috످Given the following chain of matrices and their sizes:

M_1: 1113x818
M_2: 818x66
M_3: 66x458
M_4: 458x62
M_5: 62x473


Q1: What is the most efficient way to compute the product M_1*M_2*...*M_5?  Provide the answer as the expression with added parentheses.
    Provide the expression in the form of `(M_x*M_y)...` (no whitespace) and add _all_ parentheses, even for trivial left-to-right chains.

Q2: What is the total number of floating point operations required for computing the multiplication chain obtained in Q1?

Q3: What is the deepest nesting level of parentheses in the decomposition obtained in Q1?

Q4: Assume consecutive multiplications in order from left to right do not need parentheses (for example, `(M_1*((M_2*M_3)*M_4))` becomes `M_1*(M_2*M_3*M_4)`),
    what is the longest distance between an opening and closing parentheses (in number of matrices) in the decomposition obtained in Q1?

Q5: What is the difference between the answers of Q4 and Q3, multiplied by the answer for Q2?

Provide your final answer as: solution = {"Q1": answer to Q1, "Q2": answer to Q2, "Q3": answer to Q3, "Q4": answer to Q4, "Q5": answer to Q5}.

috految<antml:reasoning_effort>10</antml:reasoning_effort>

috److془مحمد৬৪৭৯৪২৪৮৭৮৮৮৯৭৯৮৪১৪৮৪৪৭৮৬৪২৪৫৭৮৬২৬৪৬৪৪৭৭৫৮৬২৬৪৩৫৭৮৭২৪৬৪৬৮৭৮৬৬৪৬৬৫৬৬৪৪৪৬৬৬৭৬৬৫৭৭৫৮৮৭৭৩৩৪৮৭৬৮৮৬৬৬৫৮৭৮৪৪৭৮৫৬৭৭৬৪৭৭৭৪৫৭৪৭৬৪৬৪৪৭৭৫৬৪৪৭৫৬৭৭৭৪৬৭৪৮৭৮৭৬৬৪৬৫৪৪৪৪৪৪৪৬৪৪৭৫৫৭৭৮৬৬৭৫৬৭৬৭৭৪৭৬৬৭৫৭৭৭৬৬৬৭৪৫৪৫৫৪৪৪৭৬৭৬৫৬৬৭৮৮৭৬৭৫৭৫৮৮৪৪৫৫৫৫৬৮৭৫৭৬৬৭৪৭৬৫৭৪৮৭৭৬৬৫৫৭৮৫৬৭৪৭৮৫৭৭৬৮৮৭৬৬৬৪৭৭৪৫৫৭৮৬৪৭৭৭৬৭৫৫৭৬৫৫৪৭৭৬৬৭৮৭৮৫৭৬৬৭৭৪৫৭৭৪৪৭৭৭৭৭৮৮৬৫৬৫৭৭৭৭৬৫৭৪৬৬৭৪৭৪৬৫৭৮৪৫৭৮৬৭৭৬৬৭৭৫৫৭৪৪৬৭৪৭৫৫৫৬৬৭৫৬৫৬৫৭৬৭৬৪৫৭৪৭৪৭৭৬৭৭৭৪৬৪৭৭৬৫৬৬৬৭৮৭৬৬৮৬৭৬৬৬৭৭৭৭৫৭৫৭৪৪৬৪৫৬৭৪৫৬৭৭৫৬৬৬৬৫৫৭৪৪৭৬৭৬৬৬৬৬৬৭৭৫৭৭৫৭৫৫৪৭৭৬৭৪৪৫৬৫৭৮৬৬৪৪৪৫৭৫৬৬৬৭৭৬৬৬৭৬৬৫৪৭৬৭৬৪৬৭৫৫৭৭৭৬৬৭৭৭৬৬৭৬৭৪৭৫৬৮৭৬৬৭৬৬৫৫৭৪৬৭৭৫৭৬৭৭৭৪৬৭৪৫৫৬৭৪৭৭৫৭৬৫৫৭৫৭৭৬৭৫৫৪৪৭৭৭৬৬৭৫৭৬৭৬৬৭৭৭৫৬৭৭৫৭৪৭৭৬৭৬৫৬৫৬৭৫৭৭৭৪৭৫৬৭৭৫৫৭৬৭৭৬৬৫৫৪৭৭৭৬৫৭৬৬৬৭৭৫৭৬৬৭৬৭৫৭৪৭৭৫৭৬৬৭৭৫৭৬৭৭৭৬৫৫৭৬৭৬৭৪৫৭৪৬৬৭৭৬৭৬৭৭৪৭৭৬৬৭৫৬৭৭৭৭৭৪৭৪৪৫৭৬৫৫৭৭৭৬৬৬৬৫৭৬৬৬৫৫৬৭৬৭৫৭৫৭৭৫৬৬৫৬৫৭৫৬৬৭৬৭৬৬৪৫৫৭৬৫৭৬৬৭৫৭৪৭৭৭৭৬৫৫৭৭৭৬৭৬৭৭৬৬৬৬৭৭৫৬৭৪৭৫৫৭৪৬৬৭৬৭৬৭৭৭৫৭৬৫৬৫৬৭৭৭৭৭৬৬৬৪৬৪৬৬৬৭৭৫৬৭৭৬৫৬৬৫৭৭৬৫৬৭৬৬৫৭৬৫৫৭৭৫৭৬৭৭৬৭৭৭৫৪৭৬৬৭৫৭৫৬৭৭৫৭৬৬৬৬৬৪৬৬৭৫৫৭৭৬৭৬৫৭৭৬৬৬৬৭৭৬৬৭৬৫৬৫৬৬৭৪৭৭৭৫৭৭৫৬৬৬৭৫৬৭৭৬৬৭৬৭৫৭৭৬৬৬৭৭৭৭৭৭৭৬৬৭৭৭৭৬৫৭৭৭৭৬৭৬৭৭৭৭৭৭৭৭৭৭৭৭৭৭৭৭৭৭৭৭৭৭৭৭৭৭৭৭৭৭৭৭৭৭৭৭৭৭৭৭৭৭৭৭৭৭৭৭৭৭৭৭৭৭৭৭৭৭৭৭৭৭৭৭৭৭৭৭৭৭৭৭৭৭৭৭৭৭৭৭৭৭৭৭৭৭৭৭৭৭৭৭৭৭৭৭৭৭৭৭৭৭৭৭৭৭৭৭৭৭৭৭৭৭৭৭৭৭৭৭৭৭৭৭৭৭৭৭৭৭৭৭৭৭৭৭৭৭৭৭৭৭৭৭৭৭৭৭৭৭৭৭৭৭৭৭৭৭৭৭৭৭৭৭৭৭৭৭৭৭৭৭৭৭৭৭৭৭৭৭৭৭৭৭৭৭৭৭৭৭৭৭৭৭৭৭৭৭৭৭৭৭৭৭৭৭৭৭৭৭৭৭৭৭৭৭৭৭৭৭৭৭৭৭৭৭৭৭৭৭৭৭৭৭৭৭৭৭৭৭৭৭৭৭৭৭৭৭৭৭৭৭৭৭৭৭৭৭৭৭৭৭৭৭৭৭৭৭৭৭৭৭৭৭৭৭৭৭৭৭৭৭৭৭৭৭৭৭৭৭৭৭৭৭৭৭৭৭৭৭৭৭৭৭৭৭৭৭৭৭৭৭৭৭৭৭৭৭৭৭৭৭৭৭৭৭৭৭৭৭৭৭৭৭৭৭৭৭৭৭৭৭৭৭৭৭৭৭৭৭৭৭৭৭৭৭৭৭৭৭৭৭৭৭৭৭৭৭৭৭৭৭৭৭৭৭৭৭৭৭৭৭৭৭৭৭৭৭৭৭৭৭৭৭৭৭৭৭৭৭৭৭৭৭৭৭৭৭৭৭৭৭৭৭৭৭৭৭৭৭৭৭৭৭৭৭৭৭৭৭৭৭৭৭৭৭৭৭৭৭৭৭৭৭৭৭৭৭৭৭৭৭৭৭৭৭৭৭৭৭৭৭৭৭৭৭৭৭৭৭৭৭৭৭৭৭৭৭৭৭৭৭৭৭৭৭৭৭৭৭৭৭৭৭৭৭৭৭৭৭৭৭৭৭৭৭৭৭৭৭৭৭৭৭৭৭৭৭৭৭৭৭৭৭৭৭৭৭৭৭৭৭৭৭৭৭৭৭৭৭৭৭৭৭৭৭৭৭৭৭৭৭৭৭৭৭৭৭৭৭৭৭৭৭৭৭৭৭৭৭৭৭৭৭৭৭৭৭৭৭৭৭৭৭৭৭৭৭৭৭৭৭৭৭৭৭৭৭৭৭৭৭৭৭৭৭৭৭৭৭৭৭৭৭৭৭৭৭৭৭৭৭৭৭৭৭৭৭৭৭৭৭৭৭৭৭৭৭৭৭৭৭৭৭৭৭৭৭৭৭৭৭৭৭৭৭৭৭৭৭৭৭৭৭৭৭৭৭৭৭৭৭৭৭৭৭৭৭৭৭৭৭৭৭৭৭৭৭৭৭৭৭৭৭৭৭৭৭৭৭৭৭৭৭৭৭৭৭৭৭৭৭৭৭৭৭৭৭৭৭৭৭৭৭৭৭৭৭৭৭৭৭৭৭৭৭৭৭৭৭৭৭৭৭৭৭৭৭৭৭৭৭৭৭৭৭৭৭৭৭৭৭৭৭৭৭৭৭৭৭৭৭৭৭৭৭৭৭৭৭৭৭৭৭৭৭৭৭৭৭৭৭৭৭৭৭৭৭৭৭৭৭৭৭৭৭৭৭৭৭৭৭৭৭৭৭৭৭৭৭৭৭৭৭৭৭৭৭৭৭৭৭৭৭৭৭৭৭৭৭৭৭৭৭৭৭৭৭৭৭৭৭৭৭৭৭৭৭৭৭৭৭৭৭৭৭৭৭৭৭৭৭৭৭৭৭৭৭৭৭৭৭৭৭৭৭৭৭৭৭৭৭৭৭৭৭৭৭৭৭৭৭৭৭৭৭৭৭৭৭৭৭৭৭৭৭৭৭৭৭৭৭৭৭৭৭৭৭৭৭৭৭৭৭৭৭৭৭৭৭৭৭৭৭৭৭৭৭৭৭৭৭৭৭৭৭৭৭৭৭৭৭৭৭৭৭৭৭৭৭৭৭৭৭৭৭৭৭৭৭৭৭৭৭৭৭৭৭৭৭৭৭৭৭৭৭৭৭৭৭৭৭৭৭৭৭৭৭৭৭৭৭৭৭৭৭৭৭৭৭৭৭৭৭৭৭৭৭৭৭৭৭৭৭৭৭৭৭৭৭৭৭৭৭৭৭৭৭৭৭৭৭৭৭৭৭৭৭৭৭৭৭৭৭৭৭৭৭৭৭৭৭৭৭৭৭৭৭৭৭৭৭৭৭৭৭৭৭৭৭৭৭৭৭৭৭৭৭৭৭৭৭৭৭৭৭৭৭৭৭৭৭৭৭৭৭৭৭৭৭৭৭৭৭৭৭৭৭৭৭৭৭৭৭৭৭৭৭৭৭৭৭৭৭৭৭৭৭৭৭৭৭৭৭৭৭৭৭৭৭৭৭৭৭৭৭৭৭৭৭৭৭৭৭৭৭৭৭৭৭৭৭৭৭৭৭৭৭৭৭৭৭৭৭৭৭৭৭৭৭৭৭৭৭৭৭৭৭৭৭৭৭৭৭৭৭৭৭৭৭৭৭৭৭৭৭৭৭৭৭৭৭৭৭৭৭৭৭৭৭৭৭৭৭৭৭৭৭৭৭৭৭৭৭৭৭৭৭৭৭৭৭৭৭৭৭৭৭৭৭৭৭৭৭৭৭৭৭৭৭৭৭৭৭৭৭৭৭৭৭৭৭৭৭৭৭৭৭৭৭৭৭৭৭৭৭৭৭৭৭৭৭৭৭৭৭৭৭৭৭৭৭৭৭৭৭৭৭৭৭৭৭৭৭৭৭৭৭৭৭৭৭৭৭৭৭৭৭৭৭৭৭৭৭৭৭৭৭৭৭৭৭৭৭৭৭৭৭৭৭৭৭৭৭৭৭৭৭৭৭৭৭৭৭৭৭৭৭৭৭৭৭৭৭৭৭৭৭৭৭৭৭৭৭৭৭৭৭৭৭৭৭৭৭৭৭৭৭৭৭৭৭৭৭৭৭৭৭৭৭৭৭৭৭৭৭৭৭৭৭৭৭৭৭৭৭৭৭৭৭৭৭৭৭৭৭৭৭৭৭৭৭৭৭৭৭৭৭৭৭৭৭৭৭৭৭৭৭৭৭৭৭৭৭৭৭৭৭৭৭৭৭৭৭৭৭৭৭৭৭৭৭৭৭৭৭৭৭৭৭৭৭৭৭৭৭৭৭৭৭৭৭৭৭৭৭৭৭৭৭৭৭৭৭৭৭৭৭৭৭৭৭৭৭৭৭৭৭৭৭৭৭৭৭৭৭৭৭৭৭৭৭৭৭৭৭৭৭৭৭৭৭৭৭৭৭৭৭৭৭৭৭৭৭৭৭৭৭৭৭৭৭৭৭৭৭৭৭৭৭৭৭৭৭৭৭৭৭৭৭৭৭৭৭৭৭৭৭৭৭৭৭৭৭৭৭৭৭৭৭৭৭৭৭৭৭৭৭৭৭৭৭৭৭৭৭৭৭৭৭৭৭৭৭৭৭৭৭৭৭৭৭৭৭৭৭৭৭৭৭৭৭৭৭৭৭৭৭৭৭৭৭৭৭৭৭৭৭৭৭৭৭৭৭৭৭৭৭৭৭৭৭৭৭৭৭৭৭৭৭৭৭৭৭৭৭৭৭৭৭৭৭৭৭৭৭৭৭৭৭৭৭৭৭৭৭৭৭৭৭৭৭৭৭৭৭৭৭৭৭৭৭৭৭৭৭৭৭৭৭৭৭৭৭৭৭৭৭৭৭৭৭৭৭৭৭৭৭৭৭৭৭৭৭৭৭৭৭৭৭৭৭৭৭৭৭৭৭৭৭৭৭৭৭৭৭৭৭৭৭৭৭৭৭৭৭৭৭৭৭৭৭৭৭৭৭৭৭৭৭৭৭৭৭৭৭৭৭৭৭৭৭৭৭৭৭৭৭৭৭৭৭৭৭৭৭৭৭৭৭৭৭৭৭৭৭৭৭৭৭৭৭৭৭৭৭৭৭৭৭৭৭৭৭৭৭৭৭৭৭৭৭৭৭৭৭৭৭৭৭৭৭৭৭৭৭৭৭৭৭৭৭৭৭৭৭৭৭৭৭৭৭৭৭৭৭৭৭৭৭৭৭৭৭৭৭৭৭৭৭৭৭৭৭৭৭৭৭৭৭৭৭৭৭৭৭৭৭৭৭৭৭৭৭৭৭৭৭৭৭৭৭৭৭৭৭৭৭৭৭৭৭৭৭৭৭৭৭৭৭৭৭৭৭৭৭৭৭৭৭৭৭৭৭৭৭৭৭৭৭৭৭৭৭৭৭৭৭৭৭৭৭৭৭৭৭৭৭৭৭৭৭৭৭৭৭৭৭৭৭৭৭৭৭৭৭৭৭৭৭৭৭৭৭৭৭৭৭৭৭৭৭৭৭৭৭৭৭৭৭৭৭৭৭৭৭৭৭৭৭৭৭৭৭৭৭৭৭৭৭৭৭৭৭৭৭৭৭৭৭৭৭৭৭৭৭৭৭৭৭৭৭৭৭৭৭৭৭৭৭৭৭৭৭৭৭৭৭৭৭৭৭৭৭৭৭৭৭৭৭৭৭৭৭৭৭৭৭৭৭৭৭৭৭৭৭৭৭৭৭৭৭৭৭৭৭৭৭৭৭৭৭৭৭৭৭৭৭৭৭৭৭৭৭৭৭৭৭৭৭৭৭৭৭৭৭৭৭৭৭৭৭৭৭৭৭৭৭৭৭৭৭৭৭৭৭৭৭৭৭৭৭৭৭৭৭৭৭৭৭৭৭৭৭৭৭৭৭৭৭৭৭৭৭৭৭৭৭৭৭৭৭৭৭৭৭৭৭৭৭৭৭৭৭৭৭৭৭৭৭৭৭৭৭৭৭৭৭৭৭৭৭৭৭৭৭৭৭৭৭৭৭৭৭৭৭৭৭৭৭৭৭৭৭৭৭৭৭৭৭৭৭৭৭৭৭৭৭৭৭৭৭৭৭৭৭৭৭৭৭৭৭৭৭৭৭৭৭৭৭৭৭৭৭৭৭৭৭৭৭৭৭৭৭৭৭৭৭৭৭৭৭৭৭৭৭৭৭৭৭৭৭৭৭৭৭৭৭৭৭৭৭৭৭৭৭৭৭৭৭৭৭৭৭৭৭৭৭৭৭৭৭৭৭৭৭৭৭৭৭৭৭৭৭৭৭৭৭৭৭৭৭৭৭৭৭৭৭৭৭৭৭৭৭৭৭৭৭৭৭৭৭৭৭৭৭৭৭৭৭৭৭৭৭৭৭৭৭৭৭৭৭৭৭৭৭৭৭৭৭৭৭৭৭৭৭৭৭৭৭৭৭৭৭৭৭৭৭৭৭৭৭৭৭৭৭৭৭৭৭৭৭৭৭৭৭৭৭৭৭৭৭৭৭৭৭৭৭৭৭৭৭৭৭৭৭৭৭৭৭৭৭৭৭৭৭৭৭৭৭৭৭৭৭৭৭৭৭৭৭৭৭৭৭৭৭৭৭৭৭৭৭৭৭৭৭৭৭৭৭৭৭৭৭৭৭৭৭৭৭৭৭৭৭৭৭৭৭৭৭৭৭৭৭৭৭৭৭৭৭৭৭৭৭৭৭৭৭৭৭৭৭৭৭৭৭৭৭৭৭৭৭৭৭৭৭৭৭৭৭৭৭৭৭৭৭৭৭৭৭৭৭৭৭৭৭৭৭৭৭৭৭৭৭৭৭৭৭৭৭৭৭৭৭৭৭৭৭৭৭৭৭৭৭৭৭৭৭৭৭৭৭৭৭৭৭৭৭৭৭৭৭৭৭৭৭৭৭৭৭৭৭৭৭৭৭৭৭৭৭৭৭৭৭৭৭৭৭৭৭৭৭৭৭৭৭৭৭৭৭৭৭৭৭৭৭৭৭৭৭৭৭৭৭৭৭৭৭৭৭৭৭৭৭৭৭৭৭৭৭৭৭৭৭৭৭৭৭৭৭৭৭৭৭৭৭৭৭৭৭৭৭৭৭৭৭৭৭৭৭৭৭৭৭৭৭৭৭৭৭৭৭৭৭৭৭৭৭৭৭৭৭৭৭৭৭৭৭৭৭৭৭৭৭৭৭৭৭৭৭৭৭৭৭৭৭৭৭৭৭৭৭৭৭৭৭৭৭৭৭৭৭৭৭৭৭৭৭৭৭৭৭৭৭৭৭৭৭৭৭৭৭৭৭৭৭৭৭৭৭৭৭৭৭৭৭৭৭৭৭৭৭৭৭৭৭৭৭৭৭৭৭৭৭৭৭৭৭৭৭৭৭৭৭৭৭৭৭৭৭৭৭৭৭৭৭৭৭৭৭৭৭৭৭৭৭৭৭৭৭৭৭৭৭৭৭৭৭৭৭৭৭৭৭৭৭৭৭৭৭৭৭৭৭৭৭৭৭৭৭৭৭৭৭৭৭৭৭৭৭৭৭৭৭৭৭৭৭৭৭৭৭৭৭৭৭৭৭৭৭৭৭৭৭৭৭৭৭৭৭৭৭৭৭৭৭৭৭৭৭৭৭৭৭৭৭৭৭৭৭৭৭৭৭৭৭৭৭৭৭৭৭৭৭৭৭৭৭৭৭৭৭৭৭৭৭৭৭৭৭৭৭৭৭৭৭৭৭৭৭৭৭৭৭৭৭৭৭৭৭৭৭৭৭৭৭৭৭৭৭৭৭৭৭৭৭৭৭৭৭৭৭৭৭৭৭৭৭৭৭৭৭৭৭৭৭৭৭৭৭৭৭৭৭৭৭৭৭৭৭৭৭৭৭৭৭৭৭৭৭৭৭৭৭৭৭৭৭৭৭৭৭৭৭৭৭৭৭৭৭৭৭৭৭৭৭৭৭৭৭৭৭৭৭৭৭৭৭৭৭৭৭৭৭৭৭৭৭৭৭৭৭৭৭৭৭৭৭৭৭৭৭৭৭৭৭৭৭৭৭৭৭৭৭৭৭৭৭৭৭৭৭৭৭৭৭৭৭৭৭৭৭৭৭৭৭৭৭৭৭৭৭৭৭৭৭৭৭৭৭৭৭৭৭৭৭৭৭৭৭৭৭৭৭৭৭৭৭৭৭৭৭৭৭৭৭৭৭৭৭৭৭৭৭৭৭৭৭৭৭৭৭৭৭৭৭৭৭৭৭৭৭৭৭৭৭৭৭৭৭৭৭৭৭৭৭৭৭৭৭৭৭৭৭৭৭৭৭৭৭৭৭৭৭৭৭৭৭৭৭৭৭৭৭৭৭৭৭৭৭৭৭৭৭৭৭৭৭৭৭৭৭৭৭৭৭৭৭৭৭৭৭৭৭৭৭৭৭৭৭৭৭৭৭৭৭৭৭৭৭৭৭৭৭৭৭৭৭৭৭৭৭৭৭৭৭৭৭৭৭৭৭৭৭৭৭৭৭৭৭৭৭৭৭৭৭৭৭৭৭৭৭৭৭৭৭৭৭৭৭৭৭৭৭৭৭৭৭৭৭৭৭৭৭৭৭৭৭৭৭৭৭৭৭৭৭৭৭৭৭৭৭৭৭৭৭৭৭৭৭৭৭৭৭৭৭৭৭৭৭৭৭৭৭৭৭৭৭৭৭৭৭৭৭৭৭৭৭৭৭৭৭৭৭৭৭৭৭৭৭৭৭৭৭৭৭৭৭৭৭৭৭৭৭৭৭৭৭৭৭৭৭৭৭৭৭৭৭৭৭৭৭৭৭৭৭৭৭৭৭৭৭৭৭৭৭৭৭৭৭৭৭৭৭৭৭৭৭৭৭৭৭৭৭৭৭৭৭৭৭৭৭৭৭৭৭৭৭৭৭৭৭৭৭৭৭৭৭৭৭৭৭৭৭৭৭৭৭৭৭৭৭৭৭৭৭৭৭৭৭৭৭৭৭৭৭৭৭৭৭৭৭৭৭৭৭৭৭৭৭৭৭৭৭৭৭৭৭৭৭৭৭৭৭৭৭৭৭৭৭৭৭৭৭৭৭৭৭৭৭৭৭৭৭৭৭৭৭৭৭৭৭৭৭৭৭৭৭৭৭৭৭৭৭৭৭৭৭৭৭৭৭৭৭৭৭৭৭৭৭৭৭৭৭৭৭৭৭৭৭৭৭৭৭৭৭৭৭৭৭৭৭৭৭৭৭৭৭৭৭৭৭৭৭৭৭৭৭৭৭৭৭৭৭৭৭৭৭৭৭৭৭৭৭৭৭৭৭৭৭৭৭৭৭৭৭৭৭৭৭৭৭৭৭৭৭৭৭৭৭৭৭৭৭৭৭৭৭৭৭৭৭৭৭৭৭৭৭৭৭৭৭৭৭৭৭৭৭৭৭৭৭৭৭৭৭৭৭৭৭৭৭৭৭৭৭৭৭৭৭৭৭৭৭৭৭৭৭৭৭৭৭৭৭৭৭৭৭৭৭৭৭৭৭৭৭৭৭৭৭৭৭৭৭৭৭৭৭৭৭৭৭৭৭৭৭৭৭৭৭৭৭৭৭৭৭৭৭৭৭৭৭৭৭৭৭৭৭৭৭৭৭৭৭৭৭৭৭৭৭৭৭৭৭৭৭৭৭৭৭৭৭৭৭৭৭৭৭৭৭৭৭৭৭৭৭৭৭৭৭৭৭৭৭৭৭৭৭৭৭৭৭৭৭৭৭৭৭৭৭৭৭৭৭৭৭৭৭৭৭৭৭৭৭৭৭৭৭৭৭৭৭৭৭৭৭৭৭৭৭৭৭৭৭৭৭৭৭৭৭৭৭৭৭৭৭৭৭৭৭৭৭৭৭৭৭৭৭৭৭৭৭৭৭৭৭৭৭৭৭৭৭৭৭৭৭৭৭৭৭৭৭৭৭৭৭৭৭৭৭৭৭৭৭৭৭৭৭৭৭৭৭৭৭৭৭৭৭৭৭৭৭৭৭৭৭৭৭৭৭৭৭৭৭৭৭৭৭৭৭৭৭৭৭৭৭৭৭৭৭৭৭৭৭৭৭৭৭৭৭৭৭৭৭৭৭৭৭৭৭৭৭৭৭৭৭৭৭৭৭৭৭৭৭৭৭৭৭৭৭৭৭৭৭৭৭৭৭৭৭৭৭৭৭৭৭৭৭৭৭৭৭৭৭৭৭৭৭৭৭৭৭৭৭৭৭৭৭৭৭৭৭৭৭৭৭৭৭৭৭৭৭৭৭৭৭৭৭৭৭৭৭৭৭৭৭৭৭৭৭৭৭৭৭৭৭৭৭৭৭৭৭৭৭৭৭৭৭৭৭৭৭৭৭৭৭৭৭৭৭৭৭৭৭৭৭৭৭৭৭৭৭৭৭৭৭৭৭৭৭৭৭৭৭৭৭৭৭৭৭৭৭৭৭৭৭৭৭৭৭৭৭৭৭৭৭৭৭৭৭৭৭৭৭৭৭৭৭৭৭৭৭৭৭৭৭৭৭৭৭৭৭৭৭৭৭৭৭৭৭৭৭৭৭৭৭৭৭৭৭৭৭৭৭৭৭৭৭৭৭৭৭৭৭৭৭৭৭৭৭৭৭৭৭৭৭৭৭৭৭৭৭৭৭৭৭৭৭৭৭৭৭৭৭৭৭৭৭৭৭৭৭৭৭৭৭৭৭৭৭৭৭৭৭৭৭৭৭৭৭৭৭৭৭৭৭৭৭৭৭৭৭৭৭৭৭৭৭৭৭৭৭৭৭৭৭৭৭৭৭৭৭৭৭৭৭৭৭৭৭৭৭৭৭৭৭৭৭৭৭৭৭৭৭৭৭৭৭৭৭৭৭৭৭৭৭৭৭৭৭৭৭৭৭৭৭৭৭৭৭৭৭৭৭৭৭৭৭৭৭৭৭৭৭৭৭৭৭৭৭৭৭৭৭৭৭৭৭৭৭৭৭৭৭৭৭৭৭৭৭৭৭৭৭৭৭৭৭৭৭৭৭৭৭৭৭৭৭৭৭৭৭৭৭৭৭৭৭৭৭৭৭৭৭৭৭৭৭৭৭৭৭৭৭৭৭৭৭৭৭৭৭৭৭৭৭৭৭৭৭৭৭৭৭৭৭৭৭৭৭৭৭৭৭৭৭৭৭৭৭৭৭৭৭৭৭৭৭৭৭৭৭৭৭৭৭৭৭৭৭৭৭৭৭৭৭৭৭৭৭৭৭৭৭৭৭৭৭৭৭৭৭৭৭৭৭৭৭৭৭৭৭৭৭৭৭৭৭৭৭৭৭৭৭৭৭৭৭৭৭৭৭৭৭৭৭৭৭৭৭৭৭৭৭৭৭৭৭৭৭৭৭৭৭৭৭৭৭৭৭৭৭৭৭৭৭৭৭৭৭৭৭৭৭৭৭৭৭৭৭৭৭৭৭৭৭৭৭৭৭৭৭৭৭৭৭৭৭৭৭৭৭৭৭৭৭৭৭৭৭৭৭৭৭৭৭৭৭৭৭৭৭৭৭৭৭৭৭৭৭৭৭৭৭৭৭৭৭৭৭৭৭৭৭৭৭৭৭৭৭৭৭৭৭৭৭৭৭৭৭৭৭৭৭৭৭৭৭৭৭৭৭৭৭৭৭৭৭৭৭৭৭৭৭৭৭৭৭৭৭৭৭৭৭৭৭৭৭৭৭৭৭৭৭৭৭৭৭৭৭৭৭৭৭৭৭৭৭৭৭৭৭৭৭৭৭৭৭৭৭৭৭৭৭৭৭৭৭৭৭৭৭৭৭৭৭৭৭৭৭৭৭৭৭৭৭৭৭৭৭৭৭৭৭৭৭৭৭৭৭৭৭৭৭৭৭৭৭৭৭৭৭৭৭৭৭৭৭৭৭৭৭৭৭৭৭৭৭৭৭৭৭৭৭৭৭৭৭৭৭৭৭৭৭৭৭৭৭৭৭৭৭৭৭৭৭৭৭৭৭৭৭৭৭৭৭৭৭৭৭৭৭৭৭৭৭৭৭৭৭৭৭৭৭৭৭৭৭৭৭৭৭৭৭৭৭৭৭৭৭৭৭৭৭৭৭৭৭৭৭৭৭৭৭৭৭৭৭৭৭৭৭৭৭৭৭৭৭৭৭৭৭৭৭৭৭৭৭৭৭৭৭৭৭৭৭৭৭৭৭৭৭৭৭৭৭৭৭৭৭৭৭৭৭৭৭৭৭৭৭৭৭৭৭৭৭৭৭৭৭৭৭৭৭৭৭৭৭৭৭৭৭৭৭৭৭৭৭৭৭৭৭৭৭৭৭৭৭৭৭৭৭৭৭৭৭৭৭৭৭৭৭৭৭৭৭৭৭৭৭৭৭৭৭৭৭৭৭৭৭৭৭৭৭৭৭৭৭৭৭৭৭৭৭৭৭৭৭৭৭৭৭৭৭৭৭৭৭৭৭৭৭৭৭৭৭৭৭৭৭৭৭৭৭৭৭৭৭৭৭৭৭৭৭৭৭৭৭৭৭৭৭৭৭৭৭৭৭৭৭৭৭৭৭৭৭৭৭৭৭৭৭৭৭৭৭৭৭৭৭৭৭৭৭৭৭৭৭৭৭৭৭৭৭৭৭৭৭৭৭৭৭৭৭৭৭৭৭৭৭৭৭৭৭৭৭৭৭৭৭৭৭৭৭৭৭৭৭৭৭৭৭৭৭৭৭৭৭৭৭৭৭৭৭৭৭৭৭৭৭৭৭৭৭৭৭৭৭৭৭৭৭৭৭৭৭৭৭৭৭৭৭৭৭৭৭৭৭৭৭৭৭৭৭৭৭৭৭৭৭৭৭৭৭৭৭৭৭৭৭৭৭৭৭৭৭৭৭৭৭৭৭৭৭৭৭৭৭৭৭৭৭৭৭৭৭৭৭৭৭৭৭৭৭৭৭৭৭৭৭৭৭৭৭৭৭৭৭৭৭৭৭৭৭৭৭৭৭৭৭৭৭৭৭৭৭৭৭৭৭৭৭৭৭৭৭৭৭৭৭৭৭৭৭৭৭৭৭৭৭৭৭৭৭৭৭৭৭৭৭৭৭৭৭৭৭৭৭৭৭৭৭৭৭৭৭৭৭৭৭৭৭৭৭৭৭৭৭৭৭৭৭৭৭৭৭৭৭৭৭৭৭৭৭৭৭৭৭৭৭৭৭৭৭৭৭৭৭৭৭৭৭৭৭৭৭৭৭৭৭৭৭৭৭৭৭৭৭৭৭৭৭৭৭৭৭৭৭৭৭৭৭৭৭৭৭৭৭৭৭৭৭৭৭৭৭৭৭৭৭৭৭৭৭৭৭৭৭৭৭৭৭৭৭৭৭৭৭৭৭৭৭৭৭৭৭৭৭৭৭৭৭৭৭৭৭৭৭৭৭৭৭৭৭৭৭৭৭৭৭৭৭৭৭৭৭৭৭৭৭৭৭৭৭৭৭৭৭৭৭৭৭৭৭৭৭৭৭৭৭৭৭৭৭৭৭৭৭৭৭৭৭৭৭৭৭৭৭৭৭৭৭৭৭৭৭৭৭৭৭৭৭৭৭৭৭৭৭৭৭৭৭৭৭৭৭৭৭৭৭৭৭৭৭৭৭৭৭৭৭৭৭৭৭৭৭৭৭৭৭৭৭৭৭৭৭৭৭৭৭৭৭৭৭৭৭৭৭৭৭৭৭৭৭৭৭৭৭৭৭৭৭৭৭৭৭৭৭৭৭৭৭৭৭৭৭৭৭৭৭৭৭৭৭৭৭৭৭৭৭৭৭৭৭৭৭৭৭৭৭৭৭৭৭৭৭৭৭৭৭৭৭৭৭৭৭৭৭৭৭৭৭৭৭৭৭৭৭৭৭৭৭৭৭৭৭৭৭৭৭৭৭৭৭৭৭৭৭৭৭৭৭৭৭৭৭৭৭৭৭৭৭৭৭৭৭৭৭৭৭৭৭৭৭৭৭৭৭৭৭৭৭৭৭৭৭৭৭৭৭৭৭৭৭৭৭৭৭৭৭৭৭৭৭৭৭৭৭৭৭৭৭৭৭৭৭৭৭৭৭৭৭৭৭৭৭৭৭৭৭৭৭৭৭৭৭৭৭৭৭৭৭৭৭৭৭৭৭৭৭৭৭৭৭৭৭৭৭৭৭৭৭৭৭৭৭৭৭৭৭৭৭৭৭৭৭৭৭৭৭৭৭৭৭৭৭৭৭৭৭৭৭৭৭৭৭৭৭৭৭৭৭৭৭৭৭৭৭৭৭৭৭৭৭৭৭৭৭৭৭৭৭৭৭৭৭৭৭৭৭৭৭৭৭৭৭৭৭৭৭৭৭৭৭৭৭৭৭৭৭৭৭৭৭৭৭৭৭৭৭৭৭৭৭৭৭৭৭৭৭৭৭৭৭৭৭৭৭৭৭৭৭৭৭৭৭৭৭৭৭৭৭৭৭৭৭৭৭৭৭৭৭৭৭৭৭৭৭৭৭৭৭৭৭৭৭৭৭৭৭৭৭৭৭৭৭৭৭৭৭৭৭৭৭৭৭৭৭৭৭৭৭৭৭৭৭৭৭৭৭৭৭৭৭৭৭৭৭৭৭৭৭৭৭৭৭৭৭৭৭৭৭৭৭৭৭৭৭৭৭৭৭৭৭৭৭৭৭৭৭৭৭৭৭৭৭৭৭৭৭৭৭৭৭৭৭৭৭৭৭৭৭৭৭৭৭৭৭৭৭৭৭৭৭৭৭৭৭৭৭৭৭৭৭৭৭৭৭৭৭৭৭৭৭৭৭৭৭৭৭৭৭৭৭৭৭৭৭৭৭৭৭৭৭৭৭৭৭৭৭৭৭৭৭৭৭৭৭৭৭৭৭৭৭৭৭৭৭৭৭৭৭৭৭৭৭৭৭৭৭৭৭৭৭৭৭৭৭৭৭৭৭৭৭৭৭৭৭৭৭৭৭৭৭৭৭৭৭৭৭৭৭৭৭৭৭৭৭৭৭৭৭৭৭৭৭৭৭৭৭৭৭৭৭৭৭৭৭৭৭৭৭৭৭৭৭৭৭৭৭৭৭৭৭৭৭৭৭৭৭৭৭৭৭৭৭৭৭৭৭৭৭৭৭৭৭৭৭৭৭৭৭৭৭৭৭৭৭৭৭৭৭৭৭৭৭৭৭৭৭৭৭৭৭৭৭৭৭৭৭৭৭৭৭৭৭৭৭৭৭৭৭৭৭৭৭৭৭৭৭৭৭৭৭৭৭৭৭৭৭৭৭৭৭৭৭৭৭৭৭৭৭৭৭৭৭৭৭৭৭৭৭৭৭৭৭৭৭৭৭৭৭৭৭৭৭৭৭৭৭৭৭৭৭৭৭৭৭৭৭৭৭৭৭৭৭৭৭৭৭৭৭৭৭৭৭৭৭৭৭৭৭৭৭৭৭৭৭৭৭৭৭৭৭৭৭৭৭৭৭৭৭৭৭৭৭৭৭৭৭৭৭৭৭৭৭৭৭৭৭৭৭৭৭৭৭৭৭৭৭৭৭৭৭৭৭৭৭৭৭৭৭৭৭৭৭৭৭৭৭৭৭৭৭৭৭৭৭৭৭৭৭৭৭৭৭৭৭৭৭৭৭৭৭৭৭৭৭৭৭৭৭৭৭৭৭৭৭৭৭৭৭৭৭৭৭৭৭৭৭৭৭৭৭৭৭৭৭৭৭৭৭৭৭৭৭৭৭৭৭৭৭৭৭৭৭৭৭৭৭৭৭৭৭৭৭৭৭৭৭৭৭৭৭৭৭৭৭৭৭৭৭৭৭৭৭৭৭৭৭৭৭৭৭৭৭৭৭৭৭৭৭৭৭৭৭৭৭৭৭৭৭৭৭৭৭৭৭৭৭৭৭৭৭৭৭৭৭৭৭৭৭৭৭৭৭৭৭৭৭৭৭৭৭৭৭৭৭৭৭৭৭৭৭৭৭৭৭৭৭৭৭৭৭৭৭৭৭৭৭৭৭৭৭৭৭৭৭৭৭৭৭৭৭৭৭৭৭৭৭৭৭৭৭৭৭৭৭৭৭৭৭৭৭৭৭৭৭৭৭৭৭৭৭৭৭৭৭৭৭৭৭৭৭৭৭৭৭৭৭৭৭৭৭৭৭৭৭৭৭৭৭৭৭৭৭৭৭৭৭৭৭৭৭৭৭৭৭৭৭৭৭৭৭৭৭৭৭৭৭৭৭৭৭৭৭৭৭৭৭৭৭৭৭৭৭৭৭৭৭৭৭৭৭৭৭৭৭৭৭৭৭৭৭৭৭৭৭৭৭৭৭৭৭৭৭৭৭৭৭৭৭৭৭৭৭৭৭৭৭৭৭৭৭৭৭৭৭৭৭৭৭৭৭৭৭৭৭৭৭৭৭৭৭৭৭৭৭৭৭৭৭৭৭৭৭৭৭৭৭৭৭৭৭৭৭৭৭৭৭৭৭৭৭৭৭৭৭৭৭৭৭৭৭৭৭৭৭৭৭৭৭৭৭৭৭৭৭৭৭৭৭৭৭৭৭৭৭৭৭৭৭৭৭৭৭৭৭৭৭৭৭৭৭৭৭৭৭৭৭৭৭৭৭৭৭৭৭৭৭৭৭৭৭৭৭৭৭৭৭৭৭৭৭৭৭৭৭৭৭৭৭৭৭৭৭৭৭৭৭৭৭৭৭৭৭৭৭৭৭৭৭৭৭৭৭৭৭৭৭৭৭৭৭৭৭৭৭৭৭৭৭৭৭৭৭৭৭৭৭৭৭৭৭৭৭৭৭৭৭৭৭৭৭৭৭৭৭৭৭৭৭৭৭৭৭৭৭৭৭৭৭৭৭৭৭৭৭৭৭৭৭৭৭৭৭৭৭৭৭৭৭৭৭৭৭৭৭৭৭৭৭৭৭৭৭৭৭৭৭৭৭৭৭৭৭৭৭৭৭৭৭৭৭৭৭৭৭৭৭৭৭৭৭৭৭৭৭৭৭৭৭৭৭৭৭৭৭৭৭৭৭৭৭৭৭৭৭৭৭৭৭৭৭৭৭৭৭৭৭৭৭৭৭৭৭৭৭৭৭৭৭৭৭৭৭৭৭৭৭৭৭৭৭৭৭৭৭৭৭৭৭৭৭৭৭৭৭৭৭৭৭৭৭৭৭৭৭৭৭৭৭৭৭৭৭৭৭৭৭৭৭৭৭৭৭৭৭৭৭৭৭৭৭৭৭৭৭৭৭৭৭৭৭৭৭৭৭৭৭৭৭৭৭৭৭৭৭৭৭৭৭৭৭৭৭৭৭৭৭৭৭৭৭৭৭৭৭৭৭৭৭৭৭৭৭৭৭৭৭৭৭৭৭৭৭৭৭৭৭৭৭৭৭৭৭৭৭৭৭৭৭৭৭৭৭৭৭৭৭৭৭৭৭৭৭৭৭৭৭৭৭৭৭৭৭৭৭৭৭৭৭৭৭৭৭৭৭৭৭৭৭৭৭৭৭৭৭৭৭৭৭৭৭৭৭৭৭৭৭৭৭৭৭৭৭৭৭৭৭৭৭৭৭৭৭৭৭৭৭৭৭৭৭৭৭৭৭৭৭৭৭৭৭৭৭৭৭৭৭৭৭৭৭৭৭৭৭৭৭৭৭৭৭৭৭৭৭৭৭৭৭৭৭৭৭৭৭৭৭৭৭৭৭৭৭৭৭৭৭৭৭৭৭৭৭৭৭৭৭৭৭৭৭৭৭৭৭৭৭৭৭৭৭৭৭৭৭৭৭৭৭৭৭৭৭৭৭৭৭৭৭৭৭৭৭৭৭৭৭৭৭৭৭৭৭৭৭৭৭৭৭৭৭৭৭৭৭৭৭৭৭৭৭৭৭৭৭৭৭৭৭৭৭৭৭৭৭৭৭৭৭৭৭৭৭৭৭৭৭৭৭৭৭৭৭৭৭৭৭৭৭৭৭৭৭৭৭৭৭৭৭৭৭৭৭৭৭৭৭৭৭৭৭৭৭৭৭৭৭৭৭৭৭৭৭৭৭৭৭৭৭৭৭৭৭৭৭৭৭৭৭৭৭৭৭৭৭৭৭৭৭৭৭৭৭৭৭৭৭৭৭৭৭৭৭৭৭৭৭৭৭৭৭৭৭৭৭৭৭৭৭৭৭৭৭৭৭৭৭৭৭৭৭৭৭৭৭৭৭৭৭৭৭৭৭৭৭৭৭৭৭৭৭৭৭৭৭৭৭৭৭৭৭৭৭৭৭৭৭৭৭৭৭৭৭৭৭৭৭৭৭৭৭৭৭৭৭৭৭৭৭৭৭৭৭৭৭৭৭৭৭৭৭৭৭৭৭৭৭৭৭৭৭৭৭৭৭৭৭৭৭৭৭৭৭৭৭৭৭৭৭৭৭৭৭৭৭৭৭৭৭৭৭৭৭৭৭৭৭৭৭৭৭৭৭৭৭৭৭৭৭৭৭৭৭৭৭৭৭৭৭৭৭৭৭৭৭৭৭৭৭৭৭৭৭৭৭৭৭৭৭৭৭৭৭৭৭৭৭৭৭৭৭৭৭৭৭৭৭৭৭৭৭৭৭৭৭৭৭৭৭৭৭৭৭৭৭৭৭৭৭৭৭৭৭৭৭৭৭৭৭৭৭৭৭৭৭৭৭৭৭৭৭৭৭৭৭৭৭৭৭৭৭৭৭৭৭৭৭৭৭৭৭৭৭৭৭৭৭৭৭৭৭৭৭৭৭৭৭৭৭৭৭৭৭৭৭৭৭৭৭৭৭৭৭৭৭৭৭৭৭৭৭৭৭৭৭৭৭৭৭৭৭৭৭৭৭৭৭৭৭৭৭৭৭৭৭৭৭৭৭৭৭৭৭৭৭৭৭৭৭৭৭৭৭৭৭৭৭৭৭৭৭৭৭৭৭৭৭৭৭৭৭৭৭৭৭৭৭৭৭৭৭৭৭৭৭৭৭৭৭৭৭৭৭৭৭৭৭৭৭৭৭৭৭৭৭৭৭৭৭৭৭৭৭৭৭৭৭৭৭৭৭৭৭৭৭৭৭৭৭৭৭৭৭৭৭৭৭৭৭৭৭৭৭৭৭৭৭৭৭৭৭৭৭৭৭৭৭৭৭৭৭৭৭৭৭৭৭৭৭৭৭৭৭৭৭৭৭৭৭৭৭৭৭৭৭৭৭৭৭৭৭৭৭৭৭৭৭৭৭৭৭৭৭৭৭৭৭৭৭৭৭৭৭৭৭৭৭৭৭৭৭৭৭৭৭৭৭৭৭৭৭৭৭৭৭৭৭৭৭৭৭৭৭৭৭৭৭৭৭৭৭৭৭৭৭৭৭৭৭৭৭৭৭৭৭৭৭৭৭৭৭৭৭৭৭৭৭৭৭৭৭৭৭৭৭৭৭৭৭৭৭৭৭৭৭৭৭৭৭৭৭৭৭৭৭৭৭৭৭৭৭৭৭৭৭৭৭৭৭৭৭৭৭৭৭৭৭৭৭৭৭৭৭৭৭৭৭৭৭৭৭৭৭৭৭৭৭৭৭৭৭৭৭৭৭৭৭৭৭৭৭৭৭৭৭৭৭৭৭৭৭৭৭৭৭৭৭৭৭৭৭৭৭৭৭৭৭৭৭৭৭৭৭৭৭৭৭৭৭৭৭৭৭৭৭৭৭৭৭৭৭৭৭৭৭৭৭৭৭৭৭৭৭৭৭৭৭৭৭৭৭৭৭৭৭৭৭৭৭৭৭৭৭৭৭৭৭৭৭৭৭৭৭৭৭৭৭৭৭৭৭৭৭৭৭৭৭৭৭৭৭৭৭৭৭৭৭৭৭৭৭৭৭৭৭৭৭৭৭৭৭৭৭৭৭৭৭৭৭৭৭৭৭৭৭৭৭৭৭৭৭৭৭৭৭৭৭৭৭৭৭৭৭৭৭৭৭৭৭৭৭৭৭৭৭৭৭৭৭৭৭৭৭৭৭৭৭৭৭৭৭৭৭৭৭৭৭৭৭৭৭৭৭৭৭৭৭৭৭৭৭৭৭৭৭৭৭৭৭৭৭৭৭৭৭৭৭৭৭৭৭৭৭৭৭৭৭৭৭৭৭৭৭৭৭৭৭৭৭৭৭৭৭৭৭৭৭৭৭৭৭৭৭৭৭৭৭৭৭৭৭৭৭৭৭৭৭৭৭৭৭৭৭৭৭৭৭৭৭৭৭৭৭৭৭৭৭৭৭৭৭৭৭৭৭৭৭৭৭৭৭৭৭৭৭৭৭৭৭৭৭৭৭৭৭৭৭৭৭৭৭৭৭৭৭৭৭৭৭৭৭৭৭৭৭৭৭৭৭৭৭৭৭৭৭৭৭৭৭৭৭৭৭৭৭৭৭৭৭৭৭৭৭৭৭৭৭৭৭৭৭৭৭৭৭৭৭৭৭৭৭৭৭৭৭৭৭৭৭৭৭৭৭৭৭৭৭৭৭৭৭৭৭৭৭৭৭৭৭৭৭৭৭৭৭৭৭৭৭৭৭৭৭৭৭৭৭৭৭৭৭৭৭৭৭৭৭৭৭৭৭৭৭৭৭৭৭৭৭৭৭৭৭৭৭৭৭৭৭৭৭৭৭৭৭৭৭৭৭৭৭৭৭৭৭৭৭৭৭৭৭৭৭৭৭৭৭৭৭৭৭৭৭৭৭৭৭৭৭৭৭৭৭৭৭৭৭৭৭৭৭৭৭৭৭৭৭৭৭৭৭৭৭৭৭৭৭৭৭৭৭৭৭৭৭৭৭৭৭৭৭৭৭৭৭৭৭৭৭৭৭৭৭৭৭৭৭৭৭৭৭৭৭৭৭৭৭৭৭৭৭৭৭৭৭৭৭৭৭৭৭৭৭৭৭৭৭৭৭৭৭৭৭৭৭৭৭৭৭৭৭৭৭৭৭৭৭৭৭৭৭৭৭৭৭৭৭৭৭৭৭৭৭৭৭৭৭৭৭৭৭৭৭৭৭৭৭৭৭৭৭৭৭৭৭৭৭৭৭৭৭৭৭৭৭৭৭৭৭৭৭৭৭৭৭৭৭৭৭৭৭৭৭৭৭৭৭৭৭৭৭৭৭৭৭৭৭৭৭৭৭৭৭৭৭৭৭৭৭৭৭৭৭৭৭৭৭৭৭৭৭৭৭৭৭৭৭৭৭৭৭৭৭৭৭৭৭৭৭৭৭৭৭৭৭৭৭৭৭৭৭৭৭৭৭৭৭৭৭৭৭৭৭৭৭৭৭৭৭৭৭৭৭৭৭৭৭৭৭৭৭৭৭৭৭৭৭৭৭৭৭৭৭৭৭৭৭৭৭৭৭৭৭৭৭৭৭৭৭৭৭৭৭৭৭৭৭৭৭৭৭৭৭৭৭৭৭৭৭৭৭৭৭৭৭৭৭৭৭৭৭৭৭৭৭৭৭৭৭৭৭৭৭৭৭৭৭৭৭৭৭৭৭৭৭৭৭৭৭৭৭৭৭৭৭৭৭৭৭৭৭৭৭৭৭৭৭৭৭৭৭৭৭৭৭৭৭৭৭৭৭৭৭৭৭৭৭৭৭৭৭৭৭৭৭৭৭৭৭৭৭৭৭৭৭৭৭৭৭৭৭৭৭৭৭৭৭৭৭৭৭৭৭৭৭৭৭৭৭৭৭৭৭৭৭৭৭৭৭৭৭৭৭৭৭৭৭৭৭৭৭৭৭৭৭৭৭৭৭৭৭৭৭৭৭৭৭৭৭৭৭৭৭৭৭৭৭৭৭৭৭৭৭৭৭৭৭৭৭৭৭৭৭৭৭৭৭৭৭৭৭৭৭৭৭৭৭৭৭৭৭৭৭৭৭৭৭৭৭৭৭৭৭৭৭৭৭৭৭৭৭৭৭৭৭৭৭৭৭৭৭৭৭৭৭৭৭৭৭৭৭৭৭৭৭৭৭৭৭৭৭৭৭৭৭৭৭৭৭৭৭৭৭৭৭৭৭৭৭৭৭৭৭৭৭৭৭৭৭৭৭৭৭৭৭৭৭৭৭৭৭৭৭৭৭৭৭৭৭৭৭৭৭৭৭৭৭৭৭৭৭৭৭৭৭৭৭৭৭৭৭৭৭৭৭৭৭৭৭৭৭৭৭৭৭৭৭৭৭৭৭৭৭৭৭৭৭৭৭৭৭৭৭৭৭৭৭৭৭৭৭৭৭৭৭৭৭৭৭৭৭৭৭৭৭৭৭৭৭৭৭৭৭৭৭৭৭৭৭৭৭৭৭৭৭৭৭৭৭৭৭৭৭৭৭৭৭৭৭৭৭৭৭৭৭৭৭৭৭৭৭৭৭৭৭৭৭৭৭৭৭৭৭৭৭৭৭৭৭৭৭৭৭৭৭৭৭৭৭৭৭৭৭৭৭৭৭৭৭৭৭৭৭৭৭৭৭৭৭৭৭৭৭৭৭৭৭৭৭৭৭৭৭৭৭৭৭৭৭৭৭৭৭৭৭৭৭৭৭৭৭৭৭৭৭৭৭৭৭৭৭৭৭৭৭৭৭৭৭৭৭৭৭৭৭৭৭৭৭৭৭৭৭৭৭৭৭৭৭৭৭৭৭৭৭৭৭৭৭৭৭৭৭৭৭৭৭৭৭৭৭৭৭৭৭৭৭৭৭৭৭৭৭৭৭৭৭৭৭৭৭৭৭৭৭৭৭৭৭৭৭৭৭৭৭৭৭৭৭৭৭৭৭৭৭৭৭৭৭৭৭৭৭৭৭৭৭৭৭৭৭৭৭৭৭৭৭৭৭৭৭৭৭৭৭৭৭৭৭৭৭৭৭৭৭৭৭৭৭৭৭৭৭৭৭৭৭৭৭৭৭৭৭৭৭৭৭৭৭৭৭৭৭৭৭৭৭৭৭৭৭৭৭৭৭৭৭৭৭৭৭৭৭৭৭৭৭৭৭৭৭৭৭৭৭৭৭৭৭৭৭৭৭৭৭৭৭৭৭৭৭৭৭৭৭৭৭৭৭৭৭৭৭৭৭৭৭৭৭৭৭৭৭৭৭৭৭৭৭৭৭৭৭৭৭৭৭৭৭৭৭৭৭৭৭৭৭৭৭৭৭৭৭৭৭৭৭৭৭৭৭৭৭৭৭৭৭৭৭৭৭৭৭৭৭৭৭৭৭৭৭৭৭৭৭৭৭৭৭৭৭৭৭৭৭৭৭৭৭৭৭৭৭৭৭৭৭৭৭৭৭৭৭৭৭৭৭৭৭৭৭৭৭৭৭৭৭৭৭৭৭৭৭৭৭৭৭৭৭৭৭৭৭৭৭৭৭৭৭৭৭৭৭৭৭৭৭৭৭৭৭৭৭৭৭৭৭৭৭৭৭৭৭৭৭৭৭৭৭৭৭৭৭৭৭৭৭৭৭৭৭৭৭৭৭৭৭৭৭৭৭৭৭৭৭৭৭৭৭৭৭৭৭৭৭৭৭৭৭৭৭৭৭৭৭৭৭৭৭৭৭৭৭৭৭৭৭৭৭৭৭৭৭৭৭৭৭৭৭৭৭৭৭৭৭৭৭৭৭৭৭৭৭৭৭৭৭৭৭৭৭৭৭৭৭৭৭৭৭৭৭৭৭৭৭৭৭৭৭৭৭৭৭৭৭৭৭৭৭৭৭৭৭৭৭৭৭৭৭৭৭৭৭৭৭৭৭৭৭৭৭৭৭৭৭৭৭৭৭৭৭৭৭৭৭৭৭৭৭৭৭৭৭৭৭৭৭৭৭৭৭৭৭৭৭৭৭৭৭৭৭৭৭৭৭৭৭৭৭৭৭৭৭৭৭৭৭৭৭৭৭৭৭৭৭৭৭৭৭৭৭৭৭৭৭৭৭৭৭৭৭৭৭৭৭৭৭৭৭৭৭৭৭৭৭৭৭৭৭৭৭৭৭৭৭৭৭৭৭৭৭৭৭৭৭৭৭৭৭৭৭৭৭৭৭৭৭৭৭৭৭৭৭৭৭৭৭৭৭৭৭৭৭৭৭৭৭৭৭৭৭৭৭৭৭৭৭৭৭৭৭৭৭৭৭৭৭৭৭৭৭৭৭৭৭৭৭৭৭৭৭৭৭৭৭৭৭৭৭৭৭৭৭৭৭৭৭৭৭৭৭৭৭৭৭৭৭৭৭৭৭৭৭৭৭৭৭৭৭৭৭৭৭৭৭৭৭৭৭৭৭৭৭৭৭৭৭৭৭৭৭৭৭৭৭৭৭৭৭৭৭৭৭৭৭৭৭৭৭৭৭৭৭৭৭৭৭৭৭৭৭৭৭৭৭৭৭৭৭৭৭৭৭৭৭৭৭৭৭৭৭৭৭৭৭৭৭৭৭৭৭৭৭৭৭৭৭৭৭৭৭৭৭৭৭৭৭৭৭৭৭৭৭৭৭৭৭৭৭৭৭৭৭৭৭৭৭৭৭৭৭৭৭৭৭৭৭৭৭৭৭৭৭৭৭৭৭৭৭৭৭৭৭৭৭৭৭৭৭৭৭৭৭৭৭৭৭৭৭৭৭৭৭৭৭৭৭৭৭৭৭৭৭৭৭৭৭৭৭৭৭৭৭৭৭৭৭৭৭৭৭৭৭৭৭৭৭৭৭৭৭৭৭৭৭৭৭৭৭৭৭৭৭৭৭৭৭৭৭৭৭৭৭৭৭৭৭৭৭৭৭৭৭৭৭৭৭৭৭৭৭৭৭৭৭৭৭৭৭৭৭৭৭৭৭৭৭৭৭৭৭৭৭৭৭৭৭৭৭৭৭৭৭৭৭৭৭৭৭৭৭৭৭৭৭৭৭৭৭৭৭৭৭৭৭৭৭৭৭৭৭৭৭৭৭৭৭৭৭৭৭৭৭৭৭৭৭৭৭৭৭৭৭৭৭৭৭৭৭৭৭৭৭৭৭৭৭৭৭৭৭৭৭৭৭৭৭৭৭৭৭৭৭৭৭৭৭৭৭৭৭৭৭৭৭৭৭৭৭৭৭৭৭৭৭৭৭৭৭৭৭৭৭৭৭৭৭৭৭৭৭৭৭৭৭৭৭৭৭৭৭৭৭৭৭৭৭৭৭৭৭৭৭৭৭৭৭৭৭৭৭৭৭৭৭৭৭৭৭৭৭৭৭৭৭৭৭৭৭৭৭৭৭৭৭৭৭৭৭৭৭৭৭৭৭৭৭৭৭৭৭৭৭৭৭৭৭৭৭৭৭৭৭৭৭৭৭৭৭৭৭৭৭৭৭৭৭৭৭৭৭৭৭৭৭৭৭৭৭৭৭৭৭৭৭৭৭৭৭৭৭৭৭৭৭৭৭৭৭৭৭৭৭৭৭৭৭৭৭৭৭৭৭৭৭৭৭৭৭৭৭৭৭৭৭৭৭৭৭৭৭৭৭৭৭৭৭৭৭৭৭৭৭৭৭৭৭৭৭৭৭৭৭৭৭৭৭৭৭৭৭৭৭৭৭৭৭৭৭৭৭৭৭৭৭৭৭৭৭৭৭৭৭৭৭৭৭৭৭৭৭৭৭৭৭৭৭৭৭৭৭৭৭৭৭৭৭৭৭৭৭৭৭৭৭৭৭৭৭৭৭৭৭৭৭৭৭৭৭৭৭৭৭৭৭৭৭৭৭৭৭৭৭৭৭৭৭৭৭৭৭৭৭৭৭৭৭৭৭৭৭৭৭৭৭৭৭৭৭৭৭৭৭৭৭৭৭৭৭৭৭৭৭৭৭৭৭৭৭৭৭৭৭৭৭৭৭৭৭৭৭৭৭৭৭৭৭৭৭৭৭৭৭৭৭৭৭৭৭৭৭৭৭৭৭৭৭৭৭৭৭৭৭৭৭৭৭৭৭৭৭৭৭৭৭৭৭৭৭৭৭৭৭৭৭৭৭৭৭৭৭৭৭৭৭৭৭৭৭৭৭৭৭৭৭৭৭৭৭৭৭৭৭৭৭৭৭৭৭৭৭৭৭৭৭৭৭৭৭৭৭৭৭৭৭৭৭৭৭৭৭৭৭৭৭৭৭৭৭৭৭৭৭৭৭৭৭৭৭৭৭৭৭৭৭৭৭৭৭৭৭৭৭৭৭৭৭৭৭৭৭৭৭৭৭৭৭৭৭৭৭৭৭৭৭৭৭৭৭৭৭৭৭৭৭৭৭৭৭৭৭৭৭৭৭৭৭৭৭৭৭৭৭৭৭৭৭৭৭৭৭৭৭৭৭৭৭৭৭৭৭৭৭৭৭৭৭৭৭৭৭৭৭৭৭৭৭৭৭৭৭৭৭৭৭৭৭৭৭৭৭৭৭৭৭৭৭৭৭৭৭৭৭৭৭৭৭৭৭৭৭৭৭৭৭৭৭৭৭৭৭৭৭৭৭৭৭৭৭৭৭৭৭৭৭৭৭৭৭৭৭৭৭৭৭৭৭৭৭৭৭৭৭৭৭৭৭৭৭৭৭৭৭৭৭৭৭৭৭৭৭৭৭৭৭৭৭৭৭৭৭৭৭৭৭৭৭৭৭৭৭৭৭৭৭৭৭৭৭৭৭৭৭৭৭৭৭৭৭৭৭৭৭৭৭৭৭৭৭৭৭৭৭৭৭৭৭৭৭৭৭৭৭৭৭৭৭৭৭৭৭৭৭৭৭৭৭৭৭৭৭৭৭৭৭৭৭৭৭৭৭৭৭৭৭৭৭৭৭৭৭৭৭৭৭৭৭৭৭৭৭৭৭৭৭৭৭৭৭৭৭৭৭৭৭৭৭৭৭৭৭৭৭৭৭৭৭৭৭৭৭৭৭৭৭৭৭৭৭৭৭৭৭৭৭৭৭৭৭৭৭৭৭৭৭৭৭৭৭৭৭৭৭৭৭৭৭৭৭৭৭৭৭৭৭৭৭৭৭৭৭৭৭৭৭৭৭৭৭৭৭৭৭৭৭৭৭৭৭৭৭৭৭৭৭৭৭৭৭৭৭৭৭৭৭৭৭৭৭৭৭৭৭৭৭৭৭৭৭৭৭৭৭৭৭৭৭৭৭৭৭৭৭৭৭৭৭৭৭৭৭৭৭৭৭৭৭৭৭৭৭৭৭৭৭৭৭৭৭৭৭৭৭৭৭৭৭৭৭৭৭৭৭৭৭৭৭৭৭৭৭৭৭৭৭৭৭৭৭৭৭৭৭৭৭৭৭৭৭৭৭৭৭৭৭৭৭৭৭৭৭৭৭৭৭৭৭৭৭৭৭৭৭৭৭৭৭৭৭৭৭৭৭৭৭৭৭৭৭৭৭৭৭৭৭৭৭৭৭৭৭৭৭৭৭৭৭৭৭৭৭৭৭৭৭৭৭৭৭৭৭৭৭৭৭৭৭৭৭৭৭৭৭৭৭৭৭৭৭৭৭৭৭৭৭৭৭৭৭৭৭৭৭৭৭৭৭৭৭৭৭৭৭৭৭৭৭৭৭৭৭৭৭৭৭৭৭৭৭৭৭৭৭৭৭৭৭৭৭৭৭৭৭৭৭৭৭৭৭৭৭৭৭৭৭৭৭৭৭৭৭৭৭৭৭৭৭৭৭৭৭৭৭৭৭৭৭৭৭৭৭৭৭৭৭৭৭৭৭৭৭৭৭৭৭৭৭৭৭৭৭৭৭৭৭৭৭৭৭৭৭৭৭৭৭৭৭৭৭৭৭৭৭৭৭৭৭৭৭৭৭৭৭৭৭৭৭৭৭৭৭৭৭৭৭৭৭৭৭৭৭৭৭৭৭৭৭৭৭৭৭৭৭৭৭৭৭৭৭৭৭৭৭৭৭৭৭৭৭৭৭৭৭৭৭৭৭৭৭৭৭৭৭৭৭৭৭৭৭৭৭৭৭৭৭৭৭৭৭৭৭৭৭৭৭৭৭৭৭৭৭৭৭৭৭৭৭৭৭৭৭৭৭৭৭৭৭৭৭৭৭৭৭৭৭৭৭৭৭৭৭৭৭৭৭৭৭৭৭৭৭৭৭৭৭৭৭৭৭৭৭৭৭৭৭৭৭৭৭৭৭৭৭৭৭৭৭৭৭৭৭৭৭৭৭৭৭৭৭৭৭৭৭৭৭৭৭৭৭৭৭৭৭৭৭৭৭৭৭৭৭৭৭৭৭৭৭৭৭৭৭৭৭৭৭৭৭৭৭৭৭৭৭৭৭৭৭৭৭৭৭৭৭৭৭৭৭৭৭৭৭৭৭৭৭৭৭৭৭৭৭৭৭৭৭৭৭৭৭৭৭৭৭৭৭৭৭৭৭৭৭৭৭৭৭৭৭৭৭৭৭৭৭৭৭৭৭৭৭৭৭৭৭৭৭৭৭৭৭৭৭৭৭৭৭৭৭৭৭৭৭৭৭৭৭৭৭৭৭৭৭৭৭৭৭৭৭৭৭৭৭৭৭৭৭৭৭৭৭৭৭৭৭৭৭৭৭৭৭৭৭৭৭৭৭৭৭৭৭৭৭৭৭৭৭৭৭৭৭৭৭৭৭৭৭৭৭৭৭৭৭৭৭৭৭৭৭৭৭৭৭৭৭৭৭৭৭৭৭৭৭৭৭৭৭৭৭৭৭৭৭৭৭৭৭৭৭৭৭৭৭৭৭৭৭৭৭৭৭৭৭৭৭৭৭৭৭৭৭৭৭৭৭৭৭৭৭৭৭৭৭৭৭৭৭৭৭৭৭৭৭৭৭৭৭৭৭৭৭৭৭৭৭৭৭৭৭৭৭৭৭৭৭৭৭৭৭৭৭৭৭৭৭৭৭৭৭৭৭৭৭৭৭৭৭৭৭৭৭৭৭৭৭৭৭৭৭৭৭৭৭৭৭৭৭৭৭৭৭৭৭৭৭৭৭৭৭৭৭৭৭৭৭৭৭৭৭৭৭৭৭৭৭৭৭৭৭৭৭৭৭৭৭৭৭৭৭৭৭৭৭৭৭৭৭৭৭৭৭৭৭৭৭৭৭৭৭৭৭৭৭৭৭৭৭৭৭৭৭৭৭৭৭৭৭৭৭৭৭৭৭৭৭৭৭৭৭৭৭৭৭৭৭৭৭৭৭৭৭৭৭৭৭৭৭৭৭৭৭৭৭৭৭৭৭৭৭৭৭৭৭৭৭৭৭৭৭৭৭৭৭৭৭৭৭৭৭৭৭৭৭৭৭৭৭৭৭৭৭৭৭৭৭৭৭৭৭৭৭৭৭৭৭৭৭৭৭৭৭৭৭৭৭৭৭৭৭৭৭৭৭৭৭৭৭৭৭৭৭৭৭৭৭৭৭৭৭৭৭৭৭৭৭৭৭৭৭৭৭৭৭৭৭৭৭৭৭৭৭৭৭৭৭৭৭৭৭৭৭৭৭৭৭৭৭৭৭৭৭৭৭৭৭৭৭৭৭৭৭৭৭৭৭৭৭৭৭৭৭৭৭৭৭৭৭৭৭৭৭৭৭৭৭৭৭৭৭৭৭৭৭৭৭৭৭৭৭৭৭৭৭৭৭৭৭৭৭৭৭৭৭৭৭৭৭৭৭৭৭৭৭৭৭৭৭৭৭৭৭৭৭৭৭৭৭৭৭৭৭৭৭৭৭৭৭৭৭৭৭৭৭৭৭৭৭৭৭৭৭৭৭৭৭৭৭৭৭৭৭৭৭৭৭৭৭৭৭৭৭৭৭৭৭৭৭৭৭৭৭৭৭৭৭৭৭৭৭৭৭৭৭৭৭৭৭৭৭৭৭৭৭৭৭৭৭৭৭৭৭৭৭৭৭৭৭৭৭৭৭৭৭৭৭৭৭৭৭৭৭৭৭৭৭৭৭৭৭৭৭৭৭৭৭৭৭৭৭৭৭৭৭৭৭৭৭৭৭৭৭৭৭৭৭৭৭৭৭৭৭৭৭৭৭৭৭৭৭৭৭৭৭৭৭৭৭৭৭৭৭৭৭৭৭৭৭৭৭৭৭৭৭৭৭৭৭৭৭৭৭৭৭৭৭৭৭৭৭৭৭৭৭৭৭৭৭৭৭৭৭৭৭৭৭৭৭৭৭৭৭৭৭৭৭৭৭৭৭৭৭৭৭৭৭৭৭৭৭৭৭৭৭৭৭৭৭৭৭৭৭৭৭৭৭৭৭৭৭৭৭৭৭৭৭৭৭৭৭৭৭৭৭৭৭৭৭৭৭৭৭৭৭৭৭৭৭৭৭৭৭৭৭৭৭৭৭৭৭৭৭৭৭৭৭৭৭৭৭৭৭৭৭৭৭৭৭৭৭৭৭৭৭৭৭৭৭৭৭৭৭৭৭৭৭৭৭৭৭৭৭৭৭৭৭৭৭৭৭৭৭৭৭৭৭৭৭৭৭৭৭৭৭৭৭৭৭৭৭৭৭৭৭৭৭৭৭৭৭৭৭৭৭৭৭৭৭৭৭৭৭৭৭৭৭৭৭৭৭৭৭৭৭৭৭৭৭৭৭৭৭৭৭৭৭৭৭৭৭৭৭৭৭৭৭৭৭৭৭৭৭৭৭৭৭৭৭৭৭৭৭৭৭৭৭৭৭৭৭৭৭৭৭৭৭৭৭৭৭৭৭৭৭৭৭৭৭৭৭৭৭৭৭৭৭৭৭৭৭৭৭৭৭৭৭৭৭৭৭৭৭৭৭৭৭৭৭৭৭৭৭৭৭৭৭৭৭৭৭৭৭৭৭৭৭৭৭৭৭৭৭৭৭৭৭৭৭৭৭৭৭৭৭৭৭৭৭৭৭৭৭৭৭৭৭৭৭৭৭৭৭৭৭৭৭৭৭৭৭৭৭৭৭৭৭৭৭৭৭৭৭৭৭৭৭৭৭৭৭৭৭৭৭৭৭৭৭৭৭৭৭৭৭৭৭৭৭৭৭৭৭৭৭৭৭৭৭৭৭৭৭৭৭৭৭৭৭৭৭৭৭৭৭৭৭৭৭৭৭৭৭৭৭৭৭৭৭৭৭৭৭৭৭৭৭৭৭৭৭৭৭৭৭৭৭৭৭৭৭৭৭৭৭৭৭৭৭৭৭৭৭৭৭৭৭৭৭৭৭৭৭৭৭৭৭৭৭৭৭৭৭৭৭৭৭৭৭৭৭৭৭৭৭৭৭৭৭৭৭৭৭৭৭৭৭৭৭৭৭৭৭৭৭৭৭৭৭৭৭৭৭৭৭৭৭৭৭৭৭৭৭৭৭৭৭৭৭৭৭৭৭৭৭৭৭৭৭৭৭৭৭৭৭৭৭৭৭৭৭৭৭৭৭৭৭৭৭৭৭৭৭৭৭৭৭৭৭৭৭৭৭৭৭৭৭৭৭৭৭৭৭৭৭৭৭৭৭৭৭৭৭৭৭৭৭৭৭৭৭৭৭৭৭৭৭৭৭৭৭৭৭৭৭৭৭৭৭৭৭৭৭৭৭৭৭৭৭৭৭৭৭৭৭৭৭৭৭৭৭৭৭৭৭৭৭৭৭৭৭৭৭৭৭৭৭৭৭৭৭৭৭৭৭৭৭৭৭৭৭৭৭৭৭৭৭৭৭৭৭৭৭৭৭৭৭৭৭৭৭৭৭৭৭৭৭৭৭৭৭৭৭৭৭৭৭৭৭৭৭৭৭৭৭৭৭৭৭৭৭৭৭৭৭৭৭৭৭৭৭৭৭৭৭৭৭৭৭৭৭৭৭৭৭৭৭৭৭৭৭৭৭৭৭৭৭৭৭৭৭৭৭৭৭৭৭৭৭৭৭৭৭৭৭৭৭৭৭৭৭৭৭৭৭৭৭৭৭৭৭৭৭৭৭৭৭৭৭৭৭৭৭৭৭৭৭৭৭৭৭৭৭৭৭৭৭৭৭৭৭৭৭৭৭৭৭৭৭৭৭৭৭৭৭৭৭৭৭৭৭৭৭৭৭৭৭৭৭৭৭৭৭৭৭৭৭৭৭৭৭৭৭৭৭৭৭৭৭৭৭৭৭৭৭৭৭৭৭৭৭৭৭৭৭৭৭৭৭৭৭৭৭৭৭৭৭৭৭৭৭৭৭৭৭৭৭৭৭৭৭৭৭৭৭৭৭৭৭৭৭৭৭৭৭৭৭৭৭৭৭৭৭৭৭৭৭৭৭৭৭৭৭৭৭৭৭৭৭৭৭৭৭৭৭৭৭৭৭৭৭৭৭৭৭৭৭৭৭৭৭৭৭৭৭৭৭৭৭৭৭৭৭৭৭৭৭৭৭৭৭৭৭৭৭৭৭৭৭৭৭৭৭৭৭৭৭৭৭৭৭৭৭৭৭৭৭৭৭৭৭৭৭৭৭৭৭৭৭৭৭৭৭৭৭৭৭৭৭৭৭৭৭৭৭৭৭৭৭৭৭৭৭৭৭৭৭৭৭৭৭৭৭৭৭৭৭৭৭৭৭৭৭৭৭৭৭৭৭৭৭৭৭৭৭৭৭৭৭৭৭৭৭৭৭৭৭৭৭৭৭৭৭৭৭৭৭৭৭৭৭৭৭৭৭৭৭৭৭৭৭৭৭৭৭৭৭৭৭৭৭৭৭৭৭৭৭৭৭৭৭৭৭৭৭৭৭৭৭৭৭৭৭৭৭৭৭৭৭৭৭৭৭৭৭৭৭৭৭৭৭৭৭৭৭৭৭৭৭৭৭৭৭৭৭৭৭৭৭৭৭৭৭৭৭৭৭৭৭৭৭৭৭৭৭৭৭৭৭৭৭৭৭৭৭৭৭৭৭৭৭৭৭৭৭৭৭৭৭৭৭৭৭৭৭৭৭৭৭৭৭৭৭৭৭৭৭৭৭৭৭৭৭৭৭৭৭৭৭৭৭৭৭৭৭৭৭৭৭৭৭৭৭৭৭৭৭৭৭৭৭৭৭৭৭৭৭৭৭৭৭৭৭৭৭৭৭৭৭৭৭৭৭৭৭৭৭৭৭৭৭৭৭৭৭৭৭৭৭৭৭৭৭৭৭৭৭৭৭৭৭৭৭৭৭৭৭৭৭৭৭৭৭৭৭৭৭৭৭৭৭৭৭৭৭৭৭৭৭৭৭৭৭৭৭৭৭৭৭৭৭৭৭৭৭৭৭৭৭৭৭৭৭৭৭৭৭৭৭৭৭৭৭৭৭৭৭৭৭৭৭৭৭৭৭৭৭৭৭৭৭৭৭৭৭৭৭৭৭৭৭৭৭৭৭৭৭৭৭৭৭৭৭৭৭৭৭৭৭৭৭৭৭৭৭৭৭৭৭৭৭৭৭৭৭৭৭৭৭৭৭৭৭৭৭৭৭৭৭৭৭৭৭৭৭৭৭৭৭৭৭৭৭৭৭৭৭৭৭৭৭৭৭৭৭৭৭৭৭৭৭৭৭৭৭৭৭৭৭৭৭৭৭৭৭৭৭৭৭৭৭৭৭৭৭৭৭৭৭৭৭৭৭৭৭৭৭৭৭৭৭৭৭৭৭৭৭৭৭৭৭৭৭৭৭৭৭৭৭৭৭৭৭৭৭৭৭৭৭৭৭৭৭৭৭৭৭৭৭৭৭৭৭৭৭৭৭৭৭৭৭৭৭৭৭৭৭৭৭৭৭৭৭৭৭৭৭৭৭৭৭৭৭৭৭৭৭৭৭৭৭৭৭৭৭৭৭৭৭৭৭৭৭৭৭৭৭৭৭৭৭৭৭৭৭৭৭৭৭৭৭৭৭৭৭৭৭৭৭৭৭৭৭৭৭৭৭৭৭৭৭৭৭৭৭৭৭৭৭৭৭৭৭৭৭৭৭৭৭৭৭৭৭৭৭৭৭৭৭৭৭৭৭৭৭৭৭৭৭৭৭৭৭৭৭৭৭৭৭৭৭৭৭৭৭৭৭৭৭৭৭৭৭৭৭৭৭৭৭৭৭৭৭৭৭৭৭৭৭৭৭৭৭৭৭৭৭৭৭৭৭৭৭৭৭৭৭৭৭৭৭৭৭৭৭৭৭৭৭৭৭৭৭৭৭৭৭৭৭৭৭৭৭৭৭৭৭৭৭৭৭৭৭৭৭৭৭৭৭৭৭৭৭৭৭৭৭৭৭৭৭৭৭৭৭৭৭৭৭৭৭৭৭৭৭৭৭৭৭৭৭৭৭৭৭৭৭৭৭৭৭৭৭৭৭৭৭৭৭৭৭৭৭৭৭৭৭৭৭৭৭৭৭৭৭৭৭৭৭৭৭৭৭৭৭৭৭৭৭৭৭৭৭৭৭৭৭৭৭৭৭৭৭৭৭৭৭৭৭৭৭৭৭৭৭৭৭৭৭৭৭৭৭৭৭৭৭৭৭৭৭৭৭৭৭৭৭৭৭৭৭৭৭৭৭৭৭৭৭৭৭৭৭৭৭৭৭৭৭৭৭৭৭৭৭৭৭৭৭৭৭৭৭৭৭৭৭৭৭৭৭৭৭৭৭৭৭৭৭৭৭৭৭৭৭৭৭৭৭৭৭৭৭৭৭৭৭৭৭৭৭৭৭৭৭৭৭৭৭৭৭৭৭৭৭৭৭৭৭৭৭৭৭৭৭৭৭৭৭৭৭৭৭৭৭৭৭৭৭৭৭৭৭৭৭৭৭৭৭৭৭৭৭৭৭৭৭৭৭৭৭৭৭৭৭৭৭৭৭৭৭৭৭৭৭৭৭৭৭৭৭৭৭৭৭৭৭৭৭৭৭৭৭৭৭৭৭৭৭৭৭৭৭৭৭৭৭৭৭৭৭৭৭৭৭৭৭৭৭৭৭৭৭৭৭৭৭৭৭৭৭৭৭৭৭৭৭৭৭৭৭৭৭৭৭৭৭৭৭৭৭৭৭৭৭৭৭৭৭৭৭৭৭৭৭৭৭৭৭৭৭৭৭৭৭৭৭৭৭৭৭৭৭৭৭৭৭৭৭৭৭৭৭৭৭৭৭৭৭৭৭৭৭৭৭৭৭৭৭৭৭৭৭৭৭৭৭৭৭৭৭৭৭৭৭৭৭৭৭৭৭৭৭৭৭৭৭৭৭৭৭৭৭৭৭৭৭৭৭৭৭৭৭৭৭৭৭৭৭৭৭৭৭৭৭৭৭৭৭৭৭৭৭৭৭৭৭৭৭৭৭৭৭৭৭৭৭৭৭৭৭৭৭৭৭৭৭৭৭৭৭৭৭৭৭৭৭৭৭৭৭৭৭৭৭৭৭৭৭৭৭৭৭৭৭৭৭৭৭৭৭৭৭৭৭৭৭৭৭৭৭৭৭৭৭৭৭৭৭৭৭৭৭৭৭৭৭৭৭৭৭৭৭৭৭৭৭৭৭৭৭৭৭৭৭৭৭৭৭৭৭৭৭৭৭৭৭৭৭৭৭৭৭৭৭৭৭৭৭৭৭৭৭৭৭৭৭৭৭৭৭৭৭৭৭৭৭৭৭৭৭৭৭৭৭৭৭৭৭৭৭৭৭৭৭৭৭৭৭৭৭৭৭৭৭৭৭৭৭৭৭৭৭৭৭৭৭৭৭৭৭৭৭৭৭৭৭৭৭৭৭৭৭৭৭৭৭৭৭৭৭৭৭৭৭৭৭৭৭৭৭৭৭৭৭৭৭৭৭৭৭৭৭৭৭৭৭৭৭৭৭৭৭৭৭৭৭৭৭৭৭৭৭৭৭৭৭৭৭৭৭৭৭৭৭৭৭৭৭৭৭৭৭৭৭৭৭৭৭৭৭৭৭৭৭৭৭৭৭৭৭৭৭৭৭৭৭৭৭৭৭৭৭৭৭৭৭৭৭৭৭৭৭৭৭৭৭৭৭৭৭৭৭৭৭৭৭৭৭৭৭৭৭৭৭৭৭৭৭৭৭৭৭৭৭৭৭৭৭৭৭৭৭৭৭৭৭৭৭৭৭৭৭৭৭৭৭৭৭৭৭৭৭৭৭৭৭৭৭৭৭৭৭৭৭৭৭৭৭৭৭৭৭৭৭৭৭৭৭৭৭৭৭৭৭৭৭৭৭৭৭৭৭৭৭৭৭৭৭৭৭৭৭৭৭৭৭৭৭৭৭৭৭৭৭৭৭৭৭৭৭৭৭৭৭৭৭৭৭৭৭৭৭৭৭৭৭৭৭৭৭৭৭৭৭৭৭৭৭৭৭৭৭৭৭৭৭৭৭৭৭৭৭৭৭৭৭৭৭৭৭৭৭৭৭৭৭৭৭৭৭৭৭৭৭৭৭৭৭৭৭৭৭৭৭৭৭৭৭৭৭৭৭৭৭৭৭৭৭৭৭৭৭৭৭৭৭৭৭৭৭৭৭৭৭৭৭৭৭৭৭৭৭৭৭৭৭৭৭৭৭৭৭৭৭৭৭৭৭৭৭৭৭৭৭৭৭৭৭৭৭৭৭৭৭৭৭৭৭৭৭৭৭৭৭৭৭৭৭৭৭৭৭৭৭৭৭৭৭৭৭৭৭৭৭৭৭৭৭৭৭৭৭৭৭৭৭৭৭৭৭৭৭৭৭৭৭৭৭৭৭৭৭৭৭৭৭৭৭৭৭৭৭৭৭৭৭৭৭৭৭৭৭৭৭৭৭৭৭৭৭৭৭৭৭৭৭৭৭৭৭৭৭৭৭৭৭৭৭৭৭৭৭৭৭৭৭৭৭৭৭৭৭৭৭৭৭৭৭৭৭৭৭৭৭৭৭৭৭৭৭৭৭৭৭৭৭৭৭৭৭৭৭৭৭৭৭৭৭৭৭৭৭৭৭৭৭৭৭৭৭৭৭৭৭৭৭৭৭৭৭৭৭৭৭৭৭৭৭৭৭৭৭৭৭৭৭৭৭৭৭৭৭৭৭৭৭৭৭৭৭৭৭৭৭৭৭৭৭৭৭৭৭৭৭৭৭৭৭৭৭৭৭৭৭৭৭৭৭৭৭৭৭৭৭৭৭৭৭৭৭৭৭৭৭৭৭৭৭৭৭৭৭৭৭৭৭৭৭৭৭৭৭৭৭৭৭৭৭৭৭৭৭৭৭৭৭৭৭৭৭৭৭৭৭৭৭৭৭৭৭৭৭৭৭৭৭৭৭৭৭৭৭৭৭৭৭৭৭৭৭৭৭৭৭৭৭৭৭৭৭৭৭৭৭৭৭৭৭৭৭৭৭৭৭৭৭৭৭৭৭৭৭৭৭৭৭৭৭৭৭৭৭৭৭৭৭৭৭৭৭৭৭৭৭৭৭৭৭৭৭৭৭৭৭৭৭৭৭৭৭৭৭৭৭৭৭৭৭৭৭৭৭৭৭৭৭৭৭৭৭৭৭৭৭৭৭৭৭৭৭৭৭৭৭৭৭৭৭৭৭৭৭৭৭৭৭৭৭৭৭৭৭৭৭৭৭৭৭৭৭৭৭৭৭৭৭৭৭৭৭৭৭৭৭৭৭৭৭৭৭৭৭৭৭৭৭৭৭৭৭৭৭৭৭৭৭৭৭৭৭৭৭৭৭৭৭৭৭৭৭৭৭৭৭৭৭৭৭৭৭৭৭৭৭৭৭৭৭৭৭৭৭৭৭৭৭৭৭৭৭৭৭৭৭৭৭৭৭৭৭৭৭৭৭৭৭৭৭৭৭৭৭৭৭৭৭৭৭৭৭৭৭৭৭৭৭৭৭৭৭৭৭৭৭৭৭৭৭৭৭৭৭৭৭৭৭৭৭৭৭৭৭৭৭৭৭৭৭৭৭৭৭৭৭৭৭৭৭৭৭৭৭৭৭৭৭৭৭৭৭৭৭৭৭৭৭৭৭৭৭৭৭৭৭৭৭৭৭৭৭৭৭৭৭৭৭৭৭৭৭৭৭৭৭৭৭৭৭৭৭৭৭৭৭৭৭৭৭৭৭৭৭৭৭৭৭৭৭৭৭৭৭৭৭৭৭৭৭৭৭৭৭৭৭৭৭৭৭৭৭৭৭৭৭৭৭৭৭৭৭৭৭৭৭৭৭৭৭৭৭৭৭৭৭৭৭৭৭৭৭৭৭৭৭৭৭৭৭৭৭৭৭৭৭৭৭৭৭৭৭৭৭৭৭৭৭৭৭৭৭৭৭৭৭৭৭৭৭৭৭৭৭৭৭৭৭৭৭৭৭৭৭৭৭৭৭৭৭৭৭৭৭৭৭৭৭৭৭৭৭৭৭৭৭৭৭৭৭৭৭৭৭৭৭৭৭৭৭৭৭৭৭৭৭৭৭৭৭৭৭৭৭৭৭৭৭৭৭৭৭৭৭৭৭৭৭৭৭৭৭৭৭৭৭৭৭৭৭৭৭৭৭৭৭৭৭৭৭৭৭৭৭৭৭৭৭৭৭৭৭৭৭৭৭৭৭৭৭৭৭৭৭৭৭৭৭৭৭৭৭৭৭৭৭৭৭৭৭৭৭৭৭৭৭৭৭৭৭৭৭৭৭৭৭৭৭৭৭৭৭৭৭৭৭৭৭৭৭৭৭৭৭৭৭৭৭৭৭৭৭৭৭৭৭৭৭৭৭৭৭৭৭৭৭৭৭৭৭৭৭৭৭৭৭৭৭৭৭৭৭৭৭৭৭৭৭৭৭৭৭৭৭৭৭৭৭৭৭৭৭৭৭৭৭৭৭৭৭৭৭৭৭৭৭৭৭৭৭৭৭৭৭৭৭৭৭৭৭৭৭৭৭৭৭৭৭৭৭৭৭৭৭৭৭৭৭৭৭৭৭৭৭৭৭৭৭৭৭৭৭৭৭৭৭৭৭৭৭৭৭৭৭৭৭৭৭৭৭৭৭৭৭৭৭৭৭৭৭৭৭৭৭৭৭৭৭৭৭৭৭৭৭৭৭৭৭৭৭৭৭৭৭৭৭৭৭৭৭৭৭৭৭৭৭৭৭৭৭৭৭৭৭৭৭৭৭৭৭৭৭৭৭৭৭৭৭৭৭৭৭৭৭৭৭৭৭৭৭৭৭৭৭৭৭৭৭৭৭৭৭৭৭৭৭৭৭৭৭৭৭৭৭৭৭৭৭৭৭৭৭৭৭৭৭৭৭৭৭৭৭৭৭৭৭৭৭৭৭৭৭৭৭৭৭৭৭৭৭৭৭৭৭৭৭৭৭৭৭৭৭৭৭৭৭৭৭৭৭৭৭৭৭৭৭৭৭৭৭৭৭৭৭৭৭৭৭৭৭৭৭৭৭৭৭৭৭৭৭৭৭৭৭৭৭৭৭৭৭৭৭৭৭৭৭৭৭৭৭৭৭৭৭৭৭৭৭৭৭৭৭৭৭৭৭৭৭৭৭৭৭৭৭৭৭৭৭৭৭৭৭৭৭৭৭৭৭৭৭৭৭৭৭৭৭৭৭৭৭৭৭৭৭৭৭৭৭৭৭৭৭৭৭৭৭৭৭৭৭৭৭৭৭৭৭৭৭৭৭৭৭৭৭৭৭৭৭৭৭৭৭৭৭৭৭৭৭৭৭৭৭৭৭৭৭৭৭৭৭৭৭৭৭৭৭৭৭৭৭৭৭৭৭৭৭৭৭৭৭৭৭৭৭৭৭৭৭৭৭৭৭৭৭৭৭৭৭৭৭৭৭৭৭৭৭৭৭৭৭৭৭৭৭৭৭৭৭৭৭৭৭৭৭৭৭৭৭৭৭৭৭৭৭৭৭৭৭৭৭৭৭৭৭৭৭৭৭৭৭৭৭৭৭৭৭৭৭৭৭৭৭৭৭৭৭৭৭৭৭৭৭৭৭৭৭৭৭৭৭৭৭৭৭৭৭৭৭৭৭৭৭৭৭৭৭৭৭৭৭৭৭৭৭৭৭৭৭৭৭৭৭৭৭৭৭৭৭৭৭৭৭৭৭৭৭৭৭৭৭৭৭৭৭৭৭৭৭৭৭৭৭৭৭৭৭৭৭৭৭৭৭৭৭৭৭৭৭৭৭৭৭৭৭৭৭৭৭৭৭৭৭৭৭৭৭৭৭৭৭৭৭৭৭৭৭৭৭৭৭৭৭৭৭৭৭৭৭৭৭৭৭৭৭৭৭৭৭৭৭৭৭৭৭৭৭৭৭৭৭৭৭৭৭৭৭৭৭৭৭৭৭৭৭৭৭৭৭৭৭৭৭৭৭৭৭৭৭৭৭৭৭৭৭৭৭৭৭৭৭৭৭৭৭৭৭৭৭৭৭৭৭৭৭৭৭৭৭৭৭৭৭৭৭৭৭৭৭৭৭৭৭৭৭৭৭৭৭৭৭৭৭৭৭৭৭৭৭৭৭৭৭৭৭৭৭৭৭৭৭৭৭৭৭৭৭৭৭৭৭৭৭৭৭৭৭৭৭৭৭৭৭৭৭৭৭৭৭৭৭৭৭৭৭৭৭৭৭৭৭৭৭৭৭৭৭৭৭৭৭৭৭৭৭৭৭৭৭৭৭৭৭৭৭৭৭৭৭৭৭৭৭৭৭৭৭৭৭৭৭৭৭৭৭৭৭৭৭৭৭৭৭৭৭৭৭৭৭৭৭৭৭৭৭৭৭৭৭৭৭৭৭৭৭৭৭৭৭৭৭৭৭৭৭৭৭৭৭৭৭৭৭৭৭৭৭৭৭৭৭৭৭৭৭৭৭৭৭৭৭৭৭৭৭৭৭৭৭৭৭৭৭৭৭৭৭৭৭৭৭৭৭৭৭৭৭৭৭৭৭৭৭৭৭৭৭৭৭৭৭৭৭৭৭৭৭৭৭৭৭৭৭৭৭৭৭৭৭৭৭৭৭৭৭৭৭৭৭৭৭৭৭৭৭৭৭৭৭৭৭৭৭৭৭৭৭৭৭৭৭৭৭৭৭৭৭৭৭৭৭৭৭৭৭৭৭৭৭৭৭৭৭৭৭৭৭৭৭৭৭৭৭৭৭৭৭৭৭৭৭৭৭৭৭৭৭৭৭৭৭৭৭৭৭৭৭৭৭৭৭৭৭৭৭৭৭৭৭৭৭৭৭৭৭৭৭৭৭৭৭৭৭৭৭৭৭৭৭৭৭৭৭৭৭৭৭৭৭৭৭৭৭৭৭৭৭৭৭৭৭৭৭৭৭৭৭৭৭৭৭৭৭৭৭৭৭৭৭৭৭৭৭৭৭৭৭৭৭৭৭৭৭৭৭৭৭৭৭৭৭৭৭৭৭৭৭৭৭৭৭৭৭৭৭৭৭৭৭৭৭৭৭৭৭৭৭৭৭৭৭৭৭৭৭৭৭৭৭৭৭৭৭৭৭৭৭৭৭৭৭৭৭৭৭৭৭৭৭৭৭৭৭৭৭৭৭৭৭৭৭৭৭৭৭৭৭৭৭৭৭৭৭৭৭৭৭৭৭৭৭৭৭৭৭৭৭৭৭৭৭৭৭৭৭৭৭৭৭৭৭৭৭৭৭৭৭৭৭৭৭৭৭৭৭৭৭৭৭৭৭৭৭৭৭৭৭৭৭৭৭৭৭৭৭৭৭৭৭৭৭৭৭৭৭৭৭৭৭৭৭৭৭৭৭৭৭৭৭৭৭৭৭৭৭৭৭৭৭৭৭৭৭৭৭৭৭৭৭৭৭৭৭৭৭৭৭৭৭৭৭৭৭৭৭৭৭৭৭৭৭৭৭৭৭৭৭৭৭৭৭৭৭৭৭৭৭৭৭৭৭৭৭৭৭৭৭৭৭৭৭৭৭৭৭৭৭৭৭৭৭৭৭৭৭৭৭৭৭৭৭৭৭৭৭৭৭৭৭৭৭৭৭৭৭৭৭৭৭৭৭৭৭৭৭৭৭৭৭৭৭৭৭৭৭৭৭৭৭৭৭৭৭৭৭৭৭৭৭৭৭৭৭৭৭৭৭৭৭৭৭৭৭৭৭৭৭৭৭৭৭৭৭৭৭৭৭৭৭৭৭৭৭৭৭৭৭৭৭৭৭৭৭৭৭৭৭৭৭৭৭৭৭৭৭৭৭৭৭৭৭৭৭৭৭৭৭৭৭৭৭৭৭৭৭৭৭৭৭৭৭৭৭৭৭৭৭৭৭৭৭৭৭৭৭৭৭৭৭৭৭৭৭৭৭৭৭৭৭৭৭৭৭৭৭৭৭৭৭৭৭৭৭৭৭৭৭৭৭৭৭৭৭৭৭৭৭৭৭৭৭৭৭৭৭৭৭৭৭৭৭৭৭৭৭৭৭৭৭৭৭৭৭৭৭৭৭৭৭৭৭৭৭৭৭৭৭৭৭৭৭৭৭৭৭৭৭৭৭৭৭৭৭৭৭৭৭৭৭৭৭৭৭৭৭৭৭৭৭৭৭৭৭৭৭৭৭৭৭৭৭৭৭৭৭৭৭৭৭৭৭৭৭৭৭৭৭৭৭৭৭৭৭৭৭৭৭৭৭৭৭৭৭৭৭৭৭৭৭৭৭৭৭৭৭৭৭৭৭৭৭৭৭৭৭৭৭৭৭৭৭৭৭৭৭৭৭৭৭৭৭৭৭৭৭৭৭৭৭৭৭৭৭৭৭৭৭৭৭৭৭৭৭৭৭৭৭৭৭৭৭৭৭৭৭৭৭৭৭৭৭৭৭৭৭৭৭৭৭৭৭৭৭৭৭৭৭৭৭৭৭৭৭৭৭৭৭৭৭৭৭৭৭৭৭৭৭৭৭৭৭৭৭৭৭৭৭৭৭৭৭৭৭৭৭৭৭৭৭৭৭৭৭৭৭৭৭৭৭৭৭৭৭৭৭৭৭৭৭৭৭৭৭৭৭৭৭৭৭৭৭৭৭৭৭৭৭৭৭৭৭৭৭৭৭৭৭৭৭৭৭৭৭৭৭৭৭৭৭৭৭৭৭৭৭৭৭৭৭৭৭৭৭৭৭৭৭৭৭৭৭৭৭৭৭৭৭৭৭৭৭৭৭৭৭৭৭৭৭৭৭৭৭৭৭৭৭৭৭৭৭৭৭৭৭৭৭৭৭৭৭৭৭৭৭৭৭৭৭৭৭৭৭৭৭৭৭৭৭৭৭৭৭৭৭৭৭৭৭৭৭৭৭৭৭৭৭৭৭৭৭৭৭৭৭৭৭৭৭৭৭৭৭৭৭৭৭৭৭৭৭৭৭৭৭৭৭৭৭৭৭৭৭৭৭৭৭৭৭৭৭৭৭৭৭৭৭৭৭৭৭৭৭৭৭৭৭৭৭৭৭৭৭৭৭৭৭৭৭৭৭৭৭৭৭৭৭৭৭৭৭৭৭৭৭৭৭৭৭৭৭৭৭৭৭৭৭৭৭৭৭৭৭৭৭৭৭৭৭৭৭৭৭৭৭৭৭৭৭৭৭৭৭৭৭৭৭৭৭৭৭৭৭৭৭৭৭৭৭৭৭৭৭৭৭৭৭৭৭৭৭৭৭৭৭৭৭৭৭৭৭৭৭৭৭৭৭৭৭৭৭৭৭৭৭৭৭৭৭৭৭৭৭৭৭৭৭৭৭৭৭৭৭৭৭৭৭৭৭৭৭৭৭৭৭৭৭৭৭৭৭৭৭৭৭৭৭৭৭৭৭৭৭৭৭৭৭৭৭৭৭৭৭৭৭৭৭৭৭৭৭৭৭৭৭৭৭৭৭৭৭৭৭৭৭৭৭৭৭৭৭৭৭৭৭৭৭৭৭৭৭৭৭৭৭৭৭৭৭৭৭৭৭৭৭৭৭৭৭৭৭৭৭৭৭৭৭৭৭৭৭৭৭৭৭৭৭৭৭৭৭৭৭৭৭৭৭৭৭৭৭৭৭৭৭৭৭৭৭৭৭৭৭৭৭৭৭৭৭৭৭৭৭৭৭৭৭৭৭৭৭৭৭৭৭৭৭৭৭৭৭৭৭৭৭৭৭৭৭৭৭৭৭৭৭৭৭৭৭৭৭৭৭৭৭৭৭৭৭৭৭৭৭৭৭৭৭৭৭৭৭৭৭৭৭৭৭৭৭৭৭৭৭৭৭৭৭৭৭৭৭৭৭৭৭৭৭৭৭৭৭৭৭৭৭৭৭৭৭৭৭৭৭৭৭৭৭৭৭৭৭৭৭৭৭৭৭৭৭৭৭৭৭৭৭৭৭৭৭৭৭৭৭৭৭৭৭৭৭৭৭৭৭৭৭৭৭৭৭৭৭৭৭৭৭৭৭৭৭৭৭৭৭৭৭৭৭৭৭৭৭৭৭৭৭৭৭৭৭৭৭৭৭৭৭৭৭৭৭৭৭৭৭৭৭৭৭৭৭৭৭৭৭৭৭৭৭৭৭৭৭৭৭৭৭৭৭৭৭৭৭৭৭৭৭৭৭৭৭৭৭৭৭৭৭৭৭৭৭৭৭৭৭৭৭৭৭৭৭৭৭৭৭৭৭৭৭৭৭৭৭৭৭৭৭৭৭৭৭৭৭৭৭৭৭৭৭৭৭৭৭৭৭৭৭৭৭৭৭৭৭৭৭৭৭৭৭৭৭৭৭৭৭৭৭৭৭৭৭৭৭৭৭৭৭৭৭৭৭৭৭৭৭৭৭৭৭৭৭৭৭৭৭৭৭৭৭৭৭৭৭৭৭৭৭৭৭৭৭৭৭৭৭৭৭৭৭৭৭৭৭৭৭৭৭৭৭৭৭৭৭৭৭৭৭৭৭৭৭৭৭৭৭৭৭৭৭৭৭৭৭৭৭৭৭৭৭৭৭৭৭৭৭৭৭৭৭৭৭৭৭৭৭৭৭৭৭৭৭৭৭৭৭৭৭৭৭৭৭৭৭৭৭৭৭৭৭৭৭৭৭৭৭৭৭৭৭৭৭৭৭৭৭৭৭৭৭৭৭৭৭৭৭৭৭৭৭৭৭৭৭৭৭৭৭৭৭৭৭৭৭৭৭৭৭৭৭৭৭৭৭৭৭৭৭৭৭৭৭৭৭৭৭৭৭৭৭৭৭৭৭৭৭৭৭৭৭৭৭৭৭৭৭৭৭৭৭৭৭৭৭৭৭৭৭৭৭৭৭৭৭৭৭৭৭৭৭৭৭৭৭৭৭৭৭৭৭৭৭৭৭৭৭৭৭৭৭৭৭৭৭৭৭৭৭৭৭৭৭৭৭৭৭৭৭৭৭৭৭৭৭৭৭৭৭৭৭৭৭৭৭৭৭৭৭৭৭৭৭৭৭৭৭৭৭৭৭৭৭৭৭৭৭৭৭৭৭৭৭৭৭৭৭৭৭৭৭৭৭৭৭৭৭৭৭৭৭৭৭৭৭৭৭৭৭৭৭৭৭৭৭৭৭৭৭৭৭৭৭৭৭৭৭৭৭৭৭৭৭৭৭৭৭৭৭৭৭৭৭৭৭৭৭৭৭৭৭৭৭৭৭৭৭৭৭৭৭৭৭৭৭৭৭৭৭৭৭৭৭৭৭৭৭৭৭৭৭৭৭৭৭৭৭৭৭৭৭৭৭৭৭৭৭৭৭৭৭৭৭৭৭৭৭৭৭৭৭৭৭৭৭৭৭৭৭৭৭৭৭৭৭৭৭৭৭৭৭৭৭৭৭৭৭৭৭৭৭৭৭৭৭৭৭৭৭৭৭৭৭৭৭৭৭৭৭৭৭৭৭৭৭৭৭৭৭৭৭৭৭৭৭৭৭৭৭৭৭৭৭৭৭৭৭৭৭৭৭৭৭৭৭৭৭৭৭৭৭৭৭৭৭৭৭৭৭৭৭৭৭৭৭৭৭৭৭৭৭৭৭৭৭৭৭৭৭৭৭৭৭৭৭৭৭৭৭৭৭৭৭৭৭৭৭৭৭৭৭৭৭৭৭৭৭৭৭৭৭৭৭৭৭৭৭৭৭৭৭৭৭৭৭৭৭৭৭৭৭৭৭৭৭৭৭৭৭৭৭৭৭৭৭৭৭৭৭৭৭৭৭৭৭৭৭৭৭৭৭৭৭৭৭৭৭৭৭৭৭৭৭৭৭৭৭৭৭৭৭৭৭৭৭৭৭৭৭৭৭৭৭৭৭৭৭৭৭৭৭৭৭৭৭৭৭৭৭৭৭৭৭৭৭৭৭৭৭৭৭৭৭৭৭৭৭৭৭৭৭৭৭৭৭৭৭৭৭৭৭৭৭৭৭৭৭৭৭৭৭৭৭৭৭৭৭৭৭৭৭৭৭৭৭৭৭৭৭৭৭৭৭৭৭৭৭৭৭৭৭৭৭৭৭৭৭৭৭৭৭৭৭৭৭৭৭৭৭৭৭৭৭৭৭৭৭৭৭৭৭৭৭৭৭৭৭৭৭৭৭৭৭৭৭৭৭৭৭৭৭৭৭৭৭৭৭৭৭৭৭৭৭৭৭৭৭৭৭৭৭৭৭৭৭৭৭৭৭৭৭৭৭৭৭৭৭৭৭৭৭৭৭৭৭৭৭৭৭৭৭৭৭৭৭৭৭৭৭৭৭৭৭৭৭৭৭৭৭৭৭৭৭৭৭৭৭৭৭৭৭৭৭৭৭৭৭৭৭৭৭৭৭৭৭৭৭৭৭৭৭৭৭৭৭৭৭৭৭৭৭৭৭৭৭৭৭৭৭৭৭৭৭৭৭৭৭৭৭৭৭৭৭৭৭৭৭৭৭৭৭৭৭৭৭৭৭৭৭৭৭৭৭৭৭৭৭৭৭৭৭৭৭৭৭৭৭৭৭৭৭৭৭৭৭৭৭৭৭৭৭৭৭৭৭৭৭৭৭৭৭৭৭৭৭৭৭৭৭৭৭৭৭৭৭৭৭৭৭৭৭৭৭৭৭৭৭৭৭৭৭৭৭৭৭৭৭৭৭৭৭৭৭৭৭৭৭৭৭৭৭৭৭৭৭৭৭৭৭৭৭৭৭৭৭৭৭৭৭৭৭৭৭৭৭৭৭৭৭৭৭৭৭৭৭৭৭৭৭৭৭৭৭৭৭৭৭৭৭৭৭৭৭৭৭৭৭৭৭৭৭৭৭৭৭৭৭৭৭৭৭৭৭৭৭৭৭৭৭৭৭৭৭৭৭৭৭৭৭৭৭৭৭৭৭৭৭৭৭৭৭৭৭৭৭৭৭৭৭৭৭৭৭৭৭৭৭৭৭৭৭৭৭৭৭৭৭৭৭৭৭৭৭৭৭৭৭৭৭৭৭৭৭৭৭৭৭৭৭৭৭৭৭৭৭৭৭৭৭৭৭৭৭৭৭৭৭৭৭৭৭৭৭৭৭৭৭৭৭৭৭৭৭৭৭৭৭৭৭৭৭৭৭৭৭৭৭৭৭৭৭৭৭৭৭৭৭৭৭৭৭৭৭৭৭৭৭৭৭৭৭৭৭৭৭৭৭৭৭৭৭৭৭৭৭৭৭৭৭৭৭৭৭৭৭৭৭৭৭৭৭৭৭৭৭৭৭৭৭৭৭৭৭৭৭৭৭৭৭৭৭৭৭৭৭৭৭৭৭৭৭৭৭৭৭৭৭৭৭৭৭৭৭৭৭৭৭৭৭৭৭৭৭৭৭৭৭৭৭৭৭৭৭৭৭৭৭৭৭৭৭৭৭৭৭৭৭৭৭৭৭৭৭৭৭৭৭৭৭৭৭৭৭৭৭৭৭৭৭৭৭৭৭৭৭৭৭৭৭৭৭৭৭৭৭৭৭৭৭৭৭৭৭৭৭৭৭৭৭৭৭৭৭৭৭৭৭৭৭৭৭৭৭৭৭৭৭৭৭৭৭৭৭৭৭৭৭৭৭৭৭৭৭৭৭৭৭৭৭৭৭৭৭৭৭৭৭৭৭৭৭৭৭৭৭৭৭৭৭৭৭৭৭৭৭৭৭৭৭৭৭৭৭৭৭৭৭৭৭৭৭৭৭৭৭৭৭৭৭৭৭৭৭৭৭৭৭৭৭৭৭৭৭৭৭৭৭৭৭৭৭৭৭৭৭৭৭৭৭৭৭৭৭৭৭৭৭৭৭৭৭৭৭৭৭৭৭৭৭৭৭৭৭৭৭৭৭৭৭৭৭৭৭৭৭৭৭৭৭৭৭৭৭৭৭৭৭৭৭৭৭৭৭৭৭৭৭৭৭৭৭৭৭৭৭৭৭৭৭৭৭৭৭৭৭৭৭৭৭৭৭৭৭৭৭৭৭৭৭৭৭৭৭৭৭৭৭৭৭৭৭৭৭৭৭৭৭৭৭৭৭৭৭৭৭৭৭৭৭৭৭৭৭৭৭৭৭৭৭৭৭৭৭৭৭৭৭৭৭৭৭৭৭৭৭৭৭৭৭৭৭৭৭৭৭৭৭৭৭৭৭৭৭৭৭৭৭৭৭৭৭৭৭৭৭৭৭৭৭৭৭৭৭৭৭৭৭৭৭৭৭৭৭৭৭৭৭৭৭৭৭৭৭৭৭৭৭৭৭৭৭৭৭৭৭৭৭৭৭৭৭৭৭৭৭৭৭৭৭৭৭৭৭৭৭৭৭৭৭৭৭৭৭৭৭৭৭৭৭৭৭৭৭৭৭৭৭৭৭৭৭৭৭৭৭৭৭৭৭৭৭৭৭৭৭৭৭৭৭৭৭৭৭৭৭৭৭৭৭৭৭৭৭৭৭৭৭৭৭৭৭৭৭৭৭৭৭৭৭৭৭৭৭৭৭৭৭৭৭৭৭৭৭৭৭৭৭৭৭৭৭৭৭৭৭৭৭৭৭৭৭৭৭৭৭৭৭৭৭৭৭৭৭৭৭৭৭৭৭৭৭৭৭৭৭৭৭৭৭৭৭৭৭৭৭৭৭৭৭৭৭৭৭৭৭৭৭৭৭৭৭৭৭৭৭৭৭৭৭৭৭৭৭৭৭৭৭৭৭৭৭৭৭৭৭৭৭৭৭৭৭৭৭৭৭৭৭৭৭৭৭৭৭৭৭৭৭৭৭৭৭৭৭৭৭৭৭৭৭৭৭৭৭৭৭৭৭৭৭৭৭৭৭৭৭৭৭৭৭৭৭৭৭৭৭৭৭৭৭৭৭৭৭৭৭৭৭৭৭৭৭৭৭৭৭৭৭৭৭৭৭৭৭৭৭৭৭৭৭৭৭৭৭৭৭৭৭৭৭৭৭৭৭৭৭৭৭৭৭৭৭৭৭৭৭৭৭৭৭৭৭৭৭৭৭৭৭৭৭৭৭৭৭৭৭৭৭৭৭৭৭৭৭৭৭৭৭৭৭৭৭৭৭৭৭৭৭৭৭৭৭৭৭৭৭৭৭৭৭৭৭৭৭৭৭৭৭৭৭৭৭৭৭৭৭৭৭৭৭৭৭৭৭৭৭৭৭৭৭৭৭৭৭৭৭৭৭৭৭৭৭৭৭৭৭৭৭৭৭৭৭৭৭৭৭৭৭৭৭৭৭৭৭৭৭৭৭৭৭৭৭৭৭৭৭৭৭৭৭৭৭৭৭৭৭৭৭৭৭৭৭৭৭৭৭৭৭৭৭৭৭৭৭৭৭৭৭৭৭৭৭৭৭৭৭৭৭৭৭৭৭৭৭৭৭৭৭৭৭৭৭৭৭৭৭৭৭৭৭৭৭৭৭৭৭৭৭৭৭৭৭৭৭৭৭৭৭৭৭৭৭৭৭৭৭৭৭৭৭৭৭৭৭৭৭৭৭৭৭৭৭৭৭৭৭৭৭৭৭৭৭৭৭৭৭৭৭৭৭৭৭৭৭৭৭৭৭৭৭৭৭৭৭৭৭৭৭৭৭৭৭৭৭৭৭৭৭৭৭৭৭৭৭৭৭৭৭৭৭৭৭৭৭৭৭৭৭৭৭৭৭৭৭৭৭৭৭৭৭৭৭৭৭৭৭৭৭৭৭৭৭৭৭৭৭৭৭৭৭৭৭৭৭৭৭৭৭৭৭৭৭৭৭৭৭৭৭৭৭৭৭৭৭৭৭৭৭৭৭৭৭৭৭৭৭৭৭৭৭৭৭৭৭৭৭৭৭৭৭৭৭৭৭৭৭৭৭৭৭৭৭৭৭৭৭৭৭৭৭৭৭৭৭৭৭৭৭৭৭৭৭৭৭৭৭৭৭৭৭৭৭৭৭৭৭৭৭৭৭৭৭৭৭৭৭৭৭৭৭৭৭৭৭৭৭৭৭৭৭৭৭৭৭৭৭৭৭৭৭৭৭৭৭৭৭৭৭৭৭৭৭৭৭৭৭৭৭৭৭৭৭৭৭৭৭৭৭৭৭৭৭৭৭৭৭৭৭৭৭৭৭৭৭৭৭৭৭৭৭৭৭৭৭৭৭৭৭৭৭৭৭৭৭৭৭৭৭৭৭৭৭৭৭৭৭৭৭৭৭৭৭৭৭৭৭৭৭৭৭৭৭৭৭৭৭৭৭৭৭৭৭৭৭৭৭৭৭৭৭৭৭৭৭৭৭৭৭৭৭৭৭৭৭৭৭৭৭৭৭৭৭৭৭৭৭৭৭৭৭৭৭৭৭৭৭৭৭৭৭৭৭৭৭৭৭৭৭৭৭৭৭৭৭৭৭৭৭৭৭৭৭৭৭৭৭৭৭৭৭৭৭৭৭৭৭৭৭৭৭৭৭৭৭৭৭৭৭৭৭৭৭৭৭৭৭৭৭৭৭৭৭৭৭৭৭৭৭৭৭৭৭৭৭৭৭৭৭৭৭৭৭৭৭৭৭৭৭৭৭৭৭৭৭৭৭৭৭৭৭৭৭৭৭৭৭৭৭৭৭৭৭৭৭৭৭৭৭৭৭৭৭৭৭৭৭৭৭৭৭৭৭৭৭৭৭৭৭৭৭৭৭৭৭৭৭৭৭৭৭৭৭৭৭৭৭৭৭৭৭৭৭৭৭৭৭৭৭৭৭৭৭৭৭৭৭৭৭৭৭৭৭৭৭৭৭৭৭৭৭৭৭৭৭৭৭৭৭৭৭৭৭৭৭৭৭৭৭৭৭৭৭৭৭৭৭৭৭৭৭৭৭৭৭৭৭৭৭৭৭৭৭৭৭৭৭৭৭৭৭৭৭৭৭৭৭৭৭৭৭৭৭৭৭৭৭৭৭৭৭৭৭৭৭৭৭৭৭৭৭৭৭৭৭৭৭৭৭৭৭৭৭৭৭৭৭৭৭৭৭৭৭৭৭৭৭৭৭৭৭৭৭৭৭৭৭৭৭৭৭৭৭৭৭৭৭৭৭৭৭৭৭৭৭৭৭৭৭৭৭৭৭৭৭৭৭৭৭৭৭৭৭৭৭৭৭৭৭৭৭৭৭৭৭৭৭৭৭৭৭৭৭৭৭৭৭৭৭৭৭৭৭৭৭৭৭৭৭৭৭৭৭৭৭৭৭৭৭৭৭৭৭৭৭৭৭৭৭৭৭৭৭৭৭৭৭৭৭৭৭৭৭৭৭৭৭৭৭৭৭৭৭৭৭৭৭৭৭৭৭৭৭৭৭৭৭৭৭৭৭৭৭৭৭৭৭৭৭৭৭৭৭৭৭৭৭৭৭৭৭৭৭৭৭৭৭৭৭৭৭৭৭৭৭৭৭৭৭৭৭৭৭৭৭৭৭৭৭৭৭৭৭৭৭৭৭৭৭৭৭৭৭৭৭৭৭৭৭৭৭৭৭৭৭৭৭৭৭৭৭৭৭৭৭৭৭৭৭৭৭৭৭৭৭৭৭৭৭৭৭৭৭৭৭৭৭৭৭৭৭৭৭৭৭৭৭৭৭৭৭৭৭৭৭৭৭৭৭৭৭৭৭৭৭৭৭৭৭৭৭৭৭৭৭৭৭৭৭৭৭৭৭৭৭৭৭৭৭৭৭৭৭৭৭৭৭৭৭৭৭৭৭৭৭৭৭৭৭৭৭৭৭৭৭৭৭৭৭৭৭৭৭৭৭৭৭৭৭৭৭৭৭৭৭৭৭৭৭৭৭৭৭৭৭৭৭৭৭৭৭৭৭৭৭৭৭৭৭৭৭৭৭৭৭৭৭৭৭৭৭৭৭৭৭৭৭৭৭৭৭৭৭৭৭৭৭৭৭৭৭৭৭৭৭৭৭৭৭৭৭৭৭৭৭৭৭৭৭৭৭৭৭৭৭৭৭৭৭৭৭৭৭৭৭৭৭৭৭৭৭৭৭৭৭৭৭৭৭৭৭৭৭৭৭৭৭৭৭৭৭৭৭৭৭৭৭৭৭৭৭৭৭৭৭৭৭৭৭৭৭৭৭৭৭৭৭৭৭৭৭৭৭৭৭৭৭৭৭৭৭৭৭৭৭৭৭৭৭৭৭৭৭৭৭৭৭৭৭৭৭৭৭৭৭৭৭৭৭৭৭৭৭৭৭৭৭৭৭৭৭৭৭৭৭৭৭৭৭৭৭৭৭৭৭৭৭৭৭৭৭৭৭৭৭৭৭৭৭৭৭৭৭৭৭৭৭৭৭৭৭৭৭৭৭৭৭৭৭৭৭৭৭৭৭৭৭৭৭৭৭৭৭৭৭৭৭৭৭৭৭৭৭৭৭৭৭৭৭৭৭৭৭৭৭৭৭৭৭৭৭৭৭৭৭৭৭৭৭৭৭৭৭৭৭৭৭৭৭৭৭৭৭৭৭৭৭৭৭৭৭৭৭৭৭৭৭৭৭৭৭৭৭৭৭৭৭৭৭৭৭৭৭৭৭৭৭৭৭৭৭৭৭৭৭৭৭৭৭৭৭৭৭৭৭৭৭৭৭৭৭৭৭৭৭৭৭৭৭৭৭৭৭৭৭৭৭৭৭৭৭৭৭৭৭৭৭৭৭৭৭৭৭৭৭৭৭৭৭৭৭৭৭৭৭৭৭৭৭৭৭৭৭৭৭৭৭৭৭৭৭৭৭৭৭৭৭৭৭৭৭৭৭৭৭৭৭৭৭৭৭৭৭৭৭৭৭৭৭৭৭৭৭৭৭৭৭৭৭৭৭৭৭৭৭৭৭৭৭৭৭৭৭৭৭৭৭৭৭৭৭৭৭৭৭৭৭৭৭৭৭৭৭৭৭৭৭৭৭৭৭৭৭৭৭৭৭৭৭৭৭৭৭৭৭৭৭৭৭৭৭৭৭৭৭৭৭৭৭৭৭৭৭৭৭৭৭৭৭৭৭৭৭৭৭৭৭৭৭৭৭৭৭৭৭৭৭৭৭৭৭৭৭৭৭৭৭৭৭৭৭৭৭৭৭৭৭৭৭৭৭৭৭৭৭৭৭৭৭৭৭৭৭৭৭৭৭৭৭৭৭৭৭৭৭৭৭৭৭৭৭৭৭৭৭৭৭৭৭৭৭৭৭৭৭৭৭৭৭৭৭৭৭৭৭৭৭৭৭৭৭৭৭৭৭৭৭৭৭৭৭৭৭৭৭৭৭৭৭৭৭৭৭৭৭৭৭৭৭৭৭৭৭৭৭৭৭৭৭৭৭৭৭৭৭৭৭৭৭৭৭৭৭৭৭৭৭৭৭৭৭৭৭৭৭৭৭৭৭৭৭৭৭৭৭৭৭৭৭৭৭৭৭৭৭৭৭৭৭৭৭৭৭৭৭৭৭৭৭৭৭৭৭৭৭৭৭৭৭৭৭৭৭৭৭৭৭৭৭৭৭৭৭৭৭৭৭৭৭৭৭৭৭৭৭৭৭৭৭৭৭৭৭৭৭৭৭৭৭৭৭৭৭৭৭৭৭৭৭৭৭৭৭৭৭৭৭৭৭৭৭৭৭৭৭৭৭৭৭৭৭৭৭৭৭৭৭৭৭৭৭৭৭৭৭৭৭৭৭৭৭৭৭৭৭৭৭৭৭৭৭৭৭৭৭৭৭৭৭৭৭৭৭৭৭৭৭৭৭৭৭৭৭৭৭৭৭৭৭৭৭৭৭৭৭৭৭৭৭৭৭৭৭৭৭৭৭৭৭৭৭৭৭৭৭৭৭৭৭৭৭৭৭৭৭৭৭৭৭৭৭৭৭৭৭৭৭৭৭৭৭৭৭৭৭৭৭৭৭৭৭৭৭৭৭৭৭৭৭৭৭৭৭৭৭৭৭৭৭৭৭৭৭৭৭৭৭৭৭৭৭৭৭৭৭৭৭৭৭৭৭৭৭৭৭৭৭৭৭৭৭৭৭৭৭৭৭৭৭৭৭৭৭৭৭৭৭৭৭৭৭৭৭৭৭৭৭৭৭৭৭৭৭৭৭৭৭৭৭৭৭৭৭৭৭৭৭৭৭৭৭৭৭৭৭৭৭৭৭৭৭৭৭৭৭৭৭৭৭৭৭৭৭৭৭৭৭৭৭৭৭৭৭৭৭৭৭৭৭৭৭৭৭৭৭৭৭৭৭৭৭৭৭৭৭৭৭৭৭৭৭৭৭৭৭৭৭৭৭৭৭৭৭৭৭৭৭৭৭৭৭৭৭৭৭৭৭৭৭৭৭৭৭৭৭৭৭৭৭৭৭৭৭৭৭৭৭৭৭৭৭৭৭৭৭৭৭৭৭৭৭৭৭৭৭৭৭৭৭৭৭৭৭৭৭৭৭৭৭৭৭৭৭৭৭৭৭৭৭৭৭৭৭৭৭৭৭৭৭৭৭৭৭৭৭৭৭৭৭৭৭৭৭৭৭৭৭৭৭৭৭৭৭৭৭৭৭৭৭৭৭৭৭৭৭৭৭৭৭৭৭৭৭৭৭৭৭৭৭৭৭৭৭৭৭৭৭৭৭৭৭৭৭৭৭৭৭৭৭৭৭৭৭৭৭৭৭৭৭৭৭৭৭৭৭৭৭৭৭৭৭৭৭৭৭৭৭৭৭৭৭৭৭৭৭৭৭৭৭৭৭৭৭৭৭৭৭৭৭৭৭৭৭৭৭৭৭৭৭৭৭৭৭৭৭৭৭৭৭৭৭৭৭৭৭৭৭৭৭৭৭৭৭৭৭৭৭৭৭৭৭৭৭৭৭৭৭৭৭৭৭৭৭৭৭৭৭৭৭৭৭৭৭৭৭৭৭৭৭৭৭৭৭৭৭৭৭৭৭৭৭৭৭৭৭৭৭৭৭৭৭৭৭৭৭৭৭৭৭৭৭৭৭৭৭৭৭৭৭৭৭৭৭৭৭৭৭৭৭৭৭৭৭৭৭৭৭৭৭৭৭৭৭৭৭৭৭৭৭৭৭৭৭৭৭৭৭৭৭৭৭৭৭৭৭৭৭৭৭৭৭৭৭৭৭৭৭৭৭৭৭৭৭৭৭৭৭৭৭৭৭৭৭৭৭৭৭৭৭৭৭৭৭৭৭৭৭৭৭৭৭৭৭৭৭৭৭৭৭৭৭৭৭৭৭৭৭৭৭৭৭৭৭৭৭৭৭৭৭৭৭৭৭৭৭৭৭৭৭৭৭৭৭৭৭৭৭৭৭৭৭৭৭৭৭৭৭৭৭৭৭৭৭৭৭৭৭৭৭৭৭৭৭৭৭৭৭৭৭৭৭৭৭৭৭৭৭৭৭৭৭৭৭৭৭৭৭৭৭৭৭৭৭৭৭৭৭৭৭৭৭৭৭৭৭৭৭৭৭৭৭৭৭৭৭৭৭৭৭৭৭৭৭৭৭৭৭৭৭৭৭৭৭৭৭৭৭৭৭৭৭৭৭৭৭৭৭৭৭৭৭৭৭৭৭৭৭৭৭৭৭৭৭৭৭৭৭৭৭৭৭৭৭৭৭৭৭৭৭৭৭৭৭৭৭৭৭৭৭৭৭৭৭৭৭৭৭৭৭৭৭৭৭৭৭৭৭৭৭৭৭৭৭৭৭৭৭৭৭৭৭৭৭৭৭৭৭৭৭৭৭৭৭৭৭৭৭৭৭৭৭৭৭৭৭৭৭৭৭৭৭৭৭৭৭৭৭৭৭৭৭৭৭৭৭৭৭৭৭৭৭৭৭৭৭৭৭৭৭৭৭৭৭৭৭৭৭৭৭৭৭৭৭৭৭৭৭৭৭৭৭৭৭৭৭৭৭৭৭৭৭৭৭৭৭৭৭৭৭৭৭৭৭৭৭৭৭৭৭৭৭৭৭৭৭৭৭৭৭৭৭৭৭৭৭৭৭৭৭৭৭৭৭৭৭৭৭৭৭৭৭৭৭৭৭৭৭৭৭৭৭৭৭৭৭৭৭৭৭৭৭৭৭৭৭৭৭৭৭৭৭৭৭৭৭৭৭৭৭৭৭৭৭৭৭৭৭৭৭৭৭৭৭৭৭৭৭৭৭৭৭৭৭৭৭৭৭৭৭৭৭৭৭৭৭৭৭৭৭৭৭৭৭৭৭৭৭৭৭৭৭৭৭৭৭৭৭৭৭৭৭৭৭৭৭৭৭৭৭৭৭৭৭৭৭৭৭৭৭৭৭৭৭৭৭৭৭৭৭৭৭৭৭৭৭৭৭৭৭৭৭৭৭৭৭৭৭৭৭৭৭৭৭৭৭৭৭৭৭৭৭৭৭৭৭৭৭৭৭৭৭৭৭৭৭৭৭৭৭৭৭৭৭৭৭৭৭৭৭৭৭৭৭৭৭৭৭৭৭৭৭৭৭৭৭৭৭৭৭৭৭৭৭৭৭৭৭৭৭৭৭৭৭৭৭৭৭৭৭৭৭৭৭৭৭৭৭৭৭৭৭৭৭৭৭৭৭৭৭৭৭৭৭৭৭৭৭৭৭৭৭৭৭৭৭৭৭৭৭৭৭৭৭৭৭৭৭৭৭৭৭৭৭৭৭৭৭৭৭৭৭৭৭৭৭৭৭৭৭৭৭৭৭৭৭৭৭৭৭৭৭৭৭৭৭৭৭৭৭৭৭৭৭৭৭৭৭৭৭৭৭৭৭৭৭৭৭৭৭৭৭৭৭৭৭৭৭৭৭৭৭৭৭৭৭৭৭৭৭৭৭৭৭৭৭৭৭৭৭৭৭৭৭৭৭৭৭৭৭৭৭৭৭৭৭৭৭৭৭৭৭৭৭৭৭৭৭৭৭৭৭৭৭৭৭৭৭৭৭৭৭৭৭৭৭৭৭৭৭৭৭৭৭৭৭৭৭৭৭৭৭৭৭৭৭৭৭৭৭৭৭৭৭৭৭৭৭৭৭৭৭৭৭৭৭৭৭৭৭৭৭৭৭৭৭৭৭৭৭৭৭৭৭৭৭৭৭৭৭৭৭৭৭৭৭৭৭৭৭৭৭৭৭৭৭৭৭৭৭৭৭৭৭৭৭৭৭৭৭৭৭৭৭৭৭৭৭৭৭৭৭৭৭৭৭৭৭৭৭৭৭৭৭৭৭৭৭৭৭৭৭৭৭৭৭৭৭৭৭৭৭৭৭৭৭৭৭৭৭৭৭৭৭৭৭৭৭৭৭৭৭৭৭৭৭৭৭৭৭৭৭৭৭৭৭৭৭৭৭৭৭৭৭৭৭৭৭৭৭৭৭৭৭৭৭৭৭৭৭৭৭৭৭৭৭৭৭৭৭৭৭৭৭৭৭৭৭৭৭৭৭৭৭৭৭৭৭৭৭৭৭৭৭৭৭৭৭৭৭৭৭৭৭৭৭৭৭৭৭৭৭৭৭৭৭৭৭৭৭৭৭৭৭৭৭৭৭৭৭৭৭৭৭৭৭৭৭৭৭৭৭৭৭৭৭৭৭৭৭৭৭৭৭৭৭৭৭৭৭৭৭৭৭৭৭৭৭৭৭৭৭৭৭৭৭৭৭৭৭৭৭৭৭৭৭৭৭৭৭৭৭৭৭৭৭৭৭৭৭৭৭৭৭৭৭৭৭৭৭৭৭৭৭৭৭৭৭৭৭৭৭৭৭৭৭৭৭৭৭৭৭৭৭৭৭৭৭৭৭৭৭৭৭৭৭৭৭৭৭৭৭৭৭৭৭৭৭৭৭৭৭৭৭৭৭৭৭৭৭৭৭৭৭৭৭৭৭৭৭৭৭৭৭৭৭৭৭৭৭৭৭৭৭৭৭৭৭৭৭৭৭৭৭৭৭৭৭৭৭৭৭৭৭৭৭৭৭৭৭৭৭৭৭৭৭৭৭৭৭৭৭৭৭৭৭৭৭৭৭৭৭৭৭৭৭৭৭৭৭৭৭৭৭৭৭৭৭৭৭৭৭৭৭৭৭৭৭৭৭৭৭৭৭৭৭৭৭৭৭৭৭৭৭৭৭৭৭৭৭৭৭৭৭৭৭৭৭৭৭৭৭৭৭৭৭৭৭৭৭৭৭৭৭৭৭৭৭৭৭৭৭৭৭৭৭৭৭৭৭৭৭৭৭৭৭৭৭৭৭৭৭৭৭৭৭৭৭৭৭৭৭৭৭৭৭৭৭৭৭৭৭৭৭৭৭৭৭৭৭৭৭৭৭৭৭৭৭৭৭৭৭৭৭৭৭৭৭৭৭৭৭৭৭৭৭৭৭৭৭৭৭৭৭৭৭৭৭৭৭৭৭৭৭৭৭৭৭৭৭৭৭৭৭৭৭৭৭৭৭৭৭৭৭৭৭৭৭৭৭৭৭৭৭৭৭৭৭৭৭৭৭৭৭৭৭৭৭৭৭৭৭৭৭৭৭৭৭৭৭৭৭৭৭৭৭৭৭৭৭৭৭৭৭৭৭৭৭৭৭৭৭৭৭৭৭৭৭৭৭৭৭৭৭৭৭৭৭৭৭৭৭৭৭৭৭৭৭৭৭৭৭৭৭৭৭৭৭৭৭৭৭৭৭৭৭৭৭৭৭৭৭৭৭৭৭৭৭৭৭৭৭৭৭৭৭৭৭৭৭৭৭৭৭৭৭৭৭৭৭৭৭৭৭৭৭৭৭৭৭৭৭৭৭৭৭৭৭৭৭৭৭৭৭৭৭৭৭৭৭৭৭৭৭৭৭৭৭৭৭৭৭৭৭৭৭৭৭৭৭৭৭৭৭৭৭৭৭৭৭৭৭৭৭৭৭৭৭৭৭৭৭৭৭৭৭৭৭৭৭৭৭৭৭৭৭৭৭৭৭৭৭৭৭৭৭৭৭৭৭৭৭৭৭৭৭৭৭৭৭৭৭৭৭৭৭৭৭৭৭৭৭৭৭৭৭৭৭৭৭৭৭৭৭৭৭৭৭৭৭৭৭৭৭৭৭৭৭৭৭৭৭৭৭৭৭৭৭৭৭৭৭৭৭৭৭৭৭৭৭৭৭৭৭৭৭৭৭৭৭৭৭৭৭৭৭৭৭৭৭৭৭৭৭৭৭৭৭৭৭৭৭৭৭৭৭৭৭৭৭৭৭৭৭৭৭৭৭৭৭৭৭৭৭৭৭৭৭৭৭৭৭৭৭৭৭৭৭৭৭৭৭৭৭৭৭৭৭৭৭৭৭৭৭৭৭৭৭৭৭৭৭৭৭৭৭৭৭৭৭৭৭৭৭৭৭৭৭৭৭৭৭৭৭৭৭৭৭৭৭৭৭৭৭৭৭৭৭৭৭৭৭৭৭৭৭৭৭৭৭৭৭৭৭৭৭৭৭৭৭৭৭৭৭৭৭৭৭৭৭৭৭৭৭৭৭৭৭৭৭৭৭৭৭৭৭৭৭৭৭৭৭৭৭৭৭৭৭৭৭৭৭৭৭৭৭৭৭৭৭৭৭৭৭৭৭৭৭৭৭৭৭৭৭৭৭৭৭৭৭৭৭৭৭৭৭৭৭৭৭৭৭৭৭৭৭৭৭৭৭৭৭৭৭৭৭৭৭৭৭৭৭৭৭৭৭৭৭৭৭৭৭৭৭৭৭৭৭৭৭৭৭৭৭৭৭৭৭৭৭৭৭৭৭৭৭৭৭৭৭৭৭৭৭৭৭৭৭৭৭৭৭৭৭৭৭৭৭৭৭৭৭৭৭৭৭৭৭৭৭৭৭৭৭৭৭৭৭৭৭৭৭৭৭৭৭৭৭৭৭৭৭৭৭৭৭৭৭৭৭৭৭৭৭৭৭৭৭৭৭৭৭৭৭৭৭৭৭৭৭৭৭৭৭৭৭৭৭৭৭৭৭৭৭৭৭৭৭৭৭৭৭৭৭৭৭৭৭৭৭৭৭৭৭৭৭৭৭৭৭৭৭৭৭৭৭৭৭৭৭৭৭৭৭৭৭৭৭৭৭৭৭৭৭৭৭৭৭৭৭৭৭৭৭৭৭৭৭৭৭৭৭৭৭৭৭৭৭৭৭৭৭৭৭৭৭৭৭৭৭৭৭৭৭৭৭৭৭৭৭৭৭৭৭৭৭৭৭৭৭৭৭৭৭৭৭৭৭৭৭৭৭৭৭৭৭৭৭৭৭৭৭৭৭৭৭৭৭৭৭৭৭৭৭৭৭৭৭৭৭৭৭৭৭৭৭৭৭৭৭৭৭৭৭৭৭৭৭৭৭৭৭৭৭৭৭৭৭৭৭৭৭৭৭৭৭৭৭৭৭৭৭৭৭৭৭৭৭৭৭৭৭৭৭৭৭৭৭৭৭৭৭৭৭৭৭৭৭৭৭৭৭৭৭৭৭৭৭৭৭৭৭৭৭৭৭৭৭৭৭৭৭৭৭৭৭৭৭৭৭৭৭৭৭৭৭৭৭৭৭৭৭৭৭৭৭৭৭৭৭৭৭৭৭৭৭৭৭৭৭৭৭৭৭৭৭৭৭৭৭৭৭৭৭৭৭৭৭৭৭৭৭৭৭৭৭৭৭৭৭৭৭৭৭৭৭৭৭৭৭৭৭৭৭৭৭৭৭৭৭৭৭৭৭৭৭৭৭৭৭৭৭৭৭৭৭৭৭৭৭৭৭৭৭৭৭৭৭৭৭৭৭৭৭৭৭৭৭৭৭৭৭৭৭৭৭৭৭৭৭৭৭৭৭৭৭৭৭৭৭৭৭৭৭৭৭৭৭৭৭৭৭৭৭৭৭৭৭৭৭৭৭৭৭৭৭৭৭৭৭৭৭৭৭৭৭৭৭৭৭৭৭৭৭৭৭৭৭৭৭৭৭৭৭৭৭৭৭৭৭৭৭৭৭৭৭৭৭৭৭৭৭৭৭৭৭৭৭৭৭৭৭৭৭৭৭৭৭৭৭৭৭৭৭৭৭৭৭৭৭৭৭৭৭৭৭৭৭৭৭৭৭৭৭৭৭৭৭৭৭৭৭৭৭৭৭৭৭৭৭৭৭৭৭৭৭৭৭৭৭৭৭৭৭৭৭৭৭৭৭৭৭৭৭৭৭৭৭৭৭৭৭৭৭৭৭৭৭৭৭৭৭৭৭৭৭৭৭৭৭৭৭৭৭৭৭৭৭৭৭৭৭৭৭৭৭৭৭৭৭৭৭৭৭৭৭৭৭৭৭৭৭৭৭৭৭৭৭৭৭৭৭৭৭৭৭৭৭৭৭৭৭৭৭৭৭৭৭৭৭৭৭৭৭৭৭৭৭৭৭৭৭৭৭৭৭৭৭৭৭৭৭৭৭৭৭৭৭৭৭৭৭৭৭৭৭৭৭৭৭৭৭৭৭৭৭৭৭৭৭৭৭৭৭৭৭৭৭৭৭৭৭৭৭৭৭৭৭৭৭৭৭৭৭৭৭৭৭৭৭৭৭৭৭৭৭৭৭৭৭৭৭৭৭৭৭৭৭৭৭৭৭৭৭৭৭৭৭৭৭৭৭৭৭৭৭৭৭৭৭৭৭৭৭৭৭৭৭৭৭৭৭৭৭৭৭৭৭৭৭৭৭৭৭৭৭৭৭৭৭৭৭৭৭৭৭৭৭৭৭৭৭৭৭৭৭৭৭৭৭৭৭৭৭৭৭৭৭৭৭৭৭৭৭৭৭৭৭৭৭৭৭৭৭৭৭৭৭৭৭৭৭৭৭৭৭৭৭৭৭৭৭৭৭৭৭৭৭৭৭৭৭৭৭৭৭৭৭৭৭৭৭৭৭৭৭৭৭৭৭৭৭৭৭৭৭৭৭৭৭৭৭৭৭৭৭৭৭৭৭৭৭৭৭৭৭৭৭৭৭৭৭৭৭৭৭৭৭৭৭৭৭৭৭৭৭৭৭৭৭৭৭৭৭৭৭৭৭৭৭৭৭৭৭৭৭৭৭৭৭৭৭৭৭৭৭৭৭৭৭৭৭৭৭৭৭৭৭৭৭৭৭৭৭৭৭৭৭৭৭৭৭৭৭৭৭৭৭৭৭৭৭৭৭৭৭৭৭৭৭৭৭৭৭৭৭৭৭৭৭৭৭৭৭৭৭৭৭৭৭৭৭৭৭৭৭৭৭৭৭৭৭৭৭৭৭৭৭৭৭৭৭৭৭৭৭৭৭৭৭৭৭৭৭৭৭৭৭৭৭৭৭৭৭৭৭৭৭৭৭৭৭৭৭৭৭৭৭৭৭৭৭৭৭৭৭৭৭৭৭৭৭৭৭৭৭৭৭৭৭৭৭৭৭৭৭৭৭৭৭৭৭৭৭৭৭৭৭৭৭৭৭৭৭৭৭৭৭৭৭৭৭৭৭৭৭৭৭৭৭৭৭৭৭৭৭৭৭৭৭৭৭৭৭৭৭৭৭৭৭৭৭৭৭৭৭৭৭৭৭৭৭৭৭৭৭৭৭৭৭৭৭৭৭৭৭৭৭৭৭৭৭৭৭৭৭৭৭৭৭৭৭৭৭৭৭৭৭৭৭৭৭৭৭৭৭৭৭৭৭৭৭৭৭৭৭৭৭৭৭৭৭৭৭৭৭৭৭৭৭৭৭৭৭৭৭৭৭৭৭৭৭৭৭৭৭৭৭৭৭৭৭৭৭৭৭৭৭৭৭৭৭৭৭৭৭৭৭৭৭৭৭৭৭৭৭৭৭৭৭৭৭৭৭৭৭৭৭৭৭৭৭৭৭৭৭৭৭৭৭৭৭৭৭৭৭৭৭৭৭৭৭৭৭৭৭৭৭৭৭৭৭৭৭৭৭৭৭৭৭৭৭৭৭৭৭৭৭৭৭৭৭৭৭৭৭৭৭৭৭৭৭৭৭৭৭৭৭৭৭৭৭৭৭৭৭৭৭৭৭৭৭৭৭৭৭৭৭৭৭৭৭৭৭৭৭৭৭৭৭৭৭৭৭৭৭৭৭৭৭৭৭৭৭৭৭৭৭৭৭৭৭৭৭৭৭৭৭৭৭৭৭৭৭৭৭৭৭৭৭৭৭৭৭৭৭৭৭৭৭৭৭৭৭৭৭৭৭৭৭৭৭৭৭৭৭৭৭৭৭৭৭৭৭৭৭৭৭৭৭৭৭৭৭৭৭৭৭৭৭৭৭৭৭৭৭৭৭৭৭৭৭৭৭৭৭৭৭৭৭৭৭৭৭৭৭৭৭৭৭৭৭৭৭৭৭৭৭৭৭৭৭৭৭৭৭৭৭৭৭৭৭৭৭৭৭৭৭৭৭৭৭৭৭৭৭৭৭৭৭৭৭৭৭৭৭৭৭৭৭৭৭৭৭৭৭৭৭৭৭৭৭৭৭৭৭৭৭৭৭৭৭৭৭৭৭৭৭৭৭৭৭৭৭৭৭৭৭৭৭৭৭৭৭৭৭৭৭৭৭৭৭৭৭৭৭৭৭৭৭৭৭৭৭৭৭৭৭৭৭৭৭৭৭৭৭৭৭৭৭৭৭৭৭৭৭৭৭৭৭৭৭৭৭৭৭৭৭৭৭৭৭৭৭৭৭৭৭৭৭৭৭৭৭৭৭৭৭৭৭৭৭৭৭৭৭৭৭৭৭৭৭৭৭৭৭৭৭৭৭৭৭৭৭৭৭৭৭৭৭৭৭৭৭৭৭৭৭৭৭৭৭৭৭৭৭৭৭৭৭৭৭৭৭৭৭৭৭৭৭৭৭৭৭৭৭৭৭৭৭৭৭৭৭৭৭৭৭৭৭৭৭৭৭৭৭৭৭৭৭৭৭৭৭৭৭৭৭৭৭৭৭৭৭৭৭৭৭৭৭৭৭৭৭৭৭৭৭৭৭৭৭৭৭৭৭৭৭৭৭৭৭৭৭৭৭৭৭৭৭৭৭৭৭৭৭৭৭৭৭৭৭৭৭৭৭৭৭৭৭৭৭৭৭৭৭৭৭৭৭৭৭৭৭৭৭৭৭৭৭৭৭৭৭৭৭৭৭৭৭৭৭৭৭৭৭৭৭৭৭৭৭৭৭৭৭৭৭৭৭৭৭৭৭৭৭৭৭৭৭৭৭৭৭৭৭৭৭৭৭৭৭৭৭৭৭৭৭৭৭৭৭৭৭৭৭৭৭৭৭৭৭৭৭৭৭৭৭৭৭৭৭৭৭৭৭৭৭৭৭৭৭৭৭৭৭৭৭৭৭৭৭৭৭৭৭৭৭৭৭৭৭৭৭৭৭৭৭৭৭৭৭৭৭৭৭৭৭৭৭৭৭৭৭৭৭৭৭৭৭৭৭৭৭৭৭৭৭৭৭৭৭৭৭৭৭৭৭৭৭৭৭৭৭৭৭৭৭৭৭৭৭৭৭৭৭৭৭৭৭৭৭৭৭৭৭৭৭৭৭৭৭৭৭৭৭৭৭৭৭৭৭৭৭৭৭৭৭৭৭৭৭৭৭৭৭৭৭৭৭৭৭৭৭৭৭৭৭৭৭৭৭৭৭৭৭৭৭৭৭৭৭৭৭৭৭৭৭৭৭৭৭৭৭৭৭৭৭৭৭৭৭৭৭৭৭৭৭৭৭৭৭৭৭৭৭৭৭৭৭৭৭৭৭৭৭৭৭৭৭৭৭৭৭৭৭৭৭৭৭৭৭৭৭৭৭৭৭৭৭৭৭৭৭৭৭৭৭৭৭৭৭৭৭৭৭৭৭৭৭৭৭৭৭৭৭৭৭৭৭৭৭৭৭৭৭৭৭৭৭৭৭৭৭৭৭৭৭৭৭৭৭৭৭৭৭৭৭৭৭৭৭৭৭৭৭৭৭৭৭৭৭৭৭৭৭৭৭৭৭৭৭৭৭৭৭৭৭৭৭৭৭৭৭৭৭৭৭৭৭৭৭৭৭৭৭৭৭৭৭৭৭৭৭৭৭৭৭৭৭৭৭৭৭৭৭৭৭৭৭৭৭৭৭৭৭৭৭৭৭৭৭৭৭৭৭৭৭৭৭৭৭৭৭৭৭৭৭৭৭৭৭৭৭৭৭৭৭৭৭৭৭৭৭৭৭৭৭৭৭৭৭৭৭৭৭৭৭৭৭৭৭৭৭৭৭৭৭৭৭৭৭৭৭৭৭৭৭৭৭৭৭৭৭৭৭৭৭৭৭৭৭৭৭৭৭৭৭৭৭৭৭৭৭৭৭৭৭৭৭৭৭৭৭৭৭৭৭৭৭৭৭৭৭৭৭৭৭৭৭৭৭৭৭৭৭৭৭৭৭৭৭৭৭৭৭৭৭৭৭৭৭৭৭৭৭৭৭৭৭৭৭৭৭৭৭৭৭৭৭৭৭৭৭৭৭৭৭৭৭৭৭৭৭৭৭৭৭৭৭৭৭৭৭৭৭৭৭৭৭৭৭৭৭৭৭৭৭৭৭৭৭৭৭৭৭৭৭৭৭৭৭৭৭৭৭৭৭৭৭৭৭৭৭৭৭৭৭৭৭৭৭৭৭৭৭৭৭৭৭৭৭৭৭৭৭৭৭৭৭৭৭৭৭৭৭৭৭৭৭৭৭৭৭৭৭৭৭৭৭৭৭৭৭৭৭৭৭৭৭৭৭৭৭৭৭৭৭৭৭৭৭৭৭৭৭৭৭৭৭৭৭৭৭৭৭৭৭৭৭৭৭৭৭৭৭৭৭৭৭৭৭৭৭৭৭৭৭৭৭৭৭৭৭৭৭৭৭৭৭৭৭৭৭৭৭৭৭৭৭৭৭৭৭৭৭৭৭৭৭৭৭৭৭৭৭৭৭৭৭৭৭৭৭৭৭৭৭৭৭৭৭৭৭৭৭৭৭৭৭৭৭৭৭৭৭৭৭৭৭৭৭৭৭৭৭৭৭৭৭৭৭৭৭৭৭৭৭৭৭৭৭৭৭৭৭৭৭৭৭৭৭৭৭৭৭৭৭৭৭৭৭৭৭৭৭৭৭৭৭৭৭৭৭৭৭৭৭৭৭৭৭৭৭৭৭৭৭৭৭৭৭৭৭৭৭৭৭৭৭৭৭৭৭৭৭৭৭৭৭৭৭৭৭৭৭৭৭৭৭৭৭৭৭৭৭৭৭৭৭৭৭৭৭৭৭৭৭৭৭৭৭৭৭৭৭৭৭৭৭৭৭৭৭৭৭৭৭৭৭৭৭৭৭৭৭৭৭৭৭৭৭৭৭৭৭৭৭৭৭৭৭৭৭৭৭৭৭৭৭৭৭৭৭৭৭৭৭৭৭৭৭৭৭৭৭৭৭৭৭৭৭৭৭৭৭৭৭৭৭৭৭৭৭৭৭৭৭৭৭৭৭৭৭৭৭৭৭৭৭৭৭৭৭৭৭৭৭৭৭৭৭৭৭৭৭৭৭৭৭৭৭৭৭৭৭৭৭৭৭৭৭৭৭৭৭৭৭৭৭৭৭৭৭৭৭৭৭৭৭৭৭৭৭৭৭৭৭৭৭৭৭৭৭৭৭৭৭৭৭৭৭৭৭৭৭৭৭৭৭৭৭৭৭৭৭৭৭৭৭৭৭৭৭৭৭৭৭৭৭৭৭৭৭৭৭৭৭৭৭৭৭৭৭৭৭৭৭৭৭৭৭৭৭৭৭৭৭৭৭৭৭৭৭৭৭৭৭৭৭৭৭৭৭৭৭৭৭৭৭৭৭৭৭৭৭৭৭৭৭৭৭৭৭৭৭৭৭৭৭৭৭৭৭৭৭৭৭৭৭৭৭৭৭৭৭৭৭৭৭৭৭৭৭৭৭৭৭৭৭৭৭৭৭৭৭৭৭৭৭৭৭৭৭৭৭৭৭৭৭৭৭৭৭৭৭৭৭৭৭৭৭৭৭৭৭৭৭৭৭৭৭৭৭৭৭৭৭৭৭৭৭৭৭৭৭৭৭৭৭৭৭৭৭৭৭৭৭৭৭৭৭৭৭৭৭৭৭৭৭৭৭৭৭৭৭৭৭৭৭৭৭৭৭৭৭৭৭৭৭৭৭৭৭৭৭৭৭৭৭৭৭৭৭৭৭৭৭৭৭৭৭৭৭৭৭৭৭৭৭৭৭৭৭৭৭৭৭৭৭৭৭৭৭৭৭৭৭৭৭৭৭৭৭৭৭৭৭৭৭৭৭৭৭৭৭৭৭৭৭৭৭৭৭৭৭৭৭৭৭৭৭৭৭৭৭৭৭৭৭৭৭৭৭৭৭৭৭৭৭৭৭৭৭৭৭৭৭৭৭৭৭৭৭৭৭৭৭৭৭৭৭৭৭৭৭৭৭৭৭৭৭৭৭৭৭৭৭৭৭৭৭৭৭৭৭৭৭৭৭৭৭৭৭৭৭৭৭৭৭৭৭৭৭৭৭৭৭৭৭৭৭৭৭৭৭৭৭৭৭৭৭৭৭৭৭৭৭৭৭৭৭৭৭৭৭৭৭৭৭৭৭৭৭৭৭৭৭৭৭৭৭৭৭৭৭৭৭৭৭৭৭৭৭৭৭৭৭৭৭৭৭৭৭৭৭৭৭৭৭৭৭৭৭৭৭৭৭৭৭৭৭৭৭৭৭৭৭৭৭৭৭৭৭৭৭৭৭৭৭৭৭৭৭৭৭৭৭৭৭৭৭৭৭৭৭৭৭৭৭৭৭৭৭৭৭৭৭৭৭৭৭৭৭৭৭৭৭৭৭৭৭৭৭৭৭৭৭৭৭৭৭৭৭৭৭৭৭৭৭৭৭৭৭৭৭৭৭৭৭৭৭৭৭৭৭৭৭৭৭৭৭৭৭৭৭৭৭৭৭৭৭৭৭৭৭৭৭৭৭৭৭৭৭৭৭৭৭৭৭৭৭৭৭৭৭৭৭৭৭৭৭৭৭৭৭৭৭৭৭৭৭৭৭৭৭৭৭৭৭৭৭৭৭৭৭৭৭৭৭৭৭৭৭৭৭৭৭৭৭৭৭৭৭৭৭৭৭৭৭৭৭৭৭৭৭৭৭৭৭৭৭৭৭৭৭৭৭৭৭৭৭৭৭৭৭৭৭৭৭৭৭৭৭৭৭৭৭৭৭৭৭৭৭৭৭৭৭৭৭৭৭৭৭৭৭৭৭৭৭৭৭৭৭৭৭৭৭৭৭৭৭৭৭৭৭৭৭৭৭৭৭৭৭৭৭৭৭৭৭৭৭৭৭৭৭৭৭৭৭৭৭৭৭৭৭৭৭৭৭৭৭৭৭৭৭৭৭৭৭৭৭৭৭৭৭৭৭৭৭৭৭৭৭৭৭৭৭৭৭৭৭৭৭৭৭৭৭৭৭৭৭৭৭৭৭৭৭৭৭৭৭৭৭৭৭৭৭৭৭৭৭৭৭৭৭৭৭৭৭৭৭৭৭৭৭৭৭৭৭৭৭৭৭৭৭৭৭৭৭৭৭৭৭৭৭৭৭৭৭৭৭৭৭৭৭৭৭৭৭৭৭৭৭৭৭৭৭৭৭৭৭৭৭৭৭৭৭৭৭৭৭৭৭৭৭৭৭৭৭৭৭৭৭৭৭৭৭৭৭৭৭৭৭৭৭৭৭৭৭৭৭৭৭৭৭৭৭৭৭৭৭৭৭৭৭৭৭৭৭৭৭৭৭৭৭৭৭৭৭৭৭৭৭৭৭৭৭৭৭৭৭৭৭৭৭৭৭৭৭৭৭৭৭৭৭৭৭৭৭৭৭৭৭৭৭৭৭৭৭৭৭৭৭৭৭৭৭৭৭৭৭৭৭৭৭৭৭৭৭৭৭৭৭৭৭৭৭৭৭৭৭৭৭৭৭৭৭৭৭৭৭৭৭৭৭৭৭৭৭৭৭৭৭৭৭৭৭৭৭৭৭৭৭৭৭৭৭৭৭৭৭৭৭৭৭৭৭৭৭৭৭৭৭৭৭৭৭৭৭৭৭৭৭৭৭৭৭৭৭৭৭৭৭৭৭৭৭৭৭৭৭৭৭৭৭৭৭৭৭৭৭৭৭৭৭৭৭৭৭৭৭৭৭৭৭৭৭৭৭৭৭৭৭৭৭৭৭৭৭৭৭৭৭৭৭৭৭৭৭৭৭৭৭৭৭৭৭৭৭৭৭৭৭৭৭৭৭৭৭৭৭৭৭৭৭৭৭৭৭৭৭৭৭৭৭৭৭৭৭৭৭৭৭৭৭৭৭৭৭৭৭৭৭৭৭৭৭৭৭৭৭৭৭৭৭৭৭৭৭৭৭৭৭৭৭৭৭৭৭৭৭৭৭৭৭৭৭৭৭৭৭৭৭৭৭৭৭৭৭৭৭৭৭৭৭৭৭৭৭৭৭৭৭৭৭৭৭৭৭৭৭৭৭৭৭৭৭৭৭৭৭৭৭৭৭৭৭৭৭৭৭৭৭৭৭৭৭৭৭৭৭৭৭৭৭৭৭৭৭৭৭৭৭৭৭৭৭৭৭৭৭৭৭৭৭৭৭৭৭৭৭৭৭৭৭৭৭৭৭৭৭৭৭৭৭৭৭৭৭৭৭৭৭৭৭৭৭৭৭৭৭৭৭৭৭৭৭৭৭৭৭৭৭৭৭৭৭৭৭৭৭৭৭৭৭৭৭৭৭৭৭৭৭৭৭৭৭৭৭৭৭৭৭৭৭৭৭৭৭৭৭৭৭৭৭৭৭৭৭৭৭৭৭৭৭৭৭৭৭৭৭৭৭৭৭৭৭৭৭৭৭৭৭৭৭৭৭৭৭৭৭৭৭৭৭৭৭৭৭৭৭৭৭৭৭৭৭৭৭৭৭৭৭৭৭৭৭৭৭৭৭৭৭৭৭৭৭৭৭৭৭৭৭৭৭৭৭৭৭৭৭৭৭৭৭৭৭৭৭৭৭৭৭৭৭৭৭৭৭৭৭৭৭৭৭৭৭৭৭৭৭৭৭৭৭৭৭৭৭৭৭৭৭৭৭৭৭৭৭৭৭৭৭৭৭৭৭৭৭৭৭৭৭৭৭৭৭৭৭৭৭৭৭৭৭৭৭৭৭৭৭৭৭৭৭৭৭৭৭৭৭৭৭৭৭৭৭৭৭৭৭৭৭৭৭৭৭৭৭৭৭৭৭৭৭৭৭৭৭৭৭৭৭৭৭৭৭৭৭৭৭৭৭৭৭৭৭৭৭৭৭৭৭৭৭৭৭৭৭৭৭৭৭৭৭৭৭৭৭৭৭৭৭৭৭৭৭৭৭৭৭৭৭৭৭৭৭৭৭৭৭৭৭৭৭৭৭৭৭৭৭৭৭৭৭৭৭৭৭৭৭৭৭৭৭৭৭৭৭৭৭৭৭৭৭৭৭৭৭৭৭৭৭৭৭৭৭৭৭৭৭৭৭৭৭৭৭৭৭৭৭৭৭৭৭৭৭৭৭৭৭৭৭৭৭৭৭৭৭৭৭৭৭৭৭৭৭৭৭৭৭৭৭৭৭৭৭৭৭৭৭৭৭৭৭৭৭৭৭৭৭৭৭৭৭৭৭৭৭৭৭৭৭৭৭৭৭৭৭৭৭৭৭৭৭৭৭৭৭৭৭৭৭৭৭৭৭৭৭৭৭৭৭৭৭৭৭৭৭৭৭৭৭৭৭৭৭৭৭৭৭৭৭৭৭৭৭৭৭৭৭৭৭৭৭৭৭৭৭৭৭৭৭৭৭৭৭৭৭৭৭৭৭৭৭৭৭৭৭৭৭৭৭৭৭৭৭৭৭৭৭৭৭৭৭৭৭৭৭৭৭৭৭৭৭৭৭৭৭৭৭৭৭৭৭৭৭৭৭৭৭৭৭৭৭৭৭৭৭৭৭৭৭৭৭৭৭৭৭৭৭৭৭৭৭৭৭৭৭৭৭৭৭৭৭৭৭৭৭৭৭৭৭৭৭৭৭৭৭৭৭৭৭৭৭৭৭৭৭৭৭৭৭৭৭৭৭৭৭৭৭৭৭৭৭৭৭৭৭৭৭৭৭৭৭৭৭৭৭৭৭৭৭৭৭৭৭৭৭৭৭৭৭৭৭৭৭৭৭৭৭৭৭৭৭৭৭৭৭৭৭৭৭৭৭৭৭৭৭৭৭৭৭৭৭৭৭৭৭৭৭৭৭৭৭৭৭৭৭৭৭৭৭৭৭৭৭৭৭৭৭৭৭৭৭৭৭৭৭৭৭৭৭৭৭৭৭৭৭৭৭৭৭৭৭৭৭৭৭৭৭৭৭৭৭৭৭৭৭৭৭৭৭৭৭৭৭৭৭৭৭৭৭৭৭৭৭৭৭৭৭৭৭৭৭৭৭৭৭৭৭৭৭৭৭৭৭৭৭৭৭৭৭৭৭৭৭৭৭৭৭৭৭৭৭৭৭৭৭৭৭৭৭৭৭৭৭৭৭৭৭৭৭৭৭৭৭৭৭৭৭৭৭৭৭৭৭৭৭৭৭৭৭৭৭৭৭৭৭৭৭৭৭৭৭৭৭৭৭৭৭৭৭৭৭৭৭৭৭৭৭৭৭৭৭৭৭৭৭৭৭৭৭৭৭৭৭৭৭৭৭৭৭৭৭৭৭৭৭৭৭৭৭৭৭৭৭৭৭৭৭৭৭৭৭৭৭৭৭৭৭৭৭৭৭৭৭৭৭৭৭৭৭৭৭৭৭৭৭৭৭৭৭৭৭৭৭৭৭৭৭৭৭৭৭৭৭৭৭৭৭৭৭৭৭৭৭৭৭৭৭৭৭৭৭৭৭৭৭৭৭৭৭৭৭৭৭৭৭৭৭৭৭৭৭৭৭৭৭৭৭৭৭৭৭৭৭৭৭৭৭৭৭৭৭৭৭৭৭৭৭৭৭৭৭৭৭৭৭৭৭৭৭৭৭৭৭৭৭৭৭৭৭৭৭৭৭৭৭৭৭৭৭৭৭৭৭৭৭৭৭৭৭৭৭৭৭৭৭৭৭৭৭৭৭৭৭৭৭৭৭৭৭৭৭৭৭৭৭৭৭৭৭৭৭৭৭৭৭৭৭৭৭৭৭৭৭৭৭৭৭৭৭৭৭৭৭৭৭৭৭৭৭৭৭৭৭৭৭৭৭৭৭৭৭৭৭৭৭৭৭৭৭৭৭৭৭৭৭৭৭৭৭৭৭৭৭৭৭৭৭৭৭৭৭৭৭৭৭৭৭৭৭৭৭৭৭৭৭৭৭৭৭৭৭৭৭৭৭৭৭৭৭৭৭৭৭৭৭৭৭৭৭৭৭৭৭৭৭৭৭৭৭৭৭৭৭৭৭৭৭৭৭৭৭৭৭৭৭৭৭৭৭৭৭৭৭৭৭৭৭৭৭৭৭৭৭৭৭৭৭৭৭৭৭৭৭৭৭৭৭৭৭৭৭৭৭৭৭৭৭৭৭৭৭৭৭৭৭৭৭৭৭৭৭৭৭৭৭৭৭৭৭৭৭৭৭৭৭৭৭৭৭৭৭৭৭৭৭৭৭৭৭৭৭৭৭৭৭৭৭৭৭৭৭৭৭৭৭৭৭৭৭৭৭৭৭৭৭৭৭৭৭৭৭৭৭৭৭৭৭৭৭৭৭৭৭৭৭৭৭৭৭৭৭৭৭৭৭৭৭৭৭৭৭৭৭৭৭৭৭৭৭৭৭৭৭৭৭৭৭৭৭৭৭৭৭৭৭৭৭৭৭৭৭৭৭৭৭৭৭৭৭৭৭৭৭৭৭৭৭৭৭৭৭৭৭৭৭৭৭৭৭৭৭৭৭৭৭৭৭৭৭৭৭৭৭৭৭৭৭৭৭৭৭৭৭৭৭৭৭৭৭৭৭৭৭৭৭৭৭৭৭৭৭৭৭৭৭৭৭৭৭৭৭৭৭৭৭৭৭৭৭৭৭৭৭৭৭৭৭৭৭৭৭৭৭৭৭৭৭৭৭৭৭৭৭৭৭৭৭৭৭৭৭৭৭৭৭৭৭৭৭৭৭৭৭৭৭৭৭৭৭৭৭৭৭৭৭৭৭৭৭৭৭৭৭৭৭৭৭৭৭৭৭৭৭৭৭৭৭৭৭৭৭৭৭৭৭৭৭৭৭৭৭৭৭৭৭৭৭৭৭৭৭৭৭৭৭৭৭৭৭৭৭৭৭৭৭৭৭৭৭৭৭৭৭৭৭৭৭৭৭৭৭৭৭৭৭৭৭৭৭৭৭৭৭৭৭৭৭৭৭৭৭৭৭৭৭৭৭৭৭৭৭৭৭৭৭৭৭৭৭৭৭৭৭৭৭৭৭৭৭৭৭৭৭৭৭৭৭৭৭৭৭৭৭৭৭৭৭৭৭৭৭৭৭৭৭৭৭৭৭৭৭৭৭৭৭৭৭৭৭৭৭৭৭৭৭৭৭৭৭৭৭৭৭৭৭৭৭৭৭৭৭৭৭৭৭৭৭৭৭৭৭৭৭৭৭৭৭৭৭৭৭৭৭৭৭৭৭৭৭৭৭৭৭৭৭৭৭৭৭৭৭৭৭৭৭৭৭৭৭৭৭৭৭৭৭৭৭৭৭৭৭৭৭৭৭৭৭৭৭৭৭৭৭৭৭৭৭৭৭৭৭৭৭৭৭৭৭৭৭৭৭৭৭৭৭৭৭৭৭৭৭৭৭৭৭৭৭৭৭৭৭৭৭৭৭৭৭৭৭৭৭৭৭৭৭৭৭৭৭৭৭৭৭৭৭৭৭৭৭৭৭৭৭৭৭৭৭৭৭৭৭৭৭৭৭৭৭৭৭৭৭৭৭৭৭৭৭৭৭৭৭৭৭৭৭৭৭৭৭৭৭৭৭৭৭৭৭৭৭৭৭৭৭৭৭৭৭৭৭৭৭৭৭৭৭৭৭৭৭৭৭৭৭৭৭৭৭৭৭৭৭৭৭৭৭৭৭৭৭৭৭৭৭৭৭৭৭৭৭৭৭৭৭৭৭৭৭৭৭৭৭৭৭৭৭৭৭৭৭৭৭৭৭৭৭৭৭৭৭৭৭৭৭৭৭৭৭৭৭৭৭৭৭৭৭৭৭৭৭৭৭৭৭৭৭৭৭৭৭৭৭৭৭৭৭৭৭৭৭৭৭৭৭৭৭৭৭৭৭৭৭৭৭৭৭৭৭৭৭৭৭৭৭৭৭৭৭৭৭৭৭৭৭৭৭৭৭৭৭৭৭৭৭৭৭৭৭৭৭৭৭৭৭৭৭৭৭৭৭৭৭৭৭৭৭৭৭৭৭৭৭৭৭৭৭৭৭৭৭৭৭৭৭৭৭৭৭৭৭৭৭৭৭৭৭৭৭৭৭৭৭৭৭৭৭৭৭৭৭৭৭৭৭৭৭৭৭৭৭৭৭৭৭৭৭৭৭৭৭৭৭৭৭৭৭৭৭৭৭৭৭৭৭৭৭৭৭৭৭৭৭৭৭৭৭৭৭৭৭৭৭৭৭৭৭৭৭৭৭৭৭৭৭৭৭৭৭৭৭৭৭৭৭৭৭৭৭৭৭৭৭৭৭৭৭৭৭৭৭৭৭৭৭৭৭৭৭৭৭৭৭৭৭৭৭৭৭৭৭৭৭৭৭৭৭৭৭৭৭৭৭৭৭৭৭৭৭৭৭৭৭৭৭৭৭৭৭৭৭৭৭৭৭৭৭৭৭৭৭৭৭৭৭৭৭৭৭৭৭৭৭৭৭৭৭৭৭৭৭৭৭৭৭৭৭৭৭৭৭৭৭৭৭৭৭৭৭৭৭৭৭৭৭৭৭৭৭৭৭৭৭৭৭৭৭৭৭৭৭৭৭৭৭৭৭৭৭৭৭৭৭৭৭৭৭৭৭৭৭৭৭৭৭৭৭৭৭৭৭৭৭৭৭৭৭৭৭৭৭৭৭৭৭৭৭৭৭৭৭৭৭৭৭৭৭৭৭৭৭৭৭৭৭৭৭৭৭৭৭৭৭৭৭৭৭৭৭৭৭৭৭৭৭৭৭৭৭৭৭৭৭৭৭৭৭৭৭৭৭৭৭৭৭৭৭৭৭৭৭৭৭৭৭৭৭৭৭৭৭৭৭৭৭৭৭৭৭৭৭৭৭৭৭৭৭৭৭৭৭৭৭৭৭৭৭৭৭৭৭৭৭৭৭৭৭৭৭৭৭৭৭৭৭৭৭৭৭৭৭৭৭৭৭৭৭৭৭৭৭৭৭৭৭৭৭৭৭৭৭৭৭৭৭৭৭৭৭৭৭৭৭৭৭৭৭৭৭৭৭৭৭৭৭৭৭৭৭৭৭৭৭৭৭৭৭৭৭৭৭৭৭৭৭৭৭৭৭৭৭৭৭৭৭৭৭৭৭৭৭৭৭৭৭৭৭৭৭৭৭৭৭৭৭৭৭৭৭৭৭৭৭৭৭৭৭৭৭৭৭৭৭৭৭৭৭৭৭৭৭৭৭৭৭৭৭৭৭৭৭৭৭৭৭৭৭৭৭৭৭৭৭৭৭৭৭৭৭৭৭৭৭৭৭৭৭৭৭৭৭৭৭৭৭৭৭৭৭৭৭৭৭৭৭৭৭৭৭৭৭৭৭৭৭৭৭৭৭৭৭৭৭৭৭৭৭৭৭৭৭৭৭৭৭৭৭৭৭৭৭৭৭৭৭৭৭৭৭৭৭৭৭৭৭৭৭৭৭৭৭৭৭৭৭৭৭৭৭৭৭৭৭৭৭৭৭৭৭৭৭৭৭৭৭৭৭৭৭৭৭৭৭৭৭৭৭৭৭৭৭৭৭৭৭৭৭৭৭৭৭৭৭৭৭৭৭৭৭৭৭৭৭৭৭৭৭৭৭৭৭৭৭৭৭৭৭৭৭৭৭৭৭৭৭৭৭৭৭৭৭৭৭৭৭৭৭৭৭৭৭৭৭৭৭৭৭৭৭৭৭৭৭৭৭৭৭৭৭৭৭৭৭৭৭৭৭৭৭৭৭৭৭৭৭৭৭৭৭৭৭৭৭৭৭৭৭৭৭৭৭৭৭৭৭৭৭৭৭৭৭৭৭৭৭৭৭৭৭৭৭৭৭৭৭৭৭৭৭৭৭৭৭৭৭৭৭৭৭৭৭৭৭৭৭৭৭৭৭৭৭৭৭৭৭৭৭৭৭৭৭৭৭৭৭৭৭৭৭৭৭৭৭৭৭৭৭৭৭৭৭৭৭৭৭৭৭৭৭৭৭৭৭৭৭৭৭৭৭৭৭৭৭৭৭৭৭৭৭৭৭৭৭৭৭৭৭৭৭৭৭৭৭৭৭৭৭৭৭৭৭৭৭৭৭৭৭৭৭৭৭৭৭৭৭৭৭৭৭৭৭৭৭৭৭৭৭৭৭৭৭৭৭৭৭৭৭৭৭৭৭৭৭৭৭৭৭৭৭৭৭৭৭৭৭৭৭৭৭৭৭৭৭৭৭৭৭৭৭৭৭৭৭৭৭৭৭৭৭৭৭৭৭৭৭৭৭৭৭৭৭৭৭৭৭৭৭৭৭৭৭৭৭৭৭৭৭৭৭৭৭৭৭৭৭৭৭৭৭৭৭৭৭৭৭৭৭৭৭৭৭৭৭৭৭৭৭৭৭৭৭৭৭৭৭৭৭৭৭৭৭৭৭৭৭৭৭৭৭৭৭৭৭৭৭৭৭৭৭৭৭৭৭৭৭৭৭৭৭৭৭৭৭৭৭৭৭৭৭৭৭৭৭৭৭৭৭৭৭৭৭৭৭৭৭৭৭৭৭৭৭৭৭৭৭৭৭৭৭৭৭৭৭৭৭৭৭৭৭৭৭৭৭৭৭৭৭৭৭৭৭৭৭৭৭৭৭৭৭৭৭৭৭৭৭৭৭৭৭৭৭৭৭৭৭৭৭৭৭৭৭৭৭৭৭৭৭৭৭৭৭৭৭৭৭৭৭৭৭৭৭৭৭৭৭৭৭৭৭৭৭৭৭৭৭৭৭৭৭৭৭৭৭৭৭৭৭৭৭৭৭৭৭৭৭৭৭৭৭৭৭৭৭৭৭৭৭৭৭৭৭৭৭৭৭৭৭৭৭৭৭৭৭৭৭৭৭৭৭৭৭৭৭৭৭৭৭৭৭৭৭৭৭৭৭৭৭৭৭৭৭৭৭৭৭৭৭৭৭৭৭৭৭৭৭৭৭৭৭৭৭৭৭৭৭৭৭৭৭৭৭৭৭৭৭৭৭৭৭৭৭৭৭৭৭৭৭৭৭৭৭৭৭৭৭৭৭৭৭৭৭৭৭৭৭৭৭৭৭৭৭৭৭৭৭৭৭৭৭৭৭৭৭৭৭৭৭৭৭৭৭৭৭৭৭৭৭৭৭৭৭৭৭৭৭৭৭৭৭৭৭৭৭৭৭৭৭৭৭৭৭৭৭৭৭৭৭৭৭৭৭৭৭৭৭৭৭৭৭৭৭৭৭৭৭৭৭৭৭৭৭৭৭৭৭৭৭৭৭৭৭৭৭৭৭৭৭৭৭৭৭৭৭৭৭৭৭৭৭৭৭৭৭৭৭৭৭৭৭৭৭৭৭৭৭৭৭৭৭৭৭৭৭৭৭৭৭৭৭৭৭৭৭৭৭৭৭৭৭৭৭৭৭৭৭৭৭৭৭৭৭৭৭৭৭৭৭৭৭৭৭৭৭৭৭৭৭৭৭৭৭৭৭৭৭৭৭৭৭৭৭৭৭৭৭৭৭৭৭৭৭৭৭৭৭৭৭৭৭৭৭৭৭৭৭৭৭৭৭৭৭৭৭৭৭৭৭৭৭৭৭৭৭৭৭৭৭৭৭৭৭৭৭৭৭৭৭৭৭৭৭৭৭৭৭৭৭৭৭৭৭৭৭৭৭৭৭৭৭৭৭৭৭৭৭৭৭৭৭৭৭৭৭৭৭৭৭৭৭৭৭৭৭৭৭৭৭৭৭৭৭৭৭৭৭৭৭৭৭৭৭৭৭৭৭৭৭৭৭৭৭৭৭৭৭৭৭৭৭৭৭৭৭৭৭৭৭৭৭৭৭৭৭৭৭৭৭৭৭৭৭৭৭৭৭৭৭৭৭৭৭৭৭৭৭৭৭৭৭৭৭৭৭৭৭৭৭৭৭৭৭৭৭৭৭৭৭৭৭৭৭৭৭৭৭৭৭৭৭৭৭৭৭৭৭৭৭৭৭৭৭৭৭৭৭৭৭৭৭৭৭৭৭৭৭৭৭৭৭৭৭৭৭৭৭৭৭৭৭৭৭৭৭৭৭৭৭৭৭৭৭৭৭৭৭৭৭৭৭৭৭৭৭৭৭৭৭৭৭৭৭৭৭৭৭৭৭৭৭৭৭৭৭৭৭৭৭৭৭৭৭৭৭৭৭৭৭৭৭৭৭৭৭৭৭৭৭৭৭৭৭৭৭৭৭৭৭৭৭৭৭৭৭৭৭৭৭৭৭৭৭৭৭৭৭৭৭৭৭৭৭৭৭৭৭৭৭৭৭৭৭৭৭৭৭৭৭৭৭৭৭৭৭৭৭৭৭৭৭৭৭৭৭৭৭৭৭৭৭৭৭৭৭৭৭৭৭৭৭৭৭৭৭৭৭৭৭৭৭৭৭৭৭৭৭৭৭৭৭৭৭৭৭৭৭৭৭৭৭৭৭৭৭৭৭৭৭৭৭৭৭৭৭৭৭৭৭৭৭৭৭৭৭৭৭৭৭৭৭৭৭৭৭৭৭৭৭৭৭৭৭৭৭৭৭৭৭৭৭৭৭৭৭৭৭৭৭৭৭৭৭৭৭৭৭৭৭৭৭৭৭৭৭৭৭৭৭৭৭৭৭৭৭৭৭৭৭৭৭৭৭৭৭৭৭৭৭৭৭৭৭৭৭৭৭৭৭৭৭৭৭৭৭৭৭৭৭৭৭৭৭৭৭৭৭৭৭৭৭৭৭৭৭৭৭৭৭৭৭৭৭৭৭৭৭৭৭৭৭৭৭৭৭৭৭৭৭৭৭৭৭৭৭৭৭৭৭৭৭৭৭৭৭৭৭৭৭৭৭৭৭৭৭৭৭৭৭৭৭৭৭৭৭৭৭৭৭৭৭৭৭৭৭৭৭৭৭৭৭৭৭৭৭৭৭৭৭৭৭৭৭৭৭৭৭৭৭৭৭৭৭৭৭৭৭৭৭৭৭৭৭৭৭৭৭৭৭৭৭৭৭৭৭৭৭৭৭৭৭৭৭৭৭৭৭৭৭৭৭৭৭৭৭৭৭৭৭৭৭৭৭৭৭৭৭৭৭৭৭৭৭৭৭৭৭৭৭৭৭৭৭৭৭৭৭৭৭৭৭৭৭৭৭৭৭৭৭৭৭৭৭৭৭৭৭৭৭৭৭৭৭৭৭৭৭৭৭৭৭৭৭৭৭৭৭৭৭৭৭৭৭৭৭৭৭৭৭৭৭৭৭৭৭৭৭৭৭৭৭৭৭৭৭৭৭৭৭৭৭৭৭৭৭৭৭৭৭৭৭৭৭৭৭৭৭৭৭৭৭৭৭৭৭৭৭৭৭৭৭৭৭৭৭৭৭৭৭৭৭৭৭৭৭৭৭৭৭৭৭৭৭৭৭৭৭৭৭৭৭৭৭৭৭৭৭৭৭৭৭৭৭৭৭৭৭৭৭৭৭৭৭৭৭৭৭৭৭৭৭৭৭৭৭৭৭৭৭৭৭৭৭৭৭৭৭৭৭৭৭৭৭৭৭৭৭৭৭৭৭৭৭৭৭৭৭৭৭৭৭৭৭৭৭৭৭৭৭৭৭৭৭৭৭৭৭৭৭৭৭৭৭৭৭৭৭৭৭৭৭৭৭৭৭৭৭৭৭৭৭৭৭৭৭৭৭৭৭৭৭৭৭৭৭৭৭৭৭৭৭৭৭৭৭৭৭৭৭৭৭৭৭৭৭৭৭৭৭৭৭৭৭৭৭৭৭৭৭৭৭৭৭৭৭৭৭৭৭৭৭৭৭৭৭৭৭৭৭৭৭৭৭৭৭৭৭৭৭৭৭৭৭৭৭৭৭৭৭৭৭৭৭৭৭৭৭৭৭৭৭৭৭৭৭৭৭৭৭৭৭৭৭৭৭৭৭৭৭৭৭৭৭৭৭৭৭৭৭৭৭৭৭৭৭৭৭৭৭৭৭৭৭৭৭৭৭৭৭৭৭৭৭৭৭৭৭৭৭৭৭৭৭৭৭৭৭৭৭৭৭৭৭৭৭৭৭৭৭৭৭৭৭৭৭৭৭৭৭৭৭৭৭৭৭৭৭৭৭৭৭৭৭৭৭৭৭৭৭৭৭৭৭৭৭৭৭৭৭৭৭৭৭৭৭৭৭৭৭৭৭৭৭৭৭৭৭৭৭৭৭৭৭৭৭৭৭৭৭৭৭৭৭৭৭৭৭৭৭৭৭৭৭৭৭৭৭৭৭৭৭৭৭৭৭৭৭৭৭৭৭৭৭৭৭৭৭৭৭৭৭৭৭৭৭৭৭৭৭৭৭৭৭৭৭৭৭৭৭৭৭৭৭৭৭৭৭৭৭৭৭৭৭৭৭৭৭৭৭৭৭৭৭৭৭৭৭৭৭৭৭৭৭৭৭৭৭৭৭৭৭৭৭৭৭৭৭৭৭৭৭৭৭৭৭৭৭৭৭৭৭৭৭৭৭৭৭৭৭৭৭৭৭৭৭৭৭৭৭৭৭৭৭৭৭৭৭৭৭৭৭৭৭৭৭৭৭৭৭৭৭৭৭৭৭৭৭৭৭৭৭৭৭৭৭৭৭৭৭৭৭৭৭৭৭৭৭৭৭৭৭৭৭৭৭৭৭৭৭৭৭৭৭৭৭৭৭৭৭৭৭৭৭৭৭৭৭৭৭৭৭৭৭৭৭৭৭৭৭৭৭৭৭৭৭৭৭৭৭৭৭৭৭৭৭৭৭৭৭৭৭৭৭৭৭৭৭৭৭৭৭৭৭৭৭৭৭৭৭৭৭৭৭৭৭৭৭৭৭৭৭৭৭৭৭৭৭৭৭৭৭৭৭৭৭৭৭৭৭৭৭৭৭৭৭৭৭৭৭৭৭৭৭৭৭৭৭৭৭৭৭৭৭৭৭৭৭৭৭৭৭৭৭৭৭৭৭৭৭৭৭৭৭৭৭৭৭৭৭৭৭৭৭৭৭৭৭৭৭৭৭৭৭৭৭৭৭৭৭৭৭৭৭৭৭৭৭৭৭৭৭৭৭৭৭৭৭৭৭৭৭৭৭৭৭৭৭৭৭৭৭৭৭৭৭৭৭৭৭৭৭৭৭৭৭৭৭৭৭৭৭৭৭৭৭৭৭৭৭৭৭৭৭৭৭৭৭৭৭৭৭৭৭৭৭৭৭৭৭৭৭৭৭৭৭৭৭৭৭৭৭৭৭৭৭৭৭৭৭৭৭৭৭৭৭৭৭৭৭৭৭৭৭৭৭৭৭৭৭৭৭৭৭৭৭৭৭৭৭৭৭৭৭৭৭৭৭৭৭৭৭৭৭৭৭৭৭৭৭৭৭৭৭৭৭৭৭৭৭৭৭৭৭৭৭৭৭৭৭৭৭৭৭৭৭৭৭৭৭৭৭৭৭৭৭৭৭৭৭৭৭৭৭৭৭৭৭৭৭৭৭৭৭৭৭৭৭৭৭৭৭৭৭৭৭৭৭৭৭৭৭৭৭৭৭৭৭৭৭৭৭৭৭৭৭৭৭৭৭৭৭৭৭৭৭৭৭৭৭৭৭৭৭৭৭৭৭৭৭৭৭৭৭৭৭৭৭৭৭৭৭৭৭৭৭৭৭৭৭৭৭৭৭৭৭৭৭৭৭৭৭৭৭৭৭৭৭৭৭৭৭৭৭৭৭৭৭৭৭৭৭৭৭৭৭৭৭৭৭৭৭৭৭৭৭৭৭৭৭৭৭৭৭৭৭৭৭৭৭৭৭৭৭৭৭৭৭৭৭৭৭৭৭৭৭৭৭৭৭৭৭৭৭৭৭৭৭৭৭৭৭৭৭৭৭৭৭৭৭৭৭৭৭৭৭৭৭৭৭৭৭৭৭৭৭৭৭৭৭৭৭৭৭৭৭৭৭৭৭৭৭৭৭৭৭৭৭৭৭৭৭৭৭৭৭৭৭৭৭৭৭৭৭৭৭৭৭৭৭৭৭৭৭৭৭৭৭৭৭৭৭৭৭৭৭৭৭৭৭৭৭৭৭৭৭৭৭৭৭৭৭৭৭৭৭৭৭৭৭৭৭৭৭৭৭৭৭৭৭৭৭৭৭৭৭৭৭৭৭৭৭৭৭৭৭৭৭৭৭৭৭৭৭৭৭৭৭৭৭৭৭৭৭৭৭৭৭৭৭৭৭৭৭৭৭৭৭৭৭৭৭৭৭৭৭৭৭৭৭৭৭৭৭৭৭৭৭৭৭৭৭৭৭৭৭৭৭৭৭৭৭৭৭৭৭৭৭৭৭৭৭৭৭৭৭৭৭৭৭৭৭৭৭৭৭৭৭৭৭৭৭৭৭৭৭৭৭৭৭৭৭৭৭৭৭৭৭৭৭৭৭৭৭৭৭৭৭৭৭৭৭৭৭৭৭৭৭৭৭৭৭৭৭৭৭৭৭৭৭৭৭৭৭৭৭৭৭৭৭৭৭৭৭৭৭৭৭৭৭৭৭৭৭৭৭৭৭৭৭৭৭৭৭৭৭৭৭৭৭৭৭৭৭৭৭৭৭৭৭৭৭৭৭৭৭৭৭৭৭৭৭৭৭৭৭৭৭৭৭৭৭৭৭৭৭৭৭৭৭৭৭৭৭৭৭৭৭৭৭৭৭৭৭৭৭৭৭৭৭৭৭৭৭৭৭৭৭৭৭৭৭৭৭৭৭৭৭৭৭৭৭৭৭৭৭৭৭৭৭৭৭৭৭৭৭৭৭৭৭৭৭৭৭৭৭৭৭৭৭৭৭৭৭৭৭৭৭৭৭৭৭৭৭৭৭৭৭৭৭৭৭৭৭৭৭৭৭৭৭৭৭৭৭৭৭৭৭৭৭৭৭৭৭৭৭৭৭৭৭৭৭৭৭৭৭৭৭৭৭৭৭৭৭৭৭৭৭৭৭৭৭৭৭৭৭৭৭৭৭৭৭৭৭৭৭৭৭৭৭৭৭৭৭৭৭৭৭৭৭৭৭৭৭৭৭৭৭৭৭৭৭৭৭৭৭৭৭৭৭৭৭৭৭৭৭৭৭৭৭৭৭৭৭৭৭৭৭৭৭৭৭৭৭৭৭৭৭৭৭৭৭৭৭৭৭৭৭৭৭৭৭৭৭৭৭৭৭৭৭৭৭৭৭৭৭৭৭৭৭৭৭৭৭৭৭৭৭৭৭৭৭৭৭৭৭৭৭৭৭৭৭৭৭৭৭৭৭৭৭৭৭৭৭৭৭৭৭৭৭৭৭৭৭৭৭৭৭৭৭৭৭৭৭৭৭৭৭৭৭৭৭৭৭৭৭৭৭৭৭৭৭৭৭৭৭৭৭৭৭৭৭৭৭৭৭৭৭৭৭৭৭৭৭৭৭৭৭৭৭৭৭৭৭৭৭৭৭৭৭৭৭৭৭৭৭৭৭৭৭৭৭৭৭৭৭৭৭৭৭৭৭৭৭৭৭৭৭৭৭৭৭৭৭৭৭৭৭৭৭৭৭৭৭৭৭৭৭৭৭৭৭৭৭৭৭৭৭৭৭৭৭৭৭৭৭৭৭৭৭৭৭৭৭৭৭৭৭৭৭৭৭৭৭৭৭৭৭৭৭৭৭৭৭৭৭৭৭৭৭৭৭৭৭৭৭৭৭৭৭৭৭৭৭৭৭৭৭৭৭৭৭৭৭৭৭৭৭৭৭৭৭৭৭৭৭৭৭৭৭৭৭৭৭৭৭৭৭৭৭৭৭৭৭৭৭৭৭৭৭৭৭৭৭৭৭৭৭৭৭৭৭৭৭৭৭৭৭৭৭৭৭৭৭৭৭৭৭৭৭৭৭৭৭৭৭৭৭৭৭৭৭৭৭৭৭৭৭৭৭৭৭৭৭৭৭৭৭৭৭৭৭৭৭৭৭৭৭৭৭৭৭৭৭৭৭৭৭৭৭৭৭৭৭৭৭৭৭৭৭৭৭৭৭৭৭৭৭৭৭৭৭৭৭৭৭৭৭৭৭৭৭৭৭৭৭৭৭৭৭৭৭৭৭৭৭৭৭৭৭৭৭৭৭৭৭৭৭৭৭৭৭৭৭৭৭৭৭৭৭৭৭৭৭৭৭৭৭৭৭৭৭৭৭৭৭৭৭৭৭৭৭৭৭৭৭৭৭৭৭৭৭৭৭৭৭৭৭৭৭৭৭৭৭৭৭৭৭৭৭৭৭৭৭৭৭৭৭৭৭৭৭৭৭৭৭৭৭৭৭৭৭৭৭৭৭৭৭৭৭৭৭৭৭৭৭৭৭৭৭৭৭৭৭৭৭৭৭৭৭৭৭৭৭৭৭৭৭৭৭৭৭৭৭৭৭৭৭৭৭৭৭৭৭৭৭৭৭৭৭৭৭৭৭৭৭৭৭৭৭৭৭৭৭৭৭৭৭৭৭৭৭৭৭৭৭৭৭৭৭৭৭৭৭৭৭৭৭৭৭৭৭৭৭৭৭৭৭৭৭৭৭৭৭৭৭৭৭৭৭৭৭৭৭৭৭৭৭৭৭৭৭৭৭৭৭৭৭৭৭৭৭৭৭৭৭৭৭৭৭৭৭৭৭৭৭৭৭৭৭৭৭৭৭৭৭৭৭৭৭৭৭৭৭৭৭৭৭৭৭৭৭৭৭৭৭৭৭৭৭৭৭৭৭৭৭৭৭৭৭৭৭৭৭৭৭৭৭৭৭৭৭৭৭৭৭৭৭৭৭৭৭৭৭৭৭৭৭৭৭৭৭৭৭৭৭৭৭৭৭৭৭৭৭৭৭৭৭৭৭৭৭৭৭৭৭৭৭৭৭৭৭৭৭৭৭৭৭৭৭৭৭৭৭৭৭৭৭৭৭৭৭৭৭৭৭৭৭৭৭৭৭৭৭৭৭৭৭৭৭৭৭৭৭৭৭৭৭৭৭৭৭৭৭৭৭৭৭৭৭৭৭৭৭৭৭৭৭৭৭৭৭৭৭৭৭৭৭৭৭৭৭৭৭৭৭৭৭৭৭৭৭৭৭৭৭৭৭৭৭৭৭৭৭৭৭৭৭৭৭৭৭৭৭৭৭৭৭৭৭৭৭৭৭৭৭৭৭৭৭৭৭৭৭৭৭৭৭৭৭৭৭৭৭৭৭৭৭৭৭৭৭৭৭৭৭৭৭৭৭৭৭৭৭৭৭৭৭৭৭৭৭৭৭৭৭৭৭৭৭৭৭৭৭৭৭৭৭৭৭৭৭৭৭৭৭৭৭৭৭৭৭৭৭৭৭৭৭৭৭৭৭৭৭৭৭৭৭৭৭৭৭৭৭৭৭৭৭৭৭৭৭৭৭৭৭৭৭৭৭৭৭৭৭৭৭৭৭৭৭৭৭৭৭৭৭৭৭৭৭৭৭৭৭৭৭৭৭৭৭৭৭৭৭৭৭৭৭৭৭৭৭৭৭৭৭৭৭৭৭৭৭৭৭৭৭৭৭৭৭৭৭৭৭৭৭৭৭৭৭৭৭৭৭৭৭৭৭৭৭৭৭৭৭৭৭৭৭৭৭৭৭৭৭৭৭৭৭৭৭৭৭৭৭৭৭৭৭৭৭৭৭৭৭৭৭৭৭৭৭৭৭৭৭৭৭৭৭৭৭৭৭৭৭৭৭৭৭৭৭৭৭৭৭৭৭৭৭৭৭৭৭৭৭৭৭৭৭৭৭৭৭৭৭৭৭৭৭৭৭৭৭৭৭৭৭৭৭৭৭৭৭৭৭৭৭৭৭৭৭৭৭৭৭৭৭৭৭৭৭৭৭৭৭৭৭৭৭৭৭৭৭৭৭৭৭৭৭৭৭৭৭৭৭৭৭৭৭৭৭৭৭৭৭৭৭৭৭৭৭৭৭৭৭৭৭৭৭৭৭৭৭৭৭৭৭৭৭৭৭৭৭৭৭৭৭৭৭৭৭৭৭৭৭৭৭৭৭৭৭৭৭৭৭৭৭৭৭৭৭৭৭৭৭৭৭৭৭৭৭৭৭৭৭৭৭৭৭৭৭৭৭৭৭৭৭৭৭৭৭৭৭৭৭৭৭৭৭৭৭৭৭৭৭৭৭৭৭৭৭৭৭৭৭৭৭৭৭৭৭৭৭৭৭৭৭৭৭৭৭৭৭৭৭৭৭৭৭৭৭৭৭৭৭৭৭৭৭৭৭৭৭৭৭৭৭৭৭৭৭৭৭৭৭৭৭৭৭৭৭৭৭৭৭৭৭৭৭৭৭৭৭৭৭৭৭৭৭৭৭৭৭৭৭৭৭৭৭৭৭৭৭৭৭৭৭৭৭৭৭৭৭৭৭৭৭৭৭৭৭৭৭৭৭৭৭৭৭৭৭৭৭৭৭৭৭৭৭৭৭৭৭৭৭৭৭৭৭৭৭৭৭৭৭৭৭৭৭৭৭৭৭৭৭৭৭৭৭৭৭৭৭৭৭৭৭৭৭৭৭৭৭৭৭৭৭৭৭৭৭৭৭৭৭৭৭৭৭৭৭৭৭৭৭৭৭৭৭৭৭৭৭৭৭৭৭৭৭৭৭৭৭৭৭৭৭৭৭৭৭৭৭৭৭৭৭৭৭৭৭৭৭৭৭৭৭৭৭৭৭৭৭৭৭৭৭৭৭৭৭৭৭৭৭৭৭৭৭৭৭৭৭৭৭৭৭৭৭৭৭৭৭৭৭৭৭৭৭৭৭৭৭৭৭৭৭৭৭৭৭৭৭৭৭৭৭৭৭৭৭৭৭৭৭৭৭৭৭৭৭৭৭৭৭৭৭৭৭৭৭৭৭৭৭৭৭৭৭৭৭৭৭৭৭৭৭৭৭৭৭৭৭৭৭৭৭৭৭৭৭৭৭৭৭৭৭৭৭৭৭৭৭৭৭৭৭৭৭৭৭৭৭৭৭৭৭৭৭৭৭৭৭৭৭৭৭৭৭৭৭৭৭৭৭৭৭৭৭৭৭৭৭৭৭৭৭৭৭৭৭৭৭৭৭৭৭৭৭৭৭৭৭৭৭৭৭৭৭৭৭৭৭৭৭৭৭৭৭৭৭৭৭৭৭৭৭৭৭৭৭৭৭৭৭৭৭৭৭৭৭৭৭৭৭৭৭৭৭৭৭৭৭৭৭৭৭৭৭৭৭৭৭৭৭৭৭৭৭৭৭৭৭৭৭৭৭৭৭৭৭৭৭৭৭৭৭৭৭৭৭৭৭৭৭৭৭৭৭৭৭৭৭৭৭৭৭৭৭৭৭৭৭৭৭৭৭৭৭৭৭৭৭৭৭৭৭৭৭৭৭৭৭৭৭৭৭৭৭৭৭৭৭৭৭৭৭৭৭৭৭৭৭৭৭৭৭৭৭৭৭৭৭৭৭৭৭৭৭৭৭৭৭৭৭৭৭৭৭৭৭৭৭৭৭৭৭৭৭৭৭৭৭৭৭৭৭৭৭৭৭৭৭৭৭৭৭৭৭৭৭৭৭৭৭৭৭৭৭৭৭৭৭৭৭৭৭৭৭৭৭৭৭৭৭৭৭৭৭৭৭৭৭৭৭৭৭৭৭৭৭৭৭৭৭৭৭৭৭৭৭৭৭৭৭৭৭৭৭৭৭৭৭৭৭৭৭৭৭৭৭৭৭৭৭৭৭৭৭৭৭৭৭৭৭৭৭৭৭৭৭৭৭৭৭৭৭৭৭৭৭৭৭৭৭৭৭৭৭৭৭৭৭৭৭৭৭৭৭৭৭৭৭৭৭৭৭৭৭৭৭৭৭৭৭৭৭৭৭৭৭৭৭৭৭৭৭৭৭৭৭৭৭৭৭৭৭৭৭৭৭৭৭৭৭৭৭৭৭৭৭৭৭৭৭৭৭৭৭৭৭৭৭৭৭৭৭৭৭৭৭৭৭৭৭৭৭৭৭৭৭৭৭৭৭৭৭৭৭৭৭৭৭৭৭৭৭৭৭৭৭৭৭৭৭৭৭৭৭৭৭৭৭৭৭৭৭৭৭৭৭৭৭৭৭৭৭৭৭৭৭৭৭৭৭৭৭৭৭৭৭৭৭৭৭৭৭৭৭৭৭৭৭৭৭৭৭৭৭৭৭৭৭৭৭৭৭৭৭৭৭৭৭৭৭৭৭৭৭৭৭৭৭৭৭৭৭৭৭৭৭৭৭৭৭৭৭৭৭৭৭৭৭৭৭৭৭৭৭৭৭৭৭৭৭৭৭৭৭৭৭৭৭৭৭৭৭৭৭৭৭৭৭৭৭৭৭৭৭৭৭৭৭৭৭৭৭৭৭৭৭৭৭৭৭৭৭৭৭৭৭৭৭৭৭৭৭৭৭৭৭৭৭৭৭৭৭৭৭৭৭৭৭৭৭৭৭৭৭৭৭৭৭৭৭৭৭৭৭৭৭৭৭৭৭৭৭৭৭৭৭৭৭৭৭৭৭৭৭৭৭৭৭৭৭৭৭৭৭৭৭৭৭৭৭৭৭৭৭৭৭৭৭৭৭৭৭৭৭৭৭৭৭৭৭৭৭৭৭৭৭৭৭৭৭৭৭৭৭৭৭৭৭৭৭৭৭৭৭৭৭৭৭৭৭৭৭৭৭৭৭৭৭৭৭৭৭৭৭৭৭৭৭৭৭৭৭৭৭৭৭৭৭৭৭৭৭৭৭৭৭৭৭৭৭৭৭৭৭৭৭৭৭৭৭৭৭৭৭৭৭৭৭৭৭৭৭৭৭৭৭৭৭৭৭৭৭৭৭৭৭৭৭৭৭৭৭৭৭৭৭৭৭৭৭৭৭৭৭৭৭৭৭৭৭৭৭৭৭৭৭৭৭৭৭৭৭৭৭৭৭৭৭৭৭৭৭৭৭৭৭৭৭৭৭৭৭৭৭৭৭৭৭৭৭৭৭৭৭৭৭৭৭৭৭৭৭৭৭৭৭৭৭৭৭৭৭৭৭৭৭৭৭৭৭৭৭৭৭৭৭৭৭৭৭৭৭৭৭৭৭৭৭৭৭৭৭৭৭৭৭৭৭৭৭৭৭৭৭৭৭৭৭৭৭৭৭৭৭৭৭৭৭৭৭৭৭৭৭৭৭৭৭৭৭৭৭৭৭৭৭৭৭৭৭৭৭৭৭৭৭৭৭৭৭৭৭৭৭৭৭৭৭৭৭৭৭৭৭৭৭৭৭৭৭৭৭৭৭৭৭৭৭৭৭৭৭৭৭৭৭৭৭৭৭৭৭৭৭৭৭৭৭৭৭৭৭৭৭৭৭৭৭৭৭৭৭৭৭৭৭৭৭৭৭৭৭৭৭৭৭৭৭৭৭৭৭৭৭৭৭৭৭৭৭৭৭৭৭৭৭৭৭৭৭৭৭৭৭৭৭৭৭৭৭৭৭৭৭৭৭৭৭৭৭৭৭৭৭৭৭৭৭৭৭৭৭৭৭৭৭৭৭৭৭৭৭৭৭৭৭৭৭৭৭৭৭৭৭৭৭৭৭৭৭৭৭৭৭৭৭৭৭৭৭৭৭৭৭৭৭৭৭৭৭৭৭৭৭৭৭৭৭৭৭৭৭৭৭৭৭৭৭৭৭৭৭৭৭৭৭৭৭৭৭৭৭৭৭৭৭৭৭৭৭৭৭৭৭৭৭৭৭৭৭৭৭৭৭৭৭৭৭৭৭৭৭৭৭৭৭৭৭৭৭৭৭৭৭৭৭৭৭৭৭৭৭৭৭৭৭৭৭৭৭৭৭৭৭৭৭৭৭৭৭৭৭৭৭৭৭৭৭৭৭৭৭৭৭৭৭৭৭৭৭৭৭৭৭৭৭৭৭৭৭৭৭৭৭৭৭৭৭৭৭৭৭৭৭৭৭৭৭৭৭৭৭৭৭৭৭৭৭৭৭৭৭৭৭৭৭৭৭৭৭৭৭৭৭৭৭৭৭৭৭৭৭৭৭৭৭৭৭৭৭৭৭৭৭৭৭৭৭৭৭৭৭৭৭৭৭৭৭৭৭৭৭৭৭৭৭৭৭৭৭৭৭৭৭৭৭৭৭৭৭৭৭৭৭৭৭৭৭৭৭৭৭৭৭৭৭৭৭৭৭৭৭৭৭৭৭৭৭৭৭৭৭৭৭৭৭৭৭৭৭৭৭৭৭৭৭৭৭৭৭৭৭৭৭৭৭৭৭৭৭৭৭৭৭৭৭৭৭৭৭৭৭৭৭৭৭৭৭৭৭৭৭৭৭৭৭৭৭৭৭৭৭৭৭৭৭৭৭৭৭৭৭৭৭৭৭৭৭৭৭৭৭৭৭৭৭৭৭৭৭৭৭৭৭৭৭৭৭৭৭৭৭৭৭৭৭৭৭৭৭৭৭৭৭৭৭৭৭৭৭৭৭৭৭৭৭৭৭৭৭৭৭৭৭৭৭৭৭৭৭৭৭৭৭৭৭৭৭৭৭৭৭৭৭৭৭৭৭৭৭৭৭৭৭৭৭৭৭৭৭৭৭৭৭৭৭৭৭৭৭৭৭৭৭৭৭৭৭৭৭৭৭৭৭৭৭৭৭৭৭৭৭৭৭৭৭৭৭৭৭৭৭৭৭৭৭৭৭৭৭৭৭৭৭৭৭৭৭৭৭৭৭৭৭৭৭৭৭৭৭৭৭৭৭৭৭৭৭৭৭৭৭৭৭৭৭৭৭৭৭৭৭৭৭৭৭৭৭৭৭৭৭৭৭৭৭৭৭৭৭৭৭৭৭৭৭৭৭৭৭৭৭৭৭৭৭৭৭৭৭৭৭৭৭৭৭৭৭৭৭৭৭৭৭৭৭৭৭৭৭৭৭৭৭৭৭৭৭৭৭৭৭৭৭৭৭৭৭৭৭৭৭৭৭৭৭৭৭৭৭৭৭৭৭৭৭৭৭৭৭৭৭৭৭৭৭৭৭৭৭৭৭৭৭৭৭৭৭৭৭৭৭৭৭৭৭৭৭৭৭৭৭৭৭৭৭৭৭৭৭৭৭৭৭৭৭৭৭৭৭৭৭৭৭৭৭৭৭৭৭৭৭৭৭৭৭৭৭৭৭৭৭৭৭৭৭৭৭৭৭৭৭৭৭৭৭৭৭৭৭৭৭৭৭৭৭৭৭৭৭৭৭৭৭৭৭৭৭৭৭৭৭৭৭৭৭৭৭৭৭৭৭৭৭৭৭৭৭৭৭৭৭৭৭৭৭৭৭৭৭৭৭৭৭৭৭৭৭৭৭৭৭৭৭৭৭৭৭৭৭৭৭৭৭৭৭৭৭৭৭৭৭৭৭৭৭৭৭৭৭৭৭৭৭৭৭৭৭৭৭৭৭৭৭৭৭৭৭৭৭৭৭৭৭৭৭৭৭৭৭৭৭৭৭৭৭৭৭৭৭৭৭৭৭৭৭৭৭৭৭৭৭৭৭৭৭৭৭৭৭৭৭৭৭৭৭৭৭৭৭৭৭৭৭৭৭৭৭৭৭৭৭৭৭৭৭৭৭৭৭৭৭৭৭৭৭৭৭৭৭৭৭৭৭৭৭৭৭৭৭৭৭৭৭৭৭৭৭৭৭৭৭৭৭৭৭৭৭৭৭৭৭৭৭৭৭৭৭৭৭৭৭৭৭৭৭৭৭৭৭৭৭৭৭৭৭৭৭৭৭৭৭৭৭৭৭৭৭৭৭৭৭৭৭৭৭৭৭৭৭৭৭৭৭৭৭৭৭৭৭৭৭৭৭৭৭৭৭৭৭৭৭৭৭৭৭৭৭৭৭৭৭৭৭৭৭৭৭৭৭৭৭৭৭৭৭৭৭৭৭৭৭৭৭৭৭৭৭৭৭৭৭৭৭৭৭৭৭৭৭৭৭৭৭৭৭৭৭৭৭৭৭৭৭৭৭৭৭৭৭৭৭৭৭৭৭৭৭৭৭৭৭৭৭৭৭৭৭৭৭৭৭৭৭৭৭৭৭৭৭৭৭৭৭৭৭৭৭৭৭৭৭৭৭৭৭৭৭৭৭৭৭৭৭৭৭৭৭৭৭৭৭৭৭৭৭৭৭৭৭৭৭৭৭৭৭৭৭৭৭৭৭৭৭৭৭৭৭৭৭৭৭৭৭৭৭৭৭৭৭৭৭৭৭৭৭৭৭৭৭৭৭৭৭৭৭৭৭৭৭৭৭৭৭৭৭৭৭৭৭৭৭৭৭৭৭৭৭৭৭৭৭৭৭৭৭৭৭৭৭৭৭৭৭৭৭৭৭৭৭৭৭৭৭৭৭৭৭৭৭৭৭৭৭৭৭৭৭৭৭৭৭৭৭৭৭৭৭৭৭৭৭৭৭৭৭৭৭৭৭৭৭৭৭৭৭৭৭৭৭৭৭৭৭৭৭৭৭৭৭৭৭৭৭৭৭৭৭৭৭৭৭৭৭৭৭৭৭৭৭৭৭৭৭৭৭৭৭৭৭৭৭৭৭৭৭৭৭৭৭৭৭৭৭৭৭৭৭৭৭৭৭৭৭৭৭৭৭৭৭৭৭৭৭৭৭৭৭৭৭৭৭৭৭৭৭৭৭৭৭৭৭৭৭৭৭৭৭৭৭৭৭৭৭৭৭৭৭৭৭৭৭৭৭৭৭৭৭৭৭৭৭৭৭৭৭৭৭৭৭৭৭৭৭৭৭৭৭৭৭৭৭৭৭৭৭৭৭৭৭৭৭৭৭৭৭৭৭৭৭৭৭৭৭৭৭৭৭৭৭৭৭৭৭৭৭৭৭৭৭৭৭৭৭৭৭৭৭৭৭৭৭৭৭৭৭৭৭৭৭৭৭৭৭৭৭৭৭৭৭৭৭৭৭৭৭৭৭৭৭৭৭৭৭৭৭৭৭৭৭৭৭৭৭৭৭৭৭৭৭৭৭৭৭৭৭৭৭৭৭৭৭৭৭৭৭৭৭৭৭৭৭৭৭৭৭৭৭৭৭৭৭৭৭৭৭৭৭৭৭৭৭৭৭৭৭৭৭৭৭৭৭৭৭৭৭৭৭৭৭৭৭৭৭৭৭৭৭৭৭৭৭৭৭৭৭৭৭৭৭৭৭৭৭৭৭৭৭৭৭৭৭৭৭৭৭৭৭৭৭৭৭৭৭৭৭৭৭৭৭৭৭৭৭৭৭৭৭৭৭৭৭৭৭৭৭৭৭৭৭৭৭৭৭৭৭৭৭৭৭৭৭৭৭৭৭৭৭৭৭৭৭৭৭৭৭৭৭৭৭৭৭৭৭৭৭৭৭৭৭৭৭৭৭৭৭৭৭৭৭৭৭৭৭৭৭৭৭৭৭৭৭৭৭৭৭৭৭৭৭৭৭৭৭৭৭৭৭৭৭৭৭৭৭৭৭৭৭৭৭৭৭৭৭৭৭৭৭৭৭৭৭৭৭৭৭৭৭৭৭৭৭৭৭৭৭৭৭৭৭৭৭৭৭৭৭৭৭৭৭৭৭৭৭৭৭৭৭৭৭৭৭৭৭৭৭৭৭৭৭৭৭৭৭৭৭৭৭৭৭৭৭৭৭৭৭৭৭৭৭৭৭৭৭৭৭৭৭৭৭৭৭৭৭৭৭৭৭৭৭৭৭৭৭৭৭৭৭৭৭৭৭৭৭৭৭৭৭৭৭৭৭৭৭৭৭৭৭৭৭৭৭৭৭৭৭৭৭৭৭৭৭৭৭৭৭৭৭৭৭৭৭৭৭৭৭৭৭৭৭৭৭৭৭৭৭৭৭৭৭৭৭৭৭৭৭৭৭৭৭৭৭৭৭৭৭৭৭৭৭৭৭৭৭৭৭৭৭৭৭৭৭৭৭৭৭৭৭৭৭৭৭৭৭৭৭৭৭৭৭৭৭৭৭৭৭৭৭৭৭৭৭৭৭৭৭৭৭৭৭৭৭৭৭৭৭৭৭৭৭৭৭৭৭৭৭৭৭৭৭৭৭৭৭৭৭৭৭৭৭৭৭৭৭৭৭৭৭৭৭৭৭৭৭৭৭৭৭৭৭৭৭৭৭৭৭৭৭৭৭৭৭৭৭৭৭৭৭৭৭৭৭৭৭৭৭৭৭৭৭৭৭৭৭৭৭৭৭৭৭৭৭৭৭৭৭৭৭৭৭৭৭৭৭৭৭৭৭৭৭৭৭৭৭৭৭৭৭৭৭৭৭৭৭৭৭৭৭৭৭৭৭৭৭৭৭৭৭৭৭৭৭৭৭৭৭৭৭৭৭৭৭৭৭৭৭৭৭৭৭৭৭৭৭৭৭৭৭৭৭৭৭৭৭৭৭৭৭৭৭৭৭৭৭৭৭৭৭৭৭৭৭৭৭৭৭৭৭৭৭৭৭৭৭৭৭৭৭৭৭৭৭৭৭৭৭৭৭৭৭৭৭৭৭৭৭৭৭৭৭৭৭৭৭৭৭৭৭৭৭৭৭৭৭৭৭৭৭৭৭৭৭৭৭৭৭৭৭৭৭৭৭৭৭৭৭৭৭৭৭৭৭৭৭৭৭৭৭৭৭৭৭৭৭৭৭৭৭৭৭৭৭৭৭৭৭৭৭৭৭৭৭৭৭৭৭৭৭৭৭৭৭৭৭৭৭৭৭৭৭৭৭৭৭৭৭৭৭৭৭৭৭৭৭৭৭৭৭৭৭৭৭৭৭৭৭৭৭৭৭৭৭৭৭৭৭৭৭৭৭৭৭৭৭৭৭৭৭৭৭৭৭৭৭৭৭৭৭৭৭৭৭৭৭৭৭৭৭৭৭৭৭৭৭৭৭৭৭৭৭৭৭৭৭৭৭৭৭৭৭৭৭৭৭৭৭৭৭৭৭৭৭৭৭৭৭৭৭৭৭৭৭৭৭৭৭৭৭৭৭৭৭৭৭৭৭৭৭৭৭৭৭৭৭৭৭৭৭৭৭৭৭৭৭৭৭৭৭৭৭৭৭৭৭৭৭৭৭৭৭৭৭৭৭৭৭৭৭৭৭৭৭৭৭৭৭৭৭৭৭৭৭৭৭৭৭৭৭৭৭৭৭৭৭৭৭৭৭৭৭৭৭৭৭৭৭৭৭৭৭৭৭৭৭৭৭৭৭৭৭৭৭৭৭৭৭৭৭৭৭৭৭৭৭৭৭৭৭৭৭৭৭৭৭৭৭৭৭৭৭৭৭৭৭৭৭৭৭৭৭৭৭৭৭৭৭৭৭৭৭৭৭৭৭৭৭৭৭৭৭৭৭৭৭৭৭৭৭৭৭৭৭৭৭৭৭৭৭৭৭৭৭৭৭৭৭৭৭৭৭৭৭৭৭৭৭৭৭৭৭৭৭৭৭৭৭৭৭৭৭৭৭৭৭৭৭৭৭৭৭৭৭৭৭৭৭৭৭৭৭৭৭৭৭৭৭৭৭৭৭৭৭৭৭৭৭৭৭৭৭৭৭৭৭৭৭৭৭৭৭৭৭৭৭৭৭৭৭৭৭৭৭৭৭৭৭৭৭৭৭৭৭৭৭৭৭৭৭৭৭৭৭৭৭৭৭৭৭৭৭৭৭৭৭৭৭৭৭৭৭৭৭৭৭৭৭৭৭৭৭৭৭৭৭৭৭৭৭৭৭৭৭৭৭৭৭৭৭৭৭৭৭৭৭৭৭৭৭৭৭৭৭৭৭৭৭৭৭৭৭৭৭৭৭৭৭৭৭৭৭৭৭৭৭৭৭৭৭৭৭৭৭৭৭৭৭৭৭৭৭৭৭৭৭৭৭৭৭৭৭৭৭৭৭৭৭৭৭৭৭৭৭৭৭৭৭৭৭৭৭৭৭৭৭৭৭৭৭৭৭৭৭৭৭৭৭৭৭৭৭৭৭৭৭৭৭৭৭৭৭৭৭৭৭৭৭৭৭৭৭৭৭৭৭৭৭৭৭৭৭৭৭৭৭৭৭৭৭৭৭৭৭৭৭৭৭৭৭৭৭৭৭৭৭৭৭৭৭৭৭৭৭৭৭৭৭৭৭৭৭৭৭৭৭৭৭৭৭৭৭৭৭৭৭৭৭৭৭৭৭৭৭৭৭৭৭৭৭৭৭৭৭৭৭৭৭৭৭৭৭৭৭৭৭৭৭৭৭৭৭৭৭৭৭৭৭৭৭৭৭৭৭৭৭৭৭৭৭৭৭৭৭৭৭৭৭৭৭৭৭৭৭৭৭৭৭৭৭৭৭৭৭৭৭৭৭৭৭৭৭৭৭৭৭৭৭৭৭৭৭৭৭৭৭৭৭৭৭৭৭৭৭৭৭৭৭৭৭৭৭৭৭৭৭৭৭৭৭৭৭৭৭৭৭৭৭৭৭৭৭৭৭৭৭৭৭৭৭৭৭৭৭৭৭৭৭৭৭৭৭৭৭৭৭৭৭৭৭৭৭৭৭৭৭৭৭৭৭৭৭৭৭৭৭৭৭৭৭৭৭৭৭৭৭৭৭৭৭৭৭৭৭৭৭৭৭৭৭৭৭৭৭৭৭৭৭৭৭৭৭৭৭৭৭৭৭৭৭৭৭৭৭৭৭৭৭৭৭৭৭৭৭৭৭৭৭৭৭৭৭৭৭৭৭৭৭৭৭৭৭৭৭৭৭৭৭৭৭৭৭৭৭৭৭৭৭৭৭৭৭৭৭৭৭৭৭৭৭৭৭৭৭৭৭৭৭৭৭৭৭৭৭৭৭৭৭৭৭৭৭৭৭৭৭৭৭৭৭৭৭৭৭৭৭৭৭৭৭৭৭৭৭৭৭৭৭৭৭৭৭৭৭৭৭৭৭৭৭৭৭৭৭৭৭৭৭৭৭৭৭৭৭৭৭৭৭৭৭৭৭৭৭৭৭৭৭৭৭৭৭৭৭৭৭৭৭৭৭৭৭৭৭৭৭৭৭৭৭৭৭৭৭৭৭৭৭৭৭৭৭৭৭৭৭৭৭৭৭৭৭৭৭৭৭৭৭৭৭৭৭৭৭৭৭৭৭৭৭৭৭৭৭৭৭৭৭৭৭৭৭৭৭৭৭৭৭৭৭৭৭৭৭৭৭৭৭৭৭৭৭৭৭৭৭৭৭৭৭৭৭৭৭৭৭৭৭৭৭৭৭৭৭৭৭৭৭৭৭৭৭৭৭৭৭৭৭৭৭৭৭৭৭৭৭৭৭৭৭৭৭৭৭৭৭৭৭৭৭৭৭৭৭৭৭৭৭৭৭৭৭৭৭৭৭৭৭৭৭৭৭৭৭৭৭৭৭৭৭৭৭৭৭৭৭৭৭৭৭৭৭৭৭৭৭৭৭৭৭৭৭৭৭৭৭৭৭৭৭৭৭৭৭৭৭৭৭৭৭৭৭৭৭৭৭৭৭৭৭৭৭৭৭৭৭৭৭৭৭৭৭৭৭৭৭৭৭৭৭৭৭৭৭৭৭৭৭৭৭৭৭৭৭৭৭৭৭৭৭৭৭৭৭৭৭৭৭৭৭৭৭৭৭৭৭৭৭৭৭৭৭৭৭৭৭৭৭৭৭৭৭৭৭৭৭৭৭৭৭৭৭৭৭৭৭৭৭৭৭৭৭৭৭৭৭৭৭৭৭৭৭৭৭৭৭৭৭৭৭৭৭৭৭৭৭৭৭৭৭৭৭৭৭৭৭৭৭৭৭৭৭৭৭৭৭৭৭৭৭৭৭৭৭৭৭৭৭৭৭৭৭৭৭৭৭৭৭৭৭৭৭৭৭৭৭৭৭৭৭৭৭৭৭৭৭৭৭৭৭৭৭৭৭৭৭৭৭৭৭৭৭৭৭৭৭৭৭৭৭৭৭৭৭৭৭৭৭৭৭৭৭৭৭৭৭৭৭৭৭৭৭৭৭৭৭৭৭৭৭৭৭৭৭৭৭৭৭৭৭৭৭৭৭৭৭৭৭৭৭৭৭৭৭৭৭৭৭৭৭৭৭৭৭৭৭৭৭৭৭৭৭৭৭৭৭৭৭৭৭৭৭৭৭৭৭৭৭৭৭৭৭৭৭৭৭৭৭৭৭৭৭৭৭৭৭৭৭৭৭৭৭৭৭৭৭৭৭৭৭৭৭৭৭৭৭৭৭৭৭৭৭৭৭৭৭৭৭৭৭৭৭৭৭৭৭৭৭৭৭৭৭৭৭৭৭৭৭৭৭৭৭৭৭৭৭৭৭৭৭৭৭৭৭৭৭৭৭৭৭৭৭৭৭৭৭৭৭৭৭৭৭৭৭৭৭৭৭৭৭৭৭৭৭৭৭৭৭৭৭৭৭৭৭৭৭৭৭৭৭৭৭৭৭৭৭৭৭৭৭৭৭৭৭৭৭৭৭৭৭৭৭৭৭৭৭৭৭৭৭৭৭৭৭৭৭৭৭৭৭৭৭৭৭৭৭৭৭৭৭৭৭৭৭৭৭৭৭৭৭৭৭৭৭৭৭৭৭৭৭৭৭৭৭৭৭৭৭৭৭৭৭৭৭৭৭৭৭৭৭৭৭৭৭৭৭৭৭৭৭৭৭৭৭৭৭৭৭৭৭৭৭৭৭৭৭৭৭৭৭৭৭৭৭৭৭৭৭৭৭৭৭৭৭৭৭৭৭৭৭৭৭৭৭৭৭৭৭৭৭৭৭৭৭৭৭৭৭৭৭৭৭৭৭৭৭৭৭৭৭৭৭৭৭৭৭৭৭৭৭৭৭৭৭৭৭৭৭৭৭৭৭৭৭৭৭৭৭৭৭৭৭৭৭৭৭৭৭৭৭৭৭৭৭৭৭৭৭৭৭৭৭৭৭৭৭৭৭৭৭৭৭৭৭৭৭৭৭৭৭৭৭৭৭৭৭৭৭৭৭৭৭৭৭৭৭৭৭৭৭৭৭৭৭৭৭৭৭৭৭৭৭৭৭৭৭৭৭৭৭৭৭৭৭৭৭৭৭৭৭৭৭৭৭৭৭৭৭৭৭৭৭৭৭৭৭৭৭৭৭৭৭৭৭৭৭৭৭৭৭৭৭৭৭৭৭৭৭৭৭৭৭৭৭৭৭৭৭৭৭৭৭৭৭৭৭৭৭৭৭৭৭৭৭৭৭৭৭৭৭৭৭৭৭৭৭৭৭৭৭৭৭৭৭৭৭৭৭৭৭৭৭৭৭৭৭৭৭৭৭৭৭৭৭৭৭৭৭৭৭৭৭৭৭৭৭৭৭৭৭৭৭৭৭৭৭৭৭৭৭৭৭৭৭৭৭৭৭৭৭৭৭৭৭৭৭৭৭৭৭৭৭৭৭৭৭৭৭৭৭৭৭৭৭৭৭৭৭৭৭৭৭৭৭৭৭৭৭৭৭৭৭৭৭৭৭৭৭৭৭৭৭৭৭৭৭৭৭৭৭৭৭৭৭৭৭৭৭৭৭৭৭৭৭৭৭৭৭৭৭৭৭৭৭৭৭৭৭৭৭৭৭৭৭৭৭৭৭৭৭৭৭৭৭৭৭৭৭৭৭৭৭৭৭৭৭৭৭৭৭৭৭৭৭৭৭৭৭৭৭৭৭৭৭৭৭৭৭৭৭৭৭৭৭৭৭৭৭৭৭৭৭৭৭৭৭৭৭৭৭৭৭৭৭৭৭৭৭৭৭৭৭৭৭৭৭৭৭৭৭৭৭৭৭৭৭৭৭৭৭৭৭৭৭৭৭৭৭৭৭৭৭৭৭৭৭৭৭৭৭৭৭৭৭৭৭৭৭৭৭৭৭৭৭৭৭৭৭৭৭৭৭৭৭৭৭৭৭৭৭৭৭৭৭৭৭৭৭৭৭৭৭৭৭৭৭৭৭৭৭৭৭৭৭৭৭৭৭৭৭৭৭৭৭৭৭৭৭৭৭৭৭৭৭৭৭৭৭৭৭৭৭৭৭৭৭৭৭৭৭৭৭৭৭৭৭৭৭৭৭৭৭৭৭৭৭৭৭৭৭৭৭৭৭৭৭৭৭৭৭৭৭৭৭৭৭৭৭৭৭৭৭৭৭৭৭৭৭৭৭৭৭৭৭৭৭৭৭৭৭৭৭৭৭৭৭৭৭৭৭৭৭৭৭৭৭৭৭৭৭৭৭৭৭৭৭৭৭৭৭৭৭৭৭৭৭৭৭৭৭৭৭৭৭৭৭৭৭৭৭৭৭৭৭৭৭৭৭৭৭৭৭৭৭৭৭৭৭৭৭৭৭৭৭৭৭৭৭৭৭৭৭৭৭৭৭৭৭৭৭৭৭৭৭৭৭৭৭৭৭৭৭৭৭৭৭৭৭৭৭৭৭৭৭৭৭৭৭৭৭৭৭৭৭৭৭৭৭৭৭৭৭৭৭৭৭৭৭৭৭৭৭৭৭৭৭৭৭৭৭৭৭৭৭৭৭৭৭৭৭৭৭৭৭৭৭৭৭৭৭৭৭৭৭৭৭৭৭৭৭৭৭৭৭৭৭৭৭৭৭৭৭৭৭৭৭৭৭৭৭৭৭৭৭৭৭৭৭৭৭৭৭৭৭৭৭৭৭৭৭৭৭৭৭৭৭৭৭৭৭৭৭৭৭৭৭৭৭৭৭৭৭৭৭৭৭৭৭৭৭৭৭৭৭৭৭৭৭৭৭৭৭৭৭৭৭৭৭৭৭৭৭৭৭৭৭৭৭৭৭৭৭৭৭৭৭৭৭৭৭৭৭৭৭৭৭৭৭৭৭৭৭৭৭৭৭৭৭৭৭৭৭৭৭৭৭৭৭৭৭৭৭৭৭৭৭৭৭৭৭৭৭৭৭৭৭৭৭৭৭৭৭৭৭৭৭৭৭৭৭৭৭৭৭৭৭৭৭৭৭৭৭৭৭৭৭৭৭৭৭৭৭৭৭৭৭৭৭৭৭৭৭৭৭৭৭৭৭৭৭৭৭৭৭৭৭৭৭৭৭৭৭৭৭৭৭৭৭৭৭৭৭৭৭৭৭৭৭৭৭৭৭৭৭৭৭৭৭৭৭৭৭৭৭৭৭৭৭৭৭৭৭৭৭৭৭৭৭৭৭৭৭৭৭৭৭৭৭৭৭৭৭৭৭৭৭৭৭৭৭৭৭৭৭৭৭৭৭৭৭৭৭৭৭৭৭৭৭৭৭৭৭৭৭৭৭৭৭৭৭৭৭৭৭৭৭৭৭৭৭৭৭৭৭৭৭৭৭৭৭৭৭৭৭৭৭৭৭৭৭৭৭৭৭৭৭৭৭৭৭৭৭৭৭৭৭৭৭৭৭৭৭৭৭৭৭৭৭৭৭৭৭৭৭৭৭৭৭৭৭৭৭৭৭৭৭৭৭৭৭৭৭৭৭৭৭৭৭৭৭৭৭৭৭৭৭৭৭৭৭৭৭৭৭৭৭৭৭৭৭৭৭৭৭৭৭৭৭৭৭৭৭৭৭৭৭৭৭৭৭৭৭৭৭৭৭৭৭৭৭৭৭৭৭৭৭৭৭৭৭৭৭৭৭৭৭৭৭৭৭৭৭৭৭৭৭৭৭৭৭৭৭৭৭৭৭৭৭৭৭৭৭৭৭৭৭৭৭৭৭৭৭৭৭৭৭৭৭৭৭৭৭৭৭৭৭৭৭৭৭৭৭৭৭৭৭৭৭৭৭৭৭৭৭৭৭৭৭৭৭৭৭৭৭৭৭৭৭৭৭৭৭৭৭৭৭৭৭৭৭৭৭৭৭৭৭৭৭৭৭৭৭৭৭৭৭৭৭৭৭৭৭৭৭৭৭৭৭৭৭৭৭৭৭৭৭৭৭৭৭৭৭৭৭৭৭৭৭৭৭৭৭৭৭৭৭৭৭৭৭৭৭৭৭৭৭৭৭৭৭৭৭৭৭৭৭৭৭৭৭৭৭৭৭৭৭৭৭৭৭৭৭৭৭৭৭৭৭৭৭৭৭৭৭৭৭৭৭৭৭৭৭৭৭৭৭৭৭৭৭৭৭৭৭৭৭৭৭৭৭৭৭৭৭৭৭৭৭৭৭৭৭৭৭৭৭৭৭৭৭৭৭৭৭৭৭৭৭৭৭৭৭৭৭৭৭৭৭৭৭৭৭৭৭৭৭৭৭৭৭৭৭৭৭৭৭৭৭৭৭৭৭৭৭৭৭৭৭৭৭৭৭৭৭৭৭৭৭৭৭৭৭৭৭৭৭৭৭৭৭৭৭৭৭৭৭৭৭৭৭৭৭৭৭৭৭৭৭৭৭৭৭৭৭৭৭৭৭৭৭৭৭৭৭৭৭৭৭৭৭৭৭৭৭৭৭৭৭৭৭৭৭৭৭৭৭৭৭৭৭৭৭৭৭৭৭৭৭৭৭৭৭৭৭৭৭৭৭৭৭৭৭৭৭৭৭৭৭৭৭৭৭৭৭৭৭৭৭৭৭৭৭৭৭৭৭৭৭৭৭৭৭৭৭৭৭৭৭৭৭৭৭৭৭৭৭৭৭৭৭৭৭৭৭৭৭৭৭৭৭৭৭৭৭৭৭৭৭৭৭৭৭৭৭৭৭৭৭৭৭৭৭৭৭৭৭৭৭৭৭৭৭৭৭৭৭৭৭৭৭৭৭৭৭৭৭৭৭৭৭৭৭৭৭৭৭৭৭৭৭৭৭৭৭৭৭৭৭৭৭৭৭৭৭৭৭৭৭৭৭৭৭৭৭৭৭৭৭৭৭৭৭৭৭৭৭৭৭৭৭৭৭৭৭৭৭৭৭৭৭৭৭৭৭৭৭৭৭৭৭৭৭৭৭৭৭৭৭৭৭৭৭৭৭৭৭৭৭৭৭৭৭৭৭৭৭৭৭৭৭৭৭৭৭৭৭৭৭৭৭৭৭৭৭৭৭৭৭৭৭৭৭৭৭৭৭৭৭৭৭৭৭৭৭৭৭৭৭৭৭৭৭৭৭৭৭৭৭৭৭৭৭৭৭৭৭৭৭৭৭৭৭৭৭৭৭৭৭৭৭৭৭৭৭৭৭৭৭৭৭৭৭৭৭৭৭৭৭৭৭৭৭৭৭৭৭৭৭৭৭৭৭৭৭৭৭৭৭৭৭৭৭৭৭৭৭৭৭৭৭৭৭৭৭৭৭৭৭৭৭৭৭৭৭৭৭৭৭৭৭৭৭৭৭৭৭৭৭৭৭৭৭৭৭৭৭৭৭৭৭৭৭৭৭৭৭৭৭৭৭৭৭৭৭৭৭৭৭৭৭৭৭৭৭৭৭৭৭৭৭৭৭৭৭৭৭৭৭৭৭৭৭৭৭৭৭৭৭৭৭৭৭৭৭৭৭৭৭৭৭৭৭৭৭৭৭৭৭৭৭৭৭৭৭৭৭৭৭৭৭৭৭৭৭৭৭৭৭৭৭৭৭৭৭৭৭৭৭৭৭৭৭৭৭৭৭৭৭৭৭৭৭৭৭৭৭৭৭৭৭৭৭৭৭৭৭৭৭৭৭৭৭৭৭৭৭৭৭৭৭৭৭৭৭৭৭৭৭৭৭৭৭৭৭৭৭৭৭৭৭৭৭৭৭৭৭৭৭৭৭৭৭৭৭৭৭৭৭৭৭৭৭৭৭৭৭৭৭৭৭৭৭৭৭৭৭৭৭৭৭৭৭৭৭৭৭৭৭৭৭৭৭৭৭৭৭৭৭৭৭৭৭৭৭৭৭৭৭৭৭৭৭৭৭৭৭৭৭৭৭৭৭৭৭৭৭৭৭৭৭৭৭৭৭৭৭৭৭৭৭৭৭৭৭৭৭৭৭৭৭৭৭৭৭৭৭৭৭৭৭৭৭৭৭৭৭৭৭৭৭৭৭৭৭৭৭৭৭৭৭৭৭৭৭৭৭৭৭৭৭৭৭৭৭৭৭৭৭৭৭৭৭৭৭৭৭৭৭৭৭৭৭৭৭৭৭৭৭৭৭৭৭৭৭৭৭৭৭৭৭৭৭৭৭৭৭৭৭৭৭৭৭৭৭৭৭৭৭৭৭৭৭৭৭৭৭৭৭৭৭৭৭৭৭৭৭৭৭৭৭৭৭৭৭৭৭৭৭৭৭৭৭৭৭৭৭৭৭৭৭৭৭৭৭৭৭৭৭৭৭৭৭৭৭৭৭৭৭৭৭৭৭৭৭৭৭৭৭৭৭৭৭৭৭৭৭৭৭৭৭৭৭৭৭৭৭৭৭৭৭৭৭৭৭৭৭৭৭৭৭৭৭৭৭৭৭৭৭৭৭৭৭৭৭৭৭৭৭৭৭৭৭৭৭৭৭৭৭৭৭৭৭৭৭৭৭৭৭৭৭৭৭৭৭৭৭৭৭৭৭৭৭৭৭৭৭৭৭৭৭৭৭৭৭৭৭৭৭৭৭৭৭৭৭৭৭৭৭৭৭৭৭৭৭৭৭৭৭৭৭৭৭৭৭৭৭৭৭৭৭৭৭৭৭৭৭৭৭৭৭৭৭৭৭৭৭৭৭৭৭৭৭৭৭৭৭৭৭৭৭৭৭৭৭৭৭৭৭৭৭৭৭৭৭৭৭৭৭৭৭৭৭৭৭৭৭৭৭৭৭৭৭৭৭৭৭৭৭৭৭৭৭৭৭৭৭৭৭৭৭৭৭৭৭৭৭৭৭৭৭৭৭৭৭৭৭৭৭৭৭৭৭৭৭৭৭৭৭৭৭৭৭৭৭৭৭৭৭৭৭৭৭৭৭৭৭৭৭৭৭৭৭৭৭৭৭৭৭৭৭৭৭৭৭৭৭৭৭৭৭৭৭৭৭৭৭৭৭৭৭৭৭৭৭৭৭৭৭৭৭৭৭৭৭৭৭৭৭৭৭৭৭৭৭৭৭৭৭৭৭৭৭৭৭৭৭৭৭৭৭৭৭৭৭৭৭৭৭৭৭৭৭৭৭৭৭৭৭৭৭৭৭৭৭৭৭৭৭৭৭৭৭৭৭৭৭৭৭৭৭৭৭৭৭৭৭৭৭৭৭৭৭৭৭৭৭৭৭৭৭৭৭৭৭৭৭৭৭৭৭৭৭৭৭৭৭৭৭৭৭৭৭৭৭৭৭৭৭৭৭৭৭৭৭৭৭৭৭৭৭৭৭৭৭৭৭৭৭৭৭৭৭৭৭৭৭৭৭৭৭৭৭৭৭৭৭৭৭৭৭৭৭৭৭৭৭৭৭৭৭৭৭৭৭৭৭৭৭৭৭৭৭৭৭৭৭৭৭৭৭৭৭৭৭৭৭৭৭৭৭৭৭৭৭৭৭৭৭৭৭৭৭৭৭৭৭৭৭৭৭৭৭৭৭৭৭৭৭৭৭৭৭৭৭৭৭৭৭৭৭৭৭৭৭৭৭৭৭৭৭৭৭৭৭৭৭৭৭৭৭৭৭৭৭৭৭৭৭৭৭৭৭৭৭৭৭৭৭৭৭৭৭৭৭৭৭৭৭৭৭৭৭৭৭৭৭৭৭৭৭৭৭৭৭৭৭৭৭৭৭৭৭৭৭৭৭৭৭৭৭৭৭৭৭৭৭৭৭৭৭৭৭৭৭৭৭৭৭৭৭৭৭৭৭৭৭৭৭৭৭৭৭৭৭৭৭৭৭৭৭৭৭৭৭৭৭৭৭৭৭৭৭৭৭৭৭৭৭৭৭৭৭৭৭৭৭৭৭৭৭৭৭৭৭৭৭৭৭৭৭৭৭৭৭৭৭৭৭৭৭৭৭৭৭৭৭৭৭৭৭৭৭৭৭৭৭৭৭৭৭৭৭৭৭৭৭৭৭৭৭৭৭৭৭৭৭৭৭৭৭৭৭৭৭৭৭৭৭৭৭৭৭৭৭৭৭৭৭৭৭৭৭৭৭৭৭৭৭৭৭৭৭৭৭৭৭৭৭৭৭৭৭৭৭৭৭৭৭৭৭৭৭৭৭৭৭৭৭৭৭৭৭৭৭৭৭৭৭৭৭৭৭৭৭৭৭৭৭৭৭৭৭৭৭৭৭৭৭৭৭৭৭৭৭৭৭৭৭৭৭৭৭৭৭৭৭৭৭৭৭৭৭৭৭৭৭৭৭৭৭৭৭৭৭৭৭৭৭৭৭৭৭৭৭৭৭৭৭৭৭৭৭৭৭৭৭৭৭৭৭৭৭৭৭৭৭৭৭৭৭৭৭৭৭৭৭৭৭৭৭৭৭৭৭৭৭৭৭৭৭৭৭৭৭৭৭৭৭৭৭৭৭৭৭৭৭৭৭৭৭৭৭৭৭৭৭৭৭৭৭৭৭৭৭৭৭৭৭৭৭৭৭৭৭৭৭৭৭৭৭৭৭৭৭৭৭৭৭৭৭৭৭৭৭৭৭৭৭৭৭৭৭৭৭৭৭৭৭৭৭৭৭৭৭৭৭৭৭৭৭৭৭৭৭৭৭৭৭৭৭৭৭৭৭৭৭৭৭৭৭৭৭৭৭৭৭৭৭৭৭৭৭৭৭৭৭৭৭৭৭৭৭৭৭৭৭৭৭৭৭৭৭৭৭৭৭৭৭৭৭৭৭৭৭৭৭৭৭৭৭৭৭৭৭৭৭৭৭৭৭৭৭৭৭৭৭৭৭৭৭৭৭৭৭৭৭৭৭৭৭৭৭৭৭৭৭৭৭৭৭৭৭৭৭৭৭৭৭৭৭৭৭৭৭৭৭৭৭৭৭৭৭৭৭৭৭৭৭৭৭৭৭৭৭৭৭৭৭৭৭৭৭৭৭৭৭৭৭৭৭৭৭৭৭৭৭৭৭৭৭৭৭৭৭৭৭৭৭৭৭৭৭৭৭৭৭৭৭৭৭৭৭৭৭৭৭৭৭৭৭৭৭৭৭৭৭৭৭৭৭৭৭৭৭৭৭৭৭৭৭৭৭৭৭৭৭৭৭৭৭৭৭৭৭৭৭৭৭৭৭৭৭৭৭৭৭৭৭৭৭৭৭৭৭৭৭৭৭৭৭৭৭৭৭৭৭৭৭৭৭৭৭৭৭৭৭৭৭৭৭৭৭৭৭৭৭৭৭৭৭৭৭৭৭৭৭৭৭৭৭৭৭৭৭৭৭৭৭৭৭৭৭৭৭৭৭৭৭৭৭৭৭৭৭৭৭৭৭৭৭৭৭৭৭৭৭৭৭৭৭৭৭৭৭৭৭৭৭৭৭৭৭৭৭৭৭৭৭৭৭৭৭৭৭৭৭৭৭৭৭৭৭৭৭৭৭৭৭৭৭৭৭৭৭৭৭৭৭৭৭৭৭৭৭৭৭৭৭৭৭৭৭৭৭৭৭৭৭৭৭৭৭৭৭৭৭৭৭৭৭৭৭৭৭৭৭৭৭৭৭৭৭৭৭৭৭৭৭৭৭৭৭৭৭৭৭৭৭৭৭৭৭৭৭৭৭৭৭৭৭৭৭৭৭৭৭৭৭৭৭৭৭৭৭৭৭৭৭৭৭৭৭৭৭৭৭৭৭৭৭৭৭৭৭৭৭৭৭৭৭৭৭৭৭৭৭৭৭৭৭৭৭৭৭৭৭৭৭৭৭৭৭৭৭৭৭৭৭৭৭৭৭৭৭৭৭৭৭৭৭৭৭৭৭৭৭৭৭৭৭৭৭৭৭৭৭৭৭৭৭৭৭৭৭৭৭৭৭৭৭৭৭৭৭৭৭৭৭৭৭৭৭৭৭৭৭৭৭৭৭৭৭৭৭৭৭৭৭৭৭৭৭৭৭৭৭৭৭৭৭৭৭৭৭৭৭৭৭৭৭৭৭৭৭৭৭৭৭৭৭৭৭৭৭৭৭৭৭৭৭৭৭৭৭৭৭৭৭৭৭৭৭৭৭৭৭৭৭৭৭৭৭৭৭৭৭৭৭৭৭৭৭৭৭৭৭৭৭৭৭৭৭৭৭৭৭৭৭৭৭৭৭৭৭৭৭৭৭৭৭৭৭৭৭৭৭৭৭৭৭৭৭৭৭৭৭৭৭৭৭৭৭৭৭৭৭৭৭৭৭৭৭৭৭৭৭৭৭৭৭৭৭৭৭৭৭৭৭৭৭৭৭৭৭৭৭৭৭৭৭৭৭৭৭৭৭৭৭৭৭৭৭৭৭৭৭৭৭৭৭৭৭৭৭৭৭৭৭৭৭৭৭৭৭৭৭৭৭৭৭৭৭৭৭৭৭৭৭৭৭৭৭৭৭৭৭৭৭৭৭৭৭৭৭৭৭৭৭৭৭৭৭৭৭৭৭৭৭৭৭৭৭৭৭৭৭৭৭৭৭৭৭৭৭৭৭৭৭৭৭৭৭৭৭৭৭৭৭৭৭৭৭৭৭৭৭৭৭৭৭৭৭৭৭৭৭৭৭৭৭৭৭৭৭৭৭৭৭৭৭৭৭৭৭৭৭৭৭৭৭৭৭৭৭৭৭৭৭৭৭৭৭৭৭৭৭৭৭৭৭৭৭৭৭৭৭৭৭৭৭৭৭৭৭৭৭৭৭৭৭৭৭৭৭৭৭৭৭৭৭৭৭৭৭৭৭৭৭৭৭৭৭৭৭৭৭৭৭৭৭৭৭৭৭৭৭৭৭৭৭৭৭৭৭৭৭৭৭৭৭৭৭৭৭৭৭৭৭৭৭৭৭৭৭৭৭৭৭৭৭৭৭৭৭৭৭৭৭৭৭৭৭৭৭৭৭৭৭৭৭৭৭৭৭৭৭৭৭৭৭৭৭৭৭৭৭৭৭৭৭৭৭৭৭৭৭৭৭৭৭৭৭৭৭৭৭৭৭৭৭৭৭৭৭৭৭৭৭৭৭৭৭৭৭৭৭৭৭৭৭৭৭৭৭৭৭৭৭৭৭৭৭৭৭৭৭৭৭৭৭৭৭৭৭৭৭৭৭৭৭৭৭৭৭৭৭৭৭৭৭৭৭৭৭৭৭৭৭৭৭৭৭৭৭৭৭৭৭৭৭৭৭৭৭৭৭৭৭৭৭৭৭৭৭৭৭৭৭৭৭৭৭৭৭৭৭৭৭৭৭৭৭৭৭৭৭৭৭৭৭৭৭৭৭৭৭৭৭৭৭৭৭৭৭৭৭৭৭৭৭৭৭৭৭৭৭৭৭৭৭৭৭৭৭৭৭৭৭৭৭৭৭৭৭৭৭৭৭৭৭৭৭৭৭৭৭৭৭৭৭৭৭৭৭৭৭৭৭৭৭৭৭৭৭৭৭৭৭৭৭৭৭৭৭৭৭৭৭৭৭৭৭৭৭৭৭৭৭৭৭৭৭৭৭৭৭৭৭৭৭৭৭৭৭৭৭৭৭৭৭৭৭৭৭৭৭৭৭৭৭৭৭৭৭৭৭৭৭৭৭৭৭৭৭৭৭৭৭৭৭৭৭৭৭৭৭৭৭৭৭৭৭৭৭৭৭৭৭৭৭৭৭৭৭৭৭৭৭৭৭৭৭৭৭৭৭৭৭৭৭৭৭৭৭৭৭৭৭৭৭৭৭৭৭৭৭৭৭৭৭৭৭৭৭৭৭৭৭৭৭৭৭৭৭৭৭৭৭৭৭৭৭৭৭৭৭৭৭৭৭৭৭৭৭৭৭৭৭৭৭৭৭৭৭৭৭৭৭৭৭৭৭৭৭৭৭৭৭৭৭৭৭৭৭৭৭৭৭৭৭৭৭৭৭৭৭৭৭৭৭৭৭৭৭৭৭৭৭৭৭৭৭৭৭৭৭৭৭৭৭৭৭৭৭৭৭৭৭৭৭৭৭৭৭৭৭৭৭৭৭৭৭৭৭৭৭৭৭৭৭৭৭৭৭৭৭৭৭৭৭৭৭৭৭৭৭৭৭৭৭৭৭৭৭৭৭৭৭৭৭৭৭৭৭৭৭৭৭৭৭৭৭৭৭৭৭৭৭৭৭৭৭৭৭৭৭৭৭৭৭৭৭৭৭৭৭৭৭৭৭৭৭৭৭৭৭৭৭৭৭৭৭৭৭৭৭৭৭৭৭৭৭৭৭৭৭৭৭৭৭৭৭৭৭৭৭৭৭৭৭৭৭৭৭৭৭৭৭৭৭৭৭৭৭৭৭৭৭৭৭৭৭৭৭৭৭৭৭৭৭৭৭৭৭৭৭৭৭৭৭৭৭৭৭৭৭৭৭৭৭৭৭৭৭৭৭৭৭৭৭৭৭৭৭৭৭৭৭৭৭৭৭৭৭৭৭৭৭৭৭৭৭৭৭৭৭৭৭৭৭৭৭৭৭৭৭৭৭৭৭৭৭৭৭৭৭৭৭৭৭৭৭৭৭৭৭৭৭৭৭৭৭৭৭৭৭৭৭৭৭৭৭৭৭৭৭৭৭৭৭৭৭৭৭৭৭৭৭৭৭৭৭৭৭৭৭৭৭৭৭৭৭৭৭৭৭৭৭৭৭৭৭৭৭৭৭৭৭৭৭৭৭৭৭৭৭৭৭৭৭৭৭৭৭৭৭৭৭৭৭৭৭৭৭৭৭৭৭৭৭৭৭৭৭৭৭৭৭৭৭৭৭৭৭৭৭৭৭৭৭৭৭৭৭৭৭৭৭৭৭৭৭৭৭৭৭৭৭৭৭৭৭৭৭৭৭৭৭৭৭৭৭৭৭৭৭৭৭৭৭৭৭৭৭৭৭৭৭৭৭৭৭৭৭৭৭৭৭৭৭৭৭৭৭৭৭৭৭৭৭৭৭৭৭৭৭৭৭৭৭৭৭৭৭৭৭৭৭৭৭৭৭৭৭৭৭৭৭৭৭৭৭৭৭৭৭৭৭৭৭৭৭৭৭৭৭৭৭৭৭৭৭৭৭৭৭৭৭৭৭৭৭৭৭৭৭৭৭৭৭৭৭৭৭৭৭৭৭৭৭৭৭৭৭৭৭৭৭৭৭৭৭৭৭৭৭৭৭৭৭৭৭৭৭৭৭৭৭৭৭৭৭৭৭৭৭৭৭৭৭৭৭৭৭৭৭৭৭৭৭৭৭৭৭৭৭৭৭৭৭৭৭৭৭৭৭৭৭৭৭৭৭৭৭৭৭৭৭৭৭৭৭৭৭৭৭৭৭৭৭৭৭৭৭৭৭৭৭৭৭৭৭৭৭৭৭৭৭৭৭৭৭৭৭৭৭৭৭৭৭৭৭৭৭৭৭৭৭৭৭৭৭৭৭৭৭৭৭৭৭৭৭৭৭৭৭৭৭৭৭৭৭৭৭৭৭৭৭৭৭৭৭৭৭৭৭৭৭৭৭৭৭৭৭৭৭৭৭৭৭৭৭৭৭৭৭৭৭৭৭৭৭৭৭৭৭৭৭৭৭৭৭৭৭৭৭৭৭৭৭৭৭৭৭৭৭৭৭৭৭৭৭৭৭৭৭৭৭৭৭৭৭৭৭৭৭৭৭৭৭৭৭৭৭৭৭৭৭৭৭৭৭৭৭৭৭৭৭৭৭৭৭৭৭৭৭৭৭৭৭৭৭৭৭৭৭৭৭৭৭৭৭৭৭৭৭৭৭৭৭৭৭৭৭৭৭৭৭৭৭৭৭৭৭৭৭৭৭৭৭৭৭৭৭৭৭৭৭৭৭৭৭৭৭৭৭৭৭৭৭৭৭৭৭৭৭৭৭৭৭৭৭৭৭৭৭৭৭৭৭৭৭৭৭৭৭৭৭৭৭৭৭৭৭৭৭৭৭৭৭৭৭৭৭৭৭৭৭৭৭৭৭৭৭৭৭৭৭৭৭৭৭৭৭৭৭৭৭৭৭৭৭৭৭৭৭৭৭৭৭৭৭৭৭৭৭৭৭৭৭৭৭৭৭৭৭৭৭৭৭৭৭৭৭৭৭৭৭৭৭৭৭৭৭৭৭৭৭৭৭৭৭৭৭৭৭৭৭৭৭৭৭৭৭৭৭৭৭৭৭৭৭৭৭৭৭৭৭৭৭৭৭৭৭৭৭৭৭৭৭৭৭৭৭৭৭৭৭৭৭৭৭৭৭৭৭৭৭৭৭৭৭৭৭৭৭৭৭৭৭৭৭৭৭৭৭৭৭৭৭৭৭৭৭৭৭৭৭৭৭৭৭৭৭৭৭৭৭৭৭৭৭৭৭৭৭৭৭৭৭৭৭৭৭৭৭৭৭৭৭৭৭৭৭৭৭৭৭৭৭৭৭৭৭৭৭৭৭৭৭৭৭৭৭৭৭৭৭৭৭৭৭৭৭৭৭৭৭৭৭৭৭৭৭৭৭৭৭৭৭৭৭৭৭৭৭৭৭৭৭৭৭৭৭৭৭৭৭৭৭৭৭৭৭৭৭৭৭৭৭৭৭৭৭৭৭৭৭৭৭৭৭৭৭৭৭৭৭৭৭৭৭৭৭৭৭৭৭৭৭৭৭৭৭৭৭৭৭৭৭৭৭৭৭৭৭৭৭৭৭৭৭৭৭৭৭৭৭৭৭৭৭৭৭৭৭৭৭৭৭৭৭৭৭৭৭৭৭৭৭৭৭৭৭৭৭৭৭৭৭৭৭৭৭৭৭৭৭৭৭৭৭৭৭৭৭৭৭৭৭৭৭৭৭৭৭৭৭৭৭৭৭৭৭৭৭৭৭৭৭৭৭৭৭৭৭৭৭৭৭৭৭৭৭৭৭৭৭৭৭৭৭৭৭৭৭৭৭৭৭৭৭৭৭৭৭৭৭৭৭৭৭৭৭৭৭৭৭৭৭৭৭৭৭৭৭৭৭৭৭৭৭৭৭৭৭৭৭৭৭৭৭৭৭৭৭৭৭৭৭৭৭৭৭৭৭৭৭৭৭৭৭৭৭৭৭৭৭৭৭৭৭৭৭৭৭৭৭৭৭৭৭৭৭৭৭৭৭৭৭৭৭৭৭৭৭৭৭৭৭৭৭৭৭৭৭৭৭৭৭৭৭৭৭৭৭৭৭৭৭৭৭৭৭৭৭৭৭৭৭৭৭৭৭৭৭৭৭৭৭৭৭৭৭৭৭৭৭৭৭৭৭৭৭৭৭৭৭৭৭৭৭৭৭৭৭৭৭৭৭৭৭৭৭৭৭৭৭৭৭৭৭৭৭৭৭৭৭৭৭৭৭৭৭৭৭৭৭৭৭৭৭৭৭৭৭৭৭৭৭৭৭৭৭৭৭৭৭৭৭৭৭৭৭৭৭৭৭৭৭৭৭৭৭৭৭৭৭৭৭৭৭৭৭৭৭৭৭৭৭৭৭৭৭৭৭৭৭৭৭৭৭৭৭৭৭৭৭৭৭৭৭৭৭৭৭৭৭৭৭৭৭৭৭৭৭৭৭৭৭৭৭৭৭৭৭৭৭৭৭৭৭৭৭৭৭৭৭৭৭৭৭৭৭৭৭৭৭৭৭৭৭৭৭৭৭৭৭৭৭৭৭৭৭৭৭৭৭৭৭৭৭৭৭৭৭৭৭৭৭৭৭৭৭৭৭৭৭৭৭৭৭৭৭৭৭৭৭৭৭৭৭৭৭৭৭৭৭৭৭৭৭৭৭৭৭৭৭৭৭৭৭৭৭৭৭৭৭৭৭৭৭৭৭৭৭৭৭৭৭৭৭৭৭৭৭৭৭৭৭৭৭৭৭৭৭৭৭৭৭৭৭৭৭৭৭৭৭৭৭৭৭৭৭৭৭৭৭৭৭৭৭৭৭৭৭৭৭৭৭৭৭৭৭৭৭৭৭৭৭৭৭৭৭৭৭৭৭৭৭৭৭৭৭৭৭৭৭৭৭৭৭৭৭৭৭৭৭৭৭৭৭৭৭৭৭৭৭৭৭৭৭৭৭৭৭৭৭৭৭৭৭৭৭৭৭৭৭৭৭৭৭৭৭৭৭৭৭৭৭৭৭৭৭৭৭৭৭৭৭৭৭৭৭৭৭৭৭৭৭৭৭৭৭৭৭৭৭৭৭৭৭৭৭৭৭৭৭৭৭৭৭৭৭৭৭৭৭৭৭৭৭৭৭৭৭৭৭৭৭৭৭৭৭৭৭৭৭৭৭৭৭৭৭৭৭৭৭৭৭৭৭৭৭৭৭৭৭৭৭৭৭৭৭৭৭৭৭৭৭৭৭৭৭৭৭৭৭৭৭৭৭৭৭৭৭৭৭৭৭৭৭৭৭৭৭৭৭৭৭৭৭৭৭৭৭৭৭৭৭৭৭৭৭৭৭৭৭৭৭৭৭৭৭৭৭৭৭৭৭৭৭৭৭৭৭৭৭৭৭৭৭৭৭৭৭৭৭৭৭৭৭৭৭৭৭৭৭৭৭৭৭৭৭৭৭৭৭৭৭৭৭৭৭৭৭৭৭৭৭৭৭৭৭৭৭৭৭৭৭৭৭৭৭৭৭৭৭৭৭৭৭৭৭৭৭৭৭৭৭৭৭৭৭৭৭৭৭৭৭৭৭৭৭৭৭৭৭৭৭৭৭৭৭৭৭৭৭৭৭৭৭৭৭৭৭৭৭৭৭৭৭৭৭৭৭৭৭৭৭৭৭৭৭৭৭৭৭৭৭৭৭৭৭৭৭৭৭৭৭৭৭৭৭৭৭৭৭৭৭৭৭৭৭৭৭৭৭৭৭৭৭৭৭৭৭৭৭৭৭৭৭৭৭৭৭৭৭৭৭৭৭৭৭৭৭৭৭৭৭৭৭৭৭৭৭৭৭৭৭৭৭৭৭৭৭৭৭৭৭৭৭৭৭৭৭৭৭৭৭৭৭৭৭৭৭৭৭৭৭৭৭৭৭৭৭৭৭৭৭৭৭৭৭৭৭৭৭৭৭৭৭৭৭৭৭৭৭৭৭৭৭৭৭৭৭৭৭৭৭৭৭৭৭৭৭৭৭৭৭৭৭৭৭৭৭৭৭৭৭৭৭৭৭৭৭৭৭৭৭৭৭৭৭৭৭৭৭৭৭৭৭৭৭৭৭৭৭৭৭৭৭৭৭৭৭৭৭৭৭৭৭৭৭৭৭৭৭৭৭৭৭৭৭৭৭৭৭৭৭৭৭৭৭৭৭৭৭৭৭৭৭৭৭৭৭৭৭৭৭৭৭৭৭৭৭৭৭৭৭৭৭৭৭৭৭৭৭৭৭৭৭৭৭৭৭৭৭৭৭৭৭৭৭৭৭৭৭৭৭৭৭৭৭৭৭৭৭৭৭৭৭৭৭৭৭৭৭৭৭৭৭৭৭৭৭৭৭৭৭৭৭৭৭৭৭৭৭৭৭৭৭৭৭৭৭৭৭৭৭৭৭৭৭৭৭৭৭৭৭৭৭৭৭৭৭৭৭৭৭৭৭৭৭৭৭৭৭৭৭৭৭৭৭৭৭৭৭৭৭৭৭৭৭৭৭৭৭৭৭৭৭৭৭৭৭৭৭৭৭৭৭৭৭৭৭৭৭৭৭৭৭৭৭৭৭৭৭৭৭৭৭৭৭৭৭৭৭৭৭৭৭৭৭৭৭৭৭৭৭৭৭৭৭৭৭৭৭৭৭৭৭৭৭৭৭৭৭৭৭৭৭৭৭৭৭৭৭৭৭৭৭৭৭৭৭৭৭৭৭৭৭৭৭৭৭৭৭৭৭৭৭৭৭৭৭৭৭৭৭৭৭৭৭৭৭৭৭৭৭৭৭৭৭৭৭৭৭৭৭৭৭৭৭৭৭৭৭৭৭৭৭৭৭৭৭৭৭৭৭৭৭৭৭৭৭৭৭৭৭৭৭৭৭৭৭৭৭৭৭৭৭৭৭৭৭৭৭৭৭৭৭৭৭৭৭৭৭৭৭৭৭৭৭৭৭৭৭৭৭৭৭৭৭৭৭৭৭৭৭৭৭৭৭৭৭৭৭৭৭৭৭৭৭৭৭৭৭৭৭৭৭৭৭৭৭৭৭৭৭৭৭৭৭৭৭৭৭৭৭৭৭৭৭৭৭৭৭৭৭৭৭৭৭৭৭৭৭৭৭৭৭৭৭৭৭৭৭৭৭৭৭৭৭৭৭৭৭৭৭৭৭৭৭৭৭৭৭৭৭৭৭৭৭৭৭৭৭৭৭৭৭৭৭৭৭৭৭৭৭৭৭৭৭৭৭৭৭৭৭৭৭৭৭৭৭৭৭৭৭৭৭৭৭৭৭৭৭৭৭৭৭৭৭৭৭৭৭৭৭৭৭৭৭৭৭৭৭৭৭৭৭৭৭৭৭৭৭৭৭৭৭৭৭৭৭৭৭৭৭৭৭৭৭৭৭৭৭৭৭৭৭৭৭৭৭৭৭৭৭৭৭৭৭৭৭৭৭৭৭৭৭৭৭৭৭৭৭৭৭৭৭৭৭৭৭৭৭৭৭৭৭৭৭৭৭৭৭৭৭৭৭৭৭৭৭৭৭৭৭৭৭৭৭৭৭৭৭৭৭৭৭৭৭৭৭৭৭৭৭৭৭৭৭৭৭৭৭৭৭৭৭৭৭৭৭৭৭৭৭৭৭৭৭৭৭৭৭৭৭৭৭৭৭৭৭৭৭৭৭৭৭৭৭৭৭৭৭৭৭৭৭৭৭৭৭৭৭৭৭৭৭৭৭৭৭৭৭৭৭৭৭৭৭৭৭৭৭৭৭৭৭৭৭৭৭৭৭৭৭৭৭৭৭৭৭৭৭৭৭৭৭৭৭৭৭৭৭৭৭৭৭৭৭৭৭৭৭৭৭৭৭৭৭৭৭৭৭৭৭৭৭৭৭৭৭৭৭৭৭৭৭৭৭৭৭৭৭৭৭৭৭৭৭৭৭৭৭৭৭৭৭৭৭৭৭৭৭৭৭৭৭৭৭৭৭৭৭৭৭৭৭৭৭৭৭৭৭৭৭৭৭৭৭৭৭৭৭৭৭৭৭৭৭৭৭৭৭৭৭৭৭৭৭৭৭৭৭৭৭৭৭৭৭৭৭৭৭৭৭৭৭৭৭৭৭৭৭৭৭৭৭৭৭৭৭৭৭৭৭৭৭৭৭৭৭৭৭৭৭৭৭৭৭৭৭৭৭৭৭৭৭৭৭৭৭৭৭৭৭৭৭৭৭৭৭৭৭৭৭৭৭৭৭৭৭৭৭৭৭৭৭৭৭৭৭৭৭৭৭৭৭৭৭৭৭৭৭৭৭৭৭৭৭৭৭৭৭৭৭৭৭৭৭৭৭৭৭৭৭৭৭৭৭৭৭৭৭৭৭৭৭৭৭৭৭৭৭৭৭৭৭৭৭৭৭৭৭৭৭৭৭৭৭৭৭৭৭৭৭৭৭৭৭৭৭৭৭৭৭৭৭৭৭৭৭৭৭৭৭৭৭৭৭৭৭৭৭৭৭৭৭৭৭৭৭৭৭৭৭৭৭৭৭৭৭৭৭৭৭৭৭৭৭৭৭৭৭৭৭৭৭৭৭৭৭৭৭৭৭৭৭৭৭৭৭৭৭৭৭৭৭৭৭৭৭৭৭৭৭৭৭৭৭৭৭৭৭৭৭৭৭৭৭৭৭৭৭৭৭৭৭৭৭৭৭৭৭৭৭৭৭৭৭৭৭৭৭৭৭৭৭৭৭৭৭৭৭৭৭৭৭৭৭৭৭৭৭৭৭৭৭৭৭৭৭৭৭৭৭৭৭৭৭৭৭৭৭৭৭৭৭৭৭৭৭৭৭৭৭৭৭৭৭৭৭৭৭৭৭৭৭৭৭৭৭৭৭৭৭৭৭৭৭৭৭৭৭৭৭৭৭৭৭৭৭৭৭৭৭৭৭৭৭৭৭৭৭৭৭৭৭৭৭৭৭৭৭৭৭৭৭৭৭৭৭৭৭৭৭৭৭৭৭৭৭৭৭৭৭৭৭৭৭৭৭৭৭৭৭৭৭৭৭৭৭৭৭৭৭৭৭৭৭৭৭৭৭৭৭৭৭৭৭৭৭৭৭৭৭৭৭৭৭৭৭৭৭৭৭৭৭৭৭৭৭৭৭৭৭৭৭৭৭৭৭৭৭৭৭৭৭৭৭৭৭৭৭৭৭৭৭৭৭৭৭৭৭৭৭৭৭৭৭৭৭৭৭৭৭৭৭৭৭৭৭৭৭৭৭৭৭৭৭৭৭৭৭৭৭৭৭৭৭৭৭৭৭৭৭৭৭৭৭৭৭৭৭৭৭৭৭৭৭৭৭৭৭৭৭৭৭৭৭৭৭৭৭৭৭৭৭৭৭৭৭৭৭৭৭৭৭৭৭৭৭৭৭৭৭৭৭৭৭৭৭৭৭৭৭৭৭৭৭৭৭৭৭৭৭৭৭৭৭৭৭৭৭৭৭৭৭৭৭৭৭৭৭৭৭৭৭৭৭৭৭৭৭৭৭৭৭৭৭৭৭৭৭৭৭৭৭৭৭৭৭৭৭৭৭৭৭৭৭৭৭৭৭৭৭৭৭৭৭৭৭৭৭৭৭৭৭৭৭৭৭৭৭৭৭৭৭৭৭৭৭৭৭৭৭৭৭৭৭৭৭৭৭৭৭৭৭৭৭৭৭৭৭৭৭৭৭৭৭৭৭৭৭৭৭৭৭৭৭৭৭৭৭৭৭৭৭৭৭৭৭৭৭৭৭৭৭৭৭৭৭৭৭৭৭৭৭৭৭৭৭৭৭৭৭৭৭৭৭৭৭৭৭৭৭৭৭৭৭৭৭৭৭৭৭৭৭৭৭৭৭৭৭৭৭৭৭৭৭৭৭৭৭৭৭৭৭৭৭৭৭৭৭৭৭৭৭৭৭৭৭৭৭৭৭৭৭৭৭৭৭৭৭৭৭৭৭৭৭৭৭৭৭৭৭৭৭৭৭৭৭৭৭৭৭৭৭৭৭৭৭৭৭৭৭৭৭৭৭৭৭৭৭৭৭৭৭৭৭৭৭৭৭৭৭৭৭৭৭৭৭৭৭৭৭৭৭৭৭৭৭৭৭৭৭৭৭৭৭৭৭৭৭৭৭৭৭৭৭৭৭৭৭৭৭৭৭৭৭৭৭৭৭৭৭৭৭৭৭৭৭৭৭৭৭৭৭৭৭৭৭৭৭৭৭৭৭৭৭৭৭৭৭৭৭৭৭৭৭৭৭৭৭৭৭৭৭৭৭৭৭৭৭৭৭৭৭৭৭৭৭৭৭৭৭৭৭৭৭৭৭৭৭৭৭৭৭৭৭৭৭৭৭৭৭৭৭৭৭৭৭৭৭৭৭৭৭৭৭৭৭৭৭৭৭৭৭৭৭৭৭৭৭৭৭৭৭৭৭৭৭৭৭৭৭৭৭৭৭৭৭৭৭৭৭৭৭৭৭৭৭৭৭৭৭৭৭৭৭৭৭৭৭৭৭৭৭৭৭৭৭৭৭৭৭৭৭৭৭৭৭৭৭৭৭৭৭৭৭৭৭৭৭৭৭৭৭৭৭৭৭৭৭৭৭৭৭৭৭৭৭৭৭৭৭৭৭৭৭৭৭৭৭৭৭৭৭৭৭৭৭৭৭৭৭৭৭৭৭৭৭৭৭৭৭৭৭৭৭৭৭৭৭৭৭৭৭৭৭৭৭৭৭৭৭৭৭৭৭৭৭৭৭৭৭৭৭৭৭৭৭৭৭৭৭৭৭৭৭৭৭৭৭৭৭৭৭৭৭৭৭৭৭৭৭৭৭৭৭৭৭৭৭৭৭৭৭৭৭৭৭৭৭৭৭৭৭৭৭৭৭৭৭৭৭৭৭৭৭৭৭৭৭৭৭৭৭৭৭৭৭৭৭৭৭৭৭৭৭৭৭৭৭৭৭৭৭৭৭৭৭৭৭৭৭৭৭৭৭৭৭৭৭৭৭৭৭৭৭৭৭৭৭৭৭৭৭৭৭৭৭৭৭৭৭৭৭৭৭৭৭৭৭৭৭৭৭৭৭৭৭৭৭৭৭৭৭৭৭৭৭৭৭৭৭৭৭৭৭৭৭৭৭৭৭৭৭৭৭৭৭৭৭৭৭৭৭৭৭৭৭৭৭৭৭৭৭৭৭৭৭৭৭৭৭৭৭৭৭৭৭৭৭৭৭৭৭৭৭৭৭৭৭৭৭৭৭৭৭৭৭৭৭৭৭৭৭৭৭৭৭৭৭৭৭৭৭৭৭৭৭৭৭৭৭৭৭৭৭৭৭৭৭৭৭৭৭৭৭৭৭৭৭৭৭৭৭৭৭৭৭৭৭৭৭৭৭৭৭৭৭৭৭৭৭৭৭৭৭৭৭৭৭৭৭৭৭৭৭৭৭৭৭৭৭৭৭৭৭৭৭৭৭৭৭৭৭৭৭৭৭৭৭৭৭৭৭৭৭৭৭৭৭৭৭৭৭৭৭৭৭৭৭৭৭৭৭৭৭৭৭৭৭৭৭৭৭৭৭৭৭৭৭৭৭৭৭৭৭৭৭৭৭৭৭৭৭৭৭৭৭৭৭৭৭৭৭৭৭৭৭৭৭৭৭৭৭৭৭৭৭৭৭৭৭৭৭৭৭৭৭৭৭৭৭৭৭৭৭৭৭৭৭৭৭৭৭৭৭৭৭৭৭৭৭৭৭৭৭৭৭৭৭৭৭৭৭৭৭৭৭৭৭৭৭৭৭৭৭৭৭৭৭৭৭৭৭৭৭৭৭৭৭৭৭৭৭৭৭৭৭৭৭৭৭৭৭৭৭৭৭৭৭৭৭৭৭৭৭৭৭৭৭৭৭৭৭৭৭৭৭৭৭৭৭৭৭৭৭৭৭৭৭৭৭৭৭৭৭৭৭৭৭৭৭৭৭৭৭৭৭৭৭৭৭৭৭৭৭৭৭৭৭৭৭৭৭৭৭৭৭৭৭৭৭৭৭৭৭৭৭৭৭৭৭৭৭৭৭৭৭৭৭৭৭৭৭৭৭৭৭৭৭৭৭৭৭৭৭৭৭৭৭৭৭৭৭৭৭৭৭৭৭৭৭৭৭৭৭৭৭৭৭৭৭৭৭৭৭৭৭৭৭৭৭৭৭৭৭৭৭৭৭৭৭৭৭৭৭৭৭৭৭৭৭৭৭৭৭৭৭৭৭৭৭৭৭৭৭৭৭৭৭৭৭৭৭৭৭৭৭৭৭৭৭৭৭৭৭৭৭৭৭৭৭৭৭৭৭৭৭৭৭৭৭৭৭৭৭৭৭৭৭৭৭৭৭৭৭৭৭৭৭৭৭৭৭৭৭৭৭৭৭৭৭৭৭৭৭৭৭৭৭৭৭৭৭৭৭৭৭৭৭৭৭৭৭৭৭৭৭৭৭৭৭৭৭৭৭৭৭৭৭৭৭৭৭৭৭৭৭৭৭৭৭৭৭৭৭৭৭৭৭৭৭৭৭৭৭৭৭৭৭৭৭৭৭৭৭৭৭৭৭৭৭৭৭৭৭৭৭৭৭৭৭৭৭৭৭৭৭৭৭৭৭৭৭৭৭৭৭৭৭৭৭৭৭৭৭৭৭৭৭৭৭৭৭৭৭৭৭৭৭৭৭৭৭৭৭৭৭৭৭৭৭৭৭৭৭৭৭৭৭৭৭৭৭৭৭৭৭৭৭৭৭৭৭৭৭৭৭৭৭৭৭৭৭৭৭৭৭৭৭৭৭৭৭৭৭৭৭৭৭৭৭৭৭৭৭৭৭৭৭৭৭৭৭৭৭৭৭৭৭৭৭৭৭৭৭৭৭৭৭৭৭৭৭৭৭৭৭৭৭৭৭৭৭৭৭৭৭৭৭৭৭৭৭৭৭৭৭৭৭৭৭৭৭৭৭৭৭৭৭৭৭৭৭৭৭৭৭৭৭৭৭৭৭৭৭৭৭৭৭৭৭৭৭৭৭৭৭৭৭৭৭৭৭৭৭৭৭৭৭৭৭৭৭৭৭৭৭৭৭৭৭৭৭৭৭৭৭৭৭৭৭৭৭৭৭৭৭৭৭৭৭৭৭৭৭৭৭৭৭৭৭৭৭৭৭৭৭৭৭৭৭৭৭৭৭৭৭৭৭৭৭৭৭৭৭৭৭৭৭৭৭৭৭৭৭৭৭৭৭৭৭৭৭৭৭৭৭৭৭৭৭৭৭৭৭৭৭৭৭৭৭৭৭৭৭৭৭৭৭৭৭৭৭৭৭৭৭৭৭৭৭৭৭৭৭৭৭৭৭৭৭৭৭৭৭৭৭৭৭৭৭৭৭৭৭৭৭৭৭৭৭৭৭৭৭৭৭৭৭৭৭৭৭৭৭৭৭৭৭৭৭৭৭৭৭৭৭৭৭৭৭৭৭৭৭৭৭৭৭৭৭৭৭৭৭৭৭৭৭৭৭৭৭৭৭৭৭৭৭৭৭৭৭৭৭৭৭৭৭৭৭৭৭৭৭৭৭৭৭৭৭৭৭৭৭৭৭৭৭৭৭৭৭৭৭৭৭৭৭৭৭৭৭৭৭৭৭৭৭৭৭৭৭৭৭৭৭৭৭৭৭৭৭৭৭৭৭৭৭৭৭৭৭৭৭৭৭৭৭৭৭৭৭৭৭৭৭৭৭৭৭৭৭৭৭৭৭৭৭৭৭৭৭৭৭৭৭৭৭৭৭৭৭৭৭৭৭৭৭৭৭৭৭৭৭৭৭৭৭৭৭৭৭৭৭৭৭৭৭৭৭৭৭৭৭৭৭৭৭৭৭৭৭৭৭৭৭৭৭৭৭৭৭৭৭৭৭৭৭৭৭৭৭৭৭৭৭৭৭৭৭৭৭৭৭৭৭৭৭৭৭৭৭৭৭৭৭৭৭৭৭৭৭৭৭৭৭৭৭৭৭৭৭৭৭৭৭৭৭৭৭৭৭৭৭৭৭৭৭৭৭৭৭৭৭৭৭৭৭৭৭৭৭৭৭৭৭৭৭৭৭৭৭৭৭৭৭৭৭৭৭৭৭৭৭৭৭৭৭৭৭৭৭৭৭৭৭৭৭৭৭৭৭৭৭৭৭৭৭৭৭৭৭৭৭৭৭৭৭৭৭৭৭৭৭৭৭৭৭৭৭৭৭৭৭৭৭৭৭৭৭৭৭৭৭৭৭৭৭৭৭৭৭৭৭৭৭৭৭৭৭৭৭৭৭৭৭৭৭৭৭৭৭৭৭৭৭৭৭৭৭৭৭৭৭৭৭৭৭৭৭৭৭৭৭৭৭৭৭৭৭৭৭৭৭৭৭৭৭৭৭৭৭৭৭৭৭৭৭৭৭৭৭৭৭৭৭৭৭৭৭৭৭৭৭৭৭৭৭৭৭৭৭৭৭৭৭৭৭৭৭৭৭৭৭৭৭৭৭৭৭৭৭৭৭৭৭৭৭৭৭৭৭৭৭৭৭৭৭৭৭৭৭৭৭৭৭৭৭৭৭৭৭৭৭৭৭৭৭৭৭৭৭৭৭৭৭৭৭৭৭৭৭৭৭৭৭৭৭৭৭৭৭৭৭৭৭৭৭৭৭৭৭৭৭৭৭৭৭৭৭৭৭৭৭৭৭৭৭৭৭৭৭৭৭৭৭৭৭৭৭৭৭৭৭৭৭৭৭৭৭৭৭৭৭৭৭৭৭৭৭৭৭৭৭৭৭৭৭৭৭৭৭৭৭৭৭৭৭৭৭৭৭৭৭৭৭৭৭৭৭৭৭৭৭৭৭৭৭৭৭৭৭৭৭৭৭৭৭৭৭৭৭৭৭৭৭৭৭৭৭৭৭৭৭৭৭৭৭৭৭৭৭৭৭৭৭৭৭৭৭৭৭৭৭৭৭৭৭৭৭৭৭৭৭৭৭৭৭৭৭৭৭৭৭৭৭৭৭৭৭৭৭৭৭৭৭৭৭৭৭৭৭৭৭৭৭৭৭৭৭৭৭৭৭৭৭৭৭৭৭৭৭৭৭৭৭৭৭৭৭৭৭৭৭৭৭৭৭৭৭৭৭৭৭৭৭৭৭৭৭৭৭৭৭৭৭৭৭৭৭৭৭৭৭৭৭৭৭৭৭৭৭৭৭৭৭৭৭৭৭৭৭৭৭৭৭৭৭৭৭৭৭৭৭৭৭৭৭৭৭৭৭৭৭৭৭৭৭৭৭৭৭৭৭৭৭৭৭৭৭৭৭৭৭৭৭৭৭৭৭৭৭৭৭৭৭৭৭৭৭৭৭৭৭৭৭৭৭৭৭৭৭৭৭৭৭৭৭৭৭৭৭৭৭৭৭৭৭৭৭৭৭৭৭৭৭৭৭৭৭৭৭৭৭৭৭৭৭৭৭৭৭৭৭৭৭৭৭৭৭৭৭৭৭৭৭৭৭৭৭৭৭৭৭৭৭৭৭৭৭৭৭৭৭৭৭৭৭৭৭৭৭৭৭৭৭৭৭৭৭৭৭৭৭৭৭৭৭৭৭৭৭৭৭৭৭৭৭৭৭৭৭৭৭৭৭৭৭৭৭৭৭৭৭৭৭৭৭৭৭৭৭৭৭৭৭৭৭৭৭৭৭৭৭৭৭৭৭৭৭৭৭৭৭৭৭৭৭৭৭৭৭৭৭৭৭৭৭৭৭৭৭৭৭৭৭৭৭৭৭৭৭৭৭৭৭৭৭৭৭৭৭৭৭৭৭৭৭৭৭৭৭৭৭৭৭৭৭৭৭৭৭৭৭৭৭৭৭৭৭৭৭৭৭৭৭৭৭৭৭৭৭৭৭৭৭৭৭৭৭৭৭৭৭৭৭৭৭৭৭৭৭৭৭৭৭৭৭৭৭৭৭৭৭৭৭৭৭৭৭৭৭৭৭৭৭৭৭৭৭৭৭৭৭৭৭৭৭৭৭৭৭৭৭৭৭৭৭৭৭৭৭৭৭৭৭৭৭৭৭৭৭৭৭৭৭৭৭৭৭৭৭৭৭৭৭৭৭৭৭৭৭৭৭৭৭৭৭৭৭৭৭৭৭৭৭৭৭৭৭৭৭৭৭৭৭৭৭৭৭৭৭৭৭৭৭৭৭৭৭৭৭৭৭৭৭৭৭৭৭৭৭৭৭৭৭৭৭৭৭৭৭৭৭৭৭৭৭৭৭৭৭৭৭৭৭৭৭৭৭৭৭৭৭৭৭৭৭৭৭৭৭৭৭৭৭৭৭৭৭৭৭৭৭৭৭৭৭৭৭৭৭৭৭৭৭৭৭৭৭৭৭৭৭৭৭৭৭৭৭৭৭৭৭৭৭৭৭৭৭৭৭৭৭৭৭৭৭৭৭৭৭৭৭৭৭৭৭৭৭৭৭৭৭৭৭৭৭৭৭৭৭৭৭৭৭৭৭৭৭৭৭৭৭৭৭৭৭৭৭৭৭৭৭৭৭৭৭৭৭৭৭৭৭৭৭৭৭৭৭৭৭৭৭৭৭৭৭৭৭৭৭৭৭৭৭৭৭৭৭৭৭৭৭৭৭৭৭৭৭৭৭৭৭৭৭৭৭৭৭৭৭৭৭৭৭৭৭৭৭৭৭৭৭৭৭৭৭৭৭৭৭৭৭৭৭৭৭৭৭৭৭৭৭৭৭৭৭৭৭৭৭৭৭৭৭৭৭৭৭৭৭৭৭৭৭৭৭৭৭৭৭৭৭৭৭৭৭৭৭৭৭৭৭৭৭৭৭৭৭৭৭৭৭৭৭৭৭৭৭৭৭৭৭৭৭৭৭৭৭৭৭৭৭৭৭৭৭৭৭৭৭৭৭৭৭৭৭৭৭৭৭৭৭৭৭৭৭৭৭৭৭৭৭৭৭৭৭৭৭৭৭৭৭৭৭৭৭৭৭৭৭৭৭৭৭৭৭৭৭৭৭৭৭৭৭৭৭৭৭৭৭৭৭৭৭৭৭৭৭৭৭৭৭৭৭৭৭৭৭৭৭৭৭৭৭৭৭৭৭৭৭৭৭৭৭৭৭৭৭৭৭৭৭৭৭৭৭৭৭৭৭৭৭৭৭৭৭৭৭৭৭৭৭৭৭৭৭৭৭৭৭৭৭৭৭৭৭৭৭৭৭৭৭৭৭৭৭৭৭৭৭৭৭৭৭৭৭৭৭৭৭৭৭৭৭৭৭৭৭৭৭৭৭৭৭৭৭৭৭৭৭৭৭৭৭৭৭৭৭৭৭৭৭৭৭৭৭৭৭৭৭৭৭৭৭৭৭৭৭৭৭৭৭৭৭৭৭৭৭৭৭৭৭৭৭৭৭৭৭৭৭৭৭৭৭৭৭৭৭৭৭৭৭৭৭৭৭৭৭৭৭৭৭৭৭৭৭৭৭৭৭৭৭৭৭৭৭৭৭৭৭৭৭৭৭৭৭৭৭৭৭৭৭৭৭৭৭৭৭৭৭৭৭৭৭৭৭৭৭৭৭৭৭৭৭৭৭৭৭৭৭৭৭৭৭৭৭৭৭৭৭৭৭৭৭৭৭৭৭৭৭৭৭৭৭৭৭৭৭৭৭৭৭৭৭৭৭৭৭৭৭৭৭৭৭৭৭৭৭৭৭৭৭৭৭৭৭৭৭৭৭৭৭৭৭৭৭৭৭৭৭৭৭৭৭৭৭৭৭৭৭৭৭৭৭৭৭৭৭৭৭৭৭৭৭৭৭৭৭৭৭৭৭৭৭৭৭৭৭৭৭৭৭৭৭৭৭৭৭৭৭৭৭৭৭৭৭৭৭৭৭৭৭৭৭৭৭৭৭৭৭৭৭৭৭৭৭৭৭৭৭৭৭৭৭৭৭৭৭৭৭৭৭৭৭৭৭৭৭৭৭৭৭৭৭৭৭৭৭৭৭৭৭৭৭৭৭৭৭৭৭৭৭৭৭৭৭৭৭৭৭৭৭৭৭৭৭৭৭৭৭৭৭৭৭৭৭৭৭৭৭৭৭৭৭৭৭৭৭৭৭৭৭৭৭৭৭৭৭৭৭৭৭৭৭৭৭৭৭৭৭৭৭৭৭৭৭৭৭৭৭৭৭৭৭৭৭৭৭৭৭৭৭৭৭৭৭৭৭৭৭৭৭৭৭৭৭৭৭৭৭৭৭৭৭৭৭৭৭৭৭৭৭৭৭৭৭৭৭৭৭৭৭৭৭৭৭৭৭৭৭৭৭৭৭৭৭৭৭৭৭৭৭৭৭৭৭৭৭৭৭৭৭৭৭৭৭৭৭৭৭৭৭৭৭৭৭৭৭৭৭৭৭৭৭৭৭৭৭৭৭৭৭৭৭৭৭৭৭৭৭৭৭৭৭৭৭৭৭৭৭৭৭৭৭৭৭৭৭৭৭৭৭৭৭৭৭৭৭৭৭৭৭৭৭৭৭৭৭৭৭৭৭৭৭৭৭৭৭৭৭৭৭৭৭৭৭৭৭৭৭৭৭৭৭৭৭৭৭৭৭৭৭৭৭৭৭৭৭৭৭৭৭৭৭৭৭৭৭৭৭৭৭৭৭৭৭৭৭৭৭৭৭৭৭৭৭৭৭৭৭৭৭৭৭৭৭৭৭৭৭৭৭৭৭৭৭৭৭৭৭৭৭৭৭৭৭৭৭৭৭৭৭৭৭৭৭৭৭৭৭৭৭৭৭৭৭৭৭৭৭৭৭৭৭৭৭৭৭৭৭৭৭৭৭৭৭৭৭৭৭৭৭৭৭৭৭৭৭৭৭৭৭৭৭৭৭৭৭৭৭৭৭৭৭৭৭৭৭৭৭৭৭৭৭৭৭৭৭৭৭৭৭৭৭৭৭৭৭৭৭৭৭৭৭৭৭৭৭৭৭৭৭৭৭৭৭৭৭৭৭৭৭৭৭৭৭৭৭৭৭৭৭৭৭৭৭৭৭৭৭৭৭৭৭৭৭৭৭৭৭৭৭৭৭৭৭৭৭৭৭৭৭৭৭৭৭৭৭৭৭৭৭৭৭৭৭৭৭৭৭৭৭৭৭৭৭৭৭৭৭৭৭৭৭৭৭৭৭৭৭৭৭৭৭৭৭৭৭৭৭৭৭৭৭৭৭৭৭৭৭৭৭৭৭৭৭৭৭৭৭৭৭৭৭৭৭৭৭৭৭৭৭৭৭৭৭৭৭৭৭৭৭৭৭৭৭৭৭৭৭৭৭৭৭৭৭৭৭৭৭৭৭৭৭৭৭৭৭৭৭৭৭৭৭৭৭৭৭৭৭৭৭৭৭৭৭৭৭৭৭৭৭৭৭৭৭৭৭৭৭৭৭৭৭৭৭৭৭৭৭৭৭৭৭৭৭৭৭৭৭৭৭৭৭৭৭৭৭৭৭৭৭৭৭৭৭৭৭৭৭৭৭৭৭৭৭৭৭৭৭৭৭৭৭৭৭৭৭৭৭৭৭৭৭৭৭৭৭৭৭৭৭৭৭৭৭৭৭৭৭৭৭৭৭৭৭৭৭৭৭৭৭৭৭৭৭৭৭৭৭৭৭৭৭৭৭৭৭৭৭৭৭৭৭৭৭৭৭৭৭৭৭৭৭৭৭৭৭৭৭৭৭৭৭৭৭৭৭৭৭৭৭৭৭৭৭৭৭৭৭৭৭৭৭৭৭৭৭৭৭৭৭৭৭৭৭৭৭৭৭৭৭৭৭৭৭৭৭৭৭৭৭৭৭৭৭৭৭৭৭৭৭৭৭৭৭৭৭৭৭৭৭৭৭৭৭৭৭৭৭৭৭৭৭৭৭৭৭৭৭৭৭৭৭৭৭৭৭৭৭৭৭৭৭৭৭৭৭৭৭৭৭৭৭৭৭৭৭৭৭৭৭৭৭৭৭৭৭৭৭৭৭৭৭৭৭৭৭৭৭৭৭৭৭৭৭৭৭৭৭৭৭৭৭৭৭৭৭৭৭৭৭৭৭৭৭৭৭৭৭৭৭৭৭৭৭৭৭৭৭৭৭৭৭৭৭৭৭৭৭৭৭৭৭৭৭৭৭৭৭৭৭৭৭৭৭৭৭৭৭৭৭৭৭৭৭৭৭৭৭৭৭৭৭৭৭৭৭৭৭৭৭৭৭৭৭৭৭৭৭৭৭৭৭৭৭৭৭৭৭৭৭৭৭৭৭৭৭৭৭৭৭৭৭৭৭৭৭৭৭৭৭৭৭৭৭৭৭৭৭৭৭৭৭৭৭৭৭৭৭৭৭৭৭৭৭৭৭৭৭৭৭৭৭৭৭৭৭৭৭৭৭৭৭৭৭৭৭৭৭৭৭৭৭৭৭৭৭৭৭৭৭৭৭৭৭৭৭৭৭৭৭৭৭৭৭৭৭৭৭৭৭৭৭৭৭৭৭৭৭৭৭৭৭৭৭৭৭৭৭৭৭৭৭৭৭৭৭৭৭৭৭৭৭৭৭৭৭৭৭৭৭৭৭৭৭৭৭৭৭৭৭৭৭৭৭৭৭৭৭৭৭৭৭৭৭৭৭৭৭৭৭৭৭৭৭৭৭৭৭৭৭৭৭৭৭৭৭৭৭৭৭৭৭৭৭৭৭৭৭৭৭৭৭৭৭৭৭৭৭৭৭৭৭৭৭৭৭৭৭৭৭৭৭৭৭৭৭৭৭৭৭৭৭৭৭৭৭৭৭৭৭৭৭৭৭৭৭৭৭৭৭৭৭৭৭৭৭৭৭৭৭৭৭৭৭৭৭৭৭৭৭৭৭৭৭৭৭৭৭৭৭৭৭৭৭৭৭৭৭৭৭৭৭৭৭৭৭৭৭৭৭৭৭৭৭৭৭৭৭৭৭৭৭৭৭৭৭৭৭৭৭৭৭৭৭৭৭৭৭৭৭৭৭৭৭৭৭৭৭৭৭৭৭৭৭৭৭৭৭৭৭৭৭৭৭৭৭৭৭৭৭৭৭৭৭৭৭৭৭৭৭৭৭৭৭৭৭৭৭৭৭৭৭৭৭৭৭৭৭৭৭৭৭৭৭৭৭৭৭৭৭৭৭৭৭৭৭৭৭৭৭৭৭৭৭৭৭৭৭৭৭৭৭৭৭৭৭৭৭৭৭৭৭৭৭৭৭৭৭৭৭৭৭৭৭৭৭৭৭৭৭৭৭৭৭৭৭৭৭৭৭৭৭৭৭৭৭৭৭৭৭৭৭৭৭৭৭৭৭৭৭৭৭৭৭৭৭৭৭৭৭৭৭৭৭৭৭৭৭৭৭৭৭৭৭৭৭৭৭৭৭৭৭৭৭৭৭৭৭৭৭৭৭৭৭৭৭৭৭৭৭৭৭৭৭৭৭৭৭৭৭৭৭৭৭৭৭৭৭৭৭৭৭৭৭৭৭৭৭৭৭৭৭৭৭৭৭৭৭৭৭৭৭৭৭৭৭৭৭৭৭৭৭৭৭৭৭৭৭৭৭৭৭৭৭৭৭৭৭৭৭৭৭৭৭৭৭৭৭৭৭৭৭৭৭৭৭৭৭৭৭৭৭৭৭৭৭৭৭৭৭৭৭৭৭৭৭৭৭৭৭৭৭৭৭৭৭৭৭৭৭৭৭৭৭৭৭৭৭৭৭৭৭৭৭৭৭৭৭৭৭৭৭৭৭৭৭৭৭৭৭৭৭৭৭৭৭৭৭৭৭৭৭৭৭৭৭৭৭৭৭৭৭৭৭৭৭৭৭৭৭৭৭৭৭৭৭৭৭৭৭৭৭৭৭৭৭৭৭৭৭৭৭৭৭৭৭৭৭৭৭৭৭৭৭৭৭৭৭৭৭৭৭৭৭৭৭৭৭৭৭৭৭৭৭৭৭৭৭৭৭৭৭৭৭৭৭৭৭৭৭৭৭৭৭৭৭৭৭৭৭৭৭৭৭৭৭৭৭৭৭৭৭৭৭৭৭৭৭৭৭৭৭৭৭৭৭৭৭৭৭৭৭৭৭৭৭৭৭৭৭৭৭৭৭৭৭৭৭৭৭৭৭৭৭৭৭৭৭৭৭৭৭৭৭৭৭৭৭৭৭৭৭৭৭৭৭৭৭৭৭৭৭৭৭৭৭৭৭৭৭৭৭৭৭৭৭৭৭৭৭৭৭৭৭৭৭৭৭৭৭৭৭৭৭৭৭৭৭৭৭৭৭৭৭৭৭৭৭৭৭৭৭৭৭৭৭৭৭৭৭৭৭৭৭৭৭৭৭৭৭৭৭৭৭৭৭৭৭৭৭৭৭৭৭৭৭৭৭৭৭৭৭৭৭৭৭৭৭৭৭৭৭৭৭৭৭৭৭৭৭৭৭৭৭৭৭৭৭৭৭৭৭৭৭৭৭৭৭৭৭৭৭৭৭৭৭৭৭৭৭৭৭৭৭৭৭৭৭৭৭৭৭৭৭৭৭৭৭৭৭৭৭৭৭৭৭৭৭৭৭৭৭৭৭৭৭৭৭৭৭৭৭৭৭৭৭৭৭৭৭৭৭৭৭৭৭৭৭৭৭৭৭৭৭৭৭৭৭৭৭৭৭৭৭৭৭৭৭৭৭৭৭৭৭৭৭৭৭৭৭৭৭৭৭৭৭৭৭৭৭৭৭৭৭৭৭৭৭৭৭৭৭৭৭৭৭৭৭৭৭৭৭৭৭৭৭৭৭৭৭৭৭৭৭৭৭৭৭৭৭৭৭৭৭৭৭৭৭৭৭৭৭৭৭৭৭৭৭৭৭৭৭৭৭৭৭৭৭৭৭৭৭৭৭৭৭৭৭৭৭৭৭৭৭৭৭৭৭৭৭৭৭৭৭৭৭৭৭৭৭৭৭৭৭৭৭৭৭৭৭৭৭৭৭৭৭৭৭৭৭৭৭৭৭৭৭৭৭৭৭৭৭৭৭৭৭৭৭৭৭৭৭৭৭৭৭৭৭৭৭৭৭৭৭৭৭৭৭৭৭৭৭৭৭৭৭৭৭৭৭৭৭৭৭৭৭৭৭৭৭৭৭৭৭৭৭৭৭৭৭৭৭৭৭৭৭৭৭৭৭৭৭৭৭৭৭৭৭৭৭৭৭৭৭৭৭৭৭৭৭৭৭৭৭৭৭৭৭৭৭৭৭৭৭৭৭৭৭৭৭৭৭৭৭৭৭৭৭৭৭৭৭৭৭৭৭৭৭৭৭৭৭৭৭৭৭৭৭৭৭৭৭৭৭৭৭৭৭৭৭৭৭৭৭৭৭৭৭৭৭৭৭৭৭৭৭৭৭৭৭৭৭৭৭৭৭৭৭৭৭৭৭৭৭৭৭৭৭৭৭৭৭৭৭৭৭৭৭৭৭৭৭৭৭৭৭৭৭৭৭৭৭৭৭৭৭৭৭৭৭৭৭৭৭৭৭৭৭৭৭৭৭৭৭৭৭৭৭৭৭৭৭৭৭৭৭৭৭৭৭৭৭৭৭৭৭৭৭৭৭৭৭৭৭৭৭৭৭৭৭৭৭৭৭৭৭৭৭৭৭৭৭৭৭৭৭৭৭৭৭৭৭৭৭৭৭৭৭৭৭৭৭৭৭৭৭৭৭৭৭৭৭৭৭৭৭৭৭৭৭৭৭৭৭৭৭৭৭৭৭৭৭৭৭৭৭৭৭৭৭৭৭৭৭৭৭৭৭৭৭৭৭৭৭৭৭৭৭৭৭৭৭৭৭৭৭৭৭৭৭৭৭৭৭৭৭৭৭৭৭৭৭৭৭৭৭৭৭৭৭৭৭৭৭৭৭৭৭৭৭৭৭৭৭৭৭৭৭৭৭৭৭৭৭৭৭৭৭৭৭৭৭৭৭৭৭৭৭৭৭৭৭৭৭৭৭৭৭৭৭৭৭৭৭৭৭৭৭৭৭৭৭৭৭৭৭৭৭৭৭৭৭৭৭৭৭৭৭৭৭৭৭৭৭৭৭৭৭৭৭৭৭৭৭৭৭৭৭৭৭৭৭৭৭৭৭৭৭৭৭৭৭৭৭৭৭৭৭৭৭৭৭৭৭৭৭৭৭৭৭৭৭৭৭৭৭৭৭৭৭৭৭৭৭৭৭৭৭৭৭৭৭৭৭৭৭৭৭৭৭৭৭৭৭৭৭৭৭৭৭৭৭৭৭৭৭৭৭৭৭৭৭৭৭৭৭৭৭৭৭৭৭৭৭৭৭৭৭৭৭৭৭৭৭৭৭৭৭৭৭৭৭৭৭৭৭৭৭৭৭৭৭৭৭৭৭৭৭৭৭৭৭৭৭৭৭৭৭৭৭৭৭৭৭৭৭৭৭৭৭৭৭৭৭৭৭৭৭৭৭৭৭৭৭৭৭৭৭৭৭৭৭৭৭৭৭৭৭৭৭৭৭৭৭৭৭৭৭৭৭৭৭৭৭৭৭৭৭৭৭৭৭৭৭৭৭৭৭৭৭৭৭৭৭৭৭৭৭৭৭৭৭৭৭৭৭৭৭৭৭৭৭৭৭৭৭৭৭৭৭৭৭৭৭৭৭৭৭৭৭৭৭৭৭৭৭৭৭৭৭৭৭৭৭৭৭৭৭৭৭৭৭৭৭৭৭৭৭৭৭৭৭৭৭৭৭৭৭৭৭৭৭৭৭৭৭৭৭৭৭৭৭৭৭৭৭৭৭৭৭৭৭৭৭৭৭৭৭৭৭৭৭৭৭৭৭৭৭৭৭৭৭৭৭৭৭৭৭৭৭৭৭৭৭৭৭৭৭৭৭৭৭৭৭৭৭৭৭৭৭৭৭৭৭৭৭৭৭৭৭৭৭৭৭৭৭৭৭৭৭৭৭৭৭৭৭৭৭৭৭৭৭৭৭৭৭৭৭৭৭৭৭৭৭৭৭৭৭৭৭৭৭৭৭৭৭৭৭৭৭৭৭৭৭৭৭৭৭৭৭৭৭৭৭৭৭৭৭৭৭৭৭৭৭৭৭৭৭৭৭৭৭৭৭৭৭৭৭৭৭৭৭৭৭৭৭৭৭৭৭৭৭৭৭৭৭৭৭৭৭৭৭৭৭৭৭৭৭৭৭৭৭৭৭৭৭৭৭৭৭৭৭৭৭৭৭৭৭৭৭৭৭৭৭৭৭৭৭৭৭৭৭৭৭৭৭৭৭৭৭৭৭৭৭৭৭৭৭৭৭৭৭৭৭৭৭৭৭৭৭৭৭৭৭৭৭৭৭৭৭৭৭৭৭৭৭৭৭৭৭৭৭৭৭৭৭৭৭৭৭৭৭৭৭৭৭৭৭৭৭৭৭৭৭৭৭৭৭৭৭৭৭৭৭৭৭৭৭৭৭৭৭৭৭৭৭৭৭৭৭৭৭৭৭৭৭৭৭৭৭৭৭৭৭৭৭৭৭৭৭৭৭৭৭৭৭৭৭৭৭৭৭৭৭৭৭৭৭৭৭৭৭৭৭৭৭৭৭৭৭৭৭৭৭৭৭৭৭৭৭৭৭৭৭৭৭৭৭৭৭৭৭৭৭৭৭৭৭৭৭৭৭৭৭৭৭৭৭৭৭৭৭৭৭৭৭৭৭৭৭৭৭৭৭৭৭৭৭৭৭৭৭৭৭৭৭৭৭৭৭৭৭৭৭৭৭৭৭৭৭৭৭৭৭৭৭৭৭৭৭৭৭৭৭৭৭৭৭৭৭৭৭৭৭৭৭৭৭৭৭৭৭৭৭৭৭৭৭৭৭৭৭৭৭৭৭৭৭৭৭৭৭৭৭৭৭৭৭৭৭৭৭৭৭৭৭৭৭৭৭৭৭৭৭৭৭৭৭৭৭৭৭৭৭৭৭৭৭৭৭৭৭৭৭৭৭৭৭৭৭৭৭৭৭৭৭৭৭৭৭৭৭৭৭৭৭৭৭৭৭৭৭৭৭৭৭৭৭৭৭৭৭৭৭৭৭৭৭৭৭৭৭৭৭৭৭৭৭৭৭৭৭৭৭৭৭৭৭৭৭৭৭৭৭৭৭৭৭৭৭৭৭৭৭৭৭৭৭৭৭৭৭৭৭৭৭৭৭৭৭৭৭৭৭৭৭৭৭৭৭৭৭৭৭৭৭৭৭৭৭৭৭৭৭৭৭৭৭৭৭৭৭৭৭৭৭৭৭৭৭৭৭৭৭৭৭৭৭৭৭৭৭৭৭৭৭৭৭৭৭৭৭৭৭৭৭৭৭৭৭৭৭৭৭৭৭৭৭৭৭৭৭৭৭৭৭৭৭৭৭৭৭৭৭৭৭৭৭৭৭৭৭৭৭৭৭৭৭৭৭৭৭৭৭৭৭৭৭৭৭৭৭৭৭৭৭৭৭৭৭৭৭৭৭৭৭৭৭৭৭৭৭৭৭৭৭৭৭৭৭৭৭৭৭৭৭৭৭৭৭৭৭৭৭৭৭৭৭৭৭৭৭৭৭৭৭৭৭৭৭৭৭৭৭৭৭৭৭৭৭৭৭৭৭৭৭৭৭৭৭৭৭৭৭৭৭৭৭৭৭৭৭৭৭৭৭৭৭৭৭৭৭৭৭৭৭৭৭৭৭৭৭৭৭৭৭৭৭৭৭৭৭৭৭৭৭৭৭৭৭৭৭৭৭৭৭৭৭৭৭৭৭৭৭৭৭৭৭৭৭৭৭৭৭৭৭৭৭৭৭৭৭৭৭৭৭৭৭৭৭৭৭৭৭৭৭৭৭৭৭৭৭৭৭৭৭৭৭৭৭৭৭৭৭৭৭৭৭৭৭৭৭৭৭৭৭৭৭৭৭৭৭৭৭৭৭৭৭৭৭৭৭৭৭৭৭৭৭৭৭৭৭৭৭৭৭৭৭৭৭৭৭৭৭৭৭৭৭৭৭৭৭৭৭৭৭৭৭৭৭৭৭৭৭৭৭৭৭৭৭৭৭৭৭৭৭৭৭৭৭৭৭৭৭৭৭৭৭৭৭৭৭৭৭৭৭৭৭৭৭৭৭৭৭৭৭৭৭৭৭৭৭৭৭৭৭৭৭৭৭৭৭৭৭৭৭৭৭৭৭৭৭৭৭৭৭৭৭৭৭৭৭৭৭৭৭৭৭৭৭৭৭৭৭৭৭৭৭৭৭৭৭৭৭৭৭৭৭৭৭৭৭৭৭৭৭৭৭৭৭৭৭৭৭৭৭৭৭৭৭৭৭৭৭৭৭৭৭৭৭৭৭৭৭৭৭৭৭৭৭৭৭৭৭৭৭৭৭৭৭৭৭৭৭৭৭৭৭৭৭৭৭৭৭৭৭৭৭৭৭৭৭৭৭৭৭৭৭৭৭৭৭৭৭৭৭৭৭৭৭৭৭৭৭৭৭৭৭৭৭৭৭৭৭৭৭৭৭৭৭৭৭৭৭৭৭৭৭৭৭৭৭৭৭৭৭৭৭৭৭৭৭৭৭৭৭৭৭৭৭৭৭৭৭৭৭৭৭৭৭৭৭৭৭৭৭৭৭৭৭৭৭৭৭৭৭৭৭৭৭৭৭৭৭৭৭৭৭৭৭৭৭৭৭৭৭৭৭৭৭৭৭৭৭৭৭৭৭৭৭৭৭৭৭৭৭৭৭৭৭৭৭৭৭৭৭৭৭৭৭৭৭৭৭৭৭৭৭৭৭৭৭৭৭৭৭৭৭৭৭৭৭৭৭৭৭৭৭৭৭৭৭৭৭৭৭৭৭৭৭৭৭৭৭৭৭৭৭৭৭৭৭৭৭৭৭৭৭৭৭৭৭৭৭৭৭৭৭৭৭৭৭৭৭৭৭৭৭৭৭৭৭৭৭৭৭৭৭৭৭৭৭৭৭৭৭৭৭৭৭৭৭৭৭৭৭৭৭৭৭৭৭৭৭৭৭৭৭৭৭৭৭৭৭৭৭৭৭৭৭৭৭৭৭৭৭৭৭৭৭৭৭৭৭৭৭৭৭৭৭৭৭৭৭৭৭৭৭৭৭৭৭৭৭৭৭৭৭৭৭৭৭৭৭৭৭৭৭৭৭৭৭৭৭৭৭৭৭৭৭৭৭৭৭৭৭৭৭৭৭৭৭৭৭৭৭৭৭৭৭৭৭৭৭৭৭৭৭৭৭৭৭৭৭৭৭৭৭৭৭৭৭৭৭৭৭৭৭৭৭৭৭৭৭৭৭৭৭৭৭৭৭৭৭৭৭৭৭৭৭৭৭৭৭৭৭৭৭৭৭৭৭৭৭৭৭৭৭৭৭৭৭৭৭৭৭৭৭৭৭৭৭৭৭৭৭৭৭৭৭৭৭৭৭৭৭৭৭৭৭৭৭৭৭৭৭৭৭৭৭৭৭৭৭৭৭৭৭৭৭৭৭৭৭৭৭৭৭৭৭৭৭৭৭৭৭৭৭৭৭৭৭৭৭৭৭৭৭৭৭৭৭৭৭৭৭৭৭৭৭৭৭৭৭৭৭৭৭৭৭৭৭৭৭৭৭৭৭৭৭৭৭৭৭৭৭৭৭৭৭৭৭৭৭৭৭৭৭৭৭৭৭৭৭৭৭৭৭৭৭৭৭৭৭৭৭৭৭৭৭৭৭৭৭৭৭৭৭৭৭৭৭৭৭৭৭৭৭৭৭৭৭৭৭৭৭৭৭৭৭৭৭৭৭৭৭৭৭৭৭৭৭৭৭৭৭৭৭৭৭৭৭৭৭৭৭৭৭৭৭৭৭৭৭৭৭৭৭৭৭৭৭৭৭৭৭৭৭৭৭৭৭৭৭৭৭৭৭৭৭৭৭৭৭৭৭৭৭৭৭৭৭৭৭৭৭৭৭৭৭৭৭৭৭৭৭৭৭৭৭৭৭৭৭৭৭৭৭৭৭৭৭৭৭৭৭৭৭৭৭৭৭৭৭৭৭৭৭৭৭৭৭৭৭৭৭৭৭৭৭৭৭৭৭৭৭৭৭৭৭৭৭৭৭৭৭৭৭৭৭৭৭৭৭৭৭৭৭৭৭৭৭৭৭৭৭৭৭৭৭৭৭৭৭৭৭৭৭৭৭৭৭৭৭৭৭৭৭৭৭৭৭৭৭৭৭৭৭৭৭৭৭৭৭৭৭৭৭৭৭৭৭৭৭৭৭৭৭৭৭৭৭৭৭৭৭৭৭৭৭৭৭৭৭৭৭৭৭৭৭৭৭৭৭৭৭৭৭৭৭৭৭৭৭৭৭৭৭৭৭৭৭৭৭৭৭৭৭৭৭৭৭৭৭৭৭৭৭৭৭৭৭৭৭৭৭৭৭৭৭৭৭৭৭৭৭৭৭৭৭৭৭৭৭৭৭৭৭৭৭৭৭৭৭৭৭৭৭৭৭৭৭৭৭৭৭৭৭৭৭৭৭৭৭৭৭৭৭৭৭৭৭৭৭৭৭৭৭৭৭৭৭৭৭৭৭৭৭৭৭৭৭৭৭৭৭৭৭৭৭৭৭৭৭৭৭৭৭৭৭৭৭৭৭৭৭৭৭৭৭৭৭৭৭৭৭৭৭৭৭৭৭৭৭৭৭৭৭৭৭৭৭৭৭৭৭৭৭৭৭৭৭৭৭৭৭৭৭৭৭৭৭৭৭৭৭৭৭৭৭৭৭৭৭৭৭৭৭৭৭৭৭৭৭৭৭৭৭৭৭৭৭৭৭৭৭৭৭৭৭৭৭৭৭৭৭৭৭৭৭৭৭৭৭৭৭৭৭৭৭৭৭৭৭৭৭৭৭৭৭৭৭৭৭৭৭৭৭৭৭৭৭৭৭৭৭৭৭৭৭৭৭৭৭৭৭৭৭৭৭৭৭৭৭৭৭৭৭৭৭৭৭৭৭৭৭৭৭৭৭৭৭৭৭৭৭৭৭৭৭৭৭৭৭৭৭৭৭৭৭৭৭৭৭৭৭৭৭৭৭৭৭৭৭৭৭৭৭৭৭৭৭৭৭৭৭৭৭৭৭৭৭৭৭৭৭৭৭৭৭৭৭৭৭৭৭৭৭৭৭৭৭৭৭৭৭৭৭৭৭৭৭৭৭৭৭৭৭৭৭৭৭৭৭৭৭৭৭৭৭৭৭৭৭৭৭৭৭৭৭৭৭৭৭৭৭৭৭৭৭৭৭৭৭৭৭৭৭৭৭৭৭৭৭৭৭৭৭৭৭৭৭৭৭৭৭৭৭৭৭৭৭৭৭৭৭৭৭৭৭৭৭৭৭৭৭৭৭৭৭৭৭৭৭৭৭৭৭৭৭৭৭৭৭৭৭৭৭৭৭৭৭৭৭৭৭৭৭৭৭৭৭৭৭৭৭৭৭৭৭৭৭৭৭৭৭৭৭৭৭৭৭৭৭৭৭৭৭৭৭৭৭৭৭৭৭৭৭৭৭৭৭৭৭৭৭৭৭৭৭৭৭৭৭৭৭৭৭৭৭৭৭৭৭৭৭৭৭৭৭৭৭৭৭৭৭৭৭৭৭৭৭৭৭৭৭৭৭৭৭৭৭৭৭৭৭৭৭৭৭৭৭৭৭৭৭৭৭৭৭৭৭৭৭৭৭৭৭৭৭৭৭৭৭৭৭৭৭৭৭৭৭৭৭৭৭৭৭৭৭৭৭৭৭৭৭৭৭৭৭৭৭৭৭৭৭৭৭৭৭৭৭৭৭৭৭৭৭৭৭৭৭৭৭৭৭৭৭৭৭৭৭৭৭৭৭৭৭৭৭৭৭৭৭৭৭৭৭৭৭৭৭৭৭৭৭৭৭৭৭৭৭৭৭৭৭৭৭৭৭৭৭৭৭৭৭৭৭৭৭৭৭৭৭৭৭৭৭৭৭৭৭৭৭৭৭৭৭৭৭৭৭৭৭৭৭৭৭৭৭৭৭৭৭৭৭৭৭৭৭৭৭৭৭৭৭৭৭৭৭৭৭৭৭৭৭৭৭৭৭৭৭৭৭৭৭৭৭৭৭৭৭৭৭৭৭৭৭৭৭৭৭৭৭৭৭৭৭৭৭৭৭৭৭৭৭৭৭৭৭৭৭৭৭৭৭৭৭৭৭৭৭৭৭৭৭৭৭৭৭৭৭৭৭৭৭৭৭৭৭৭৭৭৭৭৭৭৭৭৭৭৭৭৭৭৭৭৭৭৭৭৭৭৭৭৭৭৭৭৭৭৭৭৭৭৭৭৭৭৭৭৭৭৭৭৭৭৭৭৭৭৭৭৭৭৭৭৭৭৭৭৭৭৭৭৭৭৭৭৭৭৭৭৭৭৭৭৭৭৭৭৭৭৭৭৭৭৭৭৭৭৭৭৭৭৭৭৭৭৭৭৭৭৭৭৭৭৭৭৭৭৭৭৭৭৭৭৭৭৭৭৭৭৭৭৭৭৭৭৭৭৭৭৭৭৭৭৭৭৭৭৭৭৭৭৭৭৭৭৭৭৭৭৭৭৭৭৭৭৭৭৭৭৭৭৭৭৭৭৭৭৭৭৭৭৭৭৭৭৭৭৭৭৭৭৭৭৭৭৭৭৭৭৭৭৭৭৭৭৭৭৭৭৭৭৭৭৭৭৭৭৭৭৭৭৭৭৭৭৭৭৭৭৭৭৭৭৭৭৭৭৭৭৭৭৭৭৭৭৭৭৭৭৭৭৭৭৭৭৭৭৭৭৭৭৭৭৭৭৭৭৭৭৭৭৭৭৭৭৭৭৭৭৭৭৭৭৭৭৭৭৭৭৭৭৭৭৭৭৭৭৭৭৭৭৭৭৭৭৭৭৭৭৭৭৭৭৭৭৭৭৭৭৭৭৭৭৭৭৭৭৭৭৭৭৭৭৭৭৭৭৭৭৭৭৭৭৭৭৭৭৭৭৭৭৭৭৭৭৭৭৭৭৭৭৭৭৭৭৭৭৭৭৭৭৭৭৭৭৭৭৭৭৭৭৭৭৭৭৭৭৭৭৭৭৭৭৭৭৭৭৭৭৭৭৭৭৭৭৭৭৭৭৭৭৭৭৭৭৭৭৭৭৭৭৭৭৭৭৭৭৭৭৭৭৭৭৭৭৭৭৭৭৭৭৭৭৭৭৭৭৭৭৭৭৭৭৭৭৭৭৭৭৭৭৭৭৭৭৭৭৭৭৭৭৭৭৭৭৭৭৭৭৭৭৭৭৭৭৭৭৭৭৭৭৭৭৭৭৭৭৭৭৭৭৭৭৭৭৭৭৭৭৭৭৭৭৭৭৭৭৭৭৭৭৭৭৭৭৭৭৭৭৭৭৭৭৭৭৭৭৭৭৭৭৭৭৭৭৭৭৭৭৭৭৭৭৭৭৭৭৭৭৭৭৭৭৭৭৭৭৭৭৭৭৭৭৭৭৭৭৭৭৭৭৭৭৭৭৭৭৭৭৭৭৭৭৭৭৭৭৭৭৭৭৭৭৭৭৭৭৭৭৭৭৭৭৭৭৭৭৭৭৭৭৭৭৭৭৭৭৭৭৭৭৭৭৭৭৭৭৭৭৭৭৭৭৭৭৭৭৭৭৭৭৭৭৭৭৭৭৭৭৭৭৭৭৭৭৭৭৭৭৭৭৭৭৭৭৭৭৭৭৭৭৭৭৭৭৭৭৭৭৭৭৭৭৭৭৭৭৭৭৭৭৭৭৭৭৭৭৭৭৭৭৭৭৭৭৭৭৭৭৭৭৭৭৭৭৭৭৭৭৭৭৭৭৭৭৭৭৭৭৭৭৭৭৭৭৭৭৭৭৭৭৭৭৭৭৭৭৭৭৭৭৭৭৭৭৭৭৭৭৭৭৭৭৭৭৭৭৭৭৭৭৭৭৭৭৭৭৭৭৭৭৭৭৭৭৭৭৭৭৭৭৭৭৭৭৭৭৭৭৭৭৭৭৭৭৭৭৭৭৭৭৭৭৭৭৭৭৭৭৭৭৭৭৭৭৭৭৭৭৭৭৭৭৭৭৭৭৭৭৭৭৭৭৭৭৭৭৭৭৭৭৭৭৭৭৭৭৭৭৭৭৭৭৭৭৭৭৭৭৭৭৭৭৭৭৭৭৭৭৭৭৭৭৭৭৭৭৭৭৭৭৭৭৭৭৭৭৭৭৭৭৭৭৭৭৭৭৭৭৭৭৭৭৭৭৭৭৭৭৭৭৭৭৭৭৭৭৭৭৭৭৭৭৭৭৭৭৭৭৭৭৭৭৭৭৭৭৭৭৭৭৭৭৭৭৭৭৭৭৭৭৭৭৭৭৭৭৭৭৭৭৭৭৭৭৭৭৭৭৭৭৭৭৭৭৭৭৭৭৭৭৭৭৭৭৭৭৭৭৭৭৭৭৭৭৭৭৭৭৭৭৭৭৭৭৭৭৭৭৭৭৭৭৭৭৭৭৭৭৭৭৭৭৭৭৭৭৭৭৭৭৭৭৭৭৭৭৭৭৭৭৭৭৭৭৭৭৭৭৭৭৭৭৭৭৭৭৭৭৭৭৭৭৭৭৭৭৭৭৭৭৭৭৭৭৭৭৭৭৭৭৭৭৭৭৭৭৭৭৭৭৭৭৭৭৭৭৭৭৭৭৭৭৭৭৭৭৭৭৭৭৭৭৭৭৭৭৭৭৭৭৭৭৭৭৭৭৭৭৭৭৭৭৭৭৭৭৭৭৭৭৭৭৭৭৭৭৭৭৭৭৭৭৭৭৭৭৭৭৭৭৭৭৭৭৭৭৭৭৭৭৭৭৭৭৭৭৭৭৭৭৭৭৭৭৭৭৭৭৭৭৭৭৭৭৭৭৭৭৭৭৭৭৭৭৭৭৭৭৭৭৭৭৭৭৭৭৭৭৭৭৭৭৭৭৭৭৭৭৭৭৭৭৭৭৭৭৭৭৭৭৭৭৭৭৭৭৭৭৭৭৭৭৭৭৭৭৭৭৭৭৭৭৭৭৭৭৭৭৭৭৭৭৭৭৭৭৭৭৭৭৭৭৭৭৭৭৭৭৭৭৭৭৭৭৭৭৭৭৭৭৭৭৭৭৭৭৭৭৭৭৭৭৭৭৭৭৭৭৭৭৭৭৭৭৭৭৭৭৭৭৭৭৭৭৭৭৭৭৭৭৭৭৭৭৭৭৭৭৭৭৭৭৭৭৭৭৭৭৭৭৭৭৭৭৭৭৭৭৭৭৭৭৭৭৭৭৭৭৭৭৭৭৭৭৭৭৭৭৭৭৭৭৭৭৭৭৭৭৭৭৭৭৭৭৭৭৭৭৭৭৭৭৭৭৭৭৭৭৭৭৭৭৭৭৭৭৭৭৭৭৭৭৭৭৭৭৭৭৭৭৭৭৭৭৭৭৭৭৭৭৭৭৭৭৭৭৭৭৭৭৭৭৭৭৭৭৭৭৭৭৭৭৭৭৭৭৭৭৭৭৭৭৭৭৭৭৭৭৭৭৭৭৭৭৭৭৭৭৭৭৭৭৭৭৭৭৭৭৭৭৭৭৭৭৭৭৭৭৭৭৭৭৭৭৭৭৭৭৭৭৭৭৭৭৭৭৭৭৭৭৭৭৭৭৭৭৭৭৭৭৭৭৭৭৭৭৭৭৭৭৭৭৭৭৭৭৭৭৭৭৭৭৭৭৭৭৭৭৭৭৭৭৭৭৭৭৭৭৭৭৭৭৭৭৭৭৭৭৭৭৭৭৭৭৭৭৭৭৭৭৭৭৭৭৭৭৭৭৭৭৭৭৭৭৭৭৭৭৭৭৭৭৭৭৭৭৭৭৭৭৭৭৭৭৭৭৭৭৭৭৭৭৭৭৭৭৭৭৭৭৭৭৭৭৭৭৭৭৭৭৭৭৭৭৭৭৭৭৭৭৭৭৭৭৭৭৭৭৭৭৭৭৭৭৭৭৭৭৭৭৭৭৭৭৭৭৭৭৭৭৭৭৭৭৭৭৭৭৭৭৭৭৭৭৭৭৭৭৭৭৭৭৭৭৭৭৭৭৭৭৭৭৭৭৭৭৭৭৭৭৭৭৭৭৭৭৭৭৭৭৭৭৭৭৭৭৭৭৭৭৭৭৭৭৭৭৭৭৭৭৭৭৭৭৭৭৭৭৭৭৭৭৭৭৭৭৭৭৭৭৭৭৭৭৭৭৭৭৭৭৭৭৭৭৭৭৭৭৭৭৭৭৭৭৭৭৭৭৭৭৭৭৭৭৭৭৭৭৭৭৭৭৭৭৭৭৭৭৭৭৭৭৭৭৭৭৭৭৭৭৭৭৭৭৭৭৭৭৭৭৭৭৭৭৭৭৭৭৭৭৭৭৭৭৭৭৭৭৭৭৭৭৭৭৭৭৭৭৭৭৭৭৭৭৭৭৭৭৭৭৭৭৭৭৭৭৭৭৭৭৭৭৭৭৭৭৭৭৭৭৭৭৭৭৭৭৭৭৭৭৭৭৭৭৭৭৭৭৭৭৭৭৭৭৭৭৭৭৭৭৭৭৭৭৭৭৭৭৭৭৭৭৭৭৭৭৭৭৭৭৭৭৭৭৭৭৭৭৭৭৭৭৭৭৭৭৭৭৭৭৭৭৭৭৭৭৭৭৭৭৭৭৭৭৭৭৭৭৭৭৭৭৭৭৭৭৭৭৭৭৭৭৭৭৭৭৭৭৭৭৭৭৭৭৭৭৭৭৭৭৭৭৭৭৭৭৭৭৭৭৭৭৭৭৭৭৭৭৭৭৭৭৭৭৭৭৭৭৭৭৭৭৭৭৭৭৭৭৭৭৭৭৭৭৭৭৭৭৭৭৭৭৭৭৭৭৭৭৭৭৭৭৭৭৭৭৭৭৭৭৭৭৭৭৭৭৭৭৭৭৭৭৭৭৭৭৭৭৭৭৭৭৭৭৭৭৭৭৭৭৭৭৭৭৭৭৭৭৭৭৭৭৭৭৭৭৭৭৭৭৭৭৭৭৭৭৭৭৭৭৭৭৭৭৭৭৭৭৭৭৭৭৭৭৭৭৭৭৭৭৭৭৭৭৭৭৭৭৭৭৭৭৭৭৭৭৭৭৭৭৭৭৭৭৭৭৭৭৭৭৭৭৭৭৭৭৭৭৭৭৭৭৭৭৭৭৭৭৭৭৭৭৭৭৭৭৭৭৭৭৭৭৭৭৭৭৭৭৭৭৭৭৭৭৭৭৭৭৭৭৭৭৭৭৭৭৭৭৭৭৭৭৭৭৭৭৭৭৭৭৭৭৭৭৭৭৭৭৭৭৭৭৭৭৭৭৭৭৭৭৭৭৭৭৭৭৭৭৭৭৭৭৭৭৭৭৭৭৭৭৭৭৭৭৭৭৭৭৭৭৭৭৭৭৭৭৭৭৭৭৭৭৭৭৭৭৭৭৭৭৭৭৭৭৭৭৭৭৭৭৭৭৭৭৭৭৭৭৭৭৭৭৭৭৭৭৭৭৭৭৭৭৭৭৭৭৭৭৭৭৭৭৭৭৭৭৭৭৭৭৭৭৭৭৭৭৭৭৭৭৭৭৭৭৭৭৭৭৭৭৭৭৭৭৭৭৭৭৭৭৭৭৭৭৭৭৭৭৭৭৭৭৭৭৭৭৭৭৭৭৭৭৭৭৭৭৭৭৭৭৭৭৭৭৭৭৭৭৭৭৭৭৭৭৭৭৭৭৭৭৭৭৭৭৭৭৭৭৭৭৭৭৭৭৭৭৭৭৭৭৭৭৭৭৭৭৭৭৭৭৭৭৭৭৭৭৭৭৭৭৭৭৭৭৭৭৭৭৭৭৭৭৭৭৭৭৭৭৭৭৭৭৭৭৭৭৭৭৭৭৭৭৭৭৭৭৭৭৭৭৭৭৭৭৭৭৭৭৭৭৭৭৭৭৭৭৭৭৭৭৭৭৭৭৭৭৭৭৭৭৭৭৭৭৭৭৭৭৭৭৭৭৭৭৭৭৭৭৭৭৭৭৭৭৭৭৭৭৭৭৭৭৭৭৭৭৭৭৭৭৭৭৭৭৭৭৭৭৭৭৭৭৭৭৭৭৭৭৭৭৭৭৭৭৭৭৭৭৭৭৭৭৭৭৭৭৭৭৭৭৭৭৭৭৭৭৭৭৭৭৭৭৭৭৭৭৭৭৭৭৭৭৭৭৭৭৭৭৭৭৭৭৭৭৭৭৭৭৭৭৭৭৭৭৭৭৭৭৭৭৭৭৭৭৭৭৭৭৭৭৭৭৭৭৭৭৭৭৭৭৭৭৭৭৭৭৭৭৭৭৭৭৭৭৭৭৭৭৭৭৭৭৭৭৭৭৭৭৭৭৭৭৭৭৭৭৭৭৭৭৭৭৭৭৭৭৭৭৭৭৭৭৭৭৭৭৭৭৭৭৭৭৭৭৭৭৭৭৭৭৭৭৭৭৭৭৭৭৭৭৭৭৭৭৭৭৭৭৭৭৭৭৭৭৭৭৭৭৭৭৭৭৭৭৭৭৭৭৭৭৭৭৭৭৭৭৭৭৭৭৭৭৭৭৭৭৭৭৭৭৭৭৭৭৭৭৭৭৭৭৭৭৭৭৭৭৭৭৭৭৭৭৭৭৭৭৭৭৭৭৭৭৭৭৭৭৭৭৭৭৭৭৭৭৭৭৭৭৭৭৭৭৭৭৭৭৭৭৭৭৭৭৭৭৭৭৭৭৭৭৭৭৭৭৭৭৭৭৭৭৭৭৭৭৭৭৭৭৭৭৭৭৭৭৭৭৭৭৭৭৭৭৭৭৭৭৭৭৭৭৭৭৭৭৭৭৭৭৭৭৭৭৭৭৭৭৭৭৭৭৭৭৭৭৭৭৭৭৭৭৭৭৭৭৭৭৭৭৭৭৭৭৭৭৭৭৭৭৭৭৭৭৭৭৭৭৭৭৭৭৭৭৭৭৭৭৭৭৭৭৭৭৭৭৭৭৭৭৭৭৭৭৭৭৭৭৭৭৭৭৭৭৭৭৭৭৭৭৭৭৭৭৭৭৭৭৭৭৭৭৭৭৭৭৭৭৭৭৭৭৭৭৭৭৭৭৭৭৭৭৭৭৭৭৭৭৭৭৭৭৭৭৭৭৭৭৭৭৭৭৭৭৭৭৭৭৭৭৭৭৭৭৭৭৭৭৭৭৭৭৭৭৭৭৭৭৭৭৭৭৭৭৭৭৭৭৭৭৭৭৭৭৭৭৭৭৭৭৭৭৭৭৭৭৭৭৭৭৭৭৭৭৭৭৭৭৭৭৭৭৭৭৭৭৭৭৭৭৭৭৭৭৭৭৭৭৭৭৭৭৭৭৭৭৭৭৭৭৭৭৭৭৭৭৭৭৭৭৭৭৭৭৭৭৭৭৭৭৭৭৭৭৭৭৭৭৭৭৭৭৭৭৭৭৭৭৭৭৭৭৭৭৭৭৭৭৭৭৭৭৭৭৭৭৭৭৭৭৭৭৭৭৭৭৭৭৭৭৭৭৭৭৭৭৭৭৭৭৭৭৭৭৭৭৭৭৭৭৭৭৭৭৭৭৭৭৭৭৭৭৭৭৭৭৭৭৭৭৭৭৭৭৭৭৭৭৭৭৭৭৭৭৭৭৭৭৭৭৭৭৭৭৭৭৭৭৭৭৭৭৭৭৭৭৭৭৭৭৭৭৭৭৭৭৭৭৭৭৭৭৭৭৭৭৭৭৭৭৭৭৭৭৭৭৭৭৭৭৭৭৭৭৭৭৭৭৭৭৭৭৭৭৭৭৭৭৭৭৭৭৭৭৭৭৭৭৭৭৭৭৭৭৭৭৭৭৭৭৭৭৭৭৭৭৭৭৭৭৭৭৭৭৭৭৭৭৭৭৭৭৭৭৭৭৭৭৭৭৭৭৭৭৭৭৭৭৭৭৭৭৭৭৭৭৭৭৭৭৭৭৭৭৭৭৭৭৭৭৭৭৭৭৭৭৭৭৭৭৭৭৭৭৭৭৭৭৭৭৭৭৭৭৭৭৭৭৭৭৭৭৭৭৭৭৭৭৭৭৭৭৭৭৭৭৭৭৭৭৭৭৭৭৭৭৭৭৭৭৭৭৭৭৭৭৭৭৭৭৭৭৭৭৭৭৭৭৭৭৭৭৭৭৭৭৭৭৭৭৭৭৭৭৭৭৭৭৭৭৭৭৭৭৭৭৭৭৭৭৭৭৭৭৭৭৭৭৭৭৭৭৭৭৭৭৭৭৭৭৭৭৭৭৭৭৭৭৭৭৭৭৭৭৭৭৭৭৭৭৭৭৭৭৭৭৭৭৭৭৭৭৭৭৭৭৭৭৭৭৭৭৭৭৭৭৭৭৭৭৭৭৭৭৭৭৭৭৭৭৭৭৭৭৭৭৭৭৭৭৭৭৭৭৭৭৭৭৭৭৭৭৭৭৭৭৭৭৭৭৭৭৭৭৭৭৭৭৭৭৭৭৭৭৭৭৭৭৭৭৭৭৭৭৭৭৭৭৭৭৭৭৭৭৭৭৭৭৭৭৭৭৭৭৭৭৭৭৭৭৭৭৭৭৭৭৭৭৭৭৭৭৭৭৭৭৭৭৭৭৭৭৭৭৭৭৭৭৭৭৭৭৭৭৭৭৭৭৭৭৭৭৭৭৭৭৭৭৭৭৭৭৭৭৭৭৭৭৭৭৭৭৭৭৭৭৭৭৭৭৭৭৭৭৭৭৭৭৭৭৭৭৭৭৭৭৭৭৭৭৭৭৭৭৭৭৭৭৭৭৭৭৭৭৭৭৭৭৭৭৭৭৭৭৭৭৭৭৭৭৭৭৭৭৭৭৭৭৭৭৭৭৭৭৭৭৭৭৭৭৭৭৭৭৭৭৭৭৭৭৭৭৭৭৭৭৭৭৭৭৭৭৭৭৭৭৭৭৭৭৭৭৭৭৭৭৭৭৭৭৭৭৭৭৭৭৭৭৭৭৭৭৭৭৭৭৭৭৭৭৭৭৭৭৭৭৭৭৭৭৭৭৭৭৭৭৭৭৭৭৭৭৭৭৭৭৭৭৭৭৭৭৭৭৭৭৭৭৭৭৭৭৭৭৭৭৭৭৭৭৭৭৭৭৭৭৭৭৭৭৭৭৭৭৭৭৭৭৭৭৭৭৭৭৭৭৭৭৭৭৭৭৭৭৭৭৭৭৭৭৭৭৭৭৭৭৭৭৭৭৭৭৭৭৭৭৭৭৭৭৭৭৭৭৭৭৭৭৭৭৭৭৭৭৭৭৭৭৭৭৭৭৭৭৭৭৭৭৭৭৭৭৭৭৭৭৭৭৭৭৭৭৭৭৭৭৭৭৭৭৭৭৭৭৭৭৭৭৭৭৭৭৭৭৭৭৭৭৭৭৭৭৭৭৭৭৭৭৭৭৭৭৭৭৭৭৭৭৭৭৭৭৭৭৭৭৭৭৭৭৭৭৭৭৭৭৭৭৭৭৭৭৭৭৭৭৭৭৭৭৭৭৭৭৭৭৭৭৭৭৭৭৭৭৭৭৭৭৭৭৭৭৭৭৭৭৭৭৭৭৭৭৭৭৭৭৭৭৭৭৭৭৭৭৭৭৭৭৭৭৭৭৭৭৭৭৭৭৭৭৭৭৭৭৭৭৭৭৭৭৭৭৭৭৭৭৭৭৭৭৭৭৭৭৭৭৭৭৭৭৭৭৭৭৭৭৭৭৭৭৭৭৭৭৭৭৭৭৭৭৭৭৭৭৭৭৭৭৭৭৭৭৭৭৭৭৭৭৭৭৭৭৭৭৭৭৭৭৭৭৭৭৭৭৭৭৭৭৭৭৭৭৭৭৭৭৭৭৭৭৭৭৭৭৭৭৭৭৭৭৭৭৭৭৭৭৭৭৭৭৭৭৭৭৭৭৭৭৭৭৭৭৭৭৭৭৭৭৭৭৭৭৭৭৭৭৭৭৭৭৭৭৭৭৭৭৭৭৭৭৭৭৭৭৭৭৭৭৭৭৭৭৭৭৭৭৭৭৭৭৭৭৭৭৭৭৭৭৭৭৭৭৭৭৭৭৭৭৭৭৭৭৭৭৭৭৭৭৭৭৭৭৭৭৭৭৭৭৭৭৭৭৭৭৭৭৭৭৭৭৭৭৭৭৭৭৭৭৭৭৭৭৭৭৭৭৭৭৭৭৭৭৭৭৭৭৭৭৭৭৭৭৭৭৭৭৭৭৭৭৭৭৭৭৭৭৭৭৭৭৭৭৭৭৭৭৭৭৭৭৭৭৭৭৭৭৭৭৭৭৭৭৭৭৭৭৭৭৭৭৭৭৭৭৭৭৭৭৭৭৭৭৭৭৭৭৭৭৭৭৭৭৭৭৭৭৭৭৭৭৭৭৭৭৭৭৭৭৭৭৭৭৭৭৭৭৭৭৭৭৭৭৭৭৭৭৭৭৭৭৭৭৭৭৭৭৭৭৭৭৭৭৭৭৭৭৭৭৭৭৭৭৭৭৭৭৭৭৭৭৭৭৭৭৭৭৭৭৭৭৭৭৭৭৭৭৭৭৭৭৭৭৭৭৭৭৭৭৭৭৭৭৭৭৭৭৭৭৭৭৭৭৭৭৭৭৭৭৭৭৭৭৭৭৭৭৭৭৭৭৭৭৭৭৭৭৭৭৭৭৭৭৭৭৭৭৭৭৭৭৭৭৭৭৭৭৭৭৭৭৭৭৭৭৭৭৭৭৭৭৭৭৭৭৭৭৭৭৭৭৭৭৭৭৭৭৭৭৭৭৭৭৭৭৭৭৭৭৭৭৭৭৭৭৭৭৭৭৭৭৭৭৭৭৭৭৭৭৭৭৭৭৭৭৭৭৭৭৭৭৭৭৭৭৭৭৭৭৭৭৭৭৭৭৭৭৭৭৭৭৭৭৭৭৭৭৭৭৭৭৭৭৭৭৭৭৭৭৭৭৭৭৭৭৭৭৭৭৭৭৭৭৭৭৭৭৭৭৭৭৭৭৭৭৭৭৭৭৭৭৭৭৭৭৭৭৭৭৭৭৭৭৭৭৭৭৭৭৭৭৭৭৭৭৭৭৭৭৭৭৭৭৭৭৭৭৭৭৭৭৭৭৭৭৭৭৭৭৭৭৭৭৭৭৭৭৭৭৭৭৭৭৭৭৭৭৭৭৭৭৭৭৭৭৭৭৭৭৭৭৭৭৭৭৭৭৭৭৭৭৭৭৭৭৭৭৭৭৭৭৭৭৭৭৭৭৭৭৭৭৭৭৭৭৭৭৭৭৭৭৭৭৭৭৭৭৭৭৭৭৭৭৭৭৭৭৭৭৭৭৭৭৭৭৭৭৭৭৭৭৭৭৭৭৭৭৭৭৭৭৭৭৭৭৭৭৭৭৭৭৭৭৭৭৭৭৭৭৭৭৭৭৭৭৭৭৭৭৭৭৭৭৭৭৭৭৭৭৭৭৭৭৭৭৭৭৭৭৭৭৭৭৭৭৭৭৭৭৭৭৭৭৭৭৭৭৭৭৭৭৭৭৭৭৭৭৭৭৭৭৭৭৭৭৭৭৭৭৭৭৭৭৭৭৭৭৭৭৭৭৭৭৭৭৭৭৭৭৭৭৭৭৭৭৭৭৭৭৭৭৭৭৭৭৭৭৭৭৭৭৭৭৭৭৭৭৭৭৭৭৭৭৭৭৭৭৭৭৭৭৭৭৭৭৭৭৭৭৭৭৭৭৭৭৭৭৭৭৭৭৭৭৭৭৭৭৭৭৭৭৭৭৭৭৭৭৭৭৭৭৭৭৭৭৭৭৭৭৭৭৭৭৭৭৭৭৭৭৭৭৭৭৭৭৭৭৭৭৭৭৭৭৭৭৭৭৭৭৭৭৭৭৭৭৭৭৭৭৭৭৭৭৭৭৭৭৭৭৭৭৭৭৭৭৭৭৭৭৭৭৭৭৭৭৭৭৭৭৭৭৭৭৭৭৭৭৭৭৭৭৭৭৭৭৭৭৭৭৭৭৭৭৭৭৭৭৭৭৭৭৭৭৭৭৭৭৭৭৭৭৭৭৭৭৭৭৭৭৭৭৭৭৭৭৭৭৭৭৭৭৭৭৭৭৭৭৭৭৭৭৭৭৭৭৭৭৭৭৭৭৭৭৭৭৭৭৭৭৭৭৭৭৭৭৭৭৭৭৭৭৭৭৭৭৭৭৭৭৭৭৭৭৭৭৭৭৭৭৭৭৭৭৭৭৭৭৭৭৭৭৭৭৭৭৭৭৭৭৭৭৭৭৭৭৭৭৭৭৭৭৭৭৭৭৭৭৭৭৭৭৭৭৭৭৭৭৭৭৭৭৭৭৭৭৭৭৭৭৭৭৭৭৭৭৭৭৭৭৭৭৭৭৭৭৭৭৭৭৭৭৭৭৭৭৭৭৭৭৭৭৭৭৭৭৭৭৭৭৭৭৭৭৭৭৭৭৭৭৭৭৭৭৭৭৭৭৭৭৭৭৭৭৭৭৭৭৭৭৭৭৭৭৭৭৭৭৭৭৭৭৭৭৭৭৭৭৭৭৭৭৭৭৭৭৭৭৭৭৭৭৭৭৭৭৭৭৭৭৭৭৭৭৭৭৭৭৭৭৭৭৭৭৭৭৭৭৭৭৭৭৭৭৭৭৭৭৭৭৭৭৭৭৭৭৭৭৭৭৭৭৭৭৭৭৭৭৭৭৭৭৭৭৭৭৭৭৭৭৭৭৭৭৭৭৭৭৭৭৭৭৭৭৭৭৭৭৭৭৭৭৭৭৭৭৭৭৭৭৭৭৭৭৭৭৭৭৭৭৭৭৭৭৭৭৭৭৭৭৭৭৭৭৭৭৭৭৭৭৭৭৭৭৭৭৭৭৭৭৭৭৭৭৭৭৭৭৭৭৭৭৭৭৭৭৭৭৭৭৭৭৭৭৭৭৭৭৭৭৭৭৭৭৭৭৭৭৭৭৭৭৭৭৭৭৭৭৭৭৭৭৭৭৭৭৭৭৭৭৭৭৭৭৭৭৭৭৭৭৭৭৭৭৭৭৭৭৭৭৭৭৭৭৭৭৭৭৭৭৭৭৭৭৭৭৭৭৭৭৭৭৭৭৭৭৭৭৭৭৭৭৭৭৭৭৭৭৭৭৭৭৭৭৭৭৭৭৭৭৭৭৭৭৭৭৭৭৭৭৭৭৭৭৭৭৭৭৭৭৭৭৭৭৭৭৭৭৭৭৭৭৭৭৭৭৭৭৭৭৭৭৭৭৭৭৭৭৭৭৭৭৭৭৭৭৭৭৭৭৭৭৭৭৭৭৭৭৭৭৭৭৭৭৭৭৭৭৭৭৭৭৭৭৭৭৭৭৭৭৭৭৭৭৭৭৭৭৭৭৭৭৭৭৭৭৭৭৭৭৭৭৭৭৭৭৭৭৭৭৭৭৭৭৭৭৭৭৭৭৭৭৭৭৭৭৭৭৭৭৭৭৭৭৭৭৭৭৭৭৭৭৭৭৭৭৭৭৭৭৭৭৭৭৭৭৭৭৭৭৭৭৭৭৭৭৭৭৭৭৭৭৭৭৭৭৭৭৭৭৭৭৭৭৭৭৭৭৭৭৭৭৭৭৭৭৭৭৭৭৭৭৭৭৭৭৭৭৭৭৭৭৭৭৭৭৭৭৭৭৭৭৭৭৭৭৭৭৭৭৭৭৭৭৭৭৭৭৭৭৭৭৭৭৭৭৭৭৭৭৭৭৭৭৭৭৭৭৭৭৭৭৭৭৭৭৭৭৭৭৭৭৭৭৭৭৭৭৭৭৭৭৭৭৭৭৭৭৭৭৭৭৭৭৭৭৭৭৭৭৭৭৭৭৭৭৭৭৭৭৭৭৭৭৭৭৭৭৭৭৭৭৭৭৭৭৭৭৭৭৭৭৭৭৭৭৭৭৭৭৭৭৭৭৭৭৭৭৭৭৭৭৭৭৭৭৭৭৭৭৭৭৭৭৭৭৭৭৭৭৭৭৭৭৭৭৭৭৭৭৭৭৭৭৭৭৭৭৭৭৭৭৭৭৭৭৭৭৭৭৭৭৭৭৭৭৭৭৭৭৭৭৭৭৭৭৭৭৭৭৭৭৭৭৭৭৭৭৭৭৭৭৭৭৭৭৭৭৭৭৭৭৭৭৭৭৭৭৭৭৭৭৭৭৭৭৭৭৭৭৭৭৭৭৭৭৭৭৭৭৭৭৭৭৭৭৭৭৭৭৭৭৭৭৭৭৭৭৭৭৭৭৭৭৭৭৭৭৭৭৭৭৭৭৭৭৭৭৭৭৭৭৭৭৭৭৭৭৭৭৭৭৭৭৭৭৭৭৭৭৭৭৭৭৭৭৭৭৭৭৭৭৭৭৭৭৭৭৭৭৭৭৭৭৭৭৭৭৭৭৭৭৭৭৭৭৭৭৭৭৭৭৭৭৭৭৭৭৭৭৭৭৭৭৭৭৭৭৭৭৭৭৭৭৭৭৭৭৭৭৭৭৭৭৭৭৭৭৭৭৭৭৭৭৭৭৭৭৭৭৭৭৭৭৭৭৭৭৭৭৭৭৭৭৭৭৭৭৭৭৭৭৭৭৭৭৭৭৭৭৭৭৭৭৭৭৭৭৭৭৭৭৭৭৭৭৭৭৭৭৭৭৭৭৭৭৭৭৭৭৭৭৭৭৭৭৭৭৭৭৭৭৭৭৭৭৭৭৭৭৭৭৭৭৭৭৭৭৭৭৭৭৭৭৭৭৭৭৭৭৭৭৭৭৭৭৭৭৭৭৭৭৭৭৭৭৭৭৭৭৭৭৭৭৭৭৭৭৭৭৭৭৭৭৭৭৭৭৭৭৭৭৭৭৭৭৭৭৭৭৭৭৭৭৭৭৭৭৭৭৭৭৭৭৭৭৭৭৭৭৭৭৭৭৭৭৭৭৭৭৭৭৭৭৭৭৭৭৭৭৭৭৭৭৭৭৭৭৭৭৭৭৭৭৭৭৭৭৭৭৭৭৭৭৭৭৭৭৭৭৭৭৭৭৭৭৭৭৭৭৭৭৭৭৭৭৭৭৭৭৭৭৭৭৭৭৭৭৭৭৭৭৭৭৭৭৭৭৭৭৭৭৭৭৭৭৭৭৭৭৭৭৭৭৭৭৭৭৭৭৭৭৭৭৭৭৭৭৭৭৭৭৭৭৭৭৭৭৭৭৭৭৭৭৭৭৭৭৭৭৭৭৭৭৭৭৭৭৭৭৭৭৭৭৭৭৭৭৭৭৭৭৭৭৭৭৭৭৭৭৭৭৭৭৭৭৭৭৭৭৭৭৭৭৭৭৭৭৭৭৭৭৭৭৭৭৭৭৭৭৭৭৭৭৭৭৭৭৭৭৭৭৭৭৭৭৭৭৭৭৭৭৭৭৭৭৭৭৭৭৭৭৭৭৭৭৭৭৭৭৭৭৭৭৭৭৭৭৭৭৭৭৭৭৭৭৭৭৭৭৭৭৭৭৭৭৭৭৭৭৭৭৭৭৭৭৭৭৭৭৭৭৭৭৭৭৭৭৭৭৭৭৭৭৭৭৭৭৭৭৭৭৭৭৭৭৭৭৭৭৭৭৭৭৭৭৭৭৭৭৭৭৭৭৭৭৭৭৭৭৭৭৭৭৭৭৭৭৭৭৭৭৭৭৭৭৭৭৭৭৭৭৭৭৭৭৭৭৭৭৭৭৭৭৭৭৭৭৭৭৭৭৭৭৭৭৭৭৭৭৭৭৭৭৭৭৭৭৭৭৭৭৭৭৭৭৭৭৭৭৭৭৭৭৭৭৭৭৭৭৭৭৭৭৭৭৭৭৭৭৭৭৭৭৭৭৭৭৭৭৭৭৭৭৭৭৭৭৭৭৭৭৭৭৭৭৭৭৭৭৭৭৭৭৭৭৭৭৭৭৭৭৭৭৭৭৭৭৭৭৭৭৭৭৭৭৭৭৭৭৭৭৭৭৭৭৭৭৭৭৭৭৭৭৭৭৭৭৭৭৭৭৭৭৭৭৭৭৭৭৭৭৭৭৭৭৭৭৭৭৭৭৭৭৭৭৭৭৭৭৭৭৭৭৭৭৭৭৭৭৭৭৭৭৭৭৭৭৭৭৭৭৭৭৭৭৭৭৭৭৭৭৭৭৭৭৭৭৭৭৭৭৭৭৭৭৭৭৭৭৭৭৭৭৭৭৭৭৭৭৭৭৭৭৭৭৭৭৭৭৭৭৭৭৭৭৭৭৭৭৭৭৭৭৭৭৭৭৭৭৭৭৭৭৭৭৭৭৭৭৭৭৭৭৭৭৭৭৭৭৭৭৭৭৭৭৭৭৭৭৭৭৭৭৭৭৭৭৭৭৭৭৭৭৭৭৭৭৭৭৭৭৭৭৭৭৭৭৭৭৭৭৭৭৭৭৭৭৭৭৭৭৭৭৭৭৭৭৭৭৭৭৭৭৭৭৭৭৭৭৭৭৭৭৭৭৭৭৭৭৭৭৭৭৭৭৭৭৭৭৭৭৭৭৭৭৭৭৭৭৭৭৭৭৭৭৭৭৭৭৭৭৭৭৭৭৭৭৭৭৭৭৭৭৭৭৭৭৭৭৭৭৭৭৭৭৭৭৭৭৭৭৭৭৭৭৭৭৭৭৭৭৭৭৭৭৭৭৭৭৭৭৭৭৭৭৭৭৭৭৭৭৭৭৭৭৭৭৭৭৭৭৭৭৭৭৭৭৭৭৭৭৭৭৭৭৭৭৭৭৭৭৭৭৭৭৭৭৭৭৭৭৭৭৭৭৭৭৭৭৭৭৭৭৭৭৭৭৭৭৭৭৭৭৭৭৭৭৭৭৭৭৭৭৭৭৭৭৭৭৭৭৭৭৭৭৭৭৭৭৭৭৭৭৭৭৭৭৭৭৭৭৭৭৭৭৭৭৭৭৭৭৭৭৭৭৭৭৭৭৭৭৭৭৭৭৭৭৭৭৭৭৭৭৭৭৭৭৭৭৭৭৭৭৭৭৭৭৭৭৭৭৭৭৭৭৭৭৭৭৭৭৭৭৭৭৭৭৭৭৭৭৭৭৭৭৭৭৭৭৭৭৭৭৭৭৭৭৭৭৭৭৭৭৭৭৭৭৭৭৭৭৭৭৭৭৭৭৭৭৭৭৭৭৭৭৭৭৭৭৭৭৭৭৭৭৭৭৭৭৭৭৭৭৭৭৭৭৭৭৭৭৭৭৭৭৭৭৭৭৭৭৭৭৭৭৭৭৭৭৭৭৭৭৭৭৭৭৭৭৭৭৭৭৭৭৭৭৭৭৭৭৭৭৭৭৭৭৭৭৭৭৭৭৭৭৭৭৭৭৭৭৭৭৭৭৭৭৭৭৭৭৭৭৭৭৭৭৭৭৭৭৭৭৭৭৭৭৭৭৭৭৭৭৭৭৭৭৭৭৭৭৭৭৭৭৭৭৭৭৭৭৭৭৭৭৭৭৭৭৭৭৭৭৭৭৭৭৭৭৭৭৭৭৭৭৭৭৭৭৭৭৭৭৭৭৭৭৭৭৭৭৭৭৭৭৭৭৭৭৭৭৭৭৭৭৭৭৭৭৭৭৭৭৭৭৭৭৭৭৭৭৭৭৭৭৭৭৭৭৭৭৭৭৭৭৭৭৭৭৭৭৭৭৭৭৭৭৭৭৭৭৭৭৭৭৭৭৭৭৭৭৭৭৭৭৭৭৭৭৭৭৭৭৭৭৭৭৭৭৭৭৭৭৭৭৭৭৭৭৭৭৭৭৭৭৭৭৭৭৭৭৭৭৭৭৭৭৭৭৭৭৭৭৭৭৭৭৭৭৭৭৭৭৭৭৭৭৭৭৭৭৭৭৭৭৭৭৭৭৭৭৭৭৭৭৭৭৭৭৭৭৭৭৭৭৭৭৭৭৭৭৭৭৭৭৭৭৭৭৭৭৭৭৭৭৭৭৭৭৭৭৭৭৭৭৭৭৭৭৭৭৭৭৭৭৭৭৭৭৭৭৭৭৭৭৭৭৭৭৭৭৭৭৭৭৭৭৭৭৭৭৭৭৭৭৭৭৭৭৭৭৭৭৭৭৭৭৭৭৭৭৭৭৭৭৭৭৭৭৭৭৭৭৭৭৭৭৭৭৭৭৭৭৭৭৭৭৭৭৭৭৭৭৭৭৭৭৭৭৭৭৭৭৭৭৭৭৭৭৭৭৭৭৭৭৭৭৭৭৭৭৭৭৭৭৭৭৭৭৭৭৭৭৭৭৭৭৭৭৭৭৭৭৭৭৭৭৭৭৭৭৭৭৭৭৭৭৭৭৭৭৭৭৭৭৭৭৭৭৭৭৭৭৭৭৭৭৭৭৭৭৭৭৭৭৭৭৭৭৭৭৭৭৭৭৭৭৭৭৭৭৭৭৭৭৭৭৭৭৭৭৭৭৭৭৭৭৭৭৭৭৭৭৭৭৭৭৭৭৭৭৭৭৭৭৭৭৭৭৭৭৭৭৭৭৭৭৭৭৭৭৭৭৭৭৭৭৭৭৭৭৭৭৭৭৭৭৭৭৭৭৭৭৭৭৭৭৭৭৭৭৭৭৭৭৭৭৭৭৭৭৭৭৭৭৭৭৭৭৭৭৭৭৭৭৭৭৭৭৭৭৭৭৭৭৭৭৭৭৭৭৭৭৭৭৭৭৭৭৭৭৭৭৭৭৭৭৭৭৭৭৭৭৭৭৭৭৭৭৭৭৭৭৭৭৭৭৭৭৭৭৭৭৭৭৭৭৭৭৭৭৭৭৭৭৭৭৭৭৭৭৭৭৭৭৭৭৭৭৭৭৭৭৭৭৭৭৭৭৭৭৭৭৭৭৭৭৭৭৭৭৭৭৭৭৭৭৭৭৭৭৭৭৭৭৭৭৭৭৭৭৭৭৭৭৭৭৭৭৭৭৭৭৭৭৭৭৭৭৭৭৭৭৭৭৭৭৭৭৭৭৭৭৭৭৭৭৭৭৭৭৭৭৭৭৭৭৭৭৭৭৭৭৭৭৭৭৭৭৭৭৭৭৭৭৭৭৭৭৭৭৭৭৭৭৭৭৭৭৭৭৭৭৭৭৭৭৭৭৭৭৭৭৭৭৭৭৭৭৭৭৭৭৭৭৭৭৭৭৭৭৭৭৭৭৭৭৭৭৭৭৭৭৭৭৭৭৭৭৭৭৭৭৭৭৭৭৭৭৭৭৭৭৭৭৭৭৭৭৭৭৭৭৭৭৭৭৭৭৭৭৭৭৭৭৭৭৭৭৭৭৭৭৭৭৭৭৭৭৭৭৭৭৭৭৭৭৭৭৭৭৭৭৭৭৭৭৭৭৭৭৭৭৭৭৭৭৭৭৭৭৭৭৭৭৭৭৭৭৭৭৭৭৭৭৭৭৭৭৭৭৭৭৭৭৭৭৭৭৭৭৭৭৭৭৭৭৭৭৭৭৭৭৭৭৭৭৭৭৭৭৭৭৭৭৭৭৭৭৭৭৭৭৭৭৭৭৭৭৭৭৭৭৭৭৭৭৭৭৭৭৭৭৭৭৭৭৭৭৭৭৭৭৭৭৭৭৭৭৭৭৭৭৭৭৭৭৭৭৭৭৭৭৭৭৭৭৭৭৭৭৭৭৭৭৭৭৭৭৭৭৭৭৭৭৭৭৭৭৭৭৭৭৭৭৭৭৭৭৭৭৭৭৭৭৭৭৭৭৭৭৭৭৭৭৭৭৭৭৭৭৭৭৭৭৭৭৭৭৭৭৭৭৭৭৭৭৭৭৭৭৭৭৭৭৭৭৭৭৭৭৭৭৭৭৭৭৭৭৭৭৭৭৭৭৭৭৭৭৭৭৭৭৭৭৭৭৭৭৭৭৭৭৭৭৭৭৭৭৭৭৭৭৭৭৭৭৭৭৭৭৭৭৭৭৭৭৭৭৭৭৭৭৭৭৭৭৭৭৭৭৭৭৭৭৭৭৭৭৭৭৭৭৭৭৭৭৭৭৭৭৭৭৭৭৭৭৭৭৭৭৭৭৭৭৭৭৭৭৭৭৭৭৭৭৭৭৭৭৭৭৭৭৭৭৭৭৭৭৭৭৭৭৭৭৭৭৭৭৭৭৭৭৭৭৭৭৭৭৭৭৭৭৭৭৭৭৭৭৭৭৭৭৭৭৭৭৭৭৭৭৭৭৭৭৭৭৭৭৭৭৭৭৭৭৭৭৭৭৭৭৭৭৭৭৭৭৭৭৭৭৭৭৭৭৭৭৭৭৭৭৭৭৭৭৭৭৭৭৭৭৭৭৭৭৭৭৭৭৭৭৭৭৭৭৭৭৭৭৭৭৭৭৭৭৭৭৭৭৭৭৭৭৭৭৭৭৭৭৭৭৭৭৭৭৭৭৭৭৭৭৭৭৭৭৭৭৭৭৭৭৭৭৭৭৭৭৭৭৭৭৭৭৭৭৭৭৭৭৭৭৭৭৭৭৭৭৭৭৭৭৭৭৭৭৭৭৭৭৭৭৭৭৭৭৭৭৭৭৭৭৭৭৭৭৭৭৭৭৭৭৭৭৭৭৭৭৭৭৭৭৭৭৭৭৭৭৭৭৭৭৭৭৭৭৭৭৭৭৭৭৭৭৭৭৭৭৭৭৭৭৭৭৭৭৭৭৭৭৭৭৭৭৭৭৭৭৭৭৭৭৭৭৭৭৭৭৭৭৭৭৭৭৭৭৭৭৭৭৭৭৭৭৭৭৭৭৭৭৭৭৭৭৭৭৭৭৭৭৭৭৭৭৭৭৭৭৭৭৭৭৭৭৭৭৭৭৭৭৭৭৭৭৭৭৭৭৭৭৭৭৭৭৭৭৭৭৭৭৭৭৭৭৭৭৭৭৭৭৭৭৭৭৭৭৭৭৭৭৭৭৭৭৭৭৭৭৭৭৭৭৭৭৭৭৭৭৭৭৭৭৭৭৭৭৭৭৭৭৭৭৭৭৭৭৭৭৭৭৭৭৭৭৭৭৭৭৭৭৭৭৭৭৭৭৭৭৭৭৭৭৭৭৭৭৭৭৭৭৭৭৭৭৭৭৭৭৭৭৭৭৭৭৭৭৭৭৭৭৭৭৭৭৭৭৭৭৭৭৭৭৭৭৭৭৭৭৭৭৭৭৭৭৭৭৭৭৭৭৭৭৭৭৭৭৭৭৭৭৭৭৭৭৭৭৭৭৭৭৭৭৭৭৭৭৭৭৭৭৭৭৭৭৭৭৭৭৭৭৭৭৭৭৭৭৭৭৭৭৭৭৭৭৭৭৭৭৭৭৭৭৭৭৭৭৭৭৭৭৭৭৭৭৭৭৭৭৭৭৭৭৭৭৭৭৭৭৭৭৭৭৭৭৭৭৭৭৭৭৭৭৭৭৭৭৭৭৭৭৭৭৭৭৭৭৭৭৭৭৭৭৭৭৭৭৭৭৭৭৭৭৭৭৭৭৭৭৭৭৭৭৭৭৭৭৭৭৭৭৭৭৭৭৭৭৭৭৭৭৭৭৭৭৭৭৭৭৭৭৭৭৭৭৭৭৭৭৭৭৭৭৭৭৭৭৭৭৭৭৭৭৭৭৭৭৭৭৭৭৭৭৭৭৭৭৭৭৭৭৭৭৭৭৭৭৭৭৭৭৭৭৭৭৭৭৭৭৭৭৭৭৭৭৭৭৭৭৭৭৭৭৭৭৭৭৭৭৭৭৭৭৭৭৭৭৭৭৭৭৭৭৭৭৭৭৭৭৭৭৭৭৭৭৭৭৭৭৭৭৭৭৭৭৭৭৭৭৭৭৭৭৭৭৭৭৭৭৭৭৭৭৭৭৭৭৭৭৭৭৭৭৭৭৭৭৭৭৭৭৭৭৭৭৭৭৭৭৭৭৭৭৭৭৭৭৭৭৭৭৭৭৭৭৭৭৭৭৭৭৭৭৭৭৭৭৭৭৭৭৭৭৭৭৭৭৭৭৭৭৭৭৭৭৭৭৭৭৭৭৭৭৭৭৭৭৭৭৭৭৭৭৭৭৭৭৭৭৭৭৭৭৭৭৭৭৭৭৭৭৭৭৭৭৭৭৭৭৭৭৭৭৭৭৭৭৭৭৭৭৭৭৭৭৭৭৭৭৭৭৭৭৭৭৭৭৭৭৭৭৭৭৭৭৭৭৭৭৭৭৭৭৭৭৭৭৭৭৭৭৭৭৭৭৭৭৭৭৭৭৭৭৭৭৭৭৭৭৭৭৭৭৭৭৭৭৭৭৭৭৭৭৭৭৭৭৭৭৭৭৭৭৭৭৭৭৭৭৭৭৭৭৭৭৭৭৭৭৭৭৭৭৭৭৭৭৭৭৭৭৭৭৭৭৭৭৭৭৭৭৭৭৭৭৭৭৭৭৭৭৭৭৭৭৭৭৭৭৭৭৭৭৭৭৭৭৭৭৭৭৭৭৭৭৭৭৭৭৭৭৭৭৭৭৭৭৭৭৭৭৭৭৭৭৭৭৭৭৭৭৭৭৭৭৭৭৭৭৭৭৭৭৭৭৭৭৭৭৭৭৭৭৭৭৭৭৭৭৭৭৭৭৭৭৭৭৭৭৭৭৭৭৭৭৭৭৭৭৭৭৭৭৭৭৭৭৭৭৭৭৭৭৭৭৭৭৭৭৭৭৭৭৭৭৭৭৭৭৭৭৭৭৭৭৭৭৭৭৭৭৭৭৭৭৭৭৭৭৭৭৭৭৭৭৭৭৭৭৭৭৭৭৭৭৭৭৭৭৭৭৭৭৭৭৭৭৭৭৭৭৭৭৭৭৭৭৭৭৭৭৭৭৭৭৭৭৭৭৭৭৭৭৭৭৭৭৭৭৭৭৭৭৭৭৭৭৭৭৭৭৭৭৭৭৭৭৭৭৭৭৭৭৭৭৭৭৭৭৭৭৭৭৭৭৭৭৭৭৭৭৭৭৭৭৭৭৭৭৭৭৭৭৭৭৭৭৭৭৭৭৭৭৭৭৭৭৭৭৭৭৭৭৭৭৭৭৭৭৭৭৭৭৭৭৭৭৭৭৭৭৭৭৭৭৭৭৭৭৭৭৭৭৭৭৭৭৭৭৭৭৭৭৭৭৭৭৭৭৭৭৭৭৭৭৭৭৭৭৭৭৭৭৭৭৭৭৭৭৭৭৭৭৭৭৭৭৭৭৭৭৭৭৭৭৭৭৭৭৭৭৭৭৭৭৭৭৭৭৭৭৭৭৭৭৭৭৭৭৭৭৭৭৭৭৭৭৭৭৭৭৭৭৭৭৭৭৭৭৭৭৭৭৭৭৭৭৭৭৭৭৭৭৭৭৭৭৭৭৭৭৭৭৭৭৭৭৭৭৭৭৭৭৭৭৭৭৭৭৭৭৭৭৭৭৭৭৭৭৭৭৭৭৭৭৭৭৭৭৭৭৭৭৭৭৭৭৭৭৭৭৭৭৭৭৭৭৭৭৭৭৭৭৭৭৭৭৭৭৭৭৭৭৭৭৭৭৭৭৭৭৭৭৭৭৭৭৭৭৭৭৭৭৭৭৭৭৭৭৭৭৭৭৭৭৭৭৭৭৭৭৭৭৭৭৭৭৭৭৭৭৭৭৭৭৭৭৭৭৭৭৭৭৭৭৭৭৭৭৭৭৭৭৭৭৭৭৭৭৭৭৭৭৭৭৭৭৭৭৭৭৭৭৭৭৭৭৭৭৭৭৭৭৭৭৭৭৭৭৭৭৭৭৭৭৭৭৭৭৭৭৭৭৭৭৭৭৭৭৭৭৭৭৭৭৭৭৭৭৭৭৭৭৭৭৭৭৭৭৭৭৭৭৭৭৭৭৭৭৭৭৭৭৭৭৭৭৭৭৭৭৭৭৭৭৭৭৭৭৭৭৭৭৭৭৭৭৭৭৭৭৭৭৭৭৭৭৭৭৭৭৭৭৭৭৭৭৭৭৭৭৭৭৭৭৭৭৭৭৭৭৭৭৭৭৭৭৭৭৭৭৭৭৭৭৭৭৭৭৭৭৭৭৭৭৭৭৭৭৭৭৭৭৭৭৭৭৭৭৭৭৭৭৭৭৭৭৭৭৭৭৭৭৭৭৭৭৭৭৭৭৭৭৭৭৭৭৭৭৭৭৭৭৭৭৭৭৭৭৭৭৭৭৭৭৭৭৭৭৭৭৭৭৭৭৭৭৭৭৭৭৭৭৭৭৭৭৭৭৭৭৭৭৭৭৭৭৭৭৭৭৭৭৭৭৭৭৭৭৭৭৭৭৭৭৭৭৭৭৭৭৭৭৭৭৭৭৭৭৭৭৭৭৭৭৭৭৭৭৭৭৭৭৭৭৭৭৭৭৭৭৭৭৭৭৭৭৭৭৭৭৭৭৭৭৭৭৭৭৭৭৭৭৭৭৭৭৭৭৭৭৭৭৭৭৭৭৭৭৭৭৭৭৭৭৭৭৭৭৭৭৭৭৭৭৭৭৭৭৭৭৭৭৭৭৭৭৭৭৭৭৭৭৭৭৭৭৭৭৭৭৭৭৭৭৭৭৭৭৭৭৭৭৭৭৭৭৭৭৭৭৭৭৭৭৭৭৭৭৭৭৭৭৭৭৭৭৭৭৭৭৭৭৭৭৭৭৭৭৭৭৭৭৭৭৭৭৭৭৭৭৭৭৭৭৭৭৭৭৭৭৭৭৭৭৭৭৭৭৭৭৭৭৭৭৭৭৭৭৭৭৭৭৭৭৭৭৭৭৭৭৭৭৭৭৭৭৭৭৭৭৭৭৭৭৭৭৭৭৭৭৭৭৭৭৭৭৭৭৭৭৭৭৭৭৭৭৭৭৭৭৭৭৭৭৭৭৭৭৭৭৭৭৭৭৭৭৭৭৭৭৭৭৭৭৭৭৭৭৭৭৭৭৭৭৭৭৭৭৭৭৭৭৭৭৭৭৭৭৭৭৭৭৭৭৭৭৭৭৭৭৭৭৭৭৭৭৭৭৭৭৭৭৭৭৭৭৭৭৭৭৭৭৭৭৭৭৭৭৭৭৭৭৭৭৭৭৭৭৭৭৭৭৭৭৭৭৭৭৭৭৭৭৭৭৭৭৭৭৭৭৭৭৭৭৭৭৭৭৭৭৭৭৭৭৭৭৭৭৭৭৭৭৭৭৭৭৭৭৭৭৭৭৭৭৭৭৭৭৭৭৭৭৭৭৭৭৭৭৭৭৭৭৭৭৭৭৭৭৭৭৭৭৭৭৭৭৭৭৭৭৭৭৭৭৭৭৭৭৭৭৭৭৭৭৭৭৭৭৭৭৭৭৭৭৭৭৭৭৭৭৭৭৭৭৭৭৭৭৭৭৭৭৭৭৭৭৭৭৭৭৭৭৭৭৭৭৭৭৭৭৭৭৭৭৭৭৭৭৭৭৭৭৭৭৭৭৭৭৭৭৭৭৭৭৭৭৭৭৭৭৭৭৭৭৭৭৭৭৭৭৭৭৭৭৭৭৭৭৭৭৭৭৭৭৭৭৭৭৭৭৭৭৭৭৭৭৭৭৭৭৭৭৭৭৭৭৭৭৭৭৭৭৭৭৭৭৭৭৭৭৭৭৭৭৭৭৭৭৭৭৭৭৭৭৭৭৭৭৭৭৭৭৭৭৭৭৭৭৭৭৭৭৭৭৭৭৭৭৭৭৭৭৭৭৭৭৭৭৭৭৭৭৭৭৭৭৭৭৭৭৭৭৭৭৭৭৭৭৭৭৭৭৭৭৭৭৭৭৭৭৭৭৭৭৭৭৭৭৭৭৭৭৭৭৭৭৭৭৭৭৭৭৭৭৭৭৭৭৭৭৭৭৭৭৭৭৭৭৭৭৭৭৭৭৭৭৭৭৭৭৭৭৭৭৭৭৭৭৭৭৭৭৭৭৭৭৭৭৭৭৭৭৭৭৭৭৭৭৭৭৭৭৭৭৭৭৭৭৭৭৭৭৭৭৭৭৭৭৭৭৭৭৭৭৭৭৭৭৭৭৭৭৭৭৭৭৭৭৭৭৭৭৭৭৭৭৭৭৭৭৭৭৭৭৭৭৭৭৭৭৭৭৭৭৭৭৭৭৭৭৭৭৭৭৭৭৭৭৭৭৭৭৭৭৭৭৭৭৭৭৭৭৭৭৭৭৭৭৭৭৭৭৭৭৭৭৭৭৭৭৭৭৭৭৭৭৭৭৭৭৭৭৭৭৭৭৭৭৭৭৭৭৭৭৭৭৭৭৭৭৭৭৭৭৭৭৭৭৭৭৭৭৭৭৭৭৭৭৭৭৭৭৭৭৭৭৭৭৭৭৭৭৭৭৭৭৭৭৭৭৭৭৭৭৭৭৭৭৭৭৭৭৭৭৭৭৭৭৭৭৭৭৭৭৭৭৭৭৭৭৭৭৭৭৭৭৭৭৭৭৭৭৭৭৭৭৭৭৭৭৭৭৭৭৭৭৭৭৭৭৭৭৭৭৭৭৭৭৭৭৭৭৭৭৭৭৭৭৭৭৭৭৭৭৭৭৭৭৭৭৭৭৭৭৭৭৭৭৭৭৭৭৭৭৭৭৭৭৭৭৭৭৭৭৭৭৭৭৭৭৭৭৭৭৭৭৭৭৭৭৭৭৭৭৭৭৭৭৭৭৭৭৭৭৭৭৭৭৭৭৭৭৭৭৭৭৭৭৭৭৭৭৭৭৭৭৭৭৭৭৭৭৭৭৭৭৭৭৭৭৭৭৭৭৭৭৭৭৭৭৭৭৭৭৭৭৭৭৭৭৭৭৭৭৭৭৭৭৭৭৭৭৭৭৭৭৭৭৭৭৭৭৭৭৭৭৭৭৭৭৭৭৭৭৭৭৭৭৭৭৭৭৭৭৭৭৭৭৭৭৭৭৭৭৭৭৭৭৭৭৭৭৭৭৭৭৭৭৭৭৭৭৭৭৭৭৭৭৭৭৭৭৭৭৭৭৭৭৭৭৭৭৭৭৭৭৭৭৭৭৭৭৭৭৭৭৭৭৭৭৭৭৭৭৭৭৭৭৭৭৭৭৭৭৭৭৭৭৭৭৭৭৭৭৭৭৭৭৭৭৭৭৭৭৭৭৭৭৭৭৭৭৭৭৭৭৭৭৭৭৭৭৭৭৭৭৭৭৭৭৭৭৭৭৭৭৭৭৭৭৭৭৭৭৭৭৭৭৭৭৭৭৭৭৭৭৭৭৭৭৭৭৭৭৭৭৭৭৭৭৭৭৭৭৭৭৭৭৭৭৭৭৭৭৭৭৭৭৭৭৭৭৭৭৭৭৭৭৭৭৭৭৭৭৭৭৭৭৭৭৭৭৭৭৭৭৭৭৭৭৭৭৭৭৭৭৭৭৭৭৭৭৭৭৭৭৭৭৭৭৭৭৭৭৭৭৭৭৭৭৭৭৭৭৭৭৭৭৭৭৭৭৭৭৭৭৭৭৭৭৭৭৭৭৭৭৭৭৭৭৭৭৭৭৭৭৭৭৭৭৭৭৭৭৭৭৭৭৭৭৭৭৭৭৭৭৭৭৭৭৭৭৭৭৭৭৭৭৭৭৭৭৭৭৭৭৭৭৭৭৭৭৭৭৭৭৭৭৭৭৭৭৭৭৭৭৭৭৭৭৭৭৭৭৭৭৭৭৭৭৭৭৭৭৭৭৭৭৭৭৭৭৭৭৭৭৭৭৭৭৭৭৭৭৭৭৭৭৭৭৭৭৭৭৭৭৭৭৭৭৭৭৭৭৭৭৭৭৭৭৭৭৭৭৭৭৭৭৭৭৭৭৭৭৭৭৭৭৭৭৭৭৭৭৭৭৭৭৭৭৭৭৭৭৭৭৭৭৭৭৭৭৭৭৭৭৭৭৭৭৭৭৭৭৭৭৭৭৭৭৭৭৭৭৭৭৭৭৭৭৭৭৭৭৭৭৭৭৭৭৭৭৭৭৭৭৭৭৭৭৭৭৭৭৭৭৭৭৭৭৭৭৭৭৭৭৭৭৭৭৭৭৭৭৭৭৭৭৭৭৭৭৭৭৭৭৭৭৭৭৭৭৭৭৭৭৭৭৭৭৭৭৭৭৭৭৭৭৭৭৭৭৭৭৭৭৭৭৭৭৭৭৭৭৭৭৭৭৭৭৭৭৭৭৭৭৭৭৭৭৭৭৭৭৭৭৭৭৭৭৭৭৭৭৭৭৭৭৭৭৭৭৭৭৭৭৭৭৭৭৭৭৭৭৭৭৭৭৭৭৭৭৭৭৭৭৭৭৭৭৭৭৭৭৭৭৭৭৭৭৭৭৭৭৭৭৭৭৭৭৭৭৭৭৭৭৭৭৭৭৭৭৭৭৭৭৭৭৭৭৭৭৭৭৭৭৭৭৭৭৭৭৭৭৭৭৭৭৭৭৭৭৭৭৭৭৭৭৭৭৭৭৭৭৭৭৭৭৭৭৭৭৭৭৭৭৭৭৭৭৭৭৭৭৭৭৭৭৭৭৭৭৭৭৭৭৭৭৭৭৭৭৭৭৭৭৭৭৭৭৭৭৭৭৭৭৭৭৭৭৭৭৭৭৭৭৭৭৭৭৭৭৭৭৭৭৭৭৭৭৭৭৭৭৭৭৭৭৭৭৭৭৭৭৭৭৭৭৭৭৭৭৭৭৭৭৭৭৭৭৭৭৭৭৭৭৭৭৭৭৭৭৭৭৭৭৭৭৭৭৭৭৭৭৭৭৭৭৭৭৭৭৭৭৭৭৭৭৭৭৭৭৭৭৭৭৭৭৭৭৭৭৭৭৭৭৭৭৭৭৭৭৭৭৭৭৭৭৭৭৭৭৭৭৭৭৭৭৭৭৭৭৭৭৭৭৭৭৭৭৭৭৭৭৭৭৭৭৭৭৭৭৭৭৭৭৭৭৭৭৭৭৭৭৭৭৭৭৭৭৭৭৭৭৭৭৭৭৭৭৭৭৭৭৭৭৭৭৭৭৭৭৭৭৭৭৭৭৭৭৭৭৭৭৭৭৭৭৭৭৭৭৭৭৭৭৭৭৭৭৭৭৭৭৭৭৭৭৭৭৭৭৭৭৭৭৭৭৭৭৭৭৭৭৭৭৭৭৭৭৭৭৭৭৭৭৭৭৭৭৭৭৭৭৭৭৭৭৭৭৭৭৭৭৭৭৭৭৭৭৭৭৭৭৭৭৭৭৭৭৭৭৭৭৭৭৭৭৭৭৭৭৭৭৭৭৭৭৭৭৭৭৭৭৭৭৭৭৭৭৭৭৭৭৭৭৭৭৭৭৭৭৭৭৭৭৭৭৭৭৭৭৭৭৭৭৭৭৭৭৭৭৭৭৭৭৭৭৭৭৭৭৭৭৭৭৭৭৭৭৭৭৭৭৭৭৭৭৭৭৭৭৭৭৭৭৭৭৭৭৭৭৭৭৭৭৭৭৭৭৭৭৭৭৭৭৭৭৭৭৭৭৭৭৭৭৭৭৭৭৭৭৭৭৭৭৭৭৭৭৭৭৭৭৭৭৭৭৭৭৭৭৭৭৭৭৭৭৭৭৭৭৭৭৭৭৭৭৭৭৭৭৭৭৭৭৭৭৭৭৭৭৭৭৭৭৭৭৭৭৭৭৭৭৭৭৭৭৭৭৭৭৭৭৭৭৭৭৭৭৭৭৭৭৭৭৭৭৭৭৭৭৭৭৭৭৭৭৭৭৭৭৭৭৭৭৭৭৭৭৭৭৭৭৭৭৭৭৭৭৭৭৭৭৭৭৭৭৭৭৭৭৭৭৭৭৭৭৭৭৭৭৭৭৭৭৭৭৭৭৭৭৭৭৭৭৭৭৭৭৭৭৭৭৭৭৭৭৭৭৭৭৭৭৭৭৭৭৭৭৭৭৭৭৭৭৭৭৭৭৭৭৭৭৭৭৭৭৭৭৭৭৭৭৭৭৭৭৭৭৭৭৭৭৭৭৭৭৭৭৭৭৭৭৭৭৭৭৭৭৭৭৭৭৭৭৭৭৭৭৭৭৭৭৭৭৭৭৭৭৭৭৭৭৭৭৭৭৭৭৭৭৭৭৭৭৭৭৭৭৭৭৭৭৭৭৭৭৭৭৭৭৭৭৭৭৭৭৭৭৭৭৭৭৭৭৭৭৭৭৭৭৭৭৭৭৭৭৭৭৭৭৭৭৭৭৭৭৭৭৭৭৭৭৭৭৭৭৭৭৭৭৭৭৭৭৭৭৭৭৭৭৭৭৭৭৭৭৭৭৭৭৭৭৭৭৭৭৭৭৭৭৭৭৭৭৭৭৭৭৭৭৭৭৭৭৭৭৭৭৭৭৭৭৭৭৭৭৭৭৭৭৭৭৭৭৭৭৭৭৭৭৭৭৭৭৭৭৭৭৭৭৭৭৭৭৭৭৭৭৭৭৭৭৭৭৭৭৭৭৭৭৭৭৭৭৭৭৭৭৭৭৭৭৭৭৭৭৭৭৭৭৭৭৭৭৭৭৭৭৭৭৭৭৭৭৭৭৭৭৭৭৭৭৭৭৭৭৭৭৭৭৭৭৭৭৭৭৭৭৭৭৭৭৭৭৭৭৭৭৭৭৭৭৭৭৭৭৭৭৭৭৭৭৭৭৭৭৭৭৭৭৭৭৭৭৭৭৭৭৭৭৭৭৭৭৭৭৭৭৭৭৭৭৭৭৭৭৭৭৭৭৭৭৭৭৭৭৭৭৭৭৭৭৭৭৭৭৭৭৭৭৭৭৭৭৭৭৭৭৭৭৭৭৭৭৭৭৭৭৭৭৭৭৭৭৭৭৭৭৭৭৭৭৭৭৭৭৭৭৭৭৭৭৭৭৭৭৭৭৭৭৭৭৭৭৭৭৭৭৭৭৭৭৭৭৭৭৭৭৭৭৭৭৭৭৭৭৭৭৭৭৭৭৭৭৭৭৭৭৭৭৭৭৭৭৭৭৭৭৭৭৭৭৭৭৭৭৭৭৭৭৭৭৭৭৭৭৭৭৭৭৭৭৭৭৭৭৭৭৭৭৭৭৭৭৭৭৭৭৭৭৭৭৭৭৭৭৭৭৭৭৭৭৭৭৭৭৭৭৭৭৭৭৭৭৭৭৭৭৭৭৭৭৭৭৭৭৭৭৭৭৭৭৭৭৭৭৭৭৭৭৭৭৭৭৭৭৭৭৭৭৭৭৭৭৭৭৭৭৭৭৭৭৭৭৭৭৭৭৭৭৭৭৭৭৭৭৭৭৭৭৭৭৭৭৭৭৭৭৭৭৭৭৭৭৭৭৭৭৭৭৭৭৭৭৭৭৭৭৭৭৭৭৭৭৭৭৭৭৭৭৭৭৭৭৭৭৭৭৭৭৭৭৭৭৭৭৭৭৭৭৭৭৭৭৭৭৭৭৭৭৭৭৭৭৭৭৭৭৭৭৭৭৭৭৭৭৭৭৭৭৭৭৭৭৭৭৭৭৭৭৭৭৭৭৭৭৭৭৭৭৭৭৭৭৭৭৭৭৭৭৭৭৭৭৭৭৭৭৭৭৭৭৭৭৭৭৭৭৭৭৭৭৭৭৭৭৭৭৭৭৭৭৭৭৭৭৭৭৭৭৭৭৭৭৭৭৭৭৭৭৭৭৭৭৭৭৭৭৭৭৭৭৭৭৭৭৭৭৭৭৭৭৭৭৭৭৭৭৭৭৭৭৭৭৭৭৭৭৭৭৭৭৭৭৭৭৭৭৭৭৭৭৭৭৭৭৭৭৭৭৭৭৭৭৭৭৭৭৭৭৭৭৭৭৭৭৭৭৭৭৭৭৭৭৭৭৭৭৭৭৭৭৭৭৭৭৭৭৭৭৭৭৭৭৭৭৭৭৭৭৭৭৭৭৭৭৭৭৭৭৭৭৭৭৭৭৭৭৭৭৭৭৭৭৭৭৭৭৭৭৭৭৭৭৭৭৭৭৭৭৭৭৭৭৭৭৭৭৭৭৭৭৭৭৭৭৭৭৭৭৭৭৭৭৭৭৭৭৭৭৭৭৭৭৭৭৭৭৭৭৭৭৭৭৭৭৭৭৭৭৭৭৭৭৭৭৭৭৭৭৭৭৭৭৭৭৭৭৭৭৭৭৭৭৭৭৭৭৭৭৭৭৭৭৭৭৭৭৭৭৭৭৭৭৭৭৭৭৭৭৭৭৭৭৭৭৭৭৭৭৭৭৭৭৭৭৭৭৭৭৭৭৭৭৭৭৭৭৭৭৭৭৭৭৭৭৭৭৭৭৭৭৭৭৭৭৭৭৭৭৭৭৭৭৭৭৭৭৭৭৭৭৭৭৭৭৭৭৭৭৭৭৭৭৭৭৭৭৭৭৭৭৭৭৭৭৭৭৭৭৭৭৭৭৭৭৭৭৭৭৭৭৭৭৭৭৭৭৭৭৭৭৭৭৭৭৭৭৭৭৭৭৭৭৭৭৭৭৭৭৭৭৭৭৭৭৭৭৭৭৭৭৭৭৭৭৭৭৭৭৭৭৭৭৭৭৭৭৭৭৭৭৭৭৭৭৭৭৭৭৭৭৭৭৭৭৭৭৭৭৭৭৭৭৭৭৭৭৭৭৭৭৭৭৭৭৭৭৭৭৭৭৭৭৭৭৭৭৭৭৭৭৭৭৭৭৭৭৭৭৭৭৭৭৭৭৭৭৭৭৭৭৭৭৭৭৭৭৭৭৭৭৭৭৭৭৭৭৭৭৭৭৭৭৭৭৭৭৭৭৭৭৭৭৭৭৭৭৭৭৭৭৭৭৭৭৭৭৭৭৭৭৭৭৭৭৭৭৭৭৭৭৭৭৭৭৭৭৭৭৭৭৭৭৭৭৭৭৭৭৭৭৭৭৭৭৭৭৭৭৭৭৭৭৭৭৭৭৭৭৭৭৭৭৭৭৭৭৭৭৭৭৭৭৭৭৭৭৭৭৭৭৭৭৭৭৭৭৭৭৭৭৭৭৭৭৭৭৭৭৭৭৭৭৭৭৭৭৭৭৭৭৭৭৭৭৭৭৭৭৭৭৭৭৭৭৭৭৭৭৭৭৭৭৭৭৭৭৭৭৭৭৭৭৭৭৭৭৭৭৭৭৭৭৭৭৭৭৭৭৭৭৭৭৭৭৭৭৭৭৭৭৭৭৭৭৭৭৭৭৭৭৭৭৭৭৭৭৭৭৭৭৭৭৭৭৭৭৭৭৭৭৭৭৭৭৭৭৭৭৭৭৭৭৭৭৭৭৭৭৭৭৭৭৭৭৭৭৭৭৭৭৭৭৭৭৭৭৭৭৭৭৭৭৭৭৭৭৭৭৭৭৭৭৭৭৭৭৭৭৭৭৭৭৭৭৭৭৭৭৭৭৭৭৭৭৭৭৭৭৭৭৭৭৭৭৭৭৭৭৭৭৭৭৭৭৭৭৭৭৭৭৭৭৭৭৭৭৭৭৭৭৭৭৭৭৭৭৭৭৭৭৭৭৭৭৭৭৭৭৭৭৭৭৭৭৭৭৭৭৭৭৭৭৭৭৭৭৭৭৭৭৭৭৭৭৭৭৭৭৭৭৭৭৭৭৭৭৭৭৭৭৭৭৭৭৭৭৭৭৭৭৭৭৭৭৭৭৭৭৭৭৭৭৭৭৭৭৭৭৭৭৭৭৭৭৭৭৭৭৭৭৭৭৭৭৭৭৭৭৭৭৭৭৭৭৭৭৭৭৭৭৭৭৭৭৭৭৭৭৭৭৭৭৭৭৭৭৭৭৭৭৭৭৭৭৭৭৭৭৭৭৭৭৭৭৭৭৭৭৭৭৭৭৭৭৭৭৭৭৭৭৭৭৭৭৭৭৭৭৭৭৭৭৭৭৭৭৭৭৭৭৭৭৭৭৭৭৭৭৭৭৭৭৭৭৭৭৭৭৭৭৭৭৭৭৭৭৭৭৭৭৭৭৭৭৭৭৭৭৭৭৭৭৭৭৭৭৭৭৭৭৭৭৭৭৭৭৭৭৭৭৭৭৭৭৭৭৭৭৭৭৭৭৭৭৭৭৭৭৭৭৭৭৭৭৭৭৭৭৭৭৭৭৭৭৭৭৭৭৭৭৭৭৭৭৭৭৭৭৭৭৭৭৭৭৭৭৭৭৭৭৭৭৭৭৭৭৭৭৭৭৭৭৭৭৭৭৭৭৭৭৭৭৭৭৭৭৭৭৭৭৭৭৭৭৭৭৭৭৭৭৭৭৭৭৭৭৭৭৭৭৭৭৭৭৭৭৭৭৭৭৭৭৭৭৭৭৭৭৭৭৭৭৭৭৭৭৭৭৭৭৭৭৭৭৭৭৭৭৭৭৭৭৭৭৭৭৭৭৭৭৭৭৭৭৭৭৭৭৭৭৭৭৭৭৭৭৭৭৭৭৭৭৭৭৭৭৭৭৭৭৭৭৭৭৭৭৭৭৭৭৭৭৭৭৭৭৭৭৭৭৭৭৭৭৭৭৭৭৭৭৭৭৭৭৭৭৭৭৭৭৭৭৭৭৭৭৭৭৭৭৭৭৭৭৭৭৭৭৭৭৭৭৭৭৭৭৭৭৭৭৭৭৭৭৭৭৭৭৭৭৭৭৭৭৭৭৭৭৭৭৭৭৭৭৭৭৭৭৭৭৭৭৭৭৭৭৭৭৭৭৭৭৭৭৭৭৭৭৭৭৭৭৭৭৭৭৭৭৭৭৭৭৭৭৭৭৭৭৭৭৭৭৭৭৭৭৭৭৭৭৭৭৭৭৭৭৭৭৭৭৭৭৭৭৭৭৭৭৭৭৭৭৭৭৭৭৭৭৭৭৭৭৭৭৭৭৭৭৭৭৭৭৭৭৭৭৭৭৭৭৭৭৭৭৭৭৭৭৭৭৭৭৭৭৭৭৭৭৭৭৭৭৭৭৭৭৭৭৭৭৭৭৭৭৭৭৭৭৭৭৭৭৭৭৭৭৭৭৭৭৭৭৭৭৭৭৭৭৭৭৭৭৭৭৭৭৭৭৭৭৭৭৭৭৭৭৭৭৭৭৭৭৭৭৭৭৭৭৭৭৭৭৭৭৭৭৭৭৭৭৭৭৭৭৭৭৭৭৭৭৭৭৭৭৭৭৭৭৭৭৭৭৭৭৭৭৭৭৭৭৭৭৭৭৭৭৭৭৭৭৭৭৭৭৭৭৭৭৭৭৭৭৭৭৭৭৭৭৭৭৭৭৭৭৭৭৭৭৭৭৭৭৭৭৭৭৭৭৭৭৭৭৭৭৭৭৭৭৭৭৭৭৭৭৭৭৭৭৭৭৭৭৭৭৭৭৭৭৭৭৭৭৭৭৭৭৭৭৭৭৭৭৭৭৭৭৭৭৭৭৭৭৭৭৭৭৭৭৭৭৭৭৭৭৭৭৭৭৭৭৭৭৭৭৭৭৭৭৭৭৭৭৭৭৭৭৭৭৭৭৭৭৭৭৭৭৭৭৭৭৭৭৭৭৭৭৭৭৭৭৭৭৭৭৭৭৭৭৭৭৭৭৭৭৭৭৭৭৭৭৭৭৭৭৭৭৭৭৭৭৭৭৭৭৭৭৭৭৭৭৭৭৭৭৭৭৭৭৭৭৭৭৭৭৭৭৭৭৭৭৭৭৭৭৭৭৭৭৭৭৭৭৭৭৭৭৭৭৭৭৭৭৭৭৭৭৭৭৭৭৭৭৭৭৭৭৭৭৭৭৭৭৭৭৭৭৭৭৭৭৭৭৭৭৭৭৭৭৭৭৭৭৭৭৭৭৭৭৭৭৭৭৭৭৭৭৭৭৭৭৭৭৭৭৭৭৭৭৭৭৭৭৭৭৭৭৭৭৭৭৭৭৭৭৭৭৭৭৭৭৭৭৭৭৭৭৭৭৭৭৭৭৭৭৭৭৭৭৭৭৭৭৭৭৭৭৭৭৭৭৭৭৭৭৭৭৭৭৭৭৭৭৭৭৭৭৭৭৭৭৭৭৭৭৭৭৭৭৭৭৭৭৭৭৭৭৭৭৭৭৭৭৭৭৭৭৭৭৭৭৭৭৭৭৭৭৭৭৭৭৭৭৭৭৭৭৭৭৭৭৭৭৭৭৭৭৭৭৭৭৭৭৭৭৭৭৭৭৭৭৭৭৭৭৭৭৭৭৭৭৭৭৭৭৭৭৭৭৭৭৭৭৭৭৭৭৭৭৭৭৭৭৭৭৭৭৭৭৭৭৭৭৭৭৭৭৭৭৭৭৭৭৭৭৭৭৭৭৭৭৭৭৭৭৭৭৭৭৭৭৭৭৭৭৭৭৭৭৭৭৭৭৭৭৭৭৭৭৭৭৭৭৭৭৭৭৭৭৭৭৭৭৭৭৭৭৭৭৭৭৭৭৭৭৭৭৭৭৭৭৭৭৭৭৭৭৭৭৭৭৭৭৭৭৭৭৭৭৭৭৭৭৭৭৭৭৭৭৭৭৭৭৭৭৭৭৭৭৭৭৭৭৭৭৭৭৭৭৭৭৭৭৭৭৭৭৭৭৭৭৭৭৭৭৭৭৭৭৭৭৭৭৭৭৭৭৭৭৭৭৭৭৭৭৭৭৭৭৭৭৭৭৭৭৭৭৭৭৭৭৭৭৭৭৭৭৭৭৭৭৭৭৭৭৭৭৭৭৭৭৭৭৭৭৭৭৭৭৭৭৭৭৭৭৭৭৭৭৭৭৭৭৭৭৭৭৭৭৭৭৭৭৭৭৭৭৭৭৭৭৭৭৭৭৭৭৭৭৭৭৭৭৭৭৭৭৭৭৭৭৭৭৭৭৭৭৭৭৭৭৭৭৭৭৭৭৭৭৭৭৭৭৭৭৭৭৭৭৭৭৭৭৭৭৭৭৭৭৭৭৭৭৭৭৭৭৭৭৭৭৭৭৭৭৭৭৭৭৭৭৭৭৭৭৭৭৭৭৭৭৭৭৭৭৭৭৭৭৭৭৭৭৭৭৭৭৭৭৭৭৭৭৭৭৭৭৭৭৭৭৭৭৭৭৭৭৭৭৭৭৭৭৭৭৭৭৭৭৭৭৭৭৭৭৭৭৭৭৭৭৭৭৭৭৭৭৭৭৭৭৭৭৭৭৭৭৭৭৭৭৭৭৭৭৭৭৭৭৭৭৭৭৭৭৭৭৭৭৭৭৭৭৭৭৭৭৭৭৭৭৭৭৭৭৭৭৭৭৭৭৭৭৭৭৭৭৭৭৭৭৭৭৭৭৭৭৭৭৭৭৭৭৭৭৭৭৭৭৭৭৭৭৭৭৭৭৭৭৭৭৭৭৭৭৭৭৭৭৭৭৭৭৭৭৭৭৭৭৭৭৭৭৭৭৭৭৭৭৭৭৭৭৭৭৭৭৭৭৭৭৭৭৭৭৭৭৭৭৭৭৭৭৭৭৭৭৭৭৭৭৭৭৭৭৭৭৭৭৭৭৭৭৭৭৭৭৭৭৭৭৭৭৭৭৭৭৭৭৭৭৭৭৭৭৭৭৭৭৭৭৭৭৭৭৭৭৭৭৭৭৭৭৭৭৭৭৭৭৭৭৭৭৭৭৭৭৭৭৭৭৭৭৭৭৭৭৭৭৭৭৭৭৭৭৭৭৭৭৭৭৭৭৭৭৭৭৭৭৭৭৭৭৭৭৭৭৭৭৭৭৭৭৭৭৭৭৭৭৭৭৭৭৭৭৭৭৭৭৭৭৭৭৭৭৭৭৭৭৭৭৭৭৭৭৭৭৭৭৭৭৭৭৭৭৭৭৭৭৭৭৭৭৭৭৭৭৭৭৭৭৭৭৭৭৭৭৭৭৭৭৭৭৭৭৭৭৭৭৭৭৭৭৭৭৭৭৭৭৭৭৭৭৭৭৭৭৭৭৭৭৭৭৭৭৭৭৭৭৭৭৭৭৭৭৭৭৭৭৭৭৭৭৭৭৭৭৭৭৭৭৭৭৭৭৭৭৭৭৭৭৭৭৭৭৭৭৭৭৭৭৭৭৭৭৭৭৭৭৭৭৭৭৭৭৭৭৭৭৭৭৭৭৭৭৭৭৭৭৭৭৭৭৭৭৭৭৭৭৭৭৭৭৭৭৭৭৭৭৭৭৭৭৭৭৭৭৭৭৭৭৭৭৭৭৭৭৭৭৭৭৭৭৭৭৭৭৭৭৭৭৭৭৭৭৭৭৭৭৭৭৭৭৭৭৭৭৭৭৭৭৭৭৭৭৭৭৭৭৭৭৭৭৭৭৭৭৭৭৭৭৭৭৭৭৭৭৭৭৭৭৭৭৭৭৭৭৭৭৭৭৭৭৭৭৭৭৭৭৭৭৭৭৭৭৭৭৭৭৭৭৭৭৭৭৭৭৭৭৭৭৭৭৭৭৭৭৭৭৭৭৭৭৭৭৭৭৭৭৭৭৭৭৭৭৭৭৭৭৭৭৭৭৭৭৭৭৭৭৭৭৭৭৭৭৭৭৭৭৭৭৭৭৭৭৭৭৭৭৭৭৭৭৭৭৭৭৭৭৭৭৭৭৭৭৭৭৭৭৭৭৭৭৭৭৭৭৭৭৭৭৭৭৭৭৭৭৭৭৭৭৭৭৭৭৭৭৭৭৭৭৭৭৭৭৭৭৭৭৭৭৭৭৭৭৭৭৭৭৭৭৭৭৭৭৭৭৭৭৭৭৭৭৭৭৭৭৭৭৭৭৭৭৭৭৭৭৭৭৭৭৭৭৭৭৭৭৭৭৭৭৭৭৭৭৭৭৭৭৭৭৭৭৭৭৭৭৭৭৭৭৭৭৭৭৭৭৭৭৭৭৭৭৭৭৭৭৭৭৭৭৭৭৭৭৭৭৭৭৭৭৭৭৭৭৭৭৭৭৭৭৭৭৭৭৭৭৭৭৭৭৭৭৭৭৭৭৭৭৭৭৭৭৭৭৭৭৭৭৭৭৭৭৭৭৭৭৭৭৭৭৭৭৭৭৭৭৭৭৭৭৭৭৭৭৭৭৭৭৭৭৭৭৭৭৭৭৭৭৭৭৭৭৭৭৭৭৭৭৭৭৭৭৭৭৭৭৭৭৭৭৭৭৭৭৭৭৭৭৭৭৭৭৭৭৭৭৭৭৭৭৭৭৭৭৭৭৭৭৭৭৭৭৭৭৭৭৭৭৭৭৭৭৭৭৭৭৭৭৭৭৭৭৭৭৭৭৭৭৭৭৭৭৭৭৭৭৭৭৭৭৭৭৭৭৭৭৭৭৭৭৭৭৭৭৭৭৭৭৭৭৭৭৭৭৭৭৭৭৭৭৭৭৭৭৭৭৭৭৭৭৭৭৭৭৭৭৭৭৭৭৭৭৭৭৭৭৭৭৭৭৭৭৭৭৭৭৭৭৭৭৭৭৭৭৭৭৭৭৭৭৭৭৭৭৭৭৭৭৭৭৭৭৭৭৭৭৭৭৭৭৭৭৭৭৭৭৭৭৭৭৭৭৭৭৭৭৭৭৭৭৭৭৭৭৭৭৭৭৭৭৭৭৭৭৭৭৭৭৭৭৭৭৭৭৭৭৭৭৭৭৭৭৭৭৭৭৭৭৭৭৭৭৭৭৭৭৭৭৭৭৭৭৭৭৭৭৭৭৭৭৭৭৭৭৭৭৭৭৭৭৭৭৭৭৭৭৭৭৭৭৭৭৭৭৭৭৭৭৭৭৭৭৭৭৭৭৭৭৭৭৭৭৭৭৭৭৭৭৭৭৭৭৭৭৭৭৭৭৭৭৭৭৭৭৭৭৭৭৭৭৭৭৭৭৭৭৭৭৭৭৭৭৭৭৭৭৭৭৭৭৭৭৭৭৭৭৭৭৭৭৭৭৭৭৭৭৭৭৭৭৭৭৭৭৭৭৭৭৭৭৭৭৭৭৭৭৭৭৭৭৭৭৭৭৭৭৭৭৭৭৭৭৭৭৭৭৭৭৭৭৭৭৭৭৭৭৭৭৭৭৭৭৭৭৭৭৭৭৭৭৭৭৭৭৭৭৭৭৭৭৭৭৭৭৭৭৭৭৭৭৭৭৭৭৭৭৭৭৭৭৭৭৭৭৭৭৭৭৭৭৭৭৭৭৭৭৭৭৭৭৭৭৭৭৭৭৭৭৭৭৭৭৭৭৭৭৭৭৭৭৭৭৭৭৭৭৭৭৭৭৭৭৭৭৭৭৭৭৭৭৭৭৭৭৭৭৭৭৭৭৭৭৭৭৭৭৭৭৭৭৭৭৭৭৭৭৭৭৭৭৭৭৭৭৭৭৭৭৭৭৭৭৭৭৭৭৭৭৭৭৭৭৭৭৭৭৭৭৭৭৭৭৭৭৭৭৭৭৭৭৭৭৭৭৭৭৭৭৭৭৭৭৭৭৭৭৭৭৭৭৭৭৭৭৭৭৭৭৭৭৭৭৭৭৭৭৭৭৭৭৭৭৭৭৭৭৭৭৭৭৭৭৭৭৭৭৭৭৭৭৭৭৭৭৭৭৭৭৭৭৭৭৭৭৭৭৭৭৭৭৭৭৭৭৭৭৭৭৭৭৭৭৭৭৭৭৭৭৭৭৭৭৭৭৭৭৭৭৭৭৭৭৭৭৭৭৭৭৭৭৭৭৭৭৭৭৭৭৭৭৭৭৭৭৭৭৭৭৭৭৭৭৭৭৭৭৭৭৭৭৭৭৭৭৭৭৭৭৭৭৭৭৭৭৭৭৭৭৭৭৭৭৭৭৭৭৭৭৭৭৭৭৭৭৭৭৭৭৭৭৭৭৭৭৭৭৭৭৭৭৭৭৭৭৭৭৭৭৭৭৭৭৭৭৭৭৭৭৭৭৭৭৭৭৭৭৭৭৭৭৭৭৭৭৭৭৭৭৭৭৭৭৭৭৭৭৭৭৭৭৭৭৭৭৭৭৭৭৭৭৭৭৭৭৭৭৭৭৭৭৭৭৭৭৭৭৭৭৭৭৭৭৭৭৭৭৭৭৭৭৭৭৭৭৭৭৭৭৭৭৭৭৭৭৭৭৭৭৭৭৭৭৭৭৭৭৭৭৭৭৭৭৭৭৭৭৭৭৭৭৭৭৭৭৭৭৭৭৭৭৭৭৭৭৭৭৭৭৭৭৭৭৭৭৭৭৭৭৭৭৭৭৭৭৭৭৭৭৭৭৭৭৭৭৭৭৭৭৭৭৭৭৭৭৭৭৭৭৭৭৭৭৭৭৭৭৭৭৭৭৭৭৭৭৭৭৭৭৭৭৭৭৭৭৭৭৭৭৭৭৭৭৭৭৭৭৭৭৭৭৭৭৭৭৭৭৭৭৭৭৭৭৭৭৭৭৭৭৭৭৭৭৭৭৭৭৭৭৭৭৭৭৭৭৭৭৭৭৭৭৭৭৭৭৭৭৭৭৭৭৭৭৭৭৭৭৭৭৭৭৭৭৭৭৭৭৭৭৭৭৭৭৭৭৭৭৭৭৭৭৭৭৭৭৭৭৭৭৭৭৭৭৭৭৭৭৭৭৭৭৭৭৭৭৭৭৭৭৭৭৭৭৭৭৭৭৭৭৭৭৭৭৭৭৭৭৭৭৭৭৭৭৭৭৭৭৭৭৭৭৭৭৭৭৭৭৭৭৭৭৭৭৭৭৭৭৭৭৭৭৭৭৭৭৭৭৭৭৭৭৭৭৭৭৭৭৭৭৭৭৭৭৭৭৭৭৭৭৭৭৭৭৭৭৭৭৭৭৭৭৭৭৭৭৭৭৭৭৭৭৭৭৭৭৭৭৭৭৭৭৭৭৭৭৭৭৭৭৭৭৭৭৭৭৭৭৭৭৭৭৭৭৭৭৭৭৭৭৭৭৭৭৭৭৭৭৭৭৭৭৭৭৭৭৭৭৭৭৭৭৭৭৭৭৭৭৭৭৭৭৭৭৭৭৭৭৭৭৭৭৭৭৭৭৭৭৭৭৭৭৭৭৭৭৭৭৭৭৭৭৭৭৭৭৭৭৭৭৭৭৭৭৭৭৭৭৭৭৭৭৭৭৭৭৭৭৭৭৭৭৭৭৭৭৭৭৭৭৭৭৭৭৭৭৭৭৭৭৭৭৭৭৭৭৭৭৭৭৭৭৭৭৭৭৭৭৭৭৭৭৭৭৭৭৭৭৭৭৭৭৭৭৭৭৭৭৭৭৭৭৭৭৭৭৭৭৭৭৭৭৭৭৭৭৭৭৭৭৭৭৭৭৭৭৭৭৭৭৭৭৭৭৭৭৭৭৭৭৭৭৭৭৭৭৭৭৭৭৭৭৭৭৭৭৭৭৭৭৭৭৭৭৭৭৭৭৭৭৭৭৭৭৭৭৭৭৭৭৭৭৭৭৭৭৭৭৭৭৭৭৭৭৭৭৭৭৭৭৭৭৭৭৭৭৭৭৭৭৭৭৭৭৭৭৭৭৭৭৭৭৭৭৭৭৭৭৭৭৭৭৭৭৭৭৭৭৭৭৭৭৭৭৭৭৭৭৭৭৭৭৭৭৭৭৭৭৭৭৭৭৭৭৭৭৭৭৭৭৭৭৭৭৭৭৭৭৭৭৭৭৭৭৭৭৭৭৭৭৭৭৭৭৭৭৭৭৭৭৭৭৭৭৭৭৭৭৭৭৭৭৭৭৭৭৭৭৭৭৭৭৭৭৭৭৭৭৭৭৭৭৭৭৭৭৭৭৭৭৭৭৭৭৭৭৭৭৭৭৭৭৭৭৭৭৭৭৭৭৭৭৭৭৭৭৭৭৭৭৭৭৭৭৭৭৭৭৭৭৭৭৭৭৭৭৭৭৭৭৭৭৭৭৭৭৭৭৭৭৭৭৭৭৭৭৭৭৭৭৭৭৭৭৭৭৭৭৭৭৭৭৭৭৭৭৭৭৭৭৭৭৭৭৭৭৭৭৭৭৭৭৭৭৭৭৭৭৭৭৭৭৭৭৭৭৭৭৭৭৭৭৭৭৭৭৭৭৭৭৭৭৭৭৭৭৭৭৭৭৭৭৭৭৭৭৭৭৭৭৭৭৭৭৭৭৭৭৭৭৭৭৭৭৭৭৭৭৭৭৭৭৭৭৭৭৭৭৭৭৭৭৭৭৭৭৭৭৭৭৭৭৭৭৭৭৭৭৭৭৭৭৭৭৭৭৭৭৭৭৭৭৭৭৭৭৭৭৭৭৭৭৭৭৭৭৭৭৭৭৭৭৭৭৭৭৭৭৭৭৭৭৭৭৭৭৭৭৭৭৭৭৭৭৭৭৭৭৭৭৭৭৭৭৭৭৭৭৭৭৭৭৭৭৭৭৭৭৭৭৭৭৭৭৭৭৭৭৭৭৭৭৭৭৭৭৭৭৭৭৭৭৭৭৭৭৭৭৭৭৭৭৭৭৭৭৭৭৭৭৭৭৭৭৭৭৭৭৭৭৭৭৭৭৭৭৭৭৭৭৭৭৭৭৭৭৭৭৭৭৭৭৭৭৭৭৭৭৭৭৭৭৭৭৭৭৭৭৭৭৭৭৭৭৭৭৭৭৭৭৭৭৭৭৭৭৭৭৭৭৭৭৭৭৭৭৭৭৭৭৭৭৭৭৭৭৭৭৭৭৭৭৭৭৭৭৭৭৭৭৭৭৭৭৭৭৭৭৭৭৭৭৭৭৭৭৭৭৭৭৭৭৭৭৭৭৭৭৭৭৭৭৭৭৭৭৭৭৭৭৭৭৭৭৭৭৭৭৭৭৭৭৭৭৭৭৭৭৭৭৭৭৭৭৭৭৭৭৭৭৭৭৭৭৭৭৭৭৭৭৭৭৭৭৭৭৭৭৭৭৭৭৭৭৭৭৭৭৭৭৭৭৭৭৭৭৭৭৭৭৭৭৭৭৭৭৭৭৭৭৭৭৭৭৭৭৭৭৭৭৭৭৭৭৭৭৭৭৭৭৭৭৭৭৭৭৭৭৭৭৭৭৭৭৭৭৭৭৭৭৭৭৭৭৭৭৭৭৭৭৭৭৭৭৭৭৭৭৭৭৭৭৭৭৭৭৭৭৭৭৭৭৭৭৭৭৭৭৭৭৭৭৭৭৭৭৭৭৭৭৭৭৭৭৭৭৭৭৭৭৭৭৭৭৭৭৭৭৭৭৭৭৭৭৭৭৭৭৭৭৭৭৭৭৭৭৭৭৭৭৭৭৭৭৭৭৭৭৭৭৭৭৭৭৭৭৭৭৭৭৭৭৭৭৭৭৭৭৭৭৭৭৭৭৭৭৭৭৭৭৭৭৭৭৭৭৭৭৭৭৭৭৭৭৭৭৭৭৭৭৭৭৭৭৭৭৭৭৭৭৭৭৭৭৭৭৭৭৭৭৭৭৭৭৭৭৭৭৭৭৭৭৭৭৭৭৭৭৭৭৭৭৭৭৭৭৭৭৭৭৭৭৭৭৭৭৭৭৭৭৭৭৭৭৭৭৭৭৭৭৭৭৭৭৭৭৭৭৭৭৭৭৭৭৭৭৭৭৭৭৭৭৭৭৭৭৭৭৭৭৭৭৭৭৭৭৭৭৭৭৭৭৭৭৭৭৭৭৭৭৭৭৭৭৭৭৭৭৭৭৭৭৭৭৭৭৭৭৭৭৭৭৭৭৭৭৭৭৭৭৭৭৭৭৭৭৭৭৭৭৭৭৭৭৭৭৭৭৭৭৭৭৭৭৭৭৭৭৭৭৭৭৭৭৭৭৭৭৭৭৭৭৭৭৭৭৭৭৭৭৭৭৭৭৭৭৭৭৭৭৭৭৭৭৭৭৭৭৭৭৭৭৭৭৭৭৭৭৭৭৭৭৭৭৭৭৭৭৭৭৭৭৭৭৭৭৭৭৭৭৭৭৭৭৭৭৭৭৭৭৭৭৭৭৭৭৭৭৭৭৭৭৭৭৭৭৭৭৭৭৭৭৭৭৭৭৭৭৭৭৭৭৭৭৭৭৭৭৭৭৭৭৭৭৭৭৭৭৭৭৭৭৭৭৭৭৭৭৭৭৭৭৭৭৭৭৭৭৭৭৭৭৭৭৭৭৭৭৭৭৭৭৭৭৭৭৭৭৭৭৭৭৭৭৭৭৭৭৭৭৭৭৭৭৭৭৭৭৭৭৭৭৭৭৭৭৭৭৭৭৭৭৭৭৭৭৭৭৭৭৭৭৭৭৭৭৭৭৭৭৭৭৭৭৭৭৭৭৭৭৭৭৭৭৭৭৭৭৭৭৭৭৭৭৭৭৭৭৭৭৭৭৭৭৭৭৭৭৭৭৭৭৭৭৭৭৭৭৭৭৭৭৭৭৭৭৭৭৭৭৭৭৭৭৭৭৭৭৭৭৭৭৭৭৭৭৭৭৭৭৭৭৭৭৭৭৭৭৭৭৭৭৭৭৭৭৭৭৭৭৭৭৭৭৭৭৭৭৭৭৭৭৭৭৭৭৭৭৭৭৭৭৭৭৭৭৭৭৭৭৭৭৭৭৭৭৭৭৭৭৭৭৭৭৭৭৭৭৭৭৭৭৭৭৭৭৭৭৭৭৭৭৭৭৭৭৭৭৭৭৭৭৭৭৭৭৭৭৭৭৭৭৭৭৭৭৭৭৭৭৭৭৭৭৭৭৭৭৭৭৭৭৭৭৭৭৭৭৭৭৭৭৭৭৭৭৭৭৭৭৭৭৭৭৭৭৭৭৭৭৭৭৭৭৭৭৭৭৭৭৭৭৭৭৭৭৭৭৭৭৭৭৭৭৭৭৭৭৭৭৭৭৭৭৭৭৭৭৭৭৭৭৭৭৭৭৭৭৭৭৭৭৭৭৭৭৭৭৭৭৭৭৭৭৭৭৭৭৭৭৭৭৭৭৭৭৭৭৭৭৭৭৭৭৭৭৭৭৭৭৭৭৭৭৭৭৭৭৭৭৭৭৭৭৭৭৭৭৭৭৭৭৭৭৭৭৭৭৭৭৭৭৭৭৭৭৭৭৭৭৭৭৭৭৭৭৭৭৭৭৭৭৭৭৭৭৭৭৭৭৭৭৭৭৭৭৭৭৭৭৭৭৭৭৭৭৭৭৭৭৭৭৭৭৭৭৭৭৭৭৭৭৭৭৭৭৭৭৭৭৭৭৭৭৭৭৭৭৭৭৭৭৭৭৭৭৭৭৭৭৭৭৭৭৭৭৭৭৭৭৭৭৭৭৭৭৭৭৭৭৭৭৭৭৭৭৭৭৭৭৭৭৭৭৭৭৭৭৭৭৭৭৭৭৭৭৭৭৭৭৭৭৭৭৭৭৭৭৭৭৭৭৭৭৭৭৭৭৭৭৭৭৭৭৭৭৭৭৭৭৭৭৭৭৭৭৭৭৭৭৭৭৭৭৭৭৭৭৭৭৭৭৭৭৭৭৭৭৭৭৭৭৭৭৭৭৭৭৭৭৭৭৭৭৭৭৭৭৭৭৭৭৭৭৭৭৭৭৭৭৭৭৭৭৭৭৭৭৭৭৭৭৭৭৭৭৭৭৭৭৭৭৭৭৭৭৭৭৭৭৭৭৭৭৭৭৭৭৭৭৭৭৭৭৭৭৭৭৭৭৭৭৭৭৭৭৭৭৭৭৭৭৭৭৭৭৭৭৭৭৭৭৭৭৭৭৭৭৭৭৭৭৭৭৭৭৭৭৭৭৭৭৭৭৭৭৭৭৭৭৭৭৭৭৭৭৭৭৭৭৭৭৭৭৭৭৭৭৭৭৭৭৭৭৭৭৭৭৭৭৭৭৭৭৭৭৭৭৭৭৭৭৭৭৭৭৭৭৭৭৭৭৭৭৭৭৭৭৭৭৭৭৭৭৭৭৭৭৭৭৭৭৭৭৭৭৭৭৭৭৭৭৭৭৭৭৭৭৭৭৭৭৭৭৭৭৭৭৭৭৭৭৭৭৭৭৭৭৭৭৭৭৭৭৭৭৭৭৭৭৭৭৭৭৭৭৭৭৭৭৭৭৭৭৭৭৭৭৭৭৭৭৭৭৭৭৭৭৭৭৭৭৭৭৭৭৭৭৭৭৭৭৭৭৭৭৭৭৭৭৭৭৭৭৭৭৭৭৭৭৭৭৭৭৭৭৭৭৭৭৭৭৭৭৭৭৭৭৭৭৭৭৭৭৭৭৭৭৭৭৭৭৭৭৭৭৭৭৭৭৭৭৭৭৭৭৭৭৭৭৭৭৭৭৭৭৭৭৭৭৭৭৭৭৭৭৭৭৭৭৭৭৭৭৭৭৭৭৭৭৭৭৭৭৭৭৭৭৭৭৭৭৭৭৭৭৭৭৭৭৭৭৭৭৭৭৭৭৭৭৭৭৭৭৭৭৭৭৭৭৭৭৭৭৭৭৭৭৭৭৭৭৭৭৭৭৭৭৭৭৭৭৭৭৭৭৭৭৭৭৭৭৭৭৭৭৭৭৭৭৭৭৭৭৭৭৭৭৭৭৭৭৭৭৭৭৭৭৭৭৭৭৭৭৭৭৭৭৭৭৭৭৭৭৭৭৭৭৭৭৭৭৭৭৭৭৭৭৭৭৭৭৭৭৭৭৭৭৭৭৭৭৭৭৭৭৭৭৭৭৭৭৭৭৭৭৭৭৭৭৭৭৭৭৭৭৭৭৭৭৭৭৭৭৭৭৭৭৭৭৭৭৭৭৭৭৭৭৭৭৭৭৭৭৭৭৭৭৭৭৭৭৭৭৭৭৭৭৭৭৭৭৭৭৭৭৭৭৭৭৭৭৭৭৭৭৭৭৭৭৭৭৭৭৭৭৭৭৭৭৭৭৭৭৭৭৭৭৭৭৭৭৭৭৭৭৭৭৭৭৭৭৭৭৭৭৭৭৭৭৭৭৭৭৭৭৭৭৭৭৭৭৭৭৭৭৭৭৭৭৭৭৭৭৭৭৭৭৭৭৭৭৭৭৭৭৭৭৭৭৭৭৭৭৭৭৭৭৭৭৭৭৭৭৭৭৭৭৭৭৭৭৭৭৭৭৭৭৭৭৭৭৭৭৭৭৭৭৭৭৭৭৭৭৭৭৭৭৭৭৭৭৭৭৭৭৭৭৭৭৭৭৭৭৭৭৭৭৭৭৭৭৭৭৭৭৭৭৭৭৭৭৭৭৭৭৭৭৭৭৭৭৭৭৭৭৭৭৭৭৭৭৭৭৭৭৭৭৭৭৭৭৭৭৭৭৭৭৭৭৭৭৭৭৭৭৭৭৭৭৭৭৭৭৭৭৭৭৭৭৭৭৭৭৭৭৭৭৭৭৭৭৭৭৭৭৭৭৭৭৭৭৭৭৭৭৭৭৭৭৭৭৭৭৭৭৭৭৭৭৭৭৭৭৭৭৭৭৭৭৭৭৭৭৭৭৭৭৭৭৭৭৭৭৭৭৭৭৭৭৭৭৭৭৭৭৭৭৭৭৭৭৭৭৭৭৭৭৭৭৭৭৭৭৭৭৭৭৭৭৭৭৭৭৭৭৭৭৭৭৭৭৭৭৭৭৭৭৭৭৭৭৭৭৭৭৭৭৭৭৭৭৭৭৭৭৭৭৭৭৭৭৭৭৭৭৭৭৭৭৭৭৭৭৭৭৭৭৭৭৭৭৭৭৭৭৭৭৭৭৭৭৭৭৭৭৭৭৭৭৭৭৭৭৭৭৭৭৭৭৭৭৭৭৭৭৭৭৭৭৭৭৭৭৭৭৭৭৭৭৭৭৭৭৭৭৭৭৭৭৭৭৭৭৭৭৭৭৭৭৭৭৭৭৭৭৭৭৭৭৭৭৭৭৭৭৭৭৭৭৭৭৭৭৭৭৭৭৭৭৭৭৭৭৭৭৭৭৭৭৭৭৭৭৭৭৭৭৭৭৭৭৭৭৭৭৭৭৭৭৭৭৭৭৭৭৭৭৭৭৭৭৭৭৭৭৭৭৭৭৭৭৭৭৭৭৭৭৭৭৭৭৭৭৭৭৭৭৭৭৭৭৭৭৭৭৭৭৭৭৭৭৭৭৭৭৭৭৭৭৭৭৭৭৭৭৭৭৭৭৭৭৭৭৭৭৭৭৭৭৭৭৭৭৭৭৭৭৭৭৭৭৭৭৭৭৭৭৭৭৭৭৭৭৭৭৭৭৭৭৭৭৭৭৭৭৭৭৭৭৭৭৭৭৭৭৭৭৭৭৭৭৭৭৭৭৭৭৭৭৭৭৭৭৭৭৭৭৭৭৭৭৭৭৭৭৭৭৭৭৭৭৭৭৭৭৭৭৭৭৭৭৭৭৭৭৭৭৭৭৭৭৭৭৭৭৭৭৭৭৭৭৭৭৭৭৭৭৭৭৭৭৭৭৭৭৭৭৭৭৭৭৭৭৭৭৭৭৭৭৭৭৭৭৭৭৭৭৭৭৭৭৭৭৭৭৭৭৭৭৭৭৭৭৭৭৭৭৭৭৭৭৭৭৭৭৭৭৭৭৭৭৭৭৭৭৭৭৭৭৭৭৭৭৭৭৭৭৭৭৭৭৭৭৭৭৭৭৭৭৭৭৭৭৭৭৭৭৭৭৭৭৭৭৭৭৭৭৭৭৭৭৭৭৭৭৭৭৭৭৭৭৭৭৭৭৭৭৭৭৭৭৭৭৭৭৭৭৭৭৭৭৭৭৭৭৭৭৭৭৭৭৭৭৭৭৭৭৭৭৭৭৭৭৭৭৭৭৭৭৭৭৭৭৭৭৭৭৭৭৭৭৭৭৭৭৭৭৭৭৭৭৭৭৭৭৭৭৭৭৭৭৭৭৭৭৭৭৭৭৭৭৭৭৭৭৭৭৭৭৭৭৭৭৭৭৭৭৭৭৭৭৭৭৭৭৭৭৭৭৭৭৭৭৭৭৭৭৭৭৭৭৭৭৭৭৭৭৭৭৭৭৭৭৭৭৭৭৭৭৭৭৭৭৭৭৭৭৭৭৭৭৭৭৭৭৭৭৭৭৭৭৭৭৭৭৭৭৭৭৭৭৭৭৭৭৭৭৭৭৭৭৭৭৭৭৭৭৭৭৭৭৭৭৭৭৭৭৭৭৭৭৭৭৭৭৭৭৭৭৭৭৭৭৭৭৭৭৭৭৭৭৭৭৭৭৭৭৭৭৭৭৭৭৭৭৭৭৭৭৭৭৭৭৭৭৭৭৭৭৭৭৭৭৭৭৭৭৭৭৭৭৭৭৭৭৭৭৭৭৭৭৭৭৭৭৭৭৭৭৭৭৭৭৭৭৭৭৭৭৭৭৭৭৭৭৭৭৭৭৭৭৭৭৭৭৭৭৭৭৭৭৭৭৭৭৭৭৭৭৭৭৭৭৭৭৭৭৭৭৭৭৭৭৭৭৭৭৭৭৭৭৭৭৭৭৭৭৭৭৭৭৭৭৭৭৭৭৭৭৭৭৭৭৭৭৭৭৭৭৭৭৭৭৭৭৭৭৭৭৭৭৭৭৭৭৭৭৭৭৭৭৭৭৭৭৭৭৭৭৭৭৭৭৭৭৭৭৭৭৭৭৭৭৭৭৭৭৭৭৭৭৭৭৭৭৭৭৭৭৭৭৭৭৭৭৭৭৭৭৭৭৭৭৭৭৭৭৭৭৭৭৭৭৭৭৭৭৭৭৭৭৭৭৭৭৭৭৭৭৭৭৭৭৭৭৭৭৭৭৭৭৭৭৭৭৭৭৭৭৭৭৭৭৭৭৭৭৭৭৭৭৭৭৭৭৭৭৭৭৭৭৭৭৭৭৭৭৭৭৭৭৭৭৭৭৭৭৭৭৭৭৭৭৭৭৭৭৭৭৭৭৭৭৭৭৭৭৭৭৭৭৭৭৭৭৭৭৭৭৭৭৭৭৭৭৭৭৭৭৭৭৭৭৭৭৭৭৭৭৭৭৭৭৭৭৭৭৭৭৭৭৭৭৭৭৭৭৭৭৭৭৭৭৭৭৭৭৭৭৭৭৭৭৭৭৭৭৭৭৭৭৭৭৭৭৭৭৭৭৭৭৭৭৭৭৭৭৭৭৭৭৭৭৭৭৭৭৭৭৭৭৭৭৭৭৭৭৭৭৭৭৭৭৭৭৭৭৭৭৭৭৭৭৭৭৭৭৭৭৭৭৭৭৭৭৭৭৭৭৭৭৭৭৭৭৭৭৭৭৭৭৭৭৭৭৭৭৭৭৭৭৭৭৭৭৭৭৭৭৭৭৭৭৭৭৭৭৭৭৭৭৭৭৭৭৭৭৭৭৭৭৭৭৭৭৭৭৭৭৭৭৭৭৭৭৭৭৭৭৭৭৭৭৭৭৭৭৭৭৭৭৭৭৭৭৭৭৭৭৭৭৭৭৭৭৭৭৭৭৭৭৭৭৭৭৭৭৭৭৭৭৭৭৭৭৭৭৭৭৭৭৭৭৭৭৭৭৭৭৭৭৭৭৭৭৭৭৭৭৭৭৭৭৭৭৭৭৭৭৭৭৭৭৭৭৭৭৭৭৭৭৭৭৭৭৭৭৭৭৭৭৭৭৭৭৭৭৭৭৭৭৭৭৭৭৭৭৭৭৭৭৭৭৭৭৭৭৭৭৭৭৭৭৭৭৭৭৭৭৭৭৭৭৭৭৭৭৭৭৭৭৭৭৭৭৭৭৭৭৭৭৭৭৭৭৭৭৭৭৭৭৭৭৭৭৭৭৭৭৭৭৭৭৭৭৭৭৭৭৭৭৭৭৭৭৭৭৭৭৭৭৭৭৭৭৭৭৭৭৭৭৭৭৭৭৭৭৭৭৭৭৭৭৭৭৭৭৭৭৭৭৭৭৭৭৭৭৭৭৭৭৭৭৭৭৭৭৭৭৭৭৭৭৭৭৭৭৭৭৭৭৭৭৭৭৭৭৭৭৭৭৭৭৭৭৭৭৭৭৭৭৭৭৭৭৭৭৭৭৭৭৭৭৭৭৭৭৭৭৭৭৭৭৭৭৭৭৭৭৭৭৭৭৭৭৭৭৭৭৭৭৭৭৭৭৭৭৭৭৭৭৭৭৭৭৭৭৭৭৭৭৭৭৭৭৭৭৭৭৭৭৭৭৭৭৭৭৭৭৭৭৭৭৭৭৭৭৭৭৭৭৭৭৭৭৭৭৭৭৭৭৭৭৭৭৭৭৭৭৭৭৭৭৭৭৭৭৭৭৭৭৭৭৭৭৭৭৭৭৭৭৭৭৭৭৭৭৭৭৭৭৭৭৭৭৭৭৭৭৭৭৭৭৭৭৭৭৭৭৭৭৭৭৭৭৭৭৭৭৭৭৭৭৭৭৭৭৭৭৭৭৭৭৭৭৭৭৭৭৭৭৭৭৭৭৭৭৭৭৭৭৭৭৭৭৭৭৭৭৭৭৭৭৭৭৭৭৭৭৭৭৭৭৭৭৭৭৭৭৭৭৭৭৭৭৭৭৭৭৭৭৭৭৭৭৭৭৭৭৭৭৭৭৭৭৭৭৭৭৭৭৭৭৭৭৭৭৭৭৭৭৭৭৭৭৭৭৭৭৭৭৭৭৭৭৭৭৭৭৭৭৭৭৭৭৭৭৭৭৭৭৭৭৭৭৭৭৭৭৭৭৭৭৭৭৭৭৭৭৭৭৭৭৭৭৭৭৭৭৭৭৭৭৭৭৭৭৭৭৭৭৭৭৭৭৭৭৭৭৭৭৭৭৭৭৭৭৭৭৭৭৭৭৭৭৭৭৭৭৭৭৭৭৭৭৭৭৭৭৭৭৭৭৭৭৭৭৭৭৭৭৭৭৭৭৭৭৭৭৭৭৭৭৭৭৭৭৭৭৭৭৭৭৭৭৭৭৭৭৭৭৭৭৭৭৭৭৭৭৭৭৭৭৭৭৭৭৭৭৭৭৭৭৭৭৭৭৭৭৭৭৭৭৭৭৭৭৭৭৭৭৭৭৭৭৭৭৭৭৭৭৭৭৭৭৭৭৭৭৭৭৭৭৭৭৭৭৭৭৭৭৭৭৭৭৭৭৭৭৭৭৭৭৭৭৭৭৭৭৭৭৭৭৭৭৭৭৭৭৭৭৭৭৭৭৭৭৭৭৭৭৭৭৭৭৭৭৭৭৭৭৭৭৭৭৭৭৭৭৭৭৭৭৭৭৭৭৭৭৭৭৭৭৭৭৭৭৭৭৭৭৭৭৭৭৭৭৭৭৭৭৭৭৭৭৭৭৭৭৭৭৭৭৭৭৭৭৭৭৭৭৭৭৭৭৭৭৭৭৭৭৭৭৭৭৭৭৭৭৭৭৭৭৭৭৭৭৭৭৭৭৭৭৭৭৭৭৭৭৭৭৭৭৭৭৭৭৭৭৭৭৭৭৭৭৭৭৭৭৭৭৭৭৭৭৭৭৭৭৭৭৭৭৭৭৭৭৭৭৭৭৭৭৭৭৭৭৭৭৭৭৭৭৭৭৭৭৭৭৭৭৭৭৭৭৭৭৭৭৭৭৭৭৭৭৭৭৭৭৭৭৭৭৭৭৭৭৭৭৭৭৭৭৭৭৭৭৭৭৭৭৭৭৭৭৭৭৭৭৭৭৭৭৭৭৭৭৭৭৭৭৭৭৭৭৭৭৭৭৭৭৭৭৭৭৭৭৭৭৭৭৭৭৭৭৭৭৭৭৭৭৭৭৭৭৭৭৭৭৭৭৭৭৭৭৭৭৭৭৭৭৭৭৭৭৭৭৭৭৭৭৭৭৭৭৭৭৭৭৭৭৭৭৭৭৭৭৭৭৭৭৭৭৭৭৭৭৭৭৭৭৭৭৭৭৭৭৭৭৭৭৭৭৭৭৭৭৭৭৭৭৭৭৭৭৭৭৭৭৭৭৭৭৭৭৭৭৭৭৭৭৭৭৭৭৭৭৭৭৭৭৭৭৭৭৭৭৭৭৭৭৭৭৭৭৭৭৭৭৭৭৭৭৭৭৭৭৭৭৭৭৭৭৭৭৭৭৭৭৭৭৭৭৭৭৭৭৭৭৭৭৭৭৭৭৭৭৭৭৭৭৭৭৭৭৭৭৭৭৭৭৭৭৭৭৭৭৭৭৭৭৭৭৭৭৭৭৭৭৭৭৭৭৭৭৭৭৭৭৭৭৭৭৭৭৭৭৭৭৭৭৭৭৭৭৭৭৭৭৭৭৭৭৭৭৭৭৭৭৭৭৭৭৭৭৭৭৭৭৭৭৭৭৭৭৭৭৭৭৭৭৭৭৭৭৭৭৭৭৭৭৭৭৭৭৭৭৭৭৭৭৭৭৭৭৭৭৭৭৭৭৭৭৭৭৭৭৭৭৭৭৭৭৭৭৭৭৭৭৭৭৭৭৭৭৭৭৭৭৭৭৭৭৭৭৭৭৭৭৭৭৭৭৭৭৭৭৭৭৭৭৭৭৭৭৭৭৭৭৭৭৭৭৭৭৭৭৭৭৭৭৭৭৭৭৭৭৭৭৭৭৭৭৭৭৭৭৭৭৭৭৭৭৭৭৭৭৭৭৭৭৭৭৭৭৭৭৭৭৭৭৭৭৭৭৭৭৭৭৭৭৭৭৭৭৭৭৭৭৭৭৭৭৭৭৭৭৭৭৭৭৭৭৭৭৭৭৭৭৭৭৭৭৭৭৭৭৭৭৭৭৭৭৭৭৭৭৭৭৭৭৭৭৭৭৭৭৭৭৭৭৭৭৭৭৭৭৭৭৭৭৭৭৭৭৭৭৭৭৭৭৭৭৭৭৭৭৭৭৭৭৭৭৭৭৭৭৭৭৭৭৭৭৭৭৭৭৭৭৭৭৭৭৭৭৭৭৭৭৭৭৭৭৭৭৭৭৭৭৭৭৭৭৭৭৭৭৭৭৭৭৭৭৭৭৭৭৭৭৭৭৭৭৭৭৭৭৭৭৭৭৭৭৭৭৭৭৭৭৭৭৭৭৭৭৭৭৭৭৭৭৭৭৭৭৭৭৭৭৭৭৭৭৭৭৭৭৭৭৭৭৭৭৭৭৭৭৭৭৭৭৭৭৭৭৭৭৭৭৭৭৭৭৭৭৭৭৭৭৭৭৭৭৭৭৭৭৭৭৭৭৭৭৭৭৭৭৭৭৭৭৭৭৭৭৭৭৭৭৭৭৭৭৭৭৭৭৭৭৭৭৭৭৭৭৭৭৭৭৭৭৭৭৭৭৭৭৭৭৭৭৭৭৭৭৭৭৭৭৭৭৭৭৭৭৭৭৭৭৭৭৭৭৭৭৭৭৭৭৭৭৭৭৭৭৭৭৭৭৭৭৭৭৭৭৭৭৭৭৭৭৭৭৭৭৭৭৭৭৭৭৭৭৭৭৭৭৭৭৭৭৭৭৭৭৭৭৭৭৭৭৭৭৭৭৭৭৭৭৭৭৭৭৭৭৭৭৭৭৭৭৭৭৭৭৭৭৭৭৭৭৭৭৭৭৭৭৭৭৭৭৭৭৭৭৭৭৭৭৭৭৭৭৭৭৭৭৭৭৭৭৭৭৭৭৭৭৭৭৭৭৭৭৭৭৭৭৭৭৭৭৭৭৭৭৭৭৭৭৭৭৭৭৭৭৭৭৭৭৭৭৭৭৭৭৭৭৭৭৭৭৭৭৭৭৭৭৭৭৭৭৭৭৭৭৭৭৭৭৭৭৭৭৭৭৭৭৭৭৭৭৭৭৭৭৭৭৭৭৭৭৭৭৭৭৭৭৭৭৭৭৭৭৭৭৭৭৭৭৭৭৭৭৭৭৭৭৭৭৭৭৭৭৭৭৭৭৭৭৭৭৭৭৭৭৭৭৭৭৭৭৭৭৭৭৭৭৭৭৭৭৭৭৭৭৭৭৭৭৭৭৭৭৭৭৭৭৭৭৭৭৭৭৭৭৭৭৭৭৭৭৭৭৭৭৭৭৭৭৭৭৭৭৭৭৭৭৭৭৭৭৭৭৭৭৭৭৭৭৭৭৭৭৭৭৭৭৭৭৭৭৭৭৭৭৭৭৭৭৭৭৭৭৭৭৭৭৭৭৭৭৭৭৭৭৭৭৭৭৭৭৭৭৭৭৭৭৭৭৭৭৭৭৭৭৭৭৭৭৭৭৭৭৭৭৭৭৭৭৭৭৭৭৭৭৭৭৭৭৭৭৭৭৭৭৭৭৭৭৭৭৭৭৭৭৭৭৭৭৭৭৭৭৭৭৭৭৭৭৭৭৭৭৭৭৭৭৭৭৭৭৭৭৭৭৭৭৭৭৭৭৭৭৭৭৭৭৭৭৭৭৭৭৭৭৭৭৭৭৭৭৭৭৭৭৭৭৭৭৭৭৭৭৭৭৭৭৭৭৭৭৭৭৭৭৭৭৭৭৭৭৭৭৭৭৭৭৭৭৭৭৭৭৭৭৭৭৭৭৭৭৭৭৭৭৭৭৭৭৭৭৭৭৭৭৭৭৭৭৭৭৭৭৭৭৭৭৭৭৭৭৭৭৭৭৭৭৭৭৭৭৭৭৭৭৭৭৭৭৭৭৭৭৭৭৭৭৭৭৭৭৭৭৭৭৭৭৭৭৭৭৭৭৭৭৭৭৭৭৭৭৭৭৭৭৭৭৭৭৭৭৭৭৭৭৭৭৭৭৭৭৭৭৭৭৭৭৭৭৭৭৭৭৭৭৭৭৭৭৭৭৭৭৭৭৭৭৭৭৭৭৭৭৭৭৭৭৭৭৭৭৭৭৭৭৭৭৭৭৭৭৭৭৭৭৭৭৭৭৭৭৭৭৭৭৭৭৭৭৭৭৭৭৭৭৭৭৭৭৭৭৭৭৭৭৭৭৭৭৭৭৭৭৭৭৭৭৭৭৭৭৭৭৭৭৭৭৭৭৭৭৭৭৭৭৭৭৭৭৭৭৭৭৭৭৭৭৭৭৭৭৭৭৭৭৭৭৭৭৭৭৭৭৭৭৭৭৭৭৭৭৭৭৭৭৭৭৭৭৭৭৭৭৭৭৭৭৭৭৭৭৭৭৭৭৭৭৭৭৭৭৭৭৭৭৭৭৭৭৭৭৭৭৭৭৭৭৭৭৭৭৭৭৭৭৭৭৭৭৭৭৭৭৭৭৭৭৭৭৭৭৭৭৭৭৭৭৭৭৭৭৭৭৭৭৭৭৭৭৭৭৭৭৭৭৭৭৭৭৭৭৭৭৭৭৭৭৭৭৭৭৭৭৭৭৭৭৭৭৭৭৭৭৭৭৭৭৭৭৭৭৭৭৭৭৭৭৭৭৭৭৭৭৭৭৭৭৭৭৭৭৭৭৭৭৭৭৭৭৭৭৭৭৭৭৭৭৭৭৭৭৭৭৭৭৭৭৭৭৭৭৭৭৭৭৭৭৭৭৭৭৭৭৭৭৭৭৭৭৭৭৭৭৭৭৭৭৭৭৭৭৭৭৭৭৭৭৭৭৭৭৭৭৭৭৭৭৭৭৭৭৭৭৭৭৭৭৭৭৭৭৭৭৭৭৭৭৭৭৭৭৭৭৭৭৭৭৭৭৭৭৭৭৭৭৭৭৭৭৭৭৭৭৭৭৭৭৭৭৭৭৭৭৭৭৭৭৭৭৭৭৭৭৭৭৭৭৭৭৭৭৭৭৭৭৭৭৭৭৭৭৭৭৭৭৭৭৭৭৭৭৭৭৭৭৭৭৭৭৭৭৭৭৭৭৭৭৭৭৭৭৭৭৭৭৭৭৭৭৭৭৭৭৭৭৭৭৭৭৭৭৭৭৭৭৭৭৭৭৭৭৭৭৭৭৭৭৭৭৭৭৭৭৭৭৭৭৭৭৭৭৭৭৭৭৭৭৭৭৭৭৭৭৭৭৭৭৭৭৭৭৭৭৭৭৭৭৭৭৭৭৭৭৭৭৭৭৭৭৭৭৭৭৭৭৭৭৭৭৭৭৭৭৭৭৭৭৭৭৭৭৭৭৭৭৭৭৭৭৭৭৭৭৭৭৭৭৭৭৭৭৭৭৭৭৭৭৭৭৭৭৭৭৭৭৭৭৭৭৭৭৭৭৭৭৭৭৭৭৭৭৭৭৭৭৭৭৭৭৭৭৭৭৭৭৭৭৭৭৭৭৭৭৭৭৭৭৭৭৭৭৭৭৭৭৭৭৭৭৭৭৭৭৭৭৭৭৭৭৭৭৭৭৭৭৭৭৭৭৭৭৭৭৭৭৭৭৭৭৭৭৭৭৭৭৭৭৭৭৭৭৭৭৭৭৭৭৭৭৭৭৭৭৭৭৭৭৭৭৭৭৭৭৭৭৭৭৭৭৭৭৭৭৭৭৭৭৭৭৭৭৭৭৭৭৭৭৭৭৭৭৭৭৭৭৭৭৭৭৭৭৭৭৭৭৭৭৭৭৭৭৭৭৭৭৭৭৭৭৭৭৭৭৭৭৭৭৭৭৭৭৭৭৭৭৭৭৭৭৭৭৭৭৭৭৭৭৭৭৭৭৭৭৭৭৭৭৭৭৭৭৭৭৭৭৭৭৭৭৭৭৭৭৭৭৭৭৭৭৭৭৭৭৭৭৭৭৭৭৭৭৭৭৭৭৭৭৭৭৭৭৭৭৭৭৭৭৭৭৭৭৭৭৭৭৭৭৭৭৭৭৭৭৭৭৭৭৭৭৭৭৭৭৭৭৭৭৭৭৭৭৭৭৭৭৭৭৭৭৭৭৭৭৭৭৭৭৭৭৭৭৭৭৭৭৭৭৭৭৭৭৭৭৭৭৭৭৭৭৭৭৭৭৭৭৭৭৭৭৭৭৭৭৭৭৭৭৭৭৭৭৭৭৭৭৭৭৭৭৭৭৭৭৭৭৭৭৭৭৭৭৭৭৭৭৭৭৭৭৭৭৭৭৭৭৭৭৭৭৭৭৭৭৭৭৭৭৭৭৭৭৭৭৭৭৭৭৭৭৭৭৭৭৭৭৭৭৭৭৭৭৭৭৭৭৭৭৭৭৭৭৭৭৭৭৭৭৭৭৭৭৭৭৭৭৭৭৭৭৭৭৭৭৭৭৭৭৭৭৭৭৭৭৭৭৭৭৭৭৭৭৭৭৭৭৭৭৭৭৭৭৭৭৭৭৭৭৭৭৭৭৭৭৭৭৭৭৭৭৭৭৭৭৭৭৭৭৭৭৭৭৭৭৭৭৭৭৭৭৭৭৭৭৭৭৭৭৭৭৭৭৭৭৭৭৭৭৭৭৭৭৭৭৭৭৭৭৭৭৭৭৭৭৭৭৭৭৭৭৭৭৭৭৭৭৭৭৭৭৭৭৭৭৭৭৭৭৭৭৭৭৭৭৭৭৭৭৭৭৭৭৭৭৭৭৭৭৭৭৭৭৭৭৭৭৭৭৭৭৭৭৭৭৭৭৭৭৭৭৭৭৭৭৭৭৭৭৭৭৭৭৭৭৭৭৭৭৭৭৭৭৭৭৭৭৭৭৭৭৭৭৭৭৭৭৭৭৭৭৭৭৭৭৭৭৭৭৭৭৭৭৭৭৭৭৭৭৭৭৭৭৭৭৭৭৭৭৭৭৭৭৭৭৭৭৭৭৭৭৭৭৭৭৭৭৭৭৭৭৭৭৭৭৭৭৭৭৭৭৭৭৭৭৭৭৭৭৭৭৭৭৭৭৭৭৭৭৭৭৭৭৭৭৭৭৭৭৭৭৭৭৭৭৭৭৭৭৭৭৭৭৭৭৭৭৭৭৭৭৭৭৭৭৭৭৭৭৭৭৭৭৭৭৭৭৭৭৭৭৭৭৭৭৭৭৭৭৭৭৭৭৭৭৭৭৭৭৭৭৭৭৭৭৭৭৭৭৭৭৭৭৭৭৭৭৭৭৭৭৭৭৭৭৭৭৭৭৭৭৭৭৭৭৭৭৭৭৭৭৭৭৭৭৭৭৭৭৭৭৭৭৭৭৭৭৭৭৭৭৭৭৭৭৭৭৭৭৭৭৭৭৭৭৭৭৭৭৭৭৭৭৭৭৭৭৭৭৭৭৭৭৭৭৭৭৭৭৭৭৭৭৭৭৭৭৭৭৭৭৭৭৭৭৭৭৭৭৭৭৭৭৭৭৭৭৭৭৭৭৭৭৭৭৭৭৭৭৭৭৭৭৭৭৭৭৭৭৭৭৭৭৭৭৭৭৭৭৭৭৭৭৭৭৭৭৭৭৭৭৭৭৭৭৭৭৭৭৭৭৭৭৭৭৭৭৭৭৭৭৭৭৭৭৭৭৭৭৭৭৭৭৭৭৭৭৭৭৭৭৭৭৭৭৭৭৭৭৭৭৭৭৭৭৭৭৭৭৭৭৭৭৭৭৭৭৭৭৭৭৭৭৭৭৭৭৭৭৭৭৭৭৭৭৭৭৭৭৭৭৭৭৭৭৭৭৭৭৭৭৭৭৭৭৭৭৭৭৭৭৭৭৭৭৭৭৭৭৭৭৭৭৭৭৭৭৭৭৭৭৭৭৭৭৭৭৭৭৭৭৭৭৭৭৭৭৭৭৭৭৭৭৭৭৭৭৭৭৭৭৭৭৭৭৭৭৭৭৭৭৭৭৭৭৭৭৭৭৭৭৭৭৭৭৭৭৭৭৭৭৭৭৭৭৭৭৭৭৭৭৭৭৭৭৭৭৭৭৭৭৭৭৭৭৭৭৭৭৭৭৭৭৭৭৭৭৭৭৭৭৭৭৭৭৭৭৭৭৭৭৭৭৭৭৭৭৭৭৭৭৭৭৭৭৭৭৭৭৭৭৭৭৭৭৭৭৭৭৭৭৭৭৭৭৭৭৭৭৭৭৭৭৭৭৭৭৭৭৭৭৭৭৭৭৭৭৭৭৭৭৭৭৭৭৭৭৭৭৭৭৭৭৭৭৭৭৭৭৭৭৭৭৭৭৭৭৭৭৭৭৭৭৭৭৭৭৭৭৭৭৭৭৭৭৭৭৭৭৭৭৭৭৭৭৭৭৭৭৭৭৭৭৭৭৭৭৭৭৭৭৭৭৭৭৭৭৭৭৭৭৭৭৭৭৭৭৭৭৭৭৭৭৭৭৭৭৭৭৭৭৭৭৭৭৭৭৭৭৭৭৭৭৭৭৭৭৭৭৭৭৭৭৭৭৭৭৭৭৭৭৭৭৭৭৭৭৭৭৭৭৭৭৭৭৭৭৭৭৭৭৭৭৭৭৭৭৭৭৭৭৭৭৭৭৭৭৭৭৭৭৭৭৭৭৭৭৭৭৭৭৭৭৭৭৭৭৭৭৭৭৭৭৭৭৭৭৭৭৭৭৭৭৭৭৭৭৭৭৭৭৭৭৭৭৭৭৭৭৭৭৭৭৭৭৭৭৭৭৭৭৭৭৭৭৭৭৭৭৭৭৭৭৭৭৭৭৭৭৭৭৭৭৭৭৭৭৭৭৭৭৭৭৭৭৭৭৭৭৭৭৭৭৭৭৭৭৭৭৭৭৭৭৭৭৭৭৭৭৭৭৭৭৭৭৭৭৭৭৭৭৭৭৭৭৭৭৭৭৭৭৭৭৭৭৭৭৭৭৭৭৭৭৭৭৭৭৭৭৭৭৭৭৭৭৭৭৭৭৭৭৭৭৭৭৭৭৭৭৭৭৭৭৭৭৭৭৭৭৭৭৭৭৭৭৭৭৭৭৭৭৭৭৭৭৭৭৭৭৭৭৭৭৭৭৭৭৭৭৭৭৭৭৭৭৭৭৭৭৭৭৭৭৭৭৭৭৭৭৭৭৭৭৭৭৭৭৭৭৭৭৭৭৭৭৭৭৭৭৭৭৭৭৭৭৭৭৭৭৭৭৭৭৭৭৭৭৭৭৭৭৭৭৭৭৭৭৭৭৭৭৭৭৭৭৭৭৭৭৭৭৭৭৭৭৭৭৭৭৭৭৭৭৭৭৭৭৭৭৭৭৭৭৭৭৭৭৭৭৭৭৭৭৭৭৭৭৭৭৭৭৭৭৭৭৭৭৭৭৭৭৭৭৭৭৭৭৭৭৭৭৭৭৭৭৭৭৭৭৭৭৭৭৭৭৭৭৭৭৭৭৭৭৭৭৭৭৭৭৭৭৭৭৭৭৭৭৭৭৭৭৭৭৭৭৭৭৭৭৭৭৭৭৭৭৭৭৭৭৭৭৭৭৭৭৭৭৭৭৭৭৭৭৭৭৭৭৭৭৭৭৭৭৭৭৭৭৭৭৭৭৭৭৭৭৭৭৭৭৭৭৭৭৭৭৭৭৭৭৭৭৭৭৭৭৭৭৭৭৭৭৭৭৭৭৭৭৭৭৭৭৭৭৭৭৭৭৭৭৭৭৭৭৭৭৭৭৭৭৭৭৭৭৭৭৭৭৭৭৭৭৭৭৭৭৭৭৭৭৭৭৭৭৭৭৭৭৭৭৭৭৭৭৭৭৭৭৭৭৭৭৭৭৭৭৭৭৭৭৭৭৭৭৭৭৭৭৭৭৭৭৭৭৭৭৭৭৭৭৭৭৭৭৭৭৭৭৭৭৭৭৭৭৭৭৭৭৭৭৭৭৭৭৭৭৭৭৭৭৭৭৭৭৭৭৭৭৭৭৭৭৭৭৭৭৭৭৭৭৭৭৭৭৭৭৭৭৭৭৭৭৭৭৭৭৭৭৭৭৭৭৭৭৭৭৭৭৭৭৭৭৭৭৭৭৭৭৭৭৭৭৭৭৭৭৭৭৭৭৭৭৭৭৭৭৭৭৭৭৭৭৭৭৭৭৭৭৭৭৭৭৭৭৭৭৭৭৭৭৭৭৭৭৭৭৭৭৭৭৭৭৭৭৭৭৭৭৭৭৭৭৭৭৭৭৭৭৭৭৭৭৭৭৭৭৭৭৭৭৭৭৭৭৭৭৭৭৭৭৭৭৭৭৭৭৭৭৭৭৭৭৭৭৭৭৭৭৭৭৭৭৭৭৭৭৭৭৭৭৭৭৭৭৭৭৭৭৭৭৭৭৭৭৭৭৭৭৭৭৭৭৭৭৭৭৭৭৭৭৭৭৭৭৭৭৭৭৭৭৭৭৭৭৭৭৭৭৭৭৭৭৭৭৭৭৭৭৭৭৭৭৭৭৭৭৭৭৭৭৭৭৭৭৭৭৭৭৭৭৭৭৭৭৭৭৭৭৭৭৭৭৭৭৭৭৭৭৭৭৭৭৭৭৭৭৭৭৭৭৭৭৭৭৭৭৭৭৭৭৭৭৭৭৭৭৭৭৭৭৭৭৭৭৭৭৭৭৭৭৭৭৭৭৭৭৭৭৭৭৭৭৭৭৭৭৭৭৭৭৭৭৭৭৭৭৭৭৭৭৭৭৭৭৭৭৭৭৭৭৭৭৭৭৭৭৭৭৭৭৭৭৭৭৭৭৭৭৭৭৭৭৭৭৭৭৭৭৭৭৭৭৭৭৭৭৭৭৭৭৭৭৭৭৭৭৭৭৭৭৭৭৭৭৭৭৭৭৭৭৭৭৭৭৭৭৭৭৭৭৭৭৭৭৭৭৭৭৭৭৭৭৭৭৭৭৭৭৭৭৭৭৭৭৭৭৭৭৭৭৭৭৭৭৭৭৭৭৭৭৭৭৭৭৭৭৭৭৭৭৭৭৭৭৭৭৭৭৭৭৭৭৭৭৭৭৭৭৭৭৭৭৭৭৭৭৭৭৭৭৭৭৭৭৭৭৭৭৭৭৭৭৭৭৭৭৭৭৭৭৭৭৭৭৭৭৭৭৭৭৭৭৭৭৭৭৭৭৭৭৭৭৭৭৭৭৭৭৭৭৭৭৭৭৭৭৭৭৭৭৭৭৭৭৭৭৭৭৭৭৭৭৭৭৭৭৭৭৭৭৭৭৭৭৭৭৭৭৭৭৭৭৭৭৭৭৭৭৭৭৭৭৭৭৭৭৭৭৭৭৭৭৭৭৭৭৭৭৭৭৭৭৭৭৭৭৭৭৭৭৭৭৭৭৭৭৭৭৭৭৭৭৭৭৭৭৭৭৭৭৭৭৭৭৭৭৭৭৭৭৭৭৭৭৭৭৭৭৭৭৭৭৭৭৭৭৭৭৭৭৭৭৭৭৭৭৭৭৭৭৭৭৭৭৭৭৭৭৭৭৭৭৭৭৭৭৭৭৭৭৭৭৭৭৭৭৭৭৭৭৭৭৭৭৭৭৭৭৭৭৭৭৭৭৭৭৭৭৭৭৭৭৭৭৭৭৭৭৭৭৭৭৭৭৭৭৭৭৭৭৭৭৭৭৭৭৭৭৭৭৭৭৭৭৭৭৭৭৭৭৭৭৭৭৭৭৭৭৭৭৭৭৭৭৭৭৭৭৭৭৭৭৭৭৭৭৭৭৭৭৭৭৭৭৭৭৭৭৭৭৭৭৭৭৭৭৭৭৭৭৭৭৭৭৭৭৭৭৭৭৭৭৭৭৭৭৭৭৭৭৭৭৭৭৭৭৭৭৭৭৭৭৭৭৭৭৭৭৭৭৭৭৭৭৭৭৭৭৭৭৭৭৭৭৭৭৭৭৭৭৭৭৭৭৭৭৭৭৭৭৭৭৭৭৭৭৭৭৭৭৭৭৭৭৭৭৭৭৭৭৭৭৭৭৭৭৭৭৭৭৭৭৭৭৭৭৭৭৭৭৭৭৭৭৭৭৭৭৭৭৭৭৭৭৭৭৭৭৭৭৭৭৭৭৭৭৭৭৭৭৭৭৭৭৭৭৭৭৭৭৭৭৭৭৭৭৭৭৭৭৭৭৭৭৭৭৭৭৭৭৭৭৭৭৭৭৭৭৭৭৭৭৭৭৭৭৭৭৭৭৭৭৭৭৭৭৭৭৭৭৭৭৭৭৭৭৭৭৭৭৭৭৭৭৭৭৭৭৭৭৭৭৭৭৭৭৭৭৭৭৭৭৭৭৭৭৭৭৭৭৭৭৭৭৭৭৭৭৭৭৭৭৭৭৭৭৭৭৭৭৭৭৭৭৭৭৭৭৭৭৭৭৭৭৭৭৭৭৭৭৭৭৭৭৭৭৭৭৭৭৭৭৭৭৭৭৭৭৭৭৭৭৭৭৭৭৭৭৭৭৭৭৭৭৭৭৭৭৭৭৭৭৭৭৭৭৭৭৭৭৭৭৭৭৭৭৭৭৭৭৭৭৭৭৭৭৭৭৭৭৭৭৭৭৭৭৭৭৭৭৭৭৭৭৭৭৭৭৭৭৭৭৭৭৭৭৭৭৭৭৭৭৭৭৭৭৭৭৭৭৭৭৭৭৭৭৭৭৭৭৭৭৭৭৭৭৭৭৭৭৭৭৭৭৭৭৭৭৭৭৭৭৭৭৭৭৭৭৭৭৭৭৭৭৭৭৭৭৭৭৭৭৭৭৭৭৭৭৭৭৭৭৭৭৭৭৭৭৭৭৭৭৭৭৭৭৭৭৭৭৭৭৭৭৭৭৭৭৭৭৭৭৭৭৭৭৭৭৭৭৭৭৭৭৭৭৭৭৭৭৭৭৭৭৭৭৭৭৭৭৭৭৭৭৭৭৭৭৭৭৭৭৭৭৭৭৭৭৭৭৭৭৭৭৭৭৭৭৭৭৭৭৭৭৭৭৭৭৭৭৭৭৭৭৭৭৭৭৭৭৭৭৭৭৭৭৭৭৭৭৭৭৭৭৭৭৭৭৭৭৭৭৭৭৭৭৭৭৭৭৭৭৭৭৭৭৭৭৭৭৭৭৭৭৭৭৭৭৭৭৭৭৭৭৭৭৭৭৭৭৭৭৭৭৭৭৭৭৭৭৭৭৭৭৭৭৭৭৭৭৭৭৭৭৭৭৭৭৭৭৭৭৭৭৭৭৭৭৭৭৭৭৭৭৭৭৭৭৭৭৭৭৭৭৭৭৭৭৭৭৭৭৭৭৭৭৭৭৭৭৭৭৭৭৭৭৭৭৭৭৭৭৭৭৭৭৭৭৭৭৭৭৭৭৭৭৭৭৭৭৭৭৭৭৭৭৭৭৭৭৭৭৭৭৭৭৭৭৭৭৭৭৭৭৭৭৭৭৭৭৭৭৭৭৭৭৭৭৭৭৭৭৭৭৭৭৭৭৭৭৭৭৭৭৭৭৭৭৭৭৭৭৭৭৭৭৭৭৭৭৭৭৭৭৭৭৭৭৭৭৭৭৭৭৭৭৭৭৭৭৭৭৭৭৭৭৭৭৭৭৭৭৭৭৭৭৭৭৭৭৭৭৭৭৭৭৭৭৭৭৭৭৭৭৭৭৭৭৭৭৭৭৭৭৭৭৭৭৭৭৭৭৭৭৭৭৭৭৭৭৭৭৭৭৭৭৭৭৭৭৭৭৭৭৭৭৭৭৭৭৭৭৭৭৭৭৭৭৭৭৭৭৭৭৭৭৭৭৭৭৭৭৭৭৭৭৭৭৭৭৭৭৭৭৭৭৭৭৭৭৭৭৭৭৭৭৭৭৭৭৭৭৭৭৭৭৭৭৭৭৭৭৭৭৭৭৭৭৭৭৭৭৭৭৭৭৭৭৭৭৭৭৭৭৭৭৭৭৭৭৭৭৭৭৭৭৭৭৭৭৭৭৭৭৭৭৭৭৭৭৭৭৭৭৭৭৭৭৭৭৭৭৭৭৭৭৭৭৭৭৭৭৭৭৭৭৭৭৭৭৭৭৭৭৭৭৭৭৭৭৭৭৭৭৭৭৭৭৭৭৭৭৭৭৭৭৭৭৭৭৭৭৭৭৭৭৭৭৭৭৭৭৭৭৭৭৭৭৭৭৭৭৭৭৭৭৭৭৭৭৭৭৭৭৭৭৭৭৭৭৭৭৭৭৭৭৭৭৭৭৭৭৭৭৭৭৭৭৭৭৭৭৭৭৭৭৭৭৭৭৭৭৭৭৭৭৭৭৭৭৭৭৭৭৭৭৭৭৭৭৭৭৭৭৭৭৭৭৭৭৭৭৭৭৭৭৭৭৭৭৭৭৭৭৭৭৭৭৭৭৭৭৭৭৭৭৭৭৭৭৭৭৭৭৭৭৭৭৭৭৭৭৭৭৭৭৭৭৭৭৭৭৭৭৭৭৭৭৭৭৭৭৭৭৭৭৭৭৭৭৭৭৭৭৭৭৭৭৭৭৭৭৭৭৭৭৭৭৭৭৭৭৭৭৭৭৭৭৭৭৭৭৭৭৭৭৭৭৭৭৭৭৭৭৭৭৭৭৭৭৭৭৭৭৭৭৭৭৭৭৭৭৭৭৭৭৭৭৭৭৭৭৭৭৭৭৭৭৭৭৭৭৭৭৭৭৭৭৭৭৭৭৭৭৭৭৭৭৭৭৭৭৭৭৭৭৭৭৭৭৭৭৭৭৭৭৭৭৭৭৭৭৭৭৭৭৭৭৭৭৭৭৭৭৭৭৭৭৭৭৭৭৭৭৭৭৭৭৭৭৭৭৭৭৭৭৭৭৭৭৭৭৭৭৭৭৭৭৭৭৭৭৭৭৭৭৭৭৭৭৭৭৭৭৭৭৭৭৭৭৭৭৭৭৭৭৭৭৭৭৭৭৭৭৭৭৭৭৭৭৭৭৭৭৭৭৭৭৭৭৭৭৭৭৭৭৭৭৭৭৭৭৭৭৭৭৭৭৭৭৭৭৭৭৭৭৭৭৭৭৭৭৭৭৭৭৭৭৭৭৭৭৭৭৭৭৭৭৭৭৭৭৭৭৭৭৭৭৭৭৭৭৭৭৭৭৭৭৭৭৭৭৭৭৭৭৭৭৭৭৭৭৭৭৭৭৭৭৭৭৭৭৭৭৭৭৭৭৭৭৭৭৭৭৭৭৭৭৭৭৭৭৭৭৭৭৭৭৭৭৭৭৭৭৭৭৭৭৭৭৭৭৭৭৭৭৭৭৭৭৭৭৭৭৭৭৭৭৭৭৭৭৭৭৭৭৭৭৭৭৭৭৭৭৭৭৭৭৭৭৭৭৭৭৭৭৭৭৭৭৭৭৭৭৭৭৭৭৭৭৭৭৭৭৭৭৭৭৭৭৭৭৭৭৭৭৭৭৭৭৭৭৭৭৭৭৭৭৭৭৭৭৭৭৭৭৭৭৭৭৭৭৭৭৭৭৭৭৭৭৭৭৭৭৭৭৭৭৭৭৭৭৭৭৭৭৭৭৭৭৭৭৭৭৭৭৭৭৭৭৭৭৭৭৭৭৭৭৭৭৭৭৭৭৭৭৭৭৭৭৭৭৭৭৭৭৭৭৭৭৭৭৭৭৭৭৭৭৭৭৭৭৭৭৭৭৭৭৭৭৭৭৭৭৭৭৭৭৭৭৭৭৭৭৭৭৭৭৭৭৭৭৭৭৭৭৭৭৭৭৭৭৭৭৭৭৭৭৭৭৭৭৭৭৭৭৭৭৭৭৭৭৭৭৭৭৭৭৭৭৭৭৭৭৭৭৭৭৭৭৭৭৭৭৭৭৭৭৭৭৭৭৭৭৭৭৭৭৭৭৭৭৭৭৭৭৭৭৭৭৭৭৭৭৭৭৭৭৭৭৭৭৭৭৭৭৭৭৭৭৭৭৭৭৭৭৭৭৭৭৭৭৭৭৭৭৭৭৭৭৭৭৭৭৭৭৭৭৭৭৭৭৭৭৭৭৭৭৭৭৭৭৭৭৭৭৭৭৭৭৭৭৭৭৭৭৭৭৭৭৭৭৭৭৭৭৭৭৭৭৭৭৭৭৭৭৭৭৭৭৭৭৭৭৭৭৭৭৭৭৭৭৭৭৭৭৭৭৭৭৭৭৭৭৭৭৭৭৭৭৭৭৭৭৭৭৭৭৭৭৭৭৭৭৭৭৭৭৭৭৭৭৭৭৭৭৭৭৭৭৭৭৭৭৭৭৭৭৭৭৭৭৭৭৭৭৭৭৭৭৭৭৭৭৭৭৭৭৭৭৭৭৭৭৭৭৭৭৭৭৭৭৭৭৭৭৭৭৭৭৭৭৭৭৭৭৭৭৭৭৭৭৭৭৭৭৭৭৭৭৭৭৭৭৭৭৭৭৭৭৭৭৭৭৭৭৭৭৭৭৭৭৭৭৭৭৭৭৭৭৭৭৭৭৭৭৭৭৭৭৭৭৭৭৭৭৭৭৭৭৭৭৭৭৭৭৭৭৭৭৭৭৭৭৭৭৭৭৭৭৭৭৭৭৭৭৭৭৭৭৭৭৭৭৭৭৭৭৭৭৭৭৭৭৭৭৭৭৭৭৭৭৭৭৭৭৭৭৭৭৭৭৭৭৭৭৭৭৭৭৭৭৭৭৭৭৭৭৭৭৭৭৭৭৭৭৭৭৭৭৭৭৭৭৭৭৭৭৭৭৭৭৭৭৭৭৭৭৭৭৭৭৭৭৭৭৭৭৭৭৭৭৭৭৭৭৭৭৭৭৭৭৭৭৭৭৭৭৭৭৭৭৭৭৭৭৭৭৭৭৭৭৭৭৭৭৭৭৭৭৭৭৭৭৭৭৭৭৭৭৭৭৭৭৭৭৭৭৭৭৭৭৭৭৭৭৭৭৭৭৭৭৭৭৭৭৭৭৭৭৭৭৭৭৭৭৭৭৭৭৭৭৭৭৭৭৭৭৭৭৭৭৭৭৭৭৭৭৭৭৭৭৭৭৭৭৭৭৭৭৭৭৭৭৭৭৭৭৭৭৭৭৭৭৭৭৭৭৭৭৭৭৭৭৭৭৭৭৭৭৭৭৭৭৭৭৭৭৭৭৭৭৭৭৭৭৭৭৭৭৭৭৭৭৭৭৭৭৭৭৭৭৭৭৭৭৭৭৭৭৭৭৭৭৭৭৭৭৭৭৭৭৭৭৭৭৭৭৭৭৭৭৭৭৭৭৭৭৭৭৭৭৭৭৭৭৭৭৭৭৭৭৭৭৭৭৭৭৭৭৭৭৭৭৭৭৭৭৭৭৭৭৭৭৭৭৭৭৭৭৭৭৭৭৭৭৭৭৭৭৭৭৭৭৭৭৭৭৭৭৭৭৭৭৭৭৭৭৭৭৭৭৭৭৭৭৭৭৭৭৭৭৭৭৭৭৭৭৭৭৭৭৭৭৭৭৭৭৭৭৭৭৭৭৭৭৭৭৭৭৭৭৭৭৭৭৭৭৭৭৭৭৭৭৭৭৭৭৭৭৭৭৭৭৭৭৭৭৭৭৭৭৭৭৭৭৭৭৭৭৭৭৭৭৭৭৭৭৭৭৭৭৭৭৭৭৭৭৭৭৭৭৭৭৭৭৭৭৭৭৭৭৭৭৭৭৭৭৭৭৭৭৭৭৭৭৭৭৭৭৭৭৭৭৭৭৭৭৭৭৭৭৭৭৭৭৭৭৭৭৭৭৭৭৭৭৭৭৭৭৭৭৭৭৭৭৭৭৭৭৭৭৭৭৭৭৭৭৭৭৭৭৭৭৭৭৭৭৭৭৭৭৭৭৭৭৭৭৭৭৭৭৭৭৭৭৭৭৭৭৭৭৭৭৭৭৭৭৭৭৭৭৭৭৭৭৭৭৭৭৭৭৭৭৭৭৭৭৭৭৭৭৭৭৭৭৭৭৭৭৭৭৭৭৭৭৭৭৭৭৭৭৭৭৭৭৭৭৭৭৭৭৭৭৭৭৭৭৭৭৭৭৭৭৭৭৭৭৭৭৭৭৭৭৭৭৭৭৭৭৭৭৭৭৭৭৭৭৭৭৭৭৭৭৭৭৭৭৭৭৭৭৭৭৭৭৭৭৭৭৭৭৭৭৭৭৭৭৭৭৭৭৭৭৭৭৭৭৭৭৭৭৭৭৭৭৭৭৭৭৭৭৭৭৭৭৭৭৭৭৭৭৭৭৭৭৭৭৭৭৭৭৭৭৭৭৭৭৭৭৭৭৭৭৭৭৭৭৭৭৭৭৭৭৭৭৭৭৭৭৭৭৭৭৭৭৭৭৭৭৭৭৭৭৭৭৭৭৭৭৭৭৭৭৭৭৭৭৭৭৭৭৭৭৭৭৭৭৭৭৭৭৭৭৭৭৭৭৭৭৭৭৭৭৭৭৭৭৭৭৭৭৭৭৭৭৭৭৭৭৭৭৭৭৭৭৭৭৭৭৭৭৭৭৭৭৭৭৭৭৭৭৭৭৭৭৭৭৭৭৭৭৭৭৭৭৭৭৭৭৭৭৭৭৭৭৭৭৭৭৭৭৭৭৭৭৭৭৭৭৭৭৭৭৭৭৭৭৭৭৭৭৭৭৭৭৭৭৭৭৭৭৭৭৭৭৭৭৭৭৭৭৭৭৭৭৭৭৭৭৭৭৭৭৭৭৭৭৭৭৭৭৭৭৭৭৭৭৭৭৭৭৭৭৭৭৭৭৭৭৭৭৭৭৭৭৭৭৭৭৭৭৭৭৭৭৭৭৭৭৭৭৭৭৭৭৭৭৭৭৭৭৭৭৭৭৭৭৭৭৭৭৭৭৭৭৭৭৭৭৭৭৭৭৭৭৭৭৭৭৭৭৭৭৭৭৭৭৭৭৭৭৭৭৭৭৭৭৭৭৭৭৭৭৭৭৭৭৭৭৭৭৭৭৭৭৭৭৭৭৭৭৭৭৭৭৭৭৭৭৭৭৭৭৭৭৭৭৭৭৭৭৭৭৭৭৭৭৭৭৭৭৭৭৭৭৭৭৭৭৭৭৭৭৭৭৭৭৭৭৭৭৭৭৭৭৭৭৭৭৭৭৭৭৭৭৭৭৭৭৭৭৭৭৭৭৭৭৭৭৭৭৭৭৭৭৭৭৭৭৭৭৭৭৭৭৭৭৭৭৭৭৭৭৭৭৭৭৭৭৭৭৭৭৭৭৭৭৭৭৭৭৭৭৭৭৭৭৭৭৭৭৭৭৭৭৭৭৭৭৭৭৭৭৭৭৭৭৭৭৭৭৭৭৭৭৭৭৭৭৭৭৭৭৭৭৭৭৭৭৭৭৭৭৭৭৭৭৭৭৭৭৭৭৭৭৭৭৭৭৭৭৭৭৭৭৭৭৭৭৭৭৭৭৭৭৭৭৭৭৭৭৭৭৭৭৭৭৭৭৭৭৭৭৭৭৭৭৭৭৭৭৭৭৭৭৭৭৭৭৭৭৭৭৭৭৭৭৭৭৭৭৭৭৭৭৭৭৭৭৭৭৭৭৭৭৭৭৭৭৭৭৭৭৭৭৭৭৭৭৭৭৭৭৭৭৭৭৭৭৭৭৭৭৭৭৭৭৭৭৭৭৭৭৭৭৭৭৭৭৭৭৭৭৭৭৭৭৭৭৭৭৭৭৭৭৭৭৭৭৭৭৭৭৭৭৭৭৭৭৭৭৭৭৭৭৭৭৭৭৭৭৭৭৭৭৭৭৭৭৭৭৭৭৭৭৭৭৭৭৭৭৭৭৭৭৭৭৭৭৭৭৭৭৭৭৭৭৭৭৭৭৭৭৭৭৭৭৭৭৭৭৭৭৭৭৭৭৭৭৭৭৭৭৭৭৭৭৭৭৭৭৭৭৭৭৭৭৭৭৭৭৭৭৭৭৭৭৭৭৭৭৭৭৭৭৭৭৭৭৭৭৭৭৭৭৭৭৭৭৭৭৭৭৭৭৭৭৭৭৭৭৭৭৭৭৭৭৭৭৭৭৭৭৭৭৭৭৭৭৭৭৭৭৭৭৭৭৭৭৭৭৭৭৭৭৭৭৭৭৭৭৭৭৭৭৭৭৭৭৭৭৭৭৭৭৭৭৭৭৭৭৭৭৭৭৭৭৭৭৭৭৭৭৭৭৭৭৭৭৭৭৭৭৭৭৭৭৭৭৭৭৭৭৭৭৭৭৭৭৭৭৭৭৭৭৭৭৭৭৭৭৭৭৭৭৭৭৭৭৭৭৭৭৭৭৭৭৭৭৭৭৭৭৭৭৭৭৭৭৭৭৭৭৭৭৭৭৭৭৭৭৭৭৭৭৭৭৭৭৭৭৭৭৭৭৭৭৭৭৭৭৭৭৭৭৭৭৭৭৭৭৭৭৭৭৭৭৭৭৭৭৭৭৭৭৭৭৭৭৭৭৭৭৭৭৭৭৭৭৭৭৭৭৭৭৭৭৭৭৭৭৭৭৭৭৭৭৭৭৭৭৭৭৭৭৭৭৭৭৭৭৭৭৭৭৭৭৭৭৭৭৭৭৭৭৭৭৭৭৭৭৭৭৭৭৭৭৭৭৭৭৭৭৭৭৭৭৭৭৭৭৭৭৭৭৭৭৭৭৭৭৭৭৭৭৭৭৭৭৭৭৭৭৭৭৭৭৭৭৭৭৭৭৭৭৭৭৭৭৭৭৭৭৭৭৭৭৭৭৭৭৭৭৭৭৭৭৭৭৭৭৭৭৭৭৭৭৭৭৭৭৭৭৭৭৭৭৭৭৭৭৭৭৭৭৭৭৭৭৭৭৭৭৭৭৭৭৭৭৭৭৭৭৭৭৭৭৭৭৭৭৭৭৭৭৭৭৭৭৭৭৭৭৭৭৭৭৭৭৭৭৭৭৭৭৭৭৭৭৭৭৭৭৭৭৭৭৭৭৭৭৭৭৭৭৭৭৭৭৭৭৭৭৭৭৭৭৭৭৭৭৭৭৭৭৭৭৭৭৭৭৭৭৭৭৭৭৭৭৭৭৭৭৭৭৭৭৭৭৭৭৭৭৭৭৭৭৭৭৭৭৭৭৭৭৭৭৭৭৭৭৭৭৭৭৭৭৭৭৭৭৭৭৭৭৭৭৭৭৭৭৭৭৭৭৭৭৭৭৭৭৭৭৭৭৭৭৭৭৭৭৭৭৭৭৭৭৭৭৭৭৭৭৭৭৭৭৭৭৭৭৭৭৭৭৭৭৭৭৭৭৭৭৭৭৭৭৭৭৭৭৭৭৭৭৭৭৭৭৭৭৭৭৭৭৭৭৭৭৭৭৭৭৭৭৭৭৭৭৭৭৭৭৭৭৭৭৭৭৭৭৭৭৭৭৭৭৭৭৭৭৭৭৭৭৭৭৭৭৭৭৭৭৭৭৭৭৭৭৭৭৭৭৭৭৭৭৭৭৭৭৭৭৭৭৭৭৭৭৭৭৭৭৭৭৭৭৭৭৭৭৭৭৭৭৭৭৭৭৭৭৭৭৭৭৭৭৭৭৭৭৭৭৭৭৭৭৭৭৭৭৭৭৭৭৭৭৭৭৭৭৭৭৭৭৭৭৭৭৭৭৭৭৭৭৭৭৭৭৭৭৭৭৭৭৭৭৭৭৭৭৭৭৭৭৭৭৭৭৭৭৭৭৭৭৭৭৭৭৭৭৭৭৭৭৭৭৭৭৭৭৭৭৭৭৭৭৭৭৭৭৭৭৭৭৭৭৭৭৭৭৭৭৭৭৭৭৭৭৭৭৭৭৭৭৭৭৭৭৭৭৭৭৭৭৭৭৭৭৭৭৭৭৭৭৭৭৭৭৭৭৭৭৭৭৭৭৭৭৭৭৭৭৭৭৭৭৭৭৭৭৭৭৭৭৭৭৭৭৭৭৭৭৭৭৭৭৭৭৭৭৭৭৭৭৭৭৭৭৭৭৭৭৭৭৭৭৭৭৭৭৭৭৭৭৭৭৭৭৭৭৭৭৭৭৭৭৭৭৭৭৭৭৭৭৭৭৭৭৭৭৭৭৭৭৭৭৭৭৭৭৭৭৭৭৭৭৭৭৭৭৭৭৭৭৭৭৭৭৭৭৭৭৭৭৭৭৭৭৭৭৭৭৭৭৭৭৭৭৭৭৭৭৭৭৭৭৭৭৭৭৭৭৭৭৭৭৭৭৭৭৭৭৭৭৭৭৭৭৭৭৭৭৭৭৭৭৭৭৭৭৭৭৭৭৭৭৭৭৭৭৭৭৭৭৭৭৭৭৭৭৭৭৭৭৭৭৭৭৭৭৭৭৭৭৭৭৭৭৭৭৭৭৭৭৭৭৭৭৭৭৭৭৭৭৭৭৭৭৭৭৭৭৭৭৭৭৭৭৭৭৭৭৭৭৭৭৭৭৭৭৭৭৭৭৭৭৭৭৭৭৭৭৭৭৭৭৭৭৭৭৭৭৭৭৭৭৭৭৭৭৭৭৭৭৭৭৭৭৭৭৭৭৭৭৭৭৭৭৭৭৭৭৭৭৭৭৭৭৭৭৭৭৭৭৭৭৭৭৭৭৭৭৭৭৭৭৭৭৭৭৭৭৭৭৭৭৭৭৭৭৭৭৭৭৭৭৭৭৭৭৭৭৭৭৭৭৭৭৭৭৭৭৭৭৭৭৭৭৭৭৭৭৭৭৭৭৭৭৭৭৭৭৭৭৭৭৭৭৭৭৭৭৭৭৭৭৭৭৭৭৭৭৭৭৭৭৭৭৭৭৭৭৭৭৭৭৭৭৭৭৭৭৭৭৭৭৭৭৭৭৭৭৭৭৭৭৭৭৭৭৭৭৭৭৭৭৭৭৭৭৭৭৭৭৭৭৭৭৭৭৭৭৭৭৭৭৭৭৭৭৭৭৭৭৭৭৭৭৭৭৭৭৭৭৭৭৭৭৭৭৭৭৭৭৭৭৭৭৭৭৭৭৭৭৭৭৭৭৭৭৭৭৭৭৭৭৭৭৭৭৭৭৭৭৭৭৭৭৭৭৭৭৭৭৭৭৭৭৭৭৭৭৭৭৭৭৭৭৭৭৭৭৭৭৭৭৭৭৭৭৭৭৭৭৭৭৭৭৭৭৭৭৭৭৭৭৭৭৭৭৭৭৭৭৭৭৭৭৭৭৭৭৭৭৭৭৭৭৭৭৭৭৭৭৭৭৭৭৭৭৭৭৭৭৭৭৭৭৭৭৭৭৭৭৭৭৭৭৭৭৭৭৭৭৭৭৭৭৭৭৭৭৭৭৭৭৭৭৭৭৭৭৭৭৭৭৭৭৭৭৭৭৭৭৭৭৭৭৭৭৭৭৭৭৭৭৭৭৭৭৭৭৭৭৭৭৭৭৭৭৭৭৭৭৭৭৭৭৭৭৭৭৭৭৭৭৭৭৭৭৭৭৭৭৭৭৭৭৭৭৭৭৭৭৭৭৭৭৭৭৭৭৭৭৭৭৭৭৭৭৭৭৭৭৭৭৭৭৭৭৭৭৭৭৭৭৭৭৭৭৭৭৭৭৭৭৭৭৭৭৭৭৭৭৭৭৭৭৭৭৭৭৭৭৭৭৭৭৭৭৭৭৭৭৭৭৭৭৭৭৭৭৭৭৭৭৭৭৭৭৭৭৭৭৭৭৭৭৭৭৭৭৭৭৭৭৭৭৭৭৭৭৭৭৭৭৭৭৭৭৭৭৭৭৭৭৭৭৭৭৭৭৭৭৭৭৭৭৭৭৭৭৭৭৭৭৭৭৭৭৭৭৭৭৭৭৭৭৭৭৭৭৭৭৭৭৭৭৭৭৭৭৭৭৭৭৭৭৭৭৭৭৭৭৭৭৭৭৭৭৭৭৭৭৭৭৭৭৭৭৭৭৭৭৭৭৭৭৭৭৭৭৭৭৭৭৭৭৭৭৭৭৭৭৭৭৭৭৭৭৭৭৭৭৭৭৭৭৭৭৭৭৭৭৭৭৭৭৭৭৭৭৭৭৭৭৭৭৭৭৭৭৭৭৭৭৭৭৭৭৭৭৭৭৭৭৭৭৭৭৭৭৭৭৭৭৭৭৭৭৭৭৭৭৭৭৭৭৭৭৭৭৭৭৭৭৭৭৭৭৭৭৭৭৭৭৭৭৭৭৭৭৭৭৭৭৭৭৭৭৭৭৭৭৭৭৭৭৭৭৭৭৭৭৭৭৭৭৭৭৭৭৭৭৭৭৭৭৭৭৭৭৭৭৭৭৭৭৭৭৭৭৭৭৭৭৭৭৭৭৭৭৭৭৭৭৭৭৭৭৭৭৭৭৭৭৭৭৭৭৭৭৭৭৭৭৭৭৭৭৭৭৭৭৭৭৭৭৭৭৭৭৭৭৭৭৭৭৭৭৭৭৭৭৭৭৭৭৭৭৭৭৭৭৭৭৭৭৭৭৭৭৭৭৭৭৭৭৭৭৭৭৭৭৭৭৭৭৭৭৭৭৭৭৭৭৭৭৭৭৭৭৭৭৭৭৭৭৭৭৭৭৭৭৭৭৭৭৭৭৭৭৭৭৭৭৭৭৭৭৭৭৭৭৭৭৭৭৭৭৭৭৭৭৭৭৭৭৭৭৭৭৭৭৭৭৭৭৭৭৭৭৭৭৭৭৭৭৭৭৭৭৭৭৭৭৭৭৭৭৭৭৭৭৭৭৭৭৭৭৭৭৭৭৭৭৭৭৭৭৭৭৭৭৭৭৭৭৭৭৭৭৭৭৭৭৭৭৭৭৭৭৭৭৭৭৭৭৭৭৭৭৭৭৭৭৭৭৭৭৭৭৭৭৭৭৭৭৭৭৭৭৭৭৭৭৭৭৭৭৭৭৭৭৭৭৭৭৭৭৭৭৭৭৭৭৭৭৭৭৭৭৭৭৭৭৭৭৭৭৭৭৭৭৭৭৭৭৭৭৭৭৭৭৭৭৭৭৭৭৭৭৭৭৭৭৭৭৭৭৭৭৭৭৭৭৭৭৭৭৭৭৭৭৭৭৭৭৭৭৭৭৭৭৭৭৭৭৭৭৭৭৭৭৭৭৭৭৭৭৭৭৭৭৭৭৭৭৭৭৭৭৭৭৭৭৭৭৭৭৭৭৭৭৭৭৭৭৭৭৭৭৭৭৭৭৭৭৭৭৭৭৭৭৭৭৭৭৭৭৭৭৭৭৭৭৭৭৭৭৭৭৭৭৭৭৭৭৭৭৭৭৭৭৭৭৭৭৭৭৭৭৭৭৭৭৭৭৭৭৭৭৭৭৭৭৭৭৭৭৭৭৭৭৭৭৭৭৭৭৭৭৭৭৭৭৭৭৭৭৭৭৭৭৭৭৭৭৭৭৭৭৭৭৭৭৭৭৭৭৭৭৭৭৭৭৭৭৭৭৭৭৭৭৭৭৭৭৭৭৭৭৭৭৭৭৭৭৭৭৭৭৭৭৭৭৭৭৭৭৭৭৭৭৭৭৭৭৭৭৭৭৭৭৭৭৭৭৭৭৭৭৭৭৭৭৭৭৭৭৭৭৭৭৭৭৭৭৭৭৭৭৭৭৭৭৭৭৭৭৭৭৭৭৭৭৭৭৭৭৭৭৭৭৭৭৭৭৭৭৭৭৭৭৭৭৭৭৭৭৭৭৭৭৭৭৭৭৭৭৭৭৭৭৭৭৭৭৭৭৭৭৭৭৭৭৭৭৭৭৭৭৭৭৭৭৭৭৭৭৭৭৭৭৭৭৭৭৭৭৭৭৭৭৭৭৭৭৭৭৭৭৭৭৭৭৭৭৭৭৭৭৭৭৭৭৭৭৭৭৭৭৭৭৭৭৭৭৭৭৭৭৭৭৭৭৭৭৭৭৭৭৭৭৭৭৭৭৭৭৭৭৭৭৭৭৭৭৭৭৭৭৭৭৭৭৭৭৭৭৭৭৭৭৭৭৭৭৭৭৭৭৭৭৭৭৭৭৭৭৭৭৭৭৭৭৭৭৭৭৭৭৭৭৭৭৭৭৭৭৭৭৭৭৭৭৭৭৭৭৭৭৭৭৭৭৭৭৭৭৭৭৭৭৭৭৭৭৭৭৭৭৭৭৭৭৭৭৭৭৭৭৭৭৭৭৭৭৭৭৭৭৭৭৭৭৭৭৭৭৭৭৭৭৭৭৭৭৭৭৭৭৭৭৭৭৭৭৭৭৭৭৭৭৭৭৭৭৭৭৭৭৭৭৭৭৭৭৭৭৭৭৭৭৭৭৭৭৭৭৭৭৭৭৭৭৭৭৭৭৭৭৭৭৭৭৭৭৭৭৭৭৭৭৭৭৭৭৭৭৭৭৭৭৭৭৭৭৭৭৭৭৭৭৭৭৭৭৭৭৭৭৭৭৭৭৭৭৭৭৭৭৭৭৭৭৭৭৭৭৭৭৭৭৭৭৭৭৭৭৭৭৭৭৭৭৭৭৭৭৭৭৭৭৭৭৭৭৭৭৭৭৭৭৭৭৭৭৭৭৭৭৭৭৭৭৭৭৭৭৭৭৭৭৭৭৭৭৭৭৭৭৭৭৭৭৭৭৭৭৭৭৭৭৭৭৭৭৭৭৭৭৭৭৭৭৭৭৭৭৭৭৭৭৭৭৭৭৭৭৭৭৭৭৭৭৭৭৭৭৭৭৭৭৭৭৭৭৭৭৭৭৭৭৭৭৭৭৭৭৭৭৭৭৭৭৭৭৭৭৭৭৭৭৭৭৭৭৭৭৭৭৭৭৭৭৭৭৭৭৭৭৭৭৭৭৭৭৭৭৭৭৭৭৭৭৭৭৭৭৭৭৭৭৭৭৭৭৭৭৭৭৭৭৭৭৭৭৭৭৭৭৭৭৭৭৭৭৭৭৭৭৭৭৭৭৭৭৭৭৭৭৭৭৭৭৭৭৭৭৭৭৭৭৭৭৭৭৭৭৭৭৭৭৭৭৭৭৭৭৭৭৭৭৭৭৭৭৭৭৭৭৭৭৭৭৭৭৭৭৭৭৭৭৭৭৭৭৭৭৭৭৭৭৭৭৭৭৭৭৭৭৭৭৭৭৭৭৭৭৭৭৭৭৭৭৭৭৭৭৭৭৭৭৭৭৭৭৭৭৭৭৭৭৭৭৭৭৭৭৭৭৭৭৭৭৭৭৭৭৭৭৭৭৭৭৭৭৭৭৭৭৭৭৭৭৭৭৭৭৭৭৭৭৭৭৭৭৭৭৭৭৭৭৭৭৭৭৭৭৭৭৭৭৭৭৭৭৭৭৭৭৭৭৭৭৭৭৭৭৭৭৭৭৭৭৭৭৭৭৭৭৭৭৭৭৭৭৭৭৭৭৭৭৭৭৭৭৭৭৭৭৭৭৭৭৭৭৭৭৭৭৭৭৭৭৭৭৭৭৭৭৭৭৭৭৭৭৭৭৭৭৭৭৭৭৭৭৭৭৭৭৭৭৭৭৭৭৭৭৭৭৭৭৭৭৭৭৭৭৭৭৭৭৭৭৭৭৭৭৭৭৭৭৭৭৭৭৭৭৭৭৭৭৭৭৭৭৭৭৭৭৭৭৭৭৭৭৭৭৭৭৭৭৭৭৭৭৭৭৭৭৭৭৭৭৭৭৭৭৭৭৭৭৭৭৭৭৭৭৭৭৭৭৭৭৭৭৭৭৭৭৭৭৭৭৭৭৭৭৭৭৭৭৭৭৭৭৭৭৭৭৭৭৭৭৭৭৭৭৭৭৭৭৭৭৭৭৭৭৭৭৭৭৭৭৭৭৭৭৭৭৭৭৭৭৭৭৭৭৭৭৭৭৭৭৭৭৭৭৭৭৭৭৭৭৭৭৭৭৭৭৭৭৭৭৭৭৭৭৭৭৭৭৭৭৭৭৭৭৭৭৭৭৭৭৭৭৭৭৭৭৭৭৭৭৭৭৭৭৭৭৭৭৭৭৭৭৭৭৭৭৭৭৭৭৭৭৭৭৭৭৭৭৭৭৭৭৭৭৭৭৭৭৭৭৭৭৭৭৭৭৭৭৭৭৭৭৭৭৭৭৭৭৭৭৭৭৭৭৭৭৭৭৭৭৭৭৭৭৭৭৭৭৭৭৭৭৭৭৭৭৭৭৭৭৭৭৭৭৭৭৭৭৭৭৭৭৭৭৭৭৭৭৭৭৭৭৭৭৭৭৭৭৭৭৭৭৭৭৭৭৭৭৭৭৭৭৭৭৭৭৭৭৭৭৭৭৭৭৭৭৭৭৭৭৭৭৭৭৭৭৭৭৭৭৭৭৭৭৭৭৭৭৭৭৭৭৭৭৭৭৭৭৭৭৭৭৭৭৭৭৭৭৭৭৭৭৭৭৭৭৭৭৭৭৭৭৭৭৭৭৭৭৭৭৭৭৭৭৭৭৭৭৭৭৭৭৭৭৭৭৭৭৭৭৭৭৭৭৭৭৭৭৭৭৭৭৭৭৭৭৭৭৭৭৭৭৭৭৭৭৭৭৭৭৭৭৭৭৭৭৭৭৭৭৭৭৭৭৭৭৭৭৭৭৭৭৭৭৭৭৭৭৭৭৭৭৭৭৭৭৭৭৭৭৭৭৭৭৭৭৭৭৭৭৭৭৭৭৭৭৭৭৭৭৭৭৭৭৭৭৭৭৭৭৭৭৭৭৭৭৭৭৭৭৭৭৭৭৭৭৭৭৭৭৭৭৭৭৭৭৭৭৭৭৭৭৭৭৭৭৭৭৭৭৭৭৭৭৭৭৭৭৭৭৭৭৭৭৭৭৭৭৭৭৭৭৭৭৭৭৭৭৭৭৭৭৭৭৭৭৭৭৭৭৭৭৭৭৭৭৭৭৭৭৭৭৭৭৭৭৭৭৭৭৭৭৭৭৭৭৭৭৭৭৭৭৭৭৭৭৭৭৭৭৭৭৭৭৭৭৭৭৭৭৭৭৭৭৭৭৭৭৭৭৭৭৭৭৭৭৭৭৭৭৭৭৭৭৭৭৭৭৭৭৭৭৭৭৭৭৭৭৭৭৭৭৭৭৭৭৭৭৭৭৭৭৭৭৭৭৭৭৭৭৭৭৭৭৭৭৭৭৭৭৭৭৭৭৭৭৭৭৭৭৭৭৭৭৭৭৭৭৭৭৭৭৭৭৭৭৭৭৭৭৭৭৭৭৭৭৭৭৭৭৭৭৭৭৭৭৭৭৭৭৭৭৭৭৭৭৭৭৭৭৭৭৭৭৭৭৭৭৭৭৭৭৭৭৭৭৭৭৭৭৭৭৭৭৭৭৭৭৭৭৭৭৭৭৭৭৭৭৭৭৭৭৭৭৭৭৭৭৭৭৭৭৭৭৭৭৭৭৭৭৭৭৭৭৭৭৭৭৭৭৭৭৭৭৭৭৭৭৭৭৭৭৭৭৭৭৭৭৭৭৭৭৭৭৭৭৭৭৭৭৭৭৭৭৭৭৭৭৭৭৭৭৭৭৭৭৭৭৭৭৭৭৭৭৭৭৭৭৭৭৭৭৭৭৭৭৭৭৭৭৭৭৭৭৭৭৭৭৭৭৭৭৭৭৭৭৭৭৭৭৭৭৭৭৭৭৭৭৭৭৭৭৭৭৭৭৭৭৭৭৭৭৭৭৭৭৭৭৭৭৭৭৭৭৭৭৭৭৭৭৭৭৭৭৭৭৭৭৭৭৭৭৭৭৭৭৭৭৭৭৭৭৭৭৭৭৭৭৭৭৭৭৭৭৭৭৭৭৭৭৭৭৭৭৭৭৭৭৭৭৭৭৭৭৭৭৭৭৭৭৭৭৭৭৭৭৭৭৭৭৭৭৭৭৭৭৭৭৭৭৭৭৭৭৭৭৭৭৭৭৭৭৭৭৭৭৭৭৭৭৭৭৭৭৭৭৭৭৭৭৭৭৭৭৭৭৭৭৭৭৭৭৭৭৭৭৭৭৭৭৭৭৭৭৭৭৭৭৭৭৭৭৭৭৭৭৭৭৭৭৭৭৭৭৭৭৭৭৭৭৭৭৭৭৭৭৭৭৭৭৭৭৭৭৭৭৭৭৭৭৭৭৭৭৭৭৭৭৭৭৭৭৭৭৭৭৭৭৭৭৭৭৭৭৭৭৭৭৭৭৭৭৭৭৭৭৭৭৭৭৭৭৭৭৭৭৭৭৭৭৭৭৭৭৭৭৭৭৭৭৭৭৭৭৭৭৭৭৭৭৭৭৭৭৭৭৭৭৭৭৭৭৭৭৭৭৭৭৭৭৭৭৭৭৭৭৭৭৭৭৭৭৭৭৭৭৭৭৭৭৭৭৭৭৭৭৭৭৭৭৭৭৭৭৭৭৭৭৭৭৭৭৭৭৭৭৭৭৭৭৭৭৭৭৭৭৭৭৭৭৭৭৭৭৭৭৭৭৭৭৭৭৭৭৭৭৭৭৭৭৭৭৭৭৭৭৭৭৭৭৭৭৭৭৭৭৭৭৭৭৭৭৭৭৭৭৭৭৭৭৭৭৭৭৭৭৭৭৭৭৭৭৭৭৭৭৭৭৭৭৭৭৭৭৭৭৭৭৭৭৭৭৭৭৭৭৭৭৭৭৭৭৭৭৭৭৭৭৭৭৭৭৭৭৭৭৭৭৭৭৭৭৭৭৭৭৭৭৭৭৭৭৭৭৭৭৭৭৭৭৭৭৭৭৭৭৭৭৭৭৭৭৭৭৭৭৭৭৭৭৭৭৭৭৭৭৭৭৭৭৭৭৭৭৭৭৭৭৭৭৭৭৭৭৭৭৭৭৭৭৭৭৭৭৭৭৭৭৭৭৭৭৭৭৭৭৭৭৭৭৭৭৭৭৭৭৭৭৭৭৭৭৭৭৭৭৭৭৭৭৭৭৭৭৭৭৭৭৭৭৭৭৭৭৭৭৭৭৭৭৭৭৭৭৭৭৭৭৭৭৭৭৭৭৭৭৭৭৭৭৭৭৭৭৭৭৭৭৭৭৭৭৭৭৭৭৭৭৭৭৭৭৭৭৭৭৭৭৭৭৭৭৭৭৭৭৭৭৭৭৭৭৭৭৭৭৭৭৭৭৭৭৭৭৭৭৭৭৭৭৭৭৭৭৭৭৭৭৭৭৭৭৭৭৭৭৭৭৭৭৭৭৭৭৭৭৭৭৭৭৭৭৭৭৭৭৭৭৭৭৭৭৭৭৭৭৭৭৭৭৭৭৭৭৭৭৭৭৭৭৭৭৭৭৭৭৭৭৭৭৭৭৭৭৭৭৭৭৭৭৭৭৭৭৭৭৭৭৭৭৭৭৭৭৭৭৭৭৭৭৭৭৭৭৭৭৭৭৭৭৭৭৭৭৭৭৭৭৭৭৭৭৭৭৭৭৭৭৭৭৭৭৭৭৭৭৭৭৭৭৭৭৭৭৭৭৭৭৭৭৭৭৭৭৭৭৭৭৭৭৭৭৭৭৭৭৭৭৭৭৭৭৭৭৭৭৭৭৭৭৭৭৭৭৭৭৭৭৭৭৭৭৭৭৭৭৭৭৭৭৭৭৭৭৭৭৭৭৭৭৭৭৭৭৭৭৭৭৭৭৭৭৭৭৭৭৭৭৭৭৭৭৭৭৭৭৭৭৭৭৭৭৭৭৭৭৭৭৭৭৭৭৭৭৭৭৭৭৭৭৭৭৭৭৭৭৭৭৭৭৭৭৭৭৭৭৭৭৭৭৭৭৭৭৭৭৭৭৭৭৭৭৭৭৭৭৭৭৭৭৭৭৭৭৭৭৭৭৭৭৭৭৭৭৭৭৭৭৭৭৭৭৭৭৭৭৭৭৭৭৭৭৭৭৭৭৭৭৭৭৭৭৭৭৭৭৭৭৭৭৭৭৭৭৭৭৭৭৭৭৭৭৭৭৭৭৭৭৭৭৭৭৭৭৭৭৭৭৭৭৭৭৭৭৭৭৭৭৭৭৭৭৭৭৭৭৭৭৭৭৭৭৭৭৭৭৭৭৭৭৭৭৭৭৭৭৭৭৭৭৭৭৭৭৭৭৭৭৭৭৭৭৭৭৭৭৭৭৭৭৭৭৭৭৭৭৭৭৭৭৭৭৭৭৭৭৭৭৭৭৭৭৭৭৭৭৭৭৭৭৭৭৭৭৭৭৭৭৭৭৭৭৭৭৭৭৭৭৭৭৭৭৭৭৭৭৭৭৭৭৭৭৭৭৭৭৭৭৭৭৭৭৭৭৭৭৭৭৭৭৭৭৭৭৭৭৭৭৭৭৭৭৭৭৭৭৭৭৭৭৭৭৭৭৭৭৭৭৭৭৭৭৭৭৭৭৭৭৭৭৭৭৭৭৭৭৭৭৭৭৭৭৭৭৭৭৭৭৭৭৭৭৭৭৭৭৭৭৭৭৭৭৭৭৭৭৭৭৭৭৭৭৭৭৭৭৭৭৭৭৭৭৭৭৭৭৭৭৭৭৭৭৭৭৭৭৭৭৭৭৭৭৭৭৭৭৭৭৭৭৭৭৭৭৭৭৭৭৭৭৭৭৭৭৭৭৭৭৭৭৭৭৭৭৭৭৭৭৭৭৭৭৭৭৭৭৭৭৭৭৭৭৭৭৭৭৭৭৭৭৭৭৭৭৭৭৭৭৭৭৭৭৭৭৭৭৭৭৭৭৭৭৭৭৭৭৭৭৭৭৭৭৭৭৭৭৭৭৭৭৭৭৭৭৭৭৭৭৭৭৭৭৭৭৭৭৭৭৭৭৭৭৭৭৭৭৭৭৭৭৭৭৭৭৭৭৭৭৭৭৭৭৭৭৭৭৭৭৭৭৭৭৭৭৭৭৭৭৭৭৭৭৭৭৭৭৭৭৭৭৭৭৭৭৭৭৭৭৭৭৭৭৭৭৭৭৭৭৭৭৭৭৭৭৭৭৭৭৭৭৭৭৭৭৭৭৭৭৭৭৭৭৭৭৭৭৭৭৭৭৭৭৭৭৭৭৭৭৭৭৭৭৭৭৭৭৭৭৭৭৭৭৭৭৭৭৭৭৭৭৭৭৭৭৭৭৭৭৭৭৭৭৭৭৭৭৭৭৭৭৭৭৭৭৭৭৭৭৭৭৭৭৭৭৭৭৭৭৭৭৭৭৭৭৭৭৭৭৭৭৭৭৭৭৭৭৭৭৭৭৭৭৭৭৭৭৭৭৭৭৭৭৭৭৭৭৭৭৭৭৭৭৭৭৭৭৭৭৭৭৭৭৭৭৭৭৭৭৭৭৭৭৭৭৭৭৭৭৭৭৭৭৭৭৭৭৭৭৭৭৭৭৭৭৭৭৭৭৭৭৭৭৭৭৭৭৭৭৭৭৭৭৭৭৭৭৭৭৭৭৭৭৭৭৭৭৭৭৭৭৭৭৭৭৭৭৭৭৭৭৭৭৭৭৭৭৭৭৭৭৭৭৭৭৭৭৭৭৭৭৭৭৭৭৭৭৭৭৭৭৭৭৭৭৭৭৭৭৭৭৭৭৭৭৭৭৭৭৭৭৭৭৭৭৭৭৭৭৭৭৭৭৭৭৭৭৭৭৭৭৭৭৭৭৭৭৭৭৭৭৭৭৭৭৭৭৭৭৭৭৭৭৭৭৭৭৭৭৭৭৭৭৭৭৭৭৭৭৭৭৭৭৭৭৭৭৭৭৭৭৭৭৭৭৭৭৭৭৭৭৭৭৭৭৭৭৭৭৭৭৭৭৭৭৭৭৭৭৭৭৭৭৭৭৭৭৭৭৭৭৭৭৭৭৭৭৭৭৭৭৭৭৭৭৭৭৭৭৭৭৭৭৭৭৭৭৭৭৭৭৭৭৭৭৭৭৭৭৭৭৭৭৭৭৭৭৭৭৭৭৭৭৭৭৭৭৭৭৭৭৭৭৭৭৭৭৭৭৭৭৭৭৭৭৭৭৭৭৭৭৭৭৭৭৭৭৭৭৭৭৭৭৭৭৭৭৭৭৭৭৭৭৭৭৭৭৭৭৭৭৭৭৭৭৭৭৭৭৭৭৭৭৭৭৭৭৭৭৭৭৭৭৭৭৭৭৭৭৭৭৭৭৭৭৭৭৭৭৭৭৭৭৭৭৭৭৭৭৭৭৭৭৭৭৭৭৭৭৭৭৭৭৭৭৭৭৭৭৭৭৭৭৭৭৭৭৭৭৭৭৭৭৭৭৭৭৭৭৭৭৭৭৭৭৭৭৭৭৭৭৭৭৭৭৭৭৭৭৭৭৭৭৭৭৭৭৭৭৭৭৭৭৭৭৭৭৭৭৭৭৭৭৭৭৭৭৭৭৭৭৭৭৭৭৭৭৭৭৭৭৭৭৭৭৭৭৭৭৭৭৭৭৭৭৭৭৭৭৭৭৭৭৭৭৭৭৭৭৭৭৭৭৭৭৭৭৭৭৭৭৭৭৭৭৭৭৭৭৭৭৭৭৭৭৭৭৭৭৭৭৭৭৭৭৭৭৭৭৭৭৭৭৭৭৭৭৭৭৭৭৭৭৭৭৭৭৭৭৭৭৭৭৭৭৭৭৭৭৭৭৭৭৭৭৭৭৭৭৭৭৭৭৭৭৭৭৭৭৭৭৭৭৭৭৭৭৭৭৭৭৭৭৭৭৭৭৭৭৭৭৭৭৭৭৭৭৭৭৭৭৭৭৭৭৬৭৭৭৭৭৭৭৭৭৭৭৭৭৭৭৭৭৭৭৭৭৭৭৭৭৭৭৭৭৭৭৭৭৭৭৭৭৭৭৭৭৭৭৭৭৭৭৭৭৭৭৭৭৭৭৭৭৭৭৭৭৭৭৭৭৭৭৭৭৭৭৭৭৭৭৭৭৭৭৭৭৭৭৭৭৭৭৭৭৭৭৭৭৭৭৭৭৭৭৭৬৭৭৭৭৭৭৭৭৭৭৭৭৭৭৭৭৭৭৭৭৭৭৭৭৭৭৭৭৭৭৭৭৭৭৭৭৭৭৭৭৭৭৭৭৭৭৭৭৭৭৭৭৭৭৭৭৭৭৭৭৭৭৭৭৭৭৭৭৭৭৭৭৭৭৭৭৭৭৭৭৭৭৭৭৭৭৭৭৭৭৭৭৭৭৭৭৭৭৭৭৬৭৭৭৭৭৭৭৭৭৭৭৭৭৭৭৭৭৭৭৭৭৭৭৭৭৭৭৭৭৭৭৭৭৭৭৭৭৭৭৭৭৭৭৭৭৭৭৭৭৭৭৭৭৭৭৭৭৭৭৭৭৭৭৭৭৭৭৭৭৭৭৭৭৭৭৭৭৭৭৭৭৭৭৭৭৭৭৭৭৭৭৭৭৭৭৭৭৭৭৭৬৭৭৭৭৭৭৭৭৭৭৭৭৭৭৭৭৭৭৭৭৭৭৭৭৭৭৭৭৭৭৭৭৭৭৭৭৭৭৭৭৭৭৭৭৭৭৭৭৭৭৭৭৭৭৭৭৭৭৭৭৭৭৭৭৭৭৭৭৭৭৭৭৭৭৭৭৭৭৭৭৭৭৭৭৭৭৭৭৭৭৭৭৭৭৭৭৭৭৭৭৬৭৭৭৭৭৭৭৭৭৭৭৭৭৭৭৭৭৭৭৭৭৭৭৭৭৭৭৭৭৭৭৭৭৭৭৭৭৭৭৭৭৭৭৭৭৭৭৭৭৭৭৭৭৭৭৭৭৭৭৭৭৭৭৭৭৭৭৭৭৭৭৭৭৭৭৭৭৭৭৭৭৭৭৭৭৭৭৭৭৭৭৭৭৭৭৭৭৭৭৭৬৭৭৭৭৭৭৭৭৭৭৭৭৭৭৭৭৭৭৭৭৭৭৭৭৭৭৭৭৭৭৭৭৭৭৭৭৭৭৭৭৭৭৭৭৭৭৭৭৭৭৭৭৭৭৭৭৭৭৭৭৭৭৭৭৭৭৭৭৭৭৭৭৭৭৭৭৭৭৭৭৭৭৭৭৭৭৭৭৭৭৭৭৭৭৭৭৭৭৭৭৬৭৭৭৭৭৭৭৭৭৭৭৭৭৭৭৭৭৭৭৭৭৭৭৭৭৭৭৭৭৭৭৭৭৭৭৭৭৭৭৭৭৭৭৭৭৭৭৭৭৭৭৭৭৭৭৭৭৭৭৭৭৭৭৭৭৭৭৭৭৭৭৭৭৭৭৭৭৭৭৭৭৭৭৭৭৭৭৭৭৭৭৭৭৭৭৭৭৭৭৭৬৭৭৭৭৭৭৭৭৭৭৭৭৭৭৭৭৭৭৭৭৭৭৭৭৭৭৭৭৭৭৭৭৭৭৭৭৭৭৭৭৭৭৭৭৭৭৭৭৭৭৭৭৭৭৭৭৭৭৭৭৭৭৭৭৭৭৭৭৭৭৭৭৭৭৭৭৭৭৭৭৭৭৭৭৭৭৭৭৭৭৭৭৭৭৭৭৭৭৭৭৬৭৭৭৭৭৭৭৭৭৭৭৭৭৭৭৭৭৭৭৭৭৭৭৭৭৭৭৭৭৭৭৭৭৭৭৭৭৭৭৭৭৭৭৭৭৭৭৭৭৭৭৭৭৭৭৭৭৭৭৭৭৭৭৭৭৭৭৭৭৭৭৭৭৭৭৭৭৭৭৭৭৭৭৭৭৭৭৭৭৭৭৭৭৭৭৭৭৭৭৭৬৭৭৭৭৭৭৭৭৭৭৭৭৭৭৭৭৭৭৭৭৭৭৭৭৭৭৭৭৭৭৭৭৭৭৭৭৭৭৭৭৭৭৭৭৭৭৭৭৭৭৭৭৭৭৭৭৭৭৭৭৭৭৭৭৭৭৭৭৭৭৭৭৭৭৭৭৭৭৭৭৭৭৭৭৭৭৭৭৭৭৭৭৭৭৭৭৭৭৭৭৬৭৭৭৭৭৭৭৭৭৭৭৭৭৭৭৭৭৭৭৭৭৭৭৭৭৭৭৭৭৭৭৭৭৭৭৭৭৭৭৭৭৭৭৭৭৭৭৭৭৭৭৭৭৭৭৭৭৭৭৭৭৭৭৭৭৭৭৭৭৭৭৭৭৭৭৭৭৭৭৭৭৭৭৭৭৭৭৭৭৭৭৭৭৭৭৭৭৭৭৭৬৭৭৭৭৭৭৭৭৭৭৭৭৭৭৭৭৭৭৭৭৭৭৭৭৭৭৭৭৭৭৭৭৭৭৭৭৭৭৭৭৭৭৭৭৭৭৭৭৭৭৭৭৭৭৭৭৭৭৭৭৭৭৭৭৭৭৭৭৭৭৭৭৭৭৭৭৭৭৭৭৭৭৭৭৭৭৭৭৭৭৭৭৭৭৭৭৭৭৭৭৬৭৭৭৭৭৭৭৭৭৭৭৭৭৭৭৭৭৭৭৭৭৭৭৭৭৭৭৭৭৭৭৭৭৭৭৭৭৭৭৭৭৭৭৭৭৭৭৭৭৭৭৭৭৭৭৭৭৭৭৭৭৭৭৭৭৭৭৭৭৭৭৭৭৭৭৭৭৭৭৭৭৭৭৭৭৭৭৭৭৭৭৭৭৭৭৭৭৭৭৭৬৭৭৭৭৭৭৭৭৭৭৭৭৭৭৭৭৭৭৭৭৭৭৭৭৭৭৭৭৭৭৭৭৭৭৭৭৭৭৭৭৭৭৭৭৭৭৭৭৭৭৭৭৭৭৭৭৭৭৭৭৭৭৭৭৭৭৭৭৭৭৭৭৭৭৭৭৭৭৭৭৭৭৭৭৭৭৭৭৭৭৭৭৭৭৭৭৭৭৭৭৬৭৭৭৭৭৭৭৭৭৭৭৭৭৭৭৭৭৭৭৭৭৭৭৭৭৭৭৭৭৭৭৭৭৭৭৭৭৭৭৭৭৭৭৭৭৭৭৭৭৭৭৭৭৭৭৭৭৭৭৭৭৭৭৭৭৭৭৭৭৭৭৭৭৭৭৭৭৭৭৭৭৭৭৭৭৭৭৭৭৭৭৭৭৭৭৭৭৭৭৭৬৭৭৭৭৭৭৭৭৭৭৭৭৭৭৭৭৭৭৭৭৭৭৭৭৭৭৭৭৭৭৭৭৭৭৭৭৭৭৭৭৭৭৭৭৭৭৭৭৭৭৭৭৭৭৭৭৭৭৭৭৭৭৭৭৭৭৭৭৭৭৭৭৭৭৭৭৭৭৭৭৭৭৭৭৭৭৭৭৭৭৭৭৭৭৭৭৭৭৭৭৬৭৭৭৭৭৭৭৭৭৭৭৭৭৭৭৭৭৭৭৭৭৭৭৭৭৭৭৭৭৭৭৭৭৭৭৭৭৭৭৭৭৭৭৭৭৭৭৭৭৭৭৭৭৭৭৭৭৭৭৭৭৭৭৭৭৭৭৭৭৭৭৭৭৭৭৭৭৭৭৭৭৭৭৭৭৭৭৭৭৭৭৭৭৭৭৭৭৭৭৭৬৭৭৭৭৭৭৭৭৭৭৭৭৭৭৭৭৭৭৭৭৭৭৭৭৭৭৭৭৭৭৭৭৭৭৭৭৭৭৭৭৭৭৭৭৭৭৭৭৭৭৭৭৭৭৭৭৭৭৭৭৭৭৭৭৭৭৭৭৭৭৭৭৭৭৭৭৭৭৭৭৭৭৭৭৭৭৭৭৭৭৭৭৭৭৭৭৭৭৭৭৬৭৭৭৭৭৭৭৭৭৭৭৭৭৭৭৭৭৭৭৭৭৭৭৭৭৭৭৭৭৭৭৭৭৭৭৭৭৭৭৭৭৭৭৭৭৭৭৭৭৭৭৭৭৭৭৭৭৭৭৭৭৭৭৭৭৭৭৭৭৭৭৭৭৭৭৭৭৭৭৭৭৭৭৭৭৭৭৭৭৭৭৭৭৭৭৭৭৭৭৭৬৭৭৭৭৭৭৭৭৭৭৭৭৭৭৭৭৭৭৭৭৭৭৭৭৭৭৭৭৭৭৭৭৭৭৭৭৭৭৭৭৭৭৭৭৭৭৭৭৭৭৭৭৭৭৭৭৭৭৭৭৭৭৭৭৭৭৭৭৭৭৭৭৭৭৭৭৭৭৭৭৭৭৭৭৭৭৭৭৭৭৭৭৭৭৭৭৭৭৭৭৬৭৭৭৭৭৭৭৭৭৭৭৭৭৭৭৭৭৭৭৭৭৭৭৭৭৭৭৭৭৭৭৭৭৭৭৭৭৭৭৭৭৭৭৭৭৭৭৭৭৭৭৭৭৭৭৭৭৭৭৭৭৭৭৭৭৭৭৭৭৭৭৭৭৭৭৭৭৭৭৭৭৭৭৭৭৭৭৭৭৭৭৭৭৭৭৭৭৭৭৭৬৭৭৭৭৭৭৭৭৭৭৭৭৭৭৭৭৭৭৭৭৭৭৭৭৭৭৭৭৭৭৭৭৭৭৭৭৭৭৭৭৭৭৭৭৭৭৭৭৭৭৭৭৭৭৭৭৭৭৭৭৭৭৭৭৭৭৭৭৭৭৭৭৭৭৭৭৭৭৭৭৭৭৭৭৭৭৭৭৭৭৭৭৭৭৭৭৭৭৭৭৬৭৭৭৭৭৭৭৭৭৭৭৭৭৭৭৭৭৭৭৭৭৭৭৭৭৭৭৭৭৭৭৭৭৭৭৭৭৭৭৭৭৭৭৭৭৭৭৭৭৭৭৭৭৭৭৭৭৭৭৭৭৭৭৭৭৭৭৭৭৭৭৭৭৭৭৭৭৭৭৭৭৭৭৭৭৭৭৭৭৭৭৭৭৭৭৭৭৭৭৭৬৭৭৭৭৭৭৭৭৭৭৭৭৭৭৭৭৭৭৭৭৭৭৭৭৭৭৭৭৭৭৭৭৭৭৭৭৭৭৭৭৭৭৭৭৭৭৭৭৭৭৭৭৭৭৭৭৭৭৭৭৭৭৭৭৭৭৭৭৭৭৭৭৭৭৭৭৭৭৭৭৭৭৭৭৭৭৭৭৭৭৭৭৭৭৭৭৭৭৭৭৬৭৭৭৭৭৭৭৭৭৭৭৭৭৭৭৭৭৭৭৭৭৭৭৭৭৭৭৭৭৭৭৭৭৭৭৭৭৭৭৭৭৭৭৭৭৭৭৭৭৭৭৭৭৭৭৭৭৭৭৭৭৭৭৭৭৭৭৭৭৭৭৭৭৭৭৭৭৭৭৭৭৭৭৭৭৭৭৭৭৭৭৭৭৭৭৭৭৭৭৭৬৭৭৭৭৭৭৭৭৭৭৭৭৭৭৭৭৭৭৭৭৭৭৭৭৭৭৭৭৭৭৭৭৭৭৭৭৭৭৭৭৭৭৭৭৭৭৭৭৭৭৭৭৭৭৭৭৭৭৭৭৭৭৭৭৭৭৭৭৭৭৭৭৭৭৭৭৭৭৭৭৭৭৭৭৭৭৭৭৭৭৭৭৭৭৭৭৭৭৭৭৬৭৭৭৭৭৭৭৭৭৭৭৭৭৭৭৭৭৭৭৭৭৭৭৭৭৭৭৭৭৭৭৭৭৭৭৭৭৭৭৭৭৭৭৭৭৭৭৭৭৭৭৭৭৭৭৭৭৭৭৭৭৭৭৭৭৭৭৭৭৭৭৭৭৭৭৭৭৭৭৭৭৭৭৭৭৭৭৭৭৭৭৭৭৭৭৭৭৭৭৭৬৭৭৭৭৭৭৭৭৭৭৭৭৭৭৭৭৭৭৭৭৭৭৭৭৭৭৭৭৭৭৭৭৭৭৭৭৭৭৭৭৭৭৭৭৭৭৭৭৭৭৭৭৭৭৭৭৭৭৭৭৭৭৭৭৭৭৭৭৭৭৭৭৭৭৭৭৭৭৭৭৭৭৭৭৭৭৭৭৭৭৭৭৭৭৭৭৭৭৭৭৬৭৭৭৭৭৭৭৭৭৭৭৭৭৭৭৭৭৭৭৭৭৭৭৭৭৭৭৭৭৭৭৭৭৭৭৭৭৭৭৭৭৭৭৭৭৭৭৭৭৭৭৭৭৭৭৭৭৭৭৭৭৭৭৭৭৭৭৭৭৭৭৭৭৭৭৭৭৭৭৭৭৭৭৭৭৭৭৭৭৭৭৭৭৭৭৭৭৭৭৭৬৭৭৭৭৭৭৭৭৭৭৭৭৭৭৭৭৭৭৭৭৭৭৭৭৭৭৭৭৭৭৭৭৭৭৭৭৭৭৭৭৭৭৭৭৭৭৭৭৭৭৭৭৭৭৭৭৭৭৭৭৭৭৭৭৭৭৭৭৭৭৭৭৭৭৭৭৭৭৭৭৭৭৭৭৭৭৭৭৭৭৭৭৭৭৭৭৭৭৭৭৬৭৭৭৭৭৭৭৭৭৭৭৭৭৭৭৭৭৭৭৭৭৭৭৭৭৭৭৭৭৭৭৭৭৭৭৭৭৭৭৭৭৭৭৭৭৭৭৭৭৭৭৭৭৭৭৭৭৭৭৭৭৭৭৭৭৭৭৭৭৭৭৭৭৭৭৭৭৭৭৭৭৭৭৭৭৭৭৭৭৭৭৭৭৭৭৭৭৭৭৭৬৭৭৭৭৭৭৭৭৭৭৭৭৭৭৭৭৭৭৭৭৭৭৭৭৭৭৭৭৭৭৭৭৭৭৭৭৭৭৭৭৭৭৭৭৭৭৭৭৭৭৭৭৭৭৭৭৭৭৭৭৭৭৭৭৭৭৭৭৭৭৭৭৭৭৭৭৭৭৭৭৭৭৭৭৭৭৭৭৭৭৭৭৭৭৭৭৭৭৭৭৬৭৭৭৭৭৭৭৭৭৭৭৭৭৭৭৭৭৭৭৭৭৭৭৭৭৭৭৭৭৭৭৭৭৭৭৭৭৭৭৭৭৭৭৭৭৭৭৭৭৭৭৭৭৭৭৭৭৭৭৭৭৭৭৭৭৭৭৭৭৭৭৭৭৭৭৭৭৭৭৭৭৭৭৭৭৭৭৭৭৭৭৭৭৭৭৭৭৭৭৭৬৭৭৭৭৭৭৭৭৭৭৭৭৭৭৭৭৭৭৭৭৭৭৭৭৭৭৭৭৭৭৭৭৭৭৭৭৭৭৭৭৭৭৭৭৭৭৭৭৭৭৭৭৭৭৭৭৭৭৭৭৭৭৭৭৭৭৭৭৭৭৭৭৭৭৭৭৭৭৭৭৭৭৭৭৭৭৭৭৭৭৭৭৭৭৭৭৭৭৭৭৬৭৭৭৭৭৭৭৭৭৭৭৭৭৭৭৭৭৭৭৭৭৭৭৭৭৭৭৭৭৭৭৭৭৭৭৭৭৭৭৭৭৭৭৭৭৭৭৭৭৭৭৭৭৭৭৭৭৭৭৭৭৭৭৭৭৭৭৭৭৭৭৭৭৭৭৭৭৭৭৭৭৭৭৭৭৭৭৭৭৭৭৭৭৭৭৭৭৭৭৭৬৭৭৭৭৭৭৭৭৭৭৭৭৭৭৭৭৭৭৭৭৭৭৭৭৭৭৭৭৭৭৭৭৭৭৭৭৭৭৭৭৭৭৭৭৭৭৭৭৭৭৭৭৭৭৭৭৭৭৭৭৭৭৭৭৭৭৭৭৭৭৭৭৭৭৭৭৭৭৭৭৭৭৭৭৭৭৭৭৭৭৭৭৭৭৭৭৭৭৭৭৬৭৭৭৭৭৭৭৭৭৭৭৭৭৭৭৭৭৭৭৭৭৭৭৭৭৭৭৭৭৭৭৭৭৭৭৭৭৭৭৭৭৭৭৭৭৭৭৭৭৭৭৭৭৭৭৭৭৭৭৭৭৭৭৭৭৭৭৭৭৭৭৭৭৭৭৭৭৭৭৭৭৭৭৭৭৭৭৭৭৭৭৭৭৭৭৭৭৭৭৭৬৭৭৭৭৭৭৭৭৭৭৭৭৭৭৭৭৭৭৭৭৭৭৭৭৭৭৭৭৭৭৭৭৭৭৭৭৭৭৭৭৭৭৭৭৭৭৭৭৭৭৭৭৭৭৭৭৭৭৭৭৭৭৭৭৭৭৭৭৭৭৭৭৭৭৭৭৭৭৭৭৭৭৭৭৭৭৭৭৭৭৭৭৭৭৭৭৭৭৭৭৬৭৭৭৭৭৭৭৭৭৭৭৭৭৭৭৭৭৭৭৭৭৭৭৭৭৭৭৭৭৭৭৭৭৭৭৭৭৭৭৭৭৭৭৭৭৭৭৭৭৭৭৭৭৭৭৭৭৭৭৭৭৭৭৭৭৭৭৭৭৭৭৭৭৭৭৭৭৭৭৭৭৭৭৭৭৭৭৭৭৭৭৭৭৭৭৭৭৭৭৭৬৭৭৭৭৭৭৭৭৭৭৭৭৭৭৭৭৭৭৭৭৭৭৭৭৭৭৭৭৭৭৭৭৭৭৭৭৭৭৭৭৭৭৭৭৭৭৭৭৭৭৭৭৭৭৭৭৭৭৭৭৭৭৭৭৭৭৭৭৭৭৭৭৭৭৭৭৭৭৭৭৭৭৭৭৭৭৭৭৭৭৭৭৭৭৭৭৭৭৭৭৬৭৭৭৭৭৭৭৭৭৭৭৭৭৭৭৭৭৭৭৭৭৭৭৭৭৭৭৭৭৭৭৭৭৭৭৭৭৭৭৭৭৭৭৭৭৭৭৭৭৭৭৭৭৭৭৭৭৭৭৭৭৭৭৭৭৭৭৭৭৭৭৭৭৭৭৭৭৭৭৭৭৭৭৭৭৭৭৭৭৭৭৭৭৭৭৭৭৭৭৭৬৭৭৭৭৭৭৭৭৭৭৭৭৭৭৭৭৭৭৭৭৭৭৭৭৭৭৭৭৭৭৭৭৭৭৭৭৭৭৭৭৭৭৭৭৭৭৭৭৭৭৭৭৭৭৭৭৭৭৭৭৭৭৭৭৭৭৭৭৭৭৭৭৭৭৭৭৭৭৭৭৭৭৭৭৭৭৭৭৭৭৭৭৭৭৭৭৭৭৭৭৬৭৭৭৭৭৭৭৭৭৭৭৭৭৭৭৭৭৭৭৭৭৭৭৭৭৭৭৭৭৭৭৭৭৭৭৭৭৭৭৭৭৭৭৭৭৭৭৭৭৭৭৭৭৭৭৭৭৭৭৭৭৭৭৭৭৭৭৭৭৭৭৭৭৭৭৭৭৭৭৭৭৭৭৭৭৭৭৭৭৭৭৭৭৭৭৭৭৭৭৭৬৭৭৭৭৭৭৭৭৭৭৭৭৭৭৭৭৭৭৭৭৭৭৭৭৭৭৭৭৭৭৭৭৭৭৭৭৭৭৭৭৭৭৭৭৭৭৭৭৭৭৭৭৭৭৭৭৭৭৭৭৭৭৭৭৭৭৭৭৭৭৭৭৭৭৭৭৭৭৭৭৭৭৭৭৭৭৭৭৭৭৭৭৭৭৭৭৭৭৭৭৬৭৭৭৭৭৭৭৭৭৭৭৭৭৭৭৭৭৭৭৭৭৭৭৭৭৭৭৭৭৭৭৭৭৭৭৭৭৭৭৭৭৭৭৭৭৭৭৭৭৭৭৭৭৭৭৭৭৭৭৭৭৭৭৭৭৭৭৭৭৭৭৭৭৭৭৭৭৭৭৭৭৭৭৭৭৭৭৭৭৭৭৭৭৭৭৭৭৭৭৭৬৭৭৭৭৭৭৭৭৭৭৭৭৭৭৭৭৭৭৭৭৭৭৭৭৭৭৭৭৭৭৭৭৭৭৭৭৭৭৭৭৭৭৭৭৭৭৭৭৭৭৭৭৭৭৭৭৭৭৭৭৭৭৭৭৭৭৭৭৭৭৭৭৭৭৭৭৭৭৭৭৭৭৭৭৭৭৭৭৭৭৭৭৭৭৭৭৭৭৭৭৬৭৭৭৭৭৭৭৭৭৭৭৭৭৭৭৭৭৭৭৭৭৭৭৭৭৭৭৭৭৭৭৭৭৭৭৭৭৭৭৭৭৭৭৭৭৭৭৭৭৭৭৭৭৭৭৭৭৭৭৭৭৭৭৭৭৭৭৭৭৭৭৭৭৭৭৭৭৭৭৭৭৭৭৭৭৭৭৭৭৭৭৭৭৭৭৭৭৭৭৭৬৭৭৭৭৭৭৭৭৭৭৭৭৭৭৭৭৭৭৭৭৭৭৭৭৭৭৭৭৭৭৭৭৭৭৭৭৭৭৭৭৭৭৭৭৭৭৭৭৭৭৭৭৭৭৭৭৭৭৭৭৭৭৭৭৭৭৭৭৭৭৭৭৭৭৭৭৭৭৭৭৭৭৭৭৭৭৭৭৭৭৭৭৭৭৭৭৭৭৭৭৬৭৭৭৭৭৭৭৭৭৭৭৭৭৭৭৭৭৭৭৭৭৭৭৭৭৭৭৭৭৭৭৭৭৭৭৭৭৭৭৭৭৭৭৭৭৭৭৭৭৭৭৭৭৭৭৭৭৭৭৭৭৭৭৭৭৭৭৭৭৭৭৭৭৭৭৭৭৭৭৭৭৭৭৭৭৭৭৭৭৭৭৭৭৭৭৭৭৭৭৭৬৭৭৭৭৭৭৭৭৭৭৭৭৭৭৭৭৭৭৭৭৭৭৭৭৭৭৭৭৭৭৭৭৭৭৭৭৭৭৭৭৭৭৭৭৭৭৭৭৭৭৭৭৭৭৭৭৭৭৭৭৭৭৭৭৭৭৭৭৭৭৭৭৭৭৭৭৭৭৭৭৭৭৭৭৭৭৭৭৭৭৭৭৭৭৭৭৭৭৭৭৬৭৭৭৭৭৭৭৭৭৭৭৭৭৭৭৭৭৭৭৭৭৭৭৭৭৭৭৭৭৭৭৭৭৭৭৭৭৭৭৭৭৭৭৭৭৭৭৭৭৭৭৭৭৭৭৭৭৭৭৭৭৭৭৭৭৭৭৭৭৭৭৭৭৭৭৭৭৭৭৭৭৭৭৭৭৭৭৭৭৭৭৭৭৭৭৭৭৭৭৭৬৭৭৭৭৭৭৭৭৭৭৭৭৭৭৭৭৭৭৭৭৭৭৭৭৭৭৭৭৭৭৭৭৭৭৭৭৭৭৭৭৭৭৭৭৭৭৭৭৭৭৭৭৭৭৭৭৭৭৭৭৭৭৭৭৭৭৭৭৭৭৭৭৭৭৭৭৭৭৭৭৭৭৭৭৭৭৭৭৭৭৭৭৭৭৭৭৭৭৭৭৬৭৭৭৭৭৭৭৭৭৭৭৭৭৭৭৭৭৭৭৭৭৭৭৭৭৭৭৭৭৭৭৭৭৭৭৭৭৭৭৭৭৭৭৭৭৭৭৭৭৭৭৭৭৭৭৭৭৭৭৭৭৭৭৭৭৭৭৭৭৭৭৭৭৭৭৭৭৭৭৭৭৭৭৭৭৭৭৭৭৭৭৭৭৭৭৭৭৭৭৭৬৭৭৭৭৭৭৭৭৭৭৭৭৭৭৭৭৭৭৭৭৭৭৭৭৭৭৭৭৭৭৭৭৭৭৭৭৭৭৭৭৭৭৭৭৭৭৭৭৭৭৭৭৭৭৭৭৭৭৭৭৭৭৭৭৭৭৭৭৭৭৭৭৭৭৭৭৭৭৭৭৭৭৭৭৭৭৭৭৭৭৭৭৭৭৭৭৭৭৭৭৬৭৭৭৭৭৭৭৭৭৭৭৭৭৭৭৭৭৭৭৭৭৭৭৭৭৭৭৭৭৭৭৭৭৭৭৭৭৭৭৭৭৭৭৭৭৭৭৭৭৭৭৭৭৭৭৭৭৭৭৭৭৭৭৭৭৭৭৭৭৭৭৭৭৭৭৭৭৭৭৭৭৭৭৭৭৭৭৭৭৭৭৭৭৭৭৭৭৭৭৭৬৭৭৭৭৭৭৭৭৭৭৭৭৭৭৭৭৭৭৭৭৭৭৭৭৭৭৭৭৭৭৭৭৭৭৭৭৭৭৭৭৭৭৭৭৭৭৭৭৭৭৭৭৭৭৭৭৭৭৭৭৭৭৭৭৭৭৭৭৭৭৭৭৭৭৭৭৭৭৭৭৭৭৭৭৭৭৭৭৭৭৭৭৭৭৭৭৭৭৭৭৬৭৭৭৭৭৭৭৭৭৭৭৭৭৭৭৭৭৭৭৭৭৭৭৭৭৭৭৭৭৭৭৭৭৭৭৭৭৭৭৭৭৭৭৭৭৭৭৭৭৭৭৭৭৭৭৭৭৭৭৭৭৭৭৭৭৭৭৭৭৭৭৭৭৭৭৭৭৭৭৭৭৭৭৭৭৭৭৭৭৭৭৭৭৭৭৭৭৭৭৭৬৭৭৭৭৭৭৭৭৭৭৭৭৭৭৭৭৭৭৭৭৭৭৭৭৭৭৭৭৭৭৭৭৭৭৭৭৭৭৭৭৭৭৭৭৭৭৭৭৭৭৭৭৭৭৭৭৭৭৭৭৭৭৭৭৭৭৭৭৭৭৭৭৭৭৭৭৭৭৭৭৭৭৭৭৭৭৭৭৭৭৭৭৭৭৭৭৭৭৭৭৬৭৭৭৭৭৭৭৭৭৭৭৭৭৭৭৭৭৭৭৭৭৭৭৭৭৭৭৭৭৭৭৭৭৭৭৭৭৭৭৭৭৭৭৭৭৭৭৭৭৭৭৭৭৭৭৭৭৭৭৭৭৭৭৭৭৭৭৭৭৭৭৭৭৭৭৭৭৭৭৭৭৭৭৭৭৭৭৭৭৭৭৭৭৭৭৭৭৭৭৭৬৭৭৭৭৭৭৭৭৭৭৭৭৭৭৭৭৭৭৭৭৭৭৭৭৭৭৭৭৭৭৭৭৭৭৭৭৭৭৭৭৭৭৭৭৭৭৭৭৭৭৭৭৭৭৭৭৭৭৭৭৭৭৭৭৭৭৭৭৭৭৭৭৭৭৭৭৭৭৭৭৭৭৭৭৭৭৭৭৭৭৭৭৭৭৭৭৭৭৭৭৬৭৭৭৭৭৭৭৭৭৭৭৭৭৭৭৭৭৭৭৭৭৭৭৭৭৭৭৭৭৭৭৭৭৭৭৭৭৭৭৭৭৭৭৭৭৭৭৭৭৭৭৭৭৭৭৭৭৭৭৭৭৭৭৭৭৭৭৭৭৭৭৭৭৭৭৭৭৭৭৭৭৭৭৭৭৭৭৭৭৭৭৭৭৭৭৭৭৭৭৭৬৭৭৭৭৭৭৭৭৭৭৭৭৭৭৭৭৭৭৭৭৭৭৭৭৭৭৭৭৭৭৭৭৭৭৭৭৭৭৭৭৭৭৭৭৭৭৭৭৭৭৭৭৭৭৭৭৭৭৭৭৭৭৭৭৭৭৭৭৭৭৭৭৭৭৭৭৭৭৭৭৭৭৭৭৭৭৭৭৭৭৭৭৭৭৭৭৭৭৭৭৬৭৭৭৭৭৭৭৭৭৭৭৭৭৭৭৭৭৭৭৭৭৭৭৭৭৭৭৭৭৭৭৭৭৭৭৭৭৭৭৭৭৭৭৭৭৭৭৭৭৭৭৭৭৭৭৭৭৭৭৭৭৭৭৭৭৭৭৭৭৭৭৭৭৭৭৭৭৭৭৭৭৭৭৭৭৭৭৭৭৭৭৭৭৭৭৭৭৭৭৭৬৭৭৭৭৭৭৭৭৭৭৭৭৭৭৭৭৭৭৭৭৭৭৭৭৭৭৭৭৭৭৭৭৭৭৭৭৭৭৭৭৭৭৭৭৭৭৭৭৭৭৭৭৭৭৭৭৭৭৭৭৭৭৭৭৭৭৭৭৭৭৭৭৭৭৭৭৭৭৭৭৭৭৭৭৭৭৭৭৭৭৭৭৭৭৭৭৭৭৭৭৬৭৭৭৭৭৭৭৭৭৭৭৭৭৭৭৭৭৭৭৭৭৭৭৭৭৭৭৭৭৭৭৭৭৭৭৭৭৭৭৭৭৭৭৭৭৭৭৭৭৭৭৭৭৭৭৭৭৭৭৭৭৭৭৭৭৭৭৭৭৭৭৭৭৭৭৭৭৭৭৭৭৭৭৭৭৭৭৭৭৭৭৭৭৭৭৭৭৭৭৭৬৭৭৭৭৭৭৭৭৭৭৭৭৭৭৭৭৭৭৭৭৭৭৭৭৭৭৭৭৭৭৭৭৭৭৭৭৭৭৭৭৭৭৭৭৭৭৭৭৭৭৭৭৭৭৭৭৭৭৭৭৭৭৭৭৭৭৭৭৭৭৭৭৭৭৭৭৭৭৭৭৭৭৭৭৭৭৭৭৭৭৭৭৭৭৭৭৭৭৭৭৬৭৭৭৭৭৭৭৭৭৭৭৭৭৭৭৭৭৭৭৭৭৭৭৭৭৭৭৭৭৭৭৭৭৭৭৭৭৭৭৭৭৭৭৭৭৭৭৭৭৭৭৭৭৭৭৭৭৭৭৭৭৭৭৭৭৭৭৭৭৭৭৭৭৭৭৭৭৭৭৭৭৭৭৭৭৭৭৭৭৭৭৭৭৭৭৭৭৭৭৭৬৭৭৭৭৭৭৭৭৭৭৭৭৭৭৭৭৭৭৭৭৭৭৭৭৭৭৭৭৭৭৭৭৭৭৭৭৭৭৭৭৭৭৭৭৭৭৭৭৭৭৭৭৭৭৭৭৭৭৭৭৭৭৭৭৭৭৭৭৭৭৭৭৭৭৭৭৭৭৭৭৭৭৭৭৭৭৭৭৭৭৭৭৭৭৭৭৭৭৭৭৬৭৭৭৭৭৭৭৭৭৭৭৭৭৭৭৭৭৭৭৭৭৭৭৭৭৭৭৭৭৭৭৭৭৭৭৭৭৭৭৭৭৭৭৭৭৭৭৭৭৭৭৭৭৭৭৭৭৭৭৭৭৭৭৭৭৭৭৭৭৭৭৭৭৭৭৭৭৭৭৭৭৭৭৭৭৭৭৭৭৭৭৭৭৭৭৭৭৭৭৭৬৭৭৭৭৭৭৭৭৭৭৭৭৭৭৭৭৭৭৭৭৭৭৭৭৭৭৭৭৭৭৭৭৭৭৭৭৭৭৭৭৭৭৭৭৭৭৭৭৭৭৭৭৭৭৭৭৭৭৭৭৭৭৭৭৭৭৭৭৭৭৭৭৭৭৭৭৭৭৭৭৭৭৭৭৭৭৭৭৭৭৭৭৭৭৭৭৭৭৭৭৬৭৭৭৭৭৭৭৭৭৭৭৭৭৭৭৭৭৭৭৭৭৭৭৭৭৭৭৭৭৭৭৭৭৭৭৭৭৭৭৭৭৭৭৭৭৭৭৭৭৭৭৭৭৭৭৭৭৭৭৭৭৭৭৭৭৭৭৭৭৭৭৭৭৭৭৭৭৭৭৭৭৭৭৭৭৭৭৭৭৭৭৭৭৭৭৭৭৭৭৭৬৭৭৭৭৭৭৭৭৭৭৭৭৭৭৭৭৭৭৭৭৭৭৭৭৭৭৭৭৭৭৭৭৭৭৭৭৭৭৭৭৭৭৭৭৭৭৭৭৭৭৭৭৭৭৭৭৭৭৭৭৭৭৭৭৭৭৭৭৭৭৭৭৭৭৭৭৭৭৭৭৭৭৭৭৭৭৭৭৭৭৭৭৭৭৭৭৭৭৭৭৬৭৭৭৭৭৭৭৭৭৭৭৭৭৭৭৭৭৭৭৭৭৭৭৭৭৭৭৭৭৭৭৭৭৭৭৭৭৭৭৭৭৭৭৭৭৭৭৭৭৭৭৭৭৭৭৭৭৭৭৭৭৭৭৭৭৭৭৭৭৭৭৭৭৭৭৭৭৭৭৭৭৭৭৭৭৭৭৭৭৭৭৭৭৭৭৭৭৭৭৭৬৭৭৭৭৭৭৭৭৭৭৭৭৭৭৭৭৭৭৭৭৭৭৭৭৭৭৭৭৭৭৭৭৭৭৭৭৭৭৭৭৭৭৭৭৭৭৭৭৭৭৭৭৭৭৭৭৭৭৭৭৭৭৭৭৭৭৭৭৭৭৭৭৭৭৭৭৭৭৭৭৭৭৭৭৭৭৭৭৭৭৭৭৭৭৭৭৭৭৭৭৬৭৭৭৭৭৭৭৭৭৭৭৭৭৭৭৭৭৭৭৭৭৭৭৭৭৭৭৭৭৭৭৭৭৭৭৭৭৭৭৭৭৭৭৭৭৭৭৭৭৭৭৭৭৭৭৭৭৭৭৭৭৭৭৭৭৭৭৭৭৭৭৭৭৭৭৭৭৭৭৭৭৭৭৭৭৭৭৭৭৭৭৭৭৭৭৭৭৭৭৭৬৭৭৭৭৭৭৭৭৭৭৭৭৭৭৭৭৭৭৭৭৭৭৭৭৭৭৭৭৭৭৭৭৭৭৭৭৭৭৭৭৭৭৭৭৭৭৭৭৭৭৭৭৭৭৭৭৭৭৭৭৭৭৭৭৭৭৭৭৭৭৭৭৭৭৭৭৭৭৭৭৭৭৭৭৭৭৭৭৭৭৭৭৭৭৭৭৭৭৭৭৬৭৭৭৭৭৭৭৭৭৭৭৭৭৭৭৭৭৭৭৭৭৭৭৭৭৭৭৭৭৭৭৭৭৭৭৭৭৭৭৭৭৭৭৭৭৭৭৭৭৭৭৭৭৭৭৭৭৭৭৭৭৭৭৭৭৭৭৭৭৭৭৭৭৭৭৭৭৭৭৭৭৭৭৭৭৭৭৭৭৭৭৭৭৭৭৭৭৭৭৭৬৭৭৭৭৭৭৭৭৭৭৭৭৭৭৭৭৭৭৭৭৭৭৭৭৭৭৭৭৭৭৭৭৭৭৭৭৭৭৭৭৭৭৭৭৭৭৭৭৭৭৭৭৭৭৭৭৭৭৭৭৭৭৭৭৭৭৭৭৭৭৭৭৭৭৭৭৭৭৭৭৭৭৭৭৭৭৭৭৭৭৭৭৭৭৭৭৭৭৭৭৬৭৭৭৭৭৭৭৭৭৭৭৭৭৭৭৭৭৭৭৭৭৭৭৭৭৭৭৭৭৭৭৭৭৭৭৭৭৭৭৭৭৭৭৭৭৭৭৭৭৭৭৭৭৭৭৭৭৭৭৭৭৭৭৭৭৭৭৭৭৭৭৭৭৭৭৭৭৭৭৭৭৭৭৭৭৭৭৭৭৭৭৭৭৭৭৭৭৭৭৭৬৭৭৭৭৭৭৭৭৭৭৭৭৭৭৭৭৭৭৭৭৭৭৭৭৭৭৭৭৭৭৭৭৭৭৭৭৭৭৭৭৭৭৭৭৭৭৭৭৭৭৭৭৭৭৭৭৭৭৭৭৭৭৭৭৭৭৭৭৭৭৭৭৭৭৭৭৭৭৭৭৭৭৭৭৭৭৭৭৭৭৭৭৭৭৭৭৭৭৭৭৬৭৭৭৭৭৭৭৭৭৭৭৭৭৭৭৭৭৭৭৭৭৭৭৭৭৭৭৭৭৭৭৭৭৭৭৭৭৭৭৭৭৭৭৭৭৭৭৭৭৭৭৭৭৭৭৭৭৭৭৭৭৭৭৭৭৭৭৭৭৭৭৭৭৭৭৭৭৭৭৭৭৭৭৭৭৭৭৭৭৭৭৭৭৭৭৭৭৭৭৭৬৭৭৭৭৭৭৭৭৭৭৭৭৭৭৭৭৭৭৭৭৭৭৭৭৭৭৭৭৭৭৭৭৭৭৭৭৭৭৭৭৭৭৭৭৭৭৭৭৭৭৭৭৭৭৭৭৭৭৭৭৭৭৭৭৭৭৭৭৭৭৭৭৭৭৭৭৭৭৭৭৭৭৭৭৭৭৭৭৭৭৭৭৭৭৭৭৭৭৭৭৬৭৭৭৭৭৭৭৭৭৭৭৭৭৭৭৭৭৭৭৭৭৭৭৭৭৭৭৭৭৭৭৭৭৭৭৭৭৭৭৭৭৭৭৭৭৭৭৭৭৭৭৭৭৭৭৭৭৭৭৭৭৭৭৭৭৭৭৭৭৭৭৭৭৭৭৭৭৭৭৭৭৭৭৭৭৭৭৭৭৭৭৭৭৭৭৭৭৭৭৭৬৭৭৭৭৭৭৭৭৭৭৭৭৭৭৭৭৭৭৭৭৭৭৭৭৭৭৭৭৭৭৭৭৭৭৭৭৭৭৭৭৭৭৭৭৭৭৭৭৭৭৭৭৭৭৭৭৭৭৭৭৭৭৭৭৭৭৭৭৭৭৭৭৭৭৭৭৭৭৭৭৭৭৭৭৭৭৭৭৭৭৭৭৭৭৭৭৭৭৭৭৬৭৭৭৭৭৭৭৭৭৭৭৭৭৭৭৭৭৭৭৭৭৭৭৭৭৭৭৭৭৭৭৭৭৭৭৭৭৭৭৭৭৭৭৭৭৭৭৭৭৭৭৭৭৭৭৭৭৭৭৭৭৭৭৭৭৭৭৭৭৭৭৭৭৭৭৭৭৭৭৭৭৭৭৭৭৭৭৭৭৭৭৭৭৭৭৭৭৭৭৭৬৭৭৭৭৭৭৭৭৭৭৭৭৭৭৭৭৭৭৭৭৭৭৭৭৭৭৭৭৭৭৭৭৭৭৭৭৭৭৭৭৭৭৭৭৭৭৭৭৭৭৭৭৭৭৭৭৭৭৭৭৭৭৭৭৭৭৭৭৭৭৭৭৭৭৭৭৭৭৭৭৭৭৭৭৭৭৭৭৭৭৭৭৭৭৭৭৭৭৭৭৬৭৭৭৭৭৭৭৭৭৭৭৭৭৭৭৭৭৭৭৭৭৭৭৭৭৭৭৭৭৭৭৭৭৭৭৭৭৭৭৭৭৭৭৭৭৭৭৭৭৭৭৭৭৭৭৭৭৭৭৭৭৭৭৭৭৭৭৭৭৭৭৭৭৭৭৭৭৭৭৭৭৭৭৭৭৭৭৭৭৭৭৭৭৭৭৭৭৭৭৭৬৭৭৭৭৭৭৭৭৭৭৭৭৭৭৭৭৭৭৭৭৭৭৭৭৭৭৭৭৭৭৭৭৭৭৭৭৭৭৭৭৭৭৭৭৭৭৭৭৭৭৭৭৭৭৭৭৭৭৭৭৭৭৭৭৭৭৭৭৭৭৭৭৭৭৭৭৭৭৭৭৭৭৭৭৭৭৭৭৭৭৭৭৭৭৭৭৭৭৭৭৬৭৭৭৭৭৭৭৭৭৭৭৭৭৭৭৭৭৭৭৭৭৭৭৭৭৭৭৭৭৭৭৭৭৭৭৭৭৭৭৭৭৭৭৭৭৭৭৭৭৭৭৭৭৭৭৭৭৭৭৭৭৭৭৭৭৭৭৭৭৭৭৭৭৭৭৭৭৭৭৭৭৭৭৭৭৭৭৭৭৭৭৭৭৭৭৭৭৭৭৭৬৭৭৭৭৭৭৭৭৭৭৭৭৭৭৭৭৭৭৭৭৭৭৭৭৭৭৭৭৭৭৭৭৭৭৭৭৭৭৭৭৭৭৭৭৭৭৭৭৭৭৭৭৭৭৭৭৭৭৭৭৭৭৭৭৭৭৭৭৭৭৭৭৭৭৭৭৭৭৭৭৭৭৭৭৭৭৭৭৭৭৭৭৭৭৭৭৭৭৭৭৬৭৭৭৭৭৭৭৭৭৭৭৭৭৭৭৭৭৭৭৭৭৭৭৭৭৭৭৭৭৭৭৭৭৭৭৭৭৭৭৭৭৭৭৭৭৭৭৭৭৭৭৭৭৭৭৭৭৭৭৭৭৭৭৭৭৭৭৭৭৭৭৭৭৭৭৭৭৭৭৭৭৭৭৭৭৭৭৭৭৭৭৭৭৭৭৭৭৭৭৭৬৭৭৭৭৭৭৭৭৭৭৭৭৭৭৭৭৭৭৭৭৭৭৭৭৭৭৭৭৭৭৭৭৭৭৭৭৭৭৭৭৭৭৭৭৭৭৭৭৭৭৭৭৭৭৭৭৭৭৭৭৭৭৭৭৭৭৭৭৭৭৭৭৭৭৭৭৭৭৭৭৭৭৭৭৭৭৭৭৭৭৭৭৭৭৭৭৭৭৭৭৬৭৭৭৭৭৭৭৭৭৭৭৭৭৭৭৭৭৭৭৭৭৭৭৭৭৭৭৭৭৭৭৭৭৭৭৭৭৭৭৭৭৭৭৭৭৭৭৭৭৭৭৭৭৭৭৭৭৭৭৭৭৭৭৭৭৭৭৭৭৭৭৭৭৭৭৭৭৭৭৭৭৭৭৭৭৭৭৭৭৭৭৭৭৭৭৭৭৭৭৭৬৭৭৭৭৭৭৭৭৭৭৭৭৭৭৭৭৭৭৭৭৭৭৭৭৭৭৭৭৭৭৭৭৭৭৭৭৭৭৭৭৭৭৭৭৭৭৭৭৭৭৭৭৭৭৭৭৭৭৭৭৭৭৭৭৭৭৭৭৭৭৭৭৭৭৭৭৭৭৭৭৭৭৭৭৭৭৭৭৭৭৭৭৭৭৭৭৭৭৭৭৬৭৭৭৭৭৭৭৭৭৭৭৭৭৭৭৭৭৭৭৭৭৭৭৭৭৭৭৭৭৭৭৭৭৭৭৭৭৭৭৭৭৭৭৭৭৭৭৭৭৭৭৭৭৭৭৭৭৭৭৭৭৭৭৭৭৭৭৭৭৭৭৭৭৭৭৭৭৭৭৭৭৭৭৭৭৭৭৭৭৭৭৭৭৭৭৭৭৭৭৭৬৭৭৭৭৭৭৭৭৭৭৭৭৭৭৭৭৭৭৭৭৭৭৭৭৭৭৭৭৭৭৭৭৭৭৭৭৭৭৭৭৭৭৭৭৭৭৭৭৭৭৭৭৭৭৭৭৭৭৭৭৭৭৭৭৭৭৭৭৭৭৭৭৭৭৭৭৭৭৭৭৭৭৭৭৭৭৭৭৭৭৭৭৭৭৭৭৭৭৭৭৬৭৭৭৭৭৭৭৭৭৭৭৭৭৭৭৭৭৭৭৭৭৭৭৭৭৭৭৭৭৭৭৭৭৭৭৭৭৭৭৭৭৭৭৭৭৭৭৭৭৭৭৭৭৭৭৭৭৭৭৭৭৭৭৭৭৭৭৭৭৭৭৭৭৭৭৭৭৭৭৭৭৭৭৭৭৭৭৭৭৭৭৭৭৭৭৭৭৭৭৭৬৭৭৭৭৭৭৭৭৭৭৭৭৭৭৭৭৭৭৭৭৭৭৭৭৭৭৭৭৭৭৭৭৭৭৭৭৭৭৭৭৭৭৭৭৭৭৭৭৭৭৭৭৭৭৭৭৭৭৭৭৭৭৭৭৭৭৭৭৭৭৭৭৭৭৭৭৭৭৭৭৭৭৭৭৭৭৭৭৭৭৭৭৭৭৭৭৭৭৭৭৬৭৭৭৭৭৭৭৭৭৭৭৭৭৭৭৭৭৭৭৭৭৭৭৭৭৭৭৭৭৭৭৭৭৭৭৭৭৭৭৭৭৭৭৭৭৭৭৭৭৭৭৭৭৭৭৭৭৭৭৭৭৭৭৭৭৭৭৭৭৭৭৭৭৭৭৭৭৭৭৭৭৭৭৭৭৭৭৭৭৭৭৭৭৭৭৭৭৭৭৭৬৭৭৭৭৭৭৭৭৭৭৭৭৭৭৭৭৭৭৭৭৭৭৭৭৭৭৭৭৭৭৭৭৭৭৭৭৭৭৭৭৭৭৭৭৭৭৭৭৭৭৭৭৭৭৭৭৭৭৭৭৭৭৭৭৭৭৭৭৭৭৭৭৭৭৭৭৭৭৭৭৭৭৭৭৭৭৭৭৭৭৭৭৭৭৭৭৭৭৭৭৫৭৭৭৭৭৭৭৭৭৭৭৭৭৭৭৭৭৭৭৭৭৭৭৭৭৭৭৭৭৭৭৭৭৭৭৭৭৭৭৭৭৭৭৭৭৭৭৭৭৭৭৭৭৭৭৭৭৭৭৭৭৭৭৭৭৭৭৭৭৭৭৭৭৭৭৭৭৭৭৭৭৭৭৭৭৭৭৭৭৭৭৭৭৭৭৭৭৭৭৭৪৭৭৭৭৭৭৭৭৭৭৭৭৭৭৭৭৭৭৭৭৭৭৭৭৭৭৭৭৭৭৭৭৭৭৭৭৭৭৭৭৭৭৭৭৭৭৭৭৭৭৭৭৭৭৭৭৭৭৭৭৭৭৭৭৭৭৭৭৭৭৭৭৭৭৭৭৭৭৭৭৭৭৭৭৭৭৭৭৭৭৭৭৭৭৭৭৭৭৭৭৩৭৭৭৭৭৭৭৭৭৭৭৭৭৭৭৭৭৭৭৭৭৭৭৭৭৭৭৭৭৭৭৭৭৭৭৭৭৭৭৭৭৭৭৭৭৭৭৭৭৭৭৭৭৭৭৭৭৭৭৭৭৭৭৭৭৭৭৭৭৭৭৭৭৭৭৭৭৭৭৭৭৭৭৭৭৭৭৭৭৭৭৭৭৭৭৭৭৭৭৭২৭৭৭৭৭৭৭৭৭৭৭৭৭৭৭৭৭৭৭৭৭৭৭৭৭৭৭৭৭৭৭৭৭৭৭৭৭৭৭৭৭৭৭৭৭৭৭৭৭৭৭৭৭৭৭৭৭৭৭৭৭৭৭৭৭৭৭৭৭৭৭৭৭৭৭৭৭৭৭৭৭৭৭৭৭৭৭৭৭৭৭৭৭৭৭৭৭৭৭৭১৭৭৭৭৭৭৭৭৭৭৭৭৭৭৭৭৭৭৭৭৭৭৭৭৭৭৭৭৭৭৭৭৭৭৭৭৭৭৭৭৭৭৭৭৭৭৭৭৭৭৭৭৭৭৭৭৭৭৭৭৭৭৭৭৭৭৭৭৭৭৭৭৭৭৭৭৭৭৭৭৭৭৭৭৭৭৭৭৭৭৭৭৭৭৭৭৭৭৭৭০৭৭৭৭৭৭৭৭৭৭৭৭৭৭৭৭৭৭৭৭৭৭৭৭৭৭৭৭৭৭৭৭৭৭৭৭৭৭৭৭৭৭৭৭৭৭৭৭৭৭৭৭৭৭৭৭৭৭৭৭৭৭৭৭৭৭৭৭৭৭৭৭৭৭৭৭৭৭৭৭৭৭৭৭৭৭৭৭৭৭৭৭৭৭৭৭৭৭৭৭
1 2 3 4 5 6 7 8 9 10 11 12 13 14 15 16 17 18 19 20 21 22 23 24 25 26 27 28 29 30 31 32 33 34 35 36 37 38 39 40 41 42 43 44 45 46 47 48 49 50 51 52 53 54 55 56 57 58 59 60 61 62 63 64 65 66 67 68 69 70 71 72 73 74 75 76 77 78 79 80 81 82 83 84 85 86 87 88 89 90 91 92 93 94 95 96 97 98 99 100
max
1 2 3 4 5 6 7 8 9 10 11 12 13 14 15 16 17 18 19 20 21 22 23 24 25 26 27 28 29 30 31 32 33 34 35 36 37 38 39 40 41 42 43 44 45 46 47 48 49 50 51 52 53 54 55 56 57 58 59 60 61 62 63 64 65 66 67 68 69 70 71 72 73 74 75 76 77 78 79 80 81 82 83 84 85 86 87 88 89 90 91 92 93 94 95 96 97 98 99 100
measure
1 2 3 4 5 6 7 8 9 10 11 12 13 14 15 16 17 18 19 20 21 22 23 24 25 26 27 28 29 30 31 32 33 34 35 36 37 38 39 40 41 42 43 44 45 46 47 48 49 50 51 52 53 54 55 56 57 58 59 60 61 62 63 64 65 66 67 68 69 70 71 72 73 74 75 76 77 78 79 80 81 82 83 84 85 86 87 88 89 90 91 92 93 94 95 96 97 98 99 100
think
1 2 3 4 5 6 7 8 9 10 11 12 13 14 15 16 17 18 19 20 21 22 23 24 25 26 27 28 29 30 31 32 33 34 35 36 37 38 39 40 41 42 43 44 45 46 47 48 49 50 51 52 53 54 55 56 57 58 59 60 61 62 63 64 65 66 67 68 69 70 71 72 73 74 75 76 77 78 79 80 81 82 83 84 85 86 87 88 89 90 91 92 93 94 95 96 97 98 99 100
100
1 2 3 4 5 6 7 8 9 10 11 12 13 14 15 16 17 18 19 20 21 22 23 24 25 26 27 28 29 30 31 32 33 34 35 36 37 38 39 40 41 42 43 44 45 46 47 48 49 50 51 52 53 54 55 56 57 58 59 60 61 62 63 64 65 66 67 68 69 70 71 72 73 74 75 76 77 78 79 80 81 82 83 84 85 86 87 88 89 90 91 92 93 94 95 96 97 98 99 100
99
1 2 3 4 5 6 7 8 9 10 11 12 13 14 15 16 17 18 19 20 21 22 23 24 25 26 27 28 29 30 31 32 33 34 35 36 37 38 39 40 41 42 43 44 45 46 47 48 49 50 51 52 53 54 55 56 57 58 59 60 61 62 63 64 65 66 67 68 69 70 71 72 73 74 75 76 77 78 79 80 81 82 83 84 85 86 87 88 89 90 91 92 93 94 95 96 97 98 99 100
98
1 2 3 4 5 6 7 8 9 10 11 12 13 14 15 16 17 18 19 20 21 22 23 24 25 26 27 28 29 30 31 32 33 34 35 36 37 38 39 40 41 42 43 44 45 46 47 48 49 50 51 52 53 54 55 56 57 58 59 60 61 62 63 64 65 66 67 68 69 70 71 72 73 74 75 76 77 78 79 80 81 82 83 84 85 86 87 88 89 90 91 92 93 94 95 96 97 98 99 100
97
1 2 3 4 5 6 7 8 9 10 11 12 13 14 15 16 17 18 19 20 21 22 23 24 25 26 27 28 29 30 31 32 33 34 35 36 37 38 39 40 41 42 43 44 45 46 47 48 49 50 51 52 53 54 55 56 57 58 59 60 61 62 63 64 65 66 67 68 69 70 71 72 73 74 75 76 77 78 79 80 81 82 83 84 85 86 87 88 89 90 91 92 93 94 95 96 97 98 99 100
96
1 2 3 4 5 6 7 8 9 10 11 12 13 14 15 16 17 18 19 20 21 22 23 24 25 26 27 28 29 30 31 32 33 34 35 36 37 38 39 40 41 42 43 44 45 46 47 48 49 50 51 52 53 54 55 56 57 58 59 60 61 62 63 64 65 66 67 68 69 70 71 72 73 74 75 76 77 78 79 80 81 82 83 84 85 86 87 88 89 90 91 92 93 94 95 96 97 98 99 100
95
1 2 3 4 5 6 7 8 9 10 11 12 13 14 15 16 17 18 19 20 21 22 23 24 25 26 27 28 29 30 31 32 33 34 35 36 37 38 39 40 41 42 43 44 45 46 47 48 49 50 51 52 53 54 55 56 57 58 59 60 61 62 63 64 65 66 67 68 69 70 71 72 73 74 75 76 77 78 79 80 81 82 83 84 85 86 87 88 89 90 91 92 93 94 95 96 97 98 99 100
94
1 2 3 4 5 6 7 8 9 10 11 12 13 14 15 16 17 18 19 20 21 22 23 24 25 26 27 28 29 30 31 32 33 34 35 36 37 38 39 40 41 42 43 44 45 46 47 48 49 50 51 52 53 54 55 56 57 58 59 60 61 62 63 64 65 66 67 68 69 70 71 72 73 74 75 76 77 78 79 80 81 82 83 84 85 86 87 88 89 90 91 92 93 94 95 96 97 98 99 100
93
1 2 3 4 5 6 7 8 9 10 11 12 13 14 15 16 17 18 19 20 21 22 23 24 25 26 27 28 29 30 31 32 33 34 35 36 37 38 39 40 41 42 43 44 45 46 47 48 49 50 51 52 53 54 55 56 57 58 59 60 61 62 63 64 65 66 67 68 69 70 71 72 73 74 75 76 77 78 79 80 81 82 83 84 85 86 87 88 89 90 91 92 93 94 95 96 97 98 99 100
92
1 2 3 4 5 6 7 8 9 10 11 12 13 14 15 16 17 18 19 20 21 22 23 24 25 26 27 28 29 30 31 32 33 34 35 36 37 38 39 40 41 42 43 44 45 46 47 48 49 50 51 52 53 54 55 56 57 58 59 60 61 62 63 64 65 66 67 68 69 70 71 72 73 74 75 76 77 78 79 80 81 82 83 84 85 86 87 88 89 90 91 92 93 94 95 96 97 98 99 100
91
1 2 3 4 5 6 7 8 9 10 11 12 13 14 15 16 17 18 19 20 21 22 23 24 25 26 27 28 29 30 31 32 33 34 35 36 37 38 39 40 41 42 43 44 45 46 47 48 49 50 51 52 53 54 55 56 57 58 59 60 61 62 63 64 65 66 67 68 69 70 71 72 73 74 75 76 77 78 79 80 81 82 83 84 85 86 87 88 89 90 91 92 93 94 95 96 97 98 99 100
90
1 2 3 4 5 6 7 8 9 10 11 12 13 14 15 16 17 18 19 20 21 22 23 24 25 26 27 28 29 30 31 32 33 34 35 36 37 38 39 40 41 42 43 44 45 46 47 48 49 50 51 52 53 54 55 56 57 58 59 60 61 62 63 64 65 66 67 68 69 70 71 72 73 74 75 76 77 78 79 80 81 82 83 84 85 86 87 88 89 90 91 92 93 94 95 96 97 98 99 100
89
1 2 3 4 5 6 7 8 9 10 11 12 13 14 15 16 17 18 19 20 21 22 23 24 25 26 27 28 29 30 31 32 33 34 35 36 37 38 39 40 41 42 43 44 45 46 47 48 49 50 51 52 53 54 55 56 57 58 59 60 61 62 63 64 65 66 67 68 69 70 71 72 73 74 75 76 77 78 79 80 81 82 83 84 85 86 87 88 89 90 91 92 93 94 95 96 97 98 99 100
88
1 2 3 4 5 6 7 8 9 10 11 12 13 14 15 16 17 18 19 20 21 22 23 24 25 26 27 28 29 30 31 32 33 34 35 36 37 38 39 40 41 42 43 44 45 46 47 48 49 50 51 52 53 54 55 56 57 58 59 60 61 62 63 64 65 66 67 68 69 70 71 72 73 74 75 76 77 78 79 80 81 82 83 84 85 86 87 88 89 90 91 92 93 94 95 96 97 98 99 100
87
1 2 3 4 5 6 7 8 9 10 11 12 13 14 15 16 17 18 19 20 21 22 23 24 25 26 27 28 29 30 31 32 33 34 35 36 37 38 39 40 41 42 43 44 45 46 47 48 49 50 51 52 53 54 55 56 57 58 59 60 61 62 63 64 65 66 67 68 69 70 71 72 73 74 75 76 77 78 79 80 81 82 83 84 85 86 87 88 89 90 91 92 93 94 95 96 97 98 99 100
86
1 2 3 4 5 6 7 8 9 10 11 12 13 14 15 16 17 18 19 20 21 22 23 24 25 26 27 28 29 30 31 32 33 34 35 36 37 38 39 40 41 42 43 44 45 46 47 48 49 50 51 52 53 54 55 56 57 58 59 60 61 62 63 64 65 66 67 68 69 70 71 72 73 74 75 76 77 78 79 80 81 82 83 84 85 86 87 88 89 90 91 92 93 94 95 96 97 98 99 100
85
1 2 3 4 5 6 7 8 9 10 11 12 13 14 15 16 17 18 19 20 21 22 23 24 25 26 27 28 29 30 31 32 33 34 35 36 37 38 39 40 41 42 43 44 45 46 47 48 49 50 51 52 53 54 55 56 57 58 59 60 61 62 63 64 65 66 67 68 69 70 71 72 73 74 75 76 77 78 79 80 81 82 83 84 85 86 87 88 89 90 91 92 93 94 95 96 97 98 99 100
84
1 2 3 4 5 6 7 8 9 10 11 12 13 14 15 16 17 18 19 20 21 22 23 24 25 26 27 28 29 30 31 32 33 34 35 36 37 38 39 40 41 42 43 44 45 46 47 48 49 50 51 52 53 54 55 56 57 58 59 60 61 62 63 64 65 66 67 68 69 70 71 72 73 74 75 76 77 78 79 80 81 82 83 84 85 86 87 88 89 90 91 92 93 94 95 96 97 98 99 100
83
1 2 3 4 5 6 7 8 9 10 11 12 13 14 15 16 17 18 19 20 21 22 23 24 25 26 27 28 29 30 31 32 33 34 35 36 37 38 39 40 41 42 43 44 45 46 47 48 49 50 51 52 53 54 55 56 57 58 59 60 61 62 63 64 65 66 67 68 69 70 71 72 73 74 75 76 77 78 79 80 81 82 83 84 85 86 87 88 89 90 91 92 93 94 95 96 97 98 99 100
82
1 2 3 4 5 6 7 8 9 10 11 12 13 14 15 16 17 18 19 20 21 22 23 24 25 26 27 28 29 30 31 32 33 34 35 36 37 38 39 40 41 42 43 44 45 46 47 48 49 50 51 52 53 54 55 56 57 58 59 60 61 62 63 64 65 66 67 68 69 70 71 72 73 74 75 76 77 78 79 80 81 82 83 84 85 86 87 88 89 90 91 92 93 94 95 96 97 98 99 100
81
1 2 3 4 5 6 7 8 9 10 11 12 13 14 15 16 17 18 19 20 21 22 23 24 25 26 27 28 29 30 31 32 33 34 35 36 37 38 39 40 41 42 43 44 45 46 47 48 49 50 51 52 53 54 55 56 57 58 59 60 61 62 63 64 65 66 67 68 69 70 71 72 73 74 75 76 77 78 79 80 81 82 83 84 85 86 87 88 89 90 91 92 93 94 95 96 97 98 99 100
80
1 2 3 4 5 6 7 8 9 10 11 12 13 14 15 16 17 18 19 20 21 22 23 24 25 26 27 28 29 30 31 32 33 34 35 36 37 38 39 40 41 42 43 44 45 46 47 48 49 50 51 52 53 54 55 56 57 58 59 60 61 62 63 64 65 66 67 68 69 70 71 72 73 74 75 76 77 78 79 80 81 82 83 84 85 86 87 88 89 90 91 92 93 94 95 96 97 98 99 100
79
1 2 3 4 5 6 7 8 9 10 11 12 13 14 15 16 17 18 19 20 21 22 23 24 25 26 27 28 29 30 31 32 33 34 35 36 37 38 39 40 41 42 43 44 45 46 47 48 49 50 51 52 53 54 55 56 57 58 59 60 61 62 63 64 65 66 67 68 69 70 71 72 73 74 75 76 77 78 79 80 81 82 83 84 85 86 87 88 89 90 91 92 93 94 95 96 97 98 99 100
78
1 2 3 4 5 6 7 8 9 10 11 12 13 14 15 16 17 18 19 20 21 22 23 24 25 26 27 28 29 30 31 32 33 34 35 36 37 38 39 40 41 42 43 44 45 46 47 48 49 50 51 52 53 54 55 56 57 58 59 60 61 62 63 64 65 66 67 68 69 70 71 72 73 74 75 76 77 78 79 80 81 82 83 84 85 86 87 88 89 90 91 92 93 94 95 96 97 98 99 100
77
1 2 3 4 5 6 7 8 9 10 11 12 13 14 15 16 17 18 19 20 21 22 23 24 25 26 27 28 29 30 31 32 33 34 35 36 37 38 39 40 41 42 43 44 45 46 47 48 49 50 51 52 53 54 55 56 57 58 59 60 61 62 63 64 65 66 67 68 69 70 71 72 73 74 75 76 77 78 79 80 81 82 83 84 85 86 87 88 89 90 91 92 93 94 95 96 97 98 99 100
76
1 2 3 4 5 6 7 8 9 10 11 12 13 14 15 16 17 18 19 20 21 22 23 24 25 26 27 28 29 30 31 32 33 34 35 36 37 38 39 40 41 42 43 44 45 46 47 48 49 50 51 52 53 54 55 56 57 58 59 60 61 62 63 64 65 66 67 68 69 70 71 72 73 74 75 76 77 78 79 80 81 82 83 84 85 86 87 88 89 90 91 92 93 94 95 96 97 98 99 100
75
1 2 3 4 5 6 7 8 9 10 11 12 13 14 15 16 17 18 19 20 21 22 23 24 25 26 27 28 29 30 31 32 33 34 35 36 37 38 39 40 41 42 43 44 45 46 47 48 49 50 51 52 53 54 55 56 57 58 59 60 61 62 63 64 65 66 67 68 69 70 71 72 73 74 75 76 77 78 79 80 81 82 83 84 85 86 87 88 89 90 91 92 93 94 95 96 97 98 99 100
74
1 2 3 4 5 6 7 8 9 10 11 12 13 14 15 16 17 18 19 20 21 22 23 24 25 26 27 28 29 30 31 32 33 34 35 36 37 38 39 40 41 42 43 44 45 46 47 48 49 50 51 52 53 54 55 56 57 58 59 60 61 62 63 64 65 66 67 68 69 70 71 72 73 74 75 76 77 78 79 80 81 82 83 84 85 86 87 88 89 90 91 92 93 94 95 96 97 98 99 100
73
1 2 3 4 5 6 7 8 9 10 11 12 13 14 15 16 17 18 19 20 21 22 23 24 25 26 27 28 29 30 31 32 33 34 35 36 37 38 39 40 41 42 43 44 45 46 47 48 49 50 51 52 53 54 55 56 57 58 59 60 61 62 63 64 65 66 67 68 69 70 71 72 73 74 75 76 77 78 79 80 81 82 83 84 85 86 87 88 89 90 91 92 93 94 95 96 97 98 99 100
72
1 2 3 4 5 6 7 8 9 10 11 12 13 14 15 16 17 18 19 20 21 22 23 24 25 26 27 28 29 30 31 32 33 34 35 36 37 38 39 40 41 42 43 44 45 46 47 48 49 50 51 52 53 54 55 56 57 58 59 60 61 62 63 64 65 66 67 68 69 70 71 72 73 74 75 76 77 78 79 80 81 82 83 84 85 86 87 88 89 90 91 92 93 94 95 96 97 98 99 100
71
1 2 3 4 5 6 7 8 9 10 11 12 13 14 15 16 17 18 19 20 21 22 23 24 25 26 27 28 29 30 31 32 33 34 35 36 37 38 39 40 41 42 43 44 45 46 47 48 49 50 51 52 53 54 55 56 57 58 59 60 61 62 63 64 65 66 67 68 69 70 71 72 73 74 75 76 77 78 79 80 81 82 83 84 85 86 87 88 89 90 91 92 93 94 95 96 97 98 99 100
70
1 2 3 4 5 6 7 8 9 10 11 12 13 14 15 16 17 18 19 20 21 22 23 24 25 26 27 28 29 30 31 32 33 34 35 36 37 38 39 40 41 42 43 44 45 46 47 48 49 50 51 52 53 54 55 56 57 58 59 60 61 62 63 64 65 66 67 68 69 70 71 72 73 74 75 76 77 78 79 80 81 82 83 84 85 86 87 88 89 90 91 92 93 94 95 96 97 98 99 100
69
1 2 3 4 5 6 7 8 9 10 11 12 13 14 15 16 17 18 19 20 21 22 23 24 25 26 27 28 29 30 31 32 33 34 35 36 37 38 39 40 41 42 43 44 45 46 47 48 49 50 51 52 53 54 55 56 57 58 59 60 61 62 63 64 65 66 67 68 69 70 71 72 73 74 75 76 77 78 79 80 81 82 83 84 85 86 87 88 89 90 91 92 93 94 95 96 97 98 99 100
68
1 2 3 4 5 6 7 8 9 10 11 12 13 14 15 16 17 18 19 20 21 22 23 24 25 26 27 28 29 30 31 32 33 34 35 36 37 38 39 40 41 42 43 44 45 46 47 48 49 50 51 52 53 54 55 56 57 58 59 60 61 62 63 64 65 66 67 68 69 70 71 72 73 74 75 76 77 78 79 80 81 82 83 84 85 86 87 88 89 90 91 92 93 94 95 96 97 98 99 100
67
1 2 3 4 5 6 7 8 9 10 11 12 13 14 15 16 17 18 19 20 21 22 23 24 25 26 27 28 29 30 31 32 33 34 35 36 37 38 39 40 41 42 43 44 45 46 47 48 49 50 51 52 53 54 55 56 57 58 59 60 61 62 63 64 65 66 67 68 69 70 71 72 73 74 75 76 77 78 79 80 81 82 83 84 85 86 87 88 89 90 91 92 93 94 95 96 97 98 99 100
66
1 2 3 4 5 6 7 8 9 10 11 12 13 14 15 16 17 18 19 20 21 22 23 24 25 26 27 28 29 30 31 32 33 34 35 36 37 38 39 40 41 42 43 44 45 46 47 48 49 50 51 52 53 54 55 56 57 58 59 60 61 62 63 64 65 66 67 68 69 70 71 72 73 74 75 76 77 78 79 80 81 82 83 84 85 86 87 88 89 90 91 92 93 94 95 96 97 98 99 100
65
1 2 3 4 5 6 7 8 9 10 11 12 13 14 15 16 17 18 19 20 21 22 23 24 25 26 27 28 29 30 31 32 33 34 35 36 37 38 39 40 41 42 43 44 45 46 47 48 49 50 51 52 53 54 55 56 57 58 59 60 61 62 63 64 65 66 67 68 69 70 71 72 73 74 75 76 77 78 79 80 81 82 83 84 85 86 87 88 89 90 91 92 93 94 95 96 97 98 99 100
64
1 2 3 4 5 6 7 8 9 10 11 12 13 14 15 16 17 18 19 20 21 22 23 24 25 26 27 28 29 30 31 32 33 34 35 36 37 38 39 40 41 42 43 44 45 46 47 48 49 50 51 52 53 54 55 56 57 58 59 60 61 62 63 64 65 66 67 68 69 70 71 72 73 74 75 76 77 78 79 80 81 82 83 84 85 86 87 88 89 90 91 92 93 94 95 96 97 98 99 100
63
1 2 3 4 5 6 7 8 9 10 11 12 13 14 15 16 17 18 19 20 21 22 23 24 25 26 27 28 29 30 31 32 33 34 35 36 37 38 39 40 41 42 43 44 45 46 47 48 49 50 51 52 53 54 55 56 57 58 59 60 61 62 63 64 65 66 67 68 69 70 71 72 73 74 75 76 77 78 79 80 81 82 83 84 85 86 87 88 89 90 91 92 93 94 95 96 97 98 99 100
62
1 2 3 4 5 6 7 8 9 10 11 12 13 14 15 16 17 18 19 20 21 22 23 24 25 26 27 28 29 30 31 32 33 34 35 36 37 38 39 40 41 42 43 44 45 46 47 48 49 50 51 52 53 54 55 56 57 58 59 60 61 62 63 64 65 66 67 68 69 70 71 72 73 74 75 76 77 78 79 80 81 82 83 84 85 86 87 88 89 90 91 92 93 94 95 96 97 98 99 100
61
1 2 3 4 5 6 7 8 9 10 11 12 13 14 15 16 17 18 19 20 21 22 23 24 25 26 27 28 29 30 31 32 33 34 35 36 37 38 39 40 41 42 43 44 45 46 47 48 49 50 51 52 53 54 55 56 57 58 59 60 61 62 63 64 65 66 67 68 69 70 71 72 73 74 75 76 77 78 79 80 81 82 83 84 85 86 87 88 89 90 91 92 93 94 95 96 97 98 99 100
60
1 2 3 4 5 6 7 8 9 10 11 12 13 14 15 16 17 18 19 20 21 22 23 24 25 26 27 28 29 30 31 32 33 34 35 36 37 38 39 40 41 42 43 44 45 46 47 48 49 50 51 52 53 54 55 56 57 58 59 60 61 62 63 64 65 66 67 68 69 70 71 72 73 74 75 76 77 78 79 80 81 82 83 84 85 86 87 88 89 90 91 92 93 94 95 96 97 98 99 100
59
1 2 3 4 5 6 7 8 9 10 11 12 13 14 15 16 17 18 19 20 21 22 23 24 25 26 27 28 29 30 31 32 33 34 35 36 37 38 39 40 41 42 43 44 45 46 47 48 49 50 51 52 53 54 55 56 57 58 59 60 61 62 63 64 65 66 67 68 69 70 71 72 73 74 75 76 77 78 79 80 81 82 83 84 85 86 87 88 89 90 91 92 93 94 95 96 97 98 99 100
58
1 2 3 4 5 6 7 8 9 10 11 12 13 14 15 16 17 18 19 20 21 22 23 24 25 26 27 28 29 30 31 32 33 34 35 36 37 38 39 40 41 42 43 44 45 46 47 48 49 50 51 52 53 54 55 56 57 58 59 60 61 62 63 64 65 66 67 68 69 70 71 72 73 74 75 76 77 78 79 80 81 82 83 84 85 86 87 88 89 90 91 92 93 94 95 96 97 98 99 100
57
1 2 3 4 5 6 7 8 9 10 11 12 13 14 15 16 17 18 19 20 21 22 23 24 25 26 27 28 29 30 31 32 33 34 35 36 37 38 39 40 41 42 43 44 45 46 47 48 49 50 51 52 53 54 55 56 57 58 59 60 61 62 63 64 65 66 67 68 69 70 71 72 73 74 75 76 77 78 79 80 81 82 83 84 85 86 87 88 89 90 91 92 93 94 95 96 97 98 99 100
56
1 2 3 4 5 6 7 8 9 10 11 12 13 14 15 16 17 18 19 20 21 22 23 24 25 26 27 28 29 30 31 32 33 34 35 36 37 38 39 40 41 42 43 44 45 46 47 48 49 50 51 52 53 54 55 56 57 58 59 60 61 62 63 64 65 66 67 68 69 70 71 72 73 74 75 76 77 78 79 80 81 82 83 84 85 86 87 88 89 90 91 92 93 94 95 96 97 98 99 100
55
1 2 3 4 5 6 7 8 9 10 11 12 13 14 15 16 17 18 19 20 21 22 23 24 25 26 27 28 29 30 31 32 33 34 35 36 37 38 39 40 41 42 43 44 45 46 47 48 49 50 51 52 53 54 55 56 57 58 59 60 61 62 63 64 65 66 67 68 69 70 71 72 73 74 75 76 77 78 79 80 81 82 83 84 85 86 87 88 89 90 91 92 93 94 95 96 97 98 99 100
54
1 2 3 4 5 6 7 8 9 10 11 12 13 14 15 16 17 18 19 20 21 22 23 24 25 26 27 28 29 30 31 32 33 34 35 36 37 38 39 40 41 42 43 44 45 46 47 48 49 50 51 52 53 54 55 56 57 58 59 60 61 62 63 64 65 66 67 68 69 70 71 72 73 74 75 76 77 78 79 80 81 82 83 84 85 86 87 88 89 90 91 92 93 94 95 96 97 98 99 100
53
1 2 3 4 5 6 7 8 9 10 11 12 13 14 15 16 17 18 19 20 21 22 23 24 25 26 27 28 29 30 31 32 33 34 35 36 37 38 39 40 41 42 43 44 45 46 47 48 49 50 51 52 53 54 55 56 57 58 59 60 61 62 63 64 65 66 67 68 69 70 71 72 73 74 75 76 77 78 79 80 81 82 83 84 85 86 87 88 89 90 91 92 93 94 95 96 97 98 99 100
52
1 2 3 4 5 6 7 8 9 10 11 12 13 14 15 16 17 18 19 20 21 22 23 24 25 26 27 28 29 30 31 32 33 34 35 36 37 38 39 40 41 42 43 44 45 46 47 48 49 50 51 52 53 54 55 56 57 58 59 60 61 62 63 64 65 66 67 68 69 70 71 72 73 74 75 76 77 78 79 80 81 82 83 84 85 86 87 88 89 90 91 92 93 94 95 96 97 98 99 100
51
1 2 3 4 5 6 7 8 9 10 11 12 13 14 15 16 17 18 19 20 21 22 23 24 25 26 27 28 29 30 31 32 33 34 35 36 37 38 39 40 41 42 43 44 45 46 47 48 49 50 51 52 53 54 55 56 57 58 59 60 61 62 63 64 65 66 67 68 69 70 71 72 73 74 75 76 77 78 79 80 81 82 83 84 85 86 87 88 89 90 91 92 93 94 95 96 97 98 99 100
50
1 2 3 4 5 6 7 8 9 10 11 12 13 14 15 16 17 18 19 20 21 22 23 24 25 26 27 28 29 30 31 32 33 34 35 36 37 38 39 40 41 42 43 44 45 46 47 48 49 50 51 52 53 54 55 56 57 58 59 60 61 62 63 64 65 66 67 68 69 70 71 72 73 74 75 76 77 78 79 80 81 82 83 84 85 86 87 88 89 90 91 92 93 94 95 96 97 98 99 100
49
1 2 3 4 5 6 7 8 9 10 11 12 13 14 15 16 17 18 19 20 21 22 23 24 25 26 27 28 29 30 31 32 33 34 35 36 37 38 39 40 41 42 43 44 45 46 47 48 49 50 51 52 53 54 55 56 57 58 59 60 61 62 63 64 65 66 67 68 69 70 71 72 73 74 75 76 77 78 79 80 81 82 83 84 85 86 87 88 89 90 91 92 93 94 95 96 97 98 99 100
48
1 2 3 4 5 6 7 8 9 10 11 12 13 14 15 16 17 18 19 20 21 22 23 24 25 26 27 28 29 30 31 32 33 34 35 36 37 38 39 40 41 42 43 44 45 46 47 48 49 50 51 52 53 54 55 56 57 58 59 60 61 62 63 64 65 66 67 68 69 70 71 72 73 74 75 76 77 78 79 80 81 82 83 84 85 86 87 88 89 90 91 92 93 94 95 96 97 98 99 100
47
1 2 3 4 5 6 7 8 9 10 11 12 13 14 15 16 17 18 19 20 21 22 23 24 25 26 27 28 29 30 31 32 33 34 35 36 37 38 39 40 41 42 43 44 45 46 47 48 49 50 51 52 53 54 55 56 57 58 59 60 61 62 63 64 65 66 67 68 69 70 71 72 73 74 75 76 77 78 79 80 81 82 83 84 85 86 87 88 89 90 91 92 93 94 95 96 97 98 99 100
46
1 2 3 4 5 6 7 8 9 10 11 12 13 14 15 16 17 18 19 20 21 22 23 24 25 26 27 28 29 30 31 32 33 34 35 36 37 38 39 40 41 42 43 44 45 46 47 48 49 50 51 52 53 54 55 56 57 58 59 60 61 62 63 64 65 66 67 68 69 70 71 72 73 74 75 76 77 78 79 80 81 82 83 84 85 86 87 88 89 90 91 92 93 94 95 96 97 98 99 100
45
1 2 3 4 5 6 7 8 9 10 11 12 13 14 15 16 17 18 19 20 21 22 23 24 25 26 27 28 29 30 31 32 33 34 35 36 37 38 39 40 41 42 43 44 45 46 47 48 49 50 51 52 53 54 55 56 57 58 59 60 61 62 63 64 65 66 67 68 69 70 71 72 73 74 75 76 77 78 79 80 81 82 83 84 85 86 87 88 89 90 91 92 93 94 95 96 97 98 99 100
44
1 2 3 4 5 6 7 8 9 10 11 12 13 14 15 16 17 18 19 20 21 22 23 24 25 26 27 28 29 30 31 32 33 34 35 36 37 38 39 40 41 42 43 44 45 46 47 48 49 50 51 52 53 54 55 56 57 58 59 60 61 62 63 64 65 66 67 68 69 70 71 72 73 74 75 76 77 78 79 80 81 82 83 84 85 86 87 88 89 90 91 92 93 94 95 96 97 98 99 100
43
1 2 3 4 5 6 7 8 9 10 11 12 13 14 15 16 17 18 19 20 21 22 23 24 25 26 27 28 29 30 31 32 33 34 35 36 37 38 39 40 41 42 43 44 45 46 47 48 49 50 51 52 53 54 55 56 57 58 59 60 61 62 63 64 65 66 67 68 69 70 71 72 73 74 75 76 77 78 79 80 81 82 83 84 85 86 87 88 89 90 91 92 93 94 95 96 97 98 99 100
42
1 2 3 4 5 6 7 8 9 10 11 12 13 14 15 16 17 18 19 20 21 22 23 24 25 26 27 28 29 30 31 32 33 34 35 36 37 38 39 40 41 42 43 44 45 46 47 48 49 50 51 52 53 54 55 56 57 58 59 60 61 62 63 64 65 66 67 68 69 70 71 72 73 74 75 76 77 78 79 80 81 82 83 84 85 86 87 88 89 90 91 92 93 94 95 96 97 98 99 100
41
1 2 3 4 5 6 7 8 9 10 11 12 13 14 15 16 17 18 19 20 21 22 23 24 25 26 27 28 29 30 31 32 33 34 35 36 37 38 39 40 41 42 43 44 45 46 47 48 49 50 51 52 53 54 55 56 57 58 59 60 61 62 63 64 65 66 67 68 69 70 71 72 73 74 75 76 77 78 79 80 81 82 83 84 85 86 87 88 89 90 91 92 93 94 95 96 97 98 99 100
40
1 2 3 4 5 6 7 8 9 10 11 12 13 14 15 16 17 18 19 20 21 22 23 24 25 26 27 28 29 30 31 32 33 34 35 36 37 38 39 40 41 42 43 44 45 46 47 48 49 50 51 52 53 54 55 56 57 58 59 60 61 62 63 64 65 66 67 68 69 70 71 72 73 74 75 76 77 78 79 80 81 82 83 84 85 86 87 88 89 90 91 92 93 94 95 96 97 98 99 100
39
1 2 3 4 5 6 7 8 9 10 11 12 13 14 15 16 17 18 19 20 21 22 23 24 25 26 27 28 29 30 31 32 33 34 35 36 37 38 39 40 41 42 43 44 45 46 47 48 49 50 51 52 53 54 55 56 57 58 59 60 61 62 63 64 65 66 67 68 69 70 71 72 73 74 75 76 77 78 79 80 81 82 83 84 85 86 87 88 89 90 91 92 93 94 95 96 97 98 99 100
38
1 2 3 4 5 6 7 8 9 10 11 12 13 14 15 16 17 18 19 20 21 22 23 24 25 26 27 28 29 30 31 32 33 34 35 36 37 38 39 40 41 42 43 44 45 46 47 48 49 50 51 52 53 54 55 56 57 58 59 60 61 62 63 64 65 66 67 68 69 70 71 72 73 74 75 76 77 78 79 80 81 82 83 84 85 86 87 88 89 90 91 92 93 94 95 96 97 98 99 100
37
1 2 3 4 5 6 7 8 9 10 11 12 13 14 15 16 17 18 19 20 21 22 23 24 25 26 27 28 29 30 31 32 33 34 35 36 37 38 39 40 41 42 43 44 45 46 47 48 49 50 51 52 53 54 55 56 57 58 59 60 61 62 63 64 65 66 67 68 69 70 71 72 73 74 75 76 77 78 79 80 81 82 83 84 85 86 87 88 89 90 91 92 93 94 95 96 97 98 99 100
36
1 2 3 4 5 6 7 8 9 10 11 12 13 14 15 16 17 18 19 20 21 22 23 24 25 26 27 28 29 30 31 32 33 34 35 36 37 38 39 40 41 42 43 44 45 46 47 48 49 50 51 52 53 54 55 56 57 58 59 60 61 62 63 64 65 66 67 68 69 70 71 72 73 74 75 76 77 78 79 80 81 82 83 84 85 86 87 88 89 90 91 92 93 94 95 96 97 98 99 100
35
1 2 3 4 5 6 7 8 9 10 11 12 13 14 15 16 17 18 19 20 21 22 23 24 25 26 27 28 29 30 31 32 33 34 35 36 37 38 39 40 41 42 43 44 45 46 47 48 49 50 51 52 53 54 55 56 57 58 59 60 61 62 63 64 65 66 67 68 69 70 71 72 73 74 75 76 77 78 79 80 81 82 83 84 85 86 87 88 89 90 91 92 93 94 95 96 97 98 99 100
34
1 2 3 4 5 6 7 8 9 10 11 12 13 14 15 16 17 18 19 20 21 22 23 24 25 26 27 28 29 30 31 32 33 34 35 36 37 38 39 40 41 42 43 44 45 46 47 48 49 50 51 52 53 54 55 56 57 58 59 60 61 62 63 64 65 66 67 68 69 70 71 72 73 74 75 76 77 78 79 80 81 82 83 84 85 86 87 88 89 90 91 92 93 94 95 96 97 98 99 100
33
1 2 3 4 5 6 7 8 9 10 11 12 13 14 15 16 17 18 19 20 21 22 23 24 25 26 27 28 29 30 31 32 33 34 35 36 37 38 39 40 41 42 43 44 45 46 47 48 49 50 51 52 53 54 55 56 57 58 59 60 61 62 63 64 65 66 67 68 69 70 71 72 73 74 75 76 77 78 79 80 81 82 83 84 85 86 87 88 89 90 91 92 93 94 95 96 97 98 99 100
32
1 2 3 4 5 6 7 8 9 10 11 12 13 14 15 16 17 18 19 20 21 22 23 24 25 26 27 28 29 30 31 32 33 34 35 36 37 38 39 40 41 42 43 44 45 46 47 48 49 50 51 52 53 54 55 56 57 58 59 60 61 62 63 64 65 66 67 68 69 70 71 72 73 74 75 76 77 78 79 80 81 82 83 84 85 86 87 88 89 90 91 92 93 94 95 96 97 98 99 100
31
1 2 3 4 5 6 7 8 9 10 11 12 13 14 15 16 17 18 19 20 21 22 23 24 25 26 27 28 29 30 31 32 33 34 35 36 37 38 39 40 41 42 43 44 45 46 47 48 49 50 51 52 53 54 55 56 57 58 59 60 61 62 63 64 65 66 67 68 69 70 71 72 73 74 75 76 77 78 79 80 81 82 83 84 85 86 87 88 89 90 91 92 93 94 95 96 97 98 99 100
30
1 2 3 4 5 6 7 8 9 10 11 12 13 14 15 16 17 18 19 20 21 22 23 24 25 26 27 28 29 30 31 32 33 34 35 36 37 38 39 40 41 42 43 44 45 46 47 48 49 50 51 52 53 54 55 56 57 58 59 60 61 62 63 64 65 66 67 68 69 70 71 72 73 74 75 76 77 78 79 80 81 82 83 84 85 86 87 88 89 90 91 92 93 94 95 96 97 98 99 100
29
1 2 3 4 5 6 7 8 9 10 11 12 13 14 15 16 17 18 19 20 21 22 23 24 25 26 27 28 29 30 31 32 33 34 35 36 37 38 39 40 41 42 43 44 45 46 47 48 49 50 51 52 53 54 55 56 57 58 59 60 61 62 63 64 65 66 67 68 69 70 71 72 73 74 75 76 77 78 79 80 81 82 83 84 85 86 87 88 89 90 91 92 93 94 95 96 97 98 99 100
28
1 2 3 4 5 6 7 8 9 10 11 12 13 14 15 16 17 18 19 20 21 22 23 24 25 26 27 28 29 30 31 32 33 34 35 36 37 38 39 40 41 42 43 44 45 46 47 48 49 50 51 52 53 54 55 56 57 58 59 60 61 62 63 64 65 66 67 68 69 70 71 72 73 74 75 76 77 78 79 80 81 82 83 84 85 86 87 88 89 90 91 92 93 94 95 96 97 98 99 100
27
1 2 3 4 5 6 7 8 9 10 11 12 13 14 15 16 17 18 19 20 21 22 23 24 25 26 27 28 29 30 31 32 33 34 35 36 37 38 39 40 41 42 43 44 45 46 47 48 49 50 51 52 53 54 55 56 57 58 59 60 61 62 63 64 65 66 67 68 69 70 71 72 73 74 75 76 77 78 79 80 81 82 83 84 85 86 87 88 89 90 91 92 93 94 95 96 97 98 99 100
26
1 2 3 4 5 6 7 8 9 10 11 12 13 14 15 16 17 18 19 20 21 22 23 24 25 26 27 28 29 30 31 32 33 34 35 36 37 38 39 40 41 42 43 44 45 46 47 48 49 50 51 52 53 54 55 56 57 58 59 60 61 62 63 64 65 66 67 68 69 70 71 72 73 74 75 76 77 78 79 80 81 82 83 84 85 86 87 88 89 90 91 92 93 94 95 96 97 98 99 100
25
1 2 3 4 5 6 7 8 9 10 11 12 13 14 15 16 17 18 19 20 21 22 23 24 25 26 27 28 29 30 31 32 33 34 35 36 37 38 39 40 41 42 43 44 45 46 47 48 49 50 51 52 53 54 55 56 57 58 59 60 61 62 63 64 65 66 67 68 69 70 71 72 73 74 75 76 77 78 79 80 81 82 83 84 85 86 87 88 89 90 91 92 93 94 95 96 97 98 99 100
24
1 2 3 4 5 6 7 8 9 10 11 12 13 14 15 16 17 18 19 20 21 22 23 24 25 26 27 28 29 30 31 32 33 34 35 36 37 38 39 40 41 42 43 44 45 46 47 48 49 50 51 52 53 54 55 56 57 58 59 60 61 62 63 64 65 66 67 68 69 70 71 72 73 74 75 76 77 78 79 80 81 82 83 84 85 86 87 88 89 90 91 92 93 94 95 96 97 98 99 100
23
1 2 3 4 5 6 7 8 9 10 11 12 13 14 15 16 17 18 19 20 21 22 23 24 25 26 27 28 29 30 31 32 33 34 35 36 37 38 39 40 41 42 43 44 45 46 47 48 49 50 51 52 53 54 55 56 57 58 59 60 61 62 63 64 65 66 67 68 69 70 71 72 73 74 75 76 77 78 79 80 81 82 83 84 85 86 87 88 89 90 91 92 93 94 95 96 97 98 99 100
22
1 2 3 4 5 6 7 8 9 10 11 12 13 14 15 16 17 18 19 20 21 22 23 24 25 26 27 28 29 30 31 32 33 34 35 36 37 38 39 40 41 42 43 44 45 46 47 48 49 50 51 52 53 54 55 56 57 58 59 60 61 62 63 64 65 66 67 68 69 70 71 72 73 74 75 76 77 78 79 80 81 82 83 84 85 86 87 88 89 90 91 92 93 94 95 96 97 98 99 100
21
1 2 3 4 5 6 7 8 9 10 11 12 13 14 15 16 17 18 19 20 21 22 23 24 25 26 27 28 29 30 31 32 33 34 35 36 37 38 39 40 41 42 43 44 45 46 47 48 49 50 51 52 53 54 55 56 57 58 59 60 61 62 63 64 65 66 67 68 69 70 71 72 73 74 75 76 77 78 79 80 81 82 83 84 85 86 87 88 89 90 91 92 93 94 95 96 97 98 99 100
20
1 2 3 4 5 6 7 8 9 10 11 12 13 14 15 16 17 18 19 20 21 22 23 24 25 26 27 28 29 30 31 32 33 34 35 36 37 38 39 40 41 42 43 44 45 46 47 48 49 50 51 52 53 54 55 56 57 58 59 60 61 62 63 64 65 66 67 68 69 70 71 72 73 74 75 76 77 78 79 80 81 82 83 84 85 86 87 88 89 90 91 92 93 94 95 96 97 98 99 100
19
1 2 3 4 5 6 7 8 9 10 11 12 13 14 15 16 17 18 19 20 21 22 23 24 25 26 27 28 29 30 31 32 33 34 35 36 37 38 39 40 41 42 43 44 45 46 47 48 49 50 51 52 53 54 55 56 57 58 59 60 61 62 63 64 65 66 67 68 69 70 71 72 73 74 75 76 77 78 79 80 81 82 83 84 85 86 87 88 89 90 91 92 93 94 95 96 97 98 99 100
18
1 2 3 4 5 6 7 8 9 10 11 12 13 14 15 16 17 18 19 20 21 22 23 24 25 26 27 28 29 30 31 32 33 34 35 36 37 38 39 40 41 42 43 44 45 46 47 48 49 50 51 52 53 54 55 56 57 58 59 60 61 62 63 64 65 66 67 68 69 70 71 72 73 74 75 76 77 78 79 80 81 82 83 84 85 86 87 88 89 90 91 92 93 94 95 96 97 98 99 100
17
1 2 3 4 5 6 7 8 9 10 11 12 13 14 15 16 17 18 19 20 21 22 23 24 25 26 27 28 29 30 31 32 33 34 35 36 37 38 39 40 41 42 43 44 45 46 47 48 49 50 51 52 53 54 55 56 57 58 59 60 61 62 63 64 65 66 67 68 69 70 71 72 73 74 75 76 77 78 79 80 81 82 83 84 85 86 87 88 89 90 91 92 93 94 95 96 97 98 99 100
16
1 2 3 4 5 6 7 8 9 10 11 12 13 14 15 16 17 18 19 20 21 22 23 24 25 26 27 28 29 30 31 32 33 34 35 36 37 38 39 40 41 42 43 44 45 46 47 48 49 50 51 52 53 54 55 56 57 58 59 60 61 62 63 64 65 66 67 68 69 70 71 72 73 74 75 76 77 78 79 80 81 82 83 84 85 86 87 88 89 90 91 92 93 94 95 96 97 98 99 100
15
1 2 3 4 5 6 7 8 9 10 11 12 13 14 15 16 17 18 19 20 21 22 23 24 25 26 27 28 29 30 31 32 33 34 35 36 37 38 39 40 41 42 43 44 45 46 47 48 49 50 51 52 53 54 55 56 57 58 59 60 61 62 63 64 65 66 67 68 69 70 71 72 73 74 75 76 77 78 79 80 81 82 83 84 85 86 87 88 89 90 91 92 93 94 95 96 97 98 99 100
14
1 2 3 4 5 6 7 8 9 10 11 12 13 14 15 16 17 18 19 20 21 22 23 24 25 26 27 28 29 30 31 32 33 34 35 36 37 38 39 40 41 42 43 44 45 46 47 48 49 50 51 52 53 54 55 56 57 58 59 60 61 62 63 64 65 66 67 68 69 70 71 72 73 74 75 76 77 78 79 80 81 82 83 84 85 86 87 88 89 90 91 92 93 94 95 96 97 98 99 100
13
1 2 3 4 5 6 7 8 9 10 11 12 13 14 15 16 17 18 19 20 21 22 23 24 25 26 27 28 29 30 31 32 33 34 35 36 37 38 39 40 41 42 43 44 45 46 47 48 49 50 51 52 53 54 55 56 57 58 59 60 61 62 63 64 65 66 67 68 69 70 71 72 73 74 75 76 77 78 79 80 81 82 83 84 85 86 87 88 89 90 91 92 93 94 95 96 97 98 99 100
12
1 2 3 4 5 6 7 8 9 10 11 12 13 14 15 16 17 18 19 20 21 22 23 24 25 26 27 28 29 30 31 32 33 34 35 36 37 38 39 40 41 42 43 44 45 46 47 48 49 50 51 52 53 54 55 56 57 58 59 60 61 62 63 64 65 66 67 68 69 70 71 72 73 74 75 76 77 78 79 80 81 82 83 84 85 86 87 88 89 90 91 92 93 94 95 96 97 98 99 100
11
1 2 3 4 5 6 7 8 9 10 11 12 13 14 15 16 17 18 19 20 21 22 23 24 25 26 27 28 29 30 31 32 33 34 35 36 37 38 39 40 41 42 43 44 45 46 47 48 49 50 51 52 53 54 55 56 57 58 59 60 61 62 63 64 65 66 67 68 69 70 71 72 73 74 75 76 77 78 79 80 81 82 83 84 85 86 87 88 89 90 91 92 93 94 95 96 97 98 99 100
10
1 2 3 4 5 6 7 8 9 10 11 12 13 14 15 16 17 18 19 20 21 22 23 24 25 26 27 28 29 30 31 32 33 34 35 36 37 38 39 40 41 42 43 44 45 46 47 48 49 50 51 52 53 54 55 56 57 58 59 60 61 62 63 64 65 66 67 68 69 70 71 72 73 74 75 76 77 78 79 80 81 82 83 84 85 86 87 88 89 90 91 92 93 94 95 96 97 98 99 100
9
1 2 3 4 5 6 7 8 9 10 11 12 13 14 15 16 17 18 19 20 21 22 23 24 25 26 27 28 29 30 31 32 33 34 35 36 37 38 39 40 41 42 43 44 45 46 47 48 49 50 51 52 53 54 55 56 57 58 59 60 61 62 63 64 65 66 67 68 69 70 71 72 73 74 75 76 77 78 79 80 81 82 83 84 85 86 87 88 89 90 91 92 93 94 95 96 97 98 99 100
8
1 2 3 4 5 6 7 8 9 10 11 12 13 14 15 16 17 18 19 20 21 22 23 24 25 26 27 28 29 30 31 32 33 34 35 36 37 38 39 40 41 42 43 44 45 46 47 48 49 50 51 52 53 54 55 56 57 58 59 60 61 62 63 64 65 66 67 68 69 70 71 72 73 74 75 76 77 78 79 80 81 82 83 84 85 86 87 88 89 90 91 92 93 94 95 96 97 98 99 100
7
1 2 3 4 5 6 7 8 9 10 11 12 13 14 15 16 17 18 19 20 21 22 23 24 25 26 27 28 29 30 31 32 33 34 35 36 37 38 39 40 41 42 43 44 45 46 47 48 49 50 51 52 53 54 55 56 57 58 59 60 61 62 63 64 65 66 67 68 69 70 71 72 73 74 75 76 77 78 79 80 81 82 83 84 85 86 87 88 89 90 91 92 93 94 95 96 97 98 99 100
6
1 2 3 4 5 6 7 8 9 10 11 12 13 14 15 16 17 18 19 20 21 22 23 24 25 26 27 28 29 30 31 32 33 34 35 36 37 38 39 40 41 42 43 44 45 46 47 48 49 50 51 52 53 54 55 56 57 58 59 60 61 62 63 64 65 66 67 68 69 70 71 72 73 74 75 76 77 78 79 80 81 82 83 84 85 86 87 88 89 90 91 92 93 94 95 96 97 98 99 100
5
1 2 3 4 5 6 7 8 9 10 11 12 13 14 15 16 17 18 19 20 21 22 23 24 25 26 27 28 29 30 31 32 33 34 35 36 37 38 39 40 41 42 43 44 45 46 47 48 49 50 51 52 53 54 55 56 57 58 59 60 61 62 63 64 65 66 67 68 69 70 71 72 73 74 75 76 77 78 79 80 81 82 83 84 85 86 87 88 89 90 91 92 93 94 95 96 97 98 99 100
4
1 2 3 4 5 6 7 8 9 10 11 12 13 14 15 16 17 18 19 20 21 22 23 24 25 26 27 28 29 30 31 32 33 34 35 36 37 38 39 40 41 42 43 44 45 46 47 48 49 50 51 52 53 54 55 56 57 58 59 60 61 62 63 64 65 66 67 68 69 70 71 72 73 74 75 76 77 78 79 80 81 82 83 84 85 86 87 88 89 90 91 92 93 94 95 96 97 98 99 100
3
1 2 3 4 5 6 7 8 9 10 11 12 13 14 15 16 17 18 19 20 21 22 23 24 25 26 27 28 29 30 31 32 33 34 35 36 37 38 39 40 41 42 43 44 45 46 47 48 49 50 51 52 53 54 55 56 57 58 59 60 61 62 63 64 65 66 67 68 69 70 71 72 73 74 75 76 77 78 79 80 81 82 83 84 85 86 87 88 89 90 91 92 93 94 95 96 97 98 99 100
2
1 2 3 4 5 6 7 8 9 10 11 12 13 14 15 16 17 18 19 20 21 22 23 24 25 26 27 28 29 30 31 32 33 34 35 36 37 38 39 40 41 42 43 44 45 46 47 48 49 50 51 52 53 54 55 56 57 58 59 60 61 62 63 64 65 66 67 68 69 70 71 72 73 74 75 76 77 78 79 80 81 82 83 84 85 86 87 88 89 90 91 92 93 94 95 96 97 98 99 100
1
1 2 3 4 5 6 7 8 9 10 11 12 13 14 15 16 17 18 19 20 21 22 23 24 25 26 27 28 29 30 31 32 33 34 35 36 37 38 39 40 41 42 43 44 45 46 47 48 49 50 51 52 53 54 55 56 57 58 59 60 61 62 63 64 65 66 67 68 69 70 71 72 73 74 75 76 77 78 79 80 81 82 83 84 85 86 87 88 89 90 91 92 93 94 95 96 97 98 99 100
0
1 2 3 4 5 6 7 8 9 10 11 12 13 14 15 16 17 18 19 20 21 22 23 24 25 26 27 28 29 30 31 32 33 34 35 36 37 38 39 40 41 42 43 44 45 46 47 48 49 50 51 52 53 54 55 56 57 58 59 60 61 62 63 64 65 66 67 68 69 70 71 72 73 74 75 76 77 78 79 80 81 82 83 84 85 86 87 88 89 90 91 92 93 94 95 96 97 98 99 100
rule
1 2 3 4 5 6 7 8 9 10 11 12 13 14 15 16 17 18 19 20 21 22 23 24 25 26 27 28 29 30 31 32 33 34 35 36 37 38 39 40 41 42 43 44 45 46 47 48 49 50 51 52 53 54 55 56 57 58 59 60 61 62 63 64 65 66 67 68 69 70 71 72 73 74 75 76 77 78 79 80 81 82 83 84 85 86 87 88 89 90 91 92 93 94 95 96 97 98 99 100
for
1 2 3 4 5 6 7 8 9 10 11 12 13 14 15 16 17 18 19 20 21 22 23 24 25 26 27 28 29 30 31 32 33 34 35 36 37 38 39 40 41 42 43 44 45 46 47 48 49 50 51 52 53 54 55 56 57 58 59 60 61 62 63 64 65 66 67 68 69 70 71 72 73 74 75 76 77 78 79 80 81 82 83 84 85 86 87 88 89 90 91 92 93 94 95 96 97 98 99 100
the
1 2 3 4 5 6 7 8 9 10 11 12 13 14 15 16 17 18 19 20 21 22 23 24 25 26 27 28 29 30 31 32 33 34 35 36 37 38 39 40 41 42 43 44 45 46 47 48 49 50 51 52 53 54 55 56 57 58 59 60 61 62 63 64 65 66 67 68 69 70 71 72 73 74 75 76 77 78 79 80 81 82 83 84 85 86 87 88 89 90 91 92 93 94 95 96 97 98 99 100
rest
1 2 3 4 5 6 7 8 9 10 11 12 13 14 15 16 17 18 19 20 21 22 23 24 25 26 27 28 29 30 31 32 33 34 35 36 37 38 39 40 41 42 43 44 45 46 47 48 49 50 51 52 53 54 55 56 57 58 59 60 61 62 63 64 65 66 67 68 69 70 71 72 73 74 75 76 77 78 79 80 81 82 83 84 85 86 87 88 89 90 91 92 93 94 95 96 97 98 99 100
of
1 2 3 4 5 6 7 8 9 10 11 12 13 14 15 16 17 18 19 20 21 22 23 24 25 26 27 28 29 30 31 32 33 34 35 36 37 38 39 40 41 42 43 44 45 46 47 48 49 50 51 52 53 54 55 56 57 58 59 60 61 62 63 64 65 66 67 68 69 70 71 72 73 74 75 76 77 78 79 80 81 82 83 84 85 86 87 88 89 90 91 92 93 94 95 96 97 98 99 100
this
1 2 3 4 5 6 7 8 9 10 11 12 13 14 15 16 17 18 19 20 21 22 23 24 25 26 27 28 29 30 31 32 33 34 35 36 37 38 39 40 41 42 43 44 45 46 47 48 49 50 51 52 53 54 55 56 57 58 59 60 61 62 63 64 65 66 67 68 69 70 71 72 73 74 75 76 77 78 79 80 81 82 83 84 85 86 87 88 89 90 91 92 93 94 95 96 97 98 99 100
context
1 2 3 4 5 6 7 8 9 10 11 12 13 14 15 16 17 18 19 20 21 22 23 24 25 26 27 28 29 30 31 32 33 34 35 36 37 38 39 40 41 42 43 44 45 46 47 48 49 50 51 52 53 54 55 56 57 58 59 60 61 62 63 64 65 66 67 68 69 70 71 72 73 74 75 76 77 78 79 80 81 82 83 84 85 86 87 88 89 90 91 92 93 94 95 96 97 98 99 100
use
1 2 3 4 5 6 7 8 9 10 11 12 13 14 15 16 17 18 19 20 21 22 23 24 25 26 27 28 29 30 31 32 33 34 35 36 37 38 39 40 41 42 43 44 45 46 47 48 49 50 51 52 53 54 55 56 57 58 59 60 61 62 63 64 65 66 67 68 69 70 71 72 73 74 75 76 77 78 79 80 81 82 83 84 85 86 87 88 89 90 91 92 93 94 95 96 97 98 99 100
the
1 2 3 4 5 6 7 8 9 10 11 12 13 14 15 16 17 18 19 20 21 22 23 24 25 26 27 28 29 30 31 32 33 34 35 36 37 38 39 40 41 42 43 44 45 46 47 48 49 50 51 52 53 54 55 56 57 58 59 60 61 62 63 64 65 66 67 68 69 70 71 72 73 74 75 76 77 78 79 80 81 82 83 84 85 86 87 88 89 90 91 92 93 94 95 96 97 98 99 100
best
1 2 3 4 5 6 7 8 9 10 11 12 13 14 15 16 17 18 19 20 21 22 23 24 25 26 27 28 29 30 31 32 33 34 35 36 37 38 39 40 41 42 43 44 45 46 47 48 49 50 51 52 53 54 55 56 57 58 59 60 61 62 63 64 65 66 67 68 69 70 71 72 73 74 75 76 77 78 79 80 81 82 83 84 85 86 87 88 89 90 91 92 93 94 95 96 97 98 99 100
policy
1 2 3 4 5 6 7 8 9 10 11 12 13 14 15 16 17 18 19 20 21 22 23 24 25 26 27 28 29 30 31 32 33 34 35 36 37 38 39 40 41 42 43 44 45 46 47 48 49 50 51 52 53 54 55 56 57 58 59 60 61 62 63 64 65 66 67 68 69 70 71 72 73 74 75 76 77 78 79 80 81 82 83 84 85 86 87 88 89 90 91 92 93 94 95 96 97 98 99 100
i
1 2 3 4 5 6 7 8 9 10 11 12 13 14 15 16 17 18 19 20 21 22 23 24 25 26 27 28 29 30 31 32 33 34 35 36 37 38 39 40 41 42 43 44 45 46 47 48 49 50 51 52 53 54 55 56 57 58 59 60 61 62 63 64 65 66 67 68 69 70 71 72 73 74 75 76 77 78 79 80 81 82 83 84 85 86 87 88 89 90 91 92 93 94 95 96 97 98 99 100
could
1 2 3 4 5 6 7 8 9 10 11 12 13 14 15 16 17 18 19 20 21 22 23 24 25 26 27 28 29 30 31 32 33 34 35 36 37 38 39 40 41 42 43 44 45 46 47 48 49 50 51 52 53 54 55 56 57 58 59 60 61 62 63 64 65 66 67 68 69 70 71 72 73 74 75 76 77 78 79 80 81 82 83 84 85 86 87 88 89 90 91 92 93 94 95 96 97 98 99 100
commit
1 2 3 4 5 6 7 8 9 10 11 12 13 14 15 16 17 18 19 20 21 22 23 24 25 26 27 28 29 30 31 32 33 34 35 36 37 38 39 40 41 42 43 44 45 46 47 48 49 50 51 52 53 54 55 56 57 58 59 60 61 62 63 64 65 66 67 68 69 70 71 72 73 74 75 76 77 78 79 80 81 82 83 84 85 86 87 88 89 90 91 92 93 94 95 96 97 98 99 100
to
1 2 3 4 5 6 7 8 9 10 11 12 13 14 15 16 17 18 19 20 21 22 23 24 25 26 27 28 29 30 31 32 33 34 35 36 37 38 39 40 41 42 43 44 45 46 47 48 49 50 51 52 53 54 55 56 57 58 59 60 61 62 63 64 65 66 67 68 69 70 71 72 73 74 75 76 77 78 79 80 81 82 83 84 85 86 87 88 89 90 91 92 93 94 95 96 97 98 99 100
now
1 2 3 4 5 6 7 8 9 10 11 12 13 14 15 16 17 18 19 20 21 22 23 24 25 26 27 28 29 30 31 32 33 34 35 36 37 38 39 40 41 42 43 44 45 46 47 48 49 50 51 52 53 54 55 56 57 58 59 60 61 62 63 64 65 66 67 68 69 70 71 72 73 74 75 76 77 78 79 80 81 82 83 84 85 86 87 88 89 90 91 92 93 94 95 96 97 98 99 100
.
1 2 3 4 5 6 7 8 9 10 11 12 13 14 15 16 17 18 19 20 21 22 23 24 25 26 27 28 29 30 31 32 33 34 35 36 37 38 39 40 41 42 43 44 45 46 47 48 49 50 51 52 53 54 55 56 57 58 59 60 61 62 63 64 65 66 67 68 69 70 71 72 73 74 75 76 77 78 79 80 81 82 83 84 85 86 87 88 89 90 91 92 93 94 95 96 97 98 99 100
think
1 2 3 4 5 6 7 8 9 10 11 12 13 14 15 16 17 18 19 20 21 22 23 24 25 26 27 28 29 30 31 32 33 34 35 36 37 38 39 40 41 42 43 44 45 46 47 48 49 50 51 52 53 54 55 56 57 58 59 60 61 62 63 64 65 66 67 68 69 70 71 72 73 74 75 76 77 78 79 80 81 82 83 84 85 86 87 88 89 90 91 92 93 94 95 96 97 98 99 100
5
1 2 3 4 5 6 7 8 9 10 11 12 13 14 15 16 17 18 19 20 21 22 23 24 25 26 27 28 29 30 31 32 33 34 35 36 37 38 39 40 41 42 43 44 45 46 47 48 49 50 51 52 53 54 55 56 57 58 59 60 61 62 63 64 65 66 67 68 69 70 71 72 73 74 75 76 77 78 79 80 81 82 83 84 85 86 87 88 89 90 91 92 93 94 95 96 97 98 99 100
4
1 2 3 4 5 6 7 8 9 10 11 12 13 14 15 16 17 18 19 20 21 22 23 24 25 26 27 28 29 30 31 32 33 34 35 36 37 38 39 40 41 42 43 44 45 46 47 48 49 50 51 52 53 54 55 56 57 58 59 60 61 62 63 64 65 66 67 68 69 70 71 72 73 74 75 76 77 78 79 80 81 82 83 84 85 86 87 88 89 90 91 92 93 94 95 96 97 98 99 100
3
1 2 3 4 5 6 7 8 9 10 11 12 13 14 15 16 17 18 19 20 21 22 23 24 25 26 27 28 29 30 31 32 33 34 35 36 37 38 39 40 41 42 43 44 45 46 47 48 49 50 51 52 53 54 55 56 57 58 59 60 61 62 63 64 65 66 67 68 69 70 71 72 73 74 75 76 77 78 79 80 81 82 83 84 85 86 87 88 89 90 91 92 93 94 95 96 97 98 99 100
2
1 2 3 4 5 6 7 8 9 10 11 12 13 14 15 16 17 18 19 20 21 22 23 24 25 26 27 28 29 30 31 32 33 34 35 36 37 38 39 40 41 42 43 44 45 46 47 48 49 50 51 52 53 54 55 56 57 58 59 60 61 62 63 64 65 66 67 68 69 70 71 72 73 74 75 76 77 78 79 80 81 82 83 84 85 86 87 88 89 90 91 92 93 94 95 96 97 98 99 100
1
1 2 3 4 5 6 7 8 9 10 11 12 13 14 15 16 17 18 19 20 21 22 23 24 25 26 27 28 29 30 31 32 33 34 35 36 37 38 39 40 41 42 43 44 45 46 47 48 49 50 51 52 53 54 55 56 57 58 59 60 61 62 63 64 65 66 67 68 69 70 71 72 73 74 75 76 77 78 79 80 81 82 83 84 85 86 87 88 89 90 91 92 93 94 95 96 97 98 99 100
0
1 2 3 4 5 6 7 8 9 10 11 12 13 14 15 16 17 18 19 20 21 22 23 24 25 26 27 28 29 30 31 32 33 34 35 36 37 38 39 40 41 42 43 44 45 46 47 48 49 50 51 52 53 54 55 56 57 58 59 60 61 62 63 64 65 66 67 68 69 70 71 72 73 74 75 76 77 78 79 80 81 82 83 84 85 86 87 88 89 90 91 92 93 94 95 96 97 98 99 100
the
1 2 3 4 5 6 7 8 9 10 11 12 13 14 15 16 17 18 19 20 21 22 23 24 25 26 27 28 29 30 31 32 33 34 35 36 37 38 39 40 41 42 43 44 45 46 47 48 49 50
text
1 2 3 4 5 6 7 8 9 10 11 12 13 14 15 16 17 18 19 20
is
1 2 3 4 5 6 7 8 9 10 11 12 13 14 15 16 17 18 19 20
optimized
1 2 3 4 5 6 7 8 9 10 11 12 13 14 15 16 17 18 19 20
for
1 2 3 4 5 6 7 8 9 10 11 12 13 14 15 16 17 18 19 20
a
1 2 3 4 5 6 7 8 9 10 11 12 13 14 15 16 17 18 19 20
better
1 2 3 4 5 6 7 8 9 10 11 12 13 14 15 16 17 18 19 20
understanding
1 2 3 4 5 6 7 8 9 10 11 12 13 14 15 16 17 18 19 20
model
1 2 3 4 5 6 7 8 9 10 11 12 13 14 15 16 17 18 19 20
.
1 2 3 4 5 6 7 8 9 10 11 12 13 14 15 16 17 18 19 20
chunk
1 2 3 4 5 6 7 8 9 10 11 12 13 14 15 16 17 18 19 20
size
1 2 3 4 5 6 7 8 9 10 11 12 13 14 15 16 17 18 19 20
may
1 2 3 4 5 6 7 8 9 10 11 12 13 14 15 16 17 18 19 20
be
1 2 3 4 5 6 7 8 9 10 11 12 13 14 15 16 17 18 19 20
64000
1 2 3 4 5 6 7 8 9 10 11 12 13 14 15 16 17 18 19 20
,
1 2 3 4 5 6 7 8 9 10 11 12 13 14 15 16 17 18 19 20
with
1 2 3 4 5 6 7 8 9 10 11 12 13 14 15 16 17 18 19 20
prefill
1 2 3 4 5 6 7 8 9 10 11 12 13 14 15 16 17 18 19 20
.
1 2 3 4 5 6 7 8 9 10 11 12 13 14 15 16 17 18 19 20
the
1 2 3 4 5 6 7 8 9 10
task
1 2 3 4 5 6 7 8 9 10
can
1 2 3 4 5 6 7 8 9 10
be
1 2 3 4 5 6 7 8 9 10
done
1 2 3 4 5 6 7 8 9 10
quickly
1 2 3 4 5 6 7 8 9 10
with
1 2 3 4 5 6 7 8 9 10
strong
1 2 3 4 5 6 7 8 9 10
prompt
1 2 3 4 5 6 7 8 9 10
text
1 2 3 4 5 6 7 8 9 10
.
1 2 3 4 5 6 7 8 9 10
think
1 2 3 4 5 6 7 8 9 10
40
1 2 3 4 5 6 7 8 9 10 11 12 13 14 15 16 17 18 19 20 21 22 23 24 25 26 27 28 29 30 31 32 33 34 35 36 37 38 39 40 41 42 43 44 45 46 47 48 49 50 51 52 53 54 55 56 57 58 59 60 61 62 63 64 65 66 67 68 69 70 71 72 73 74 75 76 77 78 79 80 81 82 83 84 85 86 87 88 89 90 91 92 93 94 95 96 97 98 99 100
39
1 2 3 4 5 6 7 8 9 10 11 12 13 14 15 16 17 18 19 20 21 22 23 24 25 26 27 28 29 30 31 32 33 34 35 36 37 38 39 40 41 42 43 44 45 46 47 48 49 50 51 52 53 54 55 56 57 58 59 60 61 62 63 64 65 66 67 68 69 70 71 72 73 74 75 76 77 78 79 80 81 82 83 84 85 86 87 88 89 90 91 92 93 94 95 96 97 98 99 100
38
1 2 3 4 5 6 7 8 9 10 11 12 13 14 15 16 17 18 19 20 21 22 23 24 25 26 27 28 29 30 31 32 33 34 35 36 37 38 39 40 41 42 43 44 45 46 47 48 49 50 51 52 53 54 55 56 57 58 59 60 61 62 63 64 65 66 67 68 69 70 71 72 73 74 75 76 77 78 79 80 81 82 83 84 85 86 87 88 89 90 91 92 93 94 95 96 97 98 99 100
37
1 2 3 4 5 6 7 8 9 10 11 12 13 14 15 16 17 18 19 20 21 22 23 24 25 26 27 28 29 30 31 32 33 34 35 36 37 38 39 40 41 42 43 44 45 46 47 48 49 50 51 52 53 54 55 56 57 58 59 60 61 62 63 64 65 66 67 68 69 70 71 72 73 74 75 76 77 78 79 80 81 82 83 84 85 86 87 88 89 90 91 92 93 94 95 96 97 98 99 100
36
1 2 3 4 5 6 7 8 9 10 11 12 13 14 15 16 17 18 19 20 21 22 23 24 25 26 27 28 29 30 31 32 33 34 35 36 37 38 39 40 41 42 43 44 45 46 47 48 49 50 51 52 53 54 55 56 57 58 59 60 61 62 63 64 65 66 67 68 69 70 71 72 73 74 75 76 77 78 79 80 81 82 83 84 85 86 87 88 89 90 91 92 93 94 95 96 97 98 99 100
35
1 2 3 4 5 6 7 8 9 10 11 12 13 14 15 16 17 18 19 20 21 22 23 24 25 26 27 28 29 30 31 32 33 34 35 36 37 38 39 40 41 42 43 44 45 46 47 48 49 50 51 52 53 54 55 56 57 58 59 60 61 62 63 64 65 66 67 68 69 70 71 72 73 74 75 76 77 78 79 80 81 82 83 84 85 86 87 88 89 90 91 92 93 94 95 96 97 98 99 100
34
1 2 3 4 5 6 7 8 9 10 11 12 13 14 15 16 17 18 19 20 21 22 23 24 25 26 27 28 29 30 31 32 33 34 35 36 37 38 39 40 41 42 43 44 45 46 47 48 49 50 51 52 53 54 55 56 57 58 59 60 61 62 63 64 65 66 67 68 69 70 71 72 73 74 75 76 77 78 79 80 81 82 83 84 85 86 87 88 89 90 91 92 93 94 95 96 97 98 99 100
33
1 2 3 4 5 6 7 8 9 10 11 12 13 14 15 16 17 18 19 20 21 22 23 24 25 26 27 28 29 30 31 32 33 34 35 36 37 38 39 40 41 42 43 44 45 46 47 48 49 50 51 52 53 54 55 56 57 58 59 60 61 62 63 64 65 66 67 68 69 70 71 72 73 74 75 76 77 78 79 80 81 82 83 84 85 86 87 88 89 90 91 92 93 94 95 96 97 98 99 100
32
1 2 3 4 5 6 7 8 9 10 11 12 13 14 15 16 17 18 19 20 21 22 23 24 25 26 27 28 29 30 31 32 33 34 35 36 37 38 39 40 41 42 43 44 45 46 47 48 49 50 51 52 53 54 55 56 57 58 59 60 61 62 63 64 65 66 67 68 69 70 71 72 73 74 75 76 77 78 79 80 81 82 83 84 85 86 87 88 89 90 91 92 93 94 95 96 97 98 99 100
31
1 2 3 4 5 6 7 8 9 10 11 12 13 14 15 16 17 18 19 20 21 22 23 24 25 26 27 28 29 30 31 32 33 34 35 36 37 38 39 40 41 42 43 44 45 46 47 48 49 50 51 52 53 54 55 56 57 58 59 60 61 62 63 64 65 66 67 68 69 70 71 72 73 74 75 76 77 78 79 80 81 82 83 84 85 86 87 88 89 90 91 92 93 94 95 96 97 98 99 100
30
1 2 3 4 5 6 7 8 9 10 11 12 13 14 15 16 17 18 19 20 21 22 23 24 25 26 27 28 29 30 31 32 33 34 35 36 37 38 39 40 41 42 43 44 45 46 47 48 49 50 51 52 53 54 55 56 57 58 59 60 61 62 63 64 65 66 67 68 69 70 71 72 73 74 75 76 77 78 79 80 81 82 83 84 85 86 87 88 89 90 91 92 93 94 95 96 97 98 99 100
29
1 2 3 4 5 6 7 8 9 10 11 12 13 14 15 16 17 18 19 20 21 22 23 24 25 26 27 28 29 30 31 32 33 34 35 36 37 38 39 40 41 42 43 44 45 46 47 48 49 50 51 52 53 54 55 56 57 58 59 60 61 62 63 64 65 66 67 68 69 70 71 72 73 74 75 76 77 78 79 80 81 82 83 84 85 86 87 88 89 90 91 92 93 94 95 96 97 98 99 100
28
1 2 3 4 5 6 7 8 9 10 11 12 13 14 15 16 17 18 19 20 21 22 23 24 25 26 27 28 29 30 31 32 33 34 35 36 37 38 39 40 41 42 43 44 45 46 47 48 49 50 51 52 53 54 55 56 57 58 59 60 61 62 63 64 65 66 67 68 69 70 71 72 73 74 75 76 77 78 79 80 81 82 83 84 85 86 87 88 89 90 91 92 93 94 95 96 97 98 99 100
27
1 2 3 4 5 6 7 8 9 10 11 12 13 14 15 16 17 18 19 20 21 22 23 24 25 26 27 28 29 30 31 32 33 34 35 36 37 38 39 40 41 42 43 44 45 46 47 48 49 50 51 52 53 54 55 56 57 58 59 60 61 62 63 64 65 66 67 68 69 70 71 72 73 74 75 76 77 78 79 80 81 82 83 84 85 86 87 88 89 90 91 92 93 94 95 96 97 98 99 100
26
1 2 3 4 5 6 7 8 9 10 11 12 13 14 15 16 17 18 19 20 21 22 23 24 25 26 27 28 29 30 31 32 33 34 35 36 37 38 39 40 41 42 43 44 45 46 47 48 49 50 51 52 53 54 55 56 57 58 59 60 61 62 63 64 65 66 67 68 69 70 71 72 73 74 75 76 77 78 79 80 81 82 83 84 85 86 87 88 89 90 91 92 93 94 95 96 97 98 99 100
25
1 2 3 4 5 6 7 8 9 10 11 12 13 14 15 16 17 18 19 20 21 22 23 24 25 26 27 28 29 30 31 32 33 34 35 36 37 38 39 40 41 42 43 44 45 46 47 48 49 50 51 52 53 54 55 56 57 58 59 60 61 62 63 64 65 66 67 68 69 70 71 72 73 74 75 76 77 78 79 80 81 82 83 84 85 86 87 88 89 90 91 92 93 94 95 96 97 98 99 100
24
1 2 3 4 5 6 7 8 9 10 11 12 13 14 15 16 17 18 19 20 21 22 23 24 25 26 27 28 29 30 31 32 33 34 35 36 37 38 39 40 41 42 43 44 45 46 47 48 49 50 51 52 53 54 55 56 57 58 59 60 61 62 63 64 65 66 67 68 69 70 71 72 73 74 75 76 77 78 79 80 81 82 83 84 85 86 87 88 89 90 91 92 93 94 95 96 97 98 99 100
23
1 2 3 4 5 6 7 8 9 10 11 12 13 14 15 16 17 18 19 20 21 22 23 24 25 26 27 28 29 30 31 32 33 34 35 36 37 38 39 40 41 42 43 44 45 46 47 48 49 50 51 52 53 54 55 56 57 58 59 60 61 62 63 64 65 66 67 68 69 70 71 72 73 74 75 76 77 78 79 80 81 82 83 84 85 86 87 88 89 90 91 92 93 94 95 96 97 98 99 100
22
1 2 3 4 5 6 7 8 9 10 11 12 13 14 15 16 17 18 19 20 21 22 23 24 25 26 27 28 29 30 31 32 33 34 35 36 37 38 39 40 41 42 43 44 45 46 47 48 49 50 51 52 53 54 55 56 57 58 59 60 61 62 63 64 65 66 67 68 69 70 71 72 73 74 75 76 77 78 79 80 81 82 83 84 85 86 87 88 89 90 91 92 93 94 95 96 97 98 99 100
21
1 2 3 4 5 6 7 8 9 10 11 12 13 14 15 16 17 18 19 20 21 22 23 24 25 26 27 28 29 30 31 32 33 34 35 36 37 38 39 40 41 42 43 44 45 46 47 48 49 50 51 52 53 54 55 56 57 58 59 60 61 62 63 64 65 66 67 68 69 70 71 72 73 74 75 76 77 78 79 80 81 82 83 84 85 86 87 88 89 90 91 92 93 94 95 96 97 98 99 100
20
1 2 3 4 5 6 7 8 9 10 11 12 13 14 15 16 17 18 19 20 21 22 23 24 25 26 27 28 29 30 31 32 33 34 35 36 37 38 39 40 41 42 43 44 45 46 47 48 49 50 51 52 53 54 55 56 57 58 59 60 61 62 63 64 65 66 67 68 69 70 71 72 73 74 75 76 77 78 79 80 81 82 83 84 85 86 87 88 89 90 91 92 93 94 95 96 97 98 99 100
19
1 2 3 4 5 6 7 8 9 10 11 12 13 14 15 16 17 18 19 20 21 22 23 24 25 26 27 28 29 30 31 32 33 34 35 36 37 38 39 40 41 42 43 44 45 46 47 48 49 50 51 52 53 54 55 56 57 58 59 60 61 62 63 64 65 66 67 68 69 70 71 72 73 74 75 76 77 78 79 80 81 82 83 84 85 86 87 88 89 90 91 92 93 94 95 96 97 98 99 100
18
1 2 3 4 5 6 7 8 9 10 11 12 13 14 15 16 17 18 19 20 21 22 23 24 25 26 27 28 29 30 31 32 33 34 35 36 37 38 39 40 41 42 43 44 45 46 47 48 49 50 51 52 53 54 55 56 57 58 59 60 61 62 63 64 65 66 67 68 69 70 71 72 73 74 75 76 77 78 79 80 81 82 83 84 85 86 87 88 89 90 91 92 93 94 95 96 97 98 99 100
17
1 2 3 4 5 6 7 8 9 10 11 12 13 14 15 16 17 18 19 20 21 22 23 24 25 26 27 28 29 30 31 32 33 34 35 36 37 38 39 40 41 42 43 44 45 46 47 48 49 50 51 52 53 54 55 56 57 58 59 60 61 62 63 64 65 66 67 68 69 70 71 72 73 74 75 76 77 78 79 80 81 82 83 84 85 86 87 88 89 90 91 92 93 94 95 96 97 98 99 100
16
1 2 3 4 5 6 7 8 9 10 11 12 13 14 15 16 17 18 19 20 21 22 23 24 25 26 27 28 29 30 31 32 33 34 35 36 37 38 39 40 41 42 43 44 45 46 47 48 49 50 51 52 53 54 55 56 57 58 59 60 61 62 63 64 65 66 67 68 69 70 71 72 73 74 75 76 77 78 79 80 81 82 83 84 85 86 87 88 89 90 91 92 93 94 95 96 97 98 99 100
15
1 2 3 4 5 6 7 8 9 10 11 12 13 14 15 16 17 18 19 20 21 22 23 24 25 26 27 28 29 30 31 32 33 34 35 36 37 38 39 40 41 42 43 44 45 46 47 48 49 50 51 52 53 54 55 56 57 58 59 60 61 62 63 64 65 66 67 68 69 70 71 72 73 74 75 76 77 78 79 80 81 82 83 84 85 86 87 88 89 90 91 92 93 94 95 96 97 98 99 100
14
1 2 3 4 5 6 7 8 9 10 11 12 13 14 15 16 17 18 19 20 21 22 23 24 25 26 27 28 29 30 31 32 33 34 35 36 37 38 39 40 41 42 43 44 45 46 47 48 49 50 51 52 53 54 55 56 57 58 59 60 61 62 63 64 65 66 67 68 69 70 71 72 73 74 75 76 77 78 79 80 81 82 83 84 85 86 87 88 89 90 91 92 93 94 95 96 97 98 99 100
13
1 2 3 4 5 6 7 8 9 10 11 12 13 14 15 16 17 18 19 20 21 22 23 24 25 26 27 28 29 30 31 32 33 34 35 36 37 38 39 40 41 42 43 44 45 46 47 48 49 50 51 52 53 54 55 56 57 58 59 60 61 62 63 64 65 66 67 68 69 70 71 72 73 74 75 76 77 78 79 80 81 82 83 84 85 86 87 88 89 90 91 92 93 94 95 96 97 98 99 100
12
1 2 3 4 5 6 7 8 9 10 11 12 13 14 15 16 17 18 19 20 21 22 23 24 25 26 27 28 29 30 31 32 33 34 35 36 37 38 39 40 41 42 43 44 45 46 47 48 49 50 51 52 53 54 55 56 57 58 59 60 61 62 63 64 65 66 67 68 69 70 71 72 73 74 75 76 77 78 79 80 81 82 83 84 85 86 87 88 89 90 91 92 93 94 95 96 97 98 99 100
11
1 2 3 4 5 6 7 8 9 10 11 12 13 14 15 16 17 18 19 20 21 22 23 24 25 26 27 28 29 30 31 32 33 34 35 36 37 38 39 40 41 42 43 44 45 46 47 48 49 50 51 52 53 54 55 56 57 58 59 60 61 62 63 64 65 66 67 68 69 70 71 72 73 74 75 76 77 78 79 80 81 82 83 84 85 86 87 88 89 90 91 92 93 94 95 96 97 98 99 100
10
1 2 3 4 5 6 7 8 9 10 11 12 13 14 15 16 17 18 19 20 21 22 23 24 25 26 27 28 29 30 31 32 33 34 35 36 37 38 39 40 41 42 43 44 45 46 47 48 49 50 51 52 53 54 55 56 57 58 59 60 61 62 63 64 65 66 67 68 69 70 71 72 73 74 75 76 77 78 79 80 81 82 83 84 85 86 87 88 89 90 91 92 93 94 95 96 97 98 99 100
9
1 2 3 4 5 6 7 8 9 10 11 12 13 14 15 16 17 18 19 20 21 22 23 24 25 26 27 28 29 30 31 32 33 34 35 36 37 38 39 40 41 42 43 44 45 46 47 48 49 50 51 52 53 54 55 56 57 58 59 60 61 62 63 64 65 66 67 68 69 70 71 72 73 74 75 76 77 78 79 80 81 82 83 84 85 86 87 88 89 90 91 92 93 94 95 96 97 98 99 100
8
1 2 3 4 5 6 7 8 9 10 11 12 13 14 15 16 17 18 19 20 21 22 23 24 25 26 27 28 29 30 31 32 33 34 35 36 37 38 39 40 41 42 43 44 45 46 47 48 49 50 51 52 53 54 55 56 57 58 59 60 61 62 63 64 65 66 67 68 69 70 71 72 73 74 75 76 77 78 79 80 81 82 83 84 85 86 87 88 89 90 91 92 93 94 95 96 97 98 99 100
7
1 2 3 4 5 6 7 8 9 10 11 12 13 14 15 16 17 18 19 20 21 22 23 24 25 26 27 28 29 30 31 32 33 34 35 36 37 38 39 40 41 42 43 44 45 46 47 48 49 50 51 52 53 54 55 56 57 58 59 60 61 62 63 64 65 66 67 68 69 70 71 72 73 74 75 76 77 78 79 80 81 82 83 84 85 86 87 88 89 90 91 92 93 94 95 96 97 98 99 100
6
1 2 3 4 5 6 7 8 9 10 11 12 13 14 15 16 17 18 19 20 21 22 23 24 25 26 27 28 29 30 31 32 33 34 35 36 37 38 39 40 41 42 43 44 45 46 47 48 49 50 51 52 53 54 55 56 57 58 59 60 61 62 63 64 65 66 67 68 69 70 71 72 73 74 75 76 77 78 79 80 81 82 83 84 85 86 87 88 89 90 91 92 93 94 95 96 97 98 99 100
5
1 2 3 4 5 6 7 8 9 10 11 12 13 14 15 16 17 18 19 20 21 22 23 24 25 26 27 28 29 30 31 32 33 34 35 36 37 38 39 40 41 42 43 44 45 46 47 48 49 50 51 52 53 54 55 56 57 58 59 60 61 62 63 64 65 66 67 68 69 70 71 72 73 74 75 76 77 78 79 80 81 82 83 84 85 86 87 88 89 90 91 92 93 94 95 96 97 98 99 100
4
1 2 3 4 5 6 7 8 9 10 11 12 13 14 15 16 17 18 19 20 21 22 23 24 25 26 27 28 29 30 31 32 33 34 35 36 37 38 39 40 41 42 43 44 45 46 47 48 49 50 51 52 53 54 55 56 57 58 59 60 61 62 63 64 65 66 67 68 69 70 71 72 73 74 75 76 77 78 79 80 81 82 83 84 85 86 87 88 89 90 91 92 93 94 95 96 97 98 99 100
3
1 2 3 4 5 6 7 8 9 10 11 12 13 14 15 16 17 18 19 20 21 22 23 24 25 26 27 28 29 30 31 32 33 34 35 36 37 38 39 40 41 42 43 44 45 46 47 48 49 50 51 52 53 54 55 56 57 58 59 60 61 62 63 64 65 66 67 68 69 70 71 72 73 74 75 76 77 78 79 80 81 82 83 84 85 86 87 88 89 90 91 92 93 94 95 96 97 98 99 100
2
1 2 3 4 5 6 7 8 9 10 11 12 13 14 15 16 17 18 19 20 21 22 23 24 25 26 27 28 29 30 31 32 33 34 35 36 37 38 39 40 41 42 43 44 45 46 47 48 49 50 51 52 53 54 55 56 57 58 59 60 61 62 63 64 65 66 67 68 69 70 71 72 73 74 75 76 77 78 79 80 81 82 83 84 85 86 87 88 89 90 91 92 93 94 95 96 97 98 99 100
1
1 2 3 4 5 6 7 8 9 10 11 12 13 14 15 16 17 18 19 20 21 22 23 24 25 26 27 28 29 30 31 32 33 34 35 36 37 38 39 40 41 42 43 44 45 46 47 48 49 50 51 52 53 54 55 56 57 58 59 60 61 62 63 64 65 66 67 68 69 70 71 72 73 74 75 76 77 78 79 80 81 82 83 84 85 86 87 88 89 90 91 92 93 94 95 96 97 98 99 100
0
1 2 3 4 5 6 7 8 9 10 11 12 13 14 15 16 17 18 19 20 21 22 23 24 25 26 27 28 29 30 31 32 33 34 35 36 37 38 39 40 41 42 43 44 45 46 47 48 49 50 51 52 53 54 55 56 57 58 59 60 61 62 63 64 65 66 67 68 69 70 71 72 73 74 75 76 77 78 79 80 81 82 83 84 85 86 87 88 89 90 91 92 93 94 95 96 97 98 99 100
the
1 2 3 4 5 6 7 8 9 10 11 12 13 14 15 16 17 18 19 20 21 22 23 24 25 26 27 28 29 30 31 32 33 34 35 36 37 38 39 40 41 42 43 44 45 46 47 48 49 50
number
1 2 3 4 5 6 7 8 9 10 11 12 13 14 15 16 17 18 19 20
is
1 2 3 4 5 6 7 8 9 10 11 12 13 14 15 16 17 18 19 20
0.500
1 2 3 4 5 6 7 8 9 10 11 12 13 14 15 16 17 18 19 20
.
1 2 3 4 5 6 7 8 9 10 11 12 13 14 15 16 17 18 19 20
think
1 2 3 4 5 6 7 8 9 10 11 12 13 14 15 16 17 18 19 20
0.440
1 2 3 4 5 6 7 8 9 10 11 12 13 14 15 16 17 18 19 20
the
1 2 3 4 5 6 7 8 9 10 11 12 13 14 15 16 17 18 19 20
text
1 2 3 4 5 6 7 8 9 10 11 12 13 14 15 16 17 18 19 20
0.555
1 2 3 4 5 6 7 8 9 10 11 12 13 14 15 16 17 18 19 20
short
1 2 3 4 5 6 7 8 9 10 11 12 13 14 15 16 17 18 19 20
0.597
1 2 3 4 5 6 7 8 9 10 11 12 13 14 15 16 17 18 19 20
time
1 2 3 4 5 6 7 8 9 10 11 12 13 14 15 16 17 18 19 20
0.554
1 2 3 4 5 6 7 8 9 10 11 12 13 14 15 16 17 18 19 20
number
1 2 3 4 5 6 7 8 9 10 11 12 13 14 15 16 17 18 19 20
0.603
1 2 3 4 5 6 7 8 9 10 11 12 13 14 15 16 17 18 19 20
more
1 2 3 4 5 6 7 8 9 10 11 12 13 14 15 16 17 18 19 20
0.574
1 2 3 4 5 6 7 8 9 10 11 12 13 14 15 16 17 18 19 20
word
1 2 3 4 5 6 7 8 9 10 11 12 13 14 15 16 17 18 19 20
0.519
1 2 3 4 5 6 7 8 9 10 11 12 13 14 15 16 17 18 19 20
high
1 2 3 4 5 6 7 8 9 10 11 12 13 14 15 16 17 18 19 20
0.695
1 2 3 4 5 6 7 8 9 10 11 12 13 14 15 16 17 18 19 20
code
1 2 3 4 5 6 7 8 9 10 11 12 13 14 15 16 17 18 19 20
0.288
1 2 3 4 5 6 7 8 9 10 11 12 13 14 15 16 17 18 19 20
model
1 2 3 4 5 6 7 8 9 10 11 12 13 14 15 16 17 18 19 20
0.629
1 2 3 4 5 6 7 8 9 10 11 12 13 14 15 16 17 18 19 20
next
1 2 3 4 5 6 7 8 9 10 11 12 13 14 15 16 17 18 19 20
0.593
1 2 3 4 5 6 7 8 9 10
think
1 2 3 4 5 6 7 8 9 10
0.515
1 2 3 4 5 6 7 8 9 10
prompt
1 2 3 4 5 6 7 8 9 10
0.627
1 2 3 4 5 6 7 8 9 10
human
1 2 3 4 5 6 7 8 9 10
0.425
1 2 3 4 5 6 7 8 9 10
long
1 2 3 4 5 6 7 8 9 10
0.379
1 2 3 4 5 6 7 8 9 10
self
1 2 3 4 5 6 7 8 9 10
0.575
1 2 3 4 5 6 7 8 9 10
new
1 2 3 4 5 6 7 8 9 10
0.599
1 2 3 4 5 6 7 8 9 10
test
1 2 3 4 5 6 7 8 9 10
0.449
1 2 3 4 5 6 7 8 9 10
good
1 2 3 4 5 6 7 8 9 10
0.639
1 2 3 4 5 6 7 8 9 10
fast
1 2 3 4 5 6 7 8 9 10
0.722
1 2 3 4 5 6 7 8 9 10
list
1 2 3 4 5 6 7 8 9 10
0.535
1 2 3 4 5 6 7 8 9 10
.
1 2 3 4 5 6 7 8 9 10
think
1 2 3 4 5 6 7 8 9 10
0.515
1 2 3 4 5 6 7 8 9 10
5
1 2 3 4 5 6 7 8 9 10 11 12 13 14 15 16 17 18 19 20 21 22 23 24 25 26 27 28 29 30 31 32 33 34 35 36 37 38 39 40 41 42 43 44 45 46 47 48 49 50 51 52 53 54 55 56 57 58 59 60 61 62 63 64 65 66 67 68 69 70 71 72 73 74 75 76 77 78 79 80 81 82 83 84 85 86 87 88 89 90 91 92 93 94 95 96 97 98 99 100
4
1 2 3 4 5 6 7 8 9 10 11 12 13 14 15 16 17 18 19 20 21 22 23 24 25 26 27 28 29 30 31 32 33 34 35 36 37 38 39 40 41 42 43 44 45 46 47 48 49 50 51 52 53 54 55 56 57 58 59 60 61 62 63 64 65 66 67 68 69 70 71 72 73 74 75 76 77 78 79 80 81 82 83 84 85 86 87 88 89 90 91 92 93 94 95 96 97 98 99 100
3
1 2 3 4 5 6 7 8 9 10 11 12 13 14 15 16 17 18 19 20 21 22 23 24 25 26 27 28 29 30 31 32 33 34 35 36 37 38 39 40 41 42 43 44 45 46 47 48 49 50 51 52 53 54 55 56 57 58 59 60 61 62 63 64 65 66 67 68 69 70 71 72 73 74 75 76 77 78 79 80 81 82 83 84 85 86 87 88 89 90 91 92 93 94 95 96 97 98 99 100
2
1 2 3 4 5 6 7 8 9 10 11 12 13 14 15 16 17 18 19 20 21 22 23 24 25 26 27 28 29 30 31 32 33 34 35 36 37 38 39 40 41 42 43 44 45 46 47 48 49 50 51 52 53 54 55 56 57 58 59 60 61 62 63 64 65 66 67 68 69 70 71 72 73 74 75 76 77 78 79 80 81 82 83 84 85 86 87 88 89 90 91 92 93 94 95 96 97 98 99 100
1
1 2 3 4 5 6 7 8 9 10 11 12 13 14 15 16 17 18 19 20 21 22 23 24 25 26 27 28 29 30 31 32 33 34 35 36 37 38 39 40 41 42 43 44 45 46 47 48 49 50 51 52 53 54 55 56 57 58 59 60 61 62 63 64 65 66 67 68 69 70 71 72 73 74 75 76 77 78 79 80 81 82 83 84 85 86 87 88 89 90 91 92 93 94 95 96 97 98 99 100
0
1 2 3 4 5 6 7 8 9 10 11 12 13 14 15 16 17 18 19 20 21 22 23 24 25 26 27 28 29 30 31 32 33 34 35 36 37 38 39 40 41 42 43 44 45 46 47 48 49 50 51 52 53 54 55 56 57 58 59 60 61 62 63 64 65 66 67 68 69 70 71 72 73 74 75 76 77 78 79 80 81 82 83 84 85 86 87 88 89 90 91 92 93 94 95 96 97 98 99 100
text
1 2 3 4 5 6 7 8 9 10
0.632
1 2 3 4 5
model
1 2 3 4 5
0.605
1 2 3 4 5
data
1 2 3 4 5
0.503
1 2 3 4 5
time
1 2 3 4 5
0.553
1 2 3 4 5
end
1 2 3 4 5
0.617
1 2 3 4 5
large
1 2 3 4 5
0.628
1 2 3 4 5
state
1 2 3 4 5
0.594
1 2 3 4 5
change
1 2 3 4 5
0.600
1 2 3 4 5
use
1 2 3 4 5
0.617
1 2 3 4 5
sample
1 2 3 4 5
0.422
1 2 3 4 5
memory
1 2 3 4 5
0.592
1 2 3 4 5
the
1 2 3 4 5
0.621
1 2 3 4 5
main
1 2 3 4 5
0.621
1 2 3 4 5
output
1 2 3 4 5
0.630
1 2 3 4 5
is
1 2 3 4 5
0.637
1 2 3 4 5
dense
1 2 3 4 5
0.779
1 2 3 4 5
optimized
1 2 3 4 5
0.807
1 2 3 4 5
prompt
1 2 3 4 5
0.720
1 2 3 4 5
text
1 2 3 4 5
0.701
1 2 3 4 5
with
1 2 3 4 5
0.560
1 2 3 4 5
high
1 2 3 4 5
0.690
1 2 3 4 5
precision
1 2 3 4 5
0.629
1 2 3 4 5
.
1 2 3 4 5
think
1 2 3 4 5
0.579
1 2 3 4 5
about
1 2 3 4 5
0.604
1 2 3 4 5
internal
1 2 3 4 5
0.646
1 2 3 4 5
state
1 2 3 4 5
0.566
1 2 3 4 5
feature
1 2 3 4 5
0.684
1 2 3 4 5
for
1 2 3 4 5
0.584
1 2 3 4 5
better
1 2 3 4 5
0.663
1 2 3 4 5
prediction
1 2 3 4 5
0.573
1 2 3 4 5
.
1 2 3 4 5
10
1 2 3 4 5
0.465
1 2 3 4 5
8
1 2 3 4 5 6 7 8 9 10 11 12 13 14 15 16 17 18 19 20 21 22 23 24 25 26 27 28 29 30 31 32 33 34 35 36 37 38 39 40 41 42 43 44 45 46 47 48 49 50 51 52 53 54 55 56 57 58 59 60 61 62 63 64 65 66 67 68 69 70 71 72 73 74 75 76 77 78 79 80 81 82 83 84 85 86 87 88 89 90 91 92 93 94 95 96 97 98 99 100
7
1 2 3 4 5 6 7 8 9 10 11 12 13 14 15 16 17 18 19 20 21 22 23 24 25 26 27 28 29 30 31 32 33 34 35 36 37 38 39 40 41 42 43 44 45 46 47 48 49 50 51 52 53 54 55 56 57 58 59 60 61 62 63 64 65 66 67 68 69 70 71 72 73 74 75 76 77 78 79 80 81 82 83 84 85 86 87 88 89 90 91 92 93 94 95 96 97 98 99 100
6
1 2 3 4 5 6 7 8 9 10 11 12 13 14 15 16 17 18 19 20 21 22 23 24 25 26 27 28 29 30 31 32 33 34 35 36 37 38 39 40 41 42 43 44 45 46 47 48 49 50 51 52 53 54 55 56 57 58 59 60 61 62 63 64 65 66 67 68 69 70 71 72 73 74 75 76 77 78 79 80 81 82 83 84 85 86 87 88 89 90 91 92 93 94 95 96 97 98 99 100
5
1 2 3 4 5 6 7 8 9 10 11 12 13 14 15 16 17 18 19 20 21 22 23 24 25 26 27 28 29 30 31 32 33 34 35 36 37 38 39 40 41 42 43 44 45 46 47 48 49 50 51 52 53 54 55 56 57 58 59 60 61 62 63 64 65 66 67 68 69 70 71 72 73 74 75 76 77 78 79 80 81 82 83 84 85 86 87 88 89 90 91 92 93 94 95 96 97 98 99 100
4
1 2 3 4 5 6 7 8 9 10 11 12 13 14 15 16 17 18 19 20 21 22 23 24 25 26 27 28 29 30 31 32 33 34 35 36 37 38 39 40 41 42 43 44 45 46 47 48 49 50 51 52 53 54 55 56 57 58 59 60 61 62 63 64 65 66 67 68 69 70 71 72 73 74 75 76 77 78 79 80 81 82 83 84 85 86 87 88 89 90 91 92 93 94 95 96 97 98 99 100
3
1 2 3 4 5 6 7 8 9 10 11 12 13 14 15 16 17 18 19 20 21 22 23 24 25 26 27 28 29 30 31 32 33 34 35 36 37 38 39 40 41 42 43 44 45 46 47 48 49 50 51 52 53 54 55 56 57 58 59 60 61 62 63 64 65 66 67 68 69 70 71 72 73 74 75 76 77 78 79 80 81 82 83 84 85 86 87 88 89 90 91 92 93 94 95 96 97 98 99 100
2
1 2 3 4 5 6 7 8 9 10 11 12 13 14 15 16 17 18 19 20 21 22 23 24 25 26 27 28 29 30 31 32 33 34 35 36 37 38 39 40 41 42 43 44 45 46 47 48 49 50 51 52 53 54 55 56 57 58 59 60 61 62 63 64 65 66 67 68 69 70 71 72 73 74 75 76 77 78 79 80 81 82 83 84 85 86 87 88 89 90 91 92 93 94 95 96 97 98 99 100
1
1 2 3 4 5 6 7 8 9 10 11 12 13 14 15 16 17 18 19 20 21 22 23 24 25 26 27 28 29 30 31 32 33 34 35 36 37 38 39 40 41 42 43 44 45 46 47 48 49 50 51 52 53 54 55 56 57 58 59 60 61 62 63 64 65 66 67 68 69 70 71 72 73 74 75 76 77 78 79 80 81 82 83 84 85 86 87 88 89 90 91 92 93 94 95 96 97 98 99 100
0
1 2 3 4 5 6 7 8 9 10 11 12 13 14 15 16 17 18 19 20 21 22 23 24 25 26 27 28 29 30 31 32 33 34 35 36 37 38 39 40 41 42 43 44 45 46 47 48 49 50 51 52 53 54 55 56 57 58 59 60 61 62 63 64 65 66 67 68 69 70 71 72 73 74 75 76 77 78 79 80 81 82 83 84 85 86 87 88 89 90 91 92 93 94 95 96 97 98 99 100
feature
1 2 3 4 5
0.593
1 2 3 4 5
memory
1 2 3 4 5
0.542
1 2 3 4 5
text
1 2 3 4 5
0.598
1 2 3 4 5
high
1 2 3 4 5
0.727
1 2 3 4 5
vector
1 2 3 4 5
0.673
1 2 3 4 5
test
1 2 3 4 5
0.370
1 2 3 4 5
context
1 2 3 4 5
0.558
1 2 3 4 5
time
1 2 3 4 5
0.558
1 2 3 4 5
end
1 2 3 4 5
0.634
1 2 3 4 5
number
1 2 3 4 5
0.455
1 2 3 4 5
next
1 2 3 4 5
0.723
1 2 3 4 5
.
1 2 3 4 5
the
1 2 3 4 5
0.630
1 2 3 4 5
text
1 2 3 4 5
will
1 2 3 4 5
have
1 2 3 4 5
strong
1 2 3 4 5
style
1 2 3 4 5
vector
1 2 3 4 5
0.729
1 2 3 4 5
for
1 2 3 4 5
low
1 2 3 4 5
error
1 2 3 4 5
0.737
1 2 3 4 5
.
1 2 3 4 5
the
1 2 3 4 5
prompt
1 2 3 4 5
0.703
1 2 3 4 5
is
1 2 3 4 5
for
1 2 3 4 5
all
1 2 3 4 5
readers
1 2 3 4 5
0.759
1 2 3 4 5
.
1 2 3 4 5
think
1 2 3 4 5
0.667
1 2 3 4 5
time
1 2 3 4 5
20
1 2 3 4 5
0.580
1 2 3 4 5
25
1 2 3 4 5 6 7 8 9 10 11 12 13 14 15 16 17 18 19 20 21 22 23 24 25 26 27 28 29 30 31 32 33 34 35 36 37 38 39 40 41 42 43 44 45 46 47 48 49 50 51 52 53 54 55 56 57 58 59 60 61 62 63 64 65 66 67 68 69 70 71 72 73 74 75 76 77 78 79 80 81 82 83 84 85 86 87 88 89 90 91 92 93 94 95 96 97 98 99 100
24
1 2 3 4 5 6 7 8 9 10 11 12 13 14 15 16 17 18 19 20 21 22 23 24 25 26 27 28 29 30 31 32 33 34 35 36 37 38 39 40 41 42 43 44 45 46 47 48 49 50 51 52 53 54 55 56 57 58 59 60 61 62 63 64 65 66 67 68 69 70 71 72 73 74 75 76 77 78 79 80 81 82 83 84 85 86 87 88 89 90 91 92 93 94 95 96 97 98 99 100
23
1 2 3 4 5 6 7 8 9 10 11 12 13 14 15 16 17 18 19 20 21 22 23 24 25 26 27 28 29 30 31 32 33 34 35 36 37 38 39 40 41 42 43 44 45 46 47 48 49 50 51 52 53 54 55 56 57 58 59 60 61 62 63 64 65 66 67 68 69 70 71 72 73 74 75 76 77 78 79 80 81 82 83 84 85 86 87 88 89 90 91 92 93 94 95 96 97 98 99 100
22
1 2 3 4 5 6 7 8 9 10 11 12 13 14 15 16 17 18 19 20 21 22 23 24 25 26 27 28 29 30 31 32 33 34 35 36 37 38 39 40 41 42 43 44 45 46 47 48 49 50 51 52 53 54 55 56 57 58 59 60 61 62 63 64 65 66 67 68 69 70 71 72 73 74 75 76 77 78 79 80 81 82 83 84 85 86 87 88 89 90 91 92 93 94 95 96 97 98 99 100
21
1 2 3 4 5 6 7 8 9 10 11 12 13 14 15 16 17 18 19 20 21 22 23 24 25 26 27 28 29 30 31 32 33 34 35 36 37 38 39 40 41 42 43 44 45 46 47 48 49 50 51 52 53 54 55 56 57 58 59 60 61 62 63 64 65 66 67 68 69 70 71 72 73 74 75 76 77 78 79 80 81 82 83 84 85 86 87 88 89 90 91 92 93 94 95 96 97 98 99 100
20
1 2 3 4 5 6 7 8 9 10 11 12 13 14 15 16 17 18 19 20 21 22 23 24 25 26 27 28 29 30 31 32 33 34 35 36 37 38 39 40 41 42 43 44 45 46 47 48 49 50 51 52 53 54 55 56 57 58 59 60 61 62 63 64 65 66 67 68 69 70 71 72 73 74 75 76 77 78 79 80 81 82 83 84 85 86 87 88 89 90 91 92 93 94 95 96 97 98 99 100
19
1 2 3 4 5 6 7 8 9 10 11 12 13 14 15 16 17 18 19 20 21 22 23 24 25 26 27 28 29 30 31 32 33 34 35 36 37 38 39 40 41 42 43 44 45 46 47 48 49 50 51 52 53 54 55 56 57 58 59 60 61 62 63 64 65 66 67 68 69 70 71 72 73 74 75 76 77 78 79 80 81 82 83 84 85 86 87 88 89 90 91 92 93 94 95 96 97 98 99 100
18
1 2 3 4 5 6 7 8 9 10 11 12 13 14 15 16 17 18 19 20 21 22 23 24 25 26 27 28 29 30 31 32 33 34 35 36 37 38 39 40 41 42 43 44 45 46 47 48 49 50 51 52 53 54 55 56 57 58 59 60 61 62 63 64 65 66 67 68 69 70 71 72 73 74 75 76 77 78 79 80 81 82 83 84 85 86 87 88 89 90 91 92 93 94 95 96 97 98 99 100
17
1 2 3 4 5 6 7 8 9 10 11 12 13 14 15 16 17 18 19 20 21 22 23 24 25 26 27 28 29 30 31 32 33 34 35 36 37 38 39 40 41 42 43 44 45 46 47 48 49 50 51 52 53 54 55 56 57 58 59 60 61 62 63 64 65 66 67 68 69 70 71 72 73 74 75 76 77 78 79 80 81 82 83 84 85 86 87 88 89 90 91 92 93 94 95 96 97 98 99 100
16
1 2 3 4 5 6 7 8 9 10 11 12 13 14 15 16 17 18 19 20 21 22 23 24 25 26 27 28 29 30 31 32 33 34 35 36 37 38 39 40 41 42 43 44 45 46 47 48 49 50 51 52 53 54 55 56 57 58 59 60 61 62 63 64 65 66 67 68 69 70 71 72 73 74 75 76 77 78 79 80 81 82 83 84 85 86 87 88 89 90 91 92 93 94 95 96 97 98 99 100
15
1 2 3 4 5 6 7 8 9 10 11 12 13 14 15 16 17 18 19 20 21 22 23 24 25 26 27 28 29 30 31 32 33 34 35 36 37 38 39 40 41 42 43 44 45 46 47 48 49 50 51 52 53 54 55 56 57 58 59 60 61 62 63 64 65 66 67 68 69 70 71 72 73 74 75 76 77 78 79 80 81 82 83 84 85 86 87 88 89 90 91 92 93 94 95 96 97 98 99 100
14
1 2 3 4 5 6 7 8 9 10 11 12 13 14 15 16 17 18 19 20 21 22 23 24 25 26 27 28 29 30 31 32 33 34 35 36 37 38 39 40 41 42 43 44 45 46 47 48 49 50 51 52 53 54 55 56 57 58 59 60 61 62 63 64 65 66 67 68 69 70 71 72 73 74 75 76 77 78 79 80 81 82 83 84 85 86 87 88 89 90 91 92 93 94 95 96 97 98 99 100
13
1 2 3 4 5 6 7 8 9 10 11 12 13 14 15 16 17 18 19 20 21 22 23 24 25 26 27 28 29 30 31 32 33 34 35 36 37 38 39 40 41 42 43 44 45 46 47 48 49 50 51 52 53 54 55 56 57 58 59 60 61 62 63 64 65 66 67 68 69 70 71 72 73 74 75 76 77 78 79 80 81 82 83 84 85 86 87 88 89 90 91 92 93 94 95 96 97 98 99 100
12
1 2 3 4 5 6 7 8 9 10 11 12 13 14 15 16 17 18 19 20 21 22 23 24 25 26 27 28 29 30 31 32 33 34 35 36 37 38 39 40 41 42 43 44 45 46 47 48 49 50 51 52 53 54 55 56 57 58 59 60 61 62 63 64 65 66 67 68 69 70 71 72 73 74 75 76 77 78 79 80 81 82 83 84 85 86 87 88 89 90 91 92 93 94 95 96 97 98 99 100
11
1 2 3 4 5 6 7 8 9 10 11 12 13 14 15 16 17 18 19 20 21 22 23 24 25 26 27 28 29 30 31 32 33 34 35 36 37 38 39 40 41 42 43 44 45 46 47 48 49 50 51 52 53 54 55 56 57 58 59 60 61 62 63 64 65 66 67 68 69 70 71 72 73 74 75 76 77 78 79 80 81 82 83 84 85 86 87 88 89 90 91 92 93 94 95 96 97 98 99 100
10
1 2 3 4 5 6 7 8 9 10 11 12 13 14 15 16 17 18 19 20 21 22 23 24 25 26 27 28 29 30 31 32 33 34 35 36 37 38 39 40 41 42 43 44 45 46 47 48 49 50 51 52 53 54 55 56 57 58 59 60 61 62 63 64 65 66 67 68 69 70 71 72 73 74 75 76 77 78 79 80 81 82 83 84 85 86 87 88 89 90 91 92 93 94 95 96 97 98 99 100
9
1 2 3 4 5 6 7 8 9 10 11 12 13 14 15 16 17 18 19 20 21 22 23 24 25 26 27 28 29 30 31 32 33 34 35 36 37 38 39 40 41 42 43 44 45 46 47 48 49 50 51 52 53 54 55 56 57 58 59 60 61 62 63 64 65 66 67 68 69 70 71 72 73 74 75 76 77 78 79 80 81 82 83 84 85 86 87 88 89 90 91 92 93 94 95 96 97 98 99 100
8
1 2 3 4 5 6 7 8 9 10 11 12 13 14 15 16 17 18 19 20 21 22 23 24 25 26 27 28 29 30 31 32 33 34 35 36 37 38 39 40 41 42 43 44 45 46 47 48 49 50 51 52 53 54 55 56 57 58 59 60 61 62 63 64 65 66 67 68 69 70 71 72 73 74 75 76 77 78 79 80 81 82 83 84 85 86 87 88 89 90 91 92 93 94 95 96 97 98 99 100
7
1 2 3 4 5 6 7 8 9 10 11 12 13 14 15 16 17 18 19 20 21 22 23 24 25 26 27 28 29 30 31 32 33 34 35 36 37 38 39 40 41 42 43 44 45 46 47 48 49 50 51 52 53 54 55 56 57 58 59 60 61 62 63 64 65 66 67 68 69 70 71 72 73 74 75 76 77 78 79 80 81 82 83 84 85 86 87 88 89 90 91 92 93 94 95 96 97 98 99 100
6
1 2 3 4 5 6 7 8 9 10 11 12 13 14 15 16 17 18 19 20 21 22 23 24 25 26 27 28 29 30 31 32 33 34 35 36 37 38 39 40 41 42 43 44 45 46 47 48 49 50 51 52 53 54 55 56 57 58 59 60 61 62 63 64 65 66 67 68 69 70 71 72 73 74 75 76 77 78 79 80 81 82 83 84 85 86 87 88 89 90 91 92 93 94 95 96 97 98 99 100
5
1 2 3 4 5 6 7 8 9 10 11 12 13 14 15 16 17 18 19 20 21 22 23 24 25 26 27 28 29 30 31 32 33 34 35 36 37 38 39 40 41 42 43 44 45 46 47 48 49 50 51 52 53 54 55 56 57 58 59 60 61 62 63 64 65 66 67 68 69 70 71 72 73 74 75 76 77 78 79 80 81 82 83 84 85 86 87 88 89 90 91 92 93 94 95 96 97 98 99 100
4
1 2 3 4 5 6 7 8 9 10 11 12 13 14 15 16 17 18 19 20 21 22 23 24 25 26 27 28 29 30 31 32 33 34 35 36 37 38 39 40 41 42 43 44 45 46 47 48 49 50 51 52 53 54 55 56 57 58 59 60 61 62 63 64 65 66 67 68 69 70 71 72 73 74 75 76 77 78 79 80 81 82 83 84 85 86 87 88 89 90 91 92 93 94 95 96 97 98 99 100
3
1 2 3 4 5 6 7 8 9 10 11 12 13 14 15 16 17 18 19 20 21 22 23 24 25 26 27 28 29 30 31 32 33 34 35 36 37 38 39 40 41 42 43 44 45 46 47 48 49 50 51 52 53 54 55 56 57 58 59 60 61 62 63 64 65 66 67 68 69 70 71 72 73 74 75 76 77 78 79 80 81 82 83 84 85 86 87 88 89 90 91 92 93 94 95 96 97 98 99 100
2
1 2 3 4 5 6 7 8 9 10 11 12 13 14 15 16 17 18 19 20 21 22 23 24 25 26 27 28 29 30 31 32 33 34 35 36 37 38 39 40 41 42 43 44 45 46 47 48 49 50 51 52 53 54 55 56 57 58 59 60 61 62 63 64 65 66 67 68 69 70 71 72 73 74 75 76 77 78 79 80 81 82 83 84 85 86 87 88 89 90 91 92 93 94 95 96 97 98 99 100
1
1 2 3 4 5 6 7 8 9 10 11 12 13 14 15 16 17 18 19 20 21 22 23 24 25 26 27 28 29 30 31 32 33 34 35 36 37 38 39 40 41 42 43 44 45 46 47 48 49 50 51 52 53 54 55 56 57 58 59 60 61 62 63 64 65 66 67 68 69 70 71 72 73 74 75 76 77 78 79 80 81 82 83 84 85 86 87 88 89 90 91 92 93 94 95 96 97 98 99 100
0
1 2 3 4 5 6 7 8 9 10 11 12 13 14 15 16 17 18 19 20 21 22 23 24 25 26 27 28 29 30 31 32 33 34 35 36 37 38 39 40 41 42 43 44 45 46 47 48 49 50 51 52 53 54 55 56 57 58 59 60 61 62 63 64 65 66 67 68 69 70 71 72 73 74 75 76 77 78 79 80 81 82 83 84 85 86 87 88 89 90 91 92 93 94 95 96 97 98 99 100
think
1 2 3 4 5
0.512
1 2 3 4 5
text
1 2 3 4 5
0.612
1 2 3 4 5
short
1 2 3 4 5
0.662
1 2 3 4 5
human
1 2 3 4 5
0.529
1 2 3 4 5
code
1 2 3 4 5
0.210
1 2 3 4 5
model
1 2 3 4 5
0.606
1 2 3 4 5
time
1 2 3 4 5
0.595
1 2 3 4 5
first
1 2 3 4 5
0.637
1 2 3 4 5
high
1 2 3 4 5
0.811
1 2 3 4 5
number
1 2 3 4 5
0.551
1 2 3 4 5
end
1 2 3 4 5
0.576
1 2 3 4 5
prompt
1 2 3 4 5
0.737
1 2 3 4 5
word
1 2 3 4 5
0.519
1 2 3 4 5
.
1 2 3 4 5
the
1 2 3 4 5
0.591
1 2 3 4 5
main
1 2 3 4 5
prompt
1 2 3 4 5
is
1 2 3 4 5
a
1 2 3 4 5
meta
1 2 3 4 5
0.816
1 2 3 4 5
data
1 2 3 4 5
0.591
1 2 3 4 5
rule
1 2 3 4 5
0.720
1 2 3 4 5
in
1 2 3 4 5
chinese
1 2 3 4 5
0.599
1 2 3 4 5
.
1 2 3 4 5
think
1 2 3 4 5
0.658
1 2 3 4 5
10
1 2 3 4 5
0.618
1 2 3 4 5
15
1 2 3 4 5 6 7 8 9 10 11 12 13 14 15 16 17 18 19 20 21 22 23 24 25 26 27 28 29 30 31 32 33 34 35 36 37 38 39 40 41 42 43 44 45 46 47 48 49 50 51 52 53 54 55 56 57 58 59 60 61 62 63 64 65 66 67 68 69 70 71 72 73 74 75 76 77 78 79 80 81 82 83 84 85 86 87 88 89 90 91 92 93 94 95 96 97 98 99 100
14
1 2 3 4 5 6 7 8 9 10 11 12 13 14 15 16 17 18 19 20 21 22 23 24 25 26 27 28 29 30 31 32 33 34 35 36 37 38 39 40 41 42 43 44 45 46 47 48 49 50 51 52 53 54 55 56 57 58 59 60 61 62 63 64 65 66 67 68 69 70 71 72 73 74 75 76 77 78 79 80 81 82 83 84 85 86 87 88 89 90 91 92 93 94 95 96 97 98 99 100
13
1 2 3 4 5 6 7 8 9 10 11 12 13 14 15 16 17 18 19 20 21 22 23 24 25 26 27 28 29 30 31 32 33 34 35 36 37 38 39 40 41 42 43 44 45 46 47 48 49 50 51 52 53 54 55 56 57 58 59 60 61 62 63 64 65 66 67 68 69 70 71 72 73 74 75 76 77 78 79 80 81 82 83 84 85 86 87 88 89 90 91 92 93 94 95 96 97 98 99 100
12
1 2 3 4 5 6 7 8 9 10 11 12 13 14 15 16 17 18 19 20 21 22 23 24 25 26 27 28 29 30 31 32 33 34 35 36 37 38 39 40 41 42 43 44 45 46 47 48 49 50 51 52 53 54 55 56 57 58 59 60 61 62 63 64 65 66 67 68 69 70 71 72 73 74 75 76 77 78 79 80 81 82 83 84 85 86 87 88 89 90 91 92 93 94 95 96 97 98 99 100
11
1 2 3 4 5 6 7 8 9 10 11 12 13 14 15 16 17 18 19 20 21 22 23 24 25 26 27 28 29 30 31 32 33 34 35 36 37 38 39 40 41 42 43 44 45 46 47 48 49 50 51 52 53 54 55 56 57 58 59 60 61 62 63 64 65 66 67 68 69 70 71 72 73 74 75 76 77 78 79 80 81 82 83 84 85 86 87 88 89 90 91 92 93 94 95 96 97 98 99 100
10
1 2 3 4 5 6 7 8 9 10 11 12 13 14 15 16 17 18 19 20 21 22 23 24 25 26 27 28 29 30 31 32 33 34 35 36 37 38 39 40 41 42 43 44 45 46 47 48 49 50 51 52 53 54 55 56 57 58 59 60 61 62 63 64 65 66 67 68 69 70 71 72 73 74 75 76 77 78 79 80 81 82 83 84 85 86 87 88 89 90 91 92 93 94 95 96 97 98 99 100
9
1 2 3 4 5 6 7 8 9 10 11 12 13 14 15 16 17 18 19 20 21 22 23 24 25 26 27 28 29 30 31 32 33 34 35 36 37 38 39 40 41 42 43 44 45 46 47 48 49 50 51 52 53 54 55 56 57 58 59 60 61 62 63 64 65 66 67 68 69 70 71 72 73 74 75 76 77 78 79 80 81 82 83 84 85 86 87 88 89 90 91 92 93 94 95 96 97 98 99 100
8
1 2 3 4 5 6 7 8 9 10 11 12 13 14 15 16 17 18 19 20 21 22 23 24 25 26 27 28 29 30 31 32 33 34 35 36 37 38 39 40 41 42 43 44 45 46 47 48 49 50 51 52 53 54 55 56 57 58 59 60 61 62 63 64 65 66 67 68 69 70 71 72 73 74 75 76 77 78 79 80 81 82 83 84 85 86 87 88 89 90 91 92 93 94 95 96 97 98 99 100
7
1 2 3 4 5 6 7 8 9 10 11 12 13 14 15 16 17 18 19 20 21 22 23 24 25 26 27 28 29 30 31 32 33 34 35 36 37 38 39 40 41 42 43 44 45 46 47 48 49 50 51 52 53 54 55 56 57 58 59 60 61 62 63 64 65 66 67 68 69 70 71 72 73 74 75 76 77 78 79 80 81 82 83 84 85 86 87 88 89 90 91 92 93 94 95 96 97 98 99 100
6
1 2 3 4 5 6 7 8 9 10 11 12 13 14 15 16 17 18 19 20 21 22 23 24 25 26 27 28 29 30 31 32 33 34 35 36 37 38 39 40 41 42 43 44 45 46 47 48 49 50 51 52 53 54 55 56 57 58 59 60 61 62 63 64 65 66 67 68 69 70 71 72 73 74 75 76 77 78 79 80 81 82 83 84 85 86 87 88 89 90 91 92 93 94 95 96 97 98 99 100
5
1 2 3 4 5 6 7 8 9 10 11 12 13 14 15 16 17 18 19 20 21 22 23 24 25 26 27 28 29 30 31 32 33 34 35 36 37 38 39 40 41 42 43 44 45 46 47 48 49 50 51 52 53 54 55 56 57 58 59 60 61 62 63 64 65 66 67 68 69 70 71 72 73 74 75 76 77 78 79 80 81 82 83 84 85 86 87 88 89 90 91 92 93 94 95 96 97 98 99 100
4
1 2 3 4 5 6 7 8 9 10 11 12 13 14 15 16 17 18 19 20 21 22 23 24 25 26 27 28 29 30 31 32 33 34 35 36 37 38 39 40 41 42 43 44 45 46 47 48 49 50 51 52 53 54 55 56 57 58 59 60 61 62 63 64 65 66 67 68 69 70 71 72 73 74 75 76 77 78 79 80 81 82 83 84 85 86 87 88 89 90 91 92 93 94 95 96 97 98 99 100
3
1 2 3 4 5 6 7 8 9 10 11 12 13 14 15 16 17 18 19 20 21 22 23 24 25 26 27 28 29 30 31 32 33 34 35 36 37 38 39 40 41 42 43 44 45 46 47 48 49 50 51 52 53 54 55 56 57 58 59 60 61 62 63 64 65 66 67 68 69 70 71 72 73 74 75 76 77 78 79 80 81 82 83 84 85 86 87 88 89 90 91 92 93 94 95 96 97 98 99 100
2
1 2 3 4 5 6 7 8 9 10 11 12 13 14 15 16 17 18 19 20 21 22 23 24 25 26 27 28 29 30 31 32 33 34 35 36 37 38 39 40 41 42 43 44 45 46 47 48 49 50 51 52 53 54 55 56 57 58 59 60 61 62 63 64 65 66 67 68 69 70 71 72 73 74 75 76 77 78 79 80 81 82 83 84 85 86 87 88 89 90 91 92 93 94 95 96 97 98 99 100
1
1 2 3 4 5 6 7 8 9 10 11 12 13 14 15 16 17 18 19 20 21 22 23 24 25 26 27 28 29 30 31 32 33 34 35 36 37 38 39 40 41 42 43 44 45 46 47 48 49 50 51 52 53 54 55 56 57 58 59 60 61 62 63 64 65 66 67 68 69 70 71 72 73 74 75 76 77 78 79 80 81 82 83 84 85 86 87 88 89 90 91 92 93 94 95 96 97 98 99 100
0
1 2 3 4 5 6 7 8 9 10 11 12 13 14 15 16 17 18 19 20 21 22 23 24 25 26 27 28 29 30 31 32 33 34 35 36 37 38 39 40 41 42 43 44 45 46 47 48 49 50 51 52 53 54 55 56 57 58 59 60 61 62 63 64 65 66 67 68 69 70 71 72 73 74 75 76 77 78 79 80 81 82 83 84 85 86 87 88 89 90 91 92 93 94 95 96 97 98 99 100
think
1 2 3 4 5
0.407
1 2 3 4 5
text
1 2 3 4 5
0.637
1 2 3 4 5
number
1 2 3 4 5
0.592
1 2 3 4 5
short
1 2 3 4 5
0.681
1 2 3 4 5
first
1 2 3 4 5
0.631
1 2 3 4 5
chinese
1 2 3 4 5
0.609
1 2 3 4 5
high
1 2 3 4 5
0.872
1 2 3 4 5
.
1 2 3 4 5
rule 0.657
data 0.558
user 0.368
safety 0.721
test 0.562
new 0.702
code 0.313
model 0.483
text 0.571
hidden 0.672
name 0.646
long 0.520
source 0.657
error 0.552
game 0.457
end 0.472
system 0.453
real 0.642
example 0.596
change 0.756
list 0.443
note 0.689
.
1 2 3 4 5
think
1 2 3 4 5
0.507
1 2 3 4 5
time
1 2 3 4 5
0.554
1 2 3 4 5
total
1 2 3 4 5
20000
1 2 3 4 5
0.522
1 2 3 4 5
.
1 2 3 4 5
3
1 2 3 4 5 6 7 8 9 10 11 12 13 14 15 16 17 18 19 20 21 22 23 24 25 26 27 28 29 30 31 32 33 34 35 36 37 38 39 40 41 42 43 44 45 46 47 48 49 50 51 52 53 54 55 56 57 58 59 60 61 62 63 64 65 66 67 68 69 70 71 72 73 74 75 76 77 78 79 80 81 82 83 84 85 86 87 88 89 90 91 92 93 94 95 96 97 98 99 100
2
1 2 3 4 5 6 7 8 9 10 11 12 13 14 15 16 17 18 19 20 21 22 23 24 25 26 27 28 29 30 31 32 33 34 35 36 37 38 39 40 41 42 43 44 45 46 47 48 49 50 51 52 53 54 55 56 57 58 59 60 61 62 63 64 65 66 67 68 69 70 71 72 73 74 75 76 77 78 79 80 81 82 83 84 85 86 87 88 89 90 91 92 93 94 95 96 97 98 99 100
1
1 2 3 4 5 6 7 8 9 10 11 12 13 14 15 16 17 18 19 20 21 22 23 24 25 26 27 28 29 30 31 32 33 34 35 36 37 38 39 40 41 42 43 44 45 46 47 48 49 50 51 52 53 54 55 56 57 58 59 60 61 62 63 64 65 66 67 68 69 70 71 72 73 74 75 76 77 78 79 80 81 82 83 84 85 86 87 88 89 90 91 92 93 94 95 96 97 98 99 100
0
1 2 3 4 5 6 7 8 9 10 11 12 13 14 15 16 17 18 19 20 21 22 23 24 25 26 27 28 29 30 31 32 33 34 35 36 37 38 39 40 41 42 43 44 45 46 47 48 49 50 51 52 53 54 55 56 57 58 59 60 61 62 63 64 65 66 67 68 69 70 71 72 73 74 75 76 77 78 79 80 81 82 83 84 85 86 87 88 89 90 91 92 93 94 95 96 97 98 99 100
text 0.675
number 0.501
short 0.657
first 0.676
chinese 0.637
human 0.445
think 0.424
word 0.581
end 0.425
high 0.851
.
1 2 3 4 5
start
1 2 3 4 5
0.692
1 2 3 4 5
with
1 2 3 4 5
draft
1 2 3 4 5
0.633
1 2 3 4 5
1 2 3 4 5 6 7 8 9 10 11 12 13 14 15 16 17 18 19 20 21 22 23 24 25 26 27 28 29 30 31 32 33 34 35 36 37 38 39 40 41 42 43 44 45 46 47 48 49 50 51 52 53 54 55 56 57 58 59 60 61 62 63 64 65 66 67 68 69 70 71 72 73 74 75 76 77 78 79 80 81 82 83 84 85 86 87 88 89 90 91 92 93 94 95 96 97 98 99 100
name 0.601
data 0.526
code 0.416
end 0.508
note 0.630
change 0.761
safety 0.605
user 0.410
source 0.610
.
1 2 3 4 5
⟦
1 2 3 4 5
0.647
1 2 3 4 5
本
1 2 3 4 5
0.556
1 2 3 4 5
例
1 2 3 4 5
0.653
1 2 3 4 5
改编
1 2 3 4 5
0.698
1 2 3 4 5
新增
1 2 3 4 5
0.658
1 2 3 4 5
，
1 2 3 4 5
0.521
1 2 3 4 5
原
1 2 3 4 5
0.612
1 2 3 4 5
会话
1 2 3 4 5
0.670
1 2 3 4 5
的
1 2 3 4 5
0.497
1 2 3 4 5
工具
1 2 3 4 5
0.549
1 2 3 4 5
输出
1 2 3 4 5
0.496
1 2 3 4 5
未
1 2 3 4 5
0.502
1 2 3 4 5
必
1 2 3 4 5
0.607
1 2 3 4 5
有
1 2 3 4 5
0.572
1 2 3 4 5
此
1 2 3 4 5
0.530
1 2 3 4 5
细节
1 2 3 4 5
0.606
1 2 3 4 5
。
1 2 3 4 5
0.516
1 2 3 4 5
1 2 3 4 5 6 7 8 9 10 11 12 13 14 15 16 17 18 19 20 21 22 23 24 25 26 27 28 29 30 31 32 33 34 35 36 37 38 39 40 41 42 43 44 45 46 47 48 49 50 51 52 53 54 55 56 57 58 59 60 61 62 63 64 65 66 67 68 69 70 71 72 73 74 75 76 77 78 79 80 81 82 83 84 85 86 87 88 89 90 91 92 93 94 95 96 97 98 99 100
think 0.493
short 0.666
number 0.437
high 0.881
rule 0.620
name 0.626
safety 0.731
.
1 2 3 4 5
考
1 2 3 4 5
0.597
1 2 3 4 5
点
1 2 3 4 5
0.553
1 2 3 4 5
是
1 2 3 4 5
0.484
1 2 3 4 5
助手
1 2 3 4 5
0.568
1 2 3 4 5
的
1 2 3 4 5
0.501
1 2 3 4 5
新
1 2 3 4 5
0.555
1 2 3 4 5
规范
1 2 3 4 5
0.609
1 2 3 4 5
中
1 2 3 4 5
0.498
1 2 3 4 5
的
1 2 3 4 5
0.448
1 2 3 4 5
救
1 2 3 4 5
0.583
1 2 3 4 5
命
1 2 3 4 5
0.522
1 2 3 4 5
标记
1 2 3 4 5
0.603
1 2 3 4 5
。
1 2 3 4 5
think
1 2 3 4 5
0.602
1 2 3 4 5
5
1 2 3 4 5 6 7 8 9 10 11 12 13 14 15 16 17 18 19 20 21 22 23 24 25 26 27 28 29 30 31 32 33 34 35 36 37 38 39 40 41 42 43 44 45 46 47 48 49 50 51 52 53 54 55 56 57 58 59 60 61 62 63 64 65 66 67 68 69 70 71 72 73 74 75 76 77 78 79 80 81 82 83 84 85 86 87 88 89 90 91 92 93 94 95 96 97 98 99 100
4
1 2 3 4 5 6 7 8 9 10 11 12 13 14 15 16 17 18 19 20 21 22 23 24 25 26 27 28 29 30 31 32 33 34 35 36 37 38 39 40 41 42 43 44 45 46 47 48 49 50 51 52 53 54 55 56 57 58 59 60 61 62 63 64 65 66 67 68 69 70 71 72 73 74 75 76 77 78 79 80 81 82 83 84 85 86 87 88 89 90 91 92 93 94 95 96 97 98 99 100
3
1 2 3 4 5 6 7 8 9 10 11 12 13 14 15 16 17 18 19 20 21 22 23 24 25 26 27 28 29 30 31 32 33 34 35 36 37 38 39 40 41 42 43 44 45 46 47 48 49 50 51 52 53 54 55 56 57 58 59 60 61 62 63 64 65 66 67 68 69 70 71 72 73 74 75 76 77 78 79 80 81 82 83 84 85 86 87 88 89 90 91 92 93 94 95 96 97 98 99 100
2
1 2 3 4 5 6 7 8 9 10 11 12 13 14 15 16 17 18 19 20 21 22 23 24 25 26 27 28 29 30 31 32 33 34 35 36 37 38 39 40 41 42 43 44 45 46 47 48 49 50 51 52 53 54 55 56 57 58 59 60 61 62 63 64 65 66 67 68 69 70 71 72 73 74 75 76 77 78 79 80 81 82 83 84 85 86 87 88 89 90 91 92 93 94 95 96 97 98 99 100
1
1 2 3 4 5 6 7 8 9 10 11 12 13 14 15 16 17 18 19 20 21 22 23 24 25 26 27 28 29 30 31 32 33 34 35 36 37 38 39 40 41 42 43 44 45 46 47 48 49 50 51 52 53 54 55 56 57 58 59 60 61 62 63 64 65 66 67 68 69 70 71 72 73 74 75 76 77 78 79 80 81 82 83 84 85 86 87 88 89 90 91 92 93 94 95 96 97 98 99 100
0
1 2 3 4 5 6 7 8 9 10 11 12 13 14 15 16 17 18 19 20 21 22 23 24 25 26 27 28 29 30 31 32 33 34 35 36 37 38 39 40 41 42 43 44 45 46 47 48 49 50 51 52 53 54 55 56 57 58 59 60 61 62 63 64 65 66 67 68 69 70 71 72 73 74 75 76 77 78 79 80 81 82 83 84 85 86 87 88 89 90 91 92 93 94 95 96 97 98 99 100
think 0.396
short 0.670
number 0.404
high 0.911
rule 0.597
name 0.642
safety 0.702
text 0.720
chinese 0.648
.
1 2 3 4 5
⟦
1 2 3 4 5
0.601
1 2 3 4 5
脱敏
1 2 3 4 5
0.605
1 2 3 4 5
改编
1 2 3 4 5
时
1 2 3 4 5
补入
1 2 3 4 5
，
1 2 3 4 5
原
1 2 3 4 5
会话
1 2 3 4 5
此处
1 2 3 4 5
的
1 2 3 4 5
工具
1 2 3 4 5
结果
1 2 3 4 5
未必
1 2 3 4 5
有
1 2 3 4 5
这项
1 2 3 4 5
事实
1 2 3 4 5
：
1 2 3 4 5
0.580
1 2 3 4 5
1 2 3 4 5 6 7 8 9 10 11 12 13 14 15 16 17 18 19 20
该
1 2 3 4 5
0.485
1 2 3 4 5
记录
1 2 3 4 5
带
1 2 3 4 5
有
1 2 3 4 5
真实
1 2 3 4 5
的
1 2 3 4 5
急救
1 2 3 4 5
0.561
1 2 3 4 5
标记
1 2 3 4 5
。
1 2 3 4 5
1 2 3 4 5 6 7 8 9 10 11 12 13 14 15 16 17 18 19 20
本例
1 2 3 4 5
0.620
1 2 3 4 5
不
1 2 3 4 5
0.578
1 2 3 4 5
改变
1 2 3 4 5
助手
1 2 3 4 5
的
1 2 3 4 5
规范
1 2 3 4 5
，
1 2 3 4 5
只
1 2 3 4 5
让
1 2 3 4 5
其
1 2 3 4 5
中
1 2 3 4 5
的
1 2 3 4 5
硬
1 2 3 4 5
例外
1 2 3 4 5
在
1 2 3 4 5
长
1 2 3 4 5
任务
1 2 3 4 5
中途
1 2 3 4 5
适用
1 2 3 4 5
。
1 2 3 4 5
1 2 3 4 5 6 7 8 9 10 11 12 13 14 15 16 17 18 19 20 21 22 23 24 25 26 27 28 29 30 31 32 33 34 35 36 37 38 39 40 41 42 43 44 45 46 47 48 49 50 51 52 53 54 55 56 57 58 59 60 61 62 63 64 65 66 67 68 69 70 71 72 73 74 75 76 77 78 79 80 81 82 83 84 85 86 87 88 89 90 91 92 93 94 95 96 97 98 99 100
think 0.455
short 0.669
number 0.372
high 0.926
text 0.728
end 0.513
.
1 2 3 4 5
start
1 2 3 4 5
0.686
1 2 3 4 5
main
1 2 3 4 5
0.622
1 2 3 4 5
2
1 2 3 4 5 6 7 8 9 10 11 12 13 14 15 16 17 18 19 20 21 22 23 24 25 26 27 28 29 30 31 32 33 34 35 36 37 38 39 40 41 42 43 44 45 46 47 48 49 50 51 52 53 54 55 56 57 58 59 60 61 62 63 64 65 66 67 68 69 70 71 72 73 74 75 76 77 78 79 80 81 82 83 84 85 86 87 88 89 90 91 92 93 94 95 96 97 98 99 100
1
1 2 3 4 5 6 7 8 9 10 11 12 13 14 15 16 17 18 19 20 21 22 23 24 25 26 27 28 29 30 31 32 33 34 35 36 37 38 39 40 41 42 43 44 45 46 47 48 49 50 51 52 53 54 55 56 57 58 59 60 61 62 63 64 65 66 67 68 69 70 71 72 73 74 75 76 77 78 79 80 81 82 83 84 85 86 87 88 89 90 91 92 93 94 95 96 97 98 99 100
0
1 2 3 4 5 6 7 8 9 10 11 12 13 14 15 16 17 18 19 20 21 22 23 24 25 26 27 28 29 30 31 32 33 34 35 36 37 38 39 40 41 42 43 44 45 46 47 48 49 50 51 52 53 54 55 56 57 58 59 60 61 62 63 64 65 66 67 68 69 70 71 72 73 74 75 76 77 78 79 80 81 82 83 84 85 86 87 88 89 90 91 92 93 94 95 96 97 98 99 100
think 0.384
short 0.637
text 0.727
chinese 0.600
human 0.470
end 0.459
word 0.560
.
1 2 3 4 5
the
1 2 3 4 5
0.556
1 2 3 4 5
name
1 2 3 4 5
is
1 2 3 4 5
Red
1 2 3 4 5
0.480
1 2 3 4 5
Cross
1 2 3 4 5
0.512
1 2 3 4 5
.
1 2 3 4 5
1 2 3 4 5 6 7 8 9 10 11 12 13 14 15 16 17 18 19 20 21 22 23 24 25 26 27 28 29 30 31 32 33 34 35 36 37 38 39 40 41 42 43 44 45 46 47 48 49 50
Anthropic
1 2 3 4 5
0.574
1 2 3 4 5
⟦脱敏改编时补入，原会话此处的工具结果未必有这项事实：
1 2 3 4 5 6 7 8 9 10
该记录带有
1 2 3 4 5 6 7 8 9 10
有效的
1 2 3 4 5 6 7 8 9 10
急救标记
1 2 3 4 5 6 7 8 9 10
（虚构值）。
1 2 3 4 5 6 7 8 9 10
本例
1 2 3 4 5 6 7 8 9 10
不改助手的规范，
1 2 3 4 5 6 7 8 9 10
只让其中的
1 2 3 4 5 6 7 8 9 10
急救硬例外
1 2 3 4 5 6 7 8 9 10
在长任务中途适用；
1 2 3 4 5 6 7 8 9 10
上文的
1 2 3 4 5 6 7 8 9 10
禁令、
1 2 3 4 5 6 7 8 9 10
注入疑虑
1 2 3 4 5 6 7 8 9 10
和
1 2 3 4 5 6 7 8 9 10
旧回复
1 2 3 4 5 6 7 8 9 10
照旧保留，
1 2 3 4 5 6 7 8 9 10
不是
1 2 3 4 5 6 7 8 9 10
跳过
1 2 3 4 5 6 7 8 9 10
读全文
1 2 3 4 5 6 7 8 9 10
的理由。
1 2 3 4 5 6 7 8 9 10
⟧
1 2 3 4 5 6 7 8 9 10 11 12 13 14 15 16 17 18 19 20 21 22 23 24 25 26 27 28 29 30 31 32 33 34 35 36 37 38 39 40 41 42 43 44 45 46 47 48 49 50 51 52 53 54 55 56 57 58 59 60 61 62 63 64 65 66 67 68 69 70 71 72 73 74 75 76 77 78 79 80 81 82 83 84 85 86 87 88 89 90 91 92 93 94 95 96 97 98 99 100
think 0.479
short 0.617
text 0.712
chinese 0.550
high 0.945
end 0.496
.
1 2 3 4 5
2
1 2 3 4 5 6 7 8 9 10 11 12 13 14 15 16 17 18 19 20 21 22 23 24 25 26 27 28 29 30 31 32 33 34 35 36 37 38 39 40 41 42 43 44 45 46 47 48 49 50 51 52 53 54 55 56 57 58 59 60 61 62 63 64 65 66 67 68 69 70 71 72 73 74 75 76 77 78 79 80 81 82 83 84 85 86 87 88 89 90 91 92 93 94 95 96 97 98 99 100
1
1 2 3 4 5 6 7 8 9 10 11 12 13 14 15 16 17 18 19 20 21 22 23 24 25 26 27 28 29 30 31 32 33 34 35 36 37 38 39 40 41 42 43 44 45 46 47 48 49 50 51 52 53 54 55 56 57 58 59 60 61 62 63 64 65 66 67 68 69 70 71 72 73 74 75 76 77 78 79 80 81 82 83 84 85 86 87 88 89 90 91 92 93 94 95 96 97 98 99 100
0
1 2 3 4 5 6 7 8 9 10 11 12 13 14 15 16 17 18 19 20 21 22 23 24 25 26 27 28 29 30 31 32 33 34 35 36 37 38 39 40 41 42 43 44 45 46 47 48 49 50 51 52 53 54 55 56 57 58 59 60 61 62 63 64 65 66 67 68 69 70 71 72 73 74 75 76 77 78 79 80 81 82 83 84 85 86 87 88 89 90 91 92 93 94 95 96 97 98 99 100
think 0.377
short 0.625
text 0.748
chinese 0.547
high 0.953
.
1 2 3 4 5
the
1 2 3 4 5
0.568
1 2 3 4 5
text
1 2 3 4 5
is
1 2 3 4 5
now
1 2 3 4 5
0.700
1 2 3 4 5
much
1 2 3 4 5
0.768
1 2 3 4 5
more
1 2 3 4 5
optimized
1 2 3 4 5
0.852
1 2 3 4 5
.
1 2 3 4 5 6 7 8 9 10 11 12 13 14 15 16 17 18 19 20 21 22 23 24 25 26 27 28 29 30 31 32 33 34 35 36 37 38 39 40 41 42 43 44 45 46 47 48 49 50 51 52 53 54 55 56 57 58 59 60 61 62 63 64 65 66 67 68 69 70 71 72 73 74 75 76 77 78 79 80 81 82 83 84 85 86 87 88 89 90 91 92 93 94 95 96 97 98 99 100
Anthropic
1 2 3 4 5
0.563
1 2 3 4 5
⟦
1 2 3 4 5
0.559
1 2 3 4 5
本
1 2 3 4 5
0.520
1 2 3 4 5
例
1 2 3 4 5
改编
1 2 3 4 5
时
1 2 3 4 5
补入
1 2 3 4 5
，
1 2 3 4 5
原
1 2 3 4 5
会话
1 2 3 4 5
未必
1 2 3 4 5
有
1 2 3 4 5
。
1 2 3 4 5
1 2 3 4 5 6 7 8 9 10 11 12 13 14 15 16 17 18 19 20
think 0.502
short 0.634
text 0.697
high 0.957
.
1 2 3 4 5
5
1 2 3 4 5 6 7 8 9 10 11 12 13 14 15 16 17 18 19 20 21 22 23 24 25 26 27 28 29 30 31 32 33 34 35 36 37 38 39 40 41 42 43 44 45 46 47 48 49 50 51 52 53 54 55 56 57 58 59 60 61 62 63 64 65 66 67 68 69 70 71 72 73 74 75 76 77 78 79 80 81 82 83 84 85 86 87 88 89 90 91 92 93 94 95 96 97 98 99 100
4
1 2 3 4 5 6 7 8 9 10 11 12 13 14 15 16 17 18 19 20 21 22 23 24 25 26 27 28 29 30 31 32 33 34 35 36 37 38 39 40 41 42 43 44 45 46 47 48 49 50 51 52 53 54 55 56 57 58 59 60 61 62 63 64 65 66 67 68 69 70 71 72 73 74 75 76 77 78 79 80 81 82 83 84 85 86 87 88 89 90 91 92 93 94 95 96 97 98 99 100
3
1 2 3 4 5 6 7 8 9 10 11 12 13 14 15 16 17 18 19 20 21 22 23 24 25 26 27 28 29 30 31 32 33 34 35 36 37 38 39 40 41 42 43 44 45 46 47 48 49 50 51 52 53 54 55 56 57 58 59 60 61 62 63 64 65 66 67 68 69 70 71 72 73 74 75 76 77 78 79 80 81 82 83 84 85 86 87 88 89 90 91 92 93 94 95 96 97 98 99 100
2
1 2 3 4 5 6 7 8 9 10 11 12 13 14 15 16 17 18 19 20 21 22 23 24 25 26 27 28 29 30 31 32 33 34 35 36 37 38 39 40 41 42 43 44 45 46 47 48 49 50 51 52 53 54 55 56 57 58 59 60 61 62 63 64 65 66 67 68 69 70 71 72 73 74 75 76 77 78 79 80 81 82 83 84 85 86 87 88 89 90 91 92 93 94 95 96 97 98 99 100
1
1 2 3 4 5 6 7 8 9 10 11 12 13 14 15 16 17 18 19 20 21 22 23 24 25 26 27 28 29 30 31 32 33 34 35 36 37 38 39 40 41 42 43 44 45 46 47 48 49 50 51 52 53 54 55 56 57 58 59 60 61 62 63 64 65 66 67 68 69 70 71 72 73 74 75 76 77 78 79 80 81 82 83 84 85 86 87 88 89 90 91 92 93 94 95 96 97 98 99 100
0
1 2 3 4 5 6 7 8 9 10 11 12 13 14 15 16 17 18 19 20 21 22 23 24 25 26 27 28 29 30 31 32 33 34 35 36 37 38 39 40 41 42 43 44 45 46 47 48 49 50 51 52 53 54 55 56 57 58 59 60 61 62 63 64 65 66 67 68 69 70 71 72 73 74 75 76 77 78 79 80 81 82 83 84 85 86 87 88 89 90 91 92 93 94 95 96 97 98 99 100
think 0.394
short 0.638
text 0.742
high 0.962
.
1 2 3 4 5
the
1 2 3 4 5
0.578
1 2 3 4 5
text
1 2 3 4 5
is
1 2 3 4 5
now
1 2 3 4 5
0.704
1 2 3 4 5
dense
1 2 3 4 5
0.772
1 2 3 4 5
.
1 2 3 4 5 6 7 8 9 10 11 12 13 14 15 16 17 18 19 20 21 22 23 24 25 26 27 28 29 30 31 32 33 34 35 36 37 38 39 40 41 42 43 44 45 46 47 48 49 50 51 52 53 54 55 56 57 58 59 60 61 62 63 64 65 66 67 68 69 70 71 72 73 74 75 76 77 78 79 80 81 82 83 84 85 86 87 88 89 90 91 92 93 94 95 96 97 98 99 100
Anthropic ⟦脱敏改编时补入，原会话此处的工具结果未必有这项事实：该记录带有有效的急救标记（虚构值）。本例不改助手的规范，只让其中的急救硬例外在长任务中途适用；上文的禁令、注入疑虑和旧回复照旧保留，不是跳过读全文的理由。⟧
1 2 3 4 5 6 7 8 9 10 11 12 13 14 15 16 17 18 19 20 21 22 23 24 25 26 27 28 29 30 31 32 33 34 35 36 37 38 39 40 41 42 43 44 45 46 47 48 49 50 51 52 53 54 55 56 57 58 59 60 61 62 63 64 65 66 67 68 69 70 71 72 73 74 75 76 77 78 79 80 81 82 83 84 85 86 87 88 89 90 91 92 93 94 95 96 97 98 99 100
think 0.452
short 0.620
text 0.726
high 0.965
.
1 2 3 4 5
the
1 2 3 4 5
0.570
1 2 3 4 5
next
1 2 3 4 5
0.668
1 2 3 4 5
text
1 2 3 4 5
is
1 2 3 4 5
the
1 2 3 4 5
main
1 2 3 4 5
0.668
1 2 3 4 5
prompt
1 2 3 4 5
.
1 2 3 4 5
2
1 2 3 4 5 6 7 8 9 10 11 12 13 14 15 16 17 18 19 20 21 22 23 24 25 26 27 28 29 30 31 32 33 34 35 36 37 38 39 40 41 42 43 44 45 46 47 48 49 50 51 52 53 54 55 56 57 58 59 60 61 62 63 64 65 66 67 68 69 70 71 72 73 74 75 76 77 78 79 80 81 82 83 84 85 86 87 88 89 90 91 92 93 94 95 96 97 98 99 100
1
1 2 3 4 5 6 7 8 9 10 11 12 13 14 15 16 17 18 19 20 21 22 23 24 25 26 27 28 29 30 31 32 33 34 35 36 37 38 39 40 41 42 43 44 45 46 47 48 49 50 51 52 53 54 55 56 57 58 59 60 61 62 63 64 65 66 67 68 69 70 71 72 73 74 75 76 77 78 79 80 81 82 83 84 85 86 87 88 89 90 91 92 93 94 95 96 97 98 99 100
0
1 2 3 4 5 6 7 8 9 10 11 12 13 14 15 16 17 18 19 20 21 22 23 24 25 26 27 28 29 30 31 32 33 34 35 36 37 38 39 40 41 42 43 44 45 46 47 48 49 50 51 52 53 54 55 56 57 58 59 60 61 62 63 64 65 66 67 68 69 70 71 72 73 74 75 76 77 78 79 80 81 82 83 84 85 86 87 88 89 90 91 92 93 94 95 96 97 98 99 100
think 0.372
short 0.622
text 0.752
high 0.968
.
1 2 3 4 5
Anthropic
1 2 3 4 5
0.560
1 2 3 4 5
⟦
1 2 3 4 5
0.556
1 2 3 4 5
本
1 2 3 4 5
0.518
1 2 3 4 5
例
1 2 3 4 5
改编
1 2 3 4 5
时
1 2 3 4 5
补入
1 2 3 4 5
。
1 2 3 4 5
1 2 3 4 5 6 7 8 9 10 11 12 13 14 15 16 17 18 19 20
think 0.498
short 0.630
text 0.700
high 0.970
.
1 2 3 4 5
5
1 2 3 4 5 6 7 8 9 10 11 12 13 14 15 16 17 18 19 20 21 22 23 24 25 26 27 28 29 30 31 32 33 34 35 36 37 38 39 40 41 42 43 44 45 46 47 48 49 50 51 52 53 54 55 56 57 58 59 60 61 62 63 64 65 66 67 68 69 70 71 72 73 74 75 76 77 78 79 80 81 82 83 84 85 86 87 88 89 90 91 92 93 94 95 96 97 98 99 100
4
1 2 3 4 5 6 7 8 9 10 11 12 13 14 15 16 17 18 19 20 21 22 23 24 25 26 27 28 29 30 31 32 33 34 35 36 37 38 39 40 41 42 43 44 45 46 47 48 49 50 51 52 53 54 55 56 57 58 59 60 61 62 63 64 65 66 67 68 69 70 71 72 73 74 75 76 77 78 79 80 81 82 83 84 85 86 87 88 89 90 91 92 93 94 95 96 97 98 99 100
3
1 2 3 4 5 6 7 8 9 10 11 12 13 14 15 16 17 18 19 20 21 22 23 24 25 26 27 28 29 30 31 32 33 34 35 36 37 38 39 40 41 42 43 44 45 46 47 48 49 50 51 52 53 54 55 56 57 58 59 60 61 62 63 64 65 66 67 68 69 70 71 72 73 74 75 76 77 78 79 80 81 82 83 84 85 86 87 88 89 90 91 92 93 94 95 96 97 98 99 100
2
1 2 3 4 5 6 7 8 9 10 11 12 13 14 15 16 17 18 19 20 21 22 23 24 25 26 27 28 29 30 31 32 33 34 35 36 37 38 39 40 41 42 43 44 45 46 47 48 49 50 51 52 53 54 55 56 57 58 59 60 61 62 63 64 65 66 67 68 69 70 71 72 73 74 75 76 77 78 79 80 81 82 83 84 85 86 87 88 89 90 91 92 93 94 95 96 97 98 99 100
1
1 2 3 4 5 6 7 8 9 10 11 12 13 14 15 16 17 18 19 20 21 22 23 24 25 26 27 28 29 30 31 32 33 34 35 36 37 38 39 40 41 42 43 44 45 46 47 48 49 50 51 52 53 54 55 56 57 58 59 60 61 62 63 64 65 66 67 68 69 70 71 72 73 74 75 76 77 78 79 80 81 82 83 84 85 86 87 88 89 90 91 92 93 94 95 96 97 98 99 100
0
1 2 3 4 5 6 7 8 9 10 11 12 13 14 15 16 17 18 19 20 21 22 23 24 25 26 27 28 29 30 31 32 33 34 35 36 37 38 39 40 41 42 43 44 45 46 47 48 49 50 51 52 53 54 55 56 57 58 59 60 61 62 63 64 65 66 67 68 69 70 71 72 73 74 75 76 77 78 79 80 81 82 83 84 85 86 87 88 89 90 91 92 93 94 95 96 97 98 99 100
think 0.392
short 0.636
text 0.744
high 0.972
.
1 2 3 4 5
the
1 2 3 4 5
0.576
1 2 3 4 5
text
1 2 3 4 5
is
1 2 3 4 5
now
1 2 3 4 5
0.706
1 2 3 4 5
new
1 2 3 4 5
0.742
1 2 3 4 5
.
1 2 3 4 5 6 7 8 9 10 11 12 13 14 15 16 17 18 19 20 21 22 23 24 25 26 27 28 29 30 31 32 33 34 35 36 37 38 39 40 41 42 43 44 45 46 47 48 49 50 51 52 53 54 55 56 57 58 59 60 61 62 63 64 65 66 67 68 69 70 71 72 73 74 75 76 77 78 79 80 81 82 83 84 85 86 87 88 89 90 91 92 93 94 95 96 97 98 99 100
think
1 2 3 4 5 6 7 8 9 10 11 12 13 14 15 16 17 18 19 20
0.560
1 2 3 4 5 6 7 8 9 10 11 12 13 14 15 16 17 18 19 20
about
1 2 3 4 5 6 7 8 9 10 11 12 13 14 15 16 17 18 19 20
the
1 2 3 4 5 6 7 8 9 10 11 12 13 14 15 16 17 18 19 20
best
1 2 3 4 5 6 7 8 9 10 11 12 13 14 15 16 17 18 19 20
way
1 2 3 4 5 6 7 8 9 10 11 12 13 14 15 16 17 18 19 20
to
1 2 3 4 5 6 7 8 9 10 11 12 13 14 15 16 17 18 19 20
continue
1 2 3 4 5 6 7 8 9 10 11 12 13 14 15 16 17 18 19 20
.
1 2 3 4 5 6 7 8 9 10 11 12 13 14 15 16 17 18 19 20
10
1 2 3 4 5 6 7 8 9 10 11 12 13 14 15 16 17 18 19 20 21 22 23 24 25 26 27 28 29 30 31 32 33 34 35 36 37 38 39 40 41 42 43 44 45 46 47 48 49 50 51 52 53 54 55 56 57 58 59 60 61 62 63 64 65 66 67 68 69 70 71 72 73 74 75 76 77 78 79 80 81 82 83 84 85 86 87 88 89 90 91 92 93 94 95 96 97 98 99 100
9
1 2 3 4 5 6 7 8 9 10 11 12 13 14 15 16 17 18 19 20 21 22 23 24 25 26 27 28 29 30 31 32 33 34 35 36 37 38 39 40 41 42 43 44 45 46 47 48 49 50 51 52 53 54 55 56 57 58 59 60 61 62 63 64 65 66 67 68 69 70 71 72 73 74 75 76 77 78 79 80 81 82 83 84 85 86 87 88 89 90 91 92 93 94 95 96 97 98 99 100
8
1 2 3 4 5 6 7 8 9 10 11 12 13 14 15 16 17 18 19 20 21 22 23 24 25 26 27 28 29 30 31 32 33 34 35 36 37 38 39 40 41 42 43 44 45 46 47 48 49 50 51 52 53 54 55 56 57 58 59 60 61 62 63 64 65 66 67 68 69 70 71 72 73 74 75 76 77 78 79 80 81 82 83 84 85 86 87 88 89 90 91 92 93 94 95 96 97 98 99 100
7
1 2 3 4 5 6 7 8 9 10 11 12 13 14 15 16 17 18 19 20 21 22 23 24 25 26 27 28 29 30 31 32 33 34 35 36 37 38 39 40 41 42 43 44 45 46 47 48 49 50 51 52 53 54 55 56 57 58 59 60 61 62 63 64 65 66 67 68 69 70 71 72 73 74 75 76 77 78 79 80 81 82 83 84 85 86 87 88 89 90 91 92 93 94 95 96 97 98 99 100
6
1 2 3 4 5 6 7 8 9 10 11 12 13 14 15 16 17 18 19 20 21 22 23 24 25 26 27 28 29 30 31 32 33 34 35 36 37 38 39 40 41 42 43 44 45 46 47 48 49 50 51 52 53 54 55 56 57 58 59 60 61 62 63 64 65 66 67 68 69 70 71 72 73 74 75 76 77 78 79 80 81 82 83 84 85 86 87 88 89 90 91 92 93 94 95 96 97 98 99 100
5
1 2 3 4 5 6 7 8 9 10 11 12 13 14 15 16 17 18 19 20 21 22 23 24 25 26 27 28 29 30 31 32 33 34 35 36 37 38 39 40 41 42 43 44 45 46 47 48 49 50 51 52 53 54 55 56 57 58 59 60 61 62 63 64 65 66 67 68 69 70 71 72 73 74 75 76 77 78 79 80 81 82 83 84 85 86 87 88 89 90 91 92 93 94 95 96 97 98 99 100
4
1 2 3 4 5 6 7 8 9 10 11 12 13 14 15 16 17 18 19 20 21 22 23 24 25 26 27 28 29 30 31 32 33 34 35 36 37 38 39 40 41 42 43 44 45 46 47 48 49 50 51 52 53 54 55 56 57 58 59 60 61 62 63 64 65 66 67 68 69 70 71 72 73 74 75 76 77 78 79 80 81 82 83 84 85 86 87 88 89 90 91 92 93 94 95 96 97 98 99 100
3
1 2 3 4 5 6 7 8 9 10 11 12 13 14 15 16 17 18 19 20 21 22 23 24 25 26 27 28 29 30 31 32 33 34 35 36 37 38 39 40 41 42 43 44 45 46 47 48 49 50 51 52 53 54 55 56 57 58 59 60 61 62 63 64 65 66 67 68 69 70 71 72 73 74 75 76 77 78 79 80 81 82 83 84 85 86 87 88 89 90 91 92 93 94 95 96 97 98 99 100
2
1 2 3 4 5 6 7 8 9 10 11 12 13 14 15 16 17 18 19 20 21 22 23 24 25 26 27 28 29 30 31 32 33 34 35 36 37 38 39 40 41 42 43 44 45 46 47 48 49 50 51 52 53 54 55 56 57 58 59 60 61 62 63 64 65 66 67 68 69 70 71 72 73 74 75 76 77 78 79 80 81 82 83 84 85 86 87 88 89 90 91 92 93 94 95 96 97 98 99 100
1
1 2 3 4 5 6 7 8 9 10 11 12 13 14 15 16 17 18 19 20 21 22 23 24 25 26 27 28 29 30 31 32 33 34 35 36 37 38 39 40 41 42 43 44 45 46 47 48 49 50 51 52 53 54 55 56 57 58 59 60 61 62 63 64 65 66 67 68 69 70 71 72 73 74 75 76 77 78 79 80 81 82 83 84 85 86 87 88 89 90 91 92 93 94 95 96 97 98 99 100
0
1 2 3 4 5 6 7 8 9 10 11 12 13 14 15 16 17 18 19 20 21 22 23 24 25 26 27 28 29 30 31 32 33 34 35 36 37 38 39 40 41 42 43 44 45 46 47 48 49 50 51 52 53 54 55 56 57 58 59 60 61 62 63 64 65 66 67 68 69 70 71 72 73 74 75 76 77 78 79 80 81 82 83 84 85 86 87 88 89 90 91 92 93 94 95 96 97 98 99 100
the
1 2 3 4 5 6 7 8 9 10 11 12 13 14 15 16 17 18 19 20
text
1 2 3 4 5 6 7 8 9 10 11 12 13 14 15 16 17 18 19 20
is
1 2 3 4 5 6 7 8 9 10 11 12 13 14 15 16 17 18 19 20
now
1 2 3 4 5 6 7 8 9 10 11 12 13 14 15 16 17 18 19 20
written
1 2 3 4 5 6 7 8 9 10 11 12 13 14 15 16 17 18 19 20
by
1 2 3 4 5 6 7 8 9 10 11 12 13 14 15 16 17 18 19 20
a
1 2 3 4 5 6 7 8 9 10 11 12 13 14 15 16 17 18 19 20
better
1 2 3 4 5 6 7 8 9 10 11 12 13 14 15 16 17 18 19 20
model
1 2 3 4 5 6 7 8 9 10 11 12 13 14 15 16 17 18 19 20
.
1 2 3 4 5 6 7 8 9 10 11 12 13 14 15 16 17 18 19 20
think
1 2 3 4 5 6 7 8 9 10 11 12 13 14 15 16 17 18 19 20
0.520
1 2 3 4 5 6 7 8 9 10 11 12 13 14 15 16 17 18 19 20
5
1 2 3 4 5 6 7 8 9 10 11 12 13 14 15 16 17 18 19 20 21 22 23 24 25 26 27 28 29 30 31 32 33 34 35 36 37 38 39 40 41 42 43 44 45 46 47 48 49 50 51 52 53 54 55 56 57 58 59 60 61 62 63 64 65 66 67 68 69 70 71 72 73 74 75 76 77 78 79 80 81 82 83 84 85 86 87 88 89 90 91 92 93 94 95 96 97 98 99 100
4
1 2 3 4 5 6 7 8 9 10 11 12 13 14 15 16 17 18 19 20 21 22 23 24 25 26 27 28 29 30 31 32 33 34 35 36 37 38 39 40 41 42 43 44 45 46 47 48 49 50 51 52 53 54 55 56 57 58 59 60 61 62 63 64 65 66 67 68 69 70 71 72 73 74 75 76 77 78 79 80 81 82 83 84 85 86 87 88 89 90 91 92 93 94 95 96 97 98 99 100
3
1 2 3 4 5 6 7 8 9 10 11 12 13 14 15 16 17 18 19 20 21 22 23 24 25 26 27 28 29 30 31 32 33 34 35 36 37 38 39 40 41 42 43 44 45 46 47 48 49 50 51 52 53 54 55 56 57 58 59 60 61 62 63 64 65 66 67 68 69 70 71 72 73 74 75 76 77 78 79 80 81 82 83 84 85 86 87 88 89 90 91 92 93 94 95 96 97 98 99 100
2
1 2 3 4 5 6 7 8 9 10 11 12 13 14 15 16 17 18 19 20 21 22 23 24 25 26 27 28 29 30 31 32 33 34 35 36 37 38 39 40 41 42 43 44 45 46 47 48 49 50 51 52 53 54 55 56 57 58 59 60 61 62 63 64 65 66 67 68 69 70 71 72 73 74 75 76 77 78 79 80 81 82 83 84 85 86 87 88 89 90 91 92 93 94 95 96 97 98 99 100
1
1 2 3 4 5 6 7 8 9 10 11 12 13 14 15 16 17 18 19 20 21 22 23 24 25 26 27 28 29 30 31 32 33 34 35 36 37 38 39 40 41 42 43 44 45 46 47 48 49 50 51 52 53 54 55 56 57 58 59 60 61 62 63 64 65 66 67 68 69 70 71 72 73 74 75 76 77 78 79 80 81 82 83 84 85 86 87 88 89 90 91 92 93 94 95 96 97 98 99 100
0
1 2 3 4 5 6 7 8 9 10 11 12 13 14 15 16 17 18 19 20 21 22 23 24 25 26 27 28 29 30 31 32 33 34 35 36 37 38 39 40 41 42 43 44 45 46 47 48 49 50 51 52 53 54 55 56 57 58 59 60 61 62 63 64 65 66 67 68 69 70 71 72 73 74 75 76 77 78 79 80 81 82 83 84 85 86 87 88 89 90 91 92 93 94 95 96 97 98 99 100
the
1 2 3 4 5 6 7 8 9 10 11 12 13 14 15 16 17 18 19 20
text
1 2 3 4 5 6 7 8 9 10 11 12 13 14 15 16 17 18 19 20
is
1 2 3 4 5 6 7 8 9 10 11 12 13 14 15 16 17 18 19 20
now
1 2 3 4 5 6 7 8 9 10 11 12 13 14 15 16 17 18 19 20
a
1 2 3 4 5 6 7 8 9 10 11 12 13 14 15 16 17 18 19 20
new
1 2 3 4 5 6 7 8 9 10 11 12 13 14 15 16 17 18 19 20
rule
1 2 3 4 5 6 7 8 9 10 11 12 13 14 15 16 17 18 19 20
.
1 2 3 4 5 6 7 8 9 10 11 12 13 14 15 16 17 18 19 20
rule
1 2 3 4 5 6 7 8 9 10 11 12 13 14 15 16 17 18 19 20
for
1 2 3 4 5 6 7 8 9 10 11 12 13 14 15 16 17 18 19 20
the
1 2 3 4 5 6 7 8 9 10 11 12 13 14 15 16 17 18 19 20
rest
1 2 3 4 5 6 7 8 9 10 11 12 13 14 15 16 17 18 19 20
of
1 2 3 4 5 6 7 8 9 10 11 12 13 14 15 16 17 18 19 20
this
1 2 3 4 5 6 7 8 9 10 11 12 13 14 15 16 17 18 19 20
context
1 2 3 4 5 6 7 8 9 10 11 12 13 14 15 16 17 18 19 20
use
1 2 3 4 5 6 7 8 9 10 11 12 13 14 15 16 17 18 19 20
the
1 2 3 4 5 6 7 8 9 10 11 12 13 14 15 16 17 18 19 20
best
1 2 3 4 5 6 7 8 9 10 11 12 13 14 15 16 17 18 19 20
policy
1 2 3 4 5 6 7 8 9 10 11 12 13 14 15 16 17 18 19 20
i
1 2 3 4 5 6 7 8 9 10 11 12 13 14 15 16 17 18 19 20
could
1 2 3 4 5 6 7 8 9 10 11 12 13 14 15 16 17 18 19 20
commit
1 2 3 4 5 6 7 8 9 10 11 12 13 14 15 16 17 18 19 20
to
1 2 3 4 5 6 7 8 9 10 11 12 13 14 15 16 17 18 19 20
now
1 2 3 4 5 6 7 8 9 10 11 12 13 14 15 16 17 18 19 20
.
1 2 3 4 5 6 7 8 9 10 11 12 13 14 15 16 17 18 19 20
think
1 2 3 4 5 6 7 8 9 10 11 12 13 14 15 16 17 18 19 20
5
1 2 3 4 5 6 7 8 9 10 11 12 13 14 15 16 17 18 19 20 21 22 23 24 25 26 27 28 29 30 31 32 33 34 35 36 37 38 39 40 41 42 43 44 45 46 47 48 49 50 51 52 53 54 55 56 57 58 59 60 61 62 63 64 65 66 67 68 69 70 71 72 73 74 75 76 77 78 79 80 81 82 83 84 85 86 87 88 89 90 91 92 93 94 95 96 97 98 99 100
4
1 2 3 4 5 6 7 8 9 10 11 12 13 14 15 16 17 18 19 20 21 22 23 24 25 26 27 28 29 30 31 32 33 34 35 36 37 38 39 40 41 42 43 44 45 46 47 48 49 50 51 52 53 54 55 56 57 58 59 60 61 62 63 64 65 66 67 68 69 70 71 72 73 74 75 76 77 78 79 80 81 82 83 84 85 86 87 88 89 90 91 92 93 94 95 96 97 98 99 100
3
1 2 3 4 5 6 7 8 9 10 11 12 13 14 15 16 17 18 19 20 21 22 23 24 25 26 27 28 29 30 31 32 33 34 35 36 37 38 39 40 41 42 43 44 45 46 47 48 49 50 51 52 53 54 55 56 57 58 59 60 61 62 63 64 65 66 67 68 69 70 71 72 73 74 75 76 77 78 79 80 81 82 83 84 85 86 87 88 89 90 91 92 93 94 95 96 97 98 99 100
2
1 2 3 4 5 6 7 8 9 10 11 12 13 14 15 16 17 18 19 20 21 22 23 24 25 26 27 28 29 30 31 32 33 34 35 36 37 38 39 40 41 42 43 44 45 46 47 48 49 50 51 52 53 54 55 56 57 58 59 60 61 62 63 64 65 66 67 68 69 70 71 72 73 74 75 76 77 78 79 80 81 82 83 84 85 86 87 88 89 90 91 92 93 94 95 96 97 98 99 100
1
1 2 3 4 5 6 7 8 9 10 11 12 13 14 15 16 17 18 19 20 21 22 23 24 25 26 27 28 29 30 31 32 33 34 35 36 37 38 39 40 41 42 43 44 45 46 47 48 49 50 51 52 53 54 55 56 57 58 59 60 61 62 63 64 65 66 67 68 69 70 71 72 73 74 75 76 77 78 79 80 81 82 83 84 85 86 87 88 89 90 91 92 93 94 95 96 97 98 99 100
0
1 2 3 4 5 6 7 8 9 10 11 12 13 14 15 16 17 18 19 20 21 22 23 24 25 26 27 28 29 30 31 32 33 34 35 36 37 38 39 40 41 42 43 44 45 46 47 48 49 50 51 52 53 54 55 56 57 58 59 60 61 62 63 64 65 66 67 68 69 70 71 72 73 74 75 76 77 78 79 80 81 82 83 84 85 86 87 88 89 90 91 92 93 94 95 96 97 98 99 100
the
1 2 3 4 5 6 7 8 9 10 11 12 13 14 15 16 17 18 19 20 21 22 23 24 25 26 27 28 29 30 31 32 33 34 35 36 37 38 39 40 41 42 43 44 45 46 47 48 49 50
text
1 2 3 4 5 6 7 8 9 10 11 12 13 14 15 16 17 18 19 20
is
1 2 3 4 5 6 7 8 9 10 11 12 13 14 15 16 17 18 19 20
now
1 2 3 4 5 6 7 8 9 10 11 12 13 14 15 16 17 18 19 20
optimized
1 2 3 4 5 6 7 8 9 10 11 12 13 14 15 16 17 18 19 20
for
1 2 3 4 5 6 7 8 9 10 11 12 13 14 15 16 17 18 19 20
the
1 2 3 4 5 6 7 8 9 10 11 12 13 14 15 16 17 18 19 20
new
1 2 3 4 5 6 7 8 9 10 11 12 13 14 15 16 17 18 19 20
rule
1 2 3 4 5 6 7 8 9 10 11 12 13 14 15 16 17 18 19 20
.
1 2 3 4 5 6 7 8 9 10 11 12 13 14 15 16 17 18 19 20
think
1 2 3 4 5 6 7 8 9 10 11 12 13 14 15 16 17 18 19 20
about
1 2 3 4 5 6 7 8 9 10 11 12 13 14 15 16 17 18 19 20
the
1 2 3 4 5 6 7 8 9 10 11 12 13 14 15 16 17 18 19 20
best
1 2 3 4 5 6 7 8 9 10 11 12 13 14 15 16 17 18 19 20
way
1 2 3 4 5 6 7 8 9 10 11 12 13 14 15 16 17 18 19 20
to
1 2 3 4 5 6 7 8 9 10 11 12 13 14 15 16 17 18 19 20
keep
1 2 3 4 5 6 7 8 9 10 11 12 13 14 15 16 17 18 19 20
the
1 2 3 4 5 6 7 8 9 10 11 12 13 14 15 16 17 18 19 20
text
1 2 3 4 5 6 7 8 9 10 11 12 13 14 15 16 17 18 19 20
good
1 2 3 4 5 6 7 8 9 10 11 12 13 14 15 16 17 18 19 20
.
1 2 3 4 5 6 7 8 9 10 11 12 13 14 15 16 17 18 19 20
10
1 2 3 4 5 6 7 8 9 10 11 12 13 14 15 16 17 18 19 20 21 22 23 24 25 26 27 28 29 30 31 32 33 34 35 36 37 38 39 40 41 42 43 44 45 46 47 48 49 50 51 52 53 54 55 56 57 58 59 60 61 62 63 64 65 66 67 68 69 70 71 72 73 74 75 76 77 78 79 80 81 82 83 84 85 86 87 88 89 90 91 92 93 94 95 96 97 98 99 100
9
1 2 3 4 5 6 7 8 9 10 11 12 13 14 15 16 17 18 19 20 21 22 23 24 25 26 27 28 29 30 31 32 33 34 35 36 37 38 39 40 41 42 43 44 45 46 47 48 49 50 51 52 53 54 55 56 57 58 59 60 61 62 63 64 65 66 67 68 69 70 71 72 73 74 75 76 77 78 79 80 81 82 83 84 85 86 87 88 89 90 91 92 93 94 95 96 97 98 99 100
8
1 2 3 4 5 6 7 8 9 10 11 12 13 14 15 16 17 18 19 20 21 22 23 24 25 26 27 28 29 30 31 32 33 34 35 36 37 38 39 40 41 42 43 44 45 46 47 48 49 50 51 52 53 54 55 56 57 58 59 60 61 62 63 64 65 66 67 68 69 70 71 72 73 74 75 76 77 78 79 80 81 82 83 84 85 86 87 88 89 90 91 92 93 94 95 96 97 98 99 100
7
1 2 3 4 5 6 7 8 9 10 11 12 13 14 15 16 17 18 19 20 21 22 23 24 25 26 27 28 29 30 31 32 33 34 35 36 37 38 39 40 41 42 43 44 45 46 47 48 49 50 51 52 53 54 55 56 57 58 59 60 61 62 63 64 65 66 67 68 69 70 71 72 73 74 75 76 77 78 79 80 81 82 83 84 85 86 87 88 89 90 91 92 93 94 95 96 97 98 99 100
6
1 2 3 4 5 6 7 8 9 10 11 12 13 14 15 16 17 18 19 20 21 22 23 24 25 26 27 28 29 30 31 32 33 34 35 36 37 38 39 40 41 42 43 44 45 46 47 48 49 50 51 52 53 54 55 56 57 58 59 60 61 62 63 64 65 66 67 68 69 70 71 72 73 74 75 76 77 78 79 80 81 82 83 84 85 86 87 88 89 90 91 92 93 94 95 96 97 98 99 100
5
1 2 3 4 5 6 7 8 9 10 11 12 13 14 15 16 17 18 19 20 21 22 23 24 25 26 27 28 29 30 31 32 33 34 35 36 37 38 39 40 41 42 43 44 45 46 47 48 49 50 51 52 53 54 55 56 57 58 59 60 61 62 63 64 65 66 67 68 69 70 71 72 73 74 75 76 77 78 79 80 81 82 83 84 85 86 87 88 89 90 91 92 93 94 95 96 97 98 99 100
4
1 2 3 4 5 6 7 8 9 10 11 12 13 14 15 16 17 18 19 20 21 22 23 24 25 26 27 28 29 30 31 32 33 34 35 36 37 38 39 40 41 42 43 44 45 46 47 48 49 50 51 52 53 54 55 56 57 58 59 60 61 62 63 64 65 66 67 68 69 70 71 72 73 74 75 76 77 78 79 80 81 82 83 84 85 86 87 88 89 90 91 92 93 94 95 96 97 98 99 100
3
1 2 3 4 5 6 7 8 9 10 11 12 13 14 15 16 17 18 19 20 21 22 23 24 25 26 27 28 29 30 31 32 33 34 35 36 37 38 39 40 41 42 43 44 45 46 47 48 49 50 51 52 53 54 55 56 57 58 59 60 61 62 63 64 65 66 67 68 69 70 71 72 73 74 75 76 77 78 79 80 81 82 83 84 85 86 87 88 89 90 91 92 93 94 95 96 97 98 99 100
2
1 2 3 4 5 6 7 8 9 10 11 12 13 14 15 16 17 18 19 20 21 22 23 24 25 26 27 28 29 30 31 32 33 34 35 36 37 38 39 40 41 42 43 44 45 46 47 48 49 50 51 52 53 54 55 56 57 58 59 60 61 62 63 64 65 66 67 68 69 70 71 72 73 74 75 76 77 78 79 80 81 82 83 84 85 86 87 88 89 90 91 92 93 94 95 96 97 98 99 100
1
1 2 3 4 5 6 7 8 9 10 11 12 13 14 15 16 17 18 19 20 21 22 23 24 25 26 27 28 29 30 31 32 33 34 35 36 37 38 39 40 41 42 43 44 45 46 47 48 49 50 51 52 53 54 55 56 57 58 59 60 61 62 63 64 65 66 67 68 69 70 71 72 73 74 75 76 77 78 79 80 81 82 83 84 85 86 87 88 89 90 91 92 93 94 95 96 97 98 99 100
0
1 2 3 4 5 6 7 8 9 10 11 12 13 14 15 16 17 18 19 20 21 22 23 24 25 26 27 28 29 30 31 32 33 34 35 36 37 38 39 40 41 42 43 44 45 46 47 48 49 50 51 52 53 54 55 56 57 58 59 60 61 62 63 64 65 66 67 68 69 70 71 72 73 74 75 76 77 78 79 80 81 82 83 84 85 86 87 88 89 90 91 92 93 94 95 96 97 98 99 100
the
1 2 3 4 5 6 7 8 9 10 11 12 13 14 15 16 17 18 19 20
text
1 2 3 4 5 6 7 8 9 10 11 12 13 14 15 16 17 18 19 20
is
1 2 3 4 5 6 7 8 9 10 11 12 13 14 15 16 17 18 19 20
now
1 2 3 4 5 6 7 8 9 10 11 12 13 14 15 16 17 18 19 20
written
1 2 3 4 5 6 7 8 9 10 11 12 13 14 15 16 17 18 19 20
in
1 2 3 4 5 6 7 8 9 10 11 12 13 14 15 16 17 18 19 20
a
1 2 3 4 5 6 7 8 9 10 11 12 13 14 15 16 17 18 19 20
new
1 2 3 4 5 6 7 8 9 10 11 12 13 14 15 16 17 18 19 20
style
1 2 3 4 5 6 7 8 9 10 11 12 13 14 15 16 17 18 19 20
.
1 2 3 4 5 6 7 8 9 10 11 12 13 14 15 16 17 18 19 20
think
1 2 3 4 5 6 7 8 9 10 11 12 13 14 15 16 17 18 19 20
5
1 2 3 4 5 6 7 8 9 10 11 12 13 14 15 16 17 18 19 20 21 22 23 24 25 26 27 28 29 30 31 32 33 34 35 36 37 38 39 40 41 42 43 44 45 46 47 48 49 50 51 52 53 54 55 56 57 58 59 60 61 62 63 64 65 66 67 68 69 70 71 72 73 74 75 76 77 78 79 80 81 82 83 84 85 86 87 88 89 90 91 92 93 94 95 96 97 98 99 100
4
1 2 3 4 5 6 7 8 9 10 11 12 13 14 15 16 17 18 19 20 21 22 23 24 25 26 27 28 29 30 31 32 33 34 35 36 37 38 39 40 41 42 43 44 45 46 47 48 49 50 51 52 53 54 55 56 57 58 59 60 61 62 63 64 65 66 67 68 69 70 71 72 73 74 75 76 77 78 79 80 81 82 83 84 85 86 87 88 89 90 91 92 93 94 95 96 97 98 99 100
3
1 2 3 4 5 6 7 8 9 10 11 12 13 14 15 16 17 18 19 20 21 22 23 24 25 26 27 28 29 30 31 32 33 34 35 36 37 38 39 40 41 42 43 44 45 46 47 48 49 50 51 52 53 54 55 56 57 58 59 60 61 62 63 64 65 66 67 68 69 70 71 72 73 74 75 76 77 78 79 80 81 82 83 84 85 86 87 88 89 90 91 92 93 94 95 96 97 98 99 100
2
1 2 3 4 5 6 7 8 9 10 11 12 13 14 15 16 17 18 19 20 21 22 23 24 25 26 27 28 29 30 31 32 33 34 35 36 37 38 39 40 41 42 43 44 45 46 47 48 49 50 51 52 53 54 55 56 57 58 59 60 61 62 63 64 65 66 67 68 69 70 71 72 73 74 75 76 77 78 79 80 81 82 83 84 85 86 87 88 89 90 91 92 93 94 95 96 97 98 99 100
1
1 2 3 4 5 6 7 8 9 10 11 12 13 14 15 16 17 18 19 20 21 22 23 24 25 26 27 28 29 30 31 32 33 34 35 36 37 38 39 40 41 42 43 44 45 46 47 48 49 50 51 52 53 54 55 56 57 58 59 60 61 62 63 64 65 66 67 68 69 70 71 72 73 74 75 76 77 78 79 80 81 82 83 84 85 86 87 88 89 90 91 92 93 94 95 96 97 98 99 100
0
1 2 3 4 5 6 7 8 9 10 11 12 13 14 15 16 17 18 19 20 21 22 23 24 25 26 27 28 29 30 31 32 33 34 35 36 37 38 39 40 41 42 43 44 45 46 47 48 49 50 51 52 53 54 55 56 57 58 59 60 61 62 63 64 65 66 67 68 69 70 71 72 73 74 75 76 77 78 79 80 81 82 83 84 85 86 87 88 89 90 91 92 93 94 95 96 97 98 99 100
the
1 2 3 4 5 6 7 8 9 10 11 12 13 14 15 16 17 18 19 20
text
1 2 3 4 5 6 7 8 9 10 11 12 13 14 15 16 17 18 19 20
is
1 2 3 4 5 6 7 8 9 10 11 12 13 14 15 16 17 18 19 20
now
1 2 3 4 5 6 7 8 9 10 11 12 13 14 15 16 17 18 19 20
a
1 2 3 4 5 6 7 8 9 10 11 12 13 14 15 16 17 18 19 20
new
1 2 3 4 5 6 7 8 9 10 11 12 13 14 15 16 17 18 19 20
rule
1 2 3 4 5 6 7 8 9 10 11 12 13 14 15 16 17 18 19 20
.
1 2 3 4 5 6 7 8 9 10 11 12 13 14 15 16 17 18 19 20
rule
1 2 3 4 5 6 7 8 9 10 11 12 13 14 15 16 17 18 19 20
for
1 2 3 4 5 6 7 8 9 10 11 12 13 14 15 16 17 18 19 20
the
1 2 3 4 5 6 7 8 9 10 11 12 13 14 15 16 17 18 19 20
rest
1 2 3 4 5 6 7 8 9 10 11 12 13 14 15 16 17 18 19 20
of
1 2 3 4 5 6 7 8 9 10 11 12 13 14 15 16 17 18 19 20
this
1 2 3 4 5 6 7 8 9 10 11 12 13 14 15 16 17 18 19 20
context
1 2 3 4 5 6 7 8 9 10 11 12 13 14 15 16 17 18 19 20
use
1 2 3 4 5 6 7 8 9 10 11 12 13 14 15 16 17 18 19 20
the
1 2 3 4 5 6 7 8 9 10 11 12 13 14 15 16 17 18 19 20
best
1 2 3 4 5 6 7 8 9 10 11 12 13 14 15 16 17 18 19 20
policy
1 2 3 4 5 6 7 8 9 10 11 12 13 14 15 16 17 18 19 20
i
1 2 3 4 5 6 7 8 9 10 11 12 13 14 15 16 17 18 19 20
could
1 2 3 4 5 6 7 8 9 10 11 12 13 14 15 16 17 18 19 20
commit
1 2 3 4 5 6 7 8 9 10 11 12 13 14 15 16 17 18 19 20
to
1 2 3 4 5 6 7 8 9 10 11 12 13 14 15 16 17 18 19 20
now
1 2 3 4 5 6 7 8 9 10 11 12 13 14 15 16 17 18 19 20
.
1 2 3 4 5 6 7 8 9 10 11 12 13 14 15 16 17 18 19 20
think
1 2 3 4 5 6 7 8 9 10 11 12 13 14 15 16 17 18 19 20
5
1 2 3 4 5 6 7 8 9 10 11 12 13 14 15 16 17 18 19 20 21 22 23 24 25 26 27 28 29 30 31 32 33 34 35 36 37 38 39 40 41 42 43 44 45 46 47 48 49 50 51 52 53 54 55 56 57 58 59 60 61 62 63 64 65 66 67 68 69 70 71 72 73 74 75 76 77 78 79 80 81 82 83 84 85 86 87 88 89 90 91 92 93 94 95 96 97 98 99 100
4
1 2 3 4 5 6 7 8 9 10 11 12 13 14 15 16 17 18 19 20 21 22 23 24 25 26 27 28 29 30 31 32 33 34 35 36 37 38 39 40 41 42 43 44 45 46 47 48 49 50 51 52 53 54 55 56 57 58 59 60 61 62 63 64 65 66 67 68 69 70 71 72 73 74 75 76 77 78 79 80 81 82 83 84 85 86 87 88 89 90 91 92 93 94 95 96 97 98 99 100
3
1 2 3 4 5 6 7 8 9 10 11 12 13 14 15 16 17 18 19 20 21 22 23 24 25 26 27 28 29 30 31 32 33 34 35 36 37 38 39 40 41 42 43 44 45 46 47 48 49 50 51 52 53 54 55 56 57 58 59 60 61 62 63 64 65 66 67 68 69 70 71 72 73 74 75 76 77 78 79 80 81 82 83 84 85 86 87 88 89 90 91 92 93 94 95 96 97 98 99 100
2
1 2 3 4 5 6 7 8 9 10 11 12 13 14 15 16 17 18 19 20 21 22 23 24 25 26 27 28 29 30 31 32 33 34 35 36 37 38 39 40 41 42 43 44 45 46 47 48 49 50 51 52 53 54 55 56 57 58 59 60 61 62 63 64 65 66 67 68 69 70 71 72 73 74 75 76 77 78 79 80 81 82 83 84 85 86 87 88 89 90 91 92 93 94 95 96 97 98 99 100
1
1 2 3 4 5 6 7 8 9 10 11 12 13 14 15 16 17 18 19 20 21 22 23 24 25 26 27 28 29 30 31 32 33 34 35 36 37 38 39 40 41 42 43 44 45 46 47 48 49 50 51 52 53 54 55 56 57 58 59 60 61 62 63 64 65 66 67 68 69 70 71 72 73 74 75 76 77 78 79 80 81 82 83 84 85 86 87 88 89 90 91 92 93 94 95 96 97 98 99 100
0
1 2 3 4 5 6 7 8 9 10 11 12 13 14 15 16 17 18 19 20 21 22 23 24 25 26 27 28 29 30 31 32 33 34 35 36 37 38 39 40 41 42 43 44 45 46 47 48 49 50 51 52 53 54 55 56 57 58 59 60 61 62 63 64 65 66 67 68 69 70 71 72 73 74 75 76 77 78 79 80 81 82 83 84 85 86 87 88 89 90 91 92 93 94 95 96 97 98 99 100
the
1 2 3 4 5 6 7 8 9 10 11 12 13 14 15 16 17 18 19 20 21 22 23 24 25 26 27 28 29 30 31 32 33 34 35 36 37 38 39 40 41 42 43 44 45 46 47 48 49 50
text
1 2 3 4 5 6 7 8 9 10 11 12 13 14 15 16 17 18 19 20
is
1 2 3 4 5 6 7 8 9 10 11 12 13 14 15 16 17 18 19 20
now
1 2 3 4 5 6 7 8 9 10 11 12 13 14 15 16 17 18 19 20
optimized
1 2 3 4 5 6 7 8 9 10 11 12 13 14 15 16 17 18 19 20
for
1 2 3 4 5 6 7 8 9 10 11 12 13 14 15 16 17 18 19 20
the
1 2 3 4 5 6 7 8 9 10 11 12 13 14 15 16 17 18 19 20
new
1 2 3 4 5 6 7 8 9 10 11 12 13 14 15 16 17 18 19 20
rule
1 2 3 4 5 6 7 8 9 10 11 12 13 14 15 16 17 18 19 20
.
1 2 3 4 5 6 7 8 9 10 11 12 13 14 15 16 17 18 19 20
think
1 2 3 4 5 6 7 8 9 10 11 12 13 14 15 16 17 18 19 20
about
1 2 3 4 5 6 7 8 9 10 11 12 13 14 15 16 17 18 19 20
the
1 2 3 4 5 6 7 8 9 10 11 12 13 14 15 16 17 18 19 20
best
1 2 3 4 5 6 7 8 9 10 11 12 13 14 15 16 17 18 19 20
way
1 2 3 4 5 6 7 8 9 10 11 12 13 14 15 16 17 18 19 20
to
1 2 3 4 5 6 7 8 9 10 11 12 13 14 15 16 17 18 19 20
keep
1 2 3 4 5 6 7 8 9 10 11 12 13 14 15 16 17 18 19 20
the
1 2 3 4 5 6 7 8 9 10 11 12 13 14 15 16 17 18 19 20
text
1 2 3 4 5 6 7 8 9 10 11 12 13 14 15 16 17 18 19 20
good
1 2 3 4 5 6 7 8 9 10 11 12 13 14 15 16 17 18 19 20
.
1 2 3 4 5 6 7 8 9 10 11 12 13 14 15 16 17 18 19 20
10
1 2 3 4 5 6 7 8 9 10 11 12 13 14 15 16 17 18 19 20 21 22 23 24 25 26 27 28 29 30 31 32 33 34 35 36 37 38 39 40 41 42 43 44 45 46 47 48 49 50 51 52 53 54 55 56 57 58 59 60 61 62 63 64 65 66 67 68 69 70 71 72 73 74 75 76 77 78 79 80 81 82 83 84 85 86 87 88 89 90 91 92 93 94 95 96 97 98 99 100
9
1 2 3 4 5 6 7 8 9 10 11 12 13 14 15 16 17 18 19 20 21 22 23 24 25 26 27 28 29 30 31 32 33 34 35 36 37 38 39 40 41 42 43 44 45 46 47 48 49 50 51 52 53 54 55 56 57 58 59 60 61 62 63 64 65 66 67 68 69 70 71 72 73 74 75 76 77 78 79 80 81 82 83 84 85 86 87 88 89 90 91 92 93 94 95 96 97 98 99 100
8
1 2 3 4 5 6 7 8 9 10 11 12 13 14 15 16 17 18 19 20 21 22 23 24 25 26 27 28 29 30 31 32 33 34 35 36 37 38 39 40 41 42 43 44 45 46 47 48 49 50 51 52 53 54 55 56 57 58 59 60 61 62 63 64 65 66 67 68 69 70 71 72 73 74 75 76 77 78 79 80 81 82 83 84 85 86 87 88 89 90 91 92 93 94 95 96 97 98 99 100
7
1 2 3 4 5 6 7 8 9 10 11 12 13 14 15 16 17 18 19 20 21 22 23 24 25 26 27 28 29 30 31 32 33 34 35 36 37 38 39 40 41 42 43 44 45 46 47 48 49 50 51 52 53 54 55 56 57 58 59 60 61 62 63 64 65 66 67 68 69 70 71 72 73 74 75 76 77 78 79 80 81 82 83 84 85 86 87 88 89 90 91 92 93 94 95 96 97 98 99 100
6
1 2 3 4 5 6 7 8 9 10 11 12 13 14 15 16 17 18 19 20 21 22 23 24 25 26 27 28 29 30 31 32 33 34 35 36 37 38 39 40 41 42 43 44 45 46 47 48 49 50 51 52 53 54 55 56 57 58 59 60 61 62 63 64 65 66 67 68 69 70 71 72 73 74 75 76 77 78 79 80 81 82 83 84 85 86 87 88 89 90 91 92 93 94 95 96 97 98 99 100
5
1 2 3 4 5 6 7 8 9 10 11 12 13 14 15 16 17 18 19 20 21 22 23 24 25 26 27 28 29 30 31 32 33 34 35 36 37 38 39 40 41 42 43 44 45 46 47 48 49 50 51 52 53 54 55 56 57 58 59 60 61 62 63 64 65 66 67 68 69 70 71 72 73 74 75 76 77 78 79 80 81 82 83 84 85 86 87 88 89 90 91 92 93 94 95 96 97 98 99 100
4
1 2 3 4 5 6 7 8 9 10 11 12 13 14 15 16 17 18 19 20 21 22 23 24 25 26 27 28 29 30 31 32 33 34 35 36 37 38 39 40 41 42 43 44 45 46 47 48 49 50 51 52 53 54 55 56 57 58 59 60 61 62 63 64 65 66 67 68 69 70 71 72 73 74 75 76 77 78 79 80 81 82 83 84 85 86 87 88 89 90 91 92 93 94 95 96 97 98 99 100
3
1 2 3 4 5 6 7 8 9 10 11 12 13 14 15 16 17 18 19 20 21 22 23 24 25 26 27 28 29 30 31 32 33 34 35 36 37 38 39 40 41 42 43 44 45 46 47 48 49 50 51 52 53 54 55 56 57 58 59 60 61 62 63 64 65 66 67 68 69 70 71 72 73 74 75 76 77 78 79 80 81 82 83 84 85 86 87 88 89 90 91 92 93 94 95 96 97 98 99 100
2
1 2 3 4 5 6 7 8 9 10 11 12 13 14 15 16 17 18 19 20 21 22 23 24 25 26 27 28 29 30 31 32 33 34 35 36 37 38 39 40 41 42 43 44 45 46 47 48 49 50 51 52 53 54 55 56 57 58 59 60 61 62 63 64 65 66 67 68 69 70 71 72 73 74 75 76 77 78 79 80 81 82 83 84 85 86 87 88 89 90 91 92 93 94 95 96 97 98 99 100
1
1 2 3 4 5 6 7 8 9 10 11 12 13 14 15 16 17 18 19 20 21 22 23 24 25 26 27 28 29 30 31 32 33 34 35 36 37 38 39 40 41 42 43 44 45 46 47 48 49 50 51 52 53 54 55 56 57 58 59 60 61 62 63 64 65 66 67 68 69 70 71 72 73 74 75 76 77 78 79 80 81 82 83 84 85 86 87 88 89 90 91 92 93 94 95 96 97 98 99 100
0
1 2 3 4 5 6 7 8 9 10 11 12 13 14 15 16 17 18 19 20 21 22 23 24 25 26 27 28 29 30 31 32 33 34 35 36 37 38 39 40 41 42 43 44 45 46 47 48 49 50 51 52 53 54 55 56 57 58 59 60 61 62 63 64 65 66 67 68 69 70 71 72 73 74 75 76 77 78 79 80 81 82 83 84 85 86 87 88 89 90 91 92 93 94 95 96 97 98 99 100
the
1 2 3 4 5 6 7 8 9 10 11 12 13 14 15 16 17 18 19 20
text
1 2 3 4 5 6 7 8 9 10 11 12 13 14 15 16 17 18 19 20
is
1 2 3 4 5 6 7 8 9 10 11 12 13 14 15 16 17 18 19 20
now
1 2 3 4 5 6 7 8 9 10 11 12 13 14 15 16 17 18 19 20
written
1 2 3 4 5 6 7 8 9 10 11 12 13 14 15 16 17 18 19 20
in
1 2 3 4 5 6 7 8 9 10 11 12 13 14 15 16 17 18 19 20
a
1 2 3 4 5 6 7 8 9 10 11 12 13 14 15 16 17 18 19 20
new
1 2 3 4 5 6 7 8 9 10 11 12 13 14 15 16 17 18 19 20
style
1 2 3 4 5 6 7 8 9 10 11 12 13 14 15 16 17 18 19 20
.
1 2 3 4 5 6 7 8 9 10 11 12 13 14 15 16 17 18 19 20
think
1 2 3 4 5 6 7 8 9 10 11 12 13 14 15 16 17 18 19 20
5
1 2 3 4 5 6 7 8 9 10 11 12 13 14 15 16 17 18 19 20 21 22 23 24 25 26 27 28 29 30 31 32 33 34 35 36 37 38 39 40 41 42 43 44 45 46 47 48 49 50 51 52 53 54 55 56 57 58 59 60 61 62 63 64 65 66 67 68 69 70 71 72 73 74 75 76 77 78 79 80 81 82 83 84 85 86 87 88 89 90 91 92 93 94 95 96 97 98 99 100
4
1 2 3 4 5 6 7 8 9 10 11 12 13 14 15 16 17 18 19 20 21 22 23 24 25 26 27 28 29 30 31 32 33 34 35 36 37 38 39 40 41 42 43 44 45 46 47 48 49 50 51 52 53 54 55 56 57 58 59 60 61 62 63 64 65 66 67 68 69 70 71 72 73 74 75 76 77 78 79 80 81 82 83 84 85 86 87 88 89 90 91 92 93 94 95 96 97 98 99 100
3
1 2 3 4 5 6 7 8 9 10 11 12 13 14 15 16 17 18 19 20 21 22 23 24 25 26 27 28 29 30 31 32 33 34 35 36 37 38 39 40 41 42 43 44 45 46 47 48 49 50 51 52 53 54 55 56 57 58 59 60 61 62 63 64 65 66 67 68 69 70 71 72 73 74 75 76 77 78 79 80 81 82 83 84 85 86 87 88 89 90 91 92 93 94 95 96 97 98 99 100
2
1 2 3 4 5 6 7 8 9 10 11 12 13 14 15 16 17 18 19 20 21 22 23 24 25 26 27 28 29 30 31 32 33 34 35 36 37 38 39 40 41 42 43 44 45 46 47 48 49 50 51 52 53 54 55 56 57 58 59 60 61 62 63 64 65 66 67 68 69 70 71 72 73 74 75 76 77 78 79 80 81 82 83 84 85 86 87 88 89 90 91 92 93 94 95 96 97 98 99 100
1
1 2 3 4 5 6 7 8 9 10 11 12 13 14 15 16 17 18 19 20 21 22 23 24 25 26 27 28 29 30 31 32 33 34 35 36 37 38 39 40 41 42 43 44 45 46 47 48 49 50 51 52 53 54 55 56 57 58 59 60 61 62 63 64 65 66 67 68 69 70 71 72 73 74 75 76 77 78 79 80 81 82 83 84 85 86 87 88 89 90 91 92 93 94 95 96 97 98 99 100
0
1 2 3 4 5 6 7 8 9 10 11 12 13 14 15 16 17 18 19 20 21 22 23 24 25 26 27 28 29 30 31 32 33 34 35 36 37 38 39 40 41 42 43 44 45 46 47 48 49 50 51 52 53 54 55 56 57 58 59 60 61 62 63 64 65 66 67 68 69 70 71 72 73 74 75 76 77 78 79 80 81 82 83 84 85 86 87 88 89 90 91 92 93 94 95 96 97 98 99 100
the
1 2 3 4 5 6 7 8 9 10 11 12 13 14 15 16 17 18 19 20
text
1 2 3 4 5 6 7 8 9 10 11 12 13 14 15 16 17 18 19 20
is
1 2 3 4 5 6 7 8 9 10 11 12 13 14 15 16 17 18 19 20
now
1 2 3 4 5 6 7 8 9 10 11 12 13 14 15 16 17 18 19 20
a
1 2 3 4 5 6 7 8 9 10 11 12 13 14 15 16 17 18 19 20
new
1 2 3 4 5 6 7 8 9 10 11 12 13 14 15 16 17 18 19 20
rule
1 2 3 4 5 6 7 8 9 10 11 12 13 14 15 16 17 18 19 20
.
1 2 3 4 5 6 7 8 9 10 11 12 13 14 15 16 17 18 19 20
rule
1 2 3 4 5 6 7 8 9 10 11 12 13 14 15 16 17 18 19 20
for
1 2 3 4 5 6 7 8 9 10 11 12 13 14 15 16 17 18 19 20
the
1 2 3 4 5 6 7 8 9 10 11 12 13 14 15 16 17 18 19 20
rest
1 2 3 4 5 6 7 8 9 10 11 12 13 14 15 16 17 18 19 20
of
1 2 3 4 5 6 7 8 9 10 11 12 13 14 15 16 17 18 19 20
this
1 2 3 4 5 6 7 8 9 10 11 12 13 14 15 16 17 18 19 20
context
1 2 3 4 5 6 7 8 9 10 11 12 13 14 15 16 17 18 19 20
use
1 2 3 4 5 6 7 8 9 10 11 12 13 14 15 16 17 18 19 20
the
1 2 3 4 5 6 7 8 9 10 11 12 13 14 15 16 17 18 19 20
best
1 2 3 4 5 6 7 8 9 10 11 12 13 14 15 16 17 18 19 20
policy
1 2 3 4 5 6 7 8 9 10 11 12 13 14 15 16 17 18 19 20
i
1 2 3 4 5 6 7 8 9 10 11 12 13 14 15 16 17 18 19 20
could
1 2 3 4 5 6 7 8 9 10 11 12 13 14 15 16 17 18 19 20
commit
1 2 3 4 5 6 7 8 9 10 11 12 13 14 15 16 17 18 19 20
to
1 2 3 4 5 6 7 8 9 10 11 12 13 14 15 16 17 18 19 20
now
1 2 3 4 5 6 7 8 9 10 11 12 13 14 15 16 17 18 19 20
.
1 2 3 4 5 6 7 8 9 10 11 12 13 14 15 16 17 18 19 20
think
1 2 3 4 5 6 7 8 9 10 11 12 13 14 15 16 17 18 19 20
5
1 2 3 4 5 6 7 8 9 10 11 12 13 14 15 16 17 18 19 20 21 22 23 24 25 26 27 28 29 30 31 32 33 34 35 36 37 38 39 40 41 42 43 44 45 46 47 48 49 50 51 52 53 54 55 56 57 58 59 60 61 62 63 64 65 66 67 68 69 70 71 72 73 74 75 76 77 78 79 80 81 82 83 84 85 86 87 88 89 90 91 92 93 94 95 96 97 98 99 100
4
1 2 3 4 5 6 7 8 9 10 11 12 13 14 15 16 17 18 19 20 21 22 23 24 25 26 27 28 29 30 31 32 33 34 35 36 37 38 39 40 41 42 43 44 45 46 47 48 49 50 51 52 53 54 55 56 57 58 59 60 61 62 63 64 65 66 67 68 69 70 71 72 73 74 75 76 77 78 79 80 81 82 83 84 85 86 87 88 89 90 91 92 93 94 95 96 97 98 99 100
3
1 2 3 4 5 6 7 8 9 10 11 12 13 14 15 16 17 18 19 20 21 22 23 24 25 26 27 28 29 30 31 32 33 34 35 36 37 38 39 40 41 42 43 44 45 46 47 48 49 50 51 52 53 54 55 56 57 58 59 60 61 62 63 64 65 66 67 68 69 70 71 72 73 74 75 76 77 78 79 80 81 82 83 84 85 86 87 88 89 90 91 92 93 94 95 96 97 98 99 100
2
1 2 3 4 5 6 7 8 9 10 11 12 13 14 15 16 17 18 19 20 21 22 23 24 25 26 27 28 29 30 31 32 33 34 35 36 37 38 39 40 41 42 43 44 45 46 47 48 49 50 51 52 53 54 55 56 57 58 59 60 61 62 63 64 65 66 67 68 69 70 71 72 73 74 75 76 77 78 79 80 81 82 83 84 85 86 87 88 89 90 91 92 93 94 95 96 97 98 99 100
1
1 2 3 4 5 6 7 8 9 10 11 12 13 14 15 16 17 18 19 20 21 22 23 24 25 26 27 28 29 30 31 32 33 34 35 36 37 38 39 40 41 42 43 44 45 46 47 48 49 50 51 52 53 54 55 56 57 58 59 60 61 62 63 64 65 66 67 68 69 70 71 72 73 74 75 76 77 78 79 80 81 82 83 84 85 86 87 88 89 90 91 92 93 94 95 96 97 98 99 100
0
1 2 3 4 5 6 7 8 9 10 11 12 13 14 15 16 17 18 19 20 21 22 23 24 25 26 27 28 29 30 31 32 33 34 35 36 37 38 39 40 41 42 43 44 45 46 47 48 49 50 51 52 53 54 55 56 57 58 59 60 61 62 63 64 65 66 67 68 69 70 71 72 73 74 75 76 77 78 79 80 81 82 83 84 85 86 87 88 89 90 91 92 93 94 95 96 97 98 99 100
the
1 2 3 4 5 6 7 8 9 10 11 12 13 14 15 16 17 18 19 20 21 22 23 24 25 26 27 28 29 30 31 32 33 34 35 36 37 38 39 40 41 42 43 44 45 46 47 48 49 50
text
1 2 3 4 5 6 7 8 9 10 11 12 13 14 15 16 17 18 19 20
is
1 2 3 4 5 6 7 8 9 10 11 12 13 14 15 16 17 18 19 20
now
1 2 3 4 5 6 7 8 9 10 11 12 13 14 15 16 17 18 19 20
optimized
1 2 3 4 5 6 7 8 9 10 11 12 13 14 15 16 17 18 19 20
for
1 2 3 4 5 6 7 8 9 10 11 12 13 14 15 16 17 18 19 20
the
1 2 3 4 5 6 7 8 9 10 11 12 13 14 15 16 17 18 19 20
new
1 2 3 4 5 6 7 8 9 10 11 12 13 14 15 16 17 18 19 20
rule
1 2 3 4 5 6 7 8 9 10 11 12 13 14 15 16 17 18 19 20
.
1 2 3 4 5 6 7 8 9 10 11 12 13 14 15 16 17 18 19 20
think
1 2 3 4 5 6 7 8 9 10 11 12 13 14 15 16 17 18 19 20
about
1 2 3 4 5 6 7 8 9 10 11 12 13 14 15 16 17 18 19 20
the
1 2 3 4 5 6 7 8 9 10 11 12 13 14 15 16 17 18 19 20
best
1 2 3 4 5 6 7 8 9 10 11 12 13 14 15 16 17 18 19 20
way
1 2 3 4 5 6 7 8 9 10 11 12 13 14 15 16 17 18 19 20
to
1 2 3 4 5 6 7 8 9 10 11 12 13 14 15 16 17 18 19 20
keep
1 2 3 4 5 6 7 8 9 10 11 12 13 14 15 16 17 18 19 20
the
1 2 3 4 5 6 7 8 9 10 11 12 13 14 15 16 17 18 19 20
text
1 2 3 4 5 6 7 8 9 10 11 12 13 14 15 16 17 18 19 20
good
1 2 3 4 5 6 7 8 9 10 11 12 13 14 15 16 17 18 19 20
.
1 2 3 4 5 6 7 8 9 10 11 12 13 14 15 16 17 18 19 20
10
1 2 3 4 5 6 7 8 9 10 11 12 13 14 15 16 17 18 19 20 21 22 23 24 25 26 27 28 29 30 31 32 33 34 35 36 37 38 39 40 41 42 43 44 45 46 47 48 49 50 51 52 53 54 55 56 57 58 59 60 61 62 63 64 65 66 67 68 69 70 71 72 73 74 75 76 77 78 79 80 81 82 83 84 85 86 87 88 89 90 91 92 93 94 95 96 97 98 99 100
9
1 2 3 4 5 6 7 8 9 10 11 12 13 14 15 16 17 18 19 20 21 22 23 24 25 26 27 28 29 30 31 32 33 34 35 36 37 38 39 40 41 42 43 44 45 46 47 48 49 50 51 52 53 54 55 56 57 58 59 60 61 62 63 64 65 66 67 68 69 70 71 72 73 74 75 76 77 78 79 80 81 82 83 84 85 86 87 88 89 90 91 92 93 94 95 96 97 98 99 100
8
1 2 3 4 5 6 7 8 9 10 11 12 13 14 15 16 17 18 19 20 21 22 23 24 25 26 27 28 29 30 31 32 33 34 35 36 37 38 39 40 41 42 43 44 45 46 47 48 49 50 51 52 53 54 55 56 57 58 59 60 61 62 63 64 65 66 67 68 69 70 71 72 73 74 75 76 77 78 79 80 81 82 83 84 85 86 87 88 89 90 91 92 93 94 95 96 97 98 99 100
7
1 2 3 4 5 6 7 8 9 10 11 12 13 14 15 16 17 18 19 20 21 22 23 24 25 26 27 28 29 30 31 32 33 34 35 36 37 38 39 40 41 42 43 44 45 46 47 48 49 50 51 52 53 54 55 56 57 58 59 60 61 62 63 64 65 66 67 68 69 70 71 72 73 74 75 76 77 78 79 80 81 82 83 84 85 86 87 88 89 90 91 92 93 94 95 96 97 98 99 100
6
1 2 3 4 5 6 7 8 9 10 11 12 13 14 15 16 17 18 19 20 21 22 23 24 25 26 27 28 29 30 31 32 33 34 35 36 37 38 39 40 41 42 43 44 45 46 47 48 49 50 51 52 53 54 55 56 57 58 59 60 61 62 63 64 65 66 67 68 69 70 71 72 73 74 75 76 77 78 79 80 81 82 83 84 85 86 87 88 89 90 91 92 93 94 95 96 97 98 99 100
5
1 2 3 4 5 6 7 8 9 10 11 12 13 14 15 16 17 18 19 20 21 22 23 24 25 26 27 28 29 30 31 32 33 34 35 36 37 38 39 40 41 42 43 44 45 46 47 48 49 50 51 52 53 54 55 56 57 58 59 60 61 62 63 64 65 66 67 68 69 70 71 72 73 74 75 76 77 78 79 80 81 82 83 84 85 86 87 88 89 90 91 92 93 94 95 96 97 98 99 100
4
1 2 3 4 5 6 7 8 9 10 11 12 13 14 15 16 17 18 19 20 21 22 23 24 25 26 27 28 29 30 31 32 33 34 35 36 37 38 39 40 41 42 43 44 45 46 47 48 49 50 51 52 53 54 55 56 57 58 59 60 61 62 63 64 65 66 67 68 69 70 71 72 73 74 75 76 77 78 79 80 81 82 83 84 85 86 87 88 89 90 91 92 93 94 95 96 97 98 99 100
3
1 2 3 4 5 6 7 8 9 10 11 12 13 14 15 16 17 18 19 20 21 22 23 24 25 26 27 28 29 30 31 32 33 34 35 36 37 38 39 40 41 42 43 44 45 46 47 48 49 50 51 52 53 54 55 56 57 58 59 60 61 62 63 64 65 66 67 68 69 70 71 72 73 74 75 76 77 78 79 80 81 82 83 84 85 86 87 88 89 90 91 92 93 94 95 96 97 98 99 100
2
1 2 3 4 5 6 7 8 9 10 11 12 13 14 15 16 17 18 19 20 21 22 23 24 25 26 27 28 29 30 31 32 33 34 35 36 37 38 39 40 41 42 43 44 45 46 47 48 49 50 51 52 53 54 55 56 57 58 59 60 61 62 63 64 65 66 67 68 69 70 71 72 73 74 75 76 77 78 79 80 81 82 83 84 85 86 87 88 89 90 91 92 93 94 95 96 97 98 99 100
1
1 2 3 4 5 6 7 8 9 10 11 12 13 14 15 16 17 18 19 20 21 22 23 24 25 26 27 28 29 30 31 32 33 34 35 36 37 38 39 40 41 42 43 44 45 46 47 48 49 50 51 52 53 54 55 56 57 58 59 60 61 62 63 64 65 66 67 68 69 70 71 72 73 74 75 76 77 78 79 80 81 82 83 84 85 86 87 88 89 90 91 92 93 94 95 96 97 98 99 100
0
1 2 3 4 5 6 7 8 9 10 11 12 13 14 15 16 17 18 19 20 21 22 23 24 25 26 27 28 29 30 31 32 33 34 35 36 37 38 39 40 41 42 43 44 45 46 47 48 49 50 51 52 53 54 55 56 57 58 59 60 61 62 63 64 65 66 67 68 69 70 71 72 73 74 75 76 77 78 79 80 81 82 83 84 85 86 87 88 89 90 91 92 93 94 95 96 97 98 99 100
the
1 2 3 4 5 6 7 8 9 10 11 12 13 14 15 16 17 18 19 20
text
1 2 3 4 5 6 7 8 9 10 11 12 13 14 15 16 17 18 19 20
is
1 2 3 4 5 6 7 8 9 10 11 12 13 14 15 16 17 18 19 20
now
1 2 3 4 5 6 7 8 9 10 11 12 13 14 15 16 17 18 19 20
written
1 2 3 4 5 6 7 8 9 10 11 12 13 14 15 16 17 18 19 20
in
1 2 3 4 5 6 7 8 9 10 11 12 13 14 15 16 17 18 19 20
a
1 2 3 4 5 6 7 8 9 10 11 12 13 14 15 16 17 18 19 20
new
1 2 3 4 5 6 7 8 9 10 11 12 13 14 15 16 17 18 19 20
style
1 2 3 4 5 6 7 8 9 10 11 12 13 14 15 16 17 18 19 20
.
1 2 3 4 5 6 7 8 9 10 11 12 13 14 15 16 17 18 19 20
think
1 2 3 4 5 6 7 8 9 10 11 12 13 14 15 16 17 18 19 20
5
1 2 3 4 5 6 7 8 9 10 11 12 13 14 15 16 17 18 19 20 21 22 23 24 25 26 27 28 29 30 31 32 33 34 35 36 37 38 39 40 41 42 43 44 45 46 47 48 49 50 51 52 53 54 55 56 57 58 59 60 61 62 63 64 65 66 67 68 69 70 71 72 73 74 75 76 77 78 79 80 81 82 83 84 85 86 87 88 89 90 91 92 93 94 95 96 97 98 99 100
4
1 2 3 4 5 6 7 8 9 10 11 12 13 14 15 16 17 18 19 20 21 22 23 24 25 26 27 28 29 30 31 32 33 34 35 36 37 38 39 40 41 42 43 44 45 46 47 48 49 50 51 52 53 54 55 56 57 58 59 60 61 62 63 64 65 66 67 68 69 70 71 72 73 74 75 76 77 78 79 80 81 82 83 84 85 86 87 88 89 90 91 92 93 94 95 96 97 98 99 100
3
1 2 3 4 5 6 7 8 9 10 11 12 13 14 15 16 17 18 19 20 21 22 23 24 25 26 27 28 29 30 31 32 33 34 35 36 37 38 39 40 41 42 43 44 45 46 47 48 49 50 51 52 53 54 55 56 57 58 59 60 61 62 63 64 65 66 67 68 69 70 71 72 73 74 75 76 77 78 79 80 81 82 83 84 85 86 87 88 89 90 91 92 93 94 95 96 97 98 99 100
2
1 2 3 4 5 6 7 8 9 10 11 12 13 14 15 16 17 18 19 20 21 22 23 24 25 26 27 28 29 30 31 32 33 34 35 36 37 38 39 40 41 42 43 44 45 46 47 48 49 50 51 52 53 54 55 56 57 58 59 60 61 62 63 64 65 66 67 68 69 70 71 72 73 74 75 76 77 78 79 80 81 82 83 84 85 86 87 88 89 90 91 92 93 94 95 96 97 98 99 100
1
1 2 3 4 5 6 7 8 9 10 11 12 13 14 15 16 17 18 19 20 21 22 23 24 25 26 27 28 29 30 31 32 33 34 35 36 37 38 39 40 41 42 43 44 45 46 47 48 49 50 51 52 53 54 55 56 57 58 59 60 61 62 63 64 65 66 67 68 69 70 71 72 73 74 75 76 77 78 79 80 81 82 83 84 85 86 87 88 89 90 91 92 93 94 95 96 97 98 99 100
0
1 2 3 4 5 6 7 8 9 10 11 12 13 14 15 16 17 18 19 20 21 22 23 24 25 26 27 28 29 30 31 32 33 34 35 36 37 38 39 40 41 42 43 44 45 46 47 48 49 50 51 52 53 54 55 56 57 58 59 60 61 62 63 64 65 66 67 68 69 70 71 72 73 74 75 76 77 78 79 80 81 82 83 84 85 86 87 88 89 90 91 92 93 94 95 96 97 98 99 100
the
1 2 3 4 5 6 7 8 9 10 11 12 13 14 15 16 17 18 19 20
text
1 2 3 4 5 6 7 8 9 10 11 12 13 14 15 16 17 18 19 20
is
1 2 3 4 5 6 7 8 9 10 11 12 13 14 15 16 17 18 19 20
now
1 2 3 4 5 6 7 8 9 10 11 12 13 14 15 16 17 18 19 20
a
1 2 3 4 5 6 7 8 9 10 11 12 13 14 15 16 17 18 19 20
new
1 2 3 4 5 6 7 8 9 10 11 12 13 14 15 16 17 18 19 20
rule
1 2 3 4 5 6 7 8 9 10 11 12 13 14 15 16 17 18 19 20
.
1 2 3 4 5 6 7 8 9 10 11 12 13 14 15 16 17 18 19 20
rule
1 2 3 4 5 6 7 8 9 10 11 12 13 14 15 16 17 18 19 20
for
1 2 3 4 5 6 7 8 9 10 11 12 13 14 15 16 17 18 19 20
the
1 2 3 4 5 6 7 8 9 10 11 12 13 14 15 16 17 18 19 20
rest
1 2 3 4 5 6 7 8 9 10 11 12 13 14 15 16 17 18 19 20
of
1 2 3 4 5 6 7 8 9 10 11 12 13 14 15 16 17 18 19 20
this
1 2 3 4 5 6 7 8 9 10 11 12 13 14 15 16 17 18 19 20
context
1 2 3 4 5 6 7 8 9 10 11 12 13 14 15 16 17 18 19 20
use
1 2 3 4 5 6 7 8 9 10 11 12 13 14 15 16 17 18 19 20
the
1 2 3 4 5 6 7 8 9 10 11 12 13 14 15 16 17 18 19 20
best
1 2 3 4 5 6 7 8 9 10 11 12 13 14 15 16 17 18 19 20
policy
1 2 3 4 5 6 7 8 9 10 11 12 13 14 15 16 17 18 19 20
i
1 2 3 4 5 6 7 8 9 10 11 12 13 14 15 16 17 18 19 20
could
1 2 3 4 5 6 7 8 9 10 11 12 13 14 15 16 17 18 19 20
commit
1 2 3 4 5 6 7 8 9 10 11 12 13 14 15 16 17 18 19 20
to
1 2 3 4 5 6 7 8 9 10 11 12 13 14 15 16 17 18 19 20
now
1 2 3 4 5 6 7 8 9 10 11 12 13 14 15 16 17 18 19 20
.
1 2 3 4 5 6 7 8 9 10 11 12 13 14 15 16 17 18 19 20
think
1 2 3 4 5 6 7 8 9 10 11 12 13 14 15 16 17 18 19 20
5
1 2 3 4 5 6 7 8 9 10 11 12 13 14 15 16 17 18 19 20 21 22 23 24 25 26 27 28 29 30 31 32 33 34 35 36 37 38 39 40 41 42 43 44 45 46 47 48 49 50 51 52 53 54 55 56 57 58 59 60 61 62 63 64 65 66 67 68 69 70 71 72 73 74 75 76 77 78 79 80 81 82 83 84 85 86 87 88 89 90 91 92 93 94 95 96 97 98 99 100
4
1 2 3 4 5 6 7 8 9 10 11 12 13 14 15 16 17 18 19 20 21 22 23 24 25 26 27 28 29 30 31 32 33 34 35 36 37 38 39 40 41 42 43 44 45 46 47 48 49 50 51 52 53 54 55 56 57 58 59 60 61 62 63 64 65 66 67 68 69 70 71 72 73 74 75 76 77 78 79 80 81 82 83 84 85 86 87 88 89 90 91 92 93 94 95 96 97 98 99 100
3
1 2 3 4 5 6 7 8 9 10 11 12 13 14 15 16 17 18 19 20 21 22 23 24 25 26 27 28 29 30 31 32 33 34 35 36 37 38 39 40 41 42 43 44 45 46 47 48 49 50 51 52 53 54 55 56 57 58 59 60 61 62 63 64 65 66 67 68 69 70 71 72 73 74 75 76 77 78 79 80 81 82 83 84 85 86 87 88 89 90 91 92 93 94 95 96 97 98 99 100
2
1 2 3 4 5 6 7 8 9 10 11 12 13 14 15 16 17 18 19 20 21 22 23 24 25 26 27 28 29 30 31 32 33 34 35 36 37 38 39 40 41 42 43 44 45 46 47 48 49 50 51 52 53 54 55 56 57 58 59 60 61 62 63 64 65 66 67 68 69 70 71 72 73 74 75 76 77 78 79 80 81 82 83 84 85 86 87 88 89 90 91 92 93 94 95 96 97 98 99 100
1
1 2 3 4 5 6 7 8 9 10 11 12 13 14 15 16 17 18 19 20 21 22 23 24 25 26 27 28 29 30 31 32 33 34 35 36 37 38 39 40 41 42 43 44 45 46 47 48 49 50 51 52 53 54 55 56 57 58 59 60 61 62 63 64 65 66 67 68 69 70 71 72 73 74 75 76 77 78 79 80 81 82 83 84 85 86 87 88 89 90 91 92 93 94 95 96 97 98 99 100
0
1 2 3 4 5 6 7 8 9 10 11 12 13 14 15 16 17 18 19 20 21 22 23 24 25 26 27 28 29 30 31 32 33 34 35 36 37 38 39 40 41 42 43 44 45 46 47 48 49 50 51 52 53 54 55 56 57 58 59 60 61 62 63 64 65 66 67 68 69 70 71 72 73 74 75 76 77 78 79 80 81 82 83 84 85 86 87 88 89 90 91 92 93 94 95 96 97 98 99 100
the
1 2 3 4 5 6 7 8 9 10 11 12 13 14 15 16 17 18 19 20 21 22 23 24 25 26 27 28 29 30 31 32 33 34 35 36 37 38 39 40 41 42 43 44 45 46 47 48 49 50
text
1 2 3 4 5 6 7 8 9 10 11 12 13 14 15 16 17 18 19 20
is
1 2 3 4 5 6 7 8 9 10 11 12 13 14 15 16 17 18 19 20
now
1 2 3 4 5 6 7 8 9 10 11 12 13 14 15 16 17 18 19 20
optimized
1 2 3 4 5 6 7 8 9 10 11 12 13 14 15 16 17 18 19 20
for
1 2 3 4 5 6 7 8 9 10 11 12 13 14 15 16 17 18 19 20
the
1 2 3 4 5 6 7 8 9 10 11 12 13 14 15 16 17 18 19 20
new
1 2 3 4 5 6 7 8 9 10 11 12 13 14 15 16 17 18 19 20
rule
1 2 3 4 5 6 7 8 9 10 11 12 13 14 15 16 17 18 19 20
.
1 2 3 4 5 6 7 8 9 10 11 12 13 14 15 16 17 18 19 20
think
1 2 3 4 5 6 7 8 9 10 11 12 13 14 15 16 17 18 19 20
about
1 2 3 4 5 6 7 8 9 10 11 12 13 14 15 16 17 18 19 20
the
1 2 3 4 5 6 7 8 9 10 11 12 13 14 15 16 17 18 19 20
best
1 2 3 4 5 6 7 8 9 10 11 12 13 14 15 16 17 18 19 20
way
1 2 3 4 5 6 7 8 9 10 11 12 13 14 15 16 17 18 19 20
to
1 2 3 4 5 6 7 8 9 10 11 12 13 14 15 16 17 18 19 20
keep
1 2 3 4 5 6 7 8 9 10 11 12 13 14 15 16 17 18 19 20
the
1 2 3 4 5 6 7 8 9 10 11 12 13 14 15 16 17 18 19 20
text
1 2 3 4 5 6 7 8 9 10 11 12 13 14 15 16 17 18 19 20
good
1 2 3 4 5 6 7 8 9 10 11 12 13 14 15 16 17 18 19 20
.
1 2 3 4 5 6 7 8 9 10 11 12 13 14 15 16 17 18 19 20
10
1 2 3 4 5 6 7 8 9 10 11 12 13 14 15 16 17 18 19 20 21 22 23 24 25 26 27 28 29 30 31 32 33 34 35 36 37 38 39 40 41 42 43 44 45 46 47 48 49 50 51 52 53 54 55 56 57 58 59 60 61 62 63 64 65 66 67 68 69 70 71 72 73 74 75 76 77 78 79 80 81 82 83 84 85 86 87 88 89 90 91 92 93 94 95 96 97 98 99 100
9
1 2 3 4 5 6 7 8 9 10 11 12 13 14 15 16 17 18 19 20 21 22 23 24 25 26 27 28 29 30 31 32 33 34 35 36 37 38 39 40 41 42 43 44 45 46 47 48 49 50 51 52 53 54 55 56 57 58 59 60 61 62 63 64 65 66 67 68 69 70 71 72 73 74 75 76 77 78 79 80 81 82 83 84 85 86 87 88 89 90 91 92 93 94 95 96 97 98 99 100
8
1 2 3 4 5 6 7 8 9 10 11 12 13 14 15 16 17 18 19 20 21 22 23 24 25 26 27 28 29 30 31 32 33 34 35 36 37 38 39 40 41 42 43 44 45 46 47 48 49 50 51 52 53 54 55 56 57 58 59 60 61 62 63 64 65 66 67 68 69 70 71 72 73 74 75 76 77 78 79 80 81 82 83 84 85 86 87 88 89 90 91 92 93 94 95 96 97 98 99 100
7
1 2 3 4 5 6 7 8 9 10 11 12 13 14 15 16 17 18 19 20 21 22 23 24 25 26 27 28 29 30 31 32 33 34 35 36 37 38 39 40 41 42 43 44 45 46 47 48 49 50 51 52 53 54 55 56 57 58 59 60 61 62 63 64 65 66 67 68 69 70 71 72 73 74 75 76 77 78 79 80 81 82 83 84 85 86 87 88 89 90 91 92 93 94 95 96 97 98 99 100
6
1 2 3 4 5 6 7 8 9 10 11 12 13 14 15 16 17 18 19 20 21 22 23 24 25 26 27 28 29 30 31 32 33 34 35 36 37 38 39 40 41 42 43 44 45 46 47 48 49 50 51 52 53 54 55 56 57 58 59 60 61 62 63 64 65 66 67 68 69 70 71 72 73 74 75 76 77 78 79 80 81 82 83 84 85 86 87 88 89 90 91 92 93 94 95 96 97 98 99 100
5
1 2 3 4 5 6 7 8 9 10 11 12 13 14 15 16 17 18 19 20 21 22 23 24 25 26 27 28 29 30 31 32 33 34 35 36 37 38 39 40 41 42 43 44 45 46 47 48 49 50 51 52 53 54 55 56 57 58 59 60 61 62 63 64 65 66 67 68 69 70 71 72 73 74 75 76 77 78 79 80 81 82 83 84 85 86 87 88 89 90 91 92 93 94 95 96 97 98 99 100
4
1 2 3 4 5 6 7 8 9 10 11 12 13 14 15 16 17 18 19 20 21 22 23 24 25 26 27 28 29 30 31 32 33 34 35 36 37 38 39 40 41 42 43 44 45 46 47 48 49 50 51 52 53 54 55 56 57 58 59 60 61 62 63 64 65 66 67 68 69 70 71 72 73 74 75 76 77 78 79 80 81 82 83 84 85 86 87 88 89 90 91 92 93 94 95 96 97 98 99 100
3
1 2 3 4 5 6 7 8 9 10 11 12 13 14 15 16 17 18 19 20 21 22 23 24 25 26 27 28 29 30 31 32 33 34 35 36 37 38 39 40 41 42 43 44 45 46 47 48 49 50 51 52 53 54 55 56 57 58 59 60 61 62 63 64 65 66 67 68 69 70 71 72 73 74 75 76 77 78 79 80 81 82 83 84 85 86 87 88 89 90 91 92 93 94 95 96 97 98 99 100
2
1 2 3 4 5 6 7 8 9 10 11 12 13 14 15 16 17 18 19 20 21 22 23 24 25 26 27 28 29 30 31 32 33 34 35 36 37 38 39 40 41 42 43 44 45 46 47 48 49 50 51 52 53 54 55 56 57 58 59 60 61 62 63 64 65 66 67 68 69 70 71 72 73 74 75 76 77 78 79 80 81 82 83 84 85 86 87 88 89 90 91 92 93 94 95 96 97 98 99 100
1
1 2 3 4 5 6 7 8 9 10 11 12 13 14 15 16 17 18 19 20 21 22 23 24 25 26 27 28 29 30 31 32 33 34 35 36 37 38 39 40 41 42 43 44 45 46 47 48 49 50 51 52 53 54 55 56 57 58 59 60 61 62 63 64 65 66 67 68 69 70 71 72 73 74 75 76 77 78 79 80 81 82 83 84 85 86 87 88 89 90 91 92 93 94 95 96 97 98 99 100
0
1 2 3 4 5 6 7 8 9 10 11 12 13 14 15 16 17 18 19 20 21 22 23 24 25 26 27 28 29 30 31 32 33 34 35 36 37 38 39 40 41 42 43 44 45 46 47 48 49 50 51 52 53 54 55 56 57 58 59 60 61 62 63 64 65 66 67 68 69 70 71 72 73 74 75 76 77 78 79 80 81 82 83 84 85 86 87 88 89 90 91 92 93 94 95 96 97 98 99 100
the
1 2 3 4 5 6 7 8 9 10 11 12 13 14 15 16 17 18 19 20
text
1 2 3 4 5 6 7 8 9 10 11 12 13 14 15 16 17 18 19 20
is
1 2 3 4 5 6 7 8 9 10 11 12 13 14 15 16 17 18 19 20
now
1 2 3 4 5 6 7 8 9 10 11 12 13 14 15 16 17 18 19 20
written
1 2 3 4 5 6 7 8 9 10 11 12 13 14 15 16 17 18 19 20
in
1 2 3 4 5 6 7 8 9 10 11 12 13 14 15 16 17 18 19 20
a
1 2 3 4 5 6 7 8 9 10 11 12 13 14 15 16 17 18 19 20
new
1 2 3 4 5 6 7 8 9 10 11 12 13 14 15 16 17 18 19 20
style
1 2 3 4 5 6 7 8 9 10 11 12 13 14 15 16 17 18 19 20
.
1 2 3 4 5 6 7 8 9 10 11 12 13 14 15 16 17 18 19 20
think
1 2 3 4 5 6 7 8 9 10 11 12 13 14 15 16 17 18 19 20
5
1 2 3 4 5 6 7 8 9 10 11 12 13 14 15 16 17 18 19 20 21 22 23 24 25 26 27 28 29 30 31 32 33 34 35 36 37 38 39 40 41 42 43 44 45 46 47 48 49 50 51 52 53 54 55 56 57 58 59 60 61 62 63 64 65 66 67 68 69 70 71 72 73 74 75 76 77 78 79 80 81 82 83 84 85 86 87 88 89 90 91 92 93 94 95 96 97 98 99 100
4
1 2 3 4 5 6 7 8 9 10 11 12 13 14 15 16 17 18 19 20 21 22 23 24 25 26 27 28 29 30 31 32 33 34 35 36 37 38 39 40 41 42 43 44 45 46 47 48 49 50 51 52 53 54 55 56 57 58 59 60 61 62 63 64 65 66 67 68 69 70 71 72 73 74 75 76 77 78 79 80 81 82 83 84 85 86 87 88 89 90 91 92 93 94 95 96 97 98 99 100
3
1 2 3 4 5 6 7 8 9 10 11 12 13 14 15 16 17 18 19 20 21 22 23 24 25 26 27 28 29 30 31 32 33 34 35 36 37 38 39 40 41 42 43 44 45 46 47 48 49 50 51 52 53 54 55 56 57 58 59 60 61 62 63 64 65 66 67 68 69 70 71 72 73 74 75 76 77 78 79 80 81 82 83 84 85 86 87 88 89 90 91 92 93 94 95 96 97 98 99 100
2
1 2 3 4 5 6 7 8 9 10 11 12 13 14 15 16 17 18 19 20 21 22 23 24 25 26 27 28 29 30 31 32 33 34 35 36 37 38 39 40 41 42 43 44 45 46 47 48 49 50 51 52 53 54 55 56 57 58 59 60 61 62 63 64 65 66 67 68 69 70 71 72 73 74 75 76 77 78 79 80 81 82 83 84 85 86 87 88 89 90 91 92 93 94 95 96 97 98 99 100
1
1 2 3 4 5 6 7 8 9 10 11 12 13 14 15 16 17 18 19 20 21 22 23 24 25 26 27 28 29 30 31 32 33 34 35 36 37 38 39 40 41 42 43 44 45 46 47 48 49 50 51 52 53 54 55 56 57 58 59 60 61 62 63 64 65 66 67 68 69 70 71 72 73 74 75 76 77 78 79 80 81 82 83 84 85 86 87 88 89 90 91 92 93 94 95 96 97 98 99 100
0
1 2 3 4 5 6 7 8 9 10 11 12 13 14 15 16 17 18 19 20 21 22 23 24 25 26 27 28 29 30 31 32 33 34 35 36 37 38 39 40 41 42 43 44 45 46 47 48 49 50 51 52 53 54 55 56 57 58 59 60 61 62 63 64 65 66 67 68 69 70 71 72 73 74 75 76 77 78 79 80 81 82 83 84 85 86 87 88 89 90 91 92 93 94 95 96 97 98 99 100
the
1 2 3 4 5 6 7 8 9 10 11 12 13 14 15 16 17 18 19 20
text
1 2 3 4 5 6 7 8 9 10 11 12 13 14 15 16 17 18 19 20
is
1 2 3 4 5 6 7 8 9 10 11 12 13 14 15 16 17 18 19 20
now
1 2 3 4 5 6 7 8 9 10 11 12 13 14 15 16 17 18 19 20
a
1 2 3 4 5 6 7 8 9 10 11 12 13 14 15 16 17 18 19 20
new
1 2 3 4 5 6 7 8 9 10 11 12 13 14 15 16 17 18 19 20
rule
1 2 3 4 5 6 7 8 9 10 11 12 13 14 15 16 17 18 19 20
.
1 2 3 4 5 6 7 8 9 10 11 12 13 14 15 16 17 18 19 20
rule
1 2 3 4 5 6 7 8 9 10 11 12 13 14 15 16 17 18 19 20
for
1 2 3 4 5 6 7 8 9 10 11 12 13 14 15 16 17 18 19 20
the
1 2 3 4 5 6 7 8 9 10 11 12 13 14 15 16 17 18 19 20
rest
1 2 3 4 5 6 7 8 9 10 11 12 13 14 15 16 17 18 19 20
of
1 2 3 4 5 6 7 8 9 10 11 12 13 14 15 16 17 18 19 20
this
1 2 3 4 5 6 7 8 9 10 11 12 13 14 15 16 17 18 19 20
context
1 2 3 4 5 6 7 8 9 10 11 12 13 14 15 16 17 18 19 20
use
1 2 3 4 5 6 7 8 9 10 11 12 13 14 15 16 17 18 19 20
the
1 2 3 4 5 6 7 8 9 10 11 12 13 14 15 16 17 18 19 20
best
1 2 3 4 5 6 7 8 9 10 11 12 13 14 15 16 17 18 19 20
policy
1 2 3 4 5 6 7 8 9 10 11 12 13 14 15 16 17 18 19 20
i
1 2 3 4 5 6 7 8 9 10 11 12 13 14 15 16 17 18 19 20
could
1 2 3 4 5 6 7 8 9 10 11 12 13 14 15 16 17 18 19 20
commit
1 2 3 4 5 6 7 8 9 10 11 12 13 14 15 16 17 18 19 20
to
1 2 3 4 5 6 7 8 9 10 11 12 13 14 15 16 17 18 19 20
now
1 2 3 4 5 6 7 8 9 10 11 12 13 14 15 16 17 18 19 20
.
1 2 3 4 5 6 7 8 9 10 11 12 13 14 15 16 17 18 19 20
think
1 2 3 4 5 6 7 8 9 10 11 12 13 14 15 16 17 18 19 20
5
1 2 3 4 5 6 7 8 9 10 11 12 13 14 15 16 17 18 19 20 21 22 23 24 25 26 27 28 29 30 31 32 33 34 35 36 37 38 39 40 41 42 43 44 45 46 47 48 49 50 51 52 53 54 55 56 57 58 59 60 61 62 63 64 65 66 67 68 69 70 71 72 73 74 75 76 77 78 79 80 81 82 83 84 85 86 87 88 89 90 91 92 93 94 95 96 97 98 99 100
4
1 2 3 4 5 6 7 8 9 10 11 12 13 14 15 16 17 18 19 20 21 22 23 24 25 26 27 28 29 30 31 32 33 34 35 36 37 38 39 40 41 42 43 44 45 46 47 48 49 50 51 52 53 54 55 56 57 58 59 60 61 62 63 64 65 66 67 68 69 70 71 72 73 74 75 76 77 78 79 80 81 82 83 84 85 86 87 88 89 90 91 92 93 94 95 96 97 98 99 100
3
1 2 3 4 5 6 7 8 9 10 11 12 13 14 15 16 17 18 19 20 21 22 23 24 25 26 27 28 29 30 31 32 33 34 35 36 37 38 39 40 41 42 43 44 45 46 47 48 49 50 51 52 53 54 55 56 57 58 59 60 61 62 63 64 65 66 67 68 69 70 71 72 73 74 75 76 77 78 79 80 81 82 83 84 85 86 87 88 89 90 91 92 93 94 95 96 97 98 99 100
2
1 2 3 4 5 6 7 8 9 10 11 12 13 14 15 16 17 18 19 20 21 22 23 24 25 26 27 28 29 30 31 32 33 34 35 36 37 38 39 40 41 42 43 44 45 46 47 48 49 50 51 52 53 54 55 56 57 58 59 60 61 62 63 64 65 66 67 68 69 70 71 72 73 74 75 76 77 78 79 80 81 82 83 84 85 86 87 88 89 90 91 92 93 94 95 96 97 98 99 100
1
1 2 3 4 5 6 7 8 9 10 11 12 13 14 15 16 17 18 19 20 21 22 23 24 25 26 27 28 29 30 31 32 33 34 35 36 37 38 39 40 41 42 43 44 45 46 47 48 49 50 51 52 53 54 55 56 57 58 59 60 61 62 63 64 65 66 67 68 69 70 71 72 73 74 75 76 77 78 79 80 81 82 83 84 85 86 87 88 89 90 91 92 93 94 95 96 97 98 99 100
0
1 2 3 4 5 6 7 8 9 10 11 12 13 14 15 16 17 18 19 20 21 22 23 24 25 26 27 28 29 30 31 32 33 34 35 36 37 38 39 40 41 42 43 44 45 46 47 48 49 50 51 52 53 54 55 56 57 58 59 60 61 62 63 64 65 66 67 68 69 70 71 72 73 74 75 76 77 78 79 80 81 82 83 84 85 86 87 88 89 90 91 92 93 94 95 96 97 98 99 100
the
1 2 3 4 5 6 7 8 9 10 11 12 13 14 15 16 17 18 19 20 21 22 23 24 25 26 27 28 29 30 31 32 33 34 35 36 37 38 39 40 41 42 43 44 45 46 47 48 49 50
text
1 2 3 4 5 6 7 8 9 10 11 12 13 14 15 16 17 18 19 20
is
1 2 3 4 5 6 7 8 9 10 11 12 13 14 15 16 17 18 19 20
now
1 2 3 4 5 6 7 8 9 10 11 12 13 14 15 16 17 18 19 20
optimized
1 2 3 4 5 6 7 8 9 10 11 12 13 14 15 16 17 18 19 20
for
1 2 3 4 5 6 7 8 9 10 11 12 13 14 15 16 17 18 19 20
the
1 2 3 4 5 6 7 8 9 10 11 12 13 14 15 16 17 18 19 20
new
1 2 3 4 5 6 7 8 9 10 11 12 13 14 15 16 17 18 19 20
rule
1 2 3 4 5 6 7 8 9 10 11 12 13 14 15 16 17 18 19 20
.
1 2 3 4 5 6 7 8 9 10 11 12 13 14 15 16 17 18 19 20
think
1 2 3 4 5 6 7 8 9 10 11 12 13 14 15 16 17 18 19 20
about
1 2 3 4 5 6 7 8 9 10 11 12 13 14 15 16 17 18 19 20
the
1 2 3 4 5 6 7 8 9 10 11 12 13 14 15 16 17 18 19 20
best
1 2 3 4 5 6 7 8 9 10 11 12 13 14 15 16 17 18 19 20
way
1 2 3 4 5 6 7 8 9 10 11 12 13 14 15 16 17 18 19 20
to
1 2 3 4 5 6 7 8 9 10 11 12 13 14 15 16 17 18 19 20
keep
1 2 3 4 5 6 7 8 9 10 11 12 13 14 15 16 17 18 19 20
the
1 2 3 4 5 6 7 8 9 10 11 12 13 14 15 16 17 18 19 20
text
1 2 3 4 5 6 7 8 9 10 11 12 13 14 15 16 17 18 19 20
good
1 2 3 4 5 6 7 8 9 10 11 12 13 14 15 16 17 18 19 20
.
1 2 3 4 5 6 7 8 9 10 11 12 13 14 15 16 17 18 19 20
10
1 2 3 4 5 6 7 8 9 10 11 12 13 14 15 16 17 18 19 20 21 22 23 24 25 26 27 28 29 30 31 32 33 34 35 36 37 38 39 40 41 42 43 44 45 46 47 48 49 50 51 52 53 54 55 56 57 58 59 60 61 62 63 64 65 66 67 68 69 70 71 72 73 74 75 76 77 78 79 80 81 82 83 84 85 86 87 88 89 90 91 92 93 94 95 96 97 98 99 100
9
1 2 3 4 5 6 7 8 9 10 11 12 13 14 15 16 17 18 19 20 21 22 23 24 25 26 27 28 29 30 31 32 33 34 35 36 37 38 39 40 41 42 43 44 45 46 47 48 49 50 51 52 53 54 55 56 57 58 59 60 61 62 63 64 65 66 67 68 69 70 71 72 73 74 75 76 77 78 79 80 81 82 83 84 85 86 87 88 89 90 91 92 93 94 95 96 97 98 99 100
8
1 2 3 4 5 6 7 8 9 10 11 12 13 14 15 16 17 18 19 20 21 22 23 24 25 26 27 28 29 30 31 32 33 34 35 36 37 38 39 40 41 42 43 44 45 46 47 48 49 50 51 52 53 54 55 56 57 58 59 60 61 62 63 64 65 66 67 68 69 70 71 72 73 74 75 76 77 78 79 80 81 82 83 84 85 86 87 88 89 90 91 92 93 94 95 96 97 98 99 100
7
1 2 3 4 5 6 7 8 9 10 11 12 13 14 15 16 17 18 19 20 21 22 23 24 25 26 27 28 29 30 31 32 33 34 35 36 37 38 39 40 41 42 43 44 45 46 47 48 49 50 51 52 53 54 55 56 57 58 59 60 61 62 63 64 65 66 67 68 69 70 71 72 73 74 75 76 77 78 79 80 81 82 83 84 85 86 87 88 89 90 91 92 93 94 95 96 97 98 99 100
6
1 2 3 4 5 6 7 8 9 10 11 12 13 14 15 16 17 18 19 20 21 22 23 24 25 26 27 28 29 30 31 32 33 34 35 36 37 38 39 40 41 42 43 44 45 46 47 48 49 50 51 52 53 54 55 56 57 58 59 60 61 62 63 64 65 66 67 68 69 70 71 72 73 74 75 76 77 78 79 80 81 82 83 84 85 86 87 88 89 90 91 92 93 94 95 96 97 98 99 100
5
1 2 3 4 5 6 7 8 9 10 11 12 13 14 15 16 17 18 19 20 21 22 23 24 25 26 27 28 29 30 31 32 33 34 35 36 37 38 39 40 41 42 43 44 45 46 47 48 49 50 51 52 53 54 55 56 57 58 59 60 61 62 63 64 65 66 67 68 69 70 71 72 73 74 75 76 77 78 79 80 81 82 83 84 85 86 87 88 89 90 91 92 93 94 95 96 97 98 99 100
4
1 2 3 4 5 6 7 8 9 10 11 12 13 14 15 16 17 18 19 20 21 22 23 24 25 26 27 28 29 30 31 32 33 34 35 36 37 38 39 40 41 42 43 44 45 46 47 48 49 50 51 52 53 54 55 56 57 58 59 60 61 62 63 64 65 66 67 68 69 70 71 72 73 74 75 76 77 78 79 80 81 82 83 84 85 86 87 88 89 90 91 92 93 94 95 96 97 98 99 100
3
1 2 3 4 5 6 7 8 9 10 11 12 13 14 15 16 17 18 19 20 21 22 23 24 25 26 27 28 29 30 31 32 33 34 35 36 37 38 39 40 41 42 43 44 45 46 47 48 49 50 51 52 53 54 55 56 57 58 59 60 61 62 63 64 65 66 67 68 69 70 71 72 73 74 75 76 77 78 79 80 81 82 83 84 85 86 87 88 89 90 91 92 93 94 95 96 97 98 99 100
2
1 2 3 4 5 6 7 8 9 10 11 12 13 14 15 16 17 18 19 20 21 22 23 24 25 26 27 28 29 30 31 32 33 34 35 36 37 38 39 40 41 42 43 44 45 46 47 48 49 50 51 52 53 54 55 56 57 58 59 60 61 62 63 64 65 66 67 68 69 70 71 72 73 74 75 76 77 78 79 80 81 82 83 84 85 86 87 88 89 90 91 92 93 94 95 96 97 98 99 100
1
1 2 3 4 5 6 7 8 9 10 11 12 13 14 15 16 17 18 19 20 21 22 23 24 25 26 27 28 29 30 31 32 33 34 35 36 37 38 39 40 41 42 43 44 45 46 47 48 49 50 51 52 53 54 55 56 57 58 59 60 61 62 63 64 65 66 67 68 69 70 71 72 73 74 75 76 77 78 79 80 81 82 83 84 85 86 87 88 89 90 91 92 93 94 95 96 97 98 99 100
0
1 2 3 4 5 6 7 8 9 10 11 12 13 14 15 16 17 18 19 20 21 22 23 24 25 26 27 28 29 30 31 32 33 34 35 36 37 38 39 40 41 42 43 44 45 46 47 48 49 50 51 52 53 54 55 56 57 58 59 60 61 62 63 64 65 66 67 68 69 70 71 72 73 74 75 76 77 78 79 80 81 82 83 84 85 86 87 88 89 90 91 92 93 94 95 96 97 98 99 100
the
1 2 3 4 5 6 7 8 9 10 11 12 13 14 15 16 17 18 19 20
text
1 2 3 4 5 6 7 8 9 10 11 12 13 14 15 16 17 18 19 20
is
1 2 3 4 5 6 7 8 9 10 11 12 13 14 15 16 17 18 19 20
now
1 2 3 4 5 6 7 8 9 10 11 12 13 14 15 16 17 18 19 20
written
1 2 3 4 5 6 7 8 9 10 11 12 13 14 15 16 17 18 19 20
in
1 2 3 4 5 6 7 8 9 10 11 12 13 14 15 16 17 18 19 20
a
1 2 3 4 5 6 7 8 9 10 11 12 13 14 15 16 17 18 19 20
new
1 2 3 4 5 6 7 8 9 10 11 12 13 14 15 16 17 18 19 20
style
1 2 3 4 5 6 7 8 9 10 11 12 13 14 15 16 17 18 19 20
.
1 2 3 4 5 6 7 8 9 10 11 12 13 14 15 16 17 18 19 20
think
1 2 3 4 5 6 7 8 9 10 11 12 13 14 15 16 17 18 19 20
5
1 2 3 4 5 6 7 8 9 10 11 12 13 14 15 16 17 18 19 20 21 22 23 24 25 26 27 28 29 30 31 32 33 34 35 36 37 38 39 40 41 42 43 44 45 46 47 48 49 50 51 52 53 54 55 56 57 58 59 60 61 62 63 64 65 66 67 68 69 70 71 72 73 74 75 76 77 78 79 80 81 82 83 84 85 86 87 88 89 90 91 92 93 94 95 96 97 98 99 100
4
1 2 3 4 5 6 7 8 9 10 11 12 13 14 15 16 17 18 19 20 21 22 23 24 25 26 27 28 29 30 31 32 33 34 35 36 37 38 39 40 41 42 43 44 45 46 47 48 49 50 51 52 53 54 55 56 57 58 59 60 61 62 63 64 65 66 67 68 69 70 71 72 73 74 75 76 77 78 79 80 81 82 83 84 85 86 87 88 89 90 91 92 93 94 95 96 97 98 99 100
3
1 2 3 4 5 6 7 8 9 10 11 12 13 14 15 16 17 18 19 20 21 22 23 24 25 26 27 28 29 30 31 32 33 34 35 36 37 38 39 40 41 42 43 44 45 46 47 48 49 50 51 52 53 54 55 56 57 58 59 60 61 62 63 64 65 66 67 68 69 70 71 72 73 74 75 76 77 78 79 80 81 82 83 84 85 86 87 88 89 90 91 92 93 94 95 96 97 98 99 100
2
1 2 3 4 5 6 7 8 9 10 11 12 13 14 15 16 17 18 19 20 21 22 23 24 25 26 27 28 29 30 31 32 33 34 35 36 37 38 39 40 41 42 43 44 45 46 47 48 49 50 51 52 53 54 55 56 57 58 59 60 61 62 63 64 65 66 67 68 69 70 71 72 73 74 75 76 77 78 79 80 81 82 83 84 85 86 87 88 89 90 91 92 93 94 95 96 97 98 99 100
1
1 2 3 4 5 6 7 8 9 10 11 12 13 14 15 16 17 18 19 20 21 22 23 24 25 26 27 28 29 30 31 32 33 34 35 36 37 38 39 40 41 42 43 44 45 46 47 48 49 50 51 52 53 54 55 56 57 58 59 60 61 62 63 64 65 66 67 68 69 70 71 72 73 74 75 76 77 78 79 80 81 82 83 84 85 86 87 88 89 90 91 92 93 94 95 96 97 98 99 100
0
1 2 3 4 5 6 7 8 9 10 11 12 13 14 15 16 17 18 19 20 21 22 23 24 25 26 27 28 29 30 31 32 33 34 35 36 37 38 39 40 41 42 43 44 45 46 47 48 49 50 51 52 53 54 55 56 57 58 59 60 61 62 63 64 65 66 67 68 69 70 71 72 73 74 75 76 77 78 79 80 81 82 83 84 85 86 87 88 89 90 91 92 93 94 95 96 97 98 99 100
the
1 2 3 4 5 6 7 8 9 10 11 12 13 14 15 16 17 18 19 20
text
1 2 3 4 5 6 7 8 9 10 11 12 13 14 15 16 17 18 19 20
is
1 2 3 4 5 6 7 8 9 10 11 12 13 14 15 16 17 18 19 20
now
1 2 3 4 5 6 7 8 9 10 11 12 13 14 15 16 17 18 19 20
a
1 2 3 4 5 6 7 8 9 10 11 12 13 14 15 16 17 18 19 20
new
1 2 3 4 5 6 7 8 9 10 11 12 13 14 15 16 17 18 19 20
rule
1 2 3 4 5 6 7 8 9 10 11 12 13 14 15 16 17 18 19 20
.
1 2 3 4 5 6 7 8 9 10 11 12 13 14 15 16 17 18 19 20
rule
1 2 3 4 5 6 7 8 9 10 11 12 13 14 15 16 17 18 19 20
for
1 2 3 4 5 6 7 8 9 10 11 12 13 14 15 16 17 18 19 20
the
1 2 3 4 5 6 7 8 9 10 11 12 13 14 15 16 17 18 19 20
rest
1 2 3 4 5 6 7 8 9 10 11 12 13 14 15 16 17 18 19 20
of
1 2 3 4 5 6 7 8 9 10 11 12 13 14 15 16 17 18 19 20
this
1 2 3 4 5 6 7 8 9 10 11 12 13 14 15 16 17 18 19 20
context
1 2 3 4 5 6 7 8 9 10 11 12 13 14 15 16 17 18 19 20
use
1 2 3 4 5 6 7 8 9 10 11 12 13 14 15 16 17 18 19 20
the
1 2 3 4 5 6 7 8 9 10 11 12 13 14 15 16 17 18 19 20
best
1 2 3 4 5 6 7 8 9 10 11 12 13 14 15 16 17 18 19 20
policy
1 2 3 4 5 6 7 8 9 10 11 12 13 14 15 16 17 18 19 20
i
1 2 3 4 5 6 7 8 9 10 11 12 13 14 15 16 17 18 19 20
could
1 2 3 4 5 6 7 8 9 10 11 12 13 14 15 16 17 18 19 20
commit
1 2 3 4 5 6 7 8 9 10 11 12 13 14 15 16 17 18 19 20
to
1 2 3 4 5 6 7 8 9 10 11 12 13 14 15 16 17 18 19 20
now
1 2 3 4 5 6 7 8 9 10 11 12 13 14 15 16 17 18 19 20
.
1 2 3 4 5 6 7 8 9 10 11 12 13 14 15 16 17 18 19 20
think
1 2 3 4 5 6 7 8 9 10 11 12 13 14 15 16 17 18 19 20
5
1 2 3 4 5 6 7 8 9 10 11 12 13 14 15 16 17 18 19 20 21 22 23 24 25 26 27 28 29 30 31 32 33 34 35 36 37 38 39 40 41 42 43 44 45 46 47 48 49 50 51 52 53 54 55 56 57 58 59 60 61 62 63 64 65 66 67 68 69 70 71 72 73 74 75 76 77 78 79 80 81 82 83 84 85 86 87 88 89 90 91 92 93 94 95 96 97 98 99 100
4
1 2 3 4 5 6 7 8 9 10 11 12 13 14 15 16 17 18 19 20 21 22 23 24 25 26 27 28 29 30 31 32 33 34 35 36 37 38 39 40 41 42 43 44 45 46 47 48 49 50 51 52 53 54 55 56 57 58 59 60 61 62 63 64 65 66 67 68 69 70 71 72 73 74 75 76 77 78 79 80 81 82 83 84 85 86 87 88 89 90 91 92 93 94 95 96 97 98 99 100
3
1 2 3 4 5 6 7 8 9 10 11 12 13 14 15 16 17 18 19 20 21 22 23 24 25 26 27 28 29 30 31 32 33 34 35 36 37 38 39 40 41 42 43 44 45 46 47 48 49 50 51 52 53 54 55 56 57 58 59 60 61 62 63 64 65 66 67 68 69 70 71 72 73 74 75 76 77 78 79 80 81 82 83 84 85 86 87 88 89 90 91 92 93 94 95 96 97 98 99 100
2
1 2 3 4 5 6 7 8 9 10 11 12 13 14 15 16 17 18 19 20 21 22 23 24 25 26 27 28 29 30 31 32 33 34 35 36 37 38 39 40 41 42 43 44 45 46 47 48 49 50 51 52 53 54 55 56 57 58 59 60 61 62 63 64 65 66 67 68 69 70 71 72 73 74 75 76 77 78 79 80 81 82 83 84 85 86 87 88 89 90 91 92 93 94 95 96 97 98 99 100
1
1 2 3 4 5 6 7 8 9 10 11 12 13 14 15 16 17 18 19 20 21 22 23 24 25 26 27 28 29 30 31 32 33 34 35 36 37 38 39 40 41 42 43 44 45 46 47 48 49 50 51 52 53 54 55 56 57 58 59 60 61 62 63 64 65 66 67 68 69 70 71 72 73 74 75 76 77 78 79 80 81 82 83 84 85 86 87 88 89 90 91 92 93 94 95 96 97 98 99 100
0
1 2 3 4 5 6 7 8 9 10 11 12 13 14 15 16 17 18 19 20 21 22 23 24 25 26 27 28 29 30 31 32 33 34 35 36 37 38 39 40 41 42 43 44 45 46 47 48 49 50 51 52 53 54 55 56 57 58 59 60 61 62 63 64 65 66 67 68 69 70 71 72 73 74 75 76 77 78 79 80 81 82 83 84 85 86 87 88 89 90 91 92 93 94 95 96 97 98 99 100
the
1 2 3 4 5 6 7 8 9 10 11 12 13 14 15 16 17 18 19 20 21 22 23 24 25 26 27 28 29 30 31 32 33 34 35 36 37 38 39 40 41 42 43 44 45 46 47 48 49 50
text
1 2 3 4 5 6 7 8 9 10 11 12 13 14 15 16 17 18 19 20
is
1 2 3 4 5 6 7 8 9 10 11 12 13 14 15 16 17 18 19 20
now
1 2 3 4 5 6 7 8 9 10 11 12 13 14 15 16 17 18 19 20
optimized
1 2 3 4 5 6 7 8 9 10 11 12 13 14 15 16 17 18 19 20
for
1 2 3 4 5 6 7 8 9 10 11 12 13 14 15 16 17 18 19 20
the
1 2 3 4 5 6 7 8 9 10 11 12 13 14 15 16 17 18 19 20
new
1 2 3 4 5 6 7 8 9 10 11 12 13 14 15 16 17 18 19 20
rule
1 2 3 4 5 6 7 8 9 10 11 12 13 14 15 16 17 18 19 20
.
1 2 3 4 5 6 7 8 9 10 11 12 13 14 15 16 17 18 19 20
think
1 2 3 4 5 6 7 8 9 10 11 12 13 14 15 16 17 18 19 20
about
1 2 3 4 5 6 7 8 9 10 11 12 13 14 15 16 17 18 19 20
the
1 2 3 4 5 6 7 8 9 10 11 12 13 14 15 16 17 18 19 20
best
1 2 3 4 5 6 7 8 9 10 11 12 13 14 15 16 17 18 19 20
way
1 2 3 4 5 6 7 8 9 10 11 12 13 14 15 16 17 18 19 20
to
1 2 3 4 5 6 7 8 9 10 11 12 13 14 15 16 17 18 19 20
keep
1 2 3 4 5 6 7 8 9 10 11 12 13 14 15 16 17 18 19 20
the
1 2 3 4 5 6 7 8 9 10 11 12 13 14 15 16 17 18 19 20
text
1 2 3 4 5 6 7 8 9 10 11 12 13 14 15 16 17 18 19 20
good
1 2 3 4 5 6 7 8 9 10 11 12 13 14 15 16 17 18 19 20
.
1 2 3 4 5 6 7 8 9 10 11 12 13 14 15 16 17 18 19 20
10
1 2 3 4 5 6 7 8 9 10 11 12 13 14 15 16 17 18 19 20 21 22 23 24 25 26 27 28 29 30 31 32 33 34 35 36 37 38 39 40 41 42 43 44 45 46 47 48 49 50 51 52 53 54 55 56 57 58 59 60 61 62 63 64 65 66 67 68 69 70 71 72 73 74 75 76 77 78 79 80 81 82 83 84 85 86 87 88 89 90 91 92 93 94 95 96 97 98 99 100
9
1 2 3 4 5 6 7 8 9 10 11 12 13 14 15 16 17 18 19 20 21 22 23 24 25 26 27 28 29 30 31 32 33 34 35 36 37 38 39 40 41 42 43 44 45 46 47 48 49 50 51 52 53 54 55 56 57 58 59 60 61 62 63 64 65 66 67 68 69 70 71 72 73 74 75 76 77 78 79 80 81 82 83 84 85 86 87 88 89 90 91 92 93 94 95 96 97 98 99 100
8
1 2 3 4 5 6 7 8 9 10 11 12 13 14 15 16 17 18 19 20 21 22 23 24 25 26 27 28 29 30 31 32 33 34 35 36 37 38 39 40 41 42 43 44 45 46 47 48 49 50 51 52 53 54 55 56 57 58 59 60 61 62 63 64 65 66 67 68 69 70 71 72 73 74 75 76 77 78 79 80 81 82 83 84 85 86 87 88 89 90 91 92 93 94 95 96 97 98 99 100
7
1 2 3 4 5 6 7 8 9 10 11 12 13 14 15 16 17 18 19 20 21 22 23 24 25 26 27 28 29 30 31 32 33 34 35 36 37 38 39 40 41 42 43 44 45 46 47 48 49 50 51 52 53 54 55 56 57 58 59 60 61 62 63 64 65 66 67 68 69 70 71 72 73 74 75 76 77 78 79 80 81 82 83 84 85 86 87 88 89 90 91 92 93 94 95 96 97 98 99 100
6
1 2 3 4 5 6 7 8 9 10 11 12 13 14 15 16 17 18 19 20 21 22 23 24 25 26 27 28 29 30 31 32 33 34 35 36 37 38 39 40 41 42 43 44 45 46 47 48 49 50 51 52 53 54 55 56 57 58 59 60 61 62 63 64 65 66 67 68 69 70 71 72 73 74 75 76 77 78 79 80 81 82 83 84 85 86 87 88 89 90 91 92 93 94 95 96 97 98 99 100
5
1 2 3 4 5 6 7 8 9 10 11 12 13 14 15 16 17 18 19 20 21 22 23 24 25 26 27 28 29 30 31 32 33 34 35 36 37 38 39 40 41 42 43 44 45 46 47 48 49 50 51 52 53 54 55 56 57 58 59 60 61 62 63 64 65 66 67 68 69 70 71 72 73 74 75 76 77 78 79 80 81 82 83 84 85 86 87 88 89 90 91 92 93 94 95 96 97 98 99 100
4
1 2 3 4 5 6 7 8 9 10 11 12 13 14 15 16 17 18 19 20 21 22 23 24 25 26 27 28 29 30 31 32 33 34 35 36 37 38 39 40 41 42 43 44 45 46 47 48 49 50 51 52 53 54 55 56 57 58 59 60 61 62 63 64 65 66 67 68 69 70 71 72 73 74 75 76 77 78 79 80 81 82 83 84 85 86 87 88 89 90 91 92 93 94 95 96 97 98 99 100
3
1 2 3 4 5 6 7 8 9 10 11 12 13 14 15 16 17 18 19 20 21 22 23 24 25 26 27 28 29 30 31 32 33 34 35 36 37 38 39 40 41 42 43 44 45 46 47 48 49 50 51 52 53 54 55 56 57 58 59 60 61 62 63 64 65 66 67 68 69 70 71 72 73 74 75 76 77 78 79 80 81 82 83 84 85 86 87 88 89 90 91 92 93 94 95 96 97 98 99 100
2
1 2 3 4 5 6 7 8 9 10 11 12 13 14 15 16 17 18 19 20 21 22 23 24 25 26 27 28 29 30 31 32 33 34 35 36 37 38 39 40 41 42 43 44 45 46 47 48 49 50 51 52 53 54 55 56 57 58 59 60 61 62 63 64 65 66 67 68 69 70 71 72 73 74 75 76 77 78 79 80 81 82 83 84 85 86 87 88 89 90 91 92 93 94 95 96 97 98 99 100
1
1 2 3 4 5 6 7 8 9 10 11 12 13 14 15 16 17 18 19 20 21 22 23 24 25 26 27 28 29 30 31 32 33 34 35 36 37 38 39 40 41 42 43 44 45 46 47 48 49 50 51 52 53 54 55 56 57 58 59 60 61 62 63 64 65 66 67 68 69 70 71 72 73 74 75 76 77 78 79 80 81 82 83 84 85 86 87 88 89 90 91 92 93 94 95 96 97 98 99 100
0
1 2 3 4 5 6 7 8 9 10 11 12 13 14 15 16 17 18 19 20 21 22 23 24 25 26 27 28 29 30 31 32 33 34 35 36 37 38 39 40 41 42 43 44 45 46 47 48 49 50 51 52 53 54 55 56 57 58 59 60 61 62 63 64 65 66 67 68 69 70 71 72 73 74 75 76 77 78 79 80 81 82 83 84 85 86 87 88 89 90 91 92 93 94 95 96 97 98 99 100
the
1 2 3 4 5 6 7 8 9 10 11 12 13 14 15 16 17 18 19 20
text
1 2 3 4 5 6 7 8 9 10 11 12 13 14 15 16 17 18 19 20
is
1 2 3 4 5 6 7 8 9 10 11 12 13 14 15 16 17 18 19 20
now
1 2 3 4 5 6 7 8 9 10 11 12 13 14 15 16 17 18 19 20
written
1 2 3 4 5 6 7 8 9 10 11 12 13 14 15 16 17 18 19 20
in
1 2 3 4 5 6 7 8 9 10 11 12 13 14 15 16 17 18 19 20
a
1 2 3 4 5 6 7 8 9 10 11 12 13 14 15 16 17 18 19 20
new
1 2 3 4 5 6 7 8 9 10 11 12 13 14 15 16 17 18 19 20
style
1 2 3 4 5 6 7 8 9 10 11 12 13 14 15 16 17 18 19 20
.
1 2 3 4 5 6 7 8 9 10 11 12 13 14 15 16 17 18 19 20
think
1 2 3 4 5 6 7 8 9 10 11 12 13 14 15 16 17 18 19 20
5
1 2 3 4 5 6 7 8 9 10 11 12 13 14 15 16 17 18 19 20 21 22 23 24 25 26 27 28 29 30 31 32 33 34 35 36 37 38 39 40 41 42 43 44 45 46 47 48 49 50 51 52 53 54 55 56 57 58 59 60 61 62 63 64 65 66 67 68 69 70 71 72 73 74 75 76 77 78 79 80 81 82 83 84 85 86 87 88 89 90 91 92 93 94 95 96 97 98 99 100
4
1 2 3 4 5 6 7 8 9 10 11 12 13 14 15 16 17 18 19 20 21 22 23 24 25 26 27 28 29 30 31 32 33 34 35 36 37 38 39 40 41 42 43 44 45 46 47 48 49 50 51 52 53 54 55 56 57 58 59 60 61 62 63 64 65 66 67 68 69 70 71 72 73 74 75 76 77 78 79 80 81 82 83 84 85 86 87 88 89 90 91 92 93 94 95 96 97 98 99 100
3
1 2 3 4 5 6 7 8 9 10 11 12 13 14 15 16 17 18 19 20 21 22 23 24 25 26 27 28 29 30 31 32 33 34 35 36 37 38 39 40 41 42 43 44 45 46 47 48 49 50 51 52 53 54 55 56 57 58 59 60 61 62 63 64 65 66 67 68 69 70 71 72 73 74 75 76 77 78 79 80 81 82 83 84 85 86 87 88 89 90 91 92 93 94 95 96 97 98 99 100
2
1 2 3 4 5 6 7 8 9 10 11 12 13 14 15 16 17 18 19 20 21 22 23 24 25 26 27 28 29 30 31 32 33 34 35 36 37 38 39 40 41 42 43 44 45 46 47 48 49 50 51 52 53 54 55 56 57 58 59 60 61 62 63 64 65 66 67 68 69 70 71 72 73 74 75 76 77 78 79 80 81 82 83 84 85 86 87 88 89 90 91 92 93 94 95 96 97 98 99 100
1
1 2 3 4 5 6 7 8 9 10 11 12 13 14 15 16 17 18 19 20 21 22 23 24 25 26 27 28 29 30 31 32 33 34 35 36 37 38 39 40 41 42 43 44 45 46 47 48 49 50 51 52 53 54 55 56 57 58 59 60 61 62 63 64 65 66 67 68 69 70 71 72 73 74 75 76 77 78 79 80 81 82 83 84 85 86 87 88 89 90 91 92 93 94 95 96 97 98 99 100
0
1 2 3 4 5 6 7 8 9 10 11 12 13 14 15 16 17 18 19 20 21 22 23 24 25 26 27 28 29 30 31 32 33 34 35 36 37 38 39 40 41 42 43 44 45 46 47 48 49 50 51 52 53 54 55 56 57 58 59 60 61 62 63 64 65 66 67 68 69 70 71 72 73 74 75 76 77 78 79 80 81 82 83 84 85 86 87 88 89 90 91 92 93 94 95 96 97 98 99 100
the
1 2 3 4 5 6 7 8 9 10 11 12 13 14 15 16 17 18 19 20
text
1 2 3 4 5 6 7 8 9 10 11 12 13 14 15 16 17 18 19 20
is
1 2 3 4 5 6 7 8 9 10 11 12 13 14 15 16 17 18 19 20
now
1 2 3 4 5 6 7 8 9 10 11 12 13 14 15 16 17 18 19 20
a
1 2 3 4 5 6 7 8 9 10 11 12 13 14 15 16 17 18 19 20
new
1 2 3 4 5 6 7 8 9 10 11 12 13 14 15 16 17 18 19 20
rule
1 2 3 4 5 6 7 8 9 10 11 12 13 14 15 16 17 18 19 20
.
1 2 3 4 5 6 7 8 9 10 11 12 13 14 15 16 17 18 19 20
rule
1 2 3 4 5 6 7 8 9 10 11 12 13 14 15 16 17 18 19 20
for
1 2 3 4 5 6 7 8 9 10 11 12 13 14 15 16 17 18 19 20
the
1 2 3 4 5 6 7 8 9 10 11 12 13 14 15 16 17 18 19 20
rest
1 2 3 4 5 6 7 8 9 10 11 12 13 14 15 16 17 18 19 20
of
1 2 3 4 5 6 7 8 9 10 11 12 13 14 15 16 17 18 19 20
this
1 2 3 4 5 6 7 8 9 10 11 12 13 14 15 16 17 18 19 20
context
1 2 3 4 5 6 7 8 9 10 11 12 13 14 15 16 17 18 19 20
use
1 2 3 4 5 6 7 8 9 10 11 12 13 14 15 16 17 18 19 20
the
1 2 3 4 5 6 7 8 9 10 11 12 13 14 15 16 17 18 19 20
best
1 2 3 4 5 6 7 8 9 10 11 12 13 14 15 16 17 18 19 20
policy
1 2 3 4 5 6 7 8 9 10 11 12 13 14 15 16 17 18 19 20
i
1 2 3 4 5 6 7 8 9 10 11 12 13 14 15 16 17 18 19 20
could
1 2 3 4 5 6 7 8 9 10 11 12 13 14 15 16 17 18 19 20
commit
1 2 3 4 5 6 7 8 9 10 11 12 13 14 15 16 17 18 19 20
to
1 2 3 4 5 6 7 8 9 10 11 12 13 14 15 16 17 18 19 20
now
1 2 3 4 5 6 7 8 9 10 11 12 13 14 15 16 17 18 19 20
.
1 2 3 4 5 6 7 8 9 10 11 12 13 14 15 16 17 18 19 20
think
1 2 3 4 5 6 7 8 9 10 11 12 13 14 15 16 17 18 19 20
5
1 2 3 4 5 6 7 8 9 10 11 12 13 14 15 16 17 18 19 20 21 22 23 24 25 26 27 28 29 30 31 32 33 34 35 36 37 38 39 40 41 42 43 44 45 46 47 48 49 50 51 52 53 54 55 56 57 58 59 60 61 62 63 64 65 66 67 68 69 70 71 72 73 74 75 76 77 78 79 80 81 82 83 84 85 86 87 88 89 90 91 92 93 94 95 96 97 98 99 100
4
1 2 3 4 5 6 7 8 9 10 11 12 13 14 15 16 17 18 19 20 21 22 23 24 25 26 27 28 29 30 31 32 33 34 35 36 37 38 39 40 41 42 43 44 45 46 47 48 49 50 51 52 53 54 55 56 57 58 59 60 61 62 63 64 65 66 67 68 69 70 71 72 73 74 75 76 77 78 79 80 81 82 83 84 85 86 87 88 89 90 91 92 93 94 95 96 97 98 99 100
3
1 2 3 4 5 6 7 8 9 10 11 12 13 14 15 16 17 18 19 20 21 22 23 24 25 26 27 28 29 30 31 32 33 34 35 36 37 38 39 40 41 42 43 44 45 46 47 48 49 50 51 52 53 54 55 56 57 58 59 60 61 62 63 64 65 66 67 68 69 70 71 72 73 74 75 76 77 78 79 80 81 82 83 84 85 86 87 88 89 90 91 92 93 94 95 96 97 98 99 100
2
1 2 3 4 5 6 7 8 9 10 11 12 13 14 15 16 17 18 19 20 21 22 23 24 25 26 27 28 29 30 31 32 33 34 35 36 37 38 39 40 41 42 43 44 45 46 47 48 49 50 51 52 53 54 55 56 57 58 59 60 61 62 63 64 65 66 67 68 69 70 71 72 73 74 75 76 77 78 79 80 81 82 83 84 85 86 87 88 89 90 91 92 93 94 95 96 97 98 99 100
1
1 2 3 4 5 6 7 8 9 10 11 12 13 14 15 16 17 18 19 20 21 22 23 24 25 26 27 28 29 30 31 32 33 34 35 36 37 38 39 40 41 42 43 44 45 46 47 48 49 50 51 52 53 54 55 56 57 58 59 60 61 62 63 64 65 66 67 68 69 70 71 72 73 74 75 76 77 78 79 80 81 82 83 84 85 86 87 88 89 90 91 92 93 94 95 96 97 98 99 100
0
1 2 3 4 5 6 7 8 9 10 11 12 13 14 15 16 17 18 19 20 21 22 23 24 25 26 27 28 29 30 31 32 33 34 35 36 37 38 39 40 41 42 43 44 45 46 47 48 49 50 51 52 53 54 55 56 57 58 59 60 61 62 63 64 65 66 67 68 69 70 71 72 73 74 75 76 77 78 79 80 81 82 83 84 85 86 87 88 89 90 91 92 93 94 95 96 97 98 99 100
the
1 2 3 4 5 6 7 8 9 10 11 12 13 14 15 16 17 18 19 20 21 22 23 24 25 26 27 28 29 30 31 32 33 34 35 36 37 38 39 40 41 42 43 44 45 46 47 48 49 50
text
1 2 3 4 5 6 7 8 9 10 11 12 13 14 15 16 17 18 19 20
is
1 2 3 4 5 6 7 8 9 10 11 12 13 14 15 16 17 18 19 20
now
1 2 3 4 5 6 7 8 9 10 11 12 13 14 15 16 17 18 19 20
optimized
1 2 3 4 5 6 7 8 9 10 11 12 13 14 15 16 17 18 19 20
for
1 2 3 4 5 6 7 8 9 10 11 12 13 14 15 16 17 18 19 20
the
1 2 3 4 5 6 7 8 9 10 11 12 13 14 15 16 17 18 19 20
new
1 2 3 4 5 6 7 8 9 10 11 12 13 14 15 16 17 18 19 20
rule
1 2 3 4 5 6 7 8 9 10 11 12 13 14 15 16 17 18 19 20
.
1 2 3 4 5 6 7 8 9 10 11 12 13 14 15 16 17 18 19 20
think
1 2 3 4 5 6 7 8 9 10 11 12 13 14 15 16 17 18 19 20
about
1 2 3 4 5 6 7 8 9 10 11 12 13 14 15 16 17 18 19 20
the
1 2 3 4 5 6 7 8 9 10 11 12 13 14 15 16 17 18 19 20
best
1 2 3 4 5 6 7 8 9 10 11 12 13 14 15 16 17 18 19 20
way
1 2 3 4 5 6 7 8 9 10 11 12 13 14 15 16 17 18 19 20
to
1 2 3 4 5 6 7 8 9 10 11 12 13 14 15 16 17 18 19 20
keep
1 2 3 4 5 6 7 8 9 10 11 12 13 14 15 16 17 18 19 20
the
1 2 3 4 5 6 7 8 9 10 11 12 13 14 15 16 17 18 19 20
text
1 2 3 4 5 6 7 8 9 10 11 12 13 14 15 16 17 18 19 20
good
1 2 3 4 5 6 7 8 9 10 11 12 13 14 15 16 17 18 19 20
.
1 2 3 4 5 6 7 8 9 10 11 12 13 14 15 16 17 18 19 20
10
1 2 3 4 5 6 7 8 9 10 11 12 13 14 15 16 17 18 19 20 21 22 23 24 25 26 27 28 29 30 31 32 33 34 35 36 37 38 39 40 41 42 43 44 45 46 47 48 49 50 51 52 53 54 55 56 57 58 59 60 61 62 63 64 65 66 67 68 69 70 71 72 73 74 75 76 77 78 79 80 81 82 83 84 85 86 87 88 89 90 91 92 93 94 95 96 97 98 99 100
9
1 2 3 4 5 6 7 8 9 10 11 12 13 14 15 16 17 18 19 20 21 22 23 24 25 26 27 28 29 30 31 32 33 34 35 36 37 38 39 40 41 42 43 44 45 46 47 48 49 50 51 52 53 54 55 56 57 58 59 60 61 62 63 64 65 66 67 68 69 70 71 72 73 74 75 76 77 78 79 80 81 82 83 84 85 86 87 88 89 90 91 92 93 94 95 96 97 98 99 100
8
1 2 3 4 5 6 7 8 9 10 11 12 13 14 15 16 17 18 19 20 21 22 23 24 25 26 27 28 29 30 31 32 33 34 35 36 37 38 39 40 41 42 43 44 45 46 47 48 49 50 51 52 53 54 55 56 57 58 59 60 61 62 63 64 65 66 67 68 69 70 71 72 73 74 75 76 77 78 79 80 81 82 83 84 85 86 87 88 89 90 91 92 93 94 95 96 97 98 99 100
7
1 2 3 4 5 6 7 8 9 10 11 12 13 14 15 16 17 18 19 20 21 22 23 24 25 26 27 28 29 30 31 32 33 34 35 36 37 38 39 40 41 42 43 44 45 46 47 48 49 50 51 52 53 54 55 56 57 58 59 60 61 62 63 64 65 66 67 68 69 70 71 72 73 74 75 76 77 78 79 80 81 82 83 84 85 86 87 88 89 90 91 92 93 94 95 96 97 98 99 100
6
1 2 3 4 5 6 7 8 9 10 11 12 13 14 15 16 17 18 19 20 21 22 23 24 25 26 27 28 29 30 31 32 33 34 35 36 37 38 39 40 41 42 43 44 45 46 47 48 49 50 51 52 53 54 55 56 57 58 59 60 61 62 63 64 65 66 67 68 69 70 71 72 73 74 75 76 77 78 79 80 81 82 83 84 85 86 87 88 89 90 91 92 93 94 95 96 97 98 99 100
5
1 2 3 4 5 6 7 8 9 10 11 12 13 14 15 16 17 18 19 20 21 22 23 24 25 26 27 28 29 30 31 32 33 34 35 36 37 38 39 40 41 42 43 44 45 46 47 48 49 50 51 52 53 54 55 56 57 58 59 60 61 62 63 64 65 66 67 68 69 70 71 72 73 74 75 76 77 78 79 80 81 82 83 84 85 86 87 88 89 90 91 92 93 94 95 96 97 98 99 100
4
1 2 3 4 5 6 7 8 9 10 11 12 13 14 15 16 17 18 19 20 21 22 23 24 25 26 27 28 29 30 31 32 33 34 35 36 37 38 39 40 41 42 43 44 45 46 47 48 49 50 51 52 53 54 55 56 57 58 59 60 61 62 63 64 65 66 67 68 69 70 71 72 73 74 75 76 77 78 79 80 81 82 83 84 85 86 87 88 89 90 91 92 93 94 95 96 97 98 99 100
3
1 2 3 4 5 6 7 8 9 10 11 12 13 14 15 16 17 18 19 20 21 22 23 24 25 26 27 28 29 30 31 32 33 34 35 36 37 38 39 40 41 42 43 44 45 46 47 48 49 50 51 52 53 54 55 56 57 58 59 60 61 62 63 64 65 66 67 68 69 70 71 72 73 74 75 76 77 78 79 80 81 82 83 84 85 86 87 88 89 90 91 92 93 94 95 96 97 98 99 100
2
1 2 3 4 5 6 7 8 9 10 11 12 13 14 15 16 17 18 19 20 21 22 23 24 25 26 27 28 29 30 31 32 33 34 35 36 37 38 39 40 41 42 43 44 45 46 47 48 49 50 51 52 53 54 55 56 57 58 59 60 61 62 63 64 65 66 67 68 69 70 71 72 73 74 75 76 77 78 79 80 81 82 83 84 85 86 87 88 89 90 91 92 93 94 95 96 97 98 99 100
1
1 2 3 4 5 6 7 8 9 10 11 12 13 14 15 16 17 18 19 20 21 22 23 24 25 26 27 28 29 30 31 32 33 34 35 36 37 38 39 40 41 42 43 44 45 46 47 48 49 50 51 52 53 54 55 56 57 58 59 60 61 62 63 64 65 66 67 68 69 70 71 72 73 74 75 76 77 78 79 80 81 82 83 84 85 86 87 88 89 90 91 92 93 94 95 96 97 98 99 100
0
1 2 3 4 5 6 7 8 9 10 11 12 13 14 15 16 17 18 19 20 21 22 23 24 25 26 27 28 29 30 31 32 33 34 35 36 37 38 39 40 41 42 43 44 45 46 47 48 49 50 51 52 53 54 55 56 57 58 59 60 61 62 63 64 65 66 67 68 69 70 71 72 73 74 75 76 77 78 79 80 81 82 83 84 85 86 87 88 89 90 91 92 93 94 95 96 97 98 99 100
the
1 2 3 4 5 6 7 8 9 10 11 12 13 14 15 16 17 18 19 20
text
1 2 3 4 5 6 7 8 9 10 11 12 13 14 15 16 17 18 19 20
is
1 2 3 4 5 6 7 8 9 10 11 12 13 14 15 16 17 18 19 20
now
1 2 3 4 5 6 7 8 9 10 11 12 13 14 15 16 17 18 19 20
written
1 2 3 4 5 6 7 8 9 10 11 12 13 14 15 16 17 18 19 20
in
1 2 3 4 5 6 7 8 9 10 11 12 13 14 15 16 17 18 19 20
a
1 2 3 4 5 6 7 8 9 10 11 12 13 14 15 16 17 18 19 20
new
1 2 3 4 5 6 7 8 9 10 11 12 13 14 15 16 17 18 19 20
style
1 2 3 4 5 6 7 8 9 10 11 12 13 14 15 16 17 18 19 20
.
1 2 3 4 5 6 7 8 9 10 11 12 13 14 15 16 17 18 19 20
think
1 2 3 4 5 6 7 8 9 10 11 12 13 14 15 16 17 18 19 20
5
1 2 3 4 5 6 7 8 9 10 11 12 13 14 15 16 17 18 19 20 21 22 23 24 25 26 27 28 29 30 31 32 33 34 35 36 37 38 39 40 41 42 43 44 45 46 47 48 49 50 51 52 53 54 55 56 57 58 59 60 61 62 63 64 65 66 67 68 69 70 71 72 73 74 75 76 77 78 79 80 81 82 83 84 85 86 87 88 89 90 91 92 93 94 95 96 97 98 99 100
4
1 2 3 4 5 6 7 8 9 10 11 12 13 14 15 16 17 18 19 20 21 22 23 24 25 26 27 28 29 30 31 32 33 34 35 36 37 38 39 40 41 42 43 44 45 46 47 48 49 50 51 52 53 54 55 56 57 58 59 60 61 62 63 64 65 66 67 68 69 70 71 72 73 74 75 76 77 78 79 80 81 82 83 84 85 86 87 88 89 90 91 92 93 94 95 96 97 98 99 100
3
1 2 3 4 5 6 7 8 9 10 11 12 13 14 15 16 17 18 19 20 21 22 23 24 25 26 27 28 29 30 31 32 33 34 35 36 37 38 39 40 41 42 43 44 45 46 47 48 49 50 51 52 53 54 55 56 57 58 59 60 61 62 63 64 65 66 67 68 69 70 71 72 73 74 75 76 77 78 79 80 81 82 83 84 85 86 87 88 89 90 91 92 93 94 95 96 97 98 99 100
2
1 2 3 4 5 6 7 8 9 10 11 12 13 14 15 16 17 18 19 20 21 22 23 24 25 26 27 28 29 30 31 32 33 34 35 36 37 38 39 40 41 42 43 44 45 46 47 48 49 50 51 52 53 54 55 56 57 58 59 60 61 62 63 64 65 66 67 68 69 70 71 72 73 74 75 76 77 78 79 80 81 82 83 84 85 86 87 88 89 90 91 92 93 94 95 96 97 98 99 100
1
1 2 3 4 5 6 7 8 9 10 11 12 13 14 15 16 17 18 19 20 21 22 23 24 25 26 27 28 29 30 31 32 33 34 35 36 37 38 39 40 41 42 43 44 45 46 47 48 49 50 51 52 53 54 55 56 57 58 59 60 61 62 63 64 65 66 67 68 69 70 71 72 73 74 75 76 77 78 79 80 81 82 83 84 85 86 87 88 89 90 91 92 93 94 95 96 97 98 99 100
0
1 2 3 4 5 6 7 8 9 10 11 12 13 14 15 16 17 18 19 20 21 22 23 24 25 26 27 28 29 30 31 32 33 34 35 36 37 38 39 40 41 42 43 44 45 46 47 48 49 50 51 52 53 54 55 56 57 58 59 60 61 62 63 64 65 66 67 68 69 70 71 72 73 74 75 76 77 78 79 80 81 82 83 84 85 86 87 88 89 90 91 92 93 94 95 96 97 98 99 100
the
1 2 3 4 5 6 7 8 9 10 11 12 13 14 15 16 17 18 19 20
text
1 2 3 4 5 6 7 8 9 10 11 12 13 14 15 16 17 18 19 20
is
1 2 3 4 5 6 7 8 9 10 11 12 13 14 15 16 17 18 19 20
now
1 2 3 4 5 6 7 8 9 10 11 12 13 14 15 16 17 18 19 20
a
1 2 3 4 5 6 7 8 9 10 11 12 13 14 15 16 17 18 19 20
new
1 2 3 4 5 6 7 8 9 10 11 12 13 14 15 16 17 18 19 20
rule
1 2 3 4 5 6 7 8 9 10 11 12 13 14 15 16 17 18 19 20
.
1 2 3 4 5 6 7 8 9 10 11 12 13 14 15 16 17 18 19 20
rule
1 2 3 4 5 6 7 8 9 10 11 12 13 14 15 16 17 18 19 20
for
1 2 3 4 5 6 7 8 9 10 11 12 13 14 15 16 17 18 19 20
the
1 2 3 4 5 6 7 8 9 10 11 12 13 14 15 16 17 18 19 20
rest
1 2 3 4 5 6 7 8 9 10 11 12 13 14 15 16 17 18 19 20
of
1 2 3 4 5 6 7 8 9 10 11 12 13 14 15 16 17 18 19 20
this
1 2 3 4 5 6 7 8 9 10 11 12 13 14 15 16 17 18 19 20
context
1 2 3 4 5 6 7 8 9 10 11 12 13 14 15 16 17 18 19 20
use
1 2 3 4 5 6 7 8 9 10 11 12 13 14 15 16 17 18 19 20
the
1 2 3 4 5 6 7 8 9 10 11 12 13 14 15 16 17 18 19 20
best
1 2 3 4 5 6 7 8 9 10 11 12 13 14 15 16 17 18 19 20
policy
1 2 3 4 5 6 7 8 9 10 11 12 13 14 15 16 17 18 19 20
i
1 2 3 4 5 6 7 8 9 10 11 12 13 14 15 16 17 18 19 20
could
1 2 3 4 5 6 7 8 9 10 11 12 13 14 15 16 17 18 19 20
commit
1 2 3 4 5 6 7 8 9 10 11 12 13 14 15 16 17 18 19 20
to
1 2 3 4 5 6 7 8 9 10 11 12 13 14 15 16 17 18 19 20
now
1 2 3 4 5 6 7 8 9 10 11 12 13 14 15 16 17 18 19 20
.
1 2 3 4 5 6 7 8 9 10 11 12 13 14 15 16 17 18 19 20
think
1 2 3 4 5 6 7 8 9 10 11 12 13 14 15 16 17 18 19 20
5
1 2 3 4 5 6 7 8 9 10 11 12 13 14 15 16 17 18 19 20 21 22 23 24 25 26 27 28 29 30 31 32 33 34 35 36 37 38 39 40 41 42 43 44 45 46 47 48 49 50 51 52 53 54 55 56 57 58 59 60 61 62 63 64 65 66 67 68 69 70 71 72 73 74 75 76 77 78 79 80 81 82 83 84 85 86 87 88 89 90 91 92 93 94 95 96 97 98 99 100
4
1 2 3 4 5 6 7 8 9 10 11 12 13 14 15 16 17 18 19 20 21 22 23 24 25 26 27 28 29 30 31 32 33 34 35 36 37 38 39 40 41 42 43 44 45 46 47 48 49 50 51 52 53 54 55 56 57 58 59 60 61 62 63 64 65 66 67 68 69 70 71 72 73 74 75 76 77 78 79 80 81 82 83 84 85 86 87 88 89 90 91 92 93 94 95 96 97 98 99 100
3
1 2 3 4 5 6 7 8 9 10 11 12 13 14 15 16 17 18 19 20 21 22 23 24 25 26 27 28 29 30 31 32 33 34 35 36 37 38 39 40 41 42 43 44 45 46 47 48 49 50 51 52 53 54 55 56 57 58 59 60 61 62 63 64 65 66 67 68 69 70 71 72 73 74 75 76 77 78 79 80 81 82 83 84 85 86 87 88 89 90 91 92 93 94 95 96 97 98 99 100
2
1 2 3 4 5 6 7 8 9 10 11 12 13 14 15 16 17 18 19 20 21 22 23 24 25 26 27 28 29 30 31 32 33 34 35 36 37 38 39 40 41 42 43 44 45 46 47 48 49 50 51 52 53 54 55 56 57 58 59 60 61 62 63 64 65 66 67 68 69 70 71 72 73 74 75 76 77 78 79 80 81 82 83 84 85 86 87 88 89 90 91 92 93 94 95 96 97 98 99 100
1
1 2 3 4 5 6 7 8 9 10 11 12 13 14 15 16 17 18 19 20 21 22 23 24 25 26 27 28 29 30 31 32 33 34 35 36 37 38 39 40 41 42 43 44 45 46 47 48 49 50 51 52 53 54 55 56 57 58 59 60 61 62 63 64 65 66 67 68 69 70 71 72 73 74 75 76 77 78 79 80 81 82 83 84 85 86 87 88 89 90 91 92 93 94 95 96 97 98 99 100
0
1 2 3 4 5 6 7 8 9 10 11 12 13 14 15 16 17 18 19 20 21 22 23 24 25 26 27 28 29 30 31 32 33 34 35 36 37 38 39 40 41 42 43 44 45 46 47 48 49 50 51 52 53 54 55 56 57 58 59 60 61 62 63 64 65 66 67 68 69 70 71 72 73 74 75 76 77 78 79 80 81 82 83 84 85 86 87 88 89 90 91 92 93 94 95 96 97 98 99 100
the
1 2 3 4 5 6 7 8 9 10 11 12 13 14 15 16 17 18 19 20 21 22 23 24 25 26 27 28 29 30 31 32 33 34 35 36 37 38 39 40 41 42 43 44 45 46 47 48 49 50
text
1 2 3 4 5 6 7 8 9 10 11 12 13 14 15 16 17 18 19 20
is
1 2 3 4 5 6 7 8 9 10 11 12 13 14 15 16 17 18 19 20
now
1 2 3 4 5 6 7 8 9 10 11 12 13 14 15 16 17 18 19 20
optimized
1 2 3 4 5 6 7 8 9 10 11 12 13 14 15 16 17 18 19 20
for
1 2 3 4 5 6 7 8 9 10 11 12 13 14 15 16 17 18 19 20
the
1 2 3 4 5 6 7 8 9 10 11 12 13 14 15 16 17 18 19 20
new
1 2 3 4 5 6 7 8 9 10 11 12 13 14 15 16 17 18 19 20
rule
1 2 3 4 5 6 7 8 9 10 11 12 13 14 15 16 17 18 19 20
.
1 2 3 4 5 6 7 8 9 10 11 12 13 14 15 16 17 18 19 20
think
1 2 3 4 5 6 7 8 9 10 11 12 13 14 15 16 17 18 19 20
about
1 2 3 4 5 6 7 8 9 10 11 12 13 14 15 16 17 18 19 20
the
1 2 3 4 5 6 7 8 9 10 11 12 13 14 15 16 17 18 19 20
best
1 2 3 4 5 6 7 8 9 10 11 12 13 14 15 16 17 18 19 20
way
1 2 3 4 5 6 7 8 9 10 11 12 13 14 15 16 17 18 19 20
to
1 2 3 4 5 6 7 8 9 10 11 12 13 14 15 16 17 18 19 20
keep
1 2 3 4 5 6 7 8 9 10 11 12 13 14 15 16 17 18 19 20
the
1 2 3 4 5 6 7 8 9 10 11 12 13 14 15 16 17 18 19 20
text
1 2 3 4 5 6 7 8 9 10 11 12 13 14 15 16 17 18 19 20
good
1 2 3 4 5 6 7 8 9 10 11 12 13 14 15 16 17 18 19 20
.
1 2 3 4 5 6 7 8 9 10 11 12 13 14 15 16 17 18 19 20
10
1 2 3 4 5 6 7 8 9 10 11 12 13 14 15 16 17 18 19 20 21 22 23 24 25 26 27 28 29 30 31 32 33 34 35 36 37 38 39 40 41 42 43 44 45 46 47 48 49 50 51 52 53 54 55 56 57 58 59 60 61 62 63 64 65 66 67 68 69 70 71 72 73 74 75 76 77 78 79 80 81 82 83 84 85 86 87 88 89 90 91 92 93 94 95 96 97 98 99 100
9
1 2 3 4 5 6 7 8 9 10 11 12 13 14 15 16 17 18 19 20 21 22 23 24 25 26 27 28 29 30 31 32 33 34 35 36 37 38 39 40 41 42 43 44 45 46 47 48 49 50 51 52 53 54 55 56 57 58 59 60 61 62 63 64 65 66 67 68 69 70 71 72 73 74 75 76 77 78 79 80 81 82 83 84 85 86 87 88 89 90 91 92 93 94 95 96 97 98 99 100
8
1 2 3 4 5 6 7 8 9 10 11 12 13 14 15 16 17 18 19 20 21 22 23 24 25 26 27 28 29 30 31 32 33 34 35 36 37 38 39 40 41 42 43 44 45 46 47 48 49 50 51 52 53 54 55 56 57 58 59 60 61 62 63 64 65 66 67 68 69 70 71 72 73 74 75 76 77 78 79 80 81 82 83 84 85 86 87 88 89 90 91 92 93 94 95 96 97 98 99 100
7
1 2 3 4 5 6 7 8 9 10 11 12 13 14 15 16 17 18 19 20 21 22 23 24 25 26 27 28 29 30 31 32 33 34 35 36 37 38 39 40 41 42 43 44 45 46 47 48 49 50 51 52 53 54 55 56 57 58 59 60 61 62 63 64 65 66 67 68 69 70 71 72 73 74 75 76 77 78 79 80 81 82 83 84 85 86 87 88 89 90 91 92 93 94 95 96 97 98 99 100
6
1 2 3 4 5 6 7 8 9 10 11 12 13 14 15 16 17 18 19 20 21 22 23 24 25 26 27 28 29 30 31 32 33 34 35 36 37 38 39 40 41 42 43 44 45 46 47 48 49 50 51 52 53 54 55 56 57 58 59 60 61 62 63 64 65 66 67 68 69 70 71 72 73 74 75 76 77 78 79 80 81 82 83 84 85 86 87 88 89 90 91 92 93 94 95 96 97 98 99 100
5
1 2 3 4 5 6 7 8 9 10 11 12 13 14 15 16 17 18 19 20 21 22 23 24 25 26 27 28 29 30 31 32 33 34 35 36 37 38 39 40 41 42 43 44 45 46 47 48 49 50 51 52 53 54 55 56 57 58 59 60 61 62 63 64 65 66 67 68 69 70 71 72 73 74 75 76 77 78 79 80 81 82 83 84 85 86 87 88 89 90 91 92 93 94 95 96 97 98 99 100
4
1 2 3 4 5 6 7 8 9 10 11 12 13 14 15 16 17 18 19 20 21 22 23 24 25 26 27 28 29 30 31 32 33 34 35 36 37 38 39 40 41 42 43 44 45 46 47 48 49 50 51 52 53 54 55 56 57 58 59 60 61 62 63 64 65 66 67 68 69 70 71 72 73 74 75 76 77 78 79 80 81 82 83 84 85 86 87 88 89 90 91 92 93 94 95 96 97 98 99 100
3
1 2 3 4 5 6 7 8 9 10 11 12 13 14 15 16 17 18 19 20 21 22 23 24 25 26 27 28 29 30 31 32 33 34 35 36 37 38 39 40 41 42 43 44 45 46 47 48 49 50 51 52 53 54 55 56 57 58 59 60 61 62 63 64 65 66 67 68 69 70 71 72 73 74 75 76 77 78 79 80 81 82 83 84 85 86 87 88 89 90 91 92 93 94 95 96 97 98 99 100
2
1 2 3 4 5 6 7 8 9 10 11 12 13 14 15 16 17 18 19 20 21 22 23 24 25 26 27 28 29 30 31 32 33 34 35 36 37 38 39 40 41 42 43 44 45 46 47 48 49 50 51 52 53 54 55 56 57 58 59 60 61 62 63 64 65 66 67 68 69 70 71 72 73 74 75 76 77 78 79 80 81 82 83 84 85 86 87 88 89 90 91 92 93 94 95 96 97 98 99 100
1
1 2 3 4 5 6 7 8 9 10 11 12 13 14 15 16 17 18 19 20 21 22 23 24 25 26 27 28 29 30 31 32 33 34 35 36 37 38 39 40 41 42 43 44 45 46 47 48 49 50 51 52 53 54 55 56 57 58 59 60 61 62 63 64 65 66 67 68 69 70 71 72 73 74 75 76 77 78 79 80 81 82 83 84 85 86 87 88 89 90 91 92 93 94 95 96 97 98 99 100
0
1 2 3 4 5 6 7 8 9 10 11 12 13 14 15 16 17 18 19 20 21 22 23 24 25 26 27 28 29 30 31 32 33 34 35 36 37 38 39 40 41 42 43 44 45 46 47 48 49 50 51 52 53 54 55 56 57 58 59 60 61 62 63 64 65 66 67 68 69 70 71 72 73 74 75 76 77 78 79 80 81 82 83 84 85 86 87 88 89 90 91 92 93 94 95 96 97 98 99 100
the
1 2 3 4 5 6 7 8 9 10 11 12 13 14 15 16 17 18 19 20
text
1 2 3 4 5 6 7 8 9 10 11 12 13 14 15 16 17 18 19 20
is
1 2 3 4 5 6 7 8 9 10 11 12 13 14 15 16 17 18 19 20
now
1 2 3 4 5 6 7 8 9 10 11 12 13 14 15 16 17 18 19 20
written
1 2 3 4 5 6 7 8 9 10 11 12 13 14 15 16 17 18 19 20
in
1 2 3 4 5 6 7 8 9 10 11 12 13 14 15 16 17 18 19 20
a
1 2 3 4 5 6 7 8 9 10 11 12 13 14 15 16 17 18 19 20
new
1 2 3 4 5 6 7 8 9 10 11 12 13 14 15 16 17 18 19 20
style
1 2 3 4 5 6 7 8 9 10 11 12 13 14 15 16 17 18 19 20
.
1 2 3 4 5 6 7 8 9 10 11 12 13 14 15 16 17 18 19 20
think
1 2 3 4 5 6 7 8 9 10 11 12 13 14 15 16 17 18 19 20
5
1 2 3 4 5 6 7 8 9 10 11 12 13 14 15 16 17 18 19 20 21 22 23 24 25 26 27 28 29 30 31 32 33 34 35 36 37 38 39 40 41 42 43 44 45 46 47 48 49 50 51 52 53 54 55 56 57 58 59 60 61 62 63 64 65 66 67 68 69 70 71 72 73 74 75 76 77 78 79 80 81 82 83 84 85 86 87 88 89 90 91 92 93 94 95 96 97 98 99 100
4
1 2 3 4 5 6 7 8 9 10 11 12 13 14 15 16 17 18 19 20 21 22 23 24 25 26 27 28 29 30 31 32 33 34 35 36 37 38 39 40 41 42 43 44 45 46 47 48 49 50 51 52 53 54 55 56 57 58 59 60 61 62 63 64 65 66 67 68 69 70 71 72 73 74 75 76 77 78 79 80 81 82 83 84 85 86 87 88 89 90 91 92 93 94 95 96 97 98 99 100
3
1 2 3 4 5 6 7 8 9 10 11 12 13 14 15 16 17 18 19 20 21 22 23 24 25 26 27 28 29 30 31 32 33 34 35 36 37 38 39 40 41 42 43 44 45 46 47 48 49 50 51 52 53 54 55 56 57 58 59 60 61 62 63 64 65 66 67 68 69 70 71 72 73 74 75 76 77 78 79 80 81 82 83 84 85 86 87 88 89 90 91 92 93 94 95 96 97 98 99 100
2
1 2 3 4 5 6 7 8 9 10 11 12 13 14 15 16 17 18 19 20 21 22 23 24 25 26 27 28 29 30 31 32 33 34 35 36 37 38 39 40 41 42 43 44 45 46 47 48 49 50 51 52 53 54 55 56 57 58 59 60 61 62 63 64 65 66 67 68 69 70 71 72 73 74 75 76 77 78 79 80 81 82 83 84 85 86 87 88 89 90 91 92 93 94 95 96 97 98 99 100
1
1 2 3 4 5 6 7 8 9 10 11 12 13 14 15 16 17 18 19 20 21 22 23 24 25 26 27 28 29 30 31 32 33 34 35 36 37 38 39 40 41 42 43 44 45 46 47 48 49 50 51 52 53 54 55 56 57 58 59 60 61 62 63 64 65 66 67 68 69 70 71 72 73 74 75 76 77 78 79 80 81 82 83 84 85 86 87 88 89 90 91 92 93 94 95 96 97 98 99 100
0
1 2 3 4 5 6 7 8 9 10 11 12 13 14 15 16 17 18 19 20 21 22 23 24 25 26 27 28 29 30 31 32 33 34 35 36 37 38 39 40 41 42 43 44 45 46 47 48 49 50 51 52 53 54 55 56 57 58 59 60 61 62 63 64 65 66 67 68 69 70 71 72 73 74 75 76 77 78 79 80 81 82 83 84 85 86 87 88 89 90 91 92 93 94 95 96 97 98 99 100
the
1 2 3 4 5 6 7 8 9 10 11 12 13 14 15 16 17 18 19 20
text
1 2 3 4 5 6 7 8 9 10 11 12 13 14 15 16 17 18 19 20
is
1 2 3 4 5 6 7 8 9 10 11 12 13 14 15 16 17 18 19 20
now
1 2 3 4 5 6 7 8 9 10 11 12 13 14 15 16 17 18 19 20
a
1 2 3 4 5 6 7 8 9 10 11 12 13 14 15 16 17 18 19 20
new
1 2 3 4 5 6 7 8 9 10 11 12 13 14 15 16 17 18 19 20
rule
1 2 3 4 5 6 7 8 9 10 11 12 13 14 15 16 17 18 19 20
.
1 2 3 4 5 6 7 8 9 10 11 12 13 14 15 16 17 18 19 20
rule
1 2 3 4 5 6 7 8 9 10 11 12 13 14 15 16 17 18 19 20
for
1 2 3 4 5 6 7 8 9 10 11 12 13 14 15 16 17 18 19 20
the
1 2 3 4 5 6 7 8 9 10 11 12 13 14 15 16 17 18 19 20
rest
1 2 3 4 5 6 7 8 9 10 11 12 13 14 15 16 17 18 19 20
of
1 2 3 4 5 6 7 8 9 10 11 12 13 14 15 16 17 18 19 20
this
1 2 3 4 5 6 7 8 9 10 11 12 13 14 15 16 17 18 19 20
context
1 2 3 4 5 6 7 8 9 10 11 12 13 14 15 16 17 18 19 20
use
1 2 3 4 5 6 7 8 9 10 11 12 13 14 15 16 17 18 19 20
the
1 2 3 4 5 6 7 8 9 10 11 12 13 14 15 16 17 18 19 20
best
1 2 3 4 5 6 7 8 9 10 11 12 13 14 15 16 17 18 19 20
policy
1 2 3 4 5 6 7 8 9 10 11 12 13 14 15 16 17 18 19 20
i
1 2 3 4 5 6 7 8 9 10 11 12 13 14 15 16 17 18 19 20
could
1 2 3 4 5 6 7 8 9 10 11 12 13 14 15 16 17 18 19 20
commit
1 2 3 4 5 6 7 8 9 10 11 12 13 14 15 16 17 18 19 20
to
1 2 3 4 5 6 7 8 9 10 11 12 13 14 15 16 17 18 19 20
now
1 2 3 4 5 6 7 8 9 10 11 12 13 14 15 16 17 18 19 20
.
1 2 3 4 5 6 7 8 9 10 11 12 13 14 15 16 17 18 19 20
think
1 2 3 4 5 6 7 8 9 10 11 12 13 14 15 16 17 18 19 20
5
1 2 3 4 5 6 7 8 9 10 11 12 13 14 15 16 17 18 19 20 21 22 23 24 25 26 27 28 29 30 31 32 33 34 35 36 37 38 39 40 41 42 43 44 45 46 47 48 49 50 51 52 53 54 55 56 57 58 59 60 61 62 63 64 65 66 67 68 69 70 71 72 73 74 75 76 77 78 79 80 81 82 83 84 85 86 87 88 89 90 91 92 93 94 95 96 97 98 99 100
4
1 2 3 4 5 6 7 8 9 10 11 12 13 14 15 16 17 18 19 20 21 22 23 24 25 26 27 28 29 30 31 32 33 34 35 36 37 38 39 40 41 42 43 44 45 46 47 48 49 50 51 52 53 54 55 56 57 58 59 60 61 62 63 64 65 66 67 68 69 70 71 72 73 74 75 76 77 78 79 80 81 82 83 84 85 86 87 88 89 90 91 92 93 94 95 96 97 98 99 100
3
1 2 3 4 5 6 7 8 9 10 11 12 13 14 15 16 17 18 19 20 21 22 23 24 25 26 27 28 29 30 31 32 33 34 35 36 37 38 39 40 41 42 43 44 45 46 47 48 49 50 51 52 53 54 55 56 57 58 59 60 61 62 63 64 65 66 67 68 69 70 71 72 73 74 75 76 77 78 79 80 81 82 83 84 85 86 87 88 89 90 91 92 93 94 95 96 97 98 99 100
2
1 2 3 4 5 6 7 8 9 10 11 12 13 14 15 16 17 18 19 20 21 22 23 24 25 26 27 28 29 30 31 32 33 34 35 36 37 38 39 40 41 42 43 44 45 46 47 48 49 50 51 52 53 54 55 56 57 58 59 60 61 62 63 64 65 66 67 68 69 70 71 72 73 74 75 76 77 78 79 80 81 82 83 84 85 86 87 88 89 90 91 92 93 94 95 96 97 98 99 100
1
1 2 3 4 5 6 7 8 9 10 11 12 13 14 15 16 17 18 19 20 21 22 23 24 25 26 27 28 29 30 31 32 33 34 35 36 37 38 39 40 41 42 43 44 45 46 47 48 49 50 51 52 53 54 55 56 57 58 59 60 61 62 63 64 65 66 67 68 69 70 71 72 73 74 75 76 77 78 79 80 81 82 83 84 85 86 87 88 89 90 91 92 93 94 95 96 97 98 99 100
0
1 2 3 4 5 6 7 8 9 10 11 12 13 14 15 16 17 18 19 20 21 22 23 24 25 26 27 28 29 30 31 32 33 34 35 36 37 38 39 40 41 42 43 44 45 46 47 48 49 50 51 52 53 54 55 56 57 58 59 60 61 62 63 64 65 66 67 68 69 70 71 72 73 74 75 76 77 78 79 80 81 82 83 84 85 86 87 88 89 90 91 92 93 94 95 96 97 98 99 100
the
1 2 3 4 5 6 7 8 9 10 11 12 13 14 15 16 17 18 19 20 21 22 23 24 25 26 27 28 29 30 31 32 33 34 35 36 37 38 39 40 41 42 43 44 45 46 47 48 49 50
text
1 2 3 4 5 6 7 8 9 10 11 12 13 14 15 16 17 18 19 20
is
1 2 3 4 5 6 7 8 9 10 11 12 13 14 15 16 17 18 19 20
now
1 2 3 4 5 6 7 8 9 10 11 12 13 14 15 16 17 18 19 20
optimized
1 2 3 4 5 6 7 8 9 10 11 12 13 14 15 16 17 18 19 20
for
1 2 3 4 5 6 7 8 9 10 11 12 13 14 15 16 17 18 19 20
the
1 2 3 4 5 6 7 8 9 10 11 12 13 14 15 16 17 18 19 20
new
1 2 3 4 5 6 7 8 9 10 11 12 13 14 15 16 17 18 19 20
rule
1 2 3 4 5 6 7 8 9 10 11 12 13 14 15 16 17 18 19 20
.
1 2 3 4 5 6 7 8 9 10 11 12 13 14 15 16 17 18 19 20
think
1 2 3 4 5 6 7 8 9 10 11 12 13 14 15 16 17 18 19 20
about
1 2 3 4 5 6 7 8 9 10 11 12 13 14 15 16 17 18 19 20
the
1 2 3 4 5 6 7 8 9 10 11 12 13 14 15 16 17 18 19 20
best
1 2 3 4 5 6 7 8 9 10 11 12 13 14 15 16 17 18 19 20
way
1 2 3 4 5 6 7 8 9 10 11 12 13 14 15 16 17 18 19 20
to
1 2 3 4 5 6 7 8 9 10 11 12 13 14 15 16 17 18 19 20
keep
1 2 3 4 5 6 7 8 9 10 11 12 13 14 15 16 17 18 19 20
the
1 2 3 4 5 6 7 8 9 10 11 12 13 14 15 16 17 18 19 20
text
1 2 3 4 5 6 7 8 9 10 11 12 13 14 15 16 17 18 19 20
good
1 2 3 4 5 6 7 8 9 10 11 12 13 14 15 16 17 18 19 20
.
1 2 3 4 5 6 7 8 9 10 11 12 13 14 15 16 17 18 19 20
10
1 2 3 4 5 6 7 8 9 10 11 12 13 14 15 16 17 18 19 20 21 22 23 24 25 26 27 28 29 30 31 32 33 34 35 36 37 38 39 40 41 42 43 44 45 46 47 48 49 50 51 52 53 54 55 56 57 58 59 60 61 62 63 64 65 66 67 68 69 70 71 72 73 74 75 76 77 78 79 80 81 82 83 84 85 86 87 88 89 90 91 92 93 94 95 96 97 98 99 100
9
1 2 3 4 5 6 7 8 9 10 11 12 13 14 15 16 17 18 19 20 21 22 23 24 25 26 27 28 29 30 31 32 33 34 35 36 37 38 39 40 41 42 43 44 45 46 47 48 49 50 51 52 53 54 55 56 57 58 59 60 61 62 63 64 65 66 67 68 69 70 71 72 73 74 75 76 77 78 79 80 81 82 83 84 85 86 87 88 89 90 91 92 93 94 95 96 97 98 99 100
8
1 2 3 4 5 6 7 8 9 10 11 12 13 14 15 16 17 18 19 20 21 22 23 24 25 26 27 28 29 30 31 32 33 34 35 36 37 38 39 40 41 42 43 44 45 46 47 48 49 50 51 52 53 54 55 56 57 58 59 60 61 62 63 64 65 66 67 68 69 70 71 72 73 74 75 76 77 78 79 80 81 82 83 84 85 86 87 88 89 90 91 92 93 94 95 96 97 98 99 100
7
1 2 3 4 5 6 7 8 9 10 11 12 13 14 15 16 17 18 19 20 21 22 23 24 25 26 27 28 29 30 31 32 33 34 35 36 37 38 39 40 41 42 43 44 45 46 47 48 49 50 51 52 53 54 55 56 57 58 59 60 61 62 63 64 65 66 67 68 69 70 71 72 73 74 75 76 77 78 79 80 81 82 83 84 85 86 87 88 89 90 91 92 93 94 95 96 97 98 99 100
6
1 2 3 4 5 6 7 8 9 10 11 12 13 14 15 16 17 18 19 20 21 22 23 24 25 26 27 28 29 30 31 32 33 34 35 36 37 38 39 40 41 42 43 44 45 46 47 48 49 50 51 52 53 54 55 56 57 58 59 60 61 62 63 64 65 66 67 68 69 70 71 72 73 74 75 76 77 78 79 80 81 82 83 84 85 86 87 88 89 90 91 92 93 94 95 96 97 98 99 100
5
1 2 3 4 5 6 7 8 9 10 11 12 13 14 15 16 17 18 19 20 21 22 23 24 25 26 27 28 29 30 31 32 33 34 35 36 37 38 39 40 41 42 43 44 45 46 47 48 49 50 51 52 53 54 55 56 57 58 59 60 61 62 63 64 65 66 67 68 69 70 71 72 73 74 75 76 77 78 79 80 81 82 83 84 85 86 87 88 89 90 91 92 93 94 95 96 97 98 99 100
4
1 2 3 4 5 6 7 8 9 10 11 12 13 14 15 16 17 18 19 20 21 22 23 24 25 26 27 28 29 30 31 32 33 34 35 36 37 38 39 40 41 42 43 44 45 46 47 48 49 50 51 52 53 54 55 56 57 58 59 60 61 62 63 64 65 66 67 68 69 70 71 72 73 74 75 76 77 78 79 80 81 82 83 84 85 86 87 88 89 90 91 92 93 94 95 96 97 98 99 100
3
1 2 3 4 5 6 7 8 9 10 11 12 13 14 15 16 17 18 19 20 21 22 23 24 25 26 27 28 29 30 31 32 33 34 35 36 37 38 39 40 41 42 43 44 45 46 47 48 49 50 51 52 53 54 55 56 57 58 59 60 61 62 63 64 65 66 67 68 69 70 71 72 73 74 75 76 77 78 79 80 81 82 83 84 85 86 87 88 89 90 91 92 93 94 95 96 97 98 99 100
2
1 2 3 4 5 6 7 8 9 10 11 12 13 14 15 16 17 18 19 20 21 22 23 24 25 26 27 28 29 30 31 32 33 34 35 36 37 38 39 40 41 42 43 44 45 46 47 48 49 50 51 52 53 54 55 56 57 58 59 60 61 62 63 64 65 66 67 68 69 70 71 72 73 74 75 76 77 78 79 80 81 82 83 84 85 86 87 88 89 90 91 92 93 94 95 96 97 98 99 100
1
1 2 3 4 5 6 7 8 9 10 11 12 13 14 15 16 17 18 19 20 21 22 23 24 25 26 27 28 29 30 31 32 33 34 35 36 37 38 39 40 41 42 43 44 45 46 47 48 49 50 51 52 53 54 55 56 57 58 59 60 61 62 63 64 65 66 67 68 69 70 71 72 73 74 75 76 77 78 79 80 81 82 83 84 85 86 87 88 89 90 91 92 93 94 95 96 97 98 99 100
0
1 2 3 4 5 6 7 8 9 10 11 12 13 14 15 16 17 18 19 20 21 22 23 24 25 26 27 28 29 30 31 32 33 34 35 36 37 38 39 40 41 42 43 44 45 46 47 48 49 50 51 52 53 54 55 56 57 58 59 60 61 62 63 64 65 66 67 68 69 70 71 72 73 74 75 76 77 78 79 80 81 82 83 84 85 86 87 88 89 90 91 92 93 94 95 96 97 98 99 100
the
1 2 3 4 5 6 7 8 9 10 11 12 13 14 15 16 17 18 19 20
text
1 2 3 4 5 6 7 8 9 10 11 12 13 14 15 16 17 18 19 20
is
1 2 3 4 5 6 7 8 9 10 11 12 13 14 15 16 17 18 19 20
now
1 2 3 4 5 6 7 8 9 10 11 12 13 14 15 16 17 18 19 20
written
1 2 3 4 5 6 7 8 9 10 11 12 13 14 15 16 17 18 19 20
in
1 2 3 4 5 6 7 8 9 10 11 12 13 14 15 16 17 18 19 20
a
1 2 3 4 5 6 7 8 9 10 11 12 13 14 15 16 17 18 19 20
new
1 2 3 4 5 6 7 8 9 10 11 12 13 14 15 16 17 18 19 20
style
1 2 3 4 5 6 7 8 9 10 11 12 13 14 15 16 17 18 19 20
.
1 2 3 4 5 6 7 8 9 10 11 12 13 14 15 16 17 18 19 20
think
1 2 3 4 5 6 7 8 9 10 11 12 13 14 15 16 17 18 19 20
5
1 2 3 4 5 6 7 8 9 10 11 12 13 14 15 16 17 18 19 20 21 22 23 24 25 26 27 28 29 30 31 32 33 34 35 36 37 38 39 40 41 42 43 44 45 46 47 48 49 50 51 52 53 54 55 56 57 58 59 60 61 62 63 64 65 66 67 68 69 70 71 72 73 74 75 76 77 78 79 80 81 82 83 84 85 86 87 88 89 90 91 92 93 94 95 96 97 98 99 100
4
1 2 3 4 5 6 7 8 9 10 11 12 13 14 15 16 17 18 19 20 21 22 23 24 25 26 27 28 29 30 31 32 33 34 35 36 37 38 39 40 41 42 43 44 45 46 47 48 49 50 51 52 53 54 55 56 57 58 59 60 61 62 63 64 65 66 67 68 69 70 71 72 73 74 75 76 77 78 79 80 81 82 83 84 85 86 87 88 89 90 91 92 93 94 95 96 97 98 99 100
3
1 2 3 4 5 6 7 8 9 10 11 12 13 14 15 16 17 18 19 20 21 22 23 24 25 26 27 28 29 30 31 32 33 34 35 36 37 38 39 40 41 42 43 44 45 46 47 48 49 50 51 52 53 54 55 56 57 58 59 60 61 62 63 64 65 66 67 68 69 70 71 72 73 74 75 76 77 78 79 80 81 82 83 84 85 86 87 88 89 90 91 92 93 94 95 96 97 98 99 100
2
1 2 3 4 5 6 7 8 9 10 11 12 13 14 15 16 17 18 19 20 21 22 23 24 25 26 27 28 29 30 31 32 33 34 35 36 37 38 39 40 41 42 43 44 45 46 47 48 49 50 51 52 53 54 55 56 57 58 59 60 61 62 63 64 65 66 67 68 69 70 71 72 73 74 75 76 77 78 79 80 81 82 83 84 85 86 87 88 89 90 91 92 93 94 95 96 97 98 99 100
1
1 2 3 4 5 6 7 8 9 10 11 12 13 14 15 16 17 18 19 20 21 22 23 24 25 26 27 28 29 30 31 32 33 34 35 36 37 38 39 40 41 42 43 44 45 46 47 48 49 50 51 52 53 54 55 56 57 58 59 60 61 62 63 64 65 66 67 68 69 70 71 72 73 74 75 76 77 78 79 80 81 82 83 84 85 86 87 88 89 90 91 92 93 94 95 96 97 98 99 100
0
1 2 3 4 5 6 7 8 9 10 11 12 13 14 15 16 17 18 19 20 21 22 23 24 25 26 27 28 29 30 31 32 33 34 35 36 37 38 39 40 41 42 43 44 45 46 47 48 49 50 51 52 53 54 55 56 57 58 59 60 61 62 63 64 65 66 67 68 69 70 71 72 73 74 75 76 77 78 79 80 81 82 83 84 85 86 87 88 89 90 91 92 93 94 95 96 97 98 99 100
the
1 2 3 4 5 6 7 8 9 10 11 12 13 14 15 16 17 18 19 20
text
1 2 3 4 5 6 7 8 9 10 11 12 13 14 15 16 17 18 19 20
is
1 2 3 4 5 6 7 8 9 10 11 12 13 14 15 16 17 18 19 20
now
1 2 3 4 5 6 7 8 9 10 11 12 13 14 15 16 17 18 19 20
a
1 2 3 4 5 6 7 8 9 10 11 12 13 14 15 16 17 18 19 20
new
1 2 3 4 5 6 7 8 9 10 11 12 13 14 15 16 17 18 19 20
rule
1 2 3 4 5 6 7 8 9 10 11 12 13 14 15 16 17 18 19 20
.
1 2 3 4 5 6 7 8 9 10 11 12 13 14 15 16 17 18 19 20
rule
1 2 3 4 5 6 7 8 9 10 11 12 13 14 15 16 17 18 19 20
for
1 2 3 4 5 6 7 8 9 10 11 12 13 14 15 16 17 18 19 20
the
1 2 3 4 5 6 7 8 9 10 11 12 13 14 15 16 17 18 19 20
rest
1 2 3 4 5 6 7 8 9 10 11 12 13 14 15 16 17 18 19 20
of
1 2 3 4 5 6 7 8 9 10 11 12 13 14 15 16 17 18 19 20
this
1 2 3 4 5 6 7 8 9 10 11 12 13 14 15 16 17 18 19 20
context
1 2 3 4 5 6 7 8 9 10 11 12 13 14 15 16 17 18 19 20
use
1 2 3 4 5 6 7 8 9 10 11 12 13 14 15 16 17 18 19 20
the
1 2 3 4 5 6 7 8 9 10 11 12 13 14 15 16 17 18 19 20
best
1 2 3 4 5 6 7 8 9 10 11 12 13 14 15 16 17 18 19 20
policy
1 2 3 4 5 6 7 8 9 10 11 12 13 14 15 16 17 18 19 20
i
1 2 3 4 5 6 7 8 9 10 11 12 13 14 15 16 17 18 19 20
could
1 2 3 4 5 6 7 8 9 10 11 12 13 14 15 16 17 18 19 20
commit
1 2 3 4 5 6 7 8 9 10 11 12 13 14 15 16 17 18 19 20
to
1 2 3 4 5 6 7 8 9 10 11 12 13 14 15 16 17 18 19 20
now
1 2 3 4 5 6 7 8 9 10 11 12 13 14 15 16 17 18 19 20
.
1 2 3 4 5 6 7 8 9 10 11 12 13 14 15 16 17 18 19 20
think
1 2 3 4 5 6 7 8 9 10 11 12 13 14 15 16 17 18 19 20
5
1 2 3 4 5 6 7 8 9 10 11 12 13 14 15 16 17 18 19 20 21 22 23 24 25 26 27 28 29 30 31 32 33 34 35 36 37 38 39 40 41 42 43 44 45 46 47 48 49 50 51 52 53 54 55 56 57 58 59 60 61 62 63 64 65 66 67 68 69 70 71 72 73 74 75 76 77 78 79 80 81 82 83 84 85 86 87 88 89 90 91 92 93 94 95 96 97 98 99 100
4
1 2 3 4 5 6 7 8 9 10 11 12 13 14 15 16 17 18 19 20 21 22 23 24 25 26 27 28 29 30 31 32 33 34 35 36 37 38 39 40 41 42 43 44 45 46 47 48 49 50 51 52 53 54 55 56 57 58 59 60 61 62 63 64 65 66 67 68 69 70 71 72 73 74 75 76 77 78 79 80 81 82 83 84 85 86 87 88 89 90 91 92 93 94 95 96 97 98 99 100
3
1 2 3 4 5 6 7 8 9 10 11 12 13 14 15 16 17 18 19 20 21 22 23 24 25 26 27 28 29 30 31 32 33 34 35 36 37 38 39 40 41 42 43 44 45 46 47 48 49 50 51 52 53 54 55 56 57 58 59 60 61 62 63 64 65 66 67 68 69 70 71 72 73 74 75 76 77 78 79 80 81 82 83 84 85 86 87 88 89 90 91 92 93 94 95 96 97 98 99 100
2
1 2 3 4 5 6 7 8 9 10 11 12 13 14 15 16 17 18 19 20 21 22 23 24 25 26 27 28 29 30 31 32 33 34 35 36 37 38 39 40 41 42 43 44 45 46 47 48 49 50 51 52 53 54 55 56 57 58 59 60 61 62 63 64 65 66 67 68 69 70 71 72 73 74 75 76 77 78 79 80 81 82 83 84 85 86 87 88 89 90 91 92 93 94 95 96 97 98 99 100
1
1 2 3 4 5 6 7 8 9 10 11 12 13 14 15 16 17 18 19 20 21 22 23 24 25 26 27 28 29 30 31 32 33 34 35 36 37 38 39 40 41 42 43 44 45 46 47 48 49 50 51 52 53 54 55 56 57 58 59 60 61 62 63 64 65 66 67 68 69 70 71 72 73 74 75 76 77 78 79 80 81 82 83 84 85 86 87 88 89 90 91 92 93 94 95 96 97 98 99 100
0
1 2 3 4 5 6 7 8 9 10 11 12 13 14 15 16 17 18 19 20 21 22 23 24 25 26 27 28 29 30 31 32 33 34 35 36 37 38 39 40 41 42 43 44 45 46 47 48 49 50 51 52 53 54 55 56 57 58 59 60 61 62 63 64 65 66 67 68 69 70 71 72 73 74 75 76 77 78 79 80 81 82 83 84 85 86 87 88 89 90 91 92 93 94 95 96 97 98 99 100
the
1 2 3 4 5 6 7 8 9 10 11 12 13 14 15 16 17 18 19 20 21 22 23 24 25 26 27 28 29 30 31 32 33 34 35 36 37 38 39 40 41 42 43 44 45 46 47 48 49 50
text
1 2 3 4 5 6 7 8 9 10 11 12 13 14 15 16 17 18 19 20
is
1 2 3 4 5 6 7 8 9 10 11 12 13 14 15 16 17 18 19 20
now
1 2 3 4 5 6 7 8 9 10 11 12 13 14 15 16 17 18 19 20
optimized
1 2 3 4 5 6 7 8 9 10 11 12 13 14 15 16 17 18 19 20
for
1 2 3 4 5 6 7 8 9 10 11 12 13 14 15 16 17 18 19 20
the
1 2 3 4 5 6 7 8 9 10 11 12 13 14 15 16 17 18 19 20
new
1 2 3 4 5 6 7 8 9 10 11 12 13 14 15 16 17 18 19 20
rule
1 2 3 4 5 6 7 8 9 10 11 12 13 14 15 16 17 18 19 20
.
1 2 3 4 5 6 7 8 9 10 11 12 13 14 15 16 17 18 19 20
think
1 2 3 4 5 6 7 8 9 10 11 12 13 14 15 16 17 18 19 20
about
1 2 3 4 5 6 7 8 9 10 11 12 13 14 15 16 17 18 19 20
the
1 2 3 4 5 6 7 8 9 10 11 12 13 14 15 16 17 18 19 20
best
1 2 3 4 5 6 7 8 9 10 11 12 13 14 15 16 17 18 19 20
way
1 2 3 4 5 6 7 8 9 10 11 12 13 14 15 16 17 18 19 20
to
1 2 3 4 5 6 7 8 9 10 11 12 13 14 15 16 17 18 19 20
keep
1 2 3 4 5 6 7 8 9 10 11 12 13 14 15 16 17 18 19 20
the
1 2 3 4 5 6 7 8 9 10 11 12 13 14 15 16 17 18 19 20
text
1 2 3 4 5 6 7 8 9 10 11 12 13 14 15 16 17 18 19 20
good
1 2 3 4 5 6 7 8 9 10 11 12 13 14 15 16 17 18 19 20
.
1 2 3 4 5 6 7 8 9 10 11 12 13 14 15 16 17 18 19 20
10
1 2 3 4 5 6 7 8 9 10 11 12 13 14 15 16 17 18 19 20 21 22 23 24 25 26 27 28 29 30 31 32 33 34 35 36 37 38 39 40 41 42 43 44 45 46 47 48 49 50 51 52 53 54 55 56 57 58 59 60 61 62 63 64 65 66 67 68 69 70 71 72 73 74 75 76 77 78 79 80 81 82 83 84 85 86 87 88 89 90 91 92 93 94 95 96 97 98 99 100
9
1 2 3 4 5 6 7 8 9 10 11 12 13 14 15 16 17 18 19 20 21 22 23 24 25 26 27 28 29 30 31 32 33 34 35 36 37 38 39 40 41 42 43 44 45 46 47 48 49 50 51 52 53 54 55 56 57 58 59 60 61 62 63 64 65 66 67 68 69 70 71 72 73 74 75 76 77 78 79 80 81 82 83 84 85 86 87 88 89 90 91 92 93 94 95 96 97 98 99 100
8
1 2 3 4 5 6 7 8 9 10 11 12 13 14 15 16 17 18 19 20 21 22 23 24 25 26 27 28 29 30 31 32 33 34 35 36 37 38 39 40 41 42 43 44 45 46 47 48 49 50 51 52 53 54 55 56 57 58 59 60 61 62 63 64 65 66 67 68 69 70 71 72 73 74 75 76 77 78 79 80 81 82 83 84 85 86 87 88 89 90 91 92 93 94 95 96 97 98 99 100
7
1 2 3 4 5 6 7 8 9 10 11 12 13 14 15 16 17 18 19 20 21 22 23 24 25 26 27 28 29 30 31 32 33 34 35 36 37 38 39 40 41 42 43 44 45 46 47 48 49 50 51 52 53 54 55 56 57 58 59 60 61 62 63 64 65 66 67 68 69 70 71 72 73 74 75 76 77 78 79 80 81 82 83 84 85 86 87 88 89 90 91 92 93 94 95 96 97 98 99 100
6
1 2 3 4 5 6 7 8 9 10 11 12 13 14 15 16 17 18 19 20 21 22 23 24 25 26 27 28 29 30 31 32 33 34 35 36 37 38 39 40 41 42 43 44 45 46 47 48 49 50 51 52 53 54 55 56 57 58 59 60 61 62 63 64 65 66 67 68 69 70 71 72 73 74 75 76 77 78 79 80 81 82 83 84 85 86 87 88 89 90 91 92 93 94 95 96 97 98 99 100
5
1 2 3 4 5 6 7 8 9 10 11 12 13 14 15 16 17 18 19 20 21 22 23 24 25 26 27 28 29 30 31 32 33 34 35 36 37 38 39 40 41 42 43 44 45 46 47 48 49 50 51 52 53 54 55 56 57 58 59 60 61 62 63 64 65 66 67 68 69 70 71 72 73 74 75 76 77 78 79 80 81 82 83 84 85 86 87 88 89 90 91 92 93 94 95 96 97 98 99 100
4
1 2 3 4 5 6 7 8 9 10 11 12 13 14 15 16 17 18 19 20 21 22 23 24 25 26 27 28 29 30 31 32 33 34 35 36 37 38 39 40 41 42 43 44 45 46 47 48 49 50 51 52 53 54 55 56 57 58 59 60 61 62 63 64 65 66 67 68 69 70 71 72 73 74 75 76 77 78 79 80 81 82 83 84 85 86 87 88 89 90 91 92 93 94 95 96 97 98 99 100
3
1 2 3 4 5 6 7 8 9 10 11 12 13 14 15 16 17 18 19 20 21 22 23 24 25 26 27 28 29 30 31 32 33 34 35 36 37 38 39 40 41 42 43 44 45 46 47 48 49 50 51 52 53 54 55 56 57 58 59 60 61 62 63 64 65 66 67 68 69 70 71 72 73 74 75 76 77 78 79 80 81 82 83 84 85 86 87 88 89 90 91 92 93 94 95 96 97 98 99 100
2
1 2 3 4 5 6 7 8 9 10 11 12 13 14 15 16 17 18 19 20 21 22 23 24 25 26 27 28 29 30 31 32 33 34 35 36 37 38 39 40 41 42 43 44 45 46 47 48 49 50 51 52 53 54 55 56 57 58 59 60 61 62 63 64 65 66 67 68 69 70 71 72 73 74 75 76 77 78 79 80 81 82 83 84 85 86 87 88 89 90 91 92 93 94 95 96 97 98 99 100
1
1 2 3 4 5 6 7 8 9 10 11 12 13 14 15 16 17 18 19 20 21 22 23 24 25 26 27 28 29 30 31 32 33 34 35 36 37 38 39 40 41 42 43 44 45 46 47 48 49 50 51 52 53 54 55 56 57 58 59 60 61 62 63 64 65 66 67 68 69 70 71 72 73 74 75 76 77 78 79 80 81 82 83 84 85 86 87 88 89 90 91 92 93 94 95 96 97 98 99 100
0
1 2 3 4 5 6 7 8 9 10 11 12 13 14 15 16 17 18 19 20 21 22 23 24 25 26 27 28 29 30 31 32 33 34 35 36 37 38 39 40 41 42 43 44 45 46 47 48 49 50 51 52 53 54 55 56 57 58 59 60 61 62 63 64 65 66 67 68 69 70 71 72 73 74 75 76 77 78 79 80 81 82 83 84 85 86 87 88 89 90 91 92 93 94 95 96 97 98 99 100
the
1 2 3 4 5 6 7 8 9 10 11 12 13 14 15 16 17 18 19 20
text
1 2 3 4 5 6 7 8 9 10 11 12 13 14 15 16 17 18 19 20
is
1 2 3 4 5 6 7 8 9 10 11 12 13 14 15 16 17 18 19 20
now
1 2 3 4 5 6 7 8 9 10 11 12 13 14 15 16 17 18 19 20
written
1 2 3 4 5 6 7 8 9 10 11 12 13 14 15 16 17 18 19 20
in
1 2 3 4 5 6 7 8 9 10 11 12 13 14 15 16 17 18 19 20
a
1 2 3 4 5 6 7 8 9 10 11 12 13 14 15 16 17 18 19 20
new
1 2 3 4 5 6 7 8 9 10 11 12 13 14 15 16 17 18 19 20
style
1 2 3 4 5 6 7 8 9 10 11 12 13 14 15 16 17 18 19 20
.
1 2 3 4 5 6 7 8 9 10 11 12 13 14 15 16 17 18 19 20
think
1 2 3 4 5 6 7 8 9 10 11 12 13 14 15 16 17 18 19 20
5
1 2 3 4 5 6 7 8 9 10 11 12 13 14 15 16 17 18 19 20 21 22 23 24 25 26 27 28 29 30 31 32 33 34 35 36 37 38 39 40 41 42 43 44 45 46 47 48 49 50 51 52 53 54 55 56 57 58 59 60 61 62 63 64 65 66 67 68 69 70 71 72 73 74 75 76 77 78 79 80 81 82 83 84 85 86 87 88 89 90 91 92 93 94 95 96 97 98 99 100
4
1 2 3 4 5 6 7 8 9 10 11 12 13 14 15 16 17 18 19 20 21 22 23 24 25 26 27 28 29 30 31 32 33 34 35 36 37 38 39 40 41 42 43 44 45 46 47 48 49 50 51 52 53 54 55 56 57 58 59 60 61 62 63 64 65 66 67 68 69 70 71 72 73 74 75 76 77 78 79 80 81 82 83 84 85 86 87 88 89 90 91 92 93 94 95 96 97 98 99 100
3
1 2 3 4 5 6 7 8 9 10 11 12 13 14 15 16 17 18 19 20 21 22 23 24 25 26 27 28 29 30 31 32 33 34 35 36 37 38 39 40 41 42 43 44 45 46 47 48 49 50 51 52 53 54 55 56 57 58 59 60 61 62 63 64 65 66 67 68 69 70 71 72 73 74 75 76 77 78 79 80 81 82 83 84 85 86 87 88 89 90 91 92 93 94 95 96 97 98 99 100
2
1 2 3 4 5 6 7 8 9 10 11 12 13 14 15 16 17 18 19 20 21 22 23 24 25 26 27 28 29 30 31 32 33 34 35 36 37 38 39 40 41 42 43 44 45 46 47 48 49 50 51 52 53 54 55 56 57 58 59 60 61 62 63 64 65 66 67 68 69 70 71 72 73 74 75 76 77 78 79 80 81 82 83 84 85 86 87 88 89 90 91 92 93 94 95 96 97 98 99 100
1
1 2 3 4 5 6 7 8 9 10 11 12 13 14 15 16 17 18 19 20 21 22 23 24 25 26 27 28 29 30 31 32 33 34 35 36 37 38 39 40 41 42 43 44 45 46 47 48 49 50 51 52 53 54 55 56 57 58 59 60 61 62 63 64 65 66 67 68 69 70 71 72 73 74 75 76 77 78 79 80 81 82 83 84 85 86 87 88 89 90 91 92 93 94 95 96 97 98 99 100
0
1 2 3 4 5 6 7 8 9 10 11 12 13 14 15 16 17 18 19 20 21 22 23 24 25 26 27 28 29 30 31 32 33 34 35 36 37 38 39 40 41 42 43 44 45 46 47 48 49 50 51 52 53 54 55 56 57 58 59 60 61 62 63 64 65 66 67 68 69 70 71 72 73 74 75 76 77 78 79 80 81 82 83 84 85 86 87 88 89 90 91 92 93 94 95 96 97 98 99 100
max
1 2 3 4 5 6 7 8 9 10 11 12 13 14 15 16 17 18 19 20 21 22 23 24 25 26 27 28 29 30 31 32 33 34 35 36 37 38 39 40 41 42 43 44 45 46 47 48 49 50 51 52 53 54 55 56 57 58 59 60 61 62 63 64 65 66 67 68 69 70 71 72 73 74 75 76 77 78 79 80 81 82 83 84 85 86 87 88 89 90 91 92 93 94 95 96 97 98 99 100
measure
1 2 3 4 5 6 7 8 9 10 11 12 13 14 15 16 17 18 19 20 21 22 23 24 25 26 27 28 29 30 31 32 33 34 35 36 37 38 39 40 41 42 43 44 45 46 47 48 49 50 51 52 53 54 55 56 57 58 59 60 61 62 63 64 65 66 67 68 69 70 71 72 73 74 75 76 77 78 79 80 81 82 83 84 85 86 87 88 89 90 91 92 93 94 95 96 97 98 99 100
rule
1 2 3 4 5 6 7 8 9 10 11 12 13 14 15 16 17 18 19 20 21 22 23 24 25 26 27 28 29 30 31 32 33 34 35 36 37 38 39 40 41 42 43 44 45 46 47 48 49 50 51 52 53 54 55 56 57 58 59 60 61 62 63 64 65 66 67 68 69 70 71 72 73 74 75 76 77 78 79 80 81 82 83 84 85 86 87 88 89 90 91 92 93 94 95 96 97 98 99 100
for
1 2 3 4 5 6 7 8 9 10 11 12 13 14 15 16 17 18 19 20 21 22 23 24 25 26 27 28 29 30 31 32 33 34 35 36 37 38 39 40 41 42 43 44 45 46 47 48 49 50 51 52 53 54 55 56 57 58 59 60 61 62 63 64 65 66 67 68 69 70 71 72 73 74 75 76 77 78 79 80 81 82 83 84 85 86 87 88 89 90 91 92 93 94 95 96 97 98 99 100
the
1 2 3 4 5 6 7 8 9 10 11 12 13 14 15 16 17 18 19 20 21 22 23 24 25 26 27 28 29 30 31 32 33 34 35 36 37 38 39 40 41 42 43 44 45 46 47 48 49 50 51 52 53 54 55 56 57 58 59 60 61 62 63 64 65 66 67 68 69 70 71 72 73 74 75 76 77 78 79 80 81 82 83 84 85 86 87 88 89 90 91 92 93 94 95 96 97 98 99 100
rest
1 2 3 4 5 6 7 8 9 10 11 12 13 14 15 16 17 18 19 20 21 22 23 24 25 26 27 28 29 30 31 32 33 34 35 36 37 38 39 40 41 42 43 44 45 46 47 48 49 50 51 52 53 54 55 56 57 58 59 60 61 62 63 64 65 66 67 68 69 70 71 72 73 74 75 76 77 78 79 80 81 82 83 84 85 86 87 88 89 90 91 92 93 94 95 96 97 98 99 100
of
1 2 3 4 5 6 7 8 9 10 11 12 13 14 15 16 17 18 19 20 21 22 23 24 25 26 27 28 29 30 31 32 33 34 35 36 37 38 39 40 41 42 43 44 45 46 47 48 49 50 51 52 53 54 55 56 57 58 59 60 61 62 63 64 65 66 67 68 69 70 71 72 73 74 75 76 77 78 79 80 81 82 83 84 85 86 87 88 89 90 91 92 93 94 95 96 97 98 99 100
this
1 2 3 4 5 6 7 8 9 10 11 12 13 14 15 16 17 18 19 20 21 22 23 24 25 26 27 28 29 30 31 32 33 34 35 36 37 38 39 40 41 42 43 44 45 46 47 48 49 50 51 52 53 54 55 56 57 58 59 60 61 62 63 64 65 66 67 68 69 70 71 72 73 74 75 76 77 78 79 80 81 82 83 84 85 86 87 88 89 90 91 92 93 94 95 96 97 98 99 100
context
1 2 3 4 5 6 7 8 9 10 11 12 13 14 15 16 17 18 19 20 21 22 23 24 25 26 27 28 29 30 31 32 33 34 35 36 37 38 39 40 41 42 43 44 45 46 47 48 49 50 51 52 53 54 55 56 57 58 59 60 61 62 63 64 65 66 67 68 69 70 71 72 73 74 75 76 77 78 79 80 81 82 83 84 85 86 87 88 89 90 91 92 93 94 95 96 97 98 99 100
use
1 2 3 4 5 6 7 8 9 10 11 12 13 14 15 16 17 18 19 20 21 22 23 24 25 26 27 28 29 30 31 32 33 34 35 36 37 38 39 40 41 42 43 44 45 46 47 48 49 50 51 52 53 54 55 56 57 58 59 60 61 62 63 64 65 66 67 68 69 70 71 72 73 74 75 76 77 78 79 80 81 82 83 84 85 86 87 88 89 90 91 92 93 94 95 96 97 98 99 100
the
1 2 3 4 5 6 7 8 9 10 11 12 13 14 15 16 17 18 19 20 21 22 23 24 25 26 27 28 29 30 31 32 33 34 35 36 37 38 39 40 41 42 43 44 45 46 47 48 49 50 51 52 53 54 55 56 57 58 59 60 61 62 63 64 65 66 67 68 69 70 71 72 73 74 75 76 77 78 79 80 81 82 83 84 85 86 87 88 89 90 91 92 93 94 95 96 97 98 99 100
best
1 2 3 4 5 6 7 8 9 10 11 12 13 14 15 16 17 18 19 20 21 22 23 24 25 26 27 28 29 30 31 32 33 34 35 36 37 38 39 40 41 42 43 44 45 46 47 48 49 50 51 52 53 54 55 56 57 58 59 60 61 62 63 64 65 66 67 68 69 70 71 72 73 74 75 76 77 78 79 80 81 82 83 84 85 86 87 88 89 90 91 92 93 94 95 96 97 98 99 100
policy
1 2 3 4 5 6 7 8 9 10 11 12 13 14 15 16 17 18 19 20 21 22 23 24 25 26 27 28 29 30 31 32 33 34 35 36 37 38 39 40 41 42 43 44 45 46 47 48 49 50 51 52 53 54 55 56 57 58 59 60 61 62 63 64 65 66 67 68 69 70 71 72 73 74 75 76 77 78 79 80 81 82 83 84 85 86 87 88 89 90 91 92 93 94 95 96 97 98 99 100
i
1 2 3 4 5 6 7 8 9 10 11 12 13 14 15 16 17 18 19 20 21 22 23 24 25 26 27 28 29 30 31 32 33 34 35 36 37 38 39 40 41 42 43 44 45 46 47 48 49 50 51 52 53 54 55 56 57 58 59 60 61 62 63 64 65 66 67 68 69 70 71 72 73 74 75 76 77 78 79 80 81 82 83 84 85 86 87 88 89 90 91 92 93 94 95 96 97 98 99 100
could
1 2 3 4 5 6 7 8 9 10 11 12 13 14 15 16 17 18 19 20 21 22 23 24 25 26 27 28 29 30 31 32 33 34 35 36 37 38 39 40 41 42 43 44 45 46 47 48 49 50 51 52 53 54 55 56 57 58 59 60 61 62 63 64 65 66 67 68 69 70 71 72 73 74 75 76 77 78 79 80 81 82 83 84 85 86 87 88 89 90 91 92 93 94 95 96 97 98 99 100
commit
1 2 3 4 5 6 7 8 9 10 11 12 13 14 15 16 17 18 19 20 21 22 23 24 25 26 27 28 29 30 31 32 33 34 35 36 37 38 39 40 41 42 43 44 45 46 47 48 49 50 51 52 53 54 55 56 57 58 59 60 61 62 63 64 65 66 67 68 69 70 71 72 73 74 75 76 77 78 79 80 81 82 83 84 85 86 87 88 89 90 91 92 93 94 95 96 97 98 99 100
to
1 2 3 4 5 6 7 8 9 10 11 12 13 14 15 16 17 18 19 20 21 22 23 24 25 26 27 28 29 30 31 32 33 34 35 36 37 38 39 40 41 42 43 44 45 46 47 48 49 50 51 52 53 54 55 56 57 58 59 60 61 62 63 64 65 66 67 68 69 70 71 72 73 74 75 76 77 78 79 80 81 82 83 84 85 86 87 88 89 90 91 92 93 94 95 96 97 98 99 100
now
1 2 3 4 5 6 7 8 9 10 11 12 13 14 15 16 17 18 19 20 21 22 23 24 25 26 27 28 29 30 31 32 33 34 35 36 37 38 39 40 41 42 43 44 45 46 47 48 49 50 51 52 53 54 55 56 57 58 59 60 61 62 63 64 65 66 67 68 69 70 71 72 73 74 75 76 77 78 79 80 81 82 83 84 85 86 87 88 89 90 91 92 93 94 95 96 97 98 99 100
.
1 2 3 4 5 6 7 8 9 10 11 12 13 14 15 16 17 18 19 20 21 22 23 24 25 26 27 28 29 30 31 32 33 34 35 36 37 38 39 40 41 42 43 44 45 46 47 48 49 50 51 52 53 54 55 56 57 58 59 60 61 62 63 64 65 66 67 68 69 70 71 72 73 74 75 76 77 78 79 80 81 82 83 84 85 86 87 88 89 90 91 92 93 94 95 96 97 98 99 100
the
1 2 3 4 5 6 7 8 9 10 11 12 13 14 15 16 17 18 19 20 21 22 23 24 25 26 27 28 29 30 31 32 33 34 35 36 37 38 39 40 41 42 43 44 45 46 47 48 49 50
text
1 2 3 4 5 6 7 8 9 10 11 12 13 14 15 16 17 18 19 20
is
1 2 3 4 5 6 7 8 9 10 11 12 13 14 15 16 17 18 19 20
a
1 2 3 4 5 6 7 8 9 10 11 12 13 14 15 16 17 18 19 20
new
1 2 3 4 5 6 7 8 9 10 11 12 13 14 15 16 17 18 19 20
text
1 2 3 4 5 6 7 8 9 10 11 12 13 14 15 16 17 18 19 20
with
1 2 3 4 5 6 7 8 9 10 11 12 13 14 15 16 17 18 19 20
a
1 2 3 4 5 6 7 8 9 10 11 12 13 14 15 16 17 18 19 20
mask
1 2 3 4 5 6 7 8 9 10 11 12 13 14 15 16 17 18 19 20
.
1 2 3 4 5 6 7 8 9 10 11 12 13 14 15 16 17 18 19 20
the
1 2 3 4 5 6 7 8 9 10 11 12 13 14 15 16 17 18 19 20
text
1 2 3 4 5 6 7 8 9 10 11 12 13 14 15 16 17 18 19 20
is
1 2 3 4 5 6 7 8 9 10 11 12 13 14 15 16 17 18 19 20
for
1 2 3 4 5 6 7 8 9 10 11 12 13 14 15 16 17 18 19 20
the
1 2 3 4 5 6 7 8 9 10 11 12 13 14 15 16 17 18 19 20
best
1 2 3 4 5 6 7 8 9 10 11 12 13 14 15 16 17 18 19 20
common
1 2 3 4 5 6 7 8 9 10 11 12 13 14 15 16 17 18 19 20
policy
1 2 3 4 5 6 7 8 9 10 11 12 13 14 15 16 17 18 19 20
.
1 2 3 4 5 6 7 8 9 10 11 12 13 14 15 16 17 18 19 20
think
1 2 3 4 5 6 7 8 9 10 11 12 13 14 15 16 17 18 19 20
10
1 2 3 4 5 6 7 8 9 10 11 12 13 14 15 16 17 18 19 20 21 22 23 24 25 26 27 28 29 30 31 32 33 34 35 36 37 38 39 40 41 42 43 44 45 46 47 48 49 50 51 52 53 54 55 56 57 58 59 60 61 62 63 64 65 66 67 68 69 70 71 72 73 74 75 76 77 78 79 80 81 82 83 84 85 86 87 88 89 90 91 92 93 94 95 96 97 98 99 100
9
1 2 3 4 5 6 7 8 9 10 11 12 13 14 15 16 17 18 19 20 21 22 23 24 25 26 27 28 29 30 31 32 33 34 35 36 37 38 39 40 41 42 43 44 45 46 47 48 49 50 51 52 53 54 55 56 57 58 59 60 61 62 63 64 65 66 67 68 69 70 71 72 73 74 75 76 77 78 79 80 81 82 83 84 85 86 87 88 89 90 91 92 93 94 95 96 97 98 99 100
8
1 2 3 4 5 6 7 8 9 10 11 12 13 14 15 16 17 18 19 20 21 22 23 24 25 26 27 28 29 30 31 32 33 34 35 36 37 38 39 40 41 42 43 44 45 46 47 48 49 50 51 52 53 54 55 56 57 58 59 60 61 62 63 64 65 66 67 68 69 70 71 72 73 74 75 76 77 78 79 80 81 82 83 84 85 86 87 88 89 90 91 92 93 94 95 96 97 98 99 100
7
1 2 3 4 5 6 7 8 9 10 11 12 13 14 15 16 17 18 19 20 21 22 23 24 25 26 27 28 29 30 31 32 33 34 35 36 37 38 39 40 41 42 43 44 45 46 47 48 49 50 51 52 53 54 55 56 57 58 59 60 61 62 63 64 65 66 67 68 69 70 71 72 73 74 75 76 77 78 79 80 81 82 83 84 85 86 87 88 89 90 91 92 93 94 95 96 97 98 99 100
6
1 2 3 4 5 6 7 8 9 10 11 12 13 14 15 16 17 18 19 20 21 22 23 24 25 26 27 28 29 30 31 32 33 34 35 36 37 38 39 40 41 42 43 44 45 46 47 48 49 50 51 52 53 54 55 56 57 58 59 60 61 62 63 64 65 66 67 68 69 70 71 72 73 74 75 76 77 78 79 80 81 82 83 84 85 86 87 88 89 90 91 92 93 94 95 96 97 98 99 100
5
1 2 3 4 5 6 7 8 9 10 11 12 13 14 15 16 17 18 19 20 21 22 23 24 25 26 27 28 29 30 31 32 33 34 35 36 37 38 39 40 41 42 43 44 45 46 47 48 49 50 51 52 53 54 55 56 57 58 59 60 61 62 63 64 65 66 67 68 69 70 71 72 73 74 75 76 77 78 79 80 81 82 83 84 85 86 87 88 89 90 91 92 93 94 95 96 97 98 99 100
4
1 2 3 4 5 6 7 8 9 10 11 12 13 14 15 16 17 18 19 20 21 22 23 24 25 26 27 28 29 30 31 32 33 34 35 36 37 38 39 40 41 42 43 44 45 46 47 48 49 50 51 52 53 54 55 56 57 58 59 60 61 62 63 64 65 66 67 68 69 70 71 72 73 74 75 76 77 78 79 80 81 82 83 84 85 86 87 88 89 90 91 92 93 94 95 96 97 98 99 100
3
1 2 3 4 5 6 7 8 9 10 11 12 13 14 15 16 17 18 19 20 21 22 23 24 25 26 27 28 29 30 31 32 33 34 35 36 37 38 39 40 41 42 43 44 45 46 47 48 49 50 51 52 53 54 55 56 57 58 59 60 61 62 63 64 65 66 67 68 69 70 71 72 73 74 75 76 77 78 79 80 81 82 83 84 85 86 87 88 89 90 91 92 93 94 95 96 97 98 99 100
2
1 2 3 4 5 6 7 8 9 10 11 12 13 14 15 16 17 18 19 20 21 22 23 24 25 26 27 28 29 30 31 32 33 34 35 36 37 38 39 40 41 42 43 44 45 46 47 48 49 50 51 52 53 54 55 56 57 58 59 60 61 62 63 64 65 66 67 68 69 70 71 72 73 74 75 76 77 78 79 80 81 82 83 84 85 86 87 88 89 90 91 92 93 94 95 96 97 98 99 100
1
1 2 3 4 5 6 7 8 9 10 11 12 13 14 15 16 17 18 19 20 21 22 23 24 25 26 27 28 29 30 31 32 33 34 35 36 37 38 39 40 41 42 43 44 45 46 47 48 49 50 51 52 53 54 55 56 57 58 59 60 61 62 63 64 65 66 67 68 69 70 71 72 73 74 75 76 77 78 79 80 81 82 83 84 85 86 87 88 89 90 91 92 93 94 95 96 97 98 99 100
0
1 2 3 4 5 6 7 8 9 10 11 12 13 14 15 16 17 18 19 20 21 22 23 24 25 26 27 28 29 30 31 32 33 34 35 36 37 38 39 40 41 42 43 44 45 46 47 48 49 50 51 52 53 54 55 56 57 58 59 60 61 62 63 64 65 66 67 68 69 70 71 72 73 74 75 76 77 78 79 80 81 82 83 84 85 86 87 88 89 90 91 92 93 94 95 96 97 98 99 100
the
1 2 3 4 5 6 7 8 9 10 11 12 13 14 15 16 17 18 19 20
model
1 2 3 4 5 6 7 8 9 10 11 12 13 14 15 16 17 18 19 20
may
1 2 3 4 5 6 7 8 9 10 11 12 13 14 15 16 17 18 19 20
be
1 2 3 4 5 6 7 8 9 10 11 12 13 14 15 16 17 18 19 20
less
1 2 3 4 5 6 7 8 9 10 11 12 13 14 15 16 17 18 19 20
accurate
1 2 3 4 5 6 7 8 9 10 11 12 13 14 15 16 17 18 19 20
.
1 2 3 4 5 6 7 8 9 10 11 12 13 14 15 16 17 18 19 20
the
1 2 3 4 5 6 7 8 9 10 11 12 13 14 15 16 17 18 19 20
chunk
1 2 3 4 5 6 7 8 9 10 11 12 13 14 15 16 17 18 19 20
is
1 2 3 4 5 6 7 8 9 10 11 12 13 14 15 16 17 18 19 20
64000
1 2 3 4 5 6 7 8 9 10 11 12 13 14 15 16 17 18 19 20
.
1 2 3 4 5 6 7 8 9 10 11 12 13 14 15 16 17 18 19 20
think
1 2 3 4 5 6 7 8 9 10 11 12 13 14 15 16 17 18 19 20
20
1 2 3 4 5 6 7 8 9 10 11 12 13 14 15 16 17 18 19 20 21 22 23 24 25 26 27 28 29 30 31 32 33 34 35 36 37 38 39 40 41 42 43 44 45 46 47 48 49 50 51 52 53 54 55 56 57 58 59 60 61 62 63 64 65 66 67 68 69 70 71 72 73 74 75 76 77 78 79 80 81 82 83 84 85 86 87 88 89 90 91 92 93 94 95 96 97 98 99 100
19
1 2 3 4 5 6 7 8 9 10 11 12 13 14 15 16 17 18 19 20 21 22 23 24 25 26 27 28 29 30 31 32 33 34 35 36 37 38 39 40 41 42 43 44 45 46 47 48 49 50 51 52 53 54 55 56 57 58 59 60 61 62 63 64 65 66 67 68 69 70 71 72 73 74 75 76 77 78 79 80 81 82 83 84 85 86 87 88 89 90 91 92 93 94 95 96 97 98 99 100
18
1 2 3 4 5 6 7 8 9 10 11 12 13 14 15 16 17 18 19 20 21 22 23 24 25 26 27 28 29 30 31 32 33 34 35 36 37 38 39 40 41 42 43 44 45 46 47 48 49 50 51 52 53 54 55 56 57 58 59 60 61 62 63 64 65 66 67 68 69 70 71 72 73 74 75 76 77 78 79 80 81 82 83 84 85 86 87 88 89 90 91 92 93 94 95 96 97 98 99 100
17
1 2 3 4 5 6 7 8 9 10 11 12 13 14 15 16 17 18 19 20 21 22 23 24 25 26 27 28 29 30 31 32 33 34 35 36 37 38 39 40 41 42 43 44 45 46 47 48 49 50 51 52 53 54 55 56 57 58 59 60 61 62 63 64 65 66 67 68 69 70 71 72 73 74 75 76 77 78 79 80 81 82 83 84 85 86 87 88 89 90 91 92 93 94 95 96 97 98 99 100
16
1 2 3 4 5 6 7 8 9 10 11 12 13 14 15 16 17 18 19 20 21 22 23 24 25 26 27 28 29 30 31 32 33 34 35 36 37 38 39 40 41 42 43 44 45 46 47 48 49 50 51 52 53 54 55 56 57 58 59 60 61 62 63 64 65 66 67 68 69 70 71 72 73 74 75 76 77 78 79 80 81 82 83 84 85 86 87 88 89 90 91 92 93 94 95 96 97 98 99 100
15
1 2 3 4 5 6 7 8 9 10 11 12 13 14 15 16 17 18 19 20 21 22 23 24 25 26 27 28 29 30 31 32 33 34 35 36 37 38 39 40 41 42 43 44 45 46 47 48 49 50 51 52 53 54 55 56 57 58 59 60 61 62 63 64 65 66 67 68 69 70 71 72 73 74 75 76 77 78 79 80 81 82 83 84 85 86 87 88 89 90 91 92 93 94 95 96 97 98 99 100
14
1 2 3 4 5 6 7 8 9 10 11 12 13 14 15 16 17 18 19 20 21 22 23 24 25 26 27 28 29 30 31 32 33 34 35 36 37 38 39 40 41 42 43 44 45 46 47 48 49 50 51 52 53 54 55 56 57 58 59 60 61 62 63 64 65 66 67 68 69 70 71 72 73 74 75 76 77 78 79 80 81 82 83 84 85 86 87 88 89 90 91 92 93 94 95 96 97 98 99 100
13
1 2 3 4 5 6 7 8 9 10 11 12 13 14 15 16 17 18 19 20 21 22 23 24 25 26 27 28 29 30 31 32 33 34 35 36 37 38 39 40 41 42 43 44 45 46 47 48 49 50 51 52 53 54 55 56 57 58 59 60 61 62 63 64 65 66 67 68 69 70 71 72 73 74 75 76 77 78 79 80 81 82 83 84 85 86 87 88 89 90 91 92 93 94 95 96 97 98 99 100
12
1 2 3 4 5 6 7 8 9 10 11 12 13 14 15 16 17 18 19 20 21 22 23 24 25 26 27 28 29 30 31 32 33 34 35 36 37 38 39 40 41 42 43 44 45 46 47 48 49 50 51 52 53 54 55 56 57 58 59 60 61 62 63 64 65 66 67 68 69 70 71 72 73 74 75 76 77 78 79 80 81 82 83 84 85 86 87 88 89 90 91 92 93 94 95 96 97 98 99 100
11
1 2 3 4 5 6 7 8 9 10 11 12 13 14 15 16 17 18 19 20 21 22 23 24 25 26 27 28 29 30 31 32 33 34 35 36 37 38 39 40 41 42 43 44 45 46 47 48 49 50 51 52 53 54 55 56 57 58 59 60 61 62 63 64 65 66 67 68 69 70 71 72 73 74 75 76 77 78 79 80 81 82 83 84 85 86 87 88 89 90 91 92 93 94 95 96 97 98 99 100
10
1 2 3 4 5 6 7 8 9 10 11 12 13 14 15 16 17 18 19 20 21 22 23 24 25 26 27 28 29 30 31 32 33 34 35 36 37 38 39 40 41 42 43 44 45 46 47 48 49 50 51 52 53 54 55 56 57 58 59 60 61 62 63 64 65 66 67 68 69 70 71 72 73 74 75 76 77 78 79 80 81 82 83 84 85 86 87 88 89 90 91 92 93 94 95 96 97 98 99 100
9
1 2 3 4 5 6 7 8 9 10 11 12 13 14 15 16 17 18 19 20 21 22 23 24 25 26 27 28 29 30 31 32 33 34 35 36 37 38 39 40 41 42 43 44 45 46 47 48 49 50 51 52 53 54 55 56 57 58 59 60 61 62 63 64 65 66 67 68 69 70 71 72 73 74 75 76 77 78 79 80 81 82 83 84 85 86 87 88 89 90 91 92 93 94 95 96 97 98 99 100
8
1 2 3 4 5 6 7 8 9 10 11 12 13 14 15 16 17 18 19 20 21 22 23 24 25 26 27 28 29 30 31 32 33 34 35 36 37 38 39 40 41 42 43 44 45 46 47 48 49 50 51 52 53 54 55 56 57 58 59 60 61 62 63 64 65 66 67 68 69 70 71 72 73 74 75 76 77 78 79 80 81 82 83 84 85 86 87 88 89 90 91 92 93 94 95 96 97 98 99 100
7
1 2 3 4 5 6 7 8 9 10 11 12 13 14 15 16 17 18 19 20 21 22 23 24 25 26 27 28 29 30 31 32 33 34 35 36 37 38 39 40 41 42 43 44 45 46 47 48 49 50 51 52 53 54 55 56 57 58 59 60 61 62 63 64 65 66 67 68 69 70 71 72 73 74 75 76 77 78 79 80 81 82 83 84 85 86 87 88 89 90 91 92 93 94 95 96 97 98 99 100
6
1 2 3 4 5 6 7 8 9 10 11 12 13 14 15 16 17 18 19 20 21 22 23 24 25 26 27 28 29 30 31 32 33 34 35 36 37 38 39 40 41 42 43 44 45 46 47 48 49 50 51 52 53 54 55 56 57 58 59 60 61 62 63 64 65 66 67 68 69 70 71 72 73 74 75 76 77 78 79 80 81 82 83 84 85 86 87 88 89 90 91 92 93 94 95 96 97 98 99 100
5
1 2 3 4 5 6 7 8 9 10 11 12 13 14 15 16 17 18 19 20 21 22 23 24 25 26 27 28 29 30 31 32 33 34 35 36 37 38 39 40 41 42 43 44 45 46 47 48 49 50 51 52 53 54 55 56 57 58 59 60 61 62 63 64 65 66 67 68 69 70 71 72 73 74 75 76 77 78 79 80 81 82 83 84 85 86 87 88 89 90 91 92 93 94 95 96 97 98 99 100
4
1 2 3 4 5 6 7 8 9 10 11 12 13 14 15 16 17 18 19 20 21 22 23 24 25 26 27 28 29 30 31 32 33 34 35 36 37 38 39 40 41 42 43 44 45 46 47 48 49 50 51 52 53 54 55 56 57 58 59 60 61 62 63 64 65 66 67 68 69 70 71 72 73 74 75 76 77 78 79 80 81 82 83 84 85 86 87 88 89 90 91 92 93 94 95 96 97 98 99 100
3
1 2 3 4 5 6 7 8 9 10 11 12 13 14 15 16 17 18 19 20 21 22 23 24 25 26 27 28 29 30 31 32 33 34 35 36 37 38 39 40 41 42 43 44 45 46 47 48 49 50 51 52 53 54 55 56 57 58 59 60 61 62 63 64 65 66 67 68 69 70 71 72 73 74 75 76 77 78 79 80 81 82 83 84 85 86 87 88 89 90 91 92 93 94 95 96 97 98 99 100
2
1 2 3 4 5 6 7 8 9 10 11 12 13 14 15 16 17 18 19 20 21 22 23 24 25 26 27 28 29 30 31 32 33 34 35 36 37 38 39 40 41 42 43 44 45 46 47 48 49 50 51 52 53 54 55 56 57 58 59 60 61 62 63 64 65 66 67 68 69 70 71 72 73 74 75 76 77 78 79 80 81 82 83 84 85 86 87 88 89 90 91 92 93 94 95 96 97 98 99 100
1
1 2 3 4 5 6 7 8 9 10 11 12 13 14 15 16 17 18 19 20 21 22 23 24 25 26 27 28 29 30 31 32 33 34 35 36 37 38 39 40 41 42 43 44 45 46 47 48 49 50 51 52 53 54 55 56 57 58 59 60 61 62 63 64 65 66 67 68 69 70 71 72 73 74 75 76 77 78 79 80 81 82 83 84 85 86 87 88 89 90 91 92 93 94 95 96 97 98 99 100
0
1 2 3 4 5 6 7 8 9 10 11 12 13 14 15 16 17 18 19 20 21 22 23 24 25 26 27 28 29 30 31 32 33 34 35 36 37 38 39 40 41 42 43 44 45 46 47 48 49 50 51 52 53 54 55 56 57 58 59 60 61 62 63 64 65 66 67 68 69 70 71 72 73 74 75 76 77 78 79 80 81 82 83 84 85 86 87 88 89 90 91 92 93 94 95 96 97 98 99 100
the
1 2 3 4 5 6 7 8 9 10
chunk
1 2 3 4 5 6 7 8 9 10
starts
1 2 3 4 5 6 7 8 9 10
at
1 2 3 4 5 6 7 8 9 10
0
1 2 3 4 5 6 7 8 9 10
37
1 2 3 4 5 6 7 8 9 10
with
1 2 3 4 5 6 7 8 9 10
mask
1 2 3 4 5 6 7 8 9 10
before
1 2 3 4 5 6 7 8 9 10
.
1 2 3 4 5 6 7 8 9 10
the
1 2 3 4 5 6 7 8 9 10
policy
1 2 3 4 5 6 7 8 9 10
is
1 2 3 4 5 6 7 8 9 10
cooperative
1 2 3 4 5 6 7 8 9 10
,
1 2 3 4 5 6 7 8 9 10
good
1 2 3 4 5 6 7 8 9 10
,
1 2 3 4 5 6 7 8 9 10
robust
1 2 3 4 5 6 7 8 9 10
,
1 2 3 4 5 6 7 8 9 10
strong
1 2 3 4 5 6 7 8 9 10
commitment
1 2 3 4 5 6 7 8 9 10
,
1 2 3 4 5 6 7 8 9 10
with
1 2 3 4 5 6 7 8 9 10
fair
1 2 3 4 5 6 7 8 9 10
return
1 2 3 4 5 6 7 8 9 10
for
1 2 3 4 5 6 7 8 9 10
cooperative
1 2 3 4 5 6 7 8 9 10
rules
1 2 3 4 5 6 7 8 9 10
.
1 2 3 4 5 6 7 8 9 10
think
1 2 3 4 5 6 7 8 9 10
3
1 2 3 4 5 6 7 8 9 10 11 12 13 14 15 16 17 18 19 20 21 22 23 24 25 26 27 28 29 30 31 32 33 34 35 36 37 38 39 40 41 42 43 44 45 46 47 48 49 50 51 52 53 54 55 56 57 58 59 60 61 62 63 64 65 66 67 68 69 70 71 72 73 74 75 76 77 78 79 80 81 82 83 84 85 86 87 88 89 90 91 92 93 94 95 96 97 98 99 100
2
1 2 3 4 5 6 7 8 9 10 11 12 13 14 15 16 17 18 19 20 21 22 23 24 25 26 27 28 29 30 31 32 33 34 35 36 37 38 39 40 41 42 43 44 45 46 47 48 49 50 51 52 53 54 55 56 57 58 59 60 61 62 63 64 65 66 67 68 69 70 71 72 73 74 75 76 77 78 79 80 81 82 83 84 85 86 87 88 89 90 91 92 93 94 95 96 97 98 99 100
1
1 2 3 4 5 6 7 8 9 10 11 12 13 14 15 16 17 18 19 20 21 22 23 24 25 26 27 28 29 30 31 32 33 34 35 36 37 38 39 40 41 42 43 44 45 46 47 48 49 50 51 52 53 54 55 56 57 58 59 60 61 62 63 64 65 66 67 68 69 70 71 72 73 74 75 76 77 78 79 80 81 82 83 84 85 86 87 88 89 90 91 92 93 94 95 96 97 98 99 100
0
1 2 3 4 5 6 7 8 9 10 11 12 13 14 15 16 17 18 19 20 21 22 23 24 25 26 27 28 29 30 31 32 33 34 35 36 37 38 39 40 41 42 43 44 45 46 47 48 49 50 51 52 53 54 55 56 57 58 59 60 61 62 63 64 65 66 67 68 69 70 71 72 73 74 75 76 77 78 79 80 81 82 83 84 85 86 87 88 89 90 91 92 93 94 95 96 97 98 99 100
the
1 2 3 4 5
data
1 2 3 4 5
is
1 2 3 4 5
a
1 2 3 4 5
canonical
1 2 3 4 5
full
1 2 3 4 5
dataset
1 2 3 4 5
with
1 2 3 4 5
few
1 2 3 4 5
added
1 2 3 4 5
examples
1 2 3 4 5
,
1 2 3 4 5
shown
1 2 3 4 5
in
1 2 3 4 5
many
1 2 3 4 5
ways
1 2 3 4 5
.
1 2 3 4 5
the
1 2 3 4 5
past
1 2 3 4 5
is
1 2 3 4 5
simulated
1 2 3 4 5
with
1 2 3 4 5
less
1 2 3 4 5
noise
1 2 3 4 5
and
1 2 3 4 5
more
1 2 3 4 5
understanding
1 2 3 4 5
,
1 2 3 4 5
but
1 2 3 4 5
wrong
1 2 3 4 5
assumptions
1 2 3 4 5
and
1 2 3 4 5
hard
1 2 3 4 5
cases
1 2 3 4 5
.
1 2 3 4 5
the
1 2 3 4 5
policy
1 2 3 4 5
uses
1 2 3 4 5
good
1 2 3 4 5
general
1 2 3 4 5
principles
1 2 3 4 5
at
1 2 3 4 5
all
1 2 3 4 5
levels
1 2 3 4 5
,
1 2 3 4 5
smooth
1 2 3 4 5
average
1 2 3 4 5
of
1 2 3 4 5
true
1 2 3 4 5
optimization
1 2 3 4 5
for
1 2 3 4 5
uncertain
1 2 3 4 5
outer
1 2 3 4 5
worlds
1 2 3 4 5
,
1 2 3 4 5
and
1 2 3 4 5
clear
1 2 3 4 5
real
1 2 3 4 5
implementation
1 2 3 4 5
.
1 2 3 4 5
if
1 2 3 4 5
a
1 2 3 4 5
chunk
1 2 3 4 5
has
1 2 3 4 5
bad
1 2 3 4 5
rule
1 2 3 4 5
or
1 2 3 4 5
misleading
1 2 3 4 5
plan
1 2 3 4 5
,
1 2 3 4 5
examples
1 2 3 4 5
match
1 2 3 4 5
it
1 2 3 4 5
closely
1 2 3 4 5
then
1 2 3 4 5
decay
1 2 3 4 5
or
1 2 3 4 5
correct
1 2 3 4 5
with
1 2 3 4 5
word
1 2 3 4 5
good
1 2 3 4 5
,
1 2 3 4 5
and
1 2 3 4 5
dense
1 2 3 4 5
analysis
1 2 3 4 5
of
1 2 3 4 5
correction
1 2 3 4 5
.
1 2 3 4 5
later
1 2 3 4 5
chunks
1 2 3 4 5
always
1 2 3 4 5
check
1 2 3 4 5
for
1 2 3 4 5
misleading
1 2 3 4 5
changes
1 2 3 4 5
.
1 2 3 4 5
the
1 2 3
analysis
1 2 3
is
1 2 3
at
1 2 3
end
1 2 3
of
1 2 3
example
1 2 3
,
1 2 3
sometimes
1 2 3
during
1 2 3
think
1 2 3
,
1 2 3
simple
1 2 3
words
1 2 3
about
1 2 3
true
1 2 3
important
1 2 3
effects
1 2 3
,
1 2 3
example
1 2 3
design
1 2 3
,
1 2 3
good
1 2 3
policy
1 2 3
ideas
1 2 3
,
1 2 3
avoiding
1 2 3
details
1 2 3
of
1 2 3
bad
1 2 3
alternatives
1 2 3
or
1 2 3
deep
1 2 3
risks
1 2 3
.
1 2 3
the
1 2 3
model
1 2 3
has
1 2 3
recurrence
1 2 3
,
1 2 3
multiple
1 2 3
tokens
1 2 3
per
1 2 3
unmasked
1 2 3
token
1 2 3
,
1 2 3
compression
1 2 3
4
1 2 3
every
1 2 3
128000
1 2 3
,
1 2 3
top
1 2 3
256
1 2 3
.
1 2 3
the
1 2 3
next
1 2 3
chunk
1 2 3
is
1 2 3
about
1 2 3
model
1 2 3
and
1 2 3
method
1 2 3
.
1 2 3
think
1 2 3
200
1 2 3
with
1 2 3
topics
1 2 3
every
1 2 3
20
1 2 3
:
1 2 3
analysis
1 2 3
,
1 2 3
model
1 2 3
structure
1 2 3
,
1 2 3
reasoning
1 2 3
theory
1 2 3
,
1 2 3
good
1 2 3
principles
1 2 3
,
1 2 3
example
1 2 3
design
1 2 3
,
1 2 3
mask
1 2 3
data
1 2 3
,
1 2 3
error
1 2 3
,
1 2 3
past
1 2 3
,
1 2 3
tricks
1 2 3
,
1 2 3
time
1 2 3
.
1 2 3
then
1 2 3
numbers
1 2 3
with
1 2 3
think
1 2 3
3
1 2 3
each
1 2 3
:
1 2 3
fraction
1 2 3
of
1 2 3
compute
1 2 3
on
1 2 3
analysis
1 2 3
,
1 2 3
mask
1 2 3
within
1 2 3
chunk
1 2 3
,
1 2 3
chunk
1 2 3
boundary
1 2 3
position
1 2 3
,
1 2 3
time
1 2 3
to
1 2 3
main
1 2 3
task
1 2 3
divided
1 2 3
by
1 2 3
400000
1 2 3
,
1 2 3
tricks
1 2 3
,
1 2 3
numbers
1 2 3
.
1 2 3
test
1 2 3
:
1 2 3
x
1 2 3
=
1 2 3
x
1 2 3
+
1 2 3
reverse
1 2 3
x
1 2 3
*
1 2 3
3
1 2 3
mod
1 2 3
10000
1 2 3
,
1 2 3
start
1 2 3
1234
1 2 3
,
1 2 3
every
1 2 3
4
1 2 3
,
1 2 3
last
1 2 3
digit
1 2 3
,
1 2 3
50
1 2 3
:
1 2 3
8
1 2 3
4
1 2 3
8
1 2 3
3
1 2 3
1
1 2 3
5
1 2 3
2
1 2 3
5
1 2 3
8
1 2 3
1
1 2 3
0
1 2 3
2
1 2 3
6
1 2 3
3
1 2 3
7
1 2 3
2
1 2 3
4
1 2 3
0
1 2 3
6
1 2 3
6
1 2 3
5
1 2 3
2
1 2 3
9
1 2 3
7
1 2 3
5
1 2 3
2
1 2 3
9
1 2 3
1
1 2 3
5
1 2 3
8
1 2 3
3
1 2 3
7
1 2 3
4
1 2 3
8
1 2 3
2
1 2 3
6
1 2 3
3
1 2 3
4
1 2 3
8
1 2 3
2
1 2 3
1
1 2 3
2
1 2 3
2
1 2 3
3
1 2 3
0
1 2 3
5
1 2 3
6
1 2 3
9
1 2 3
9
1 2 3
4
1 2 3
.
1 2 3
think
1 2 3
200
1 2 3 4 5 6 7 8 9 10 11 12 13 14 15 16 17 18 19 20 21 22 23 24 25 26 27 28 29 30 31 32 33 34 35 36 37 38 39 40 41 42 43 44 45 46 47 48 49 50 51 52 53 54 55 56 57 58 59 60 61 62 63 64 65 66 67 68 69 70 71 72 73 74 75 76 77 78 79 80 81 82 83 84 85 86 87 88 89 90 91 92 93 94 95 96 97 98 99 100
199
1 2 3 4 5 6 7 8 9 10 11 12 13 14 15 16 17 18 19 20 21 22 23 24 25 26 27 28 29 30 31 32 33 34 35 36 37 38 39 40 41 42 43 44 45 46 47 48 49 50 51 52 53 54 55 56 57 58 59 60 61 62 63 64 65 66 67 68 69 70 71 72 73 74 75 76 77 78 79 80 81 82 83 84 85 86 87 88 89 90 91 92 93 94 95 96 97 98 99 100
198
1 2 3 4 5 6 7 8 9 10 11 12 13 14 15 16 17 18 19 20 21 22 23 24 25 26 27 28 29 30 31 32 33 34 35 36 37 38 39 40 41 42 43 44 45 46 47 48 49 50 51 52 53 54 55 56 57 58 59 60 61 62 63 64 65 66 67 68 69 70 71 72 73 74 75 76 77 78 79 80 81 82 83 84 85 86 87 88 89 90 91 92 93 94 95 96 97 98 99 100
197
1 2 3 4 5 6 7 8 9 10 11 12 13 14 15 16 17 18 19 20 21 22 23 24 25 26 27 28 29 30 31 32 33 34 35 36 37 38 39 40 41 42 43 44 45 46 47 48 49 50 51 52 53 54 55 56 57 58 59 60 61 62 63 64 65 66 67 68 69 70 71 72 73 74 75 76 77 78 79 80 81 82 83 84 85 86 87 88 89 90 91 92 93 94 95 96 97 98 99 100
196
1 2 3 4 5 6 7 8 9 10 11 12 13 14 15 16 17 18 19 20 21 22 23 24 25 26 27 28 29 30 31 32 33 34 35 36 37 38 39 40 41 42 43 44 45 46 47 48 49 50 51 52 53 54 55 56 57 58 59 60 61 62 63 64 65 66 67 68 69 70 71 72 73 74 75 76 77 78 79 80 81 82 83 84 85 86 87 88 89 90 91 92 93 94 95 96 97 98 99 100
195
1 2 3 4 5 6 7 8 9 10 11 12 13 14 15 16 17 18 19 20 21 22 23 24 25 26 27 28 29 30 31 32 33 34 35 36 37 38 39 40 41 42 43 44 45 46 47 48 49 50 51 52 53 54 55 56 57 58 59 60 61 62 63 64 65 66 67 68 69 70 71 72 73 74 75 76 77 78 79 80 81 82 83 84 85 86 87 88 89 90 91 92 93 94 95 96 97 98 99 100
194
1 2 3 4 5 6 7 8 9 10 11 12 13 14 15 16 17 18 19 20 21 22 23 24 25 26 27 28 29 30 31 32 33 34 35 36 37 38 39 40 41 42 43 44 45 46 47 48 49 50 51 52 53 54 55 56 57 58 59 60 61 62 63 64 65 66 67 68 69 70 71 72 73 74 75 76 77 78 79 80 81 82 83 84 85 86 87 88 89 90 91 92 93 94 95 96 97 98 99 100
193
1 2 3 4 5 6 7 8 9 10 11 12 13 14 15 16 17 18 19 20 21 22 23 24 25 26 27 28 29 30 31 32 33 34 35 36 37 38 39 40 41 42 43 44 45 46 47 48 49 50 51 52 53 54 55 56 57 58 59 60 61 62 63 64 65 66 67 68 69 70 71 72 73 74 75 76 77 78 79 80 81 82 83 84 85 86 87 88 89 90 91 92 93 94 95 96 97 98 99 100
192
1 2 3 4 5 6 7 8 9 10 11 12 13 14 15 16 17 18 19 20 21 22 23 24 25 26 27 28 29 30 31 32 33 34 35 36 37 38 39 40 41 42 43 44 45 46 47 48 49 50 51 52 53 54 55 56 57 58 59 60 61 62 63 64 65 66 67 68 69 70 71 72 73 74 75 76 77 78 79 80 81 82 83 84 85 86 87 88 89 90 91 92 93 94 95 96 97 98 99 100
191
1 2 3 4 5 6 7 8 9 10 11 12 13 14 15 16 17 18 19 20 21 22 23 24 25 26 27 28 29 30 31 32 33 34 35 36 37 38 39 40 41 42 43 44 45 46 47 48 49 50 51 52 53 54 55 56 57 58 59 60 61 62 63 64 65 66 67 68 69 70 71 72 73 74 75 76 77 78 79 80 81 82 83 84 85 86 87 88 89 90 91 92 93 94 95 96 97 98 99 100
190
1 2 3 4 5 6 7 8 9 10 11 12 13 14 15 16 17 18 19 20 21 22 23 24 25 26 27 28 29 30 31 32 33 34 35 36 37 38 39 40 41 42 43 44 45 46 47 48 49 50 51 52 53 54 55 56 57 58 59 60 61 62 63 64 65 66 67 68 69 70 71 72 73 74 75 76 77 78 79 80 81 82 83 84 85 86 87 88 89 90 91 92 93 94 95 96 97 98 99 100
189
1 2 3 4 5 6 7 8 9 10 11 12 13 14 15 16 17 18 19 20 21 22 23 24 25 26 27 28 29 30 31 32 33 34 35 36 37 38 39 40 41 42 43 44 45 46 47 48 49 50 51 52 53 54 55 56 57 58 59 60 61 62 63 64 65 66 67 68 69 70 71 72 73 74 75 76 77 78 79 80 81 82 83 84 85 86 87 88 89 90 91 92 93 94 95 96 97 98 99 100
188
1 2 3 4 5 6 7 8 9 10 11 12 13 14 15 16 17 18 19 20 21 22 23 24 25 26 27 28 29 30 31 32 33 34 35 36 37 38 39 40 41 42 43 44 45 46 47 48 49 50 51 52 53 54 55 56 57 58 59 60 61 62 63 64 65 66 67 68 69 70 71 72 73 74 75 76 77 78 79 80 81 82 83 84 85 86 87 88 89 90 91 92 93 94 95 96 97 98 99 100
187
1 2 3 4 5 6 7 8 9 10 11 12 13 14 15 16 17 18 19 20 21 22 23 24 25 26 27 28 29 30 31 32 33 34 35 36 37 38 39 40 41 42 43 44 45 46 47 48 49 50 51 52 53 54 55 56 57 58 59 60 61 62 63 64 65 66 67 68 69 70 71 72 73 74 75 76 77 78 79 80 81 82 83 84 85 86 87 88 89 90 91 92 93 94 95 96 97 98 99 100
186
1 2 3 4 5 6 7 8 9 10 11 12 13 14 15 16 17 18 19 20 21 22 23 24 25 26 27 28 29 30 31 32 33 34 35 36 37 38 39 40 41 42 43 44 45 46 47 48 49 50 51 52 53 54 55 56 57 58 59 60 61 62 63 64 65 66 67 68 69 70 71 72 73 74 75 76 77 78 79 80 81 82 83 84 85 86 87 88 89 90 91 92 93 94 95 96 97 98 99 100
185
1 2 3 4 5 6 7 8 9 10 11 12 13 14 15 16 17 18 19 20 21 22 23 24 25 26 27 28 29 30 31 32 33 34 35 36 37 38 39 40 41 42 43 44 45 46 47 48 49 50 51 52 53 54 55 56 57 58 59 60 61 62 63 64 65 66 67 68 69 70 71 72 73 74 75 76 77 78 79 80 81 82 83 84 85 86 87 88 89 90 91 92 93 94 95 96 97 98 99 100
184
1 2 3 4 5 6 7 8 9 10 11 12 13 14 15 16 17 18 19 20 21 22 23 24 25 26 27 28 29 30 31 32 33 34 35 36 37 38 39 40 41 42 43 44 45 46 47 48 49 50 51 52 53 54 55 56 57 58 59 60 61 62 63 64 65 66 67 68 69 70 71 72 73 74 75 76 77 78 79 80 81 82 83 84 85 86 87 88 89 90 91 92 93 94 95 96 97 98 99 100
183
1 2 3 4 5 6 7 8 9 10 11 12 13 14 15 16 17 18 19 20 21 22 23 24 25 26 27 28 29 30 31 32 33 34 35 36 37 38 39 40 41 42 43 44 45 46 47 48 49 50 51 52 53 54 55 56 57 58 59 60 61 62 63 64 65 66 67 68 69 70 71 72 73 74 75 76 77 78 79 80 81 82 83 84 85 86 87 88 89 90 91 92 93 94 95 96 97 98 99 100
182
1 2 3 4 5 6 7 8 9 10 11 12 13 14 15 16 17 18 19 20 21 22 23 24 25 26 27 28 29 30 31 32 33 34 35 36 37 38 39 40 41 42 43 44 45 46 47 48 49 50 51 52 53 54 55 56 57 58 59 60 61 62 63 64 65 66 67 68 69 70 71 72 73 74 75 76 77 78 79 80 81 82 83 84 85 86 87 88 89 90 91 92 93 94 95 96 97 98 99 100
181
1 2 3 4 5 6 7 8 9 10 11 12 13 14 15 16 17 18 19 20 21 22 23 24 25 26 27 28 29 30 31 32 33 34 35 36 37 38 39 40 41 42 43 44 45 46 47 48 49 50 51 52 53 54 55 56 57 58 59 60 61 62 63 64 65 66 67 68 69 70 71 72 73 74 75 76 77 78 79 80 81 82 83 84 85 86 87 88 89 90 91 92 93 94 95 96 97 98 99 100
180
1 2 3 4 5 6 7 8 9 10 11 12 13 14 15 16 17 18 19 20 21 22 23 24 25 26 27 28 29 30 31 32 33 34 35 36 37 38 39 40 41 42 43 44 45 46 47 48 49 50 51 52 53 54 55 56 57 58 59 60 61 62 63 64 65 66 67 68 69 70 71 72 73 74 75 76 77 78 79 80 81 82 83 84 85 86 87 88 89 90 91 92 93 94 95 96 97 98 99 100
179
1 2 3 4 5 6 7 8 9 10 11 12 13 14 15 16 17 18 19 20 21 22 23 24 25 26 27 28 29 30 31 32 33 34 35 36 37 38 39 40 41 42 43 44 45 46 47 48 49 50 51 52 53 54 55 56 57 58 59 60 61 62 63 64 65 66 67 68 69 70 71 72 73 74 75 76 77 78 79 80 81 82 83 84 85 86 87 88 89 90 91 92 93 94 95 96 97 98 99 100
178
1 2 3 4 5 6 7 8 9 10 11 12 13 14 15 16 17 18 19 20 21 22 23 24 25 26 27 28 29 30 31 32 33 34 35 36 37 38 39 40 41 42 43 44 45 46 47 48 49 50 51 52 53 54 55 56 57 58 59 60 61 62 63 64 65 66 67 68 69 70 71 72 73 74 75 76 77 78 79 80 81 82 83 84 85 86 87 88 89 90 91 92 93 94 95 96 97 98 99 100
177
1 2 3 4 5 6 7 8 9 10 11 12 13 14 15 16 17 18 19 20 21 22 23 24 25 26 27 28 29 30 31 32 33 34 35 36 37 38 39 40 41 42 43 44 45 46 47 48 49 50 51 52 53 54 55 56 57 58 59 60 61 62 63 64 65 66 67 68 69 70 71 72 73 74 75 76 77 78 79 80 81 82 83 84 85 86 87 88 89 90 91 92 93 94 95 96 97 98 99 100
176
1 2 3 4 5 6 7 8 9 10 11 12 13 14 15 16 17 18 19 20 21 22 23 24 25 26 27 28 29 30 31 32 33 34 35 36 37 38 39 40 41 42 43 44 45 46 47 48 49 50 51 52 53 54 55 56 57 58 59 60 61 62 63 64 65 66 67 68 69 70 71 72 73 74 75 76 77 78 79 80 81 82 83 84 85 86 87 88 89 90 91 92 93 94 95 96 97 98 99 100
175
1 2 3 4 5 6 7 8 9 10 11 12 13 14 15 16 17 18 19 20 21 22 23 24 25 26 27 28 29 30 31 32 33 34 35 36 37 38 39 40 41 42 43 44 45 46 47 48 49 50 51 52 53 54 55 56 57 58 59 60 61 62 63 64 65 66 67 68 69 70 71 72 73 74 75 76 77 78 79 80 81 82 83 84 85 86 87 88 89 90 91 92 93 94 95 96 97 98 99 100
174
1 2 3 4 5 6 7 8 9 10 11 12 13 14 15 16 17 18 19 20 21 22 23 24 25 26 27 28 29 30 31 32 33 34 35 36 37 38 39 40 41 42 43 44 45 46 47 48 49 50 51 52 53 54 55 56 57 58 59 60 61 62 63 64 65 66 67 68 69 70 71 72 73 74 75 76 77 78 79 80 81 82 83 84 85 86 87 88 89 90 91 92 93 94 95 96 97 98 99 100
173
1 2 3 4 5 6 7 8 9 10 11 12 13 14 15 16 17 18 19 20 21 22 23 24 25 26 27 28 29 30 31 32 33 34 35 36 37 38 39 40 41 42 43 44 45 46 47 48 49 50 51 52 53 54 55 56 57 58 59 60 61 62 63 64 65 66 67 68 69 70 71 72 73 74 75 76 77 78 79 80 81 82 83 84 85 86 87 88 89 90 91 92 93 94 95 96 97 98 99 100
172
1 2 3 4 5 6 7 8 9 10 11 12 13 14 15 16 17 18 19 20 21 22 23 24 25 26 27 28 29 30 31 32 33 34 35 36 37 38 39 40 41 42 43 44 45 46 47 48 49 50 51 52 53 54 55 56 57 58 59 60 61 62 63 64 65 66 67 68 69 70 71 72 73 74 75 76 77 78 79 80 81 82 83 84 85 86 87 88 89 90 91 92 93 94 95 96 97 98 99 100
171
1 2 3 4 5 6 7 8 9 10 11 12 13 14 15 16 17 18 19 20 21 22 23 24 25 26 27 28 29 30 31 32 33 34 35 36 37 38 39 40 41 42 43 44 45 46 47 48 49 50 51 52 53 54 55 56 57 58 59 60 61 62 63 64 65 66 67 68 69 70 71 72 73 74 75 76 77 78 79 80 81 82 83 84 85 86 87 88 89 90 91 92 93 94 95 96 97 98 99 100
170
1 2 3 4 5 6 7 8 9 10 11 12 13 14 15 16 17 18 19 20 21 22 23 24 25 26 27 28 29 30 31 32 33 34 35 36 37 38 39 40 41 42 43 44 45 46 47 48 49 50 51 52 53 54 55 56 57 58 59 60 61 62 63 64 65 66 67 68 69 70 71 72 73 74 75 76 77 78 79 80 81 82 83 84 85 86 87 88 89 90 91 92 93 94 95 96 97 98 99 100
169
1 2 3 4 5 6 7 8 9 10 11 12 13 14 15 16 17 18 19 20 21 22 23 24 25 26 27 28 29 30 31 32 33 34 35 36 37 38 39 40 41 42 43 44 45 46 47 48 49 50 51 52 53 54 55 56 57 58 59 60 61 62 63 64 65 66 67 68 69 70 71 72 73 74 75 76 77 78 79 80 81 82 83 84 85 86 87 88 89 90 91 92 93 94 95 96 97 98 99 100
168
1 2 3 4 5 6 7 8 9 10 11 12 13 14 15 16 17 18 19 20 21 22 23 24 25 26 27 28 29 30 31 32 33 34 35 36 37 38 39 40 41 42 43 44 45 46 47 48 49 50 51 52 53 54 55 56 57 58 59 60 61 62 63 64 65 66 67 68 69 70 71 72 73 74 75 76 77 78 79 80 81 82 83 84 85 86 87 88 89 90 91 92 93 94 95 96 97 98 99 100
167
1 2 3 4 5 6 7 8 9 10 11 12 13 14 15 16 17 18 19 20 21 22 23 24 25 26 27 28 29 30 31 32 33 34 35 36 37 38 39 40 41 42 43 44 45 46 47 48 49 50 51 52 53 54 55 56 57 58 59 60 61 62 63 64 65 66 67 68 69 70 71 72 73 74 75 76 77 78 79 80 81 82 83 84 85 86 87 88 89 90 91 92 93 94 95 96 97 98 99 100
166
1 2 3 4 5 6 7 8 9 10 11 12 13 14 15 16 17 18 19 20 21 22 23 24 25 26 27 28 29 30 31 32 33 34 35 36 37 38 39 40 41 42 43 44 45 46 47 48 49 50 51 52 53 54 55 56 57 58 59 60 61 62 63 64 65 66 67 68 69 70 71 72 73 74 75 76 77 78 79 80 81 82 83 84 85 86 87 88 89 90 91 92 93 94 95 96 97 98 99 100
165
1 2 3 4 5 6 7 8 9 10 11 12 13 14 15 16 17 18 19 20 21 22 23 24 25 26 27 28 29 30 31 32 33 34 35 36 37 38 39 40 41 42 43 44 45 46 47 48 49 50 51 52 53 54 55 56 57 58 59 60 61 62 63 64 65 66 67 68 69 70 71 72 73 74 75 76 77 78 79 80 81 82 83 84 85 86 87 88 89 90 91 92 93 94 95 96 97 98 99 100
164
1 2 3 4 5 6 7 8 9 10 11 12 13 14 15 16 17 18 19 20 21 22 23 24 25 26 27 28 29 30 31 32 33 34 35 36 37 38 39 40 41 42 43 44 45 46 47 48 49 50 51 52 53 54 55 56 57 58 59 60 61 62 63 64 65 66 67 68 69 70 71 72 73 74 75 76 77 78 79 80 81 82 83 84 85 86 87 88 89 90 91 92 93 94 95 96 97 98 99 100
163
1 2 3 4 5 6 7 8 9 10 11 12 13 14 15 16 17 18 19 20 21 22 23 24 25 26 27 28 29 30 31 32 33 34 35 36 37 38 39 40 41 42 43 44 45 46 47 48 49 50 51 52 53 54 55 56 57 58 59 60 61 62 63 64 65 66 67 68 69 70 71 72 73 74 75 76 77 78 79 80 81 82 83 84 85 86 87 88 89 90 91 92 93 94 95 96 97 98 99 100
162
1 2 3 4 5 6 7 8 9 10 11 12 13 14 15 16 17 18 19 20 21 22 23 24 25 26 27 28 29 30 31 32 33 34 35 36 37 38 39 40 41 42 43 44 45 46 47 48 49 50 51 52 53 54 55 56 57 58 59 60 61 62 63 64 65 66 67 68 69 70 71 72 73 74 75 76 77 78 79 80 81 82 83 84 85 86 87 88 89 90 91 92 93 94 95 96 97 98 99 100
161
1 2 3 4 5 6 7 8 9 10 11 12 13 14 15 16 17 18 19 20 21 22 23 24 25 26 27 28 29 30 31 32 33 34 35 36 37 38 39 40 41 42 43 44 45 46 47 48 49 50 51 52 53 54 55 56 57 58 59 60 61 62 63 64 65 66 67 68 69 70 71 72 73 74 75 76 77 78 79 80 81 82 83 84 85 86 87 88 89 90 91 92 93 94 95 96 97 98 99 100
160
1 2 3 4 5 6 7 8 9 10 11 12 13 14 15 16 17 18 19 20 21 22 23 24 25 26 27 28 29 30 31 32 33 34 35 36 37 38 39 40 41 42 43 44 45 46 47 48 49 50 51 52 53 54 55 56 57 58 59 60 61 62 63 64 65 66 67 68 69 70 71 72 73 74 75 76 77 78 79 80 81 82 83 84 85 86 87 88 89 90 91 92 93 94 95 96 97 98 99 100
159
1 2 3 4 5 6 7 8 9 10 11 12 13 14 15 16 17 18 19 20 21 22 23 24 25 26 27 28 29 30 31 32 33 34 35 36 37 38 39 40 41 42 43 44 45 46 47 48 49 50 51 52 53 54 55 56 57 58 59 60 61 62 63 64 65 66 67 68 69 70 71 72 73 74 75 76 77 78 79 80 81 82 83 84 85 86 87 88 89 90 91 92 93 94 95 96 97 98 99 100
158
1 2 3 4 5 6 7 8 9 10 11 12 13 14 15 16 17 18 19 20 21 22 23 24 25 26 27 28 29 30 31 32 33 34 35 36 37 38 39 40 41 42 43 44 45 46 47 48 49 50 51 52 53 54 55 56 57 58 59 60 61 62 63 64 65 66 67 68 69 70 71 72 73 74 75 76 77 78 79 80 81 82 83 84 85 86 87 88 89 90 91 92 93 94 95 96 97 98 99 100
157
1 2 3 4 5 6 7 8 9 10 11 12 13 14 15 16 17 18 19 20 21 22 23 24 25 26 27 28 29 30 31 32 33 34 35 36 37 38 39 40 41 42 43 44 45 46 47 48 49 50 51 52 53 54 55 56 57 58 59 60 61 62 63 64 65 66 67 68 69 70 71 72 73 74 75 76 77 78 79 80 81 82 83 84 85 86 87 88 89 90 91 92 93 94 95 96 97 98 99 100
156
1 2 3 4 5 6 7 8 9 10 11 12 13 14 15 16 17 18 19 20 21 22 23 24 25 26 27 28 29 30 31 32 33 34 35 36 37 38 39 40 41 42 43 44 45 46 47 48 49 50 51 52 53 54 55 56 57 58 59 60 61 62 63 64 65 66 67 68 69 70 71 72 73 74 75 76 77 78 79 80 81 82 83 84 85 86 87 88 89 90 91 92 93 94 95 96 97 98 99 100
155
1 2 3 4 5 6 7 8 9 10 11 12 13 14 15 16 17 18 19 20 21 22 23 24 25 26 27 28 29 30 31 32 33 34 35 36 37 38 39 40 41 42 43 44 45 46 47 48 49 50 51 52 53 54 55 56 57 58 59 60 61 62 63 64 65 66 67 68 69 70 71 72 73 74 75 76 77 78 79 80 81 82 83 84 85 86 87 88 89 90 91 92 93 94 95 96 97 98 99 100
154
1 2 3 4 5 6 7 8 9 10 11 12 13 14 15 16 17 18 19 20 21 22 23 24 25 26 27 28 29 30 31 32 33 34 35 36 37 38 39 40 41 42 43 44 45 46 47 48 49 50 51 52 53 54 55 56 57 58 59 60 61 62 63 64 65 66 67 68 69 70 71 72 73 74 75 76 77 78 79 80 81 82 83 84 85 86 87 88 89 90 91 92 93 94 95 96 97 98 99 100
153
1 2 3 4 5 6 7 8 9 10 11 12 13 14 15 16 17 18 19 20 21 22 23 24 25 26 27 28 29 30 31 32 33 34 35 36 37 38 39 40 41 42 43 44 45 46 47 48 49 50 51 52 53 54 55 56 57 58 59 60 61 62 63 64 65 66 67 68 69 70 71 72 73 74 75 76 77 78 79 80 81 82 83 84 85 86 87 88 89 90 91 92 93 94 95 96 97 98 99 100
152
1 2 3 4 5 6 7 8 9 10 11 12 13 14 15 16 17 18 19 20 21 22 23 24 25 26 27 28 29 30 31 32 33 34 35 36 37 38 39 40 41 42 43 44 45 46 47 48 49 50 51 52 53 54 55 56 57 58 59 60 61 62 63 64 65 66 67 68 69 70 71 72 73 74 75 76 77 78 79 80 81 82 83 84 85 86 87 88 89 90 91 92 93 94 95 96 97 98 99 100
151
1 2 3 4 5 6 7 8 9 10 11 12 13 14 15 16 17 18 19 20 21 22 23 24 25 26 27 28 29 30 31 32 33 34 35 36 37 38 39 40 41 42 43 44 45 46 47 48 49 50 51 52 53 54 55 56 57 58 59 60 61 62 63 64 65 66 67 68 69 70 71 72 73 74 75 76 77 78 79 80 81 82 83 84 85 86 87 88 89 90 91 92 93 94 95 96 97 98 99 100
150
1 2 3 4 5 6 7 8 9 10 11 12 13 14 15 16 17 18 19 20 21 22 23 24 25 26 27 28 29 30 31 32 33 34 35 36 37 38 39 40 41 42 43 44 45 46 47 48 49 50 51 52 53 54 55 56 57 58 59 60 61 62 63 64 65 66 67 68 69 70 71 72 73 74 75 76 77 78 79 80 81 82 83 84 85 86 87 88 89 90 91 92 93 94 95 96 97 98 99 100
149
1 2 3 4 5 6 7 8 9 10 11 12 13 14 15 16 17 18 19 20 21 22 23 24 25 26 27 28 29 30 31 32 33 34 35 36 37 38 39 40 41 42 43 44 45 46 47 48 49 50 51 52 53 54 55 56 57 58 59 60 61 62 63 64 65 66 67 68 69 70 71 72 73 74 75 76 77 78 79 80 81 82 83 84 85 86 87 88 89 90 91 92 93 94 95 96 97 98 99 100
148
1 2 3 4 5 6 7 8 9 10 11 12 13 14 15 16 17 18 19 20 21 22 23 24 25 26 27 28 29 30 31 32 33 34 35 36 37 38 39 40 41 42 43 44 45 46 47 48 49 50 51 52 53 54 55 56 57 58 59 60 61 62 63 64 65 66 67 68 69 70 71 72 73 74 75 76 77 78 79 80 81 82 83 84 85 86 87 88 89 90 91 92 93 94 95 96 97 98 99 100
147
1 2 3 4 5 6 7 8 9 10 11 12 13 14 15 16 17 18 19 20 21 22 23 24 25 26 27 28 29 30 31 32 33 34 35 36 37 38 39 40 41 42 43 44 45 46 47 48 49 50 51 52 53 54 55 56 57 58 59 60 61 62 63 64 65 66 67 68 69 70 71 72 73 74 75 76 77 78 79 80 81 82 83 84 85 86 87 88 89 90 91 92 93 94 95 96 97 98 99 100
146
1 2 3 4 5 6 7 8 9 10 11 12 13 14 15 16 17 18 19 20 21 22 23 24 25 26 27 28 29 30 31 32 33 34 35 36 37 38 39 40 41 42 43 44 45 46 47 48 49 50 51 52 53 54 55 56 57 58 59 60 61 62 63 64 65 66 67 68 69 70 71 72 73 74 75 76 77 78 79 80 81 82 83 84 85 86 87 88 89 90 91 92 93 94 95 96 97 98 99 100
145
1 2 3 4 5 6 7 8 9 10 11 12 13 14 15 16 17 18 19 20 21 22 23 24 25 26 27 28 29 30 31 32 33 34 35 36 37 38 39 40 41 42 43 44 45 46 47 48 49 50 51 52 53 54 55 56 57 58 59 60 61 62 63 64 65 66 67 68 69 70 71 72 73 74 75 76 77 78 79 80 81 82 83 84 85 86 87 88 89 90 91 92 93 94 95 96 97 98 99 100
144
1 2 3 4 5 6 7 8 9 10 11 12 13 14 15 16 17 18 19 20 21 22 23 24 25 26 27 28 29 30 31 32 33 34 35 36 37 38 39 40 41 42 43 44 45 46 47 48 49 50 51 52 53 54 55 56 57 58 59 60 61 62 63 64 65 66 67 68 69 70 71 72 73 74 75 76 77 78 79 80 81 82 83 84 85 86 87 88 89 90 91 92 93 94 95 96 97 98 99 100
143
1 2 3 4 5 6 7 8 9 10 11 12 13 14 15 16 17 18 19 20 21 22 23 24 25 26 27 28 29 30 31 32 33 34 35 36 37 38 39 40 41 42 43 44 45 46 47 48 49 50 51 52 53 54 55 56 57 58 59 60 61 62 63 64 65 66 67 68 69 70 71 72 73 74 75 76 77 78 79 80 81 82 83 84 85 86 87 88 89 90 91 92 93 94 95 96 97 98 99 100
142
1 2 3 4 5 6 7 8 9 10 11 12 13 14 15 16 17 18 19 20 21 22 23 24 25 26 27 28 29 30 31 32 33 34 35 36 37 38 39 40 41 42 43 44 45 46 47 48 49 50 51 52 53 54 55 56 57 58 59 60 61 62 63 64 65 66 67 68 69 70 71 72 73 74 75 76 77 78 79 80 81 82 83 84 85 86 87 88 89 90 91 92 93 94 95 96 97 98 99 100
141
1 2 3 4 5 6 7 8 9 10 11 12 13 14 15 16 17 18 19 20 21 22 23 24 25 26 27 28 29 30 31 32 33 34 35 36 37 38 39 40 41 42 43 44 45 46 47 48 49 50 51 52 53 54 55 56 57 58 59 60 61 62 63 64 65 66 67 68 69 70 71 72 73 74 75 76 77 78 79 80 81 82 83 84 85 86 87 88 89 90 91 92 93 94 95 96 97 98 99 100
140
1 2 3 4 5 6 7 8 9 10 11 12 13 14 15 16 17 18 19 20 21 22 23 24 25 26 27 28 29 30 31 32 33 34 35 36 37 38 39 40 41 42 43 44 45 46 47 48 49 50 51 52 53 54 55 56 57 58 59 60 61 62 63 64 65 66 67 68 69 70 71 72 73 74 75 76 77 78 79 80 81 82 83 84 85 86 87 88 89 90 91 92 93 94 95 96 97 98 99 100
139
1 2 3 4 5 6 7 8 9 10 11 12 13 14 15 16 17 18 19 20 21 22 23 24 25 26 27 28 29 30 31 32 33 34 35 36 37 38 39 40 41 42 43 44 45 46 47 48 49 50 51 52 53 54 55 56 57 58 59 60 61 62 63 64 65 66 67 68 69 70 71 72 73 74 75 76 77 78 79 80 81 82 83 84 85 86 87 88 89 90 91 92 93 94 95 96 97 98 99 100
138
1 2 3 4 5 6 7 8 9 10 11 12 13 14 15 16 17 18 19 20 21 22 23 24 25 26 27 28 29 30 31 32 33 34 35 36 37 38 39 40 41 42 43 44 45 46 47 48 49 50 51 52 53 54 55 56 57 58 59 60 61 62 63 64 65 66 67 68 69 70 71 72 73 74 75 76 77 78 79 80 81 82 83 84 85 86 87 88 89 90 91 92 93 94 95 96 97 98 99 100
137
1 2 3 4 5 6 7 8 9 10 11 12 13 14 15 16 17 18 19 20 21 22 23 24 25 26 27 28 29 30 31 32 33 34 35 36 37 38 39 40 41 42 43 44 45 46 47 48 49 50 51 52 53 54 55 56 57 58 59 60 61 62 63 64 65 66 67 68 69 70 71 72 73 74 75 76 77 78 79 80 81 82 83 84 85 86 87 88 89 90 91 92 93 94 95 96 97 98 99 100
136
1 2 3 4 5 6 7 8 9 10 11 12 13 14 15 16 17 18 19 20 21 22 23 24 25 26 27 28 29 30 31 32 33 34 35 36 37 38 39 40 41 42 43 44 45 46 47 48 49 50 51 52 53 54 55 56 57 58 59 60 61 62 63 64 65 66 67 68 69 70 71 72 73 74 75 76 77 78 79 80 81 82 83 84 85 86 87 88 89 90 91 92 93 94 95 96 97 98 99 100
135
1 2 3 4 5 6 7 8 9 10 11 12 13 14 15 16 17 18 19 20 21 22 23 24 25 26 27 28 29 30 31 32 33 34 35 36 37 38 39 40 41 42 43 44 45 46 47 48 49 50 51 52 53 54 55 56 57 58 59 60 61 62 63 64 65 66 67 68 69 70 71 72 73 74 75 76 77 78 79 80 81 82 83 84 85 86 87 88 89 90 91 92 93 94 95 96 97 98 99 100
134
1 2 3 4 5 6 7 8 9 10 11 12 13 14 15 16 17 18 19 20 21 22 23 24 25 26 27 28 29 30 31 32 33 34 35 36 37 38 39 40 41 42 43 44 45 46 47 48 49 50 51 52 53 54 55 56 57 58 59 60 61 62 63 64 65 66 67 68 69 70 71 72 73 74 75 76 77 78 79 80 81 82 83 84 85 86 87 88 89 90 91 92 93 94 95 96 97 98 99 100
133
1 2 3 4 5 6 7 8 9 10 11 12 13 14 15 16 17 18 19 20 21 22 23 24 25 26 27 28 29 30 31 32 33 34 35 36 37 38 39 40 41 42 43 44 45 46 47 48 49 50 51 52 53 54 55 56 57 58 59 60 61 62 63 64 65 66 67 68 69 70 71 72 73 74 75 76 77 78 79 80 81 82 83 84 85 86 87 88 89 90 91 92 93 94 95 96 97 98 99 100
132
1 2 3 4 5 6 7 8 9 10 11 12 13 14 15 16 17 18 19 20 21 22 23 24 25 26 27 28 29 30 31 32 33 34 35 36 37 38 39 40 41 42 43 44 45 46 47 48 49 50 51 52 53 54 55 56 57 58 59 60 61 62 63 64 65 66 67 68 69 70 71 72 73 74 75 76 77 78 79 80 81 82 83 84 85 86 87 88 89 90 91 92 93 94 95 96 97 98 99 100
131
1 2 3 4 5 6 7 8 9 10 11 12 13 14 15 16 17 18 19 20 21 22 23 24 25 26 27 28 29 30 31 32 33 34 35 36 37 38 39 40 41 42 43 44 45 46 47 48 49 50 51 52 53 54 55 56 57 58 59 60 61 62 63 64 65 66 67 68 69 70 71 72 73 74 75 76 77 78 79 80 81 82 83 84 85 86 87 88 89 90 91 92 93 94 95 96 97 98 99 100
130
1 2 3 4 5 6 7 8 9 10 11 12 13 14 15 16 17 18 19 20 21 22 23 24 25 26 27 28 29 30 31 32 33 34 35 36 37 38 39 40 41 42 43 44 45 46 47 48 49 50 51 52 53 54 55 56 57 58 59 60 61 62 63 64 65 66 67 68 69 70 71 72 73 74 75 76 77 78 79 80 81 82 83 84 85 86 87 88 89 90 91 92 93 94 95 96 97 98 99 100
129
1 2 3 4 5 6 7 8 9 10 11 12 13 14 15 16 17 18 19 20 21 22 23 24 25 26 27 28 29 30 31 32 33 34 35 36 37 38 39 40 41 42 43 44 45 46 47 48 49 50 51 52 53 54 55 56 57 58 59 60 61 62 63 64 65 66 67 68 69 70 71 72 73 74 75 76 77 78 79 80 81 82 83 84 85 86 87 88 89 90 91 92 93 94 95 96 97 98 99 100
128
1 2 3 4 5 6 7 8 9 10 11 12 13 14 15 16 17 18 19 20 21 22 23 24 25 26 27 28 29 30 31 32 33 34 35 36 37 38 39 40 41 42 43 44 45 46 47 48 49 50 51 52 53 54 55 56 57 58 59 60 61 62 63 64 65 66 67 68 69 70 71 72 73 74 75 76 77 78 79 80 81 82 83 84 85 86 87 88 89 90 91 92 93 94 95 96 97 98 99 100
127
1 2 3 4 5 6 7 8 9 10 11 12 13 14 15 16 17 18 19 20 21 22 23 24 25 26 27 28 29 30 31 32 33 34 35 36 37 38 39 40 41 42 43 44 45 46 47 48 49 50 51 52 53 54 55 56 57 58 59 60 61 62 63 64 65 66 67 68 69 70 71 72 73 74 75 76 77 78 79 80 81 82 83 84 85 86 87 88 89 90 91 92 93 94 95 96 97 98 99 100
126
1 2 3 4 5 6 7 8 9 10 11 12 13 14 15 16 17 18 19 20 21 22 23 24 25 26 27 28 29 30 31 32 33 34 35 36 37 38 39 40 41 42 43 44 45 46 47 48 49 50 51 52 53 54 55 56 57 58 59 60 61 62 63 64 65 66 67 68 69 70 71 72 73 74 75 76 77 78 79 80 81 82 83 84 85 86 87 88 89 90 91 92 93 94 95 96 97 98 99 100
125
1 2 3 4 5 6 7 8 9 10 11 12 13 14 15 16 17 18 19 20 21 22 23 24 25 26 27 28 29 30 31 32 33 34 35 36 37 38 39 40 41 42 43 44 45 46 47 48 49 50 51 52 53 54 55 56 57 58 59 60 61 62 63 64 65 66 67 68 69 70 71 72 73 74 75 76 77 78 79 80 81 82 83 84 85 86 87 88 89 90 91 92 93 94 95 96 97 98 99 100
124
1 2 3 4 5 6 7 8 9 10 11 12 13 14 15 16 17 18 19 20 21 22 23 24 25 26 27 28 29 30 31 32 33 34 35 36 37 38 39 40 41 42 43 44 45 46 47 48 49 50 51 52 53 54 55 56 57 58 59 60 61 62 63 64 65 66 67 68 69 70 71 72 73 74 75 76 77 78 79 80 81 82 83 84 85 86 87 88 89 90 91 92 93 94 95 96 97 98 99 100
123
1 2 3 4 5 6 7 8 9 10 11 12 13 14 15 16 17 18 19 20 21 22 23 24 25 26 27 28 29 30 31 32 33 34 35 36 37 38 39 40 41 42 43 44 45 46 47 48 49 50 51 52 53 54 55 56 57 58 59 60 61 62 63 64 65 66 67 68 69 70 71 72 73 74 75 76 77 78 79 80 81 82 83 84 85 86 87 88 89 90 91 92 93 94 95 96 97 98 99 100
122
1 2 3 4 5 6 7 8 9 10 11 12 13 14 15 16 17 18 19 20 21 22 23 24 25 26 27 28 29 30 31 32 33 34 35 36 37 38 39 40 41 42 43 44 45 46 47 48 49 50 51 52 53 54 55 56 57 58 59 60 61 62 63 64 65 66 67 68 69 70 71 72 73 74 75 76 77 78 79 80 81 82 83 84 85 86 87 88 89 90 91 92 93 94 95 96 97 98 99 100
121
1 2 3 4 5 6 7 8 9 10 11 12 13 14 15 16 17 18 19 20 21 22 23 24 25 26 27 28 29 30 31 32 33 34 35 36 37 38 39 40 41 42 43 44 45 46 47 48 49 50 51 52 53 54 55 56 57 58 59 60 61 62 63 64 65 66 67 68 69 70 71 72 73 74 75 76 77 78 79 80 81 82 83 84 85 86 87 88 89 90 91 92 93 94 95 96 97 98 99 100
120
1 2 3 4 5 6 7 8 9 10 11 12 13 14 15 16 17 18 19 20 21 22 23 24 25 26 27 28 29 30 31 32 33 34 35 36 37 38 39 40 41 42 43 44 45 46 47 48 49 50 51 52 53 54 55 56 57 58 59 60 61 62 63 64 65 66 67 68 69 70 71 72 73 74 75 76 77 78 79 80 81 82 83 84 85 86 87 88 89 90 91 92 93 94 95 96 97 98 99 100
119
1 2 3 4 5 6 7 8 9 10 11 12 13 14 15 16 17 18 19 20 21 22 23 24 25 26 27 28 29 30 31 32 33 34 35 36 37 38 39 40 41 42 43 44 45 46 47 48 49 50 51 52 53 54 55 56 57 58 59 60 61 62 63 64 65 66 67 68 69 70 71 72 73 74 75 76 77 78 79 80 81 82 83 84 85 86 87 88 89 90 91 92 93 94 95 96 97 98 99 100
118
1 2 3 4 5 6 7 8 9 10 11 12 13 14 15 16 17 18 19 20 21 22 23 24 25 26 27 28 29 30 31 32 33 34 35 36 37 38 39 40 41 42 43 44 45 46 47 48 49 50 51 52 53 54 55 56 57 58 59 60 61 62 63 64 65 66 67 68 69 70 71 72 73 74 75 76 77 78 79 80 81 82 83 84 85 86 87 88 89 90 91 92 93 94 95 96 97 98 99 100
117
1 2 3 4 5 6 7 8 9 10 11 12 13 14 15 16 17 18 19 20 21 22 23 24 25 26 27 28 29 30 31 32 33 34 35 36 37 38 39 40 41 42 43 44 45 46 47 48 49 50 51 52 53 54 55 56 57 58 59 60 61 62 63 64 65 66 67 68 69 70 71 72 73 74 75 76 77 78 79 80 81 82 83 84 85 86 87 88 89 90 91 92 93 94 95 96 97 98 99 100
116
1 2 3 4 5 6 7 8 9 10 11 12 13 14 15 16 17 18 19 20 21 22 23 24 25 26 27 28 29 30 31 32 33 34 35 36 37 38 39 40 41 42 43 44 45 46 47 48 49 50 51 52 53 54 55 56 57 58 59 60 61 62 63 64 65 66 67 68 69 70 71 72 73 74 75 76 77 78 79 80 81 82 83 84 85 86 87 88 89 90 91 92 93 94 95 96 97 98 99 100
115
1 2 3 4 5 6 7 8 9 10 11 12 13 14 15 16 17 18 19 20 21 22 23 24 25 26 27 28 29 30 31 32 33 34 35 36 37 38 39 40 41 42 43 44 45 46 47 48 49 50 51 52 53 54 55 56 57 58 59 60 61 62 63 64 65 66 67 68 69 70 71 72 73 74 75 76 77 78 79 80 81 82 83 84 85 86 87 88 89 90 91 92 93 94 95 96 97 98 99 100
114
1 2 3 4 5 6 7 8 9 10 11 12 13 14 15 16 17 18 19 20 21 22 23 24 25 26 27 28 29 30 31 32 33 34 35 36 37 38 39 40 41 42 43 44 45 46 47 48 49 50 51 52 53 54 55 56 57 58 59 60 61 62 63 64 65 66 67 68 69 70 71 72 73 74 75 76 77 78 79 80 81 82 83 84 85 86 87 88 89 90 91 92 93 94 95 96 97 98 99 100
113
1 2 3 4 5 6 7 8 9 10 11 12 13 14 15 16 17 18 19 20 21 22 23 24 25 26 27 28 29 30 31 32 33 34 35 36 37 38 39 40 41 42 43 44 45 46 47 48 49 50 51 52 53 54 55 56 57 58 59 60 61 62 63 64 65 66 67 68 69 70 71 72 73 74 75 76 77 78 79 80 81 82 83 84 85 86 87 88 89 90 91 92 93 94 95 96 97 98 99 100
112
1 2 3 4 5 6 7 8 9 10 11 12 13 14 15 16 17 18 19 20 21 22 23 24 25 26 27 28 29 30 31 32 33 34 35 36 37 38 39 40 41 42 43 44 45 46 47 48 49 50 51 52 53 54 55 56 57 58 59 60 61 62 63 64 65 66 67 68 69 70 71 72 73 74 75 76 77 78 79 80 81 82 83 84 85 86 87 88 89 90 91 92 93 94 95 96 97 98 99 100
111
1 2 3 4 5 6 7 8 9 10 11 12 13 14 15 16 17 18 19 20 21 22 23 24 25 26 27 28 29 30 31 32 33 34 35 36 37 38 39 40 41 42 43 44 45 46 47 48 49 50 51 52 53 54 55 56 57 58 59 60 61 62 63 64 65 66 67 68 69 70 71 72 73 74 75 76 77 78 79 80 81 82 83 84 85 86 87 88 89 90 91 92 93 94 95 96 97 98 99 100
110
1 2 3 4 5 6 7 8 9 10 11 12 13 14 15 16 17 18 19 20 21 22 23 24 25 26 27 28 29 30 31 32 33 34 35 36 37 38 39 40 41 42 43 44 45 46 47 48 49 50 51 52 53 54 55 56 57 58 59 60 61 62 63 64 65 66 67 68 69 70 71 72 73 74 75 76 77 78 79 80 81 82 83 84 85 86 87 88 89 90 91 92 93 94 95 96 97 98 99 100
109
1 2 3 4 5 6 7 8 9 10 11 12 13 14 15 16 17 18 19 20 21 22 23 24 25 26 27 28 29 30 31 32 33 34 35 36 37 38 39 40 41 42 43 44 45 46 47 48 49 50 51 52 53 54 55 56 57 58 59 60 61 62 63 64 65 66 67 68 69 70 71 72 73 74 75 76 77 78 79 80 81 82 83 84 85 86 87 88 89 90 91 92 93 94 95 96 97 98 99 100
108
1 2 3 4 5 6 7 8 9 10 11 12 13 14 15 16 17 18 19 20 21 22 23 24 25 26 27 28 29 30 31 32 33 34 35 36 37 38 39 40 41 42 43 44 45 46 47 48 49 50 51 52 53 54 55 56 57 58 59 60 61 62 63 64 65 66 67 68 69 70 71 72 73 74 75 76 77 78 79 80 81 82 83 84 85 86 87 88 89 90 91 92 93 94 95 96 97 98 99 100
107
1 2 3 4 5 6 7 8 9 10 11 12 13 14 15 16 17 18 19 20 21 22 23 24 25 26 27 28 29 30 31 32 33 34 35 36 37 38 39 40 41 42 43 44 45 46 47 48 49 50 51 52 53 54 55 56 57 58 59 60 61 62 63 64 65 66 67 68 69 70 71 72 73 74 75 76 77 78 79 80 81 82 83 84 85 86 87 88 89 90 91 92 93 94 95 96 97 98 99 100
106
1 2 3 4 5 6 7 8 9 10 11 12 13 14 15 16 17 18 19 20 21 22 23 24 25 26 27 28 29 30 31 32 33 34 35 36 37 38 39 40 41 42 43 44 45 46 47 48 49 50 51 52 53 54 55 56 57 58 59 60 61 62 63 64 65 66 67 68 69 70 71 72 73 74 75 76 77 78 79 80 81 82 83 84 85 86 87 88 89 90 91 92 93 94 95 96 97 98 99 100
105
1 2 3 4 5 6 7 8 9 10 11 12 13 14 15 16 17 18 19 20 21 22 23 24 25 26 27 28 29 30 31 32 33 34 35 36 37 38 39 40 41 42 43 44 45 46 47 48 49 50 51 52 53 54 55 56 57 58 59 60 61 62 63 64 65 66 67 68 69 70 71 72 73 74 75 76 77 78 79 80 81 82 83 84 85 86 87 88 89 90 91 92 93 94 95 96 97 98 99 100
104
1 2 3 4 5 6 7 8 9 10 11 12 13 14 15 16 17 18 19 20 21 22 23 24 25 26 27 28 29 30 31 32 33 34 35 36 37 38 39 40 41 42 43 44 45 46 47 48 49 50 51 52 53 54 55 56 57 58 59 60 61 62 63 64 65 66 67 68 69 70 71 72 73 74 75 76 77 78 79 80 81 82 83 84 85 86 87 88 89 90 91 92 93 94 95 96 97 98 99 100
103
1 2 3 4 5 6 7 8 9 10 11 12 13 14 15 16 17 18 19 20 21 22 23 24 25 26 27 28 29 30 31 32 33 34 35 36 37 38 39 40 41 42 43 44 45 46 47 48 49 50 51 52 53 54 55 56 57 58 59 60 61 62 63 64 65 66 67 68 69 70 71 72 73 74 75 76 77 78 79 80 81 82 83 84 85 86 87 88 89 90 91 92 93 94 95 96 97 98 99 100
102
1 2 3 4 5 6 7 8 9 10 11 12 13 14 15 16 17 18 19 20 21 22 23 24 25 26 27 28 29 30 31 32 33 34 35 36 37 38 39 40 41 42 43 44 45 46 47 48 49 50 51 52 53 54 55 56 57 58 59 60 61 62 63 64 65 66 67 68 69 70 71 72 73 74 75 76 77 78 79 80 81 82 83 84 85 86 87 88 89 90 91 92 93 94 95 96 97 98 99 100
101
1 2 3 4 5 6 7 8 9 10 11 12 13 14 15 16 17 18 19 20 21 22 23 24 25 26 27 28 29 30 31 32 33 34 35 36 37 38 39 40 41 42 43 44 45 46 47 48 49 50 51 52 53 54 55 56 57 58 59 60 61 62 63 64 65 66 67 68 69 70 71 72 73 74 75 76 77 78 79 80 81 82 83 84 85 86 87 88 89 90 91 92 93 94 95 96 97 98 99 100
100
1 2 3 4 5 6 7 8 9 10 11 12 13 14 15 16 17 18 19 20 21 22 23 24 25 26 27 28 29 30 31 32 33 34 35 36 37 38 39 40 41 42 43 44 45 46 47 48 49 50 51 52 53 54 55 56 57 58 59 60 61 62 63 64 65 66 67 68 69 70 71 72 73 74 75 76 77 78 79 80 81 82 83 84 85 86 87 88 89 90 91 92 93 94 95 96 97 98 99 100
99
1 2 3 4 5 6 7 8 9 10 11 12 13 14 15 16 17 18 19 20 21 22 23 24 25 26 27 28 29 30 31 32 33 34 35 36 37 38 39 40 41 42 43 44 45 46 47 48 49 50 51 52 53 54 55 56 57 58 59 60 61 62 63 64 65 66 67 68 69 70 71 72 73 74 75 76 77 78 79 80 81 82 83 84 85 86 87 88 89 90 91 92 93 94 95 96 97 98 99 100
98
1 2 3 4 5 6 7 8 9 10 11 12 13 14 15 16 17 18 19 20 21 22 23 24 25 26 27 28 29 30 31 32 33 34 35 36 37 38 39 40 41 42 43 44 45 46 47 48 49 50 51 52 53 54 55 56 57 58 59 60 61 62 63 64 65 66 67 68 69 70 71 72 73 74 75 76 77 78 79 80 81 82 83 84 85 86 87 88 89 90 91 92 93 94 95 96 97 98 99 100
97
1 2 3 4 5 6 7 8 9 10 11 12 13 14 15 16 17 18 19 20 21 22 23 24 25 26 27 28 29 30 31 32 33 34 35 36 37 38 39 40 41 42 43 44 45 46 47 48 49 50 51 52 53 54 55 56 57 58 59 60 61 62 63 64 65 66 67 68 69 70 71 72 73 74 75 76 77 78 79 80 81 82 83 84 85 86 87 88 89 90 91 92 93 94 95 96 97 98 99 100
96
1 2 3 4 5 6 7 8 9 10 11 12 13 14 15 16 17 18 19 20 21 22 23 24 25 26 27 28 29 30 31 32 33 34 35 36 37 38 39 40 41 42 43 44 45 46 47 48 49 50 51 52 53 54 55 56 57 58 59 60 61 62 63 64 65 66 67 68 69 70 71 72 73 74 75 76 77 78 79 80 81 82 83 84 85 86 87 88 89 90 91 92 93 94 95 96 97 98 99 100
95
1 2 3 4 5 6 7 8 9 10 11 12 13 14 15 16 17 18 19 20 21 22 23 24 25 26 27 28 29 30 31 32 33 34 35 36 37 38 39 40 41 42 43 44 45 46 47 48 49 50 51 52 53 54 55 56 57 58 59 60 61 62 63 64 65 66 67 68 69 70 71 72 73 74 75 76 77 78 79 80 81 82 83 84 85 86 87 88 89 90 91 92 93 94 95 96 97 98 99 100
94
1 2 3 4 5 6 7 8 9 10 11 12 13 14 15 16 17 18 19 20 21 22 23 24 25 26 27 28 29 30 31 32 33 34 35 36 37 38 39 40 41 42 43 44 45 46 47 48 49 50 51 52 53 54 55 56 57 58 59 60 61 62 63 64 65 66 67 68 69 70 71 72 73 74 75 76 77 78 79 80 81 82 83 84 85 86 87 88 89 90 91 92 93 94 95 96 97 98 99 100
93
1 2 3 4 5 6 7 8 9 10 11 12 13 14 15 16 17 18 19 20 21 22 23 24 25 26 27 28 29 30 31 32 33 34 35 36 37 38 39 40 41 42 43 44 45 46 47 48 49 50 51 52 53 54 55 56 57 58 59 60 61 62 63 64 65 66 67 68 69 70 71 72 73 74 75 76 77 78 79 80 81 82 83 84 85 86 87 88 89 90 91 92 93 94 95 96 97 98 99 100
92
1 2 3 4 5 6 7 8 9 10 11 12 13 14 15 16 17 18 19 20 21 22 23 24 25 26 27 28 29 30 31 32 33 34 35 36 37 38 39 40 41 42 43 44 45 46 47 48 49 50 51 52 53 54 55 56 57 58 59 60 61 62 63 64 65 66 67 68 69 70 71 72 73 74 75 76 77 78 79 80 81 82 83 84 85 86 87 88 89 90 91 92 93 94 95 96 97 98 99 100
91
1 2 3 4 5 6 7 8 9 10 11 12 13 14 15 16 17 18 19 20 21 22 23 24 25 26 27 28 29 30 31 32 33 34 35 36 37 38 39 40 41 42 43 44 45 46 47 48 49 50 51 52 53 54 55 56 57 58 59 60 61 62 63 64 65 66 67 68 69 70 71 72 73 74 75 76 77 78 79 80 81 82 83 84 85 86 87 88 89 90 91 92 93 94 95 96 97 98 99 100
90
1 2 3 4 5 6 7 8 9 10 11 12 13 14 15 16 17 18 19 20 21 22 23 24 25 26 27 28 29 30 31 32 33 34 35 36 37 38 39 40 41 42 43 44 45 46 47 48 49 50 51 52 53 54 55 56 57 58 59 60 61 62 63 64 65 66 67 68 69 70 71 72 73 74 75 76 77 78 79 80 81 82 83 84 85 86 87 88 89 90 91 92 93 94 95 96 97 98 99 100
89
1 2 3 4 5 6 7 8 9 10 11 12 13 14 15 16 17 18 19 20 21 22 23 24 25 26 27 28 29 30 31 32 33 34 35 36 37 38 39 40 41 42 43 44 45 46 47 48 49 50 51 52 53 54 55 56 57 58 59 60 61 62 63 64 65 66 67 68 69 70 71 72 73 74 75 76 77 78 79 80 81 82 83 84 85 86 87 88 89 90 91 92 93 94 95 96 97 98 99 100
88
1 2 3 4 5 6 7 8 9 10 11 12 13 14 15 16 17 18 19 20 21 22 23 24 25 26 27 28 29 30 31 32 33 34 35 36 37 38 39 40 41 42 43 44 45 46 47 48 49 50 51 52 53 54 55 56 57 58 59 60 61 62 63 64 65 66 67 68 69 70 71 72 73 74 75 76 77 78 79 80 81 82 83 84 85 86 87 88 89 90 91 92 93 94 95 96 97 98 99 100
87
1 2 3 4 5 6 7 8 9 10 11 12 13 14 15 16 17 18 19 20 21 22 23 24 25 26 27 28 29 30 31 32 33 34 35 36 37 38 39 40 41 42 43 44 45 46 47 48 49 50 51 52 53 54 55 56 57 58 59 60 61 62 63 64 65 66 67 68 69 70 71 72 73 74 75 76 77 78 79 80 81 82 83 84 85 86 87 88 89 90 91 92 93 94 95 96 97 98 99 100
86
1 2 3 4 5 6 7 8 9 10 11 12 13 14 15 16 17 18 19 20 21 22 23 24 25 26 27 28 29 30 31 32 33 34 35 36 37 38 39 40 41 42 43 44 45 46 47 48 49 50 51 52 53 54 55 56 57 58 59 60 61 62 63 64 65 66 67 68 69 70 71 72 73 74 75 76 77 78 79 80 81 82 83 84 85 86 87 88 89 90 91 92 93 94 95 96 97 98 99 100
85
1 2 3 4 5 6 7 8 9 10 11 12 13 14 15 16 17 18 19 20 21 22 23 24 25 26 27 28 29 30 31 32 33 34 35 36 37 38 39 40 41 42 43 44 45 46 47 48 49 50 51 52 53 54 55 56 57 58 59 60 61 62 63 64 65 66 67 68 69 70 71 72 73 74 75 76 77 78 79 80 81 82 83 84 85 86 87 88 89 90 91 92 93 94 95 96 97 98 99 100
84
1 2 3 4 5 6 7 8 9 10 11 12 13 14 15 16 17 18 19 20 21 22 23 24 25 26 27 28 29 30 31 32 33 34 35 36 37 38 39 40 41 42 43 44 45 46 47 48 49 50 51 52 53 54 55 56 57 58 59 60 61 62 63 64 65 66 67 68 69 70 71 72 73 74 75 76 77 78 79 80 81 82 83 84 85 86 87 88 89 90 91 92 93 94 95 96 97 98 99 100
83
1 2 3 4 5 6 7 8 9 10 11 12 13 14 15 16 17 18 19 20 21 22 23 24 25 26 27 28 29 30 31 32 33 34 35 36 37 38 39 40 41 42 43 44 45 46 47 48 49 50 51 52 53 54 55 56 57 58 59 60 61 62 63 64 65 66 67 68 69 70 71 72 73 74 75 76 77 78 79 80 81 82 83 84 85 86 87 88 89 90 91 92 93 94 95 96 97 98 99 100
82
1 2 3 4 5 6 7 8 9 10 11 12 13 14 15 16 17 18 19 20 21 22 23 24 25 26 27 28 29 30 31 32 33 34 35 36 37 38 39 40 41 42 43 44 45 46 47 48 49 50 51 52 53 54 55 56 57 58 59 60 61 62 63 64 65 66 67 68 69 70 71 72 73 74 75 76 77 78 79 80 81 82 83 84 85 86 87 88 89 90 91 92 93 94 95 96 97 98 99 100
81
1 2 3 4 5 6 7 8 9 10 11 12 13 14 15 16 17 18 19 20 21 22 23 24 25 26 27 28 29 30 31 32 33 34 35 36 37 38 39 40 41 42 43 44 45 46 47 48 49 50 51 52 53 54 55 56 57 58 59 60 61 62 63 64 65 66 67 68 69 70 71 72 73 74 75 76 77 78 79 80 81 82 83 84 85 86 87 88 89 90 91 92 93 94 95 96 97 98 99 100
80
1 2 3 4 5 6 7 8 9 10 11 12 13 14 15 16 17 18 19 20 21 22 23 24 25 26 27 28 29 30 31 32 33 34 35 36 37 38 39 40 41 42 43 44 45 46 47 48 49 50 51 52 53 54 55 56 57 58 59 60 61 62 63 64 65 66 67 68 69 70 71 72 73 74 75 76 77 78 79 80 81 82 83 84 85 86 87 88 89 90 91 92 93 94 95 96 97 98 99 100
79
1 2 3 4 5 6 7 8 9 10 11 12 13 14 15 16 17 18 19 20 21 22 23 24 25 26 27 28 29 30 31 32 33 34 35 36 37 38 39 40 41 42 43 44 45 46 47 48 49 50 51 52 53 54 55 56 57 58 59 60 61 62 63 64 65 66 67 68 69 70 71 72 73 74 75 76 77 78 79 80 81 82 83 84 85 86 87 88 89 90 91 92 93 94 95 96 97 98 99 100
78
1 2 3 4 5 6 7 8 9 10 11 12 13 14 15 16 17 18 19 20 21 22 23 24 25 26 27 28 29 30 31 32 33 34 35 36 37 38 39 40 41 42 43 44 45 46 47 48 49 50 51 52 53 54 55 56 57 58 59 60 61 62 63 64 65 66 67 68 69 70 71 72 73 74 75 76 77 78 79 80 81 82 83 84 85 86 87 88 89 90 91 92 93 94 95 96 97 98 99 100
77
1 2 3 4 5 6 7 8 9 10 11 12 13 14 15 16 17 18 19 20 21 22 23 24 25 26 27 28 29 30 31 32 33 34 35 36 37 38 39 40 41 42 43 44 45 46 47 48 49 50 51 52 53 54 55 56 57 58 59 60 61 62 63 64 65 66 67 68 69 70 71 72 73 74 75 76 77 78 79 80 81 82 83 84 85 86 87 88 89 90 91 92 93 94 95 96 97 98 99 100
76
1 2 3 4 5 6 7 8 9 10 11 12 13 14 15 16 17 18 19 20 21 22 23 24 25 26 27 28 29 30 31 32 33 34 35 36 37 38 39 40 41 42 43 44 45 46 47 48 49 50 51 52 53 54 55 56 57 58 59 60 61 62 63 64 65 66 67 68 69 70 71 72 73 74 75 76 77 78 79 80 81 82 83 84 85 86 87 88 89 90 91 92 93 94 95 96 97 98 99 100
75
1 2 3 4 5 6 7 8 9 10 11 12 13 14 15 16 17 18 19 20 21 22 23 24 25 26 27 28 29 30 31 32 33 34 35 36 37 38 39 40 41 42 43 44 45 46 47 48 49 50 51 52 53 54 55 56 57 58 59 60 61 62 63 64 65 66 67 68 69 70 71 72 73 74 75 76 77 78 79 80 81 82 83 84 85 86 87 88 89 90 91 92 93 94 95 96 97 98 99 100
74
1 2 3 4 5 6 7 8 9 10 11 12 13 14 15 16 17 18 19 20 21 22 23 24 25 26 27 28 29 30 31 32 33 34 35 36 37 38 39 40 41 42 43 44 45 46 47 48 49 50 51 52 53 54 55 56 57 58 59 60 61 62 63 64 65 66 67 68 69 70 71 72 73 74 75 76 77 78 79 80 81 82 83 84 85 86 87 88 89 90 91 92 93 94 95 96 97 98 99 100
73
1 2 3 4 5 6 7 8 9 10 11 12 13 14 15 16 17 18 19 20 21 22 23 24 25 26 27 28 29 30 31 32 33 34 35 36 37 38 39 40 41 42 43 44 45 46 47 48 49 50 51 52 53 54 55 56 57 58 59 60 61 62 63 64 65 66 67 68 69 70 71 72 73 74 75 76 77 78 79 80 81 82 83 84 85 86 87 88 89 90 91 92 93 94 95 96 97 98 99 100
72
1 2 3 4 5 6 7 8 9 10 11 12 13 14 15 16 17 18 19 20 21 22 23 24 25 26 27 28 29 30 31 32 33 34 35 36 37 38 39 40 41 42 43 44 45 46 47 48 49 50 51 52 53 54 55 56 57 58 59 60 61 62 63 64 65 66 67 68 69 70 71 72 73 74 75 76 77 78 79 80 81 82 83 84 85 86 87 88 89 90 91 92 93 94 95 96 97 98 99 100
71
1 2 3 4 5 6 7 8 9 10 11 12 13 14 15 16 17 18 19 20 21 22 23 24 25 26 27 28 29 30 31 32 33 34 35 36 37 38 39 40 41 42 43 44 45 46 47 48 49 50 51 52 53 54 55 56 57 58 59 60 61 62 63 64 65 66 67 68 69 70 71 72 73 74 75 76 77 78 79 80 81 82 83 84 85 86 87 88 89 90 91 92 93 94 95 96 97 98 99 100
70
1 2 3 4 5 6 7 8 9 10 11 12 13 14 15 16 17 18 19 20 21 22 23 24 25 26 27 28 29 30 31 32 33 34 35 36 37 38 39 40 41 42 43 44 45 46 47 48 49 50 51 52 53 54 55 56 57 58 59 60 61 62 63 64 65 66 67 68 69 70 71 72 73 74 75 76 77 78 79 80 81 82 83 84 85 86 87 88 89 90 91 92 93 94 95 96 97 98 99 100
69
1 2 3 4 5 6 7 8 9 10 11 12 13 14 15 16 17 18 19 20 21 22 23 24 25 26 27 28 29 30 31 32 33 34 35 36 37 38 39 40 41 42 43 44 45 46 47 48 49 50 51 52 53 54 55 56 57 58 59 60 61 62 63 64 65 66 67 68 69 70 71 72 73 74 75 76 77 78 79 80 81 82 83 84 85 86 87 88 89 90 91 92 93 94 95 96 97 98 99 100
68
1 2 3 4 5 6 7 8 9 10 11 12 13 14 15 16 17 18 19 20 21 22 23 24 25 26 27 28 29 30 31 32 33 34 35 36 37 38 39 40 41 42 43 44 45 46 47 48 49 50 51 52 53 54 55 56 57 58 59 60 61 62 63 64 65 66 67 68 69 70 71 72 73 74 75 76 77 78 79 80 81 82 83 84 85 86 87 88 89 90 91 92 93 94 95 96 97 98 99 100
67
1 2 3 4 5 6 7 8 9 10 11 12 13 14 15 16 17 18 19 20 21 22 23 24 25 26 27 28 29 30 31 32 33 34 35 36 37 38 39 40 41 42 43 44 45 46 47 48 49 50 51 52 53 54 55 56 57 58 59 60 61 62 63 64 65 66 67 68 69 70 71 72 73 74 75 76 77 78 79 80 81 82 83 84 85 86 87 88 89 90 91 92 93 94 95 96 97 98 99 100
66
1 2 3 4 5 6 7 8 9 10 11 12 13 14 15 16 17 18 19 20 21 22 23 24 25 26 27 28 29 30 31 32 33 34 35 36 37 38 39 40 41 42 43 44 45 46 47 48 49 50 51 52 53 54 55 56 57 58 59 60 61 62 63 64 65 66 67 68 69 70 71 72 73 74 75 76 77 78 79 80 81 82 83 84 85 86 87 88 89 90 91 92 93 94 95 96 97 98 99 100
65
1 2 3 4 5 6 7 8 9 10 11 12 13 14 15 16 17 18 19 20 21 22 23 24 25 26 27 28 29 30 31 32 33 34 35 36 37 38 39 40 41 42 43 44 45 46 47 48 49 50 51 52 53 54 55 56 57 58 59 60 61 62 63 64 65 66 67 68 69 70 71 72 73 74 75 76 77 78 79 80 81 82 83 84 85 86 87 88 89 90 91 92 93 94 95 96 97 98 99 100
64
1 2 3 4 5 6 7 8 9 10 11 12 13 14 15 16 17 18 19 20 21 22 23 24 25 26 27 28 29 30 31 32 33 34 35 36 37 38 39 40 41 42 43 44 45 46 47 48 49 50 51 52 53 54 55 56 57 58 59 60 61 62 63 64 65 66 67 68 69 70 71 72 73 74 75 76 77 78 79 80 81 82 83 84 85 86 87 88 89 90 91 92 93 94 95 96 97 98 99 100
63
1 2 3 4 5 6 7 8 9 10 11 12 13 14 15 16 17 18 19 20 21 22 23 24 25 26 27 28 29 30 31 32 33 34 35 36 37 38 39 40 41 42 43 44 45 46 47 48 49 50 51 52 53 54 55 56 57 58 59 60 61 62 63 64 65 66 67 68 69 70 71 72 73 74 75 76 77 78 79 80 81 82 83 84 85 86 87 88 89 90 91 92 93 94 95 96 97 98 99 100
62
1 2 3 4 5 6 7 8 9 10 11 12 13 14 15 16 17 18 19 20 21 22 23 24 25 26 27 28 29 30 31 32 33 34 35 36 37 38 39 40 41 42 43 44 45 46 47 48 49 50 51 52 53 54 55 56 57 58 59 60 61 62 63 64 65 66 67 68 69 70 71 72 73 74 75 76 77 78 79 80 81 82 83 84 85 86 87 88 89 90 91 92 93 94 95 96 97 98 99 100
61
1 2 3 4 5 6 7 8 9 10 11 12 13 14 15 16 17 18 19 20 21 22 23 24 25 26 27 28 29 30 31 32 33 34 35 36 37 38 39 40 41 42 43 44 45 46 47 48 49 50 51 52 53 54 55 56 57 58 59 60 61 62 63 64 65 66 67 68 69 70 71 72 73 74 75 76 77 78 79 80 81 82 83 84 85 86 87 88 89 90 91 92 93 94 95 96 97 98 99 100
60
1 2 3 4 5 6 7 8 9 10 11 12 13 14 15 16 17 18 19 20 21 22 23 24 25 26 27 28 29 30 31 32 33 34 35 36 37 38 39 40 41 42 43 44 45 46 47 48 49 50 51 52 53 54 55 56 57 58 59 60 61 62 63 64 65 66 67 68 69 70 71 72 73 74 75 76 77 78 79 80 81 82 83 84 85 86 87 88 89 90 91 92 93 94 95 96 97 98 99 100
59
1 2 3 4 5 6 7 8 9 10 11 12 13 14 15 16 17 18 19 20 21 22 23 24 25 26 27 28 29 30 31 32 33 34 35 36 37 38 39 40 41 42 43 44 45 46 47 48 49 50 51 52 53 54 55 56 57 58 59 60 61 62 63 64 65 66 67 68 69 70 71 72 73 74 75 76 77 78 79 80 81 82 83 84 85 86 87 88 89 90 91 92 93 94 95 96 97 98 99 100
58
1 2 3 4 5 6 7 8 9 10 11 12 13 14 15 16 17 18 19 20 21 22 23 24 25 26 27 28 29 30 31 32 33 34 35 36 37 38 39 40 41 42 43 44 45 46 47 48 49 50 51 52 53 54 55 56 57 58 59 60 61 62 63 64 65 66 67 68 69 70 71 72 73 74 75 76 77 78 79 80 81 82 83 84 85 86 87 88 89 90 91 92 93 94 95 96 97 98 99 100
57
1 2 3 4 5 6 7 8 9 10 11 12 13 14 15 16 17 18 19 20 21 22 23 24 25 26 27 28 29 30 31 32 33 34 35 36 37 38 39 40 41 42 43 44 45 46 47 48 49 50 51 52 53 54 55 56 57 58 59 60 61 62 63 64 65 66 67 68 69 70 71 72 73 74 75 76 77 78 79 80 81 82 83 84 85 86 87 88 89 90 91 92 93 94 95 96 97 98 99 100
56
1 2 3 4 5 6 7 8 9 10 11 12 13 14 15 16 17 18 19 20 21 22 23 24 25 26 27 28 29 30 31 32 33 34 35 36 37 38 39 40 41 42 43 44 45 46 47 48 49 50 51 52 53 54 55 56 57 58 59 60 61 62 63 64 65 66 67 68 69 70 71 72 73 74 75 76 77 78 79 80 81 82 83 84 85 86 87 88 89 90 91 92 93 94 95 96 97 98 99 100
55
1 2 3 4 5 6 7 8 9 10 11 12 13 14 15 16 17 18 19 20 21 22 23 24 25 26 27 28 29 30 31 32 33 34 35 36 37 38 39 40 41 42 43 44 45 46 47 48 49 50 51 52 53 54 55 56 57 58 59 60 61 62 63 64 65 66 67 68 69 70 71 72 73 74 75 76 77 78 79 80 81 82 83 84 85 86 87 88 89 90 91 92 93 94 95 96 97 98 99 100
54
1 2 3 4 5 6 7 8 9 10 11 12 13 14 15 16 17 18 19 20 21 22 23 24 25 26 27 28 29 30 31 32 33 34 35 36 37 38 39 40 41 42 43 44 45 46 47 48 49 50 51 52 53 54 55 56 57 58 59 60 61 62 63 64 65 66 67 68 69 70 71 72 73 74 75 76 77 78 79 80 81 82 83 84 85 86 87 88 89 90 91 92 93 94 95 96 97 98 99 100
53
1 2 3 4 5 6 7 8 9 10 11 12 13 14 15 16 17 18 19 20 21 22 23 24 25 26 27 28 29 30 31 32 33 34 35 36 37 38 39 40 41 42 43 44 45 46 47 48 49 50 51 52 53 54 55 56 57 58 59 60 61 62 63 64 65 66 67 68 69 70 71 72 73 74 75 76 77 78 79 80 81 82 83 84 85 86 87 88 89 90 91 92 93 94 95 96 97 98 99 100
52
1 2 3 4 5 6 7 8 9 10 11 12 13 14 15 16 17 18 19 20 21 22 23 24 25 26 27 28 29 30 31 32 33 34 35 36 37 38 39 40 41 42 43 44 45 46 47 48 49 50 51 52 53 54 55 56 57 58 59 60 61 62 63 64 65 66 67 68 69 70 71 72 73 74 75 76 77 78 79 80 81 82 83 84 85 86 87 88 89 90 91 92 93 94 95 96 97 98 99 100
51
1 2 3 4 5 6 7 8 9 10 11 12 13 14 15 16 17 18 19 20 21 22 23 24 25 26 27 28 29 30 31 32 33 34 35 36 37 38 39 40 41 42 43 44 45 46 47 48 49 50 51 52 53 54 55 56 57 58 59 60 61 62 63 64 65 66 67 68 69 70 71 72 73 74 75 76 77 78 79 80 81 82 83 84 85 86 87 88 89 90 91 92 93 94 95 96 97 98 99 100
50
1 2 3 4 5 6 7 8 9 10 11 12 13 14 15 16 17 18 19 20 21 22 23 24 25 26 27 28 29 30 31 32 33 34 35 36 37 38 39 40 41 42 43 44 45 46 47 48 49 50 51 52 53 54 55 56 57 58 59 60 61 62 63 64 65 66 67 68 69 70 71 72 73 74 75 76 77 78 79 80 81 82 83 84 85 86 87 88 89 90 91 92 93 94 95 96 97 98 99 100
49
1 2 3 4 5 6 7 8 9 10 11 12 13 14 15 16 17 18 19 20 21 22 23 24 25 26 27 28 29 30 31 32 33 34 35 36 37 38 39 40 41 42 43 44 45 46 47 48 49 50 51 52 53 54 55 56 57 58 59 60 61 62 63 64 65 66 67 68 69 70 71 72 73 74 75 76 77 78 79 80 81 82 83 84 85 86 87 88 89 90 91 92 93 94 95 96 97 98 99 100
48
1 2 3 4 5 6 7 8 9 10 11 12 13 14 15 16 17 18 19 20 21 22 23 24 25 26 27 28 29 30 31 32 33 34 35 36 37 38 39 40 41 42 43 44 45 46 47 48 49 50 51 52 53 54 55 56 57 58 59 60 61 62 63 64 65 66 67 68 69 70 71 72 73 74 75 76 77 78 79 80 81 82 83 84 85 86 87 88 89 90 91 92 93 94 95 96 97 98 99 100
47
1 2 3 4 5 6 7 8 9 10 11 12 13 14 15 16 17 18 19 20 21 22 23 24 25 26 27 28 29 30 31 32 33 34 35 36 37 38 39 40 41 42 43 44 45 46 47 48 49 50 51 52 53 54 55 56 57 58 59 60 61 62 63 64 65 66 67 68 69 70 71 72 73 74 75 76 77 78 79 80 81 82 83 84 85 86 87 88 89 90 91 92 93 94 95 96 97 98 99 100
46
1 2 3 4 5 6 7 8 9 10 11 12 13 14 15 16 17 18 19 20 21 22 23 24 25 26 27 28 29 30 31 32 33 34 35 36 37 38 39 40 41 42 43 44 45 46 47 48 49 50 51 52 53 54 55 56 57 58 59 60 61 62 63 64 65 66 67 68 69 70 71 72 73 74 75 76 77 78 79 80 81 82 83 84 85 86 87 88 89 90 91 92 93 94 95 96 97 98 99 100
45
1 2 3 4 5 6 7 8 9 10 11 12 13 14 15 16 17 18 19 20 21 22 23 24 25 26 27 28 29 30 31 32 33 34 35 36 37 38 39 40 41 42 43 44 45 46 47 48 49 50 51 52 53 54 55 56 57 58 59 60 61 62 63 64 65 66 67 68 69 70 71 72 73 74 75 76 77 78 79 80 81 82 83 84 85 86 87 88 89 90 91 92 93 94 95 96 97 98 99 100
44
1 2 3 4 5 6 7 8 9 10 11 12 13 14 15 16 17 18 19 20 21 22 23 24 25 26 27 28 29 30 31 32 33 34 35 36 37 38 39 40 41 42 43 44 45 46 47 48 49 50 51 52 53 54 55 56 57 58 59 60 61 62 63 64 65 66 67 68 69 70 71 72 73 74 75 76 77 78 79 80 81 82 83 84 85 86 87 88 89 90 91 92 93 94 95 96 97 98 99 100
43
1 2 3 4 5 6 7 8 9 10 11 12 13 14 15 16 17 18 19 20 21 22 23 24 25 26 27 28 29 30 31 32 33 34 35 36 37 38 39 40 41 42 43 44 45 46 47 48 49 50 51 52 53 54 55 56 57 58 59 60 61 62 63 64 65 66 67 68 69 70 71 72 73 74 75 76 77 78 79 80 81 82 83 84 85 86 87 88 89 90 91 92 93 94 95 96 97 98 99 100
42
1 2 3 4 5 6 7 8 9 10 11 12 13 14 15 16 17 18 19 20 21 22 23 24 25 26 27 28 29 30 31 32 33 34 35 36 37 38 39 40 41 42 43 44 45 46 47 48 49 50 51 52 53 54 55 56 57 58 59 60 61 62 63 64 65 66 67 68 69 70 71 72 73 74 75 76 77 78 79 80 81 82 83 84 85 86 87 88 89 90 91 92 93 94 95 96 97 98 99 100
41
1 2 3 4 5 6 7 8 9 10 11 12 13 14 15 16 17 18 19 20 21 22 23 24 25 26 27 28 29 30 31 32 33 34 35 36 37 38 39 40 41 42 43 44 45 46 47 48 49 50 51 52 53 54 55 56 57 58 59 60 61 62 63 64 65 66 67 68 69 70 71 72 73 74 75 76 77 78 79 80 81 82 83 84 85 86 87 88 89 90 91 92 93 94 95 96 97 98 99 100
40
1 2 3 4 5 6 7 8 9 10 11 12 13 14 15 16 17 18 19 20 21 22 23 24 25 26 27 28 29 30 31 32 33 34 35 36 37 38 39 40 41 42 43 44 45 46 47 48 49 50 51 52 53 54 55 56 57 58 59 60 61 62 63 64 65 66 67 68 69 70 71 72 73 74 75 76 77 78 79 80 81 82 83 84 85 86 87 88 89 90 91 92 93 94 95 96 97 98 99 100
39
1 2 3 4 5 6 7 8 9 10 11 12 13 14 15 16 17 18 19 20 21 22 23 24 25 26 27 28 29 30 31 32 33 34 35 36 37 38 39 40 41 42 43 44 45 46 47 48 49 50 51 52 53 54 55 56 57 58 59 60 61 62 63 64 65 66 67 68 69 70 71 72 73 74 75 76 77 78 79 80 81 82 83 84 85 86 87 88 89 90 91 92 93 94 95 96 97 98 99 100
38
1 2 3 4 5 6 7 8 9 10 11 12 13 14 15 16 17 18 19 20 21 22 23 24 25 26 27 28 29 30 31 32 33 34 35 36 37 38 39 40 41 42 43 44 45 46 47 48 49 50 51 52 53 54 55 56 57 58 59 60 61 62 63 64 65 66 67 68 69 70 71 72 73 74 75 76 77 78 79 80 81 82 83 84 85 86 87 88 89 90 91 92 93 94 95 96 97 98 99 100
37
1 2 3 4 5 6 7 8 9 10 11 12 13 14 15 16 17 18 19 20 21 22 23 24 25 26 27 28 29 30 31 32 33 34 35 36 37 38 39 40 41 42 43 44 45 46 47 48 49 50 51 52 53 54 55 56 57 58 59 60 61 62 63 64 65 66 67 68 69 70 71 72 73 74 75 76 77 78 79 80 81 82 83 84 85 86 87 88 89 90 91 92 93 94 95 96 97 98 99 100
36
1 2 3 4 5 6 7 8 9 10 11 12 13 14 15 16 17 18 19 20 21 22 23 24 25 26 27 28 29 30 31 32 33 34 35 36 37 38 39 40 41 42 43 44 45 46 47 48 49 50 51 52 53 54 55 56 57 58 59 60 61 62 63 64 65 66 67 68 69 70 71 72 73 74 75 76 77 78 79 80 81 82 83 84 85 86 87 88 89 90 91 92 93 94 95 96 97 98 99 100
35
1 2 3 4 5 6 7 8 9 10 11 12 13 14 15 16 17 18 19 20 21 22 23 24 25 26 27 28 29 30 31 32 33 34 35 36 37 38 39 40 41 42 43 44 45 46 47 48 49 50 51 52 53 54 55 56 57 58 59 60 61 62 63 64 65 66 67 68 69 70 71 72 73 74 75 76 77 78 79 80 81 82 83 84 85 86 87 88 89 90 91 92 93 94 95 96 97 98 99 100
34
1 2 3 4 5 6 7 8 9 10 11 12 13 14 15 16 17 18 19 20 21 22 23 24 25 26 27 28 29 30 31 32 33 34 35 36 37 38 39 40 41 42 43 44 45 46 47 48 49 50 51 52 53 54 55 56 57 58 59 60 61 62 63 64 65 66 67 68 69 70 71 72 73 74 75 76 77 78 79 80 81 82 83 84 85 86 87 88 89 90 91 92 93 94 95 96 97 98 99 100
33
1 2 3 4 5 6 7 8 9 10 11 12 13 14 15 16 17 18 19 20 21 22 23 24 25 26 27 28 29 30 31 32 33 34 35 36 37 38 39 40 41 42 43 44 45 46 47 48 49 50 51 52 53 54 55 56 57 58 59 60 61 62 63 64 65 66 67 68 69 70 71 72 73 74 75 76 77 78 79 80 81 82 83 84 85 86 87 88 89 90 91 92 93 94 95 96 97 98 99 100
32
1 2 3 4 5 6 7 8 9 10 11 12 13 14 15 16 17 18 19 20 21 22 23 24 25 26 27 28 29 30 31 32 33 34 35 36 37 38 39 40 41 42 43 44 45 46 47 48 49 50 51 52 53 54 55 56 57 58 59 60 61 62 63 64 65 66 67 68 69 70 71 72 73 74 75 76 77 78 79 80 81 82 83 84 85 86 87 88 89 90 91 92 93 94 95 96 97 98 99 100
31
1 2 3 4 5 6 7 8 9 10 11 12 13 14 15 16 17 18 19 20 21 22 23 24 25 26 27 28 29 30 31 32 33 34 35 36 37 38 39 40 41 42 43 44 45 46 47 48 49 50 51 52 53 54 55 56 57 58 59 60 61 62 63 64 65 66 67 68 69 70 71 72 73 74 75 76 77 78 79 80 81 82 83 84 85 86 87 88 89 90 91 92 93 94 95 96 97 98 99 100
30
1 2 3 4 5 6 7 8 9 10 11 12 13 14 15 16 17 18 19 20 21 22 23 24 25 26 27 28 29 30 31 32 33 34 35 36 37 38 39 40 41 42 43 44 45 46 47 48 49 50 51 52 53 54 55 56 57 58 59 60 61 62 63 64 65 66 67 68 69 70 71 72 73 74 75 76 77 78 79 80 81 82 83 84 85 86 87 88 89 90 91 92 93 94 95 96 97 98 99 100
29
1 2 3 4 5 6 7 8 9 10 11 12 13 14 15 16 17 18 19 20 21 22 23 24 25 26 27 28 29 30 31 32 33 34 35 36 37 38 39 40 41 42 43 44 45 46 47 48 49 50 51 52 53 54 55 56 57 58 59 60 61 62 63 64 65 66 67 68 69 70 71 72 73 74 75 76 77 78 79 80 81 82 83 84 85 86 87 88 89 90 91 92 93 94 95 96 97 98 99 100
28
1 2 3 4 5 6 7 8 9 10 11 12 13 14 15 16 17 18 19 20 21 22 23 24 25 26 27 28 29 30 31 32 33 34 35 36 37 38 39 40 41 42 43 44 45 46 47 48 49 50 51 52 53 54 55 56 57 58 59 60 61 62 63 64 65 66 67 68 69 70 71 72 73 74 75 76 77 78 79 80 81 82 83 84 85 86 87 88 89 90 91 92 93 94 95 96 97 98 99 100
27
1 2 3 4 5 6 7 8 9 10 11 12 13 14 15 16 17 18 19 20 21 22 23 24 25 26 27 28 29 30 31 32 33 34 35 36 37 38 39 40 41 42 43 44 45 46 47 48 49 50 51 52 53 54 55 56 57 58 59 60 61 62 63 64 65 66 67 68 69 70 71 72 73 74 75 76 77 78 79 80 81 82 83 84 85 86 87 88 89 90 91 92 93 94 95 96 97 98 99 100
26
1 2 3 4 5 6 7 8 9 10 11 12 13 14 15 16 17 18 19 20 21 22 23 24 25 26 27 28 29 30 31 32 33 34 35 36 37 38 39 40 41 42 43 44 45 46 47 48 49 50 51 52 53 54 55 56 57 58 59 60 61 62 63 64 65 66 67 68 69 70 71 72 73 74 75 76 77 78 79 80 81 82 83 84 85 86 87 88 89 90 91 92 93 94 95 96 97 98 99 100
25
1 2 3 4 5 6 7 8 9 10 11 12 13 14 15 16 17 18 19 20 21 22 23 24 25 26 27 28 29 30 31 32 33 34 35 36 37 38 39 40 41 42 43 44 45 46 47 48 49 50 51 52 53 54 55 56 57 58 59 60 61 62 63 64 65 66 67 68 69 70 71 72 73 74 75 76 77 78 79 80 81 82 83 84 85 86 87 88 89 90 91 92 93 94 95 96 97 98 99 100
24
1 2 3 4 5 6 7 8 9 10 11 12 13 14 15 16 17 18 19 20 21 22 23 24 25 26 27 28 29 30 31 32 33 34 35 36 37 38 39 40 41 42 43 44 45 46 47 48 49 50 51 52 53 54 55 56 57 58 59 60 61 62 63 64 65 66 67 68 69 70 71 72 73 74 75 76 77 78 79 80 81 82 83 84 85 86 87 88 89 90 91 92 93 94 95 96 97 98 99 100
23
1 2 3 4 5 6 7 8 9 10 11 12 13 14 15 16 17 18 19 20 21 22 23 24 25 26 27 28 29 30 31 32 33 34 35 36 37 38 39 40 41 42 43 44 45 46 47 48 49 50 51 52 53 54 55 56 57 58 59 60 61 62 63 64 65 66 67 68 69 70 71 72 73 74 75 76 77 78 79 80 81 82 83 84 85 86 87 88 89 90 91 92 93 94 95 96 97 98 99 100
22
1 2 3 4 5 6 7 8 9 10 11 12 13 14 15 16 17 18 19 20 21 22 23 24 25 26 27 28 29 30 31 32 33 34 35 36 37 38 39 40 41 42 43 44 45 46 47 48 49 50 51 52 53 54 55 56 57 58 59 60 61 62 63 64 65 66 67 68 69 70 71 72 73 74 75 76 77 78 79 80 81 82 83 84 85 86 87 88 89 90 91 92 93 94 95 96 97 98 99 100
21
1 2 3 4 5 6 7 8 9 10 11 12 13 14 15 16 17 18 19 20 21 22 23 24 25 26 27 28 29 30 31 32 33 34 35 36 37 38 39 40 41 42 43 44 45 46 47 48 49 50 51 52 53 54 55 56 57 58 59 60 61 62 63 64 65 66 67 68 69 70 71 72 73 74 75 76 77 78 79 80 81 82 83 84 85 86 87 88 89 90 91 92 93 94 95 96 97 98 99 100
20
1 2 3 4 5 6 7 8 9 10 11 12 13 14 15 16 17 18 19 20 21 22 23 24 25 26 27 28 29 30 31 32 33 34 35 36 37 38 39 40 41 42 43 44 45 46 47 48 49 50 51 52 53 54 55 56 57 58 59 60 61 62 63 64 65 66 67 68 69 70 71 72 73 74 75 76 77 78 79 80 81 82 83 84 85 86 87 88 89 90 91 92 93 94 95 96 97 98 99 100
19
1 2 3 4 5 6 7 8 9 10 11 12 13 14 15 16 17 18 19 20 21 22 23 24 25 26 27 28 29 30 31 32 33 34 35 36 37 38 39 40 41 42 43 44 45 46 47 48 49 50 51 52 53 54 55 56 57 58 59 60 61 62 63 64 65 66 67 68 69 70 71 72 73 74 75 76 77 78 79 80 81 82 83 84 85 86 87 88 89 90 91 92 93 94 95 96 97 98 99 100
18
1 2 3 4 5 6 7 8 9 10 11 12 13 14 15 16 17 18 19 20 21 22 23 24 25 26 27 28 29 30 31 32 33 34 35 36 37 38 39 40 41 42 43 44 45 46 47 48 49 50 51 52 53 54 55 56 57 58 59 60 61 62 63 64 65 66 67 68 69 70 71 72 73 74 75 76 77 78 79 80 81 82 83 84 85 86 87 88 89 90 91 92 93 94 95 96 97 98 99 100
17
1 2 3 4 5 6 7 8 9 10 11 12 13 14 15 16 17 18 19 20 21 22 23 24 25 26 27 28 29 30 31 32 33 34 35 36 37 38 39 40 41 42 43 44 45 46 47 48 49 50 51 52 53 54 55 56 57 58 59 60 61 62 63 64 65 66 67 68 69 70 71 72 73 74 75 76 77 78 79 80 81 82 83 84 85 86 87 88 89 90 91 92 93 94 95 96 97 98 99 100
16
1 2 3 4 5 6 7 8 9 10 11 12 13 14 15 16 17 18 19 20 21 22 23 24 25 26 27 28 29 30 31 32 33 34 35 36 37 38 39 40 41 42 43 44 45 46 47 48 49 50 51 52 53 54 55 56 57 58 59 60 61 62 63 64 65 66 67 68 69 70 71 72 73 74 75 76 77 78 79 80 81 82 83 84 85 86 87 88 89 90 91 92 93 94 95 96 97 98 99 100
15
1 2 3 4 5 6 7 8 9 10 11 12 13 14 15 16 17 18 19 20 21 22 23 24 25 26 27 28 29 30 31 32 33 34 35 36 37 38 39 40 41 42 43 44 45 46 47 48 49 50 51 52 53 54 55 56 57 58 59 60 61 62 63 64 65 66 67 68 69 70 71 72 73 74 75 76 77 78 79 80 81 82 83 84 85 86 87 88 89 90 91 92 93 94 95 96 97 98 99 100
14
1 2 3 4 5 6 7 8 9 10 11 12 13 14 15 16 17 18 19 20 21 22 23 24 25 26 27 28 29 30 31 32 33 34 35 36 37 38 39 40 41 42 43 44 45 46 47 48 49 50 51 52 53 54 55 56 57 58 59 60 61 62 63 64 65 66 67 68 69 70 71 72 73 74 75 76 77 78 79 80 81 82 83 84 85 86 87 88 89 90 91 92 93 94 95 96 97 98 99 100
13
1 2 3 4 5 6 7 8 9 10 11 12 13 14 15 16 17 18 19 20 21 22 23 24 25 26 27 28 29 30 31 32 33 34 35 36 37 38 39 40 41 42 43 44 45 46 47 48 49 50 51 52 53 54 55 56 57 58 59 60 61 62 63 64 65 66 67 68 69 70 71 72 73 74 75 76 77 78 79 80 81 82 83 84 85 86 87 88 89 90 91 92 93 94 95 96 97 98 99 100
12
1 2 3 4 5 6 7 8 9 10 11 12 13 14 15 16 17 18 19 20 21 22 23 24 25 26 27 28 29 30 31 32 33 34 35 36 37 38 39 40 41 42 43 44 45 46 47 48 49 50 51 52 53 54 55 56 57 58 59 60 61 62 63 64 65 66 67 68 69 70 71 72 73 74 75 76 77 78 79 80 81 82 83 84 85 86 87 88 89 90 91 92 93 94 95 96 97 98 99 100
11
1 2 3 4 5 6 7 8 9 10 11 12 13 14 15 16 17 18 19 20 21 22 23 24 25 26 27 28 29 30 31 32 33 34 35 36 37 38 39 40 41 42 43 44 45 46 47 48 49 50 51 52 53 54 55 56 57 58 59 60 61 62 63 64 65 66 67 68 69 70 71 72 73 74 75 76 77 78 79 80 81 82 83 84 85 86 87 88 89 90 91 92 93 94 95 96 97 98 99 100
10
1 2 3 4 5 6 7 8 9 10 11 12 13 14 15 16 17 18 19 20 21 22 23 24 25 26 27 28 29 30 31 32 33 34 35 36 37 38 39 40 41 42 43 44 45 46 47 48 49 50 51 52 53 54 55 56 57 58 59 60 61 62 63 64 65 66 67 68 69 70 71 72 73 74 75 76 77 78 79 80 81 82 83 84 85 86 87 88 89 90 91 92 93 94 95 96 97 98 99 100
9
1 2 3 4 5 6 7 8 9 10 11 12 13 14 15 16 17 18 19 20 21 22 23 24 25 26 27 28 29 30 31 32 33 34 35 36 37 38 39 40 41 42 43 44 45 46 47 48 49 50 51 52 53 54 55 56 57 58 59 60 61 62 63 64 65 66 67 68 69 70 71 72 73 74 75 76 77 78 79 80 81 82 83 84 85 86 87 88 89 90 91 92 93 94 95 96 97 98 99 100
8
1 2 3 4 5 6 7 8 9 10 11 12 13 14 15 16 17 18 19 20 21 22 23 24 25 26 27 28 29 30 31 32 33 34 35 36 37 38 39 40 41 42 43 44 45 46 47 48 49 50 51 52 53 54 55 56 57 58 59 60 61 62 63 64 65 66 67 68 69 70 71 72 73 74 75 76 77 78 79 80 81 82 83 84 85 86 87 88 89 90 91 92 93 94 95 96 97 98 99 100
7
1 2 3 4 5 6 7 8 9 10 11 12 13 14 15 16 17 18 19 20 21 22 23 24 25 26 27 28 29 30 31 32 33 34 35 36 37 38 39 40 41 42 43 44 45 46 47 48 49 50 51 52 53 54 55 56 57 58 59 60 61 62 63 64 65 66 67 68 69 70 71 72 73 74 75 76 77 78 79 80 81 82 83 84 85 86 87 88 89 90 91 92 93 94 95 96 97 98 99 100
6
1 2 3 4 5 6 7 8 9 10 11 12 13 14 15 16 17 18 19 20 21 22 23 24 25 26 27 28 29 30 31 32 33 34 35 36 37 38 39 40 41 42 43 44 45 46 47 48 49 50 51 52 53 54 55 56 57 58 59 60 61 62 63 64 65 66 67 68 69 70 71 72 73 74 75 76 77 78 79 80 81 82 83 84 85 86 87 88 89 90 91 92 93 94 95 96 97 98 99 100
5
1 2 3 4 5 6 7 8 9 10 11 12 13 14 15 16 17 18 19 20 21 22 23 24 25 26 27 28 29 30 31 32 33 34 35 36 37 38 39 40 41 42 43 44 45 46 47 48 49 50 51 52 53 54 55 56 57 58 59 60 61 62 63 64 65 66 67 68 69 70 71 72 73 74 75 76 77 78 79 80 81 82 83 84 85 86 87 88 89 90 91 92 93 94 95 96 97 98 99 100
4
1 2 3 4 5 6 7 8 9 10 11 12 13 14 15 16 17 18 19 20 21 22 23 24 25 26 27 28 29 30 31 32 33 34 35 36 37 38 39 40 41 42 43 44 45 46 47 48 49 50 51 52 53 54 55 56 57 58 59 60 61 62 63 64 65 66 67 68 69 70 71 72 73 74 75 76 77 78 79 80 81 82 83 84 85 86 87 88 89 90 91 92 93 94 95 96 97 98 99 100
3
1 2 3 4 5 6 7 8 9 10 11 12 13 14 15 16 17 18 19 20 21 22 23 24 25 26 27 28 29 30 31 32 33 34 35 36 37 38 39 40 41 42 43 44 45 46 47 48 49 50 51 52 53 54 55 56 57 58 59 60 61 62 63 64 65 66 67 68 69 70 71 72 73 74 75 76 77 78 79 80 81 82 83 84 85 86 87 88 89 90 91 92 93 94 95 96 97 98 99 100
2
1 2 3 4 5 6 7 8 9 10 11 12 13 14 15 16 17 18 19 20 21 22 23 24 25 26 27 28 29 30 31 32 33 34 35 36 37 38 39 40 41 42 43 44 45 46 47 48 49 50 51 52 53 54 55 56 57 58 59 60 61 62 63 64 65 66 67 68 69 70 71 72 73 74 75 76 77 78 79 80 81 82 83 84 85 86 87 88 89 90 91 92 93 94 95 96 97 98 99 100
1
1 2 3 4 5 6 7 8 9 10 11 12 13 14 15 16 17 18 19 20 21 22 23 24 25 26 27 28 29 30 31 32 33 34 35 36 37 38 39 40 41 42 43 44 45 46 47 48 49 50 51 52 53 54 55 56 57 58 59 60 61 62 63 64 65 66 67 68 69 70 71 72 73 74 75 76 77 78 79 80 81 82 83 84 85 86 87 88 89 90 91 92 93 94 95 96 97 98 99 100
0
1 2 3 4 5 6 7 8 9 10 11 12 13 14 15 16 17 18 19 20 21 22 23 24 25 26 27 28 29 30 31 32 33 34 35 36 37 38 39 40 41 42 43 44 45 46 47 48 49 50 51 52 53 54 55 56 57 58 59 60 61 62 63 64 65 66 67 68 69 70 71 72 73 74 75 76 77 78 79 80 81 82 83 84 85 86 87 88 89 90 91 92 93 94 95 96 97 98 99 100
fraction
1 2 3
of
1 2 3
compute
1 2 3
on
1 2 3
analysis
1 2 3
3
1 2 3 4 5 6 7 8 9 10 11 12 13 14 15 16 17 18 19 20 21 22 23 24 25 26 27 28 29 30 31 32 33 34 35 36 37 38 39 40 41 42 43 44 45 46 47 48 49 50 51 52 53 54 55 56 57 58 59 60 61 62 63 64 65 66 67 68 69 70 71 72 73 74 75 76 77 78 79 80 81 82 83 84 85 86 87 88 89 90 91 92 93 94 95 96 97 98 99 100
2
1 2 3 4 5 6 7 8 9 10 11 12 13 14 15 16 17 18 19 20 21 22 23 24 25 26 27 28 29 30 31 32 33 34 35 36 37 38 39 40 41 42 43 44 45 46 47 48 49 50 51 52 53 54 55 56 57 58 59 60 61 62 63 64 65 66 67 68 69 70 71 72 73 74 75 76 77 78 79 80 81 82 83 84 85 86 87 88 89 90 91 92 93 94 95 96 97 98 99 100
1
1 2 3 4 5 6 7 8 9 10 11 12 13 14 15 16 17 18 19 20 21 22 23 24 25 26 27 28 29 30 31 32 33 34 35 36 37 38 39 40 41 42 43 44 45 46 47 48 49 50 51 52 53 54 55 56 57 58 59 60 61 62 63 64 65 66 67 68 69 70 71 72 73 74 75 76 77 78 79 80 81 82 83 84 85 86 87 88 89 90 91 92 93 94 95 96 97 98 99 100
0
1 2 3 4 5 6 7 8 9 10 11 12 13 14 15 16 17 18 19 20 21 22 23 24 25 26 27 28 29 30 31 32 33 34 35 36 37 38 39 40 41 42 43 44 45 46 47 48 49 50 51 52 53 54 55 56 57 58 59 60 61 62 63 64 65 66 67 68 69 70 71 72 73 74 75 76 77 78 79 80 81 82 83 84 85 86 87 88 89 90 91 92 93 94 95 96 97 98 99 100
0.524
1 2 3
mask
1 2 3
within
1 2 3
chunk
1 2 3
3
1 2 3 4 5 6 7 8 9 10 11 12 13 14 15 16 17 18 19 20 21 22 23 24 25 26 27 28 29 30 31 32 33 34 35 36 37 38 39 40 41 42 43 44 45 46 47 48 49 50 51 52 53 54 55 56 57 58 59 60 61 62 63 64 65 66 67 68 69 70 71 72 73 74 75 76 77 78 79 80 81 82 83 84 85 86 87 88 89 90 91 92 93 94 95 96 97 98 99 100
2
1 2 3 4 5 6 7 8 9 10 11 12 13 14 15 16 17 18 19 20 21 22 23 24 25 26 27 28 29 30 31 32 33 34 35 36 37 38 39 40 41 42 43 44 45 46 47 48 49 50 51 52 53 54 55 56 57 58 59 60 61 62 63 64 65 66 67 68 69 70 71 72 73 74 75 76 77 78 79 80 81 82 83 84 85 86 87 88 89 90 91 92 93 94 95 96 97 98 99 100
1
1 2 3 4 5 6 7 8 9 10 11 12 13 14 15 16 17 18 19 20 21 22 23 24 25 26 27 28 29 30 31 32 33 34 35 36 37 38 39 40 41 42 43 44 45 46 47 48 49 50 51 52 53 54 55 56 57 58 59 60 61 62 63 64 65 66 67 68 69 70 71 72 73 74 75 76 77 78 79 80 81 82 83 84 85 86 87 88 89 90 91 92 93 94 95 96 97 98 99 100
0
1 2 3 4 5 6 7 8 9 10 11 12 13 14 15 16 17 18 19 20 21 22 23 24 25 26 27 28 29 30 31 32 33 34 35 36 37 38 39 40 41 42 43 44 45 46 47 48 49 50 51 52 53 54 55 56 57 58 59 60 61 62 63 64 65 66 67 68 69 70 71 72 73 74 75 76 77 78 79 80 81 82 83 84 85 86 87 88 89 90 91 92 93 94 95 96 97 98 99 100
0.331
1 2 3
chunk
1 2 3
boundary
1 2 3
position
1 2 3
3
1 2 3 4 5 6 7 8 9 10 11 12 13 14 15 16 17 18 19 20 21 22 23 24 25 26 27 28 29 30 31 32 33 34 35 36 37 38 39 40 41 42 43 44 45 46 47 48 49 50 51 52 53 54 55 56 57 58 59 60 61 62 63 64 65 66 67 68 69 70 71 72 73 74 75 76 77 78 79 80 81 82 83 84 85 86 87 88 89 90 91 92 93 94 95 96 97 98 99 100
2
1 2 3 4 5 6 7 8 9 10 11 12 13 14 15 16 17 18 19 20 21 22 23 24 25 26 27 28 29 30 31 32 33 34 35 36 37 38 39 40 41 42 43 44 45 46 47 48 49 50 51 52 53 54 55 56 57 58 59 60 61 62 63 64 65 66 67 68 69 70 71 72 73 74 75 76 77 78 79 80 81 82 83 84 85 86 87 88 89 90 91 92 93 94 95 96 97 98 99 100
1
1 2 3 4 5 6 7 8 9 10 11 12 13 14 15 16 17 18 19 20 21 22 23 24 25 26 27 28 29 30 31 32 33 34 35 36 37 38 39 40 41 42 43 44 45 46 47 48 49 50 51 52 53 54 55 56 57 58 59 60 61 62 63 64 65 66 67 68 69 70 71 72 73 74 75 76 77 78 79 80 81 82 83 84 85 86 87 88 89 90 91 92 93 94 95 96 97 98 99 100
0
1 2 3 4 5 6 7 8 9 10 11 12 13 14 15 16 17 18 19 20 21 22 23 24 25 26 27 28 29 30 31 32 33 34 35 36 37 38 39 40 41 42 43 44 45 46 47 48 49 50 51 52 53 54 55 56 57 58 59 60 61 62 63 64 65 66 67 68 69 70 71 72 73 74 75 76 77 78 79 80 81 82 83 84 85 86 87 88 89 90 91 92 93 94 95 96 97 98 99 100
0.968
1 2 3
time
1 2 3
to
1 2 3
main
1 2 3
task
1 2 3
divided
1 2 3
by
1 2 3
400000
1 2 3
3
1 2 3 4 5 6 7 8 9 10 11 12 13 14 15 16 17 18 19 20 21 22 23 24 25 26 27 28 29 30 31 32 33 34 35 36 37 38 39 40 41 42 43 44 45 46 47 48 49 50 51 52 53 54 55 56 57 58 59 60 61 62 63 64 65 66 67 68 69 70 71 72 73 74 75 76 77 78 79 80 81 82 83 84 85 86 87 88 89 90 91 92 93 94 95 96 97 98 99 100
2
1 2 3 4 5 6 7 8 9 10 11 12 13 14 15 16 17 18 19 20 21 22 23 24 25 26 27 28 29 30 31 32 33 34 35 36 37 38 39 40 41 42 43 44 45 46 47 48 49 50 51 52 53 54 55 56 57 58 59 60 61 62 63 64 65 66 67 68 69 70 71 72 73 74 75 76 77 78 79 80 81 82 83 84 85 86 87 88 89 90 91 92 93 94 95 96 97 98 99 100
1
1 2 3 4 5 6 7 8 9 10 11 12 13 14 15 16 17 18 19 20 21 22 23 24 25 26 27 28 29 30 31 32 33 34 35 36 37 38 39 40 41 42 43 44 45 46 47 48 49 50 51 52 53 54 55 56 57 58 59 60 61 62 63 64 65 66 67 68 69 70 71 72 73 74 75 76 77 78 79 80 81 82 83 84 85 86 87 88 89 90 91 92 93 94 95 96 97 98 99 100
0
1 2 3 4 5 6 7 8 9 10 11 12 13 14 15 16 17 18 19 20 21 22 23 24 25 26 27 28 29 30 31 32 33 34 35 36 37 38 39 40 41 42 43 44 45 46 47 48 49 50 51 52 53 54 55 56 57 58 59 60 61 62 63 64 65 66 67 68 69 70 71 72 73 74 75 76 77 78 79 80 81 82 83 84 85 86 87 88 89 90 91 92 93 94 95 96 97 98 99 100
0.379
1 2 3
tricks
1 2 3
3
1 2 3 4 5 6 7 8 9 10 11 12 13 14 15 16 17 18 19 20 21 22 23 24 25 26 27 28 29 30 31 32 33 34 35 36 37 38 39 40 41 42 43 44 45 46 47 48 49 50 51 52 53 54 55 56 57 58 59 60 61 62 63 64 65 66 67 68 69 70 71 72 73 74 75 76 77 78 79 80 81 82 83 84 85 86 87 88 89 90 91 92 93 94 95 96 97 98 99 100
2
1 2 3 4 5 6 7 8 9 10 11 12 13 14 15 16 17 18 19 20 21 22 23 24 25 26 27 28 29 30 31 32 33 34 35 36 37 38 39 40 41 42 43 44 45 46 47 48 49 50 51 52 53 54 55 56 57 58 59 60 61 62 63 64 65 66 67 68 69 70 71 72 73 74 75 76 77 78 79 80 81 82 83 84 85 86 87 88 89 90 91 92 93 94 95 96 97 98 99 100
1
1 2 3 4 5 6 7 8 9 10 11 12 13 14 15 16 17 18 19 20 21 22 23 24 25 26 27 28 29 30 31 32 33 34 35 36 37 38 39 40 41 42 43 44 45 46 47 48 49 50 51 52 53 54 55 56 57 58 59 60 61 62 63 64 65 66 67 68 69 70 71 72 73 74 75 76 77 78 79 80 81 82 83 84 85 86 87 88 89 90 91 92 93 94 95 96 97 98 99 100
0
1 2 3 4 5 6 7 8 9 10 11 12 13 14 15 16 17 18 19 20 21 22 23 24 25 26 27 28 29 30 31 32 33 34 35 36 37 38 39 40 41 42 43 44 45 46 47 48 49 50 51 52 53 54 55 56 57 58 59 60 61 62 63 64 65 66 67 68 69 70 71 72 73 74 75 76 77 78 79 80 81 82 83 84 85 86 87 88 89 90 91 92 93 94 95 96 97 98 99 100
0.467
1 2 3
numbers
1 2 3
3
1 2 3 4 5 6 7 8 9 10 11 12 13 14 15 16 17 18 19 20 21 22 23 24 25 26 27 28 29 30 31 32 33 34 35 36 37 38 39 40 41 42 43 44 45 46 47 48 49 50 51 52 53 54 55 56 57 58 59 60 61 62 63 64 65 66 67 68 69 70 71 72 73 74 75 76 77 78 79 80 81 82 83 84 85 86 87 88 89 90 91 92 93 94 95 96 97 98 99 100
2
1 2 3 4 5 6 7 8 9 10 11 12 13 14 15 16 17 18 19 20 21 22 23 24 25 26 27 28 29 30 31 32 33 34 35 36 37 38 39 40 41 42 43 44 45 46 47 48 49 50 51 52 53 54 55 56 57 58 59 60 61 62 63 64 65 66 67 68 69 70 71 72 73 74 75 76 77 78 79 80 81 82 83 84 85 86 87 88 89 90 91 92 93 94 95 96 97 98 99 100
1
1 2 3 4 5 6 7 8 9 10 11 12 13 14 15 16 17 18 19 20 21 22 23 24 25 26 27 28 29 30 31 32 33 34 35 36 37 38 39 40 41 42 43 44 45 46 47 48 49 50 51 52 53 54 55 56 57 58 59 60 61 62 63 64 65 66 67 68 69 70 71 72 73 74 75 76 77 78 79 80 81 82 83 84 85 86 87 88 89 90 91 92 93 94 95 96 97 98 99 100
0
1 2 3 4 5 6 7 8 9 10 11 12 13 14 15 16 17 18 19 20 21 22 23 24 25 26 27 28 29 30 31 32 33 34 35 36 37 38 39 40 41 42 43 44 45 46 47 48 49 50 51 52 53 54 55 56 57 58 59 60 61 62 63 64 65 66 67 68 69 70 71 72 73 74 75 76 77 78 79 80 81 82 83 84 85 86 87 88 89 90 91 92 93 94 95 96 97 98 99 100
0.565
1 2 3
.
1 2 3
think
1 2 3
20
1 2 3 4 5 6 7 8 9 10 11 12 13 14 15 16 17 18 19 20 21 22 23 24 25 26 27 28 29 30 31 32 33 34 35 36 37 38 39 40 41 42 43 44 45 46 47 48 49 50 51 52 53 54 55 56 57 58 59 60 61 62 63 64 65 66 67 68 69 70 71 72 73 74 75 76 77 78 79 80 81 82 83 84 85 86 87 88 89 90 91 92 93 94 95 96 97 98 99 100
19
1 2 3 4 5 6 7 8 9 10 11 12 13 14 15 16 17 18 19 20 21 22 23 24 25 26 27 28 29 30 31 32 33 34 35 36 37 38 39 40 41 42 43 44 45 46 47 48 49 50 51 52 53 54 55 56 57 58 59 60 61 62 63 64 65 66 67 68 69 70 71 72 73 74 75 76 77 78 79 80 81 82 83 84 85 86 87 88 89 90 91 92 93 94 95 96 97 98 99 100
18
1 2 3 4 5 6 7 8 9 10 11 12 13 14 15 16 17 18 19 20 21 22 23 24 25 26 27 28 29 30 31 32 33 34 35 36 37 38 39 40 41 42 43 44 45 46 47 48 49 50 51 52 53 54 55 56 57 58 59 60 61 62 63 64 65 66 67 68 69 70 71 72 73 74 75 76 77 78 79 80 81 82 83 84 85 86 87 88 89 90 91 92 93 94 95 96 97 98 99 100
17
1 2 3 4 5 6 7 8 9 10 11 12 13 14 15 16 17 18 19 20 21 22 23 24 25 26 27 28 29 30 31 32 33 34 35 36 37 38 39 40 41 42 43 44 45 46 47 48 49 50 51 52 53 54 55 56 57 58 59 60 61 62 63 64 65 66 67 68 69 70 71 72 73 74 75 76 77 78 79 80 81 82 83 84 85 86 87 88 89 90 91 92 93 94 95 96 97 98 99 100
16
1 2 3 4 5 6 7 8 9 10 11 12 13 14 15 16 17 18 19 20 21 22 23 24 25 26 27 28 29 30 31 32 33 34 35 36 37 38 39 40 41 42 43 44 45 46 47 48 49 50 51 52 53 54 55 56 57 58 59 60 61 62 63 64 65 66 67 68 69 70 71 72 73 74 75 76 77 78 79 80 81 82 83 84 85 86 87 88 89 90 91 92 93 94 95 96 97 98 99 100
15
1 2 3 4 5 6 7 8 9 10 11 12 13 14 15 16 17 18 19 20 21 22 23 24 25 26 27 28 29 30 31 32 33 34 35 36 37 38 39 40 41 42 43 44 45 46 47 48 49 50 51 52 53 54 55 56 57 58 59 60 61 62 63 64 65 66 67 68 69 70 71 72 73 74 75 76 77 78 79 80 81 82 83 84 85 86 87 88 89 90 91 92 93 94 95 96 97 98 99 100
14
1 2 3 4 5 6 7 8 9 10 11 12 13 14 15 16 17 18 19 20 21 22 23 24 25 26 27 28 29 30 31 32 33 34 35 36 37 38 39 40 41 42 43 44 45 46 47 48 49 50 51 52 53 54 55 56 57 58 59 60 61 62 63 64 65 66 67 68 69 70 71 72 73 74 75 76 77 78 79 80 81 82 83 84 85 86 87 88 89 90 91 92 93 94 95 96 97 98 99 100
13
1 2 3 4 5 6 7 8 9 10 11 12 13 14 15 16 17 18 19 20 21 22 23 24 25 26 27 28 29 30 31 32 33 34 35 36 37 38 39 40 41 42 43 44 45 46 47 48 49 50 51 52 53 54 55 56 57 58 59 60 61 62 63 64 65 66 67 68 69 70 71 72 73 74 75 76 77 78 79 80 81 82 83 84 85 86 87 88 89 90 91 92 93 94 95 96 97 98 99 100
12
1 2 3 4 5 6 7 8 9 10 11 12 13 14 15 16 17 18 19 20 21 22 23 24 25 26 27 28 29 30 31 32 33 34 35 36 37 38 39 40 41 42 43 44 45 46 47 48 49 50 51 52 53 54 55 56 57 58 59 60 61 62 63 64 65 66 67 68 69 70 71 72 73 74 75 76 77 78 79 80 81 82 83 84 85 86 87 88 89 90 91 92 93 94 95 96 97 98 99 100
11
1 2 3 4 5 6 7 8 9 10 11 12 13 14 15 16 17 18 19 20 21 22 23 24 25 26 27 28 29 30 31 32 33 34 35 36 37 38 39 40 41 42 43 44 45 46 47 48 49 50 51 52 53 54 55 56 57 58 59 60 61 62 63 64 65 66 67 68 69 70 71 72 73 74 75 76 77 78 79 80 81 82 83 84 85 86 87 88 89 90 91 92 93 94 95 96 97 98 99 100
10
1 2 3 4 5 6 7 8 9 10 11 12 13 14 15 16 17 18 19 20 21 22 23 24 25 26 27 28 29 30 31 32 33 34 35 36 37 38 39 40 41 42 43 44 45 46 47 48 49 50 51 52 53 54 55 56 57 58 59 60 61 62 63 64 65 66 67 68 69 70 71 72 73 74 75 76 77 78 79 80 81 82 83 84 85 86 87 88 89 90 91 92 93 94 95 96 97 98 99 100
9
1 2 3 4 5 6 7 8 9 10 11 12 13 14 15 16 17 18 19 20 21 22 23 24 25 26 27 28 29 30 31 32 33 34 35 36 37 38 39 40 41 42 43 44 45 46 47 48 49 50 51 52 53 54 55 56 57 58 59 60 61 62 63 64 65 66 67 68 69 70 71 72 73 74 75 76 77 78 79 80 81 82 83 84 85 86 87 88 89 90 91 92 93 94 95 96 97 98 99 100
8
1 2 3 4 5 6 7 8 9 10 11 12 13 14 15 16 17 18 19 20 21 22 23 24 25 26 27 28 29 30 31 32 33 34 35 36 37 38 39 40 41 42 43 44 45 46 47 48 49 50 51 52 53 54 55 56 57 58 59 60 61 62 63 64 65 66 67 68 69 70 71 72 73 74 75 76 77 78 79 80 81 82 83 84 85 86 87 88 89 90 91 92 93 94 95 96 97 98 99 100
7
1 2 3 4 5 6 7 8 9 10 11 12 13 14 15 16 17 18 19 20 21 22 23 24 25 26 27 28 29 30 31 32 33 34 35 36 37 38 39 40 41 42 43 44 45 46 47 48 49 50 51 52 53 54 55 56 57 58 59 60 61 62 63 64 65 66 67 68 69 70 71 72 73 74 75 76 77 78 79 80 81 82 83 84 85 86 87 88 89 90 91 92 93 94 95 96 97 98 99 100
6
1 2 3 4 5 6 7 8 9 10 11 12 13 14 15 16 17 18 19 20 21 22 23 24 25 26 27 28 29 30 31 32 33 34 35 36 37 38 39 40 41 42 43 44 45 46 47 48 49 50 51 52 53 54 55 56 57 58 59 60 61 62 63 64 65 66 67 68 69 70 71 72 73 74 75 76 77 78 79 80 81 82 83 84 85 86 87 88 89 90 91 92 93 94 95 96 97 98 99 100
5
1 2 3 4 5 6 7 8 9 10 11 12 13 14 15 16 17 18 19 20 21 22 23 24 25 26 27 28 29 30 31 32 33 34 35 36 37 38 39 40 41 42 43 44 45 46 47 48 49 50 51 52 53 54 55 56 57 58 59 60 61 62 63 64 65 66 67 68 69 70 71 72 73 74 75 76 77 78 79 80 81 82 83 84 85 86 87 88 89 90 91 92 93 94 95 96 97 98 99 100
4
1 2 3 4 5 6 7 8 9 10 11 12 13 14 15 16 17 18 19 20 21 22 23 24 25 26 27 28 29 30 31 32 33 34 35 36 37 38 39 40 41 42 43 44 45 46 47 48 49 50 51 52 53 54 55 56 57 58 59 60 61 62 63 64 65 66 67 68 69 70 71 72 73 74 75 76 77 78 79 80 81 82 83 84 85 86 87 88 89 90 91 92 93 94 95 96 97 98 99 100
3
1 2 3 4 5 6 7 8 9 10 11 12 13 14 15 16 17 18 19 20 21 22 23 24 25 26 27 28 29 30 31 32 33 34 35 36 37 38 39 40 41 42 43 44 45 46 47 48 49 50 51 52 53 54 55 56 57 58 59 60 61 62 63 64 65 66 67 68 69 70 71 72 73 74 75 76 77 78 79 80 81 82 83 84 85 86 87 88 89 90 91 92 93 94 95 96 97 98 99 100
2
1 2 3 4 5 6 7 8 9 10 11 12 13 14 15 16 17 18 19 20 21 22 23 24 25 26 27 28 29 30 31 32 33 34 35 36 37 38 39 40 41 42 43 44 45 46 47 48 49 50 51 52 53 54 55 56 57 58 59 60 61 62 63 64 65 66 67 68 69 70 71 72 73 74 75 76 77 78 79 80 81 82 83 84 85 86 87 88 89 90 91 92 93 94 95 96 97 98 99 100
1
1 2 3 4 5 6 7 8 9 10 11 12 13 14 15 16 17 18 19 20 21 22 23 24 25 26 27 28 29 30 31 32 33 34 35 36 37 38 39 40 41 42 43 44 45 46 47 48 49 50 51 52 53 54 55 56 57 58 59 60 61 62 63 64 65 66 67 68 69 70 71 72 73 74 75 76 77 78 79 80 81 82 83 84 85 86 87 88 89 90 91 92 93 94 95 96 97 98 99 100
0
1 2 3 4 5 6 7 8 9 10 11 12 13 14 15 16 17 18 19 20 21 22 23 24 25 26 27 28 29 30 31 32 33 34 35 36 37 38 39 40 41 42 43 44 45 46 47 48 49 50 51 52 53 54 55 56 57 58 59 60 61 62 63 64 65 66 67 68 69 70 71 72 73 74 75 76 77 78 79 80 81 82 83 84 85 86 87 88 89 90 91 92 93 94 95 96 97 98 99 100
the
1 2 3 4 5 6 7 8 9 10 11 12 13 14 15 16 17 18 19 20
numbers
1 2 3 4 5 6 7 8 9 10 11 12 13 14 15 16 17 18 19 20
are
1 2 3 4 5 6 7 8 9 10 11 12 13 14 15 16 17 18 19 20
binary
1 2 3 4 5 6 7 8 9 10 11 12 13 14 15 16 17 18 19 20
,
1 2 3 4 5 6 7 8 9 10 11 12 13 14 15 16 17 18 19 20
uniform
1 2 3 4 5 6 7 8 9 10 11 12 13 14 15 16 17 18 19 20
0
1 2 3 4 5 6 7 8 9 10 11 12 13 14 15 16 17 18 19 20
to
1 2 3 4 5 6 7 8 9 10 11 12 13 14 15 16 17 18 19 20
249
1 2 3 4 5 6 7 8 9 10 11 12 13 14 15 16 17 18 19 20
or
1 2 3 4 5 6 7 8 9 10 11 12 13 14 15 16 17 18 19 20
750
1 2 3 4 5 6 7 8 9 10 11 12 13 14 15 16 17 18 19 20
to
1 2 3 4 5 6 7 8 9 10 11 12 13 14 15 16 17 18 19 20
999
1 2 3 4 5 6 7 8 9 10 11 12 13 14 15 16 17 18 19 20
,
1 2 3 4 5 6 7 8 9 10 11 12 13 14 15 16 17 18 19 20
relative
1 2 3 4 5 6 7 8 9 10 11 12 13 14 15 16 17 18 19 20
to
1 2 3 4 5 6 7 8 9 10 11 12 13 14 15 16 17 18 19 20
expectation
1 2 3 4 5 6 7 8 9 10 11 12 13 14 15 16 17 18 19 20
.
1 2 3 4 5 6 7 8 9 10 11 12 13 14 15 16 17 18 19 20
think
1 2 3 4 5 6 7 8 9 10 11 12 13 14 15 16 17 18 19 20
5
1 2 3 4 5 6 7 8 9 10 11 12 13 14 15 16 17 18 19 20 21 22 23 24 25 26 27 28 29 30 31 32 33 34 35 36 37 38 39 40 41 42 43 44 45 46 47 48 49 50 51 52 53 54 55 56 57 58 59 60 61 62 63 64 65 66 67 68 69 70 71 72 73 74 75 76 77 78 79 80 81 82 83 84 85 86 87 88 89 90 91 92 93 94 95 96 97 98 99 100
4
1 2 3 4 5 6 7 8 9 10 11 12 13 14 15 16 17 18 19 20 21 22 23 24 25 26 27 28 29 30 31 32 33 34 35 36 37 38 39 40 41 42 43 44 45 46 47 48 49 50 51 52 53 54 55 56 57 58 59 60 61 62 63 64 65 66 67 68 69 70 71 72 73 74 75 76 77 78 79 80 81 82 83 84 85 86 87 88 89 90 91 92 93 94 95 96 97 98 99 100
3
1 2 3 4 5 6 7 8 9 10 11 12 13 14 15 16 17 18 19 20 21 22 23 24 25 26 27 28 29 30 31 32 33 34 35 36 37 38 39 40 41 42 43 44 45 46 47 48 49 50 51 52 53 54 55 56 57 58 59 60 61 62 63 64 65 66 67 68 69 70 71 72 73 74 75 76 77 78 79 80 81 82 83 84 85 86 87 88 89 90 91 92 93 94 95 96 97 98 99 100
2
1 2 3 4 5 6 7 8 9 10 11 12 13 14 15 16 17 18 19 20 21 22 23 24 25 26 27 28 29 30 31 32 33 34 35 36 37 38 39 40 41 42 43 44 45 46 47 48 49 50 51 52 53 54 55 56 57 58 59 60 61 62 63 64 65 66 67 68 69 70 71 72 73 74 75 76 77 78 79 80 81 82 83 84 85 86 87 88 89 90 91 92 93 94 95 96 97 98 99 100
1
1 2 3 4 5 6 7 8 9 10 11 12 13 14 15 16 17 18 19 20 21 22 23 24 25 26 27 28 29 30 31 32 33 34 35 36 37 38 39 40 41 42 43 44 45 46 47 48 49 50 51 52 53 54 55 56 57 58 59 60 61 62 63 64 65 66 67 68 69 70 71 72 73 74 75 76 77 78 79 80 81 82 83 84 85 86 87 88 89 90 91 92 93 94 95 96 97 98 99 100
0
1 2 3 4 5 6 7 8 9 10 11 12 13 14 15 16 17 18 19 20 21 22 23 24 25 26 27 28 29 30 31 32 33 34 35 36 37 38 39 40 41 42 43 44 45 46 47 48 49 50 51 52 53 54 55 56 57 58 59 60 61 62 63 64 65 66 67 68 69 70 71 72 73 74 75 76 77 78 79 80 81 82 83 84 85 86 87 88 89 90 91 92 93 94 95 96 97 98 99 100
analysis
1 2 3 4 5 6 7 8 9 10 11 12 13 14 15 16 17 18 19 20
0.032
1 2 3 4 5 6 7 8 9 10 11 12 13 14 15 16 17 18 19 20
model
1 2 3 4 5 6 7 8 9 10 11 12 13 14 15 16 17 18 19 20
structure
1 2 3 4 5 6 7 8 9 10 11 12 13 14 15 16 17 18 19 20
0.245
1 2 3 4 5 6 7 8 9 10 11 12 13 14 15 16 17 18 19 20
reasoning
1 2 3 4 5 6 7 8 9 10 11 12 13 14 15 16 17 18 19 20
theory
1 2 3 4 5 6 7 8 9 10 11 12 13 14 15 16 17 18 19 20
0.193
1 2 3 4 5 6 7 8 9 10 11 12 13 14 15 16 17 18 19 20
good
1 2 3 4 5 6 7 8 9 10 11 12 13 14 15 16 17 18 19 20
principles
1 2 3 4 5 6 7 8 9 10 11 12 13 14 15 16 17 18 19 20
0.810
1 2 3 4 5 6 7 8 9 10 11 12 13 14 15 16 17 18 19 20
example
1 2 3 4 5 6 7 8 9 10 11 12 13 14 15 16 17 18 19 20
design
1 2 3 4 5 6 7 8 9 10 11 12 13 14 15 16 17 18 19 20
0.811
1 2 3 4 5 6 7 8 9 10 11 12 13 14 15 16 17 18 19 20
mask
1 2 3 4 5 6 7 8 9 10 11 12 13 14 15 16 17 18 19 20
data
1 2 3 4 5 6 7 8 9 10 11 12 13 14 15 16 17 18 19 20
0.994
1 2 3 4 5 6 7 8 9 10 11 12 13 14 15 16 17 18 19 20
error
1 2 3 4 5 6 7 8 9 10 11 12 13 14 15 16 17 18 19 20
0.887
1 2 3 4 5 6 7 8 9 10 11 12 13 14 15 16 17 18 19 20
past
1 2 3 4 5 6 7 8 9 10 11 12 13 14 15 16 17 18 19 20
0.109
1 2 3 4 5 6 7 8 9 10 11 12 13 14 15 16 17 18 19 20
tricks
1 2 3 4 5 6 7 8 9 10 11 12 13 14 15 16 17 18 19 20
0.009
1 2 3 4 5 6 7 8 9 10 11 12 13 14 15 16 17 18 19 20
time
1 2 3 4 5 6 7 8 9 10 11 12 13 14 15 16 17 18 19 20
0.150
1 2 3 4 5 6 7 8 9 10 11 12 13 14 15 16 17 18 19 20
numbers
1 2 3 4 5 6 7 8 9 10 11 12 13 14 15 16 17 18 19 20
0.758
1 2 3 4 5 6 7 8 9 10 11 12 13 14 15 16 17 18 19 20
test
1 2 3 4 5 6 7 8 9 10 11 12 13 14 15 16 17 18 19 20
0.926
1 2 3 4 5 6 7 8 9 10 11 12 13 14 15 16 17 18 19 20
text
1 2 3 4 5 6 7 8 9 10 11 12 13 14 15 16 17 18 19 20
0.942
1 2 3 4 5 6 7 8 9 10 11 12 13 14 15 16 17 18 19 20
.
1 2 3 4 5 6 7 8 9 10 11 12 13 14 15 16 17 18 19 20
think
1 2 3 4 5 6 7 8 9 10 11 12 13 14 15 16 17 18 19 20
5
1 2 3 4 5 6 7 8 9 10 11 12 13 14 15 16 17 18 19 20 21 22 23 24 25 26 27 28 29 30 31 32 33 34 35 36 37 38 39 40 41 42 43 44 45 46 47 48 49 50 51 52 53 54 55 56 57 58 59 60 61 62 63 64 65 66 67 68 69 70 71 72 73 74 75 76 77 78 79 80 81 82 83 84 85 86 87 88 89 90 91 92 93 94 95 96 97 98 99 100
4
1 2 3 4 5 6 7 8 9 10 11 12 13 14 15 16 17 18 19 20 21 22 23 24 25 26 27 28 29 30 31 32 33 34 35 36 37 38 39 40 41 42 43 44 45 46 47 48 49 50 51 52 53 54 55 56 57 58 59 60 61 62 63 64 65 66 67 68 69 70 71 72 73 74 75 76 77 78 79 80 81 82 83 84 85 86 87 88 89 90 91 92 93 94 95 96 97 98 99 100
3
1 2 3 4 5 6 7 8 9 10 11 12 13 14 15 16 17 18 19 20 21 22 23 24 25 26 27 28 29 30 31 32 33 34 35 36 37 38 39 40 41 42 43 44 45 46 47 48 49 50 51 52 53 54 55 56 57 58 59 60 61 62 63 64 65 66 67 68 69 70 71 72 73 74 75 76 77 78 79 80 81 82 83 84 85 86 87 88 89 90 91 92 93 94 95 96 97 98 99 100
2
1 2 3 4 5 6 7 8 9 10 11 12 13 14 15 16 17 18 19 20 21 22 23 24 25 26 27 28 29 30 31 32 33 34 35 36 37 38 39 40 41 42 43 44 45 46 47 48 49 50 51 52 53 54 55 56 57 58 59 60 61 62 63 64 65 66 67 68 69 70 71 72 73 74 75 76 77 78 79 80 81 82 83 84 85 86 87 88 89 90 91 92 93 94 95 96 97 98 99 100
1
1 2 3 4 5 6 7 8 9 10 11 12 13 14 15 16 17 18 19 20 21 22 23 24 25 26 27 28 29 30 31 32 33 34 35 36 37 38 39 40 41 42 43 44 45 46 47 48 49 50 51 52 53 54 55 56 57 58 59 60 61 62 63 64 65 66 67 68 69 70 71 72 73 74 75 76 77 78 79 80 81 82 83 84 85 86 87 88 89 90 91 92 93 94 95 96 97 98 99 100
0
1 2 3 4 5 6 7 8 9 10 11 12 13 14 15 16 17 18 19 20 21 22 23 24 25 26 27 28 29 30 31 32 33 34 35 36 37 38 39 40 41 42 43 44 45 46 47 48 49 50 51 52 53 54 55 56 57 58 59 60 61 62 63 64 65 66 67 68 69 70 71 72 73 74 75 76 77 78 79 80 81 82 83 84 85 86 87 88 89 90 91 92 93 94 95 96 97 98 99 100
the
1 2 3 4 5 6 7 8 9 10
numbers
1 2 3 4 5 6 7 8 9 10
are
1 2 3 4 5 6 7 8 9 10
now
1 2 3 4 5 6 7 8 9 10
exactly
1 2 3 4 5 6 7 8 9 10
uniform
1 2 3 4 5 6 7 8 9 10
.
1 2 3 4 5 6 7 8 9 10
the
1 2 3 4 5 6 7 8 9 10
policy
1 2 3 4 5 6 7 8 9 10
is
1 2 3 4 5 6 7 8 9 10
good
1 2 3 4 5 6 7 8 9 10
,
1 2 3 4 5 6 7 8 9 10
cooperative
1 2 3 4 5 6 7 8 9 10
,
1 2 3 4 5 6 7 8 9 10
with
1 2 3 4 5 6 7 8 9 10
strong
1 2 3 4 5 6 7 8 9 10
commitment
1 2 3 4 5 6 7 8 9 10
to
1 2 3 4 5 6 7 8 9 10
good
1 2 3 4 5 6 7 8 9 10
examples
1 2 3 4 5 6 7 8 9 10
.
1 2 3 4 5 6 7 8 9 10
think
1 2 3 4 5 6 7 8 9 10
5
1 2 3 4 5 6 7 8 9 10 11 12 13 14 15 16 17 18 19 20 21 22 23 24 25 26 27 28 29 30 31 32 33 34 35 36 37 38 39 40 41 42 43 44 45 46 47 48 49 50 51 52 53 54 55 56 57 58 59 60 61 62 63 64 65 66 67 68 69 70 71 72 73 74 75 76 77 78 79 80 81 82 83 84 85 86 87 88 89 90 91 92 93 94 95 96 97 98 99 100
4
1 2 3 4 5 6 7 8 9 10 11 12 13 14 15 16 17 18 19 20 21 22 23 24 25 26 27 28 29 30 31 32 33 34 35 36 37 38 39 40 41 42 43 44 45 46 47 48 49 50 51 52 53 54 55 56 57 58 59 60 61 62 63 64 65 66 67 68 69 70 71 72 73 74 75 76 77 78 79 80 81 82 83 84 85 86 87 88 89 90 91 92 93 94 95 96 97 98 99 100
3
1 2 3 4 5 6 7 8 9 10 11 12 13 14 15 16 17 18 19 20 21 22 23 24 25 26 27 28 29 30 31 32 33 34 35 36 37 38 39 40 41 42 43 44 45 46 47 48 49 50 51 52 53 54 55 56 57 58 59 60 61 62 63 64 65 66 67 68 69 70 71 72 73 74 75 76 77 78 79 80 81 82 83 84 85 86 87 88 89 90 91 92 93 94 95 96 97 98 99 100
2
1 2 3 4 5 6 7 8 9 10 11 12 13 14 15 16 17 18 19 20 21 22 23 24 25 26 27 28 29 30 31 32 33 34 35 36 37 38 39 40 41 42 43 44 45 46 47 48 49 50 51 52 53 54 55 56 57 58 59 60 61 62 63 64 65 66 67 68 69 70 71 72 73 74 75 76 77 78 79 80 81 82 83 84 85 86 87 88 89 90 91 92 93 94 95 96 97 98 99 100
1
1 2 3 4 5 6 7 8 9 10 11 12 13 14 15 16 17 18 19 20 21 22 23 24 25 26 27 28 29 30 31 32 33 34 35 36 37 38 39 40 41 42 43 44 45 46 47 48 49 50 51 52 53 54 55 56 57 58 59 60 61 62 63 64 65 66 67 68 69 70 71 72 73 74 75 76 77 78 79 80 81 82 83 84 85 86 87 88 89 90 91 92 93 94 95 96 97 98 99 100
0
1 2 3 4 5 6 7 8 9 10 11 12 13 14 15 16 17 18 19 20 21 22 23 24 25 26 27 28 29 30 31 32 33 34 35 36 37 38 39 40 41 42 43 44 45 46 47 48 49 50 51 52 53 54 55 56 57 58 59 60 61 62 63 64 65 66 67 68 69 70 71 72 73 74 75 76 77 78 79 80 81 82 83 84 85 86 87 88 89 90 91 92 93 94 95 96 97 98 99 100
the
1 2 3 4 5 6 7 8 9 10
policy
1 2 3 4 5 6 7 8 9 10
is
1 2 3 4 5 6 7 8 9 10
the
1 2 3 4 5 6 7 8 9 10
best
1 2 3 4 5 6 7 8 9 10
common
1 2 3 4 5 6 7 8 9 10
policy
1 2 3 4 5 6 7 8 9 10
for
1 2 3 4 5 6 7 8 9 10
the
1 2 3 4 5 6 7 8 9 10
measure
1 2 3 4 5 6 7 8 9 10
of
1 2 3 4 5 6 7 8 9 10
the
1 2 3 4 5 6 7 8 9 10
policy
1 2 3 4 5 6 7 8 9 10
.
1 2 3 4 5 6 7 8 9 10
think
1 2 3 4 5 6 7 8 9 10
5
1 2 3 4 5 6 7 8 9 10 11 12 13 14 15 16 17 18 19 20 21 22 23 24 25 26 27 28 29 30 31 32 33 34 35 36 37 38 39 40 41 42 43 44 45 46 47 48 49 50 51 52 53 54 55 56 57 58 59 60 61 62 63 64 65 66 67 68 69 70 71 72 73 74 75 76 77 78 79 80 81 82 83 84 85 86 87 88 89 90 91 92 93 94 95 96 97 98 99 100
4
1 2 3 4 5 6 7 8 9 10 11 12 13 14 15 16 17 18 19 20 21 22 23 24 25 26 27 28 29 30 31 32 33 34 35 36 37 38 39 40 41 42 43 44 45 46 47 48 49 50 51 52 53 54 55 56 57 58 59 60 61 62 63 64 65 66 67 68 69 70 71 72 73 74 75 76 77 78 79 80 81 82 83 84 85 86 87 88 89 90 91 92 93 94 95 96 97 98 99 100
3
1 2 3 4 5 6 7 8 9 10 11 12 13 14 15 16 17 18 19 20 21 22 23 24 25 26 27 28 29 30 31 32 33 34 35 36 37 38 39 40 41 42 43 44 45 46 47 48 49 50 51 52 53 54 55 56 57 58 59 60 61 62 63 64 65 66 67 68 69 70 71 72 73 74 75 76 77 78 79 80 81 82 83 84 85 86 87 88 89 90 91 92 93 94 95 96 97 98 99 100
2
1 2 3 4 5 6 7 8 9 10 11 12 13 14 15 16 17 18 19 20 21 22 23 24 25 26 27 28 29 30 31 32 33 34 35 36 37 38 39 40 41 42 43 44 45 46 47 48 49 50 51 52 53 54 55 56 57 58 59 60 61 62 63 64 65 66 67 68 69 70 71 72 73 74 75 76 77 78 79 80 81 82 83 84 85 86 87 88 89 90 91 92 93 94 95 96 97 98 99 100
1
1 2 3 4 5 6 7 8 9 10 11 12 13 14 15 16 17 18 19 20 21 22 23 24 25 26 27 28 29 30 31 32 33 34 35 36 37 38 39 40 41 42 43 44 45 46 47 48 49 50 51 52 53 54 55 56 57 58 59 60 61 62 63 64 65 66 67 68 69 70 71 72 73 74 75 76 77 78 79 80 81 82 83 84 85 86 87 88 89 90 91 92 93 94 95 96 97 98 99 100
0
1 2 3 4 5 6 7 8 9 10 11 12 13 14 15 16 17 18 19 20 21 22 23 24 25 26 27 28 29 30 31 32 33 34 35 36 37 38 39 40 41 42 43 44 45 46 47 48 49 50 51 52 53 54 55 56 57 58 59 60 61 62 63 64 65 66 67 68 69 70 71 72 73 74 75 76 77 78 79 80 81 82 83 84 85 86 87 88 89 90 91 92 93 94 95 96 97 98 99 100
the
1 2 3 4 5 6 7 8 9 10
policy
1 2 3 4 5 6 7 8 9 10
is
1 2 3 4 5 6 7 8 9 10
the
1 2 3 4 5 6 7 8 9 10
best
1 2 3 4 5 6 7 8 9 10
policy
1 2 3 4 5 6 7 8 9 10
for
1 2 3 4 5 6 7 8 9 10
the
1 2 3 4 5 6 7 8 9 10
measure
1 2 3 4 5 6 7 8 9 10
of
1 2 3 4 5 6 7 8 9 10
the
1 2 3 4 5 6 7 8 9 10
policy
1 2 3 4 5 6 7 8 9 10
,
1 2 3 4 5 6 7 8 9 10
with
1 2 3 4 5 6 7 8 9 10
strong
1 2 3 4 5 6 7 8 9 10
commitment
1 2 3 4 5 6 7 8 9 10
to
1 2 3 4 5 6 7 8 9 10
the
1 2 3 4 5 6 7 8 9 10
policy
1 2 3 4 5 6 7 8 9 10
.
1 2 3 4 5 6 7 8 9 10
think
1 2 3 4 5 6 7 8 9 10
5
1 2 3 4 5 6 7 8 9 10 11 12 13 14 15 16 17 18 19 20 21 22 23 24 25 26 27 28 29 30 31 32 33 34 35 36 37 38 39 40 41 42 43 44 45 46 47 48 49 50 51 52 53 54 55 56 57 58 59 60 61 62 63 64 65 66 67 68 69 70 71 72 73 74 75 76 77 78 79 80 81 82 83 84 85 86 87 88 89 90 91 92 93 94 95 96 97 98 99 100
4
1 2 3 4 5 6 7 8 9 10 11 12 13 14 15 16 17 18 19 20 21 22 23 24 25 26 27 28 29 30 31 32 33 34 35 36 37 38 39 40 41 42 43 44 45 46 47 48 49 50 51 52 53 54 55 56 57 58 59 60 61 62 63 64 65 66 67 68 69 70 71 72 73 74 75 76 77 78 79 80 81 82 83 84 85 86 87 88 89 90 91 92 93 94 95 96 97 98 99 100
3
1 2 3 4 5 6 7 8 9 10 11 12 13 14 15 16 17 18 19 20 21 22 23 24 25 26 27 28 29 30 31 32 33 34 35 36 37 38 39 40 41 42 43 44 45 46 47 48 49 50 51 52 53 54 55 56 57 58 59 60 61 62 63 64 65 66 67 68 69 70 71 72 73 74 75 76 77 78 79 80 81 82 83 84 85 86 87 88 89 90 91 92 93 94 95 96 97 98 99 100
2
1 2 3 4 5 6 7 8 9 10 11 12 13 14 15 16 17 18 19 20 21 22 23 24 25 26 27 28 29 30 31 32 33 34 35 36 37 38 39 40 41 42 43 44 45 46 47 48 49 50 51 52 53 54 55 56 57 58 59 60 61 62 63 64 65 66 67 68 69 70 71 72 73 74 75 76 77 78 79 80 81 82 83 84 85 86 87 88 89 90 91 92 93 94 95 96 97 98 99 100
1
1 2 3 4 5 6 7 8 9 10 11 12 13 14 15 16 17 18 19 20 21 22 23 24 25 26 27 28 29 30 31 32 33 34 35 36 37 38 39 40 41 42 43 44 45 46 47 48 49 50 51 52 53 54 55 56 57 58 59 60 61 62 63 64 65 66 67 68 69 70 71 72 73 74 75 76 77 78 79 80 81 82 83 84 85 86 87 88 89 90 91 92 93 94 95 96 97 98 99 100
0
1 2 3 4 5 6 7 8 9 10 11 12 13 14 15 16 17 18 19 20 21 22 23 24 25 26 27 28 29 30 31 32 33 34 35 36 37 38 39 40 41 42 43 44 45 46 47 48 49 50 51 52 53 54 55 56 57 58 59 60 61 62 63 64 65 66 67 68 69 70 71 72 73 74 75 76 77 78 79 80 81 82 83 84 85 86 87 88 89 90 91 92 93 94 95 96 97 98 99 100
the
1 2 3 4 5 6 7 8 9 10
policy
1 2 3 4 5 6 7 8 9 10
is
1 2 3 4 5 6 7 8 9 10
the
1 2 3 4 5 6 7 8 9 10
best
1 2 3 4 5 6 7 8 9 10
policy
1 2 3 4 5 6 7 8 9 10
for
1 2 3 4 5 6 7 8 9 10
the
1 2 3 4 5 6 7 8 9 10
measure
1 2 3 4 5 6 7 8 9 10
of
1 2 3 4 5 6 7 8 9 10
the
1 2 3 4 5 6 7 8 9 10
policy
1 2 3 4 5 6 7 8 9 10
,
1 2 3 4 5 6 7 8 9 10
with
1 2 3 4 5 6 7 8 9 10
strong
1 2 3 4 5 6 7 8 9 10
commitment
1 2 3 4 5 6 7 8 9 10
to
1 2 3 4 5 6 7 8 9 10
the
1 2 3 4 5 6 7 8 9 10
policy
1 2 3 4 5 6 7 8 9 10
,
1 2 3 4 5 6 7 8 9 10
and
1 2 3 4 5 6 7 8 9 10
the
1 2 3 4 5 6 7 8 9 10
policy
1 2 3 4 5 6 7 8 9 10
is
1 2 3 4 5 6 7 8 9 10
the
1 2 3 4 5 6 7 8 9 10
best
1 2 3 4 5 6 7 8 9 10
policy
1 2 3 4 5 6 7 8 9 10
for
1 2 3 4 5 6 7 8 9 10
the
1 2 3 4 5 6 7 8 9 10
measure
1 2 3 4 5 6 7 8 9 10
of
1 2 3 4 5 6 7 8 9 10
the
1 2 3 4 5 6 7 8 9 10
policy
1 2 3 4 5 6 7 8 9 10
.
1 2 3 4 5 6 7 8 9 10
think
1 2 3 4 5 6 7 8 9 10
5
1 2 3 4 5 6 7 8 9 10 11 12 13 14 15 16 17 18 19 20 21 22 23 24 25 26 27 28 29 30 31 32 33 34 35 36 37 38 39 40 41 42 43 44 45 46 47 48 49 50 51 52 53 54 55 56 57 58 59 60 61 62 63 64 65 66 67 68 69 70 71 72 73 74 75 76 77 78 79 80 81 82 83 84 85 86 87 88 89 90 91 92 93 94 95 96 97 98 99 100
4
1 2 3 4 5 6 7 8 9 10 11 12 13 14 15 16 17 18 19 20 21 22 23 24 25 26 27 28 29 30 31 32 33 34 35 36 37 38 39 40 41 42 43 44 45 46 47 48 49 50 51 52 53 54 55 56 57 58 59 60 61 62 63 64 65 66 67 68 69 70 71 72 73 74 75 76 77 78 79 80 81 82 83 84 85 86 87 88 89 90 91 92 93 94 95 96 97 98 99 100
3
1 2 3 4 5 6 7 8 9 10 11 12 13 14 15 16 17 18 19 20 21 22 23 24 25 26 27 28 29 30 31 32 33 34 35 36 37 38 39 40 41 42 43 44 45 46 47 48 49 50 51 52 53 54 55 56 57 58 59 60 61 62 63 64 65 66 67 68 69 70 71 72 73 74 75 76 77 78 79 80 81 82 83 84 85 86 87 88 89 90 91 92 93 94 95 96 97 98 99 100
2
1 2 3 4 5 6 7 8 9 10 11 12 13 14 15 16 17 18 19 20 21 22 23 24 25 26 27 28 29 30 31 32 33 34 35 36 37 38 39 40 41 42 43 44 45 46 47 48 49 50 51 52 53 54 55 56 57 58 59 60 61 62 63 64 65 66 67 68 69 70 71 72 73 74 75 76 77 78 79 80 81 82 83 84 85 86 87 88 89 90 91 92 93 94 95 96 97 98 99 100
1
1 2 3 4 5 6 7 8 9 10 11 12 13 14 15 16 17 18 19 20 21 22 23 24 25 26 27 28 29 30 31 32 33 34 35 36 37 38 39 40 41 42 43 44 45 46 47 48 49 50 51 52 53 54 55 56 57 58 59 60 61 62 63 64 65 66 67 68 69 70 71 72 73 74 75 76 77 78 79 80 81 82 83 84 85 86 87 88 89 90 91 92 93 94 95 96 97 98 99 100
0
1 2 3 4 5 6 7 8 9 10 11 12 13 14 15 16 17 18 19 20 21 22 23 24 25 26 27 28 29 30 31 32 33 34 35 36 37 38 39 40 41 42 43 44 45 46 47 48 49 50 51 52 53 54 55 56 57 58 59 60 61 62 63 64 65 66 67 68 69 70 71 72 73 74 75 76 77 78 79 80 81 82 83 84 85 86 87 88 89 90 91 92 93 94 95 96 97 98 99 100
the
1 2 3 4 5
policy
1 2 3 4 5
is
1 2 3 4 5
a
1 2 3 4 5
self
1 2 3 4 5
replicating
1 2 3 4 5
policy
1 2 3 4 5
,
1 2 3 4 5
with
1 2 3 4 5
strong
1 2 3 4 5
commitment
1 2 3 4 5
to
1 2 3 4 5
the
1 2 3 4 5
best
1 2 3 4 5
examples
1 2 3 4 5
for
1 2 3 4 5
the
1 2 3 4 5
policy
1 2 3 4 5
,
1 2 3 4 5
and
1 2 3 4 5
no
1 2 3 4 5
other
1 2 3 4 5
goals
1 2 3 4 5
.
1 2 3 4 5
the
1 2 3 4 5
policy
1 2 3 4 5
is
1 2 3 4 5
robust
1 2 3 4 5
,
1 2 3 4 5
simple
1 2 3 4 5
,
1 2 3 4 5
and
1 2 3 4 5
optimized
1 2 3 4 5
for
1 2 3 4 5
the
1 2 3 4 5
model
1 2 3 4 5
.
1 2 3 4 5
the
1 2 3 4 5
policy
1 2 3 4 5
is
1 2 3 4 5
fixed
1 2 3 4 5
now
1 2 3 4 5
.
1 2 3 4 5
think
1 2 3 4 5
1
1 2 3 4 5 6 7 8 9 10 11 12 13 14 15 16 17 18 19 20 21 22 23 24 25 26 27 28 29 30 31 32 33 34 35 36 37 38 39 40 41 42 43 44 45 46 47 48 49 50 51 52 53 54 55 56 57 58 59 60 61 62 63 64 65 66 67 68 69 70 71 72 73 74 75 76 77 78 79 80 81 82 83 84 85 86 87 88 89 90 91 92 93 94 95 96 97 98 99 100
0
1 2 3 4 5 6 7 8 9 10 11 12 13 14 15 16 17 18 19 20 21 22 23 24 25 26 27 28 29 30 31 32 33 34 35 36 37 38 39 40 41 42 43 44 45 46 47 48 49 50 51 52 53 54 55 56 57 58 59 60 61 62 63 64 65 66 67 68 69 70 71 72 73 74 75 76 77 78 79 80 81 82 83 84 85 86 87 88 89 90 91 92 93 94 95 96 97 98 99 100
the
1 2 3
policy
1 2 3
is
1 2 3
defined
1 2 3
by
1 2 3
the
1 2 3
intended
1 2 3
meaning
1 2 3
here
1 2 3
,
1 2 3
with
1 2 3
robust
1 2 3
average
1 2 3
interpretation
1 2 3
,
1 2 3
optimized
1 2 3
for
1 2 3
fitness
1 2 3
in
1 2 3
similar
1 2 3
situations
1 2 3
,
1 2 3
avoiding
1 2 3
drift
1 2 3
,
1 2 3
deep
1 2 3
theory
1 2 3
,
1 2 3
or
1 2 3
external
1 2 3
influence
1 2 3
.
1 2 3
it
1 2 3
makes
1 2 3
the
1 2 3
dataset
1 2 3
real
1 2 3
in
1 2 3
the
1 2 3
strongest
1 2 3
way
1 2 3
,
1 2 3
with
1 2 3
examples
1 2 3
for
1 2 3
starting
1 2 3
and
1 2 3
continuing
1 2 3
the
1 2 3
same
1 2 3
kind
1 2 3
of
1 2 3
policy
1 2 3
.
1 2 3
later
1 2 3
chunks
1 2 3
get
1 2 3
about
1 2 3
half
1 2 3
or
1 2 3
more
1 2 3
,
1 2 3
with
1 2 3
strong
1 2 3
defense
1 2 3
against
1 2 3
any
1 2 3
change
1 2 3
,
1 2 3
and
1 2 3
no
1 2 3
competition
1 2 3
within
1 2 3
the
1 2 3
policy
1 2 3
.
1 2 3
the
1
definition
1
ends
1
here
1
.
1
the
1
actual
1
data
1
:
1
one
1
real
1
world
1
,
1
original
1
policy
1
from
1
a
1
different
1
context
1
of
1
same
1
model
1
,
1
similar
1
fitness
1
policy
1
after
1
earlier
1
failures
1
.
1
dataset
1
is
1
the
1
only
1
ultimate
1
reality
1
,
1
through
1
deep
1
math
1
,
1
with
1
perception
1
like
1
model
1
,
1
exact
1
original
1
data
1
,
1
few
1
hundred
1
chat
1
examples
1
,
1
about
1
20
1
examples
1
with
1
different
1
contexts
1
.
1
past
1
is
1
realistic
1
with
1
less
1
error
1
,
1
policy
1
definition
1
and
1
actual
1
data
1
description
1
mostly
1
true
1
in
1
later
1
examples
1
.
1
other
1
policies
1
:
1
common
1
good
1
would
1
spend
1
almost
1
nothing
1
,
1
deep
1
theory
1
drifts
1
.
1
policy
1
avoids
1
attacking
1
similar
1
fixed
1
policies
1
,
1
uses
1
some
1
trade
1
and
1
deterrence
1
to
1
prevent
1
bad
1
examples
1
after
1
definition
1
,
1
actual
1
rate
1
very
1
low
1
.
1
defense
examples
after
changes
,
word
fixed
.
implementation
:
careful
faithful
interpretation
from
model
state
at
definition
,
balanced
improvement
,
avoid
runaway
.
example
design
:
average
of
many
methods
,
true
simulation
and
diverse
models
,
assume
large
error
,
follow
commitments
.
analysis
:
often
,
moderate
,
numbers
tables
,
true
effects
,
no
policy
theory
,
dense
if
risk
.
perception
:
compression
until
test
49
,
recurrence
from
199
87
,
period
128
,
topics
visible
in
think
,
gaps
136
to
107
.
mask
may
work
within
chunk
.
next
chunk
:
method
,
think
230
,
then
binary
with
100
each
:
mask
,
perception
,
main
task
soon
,
numbers
,
text
length
.
think
1
1 2 3 4 5 6 7 8 9 10 11 12 13 14 15 16 17 18 19 20 21 22 23 24 25 26 27 28 29 30 31 32 33 34 35 36 37 38 39 40 41 42 43 44 45 46 47 48 49 50 51 52 53 54 55 56 57 58 59 60 61 62 63 64 65 66 67 68 69 70 71 72 73 74 75 76 77 78 79 80 81 82 83 84 85 86 87 88 89 90 91 92 93 94 95 96 97 98 99 100
mask
test
:
40
bits
,
0
masked
with
probability
0.9
for
all
,
uniform
:
1 2 3 4 5 6 7 8 9 10
1
1
1
1
1
1
1
1
1
1
1
1
1
1
1
1
1
1
1
1
1
1
1
1
1
1
1
1
1
1
1
1
1
1
1
1
1
1
1
1
.
mask
test
:
20
bits
,
0
masked
,
1
masked
half
,
uniform
:
1
1
1
1
1
1
1
1
1
1
1
1
1
1
1
1
1
1
1
1
.
mask
test
:
20
bits
,
1
masked
,
0
masked
half
,
uniform
:
0
0
0
0
0
0
0
0
0
0
0
0
0
0
0
0
0
0
0
0
.
think
230
1 2 3 4 5 6 7 8 9 10 11 12 13 14 15 16 17 18 19 20 21 22 23 24 25 26 27 28 29 30 31 32 33 34 35 36 37 38 39 40 41 42 43 44 45 46 47 48 49 50 51 52 53 54 55 56 57 58 59 60 61 62 63 64 65 66 67 68 69 70 71 72 73 74 75 76 77 78 79 80 81 82 83 84 85 86 87 88 89 90 91 92 93 94 95 96 97 98 99 100
229
1 2 3 4 5 6 7 8 9 10 11 12 13 14 15 16 17 18 19 20 21 22 23 24 25 26 27 28 29 30 31 32 33 34 35 36 37 38 39 40 41 42 43 44 45 46 47 48 49 50 51 52 53 54 55 56 57 58 59 60 61 62 63 64 65 66 67 68 69 70 71 72 73 74 75 76 77 78 79 80 81 82 83 84 85 86 87 88 89 90 91 92 93 94 95 96 97 98 99 100
228
1 2 3 4 5 6 7 8 9 10 11 12 13 14 15 16 17 18 19 20 21 22 23 24 25 26 27 28 29 30 31 32 33 34 35 36 37 38 39 40 41 42 43 44 45 46 47 48 49 50 51 52 53 54 55 56 57 58 59 60 61 62 63 64 65 66 67 68 69 70 71 72 73 74 75 76 77 78 79 80 81 82 83 84 85 86 87 88 89 90 91 92 93 94 95 96 97 98 99 100
227
1 2 3 4 5 6 7 8 9 10 11 12 13 14 15 16 17 18 19 20 21 22 23 24 25 26 27 28 29 30 31 32 33 34 35 36 37 38 39 40 41 42 43 44 45 46 47 48 49 50 51 52 53 54 55 56 57 58 59 60 61 62 63 64 65 66 67 68 69 70 71 72 73 74 75 76 77 78 79 80 81 82 83 84 85 86 87 88 89 90 91 92 93 94 95 96 97 98 99 100
226
1 2 3 4 5 6 7 8 9 10 11 12 13 14 15 16 17 18 19 20 21 22 23 24 25 26 27 28 29 30 31 32 33 34 35 36 37 38 39 40 41 42 43 44 45 46 47 48 49 50 51 52 53 54 55 56 57 58 59 60 61 62 63 64 65 66 67 68 69 70 71 72 73 74 75 76 77 78 79 80 81 82 83 84 85 86 87 88 89 90 91 92 93 94 95 96 97 98 99 100
225
1 2 3 4 5 6 7 8 9 10 11 12 13 14 15 16 17 18 19 20 21 22 23 24 25 26 27 28 29 30 31 32 33 34 35 36 37 38 39 40 41 42 43 44 45 46 47 48 49 50 51 52 53 54 55 56 57 58 59 60 61 62 63 64 65 66 67 68 69 70 71 72 73 74 75 76 77 78 79 80 81 82 83 84 85 86 87 88 89 90 91 92 93 94 95 96 97 98 99 100
224
1 2 3 4 5 6 7 8 9 10 11 12 13 14 15 16 17 18 19 20 21 22 23 24 25 26 27 28 29 30 31 32 33 34 35 36 37 38 39 40 41 42 43 44 45 46 47 48 49 50 51 52 53 54 55 56 57 58 59 60 61 62 63 64 65 66 67 68 69 70 71 72 73 74 75 76 77 78 79 80 81 82 83 84 85 86 87 88 89 90 91 92 93 94 95 96 97 98 99 100
223
1 2 3 4 5 6 7 8 9 10 11 12 13 14 15 16 17 18 19 20 21 22 23 24 25 26 27 28 29 30 31 32 33 34 35 36 37 38 39 40 41 42 43 44 45 46 47 48 49 50 51 52 53 54 55 56 57 58 59 60 61 62 63 64 65 66 67 68 69 70 71 72 73 74 75 76 77 78 79 80 81 82 83 84 85 86 87 88 89 90 91 92 93 94 95 96 97 98 99 100
222
1 2 3 4 5 6 7 8 9 10 11 12 13 14 15 16 17 18 19 20 21 22 23 24 25 26 27 28 29 30 31 32 33 34 35 36 37 38 39 40 41 42 43 44 45 46 47 48 49 50 51 52 53 54 55 56 57 58 59 60 61 62 63 64 65 66 67 68 69 70 71 72 73 74 75 76 77 78 79 80 81 82 83 84 85 86 87 88 89 90 91 92 93 94 95 96 97 98 99 100
221
1 2 3 4 5 6 7 8 9 10 11 12 13 14 15 16 17 18 19 20 21 22 23 24 25 26 27 28 29 30 31 32 33 34 35 36 37 38 39 40 41 42 43 44 45 46 47 48 49 50 51 52 53 54 55 56 57 58 59 60 61 62 63 64 65 66 67 68 69 70 71 72 73 74 75 76 77 78 79 80 81 82 83 84 85 86 87 88 89 90 91 92 93 94 95 96 97 98 99 100
220
1 2 3 4 5 6 7 8 9 10 11 12 13 14 15 16 17 18 19 20 21 22 23 24 25 26 27 28 29 30 31 32 33 34 35 36 37 38 39 40 41 42 43 44 45 46 47 48 49 50 51 52 53 54 55 56 57 58 59 60 61 62 63 64 65 66 67 68 69 70 71 72 73 74 75 76 77 78 79 80 81 82 83 84 85 86 87 88 89 90 91 92 93 94 95 96 97 98 99 100
219
1 2 3 4 5 6 7 8 9 10 11 12 13 14 15 16 17 18 19 20 21 22 23 24 25 26 27 28 29 30 31 32 33 34 35 36 37 38 39 40 41 42 43 44 45 46 47 48 49 50 51 52 53 54 55 56 57 58 59 60 61 62 63 64 65 66 67 68 69 70 71 72 73 74 75 76 77 78 79 80 81 82 83 84 85 86 87 88 89 90 91 92 93 94 95 96 97 98 99 100
218
1 2 3 4 5 6 7 8 9 10 11 12 13 14 15 16 17 18 19 20 21 22 23 24 25 26 27 28 29 30 31 32 33 34 35 36 37 38 39 40 41 42 43 44 45 46 47 48 49 50 51 52 53 54 55 56 57 58 59 60 61 62 63 64 65 66 67 68 69 70 71 72 73 74 75 76 77 78 79 80 81 82 83 84 85 86 87 88 89 90 91 92 93 94 95 96 97 98 99 100
217
1 2 3 4 5 6 7 8 9 10 11 12 13 14 15 16 17 18 19 20 21 22 23 24 25 26 27 28 29 30 31 32 33 34 35 36 37 38 39 40 41 42 43 44 45 46 47 48 49 50 51 52 53 54 55 56 57 58 59 60 61 62 63 64 65 66 67 68 69 70 71 72 73 74 75 76 77 78 79 80 81 82 83 84 85 86 87 88 89 90 91 92 93 94 95 96 97 98 99 100
216
1 2 3 4 5 6 7 8 9 10 11 12 13 14 15 16 17 18 19 20 21 22 23 24 25 26 27 28 29 30 31 32 33 34 35 36 37 38 39 40 41 42 43 44 45 46 47 48 49 50 51 52 53 54 55 56 57 58 59 60 61 62 63 64 65 66 67 68 69 70 71 72 73 74 75 76 77 78 79 80 81 82 83 84 85 86 87 88 89 90 91 92 93 94 95 96 97 98 99 100
215
1 2 3 4 5 6 7 8 9 10 11 12 13 14 15 16 17 18 19 20 21 22 23 24 25 26 27 28 29 30 31 32 33 34 35 36 37 38 39 40 41 42 43 44 45 46 47 48 49 50 51 52 53 54 55 56 57 58 59 60 61 62 63 64 65 66 67 68 69 70 71 72 73 74 75 76 77 78 79 80 81 82 83 84 85 86 87 88 89 90 91 92 93 94 95 96 97 98 99 100
214
1 2 3 4 5 6 7 8 9 10 11 12 13 14 15 16 17 18 19 20 21 22 23 24 25 26 27 28 29 30 31 32 33 34 35 36 37 38 39 40 41 42 43 44 45 46 47 48 49 50 51 52 53 54 55 56 57 58 59 60 61 62 63 64 65 66 67 68 69 70 71 72 73 74 75 76 77 78 79 80 81 82 83 84 85 86 87 88 89 90 91 92 93 94 95 96 97 98 99 100
213
1 2 3 4 5 6 7 8 9 10 11 12 13 14 15 16 17 18 19 20 21 22 23 24 25 26 27 28 29 30 31 32 33 34 35 36 37 38 39 40 41 42 43 44 45 46 47 48 49 50 51 52 53 54 55 56 57 58 59 60 61 62 63 64 65 66 67 68 69 70 71 72 73 74 75 76 77 78 79 80 81 82 83 84 85 86 87 88 89 90 91 92 93 94 95 96 97 98 99 100
212
1 2 3 4 5 6 7 8 9 10 11 12 13 14 15 16 17 18 19 20 21 22 23 24 25 26 27 28 29 30 31 32 33 34 35 36 37 38 39 40 41 42 43 44 45 46 47 48 49 50 51 52 53 54 55 56 57 58 59 60 61 62 63 64 65 66 67 68 69 70 71 72 73 74 75 76 77 78 79 80 81 82 83 84 85 86 87 88 89 90 91 92 93 94 95 96 97 98 99 100
211
1 2 3 4 5 6 7 8 9 10 11 12 13 14 15 16 17 18 19 20 21 22 23 24 25 26 27 28 29 30 31 32 33 34 35 36 37 38 39 40 41 42 43 44 45 46 47 48 49 50 51 52 53 54 55 56 57 58 59 60 61 62 63 64 65 66 67 68 69 70 71 72 73 74 75 76 77 78 79 80 81 82 83 84 85 86 87 88 89 90 91 92 93 94 95 96 97 98 99 100
210
1 2 3 4 5 6 7 8 9 10 11 12 13 14 15 16 17 18 19 20 21 22 23 24 25 26 27 28 29 30 31 32 33 34 35 36 37 38 39 40 41 42 43 44 45 46 47 48 49 50 51 52 53 54 55 56 57 58 59 60 61 62 63 64 65 66 67 68 69 70 71 72 73 74 75 76 77 78 79 80 81 82 83 84 85 86 87 88 89 90 91 92 93 94 95 96 97 98 99 100
209
1 2 3 4 5 6 7 8 9 10 11 12 13 14 15 16 17 18 19 20 21 22 23 24 25 26 27 28 29 30 31 32 33 34 35 36 37 38 39 40 41 42 43 44 45 46 47 48 49 50 51 52 53 54 55 56 57 58 59 60 61 62 63 64 65 66 67 68 69 70 71 72 73 74 75 76 77 78 79 80 81 82 83 84 85 86 87 88 89 90 91 92 93 94 95 96 97 98 99 100
208
1 2 3 4 5 6 7 8 9 10 11 12 13 14 15 16 17 18 19 20 21 22 23 24 25 26 27 28 29 30 31 32 33 34 35 36 37 38 39 40 41 42 43 44 45 46 47 48 49 50 51 52 53 54 55 56 57 58 59 60 61 62 63 64 65 66 67 68 69 70 71 72 73 74 75 76 77 78 79 80 81 82 83 84 85 86 87 88 89 90 91 92 93 94 95 96 97 98 99 100
207
1 2 3 4 5 6 7 8 9 10 11 12 13 14 15 16 17 18 19 20 21 22 23 24 25 26 27 28 29 30 31 32 33 34 35 36 37 38 39 40 41 42 43 44 45 46 47 48 49 50 51 52 53 54 55 56 57 58 59 60 61 62 63 64 65 66 67 68 69 70 71 72 73 74 75 76 77 78 79 80 81 82 83 84 85 86 87 88 89 90 91 92 93 94 95 96 97 98 99 100
206
1 2 3 4 5 6 7 8 9 10 11 12 13 14 15 16 17 18 19 20 21 22 23 24 25 26 27 28 29 30 31 32 33 34 35 36 37 38 39 40 41 42 43 44 45 46 47 48 49 50 51 52 53 54 55 56 57 58 59 60 61 62 63 64 65 66 67 68 69 70 71 72 73 74 75 76 77 78 79 80 81 82 83 84 85 86 87 88 89 90 91 92 93 94 95 96 97 98 99 100
205
1 2 3 4 5 6 7 8 9 10 11 12 13 14 15 16 17 18 19 20 21 22 23 24 25 26 27 28 29 30 31 32 33 34 35 36 37 38 39 40 41 42 43 44 45 46 47 48 49 50 51 52 53 54 55 56 57 58 59 60 61 62 63 64 65 66 67 68 69 70 71 72 73 74 75 76 77 78 79 80 81 82 83 84 85 86 87 88 89 90 91 92 93 94 95 96 97 98 99 100
204
1 2 3 4 5 6 7 8 9 10 11 12 13 14 15 16 17 18 19 20 21 22 23 24 25 26 27 28 29 30 31 32 33 34 35 36 37 38 39 40 41 42 43 44 45 46 47 48 49 50 51 52 53 54 55 56 57 58 59 60 61 62 63 64 65 66 67 68 69 70 71 72 73 74 75 76 77 78 79 80 81 82 83 84 85 86 87 88 89 90 91 92 93 94 95 96 97 98 99 100
203
1 2 3 4 5 6 7 8 9 10 11 12 13 14 15 16 17 18 19 20 21 22 23 24 25 26 27 28 29 30 31 32 33 34 35 36 37 38 39 40 41 42 43 44 45 46 47 48 49 50 51 52 53 54 55 56 57 58 59 60 61 62 63 64 65 66 67 68 69 70 71 72 73 74 75 76 77 78 79 80 81 82 83 84 85 86 87 88 89 90 91 92 93 94 95 96 97 98 99 100
202
1 2 3 4 5 6 7 8 9 10 11 12 13 14 15 16 17 18 19 20 21 22 23 24 25 26 27 28 29 30 31 32 33 34 35 36 37 38 39 40 41 42 43 44 45 46 47 48 49 50 51 52 53 54 55 56 57 58 59 60 61 62 63 64 65 66 67 68 69 70 71 72 73 74 75 76 77 78 79 80 81 82 83 84 85 86 87 88 89 90 91 92 93 94 95 96 97 98 99 100
201
1 2 3 4 5 6 7 8 9 10 11 12 13 14 15 16 17 18 19 20 21 22 23 24 25 26 27 28 29 30 31 32 33 34 35 36 37 38 39 40 41 42 43 44 45 46 47 48 49 50 51 52 53 54 55 56 57 58 59 60 61 62 63 64 65 66 67 68 69 70 71 72 73 74 75 76 77 78 79 80 81 82 83 84 85 86 87 88 89 90 91 92 93 94 95 96 97 98 99 100
200
1 2 3 4 5 6 7 8 9 10 11 12 13 14 15 16 17 18 19 20 21 22 23 24 25 26 27 28 29 30 31 32 33 34 35 36 37 38 39 40 41 42 43 44 45 46 47 48 49 50 51 52 53 54 55 56 57 58 59 60 61 62 63 64 65 66 67 68 69 70 71 72 73 74 75 76 77 78 79 80 81 82 83 84 85 86 87 88 89 90 91 92 93 94 95 96 97 98 99 100
199
1 2 3 4 5 6 7 8 9 10 11 12 13 14 15 16 17 18 19 20 21 22 23 24 25 26 27 28 29 30 31 32 33 34 35 36 37 38 39 40 41 42 43 44 45 46 47 48 49 50 51 52 53 54 55 56 57 58 59 60 61 62 63 64 65 66 67 68 69 70 71 72 73 74 75 76 77 78 79 80 81 82 83 84 85 86 87 88 89 90 91 92 93 94 95 96 97 98 99 100
198
1 2 3 4 5 6 7 8 9 10 11 12 13 14 15 16 17 18 19 20 21 22 23 24 25 26 27 28 29 30 31 32 33 34 35 36 37 38 39 40 41 42 43 44 45 46 47 48 49 50 51 52 53 54 55 56 57 58 59 60 61 62 63 64 65 66 67 68 69 70 71 72 73 74 75 76 77 78 79 80 81 82 83 84 85 86 87 88 89 90 91 92 93 94 95 96 97 98 99 100
197
1 2 3 4 5 6 7 8 9 10 11 12 13 14 15 16 17 18 19 20 21 22 23 24 25 26 27 28 29 30 31 32 33 34 35 36 37 38 39 40 41 42 43 44 45 46 47 48 49 50 51 52 53 54 55 56 57 58 59 60 61 62 63 64 65 66 67 68 69 70 71 72 73 74 75 76 77 78 79 80 81 82 83 84 85 86 87 88 89 90 91 92 93 94 95 96 97 98 99 100
196
1 2 3 4 5 6 7 8 9 10 11 12 13 14 15 16 17 18 19 20 21 22 23 24 25 26 27 28 29 30 31 32 33 34 35 36 37 38 39 40 41 42 43 44 45 46 47 48 49 50 51 52 53 54 55 56 57 58 59 60 61 62 63 64 65 66 67 68 69 70 71 72 73 74 75 76 77 78 79 80 81 82 83 84 85 86 87 88 89 90 91 92 93 94 95 96 97 98 99 100
195
1 2 3 4 5 6 7 8 9 10 11 12 13 14 15 16 17 18 19 20 21 22 23 24 25 26 27 28 29 30 31 32 33 34 35 36 37 38 39 40 41 42 43 44 45 46 47 48 49 50 51 52 53 54 55 56 57 58 59 60 61 62 63 64 65 66 67 68 69 70 71 72 73 74 75 76 77 78 79 80 81 82 83 84 85 86 87 88 89 90 91 92 93 94 95 96 97 98 99 100
194
1 2 3 4 5 6 7 8 9 10 11 12 13 14 15 16 17 18 19 20 21 22 23 24 25 26 27 28 29 30 31 32 33 34 35 36 37 38 39 40 41 42 43 44 45 46 47 48 49 50 51 52 53 54 55 56 57 58 59 60 61 62 63 64 65 66 67 68 69 70 71 72 73 74 75 76 77 78 79 80 81 82 83 84 85 86 87 88 89 90 91 92 93 94 95 96 97 98 99 100
193
1 2 3 4 5 6 7 8 9 10 11 12 13 14 15 16 17 18 19 20 21 22 23 24 25 26 27 28 29 30 31 32 33 34 35 36 37 38 39 40 41 42 43 44 45 46 47 48 49 50 51 52 53 54 55 56 57 58 59 60 61 62 63 64 65 66 67 68 69 70 71 72 73 74 75 76 77 78 79 80 81 82 83 84 85 86 87 88 89 90 91 92 93 94 95 96 97 98 99 100
192
1 2 3 4 5 6 7 8 9 10 11 12 13 14 15 16 17 18 19 20 21 22 23 24 25 26 27 28 29 30 31 32 33 34 35 36 37 38 39 40 41 42 43 44 45 46 47 48 49 50 51 52 53 54 55 56 57 58 59 60 61 62 63 64 65 66 67 68 69 70 71 72 73 74 75 76 77 78 79 80 81 82 83 84 85 86 87 88 89 90 91 92 93 94 95 96 97 98 99 100
191
1 2 3 4 5 6 7 8 9 10 11 12 13 14 15 16 17 18 19 20 21 22 23 24 25 26 27 28 29 30 31 32 33 34 35 36 37 38 39 40 41 42 43 44 45 46 47 48 49 50 51 52 53 54 55 56 57 58 59 60 61 62 63 64 65 66 67 68 69 70 71 72 73 74 75 76 77 78 79 80 81 82 83 84 85 86 87 88 89 90 91 92 93 94 95 96 97 98 99 100
190
1 2 3 4 5 6 7 8 9 10 11 12 13 14 15 16 17 18 19 20 21 22 23 24 25 26 27 28 29 30 31 32 33 34 35 36 37 38 39 40 41 42 43 44 45 46 47 48 49 50 51 52 53 54 55 56 57 58 59 60 61 62 63 64 65 66 67 68 69 70 71 72 73 74 75 76 77 78 79 80 81 82 83 84 85 86 87 88 89 90 91 92 93 94 95 96 97 98 99 100
189
1 2 3 4 5 6 7 8 9 10 11 12 13 14 15 16 17 18 19 20 21 22 23 24 25 26 27 28 29 30 31 32 33 34 35 36 37 38 39 40 41 42 43 44 45 46 47 48 49 50 51 52 53 54 55 56 57 58 59 60 61 62 63 64 65 66 67 68 69 70 71 72 73 74 75 76 77 78 79 80 81 82 83 84 85 86 87 88 89 90 91 92 93 94 95 96 97 98 99 100
188
1 2 3 4 5 6 7 8 9 10 11 12 13 14 15 16 17 18 19 20 21 22 23 24 25 26 27 28 29 30 31 32 33 34 35 36 37 38 39 40 41 42 43 44 45 46 47 48 49 50 51 52 53 54 55 56 57 58 59 60 61 62 63 64 65 66 67 68 69 70 71 72 73 74 75 76 77 78 79 80 81 82 83 84 85 86 87 88 89 90 91 92 93 94 95 96 97 98 99 100
187
1 2 3 4 5 6 7 8 9 10 11 12 13 14 15 16 17 18 19 20 21 22 23 24 25 26 27 28 29 30 31 32 33 34 35 36 37 38 39 40 41 42 43 44 45 46 47 48 49 50 51 52 53 54 55 56 57 58 59 60 61 62 63 64 65 66 67 68 69 70 71 72 73 74 75 76 77 78 79 80 81 82 83 84 85 86 87 88 89 90 91 92 93 94 95 96 97 98 99 100
186
1 2 3 4 5 6 7 8 9 10 11 12 13 14 15 16 17 18 19 20 21 22 23 24 25 26 27 28 29 30 31 32 33 34 35 36 37 38 39 40 41 42 43 44 45 46 47 48 49 50 51 52 53 54 55 56 57 58 59 60 61 62 63 64 65 66 67 68 69 70 71 72 73 74 75 76 77 78 79 80 81 82 83 84 85 86 87 88 89 90 91 92 93 94 95 96 97 98 99 100
185
1 2 3 4 5 6 7 8 9 10 11 12 13 14 15 16 17 18 19 20 21 22 23 24 25 26 27 28 29 30 31 32 33 34 35 36 37 38 39 40 41 42 43 44 45 46 47 48 49 50 51 52 53 54 55 56 57 58 59 60 61 62 63 64 65 66 67 68 69 70 71 72 73 74 75 76 77 78 79 80 81 82 83 84 85 86 87 88 89 90 91 92 93 94 95 96 97 98 99 100
184
1 2 3 4 5 6 7 8 9 10 11 12 13 14 15 16 17 18 19 20 21 22 23 24 25 26 27 28 29 30 31 32 33 34 35 36 37 38 39 40 41 42 43 44 45 46 47 48 49 50 51 52 53 54 55 56 57 58 59 60 61 62 63 64 65 66 67 68 69 70 71 72 73 74 75 76 77 78 79 80 81 82 83 84 85 86 87 88 89 90 91 92 93 94 95 96 97 98 99 100
183
1 2 3 4 5 6 7 8 9 10 11 12 13 14 15 16 17 18 19 20 21 22 23 24 25 26 27 28 29 30 31 32 33 34 35 36 37 38 39 40 41 42 43 44 45 46 47 48 49 50 51 52 53 54 55 56 57 58 59 60 61 62 63 64 65 66 67 68 69 70 71 72 73 74 75 76 77 78 79 80 81 82 83 84 85 86 87 88 89 90 91 92 93 94 95 96 97 98 99 100
182
1 2 3 4 5 6 7 8 9 10 11 12 13 14 15 16 17 18 19 20 21 22 23 24 25 26 27 28 29 30 31 32 33 34 35 36 37 38 39 40 41 42 43 44 45 46 47 48 49 50 51 52 53 54 55 56 57 58 59 60 61 62 63 64 65 66 67 68 69 70 71 72 73 74 75 76 77 78 79 80 81 82 83 84 85 86 87 88 89 90 91 92 93 94 95 96 97 98 99 100
181
1 2 3 4 5 6 7 8 9 10 11 12 13 14 15 16 17 18 19 20 21 22 23 24 25 26 27 28 29 30 31 32 33 34 35 36 37 38 39 40 41 42 43 44 45 46 47 48 49 50 51 52 53 54 55 56 57 58 59 60 61 62 63 64 65 66 67 68 69 70 71 72 73 74 75 76 77 78 79 80 81 82 83 84 85 86 87 88 89 90 91 92 93 94 95 96 97 98 99 100
180
1 2 3 4 5 6 7 8 9 10 11 12 13 14 15 16 17 18 19 20 21 22 23 24 25 26 27 28 29 30 31 32 33 34 35 36 37 38 39 40 41 42 43 44 45 46 47 48 49 50 51 52 53 54 55 56 57 58 59 60 61 62 63 64 65 66 67 68 69 70 71 72 73 74 75 76 77 78 79 80 81 82 83 84 85 86 87 88 89 90 91 92 93 94 95 96 97 98 99 100
179
1 2 3 4 5 6 7 8 9 10 11 12 13 14 15 16 17 18 19 20 21 22 23 24 25 26 27 28 29 30 31 32 33 34 35 36 37 38 39 40 41 42 43 44 45 46 47 48 49 50 51 52 53 54 55 56 57 58 59 60 61 62 63 64 65 66 67 68 69 70 71 72 73 74 75 76 77 78 79 80 81 82 83 84 85 86 87 88 89 90 91 92 93 94 95 96 97 98 99 100
178
1 2 3 4 5 6 7 8 9 10 11 12 13 14 15 16 17 18 19 20 21 22 23 24 25 26 27 28 29 30 31 32 33 34 35 36 37 38 39 40 41 42 43 44 45 46 47 48 49 50 51 52 53 54 55 56 57 58 59 60 61 62 63 64 65 66 67 68 69 70 71 72 73 74 75 76 77 78 79 80 81 82 83 84 85 86 87 88 89 90 91 92 93 94 95 96 97 98 99 100
177
1 2 3 4 5 6 7 8 9 10 11 12 13 14 15 16 17 18 19 20 21 22 23 24 25 26 27 28 29 30 31 32 33 34 35 36 37 38 39 40 41 42 43 44 45 46 47 48 49 50 51 52 53 54 55 56 57 58 59 60 61 62 63 64 65 66 67 68 69 70 71 72 73 74 75 76 77 78 79 80 81 82 83 84 85 86 87 88 89 90 91 92 93 94 95 96 97 98 99 100
176
1 2 3 4 5 6 7 8 9 10 11 12 13 14 15 16 17 18 19 20 21 22 23 24 25 26 27 28 29 30 31 32 33 34 35 36 37 38 39 40 41 42 43 44 45 46 47 48 49 50 51 52 53 54 55 56 57 58 59 60 61 62 63 64 65 66 67 68 69 70 71 72 73 74 75 76 77 78 79 80 81 82 83 84 85 86 87 88 89 90 91 92 93 94 95 96 97 98 99 100
175
1 2 3 4 5 6 7 8 9 10 11 12 13 14 15 16 17 18 19 20 21 22 23 24 25 26 27 28 29 30 31 32 33 34 35 36 37 38 39 40 41 42 43 44 45 46 47 48 49 50 51 52 53 54 55 56 57 58 59 60 61 62 63 64 65 66 67 68 69 70 71 72 73 74 75 76 77 78 79 80 81 82 83 84 85 86 87 88 89 90 91 92 93 94 95 96 97 98 99 100
174
1 2 3 4 5 6 7 8 9 10 11 12 13 14 15 16 17 18 19 20 21 22 23 24 25 26 27 28 29 30 31 32 33 34 35 36 37 38 39 40 41 42 43 44 45 46 47 48 49 50 51 52 53 54 55 56 57 58 59 60 61 62 63 64 65 66 67 68 69 70 71 72 73 74 75 76 77 78 79 80 81 82 83 84 85 86 87 88 89 90 91 92 93 94 95 96 97 98 99 100
173
1 2 3 4 5 6 7 8 9 10 11 12 13 14 15 16 17 18 19 20 21 22 23 24 25 26 27 28 29 30 31 32 33 34 35 36 37 38 39 40 41 42 43 44 45 46 47 48 49 50 51 52 53 54 55 56 57 58 59 60 61 62 63 64 65 66 67 68 69 70 71 72 73 74 75 76 77 78 79 80 81 82 83 84 85 86 87 88 89 90 91 92 93 94 95 96 97 98 99 100
172
1 2 3 4 5 6 7 8 9 10 11 12 13 14 15 16 17 18 19 20 21 22 23 24 25 26 27 28 29 30 31 32 33 34 35 36 37 38 39 40 41 42 43 44 45 46 47 48 49 50 51 52 53 54 55 56 57 58 59 60 61 62 63 64 65 66 67 68 69 70 71 72 73 74 75 76 77 78 79 80 81 82 83 84 85 86 87 88 89 90 91 92 93 94 95 96 97 98 99 100
171
1 2 3 4 5 6 7 8 9 10 11 12 13 14 15 16 17 18 19 20 21 22 23 24 25 26 27 28 29 30 31 32 33 34 35 36 37 38 39 40 41 42 43 44 45 46 47 48 49 50 51 52 53 54 55 56 57 58 59 60 61 62 63 64 65 66 67 68 69 70 71 72 73 74 75 76 77 78 79 80 81 82 83 84 85 86 87 88 89 90 91 92 93 94 95 96 97 98 99 100
170
1 2 3 4 5 6 7 8 9 10 11 12 13 14 15 16 17 18 19 20 21 22 23 24 25 26 27 28 29 30 31 32 33 34 35 36 37 38 39 40 41 42 43 44 45 46 47 48 49 50 51 52 53 54 55 56 57 58 59 60 61 62 63 64 65 66 67 68 69 70 71 72 73 74 75 76 77 78 79 80 81 82 83 84 85 86 87 88 89 90 91 92 93 94 95 96 97 98 99 100
169
1 2 3 4 5 6 7 8 9 10 11 12 13 14 15 16 17 18 19 20 21 22 23 24 25 26 27 28 29 30 31 32 33 34 35 36 37 38 39 40 41 42 43 44 45 46 47 48 49 50 51 52 53 54 55 56 57 58 59 60 61 62 63 64 65 66 67 68 69 70 71 72 73 74 75 76 77 78 79 80 81 82 83 84 85 86 87 88 89 90 91 92 93 94 95 96 97 98 99 100
168
1 2 3 4 5 6 7 8 9 10 11 12 13 14 15 16 17 18 19 20 21 22 23 24 25 26 27 28 29 30 31 32 33 34 35 36 37 38 39 40 41 42 43 44 45 46 47 48 49 50 51 52 53 54 55 56 57 58 59 60 61 62 63 64 65 66 67 68 69 70 71 72 73 74 75 76 77 78 79 80 81 82 83 84 85 86 87 88 89 90 91 92 93 94 95 96 97 98 99 100
167
1 2 3 4 5 6 7 8 9 10 11 12 13 14 15 16 17 18 19 20 21 22 23 24 25 26 27 28 29 30 31 32 33 34 35 36 37 38 39 40 41 42 43 44 45 46 47 48 49 50 51 52 53 54 55 56 57 58 59 60 61 62 63 64 65 66 67 68 69 70 71 72 73 74 75 76 77 78 79 80 81 82 83 84 85 86 87 88 89 90 91 92 93 94 95 96 97 98 99 100
166
1 2 3 4 5 6 7 8 9 10 11 12 13 14 15 16 17 18 19 20 21 22 23 24 25 26 27 28 29 30 31 32 33 34 35 36 37 38 39 40 41 42 43 44 45 46 47 48 49 50 51 52 53 54 55 56 57 58 59 60 61 62 63 64 65 66 67 68 69 70 71 72 73 74 75 76 77 78 79 80 81 82 83 84 85 86 87 88 89 90 91 92 93 94 95 96 97 98 99 100
165
1 2 3 4 5 6 7 8 9 10 11 12 13 14 15 16 17 18 19 20 21 22 23 24 25 26 27 28 29 30 31 32 33 34 35 36 37 38 39 40 41 42 43 44 45 46 47 48 49 50 51 52 53 54 55 56 57 58 59 60 61 62 63 64 65 66 67 68 69 70 71 72 73 74 75 76 77 78 79 80 81 82 83 84 85 86 87 88 89 90 91 92 93 94 95 96 97 98 99 100
164
1 2 3 4 5 6 7 8 9 10 11 12 13 14 15 16 17 18 19 20 21 22 23 24 25 26 27 28 29 30 31 32 33 34 35 36 37 38 39 40 41 42 43 44 45 46 47 48 49 50 51 52 53 54 55 56 57 58 59 60 61 62 63 64 65 66 67 68 69 70 71 72 73 74 75 76 77 78 79 80 81 82 83 84 85 86 87 88 89 90 91 92 93 94 95 96 97 98 99 100
163
1 2 3 4 5 6 7 8 9 10 11 12 13 14 15 16 17 18 19 20 21 22 23 24 25 26 27 28 29 30 31 32 33 34 35 36 37 38 39 40 41 42 43 44 45 46 47 48 49 50 51 52 53 54 55 56 57 58 59 60 61 62 63 64 65 66 67 68 69 70 71 72 73 74 75 76 77 78 79 80 81 82 83 84 85 86 87 88 89 90 91 92 93 94 95 96 97 98 99 100
162
1 2 3 4 5 6 7 8 9 10 11 12 13 14 15 16 17 18 19 20 21 22 23 24 25 26 27 28 29 30 31 32 33 34 35 36 37 38 39 40 41 42 43 44 45 46 47 48 49 50 51 52 53 54 55 56 57 58 59 60 61 62 63 64 65 66 67 68 69 70 71 72 73 74 75 76 77 78 79 80 81 82 83 84 85 86 87 88 89 90 91 92 93 94 95 96 97 98 99 100
161
1 2 3 4 5 6 7 8 9 10 11 12 13 14 15 16 17 18 19 20 21 22 23 24 25 26 27 28 29 30 31 32 33 34 35 36 37 38 39 40 41 42 43 44 45 46 47 48 49 50 51 52 53 54 55 56 57 58 59 60 61 62 63 64 65 66 67 68 69 70 71 72 73 74 75 76 77 78 79 80 81 82 83 84 85 86 87 88 89 90 91 92 93 94 95 96 97 98 99 100
160
1 2 3 4 5 6 7 8 9 10 11 12 13 14 15 16 17 18 19 20 21 22 23 24 25 26 27 28 29 30 31 32 33 34 35 36 37 38 39 40 41 42 43 44 45 46 47 48 49 50 51 52 53 54 55 56 57 58 59 60 61 62 63 64 65 66 67 68 69 70 71 72 73 74 75 76 77 78 79 80 81 82 83 84 85 86 87 88 89 90 91 92 93 94 95 96 97 98 99 100
159
1 2 3 4 5 6 7 8 9 10 11 12 13 14 15 16 17 18 19 20 21 22 23 24 25 26 27 28 29 30 31 32 33 34 35 36 37 38 39 40 41 42 43 44 45 46 47 48 49 50 51 52 53 54 55 56 57 58 59 60 61 62 63 64 65 66 67 68 69 70 71 72 73 74 75 76 77 78 79 80 81 82 83 84 85 86 87 88 89 90 91 92 93 94 95 96 97 98 99 100
158
1 2 3 4 5 6 7 8 9 10 11 12 13 14 15 16 17 18 19 20 21 22 23 24 25 26 27 28 29 30 31 32 33 34 35 36 37 38 39 40 41 42 43 44 45 46 47 48 49 50 51 52 53 54 55 56 57 58 59 60 61 62 63 64 65 66 67 68 69 70 71 72 73 74 75 76 77 78 79 80 81 82 83 84 85 86 87 88 89 90 91 92 93 94 95 96 97 98 99 100
157
1 2 3 4 5 6 7 8 9 10 11 12 13 14 15 16 17 18 19 20 21 22 23 24 25 26 27 28 29 30 31 32 33 34 35 36 37 38 39 40 41 42 43 44 45 46 47 48 49 50 51 52 53 54 55 56 57 58 59 60 61 62 63 64 65 66 67 68 69 70 71 72 73 74 75 76 77 78 79 80 81 82 83 84 85 86 87 88 89 90 91 92 93 94 95 96 97 98 99 100
156
1 2 3 4 5 6 7 8 9 10 11 12 13 14 15 16 17 18 19 20 21 22 23 24 25 26 27 28 29 30 31 32 33 34 35 36 37 38 39 40 41 42 43 44 45 46 47 48 49 50 51 52 53 54 55 56 57 58 59 60 61 62 63 64 65 66 67 68 69 70 71 72 73 74 75 76 77 78 79 80 81 82 83 84 85 86 87 88 89 90 91 92 93 94 95 96 97 98 99 100
155
1 2 3 4 5 6 7 8 9 10 11 12 13 14 15 16 17 18 19 20 21 22 23 24 25 26 27 28 29 30 31 32 33 34 35 36 37 38 39 40 41 42 43 44 45 46 47 48 49 50 51 52 53 54 55 56 57 58 59 60 61 62 63 64 65 66 67 68 69 70 71 72 73 74 75 76 77 78 79 80 81 82 83 84 85 86 87 88 89 90 91 92 93 94 95 96 97 98 99 100
154
1 2 3 4 5 6 7 8 9 10 11 12 13 14 15 16 17 18 19 20 21 22 23 24 25 26 27 28 29 30 31 32 33 34 35 36 37 38 39 40 41 42 43 44 45 46 47 48 49 50 51 52 53 54 55 56 57 58 59 60 61 62 63 64 65 66 67 68 69 70 71 72 73 74 75 76 77 78 79 80 81 82 83 84 85 86 87 88 89 90 91 92 93 94 95 96 97 98 99 100
153
1 2 3 4 5 6 7 8 9 10 11 12 13 14 15 16 17 18 19 20 21 22 23 24 25 26 27 28 29 30 31 32 33 34 35 36 37 38 39 40 41 42 43 44 45 46 47 48 49 50 51 52 53 54 55 56 57 58 59 60 61 62 63 64 65 66 67 68 69 70 71 72 73 74 75 76 77 78 79 80 81 82 83 84 85 86 87 88 89 90 91 92 93 94 95 96 97 98 99 100
152
1 2 3 4 5 6 7 8 9 10 11 12 13 14 15 16 17 18 19 20 21 22 23 24 25 26 27 28 29 30 31 32 33 34 35 36 37 38 39 40 41 42 43 44 45 46 47 48 49 50 51 52 53 54 55 56 57 58 59 60 61 62 63 64 65 66 67 68 69 70 71 72 73 74 75 76 77 78 79 80 81 82 83 84 85 86 87 88 89 90 91 92 93 94 95 96 97 98 99 100
151
1 2 3 4 5 6 7 8 9 10 11 12 13 14 15 16 17 18 19 20 21 22 23 24 25 26 27 28 29 30 31 32 33 34 35 36 37 38 39 40 41 42 43 44 45 46 47 48 49 50 51 52 53 54 55 56 57 58 59 60 61 62 63 64 65 66 67 68 69 70 71 72 73 74 75 76 77 78 79 80 81 82 83 84 85 86 87 88 89 90 91 92 93 94 95 96 97 98 99 100
150
1 2 3 4 5 6 7 8 9 10 11 12 13 14 15 16 17 18 19 20 21 22 23 24 25 26 27 28 29 30 31 32 33 34 35 36 37 38 39 40 41 42 43 44 45 46 47 48 49 50 51 52 53 54 55 56 57 58 59 60 61 62 63 64 65 66 67 68 69 70 71 72 73 74 75 76 77 78 79 80 81 82 83 84 85 86 87 88 89 90 91 92 93 94 95 96 97 98 99 100
149
1 2 3 4 5 6 7 8 9 10 11 12 13 14 15 16 17 18 19 20 21 22 23 24 25 26 27 28 29 30 31 32 33 34 35 36 37 38 39 40 41 42 43 44 45 46 47 48 49 50 51 52 53 54 55 56 57 58 59 60 61 62 63 64 65 66 67 68 69 70 71 72 73 74 75 76 77 78 79 80 81 82 83 84 85 86 87 88 89 90 91 92 93 94 95 96 97 98 99 100
148
1 2 3 4 5 6 7 8 9 10 11 12 13 14 15 16 17 18 19 20 21 22 23 24 25 26 27 28 29 30 31 32 33 34 35 36 37 38 39 40 41 42 43 44 45 46 47 48 49 50 51 52 53 54 55 56 57 58 59 60 61 62 63 64 65 66 67 68 69 70 71 72 73 74 75 76 77 78 79 80 81 82 83 84 85 86 87 88 89 90 91 92 93 94 95 96 97 98 99 100
147
1 2 3 4 5 6 7 8 9 10 11 12 13 14 15 16 17 18 19 20 21 22 23 24 25 26 27 28 29 30 31 32 33 34 35 36 37 38 39 40 41 42 43 44 45 46 47 48 49 50 51 52 53 54 55 56 57 58 59 60 61 62 63 64 65 66 67 68 69 70 71 72 73 74 75 76 77 78 79 80 81 82 83 84 85 86 87 88 89 90 91 92 93 94 95 96 97 98 99 100
146
1 2 3 4 5 6 7 8 9 10 11 12 13 14 15 16 17 18 19 20 21 22 23 24 25 26 27 28 29 30 31 32 33 34 35 36 37 38 39 40 41 42 43 44 45 46 47 48 49 50 51 52 53 54 55 56 57 58 59 60 61 62 63 64 65 66 67 68 69 70 71 72 73 74 75 76 77 78 79 80 81 82 83 84 85 86 87 88 89 90 91 92 93 94 95 96 97 98 99 100
145
1 2 3 4 5 6 7 8 9 10 11 12 13 14 15 16 17 18 19 20 21 22 23 24 25 26 27 28 29 30 31 32 33 34 35 36 37 38 39 40 41 42 43 44 45 46 47 48 49 50 51 52 53 54 55 56 57 58 59 60 61 62 63 64 65 66 67 68 69 70 71 72 73 74 75 76 77 78 79 80 81 82 83 84 85 86 87 88 89 90 91 92 93 94 95 96 97 98 99 100
144
1 2 3 4 5 6 7 8 9 10 11 12 13 14 15 16 17 18 19 20 21 22 23 24 25 26 27 28 29 30 31 32 33 34 35 36 37 38 39 40 41 42 43 44 45 46 47 48 49 50 51 52 53 54 55 56 57 58 59 60 61 62 63 64 65 66 67 68 69 70 71 72 73 74 75 76 77 78 79 80 81 82 83 84 85 86 87 88 89 90 91 92 93 94 95 96 97 98 99 100
143
1 2 3 4 5 6 7 8 9 10 11 12 13 14 15 16 17 18 19 20 21 22 23 24 25 26 27 28 29 30 31 32 33 34 35 36 37 38 39 40 41 42 43 44 45 46 47 48 49 50 51 52 53 54 55 56 57 58 59 60 61 62 63 64 65 66 67 68 69 70 71 72 73 74 75 76 77 78 79 80 81 82 83 84 85 86 87 88 89 90 91 92 93 94 95 96 97 98 99 100
142
1 2 3 4 5 6 7 8 9 10 11 12 13 14 15 16 17 18 19 20 21 22 23 24 25 26 27 28 29 30 31 32 33 34 35 36 37 38 39 40 41 42 43 44 45 46 47 48 49 50 51 52 53 54 55 56 57 58 59 60 61 62 63 64 65 66 67 68 69 70 71 72 73 74 75 76 77 78 79 80 81 82 83 84 85 86 87 88 89 90 91 92 93 94 95 96 97 98 99 100
141
1 2 3 4 5 6 7 8 9 10 11 12 13 14 15 16 17 18 19 20 21 22 23 24 25 26 27 28 29 30 31 32 33 34 35 36 37 38 39 40 41 42 43 44 45 46 47 48 49 50 51 52 53 54 55 56 57 58 59 60 61 62 63 64 65 66 67 68 69 70 71 72 73 74 75 76 77 78 79 80 81 82 83 84 85 86 87 88 89 90 91 92 93 94 95 96 97 98 99 100
140
1 2 3 4 5 6 7 8 9 10 11 12 13 14 15 16 17 18 19 20 21 22 23 24 25 26 27 28 29 30 31 32 33 34 35 36 37 38 39 40 41 42 43 44 45 46 47 48 49 50 51 52 53 54 55 56 57 58 59 60 61 62 63 64 65 66 67 68 69 70 71 72 73 74 75 76 77 78 79 80 81 82 83 84 85 86 87 88 89 90 91 92 93 94 95 96 97 98 99 100
139
1 2 3 4 5 6 7 8 9 10 11 12 13 14 15 16 17 18 19 20 21 22 23 24 25 26 27 28 29 30 31 32 33 34 35 36 37 38 39 40 41 42 43 44 45 46 47 48 49 50 51 52 53 54 55 56 57 58 59 60 61 62 63 64 65 66 67 68 69 70 71 72 73 74 75 76 77 78 79 80 81 82 83 84 85 86 87 88 89 90 91 92 93 94 95 96 97 98 99 100
138
1 2 3 4 5 6 7 8 9 10 11 12 13 14 15 16 17 18 19 20 21 22 23 24 25 26 27 28 29 30 31 32 33 34 35 36 37 38 39 40 41 42 43 44 45 46 47 48 49 50 51 52 53 54 55 56 57 58 59 60 61 62 63 64 65 66 67 68 69 70 71 72 73 74 75 76 77 78 79 80 81 82 83 84 85 86 87 88 89 90 91 92 93 94 95 96 97 98 99 100
137
1 2 3 4 5 6 7 8 9 10 11 12 13 14 15 16 17 18 19 20 21 22 23 24 25 26 27 28 29 30 31 32 33 34 35 36 37 38 39 40 41 42 43 44 45 46 47 48 49 50 51 52 53 54 55 56 57 58 59 60 61 62 63 64 65 66 67 68 69 70 71 72 73 74 75 76 77 78 79 80 81 82 83 84 85 86 87 88 89 90 91 92 93 94 95 96 97 98 99 100
136
1 2 3 4 5 6 7 8 9 10 11 12 13 14 15 16 17 18 19 20 21 22 23 24 25 26 27 28 29 30 31 32 33 34 35 36 37 38 39 40 41 42 43 44 45 46 47 48 49 50 51 52 53 54 55 56 57 58 59 60 61 62 63 64 65 66 67 68 69 70 71 72 73 74 75 76 77 78 79 80 81 82 83 84 85 86 87 88 89 90 91 92 93 94 95 96 97 98 99 100
135
1 2 3 4 5 6 7 8 9 10 11 12 13 14 15 16 17 18 19 20 21 22 23 24 25 26 27 28 29 30 31 32 33 34 35 36 37 38 39 40 41 42 43 44 45 46 47 48 49 50 51 52 53 54 55 56 57 58 59 60 61 62 63 64 65 66 67 68 69 70 71 72 73 74 75 76 77 78 79 80 81 82 83 84 85 86 87 88 89 90 91 92 93 94 95 96 97 98 99 100
134
1 2 3 4 5 6 7 8 9 10 11 12 13 14 15 16 17 18 19 20 21 22 23 24 25 26 27 28 29 30 31 32 33 34 35 36 37 38 39 40 41 42 43 44 45 46 47 48 49 50 51 52 53 54 55 56 57 58 59 60 61 62 63 64 65 66 67 68 69 70 71 72 73 74 75 76 77 78 79 80 81 82 83 84 85 86 87 88 89 90 91 92 93 94 95 96 97 98 99 100
133
1 2 3 4 5 6 7 8 9 10 11 12 13 14 15 16 17 18 19 20 21 22 23 24 25 26 27 28 29 30 31 32 33 34 35 36 37 38 39 40 41 42 43 44 45 46 47 48 49 50 51 52 53 54 55 56 57 58 59 60 61 62 63 64 65 66 67 68 69 70 71 72 73 74 75 76 77 78 79 80 81 82 83 84 85 86 87 88 89 90 91 92 93 94 95 96 97 98 99 100
132
1 2 3 4 5 6 7 8 9 10 11 12 13 14 15 16 17 18 19 20 21 22 23 24 25 26 27 28 29 30 31 32 33 34 35 36 37 38 39 40 41 42 43 44 45 46 47 48 49 50 51 52 53 54 55 56 57 58 59 60 61 62 63 64 65 66 67 68 69 70 71 72 73 74 75 76 77 78 79 80 81 82 83 84 85 86 87 88 89 90 91 92 93 94 95 96 97 98 99 100
131
1 2 3 4 5 6 7 8 9 10 11 12 13 14 15 16 17 18 19 20 21 22 23 24 25 26 27 28 29 30 31 32 33 34 35 36 37 38 39 40 41 42 43 44 45 46 47 48 49 50 51 52 53 54 55 56 57 58 59 60 61 62 63 64 65 66 67 68 69 70 71 72 73 74 75 76 77 78 79 80 81 82 83 84 85 86 87 88 89 90 91 92 93 94 95 96 97 98 99 100
130
1 2 3 4 5 6 7 8 9 10 11 12 13 14 15 16 17 18 19 20 21 22 23 24 25 26 27 28 29 30 31 32 33 34 35 36 37 38 39 40 41 42 43 44 45 46 47 48 49 50 51 52 53 54 55 56 57 58 59 60 61 62 63 64 65 66 67 68 69 70 71 72 73 74 75 76 77 78 79 80 81 82 83 84 85 86 87 88 89 90 91 92 93 94 95 96 97 98 99 100
129
1 2 3 4 5 6 7 8 9 10 11 12 13 14 15 16 17 18 19 20 21 22 23 24 25 26 27 28 29 30 31 32 33 34 35 36 37 38 39 40 41 42 43 44 45 46 47 48 49 50 51 52 53 54 55 56 57 58 59 60 61 62 63 64 65 66 67 68 69 70 71 72 73 74 75 76 77 78 79 80 81 82 83 84 85 86 87 88 89 90 91 92 93 94 95 96 97 98 99 100
128
1 2 3 4 5 6 7 8 9 10 11 12 13 14 15 16 17 18 19 20 21 22 23 24 25 26 27 28 29 30 31 32 33 34 35 36 37 38 39 40 41 42 43 44 45 46 47 48 49 50 51 52 53 54 55 56 57 58 59 60 61 62 63 64 65 66 67 68 69 70 71 72 73 74 75 76 77 78 79 80 81 82 83 84 85 86 87 88 89 90 91 92 93 94 95 96 97 98 99 100
127
1 2 3 4 5 6 7 8 9 10 11 12 13 14 15 16 17 18 19 20 21 22 23 24 25 26 27 28 29 30 31 32 33 34 35 36 37 38 39 40 41 42 43 44 45 46 47 48 49 50 51 52 53 54 55 56 57 58 59 60 61 62 63 64 65 66 67 68 69 70 71 72 73 74 75 76 77 78 79 80 81 82 83 84 85 86 87 88 89 90 91 92 93 94 95 96 97 98 99 100
126
1 2 3 4 5 6 7 8 9 10 11 12 13 14 15 16 17 18 19 20 21 22 23 24 25 26 27 28 29 30 31 32 33 34 35 36 37 38 39 40 41 42 43 44 45 46 47 48 49 50 51 52 53 54 55 56 57 58 59 60 61 62 63 64 65 66 67 68 69 70 71 72 73 74 75 76 77 78 79 80 81 82 83 84 85 86 87 88 89 90 91 92 93 94 95 96 97 98 99 100
125
1 2 3 4 5 6 7 8 9 10 11 12 13 14 15 16 17 18 19 20 21 22 23 24 25 26 27 28 29 30 31 32 33 34 35 36 37 38 39 40 41 42 43 44 45 46 47 48 49 50 51 52 53 54 55 56 57 58 59 60 61 62 63 64 65 66 67 68 69 70 71 72 73 74 75 76 77 78 79 80 81 82 83 84 85 86 87 88 89 90 91 92 93 94 95 96 97 98 99 100
124
1 2 3 4 5 6 7 8 9 10 11 12 13 14 15 16 17 18 19 20 21 22 23 24 25 26 27 28 29 30 31 32 33 34 35 36 37 38 39 40 41 42 43 44 45 46 47 48 49 50 51 52 53 54 55 56 57 58 59 60 61 62 63 64 65 66 67 68 69 70 71 72 73 74 75 76 77 78 79 80 81 82 83 84 85 86 87 88 89 90 91 92 93 94 95 96 97 98 99 100
123
1 2 3 4 5 6 7 8 9 10 11 12 13 14 15 16 17 18 19 20 21 22 23 24 25 26 27 28 29 30 31 32 33 34 35 36 37 38 39 40 41 42 43 44 45 46 47 48 49 50 51 52 53 54 55 56 57 58 59 60 61 62 63 64 65 66 67 68 69 70 71 72 73 74 75 76 77 78 79 80 81 82 83 84 85 86 87 88 89 90 91 92 93 94 95 96 97 98 99 100
122
1 2 3 4 5 6 7 8 9 10 11 12 13 14 15 16 17 18 19 20 21 22 23 24 25 26 27 28 29 30 31 32 33 34 35 36 37 38 39 40 41 42 43 44 45 46 47 48 49 50 51 52 53 54 55 56 57 58 59 60 61 62 63 64 65 66 67 68 69 70 71 72 73 74 75 76 77 78 79 80 81 82 83 84 85 86 87 88 89 90 91 92 93 94 95 96 97 98 99 100
121
1 2 3 4 5 6 7 8 9 10 11 12 13 14 15 16 17 18 19 20 21 22 23 24 25 26 27 28 29 30 31 32 33 34 35 36 37 38 39 40 41 42 43 44 45 46 47 48 49 50 51 52 53 54 55 56 57 58 59 60 61 62 63 64 65 66 67 68 69 70 71 72 73 74 75 76 77 78 79 80 81 82 83 84 85 86 87 88 89 90 91 92 93 94 95 96 97 98 99 100
120
1 2 3 4 5 6 7 8 9 10 11 12 13 14 15 16 17 18 19 20 21 22 23 24 25 26 27 28 29 30 31 32 33 34 35 36 37 38 39 40 41 42 43 44 45 46 47 48 49 50 51 52 53 54 55 56 57 58 59 60 61 62 63 64 65 66 67 68 69 70 71 72 73 74 75 76 77 78 79 80 81 82 83 84 85 86 87 88 89 90 91 92 93 94 95 96 97 98 99 100
119
1 2 3 4 5 6 7 8 9 10 11 12 13 14 15 16 17 18 19 20 21 22 23 24 25 26 27 28 29 30 31 32 33 34 35 36 37 38 39 40 41 42 43 44 45 46 47 48 49 50 51 52 53 54 55 56 57 58 59 60 61 62 63 64 65 66 67 68 69 70 71 72 73 74 75 76 77 78 79 80 81 82 83 84 85 86 87 88 89 90 91 92 93 94 95 96 97 98 99 100
118
1 2 3 4 5 6 7 8 9 10 11 12 13 14 15 16 17 18 19 20 21 22 23 24 25 26 27 28 29 30 31 32 33 34 35 36 37 38 39 40 41 42 43 44 45 46 47 48 49 50 51 52 53 54 55 56 57 58 59 60 61 62 63 64 65 66 67 68 69 70 71 72 73 74 75 76 77 78 79 80 81 82 83 84 85 86 87 88 89 90 91 92 93 94 95 96 97 98 99 100
117
1 2 3 4 5 6 7 8 9 10 11 12 13 14 15 16 17 18 19 20 21 22 23 24 25 26 27 28 29 30 31 32 33 34 35 36 37 38 39 40 41 42 43 44 45 46 47 48 49 50 51 52 53 54 55 56 57 58 59 60 61 62 63 64 65 66 67 68 69 70 71 72 73 74 75 76 77 78 79 80 81 82 83 84 85 86 87 88 89 90 91 92 93 94 95 96 97 98 99 100
116
1 2 3 4 5 6 7 8 9 10 11 12 13 14 15 16 17 18 19 20 21 22 23 24 25 26 27 28 29 30 31 32 33 34 35 36 37 38 39 40 41 42 43 44 45 46 47 48 49 50 51 52 53 54 55 56 57 58 59 60 61 62 63 64 65 66 67 68 69 70 71 72 73 74 75 76 77 78 79 80 81 82 83 84 85 86 87 88 89 90 91 92 93 94 95 96 97 98 99 100
115
1 2 3 4 5 6 7 8 9 10 11 12 13 14 15 16 17 18 19 20 21 22 23 24 25 26 27 28 29 30 31 32 33 34 35 36 37 38 39 40 41 42 43 44 45 46 47 48 49 50 51 52 53 54 55 56 57 58 59 60 61 62 63 64 65 66 67 68 69 70 71 72 73 74 75 76 77 78 79 80 81 82 83 84 85 86 87 88 89 90 91 92 93 94 95 96 97 98 99 100
114
1 2 3 4 5 6 7 8 9 10 11 12 13 14 15 16 17 18 19 20 21 22 23 24 25 26 27 28 29 30 31 32 33 34 35 36 37 38 39 40 41 42 43 44 45 46 47 48 49 50 51 52 53 54 55 56 57 58 59 60 61 62 63 64 65 66 67 68 69 70 71 72 73 74 75 76 77 78 79 80 81 82 83 84 85 86 87 88 89 90 91 92 93 94 95 96 97 98 99 100
113
1 2 3 4 5 6 7 8 9 10 11 12 13 14 15 16 17 18 19 20 21 22 23 24 25 26 27 28 29 30 31 32 33 34 35 36 37 38 39 40 41 42 43 44 45 46 47 48 49 50 51 52 53 54 55 56 57 58 59 60 61 62 63 64 65 66 67 68 69 70 71 72 73 74 75 76 77 78 79 80 81 82 83 84 85 86 87 88 89 90 91 92 93 94 95 96 97 98 99 100
112
1 2 3 4 5 6 7 8 9 10 11 12 13 14 15 16 17 18 19 20 21 22 23 24 25 26 27 28 29 30 31 32 33 34 35 36 37 38 39 40 41 42 43 44 45 46 47 48 49 50 51 52 53 54 55 56 57 58 59 60 61 62 63 64 65 66 67 68 69 70 71 72 73 74 75 76 77 78 79 80 81 82 83 84 85 86 87 88 89 90 91 92 93 94 95 96 97 98 99 100
111
1 2 3 4 5 6 7 8 9 10 11 12 13 14 15 16 17 18 19 20 21 22 23 24 25 26 27 28 29 30 31 32 33 34 35 36 37 38 39 40 41 42 43 44 45 46 47 48 49 50 51 52 53 54 55 56 57 58 59 60 61 62 63 64 65 66 67 68 69 70 71 72 73 74 75 76 77 78 79 80 81 82 83 84 85 86 87 88 89 90 91 92 93 94 95 96 97 98 99 100
110
1 2 3 4 5 6 7 8 9 10 11 12 13 14 15 16 17 18 19 20 21 22 23 24 25 26 27 28 29 30 31 32 33 34 35 36 37 38 39 40 41 42 43 44 45 46 47 48 49 50 51 52 53 54 55 56 57 58 59 60 61 62 63 64 65 66 67 68 69 70 71 72 73 74 75 76 77 78 79 80 81 82 83 84 85 86 87 88 89 90 91 92 93 94 95 96 97 98 99 100
109
1 2 3 4 5 6 7 8 9 10 11 12 13 14 15 16 17 18 19 20 21 22 23 24 25 26 27 28 29 30 31 32 33 34 35 36 37 38 39 40 41 42 43 44 45 46 47 48 49 50 51 52 53 54 55 56 57 58 59 60 61 62 63 64 65 66 67 68 69 70 71 72 73 74 75 76 77 78 79 80 81 82 83 84 85 86 87 88 89 90 91 92 93 94 95 96 97 98 99 100
108
1 2 3 4 5 6 7 8 9 10 11 12 13 14 15 16 17 18 19 20 21 22 23 24 25 26 27 28 29 30 31 32 33 34 35 36 37 38 39 40 41 42 43 44 45 46 47 48 49 50 51 52 53 54 55 56 57 58 59 60 61 62 63 64 65 66 67 68 69 70 71 72 73 74 75 76 77 78 79 80 81 82 83 84 85 86 87 88 89 90 91 92 93 94 95 96 97 98 99 100
107
1 2 3 4 5 6 7 8 9 10 11 12 13 14 15 16 17 18 19 20 21 22 23 24 25 26 27 28 29 30 31 32 33 34 35 36 37 38 39 40 41 42 43 44 45 46 47 48 49 50 51 52 53 54 55 56 57 58 59 60 61 62 63 64 65 66 67 68 69 70 71 72 73 74 75 76 77 78 79 80 81 82 83 84 85 86 87 88 89 90 91 92 93 94 95 96 97 98 99 100
106
1 2 3 4 5 6 7 8 9 10 11 12 13 14 15 16 17 18 19 20 21 22 23 24 25 26 27 28 29 30 31 32 33 34 35 36 37 38 39 40 41 42 43 44 45 46 47 48 49 50 51 52 53 54 55 56 57 58 59 60 61 62 63 64 65 66 67 68 69 70 71 72 73 74 75 76 77 78 79 80 81 82 83 84 85 86 87 88 89 90 91 92 93 94 95 96 97 98 99 100
105
1 2 3 4 5 6 7 8 9 10 11 12 13 14 15 16 17 18 19 20 21 22 23 24 25 26 27 28 29 30 31 32 33 34 35 36 37 38 39 40 41 42 43 44 45 46 47 48 49 50 51 52 53 54 55 56 57 58 59 60 61 62 63 64 65 66 67 68 69 70 71 72 73 74 75 76 77 78 79 80 81 82 83 84 85 86 87 88 89 90 91 92 93 94 95 96 97 98 99 100
104
1 2 3 4 5 6 7 8 9 10 11 12 13 14 15 16 17 18 19 20 21 22 23 24 25 26 27 28 29 30 31 32 33 34 35 36 37 38 39 40 41 42 43 44 45 46 47 48 49 50 51 52 53 54 55 56 57 58 59 60 61 62 63 64 65 66 67 68 69 70 71 72 73 74 75 76 77 78 79 80 81 82 83 84 85 86 87 88 89 90 91 92 93 94 95 96 97 98 99 100
103
1 2 3 4 5 6 7 8 9 10 11 12 13 14 15 16 17 18 19 20 21 22 23 24 25 26 27 28 29 30 31 32 33 34 35 36 37 38 39 40 41 42 43 44 45 46 47 48 49 50 51 52 53 54 55 56 57 58 59 60 61 62 63 64 65 66 67 68 69 70 71 72 73 74 75 76 77 78 79 80 81 82 83 84 85 86 87 88 89 90 91 92 93 94 95 96 97 98 99 100
102
1 2 3 4 5 6 7 8 9 10 11 12 13 14 15 16 17 18 19 20 21 22 23 24 25 26 27 28 29 30 31 32 33 34 35 36 37 38 39 40 41 42 43 44 45 46 47 48 49 50 51 52 53 54 55 56 57 58 59 60 61 62 63 64 65 66 67 68 69 70 71 72 73 74 75 76 77 78 79 80 81 82 83 84 85 86 87 88 89 90 91 92 93 94 95 96 97 98 99 100
101
1 2 3 4 5 6 7 8 9 10 11 12 13 14 15 16 17 18 19 20 21 22 23 24 25 26 27 28 29 30 31 32 33 34 35 36 37 38 39 40 41 42 43 44 45 46 47 48 49 50 51 52 53 54 55 56 57 58 59 60 61 62 63 64 65 66 67 68 69 70 71 72 73 74 75 76 77 78 79 80 81 82 83 84 85 86 87 88 89 90 91 92 93 94 95 96 97 98 99 100
100
1 2 3 4 5 6 7 8 9 10 11 12 13 14 15 16 17 18 19 20 21 22 23 24 25 26 27 28 29 30 31 32 33 34 35 36 37 38 39 40 41 42 43 44 45 46 47 48 49 50 51 52 53 54 55 56 57 58 59 60 61 62 63 64 65 66 67 68 69 70 71 72 73 74 75 76 77 78 79 80 81 82 83 84 85 86 87 88 89 90 91 92 93 94 95 96 97 98 99 100
99
1 2 3 4 5 6 7 8 9 10 11 12 13 14 15 16 17 18 19 20 21 22 23 24 25 26 27 28 29 30 31 32 33 34 35 36 37 38 39 40 41 42 43 44 45 46 47 48 49 50 51 52 53 54 55 56 57 58 59 60 61 62 63 64 65 66 67 68 69 70 71 72 73 74 75 76 77 78 79 80 81 82 83 84 85 86 87 88 89 90 91 92 93 94 95 96 97 98 99 100
98
1 2 3 4 5 6 7 8 9 10 11 12 13 14 15 16 17 18 19 20 21 22 23 24 25 26 27 28 29 30 31 32 33 34 35 36 37 38 39 40 41 42 43 44 45 46 47 48 49 50 51 52 53 54 55 56 57 58 59 60 61 62 63 64 65 66 67 68 69 70 71 72 73 74 75 76 77 78 79 80 81 82 83 84 85 86 87 88 89 90 91 92 93 94 95 96 97 98 99 100
97
1 2 3 4 5 6 7 8 9 10 11 12 13 14 15 16 17 18 19 20 21 22 23 24 25 26 27 28 29 30 31 32 33 34 35 36 37 38 39 40 41 42 43 44 45 46 47 48 49 50 51 52 53 54 55 56 57 58 59 60 61 62 63 64 65 66 67 68 69 70 71 72 73 74 75 76 77 78 79 80 81 82 83 84 85 86 87 88 89 90 91 92 93 94 95 96 97 98 99 100
96
1 2 3 4 5 6 7 8 9 10 11 12 13 14 15 16 17 18 19 20 21 22 23 24 25 26 27 28 29 30 31 32 33 34 35 36 37 38 39 40 41 42 43 44 45 46 47 48 49 50 51 52 53 54 55 56 57 58 59 60 61 62 63 64 65 66 67 68 69 70 71 72 73 74 75 76 77 78 79 80 81 82 83 84 85 86 87 88 89 90 91 92 93 94 95 96 97 98 99 100
95
1 2 3 4 5 6 7 8 9 10 11 12 13 14 15 16 17 18 19 20 21 22 23 24 25 26 27 28 29 30 31 32 33 34 35 36 37 38 39 40 41 42 43 44 45 46 47 48 49 50 51 52 53 54 55 56 57 58 59 60 61 62 63 64 65 66 67 68 69 70 71 72 73 74 75 76 77 78 79 80 81 82 83 84 85 86 87 88 89 90 91 92 93 94 95 96 97 98 99 100
94
1 2 3 4 5 6 7 8 9 10 11 12 13 14 15 16 17 18 19 20 21 22 23 24 25 26 27 28 29 30 31 32 33 34 35 36 37 38 39 40 41 42 43 44 45 46 47 48 49 50 51 52 53 54 55 56 57 58 59 60 61 62 63 64 65 66 67 68 69 70 71 72 73 74 75 76 77 78 79 80 81 82 83 84 85 86 87 88 89 90 91 92 93 94 95 96 97 98 99 100
93
1 2 3 4 5 6 7 8 9 10 11 12 13 14 15 16 17 18 19 20 21 22 23 24 25 26 27 28 29 30 31 32 33 34 35 36 37 38 39 40 41 42 43 44 45 46 47 48 49 50 51 52 53 54 55 56 57 58 59 60 61 62 63 64 65 66 67 68 69 70 71 72 73 74 75 76 77 78 79 80 81 82 83 84 85 86 87 88 89 90 91 92 93 94 95 96 97 98 99 100
92
1 2 3 4 5 6 7 8 9 10 11 12 13 14 15 16 17 18 19 20 21 22 23 24 25 26 27 28 29 30 31 32 33 34 35 36 37 38 39 40 41 42 43 44 45 46 47 48 49 50 51 52 53 54 55 56 57 58 59 60 61 62 63 64 65 66 67 68 69 70 71 72 73 74 75 76 77 78 79 80 81 82 83 84 85 86 87 88 89 90 91 92 93 94 95 96 97 98 99 100
91
1 2 3 4 5 6 7 8 9 10 11 12 13 14 15 16 17 18 19 20 21 22 23 24 25 26 27 28 29 30 31 32 33 34 35 36 37 38 39 40 41 42 43 44 45 46 47 48 49 50 51 52 53 54 55 56 57 58 59 60 61 62 63 64 65 66 67 68 69 70 71 72 73 74 75 76 77 78 79 80 81 82 83 84 85 86 87 88 89 90 91 92 93 94 95 96 97 98 99 100
90
1 2 3 4 5 6 7 8 9 10 11 12 13 14 15 16 17 18 19 20 21 22 23 24 25 26 27 28 29 30 31 32 33 34 35 36 37 38 39 40 41 42 43 44 45 46 47 48 49 50 51 52 53 54 55 56 57 58 59 60 61 62 63 64 65 66 67 68 69 70 71 72 73 74 75 76 77 78 79 80 81 82 83 84 85 86 87 88 89 90 91 92 93 94 95 96 97 98 99 100
89
1 2 3 4 5 6 7 8 9 10 11 12 13 14 15 16 17 18 19 20 21 22 23 24 25 26 27 28 29 30 31 32 33 34 35 36 37 38 39 40 41 42 43 44 45 46 47 48 49 50 51 52 53 54 55 56 57 58 59 60 61 62 63 64 65 66 67 68 69 70 71 72 73 74 75 76 77 78 79 80 81 82 83 84 85 86 87 88 89 90 91 92 93 94 95 96 97 98 99 100
88
1 2 3 4 5 6 7 8 9 10 11 12 13 14 15 16 17 18 19 20 21 22 23 24 25 26 27 28 29 30 31 32 33 34 35 36 37 38 39 40 41 42 43 44 45 46 47 48 49 50 51 52 53 54 55 56 57 58 59 60 61 62 63 64 65 66 67 68 69 70 71 72 73 74 75 76 77 78 79 80 81 82 83 84 85 86 87 88 89 90 91 92 93 94 95 96 97 98 99 100
87
1 2 3 4 5 6 7 8 9 10 11 12 13 14 15 16 17 18 19 20 21 22 23 24 25 26 27 28 29 30 31 32 33 34 35 36 37 38 39 40 41 42 43 44 45 46 47 48 49 50 51 52 53 54 55 56 57 58 59 60 61 62 63 64 65 66 67 68 69 70 71 72 73 74 75 76 77 78 79 80 81 82 83 84 85 86 87 88 89 90 91 92 93 94 95 96 97 98 99 100
86
1 2 3 4 5 6 7 8 9 10 11 12 13 14 15 16 17 18 19 20 21 22 23 24 25 26 27 28 29 30 31 32 33 34 35 36 37 38 39 40 41 42 43 44 45 46 47 48 49 50 51 52 53 54 55 56 57 58 59 60 61 62 63 64 65 66 67 68 69 70 71 72 73 74 75 76 77 78 79 80 81 82 83 84 85 86 87 88 89 90 91 92 93 94 95 96 97 98 99 100
85
1 2 3 4 5 6 7 8 9 10 11 12 13 14 15 16 17 18 19 20 21 22 23 24 25 26 27 28 29 30 31 32 33 34 35 36 37 38 39 40 41 42 43 44 45 46 47 48 49 50 51 52 53 54 55 56 57 58 59 60 61 62 63 64 65 66 67 68 69 70 71 72 73 74 75 76 77 78 79 80 81 82 83 84 85 86 87 88 89 90 91 92 93 94 95 96 97 98 99 100
84
1 2 3 4 5 6 7 8 9 10 11 12 13 14 15 16 17 18 19 20 21 22 23 24 25 26 27 28 29 30 31 32 33 34 35 36 37 38 39 40 41 42 43 44 45 46 47 48 49 50 51 52 53 54 55 56 57 58 59 60 61 62 63 64 65 66 67 68 69 70 71 72 73 74 75 76 77 78 79 80 81 82 83 84 85 86 87 88 89 90 91 92 93 94 95 96 97 98 99 100
83
1 2 3 4 5 6 7 8 9 10 11 12 13 14 15 16 17 18 19 20 21 22 23 24 25 26 27 28 29 30 31 32 33 34 35 36 37 38 39 40 41 42 43 44 45 46 47 48 49 50 51 52 53 54 55 56 57 58 59 60 61 62 63 64 65 66 67 68 69 70 71 72 73 74 75 76 77 78 79 80 81 82 83 84 85 86 87 88 89 90 91 92 93 94 95 96 97 98 99 100
82
1 2 3 4 5 6 7 8 9 10 11 12 13 14 15 16 17 18 19 20 21 22 23 24 25 26 27 28 29 30 31 32 33 34 35 36 37 38 39 40 41 42 43 44 45 46 47 48 49 50 51 52 53 54 55 56 57 58 59 60 61 62 63 64 65 66 67 68 69 70 71 72 73 74 75 76 77 78 79 80 81 82 83 84 85 86 87 88 89 90 91 92 93 94 95 96 97 98 99 100
81
1 2 3 4 5 6 7 8 9 10 11 12 13 14 15 16 17 18 19 20 21 22 23 24 25 26 27 28 29 30 31 32 33 34 35 36 37 38 39 40 41 42 43 44 45 46 47 48 49 50 51 52 53 54 55 56 57 58 59 60 61 62 63 64 65 66 67 68 69 70 71 72 73 74 75 76 77 78 79 80 81 82 83 84 85 86 87 88 89 90 91 92 93 94 95 96 97 98 99 100
80
1 2 3 4 5 6 7 8 9 10 11 12 13 14 15 16 17 18 19 20 21 22 23 24 25 26 27 28 29 30 31 32 33 34 35 36 37 38 39 40 41 42 43 44 45 46 47 48 49 50 51 52 53 54 55 56 57 58 59 60 61 62 63 64 65 66 67 68 69 70 71 72 73 74 75 76 77 78 79 80 81 82 83 84 85 86 87 88 89 90 91 92 93 94 95 96 97 98 99 100
79
1 2 3 4 5 6 7 8 9 10 11 12 13 14 15 16 17 18 19 20 21 22 23 24 25 26 27 28 29 30 31 32 33 34 35 36 37 38 39 40 41 42 43 44 45 46 47 48 49 50 51 52 53 54 55 56 57 58 59 60 61 62 63 64 65 66 67 68 69 70 71 72 73 74 75 76 77 78 79 80 81 82 83 84 85 86 87 88 89 90 91 92 93 94 95 96 97 98 99 100
78
1 2 3 4 5 6 7 8 9 10 11 12 13 14 15 16 17 18 19 20 21 22 23 24 25 26 27 28 29 30 31 32 33 34 35 36 37 38 39 40 41 42 43 44 45 46 47 48 49 50 51 52 53 54 55 56 57 58 59 60 61 62 63 64 65 66 67 68 69 70 71 72 73 74 75 76 77 78 79 80 81 82 83 84 85 86 87 88 89 90 91 92 93 94 95 96 97 98 99 100
77
1 2 3 4 5 6 7 8 9 10 11 12 13 14 15 16 17 18 19 20 21 22 23 24 25 26 27 28 29 30 31 32 33 34 35 36 37 38 39 40 41 42 43 44 45 46 47 48 49 50 51 52 53 54 55 56 57 58 59 60 61 62 63 64 65 66 67 68 69 70 71 72 73 74 75 76 77 78 79 80 81 82 83 84 85 86 87 88 89 90 91 92 93 94 95 96 97 98 99 100
76
1 2 3 4 5 6 7 8 9 10 11 12 13 14 15 16 17 18 19 20 21 22 23 24 25 26 27 28 29 30 31 32 33 34 35 36 37 38 39 40 41 42 43 44 45 46 47 48 49 50 51 52 53 54 55 56 57 58 59 60 61 62 63 64 65 66 67 68 69 70 71 72 73 74 75 76 77 78 79 80 81 82 83 84 85 86 87 88 89 90 91 92 93 94 95 96 97 98 99 100
75
1 2 3 4 5 6 7 8 9 10 11 12 13 14 15 16 17 18 19 20 21 22 23 24 25 26 27 28 29 30 31 32 33 34 35 36 37 38 39 40 41 42 43 44 45 46 47 48 49 50 51 52 53 54 55 56 57 58 59 60 61 62 63 64 65 66 67 68 69 70 71 72 73 74 75 76 77 78 79 80 81 82 83 84 85 86 87 88 89 90 91 92 93 94 95 96 97 98 99 100
74
1 2 3 4 5 6 7 8 9 10 11 12 13 14 15 16 17 18 19 20 21 22 23 24 25 26 27 28 29 30 31 32 33 34 35 36 37 38 39 40 41 42 43 44 45 46 47 48 49 50 51 52 53 54 55 56 57 58 59 60 61 62 63 64 65 66 67 68 69 70 71 72 73 74 75 76 77 78 79 80 81 82 83 84 85 86 87 88 89 90 91 92 93 94 95 96 97 98 99 100
73
1 2 3 4 5 6 7 8 9 10 11 12 13 14 15 16 17 18 19 20 21 22 23 24 25 26 27 28 29 30 31 32 33 34 35 36 37 38 39 40 41 42 43 44 45 46 47 48 49 50 51 52 53 54 55 56 57 58 59 60 61 62 63 64 65 66 67 68 69 70 71 72 73 74 75 76 77 78 79 80 81 82 83 84 85 86 87 88 89 90 91 92 93 94 95 96 97 98 99 100
72
1 2 3 4 5 6 7 8 9 10 11 12 13 14 15 16 17 18 19 20 21 22 23 24 25 26 27 28 29 30 31 32 33 34 35 36 37 38 39 40 41 42 43 44 45 46 47 48 49 50 51 52 53 54 55 56 57 58 59 60 61 62 63 64 65 66 67 68 69 70 71 72 73 74 75 76 77 78 79 80 81 82 83 84 85 86 87 88 89 90 91 92 93 94 95 96 97 98 99 100
71
1 2 3 4 5 6 7 8 9 10 11 12 13 14 15 16 17 18 19 20 21 22 23 24 25 26 27 28 29 30 31 32 33 34 35 36 37 38 39 40 41 42 43 44 45 46 47 48 49 50 51 52 53 54 55 56 57 58 59 60 61 62 63 64 65 66 67 68 69 70 71 72 73 74 75 76 77 78 79 80 81 82 83 84 85 86 87 88 89 90 91 92 93 94 95 96 97 98 99 100
70
1 2 3 4 5 6 7 8 9 10 11 12 13 14 15 16 17 18 19 20 21 22 23 24 25 26 27 28 29 30 31 32 33 34 35 36 37 38 39 40 41 42 43 44 45 46 47 48 49 50 51 52 53 54 55 56 57 58 59 60 61 62 63 64 65 66 67 68 69 70 71 72 73 74 75 76 77 78 79 80 81 82 83 84 85 86 87 88 89 90 91 92 93 94 95 96 97 98 99 100
69
1 2 3 4 5 6 7 8 9 10 11 12 13 14 15 16 17 18 19 20 21 22 23 24 25 26 27 28 29 30 31 32 33 34 35 36 37 38 39 40 41 42 43 44 45 46 47 48 49 50 51 52 53 54 55 56 57 58 59 60 61 62 63 64 65 66 67 68 69 70 71 72 73 74 75 76 77 78 79 80 81 82 83 84 85 86 87 88 89 90 91 92 93 94 95 96 97 98 99 100
68
1 2 3 4 5 6 7 8 9 10 11 12 13 14 15 16 17 18 19 20 21 22 23 24 25 26 27 28 29 30 31 32 33 34 35 36 37 38 39 40 41 42 43 44 45 46 47 48 49 50 51 52 53 54 55 56 57 58 59 60 61 62 63 64 65 66 67 68 69 70 71 72 73 74 75 76 77 78 79 80 81 82 83 84 85 86 87 88 89 90 91 92 93 94 95 96 97 98 99 100
67
1 2 3 4 5 6 7 8 9 10 11 12 13 14 15 16 17 18 19 20 21 22 23 24 25 26 27 28 29 30 31 32 33 34 35 36 37 38 39 40 41 42 43 44 45 46 47 48 49 50 51 52 53 54 55 56 57 58 59 60 61 62 63 64 65 66 67 68 69 70 71 72 73 74 75 76 77 78 79 80 81 82 83 84 85 86 87 88 89 90 91 92 93 94 95 96 97 98 99 100
66
1 2 3 4 5 6 7 8 9 10 11 12 13 14 15 16 17 18 19 20 21 22 23 24 25 26 27 28 29 30 31 32 33 34 35 36 37 38 39 40 41 42 43 44 45 46 47 48 49 50 51 52 53 54 55 56 57 58 59 60 61 62 63 64 65 66 67 68 69 70 71 72 73 74 75 76 77 78 79 80 81 82 83 84 85 86 87 88 89 90 91 92 93 94 95 96 97 98 99 100
65
1 2 3 4 5 6 7 8 9 10 11 12 13 14 15 16 17 18 19 20 21 22 23 24 25 26 27 28 29 30 31 32 33 34 35 36 37 38 39 40 41 42 43 44 45 46 47 48 49 50 51 52 53 54 55 56 57 58 59 60 61 62 63 64 65 66 67 68 69 70 71 72 73 74 75 76 77 78 79 80 81 82 83 84 85 86 87 88 89 90 91 92 93 94 95 96 97 98 99 100
64
1 2 3 4 5 6 7 8 9 10 11 12 13 14 15 16 17 18 19 20 21 22 23 24 25 26 27 28 29 30 31 32 33 34 35 36 37 38 39 40 41 42 43 44 45 46 47 48 49 50 51 52 53 54 55 56 57 58 59 60 61 62 63 64 65 66 67 68 69 70 71 72 73 74 75 76 77 78 79 80 81 82 83 84 85 86 87 88 89 90 91 92 93 94 95 96 97 98 99 100
63
1 2 3 4 5 6 7 8 9 10 11 12 13 14 15 16 17 18 19 20 21 22 23 24 25 26 27 28 29 30 31 32 33 34 35 36 37 38 39 40 41 42 43 44 45 46 47 48 49 50 51 52 53 54 55 56 57 58 59 60 61 62 63 64 65 66 67 68 69 70 71 72 73 74 75 76 77 78 79 80 81 82 83 84 85 86 87 88 89 90 91 92 93 94 95 96 97 98 99 100
62
1 2 3 4 5 6 7 8 9 10 11 12 13 14 15 16 17 18 19 20 21 22 23 24 25 26 27 28 29 30 31 32 33 34 35 36 37 38 39 40 41 42 43 44 45 46 47 48 49 50 51 52 53 54 55 56 57 58 59 60 61 62 63 64 65 66 67 68 69 70 71 72 73 74 75 76 77 78 79 80 81 82 83 84 85 86 87 88 89 90 91 92 93 94 95 96 97 98 99 100
61
1 2 3 4 5 6 7 8 9 10 11 12 13 14 15 16 17 18 19 20 21 22 23 24 25 26 27 28 29 30 31 32 33 34 35 36 37 38 39 40 41 42 43 44 45 46 47 48 49 50 51 52 53 54 55 56 57 58 59 60 61 62 63 64 65 66 67 68 69 70 71 72 73 74 75 76 77 78 79 80 81 82 83 84 85 86 87 88 89 90 91 92 93 94 95 96 97 98 99 100
60
1 2 3 4 5 6 7 8 9 10 11 12 13 14 15 16 17 18 19 20 21 22 23 24 25 26 27 28 29 30 31 32 33 34 35 36 37 38 39 40 41 42 43 44 45 46 47 48 49 50 51 52 53 54 55 56 57 58 59 60 61 62 63 64 65 66 67 68 69 70 71 72 73 74 75 76 77 78 79 80 81 82 83 84 85 86 87 88 89 90 91 92 93 94 95 96 97 98 99 100
59
1 2 3 4 5 6 7 8 9 10 11 12 13 14 15 16 17 18 19 20 21 22 23 24 25 26 27 28 29 30 31 32 33 34 35 36 37 38 39 40 41 42 43 44 45 46 47 48 49 50 51 52 53 54 55 56 57 58 59 60 61 62 63 64 65 66 67 68 69 70 71 72 73 74 75 76 77 78 79 80 81 82 83 84 85 86 87 88 89 90 91 92 93 94 95 96 97 98 99 100
58
1 2 3 4 5 6 7 8 9 10 11 12 13 14 15 16 17 18 19 20 21 22 23 24 25 26 27 28 29 30 31 32 33 34 35 36 37 38 39 40 41 42 43 44 45 46 47 48 49 50 51 52 53 54 55 56 57 58 59 60 61 62 63 64 65 66 67 68 69 70 71 72 73 74 75 76 77 78 79 80 81 82 83 84 85 86 87 88 89 90 91 92 93 94 95 96 97 98 99 100
57
1 2 3 4 5 6 7 8 9 10 11 12 13 14 15 16 17 18 19 20 21 22 23 24 25 26 27 28 29 30 31 32 33 34 35 36 37 38 39 40 41 42 43 44 45 46 47 48 49 50 51 52 53 54 55 56 57 58 59 60 61 62 63 64 65 66 67 68 69 70 71 72 73 74 75 76 77 78 79 80 81 82 83 84 85 86 87 88 89 90 91 92 93 94 95 96 97 98 99 100
56
1 2 3 4 5 6 7 8 9 10 11 12 13 14 15 16 17 18 19 20 21 22 23 24 25 26 27 28 29 30 31 32 33 34 35 36 37 38 39 40 41 42 43 44 45 46 47 48 49 50 51 52 53 54 55 56 57 58 59 60 61 62 63 64 65 66 67 68 69 70 71 72 73 74 75 76 77 78 79 80 81 82 83 84 85 86 87 88 89 90 91 92 93 94 95 96 97 98 99 100
55
1 2 3 4 5 6 7 8 9 10 11 12 13 14 15 16 17 18 19 20 21 22 23 24 25 26 27 28 29 30 31 32 33 34 35 36 37 38 39 40 41 42 43 44 45 46 47 48 49 50 51 52 53 54 55 56 57 58 59 60 61 62 63 64 65 66 67 68 69 70 71 72 73 74 75 76 77 78 79 80 81 82 83 84 85 86 87 88 89 90 91 92 93 94 95 96 97 98 99 100
54
1 2 3 4 5 6 7 8 9 10 11 12 13 14 15 16 17 18 19 20 21 22 23 24 25 26 27 28 29 30 31 32 33 34 35 36 37 38 39 40 41 42 43 44 45 46 47 48 49 50 51 52 53 54 55 56 57 58 59 60 61 62 63 64 65 66 67 68 69 70 71 72 73 74 75 76 77 78 79 80 81 82 83 84 85 86 87 88 89 90 91 92 93 94 95 96 97 98 99 100
53
1 2 3 4 5 6 7 8 9 10 11 12 13 14 15 16 17 18 19 20 21 22 23 24 25 26 27 28 29 30 31 32 33 34 35 36 37 38 39 40 41 42 43 44 45 46 47 48 49 50 51 52 53 54 55 56 57 58 59 60 61 62 63 64 65 66 67 68 69 70 71 72 73 74 75 76 77 78 79 80 81 82 83 84 85 86 87 88 89 90 91 92 93 94 95 96 97 98 99 100
52
1 2 3 4 5 6 7 8 9 10 11 12 13 14 15 16 17 18 19 20 21 22 23 24 25 26 27 28 29 30 31 32 33 34 35 36 37 38 39 40 41 42 43 44 45 46 47 48 49 50 51 52 53 54 55 56 57 58 59 60 61 62 63 64 65 66 67 68 69 70 71 72 73 74 75 76 77 78 79 80 81 82 83 84 85 86 87 88 89 90 91 92 93 94 95 96 97 98 99 100
51
1 2 3 4 5 6 7 8 9 10 11 12 13 14 15 16 17 18 19 20 21 22 23 24 25 26 27 28 29 30 31 32 33 34 35 36 37 38 39 40 41 42 43 44 45 46 47 48 49 50 51 52 53 54 55 56 57 58 59 60 61 62 63 64 65 66 67 68 69 70 71 72 73 74 75 76 77 78 79 80 81 82 83 84 85 86 87 88 89 90 91 92 93 94 95 96 97 98 99 100
50
1 2 3 4 5 6 7 8 9 10 11 12 13 14 15 16 17 18 19 20 21 22 23 24 25 26 27 28 29 30 31 32 33 34 35 36 37 38 39 40 41 42 43 44 45 46 47 48 49 50 51 52 53 54 55 56 57 58 59 60 61 62 63 64 65 66 67 68 69 70 71 72 73 74 75 76 77 78 79 80 81 82 83 84 85 86 87 88 89 90 91 92 93 94 95 96 97 98 99 100
49
1 2 3 4 5 6 7 8 9 10 11 12 13 14 15 16 17 18 19 20 21 22 23 24 25 26 27 28 29 30 31 32 33 34 35 36 37 38 39 40 41 42 43 44 45 46 47 48 49 50 51 52 53 54 55 56 57 58 59 60 61 62 63 64 65 66 67 68 69 70 71 72 73 74 75 76 77 78 79 80 81 82 83 84 85 86 87 88 89 90 91 92 93 94 95 96 97 98 99 100
48
1 2 3 4 5 6 7 8 9 10 11 12 13 14 15 16 17 18 19 20 21 22 23 24 25 26 27 28 29 30 31 32 33 34 35 36 37 38 39 40 41 42 43 44 45 46 47 48 49 50 51 52 53 54 55 56 57 58 59 60 61 62 63 64 65 66 67 68 69 70 71 72 73 74 75 76 77 78 79 80 81 82 83 84 85 86 87 88 89 90 91 92 93 94 95 96 97 98 99 100
47
1 2 3 4 5 6 7 8 9 10 11 12 13 14 15 16 17 18 19 20 21 22 23 24 25 26 27 28 29 30 31 32 33 34 35 36 37 38 39 40 41 42 43 44 45 46 47 48 49 50 51 52 53 54 55 56 57 58 59 60 61 62 63 64 65 66 67 68 69 70 71 72 73 74 75 76 77 78 79 80 81 82 83 84 85 86 87 88 89 90 91 92 93 94 95 96 97 98 99 100
46
1 2 3 4 5 6 7 8 9 10 11 12 13 14 15 16 17 18 19 20 21 22 23 24 25 26 27 28 29 30 31 32 33 34 35 36 37 38 39 40 41 42 43 44 45 46 47 48 49 50 51 52 53 54 55 56 57 58 59 60 61 62 63 64 65 66 67 68 69 70 71 72 73 74 75 76 77 78 79 80 81 82 83 84 85 86 87 88 89 90 91 92 93 94 95 96 97 98 99 100
45
1 2 3 4 5 6 7 8 9 10 11 12 13 14 15 16 17 18 19 20 21 22 23 24 25 26 27 28 29 30 31 32 33 34 35 36 37 38 39 40 41 42 43 44 45 46 47 48 49 50 51 52 53 54 55 56 57 58 59 60 61 62 63 64 65 66 67 68 69 70 71 72 73 74 75 76 77 78 79 80 81 82 83 84 85 86 87 88 89 90 91 92 93 94 95 96 97 98 99 100
44
1 2 3 4 5 6 7 8 9 10 11 12 13 14 15 16 17 18 19 20 21 22 23 24 25 26 27 28 29 30 31 32 33 34 35 36 37 38 39 40 41 42 43 44 45 46 47 48 49 50 51 52 53 54 55 56 57 58 59 60 61 62 63 64 65 66 67 68 69 70 71 72 73 74 75 76 77 78 79 80 81 82 83 84 85 86 87 88 89 90 91 92 93 94 95 96 97 98 99 100
43
1 2 3 4 5 6 7 8 9 10 11 12 13 14 15 16 17 18 19 20 21 22 23 24 25 26 27 28 29 30 31 32 33 34 35 36 37 38 39 40 41 42 43 44 45 46 47 48 49 50 51 52 53 54 55 56 57 58 59 60 61 62 63 64 65 66 67 68 69 70 71 72 73 74 75 76 77 78 79 80 81 82 83 84 85 86 87 88 89 90 91 92 93 94 95 96 97 98 99 100
42
1 2 3 4 5 6 7 8 9 10 11 12 13 14 15 16 17 18 19 20 21 22 23 24 25 26 27 28 29 30 31 32 33 34 35 36 37 38 39 40 41 42 43 44 45 46 47 48 49 50 51 52 53 54 55 56 57 58 59 60 61 62 63 64 65 66 67 68 69 70 71 72 73 74 75 76 77 78 79 80 81 82 83 84 85 86 87 88 89 90 91 92 93 94 95 96 97 98 99 100
41
1 2 3 4 5 6 7 8 9 10 11 12 13 14 15 16 17 18 19 20 21 22 23 24 25 26 27 28 29 30 31 32 33 34 35 36 37 38 39 40 41 42 43 44 45 46 47 48 49 50 51 52 53 54 55 56 57 58 59 60 61 62 63 64 65 66 67 68 69 70 71 72 73 74 75 76 77 78 79 80 81 82 83 84 85 86 87 88 89 90 91 92 93 94 95 96 97 98 99 100
40
1 2 3 4 5 6 7 8 9 10 11 12 13 14 15 16 17 18 19 20 21 22 23 24 25 26 27 28 29 30 31 32 33 34 35 36 37 38 39 40 41 42 43 44 45 46 47 48 49 50 51 52 53 54 55 56 57 58 59 60 61 62 63 64 65 66 67 68 69 70 71 72 73 74 75 76 77 78 79 80 81 82 83 84 85 86 87 88 89 90 91 92 93 94 95 96 97 98 99 100
39
1 2 3 4 5 6 7 8 9 10 11 12 13 14 15 16 17 18 19 20 21 22 23 24 25 26 27 28 29 30 31 32 33 34 35 36 37 38 39 40 41 42 43 44 45 46 47 48 49 50 51 52 53 54 55 56 57 58 59 60 61 62 63 64 65 66 67 68 69 70 71 72 73 74 75 76 77 78 79 80 81 82 83 84 85 86 87 88 89 90 91 92 93 94 95 96 97 98 99 100
38
1 2 3 4 5 6 7 8 9 10 11 12 13 14 15 16 17 18 19 20 21 22 23 24 25 26 27 28 29 30 31 32 33 34 35 36 37 38 39 40 41 42 43 44 45 46 47 48 49 50 51 52 53 54 55 56 57 58 59 60 61 62 63 64 65 66 67 68 69 70 71 72 73 74 75 76 77 78 79 80 81 82 83 84 85 86 87 88 89 90 91 92 93 94 95 96 97 98 99 100
37
1 2 3 4 5 6 7 8 9 10 11 12 13 14 15 16 17 18 19 20 21 22 23 24 25 26 27 28 29 30 31 32 33 34 35 36 37 38 39 40 41 42 43 44 45 46 47 48 49 50 51 52 53 54 55 56 57 58 59 60 61 62 63 64 65 66 67 68 69 70 71 72 73 74 75 76 77 78 79 80 81 82 83 84 85 86 87 88 89 90 91 92 93 94 95 96 97 98 99 100
36
1 2 3 4 5 6 7 8 9 10 11 12 13 14 15 16 17 18 19 20 21 22 23 24 25 26 27 28 29 30 31 32 33 34 35 36 37 38 39 40 41 42 43 44 45 46 47 48 49 50 51 52 53 54 55 56 57 58 59 60 61 62 63 64 65 66 67 68 69 70 71 72 73 74 75 76 77 78 79 80 81 82 83 84 85 86 87 88 89 90 91 92 93 94 95 96 97 98 99 100
35
1 2 3 4 5 6 7 8 9 10 11 12 13 14 15 16 17 18 19 20 21 22 23 24 25 26 27 28 29 30 31 32 33 34 35 36 37 38 39 40 41 42 43 44 45 46 47 48 49 50 51 52 53 54 55 56 57 58 59 60 61 62 63 64 65 66 67 68 69 70 71 72 73 74 75 76 77 78 79 80 81 82 83 84 85 86 87 88 89 90 91 92 93 94 95 96 97 98 99 100
34
1 2 3 4 5 6 7 8 9 10 11 12 13 14 15 16 17 18 19 20 21 22 23 24 25 26 27 28 29 30 31 32 33 34 35 36 37 38 39 40 41 42 43 44 45 46 47 48 49 50 51 52 53 54 55 56 57 58 59 60 61 62 63 64 65 66 67 68 69 70 71 72 73 74 75 76 77 78 79 80 81 82 83 84 85 86 87 88 89 90 91 92 93 94 95 96 97 98 99 100
33
1 2 3 4 5 6 7 8 9 10 11 12 13 14 15 16 17 18 19 20 21 22 23 24 25 26 27 28 29 30 31 32 33 34 35 36 37 38 39 40 41 42 43 44 45 46 47 48 49 50 51 52 53 54 55 56 57 58 59 60 61 62 63 64 65 66 67 68 69 70 71 72 73 74 75 76 77 78 79 80 81 82 83 84 85 86 87 88 89 90 91 92 93 94 95 96 97 98 99 100
32
1 2 3 4 5 6 7 8 9 10 11 12 13 14 15 16 17 18 19 20 21 22 23 24 25 26 27 28 29 30 31 32 33 34 35 36 37 38 39 40 41 42 43 44 45 46 47 48 49 50 51 52 53 54 55 56 57 58 59 60 61 62 63 64 65 66 67 68 69 70 71 72 73 74 75 76 77 78 79 80 81 82 83 84 85 86 87 88 89 90 91 92 93 94 95 96 97 98 99 100
31
1 2 3 4 5 6 7 8 9 10 11 12 13 14 15 16 17 18 19 20 21 22 23 24 25 26 27 28 29 30 31 32 33 34 35 36 37 38 39 40 41 42 43 44 45 46 47 48 49 50 51 52 53 54 55 56 57 58 59 60 61 62 63 64 65 66 67 68 69 70 71 72 73 74 75 76 77 78 79 80 81 82 83 84 85 86 87 88 89 90 91 92 93 94 95 96 97 98 99 100
30
1 2 3 4 5 6 7 8 9 10 11 12 13 14 15 16 17 18 19 20 21 22 23 24 25 26 27 28 29 30 31 32 33 34 35 36 37 38 39 40 41 42 43 44 45 46 47 48 49 50 51 52 53 54 55 56 57 58 59 60 61 62 63 64 65 66 67 68 69 70 71 72 73 74 75 76 77 78 79 80 81 82 83 84 85 86 87 88 89 90 91 92 93 94 95 96 97 98 99 100
29
1 2 3 4 5 6 7 8 9 10 11 12 13 14 15 16 17 18 19 20 21 22 23 24 25 26 27 28 29 30 31 32 33 34 35 36 37 38 39 40 41 42 43 44 45 46 47 48 49 50 51 52 53 54 55 56 57 58 59 60 61 62 63 64 65 66 67 68 69 70 71 72 73 74 75 76 77 78 79 80 81 82 83 84 85 86 87 88 89 90 91 92 93 94 95 96 97 98 99 100
28
1 2 3 4 5 6 7 8 9 10 11 12 13 14 15 16 17 18 19 20 21 22 23 24 25 26 27 28 29 30 31 32 33 34 35 36 37 38 39 40 41 42 43 44 45 46 47 48 49 50 51 52 53 54 55 56 57 58 59 60 61 62 63 64 65 66 67 68 69 70 71 72 73 74 75 76 77 78 79 80 81 82 83 84 85 86 87 88 89 90 91 92 93 94 95 96 97 98 99 100
27
1 2 3 4 5 6 7 8 9 10 11 12 13 14 15 16 17 18 19 20 21 22 23 24 25 26 27 28 29 30 31 32 33 34 35 36 37 38 39 40 41 42 43 44 45 46 47 48 49 50 51 52 53 54 55 56 57 58 59 60 61 62 63 64 65 66 67 68 69 70 71 72 73 74 75 76 77 78 79 80 81 82 83 84 85 86 87 88 89 90 91 92 93 94 95 96 97 98 99 100
26
1 2 3 4 5 6 7 8 9 10 11 12 13 14 15 16 17 18 19 20 21 22 23 24 25 26 27 28 29 30 31 32 33 34 35 36 37 38 39 40 41 42 43 44 45 46 47 48 49 50 51 52 53 54 55 56 57 58 59 60 61 62 63 64 65 66 67 68 69 70 71 72 73 74 75 76 77 78 79 80 81 82 83 84 85 86 87 88 89 90 91 92 93 94 95 96 97 98 99 100
25
1 2 3 4 5 6 7 8 9 10 11 12 13 14 15 16 17 18 19 20 21 22 23 24 25 26 27 28 29 30 31 32 33 34 35 36 37 38 39 40 41 42 43 44 45 46 47 48 49 50 51 52 53 54 55 56 57 58 59 60 61 62 63 64 65 66 67 68 69 70 71 72 73 74 75 76 77 78 79 80 81 82 83 84 85 86 87 88 89 90 91 92 93 94 95 96 97 98 99 100
24
1 2 3 4 5 6 7 8 9 10 11 12 13 14 15 16 17 18 19 20 21 22 23 24 25 26 27 28 29 30 31 32 33 34 35 36 37 38 39 40 41 42 43 44 45 46 47 48 49 50 51 52 53 54 55 56 57 58 59 60 61 62 63 64 65 66 67 68 69 70 71 72 73 74 75 76 77 78 79 80 81 82 83 84 85 86 87 88 89 90 91 92 93 94 95 96 97 98 99 100
23
1 2 3 4 5 6 7 8 9 10 11 12 13 14 15 16 17 18 19 20 21 22 23 24 25 26 27 28 29 30 31 32 33 34 35 36 37 38 39 40 41 42 43 44 45 46 47 48 49 50 51 52 53 54 55 56 57 58 59 60 61 62 63 64 65 66 67 68 69 70 71 72 73 74 75 76 77 78 79 80 81 82 83 84 85 86 87 88 89 90 91 92 93 94 95 96 97 98 99 100
22
1 2 3 4 5 6 7 8 9 10 11 12 13 14 15 16 17 18 19 20 21 22 23 24 25 26 27 28 29 30 31 32 33 34 35 36 37 38 39 40 41 42 43 44 45 46 47 48 49 50 51 52 53 54 55 56 57 58 59 60 61 62 63 64 65 66 67 68 69 70 71 72 73 74 75 76 77 78 79 80 81 82 83 84 85 86 87 88 89 90 91 92 93 94 95 96 97 98 99 100
21
1 2 3 4 5 6 7 8 9 10 11 12 13 14 15 16 17 18 19 20 21 22 23 24 25 26 27 28 29 30 31 32 33 34 35 36 37 38 39 40 41 42 43 44 45 46 47 48 49 50 51 52 53 54 55 56 57 58 59 60 61 62 63 64 65 66 67 68 69 70 71 72 73 74 75 76 77 78 79 80 81 82 83 84 85 86 87 88 89 90 91 92 93 94 95 96 97 98 99 100
20
1 2 3 4 5 6 7 8 9 10 11 12 13 14 15 16 17 18 19 20 21 22 23 24 25 26 27 28 29 30 31 32 33 34 35 36 37 38 39 40 41 42 43 44 45 46 47 48 49 50 51 52 53 54 55 56 57 58 59 60 61 62 63 64 65 66 67 68 69 70 71 72 73 74 75 76 77 78 79 80 81 82 83 84 85 86 87 88 89 90 91 92 93 94 95 96 97 98 99 100
19
1 2 3 4 5 6 7 8 9 10 11 12 13 14 15 16 17 18 19 20 21 22 23 24 25 26 27 28 29 30 31 32 33 34 35 36 37 38 39 40 41 42 43 44 45 46 47 48 49 50 51 52 53 54 55 56 57 58 59 60 61 62 63 64 65 66 67 68 69 70 71 72 73 74 75 76 77 78 79 80 81 82 83 84 85 86 87 88 89 90 91 92 93 94 95 96 97 98 99 100
18
1 2 3 4 5 6 7 8 9 10 11 12 13 14 15 16 17 18 19 20 21 22 23 24 25 26 27 28 29 30 31 32 33 34 35 36 37 38 39 40 41 42 43 44 45 46 47 48 49 50 51 52 53 54 55 56 57 58 59 60 61 62 63 64 65 66 67 68 69 70 71 72 73 74 75 76 77 78 79 80 81 82 83 84 85 86 87 88 89 90 91 92 93 94 95 96 97 98 99 100
17
1 2 3 4 5 6 7 8 9 10 11 12 13 14 15 16 17 18 19 20 21 22 23 24 25 26 27 28 29 30 31 32 33 34 35 36 37 38 39 40 41 42 43 44 45 46 47 48 49 50 51 52 53 54 55 56 57 58 59 60 61 62 63 64 65 66 67 68 69 70 71 72 73 74 75 76 77 78 79 80 81 82 83 84 85 86 87 88 89 90 91 92 93 94 95 96 97 98 99 100
16
1 2 3 4 5 6 7 8 9 10 11 12 13 14 15 16 17 18 19 20 21 22 23 24 25 26 27 28 29 30 31 32 33 34 35 36 37 38 39 40 41 42 43 44 45 46 47 48 49 50 51 52 53 54 55 56 57 58 59 60 61 62 63 64 65 66 67 68 69 70 71 72 73 74 75 76 77 78 79 80 81 82 83 84 85 86 87 88 89 90 91 92 93 94 95 96 97 98 99 100
15
1 2 3 4 5 6 7 8 9 10 11 12 13 14 15 16 17 18 19 20 21 22 23 24 25 26 27 28 29 30 31 32 33 34 35 36 37 38 39 40 41 42 43 44 45 46 47 48 49 50 51 52 53 54 55 56 57 58 59 60 61 62 63 64 65 66 67 68 69 70 71 72 73 74 75 76 77 78 79 80 81 82 83 84 85 86 87 88 89 90 91 92 93 94 95 96 97 98 99 100
14
1 2 3 4 5 6 7 8 9 10 11 12 13 14 15 16 17 18 19 20 21 22 23 24 25 26 27 28 29 30 31 32 33 34 35 36 37 38 39 40 41 42 43 44 45 46 47 48 49 50 51 52 53 54 55 56 57 58 59 60 61 62 63 64 65 66 67 68 69 70 71 72 73 74 75 76 77 78 79 80 81 82 83 84 85 86 87 88 89 90 91 92 93 94 95 96 97 98 99 100
13
1 2 3 4 5 6 7 8 9 10 11 12 13 14 15 16 17 18 19 20 21 22 23 24 25 26 27 28 29 30 31 32 33 34 35 36 37 38 39 40 41 42 43 44 45 46 47 48 49 50 51 52 53 54 55 56 57 58 59 60 61 62 63 64 65 66 67 68 69 70 71 72 73 74 75 76 77 78 79 80 81 82 83 84 85 86 87 88 89 90 91 92 93 94 95 96 97 98 99 100
12
1 2 3 4 5 6 7 8 9 10 11 12 13 14 15 16 17 18 19 20 21 22 23 24 25 26 27 28 29 30 31 32 33 34 35 36 37 38 39 40 41 42 43 44 45 46 47 48 49 50 51 52 53 54 55 56 57 58 59 60 61 62 63 64 65 66 67 68 69 70 71 72 73 74 75 76 77 78 79 80 81 82 83 84 85 86 87 88 89 90 91 92 93 94 95 96 97 98 99 100
11
1 2 3 4 5 6 7 8 9 10 11 12 13 14 15 16 17 18 19 20 21 22 23 24 25 26 27 28 29 30 31 32 33 34 35 36 37 38 39 40 41 42 43 44 45 46 47 48 49 50 51 52 53 54 55 56 57 58 59 60 61 62 63 64 65 66 67 68 69 70 71 72 73 74 75 76 77 78 79 80 81 82 83 84 85 86 87 88 89 90 91 92 93 94 95 96 97 98 99 100
10
1 2 3 4 5 6 7 8 9 10 11 12 13 14 15 16 17 18 19 20 21 22 23 24 25 26 27 28 29 30 31 32 33 34 35 36 37 38 39 40 41 42 43 44 45 46 47 48 49 50 51 52 53 54 55 56 57 58 59 60 61 62 63 64 65 66 67 68 69 70 71 72 73 74 75 76 77 78 79 80 81 82 83 84 85 86 87 88 89 90 91 92 93 94 95 96 97 98 99 100
9
1 2 3 4 5 6 7 8 9 10 11 12 13 14 15 16 17 18 19 20 21 22 23 24 25 26 27 28 29 30 31 32 33 34 35 36 37 38 39 40 41 42 43 44 45 46 47 48 49 50 51 52 53 54 55 56 57 58 59 60 61 62 63 64 65 66 67 68 69 70 71 72 73 74 75 76 77 78 79 80 81 82 83 84 85 86 87 88 89 90 91 92 93 94 95 96 97 98 99 100
8
1 2 3 4 5 6 7 8 9 10 11 12 13 14 15 16 17 18 19 20 21 22 23 24 25 26 27 28 29 30 31 32 33 34 35 36 37 38 39 40 41 42 43 44 45 46 47 48 49 50 51 52 53 54 55 56 57 58 59 60 61 62 63 64 65 66 67 68 69 70 71 72 73 74 75 76 77 78 79 80 81 82 83 84 85 86 87 88 89 90 91 92 93 94 95 96 97 98 99 100
7
1 2 3 4 5 6 7 8 9 10 11 12 13 14 15 16 17 18 19 20 21 22 23 24 25 26 27 28 29 30 31 32 33 34 35 36 37 38 39 40 41 42 43 44 45 46 47 48 49 50 51 52 53 54 55 56 57 58 59 60 61 62 63 64 65 66 67 68 69 70 71 72 73 74 75 76 77 78 79 80 81 82 83 84 85 86 87 88 89 90 91 92 93 94 95 96 97 98 99 100
6
1 2 3 4 5 6 7 8 9 10 11 12 13 14 15 16 17 18 19 20 21 22 23 24 25 26 27 28 29 30 31 32 33 34 35 36 37 38 39 40 41 42 43 44 45 46 47 48 49 50 51 52 53 54 55 56 57 58 59 60 61 62 63 64 65 66 67 68 69 70 71 72 73 74 75 76 77 78 79 80 81 82 83 84 85 86 87 88 89 90 91 92 93 94 95 96 97 98 99 100
5
1 2 3 4 5 6 7 8 9 10 11 12 13 14 15 16 17 18 19 20 21 22 23 24 25 26 27 28 29 30 31 32 33 34 35 36 37 38 39 40 41 42 43 44 45 46 47 48 49 50 51 52 53 54 55 56 57 58 59 60 61 62 63 64 65 66 67 68 69 70 71 72 73 74 75 76 77 78 79 80 81 82 83 84 85 86 87 88 89 90 91 92 93 94 95 96 97 98 99 100
4
1 2 3 4 5 6 7 8 9 10 11 12 13 14 15 16 17 18 19 20 21 22 23 24 25 26 27 28 29 30 31 32 33 34 35 36 37 38 39 40 41 42 43 44 45 46 47 48 49 50 51 52 53 54 55 56 57 58 59 60 61 62 63 64 65 66 67 68 69 70 71 72 73 74 75 76 77 78 79 80 81 82 83 84 85 86 87 88 89 90 91 92 93 94 95 96 97 98 99 100
3
1 2 3 4 5 6 7 8 9 10 11 12 13 14 15 16 17 18 19 20 21 22 23 24 25 26 27 28 29 30 31 32 33 34 35 36 37 38 39 40 41 42 43 44 45 46 47 48 49 50 51 52 53 54 55 56 57 58 59 60 61 62 63 64 65 66 67 68 69 70 71 72 73 74 75 76 77 78 79 80 81 82 83 84 85 86 87 88 89 90 91 92 93 94 95 96 97 98 99 100
2
1 2 3 4 5 6 7 8 9 10 11 12 13 14 15 16 17 18 19 20 21 22 23 24 25 26 27 28 29 30 31 32 33 34 35 36 37 38 39 40 41 42 43 44 45 46 47 48 49 50 51 52 53 54 55 56 57 58 59 60 61 62 63 64 65 66 67 68 69 70 71 72 73 74 75 76 77 78 79 80 81 82 83 84 85 86 87 88 89 90 91 92 93 94 95 96 97 98 99 100
1
1 2 3 4 5 6 7 8 9 10 11 12 13 14 15 16 17 18 19 20 21 22 23 24 25 26 27 28 29 30 31 32 33 34 35 36 37 38 39 40 41 42 43 44 45 46 47 48 49 50 51 52 53 54 55 56 57 58 59 60 61 62 63 64 65 66 67 68 69 70 71 72 73 74 75 76 77 78 79 80 81 82 83 84 85 86 87 88 89 90 91 92 93 94 95 96 97 98 99 100
0
1 2 3 4 5 6 7 8 9 10 11 12 13 14 15 16 17 18 19 20 21 22 23 24 25 26 27 28 29 30 31 32 33 34 35 36 37 38 39 40 41 42 43 44 45 46 47 48 49 50 51 52 53 54 55 56 57 58 59 60 61 62 63 64 65 66 67 68 69 70 71 72 73 74 75 76 77 78 79 80 81 82 83 84 85 86 87 88 89 90 91 92 93 94 95 96 97 98 99 100
mask
1 2 3 4 5 6 7 8 9 10 11 12 13 14 15 16 17 18 19 20 21 22 23 24 25 26 27 28 29 30 31 32 33 34 35 36 37 38 39 40 41 42 43 44 45 46 47 48 49 50 51 52 53 54 55 56 57 58 59 60 61 62 63 64 65 66 67 68 69 70 71 72 73 74 75 76 77 78 79 80 81 82 83 84 85 86 87 88 89 90 91 92 93 94 95 96 97 98 99 100
0.000
1 2 3 4 5 6 7 8 9 10 11 12 13 14 15 16 17 18 19 20 21 22 23 24 25 26 27 28 29 30 31 32 33 34 35 36 37 38 39 40 41 42 43 44 45 46 47 48 49 50 51 52 53 54 55 56 57 58 59 60 61 62 63 64 65 66 67 68 69 70 71 72 73 74 75 76 77 78 79 80 81 82 83 84 85 86 87 88 89 90 91 92 93 94 95 96 97 98 99 100
perception
1 2 3 4 5 6 7 8 9 10 11 12 13 14 15 16 17 18 19 20 21 22 23 24 25 26 27 28 29 30 31 32 33 34 35 36 37 38 39 40 41 42 43 44 45 46 47 48 49 50 51 52 53 54 55 56 57 58 59 60 61 62 63 64 65 66 67 68 69 70 71 72 73 74 75 76 77 78 79 80 81 82 83 84 85 86 87 88 89 90 91 92 93 94 95 96 97 98 99 100
0.000
1 2 3 4 5 6 7 8 9 10 11 12 13 14 15 16 17 18 19 20 21 22 23 24 25 26 27 28 29 30 31 32 33 34 35 36 37 38 39 40 41 42 43 44 45 46 47 48 49 50 51 52 53 54 55 56 57 58 59 60 61 62 63 64 65 66 67 68 69 70 71 72 73 74 75 76 77 78 79 80 81 82 83 84 85 86 87 88 89 90 91 92 93 94 95 96 97 98 99 100
main
1 2 3 4 5 6 7 8 9 10 11 12 13 14 15 16 17 18 19 20 21 22 23 24 25 26 27 28 29 30 31 32 33 34 35 36 37 38 39 40 41 42 43 44 45 46 47 48 49 50 51 52 53 54 55 56 57 58 59 60 61 62 63 64 65 66 67 68 69 70 71 72 73 74 75 76 77 78 79 80 81 82 83 84 85 86 87 88 89 90 91 92 93 94 95 96 97 98 99 100
task
1 2 3 4 5 6 7 8 9 10 11 12 13 14 15 16 17 18 19 20 21 22 23 24 25 26 27 28 29 30 31 32 33 34 35 36 37 38 39 40 41 42 43 44 45 46 47 48 49 50 51 52 53 54 55 56 57 58 59 60 61 62 63 64 65 66 67 68 69 70 71 72 73 74 75 76 77 78 79 80 81 82 83 84 85 86 87 88 89 90 91 92 93 94 95 96 97 98 99 100
soon
1 2 3 4 5 6 7 8 9 10 11 12 13 14 15 16 17 18 19 20 21 22 23 24 25 26 27 28 29 30 31 32 33 34 35 36 37 38 39 40 41 42 43 44 45 46 47 48 49 50 51 52 53 54 55 56 57 58 59 60 61 62 63 64 65 66 67 68 69 70 71 72 73 74 75 76 77 78 79 80 81 82 83 84 85 86 87 88 89 90 91 92 93 94 95 96 97 98 99 100
0.000
1 2 3 4 5 6 7 8 9 10 11 12 13 14 15 16 17 18 19 20 21 22 23 24 25 26 27 28 29 30 31 32 33 34 35 36 37 38 39 40 41 42 43 44 45 46 47 48 49 50 51 52 53 54 55 56 57 58 59 60 61 62 63 64 65 66 67 68 69 70 71 72 73 74 75 76 77 78 79 80 81 82 83 84 85 86 87 88 89 90 91 92 93 94 95 96 97 98 99 100
numbers
1 2 3 4 5 6 7 8 9 10 11 12 13 14 15 16 17 18 19 20 21 22 23 24 25 26 27 28 29 30 31 32 33 34 35 36 37 38 39 40 41 42 43 44 45 46 47 48 49 50 51 52 53 54 55 56 57 58 59 60 61 62 63 64 65 66 67 68 69 70 71 72 73 74 75 76 77 78 79 80 81 82 83 84 85 86 87 88 89 90 91 92 93 94 95 96 97 98 99 100
0.000
1 2 3 4 5 6 7 8 9 10 11 12 13 14 15 16 17 18 19 20 21 22 23 24 25 26 27 28 29 30 31 32 33 34 35 36 37 38 39 40 41 42 43 44 45 46 47 48 49 50 51 52 53 54 55 56 57 58 59 60 61 62 63 64 65 66 67 68 69 70 71 72 73 74 75 76 77 78 79 80 81 82 83 84 85 86 87 88 89 90 91 92 93 94 95 96 97 98 99 100
text
1 2 3 4 5 6 7 8 9 10 11 12 13 14 15 16 17 18 19 20 21 22 23 24 25 26 27 28 29 30 31 32 33 34 35 36 37 38 39 40 41 42 43 44 45 46 47 48 49 50 51 52 53 54 55 56 57 58 59 60 61 62 63 64 65 66 67 68 69 70 71 72 73 74 75 76 77 78 79 80 81 82 83 84 85 86 87 88 89 90 91 92 93 94 95 96 97 98 99 100
length
1 2 3 4 5 6 7 8 9 10 11 12 13 14 15 16 17 18 19 20 21 22 23 24 25 26 27 28 29 30 31 32 33 34 35 36 37 38 39 40 41 42 43 44 45 46 47 48 49 50 51 52 53 54 55 56 57 58 59 60 61 62 63 64 65 66 67 68 69 70 71 72 73 74 75 76 77 78 79 80 81 82 83 84 85 86 87 88 89 90 91 92 93 94 95 96 97 98 99 100
0.000
1 2 3 4 5 6 7 8 9 10 11 12 13 14 15 16 17 18 19 20 21 22 23 24 25 26 27 28 29 30 31 32 33 34 35 36 37 38 39 40 41 42 43 44 45 46 47 48 49 50 51 52 53 54 55 56 57 58 59 60 61 62 63 64 65 66 67 68 69 70 71 72 73 74 75 76 77 78 79 80 81 82 83 84 85 86 87 88 89 90 91 92 93 94 95 96 97 98 99 100
.
1 2 3 4 5 6 7 8 9 10 11 12 13 14 15 16 17 18 19 20 21 22 23 24 25 26 27 28 29 30 31 32 33 34 35 36 37 38 39 40 41 42 43 44 45 46 47 48 49 50 51 52 53 54 55 56 57 58 59 60 61 62 63 64 65 66 67 68 69 70 71 72 73 74 75 76 77 78 79 80 81 82 83 84 85 86 87 88 89 90 91 92 93 94 95 96 97 98 99 100
good
1 2 3 4 5 6 7 8 9 10 11 12 13 14 15 16 17 18 19 20 21 22 23 24 25 26 27 28 29 30 31 32 33 34 35 36 37 38 39 40 41 42 43 44 45 46 47 48 49 50 51 52 53 54 55 56 57 58 59 60 61 62 63 64 65 66 67 68 69 70 71 72 73 74 75 76 77 78 79 80 81 82 83 84 85 86 87 88 89 90 91 92 93 94 95 96 97 98 99 100
.
1 2 3 4 5 6 7 8 9 10 11 12 13 14 15 16 17 18 19 20 21 22 23 24 25 26 27 28 29 30 31 32 33 34 35 36 37 38 39 40 41 42 43 44 45 46 47 48 49 50 51 52 53 54 55 56 57 58 59 60 61 62 63 64 65 66 67 68 69 70 71 72 73 74 75 76 77 78 79 80 81 82 83 84 85 86 87 88 89 90 91 92 93 94 95 96 97 98 99 100
think
1 2 3 4 5 6 7 8 9 10 11 12 13 14 15 16 17 18 19 20 21 22 23 24 25 26 27 28 29 30 31 32 33 34 35 36 37 38 39 40 41 42 43 44 45 46 47 48 49 50 51 52 53 54 55 56 57 58 59 60 61 62 63 64 65 66 67 68 69 70 71 72 73 74 75 76 77 78 79 80 81 82 83 84 85 86 87 88 89 90 91 92 93 94 95 96 97 98 99 100
30
1 2 3 4 5 6 7 8 9 10 11 12 13 14 15 16 17 18 19 20 21 22 23 24 25 26 27 28 29 30 31 32 33 34 35 36 37 38 39 40 41 42 43 44 45 46 47 48 49 50 51 52 53 54 55 56 57 58 59 60 61 62 63 64 65 66 67 68 69 70 71 72 73 74 75 76 77 78 79 80 81 82 83 84 85 86 87 88 89 90 91 92 93 94 95 96 97 98 99 100
29
1 2 3 4 5 6 7 8 9 10 11 12 13 14 15 16 17 18 19 20 21 22 23 24 25 26 27 28 29 30 31 32 33 34 35 36 37 38 39 40 41 42 43 44 45 46 47 48 49 50 51 52 53 54 55 56 57 58 59 60 61 62 63 64 65 66 67 68 69 70 71 72 73 74 75 76 77 78 79 80 81 82 83 84 85 86 87 88 89 90 91 92 93 94 95 96 97 98 99 100
28
1 2 3 4 5 6 7 8 9 10 11 12 13 14 15 16 17 18 19 20 21 22 23 24 25 26 27 28 29 30 31 32 33 34 35 36 37 38 39 40 41 42 43 44 45 46 47 48 49 50 51 52 53 54 55 56 57 58 59 60 61 62 63 64 65 66 67 68 69 70 71 72 73 74 75 76 77 78 79 80 81 82 83 84 85 86 87 88 89 90 91 92 93 94 95 96 97 98 99 100
27
1 2 3 4 5 6 7 8 9 10 11 12 13 14 15 16 17 18 19 20 21 22 23 24 25 26 27 28 29 30 31 32 33 34 35 36 37 38 39 40 41 42 43 44 45 46 47 48 49 50 51 52 53 54 55 56 57 58 59 60 61 62 63 64 65 66 67 68 69 70 71 72 73 74 75 76 77 78 79 80 81 82 83 84 85 86 87 88 89 90 91 92 93 94 95 96 97 98 99 100
26
1 2 3 4 5 6 7 8 9 10 11 12 13 14 15 16 17 18 19 20 21 22 23 24 25 26 27 28 29 30 31 32 33 34 35 36 37 38 39 40 41 42 43 44 45 46 47 48 49 50 51 52 53 54 55 56 57 58 59 60 61 62 63 64 65 66 67 68 69 70 71 72 73 74 75 76 77 78 79 80 81 82 83 84 85 86 87 88 89 90 91 92 93 94 95 96 97 98 99 100
25
1 2 3 4 5 6 7 8 9 10 11 12 13 14 15 16 17 18 19 20 21 22 23 24 25 26 27 28 29 30 31 32 33 34 35 36 37 38 39 40 41 42 43 44 45 46 47 48 49 50 51 52 53 54 55 56 57 58 59 60 61 62 63 64 65 66 67 68 69 70 71 72 73 74 75 76 77 78 79 80 81 82 83 84 85 86 87 88 89 90 91 92 93 94 95 96 97 98 99 100
24
1 2 3 4 5 6 7 8 9 10 11 12 13 14 15 16 17 18 19 20 21 22 23 24 25 26 27 28 29 30 31 32 33 34 35 36 37 38 39 40 41 42 43 44 45 46 47 48 49 50 51 52 53 54 55 56 57 58 59 60 61 62 63 64 65 66 67 68 69 70 71 72 73 74 75 76 77 78 79 80 81 82 83 84 85 86 87 88 89 90 91 92 93 94 95 96 97 98 99 100
23
1 2 3 4 5 6 7 8 9 10 11 12 13 14 15 16 17 18 19 20 21 22 23 24 25 26 27 28 29 30 31 32 33 34 35 36 37 38 39 40 41 42 43 44 45 46 47 48 49 50 51 52 53 54 55 56 57 58 59 60 61 62 63 64 65 66 67 68 69 70 71 72 73 74 75 76 77 78 79 80 81 82 83 84 85 86 87 88 89 90 91 92 93 94 95 96 97 98 99 100
22
1 2 3 4 5 6 7 8 9 10 11 12 13 14 15 16 17 18 19 20 21 22 23 24 25 26 27 28 29 30 31 32 33 34 35 36 37 38 39 40 41 42 43 44 45 46 47 48 49 50 51 52 53 54 55 56 57 58 59 60 61 62 63 64 65 66 67 68 69 70 71 72 73 74 75 76 77 78 79 80 81 82 83 84 85 86 87 88 89 90 91 92 93 94 95 96 97 98 99 100
21
1 2 3 4 5 6 7 8 9 10 11 12 13 14 15 16 17 18 19 20 21 22 23 24 25 26 27 28 29 30 31 32 33 34 35 36 37 38 39 40 41 42 43 44 45 46 47 48 49 50 51 52 53 54 55 56 57 58 59 60 61 62 63 64 65 66 67 68 69 70 71 72 73 74 75 76 77 78 79 80 81 82 83 84 85 86 87 88 89 90 91 92 93 94 95 96 97 98 99 100
20
1 2 3 4 5 6 7 8 9 10 11 12 13 14 15 16 17 18 19 20 21 22 23 24 25 26 27 28 29 30 31 32 33 34 35 36 37 38 39 40 41 42 43 44 45 46 47 48 49 50 51 52 53 54 55 56 57 58 59 60 61 62 63 64 65 66 67 68 69 70 71 72 73 74 75 76 77 78 79 80 81 82 83 84 85 86 87 88 89 90 91 92 93 94 95 96 97 98 99 100
19
1 2 3 4 5 6 7 8 9 10 11 12 13 14 15 16 17 18 19 20 21 22 23 24 25 26 27 28 29 30 31 32 33 34 35 36 37 38 39 40 41 42 43 44 45 46 47 48 49 50 51 52 53 54 55 56 57 58 59 60 61 62 63 64 65 66 67 68 69 70 71 72 73 74 75 76 77 78 79 80 81 82 83 84 85 86 87 88 89 90 91 92 93 94 95 96 97 98 99 100
18
1 2 3 4 5 6 7 8 9 10 11 12 13 14 15 16 17 18 19 20 21 22 23 24 25 26 27 28 29 30 31 32 33 34 35 36 37 38 39 40 41 42 43 44 45 46 47 48 49 50 51 52 53 54 55 56 57 58 59 60 61 62 63 64 65 66 67 68 69 70 71 72 73 74 75 76 77 78 79 80 81 82 83 84 85 86 87 88 89 90 91 92 93 94 95 96 97 98 99 100
17
1 2 3 4 5 6 7 8 9 10 11 12 13 14 15 16 17 18 19 20 21 22 23 24 25 26 27 28 29 30 31 32 33 34 35 36 37 38 39 40 41 42 43 44 45 46 47 48 49 50 51 52 53 54 55 56 57 58 59 60 61 62 63 64 65 66 67 68 69 70 71 72 73 74 75 76 77 78 79 80 81 82 83 84 85 86 87 88 89 90 91 92 93 94 95 96 97 98 99 100
16
1 2 3 4 5 6 7 8 9 10 11 12 13 14 15 16 17 18 19 20 21 22 23 24 25 26 27 28 29 30 31 32 33 34 35 36 37 38 39 40 41 42 43 44 45 46 47 48 49 50 51 52 53 54 55 56 57 58 59 60 61 62 63 64 65 66 67 68 69 70 71 72 73 74 75 76 77 78 79 80 81 82 83 84 85 86 87 88 89 90 91 92 93 94 95 96 97 98 99 100
15
1 2 3 4 5 6 7 8 9 10 11 12 13 14 15 16 17 18 19 20 21 22 23 24 25 26 27 28 29 30 31 32 33 34 35 36 37 38 39 40 41 42 43 44 45 46 47 48 49 50 51 52 53 54 55 56 57 58 59 60 61 62 63 64 65 66 67 68 69 70 71 72 73 74 75 76 77 78 79 80 81 82 83 84 85 86 87 88 89 90 91 92 93 94 95 96 97 98 99 100
14
1 2 3 4 5 6 7 8 9 10 11 12 13 14 15 16 17 18 19 20 21 22 23 24 25 26 27 28 29 30 31 32 33 34 35 36 37 38 39 40 41 42 43 44 45 46 47 48 49 50 51 52 53 54 55 56 57 58 59 60 61 62 63 64 65 66 67 68 69 70 71 72 73 74 75 76 77 78 79 80 81 82 83 84 85 86 87 88 89 90 91 92 93 94 95 96 97 98 99 100
13
1 2 3 4 5 6 7 8 9 10 11 12 13 14 15 16 17 18 19 20 21 22 23 24 25 26 27 28 29 30 31 32 33 34 35 36 37 38 39 40 41 42 43 44 45 46 47 48 49 50 51 52 53 54 55 56 57 58 59 60 61 62 63 64 65 66 67 68 69 70 71 72 73 74 75 76 77 78 79 80 81 82 83 84 85 86 87 88 89 90 91 92 93 94 95 96 97 98 99 100
12
1 2 3 4 5 6 7 8 9 10 11 12 13 14 15 16 17 18 19 20 21 22 23 24 25 26 27 28 29 30 31 32 33 34 35 36 37 38 39 40 41 42 43 44 45 46 47 48 49 50 51 52 53 54 55 56 57 58 59 60 61 62 63 64 65 66 67 68 69 70 71 72 73 74 75 76 77 78 79 80 81 82 83 84 85 86 87 88 89 90 91 92 93 94 95 96 97 98 99 100
11
1 2 3 4 5 6 7 8 9 10 11 12 13 14 15 16 17 18 19 20 21 22 23 24 25 26 27 28 29 30 31 32 33 34 35 36 37 38 39 40 41 42 43 44 45 46 47 48 49 50 51 52 53 54 55 56 57 58 59 60 61 62 63 64 65 66 67 68 69 70 71 72 73 74 75 76 77 78 79 80 81 82 83 84 85 86 87 88 89 90 91 92 93 94 95 96 97 98 99 100
10
1 2 3 4 5 6 7 8 9 10 11 12 13 14 15 16 17 18 19 20 21 22 23 24 25 26 27 28 29 30 31 32 33 34 35 36 37 38 39 40 41 42 43 44 45 46 47 48 49 50 51 52 53 54 55 56 57 58 59 60 61 62 63 64 65 66 67 68 69 70 71 72 73 74 75 76 77 78 79 80 81 82 83 84 85 86 87 88 89 90 91 92 93 94 95 96 97 98 99 100
9
1 2 3 4 5 6 7 8 9 10 11 12 13 14 15 16 17 18 19 20 21 22 23 24 25 26 27 28 29 30 31 32 33 34 35 36 37 38 39 40 41 42 43 44 45 46 47 48 49 50 51 52 53 54 55 56 57 58 59 60 61 62 63 64 65 66 67 68 69 70 71 72 73 74 75 76 77 78 79 80 81 82 83 84 85 86 87 88 89 90 91 92 93 94 95 96 97 98 99 100
8
1 2 3 4 5 6 7 8 9 10 11 12 13 14 15 16 17 18 19 20 21 22 23 24 25 26 27 28 29 30 31 32 33 34 35 36 37 38 39 40 41 42 43 44 45 46 47 48 49 50 51 52 53 54 55 56 57 58 59 60 61 62 63 64 65 66 67 68 69 70 71 72 73 74 75 76 77 78 79 80 81 82 83 84 85 86 87 88 89 90 91 92 93 94 95 96 97 98 99 100
7
1 2 3 4 5 6 7 8 9 10 11 12 13 14 15 16 17 18 19 20 21 22 23 24 25 26 27 28 29 30 31 32 33 34 35 36 37 38 39 40 41 42 43 44 45 46 47 48 49 50 51 52 53 54 55 56 57 58 59 60 61 62 63 64 65 66 67 68 69 70 71 72 73 74 75 76 77 78 79 80 81 82 83 84 85 86 87 88 89 90 91 92 93 94 95 96 97 98 99 100
6
1 2 3 4 5 6 7 8 9 10 11 12 13 14 15 16 17 18 19 20 21 22 23 24 25 26 27 28 29 30 31 32 33 34 35 36 37 38 39 40 41 42 43 44 45 46 47 48 49 50 51 52 53 54 55 56 57 58 59 60 61 62 63 64 65 66 67 68 69 70 71 72 73 74 75 76 77 78 79 80 81 82 83 84 85 86 87 88 89 90 91 92 93 94 95 96 97 98 99 100
5
1 2 3 4 5 6 7 8 9 10 11 12 13 14 15 16 17 18 19 20 21 22 23 24 25 26 27 28 29 30 31 32 33 34 35 36 37 38 39 40 41 42 43 44 45 46 47 48 49 50 51 52 53 54 55 56 57 58 59 60 61 62 63 64 65 66 67 68 69 70 71 72 73 74 75 76 77 78 79 80 81 82 83 84 85 86 87 88 89 90 91 92 93 94 95 96 97 98 99 100
4
1 2 3 4 5 6 7 8 9 10 11 12 13 14 15 16 17 18 19 20 21 22 23 24 25 26 27 28 29 30 31 32 33 34 35 36 37 38 39 40 41 42 43 44 45 46 47 48 49 50 51 52 53 54 55 56 57 58 59 60 61 62 63 64 65 66 67 68 69 70 71 72 73 74 75 76 77 78 79 80 81 82 83 84 85 86 87 88 89 90 91 92 93 94 95 96 97 98 99 100
3
1 2 3 4 5 6 7 8 9 10 11 12 13 14 15 16 17 18 19 20 21 22 23 24 25 26 27 28 29 30 31 32 33 34 35 36 37 38 39 40 41 42 43 44 45 46 47 48 49 50 51 52 53 54 55 56 57 58 59 60 61 62 63 64 65 66 67 68 69 70 71 72 73 74 75 76 77 78 79 80 81 82 83 84 85 86 87 88 89 90 91 92 93 94 95 96 97 98 99 100
2
1 2 3 4 5 6 7 8 9 10 11 12 13 14 15 16 17 18 19 20 21 22 23 24 25 26 27 28 29 30 31 32 33 34 35 36 37 38 39 40 41 42 43 44 45 46 47 48 49 50 51 52 53 54 55 56 57 58 59 60 61 62 63 64 65 66 67 68 69 70 71 72 73 74 75 76 77 78 79 80 81 82 83 84 85 86 87 88 89 90 91 92 93 94 95 96 97 98 99 100
1
1 2 3 4 5 6 7 8 9 10 11 12 13 14 15 16 17 18 19 20 21 22 23 24 25 26 27 28 29 30 31 32 33 34 35 36 37 38 39 40 41 42 43 44 45 46 47 48 49 50 51 52 53 54 55 56 57 58 59 60 61 62 63 64 65 66 67 68 69 70 71 72 73 74 75 76 77 78 79 80 81 82 83 84 85 86 87 88 89 90 91 92 93 94 95 96 97 98 99 100
0
1 2 3 4 5 6 7 8 9 10 11 12 13 14 15 16 17 18 19 20 21 22 23 24 25 26 27 28 29 30 31 32 33 34 35 36 37 38 39 40 41 42 43 44 45 46 47 48 49 50 51 52 53 54 55 56 57 58 59 60 61 62 63 64 65 66 67 68 69 70 71 72 73 74 75 76 77 78 79 80 81 82 83 84 85 86 87 88 89 90 91 92 93 94 95 96 97 98 99 100
the
1 2 3 4 5 6 7 8 9 10
policy
1 2 3 4 5 6 7 8 9 10
is
1 2 3 4 5 6 7 8 9 10
the
1 2 3 4 5 6 7 8 9 10
common
1 2 3 4 5 6 7 8 9 10
cooperative
1 2 3 4 5 6 7 8 9 10
policy
1 2 3 4 5 6 7 8 9 10
,
1 2 3 4 5 6 7 8 9 10
including
1 2 3 4 5 6 7 8 9 10
fitness
1 2 3 4 5 6 7 8 9 10
and
1 2 3 4 5 6 7 8 9 10
good
1 2 3 4 5 6 7 8 9 10
,
1 2 3 4 5 6 7 8 9 10
fair
1 2 3 4 5 6 7 8 9 10
to
1 2 3 4 5 6 7 8 9 10
contributors
1 2 3 4 5 6 7 8 9 10
,
1 2 3 4 5 6 7 8 9 10
robust
1 2 3 4 5 6 7 8 9 10
commitment
1 2 3 4 5 6 7 8 9 10
to
1 2 3 4 5 6 7 8 9 10
examples
1 2 3 4 5 6 7 8 9 10
and
1 2 3 4 5 6 7 8 9 10
defense
1 2 3 4 5 6 7 8 9 10
,
1 2 3 4 5 6 7 8 9 10
matching
1 2 3 4 5 6 7 8 9 10
competitors
1 2 3 4 5 6 7 8 9 10
if
1 2 3 4 5 6 7 8 9 10
needed
1 2 3 4 5 6 7 8 9 10
.
1 2 3 4 5 6 7 8 9 10
the
1 2 3 4 5 6 7 8 9 10
previous
1 2 3 4 5 6 7 8 9 10
chunk
1 2 3 4 5 6 7 8 9 10
is
1 2 3 4 5 6 7 8 9 10
clearly
1 2 3 4 5 6 7 8 9 10
bad
1 2 3 4 5 6 7 8 9 10
,
1 2 3 4 5 6 7 8 9 10
uncooperative
1 2 3 4 5 6 7 8 9 10
attack
1 2 3 4 5 6 7 8 9 10
after
1 2 3 4 5 6 7 8 9 10
good
1 2 3 4 5 6 7 8 9 10
,
1 2 3 4 5 6 7 8 9 10
cost
1 2 3 4 5 6 7 8 9 10
about
1 2 3 4 5 6 7 8 9 10
7
1 2 3 4 5 6 7 8 9 10
times
1 2 3 4 5 6 7 8 9 10
success
1 2 3 4 5 6 7 8 9 10
.
1 2 3 4 5 6 7 8 9 10
actual
1 2 3 4 5 6 7 8 9 10
:
1 2 3 4 5 6 7 8 9 10
common
1 2 3 4 5 6 7 8 9 10
policy
1 2 3 4 5 6 7 8 9 10
works
1 2 3 4 5 6 7 8 9 10
very
1 2 3 4 5 6 7 8 9 10
well
1 2 3 4 5 6 7 8 9 10
,
1 2 3 4 5 6 7 8 9 10
no
1 2 3 4 5 6 7 8 9 10
drift
1 2 3 4 5 6 7 8 9 10
,
1 2 3 4 5 6 7 8 9 10
spends
1 2 3 4 5 6 7 8 9 10
about
1 2 3 4 5 6 7 8 9 10
full
1 2 3 4 5 6 7 8 9 10
share
1 2 3 4 5 6 7 8 9 10
,
1 2 3 4 5 6 7 8 9 10
majority
1 2 3 4 5 6 7 8 9 10
of
1 2 3 4 5 6 7 8 9 10
worlds
1 2 3 4 5 6 7 8 9 10
decides
1 2 3 4 5 6 7 8 9 10
.
1 2 3 4 5 6 7 8 9 10
binary
1 2 3 4 5 6 7 8 9 10
:
1 2 3 4 5 6 7 8 9 10
numbers
1 2 3 4 5 6 7 8 9 10
0.248
1 2 3 4 5 6 7 8 9 10
perception
1 2 3 4 5 6 7 8 9 10
0.180
1 2 3 4 5 6 7 8 9 10
mask
1 2 3 4 5 6 7 8 9 10
0.873
1 2 3 4 5 6 7 8 9 10
actual
1 2 3 4 5 6 7 8 9 10
data
1 2 3 4 5 6 7 8 9 10
:
1 2 3 4 5 6 7 8 9 10
only
1 2 3 4 5 6 7 8 9 10
reality
1 2 3 4 5 6 7 8 9 10
0.070
1 2 3 4 5 6 7 8 9 10
local
1 2 3 4 5 6 7 8 9 10
0.796
1 2 3 4 5 6 7 8 9 10
original
1 2 3 4 5 6 7 8 9 10
same
1 2 3 4 5 6 7 8 9 10
model
1 2 3 4 5 6 7 8 9 10
0.151
1 2 3 4 5 6 7 8 9 10
human
1 2 3 4 5 6 7 8 9 10
0.234
1 2 3 4 5 6 7 8 9 10
ultimate
1 2 3 4 5 6 7 8 9 10
0.977
1 2 3 4 5 6 7 8 9 10
examples
1 2 3 4 5 6 7 8 9 10
more
1 2 3 4 5 6 7 8 9 10
0.986
1 2 3 4 5 6 7 8 9 10
.
1 2 3 4 5 6 7 8 9 10
actual
1 2 3 4 5
data
1 2 3 4 5
:
1 2 3 4 5
real
1 2 3 4 5
model
1 2 3 4 5
was
1 2 3 4 5
somewhat
1 2 3 4 5
too
1 2 3 4 5
weak
1 2 3 4 5
,
1 2 3 4 5
different
1 2 3 4 5
kind
1 2 3 4 5
of
1 2 3 4 5
model
1 2 3 4 5
succeeded
1 2 3 4 5
,
1 2 3 4 5
good
1 2 3 4 5
and
1 2 3 4 5
abstract
1 2 3 4 5
,
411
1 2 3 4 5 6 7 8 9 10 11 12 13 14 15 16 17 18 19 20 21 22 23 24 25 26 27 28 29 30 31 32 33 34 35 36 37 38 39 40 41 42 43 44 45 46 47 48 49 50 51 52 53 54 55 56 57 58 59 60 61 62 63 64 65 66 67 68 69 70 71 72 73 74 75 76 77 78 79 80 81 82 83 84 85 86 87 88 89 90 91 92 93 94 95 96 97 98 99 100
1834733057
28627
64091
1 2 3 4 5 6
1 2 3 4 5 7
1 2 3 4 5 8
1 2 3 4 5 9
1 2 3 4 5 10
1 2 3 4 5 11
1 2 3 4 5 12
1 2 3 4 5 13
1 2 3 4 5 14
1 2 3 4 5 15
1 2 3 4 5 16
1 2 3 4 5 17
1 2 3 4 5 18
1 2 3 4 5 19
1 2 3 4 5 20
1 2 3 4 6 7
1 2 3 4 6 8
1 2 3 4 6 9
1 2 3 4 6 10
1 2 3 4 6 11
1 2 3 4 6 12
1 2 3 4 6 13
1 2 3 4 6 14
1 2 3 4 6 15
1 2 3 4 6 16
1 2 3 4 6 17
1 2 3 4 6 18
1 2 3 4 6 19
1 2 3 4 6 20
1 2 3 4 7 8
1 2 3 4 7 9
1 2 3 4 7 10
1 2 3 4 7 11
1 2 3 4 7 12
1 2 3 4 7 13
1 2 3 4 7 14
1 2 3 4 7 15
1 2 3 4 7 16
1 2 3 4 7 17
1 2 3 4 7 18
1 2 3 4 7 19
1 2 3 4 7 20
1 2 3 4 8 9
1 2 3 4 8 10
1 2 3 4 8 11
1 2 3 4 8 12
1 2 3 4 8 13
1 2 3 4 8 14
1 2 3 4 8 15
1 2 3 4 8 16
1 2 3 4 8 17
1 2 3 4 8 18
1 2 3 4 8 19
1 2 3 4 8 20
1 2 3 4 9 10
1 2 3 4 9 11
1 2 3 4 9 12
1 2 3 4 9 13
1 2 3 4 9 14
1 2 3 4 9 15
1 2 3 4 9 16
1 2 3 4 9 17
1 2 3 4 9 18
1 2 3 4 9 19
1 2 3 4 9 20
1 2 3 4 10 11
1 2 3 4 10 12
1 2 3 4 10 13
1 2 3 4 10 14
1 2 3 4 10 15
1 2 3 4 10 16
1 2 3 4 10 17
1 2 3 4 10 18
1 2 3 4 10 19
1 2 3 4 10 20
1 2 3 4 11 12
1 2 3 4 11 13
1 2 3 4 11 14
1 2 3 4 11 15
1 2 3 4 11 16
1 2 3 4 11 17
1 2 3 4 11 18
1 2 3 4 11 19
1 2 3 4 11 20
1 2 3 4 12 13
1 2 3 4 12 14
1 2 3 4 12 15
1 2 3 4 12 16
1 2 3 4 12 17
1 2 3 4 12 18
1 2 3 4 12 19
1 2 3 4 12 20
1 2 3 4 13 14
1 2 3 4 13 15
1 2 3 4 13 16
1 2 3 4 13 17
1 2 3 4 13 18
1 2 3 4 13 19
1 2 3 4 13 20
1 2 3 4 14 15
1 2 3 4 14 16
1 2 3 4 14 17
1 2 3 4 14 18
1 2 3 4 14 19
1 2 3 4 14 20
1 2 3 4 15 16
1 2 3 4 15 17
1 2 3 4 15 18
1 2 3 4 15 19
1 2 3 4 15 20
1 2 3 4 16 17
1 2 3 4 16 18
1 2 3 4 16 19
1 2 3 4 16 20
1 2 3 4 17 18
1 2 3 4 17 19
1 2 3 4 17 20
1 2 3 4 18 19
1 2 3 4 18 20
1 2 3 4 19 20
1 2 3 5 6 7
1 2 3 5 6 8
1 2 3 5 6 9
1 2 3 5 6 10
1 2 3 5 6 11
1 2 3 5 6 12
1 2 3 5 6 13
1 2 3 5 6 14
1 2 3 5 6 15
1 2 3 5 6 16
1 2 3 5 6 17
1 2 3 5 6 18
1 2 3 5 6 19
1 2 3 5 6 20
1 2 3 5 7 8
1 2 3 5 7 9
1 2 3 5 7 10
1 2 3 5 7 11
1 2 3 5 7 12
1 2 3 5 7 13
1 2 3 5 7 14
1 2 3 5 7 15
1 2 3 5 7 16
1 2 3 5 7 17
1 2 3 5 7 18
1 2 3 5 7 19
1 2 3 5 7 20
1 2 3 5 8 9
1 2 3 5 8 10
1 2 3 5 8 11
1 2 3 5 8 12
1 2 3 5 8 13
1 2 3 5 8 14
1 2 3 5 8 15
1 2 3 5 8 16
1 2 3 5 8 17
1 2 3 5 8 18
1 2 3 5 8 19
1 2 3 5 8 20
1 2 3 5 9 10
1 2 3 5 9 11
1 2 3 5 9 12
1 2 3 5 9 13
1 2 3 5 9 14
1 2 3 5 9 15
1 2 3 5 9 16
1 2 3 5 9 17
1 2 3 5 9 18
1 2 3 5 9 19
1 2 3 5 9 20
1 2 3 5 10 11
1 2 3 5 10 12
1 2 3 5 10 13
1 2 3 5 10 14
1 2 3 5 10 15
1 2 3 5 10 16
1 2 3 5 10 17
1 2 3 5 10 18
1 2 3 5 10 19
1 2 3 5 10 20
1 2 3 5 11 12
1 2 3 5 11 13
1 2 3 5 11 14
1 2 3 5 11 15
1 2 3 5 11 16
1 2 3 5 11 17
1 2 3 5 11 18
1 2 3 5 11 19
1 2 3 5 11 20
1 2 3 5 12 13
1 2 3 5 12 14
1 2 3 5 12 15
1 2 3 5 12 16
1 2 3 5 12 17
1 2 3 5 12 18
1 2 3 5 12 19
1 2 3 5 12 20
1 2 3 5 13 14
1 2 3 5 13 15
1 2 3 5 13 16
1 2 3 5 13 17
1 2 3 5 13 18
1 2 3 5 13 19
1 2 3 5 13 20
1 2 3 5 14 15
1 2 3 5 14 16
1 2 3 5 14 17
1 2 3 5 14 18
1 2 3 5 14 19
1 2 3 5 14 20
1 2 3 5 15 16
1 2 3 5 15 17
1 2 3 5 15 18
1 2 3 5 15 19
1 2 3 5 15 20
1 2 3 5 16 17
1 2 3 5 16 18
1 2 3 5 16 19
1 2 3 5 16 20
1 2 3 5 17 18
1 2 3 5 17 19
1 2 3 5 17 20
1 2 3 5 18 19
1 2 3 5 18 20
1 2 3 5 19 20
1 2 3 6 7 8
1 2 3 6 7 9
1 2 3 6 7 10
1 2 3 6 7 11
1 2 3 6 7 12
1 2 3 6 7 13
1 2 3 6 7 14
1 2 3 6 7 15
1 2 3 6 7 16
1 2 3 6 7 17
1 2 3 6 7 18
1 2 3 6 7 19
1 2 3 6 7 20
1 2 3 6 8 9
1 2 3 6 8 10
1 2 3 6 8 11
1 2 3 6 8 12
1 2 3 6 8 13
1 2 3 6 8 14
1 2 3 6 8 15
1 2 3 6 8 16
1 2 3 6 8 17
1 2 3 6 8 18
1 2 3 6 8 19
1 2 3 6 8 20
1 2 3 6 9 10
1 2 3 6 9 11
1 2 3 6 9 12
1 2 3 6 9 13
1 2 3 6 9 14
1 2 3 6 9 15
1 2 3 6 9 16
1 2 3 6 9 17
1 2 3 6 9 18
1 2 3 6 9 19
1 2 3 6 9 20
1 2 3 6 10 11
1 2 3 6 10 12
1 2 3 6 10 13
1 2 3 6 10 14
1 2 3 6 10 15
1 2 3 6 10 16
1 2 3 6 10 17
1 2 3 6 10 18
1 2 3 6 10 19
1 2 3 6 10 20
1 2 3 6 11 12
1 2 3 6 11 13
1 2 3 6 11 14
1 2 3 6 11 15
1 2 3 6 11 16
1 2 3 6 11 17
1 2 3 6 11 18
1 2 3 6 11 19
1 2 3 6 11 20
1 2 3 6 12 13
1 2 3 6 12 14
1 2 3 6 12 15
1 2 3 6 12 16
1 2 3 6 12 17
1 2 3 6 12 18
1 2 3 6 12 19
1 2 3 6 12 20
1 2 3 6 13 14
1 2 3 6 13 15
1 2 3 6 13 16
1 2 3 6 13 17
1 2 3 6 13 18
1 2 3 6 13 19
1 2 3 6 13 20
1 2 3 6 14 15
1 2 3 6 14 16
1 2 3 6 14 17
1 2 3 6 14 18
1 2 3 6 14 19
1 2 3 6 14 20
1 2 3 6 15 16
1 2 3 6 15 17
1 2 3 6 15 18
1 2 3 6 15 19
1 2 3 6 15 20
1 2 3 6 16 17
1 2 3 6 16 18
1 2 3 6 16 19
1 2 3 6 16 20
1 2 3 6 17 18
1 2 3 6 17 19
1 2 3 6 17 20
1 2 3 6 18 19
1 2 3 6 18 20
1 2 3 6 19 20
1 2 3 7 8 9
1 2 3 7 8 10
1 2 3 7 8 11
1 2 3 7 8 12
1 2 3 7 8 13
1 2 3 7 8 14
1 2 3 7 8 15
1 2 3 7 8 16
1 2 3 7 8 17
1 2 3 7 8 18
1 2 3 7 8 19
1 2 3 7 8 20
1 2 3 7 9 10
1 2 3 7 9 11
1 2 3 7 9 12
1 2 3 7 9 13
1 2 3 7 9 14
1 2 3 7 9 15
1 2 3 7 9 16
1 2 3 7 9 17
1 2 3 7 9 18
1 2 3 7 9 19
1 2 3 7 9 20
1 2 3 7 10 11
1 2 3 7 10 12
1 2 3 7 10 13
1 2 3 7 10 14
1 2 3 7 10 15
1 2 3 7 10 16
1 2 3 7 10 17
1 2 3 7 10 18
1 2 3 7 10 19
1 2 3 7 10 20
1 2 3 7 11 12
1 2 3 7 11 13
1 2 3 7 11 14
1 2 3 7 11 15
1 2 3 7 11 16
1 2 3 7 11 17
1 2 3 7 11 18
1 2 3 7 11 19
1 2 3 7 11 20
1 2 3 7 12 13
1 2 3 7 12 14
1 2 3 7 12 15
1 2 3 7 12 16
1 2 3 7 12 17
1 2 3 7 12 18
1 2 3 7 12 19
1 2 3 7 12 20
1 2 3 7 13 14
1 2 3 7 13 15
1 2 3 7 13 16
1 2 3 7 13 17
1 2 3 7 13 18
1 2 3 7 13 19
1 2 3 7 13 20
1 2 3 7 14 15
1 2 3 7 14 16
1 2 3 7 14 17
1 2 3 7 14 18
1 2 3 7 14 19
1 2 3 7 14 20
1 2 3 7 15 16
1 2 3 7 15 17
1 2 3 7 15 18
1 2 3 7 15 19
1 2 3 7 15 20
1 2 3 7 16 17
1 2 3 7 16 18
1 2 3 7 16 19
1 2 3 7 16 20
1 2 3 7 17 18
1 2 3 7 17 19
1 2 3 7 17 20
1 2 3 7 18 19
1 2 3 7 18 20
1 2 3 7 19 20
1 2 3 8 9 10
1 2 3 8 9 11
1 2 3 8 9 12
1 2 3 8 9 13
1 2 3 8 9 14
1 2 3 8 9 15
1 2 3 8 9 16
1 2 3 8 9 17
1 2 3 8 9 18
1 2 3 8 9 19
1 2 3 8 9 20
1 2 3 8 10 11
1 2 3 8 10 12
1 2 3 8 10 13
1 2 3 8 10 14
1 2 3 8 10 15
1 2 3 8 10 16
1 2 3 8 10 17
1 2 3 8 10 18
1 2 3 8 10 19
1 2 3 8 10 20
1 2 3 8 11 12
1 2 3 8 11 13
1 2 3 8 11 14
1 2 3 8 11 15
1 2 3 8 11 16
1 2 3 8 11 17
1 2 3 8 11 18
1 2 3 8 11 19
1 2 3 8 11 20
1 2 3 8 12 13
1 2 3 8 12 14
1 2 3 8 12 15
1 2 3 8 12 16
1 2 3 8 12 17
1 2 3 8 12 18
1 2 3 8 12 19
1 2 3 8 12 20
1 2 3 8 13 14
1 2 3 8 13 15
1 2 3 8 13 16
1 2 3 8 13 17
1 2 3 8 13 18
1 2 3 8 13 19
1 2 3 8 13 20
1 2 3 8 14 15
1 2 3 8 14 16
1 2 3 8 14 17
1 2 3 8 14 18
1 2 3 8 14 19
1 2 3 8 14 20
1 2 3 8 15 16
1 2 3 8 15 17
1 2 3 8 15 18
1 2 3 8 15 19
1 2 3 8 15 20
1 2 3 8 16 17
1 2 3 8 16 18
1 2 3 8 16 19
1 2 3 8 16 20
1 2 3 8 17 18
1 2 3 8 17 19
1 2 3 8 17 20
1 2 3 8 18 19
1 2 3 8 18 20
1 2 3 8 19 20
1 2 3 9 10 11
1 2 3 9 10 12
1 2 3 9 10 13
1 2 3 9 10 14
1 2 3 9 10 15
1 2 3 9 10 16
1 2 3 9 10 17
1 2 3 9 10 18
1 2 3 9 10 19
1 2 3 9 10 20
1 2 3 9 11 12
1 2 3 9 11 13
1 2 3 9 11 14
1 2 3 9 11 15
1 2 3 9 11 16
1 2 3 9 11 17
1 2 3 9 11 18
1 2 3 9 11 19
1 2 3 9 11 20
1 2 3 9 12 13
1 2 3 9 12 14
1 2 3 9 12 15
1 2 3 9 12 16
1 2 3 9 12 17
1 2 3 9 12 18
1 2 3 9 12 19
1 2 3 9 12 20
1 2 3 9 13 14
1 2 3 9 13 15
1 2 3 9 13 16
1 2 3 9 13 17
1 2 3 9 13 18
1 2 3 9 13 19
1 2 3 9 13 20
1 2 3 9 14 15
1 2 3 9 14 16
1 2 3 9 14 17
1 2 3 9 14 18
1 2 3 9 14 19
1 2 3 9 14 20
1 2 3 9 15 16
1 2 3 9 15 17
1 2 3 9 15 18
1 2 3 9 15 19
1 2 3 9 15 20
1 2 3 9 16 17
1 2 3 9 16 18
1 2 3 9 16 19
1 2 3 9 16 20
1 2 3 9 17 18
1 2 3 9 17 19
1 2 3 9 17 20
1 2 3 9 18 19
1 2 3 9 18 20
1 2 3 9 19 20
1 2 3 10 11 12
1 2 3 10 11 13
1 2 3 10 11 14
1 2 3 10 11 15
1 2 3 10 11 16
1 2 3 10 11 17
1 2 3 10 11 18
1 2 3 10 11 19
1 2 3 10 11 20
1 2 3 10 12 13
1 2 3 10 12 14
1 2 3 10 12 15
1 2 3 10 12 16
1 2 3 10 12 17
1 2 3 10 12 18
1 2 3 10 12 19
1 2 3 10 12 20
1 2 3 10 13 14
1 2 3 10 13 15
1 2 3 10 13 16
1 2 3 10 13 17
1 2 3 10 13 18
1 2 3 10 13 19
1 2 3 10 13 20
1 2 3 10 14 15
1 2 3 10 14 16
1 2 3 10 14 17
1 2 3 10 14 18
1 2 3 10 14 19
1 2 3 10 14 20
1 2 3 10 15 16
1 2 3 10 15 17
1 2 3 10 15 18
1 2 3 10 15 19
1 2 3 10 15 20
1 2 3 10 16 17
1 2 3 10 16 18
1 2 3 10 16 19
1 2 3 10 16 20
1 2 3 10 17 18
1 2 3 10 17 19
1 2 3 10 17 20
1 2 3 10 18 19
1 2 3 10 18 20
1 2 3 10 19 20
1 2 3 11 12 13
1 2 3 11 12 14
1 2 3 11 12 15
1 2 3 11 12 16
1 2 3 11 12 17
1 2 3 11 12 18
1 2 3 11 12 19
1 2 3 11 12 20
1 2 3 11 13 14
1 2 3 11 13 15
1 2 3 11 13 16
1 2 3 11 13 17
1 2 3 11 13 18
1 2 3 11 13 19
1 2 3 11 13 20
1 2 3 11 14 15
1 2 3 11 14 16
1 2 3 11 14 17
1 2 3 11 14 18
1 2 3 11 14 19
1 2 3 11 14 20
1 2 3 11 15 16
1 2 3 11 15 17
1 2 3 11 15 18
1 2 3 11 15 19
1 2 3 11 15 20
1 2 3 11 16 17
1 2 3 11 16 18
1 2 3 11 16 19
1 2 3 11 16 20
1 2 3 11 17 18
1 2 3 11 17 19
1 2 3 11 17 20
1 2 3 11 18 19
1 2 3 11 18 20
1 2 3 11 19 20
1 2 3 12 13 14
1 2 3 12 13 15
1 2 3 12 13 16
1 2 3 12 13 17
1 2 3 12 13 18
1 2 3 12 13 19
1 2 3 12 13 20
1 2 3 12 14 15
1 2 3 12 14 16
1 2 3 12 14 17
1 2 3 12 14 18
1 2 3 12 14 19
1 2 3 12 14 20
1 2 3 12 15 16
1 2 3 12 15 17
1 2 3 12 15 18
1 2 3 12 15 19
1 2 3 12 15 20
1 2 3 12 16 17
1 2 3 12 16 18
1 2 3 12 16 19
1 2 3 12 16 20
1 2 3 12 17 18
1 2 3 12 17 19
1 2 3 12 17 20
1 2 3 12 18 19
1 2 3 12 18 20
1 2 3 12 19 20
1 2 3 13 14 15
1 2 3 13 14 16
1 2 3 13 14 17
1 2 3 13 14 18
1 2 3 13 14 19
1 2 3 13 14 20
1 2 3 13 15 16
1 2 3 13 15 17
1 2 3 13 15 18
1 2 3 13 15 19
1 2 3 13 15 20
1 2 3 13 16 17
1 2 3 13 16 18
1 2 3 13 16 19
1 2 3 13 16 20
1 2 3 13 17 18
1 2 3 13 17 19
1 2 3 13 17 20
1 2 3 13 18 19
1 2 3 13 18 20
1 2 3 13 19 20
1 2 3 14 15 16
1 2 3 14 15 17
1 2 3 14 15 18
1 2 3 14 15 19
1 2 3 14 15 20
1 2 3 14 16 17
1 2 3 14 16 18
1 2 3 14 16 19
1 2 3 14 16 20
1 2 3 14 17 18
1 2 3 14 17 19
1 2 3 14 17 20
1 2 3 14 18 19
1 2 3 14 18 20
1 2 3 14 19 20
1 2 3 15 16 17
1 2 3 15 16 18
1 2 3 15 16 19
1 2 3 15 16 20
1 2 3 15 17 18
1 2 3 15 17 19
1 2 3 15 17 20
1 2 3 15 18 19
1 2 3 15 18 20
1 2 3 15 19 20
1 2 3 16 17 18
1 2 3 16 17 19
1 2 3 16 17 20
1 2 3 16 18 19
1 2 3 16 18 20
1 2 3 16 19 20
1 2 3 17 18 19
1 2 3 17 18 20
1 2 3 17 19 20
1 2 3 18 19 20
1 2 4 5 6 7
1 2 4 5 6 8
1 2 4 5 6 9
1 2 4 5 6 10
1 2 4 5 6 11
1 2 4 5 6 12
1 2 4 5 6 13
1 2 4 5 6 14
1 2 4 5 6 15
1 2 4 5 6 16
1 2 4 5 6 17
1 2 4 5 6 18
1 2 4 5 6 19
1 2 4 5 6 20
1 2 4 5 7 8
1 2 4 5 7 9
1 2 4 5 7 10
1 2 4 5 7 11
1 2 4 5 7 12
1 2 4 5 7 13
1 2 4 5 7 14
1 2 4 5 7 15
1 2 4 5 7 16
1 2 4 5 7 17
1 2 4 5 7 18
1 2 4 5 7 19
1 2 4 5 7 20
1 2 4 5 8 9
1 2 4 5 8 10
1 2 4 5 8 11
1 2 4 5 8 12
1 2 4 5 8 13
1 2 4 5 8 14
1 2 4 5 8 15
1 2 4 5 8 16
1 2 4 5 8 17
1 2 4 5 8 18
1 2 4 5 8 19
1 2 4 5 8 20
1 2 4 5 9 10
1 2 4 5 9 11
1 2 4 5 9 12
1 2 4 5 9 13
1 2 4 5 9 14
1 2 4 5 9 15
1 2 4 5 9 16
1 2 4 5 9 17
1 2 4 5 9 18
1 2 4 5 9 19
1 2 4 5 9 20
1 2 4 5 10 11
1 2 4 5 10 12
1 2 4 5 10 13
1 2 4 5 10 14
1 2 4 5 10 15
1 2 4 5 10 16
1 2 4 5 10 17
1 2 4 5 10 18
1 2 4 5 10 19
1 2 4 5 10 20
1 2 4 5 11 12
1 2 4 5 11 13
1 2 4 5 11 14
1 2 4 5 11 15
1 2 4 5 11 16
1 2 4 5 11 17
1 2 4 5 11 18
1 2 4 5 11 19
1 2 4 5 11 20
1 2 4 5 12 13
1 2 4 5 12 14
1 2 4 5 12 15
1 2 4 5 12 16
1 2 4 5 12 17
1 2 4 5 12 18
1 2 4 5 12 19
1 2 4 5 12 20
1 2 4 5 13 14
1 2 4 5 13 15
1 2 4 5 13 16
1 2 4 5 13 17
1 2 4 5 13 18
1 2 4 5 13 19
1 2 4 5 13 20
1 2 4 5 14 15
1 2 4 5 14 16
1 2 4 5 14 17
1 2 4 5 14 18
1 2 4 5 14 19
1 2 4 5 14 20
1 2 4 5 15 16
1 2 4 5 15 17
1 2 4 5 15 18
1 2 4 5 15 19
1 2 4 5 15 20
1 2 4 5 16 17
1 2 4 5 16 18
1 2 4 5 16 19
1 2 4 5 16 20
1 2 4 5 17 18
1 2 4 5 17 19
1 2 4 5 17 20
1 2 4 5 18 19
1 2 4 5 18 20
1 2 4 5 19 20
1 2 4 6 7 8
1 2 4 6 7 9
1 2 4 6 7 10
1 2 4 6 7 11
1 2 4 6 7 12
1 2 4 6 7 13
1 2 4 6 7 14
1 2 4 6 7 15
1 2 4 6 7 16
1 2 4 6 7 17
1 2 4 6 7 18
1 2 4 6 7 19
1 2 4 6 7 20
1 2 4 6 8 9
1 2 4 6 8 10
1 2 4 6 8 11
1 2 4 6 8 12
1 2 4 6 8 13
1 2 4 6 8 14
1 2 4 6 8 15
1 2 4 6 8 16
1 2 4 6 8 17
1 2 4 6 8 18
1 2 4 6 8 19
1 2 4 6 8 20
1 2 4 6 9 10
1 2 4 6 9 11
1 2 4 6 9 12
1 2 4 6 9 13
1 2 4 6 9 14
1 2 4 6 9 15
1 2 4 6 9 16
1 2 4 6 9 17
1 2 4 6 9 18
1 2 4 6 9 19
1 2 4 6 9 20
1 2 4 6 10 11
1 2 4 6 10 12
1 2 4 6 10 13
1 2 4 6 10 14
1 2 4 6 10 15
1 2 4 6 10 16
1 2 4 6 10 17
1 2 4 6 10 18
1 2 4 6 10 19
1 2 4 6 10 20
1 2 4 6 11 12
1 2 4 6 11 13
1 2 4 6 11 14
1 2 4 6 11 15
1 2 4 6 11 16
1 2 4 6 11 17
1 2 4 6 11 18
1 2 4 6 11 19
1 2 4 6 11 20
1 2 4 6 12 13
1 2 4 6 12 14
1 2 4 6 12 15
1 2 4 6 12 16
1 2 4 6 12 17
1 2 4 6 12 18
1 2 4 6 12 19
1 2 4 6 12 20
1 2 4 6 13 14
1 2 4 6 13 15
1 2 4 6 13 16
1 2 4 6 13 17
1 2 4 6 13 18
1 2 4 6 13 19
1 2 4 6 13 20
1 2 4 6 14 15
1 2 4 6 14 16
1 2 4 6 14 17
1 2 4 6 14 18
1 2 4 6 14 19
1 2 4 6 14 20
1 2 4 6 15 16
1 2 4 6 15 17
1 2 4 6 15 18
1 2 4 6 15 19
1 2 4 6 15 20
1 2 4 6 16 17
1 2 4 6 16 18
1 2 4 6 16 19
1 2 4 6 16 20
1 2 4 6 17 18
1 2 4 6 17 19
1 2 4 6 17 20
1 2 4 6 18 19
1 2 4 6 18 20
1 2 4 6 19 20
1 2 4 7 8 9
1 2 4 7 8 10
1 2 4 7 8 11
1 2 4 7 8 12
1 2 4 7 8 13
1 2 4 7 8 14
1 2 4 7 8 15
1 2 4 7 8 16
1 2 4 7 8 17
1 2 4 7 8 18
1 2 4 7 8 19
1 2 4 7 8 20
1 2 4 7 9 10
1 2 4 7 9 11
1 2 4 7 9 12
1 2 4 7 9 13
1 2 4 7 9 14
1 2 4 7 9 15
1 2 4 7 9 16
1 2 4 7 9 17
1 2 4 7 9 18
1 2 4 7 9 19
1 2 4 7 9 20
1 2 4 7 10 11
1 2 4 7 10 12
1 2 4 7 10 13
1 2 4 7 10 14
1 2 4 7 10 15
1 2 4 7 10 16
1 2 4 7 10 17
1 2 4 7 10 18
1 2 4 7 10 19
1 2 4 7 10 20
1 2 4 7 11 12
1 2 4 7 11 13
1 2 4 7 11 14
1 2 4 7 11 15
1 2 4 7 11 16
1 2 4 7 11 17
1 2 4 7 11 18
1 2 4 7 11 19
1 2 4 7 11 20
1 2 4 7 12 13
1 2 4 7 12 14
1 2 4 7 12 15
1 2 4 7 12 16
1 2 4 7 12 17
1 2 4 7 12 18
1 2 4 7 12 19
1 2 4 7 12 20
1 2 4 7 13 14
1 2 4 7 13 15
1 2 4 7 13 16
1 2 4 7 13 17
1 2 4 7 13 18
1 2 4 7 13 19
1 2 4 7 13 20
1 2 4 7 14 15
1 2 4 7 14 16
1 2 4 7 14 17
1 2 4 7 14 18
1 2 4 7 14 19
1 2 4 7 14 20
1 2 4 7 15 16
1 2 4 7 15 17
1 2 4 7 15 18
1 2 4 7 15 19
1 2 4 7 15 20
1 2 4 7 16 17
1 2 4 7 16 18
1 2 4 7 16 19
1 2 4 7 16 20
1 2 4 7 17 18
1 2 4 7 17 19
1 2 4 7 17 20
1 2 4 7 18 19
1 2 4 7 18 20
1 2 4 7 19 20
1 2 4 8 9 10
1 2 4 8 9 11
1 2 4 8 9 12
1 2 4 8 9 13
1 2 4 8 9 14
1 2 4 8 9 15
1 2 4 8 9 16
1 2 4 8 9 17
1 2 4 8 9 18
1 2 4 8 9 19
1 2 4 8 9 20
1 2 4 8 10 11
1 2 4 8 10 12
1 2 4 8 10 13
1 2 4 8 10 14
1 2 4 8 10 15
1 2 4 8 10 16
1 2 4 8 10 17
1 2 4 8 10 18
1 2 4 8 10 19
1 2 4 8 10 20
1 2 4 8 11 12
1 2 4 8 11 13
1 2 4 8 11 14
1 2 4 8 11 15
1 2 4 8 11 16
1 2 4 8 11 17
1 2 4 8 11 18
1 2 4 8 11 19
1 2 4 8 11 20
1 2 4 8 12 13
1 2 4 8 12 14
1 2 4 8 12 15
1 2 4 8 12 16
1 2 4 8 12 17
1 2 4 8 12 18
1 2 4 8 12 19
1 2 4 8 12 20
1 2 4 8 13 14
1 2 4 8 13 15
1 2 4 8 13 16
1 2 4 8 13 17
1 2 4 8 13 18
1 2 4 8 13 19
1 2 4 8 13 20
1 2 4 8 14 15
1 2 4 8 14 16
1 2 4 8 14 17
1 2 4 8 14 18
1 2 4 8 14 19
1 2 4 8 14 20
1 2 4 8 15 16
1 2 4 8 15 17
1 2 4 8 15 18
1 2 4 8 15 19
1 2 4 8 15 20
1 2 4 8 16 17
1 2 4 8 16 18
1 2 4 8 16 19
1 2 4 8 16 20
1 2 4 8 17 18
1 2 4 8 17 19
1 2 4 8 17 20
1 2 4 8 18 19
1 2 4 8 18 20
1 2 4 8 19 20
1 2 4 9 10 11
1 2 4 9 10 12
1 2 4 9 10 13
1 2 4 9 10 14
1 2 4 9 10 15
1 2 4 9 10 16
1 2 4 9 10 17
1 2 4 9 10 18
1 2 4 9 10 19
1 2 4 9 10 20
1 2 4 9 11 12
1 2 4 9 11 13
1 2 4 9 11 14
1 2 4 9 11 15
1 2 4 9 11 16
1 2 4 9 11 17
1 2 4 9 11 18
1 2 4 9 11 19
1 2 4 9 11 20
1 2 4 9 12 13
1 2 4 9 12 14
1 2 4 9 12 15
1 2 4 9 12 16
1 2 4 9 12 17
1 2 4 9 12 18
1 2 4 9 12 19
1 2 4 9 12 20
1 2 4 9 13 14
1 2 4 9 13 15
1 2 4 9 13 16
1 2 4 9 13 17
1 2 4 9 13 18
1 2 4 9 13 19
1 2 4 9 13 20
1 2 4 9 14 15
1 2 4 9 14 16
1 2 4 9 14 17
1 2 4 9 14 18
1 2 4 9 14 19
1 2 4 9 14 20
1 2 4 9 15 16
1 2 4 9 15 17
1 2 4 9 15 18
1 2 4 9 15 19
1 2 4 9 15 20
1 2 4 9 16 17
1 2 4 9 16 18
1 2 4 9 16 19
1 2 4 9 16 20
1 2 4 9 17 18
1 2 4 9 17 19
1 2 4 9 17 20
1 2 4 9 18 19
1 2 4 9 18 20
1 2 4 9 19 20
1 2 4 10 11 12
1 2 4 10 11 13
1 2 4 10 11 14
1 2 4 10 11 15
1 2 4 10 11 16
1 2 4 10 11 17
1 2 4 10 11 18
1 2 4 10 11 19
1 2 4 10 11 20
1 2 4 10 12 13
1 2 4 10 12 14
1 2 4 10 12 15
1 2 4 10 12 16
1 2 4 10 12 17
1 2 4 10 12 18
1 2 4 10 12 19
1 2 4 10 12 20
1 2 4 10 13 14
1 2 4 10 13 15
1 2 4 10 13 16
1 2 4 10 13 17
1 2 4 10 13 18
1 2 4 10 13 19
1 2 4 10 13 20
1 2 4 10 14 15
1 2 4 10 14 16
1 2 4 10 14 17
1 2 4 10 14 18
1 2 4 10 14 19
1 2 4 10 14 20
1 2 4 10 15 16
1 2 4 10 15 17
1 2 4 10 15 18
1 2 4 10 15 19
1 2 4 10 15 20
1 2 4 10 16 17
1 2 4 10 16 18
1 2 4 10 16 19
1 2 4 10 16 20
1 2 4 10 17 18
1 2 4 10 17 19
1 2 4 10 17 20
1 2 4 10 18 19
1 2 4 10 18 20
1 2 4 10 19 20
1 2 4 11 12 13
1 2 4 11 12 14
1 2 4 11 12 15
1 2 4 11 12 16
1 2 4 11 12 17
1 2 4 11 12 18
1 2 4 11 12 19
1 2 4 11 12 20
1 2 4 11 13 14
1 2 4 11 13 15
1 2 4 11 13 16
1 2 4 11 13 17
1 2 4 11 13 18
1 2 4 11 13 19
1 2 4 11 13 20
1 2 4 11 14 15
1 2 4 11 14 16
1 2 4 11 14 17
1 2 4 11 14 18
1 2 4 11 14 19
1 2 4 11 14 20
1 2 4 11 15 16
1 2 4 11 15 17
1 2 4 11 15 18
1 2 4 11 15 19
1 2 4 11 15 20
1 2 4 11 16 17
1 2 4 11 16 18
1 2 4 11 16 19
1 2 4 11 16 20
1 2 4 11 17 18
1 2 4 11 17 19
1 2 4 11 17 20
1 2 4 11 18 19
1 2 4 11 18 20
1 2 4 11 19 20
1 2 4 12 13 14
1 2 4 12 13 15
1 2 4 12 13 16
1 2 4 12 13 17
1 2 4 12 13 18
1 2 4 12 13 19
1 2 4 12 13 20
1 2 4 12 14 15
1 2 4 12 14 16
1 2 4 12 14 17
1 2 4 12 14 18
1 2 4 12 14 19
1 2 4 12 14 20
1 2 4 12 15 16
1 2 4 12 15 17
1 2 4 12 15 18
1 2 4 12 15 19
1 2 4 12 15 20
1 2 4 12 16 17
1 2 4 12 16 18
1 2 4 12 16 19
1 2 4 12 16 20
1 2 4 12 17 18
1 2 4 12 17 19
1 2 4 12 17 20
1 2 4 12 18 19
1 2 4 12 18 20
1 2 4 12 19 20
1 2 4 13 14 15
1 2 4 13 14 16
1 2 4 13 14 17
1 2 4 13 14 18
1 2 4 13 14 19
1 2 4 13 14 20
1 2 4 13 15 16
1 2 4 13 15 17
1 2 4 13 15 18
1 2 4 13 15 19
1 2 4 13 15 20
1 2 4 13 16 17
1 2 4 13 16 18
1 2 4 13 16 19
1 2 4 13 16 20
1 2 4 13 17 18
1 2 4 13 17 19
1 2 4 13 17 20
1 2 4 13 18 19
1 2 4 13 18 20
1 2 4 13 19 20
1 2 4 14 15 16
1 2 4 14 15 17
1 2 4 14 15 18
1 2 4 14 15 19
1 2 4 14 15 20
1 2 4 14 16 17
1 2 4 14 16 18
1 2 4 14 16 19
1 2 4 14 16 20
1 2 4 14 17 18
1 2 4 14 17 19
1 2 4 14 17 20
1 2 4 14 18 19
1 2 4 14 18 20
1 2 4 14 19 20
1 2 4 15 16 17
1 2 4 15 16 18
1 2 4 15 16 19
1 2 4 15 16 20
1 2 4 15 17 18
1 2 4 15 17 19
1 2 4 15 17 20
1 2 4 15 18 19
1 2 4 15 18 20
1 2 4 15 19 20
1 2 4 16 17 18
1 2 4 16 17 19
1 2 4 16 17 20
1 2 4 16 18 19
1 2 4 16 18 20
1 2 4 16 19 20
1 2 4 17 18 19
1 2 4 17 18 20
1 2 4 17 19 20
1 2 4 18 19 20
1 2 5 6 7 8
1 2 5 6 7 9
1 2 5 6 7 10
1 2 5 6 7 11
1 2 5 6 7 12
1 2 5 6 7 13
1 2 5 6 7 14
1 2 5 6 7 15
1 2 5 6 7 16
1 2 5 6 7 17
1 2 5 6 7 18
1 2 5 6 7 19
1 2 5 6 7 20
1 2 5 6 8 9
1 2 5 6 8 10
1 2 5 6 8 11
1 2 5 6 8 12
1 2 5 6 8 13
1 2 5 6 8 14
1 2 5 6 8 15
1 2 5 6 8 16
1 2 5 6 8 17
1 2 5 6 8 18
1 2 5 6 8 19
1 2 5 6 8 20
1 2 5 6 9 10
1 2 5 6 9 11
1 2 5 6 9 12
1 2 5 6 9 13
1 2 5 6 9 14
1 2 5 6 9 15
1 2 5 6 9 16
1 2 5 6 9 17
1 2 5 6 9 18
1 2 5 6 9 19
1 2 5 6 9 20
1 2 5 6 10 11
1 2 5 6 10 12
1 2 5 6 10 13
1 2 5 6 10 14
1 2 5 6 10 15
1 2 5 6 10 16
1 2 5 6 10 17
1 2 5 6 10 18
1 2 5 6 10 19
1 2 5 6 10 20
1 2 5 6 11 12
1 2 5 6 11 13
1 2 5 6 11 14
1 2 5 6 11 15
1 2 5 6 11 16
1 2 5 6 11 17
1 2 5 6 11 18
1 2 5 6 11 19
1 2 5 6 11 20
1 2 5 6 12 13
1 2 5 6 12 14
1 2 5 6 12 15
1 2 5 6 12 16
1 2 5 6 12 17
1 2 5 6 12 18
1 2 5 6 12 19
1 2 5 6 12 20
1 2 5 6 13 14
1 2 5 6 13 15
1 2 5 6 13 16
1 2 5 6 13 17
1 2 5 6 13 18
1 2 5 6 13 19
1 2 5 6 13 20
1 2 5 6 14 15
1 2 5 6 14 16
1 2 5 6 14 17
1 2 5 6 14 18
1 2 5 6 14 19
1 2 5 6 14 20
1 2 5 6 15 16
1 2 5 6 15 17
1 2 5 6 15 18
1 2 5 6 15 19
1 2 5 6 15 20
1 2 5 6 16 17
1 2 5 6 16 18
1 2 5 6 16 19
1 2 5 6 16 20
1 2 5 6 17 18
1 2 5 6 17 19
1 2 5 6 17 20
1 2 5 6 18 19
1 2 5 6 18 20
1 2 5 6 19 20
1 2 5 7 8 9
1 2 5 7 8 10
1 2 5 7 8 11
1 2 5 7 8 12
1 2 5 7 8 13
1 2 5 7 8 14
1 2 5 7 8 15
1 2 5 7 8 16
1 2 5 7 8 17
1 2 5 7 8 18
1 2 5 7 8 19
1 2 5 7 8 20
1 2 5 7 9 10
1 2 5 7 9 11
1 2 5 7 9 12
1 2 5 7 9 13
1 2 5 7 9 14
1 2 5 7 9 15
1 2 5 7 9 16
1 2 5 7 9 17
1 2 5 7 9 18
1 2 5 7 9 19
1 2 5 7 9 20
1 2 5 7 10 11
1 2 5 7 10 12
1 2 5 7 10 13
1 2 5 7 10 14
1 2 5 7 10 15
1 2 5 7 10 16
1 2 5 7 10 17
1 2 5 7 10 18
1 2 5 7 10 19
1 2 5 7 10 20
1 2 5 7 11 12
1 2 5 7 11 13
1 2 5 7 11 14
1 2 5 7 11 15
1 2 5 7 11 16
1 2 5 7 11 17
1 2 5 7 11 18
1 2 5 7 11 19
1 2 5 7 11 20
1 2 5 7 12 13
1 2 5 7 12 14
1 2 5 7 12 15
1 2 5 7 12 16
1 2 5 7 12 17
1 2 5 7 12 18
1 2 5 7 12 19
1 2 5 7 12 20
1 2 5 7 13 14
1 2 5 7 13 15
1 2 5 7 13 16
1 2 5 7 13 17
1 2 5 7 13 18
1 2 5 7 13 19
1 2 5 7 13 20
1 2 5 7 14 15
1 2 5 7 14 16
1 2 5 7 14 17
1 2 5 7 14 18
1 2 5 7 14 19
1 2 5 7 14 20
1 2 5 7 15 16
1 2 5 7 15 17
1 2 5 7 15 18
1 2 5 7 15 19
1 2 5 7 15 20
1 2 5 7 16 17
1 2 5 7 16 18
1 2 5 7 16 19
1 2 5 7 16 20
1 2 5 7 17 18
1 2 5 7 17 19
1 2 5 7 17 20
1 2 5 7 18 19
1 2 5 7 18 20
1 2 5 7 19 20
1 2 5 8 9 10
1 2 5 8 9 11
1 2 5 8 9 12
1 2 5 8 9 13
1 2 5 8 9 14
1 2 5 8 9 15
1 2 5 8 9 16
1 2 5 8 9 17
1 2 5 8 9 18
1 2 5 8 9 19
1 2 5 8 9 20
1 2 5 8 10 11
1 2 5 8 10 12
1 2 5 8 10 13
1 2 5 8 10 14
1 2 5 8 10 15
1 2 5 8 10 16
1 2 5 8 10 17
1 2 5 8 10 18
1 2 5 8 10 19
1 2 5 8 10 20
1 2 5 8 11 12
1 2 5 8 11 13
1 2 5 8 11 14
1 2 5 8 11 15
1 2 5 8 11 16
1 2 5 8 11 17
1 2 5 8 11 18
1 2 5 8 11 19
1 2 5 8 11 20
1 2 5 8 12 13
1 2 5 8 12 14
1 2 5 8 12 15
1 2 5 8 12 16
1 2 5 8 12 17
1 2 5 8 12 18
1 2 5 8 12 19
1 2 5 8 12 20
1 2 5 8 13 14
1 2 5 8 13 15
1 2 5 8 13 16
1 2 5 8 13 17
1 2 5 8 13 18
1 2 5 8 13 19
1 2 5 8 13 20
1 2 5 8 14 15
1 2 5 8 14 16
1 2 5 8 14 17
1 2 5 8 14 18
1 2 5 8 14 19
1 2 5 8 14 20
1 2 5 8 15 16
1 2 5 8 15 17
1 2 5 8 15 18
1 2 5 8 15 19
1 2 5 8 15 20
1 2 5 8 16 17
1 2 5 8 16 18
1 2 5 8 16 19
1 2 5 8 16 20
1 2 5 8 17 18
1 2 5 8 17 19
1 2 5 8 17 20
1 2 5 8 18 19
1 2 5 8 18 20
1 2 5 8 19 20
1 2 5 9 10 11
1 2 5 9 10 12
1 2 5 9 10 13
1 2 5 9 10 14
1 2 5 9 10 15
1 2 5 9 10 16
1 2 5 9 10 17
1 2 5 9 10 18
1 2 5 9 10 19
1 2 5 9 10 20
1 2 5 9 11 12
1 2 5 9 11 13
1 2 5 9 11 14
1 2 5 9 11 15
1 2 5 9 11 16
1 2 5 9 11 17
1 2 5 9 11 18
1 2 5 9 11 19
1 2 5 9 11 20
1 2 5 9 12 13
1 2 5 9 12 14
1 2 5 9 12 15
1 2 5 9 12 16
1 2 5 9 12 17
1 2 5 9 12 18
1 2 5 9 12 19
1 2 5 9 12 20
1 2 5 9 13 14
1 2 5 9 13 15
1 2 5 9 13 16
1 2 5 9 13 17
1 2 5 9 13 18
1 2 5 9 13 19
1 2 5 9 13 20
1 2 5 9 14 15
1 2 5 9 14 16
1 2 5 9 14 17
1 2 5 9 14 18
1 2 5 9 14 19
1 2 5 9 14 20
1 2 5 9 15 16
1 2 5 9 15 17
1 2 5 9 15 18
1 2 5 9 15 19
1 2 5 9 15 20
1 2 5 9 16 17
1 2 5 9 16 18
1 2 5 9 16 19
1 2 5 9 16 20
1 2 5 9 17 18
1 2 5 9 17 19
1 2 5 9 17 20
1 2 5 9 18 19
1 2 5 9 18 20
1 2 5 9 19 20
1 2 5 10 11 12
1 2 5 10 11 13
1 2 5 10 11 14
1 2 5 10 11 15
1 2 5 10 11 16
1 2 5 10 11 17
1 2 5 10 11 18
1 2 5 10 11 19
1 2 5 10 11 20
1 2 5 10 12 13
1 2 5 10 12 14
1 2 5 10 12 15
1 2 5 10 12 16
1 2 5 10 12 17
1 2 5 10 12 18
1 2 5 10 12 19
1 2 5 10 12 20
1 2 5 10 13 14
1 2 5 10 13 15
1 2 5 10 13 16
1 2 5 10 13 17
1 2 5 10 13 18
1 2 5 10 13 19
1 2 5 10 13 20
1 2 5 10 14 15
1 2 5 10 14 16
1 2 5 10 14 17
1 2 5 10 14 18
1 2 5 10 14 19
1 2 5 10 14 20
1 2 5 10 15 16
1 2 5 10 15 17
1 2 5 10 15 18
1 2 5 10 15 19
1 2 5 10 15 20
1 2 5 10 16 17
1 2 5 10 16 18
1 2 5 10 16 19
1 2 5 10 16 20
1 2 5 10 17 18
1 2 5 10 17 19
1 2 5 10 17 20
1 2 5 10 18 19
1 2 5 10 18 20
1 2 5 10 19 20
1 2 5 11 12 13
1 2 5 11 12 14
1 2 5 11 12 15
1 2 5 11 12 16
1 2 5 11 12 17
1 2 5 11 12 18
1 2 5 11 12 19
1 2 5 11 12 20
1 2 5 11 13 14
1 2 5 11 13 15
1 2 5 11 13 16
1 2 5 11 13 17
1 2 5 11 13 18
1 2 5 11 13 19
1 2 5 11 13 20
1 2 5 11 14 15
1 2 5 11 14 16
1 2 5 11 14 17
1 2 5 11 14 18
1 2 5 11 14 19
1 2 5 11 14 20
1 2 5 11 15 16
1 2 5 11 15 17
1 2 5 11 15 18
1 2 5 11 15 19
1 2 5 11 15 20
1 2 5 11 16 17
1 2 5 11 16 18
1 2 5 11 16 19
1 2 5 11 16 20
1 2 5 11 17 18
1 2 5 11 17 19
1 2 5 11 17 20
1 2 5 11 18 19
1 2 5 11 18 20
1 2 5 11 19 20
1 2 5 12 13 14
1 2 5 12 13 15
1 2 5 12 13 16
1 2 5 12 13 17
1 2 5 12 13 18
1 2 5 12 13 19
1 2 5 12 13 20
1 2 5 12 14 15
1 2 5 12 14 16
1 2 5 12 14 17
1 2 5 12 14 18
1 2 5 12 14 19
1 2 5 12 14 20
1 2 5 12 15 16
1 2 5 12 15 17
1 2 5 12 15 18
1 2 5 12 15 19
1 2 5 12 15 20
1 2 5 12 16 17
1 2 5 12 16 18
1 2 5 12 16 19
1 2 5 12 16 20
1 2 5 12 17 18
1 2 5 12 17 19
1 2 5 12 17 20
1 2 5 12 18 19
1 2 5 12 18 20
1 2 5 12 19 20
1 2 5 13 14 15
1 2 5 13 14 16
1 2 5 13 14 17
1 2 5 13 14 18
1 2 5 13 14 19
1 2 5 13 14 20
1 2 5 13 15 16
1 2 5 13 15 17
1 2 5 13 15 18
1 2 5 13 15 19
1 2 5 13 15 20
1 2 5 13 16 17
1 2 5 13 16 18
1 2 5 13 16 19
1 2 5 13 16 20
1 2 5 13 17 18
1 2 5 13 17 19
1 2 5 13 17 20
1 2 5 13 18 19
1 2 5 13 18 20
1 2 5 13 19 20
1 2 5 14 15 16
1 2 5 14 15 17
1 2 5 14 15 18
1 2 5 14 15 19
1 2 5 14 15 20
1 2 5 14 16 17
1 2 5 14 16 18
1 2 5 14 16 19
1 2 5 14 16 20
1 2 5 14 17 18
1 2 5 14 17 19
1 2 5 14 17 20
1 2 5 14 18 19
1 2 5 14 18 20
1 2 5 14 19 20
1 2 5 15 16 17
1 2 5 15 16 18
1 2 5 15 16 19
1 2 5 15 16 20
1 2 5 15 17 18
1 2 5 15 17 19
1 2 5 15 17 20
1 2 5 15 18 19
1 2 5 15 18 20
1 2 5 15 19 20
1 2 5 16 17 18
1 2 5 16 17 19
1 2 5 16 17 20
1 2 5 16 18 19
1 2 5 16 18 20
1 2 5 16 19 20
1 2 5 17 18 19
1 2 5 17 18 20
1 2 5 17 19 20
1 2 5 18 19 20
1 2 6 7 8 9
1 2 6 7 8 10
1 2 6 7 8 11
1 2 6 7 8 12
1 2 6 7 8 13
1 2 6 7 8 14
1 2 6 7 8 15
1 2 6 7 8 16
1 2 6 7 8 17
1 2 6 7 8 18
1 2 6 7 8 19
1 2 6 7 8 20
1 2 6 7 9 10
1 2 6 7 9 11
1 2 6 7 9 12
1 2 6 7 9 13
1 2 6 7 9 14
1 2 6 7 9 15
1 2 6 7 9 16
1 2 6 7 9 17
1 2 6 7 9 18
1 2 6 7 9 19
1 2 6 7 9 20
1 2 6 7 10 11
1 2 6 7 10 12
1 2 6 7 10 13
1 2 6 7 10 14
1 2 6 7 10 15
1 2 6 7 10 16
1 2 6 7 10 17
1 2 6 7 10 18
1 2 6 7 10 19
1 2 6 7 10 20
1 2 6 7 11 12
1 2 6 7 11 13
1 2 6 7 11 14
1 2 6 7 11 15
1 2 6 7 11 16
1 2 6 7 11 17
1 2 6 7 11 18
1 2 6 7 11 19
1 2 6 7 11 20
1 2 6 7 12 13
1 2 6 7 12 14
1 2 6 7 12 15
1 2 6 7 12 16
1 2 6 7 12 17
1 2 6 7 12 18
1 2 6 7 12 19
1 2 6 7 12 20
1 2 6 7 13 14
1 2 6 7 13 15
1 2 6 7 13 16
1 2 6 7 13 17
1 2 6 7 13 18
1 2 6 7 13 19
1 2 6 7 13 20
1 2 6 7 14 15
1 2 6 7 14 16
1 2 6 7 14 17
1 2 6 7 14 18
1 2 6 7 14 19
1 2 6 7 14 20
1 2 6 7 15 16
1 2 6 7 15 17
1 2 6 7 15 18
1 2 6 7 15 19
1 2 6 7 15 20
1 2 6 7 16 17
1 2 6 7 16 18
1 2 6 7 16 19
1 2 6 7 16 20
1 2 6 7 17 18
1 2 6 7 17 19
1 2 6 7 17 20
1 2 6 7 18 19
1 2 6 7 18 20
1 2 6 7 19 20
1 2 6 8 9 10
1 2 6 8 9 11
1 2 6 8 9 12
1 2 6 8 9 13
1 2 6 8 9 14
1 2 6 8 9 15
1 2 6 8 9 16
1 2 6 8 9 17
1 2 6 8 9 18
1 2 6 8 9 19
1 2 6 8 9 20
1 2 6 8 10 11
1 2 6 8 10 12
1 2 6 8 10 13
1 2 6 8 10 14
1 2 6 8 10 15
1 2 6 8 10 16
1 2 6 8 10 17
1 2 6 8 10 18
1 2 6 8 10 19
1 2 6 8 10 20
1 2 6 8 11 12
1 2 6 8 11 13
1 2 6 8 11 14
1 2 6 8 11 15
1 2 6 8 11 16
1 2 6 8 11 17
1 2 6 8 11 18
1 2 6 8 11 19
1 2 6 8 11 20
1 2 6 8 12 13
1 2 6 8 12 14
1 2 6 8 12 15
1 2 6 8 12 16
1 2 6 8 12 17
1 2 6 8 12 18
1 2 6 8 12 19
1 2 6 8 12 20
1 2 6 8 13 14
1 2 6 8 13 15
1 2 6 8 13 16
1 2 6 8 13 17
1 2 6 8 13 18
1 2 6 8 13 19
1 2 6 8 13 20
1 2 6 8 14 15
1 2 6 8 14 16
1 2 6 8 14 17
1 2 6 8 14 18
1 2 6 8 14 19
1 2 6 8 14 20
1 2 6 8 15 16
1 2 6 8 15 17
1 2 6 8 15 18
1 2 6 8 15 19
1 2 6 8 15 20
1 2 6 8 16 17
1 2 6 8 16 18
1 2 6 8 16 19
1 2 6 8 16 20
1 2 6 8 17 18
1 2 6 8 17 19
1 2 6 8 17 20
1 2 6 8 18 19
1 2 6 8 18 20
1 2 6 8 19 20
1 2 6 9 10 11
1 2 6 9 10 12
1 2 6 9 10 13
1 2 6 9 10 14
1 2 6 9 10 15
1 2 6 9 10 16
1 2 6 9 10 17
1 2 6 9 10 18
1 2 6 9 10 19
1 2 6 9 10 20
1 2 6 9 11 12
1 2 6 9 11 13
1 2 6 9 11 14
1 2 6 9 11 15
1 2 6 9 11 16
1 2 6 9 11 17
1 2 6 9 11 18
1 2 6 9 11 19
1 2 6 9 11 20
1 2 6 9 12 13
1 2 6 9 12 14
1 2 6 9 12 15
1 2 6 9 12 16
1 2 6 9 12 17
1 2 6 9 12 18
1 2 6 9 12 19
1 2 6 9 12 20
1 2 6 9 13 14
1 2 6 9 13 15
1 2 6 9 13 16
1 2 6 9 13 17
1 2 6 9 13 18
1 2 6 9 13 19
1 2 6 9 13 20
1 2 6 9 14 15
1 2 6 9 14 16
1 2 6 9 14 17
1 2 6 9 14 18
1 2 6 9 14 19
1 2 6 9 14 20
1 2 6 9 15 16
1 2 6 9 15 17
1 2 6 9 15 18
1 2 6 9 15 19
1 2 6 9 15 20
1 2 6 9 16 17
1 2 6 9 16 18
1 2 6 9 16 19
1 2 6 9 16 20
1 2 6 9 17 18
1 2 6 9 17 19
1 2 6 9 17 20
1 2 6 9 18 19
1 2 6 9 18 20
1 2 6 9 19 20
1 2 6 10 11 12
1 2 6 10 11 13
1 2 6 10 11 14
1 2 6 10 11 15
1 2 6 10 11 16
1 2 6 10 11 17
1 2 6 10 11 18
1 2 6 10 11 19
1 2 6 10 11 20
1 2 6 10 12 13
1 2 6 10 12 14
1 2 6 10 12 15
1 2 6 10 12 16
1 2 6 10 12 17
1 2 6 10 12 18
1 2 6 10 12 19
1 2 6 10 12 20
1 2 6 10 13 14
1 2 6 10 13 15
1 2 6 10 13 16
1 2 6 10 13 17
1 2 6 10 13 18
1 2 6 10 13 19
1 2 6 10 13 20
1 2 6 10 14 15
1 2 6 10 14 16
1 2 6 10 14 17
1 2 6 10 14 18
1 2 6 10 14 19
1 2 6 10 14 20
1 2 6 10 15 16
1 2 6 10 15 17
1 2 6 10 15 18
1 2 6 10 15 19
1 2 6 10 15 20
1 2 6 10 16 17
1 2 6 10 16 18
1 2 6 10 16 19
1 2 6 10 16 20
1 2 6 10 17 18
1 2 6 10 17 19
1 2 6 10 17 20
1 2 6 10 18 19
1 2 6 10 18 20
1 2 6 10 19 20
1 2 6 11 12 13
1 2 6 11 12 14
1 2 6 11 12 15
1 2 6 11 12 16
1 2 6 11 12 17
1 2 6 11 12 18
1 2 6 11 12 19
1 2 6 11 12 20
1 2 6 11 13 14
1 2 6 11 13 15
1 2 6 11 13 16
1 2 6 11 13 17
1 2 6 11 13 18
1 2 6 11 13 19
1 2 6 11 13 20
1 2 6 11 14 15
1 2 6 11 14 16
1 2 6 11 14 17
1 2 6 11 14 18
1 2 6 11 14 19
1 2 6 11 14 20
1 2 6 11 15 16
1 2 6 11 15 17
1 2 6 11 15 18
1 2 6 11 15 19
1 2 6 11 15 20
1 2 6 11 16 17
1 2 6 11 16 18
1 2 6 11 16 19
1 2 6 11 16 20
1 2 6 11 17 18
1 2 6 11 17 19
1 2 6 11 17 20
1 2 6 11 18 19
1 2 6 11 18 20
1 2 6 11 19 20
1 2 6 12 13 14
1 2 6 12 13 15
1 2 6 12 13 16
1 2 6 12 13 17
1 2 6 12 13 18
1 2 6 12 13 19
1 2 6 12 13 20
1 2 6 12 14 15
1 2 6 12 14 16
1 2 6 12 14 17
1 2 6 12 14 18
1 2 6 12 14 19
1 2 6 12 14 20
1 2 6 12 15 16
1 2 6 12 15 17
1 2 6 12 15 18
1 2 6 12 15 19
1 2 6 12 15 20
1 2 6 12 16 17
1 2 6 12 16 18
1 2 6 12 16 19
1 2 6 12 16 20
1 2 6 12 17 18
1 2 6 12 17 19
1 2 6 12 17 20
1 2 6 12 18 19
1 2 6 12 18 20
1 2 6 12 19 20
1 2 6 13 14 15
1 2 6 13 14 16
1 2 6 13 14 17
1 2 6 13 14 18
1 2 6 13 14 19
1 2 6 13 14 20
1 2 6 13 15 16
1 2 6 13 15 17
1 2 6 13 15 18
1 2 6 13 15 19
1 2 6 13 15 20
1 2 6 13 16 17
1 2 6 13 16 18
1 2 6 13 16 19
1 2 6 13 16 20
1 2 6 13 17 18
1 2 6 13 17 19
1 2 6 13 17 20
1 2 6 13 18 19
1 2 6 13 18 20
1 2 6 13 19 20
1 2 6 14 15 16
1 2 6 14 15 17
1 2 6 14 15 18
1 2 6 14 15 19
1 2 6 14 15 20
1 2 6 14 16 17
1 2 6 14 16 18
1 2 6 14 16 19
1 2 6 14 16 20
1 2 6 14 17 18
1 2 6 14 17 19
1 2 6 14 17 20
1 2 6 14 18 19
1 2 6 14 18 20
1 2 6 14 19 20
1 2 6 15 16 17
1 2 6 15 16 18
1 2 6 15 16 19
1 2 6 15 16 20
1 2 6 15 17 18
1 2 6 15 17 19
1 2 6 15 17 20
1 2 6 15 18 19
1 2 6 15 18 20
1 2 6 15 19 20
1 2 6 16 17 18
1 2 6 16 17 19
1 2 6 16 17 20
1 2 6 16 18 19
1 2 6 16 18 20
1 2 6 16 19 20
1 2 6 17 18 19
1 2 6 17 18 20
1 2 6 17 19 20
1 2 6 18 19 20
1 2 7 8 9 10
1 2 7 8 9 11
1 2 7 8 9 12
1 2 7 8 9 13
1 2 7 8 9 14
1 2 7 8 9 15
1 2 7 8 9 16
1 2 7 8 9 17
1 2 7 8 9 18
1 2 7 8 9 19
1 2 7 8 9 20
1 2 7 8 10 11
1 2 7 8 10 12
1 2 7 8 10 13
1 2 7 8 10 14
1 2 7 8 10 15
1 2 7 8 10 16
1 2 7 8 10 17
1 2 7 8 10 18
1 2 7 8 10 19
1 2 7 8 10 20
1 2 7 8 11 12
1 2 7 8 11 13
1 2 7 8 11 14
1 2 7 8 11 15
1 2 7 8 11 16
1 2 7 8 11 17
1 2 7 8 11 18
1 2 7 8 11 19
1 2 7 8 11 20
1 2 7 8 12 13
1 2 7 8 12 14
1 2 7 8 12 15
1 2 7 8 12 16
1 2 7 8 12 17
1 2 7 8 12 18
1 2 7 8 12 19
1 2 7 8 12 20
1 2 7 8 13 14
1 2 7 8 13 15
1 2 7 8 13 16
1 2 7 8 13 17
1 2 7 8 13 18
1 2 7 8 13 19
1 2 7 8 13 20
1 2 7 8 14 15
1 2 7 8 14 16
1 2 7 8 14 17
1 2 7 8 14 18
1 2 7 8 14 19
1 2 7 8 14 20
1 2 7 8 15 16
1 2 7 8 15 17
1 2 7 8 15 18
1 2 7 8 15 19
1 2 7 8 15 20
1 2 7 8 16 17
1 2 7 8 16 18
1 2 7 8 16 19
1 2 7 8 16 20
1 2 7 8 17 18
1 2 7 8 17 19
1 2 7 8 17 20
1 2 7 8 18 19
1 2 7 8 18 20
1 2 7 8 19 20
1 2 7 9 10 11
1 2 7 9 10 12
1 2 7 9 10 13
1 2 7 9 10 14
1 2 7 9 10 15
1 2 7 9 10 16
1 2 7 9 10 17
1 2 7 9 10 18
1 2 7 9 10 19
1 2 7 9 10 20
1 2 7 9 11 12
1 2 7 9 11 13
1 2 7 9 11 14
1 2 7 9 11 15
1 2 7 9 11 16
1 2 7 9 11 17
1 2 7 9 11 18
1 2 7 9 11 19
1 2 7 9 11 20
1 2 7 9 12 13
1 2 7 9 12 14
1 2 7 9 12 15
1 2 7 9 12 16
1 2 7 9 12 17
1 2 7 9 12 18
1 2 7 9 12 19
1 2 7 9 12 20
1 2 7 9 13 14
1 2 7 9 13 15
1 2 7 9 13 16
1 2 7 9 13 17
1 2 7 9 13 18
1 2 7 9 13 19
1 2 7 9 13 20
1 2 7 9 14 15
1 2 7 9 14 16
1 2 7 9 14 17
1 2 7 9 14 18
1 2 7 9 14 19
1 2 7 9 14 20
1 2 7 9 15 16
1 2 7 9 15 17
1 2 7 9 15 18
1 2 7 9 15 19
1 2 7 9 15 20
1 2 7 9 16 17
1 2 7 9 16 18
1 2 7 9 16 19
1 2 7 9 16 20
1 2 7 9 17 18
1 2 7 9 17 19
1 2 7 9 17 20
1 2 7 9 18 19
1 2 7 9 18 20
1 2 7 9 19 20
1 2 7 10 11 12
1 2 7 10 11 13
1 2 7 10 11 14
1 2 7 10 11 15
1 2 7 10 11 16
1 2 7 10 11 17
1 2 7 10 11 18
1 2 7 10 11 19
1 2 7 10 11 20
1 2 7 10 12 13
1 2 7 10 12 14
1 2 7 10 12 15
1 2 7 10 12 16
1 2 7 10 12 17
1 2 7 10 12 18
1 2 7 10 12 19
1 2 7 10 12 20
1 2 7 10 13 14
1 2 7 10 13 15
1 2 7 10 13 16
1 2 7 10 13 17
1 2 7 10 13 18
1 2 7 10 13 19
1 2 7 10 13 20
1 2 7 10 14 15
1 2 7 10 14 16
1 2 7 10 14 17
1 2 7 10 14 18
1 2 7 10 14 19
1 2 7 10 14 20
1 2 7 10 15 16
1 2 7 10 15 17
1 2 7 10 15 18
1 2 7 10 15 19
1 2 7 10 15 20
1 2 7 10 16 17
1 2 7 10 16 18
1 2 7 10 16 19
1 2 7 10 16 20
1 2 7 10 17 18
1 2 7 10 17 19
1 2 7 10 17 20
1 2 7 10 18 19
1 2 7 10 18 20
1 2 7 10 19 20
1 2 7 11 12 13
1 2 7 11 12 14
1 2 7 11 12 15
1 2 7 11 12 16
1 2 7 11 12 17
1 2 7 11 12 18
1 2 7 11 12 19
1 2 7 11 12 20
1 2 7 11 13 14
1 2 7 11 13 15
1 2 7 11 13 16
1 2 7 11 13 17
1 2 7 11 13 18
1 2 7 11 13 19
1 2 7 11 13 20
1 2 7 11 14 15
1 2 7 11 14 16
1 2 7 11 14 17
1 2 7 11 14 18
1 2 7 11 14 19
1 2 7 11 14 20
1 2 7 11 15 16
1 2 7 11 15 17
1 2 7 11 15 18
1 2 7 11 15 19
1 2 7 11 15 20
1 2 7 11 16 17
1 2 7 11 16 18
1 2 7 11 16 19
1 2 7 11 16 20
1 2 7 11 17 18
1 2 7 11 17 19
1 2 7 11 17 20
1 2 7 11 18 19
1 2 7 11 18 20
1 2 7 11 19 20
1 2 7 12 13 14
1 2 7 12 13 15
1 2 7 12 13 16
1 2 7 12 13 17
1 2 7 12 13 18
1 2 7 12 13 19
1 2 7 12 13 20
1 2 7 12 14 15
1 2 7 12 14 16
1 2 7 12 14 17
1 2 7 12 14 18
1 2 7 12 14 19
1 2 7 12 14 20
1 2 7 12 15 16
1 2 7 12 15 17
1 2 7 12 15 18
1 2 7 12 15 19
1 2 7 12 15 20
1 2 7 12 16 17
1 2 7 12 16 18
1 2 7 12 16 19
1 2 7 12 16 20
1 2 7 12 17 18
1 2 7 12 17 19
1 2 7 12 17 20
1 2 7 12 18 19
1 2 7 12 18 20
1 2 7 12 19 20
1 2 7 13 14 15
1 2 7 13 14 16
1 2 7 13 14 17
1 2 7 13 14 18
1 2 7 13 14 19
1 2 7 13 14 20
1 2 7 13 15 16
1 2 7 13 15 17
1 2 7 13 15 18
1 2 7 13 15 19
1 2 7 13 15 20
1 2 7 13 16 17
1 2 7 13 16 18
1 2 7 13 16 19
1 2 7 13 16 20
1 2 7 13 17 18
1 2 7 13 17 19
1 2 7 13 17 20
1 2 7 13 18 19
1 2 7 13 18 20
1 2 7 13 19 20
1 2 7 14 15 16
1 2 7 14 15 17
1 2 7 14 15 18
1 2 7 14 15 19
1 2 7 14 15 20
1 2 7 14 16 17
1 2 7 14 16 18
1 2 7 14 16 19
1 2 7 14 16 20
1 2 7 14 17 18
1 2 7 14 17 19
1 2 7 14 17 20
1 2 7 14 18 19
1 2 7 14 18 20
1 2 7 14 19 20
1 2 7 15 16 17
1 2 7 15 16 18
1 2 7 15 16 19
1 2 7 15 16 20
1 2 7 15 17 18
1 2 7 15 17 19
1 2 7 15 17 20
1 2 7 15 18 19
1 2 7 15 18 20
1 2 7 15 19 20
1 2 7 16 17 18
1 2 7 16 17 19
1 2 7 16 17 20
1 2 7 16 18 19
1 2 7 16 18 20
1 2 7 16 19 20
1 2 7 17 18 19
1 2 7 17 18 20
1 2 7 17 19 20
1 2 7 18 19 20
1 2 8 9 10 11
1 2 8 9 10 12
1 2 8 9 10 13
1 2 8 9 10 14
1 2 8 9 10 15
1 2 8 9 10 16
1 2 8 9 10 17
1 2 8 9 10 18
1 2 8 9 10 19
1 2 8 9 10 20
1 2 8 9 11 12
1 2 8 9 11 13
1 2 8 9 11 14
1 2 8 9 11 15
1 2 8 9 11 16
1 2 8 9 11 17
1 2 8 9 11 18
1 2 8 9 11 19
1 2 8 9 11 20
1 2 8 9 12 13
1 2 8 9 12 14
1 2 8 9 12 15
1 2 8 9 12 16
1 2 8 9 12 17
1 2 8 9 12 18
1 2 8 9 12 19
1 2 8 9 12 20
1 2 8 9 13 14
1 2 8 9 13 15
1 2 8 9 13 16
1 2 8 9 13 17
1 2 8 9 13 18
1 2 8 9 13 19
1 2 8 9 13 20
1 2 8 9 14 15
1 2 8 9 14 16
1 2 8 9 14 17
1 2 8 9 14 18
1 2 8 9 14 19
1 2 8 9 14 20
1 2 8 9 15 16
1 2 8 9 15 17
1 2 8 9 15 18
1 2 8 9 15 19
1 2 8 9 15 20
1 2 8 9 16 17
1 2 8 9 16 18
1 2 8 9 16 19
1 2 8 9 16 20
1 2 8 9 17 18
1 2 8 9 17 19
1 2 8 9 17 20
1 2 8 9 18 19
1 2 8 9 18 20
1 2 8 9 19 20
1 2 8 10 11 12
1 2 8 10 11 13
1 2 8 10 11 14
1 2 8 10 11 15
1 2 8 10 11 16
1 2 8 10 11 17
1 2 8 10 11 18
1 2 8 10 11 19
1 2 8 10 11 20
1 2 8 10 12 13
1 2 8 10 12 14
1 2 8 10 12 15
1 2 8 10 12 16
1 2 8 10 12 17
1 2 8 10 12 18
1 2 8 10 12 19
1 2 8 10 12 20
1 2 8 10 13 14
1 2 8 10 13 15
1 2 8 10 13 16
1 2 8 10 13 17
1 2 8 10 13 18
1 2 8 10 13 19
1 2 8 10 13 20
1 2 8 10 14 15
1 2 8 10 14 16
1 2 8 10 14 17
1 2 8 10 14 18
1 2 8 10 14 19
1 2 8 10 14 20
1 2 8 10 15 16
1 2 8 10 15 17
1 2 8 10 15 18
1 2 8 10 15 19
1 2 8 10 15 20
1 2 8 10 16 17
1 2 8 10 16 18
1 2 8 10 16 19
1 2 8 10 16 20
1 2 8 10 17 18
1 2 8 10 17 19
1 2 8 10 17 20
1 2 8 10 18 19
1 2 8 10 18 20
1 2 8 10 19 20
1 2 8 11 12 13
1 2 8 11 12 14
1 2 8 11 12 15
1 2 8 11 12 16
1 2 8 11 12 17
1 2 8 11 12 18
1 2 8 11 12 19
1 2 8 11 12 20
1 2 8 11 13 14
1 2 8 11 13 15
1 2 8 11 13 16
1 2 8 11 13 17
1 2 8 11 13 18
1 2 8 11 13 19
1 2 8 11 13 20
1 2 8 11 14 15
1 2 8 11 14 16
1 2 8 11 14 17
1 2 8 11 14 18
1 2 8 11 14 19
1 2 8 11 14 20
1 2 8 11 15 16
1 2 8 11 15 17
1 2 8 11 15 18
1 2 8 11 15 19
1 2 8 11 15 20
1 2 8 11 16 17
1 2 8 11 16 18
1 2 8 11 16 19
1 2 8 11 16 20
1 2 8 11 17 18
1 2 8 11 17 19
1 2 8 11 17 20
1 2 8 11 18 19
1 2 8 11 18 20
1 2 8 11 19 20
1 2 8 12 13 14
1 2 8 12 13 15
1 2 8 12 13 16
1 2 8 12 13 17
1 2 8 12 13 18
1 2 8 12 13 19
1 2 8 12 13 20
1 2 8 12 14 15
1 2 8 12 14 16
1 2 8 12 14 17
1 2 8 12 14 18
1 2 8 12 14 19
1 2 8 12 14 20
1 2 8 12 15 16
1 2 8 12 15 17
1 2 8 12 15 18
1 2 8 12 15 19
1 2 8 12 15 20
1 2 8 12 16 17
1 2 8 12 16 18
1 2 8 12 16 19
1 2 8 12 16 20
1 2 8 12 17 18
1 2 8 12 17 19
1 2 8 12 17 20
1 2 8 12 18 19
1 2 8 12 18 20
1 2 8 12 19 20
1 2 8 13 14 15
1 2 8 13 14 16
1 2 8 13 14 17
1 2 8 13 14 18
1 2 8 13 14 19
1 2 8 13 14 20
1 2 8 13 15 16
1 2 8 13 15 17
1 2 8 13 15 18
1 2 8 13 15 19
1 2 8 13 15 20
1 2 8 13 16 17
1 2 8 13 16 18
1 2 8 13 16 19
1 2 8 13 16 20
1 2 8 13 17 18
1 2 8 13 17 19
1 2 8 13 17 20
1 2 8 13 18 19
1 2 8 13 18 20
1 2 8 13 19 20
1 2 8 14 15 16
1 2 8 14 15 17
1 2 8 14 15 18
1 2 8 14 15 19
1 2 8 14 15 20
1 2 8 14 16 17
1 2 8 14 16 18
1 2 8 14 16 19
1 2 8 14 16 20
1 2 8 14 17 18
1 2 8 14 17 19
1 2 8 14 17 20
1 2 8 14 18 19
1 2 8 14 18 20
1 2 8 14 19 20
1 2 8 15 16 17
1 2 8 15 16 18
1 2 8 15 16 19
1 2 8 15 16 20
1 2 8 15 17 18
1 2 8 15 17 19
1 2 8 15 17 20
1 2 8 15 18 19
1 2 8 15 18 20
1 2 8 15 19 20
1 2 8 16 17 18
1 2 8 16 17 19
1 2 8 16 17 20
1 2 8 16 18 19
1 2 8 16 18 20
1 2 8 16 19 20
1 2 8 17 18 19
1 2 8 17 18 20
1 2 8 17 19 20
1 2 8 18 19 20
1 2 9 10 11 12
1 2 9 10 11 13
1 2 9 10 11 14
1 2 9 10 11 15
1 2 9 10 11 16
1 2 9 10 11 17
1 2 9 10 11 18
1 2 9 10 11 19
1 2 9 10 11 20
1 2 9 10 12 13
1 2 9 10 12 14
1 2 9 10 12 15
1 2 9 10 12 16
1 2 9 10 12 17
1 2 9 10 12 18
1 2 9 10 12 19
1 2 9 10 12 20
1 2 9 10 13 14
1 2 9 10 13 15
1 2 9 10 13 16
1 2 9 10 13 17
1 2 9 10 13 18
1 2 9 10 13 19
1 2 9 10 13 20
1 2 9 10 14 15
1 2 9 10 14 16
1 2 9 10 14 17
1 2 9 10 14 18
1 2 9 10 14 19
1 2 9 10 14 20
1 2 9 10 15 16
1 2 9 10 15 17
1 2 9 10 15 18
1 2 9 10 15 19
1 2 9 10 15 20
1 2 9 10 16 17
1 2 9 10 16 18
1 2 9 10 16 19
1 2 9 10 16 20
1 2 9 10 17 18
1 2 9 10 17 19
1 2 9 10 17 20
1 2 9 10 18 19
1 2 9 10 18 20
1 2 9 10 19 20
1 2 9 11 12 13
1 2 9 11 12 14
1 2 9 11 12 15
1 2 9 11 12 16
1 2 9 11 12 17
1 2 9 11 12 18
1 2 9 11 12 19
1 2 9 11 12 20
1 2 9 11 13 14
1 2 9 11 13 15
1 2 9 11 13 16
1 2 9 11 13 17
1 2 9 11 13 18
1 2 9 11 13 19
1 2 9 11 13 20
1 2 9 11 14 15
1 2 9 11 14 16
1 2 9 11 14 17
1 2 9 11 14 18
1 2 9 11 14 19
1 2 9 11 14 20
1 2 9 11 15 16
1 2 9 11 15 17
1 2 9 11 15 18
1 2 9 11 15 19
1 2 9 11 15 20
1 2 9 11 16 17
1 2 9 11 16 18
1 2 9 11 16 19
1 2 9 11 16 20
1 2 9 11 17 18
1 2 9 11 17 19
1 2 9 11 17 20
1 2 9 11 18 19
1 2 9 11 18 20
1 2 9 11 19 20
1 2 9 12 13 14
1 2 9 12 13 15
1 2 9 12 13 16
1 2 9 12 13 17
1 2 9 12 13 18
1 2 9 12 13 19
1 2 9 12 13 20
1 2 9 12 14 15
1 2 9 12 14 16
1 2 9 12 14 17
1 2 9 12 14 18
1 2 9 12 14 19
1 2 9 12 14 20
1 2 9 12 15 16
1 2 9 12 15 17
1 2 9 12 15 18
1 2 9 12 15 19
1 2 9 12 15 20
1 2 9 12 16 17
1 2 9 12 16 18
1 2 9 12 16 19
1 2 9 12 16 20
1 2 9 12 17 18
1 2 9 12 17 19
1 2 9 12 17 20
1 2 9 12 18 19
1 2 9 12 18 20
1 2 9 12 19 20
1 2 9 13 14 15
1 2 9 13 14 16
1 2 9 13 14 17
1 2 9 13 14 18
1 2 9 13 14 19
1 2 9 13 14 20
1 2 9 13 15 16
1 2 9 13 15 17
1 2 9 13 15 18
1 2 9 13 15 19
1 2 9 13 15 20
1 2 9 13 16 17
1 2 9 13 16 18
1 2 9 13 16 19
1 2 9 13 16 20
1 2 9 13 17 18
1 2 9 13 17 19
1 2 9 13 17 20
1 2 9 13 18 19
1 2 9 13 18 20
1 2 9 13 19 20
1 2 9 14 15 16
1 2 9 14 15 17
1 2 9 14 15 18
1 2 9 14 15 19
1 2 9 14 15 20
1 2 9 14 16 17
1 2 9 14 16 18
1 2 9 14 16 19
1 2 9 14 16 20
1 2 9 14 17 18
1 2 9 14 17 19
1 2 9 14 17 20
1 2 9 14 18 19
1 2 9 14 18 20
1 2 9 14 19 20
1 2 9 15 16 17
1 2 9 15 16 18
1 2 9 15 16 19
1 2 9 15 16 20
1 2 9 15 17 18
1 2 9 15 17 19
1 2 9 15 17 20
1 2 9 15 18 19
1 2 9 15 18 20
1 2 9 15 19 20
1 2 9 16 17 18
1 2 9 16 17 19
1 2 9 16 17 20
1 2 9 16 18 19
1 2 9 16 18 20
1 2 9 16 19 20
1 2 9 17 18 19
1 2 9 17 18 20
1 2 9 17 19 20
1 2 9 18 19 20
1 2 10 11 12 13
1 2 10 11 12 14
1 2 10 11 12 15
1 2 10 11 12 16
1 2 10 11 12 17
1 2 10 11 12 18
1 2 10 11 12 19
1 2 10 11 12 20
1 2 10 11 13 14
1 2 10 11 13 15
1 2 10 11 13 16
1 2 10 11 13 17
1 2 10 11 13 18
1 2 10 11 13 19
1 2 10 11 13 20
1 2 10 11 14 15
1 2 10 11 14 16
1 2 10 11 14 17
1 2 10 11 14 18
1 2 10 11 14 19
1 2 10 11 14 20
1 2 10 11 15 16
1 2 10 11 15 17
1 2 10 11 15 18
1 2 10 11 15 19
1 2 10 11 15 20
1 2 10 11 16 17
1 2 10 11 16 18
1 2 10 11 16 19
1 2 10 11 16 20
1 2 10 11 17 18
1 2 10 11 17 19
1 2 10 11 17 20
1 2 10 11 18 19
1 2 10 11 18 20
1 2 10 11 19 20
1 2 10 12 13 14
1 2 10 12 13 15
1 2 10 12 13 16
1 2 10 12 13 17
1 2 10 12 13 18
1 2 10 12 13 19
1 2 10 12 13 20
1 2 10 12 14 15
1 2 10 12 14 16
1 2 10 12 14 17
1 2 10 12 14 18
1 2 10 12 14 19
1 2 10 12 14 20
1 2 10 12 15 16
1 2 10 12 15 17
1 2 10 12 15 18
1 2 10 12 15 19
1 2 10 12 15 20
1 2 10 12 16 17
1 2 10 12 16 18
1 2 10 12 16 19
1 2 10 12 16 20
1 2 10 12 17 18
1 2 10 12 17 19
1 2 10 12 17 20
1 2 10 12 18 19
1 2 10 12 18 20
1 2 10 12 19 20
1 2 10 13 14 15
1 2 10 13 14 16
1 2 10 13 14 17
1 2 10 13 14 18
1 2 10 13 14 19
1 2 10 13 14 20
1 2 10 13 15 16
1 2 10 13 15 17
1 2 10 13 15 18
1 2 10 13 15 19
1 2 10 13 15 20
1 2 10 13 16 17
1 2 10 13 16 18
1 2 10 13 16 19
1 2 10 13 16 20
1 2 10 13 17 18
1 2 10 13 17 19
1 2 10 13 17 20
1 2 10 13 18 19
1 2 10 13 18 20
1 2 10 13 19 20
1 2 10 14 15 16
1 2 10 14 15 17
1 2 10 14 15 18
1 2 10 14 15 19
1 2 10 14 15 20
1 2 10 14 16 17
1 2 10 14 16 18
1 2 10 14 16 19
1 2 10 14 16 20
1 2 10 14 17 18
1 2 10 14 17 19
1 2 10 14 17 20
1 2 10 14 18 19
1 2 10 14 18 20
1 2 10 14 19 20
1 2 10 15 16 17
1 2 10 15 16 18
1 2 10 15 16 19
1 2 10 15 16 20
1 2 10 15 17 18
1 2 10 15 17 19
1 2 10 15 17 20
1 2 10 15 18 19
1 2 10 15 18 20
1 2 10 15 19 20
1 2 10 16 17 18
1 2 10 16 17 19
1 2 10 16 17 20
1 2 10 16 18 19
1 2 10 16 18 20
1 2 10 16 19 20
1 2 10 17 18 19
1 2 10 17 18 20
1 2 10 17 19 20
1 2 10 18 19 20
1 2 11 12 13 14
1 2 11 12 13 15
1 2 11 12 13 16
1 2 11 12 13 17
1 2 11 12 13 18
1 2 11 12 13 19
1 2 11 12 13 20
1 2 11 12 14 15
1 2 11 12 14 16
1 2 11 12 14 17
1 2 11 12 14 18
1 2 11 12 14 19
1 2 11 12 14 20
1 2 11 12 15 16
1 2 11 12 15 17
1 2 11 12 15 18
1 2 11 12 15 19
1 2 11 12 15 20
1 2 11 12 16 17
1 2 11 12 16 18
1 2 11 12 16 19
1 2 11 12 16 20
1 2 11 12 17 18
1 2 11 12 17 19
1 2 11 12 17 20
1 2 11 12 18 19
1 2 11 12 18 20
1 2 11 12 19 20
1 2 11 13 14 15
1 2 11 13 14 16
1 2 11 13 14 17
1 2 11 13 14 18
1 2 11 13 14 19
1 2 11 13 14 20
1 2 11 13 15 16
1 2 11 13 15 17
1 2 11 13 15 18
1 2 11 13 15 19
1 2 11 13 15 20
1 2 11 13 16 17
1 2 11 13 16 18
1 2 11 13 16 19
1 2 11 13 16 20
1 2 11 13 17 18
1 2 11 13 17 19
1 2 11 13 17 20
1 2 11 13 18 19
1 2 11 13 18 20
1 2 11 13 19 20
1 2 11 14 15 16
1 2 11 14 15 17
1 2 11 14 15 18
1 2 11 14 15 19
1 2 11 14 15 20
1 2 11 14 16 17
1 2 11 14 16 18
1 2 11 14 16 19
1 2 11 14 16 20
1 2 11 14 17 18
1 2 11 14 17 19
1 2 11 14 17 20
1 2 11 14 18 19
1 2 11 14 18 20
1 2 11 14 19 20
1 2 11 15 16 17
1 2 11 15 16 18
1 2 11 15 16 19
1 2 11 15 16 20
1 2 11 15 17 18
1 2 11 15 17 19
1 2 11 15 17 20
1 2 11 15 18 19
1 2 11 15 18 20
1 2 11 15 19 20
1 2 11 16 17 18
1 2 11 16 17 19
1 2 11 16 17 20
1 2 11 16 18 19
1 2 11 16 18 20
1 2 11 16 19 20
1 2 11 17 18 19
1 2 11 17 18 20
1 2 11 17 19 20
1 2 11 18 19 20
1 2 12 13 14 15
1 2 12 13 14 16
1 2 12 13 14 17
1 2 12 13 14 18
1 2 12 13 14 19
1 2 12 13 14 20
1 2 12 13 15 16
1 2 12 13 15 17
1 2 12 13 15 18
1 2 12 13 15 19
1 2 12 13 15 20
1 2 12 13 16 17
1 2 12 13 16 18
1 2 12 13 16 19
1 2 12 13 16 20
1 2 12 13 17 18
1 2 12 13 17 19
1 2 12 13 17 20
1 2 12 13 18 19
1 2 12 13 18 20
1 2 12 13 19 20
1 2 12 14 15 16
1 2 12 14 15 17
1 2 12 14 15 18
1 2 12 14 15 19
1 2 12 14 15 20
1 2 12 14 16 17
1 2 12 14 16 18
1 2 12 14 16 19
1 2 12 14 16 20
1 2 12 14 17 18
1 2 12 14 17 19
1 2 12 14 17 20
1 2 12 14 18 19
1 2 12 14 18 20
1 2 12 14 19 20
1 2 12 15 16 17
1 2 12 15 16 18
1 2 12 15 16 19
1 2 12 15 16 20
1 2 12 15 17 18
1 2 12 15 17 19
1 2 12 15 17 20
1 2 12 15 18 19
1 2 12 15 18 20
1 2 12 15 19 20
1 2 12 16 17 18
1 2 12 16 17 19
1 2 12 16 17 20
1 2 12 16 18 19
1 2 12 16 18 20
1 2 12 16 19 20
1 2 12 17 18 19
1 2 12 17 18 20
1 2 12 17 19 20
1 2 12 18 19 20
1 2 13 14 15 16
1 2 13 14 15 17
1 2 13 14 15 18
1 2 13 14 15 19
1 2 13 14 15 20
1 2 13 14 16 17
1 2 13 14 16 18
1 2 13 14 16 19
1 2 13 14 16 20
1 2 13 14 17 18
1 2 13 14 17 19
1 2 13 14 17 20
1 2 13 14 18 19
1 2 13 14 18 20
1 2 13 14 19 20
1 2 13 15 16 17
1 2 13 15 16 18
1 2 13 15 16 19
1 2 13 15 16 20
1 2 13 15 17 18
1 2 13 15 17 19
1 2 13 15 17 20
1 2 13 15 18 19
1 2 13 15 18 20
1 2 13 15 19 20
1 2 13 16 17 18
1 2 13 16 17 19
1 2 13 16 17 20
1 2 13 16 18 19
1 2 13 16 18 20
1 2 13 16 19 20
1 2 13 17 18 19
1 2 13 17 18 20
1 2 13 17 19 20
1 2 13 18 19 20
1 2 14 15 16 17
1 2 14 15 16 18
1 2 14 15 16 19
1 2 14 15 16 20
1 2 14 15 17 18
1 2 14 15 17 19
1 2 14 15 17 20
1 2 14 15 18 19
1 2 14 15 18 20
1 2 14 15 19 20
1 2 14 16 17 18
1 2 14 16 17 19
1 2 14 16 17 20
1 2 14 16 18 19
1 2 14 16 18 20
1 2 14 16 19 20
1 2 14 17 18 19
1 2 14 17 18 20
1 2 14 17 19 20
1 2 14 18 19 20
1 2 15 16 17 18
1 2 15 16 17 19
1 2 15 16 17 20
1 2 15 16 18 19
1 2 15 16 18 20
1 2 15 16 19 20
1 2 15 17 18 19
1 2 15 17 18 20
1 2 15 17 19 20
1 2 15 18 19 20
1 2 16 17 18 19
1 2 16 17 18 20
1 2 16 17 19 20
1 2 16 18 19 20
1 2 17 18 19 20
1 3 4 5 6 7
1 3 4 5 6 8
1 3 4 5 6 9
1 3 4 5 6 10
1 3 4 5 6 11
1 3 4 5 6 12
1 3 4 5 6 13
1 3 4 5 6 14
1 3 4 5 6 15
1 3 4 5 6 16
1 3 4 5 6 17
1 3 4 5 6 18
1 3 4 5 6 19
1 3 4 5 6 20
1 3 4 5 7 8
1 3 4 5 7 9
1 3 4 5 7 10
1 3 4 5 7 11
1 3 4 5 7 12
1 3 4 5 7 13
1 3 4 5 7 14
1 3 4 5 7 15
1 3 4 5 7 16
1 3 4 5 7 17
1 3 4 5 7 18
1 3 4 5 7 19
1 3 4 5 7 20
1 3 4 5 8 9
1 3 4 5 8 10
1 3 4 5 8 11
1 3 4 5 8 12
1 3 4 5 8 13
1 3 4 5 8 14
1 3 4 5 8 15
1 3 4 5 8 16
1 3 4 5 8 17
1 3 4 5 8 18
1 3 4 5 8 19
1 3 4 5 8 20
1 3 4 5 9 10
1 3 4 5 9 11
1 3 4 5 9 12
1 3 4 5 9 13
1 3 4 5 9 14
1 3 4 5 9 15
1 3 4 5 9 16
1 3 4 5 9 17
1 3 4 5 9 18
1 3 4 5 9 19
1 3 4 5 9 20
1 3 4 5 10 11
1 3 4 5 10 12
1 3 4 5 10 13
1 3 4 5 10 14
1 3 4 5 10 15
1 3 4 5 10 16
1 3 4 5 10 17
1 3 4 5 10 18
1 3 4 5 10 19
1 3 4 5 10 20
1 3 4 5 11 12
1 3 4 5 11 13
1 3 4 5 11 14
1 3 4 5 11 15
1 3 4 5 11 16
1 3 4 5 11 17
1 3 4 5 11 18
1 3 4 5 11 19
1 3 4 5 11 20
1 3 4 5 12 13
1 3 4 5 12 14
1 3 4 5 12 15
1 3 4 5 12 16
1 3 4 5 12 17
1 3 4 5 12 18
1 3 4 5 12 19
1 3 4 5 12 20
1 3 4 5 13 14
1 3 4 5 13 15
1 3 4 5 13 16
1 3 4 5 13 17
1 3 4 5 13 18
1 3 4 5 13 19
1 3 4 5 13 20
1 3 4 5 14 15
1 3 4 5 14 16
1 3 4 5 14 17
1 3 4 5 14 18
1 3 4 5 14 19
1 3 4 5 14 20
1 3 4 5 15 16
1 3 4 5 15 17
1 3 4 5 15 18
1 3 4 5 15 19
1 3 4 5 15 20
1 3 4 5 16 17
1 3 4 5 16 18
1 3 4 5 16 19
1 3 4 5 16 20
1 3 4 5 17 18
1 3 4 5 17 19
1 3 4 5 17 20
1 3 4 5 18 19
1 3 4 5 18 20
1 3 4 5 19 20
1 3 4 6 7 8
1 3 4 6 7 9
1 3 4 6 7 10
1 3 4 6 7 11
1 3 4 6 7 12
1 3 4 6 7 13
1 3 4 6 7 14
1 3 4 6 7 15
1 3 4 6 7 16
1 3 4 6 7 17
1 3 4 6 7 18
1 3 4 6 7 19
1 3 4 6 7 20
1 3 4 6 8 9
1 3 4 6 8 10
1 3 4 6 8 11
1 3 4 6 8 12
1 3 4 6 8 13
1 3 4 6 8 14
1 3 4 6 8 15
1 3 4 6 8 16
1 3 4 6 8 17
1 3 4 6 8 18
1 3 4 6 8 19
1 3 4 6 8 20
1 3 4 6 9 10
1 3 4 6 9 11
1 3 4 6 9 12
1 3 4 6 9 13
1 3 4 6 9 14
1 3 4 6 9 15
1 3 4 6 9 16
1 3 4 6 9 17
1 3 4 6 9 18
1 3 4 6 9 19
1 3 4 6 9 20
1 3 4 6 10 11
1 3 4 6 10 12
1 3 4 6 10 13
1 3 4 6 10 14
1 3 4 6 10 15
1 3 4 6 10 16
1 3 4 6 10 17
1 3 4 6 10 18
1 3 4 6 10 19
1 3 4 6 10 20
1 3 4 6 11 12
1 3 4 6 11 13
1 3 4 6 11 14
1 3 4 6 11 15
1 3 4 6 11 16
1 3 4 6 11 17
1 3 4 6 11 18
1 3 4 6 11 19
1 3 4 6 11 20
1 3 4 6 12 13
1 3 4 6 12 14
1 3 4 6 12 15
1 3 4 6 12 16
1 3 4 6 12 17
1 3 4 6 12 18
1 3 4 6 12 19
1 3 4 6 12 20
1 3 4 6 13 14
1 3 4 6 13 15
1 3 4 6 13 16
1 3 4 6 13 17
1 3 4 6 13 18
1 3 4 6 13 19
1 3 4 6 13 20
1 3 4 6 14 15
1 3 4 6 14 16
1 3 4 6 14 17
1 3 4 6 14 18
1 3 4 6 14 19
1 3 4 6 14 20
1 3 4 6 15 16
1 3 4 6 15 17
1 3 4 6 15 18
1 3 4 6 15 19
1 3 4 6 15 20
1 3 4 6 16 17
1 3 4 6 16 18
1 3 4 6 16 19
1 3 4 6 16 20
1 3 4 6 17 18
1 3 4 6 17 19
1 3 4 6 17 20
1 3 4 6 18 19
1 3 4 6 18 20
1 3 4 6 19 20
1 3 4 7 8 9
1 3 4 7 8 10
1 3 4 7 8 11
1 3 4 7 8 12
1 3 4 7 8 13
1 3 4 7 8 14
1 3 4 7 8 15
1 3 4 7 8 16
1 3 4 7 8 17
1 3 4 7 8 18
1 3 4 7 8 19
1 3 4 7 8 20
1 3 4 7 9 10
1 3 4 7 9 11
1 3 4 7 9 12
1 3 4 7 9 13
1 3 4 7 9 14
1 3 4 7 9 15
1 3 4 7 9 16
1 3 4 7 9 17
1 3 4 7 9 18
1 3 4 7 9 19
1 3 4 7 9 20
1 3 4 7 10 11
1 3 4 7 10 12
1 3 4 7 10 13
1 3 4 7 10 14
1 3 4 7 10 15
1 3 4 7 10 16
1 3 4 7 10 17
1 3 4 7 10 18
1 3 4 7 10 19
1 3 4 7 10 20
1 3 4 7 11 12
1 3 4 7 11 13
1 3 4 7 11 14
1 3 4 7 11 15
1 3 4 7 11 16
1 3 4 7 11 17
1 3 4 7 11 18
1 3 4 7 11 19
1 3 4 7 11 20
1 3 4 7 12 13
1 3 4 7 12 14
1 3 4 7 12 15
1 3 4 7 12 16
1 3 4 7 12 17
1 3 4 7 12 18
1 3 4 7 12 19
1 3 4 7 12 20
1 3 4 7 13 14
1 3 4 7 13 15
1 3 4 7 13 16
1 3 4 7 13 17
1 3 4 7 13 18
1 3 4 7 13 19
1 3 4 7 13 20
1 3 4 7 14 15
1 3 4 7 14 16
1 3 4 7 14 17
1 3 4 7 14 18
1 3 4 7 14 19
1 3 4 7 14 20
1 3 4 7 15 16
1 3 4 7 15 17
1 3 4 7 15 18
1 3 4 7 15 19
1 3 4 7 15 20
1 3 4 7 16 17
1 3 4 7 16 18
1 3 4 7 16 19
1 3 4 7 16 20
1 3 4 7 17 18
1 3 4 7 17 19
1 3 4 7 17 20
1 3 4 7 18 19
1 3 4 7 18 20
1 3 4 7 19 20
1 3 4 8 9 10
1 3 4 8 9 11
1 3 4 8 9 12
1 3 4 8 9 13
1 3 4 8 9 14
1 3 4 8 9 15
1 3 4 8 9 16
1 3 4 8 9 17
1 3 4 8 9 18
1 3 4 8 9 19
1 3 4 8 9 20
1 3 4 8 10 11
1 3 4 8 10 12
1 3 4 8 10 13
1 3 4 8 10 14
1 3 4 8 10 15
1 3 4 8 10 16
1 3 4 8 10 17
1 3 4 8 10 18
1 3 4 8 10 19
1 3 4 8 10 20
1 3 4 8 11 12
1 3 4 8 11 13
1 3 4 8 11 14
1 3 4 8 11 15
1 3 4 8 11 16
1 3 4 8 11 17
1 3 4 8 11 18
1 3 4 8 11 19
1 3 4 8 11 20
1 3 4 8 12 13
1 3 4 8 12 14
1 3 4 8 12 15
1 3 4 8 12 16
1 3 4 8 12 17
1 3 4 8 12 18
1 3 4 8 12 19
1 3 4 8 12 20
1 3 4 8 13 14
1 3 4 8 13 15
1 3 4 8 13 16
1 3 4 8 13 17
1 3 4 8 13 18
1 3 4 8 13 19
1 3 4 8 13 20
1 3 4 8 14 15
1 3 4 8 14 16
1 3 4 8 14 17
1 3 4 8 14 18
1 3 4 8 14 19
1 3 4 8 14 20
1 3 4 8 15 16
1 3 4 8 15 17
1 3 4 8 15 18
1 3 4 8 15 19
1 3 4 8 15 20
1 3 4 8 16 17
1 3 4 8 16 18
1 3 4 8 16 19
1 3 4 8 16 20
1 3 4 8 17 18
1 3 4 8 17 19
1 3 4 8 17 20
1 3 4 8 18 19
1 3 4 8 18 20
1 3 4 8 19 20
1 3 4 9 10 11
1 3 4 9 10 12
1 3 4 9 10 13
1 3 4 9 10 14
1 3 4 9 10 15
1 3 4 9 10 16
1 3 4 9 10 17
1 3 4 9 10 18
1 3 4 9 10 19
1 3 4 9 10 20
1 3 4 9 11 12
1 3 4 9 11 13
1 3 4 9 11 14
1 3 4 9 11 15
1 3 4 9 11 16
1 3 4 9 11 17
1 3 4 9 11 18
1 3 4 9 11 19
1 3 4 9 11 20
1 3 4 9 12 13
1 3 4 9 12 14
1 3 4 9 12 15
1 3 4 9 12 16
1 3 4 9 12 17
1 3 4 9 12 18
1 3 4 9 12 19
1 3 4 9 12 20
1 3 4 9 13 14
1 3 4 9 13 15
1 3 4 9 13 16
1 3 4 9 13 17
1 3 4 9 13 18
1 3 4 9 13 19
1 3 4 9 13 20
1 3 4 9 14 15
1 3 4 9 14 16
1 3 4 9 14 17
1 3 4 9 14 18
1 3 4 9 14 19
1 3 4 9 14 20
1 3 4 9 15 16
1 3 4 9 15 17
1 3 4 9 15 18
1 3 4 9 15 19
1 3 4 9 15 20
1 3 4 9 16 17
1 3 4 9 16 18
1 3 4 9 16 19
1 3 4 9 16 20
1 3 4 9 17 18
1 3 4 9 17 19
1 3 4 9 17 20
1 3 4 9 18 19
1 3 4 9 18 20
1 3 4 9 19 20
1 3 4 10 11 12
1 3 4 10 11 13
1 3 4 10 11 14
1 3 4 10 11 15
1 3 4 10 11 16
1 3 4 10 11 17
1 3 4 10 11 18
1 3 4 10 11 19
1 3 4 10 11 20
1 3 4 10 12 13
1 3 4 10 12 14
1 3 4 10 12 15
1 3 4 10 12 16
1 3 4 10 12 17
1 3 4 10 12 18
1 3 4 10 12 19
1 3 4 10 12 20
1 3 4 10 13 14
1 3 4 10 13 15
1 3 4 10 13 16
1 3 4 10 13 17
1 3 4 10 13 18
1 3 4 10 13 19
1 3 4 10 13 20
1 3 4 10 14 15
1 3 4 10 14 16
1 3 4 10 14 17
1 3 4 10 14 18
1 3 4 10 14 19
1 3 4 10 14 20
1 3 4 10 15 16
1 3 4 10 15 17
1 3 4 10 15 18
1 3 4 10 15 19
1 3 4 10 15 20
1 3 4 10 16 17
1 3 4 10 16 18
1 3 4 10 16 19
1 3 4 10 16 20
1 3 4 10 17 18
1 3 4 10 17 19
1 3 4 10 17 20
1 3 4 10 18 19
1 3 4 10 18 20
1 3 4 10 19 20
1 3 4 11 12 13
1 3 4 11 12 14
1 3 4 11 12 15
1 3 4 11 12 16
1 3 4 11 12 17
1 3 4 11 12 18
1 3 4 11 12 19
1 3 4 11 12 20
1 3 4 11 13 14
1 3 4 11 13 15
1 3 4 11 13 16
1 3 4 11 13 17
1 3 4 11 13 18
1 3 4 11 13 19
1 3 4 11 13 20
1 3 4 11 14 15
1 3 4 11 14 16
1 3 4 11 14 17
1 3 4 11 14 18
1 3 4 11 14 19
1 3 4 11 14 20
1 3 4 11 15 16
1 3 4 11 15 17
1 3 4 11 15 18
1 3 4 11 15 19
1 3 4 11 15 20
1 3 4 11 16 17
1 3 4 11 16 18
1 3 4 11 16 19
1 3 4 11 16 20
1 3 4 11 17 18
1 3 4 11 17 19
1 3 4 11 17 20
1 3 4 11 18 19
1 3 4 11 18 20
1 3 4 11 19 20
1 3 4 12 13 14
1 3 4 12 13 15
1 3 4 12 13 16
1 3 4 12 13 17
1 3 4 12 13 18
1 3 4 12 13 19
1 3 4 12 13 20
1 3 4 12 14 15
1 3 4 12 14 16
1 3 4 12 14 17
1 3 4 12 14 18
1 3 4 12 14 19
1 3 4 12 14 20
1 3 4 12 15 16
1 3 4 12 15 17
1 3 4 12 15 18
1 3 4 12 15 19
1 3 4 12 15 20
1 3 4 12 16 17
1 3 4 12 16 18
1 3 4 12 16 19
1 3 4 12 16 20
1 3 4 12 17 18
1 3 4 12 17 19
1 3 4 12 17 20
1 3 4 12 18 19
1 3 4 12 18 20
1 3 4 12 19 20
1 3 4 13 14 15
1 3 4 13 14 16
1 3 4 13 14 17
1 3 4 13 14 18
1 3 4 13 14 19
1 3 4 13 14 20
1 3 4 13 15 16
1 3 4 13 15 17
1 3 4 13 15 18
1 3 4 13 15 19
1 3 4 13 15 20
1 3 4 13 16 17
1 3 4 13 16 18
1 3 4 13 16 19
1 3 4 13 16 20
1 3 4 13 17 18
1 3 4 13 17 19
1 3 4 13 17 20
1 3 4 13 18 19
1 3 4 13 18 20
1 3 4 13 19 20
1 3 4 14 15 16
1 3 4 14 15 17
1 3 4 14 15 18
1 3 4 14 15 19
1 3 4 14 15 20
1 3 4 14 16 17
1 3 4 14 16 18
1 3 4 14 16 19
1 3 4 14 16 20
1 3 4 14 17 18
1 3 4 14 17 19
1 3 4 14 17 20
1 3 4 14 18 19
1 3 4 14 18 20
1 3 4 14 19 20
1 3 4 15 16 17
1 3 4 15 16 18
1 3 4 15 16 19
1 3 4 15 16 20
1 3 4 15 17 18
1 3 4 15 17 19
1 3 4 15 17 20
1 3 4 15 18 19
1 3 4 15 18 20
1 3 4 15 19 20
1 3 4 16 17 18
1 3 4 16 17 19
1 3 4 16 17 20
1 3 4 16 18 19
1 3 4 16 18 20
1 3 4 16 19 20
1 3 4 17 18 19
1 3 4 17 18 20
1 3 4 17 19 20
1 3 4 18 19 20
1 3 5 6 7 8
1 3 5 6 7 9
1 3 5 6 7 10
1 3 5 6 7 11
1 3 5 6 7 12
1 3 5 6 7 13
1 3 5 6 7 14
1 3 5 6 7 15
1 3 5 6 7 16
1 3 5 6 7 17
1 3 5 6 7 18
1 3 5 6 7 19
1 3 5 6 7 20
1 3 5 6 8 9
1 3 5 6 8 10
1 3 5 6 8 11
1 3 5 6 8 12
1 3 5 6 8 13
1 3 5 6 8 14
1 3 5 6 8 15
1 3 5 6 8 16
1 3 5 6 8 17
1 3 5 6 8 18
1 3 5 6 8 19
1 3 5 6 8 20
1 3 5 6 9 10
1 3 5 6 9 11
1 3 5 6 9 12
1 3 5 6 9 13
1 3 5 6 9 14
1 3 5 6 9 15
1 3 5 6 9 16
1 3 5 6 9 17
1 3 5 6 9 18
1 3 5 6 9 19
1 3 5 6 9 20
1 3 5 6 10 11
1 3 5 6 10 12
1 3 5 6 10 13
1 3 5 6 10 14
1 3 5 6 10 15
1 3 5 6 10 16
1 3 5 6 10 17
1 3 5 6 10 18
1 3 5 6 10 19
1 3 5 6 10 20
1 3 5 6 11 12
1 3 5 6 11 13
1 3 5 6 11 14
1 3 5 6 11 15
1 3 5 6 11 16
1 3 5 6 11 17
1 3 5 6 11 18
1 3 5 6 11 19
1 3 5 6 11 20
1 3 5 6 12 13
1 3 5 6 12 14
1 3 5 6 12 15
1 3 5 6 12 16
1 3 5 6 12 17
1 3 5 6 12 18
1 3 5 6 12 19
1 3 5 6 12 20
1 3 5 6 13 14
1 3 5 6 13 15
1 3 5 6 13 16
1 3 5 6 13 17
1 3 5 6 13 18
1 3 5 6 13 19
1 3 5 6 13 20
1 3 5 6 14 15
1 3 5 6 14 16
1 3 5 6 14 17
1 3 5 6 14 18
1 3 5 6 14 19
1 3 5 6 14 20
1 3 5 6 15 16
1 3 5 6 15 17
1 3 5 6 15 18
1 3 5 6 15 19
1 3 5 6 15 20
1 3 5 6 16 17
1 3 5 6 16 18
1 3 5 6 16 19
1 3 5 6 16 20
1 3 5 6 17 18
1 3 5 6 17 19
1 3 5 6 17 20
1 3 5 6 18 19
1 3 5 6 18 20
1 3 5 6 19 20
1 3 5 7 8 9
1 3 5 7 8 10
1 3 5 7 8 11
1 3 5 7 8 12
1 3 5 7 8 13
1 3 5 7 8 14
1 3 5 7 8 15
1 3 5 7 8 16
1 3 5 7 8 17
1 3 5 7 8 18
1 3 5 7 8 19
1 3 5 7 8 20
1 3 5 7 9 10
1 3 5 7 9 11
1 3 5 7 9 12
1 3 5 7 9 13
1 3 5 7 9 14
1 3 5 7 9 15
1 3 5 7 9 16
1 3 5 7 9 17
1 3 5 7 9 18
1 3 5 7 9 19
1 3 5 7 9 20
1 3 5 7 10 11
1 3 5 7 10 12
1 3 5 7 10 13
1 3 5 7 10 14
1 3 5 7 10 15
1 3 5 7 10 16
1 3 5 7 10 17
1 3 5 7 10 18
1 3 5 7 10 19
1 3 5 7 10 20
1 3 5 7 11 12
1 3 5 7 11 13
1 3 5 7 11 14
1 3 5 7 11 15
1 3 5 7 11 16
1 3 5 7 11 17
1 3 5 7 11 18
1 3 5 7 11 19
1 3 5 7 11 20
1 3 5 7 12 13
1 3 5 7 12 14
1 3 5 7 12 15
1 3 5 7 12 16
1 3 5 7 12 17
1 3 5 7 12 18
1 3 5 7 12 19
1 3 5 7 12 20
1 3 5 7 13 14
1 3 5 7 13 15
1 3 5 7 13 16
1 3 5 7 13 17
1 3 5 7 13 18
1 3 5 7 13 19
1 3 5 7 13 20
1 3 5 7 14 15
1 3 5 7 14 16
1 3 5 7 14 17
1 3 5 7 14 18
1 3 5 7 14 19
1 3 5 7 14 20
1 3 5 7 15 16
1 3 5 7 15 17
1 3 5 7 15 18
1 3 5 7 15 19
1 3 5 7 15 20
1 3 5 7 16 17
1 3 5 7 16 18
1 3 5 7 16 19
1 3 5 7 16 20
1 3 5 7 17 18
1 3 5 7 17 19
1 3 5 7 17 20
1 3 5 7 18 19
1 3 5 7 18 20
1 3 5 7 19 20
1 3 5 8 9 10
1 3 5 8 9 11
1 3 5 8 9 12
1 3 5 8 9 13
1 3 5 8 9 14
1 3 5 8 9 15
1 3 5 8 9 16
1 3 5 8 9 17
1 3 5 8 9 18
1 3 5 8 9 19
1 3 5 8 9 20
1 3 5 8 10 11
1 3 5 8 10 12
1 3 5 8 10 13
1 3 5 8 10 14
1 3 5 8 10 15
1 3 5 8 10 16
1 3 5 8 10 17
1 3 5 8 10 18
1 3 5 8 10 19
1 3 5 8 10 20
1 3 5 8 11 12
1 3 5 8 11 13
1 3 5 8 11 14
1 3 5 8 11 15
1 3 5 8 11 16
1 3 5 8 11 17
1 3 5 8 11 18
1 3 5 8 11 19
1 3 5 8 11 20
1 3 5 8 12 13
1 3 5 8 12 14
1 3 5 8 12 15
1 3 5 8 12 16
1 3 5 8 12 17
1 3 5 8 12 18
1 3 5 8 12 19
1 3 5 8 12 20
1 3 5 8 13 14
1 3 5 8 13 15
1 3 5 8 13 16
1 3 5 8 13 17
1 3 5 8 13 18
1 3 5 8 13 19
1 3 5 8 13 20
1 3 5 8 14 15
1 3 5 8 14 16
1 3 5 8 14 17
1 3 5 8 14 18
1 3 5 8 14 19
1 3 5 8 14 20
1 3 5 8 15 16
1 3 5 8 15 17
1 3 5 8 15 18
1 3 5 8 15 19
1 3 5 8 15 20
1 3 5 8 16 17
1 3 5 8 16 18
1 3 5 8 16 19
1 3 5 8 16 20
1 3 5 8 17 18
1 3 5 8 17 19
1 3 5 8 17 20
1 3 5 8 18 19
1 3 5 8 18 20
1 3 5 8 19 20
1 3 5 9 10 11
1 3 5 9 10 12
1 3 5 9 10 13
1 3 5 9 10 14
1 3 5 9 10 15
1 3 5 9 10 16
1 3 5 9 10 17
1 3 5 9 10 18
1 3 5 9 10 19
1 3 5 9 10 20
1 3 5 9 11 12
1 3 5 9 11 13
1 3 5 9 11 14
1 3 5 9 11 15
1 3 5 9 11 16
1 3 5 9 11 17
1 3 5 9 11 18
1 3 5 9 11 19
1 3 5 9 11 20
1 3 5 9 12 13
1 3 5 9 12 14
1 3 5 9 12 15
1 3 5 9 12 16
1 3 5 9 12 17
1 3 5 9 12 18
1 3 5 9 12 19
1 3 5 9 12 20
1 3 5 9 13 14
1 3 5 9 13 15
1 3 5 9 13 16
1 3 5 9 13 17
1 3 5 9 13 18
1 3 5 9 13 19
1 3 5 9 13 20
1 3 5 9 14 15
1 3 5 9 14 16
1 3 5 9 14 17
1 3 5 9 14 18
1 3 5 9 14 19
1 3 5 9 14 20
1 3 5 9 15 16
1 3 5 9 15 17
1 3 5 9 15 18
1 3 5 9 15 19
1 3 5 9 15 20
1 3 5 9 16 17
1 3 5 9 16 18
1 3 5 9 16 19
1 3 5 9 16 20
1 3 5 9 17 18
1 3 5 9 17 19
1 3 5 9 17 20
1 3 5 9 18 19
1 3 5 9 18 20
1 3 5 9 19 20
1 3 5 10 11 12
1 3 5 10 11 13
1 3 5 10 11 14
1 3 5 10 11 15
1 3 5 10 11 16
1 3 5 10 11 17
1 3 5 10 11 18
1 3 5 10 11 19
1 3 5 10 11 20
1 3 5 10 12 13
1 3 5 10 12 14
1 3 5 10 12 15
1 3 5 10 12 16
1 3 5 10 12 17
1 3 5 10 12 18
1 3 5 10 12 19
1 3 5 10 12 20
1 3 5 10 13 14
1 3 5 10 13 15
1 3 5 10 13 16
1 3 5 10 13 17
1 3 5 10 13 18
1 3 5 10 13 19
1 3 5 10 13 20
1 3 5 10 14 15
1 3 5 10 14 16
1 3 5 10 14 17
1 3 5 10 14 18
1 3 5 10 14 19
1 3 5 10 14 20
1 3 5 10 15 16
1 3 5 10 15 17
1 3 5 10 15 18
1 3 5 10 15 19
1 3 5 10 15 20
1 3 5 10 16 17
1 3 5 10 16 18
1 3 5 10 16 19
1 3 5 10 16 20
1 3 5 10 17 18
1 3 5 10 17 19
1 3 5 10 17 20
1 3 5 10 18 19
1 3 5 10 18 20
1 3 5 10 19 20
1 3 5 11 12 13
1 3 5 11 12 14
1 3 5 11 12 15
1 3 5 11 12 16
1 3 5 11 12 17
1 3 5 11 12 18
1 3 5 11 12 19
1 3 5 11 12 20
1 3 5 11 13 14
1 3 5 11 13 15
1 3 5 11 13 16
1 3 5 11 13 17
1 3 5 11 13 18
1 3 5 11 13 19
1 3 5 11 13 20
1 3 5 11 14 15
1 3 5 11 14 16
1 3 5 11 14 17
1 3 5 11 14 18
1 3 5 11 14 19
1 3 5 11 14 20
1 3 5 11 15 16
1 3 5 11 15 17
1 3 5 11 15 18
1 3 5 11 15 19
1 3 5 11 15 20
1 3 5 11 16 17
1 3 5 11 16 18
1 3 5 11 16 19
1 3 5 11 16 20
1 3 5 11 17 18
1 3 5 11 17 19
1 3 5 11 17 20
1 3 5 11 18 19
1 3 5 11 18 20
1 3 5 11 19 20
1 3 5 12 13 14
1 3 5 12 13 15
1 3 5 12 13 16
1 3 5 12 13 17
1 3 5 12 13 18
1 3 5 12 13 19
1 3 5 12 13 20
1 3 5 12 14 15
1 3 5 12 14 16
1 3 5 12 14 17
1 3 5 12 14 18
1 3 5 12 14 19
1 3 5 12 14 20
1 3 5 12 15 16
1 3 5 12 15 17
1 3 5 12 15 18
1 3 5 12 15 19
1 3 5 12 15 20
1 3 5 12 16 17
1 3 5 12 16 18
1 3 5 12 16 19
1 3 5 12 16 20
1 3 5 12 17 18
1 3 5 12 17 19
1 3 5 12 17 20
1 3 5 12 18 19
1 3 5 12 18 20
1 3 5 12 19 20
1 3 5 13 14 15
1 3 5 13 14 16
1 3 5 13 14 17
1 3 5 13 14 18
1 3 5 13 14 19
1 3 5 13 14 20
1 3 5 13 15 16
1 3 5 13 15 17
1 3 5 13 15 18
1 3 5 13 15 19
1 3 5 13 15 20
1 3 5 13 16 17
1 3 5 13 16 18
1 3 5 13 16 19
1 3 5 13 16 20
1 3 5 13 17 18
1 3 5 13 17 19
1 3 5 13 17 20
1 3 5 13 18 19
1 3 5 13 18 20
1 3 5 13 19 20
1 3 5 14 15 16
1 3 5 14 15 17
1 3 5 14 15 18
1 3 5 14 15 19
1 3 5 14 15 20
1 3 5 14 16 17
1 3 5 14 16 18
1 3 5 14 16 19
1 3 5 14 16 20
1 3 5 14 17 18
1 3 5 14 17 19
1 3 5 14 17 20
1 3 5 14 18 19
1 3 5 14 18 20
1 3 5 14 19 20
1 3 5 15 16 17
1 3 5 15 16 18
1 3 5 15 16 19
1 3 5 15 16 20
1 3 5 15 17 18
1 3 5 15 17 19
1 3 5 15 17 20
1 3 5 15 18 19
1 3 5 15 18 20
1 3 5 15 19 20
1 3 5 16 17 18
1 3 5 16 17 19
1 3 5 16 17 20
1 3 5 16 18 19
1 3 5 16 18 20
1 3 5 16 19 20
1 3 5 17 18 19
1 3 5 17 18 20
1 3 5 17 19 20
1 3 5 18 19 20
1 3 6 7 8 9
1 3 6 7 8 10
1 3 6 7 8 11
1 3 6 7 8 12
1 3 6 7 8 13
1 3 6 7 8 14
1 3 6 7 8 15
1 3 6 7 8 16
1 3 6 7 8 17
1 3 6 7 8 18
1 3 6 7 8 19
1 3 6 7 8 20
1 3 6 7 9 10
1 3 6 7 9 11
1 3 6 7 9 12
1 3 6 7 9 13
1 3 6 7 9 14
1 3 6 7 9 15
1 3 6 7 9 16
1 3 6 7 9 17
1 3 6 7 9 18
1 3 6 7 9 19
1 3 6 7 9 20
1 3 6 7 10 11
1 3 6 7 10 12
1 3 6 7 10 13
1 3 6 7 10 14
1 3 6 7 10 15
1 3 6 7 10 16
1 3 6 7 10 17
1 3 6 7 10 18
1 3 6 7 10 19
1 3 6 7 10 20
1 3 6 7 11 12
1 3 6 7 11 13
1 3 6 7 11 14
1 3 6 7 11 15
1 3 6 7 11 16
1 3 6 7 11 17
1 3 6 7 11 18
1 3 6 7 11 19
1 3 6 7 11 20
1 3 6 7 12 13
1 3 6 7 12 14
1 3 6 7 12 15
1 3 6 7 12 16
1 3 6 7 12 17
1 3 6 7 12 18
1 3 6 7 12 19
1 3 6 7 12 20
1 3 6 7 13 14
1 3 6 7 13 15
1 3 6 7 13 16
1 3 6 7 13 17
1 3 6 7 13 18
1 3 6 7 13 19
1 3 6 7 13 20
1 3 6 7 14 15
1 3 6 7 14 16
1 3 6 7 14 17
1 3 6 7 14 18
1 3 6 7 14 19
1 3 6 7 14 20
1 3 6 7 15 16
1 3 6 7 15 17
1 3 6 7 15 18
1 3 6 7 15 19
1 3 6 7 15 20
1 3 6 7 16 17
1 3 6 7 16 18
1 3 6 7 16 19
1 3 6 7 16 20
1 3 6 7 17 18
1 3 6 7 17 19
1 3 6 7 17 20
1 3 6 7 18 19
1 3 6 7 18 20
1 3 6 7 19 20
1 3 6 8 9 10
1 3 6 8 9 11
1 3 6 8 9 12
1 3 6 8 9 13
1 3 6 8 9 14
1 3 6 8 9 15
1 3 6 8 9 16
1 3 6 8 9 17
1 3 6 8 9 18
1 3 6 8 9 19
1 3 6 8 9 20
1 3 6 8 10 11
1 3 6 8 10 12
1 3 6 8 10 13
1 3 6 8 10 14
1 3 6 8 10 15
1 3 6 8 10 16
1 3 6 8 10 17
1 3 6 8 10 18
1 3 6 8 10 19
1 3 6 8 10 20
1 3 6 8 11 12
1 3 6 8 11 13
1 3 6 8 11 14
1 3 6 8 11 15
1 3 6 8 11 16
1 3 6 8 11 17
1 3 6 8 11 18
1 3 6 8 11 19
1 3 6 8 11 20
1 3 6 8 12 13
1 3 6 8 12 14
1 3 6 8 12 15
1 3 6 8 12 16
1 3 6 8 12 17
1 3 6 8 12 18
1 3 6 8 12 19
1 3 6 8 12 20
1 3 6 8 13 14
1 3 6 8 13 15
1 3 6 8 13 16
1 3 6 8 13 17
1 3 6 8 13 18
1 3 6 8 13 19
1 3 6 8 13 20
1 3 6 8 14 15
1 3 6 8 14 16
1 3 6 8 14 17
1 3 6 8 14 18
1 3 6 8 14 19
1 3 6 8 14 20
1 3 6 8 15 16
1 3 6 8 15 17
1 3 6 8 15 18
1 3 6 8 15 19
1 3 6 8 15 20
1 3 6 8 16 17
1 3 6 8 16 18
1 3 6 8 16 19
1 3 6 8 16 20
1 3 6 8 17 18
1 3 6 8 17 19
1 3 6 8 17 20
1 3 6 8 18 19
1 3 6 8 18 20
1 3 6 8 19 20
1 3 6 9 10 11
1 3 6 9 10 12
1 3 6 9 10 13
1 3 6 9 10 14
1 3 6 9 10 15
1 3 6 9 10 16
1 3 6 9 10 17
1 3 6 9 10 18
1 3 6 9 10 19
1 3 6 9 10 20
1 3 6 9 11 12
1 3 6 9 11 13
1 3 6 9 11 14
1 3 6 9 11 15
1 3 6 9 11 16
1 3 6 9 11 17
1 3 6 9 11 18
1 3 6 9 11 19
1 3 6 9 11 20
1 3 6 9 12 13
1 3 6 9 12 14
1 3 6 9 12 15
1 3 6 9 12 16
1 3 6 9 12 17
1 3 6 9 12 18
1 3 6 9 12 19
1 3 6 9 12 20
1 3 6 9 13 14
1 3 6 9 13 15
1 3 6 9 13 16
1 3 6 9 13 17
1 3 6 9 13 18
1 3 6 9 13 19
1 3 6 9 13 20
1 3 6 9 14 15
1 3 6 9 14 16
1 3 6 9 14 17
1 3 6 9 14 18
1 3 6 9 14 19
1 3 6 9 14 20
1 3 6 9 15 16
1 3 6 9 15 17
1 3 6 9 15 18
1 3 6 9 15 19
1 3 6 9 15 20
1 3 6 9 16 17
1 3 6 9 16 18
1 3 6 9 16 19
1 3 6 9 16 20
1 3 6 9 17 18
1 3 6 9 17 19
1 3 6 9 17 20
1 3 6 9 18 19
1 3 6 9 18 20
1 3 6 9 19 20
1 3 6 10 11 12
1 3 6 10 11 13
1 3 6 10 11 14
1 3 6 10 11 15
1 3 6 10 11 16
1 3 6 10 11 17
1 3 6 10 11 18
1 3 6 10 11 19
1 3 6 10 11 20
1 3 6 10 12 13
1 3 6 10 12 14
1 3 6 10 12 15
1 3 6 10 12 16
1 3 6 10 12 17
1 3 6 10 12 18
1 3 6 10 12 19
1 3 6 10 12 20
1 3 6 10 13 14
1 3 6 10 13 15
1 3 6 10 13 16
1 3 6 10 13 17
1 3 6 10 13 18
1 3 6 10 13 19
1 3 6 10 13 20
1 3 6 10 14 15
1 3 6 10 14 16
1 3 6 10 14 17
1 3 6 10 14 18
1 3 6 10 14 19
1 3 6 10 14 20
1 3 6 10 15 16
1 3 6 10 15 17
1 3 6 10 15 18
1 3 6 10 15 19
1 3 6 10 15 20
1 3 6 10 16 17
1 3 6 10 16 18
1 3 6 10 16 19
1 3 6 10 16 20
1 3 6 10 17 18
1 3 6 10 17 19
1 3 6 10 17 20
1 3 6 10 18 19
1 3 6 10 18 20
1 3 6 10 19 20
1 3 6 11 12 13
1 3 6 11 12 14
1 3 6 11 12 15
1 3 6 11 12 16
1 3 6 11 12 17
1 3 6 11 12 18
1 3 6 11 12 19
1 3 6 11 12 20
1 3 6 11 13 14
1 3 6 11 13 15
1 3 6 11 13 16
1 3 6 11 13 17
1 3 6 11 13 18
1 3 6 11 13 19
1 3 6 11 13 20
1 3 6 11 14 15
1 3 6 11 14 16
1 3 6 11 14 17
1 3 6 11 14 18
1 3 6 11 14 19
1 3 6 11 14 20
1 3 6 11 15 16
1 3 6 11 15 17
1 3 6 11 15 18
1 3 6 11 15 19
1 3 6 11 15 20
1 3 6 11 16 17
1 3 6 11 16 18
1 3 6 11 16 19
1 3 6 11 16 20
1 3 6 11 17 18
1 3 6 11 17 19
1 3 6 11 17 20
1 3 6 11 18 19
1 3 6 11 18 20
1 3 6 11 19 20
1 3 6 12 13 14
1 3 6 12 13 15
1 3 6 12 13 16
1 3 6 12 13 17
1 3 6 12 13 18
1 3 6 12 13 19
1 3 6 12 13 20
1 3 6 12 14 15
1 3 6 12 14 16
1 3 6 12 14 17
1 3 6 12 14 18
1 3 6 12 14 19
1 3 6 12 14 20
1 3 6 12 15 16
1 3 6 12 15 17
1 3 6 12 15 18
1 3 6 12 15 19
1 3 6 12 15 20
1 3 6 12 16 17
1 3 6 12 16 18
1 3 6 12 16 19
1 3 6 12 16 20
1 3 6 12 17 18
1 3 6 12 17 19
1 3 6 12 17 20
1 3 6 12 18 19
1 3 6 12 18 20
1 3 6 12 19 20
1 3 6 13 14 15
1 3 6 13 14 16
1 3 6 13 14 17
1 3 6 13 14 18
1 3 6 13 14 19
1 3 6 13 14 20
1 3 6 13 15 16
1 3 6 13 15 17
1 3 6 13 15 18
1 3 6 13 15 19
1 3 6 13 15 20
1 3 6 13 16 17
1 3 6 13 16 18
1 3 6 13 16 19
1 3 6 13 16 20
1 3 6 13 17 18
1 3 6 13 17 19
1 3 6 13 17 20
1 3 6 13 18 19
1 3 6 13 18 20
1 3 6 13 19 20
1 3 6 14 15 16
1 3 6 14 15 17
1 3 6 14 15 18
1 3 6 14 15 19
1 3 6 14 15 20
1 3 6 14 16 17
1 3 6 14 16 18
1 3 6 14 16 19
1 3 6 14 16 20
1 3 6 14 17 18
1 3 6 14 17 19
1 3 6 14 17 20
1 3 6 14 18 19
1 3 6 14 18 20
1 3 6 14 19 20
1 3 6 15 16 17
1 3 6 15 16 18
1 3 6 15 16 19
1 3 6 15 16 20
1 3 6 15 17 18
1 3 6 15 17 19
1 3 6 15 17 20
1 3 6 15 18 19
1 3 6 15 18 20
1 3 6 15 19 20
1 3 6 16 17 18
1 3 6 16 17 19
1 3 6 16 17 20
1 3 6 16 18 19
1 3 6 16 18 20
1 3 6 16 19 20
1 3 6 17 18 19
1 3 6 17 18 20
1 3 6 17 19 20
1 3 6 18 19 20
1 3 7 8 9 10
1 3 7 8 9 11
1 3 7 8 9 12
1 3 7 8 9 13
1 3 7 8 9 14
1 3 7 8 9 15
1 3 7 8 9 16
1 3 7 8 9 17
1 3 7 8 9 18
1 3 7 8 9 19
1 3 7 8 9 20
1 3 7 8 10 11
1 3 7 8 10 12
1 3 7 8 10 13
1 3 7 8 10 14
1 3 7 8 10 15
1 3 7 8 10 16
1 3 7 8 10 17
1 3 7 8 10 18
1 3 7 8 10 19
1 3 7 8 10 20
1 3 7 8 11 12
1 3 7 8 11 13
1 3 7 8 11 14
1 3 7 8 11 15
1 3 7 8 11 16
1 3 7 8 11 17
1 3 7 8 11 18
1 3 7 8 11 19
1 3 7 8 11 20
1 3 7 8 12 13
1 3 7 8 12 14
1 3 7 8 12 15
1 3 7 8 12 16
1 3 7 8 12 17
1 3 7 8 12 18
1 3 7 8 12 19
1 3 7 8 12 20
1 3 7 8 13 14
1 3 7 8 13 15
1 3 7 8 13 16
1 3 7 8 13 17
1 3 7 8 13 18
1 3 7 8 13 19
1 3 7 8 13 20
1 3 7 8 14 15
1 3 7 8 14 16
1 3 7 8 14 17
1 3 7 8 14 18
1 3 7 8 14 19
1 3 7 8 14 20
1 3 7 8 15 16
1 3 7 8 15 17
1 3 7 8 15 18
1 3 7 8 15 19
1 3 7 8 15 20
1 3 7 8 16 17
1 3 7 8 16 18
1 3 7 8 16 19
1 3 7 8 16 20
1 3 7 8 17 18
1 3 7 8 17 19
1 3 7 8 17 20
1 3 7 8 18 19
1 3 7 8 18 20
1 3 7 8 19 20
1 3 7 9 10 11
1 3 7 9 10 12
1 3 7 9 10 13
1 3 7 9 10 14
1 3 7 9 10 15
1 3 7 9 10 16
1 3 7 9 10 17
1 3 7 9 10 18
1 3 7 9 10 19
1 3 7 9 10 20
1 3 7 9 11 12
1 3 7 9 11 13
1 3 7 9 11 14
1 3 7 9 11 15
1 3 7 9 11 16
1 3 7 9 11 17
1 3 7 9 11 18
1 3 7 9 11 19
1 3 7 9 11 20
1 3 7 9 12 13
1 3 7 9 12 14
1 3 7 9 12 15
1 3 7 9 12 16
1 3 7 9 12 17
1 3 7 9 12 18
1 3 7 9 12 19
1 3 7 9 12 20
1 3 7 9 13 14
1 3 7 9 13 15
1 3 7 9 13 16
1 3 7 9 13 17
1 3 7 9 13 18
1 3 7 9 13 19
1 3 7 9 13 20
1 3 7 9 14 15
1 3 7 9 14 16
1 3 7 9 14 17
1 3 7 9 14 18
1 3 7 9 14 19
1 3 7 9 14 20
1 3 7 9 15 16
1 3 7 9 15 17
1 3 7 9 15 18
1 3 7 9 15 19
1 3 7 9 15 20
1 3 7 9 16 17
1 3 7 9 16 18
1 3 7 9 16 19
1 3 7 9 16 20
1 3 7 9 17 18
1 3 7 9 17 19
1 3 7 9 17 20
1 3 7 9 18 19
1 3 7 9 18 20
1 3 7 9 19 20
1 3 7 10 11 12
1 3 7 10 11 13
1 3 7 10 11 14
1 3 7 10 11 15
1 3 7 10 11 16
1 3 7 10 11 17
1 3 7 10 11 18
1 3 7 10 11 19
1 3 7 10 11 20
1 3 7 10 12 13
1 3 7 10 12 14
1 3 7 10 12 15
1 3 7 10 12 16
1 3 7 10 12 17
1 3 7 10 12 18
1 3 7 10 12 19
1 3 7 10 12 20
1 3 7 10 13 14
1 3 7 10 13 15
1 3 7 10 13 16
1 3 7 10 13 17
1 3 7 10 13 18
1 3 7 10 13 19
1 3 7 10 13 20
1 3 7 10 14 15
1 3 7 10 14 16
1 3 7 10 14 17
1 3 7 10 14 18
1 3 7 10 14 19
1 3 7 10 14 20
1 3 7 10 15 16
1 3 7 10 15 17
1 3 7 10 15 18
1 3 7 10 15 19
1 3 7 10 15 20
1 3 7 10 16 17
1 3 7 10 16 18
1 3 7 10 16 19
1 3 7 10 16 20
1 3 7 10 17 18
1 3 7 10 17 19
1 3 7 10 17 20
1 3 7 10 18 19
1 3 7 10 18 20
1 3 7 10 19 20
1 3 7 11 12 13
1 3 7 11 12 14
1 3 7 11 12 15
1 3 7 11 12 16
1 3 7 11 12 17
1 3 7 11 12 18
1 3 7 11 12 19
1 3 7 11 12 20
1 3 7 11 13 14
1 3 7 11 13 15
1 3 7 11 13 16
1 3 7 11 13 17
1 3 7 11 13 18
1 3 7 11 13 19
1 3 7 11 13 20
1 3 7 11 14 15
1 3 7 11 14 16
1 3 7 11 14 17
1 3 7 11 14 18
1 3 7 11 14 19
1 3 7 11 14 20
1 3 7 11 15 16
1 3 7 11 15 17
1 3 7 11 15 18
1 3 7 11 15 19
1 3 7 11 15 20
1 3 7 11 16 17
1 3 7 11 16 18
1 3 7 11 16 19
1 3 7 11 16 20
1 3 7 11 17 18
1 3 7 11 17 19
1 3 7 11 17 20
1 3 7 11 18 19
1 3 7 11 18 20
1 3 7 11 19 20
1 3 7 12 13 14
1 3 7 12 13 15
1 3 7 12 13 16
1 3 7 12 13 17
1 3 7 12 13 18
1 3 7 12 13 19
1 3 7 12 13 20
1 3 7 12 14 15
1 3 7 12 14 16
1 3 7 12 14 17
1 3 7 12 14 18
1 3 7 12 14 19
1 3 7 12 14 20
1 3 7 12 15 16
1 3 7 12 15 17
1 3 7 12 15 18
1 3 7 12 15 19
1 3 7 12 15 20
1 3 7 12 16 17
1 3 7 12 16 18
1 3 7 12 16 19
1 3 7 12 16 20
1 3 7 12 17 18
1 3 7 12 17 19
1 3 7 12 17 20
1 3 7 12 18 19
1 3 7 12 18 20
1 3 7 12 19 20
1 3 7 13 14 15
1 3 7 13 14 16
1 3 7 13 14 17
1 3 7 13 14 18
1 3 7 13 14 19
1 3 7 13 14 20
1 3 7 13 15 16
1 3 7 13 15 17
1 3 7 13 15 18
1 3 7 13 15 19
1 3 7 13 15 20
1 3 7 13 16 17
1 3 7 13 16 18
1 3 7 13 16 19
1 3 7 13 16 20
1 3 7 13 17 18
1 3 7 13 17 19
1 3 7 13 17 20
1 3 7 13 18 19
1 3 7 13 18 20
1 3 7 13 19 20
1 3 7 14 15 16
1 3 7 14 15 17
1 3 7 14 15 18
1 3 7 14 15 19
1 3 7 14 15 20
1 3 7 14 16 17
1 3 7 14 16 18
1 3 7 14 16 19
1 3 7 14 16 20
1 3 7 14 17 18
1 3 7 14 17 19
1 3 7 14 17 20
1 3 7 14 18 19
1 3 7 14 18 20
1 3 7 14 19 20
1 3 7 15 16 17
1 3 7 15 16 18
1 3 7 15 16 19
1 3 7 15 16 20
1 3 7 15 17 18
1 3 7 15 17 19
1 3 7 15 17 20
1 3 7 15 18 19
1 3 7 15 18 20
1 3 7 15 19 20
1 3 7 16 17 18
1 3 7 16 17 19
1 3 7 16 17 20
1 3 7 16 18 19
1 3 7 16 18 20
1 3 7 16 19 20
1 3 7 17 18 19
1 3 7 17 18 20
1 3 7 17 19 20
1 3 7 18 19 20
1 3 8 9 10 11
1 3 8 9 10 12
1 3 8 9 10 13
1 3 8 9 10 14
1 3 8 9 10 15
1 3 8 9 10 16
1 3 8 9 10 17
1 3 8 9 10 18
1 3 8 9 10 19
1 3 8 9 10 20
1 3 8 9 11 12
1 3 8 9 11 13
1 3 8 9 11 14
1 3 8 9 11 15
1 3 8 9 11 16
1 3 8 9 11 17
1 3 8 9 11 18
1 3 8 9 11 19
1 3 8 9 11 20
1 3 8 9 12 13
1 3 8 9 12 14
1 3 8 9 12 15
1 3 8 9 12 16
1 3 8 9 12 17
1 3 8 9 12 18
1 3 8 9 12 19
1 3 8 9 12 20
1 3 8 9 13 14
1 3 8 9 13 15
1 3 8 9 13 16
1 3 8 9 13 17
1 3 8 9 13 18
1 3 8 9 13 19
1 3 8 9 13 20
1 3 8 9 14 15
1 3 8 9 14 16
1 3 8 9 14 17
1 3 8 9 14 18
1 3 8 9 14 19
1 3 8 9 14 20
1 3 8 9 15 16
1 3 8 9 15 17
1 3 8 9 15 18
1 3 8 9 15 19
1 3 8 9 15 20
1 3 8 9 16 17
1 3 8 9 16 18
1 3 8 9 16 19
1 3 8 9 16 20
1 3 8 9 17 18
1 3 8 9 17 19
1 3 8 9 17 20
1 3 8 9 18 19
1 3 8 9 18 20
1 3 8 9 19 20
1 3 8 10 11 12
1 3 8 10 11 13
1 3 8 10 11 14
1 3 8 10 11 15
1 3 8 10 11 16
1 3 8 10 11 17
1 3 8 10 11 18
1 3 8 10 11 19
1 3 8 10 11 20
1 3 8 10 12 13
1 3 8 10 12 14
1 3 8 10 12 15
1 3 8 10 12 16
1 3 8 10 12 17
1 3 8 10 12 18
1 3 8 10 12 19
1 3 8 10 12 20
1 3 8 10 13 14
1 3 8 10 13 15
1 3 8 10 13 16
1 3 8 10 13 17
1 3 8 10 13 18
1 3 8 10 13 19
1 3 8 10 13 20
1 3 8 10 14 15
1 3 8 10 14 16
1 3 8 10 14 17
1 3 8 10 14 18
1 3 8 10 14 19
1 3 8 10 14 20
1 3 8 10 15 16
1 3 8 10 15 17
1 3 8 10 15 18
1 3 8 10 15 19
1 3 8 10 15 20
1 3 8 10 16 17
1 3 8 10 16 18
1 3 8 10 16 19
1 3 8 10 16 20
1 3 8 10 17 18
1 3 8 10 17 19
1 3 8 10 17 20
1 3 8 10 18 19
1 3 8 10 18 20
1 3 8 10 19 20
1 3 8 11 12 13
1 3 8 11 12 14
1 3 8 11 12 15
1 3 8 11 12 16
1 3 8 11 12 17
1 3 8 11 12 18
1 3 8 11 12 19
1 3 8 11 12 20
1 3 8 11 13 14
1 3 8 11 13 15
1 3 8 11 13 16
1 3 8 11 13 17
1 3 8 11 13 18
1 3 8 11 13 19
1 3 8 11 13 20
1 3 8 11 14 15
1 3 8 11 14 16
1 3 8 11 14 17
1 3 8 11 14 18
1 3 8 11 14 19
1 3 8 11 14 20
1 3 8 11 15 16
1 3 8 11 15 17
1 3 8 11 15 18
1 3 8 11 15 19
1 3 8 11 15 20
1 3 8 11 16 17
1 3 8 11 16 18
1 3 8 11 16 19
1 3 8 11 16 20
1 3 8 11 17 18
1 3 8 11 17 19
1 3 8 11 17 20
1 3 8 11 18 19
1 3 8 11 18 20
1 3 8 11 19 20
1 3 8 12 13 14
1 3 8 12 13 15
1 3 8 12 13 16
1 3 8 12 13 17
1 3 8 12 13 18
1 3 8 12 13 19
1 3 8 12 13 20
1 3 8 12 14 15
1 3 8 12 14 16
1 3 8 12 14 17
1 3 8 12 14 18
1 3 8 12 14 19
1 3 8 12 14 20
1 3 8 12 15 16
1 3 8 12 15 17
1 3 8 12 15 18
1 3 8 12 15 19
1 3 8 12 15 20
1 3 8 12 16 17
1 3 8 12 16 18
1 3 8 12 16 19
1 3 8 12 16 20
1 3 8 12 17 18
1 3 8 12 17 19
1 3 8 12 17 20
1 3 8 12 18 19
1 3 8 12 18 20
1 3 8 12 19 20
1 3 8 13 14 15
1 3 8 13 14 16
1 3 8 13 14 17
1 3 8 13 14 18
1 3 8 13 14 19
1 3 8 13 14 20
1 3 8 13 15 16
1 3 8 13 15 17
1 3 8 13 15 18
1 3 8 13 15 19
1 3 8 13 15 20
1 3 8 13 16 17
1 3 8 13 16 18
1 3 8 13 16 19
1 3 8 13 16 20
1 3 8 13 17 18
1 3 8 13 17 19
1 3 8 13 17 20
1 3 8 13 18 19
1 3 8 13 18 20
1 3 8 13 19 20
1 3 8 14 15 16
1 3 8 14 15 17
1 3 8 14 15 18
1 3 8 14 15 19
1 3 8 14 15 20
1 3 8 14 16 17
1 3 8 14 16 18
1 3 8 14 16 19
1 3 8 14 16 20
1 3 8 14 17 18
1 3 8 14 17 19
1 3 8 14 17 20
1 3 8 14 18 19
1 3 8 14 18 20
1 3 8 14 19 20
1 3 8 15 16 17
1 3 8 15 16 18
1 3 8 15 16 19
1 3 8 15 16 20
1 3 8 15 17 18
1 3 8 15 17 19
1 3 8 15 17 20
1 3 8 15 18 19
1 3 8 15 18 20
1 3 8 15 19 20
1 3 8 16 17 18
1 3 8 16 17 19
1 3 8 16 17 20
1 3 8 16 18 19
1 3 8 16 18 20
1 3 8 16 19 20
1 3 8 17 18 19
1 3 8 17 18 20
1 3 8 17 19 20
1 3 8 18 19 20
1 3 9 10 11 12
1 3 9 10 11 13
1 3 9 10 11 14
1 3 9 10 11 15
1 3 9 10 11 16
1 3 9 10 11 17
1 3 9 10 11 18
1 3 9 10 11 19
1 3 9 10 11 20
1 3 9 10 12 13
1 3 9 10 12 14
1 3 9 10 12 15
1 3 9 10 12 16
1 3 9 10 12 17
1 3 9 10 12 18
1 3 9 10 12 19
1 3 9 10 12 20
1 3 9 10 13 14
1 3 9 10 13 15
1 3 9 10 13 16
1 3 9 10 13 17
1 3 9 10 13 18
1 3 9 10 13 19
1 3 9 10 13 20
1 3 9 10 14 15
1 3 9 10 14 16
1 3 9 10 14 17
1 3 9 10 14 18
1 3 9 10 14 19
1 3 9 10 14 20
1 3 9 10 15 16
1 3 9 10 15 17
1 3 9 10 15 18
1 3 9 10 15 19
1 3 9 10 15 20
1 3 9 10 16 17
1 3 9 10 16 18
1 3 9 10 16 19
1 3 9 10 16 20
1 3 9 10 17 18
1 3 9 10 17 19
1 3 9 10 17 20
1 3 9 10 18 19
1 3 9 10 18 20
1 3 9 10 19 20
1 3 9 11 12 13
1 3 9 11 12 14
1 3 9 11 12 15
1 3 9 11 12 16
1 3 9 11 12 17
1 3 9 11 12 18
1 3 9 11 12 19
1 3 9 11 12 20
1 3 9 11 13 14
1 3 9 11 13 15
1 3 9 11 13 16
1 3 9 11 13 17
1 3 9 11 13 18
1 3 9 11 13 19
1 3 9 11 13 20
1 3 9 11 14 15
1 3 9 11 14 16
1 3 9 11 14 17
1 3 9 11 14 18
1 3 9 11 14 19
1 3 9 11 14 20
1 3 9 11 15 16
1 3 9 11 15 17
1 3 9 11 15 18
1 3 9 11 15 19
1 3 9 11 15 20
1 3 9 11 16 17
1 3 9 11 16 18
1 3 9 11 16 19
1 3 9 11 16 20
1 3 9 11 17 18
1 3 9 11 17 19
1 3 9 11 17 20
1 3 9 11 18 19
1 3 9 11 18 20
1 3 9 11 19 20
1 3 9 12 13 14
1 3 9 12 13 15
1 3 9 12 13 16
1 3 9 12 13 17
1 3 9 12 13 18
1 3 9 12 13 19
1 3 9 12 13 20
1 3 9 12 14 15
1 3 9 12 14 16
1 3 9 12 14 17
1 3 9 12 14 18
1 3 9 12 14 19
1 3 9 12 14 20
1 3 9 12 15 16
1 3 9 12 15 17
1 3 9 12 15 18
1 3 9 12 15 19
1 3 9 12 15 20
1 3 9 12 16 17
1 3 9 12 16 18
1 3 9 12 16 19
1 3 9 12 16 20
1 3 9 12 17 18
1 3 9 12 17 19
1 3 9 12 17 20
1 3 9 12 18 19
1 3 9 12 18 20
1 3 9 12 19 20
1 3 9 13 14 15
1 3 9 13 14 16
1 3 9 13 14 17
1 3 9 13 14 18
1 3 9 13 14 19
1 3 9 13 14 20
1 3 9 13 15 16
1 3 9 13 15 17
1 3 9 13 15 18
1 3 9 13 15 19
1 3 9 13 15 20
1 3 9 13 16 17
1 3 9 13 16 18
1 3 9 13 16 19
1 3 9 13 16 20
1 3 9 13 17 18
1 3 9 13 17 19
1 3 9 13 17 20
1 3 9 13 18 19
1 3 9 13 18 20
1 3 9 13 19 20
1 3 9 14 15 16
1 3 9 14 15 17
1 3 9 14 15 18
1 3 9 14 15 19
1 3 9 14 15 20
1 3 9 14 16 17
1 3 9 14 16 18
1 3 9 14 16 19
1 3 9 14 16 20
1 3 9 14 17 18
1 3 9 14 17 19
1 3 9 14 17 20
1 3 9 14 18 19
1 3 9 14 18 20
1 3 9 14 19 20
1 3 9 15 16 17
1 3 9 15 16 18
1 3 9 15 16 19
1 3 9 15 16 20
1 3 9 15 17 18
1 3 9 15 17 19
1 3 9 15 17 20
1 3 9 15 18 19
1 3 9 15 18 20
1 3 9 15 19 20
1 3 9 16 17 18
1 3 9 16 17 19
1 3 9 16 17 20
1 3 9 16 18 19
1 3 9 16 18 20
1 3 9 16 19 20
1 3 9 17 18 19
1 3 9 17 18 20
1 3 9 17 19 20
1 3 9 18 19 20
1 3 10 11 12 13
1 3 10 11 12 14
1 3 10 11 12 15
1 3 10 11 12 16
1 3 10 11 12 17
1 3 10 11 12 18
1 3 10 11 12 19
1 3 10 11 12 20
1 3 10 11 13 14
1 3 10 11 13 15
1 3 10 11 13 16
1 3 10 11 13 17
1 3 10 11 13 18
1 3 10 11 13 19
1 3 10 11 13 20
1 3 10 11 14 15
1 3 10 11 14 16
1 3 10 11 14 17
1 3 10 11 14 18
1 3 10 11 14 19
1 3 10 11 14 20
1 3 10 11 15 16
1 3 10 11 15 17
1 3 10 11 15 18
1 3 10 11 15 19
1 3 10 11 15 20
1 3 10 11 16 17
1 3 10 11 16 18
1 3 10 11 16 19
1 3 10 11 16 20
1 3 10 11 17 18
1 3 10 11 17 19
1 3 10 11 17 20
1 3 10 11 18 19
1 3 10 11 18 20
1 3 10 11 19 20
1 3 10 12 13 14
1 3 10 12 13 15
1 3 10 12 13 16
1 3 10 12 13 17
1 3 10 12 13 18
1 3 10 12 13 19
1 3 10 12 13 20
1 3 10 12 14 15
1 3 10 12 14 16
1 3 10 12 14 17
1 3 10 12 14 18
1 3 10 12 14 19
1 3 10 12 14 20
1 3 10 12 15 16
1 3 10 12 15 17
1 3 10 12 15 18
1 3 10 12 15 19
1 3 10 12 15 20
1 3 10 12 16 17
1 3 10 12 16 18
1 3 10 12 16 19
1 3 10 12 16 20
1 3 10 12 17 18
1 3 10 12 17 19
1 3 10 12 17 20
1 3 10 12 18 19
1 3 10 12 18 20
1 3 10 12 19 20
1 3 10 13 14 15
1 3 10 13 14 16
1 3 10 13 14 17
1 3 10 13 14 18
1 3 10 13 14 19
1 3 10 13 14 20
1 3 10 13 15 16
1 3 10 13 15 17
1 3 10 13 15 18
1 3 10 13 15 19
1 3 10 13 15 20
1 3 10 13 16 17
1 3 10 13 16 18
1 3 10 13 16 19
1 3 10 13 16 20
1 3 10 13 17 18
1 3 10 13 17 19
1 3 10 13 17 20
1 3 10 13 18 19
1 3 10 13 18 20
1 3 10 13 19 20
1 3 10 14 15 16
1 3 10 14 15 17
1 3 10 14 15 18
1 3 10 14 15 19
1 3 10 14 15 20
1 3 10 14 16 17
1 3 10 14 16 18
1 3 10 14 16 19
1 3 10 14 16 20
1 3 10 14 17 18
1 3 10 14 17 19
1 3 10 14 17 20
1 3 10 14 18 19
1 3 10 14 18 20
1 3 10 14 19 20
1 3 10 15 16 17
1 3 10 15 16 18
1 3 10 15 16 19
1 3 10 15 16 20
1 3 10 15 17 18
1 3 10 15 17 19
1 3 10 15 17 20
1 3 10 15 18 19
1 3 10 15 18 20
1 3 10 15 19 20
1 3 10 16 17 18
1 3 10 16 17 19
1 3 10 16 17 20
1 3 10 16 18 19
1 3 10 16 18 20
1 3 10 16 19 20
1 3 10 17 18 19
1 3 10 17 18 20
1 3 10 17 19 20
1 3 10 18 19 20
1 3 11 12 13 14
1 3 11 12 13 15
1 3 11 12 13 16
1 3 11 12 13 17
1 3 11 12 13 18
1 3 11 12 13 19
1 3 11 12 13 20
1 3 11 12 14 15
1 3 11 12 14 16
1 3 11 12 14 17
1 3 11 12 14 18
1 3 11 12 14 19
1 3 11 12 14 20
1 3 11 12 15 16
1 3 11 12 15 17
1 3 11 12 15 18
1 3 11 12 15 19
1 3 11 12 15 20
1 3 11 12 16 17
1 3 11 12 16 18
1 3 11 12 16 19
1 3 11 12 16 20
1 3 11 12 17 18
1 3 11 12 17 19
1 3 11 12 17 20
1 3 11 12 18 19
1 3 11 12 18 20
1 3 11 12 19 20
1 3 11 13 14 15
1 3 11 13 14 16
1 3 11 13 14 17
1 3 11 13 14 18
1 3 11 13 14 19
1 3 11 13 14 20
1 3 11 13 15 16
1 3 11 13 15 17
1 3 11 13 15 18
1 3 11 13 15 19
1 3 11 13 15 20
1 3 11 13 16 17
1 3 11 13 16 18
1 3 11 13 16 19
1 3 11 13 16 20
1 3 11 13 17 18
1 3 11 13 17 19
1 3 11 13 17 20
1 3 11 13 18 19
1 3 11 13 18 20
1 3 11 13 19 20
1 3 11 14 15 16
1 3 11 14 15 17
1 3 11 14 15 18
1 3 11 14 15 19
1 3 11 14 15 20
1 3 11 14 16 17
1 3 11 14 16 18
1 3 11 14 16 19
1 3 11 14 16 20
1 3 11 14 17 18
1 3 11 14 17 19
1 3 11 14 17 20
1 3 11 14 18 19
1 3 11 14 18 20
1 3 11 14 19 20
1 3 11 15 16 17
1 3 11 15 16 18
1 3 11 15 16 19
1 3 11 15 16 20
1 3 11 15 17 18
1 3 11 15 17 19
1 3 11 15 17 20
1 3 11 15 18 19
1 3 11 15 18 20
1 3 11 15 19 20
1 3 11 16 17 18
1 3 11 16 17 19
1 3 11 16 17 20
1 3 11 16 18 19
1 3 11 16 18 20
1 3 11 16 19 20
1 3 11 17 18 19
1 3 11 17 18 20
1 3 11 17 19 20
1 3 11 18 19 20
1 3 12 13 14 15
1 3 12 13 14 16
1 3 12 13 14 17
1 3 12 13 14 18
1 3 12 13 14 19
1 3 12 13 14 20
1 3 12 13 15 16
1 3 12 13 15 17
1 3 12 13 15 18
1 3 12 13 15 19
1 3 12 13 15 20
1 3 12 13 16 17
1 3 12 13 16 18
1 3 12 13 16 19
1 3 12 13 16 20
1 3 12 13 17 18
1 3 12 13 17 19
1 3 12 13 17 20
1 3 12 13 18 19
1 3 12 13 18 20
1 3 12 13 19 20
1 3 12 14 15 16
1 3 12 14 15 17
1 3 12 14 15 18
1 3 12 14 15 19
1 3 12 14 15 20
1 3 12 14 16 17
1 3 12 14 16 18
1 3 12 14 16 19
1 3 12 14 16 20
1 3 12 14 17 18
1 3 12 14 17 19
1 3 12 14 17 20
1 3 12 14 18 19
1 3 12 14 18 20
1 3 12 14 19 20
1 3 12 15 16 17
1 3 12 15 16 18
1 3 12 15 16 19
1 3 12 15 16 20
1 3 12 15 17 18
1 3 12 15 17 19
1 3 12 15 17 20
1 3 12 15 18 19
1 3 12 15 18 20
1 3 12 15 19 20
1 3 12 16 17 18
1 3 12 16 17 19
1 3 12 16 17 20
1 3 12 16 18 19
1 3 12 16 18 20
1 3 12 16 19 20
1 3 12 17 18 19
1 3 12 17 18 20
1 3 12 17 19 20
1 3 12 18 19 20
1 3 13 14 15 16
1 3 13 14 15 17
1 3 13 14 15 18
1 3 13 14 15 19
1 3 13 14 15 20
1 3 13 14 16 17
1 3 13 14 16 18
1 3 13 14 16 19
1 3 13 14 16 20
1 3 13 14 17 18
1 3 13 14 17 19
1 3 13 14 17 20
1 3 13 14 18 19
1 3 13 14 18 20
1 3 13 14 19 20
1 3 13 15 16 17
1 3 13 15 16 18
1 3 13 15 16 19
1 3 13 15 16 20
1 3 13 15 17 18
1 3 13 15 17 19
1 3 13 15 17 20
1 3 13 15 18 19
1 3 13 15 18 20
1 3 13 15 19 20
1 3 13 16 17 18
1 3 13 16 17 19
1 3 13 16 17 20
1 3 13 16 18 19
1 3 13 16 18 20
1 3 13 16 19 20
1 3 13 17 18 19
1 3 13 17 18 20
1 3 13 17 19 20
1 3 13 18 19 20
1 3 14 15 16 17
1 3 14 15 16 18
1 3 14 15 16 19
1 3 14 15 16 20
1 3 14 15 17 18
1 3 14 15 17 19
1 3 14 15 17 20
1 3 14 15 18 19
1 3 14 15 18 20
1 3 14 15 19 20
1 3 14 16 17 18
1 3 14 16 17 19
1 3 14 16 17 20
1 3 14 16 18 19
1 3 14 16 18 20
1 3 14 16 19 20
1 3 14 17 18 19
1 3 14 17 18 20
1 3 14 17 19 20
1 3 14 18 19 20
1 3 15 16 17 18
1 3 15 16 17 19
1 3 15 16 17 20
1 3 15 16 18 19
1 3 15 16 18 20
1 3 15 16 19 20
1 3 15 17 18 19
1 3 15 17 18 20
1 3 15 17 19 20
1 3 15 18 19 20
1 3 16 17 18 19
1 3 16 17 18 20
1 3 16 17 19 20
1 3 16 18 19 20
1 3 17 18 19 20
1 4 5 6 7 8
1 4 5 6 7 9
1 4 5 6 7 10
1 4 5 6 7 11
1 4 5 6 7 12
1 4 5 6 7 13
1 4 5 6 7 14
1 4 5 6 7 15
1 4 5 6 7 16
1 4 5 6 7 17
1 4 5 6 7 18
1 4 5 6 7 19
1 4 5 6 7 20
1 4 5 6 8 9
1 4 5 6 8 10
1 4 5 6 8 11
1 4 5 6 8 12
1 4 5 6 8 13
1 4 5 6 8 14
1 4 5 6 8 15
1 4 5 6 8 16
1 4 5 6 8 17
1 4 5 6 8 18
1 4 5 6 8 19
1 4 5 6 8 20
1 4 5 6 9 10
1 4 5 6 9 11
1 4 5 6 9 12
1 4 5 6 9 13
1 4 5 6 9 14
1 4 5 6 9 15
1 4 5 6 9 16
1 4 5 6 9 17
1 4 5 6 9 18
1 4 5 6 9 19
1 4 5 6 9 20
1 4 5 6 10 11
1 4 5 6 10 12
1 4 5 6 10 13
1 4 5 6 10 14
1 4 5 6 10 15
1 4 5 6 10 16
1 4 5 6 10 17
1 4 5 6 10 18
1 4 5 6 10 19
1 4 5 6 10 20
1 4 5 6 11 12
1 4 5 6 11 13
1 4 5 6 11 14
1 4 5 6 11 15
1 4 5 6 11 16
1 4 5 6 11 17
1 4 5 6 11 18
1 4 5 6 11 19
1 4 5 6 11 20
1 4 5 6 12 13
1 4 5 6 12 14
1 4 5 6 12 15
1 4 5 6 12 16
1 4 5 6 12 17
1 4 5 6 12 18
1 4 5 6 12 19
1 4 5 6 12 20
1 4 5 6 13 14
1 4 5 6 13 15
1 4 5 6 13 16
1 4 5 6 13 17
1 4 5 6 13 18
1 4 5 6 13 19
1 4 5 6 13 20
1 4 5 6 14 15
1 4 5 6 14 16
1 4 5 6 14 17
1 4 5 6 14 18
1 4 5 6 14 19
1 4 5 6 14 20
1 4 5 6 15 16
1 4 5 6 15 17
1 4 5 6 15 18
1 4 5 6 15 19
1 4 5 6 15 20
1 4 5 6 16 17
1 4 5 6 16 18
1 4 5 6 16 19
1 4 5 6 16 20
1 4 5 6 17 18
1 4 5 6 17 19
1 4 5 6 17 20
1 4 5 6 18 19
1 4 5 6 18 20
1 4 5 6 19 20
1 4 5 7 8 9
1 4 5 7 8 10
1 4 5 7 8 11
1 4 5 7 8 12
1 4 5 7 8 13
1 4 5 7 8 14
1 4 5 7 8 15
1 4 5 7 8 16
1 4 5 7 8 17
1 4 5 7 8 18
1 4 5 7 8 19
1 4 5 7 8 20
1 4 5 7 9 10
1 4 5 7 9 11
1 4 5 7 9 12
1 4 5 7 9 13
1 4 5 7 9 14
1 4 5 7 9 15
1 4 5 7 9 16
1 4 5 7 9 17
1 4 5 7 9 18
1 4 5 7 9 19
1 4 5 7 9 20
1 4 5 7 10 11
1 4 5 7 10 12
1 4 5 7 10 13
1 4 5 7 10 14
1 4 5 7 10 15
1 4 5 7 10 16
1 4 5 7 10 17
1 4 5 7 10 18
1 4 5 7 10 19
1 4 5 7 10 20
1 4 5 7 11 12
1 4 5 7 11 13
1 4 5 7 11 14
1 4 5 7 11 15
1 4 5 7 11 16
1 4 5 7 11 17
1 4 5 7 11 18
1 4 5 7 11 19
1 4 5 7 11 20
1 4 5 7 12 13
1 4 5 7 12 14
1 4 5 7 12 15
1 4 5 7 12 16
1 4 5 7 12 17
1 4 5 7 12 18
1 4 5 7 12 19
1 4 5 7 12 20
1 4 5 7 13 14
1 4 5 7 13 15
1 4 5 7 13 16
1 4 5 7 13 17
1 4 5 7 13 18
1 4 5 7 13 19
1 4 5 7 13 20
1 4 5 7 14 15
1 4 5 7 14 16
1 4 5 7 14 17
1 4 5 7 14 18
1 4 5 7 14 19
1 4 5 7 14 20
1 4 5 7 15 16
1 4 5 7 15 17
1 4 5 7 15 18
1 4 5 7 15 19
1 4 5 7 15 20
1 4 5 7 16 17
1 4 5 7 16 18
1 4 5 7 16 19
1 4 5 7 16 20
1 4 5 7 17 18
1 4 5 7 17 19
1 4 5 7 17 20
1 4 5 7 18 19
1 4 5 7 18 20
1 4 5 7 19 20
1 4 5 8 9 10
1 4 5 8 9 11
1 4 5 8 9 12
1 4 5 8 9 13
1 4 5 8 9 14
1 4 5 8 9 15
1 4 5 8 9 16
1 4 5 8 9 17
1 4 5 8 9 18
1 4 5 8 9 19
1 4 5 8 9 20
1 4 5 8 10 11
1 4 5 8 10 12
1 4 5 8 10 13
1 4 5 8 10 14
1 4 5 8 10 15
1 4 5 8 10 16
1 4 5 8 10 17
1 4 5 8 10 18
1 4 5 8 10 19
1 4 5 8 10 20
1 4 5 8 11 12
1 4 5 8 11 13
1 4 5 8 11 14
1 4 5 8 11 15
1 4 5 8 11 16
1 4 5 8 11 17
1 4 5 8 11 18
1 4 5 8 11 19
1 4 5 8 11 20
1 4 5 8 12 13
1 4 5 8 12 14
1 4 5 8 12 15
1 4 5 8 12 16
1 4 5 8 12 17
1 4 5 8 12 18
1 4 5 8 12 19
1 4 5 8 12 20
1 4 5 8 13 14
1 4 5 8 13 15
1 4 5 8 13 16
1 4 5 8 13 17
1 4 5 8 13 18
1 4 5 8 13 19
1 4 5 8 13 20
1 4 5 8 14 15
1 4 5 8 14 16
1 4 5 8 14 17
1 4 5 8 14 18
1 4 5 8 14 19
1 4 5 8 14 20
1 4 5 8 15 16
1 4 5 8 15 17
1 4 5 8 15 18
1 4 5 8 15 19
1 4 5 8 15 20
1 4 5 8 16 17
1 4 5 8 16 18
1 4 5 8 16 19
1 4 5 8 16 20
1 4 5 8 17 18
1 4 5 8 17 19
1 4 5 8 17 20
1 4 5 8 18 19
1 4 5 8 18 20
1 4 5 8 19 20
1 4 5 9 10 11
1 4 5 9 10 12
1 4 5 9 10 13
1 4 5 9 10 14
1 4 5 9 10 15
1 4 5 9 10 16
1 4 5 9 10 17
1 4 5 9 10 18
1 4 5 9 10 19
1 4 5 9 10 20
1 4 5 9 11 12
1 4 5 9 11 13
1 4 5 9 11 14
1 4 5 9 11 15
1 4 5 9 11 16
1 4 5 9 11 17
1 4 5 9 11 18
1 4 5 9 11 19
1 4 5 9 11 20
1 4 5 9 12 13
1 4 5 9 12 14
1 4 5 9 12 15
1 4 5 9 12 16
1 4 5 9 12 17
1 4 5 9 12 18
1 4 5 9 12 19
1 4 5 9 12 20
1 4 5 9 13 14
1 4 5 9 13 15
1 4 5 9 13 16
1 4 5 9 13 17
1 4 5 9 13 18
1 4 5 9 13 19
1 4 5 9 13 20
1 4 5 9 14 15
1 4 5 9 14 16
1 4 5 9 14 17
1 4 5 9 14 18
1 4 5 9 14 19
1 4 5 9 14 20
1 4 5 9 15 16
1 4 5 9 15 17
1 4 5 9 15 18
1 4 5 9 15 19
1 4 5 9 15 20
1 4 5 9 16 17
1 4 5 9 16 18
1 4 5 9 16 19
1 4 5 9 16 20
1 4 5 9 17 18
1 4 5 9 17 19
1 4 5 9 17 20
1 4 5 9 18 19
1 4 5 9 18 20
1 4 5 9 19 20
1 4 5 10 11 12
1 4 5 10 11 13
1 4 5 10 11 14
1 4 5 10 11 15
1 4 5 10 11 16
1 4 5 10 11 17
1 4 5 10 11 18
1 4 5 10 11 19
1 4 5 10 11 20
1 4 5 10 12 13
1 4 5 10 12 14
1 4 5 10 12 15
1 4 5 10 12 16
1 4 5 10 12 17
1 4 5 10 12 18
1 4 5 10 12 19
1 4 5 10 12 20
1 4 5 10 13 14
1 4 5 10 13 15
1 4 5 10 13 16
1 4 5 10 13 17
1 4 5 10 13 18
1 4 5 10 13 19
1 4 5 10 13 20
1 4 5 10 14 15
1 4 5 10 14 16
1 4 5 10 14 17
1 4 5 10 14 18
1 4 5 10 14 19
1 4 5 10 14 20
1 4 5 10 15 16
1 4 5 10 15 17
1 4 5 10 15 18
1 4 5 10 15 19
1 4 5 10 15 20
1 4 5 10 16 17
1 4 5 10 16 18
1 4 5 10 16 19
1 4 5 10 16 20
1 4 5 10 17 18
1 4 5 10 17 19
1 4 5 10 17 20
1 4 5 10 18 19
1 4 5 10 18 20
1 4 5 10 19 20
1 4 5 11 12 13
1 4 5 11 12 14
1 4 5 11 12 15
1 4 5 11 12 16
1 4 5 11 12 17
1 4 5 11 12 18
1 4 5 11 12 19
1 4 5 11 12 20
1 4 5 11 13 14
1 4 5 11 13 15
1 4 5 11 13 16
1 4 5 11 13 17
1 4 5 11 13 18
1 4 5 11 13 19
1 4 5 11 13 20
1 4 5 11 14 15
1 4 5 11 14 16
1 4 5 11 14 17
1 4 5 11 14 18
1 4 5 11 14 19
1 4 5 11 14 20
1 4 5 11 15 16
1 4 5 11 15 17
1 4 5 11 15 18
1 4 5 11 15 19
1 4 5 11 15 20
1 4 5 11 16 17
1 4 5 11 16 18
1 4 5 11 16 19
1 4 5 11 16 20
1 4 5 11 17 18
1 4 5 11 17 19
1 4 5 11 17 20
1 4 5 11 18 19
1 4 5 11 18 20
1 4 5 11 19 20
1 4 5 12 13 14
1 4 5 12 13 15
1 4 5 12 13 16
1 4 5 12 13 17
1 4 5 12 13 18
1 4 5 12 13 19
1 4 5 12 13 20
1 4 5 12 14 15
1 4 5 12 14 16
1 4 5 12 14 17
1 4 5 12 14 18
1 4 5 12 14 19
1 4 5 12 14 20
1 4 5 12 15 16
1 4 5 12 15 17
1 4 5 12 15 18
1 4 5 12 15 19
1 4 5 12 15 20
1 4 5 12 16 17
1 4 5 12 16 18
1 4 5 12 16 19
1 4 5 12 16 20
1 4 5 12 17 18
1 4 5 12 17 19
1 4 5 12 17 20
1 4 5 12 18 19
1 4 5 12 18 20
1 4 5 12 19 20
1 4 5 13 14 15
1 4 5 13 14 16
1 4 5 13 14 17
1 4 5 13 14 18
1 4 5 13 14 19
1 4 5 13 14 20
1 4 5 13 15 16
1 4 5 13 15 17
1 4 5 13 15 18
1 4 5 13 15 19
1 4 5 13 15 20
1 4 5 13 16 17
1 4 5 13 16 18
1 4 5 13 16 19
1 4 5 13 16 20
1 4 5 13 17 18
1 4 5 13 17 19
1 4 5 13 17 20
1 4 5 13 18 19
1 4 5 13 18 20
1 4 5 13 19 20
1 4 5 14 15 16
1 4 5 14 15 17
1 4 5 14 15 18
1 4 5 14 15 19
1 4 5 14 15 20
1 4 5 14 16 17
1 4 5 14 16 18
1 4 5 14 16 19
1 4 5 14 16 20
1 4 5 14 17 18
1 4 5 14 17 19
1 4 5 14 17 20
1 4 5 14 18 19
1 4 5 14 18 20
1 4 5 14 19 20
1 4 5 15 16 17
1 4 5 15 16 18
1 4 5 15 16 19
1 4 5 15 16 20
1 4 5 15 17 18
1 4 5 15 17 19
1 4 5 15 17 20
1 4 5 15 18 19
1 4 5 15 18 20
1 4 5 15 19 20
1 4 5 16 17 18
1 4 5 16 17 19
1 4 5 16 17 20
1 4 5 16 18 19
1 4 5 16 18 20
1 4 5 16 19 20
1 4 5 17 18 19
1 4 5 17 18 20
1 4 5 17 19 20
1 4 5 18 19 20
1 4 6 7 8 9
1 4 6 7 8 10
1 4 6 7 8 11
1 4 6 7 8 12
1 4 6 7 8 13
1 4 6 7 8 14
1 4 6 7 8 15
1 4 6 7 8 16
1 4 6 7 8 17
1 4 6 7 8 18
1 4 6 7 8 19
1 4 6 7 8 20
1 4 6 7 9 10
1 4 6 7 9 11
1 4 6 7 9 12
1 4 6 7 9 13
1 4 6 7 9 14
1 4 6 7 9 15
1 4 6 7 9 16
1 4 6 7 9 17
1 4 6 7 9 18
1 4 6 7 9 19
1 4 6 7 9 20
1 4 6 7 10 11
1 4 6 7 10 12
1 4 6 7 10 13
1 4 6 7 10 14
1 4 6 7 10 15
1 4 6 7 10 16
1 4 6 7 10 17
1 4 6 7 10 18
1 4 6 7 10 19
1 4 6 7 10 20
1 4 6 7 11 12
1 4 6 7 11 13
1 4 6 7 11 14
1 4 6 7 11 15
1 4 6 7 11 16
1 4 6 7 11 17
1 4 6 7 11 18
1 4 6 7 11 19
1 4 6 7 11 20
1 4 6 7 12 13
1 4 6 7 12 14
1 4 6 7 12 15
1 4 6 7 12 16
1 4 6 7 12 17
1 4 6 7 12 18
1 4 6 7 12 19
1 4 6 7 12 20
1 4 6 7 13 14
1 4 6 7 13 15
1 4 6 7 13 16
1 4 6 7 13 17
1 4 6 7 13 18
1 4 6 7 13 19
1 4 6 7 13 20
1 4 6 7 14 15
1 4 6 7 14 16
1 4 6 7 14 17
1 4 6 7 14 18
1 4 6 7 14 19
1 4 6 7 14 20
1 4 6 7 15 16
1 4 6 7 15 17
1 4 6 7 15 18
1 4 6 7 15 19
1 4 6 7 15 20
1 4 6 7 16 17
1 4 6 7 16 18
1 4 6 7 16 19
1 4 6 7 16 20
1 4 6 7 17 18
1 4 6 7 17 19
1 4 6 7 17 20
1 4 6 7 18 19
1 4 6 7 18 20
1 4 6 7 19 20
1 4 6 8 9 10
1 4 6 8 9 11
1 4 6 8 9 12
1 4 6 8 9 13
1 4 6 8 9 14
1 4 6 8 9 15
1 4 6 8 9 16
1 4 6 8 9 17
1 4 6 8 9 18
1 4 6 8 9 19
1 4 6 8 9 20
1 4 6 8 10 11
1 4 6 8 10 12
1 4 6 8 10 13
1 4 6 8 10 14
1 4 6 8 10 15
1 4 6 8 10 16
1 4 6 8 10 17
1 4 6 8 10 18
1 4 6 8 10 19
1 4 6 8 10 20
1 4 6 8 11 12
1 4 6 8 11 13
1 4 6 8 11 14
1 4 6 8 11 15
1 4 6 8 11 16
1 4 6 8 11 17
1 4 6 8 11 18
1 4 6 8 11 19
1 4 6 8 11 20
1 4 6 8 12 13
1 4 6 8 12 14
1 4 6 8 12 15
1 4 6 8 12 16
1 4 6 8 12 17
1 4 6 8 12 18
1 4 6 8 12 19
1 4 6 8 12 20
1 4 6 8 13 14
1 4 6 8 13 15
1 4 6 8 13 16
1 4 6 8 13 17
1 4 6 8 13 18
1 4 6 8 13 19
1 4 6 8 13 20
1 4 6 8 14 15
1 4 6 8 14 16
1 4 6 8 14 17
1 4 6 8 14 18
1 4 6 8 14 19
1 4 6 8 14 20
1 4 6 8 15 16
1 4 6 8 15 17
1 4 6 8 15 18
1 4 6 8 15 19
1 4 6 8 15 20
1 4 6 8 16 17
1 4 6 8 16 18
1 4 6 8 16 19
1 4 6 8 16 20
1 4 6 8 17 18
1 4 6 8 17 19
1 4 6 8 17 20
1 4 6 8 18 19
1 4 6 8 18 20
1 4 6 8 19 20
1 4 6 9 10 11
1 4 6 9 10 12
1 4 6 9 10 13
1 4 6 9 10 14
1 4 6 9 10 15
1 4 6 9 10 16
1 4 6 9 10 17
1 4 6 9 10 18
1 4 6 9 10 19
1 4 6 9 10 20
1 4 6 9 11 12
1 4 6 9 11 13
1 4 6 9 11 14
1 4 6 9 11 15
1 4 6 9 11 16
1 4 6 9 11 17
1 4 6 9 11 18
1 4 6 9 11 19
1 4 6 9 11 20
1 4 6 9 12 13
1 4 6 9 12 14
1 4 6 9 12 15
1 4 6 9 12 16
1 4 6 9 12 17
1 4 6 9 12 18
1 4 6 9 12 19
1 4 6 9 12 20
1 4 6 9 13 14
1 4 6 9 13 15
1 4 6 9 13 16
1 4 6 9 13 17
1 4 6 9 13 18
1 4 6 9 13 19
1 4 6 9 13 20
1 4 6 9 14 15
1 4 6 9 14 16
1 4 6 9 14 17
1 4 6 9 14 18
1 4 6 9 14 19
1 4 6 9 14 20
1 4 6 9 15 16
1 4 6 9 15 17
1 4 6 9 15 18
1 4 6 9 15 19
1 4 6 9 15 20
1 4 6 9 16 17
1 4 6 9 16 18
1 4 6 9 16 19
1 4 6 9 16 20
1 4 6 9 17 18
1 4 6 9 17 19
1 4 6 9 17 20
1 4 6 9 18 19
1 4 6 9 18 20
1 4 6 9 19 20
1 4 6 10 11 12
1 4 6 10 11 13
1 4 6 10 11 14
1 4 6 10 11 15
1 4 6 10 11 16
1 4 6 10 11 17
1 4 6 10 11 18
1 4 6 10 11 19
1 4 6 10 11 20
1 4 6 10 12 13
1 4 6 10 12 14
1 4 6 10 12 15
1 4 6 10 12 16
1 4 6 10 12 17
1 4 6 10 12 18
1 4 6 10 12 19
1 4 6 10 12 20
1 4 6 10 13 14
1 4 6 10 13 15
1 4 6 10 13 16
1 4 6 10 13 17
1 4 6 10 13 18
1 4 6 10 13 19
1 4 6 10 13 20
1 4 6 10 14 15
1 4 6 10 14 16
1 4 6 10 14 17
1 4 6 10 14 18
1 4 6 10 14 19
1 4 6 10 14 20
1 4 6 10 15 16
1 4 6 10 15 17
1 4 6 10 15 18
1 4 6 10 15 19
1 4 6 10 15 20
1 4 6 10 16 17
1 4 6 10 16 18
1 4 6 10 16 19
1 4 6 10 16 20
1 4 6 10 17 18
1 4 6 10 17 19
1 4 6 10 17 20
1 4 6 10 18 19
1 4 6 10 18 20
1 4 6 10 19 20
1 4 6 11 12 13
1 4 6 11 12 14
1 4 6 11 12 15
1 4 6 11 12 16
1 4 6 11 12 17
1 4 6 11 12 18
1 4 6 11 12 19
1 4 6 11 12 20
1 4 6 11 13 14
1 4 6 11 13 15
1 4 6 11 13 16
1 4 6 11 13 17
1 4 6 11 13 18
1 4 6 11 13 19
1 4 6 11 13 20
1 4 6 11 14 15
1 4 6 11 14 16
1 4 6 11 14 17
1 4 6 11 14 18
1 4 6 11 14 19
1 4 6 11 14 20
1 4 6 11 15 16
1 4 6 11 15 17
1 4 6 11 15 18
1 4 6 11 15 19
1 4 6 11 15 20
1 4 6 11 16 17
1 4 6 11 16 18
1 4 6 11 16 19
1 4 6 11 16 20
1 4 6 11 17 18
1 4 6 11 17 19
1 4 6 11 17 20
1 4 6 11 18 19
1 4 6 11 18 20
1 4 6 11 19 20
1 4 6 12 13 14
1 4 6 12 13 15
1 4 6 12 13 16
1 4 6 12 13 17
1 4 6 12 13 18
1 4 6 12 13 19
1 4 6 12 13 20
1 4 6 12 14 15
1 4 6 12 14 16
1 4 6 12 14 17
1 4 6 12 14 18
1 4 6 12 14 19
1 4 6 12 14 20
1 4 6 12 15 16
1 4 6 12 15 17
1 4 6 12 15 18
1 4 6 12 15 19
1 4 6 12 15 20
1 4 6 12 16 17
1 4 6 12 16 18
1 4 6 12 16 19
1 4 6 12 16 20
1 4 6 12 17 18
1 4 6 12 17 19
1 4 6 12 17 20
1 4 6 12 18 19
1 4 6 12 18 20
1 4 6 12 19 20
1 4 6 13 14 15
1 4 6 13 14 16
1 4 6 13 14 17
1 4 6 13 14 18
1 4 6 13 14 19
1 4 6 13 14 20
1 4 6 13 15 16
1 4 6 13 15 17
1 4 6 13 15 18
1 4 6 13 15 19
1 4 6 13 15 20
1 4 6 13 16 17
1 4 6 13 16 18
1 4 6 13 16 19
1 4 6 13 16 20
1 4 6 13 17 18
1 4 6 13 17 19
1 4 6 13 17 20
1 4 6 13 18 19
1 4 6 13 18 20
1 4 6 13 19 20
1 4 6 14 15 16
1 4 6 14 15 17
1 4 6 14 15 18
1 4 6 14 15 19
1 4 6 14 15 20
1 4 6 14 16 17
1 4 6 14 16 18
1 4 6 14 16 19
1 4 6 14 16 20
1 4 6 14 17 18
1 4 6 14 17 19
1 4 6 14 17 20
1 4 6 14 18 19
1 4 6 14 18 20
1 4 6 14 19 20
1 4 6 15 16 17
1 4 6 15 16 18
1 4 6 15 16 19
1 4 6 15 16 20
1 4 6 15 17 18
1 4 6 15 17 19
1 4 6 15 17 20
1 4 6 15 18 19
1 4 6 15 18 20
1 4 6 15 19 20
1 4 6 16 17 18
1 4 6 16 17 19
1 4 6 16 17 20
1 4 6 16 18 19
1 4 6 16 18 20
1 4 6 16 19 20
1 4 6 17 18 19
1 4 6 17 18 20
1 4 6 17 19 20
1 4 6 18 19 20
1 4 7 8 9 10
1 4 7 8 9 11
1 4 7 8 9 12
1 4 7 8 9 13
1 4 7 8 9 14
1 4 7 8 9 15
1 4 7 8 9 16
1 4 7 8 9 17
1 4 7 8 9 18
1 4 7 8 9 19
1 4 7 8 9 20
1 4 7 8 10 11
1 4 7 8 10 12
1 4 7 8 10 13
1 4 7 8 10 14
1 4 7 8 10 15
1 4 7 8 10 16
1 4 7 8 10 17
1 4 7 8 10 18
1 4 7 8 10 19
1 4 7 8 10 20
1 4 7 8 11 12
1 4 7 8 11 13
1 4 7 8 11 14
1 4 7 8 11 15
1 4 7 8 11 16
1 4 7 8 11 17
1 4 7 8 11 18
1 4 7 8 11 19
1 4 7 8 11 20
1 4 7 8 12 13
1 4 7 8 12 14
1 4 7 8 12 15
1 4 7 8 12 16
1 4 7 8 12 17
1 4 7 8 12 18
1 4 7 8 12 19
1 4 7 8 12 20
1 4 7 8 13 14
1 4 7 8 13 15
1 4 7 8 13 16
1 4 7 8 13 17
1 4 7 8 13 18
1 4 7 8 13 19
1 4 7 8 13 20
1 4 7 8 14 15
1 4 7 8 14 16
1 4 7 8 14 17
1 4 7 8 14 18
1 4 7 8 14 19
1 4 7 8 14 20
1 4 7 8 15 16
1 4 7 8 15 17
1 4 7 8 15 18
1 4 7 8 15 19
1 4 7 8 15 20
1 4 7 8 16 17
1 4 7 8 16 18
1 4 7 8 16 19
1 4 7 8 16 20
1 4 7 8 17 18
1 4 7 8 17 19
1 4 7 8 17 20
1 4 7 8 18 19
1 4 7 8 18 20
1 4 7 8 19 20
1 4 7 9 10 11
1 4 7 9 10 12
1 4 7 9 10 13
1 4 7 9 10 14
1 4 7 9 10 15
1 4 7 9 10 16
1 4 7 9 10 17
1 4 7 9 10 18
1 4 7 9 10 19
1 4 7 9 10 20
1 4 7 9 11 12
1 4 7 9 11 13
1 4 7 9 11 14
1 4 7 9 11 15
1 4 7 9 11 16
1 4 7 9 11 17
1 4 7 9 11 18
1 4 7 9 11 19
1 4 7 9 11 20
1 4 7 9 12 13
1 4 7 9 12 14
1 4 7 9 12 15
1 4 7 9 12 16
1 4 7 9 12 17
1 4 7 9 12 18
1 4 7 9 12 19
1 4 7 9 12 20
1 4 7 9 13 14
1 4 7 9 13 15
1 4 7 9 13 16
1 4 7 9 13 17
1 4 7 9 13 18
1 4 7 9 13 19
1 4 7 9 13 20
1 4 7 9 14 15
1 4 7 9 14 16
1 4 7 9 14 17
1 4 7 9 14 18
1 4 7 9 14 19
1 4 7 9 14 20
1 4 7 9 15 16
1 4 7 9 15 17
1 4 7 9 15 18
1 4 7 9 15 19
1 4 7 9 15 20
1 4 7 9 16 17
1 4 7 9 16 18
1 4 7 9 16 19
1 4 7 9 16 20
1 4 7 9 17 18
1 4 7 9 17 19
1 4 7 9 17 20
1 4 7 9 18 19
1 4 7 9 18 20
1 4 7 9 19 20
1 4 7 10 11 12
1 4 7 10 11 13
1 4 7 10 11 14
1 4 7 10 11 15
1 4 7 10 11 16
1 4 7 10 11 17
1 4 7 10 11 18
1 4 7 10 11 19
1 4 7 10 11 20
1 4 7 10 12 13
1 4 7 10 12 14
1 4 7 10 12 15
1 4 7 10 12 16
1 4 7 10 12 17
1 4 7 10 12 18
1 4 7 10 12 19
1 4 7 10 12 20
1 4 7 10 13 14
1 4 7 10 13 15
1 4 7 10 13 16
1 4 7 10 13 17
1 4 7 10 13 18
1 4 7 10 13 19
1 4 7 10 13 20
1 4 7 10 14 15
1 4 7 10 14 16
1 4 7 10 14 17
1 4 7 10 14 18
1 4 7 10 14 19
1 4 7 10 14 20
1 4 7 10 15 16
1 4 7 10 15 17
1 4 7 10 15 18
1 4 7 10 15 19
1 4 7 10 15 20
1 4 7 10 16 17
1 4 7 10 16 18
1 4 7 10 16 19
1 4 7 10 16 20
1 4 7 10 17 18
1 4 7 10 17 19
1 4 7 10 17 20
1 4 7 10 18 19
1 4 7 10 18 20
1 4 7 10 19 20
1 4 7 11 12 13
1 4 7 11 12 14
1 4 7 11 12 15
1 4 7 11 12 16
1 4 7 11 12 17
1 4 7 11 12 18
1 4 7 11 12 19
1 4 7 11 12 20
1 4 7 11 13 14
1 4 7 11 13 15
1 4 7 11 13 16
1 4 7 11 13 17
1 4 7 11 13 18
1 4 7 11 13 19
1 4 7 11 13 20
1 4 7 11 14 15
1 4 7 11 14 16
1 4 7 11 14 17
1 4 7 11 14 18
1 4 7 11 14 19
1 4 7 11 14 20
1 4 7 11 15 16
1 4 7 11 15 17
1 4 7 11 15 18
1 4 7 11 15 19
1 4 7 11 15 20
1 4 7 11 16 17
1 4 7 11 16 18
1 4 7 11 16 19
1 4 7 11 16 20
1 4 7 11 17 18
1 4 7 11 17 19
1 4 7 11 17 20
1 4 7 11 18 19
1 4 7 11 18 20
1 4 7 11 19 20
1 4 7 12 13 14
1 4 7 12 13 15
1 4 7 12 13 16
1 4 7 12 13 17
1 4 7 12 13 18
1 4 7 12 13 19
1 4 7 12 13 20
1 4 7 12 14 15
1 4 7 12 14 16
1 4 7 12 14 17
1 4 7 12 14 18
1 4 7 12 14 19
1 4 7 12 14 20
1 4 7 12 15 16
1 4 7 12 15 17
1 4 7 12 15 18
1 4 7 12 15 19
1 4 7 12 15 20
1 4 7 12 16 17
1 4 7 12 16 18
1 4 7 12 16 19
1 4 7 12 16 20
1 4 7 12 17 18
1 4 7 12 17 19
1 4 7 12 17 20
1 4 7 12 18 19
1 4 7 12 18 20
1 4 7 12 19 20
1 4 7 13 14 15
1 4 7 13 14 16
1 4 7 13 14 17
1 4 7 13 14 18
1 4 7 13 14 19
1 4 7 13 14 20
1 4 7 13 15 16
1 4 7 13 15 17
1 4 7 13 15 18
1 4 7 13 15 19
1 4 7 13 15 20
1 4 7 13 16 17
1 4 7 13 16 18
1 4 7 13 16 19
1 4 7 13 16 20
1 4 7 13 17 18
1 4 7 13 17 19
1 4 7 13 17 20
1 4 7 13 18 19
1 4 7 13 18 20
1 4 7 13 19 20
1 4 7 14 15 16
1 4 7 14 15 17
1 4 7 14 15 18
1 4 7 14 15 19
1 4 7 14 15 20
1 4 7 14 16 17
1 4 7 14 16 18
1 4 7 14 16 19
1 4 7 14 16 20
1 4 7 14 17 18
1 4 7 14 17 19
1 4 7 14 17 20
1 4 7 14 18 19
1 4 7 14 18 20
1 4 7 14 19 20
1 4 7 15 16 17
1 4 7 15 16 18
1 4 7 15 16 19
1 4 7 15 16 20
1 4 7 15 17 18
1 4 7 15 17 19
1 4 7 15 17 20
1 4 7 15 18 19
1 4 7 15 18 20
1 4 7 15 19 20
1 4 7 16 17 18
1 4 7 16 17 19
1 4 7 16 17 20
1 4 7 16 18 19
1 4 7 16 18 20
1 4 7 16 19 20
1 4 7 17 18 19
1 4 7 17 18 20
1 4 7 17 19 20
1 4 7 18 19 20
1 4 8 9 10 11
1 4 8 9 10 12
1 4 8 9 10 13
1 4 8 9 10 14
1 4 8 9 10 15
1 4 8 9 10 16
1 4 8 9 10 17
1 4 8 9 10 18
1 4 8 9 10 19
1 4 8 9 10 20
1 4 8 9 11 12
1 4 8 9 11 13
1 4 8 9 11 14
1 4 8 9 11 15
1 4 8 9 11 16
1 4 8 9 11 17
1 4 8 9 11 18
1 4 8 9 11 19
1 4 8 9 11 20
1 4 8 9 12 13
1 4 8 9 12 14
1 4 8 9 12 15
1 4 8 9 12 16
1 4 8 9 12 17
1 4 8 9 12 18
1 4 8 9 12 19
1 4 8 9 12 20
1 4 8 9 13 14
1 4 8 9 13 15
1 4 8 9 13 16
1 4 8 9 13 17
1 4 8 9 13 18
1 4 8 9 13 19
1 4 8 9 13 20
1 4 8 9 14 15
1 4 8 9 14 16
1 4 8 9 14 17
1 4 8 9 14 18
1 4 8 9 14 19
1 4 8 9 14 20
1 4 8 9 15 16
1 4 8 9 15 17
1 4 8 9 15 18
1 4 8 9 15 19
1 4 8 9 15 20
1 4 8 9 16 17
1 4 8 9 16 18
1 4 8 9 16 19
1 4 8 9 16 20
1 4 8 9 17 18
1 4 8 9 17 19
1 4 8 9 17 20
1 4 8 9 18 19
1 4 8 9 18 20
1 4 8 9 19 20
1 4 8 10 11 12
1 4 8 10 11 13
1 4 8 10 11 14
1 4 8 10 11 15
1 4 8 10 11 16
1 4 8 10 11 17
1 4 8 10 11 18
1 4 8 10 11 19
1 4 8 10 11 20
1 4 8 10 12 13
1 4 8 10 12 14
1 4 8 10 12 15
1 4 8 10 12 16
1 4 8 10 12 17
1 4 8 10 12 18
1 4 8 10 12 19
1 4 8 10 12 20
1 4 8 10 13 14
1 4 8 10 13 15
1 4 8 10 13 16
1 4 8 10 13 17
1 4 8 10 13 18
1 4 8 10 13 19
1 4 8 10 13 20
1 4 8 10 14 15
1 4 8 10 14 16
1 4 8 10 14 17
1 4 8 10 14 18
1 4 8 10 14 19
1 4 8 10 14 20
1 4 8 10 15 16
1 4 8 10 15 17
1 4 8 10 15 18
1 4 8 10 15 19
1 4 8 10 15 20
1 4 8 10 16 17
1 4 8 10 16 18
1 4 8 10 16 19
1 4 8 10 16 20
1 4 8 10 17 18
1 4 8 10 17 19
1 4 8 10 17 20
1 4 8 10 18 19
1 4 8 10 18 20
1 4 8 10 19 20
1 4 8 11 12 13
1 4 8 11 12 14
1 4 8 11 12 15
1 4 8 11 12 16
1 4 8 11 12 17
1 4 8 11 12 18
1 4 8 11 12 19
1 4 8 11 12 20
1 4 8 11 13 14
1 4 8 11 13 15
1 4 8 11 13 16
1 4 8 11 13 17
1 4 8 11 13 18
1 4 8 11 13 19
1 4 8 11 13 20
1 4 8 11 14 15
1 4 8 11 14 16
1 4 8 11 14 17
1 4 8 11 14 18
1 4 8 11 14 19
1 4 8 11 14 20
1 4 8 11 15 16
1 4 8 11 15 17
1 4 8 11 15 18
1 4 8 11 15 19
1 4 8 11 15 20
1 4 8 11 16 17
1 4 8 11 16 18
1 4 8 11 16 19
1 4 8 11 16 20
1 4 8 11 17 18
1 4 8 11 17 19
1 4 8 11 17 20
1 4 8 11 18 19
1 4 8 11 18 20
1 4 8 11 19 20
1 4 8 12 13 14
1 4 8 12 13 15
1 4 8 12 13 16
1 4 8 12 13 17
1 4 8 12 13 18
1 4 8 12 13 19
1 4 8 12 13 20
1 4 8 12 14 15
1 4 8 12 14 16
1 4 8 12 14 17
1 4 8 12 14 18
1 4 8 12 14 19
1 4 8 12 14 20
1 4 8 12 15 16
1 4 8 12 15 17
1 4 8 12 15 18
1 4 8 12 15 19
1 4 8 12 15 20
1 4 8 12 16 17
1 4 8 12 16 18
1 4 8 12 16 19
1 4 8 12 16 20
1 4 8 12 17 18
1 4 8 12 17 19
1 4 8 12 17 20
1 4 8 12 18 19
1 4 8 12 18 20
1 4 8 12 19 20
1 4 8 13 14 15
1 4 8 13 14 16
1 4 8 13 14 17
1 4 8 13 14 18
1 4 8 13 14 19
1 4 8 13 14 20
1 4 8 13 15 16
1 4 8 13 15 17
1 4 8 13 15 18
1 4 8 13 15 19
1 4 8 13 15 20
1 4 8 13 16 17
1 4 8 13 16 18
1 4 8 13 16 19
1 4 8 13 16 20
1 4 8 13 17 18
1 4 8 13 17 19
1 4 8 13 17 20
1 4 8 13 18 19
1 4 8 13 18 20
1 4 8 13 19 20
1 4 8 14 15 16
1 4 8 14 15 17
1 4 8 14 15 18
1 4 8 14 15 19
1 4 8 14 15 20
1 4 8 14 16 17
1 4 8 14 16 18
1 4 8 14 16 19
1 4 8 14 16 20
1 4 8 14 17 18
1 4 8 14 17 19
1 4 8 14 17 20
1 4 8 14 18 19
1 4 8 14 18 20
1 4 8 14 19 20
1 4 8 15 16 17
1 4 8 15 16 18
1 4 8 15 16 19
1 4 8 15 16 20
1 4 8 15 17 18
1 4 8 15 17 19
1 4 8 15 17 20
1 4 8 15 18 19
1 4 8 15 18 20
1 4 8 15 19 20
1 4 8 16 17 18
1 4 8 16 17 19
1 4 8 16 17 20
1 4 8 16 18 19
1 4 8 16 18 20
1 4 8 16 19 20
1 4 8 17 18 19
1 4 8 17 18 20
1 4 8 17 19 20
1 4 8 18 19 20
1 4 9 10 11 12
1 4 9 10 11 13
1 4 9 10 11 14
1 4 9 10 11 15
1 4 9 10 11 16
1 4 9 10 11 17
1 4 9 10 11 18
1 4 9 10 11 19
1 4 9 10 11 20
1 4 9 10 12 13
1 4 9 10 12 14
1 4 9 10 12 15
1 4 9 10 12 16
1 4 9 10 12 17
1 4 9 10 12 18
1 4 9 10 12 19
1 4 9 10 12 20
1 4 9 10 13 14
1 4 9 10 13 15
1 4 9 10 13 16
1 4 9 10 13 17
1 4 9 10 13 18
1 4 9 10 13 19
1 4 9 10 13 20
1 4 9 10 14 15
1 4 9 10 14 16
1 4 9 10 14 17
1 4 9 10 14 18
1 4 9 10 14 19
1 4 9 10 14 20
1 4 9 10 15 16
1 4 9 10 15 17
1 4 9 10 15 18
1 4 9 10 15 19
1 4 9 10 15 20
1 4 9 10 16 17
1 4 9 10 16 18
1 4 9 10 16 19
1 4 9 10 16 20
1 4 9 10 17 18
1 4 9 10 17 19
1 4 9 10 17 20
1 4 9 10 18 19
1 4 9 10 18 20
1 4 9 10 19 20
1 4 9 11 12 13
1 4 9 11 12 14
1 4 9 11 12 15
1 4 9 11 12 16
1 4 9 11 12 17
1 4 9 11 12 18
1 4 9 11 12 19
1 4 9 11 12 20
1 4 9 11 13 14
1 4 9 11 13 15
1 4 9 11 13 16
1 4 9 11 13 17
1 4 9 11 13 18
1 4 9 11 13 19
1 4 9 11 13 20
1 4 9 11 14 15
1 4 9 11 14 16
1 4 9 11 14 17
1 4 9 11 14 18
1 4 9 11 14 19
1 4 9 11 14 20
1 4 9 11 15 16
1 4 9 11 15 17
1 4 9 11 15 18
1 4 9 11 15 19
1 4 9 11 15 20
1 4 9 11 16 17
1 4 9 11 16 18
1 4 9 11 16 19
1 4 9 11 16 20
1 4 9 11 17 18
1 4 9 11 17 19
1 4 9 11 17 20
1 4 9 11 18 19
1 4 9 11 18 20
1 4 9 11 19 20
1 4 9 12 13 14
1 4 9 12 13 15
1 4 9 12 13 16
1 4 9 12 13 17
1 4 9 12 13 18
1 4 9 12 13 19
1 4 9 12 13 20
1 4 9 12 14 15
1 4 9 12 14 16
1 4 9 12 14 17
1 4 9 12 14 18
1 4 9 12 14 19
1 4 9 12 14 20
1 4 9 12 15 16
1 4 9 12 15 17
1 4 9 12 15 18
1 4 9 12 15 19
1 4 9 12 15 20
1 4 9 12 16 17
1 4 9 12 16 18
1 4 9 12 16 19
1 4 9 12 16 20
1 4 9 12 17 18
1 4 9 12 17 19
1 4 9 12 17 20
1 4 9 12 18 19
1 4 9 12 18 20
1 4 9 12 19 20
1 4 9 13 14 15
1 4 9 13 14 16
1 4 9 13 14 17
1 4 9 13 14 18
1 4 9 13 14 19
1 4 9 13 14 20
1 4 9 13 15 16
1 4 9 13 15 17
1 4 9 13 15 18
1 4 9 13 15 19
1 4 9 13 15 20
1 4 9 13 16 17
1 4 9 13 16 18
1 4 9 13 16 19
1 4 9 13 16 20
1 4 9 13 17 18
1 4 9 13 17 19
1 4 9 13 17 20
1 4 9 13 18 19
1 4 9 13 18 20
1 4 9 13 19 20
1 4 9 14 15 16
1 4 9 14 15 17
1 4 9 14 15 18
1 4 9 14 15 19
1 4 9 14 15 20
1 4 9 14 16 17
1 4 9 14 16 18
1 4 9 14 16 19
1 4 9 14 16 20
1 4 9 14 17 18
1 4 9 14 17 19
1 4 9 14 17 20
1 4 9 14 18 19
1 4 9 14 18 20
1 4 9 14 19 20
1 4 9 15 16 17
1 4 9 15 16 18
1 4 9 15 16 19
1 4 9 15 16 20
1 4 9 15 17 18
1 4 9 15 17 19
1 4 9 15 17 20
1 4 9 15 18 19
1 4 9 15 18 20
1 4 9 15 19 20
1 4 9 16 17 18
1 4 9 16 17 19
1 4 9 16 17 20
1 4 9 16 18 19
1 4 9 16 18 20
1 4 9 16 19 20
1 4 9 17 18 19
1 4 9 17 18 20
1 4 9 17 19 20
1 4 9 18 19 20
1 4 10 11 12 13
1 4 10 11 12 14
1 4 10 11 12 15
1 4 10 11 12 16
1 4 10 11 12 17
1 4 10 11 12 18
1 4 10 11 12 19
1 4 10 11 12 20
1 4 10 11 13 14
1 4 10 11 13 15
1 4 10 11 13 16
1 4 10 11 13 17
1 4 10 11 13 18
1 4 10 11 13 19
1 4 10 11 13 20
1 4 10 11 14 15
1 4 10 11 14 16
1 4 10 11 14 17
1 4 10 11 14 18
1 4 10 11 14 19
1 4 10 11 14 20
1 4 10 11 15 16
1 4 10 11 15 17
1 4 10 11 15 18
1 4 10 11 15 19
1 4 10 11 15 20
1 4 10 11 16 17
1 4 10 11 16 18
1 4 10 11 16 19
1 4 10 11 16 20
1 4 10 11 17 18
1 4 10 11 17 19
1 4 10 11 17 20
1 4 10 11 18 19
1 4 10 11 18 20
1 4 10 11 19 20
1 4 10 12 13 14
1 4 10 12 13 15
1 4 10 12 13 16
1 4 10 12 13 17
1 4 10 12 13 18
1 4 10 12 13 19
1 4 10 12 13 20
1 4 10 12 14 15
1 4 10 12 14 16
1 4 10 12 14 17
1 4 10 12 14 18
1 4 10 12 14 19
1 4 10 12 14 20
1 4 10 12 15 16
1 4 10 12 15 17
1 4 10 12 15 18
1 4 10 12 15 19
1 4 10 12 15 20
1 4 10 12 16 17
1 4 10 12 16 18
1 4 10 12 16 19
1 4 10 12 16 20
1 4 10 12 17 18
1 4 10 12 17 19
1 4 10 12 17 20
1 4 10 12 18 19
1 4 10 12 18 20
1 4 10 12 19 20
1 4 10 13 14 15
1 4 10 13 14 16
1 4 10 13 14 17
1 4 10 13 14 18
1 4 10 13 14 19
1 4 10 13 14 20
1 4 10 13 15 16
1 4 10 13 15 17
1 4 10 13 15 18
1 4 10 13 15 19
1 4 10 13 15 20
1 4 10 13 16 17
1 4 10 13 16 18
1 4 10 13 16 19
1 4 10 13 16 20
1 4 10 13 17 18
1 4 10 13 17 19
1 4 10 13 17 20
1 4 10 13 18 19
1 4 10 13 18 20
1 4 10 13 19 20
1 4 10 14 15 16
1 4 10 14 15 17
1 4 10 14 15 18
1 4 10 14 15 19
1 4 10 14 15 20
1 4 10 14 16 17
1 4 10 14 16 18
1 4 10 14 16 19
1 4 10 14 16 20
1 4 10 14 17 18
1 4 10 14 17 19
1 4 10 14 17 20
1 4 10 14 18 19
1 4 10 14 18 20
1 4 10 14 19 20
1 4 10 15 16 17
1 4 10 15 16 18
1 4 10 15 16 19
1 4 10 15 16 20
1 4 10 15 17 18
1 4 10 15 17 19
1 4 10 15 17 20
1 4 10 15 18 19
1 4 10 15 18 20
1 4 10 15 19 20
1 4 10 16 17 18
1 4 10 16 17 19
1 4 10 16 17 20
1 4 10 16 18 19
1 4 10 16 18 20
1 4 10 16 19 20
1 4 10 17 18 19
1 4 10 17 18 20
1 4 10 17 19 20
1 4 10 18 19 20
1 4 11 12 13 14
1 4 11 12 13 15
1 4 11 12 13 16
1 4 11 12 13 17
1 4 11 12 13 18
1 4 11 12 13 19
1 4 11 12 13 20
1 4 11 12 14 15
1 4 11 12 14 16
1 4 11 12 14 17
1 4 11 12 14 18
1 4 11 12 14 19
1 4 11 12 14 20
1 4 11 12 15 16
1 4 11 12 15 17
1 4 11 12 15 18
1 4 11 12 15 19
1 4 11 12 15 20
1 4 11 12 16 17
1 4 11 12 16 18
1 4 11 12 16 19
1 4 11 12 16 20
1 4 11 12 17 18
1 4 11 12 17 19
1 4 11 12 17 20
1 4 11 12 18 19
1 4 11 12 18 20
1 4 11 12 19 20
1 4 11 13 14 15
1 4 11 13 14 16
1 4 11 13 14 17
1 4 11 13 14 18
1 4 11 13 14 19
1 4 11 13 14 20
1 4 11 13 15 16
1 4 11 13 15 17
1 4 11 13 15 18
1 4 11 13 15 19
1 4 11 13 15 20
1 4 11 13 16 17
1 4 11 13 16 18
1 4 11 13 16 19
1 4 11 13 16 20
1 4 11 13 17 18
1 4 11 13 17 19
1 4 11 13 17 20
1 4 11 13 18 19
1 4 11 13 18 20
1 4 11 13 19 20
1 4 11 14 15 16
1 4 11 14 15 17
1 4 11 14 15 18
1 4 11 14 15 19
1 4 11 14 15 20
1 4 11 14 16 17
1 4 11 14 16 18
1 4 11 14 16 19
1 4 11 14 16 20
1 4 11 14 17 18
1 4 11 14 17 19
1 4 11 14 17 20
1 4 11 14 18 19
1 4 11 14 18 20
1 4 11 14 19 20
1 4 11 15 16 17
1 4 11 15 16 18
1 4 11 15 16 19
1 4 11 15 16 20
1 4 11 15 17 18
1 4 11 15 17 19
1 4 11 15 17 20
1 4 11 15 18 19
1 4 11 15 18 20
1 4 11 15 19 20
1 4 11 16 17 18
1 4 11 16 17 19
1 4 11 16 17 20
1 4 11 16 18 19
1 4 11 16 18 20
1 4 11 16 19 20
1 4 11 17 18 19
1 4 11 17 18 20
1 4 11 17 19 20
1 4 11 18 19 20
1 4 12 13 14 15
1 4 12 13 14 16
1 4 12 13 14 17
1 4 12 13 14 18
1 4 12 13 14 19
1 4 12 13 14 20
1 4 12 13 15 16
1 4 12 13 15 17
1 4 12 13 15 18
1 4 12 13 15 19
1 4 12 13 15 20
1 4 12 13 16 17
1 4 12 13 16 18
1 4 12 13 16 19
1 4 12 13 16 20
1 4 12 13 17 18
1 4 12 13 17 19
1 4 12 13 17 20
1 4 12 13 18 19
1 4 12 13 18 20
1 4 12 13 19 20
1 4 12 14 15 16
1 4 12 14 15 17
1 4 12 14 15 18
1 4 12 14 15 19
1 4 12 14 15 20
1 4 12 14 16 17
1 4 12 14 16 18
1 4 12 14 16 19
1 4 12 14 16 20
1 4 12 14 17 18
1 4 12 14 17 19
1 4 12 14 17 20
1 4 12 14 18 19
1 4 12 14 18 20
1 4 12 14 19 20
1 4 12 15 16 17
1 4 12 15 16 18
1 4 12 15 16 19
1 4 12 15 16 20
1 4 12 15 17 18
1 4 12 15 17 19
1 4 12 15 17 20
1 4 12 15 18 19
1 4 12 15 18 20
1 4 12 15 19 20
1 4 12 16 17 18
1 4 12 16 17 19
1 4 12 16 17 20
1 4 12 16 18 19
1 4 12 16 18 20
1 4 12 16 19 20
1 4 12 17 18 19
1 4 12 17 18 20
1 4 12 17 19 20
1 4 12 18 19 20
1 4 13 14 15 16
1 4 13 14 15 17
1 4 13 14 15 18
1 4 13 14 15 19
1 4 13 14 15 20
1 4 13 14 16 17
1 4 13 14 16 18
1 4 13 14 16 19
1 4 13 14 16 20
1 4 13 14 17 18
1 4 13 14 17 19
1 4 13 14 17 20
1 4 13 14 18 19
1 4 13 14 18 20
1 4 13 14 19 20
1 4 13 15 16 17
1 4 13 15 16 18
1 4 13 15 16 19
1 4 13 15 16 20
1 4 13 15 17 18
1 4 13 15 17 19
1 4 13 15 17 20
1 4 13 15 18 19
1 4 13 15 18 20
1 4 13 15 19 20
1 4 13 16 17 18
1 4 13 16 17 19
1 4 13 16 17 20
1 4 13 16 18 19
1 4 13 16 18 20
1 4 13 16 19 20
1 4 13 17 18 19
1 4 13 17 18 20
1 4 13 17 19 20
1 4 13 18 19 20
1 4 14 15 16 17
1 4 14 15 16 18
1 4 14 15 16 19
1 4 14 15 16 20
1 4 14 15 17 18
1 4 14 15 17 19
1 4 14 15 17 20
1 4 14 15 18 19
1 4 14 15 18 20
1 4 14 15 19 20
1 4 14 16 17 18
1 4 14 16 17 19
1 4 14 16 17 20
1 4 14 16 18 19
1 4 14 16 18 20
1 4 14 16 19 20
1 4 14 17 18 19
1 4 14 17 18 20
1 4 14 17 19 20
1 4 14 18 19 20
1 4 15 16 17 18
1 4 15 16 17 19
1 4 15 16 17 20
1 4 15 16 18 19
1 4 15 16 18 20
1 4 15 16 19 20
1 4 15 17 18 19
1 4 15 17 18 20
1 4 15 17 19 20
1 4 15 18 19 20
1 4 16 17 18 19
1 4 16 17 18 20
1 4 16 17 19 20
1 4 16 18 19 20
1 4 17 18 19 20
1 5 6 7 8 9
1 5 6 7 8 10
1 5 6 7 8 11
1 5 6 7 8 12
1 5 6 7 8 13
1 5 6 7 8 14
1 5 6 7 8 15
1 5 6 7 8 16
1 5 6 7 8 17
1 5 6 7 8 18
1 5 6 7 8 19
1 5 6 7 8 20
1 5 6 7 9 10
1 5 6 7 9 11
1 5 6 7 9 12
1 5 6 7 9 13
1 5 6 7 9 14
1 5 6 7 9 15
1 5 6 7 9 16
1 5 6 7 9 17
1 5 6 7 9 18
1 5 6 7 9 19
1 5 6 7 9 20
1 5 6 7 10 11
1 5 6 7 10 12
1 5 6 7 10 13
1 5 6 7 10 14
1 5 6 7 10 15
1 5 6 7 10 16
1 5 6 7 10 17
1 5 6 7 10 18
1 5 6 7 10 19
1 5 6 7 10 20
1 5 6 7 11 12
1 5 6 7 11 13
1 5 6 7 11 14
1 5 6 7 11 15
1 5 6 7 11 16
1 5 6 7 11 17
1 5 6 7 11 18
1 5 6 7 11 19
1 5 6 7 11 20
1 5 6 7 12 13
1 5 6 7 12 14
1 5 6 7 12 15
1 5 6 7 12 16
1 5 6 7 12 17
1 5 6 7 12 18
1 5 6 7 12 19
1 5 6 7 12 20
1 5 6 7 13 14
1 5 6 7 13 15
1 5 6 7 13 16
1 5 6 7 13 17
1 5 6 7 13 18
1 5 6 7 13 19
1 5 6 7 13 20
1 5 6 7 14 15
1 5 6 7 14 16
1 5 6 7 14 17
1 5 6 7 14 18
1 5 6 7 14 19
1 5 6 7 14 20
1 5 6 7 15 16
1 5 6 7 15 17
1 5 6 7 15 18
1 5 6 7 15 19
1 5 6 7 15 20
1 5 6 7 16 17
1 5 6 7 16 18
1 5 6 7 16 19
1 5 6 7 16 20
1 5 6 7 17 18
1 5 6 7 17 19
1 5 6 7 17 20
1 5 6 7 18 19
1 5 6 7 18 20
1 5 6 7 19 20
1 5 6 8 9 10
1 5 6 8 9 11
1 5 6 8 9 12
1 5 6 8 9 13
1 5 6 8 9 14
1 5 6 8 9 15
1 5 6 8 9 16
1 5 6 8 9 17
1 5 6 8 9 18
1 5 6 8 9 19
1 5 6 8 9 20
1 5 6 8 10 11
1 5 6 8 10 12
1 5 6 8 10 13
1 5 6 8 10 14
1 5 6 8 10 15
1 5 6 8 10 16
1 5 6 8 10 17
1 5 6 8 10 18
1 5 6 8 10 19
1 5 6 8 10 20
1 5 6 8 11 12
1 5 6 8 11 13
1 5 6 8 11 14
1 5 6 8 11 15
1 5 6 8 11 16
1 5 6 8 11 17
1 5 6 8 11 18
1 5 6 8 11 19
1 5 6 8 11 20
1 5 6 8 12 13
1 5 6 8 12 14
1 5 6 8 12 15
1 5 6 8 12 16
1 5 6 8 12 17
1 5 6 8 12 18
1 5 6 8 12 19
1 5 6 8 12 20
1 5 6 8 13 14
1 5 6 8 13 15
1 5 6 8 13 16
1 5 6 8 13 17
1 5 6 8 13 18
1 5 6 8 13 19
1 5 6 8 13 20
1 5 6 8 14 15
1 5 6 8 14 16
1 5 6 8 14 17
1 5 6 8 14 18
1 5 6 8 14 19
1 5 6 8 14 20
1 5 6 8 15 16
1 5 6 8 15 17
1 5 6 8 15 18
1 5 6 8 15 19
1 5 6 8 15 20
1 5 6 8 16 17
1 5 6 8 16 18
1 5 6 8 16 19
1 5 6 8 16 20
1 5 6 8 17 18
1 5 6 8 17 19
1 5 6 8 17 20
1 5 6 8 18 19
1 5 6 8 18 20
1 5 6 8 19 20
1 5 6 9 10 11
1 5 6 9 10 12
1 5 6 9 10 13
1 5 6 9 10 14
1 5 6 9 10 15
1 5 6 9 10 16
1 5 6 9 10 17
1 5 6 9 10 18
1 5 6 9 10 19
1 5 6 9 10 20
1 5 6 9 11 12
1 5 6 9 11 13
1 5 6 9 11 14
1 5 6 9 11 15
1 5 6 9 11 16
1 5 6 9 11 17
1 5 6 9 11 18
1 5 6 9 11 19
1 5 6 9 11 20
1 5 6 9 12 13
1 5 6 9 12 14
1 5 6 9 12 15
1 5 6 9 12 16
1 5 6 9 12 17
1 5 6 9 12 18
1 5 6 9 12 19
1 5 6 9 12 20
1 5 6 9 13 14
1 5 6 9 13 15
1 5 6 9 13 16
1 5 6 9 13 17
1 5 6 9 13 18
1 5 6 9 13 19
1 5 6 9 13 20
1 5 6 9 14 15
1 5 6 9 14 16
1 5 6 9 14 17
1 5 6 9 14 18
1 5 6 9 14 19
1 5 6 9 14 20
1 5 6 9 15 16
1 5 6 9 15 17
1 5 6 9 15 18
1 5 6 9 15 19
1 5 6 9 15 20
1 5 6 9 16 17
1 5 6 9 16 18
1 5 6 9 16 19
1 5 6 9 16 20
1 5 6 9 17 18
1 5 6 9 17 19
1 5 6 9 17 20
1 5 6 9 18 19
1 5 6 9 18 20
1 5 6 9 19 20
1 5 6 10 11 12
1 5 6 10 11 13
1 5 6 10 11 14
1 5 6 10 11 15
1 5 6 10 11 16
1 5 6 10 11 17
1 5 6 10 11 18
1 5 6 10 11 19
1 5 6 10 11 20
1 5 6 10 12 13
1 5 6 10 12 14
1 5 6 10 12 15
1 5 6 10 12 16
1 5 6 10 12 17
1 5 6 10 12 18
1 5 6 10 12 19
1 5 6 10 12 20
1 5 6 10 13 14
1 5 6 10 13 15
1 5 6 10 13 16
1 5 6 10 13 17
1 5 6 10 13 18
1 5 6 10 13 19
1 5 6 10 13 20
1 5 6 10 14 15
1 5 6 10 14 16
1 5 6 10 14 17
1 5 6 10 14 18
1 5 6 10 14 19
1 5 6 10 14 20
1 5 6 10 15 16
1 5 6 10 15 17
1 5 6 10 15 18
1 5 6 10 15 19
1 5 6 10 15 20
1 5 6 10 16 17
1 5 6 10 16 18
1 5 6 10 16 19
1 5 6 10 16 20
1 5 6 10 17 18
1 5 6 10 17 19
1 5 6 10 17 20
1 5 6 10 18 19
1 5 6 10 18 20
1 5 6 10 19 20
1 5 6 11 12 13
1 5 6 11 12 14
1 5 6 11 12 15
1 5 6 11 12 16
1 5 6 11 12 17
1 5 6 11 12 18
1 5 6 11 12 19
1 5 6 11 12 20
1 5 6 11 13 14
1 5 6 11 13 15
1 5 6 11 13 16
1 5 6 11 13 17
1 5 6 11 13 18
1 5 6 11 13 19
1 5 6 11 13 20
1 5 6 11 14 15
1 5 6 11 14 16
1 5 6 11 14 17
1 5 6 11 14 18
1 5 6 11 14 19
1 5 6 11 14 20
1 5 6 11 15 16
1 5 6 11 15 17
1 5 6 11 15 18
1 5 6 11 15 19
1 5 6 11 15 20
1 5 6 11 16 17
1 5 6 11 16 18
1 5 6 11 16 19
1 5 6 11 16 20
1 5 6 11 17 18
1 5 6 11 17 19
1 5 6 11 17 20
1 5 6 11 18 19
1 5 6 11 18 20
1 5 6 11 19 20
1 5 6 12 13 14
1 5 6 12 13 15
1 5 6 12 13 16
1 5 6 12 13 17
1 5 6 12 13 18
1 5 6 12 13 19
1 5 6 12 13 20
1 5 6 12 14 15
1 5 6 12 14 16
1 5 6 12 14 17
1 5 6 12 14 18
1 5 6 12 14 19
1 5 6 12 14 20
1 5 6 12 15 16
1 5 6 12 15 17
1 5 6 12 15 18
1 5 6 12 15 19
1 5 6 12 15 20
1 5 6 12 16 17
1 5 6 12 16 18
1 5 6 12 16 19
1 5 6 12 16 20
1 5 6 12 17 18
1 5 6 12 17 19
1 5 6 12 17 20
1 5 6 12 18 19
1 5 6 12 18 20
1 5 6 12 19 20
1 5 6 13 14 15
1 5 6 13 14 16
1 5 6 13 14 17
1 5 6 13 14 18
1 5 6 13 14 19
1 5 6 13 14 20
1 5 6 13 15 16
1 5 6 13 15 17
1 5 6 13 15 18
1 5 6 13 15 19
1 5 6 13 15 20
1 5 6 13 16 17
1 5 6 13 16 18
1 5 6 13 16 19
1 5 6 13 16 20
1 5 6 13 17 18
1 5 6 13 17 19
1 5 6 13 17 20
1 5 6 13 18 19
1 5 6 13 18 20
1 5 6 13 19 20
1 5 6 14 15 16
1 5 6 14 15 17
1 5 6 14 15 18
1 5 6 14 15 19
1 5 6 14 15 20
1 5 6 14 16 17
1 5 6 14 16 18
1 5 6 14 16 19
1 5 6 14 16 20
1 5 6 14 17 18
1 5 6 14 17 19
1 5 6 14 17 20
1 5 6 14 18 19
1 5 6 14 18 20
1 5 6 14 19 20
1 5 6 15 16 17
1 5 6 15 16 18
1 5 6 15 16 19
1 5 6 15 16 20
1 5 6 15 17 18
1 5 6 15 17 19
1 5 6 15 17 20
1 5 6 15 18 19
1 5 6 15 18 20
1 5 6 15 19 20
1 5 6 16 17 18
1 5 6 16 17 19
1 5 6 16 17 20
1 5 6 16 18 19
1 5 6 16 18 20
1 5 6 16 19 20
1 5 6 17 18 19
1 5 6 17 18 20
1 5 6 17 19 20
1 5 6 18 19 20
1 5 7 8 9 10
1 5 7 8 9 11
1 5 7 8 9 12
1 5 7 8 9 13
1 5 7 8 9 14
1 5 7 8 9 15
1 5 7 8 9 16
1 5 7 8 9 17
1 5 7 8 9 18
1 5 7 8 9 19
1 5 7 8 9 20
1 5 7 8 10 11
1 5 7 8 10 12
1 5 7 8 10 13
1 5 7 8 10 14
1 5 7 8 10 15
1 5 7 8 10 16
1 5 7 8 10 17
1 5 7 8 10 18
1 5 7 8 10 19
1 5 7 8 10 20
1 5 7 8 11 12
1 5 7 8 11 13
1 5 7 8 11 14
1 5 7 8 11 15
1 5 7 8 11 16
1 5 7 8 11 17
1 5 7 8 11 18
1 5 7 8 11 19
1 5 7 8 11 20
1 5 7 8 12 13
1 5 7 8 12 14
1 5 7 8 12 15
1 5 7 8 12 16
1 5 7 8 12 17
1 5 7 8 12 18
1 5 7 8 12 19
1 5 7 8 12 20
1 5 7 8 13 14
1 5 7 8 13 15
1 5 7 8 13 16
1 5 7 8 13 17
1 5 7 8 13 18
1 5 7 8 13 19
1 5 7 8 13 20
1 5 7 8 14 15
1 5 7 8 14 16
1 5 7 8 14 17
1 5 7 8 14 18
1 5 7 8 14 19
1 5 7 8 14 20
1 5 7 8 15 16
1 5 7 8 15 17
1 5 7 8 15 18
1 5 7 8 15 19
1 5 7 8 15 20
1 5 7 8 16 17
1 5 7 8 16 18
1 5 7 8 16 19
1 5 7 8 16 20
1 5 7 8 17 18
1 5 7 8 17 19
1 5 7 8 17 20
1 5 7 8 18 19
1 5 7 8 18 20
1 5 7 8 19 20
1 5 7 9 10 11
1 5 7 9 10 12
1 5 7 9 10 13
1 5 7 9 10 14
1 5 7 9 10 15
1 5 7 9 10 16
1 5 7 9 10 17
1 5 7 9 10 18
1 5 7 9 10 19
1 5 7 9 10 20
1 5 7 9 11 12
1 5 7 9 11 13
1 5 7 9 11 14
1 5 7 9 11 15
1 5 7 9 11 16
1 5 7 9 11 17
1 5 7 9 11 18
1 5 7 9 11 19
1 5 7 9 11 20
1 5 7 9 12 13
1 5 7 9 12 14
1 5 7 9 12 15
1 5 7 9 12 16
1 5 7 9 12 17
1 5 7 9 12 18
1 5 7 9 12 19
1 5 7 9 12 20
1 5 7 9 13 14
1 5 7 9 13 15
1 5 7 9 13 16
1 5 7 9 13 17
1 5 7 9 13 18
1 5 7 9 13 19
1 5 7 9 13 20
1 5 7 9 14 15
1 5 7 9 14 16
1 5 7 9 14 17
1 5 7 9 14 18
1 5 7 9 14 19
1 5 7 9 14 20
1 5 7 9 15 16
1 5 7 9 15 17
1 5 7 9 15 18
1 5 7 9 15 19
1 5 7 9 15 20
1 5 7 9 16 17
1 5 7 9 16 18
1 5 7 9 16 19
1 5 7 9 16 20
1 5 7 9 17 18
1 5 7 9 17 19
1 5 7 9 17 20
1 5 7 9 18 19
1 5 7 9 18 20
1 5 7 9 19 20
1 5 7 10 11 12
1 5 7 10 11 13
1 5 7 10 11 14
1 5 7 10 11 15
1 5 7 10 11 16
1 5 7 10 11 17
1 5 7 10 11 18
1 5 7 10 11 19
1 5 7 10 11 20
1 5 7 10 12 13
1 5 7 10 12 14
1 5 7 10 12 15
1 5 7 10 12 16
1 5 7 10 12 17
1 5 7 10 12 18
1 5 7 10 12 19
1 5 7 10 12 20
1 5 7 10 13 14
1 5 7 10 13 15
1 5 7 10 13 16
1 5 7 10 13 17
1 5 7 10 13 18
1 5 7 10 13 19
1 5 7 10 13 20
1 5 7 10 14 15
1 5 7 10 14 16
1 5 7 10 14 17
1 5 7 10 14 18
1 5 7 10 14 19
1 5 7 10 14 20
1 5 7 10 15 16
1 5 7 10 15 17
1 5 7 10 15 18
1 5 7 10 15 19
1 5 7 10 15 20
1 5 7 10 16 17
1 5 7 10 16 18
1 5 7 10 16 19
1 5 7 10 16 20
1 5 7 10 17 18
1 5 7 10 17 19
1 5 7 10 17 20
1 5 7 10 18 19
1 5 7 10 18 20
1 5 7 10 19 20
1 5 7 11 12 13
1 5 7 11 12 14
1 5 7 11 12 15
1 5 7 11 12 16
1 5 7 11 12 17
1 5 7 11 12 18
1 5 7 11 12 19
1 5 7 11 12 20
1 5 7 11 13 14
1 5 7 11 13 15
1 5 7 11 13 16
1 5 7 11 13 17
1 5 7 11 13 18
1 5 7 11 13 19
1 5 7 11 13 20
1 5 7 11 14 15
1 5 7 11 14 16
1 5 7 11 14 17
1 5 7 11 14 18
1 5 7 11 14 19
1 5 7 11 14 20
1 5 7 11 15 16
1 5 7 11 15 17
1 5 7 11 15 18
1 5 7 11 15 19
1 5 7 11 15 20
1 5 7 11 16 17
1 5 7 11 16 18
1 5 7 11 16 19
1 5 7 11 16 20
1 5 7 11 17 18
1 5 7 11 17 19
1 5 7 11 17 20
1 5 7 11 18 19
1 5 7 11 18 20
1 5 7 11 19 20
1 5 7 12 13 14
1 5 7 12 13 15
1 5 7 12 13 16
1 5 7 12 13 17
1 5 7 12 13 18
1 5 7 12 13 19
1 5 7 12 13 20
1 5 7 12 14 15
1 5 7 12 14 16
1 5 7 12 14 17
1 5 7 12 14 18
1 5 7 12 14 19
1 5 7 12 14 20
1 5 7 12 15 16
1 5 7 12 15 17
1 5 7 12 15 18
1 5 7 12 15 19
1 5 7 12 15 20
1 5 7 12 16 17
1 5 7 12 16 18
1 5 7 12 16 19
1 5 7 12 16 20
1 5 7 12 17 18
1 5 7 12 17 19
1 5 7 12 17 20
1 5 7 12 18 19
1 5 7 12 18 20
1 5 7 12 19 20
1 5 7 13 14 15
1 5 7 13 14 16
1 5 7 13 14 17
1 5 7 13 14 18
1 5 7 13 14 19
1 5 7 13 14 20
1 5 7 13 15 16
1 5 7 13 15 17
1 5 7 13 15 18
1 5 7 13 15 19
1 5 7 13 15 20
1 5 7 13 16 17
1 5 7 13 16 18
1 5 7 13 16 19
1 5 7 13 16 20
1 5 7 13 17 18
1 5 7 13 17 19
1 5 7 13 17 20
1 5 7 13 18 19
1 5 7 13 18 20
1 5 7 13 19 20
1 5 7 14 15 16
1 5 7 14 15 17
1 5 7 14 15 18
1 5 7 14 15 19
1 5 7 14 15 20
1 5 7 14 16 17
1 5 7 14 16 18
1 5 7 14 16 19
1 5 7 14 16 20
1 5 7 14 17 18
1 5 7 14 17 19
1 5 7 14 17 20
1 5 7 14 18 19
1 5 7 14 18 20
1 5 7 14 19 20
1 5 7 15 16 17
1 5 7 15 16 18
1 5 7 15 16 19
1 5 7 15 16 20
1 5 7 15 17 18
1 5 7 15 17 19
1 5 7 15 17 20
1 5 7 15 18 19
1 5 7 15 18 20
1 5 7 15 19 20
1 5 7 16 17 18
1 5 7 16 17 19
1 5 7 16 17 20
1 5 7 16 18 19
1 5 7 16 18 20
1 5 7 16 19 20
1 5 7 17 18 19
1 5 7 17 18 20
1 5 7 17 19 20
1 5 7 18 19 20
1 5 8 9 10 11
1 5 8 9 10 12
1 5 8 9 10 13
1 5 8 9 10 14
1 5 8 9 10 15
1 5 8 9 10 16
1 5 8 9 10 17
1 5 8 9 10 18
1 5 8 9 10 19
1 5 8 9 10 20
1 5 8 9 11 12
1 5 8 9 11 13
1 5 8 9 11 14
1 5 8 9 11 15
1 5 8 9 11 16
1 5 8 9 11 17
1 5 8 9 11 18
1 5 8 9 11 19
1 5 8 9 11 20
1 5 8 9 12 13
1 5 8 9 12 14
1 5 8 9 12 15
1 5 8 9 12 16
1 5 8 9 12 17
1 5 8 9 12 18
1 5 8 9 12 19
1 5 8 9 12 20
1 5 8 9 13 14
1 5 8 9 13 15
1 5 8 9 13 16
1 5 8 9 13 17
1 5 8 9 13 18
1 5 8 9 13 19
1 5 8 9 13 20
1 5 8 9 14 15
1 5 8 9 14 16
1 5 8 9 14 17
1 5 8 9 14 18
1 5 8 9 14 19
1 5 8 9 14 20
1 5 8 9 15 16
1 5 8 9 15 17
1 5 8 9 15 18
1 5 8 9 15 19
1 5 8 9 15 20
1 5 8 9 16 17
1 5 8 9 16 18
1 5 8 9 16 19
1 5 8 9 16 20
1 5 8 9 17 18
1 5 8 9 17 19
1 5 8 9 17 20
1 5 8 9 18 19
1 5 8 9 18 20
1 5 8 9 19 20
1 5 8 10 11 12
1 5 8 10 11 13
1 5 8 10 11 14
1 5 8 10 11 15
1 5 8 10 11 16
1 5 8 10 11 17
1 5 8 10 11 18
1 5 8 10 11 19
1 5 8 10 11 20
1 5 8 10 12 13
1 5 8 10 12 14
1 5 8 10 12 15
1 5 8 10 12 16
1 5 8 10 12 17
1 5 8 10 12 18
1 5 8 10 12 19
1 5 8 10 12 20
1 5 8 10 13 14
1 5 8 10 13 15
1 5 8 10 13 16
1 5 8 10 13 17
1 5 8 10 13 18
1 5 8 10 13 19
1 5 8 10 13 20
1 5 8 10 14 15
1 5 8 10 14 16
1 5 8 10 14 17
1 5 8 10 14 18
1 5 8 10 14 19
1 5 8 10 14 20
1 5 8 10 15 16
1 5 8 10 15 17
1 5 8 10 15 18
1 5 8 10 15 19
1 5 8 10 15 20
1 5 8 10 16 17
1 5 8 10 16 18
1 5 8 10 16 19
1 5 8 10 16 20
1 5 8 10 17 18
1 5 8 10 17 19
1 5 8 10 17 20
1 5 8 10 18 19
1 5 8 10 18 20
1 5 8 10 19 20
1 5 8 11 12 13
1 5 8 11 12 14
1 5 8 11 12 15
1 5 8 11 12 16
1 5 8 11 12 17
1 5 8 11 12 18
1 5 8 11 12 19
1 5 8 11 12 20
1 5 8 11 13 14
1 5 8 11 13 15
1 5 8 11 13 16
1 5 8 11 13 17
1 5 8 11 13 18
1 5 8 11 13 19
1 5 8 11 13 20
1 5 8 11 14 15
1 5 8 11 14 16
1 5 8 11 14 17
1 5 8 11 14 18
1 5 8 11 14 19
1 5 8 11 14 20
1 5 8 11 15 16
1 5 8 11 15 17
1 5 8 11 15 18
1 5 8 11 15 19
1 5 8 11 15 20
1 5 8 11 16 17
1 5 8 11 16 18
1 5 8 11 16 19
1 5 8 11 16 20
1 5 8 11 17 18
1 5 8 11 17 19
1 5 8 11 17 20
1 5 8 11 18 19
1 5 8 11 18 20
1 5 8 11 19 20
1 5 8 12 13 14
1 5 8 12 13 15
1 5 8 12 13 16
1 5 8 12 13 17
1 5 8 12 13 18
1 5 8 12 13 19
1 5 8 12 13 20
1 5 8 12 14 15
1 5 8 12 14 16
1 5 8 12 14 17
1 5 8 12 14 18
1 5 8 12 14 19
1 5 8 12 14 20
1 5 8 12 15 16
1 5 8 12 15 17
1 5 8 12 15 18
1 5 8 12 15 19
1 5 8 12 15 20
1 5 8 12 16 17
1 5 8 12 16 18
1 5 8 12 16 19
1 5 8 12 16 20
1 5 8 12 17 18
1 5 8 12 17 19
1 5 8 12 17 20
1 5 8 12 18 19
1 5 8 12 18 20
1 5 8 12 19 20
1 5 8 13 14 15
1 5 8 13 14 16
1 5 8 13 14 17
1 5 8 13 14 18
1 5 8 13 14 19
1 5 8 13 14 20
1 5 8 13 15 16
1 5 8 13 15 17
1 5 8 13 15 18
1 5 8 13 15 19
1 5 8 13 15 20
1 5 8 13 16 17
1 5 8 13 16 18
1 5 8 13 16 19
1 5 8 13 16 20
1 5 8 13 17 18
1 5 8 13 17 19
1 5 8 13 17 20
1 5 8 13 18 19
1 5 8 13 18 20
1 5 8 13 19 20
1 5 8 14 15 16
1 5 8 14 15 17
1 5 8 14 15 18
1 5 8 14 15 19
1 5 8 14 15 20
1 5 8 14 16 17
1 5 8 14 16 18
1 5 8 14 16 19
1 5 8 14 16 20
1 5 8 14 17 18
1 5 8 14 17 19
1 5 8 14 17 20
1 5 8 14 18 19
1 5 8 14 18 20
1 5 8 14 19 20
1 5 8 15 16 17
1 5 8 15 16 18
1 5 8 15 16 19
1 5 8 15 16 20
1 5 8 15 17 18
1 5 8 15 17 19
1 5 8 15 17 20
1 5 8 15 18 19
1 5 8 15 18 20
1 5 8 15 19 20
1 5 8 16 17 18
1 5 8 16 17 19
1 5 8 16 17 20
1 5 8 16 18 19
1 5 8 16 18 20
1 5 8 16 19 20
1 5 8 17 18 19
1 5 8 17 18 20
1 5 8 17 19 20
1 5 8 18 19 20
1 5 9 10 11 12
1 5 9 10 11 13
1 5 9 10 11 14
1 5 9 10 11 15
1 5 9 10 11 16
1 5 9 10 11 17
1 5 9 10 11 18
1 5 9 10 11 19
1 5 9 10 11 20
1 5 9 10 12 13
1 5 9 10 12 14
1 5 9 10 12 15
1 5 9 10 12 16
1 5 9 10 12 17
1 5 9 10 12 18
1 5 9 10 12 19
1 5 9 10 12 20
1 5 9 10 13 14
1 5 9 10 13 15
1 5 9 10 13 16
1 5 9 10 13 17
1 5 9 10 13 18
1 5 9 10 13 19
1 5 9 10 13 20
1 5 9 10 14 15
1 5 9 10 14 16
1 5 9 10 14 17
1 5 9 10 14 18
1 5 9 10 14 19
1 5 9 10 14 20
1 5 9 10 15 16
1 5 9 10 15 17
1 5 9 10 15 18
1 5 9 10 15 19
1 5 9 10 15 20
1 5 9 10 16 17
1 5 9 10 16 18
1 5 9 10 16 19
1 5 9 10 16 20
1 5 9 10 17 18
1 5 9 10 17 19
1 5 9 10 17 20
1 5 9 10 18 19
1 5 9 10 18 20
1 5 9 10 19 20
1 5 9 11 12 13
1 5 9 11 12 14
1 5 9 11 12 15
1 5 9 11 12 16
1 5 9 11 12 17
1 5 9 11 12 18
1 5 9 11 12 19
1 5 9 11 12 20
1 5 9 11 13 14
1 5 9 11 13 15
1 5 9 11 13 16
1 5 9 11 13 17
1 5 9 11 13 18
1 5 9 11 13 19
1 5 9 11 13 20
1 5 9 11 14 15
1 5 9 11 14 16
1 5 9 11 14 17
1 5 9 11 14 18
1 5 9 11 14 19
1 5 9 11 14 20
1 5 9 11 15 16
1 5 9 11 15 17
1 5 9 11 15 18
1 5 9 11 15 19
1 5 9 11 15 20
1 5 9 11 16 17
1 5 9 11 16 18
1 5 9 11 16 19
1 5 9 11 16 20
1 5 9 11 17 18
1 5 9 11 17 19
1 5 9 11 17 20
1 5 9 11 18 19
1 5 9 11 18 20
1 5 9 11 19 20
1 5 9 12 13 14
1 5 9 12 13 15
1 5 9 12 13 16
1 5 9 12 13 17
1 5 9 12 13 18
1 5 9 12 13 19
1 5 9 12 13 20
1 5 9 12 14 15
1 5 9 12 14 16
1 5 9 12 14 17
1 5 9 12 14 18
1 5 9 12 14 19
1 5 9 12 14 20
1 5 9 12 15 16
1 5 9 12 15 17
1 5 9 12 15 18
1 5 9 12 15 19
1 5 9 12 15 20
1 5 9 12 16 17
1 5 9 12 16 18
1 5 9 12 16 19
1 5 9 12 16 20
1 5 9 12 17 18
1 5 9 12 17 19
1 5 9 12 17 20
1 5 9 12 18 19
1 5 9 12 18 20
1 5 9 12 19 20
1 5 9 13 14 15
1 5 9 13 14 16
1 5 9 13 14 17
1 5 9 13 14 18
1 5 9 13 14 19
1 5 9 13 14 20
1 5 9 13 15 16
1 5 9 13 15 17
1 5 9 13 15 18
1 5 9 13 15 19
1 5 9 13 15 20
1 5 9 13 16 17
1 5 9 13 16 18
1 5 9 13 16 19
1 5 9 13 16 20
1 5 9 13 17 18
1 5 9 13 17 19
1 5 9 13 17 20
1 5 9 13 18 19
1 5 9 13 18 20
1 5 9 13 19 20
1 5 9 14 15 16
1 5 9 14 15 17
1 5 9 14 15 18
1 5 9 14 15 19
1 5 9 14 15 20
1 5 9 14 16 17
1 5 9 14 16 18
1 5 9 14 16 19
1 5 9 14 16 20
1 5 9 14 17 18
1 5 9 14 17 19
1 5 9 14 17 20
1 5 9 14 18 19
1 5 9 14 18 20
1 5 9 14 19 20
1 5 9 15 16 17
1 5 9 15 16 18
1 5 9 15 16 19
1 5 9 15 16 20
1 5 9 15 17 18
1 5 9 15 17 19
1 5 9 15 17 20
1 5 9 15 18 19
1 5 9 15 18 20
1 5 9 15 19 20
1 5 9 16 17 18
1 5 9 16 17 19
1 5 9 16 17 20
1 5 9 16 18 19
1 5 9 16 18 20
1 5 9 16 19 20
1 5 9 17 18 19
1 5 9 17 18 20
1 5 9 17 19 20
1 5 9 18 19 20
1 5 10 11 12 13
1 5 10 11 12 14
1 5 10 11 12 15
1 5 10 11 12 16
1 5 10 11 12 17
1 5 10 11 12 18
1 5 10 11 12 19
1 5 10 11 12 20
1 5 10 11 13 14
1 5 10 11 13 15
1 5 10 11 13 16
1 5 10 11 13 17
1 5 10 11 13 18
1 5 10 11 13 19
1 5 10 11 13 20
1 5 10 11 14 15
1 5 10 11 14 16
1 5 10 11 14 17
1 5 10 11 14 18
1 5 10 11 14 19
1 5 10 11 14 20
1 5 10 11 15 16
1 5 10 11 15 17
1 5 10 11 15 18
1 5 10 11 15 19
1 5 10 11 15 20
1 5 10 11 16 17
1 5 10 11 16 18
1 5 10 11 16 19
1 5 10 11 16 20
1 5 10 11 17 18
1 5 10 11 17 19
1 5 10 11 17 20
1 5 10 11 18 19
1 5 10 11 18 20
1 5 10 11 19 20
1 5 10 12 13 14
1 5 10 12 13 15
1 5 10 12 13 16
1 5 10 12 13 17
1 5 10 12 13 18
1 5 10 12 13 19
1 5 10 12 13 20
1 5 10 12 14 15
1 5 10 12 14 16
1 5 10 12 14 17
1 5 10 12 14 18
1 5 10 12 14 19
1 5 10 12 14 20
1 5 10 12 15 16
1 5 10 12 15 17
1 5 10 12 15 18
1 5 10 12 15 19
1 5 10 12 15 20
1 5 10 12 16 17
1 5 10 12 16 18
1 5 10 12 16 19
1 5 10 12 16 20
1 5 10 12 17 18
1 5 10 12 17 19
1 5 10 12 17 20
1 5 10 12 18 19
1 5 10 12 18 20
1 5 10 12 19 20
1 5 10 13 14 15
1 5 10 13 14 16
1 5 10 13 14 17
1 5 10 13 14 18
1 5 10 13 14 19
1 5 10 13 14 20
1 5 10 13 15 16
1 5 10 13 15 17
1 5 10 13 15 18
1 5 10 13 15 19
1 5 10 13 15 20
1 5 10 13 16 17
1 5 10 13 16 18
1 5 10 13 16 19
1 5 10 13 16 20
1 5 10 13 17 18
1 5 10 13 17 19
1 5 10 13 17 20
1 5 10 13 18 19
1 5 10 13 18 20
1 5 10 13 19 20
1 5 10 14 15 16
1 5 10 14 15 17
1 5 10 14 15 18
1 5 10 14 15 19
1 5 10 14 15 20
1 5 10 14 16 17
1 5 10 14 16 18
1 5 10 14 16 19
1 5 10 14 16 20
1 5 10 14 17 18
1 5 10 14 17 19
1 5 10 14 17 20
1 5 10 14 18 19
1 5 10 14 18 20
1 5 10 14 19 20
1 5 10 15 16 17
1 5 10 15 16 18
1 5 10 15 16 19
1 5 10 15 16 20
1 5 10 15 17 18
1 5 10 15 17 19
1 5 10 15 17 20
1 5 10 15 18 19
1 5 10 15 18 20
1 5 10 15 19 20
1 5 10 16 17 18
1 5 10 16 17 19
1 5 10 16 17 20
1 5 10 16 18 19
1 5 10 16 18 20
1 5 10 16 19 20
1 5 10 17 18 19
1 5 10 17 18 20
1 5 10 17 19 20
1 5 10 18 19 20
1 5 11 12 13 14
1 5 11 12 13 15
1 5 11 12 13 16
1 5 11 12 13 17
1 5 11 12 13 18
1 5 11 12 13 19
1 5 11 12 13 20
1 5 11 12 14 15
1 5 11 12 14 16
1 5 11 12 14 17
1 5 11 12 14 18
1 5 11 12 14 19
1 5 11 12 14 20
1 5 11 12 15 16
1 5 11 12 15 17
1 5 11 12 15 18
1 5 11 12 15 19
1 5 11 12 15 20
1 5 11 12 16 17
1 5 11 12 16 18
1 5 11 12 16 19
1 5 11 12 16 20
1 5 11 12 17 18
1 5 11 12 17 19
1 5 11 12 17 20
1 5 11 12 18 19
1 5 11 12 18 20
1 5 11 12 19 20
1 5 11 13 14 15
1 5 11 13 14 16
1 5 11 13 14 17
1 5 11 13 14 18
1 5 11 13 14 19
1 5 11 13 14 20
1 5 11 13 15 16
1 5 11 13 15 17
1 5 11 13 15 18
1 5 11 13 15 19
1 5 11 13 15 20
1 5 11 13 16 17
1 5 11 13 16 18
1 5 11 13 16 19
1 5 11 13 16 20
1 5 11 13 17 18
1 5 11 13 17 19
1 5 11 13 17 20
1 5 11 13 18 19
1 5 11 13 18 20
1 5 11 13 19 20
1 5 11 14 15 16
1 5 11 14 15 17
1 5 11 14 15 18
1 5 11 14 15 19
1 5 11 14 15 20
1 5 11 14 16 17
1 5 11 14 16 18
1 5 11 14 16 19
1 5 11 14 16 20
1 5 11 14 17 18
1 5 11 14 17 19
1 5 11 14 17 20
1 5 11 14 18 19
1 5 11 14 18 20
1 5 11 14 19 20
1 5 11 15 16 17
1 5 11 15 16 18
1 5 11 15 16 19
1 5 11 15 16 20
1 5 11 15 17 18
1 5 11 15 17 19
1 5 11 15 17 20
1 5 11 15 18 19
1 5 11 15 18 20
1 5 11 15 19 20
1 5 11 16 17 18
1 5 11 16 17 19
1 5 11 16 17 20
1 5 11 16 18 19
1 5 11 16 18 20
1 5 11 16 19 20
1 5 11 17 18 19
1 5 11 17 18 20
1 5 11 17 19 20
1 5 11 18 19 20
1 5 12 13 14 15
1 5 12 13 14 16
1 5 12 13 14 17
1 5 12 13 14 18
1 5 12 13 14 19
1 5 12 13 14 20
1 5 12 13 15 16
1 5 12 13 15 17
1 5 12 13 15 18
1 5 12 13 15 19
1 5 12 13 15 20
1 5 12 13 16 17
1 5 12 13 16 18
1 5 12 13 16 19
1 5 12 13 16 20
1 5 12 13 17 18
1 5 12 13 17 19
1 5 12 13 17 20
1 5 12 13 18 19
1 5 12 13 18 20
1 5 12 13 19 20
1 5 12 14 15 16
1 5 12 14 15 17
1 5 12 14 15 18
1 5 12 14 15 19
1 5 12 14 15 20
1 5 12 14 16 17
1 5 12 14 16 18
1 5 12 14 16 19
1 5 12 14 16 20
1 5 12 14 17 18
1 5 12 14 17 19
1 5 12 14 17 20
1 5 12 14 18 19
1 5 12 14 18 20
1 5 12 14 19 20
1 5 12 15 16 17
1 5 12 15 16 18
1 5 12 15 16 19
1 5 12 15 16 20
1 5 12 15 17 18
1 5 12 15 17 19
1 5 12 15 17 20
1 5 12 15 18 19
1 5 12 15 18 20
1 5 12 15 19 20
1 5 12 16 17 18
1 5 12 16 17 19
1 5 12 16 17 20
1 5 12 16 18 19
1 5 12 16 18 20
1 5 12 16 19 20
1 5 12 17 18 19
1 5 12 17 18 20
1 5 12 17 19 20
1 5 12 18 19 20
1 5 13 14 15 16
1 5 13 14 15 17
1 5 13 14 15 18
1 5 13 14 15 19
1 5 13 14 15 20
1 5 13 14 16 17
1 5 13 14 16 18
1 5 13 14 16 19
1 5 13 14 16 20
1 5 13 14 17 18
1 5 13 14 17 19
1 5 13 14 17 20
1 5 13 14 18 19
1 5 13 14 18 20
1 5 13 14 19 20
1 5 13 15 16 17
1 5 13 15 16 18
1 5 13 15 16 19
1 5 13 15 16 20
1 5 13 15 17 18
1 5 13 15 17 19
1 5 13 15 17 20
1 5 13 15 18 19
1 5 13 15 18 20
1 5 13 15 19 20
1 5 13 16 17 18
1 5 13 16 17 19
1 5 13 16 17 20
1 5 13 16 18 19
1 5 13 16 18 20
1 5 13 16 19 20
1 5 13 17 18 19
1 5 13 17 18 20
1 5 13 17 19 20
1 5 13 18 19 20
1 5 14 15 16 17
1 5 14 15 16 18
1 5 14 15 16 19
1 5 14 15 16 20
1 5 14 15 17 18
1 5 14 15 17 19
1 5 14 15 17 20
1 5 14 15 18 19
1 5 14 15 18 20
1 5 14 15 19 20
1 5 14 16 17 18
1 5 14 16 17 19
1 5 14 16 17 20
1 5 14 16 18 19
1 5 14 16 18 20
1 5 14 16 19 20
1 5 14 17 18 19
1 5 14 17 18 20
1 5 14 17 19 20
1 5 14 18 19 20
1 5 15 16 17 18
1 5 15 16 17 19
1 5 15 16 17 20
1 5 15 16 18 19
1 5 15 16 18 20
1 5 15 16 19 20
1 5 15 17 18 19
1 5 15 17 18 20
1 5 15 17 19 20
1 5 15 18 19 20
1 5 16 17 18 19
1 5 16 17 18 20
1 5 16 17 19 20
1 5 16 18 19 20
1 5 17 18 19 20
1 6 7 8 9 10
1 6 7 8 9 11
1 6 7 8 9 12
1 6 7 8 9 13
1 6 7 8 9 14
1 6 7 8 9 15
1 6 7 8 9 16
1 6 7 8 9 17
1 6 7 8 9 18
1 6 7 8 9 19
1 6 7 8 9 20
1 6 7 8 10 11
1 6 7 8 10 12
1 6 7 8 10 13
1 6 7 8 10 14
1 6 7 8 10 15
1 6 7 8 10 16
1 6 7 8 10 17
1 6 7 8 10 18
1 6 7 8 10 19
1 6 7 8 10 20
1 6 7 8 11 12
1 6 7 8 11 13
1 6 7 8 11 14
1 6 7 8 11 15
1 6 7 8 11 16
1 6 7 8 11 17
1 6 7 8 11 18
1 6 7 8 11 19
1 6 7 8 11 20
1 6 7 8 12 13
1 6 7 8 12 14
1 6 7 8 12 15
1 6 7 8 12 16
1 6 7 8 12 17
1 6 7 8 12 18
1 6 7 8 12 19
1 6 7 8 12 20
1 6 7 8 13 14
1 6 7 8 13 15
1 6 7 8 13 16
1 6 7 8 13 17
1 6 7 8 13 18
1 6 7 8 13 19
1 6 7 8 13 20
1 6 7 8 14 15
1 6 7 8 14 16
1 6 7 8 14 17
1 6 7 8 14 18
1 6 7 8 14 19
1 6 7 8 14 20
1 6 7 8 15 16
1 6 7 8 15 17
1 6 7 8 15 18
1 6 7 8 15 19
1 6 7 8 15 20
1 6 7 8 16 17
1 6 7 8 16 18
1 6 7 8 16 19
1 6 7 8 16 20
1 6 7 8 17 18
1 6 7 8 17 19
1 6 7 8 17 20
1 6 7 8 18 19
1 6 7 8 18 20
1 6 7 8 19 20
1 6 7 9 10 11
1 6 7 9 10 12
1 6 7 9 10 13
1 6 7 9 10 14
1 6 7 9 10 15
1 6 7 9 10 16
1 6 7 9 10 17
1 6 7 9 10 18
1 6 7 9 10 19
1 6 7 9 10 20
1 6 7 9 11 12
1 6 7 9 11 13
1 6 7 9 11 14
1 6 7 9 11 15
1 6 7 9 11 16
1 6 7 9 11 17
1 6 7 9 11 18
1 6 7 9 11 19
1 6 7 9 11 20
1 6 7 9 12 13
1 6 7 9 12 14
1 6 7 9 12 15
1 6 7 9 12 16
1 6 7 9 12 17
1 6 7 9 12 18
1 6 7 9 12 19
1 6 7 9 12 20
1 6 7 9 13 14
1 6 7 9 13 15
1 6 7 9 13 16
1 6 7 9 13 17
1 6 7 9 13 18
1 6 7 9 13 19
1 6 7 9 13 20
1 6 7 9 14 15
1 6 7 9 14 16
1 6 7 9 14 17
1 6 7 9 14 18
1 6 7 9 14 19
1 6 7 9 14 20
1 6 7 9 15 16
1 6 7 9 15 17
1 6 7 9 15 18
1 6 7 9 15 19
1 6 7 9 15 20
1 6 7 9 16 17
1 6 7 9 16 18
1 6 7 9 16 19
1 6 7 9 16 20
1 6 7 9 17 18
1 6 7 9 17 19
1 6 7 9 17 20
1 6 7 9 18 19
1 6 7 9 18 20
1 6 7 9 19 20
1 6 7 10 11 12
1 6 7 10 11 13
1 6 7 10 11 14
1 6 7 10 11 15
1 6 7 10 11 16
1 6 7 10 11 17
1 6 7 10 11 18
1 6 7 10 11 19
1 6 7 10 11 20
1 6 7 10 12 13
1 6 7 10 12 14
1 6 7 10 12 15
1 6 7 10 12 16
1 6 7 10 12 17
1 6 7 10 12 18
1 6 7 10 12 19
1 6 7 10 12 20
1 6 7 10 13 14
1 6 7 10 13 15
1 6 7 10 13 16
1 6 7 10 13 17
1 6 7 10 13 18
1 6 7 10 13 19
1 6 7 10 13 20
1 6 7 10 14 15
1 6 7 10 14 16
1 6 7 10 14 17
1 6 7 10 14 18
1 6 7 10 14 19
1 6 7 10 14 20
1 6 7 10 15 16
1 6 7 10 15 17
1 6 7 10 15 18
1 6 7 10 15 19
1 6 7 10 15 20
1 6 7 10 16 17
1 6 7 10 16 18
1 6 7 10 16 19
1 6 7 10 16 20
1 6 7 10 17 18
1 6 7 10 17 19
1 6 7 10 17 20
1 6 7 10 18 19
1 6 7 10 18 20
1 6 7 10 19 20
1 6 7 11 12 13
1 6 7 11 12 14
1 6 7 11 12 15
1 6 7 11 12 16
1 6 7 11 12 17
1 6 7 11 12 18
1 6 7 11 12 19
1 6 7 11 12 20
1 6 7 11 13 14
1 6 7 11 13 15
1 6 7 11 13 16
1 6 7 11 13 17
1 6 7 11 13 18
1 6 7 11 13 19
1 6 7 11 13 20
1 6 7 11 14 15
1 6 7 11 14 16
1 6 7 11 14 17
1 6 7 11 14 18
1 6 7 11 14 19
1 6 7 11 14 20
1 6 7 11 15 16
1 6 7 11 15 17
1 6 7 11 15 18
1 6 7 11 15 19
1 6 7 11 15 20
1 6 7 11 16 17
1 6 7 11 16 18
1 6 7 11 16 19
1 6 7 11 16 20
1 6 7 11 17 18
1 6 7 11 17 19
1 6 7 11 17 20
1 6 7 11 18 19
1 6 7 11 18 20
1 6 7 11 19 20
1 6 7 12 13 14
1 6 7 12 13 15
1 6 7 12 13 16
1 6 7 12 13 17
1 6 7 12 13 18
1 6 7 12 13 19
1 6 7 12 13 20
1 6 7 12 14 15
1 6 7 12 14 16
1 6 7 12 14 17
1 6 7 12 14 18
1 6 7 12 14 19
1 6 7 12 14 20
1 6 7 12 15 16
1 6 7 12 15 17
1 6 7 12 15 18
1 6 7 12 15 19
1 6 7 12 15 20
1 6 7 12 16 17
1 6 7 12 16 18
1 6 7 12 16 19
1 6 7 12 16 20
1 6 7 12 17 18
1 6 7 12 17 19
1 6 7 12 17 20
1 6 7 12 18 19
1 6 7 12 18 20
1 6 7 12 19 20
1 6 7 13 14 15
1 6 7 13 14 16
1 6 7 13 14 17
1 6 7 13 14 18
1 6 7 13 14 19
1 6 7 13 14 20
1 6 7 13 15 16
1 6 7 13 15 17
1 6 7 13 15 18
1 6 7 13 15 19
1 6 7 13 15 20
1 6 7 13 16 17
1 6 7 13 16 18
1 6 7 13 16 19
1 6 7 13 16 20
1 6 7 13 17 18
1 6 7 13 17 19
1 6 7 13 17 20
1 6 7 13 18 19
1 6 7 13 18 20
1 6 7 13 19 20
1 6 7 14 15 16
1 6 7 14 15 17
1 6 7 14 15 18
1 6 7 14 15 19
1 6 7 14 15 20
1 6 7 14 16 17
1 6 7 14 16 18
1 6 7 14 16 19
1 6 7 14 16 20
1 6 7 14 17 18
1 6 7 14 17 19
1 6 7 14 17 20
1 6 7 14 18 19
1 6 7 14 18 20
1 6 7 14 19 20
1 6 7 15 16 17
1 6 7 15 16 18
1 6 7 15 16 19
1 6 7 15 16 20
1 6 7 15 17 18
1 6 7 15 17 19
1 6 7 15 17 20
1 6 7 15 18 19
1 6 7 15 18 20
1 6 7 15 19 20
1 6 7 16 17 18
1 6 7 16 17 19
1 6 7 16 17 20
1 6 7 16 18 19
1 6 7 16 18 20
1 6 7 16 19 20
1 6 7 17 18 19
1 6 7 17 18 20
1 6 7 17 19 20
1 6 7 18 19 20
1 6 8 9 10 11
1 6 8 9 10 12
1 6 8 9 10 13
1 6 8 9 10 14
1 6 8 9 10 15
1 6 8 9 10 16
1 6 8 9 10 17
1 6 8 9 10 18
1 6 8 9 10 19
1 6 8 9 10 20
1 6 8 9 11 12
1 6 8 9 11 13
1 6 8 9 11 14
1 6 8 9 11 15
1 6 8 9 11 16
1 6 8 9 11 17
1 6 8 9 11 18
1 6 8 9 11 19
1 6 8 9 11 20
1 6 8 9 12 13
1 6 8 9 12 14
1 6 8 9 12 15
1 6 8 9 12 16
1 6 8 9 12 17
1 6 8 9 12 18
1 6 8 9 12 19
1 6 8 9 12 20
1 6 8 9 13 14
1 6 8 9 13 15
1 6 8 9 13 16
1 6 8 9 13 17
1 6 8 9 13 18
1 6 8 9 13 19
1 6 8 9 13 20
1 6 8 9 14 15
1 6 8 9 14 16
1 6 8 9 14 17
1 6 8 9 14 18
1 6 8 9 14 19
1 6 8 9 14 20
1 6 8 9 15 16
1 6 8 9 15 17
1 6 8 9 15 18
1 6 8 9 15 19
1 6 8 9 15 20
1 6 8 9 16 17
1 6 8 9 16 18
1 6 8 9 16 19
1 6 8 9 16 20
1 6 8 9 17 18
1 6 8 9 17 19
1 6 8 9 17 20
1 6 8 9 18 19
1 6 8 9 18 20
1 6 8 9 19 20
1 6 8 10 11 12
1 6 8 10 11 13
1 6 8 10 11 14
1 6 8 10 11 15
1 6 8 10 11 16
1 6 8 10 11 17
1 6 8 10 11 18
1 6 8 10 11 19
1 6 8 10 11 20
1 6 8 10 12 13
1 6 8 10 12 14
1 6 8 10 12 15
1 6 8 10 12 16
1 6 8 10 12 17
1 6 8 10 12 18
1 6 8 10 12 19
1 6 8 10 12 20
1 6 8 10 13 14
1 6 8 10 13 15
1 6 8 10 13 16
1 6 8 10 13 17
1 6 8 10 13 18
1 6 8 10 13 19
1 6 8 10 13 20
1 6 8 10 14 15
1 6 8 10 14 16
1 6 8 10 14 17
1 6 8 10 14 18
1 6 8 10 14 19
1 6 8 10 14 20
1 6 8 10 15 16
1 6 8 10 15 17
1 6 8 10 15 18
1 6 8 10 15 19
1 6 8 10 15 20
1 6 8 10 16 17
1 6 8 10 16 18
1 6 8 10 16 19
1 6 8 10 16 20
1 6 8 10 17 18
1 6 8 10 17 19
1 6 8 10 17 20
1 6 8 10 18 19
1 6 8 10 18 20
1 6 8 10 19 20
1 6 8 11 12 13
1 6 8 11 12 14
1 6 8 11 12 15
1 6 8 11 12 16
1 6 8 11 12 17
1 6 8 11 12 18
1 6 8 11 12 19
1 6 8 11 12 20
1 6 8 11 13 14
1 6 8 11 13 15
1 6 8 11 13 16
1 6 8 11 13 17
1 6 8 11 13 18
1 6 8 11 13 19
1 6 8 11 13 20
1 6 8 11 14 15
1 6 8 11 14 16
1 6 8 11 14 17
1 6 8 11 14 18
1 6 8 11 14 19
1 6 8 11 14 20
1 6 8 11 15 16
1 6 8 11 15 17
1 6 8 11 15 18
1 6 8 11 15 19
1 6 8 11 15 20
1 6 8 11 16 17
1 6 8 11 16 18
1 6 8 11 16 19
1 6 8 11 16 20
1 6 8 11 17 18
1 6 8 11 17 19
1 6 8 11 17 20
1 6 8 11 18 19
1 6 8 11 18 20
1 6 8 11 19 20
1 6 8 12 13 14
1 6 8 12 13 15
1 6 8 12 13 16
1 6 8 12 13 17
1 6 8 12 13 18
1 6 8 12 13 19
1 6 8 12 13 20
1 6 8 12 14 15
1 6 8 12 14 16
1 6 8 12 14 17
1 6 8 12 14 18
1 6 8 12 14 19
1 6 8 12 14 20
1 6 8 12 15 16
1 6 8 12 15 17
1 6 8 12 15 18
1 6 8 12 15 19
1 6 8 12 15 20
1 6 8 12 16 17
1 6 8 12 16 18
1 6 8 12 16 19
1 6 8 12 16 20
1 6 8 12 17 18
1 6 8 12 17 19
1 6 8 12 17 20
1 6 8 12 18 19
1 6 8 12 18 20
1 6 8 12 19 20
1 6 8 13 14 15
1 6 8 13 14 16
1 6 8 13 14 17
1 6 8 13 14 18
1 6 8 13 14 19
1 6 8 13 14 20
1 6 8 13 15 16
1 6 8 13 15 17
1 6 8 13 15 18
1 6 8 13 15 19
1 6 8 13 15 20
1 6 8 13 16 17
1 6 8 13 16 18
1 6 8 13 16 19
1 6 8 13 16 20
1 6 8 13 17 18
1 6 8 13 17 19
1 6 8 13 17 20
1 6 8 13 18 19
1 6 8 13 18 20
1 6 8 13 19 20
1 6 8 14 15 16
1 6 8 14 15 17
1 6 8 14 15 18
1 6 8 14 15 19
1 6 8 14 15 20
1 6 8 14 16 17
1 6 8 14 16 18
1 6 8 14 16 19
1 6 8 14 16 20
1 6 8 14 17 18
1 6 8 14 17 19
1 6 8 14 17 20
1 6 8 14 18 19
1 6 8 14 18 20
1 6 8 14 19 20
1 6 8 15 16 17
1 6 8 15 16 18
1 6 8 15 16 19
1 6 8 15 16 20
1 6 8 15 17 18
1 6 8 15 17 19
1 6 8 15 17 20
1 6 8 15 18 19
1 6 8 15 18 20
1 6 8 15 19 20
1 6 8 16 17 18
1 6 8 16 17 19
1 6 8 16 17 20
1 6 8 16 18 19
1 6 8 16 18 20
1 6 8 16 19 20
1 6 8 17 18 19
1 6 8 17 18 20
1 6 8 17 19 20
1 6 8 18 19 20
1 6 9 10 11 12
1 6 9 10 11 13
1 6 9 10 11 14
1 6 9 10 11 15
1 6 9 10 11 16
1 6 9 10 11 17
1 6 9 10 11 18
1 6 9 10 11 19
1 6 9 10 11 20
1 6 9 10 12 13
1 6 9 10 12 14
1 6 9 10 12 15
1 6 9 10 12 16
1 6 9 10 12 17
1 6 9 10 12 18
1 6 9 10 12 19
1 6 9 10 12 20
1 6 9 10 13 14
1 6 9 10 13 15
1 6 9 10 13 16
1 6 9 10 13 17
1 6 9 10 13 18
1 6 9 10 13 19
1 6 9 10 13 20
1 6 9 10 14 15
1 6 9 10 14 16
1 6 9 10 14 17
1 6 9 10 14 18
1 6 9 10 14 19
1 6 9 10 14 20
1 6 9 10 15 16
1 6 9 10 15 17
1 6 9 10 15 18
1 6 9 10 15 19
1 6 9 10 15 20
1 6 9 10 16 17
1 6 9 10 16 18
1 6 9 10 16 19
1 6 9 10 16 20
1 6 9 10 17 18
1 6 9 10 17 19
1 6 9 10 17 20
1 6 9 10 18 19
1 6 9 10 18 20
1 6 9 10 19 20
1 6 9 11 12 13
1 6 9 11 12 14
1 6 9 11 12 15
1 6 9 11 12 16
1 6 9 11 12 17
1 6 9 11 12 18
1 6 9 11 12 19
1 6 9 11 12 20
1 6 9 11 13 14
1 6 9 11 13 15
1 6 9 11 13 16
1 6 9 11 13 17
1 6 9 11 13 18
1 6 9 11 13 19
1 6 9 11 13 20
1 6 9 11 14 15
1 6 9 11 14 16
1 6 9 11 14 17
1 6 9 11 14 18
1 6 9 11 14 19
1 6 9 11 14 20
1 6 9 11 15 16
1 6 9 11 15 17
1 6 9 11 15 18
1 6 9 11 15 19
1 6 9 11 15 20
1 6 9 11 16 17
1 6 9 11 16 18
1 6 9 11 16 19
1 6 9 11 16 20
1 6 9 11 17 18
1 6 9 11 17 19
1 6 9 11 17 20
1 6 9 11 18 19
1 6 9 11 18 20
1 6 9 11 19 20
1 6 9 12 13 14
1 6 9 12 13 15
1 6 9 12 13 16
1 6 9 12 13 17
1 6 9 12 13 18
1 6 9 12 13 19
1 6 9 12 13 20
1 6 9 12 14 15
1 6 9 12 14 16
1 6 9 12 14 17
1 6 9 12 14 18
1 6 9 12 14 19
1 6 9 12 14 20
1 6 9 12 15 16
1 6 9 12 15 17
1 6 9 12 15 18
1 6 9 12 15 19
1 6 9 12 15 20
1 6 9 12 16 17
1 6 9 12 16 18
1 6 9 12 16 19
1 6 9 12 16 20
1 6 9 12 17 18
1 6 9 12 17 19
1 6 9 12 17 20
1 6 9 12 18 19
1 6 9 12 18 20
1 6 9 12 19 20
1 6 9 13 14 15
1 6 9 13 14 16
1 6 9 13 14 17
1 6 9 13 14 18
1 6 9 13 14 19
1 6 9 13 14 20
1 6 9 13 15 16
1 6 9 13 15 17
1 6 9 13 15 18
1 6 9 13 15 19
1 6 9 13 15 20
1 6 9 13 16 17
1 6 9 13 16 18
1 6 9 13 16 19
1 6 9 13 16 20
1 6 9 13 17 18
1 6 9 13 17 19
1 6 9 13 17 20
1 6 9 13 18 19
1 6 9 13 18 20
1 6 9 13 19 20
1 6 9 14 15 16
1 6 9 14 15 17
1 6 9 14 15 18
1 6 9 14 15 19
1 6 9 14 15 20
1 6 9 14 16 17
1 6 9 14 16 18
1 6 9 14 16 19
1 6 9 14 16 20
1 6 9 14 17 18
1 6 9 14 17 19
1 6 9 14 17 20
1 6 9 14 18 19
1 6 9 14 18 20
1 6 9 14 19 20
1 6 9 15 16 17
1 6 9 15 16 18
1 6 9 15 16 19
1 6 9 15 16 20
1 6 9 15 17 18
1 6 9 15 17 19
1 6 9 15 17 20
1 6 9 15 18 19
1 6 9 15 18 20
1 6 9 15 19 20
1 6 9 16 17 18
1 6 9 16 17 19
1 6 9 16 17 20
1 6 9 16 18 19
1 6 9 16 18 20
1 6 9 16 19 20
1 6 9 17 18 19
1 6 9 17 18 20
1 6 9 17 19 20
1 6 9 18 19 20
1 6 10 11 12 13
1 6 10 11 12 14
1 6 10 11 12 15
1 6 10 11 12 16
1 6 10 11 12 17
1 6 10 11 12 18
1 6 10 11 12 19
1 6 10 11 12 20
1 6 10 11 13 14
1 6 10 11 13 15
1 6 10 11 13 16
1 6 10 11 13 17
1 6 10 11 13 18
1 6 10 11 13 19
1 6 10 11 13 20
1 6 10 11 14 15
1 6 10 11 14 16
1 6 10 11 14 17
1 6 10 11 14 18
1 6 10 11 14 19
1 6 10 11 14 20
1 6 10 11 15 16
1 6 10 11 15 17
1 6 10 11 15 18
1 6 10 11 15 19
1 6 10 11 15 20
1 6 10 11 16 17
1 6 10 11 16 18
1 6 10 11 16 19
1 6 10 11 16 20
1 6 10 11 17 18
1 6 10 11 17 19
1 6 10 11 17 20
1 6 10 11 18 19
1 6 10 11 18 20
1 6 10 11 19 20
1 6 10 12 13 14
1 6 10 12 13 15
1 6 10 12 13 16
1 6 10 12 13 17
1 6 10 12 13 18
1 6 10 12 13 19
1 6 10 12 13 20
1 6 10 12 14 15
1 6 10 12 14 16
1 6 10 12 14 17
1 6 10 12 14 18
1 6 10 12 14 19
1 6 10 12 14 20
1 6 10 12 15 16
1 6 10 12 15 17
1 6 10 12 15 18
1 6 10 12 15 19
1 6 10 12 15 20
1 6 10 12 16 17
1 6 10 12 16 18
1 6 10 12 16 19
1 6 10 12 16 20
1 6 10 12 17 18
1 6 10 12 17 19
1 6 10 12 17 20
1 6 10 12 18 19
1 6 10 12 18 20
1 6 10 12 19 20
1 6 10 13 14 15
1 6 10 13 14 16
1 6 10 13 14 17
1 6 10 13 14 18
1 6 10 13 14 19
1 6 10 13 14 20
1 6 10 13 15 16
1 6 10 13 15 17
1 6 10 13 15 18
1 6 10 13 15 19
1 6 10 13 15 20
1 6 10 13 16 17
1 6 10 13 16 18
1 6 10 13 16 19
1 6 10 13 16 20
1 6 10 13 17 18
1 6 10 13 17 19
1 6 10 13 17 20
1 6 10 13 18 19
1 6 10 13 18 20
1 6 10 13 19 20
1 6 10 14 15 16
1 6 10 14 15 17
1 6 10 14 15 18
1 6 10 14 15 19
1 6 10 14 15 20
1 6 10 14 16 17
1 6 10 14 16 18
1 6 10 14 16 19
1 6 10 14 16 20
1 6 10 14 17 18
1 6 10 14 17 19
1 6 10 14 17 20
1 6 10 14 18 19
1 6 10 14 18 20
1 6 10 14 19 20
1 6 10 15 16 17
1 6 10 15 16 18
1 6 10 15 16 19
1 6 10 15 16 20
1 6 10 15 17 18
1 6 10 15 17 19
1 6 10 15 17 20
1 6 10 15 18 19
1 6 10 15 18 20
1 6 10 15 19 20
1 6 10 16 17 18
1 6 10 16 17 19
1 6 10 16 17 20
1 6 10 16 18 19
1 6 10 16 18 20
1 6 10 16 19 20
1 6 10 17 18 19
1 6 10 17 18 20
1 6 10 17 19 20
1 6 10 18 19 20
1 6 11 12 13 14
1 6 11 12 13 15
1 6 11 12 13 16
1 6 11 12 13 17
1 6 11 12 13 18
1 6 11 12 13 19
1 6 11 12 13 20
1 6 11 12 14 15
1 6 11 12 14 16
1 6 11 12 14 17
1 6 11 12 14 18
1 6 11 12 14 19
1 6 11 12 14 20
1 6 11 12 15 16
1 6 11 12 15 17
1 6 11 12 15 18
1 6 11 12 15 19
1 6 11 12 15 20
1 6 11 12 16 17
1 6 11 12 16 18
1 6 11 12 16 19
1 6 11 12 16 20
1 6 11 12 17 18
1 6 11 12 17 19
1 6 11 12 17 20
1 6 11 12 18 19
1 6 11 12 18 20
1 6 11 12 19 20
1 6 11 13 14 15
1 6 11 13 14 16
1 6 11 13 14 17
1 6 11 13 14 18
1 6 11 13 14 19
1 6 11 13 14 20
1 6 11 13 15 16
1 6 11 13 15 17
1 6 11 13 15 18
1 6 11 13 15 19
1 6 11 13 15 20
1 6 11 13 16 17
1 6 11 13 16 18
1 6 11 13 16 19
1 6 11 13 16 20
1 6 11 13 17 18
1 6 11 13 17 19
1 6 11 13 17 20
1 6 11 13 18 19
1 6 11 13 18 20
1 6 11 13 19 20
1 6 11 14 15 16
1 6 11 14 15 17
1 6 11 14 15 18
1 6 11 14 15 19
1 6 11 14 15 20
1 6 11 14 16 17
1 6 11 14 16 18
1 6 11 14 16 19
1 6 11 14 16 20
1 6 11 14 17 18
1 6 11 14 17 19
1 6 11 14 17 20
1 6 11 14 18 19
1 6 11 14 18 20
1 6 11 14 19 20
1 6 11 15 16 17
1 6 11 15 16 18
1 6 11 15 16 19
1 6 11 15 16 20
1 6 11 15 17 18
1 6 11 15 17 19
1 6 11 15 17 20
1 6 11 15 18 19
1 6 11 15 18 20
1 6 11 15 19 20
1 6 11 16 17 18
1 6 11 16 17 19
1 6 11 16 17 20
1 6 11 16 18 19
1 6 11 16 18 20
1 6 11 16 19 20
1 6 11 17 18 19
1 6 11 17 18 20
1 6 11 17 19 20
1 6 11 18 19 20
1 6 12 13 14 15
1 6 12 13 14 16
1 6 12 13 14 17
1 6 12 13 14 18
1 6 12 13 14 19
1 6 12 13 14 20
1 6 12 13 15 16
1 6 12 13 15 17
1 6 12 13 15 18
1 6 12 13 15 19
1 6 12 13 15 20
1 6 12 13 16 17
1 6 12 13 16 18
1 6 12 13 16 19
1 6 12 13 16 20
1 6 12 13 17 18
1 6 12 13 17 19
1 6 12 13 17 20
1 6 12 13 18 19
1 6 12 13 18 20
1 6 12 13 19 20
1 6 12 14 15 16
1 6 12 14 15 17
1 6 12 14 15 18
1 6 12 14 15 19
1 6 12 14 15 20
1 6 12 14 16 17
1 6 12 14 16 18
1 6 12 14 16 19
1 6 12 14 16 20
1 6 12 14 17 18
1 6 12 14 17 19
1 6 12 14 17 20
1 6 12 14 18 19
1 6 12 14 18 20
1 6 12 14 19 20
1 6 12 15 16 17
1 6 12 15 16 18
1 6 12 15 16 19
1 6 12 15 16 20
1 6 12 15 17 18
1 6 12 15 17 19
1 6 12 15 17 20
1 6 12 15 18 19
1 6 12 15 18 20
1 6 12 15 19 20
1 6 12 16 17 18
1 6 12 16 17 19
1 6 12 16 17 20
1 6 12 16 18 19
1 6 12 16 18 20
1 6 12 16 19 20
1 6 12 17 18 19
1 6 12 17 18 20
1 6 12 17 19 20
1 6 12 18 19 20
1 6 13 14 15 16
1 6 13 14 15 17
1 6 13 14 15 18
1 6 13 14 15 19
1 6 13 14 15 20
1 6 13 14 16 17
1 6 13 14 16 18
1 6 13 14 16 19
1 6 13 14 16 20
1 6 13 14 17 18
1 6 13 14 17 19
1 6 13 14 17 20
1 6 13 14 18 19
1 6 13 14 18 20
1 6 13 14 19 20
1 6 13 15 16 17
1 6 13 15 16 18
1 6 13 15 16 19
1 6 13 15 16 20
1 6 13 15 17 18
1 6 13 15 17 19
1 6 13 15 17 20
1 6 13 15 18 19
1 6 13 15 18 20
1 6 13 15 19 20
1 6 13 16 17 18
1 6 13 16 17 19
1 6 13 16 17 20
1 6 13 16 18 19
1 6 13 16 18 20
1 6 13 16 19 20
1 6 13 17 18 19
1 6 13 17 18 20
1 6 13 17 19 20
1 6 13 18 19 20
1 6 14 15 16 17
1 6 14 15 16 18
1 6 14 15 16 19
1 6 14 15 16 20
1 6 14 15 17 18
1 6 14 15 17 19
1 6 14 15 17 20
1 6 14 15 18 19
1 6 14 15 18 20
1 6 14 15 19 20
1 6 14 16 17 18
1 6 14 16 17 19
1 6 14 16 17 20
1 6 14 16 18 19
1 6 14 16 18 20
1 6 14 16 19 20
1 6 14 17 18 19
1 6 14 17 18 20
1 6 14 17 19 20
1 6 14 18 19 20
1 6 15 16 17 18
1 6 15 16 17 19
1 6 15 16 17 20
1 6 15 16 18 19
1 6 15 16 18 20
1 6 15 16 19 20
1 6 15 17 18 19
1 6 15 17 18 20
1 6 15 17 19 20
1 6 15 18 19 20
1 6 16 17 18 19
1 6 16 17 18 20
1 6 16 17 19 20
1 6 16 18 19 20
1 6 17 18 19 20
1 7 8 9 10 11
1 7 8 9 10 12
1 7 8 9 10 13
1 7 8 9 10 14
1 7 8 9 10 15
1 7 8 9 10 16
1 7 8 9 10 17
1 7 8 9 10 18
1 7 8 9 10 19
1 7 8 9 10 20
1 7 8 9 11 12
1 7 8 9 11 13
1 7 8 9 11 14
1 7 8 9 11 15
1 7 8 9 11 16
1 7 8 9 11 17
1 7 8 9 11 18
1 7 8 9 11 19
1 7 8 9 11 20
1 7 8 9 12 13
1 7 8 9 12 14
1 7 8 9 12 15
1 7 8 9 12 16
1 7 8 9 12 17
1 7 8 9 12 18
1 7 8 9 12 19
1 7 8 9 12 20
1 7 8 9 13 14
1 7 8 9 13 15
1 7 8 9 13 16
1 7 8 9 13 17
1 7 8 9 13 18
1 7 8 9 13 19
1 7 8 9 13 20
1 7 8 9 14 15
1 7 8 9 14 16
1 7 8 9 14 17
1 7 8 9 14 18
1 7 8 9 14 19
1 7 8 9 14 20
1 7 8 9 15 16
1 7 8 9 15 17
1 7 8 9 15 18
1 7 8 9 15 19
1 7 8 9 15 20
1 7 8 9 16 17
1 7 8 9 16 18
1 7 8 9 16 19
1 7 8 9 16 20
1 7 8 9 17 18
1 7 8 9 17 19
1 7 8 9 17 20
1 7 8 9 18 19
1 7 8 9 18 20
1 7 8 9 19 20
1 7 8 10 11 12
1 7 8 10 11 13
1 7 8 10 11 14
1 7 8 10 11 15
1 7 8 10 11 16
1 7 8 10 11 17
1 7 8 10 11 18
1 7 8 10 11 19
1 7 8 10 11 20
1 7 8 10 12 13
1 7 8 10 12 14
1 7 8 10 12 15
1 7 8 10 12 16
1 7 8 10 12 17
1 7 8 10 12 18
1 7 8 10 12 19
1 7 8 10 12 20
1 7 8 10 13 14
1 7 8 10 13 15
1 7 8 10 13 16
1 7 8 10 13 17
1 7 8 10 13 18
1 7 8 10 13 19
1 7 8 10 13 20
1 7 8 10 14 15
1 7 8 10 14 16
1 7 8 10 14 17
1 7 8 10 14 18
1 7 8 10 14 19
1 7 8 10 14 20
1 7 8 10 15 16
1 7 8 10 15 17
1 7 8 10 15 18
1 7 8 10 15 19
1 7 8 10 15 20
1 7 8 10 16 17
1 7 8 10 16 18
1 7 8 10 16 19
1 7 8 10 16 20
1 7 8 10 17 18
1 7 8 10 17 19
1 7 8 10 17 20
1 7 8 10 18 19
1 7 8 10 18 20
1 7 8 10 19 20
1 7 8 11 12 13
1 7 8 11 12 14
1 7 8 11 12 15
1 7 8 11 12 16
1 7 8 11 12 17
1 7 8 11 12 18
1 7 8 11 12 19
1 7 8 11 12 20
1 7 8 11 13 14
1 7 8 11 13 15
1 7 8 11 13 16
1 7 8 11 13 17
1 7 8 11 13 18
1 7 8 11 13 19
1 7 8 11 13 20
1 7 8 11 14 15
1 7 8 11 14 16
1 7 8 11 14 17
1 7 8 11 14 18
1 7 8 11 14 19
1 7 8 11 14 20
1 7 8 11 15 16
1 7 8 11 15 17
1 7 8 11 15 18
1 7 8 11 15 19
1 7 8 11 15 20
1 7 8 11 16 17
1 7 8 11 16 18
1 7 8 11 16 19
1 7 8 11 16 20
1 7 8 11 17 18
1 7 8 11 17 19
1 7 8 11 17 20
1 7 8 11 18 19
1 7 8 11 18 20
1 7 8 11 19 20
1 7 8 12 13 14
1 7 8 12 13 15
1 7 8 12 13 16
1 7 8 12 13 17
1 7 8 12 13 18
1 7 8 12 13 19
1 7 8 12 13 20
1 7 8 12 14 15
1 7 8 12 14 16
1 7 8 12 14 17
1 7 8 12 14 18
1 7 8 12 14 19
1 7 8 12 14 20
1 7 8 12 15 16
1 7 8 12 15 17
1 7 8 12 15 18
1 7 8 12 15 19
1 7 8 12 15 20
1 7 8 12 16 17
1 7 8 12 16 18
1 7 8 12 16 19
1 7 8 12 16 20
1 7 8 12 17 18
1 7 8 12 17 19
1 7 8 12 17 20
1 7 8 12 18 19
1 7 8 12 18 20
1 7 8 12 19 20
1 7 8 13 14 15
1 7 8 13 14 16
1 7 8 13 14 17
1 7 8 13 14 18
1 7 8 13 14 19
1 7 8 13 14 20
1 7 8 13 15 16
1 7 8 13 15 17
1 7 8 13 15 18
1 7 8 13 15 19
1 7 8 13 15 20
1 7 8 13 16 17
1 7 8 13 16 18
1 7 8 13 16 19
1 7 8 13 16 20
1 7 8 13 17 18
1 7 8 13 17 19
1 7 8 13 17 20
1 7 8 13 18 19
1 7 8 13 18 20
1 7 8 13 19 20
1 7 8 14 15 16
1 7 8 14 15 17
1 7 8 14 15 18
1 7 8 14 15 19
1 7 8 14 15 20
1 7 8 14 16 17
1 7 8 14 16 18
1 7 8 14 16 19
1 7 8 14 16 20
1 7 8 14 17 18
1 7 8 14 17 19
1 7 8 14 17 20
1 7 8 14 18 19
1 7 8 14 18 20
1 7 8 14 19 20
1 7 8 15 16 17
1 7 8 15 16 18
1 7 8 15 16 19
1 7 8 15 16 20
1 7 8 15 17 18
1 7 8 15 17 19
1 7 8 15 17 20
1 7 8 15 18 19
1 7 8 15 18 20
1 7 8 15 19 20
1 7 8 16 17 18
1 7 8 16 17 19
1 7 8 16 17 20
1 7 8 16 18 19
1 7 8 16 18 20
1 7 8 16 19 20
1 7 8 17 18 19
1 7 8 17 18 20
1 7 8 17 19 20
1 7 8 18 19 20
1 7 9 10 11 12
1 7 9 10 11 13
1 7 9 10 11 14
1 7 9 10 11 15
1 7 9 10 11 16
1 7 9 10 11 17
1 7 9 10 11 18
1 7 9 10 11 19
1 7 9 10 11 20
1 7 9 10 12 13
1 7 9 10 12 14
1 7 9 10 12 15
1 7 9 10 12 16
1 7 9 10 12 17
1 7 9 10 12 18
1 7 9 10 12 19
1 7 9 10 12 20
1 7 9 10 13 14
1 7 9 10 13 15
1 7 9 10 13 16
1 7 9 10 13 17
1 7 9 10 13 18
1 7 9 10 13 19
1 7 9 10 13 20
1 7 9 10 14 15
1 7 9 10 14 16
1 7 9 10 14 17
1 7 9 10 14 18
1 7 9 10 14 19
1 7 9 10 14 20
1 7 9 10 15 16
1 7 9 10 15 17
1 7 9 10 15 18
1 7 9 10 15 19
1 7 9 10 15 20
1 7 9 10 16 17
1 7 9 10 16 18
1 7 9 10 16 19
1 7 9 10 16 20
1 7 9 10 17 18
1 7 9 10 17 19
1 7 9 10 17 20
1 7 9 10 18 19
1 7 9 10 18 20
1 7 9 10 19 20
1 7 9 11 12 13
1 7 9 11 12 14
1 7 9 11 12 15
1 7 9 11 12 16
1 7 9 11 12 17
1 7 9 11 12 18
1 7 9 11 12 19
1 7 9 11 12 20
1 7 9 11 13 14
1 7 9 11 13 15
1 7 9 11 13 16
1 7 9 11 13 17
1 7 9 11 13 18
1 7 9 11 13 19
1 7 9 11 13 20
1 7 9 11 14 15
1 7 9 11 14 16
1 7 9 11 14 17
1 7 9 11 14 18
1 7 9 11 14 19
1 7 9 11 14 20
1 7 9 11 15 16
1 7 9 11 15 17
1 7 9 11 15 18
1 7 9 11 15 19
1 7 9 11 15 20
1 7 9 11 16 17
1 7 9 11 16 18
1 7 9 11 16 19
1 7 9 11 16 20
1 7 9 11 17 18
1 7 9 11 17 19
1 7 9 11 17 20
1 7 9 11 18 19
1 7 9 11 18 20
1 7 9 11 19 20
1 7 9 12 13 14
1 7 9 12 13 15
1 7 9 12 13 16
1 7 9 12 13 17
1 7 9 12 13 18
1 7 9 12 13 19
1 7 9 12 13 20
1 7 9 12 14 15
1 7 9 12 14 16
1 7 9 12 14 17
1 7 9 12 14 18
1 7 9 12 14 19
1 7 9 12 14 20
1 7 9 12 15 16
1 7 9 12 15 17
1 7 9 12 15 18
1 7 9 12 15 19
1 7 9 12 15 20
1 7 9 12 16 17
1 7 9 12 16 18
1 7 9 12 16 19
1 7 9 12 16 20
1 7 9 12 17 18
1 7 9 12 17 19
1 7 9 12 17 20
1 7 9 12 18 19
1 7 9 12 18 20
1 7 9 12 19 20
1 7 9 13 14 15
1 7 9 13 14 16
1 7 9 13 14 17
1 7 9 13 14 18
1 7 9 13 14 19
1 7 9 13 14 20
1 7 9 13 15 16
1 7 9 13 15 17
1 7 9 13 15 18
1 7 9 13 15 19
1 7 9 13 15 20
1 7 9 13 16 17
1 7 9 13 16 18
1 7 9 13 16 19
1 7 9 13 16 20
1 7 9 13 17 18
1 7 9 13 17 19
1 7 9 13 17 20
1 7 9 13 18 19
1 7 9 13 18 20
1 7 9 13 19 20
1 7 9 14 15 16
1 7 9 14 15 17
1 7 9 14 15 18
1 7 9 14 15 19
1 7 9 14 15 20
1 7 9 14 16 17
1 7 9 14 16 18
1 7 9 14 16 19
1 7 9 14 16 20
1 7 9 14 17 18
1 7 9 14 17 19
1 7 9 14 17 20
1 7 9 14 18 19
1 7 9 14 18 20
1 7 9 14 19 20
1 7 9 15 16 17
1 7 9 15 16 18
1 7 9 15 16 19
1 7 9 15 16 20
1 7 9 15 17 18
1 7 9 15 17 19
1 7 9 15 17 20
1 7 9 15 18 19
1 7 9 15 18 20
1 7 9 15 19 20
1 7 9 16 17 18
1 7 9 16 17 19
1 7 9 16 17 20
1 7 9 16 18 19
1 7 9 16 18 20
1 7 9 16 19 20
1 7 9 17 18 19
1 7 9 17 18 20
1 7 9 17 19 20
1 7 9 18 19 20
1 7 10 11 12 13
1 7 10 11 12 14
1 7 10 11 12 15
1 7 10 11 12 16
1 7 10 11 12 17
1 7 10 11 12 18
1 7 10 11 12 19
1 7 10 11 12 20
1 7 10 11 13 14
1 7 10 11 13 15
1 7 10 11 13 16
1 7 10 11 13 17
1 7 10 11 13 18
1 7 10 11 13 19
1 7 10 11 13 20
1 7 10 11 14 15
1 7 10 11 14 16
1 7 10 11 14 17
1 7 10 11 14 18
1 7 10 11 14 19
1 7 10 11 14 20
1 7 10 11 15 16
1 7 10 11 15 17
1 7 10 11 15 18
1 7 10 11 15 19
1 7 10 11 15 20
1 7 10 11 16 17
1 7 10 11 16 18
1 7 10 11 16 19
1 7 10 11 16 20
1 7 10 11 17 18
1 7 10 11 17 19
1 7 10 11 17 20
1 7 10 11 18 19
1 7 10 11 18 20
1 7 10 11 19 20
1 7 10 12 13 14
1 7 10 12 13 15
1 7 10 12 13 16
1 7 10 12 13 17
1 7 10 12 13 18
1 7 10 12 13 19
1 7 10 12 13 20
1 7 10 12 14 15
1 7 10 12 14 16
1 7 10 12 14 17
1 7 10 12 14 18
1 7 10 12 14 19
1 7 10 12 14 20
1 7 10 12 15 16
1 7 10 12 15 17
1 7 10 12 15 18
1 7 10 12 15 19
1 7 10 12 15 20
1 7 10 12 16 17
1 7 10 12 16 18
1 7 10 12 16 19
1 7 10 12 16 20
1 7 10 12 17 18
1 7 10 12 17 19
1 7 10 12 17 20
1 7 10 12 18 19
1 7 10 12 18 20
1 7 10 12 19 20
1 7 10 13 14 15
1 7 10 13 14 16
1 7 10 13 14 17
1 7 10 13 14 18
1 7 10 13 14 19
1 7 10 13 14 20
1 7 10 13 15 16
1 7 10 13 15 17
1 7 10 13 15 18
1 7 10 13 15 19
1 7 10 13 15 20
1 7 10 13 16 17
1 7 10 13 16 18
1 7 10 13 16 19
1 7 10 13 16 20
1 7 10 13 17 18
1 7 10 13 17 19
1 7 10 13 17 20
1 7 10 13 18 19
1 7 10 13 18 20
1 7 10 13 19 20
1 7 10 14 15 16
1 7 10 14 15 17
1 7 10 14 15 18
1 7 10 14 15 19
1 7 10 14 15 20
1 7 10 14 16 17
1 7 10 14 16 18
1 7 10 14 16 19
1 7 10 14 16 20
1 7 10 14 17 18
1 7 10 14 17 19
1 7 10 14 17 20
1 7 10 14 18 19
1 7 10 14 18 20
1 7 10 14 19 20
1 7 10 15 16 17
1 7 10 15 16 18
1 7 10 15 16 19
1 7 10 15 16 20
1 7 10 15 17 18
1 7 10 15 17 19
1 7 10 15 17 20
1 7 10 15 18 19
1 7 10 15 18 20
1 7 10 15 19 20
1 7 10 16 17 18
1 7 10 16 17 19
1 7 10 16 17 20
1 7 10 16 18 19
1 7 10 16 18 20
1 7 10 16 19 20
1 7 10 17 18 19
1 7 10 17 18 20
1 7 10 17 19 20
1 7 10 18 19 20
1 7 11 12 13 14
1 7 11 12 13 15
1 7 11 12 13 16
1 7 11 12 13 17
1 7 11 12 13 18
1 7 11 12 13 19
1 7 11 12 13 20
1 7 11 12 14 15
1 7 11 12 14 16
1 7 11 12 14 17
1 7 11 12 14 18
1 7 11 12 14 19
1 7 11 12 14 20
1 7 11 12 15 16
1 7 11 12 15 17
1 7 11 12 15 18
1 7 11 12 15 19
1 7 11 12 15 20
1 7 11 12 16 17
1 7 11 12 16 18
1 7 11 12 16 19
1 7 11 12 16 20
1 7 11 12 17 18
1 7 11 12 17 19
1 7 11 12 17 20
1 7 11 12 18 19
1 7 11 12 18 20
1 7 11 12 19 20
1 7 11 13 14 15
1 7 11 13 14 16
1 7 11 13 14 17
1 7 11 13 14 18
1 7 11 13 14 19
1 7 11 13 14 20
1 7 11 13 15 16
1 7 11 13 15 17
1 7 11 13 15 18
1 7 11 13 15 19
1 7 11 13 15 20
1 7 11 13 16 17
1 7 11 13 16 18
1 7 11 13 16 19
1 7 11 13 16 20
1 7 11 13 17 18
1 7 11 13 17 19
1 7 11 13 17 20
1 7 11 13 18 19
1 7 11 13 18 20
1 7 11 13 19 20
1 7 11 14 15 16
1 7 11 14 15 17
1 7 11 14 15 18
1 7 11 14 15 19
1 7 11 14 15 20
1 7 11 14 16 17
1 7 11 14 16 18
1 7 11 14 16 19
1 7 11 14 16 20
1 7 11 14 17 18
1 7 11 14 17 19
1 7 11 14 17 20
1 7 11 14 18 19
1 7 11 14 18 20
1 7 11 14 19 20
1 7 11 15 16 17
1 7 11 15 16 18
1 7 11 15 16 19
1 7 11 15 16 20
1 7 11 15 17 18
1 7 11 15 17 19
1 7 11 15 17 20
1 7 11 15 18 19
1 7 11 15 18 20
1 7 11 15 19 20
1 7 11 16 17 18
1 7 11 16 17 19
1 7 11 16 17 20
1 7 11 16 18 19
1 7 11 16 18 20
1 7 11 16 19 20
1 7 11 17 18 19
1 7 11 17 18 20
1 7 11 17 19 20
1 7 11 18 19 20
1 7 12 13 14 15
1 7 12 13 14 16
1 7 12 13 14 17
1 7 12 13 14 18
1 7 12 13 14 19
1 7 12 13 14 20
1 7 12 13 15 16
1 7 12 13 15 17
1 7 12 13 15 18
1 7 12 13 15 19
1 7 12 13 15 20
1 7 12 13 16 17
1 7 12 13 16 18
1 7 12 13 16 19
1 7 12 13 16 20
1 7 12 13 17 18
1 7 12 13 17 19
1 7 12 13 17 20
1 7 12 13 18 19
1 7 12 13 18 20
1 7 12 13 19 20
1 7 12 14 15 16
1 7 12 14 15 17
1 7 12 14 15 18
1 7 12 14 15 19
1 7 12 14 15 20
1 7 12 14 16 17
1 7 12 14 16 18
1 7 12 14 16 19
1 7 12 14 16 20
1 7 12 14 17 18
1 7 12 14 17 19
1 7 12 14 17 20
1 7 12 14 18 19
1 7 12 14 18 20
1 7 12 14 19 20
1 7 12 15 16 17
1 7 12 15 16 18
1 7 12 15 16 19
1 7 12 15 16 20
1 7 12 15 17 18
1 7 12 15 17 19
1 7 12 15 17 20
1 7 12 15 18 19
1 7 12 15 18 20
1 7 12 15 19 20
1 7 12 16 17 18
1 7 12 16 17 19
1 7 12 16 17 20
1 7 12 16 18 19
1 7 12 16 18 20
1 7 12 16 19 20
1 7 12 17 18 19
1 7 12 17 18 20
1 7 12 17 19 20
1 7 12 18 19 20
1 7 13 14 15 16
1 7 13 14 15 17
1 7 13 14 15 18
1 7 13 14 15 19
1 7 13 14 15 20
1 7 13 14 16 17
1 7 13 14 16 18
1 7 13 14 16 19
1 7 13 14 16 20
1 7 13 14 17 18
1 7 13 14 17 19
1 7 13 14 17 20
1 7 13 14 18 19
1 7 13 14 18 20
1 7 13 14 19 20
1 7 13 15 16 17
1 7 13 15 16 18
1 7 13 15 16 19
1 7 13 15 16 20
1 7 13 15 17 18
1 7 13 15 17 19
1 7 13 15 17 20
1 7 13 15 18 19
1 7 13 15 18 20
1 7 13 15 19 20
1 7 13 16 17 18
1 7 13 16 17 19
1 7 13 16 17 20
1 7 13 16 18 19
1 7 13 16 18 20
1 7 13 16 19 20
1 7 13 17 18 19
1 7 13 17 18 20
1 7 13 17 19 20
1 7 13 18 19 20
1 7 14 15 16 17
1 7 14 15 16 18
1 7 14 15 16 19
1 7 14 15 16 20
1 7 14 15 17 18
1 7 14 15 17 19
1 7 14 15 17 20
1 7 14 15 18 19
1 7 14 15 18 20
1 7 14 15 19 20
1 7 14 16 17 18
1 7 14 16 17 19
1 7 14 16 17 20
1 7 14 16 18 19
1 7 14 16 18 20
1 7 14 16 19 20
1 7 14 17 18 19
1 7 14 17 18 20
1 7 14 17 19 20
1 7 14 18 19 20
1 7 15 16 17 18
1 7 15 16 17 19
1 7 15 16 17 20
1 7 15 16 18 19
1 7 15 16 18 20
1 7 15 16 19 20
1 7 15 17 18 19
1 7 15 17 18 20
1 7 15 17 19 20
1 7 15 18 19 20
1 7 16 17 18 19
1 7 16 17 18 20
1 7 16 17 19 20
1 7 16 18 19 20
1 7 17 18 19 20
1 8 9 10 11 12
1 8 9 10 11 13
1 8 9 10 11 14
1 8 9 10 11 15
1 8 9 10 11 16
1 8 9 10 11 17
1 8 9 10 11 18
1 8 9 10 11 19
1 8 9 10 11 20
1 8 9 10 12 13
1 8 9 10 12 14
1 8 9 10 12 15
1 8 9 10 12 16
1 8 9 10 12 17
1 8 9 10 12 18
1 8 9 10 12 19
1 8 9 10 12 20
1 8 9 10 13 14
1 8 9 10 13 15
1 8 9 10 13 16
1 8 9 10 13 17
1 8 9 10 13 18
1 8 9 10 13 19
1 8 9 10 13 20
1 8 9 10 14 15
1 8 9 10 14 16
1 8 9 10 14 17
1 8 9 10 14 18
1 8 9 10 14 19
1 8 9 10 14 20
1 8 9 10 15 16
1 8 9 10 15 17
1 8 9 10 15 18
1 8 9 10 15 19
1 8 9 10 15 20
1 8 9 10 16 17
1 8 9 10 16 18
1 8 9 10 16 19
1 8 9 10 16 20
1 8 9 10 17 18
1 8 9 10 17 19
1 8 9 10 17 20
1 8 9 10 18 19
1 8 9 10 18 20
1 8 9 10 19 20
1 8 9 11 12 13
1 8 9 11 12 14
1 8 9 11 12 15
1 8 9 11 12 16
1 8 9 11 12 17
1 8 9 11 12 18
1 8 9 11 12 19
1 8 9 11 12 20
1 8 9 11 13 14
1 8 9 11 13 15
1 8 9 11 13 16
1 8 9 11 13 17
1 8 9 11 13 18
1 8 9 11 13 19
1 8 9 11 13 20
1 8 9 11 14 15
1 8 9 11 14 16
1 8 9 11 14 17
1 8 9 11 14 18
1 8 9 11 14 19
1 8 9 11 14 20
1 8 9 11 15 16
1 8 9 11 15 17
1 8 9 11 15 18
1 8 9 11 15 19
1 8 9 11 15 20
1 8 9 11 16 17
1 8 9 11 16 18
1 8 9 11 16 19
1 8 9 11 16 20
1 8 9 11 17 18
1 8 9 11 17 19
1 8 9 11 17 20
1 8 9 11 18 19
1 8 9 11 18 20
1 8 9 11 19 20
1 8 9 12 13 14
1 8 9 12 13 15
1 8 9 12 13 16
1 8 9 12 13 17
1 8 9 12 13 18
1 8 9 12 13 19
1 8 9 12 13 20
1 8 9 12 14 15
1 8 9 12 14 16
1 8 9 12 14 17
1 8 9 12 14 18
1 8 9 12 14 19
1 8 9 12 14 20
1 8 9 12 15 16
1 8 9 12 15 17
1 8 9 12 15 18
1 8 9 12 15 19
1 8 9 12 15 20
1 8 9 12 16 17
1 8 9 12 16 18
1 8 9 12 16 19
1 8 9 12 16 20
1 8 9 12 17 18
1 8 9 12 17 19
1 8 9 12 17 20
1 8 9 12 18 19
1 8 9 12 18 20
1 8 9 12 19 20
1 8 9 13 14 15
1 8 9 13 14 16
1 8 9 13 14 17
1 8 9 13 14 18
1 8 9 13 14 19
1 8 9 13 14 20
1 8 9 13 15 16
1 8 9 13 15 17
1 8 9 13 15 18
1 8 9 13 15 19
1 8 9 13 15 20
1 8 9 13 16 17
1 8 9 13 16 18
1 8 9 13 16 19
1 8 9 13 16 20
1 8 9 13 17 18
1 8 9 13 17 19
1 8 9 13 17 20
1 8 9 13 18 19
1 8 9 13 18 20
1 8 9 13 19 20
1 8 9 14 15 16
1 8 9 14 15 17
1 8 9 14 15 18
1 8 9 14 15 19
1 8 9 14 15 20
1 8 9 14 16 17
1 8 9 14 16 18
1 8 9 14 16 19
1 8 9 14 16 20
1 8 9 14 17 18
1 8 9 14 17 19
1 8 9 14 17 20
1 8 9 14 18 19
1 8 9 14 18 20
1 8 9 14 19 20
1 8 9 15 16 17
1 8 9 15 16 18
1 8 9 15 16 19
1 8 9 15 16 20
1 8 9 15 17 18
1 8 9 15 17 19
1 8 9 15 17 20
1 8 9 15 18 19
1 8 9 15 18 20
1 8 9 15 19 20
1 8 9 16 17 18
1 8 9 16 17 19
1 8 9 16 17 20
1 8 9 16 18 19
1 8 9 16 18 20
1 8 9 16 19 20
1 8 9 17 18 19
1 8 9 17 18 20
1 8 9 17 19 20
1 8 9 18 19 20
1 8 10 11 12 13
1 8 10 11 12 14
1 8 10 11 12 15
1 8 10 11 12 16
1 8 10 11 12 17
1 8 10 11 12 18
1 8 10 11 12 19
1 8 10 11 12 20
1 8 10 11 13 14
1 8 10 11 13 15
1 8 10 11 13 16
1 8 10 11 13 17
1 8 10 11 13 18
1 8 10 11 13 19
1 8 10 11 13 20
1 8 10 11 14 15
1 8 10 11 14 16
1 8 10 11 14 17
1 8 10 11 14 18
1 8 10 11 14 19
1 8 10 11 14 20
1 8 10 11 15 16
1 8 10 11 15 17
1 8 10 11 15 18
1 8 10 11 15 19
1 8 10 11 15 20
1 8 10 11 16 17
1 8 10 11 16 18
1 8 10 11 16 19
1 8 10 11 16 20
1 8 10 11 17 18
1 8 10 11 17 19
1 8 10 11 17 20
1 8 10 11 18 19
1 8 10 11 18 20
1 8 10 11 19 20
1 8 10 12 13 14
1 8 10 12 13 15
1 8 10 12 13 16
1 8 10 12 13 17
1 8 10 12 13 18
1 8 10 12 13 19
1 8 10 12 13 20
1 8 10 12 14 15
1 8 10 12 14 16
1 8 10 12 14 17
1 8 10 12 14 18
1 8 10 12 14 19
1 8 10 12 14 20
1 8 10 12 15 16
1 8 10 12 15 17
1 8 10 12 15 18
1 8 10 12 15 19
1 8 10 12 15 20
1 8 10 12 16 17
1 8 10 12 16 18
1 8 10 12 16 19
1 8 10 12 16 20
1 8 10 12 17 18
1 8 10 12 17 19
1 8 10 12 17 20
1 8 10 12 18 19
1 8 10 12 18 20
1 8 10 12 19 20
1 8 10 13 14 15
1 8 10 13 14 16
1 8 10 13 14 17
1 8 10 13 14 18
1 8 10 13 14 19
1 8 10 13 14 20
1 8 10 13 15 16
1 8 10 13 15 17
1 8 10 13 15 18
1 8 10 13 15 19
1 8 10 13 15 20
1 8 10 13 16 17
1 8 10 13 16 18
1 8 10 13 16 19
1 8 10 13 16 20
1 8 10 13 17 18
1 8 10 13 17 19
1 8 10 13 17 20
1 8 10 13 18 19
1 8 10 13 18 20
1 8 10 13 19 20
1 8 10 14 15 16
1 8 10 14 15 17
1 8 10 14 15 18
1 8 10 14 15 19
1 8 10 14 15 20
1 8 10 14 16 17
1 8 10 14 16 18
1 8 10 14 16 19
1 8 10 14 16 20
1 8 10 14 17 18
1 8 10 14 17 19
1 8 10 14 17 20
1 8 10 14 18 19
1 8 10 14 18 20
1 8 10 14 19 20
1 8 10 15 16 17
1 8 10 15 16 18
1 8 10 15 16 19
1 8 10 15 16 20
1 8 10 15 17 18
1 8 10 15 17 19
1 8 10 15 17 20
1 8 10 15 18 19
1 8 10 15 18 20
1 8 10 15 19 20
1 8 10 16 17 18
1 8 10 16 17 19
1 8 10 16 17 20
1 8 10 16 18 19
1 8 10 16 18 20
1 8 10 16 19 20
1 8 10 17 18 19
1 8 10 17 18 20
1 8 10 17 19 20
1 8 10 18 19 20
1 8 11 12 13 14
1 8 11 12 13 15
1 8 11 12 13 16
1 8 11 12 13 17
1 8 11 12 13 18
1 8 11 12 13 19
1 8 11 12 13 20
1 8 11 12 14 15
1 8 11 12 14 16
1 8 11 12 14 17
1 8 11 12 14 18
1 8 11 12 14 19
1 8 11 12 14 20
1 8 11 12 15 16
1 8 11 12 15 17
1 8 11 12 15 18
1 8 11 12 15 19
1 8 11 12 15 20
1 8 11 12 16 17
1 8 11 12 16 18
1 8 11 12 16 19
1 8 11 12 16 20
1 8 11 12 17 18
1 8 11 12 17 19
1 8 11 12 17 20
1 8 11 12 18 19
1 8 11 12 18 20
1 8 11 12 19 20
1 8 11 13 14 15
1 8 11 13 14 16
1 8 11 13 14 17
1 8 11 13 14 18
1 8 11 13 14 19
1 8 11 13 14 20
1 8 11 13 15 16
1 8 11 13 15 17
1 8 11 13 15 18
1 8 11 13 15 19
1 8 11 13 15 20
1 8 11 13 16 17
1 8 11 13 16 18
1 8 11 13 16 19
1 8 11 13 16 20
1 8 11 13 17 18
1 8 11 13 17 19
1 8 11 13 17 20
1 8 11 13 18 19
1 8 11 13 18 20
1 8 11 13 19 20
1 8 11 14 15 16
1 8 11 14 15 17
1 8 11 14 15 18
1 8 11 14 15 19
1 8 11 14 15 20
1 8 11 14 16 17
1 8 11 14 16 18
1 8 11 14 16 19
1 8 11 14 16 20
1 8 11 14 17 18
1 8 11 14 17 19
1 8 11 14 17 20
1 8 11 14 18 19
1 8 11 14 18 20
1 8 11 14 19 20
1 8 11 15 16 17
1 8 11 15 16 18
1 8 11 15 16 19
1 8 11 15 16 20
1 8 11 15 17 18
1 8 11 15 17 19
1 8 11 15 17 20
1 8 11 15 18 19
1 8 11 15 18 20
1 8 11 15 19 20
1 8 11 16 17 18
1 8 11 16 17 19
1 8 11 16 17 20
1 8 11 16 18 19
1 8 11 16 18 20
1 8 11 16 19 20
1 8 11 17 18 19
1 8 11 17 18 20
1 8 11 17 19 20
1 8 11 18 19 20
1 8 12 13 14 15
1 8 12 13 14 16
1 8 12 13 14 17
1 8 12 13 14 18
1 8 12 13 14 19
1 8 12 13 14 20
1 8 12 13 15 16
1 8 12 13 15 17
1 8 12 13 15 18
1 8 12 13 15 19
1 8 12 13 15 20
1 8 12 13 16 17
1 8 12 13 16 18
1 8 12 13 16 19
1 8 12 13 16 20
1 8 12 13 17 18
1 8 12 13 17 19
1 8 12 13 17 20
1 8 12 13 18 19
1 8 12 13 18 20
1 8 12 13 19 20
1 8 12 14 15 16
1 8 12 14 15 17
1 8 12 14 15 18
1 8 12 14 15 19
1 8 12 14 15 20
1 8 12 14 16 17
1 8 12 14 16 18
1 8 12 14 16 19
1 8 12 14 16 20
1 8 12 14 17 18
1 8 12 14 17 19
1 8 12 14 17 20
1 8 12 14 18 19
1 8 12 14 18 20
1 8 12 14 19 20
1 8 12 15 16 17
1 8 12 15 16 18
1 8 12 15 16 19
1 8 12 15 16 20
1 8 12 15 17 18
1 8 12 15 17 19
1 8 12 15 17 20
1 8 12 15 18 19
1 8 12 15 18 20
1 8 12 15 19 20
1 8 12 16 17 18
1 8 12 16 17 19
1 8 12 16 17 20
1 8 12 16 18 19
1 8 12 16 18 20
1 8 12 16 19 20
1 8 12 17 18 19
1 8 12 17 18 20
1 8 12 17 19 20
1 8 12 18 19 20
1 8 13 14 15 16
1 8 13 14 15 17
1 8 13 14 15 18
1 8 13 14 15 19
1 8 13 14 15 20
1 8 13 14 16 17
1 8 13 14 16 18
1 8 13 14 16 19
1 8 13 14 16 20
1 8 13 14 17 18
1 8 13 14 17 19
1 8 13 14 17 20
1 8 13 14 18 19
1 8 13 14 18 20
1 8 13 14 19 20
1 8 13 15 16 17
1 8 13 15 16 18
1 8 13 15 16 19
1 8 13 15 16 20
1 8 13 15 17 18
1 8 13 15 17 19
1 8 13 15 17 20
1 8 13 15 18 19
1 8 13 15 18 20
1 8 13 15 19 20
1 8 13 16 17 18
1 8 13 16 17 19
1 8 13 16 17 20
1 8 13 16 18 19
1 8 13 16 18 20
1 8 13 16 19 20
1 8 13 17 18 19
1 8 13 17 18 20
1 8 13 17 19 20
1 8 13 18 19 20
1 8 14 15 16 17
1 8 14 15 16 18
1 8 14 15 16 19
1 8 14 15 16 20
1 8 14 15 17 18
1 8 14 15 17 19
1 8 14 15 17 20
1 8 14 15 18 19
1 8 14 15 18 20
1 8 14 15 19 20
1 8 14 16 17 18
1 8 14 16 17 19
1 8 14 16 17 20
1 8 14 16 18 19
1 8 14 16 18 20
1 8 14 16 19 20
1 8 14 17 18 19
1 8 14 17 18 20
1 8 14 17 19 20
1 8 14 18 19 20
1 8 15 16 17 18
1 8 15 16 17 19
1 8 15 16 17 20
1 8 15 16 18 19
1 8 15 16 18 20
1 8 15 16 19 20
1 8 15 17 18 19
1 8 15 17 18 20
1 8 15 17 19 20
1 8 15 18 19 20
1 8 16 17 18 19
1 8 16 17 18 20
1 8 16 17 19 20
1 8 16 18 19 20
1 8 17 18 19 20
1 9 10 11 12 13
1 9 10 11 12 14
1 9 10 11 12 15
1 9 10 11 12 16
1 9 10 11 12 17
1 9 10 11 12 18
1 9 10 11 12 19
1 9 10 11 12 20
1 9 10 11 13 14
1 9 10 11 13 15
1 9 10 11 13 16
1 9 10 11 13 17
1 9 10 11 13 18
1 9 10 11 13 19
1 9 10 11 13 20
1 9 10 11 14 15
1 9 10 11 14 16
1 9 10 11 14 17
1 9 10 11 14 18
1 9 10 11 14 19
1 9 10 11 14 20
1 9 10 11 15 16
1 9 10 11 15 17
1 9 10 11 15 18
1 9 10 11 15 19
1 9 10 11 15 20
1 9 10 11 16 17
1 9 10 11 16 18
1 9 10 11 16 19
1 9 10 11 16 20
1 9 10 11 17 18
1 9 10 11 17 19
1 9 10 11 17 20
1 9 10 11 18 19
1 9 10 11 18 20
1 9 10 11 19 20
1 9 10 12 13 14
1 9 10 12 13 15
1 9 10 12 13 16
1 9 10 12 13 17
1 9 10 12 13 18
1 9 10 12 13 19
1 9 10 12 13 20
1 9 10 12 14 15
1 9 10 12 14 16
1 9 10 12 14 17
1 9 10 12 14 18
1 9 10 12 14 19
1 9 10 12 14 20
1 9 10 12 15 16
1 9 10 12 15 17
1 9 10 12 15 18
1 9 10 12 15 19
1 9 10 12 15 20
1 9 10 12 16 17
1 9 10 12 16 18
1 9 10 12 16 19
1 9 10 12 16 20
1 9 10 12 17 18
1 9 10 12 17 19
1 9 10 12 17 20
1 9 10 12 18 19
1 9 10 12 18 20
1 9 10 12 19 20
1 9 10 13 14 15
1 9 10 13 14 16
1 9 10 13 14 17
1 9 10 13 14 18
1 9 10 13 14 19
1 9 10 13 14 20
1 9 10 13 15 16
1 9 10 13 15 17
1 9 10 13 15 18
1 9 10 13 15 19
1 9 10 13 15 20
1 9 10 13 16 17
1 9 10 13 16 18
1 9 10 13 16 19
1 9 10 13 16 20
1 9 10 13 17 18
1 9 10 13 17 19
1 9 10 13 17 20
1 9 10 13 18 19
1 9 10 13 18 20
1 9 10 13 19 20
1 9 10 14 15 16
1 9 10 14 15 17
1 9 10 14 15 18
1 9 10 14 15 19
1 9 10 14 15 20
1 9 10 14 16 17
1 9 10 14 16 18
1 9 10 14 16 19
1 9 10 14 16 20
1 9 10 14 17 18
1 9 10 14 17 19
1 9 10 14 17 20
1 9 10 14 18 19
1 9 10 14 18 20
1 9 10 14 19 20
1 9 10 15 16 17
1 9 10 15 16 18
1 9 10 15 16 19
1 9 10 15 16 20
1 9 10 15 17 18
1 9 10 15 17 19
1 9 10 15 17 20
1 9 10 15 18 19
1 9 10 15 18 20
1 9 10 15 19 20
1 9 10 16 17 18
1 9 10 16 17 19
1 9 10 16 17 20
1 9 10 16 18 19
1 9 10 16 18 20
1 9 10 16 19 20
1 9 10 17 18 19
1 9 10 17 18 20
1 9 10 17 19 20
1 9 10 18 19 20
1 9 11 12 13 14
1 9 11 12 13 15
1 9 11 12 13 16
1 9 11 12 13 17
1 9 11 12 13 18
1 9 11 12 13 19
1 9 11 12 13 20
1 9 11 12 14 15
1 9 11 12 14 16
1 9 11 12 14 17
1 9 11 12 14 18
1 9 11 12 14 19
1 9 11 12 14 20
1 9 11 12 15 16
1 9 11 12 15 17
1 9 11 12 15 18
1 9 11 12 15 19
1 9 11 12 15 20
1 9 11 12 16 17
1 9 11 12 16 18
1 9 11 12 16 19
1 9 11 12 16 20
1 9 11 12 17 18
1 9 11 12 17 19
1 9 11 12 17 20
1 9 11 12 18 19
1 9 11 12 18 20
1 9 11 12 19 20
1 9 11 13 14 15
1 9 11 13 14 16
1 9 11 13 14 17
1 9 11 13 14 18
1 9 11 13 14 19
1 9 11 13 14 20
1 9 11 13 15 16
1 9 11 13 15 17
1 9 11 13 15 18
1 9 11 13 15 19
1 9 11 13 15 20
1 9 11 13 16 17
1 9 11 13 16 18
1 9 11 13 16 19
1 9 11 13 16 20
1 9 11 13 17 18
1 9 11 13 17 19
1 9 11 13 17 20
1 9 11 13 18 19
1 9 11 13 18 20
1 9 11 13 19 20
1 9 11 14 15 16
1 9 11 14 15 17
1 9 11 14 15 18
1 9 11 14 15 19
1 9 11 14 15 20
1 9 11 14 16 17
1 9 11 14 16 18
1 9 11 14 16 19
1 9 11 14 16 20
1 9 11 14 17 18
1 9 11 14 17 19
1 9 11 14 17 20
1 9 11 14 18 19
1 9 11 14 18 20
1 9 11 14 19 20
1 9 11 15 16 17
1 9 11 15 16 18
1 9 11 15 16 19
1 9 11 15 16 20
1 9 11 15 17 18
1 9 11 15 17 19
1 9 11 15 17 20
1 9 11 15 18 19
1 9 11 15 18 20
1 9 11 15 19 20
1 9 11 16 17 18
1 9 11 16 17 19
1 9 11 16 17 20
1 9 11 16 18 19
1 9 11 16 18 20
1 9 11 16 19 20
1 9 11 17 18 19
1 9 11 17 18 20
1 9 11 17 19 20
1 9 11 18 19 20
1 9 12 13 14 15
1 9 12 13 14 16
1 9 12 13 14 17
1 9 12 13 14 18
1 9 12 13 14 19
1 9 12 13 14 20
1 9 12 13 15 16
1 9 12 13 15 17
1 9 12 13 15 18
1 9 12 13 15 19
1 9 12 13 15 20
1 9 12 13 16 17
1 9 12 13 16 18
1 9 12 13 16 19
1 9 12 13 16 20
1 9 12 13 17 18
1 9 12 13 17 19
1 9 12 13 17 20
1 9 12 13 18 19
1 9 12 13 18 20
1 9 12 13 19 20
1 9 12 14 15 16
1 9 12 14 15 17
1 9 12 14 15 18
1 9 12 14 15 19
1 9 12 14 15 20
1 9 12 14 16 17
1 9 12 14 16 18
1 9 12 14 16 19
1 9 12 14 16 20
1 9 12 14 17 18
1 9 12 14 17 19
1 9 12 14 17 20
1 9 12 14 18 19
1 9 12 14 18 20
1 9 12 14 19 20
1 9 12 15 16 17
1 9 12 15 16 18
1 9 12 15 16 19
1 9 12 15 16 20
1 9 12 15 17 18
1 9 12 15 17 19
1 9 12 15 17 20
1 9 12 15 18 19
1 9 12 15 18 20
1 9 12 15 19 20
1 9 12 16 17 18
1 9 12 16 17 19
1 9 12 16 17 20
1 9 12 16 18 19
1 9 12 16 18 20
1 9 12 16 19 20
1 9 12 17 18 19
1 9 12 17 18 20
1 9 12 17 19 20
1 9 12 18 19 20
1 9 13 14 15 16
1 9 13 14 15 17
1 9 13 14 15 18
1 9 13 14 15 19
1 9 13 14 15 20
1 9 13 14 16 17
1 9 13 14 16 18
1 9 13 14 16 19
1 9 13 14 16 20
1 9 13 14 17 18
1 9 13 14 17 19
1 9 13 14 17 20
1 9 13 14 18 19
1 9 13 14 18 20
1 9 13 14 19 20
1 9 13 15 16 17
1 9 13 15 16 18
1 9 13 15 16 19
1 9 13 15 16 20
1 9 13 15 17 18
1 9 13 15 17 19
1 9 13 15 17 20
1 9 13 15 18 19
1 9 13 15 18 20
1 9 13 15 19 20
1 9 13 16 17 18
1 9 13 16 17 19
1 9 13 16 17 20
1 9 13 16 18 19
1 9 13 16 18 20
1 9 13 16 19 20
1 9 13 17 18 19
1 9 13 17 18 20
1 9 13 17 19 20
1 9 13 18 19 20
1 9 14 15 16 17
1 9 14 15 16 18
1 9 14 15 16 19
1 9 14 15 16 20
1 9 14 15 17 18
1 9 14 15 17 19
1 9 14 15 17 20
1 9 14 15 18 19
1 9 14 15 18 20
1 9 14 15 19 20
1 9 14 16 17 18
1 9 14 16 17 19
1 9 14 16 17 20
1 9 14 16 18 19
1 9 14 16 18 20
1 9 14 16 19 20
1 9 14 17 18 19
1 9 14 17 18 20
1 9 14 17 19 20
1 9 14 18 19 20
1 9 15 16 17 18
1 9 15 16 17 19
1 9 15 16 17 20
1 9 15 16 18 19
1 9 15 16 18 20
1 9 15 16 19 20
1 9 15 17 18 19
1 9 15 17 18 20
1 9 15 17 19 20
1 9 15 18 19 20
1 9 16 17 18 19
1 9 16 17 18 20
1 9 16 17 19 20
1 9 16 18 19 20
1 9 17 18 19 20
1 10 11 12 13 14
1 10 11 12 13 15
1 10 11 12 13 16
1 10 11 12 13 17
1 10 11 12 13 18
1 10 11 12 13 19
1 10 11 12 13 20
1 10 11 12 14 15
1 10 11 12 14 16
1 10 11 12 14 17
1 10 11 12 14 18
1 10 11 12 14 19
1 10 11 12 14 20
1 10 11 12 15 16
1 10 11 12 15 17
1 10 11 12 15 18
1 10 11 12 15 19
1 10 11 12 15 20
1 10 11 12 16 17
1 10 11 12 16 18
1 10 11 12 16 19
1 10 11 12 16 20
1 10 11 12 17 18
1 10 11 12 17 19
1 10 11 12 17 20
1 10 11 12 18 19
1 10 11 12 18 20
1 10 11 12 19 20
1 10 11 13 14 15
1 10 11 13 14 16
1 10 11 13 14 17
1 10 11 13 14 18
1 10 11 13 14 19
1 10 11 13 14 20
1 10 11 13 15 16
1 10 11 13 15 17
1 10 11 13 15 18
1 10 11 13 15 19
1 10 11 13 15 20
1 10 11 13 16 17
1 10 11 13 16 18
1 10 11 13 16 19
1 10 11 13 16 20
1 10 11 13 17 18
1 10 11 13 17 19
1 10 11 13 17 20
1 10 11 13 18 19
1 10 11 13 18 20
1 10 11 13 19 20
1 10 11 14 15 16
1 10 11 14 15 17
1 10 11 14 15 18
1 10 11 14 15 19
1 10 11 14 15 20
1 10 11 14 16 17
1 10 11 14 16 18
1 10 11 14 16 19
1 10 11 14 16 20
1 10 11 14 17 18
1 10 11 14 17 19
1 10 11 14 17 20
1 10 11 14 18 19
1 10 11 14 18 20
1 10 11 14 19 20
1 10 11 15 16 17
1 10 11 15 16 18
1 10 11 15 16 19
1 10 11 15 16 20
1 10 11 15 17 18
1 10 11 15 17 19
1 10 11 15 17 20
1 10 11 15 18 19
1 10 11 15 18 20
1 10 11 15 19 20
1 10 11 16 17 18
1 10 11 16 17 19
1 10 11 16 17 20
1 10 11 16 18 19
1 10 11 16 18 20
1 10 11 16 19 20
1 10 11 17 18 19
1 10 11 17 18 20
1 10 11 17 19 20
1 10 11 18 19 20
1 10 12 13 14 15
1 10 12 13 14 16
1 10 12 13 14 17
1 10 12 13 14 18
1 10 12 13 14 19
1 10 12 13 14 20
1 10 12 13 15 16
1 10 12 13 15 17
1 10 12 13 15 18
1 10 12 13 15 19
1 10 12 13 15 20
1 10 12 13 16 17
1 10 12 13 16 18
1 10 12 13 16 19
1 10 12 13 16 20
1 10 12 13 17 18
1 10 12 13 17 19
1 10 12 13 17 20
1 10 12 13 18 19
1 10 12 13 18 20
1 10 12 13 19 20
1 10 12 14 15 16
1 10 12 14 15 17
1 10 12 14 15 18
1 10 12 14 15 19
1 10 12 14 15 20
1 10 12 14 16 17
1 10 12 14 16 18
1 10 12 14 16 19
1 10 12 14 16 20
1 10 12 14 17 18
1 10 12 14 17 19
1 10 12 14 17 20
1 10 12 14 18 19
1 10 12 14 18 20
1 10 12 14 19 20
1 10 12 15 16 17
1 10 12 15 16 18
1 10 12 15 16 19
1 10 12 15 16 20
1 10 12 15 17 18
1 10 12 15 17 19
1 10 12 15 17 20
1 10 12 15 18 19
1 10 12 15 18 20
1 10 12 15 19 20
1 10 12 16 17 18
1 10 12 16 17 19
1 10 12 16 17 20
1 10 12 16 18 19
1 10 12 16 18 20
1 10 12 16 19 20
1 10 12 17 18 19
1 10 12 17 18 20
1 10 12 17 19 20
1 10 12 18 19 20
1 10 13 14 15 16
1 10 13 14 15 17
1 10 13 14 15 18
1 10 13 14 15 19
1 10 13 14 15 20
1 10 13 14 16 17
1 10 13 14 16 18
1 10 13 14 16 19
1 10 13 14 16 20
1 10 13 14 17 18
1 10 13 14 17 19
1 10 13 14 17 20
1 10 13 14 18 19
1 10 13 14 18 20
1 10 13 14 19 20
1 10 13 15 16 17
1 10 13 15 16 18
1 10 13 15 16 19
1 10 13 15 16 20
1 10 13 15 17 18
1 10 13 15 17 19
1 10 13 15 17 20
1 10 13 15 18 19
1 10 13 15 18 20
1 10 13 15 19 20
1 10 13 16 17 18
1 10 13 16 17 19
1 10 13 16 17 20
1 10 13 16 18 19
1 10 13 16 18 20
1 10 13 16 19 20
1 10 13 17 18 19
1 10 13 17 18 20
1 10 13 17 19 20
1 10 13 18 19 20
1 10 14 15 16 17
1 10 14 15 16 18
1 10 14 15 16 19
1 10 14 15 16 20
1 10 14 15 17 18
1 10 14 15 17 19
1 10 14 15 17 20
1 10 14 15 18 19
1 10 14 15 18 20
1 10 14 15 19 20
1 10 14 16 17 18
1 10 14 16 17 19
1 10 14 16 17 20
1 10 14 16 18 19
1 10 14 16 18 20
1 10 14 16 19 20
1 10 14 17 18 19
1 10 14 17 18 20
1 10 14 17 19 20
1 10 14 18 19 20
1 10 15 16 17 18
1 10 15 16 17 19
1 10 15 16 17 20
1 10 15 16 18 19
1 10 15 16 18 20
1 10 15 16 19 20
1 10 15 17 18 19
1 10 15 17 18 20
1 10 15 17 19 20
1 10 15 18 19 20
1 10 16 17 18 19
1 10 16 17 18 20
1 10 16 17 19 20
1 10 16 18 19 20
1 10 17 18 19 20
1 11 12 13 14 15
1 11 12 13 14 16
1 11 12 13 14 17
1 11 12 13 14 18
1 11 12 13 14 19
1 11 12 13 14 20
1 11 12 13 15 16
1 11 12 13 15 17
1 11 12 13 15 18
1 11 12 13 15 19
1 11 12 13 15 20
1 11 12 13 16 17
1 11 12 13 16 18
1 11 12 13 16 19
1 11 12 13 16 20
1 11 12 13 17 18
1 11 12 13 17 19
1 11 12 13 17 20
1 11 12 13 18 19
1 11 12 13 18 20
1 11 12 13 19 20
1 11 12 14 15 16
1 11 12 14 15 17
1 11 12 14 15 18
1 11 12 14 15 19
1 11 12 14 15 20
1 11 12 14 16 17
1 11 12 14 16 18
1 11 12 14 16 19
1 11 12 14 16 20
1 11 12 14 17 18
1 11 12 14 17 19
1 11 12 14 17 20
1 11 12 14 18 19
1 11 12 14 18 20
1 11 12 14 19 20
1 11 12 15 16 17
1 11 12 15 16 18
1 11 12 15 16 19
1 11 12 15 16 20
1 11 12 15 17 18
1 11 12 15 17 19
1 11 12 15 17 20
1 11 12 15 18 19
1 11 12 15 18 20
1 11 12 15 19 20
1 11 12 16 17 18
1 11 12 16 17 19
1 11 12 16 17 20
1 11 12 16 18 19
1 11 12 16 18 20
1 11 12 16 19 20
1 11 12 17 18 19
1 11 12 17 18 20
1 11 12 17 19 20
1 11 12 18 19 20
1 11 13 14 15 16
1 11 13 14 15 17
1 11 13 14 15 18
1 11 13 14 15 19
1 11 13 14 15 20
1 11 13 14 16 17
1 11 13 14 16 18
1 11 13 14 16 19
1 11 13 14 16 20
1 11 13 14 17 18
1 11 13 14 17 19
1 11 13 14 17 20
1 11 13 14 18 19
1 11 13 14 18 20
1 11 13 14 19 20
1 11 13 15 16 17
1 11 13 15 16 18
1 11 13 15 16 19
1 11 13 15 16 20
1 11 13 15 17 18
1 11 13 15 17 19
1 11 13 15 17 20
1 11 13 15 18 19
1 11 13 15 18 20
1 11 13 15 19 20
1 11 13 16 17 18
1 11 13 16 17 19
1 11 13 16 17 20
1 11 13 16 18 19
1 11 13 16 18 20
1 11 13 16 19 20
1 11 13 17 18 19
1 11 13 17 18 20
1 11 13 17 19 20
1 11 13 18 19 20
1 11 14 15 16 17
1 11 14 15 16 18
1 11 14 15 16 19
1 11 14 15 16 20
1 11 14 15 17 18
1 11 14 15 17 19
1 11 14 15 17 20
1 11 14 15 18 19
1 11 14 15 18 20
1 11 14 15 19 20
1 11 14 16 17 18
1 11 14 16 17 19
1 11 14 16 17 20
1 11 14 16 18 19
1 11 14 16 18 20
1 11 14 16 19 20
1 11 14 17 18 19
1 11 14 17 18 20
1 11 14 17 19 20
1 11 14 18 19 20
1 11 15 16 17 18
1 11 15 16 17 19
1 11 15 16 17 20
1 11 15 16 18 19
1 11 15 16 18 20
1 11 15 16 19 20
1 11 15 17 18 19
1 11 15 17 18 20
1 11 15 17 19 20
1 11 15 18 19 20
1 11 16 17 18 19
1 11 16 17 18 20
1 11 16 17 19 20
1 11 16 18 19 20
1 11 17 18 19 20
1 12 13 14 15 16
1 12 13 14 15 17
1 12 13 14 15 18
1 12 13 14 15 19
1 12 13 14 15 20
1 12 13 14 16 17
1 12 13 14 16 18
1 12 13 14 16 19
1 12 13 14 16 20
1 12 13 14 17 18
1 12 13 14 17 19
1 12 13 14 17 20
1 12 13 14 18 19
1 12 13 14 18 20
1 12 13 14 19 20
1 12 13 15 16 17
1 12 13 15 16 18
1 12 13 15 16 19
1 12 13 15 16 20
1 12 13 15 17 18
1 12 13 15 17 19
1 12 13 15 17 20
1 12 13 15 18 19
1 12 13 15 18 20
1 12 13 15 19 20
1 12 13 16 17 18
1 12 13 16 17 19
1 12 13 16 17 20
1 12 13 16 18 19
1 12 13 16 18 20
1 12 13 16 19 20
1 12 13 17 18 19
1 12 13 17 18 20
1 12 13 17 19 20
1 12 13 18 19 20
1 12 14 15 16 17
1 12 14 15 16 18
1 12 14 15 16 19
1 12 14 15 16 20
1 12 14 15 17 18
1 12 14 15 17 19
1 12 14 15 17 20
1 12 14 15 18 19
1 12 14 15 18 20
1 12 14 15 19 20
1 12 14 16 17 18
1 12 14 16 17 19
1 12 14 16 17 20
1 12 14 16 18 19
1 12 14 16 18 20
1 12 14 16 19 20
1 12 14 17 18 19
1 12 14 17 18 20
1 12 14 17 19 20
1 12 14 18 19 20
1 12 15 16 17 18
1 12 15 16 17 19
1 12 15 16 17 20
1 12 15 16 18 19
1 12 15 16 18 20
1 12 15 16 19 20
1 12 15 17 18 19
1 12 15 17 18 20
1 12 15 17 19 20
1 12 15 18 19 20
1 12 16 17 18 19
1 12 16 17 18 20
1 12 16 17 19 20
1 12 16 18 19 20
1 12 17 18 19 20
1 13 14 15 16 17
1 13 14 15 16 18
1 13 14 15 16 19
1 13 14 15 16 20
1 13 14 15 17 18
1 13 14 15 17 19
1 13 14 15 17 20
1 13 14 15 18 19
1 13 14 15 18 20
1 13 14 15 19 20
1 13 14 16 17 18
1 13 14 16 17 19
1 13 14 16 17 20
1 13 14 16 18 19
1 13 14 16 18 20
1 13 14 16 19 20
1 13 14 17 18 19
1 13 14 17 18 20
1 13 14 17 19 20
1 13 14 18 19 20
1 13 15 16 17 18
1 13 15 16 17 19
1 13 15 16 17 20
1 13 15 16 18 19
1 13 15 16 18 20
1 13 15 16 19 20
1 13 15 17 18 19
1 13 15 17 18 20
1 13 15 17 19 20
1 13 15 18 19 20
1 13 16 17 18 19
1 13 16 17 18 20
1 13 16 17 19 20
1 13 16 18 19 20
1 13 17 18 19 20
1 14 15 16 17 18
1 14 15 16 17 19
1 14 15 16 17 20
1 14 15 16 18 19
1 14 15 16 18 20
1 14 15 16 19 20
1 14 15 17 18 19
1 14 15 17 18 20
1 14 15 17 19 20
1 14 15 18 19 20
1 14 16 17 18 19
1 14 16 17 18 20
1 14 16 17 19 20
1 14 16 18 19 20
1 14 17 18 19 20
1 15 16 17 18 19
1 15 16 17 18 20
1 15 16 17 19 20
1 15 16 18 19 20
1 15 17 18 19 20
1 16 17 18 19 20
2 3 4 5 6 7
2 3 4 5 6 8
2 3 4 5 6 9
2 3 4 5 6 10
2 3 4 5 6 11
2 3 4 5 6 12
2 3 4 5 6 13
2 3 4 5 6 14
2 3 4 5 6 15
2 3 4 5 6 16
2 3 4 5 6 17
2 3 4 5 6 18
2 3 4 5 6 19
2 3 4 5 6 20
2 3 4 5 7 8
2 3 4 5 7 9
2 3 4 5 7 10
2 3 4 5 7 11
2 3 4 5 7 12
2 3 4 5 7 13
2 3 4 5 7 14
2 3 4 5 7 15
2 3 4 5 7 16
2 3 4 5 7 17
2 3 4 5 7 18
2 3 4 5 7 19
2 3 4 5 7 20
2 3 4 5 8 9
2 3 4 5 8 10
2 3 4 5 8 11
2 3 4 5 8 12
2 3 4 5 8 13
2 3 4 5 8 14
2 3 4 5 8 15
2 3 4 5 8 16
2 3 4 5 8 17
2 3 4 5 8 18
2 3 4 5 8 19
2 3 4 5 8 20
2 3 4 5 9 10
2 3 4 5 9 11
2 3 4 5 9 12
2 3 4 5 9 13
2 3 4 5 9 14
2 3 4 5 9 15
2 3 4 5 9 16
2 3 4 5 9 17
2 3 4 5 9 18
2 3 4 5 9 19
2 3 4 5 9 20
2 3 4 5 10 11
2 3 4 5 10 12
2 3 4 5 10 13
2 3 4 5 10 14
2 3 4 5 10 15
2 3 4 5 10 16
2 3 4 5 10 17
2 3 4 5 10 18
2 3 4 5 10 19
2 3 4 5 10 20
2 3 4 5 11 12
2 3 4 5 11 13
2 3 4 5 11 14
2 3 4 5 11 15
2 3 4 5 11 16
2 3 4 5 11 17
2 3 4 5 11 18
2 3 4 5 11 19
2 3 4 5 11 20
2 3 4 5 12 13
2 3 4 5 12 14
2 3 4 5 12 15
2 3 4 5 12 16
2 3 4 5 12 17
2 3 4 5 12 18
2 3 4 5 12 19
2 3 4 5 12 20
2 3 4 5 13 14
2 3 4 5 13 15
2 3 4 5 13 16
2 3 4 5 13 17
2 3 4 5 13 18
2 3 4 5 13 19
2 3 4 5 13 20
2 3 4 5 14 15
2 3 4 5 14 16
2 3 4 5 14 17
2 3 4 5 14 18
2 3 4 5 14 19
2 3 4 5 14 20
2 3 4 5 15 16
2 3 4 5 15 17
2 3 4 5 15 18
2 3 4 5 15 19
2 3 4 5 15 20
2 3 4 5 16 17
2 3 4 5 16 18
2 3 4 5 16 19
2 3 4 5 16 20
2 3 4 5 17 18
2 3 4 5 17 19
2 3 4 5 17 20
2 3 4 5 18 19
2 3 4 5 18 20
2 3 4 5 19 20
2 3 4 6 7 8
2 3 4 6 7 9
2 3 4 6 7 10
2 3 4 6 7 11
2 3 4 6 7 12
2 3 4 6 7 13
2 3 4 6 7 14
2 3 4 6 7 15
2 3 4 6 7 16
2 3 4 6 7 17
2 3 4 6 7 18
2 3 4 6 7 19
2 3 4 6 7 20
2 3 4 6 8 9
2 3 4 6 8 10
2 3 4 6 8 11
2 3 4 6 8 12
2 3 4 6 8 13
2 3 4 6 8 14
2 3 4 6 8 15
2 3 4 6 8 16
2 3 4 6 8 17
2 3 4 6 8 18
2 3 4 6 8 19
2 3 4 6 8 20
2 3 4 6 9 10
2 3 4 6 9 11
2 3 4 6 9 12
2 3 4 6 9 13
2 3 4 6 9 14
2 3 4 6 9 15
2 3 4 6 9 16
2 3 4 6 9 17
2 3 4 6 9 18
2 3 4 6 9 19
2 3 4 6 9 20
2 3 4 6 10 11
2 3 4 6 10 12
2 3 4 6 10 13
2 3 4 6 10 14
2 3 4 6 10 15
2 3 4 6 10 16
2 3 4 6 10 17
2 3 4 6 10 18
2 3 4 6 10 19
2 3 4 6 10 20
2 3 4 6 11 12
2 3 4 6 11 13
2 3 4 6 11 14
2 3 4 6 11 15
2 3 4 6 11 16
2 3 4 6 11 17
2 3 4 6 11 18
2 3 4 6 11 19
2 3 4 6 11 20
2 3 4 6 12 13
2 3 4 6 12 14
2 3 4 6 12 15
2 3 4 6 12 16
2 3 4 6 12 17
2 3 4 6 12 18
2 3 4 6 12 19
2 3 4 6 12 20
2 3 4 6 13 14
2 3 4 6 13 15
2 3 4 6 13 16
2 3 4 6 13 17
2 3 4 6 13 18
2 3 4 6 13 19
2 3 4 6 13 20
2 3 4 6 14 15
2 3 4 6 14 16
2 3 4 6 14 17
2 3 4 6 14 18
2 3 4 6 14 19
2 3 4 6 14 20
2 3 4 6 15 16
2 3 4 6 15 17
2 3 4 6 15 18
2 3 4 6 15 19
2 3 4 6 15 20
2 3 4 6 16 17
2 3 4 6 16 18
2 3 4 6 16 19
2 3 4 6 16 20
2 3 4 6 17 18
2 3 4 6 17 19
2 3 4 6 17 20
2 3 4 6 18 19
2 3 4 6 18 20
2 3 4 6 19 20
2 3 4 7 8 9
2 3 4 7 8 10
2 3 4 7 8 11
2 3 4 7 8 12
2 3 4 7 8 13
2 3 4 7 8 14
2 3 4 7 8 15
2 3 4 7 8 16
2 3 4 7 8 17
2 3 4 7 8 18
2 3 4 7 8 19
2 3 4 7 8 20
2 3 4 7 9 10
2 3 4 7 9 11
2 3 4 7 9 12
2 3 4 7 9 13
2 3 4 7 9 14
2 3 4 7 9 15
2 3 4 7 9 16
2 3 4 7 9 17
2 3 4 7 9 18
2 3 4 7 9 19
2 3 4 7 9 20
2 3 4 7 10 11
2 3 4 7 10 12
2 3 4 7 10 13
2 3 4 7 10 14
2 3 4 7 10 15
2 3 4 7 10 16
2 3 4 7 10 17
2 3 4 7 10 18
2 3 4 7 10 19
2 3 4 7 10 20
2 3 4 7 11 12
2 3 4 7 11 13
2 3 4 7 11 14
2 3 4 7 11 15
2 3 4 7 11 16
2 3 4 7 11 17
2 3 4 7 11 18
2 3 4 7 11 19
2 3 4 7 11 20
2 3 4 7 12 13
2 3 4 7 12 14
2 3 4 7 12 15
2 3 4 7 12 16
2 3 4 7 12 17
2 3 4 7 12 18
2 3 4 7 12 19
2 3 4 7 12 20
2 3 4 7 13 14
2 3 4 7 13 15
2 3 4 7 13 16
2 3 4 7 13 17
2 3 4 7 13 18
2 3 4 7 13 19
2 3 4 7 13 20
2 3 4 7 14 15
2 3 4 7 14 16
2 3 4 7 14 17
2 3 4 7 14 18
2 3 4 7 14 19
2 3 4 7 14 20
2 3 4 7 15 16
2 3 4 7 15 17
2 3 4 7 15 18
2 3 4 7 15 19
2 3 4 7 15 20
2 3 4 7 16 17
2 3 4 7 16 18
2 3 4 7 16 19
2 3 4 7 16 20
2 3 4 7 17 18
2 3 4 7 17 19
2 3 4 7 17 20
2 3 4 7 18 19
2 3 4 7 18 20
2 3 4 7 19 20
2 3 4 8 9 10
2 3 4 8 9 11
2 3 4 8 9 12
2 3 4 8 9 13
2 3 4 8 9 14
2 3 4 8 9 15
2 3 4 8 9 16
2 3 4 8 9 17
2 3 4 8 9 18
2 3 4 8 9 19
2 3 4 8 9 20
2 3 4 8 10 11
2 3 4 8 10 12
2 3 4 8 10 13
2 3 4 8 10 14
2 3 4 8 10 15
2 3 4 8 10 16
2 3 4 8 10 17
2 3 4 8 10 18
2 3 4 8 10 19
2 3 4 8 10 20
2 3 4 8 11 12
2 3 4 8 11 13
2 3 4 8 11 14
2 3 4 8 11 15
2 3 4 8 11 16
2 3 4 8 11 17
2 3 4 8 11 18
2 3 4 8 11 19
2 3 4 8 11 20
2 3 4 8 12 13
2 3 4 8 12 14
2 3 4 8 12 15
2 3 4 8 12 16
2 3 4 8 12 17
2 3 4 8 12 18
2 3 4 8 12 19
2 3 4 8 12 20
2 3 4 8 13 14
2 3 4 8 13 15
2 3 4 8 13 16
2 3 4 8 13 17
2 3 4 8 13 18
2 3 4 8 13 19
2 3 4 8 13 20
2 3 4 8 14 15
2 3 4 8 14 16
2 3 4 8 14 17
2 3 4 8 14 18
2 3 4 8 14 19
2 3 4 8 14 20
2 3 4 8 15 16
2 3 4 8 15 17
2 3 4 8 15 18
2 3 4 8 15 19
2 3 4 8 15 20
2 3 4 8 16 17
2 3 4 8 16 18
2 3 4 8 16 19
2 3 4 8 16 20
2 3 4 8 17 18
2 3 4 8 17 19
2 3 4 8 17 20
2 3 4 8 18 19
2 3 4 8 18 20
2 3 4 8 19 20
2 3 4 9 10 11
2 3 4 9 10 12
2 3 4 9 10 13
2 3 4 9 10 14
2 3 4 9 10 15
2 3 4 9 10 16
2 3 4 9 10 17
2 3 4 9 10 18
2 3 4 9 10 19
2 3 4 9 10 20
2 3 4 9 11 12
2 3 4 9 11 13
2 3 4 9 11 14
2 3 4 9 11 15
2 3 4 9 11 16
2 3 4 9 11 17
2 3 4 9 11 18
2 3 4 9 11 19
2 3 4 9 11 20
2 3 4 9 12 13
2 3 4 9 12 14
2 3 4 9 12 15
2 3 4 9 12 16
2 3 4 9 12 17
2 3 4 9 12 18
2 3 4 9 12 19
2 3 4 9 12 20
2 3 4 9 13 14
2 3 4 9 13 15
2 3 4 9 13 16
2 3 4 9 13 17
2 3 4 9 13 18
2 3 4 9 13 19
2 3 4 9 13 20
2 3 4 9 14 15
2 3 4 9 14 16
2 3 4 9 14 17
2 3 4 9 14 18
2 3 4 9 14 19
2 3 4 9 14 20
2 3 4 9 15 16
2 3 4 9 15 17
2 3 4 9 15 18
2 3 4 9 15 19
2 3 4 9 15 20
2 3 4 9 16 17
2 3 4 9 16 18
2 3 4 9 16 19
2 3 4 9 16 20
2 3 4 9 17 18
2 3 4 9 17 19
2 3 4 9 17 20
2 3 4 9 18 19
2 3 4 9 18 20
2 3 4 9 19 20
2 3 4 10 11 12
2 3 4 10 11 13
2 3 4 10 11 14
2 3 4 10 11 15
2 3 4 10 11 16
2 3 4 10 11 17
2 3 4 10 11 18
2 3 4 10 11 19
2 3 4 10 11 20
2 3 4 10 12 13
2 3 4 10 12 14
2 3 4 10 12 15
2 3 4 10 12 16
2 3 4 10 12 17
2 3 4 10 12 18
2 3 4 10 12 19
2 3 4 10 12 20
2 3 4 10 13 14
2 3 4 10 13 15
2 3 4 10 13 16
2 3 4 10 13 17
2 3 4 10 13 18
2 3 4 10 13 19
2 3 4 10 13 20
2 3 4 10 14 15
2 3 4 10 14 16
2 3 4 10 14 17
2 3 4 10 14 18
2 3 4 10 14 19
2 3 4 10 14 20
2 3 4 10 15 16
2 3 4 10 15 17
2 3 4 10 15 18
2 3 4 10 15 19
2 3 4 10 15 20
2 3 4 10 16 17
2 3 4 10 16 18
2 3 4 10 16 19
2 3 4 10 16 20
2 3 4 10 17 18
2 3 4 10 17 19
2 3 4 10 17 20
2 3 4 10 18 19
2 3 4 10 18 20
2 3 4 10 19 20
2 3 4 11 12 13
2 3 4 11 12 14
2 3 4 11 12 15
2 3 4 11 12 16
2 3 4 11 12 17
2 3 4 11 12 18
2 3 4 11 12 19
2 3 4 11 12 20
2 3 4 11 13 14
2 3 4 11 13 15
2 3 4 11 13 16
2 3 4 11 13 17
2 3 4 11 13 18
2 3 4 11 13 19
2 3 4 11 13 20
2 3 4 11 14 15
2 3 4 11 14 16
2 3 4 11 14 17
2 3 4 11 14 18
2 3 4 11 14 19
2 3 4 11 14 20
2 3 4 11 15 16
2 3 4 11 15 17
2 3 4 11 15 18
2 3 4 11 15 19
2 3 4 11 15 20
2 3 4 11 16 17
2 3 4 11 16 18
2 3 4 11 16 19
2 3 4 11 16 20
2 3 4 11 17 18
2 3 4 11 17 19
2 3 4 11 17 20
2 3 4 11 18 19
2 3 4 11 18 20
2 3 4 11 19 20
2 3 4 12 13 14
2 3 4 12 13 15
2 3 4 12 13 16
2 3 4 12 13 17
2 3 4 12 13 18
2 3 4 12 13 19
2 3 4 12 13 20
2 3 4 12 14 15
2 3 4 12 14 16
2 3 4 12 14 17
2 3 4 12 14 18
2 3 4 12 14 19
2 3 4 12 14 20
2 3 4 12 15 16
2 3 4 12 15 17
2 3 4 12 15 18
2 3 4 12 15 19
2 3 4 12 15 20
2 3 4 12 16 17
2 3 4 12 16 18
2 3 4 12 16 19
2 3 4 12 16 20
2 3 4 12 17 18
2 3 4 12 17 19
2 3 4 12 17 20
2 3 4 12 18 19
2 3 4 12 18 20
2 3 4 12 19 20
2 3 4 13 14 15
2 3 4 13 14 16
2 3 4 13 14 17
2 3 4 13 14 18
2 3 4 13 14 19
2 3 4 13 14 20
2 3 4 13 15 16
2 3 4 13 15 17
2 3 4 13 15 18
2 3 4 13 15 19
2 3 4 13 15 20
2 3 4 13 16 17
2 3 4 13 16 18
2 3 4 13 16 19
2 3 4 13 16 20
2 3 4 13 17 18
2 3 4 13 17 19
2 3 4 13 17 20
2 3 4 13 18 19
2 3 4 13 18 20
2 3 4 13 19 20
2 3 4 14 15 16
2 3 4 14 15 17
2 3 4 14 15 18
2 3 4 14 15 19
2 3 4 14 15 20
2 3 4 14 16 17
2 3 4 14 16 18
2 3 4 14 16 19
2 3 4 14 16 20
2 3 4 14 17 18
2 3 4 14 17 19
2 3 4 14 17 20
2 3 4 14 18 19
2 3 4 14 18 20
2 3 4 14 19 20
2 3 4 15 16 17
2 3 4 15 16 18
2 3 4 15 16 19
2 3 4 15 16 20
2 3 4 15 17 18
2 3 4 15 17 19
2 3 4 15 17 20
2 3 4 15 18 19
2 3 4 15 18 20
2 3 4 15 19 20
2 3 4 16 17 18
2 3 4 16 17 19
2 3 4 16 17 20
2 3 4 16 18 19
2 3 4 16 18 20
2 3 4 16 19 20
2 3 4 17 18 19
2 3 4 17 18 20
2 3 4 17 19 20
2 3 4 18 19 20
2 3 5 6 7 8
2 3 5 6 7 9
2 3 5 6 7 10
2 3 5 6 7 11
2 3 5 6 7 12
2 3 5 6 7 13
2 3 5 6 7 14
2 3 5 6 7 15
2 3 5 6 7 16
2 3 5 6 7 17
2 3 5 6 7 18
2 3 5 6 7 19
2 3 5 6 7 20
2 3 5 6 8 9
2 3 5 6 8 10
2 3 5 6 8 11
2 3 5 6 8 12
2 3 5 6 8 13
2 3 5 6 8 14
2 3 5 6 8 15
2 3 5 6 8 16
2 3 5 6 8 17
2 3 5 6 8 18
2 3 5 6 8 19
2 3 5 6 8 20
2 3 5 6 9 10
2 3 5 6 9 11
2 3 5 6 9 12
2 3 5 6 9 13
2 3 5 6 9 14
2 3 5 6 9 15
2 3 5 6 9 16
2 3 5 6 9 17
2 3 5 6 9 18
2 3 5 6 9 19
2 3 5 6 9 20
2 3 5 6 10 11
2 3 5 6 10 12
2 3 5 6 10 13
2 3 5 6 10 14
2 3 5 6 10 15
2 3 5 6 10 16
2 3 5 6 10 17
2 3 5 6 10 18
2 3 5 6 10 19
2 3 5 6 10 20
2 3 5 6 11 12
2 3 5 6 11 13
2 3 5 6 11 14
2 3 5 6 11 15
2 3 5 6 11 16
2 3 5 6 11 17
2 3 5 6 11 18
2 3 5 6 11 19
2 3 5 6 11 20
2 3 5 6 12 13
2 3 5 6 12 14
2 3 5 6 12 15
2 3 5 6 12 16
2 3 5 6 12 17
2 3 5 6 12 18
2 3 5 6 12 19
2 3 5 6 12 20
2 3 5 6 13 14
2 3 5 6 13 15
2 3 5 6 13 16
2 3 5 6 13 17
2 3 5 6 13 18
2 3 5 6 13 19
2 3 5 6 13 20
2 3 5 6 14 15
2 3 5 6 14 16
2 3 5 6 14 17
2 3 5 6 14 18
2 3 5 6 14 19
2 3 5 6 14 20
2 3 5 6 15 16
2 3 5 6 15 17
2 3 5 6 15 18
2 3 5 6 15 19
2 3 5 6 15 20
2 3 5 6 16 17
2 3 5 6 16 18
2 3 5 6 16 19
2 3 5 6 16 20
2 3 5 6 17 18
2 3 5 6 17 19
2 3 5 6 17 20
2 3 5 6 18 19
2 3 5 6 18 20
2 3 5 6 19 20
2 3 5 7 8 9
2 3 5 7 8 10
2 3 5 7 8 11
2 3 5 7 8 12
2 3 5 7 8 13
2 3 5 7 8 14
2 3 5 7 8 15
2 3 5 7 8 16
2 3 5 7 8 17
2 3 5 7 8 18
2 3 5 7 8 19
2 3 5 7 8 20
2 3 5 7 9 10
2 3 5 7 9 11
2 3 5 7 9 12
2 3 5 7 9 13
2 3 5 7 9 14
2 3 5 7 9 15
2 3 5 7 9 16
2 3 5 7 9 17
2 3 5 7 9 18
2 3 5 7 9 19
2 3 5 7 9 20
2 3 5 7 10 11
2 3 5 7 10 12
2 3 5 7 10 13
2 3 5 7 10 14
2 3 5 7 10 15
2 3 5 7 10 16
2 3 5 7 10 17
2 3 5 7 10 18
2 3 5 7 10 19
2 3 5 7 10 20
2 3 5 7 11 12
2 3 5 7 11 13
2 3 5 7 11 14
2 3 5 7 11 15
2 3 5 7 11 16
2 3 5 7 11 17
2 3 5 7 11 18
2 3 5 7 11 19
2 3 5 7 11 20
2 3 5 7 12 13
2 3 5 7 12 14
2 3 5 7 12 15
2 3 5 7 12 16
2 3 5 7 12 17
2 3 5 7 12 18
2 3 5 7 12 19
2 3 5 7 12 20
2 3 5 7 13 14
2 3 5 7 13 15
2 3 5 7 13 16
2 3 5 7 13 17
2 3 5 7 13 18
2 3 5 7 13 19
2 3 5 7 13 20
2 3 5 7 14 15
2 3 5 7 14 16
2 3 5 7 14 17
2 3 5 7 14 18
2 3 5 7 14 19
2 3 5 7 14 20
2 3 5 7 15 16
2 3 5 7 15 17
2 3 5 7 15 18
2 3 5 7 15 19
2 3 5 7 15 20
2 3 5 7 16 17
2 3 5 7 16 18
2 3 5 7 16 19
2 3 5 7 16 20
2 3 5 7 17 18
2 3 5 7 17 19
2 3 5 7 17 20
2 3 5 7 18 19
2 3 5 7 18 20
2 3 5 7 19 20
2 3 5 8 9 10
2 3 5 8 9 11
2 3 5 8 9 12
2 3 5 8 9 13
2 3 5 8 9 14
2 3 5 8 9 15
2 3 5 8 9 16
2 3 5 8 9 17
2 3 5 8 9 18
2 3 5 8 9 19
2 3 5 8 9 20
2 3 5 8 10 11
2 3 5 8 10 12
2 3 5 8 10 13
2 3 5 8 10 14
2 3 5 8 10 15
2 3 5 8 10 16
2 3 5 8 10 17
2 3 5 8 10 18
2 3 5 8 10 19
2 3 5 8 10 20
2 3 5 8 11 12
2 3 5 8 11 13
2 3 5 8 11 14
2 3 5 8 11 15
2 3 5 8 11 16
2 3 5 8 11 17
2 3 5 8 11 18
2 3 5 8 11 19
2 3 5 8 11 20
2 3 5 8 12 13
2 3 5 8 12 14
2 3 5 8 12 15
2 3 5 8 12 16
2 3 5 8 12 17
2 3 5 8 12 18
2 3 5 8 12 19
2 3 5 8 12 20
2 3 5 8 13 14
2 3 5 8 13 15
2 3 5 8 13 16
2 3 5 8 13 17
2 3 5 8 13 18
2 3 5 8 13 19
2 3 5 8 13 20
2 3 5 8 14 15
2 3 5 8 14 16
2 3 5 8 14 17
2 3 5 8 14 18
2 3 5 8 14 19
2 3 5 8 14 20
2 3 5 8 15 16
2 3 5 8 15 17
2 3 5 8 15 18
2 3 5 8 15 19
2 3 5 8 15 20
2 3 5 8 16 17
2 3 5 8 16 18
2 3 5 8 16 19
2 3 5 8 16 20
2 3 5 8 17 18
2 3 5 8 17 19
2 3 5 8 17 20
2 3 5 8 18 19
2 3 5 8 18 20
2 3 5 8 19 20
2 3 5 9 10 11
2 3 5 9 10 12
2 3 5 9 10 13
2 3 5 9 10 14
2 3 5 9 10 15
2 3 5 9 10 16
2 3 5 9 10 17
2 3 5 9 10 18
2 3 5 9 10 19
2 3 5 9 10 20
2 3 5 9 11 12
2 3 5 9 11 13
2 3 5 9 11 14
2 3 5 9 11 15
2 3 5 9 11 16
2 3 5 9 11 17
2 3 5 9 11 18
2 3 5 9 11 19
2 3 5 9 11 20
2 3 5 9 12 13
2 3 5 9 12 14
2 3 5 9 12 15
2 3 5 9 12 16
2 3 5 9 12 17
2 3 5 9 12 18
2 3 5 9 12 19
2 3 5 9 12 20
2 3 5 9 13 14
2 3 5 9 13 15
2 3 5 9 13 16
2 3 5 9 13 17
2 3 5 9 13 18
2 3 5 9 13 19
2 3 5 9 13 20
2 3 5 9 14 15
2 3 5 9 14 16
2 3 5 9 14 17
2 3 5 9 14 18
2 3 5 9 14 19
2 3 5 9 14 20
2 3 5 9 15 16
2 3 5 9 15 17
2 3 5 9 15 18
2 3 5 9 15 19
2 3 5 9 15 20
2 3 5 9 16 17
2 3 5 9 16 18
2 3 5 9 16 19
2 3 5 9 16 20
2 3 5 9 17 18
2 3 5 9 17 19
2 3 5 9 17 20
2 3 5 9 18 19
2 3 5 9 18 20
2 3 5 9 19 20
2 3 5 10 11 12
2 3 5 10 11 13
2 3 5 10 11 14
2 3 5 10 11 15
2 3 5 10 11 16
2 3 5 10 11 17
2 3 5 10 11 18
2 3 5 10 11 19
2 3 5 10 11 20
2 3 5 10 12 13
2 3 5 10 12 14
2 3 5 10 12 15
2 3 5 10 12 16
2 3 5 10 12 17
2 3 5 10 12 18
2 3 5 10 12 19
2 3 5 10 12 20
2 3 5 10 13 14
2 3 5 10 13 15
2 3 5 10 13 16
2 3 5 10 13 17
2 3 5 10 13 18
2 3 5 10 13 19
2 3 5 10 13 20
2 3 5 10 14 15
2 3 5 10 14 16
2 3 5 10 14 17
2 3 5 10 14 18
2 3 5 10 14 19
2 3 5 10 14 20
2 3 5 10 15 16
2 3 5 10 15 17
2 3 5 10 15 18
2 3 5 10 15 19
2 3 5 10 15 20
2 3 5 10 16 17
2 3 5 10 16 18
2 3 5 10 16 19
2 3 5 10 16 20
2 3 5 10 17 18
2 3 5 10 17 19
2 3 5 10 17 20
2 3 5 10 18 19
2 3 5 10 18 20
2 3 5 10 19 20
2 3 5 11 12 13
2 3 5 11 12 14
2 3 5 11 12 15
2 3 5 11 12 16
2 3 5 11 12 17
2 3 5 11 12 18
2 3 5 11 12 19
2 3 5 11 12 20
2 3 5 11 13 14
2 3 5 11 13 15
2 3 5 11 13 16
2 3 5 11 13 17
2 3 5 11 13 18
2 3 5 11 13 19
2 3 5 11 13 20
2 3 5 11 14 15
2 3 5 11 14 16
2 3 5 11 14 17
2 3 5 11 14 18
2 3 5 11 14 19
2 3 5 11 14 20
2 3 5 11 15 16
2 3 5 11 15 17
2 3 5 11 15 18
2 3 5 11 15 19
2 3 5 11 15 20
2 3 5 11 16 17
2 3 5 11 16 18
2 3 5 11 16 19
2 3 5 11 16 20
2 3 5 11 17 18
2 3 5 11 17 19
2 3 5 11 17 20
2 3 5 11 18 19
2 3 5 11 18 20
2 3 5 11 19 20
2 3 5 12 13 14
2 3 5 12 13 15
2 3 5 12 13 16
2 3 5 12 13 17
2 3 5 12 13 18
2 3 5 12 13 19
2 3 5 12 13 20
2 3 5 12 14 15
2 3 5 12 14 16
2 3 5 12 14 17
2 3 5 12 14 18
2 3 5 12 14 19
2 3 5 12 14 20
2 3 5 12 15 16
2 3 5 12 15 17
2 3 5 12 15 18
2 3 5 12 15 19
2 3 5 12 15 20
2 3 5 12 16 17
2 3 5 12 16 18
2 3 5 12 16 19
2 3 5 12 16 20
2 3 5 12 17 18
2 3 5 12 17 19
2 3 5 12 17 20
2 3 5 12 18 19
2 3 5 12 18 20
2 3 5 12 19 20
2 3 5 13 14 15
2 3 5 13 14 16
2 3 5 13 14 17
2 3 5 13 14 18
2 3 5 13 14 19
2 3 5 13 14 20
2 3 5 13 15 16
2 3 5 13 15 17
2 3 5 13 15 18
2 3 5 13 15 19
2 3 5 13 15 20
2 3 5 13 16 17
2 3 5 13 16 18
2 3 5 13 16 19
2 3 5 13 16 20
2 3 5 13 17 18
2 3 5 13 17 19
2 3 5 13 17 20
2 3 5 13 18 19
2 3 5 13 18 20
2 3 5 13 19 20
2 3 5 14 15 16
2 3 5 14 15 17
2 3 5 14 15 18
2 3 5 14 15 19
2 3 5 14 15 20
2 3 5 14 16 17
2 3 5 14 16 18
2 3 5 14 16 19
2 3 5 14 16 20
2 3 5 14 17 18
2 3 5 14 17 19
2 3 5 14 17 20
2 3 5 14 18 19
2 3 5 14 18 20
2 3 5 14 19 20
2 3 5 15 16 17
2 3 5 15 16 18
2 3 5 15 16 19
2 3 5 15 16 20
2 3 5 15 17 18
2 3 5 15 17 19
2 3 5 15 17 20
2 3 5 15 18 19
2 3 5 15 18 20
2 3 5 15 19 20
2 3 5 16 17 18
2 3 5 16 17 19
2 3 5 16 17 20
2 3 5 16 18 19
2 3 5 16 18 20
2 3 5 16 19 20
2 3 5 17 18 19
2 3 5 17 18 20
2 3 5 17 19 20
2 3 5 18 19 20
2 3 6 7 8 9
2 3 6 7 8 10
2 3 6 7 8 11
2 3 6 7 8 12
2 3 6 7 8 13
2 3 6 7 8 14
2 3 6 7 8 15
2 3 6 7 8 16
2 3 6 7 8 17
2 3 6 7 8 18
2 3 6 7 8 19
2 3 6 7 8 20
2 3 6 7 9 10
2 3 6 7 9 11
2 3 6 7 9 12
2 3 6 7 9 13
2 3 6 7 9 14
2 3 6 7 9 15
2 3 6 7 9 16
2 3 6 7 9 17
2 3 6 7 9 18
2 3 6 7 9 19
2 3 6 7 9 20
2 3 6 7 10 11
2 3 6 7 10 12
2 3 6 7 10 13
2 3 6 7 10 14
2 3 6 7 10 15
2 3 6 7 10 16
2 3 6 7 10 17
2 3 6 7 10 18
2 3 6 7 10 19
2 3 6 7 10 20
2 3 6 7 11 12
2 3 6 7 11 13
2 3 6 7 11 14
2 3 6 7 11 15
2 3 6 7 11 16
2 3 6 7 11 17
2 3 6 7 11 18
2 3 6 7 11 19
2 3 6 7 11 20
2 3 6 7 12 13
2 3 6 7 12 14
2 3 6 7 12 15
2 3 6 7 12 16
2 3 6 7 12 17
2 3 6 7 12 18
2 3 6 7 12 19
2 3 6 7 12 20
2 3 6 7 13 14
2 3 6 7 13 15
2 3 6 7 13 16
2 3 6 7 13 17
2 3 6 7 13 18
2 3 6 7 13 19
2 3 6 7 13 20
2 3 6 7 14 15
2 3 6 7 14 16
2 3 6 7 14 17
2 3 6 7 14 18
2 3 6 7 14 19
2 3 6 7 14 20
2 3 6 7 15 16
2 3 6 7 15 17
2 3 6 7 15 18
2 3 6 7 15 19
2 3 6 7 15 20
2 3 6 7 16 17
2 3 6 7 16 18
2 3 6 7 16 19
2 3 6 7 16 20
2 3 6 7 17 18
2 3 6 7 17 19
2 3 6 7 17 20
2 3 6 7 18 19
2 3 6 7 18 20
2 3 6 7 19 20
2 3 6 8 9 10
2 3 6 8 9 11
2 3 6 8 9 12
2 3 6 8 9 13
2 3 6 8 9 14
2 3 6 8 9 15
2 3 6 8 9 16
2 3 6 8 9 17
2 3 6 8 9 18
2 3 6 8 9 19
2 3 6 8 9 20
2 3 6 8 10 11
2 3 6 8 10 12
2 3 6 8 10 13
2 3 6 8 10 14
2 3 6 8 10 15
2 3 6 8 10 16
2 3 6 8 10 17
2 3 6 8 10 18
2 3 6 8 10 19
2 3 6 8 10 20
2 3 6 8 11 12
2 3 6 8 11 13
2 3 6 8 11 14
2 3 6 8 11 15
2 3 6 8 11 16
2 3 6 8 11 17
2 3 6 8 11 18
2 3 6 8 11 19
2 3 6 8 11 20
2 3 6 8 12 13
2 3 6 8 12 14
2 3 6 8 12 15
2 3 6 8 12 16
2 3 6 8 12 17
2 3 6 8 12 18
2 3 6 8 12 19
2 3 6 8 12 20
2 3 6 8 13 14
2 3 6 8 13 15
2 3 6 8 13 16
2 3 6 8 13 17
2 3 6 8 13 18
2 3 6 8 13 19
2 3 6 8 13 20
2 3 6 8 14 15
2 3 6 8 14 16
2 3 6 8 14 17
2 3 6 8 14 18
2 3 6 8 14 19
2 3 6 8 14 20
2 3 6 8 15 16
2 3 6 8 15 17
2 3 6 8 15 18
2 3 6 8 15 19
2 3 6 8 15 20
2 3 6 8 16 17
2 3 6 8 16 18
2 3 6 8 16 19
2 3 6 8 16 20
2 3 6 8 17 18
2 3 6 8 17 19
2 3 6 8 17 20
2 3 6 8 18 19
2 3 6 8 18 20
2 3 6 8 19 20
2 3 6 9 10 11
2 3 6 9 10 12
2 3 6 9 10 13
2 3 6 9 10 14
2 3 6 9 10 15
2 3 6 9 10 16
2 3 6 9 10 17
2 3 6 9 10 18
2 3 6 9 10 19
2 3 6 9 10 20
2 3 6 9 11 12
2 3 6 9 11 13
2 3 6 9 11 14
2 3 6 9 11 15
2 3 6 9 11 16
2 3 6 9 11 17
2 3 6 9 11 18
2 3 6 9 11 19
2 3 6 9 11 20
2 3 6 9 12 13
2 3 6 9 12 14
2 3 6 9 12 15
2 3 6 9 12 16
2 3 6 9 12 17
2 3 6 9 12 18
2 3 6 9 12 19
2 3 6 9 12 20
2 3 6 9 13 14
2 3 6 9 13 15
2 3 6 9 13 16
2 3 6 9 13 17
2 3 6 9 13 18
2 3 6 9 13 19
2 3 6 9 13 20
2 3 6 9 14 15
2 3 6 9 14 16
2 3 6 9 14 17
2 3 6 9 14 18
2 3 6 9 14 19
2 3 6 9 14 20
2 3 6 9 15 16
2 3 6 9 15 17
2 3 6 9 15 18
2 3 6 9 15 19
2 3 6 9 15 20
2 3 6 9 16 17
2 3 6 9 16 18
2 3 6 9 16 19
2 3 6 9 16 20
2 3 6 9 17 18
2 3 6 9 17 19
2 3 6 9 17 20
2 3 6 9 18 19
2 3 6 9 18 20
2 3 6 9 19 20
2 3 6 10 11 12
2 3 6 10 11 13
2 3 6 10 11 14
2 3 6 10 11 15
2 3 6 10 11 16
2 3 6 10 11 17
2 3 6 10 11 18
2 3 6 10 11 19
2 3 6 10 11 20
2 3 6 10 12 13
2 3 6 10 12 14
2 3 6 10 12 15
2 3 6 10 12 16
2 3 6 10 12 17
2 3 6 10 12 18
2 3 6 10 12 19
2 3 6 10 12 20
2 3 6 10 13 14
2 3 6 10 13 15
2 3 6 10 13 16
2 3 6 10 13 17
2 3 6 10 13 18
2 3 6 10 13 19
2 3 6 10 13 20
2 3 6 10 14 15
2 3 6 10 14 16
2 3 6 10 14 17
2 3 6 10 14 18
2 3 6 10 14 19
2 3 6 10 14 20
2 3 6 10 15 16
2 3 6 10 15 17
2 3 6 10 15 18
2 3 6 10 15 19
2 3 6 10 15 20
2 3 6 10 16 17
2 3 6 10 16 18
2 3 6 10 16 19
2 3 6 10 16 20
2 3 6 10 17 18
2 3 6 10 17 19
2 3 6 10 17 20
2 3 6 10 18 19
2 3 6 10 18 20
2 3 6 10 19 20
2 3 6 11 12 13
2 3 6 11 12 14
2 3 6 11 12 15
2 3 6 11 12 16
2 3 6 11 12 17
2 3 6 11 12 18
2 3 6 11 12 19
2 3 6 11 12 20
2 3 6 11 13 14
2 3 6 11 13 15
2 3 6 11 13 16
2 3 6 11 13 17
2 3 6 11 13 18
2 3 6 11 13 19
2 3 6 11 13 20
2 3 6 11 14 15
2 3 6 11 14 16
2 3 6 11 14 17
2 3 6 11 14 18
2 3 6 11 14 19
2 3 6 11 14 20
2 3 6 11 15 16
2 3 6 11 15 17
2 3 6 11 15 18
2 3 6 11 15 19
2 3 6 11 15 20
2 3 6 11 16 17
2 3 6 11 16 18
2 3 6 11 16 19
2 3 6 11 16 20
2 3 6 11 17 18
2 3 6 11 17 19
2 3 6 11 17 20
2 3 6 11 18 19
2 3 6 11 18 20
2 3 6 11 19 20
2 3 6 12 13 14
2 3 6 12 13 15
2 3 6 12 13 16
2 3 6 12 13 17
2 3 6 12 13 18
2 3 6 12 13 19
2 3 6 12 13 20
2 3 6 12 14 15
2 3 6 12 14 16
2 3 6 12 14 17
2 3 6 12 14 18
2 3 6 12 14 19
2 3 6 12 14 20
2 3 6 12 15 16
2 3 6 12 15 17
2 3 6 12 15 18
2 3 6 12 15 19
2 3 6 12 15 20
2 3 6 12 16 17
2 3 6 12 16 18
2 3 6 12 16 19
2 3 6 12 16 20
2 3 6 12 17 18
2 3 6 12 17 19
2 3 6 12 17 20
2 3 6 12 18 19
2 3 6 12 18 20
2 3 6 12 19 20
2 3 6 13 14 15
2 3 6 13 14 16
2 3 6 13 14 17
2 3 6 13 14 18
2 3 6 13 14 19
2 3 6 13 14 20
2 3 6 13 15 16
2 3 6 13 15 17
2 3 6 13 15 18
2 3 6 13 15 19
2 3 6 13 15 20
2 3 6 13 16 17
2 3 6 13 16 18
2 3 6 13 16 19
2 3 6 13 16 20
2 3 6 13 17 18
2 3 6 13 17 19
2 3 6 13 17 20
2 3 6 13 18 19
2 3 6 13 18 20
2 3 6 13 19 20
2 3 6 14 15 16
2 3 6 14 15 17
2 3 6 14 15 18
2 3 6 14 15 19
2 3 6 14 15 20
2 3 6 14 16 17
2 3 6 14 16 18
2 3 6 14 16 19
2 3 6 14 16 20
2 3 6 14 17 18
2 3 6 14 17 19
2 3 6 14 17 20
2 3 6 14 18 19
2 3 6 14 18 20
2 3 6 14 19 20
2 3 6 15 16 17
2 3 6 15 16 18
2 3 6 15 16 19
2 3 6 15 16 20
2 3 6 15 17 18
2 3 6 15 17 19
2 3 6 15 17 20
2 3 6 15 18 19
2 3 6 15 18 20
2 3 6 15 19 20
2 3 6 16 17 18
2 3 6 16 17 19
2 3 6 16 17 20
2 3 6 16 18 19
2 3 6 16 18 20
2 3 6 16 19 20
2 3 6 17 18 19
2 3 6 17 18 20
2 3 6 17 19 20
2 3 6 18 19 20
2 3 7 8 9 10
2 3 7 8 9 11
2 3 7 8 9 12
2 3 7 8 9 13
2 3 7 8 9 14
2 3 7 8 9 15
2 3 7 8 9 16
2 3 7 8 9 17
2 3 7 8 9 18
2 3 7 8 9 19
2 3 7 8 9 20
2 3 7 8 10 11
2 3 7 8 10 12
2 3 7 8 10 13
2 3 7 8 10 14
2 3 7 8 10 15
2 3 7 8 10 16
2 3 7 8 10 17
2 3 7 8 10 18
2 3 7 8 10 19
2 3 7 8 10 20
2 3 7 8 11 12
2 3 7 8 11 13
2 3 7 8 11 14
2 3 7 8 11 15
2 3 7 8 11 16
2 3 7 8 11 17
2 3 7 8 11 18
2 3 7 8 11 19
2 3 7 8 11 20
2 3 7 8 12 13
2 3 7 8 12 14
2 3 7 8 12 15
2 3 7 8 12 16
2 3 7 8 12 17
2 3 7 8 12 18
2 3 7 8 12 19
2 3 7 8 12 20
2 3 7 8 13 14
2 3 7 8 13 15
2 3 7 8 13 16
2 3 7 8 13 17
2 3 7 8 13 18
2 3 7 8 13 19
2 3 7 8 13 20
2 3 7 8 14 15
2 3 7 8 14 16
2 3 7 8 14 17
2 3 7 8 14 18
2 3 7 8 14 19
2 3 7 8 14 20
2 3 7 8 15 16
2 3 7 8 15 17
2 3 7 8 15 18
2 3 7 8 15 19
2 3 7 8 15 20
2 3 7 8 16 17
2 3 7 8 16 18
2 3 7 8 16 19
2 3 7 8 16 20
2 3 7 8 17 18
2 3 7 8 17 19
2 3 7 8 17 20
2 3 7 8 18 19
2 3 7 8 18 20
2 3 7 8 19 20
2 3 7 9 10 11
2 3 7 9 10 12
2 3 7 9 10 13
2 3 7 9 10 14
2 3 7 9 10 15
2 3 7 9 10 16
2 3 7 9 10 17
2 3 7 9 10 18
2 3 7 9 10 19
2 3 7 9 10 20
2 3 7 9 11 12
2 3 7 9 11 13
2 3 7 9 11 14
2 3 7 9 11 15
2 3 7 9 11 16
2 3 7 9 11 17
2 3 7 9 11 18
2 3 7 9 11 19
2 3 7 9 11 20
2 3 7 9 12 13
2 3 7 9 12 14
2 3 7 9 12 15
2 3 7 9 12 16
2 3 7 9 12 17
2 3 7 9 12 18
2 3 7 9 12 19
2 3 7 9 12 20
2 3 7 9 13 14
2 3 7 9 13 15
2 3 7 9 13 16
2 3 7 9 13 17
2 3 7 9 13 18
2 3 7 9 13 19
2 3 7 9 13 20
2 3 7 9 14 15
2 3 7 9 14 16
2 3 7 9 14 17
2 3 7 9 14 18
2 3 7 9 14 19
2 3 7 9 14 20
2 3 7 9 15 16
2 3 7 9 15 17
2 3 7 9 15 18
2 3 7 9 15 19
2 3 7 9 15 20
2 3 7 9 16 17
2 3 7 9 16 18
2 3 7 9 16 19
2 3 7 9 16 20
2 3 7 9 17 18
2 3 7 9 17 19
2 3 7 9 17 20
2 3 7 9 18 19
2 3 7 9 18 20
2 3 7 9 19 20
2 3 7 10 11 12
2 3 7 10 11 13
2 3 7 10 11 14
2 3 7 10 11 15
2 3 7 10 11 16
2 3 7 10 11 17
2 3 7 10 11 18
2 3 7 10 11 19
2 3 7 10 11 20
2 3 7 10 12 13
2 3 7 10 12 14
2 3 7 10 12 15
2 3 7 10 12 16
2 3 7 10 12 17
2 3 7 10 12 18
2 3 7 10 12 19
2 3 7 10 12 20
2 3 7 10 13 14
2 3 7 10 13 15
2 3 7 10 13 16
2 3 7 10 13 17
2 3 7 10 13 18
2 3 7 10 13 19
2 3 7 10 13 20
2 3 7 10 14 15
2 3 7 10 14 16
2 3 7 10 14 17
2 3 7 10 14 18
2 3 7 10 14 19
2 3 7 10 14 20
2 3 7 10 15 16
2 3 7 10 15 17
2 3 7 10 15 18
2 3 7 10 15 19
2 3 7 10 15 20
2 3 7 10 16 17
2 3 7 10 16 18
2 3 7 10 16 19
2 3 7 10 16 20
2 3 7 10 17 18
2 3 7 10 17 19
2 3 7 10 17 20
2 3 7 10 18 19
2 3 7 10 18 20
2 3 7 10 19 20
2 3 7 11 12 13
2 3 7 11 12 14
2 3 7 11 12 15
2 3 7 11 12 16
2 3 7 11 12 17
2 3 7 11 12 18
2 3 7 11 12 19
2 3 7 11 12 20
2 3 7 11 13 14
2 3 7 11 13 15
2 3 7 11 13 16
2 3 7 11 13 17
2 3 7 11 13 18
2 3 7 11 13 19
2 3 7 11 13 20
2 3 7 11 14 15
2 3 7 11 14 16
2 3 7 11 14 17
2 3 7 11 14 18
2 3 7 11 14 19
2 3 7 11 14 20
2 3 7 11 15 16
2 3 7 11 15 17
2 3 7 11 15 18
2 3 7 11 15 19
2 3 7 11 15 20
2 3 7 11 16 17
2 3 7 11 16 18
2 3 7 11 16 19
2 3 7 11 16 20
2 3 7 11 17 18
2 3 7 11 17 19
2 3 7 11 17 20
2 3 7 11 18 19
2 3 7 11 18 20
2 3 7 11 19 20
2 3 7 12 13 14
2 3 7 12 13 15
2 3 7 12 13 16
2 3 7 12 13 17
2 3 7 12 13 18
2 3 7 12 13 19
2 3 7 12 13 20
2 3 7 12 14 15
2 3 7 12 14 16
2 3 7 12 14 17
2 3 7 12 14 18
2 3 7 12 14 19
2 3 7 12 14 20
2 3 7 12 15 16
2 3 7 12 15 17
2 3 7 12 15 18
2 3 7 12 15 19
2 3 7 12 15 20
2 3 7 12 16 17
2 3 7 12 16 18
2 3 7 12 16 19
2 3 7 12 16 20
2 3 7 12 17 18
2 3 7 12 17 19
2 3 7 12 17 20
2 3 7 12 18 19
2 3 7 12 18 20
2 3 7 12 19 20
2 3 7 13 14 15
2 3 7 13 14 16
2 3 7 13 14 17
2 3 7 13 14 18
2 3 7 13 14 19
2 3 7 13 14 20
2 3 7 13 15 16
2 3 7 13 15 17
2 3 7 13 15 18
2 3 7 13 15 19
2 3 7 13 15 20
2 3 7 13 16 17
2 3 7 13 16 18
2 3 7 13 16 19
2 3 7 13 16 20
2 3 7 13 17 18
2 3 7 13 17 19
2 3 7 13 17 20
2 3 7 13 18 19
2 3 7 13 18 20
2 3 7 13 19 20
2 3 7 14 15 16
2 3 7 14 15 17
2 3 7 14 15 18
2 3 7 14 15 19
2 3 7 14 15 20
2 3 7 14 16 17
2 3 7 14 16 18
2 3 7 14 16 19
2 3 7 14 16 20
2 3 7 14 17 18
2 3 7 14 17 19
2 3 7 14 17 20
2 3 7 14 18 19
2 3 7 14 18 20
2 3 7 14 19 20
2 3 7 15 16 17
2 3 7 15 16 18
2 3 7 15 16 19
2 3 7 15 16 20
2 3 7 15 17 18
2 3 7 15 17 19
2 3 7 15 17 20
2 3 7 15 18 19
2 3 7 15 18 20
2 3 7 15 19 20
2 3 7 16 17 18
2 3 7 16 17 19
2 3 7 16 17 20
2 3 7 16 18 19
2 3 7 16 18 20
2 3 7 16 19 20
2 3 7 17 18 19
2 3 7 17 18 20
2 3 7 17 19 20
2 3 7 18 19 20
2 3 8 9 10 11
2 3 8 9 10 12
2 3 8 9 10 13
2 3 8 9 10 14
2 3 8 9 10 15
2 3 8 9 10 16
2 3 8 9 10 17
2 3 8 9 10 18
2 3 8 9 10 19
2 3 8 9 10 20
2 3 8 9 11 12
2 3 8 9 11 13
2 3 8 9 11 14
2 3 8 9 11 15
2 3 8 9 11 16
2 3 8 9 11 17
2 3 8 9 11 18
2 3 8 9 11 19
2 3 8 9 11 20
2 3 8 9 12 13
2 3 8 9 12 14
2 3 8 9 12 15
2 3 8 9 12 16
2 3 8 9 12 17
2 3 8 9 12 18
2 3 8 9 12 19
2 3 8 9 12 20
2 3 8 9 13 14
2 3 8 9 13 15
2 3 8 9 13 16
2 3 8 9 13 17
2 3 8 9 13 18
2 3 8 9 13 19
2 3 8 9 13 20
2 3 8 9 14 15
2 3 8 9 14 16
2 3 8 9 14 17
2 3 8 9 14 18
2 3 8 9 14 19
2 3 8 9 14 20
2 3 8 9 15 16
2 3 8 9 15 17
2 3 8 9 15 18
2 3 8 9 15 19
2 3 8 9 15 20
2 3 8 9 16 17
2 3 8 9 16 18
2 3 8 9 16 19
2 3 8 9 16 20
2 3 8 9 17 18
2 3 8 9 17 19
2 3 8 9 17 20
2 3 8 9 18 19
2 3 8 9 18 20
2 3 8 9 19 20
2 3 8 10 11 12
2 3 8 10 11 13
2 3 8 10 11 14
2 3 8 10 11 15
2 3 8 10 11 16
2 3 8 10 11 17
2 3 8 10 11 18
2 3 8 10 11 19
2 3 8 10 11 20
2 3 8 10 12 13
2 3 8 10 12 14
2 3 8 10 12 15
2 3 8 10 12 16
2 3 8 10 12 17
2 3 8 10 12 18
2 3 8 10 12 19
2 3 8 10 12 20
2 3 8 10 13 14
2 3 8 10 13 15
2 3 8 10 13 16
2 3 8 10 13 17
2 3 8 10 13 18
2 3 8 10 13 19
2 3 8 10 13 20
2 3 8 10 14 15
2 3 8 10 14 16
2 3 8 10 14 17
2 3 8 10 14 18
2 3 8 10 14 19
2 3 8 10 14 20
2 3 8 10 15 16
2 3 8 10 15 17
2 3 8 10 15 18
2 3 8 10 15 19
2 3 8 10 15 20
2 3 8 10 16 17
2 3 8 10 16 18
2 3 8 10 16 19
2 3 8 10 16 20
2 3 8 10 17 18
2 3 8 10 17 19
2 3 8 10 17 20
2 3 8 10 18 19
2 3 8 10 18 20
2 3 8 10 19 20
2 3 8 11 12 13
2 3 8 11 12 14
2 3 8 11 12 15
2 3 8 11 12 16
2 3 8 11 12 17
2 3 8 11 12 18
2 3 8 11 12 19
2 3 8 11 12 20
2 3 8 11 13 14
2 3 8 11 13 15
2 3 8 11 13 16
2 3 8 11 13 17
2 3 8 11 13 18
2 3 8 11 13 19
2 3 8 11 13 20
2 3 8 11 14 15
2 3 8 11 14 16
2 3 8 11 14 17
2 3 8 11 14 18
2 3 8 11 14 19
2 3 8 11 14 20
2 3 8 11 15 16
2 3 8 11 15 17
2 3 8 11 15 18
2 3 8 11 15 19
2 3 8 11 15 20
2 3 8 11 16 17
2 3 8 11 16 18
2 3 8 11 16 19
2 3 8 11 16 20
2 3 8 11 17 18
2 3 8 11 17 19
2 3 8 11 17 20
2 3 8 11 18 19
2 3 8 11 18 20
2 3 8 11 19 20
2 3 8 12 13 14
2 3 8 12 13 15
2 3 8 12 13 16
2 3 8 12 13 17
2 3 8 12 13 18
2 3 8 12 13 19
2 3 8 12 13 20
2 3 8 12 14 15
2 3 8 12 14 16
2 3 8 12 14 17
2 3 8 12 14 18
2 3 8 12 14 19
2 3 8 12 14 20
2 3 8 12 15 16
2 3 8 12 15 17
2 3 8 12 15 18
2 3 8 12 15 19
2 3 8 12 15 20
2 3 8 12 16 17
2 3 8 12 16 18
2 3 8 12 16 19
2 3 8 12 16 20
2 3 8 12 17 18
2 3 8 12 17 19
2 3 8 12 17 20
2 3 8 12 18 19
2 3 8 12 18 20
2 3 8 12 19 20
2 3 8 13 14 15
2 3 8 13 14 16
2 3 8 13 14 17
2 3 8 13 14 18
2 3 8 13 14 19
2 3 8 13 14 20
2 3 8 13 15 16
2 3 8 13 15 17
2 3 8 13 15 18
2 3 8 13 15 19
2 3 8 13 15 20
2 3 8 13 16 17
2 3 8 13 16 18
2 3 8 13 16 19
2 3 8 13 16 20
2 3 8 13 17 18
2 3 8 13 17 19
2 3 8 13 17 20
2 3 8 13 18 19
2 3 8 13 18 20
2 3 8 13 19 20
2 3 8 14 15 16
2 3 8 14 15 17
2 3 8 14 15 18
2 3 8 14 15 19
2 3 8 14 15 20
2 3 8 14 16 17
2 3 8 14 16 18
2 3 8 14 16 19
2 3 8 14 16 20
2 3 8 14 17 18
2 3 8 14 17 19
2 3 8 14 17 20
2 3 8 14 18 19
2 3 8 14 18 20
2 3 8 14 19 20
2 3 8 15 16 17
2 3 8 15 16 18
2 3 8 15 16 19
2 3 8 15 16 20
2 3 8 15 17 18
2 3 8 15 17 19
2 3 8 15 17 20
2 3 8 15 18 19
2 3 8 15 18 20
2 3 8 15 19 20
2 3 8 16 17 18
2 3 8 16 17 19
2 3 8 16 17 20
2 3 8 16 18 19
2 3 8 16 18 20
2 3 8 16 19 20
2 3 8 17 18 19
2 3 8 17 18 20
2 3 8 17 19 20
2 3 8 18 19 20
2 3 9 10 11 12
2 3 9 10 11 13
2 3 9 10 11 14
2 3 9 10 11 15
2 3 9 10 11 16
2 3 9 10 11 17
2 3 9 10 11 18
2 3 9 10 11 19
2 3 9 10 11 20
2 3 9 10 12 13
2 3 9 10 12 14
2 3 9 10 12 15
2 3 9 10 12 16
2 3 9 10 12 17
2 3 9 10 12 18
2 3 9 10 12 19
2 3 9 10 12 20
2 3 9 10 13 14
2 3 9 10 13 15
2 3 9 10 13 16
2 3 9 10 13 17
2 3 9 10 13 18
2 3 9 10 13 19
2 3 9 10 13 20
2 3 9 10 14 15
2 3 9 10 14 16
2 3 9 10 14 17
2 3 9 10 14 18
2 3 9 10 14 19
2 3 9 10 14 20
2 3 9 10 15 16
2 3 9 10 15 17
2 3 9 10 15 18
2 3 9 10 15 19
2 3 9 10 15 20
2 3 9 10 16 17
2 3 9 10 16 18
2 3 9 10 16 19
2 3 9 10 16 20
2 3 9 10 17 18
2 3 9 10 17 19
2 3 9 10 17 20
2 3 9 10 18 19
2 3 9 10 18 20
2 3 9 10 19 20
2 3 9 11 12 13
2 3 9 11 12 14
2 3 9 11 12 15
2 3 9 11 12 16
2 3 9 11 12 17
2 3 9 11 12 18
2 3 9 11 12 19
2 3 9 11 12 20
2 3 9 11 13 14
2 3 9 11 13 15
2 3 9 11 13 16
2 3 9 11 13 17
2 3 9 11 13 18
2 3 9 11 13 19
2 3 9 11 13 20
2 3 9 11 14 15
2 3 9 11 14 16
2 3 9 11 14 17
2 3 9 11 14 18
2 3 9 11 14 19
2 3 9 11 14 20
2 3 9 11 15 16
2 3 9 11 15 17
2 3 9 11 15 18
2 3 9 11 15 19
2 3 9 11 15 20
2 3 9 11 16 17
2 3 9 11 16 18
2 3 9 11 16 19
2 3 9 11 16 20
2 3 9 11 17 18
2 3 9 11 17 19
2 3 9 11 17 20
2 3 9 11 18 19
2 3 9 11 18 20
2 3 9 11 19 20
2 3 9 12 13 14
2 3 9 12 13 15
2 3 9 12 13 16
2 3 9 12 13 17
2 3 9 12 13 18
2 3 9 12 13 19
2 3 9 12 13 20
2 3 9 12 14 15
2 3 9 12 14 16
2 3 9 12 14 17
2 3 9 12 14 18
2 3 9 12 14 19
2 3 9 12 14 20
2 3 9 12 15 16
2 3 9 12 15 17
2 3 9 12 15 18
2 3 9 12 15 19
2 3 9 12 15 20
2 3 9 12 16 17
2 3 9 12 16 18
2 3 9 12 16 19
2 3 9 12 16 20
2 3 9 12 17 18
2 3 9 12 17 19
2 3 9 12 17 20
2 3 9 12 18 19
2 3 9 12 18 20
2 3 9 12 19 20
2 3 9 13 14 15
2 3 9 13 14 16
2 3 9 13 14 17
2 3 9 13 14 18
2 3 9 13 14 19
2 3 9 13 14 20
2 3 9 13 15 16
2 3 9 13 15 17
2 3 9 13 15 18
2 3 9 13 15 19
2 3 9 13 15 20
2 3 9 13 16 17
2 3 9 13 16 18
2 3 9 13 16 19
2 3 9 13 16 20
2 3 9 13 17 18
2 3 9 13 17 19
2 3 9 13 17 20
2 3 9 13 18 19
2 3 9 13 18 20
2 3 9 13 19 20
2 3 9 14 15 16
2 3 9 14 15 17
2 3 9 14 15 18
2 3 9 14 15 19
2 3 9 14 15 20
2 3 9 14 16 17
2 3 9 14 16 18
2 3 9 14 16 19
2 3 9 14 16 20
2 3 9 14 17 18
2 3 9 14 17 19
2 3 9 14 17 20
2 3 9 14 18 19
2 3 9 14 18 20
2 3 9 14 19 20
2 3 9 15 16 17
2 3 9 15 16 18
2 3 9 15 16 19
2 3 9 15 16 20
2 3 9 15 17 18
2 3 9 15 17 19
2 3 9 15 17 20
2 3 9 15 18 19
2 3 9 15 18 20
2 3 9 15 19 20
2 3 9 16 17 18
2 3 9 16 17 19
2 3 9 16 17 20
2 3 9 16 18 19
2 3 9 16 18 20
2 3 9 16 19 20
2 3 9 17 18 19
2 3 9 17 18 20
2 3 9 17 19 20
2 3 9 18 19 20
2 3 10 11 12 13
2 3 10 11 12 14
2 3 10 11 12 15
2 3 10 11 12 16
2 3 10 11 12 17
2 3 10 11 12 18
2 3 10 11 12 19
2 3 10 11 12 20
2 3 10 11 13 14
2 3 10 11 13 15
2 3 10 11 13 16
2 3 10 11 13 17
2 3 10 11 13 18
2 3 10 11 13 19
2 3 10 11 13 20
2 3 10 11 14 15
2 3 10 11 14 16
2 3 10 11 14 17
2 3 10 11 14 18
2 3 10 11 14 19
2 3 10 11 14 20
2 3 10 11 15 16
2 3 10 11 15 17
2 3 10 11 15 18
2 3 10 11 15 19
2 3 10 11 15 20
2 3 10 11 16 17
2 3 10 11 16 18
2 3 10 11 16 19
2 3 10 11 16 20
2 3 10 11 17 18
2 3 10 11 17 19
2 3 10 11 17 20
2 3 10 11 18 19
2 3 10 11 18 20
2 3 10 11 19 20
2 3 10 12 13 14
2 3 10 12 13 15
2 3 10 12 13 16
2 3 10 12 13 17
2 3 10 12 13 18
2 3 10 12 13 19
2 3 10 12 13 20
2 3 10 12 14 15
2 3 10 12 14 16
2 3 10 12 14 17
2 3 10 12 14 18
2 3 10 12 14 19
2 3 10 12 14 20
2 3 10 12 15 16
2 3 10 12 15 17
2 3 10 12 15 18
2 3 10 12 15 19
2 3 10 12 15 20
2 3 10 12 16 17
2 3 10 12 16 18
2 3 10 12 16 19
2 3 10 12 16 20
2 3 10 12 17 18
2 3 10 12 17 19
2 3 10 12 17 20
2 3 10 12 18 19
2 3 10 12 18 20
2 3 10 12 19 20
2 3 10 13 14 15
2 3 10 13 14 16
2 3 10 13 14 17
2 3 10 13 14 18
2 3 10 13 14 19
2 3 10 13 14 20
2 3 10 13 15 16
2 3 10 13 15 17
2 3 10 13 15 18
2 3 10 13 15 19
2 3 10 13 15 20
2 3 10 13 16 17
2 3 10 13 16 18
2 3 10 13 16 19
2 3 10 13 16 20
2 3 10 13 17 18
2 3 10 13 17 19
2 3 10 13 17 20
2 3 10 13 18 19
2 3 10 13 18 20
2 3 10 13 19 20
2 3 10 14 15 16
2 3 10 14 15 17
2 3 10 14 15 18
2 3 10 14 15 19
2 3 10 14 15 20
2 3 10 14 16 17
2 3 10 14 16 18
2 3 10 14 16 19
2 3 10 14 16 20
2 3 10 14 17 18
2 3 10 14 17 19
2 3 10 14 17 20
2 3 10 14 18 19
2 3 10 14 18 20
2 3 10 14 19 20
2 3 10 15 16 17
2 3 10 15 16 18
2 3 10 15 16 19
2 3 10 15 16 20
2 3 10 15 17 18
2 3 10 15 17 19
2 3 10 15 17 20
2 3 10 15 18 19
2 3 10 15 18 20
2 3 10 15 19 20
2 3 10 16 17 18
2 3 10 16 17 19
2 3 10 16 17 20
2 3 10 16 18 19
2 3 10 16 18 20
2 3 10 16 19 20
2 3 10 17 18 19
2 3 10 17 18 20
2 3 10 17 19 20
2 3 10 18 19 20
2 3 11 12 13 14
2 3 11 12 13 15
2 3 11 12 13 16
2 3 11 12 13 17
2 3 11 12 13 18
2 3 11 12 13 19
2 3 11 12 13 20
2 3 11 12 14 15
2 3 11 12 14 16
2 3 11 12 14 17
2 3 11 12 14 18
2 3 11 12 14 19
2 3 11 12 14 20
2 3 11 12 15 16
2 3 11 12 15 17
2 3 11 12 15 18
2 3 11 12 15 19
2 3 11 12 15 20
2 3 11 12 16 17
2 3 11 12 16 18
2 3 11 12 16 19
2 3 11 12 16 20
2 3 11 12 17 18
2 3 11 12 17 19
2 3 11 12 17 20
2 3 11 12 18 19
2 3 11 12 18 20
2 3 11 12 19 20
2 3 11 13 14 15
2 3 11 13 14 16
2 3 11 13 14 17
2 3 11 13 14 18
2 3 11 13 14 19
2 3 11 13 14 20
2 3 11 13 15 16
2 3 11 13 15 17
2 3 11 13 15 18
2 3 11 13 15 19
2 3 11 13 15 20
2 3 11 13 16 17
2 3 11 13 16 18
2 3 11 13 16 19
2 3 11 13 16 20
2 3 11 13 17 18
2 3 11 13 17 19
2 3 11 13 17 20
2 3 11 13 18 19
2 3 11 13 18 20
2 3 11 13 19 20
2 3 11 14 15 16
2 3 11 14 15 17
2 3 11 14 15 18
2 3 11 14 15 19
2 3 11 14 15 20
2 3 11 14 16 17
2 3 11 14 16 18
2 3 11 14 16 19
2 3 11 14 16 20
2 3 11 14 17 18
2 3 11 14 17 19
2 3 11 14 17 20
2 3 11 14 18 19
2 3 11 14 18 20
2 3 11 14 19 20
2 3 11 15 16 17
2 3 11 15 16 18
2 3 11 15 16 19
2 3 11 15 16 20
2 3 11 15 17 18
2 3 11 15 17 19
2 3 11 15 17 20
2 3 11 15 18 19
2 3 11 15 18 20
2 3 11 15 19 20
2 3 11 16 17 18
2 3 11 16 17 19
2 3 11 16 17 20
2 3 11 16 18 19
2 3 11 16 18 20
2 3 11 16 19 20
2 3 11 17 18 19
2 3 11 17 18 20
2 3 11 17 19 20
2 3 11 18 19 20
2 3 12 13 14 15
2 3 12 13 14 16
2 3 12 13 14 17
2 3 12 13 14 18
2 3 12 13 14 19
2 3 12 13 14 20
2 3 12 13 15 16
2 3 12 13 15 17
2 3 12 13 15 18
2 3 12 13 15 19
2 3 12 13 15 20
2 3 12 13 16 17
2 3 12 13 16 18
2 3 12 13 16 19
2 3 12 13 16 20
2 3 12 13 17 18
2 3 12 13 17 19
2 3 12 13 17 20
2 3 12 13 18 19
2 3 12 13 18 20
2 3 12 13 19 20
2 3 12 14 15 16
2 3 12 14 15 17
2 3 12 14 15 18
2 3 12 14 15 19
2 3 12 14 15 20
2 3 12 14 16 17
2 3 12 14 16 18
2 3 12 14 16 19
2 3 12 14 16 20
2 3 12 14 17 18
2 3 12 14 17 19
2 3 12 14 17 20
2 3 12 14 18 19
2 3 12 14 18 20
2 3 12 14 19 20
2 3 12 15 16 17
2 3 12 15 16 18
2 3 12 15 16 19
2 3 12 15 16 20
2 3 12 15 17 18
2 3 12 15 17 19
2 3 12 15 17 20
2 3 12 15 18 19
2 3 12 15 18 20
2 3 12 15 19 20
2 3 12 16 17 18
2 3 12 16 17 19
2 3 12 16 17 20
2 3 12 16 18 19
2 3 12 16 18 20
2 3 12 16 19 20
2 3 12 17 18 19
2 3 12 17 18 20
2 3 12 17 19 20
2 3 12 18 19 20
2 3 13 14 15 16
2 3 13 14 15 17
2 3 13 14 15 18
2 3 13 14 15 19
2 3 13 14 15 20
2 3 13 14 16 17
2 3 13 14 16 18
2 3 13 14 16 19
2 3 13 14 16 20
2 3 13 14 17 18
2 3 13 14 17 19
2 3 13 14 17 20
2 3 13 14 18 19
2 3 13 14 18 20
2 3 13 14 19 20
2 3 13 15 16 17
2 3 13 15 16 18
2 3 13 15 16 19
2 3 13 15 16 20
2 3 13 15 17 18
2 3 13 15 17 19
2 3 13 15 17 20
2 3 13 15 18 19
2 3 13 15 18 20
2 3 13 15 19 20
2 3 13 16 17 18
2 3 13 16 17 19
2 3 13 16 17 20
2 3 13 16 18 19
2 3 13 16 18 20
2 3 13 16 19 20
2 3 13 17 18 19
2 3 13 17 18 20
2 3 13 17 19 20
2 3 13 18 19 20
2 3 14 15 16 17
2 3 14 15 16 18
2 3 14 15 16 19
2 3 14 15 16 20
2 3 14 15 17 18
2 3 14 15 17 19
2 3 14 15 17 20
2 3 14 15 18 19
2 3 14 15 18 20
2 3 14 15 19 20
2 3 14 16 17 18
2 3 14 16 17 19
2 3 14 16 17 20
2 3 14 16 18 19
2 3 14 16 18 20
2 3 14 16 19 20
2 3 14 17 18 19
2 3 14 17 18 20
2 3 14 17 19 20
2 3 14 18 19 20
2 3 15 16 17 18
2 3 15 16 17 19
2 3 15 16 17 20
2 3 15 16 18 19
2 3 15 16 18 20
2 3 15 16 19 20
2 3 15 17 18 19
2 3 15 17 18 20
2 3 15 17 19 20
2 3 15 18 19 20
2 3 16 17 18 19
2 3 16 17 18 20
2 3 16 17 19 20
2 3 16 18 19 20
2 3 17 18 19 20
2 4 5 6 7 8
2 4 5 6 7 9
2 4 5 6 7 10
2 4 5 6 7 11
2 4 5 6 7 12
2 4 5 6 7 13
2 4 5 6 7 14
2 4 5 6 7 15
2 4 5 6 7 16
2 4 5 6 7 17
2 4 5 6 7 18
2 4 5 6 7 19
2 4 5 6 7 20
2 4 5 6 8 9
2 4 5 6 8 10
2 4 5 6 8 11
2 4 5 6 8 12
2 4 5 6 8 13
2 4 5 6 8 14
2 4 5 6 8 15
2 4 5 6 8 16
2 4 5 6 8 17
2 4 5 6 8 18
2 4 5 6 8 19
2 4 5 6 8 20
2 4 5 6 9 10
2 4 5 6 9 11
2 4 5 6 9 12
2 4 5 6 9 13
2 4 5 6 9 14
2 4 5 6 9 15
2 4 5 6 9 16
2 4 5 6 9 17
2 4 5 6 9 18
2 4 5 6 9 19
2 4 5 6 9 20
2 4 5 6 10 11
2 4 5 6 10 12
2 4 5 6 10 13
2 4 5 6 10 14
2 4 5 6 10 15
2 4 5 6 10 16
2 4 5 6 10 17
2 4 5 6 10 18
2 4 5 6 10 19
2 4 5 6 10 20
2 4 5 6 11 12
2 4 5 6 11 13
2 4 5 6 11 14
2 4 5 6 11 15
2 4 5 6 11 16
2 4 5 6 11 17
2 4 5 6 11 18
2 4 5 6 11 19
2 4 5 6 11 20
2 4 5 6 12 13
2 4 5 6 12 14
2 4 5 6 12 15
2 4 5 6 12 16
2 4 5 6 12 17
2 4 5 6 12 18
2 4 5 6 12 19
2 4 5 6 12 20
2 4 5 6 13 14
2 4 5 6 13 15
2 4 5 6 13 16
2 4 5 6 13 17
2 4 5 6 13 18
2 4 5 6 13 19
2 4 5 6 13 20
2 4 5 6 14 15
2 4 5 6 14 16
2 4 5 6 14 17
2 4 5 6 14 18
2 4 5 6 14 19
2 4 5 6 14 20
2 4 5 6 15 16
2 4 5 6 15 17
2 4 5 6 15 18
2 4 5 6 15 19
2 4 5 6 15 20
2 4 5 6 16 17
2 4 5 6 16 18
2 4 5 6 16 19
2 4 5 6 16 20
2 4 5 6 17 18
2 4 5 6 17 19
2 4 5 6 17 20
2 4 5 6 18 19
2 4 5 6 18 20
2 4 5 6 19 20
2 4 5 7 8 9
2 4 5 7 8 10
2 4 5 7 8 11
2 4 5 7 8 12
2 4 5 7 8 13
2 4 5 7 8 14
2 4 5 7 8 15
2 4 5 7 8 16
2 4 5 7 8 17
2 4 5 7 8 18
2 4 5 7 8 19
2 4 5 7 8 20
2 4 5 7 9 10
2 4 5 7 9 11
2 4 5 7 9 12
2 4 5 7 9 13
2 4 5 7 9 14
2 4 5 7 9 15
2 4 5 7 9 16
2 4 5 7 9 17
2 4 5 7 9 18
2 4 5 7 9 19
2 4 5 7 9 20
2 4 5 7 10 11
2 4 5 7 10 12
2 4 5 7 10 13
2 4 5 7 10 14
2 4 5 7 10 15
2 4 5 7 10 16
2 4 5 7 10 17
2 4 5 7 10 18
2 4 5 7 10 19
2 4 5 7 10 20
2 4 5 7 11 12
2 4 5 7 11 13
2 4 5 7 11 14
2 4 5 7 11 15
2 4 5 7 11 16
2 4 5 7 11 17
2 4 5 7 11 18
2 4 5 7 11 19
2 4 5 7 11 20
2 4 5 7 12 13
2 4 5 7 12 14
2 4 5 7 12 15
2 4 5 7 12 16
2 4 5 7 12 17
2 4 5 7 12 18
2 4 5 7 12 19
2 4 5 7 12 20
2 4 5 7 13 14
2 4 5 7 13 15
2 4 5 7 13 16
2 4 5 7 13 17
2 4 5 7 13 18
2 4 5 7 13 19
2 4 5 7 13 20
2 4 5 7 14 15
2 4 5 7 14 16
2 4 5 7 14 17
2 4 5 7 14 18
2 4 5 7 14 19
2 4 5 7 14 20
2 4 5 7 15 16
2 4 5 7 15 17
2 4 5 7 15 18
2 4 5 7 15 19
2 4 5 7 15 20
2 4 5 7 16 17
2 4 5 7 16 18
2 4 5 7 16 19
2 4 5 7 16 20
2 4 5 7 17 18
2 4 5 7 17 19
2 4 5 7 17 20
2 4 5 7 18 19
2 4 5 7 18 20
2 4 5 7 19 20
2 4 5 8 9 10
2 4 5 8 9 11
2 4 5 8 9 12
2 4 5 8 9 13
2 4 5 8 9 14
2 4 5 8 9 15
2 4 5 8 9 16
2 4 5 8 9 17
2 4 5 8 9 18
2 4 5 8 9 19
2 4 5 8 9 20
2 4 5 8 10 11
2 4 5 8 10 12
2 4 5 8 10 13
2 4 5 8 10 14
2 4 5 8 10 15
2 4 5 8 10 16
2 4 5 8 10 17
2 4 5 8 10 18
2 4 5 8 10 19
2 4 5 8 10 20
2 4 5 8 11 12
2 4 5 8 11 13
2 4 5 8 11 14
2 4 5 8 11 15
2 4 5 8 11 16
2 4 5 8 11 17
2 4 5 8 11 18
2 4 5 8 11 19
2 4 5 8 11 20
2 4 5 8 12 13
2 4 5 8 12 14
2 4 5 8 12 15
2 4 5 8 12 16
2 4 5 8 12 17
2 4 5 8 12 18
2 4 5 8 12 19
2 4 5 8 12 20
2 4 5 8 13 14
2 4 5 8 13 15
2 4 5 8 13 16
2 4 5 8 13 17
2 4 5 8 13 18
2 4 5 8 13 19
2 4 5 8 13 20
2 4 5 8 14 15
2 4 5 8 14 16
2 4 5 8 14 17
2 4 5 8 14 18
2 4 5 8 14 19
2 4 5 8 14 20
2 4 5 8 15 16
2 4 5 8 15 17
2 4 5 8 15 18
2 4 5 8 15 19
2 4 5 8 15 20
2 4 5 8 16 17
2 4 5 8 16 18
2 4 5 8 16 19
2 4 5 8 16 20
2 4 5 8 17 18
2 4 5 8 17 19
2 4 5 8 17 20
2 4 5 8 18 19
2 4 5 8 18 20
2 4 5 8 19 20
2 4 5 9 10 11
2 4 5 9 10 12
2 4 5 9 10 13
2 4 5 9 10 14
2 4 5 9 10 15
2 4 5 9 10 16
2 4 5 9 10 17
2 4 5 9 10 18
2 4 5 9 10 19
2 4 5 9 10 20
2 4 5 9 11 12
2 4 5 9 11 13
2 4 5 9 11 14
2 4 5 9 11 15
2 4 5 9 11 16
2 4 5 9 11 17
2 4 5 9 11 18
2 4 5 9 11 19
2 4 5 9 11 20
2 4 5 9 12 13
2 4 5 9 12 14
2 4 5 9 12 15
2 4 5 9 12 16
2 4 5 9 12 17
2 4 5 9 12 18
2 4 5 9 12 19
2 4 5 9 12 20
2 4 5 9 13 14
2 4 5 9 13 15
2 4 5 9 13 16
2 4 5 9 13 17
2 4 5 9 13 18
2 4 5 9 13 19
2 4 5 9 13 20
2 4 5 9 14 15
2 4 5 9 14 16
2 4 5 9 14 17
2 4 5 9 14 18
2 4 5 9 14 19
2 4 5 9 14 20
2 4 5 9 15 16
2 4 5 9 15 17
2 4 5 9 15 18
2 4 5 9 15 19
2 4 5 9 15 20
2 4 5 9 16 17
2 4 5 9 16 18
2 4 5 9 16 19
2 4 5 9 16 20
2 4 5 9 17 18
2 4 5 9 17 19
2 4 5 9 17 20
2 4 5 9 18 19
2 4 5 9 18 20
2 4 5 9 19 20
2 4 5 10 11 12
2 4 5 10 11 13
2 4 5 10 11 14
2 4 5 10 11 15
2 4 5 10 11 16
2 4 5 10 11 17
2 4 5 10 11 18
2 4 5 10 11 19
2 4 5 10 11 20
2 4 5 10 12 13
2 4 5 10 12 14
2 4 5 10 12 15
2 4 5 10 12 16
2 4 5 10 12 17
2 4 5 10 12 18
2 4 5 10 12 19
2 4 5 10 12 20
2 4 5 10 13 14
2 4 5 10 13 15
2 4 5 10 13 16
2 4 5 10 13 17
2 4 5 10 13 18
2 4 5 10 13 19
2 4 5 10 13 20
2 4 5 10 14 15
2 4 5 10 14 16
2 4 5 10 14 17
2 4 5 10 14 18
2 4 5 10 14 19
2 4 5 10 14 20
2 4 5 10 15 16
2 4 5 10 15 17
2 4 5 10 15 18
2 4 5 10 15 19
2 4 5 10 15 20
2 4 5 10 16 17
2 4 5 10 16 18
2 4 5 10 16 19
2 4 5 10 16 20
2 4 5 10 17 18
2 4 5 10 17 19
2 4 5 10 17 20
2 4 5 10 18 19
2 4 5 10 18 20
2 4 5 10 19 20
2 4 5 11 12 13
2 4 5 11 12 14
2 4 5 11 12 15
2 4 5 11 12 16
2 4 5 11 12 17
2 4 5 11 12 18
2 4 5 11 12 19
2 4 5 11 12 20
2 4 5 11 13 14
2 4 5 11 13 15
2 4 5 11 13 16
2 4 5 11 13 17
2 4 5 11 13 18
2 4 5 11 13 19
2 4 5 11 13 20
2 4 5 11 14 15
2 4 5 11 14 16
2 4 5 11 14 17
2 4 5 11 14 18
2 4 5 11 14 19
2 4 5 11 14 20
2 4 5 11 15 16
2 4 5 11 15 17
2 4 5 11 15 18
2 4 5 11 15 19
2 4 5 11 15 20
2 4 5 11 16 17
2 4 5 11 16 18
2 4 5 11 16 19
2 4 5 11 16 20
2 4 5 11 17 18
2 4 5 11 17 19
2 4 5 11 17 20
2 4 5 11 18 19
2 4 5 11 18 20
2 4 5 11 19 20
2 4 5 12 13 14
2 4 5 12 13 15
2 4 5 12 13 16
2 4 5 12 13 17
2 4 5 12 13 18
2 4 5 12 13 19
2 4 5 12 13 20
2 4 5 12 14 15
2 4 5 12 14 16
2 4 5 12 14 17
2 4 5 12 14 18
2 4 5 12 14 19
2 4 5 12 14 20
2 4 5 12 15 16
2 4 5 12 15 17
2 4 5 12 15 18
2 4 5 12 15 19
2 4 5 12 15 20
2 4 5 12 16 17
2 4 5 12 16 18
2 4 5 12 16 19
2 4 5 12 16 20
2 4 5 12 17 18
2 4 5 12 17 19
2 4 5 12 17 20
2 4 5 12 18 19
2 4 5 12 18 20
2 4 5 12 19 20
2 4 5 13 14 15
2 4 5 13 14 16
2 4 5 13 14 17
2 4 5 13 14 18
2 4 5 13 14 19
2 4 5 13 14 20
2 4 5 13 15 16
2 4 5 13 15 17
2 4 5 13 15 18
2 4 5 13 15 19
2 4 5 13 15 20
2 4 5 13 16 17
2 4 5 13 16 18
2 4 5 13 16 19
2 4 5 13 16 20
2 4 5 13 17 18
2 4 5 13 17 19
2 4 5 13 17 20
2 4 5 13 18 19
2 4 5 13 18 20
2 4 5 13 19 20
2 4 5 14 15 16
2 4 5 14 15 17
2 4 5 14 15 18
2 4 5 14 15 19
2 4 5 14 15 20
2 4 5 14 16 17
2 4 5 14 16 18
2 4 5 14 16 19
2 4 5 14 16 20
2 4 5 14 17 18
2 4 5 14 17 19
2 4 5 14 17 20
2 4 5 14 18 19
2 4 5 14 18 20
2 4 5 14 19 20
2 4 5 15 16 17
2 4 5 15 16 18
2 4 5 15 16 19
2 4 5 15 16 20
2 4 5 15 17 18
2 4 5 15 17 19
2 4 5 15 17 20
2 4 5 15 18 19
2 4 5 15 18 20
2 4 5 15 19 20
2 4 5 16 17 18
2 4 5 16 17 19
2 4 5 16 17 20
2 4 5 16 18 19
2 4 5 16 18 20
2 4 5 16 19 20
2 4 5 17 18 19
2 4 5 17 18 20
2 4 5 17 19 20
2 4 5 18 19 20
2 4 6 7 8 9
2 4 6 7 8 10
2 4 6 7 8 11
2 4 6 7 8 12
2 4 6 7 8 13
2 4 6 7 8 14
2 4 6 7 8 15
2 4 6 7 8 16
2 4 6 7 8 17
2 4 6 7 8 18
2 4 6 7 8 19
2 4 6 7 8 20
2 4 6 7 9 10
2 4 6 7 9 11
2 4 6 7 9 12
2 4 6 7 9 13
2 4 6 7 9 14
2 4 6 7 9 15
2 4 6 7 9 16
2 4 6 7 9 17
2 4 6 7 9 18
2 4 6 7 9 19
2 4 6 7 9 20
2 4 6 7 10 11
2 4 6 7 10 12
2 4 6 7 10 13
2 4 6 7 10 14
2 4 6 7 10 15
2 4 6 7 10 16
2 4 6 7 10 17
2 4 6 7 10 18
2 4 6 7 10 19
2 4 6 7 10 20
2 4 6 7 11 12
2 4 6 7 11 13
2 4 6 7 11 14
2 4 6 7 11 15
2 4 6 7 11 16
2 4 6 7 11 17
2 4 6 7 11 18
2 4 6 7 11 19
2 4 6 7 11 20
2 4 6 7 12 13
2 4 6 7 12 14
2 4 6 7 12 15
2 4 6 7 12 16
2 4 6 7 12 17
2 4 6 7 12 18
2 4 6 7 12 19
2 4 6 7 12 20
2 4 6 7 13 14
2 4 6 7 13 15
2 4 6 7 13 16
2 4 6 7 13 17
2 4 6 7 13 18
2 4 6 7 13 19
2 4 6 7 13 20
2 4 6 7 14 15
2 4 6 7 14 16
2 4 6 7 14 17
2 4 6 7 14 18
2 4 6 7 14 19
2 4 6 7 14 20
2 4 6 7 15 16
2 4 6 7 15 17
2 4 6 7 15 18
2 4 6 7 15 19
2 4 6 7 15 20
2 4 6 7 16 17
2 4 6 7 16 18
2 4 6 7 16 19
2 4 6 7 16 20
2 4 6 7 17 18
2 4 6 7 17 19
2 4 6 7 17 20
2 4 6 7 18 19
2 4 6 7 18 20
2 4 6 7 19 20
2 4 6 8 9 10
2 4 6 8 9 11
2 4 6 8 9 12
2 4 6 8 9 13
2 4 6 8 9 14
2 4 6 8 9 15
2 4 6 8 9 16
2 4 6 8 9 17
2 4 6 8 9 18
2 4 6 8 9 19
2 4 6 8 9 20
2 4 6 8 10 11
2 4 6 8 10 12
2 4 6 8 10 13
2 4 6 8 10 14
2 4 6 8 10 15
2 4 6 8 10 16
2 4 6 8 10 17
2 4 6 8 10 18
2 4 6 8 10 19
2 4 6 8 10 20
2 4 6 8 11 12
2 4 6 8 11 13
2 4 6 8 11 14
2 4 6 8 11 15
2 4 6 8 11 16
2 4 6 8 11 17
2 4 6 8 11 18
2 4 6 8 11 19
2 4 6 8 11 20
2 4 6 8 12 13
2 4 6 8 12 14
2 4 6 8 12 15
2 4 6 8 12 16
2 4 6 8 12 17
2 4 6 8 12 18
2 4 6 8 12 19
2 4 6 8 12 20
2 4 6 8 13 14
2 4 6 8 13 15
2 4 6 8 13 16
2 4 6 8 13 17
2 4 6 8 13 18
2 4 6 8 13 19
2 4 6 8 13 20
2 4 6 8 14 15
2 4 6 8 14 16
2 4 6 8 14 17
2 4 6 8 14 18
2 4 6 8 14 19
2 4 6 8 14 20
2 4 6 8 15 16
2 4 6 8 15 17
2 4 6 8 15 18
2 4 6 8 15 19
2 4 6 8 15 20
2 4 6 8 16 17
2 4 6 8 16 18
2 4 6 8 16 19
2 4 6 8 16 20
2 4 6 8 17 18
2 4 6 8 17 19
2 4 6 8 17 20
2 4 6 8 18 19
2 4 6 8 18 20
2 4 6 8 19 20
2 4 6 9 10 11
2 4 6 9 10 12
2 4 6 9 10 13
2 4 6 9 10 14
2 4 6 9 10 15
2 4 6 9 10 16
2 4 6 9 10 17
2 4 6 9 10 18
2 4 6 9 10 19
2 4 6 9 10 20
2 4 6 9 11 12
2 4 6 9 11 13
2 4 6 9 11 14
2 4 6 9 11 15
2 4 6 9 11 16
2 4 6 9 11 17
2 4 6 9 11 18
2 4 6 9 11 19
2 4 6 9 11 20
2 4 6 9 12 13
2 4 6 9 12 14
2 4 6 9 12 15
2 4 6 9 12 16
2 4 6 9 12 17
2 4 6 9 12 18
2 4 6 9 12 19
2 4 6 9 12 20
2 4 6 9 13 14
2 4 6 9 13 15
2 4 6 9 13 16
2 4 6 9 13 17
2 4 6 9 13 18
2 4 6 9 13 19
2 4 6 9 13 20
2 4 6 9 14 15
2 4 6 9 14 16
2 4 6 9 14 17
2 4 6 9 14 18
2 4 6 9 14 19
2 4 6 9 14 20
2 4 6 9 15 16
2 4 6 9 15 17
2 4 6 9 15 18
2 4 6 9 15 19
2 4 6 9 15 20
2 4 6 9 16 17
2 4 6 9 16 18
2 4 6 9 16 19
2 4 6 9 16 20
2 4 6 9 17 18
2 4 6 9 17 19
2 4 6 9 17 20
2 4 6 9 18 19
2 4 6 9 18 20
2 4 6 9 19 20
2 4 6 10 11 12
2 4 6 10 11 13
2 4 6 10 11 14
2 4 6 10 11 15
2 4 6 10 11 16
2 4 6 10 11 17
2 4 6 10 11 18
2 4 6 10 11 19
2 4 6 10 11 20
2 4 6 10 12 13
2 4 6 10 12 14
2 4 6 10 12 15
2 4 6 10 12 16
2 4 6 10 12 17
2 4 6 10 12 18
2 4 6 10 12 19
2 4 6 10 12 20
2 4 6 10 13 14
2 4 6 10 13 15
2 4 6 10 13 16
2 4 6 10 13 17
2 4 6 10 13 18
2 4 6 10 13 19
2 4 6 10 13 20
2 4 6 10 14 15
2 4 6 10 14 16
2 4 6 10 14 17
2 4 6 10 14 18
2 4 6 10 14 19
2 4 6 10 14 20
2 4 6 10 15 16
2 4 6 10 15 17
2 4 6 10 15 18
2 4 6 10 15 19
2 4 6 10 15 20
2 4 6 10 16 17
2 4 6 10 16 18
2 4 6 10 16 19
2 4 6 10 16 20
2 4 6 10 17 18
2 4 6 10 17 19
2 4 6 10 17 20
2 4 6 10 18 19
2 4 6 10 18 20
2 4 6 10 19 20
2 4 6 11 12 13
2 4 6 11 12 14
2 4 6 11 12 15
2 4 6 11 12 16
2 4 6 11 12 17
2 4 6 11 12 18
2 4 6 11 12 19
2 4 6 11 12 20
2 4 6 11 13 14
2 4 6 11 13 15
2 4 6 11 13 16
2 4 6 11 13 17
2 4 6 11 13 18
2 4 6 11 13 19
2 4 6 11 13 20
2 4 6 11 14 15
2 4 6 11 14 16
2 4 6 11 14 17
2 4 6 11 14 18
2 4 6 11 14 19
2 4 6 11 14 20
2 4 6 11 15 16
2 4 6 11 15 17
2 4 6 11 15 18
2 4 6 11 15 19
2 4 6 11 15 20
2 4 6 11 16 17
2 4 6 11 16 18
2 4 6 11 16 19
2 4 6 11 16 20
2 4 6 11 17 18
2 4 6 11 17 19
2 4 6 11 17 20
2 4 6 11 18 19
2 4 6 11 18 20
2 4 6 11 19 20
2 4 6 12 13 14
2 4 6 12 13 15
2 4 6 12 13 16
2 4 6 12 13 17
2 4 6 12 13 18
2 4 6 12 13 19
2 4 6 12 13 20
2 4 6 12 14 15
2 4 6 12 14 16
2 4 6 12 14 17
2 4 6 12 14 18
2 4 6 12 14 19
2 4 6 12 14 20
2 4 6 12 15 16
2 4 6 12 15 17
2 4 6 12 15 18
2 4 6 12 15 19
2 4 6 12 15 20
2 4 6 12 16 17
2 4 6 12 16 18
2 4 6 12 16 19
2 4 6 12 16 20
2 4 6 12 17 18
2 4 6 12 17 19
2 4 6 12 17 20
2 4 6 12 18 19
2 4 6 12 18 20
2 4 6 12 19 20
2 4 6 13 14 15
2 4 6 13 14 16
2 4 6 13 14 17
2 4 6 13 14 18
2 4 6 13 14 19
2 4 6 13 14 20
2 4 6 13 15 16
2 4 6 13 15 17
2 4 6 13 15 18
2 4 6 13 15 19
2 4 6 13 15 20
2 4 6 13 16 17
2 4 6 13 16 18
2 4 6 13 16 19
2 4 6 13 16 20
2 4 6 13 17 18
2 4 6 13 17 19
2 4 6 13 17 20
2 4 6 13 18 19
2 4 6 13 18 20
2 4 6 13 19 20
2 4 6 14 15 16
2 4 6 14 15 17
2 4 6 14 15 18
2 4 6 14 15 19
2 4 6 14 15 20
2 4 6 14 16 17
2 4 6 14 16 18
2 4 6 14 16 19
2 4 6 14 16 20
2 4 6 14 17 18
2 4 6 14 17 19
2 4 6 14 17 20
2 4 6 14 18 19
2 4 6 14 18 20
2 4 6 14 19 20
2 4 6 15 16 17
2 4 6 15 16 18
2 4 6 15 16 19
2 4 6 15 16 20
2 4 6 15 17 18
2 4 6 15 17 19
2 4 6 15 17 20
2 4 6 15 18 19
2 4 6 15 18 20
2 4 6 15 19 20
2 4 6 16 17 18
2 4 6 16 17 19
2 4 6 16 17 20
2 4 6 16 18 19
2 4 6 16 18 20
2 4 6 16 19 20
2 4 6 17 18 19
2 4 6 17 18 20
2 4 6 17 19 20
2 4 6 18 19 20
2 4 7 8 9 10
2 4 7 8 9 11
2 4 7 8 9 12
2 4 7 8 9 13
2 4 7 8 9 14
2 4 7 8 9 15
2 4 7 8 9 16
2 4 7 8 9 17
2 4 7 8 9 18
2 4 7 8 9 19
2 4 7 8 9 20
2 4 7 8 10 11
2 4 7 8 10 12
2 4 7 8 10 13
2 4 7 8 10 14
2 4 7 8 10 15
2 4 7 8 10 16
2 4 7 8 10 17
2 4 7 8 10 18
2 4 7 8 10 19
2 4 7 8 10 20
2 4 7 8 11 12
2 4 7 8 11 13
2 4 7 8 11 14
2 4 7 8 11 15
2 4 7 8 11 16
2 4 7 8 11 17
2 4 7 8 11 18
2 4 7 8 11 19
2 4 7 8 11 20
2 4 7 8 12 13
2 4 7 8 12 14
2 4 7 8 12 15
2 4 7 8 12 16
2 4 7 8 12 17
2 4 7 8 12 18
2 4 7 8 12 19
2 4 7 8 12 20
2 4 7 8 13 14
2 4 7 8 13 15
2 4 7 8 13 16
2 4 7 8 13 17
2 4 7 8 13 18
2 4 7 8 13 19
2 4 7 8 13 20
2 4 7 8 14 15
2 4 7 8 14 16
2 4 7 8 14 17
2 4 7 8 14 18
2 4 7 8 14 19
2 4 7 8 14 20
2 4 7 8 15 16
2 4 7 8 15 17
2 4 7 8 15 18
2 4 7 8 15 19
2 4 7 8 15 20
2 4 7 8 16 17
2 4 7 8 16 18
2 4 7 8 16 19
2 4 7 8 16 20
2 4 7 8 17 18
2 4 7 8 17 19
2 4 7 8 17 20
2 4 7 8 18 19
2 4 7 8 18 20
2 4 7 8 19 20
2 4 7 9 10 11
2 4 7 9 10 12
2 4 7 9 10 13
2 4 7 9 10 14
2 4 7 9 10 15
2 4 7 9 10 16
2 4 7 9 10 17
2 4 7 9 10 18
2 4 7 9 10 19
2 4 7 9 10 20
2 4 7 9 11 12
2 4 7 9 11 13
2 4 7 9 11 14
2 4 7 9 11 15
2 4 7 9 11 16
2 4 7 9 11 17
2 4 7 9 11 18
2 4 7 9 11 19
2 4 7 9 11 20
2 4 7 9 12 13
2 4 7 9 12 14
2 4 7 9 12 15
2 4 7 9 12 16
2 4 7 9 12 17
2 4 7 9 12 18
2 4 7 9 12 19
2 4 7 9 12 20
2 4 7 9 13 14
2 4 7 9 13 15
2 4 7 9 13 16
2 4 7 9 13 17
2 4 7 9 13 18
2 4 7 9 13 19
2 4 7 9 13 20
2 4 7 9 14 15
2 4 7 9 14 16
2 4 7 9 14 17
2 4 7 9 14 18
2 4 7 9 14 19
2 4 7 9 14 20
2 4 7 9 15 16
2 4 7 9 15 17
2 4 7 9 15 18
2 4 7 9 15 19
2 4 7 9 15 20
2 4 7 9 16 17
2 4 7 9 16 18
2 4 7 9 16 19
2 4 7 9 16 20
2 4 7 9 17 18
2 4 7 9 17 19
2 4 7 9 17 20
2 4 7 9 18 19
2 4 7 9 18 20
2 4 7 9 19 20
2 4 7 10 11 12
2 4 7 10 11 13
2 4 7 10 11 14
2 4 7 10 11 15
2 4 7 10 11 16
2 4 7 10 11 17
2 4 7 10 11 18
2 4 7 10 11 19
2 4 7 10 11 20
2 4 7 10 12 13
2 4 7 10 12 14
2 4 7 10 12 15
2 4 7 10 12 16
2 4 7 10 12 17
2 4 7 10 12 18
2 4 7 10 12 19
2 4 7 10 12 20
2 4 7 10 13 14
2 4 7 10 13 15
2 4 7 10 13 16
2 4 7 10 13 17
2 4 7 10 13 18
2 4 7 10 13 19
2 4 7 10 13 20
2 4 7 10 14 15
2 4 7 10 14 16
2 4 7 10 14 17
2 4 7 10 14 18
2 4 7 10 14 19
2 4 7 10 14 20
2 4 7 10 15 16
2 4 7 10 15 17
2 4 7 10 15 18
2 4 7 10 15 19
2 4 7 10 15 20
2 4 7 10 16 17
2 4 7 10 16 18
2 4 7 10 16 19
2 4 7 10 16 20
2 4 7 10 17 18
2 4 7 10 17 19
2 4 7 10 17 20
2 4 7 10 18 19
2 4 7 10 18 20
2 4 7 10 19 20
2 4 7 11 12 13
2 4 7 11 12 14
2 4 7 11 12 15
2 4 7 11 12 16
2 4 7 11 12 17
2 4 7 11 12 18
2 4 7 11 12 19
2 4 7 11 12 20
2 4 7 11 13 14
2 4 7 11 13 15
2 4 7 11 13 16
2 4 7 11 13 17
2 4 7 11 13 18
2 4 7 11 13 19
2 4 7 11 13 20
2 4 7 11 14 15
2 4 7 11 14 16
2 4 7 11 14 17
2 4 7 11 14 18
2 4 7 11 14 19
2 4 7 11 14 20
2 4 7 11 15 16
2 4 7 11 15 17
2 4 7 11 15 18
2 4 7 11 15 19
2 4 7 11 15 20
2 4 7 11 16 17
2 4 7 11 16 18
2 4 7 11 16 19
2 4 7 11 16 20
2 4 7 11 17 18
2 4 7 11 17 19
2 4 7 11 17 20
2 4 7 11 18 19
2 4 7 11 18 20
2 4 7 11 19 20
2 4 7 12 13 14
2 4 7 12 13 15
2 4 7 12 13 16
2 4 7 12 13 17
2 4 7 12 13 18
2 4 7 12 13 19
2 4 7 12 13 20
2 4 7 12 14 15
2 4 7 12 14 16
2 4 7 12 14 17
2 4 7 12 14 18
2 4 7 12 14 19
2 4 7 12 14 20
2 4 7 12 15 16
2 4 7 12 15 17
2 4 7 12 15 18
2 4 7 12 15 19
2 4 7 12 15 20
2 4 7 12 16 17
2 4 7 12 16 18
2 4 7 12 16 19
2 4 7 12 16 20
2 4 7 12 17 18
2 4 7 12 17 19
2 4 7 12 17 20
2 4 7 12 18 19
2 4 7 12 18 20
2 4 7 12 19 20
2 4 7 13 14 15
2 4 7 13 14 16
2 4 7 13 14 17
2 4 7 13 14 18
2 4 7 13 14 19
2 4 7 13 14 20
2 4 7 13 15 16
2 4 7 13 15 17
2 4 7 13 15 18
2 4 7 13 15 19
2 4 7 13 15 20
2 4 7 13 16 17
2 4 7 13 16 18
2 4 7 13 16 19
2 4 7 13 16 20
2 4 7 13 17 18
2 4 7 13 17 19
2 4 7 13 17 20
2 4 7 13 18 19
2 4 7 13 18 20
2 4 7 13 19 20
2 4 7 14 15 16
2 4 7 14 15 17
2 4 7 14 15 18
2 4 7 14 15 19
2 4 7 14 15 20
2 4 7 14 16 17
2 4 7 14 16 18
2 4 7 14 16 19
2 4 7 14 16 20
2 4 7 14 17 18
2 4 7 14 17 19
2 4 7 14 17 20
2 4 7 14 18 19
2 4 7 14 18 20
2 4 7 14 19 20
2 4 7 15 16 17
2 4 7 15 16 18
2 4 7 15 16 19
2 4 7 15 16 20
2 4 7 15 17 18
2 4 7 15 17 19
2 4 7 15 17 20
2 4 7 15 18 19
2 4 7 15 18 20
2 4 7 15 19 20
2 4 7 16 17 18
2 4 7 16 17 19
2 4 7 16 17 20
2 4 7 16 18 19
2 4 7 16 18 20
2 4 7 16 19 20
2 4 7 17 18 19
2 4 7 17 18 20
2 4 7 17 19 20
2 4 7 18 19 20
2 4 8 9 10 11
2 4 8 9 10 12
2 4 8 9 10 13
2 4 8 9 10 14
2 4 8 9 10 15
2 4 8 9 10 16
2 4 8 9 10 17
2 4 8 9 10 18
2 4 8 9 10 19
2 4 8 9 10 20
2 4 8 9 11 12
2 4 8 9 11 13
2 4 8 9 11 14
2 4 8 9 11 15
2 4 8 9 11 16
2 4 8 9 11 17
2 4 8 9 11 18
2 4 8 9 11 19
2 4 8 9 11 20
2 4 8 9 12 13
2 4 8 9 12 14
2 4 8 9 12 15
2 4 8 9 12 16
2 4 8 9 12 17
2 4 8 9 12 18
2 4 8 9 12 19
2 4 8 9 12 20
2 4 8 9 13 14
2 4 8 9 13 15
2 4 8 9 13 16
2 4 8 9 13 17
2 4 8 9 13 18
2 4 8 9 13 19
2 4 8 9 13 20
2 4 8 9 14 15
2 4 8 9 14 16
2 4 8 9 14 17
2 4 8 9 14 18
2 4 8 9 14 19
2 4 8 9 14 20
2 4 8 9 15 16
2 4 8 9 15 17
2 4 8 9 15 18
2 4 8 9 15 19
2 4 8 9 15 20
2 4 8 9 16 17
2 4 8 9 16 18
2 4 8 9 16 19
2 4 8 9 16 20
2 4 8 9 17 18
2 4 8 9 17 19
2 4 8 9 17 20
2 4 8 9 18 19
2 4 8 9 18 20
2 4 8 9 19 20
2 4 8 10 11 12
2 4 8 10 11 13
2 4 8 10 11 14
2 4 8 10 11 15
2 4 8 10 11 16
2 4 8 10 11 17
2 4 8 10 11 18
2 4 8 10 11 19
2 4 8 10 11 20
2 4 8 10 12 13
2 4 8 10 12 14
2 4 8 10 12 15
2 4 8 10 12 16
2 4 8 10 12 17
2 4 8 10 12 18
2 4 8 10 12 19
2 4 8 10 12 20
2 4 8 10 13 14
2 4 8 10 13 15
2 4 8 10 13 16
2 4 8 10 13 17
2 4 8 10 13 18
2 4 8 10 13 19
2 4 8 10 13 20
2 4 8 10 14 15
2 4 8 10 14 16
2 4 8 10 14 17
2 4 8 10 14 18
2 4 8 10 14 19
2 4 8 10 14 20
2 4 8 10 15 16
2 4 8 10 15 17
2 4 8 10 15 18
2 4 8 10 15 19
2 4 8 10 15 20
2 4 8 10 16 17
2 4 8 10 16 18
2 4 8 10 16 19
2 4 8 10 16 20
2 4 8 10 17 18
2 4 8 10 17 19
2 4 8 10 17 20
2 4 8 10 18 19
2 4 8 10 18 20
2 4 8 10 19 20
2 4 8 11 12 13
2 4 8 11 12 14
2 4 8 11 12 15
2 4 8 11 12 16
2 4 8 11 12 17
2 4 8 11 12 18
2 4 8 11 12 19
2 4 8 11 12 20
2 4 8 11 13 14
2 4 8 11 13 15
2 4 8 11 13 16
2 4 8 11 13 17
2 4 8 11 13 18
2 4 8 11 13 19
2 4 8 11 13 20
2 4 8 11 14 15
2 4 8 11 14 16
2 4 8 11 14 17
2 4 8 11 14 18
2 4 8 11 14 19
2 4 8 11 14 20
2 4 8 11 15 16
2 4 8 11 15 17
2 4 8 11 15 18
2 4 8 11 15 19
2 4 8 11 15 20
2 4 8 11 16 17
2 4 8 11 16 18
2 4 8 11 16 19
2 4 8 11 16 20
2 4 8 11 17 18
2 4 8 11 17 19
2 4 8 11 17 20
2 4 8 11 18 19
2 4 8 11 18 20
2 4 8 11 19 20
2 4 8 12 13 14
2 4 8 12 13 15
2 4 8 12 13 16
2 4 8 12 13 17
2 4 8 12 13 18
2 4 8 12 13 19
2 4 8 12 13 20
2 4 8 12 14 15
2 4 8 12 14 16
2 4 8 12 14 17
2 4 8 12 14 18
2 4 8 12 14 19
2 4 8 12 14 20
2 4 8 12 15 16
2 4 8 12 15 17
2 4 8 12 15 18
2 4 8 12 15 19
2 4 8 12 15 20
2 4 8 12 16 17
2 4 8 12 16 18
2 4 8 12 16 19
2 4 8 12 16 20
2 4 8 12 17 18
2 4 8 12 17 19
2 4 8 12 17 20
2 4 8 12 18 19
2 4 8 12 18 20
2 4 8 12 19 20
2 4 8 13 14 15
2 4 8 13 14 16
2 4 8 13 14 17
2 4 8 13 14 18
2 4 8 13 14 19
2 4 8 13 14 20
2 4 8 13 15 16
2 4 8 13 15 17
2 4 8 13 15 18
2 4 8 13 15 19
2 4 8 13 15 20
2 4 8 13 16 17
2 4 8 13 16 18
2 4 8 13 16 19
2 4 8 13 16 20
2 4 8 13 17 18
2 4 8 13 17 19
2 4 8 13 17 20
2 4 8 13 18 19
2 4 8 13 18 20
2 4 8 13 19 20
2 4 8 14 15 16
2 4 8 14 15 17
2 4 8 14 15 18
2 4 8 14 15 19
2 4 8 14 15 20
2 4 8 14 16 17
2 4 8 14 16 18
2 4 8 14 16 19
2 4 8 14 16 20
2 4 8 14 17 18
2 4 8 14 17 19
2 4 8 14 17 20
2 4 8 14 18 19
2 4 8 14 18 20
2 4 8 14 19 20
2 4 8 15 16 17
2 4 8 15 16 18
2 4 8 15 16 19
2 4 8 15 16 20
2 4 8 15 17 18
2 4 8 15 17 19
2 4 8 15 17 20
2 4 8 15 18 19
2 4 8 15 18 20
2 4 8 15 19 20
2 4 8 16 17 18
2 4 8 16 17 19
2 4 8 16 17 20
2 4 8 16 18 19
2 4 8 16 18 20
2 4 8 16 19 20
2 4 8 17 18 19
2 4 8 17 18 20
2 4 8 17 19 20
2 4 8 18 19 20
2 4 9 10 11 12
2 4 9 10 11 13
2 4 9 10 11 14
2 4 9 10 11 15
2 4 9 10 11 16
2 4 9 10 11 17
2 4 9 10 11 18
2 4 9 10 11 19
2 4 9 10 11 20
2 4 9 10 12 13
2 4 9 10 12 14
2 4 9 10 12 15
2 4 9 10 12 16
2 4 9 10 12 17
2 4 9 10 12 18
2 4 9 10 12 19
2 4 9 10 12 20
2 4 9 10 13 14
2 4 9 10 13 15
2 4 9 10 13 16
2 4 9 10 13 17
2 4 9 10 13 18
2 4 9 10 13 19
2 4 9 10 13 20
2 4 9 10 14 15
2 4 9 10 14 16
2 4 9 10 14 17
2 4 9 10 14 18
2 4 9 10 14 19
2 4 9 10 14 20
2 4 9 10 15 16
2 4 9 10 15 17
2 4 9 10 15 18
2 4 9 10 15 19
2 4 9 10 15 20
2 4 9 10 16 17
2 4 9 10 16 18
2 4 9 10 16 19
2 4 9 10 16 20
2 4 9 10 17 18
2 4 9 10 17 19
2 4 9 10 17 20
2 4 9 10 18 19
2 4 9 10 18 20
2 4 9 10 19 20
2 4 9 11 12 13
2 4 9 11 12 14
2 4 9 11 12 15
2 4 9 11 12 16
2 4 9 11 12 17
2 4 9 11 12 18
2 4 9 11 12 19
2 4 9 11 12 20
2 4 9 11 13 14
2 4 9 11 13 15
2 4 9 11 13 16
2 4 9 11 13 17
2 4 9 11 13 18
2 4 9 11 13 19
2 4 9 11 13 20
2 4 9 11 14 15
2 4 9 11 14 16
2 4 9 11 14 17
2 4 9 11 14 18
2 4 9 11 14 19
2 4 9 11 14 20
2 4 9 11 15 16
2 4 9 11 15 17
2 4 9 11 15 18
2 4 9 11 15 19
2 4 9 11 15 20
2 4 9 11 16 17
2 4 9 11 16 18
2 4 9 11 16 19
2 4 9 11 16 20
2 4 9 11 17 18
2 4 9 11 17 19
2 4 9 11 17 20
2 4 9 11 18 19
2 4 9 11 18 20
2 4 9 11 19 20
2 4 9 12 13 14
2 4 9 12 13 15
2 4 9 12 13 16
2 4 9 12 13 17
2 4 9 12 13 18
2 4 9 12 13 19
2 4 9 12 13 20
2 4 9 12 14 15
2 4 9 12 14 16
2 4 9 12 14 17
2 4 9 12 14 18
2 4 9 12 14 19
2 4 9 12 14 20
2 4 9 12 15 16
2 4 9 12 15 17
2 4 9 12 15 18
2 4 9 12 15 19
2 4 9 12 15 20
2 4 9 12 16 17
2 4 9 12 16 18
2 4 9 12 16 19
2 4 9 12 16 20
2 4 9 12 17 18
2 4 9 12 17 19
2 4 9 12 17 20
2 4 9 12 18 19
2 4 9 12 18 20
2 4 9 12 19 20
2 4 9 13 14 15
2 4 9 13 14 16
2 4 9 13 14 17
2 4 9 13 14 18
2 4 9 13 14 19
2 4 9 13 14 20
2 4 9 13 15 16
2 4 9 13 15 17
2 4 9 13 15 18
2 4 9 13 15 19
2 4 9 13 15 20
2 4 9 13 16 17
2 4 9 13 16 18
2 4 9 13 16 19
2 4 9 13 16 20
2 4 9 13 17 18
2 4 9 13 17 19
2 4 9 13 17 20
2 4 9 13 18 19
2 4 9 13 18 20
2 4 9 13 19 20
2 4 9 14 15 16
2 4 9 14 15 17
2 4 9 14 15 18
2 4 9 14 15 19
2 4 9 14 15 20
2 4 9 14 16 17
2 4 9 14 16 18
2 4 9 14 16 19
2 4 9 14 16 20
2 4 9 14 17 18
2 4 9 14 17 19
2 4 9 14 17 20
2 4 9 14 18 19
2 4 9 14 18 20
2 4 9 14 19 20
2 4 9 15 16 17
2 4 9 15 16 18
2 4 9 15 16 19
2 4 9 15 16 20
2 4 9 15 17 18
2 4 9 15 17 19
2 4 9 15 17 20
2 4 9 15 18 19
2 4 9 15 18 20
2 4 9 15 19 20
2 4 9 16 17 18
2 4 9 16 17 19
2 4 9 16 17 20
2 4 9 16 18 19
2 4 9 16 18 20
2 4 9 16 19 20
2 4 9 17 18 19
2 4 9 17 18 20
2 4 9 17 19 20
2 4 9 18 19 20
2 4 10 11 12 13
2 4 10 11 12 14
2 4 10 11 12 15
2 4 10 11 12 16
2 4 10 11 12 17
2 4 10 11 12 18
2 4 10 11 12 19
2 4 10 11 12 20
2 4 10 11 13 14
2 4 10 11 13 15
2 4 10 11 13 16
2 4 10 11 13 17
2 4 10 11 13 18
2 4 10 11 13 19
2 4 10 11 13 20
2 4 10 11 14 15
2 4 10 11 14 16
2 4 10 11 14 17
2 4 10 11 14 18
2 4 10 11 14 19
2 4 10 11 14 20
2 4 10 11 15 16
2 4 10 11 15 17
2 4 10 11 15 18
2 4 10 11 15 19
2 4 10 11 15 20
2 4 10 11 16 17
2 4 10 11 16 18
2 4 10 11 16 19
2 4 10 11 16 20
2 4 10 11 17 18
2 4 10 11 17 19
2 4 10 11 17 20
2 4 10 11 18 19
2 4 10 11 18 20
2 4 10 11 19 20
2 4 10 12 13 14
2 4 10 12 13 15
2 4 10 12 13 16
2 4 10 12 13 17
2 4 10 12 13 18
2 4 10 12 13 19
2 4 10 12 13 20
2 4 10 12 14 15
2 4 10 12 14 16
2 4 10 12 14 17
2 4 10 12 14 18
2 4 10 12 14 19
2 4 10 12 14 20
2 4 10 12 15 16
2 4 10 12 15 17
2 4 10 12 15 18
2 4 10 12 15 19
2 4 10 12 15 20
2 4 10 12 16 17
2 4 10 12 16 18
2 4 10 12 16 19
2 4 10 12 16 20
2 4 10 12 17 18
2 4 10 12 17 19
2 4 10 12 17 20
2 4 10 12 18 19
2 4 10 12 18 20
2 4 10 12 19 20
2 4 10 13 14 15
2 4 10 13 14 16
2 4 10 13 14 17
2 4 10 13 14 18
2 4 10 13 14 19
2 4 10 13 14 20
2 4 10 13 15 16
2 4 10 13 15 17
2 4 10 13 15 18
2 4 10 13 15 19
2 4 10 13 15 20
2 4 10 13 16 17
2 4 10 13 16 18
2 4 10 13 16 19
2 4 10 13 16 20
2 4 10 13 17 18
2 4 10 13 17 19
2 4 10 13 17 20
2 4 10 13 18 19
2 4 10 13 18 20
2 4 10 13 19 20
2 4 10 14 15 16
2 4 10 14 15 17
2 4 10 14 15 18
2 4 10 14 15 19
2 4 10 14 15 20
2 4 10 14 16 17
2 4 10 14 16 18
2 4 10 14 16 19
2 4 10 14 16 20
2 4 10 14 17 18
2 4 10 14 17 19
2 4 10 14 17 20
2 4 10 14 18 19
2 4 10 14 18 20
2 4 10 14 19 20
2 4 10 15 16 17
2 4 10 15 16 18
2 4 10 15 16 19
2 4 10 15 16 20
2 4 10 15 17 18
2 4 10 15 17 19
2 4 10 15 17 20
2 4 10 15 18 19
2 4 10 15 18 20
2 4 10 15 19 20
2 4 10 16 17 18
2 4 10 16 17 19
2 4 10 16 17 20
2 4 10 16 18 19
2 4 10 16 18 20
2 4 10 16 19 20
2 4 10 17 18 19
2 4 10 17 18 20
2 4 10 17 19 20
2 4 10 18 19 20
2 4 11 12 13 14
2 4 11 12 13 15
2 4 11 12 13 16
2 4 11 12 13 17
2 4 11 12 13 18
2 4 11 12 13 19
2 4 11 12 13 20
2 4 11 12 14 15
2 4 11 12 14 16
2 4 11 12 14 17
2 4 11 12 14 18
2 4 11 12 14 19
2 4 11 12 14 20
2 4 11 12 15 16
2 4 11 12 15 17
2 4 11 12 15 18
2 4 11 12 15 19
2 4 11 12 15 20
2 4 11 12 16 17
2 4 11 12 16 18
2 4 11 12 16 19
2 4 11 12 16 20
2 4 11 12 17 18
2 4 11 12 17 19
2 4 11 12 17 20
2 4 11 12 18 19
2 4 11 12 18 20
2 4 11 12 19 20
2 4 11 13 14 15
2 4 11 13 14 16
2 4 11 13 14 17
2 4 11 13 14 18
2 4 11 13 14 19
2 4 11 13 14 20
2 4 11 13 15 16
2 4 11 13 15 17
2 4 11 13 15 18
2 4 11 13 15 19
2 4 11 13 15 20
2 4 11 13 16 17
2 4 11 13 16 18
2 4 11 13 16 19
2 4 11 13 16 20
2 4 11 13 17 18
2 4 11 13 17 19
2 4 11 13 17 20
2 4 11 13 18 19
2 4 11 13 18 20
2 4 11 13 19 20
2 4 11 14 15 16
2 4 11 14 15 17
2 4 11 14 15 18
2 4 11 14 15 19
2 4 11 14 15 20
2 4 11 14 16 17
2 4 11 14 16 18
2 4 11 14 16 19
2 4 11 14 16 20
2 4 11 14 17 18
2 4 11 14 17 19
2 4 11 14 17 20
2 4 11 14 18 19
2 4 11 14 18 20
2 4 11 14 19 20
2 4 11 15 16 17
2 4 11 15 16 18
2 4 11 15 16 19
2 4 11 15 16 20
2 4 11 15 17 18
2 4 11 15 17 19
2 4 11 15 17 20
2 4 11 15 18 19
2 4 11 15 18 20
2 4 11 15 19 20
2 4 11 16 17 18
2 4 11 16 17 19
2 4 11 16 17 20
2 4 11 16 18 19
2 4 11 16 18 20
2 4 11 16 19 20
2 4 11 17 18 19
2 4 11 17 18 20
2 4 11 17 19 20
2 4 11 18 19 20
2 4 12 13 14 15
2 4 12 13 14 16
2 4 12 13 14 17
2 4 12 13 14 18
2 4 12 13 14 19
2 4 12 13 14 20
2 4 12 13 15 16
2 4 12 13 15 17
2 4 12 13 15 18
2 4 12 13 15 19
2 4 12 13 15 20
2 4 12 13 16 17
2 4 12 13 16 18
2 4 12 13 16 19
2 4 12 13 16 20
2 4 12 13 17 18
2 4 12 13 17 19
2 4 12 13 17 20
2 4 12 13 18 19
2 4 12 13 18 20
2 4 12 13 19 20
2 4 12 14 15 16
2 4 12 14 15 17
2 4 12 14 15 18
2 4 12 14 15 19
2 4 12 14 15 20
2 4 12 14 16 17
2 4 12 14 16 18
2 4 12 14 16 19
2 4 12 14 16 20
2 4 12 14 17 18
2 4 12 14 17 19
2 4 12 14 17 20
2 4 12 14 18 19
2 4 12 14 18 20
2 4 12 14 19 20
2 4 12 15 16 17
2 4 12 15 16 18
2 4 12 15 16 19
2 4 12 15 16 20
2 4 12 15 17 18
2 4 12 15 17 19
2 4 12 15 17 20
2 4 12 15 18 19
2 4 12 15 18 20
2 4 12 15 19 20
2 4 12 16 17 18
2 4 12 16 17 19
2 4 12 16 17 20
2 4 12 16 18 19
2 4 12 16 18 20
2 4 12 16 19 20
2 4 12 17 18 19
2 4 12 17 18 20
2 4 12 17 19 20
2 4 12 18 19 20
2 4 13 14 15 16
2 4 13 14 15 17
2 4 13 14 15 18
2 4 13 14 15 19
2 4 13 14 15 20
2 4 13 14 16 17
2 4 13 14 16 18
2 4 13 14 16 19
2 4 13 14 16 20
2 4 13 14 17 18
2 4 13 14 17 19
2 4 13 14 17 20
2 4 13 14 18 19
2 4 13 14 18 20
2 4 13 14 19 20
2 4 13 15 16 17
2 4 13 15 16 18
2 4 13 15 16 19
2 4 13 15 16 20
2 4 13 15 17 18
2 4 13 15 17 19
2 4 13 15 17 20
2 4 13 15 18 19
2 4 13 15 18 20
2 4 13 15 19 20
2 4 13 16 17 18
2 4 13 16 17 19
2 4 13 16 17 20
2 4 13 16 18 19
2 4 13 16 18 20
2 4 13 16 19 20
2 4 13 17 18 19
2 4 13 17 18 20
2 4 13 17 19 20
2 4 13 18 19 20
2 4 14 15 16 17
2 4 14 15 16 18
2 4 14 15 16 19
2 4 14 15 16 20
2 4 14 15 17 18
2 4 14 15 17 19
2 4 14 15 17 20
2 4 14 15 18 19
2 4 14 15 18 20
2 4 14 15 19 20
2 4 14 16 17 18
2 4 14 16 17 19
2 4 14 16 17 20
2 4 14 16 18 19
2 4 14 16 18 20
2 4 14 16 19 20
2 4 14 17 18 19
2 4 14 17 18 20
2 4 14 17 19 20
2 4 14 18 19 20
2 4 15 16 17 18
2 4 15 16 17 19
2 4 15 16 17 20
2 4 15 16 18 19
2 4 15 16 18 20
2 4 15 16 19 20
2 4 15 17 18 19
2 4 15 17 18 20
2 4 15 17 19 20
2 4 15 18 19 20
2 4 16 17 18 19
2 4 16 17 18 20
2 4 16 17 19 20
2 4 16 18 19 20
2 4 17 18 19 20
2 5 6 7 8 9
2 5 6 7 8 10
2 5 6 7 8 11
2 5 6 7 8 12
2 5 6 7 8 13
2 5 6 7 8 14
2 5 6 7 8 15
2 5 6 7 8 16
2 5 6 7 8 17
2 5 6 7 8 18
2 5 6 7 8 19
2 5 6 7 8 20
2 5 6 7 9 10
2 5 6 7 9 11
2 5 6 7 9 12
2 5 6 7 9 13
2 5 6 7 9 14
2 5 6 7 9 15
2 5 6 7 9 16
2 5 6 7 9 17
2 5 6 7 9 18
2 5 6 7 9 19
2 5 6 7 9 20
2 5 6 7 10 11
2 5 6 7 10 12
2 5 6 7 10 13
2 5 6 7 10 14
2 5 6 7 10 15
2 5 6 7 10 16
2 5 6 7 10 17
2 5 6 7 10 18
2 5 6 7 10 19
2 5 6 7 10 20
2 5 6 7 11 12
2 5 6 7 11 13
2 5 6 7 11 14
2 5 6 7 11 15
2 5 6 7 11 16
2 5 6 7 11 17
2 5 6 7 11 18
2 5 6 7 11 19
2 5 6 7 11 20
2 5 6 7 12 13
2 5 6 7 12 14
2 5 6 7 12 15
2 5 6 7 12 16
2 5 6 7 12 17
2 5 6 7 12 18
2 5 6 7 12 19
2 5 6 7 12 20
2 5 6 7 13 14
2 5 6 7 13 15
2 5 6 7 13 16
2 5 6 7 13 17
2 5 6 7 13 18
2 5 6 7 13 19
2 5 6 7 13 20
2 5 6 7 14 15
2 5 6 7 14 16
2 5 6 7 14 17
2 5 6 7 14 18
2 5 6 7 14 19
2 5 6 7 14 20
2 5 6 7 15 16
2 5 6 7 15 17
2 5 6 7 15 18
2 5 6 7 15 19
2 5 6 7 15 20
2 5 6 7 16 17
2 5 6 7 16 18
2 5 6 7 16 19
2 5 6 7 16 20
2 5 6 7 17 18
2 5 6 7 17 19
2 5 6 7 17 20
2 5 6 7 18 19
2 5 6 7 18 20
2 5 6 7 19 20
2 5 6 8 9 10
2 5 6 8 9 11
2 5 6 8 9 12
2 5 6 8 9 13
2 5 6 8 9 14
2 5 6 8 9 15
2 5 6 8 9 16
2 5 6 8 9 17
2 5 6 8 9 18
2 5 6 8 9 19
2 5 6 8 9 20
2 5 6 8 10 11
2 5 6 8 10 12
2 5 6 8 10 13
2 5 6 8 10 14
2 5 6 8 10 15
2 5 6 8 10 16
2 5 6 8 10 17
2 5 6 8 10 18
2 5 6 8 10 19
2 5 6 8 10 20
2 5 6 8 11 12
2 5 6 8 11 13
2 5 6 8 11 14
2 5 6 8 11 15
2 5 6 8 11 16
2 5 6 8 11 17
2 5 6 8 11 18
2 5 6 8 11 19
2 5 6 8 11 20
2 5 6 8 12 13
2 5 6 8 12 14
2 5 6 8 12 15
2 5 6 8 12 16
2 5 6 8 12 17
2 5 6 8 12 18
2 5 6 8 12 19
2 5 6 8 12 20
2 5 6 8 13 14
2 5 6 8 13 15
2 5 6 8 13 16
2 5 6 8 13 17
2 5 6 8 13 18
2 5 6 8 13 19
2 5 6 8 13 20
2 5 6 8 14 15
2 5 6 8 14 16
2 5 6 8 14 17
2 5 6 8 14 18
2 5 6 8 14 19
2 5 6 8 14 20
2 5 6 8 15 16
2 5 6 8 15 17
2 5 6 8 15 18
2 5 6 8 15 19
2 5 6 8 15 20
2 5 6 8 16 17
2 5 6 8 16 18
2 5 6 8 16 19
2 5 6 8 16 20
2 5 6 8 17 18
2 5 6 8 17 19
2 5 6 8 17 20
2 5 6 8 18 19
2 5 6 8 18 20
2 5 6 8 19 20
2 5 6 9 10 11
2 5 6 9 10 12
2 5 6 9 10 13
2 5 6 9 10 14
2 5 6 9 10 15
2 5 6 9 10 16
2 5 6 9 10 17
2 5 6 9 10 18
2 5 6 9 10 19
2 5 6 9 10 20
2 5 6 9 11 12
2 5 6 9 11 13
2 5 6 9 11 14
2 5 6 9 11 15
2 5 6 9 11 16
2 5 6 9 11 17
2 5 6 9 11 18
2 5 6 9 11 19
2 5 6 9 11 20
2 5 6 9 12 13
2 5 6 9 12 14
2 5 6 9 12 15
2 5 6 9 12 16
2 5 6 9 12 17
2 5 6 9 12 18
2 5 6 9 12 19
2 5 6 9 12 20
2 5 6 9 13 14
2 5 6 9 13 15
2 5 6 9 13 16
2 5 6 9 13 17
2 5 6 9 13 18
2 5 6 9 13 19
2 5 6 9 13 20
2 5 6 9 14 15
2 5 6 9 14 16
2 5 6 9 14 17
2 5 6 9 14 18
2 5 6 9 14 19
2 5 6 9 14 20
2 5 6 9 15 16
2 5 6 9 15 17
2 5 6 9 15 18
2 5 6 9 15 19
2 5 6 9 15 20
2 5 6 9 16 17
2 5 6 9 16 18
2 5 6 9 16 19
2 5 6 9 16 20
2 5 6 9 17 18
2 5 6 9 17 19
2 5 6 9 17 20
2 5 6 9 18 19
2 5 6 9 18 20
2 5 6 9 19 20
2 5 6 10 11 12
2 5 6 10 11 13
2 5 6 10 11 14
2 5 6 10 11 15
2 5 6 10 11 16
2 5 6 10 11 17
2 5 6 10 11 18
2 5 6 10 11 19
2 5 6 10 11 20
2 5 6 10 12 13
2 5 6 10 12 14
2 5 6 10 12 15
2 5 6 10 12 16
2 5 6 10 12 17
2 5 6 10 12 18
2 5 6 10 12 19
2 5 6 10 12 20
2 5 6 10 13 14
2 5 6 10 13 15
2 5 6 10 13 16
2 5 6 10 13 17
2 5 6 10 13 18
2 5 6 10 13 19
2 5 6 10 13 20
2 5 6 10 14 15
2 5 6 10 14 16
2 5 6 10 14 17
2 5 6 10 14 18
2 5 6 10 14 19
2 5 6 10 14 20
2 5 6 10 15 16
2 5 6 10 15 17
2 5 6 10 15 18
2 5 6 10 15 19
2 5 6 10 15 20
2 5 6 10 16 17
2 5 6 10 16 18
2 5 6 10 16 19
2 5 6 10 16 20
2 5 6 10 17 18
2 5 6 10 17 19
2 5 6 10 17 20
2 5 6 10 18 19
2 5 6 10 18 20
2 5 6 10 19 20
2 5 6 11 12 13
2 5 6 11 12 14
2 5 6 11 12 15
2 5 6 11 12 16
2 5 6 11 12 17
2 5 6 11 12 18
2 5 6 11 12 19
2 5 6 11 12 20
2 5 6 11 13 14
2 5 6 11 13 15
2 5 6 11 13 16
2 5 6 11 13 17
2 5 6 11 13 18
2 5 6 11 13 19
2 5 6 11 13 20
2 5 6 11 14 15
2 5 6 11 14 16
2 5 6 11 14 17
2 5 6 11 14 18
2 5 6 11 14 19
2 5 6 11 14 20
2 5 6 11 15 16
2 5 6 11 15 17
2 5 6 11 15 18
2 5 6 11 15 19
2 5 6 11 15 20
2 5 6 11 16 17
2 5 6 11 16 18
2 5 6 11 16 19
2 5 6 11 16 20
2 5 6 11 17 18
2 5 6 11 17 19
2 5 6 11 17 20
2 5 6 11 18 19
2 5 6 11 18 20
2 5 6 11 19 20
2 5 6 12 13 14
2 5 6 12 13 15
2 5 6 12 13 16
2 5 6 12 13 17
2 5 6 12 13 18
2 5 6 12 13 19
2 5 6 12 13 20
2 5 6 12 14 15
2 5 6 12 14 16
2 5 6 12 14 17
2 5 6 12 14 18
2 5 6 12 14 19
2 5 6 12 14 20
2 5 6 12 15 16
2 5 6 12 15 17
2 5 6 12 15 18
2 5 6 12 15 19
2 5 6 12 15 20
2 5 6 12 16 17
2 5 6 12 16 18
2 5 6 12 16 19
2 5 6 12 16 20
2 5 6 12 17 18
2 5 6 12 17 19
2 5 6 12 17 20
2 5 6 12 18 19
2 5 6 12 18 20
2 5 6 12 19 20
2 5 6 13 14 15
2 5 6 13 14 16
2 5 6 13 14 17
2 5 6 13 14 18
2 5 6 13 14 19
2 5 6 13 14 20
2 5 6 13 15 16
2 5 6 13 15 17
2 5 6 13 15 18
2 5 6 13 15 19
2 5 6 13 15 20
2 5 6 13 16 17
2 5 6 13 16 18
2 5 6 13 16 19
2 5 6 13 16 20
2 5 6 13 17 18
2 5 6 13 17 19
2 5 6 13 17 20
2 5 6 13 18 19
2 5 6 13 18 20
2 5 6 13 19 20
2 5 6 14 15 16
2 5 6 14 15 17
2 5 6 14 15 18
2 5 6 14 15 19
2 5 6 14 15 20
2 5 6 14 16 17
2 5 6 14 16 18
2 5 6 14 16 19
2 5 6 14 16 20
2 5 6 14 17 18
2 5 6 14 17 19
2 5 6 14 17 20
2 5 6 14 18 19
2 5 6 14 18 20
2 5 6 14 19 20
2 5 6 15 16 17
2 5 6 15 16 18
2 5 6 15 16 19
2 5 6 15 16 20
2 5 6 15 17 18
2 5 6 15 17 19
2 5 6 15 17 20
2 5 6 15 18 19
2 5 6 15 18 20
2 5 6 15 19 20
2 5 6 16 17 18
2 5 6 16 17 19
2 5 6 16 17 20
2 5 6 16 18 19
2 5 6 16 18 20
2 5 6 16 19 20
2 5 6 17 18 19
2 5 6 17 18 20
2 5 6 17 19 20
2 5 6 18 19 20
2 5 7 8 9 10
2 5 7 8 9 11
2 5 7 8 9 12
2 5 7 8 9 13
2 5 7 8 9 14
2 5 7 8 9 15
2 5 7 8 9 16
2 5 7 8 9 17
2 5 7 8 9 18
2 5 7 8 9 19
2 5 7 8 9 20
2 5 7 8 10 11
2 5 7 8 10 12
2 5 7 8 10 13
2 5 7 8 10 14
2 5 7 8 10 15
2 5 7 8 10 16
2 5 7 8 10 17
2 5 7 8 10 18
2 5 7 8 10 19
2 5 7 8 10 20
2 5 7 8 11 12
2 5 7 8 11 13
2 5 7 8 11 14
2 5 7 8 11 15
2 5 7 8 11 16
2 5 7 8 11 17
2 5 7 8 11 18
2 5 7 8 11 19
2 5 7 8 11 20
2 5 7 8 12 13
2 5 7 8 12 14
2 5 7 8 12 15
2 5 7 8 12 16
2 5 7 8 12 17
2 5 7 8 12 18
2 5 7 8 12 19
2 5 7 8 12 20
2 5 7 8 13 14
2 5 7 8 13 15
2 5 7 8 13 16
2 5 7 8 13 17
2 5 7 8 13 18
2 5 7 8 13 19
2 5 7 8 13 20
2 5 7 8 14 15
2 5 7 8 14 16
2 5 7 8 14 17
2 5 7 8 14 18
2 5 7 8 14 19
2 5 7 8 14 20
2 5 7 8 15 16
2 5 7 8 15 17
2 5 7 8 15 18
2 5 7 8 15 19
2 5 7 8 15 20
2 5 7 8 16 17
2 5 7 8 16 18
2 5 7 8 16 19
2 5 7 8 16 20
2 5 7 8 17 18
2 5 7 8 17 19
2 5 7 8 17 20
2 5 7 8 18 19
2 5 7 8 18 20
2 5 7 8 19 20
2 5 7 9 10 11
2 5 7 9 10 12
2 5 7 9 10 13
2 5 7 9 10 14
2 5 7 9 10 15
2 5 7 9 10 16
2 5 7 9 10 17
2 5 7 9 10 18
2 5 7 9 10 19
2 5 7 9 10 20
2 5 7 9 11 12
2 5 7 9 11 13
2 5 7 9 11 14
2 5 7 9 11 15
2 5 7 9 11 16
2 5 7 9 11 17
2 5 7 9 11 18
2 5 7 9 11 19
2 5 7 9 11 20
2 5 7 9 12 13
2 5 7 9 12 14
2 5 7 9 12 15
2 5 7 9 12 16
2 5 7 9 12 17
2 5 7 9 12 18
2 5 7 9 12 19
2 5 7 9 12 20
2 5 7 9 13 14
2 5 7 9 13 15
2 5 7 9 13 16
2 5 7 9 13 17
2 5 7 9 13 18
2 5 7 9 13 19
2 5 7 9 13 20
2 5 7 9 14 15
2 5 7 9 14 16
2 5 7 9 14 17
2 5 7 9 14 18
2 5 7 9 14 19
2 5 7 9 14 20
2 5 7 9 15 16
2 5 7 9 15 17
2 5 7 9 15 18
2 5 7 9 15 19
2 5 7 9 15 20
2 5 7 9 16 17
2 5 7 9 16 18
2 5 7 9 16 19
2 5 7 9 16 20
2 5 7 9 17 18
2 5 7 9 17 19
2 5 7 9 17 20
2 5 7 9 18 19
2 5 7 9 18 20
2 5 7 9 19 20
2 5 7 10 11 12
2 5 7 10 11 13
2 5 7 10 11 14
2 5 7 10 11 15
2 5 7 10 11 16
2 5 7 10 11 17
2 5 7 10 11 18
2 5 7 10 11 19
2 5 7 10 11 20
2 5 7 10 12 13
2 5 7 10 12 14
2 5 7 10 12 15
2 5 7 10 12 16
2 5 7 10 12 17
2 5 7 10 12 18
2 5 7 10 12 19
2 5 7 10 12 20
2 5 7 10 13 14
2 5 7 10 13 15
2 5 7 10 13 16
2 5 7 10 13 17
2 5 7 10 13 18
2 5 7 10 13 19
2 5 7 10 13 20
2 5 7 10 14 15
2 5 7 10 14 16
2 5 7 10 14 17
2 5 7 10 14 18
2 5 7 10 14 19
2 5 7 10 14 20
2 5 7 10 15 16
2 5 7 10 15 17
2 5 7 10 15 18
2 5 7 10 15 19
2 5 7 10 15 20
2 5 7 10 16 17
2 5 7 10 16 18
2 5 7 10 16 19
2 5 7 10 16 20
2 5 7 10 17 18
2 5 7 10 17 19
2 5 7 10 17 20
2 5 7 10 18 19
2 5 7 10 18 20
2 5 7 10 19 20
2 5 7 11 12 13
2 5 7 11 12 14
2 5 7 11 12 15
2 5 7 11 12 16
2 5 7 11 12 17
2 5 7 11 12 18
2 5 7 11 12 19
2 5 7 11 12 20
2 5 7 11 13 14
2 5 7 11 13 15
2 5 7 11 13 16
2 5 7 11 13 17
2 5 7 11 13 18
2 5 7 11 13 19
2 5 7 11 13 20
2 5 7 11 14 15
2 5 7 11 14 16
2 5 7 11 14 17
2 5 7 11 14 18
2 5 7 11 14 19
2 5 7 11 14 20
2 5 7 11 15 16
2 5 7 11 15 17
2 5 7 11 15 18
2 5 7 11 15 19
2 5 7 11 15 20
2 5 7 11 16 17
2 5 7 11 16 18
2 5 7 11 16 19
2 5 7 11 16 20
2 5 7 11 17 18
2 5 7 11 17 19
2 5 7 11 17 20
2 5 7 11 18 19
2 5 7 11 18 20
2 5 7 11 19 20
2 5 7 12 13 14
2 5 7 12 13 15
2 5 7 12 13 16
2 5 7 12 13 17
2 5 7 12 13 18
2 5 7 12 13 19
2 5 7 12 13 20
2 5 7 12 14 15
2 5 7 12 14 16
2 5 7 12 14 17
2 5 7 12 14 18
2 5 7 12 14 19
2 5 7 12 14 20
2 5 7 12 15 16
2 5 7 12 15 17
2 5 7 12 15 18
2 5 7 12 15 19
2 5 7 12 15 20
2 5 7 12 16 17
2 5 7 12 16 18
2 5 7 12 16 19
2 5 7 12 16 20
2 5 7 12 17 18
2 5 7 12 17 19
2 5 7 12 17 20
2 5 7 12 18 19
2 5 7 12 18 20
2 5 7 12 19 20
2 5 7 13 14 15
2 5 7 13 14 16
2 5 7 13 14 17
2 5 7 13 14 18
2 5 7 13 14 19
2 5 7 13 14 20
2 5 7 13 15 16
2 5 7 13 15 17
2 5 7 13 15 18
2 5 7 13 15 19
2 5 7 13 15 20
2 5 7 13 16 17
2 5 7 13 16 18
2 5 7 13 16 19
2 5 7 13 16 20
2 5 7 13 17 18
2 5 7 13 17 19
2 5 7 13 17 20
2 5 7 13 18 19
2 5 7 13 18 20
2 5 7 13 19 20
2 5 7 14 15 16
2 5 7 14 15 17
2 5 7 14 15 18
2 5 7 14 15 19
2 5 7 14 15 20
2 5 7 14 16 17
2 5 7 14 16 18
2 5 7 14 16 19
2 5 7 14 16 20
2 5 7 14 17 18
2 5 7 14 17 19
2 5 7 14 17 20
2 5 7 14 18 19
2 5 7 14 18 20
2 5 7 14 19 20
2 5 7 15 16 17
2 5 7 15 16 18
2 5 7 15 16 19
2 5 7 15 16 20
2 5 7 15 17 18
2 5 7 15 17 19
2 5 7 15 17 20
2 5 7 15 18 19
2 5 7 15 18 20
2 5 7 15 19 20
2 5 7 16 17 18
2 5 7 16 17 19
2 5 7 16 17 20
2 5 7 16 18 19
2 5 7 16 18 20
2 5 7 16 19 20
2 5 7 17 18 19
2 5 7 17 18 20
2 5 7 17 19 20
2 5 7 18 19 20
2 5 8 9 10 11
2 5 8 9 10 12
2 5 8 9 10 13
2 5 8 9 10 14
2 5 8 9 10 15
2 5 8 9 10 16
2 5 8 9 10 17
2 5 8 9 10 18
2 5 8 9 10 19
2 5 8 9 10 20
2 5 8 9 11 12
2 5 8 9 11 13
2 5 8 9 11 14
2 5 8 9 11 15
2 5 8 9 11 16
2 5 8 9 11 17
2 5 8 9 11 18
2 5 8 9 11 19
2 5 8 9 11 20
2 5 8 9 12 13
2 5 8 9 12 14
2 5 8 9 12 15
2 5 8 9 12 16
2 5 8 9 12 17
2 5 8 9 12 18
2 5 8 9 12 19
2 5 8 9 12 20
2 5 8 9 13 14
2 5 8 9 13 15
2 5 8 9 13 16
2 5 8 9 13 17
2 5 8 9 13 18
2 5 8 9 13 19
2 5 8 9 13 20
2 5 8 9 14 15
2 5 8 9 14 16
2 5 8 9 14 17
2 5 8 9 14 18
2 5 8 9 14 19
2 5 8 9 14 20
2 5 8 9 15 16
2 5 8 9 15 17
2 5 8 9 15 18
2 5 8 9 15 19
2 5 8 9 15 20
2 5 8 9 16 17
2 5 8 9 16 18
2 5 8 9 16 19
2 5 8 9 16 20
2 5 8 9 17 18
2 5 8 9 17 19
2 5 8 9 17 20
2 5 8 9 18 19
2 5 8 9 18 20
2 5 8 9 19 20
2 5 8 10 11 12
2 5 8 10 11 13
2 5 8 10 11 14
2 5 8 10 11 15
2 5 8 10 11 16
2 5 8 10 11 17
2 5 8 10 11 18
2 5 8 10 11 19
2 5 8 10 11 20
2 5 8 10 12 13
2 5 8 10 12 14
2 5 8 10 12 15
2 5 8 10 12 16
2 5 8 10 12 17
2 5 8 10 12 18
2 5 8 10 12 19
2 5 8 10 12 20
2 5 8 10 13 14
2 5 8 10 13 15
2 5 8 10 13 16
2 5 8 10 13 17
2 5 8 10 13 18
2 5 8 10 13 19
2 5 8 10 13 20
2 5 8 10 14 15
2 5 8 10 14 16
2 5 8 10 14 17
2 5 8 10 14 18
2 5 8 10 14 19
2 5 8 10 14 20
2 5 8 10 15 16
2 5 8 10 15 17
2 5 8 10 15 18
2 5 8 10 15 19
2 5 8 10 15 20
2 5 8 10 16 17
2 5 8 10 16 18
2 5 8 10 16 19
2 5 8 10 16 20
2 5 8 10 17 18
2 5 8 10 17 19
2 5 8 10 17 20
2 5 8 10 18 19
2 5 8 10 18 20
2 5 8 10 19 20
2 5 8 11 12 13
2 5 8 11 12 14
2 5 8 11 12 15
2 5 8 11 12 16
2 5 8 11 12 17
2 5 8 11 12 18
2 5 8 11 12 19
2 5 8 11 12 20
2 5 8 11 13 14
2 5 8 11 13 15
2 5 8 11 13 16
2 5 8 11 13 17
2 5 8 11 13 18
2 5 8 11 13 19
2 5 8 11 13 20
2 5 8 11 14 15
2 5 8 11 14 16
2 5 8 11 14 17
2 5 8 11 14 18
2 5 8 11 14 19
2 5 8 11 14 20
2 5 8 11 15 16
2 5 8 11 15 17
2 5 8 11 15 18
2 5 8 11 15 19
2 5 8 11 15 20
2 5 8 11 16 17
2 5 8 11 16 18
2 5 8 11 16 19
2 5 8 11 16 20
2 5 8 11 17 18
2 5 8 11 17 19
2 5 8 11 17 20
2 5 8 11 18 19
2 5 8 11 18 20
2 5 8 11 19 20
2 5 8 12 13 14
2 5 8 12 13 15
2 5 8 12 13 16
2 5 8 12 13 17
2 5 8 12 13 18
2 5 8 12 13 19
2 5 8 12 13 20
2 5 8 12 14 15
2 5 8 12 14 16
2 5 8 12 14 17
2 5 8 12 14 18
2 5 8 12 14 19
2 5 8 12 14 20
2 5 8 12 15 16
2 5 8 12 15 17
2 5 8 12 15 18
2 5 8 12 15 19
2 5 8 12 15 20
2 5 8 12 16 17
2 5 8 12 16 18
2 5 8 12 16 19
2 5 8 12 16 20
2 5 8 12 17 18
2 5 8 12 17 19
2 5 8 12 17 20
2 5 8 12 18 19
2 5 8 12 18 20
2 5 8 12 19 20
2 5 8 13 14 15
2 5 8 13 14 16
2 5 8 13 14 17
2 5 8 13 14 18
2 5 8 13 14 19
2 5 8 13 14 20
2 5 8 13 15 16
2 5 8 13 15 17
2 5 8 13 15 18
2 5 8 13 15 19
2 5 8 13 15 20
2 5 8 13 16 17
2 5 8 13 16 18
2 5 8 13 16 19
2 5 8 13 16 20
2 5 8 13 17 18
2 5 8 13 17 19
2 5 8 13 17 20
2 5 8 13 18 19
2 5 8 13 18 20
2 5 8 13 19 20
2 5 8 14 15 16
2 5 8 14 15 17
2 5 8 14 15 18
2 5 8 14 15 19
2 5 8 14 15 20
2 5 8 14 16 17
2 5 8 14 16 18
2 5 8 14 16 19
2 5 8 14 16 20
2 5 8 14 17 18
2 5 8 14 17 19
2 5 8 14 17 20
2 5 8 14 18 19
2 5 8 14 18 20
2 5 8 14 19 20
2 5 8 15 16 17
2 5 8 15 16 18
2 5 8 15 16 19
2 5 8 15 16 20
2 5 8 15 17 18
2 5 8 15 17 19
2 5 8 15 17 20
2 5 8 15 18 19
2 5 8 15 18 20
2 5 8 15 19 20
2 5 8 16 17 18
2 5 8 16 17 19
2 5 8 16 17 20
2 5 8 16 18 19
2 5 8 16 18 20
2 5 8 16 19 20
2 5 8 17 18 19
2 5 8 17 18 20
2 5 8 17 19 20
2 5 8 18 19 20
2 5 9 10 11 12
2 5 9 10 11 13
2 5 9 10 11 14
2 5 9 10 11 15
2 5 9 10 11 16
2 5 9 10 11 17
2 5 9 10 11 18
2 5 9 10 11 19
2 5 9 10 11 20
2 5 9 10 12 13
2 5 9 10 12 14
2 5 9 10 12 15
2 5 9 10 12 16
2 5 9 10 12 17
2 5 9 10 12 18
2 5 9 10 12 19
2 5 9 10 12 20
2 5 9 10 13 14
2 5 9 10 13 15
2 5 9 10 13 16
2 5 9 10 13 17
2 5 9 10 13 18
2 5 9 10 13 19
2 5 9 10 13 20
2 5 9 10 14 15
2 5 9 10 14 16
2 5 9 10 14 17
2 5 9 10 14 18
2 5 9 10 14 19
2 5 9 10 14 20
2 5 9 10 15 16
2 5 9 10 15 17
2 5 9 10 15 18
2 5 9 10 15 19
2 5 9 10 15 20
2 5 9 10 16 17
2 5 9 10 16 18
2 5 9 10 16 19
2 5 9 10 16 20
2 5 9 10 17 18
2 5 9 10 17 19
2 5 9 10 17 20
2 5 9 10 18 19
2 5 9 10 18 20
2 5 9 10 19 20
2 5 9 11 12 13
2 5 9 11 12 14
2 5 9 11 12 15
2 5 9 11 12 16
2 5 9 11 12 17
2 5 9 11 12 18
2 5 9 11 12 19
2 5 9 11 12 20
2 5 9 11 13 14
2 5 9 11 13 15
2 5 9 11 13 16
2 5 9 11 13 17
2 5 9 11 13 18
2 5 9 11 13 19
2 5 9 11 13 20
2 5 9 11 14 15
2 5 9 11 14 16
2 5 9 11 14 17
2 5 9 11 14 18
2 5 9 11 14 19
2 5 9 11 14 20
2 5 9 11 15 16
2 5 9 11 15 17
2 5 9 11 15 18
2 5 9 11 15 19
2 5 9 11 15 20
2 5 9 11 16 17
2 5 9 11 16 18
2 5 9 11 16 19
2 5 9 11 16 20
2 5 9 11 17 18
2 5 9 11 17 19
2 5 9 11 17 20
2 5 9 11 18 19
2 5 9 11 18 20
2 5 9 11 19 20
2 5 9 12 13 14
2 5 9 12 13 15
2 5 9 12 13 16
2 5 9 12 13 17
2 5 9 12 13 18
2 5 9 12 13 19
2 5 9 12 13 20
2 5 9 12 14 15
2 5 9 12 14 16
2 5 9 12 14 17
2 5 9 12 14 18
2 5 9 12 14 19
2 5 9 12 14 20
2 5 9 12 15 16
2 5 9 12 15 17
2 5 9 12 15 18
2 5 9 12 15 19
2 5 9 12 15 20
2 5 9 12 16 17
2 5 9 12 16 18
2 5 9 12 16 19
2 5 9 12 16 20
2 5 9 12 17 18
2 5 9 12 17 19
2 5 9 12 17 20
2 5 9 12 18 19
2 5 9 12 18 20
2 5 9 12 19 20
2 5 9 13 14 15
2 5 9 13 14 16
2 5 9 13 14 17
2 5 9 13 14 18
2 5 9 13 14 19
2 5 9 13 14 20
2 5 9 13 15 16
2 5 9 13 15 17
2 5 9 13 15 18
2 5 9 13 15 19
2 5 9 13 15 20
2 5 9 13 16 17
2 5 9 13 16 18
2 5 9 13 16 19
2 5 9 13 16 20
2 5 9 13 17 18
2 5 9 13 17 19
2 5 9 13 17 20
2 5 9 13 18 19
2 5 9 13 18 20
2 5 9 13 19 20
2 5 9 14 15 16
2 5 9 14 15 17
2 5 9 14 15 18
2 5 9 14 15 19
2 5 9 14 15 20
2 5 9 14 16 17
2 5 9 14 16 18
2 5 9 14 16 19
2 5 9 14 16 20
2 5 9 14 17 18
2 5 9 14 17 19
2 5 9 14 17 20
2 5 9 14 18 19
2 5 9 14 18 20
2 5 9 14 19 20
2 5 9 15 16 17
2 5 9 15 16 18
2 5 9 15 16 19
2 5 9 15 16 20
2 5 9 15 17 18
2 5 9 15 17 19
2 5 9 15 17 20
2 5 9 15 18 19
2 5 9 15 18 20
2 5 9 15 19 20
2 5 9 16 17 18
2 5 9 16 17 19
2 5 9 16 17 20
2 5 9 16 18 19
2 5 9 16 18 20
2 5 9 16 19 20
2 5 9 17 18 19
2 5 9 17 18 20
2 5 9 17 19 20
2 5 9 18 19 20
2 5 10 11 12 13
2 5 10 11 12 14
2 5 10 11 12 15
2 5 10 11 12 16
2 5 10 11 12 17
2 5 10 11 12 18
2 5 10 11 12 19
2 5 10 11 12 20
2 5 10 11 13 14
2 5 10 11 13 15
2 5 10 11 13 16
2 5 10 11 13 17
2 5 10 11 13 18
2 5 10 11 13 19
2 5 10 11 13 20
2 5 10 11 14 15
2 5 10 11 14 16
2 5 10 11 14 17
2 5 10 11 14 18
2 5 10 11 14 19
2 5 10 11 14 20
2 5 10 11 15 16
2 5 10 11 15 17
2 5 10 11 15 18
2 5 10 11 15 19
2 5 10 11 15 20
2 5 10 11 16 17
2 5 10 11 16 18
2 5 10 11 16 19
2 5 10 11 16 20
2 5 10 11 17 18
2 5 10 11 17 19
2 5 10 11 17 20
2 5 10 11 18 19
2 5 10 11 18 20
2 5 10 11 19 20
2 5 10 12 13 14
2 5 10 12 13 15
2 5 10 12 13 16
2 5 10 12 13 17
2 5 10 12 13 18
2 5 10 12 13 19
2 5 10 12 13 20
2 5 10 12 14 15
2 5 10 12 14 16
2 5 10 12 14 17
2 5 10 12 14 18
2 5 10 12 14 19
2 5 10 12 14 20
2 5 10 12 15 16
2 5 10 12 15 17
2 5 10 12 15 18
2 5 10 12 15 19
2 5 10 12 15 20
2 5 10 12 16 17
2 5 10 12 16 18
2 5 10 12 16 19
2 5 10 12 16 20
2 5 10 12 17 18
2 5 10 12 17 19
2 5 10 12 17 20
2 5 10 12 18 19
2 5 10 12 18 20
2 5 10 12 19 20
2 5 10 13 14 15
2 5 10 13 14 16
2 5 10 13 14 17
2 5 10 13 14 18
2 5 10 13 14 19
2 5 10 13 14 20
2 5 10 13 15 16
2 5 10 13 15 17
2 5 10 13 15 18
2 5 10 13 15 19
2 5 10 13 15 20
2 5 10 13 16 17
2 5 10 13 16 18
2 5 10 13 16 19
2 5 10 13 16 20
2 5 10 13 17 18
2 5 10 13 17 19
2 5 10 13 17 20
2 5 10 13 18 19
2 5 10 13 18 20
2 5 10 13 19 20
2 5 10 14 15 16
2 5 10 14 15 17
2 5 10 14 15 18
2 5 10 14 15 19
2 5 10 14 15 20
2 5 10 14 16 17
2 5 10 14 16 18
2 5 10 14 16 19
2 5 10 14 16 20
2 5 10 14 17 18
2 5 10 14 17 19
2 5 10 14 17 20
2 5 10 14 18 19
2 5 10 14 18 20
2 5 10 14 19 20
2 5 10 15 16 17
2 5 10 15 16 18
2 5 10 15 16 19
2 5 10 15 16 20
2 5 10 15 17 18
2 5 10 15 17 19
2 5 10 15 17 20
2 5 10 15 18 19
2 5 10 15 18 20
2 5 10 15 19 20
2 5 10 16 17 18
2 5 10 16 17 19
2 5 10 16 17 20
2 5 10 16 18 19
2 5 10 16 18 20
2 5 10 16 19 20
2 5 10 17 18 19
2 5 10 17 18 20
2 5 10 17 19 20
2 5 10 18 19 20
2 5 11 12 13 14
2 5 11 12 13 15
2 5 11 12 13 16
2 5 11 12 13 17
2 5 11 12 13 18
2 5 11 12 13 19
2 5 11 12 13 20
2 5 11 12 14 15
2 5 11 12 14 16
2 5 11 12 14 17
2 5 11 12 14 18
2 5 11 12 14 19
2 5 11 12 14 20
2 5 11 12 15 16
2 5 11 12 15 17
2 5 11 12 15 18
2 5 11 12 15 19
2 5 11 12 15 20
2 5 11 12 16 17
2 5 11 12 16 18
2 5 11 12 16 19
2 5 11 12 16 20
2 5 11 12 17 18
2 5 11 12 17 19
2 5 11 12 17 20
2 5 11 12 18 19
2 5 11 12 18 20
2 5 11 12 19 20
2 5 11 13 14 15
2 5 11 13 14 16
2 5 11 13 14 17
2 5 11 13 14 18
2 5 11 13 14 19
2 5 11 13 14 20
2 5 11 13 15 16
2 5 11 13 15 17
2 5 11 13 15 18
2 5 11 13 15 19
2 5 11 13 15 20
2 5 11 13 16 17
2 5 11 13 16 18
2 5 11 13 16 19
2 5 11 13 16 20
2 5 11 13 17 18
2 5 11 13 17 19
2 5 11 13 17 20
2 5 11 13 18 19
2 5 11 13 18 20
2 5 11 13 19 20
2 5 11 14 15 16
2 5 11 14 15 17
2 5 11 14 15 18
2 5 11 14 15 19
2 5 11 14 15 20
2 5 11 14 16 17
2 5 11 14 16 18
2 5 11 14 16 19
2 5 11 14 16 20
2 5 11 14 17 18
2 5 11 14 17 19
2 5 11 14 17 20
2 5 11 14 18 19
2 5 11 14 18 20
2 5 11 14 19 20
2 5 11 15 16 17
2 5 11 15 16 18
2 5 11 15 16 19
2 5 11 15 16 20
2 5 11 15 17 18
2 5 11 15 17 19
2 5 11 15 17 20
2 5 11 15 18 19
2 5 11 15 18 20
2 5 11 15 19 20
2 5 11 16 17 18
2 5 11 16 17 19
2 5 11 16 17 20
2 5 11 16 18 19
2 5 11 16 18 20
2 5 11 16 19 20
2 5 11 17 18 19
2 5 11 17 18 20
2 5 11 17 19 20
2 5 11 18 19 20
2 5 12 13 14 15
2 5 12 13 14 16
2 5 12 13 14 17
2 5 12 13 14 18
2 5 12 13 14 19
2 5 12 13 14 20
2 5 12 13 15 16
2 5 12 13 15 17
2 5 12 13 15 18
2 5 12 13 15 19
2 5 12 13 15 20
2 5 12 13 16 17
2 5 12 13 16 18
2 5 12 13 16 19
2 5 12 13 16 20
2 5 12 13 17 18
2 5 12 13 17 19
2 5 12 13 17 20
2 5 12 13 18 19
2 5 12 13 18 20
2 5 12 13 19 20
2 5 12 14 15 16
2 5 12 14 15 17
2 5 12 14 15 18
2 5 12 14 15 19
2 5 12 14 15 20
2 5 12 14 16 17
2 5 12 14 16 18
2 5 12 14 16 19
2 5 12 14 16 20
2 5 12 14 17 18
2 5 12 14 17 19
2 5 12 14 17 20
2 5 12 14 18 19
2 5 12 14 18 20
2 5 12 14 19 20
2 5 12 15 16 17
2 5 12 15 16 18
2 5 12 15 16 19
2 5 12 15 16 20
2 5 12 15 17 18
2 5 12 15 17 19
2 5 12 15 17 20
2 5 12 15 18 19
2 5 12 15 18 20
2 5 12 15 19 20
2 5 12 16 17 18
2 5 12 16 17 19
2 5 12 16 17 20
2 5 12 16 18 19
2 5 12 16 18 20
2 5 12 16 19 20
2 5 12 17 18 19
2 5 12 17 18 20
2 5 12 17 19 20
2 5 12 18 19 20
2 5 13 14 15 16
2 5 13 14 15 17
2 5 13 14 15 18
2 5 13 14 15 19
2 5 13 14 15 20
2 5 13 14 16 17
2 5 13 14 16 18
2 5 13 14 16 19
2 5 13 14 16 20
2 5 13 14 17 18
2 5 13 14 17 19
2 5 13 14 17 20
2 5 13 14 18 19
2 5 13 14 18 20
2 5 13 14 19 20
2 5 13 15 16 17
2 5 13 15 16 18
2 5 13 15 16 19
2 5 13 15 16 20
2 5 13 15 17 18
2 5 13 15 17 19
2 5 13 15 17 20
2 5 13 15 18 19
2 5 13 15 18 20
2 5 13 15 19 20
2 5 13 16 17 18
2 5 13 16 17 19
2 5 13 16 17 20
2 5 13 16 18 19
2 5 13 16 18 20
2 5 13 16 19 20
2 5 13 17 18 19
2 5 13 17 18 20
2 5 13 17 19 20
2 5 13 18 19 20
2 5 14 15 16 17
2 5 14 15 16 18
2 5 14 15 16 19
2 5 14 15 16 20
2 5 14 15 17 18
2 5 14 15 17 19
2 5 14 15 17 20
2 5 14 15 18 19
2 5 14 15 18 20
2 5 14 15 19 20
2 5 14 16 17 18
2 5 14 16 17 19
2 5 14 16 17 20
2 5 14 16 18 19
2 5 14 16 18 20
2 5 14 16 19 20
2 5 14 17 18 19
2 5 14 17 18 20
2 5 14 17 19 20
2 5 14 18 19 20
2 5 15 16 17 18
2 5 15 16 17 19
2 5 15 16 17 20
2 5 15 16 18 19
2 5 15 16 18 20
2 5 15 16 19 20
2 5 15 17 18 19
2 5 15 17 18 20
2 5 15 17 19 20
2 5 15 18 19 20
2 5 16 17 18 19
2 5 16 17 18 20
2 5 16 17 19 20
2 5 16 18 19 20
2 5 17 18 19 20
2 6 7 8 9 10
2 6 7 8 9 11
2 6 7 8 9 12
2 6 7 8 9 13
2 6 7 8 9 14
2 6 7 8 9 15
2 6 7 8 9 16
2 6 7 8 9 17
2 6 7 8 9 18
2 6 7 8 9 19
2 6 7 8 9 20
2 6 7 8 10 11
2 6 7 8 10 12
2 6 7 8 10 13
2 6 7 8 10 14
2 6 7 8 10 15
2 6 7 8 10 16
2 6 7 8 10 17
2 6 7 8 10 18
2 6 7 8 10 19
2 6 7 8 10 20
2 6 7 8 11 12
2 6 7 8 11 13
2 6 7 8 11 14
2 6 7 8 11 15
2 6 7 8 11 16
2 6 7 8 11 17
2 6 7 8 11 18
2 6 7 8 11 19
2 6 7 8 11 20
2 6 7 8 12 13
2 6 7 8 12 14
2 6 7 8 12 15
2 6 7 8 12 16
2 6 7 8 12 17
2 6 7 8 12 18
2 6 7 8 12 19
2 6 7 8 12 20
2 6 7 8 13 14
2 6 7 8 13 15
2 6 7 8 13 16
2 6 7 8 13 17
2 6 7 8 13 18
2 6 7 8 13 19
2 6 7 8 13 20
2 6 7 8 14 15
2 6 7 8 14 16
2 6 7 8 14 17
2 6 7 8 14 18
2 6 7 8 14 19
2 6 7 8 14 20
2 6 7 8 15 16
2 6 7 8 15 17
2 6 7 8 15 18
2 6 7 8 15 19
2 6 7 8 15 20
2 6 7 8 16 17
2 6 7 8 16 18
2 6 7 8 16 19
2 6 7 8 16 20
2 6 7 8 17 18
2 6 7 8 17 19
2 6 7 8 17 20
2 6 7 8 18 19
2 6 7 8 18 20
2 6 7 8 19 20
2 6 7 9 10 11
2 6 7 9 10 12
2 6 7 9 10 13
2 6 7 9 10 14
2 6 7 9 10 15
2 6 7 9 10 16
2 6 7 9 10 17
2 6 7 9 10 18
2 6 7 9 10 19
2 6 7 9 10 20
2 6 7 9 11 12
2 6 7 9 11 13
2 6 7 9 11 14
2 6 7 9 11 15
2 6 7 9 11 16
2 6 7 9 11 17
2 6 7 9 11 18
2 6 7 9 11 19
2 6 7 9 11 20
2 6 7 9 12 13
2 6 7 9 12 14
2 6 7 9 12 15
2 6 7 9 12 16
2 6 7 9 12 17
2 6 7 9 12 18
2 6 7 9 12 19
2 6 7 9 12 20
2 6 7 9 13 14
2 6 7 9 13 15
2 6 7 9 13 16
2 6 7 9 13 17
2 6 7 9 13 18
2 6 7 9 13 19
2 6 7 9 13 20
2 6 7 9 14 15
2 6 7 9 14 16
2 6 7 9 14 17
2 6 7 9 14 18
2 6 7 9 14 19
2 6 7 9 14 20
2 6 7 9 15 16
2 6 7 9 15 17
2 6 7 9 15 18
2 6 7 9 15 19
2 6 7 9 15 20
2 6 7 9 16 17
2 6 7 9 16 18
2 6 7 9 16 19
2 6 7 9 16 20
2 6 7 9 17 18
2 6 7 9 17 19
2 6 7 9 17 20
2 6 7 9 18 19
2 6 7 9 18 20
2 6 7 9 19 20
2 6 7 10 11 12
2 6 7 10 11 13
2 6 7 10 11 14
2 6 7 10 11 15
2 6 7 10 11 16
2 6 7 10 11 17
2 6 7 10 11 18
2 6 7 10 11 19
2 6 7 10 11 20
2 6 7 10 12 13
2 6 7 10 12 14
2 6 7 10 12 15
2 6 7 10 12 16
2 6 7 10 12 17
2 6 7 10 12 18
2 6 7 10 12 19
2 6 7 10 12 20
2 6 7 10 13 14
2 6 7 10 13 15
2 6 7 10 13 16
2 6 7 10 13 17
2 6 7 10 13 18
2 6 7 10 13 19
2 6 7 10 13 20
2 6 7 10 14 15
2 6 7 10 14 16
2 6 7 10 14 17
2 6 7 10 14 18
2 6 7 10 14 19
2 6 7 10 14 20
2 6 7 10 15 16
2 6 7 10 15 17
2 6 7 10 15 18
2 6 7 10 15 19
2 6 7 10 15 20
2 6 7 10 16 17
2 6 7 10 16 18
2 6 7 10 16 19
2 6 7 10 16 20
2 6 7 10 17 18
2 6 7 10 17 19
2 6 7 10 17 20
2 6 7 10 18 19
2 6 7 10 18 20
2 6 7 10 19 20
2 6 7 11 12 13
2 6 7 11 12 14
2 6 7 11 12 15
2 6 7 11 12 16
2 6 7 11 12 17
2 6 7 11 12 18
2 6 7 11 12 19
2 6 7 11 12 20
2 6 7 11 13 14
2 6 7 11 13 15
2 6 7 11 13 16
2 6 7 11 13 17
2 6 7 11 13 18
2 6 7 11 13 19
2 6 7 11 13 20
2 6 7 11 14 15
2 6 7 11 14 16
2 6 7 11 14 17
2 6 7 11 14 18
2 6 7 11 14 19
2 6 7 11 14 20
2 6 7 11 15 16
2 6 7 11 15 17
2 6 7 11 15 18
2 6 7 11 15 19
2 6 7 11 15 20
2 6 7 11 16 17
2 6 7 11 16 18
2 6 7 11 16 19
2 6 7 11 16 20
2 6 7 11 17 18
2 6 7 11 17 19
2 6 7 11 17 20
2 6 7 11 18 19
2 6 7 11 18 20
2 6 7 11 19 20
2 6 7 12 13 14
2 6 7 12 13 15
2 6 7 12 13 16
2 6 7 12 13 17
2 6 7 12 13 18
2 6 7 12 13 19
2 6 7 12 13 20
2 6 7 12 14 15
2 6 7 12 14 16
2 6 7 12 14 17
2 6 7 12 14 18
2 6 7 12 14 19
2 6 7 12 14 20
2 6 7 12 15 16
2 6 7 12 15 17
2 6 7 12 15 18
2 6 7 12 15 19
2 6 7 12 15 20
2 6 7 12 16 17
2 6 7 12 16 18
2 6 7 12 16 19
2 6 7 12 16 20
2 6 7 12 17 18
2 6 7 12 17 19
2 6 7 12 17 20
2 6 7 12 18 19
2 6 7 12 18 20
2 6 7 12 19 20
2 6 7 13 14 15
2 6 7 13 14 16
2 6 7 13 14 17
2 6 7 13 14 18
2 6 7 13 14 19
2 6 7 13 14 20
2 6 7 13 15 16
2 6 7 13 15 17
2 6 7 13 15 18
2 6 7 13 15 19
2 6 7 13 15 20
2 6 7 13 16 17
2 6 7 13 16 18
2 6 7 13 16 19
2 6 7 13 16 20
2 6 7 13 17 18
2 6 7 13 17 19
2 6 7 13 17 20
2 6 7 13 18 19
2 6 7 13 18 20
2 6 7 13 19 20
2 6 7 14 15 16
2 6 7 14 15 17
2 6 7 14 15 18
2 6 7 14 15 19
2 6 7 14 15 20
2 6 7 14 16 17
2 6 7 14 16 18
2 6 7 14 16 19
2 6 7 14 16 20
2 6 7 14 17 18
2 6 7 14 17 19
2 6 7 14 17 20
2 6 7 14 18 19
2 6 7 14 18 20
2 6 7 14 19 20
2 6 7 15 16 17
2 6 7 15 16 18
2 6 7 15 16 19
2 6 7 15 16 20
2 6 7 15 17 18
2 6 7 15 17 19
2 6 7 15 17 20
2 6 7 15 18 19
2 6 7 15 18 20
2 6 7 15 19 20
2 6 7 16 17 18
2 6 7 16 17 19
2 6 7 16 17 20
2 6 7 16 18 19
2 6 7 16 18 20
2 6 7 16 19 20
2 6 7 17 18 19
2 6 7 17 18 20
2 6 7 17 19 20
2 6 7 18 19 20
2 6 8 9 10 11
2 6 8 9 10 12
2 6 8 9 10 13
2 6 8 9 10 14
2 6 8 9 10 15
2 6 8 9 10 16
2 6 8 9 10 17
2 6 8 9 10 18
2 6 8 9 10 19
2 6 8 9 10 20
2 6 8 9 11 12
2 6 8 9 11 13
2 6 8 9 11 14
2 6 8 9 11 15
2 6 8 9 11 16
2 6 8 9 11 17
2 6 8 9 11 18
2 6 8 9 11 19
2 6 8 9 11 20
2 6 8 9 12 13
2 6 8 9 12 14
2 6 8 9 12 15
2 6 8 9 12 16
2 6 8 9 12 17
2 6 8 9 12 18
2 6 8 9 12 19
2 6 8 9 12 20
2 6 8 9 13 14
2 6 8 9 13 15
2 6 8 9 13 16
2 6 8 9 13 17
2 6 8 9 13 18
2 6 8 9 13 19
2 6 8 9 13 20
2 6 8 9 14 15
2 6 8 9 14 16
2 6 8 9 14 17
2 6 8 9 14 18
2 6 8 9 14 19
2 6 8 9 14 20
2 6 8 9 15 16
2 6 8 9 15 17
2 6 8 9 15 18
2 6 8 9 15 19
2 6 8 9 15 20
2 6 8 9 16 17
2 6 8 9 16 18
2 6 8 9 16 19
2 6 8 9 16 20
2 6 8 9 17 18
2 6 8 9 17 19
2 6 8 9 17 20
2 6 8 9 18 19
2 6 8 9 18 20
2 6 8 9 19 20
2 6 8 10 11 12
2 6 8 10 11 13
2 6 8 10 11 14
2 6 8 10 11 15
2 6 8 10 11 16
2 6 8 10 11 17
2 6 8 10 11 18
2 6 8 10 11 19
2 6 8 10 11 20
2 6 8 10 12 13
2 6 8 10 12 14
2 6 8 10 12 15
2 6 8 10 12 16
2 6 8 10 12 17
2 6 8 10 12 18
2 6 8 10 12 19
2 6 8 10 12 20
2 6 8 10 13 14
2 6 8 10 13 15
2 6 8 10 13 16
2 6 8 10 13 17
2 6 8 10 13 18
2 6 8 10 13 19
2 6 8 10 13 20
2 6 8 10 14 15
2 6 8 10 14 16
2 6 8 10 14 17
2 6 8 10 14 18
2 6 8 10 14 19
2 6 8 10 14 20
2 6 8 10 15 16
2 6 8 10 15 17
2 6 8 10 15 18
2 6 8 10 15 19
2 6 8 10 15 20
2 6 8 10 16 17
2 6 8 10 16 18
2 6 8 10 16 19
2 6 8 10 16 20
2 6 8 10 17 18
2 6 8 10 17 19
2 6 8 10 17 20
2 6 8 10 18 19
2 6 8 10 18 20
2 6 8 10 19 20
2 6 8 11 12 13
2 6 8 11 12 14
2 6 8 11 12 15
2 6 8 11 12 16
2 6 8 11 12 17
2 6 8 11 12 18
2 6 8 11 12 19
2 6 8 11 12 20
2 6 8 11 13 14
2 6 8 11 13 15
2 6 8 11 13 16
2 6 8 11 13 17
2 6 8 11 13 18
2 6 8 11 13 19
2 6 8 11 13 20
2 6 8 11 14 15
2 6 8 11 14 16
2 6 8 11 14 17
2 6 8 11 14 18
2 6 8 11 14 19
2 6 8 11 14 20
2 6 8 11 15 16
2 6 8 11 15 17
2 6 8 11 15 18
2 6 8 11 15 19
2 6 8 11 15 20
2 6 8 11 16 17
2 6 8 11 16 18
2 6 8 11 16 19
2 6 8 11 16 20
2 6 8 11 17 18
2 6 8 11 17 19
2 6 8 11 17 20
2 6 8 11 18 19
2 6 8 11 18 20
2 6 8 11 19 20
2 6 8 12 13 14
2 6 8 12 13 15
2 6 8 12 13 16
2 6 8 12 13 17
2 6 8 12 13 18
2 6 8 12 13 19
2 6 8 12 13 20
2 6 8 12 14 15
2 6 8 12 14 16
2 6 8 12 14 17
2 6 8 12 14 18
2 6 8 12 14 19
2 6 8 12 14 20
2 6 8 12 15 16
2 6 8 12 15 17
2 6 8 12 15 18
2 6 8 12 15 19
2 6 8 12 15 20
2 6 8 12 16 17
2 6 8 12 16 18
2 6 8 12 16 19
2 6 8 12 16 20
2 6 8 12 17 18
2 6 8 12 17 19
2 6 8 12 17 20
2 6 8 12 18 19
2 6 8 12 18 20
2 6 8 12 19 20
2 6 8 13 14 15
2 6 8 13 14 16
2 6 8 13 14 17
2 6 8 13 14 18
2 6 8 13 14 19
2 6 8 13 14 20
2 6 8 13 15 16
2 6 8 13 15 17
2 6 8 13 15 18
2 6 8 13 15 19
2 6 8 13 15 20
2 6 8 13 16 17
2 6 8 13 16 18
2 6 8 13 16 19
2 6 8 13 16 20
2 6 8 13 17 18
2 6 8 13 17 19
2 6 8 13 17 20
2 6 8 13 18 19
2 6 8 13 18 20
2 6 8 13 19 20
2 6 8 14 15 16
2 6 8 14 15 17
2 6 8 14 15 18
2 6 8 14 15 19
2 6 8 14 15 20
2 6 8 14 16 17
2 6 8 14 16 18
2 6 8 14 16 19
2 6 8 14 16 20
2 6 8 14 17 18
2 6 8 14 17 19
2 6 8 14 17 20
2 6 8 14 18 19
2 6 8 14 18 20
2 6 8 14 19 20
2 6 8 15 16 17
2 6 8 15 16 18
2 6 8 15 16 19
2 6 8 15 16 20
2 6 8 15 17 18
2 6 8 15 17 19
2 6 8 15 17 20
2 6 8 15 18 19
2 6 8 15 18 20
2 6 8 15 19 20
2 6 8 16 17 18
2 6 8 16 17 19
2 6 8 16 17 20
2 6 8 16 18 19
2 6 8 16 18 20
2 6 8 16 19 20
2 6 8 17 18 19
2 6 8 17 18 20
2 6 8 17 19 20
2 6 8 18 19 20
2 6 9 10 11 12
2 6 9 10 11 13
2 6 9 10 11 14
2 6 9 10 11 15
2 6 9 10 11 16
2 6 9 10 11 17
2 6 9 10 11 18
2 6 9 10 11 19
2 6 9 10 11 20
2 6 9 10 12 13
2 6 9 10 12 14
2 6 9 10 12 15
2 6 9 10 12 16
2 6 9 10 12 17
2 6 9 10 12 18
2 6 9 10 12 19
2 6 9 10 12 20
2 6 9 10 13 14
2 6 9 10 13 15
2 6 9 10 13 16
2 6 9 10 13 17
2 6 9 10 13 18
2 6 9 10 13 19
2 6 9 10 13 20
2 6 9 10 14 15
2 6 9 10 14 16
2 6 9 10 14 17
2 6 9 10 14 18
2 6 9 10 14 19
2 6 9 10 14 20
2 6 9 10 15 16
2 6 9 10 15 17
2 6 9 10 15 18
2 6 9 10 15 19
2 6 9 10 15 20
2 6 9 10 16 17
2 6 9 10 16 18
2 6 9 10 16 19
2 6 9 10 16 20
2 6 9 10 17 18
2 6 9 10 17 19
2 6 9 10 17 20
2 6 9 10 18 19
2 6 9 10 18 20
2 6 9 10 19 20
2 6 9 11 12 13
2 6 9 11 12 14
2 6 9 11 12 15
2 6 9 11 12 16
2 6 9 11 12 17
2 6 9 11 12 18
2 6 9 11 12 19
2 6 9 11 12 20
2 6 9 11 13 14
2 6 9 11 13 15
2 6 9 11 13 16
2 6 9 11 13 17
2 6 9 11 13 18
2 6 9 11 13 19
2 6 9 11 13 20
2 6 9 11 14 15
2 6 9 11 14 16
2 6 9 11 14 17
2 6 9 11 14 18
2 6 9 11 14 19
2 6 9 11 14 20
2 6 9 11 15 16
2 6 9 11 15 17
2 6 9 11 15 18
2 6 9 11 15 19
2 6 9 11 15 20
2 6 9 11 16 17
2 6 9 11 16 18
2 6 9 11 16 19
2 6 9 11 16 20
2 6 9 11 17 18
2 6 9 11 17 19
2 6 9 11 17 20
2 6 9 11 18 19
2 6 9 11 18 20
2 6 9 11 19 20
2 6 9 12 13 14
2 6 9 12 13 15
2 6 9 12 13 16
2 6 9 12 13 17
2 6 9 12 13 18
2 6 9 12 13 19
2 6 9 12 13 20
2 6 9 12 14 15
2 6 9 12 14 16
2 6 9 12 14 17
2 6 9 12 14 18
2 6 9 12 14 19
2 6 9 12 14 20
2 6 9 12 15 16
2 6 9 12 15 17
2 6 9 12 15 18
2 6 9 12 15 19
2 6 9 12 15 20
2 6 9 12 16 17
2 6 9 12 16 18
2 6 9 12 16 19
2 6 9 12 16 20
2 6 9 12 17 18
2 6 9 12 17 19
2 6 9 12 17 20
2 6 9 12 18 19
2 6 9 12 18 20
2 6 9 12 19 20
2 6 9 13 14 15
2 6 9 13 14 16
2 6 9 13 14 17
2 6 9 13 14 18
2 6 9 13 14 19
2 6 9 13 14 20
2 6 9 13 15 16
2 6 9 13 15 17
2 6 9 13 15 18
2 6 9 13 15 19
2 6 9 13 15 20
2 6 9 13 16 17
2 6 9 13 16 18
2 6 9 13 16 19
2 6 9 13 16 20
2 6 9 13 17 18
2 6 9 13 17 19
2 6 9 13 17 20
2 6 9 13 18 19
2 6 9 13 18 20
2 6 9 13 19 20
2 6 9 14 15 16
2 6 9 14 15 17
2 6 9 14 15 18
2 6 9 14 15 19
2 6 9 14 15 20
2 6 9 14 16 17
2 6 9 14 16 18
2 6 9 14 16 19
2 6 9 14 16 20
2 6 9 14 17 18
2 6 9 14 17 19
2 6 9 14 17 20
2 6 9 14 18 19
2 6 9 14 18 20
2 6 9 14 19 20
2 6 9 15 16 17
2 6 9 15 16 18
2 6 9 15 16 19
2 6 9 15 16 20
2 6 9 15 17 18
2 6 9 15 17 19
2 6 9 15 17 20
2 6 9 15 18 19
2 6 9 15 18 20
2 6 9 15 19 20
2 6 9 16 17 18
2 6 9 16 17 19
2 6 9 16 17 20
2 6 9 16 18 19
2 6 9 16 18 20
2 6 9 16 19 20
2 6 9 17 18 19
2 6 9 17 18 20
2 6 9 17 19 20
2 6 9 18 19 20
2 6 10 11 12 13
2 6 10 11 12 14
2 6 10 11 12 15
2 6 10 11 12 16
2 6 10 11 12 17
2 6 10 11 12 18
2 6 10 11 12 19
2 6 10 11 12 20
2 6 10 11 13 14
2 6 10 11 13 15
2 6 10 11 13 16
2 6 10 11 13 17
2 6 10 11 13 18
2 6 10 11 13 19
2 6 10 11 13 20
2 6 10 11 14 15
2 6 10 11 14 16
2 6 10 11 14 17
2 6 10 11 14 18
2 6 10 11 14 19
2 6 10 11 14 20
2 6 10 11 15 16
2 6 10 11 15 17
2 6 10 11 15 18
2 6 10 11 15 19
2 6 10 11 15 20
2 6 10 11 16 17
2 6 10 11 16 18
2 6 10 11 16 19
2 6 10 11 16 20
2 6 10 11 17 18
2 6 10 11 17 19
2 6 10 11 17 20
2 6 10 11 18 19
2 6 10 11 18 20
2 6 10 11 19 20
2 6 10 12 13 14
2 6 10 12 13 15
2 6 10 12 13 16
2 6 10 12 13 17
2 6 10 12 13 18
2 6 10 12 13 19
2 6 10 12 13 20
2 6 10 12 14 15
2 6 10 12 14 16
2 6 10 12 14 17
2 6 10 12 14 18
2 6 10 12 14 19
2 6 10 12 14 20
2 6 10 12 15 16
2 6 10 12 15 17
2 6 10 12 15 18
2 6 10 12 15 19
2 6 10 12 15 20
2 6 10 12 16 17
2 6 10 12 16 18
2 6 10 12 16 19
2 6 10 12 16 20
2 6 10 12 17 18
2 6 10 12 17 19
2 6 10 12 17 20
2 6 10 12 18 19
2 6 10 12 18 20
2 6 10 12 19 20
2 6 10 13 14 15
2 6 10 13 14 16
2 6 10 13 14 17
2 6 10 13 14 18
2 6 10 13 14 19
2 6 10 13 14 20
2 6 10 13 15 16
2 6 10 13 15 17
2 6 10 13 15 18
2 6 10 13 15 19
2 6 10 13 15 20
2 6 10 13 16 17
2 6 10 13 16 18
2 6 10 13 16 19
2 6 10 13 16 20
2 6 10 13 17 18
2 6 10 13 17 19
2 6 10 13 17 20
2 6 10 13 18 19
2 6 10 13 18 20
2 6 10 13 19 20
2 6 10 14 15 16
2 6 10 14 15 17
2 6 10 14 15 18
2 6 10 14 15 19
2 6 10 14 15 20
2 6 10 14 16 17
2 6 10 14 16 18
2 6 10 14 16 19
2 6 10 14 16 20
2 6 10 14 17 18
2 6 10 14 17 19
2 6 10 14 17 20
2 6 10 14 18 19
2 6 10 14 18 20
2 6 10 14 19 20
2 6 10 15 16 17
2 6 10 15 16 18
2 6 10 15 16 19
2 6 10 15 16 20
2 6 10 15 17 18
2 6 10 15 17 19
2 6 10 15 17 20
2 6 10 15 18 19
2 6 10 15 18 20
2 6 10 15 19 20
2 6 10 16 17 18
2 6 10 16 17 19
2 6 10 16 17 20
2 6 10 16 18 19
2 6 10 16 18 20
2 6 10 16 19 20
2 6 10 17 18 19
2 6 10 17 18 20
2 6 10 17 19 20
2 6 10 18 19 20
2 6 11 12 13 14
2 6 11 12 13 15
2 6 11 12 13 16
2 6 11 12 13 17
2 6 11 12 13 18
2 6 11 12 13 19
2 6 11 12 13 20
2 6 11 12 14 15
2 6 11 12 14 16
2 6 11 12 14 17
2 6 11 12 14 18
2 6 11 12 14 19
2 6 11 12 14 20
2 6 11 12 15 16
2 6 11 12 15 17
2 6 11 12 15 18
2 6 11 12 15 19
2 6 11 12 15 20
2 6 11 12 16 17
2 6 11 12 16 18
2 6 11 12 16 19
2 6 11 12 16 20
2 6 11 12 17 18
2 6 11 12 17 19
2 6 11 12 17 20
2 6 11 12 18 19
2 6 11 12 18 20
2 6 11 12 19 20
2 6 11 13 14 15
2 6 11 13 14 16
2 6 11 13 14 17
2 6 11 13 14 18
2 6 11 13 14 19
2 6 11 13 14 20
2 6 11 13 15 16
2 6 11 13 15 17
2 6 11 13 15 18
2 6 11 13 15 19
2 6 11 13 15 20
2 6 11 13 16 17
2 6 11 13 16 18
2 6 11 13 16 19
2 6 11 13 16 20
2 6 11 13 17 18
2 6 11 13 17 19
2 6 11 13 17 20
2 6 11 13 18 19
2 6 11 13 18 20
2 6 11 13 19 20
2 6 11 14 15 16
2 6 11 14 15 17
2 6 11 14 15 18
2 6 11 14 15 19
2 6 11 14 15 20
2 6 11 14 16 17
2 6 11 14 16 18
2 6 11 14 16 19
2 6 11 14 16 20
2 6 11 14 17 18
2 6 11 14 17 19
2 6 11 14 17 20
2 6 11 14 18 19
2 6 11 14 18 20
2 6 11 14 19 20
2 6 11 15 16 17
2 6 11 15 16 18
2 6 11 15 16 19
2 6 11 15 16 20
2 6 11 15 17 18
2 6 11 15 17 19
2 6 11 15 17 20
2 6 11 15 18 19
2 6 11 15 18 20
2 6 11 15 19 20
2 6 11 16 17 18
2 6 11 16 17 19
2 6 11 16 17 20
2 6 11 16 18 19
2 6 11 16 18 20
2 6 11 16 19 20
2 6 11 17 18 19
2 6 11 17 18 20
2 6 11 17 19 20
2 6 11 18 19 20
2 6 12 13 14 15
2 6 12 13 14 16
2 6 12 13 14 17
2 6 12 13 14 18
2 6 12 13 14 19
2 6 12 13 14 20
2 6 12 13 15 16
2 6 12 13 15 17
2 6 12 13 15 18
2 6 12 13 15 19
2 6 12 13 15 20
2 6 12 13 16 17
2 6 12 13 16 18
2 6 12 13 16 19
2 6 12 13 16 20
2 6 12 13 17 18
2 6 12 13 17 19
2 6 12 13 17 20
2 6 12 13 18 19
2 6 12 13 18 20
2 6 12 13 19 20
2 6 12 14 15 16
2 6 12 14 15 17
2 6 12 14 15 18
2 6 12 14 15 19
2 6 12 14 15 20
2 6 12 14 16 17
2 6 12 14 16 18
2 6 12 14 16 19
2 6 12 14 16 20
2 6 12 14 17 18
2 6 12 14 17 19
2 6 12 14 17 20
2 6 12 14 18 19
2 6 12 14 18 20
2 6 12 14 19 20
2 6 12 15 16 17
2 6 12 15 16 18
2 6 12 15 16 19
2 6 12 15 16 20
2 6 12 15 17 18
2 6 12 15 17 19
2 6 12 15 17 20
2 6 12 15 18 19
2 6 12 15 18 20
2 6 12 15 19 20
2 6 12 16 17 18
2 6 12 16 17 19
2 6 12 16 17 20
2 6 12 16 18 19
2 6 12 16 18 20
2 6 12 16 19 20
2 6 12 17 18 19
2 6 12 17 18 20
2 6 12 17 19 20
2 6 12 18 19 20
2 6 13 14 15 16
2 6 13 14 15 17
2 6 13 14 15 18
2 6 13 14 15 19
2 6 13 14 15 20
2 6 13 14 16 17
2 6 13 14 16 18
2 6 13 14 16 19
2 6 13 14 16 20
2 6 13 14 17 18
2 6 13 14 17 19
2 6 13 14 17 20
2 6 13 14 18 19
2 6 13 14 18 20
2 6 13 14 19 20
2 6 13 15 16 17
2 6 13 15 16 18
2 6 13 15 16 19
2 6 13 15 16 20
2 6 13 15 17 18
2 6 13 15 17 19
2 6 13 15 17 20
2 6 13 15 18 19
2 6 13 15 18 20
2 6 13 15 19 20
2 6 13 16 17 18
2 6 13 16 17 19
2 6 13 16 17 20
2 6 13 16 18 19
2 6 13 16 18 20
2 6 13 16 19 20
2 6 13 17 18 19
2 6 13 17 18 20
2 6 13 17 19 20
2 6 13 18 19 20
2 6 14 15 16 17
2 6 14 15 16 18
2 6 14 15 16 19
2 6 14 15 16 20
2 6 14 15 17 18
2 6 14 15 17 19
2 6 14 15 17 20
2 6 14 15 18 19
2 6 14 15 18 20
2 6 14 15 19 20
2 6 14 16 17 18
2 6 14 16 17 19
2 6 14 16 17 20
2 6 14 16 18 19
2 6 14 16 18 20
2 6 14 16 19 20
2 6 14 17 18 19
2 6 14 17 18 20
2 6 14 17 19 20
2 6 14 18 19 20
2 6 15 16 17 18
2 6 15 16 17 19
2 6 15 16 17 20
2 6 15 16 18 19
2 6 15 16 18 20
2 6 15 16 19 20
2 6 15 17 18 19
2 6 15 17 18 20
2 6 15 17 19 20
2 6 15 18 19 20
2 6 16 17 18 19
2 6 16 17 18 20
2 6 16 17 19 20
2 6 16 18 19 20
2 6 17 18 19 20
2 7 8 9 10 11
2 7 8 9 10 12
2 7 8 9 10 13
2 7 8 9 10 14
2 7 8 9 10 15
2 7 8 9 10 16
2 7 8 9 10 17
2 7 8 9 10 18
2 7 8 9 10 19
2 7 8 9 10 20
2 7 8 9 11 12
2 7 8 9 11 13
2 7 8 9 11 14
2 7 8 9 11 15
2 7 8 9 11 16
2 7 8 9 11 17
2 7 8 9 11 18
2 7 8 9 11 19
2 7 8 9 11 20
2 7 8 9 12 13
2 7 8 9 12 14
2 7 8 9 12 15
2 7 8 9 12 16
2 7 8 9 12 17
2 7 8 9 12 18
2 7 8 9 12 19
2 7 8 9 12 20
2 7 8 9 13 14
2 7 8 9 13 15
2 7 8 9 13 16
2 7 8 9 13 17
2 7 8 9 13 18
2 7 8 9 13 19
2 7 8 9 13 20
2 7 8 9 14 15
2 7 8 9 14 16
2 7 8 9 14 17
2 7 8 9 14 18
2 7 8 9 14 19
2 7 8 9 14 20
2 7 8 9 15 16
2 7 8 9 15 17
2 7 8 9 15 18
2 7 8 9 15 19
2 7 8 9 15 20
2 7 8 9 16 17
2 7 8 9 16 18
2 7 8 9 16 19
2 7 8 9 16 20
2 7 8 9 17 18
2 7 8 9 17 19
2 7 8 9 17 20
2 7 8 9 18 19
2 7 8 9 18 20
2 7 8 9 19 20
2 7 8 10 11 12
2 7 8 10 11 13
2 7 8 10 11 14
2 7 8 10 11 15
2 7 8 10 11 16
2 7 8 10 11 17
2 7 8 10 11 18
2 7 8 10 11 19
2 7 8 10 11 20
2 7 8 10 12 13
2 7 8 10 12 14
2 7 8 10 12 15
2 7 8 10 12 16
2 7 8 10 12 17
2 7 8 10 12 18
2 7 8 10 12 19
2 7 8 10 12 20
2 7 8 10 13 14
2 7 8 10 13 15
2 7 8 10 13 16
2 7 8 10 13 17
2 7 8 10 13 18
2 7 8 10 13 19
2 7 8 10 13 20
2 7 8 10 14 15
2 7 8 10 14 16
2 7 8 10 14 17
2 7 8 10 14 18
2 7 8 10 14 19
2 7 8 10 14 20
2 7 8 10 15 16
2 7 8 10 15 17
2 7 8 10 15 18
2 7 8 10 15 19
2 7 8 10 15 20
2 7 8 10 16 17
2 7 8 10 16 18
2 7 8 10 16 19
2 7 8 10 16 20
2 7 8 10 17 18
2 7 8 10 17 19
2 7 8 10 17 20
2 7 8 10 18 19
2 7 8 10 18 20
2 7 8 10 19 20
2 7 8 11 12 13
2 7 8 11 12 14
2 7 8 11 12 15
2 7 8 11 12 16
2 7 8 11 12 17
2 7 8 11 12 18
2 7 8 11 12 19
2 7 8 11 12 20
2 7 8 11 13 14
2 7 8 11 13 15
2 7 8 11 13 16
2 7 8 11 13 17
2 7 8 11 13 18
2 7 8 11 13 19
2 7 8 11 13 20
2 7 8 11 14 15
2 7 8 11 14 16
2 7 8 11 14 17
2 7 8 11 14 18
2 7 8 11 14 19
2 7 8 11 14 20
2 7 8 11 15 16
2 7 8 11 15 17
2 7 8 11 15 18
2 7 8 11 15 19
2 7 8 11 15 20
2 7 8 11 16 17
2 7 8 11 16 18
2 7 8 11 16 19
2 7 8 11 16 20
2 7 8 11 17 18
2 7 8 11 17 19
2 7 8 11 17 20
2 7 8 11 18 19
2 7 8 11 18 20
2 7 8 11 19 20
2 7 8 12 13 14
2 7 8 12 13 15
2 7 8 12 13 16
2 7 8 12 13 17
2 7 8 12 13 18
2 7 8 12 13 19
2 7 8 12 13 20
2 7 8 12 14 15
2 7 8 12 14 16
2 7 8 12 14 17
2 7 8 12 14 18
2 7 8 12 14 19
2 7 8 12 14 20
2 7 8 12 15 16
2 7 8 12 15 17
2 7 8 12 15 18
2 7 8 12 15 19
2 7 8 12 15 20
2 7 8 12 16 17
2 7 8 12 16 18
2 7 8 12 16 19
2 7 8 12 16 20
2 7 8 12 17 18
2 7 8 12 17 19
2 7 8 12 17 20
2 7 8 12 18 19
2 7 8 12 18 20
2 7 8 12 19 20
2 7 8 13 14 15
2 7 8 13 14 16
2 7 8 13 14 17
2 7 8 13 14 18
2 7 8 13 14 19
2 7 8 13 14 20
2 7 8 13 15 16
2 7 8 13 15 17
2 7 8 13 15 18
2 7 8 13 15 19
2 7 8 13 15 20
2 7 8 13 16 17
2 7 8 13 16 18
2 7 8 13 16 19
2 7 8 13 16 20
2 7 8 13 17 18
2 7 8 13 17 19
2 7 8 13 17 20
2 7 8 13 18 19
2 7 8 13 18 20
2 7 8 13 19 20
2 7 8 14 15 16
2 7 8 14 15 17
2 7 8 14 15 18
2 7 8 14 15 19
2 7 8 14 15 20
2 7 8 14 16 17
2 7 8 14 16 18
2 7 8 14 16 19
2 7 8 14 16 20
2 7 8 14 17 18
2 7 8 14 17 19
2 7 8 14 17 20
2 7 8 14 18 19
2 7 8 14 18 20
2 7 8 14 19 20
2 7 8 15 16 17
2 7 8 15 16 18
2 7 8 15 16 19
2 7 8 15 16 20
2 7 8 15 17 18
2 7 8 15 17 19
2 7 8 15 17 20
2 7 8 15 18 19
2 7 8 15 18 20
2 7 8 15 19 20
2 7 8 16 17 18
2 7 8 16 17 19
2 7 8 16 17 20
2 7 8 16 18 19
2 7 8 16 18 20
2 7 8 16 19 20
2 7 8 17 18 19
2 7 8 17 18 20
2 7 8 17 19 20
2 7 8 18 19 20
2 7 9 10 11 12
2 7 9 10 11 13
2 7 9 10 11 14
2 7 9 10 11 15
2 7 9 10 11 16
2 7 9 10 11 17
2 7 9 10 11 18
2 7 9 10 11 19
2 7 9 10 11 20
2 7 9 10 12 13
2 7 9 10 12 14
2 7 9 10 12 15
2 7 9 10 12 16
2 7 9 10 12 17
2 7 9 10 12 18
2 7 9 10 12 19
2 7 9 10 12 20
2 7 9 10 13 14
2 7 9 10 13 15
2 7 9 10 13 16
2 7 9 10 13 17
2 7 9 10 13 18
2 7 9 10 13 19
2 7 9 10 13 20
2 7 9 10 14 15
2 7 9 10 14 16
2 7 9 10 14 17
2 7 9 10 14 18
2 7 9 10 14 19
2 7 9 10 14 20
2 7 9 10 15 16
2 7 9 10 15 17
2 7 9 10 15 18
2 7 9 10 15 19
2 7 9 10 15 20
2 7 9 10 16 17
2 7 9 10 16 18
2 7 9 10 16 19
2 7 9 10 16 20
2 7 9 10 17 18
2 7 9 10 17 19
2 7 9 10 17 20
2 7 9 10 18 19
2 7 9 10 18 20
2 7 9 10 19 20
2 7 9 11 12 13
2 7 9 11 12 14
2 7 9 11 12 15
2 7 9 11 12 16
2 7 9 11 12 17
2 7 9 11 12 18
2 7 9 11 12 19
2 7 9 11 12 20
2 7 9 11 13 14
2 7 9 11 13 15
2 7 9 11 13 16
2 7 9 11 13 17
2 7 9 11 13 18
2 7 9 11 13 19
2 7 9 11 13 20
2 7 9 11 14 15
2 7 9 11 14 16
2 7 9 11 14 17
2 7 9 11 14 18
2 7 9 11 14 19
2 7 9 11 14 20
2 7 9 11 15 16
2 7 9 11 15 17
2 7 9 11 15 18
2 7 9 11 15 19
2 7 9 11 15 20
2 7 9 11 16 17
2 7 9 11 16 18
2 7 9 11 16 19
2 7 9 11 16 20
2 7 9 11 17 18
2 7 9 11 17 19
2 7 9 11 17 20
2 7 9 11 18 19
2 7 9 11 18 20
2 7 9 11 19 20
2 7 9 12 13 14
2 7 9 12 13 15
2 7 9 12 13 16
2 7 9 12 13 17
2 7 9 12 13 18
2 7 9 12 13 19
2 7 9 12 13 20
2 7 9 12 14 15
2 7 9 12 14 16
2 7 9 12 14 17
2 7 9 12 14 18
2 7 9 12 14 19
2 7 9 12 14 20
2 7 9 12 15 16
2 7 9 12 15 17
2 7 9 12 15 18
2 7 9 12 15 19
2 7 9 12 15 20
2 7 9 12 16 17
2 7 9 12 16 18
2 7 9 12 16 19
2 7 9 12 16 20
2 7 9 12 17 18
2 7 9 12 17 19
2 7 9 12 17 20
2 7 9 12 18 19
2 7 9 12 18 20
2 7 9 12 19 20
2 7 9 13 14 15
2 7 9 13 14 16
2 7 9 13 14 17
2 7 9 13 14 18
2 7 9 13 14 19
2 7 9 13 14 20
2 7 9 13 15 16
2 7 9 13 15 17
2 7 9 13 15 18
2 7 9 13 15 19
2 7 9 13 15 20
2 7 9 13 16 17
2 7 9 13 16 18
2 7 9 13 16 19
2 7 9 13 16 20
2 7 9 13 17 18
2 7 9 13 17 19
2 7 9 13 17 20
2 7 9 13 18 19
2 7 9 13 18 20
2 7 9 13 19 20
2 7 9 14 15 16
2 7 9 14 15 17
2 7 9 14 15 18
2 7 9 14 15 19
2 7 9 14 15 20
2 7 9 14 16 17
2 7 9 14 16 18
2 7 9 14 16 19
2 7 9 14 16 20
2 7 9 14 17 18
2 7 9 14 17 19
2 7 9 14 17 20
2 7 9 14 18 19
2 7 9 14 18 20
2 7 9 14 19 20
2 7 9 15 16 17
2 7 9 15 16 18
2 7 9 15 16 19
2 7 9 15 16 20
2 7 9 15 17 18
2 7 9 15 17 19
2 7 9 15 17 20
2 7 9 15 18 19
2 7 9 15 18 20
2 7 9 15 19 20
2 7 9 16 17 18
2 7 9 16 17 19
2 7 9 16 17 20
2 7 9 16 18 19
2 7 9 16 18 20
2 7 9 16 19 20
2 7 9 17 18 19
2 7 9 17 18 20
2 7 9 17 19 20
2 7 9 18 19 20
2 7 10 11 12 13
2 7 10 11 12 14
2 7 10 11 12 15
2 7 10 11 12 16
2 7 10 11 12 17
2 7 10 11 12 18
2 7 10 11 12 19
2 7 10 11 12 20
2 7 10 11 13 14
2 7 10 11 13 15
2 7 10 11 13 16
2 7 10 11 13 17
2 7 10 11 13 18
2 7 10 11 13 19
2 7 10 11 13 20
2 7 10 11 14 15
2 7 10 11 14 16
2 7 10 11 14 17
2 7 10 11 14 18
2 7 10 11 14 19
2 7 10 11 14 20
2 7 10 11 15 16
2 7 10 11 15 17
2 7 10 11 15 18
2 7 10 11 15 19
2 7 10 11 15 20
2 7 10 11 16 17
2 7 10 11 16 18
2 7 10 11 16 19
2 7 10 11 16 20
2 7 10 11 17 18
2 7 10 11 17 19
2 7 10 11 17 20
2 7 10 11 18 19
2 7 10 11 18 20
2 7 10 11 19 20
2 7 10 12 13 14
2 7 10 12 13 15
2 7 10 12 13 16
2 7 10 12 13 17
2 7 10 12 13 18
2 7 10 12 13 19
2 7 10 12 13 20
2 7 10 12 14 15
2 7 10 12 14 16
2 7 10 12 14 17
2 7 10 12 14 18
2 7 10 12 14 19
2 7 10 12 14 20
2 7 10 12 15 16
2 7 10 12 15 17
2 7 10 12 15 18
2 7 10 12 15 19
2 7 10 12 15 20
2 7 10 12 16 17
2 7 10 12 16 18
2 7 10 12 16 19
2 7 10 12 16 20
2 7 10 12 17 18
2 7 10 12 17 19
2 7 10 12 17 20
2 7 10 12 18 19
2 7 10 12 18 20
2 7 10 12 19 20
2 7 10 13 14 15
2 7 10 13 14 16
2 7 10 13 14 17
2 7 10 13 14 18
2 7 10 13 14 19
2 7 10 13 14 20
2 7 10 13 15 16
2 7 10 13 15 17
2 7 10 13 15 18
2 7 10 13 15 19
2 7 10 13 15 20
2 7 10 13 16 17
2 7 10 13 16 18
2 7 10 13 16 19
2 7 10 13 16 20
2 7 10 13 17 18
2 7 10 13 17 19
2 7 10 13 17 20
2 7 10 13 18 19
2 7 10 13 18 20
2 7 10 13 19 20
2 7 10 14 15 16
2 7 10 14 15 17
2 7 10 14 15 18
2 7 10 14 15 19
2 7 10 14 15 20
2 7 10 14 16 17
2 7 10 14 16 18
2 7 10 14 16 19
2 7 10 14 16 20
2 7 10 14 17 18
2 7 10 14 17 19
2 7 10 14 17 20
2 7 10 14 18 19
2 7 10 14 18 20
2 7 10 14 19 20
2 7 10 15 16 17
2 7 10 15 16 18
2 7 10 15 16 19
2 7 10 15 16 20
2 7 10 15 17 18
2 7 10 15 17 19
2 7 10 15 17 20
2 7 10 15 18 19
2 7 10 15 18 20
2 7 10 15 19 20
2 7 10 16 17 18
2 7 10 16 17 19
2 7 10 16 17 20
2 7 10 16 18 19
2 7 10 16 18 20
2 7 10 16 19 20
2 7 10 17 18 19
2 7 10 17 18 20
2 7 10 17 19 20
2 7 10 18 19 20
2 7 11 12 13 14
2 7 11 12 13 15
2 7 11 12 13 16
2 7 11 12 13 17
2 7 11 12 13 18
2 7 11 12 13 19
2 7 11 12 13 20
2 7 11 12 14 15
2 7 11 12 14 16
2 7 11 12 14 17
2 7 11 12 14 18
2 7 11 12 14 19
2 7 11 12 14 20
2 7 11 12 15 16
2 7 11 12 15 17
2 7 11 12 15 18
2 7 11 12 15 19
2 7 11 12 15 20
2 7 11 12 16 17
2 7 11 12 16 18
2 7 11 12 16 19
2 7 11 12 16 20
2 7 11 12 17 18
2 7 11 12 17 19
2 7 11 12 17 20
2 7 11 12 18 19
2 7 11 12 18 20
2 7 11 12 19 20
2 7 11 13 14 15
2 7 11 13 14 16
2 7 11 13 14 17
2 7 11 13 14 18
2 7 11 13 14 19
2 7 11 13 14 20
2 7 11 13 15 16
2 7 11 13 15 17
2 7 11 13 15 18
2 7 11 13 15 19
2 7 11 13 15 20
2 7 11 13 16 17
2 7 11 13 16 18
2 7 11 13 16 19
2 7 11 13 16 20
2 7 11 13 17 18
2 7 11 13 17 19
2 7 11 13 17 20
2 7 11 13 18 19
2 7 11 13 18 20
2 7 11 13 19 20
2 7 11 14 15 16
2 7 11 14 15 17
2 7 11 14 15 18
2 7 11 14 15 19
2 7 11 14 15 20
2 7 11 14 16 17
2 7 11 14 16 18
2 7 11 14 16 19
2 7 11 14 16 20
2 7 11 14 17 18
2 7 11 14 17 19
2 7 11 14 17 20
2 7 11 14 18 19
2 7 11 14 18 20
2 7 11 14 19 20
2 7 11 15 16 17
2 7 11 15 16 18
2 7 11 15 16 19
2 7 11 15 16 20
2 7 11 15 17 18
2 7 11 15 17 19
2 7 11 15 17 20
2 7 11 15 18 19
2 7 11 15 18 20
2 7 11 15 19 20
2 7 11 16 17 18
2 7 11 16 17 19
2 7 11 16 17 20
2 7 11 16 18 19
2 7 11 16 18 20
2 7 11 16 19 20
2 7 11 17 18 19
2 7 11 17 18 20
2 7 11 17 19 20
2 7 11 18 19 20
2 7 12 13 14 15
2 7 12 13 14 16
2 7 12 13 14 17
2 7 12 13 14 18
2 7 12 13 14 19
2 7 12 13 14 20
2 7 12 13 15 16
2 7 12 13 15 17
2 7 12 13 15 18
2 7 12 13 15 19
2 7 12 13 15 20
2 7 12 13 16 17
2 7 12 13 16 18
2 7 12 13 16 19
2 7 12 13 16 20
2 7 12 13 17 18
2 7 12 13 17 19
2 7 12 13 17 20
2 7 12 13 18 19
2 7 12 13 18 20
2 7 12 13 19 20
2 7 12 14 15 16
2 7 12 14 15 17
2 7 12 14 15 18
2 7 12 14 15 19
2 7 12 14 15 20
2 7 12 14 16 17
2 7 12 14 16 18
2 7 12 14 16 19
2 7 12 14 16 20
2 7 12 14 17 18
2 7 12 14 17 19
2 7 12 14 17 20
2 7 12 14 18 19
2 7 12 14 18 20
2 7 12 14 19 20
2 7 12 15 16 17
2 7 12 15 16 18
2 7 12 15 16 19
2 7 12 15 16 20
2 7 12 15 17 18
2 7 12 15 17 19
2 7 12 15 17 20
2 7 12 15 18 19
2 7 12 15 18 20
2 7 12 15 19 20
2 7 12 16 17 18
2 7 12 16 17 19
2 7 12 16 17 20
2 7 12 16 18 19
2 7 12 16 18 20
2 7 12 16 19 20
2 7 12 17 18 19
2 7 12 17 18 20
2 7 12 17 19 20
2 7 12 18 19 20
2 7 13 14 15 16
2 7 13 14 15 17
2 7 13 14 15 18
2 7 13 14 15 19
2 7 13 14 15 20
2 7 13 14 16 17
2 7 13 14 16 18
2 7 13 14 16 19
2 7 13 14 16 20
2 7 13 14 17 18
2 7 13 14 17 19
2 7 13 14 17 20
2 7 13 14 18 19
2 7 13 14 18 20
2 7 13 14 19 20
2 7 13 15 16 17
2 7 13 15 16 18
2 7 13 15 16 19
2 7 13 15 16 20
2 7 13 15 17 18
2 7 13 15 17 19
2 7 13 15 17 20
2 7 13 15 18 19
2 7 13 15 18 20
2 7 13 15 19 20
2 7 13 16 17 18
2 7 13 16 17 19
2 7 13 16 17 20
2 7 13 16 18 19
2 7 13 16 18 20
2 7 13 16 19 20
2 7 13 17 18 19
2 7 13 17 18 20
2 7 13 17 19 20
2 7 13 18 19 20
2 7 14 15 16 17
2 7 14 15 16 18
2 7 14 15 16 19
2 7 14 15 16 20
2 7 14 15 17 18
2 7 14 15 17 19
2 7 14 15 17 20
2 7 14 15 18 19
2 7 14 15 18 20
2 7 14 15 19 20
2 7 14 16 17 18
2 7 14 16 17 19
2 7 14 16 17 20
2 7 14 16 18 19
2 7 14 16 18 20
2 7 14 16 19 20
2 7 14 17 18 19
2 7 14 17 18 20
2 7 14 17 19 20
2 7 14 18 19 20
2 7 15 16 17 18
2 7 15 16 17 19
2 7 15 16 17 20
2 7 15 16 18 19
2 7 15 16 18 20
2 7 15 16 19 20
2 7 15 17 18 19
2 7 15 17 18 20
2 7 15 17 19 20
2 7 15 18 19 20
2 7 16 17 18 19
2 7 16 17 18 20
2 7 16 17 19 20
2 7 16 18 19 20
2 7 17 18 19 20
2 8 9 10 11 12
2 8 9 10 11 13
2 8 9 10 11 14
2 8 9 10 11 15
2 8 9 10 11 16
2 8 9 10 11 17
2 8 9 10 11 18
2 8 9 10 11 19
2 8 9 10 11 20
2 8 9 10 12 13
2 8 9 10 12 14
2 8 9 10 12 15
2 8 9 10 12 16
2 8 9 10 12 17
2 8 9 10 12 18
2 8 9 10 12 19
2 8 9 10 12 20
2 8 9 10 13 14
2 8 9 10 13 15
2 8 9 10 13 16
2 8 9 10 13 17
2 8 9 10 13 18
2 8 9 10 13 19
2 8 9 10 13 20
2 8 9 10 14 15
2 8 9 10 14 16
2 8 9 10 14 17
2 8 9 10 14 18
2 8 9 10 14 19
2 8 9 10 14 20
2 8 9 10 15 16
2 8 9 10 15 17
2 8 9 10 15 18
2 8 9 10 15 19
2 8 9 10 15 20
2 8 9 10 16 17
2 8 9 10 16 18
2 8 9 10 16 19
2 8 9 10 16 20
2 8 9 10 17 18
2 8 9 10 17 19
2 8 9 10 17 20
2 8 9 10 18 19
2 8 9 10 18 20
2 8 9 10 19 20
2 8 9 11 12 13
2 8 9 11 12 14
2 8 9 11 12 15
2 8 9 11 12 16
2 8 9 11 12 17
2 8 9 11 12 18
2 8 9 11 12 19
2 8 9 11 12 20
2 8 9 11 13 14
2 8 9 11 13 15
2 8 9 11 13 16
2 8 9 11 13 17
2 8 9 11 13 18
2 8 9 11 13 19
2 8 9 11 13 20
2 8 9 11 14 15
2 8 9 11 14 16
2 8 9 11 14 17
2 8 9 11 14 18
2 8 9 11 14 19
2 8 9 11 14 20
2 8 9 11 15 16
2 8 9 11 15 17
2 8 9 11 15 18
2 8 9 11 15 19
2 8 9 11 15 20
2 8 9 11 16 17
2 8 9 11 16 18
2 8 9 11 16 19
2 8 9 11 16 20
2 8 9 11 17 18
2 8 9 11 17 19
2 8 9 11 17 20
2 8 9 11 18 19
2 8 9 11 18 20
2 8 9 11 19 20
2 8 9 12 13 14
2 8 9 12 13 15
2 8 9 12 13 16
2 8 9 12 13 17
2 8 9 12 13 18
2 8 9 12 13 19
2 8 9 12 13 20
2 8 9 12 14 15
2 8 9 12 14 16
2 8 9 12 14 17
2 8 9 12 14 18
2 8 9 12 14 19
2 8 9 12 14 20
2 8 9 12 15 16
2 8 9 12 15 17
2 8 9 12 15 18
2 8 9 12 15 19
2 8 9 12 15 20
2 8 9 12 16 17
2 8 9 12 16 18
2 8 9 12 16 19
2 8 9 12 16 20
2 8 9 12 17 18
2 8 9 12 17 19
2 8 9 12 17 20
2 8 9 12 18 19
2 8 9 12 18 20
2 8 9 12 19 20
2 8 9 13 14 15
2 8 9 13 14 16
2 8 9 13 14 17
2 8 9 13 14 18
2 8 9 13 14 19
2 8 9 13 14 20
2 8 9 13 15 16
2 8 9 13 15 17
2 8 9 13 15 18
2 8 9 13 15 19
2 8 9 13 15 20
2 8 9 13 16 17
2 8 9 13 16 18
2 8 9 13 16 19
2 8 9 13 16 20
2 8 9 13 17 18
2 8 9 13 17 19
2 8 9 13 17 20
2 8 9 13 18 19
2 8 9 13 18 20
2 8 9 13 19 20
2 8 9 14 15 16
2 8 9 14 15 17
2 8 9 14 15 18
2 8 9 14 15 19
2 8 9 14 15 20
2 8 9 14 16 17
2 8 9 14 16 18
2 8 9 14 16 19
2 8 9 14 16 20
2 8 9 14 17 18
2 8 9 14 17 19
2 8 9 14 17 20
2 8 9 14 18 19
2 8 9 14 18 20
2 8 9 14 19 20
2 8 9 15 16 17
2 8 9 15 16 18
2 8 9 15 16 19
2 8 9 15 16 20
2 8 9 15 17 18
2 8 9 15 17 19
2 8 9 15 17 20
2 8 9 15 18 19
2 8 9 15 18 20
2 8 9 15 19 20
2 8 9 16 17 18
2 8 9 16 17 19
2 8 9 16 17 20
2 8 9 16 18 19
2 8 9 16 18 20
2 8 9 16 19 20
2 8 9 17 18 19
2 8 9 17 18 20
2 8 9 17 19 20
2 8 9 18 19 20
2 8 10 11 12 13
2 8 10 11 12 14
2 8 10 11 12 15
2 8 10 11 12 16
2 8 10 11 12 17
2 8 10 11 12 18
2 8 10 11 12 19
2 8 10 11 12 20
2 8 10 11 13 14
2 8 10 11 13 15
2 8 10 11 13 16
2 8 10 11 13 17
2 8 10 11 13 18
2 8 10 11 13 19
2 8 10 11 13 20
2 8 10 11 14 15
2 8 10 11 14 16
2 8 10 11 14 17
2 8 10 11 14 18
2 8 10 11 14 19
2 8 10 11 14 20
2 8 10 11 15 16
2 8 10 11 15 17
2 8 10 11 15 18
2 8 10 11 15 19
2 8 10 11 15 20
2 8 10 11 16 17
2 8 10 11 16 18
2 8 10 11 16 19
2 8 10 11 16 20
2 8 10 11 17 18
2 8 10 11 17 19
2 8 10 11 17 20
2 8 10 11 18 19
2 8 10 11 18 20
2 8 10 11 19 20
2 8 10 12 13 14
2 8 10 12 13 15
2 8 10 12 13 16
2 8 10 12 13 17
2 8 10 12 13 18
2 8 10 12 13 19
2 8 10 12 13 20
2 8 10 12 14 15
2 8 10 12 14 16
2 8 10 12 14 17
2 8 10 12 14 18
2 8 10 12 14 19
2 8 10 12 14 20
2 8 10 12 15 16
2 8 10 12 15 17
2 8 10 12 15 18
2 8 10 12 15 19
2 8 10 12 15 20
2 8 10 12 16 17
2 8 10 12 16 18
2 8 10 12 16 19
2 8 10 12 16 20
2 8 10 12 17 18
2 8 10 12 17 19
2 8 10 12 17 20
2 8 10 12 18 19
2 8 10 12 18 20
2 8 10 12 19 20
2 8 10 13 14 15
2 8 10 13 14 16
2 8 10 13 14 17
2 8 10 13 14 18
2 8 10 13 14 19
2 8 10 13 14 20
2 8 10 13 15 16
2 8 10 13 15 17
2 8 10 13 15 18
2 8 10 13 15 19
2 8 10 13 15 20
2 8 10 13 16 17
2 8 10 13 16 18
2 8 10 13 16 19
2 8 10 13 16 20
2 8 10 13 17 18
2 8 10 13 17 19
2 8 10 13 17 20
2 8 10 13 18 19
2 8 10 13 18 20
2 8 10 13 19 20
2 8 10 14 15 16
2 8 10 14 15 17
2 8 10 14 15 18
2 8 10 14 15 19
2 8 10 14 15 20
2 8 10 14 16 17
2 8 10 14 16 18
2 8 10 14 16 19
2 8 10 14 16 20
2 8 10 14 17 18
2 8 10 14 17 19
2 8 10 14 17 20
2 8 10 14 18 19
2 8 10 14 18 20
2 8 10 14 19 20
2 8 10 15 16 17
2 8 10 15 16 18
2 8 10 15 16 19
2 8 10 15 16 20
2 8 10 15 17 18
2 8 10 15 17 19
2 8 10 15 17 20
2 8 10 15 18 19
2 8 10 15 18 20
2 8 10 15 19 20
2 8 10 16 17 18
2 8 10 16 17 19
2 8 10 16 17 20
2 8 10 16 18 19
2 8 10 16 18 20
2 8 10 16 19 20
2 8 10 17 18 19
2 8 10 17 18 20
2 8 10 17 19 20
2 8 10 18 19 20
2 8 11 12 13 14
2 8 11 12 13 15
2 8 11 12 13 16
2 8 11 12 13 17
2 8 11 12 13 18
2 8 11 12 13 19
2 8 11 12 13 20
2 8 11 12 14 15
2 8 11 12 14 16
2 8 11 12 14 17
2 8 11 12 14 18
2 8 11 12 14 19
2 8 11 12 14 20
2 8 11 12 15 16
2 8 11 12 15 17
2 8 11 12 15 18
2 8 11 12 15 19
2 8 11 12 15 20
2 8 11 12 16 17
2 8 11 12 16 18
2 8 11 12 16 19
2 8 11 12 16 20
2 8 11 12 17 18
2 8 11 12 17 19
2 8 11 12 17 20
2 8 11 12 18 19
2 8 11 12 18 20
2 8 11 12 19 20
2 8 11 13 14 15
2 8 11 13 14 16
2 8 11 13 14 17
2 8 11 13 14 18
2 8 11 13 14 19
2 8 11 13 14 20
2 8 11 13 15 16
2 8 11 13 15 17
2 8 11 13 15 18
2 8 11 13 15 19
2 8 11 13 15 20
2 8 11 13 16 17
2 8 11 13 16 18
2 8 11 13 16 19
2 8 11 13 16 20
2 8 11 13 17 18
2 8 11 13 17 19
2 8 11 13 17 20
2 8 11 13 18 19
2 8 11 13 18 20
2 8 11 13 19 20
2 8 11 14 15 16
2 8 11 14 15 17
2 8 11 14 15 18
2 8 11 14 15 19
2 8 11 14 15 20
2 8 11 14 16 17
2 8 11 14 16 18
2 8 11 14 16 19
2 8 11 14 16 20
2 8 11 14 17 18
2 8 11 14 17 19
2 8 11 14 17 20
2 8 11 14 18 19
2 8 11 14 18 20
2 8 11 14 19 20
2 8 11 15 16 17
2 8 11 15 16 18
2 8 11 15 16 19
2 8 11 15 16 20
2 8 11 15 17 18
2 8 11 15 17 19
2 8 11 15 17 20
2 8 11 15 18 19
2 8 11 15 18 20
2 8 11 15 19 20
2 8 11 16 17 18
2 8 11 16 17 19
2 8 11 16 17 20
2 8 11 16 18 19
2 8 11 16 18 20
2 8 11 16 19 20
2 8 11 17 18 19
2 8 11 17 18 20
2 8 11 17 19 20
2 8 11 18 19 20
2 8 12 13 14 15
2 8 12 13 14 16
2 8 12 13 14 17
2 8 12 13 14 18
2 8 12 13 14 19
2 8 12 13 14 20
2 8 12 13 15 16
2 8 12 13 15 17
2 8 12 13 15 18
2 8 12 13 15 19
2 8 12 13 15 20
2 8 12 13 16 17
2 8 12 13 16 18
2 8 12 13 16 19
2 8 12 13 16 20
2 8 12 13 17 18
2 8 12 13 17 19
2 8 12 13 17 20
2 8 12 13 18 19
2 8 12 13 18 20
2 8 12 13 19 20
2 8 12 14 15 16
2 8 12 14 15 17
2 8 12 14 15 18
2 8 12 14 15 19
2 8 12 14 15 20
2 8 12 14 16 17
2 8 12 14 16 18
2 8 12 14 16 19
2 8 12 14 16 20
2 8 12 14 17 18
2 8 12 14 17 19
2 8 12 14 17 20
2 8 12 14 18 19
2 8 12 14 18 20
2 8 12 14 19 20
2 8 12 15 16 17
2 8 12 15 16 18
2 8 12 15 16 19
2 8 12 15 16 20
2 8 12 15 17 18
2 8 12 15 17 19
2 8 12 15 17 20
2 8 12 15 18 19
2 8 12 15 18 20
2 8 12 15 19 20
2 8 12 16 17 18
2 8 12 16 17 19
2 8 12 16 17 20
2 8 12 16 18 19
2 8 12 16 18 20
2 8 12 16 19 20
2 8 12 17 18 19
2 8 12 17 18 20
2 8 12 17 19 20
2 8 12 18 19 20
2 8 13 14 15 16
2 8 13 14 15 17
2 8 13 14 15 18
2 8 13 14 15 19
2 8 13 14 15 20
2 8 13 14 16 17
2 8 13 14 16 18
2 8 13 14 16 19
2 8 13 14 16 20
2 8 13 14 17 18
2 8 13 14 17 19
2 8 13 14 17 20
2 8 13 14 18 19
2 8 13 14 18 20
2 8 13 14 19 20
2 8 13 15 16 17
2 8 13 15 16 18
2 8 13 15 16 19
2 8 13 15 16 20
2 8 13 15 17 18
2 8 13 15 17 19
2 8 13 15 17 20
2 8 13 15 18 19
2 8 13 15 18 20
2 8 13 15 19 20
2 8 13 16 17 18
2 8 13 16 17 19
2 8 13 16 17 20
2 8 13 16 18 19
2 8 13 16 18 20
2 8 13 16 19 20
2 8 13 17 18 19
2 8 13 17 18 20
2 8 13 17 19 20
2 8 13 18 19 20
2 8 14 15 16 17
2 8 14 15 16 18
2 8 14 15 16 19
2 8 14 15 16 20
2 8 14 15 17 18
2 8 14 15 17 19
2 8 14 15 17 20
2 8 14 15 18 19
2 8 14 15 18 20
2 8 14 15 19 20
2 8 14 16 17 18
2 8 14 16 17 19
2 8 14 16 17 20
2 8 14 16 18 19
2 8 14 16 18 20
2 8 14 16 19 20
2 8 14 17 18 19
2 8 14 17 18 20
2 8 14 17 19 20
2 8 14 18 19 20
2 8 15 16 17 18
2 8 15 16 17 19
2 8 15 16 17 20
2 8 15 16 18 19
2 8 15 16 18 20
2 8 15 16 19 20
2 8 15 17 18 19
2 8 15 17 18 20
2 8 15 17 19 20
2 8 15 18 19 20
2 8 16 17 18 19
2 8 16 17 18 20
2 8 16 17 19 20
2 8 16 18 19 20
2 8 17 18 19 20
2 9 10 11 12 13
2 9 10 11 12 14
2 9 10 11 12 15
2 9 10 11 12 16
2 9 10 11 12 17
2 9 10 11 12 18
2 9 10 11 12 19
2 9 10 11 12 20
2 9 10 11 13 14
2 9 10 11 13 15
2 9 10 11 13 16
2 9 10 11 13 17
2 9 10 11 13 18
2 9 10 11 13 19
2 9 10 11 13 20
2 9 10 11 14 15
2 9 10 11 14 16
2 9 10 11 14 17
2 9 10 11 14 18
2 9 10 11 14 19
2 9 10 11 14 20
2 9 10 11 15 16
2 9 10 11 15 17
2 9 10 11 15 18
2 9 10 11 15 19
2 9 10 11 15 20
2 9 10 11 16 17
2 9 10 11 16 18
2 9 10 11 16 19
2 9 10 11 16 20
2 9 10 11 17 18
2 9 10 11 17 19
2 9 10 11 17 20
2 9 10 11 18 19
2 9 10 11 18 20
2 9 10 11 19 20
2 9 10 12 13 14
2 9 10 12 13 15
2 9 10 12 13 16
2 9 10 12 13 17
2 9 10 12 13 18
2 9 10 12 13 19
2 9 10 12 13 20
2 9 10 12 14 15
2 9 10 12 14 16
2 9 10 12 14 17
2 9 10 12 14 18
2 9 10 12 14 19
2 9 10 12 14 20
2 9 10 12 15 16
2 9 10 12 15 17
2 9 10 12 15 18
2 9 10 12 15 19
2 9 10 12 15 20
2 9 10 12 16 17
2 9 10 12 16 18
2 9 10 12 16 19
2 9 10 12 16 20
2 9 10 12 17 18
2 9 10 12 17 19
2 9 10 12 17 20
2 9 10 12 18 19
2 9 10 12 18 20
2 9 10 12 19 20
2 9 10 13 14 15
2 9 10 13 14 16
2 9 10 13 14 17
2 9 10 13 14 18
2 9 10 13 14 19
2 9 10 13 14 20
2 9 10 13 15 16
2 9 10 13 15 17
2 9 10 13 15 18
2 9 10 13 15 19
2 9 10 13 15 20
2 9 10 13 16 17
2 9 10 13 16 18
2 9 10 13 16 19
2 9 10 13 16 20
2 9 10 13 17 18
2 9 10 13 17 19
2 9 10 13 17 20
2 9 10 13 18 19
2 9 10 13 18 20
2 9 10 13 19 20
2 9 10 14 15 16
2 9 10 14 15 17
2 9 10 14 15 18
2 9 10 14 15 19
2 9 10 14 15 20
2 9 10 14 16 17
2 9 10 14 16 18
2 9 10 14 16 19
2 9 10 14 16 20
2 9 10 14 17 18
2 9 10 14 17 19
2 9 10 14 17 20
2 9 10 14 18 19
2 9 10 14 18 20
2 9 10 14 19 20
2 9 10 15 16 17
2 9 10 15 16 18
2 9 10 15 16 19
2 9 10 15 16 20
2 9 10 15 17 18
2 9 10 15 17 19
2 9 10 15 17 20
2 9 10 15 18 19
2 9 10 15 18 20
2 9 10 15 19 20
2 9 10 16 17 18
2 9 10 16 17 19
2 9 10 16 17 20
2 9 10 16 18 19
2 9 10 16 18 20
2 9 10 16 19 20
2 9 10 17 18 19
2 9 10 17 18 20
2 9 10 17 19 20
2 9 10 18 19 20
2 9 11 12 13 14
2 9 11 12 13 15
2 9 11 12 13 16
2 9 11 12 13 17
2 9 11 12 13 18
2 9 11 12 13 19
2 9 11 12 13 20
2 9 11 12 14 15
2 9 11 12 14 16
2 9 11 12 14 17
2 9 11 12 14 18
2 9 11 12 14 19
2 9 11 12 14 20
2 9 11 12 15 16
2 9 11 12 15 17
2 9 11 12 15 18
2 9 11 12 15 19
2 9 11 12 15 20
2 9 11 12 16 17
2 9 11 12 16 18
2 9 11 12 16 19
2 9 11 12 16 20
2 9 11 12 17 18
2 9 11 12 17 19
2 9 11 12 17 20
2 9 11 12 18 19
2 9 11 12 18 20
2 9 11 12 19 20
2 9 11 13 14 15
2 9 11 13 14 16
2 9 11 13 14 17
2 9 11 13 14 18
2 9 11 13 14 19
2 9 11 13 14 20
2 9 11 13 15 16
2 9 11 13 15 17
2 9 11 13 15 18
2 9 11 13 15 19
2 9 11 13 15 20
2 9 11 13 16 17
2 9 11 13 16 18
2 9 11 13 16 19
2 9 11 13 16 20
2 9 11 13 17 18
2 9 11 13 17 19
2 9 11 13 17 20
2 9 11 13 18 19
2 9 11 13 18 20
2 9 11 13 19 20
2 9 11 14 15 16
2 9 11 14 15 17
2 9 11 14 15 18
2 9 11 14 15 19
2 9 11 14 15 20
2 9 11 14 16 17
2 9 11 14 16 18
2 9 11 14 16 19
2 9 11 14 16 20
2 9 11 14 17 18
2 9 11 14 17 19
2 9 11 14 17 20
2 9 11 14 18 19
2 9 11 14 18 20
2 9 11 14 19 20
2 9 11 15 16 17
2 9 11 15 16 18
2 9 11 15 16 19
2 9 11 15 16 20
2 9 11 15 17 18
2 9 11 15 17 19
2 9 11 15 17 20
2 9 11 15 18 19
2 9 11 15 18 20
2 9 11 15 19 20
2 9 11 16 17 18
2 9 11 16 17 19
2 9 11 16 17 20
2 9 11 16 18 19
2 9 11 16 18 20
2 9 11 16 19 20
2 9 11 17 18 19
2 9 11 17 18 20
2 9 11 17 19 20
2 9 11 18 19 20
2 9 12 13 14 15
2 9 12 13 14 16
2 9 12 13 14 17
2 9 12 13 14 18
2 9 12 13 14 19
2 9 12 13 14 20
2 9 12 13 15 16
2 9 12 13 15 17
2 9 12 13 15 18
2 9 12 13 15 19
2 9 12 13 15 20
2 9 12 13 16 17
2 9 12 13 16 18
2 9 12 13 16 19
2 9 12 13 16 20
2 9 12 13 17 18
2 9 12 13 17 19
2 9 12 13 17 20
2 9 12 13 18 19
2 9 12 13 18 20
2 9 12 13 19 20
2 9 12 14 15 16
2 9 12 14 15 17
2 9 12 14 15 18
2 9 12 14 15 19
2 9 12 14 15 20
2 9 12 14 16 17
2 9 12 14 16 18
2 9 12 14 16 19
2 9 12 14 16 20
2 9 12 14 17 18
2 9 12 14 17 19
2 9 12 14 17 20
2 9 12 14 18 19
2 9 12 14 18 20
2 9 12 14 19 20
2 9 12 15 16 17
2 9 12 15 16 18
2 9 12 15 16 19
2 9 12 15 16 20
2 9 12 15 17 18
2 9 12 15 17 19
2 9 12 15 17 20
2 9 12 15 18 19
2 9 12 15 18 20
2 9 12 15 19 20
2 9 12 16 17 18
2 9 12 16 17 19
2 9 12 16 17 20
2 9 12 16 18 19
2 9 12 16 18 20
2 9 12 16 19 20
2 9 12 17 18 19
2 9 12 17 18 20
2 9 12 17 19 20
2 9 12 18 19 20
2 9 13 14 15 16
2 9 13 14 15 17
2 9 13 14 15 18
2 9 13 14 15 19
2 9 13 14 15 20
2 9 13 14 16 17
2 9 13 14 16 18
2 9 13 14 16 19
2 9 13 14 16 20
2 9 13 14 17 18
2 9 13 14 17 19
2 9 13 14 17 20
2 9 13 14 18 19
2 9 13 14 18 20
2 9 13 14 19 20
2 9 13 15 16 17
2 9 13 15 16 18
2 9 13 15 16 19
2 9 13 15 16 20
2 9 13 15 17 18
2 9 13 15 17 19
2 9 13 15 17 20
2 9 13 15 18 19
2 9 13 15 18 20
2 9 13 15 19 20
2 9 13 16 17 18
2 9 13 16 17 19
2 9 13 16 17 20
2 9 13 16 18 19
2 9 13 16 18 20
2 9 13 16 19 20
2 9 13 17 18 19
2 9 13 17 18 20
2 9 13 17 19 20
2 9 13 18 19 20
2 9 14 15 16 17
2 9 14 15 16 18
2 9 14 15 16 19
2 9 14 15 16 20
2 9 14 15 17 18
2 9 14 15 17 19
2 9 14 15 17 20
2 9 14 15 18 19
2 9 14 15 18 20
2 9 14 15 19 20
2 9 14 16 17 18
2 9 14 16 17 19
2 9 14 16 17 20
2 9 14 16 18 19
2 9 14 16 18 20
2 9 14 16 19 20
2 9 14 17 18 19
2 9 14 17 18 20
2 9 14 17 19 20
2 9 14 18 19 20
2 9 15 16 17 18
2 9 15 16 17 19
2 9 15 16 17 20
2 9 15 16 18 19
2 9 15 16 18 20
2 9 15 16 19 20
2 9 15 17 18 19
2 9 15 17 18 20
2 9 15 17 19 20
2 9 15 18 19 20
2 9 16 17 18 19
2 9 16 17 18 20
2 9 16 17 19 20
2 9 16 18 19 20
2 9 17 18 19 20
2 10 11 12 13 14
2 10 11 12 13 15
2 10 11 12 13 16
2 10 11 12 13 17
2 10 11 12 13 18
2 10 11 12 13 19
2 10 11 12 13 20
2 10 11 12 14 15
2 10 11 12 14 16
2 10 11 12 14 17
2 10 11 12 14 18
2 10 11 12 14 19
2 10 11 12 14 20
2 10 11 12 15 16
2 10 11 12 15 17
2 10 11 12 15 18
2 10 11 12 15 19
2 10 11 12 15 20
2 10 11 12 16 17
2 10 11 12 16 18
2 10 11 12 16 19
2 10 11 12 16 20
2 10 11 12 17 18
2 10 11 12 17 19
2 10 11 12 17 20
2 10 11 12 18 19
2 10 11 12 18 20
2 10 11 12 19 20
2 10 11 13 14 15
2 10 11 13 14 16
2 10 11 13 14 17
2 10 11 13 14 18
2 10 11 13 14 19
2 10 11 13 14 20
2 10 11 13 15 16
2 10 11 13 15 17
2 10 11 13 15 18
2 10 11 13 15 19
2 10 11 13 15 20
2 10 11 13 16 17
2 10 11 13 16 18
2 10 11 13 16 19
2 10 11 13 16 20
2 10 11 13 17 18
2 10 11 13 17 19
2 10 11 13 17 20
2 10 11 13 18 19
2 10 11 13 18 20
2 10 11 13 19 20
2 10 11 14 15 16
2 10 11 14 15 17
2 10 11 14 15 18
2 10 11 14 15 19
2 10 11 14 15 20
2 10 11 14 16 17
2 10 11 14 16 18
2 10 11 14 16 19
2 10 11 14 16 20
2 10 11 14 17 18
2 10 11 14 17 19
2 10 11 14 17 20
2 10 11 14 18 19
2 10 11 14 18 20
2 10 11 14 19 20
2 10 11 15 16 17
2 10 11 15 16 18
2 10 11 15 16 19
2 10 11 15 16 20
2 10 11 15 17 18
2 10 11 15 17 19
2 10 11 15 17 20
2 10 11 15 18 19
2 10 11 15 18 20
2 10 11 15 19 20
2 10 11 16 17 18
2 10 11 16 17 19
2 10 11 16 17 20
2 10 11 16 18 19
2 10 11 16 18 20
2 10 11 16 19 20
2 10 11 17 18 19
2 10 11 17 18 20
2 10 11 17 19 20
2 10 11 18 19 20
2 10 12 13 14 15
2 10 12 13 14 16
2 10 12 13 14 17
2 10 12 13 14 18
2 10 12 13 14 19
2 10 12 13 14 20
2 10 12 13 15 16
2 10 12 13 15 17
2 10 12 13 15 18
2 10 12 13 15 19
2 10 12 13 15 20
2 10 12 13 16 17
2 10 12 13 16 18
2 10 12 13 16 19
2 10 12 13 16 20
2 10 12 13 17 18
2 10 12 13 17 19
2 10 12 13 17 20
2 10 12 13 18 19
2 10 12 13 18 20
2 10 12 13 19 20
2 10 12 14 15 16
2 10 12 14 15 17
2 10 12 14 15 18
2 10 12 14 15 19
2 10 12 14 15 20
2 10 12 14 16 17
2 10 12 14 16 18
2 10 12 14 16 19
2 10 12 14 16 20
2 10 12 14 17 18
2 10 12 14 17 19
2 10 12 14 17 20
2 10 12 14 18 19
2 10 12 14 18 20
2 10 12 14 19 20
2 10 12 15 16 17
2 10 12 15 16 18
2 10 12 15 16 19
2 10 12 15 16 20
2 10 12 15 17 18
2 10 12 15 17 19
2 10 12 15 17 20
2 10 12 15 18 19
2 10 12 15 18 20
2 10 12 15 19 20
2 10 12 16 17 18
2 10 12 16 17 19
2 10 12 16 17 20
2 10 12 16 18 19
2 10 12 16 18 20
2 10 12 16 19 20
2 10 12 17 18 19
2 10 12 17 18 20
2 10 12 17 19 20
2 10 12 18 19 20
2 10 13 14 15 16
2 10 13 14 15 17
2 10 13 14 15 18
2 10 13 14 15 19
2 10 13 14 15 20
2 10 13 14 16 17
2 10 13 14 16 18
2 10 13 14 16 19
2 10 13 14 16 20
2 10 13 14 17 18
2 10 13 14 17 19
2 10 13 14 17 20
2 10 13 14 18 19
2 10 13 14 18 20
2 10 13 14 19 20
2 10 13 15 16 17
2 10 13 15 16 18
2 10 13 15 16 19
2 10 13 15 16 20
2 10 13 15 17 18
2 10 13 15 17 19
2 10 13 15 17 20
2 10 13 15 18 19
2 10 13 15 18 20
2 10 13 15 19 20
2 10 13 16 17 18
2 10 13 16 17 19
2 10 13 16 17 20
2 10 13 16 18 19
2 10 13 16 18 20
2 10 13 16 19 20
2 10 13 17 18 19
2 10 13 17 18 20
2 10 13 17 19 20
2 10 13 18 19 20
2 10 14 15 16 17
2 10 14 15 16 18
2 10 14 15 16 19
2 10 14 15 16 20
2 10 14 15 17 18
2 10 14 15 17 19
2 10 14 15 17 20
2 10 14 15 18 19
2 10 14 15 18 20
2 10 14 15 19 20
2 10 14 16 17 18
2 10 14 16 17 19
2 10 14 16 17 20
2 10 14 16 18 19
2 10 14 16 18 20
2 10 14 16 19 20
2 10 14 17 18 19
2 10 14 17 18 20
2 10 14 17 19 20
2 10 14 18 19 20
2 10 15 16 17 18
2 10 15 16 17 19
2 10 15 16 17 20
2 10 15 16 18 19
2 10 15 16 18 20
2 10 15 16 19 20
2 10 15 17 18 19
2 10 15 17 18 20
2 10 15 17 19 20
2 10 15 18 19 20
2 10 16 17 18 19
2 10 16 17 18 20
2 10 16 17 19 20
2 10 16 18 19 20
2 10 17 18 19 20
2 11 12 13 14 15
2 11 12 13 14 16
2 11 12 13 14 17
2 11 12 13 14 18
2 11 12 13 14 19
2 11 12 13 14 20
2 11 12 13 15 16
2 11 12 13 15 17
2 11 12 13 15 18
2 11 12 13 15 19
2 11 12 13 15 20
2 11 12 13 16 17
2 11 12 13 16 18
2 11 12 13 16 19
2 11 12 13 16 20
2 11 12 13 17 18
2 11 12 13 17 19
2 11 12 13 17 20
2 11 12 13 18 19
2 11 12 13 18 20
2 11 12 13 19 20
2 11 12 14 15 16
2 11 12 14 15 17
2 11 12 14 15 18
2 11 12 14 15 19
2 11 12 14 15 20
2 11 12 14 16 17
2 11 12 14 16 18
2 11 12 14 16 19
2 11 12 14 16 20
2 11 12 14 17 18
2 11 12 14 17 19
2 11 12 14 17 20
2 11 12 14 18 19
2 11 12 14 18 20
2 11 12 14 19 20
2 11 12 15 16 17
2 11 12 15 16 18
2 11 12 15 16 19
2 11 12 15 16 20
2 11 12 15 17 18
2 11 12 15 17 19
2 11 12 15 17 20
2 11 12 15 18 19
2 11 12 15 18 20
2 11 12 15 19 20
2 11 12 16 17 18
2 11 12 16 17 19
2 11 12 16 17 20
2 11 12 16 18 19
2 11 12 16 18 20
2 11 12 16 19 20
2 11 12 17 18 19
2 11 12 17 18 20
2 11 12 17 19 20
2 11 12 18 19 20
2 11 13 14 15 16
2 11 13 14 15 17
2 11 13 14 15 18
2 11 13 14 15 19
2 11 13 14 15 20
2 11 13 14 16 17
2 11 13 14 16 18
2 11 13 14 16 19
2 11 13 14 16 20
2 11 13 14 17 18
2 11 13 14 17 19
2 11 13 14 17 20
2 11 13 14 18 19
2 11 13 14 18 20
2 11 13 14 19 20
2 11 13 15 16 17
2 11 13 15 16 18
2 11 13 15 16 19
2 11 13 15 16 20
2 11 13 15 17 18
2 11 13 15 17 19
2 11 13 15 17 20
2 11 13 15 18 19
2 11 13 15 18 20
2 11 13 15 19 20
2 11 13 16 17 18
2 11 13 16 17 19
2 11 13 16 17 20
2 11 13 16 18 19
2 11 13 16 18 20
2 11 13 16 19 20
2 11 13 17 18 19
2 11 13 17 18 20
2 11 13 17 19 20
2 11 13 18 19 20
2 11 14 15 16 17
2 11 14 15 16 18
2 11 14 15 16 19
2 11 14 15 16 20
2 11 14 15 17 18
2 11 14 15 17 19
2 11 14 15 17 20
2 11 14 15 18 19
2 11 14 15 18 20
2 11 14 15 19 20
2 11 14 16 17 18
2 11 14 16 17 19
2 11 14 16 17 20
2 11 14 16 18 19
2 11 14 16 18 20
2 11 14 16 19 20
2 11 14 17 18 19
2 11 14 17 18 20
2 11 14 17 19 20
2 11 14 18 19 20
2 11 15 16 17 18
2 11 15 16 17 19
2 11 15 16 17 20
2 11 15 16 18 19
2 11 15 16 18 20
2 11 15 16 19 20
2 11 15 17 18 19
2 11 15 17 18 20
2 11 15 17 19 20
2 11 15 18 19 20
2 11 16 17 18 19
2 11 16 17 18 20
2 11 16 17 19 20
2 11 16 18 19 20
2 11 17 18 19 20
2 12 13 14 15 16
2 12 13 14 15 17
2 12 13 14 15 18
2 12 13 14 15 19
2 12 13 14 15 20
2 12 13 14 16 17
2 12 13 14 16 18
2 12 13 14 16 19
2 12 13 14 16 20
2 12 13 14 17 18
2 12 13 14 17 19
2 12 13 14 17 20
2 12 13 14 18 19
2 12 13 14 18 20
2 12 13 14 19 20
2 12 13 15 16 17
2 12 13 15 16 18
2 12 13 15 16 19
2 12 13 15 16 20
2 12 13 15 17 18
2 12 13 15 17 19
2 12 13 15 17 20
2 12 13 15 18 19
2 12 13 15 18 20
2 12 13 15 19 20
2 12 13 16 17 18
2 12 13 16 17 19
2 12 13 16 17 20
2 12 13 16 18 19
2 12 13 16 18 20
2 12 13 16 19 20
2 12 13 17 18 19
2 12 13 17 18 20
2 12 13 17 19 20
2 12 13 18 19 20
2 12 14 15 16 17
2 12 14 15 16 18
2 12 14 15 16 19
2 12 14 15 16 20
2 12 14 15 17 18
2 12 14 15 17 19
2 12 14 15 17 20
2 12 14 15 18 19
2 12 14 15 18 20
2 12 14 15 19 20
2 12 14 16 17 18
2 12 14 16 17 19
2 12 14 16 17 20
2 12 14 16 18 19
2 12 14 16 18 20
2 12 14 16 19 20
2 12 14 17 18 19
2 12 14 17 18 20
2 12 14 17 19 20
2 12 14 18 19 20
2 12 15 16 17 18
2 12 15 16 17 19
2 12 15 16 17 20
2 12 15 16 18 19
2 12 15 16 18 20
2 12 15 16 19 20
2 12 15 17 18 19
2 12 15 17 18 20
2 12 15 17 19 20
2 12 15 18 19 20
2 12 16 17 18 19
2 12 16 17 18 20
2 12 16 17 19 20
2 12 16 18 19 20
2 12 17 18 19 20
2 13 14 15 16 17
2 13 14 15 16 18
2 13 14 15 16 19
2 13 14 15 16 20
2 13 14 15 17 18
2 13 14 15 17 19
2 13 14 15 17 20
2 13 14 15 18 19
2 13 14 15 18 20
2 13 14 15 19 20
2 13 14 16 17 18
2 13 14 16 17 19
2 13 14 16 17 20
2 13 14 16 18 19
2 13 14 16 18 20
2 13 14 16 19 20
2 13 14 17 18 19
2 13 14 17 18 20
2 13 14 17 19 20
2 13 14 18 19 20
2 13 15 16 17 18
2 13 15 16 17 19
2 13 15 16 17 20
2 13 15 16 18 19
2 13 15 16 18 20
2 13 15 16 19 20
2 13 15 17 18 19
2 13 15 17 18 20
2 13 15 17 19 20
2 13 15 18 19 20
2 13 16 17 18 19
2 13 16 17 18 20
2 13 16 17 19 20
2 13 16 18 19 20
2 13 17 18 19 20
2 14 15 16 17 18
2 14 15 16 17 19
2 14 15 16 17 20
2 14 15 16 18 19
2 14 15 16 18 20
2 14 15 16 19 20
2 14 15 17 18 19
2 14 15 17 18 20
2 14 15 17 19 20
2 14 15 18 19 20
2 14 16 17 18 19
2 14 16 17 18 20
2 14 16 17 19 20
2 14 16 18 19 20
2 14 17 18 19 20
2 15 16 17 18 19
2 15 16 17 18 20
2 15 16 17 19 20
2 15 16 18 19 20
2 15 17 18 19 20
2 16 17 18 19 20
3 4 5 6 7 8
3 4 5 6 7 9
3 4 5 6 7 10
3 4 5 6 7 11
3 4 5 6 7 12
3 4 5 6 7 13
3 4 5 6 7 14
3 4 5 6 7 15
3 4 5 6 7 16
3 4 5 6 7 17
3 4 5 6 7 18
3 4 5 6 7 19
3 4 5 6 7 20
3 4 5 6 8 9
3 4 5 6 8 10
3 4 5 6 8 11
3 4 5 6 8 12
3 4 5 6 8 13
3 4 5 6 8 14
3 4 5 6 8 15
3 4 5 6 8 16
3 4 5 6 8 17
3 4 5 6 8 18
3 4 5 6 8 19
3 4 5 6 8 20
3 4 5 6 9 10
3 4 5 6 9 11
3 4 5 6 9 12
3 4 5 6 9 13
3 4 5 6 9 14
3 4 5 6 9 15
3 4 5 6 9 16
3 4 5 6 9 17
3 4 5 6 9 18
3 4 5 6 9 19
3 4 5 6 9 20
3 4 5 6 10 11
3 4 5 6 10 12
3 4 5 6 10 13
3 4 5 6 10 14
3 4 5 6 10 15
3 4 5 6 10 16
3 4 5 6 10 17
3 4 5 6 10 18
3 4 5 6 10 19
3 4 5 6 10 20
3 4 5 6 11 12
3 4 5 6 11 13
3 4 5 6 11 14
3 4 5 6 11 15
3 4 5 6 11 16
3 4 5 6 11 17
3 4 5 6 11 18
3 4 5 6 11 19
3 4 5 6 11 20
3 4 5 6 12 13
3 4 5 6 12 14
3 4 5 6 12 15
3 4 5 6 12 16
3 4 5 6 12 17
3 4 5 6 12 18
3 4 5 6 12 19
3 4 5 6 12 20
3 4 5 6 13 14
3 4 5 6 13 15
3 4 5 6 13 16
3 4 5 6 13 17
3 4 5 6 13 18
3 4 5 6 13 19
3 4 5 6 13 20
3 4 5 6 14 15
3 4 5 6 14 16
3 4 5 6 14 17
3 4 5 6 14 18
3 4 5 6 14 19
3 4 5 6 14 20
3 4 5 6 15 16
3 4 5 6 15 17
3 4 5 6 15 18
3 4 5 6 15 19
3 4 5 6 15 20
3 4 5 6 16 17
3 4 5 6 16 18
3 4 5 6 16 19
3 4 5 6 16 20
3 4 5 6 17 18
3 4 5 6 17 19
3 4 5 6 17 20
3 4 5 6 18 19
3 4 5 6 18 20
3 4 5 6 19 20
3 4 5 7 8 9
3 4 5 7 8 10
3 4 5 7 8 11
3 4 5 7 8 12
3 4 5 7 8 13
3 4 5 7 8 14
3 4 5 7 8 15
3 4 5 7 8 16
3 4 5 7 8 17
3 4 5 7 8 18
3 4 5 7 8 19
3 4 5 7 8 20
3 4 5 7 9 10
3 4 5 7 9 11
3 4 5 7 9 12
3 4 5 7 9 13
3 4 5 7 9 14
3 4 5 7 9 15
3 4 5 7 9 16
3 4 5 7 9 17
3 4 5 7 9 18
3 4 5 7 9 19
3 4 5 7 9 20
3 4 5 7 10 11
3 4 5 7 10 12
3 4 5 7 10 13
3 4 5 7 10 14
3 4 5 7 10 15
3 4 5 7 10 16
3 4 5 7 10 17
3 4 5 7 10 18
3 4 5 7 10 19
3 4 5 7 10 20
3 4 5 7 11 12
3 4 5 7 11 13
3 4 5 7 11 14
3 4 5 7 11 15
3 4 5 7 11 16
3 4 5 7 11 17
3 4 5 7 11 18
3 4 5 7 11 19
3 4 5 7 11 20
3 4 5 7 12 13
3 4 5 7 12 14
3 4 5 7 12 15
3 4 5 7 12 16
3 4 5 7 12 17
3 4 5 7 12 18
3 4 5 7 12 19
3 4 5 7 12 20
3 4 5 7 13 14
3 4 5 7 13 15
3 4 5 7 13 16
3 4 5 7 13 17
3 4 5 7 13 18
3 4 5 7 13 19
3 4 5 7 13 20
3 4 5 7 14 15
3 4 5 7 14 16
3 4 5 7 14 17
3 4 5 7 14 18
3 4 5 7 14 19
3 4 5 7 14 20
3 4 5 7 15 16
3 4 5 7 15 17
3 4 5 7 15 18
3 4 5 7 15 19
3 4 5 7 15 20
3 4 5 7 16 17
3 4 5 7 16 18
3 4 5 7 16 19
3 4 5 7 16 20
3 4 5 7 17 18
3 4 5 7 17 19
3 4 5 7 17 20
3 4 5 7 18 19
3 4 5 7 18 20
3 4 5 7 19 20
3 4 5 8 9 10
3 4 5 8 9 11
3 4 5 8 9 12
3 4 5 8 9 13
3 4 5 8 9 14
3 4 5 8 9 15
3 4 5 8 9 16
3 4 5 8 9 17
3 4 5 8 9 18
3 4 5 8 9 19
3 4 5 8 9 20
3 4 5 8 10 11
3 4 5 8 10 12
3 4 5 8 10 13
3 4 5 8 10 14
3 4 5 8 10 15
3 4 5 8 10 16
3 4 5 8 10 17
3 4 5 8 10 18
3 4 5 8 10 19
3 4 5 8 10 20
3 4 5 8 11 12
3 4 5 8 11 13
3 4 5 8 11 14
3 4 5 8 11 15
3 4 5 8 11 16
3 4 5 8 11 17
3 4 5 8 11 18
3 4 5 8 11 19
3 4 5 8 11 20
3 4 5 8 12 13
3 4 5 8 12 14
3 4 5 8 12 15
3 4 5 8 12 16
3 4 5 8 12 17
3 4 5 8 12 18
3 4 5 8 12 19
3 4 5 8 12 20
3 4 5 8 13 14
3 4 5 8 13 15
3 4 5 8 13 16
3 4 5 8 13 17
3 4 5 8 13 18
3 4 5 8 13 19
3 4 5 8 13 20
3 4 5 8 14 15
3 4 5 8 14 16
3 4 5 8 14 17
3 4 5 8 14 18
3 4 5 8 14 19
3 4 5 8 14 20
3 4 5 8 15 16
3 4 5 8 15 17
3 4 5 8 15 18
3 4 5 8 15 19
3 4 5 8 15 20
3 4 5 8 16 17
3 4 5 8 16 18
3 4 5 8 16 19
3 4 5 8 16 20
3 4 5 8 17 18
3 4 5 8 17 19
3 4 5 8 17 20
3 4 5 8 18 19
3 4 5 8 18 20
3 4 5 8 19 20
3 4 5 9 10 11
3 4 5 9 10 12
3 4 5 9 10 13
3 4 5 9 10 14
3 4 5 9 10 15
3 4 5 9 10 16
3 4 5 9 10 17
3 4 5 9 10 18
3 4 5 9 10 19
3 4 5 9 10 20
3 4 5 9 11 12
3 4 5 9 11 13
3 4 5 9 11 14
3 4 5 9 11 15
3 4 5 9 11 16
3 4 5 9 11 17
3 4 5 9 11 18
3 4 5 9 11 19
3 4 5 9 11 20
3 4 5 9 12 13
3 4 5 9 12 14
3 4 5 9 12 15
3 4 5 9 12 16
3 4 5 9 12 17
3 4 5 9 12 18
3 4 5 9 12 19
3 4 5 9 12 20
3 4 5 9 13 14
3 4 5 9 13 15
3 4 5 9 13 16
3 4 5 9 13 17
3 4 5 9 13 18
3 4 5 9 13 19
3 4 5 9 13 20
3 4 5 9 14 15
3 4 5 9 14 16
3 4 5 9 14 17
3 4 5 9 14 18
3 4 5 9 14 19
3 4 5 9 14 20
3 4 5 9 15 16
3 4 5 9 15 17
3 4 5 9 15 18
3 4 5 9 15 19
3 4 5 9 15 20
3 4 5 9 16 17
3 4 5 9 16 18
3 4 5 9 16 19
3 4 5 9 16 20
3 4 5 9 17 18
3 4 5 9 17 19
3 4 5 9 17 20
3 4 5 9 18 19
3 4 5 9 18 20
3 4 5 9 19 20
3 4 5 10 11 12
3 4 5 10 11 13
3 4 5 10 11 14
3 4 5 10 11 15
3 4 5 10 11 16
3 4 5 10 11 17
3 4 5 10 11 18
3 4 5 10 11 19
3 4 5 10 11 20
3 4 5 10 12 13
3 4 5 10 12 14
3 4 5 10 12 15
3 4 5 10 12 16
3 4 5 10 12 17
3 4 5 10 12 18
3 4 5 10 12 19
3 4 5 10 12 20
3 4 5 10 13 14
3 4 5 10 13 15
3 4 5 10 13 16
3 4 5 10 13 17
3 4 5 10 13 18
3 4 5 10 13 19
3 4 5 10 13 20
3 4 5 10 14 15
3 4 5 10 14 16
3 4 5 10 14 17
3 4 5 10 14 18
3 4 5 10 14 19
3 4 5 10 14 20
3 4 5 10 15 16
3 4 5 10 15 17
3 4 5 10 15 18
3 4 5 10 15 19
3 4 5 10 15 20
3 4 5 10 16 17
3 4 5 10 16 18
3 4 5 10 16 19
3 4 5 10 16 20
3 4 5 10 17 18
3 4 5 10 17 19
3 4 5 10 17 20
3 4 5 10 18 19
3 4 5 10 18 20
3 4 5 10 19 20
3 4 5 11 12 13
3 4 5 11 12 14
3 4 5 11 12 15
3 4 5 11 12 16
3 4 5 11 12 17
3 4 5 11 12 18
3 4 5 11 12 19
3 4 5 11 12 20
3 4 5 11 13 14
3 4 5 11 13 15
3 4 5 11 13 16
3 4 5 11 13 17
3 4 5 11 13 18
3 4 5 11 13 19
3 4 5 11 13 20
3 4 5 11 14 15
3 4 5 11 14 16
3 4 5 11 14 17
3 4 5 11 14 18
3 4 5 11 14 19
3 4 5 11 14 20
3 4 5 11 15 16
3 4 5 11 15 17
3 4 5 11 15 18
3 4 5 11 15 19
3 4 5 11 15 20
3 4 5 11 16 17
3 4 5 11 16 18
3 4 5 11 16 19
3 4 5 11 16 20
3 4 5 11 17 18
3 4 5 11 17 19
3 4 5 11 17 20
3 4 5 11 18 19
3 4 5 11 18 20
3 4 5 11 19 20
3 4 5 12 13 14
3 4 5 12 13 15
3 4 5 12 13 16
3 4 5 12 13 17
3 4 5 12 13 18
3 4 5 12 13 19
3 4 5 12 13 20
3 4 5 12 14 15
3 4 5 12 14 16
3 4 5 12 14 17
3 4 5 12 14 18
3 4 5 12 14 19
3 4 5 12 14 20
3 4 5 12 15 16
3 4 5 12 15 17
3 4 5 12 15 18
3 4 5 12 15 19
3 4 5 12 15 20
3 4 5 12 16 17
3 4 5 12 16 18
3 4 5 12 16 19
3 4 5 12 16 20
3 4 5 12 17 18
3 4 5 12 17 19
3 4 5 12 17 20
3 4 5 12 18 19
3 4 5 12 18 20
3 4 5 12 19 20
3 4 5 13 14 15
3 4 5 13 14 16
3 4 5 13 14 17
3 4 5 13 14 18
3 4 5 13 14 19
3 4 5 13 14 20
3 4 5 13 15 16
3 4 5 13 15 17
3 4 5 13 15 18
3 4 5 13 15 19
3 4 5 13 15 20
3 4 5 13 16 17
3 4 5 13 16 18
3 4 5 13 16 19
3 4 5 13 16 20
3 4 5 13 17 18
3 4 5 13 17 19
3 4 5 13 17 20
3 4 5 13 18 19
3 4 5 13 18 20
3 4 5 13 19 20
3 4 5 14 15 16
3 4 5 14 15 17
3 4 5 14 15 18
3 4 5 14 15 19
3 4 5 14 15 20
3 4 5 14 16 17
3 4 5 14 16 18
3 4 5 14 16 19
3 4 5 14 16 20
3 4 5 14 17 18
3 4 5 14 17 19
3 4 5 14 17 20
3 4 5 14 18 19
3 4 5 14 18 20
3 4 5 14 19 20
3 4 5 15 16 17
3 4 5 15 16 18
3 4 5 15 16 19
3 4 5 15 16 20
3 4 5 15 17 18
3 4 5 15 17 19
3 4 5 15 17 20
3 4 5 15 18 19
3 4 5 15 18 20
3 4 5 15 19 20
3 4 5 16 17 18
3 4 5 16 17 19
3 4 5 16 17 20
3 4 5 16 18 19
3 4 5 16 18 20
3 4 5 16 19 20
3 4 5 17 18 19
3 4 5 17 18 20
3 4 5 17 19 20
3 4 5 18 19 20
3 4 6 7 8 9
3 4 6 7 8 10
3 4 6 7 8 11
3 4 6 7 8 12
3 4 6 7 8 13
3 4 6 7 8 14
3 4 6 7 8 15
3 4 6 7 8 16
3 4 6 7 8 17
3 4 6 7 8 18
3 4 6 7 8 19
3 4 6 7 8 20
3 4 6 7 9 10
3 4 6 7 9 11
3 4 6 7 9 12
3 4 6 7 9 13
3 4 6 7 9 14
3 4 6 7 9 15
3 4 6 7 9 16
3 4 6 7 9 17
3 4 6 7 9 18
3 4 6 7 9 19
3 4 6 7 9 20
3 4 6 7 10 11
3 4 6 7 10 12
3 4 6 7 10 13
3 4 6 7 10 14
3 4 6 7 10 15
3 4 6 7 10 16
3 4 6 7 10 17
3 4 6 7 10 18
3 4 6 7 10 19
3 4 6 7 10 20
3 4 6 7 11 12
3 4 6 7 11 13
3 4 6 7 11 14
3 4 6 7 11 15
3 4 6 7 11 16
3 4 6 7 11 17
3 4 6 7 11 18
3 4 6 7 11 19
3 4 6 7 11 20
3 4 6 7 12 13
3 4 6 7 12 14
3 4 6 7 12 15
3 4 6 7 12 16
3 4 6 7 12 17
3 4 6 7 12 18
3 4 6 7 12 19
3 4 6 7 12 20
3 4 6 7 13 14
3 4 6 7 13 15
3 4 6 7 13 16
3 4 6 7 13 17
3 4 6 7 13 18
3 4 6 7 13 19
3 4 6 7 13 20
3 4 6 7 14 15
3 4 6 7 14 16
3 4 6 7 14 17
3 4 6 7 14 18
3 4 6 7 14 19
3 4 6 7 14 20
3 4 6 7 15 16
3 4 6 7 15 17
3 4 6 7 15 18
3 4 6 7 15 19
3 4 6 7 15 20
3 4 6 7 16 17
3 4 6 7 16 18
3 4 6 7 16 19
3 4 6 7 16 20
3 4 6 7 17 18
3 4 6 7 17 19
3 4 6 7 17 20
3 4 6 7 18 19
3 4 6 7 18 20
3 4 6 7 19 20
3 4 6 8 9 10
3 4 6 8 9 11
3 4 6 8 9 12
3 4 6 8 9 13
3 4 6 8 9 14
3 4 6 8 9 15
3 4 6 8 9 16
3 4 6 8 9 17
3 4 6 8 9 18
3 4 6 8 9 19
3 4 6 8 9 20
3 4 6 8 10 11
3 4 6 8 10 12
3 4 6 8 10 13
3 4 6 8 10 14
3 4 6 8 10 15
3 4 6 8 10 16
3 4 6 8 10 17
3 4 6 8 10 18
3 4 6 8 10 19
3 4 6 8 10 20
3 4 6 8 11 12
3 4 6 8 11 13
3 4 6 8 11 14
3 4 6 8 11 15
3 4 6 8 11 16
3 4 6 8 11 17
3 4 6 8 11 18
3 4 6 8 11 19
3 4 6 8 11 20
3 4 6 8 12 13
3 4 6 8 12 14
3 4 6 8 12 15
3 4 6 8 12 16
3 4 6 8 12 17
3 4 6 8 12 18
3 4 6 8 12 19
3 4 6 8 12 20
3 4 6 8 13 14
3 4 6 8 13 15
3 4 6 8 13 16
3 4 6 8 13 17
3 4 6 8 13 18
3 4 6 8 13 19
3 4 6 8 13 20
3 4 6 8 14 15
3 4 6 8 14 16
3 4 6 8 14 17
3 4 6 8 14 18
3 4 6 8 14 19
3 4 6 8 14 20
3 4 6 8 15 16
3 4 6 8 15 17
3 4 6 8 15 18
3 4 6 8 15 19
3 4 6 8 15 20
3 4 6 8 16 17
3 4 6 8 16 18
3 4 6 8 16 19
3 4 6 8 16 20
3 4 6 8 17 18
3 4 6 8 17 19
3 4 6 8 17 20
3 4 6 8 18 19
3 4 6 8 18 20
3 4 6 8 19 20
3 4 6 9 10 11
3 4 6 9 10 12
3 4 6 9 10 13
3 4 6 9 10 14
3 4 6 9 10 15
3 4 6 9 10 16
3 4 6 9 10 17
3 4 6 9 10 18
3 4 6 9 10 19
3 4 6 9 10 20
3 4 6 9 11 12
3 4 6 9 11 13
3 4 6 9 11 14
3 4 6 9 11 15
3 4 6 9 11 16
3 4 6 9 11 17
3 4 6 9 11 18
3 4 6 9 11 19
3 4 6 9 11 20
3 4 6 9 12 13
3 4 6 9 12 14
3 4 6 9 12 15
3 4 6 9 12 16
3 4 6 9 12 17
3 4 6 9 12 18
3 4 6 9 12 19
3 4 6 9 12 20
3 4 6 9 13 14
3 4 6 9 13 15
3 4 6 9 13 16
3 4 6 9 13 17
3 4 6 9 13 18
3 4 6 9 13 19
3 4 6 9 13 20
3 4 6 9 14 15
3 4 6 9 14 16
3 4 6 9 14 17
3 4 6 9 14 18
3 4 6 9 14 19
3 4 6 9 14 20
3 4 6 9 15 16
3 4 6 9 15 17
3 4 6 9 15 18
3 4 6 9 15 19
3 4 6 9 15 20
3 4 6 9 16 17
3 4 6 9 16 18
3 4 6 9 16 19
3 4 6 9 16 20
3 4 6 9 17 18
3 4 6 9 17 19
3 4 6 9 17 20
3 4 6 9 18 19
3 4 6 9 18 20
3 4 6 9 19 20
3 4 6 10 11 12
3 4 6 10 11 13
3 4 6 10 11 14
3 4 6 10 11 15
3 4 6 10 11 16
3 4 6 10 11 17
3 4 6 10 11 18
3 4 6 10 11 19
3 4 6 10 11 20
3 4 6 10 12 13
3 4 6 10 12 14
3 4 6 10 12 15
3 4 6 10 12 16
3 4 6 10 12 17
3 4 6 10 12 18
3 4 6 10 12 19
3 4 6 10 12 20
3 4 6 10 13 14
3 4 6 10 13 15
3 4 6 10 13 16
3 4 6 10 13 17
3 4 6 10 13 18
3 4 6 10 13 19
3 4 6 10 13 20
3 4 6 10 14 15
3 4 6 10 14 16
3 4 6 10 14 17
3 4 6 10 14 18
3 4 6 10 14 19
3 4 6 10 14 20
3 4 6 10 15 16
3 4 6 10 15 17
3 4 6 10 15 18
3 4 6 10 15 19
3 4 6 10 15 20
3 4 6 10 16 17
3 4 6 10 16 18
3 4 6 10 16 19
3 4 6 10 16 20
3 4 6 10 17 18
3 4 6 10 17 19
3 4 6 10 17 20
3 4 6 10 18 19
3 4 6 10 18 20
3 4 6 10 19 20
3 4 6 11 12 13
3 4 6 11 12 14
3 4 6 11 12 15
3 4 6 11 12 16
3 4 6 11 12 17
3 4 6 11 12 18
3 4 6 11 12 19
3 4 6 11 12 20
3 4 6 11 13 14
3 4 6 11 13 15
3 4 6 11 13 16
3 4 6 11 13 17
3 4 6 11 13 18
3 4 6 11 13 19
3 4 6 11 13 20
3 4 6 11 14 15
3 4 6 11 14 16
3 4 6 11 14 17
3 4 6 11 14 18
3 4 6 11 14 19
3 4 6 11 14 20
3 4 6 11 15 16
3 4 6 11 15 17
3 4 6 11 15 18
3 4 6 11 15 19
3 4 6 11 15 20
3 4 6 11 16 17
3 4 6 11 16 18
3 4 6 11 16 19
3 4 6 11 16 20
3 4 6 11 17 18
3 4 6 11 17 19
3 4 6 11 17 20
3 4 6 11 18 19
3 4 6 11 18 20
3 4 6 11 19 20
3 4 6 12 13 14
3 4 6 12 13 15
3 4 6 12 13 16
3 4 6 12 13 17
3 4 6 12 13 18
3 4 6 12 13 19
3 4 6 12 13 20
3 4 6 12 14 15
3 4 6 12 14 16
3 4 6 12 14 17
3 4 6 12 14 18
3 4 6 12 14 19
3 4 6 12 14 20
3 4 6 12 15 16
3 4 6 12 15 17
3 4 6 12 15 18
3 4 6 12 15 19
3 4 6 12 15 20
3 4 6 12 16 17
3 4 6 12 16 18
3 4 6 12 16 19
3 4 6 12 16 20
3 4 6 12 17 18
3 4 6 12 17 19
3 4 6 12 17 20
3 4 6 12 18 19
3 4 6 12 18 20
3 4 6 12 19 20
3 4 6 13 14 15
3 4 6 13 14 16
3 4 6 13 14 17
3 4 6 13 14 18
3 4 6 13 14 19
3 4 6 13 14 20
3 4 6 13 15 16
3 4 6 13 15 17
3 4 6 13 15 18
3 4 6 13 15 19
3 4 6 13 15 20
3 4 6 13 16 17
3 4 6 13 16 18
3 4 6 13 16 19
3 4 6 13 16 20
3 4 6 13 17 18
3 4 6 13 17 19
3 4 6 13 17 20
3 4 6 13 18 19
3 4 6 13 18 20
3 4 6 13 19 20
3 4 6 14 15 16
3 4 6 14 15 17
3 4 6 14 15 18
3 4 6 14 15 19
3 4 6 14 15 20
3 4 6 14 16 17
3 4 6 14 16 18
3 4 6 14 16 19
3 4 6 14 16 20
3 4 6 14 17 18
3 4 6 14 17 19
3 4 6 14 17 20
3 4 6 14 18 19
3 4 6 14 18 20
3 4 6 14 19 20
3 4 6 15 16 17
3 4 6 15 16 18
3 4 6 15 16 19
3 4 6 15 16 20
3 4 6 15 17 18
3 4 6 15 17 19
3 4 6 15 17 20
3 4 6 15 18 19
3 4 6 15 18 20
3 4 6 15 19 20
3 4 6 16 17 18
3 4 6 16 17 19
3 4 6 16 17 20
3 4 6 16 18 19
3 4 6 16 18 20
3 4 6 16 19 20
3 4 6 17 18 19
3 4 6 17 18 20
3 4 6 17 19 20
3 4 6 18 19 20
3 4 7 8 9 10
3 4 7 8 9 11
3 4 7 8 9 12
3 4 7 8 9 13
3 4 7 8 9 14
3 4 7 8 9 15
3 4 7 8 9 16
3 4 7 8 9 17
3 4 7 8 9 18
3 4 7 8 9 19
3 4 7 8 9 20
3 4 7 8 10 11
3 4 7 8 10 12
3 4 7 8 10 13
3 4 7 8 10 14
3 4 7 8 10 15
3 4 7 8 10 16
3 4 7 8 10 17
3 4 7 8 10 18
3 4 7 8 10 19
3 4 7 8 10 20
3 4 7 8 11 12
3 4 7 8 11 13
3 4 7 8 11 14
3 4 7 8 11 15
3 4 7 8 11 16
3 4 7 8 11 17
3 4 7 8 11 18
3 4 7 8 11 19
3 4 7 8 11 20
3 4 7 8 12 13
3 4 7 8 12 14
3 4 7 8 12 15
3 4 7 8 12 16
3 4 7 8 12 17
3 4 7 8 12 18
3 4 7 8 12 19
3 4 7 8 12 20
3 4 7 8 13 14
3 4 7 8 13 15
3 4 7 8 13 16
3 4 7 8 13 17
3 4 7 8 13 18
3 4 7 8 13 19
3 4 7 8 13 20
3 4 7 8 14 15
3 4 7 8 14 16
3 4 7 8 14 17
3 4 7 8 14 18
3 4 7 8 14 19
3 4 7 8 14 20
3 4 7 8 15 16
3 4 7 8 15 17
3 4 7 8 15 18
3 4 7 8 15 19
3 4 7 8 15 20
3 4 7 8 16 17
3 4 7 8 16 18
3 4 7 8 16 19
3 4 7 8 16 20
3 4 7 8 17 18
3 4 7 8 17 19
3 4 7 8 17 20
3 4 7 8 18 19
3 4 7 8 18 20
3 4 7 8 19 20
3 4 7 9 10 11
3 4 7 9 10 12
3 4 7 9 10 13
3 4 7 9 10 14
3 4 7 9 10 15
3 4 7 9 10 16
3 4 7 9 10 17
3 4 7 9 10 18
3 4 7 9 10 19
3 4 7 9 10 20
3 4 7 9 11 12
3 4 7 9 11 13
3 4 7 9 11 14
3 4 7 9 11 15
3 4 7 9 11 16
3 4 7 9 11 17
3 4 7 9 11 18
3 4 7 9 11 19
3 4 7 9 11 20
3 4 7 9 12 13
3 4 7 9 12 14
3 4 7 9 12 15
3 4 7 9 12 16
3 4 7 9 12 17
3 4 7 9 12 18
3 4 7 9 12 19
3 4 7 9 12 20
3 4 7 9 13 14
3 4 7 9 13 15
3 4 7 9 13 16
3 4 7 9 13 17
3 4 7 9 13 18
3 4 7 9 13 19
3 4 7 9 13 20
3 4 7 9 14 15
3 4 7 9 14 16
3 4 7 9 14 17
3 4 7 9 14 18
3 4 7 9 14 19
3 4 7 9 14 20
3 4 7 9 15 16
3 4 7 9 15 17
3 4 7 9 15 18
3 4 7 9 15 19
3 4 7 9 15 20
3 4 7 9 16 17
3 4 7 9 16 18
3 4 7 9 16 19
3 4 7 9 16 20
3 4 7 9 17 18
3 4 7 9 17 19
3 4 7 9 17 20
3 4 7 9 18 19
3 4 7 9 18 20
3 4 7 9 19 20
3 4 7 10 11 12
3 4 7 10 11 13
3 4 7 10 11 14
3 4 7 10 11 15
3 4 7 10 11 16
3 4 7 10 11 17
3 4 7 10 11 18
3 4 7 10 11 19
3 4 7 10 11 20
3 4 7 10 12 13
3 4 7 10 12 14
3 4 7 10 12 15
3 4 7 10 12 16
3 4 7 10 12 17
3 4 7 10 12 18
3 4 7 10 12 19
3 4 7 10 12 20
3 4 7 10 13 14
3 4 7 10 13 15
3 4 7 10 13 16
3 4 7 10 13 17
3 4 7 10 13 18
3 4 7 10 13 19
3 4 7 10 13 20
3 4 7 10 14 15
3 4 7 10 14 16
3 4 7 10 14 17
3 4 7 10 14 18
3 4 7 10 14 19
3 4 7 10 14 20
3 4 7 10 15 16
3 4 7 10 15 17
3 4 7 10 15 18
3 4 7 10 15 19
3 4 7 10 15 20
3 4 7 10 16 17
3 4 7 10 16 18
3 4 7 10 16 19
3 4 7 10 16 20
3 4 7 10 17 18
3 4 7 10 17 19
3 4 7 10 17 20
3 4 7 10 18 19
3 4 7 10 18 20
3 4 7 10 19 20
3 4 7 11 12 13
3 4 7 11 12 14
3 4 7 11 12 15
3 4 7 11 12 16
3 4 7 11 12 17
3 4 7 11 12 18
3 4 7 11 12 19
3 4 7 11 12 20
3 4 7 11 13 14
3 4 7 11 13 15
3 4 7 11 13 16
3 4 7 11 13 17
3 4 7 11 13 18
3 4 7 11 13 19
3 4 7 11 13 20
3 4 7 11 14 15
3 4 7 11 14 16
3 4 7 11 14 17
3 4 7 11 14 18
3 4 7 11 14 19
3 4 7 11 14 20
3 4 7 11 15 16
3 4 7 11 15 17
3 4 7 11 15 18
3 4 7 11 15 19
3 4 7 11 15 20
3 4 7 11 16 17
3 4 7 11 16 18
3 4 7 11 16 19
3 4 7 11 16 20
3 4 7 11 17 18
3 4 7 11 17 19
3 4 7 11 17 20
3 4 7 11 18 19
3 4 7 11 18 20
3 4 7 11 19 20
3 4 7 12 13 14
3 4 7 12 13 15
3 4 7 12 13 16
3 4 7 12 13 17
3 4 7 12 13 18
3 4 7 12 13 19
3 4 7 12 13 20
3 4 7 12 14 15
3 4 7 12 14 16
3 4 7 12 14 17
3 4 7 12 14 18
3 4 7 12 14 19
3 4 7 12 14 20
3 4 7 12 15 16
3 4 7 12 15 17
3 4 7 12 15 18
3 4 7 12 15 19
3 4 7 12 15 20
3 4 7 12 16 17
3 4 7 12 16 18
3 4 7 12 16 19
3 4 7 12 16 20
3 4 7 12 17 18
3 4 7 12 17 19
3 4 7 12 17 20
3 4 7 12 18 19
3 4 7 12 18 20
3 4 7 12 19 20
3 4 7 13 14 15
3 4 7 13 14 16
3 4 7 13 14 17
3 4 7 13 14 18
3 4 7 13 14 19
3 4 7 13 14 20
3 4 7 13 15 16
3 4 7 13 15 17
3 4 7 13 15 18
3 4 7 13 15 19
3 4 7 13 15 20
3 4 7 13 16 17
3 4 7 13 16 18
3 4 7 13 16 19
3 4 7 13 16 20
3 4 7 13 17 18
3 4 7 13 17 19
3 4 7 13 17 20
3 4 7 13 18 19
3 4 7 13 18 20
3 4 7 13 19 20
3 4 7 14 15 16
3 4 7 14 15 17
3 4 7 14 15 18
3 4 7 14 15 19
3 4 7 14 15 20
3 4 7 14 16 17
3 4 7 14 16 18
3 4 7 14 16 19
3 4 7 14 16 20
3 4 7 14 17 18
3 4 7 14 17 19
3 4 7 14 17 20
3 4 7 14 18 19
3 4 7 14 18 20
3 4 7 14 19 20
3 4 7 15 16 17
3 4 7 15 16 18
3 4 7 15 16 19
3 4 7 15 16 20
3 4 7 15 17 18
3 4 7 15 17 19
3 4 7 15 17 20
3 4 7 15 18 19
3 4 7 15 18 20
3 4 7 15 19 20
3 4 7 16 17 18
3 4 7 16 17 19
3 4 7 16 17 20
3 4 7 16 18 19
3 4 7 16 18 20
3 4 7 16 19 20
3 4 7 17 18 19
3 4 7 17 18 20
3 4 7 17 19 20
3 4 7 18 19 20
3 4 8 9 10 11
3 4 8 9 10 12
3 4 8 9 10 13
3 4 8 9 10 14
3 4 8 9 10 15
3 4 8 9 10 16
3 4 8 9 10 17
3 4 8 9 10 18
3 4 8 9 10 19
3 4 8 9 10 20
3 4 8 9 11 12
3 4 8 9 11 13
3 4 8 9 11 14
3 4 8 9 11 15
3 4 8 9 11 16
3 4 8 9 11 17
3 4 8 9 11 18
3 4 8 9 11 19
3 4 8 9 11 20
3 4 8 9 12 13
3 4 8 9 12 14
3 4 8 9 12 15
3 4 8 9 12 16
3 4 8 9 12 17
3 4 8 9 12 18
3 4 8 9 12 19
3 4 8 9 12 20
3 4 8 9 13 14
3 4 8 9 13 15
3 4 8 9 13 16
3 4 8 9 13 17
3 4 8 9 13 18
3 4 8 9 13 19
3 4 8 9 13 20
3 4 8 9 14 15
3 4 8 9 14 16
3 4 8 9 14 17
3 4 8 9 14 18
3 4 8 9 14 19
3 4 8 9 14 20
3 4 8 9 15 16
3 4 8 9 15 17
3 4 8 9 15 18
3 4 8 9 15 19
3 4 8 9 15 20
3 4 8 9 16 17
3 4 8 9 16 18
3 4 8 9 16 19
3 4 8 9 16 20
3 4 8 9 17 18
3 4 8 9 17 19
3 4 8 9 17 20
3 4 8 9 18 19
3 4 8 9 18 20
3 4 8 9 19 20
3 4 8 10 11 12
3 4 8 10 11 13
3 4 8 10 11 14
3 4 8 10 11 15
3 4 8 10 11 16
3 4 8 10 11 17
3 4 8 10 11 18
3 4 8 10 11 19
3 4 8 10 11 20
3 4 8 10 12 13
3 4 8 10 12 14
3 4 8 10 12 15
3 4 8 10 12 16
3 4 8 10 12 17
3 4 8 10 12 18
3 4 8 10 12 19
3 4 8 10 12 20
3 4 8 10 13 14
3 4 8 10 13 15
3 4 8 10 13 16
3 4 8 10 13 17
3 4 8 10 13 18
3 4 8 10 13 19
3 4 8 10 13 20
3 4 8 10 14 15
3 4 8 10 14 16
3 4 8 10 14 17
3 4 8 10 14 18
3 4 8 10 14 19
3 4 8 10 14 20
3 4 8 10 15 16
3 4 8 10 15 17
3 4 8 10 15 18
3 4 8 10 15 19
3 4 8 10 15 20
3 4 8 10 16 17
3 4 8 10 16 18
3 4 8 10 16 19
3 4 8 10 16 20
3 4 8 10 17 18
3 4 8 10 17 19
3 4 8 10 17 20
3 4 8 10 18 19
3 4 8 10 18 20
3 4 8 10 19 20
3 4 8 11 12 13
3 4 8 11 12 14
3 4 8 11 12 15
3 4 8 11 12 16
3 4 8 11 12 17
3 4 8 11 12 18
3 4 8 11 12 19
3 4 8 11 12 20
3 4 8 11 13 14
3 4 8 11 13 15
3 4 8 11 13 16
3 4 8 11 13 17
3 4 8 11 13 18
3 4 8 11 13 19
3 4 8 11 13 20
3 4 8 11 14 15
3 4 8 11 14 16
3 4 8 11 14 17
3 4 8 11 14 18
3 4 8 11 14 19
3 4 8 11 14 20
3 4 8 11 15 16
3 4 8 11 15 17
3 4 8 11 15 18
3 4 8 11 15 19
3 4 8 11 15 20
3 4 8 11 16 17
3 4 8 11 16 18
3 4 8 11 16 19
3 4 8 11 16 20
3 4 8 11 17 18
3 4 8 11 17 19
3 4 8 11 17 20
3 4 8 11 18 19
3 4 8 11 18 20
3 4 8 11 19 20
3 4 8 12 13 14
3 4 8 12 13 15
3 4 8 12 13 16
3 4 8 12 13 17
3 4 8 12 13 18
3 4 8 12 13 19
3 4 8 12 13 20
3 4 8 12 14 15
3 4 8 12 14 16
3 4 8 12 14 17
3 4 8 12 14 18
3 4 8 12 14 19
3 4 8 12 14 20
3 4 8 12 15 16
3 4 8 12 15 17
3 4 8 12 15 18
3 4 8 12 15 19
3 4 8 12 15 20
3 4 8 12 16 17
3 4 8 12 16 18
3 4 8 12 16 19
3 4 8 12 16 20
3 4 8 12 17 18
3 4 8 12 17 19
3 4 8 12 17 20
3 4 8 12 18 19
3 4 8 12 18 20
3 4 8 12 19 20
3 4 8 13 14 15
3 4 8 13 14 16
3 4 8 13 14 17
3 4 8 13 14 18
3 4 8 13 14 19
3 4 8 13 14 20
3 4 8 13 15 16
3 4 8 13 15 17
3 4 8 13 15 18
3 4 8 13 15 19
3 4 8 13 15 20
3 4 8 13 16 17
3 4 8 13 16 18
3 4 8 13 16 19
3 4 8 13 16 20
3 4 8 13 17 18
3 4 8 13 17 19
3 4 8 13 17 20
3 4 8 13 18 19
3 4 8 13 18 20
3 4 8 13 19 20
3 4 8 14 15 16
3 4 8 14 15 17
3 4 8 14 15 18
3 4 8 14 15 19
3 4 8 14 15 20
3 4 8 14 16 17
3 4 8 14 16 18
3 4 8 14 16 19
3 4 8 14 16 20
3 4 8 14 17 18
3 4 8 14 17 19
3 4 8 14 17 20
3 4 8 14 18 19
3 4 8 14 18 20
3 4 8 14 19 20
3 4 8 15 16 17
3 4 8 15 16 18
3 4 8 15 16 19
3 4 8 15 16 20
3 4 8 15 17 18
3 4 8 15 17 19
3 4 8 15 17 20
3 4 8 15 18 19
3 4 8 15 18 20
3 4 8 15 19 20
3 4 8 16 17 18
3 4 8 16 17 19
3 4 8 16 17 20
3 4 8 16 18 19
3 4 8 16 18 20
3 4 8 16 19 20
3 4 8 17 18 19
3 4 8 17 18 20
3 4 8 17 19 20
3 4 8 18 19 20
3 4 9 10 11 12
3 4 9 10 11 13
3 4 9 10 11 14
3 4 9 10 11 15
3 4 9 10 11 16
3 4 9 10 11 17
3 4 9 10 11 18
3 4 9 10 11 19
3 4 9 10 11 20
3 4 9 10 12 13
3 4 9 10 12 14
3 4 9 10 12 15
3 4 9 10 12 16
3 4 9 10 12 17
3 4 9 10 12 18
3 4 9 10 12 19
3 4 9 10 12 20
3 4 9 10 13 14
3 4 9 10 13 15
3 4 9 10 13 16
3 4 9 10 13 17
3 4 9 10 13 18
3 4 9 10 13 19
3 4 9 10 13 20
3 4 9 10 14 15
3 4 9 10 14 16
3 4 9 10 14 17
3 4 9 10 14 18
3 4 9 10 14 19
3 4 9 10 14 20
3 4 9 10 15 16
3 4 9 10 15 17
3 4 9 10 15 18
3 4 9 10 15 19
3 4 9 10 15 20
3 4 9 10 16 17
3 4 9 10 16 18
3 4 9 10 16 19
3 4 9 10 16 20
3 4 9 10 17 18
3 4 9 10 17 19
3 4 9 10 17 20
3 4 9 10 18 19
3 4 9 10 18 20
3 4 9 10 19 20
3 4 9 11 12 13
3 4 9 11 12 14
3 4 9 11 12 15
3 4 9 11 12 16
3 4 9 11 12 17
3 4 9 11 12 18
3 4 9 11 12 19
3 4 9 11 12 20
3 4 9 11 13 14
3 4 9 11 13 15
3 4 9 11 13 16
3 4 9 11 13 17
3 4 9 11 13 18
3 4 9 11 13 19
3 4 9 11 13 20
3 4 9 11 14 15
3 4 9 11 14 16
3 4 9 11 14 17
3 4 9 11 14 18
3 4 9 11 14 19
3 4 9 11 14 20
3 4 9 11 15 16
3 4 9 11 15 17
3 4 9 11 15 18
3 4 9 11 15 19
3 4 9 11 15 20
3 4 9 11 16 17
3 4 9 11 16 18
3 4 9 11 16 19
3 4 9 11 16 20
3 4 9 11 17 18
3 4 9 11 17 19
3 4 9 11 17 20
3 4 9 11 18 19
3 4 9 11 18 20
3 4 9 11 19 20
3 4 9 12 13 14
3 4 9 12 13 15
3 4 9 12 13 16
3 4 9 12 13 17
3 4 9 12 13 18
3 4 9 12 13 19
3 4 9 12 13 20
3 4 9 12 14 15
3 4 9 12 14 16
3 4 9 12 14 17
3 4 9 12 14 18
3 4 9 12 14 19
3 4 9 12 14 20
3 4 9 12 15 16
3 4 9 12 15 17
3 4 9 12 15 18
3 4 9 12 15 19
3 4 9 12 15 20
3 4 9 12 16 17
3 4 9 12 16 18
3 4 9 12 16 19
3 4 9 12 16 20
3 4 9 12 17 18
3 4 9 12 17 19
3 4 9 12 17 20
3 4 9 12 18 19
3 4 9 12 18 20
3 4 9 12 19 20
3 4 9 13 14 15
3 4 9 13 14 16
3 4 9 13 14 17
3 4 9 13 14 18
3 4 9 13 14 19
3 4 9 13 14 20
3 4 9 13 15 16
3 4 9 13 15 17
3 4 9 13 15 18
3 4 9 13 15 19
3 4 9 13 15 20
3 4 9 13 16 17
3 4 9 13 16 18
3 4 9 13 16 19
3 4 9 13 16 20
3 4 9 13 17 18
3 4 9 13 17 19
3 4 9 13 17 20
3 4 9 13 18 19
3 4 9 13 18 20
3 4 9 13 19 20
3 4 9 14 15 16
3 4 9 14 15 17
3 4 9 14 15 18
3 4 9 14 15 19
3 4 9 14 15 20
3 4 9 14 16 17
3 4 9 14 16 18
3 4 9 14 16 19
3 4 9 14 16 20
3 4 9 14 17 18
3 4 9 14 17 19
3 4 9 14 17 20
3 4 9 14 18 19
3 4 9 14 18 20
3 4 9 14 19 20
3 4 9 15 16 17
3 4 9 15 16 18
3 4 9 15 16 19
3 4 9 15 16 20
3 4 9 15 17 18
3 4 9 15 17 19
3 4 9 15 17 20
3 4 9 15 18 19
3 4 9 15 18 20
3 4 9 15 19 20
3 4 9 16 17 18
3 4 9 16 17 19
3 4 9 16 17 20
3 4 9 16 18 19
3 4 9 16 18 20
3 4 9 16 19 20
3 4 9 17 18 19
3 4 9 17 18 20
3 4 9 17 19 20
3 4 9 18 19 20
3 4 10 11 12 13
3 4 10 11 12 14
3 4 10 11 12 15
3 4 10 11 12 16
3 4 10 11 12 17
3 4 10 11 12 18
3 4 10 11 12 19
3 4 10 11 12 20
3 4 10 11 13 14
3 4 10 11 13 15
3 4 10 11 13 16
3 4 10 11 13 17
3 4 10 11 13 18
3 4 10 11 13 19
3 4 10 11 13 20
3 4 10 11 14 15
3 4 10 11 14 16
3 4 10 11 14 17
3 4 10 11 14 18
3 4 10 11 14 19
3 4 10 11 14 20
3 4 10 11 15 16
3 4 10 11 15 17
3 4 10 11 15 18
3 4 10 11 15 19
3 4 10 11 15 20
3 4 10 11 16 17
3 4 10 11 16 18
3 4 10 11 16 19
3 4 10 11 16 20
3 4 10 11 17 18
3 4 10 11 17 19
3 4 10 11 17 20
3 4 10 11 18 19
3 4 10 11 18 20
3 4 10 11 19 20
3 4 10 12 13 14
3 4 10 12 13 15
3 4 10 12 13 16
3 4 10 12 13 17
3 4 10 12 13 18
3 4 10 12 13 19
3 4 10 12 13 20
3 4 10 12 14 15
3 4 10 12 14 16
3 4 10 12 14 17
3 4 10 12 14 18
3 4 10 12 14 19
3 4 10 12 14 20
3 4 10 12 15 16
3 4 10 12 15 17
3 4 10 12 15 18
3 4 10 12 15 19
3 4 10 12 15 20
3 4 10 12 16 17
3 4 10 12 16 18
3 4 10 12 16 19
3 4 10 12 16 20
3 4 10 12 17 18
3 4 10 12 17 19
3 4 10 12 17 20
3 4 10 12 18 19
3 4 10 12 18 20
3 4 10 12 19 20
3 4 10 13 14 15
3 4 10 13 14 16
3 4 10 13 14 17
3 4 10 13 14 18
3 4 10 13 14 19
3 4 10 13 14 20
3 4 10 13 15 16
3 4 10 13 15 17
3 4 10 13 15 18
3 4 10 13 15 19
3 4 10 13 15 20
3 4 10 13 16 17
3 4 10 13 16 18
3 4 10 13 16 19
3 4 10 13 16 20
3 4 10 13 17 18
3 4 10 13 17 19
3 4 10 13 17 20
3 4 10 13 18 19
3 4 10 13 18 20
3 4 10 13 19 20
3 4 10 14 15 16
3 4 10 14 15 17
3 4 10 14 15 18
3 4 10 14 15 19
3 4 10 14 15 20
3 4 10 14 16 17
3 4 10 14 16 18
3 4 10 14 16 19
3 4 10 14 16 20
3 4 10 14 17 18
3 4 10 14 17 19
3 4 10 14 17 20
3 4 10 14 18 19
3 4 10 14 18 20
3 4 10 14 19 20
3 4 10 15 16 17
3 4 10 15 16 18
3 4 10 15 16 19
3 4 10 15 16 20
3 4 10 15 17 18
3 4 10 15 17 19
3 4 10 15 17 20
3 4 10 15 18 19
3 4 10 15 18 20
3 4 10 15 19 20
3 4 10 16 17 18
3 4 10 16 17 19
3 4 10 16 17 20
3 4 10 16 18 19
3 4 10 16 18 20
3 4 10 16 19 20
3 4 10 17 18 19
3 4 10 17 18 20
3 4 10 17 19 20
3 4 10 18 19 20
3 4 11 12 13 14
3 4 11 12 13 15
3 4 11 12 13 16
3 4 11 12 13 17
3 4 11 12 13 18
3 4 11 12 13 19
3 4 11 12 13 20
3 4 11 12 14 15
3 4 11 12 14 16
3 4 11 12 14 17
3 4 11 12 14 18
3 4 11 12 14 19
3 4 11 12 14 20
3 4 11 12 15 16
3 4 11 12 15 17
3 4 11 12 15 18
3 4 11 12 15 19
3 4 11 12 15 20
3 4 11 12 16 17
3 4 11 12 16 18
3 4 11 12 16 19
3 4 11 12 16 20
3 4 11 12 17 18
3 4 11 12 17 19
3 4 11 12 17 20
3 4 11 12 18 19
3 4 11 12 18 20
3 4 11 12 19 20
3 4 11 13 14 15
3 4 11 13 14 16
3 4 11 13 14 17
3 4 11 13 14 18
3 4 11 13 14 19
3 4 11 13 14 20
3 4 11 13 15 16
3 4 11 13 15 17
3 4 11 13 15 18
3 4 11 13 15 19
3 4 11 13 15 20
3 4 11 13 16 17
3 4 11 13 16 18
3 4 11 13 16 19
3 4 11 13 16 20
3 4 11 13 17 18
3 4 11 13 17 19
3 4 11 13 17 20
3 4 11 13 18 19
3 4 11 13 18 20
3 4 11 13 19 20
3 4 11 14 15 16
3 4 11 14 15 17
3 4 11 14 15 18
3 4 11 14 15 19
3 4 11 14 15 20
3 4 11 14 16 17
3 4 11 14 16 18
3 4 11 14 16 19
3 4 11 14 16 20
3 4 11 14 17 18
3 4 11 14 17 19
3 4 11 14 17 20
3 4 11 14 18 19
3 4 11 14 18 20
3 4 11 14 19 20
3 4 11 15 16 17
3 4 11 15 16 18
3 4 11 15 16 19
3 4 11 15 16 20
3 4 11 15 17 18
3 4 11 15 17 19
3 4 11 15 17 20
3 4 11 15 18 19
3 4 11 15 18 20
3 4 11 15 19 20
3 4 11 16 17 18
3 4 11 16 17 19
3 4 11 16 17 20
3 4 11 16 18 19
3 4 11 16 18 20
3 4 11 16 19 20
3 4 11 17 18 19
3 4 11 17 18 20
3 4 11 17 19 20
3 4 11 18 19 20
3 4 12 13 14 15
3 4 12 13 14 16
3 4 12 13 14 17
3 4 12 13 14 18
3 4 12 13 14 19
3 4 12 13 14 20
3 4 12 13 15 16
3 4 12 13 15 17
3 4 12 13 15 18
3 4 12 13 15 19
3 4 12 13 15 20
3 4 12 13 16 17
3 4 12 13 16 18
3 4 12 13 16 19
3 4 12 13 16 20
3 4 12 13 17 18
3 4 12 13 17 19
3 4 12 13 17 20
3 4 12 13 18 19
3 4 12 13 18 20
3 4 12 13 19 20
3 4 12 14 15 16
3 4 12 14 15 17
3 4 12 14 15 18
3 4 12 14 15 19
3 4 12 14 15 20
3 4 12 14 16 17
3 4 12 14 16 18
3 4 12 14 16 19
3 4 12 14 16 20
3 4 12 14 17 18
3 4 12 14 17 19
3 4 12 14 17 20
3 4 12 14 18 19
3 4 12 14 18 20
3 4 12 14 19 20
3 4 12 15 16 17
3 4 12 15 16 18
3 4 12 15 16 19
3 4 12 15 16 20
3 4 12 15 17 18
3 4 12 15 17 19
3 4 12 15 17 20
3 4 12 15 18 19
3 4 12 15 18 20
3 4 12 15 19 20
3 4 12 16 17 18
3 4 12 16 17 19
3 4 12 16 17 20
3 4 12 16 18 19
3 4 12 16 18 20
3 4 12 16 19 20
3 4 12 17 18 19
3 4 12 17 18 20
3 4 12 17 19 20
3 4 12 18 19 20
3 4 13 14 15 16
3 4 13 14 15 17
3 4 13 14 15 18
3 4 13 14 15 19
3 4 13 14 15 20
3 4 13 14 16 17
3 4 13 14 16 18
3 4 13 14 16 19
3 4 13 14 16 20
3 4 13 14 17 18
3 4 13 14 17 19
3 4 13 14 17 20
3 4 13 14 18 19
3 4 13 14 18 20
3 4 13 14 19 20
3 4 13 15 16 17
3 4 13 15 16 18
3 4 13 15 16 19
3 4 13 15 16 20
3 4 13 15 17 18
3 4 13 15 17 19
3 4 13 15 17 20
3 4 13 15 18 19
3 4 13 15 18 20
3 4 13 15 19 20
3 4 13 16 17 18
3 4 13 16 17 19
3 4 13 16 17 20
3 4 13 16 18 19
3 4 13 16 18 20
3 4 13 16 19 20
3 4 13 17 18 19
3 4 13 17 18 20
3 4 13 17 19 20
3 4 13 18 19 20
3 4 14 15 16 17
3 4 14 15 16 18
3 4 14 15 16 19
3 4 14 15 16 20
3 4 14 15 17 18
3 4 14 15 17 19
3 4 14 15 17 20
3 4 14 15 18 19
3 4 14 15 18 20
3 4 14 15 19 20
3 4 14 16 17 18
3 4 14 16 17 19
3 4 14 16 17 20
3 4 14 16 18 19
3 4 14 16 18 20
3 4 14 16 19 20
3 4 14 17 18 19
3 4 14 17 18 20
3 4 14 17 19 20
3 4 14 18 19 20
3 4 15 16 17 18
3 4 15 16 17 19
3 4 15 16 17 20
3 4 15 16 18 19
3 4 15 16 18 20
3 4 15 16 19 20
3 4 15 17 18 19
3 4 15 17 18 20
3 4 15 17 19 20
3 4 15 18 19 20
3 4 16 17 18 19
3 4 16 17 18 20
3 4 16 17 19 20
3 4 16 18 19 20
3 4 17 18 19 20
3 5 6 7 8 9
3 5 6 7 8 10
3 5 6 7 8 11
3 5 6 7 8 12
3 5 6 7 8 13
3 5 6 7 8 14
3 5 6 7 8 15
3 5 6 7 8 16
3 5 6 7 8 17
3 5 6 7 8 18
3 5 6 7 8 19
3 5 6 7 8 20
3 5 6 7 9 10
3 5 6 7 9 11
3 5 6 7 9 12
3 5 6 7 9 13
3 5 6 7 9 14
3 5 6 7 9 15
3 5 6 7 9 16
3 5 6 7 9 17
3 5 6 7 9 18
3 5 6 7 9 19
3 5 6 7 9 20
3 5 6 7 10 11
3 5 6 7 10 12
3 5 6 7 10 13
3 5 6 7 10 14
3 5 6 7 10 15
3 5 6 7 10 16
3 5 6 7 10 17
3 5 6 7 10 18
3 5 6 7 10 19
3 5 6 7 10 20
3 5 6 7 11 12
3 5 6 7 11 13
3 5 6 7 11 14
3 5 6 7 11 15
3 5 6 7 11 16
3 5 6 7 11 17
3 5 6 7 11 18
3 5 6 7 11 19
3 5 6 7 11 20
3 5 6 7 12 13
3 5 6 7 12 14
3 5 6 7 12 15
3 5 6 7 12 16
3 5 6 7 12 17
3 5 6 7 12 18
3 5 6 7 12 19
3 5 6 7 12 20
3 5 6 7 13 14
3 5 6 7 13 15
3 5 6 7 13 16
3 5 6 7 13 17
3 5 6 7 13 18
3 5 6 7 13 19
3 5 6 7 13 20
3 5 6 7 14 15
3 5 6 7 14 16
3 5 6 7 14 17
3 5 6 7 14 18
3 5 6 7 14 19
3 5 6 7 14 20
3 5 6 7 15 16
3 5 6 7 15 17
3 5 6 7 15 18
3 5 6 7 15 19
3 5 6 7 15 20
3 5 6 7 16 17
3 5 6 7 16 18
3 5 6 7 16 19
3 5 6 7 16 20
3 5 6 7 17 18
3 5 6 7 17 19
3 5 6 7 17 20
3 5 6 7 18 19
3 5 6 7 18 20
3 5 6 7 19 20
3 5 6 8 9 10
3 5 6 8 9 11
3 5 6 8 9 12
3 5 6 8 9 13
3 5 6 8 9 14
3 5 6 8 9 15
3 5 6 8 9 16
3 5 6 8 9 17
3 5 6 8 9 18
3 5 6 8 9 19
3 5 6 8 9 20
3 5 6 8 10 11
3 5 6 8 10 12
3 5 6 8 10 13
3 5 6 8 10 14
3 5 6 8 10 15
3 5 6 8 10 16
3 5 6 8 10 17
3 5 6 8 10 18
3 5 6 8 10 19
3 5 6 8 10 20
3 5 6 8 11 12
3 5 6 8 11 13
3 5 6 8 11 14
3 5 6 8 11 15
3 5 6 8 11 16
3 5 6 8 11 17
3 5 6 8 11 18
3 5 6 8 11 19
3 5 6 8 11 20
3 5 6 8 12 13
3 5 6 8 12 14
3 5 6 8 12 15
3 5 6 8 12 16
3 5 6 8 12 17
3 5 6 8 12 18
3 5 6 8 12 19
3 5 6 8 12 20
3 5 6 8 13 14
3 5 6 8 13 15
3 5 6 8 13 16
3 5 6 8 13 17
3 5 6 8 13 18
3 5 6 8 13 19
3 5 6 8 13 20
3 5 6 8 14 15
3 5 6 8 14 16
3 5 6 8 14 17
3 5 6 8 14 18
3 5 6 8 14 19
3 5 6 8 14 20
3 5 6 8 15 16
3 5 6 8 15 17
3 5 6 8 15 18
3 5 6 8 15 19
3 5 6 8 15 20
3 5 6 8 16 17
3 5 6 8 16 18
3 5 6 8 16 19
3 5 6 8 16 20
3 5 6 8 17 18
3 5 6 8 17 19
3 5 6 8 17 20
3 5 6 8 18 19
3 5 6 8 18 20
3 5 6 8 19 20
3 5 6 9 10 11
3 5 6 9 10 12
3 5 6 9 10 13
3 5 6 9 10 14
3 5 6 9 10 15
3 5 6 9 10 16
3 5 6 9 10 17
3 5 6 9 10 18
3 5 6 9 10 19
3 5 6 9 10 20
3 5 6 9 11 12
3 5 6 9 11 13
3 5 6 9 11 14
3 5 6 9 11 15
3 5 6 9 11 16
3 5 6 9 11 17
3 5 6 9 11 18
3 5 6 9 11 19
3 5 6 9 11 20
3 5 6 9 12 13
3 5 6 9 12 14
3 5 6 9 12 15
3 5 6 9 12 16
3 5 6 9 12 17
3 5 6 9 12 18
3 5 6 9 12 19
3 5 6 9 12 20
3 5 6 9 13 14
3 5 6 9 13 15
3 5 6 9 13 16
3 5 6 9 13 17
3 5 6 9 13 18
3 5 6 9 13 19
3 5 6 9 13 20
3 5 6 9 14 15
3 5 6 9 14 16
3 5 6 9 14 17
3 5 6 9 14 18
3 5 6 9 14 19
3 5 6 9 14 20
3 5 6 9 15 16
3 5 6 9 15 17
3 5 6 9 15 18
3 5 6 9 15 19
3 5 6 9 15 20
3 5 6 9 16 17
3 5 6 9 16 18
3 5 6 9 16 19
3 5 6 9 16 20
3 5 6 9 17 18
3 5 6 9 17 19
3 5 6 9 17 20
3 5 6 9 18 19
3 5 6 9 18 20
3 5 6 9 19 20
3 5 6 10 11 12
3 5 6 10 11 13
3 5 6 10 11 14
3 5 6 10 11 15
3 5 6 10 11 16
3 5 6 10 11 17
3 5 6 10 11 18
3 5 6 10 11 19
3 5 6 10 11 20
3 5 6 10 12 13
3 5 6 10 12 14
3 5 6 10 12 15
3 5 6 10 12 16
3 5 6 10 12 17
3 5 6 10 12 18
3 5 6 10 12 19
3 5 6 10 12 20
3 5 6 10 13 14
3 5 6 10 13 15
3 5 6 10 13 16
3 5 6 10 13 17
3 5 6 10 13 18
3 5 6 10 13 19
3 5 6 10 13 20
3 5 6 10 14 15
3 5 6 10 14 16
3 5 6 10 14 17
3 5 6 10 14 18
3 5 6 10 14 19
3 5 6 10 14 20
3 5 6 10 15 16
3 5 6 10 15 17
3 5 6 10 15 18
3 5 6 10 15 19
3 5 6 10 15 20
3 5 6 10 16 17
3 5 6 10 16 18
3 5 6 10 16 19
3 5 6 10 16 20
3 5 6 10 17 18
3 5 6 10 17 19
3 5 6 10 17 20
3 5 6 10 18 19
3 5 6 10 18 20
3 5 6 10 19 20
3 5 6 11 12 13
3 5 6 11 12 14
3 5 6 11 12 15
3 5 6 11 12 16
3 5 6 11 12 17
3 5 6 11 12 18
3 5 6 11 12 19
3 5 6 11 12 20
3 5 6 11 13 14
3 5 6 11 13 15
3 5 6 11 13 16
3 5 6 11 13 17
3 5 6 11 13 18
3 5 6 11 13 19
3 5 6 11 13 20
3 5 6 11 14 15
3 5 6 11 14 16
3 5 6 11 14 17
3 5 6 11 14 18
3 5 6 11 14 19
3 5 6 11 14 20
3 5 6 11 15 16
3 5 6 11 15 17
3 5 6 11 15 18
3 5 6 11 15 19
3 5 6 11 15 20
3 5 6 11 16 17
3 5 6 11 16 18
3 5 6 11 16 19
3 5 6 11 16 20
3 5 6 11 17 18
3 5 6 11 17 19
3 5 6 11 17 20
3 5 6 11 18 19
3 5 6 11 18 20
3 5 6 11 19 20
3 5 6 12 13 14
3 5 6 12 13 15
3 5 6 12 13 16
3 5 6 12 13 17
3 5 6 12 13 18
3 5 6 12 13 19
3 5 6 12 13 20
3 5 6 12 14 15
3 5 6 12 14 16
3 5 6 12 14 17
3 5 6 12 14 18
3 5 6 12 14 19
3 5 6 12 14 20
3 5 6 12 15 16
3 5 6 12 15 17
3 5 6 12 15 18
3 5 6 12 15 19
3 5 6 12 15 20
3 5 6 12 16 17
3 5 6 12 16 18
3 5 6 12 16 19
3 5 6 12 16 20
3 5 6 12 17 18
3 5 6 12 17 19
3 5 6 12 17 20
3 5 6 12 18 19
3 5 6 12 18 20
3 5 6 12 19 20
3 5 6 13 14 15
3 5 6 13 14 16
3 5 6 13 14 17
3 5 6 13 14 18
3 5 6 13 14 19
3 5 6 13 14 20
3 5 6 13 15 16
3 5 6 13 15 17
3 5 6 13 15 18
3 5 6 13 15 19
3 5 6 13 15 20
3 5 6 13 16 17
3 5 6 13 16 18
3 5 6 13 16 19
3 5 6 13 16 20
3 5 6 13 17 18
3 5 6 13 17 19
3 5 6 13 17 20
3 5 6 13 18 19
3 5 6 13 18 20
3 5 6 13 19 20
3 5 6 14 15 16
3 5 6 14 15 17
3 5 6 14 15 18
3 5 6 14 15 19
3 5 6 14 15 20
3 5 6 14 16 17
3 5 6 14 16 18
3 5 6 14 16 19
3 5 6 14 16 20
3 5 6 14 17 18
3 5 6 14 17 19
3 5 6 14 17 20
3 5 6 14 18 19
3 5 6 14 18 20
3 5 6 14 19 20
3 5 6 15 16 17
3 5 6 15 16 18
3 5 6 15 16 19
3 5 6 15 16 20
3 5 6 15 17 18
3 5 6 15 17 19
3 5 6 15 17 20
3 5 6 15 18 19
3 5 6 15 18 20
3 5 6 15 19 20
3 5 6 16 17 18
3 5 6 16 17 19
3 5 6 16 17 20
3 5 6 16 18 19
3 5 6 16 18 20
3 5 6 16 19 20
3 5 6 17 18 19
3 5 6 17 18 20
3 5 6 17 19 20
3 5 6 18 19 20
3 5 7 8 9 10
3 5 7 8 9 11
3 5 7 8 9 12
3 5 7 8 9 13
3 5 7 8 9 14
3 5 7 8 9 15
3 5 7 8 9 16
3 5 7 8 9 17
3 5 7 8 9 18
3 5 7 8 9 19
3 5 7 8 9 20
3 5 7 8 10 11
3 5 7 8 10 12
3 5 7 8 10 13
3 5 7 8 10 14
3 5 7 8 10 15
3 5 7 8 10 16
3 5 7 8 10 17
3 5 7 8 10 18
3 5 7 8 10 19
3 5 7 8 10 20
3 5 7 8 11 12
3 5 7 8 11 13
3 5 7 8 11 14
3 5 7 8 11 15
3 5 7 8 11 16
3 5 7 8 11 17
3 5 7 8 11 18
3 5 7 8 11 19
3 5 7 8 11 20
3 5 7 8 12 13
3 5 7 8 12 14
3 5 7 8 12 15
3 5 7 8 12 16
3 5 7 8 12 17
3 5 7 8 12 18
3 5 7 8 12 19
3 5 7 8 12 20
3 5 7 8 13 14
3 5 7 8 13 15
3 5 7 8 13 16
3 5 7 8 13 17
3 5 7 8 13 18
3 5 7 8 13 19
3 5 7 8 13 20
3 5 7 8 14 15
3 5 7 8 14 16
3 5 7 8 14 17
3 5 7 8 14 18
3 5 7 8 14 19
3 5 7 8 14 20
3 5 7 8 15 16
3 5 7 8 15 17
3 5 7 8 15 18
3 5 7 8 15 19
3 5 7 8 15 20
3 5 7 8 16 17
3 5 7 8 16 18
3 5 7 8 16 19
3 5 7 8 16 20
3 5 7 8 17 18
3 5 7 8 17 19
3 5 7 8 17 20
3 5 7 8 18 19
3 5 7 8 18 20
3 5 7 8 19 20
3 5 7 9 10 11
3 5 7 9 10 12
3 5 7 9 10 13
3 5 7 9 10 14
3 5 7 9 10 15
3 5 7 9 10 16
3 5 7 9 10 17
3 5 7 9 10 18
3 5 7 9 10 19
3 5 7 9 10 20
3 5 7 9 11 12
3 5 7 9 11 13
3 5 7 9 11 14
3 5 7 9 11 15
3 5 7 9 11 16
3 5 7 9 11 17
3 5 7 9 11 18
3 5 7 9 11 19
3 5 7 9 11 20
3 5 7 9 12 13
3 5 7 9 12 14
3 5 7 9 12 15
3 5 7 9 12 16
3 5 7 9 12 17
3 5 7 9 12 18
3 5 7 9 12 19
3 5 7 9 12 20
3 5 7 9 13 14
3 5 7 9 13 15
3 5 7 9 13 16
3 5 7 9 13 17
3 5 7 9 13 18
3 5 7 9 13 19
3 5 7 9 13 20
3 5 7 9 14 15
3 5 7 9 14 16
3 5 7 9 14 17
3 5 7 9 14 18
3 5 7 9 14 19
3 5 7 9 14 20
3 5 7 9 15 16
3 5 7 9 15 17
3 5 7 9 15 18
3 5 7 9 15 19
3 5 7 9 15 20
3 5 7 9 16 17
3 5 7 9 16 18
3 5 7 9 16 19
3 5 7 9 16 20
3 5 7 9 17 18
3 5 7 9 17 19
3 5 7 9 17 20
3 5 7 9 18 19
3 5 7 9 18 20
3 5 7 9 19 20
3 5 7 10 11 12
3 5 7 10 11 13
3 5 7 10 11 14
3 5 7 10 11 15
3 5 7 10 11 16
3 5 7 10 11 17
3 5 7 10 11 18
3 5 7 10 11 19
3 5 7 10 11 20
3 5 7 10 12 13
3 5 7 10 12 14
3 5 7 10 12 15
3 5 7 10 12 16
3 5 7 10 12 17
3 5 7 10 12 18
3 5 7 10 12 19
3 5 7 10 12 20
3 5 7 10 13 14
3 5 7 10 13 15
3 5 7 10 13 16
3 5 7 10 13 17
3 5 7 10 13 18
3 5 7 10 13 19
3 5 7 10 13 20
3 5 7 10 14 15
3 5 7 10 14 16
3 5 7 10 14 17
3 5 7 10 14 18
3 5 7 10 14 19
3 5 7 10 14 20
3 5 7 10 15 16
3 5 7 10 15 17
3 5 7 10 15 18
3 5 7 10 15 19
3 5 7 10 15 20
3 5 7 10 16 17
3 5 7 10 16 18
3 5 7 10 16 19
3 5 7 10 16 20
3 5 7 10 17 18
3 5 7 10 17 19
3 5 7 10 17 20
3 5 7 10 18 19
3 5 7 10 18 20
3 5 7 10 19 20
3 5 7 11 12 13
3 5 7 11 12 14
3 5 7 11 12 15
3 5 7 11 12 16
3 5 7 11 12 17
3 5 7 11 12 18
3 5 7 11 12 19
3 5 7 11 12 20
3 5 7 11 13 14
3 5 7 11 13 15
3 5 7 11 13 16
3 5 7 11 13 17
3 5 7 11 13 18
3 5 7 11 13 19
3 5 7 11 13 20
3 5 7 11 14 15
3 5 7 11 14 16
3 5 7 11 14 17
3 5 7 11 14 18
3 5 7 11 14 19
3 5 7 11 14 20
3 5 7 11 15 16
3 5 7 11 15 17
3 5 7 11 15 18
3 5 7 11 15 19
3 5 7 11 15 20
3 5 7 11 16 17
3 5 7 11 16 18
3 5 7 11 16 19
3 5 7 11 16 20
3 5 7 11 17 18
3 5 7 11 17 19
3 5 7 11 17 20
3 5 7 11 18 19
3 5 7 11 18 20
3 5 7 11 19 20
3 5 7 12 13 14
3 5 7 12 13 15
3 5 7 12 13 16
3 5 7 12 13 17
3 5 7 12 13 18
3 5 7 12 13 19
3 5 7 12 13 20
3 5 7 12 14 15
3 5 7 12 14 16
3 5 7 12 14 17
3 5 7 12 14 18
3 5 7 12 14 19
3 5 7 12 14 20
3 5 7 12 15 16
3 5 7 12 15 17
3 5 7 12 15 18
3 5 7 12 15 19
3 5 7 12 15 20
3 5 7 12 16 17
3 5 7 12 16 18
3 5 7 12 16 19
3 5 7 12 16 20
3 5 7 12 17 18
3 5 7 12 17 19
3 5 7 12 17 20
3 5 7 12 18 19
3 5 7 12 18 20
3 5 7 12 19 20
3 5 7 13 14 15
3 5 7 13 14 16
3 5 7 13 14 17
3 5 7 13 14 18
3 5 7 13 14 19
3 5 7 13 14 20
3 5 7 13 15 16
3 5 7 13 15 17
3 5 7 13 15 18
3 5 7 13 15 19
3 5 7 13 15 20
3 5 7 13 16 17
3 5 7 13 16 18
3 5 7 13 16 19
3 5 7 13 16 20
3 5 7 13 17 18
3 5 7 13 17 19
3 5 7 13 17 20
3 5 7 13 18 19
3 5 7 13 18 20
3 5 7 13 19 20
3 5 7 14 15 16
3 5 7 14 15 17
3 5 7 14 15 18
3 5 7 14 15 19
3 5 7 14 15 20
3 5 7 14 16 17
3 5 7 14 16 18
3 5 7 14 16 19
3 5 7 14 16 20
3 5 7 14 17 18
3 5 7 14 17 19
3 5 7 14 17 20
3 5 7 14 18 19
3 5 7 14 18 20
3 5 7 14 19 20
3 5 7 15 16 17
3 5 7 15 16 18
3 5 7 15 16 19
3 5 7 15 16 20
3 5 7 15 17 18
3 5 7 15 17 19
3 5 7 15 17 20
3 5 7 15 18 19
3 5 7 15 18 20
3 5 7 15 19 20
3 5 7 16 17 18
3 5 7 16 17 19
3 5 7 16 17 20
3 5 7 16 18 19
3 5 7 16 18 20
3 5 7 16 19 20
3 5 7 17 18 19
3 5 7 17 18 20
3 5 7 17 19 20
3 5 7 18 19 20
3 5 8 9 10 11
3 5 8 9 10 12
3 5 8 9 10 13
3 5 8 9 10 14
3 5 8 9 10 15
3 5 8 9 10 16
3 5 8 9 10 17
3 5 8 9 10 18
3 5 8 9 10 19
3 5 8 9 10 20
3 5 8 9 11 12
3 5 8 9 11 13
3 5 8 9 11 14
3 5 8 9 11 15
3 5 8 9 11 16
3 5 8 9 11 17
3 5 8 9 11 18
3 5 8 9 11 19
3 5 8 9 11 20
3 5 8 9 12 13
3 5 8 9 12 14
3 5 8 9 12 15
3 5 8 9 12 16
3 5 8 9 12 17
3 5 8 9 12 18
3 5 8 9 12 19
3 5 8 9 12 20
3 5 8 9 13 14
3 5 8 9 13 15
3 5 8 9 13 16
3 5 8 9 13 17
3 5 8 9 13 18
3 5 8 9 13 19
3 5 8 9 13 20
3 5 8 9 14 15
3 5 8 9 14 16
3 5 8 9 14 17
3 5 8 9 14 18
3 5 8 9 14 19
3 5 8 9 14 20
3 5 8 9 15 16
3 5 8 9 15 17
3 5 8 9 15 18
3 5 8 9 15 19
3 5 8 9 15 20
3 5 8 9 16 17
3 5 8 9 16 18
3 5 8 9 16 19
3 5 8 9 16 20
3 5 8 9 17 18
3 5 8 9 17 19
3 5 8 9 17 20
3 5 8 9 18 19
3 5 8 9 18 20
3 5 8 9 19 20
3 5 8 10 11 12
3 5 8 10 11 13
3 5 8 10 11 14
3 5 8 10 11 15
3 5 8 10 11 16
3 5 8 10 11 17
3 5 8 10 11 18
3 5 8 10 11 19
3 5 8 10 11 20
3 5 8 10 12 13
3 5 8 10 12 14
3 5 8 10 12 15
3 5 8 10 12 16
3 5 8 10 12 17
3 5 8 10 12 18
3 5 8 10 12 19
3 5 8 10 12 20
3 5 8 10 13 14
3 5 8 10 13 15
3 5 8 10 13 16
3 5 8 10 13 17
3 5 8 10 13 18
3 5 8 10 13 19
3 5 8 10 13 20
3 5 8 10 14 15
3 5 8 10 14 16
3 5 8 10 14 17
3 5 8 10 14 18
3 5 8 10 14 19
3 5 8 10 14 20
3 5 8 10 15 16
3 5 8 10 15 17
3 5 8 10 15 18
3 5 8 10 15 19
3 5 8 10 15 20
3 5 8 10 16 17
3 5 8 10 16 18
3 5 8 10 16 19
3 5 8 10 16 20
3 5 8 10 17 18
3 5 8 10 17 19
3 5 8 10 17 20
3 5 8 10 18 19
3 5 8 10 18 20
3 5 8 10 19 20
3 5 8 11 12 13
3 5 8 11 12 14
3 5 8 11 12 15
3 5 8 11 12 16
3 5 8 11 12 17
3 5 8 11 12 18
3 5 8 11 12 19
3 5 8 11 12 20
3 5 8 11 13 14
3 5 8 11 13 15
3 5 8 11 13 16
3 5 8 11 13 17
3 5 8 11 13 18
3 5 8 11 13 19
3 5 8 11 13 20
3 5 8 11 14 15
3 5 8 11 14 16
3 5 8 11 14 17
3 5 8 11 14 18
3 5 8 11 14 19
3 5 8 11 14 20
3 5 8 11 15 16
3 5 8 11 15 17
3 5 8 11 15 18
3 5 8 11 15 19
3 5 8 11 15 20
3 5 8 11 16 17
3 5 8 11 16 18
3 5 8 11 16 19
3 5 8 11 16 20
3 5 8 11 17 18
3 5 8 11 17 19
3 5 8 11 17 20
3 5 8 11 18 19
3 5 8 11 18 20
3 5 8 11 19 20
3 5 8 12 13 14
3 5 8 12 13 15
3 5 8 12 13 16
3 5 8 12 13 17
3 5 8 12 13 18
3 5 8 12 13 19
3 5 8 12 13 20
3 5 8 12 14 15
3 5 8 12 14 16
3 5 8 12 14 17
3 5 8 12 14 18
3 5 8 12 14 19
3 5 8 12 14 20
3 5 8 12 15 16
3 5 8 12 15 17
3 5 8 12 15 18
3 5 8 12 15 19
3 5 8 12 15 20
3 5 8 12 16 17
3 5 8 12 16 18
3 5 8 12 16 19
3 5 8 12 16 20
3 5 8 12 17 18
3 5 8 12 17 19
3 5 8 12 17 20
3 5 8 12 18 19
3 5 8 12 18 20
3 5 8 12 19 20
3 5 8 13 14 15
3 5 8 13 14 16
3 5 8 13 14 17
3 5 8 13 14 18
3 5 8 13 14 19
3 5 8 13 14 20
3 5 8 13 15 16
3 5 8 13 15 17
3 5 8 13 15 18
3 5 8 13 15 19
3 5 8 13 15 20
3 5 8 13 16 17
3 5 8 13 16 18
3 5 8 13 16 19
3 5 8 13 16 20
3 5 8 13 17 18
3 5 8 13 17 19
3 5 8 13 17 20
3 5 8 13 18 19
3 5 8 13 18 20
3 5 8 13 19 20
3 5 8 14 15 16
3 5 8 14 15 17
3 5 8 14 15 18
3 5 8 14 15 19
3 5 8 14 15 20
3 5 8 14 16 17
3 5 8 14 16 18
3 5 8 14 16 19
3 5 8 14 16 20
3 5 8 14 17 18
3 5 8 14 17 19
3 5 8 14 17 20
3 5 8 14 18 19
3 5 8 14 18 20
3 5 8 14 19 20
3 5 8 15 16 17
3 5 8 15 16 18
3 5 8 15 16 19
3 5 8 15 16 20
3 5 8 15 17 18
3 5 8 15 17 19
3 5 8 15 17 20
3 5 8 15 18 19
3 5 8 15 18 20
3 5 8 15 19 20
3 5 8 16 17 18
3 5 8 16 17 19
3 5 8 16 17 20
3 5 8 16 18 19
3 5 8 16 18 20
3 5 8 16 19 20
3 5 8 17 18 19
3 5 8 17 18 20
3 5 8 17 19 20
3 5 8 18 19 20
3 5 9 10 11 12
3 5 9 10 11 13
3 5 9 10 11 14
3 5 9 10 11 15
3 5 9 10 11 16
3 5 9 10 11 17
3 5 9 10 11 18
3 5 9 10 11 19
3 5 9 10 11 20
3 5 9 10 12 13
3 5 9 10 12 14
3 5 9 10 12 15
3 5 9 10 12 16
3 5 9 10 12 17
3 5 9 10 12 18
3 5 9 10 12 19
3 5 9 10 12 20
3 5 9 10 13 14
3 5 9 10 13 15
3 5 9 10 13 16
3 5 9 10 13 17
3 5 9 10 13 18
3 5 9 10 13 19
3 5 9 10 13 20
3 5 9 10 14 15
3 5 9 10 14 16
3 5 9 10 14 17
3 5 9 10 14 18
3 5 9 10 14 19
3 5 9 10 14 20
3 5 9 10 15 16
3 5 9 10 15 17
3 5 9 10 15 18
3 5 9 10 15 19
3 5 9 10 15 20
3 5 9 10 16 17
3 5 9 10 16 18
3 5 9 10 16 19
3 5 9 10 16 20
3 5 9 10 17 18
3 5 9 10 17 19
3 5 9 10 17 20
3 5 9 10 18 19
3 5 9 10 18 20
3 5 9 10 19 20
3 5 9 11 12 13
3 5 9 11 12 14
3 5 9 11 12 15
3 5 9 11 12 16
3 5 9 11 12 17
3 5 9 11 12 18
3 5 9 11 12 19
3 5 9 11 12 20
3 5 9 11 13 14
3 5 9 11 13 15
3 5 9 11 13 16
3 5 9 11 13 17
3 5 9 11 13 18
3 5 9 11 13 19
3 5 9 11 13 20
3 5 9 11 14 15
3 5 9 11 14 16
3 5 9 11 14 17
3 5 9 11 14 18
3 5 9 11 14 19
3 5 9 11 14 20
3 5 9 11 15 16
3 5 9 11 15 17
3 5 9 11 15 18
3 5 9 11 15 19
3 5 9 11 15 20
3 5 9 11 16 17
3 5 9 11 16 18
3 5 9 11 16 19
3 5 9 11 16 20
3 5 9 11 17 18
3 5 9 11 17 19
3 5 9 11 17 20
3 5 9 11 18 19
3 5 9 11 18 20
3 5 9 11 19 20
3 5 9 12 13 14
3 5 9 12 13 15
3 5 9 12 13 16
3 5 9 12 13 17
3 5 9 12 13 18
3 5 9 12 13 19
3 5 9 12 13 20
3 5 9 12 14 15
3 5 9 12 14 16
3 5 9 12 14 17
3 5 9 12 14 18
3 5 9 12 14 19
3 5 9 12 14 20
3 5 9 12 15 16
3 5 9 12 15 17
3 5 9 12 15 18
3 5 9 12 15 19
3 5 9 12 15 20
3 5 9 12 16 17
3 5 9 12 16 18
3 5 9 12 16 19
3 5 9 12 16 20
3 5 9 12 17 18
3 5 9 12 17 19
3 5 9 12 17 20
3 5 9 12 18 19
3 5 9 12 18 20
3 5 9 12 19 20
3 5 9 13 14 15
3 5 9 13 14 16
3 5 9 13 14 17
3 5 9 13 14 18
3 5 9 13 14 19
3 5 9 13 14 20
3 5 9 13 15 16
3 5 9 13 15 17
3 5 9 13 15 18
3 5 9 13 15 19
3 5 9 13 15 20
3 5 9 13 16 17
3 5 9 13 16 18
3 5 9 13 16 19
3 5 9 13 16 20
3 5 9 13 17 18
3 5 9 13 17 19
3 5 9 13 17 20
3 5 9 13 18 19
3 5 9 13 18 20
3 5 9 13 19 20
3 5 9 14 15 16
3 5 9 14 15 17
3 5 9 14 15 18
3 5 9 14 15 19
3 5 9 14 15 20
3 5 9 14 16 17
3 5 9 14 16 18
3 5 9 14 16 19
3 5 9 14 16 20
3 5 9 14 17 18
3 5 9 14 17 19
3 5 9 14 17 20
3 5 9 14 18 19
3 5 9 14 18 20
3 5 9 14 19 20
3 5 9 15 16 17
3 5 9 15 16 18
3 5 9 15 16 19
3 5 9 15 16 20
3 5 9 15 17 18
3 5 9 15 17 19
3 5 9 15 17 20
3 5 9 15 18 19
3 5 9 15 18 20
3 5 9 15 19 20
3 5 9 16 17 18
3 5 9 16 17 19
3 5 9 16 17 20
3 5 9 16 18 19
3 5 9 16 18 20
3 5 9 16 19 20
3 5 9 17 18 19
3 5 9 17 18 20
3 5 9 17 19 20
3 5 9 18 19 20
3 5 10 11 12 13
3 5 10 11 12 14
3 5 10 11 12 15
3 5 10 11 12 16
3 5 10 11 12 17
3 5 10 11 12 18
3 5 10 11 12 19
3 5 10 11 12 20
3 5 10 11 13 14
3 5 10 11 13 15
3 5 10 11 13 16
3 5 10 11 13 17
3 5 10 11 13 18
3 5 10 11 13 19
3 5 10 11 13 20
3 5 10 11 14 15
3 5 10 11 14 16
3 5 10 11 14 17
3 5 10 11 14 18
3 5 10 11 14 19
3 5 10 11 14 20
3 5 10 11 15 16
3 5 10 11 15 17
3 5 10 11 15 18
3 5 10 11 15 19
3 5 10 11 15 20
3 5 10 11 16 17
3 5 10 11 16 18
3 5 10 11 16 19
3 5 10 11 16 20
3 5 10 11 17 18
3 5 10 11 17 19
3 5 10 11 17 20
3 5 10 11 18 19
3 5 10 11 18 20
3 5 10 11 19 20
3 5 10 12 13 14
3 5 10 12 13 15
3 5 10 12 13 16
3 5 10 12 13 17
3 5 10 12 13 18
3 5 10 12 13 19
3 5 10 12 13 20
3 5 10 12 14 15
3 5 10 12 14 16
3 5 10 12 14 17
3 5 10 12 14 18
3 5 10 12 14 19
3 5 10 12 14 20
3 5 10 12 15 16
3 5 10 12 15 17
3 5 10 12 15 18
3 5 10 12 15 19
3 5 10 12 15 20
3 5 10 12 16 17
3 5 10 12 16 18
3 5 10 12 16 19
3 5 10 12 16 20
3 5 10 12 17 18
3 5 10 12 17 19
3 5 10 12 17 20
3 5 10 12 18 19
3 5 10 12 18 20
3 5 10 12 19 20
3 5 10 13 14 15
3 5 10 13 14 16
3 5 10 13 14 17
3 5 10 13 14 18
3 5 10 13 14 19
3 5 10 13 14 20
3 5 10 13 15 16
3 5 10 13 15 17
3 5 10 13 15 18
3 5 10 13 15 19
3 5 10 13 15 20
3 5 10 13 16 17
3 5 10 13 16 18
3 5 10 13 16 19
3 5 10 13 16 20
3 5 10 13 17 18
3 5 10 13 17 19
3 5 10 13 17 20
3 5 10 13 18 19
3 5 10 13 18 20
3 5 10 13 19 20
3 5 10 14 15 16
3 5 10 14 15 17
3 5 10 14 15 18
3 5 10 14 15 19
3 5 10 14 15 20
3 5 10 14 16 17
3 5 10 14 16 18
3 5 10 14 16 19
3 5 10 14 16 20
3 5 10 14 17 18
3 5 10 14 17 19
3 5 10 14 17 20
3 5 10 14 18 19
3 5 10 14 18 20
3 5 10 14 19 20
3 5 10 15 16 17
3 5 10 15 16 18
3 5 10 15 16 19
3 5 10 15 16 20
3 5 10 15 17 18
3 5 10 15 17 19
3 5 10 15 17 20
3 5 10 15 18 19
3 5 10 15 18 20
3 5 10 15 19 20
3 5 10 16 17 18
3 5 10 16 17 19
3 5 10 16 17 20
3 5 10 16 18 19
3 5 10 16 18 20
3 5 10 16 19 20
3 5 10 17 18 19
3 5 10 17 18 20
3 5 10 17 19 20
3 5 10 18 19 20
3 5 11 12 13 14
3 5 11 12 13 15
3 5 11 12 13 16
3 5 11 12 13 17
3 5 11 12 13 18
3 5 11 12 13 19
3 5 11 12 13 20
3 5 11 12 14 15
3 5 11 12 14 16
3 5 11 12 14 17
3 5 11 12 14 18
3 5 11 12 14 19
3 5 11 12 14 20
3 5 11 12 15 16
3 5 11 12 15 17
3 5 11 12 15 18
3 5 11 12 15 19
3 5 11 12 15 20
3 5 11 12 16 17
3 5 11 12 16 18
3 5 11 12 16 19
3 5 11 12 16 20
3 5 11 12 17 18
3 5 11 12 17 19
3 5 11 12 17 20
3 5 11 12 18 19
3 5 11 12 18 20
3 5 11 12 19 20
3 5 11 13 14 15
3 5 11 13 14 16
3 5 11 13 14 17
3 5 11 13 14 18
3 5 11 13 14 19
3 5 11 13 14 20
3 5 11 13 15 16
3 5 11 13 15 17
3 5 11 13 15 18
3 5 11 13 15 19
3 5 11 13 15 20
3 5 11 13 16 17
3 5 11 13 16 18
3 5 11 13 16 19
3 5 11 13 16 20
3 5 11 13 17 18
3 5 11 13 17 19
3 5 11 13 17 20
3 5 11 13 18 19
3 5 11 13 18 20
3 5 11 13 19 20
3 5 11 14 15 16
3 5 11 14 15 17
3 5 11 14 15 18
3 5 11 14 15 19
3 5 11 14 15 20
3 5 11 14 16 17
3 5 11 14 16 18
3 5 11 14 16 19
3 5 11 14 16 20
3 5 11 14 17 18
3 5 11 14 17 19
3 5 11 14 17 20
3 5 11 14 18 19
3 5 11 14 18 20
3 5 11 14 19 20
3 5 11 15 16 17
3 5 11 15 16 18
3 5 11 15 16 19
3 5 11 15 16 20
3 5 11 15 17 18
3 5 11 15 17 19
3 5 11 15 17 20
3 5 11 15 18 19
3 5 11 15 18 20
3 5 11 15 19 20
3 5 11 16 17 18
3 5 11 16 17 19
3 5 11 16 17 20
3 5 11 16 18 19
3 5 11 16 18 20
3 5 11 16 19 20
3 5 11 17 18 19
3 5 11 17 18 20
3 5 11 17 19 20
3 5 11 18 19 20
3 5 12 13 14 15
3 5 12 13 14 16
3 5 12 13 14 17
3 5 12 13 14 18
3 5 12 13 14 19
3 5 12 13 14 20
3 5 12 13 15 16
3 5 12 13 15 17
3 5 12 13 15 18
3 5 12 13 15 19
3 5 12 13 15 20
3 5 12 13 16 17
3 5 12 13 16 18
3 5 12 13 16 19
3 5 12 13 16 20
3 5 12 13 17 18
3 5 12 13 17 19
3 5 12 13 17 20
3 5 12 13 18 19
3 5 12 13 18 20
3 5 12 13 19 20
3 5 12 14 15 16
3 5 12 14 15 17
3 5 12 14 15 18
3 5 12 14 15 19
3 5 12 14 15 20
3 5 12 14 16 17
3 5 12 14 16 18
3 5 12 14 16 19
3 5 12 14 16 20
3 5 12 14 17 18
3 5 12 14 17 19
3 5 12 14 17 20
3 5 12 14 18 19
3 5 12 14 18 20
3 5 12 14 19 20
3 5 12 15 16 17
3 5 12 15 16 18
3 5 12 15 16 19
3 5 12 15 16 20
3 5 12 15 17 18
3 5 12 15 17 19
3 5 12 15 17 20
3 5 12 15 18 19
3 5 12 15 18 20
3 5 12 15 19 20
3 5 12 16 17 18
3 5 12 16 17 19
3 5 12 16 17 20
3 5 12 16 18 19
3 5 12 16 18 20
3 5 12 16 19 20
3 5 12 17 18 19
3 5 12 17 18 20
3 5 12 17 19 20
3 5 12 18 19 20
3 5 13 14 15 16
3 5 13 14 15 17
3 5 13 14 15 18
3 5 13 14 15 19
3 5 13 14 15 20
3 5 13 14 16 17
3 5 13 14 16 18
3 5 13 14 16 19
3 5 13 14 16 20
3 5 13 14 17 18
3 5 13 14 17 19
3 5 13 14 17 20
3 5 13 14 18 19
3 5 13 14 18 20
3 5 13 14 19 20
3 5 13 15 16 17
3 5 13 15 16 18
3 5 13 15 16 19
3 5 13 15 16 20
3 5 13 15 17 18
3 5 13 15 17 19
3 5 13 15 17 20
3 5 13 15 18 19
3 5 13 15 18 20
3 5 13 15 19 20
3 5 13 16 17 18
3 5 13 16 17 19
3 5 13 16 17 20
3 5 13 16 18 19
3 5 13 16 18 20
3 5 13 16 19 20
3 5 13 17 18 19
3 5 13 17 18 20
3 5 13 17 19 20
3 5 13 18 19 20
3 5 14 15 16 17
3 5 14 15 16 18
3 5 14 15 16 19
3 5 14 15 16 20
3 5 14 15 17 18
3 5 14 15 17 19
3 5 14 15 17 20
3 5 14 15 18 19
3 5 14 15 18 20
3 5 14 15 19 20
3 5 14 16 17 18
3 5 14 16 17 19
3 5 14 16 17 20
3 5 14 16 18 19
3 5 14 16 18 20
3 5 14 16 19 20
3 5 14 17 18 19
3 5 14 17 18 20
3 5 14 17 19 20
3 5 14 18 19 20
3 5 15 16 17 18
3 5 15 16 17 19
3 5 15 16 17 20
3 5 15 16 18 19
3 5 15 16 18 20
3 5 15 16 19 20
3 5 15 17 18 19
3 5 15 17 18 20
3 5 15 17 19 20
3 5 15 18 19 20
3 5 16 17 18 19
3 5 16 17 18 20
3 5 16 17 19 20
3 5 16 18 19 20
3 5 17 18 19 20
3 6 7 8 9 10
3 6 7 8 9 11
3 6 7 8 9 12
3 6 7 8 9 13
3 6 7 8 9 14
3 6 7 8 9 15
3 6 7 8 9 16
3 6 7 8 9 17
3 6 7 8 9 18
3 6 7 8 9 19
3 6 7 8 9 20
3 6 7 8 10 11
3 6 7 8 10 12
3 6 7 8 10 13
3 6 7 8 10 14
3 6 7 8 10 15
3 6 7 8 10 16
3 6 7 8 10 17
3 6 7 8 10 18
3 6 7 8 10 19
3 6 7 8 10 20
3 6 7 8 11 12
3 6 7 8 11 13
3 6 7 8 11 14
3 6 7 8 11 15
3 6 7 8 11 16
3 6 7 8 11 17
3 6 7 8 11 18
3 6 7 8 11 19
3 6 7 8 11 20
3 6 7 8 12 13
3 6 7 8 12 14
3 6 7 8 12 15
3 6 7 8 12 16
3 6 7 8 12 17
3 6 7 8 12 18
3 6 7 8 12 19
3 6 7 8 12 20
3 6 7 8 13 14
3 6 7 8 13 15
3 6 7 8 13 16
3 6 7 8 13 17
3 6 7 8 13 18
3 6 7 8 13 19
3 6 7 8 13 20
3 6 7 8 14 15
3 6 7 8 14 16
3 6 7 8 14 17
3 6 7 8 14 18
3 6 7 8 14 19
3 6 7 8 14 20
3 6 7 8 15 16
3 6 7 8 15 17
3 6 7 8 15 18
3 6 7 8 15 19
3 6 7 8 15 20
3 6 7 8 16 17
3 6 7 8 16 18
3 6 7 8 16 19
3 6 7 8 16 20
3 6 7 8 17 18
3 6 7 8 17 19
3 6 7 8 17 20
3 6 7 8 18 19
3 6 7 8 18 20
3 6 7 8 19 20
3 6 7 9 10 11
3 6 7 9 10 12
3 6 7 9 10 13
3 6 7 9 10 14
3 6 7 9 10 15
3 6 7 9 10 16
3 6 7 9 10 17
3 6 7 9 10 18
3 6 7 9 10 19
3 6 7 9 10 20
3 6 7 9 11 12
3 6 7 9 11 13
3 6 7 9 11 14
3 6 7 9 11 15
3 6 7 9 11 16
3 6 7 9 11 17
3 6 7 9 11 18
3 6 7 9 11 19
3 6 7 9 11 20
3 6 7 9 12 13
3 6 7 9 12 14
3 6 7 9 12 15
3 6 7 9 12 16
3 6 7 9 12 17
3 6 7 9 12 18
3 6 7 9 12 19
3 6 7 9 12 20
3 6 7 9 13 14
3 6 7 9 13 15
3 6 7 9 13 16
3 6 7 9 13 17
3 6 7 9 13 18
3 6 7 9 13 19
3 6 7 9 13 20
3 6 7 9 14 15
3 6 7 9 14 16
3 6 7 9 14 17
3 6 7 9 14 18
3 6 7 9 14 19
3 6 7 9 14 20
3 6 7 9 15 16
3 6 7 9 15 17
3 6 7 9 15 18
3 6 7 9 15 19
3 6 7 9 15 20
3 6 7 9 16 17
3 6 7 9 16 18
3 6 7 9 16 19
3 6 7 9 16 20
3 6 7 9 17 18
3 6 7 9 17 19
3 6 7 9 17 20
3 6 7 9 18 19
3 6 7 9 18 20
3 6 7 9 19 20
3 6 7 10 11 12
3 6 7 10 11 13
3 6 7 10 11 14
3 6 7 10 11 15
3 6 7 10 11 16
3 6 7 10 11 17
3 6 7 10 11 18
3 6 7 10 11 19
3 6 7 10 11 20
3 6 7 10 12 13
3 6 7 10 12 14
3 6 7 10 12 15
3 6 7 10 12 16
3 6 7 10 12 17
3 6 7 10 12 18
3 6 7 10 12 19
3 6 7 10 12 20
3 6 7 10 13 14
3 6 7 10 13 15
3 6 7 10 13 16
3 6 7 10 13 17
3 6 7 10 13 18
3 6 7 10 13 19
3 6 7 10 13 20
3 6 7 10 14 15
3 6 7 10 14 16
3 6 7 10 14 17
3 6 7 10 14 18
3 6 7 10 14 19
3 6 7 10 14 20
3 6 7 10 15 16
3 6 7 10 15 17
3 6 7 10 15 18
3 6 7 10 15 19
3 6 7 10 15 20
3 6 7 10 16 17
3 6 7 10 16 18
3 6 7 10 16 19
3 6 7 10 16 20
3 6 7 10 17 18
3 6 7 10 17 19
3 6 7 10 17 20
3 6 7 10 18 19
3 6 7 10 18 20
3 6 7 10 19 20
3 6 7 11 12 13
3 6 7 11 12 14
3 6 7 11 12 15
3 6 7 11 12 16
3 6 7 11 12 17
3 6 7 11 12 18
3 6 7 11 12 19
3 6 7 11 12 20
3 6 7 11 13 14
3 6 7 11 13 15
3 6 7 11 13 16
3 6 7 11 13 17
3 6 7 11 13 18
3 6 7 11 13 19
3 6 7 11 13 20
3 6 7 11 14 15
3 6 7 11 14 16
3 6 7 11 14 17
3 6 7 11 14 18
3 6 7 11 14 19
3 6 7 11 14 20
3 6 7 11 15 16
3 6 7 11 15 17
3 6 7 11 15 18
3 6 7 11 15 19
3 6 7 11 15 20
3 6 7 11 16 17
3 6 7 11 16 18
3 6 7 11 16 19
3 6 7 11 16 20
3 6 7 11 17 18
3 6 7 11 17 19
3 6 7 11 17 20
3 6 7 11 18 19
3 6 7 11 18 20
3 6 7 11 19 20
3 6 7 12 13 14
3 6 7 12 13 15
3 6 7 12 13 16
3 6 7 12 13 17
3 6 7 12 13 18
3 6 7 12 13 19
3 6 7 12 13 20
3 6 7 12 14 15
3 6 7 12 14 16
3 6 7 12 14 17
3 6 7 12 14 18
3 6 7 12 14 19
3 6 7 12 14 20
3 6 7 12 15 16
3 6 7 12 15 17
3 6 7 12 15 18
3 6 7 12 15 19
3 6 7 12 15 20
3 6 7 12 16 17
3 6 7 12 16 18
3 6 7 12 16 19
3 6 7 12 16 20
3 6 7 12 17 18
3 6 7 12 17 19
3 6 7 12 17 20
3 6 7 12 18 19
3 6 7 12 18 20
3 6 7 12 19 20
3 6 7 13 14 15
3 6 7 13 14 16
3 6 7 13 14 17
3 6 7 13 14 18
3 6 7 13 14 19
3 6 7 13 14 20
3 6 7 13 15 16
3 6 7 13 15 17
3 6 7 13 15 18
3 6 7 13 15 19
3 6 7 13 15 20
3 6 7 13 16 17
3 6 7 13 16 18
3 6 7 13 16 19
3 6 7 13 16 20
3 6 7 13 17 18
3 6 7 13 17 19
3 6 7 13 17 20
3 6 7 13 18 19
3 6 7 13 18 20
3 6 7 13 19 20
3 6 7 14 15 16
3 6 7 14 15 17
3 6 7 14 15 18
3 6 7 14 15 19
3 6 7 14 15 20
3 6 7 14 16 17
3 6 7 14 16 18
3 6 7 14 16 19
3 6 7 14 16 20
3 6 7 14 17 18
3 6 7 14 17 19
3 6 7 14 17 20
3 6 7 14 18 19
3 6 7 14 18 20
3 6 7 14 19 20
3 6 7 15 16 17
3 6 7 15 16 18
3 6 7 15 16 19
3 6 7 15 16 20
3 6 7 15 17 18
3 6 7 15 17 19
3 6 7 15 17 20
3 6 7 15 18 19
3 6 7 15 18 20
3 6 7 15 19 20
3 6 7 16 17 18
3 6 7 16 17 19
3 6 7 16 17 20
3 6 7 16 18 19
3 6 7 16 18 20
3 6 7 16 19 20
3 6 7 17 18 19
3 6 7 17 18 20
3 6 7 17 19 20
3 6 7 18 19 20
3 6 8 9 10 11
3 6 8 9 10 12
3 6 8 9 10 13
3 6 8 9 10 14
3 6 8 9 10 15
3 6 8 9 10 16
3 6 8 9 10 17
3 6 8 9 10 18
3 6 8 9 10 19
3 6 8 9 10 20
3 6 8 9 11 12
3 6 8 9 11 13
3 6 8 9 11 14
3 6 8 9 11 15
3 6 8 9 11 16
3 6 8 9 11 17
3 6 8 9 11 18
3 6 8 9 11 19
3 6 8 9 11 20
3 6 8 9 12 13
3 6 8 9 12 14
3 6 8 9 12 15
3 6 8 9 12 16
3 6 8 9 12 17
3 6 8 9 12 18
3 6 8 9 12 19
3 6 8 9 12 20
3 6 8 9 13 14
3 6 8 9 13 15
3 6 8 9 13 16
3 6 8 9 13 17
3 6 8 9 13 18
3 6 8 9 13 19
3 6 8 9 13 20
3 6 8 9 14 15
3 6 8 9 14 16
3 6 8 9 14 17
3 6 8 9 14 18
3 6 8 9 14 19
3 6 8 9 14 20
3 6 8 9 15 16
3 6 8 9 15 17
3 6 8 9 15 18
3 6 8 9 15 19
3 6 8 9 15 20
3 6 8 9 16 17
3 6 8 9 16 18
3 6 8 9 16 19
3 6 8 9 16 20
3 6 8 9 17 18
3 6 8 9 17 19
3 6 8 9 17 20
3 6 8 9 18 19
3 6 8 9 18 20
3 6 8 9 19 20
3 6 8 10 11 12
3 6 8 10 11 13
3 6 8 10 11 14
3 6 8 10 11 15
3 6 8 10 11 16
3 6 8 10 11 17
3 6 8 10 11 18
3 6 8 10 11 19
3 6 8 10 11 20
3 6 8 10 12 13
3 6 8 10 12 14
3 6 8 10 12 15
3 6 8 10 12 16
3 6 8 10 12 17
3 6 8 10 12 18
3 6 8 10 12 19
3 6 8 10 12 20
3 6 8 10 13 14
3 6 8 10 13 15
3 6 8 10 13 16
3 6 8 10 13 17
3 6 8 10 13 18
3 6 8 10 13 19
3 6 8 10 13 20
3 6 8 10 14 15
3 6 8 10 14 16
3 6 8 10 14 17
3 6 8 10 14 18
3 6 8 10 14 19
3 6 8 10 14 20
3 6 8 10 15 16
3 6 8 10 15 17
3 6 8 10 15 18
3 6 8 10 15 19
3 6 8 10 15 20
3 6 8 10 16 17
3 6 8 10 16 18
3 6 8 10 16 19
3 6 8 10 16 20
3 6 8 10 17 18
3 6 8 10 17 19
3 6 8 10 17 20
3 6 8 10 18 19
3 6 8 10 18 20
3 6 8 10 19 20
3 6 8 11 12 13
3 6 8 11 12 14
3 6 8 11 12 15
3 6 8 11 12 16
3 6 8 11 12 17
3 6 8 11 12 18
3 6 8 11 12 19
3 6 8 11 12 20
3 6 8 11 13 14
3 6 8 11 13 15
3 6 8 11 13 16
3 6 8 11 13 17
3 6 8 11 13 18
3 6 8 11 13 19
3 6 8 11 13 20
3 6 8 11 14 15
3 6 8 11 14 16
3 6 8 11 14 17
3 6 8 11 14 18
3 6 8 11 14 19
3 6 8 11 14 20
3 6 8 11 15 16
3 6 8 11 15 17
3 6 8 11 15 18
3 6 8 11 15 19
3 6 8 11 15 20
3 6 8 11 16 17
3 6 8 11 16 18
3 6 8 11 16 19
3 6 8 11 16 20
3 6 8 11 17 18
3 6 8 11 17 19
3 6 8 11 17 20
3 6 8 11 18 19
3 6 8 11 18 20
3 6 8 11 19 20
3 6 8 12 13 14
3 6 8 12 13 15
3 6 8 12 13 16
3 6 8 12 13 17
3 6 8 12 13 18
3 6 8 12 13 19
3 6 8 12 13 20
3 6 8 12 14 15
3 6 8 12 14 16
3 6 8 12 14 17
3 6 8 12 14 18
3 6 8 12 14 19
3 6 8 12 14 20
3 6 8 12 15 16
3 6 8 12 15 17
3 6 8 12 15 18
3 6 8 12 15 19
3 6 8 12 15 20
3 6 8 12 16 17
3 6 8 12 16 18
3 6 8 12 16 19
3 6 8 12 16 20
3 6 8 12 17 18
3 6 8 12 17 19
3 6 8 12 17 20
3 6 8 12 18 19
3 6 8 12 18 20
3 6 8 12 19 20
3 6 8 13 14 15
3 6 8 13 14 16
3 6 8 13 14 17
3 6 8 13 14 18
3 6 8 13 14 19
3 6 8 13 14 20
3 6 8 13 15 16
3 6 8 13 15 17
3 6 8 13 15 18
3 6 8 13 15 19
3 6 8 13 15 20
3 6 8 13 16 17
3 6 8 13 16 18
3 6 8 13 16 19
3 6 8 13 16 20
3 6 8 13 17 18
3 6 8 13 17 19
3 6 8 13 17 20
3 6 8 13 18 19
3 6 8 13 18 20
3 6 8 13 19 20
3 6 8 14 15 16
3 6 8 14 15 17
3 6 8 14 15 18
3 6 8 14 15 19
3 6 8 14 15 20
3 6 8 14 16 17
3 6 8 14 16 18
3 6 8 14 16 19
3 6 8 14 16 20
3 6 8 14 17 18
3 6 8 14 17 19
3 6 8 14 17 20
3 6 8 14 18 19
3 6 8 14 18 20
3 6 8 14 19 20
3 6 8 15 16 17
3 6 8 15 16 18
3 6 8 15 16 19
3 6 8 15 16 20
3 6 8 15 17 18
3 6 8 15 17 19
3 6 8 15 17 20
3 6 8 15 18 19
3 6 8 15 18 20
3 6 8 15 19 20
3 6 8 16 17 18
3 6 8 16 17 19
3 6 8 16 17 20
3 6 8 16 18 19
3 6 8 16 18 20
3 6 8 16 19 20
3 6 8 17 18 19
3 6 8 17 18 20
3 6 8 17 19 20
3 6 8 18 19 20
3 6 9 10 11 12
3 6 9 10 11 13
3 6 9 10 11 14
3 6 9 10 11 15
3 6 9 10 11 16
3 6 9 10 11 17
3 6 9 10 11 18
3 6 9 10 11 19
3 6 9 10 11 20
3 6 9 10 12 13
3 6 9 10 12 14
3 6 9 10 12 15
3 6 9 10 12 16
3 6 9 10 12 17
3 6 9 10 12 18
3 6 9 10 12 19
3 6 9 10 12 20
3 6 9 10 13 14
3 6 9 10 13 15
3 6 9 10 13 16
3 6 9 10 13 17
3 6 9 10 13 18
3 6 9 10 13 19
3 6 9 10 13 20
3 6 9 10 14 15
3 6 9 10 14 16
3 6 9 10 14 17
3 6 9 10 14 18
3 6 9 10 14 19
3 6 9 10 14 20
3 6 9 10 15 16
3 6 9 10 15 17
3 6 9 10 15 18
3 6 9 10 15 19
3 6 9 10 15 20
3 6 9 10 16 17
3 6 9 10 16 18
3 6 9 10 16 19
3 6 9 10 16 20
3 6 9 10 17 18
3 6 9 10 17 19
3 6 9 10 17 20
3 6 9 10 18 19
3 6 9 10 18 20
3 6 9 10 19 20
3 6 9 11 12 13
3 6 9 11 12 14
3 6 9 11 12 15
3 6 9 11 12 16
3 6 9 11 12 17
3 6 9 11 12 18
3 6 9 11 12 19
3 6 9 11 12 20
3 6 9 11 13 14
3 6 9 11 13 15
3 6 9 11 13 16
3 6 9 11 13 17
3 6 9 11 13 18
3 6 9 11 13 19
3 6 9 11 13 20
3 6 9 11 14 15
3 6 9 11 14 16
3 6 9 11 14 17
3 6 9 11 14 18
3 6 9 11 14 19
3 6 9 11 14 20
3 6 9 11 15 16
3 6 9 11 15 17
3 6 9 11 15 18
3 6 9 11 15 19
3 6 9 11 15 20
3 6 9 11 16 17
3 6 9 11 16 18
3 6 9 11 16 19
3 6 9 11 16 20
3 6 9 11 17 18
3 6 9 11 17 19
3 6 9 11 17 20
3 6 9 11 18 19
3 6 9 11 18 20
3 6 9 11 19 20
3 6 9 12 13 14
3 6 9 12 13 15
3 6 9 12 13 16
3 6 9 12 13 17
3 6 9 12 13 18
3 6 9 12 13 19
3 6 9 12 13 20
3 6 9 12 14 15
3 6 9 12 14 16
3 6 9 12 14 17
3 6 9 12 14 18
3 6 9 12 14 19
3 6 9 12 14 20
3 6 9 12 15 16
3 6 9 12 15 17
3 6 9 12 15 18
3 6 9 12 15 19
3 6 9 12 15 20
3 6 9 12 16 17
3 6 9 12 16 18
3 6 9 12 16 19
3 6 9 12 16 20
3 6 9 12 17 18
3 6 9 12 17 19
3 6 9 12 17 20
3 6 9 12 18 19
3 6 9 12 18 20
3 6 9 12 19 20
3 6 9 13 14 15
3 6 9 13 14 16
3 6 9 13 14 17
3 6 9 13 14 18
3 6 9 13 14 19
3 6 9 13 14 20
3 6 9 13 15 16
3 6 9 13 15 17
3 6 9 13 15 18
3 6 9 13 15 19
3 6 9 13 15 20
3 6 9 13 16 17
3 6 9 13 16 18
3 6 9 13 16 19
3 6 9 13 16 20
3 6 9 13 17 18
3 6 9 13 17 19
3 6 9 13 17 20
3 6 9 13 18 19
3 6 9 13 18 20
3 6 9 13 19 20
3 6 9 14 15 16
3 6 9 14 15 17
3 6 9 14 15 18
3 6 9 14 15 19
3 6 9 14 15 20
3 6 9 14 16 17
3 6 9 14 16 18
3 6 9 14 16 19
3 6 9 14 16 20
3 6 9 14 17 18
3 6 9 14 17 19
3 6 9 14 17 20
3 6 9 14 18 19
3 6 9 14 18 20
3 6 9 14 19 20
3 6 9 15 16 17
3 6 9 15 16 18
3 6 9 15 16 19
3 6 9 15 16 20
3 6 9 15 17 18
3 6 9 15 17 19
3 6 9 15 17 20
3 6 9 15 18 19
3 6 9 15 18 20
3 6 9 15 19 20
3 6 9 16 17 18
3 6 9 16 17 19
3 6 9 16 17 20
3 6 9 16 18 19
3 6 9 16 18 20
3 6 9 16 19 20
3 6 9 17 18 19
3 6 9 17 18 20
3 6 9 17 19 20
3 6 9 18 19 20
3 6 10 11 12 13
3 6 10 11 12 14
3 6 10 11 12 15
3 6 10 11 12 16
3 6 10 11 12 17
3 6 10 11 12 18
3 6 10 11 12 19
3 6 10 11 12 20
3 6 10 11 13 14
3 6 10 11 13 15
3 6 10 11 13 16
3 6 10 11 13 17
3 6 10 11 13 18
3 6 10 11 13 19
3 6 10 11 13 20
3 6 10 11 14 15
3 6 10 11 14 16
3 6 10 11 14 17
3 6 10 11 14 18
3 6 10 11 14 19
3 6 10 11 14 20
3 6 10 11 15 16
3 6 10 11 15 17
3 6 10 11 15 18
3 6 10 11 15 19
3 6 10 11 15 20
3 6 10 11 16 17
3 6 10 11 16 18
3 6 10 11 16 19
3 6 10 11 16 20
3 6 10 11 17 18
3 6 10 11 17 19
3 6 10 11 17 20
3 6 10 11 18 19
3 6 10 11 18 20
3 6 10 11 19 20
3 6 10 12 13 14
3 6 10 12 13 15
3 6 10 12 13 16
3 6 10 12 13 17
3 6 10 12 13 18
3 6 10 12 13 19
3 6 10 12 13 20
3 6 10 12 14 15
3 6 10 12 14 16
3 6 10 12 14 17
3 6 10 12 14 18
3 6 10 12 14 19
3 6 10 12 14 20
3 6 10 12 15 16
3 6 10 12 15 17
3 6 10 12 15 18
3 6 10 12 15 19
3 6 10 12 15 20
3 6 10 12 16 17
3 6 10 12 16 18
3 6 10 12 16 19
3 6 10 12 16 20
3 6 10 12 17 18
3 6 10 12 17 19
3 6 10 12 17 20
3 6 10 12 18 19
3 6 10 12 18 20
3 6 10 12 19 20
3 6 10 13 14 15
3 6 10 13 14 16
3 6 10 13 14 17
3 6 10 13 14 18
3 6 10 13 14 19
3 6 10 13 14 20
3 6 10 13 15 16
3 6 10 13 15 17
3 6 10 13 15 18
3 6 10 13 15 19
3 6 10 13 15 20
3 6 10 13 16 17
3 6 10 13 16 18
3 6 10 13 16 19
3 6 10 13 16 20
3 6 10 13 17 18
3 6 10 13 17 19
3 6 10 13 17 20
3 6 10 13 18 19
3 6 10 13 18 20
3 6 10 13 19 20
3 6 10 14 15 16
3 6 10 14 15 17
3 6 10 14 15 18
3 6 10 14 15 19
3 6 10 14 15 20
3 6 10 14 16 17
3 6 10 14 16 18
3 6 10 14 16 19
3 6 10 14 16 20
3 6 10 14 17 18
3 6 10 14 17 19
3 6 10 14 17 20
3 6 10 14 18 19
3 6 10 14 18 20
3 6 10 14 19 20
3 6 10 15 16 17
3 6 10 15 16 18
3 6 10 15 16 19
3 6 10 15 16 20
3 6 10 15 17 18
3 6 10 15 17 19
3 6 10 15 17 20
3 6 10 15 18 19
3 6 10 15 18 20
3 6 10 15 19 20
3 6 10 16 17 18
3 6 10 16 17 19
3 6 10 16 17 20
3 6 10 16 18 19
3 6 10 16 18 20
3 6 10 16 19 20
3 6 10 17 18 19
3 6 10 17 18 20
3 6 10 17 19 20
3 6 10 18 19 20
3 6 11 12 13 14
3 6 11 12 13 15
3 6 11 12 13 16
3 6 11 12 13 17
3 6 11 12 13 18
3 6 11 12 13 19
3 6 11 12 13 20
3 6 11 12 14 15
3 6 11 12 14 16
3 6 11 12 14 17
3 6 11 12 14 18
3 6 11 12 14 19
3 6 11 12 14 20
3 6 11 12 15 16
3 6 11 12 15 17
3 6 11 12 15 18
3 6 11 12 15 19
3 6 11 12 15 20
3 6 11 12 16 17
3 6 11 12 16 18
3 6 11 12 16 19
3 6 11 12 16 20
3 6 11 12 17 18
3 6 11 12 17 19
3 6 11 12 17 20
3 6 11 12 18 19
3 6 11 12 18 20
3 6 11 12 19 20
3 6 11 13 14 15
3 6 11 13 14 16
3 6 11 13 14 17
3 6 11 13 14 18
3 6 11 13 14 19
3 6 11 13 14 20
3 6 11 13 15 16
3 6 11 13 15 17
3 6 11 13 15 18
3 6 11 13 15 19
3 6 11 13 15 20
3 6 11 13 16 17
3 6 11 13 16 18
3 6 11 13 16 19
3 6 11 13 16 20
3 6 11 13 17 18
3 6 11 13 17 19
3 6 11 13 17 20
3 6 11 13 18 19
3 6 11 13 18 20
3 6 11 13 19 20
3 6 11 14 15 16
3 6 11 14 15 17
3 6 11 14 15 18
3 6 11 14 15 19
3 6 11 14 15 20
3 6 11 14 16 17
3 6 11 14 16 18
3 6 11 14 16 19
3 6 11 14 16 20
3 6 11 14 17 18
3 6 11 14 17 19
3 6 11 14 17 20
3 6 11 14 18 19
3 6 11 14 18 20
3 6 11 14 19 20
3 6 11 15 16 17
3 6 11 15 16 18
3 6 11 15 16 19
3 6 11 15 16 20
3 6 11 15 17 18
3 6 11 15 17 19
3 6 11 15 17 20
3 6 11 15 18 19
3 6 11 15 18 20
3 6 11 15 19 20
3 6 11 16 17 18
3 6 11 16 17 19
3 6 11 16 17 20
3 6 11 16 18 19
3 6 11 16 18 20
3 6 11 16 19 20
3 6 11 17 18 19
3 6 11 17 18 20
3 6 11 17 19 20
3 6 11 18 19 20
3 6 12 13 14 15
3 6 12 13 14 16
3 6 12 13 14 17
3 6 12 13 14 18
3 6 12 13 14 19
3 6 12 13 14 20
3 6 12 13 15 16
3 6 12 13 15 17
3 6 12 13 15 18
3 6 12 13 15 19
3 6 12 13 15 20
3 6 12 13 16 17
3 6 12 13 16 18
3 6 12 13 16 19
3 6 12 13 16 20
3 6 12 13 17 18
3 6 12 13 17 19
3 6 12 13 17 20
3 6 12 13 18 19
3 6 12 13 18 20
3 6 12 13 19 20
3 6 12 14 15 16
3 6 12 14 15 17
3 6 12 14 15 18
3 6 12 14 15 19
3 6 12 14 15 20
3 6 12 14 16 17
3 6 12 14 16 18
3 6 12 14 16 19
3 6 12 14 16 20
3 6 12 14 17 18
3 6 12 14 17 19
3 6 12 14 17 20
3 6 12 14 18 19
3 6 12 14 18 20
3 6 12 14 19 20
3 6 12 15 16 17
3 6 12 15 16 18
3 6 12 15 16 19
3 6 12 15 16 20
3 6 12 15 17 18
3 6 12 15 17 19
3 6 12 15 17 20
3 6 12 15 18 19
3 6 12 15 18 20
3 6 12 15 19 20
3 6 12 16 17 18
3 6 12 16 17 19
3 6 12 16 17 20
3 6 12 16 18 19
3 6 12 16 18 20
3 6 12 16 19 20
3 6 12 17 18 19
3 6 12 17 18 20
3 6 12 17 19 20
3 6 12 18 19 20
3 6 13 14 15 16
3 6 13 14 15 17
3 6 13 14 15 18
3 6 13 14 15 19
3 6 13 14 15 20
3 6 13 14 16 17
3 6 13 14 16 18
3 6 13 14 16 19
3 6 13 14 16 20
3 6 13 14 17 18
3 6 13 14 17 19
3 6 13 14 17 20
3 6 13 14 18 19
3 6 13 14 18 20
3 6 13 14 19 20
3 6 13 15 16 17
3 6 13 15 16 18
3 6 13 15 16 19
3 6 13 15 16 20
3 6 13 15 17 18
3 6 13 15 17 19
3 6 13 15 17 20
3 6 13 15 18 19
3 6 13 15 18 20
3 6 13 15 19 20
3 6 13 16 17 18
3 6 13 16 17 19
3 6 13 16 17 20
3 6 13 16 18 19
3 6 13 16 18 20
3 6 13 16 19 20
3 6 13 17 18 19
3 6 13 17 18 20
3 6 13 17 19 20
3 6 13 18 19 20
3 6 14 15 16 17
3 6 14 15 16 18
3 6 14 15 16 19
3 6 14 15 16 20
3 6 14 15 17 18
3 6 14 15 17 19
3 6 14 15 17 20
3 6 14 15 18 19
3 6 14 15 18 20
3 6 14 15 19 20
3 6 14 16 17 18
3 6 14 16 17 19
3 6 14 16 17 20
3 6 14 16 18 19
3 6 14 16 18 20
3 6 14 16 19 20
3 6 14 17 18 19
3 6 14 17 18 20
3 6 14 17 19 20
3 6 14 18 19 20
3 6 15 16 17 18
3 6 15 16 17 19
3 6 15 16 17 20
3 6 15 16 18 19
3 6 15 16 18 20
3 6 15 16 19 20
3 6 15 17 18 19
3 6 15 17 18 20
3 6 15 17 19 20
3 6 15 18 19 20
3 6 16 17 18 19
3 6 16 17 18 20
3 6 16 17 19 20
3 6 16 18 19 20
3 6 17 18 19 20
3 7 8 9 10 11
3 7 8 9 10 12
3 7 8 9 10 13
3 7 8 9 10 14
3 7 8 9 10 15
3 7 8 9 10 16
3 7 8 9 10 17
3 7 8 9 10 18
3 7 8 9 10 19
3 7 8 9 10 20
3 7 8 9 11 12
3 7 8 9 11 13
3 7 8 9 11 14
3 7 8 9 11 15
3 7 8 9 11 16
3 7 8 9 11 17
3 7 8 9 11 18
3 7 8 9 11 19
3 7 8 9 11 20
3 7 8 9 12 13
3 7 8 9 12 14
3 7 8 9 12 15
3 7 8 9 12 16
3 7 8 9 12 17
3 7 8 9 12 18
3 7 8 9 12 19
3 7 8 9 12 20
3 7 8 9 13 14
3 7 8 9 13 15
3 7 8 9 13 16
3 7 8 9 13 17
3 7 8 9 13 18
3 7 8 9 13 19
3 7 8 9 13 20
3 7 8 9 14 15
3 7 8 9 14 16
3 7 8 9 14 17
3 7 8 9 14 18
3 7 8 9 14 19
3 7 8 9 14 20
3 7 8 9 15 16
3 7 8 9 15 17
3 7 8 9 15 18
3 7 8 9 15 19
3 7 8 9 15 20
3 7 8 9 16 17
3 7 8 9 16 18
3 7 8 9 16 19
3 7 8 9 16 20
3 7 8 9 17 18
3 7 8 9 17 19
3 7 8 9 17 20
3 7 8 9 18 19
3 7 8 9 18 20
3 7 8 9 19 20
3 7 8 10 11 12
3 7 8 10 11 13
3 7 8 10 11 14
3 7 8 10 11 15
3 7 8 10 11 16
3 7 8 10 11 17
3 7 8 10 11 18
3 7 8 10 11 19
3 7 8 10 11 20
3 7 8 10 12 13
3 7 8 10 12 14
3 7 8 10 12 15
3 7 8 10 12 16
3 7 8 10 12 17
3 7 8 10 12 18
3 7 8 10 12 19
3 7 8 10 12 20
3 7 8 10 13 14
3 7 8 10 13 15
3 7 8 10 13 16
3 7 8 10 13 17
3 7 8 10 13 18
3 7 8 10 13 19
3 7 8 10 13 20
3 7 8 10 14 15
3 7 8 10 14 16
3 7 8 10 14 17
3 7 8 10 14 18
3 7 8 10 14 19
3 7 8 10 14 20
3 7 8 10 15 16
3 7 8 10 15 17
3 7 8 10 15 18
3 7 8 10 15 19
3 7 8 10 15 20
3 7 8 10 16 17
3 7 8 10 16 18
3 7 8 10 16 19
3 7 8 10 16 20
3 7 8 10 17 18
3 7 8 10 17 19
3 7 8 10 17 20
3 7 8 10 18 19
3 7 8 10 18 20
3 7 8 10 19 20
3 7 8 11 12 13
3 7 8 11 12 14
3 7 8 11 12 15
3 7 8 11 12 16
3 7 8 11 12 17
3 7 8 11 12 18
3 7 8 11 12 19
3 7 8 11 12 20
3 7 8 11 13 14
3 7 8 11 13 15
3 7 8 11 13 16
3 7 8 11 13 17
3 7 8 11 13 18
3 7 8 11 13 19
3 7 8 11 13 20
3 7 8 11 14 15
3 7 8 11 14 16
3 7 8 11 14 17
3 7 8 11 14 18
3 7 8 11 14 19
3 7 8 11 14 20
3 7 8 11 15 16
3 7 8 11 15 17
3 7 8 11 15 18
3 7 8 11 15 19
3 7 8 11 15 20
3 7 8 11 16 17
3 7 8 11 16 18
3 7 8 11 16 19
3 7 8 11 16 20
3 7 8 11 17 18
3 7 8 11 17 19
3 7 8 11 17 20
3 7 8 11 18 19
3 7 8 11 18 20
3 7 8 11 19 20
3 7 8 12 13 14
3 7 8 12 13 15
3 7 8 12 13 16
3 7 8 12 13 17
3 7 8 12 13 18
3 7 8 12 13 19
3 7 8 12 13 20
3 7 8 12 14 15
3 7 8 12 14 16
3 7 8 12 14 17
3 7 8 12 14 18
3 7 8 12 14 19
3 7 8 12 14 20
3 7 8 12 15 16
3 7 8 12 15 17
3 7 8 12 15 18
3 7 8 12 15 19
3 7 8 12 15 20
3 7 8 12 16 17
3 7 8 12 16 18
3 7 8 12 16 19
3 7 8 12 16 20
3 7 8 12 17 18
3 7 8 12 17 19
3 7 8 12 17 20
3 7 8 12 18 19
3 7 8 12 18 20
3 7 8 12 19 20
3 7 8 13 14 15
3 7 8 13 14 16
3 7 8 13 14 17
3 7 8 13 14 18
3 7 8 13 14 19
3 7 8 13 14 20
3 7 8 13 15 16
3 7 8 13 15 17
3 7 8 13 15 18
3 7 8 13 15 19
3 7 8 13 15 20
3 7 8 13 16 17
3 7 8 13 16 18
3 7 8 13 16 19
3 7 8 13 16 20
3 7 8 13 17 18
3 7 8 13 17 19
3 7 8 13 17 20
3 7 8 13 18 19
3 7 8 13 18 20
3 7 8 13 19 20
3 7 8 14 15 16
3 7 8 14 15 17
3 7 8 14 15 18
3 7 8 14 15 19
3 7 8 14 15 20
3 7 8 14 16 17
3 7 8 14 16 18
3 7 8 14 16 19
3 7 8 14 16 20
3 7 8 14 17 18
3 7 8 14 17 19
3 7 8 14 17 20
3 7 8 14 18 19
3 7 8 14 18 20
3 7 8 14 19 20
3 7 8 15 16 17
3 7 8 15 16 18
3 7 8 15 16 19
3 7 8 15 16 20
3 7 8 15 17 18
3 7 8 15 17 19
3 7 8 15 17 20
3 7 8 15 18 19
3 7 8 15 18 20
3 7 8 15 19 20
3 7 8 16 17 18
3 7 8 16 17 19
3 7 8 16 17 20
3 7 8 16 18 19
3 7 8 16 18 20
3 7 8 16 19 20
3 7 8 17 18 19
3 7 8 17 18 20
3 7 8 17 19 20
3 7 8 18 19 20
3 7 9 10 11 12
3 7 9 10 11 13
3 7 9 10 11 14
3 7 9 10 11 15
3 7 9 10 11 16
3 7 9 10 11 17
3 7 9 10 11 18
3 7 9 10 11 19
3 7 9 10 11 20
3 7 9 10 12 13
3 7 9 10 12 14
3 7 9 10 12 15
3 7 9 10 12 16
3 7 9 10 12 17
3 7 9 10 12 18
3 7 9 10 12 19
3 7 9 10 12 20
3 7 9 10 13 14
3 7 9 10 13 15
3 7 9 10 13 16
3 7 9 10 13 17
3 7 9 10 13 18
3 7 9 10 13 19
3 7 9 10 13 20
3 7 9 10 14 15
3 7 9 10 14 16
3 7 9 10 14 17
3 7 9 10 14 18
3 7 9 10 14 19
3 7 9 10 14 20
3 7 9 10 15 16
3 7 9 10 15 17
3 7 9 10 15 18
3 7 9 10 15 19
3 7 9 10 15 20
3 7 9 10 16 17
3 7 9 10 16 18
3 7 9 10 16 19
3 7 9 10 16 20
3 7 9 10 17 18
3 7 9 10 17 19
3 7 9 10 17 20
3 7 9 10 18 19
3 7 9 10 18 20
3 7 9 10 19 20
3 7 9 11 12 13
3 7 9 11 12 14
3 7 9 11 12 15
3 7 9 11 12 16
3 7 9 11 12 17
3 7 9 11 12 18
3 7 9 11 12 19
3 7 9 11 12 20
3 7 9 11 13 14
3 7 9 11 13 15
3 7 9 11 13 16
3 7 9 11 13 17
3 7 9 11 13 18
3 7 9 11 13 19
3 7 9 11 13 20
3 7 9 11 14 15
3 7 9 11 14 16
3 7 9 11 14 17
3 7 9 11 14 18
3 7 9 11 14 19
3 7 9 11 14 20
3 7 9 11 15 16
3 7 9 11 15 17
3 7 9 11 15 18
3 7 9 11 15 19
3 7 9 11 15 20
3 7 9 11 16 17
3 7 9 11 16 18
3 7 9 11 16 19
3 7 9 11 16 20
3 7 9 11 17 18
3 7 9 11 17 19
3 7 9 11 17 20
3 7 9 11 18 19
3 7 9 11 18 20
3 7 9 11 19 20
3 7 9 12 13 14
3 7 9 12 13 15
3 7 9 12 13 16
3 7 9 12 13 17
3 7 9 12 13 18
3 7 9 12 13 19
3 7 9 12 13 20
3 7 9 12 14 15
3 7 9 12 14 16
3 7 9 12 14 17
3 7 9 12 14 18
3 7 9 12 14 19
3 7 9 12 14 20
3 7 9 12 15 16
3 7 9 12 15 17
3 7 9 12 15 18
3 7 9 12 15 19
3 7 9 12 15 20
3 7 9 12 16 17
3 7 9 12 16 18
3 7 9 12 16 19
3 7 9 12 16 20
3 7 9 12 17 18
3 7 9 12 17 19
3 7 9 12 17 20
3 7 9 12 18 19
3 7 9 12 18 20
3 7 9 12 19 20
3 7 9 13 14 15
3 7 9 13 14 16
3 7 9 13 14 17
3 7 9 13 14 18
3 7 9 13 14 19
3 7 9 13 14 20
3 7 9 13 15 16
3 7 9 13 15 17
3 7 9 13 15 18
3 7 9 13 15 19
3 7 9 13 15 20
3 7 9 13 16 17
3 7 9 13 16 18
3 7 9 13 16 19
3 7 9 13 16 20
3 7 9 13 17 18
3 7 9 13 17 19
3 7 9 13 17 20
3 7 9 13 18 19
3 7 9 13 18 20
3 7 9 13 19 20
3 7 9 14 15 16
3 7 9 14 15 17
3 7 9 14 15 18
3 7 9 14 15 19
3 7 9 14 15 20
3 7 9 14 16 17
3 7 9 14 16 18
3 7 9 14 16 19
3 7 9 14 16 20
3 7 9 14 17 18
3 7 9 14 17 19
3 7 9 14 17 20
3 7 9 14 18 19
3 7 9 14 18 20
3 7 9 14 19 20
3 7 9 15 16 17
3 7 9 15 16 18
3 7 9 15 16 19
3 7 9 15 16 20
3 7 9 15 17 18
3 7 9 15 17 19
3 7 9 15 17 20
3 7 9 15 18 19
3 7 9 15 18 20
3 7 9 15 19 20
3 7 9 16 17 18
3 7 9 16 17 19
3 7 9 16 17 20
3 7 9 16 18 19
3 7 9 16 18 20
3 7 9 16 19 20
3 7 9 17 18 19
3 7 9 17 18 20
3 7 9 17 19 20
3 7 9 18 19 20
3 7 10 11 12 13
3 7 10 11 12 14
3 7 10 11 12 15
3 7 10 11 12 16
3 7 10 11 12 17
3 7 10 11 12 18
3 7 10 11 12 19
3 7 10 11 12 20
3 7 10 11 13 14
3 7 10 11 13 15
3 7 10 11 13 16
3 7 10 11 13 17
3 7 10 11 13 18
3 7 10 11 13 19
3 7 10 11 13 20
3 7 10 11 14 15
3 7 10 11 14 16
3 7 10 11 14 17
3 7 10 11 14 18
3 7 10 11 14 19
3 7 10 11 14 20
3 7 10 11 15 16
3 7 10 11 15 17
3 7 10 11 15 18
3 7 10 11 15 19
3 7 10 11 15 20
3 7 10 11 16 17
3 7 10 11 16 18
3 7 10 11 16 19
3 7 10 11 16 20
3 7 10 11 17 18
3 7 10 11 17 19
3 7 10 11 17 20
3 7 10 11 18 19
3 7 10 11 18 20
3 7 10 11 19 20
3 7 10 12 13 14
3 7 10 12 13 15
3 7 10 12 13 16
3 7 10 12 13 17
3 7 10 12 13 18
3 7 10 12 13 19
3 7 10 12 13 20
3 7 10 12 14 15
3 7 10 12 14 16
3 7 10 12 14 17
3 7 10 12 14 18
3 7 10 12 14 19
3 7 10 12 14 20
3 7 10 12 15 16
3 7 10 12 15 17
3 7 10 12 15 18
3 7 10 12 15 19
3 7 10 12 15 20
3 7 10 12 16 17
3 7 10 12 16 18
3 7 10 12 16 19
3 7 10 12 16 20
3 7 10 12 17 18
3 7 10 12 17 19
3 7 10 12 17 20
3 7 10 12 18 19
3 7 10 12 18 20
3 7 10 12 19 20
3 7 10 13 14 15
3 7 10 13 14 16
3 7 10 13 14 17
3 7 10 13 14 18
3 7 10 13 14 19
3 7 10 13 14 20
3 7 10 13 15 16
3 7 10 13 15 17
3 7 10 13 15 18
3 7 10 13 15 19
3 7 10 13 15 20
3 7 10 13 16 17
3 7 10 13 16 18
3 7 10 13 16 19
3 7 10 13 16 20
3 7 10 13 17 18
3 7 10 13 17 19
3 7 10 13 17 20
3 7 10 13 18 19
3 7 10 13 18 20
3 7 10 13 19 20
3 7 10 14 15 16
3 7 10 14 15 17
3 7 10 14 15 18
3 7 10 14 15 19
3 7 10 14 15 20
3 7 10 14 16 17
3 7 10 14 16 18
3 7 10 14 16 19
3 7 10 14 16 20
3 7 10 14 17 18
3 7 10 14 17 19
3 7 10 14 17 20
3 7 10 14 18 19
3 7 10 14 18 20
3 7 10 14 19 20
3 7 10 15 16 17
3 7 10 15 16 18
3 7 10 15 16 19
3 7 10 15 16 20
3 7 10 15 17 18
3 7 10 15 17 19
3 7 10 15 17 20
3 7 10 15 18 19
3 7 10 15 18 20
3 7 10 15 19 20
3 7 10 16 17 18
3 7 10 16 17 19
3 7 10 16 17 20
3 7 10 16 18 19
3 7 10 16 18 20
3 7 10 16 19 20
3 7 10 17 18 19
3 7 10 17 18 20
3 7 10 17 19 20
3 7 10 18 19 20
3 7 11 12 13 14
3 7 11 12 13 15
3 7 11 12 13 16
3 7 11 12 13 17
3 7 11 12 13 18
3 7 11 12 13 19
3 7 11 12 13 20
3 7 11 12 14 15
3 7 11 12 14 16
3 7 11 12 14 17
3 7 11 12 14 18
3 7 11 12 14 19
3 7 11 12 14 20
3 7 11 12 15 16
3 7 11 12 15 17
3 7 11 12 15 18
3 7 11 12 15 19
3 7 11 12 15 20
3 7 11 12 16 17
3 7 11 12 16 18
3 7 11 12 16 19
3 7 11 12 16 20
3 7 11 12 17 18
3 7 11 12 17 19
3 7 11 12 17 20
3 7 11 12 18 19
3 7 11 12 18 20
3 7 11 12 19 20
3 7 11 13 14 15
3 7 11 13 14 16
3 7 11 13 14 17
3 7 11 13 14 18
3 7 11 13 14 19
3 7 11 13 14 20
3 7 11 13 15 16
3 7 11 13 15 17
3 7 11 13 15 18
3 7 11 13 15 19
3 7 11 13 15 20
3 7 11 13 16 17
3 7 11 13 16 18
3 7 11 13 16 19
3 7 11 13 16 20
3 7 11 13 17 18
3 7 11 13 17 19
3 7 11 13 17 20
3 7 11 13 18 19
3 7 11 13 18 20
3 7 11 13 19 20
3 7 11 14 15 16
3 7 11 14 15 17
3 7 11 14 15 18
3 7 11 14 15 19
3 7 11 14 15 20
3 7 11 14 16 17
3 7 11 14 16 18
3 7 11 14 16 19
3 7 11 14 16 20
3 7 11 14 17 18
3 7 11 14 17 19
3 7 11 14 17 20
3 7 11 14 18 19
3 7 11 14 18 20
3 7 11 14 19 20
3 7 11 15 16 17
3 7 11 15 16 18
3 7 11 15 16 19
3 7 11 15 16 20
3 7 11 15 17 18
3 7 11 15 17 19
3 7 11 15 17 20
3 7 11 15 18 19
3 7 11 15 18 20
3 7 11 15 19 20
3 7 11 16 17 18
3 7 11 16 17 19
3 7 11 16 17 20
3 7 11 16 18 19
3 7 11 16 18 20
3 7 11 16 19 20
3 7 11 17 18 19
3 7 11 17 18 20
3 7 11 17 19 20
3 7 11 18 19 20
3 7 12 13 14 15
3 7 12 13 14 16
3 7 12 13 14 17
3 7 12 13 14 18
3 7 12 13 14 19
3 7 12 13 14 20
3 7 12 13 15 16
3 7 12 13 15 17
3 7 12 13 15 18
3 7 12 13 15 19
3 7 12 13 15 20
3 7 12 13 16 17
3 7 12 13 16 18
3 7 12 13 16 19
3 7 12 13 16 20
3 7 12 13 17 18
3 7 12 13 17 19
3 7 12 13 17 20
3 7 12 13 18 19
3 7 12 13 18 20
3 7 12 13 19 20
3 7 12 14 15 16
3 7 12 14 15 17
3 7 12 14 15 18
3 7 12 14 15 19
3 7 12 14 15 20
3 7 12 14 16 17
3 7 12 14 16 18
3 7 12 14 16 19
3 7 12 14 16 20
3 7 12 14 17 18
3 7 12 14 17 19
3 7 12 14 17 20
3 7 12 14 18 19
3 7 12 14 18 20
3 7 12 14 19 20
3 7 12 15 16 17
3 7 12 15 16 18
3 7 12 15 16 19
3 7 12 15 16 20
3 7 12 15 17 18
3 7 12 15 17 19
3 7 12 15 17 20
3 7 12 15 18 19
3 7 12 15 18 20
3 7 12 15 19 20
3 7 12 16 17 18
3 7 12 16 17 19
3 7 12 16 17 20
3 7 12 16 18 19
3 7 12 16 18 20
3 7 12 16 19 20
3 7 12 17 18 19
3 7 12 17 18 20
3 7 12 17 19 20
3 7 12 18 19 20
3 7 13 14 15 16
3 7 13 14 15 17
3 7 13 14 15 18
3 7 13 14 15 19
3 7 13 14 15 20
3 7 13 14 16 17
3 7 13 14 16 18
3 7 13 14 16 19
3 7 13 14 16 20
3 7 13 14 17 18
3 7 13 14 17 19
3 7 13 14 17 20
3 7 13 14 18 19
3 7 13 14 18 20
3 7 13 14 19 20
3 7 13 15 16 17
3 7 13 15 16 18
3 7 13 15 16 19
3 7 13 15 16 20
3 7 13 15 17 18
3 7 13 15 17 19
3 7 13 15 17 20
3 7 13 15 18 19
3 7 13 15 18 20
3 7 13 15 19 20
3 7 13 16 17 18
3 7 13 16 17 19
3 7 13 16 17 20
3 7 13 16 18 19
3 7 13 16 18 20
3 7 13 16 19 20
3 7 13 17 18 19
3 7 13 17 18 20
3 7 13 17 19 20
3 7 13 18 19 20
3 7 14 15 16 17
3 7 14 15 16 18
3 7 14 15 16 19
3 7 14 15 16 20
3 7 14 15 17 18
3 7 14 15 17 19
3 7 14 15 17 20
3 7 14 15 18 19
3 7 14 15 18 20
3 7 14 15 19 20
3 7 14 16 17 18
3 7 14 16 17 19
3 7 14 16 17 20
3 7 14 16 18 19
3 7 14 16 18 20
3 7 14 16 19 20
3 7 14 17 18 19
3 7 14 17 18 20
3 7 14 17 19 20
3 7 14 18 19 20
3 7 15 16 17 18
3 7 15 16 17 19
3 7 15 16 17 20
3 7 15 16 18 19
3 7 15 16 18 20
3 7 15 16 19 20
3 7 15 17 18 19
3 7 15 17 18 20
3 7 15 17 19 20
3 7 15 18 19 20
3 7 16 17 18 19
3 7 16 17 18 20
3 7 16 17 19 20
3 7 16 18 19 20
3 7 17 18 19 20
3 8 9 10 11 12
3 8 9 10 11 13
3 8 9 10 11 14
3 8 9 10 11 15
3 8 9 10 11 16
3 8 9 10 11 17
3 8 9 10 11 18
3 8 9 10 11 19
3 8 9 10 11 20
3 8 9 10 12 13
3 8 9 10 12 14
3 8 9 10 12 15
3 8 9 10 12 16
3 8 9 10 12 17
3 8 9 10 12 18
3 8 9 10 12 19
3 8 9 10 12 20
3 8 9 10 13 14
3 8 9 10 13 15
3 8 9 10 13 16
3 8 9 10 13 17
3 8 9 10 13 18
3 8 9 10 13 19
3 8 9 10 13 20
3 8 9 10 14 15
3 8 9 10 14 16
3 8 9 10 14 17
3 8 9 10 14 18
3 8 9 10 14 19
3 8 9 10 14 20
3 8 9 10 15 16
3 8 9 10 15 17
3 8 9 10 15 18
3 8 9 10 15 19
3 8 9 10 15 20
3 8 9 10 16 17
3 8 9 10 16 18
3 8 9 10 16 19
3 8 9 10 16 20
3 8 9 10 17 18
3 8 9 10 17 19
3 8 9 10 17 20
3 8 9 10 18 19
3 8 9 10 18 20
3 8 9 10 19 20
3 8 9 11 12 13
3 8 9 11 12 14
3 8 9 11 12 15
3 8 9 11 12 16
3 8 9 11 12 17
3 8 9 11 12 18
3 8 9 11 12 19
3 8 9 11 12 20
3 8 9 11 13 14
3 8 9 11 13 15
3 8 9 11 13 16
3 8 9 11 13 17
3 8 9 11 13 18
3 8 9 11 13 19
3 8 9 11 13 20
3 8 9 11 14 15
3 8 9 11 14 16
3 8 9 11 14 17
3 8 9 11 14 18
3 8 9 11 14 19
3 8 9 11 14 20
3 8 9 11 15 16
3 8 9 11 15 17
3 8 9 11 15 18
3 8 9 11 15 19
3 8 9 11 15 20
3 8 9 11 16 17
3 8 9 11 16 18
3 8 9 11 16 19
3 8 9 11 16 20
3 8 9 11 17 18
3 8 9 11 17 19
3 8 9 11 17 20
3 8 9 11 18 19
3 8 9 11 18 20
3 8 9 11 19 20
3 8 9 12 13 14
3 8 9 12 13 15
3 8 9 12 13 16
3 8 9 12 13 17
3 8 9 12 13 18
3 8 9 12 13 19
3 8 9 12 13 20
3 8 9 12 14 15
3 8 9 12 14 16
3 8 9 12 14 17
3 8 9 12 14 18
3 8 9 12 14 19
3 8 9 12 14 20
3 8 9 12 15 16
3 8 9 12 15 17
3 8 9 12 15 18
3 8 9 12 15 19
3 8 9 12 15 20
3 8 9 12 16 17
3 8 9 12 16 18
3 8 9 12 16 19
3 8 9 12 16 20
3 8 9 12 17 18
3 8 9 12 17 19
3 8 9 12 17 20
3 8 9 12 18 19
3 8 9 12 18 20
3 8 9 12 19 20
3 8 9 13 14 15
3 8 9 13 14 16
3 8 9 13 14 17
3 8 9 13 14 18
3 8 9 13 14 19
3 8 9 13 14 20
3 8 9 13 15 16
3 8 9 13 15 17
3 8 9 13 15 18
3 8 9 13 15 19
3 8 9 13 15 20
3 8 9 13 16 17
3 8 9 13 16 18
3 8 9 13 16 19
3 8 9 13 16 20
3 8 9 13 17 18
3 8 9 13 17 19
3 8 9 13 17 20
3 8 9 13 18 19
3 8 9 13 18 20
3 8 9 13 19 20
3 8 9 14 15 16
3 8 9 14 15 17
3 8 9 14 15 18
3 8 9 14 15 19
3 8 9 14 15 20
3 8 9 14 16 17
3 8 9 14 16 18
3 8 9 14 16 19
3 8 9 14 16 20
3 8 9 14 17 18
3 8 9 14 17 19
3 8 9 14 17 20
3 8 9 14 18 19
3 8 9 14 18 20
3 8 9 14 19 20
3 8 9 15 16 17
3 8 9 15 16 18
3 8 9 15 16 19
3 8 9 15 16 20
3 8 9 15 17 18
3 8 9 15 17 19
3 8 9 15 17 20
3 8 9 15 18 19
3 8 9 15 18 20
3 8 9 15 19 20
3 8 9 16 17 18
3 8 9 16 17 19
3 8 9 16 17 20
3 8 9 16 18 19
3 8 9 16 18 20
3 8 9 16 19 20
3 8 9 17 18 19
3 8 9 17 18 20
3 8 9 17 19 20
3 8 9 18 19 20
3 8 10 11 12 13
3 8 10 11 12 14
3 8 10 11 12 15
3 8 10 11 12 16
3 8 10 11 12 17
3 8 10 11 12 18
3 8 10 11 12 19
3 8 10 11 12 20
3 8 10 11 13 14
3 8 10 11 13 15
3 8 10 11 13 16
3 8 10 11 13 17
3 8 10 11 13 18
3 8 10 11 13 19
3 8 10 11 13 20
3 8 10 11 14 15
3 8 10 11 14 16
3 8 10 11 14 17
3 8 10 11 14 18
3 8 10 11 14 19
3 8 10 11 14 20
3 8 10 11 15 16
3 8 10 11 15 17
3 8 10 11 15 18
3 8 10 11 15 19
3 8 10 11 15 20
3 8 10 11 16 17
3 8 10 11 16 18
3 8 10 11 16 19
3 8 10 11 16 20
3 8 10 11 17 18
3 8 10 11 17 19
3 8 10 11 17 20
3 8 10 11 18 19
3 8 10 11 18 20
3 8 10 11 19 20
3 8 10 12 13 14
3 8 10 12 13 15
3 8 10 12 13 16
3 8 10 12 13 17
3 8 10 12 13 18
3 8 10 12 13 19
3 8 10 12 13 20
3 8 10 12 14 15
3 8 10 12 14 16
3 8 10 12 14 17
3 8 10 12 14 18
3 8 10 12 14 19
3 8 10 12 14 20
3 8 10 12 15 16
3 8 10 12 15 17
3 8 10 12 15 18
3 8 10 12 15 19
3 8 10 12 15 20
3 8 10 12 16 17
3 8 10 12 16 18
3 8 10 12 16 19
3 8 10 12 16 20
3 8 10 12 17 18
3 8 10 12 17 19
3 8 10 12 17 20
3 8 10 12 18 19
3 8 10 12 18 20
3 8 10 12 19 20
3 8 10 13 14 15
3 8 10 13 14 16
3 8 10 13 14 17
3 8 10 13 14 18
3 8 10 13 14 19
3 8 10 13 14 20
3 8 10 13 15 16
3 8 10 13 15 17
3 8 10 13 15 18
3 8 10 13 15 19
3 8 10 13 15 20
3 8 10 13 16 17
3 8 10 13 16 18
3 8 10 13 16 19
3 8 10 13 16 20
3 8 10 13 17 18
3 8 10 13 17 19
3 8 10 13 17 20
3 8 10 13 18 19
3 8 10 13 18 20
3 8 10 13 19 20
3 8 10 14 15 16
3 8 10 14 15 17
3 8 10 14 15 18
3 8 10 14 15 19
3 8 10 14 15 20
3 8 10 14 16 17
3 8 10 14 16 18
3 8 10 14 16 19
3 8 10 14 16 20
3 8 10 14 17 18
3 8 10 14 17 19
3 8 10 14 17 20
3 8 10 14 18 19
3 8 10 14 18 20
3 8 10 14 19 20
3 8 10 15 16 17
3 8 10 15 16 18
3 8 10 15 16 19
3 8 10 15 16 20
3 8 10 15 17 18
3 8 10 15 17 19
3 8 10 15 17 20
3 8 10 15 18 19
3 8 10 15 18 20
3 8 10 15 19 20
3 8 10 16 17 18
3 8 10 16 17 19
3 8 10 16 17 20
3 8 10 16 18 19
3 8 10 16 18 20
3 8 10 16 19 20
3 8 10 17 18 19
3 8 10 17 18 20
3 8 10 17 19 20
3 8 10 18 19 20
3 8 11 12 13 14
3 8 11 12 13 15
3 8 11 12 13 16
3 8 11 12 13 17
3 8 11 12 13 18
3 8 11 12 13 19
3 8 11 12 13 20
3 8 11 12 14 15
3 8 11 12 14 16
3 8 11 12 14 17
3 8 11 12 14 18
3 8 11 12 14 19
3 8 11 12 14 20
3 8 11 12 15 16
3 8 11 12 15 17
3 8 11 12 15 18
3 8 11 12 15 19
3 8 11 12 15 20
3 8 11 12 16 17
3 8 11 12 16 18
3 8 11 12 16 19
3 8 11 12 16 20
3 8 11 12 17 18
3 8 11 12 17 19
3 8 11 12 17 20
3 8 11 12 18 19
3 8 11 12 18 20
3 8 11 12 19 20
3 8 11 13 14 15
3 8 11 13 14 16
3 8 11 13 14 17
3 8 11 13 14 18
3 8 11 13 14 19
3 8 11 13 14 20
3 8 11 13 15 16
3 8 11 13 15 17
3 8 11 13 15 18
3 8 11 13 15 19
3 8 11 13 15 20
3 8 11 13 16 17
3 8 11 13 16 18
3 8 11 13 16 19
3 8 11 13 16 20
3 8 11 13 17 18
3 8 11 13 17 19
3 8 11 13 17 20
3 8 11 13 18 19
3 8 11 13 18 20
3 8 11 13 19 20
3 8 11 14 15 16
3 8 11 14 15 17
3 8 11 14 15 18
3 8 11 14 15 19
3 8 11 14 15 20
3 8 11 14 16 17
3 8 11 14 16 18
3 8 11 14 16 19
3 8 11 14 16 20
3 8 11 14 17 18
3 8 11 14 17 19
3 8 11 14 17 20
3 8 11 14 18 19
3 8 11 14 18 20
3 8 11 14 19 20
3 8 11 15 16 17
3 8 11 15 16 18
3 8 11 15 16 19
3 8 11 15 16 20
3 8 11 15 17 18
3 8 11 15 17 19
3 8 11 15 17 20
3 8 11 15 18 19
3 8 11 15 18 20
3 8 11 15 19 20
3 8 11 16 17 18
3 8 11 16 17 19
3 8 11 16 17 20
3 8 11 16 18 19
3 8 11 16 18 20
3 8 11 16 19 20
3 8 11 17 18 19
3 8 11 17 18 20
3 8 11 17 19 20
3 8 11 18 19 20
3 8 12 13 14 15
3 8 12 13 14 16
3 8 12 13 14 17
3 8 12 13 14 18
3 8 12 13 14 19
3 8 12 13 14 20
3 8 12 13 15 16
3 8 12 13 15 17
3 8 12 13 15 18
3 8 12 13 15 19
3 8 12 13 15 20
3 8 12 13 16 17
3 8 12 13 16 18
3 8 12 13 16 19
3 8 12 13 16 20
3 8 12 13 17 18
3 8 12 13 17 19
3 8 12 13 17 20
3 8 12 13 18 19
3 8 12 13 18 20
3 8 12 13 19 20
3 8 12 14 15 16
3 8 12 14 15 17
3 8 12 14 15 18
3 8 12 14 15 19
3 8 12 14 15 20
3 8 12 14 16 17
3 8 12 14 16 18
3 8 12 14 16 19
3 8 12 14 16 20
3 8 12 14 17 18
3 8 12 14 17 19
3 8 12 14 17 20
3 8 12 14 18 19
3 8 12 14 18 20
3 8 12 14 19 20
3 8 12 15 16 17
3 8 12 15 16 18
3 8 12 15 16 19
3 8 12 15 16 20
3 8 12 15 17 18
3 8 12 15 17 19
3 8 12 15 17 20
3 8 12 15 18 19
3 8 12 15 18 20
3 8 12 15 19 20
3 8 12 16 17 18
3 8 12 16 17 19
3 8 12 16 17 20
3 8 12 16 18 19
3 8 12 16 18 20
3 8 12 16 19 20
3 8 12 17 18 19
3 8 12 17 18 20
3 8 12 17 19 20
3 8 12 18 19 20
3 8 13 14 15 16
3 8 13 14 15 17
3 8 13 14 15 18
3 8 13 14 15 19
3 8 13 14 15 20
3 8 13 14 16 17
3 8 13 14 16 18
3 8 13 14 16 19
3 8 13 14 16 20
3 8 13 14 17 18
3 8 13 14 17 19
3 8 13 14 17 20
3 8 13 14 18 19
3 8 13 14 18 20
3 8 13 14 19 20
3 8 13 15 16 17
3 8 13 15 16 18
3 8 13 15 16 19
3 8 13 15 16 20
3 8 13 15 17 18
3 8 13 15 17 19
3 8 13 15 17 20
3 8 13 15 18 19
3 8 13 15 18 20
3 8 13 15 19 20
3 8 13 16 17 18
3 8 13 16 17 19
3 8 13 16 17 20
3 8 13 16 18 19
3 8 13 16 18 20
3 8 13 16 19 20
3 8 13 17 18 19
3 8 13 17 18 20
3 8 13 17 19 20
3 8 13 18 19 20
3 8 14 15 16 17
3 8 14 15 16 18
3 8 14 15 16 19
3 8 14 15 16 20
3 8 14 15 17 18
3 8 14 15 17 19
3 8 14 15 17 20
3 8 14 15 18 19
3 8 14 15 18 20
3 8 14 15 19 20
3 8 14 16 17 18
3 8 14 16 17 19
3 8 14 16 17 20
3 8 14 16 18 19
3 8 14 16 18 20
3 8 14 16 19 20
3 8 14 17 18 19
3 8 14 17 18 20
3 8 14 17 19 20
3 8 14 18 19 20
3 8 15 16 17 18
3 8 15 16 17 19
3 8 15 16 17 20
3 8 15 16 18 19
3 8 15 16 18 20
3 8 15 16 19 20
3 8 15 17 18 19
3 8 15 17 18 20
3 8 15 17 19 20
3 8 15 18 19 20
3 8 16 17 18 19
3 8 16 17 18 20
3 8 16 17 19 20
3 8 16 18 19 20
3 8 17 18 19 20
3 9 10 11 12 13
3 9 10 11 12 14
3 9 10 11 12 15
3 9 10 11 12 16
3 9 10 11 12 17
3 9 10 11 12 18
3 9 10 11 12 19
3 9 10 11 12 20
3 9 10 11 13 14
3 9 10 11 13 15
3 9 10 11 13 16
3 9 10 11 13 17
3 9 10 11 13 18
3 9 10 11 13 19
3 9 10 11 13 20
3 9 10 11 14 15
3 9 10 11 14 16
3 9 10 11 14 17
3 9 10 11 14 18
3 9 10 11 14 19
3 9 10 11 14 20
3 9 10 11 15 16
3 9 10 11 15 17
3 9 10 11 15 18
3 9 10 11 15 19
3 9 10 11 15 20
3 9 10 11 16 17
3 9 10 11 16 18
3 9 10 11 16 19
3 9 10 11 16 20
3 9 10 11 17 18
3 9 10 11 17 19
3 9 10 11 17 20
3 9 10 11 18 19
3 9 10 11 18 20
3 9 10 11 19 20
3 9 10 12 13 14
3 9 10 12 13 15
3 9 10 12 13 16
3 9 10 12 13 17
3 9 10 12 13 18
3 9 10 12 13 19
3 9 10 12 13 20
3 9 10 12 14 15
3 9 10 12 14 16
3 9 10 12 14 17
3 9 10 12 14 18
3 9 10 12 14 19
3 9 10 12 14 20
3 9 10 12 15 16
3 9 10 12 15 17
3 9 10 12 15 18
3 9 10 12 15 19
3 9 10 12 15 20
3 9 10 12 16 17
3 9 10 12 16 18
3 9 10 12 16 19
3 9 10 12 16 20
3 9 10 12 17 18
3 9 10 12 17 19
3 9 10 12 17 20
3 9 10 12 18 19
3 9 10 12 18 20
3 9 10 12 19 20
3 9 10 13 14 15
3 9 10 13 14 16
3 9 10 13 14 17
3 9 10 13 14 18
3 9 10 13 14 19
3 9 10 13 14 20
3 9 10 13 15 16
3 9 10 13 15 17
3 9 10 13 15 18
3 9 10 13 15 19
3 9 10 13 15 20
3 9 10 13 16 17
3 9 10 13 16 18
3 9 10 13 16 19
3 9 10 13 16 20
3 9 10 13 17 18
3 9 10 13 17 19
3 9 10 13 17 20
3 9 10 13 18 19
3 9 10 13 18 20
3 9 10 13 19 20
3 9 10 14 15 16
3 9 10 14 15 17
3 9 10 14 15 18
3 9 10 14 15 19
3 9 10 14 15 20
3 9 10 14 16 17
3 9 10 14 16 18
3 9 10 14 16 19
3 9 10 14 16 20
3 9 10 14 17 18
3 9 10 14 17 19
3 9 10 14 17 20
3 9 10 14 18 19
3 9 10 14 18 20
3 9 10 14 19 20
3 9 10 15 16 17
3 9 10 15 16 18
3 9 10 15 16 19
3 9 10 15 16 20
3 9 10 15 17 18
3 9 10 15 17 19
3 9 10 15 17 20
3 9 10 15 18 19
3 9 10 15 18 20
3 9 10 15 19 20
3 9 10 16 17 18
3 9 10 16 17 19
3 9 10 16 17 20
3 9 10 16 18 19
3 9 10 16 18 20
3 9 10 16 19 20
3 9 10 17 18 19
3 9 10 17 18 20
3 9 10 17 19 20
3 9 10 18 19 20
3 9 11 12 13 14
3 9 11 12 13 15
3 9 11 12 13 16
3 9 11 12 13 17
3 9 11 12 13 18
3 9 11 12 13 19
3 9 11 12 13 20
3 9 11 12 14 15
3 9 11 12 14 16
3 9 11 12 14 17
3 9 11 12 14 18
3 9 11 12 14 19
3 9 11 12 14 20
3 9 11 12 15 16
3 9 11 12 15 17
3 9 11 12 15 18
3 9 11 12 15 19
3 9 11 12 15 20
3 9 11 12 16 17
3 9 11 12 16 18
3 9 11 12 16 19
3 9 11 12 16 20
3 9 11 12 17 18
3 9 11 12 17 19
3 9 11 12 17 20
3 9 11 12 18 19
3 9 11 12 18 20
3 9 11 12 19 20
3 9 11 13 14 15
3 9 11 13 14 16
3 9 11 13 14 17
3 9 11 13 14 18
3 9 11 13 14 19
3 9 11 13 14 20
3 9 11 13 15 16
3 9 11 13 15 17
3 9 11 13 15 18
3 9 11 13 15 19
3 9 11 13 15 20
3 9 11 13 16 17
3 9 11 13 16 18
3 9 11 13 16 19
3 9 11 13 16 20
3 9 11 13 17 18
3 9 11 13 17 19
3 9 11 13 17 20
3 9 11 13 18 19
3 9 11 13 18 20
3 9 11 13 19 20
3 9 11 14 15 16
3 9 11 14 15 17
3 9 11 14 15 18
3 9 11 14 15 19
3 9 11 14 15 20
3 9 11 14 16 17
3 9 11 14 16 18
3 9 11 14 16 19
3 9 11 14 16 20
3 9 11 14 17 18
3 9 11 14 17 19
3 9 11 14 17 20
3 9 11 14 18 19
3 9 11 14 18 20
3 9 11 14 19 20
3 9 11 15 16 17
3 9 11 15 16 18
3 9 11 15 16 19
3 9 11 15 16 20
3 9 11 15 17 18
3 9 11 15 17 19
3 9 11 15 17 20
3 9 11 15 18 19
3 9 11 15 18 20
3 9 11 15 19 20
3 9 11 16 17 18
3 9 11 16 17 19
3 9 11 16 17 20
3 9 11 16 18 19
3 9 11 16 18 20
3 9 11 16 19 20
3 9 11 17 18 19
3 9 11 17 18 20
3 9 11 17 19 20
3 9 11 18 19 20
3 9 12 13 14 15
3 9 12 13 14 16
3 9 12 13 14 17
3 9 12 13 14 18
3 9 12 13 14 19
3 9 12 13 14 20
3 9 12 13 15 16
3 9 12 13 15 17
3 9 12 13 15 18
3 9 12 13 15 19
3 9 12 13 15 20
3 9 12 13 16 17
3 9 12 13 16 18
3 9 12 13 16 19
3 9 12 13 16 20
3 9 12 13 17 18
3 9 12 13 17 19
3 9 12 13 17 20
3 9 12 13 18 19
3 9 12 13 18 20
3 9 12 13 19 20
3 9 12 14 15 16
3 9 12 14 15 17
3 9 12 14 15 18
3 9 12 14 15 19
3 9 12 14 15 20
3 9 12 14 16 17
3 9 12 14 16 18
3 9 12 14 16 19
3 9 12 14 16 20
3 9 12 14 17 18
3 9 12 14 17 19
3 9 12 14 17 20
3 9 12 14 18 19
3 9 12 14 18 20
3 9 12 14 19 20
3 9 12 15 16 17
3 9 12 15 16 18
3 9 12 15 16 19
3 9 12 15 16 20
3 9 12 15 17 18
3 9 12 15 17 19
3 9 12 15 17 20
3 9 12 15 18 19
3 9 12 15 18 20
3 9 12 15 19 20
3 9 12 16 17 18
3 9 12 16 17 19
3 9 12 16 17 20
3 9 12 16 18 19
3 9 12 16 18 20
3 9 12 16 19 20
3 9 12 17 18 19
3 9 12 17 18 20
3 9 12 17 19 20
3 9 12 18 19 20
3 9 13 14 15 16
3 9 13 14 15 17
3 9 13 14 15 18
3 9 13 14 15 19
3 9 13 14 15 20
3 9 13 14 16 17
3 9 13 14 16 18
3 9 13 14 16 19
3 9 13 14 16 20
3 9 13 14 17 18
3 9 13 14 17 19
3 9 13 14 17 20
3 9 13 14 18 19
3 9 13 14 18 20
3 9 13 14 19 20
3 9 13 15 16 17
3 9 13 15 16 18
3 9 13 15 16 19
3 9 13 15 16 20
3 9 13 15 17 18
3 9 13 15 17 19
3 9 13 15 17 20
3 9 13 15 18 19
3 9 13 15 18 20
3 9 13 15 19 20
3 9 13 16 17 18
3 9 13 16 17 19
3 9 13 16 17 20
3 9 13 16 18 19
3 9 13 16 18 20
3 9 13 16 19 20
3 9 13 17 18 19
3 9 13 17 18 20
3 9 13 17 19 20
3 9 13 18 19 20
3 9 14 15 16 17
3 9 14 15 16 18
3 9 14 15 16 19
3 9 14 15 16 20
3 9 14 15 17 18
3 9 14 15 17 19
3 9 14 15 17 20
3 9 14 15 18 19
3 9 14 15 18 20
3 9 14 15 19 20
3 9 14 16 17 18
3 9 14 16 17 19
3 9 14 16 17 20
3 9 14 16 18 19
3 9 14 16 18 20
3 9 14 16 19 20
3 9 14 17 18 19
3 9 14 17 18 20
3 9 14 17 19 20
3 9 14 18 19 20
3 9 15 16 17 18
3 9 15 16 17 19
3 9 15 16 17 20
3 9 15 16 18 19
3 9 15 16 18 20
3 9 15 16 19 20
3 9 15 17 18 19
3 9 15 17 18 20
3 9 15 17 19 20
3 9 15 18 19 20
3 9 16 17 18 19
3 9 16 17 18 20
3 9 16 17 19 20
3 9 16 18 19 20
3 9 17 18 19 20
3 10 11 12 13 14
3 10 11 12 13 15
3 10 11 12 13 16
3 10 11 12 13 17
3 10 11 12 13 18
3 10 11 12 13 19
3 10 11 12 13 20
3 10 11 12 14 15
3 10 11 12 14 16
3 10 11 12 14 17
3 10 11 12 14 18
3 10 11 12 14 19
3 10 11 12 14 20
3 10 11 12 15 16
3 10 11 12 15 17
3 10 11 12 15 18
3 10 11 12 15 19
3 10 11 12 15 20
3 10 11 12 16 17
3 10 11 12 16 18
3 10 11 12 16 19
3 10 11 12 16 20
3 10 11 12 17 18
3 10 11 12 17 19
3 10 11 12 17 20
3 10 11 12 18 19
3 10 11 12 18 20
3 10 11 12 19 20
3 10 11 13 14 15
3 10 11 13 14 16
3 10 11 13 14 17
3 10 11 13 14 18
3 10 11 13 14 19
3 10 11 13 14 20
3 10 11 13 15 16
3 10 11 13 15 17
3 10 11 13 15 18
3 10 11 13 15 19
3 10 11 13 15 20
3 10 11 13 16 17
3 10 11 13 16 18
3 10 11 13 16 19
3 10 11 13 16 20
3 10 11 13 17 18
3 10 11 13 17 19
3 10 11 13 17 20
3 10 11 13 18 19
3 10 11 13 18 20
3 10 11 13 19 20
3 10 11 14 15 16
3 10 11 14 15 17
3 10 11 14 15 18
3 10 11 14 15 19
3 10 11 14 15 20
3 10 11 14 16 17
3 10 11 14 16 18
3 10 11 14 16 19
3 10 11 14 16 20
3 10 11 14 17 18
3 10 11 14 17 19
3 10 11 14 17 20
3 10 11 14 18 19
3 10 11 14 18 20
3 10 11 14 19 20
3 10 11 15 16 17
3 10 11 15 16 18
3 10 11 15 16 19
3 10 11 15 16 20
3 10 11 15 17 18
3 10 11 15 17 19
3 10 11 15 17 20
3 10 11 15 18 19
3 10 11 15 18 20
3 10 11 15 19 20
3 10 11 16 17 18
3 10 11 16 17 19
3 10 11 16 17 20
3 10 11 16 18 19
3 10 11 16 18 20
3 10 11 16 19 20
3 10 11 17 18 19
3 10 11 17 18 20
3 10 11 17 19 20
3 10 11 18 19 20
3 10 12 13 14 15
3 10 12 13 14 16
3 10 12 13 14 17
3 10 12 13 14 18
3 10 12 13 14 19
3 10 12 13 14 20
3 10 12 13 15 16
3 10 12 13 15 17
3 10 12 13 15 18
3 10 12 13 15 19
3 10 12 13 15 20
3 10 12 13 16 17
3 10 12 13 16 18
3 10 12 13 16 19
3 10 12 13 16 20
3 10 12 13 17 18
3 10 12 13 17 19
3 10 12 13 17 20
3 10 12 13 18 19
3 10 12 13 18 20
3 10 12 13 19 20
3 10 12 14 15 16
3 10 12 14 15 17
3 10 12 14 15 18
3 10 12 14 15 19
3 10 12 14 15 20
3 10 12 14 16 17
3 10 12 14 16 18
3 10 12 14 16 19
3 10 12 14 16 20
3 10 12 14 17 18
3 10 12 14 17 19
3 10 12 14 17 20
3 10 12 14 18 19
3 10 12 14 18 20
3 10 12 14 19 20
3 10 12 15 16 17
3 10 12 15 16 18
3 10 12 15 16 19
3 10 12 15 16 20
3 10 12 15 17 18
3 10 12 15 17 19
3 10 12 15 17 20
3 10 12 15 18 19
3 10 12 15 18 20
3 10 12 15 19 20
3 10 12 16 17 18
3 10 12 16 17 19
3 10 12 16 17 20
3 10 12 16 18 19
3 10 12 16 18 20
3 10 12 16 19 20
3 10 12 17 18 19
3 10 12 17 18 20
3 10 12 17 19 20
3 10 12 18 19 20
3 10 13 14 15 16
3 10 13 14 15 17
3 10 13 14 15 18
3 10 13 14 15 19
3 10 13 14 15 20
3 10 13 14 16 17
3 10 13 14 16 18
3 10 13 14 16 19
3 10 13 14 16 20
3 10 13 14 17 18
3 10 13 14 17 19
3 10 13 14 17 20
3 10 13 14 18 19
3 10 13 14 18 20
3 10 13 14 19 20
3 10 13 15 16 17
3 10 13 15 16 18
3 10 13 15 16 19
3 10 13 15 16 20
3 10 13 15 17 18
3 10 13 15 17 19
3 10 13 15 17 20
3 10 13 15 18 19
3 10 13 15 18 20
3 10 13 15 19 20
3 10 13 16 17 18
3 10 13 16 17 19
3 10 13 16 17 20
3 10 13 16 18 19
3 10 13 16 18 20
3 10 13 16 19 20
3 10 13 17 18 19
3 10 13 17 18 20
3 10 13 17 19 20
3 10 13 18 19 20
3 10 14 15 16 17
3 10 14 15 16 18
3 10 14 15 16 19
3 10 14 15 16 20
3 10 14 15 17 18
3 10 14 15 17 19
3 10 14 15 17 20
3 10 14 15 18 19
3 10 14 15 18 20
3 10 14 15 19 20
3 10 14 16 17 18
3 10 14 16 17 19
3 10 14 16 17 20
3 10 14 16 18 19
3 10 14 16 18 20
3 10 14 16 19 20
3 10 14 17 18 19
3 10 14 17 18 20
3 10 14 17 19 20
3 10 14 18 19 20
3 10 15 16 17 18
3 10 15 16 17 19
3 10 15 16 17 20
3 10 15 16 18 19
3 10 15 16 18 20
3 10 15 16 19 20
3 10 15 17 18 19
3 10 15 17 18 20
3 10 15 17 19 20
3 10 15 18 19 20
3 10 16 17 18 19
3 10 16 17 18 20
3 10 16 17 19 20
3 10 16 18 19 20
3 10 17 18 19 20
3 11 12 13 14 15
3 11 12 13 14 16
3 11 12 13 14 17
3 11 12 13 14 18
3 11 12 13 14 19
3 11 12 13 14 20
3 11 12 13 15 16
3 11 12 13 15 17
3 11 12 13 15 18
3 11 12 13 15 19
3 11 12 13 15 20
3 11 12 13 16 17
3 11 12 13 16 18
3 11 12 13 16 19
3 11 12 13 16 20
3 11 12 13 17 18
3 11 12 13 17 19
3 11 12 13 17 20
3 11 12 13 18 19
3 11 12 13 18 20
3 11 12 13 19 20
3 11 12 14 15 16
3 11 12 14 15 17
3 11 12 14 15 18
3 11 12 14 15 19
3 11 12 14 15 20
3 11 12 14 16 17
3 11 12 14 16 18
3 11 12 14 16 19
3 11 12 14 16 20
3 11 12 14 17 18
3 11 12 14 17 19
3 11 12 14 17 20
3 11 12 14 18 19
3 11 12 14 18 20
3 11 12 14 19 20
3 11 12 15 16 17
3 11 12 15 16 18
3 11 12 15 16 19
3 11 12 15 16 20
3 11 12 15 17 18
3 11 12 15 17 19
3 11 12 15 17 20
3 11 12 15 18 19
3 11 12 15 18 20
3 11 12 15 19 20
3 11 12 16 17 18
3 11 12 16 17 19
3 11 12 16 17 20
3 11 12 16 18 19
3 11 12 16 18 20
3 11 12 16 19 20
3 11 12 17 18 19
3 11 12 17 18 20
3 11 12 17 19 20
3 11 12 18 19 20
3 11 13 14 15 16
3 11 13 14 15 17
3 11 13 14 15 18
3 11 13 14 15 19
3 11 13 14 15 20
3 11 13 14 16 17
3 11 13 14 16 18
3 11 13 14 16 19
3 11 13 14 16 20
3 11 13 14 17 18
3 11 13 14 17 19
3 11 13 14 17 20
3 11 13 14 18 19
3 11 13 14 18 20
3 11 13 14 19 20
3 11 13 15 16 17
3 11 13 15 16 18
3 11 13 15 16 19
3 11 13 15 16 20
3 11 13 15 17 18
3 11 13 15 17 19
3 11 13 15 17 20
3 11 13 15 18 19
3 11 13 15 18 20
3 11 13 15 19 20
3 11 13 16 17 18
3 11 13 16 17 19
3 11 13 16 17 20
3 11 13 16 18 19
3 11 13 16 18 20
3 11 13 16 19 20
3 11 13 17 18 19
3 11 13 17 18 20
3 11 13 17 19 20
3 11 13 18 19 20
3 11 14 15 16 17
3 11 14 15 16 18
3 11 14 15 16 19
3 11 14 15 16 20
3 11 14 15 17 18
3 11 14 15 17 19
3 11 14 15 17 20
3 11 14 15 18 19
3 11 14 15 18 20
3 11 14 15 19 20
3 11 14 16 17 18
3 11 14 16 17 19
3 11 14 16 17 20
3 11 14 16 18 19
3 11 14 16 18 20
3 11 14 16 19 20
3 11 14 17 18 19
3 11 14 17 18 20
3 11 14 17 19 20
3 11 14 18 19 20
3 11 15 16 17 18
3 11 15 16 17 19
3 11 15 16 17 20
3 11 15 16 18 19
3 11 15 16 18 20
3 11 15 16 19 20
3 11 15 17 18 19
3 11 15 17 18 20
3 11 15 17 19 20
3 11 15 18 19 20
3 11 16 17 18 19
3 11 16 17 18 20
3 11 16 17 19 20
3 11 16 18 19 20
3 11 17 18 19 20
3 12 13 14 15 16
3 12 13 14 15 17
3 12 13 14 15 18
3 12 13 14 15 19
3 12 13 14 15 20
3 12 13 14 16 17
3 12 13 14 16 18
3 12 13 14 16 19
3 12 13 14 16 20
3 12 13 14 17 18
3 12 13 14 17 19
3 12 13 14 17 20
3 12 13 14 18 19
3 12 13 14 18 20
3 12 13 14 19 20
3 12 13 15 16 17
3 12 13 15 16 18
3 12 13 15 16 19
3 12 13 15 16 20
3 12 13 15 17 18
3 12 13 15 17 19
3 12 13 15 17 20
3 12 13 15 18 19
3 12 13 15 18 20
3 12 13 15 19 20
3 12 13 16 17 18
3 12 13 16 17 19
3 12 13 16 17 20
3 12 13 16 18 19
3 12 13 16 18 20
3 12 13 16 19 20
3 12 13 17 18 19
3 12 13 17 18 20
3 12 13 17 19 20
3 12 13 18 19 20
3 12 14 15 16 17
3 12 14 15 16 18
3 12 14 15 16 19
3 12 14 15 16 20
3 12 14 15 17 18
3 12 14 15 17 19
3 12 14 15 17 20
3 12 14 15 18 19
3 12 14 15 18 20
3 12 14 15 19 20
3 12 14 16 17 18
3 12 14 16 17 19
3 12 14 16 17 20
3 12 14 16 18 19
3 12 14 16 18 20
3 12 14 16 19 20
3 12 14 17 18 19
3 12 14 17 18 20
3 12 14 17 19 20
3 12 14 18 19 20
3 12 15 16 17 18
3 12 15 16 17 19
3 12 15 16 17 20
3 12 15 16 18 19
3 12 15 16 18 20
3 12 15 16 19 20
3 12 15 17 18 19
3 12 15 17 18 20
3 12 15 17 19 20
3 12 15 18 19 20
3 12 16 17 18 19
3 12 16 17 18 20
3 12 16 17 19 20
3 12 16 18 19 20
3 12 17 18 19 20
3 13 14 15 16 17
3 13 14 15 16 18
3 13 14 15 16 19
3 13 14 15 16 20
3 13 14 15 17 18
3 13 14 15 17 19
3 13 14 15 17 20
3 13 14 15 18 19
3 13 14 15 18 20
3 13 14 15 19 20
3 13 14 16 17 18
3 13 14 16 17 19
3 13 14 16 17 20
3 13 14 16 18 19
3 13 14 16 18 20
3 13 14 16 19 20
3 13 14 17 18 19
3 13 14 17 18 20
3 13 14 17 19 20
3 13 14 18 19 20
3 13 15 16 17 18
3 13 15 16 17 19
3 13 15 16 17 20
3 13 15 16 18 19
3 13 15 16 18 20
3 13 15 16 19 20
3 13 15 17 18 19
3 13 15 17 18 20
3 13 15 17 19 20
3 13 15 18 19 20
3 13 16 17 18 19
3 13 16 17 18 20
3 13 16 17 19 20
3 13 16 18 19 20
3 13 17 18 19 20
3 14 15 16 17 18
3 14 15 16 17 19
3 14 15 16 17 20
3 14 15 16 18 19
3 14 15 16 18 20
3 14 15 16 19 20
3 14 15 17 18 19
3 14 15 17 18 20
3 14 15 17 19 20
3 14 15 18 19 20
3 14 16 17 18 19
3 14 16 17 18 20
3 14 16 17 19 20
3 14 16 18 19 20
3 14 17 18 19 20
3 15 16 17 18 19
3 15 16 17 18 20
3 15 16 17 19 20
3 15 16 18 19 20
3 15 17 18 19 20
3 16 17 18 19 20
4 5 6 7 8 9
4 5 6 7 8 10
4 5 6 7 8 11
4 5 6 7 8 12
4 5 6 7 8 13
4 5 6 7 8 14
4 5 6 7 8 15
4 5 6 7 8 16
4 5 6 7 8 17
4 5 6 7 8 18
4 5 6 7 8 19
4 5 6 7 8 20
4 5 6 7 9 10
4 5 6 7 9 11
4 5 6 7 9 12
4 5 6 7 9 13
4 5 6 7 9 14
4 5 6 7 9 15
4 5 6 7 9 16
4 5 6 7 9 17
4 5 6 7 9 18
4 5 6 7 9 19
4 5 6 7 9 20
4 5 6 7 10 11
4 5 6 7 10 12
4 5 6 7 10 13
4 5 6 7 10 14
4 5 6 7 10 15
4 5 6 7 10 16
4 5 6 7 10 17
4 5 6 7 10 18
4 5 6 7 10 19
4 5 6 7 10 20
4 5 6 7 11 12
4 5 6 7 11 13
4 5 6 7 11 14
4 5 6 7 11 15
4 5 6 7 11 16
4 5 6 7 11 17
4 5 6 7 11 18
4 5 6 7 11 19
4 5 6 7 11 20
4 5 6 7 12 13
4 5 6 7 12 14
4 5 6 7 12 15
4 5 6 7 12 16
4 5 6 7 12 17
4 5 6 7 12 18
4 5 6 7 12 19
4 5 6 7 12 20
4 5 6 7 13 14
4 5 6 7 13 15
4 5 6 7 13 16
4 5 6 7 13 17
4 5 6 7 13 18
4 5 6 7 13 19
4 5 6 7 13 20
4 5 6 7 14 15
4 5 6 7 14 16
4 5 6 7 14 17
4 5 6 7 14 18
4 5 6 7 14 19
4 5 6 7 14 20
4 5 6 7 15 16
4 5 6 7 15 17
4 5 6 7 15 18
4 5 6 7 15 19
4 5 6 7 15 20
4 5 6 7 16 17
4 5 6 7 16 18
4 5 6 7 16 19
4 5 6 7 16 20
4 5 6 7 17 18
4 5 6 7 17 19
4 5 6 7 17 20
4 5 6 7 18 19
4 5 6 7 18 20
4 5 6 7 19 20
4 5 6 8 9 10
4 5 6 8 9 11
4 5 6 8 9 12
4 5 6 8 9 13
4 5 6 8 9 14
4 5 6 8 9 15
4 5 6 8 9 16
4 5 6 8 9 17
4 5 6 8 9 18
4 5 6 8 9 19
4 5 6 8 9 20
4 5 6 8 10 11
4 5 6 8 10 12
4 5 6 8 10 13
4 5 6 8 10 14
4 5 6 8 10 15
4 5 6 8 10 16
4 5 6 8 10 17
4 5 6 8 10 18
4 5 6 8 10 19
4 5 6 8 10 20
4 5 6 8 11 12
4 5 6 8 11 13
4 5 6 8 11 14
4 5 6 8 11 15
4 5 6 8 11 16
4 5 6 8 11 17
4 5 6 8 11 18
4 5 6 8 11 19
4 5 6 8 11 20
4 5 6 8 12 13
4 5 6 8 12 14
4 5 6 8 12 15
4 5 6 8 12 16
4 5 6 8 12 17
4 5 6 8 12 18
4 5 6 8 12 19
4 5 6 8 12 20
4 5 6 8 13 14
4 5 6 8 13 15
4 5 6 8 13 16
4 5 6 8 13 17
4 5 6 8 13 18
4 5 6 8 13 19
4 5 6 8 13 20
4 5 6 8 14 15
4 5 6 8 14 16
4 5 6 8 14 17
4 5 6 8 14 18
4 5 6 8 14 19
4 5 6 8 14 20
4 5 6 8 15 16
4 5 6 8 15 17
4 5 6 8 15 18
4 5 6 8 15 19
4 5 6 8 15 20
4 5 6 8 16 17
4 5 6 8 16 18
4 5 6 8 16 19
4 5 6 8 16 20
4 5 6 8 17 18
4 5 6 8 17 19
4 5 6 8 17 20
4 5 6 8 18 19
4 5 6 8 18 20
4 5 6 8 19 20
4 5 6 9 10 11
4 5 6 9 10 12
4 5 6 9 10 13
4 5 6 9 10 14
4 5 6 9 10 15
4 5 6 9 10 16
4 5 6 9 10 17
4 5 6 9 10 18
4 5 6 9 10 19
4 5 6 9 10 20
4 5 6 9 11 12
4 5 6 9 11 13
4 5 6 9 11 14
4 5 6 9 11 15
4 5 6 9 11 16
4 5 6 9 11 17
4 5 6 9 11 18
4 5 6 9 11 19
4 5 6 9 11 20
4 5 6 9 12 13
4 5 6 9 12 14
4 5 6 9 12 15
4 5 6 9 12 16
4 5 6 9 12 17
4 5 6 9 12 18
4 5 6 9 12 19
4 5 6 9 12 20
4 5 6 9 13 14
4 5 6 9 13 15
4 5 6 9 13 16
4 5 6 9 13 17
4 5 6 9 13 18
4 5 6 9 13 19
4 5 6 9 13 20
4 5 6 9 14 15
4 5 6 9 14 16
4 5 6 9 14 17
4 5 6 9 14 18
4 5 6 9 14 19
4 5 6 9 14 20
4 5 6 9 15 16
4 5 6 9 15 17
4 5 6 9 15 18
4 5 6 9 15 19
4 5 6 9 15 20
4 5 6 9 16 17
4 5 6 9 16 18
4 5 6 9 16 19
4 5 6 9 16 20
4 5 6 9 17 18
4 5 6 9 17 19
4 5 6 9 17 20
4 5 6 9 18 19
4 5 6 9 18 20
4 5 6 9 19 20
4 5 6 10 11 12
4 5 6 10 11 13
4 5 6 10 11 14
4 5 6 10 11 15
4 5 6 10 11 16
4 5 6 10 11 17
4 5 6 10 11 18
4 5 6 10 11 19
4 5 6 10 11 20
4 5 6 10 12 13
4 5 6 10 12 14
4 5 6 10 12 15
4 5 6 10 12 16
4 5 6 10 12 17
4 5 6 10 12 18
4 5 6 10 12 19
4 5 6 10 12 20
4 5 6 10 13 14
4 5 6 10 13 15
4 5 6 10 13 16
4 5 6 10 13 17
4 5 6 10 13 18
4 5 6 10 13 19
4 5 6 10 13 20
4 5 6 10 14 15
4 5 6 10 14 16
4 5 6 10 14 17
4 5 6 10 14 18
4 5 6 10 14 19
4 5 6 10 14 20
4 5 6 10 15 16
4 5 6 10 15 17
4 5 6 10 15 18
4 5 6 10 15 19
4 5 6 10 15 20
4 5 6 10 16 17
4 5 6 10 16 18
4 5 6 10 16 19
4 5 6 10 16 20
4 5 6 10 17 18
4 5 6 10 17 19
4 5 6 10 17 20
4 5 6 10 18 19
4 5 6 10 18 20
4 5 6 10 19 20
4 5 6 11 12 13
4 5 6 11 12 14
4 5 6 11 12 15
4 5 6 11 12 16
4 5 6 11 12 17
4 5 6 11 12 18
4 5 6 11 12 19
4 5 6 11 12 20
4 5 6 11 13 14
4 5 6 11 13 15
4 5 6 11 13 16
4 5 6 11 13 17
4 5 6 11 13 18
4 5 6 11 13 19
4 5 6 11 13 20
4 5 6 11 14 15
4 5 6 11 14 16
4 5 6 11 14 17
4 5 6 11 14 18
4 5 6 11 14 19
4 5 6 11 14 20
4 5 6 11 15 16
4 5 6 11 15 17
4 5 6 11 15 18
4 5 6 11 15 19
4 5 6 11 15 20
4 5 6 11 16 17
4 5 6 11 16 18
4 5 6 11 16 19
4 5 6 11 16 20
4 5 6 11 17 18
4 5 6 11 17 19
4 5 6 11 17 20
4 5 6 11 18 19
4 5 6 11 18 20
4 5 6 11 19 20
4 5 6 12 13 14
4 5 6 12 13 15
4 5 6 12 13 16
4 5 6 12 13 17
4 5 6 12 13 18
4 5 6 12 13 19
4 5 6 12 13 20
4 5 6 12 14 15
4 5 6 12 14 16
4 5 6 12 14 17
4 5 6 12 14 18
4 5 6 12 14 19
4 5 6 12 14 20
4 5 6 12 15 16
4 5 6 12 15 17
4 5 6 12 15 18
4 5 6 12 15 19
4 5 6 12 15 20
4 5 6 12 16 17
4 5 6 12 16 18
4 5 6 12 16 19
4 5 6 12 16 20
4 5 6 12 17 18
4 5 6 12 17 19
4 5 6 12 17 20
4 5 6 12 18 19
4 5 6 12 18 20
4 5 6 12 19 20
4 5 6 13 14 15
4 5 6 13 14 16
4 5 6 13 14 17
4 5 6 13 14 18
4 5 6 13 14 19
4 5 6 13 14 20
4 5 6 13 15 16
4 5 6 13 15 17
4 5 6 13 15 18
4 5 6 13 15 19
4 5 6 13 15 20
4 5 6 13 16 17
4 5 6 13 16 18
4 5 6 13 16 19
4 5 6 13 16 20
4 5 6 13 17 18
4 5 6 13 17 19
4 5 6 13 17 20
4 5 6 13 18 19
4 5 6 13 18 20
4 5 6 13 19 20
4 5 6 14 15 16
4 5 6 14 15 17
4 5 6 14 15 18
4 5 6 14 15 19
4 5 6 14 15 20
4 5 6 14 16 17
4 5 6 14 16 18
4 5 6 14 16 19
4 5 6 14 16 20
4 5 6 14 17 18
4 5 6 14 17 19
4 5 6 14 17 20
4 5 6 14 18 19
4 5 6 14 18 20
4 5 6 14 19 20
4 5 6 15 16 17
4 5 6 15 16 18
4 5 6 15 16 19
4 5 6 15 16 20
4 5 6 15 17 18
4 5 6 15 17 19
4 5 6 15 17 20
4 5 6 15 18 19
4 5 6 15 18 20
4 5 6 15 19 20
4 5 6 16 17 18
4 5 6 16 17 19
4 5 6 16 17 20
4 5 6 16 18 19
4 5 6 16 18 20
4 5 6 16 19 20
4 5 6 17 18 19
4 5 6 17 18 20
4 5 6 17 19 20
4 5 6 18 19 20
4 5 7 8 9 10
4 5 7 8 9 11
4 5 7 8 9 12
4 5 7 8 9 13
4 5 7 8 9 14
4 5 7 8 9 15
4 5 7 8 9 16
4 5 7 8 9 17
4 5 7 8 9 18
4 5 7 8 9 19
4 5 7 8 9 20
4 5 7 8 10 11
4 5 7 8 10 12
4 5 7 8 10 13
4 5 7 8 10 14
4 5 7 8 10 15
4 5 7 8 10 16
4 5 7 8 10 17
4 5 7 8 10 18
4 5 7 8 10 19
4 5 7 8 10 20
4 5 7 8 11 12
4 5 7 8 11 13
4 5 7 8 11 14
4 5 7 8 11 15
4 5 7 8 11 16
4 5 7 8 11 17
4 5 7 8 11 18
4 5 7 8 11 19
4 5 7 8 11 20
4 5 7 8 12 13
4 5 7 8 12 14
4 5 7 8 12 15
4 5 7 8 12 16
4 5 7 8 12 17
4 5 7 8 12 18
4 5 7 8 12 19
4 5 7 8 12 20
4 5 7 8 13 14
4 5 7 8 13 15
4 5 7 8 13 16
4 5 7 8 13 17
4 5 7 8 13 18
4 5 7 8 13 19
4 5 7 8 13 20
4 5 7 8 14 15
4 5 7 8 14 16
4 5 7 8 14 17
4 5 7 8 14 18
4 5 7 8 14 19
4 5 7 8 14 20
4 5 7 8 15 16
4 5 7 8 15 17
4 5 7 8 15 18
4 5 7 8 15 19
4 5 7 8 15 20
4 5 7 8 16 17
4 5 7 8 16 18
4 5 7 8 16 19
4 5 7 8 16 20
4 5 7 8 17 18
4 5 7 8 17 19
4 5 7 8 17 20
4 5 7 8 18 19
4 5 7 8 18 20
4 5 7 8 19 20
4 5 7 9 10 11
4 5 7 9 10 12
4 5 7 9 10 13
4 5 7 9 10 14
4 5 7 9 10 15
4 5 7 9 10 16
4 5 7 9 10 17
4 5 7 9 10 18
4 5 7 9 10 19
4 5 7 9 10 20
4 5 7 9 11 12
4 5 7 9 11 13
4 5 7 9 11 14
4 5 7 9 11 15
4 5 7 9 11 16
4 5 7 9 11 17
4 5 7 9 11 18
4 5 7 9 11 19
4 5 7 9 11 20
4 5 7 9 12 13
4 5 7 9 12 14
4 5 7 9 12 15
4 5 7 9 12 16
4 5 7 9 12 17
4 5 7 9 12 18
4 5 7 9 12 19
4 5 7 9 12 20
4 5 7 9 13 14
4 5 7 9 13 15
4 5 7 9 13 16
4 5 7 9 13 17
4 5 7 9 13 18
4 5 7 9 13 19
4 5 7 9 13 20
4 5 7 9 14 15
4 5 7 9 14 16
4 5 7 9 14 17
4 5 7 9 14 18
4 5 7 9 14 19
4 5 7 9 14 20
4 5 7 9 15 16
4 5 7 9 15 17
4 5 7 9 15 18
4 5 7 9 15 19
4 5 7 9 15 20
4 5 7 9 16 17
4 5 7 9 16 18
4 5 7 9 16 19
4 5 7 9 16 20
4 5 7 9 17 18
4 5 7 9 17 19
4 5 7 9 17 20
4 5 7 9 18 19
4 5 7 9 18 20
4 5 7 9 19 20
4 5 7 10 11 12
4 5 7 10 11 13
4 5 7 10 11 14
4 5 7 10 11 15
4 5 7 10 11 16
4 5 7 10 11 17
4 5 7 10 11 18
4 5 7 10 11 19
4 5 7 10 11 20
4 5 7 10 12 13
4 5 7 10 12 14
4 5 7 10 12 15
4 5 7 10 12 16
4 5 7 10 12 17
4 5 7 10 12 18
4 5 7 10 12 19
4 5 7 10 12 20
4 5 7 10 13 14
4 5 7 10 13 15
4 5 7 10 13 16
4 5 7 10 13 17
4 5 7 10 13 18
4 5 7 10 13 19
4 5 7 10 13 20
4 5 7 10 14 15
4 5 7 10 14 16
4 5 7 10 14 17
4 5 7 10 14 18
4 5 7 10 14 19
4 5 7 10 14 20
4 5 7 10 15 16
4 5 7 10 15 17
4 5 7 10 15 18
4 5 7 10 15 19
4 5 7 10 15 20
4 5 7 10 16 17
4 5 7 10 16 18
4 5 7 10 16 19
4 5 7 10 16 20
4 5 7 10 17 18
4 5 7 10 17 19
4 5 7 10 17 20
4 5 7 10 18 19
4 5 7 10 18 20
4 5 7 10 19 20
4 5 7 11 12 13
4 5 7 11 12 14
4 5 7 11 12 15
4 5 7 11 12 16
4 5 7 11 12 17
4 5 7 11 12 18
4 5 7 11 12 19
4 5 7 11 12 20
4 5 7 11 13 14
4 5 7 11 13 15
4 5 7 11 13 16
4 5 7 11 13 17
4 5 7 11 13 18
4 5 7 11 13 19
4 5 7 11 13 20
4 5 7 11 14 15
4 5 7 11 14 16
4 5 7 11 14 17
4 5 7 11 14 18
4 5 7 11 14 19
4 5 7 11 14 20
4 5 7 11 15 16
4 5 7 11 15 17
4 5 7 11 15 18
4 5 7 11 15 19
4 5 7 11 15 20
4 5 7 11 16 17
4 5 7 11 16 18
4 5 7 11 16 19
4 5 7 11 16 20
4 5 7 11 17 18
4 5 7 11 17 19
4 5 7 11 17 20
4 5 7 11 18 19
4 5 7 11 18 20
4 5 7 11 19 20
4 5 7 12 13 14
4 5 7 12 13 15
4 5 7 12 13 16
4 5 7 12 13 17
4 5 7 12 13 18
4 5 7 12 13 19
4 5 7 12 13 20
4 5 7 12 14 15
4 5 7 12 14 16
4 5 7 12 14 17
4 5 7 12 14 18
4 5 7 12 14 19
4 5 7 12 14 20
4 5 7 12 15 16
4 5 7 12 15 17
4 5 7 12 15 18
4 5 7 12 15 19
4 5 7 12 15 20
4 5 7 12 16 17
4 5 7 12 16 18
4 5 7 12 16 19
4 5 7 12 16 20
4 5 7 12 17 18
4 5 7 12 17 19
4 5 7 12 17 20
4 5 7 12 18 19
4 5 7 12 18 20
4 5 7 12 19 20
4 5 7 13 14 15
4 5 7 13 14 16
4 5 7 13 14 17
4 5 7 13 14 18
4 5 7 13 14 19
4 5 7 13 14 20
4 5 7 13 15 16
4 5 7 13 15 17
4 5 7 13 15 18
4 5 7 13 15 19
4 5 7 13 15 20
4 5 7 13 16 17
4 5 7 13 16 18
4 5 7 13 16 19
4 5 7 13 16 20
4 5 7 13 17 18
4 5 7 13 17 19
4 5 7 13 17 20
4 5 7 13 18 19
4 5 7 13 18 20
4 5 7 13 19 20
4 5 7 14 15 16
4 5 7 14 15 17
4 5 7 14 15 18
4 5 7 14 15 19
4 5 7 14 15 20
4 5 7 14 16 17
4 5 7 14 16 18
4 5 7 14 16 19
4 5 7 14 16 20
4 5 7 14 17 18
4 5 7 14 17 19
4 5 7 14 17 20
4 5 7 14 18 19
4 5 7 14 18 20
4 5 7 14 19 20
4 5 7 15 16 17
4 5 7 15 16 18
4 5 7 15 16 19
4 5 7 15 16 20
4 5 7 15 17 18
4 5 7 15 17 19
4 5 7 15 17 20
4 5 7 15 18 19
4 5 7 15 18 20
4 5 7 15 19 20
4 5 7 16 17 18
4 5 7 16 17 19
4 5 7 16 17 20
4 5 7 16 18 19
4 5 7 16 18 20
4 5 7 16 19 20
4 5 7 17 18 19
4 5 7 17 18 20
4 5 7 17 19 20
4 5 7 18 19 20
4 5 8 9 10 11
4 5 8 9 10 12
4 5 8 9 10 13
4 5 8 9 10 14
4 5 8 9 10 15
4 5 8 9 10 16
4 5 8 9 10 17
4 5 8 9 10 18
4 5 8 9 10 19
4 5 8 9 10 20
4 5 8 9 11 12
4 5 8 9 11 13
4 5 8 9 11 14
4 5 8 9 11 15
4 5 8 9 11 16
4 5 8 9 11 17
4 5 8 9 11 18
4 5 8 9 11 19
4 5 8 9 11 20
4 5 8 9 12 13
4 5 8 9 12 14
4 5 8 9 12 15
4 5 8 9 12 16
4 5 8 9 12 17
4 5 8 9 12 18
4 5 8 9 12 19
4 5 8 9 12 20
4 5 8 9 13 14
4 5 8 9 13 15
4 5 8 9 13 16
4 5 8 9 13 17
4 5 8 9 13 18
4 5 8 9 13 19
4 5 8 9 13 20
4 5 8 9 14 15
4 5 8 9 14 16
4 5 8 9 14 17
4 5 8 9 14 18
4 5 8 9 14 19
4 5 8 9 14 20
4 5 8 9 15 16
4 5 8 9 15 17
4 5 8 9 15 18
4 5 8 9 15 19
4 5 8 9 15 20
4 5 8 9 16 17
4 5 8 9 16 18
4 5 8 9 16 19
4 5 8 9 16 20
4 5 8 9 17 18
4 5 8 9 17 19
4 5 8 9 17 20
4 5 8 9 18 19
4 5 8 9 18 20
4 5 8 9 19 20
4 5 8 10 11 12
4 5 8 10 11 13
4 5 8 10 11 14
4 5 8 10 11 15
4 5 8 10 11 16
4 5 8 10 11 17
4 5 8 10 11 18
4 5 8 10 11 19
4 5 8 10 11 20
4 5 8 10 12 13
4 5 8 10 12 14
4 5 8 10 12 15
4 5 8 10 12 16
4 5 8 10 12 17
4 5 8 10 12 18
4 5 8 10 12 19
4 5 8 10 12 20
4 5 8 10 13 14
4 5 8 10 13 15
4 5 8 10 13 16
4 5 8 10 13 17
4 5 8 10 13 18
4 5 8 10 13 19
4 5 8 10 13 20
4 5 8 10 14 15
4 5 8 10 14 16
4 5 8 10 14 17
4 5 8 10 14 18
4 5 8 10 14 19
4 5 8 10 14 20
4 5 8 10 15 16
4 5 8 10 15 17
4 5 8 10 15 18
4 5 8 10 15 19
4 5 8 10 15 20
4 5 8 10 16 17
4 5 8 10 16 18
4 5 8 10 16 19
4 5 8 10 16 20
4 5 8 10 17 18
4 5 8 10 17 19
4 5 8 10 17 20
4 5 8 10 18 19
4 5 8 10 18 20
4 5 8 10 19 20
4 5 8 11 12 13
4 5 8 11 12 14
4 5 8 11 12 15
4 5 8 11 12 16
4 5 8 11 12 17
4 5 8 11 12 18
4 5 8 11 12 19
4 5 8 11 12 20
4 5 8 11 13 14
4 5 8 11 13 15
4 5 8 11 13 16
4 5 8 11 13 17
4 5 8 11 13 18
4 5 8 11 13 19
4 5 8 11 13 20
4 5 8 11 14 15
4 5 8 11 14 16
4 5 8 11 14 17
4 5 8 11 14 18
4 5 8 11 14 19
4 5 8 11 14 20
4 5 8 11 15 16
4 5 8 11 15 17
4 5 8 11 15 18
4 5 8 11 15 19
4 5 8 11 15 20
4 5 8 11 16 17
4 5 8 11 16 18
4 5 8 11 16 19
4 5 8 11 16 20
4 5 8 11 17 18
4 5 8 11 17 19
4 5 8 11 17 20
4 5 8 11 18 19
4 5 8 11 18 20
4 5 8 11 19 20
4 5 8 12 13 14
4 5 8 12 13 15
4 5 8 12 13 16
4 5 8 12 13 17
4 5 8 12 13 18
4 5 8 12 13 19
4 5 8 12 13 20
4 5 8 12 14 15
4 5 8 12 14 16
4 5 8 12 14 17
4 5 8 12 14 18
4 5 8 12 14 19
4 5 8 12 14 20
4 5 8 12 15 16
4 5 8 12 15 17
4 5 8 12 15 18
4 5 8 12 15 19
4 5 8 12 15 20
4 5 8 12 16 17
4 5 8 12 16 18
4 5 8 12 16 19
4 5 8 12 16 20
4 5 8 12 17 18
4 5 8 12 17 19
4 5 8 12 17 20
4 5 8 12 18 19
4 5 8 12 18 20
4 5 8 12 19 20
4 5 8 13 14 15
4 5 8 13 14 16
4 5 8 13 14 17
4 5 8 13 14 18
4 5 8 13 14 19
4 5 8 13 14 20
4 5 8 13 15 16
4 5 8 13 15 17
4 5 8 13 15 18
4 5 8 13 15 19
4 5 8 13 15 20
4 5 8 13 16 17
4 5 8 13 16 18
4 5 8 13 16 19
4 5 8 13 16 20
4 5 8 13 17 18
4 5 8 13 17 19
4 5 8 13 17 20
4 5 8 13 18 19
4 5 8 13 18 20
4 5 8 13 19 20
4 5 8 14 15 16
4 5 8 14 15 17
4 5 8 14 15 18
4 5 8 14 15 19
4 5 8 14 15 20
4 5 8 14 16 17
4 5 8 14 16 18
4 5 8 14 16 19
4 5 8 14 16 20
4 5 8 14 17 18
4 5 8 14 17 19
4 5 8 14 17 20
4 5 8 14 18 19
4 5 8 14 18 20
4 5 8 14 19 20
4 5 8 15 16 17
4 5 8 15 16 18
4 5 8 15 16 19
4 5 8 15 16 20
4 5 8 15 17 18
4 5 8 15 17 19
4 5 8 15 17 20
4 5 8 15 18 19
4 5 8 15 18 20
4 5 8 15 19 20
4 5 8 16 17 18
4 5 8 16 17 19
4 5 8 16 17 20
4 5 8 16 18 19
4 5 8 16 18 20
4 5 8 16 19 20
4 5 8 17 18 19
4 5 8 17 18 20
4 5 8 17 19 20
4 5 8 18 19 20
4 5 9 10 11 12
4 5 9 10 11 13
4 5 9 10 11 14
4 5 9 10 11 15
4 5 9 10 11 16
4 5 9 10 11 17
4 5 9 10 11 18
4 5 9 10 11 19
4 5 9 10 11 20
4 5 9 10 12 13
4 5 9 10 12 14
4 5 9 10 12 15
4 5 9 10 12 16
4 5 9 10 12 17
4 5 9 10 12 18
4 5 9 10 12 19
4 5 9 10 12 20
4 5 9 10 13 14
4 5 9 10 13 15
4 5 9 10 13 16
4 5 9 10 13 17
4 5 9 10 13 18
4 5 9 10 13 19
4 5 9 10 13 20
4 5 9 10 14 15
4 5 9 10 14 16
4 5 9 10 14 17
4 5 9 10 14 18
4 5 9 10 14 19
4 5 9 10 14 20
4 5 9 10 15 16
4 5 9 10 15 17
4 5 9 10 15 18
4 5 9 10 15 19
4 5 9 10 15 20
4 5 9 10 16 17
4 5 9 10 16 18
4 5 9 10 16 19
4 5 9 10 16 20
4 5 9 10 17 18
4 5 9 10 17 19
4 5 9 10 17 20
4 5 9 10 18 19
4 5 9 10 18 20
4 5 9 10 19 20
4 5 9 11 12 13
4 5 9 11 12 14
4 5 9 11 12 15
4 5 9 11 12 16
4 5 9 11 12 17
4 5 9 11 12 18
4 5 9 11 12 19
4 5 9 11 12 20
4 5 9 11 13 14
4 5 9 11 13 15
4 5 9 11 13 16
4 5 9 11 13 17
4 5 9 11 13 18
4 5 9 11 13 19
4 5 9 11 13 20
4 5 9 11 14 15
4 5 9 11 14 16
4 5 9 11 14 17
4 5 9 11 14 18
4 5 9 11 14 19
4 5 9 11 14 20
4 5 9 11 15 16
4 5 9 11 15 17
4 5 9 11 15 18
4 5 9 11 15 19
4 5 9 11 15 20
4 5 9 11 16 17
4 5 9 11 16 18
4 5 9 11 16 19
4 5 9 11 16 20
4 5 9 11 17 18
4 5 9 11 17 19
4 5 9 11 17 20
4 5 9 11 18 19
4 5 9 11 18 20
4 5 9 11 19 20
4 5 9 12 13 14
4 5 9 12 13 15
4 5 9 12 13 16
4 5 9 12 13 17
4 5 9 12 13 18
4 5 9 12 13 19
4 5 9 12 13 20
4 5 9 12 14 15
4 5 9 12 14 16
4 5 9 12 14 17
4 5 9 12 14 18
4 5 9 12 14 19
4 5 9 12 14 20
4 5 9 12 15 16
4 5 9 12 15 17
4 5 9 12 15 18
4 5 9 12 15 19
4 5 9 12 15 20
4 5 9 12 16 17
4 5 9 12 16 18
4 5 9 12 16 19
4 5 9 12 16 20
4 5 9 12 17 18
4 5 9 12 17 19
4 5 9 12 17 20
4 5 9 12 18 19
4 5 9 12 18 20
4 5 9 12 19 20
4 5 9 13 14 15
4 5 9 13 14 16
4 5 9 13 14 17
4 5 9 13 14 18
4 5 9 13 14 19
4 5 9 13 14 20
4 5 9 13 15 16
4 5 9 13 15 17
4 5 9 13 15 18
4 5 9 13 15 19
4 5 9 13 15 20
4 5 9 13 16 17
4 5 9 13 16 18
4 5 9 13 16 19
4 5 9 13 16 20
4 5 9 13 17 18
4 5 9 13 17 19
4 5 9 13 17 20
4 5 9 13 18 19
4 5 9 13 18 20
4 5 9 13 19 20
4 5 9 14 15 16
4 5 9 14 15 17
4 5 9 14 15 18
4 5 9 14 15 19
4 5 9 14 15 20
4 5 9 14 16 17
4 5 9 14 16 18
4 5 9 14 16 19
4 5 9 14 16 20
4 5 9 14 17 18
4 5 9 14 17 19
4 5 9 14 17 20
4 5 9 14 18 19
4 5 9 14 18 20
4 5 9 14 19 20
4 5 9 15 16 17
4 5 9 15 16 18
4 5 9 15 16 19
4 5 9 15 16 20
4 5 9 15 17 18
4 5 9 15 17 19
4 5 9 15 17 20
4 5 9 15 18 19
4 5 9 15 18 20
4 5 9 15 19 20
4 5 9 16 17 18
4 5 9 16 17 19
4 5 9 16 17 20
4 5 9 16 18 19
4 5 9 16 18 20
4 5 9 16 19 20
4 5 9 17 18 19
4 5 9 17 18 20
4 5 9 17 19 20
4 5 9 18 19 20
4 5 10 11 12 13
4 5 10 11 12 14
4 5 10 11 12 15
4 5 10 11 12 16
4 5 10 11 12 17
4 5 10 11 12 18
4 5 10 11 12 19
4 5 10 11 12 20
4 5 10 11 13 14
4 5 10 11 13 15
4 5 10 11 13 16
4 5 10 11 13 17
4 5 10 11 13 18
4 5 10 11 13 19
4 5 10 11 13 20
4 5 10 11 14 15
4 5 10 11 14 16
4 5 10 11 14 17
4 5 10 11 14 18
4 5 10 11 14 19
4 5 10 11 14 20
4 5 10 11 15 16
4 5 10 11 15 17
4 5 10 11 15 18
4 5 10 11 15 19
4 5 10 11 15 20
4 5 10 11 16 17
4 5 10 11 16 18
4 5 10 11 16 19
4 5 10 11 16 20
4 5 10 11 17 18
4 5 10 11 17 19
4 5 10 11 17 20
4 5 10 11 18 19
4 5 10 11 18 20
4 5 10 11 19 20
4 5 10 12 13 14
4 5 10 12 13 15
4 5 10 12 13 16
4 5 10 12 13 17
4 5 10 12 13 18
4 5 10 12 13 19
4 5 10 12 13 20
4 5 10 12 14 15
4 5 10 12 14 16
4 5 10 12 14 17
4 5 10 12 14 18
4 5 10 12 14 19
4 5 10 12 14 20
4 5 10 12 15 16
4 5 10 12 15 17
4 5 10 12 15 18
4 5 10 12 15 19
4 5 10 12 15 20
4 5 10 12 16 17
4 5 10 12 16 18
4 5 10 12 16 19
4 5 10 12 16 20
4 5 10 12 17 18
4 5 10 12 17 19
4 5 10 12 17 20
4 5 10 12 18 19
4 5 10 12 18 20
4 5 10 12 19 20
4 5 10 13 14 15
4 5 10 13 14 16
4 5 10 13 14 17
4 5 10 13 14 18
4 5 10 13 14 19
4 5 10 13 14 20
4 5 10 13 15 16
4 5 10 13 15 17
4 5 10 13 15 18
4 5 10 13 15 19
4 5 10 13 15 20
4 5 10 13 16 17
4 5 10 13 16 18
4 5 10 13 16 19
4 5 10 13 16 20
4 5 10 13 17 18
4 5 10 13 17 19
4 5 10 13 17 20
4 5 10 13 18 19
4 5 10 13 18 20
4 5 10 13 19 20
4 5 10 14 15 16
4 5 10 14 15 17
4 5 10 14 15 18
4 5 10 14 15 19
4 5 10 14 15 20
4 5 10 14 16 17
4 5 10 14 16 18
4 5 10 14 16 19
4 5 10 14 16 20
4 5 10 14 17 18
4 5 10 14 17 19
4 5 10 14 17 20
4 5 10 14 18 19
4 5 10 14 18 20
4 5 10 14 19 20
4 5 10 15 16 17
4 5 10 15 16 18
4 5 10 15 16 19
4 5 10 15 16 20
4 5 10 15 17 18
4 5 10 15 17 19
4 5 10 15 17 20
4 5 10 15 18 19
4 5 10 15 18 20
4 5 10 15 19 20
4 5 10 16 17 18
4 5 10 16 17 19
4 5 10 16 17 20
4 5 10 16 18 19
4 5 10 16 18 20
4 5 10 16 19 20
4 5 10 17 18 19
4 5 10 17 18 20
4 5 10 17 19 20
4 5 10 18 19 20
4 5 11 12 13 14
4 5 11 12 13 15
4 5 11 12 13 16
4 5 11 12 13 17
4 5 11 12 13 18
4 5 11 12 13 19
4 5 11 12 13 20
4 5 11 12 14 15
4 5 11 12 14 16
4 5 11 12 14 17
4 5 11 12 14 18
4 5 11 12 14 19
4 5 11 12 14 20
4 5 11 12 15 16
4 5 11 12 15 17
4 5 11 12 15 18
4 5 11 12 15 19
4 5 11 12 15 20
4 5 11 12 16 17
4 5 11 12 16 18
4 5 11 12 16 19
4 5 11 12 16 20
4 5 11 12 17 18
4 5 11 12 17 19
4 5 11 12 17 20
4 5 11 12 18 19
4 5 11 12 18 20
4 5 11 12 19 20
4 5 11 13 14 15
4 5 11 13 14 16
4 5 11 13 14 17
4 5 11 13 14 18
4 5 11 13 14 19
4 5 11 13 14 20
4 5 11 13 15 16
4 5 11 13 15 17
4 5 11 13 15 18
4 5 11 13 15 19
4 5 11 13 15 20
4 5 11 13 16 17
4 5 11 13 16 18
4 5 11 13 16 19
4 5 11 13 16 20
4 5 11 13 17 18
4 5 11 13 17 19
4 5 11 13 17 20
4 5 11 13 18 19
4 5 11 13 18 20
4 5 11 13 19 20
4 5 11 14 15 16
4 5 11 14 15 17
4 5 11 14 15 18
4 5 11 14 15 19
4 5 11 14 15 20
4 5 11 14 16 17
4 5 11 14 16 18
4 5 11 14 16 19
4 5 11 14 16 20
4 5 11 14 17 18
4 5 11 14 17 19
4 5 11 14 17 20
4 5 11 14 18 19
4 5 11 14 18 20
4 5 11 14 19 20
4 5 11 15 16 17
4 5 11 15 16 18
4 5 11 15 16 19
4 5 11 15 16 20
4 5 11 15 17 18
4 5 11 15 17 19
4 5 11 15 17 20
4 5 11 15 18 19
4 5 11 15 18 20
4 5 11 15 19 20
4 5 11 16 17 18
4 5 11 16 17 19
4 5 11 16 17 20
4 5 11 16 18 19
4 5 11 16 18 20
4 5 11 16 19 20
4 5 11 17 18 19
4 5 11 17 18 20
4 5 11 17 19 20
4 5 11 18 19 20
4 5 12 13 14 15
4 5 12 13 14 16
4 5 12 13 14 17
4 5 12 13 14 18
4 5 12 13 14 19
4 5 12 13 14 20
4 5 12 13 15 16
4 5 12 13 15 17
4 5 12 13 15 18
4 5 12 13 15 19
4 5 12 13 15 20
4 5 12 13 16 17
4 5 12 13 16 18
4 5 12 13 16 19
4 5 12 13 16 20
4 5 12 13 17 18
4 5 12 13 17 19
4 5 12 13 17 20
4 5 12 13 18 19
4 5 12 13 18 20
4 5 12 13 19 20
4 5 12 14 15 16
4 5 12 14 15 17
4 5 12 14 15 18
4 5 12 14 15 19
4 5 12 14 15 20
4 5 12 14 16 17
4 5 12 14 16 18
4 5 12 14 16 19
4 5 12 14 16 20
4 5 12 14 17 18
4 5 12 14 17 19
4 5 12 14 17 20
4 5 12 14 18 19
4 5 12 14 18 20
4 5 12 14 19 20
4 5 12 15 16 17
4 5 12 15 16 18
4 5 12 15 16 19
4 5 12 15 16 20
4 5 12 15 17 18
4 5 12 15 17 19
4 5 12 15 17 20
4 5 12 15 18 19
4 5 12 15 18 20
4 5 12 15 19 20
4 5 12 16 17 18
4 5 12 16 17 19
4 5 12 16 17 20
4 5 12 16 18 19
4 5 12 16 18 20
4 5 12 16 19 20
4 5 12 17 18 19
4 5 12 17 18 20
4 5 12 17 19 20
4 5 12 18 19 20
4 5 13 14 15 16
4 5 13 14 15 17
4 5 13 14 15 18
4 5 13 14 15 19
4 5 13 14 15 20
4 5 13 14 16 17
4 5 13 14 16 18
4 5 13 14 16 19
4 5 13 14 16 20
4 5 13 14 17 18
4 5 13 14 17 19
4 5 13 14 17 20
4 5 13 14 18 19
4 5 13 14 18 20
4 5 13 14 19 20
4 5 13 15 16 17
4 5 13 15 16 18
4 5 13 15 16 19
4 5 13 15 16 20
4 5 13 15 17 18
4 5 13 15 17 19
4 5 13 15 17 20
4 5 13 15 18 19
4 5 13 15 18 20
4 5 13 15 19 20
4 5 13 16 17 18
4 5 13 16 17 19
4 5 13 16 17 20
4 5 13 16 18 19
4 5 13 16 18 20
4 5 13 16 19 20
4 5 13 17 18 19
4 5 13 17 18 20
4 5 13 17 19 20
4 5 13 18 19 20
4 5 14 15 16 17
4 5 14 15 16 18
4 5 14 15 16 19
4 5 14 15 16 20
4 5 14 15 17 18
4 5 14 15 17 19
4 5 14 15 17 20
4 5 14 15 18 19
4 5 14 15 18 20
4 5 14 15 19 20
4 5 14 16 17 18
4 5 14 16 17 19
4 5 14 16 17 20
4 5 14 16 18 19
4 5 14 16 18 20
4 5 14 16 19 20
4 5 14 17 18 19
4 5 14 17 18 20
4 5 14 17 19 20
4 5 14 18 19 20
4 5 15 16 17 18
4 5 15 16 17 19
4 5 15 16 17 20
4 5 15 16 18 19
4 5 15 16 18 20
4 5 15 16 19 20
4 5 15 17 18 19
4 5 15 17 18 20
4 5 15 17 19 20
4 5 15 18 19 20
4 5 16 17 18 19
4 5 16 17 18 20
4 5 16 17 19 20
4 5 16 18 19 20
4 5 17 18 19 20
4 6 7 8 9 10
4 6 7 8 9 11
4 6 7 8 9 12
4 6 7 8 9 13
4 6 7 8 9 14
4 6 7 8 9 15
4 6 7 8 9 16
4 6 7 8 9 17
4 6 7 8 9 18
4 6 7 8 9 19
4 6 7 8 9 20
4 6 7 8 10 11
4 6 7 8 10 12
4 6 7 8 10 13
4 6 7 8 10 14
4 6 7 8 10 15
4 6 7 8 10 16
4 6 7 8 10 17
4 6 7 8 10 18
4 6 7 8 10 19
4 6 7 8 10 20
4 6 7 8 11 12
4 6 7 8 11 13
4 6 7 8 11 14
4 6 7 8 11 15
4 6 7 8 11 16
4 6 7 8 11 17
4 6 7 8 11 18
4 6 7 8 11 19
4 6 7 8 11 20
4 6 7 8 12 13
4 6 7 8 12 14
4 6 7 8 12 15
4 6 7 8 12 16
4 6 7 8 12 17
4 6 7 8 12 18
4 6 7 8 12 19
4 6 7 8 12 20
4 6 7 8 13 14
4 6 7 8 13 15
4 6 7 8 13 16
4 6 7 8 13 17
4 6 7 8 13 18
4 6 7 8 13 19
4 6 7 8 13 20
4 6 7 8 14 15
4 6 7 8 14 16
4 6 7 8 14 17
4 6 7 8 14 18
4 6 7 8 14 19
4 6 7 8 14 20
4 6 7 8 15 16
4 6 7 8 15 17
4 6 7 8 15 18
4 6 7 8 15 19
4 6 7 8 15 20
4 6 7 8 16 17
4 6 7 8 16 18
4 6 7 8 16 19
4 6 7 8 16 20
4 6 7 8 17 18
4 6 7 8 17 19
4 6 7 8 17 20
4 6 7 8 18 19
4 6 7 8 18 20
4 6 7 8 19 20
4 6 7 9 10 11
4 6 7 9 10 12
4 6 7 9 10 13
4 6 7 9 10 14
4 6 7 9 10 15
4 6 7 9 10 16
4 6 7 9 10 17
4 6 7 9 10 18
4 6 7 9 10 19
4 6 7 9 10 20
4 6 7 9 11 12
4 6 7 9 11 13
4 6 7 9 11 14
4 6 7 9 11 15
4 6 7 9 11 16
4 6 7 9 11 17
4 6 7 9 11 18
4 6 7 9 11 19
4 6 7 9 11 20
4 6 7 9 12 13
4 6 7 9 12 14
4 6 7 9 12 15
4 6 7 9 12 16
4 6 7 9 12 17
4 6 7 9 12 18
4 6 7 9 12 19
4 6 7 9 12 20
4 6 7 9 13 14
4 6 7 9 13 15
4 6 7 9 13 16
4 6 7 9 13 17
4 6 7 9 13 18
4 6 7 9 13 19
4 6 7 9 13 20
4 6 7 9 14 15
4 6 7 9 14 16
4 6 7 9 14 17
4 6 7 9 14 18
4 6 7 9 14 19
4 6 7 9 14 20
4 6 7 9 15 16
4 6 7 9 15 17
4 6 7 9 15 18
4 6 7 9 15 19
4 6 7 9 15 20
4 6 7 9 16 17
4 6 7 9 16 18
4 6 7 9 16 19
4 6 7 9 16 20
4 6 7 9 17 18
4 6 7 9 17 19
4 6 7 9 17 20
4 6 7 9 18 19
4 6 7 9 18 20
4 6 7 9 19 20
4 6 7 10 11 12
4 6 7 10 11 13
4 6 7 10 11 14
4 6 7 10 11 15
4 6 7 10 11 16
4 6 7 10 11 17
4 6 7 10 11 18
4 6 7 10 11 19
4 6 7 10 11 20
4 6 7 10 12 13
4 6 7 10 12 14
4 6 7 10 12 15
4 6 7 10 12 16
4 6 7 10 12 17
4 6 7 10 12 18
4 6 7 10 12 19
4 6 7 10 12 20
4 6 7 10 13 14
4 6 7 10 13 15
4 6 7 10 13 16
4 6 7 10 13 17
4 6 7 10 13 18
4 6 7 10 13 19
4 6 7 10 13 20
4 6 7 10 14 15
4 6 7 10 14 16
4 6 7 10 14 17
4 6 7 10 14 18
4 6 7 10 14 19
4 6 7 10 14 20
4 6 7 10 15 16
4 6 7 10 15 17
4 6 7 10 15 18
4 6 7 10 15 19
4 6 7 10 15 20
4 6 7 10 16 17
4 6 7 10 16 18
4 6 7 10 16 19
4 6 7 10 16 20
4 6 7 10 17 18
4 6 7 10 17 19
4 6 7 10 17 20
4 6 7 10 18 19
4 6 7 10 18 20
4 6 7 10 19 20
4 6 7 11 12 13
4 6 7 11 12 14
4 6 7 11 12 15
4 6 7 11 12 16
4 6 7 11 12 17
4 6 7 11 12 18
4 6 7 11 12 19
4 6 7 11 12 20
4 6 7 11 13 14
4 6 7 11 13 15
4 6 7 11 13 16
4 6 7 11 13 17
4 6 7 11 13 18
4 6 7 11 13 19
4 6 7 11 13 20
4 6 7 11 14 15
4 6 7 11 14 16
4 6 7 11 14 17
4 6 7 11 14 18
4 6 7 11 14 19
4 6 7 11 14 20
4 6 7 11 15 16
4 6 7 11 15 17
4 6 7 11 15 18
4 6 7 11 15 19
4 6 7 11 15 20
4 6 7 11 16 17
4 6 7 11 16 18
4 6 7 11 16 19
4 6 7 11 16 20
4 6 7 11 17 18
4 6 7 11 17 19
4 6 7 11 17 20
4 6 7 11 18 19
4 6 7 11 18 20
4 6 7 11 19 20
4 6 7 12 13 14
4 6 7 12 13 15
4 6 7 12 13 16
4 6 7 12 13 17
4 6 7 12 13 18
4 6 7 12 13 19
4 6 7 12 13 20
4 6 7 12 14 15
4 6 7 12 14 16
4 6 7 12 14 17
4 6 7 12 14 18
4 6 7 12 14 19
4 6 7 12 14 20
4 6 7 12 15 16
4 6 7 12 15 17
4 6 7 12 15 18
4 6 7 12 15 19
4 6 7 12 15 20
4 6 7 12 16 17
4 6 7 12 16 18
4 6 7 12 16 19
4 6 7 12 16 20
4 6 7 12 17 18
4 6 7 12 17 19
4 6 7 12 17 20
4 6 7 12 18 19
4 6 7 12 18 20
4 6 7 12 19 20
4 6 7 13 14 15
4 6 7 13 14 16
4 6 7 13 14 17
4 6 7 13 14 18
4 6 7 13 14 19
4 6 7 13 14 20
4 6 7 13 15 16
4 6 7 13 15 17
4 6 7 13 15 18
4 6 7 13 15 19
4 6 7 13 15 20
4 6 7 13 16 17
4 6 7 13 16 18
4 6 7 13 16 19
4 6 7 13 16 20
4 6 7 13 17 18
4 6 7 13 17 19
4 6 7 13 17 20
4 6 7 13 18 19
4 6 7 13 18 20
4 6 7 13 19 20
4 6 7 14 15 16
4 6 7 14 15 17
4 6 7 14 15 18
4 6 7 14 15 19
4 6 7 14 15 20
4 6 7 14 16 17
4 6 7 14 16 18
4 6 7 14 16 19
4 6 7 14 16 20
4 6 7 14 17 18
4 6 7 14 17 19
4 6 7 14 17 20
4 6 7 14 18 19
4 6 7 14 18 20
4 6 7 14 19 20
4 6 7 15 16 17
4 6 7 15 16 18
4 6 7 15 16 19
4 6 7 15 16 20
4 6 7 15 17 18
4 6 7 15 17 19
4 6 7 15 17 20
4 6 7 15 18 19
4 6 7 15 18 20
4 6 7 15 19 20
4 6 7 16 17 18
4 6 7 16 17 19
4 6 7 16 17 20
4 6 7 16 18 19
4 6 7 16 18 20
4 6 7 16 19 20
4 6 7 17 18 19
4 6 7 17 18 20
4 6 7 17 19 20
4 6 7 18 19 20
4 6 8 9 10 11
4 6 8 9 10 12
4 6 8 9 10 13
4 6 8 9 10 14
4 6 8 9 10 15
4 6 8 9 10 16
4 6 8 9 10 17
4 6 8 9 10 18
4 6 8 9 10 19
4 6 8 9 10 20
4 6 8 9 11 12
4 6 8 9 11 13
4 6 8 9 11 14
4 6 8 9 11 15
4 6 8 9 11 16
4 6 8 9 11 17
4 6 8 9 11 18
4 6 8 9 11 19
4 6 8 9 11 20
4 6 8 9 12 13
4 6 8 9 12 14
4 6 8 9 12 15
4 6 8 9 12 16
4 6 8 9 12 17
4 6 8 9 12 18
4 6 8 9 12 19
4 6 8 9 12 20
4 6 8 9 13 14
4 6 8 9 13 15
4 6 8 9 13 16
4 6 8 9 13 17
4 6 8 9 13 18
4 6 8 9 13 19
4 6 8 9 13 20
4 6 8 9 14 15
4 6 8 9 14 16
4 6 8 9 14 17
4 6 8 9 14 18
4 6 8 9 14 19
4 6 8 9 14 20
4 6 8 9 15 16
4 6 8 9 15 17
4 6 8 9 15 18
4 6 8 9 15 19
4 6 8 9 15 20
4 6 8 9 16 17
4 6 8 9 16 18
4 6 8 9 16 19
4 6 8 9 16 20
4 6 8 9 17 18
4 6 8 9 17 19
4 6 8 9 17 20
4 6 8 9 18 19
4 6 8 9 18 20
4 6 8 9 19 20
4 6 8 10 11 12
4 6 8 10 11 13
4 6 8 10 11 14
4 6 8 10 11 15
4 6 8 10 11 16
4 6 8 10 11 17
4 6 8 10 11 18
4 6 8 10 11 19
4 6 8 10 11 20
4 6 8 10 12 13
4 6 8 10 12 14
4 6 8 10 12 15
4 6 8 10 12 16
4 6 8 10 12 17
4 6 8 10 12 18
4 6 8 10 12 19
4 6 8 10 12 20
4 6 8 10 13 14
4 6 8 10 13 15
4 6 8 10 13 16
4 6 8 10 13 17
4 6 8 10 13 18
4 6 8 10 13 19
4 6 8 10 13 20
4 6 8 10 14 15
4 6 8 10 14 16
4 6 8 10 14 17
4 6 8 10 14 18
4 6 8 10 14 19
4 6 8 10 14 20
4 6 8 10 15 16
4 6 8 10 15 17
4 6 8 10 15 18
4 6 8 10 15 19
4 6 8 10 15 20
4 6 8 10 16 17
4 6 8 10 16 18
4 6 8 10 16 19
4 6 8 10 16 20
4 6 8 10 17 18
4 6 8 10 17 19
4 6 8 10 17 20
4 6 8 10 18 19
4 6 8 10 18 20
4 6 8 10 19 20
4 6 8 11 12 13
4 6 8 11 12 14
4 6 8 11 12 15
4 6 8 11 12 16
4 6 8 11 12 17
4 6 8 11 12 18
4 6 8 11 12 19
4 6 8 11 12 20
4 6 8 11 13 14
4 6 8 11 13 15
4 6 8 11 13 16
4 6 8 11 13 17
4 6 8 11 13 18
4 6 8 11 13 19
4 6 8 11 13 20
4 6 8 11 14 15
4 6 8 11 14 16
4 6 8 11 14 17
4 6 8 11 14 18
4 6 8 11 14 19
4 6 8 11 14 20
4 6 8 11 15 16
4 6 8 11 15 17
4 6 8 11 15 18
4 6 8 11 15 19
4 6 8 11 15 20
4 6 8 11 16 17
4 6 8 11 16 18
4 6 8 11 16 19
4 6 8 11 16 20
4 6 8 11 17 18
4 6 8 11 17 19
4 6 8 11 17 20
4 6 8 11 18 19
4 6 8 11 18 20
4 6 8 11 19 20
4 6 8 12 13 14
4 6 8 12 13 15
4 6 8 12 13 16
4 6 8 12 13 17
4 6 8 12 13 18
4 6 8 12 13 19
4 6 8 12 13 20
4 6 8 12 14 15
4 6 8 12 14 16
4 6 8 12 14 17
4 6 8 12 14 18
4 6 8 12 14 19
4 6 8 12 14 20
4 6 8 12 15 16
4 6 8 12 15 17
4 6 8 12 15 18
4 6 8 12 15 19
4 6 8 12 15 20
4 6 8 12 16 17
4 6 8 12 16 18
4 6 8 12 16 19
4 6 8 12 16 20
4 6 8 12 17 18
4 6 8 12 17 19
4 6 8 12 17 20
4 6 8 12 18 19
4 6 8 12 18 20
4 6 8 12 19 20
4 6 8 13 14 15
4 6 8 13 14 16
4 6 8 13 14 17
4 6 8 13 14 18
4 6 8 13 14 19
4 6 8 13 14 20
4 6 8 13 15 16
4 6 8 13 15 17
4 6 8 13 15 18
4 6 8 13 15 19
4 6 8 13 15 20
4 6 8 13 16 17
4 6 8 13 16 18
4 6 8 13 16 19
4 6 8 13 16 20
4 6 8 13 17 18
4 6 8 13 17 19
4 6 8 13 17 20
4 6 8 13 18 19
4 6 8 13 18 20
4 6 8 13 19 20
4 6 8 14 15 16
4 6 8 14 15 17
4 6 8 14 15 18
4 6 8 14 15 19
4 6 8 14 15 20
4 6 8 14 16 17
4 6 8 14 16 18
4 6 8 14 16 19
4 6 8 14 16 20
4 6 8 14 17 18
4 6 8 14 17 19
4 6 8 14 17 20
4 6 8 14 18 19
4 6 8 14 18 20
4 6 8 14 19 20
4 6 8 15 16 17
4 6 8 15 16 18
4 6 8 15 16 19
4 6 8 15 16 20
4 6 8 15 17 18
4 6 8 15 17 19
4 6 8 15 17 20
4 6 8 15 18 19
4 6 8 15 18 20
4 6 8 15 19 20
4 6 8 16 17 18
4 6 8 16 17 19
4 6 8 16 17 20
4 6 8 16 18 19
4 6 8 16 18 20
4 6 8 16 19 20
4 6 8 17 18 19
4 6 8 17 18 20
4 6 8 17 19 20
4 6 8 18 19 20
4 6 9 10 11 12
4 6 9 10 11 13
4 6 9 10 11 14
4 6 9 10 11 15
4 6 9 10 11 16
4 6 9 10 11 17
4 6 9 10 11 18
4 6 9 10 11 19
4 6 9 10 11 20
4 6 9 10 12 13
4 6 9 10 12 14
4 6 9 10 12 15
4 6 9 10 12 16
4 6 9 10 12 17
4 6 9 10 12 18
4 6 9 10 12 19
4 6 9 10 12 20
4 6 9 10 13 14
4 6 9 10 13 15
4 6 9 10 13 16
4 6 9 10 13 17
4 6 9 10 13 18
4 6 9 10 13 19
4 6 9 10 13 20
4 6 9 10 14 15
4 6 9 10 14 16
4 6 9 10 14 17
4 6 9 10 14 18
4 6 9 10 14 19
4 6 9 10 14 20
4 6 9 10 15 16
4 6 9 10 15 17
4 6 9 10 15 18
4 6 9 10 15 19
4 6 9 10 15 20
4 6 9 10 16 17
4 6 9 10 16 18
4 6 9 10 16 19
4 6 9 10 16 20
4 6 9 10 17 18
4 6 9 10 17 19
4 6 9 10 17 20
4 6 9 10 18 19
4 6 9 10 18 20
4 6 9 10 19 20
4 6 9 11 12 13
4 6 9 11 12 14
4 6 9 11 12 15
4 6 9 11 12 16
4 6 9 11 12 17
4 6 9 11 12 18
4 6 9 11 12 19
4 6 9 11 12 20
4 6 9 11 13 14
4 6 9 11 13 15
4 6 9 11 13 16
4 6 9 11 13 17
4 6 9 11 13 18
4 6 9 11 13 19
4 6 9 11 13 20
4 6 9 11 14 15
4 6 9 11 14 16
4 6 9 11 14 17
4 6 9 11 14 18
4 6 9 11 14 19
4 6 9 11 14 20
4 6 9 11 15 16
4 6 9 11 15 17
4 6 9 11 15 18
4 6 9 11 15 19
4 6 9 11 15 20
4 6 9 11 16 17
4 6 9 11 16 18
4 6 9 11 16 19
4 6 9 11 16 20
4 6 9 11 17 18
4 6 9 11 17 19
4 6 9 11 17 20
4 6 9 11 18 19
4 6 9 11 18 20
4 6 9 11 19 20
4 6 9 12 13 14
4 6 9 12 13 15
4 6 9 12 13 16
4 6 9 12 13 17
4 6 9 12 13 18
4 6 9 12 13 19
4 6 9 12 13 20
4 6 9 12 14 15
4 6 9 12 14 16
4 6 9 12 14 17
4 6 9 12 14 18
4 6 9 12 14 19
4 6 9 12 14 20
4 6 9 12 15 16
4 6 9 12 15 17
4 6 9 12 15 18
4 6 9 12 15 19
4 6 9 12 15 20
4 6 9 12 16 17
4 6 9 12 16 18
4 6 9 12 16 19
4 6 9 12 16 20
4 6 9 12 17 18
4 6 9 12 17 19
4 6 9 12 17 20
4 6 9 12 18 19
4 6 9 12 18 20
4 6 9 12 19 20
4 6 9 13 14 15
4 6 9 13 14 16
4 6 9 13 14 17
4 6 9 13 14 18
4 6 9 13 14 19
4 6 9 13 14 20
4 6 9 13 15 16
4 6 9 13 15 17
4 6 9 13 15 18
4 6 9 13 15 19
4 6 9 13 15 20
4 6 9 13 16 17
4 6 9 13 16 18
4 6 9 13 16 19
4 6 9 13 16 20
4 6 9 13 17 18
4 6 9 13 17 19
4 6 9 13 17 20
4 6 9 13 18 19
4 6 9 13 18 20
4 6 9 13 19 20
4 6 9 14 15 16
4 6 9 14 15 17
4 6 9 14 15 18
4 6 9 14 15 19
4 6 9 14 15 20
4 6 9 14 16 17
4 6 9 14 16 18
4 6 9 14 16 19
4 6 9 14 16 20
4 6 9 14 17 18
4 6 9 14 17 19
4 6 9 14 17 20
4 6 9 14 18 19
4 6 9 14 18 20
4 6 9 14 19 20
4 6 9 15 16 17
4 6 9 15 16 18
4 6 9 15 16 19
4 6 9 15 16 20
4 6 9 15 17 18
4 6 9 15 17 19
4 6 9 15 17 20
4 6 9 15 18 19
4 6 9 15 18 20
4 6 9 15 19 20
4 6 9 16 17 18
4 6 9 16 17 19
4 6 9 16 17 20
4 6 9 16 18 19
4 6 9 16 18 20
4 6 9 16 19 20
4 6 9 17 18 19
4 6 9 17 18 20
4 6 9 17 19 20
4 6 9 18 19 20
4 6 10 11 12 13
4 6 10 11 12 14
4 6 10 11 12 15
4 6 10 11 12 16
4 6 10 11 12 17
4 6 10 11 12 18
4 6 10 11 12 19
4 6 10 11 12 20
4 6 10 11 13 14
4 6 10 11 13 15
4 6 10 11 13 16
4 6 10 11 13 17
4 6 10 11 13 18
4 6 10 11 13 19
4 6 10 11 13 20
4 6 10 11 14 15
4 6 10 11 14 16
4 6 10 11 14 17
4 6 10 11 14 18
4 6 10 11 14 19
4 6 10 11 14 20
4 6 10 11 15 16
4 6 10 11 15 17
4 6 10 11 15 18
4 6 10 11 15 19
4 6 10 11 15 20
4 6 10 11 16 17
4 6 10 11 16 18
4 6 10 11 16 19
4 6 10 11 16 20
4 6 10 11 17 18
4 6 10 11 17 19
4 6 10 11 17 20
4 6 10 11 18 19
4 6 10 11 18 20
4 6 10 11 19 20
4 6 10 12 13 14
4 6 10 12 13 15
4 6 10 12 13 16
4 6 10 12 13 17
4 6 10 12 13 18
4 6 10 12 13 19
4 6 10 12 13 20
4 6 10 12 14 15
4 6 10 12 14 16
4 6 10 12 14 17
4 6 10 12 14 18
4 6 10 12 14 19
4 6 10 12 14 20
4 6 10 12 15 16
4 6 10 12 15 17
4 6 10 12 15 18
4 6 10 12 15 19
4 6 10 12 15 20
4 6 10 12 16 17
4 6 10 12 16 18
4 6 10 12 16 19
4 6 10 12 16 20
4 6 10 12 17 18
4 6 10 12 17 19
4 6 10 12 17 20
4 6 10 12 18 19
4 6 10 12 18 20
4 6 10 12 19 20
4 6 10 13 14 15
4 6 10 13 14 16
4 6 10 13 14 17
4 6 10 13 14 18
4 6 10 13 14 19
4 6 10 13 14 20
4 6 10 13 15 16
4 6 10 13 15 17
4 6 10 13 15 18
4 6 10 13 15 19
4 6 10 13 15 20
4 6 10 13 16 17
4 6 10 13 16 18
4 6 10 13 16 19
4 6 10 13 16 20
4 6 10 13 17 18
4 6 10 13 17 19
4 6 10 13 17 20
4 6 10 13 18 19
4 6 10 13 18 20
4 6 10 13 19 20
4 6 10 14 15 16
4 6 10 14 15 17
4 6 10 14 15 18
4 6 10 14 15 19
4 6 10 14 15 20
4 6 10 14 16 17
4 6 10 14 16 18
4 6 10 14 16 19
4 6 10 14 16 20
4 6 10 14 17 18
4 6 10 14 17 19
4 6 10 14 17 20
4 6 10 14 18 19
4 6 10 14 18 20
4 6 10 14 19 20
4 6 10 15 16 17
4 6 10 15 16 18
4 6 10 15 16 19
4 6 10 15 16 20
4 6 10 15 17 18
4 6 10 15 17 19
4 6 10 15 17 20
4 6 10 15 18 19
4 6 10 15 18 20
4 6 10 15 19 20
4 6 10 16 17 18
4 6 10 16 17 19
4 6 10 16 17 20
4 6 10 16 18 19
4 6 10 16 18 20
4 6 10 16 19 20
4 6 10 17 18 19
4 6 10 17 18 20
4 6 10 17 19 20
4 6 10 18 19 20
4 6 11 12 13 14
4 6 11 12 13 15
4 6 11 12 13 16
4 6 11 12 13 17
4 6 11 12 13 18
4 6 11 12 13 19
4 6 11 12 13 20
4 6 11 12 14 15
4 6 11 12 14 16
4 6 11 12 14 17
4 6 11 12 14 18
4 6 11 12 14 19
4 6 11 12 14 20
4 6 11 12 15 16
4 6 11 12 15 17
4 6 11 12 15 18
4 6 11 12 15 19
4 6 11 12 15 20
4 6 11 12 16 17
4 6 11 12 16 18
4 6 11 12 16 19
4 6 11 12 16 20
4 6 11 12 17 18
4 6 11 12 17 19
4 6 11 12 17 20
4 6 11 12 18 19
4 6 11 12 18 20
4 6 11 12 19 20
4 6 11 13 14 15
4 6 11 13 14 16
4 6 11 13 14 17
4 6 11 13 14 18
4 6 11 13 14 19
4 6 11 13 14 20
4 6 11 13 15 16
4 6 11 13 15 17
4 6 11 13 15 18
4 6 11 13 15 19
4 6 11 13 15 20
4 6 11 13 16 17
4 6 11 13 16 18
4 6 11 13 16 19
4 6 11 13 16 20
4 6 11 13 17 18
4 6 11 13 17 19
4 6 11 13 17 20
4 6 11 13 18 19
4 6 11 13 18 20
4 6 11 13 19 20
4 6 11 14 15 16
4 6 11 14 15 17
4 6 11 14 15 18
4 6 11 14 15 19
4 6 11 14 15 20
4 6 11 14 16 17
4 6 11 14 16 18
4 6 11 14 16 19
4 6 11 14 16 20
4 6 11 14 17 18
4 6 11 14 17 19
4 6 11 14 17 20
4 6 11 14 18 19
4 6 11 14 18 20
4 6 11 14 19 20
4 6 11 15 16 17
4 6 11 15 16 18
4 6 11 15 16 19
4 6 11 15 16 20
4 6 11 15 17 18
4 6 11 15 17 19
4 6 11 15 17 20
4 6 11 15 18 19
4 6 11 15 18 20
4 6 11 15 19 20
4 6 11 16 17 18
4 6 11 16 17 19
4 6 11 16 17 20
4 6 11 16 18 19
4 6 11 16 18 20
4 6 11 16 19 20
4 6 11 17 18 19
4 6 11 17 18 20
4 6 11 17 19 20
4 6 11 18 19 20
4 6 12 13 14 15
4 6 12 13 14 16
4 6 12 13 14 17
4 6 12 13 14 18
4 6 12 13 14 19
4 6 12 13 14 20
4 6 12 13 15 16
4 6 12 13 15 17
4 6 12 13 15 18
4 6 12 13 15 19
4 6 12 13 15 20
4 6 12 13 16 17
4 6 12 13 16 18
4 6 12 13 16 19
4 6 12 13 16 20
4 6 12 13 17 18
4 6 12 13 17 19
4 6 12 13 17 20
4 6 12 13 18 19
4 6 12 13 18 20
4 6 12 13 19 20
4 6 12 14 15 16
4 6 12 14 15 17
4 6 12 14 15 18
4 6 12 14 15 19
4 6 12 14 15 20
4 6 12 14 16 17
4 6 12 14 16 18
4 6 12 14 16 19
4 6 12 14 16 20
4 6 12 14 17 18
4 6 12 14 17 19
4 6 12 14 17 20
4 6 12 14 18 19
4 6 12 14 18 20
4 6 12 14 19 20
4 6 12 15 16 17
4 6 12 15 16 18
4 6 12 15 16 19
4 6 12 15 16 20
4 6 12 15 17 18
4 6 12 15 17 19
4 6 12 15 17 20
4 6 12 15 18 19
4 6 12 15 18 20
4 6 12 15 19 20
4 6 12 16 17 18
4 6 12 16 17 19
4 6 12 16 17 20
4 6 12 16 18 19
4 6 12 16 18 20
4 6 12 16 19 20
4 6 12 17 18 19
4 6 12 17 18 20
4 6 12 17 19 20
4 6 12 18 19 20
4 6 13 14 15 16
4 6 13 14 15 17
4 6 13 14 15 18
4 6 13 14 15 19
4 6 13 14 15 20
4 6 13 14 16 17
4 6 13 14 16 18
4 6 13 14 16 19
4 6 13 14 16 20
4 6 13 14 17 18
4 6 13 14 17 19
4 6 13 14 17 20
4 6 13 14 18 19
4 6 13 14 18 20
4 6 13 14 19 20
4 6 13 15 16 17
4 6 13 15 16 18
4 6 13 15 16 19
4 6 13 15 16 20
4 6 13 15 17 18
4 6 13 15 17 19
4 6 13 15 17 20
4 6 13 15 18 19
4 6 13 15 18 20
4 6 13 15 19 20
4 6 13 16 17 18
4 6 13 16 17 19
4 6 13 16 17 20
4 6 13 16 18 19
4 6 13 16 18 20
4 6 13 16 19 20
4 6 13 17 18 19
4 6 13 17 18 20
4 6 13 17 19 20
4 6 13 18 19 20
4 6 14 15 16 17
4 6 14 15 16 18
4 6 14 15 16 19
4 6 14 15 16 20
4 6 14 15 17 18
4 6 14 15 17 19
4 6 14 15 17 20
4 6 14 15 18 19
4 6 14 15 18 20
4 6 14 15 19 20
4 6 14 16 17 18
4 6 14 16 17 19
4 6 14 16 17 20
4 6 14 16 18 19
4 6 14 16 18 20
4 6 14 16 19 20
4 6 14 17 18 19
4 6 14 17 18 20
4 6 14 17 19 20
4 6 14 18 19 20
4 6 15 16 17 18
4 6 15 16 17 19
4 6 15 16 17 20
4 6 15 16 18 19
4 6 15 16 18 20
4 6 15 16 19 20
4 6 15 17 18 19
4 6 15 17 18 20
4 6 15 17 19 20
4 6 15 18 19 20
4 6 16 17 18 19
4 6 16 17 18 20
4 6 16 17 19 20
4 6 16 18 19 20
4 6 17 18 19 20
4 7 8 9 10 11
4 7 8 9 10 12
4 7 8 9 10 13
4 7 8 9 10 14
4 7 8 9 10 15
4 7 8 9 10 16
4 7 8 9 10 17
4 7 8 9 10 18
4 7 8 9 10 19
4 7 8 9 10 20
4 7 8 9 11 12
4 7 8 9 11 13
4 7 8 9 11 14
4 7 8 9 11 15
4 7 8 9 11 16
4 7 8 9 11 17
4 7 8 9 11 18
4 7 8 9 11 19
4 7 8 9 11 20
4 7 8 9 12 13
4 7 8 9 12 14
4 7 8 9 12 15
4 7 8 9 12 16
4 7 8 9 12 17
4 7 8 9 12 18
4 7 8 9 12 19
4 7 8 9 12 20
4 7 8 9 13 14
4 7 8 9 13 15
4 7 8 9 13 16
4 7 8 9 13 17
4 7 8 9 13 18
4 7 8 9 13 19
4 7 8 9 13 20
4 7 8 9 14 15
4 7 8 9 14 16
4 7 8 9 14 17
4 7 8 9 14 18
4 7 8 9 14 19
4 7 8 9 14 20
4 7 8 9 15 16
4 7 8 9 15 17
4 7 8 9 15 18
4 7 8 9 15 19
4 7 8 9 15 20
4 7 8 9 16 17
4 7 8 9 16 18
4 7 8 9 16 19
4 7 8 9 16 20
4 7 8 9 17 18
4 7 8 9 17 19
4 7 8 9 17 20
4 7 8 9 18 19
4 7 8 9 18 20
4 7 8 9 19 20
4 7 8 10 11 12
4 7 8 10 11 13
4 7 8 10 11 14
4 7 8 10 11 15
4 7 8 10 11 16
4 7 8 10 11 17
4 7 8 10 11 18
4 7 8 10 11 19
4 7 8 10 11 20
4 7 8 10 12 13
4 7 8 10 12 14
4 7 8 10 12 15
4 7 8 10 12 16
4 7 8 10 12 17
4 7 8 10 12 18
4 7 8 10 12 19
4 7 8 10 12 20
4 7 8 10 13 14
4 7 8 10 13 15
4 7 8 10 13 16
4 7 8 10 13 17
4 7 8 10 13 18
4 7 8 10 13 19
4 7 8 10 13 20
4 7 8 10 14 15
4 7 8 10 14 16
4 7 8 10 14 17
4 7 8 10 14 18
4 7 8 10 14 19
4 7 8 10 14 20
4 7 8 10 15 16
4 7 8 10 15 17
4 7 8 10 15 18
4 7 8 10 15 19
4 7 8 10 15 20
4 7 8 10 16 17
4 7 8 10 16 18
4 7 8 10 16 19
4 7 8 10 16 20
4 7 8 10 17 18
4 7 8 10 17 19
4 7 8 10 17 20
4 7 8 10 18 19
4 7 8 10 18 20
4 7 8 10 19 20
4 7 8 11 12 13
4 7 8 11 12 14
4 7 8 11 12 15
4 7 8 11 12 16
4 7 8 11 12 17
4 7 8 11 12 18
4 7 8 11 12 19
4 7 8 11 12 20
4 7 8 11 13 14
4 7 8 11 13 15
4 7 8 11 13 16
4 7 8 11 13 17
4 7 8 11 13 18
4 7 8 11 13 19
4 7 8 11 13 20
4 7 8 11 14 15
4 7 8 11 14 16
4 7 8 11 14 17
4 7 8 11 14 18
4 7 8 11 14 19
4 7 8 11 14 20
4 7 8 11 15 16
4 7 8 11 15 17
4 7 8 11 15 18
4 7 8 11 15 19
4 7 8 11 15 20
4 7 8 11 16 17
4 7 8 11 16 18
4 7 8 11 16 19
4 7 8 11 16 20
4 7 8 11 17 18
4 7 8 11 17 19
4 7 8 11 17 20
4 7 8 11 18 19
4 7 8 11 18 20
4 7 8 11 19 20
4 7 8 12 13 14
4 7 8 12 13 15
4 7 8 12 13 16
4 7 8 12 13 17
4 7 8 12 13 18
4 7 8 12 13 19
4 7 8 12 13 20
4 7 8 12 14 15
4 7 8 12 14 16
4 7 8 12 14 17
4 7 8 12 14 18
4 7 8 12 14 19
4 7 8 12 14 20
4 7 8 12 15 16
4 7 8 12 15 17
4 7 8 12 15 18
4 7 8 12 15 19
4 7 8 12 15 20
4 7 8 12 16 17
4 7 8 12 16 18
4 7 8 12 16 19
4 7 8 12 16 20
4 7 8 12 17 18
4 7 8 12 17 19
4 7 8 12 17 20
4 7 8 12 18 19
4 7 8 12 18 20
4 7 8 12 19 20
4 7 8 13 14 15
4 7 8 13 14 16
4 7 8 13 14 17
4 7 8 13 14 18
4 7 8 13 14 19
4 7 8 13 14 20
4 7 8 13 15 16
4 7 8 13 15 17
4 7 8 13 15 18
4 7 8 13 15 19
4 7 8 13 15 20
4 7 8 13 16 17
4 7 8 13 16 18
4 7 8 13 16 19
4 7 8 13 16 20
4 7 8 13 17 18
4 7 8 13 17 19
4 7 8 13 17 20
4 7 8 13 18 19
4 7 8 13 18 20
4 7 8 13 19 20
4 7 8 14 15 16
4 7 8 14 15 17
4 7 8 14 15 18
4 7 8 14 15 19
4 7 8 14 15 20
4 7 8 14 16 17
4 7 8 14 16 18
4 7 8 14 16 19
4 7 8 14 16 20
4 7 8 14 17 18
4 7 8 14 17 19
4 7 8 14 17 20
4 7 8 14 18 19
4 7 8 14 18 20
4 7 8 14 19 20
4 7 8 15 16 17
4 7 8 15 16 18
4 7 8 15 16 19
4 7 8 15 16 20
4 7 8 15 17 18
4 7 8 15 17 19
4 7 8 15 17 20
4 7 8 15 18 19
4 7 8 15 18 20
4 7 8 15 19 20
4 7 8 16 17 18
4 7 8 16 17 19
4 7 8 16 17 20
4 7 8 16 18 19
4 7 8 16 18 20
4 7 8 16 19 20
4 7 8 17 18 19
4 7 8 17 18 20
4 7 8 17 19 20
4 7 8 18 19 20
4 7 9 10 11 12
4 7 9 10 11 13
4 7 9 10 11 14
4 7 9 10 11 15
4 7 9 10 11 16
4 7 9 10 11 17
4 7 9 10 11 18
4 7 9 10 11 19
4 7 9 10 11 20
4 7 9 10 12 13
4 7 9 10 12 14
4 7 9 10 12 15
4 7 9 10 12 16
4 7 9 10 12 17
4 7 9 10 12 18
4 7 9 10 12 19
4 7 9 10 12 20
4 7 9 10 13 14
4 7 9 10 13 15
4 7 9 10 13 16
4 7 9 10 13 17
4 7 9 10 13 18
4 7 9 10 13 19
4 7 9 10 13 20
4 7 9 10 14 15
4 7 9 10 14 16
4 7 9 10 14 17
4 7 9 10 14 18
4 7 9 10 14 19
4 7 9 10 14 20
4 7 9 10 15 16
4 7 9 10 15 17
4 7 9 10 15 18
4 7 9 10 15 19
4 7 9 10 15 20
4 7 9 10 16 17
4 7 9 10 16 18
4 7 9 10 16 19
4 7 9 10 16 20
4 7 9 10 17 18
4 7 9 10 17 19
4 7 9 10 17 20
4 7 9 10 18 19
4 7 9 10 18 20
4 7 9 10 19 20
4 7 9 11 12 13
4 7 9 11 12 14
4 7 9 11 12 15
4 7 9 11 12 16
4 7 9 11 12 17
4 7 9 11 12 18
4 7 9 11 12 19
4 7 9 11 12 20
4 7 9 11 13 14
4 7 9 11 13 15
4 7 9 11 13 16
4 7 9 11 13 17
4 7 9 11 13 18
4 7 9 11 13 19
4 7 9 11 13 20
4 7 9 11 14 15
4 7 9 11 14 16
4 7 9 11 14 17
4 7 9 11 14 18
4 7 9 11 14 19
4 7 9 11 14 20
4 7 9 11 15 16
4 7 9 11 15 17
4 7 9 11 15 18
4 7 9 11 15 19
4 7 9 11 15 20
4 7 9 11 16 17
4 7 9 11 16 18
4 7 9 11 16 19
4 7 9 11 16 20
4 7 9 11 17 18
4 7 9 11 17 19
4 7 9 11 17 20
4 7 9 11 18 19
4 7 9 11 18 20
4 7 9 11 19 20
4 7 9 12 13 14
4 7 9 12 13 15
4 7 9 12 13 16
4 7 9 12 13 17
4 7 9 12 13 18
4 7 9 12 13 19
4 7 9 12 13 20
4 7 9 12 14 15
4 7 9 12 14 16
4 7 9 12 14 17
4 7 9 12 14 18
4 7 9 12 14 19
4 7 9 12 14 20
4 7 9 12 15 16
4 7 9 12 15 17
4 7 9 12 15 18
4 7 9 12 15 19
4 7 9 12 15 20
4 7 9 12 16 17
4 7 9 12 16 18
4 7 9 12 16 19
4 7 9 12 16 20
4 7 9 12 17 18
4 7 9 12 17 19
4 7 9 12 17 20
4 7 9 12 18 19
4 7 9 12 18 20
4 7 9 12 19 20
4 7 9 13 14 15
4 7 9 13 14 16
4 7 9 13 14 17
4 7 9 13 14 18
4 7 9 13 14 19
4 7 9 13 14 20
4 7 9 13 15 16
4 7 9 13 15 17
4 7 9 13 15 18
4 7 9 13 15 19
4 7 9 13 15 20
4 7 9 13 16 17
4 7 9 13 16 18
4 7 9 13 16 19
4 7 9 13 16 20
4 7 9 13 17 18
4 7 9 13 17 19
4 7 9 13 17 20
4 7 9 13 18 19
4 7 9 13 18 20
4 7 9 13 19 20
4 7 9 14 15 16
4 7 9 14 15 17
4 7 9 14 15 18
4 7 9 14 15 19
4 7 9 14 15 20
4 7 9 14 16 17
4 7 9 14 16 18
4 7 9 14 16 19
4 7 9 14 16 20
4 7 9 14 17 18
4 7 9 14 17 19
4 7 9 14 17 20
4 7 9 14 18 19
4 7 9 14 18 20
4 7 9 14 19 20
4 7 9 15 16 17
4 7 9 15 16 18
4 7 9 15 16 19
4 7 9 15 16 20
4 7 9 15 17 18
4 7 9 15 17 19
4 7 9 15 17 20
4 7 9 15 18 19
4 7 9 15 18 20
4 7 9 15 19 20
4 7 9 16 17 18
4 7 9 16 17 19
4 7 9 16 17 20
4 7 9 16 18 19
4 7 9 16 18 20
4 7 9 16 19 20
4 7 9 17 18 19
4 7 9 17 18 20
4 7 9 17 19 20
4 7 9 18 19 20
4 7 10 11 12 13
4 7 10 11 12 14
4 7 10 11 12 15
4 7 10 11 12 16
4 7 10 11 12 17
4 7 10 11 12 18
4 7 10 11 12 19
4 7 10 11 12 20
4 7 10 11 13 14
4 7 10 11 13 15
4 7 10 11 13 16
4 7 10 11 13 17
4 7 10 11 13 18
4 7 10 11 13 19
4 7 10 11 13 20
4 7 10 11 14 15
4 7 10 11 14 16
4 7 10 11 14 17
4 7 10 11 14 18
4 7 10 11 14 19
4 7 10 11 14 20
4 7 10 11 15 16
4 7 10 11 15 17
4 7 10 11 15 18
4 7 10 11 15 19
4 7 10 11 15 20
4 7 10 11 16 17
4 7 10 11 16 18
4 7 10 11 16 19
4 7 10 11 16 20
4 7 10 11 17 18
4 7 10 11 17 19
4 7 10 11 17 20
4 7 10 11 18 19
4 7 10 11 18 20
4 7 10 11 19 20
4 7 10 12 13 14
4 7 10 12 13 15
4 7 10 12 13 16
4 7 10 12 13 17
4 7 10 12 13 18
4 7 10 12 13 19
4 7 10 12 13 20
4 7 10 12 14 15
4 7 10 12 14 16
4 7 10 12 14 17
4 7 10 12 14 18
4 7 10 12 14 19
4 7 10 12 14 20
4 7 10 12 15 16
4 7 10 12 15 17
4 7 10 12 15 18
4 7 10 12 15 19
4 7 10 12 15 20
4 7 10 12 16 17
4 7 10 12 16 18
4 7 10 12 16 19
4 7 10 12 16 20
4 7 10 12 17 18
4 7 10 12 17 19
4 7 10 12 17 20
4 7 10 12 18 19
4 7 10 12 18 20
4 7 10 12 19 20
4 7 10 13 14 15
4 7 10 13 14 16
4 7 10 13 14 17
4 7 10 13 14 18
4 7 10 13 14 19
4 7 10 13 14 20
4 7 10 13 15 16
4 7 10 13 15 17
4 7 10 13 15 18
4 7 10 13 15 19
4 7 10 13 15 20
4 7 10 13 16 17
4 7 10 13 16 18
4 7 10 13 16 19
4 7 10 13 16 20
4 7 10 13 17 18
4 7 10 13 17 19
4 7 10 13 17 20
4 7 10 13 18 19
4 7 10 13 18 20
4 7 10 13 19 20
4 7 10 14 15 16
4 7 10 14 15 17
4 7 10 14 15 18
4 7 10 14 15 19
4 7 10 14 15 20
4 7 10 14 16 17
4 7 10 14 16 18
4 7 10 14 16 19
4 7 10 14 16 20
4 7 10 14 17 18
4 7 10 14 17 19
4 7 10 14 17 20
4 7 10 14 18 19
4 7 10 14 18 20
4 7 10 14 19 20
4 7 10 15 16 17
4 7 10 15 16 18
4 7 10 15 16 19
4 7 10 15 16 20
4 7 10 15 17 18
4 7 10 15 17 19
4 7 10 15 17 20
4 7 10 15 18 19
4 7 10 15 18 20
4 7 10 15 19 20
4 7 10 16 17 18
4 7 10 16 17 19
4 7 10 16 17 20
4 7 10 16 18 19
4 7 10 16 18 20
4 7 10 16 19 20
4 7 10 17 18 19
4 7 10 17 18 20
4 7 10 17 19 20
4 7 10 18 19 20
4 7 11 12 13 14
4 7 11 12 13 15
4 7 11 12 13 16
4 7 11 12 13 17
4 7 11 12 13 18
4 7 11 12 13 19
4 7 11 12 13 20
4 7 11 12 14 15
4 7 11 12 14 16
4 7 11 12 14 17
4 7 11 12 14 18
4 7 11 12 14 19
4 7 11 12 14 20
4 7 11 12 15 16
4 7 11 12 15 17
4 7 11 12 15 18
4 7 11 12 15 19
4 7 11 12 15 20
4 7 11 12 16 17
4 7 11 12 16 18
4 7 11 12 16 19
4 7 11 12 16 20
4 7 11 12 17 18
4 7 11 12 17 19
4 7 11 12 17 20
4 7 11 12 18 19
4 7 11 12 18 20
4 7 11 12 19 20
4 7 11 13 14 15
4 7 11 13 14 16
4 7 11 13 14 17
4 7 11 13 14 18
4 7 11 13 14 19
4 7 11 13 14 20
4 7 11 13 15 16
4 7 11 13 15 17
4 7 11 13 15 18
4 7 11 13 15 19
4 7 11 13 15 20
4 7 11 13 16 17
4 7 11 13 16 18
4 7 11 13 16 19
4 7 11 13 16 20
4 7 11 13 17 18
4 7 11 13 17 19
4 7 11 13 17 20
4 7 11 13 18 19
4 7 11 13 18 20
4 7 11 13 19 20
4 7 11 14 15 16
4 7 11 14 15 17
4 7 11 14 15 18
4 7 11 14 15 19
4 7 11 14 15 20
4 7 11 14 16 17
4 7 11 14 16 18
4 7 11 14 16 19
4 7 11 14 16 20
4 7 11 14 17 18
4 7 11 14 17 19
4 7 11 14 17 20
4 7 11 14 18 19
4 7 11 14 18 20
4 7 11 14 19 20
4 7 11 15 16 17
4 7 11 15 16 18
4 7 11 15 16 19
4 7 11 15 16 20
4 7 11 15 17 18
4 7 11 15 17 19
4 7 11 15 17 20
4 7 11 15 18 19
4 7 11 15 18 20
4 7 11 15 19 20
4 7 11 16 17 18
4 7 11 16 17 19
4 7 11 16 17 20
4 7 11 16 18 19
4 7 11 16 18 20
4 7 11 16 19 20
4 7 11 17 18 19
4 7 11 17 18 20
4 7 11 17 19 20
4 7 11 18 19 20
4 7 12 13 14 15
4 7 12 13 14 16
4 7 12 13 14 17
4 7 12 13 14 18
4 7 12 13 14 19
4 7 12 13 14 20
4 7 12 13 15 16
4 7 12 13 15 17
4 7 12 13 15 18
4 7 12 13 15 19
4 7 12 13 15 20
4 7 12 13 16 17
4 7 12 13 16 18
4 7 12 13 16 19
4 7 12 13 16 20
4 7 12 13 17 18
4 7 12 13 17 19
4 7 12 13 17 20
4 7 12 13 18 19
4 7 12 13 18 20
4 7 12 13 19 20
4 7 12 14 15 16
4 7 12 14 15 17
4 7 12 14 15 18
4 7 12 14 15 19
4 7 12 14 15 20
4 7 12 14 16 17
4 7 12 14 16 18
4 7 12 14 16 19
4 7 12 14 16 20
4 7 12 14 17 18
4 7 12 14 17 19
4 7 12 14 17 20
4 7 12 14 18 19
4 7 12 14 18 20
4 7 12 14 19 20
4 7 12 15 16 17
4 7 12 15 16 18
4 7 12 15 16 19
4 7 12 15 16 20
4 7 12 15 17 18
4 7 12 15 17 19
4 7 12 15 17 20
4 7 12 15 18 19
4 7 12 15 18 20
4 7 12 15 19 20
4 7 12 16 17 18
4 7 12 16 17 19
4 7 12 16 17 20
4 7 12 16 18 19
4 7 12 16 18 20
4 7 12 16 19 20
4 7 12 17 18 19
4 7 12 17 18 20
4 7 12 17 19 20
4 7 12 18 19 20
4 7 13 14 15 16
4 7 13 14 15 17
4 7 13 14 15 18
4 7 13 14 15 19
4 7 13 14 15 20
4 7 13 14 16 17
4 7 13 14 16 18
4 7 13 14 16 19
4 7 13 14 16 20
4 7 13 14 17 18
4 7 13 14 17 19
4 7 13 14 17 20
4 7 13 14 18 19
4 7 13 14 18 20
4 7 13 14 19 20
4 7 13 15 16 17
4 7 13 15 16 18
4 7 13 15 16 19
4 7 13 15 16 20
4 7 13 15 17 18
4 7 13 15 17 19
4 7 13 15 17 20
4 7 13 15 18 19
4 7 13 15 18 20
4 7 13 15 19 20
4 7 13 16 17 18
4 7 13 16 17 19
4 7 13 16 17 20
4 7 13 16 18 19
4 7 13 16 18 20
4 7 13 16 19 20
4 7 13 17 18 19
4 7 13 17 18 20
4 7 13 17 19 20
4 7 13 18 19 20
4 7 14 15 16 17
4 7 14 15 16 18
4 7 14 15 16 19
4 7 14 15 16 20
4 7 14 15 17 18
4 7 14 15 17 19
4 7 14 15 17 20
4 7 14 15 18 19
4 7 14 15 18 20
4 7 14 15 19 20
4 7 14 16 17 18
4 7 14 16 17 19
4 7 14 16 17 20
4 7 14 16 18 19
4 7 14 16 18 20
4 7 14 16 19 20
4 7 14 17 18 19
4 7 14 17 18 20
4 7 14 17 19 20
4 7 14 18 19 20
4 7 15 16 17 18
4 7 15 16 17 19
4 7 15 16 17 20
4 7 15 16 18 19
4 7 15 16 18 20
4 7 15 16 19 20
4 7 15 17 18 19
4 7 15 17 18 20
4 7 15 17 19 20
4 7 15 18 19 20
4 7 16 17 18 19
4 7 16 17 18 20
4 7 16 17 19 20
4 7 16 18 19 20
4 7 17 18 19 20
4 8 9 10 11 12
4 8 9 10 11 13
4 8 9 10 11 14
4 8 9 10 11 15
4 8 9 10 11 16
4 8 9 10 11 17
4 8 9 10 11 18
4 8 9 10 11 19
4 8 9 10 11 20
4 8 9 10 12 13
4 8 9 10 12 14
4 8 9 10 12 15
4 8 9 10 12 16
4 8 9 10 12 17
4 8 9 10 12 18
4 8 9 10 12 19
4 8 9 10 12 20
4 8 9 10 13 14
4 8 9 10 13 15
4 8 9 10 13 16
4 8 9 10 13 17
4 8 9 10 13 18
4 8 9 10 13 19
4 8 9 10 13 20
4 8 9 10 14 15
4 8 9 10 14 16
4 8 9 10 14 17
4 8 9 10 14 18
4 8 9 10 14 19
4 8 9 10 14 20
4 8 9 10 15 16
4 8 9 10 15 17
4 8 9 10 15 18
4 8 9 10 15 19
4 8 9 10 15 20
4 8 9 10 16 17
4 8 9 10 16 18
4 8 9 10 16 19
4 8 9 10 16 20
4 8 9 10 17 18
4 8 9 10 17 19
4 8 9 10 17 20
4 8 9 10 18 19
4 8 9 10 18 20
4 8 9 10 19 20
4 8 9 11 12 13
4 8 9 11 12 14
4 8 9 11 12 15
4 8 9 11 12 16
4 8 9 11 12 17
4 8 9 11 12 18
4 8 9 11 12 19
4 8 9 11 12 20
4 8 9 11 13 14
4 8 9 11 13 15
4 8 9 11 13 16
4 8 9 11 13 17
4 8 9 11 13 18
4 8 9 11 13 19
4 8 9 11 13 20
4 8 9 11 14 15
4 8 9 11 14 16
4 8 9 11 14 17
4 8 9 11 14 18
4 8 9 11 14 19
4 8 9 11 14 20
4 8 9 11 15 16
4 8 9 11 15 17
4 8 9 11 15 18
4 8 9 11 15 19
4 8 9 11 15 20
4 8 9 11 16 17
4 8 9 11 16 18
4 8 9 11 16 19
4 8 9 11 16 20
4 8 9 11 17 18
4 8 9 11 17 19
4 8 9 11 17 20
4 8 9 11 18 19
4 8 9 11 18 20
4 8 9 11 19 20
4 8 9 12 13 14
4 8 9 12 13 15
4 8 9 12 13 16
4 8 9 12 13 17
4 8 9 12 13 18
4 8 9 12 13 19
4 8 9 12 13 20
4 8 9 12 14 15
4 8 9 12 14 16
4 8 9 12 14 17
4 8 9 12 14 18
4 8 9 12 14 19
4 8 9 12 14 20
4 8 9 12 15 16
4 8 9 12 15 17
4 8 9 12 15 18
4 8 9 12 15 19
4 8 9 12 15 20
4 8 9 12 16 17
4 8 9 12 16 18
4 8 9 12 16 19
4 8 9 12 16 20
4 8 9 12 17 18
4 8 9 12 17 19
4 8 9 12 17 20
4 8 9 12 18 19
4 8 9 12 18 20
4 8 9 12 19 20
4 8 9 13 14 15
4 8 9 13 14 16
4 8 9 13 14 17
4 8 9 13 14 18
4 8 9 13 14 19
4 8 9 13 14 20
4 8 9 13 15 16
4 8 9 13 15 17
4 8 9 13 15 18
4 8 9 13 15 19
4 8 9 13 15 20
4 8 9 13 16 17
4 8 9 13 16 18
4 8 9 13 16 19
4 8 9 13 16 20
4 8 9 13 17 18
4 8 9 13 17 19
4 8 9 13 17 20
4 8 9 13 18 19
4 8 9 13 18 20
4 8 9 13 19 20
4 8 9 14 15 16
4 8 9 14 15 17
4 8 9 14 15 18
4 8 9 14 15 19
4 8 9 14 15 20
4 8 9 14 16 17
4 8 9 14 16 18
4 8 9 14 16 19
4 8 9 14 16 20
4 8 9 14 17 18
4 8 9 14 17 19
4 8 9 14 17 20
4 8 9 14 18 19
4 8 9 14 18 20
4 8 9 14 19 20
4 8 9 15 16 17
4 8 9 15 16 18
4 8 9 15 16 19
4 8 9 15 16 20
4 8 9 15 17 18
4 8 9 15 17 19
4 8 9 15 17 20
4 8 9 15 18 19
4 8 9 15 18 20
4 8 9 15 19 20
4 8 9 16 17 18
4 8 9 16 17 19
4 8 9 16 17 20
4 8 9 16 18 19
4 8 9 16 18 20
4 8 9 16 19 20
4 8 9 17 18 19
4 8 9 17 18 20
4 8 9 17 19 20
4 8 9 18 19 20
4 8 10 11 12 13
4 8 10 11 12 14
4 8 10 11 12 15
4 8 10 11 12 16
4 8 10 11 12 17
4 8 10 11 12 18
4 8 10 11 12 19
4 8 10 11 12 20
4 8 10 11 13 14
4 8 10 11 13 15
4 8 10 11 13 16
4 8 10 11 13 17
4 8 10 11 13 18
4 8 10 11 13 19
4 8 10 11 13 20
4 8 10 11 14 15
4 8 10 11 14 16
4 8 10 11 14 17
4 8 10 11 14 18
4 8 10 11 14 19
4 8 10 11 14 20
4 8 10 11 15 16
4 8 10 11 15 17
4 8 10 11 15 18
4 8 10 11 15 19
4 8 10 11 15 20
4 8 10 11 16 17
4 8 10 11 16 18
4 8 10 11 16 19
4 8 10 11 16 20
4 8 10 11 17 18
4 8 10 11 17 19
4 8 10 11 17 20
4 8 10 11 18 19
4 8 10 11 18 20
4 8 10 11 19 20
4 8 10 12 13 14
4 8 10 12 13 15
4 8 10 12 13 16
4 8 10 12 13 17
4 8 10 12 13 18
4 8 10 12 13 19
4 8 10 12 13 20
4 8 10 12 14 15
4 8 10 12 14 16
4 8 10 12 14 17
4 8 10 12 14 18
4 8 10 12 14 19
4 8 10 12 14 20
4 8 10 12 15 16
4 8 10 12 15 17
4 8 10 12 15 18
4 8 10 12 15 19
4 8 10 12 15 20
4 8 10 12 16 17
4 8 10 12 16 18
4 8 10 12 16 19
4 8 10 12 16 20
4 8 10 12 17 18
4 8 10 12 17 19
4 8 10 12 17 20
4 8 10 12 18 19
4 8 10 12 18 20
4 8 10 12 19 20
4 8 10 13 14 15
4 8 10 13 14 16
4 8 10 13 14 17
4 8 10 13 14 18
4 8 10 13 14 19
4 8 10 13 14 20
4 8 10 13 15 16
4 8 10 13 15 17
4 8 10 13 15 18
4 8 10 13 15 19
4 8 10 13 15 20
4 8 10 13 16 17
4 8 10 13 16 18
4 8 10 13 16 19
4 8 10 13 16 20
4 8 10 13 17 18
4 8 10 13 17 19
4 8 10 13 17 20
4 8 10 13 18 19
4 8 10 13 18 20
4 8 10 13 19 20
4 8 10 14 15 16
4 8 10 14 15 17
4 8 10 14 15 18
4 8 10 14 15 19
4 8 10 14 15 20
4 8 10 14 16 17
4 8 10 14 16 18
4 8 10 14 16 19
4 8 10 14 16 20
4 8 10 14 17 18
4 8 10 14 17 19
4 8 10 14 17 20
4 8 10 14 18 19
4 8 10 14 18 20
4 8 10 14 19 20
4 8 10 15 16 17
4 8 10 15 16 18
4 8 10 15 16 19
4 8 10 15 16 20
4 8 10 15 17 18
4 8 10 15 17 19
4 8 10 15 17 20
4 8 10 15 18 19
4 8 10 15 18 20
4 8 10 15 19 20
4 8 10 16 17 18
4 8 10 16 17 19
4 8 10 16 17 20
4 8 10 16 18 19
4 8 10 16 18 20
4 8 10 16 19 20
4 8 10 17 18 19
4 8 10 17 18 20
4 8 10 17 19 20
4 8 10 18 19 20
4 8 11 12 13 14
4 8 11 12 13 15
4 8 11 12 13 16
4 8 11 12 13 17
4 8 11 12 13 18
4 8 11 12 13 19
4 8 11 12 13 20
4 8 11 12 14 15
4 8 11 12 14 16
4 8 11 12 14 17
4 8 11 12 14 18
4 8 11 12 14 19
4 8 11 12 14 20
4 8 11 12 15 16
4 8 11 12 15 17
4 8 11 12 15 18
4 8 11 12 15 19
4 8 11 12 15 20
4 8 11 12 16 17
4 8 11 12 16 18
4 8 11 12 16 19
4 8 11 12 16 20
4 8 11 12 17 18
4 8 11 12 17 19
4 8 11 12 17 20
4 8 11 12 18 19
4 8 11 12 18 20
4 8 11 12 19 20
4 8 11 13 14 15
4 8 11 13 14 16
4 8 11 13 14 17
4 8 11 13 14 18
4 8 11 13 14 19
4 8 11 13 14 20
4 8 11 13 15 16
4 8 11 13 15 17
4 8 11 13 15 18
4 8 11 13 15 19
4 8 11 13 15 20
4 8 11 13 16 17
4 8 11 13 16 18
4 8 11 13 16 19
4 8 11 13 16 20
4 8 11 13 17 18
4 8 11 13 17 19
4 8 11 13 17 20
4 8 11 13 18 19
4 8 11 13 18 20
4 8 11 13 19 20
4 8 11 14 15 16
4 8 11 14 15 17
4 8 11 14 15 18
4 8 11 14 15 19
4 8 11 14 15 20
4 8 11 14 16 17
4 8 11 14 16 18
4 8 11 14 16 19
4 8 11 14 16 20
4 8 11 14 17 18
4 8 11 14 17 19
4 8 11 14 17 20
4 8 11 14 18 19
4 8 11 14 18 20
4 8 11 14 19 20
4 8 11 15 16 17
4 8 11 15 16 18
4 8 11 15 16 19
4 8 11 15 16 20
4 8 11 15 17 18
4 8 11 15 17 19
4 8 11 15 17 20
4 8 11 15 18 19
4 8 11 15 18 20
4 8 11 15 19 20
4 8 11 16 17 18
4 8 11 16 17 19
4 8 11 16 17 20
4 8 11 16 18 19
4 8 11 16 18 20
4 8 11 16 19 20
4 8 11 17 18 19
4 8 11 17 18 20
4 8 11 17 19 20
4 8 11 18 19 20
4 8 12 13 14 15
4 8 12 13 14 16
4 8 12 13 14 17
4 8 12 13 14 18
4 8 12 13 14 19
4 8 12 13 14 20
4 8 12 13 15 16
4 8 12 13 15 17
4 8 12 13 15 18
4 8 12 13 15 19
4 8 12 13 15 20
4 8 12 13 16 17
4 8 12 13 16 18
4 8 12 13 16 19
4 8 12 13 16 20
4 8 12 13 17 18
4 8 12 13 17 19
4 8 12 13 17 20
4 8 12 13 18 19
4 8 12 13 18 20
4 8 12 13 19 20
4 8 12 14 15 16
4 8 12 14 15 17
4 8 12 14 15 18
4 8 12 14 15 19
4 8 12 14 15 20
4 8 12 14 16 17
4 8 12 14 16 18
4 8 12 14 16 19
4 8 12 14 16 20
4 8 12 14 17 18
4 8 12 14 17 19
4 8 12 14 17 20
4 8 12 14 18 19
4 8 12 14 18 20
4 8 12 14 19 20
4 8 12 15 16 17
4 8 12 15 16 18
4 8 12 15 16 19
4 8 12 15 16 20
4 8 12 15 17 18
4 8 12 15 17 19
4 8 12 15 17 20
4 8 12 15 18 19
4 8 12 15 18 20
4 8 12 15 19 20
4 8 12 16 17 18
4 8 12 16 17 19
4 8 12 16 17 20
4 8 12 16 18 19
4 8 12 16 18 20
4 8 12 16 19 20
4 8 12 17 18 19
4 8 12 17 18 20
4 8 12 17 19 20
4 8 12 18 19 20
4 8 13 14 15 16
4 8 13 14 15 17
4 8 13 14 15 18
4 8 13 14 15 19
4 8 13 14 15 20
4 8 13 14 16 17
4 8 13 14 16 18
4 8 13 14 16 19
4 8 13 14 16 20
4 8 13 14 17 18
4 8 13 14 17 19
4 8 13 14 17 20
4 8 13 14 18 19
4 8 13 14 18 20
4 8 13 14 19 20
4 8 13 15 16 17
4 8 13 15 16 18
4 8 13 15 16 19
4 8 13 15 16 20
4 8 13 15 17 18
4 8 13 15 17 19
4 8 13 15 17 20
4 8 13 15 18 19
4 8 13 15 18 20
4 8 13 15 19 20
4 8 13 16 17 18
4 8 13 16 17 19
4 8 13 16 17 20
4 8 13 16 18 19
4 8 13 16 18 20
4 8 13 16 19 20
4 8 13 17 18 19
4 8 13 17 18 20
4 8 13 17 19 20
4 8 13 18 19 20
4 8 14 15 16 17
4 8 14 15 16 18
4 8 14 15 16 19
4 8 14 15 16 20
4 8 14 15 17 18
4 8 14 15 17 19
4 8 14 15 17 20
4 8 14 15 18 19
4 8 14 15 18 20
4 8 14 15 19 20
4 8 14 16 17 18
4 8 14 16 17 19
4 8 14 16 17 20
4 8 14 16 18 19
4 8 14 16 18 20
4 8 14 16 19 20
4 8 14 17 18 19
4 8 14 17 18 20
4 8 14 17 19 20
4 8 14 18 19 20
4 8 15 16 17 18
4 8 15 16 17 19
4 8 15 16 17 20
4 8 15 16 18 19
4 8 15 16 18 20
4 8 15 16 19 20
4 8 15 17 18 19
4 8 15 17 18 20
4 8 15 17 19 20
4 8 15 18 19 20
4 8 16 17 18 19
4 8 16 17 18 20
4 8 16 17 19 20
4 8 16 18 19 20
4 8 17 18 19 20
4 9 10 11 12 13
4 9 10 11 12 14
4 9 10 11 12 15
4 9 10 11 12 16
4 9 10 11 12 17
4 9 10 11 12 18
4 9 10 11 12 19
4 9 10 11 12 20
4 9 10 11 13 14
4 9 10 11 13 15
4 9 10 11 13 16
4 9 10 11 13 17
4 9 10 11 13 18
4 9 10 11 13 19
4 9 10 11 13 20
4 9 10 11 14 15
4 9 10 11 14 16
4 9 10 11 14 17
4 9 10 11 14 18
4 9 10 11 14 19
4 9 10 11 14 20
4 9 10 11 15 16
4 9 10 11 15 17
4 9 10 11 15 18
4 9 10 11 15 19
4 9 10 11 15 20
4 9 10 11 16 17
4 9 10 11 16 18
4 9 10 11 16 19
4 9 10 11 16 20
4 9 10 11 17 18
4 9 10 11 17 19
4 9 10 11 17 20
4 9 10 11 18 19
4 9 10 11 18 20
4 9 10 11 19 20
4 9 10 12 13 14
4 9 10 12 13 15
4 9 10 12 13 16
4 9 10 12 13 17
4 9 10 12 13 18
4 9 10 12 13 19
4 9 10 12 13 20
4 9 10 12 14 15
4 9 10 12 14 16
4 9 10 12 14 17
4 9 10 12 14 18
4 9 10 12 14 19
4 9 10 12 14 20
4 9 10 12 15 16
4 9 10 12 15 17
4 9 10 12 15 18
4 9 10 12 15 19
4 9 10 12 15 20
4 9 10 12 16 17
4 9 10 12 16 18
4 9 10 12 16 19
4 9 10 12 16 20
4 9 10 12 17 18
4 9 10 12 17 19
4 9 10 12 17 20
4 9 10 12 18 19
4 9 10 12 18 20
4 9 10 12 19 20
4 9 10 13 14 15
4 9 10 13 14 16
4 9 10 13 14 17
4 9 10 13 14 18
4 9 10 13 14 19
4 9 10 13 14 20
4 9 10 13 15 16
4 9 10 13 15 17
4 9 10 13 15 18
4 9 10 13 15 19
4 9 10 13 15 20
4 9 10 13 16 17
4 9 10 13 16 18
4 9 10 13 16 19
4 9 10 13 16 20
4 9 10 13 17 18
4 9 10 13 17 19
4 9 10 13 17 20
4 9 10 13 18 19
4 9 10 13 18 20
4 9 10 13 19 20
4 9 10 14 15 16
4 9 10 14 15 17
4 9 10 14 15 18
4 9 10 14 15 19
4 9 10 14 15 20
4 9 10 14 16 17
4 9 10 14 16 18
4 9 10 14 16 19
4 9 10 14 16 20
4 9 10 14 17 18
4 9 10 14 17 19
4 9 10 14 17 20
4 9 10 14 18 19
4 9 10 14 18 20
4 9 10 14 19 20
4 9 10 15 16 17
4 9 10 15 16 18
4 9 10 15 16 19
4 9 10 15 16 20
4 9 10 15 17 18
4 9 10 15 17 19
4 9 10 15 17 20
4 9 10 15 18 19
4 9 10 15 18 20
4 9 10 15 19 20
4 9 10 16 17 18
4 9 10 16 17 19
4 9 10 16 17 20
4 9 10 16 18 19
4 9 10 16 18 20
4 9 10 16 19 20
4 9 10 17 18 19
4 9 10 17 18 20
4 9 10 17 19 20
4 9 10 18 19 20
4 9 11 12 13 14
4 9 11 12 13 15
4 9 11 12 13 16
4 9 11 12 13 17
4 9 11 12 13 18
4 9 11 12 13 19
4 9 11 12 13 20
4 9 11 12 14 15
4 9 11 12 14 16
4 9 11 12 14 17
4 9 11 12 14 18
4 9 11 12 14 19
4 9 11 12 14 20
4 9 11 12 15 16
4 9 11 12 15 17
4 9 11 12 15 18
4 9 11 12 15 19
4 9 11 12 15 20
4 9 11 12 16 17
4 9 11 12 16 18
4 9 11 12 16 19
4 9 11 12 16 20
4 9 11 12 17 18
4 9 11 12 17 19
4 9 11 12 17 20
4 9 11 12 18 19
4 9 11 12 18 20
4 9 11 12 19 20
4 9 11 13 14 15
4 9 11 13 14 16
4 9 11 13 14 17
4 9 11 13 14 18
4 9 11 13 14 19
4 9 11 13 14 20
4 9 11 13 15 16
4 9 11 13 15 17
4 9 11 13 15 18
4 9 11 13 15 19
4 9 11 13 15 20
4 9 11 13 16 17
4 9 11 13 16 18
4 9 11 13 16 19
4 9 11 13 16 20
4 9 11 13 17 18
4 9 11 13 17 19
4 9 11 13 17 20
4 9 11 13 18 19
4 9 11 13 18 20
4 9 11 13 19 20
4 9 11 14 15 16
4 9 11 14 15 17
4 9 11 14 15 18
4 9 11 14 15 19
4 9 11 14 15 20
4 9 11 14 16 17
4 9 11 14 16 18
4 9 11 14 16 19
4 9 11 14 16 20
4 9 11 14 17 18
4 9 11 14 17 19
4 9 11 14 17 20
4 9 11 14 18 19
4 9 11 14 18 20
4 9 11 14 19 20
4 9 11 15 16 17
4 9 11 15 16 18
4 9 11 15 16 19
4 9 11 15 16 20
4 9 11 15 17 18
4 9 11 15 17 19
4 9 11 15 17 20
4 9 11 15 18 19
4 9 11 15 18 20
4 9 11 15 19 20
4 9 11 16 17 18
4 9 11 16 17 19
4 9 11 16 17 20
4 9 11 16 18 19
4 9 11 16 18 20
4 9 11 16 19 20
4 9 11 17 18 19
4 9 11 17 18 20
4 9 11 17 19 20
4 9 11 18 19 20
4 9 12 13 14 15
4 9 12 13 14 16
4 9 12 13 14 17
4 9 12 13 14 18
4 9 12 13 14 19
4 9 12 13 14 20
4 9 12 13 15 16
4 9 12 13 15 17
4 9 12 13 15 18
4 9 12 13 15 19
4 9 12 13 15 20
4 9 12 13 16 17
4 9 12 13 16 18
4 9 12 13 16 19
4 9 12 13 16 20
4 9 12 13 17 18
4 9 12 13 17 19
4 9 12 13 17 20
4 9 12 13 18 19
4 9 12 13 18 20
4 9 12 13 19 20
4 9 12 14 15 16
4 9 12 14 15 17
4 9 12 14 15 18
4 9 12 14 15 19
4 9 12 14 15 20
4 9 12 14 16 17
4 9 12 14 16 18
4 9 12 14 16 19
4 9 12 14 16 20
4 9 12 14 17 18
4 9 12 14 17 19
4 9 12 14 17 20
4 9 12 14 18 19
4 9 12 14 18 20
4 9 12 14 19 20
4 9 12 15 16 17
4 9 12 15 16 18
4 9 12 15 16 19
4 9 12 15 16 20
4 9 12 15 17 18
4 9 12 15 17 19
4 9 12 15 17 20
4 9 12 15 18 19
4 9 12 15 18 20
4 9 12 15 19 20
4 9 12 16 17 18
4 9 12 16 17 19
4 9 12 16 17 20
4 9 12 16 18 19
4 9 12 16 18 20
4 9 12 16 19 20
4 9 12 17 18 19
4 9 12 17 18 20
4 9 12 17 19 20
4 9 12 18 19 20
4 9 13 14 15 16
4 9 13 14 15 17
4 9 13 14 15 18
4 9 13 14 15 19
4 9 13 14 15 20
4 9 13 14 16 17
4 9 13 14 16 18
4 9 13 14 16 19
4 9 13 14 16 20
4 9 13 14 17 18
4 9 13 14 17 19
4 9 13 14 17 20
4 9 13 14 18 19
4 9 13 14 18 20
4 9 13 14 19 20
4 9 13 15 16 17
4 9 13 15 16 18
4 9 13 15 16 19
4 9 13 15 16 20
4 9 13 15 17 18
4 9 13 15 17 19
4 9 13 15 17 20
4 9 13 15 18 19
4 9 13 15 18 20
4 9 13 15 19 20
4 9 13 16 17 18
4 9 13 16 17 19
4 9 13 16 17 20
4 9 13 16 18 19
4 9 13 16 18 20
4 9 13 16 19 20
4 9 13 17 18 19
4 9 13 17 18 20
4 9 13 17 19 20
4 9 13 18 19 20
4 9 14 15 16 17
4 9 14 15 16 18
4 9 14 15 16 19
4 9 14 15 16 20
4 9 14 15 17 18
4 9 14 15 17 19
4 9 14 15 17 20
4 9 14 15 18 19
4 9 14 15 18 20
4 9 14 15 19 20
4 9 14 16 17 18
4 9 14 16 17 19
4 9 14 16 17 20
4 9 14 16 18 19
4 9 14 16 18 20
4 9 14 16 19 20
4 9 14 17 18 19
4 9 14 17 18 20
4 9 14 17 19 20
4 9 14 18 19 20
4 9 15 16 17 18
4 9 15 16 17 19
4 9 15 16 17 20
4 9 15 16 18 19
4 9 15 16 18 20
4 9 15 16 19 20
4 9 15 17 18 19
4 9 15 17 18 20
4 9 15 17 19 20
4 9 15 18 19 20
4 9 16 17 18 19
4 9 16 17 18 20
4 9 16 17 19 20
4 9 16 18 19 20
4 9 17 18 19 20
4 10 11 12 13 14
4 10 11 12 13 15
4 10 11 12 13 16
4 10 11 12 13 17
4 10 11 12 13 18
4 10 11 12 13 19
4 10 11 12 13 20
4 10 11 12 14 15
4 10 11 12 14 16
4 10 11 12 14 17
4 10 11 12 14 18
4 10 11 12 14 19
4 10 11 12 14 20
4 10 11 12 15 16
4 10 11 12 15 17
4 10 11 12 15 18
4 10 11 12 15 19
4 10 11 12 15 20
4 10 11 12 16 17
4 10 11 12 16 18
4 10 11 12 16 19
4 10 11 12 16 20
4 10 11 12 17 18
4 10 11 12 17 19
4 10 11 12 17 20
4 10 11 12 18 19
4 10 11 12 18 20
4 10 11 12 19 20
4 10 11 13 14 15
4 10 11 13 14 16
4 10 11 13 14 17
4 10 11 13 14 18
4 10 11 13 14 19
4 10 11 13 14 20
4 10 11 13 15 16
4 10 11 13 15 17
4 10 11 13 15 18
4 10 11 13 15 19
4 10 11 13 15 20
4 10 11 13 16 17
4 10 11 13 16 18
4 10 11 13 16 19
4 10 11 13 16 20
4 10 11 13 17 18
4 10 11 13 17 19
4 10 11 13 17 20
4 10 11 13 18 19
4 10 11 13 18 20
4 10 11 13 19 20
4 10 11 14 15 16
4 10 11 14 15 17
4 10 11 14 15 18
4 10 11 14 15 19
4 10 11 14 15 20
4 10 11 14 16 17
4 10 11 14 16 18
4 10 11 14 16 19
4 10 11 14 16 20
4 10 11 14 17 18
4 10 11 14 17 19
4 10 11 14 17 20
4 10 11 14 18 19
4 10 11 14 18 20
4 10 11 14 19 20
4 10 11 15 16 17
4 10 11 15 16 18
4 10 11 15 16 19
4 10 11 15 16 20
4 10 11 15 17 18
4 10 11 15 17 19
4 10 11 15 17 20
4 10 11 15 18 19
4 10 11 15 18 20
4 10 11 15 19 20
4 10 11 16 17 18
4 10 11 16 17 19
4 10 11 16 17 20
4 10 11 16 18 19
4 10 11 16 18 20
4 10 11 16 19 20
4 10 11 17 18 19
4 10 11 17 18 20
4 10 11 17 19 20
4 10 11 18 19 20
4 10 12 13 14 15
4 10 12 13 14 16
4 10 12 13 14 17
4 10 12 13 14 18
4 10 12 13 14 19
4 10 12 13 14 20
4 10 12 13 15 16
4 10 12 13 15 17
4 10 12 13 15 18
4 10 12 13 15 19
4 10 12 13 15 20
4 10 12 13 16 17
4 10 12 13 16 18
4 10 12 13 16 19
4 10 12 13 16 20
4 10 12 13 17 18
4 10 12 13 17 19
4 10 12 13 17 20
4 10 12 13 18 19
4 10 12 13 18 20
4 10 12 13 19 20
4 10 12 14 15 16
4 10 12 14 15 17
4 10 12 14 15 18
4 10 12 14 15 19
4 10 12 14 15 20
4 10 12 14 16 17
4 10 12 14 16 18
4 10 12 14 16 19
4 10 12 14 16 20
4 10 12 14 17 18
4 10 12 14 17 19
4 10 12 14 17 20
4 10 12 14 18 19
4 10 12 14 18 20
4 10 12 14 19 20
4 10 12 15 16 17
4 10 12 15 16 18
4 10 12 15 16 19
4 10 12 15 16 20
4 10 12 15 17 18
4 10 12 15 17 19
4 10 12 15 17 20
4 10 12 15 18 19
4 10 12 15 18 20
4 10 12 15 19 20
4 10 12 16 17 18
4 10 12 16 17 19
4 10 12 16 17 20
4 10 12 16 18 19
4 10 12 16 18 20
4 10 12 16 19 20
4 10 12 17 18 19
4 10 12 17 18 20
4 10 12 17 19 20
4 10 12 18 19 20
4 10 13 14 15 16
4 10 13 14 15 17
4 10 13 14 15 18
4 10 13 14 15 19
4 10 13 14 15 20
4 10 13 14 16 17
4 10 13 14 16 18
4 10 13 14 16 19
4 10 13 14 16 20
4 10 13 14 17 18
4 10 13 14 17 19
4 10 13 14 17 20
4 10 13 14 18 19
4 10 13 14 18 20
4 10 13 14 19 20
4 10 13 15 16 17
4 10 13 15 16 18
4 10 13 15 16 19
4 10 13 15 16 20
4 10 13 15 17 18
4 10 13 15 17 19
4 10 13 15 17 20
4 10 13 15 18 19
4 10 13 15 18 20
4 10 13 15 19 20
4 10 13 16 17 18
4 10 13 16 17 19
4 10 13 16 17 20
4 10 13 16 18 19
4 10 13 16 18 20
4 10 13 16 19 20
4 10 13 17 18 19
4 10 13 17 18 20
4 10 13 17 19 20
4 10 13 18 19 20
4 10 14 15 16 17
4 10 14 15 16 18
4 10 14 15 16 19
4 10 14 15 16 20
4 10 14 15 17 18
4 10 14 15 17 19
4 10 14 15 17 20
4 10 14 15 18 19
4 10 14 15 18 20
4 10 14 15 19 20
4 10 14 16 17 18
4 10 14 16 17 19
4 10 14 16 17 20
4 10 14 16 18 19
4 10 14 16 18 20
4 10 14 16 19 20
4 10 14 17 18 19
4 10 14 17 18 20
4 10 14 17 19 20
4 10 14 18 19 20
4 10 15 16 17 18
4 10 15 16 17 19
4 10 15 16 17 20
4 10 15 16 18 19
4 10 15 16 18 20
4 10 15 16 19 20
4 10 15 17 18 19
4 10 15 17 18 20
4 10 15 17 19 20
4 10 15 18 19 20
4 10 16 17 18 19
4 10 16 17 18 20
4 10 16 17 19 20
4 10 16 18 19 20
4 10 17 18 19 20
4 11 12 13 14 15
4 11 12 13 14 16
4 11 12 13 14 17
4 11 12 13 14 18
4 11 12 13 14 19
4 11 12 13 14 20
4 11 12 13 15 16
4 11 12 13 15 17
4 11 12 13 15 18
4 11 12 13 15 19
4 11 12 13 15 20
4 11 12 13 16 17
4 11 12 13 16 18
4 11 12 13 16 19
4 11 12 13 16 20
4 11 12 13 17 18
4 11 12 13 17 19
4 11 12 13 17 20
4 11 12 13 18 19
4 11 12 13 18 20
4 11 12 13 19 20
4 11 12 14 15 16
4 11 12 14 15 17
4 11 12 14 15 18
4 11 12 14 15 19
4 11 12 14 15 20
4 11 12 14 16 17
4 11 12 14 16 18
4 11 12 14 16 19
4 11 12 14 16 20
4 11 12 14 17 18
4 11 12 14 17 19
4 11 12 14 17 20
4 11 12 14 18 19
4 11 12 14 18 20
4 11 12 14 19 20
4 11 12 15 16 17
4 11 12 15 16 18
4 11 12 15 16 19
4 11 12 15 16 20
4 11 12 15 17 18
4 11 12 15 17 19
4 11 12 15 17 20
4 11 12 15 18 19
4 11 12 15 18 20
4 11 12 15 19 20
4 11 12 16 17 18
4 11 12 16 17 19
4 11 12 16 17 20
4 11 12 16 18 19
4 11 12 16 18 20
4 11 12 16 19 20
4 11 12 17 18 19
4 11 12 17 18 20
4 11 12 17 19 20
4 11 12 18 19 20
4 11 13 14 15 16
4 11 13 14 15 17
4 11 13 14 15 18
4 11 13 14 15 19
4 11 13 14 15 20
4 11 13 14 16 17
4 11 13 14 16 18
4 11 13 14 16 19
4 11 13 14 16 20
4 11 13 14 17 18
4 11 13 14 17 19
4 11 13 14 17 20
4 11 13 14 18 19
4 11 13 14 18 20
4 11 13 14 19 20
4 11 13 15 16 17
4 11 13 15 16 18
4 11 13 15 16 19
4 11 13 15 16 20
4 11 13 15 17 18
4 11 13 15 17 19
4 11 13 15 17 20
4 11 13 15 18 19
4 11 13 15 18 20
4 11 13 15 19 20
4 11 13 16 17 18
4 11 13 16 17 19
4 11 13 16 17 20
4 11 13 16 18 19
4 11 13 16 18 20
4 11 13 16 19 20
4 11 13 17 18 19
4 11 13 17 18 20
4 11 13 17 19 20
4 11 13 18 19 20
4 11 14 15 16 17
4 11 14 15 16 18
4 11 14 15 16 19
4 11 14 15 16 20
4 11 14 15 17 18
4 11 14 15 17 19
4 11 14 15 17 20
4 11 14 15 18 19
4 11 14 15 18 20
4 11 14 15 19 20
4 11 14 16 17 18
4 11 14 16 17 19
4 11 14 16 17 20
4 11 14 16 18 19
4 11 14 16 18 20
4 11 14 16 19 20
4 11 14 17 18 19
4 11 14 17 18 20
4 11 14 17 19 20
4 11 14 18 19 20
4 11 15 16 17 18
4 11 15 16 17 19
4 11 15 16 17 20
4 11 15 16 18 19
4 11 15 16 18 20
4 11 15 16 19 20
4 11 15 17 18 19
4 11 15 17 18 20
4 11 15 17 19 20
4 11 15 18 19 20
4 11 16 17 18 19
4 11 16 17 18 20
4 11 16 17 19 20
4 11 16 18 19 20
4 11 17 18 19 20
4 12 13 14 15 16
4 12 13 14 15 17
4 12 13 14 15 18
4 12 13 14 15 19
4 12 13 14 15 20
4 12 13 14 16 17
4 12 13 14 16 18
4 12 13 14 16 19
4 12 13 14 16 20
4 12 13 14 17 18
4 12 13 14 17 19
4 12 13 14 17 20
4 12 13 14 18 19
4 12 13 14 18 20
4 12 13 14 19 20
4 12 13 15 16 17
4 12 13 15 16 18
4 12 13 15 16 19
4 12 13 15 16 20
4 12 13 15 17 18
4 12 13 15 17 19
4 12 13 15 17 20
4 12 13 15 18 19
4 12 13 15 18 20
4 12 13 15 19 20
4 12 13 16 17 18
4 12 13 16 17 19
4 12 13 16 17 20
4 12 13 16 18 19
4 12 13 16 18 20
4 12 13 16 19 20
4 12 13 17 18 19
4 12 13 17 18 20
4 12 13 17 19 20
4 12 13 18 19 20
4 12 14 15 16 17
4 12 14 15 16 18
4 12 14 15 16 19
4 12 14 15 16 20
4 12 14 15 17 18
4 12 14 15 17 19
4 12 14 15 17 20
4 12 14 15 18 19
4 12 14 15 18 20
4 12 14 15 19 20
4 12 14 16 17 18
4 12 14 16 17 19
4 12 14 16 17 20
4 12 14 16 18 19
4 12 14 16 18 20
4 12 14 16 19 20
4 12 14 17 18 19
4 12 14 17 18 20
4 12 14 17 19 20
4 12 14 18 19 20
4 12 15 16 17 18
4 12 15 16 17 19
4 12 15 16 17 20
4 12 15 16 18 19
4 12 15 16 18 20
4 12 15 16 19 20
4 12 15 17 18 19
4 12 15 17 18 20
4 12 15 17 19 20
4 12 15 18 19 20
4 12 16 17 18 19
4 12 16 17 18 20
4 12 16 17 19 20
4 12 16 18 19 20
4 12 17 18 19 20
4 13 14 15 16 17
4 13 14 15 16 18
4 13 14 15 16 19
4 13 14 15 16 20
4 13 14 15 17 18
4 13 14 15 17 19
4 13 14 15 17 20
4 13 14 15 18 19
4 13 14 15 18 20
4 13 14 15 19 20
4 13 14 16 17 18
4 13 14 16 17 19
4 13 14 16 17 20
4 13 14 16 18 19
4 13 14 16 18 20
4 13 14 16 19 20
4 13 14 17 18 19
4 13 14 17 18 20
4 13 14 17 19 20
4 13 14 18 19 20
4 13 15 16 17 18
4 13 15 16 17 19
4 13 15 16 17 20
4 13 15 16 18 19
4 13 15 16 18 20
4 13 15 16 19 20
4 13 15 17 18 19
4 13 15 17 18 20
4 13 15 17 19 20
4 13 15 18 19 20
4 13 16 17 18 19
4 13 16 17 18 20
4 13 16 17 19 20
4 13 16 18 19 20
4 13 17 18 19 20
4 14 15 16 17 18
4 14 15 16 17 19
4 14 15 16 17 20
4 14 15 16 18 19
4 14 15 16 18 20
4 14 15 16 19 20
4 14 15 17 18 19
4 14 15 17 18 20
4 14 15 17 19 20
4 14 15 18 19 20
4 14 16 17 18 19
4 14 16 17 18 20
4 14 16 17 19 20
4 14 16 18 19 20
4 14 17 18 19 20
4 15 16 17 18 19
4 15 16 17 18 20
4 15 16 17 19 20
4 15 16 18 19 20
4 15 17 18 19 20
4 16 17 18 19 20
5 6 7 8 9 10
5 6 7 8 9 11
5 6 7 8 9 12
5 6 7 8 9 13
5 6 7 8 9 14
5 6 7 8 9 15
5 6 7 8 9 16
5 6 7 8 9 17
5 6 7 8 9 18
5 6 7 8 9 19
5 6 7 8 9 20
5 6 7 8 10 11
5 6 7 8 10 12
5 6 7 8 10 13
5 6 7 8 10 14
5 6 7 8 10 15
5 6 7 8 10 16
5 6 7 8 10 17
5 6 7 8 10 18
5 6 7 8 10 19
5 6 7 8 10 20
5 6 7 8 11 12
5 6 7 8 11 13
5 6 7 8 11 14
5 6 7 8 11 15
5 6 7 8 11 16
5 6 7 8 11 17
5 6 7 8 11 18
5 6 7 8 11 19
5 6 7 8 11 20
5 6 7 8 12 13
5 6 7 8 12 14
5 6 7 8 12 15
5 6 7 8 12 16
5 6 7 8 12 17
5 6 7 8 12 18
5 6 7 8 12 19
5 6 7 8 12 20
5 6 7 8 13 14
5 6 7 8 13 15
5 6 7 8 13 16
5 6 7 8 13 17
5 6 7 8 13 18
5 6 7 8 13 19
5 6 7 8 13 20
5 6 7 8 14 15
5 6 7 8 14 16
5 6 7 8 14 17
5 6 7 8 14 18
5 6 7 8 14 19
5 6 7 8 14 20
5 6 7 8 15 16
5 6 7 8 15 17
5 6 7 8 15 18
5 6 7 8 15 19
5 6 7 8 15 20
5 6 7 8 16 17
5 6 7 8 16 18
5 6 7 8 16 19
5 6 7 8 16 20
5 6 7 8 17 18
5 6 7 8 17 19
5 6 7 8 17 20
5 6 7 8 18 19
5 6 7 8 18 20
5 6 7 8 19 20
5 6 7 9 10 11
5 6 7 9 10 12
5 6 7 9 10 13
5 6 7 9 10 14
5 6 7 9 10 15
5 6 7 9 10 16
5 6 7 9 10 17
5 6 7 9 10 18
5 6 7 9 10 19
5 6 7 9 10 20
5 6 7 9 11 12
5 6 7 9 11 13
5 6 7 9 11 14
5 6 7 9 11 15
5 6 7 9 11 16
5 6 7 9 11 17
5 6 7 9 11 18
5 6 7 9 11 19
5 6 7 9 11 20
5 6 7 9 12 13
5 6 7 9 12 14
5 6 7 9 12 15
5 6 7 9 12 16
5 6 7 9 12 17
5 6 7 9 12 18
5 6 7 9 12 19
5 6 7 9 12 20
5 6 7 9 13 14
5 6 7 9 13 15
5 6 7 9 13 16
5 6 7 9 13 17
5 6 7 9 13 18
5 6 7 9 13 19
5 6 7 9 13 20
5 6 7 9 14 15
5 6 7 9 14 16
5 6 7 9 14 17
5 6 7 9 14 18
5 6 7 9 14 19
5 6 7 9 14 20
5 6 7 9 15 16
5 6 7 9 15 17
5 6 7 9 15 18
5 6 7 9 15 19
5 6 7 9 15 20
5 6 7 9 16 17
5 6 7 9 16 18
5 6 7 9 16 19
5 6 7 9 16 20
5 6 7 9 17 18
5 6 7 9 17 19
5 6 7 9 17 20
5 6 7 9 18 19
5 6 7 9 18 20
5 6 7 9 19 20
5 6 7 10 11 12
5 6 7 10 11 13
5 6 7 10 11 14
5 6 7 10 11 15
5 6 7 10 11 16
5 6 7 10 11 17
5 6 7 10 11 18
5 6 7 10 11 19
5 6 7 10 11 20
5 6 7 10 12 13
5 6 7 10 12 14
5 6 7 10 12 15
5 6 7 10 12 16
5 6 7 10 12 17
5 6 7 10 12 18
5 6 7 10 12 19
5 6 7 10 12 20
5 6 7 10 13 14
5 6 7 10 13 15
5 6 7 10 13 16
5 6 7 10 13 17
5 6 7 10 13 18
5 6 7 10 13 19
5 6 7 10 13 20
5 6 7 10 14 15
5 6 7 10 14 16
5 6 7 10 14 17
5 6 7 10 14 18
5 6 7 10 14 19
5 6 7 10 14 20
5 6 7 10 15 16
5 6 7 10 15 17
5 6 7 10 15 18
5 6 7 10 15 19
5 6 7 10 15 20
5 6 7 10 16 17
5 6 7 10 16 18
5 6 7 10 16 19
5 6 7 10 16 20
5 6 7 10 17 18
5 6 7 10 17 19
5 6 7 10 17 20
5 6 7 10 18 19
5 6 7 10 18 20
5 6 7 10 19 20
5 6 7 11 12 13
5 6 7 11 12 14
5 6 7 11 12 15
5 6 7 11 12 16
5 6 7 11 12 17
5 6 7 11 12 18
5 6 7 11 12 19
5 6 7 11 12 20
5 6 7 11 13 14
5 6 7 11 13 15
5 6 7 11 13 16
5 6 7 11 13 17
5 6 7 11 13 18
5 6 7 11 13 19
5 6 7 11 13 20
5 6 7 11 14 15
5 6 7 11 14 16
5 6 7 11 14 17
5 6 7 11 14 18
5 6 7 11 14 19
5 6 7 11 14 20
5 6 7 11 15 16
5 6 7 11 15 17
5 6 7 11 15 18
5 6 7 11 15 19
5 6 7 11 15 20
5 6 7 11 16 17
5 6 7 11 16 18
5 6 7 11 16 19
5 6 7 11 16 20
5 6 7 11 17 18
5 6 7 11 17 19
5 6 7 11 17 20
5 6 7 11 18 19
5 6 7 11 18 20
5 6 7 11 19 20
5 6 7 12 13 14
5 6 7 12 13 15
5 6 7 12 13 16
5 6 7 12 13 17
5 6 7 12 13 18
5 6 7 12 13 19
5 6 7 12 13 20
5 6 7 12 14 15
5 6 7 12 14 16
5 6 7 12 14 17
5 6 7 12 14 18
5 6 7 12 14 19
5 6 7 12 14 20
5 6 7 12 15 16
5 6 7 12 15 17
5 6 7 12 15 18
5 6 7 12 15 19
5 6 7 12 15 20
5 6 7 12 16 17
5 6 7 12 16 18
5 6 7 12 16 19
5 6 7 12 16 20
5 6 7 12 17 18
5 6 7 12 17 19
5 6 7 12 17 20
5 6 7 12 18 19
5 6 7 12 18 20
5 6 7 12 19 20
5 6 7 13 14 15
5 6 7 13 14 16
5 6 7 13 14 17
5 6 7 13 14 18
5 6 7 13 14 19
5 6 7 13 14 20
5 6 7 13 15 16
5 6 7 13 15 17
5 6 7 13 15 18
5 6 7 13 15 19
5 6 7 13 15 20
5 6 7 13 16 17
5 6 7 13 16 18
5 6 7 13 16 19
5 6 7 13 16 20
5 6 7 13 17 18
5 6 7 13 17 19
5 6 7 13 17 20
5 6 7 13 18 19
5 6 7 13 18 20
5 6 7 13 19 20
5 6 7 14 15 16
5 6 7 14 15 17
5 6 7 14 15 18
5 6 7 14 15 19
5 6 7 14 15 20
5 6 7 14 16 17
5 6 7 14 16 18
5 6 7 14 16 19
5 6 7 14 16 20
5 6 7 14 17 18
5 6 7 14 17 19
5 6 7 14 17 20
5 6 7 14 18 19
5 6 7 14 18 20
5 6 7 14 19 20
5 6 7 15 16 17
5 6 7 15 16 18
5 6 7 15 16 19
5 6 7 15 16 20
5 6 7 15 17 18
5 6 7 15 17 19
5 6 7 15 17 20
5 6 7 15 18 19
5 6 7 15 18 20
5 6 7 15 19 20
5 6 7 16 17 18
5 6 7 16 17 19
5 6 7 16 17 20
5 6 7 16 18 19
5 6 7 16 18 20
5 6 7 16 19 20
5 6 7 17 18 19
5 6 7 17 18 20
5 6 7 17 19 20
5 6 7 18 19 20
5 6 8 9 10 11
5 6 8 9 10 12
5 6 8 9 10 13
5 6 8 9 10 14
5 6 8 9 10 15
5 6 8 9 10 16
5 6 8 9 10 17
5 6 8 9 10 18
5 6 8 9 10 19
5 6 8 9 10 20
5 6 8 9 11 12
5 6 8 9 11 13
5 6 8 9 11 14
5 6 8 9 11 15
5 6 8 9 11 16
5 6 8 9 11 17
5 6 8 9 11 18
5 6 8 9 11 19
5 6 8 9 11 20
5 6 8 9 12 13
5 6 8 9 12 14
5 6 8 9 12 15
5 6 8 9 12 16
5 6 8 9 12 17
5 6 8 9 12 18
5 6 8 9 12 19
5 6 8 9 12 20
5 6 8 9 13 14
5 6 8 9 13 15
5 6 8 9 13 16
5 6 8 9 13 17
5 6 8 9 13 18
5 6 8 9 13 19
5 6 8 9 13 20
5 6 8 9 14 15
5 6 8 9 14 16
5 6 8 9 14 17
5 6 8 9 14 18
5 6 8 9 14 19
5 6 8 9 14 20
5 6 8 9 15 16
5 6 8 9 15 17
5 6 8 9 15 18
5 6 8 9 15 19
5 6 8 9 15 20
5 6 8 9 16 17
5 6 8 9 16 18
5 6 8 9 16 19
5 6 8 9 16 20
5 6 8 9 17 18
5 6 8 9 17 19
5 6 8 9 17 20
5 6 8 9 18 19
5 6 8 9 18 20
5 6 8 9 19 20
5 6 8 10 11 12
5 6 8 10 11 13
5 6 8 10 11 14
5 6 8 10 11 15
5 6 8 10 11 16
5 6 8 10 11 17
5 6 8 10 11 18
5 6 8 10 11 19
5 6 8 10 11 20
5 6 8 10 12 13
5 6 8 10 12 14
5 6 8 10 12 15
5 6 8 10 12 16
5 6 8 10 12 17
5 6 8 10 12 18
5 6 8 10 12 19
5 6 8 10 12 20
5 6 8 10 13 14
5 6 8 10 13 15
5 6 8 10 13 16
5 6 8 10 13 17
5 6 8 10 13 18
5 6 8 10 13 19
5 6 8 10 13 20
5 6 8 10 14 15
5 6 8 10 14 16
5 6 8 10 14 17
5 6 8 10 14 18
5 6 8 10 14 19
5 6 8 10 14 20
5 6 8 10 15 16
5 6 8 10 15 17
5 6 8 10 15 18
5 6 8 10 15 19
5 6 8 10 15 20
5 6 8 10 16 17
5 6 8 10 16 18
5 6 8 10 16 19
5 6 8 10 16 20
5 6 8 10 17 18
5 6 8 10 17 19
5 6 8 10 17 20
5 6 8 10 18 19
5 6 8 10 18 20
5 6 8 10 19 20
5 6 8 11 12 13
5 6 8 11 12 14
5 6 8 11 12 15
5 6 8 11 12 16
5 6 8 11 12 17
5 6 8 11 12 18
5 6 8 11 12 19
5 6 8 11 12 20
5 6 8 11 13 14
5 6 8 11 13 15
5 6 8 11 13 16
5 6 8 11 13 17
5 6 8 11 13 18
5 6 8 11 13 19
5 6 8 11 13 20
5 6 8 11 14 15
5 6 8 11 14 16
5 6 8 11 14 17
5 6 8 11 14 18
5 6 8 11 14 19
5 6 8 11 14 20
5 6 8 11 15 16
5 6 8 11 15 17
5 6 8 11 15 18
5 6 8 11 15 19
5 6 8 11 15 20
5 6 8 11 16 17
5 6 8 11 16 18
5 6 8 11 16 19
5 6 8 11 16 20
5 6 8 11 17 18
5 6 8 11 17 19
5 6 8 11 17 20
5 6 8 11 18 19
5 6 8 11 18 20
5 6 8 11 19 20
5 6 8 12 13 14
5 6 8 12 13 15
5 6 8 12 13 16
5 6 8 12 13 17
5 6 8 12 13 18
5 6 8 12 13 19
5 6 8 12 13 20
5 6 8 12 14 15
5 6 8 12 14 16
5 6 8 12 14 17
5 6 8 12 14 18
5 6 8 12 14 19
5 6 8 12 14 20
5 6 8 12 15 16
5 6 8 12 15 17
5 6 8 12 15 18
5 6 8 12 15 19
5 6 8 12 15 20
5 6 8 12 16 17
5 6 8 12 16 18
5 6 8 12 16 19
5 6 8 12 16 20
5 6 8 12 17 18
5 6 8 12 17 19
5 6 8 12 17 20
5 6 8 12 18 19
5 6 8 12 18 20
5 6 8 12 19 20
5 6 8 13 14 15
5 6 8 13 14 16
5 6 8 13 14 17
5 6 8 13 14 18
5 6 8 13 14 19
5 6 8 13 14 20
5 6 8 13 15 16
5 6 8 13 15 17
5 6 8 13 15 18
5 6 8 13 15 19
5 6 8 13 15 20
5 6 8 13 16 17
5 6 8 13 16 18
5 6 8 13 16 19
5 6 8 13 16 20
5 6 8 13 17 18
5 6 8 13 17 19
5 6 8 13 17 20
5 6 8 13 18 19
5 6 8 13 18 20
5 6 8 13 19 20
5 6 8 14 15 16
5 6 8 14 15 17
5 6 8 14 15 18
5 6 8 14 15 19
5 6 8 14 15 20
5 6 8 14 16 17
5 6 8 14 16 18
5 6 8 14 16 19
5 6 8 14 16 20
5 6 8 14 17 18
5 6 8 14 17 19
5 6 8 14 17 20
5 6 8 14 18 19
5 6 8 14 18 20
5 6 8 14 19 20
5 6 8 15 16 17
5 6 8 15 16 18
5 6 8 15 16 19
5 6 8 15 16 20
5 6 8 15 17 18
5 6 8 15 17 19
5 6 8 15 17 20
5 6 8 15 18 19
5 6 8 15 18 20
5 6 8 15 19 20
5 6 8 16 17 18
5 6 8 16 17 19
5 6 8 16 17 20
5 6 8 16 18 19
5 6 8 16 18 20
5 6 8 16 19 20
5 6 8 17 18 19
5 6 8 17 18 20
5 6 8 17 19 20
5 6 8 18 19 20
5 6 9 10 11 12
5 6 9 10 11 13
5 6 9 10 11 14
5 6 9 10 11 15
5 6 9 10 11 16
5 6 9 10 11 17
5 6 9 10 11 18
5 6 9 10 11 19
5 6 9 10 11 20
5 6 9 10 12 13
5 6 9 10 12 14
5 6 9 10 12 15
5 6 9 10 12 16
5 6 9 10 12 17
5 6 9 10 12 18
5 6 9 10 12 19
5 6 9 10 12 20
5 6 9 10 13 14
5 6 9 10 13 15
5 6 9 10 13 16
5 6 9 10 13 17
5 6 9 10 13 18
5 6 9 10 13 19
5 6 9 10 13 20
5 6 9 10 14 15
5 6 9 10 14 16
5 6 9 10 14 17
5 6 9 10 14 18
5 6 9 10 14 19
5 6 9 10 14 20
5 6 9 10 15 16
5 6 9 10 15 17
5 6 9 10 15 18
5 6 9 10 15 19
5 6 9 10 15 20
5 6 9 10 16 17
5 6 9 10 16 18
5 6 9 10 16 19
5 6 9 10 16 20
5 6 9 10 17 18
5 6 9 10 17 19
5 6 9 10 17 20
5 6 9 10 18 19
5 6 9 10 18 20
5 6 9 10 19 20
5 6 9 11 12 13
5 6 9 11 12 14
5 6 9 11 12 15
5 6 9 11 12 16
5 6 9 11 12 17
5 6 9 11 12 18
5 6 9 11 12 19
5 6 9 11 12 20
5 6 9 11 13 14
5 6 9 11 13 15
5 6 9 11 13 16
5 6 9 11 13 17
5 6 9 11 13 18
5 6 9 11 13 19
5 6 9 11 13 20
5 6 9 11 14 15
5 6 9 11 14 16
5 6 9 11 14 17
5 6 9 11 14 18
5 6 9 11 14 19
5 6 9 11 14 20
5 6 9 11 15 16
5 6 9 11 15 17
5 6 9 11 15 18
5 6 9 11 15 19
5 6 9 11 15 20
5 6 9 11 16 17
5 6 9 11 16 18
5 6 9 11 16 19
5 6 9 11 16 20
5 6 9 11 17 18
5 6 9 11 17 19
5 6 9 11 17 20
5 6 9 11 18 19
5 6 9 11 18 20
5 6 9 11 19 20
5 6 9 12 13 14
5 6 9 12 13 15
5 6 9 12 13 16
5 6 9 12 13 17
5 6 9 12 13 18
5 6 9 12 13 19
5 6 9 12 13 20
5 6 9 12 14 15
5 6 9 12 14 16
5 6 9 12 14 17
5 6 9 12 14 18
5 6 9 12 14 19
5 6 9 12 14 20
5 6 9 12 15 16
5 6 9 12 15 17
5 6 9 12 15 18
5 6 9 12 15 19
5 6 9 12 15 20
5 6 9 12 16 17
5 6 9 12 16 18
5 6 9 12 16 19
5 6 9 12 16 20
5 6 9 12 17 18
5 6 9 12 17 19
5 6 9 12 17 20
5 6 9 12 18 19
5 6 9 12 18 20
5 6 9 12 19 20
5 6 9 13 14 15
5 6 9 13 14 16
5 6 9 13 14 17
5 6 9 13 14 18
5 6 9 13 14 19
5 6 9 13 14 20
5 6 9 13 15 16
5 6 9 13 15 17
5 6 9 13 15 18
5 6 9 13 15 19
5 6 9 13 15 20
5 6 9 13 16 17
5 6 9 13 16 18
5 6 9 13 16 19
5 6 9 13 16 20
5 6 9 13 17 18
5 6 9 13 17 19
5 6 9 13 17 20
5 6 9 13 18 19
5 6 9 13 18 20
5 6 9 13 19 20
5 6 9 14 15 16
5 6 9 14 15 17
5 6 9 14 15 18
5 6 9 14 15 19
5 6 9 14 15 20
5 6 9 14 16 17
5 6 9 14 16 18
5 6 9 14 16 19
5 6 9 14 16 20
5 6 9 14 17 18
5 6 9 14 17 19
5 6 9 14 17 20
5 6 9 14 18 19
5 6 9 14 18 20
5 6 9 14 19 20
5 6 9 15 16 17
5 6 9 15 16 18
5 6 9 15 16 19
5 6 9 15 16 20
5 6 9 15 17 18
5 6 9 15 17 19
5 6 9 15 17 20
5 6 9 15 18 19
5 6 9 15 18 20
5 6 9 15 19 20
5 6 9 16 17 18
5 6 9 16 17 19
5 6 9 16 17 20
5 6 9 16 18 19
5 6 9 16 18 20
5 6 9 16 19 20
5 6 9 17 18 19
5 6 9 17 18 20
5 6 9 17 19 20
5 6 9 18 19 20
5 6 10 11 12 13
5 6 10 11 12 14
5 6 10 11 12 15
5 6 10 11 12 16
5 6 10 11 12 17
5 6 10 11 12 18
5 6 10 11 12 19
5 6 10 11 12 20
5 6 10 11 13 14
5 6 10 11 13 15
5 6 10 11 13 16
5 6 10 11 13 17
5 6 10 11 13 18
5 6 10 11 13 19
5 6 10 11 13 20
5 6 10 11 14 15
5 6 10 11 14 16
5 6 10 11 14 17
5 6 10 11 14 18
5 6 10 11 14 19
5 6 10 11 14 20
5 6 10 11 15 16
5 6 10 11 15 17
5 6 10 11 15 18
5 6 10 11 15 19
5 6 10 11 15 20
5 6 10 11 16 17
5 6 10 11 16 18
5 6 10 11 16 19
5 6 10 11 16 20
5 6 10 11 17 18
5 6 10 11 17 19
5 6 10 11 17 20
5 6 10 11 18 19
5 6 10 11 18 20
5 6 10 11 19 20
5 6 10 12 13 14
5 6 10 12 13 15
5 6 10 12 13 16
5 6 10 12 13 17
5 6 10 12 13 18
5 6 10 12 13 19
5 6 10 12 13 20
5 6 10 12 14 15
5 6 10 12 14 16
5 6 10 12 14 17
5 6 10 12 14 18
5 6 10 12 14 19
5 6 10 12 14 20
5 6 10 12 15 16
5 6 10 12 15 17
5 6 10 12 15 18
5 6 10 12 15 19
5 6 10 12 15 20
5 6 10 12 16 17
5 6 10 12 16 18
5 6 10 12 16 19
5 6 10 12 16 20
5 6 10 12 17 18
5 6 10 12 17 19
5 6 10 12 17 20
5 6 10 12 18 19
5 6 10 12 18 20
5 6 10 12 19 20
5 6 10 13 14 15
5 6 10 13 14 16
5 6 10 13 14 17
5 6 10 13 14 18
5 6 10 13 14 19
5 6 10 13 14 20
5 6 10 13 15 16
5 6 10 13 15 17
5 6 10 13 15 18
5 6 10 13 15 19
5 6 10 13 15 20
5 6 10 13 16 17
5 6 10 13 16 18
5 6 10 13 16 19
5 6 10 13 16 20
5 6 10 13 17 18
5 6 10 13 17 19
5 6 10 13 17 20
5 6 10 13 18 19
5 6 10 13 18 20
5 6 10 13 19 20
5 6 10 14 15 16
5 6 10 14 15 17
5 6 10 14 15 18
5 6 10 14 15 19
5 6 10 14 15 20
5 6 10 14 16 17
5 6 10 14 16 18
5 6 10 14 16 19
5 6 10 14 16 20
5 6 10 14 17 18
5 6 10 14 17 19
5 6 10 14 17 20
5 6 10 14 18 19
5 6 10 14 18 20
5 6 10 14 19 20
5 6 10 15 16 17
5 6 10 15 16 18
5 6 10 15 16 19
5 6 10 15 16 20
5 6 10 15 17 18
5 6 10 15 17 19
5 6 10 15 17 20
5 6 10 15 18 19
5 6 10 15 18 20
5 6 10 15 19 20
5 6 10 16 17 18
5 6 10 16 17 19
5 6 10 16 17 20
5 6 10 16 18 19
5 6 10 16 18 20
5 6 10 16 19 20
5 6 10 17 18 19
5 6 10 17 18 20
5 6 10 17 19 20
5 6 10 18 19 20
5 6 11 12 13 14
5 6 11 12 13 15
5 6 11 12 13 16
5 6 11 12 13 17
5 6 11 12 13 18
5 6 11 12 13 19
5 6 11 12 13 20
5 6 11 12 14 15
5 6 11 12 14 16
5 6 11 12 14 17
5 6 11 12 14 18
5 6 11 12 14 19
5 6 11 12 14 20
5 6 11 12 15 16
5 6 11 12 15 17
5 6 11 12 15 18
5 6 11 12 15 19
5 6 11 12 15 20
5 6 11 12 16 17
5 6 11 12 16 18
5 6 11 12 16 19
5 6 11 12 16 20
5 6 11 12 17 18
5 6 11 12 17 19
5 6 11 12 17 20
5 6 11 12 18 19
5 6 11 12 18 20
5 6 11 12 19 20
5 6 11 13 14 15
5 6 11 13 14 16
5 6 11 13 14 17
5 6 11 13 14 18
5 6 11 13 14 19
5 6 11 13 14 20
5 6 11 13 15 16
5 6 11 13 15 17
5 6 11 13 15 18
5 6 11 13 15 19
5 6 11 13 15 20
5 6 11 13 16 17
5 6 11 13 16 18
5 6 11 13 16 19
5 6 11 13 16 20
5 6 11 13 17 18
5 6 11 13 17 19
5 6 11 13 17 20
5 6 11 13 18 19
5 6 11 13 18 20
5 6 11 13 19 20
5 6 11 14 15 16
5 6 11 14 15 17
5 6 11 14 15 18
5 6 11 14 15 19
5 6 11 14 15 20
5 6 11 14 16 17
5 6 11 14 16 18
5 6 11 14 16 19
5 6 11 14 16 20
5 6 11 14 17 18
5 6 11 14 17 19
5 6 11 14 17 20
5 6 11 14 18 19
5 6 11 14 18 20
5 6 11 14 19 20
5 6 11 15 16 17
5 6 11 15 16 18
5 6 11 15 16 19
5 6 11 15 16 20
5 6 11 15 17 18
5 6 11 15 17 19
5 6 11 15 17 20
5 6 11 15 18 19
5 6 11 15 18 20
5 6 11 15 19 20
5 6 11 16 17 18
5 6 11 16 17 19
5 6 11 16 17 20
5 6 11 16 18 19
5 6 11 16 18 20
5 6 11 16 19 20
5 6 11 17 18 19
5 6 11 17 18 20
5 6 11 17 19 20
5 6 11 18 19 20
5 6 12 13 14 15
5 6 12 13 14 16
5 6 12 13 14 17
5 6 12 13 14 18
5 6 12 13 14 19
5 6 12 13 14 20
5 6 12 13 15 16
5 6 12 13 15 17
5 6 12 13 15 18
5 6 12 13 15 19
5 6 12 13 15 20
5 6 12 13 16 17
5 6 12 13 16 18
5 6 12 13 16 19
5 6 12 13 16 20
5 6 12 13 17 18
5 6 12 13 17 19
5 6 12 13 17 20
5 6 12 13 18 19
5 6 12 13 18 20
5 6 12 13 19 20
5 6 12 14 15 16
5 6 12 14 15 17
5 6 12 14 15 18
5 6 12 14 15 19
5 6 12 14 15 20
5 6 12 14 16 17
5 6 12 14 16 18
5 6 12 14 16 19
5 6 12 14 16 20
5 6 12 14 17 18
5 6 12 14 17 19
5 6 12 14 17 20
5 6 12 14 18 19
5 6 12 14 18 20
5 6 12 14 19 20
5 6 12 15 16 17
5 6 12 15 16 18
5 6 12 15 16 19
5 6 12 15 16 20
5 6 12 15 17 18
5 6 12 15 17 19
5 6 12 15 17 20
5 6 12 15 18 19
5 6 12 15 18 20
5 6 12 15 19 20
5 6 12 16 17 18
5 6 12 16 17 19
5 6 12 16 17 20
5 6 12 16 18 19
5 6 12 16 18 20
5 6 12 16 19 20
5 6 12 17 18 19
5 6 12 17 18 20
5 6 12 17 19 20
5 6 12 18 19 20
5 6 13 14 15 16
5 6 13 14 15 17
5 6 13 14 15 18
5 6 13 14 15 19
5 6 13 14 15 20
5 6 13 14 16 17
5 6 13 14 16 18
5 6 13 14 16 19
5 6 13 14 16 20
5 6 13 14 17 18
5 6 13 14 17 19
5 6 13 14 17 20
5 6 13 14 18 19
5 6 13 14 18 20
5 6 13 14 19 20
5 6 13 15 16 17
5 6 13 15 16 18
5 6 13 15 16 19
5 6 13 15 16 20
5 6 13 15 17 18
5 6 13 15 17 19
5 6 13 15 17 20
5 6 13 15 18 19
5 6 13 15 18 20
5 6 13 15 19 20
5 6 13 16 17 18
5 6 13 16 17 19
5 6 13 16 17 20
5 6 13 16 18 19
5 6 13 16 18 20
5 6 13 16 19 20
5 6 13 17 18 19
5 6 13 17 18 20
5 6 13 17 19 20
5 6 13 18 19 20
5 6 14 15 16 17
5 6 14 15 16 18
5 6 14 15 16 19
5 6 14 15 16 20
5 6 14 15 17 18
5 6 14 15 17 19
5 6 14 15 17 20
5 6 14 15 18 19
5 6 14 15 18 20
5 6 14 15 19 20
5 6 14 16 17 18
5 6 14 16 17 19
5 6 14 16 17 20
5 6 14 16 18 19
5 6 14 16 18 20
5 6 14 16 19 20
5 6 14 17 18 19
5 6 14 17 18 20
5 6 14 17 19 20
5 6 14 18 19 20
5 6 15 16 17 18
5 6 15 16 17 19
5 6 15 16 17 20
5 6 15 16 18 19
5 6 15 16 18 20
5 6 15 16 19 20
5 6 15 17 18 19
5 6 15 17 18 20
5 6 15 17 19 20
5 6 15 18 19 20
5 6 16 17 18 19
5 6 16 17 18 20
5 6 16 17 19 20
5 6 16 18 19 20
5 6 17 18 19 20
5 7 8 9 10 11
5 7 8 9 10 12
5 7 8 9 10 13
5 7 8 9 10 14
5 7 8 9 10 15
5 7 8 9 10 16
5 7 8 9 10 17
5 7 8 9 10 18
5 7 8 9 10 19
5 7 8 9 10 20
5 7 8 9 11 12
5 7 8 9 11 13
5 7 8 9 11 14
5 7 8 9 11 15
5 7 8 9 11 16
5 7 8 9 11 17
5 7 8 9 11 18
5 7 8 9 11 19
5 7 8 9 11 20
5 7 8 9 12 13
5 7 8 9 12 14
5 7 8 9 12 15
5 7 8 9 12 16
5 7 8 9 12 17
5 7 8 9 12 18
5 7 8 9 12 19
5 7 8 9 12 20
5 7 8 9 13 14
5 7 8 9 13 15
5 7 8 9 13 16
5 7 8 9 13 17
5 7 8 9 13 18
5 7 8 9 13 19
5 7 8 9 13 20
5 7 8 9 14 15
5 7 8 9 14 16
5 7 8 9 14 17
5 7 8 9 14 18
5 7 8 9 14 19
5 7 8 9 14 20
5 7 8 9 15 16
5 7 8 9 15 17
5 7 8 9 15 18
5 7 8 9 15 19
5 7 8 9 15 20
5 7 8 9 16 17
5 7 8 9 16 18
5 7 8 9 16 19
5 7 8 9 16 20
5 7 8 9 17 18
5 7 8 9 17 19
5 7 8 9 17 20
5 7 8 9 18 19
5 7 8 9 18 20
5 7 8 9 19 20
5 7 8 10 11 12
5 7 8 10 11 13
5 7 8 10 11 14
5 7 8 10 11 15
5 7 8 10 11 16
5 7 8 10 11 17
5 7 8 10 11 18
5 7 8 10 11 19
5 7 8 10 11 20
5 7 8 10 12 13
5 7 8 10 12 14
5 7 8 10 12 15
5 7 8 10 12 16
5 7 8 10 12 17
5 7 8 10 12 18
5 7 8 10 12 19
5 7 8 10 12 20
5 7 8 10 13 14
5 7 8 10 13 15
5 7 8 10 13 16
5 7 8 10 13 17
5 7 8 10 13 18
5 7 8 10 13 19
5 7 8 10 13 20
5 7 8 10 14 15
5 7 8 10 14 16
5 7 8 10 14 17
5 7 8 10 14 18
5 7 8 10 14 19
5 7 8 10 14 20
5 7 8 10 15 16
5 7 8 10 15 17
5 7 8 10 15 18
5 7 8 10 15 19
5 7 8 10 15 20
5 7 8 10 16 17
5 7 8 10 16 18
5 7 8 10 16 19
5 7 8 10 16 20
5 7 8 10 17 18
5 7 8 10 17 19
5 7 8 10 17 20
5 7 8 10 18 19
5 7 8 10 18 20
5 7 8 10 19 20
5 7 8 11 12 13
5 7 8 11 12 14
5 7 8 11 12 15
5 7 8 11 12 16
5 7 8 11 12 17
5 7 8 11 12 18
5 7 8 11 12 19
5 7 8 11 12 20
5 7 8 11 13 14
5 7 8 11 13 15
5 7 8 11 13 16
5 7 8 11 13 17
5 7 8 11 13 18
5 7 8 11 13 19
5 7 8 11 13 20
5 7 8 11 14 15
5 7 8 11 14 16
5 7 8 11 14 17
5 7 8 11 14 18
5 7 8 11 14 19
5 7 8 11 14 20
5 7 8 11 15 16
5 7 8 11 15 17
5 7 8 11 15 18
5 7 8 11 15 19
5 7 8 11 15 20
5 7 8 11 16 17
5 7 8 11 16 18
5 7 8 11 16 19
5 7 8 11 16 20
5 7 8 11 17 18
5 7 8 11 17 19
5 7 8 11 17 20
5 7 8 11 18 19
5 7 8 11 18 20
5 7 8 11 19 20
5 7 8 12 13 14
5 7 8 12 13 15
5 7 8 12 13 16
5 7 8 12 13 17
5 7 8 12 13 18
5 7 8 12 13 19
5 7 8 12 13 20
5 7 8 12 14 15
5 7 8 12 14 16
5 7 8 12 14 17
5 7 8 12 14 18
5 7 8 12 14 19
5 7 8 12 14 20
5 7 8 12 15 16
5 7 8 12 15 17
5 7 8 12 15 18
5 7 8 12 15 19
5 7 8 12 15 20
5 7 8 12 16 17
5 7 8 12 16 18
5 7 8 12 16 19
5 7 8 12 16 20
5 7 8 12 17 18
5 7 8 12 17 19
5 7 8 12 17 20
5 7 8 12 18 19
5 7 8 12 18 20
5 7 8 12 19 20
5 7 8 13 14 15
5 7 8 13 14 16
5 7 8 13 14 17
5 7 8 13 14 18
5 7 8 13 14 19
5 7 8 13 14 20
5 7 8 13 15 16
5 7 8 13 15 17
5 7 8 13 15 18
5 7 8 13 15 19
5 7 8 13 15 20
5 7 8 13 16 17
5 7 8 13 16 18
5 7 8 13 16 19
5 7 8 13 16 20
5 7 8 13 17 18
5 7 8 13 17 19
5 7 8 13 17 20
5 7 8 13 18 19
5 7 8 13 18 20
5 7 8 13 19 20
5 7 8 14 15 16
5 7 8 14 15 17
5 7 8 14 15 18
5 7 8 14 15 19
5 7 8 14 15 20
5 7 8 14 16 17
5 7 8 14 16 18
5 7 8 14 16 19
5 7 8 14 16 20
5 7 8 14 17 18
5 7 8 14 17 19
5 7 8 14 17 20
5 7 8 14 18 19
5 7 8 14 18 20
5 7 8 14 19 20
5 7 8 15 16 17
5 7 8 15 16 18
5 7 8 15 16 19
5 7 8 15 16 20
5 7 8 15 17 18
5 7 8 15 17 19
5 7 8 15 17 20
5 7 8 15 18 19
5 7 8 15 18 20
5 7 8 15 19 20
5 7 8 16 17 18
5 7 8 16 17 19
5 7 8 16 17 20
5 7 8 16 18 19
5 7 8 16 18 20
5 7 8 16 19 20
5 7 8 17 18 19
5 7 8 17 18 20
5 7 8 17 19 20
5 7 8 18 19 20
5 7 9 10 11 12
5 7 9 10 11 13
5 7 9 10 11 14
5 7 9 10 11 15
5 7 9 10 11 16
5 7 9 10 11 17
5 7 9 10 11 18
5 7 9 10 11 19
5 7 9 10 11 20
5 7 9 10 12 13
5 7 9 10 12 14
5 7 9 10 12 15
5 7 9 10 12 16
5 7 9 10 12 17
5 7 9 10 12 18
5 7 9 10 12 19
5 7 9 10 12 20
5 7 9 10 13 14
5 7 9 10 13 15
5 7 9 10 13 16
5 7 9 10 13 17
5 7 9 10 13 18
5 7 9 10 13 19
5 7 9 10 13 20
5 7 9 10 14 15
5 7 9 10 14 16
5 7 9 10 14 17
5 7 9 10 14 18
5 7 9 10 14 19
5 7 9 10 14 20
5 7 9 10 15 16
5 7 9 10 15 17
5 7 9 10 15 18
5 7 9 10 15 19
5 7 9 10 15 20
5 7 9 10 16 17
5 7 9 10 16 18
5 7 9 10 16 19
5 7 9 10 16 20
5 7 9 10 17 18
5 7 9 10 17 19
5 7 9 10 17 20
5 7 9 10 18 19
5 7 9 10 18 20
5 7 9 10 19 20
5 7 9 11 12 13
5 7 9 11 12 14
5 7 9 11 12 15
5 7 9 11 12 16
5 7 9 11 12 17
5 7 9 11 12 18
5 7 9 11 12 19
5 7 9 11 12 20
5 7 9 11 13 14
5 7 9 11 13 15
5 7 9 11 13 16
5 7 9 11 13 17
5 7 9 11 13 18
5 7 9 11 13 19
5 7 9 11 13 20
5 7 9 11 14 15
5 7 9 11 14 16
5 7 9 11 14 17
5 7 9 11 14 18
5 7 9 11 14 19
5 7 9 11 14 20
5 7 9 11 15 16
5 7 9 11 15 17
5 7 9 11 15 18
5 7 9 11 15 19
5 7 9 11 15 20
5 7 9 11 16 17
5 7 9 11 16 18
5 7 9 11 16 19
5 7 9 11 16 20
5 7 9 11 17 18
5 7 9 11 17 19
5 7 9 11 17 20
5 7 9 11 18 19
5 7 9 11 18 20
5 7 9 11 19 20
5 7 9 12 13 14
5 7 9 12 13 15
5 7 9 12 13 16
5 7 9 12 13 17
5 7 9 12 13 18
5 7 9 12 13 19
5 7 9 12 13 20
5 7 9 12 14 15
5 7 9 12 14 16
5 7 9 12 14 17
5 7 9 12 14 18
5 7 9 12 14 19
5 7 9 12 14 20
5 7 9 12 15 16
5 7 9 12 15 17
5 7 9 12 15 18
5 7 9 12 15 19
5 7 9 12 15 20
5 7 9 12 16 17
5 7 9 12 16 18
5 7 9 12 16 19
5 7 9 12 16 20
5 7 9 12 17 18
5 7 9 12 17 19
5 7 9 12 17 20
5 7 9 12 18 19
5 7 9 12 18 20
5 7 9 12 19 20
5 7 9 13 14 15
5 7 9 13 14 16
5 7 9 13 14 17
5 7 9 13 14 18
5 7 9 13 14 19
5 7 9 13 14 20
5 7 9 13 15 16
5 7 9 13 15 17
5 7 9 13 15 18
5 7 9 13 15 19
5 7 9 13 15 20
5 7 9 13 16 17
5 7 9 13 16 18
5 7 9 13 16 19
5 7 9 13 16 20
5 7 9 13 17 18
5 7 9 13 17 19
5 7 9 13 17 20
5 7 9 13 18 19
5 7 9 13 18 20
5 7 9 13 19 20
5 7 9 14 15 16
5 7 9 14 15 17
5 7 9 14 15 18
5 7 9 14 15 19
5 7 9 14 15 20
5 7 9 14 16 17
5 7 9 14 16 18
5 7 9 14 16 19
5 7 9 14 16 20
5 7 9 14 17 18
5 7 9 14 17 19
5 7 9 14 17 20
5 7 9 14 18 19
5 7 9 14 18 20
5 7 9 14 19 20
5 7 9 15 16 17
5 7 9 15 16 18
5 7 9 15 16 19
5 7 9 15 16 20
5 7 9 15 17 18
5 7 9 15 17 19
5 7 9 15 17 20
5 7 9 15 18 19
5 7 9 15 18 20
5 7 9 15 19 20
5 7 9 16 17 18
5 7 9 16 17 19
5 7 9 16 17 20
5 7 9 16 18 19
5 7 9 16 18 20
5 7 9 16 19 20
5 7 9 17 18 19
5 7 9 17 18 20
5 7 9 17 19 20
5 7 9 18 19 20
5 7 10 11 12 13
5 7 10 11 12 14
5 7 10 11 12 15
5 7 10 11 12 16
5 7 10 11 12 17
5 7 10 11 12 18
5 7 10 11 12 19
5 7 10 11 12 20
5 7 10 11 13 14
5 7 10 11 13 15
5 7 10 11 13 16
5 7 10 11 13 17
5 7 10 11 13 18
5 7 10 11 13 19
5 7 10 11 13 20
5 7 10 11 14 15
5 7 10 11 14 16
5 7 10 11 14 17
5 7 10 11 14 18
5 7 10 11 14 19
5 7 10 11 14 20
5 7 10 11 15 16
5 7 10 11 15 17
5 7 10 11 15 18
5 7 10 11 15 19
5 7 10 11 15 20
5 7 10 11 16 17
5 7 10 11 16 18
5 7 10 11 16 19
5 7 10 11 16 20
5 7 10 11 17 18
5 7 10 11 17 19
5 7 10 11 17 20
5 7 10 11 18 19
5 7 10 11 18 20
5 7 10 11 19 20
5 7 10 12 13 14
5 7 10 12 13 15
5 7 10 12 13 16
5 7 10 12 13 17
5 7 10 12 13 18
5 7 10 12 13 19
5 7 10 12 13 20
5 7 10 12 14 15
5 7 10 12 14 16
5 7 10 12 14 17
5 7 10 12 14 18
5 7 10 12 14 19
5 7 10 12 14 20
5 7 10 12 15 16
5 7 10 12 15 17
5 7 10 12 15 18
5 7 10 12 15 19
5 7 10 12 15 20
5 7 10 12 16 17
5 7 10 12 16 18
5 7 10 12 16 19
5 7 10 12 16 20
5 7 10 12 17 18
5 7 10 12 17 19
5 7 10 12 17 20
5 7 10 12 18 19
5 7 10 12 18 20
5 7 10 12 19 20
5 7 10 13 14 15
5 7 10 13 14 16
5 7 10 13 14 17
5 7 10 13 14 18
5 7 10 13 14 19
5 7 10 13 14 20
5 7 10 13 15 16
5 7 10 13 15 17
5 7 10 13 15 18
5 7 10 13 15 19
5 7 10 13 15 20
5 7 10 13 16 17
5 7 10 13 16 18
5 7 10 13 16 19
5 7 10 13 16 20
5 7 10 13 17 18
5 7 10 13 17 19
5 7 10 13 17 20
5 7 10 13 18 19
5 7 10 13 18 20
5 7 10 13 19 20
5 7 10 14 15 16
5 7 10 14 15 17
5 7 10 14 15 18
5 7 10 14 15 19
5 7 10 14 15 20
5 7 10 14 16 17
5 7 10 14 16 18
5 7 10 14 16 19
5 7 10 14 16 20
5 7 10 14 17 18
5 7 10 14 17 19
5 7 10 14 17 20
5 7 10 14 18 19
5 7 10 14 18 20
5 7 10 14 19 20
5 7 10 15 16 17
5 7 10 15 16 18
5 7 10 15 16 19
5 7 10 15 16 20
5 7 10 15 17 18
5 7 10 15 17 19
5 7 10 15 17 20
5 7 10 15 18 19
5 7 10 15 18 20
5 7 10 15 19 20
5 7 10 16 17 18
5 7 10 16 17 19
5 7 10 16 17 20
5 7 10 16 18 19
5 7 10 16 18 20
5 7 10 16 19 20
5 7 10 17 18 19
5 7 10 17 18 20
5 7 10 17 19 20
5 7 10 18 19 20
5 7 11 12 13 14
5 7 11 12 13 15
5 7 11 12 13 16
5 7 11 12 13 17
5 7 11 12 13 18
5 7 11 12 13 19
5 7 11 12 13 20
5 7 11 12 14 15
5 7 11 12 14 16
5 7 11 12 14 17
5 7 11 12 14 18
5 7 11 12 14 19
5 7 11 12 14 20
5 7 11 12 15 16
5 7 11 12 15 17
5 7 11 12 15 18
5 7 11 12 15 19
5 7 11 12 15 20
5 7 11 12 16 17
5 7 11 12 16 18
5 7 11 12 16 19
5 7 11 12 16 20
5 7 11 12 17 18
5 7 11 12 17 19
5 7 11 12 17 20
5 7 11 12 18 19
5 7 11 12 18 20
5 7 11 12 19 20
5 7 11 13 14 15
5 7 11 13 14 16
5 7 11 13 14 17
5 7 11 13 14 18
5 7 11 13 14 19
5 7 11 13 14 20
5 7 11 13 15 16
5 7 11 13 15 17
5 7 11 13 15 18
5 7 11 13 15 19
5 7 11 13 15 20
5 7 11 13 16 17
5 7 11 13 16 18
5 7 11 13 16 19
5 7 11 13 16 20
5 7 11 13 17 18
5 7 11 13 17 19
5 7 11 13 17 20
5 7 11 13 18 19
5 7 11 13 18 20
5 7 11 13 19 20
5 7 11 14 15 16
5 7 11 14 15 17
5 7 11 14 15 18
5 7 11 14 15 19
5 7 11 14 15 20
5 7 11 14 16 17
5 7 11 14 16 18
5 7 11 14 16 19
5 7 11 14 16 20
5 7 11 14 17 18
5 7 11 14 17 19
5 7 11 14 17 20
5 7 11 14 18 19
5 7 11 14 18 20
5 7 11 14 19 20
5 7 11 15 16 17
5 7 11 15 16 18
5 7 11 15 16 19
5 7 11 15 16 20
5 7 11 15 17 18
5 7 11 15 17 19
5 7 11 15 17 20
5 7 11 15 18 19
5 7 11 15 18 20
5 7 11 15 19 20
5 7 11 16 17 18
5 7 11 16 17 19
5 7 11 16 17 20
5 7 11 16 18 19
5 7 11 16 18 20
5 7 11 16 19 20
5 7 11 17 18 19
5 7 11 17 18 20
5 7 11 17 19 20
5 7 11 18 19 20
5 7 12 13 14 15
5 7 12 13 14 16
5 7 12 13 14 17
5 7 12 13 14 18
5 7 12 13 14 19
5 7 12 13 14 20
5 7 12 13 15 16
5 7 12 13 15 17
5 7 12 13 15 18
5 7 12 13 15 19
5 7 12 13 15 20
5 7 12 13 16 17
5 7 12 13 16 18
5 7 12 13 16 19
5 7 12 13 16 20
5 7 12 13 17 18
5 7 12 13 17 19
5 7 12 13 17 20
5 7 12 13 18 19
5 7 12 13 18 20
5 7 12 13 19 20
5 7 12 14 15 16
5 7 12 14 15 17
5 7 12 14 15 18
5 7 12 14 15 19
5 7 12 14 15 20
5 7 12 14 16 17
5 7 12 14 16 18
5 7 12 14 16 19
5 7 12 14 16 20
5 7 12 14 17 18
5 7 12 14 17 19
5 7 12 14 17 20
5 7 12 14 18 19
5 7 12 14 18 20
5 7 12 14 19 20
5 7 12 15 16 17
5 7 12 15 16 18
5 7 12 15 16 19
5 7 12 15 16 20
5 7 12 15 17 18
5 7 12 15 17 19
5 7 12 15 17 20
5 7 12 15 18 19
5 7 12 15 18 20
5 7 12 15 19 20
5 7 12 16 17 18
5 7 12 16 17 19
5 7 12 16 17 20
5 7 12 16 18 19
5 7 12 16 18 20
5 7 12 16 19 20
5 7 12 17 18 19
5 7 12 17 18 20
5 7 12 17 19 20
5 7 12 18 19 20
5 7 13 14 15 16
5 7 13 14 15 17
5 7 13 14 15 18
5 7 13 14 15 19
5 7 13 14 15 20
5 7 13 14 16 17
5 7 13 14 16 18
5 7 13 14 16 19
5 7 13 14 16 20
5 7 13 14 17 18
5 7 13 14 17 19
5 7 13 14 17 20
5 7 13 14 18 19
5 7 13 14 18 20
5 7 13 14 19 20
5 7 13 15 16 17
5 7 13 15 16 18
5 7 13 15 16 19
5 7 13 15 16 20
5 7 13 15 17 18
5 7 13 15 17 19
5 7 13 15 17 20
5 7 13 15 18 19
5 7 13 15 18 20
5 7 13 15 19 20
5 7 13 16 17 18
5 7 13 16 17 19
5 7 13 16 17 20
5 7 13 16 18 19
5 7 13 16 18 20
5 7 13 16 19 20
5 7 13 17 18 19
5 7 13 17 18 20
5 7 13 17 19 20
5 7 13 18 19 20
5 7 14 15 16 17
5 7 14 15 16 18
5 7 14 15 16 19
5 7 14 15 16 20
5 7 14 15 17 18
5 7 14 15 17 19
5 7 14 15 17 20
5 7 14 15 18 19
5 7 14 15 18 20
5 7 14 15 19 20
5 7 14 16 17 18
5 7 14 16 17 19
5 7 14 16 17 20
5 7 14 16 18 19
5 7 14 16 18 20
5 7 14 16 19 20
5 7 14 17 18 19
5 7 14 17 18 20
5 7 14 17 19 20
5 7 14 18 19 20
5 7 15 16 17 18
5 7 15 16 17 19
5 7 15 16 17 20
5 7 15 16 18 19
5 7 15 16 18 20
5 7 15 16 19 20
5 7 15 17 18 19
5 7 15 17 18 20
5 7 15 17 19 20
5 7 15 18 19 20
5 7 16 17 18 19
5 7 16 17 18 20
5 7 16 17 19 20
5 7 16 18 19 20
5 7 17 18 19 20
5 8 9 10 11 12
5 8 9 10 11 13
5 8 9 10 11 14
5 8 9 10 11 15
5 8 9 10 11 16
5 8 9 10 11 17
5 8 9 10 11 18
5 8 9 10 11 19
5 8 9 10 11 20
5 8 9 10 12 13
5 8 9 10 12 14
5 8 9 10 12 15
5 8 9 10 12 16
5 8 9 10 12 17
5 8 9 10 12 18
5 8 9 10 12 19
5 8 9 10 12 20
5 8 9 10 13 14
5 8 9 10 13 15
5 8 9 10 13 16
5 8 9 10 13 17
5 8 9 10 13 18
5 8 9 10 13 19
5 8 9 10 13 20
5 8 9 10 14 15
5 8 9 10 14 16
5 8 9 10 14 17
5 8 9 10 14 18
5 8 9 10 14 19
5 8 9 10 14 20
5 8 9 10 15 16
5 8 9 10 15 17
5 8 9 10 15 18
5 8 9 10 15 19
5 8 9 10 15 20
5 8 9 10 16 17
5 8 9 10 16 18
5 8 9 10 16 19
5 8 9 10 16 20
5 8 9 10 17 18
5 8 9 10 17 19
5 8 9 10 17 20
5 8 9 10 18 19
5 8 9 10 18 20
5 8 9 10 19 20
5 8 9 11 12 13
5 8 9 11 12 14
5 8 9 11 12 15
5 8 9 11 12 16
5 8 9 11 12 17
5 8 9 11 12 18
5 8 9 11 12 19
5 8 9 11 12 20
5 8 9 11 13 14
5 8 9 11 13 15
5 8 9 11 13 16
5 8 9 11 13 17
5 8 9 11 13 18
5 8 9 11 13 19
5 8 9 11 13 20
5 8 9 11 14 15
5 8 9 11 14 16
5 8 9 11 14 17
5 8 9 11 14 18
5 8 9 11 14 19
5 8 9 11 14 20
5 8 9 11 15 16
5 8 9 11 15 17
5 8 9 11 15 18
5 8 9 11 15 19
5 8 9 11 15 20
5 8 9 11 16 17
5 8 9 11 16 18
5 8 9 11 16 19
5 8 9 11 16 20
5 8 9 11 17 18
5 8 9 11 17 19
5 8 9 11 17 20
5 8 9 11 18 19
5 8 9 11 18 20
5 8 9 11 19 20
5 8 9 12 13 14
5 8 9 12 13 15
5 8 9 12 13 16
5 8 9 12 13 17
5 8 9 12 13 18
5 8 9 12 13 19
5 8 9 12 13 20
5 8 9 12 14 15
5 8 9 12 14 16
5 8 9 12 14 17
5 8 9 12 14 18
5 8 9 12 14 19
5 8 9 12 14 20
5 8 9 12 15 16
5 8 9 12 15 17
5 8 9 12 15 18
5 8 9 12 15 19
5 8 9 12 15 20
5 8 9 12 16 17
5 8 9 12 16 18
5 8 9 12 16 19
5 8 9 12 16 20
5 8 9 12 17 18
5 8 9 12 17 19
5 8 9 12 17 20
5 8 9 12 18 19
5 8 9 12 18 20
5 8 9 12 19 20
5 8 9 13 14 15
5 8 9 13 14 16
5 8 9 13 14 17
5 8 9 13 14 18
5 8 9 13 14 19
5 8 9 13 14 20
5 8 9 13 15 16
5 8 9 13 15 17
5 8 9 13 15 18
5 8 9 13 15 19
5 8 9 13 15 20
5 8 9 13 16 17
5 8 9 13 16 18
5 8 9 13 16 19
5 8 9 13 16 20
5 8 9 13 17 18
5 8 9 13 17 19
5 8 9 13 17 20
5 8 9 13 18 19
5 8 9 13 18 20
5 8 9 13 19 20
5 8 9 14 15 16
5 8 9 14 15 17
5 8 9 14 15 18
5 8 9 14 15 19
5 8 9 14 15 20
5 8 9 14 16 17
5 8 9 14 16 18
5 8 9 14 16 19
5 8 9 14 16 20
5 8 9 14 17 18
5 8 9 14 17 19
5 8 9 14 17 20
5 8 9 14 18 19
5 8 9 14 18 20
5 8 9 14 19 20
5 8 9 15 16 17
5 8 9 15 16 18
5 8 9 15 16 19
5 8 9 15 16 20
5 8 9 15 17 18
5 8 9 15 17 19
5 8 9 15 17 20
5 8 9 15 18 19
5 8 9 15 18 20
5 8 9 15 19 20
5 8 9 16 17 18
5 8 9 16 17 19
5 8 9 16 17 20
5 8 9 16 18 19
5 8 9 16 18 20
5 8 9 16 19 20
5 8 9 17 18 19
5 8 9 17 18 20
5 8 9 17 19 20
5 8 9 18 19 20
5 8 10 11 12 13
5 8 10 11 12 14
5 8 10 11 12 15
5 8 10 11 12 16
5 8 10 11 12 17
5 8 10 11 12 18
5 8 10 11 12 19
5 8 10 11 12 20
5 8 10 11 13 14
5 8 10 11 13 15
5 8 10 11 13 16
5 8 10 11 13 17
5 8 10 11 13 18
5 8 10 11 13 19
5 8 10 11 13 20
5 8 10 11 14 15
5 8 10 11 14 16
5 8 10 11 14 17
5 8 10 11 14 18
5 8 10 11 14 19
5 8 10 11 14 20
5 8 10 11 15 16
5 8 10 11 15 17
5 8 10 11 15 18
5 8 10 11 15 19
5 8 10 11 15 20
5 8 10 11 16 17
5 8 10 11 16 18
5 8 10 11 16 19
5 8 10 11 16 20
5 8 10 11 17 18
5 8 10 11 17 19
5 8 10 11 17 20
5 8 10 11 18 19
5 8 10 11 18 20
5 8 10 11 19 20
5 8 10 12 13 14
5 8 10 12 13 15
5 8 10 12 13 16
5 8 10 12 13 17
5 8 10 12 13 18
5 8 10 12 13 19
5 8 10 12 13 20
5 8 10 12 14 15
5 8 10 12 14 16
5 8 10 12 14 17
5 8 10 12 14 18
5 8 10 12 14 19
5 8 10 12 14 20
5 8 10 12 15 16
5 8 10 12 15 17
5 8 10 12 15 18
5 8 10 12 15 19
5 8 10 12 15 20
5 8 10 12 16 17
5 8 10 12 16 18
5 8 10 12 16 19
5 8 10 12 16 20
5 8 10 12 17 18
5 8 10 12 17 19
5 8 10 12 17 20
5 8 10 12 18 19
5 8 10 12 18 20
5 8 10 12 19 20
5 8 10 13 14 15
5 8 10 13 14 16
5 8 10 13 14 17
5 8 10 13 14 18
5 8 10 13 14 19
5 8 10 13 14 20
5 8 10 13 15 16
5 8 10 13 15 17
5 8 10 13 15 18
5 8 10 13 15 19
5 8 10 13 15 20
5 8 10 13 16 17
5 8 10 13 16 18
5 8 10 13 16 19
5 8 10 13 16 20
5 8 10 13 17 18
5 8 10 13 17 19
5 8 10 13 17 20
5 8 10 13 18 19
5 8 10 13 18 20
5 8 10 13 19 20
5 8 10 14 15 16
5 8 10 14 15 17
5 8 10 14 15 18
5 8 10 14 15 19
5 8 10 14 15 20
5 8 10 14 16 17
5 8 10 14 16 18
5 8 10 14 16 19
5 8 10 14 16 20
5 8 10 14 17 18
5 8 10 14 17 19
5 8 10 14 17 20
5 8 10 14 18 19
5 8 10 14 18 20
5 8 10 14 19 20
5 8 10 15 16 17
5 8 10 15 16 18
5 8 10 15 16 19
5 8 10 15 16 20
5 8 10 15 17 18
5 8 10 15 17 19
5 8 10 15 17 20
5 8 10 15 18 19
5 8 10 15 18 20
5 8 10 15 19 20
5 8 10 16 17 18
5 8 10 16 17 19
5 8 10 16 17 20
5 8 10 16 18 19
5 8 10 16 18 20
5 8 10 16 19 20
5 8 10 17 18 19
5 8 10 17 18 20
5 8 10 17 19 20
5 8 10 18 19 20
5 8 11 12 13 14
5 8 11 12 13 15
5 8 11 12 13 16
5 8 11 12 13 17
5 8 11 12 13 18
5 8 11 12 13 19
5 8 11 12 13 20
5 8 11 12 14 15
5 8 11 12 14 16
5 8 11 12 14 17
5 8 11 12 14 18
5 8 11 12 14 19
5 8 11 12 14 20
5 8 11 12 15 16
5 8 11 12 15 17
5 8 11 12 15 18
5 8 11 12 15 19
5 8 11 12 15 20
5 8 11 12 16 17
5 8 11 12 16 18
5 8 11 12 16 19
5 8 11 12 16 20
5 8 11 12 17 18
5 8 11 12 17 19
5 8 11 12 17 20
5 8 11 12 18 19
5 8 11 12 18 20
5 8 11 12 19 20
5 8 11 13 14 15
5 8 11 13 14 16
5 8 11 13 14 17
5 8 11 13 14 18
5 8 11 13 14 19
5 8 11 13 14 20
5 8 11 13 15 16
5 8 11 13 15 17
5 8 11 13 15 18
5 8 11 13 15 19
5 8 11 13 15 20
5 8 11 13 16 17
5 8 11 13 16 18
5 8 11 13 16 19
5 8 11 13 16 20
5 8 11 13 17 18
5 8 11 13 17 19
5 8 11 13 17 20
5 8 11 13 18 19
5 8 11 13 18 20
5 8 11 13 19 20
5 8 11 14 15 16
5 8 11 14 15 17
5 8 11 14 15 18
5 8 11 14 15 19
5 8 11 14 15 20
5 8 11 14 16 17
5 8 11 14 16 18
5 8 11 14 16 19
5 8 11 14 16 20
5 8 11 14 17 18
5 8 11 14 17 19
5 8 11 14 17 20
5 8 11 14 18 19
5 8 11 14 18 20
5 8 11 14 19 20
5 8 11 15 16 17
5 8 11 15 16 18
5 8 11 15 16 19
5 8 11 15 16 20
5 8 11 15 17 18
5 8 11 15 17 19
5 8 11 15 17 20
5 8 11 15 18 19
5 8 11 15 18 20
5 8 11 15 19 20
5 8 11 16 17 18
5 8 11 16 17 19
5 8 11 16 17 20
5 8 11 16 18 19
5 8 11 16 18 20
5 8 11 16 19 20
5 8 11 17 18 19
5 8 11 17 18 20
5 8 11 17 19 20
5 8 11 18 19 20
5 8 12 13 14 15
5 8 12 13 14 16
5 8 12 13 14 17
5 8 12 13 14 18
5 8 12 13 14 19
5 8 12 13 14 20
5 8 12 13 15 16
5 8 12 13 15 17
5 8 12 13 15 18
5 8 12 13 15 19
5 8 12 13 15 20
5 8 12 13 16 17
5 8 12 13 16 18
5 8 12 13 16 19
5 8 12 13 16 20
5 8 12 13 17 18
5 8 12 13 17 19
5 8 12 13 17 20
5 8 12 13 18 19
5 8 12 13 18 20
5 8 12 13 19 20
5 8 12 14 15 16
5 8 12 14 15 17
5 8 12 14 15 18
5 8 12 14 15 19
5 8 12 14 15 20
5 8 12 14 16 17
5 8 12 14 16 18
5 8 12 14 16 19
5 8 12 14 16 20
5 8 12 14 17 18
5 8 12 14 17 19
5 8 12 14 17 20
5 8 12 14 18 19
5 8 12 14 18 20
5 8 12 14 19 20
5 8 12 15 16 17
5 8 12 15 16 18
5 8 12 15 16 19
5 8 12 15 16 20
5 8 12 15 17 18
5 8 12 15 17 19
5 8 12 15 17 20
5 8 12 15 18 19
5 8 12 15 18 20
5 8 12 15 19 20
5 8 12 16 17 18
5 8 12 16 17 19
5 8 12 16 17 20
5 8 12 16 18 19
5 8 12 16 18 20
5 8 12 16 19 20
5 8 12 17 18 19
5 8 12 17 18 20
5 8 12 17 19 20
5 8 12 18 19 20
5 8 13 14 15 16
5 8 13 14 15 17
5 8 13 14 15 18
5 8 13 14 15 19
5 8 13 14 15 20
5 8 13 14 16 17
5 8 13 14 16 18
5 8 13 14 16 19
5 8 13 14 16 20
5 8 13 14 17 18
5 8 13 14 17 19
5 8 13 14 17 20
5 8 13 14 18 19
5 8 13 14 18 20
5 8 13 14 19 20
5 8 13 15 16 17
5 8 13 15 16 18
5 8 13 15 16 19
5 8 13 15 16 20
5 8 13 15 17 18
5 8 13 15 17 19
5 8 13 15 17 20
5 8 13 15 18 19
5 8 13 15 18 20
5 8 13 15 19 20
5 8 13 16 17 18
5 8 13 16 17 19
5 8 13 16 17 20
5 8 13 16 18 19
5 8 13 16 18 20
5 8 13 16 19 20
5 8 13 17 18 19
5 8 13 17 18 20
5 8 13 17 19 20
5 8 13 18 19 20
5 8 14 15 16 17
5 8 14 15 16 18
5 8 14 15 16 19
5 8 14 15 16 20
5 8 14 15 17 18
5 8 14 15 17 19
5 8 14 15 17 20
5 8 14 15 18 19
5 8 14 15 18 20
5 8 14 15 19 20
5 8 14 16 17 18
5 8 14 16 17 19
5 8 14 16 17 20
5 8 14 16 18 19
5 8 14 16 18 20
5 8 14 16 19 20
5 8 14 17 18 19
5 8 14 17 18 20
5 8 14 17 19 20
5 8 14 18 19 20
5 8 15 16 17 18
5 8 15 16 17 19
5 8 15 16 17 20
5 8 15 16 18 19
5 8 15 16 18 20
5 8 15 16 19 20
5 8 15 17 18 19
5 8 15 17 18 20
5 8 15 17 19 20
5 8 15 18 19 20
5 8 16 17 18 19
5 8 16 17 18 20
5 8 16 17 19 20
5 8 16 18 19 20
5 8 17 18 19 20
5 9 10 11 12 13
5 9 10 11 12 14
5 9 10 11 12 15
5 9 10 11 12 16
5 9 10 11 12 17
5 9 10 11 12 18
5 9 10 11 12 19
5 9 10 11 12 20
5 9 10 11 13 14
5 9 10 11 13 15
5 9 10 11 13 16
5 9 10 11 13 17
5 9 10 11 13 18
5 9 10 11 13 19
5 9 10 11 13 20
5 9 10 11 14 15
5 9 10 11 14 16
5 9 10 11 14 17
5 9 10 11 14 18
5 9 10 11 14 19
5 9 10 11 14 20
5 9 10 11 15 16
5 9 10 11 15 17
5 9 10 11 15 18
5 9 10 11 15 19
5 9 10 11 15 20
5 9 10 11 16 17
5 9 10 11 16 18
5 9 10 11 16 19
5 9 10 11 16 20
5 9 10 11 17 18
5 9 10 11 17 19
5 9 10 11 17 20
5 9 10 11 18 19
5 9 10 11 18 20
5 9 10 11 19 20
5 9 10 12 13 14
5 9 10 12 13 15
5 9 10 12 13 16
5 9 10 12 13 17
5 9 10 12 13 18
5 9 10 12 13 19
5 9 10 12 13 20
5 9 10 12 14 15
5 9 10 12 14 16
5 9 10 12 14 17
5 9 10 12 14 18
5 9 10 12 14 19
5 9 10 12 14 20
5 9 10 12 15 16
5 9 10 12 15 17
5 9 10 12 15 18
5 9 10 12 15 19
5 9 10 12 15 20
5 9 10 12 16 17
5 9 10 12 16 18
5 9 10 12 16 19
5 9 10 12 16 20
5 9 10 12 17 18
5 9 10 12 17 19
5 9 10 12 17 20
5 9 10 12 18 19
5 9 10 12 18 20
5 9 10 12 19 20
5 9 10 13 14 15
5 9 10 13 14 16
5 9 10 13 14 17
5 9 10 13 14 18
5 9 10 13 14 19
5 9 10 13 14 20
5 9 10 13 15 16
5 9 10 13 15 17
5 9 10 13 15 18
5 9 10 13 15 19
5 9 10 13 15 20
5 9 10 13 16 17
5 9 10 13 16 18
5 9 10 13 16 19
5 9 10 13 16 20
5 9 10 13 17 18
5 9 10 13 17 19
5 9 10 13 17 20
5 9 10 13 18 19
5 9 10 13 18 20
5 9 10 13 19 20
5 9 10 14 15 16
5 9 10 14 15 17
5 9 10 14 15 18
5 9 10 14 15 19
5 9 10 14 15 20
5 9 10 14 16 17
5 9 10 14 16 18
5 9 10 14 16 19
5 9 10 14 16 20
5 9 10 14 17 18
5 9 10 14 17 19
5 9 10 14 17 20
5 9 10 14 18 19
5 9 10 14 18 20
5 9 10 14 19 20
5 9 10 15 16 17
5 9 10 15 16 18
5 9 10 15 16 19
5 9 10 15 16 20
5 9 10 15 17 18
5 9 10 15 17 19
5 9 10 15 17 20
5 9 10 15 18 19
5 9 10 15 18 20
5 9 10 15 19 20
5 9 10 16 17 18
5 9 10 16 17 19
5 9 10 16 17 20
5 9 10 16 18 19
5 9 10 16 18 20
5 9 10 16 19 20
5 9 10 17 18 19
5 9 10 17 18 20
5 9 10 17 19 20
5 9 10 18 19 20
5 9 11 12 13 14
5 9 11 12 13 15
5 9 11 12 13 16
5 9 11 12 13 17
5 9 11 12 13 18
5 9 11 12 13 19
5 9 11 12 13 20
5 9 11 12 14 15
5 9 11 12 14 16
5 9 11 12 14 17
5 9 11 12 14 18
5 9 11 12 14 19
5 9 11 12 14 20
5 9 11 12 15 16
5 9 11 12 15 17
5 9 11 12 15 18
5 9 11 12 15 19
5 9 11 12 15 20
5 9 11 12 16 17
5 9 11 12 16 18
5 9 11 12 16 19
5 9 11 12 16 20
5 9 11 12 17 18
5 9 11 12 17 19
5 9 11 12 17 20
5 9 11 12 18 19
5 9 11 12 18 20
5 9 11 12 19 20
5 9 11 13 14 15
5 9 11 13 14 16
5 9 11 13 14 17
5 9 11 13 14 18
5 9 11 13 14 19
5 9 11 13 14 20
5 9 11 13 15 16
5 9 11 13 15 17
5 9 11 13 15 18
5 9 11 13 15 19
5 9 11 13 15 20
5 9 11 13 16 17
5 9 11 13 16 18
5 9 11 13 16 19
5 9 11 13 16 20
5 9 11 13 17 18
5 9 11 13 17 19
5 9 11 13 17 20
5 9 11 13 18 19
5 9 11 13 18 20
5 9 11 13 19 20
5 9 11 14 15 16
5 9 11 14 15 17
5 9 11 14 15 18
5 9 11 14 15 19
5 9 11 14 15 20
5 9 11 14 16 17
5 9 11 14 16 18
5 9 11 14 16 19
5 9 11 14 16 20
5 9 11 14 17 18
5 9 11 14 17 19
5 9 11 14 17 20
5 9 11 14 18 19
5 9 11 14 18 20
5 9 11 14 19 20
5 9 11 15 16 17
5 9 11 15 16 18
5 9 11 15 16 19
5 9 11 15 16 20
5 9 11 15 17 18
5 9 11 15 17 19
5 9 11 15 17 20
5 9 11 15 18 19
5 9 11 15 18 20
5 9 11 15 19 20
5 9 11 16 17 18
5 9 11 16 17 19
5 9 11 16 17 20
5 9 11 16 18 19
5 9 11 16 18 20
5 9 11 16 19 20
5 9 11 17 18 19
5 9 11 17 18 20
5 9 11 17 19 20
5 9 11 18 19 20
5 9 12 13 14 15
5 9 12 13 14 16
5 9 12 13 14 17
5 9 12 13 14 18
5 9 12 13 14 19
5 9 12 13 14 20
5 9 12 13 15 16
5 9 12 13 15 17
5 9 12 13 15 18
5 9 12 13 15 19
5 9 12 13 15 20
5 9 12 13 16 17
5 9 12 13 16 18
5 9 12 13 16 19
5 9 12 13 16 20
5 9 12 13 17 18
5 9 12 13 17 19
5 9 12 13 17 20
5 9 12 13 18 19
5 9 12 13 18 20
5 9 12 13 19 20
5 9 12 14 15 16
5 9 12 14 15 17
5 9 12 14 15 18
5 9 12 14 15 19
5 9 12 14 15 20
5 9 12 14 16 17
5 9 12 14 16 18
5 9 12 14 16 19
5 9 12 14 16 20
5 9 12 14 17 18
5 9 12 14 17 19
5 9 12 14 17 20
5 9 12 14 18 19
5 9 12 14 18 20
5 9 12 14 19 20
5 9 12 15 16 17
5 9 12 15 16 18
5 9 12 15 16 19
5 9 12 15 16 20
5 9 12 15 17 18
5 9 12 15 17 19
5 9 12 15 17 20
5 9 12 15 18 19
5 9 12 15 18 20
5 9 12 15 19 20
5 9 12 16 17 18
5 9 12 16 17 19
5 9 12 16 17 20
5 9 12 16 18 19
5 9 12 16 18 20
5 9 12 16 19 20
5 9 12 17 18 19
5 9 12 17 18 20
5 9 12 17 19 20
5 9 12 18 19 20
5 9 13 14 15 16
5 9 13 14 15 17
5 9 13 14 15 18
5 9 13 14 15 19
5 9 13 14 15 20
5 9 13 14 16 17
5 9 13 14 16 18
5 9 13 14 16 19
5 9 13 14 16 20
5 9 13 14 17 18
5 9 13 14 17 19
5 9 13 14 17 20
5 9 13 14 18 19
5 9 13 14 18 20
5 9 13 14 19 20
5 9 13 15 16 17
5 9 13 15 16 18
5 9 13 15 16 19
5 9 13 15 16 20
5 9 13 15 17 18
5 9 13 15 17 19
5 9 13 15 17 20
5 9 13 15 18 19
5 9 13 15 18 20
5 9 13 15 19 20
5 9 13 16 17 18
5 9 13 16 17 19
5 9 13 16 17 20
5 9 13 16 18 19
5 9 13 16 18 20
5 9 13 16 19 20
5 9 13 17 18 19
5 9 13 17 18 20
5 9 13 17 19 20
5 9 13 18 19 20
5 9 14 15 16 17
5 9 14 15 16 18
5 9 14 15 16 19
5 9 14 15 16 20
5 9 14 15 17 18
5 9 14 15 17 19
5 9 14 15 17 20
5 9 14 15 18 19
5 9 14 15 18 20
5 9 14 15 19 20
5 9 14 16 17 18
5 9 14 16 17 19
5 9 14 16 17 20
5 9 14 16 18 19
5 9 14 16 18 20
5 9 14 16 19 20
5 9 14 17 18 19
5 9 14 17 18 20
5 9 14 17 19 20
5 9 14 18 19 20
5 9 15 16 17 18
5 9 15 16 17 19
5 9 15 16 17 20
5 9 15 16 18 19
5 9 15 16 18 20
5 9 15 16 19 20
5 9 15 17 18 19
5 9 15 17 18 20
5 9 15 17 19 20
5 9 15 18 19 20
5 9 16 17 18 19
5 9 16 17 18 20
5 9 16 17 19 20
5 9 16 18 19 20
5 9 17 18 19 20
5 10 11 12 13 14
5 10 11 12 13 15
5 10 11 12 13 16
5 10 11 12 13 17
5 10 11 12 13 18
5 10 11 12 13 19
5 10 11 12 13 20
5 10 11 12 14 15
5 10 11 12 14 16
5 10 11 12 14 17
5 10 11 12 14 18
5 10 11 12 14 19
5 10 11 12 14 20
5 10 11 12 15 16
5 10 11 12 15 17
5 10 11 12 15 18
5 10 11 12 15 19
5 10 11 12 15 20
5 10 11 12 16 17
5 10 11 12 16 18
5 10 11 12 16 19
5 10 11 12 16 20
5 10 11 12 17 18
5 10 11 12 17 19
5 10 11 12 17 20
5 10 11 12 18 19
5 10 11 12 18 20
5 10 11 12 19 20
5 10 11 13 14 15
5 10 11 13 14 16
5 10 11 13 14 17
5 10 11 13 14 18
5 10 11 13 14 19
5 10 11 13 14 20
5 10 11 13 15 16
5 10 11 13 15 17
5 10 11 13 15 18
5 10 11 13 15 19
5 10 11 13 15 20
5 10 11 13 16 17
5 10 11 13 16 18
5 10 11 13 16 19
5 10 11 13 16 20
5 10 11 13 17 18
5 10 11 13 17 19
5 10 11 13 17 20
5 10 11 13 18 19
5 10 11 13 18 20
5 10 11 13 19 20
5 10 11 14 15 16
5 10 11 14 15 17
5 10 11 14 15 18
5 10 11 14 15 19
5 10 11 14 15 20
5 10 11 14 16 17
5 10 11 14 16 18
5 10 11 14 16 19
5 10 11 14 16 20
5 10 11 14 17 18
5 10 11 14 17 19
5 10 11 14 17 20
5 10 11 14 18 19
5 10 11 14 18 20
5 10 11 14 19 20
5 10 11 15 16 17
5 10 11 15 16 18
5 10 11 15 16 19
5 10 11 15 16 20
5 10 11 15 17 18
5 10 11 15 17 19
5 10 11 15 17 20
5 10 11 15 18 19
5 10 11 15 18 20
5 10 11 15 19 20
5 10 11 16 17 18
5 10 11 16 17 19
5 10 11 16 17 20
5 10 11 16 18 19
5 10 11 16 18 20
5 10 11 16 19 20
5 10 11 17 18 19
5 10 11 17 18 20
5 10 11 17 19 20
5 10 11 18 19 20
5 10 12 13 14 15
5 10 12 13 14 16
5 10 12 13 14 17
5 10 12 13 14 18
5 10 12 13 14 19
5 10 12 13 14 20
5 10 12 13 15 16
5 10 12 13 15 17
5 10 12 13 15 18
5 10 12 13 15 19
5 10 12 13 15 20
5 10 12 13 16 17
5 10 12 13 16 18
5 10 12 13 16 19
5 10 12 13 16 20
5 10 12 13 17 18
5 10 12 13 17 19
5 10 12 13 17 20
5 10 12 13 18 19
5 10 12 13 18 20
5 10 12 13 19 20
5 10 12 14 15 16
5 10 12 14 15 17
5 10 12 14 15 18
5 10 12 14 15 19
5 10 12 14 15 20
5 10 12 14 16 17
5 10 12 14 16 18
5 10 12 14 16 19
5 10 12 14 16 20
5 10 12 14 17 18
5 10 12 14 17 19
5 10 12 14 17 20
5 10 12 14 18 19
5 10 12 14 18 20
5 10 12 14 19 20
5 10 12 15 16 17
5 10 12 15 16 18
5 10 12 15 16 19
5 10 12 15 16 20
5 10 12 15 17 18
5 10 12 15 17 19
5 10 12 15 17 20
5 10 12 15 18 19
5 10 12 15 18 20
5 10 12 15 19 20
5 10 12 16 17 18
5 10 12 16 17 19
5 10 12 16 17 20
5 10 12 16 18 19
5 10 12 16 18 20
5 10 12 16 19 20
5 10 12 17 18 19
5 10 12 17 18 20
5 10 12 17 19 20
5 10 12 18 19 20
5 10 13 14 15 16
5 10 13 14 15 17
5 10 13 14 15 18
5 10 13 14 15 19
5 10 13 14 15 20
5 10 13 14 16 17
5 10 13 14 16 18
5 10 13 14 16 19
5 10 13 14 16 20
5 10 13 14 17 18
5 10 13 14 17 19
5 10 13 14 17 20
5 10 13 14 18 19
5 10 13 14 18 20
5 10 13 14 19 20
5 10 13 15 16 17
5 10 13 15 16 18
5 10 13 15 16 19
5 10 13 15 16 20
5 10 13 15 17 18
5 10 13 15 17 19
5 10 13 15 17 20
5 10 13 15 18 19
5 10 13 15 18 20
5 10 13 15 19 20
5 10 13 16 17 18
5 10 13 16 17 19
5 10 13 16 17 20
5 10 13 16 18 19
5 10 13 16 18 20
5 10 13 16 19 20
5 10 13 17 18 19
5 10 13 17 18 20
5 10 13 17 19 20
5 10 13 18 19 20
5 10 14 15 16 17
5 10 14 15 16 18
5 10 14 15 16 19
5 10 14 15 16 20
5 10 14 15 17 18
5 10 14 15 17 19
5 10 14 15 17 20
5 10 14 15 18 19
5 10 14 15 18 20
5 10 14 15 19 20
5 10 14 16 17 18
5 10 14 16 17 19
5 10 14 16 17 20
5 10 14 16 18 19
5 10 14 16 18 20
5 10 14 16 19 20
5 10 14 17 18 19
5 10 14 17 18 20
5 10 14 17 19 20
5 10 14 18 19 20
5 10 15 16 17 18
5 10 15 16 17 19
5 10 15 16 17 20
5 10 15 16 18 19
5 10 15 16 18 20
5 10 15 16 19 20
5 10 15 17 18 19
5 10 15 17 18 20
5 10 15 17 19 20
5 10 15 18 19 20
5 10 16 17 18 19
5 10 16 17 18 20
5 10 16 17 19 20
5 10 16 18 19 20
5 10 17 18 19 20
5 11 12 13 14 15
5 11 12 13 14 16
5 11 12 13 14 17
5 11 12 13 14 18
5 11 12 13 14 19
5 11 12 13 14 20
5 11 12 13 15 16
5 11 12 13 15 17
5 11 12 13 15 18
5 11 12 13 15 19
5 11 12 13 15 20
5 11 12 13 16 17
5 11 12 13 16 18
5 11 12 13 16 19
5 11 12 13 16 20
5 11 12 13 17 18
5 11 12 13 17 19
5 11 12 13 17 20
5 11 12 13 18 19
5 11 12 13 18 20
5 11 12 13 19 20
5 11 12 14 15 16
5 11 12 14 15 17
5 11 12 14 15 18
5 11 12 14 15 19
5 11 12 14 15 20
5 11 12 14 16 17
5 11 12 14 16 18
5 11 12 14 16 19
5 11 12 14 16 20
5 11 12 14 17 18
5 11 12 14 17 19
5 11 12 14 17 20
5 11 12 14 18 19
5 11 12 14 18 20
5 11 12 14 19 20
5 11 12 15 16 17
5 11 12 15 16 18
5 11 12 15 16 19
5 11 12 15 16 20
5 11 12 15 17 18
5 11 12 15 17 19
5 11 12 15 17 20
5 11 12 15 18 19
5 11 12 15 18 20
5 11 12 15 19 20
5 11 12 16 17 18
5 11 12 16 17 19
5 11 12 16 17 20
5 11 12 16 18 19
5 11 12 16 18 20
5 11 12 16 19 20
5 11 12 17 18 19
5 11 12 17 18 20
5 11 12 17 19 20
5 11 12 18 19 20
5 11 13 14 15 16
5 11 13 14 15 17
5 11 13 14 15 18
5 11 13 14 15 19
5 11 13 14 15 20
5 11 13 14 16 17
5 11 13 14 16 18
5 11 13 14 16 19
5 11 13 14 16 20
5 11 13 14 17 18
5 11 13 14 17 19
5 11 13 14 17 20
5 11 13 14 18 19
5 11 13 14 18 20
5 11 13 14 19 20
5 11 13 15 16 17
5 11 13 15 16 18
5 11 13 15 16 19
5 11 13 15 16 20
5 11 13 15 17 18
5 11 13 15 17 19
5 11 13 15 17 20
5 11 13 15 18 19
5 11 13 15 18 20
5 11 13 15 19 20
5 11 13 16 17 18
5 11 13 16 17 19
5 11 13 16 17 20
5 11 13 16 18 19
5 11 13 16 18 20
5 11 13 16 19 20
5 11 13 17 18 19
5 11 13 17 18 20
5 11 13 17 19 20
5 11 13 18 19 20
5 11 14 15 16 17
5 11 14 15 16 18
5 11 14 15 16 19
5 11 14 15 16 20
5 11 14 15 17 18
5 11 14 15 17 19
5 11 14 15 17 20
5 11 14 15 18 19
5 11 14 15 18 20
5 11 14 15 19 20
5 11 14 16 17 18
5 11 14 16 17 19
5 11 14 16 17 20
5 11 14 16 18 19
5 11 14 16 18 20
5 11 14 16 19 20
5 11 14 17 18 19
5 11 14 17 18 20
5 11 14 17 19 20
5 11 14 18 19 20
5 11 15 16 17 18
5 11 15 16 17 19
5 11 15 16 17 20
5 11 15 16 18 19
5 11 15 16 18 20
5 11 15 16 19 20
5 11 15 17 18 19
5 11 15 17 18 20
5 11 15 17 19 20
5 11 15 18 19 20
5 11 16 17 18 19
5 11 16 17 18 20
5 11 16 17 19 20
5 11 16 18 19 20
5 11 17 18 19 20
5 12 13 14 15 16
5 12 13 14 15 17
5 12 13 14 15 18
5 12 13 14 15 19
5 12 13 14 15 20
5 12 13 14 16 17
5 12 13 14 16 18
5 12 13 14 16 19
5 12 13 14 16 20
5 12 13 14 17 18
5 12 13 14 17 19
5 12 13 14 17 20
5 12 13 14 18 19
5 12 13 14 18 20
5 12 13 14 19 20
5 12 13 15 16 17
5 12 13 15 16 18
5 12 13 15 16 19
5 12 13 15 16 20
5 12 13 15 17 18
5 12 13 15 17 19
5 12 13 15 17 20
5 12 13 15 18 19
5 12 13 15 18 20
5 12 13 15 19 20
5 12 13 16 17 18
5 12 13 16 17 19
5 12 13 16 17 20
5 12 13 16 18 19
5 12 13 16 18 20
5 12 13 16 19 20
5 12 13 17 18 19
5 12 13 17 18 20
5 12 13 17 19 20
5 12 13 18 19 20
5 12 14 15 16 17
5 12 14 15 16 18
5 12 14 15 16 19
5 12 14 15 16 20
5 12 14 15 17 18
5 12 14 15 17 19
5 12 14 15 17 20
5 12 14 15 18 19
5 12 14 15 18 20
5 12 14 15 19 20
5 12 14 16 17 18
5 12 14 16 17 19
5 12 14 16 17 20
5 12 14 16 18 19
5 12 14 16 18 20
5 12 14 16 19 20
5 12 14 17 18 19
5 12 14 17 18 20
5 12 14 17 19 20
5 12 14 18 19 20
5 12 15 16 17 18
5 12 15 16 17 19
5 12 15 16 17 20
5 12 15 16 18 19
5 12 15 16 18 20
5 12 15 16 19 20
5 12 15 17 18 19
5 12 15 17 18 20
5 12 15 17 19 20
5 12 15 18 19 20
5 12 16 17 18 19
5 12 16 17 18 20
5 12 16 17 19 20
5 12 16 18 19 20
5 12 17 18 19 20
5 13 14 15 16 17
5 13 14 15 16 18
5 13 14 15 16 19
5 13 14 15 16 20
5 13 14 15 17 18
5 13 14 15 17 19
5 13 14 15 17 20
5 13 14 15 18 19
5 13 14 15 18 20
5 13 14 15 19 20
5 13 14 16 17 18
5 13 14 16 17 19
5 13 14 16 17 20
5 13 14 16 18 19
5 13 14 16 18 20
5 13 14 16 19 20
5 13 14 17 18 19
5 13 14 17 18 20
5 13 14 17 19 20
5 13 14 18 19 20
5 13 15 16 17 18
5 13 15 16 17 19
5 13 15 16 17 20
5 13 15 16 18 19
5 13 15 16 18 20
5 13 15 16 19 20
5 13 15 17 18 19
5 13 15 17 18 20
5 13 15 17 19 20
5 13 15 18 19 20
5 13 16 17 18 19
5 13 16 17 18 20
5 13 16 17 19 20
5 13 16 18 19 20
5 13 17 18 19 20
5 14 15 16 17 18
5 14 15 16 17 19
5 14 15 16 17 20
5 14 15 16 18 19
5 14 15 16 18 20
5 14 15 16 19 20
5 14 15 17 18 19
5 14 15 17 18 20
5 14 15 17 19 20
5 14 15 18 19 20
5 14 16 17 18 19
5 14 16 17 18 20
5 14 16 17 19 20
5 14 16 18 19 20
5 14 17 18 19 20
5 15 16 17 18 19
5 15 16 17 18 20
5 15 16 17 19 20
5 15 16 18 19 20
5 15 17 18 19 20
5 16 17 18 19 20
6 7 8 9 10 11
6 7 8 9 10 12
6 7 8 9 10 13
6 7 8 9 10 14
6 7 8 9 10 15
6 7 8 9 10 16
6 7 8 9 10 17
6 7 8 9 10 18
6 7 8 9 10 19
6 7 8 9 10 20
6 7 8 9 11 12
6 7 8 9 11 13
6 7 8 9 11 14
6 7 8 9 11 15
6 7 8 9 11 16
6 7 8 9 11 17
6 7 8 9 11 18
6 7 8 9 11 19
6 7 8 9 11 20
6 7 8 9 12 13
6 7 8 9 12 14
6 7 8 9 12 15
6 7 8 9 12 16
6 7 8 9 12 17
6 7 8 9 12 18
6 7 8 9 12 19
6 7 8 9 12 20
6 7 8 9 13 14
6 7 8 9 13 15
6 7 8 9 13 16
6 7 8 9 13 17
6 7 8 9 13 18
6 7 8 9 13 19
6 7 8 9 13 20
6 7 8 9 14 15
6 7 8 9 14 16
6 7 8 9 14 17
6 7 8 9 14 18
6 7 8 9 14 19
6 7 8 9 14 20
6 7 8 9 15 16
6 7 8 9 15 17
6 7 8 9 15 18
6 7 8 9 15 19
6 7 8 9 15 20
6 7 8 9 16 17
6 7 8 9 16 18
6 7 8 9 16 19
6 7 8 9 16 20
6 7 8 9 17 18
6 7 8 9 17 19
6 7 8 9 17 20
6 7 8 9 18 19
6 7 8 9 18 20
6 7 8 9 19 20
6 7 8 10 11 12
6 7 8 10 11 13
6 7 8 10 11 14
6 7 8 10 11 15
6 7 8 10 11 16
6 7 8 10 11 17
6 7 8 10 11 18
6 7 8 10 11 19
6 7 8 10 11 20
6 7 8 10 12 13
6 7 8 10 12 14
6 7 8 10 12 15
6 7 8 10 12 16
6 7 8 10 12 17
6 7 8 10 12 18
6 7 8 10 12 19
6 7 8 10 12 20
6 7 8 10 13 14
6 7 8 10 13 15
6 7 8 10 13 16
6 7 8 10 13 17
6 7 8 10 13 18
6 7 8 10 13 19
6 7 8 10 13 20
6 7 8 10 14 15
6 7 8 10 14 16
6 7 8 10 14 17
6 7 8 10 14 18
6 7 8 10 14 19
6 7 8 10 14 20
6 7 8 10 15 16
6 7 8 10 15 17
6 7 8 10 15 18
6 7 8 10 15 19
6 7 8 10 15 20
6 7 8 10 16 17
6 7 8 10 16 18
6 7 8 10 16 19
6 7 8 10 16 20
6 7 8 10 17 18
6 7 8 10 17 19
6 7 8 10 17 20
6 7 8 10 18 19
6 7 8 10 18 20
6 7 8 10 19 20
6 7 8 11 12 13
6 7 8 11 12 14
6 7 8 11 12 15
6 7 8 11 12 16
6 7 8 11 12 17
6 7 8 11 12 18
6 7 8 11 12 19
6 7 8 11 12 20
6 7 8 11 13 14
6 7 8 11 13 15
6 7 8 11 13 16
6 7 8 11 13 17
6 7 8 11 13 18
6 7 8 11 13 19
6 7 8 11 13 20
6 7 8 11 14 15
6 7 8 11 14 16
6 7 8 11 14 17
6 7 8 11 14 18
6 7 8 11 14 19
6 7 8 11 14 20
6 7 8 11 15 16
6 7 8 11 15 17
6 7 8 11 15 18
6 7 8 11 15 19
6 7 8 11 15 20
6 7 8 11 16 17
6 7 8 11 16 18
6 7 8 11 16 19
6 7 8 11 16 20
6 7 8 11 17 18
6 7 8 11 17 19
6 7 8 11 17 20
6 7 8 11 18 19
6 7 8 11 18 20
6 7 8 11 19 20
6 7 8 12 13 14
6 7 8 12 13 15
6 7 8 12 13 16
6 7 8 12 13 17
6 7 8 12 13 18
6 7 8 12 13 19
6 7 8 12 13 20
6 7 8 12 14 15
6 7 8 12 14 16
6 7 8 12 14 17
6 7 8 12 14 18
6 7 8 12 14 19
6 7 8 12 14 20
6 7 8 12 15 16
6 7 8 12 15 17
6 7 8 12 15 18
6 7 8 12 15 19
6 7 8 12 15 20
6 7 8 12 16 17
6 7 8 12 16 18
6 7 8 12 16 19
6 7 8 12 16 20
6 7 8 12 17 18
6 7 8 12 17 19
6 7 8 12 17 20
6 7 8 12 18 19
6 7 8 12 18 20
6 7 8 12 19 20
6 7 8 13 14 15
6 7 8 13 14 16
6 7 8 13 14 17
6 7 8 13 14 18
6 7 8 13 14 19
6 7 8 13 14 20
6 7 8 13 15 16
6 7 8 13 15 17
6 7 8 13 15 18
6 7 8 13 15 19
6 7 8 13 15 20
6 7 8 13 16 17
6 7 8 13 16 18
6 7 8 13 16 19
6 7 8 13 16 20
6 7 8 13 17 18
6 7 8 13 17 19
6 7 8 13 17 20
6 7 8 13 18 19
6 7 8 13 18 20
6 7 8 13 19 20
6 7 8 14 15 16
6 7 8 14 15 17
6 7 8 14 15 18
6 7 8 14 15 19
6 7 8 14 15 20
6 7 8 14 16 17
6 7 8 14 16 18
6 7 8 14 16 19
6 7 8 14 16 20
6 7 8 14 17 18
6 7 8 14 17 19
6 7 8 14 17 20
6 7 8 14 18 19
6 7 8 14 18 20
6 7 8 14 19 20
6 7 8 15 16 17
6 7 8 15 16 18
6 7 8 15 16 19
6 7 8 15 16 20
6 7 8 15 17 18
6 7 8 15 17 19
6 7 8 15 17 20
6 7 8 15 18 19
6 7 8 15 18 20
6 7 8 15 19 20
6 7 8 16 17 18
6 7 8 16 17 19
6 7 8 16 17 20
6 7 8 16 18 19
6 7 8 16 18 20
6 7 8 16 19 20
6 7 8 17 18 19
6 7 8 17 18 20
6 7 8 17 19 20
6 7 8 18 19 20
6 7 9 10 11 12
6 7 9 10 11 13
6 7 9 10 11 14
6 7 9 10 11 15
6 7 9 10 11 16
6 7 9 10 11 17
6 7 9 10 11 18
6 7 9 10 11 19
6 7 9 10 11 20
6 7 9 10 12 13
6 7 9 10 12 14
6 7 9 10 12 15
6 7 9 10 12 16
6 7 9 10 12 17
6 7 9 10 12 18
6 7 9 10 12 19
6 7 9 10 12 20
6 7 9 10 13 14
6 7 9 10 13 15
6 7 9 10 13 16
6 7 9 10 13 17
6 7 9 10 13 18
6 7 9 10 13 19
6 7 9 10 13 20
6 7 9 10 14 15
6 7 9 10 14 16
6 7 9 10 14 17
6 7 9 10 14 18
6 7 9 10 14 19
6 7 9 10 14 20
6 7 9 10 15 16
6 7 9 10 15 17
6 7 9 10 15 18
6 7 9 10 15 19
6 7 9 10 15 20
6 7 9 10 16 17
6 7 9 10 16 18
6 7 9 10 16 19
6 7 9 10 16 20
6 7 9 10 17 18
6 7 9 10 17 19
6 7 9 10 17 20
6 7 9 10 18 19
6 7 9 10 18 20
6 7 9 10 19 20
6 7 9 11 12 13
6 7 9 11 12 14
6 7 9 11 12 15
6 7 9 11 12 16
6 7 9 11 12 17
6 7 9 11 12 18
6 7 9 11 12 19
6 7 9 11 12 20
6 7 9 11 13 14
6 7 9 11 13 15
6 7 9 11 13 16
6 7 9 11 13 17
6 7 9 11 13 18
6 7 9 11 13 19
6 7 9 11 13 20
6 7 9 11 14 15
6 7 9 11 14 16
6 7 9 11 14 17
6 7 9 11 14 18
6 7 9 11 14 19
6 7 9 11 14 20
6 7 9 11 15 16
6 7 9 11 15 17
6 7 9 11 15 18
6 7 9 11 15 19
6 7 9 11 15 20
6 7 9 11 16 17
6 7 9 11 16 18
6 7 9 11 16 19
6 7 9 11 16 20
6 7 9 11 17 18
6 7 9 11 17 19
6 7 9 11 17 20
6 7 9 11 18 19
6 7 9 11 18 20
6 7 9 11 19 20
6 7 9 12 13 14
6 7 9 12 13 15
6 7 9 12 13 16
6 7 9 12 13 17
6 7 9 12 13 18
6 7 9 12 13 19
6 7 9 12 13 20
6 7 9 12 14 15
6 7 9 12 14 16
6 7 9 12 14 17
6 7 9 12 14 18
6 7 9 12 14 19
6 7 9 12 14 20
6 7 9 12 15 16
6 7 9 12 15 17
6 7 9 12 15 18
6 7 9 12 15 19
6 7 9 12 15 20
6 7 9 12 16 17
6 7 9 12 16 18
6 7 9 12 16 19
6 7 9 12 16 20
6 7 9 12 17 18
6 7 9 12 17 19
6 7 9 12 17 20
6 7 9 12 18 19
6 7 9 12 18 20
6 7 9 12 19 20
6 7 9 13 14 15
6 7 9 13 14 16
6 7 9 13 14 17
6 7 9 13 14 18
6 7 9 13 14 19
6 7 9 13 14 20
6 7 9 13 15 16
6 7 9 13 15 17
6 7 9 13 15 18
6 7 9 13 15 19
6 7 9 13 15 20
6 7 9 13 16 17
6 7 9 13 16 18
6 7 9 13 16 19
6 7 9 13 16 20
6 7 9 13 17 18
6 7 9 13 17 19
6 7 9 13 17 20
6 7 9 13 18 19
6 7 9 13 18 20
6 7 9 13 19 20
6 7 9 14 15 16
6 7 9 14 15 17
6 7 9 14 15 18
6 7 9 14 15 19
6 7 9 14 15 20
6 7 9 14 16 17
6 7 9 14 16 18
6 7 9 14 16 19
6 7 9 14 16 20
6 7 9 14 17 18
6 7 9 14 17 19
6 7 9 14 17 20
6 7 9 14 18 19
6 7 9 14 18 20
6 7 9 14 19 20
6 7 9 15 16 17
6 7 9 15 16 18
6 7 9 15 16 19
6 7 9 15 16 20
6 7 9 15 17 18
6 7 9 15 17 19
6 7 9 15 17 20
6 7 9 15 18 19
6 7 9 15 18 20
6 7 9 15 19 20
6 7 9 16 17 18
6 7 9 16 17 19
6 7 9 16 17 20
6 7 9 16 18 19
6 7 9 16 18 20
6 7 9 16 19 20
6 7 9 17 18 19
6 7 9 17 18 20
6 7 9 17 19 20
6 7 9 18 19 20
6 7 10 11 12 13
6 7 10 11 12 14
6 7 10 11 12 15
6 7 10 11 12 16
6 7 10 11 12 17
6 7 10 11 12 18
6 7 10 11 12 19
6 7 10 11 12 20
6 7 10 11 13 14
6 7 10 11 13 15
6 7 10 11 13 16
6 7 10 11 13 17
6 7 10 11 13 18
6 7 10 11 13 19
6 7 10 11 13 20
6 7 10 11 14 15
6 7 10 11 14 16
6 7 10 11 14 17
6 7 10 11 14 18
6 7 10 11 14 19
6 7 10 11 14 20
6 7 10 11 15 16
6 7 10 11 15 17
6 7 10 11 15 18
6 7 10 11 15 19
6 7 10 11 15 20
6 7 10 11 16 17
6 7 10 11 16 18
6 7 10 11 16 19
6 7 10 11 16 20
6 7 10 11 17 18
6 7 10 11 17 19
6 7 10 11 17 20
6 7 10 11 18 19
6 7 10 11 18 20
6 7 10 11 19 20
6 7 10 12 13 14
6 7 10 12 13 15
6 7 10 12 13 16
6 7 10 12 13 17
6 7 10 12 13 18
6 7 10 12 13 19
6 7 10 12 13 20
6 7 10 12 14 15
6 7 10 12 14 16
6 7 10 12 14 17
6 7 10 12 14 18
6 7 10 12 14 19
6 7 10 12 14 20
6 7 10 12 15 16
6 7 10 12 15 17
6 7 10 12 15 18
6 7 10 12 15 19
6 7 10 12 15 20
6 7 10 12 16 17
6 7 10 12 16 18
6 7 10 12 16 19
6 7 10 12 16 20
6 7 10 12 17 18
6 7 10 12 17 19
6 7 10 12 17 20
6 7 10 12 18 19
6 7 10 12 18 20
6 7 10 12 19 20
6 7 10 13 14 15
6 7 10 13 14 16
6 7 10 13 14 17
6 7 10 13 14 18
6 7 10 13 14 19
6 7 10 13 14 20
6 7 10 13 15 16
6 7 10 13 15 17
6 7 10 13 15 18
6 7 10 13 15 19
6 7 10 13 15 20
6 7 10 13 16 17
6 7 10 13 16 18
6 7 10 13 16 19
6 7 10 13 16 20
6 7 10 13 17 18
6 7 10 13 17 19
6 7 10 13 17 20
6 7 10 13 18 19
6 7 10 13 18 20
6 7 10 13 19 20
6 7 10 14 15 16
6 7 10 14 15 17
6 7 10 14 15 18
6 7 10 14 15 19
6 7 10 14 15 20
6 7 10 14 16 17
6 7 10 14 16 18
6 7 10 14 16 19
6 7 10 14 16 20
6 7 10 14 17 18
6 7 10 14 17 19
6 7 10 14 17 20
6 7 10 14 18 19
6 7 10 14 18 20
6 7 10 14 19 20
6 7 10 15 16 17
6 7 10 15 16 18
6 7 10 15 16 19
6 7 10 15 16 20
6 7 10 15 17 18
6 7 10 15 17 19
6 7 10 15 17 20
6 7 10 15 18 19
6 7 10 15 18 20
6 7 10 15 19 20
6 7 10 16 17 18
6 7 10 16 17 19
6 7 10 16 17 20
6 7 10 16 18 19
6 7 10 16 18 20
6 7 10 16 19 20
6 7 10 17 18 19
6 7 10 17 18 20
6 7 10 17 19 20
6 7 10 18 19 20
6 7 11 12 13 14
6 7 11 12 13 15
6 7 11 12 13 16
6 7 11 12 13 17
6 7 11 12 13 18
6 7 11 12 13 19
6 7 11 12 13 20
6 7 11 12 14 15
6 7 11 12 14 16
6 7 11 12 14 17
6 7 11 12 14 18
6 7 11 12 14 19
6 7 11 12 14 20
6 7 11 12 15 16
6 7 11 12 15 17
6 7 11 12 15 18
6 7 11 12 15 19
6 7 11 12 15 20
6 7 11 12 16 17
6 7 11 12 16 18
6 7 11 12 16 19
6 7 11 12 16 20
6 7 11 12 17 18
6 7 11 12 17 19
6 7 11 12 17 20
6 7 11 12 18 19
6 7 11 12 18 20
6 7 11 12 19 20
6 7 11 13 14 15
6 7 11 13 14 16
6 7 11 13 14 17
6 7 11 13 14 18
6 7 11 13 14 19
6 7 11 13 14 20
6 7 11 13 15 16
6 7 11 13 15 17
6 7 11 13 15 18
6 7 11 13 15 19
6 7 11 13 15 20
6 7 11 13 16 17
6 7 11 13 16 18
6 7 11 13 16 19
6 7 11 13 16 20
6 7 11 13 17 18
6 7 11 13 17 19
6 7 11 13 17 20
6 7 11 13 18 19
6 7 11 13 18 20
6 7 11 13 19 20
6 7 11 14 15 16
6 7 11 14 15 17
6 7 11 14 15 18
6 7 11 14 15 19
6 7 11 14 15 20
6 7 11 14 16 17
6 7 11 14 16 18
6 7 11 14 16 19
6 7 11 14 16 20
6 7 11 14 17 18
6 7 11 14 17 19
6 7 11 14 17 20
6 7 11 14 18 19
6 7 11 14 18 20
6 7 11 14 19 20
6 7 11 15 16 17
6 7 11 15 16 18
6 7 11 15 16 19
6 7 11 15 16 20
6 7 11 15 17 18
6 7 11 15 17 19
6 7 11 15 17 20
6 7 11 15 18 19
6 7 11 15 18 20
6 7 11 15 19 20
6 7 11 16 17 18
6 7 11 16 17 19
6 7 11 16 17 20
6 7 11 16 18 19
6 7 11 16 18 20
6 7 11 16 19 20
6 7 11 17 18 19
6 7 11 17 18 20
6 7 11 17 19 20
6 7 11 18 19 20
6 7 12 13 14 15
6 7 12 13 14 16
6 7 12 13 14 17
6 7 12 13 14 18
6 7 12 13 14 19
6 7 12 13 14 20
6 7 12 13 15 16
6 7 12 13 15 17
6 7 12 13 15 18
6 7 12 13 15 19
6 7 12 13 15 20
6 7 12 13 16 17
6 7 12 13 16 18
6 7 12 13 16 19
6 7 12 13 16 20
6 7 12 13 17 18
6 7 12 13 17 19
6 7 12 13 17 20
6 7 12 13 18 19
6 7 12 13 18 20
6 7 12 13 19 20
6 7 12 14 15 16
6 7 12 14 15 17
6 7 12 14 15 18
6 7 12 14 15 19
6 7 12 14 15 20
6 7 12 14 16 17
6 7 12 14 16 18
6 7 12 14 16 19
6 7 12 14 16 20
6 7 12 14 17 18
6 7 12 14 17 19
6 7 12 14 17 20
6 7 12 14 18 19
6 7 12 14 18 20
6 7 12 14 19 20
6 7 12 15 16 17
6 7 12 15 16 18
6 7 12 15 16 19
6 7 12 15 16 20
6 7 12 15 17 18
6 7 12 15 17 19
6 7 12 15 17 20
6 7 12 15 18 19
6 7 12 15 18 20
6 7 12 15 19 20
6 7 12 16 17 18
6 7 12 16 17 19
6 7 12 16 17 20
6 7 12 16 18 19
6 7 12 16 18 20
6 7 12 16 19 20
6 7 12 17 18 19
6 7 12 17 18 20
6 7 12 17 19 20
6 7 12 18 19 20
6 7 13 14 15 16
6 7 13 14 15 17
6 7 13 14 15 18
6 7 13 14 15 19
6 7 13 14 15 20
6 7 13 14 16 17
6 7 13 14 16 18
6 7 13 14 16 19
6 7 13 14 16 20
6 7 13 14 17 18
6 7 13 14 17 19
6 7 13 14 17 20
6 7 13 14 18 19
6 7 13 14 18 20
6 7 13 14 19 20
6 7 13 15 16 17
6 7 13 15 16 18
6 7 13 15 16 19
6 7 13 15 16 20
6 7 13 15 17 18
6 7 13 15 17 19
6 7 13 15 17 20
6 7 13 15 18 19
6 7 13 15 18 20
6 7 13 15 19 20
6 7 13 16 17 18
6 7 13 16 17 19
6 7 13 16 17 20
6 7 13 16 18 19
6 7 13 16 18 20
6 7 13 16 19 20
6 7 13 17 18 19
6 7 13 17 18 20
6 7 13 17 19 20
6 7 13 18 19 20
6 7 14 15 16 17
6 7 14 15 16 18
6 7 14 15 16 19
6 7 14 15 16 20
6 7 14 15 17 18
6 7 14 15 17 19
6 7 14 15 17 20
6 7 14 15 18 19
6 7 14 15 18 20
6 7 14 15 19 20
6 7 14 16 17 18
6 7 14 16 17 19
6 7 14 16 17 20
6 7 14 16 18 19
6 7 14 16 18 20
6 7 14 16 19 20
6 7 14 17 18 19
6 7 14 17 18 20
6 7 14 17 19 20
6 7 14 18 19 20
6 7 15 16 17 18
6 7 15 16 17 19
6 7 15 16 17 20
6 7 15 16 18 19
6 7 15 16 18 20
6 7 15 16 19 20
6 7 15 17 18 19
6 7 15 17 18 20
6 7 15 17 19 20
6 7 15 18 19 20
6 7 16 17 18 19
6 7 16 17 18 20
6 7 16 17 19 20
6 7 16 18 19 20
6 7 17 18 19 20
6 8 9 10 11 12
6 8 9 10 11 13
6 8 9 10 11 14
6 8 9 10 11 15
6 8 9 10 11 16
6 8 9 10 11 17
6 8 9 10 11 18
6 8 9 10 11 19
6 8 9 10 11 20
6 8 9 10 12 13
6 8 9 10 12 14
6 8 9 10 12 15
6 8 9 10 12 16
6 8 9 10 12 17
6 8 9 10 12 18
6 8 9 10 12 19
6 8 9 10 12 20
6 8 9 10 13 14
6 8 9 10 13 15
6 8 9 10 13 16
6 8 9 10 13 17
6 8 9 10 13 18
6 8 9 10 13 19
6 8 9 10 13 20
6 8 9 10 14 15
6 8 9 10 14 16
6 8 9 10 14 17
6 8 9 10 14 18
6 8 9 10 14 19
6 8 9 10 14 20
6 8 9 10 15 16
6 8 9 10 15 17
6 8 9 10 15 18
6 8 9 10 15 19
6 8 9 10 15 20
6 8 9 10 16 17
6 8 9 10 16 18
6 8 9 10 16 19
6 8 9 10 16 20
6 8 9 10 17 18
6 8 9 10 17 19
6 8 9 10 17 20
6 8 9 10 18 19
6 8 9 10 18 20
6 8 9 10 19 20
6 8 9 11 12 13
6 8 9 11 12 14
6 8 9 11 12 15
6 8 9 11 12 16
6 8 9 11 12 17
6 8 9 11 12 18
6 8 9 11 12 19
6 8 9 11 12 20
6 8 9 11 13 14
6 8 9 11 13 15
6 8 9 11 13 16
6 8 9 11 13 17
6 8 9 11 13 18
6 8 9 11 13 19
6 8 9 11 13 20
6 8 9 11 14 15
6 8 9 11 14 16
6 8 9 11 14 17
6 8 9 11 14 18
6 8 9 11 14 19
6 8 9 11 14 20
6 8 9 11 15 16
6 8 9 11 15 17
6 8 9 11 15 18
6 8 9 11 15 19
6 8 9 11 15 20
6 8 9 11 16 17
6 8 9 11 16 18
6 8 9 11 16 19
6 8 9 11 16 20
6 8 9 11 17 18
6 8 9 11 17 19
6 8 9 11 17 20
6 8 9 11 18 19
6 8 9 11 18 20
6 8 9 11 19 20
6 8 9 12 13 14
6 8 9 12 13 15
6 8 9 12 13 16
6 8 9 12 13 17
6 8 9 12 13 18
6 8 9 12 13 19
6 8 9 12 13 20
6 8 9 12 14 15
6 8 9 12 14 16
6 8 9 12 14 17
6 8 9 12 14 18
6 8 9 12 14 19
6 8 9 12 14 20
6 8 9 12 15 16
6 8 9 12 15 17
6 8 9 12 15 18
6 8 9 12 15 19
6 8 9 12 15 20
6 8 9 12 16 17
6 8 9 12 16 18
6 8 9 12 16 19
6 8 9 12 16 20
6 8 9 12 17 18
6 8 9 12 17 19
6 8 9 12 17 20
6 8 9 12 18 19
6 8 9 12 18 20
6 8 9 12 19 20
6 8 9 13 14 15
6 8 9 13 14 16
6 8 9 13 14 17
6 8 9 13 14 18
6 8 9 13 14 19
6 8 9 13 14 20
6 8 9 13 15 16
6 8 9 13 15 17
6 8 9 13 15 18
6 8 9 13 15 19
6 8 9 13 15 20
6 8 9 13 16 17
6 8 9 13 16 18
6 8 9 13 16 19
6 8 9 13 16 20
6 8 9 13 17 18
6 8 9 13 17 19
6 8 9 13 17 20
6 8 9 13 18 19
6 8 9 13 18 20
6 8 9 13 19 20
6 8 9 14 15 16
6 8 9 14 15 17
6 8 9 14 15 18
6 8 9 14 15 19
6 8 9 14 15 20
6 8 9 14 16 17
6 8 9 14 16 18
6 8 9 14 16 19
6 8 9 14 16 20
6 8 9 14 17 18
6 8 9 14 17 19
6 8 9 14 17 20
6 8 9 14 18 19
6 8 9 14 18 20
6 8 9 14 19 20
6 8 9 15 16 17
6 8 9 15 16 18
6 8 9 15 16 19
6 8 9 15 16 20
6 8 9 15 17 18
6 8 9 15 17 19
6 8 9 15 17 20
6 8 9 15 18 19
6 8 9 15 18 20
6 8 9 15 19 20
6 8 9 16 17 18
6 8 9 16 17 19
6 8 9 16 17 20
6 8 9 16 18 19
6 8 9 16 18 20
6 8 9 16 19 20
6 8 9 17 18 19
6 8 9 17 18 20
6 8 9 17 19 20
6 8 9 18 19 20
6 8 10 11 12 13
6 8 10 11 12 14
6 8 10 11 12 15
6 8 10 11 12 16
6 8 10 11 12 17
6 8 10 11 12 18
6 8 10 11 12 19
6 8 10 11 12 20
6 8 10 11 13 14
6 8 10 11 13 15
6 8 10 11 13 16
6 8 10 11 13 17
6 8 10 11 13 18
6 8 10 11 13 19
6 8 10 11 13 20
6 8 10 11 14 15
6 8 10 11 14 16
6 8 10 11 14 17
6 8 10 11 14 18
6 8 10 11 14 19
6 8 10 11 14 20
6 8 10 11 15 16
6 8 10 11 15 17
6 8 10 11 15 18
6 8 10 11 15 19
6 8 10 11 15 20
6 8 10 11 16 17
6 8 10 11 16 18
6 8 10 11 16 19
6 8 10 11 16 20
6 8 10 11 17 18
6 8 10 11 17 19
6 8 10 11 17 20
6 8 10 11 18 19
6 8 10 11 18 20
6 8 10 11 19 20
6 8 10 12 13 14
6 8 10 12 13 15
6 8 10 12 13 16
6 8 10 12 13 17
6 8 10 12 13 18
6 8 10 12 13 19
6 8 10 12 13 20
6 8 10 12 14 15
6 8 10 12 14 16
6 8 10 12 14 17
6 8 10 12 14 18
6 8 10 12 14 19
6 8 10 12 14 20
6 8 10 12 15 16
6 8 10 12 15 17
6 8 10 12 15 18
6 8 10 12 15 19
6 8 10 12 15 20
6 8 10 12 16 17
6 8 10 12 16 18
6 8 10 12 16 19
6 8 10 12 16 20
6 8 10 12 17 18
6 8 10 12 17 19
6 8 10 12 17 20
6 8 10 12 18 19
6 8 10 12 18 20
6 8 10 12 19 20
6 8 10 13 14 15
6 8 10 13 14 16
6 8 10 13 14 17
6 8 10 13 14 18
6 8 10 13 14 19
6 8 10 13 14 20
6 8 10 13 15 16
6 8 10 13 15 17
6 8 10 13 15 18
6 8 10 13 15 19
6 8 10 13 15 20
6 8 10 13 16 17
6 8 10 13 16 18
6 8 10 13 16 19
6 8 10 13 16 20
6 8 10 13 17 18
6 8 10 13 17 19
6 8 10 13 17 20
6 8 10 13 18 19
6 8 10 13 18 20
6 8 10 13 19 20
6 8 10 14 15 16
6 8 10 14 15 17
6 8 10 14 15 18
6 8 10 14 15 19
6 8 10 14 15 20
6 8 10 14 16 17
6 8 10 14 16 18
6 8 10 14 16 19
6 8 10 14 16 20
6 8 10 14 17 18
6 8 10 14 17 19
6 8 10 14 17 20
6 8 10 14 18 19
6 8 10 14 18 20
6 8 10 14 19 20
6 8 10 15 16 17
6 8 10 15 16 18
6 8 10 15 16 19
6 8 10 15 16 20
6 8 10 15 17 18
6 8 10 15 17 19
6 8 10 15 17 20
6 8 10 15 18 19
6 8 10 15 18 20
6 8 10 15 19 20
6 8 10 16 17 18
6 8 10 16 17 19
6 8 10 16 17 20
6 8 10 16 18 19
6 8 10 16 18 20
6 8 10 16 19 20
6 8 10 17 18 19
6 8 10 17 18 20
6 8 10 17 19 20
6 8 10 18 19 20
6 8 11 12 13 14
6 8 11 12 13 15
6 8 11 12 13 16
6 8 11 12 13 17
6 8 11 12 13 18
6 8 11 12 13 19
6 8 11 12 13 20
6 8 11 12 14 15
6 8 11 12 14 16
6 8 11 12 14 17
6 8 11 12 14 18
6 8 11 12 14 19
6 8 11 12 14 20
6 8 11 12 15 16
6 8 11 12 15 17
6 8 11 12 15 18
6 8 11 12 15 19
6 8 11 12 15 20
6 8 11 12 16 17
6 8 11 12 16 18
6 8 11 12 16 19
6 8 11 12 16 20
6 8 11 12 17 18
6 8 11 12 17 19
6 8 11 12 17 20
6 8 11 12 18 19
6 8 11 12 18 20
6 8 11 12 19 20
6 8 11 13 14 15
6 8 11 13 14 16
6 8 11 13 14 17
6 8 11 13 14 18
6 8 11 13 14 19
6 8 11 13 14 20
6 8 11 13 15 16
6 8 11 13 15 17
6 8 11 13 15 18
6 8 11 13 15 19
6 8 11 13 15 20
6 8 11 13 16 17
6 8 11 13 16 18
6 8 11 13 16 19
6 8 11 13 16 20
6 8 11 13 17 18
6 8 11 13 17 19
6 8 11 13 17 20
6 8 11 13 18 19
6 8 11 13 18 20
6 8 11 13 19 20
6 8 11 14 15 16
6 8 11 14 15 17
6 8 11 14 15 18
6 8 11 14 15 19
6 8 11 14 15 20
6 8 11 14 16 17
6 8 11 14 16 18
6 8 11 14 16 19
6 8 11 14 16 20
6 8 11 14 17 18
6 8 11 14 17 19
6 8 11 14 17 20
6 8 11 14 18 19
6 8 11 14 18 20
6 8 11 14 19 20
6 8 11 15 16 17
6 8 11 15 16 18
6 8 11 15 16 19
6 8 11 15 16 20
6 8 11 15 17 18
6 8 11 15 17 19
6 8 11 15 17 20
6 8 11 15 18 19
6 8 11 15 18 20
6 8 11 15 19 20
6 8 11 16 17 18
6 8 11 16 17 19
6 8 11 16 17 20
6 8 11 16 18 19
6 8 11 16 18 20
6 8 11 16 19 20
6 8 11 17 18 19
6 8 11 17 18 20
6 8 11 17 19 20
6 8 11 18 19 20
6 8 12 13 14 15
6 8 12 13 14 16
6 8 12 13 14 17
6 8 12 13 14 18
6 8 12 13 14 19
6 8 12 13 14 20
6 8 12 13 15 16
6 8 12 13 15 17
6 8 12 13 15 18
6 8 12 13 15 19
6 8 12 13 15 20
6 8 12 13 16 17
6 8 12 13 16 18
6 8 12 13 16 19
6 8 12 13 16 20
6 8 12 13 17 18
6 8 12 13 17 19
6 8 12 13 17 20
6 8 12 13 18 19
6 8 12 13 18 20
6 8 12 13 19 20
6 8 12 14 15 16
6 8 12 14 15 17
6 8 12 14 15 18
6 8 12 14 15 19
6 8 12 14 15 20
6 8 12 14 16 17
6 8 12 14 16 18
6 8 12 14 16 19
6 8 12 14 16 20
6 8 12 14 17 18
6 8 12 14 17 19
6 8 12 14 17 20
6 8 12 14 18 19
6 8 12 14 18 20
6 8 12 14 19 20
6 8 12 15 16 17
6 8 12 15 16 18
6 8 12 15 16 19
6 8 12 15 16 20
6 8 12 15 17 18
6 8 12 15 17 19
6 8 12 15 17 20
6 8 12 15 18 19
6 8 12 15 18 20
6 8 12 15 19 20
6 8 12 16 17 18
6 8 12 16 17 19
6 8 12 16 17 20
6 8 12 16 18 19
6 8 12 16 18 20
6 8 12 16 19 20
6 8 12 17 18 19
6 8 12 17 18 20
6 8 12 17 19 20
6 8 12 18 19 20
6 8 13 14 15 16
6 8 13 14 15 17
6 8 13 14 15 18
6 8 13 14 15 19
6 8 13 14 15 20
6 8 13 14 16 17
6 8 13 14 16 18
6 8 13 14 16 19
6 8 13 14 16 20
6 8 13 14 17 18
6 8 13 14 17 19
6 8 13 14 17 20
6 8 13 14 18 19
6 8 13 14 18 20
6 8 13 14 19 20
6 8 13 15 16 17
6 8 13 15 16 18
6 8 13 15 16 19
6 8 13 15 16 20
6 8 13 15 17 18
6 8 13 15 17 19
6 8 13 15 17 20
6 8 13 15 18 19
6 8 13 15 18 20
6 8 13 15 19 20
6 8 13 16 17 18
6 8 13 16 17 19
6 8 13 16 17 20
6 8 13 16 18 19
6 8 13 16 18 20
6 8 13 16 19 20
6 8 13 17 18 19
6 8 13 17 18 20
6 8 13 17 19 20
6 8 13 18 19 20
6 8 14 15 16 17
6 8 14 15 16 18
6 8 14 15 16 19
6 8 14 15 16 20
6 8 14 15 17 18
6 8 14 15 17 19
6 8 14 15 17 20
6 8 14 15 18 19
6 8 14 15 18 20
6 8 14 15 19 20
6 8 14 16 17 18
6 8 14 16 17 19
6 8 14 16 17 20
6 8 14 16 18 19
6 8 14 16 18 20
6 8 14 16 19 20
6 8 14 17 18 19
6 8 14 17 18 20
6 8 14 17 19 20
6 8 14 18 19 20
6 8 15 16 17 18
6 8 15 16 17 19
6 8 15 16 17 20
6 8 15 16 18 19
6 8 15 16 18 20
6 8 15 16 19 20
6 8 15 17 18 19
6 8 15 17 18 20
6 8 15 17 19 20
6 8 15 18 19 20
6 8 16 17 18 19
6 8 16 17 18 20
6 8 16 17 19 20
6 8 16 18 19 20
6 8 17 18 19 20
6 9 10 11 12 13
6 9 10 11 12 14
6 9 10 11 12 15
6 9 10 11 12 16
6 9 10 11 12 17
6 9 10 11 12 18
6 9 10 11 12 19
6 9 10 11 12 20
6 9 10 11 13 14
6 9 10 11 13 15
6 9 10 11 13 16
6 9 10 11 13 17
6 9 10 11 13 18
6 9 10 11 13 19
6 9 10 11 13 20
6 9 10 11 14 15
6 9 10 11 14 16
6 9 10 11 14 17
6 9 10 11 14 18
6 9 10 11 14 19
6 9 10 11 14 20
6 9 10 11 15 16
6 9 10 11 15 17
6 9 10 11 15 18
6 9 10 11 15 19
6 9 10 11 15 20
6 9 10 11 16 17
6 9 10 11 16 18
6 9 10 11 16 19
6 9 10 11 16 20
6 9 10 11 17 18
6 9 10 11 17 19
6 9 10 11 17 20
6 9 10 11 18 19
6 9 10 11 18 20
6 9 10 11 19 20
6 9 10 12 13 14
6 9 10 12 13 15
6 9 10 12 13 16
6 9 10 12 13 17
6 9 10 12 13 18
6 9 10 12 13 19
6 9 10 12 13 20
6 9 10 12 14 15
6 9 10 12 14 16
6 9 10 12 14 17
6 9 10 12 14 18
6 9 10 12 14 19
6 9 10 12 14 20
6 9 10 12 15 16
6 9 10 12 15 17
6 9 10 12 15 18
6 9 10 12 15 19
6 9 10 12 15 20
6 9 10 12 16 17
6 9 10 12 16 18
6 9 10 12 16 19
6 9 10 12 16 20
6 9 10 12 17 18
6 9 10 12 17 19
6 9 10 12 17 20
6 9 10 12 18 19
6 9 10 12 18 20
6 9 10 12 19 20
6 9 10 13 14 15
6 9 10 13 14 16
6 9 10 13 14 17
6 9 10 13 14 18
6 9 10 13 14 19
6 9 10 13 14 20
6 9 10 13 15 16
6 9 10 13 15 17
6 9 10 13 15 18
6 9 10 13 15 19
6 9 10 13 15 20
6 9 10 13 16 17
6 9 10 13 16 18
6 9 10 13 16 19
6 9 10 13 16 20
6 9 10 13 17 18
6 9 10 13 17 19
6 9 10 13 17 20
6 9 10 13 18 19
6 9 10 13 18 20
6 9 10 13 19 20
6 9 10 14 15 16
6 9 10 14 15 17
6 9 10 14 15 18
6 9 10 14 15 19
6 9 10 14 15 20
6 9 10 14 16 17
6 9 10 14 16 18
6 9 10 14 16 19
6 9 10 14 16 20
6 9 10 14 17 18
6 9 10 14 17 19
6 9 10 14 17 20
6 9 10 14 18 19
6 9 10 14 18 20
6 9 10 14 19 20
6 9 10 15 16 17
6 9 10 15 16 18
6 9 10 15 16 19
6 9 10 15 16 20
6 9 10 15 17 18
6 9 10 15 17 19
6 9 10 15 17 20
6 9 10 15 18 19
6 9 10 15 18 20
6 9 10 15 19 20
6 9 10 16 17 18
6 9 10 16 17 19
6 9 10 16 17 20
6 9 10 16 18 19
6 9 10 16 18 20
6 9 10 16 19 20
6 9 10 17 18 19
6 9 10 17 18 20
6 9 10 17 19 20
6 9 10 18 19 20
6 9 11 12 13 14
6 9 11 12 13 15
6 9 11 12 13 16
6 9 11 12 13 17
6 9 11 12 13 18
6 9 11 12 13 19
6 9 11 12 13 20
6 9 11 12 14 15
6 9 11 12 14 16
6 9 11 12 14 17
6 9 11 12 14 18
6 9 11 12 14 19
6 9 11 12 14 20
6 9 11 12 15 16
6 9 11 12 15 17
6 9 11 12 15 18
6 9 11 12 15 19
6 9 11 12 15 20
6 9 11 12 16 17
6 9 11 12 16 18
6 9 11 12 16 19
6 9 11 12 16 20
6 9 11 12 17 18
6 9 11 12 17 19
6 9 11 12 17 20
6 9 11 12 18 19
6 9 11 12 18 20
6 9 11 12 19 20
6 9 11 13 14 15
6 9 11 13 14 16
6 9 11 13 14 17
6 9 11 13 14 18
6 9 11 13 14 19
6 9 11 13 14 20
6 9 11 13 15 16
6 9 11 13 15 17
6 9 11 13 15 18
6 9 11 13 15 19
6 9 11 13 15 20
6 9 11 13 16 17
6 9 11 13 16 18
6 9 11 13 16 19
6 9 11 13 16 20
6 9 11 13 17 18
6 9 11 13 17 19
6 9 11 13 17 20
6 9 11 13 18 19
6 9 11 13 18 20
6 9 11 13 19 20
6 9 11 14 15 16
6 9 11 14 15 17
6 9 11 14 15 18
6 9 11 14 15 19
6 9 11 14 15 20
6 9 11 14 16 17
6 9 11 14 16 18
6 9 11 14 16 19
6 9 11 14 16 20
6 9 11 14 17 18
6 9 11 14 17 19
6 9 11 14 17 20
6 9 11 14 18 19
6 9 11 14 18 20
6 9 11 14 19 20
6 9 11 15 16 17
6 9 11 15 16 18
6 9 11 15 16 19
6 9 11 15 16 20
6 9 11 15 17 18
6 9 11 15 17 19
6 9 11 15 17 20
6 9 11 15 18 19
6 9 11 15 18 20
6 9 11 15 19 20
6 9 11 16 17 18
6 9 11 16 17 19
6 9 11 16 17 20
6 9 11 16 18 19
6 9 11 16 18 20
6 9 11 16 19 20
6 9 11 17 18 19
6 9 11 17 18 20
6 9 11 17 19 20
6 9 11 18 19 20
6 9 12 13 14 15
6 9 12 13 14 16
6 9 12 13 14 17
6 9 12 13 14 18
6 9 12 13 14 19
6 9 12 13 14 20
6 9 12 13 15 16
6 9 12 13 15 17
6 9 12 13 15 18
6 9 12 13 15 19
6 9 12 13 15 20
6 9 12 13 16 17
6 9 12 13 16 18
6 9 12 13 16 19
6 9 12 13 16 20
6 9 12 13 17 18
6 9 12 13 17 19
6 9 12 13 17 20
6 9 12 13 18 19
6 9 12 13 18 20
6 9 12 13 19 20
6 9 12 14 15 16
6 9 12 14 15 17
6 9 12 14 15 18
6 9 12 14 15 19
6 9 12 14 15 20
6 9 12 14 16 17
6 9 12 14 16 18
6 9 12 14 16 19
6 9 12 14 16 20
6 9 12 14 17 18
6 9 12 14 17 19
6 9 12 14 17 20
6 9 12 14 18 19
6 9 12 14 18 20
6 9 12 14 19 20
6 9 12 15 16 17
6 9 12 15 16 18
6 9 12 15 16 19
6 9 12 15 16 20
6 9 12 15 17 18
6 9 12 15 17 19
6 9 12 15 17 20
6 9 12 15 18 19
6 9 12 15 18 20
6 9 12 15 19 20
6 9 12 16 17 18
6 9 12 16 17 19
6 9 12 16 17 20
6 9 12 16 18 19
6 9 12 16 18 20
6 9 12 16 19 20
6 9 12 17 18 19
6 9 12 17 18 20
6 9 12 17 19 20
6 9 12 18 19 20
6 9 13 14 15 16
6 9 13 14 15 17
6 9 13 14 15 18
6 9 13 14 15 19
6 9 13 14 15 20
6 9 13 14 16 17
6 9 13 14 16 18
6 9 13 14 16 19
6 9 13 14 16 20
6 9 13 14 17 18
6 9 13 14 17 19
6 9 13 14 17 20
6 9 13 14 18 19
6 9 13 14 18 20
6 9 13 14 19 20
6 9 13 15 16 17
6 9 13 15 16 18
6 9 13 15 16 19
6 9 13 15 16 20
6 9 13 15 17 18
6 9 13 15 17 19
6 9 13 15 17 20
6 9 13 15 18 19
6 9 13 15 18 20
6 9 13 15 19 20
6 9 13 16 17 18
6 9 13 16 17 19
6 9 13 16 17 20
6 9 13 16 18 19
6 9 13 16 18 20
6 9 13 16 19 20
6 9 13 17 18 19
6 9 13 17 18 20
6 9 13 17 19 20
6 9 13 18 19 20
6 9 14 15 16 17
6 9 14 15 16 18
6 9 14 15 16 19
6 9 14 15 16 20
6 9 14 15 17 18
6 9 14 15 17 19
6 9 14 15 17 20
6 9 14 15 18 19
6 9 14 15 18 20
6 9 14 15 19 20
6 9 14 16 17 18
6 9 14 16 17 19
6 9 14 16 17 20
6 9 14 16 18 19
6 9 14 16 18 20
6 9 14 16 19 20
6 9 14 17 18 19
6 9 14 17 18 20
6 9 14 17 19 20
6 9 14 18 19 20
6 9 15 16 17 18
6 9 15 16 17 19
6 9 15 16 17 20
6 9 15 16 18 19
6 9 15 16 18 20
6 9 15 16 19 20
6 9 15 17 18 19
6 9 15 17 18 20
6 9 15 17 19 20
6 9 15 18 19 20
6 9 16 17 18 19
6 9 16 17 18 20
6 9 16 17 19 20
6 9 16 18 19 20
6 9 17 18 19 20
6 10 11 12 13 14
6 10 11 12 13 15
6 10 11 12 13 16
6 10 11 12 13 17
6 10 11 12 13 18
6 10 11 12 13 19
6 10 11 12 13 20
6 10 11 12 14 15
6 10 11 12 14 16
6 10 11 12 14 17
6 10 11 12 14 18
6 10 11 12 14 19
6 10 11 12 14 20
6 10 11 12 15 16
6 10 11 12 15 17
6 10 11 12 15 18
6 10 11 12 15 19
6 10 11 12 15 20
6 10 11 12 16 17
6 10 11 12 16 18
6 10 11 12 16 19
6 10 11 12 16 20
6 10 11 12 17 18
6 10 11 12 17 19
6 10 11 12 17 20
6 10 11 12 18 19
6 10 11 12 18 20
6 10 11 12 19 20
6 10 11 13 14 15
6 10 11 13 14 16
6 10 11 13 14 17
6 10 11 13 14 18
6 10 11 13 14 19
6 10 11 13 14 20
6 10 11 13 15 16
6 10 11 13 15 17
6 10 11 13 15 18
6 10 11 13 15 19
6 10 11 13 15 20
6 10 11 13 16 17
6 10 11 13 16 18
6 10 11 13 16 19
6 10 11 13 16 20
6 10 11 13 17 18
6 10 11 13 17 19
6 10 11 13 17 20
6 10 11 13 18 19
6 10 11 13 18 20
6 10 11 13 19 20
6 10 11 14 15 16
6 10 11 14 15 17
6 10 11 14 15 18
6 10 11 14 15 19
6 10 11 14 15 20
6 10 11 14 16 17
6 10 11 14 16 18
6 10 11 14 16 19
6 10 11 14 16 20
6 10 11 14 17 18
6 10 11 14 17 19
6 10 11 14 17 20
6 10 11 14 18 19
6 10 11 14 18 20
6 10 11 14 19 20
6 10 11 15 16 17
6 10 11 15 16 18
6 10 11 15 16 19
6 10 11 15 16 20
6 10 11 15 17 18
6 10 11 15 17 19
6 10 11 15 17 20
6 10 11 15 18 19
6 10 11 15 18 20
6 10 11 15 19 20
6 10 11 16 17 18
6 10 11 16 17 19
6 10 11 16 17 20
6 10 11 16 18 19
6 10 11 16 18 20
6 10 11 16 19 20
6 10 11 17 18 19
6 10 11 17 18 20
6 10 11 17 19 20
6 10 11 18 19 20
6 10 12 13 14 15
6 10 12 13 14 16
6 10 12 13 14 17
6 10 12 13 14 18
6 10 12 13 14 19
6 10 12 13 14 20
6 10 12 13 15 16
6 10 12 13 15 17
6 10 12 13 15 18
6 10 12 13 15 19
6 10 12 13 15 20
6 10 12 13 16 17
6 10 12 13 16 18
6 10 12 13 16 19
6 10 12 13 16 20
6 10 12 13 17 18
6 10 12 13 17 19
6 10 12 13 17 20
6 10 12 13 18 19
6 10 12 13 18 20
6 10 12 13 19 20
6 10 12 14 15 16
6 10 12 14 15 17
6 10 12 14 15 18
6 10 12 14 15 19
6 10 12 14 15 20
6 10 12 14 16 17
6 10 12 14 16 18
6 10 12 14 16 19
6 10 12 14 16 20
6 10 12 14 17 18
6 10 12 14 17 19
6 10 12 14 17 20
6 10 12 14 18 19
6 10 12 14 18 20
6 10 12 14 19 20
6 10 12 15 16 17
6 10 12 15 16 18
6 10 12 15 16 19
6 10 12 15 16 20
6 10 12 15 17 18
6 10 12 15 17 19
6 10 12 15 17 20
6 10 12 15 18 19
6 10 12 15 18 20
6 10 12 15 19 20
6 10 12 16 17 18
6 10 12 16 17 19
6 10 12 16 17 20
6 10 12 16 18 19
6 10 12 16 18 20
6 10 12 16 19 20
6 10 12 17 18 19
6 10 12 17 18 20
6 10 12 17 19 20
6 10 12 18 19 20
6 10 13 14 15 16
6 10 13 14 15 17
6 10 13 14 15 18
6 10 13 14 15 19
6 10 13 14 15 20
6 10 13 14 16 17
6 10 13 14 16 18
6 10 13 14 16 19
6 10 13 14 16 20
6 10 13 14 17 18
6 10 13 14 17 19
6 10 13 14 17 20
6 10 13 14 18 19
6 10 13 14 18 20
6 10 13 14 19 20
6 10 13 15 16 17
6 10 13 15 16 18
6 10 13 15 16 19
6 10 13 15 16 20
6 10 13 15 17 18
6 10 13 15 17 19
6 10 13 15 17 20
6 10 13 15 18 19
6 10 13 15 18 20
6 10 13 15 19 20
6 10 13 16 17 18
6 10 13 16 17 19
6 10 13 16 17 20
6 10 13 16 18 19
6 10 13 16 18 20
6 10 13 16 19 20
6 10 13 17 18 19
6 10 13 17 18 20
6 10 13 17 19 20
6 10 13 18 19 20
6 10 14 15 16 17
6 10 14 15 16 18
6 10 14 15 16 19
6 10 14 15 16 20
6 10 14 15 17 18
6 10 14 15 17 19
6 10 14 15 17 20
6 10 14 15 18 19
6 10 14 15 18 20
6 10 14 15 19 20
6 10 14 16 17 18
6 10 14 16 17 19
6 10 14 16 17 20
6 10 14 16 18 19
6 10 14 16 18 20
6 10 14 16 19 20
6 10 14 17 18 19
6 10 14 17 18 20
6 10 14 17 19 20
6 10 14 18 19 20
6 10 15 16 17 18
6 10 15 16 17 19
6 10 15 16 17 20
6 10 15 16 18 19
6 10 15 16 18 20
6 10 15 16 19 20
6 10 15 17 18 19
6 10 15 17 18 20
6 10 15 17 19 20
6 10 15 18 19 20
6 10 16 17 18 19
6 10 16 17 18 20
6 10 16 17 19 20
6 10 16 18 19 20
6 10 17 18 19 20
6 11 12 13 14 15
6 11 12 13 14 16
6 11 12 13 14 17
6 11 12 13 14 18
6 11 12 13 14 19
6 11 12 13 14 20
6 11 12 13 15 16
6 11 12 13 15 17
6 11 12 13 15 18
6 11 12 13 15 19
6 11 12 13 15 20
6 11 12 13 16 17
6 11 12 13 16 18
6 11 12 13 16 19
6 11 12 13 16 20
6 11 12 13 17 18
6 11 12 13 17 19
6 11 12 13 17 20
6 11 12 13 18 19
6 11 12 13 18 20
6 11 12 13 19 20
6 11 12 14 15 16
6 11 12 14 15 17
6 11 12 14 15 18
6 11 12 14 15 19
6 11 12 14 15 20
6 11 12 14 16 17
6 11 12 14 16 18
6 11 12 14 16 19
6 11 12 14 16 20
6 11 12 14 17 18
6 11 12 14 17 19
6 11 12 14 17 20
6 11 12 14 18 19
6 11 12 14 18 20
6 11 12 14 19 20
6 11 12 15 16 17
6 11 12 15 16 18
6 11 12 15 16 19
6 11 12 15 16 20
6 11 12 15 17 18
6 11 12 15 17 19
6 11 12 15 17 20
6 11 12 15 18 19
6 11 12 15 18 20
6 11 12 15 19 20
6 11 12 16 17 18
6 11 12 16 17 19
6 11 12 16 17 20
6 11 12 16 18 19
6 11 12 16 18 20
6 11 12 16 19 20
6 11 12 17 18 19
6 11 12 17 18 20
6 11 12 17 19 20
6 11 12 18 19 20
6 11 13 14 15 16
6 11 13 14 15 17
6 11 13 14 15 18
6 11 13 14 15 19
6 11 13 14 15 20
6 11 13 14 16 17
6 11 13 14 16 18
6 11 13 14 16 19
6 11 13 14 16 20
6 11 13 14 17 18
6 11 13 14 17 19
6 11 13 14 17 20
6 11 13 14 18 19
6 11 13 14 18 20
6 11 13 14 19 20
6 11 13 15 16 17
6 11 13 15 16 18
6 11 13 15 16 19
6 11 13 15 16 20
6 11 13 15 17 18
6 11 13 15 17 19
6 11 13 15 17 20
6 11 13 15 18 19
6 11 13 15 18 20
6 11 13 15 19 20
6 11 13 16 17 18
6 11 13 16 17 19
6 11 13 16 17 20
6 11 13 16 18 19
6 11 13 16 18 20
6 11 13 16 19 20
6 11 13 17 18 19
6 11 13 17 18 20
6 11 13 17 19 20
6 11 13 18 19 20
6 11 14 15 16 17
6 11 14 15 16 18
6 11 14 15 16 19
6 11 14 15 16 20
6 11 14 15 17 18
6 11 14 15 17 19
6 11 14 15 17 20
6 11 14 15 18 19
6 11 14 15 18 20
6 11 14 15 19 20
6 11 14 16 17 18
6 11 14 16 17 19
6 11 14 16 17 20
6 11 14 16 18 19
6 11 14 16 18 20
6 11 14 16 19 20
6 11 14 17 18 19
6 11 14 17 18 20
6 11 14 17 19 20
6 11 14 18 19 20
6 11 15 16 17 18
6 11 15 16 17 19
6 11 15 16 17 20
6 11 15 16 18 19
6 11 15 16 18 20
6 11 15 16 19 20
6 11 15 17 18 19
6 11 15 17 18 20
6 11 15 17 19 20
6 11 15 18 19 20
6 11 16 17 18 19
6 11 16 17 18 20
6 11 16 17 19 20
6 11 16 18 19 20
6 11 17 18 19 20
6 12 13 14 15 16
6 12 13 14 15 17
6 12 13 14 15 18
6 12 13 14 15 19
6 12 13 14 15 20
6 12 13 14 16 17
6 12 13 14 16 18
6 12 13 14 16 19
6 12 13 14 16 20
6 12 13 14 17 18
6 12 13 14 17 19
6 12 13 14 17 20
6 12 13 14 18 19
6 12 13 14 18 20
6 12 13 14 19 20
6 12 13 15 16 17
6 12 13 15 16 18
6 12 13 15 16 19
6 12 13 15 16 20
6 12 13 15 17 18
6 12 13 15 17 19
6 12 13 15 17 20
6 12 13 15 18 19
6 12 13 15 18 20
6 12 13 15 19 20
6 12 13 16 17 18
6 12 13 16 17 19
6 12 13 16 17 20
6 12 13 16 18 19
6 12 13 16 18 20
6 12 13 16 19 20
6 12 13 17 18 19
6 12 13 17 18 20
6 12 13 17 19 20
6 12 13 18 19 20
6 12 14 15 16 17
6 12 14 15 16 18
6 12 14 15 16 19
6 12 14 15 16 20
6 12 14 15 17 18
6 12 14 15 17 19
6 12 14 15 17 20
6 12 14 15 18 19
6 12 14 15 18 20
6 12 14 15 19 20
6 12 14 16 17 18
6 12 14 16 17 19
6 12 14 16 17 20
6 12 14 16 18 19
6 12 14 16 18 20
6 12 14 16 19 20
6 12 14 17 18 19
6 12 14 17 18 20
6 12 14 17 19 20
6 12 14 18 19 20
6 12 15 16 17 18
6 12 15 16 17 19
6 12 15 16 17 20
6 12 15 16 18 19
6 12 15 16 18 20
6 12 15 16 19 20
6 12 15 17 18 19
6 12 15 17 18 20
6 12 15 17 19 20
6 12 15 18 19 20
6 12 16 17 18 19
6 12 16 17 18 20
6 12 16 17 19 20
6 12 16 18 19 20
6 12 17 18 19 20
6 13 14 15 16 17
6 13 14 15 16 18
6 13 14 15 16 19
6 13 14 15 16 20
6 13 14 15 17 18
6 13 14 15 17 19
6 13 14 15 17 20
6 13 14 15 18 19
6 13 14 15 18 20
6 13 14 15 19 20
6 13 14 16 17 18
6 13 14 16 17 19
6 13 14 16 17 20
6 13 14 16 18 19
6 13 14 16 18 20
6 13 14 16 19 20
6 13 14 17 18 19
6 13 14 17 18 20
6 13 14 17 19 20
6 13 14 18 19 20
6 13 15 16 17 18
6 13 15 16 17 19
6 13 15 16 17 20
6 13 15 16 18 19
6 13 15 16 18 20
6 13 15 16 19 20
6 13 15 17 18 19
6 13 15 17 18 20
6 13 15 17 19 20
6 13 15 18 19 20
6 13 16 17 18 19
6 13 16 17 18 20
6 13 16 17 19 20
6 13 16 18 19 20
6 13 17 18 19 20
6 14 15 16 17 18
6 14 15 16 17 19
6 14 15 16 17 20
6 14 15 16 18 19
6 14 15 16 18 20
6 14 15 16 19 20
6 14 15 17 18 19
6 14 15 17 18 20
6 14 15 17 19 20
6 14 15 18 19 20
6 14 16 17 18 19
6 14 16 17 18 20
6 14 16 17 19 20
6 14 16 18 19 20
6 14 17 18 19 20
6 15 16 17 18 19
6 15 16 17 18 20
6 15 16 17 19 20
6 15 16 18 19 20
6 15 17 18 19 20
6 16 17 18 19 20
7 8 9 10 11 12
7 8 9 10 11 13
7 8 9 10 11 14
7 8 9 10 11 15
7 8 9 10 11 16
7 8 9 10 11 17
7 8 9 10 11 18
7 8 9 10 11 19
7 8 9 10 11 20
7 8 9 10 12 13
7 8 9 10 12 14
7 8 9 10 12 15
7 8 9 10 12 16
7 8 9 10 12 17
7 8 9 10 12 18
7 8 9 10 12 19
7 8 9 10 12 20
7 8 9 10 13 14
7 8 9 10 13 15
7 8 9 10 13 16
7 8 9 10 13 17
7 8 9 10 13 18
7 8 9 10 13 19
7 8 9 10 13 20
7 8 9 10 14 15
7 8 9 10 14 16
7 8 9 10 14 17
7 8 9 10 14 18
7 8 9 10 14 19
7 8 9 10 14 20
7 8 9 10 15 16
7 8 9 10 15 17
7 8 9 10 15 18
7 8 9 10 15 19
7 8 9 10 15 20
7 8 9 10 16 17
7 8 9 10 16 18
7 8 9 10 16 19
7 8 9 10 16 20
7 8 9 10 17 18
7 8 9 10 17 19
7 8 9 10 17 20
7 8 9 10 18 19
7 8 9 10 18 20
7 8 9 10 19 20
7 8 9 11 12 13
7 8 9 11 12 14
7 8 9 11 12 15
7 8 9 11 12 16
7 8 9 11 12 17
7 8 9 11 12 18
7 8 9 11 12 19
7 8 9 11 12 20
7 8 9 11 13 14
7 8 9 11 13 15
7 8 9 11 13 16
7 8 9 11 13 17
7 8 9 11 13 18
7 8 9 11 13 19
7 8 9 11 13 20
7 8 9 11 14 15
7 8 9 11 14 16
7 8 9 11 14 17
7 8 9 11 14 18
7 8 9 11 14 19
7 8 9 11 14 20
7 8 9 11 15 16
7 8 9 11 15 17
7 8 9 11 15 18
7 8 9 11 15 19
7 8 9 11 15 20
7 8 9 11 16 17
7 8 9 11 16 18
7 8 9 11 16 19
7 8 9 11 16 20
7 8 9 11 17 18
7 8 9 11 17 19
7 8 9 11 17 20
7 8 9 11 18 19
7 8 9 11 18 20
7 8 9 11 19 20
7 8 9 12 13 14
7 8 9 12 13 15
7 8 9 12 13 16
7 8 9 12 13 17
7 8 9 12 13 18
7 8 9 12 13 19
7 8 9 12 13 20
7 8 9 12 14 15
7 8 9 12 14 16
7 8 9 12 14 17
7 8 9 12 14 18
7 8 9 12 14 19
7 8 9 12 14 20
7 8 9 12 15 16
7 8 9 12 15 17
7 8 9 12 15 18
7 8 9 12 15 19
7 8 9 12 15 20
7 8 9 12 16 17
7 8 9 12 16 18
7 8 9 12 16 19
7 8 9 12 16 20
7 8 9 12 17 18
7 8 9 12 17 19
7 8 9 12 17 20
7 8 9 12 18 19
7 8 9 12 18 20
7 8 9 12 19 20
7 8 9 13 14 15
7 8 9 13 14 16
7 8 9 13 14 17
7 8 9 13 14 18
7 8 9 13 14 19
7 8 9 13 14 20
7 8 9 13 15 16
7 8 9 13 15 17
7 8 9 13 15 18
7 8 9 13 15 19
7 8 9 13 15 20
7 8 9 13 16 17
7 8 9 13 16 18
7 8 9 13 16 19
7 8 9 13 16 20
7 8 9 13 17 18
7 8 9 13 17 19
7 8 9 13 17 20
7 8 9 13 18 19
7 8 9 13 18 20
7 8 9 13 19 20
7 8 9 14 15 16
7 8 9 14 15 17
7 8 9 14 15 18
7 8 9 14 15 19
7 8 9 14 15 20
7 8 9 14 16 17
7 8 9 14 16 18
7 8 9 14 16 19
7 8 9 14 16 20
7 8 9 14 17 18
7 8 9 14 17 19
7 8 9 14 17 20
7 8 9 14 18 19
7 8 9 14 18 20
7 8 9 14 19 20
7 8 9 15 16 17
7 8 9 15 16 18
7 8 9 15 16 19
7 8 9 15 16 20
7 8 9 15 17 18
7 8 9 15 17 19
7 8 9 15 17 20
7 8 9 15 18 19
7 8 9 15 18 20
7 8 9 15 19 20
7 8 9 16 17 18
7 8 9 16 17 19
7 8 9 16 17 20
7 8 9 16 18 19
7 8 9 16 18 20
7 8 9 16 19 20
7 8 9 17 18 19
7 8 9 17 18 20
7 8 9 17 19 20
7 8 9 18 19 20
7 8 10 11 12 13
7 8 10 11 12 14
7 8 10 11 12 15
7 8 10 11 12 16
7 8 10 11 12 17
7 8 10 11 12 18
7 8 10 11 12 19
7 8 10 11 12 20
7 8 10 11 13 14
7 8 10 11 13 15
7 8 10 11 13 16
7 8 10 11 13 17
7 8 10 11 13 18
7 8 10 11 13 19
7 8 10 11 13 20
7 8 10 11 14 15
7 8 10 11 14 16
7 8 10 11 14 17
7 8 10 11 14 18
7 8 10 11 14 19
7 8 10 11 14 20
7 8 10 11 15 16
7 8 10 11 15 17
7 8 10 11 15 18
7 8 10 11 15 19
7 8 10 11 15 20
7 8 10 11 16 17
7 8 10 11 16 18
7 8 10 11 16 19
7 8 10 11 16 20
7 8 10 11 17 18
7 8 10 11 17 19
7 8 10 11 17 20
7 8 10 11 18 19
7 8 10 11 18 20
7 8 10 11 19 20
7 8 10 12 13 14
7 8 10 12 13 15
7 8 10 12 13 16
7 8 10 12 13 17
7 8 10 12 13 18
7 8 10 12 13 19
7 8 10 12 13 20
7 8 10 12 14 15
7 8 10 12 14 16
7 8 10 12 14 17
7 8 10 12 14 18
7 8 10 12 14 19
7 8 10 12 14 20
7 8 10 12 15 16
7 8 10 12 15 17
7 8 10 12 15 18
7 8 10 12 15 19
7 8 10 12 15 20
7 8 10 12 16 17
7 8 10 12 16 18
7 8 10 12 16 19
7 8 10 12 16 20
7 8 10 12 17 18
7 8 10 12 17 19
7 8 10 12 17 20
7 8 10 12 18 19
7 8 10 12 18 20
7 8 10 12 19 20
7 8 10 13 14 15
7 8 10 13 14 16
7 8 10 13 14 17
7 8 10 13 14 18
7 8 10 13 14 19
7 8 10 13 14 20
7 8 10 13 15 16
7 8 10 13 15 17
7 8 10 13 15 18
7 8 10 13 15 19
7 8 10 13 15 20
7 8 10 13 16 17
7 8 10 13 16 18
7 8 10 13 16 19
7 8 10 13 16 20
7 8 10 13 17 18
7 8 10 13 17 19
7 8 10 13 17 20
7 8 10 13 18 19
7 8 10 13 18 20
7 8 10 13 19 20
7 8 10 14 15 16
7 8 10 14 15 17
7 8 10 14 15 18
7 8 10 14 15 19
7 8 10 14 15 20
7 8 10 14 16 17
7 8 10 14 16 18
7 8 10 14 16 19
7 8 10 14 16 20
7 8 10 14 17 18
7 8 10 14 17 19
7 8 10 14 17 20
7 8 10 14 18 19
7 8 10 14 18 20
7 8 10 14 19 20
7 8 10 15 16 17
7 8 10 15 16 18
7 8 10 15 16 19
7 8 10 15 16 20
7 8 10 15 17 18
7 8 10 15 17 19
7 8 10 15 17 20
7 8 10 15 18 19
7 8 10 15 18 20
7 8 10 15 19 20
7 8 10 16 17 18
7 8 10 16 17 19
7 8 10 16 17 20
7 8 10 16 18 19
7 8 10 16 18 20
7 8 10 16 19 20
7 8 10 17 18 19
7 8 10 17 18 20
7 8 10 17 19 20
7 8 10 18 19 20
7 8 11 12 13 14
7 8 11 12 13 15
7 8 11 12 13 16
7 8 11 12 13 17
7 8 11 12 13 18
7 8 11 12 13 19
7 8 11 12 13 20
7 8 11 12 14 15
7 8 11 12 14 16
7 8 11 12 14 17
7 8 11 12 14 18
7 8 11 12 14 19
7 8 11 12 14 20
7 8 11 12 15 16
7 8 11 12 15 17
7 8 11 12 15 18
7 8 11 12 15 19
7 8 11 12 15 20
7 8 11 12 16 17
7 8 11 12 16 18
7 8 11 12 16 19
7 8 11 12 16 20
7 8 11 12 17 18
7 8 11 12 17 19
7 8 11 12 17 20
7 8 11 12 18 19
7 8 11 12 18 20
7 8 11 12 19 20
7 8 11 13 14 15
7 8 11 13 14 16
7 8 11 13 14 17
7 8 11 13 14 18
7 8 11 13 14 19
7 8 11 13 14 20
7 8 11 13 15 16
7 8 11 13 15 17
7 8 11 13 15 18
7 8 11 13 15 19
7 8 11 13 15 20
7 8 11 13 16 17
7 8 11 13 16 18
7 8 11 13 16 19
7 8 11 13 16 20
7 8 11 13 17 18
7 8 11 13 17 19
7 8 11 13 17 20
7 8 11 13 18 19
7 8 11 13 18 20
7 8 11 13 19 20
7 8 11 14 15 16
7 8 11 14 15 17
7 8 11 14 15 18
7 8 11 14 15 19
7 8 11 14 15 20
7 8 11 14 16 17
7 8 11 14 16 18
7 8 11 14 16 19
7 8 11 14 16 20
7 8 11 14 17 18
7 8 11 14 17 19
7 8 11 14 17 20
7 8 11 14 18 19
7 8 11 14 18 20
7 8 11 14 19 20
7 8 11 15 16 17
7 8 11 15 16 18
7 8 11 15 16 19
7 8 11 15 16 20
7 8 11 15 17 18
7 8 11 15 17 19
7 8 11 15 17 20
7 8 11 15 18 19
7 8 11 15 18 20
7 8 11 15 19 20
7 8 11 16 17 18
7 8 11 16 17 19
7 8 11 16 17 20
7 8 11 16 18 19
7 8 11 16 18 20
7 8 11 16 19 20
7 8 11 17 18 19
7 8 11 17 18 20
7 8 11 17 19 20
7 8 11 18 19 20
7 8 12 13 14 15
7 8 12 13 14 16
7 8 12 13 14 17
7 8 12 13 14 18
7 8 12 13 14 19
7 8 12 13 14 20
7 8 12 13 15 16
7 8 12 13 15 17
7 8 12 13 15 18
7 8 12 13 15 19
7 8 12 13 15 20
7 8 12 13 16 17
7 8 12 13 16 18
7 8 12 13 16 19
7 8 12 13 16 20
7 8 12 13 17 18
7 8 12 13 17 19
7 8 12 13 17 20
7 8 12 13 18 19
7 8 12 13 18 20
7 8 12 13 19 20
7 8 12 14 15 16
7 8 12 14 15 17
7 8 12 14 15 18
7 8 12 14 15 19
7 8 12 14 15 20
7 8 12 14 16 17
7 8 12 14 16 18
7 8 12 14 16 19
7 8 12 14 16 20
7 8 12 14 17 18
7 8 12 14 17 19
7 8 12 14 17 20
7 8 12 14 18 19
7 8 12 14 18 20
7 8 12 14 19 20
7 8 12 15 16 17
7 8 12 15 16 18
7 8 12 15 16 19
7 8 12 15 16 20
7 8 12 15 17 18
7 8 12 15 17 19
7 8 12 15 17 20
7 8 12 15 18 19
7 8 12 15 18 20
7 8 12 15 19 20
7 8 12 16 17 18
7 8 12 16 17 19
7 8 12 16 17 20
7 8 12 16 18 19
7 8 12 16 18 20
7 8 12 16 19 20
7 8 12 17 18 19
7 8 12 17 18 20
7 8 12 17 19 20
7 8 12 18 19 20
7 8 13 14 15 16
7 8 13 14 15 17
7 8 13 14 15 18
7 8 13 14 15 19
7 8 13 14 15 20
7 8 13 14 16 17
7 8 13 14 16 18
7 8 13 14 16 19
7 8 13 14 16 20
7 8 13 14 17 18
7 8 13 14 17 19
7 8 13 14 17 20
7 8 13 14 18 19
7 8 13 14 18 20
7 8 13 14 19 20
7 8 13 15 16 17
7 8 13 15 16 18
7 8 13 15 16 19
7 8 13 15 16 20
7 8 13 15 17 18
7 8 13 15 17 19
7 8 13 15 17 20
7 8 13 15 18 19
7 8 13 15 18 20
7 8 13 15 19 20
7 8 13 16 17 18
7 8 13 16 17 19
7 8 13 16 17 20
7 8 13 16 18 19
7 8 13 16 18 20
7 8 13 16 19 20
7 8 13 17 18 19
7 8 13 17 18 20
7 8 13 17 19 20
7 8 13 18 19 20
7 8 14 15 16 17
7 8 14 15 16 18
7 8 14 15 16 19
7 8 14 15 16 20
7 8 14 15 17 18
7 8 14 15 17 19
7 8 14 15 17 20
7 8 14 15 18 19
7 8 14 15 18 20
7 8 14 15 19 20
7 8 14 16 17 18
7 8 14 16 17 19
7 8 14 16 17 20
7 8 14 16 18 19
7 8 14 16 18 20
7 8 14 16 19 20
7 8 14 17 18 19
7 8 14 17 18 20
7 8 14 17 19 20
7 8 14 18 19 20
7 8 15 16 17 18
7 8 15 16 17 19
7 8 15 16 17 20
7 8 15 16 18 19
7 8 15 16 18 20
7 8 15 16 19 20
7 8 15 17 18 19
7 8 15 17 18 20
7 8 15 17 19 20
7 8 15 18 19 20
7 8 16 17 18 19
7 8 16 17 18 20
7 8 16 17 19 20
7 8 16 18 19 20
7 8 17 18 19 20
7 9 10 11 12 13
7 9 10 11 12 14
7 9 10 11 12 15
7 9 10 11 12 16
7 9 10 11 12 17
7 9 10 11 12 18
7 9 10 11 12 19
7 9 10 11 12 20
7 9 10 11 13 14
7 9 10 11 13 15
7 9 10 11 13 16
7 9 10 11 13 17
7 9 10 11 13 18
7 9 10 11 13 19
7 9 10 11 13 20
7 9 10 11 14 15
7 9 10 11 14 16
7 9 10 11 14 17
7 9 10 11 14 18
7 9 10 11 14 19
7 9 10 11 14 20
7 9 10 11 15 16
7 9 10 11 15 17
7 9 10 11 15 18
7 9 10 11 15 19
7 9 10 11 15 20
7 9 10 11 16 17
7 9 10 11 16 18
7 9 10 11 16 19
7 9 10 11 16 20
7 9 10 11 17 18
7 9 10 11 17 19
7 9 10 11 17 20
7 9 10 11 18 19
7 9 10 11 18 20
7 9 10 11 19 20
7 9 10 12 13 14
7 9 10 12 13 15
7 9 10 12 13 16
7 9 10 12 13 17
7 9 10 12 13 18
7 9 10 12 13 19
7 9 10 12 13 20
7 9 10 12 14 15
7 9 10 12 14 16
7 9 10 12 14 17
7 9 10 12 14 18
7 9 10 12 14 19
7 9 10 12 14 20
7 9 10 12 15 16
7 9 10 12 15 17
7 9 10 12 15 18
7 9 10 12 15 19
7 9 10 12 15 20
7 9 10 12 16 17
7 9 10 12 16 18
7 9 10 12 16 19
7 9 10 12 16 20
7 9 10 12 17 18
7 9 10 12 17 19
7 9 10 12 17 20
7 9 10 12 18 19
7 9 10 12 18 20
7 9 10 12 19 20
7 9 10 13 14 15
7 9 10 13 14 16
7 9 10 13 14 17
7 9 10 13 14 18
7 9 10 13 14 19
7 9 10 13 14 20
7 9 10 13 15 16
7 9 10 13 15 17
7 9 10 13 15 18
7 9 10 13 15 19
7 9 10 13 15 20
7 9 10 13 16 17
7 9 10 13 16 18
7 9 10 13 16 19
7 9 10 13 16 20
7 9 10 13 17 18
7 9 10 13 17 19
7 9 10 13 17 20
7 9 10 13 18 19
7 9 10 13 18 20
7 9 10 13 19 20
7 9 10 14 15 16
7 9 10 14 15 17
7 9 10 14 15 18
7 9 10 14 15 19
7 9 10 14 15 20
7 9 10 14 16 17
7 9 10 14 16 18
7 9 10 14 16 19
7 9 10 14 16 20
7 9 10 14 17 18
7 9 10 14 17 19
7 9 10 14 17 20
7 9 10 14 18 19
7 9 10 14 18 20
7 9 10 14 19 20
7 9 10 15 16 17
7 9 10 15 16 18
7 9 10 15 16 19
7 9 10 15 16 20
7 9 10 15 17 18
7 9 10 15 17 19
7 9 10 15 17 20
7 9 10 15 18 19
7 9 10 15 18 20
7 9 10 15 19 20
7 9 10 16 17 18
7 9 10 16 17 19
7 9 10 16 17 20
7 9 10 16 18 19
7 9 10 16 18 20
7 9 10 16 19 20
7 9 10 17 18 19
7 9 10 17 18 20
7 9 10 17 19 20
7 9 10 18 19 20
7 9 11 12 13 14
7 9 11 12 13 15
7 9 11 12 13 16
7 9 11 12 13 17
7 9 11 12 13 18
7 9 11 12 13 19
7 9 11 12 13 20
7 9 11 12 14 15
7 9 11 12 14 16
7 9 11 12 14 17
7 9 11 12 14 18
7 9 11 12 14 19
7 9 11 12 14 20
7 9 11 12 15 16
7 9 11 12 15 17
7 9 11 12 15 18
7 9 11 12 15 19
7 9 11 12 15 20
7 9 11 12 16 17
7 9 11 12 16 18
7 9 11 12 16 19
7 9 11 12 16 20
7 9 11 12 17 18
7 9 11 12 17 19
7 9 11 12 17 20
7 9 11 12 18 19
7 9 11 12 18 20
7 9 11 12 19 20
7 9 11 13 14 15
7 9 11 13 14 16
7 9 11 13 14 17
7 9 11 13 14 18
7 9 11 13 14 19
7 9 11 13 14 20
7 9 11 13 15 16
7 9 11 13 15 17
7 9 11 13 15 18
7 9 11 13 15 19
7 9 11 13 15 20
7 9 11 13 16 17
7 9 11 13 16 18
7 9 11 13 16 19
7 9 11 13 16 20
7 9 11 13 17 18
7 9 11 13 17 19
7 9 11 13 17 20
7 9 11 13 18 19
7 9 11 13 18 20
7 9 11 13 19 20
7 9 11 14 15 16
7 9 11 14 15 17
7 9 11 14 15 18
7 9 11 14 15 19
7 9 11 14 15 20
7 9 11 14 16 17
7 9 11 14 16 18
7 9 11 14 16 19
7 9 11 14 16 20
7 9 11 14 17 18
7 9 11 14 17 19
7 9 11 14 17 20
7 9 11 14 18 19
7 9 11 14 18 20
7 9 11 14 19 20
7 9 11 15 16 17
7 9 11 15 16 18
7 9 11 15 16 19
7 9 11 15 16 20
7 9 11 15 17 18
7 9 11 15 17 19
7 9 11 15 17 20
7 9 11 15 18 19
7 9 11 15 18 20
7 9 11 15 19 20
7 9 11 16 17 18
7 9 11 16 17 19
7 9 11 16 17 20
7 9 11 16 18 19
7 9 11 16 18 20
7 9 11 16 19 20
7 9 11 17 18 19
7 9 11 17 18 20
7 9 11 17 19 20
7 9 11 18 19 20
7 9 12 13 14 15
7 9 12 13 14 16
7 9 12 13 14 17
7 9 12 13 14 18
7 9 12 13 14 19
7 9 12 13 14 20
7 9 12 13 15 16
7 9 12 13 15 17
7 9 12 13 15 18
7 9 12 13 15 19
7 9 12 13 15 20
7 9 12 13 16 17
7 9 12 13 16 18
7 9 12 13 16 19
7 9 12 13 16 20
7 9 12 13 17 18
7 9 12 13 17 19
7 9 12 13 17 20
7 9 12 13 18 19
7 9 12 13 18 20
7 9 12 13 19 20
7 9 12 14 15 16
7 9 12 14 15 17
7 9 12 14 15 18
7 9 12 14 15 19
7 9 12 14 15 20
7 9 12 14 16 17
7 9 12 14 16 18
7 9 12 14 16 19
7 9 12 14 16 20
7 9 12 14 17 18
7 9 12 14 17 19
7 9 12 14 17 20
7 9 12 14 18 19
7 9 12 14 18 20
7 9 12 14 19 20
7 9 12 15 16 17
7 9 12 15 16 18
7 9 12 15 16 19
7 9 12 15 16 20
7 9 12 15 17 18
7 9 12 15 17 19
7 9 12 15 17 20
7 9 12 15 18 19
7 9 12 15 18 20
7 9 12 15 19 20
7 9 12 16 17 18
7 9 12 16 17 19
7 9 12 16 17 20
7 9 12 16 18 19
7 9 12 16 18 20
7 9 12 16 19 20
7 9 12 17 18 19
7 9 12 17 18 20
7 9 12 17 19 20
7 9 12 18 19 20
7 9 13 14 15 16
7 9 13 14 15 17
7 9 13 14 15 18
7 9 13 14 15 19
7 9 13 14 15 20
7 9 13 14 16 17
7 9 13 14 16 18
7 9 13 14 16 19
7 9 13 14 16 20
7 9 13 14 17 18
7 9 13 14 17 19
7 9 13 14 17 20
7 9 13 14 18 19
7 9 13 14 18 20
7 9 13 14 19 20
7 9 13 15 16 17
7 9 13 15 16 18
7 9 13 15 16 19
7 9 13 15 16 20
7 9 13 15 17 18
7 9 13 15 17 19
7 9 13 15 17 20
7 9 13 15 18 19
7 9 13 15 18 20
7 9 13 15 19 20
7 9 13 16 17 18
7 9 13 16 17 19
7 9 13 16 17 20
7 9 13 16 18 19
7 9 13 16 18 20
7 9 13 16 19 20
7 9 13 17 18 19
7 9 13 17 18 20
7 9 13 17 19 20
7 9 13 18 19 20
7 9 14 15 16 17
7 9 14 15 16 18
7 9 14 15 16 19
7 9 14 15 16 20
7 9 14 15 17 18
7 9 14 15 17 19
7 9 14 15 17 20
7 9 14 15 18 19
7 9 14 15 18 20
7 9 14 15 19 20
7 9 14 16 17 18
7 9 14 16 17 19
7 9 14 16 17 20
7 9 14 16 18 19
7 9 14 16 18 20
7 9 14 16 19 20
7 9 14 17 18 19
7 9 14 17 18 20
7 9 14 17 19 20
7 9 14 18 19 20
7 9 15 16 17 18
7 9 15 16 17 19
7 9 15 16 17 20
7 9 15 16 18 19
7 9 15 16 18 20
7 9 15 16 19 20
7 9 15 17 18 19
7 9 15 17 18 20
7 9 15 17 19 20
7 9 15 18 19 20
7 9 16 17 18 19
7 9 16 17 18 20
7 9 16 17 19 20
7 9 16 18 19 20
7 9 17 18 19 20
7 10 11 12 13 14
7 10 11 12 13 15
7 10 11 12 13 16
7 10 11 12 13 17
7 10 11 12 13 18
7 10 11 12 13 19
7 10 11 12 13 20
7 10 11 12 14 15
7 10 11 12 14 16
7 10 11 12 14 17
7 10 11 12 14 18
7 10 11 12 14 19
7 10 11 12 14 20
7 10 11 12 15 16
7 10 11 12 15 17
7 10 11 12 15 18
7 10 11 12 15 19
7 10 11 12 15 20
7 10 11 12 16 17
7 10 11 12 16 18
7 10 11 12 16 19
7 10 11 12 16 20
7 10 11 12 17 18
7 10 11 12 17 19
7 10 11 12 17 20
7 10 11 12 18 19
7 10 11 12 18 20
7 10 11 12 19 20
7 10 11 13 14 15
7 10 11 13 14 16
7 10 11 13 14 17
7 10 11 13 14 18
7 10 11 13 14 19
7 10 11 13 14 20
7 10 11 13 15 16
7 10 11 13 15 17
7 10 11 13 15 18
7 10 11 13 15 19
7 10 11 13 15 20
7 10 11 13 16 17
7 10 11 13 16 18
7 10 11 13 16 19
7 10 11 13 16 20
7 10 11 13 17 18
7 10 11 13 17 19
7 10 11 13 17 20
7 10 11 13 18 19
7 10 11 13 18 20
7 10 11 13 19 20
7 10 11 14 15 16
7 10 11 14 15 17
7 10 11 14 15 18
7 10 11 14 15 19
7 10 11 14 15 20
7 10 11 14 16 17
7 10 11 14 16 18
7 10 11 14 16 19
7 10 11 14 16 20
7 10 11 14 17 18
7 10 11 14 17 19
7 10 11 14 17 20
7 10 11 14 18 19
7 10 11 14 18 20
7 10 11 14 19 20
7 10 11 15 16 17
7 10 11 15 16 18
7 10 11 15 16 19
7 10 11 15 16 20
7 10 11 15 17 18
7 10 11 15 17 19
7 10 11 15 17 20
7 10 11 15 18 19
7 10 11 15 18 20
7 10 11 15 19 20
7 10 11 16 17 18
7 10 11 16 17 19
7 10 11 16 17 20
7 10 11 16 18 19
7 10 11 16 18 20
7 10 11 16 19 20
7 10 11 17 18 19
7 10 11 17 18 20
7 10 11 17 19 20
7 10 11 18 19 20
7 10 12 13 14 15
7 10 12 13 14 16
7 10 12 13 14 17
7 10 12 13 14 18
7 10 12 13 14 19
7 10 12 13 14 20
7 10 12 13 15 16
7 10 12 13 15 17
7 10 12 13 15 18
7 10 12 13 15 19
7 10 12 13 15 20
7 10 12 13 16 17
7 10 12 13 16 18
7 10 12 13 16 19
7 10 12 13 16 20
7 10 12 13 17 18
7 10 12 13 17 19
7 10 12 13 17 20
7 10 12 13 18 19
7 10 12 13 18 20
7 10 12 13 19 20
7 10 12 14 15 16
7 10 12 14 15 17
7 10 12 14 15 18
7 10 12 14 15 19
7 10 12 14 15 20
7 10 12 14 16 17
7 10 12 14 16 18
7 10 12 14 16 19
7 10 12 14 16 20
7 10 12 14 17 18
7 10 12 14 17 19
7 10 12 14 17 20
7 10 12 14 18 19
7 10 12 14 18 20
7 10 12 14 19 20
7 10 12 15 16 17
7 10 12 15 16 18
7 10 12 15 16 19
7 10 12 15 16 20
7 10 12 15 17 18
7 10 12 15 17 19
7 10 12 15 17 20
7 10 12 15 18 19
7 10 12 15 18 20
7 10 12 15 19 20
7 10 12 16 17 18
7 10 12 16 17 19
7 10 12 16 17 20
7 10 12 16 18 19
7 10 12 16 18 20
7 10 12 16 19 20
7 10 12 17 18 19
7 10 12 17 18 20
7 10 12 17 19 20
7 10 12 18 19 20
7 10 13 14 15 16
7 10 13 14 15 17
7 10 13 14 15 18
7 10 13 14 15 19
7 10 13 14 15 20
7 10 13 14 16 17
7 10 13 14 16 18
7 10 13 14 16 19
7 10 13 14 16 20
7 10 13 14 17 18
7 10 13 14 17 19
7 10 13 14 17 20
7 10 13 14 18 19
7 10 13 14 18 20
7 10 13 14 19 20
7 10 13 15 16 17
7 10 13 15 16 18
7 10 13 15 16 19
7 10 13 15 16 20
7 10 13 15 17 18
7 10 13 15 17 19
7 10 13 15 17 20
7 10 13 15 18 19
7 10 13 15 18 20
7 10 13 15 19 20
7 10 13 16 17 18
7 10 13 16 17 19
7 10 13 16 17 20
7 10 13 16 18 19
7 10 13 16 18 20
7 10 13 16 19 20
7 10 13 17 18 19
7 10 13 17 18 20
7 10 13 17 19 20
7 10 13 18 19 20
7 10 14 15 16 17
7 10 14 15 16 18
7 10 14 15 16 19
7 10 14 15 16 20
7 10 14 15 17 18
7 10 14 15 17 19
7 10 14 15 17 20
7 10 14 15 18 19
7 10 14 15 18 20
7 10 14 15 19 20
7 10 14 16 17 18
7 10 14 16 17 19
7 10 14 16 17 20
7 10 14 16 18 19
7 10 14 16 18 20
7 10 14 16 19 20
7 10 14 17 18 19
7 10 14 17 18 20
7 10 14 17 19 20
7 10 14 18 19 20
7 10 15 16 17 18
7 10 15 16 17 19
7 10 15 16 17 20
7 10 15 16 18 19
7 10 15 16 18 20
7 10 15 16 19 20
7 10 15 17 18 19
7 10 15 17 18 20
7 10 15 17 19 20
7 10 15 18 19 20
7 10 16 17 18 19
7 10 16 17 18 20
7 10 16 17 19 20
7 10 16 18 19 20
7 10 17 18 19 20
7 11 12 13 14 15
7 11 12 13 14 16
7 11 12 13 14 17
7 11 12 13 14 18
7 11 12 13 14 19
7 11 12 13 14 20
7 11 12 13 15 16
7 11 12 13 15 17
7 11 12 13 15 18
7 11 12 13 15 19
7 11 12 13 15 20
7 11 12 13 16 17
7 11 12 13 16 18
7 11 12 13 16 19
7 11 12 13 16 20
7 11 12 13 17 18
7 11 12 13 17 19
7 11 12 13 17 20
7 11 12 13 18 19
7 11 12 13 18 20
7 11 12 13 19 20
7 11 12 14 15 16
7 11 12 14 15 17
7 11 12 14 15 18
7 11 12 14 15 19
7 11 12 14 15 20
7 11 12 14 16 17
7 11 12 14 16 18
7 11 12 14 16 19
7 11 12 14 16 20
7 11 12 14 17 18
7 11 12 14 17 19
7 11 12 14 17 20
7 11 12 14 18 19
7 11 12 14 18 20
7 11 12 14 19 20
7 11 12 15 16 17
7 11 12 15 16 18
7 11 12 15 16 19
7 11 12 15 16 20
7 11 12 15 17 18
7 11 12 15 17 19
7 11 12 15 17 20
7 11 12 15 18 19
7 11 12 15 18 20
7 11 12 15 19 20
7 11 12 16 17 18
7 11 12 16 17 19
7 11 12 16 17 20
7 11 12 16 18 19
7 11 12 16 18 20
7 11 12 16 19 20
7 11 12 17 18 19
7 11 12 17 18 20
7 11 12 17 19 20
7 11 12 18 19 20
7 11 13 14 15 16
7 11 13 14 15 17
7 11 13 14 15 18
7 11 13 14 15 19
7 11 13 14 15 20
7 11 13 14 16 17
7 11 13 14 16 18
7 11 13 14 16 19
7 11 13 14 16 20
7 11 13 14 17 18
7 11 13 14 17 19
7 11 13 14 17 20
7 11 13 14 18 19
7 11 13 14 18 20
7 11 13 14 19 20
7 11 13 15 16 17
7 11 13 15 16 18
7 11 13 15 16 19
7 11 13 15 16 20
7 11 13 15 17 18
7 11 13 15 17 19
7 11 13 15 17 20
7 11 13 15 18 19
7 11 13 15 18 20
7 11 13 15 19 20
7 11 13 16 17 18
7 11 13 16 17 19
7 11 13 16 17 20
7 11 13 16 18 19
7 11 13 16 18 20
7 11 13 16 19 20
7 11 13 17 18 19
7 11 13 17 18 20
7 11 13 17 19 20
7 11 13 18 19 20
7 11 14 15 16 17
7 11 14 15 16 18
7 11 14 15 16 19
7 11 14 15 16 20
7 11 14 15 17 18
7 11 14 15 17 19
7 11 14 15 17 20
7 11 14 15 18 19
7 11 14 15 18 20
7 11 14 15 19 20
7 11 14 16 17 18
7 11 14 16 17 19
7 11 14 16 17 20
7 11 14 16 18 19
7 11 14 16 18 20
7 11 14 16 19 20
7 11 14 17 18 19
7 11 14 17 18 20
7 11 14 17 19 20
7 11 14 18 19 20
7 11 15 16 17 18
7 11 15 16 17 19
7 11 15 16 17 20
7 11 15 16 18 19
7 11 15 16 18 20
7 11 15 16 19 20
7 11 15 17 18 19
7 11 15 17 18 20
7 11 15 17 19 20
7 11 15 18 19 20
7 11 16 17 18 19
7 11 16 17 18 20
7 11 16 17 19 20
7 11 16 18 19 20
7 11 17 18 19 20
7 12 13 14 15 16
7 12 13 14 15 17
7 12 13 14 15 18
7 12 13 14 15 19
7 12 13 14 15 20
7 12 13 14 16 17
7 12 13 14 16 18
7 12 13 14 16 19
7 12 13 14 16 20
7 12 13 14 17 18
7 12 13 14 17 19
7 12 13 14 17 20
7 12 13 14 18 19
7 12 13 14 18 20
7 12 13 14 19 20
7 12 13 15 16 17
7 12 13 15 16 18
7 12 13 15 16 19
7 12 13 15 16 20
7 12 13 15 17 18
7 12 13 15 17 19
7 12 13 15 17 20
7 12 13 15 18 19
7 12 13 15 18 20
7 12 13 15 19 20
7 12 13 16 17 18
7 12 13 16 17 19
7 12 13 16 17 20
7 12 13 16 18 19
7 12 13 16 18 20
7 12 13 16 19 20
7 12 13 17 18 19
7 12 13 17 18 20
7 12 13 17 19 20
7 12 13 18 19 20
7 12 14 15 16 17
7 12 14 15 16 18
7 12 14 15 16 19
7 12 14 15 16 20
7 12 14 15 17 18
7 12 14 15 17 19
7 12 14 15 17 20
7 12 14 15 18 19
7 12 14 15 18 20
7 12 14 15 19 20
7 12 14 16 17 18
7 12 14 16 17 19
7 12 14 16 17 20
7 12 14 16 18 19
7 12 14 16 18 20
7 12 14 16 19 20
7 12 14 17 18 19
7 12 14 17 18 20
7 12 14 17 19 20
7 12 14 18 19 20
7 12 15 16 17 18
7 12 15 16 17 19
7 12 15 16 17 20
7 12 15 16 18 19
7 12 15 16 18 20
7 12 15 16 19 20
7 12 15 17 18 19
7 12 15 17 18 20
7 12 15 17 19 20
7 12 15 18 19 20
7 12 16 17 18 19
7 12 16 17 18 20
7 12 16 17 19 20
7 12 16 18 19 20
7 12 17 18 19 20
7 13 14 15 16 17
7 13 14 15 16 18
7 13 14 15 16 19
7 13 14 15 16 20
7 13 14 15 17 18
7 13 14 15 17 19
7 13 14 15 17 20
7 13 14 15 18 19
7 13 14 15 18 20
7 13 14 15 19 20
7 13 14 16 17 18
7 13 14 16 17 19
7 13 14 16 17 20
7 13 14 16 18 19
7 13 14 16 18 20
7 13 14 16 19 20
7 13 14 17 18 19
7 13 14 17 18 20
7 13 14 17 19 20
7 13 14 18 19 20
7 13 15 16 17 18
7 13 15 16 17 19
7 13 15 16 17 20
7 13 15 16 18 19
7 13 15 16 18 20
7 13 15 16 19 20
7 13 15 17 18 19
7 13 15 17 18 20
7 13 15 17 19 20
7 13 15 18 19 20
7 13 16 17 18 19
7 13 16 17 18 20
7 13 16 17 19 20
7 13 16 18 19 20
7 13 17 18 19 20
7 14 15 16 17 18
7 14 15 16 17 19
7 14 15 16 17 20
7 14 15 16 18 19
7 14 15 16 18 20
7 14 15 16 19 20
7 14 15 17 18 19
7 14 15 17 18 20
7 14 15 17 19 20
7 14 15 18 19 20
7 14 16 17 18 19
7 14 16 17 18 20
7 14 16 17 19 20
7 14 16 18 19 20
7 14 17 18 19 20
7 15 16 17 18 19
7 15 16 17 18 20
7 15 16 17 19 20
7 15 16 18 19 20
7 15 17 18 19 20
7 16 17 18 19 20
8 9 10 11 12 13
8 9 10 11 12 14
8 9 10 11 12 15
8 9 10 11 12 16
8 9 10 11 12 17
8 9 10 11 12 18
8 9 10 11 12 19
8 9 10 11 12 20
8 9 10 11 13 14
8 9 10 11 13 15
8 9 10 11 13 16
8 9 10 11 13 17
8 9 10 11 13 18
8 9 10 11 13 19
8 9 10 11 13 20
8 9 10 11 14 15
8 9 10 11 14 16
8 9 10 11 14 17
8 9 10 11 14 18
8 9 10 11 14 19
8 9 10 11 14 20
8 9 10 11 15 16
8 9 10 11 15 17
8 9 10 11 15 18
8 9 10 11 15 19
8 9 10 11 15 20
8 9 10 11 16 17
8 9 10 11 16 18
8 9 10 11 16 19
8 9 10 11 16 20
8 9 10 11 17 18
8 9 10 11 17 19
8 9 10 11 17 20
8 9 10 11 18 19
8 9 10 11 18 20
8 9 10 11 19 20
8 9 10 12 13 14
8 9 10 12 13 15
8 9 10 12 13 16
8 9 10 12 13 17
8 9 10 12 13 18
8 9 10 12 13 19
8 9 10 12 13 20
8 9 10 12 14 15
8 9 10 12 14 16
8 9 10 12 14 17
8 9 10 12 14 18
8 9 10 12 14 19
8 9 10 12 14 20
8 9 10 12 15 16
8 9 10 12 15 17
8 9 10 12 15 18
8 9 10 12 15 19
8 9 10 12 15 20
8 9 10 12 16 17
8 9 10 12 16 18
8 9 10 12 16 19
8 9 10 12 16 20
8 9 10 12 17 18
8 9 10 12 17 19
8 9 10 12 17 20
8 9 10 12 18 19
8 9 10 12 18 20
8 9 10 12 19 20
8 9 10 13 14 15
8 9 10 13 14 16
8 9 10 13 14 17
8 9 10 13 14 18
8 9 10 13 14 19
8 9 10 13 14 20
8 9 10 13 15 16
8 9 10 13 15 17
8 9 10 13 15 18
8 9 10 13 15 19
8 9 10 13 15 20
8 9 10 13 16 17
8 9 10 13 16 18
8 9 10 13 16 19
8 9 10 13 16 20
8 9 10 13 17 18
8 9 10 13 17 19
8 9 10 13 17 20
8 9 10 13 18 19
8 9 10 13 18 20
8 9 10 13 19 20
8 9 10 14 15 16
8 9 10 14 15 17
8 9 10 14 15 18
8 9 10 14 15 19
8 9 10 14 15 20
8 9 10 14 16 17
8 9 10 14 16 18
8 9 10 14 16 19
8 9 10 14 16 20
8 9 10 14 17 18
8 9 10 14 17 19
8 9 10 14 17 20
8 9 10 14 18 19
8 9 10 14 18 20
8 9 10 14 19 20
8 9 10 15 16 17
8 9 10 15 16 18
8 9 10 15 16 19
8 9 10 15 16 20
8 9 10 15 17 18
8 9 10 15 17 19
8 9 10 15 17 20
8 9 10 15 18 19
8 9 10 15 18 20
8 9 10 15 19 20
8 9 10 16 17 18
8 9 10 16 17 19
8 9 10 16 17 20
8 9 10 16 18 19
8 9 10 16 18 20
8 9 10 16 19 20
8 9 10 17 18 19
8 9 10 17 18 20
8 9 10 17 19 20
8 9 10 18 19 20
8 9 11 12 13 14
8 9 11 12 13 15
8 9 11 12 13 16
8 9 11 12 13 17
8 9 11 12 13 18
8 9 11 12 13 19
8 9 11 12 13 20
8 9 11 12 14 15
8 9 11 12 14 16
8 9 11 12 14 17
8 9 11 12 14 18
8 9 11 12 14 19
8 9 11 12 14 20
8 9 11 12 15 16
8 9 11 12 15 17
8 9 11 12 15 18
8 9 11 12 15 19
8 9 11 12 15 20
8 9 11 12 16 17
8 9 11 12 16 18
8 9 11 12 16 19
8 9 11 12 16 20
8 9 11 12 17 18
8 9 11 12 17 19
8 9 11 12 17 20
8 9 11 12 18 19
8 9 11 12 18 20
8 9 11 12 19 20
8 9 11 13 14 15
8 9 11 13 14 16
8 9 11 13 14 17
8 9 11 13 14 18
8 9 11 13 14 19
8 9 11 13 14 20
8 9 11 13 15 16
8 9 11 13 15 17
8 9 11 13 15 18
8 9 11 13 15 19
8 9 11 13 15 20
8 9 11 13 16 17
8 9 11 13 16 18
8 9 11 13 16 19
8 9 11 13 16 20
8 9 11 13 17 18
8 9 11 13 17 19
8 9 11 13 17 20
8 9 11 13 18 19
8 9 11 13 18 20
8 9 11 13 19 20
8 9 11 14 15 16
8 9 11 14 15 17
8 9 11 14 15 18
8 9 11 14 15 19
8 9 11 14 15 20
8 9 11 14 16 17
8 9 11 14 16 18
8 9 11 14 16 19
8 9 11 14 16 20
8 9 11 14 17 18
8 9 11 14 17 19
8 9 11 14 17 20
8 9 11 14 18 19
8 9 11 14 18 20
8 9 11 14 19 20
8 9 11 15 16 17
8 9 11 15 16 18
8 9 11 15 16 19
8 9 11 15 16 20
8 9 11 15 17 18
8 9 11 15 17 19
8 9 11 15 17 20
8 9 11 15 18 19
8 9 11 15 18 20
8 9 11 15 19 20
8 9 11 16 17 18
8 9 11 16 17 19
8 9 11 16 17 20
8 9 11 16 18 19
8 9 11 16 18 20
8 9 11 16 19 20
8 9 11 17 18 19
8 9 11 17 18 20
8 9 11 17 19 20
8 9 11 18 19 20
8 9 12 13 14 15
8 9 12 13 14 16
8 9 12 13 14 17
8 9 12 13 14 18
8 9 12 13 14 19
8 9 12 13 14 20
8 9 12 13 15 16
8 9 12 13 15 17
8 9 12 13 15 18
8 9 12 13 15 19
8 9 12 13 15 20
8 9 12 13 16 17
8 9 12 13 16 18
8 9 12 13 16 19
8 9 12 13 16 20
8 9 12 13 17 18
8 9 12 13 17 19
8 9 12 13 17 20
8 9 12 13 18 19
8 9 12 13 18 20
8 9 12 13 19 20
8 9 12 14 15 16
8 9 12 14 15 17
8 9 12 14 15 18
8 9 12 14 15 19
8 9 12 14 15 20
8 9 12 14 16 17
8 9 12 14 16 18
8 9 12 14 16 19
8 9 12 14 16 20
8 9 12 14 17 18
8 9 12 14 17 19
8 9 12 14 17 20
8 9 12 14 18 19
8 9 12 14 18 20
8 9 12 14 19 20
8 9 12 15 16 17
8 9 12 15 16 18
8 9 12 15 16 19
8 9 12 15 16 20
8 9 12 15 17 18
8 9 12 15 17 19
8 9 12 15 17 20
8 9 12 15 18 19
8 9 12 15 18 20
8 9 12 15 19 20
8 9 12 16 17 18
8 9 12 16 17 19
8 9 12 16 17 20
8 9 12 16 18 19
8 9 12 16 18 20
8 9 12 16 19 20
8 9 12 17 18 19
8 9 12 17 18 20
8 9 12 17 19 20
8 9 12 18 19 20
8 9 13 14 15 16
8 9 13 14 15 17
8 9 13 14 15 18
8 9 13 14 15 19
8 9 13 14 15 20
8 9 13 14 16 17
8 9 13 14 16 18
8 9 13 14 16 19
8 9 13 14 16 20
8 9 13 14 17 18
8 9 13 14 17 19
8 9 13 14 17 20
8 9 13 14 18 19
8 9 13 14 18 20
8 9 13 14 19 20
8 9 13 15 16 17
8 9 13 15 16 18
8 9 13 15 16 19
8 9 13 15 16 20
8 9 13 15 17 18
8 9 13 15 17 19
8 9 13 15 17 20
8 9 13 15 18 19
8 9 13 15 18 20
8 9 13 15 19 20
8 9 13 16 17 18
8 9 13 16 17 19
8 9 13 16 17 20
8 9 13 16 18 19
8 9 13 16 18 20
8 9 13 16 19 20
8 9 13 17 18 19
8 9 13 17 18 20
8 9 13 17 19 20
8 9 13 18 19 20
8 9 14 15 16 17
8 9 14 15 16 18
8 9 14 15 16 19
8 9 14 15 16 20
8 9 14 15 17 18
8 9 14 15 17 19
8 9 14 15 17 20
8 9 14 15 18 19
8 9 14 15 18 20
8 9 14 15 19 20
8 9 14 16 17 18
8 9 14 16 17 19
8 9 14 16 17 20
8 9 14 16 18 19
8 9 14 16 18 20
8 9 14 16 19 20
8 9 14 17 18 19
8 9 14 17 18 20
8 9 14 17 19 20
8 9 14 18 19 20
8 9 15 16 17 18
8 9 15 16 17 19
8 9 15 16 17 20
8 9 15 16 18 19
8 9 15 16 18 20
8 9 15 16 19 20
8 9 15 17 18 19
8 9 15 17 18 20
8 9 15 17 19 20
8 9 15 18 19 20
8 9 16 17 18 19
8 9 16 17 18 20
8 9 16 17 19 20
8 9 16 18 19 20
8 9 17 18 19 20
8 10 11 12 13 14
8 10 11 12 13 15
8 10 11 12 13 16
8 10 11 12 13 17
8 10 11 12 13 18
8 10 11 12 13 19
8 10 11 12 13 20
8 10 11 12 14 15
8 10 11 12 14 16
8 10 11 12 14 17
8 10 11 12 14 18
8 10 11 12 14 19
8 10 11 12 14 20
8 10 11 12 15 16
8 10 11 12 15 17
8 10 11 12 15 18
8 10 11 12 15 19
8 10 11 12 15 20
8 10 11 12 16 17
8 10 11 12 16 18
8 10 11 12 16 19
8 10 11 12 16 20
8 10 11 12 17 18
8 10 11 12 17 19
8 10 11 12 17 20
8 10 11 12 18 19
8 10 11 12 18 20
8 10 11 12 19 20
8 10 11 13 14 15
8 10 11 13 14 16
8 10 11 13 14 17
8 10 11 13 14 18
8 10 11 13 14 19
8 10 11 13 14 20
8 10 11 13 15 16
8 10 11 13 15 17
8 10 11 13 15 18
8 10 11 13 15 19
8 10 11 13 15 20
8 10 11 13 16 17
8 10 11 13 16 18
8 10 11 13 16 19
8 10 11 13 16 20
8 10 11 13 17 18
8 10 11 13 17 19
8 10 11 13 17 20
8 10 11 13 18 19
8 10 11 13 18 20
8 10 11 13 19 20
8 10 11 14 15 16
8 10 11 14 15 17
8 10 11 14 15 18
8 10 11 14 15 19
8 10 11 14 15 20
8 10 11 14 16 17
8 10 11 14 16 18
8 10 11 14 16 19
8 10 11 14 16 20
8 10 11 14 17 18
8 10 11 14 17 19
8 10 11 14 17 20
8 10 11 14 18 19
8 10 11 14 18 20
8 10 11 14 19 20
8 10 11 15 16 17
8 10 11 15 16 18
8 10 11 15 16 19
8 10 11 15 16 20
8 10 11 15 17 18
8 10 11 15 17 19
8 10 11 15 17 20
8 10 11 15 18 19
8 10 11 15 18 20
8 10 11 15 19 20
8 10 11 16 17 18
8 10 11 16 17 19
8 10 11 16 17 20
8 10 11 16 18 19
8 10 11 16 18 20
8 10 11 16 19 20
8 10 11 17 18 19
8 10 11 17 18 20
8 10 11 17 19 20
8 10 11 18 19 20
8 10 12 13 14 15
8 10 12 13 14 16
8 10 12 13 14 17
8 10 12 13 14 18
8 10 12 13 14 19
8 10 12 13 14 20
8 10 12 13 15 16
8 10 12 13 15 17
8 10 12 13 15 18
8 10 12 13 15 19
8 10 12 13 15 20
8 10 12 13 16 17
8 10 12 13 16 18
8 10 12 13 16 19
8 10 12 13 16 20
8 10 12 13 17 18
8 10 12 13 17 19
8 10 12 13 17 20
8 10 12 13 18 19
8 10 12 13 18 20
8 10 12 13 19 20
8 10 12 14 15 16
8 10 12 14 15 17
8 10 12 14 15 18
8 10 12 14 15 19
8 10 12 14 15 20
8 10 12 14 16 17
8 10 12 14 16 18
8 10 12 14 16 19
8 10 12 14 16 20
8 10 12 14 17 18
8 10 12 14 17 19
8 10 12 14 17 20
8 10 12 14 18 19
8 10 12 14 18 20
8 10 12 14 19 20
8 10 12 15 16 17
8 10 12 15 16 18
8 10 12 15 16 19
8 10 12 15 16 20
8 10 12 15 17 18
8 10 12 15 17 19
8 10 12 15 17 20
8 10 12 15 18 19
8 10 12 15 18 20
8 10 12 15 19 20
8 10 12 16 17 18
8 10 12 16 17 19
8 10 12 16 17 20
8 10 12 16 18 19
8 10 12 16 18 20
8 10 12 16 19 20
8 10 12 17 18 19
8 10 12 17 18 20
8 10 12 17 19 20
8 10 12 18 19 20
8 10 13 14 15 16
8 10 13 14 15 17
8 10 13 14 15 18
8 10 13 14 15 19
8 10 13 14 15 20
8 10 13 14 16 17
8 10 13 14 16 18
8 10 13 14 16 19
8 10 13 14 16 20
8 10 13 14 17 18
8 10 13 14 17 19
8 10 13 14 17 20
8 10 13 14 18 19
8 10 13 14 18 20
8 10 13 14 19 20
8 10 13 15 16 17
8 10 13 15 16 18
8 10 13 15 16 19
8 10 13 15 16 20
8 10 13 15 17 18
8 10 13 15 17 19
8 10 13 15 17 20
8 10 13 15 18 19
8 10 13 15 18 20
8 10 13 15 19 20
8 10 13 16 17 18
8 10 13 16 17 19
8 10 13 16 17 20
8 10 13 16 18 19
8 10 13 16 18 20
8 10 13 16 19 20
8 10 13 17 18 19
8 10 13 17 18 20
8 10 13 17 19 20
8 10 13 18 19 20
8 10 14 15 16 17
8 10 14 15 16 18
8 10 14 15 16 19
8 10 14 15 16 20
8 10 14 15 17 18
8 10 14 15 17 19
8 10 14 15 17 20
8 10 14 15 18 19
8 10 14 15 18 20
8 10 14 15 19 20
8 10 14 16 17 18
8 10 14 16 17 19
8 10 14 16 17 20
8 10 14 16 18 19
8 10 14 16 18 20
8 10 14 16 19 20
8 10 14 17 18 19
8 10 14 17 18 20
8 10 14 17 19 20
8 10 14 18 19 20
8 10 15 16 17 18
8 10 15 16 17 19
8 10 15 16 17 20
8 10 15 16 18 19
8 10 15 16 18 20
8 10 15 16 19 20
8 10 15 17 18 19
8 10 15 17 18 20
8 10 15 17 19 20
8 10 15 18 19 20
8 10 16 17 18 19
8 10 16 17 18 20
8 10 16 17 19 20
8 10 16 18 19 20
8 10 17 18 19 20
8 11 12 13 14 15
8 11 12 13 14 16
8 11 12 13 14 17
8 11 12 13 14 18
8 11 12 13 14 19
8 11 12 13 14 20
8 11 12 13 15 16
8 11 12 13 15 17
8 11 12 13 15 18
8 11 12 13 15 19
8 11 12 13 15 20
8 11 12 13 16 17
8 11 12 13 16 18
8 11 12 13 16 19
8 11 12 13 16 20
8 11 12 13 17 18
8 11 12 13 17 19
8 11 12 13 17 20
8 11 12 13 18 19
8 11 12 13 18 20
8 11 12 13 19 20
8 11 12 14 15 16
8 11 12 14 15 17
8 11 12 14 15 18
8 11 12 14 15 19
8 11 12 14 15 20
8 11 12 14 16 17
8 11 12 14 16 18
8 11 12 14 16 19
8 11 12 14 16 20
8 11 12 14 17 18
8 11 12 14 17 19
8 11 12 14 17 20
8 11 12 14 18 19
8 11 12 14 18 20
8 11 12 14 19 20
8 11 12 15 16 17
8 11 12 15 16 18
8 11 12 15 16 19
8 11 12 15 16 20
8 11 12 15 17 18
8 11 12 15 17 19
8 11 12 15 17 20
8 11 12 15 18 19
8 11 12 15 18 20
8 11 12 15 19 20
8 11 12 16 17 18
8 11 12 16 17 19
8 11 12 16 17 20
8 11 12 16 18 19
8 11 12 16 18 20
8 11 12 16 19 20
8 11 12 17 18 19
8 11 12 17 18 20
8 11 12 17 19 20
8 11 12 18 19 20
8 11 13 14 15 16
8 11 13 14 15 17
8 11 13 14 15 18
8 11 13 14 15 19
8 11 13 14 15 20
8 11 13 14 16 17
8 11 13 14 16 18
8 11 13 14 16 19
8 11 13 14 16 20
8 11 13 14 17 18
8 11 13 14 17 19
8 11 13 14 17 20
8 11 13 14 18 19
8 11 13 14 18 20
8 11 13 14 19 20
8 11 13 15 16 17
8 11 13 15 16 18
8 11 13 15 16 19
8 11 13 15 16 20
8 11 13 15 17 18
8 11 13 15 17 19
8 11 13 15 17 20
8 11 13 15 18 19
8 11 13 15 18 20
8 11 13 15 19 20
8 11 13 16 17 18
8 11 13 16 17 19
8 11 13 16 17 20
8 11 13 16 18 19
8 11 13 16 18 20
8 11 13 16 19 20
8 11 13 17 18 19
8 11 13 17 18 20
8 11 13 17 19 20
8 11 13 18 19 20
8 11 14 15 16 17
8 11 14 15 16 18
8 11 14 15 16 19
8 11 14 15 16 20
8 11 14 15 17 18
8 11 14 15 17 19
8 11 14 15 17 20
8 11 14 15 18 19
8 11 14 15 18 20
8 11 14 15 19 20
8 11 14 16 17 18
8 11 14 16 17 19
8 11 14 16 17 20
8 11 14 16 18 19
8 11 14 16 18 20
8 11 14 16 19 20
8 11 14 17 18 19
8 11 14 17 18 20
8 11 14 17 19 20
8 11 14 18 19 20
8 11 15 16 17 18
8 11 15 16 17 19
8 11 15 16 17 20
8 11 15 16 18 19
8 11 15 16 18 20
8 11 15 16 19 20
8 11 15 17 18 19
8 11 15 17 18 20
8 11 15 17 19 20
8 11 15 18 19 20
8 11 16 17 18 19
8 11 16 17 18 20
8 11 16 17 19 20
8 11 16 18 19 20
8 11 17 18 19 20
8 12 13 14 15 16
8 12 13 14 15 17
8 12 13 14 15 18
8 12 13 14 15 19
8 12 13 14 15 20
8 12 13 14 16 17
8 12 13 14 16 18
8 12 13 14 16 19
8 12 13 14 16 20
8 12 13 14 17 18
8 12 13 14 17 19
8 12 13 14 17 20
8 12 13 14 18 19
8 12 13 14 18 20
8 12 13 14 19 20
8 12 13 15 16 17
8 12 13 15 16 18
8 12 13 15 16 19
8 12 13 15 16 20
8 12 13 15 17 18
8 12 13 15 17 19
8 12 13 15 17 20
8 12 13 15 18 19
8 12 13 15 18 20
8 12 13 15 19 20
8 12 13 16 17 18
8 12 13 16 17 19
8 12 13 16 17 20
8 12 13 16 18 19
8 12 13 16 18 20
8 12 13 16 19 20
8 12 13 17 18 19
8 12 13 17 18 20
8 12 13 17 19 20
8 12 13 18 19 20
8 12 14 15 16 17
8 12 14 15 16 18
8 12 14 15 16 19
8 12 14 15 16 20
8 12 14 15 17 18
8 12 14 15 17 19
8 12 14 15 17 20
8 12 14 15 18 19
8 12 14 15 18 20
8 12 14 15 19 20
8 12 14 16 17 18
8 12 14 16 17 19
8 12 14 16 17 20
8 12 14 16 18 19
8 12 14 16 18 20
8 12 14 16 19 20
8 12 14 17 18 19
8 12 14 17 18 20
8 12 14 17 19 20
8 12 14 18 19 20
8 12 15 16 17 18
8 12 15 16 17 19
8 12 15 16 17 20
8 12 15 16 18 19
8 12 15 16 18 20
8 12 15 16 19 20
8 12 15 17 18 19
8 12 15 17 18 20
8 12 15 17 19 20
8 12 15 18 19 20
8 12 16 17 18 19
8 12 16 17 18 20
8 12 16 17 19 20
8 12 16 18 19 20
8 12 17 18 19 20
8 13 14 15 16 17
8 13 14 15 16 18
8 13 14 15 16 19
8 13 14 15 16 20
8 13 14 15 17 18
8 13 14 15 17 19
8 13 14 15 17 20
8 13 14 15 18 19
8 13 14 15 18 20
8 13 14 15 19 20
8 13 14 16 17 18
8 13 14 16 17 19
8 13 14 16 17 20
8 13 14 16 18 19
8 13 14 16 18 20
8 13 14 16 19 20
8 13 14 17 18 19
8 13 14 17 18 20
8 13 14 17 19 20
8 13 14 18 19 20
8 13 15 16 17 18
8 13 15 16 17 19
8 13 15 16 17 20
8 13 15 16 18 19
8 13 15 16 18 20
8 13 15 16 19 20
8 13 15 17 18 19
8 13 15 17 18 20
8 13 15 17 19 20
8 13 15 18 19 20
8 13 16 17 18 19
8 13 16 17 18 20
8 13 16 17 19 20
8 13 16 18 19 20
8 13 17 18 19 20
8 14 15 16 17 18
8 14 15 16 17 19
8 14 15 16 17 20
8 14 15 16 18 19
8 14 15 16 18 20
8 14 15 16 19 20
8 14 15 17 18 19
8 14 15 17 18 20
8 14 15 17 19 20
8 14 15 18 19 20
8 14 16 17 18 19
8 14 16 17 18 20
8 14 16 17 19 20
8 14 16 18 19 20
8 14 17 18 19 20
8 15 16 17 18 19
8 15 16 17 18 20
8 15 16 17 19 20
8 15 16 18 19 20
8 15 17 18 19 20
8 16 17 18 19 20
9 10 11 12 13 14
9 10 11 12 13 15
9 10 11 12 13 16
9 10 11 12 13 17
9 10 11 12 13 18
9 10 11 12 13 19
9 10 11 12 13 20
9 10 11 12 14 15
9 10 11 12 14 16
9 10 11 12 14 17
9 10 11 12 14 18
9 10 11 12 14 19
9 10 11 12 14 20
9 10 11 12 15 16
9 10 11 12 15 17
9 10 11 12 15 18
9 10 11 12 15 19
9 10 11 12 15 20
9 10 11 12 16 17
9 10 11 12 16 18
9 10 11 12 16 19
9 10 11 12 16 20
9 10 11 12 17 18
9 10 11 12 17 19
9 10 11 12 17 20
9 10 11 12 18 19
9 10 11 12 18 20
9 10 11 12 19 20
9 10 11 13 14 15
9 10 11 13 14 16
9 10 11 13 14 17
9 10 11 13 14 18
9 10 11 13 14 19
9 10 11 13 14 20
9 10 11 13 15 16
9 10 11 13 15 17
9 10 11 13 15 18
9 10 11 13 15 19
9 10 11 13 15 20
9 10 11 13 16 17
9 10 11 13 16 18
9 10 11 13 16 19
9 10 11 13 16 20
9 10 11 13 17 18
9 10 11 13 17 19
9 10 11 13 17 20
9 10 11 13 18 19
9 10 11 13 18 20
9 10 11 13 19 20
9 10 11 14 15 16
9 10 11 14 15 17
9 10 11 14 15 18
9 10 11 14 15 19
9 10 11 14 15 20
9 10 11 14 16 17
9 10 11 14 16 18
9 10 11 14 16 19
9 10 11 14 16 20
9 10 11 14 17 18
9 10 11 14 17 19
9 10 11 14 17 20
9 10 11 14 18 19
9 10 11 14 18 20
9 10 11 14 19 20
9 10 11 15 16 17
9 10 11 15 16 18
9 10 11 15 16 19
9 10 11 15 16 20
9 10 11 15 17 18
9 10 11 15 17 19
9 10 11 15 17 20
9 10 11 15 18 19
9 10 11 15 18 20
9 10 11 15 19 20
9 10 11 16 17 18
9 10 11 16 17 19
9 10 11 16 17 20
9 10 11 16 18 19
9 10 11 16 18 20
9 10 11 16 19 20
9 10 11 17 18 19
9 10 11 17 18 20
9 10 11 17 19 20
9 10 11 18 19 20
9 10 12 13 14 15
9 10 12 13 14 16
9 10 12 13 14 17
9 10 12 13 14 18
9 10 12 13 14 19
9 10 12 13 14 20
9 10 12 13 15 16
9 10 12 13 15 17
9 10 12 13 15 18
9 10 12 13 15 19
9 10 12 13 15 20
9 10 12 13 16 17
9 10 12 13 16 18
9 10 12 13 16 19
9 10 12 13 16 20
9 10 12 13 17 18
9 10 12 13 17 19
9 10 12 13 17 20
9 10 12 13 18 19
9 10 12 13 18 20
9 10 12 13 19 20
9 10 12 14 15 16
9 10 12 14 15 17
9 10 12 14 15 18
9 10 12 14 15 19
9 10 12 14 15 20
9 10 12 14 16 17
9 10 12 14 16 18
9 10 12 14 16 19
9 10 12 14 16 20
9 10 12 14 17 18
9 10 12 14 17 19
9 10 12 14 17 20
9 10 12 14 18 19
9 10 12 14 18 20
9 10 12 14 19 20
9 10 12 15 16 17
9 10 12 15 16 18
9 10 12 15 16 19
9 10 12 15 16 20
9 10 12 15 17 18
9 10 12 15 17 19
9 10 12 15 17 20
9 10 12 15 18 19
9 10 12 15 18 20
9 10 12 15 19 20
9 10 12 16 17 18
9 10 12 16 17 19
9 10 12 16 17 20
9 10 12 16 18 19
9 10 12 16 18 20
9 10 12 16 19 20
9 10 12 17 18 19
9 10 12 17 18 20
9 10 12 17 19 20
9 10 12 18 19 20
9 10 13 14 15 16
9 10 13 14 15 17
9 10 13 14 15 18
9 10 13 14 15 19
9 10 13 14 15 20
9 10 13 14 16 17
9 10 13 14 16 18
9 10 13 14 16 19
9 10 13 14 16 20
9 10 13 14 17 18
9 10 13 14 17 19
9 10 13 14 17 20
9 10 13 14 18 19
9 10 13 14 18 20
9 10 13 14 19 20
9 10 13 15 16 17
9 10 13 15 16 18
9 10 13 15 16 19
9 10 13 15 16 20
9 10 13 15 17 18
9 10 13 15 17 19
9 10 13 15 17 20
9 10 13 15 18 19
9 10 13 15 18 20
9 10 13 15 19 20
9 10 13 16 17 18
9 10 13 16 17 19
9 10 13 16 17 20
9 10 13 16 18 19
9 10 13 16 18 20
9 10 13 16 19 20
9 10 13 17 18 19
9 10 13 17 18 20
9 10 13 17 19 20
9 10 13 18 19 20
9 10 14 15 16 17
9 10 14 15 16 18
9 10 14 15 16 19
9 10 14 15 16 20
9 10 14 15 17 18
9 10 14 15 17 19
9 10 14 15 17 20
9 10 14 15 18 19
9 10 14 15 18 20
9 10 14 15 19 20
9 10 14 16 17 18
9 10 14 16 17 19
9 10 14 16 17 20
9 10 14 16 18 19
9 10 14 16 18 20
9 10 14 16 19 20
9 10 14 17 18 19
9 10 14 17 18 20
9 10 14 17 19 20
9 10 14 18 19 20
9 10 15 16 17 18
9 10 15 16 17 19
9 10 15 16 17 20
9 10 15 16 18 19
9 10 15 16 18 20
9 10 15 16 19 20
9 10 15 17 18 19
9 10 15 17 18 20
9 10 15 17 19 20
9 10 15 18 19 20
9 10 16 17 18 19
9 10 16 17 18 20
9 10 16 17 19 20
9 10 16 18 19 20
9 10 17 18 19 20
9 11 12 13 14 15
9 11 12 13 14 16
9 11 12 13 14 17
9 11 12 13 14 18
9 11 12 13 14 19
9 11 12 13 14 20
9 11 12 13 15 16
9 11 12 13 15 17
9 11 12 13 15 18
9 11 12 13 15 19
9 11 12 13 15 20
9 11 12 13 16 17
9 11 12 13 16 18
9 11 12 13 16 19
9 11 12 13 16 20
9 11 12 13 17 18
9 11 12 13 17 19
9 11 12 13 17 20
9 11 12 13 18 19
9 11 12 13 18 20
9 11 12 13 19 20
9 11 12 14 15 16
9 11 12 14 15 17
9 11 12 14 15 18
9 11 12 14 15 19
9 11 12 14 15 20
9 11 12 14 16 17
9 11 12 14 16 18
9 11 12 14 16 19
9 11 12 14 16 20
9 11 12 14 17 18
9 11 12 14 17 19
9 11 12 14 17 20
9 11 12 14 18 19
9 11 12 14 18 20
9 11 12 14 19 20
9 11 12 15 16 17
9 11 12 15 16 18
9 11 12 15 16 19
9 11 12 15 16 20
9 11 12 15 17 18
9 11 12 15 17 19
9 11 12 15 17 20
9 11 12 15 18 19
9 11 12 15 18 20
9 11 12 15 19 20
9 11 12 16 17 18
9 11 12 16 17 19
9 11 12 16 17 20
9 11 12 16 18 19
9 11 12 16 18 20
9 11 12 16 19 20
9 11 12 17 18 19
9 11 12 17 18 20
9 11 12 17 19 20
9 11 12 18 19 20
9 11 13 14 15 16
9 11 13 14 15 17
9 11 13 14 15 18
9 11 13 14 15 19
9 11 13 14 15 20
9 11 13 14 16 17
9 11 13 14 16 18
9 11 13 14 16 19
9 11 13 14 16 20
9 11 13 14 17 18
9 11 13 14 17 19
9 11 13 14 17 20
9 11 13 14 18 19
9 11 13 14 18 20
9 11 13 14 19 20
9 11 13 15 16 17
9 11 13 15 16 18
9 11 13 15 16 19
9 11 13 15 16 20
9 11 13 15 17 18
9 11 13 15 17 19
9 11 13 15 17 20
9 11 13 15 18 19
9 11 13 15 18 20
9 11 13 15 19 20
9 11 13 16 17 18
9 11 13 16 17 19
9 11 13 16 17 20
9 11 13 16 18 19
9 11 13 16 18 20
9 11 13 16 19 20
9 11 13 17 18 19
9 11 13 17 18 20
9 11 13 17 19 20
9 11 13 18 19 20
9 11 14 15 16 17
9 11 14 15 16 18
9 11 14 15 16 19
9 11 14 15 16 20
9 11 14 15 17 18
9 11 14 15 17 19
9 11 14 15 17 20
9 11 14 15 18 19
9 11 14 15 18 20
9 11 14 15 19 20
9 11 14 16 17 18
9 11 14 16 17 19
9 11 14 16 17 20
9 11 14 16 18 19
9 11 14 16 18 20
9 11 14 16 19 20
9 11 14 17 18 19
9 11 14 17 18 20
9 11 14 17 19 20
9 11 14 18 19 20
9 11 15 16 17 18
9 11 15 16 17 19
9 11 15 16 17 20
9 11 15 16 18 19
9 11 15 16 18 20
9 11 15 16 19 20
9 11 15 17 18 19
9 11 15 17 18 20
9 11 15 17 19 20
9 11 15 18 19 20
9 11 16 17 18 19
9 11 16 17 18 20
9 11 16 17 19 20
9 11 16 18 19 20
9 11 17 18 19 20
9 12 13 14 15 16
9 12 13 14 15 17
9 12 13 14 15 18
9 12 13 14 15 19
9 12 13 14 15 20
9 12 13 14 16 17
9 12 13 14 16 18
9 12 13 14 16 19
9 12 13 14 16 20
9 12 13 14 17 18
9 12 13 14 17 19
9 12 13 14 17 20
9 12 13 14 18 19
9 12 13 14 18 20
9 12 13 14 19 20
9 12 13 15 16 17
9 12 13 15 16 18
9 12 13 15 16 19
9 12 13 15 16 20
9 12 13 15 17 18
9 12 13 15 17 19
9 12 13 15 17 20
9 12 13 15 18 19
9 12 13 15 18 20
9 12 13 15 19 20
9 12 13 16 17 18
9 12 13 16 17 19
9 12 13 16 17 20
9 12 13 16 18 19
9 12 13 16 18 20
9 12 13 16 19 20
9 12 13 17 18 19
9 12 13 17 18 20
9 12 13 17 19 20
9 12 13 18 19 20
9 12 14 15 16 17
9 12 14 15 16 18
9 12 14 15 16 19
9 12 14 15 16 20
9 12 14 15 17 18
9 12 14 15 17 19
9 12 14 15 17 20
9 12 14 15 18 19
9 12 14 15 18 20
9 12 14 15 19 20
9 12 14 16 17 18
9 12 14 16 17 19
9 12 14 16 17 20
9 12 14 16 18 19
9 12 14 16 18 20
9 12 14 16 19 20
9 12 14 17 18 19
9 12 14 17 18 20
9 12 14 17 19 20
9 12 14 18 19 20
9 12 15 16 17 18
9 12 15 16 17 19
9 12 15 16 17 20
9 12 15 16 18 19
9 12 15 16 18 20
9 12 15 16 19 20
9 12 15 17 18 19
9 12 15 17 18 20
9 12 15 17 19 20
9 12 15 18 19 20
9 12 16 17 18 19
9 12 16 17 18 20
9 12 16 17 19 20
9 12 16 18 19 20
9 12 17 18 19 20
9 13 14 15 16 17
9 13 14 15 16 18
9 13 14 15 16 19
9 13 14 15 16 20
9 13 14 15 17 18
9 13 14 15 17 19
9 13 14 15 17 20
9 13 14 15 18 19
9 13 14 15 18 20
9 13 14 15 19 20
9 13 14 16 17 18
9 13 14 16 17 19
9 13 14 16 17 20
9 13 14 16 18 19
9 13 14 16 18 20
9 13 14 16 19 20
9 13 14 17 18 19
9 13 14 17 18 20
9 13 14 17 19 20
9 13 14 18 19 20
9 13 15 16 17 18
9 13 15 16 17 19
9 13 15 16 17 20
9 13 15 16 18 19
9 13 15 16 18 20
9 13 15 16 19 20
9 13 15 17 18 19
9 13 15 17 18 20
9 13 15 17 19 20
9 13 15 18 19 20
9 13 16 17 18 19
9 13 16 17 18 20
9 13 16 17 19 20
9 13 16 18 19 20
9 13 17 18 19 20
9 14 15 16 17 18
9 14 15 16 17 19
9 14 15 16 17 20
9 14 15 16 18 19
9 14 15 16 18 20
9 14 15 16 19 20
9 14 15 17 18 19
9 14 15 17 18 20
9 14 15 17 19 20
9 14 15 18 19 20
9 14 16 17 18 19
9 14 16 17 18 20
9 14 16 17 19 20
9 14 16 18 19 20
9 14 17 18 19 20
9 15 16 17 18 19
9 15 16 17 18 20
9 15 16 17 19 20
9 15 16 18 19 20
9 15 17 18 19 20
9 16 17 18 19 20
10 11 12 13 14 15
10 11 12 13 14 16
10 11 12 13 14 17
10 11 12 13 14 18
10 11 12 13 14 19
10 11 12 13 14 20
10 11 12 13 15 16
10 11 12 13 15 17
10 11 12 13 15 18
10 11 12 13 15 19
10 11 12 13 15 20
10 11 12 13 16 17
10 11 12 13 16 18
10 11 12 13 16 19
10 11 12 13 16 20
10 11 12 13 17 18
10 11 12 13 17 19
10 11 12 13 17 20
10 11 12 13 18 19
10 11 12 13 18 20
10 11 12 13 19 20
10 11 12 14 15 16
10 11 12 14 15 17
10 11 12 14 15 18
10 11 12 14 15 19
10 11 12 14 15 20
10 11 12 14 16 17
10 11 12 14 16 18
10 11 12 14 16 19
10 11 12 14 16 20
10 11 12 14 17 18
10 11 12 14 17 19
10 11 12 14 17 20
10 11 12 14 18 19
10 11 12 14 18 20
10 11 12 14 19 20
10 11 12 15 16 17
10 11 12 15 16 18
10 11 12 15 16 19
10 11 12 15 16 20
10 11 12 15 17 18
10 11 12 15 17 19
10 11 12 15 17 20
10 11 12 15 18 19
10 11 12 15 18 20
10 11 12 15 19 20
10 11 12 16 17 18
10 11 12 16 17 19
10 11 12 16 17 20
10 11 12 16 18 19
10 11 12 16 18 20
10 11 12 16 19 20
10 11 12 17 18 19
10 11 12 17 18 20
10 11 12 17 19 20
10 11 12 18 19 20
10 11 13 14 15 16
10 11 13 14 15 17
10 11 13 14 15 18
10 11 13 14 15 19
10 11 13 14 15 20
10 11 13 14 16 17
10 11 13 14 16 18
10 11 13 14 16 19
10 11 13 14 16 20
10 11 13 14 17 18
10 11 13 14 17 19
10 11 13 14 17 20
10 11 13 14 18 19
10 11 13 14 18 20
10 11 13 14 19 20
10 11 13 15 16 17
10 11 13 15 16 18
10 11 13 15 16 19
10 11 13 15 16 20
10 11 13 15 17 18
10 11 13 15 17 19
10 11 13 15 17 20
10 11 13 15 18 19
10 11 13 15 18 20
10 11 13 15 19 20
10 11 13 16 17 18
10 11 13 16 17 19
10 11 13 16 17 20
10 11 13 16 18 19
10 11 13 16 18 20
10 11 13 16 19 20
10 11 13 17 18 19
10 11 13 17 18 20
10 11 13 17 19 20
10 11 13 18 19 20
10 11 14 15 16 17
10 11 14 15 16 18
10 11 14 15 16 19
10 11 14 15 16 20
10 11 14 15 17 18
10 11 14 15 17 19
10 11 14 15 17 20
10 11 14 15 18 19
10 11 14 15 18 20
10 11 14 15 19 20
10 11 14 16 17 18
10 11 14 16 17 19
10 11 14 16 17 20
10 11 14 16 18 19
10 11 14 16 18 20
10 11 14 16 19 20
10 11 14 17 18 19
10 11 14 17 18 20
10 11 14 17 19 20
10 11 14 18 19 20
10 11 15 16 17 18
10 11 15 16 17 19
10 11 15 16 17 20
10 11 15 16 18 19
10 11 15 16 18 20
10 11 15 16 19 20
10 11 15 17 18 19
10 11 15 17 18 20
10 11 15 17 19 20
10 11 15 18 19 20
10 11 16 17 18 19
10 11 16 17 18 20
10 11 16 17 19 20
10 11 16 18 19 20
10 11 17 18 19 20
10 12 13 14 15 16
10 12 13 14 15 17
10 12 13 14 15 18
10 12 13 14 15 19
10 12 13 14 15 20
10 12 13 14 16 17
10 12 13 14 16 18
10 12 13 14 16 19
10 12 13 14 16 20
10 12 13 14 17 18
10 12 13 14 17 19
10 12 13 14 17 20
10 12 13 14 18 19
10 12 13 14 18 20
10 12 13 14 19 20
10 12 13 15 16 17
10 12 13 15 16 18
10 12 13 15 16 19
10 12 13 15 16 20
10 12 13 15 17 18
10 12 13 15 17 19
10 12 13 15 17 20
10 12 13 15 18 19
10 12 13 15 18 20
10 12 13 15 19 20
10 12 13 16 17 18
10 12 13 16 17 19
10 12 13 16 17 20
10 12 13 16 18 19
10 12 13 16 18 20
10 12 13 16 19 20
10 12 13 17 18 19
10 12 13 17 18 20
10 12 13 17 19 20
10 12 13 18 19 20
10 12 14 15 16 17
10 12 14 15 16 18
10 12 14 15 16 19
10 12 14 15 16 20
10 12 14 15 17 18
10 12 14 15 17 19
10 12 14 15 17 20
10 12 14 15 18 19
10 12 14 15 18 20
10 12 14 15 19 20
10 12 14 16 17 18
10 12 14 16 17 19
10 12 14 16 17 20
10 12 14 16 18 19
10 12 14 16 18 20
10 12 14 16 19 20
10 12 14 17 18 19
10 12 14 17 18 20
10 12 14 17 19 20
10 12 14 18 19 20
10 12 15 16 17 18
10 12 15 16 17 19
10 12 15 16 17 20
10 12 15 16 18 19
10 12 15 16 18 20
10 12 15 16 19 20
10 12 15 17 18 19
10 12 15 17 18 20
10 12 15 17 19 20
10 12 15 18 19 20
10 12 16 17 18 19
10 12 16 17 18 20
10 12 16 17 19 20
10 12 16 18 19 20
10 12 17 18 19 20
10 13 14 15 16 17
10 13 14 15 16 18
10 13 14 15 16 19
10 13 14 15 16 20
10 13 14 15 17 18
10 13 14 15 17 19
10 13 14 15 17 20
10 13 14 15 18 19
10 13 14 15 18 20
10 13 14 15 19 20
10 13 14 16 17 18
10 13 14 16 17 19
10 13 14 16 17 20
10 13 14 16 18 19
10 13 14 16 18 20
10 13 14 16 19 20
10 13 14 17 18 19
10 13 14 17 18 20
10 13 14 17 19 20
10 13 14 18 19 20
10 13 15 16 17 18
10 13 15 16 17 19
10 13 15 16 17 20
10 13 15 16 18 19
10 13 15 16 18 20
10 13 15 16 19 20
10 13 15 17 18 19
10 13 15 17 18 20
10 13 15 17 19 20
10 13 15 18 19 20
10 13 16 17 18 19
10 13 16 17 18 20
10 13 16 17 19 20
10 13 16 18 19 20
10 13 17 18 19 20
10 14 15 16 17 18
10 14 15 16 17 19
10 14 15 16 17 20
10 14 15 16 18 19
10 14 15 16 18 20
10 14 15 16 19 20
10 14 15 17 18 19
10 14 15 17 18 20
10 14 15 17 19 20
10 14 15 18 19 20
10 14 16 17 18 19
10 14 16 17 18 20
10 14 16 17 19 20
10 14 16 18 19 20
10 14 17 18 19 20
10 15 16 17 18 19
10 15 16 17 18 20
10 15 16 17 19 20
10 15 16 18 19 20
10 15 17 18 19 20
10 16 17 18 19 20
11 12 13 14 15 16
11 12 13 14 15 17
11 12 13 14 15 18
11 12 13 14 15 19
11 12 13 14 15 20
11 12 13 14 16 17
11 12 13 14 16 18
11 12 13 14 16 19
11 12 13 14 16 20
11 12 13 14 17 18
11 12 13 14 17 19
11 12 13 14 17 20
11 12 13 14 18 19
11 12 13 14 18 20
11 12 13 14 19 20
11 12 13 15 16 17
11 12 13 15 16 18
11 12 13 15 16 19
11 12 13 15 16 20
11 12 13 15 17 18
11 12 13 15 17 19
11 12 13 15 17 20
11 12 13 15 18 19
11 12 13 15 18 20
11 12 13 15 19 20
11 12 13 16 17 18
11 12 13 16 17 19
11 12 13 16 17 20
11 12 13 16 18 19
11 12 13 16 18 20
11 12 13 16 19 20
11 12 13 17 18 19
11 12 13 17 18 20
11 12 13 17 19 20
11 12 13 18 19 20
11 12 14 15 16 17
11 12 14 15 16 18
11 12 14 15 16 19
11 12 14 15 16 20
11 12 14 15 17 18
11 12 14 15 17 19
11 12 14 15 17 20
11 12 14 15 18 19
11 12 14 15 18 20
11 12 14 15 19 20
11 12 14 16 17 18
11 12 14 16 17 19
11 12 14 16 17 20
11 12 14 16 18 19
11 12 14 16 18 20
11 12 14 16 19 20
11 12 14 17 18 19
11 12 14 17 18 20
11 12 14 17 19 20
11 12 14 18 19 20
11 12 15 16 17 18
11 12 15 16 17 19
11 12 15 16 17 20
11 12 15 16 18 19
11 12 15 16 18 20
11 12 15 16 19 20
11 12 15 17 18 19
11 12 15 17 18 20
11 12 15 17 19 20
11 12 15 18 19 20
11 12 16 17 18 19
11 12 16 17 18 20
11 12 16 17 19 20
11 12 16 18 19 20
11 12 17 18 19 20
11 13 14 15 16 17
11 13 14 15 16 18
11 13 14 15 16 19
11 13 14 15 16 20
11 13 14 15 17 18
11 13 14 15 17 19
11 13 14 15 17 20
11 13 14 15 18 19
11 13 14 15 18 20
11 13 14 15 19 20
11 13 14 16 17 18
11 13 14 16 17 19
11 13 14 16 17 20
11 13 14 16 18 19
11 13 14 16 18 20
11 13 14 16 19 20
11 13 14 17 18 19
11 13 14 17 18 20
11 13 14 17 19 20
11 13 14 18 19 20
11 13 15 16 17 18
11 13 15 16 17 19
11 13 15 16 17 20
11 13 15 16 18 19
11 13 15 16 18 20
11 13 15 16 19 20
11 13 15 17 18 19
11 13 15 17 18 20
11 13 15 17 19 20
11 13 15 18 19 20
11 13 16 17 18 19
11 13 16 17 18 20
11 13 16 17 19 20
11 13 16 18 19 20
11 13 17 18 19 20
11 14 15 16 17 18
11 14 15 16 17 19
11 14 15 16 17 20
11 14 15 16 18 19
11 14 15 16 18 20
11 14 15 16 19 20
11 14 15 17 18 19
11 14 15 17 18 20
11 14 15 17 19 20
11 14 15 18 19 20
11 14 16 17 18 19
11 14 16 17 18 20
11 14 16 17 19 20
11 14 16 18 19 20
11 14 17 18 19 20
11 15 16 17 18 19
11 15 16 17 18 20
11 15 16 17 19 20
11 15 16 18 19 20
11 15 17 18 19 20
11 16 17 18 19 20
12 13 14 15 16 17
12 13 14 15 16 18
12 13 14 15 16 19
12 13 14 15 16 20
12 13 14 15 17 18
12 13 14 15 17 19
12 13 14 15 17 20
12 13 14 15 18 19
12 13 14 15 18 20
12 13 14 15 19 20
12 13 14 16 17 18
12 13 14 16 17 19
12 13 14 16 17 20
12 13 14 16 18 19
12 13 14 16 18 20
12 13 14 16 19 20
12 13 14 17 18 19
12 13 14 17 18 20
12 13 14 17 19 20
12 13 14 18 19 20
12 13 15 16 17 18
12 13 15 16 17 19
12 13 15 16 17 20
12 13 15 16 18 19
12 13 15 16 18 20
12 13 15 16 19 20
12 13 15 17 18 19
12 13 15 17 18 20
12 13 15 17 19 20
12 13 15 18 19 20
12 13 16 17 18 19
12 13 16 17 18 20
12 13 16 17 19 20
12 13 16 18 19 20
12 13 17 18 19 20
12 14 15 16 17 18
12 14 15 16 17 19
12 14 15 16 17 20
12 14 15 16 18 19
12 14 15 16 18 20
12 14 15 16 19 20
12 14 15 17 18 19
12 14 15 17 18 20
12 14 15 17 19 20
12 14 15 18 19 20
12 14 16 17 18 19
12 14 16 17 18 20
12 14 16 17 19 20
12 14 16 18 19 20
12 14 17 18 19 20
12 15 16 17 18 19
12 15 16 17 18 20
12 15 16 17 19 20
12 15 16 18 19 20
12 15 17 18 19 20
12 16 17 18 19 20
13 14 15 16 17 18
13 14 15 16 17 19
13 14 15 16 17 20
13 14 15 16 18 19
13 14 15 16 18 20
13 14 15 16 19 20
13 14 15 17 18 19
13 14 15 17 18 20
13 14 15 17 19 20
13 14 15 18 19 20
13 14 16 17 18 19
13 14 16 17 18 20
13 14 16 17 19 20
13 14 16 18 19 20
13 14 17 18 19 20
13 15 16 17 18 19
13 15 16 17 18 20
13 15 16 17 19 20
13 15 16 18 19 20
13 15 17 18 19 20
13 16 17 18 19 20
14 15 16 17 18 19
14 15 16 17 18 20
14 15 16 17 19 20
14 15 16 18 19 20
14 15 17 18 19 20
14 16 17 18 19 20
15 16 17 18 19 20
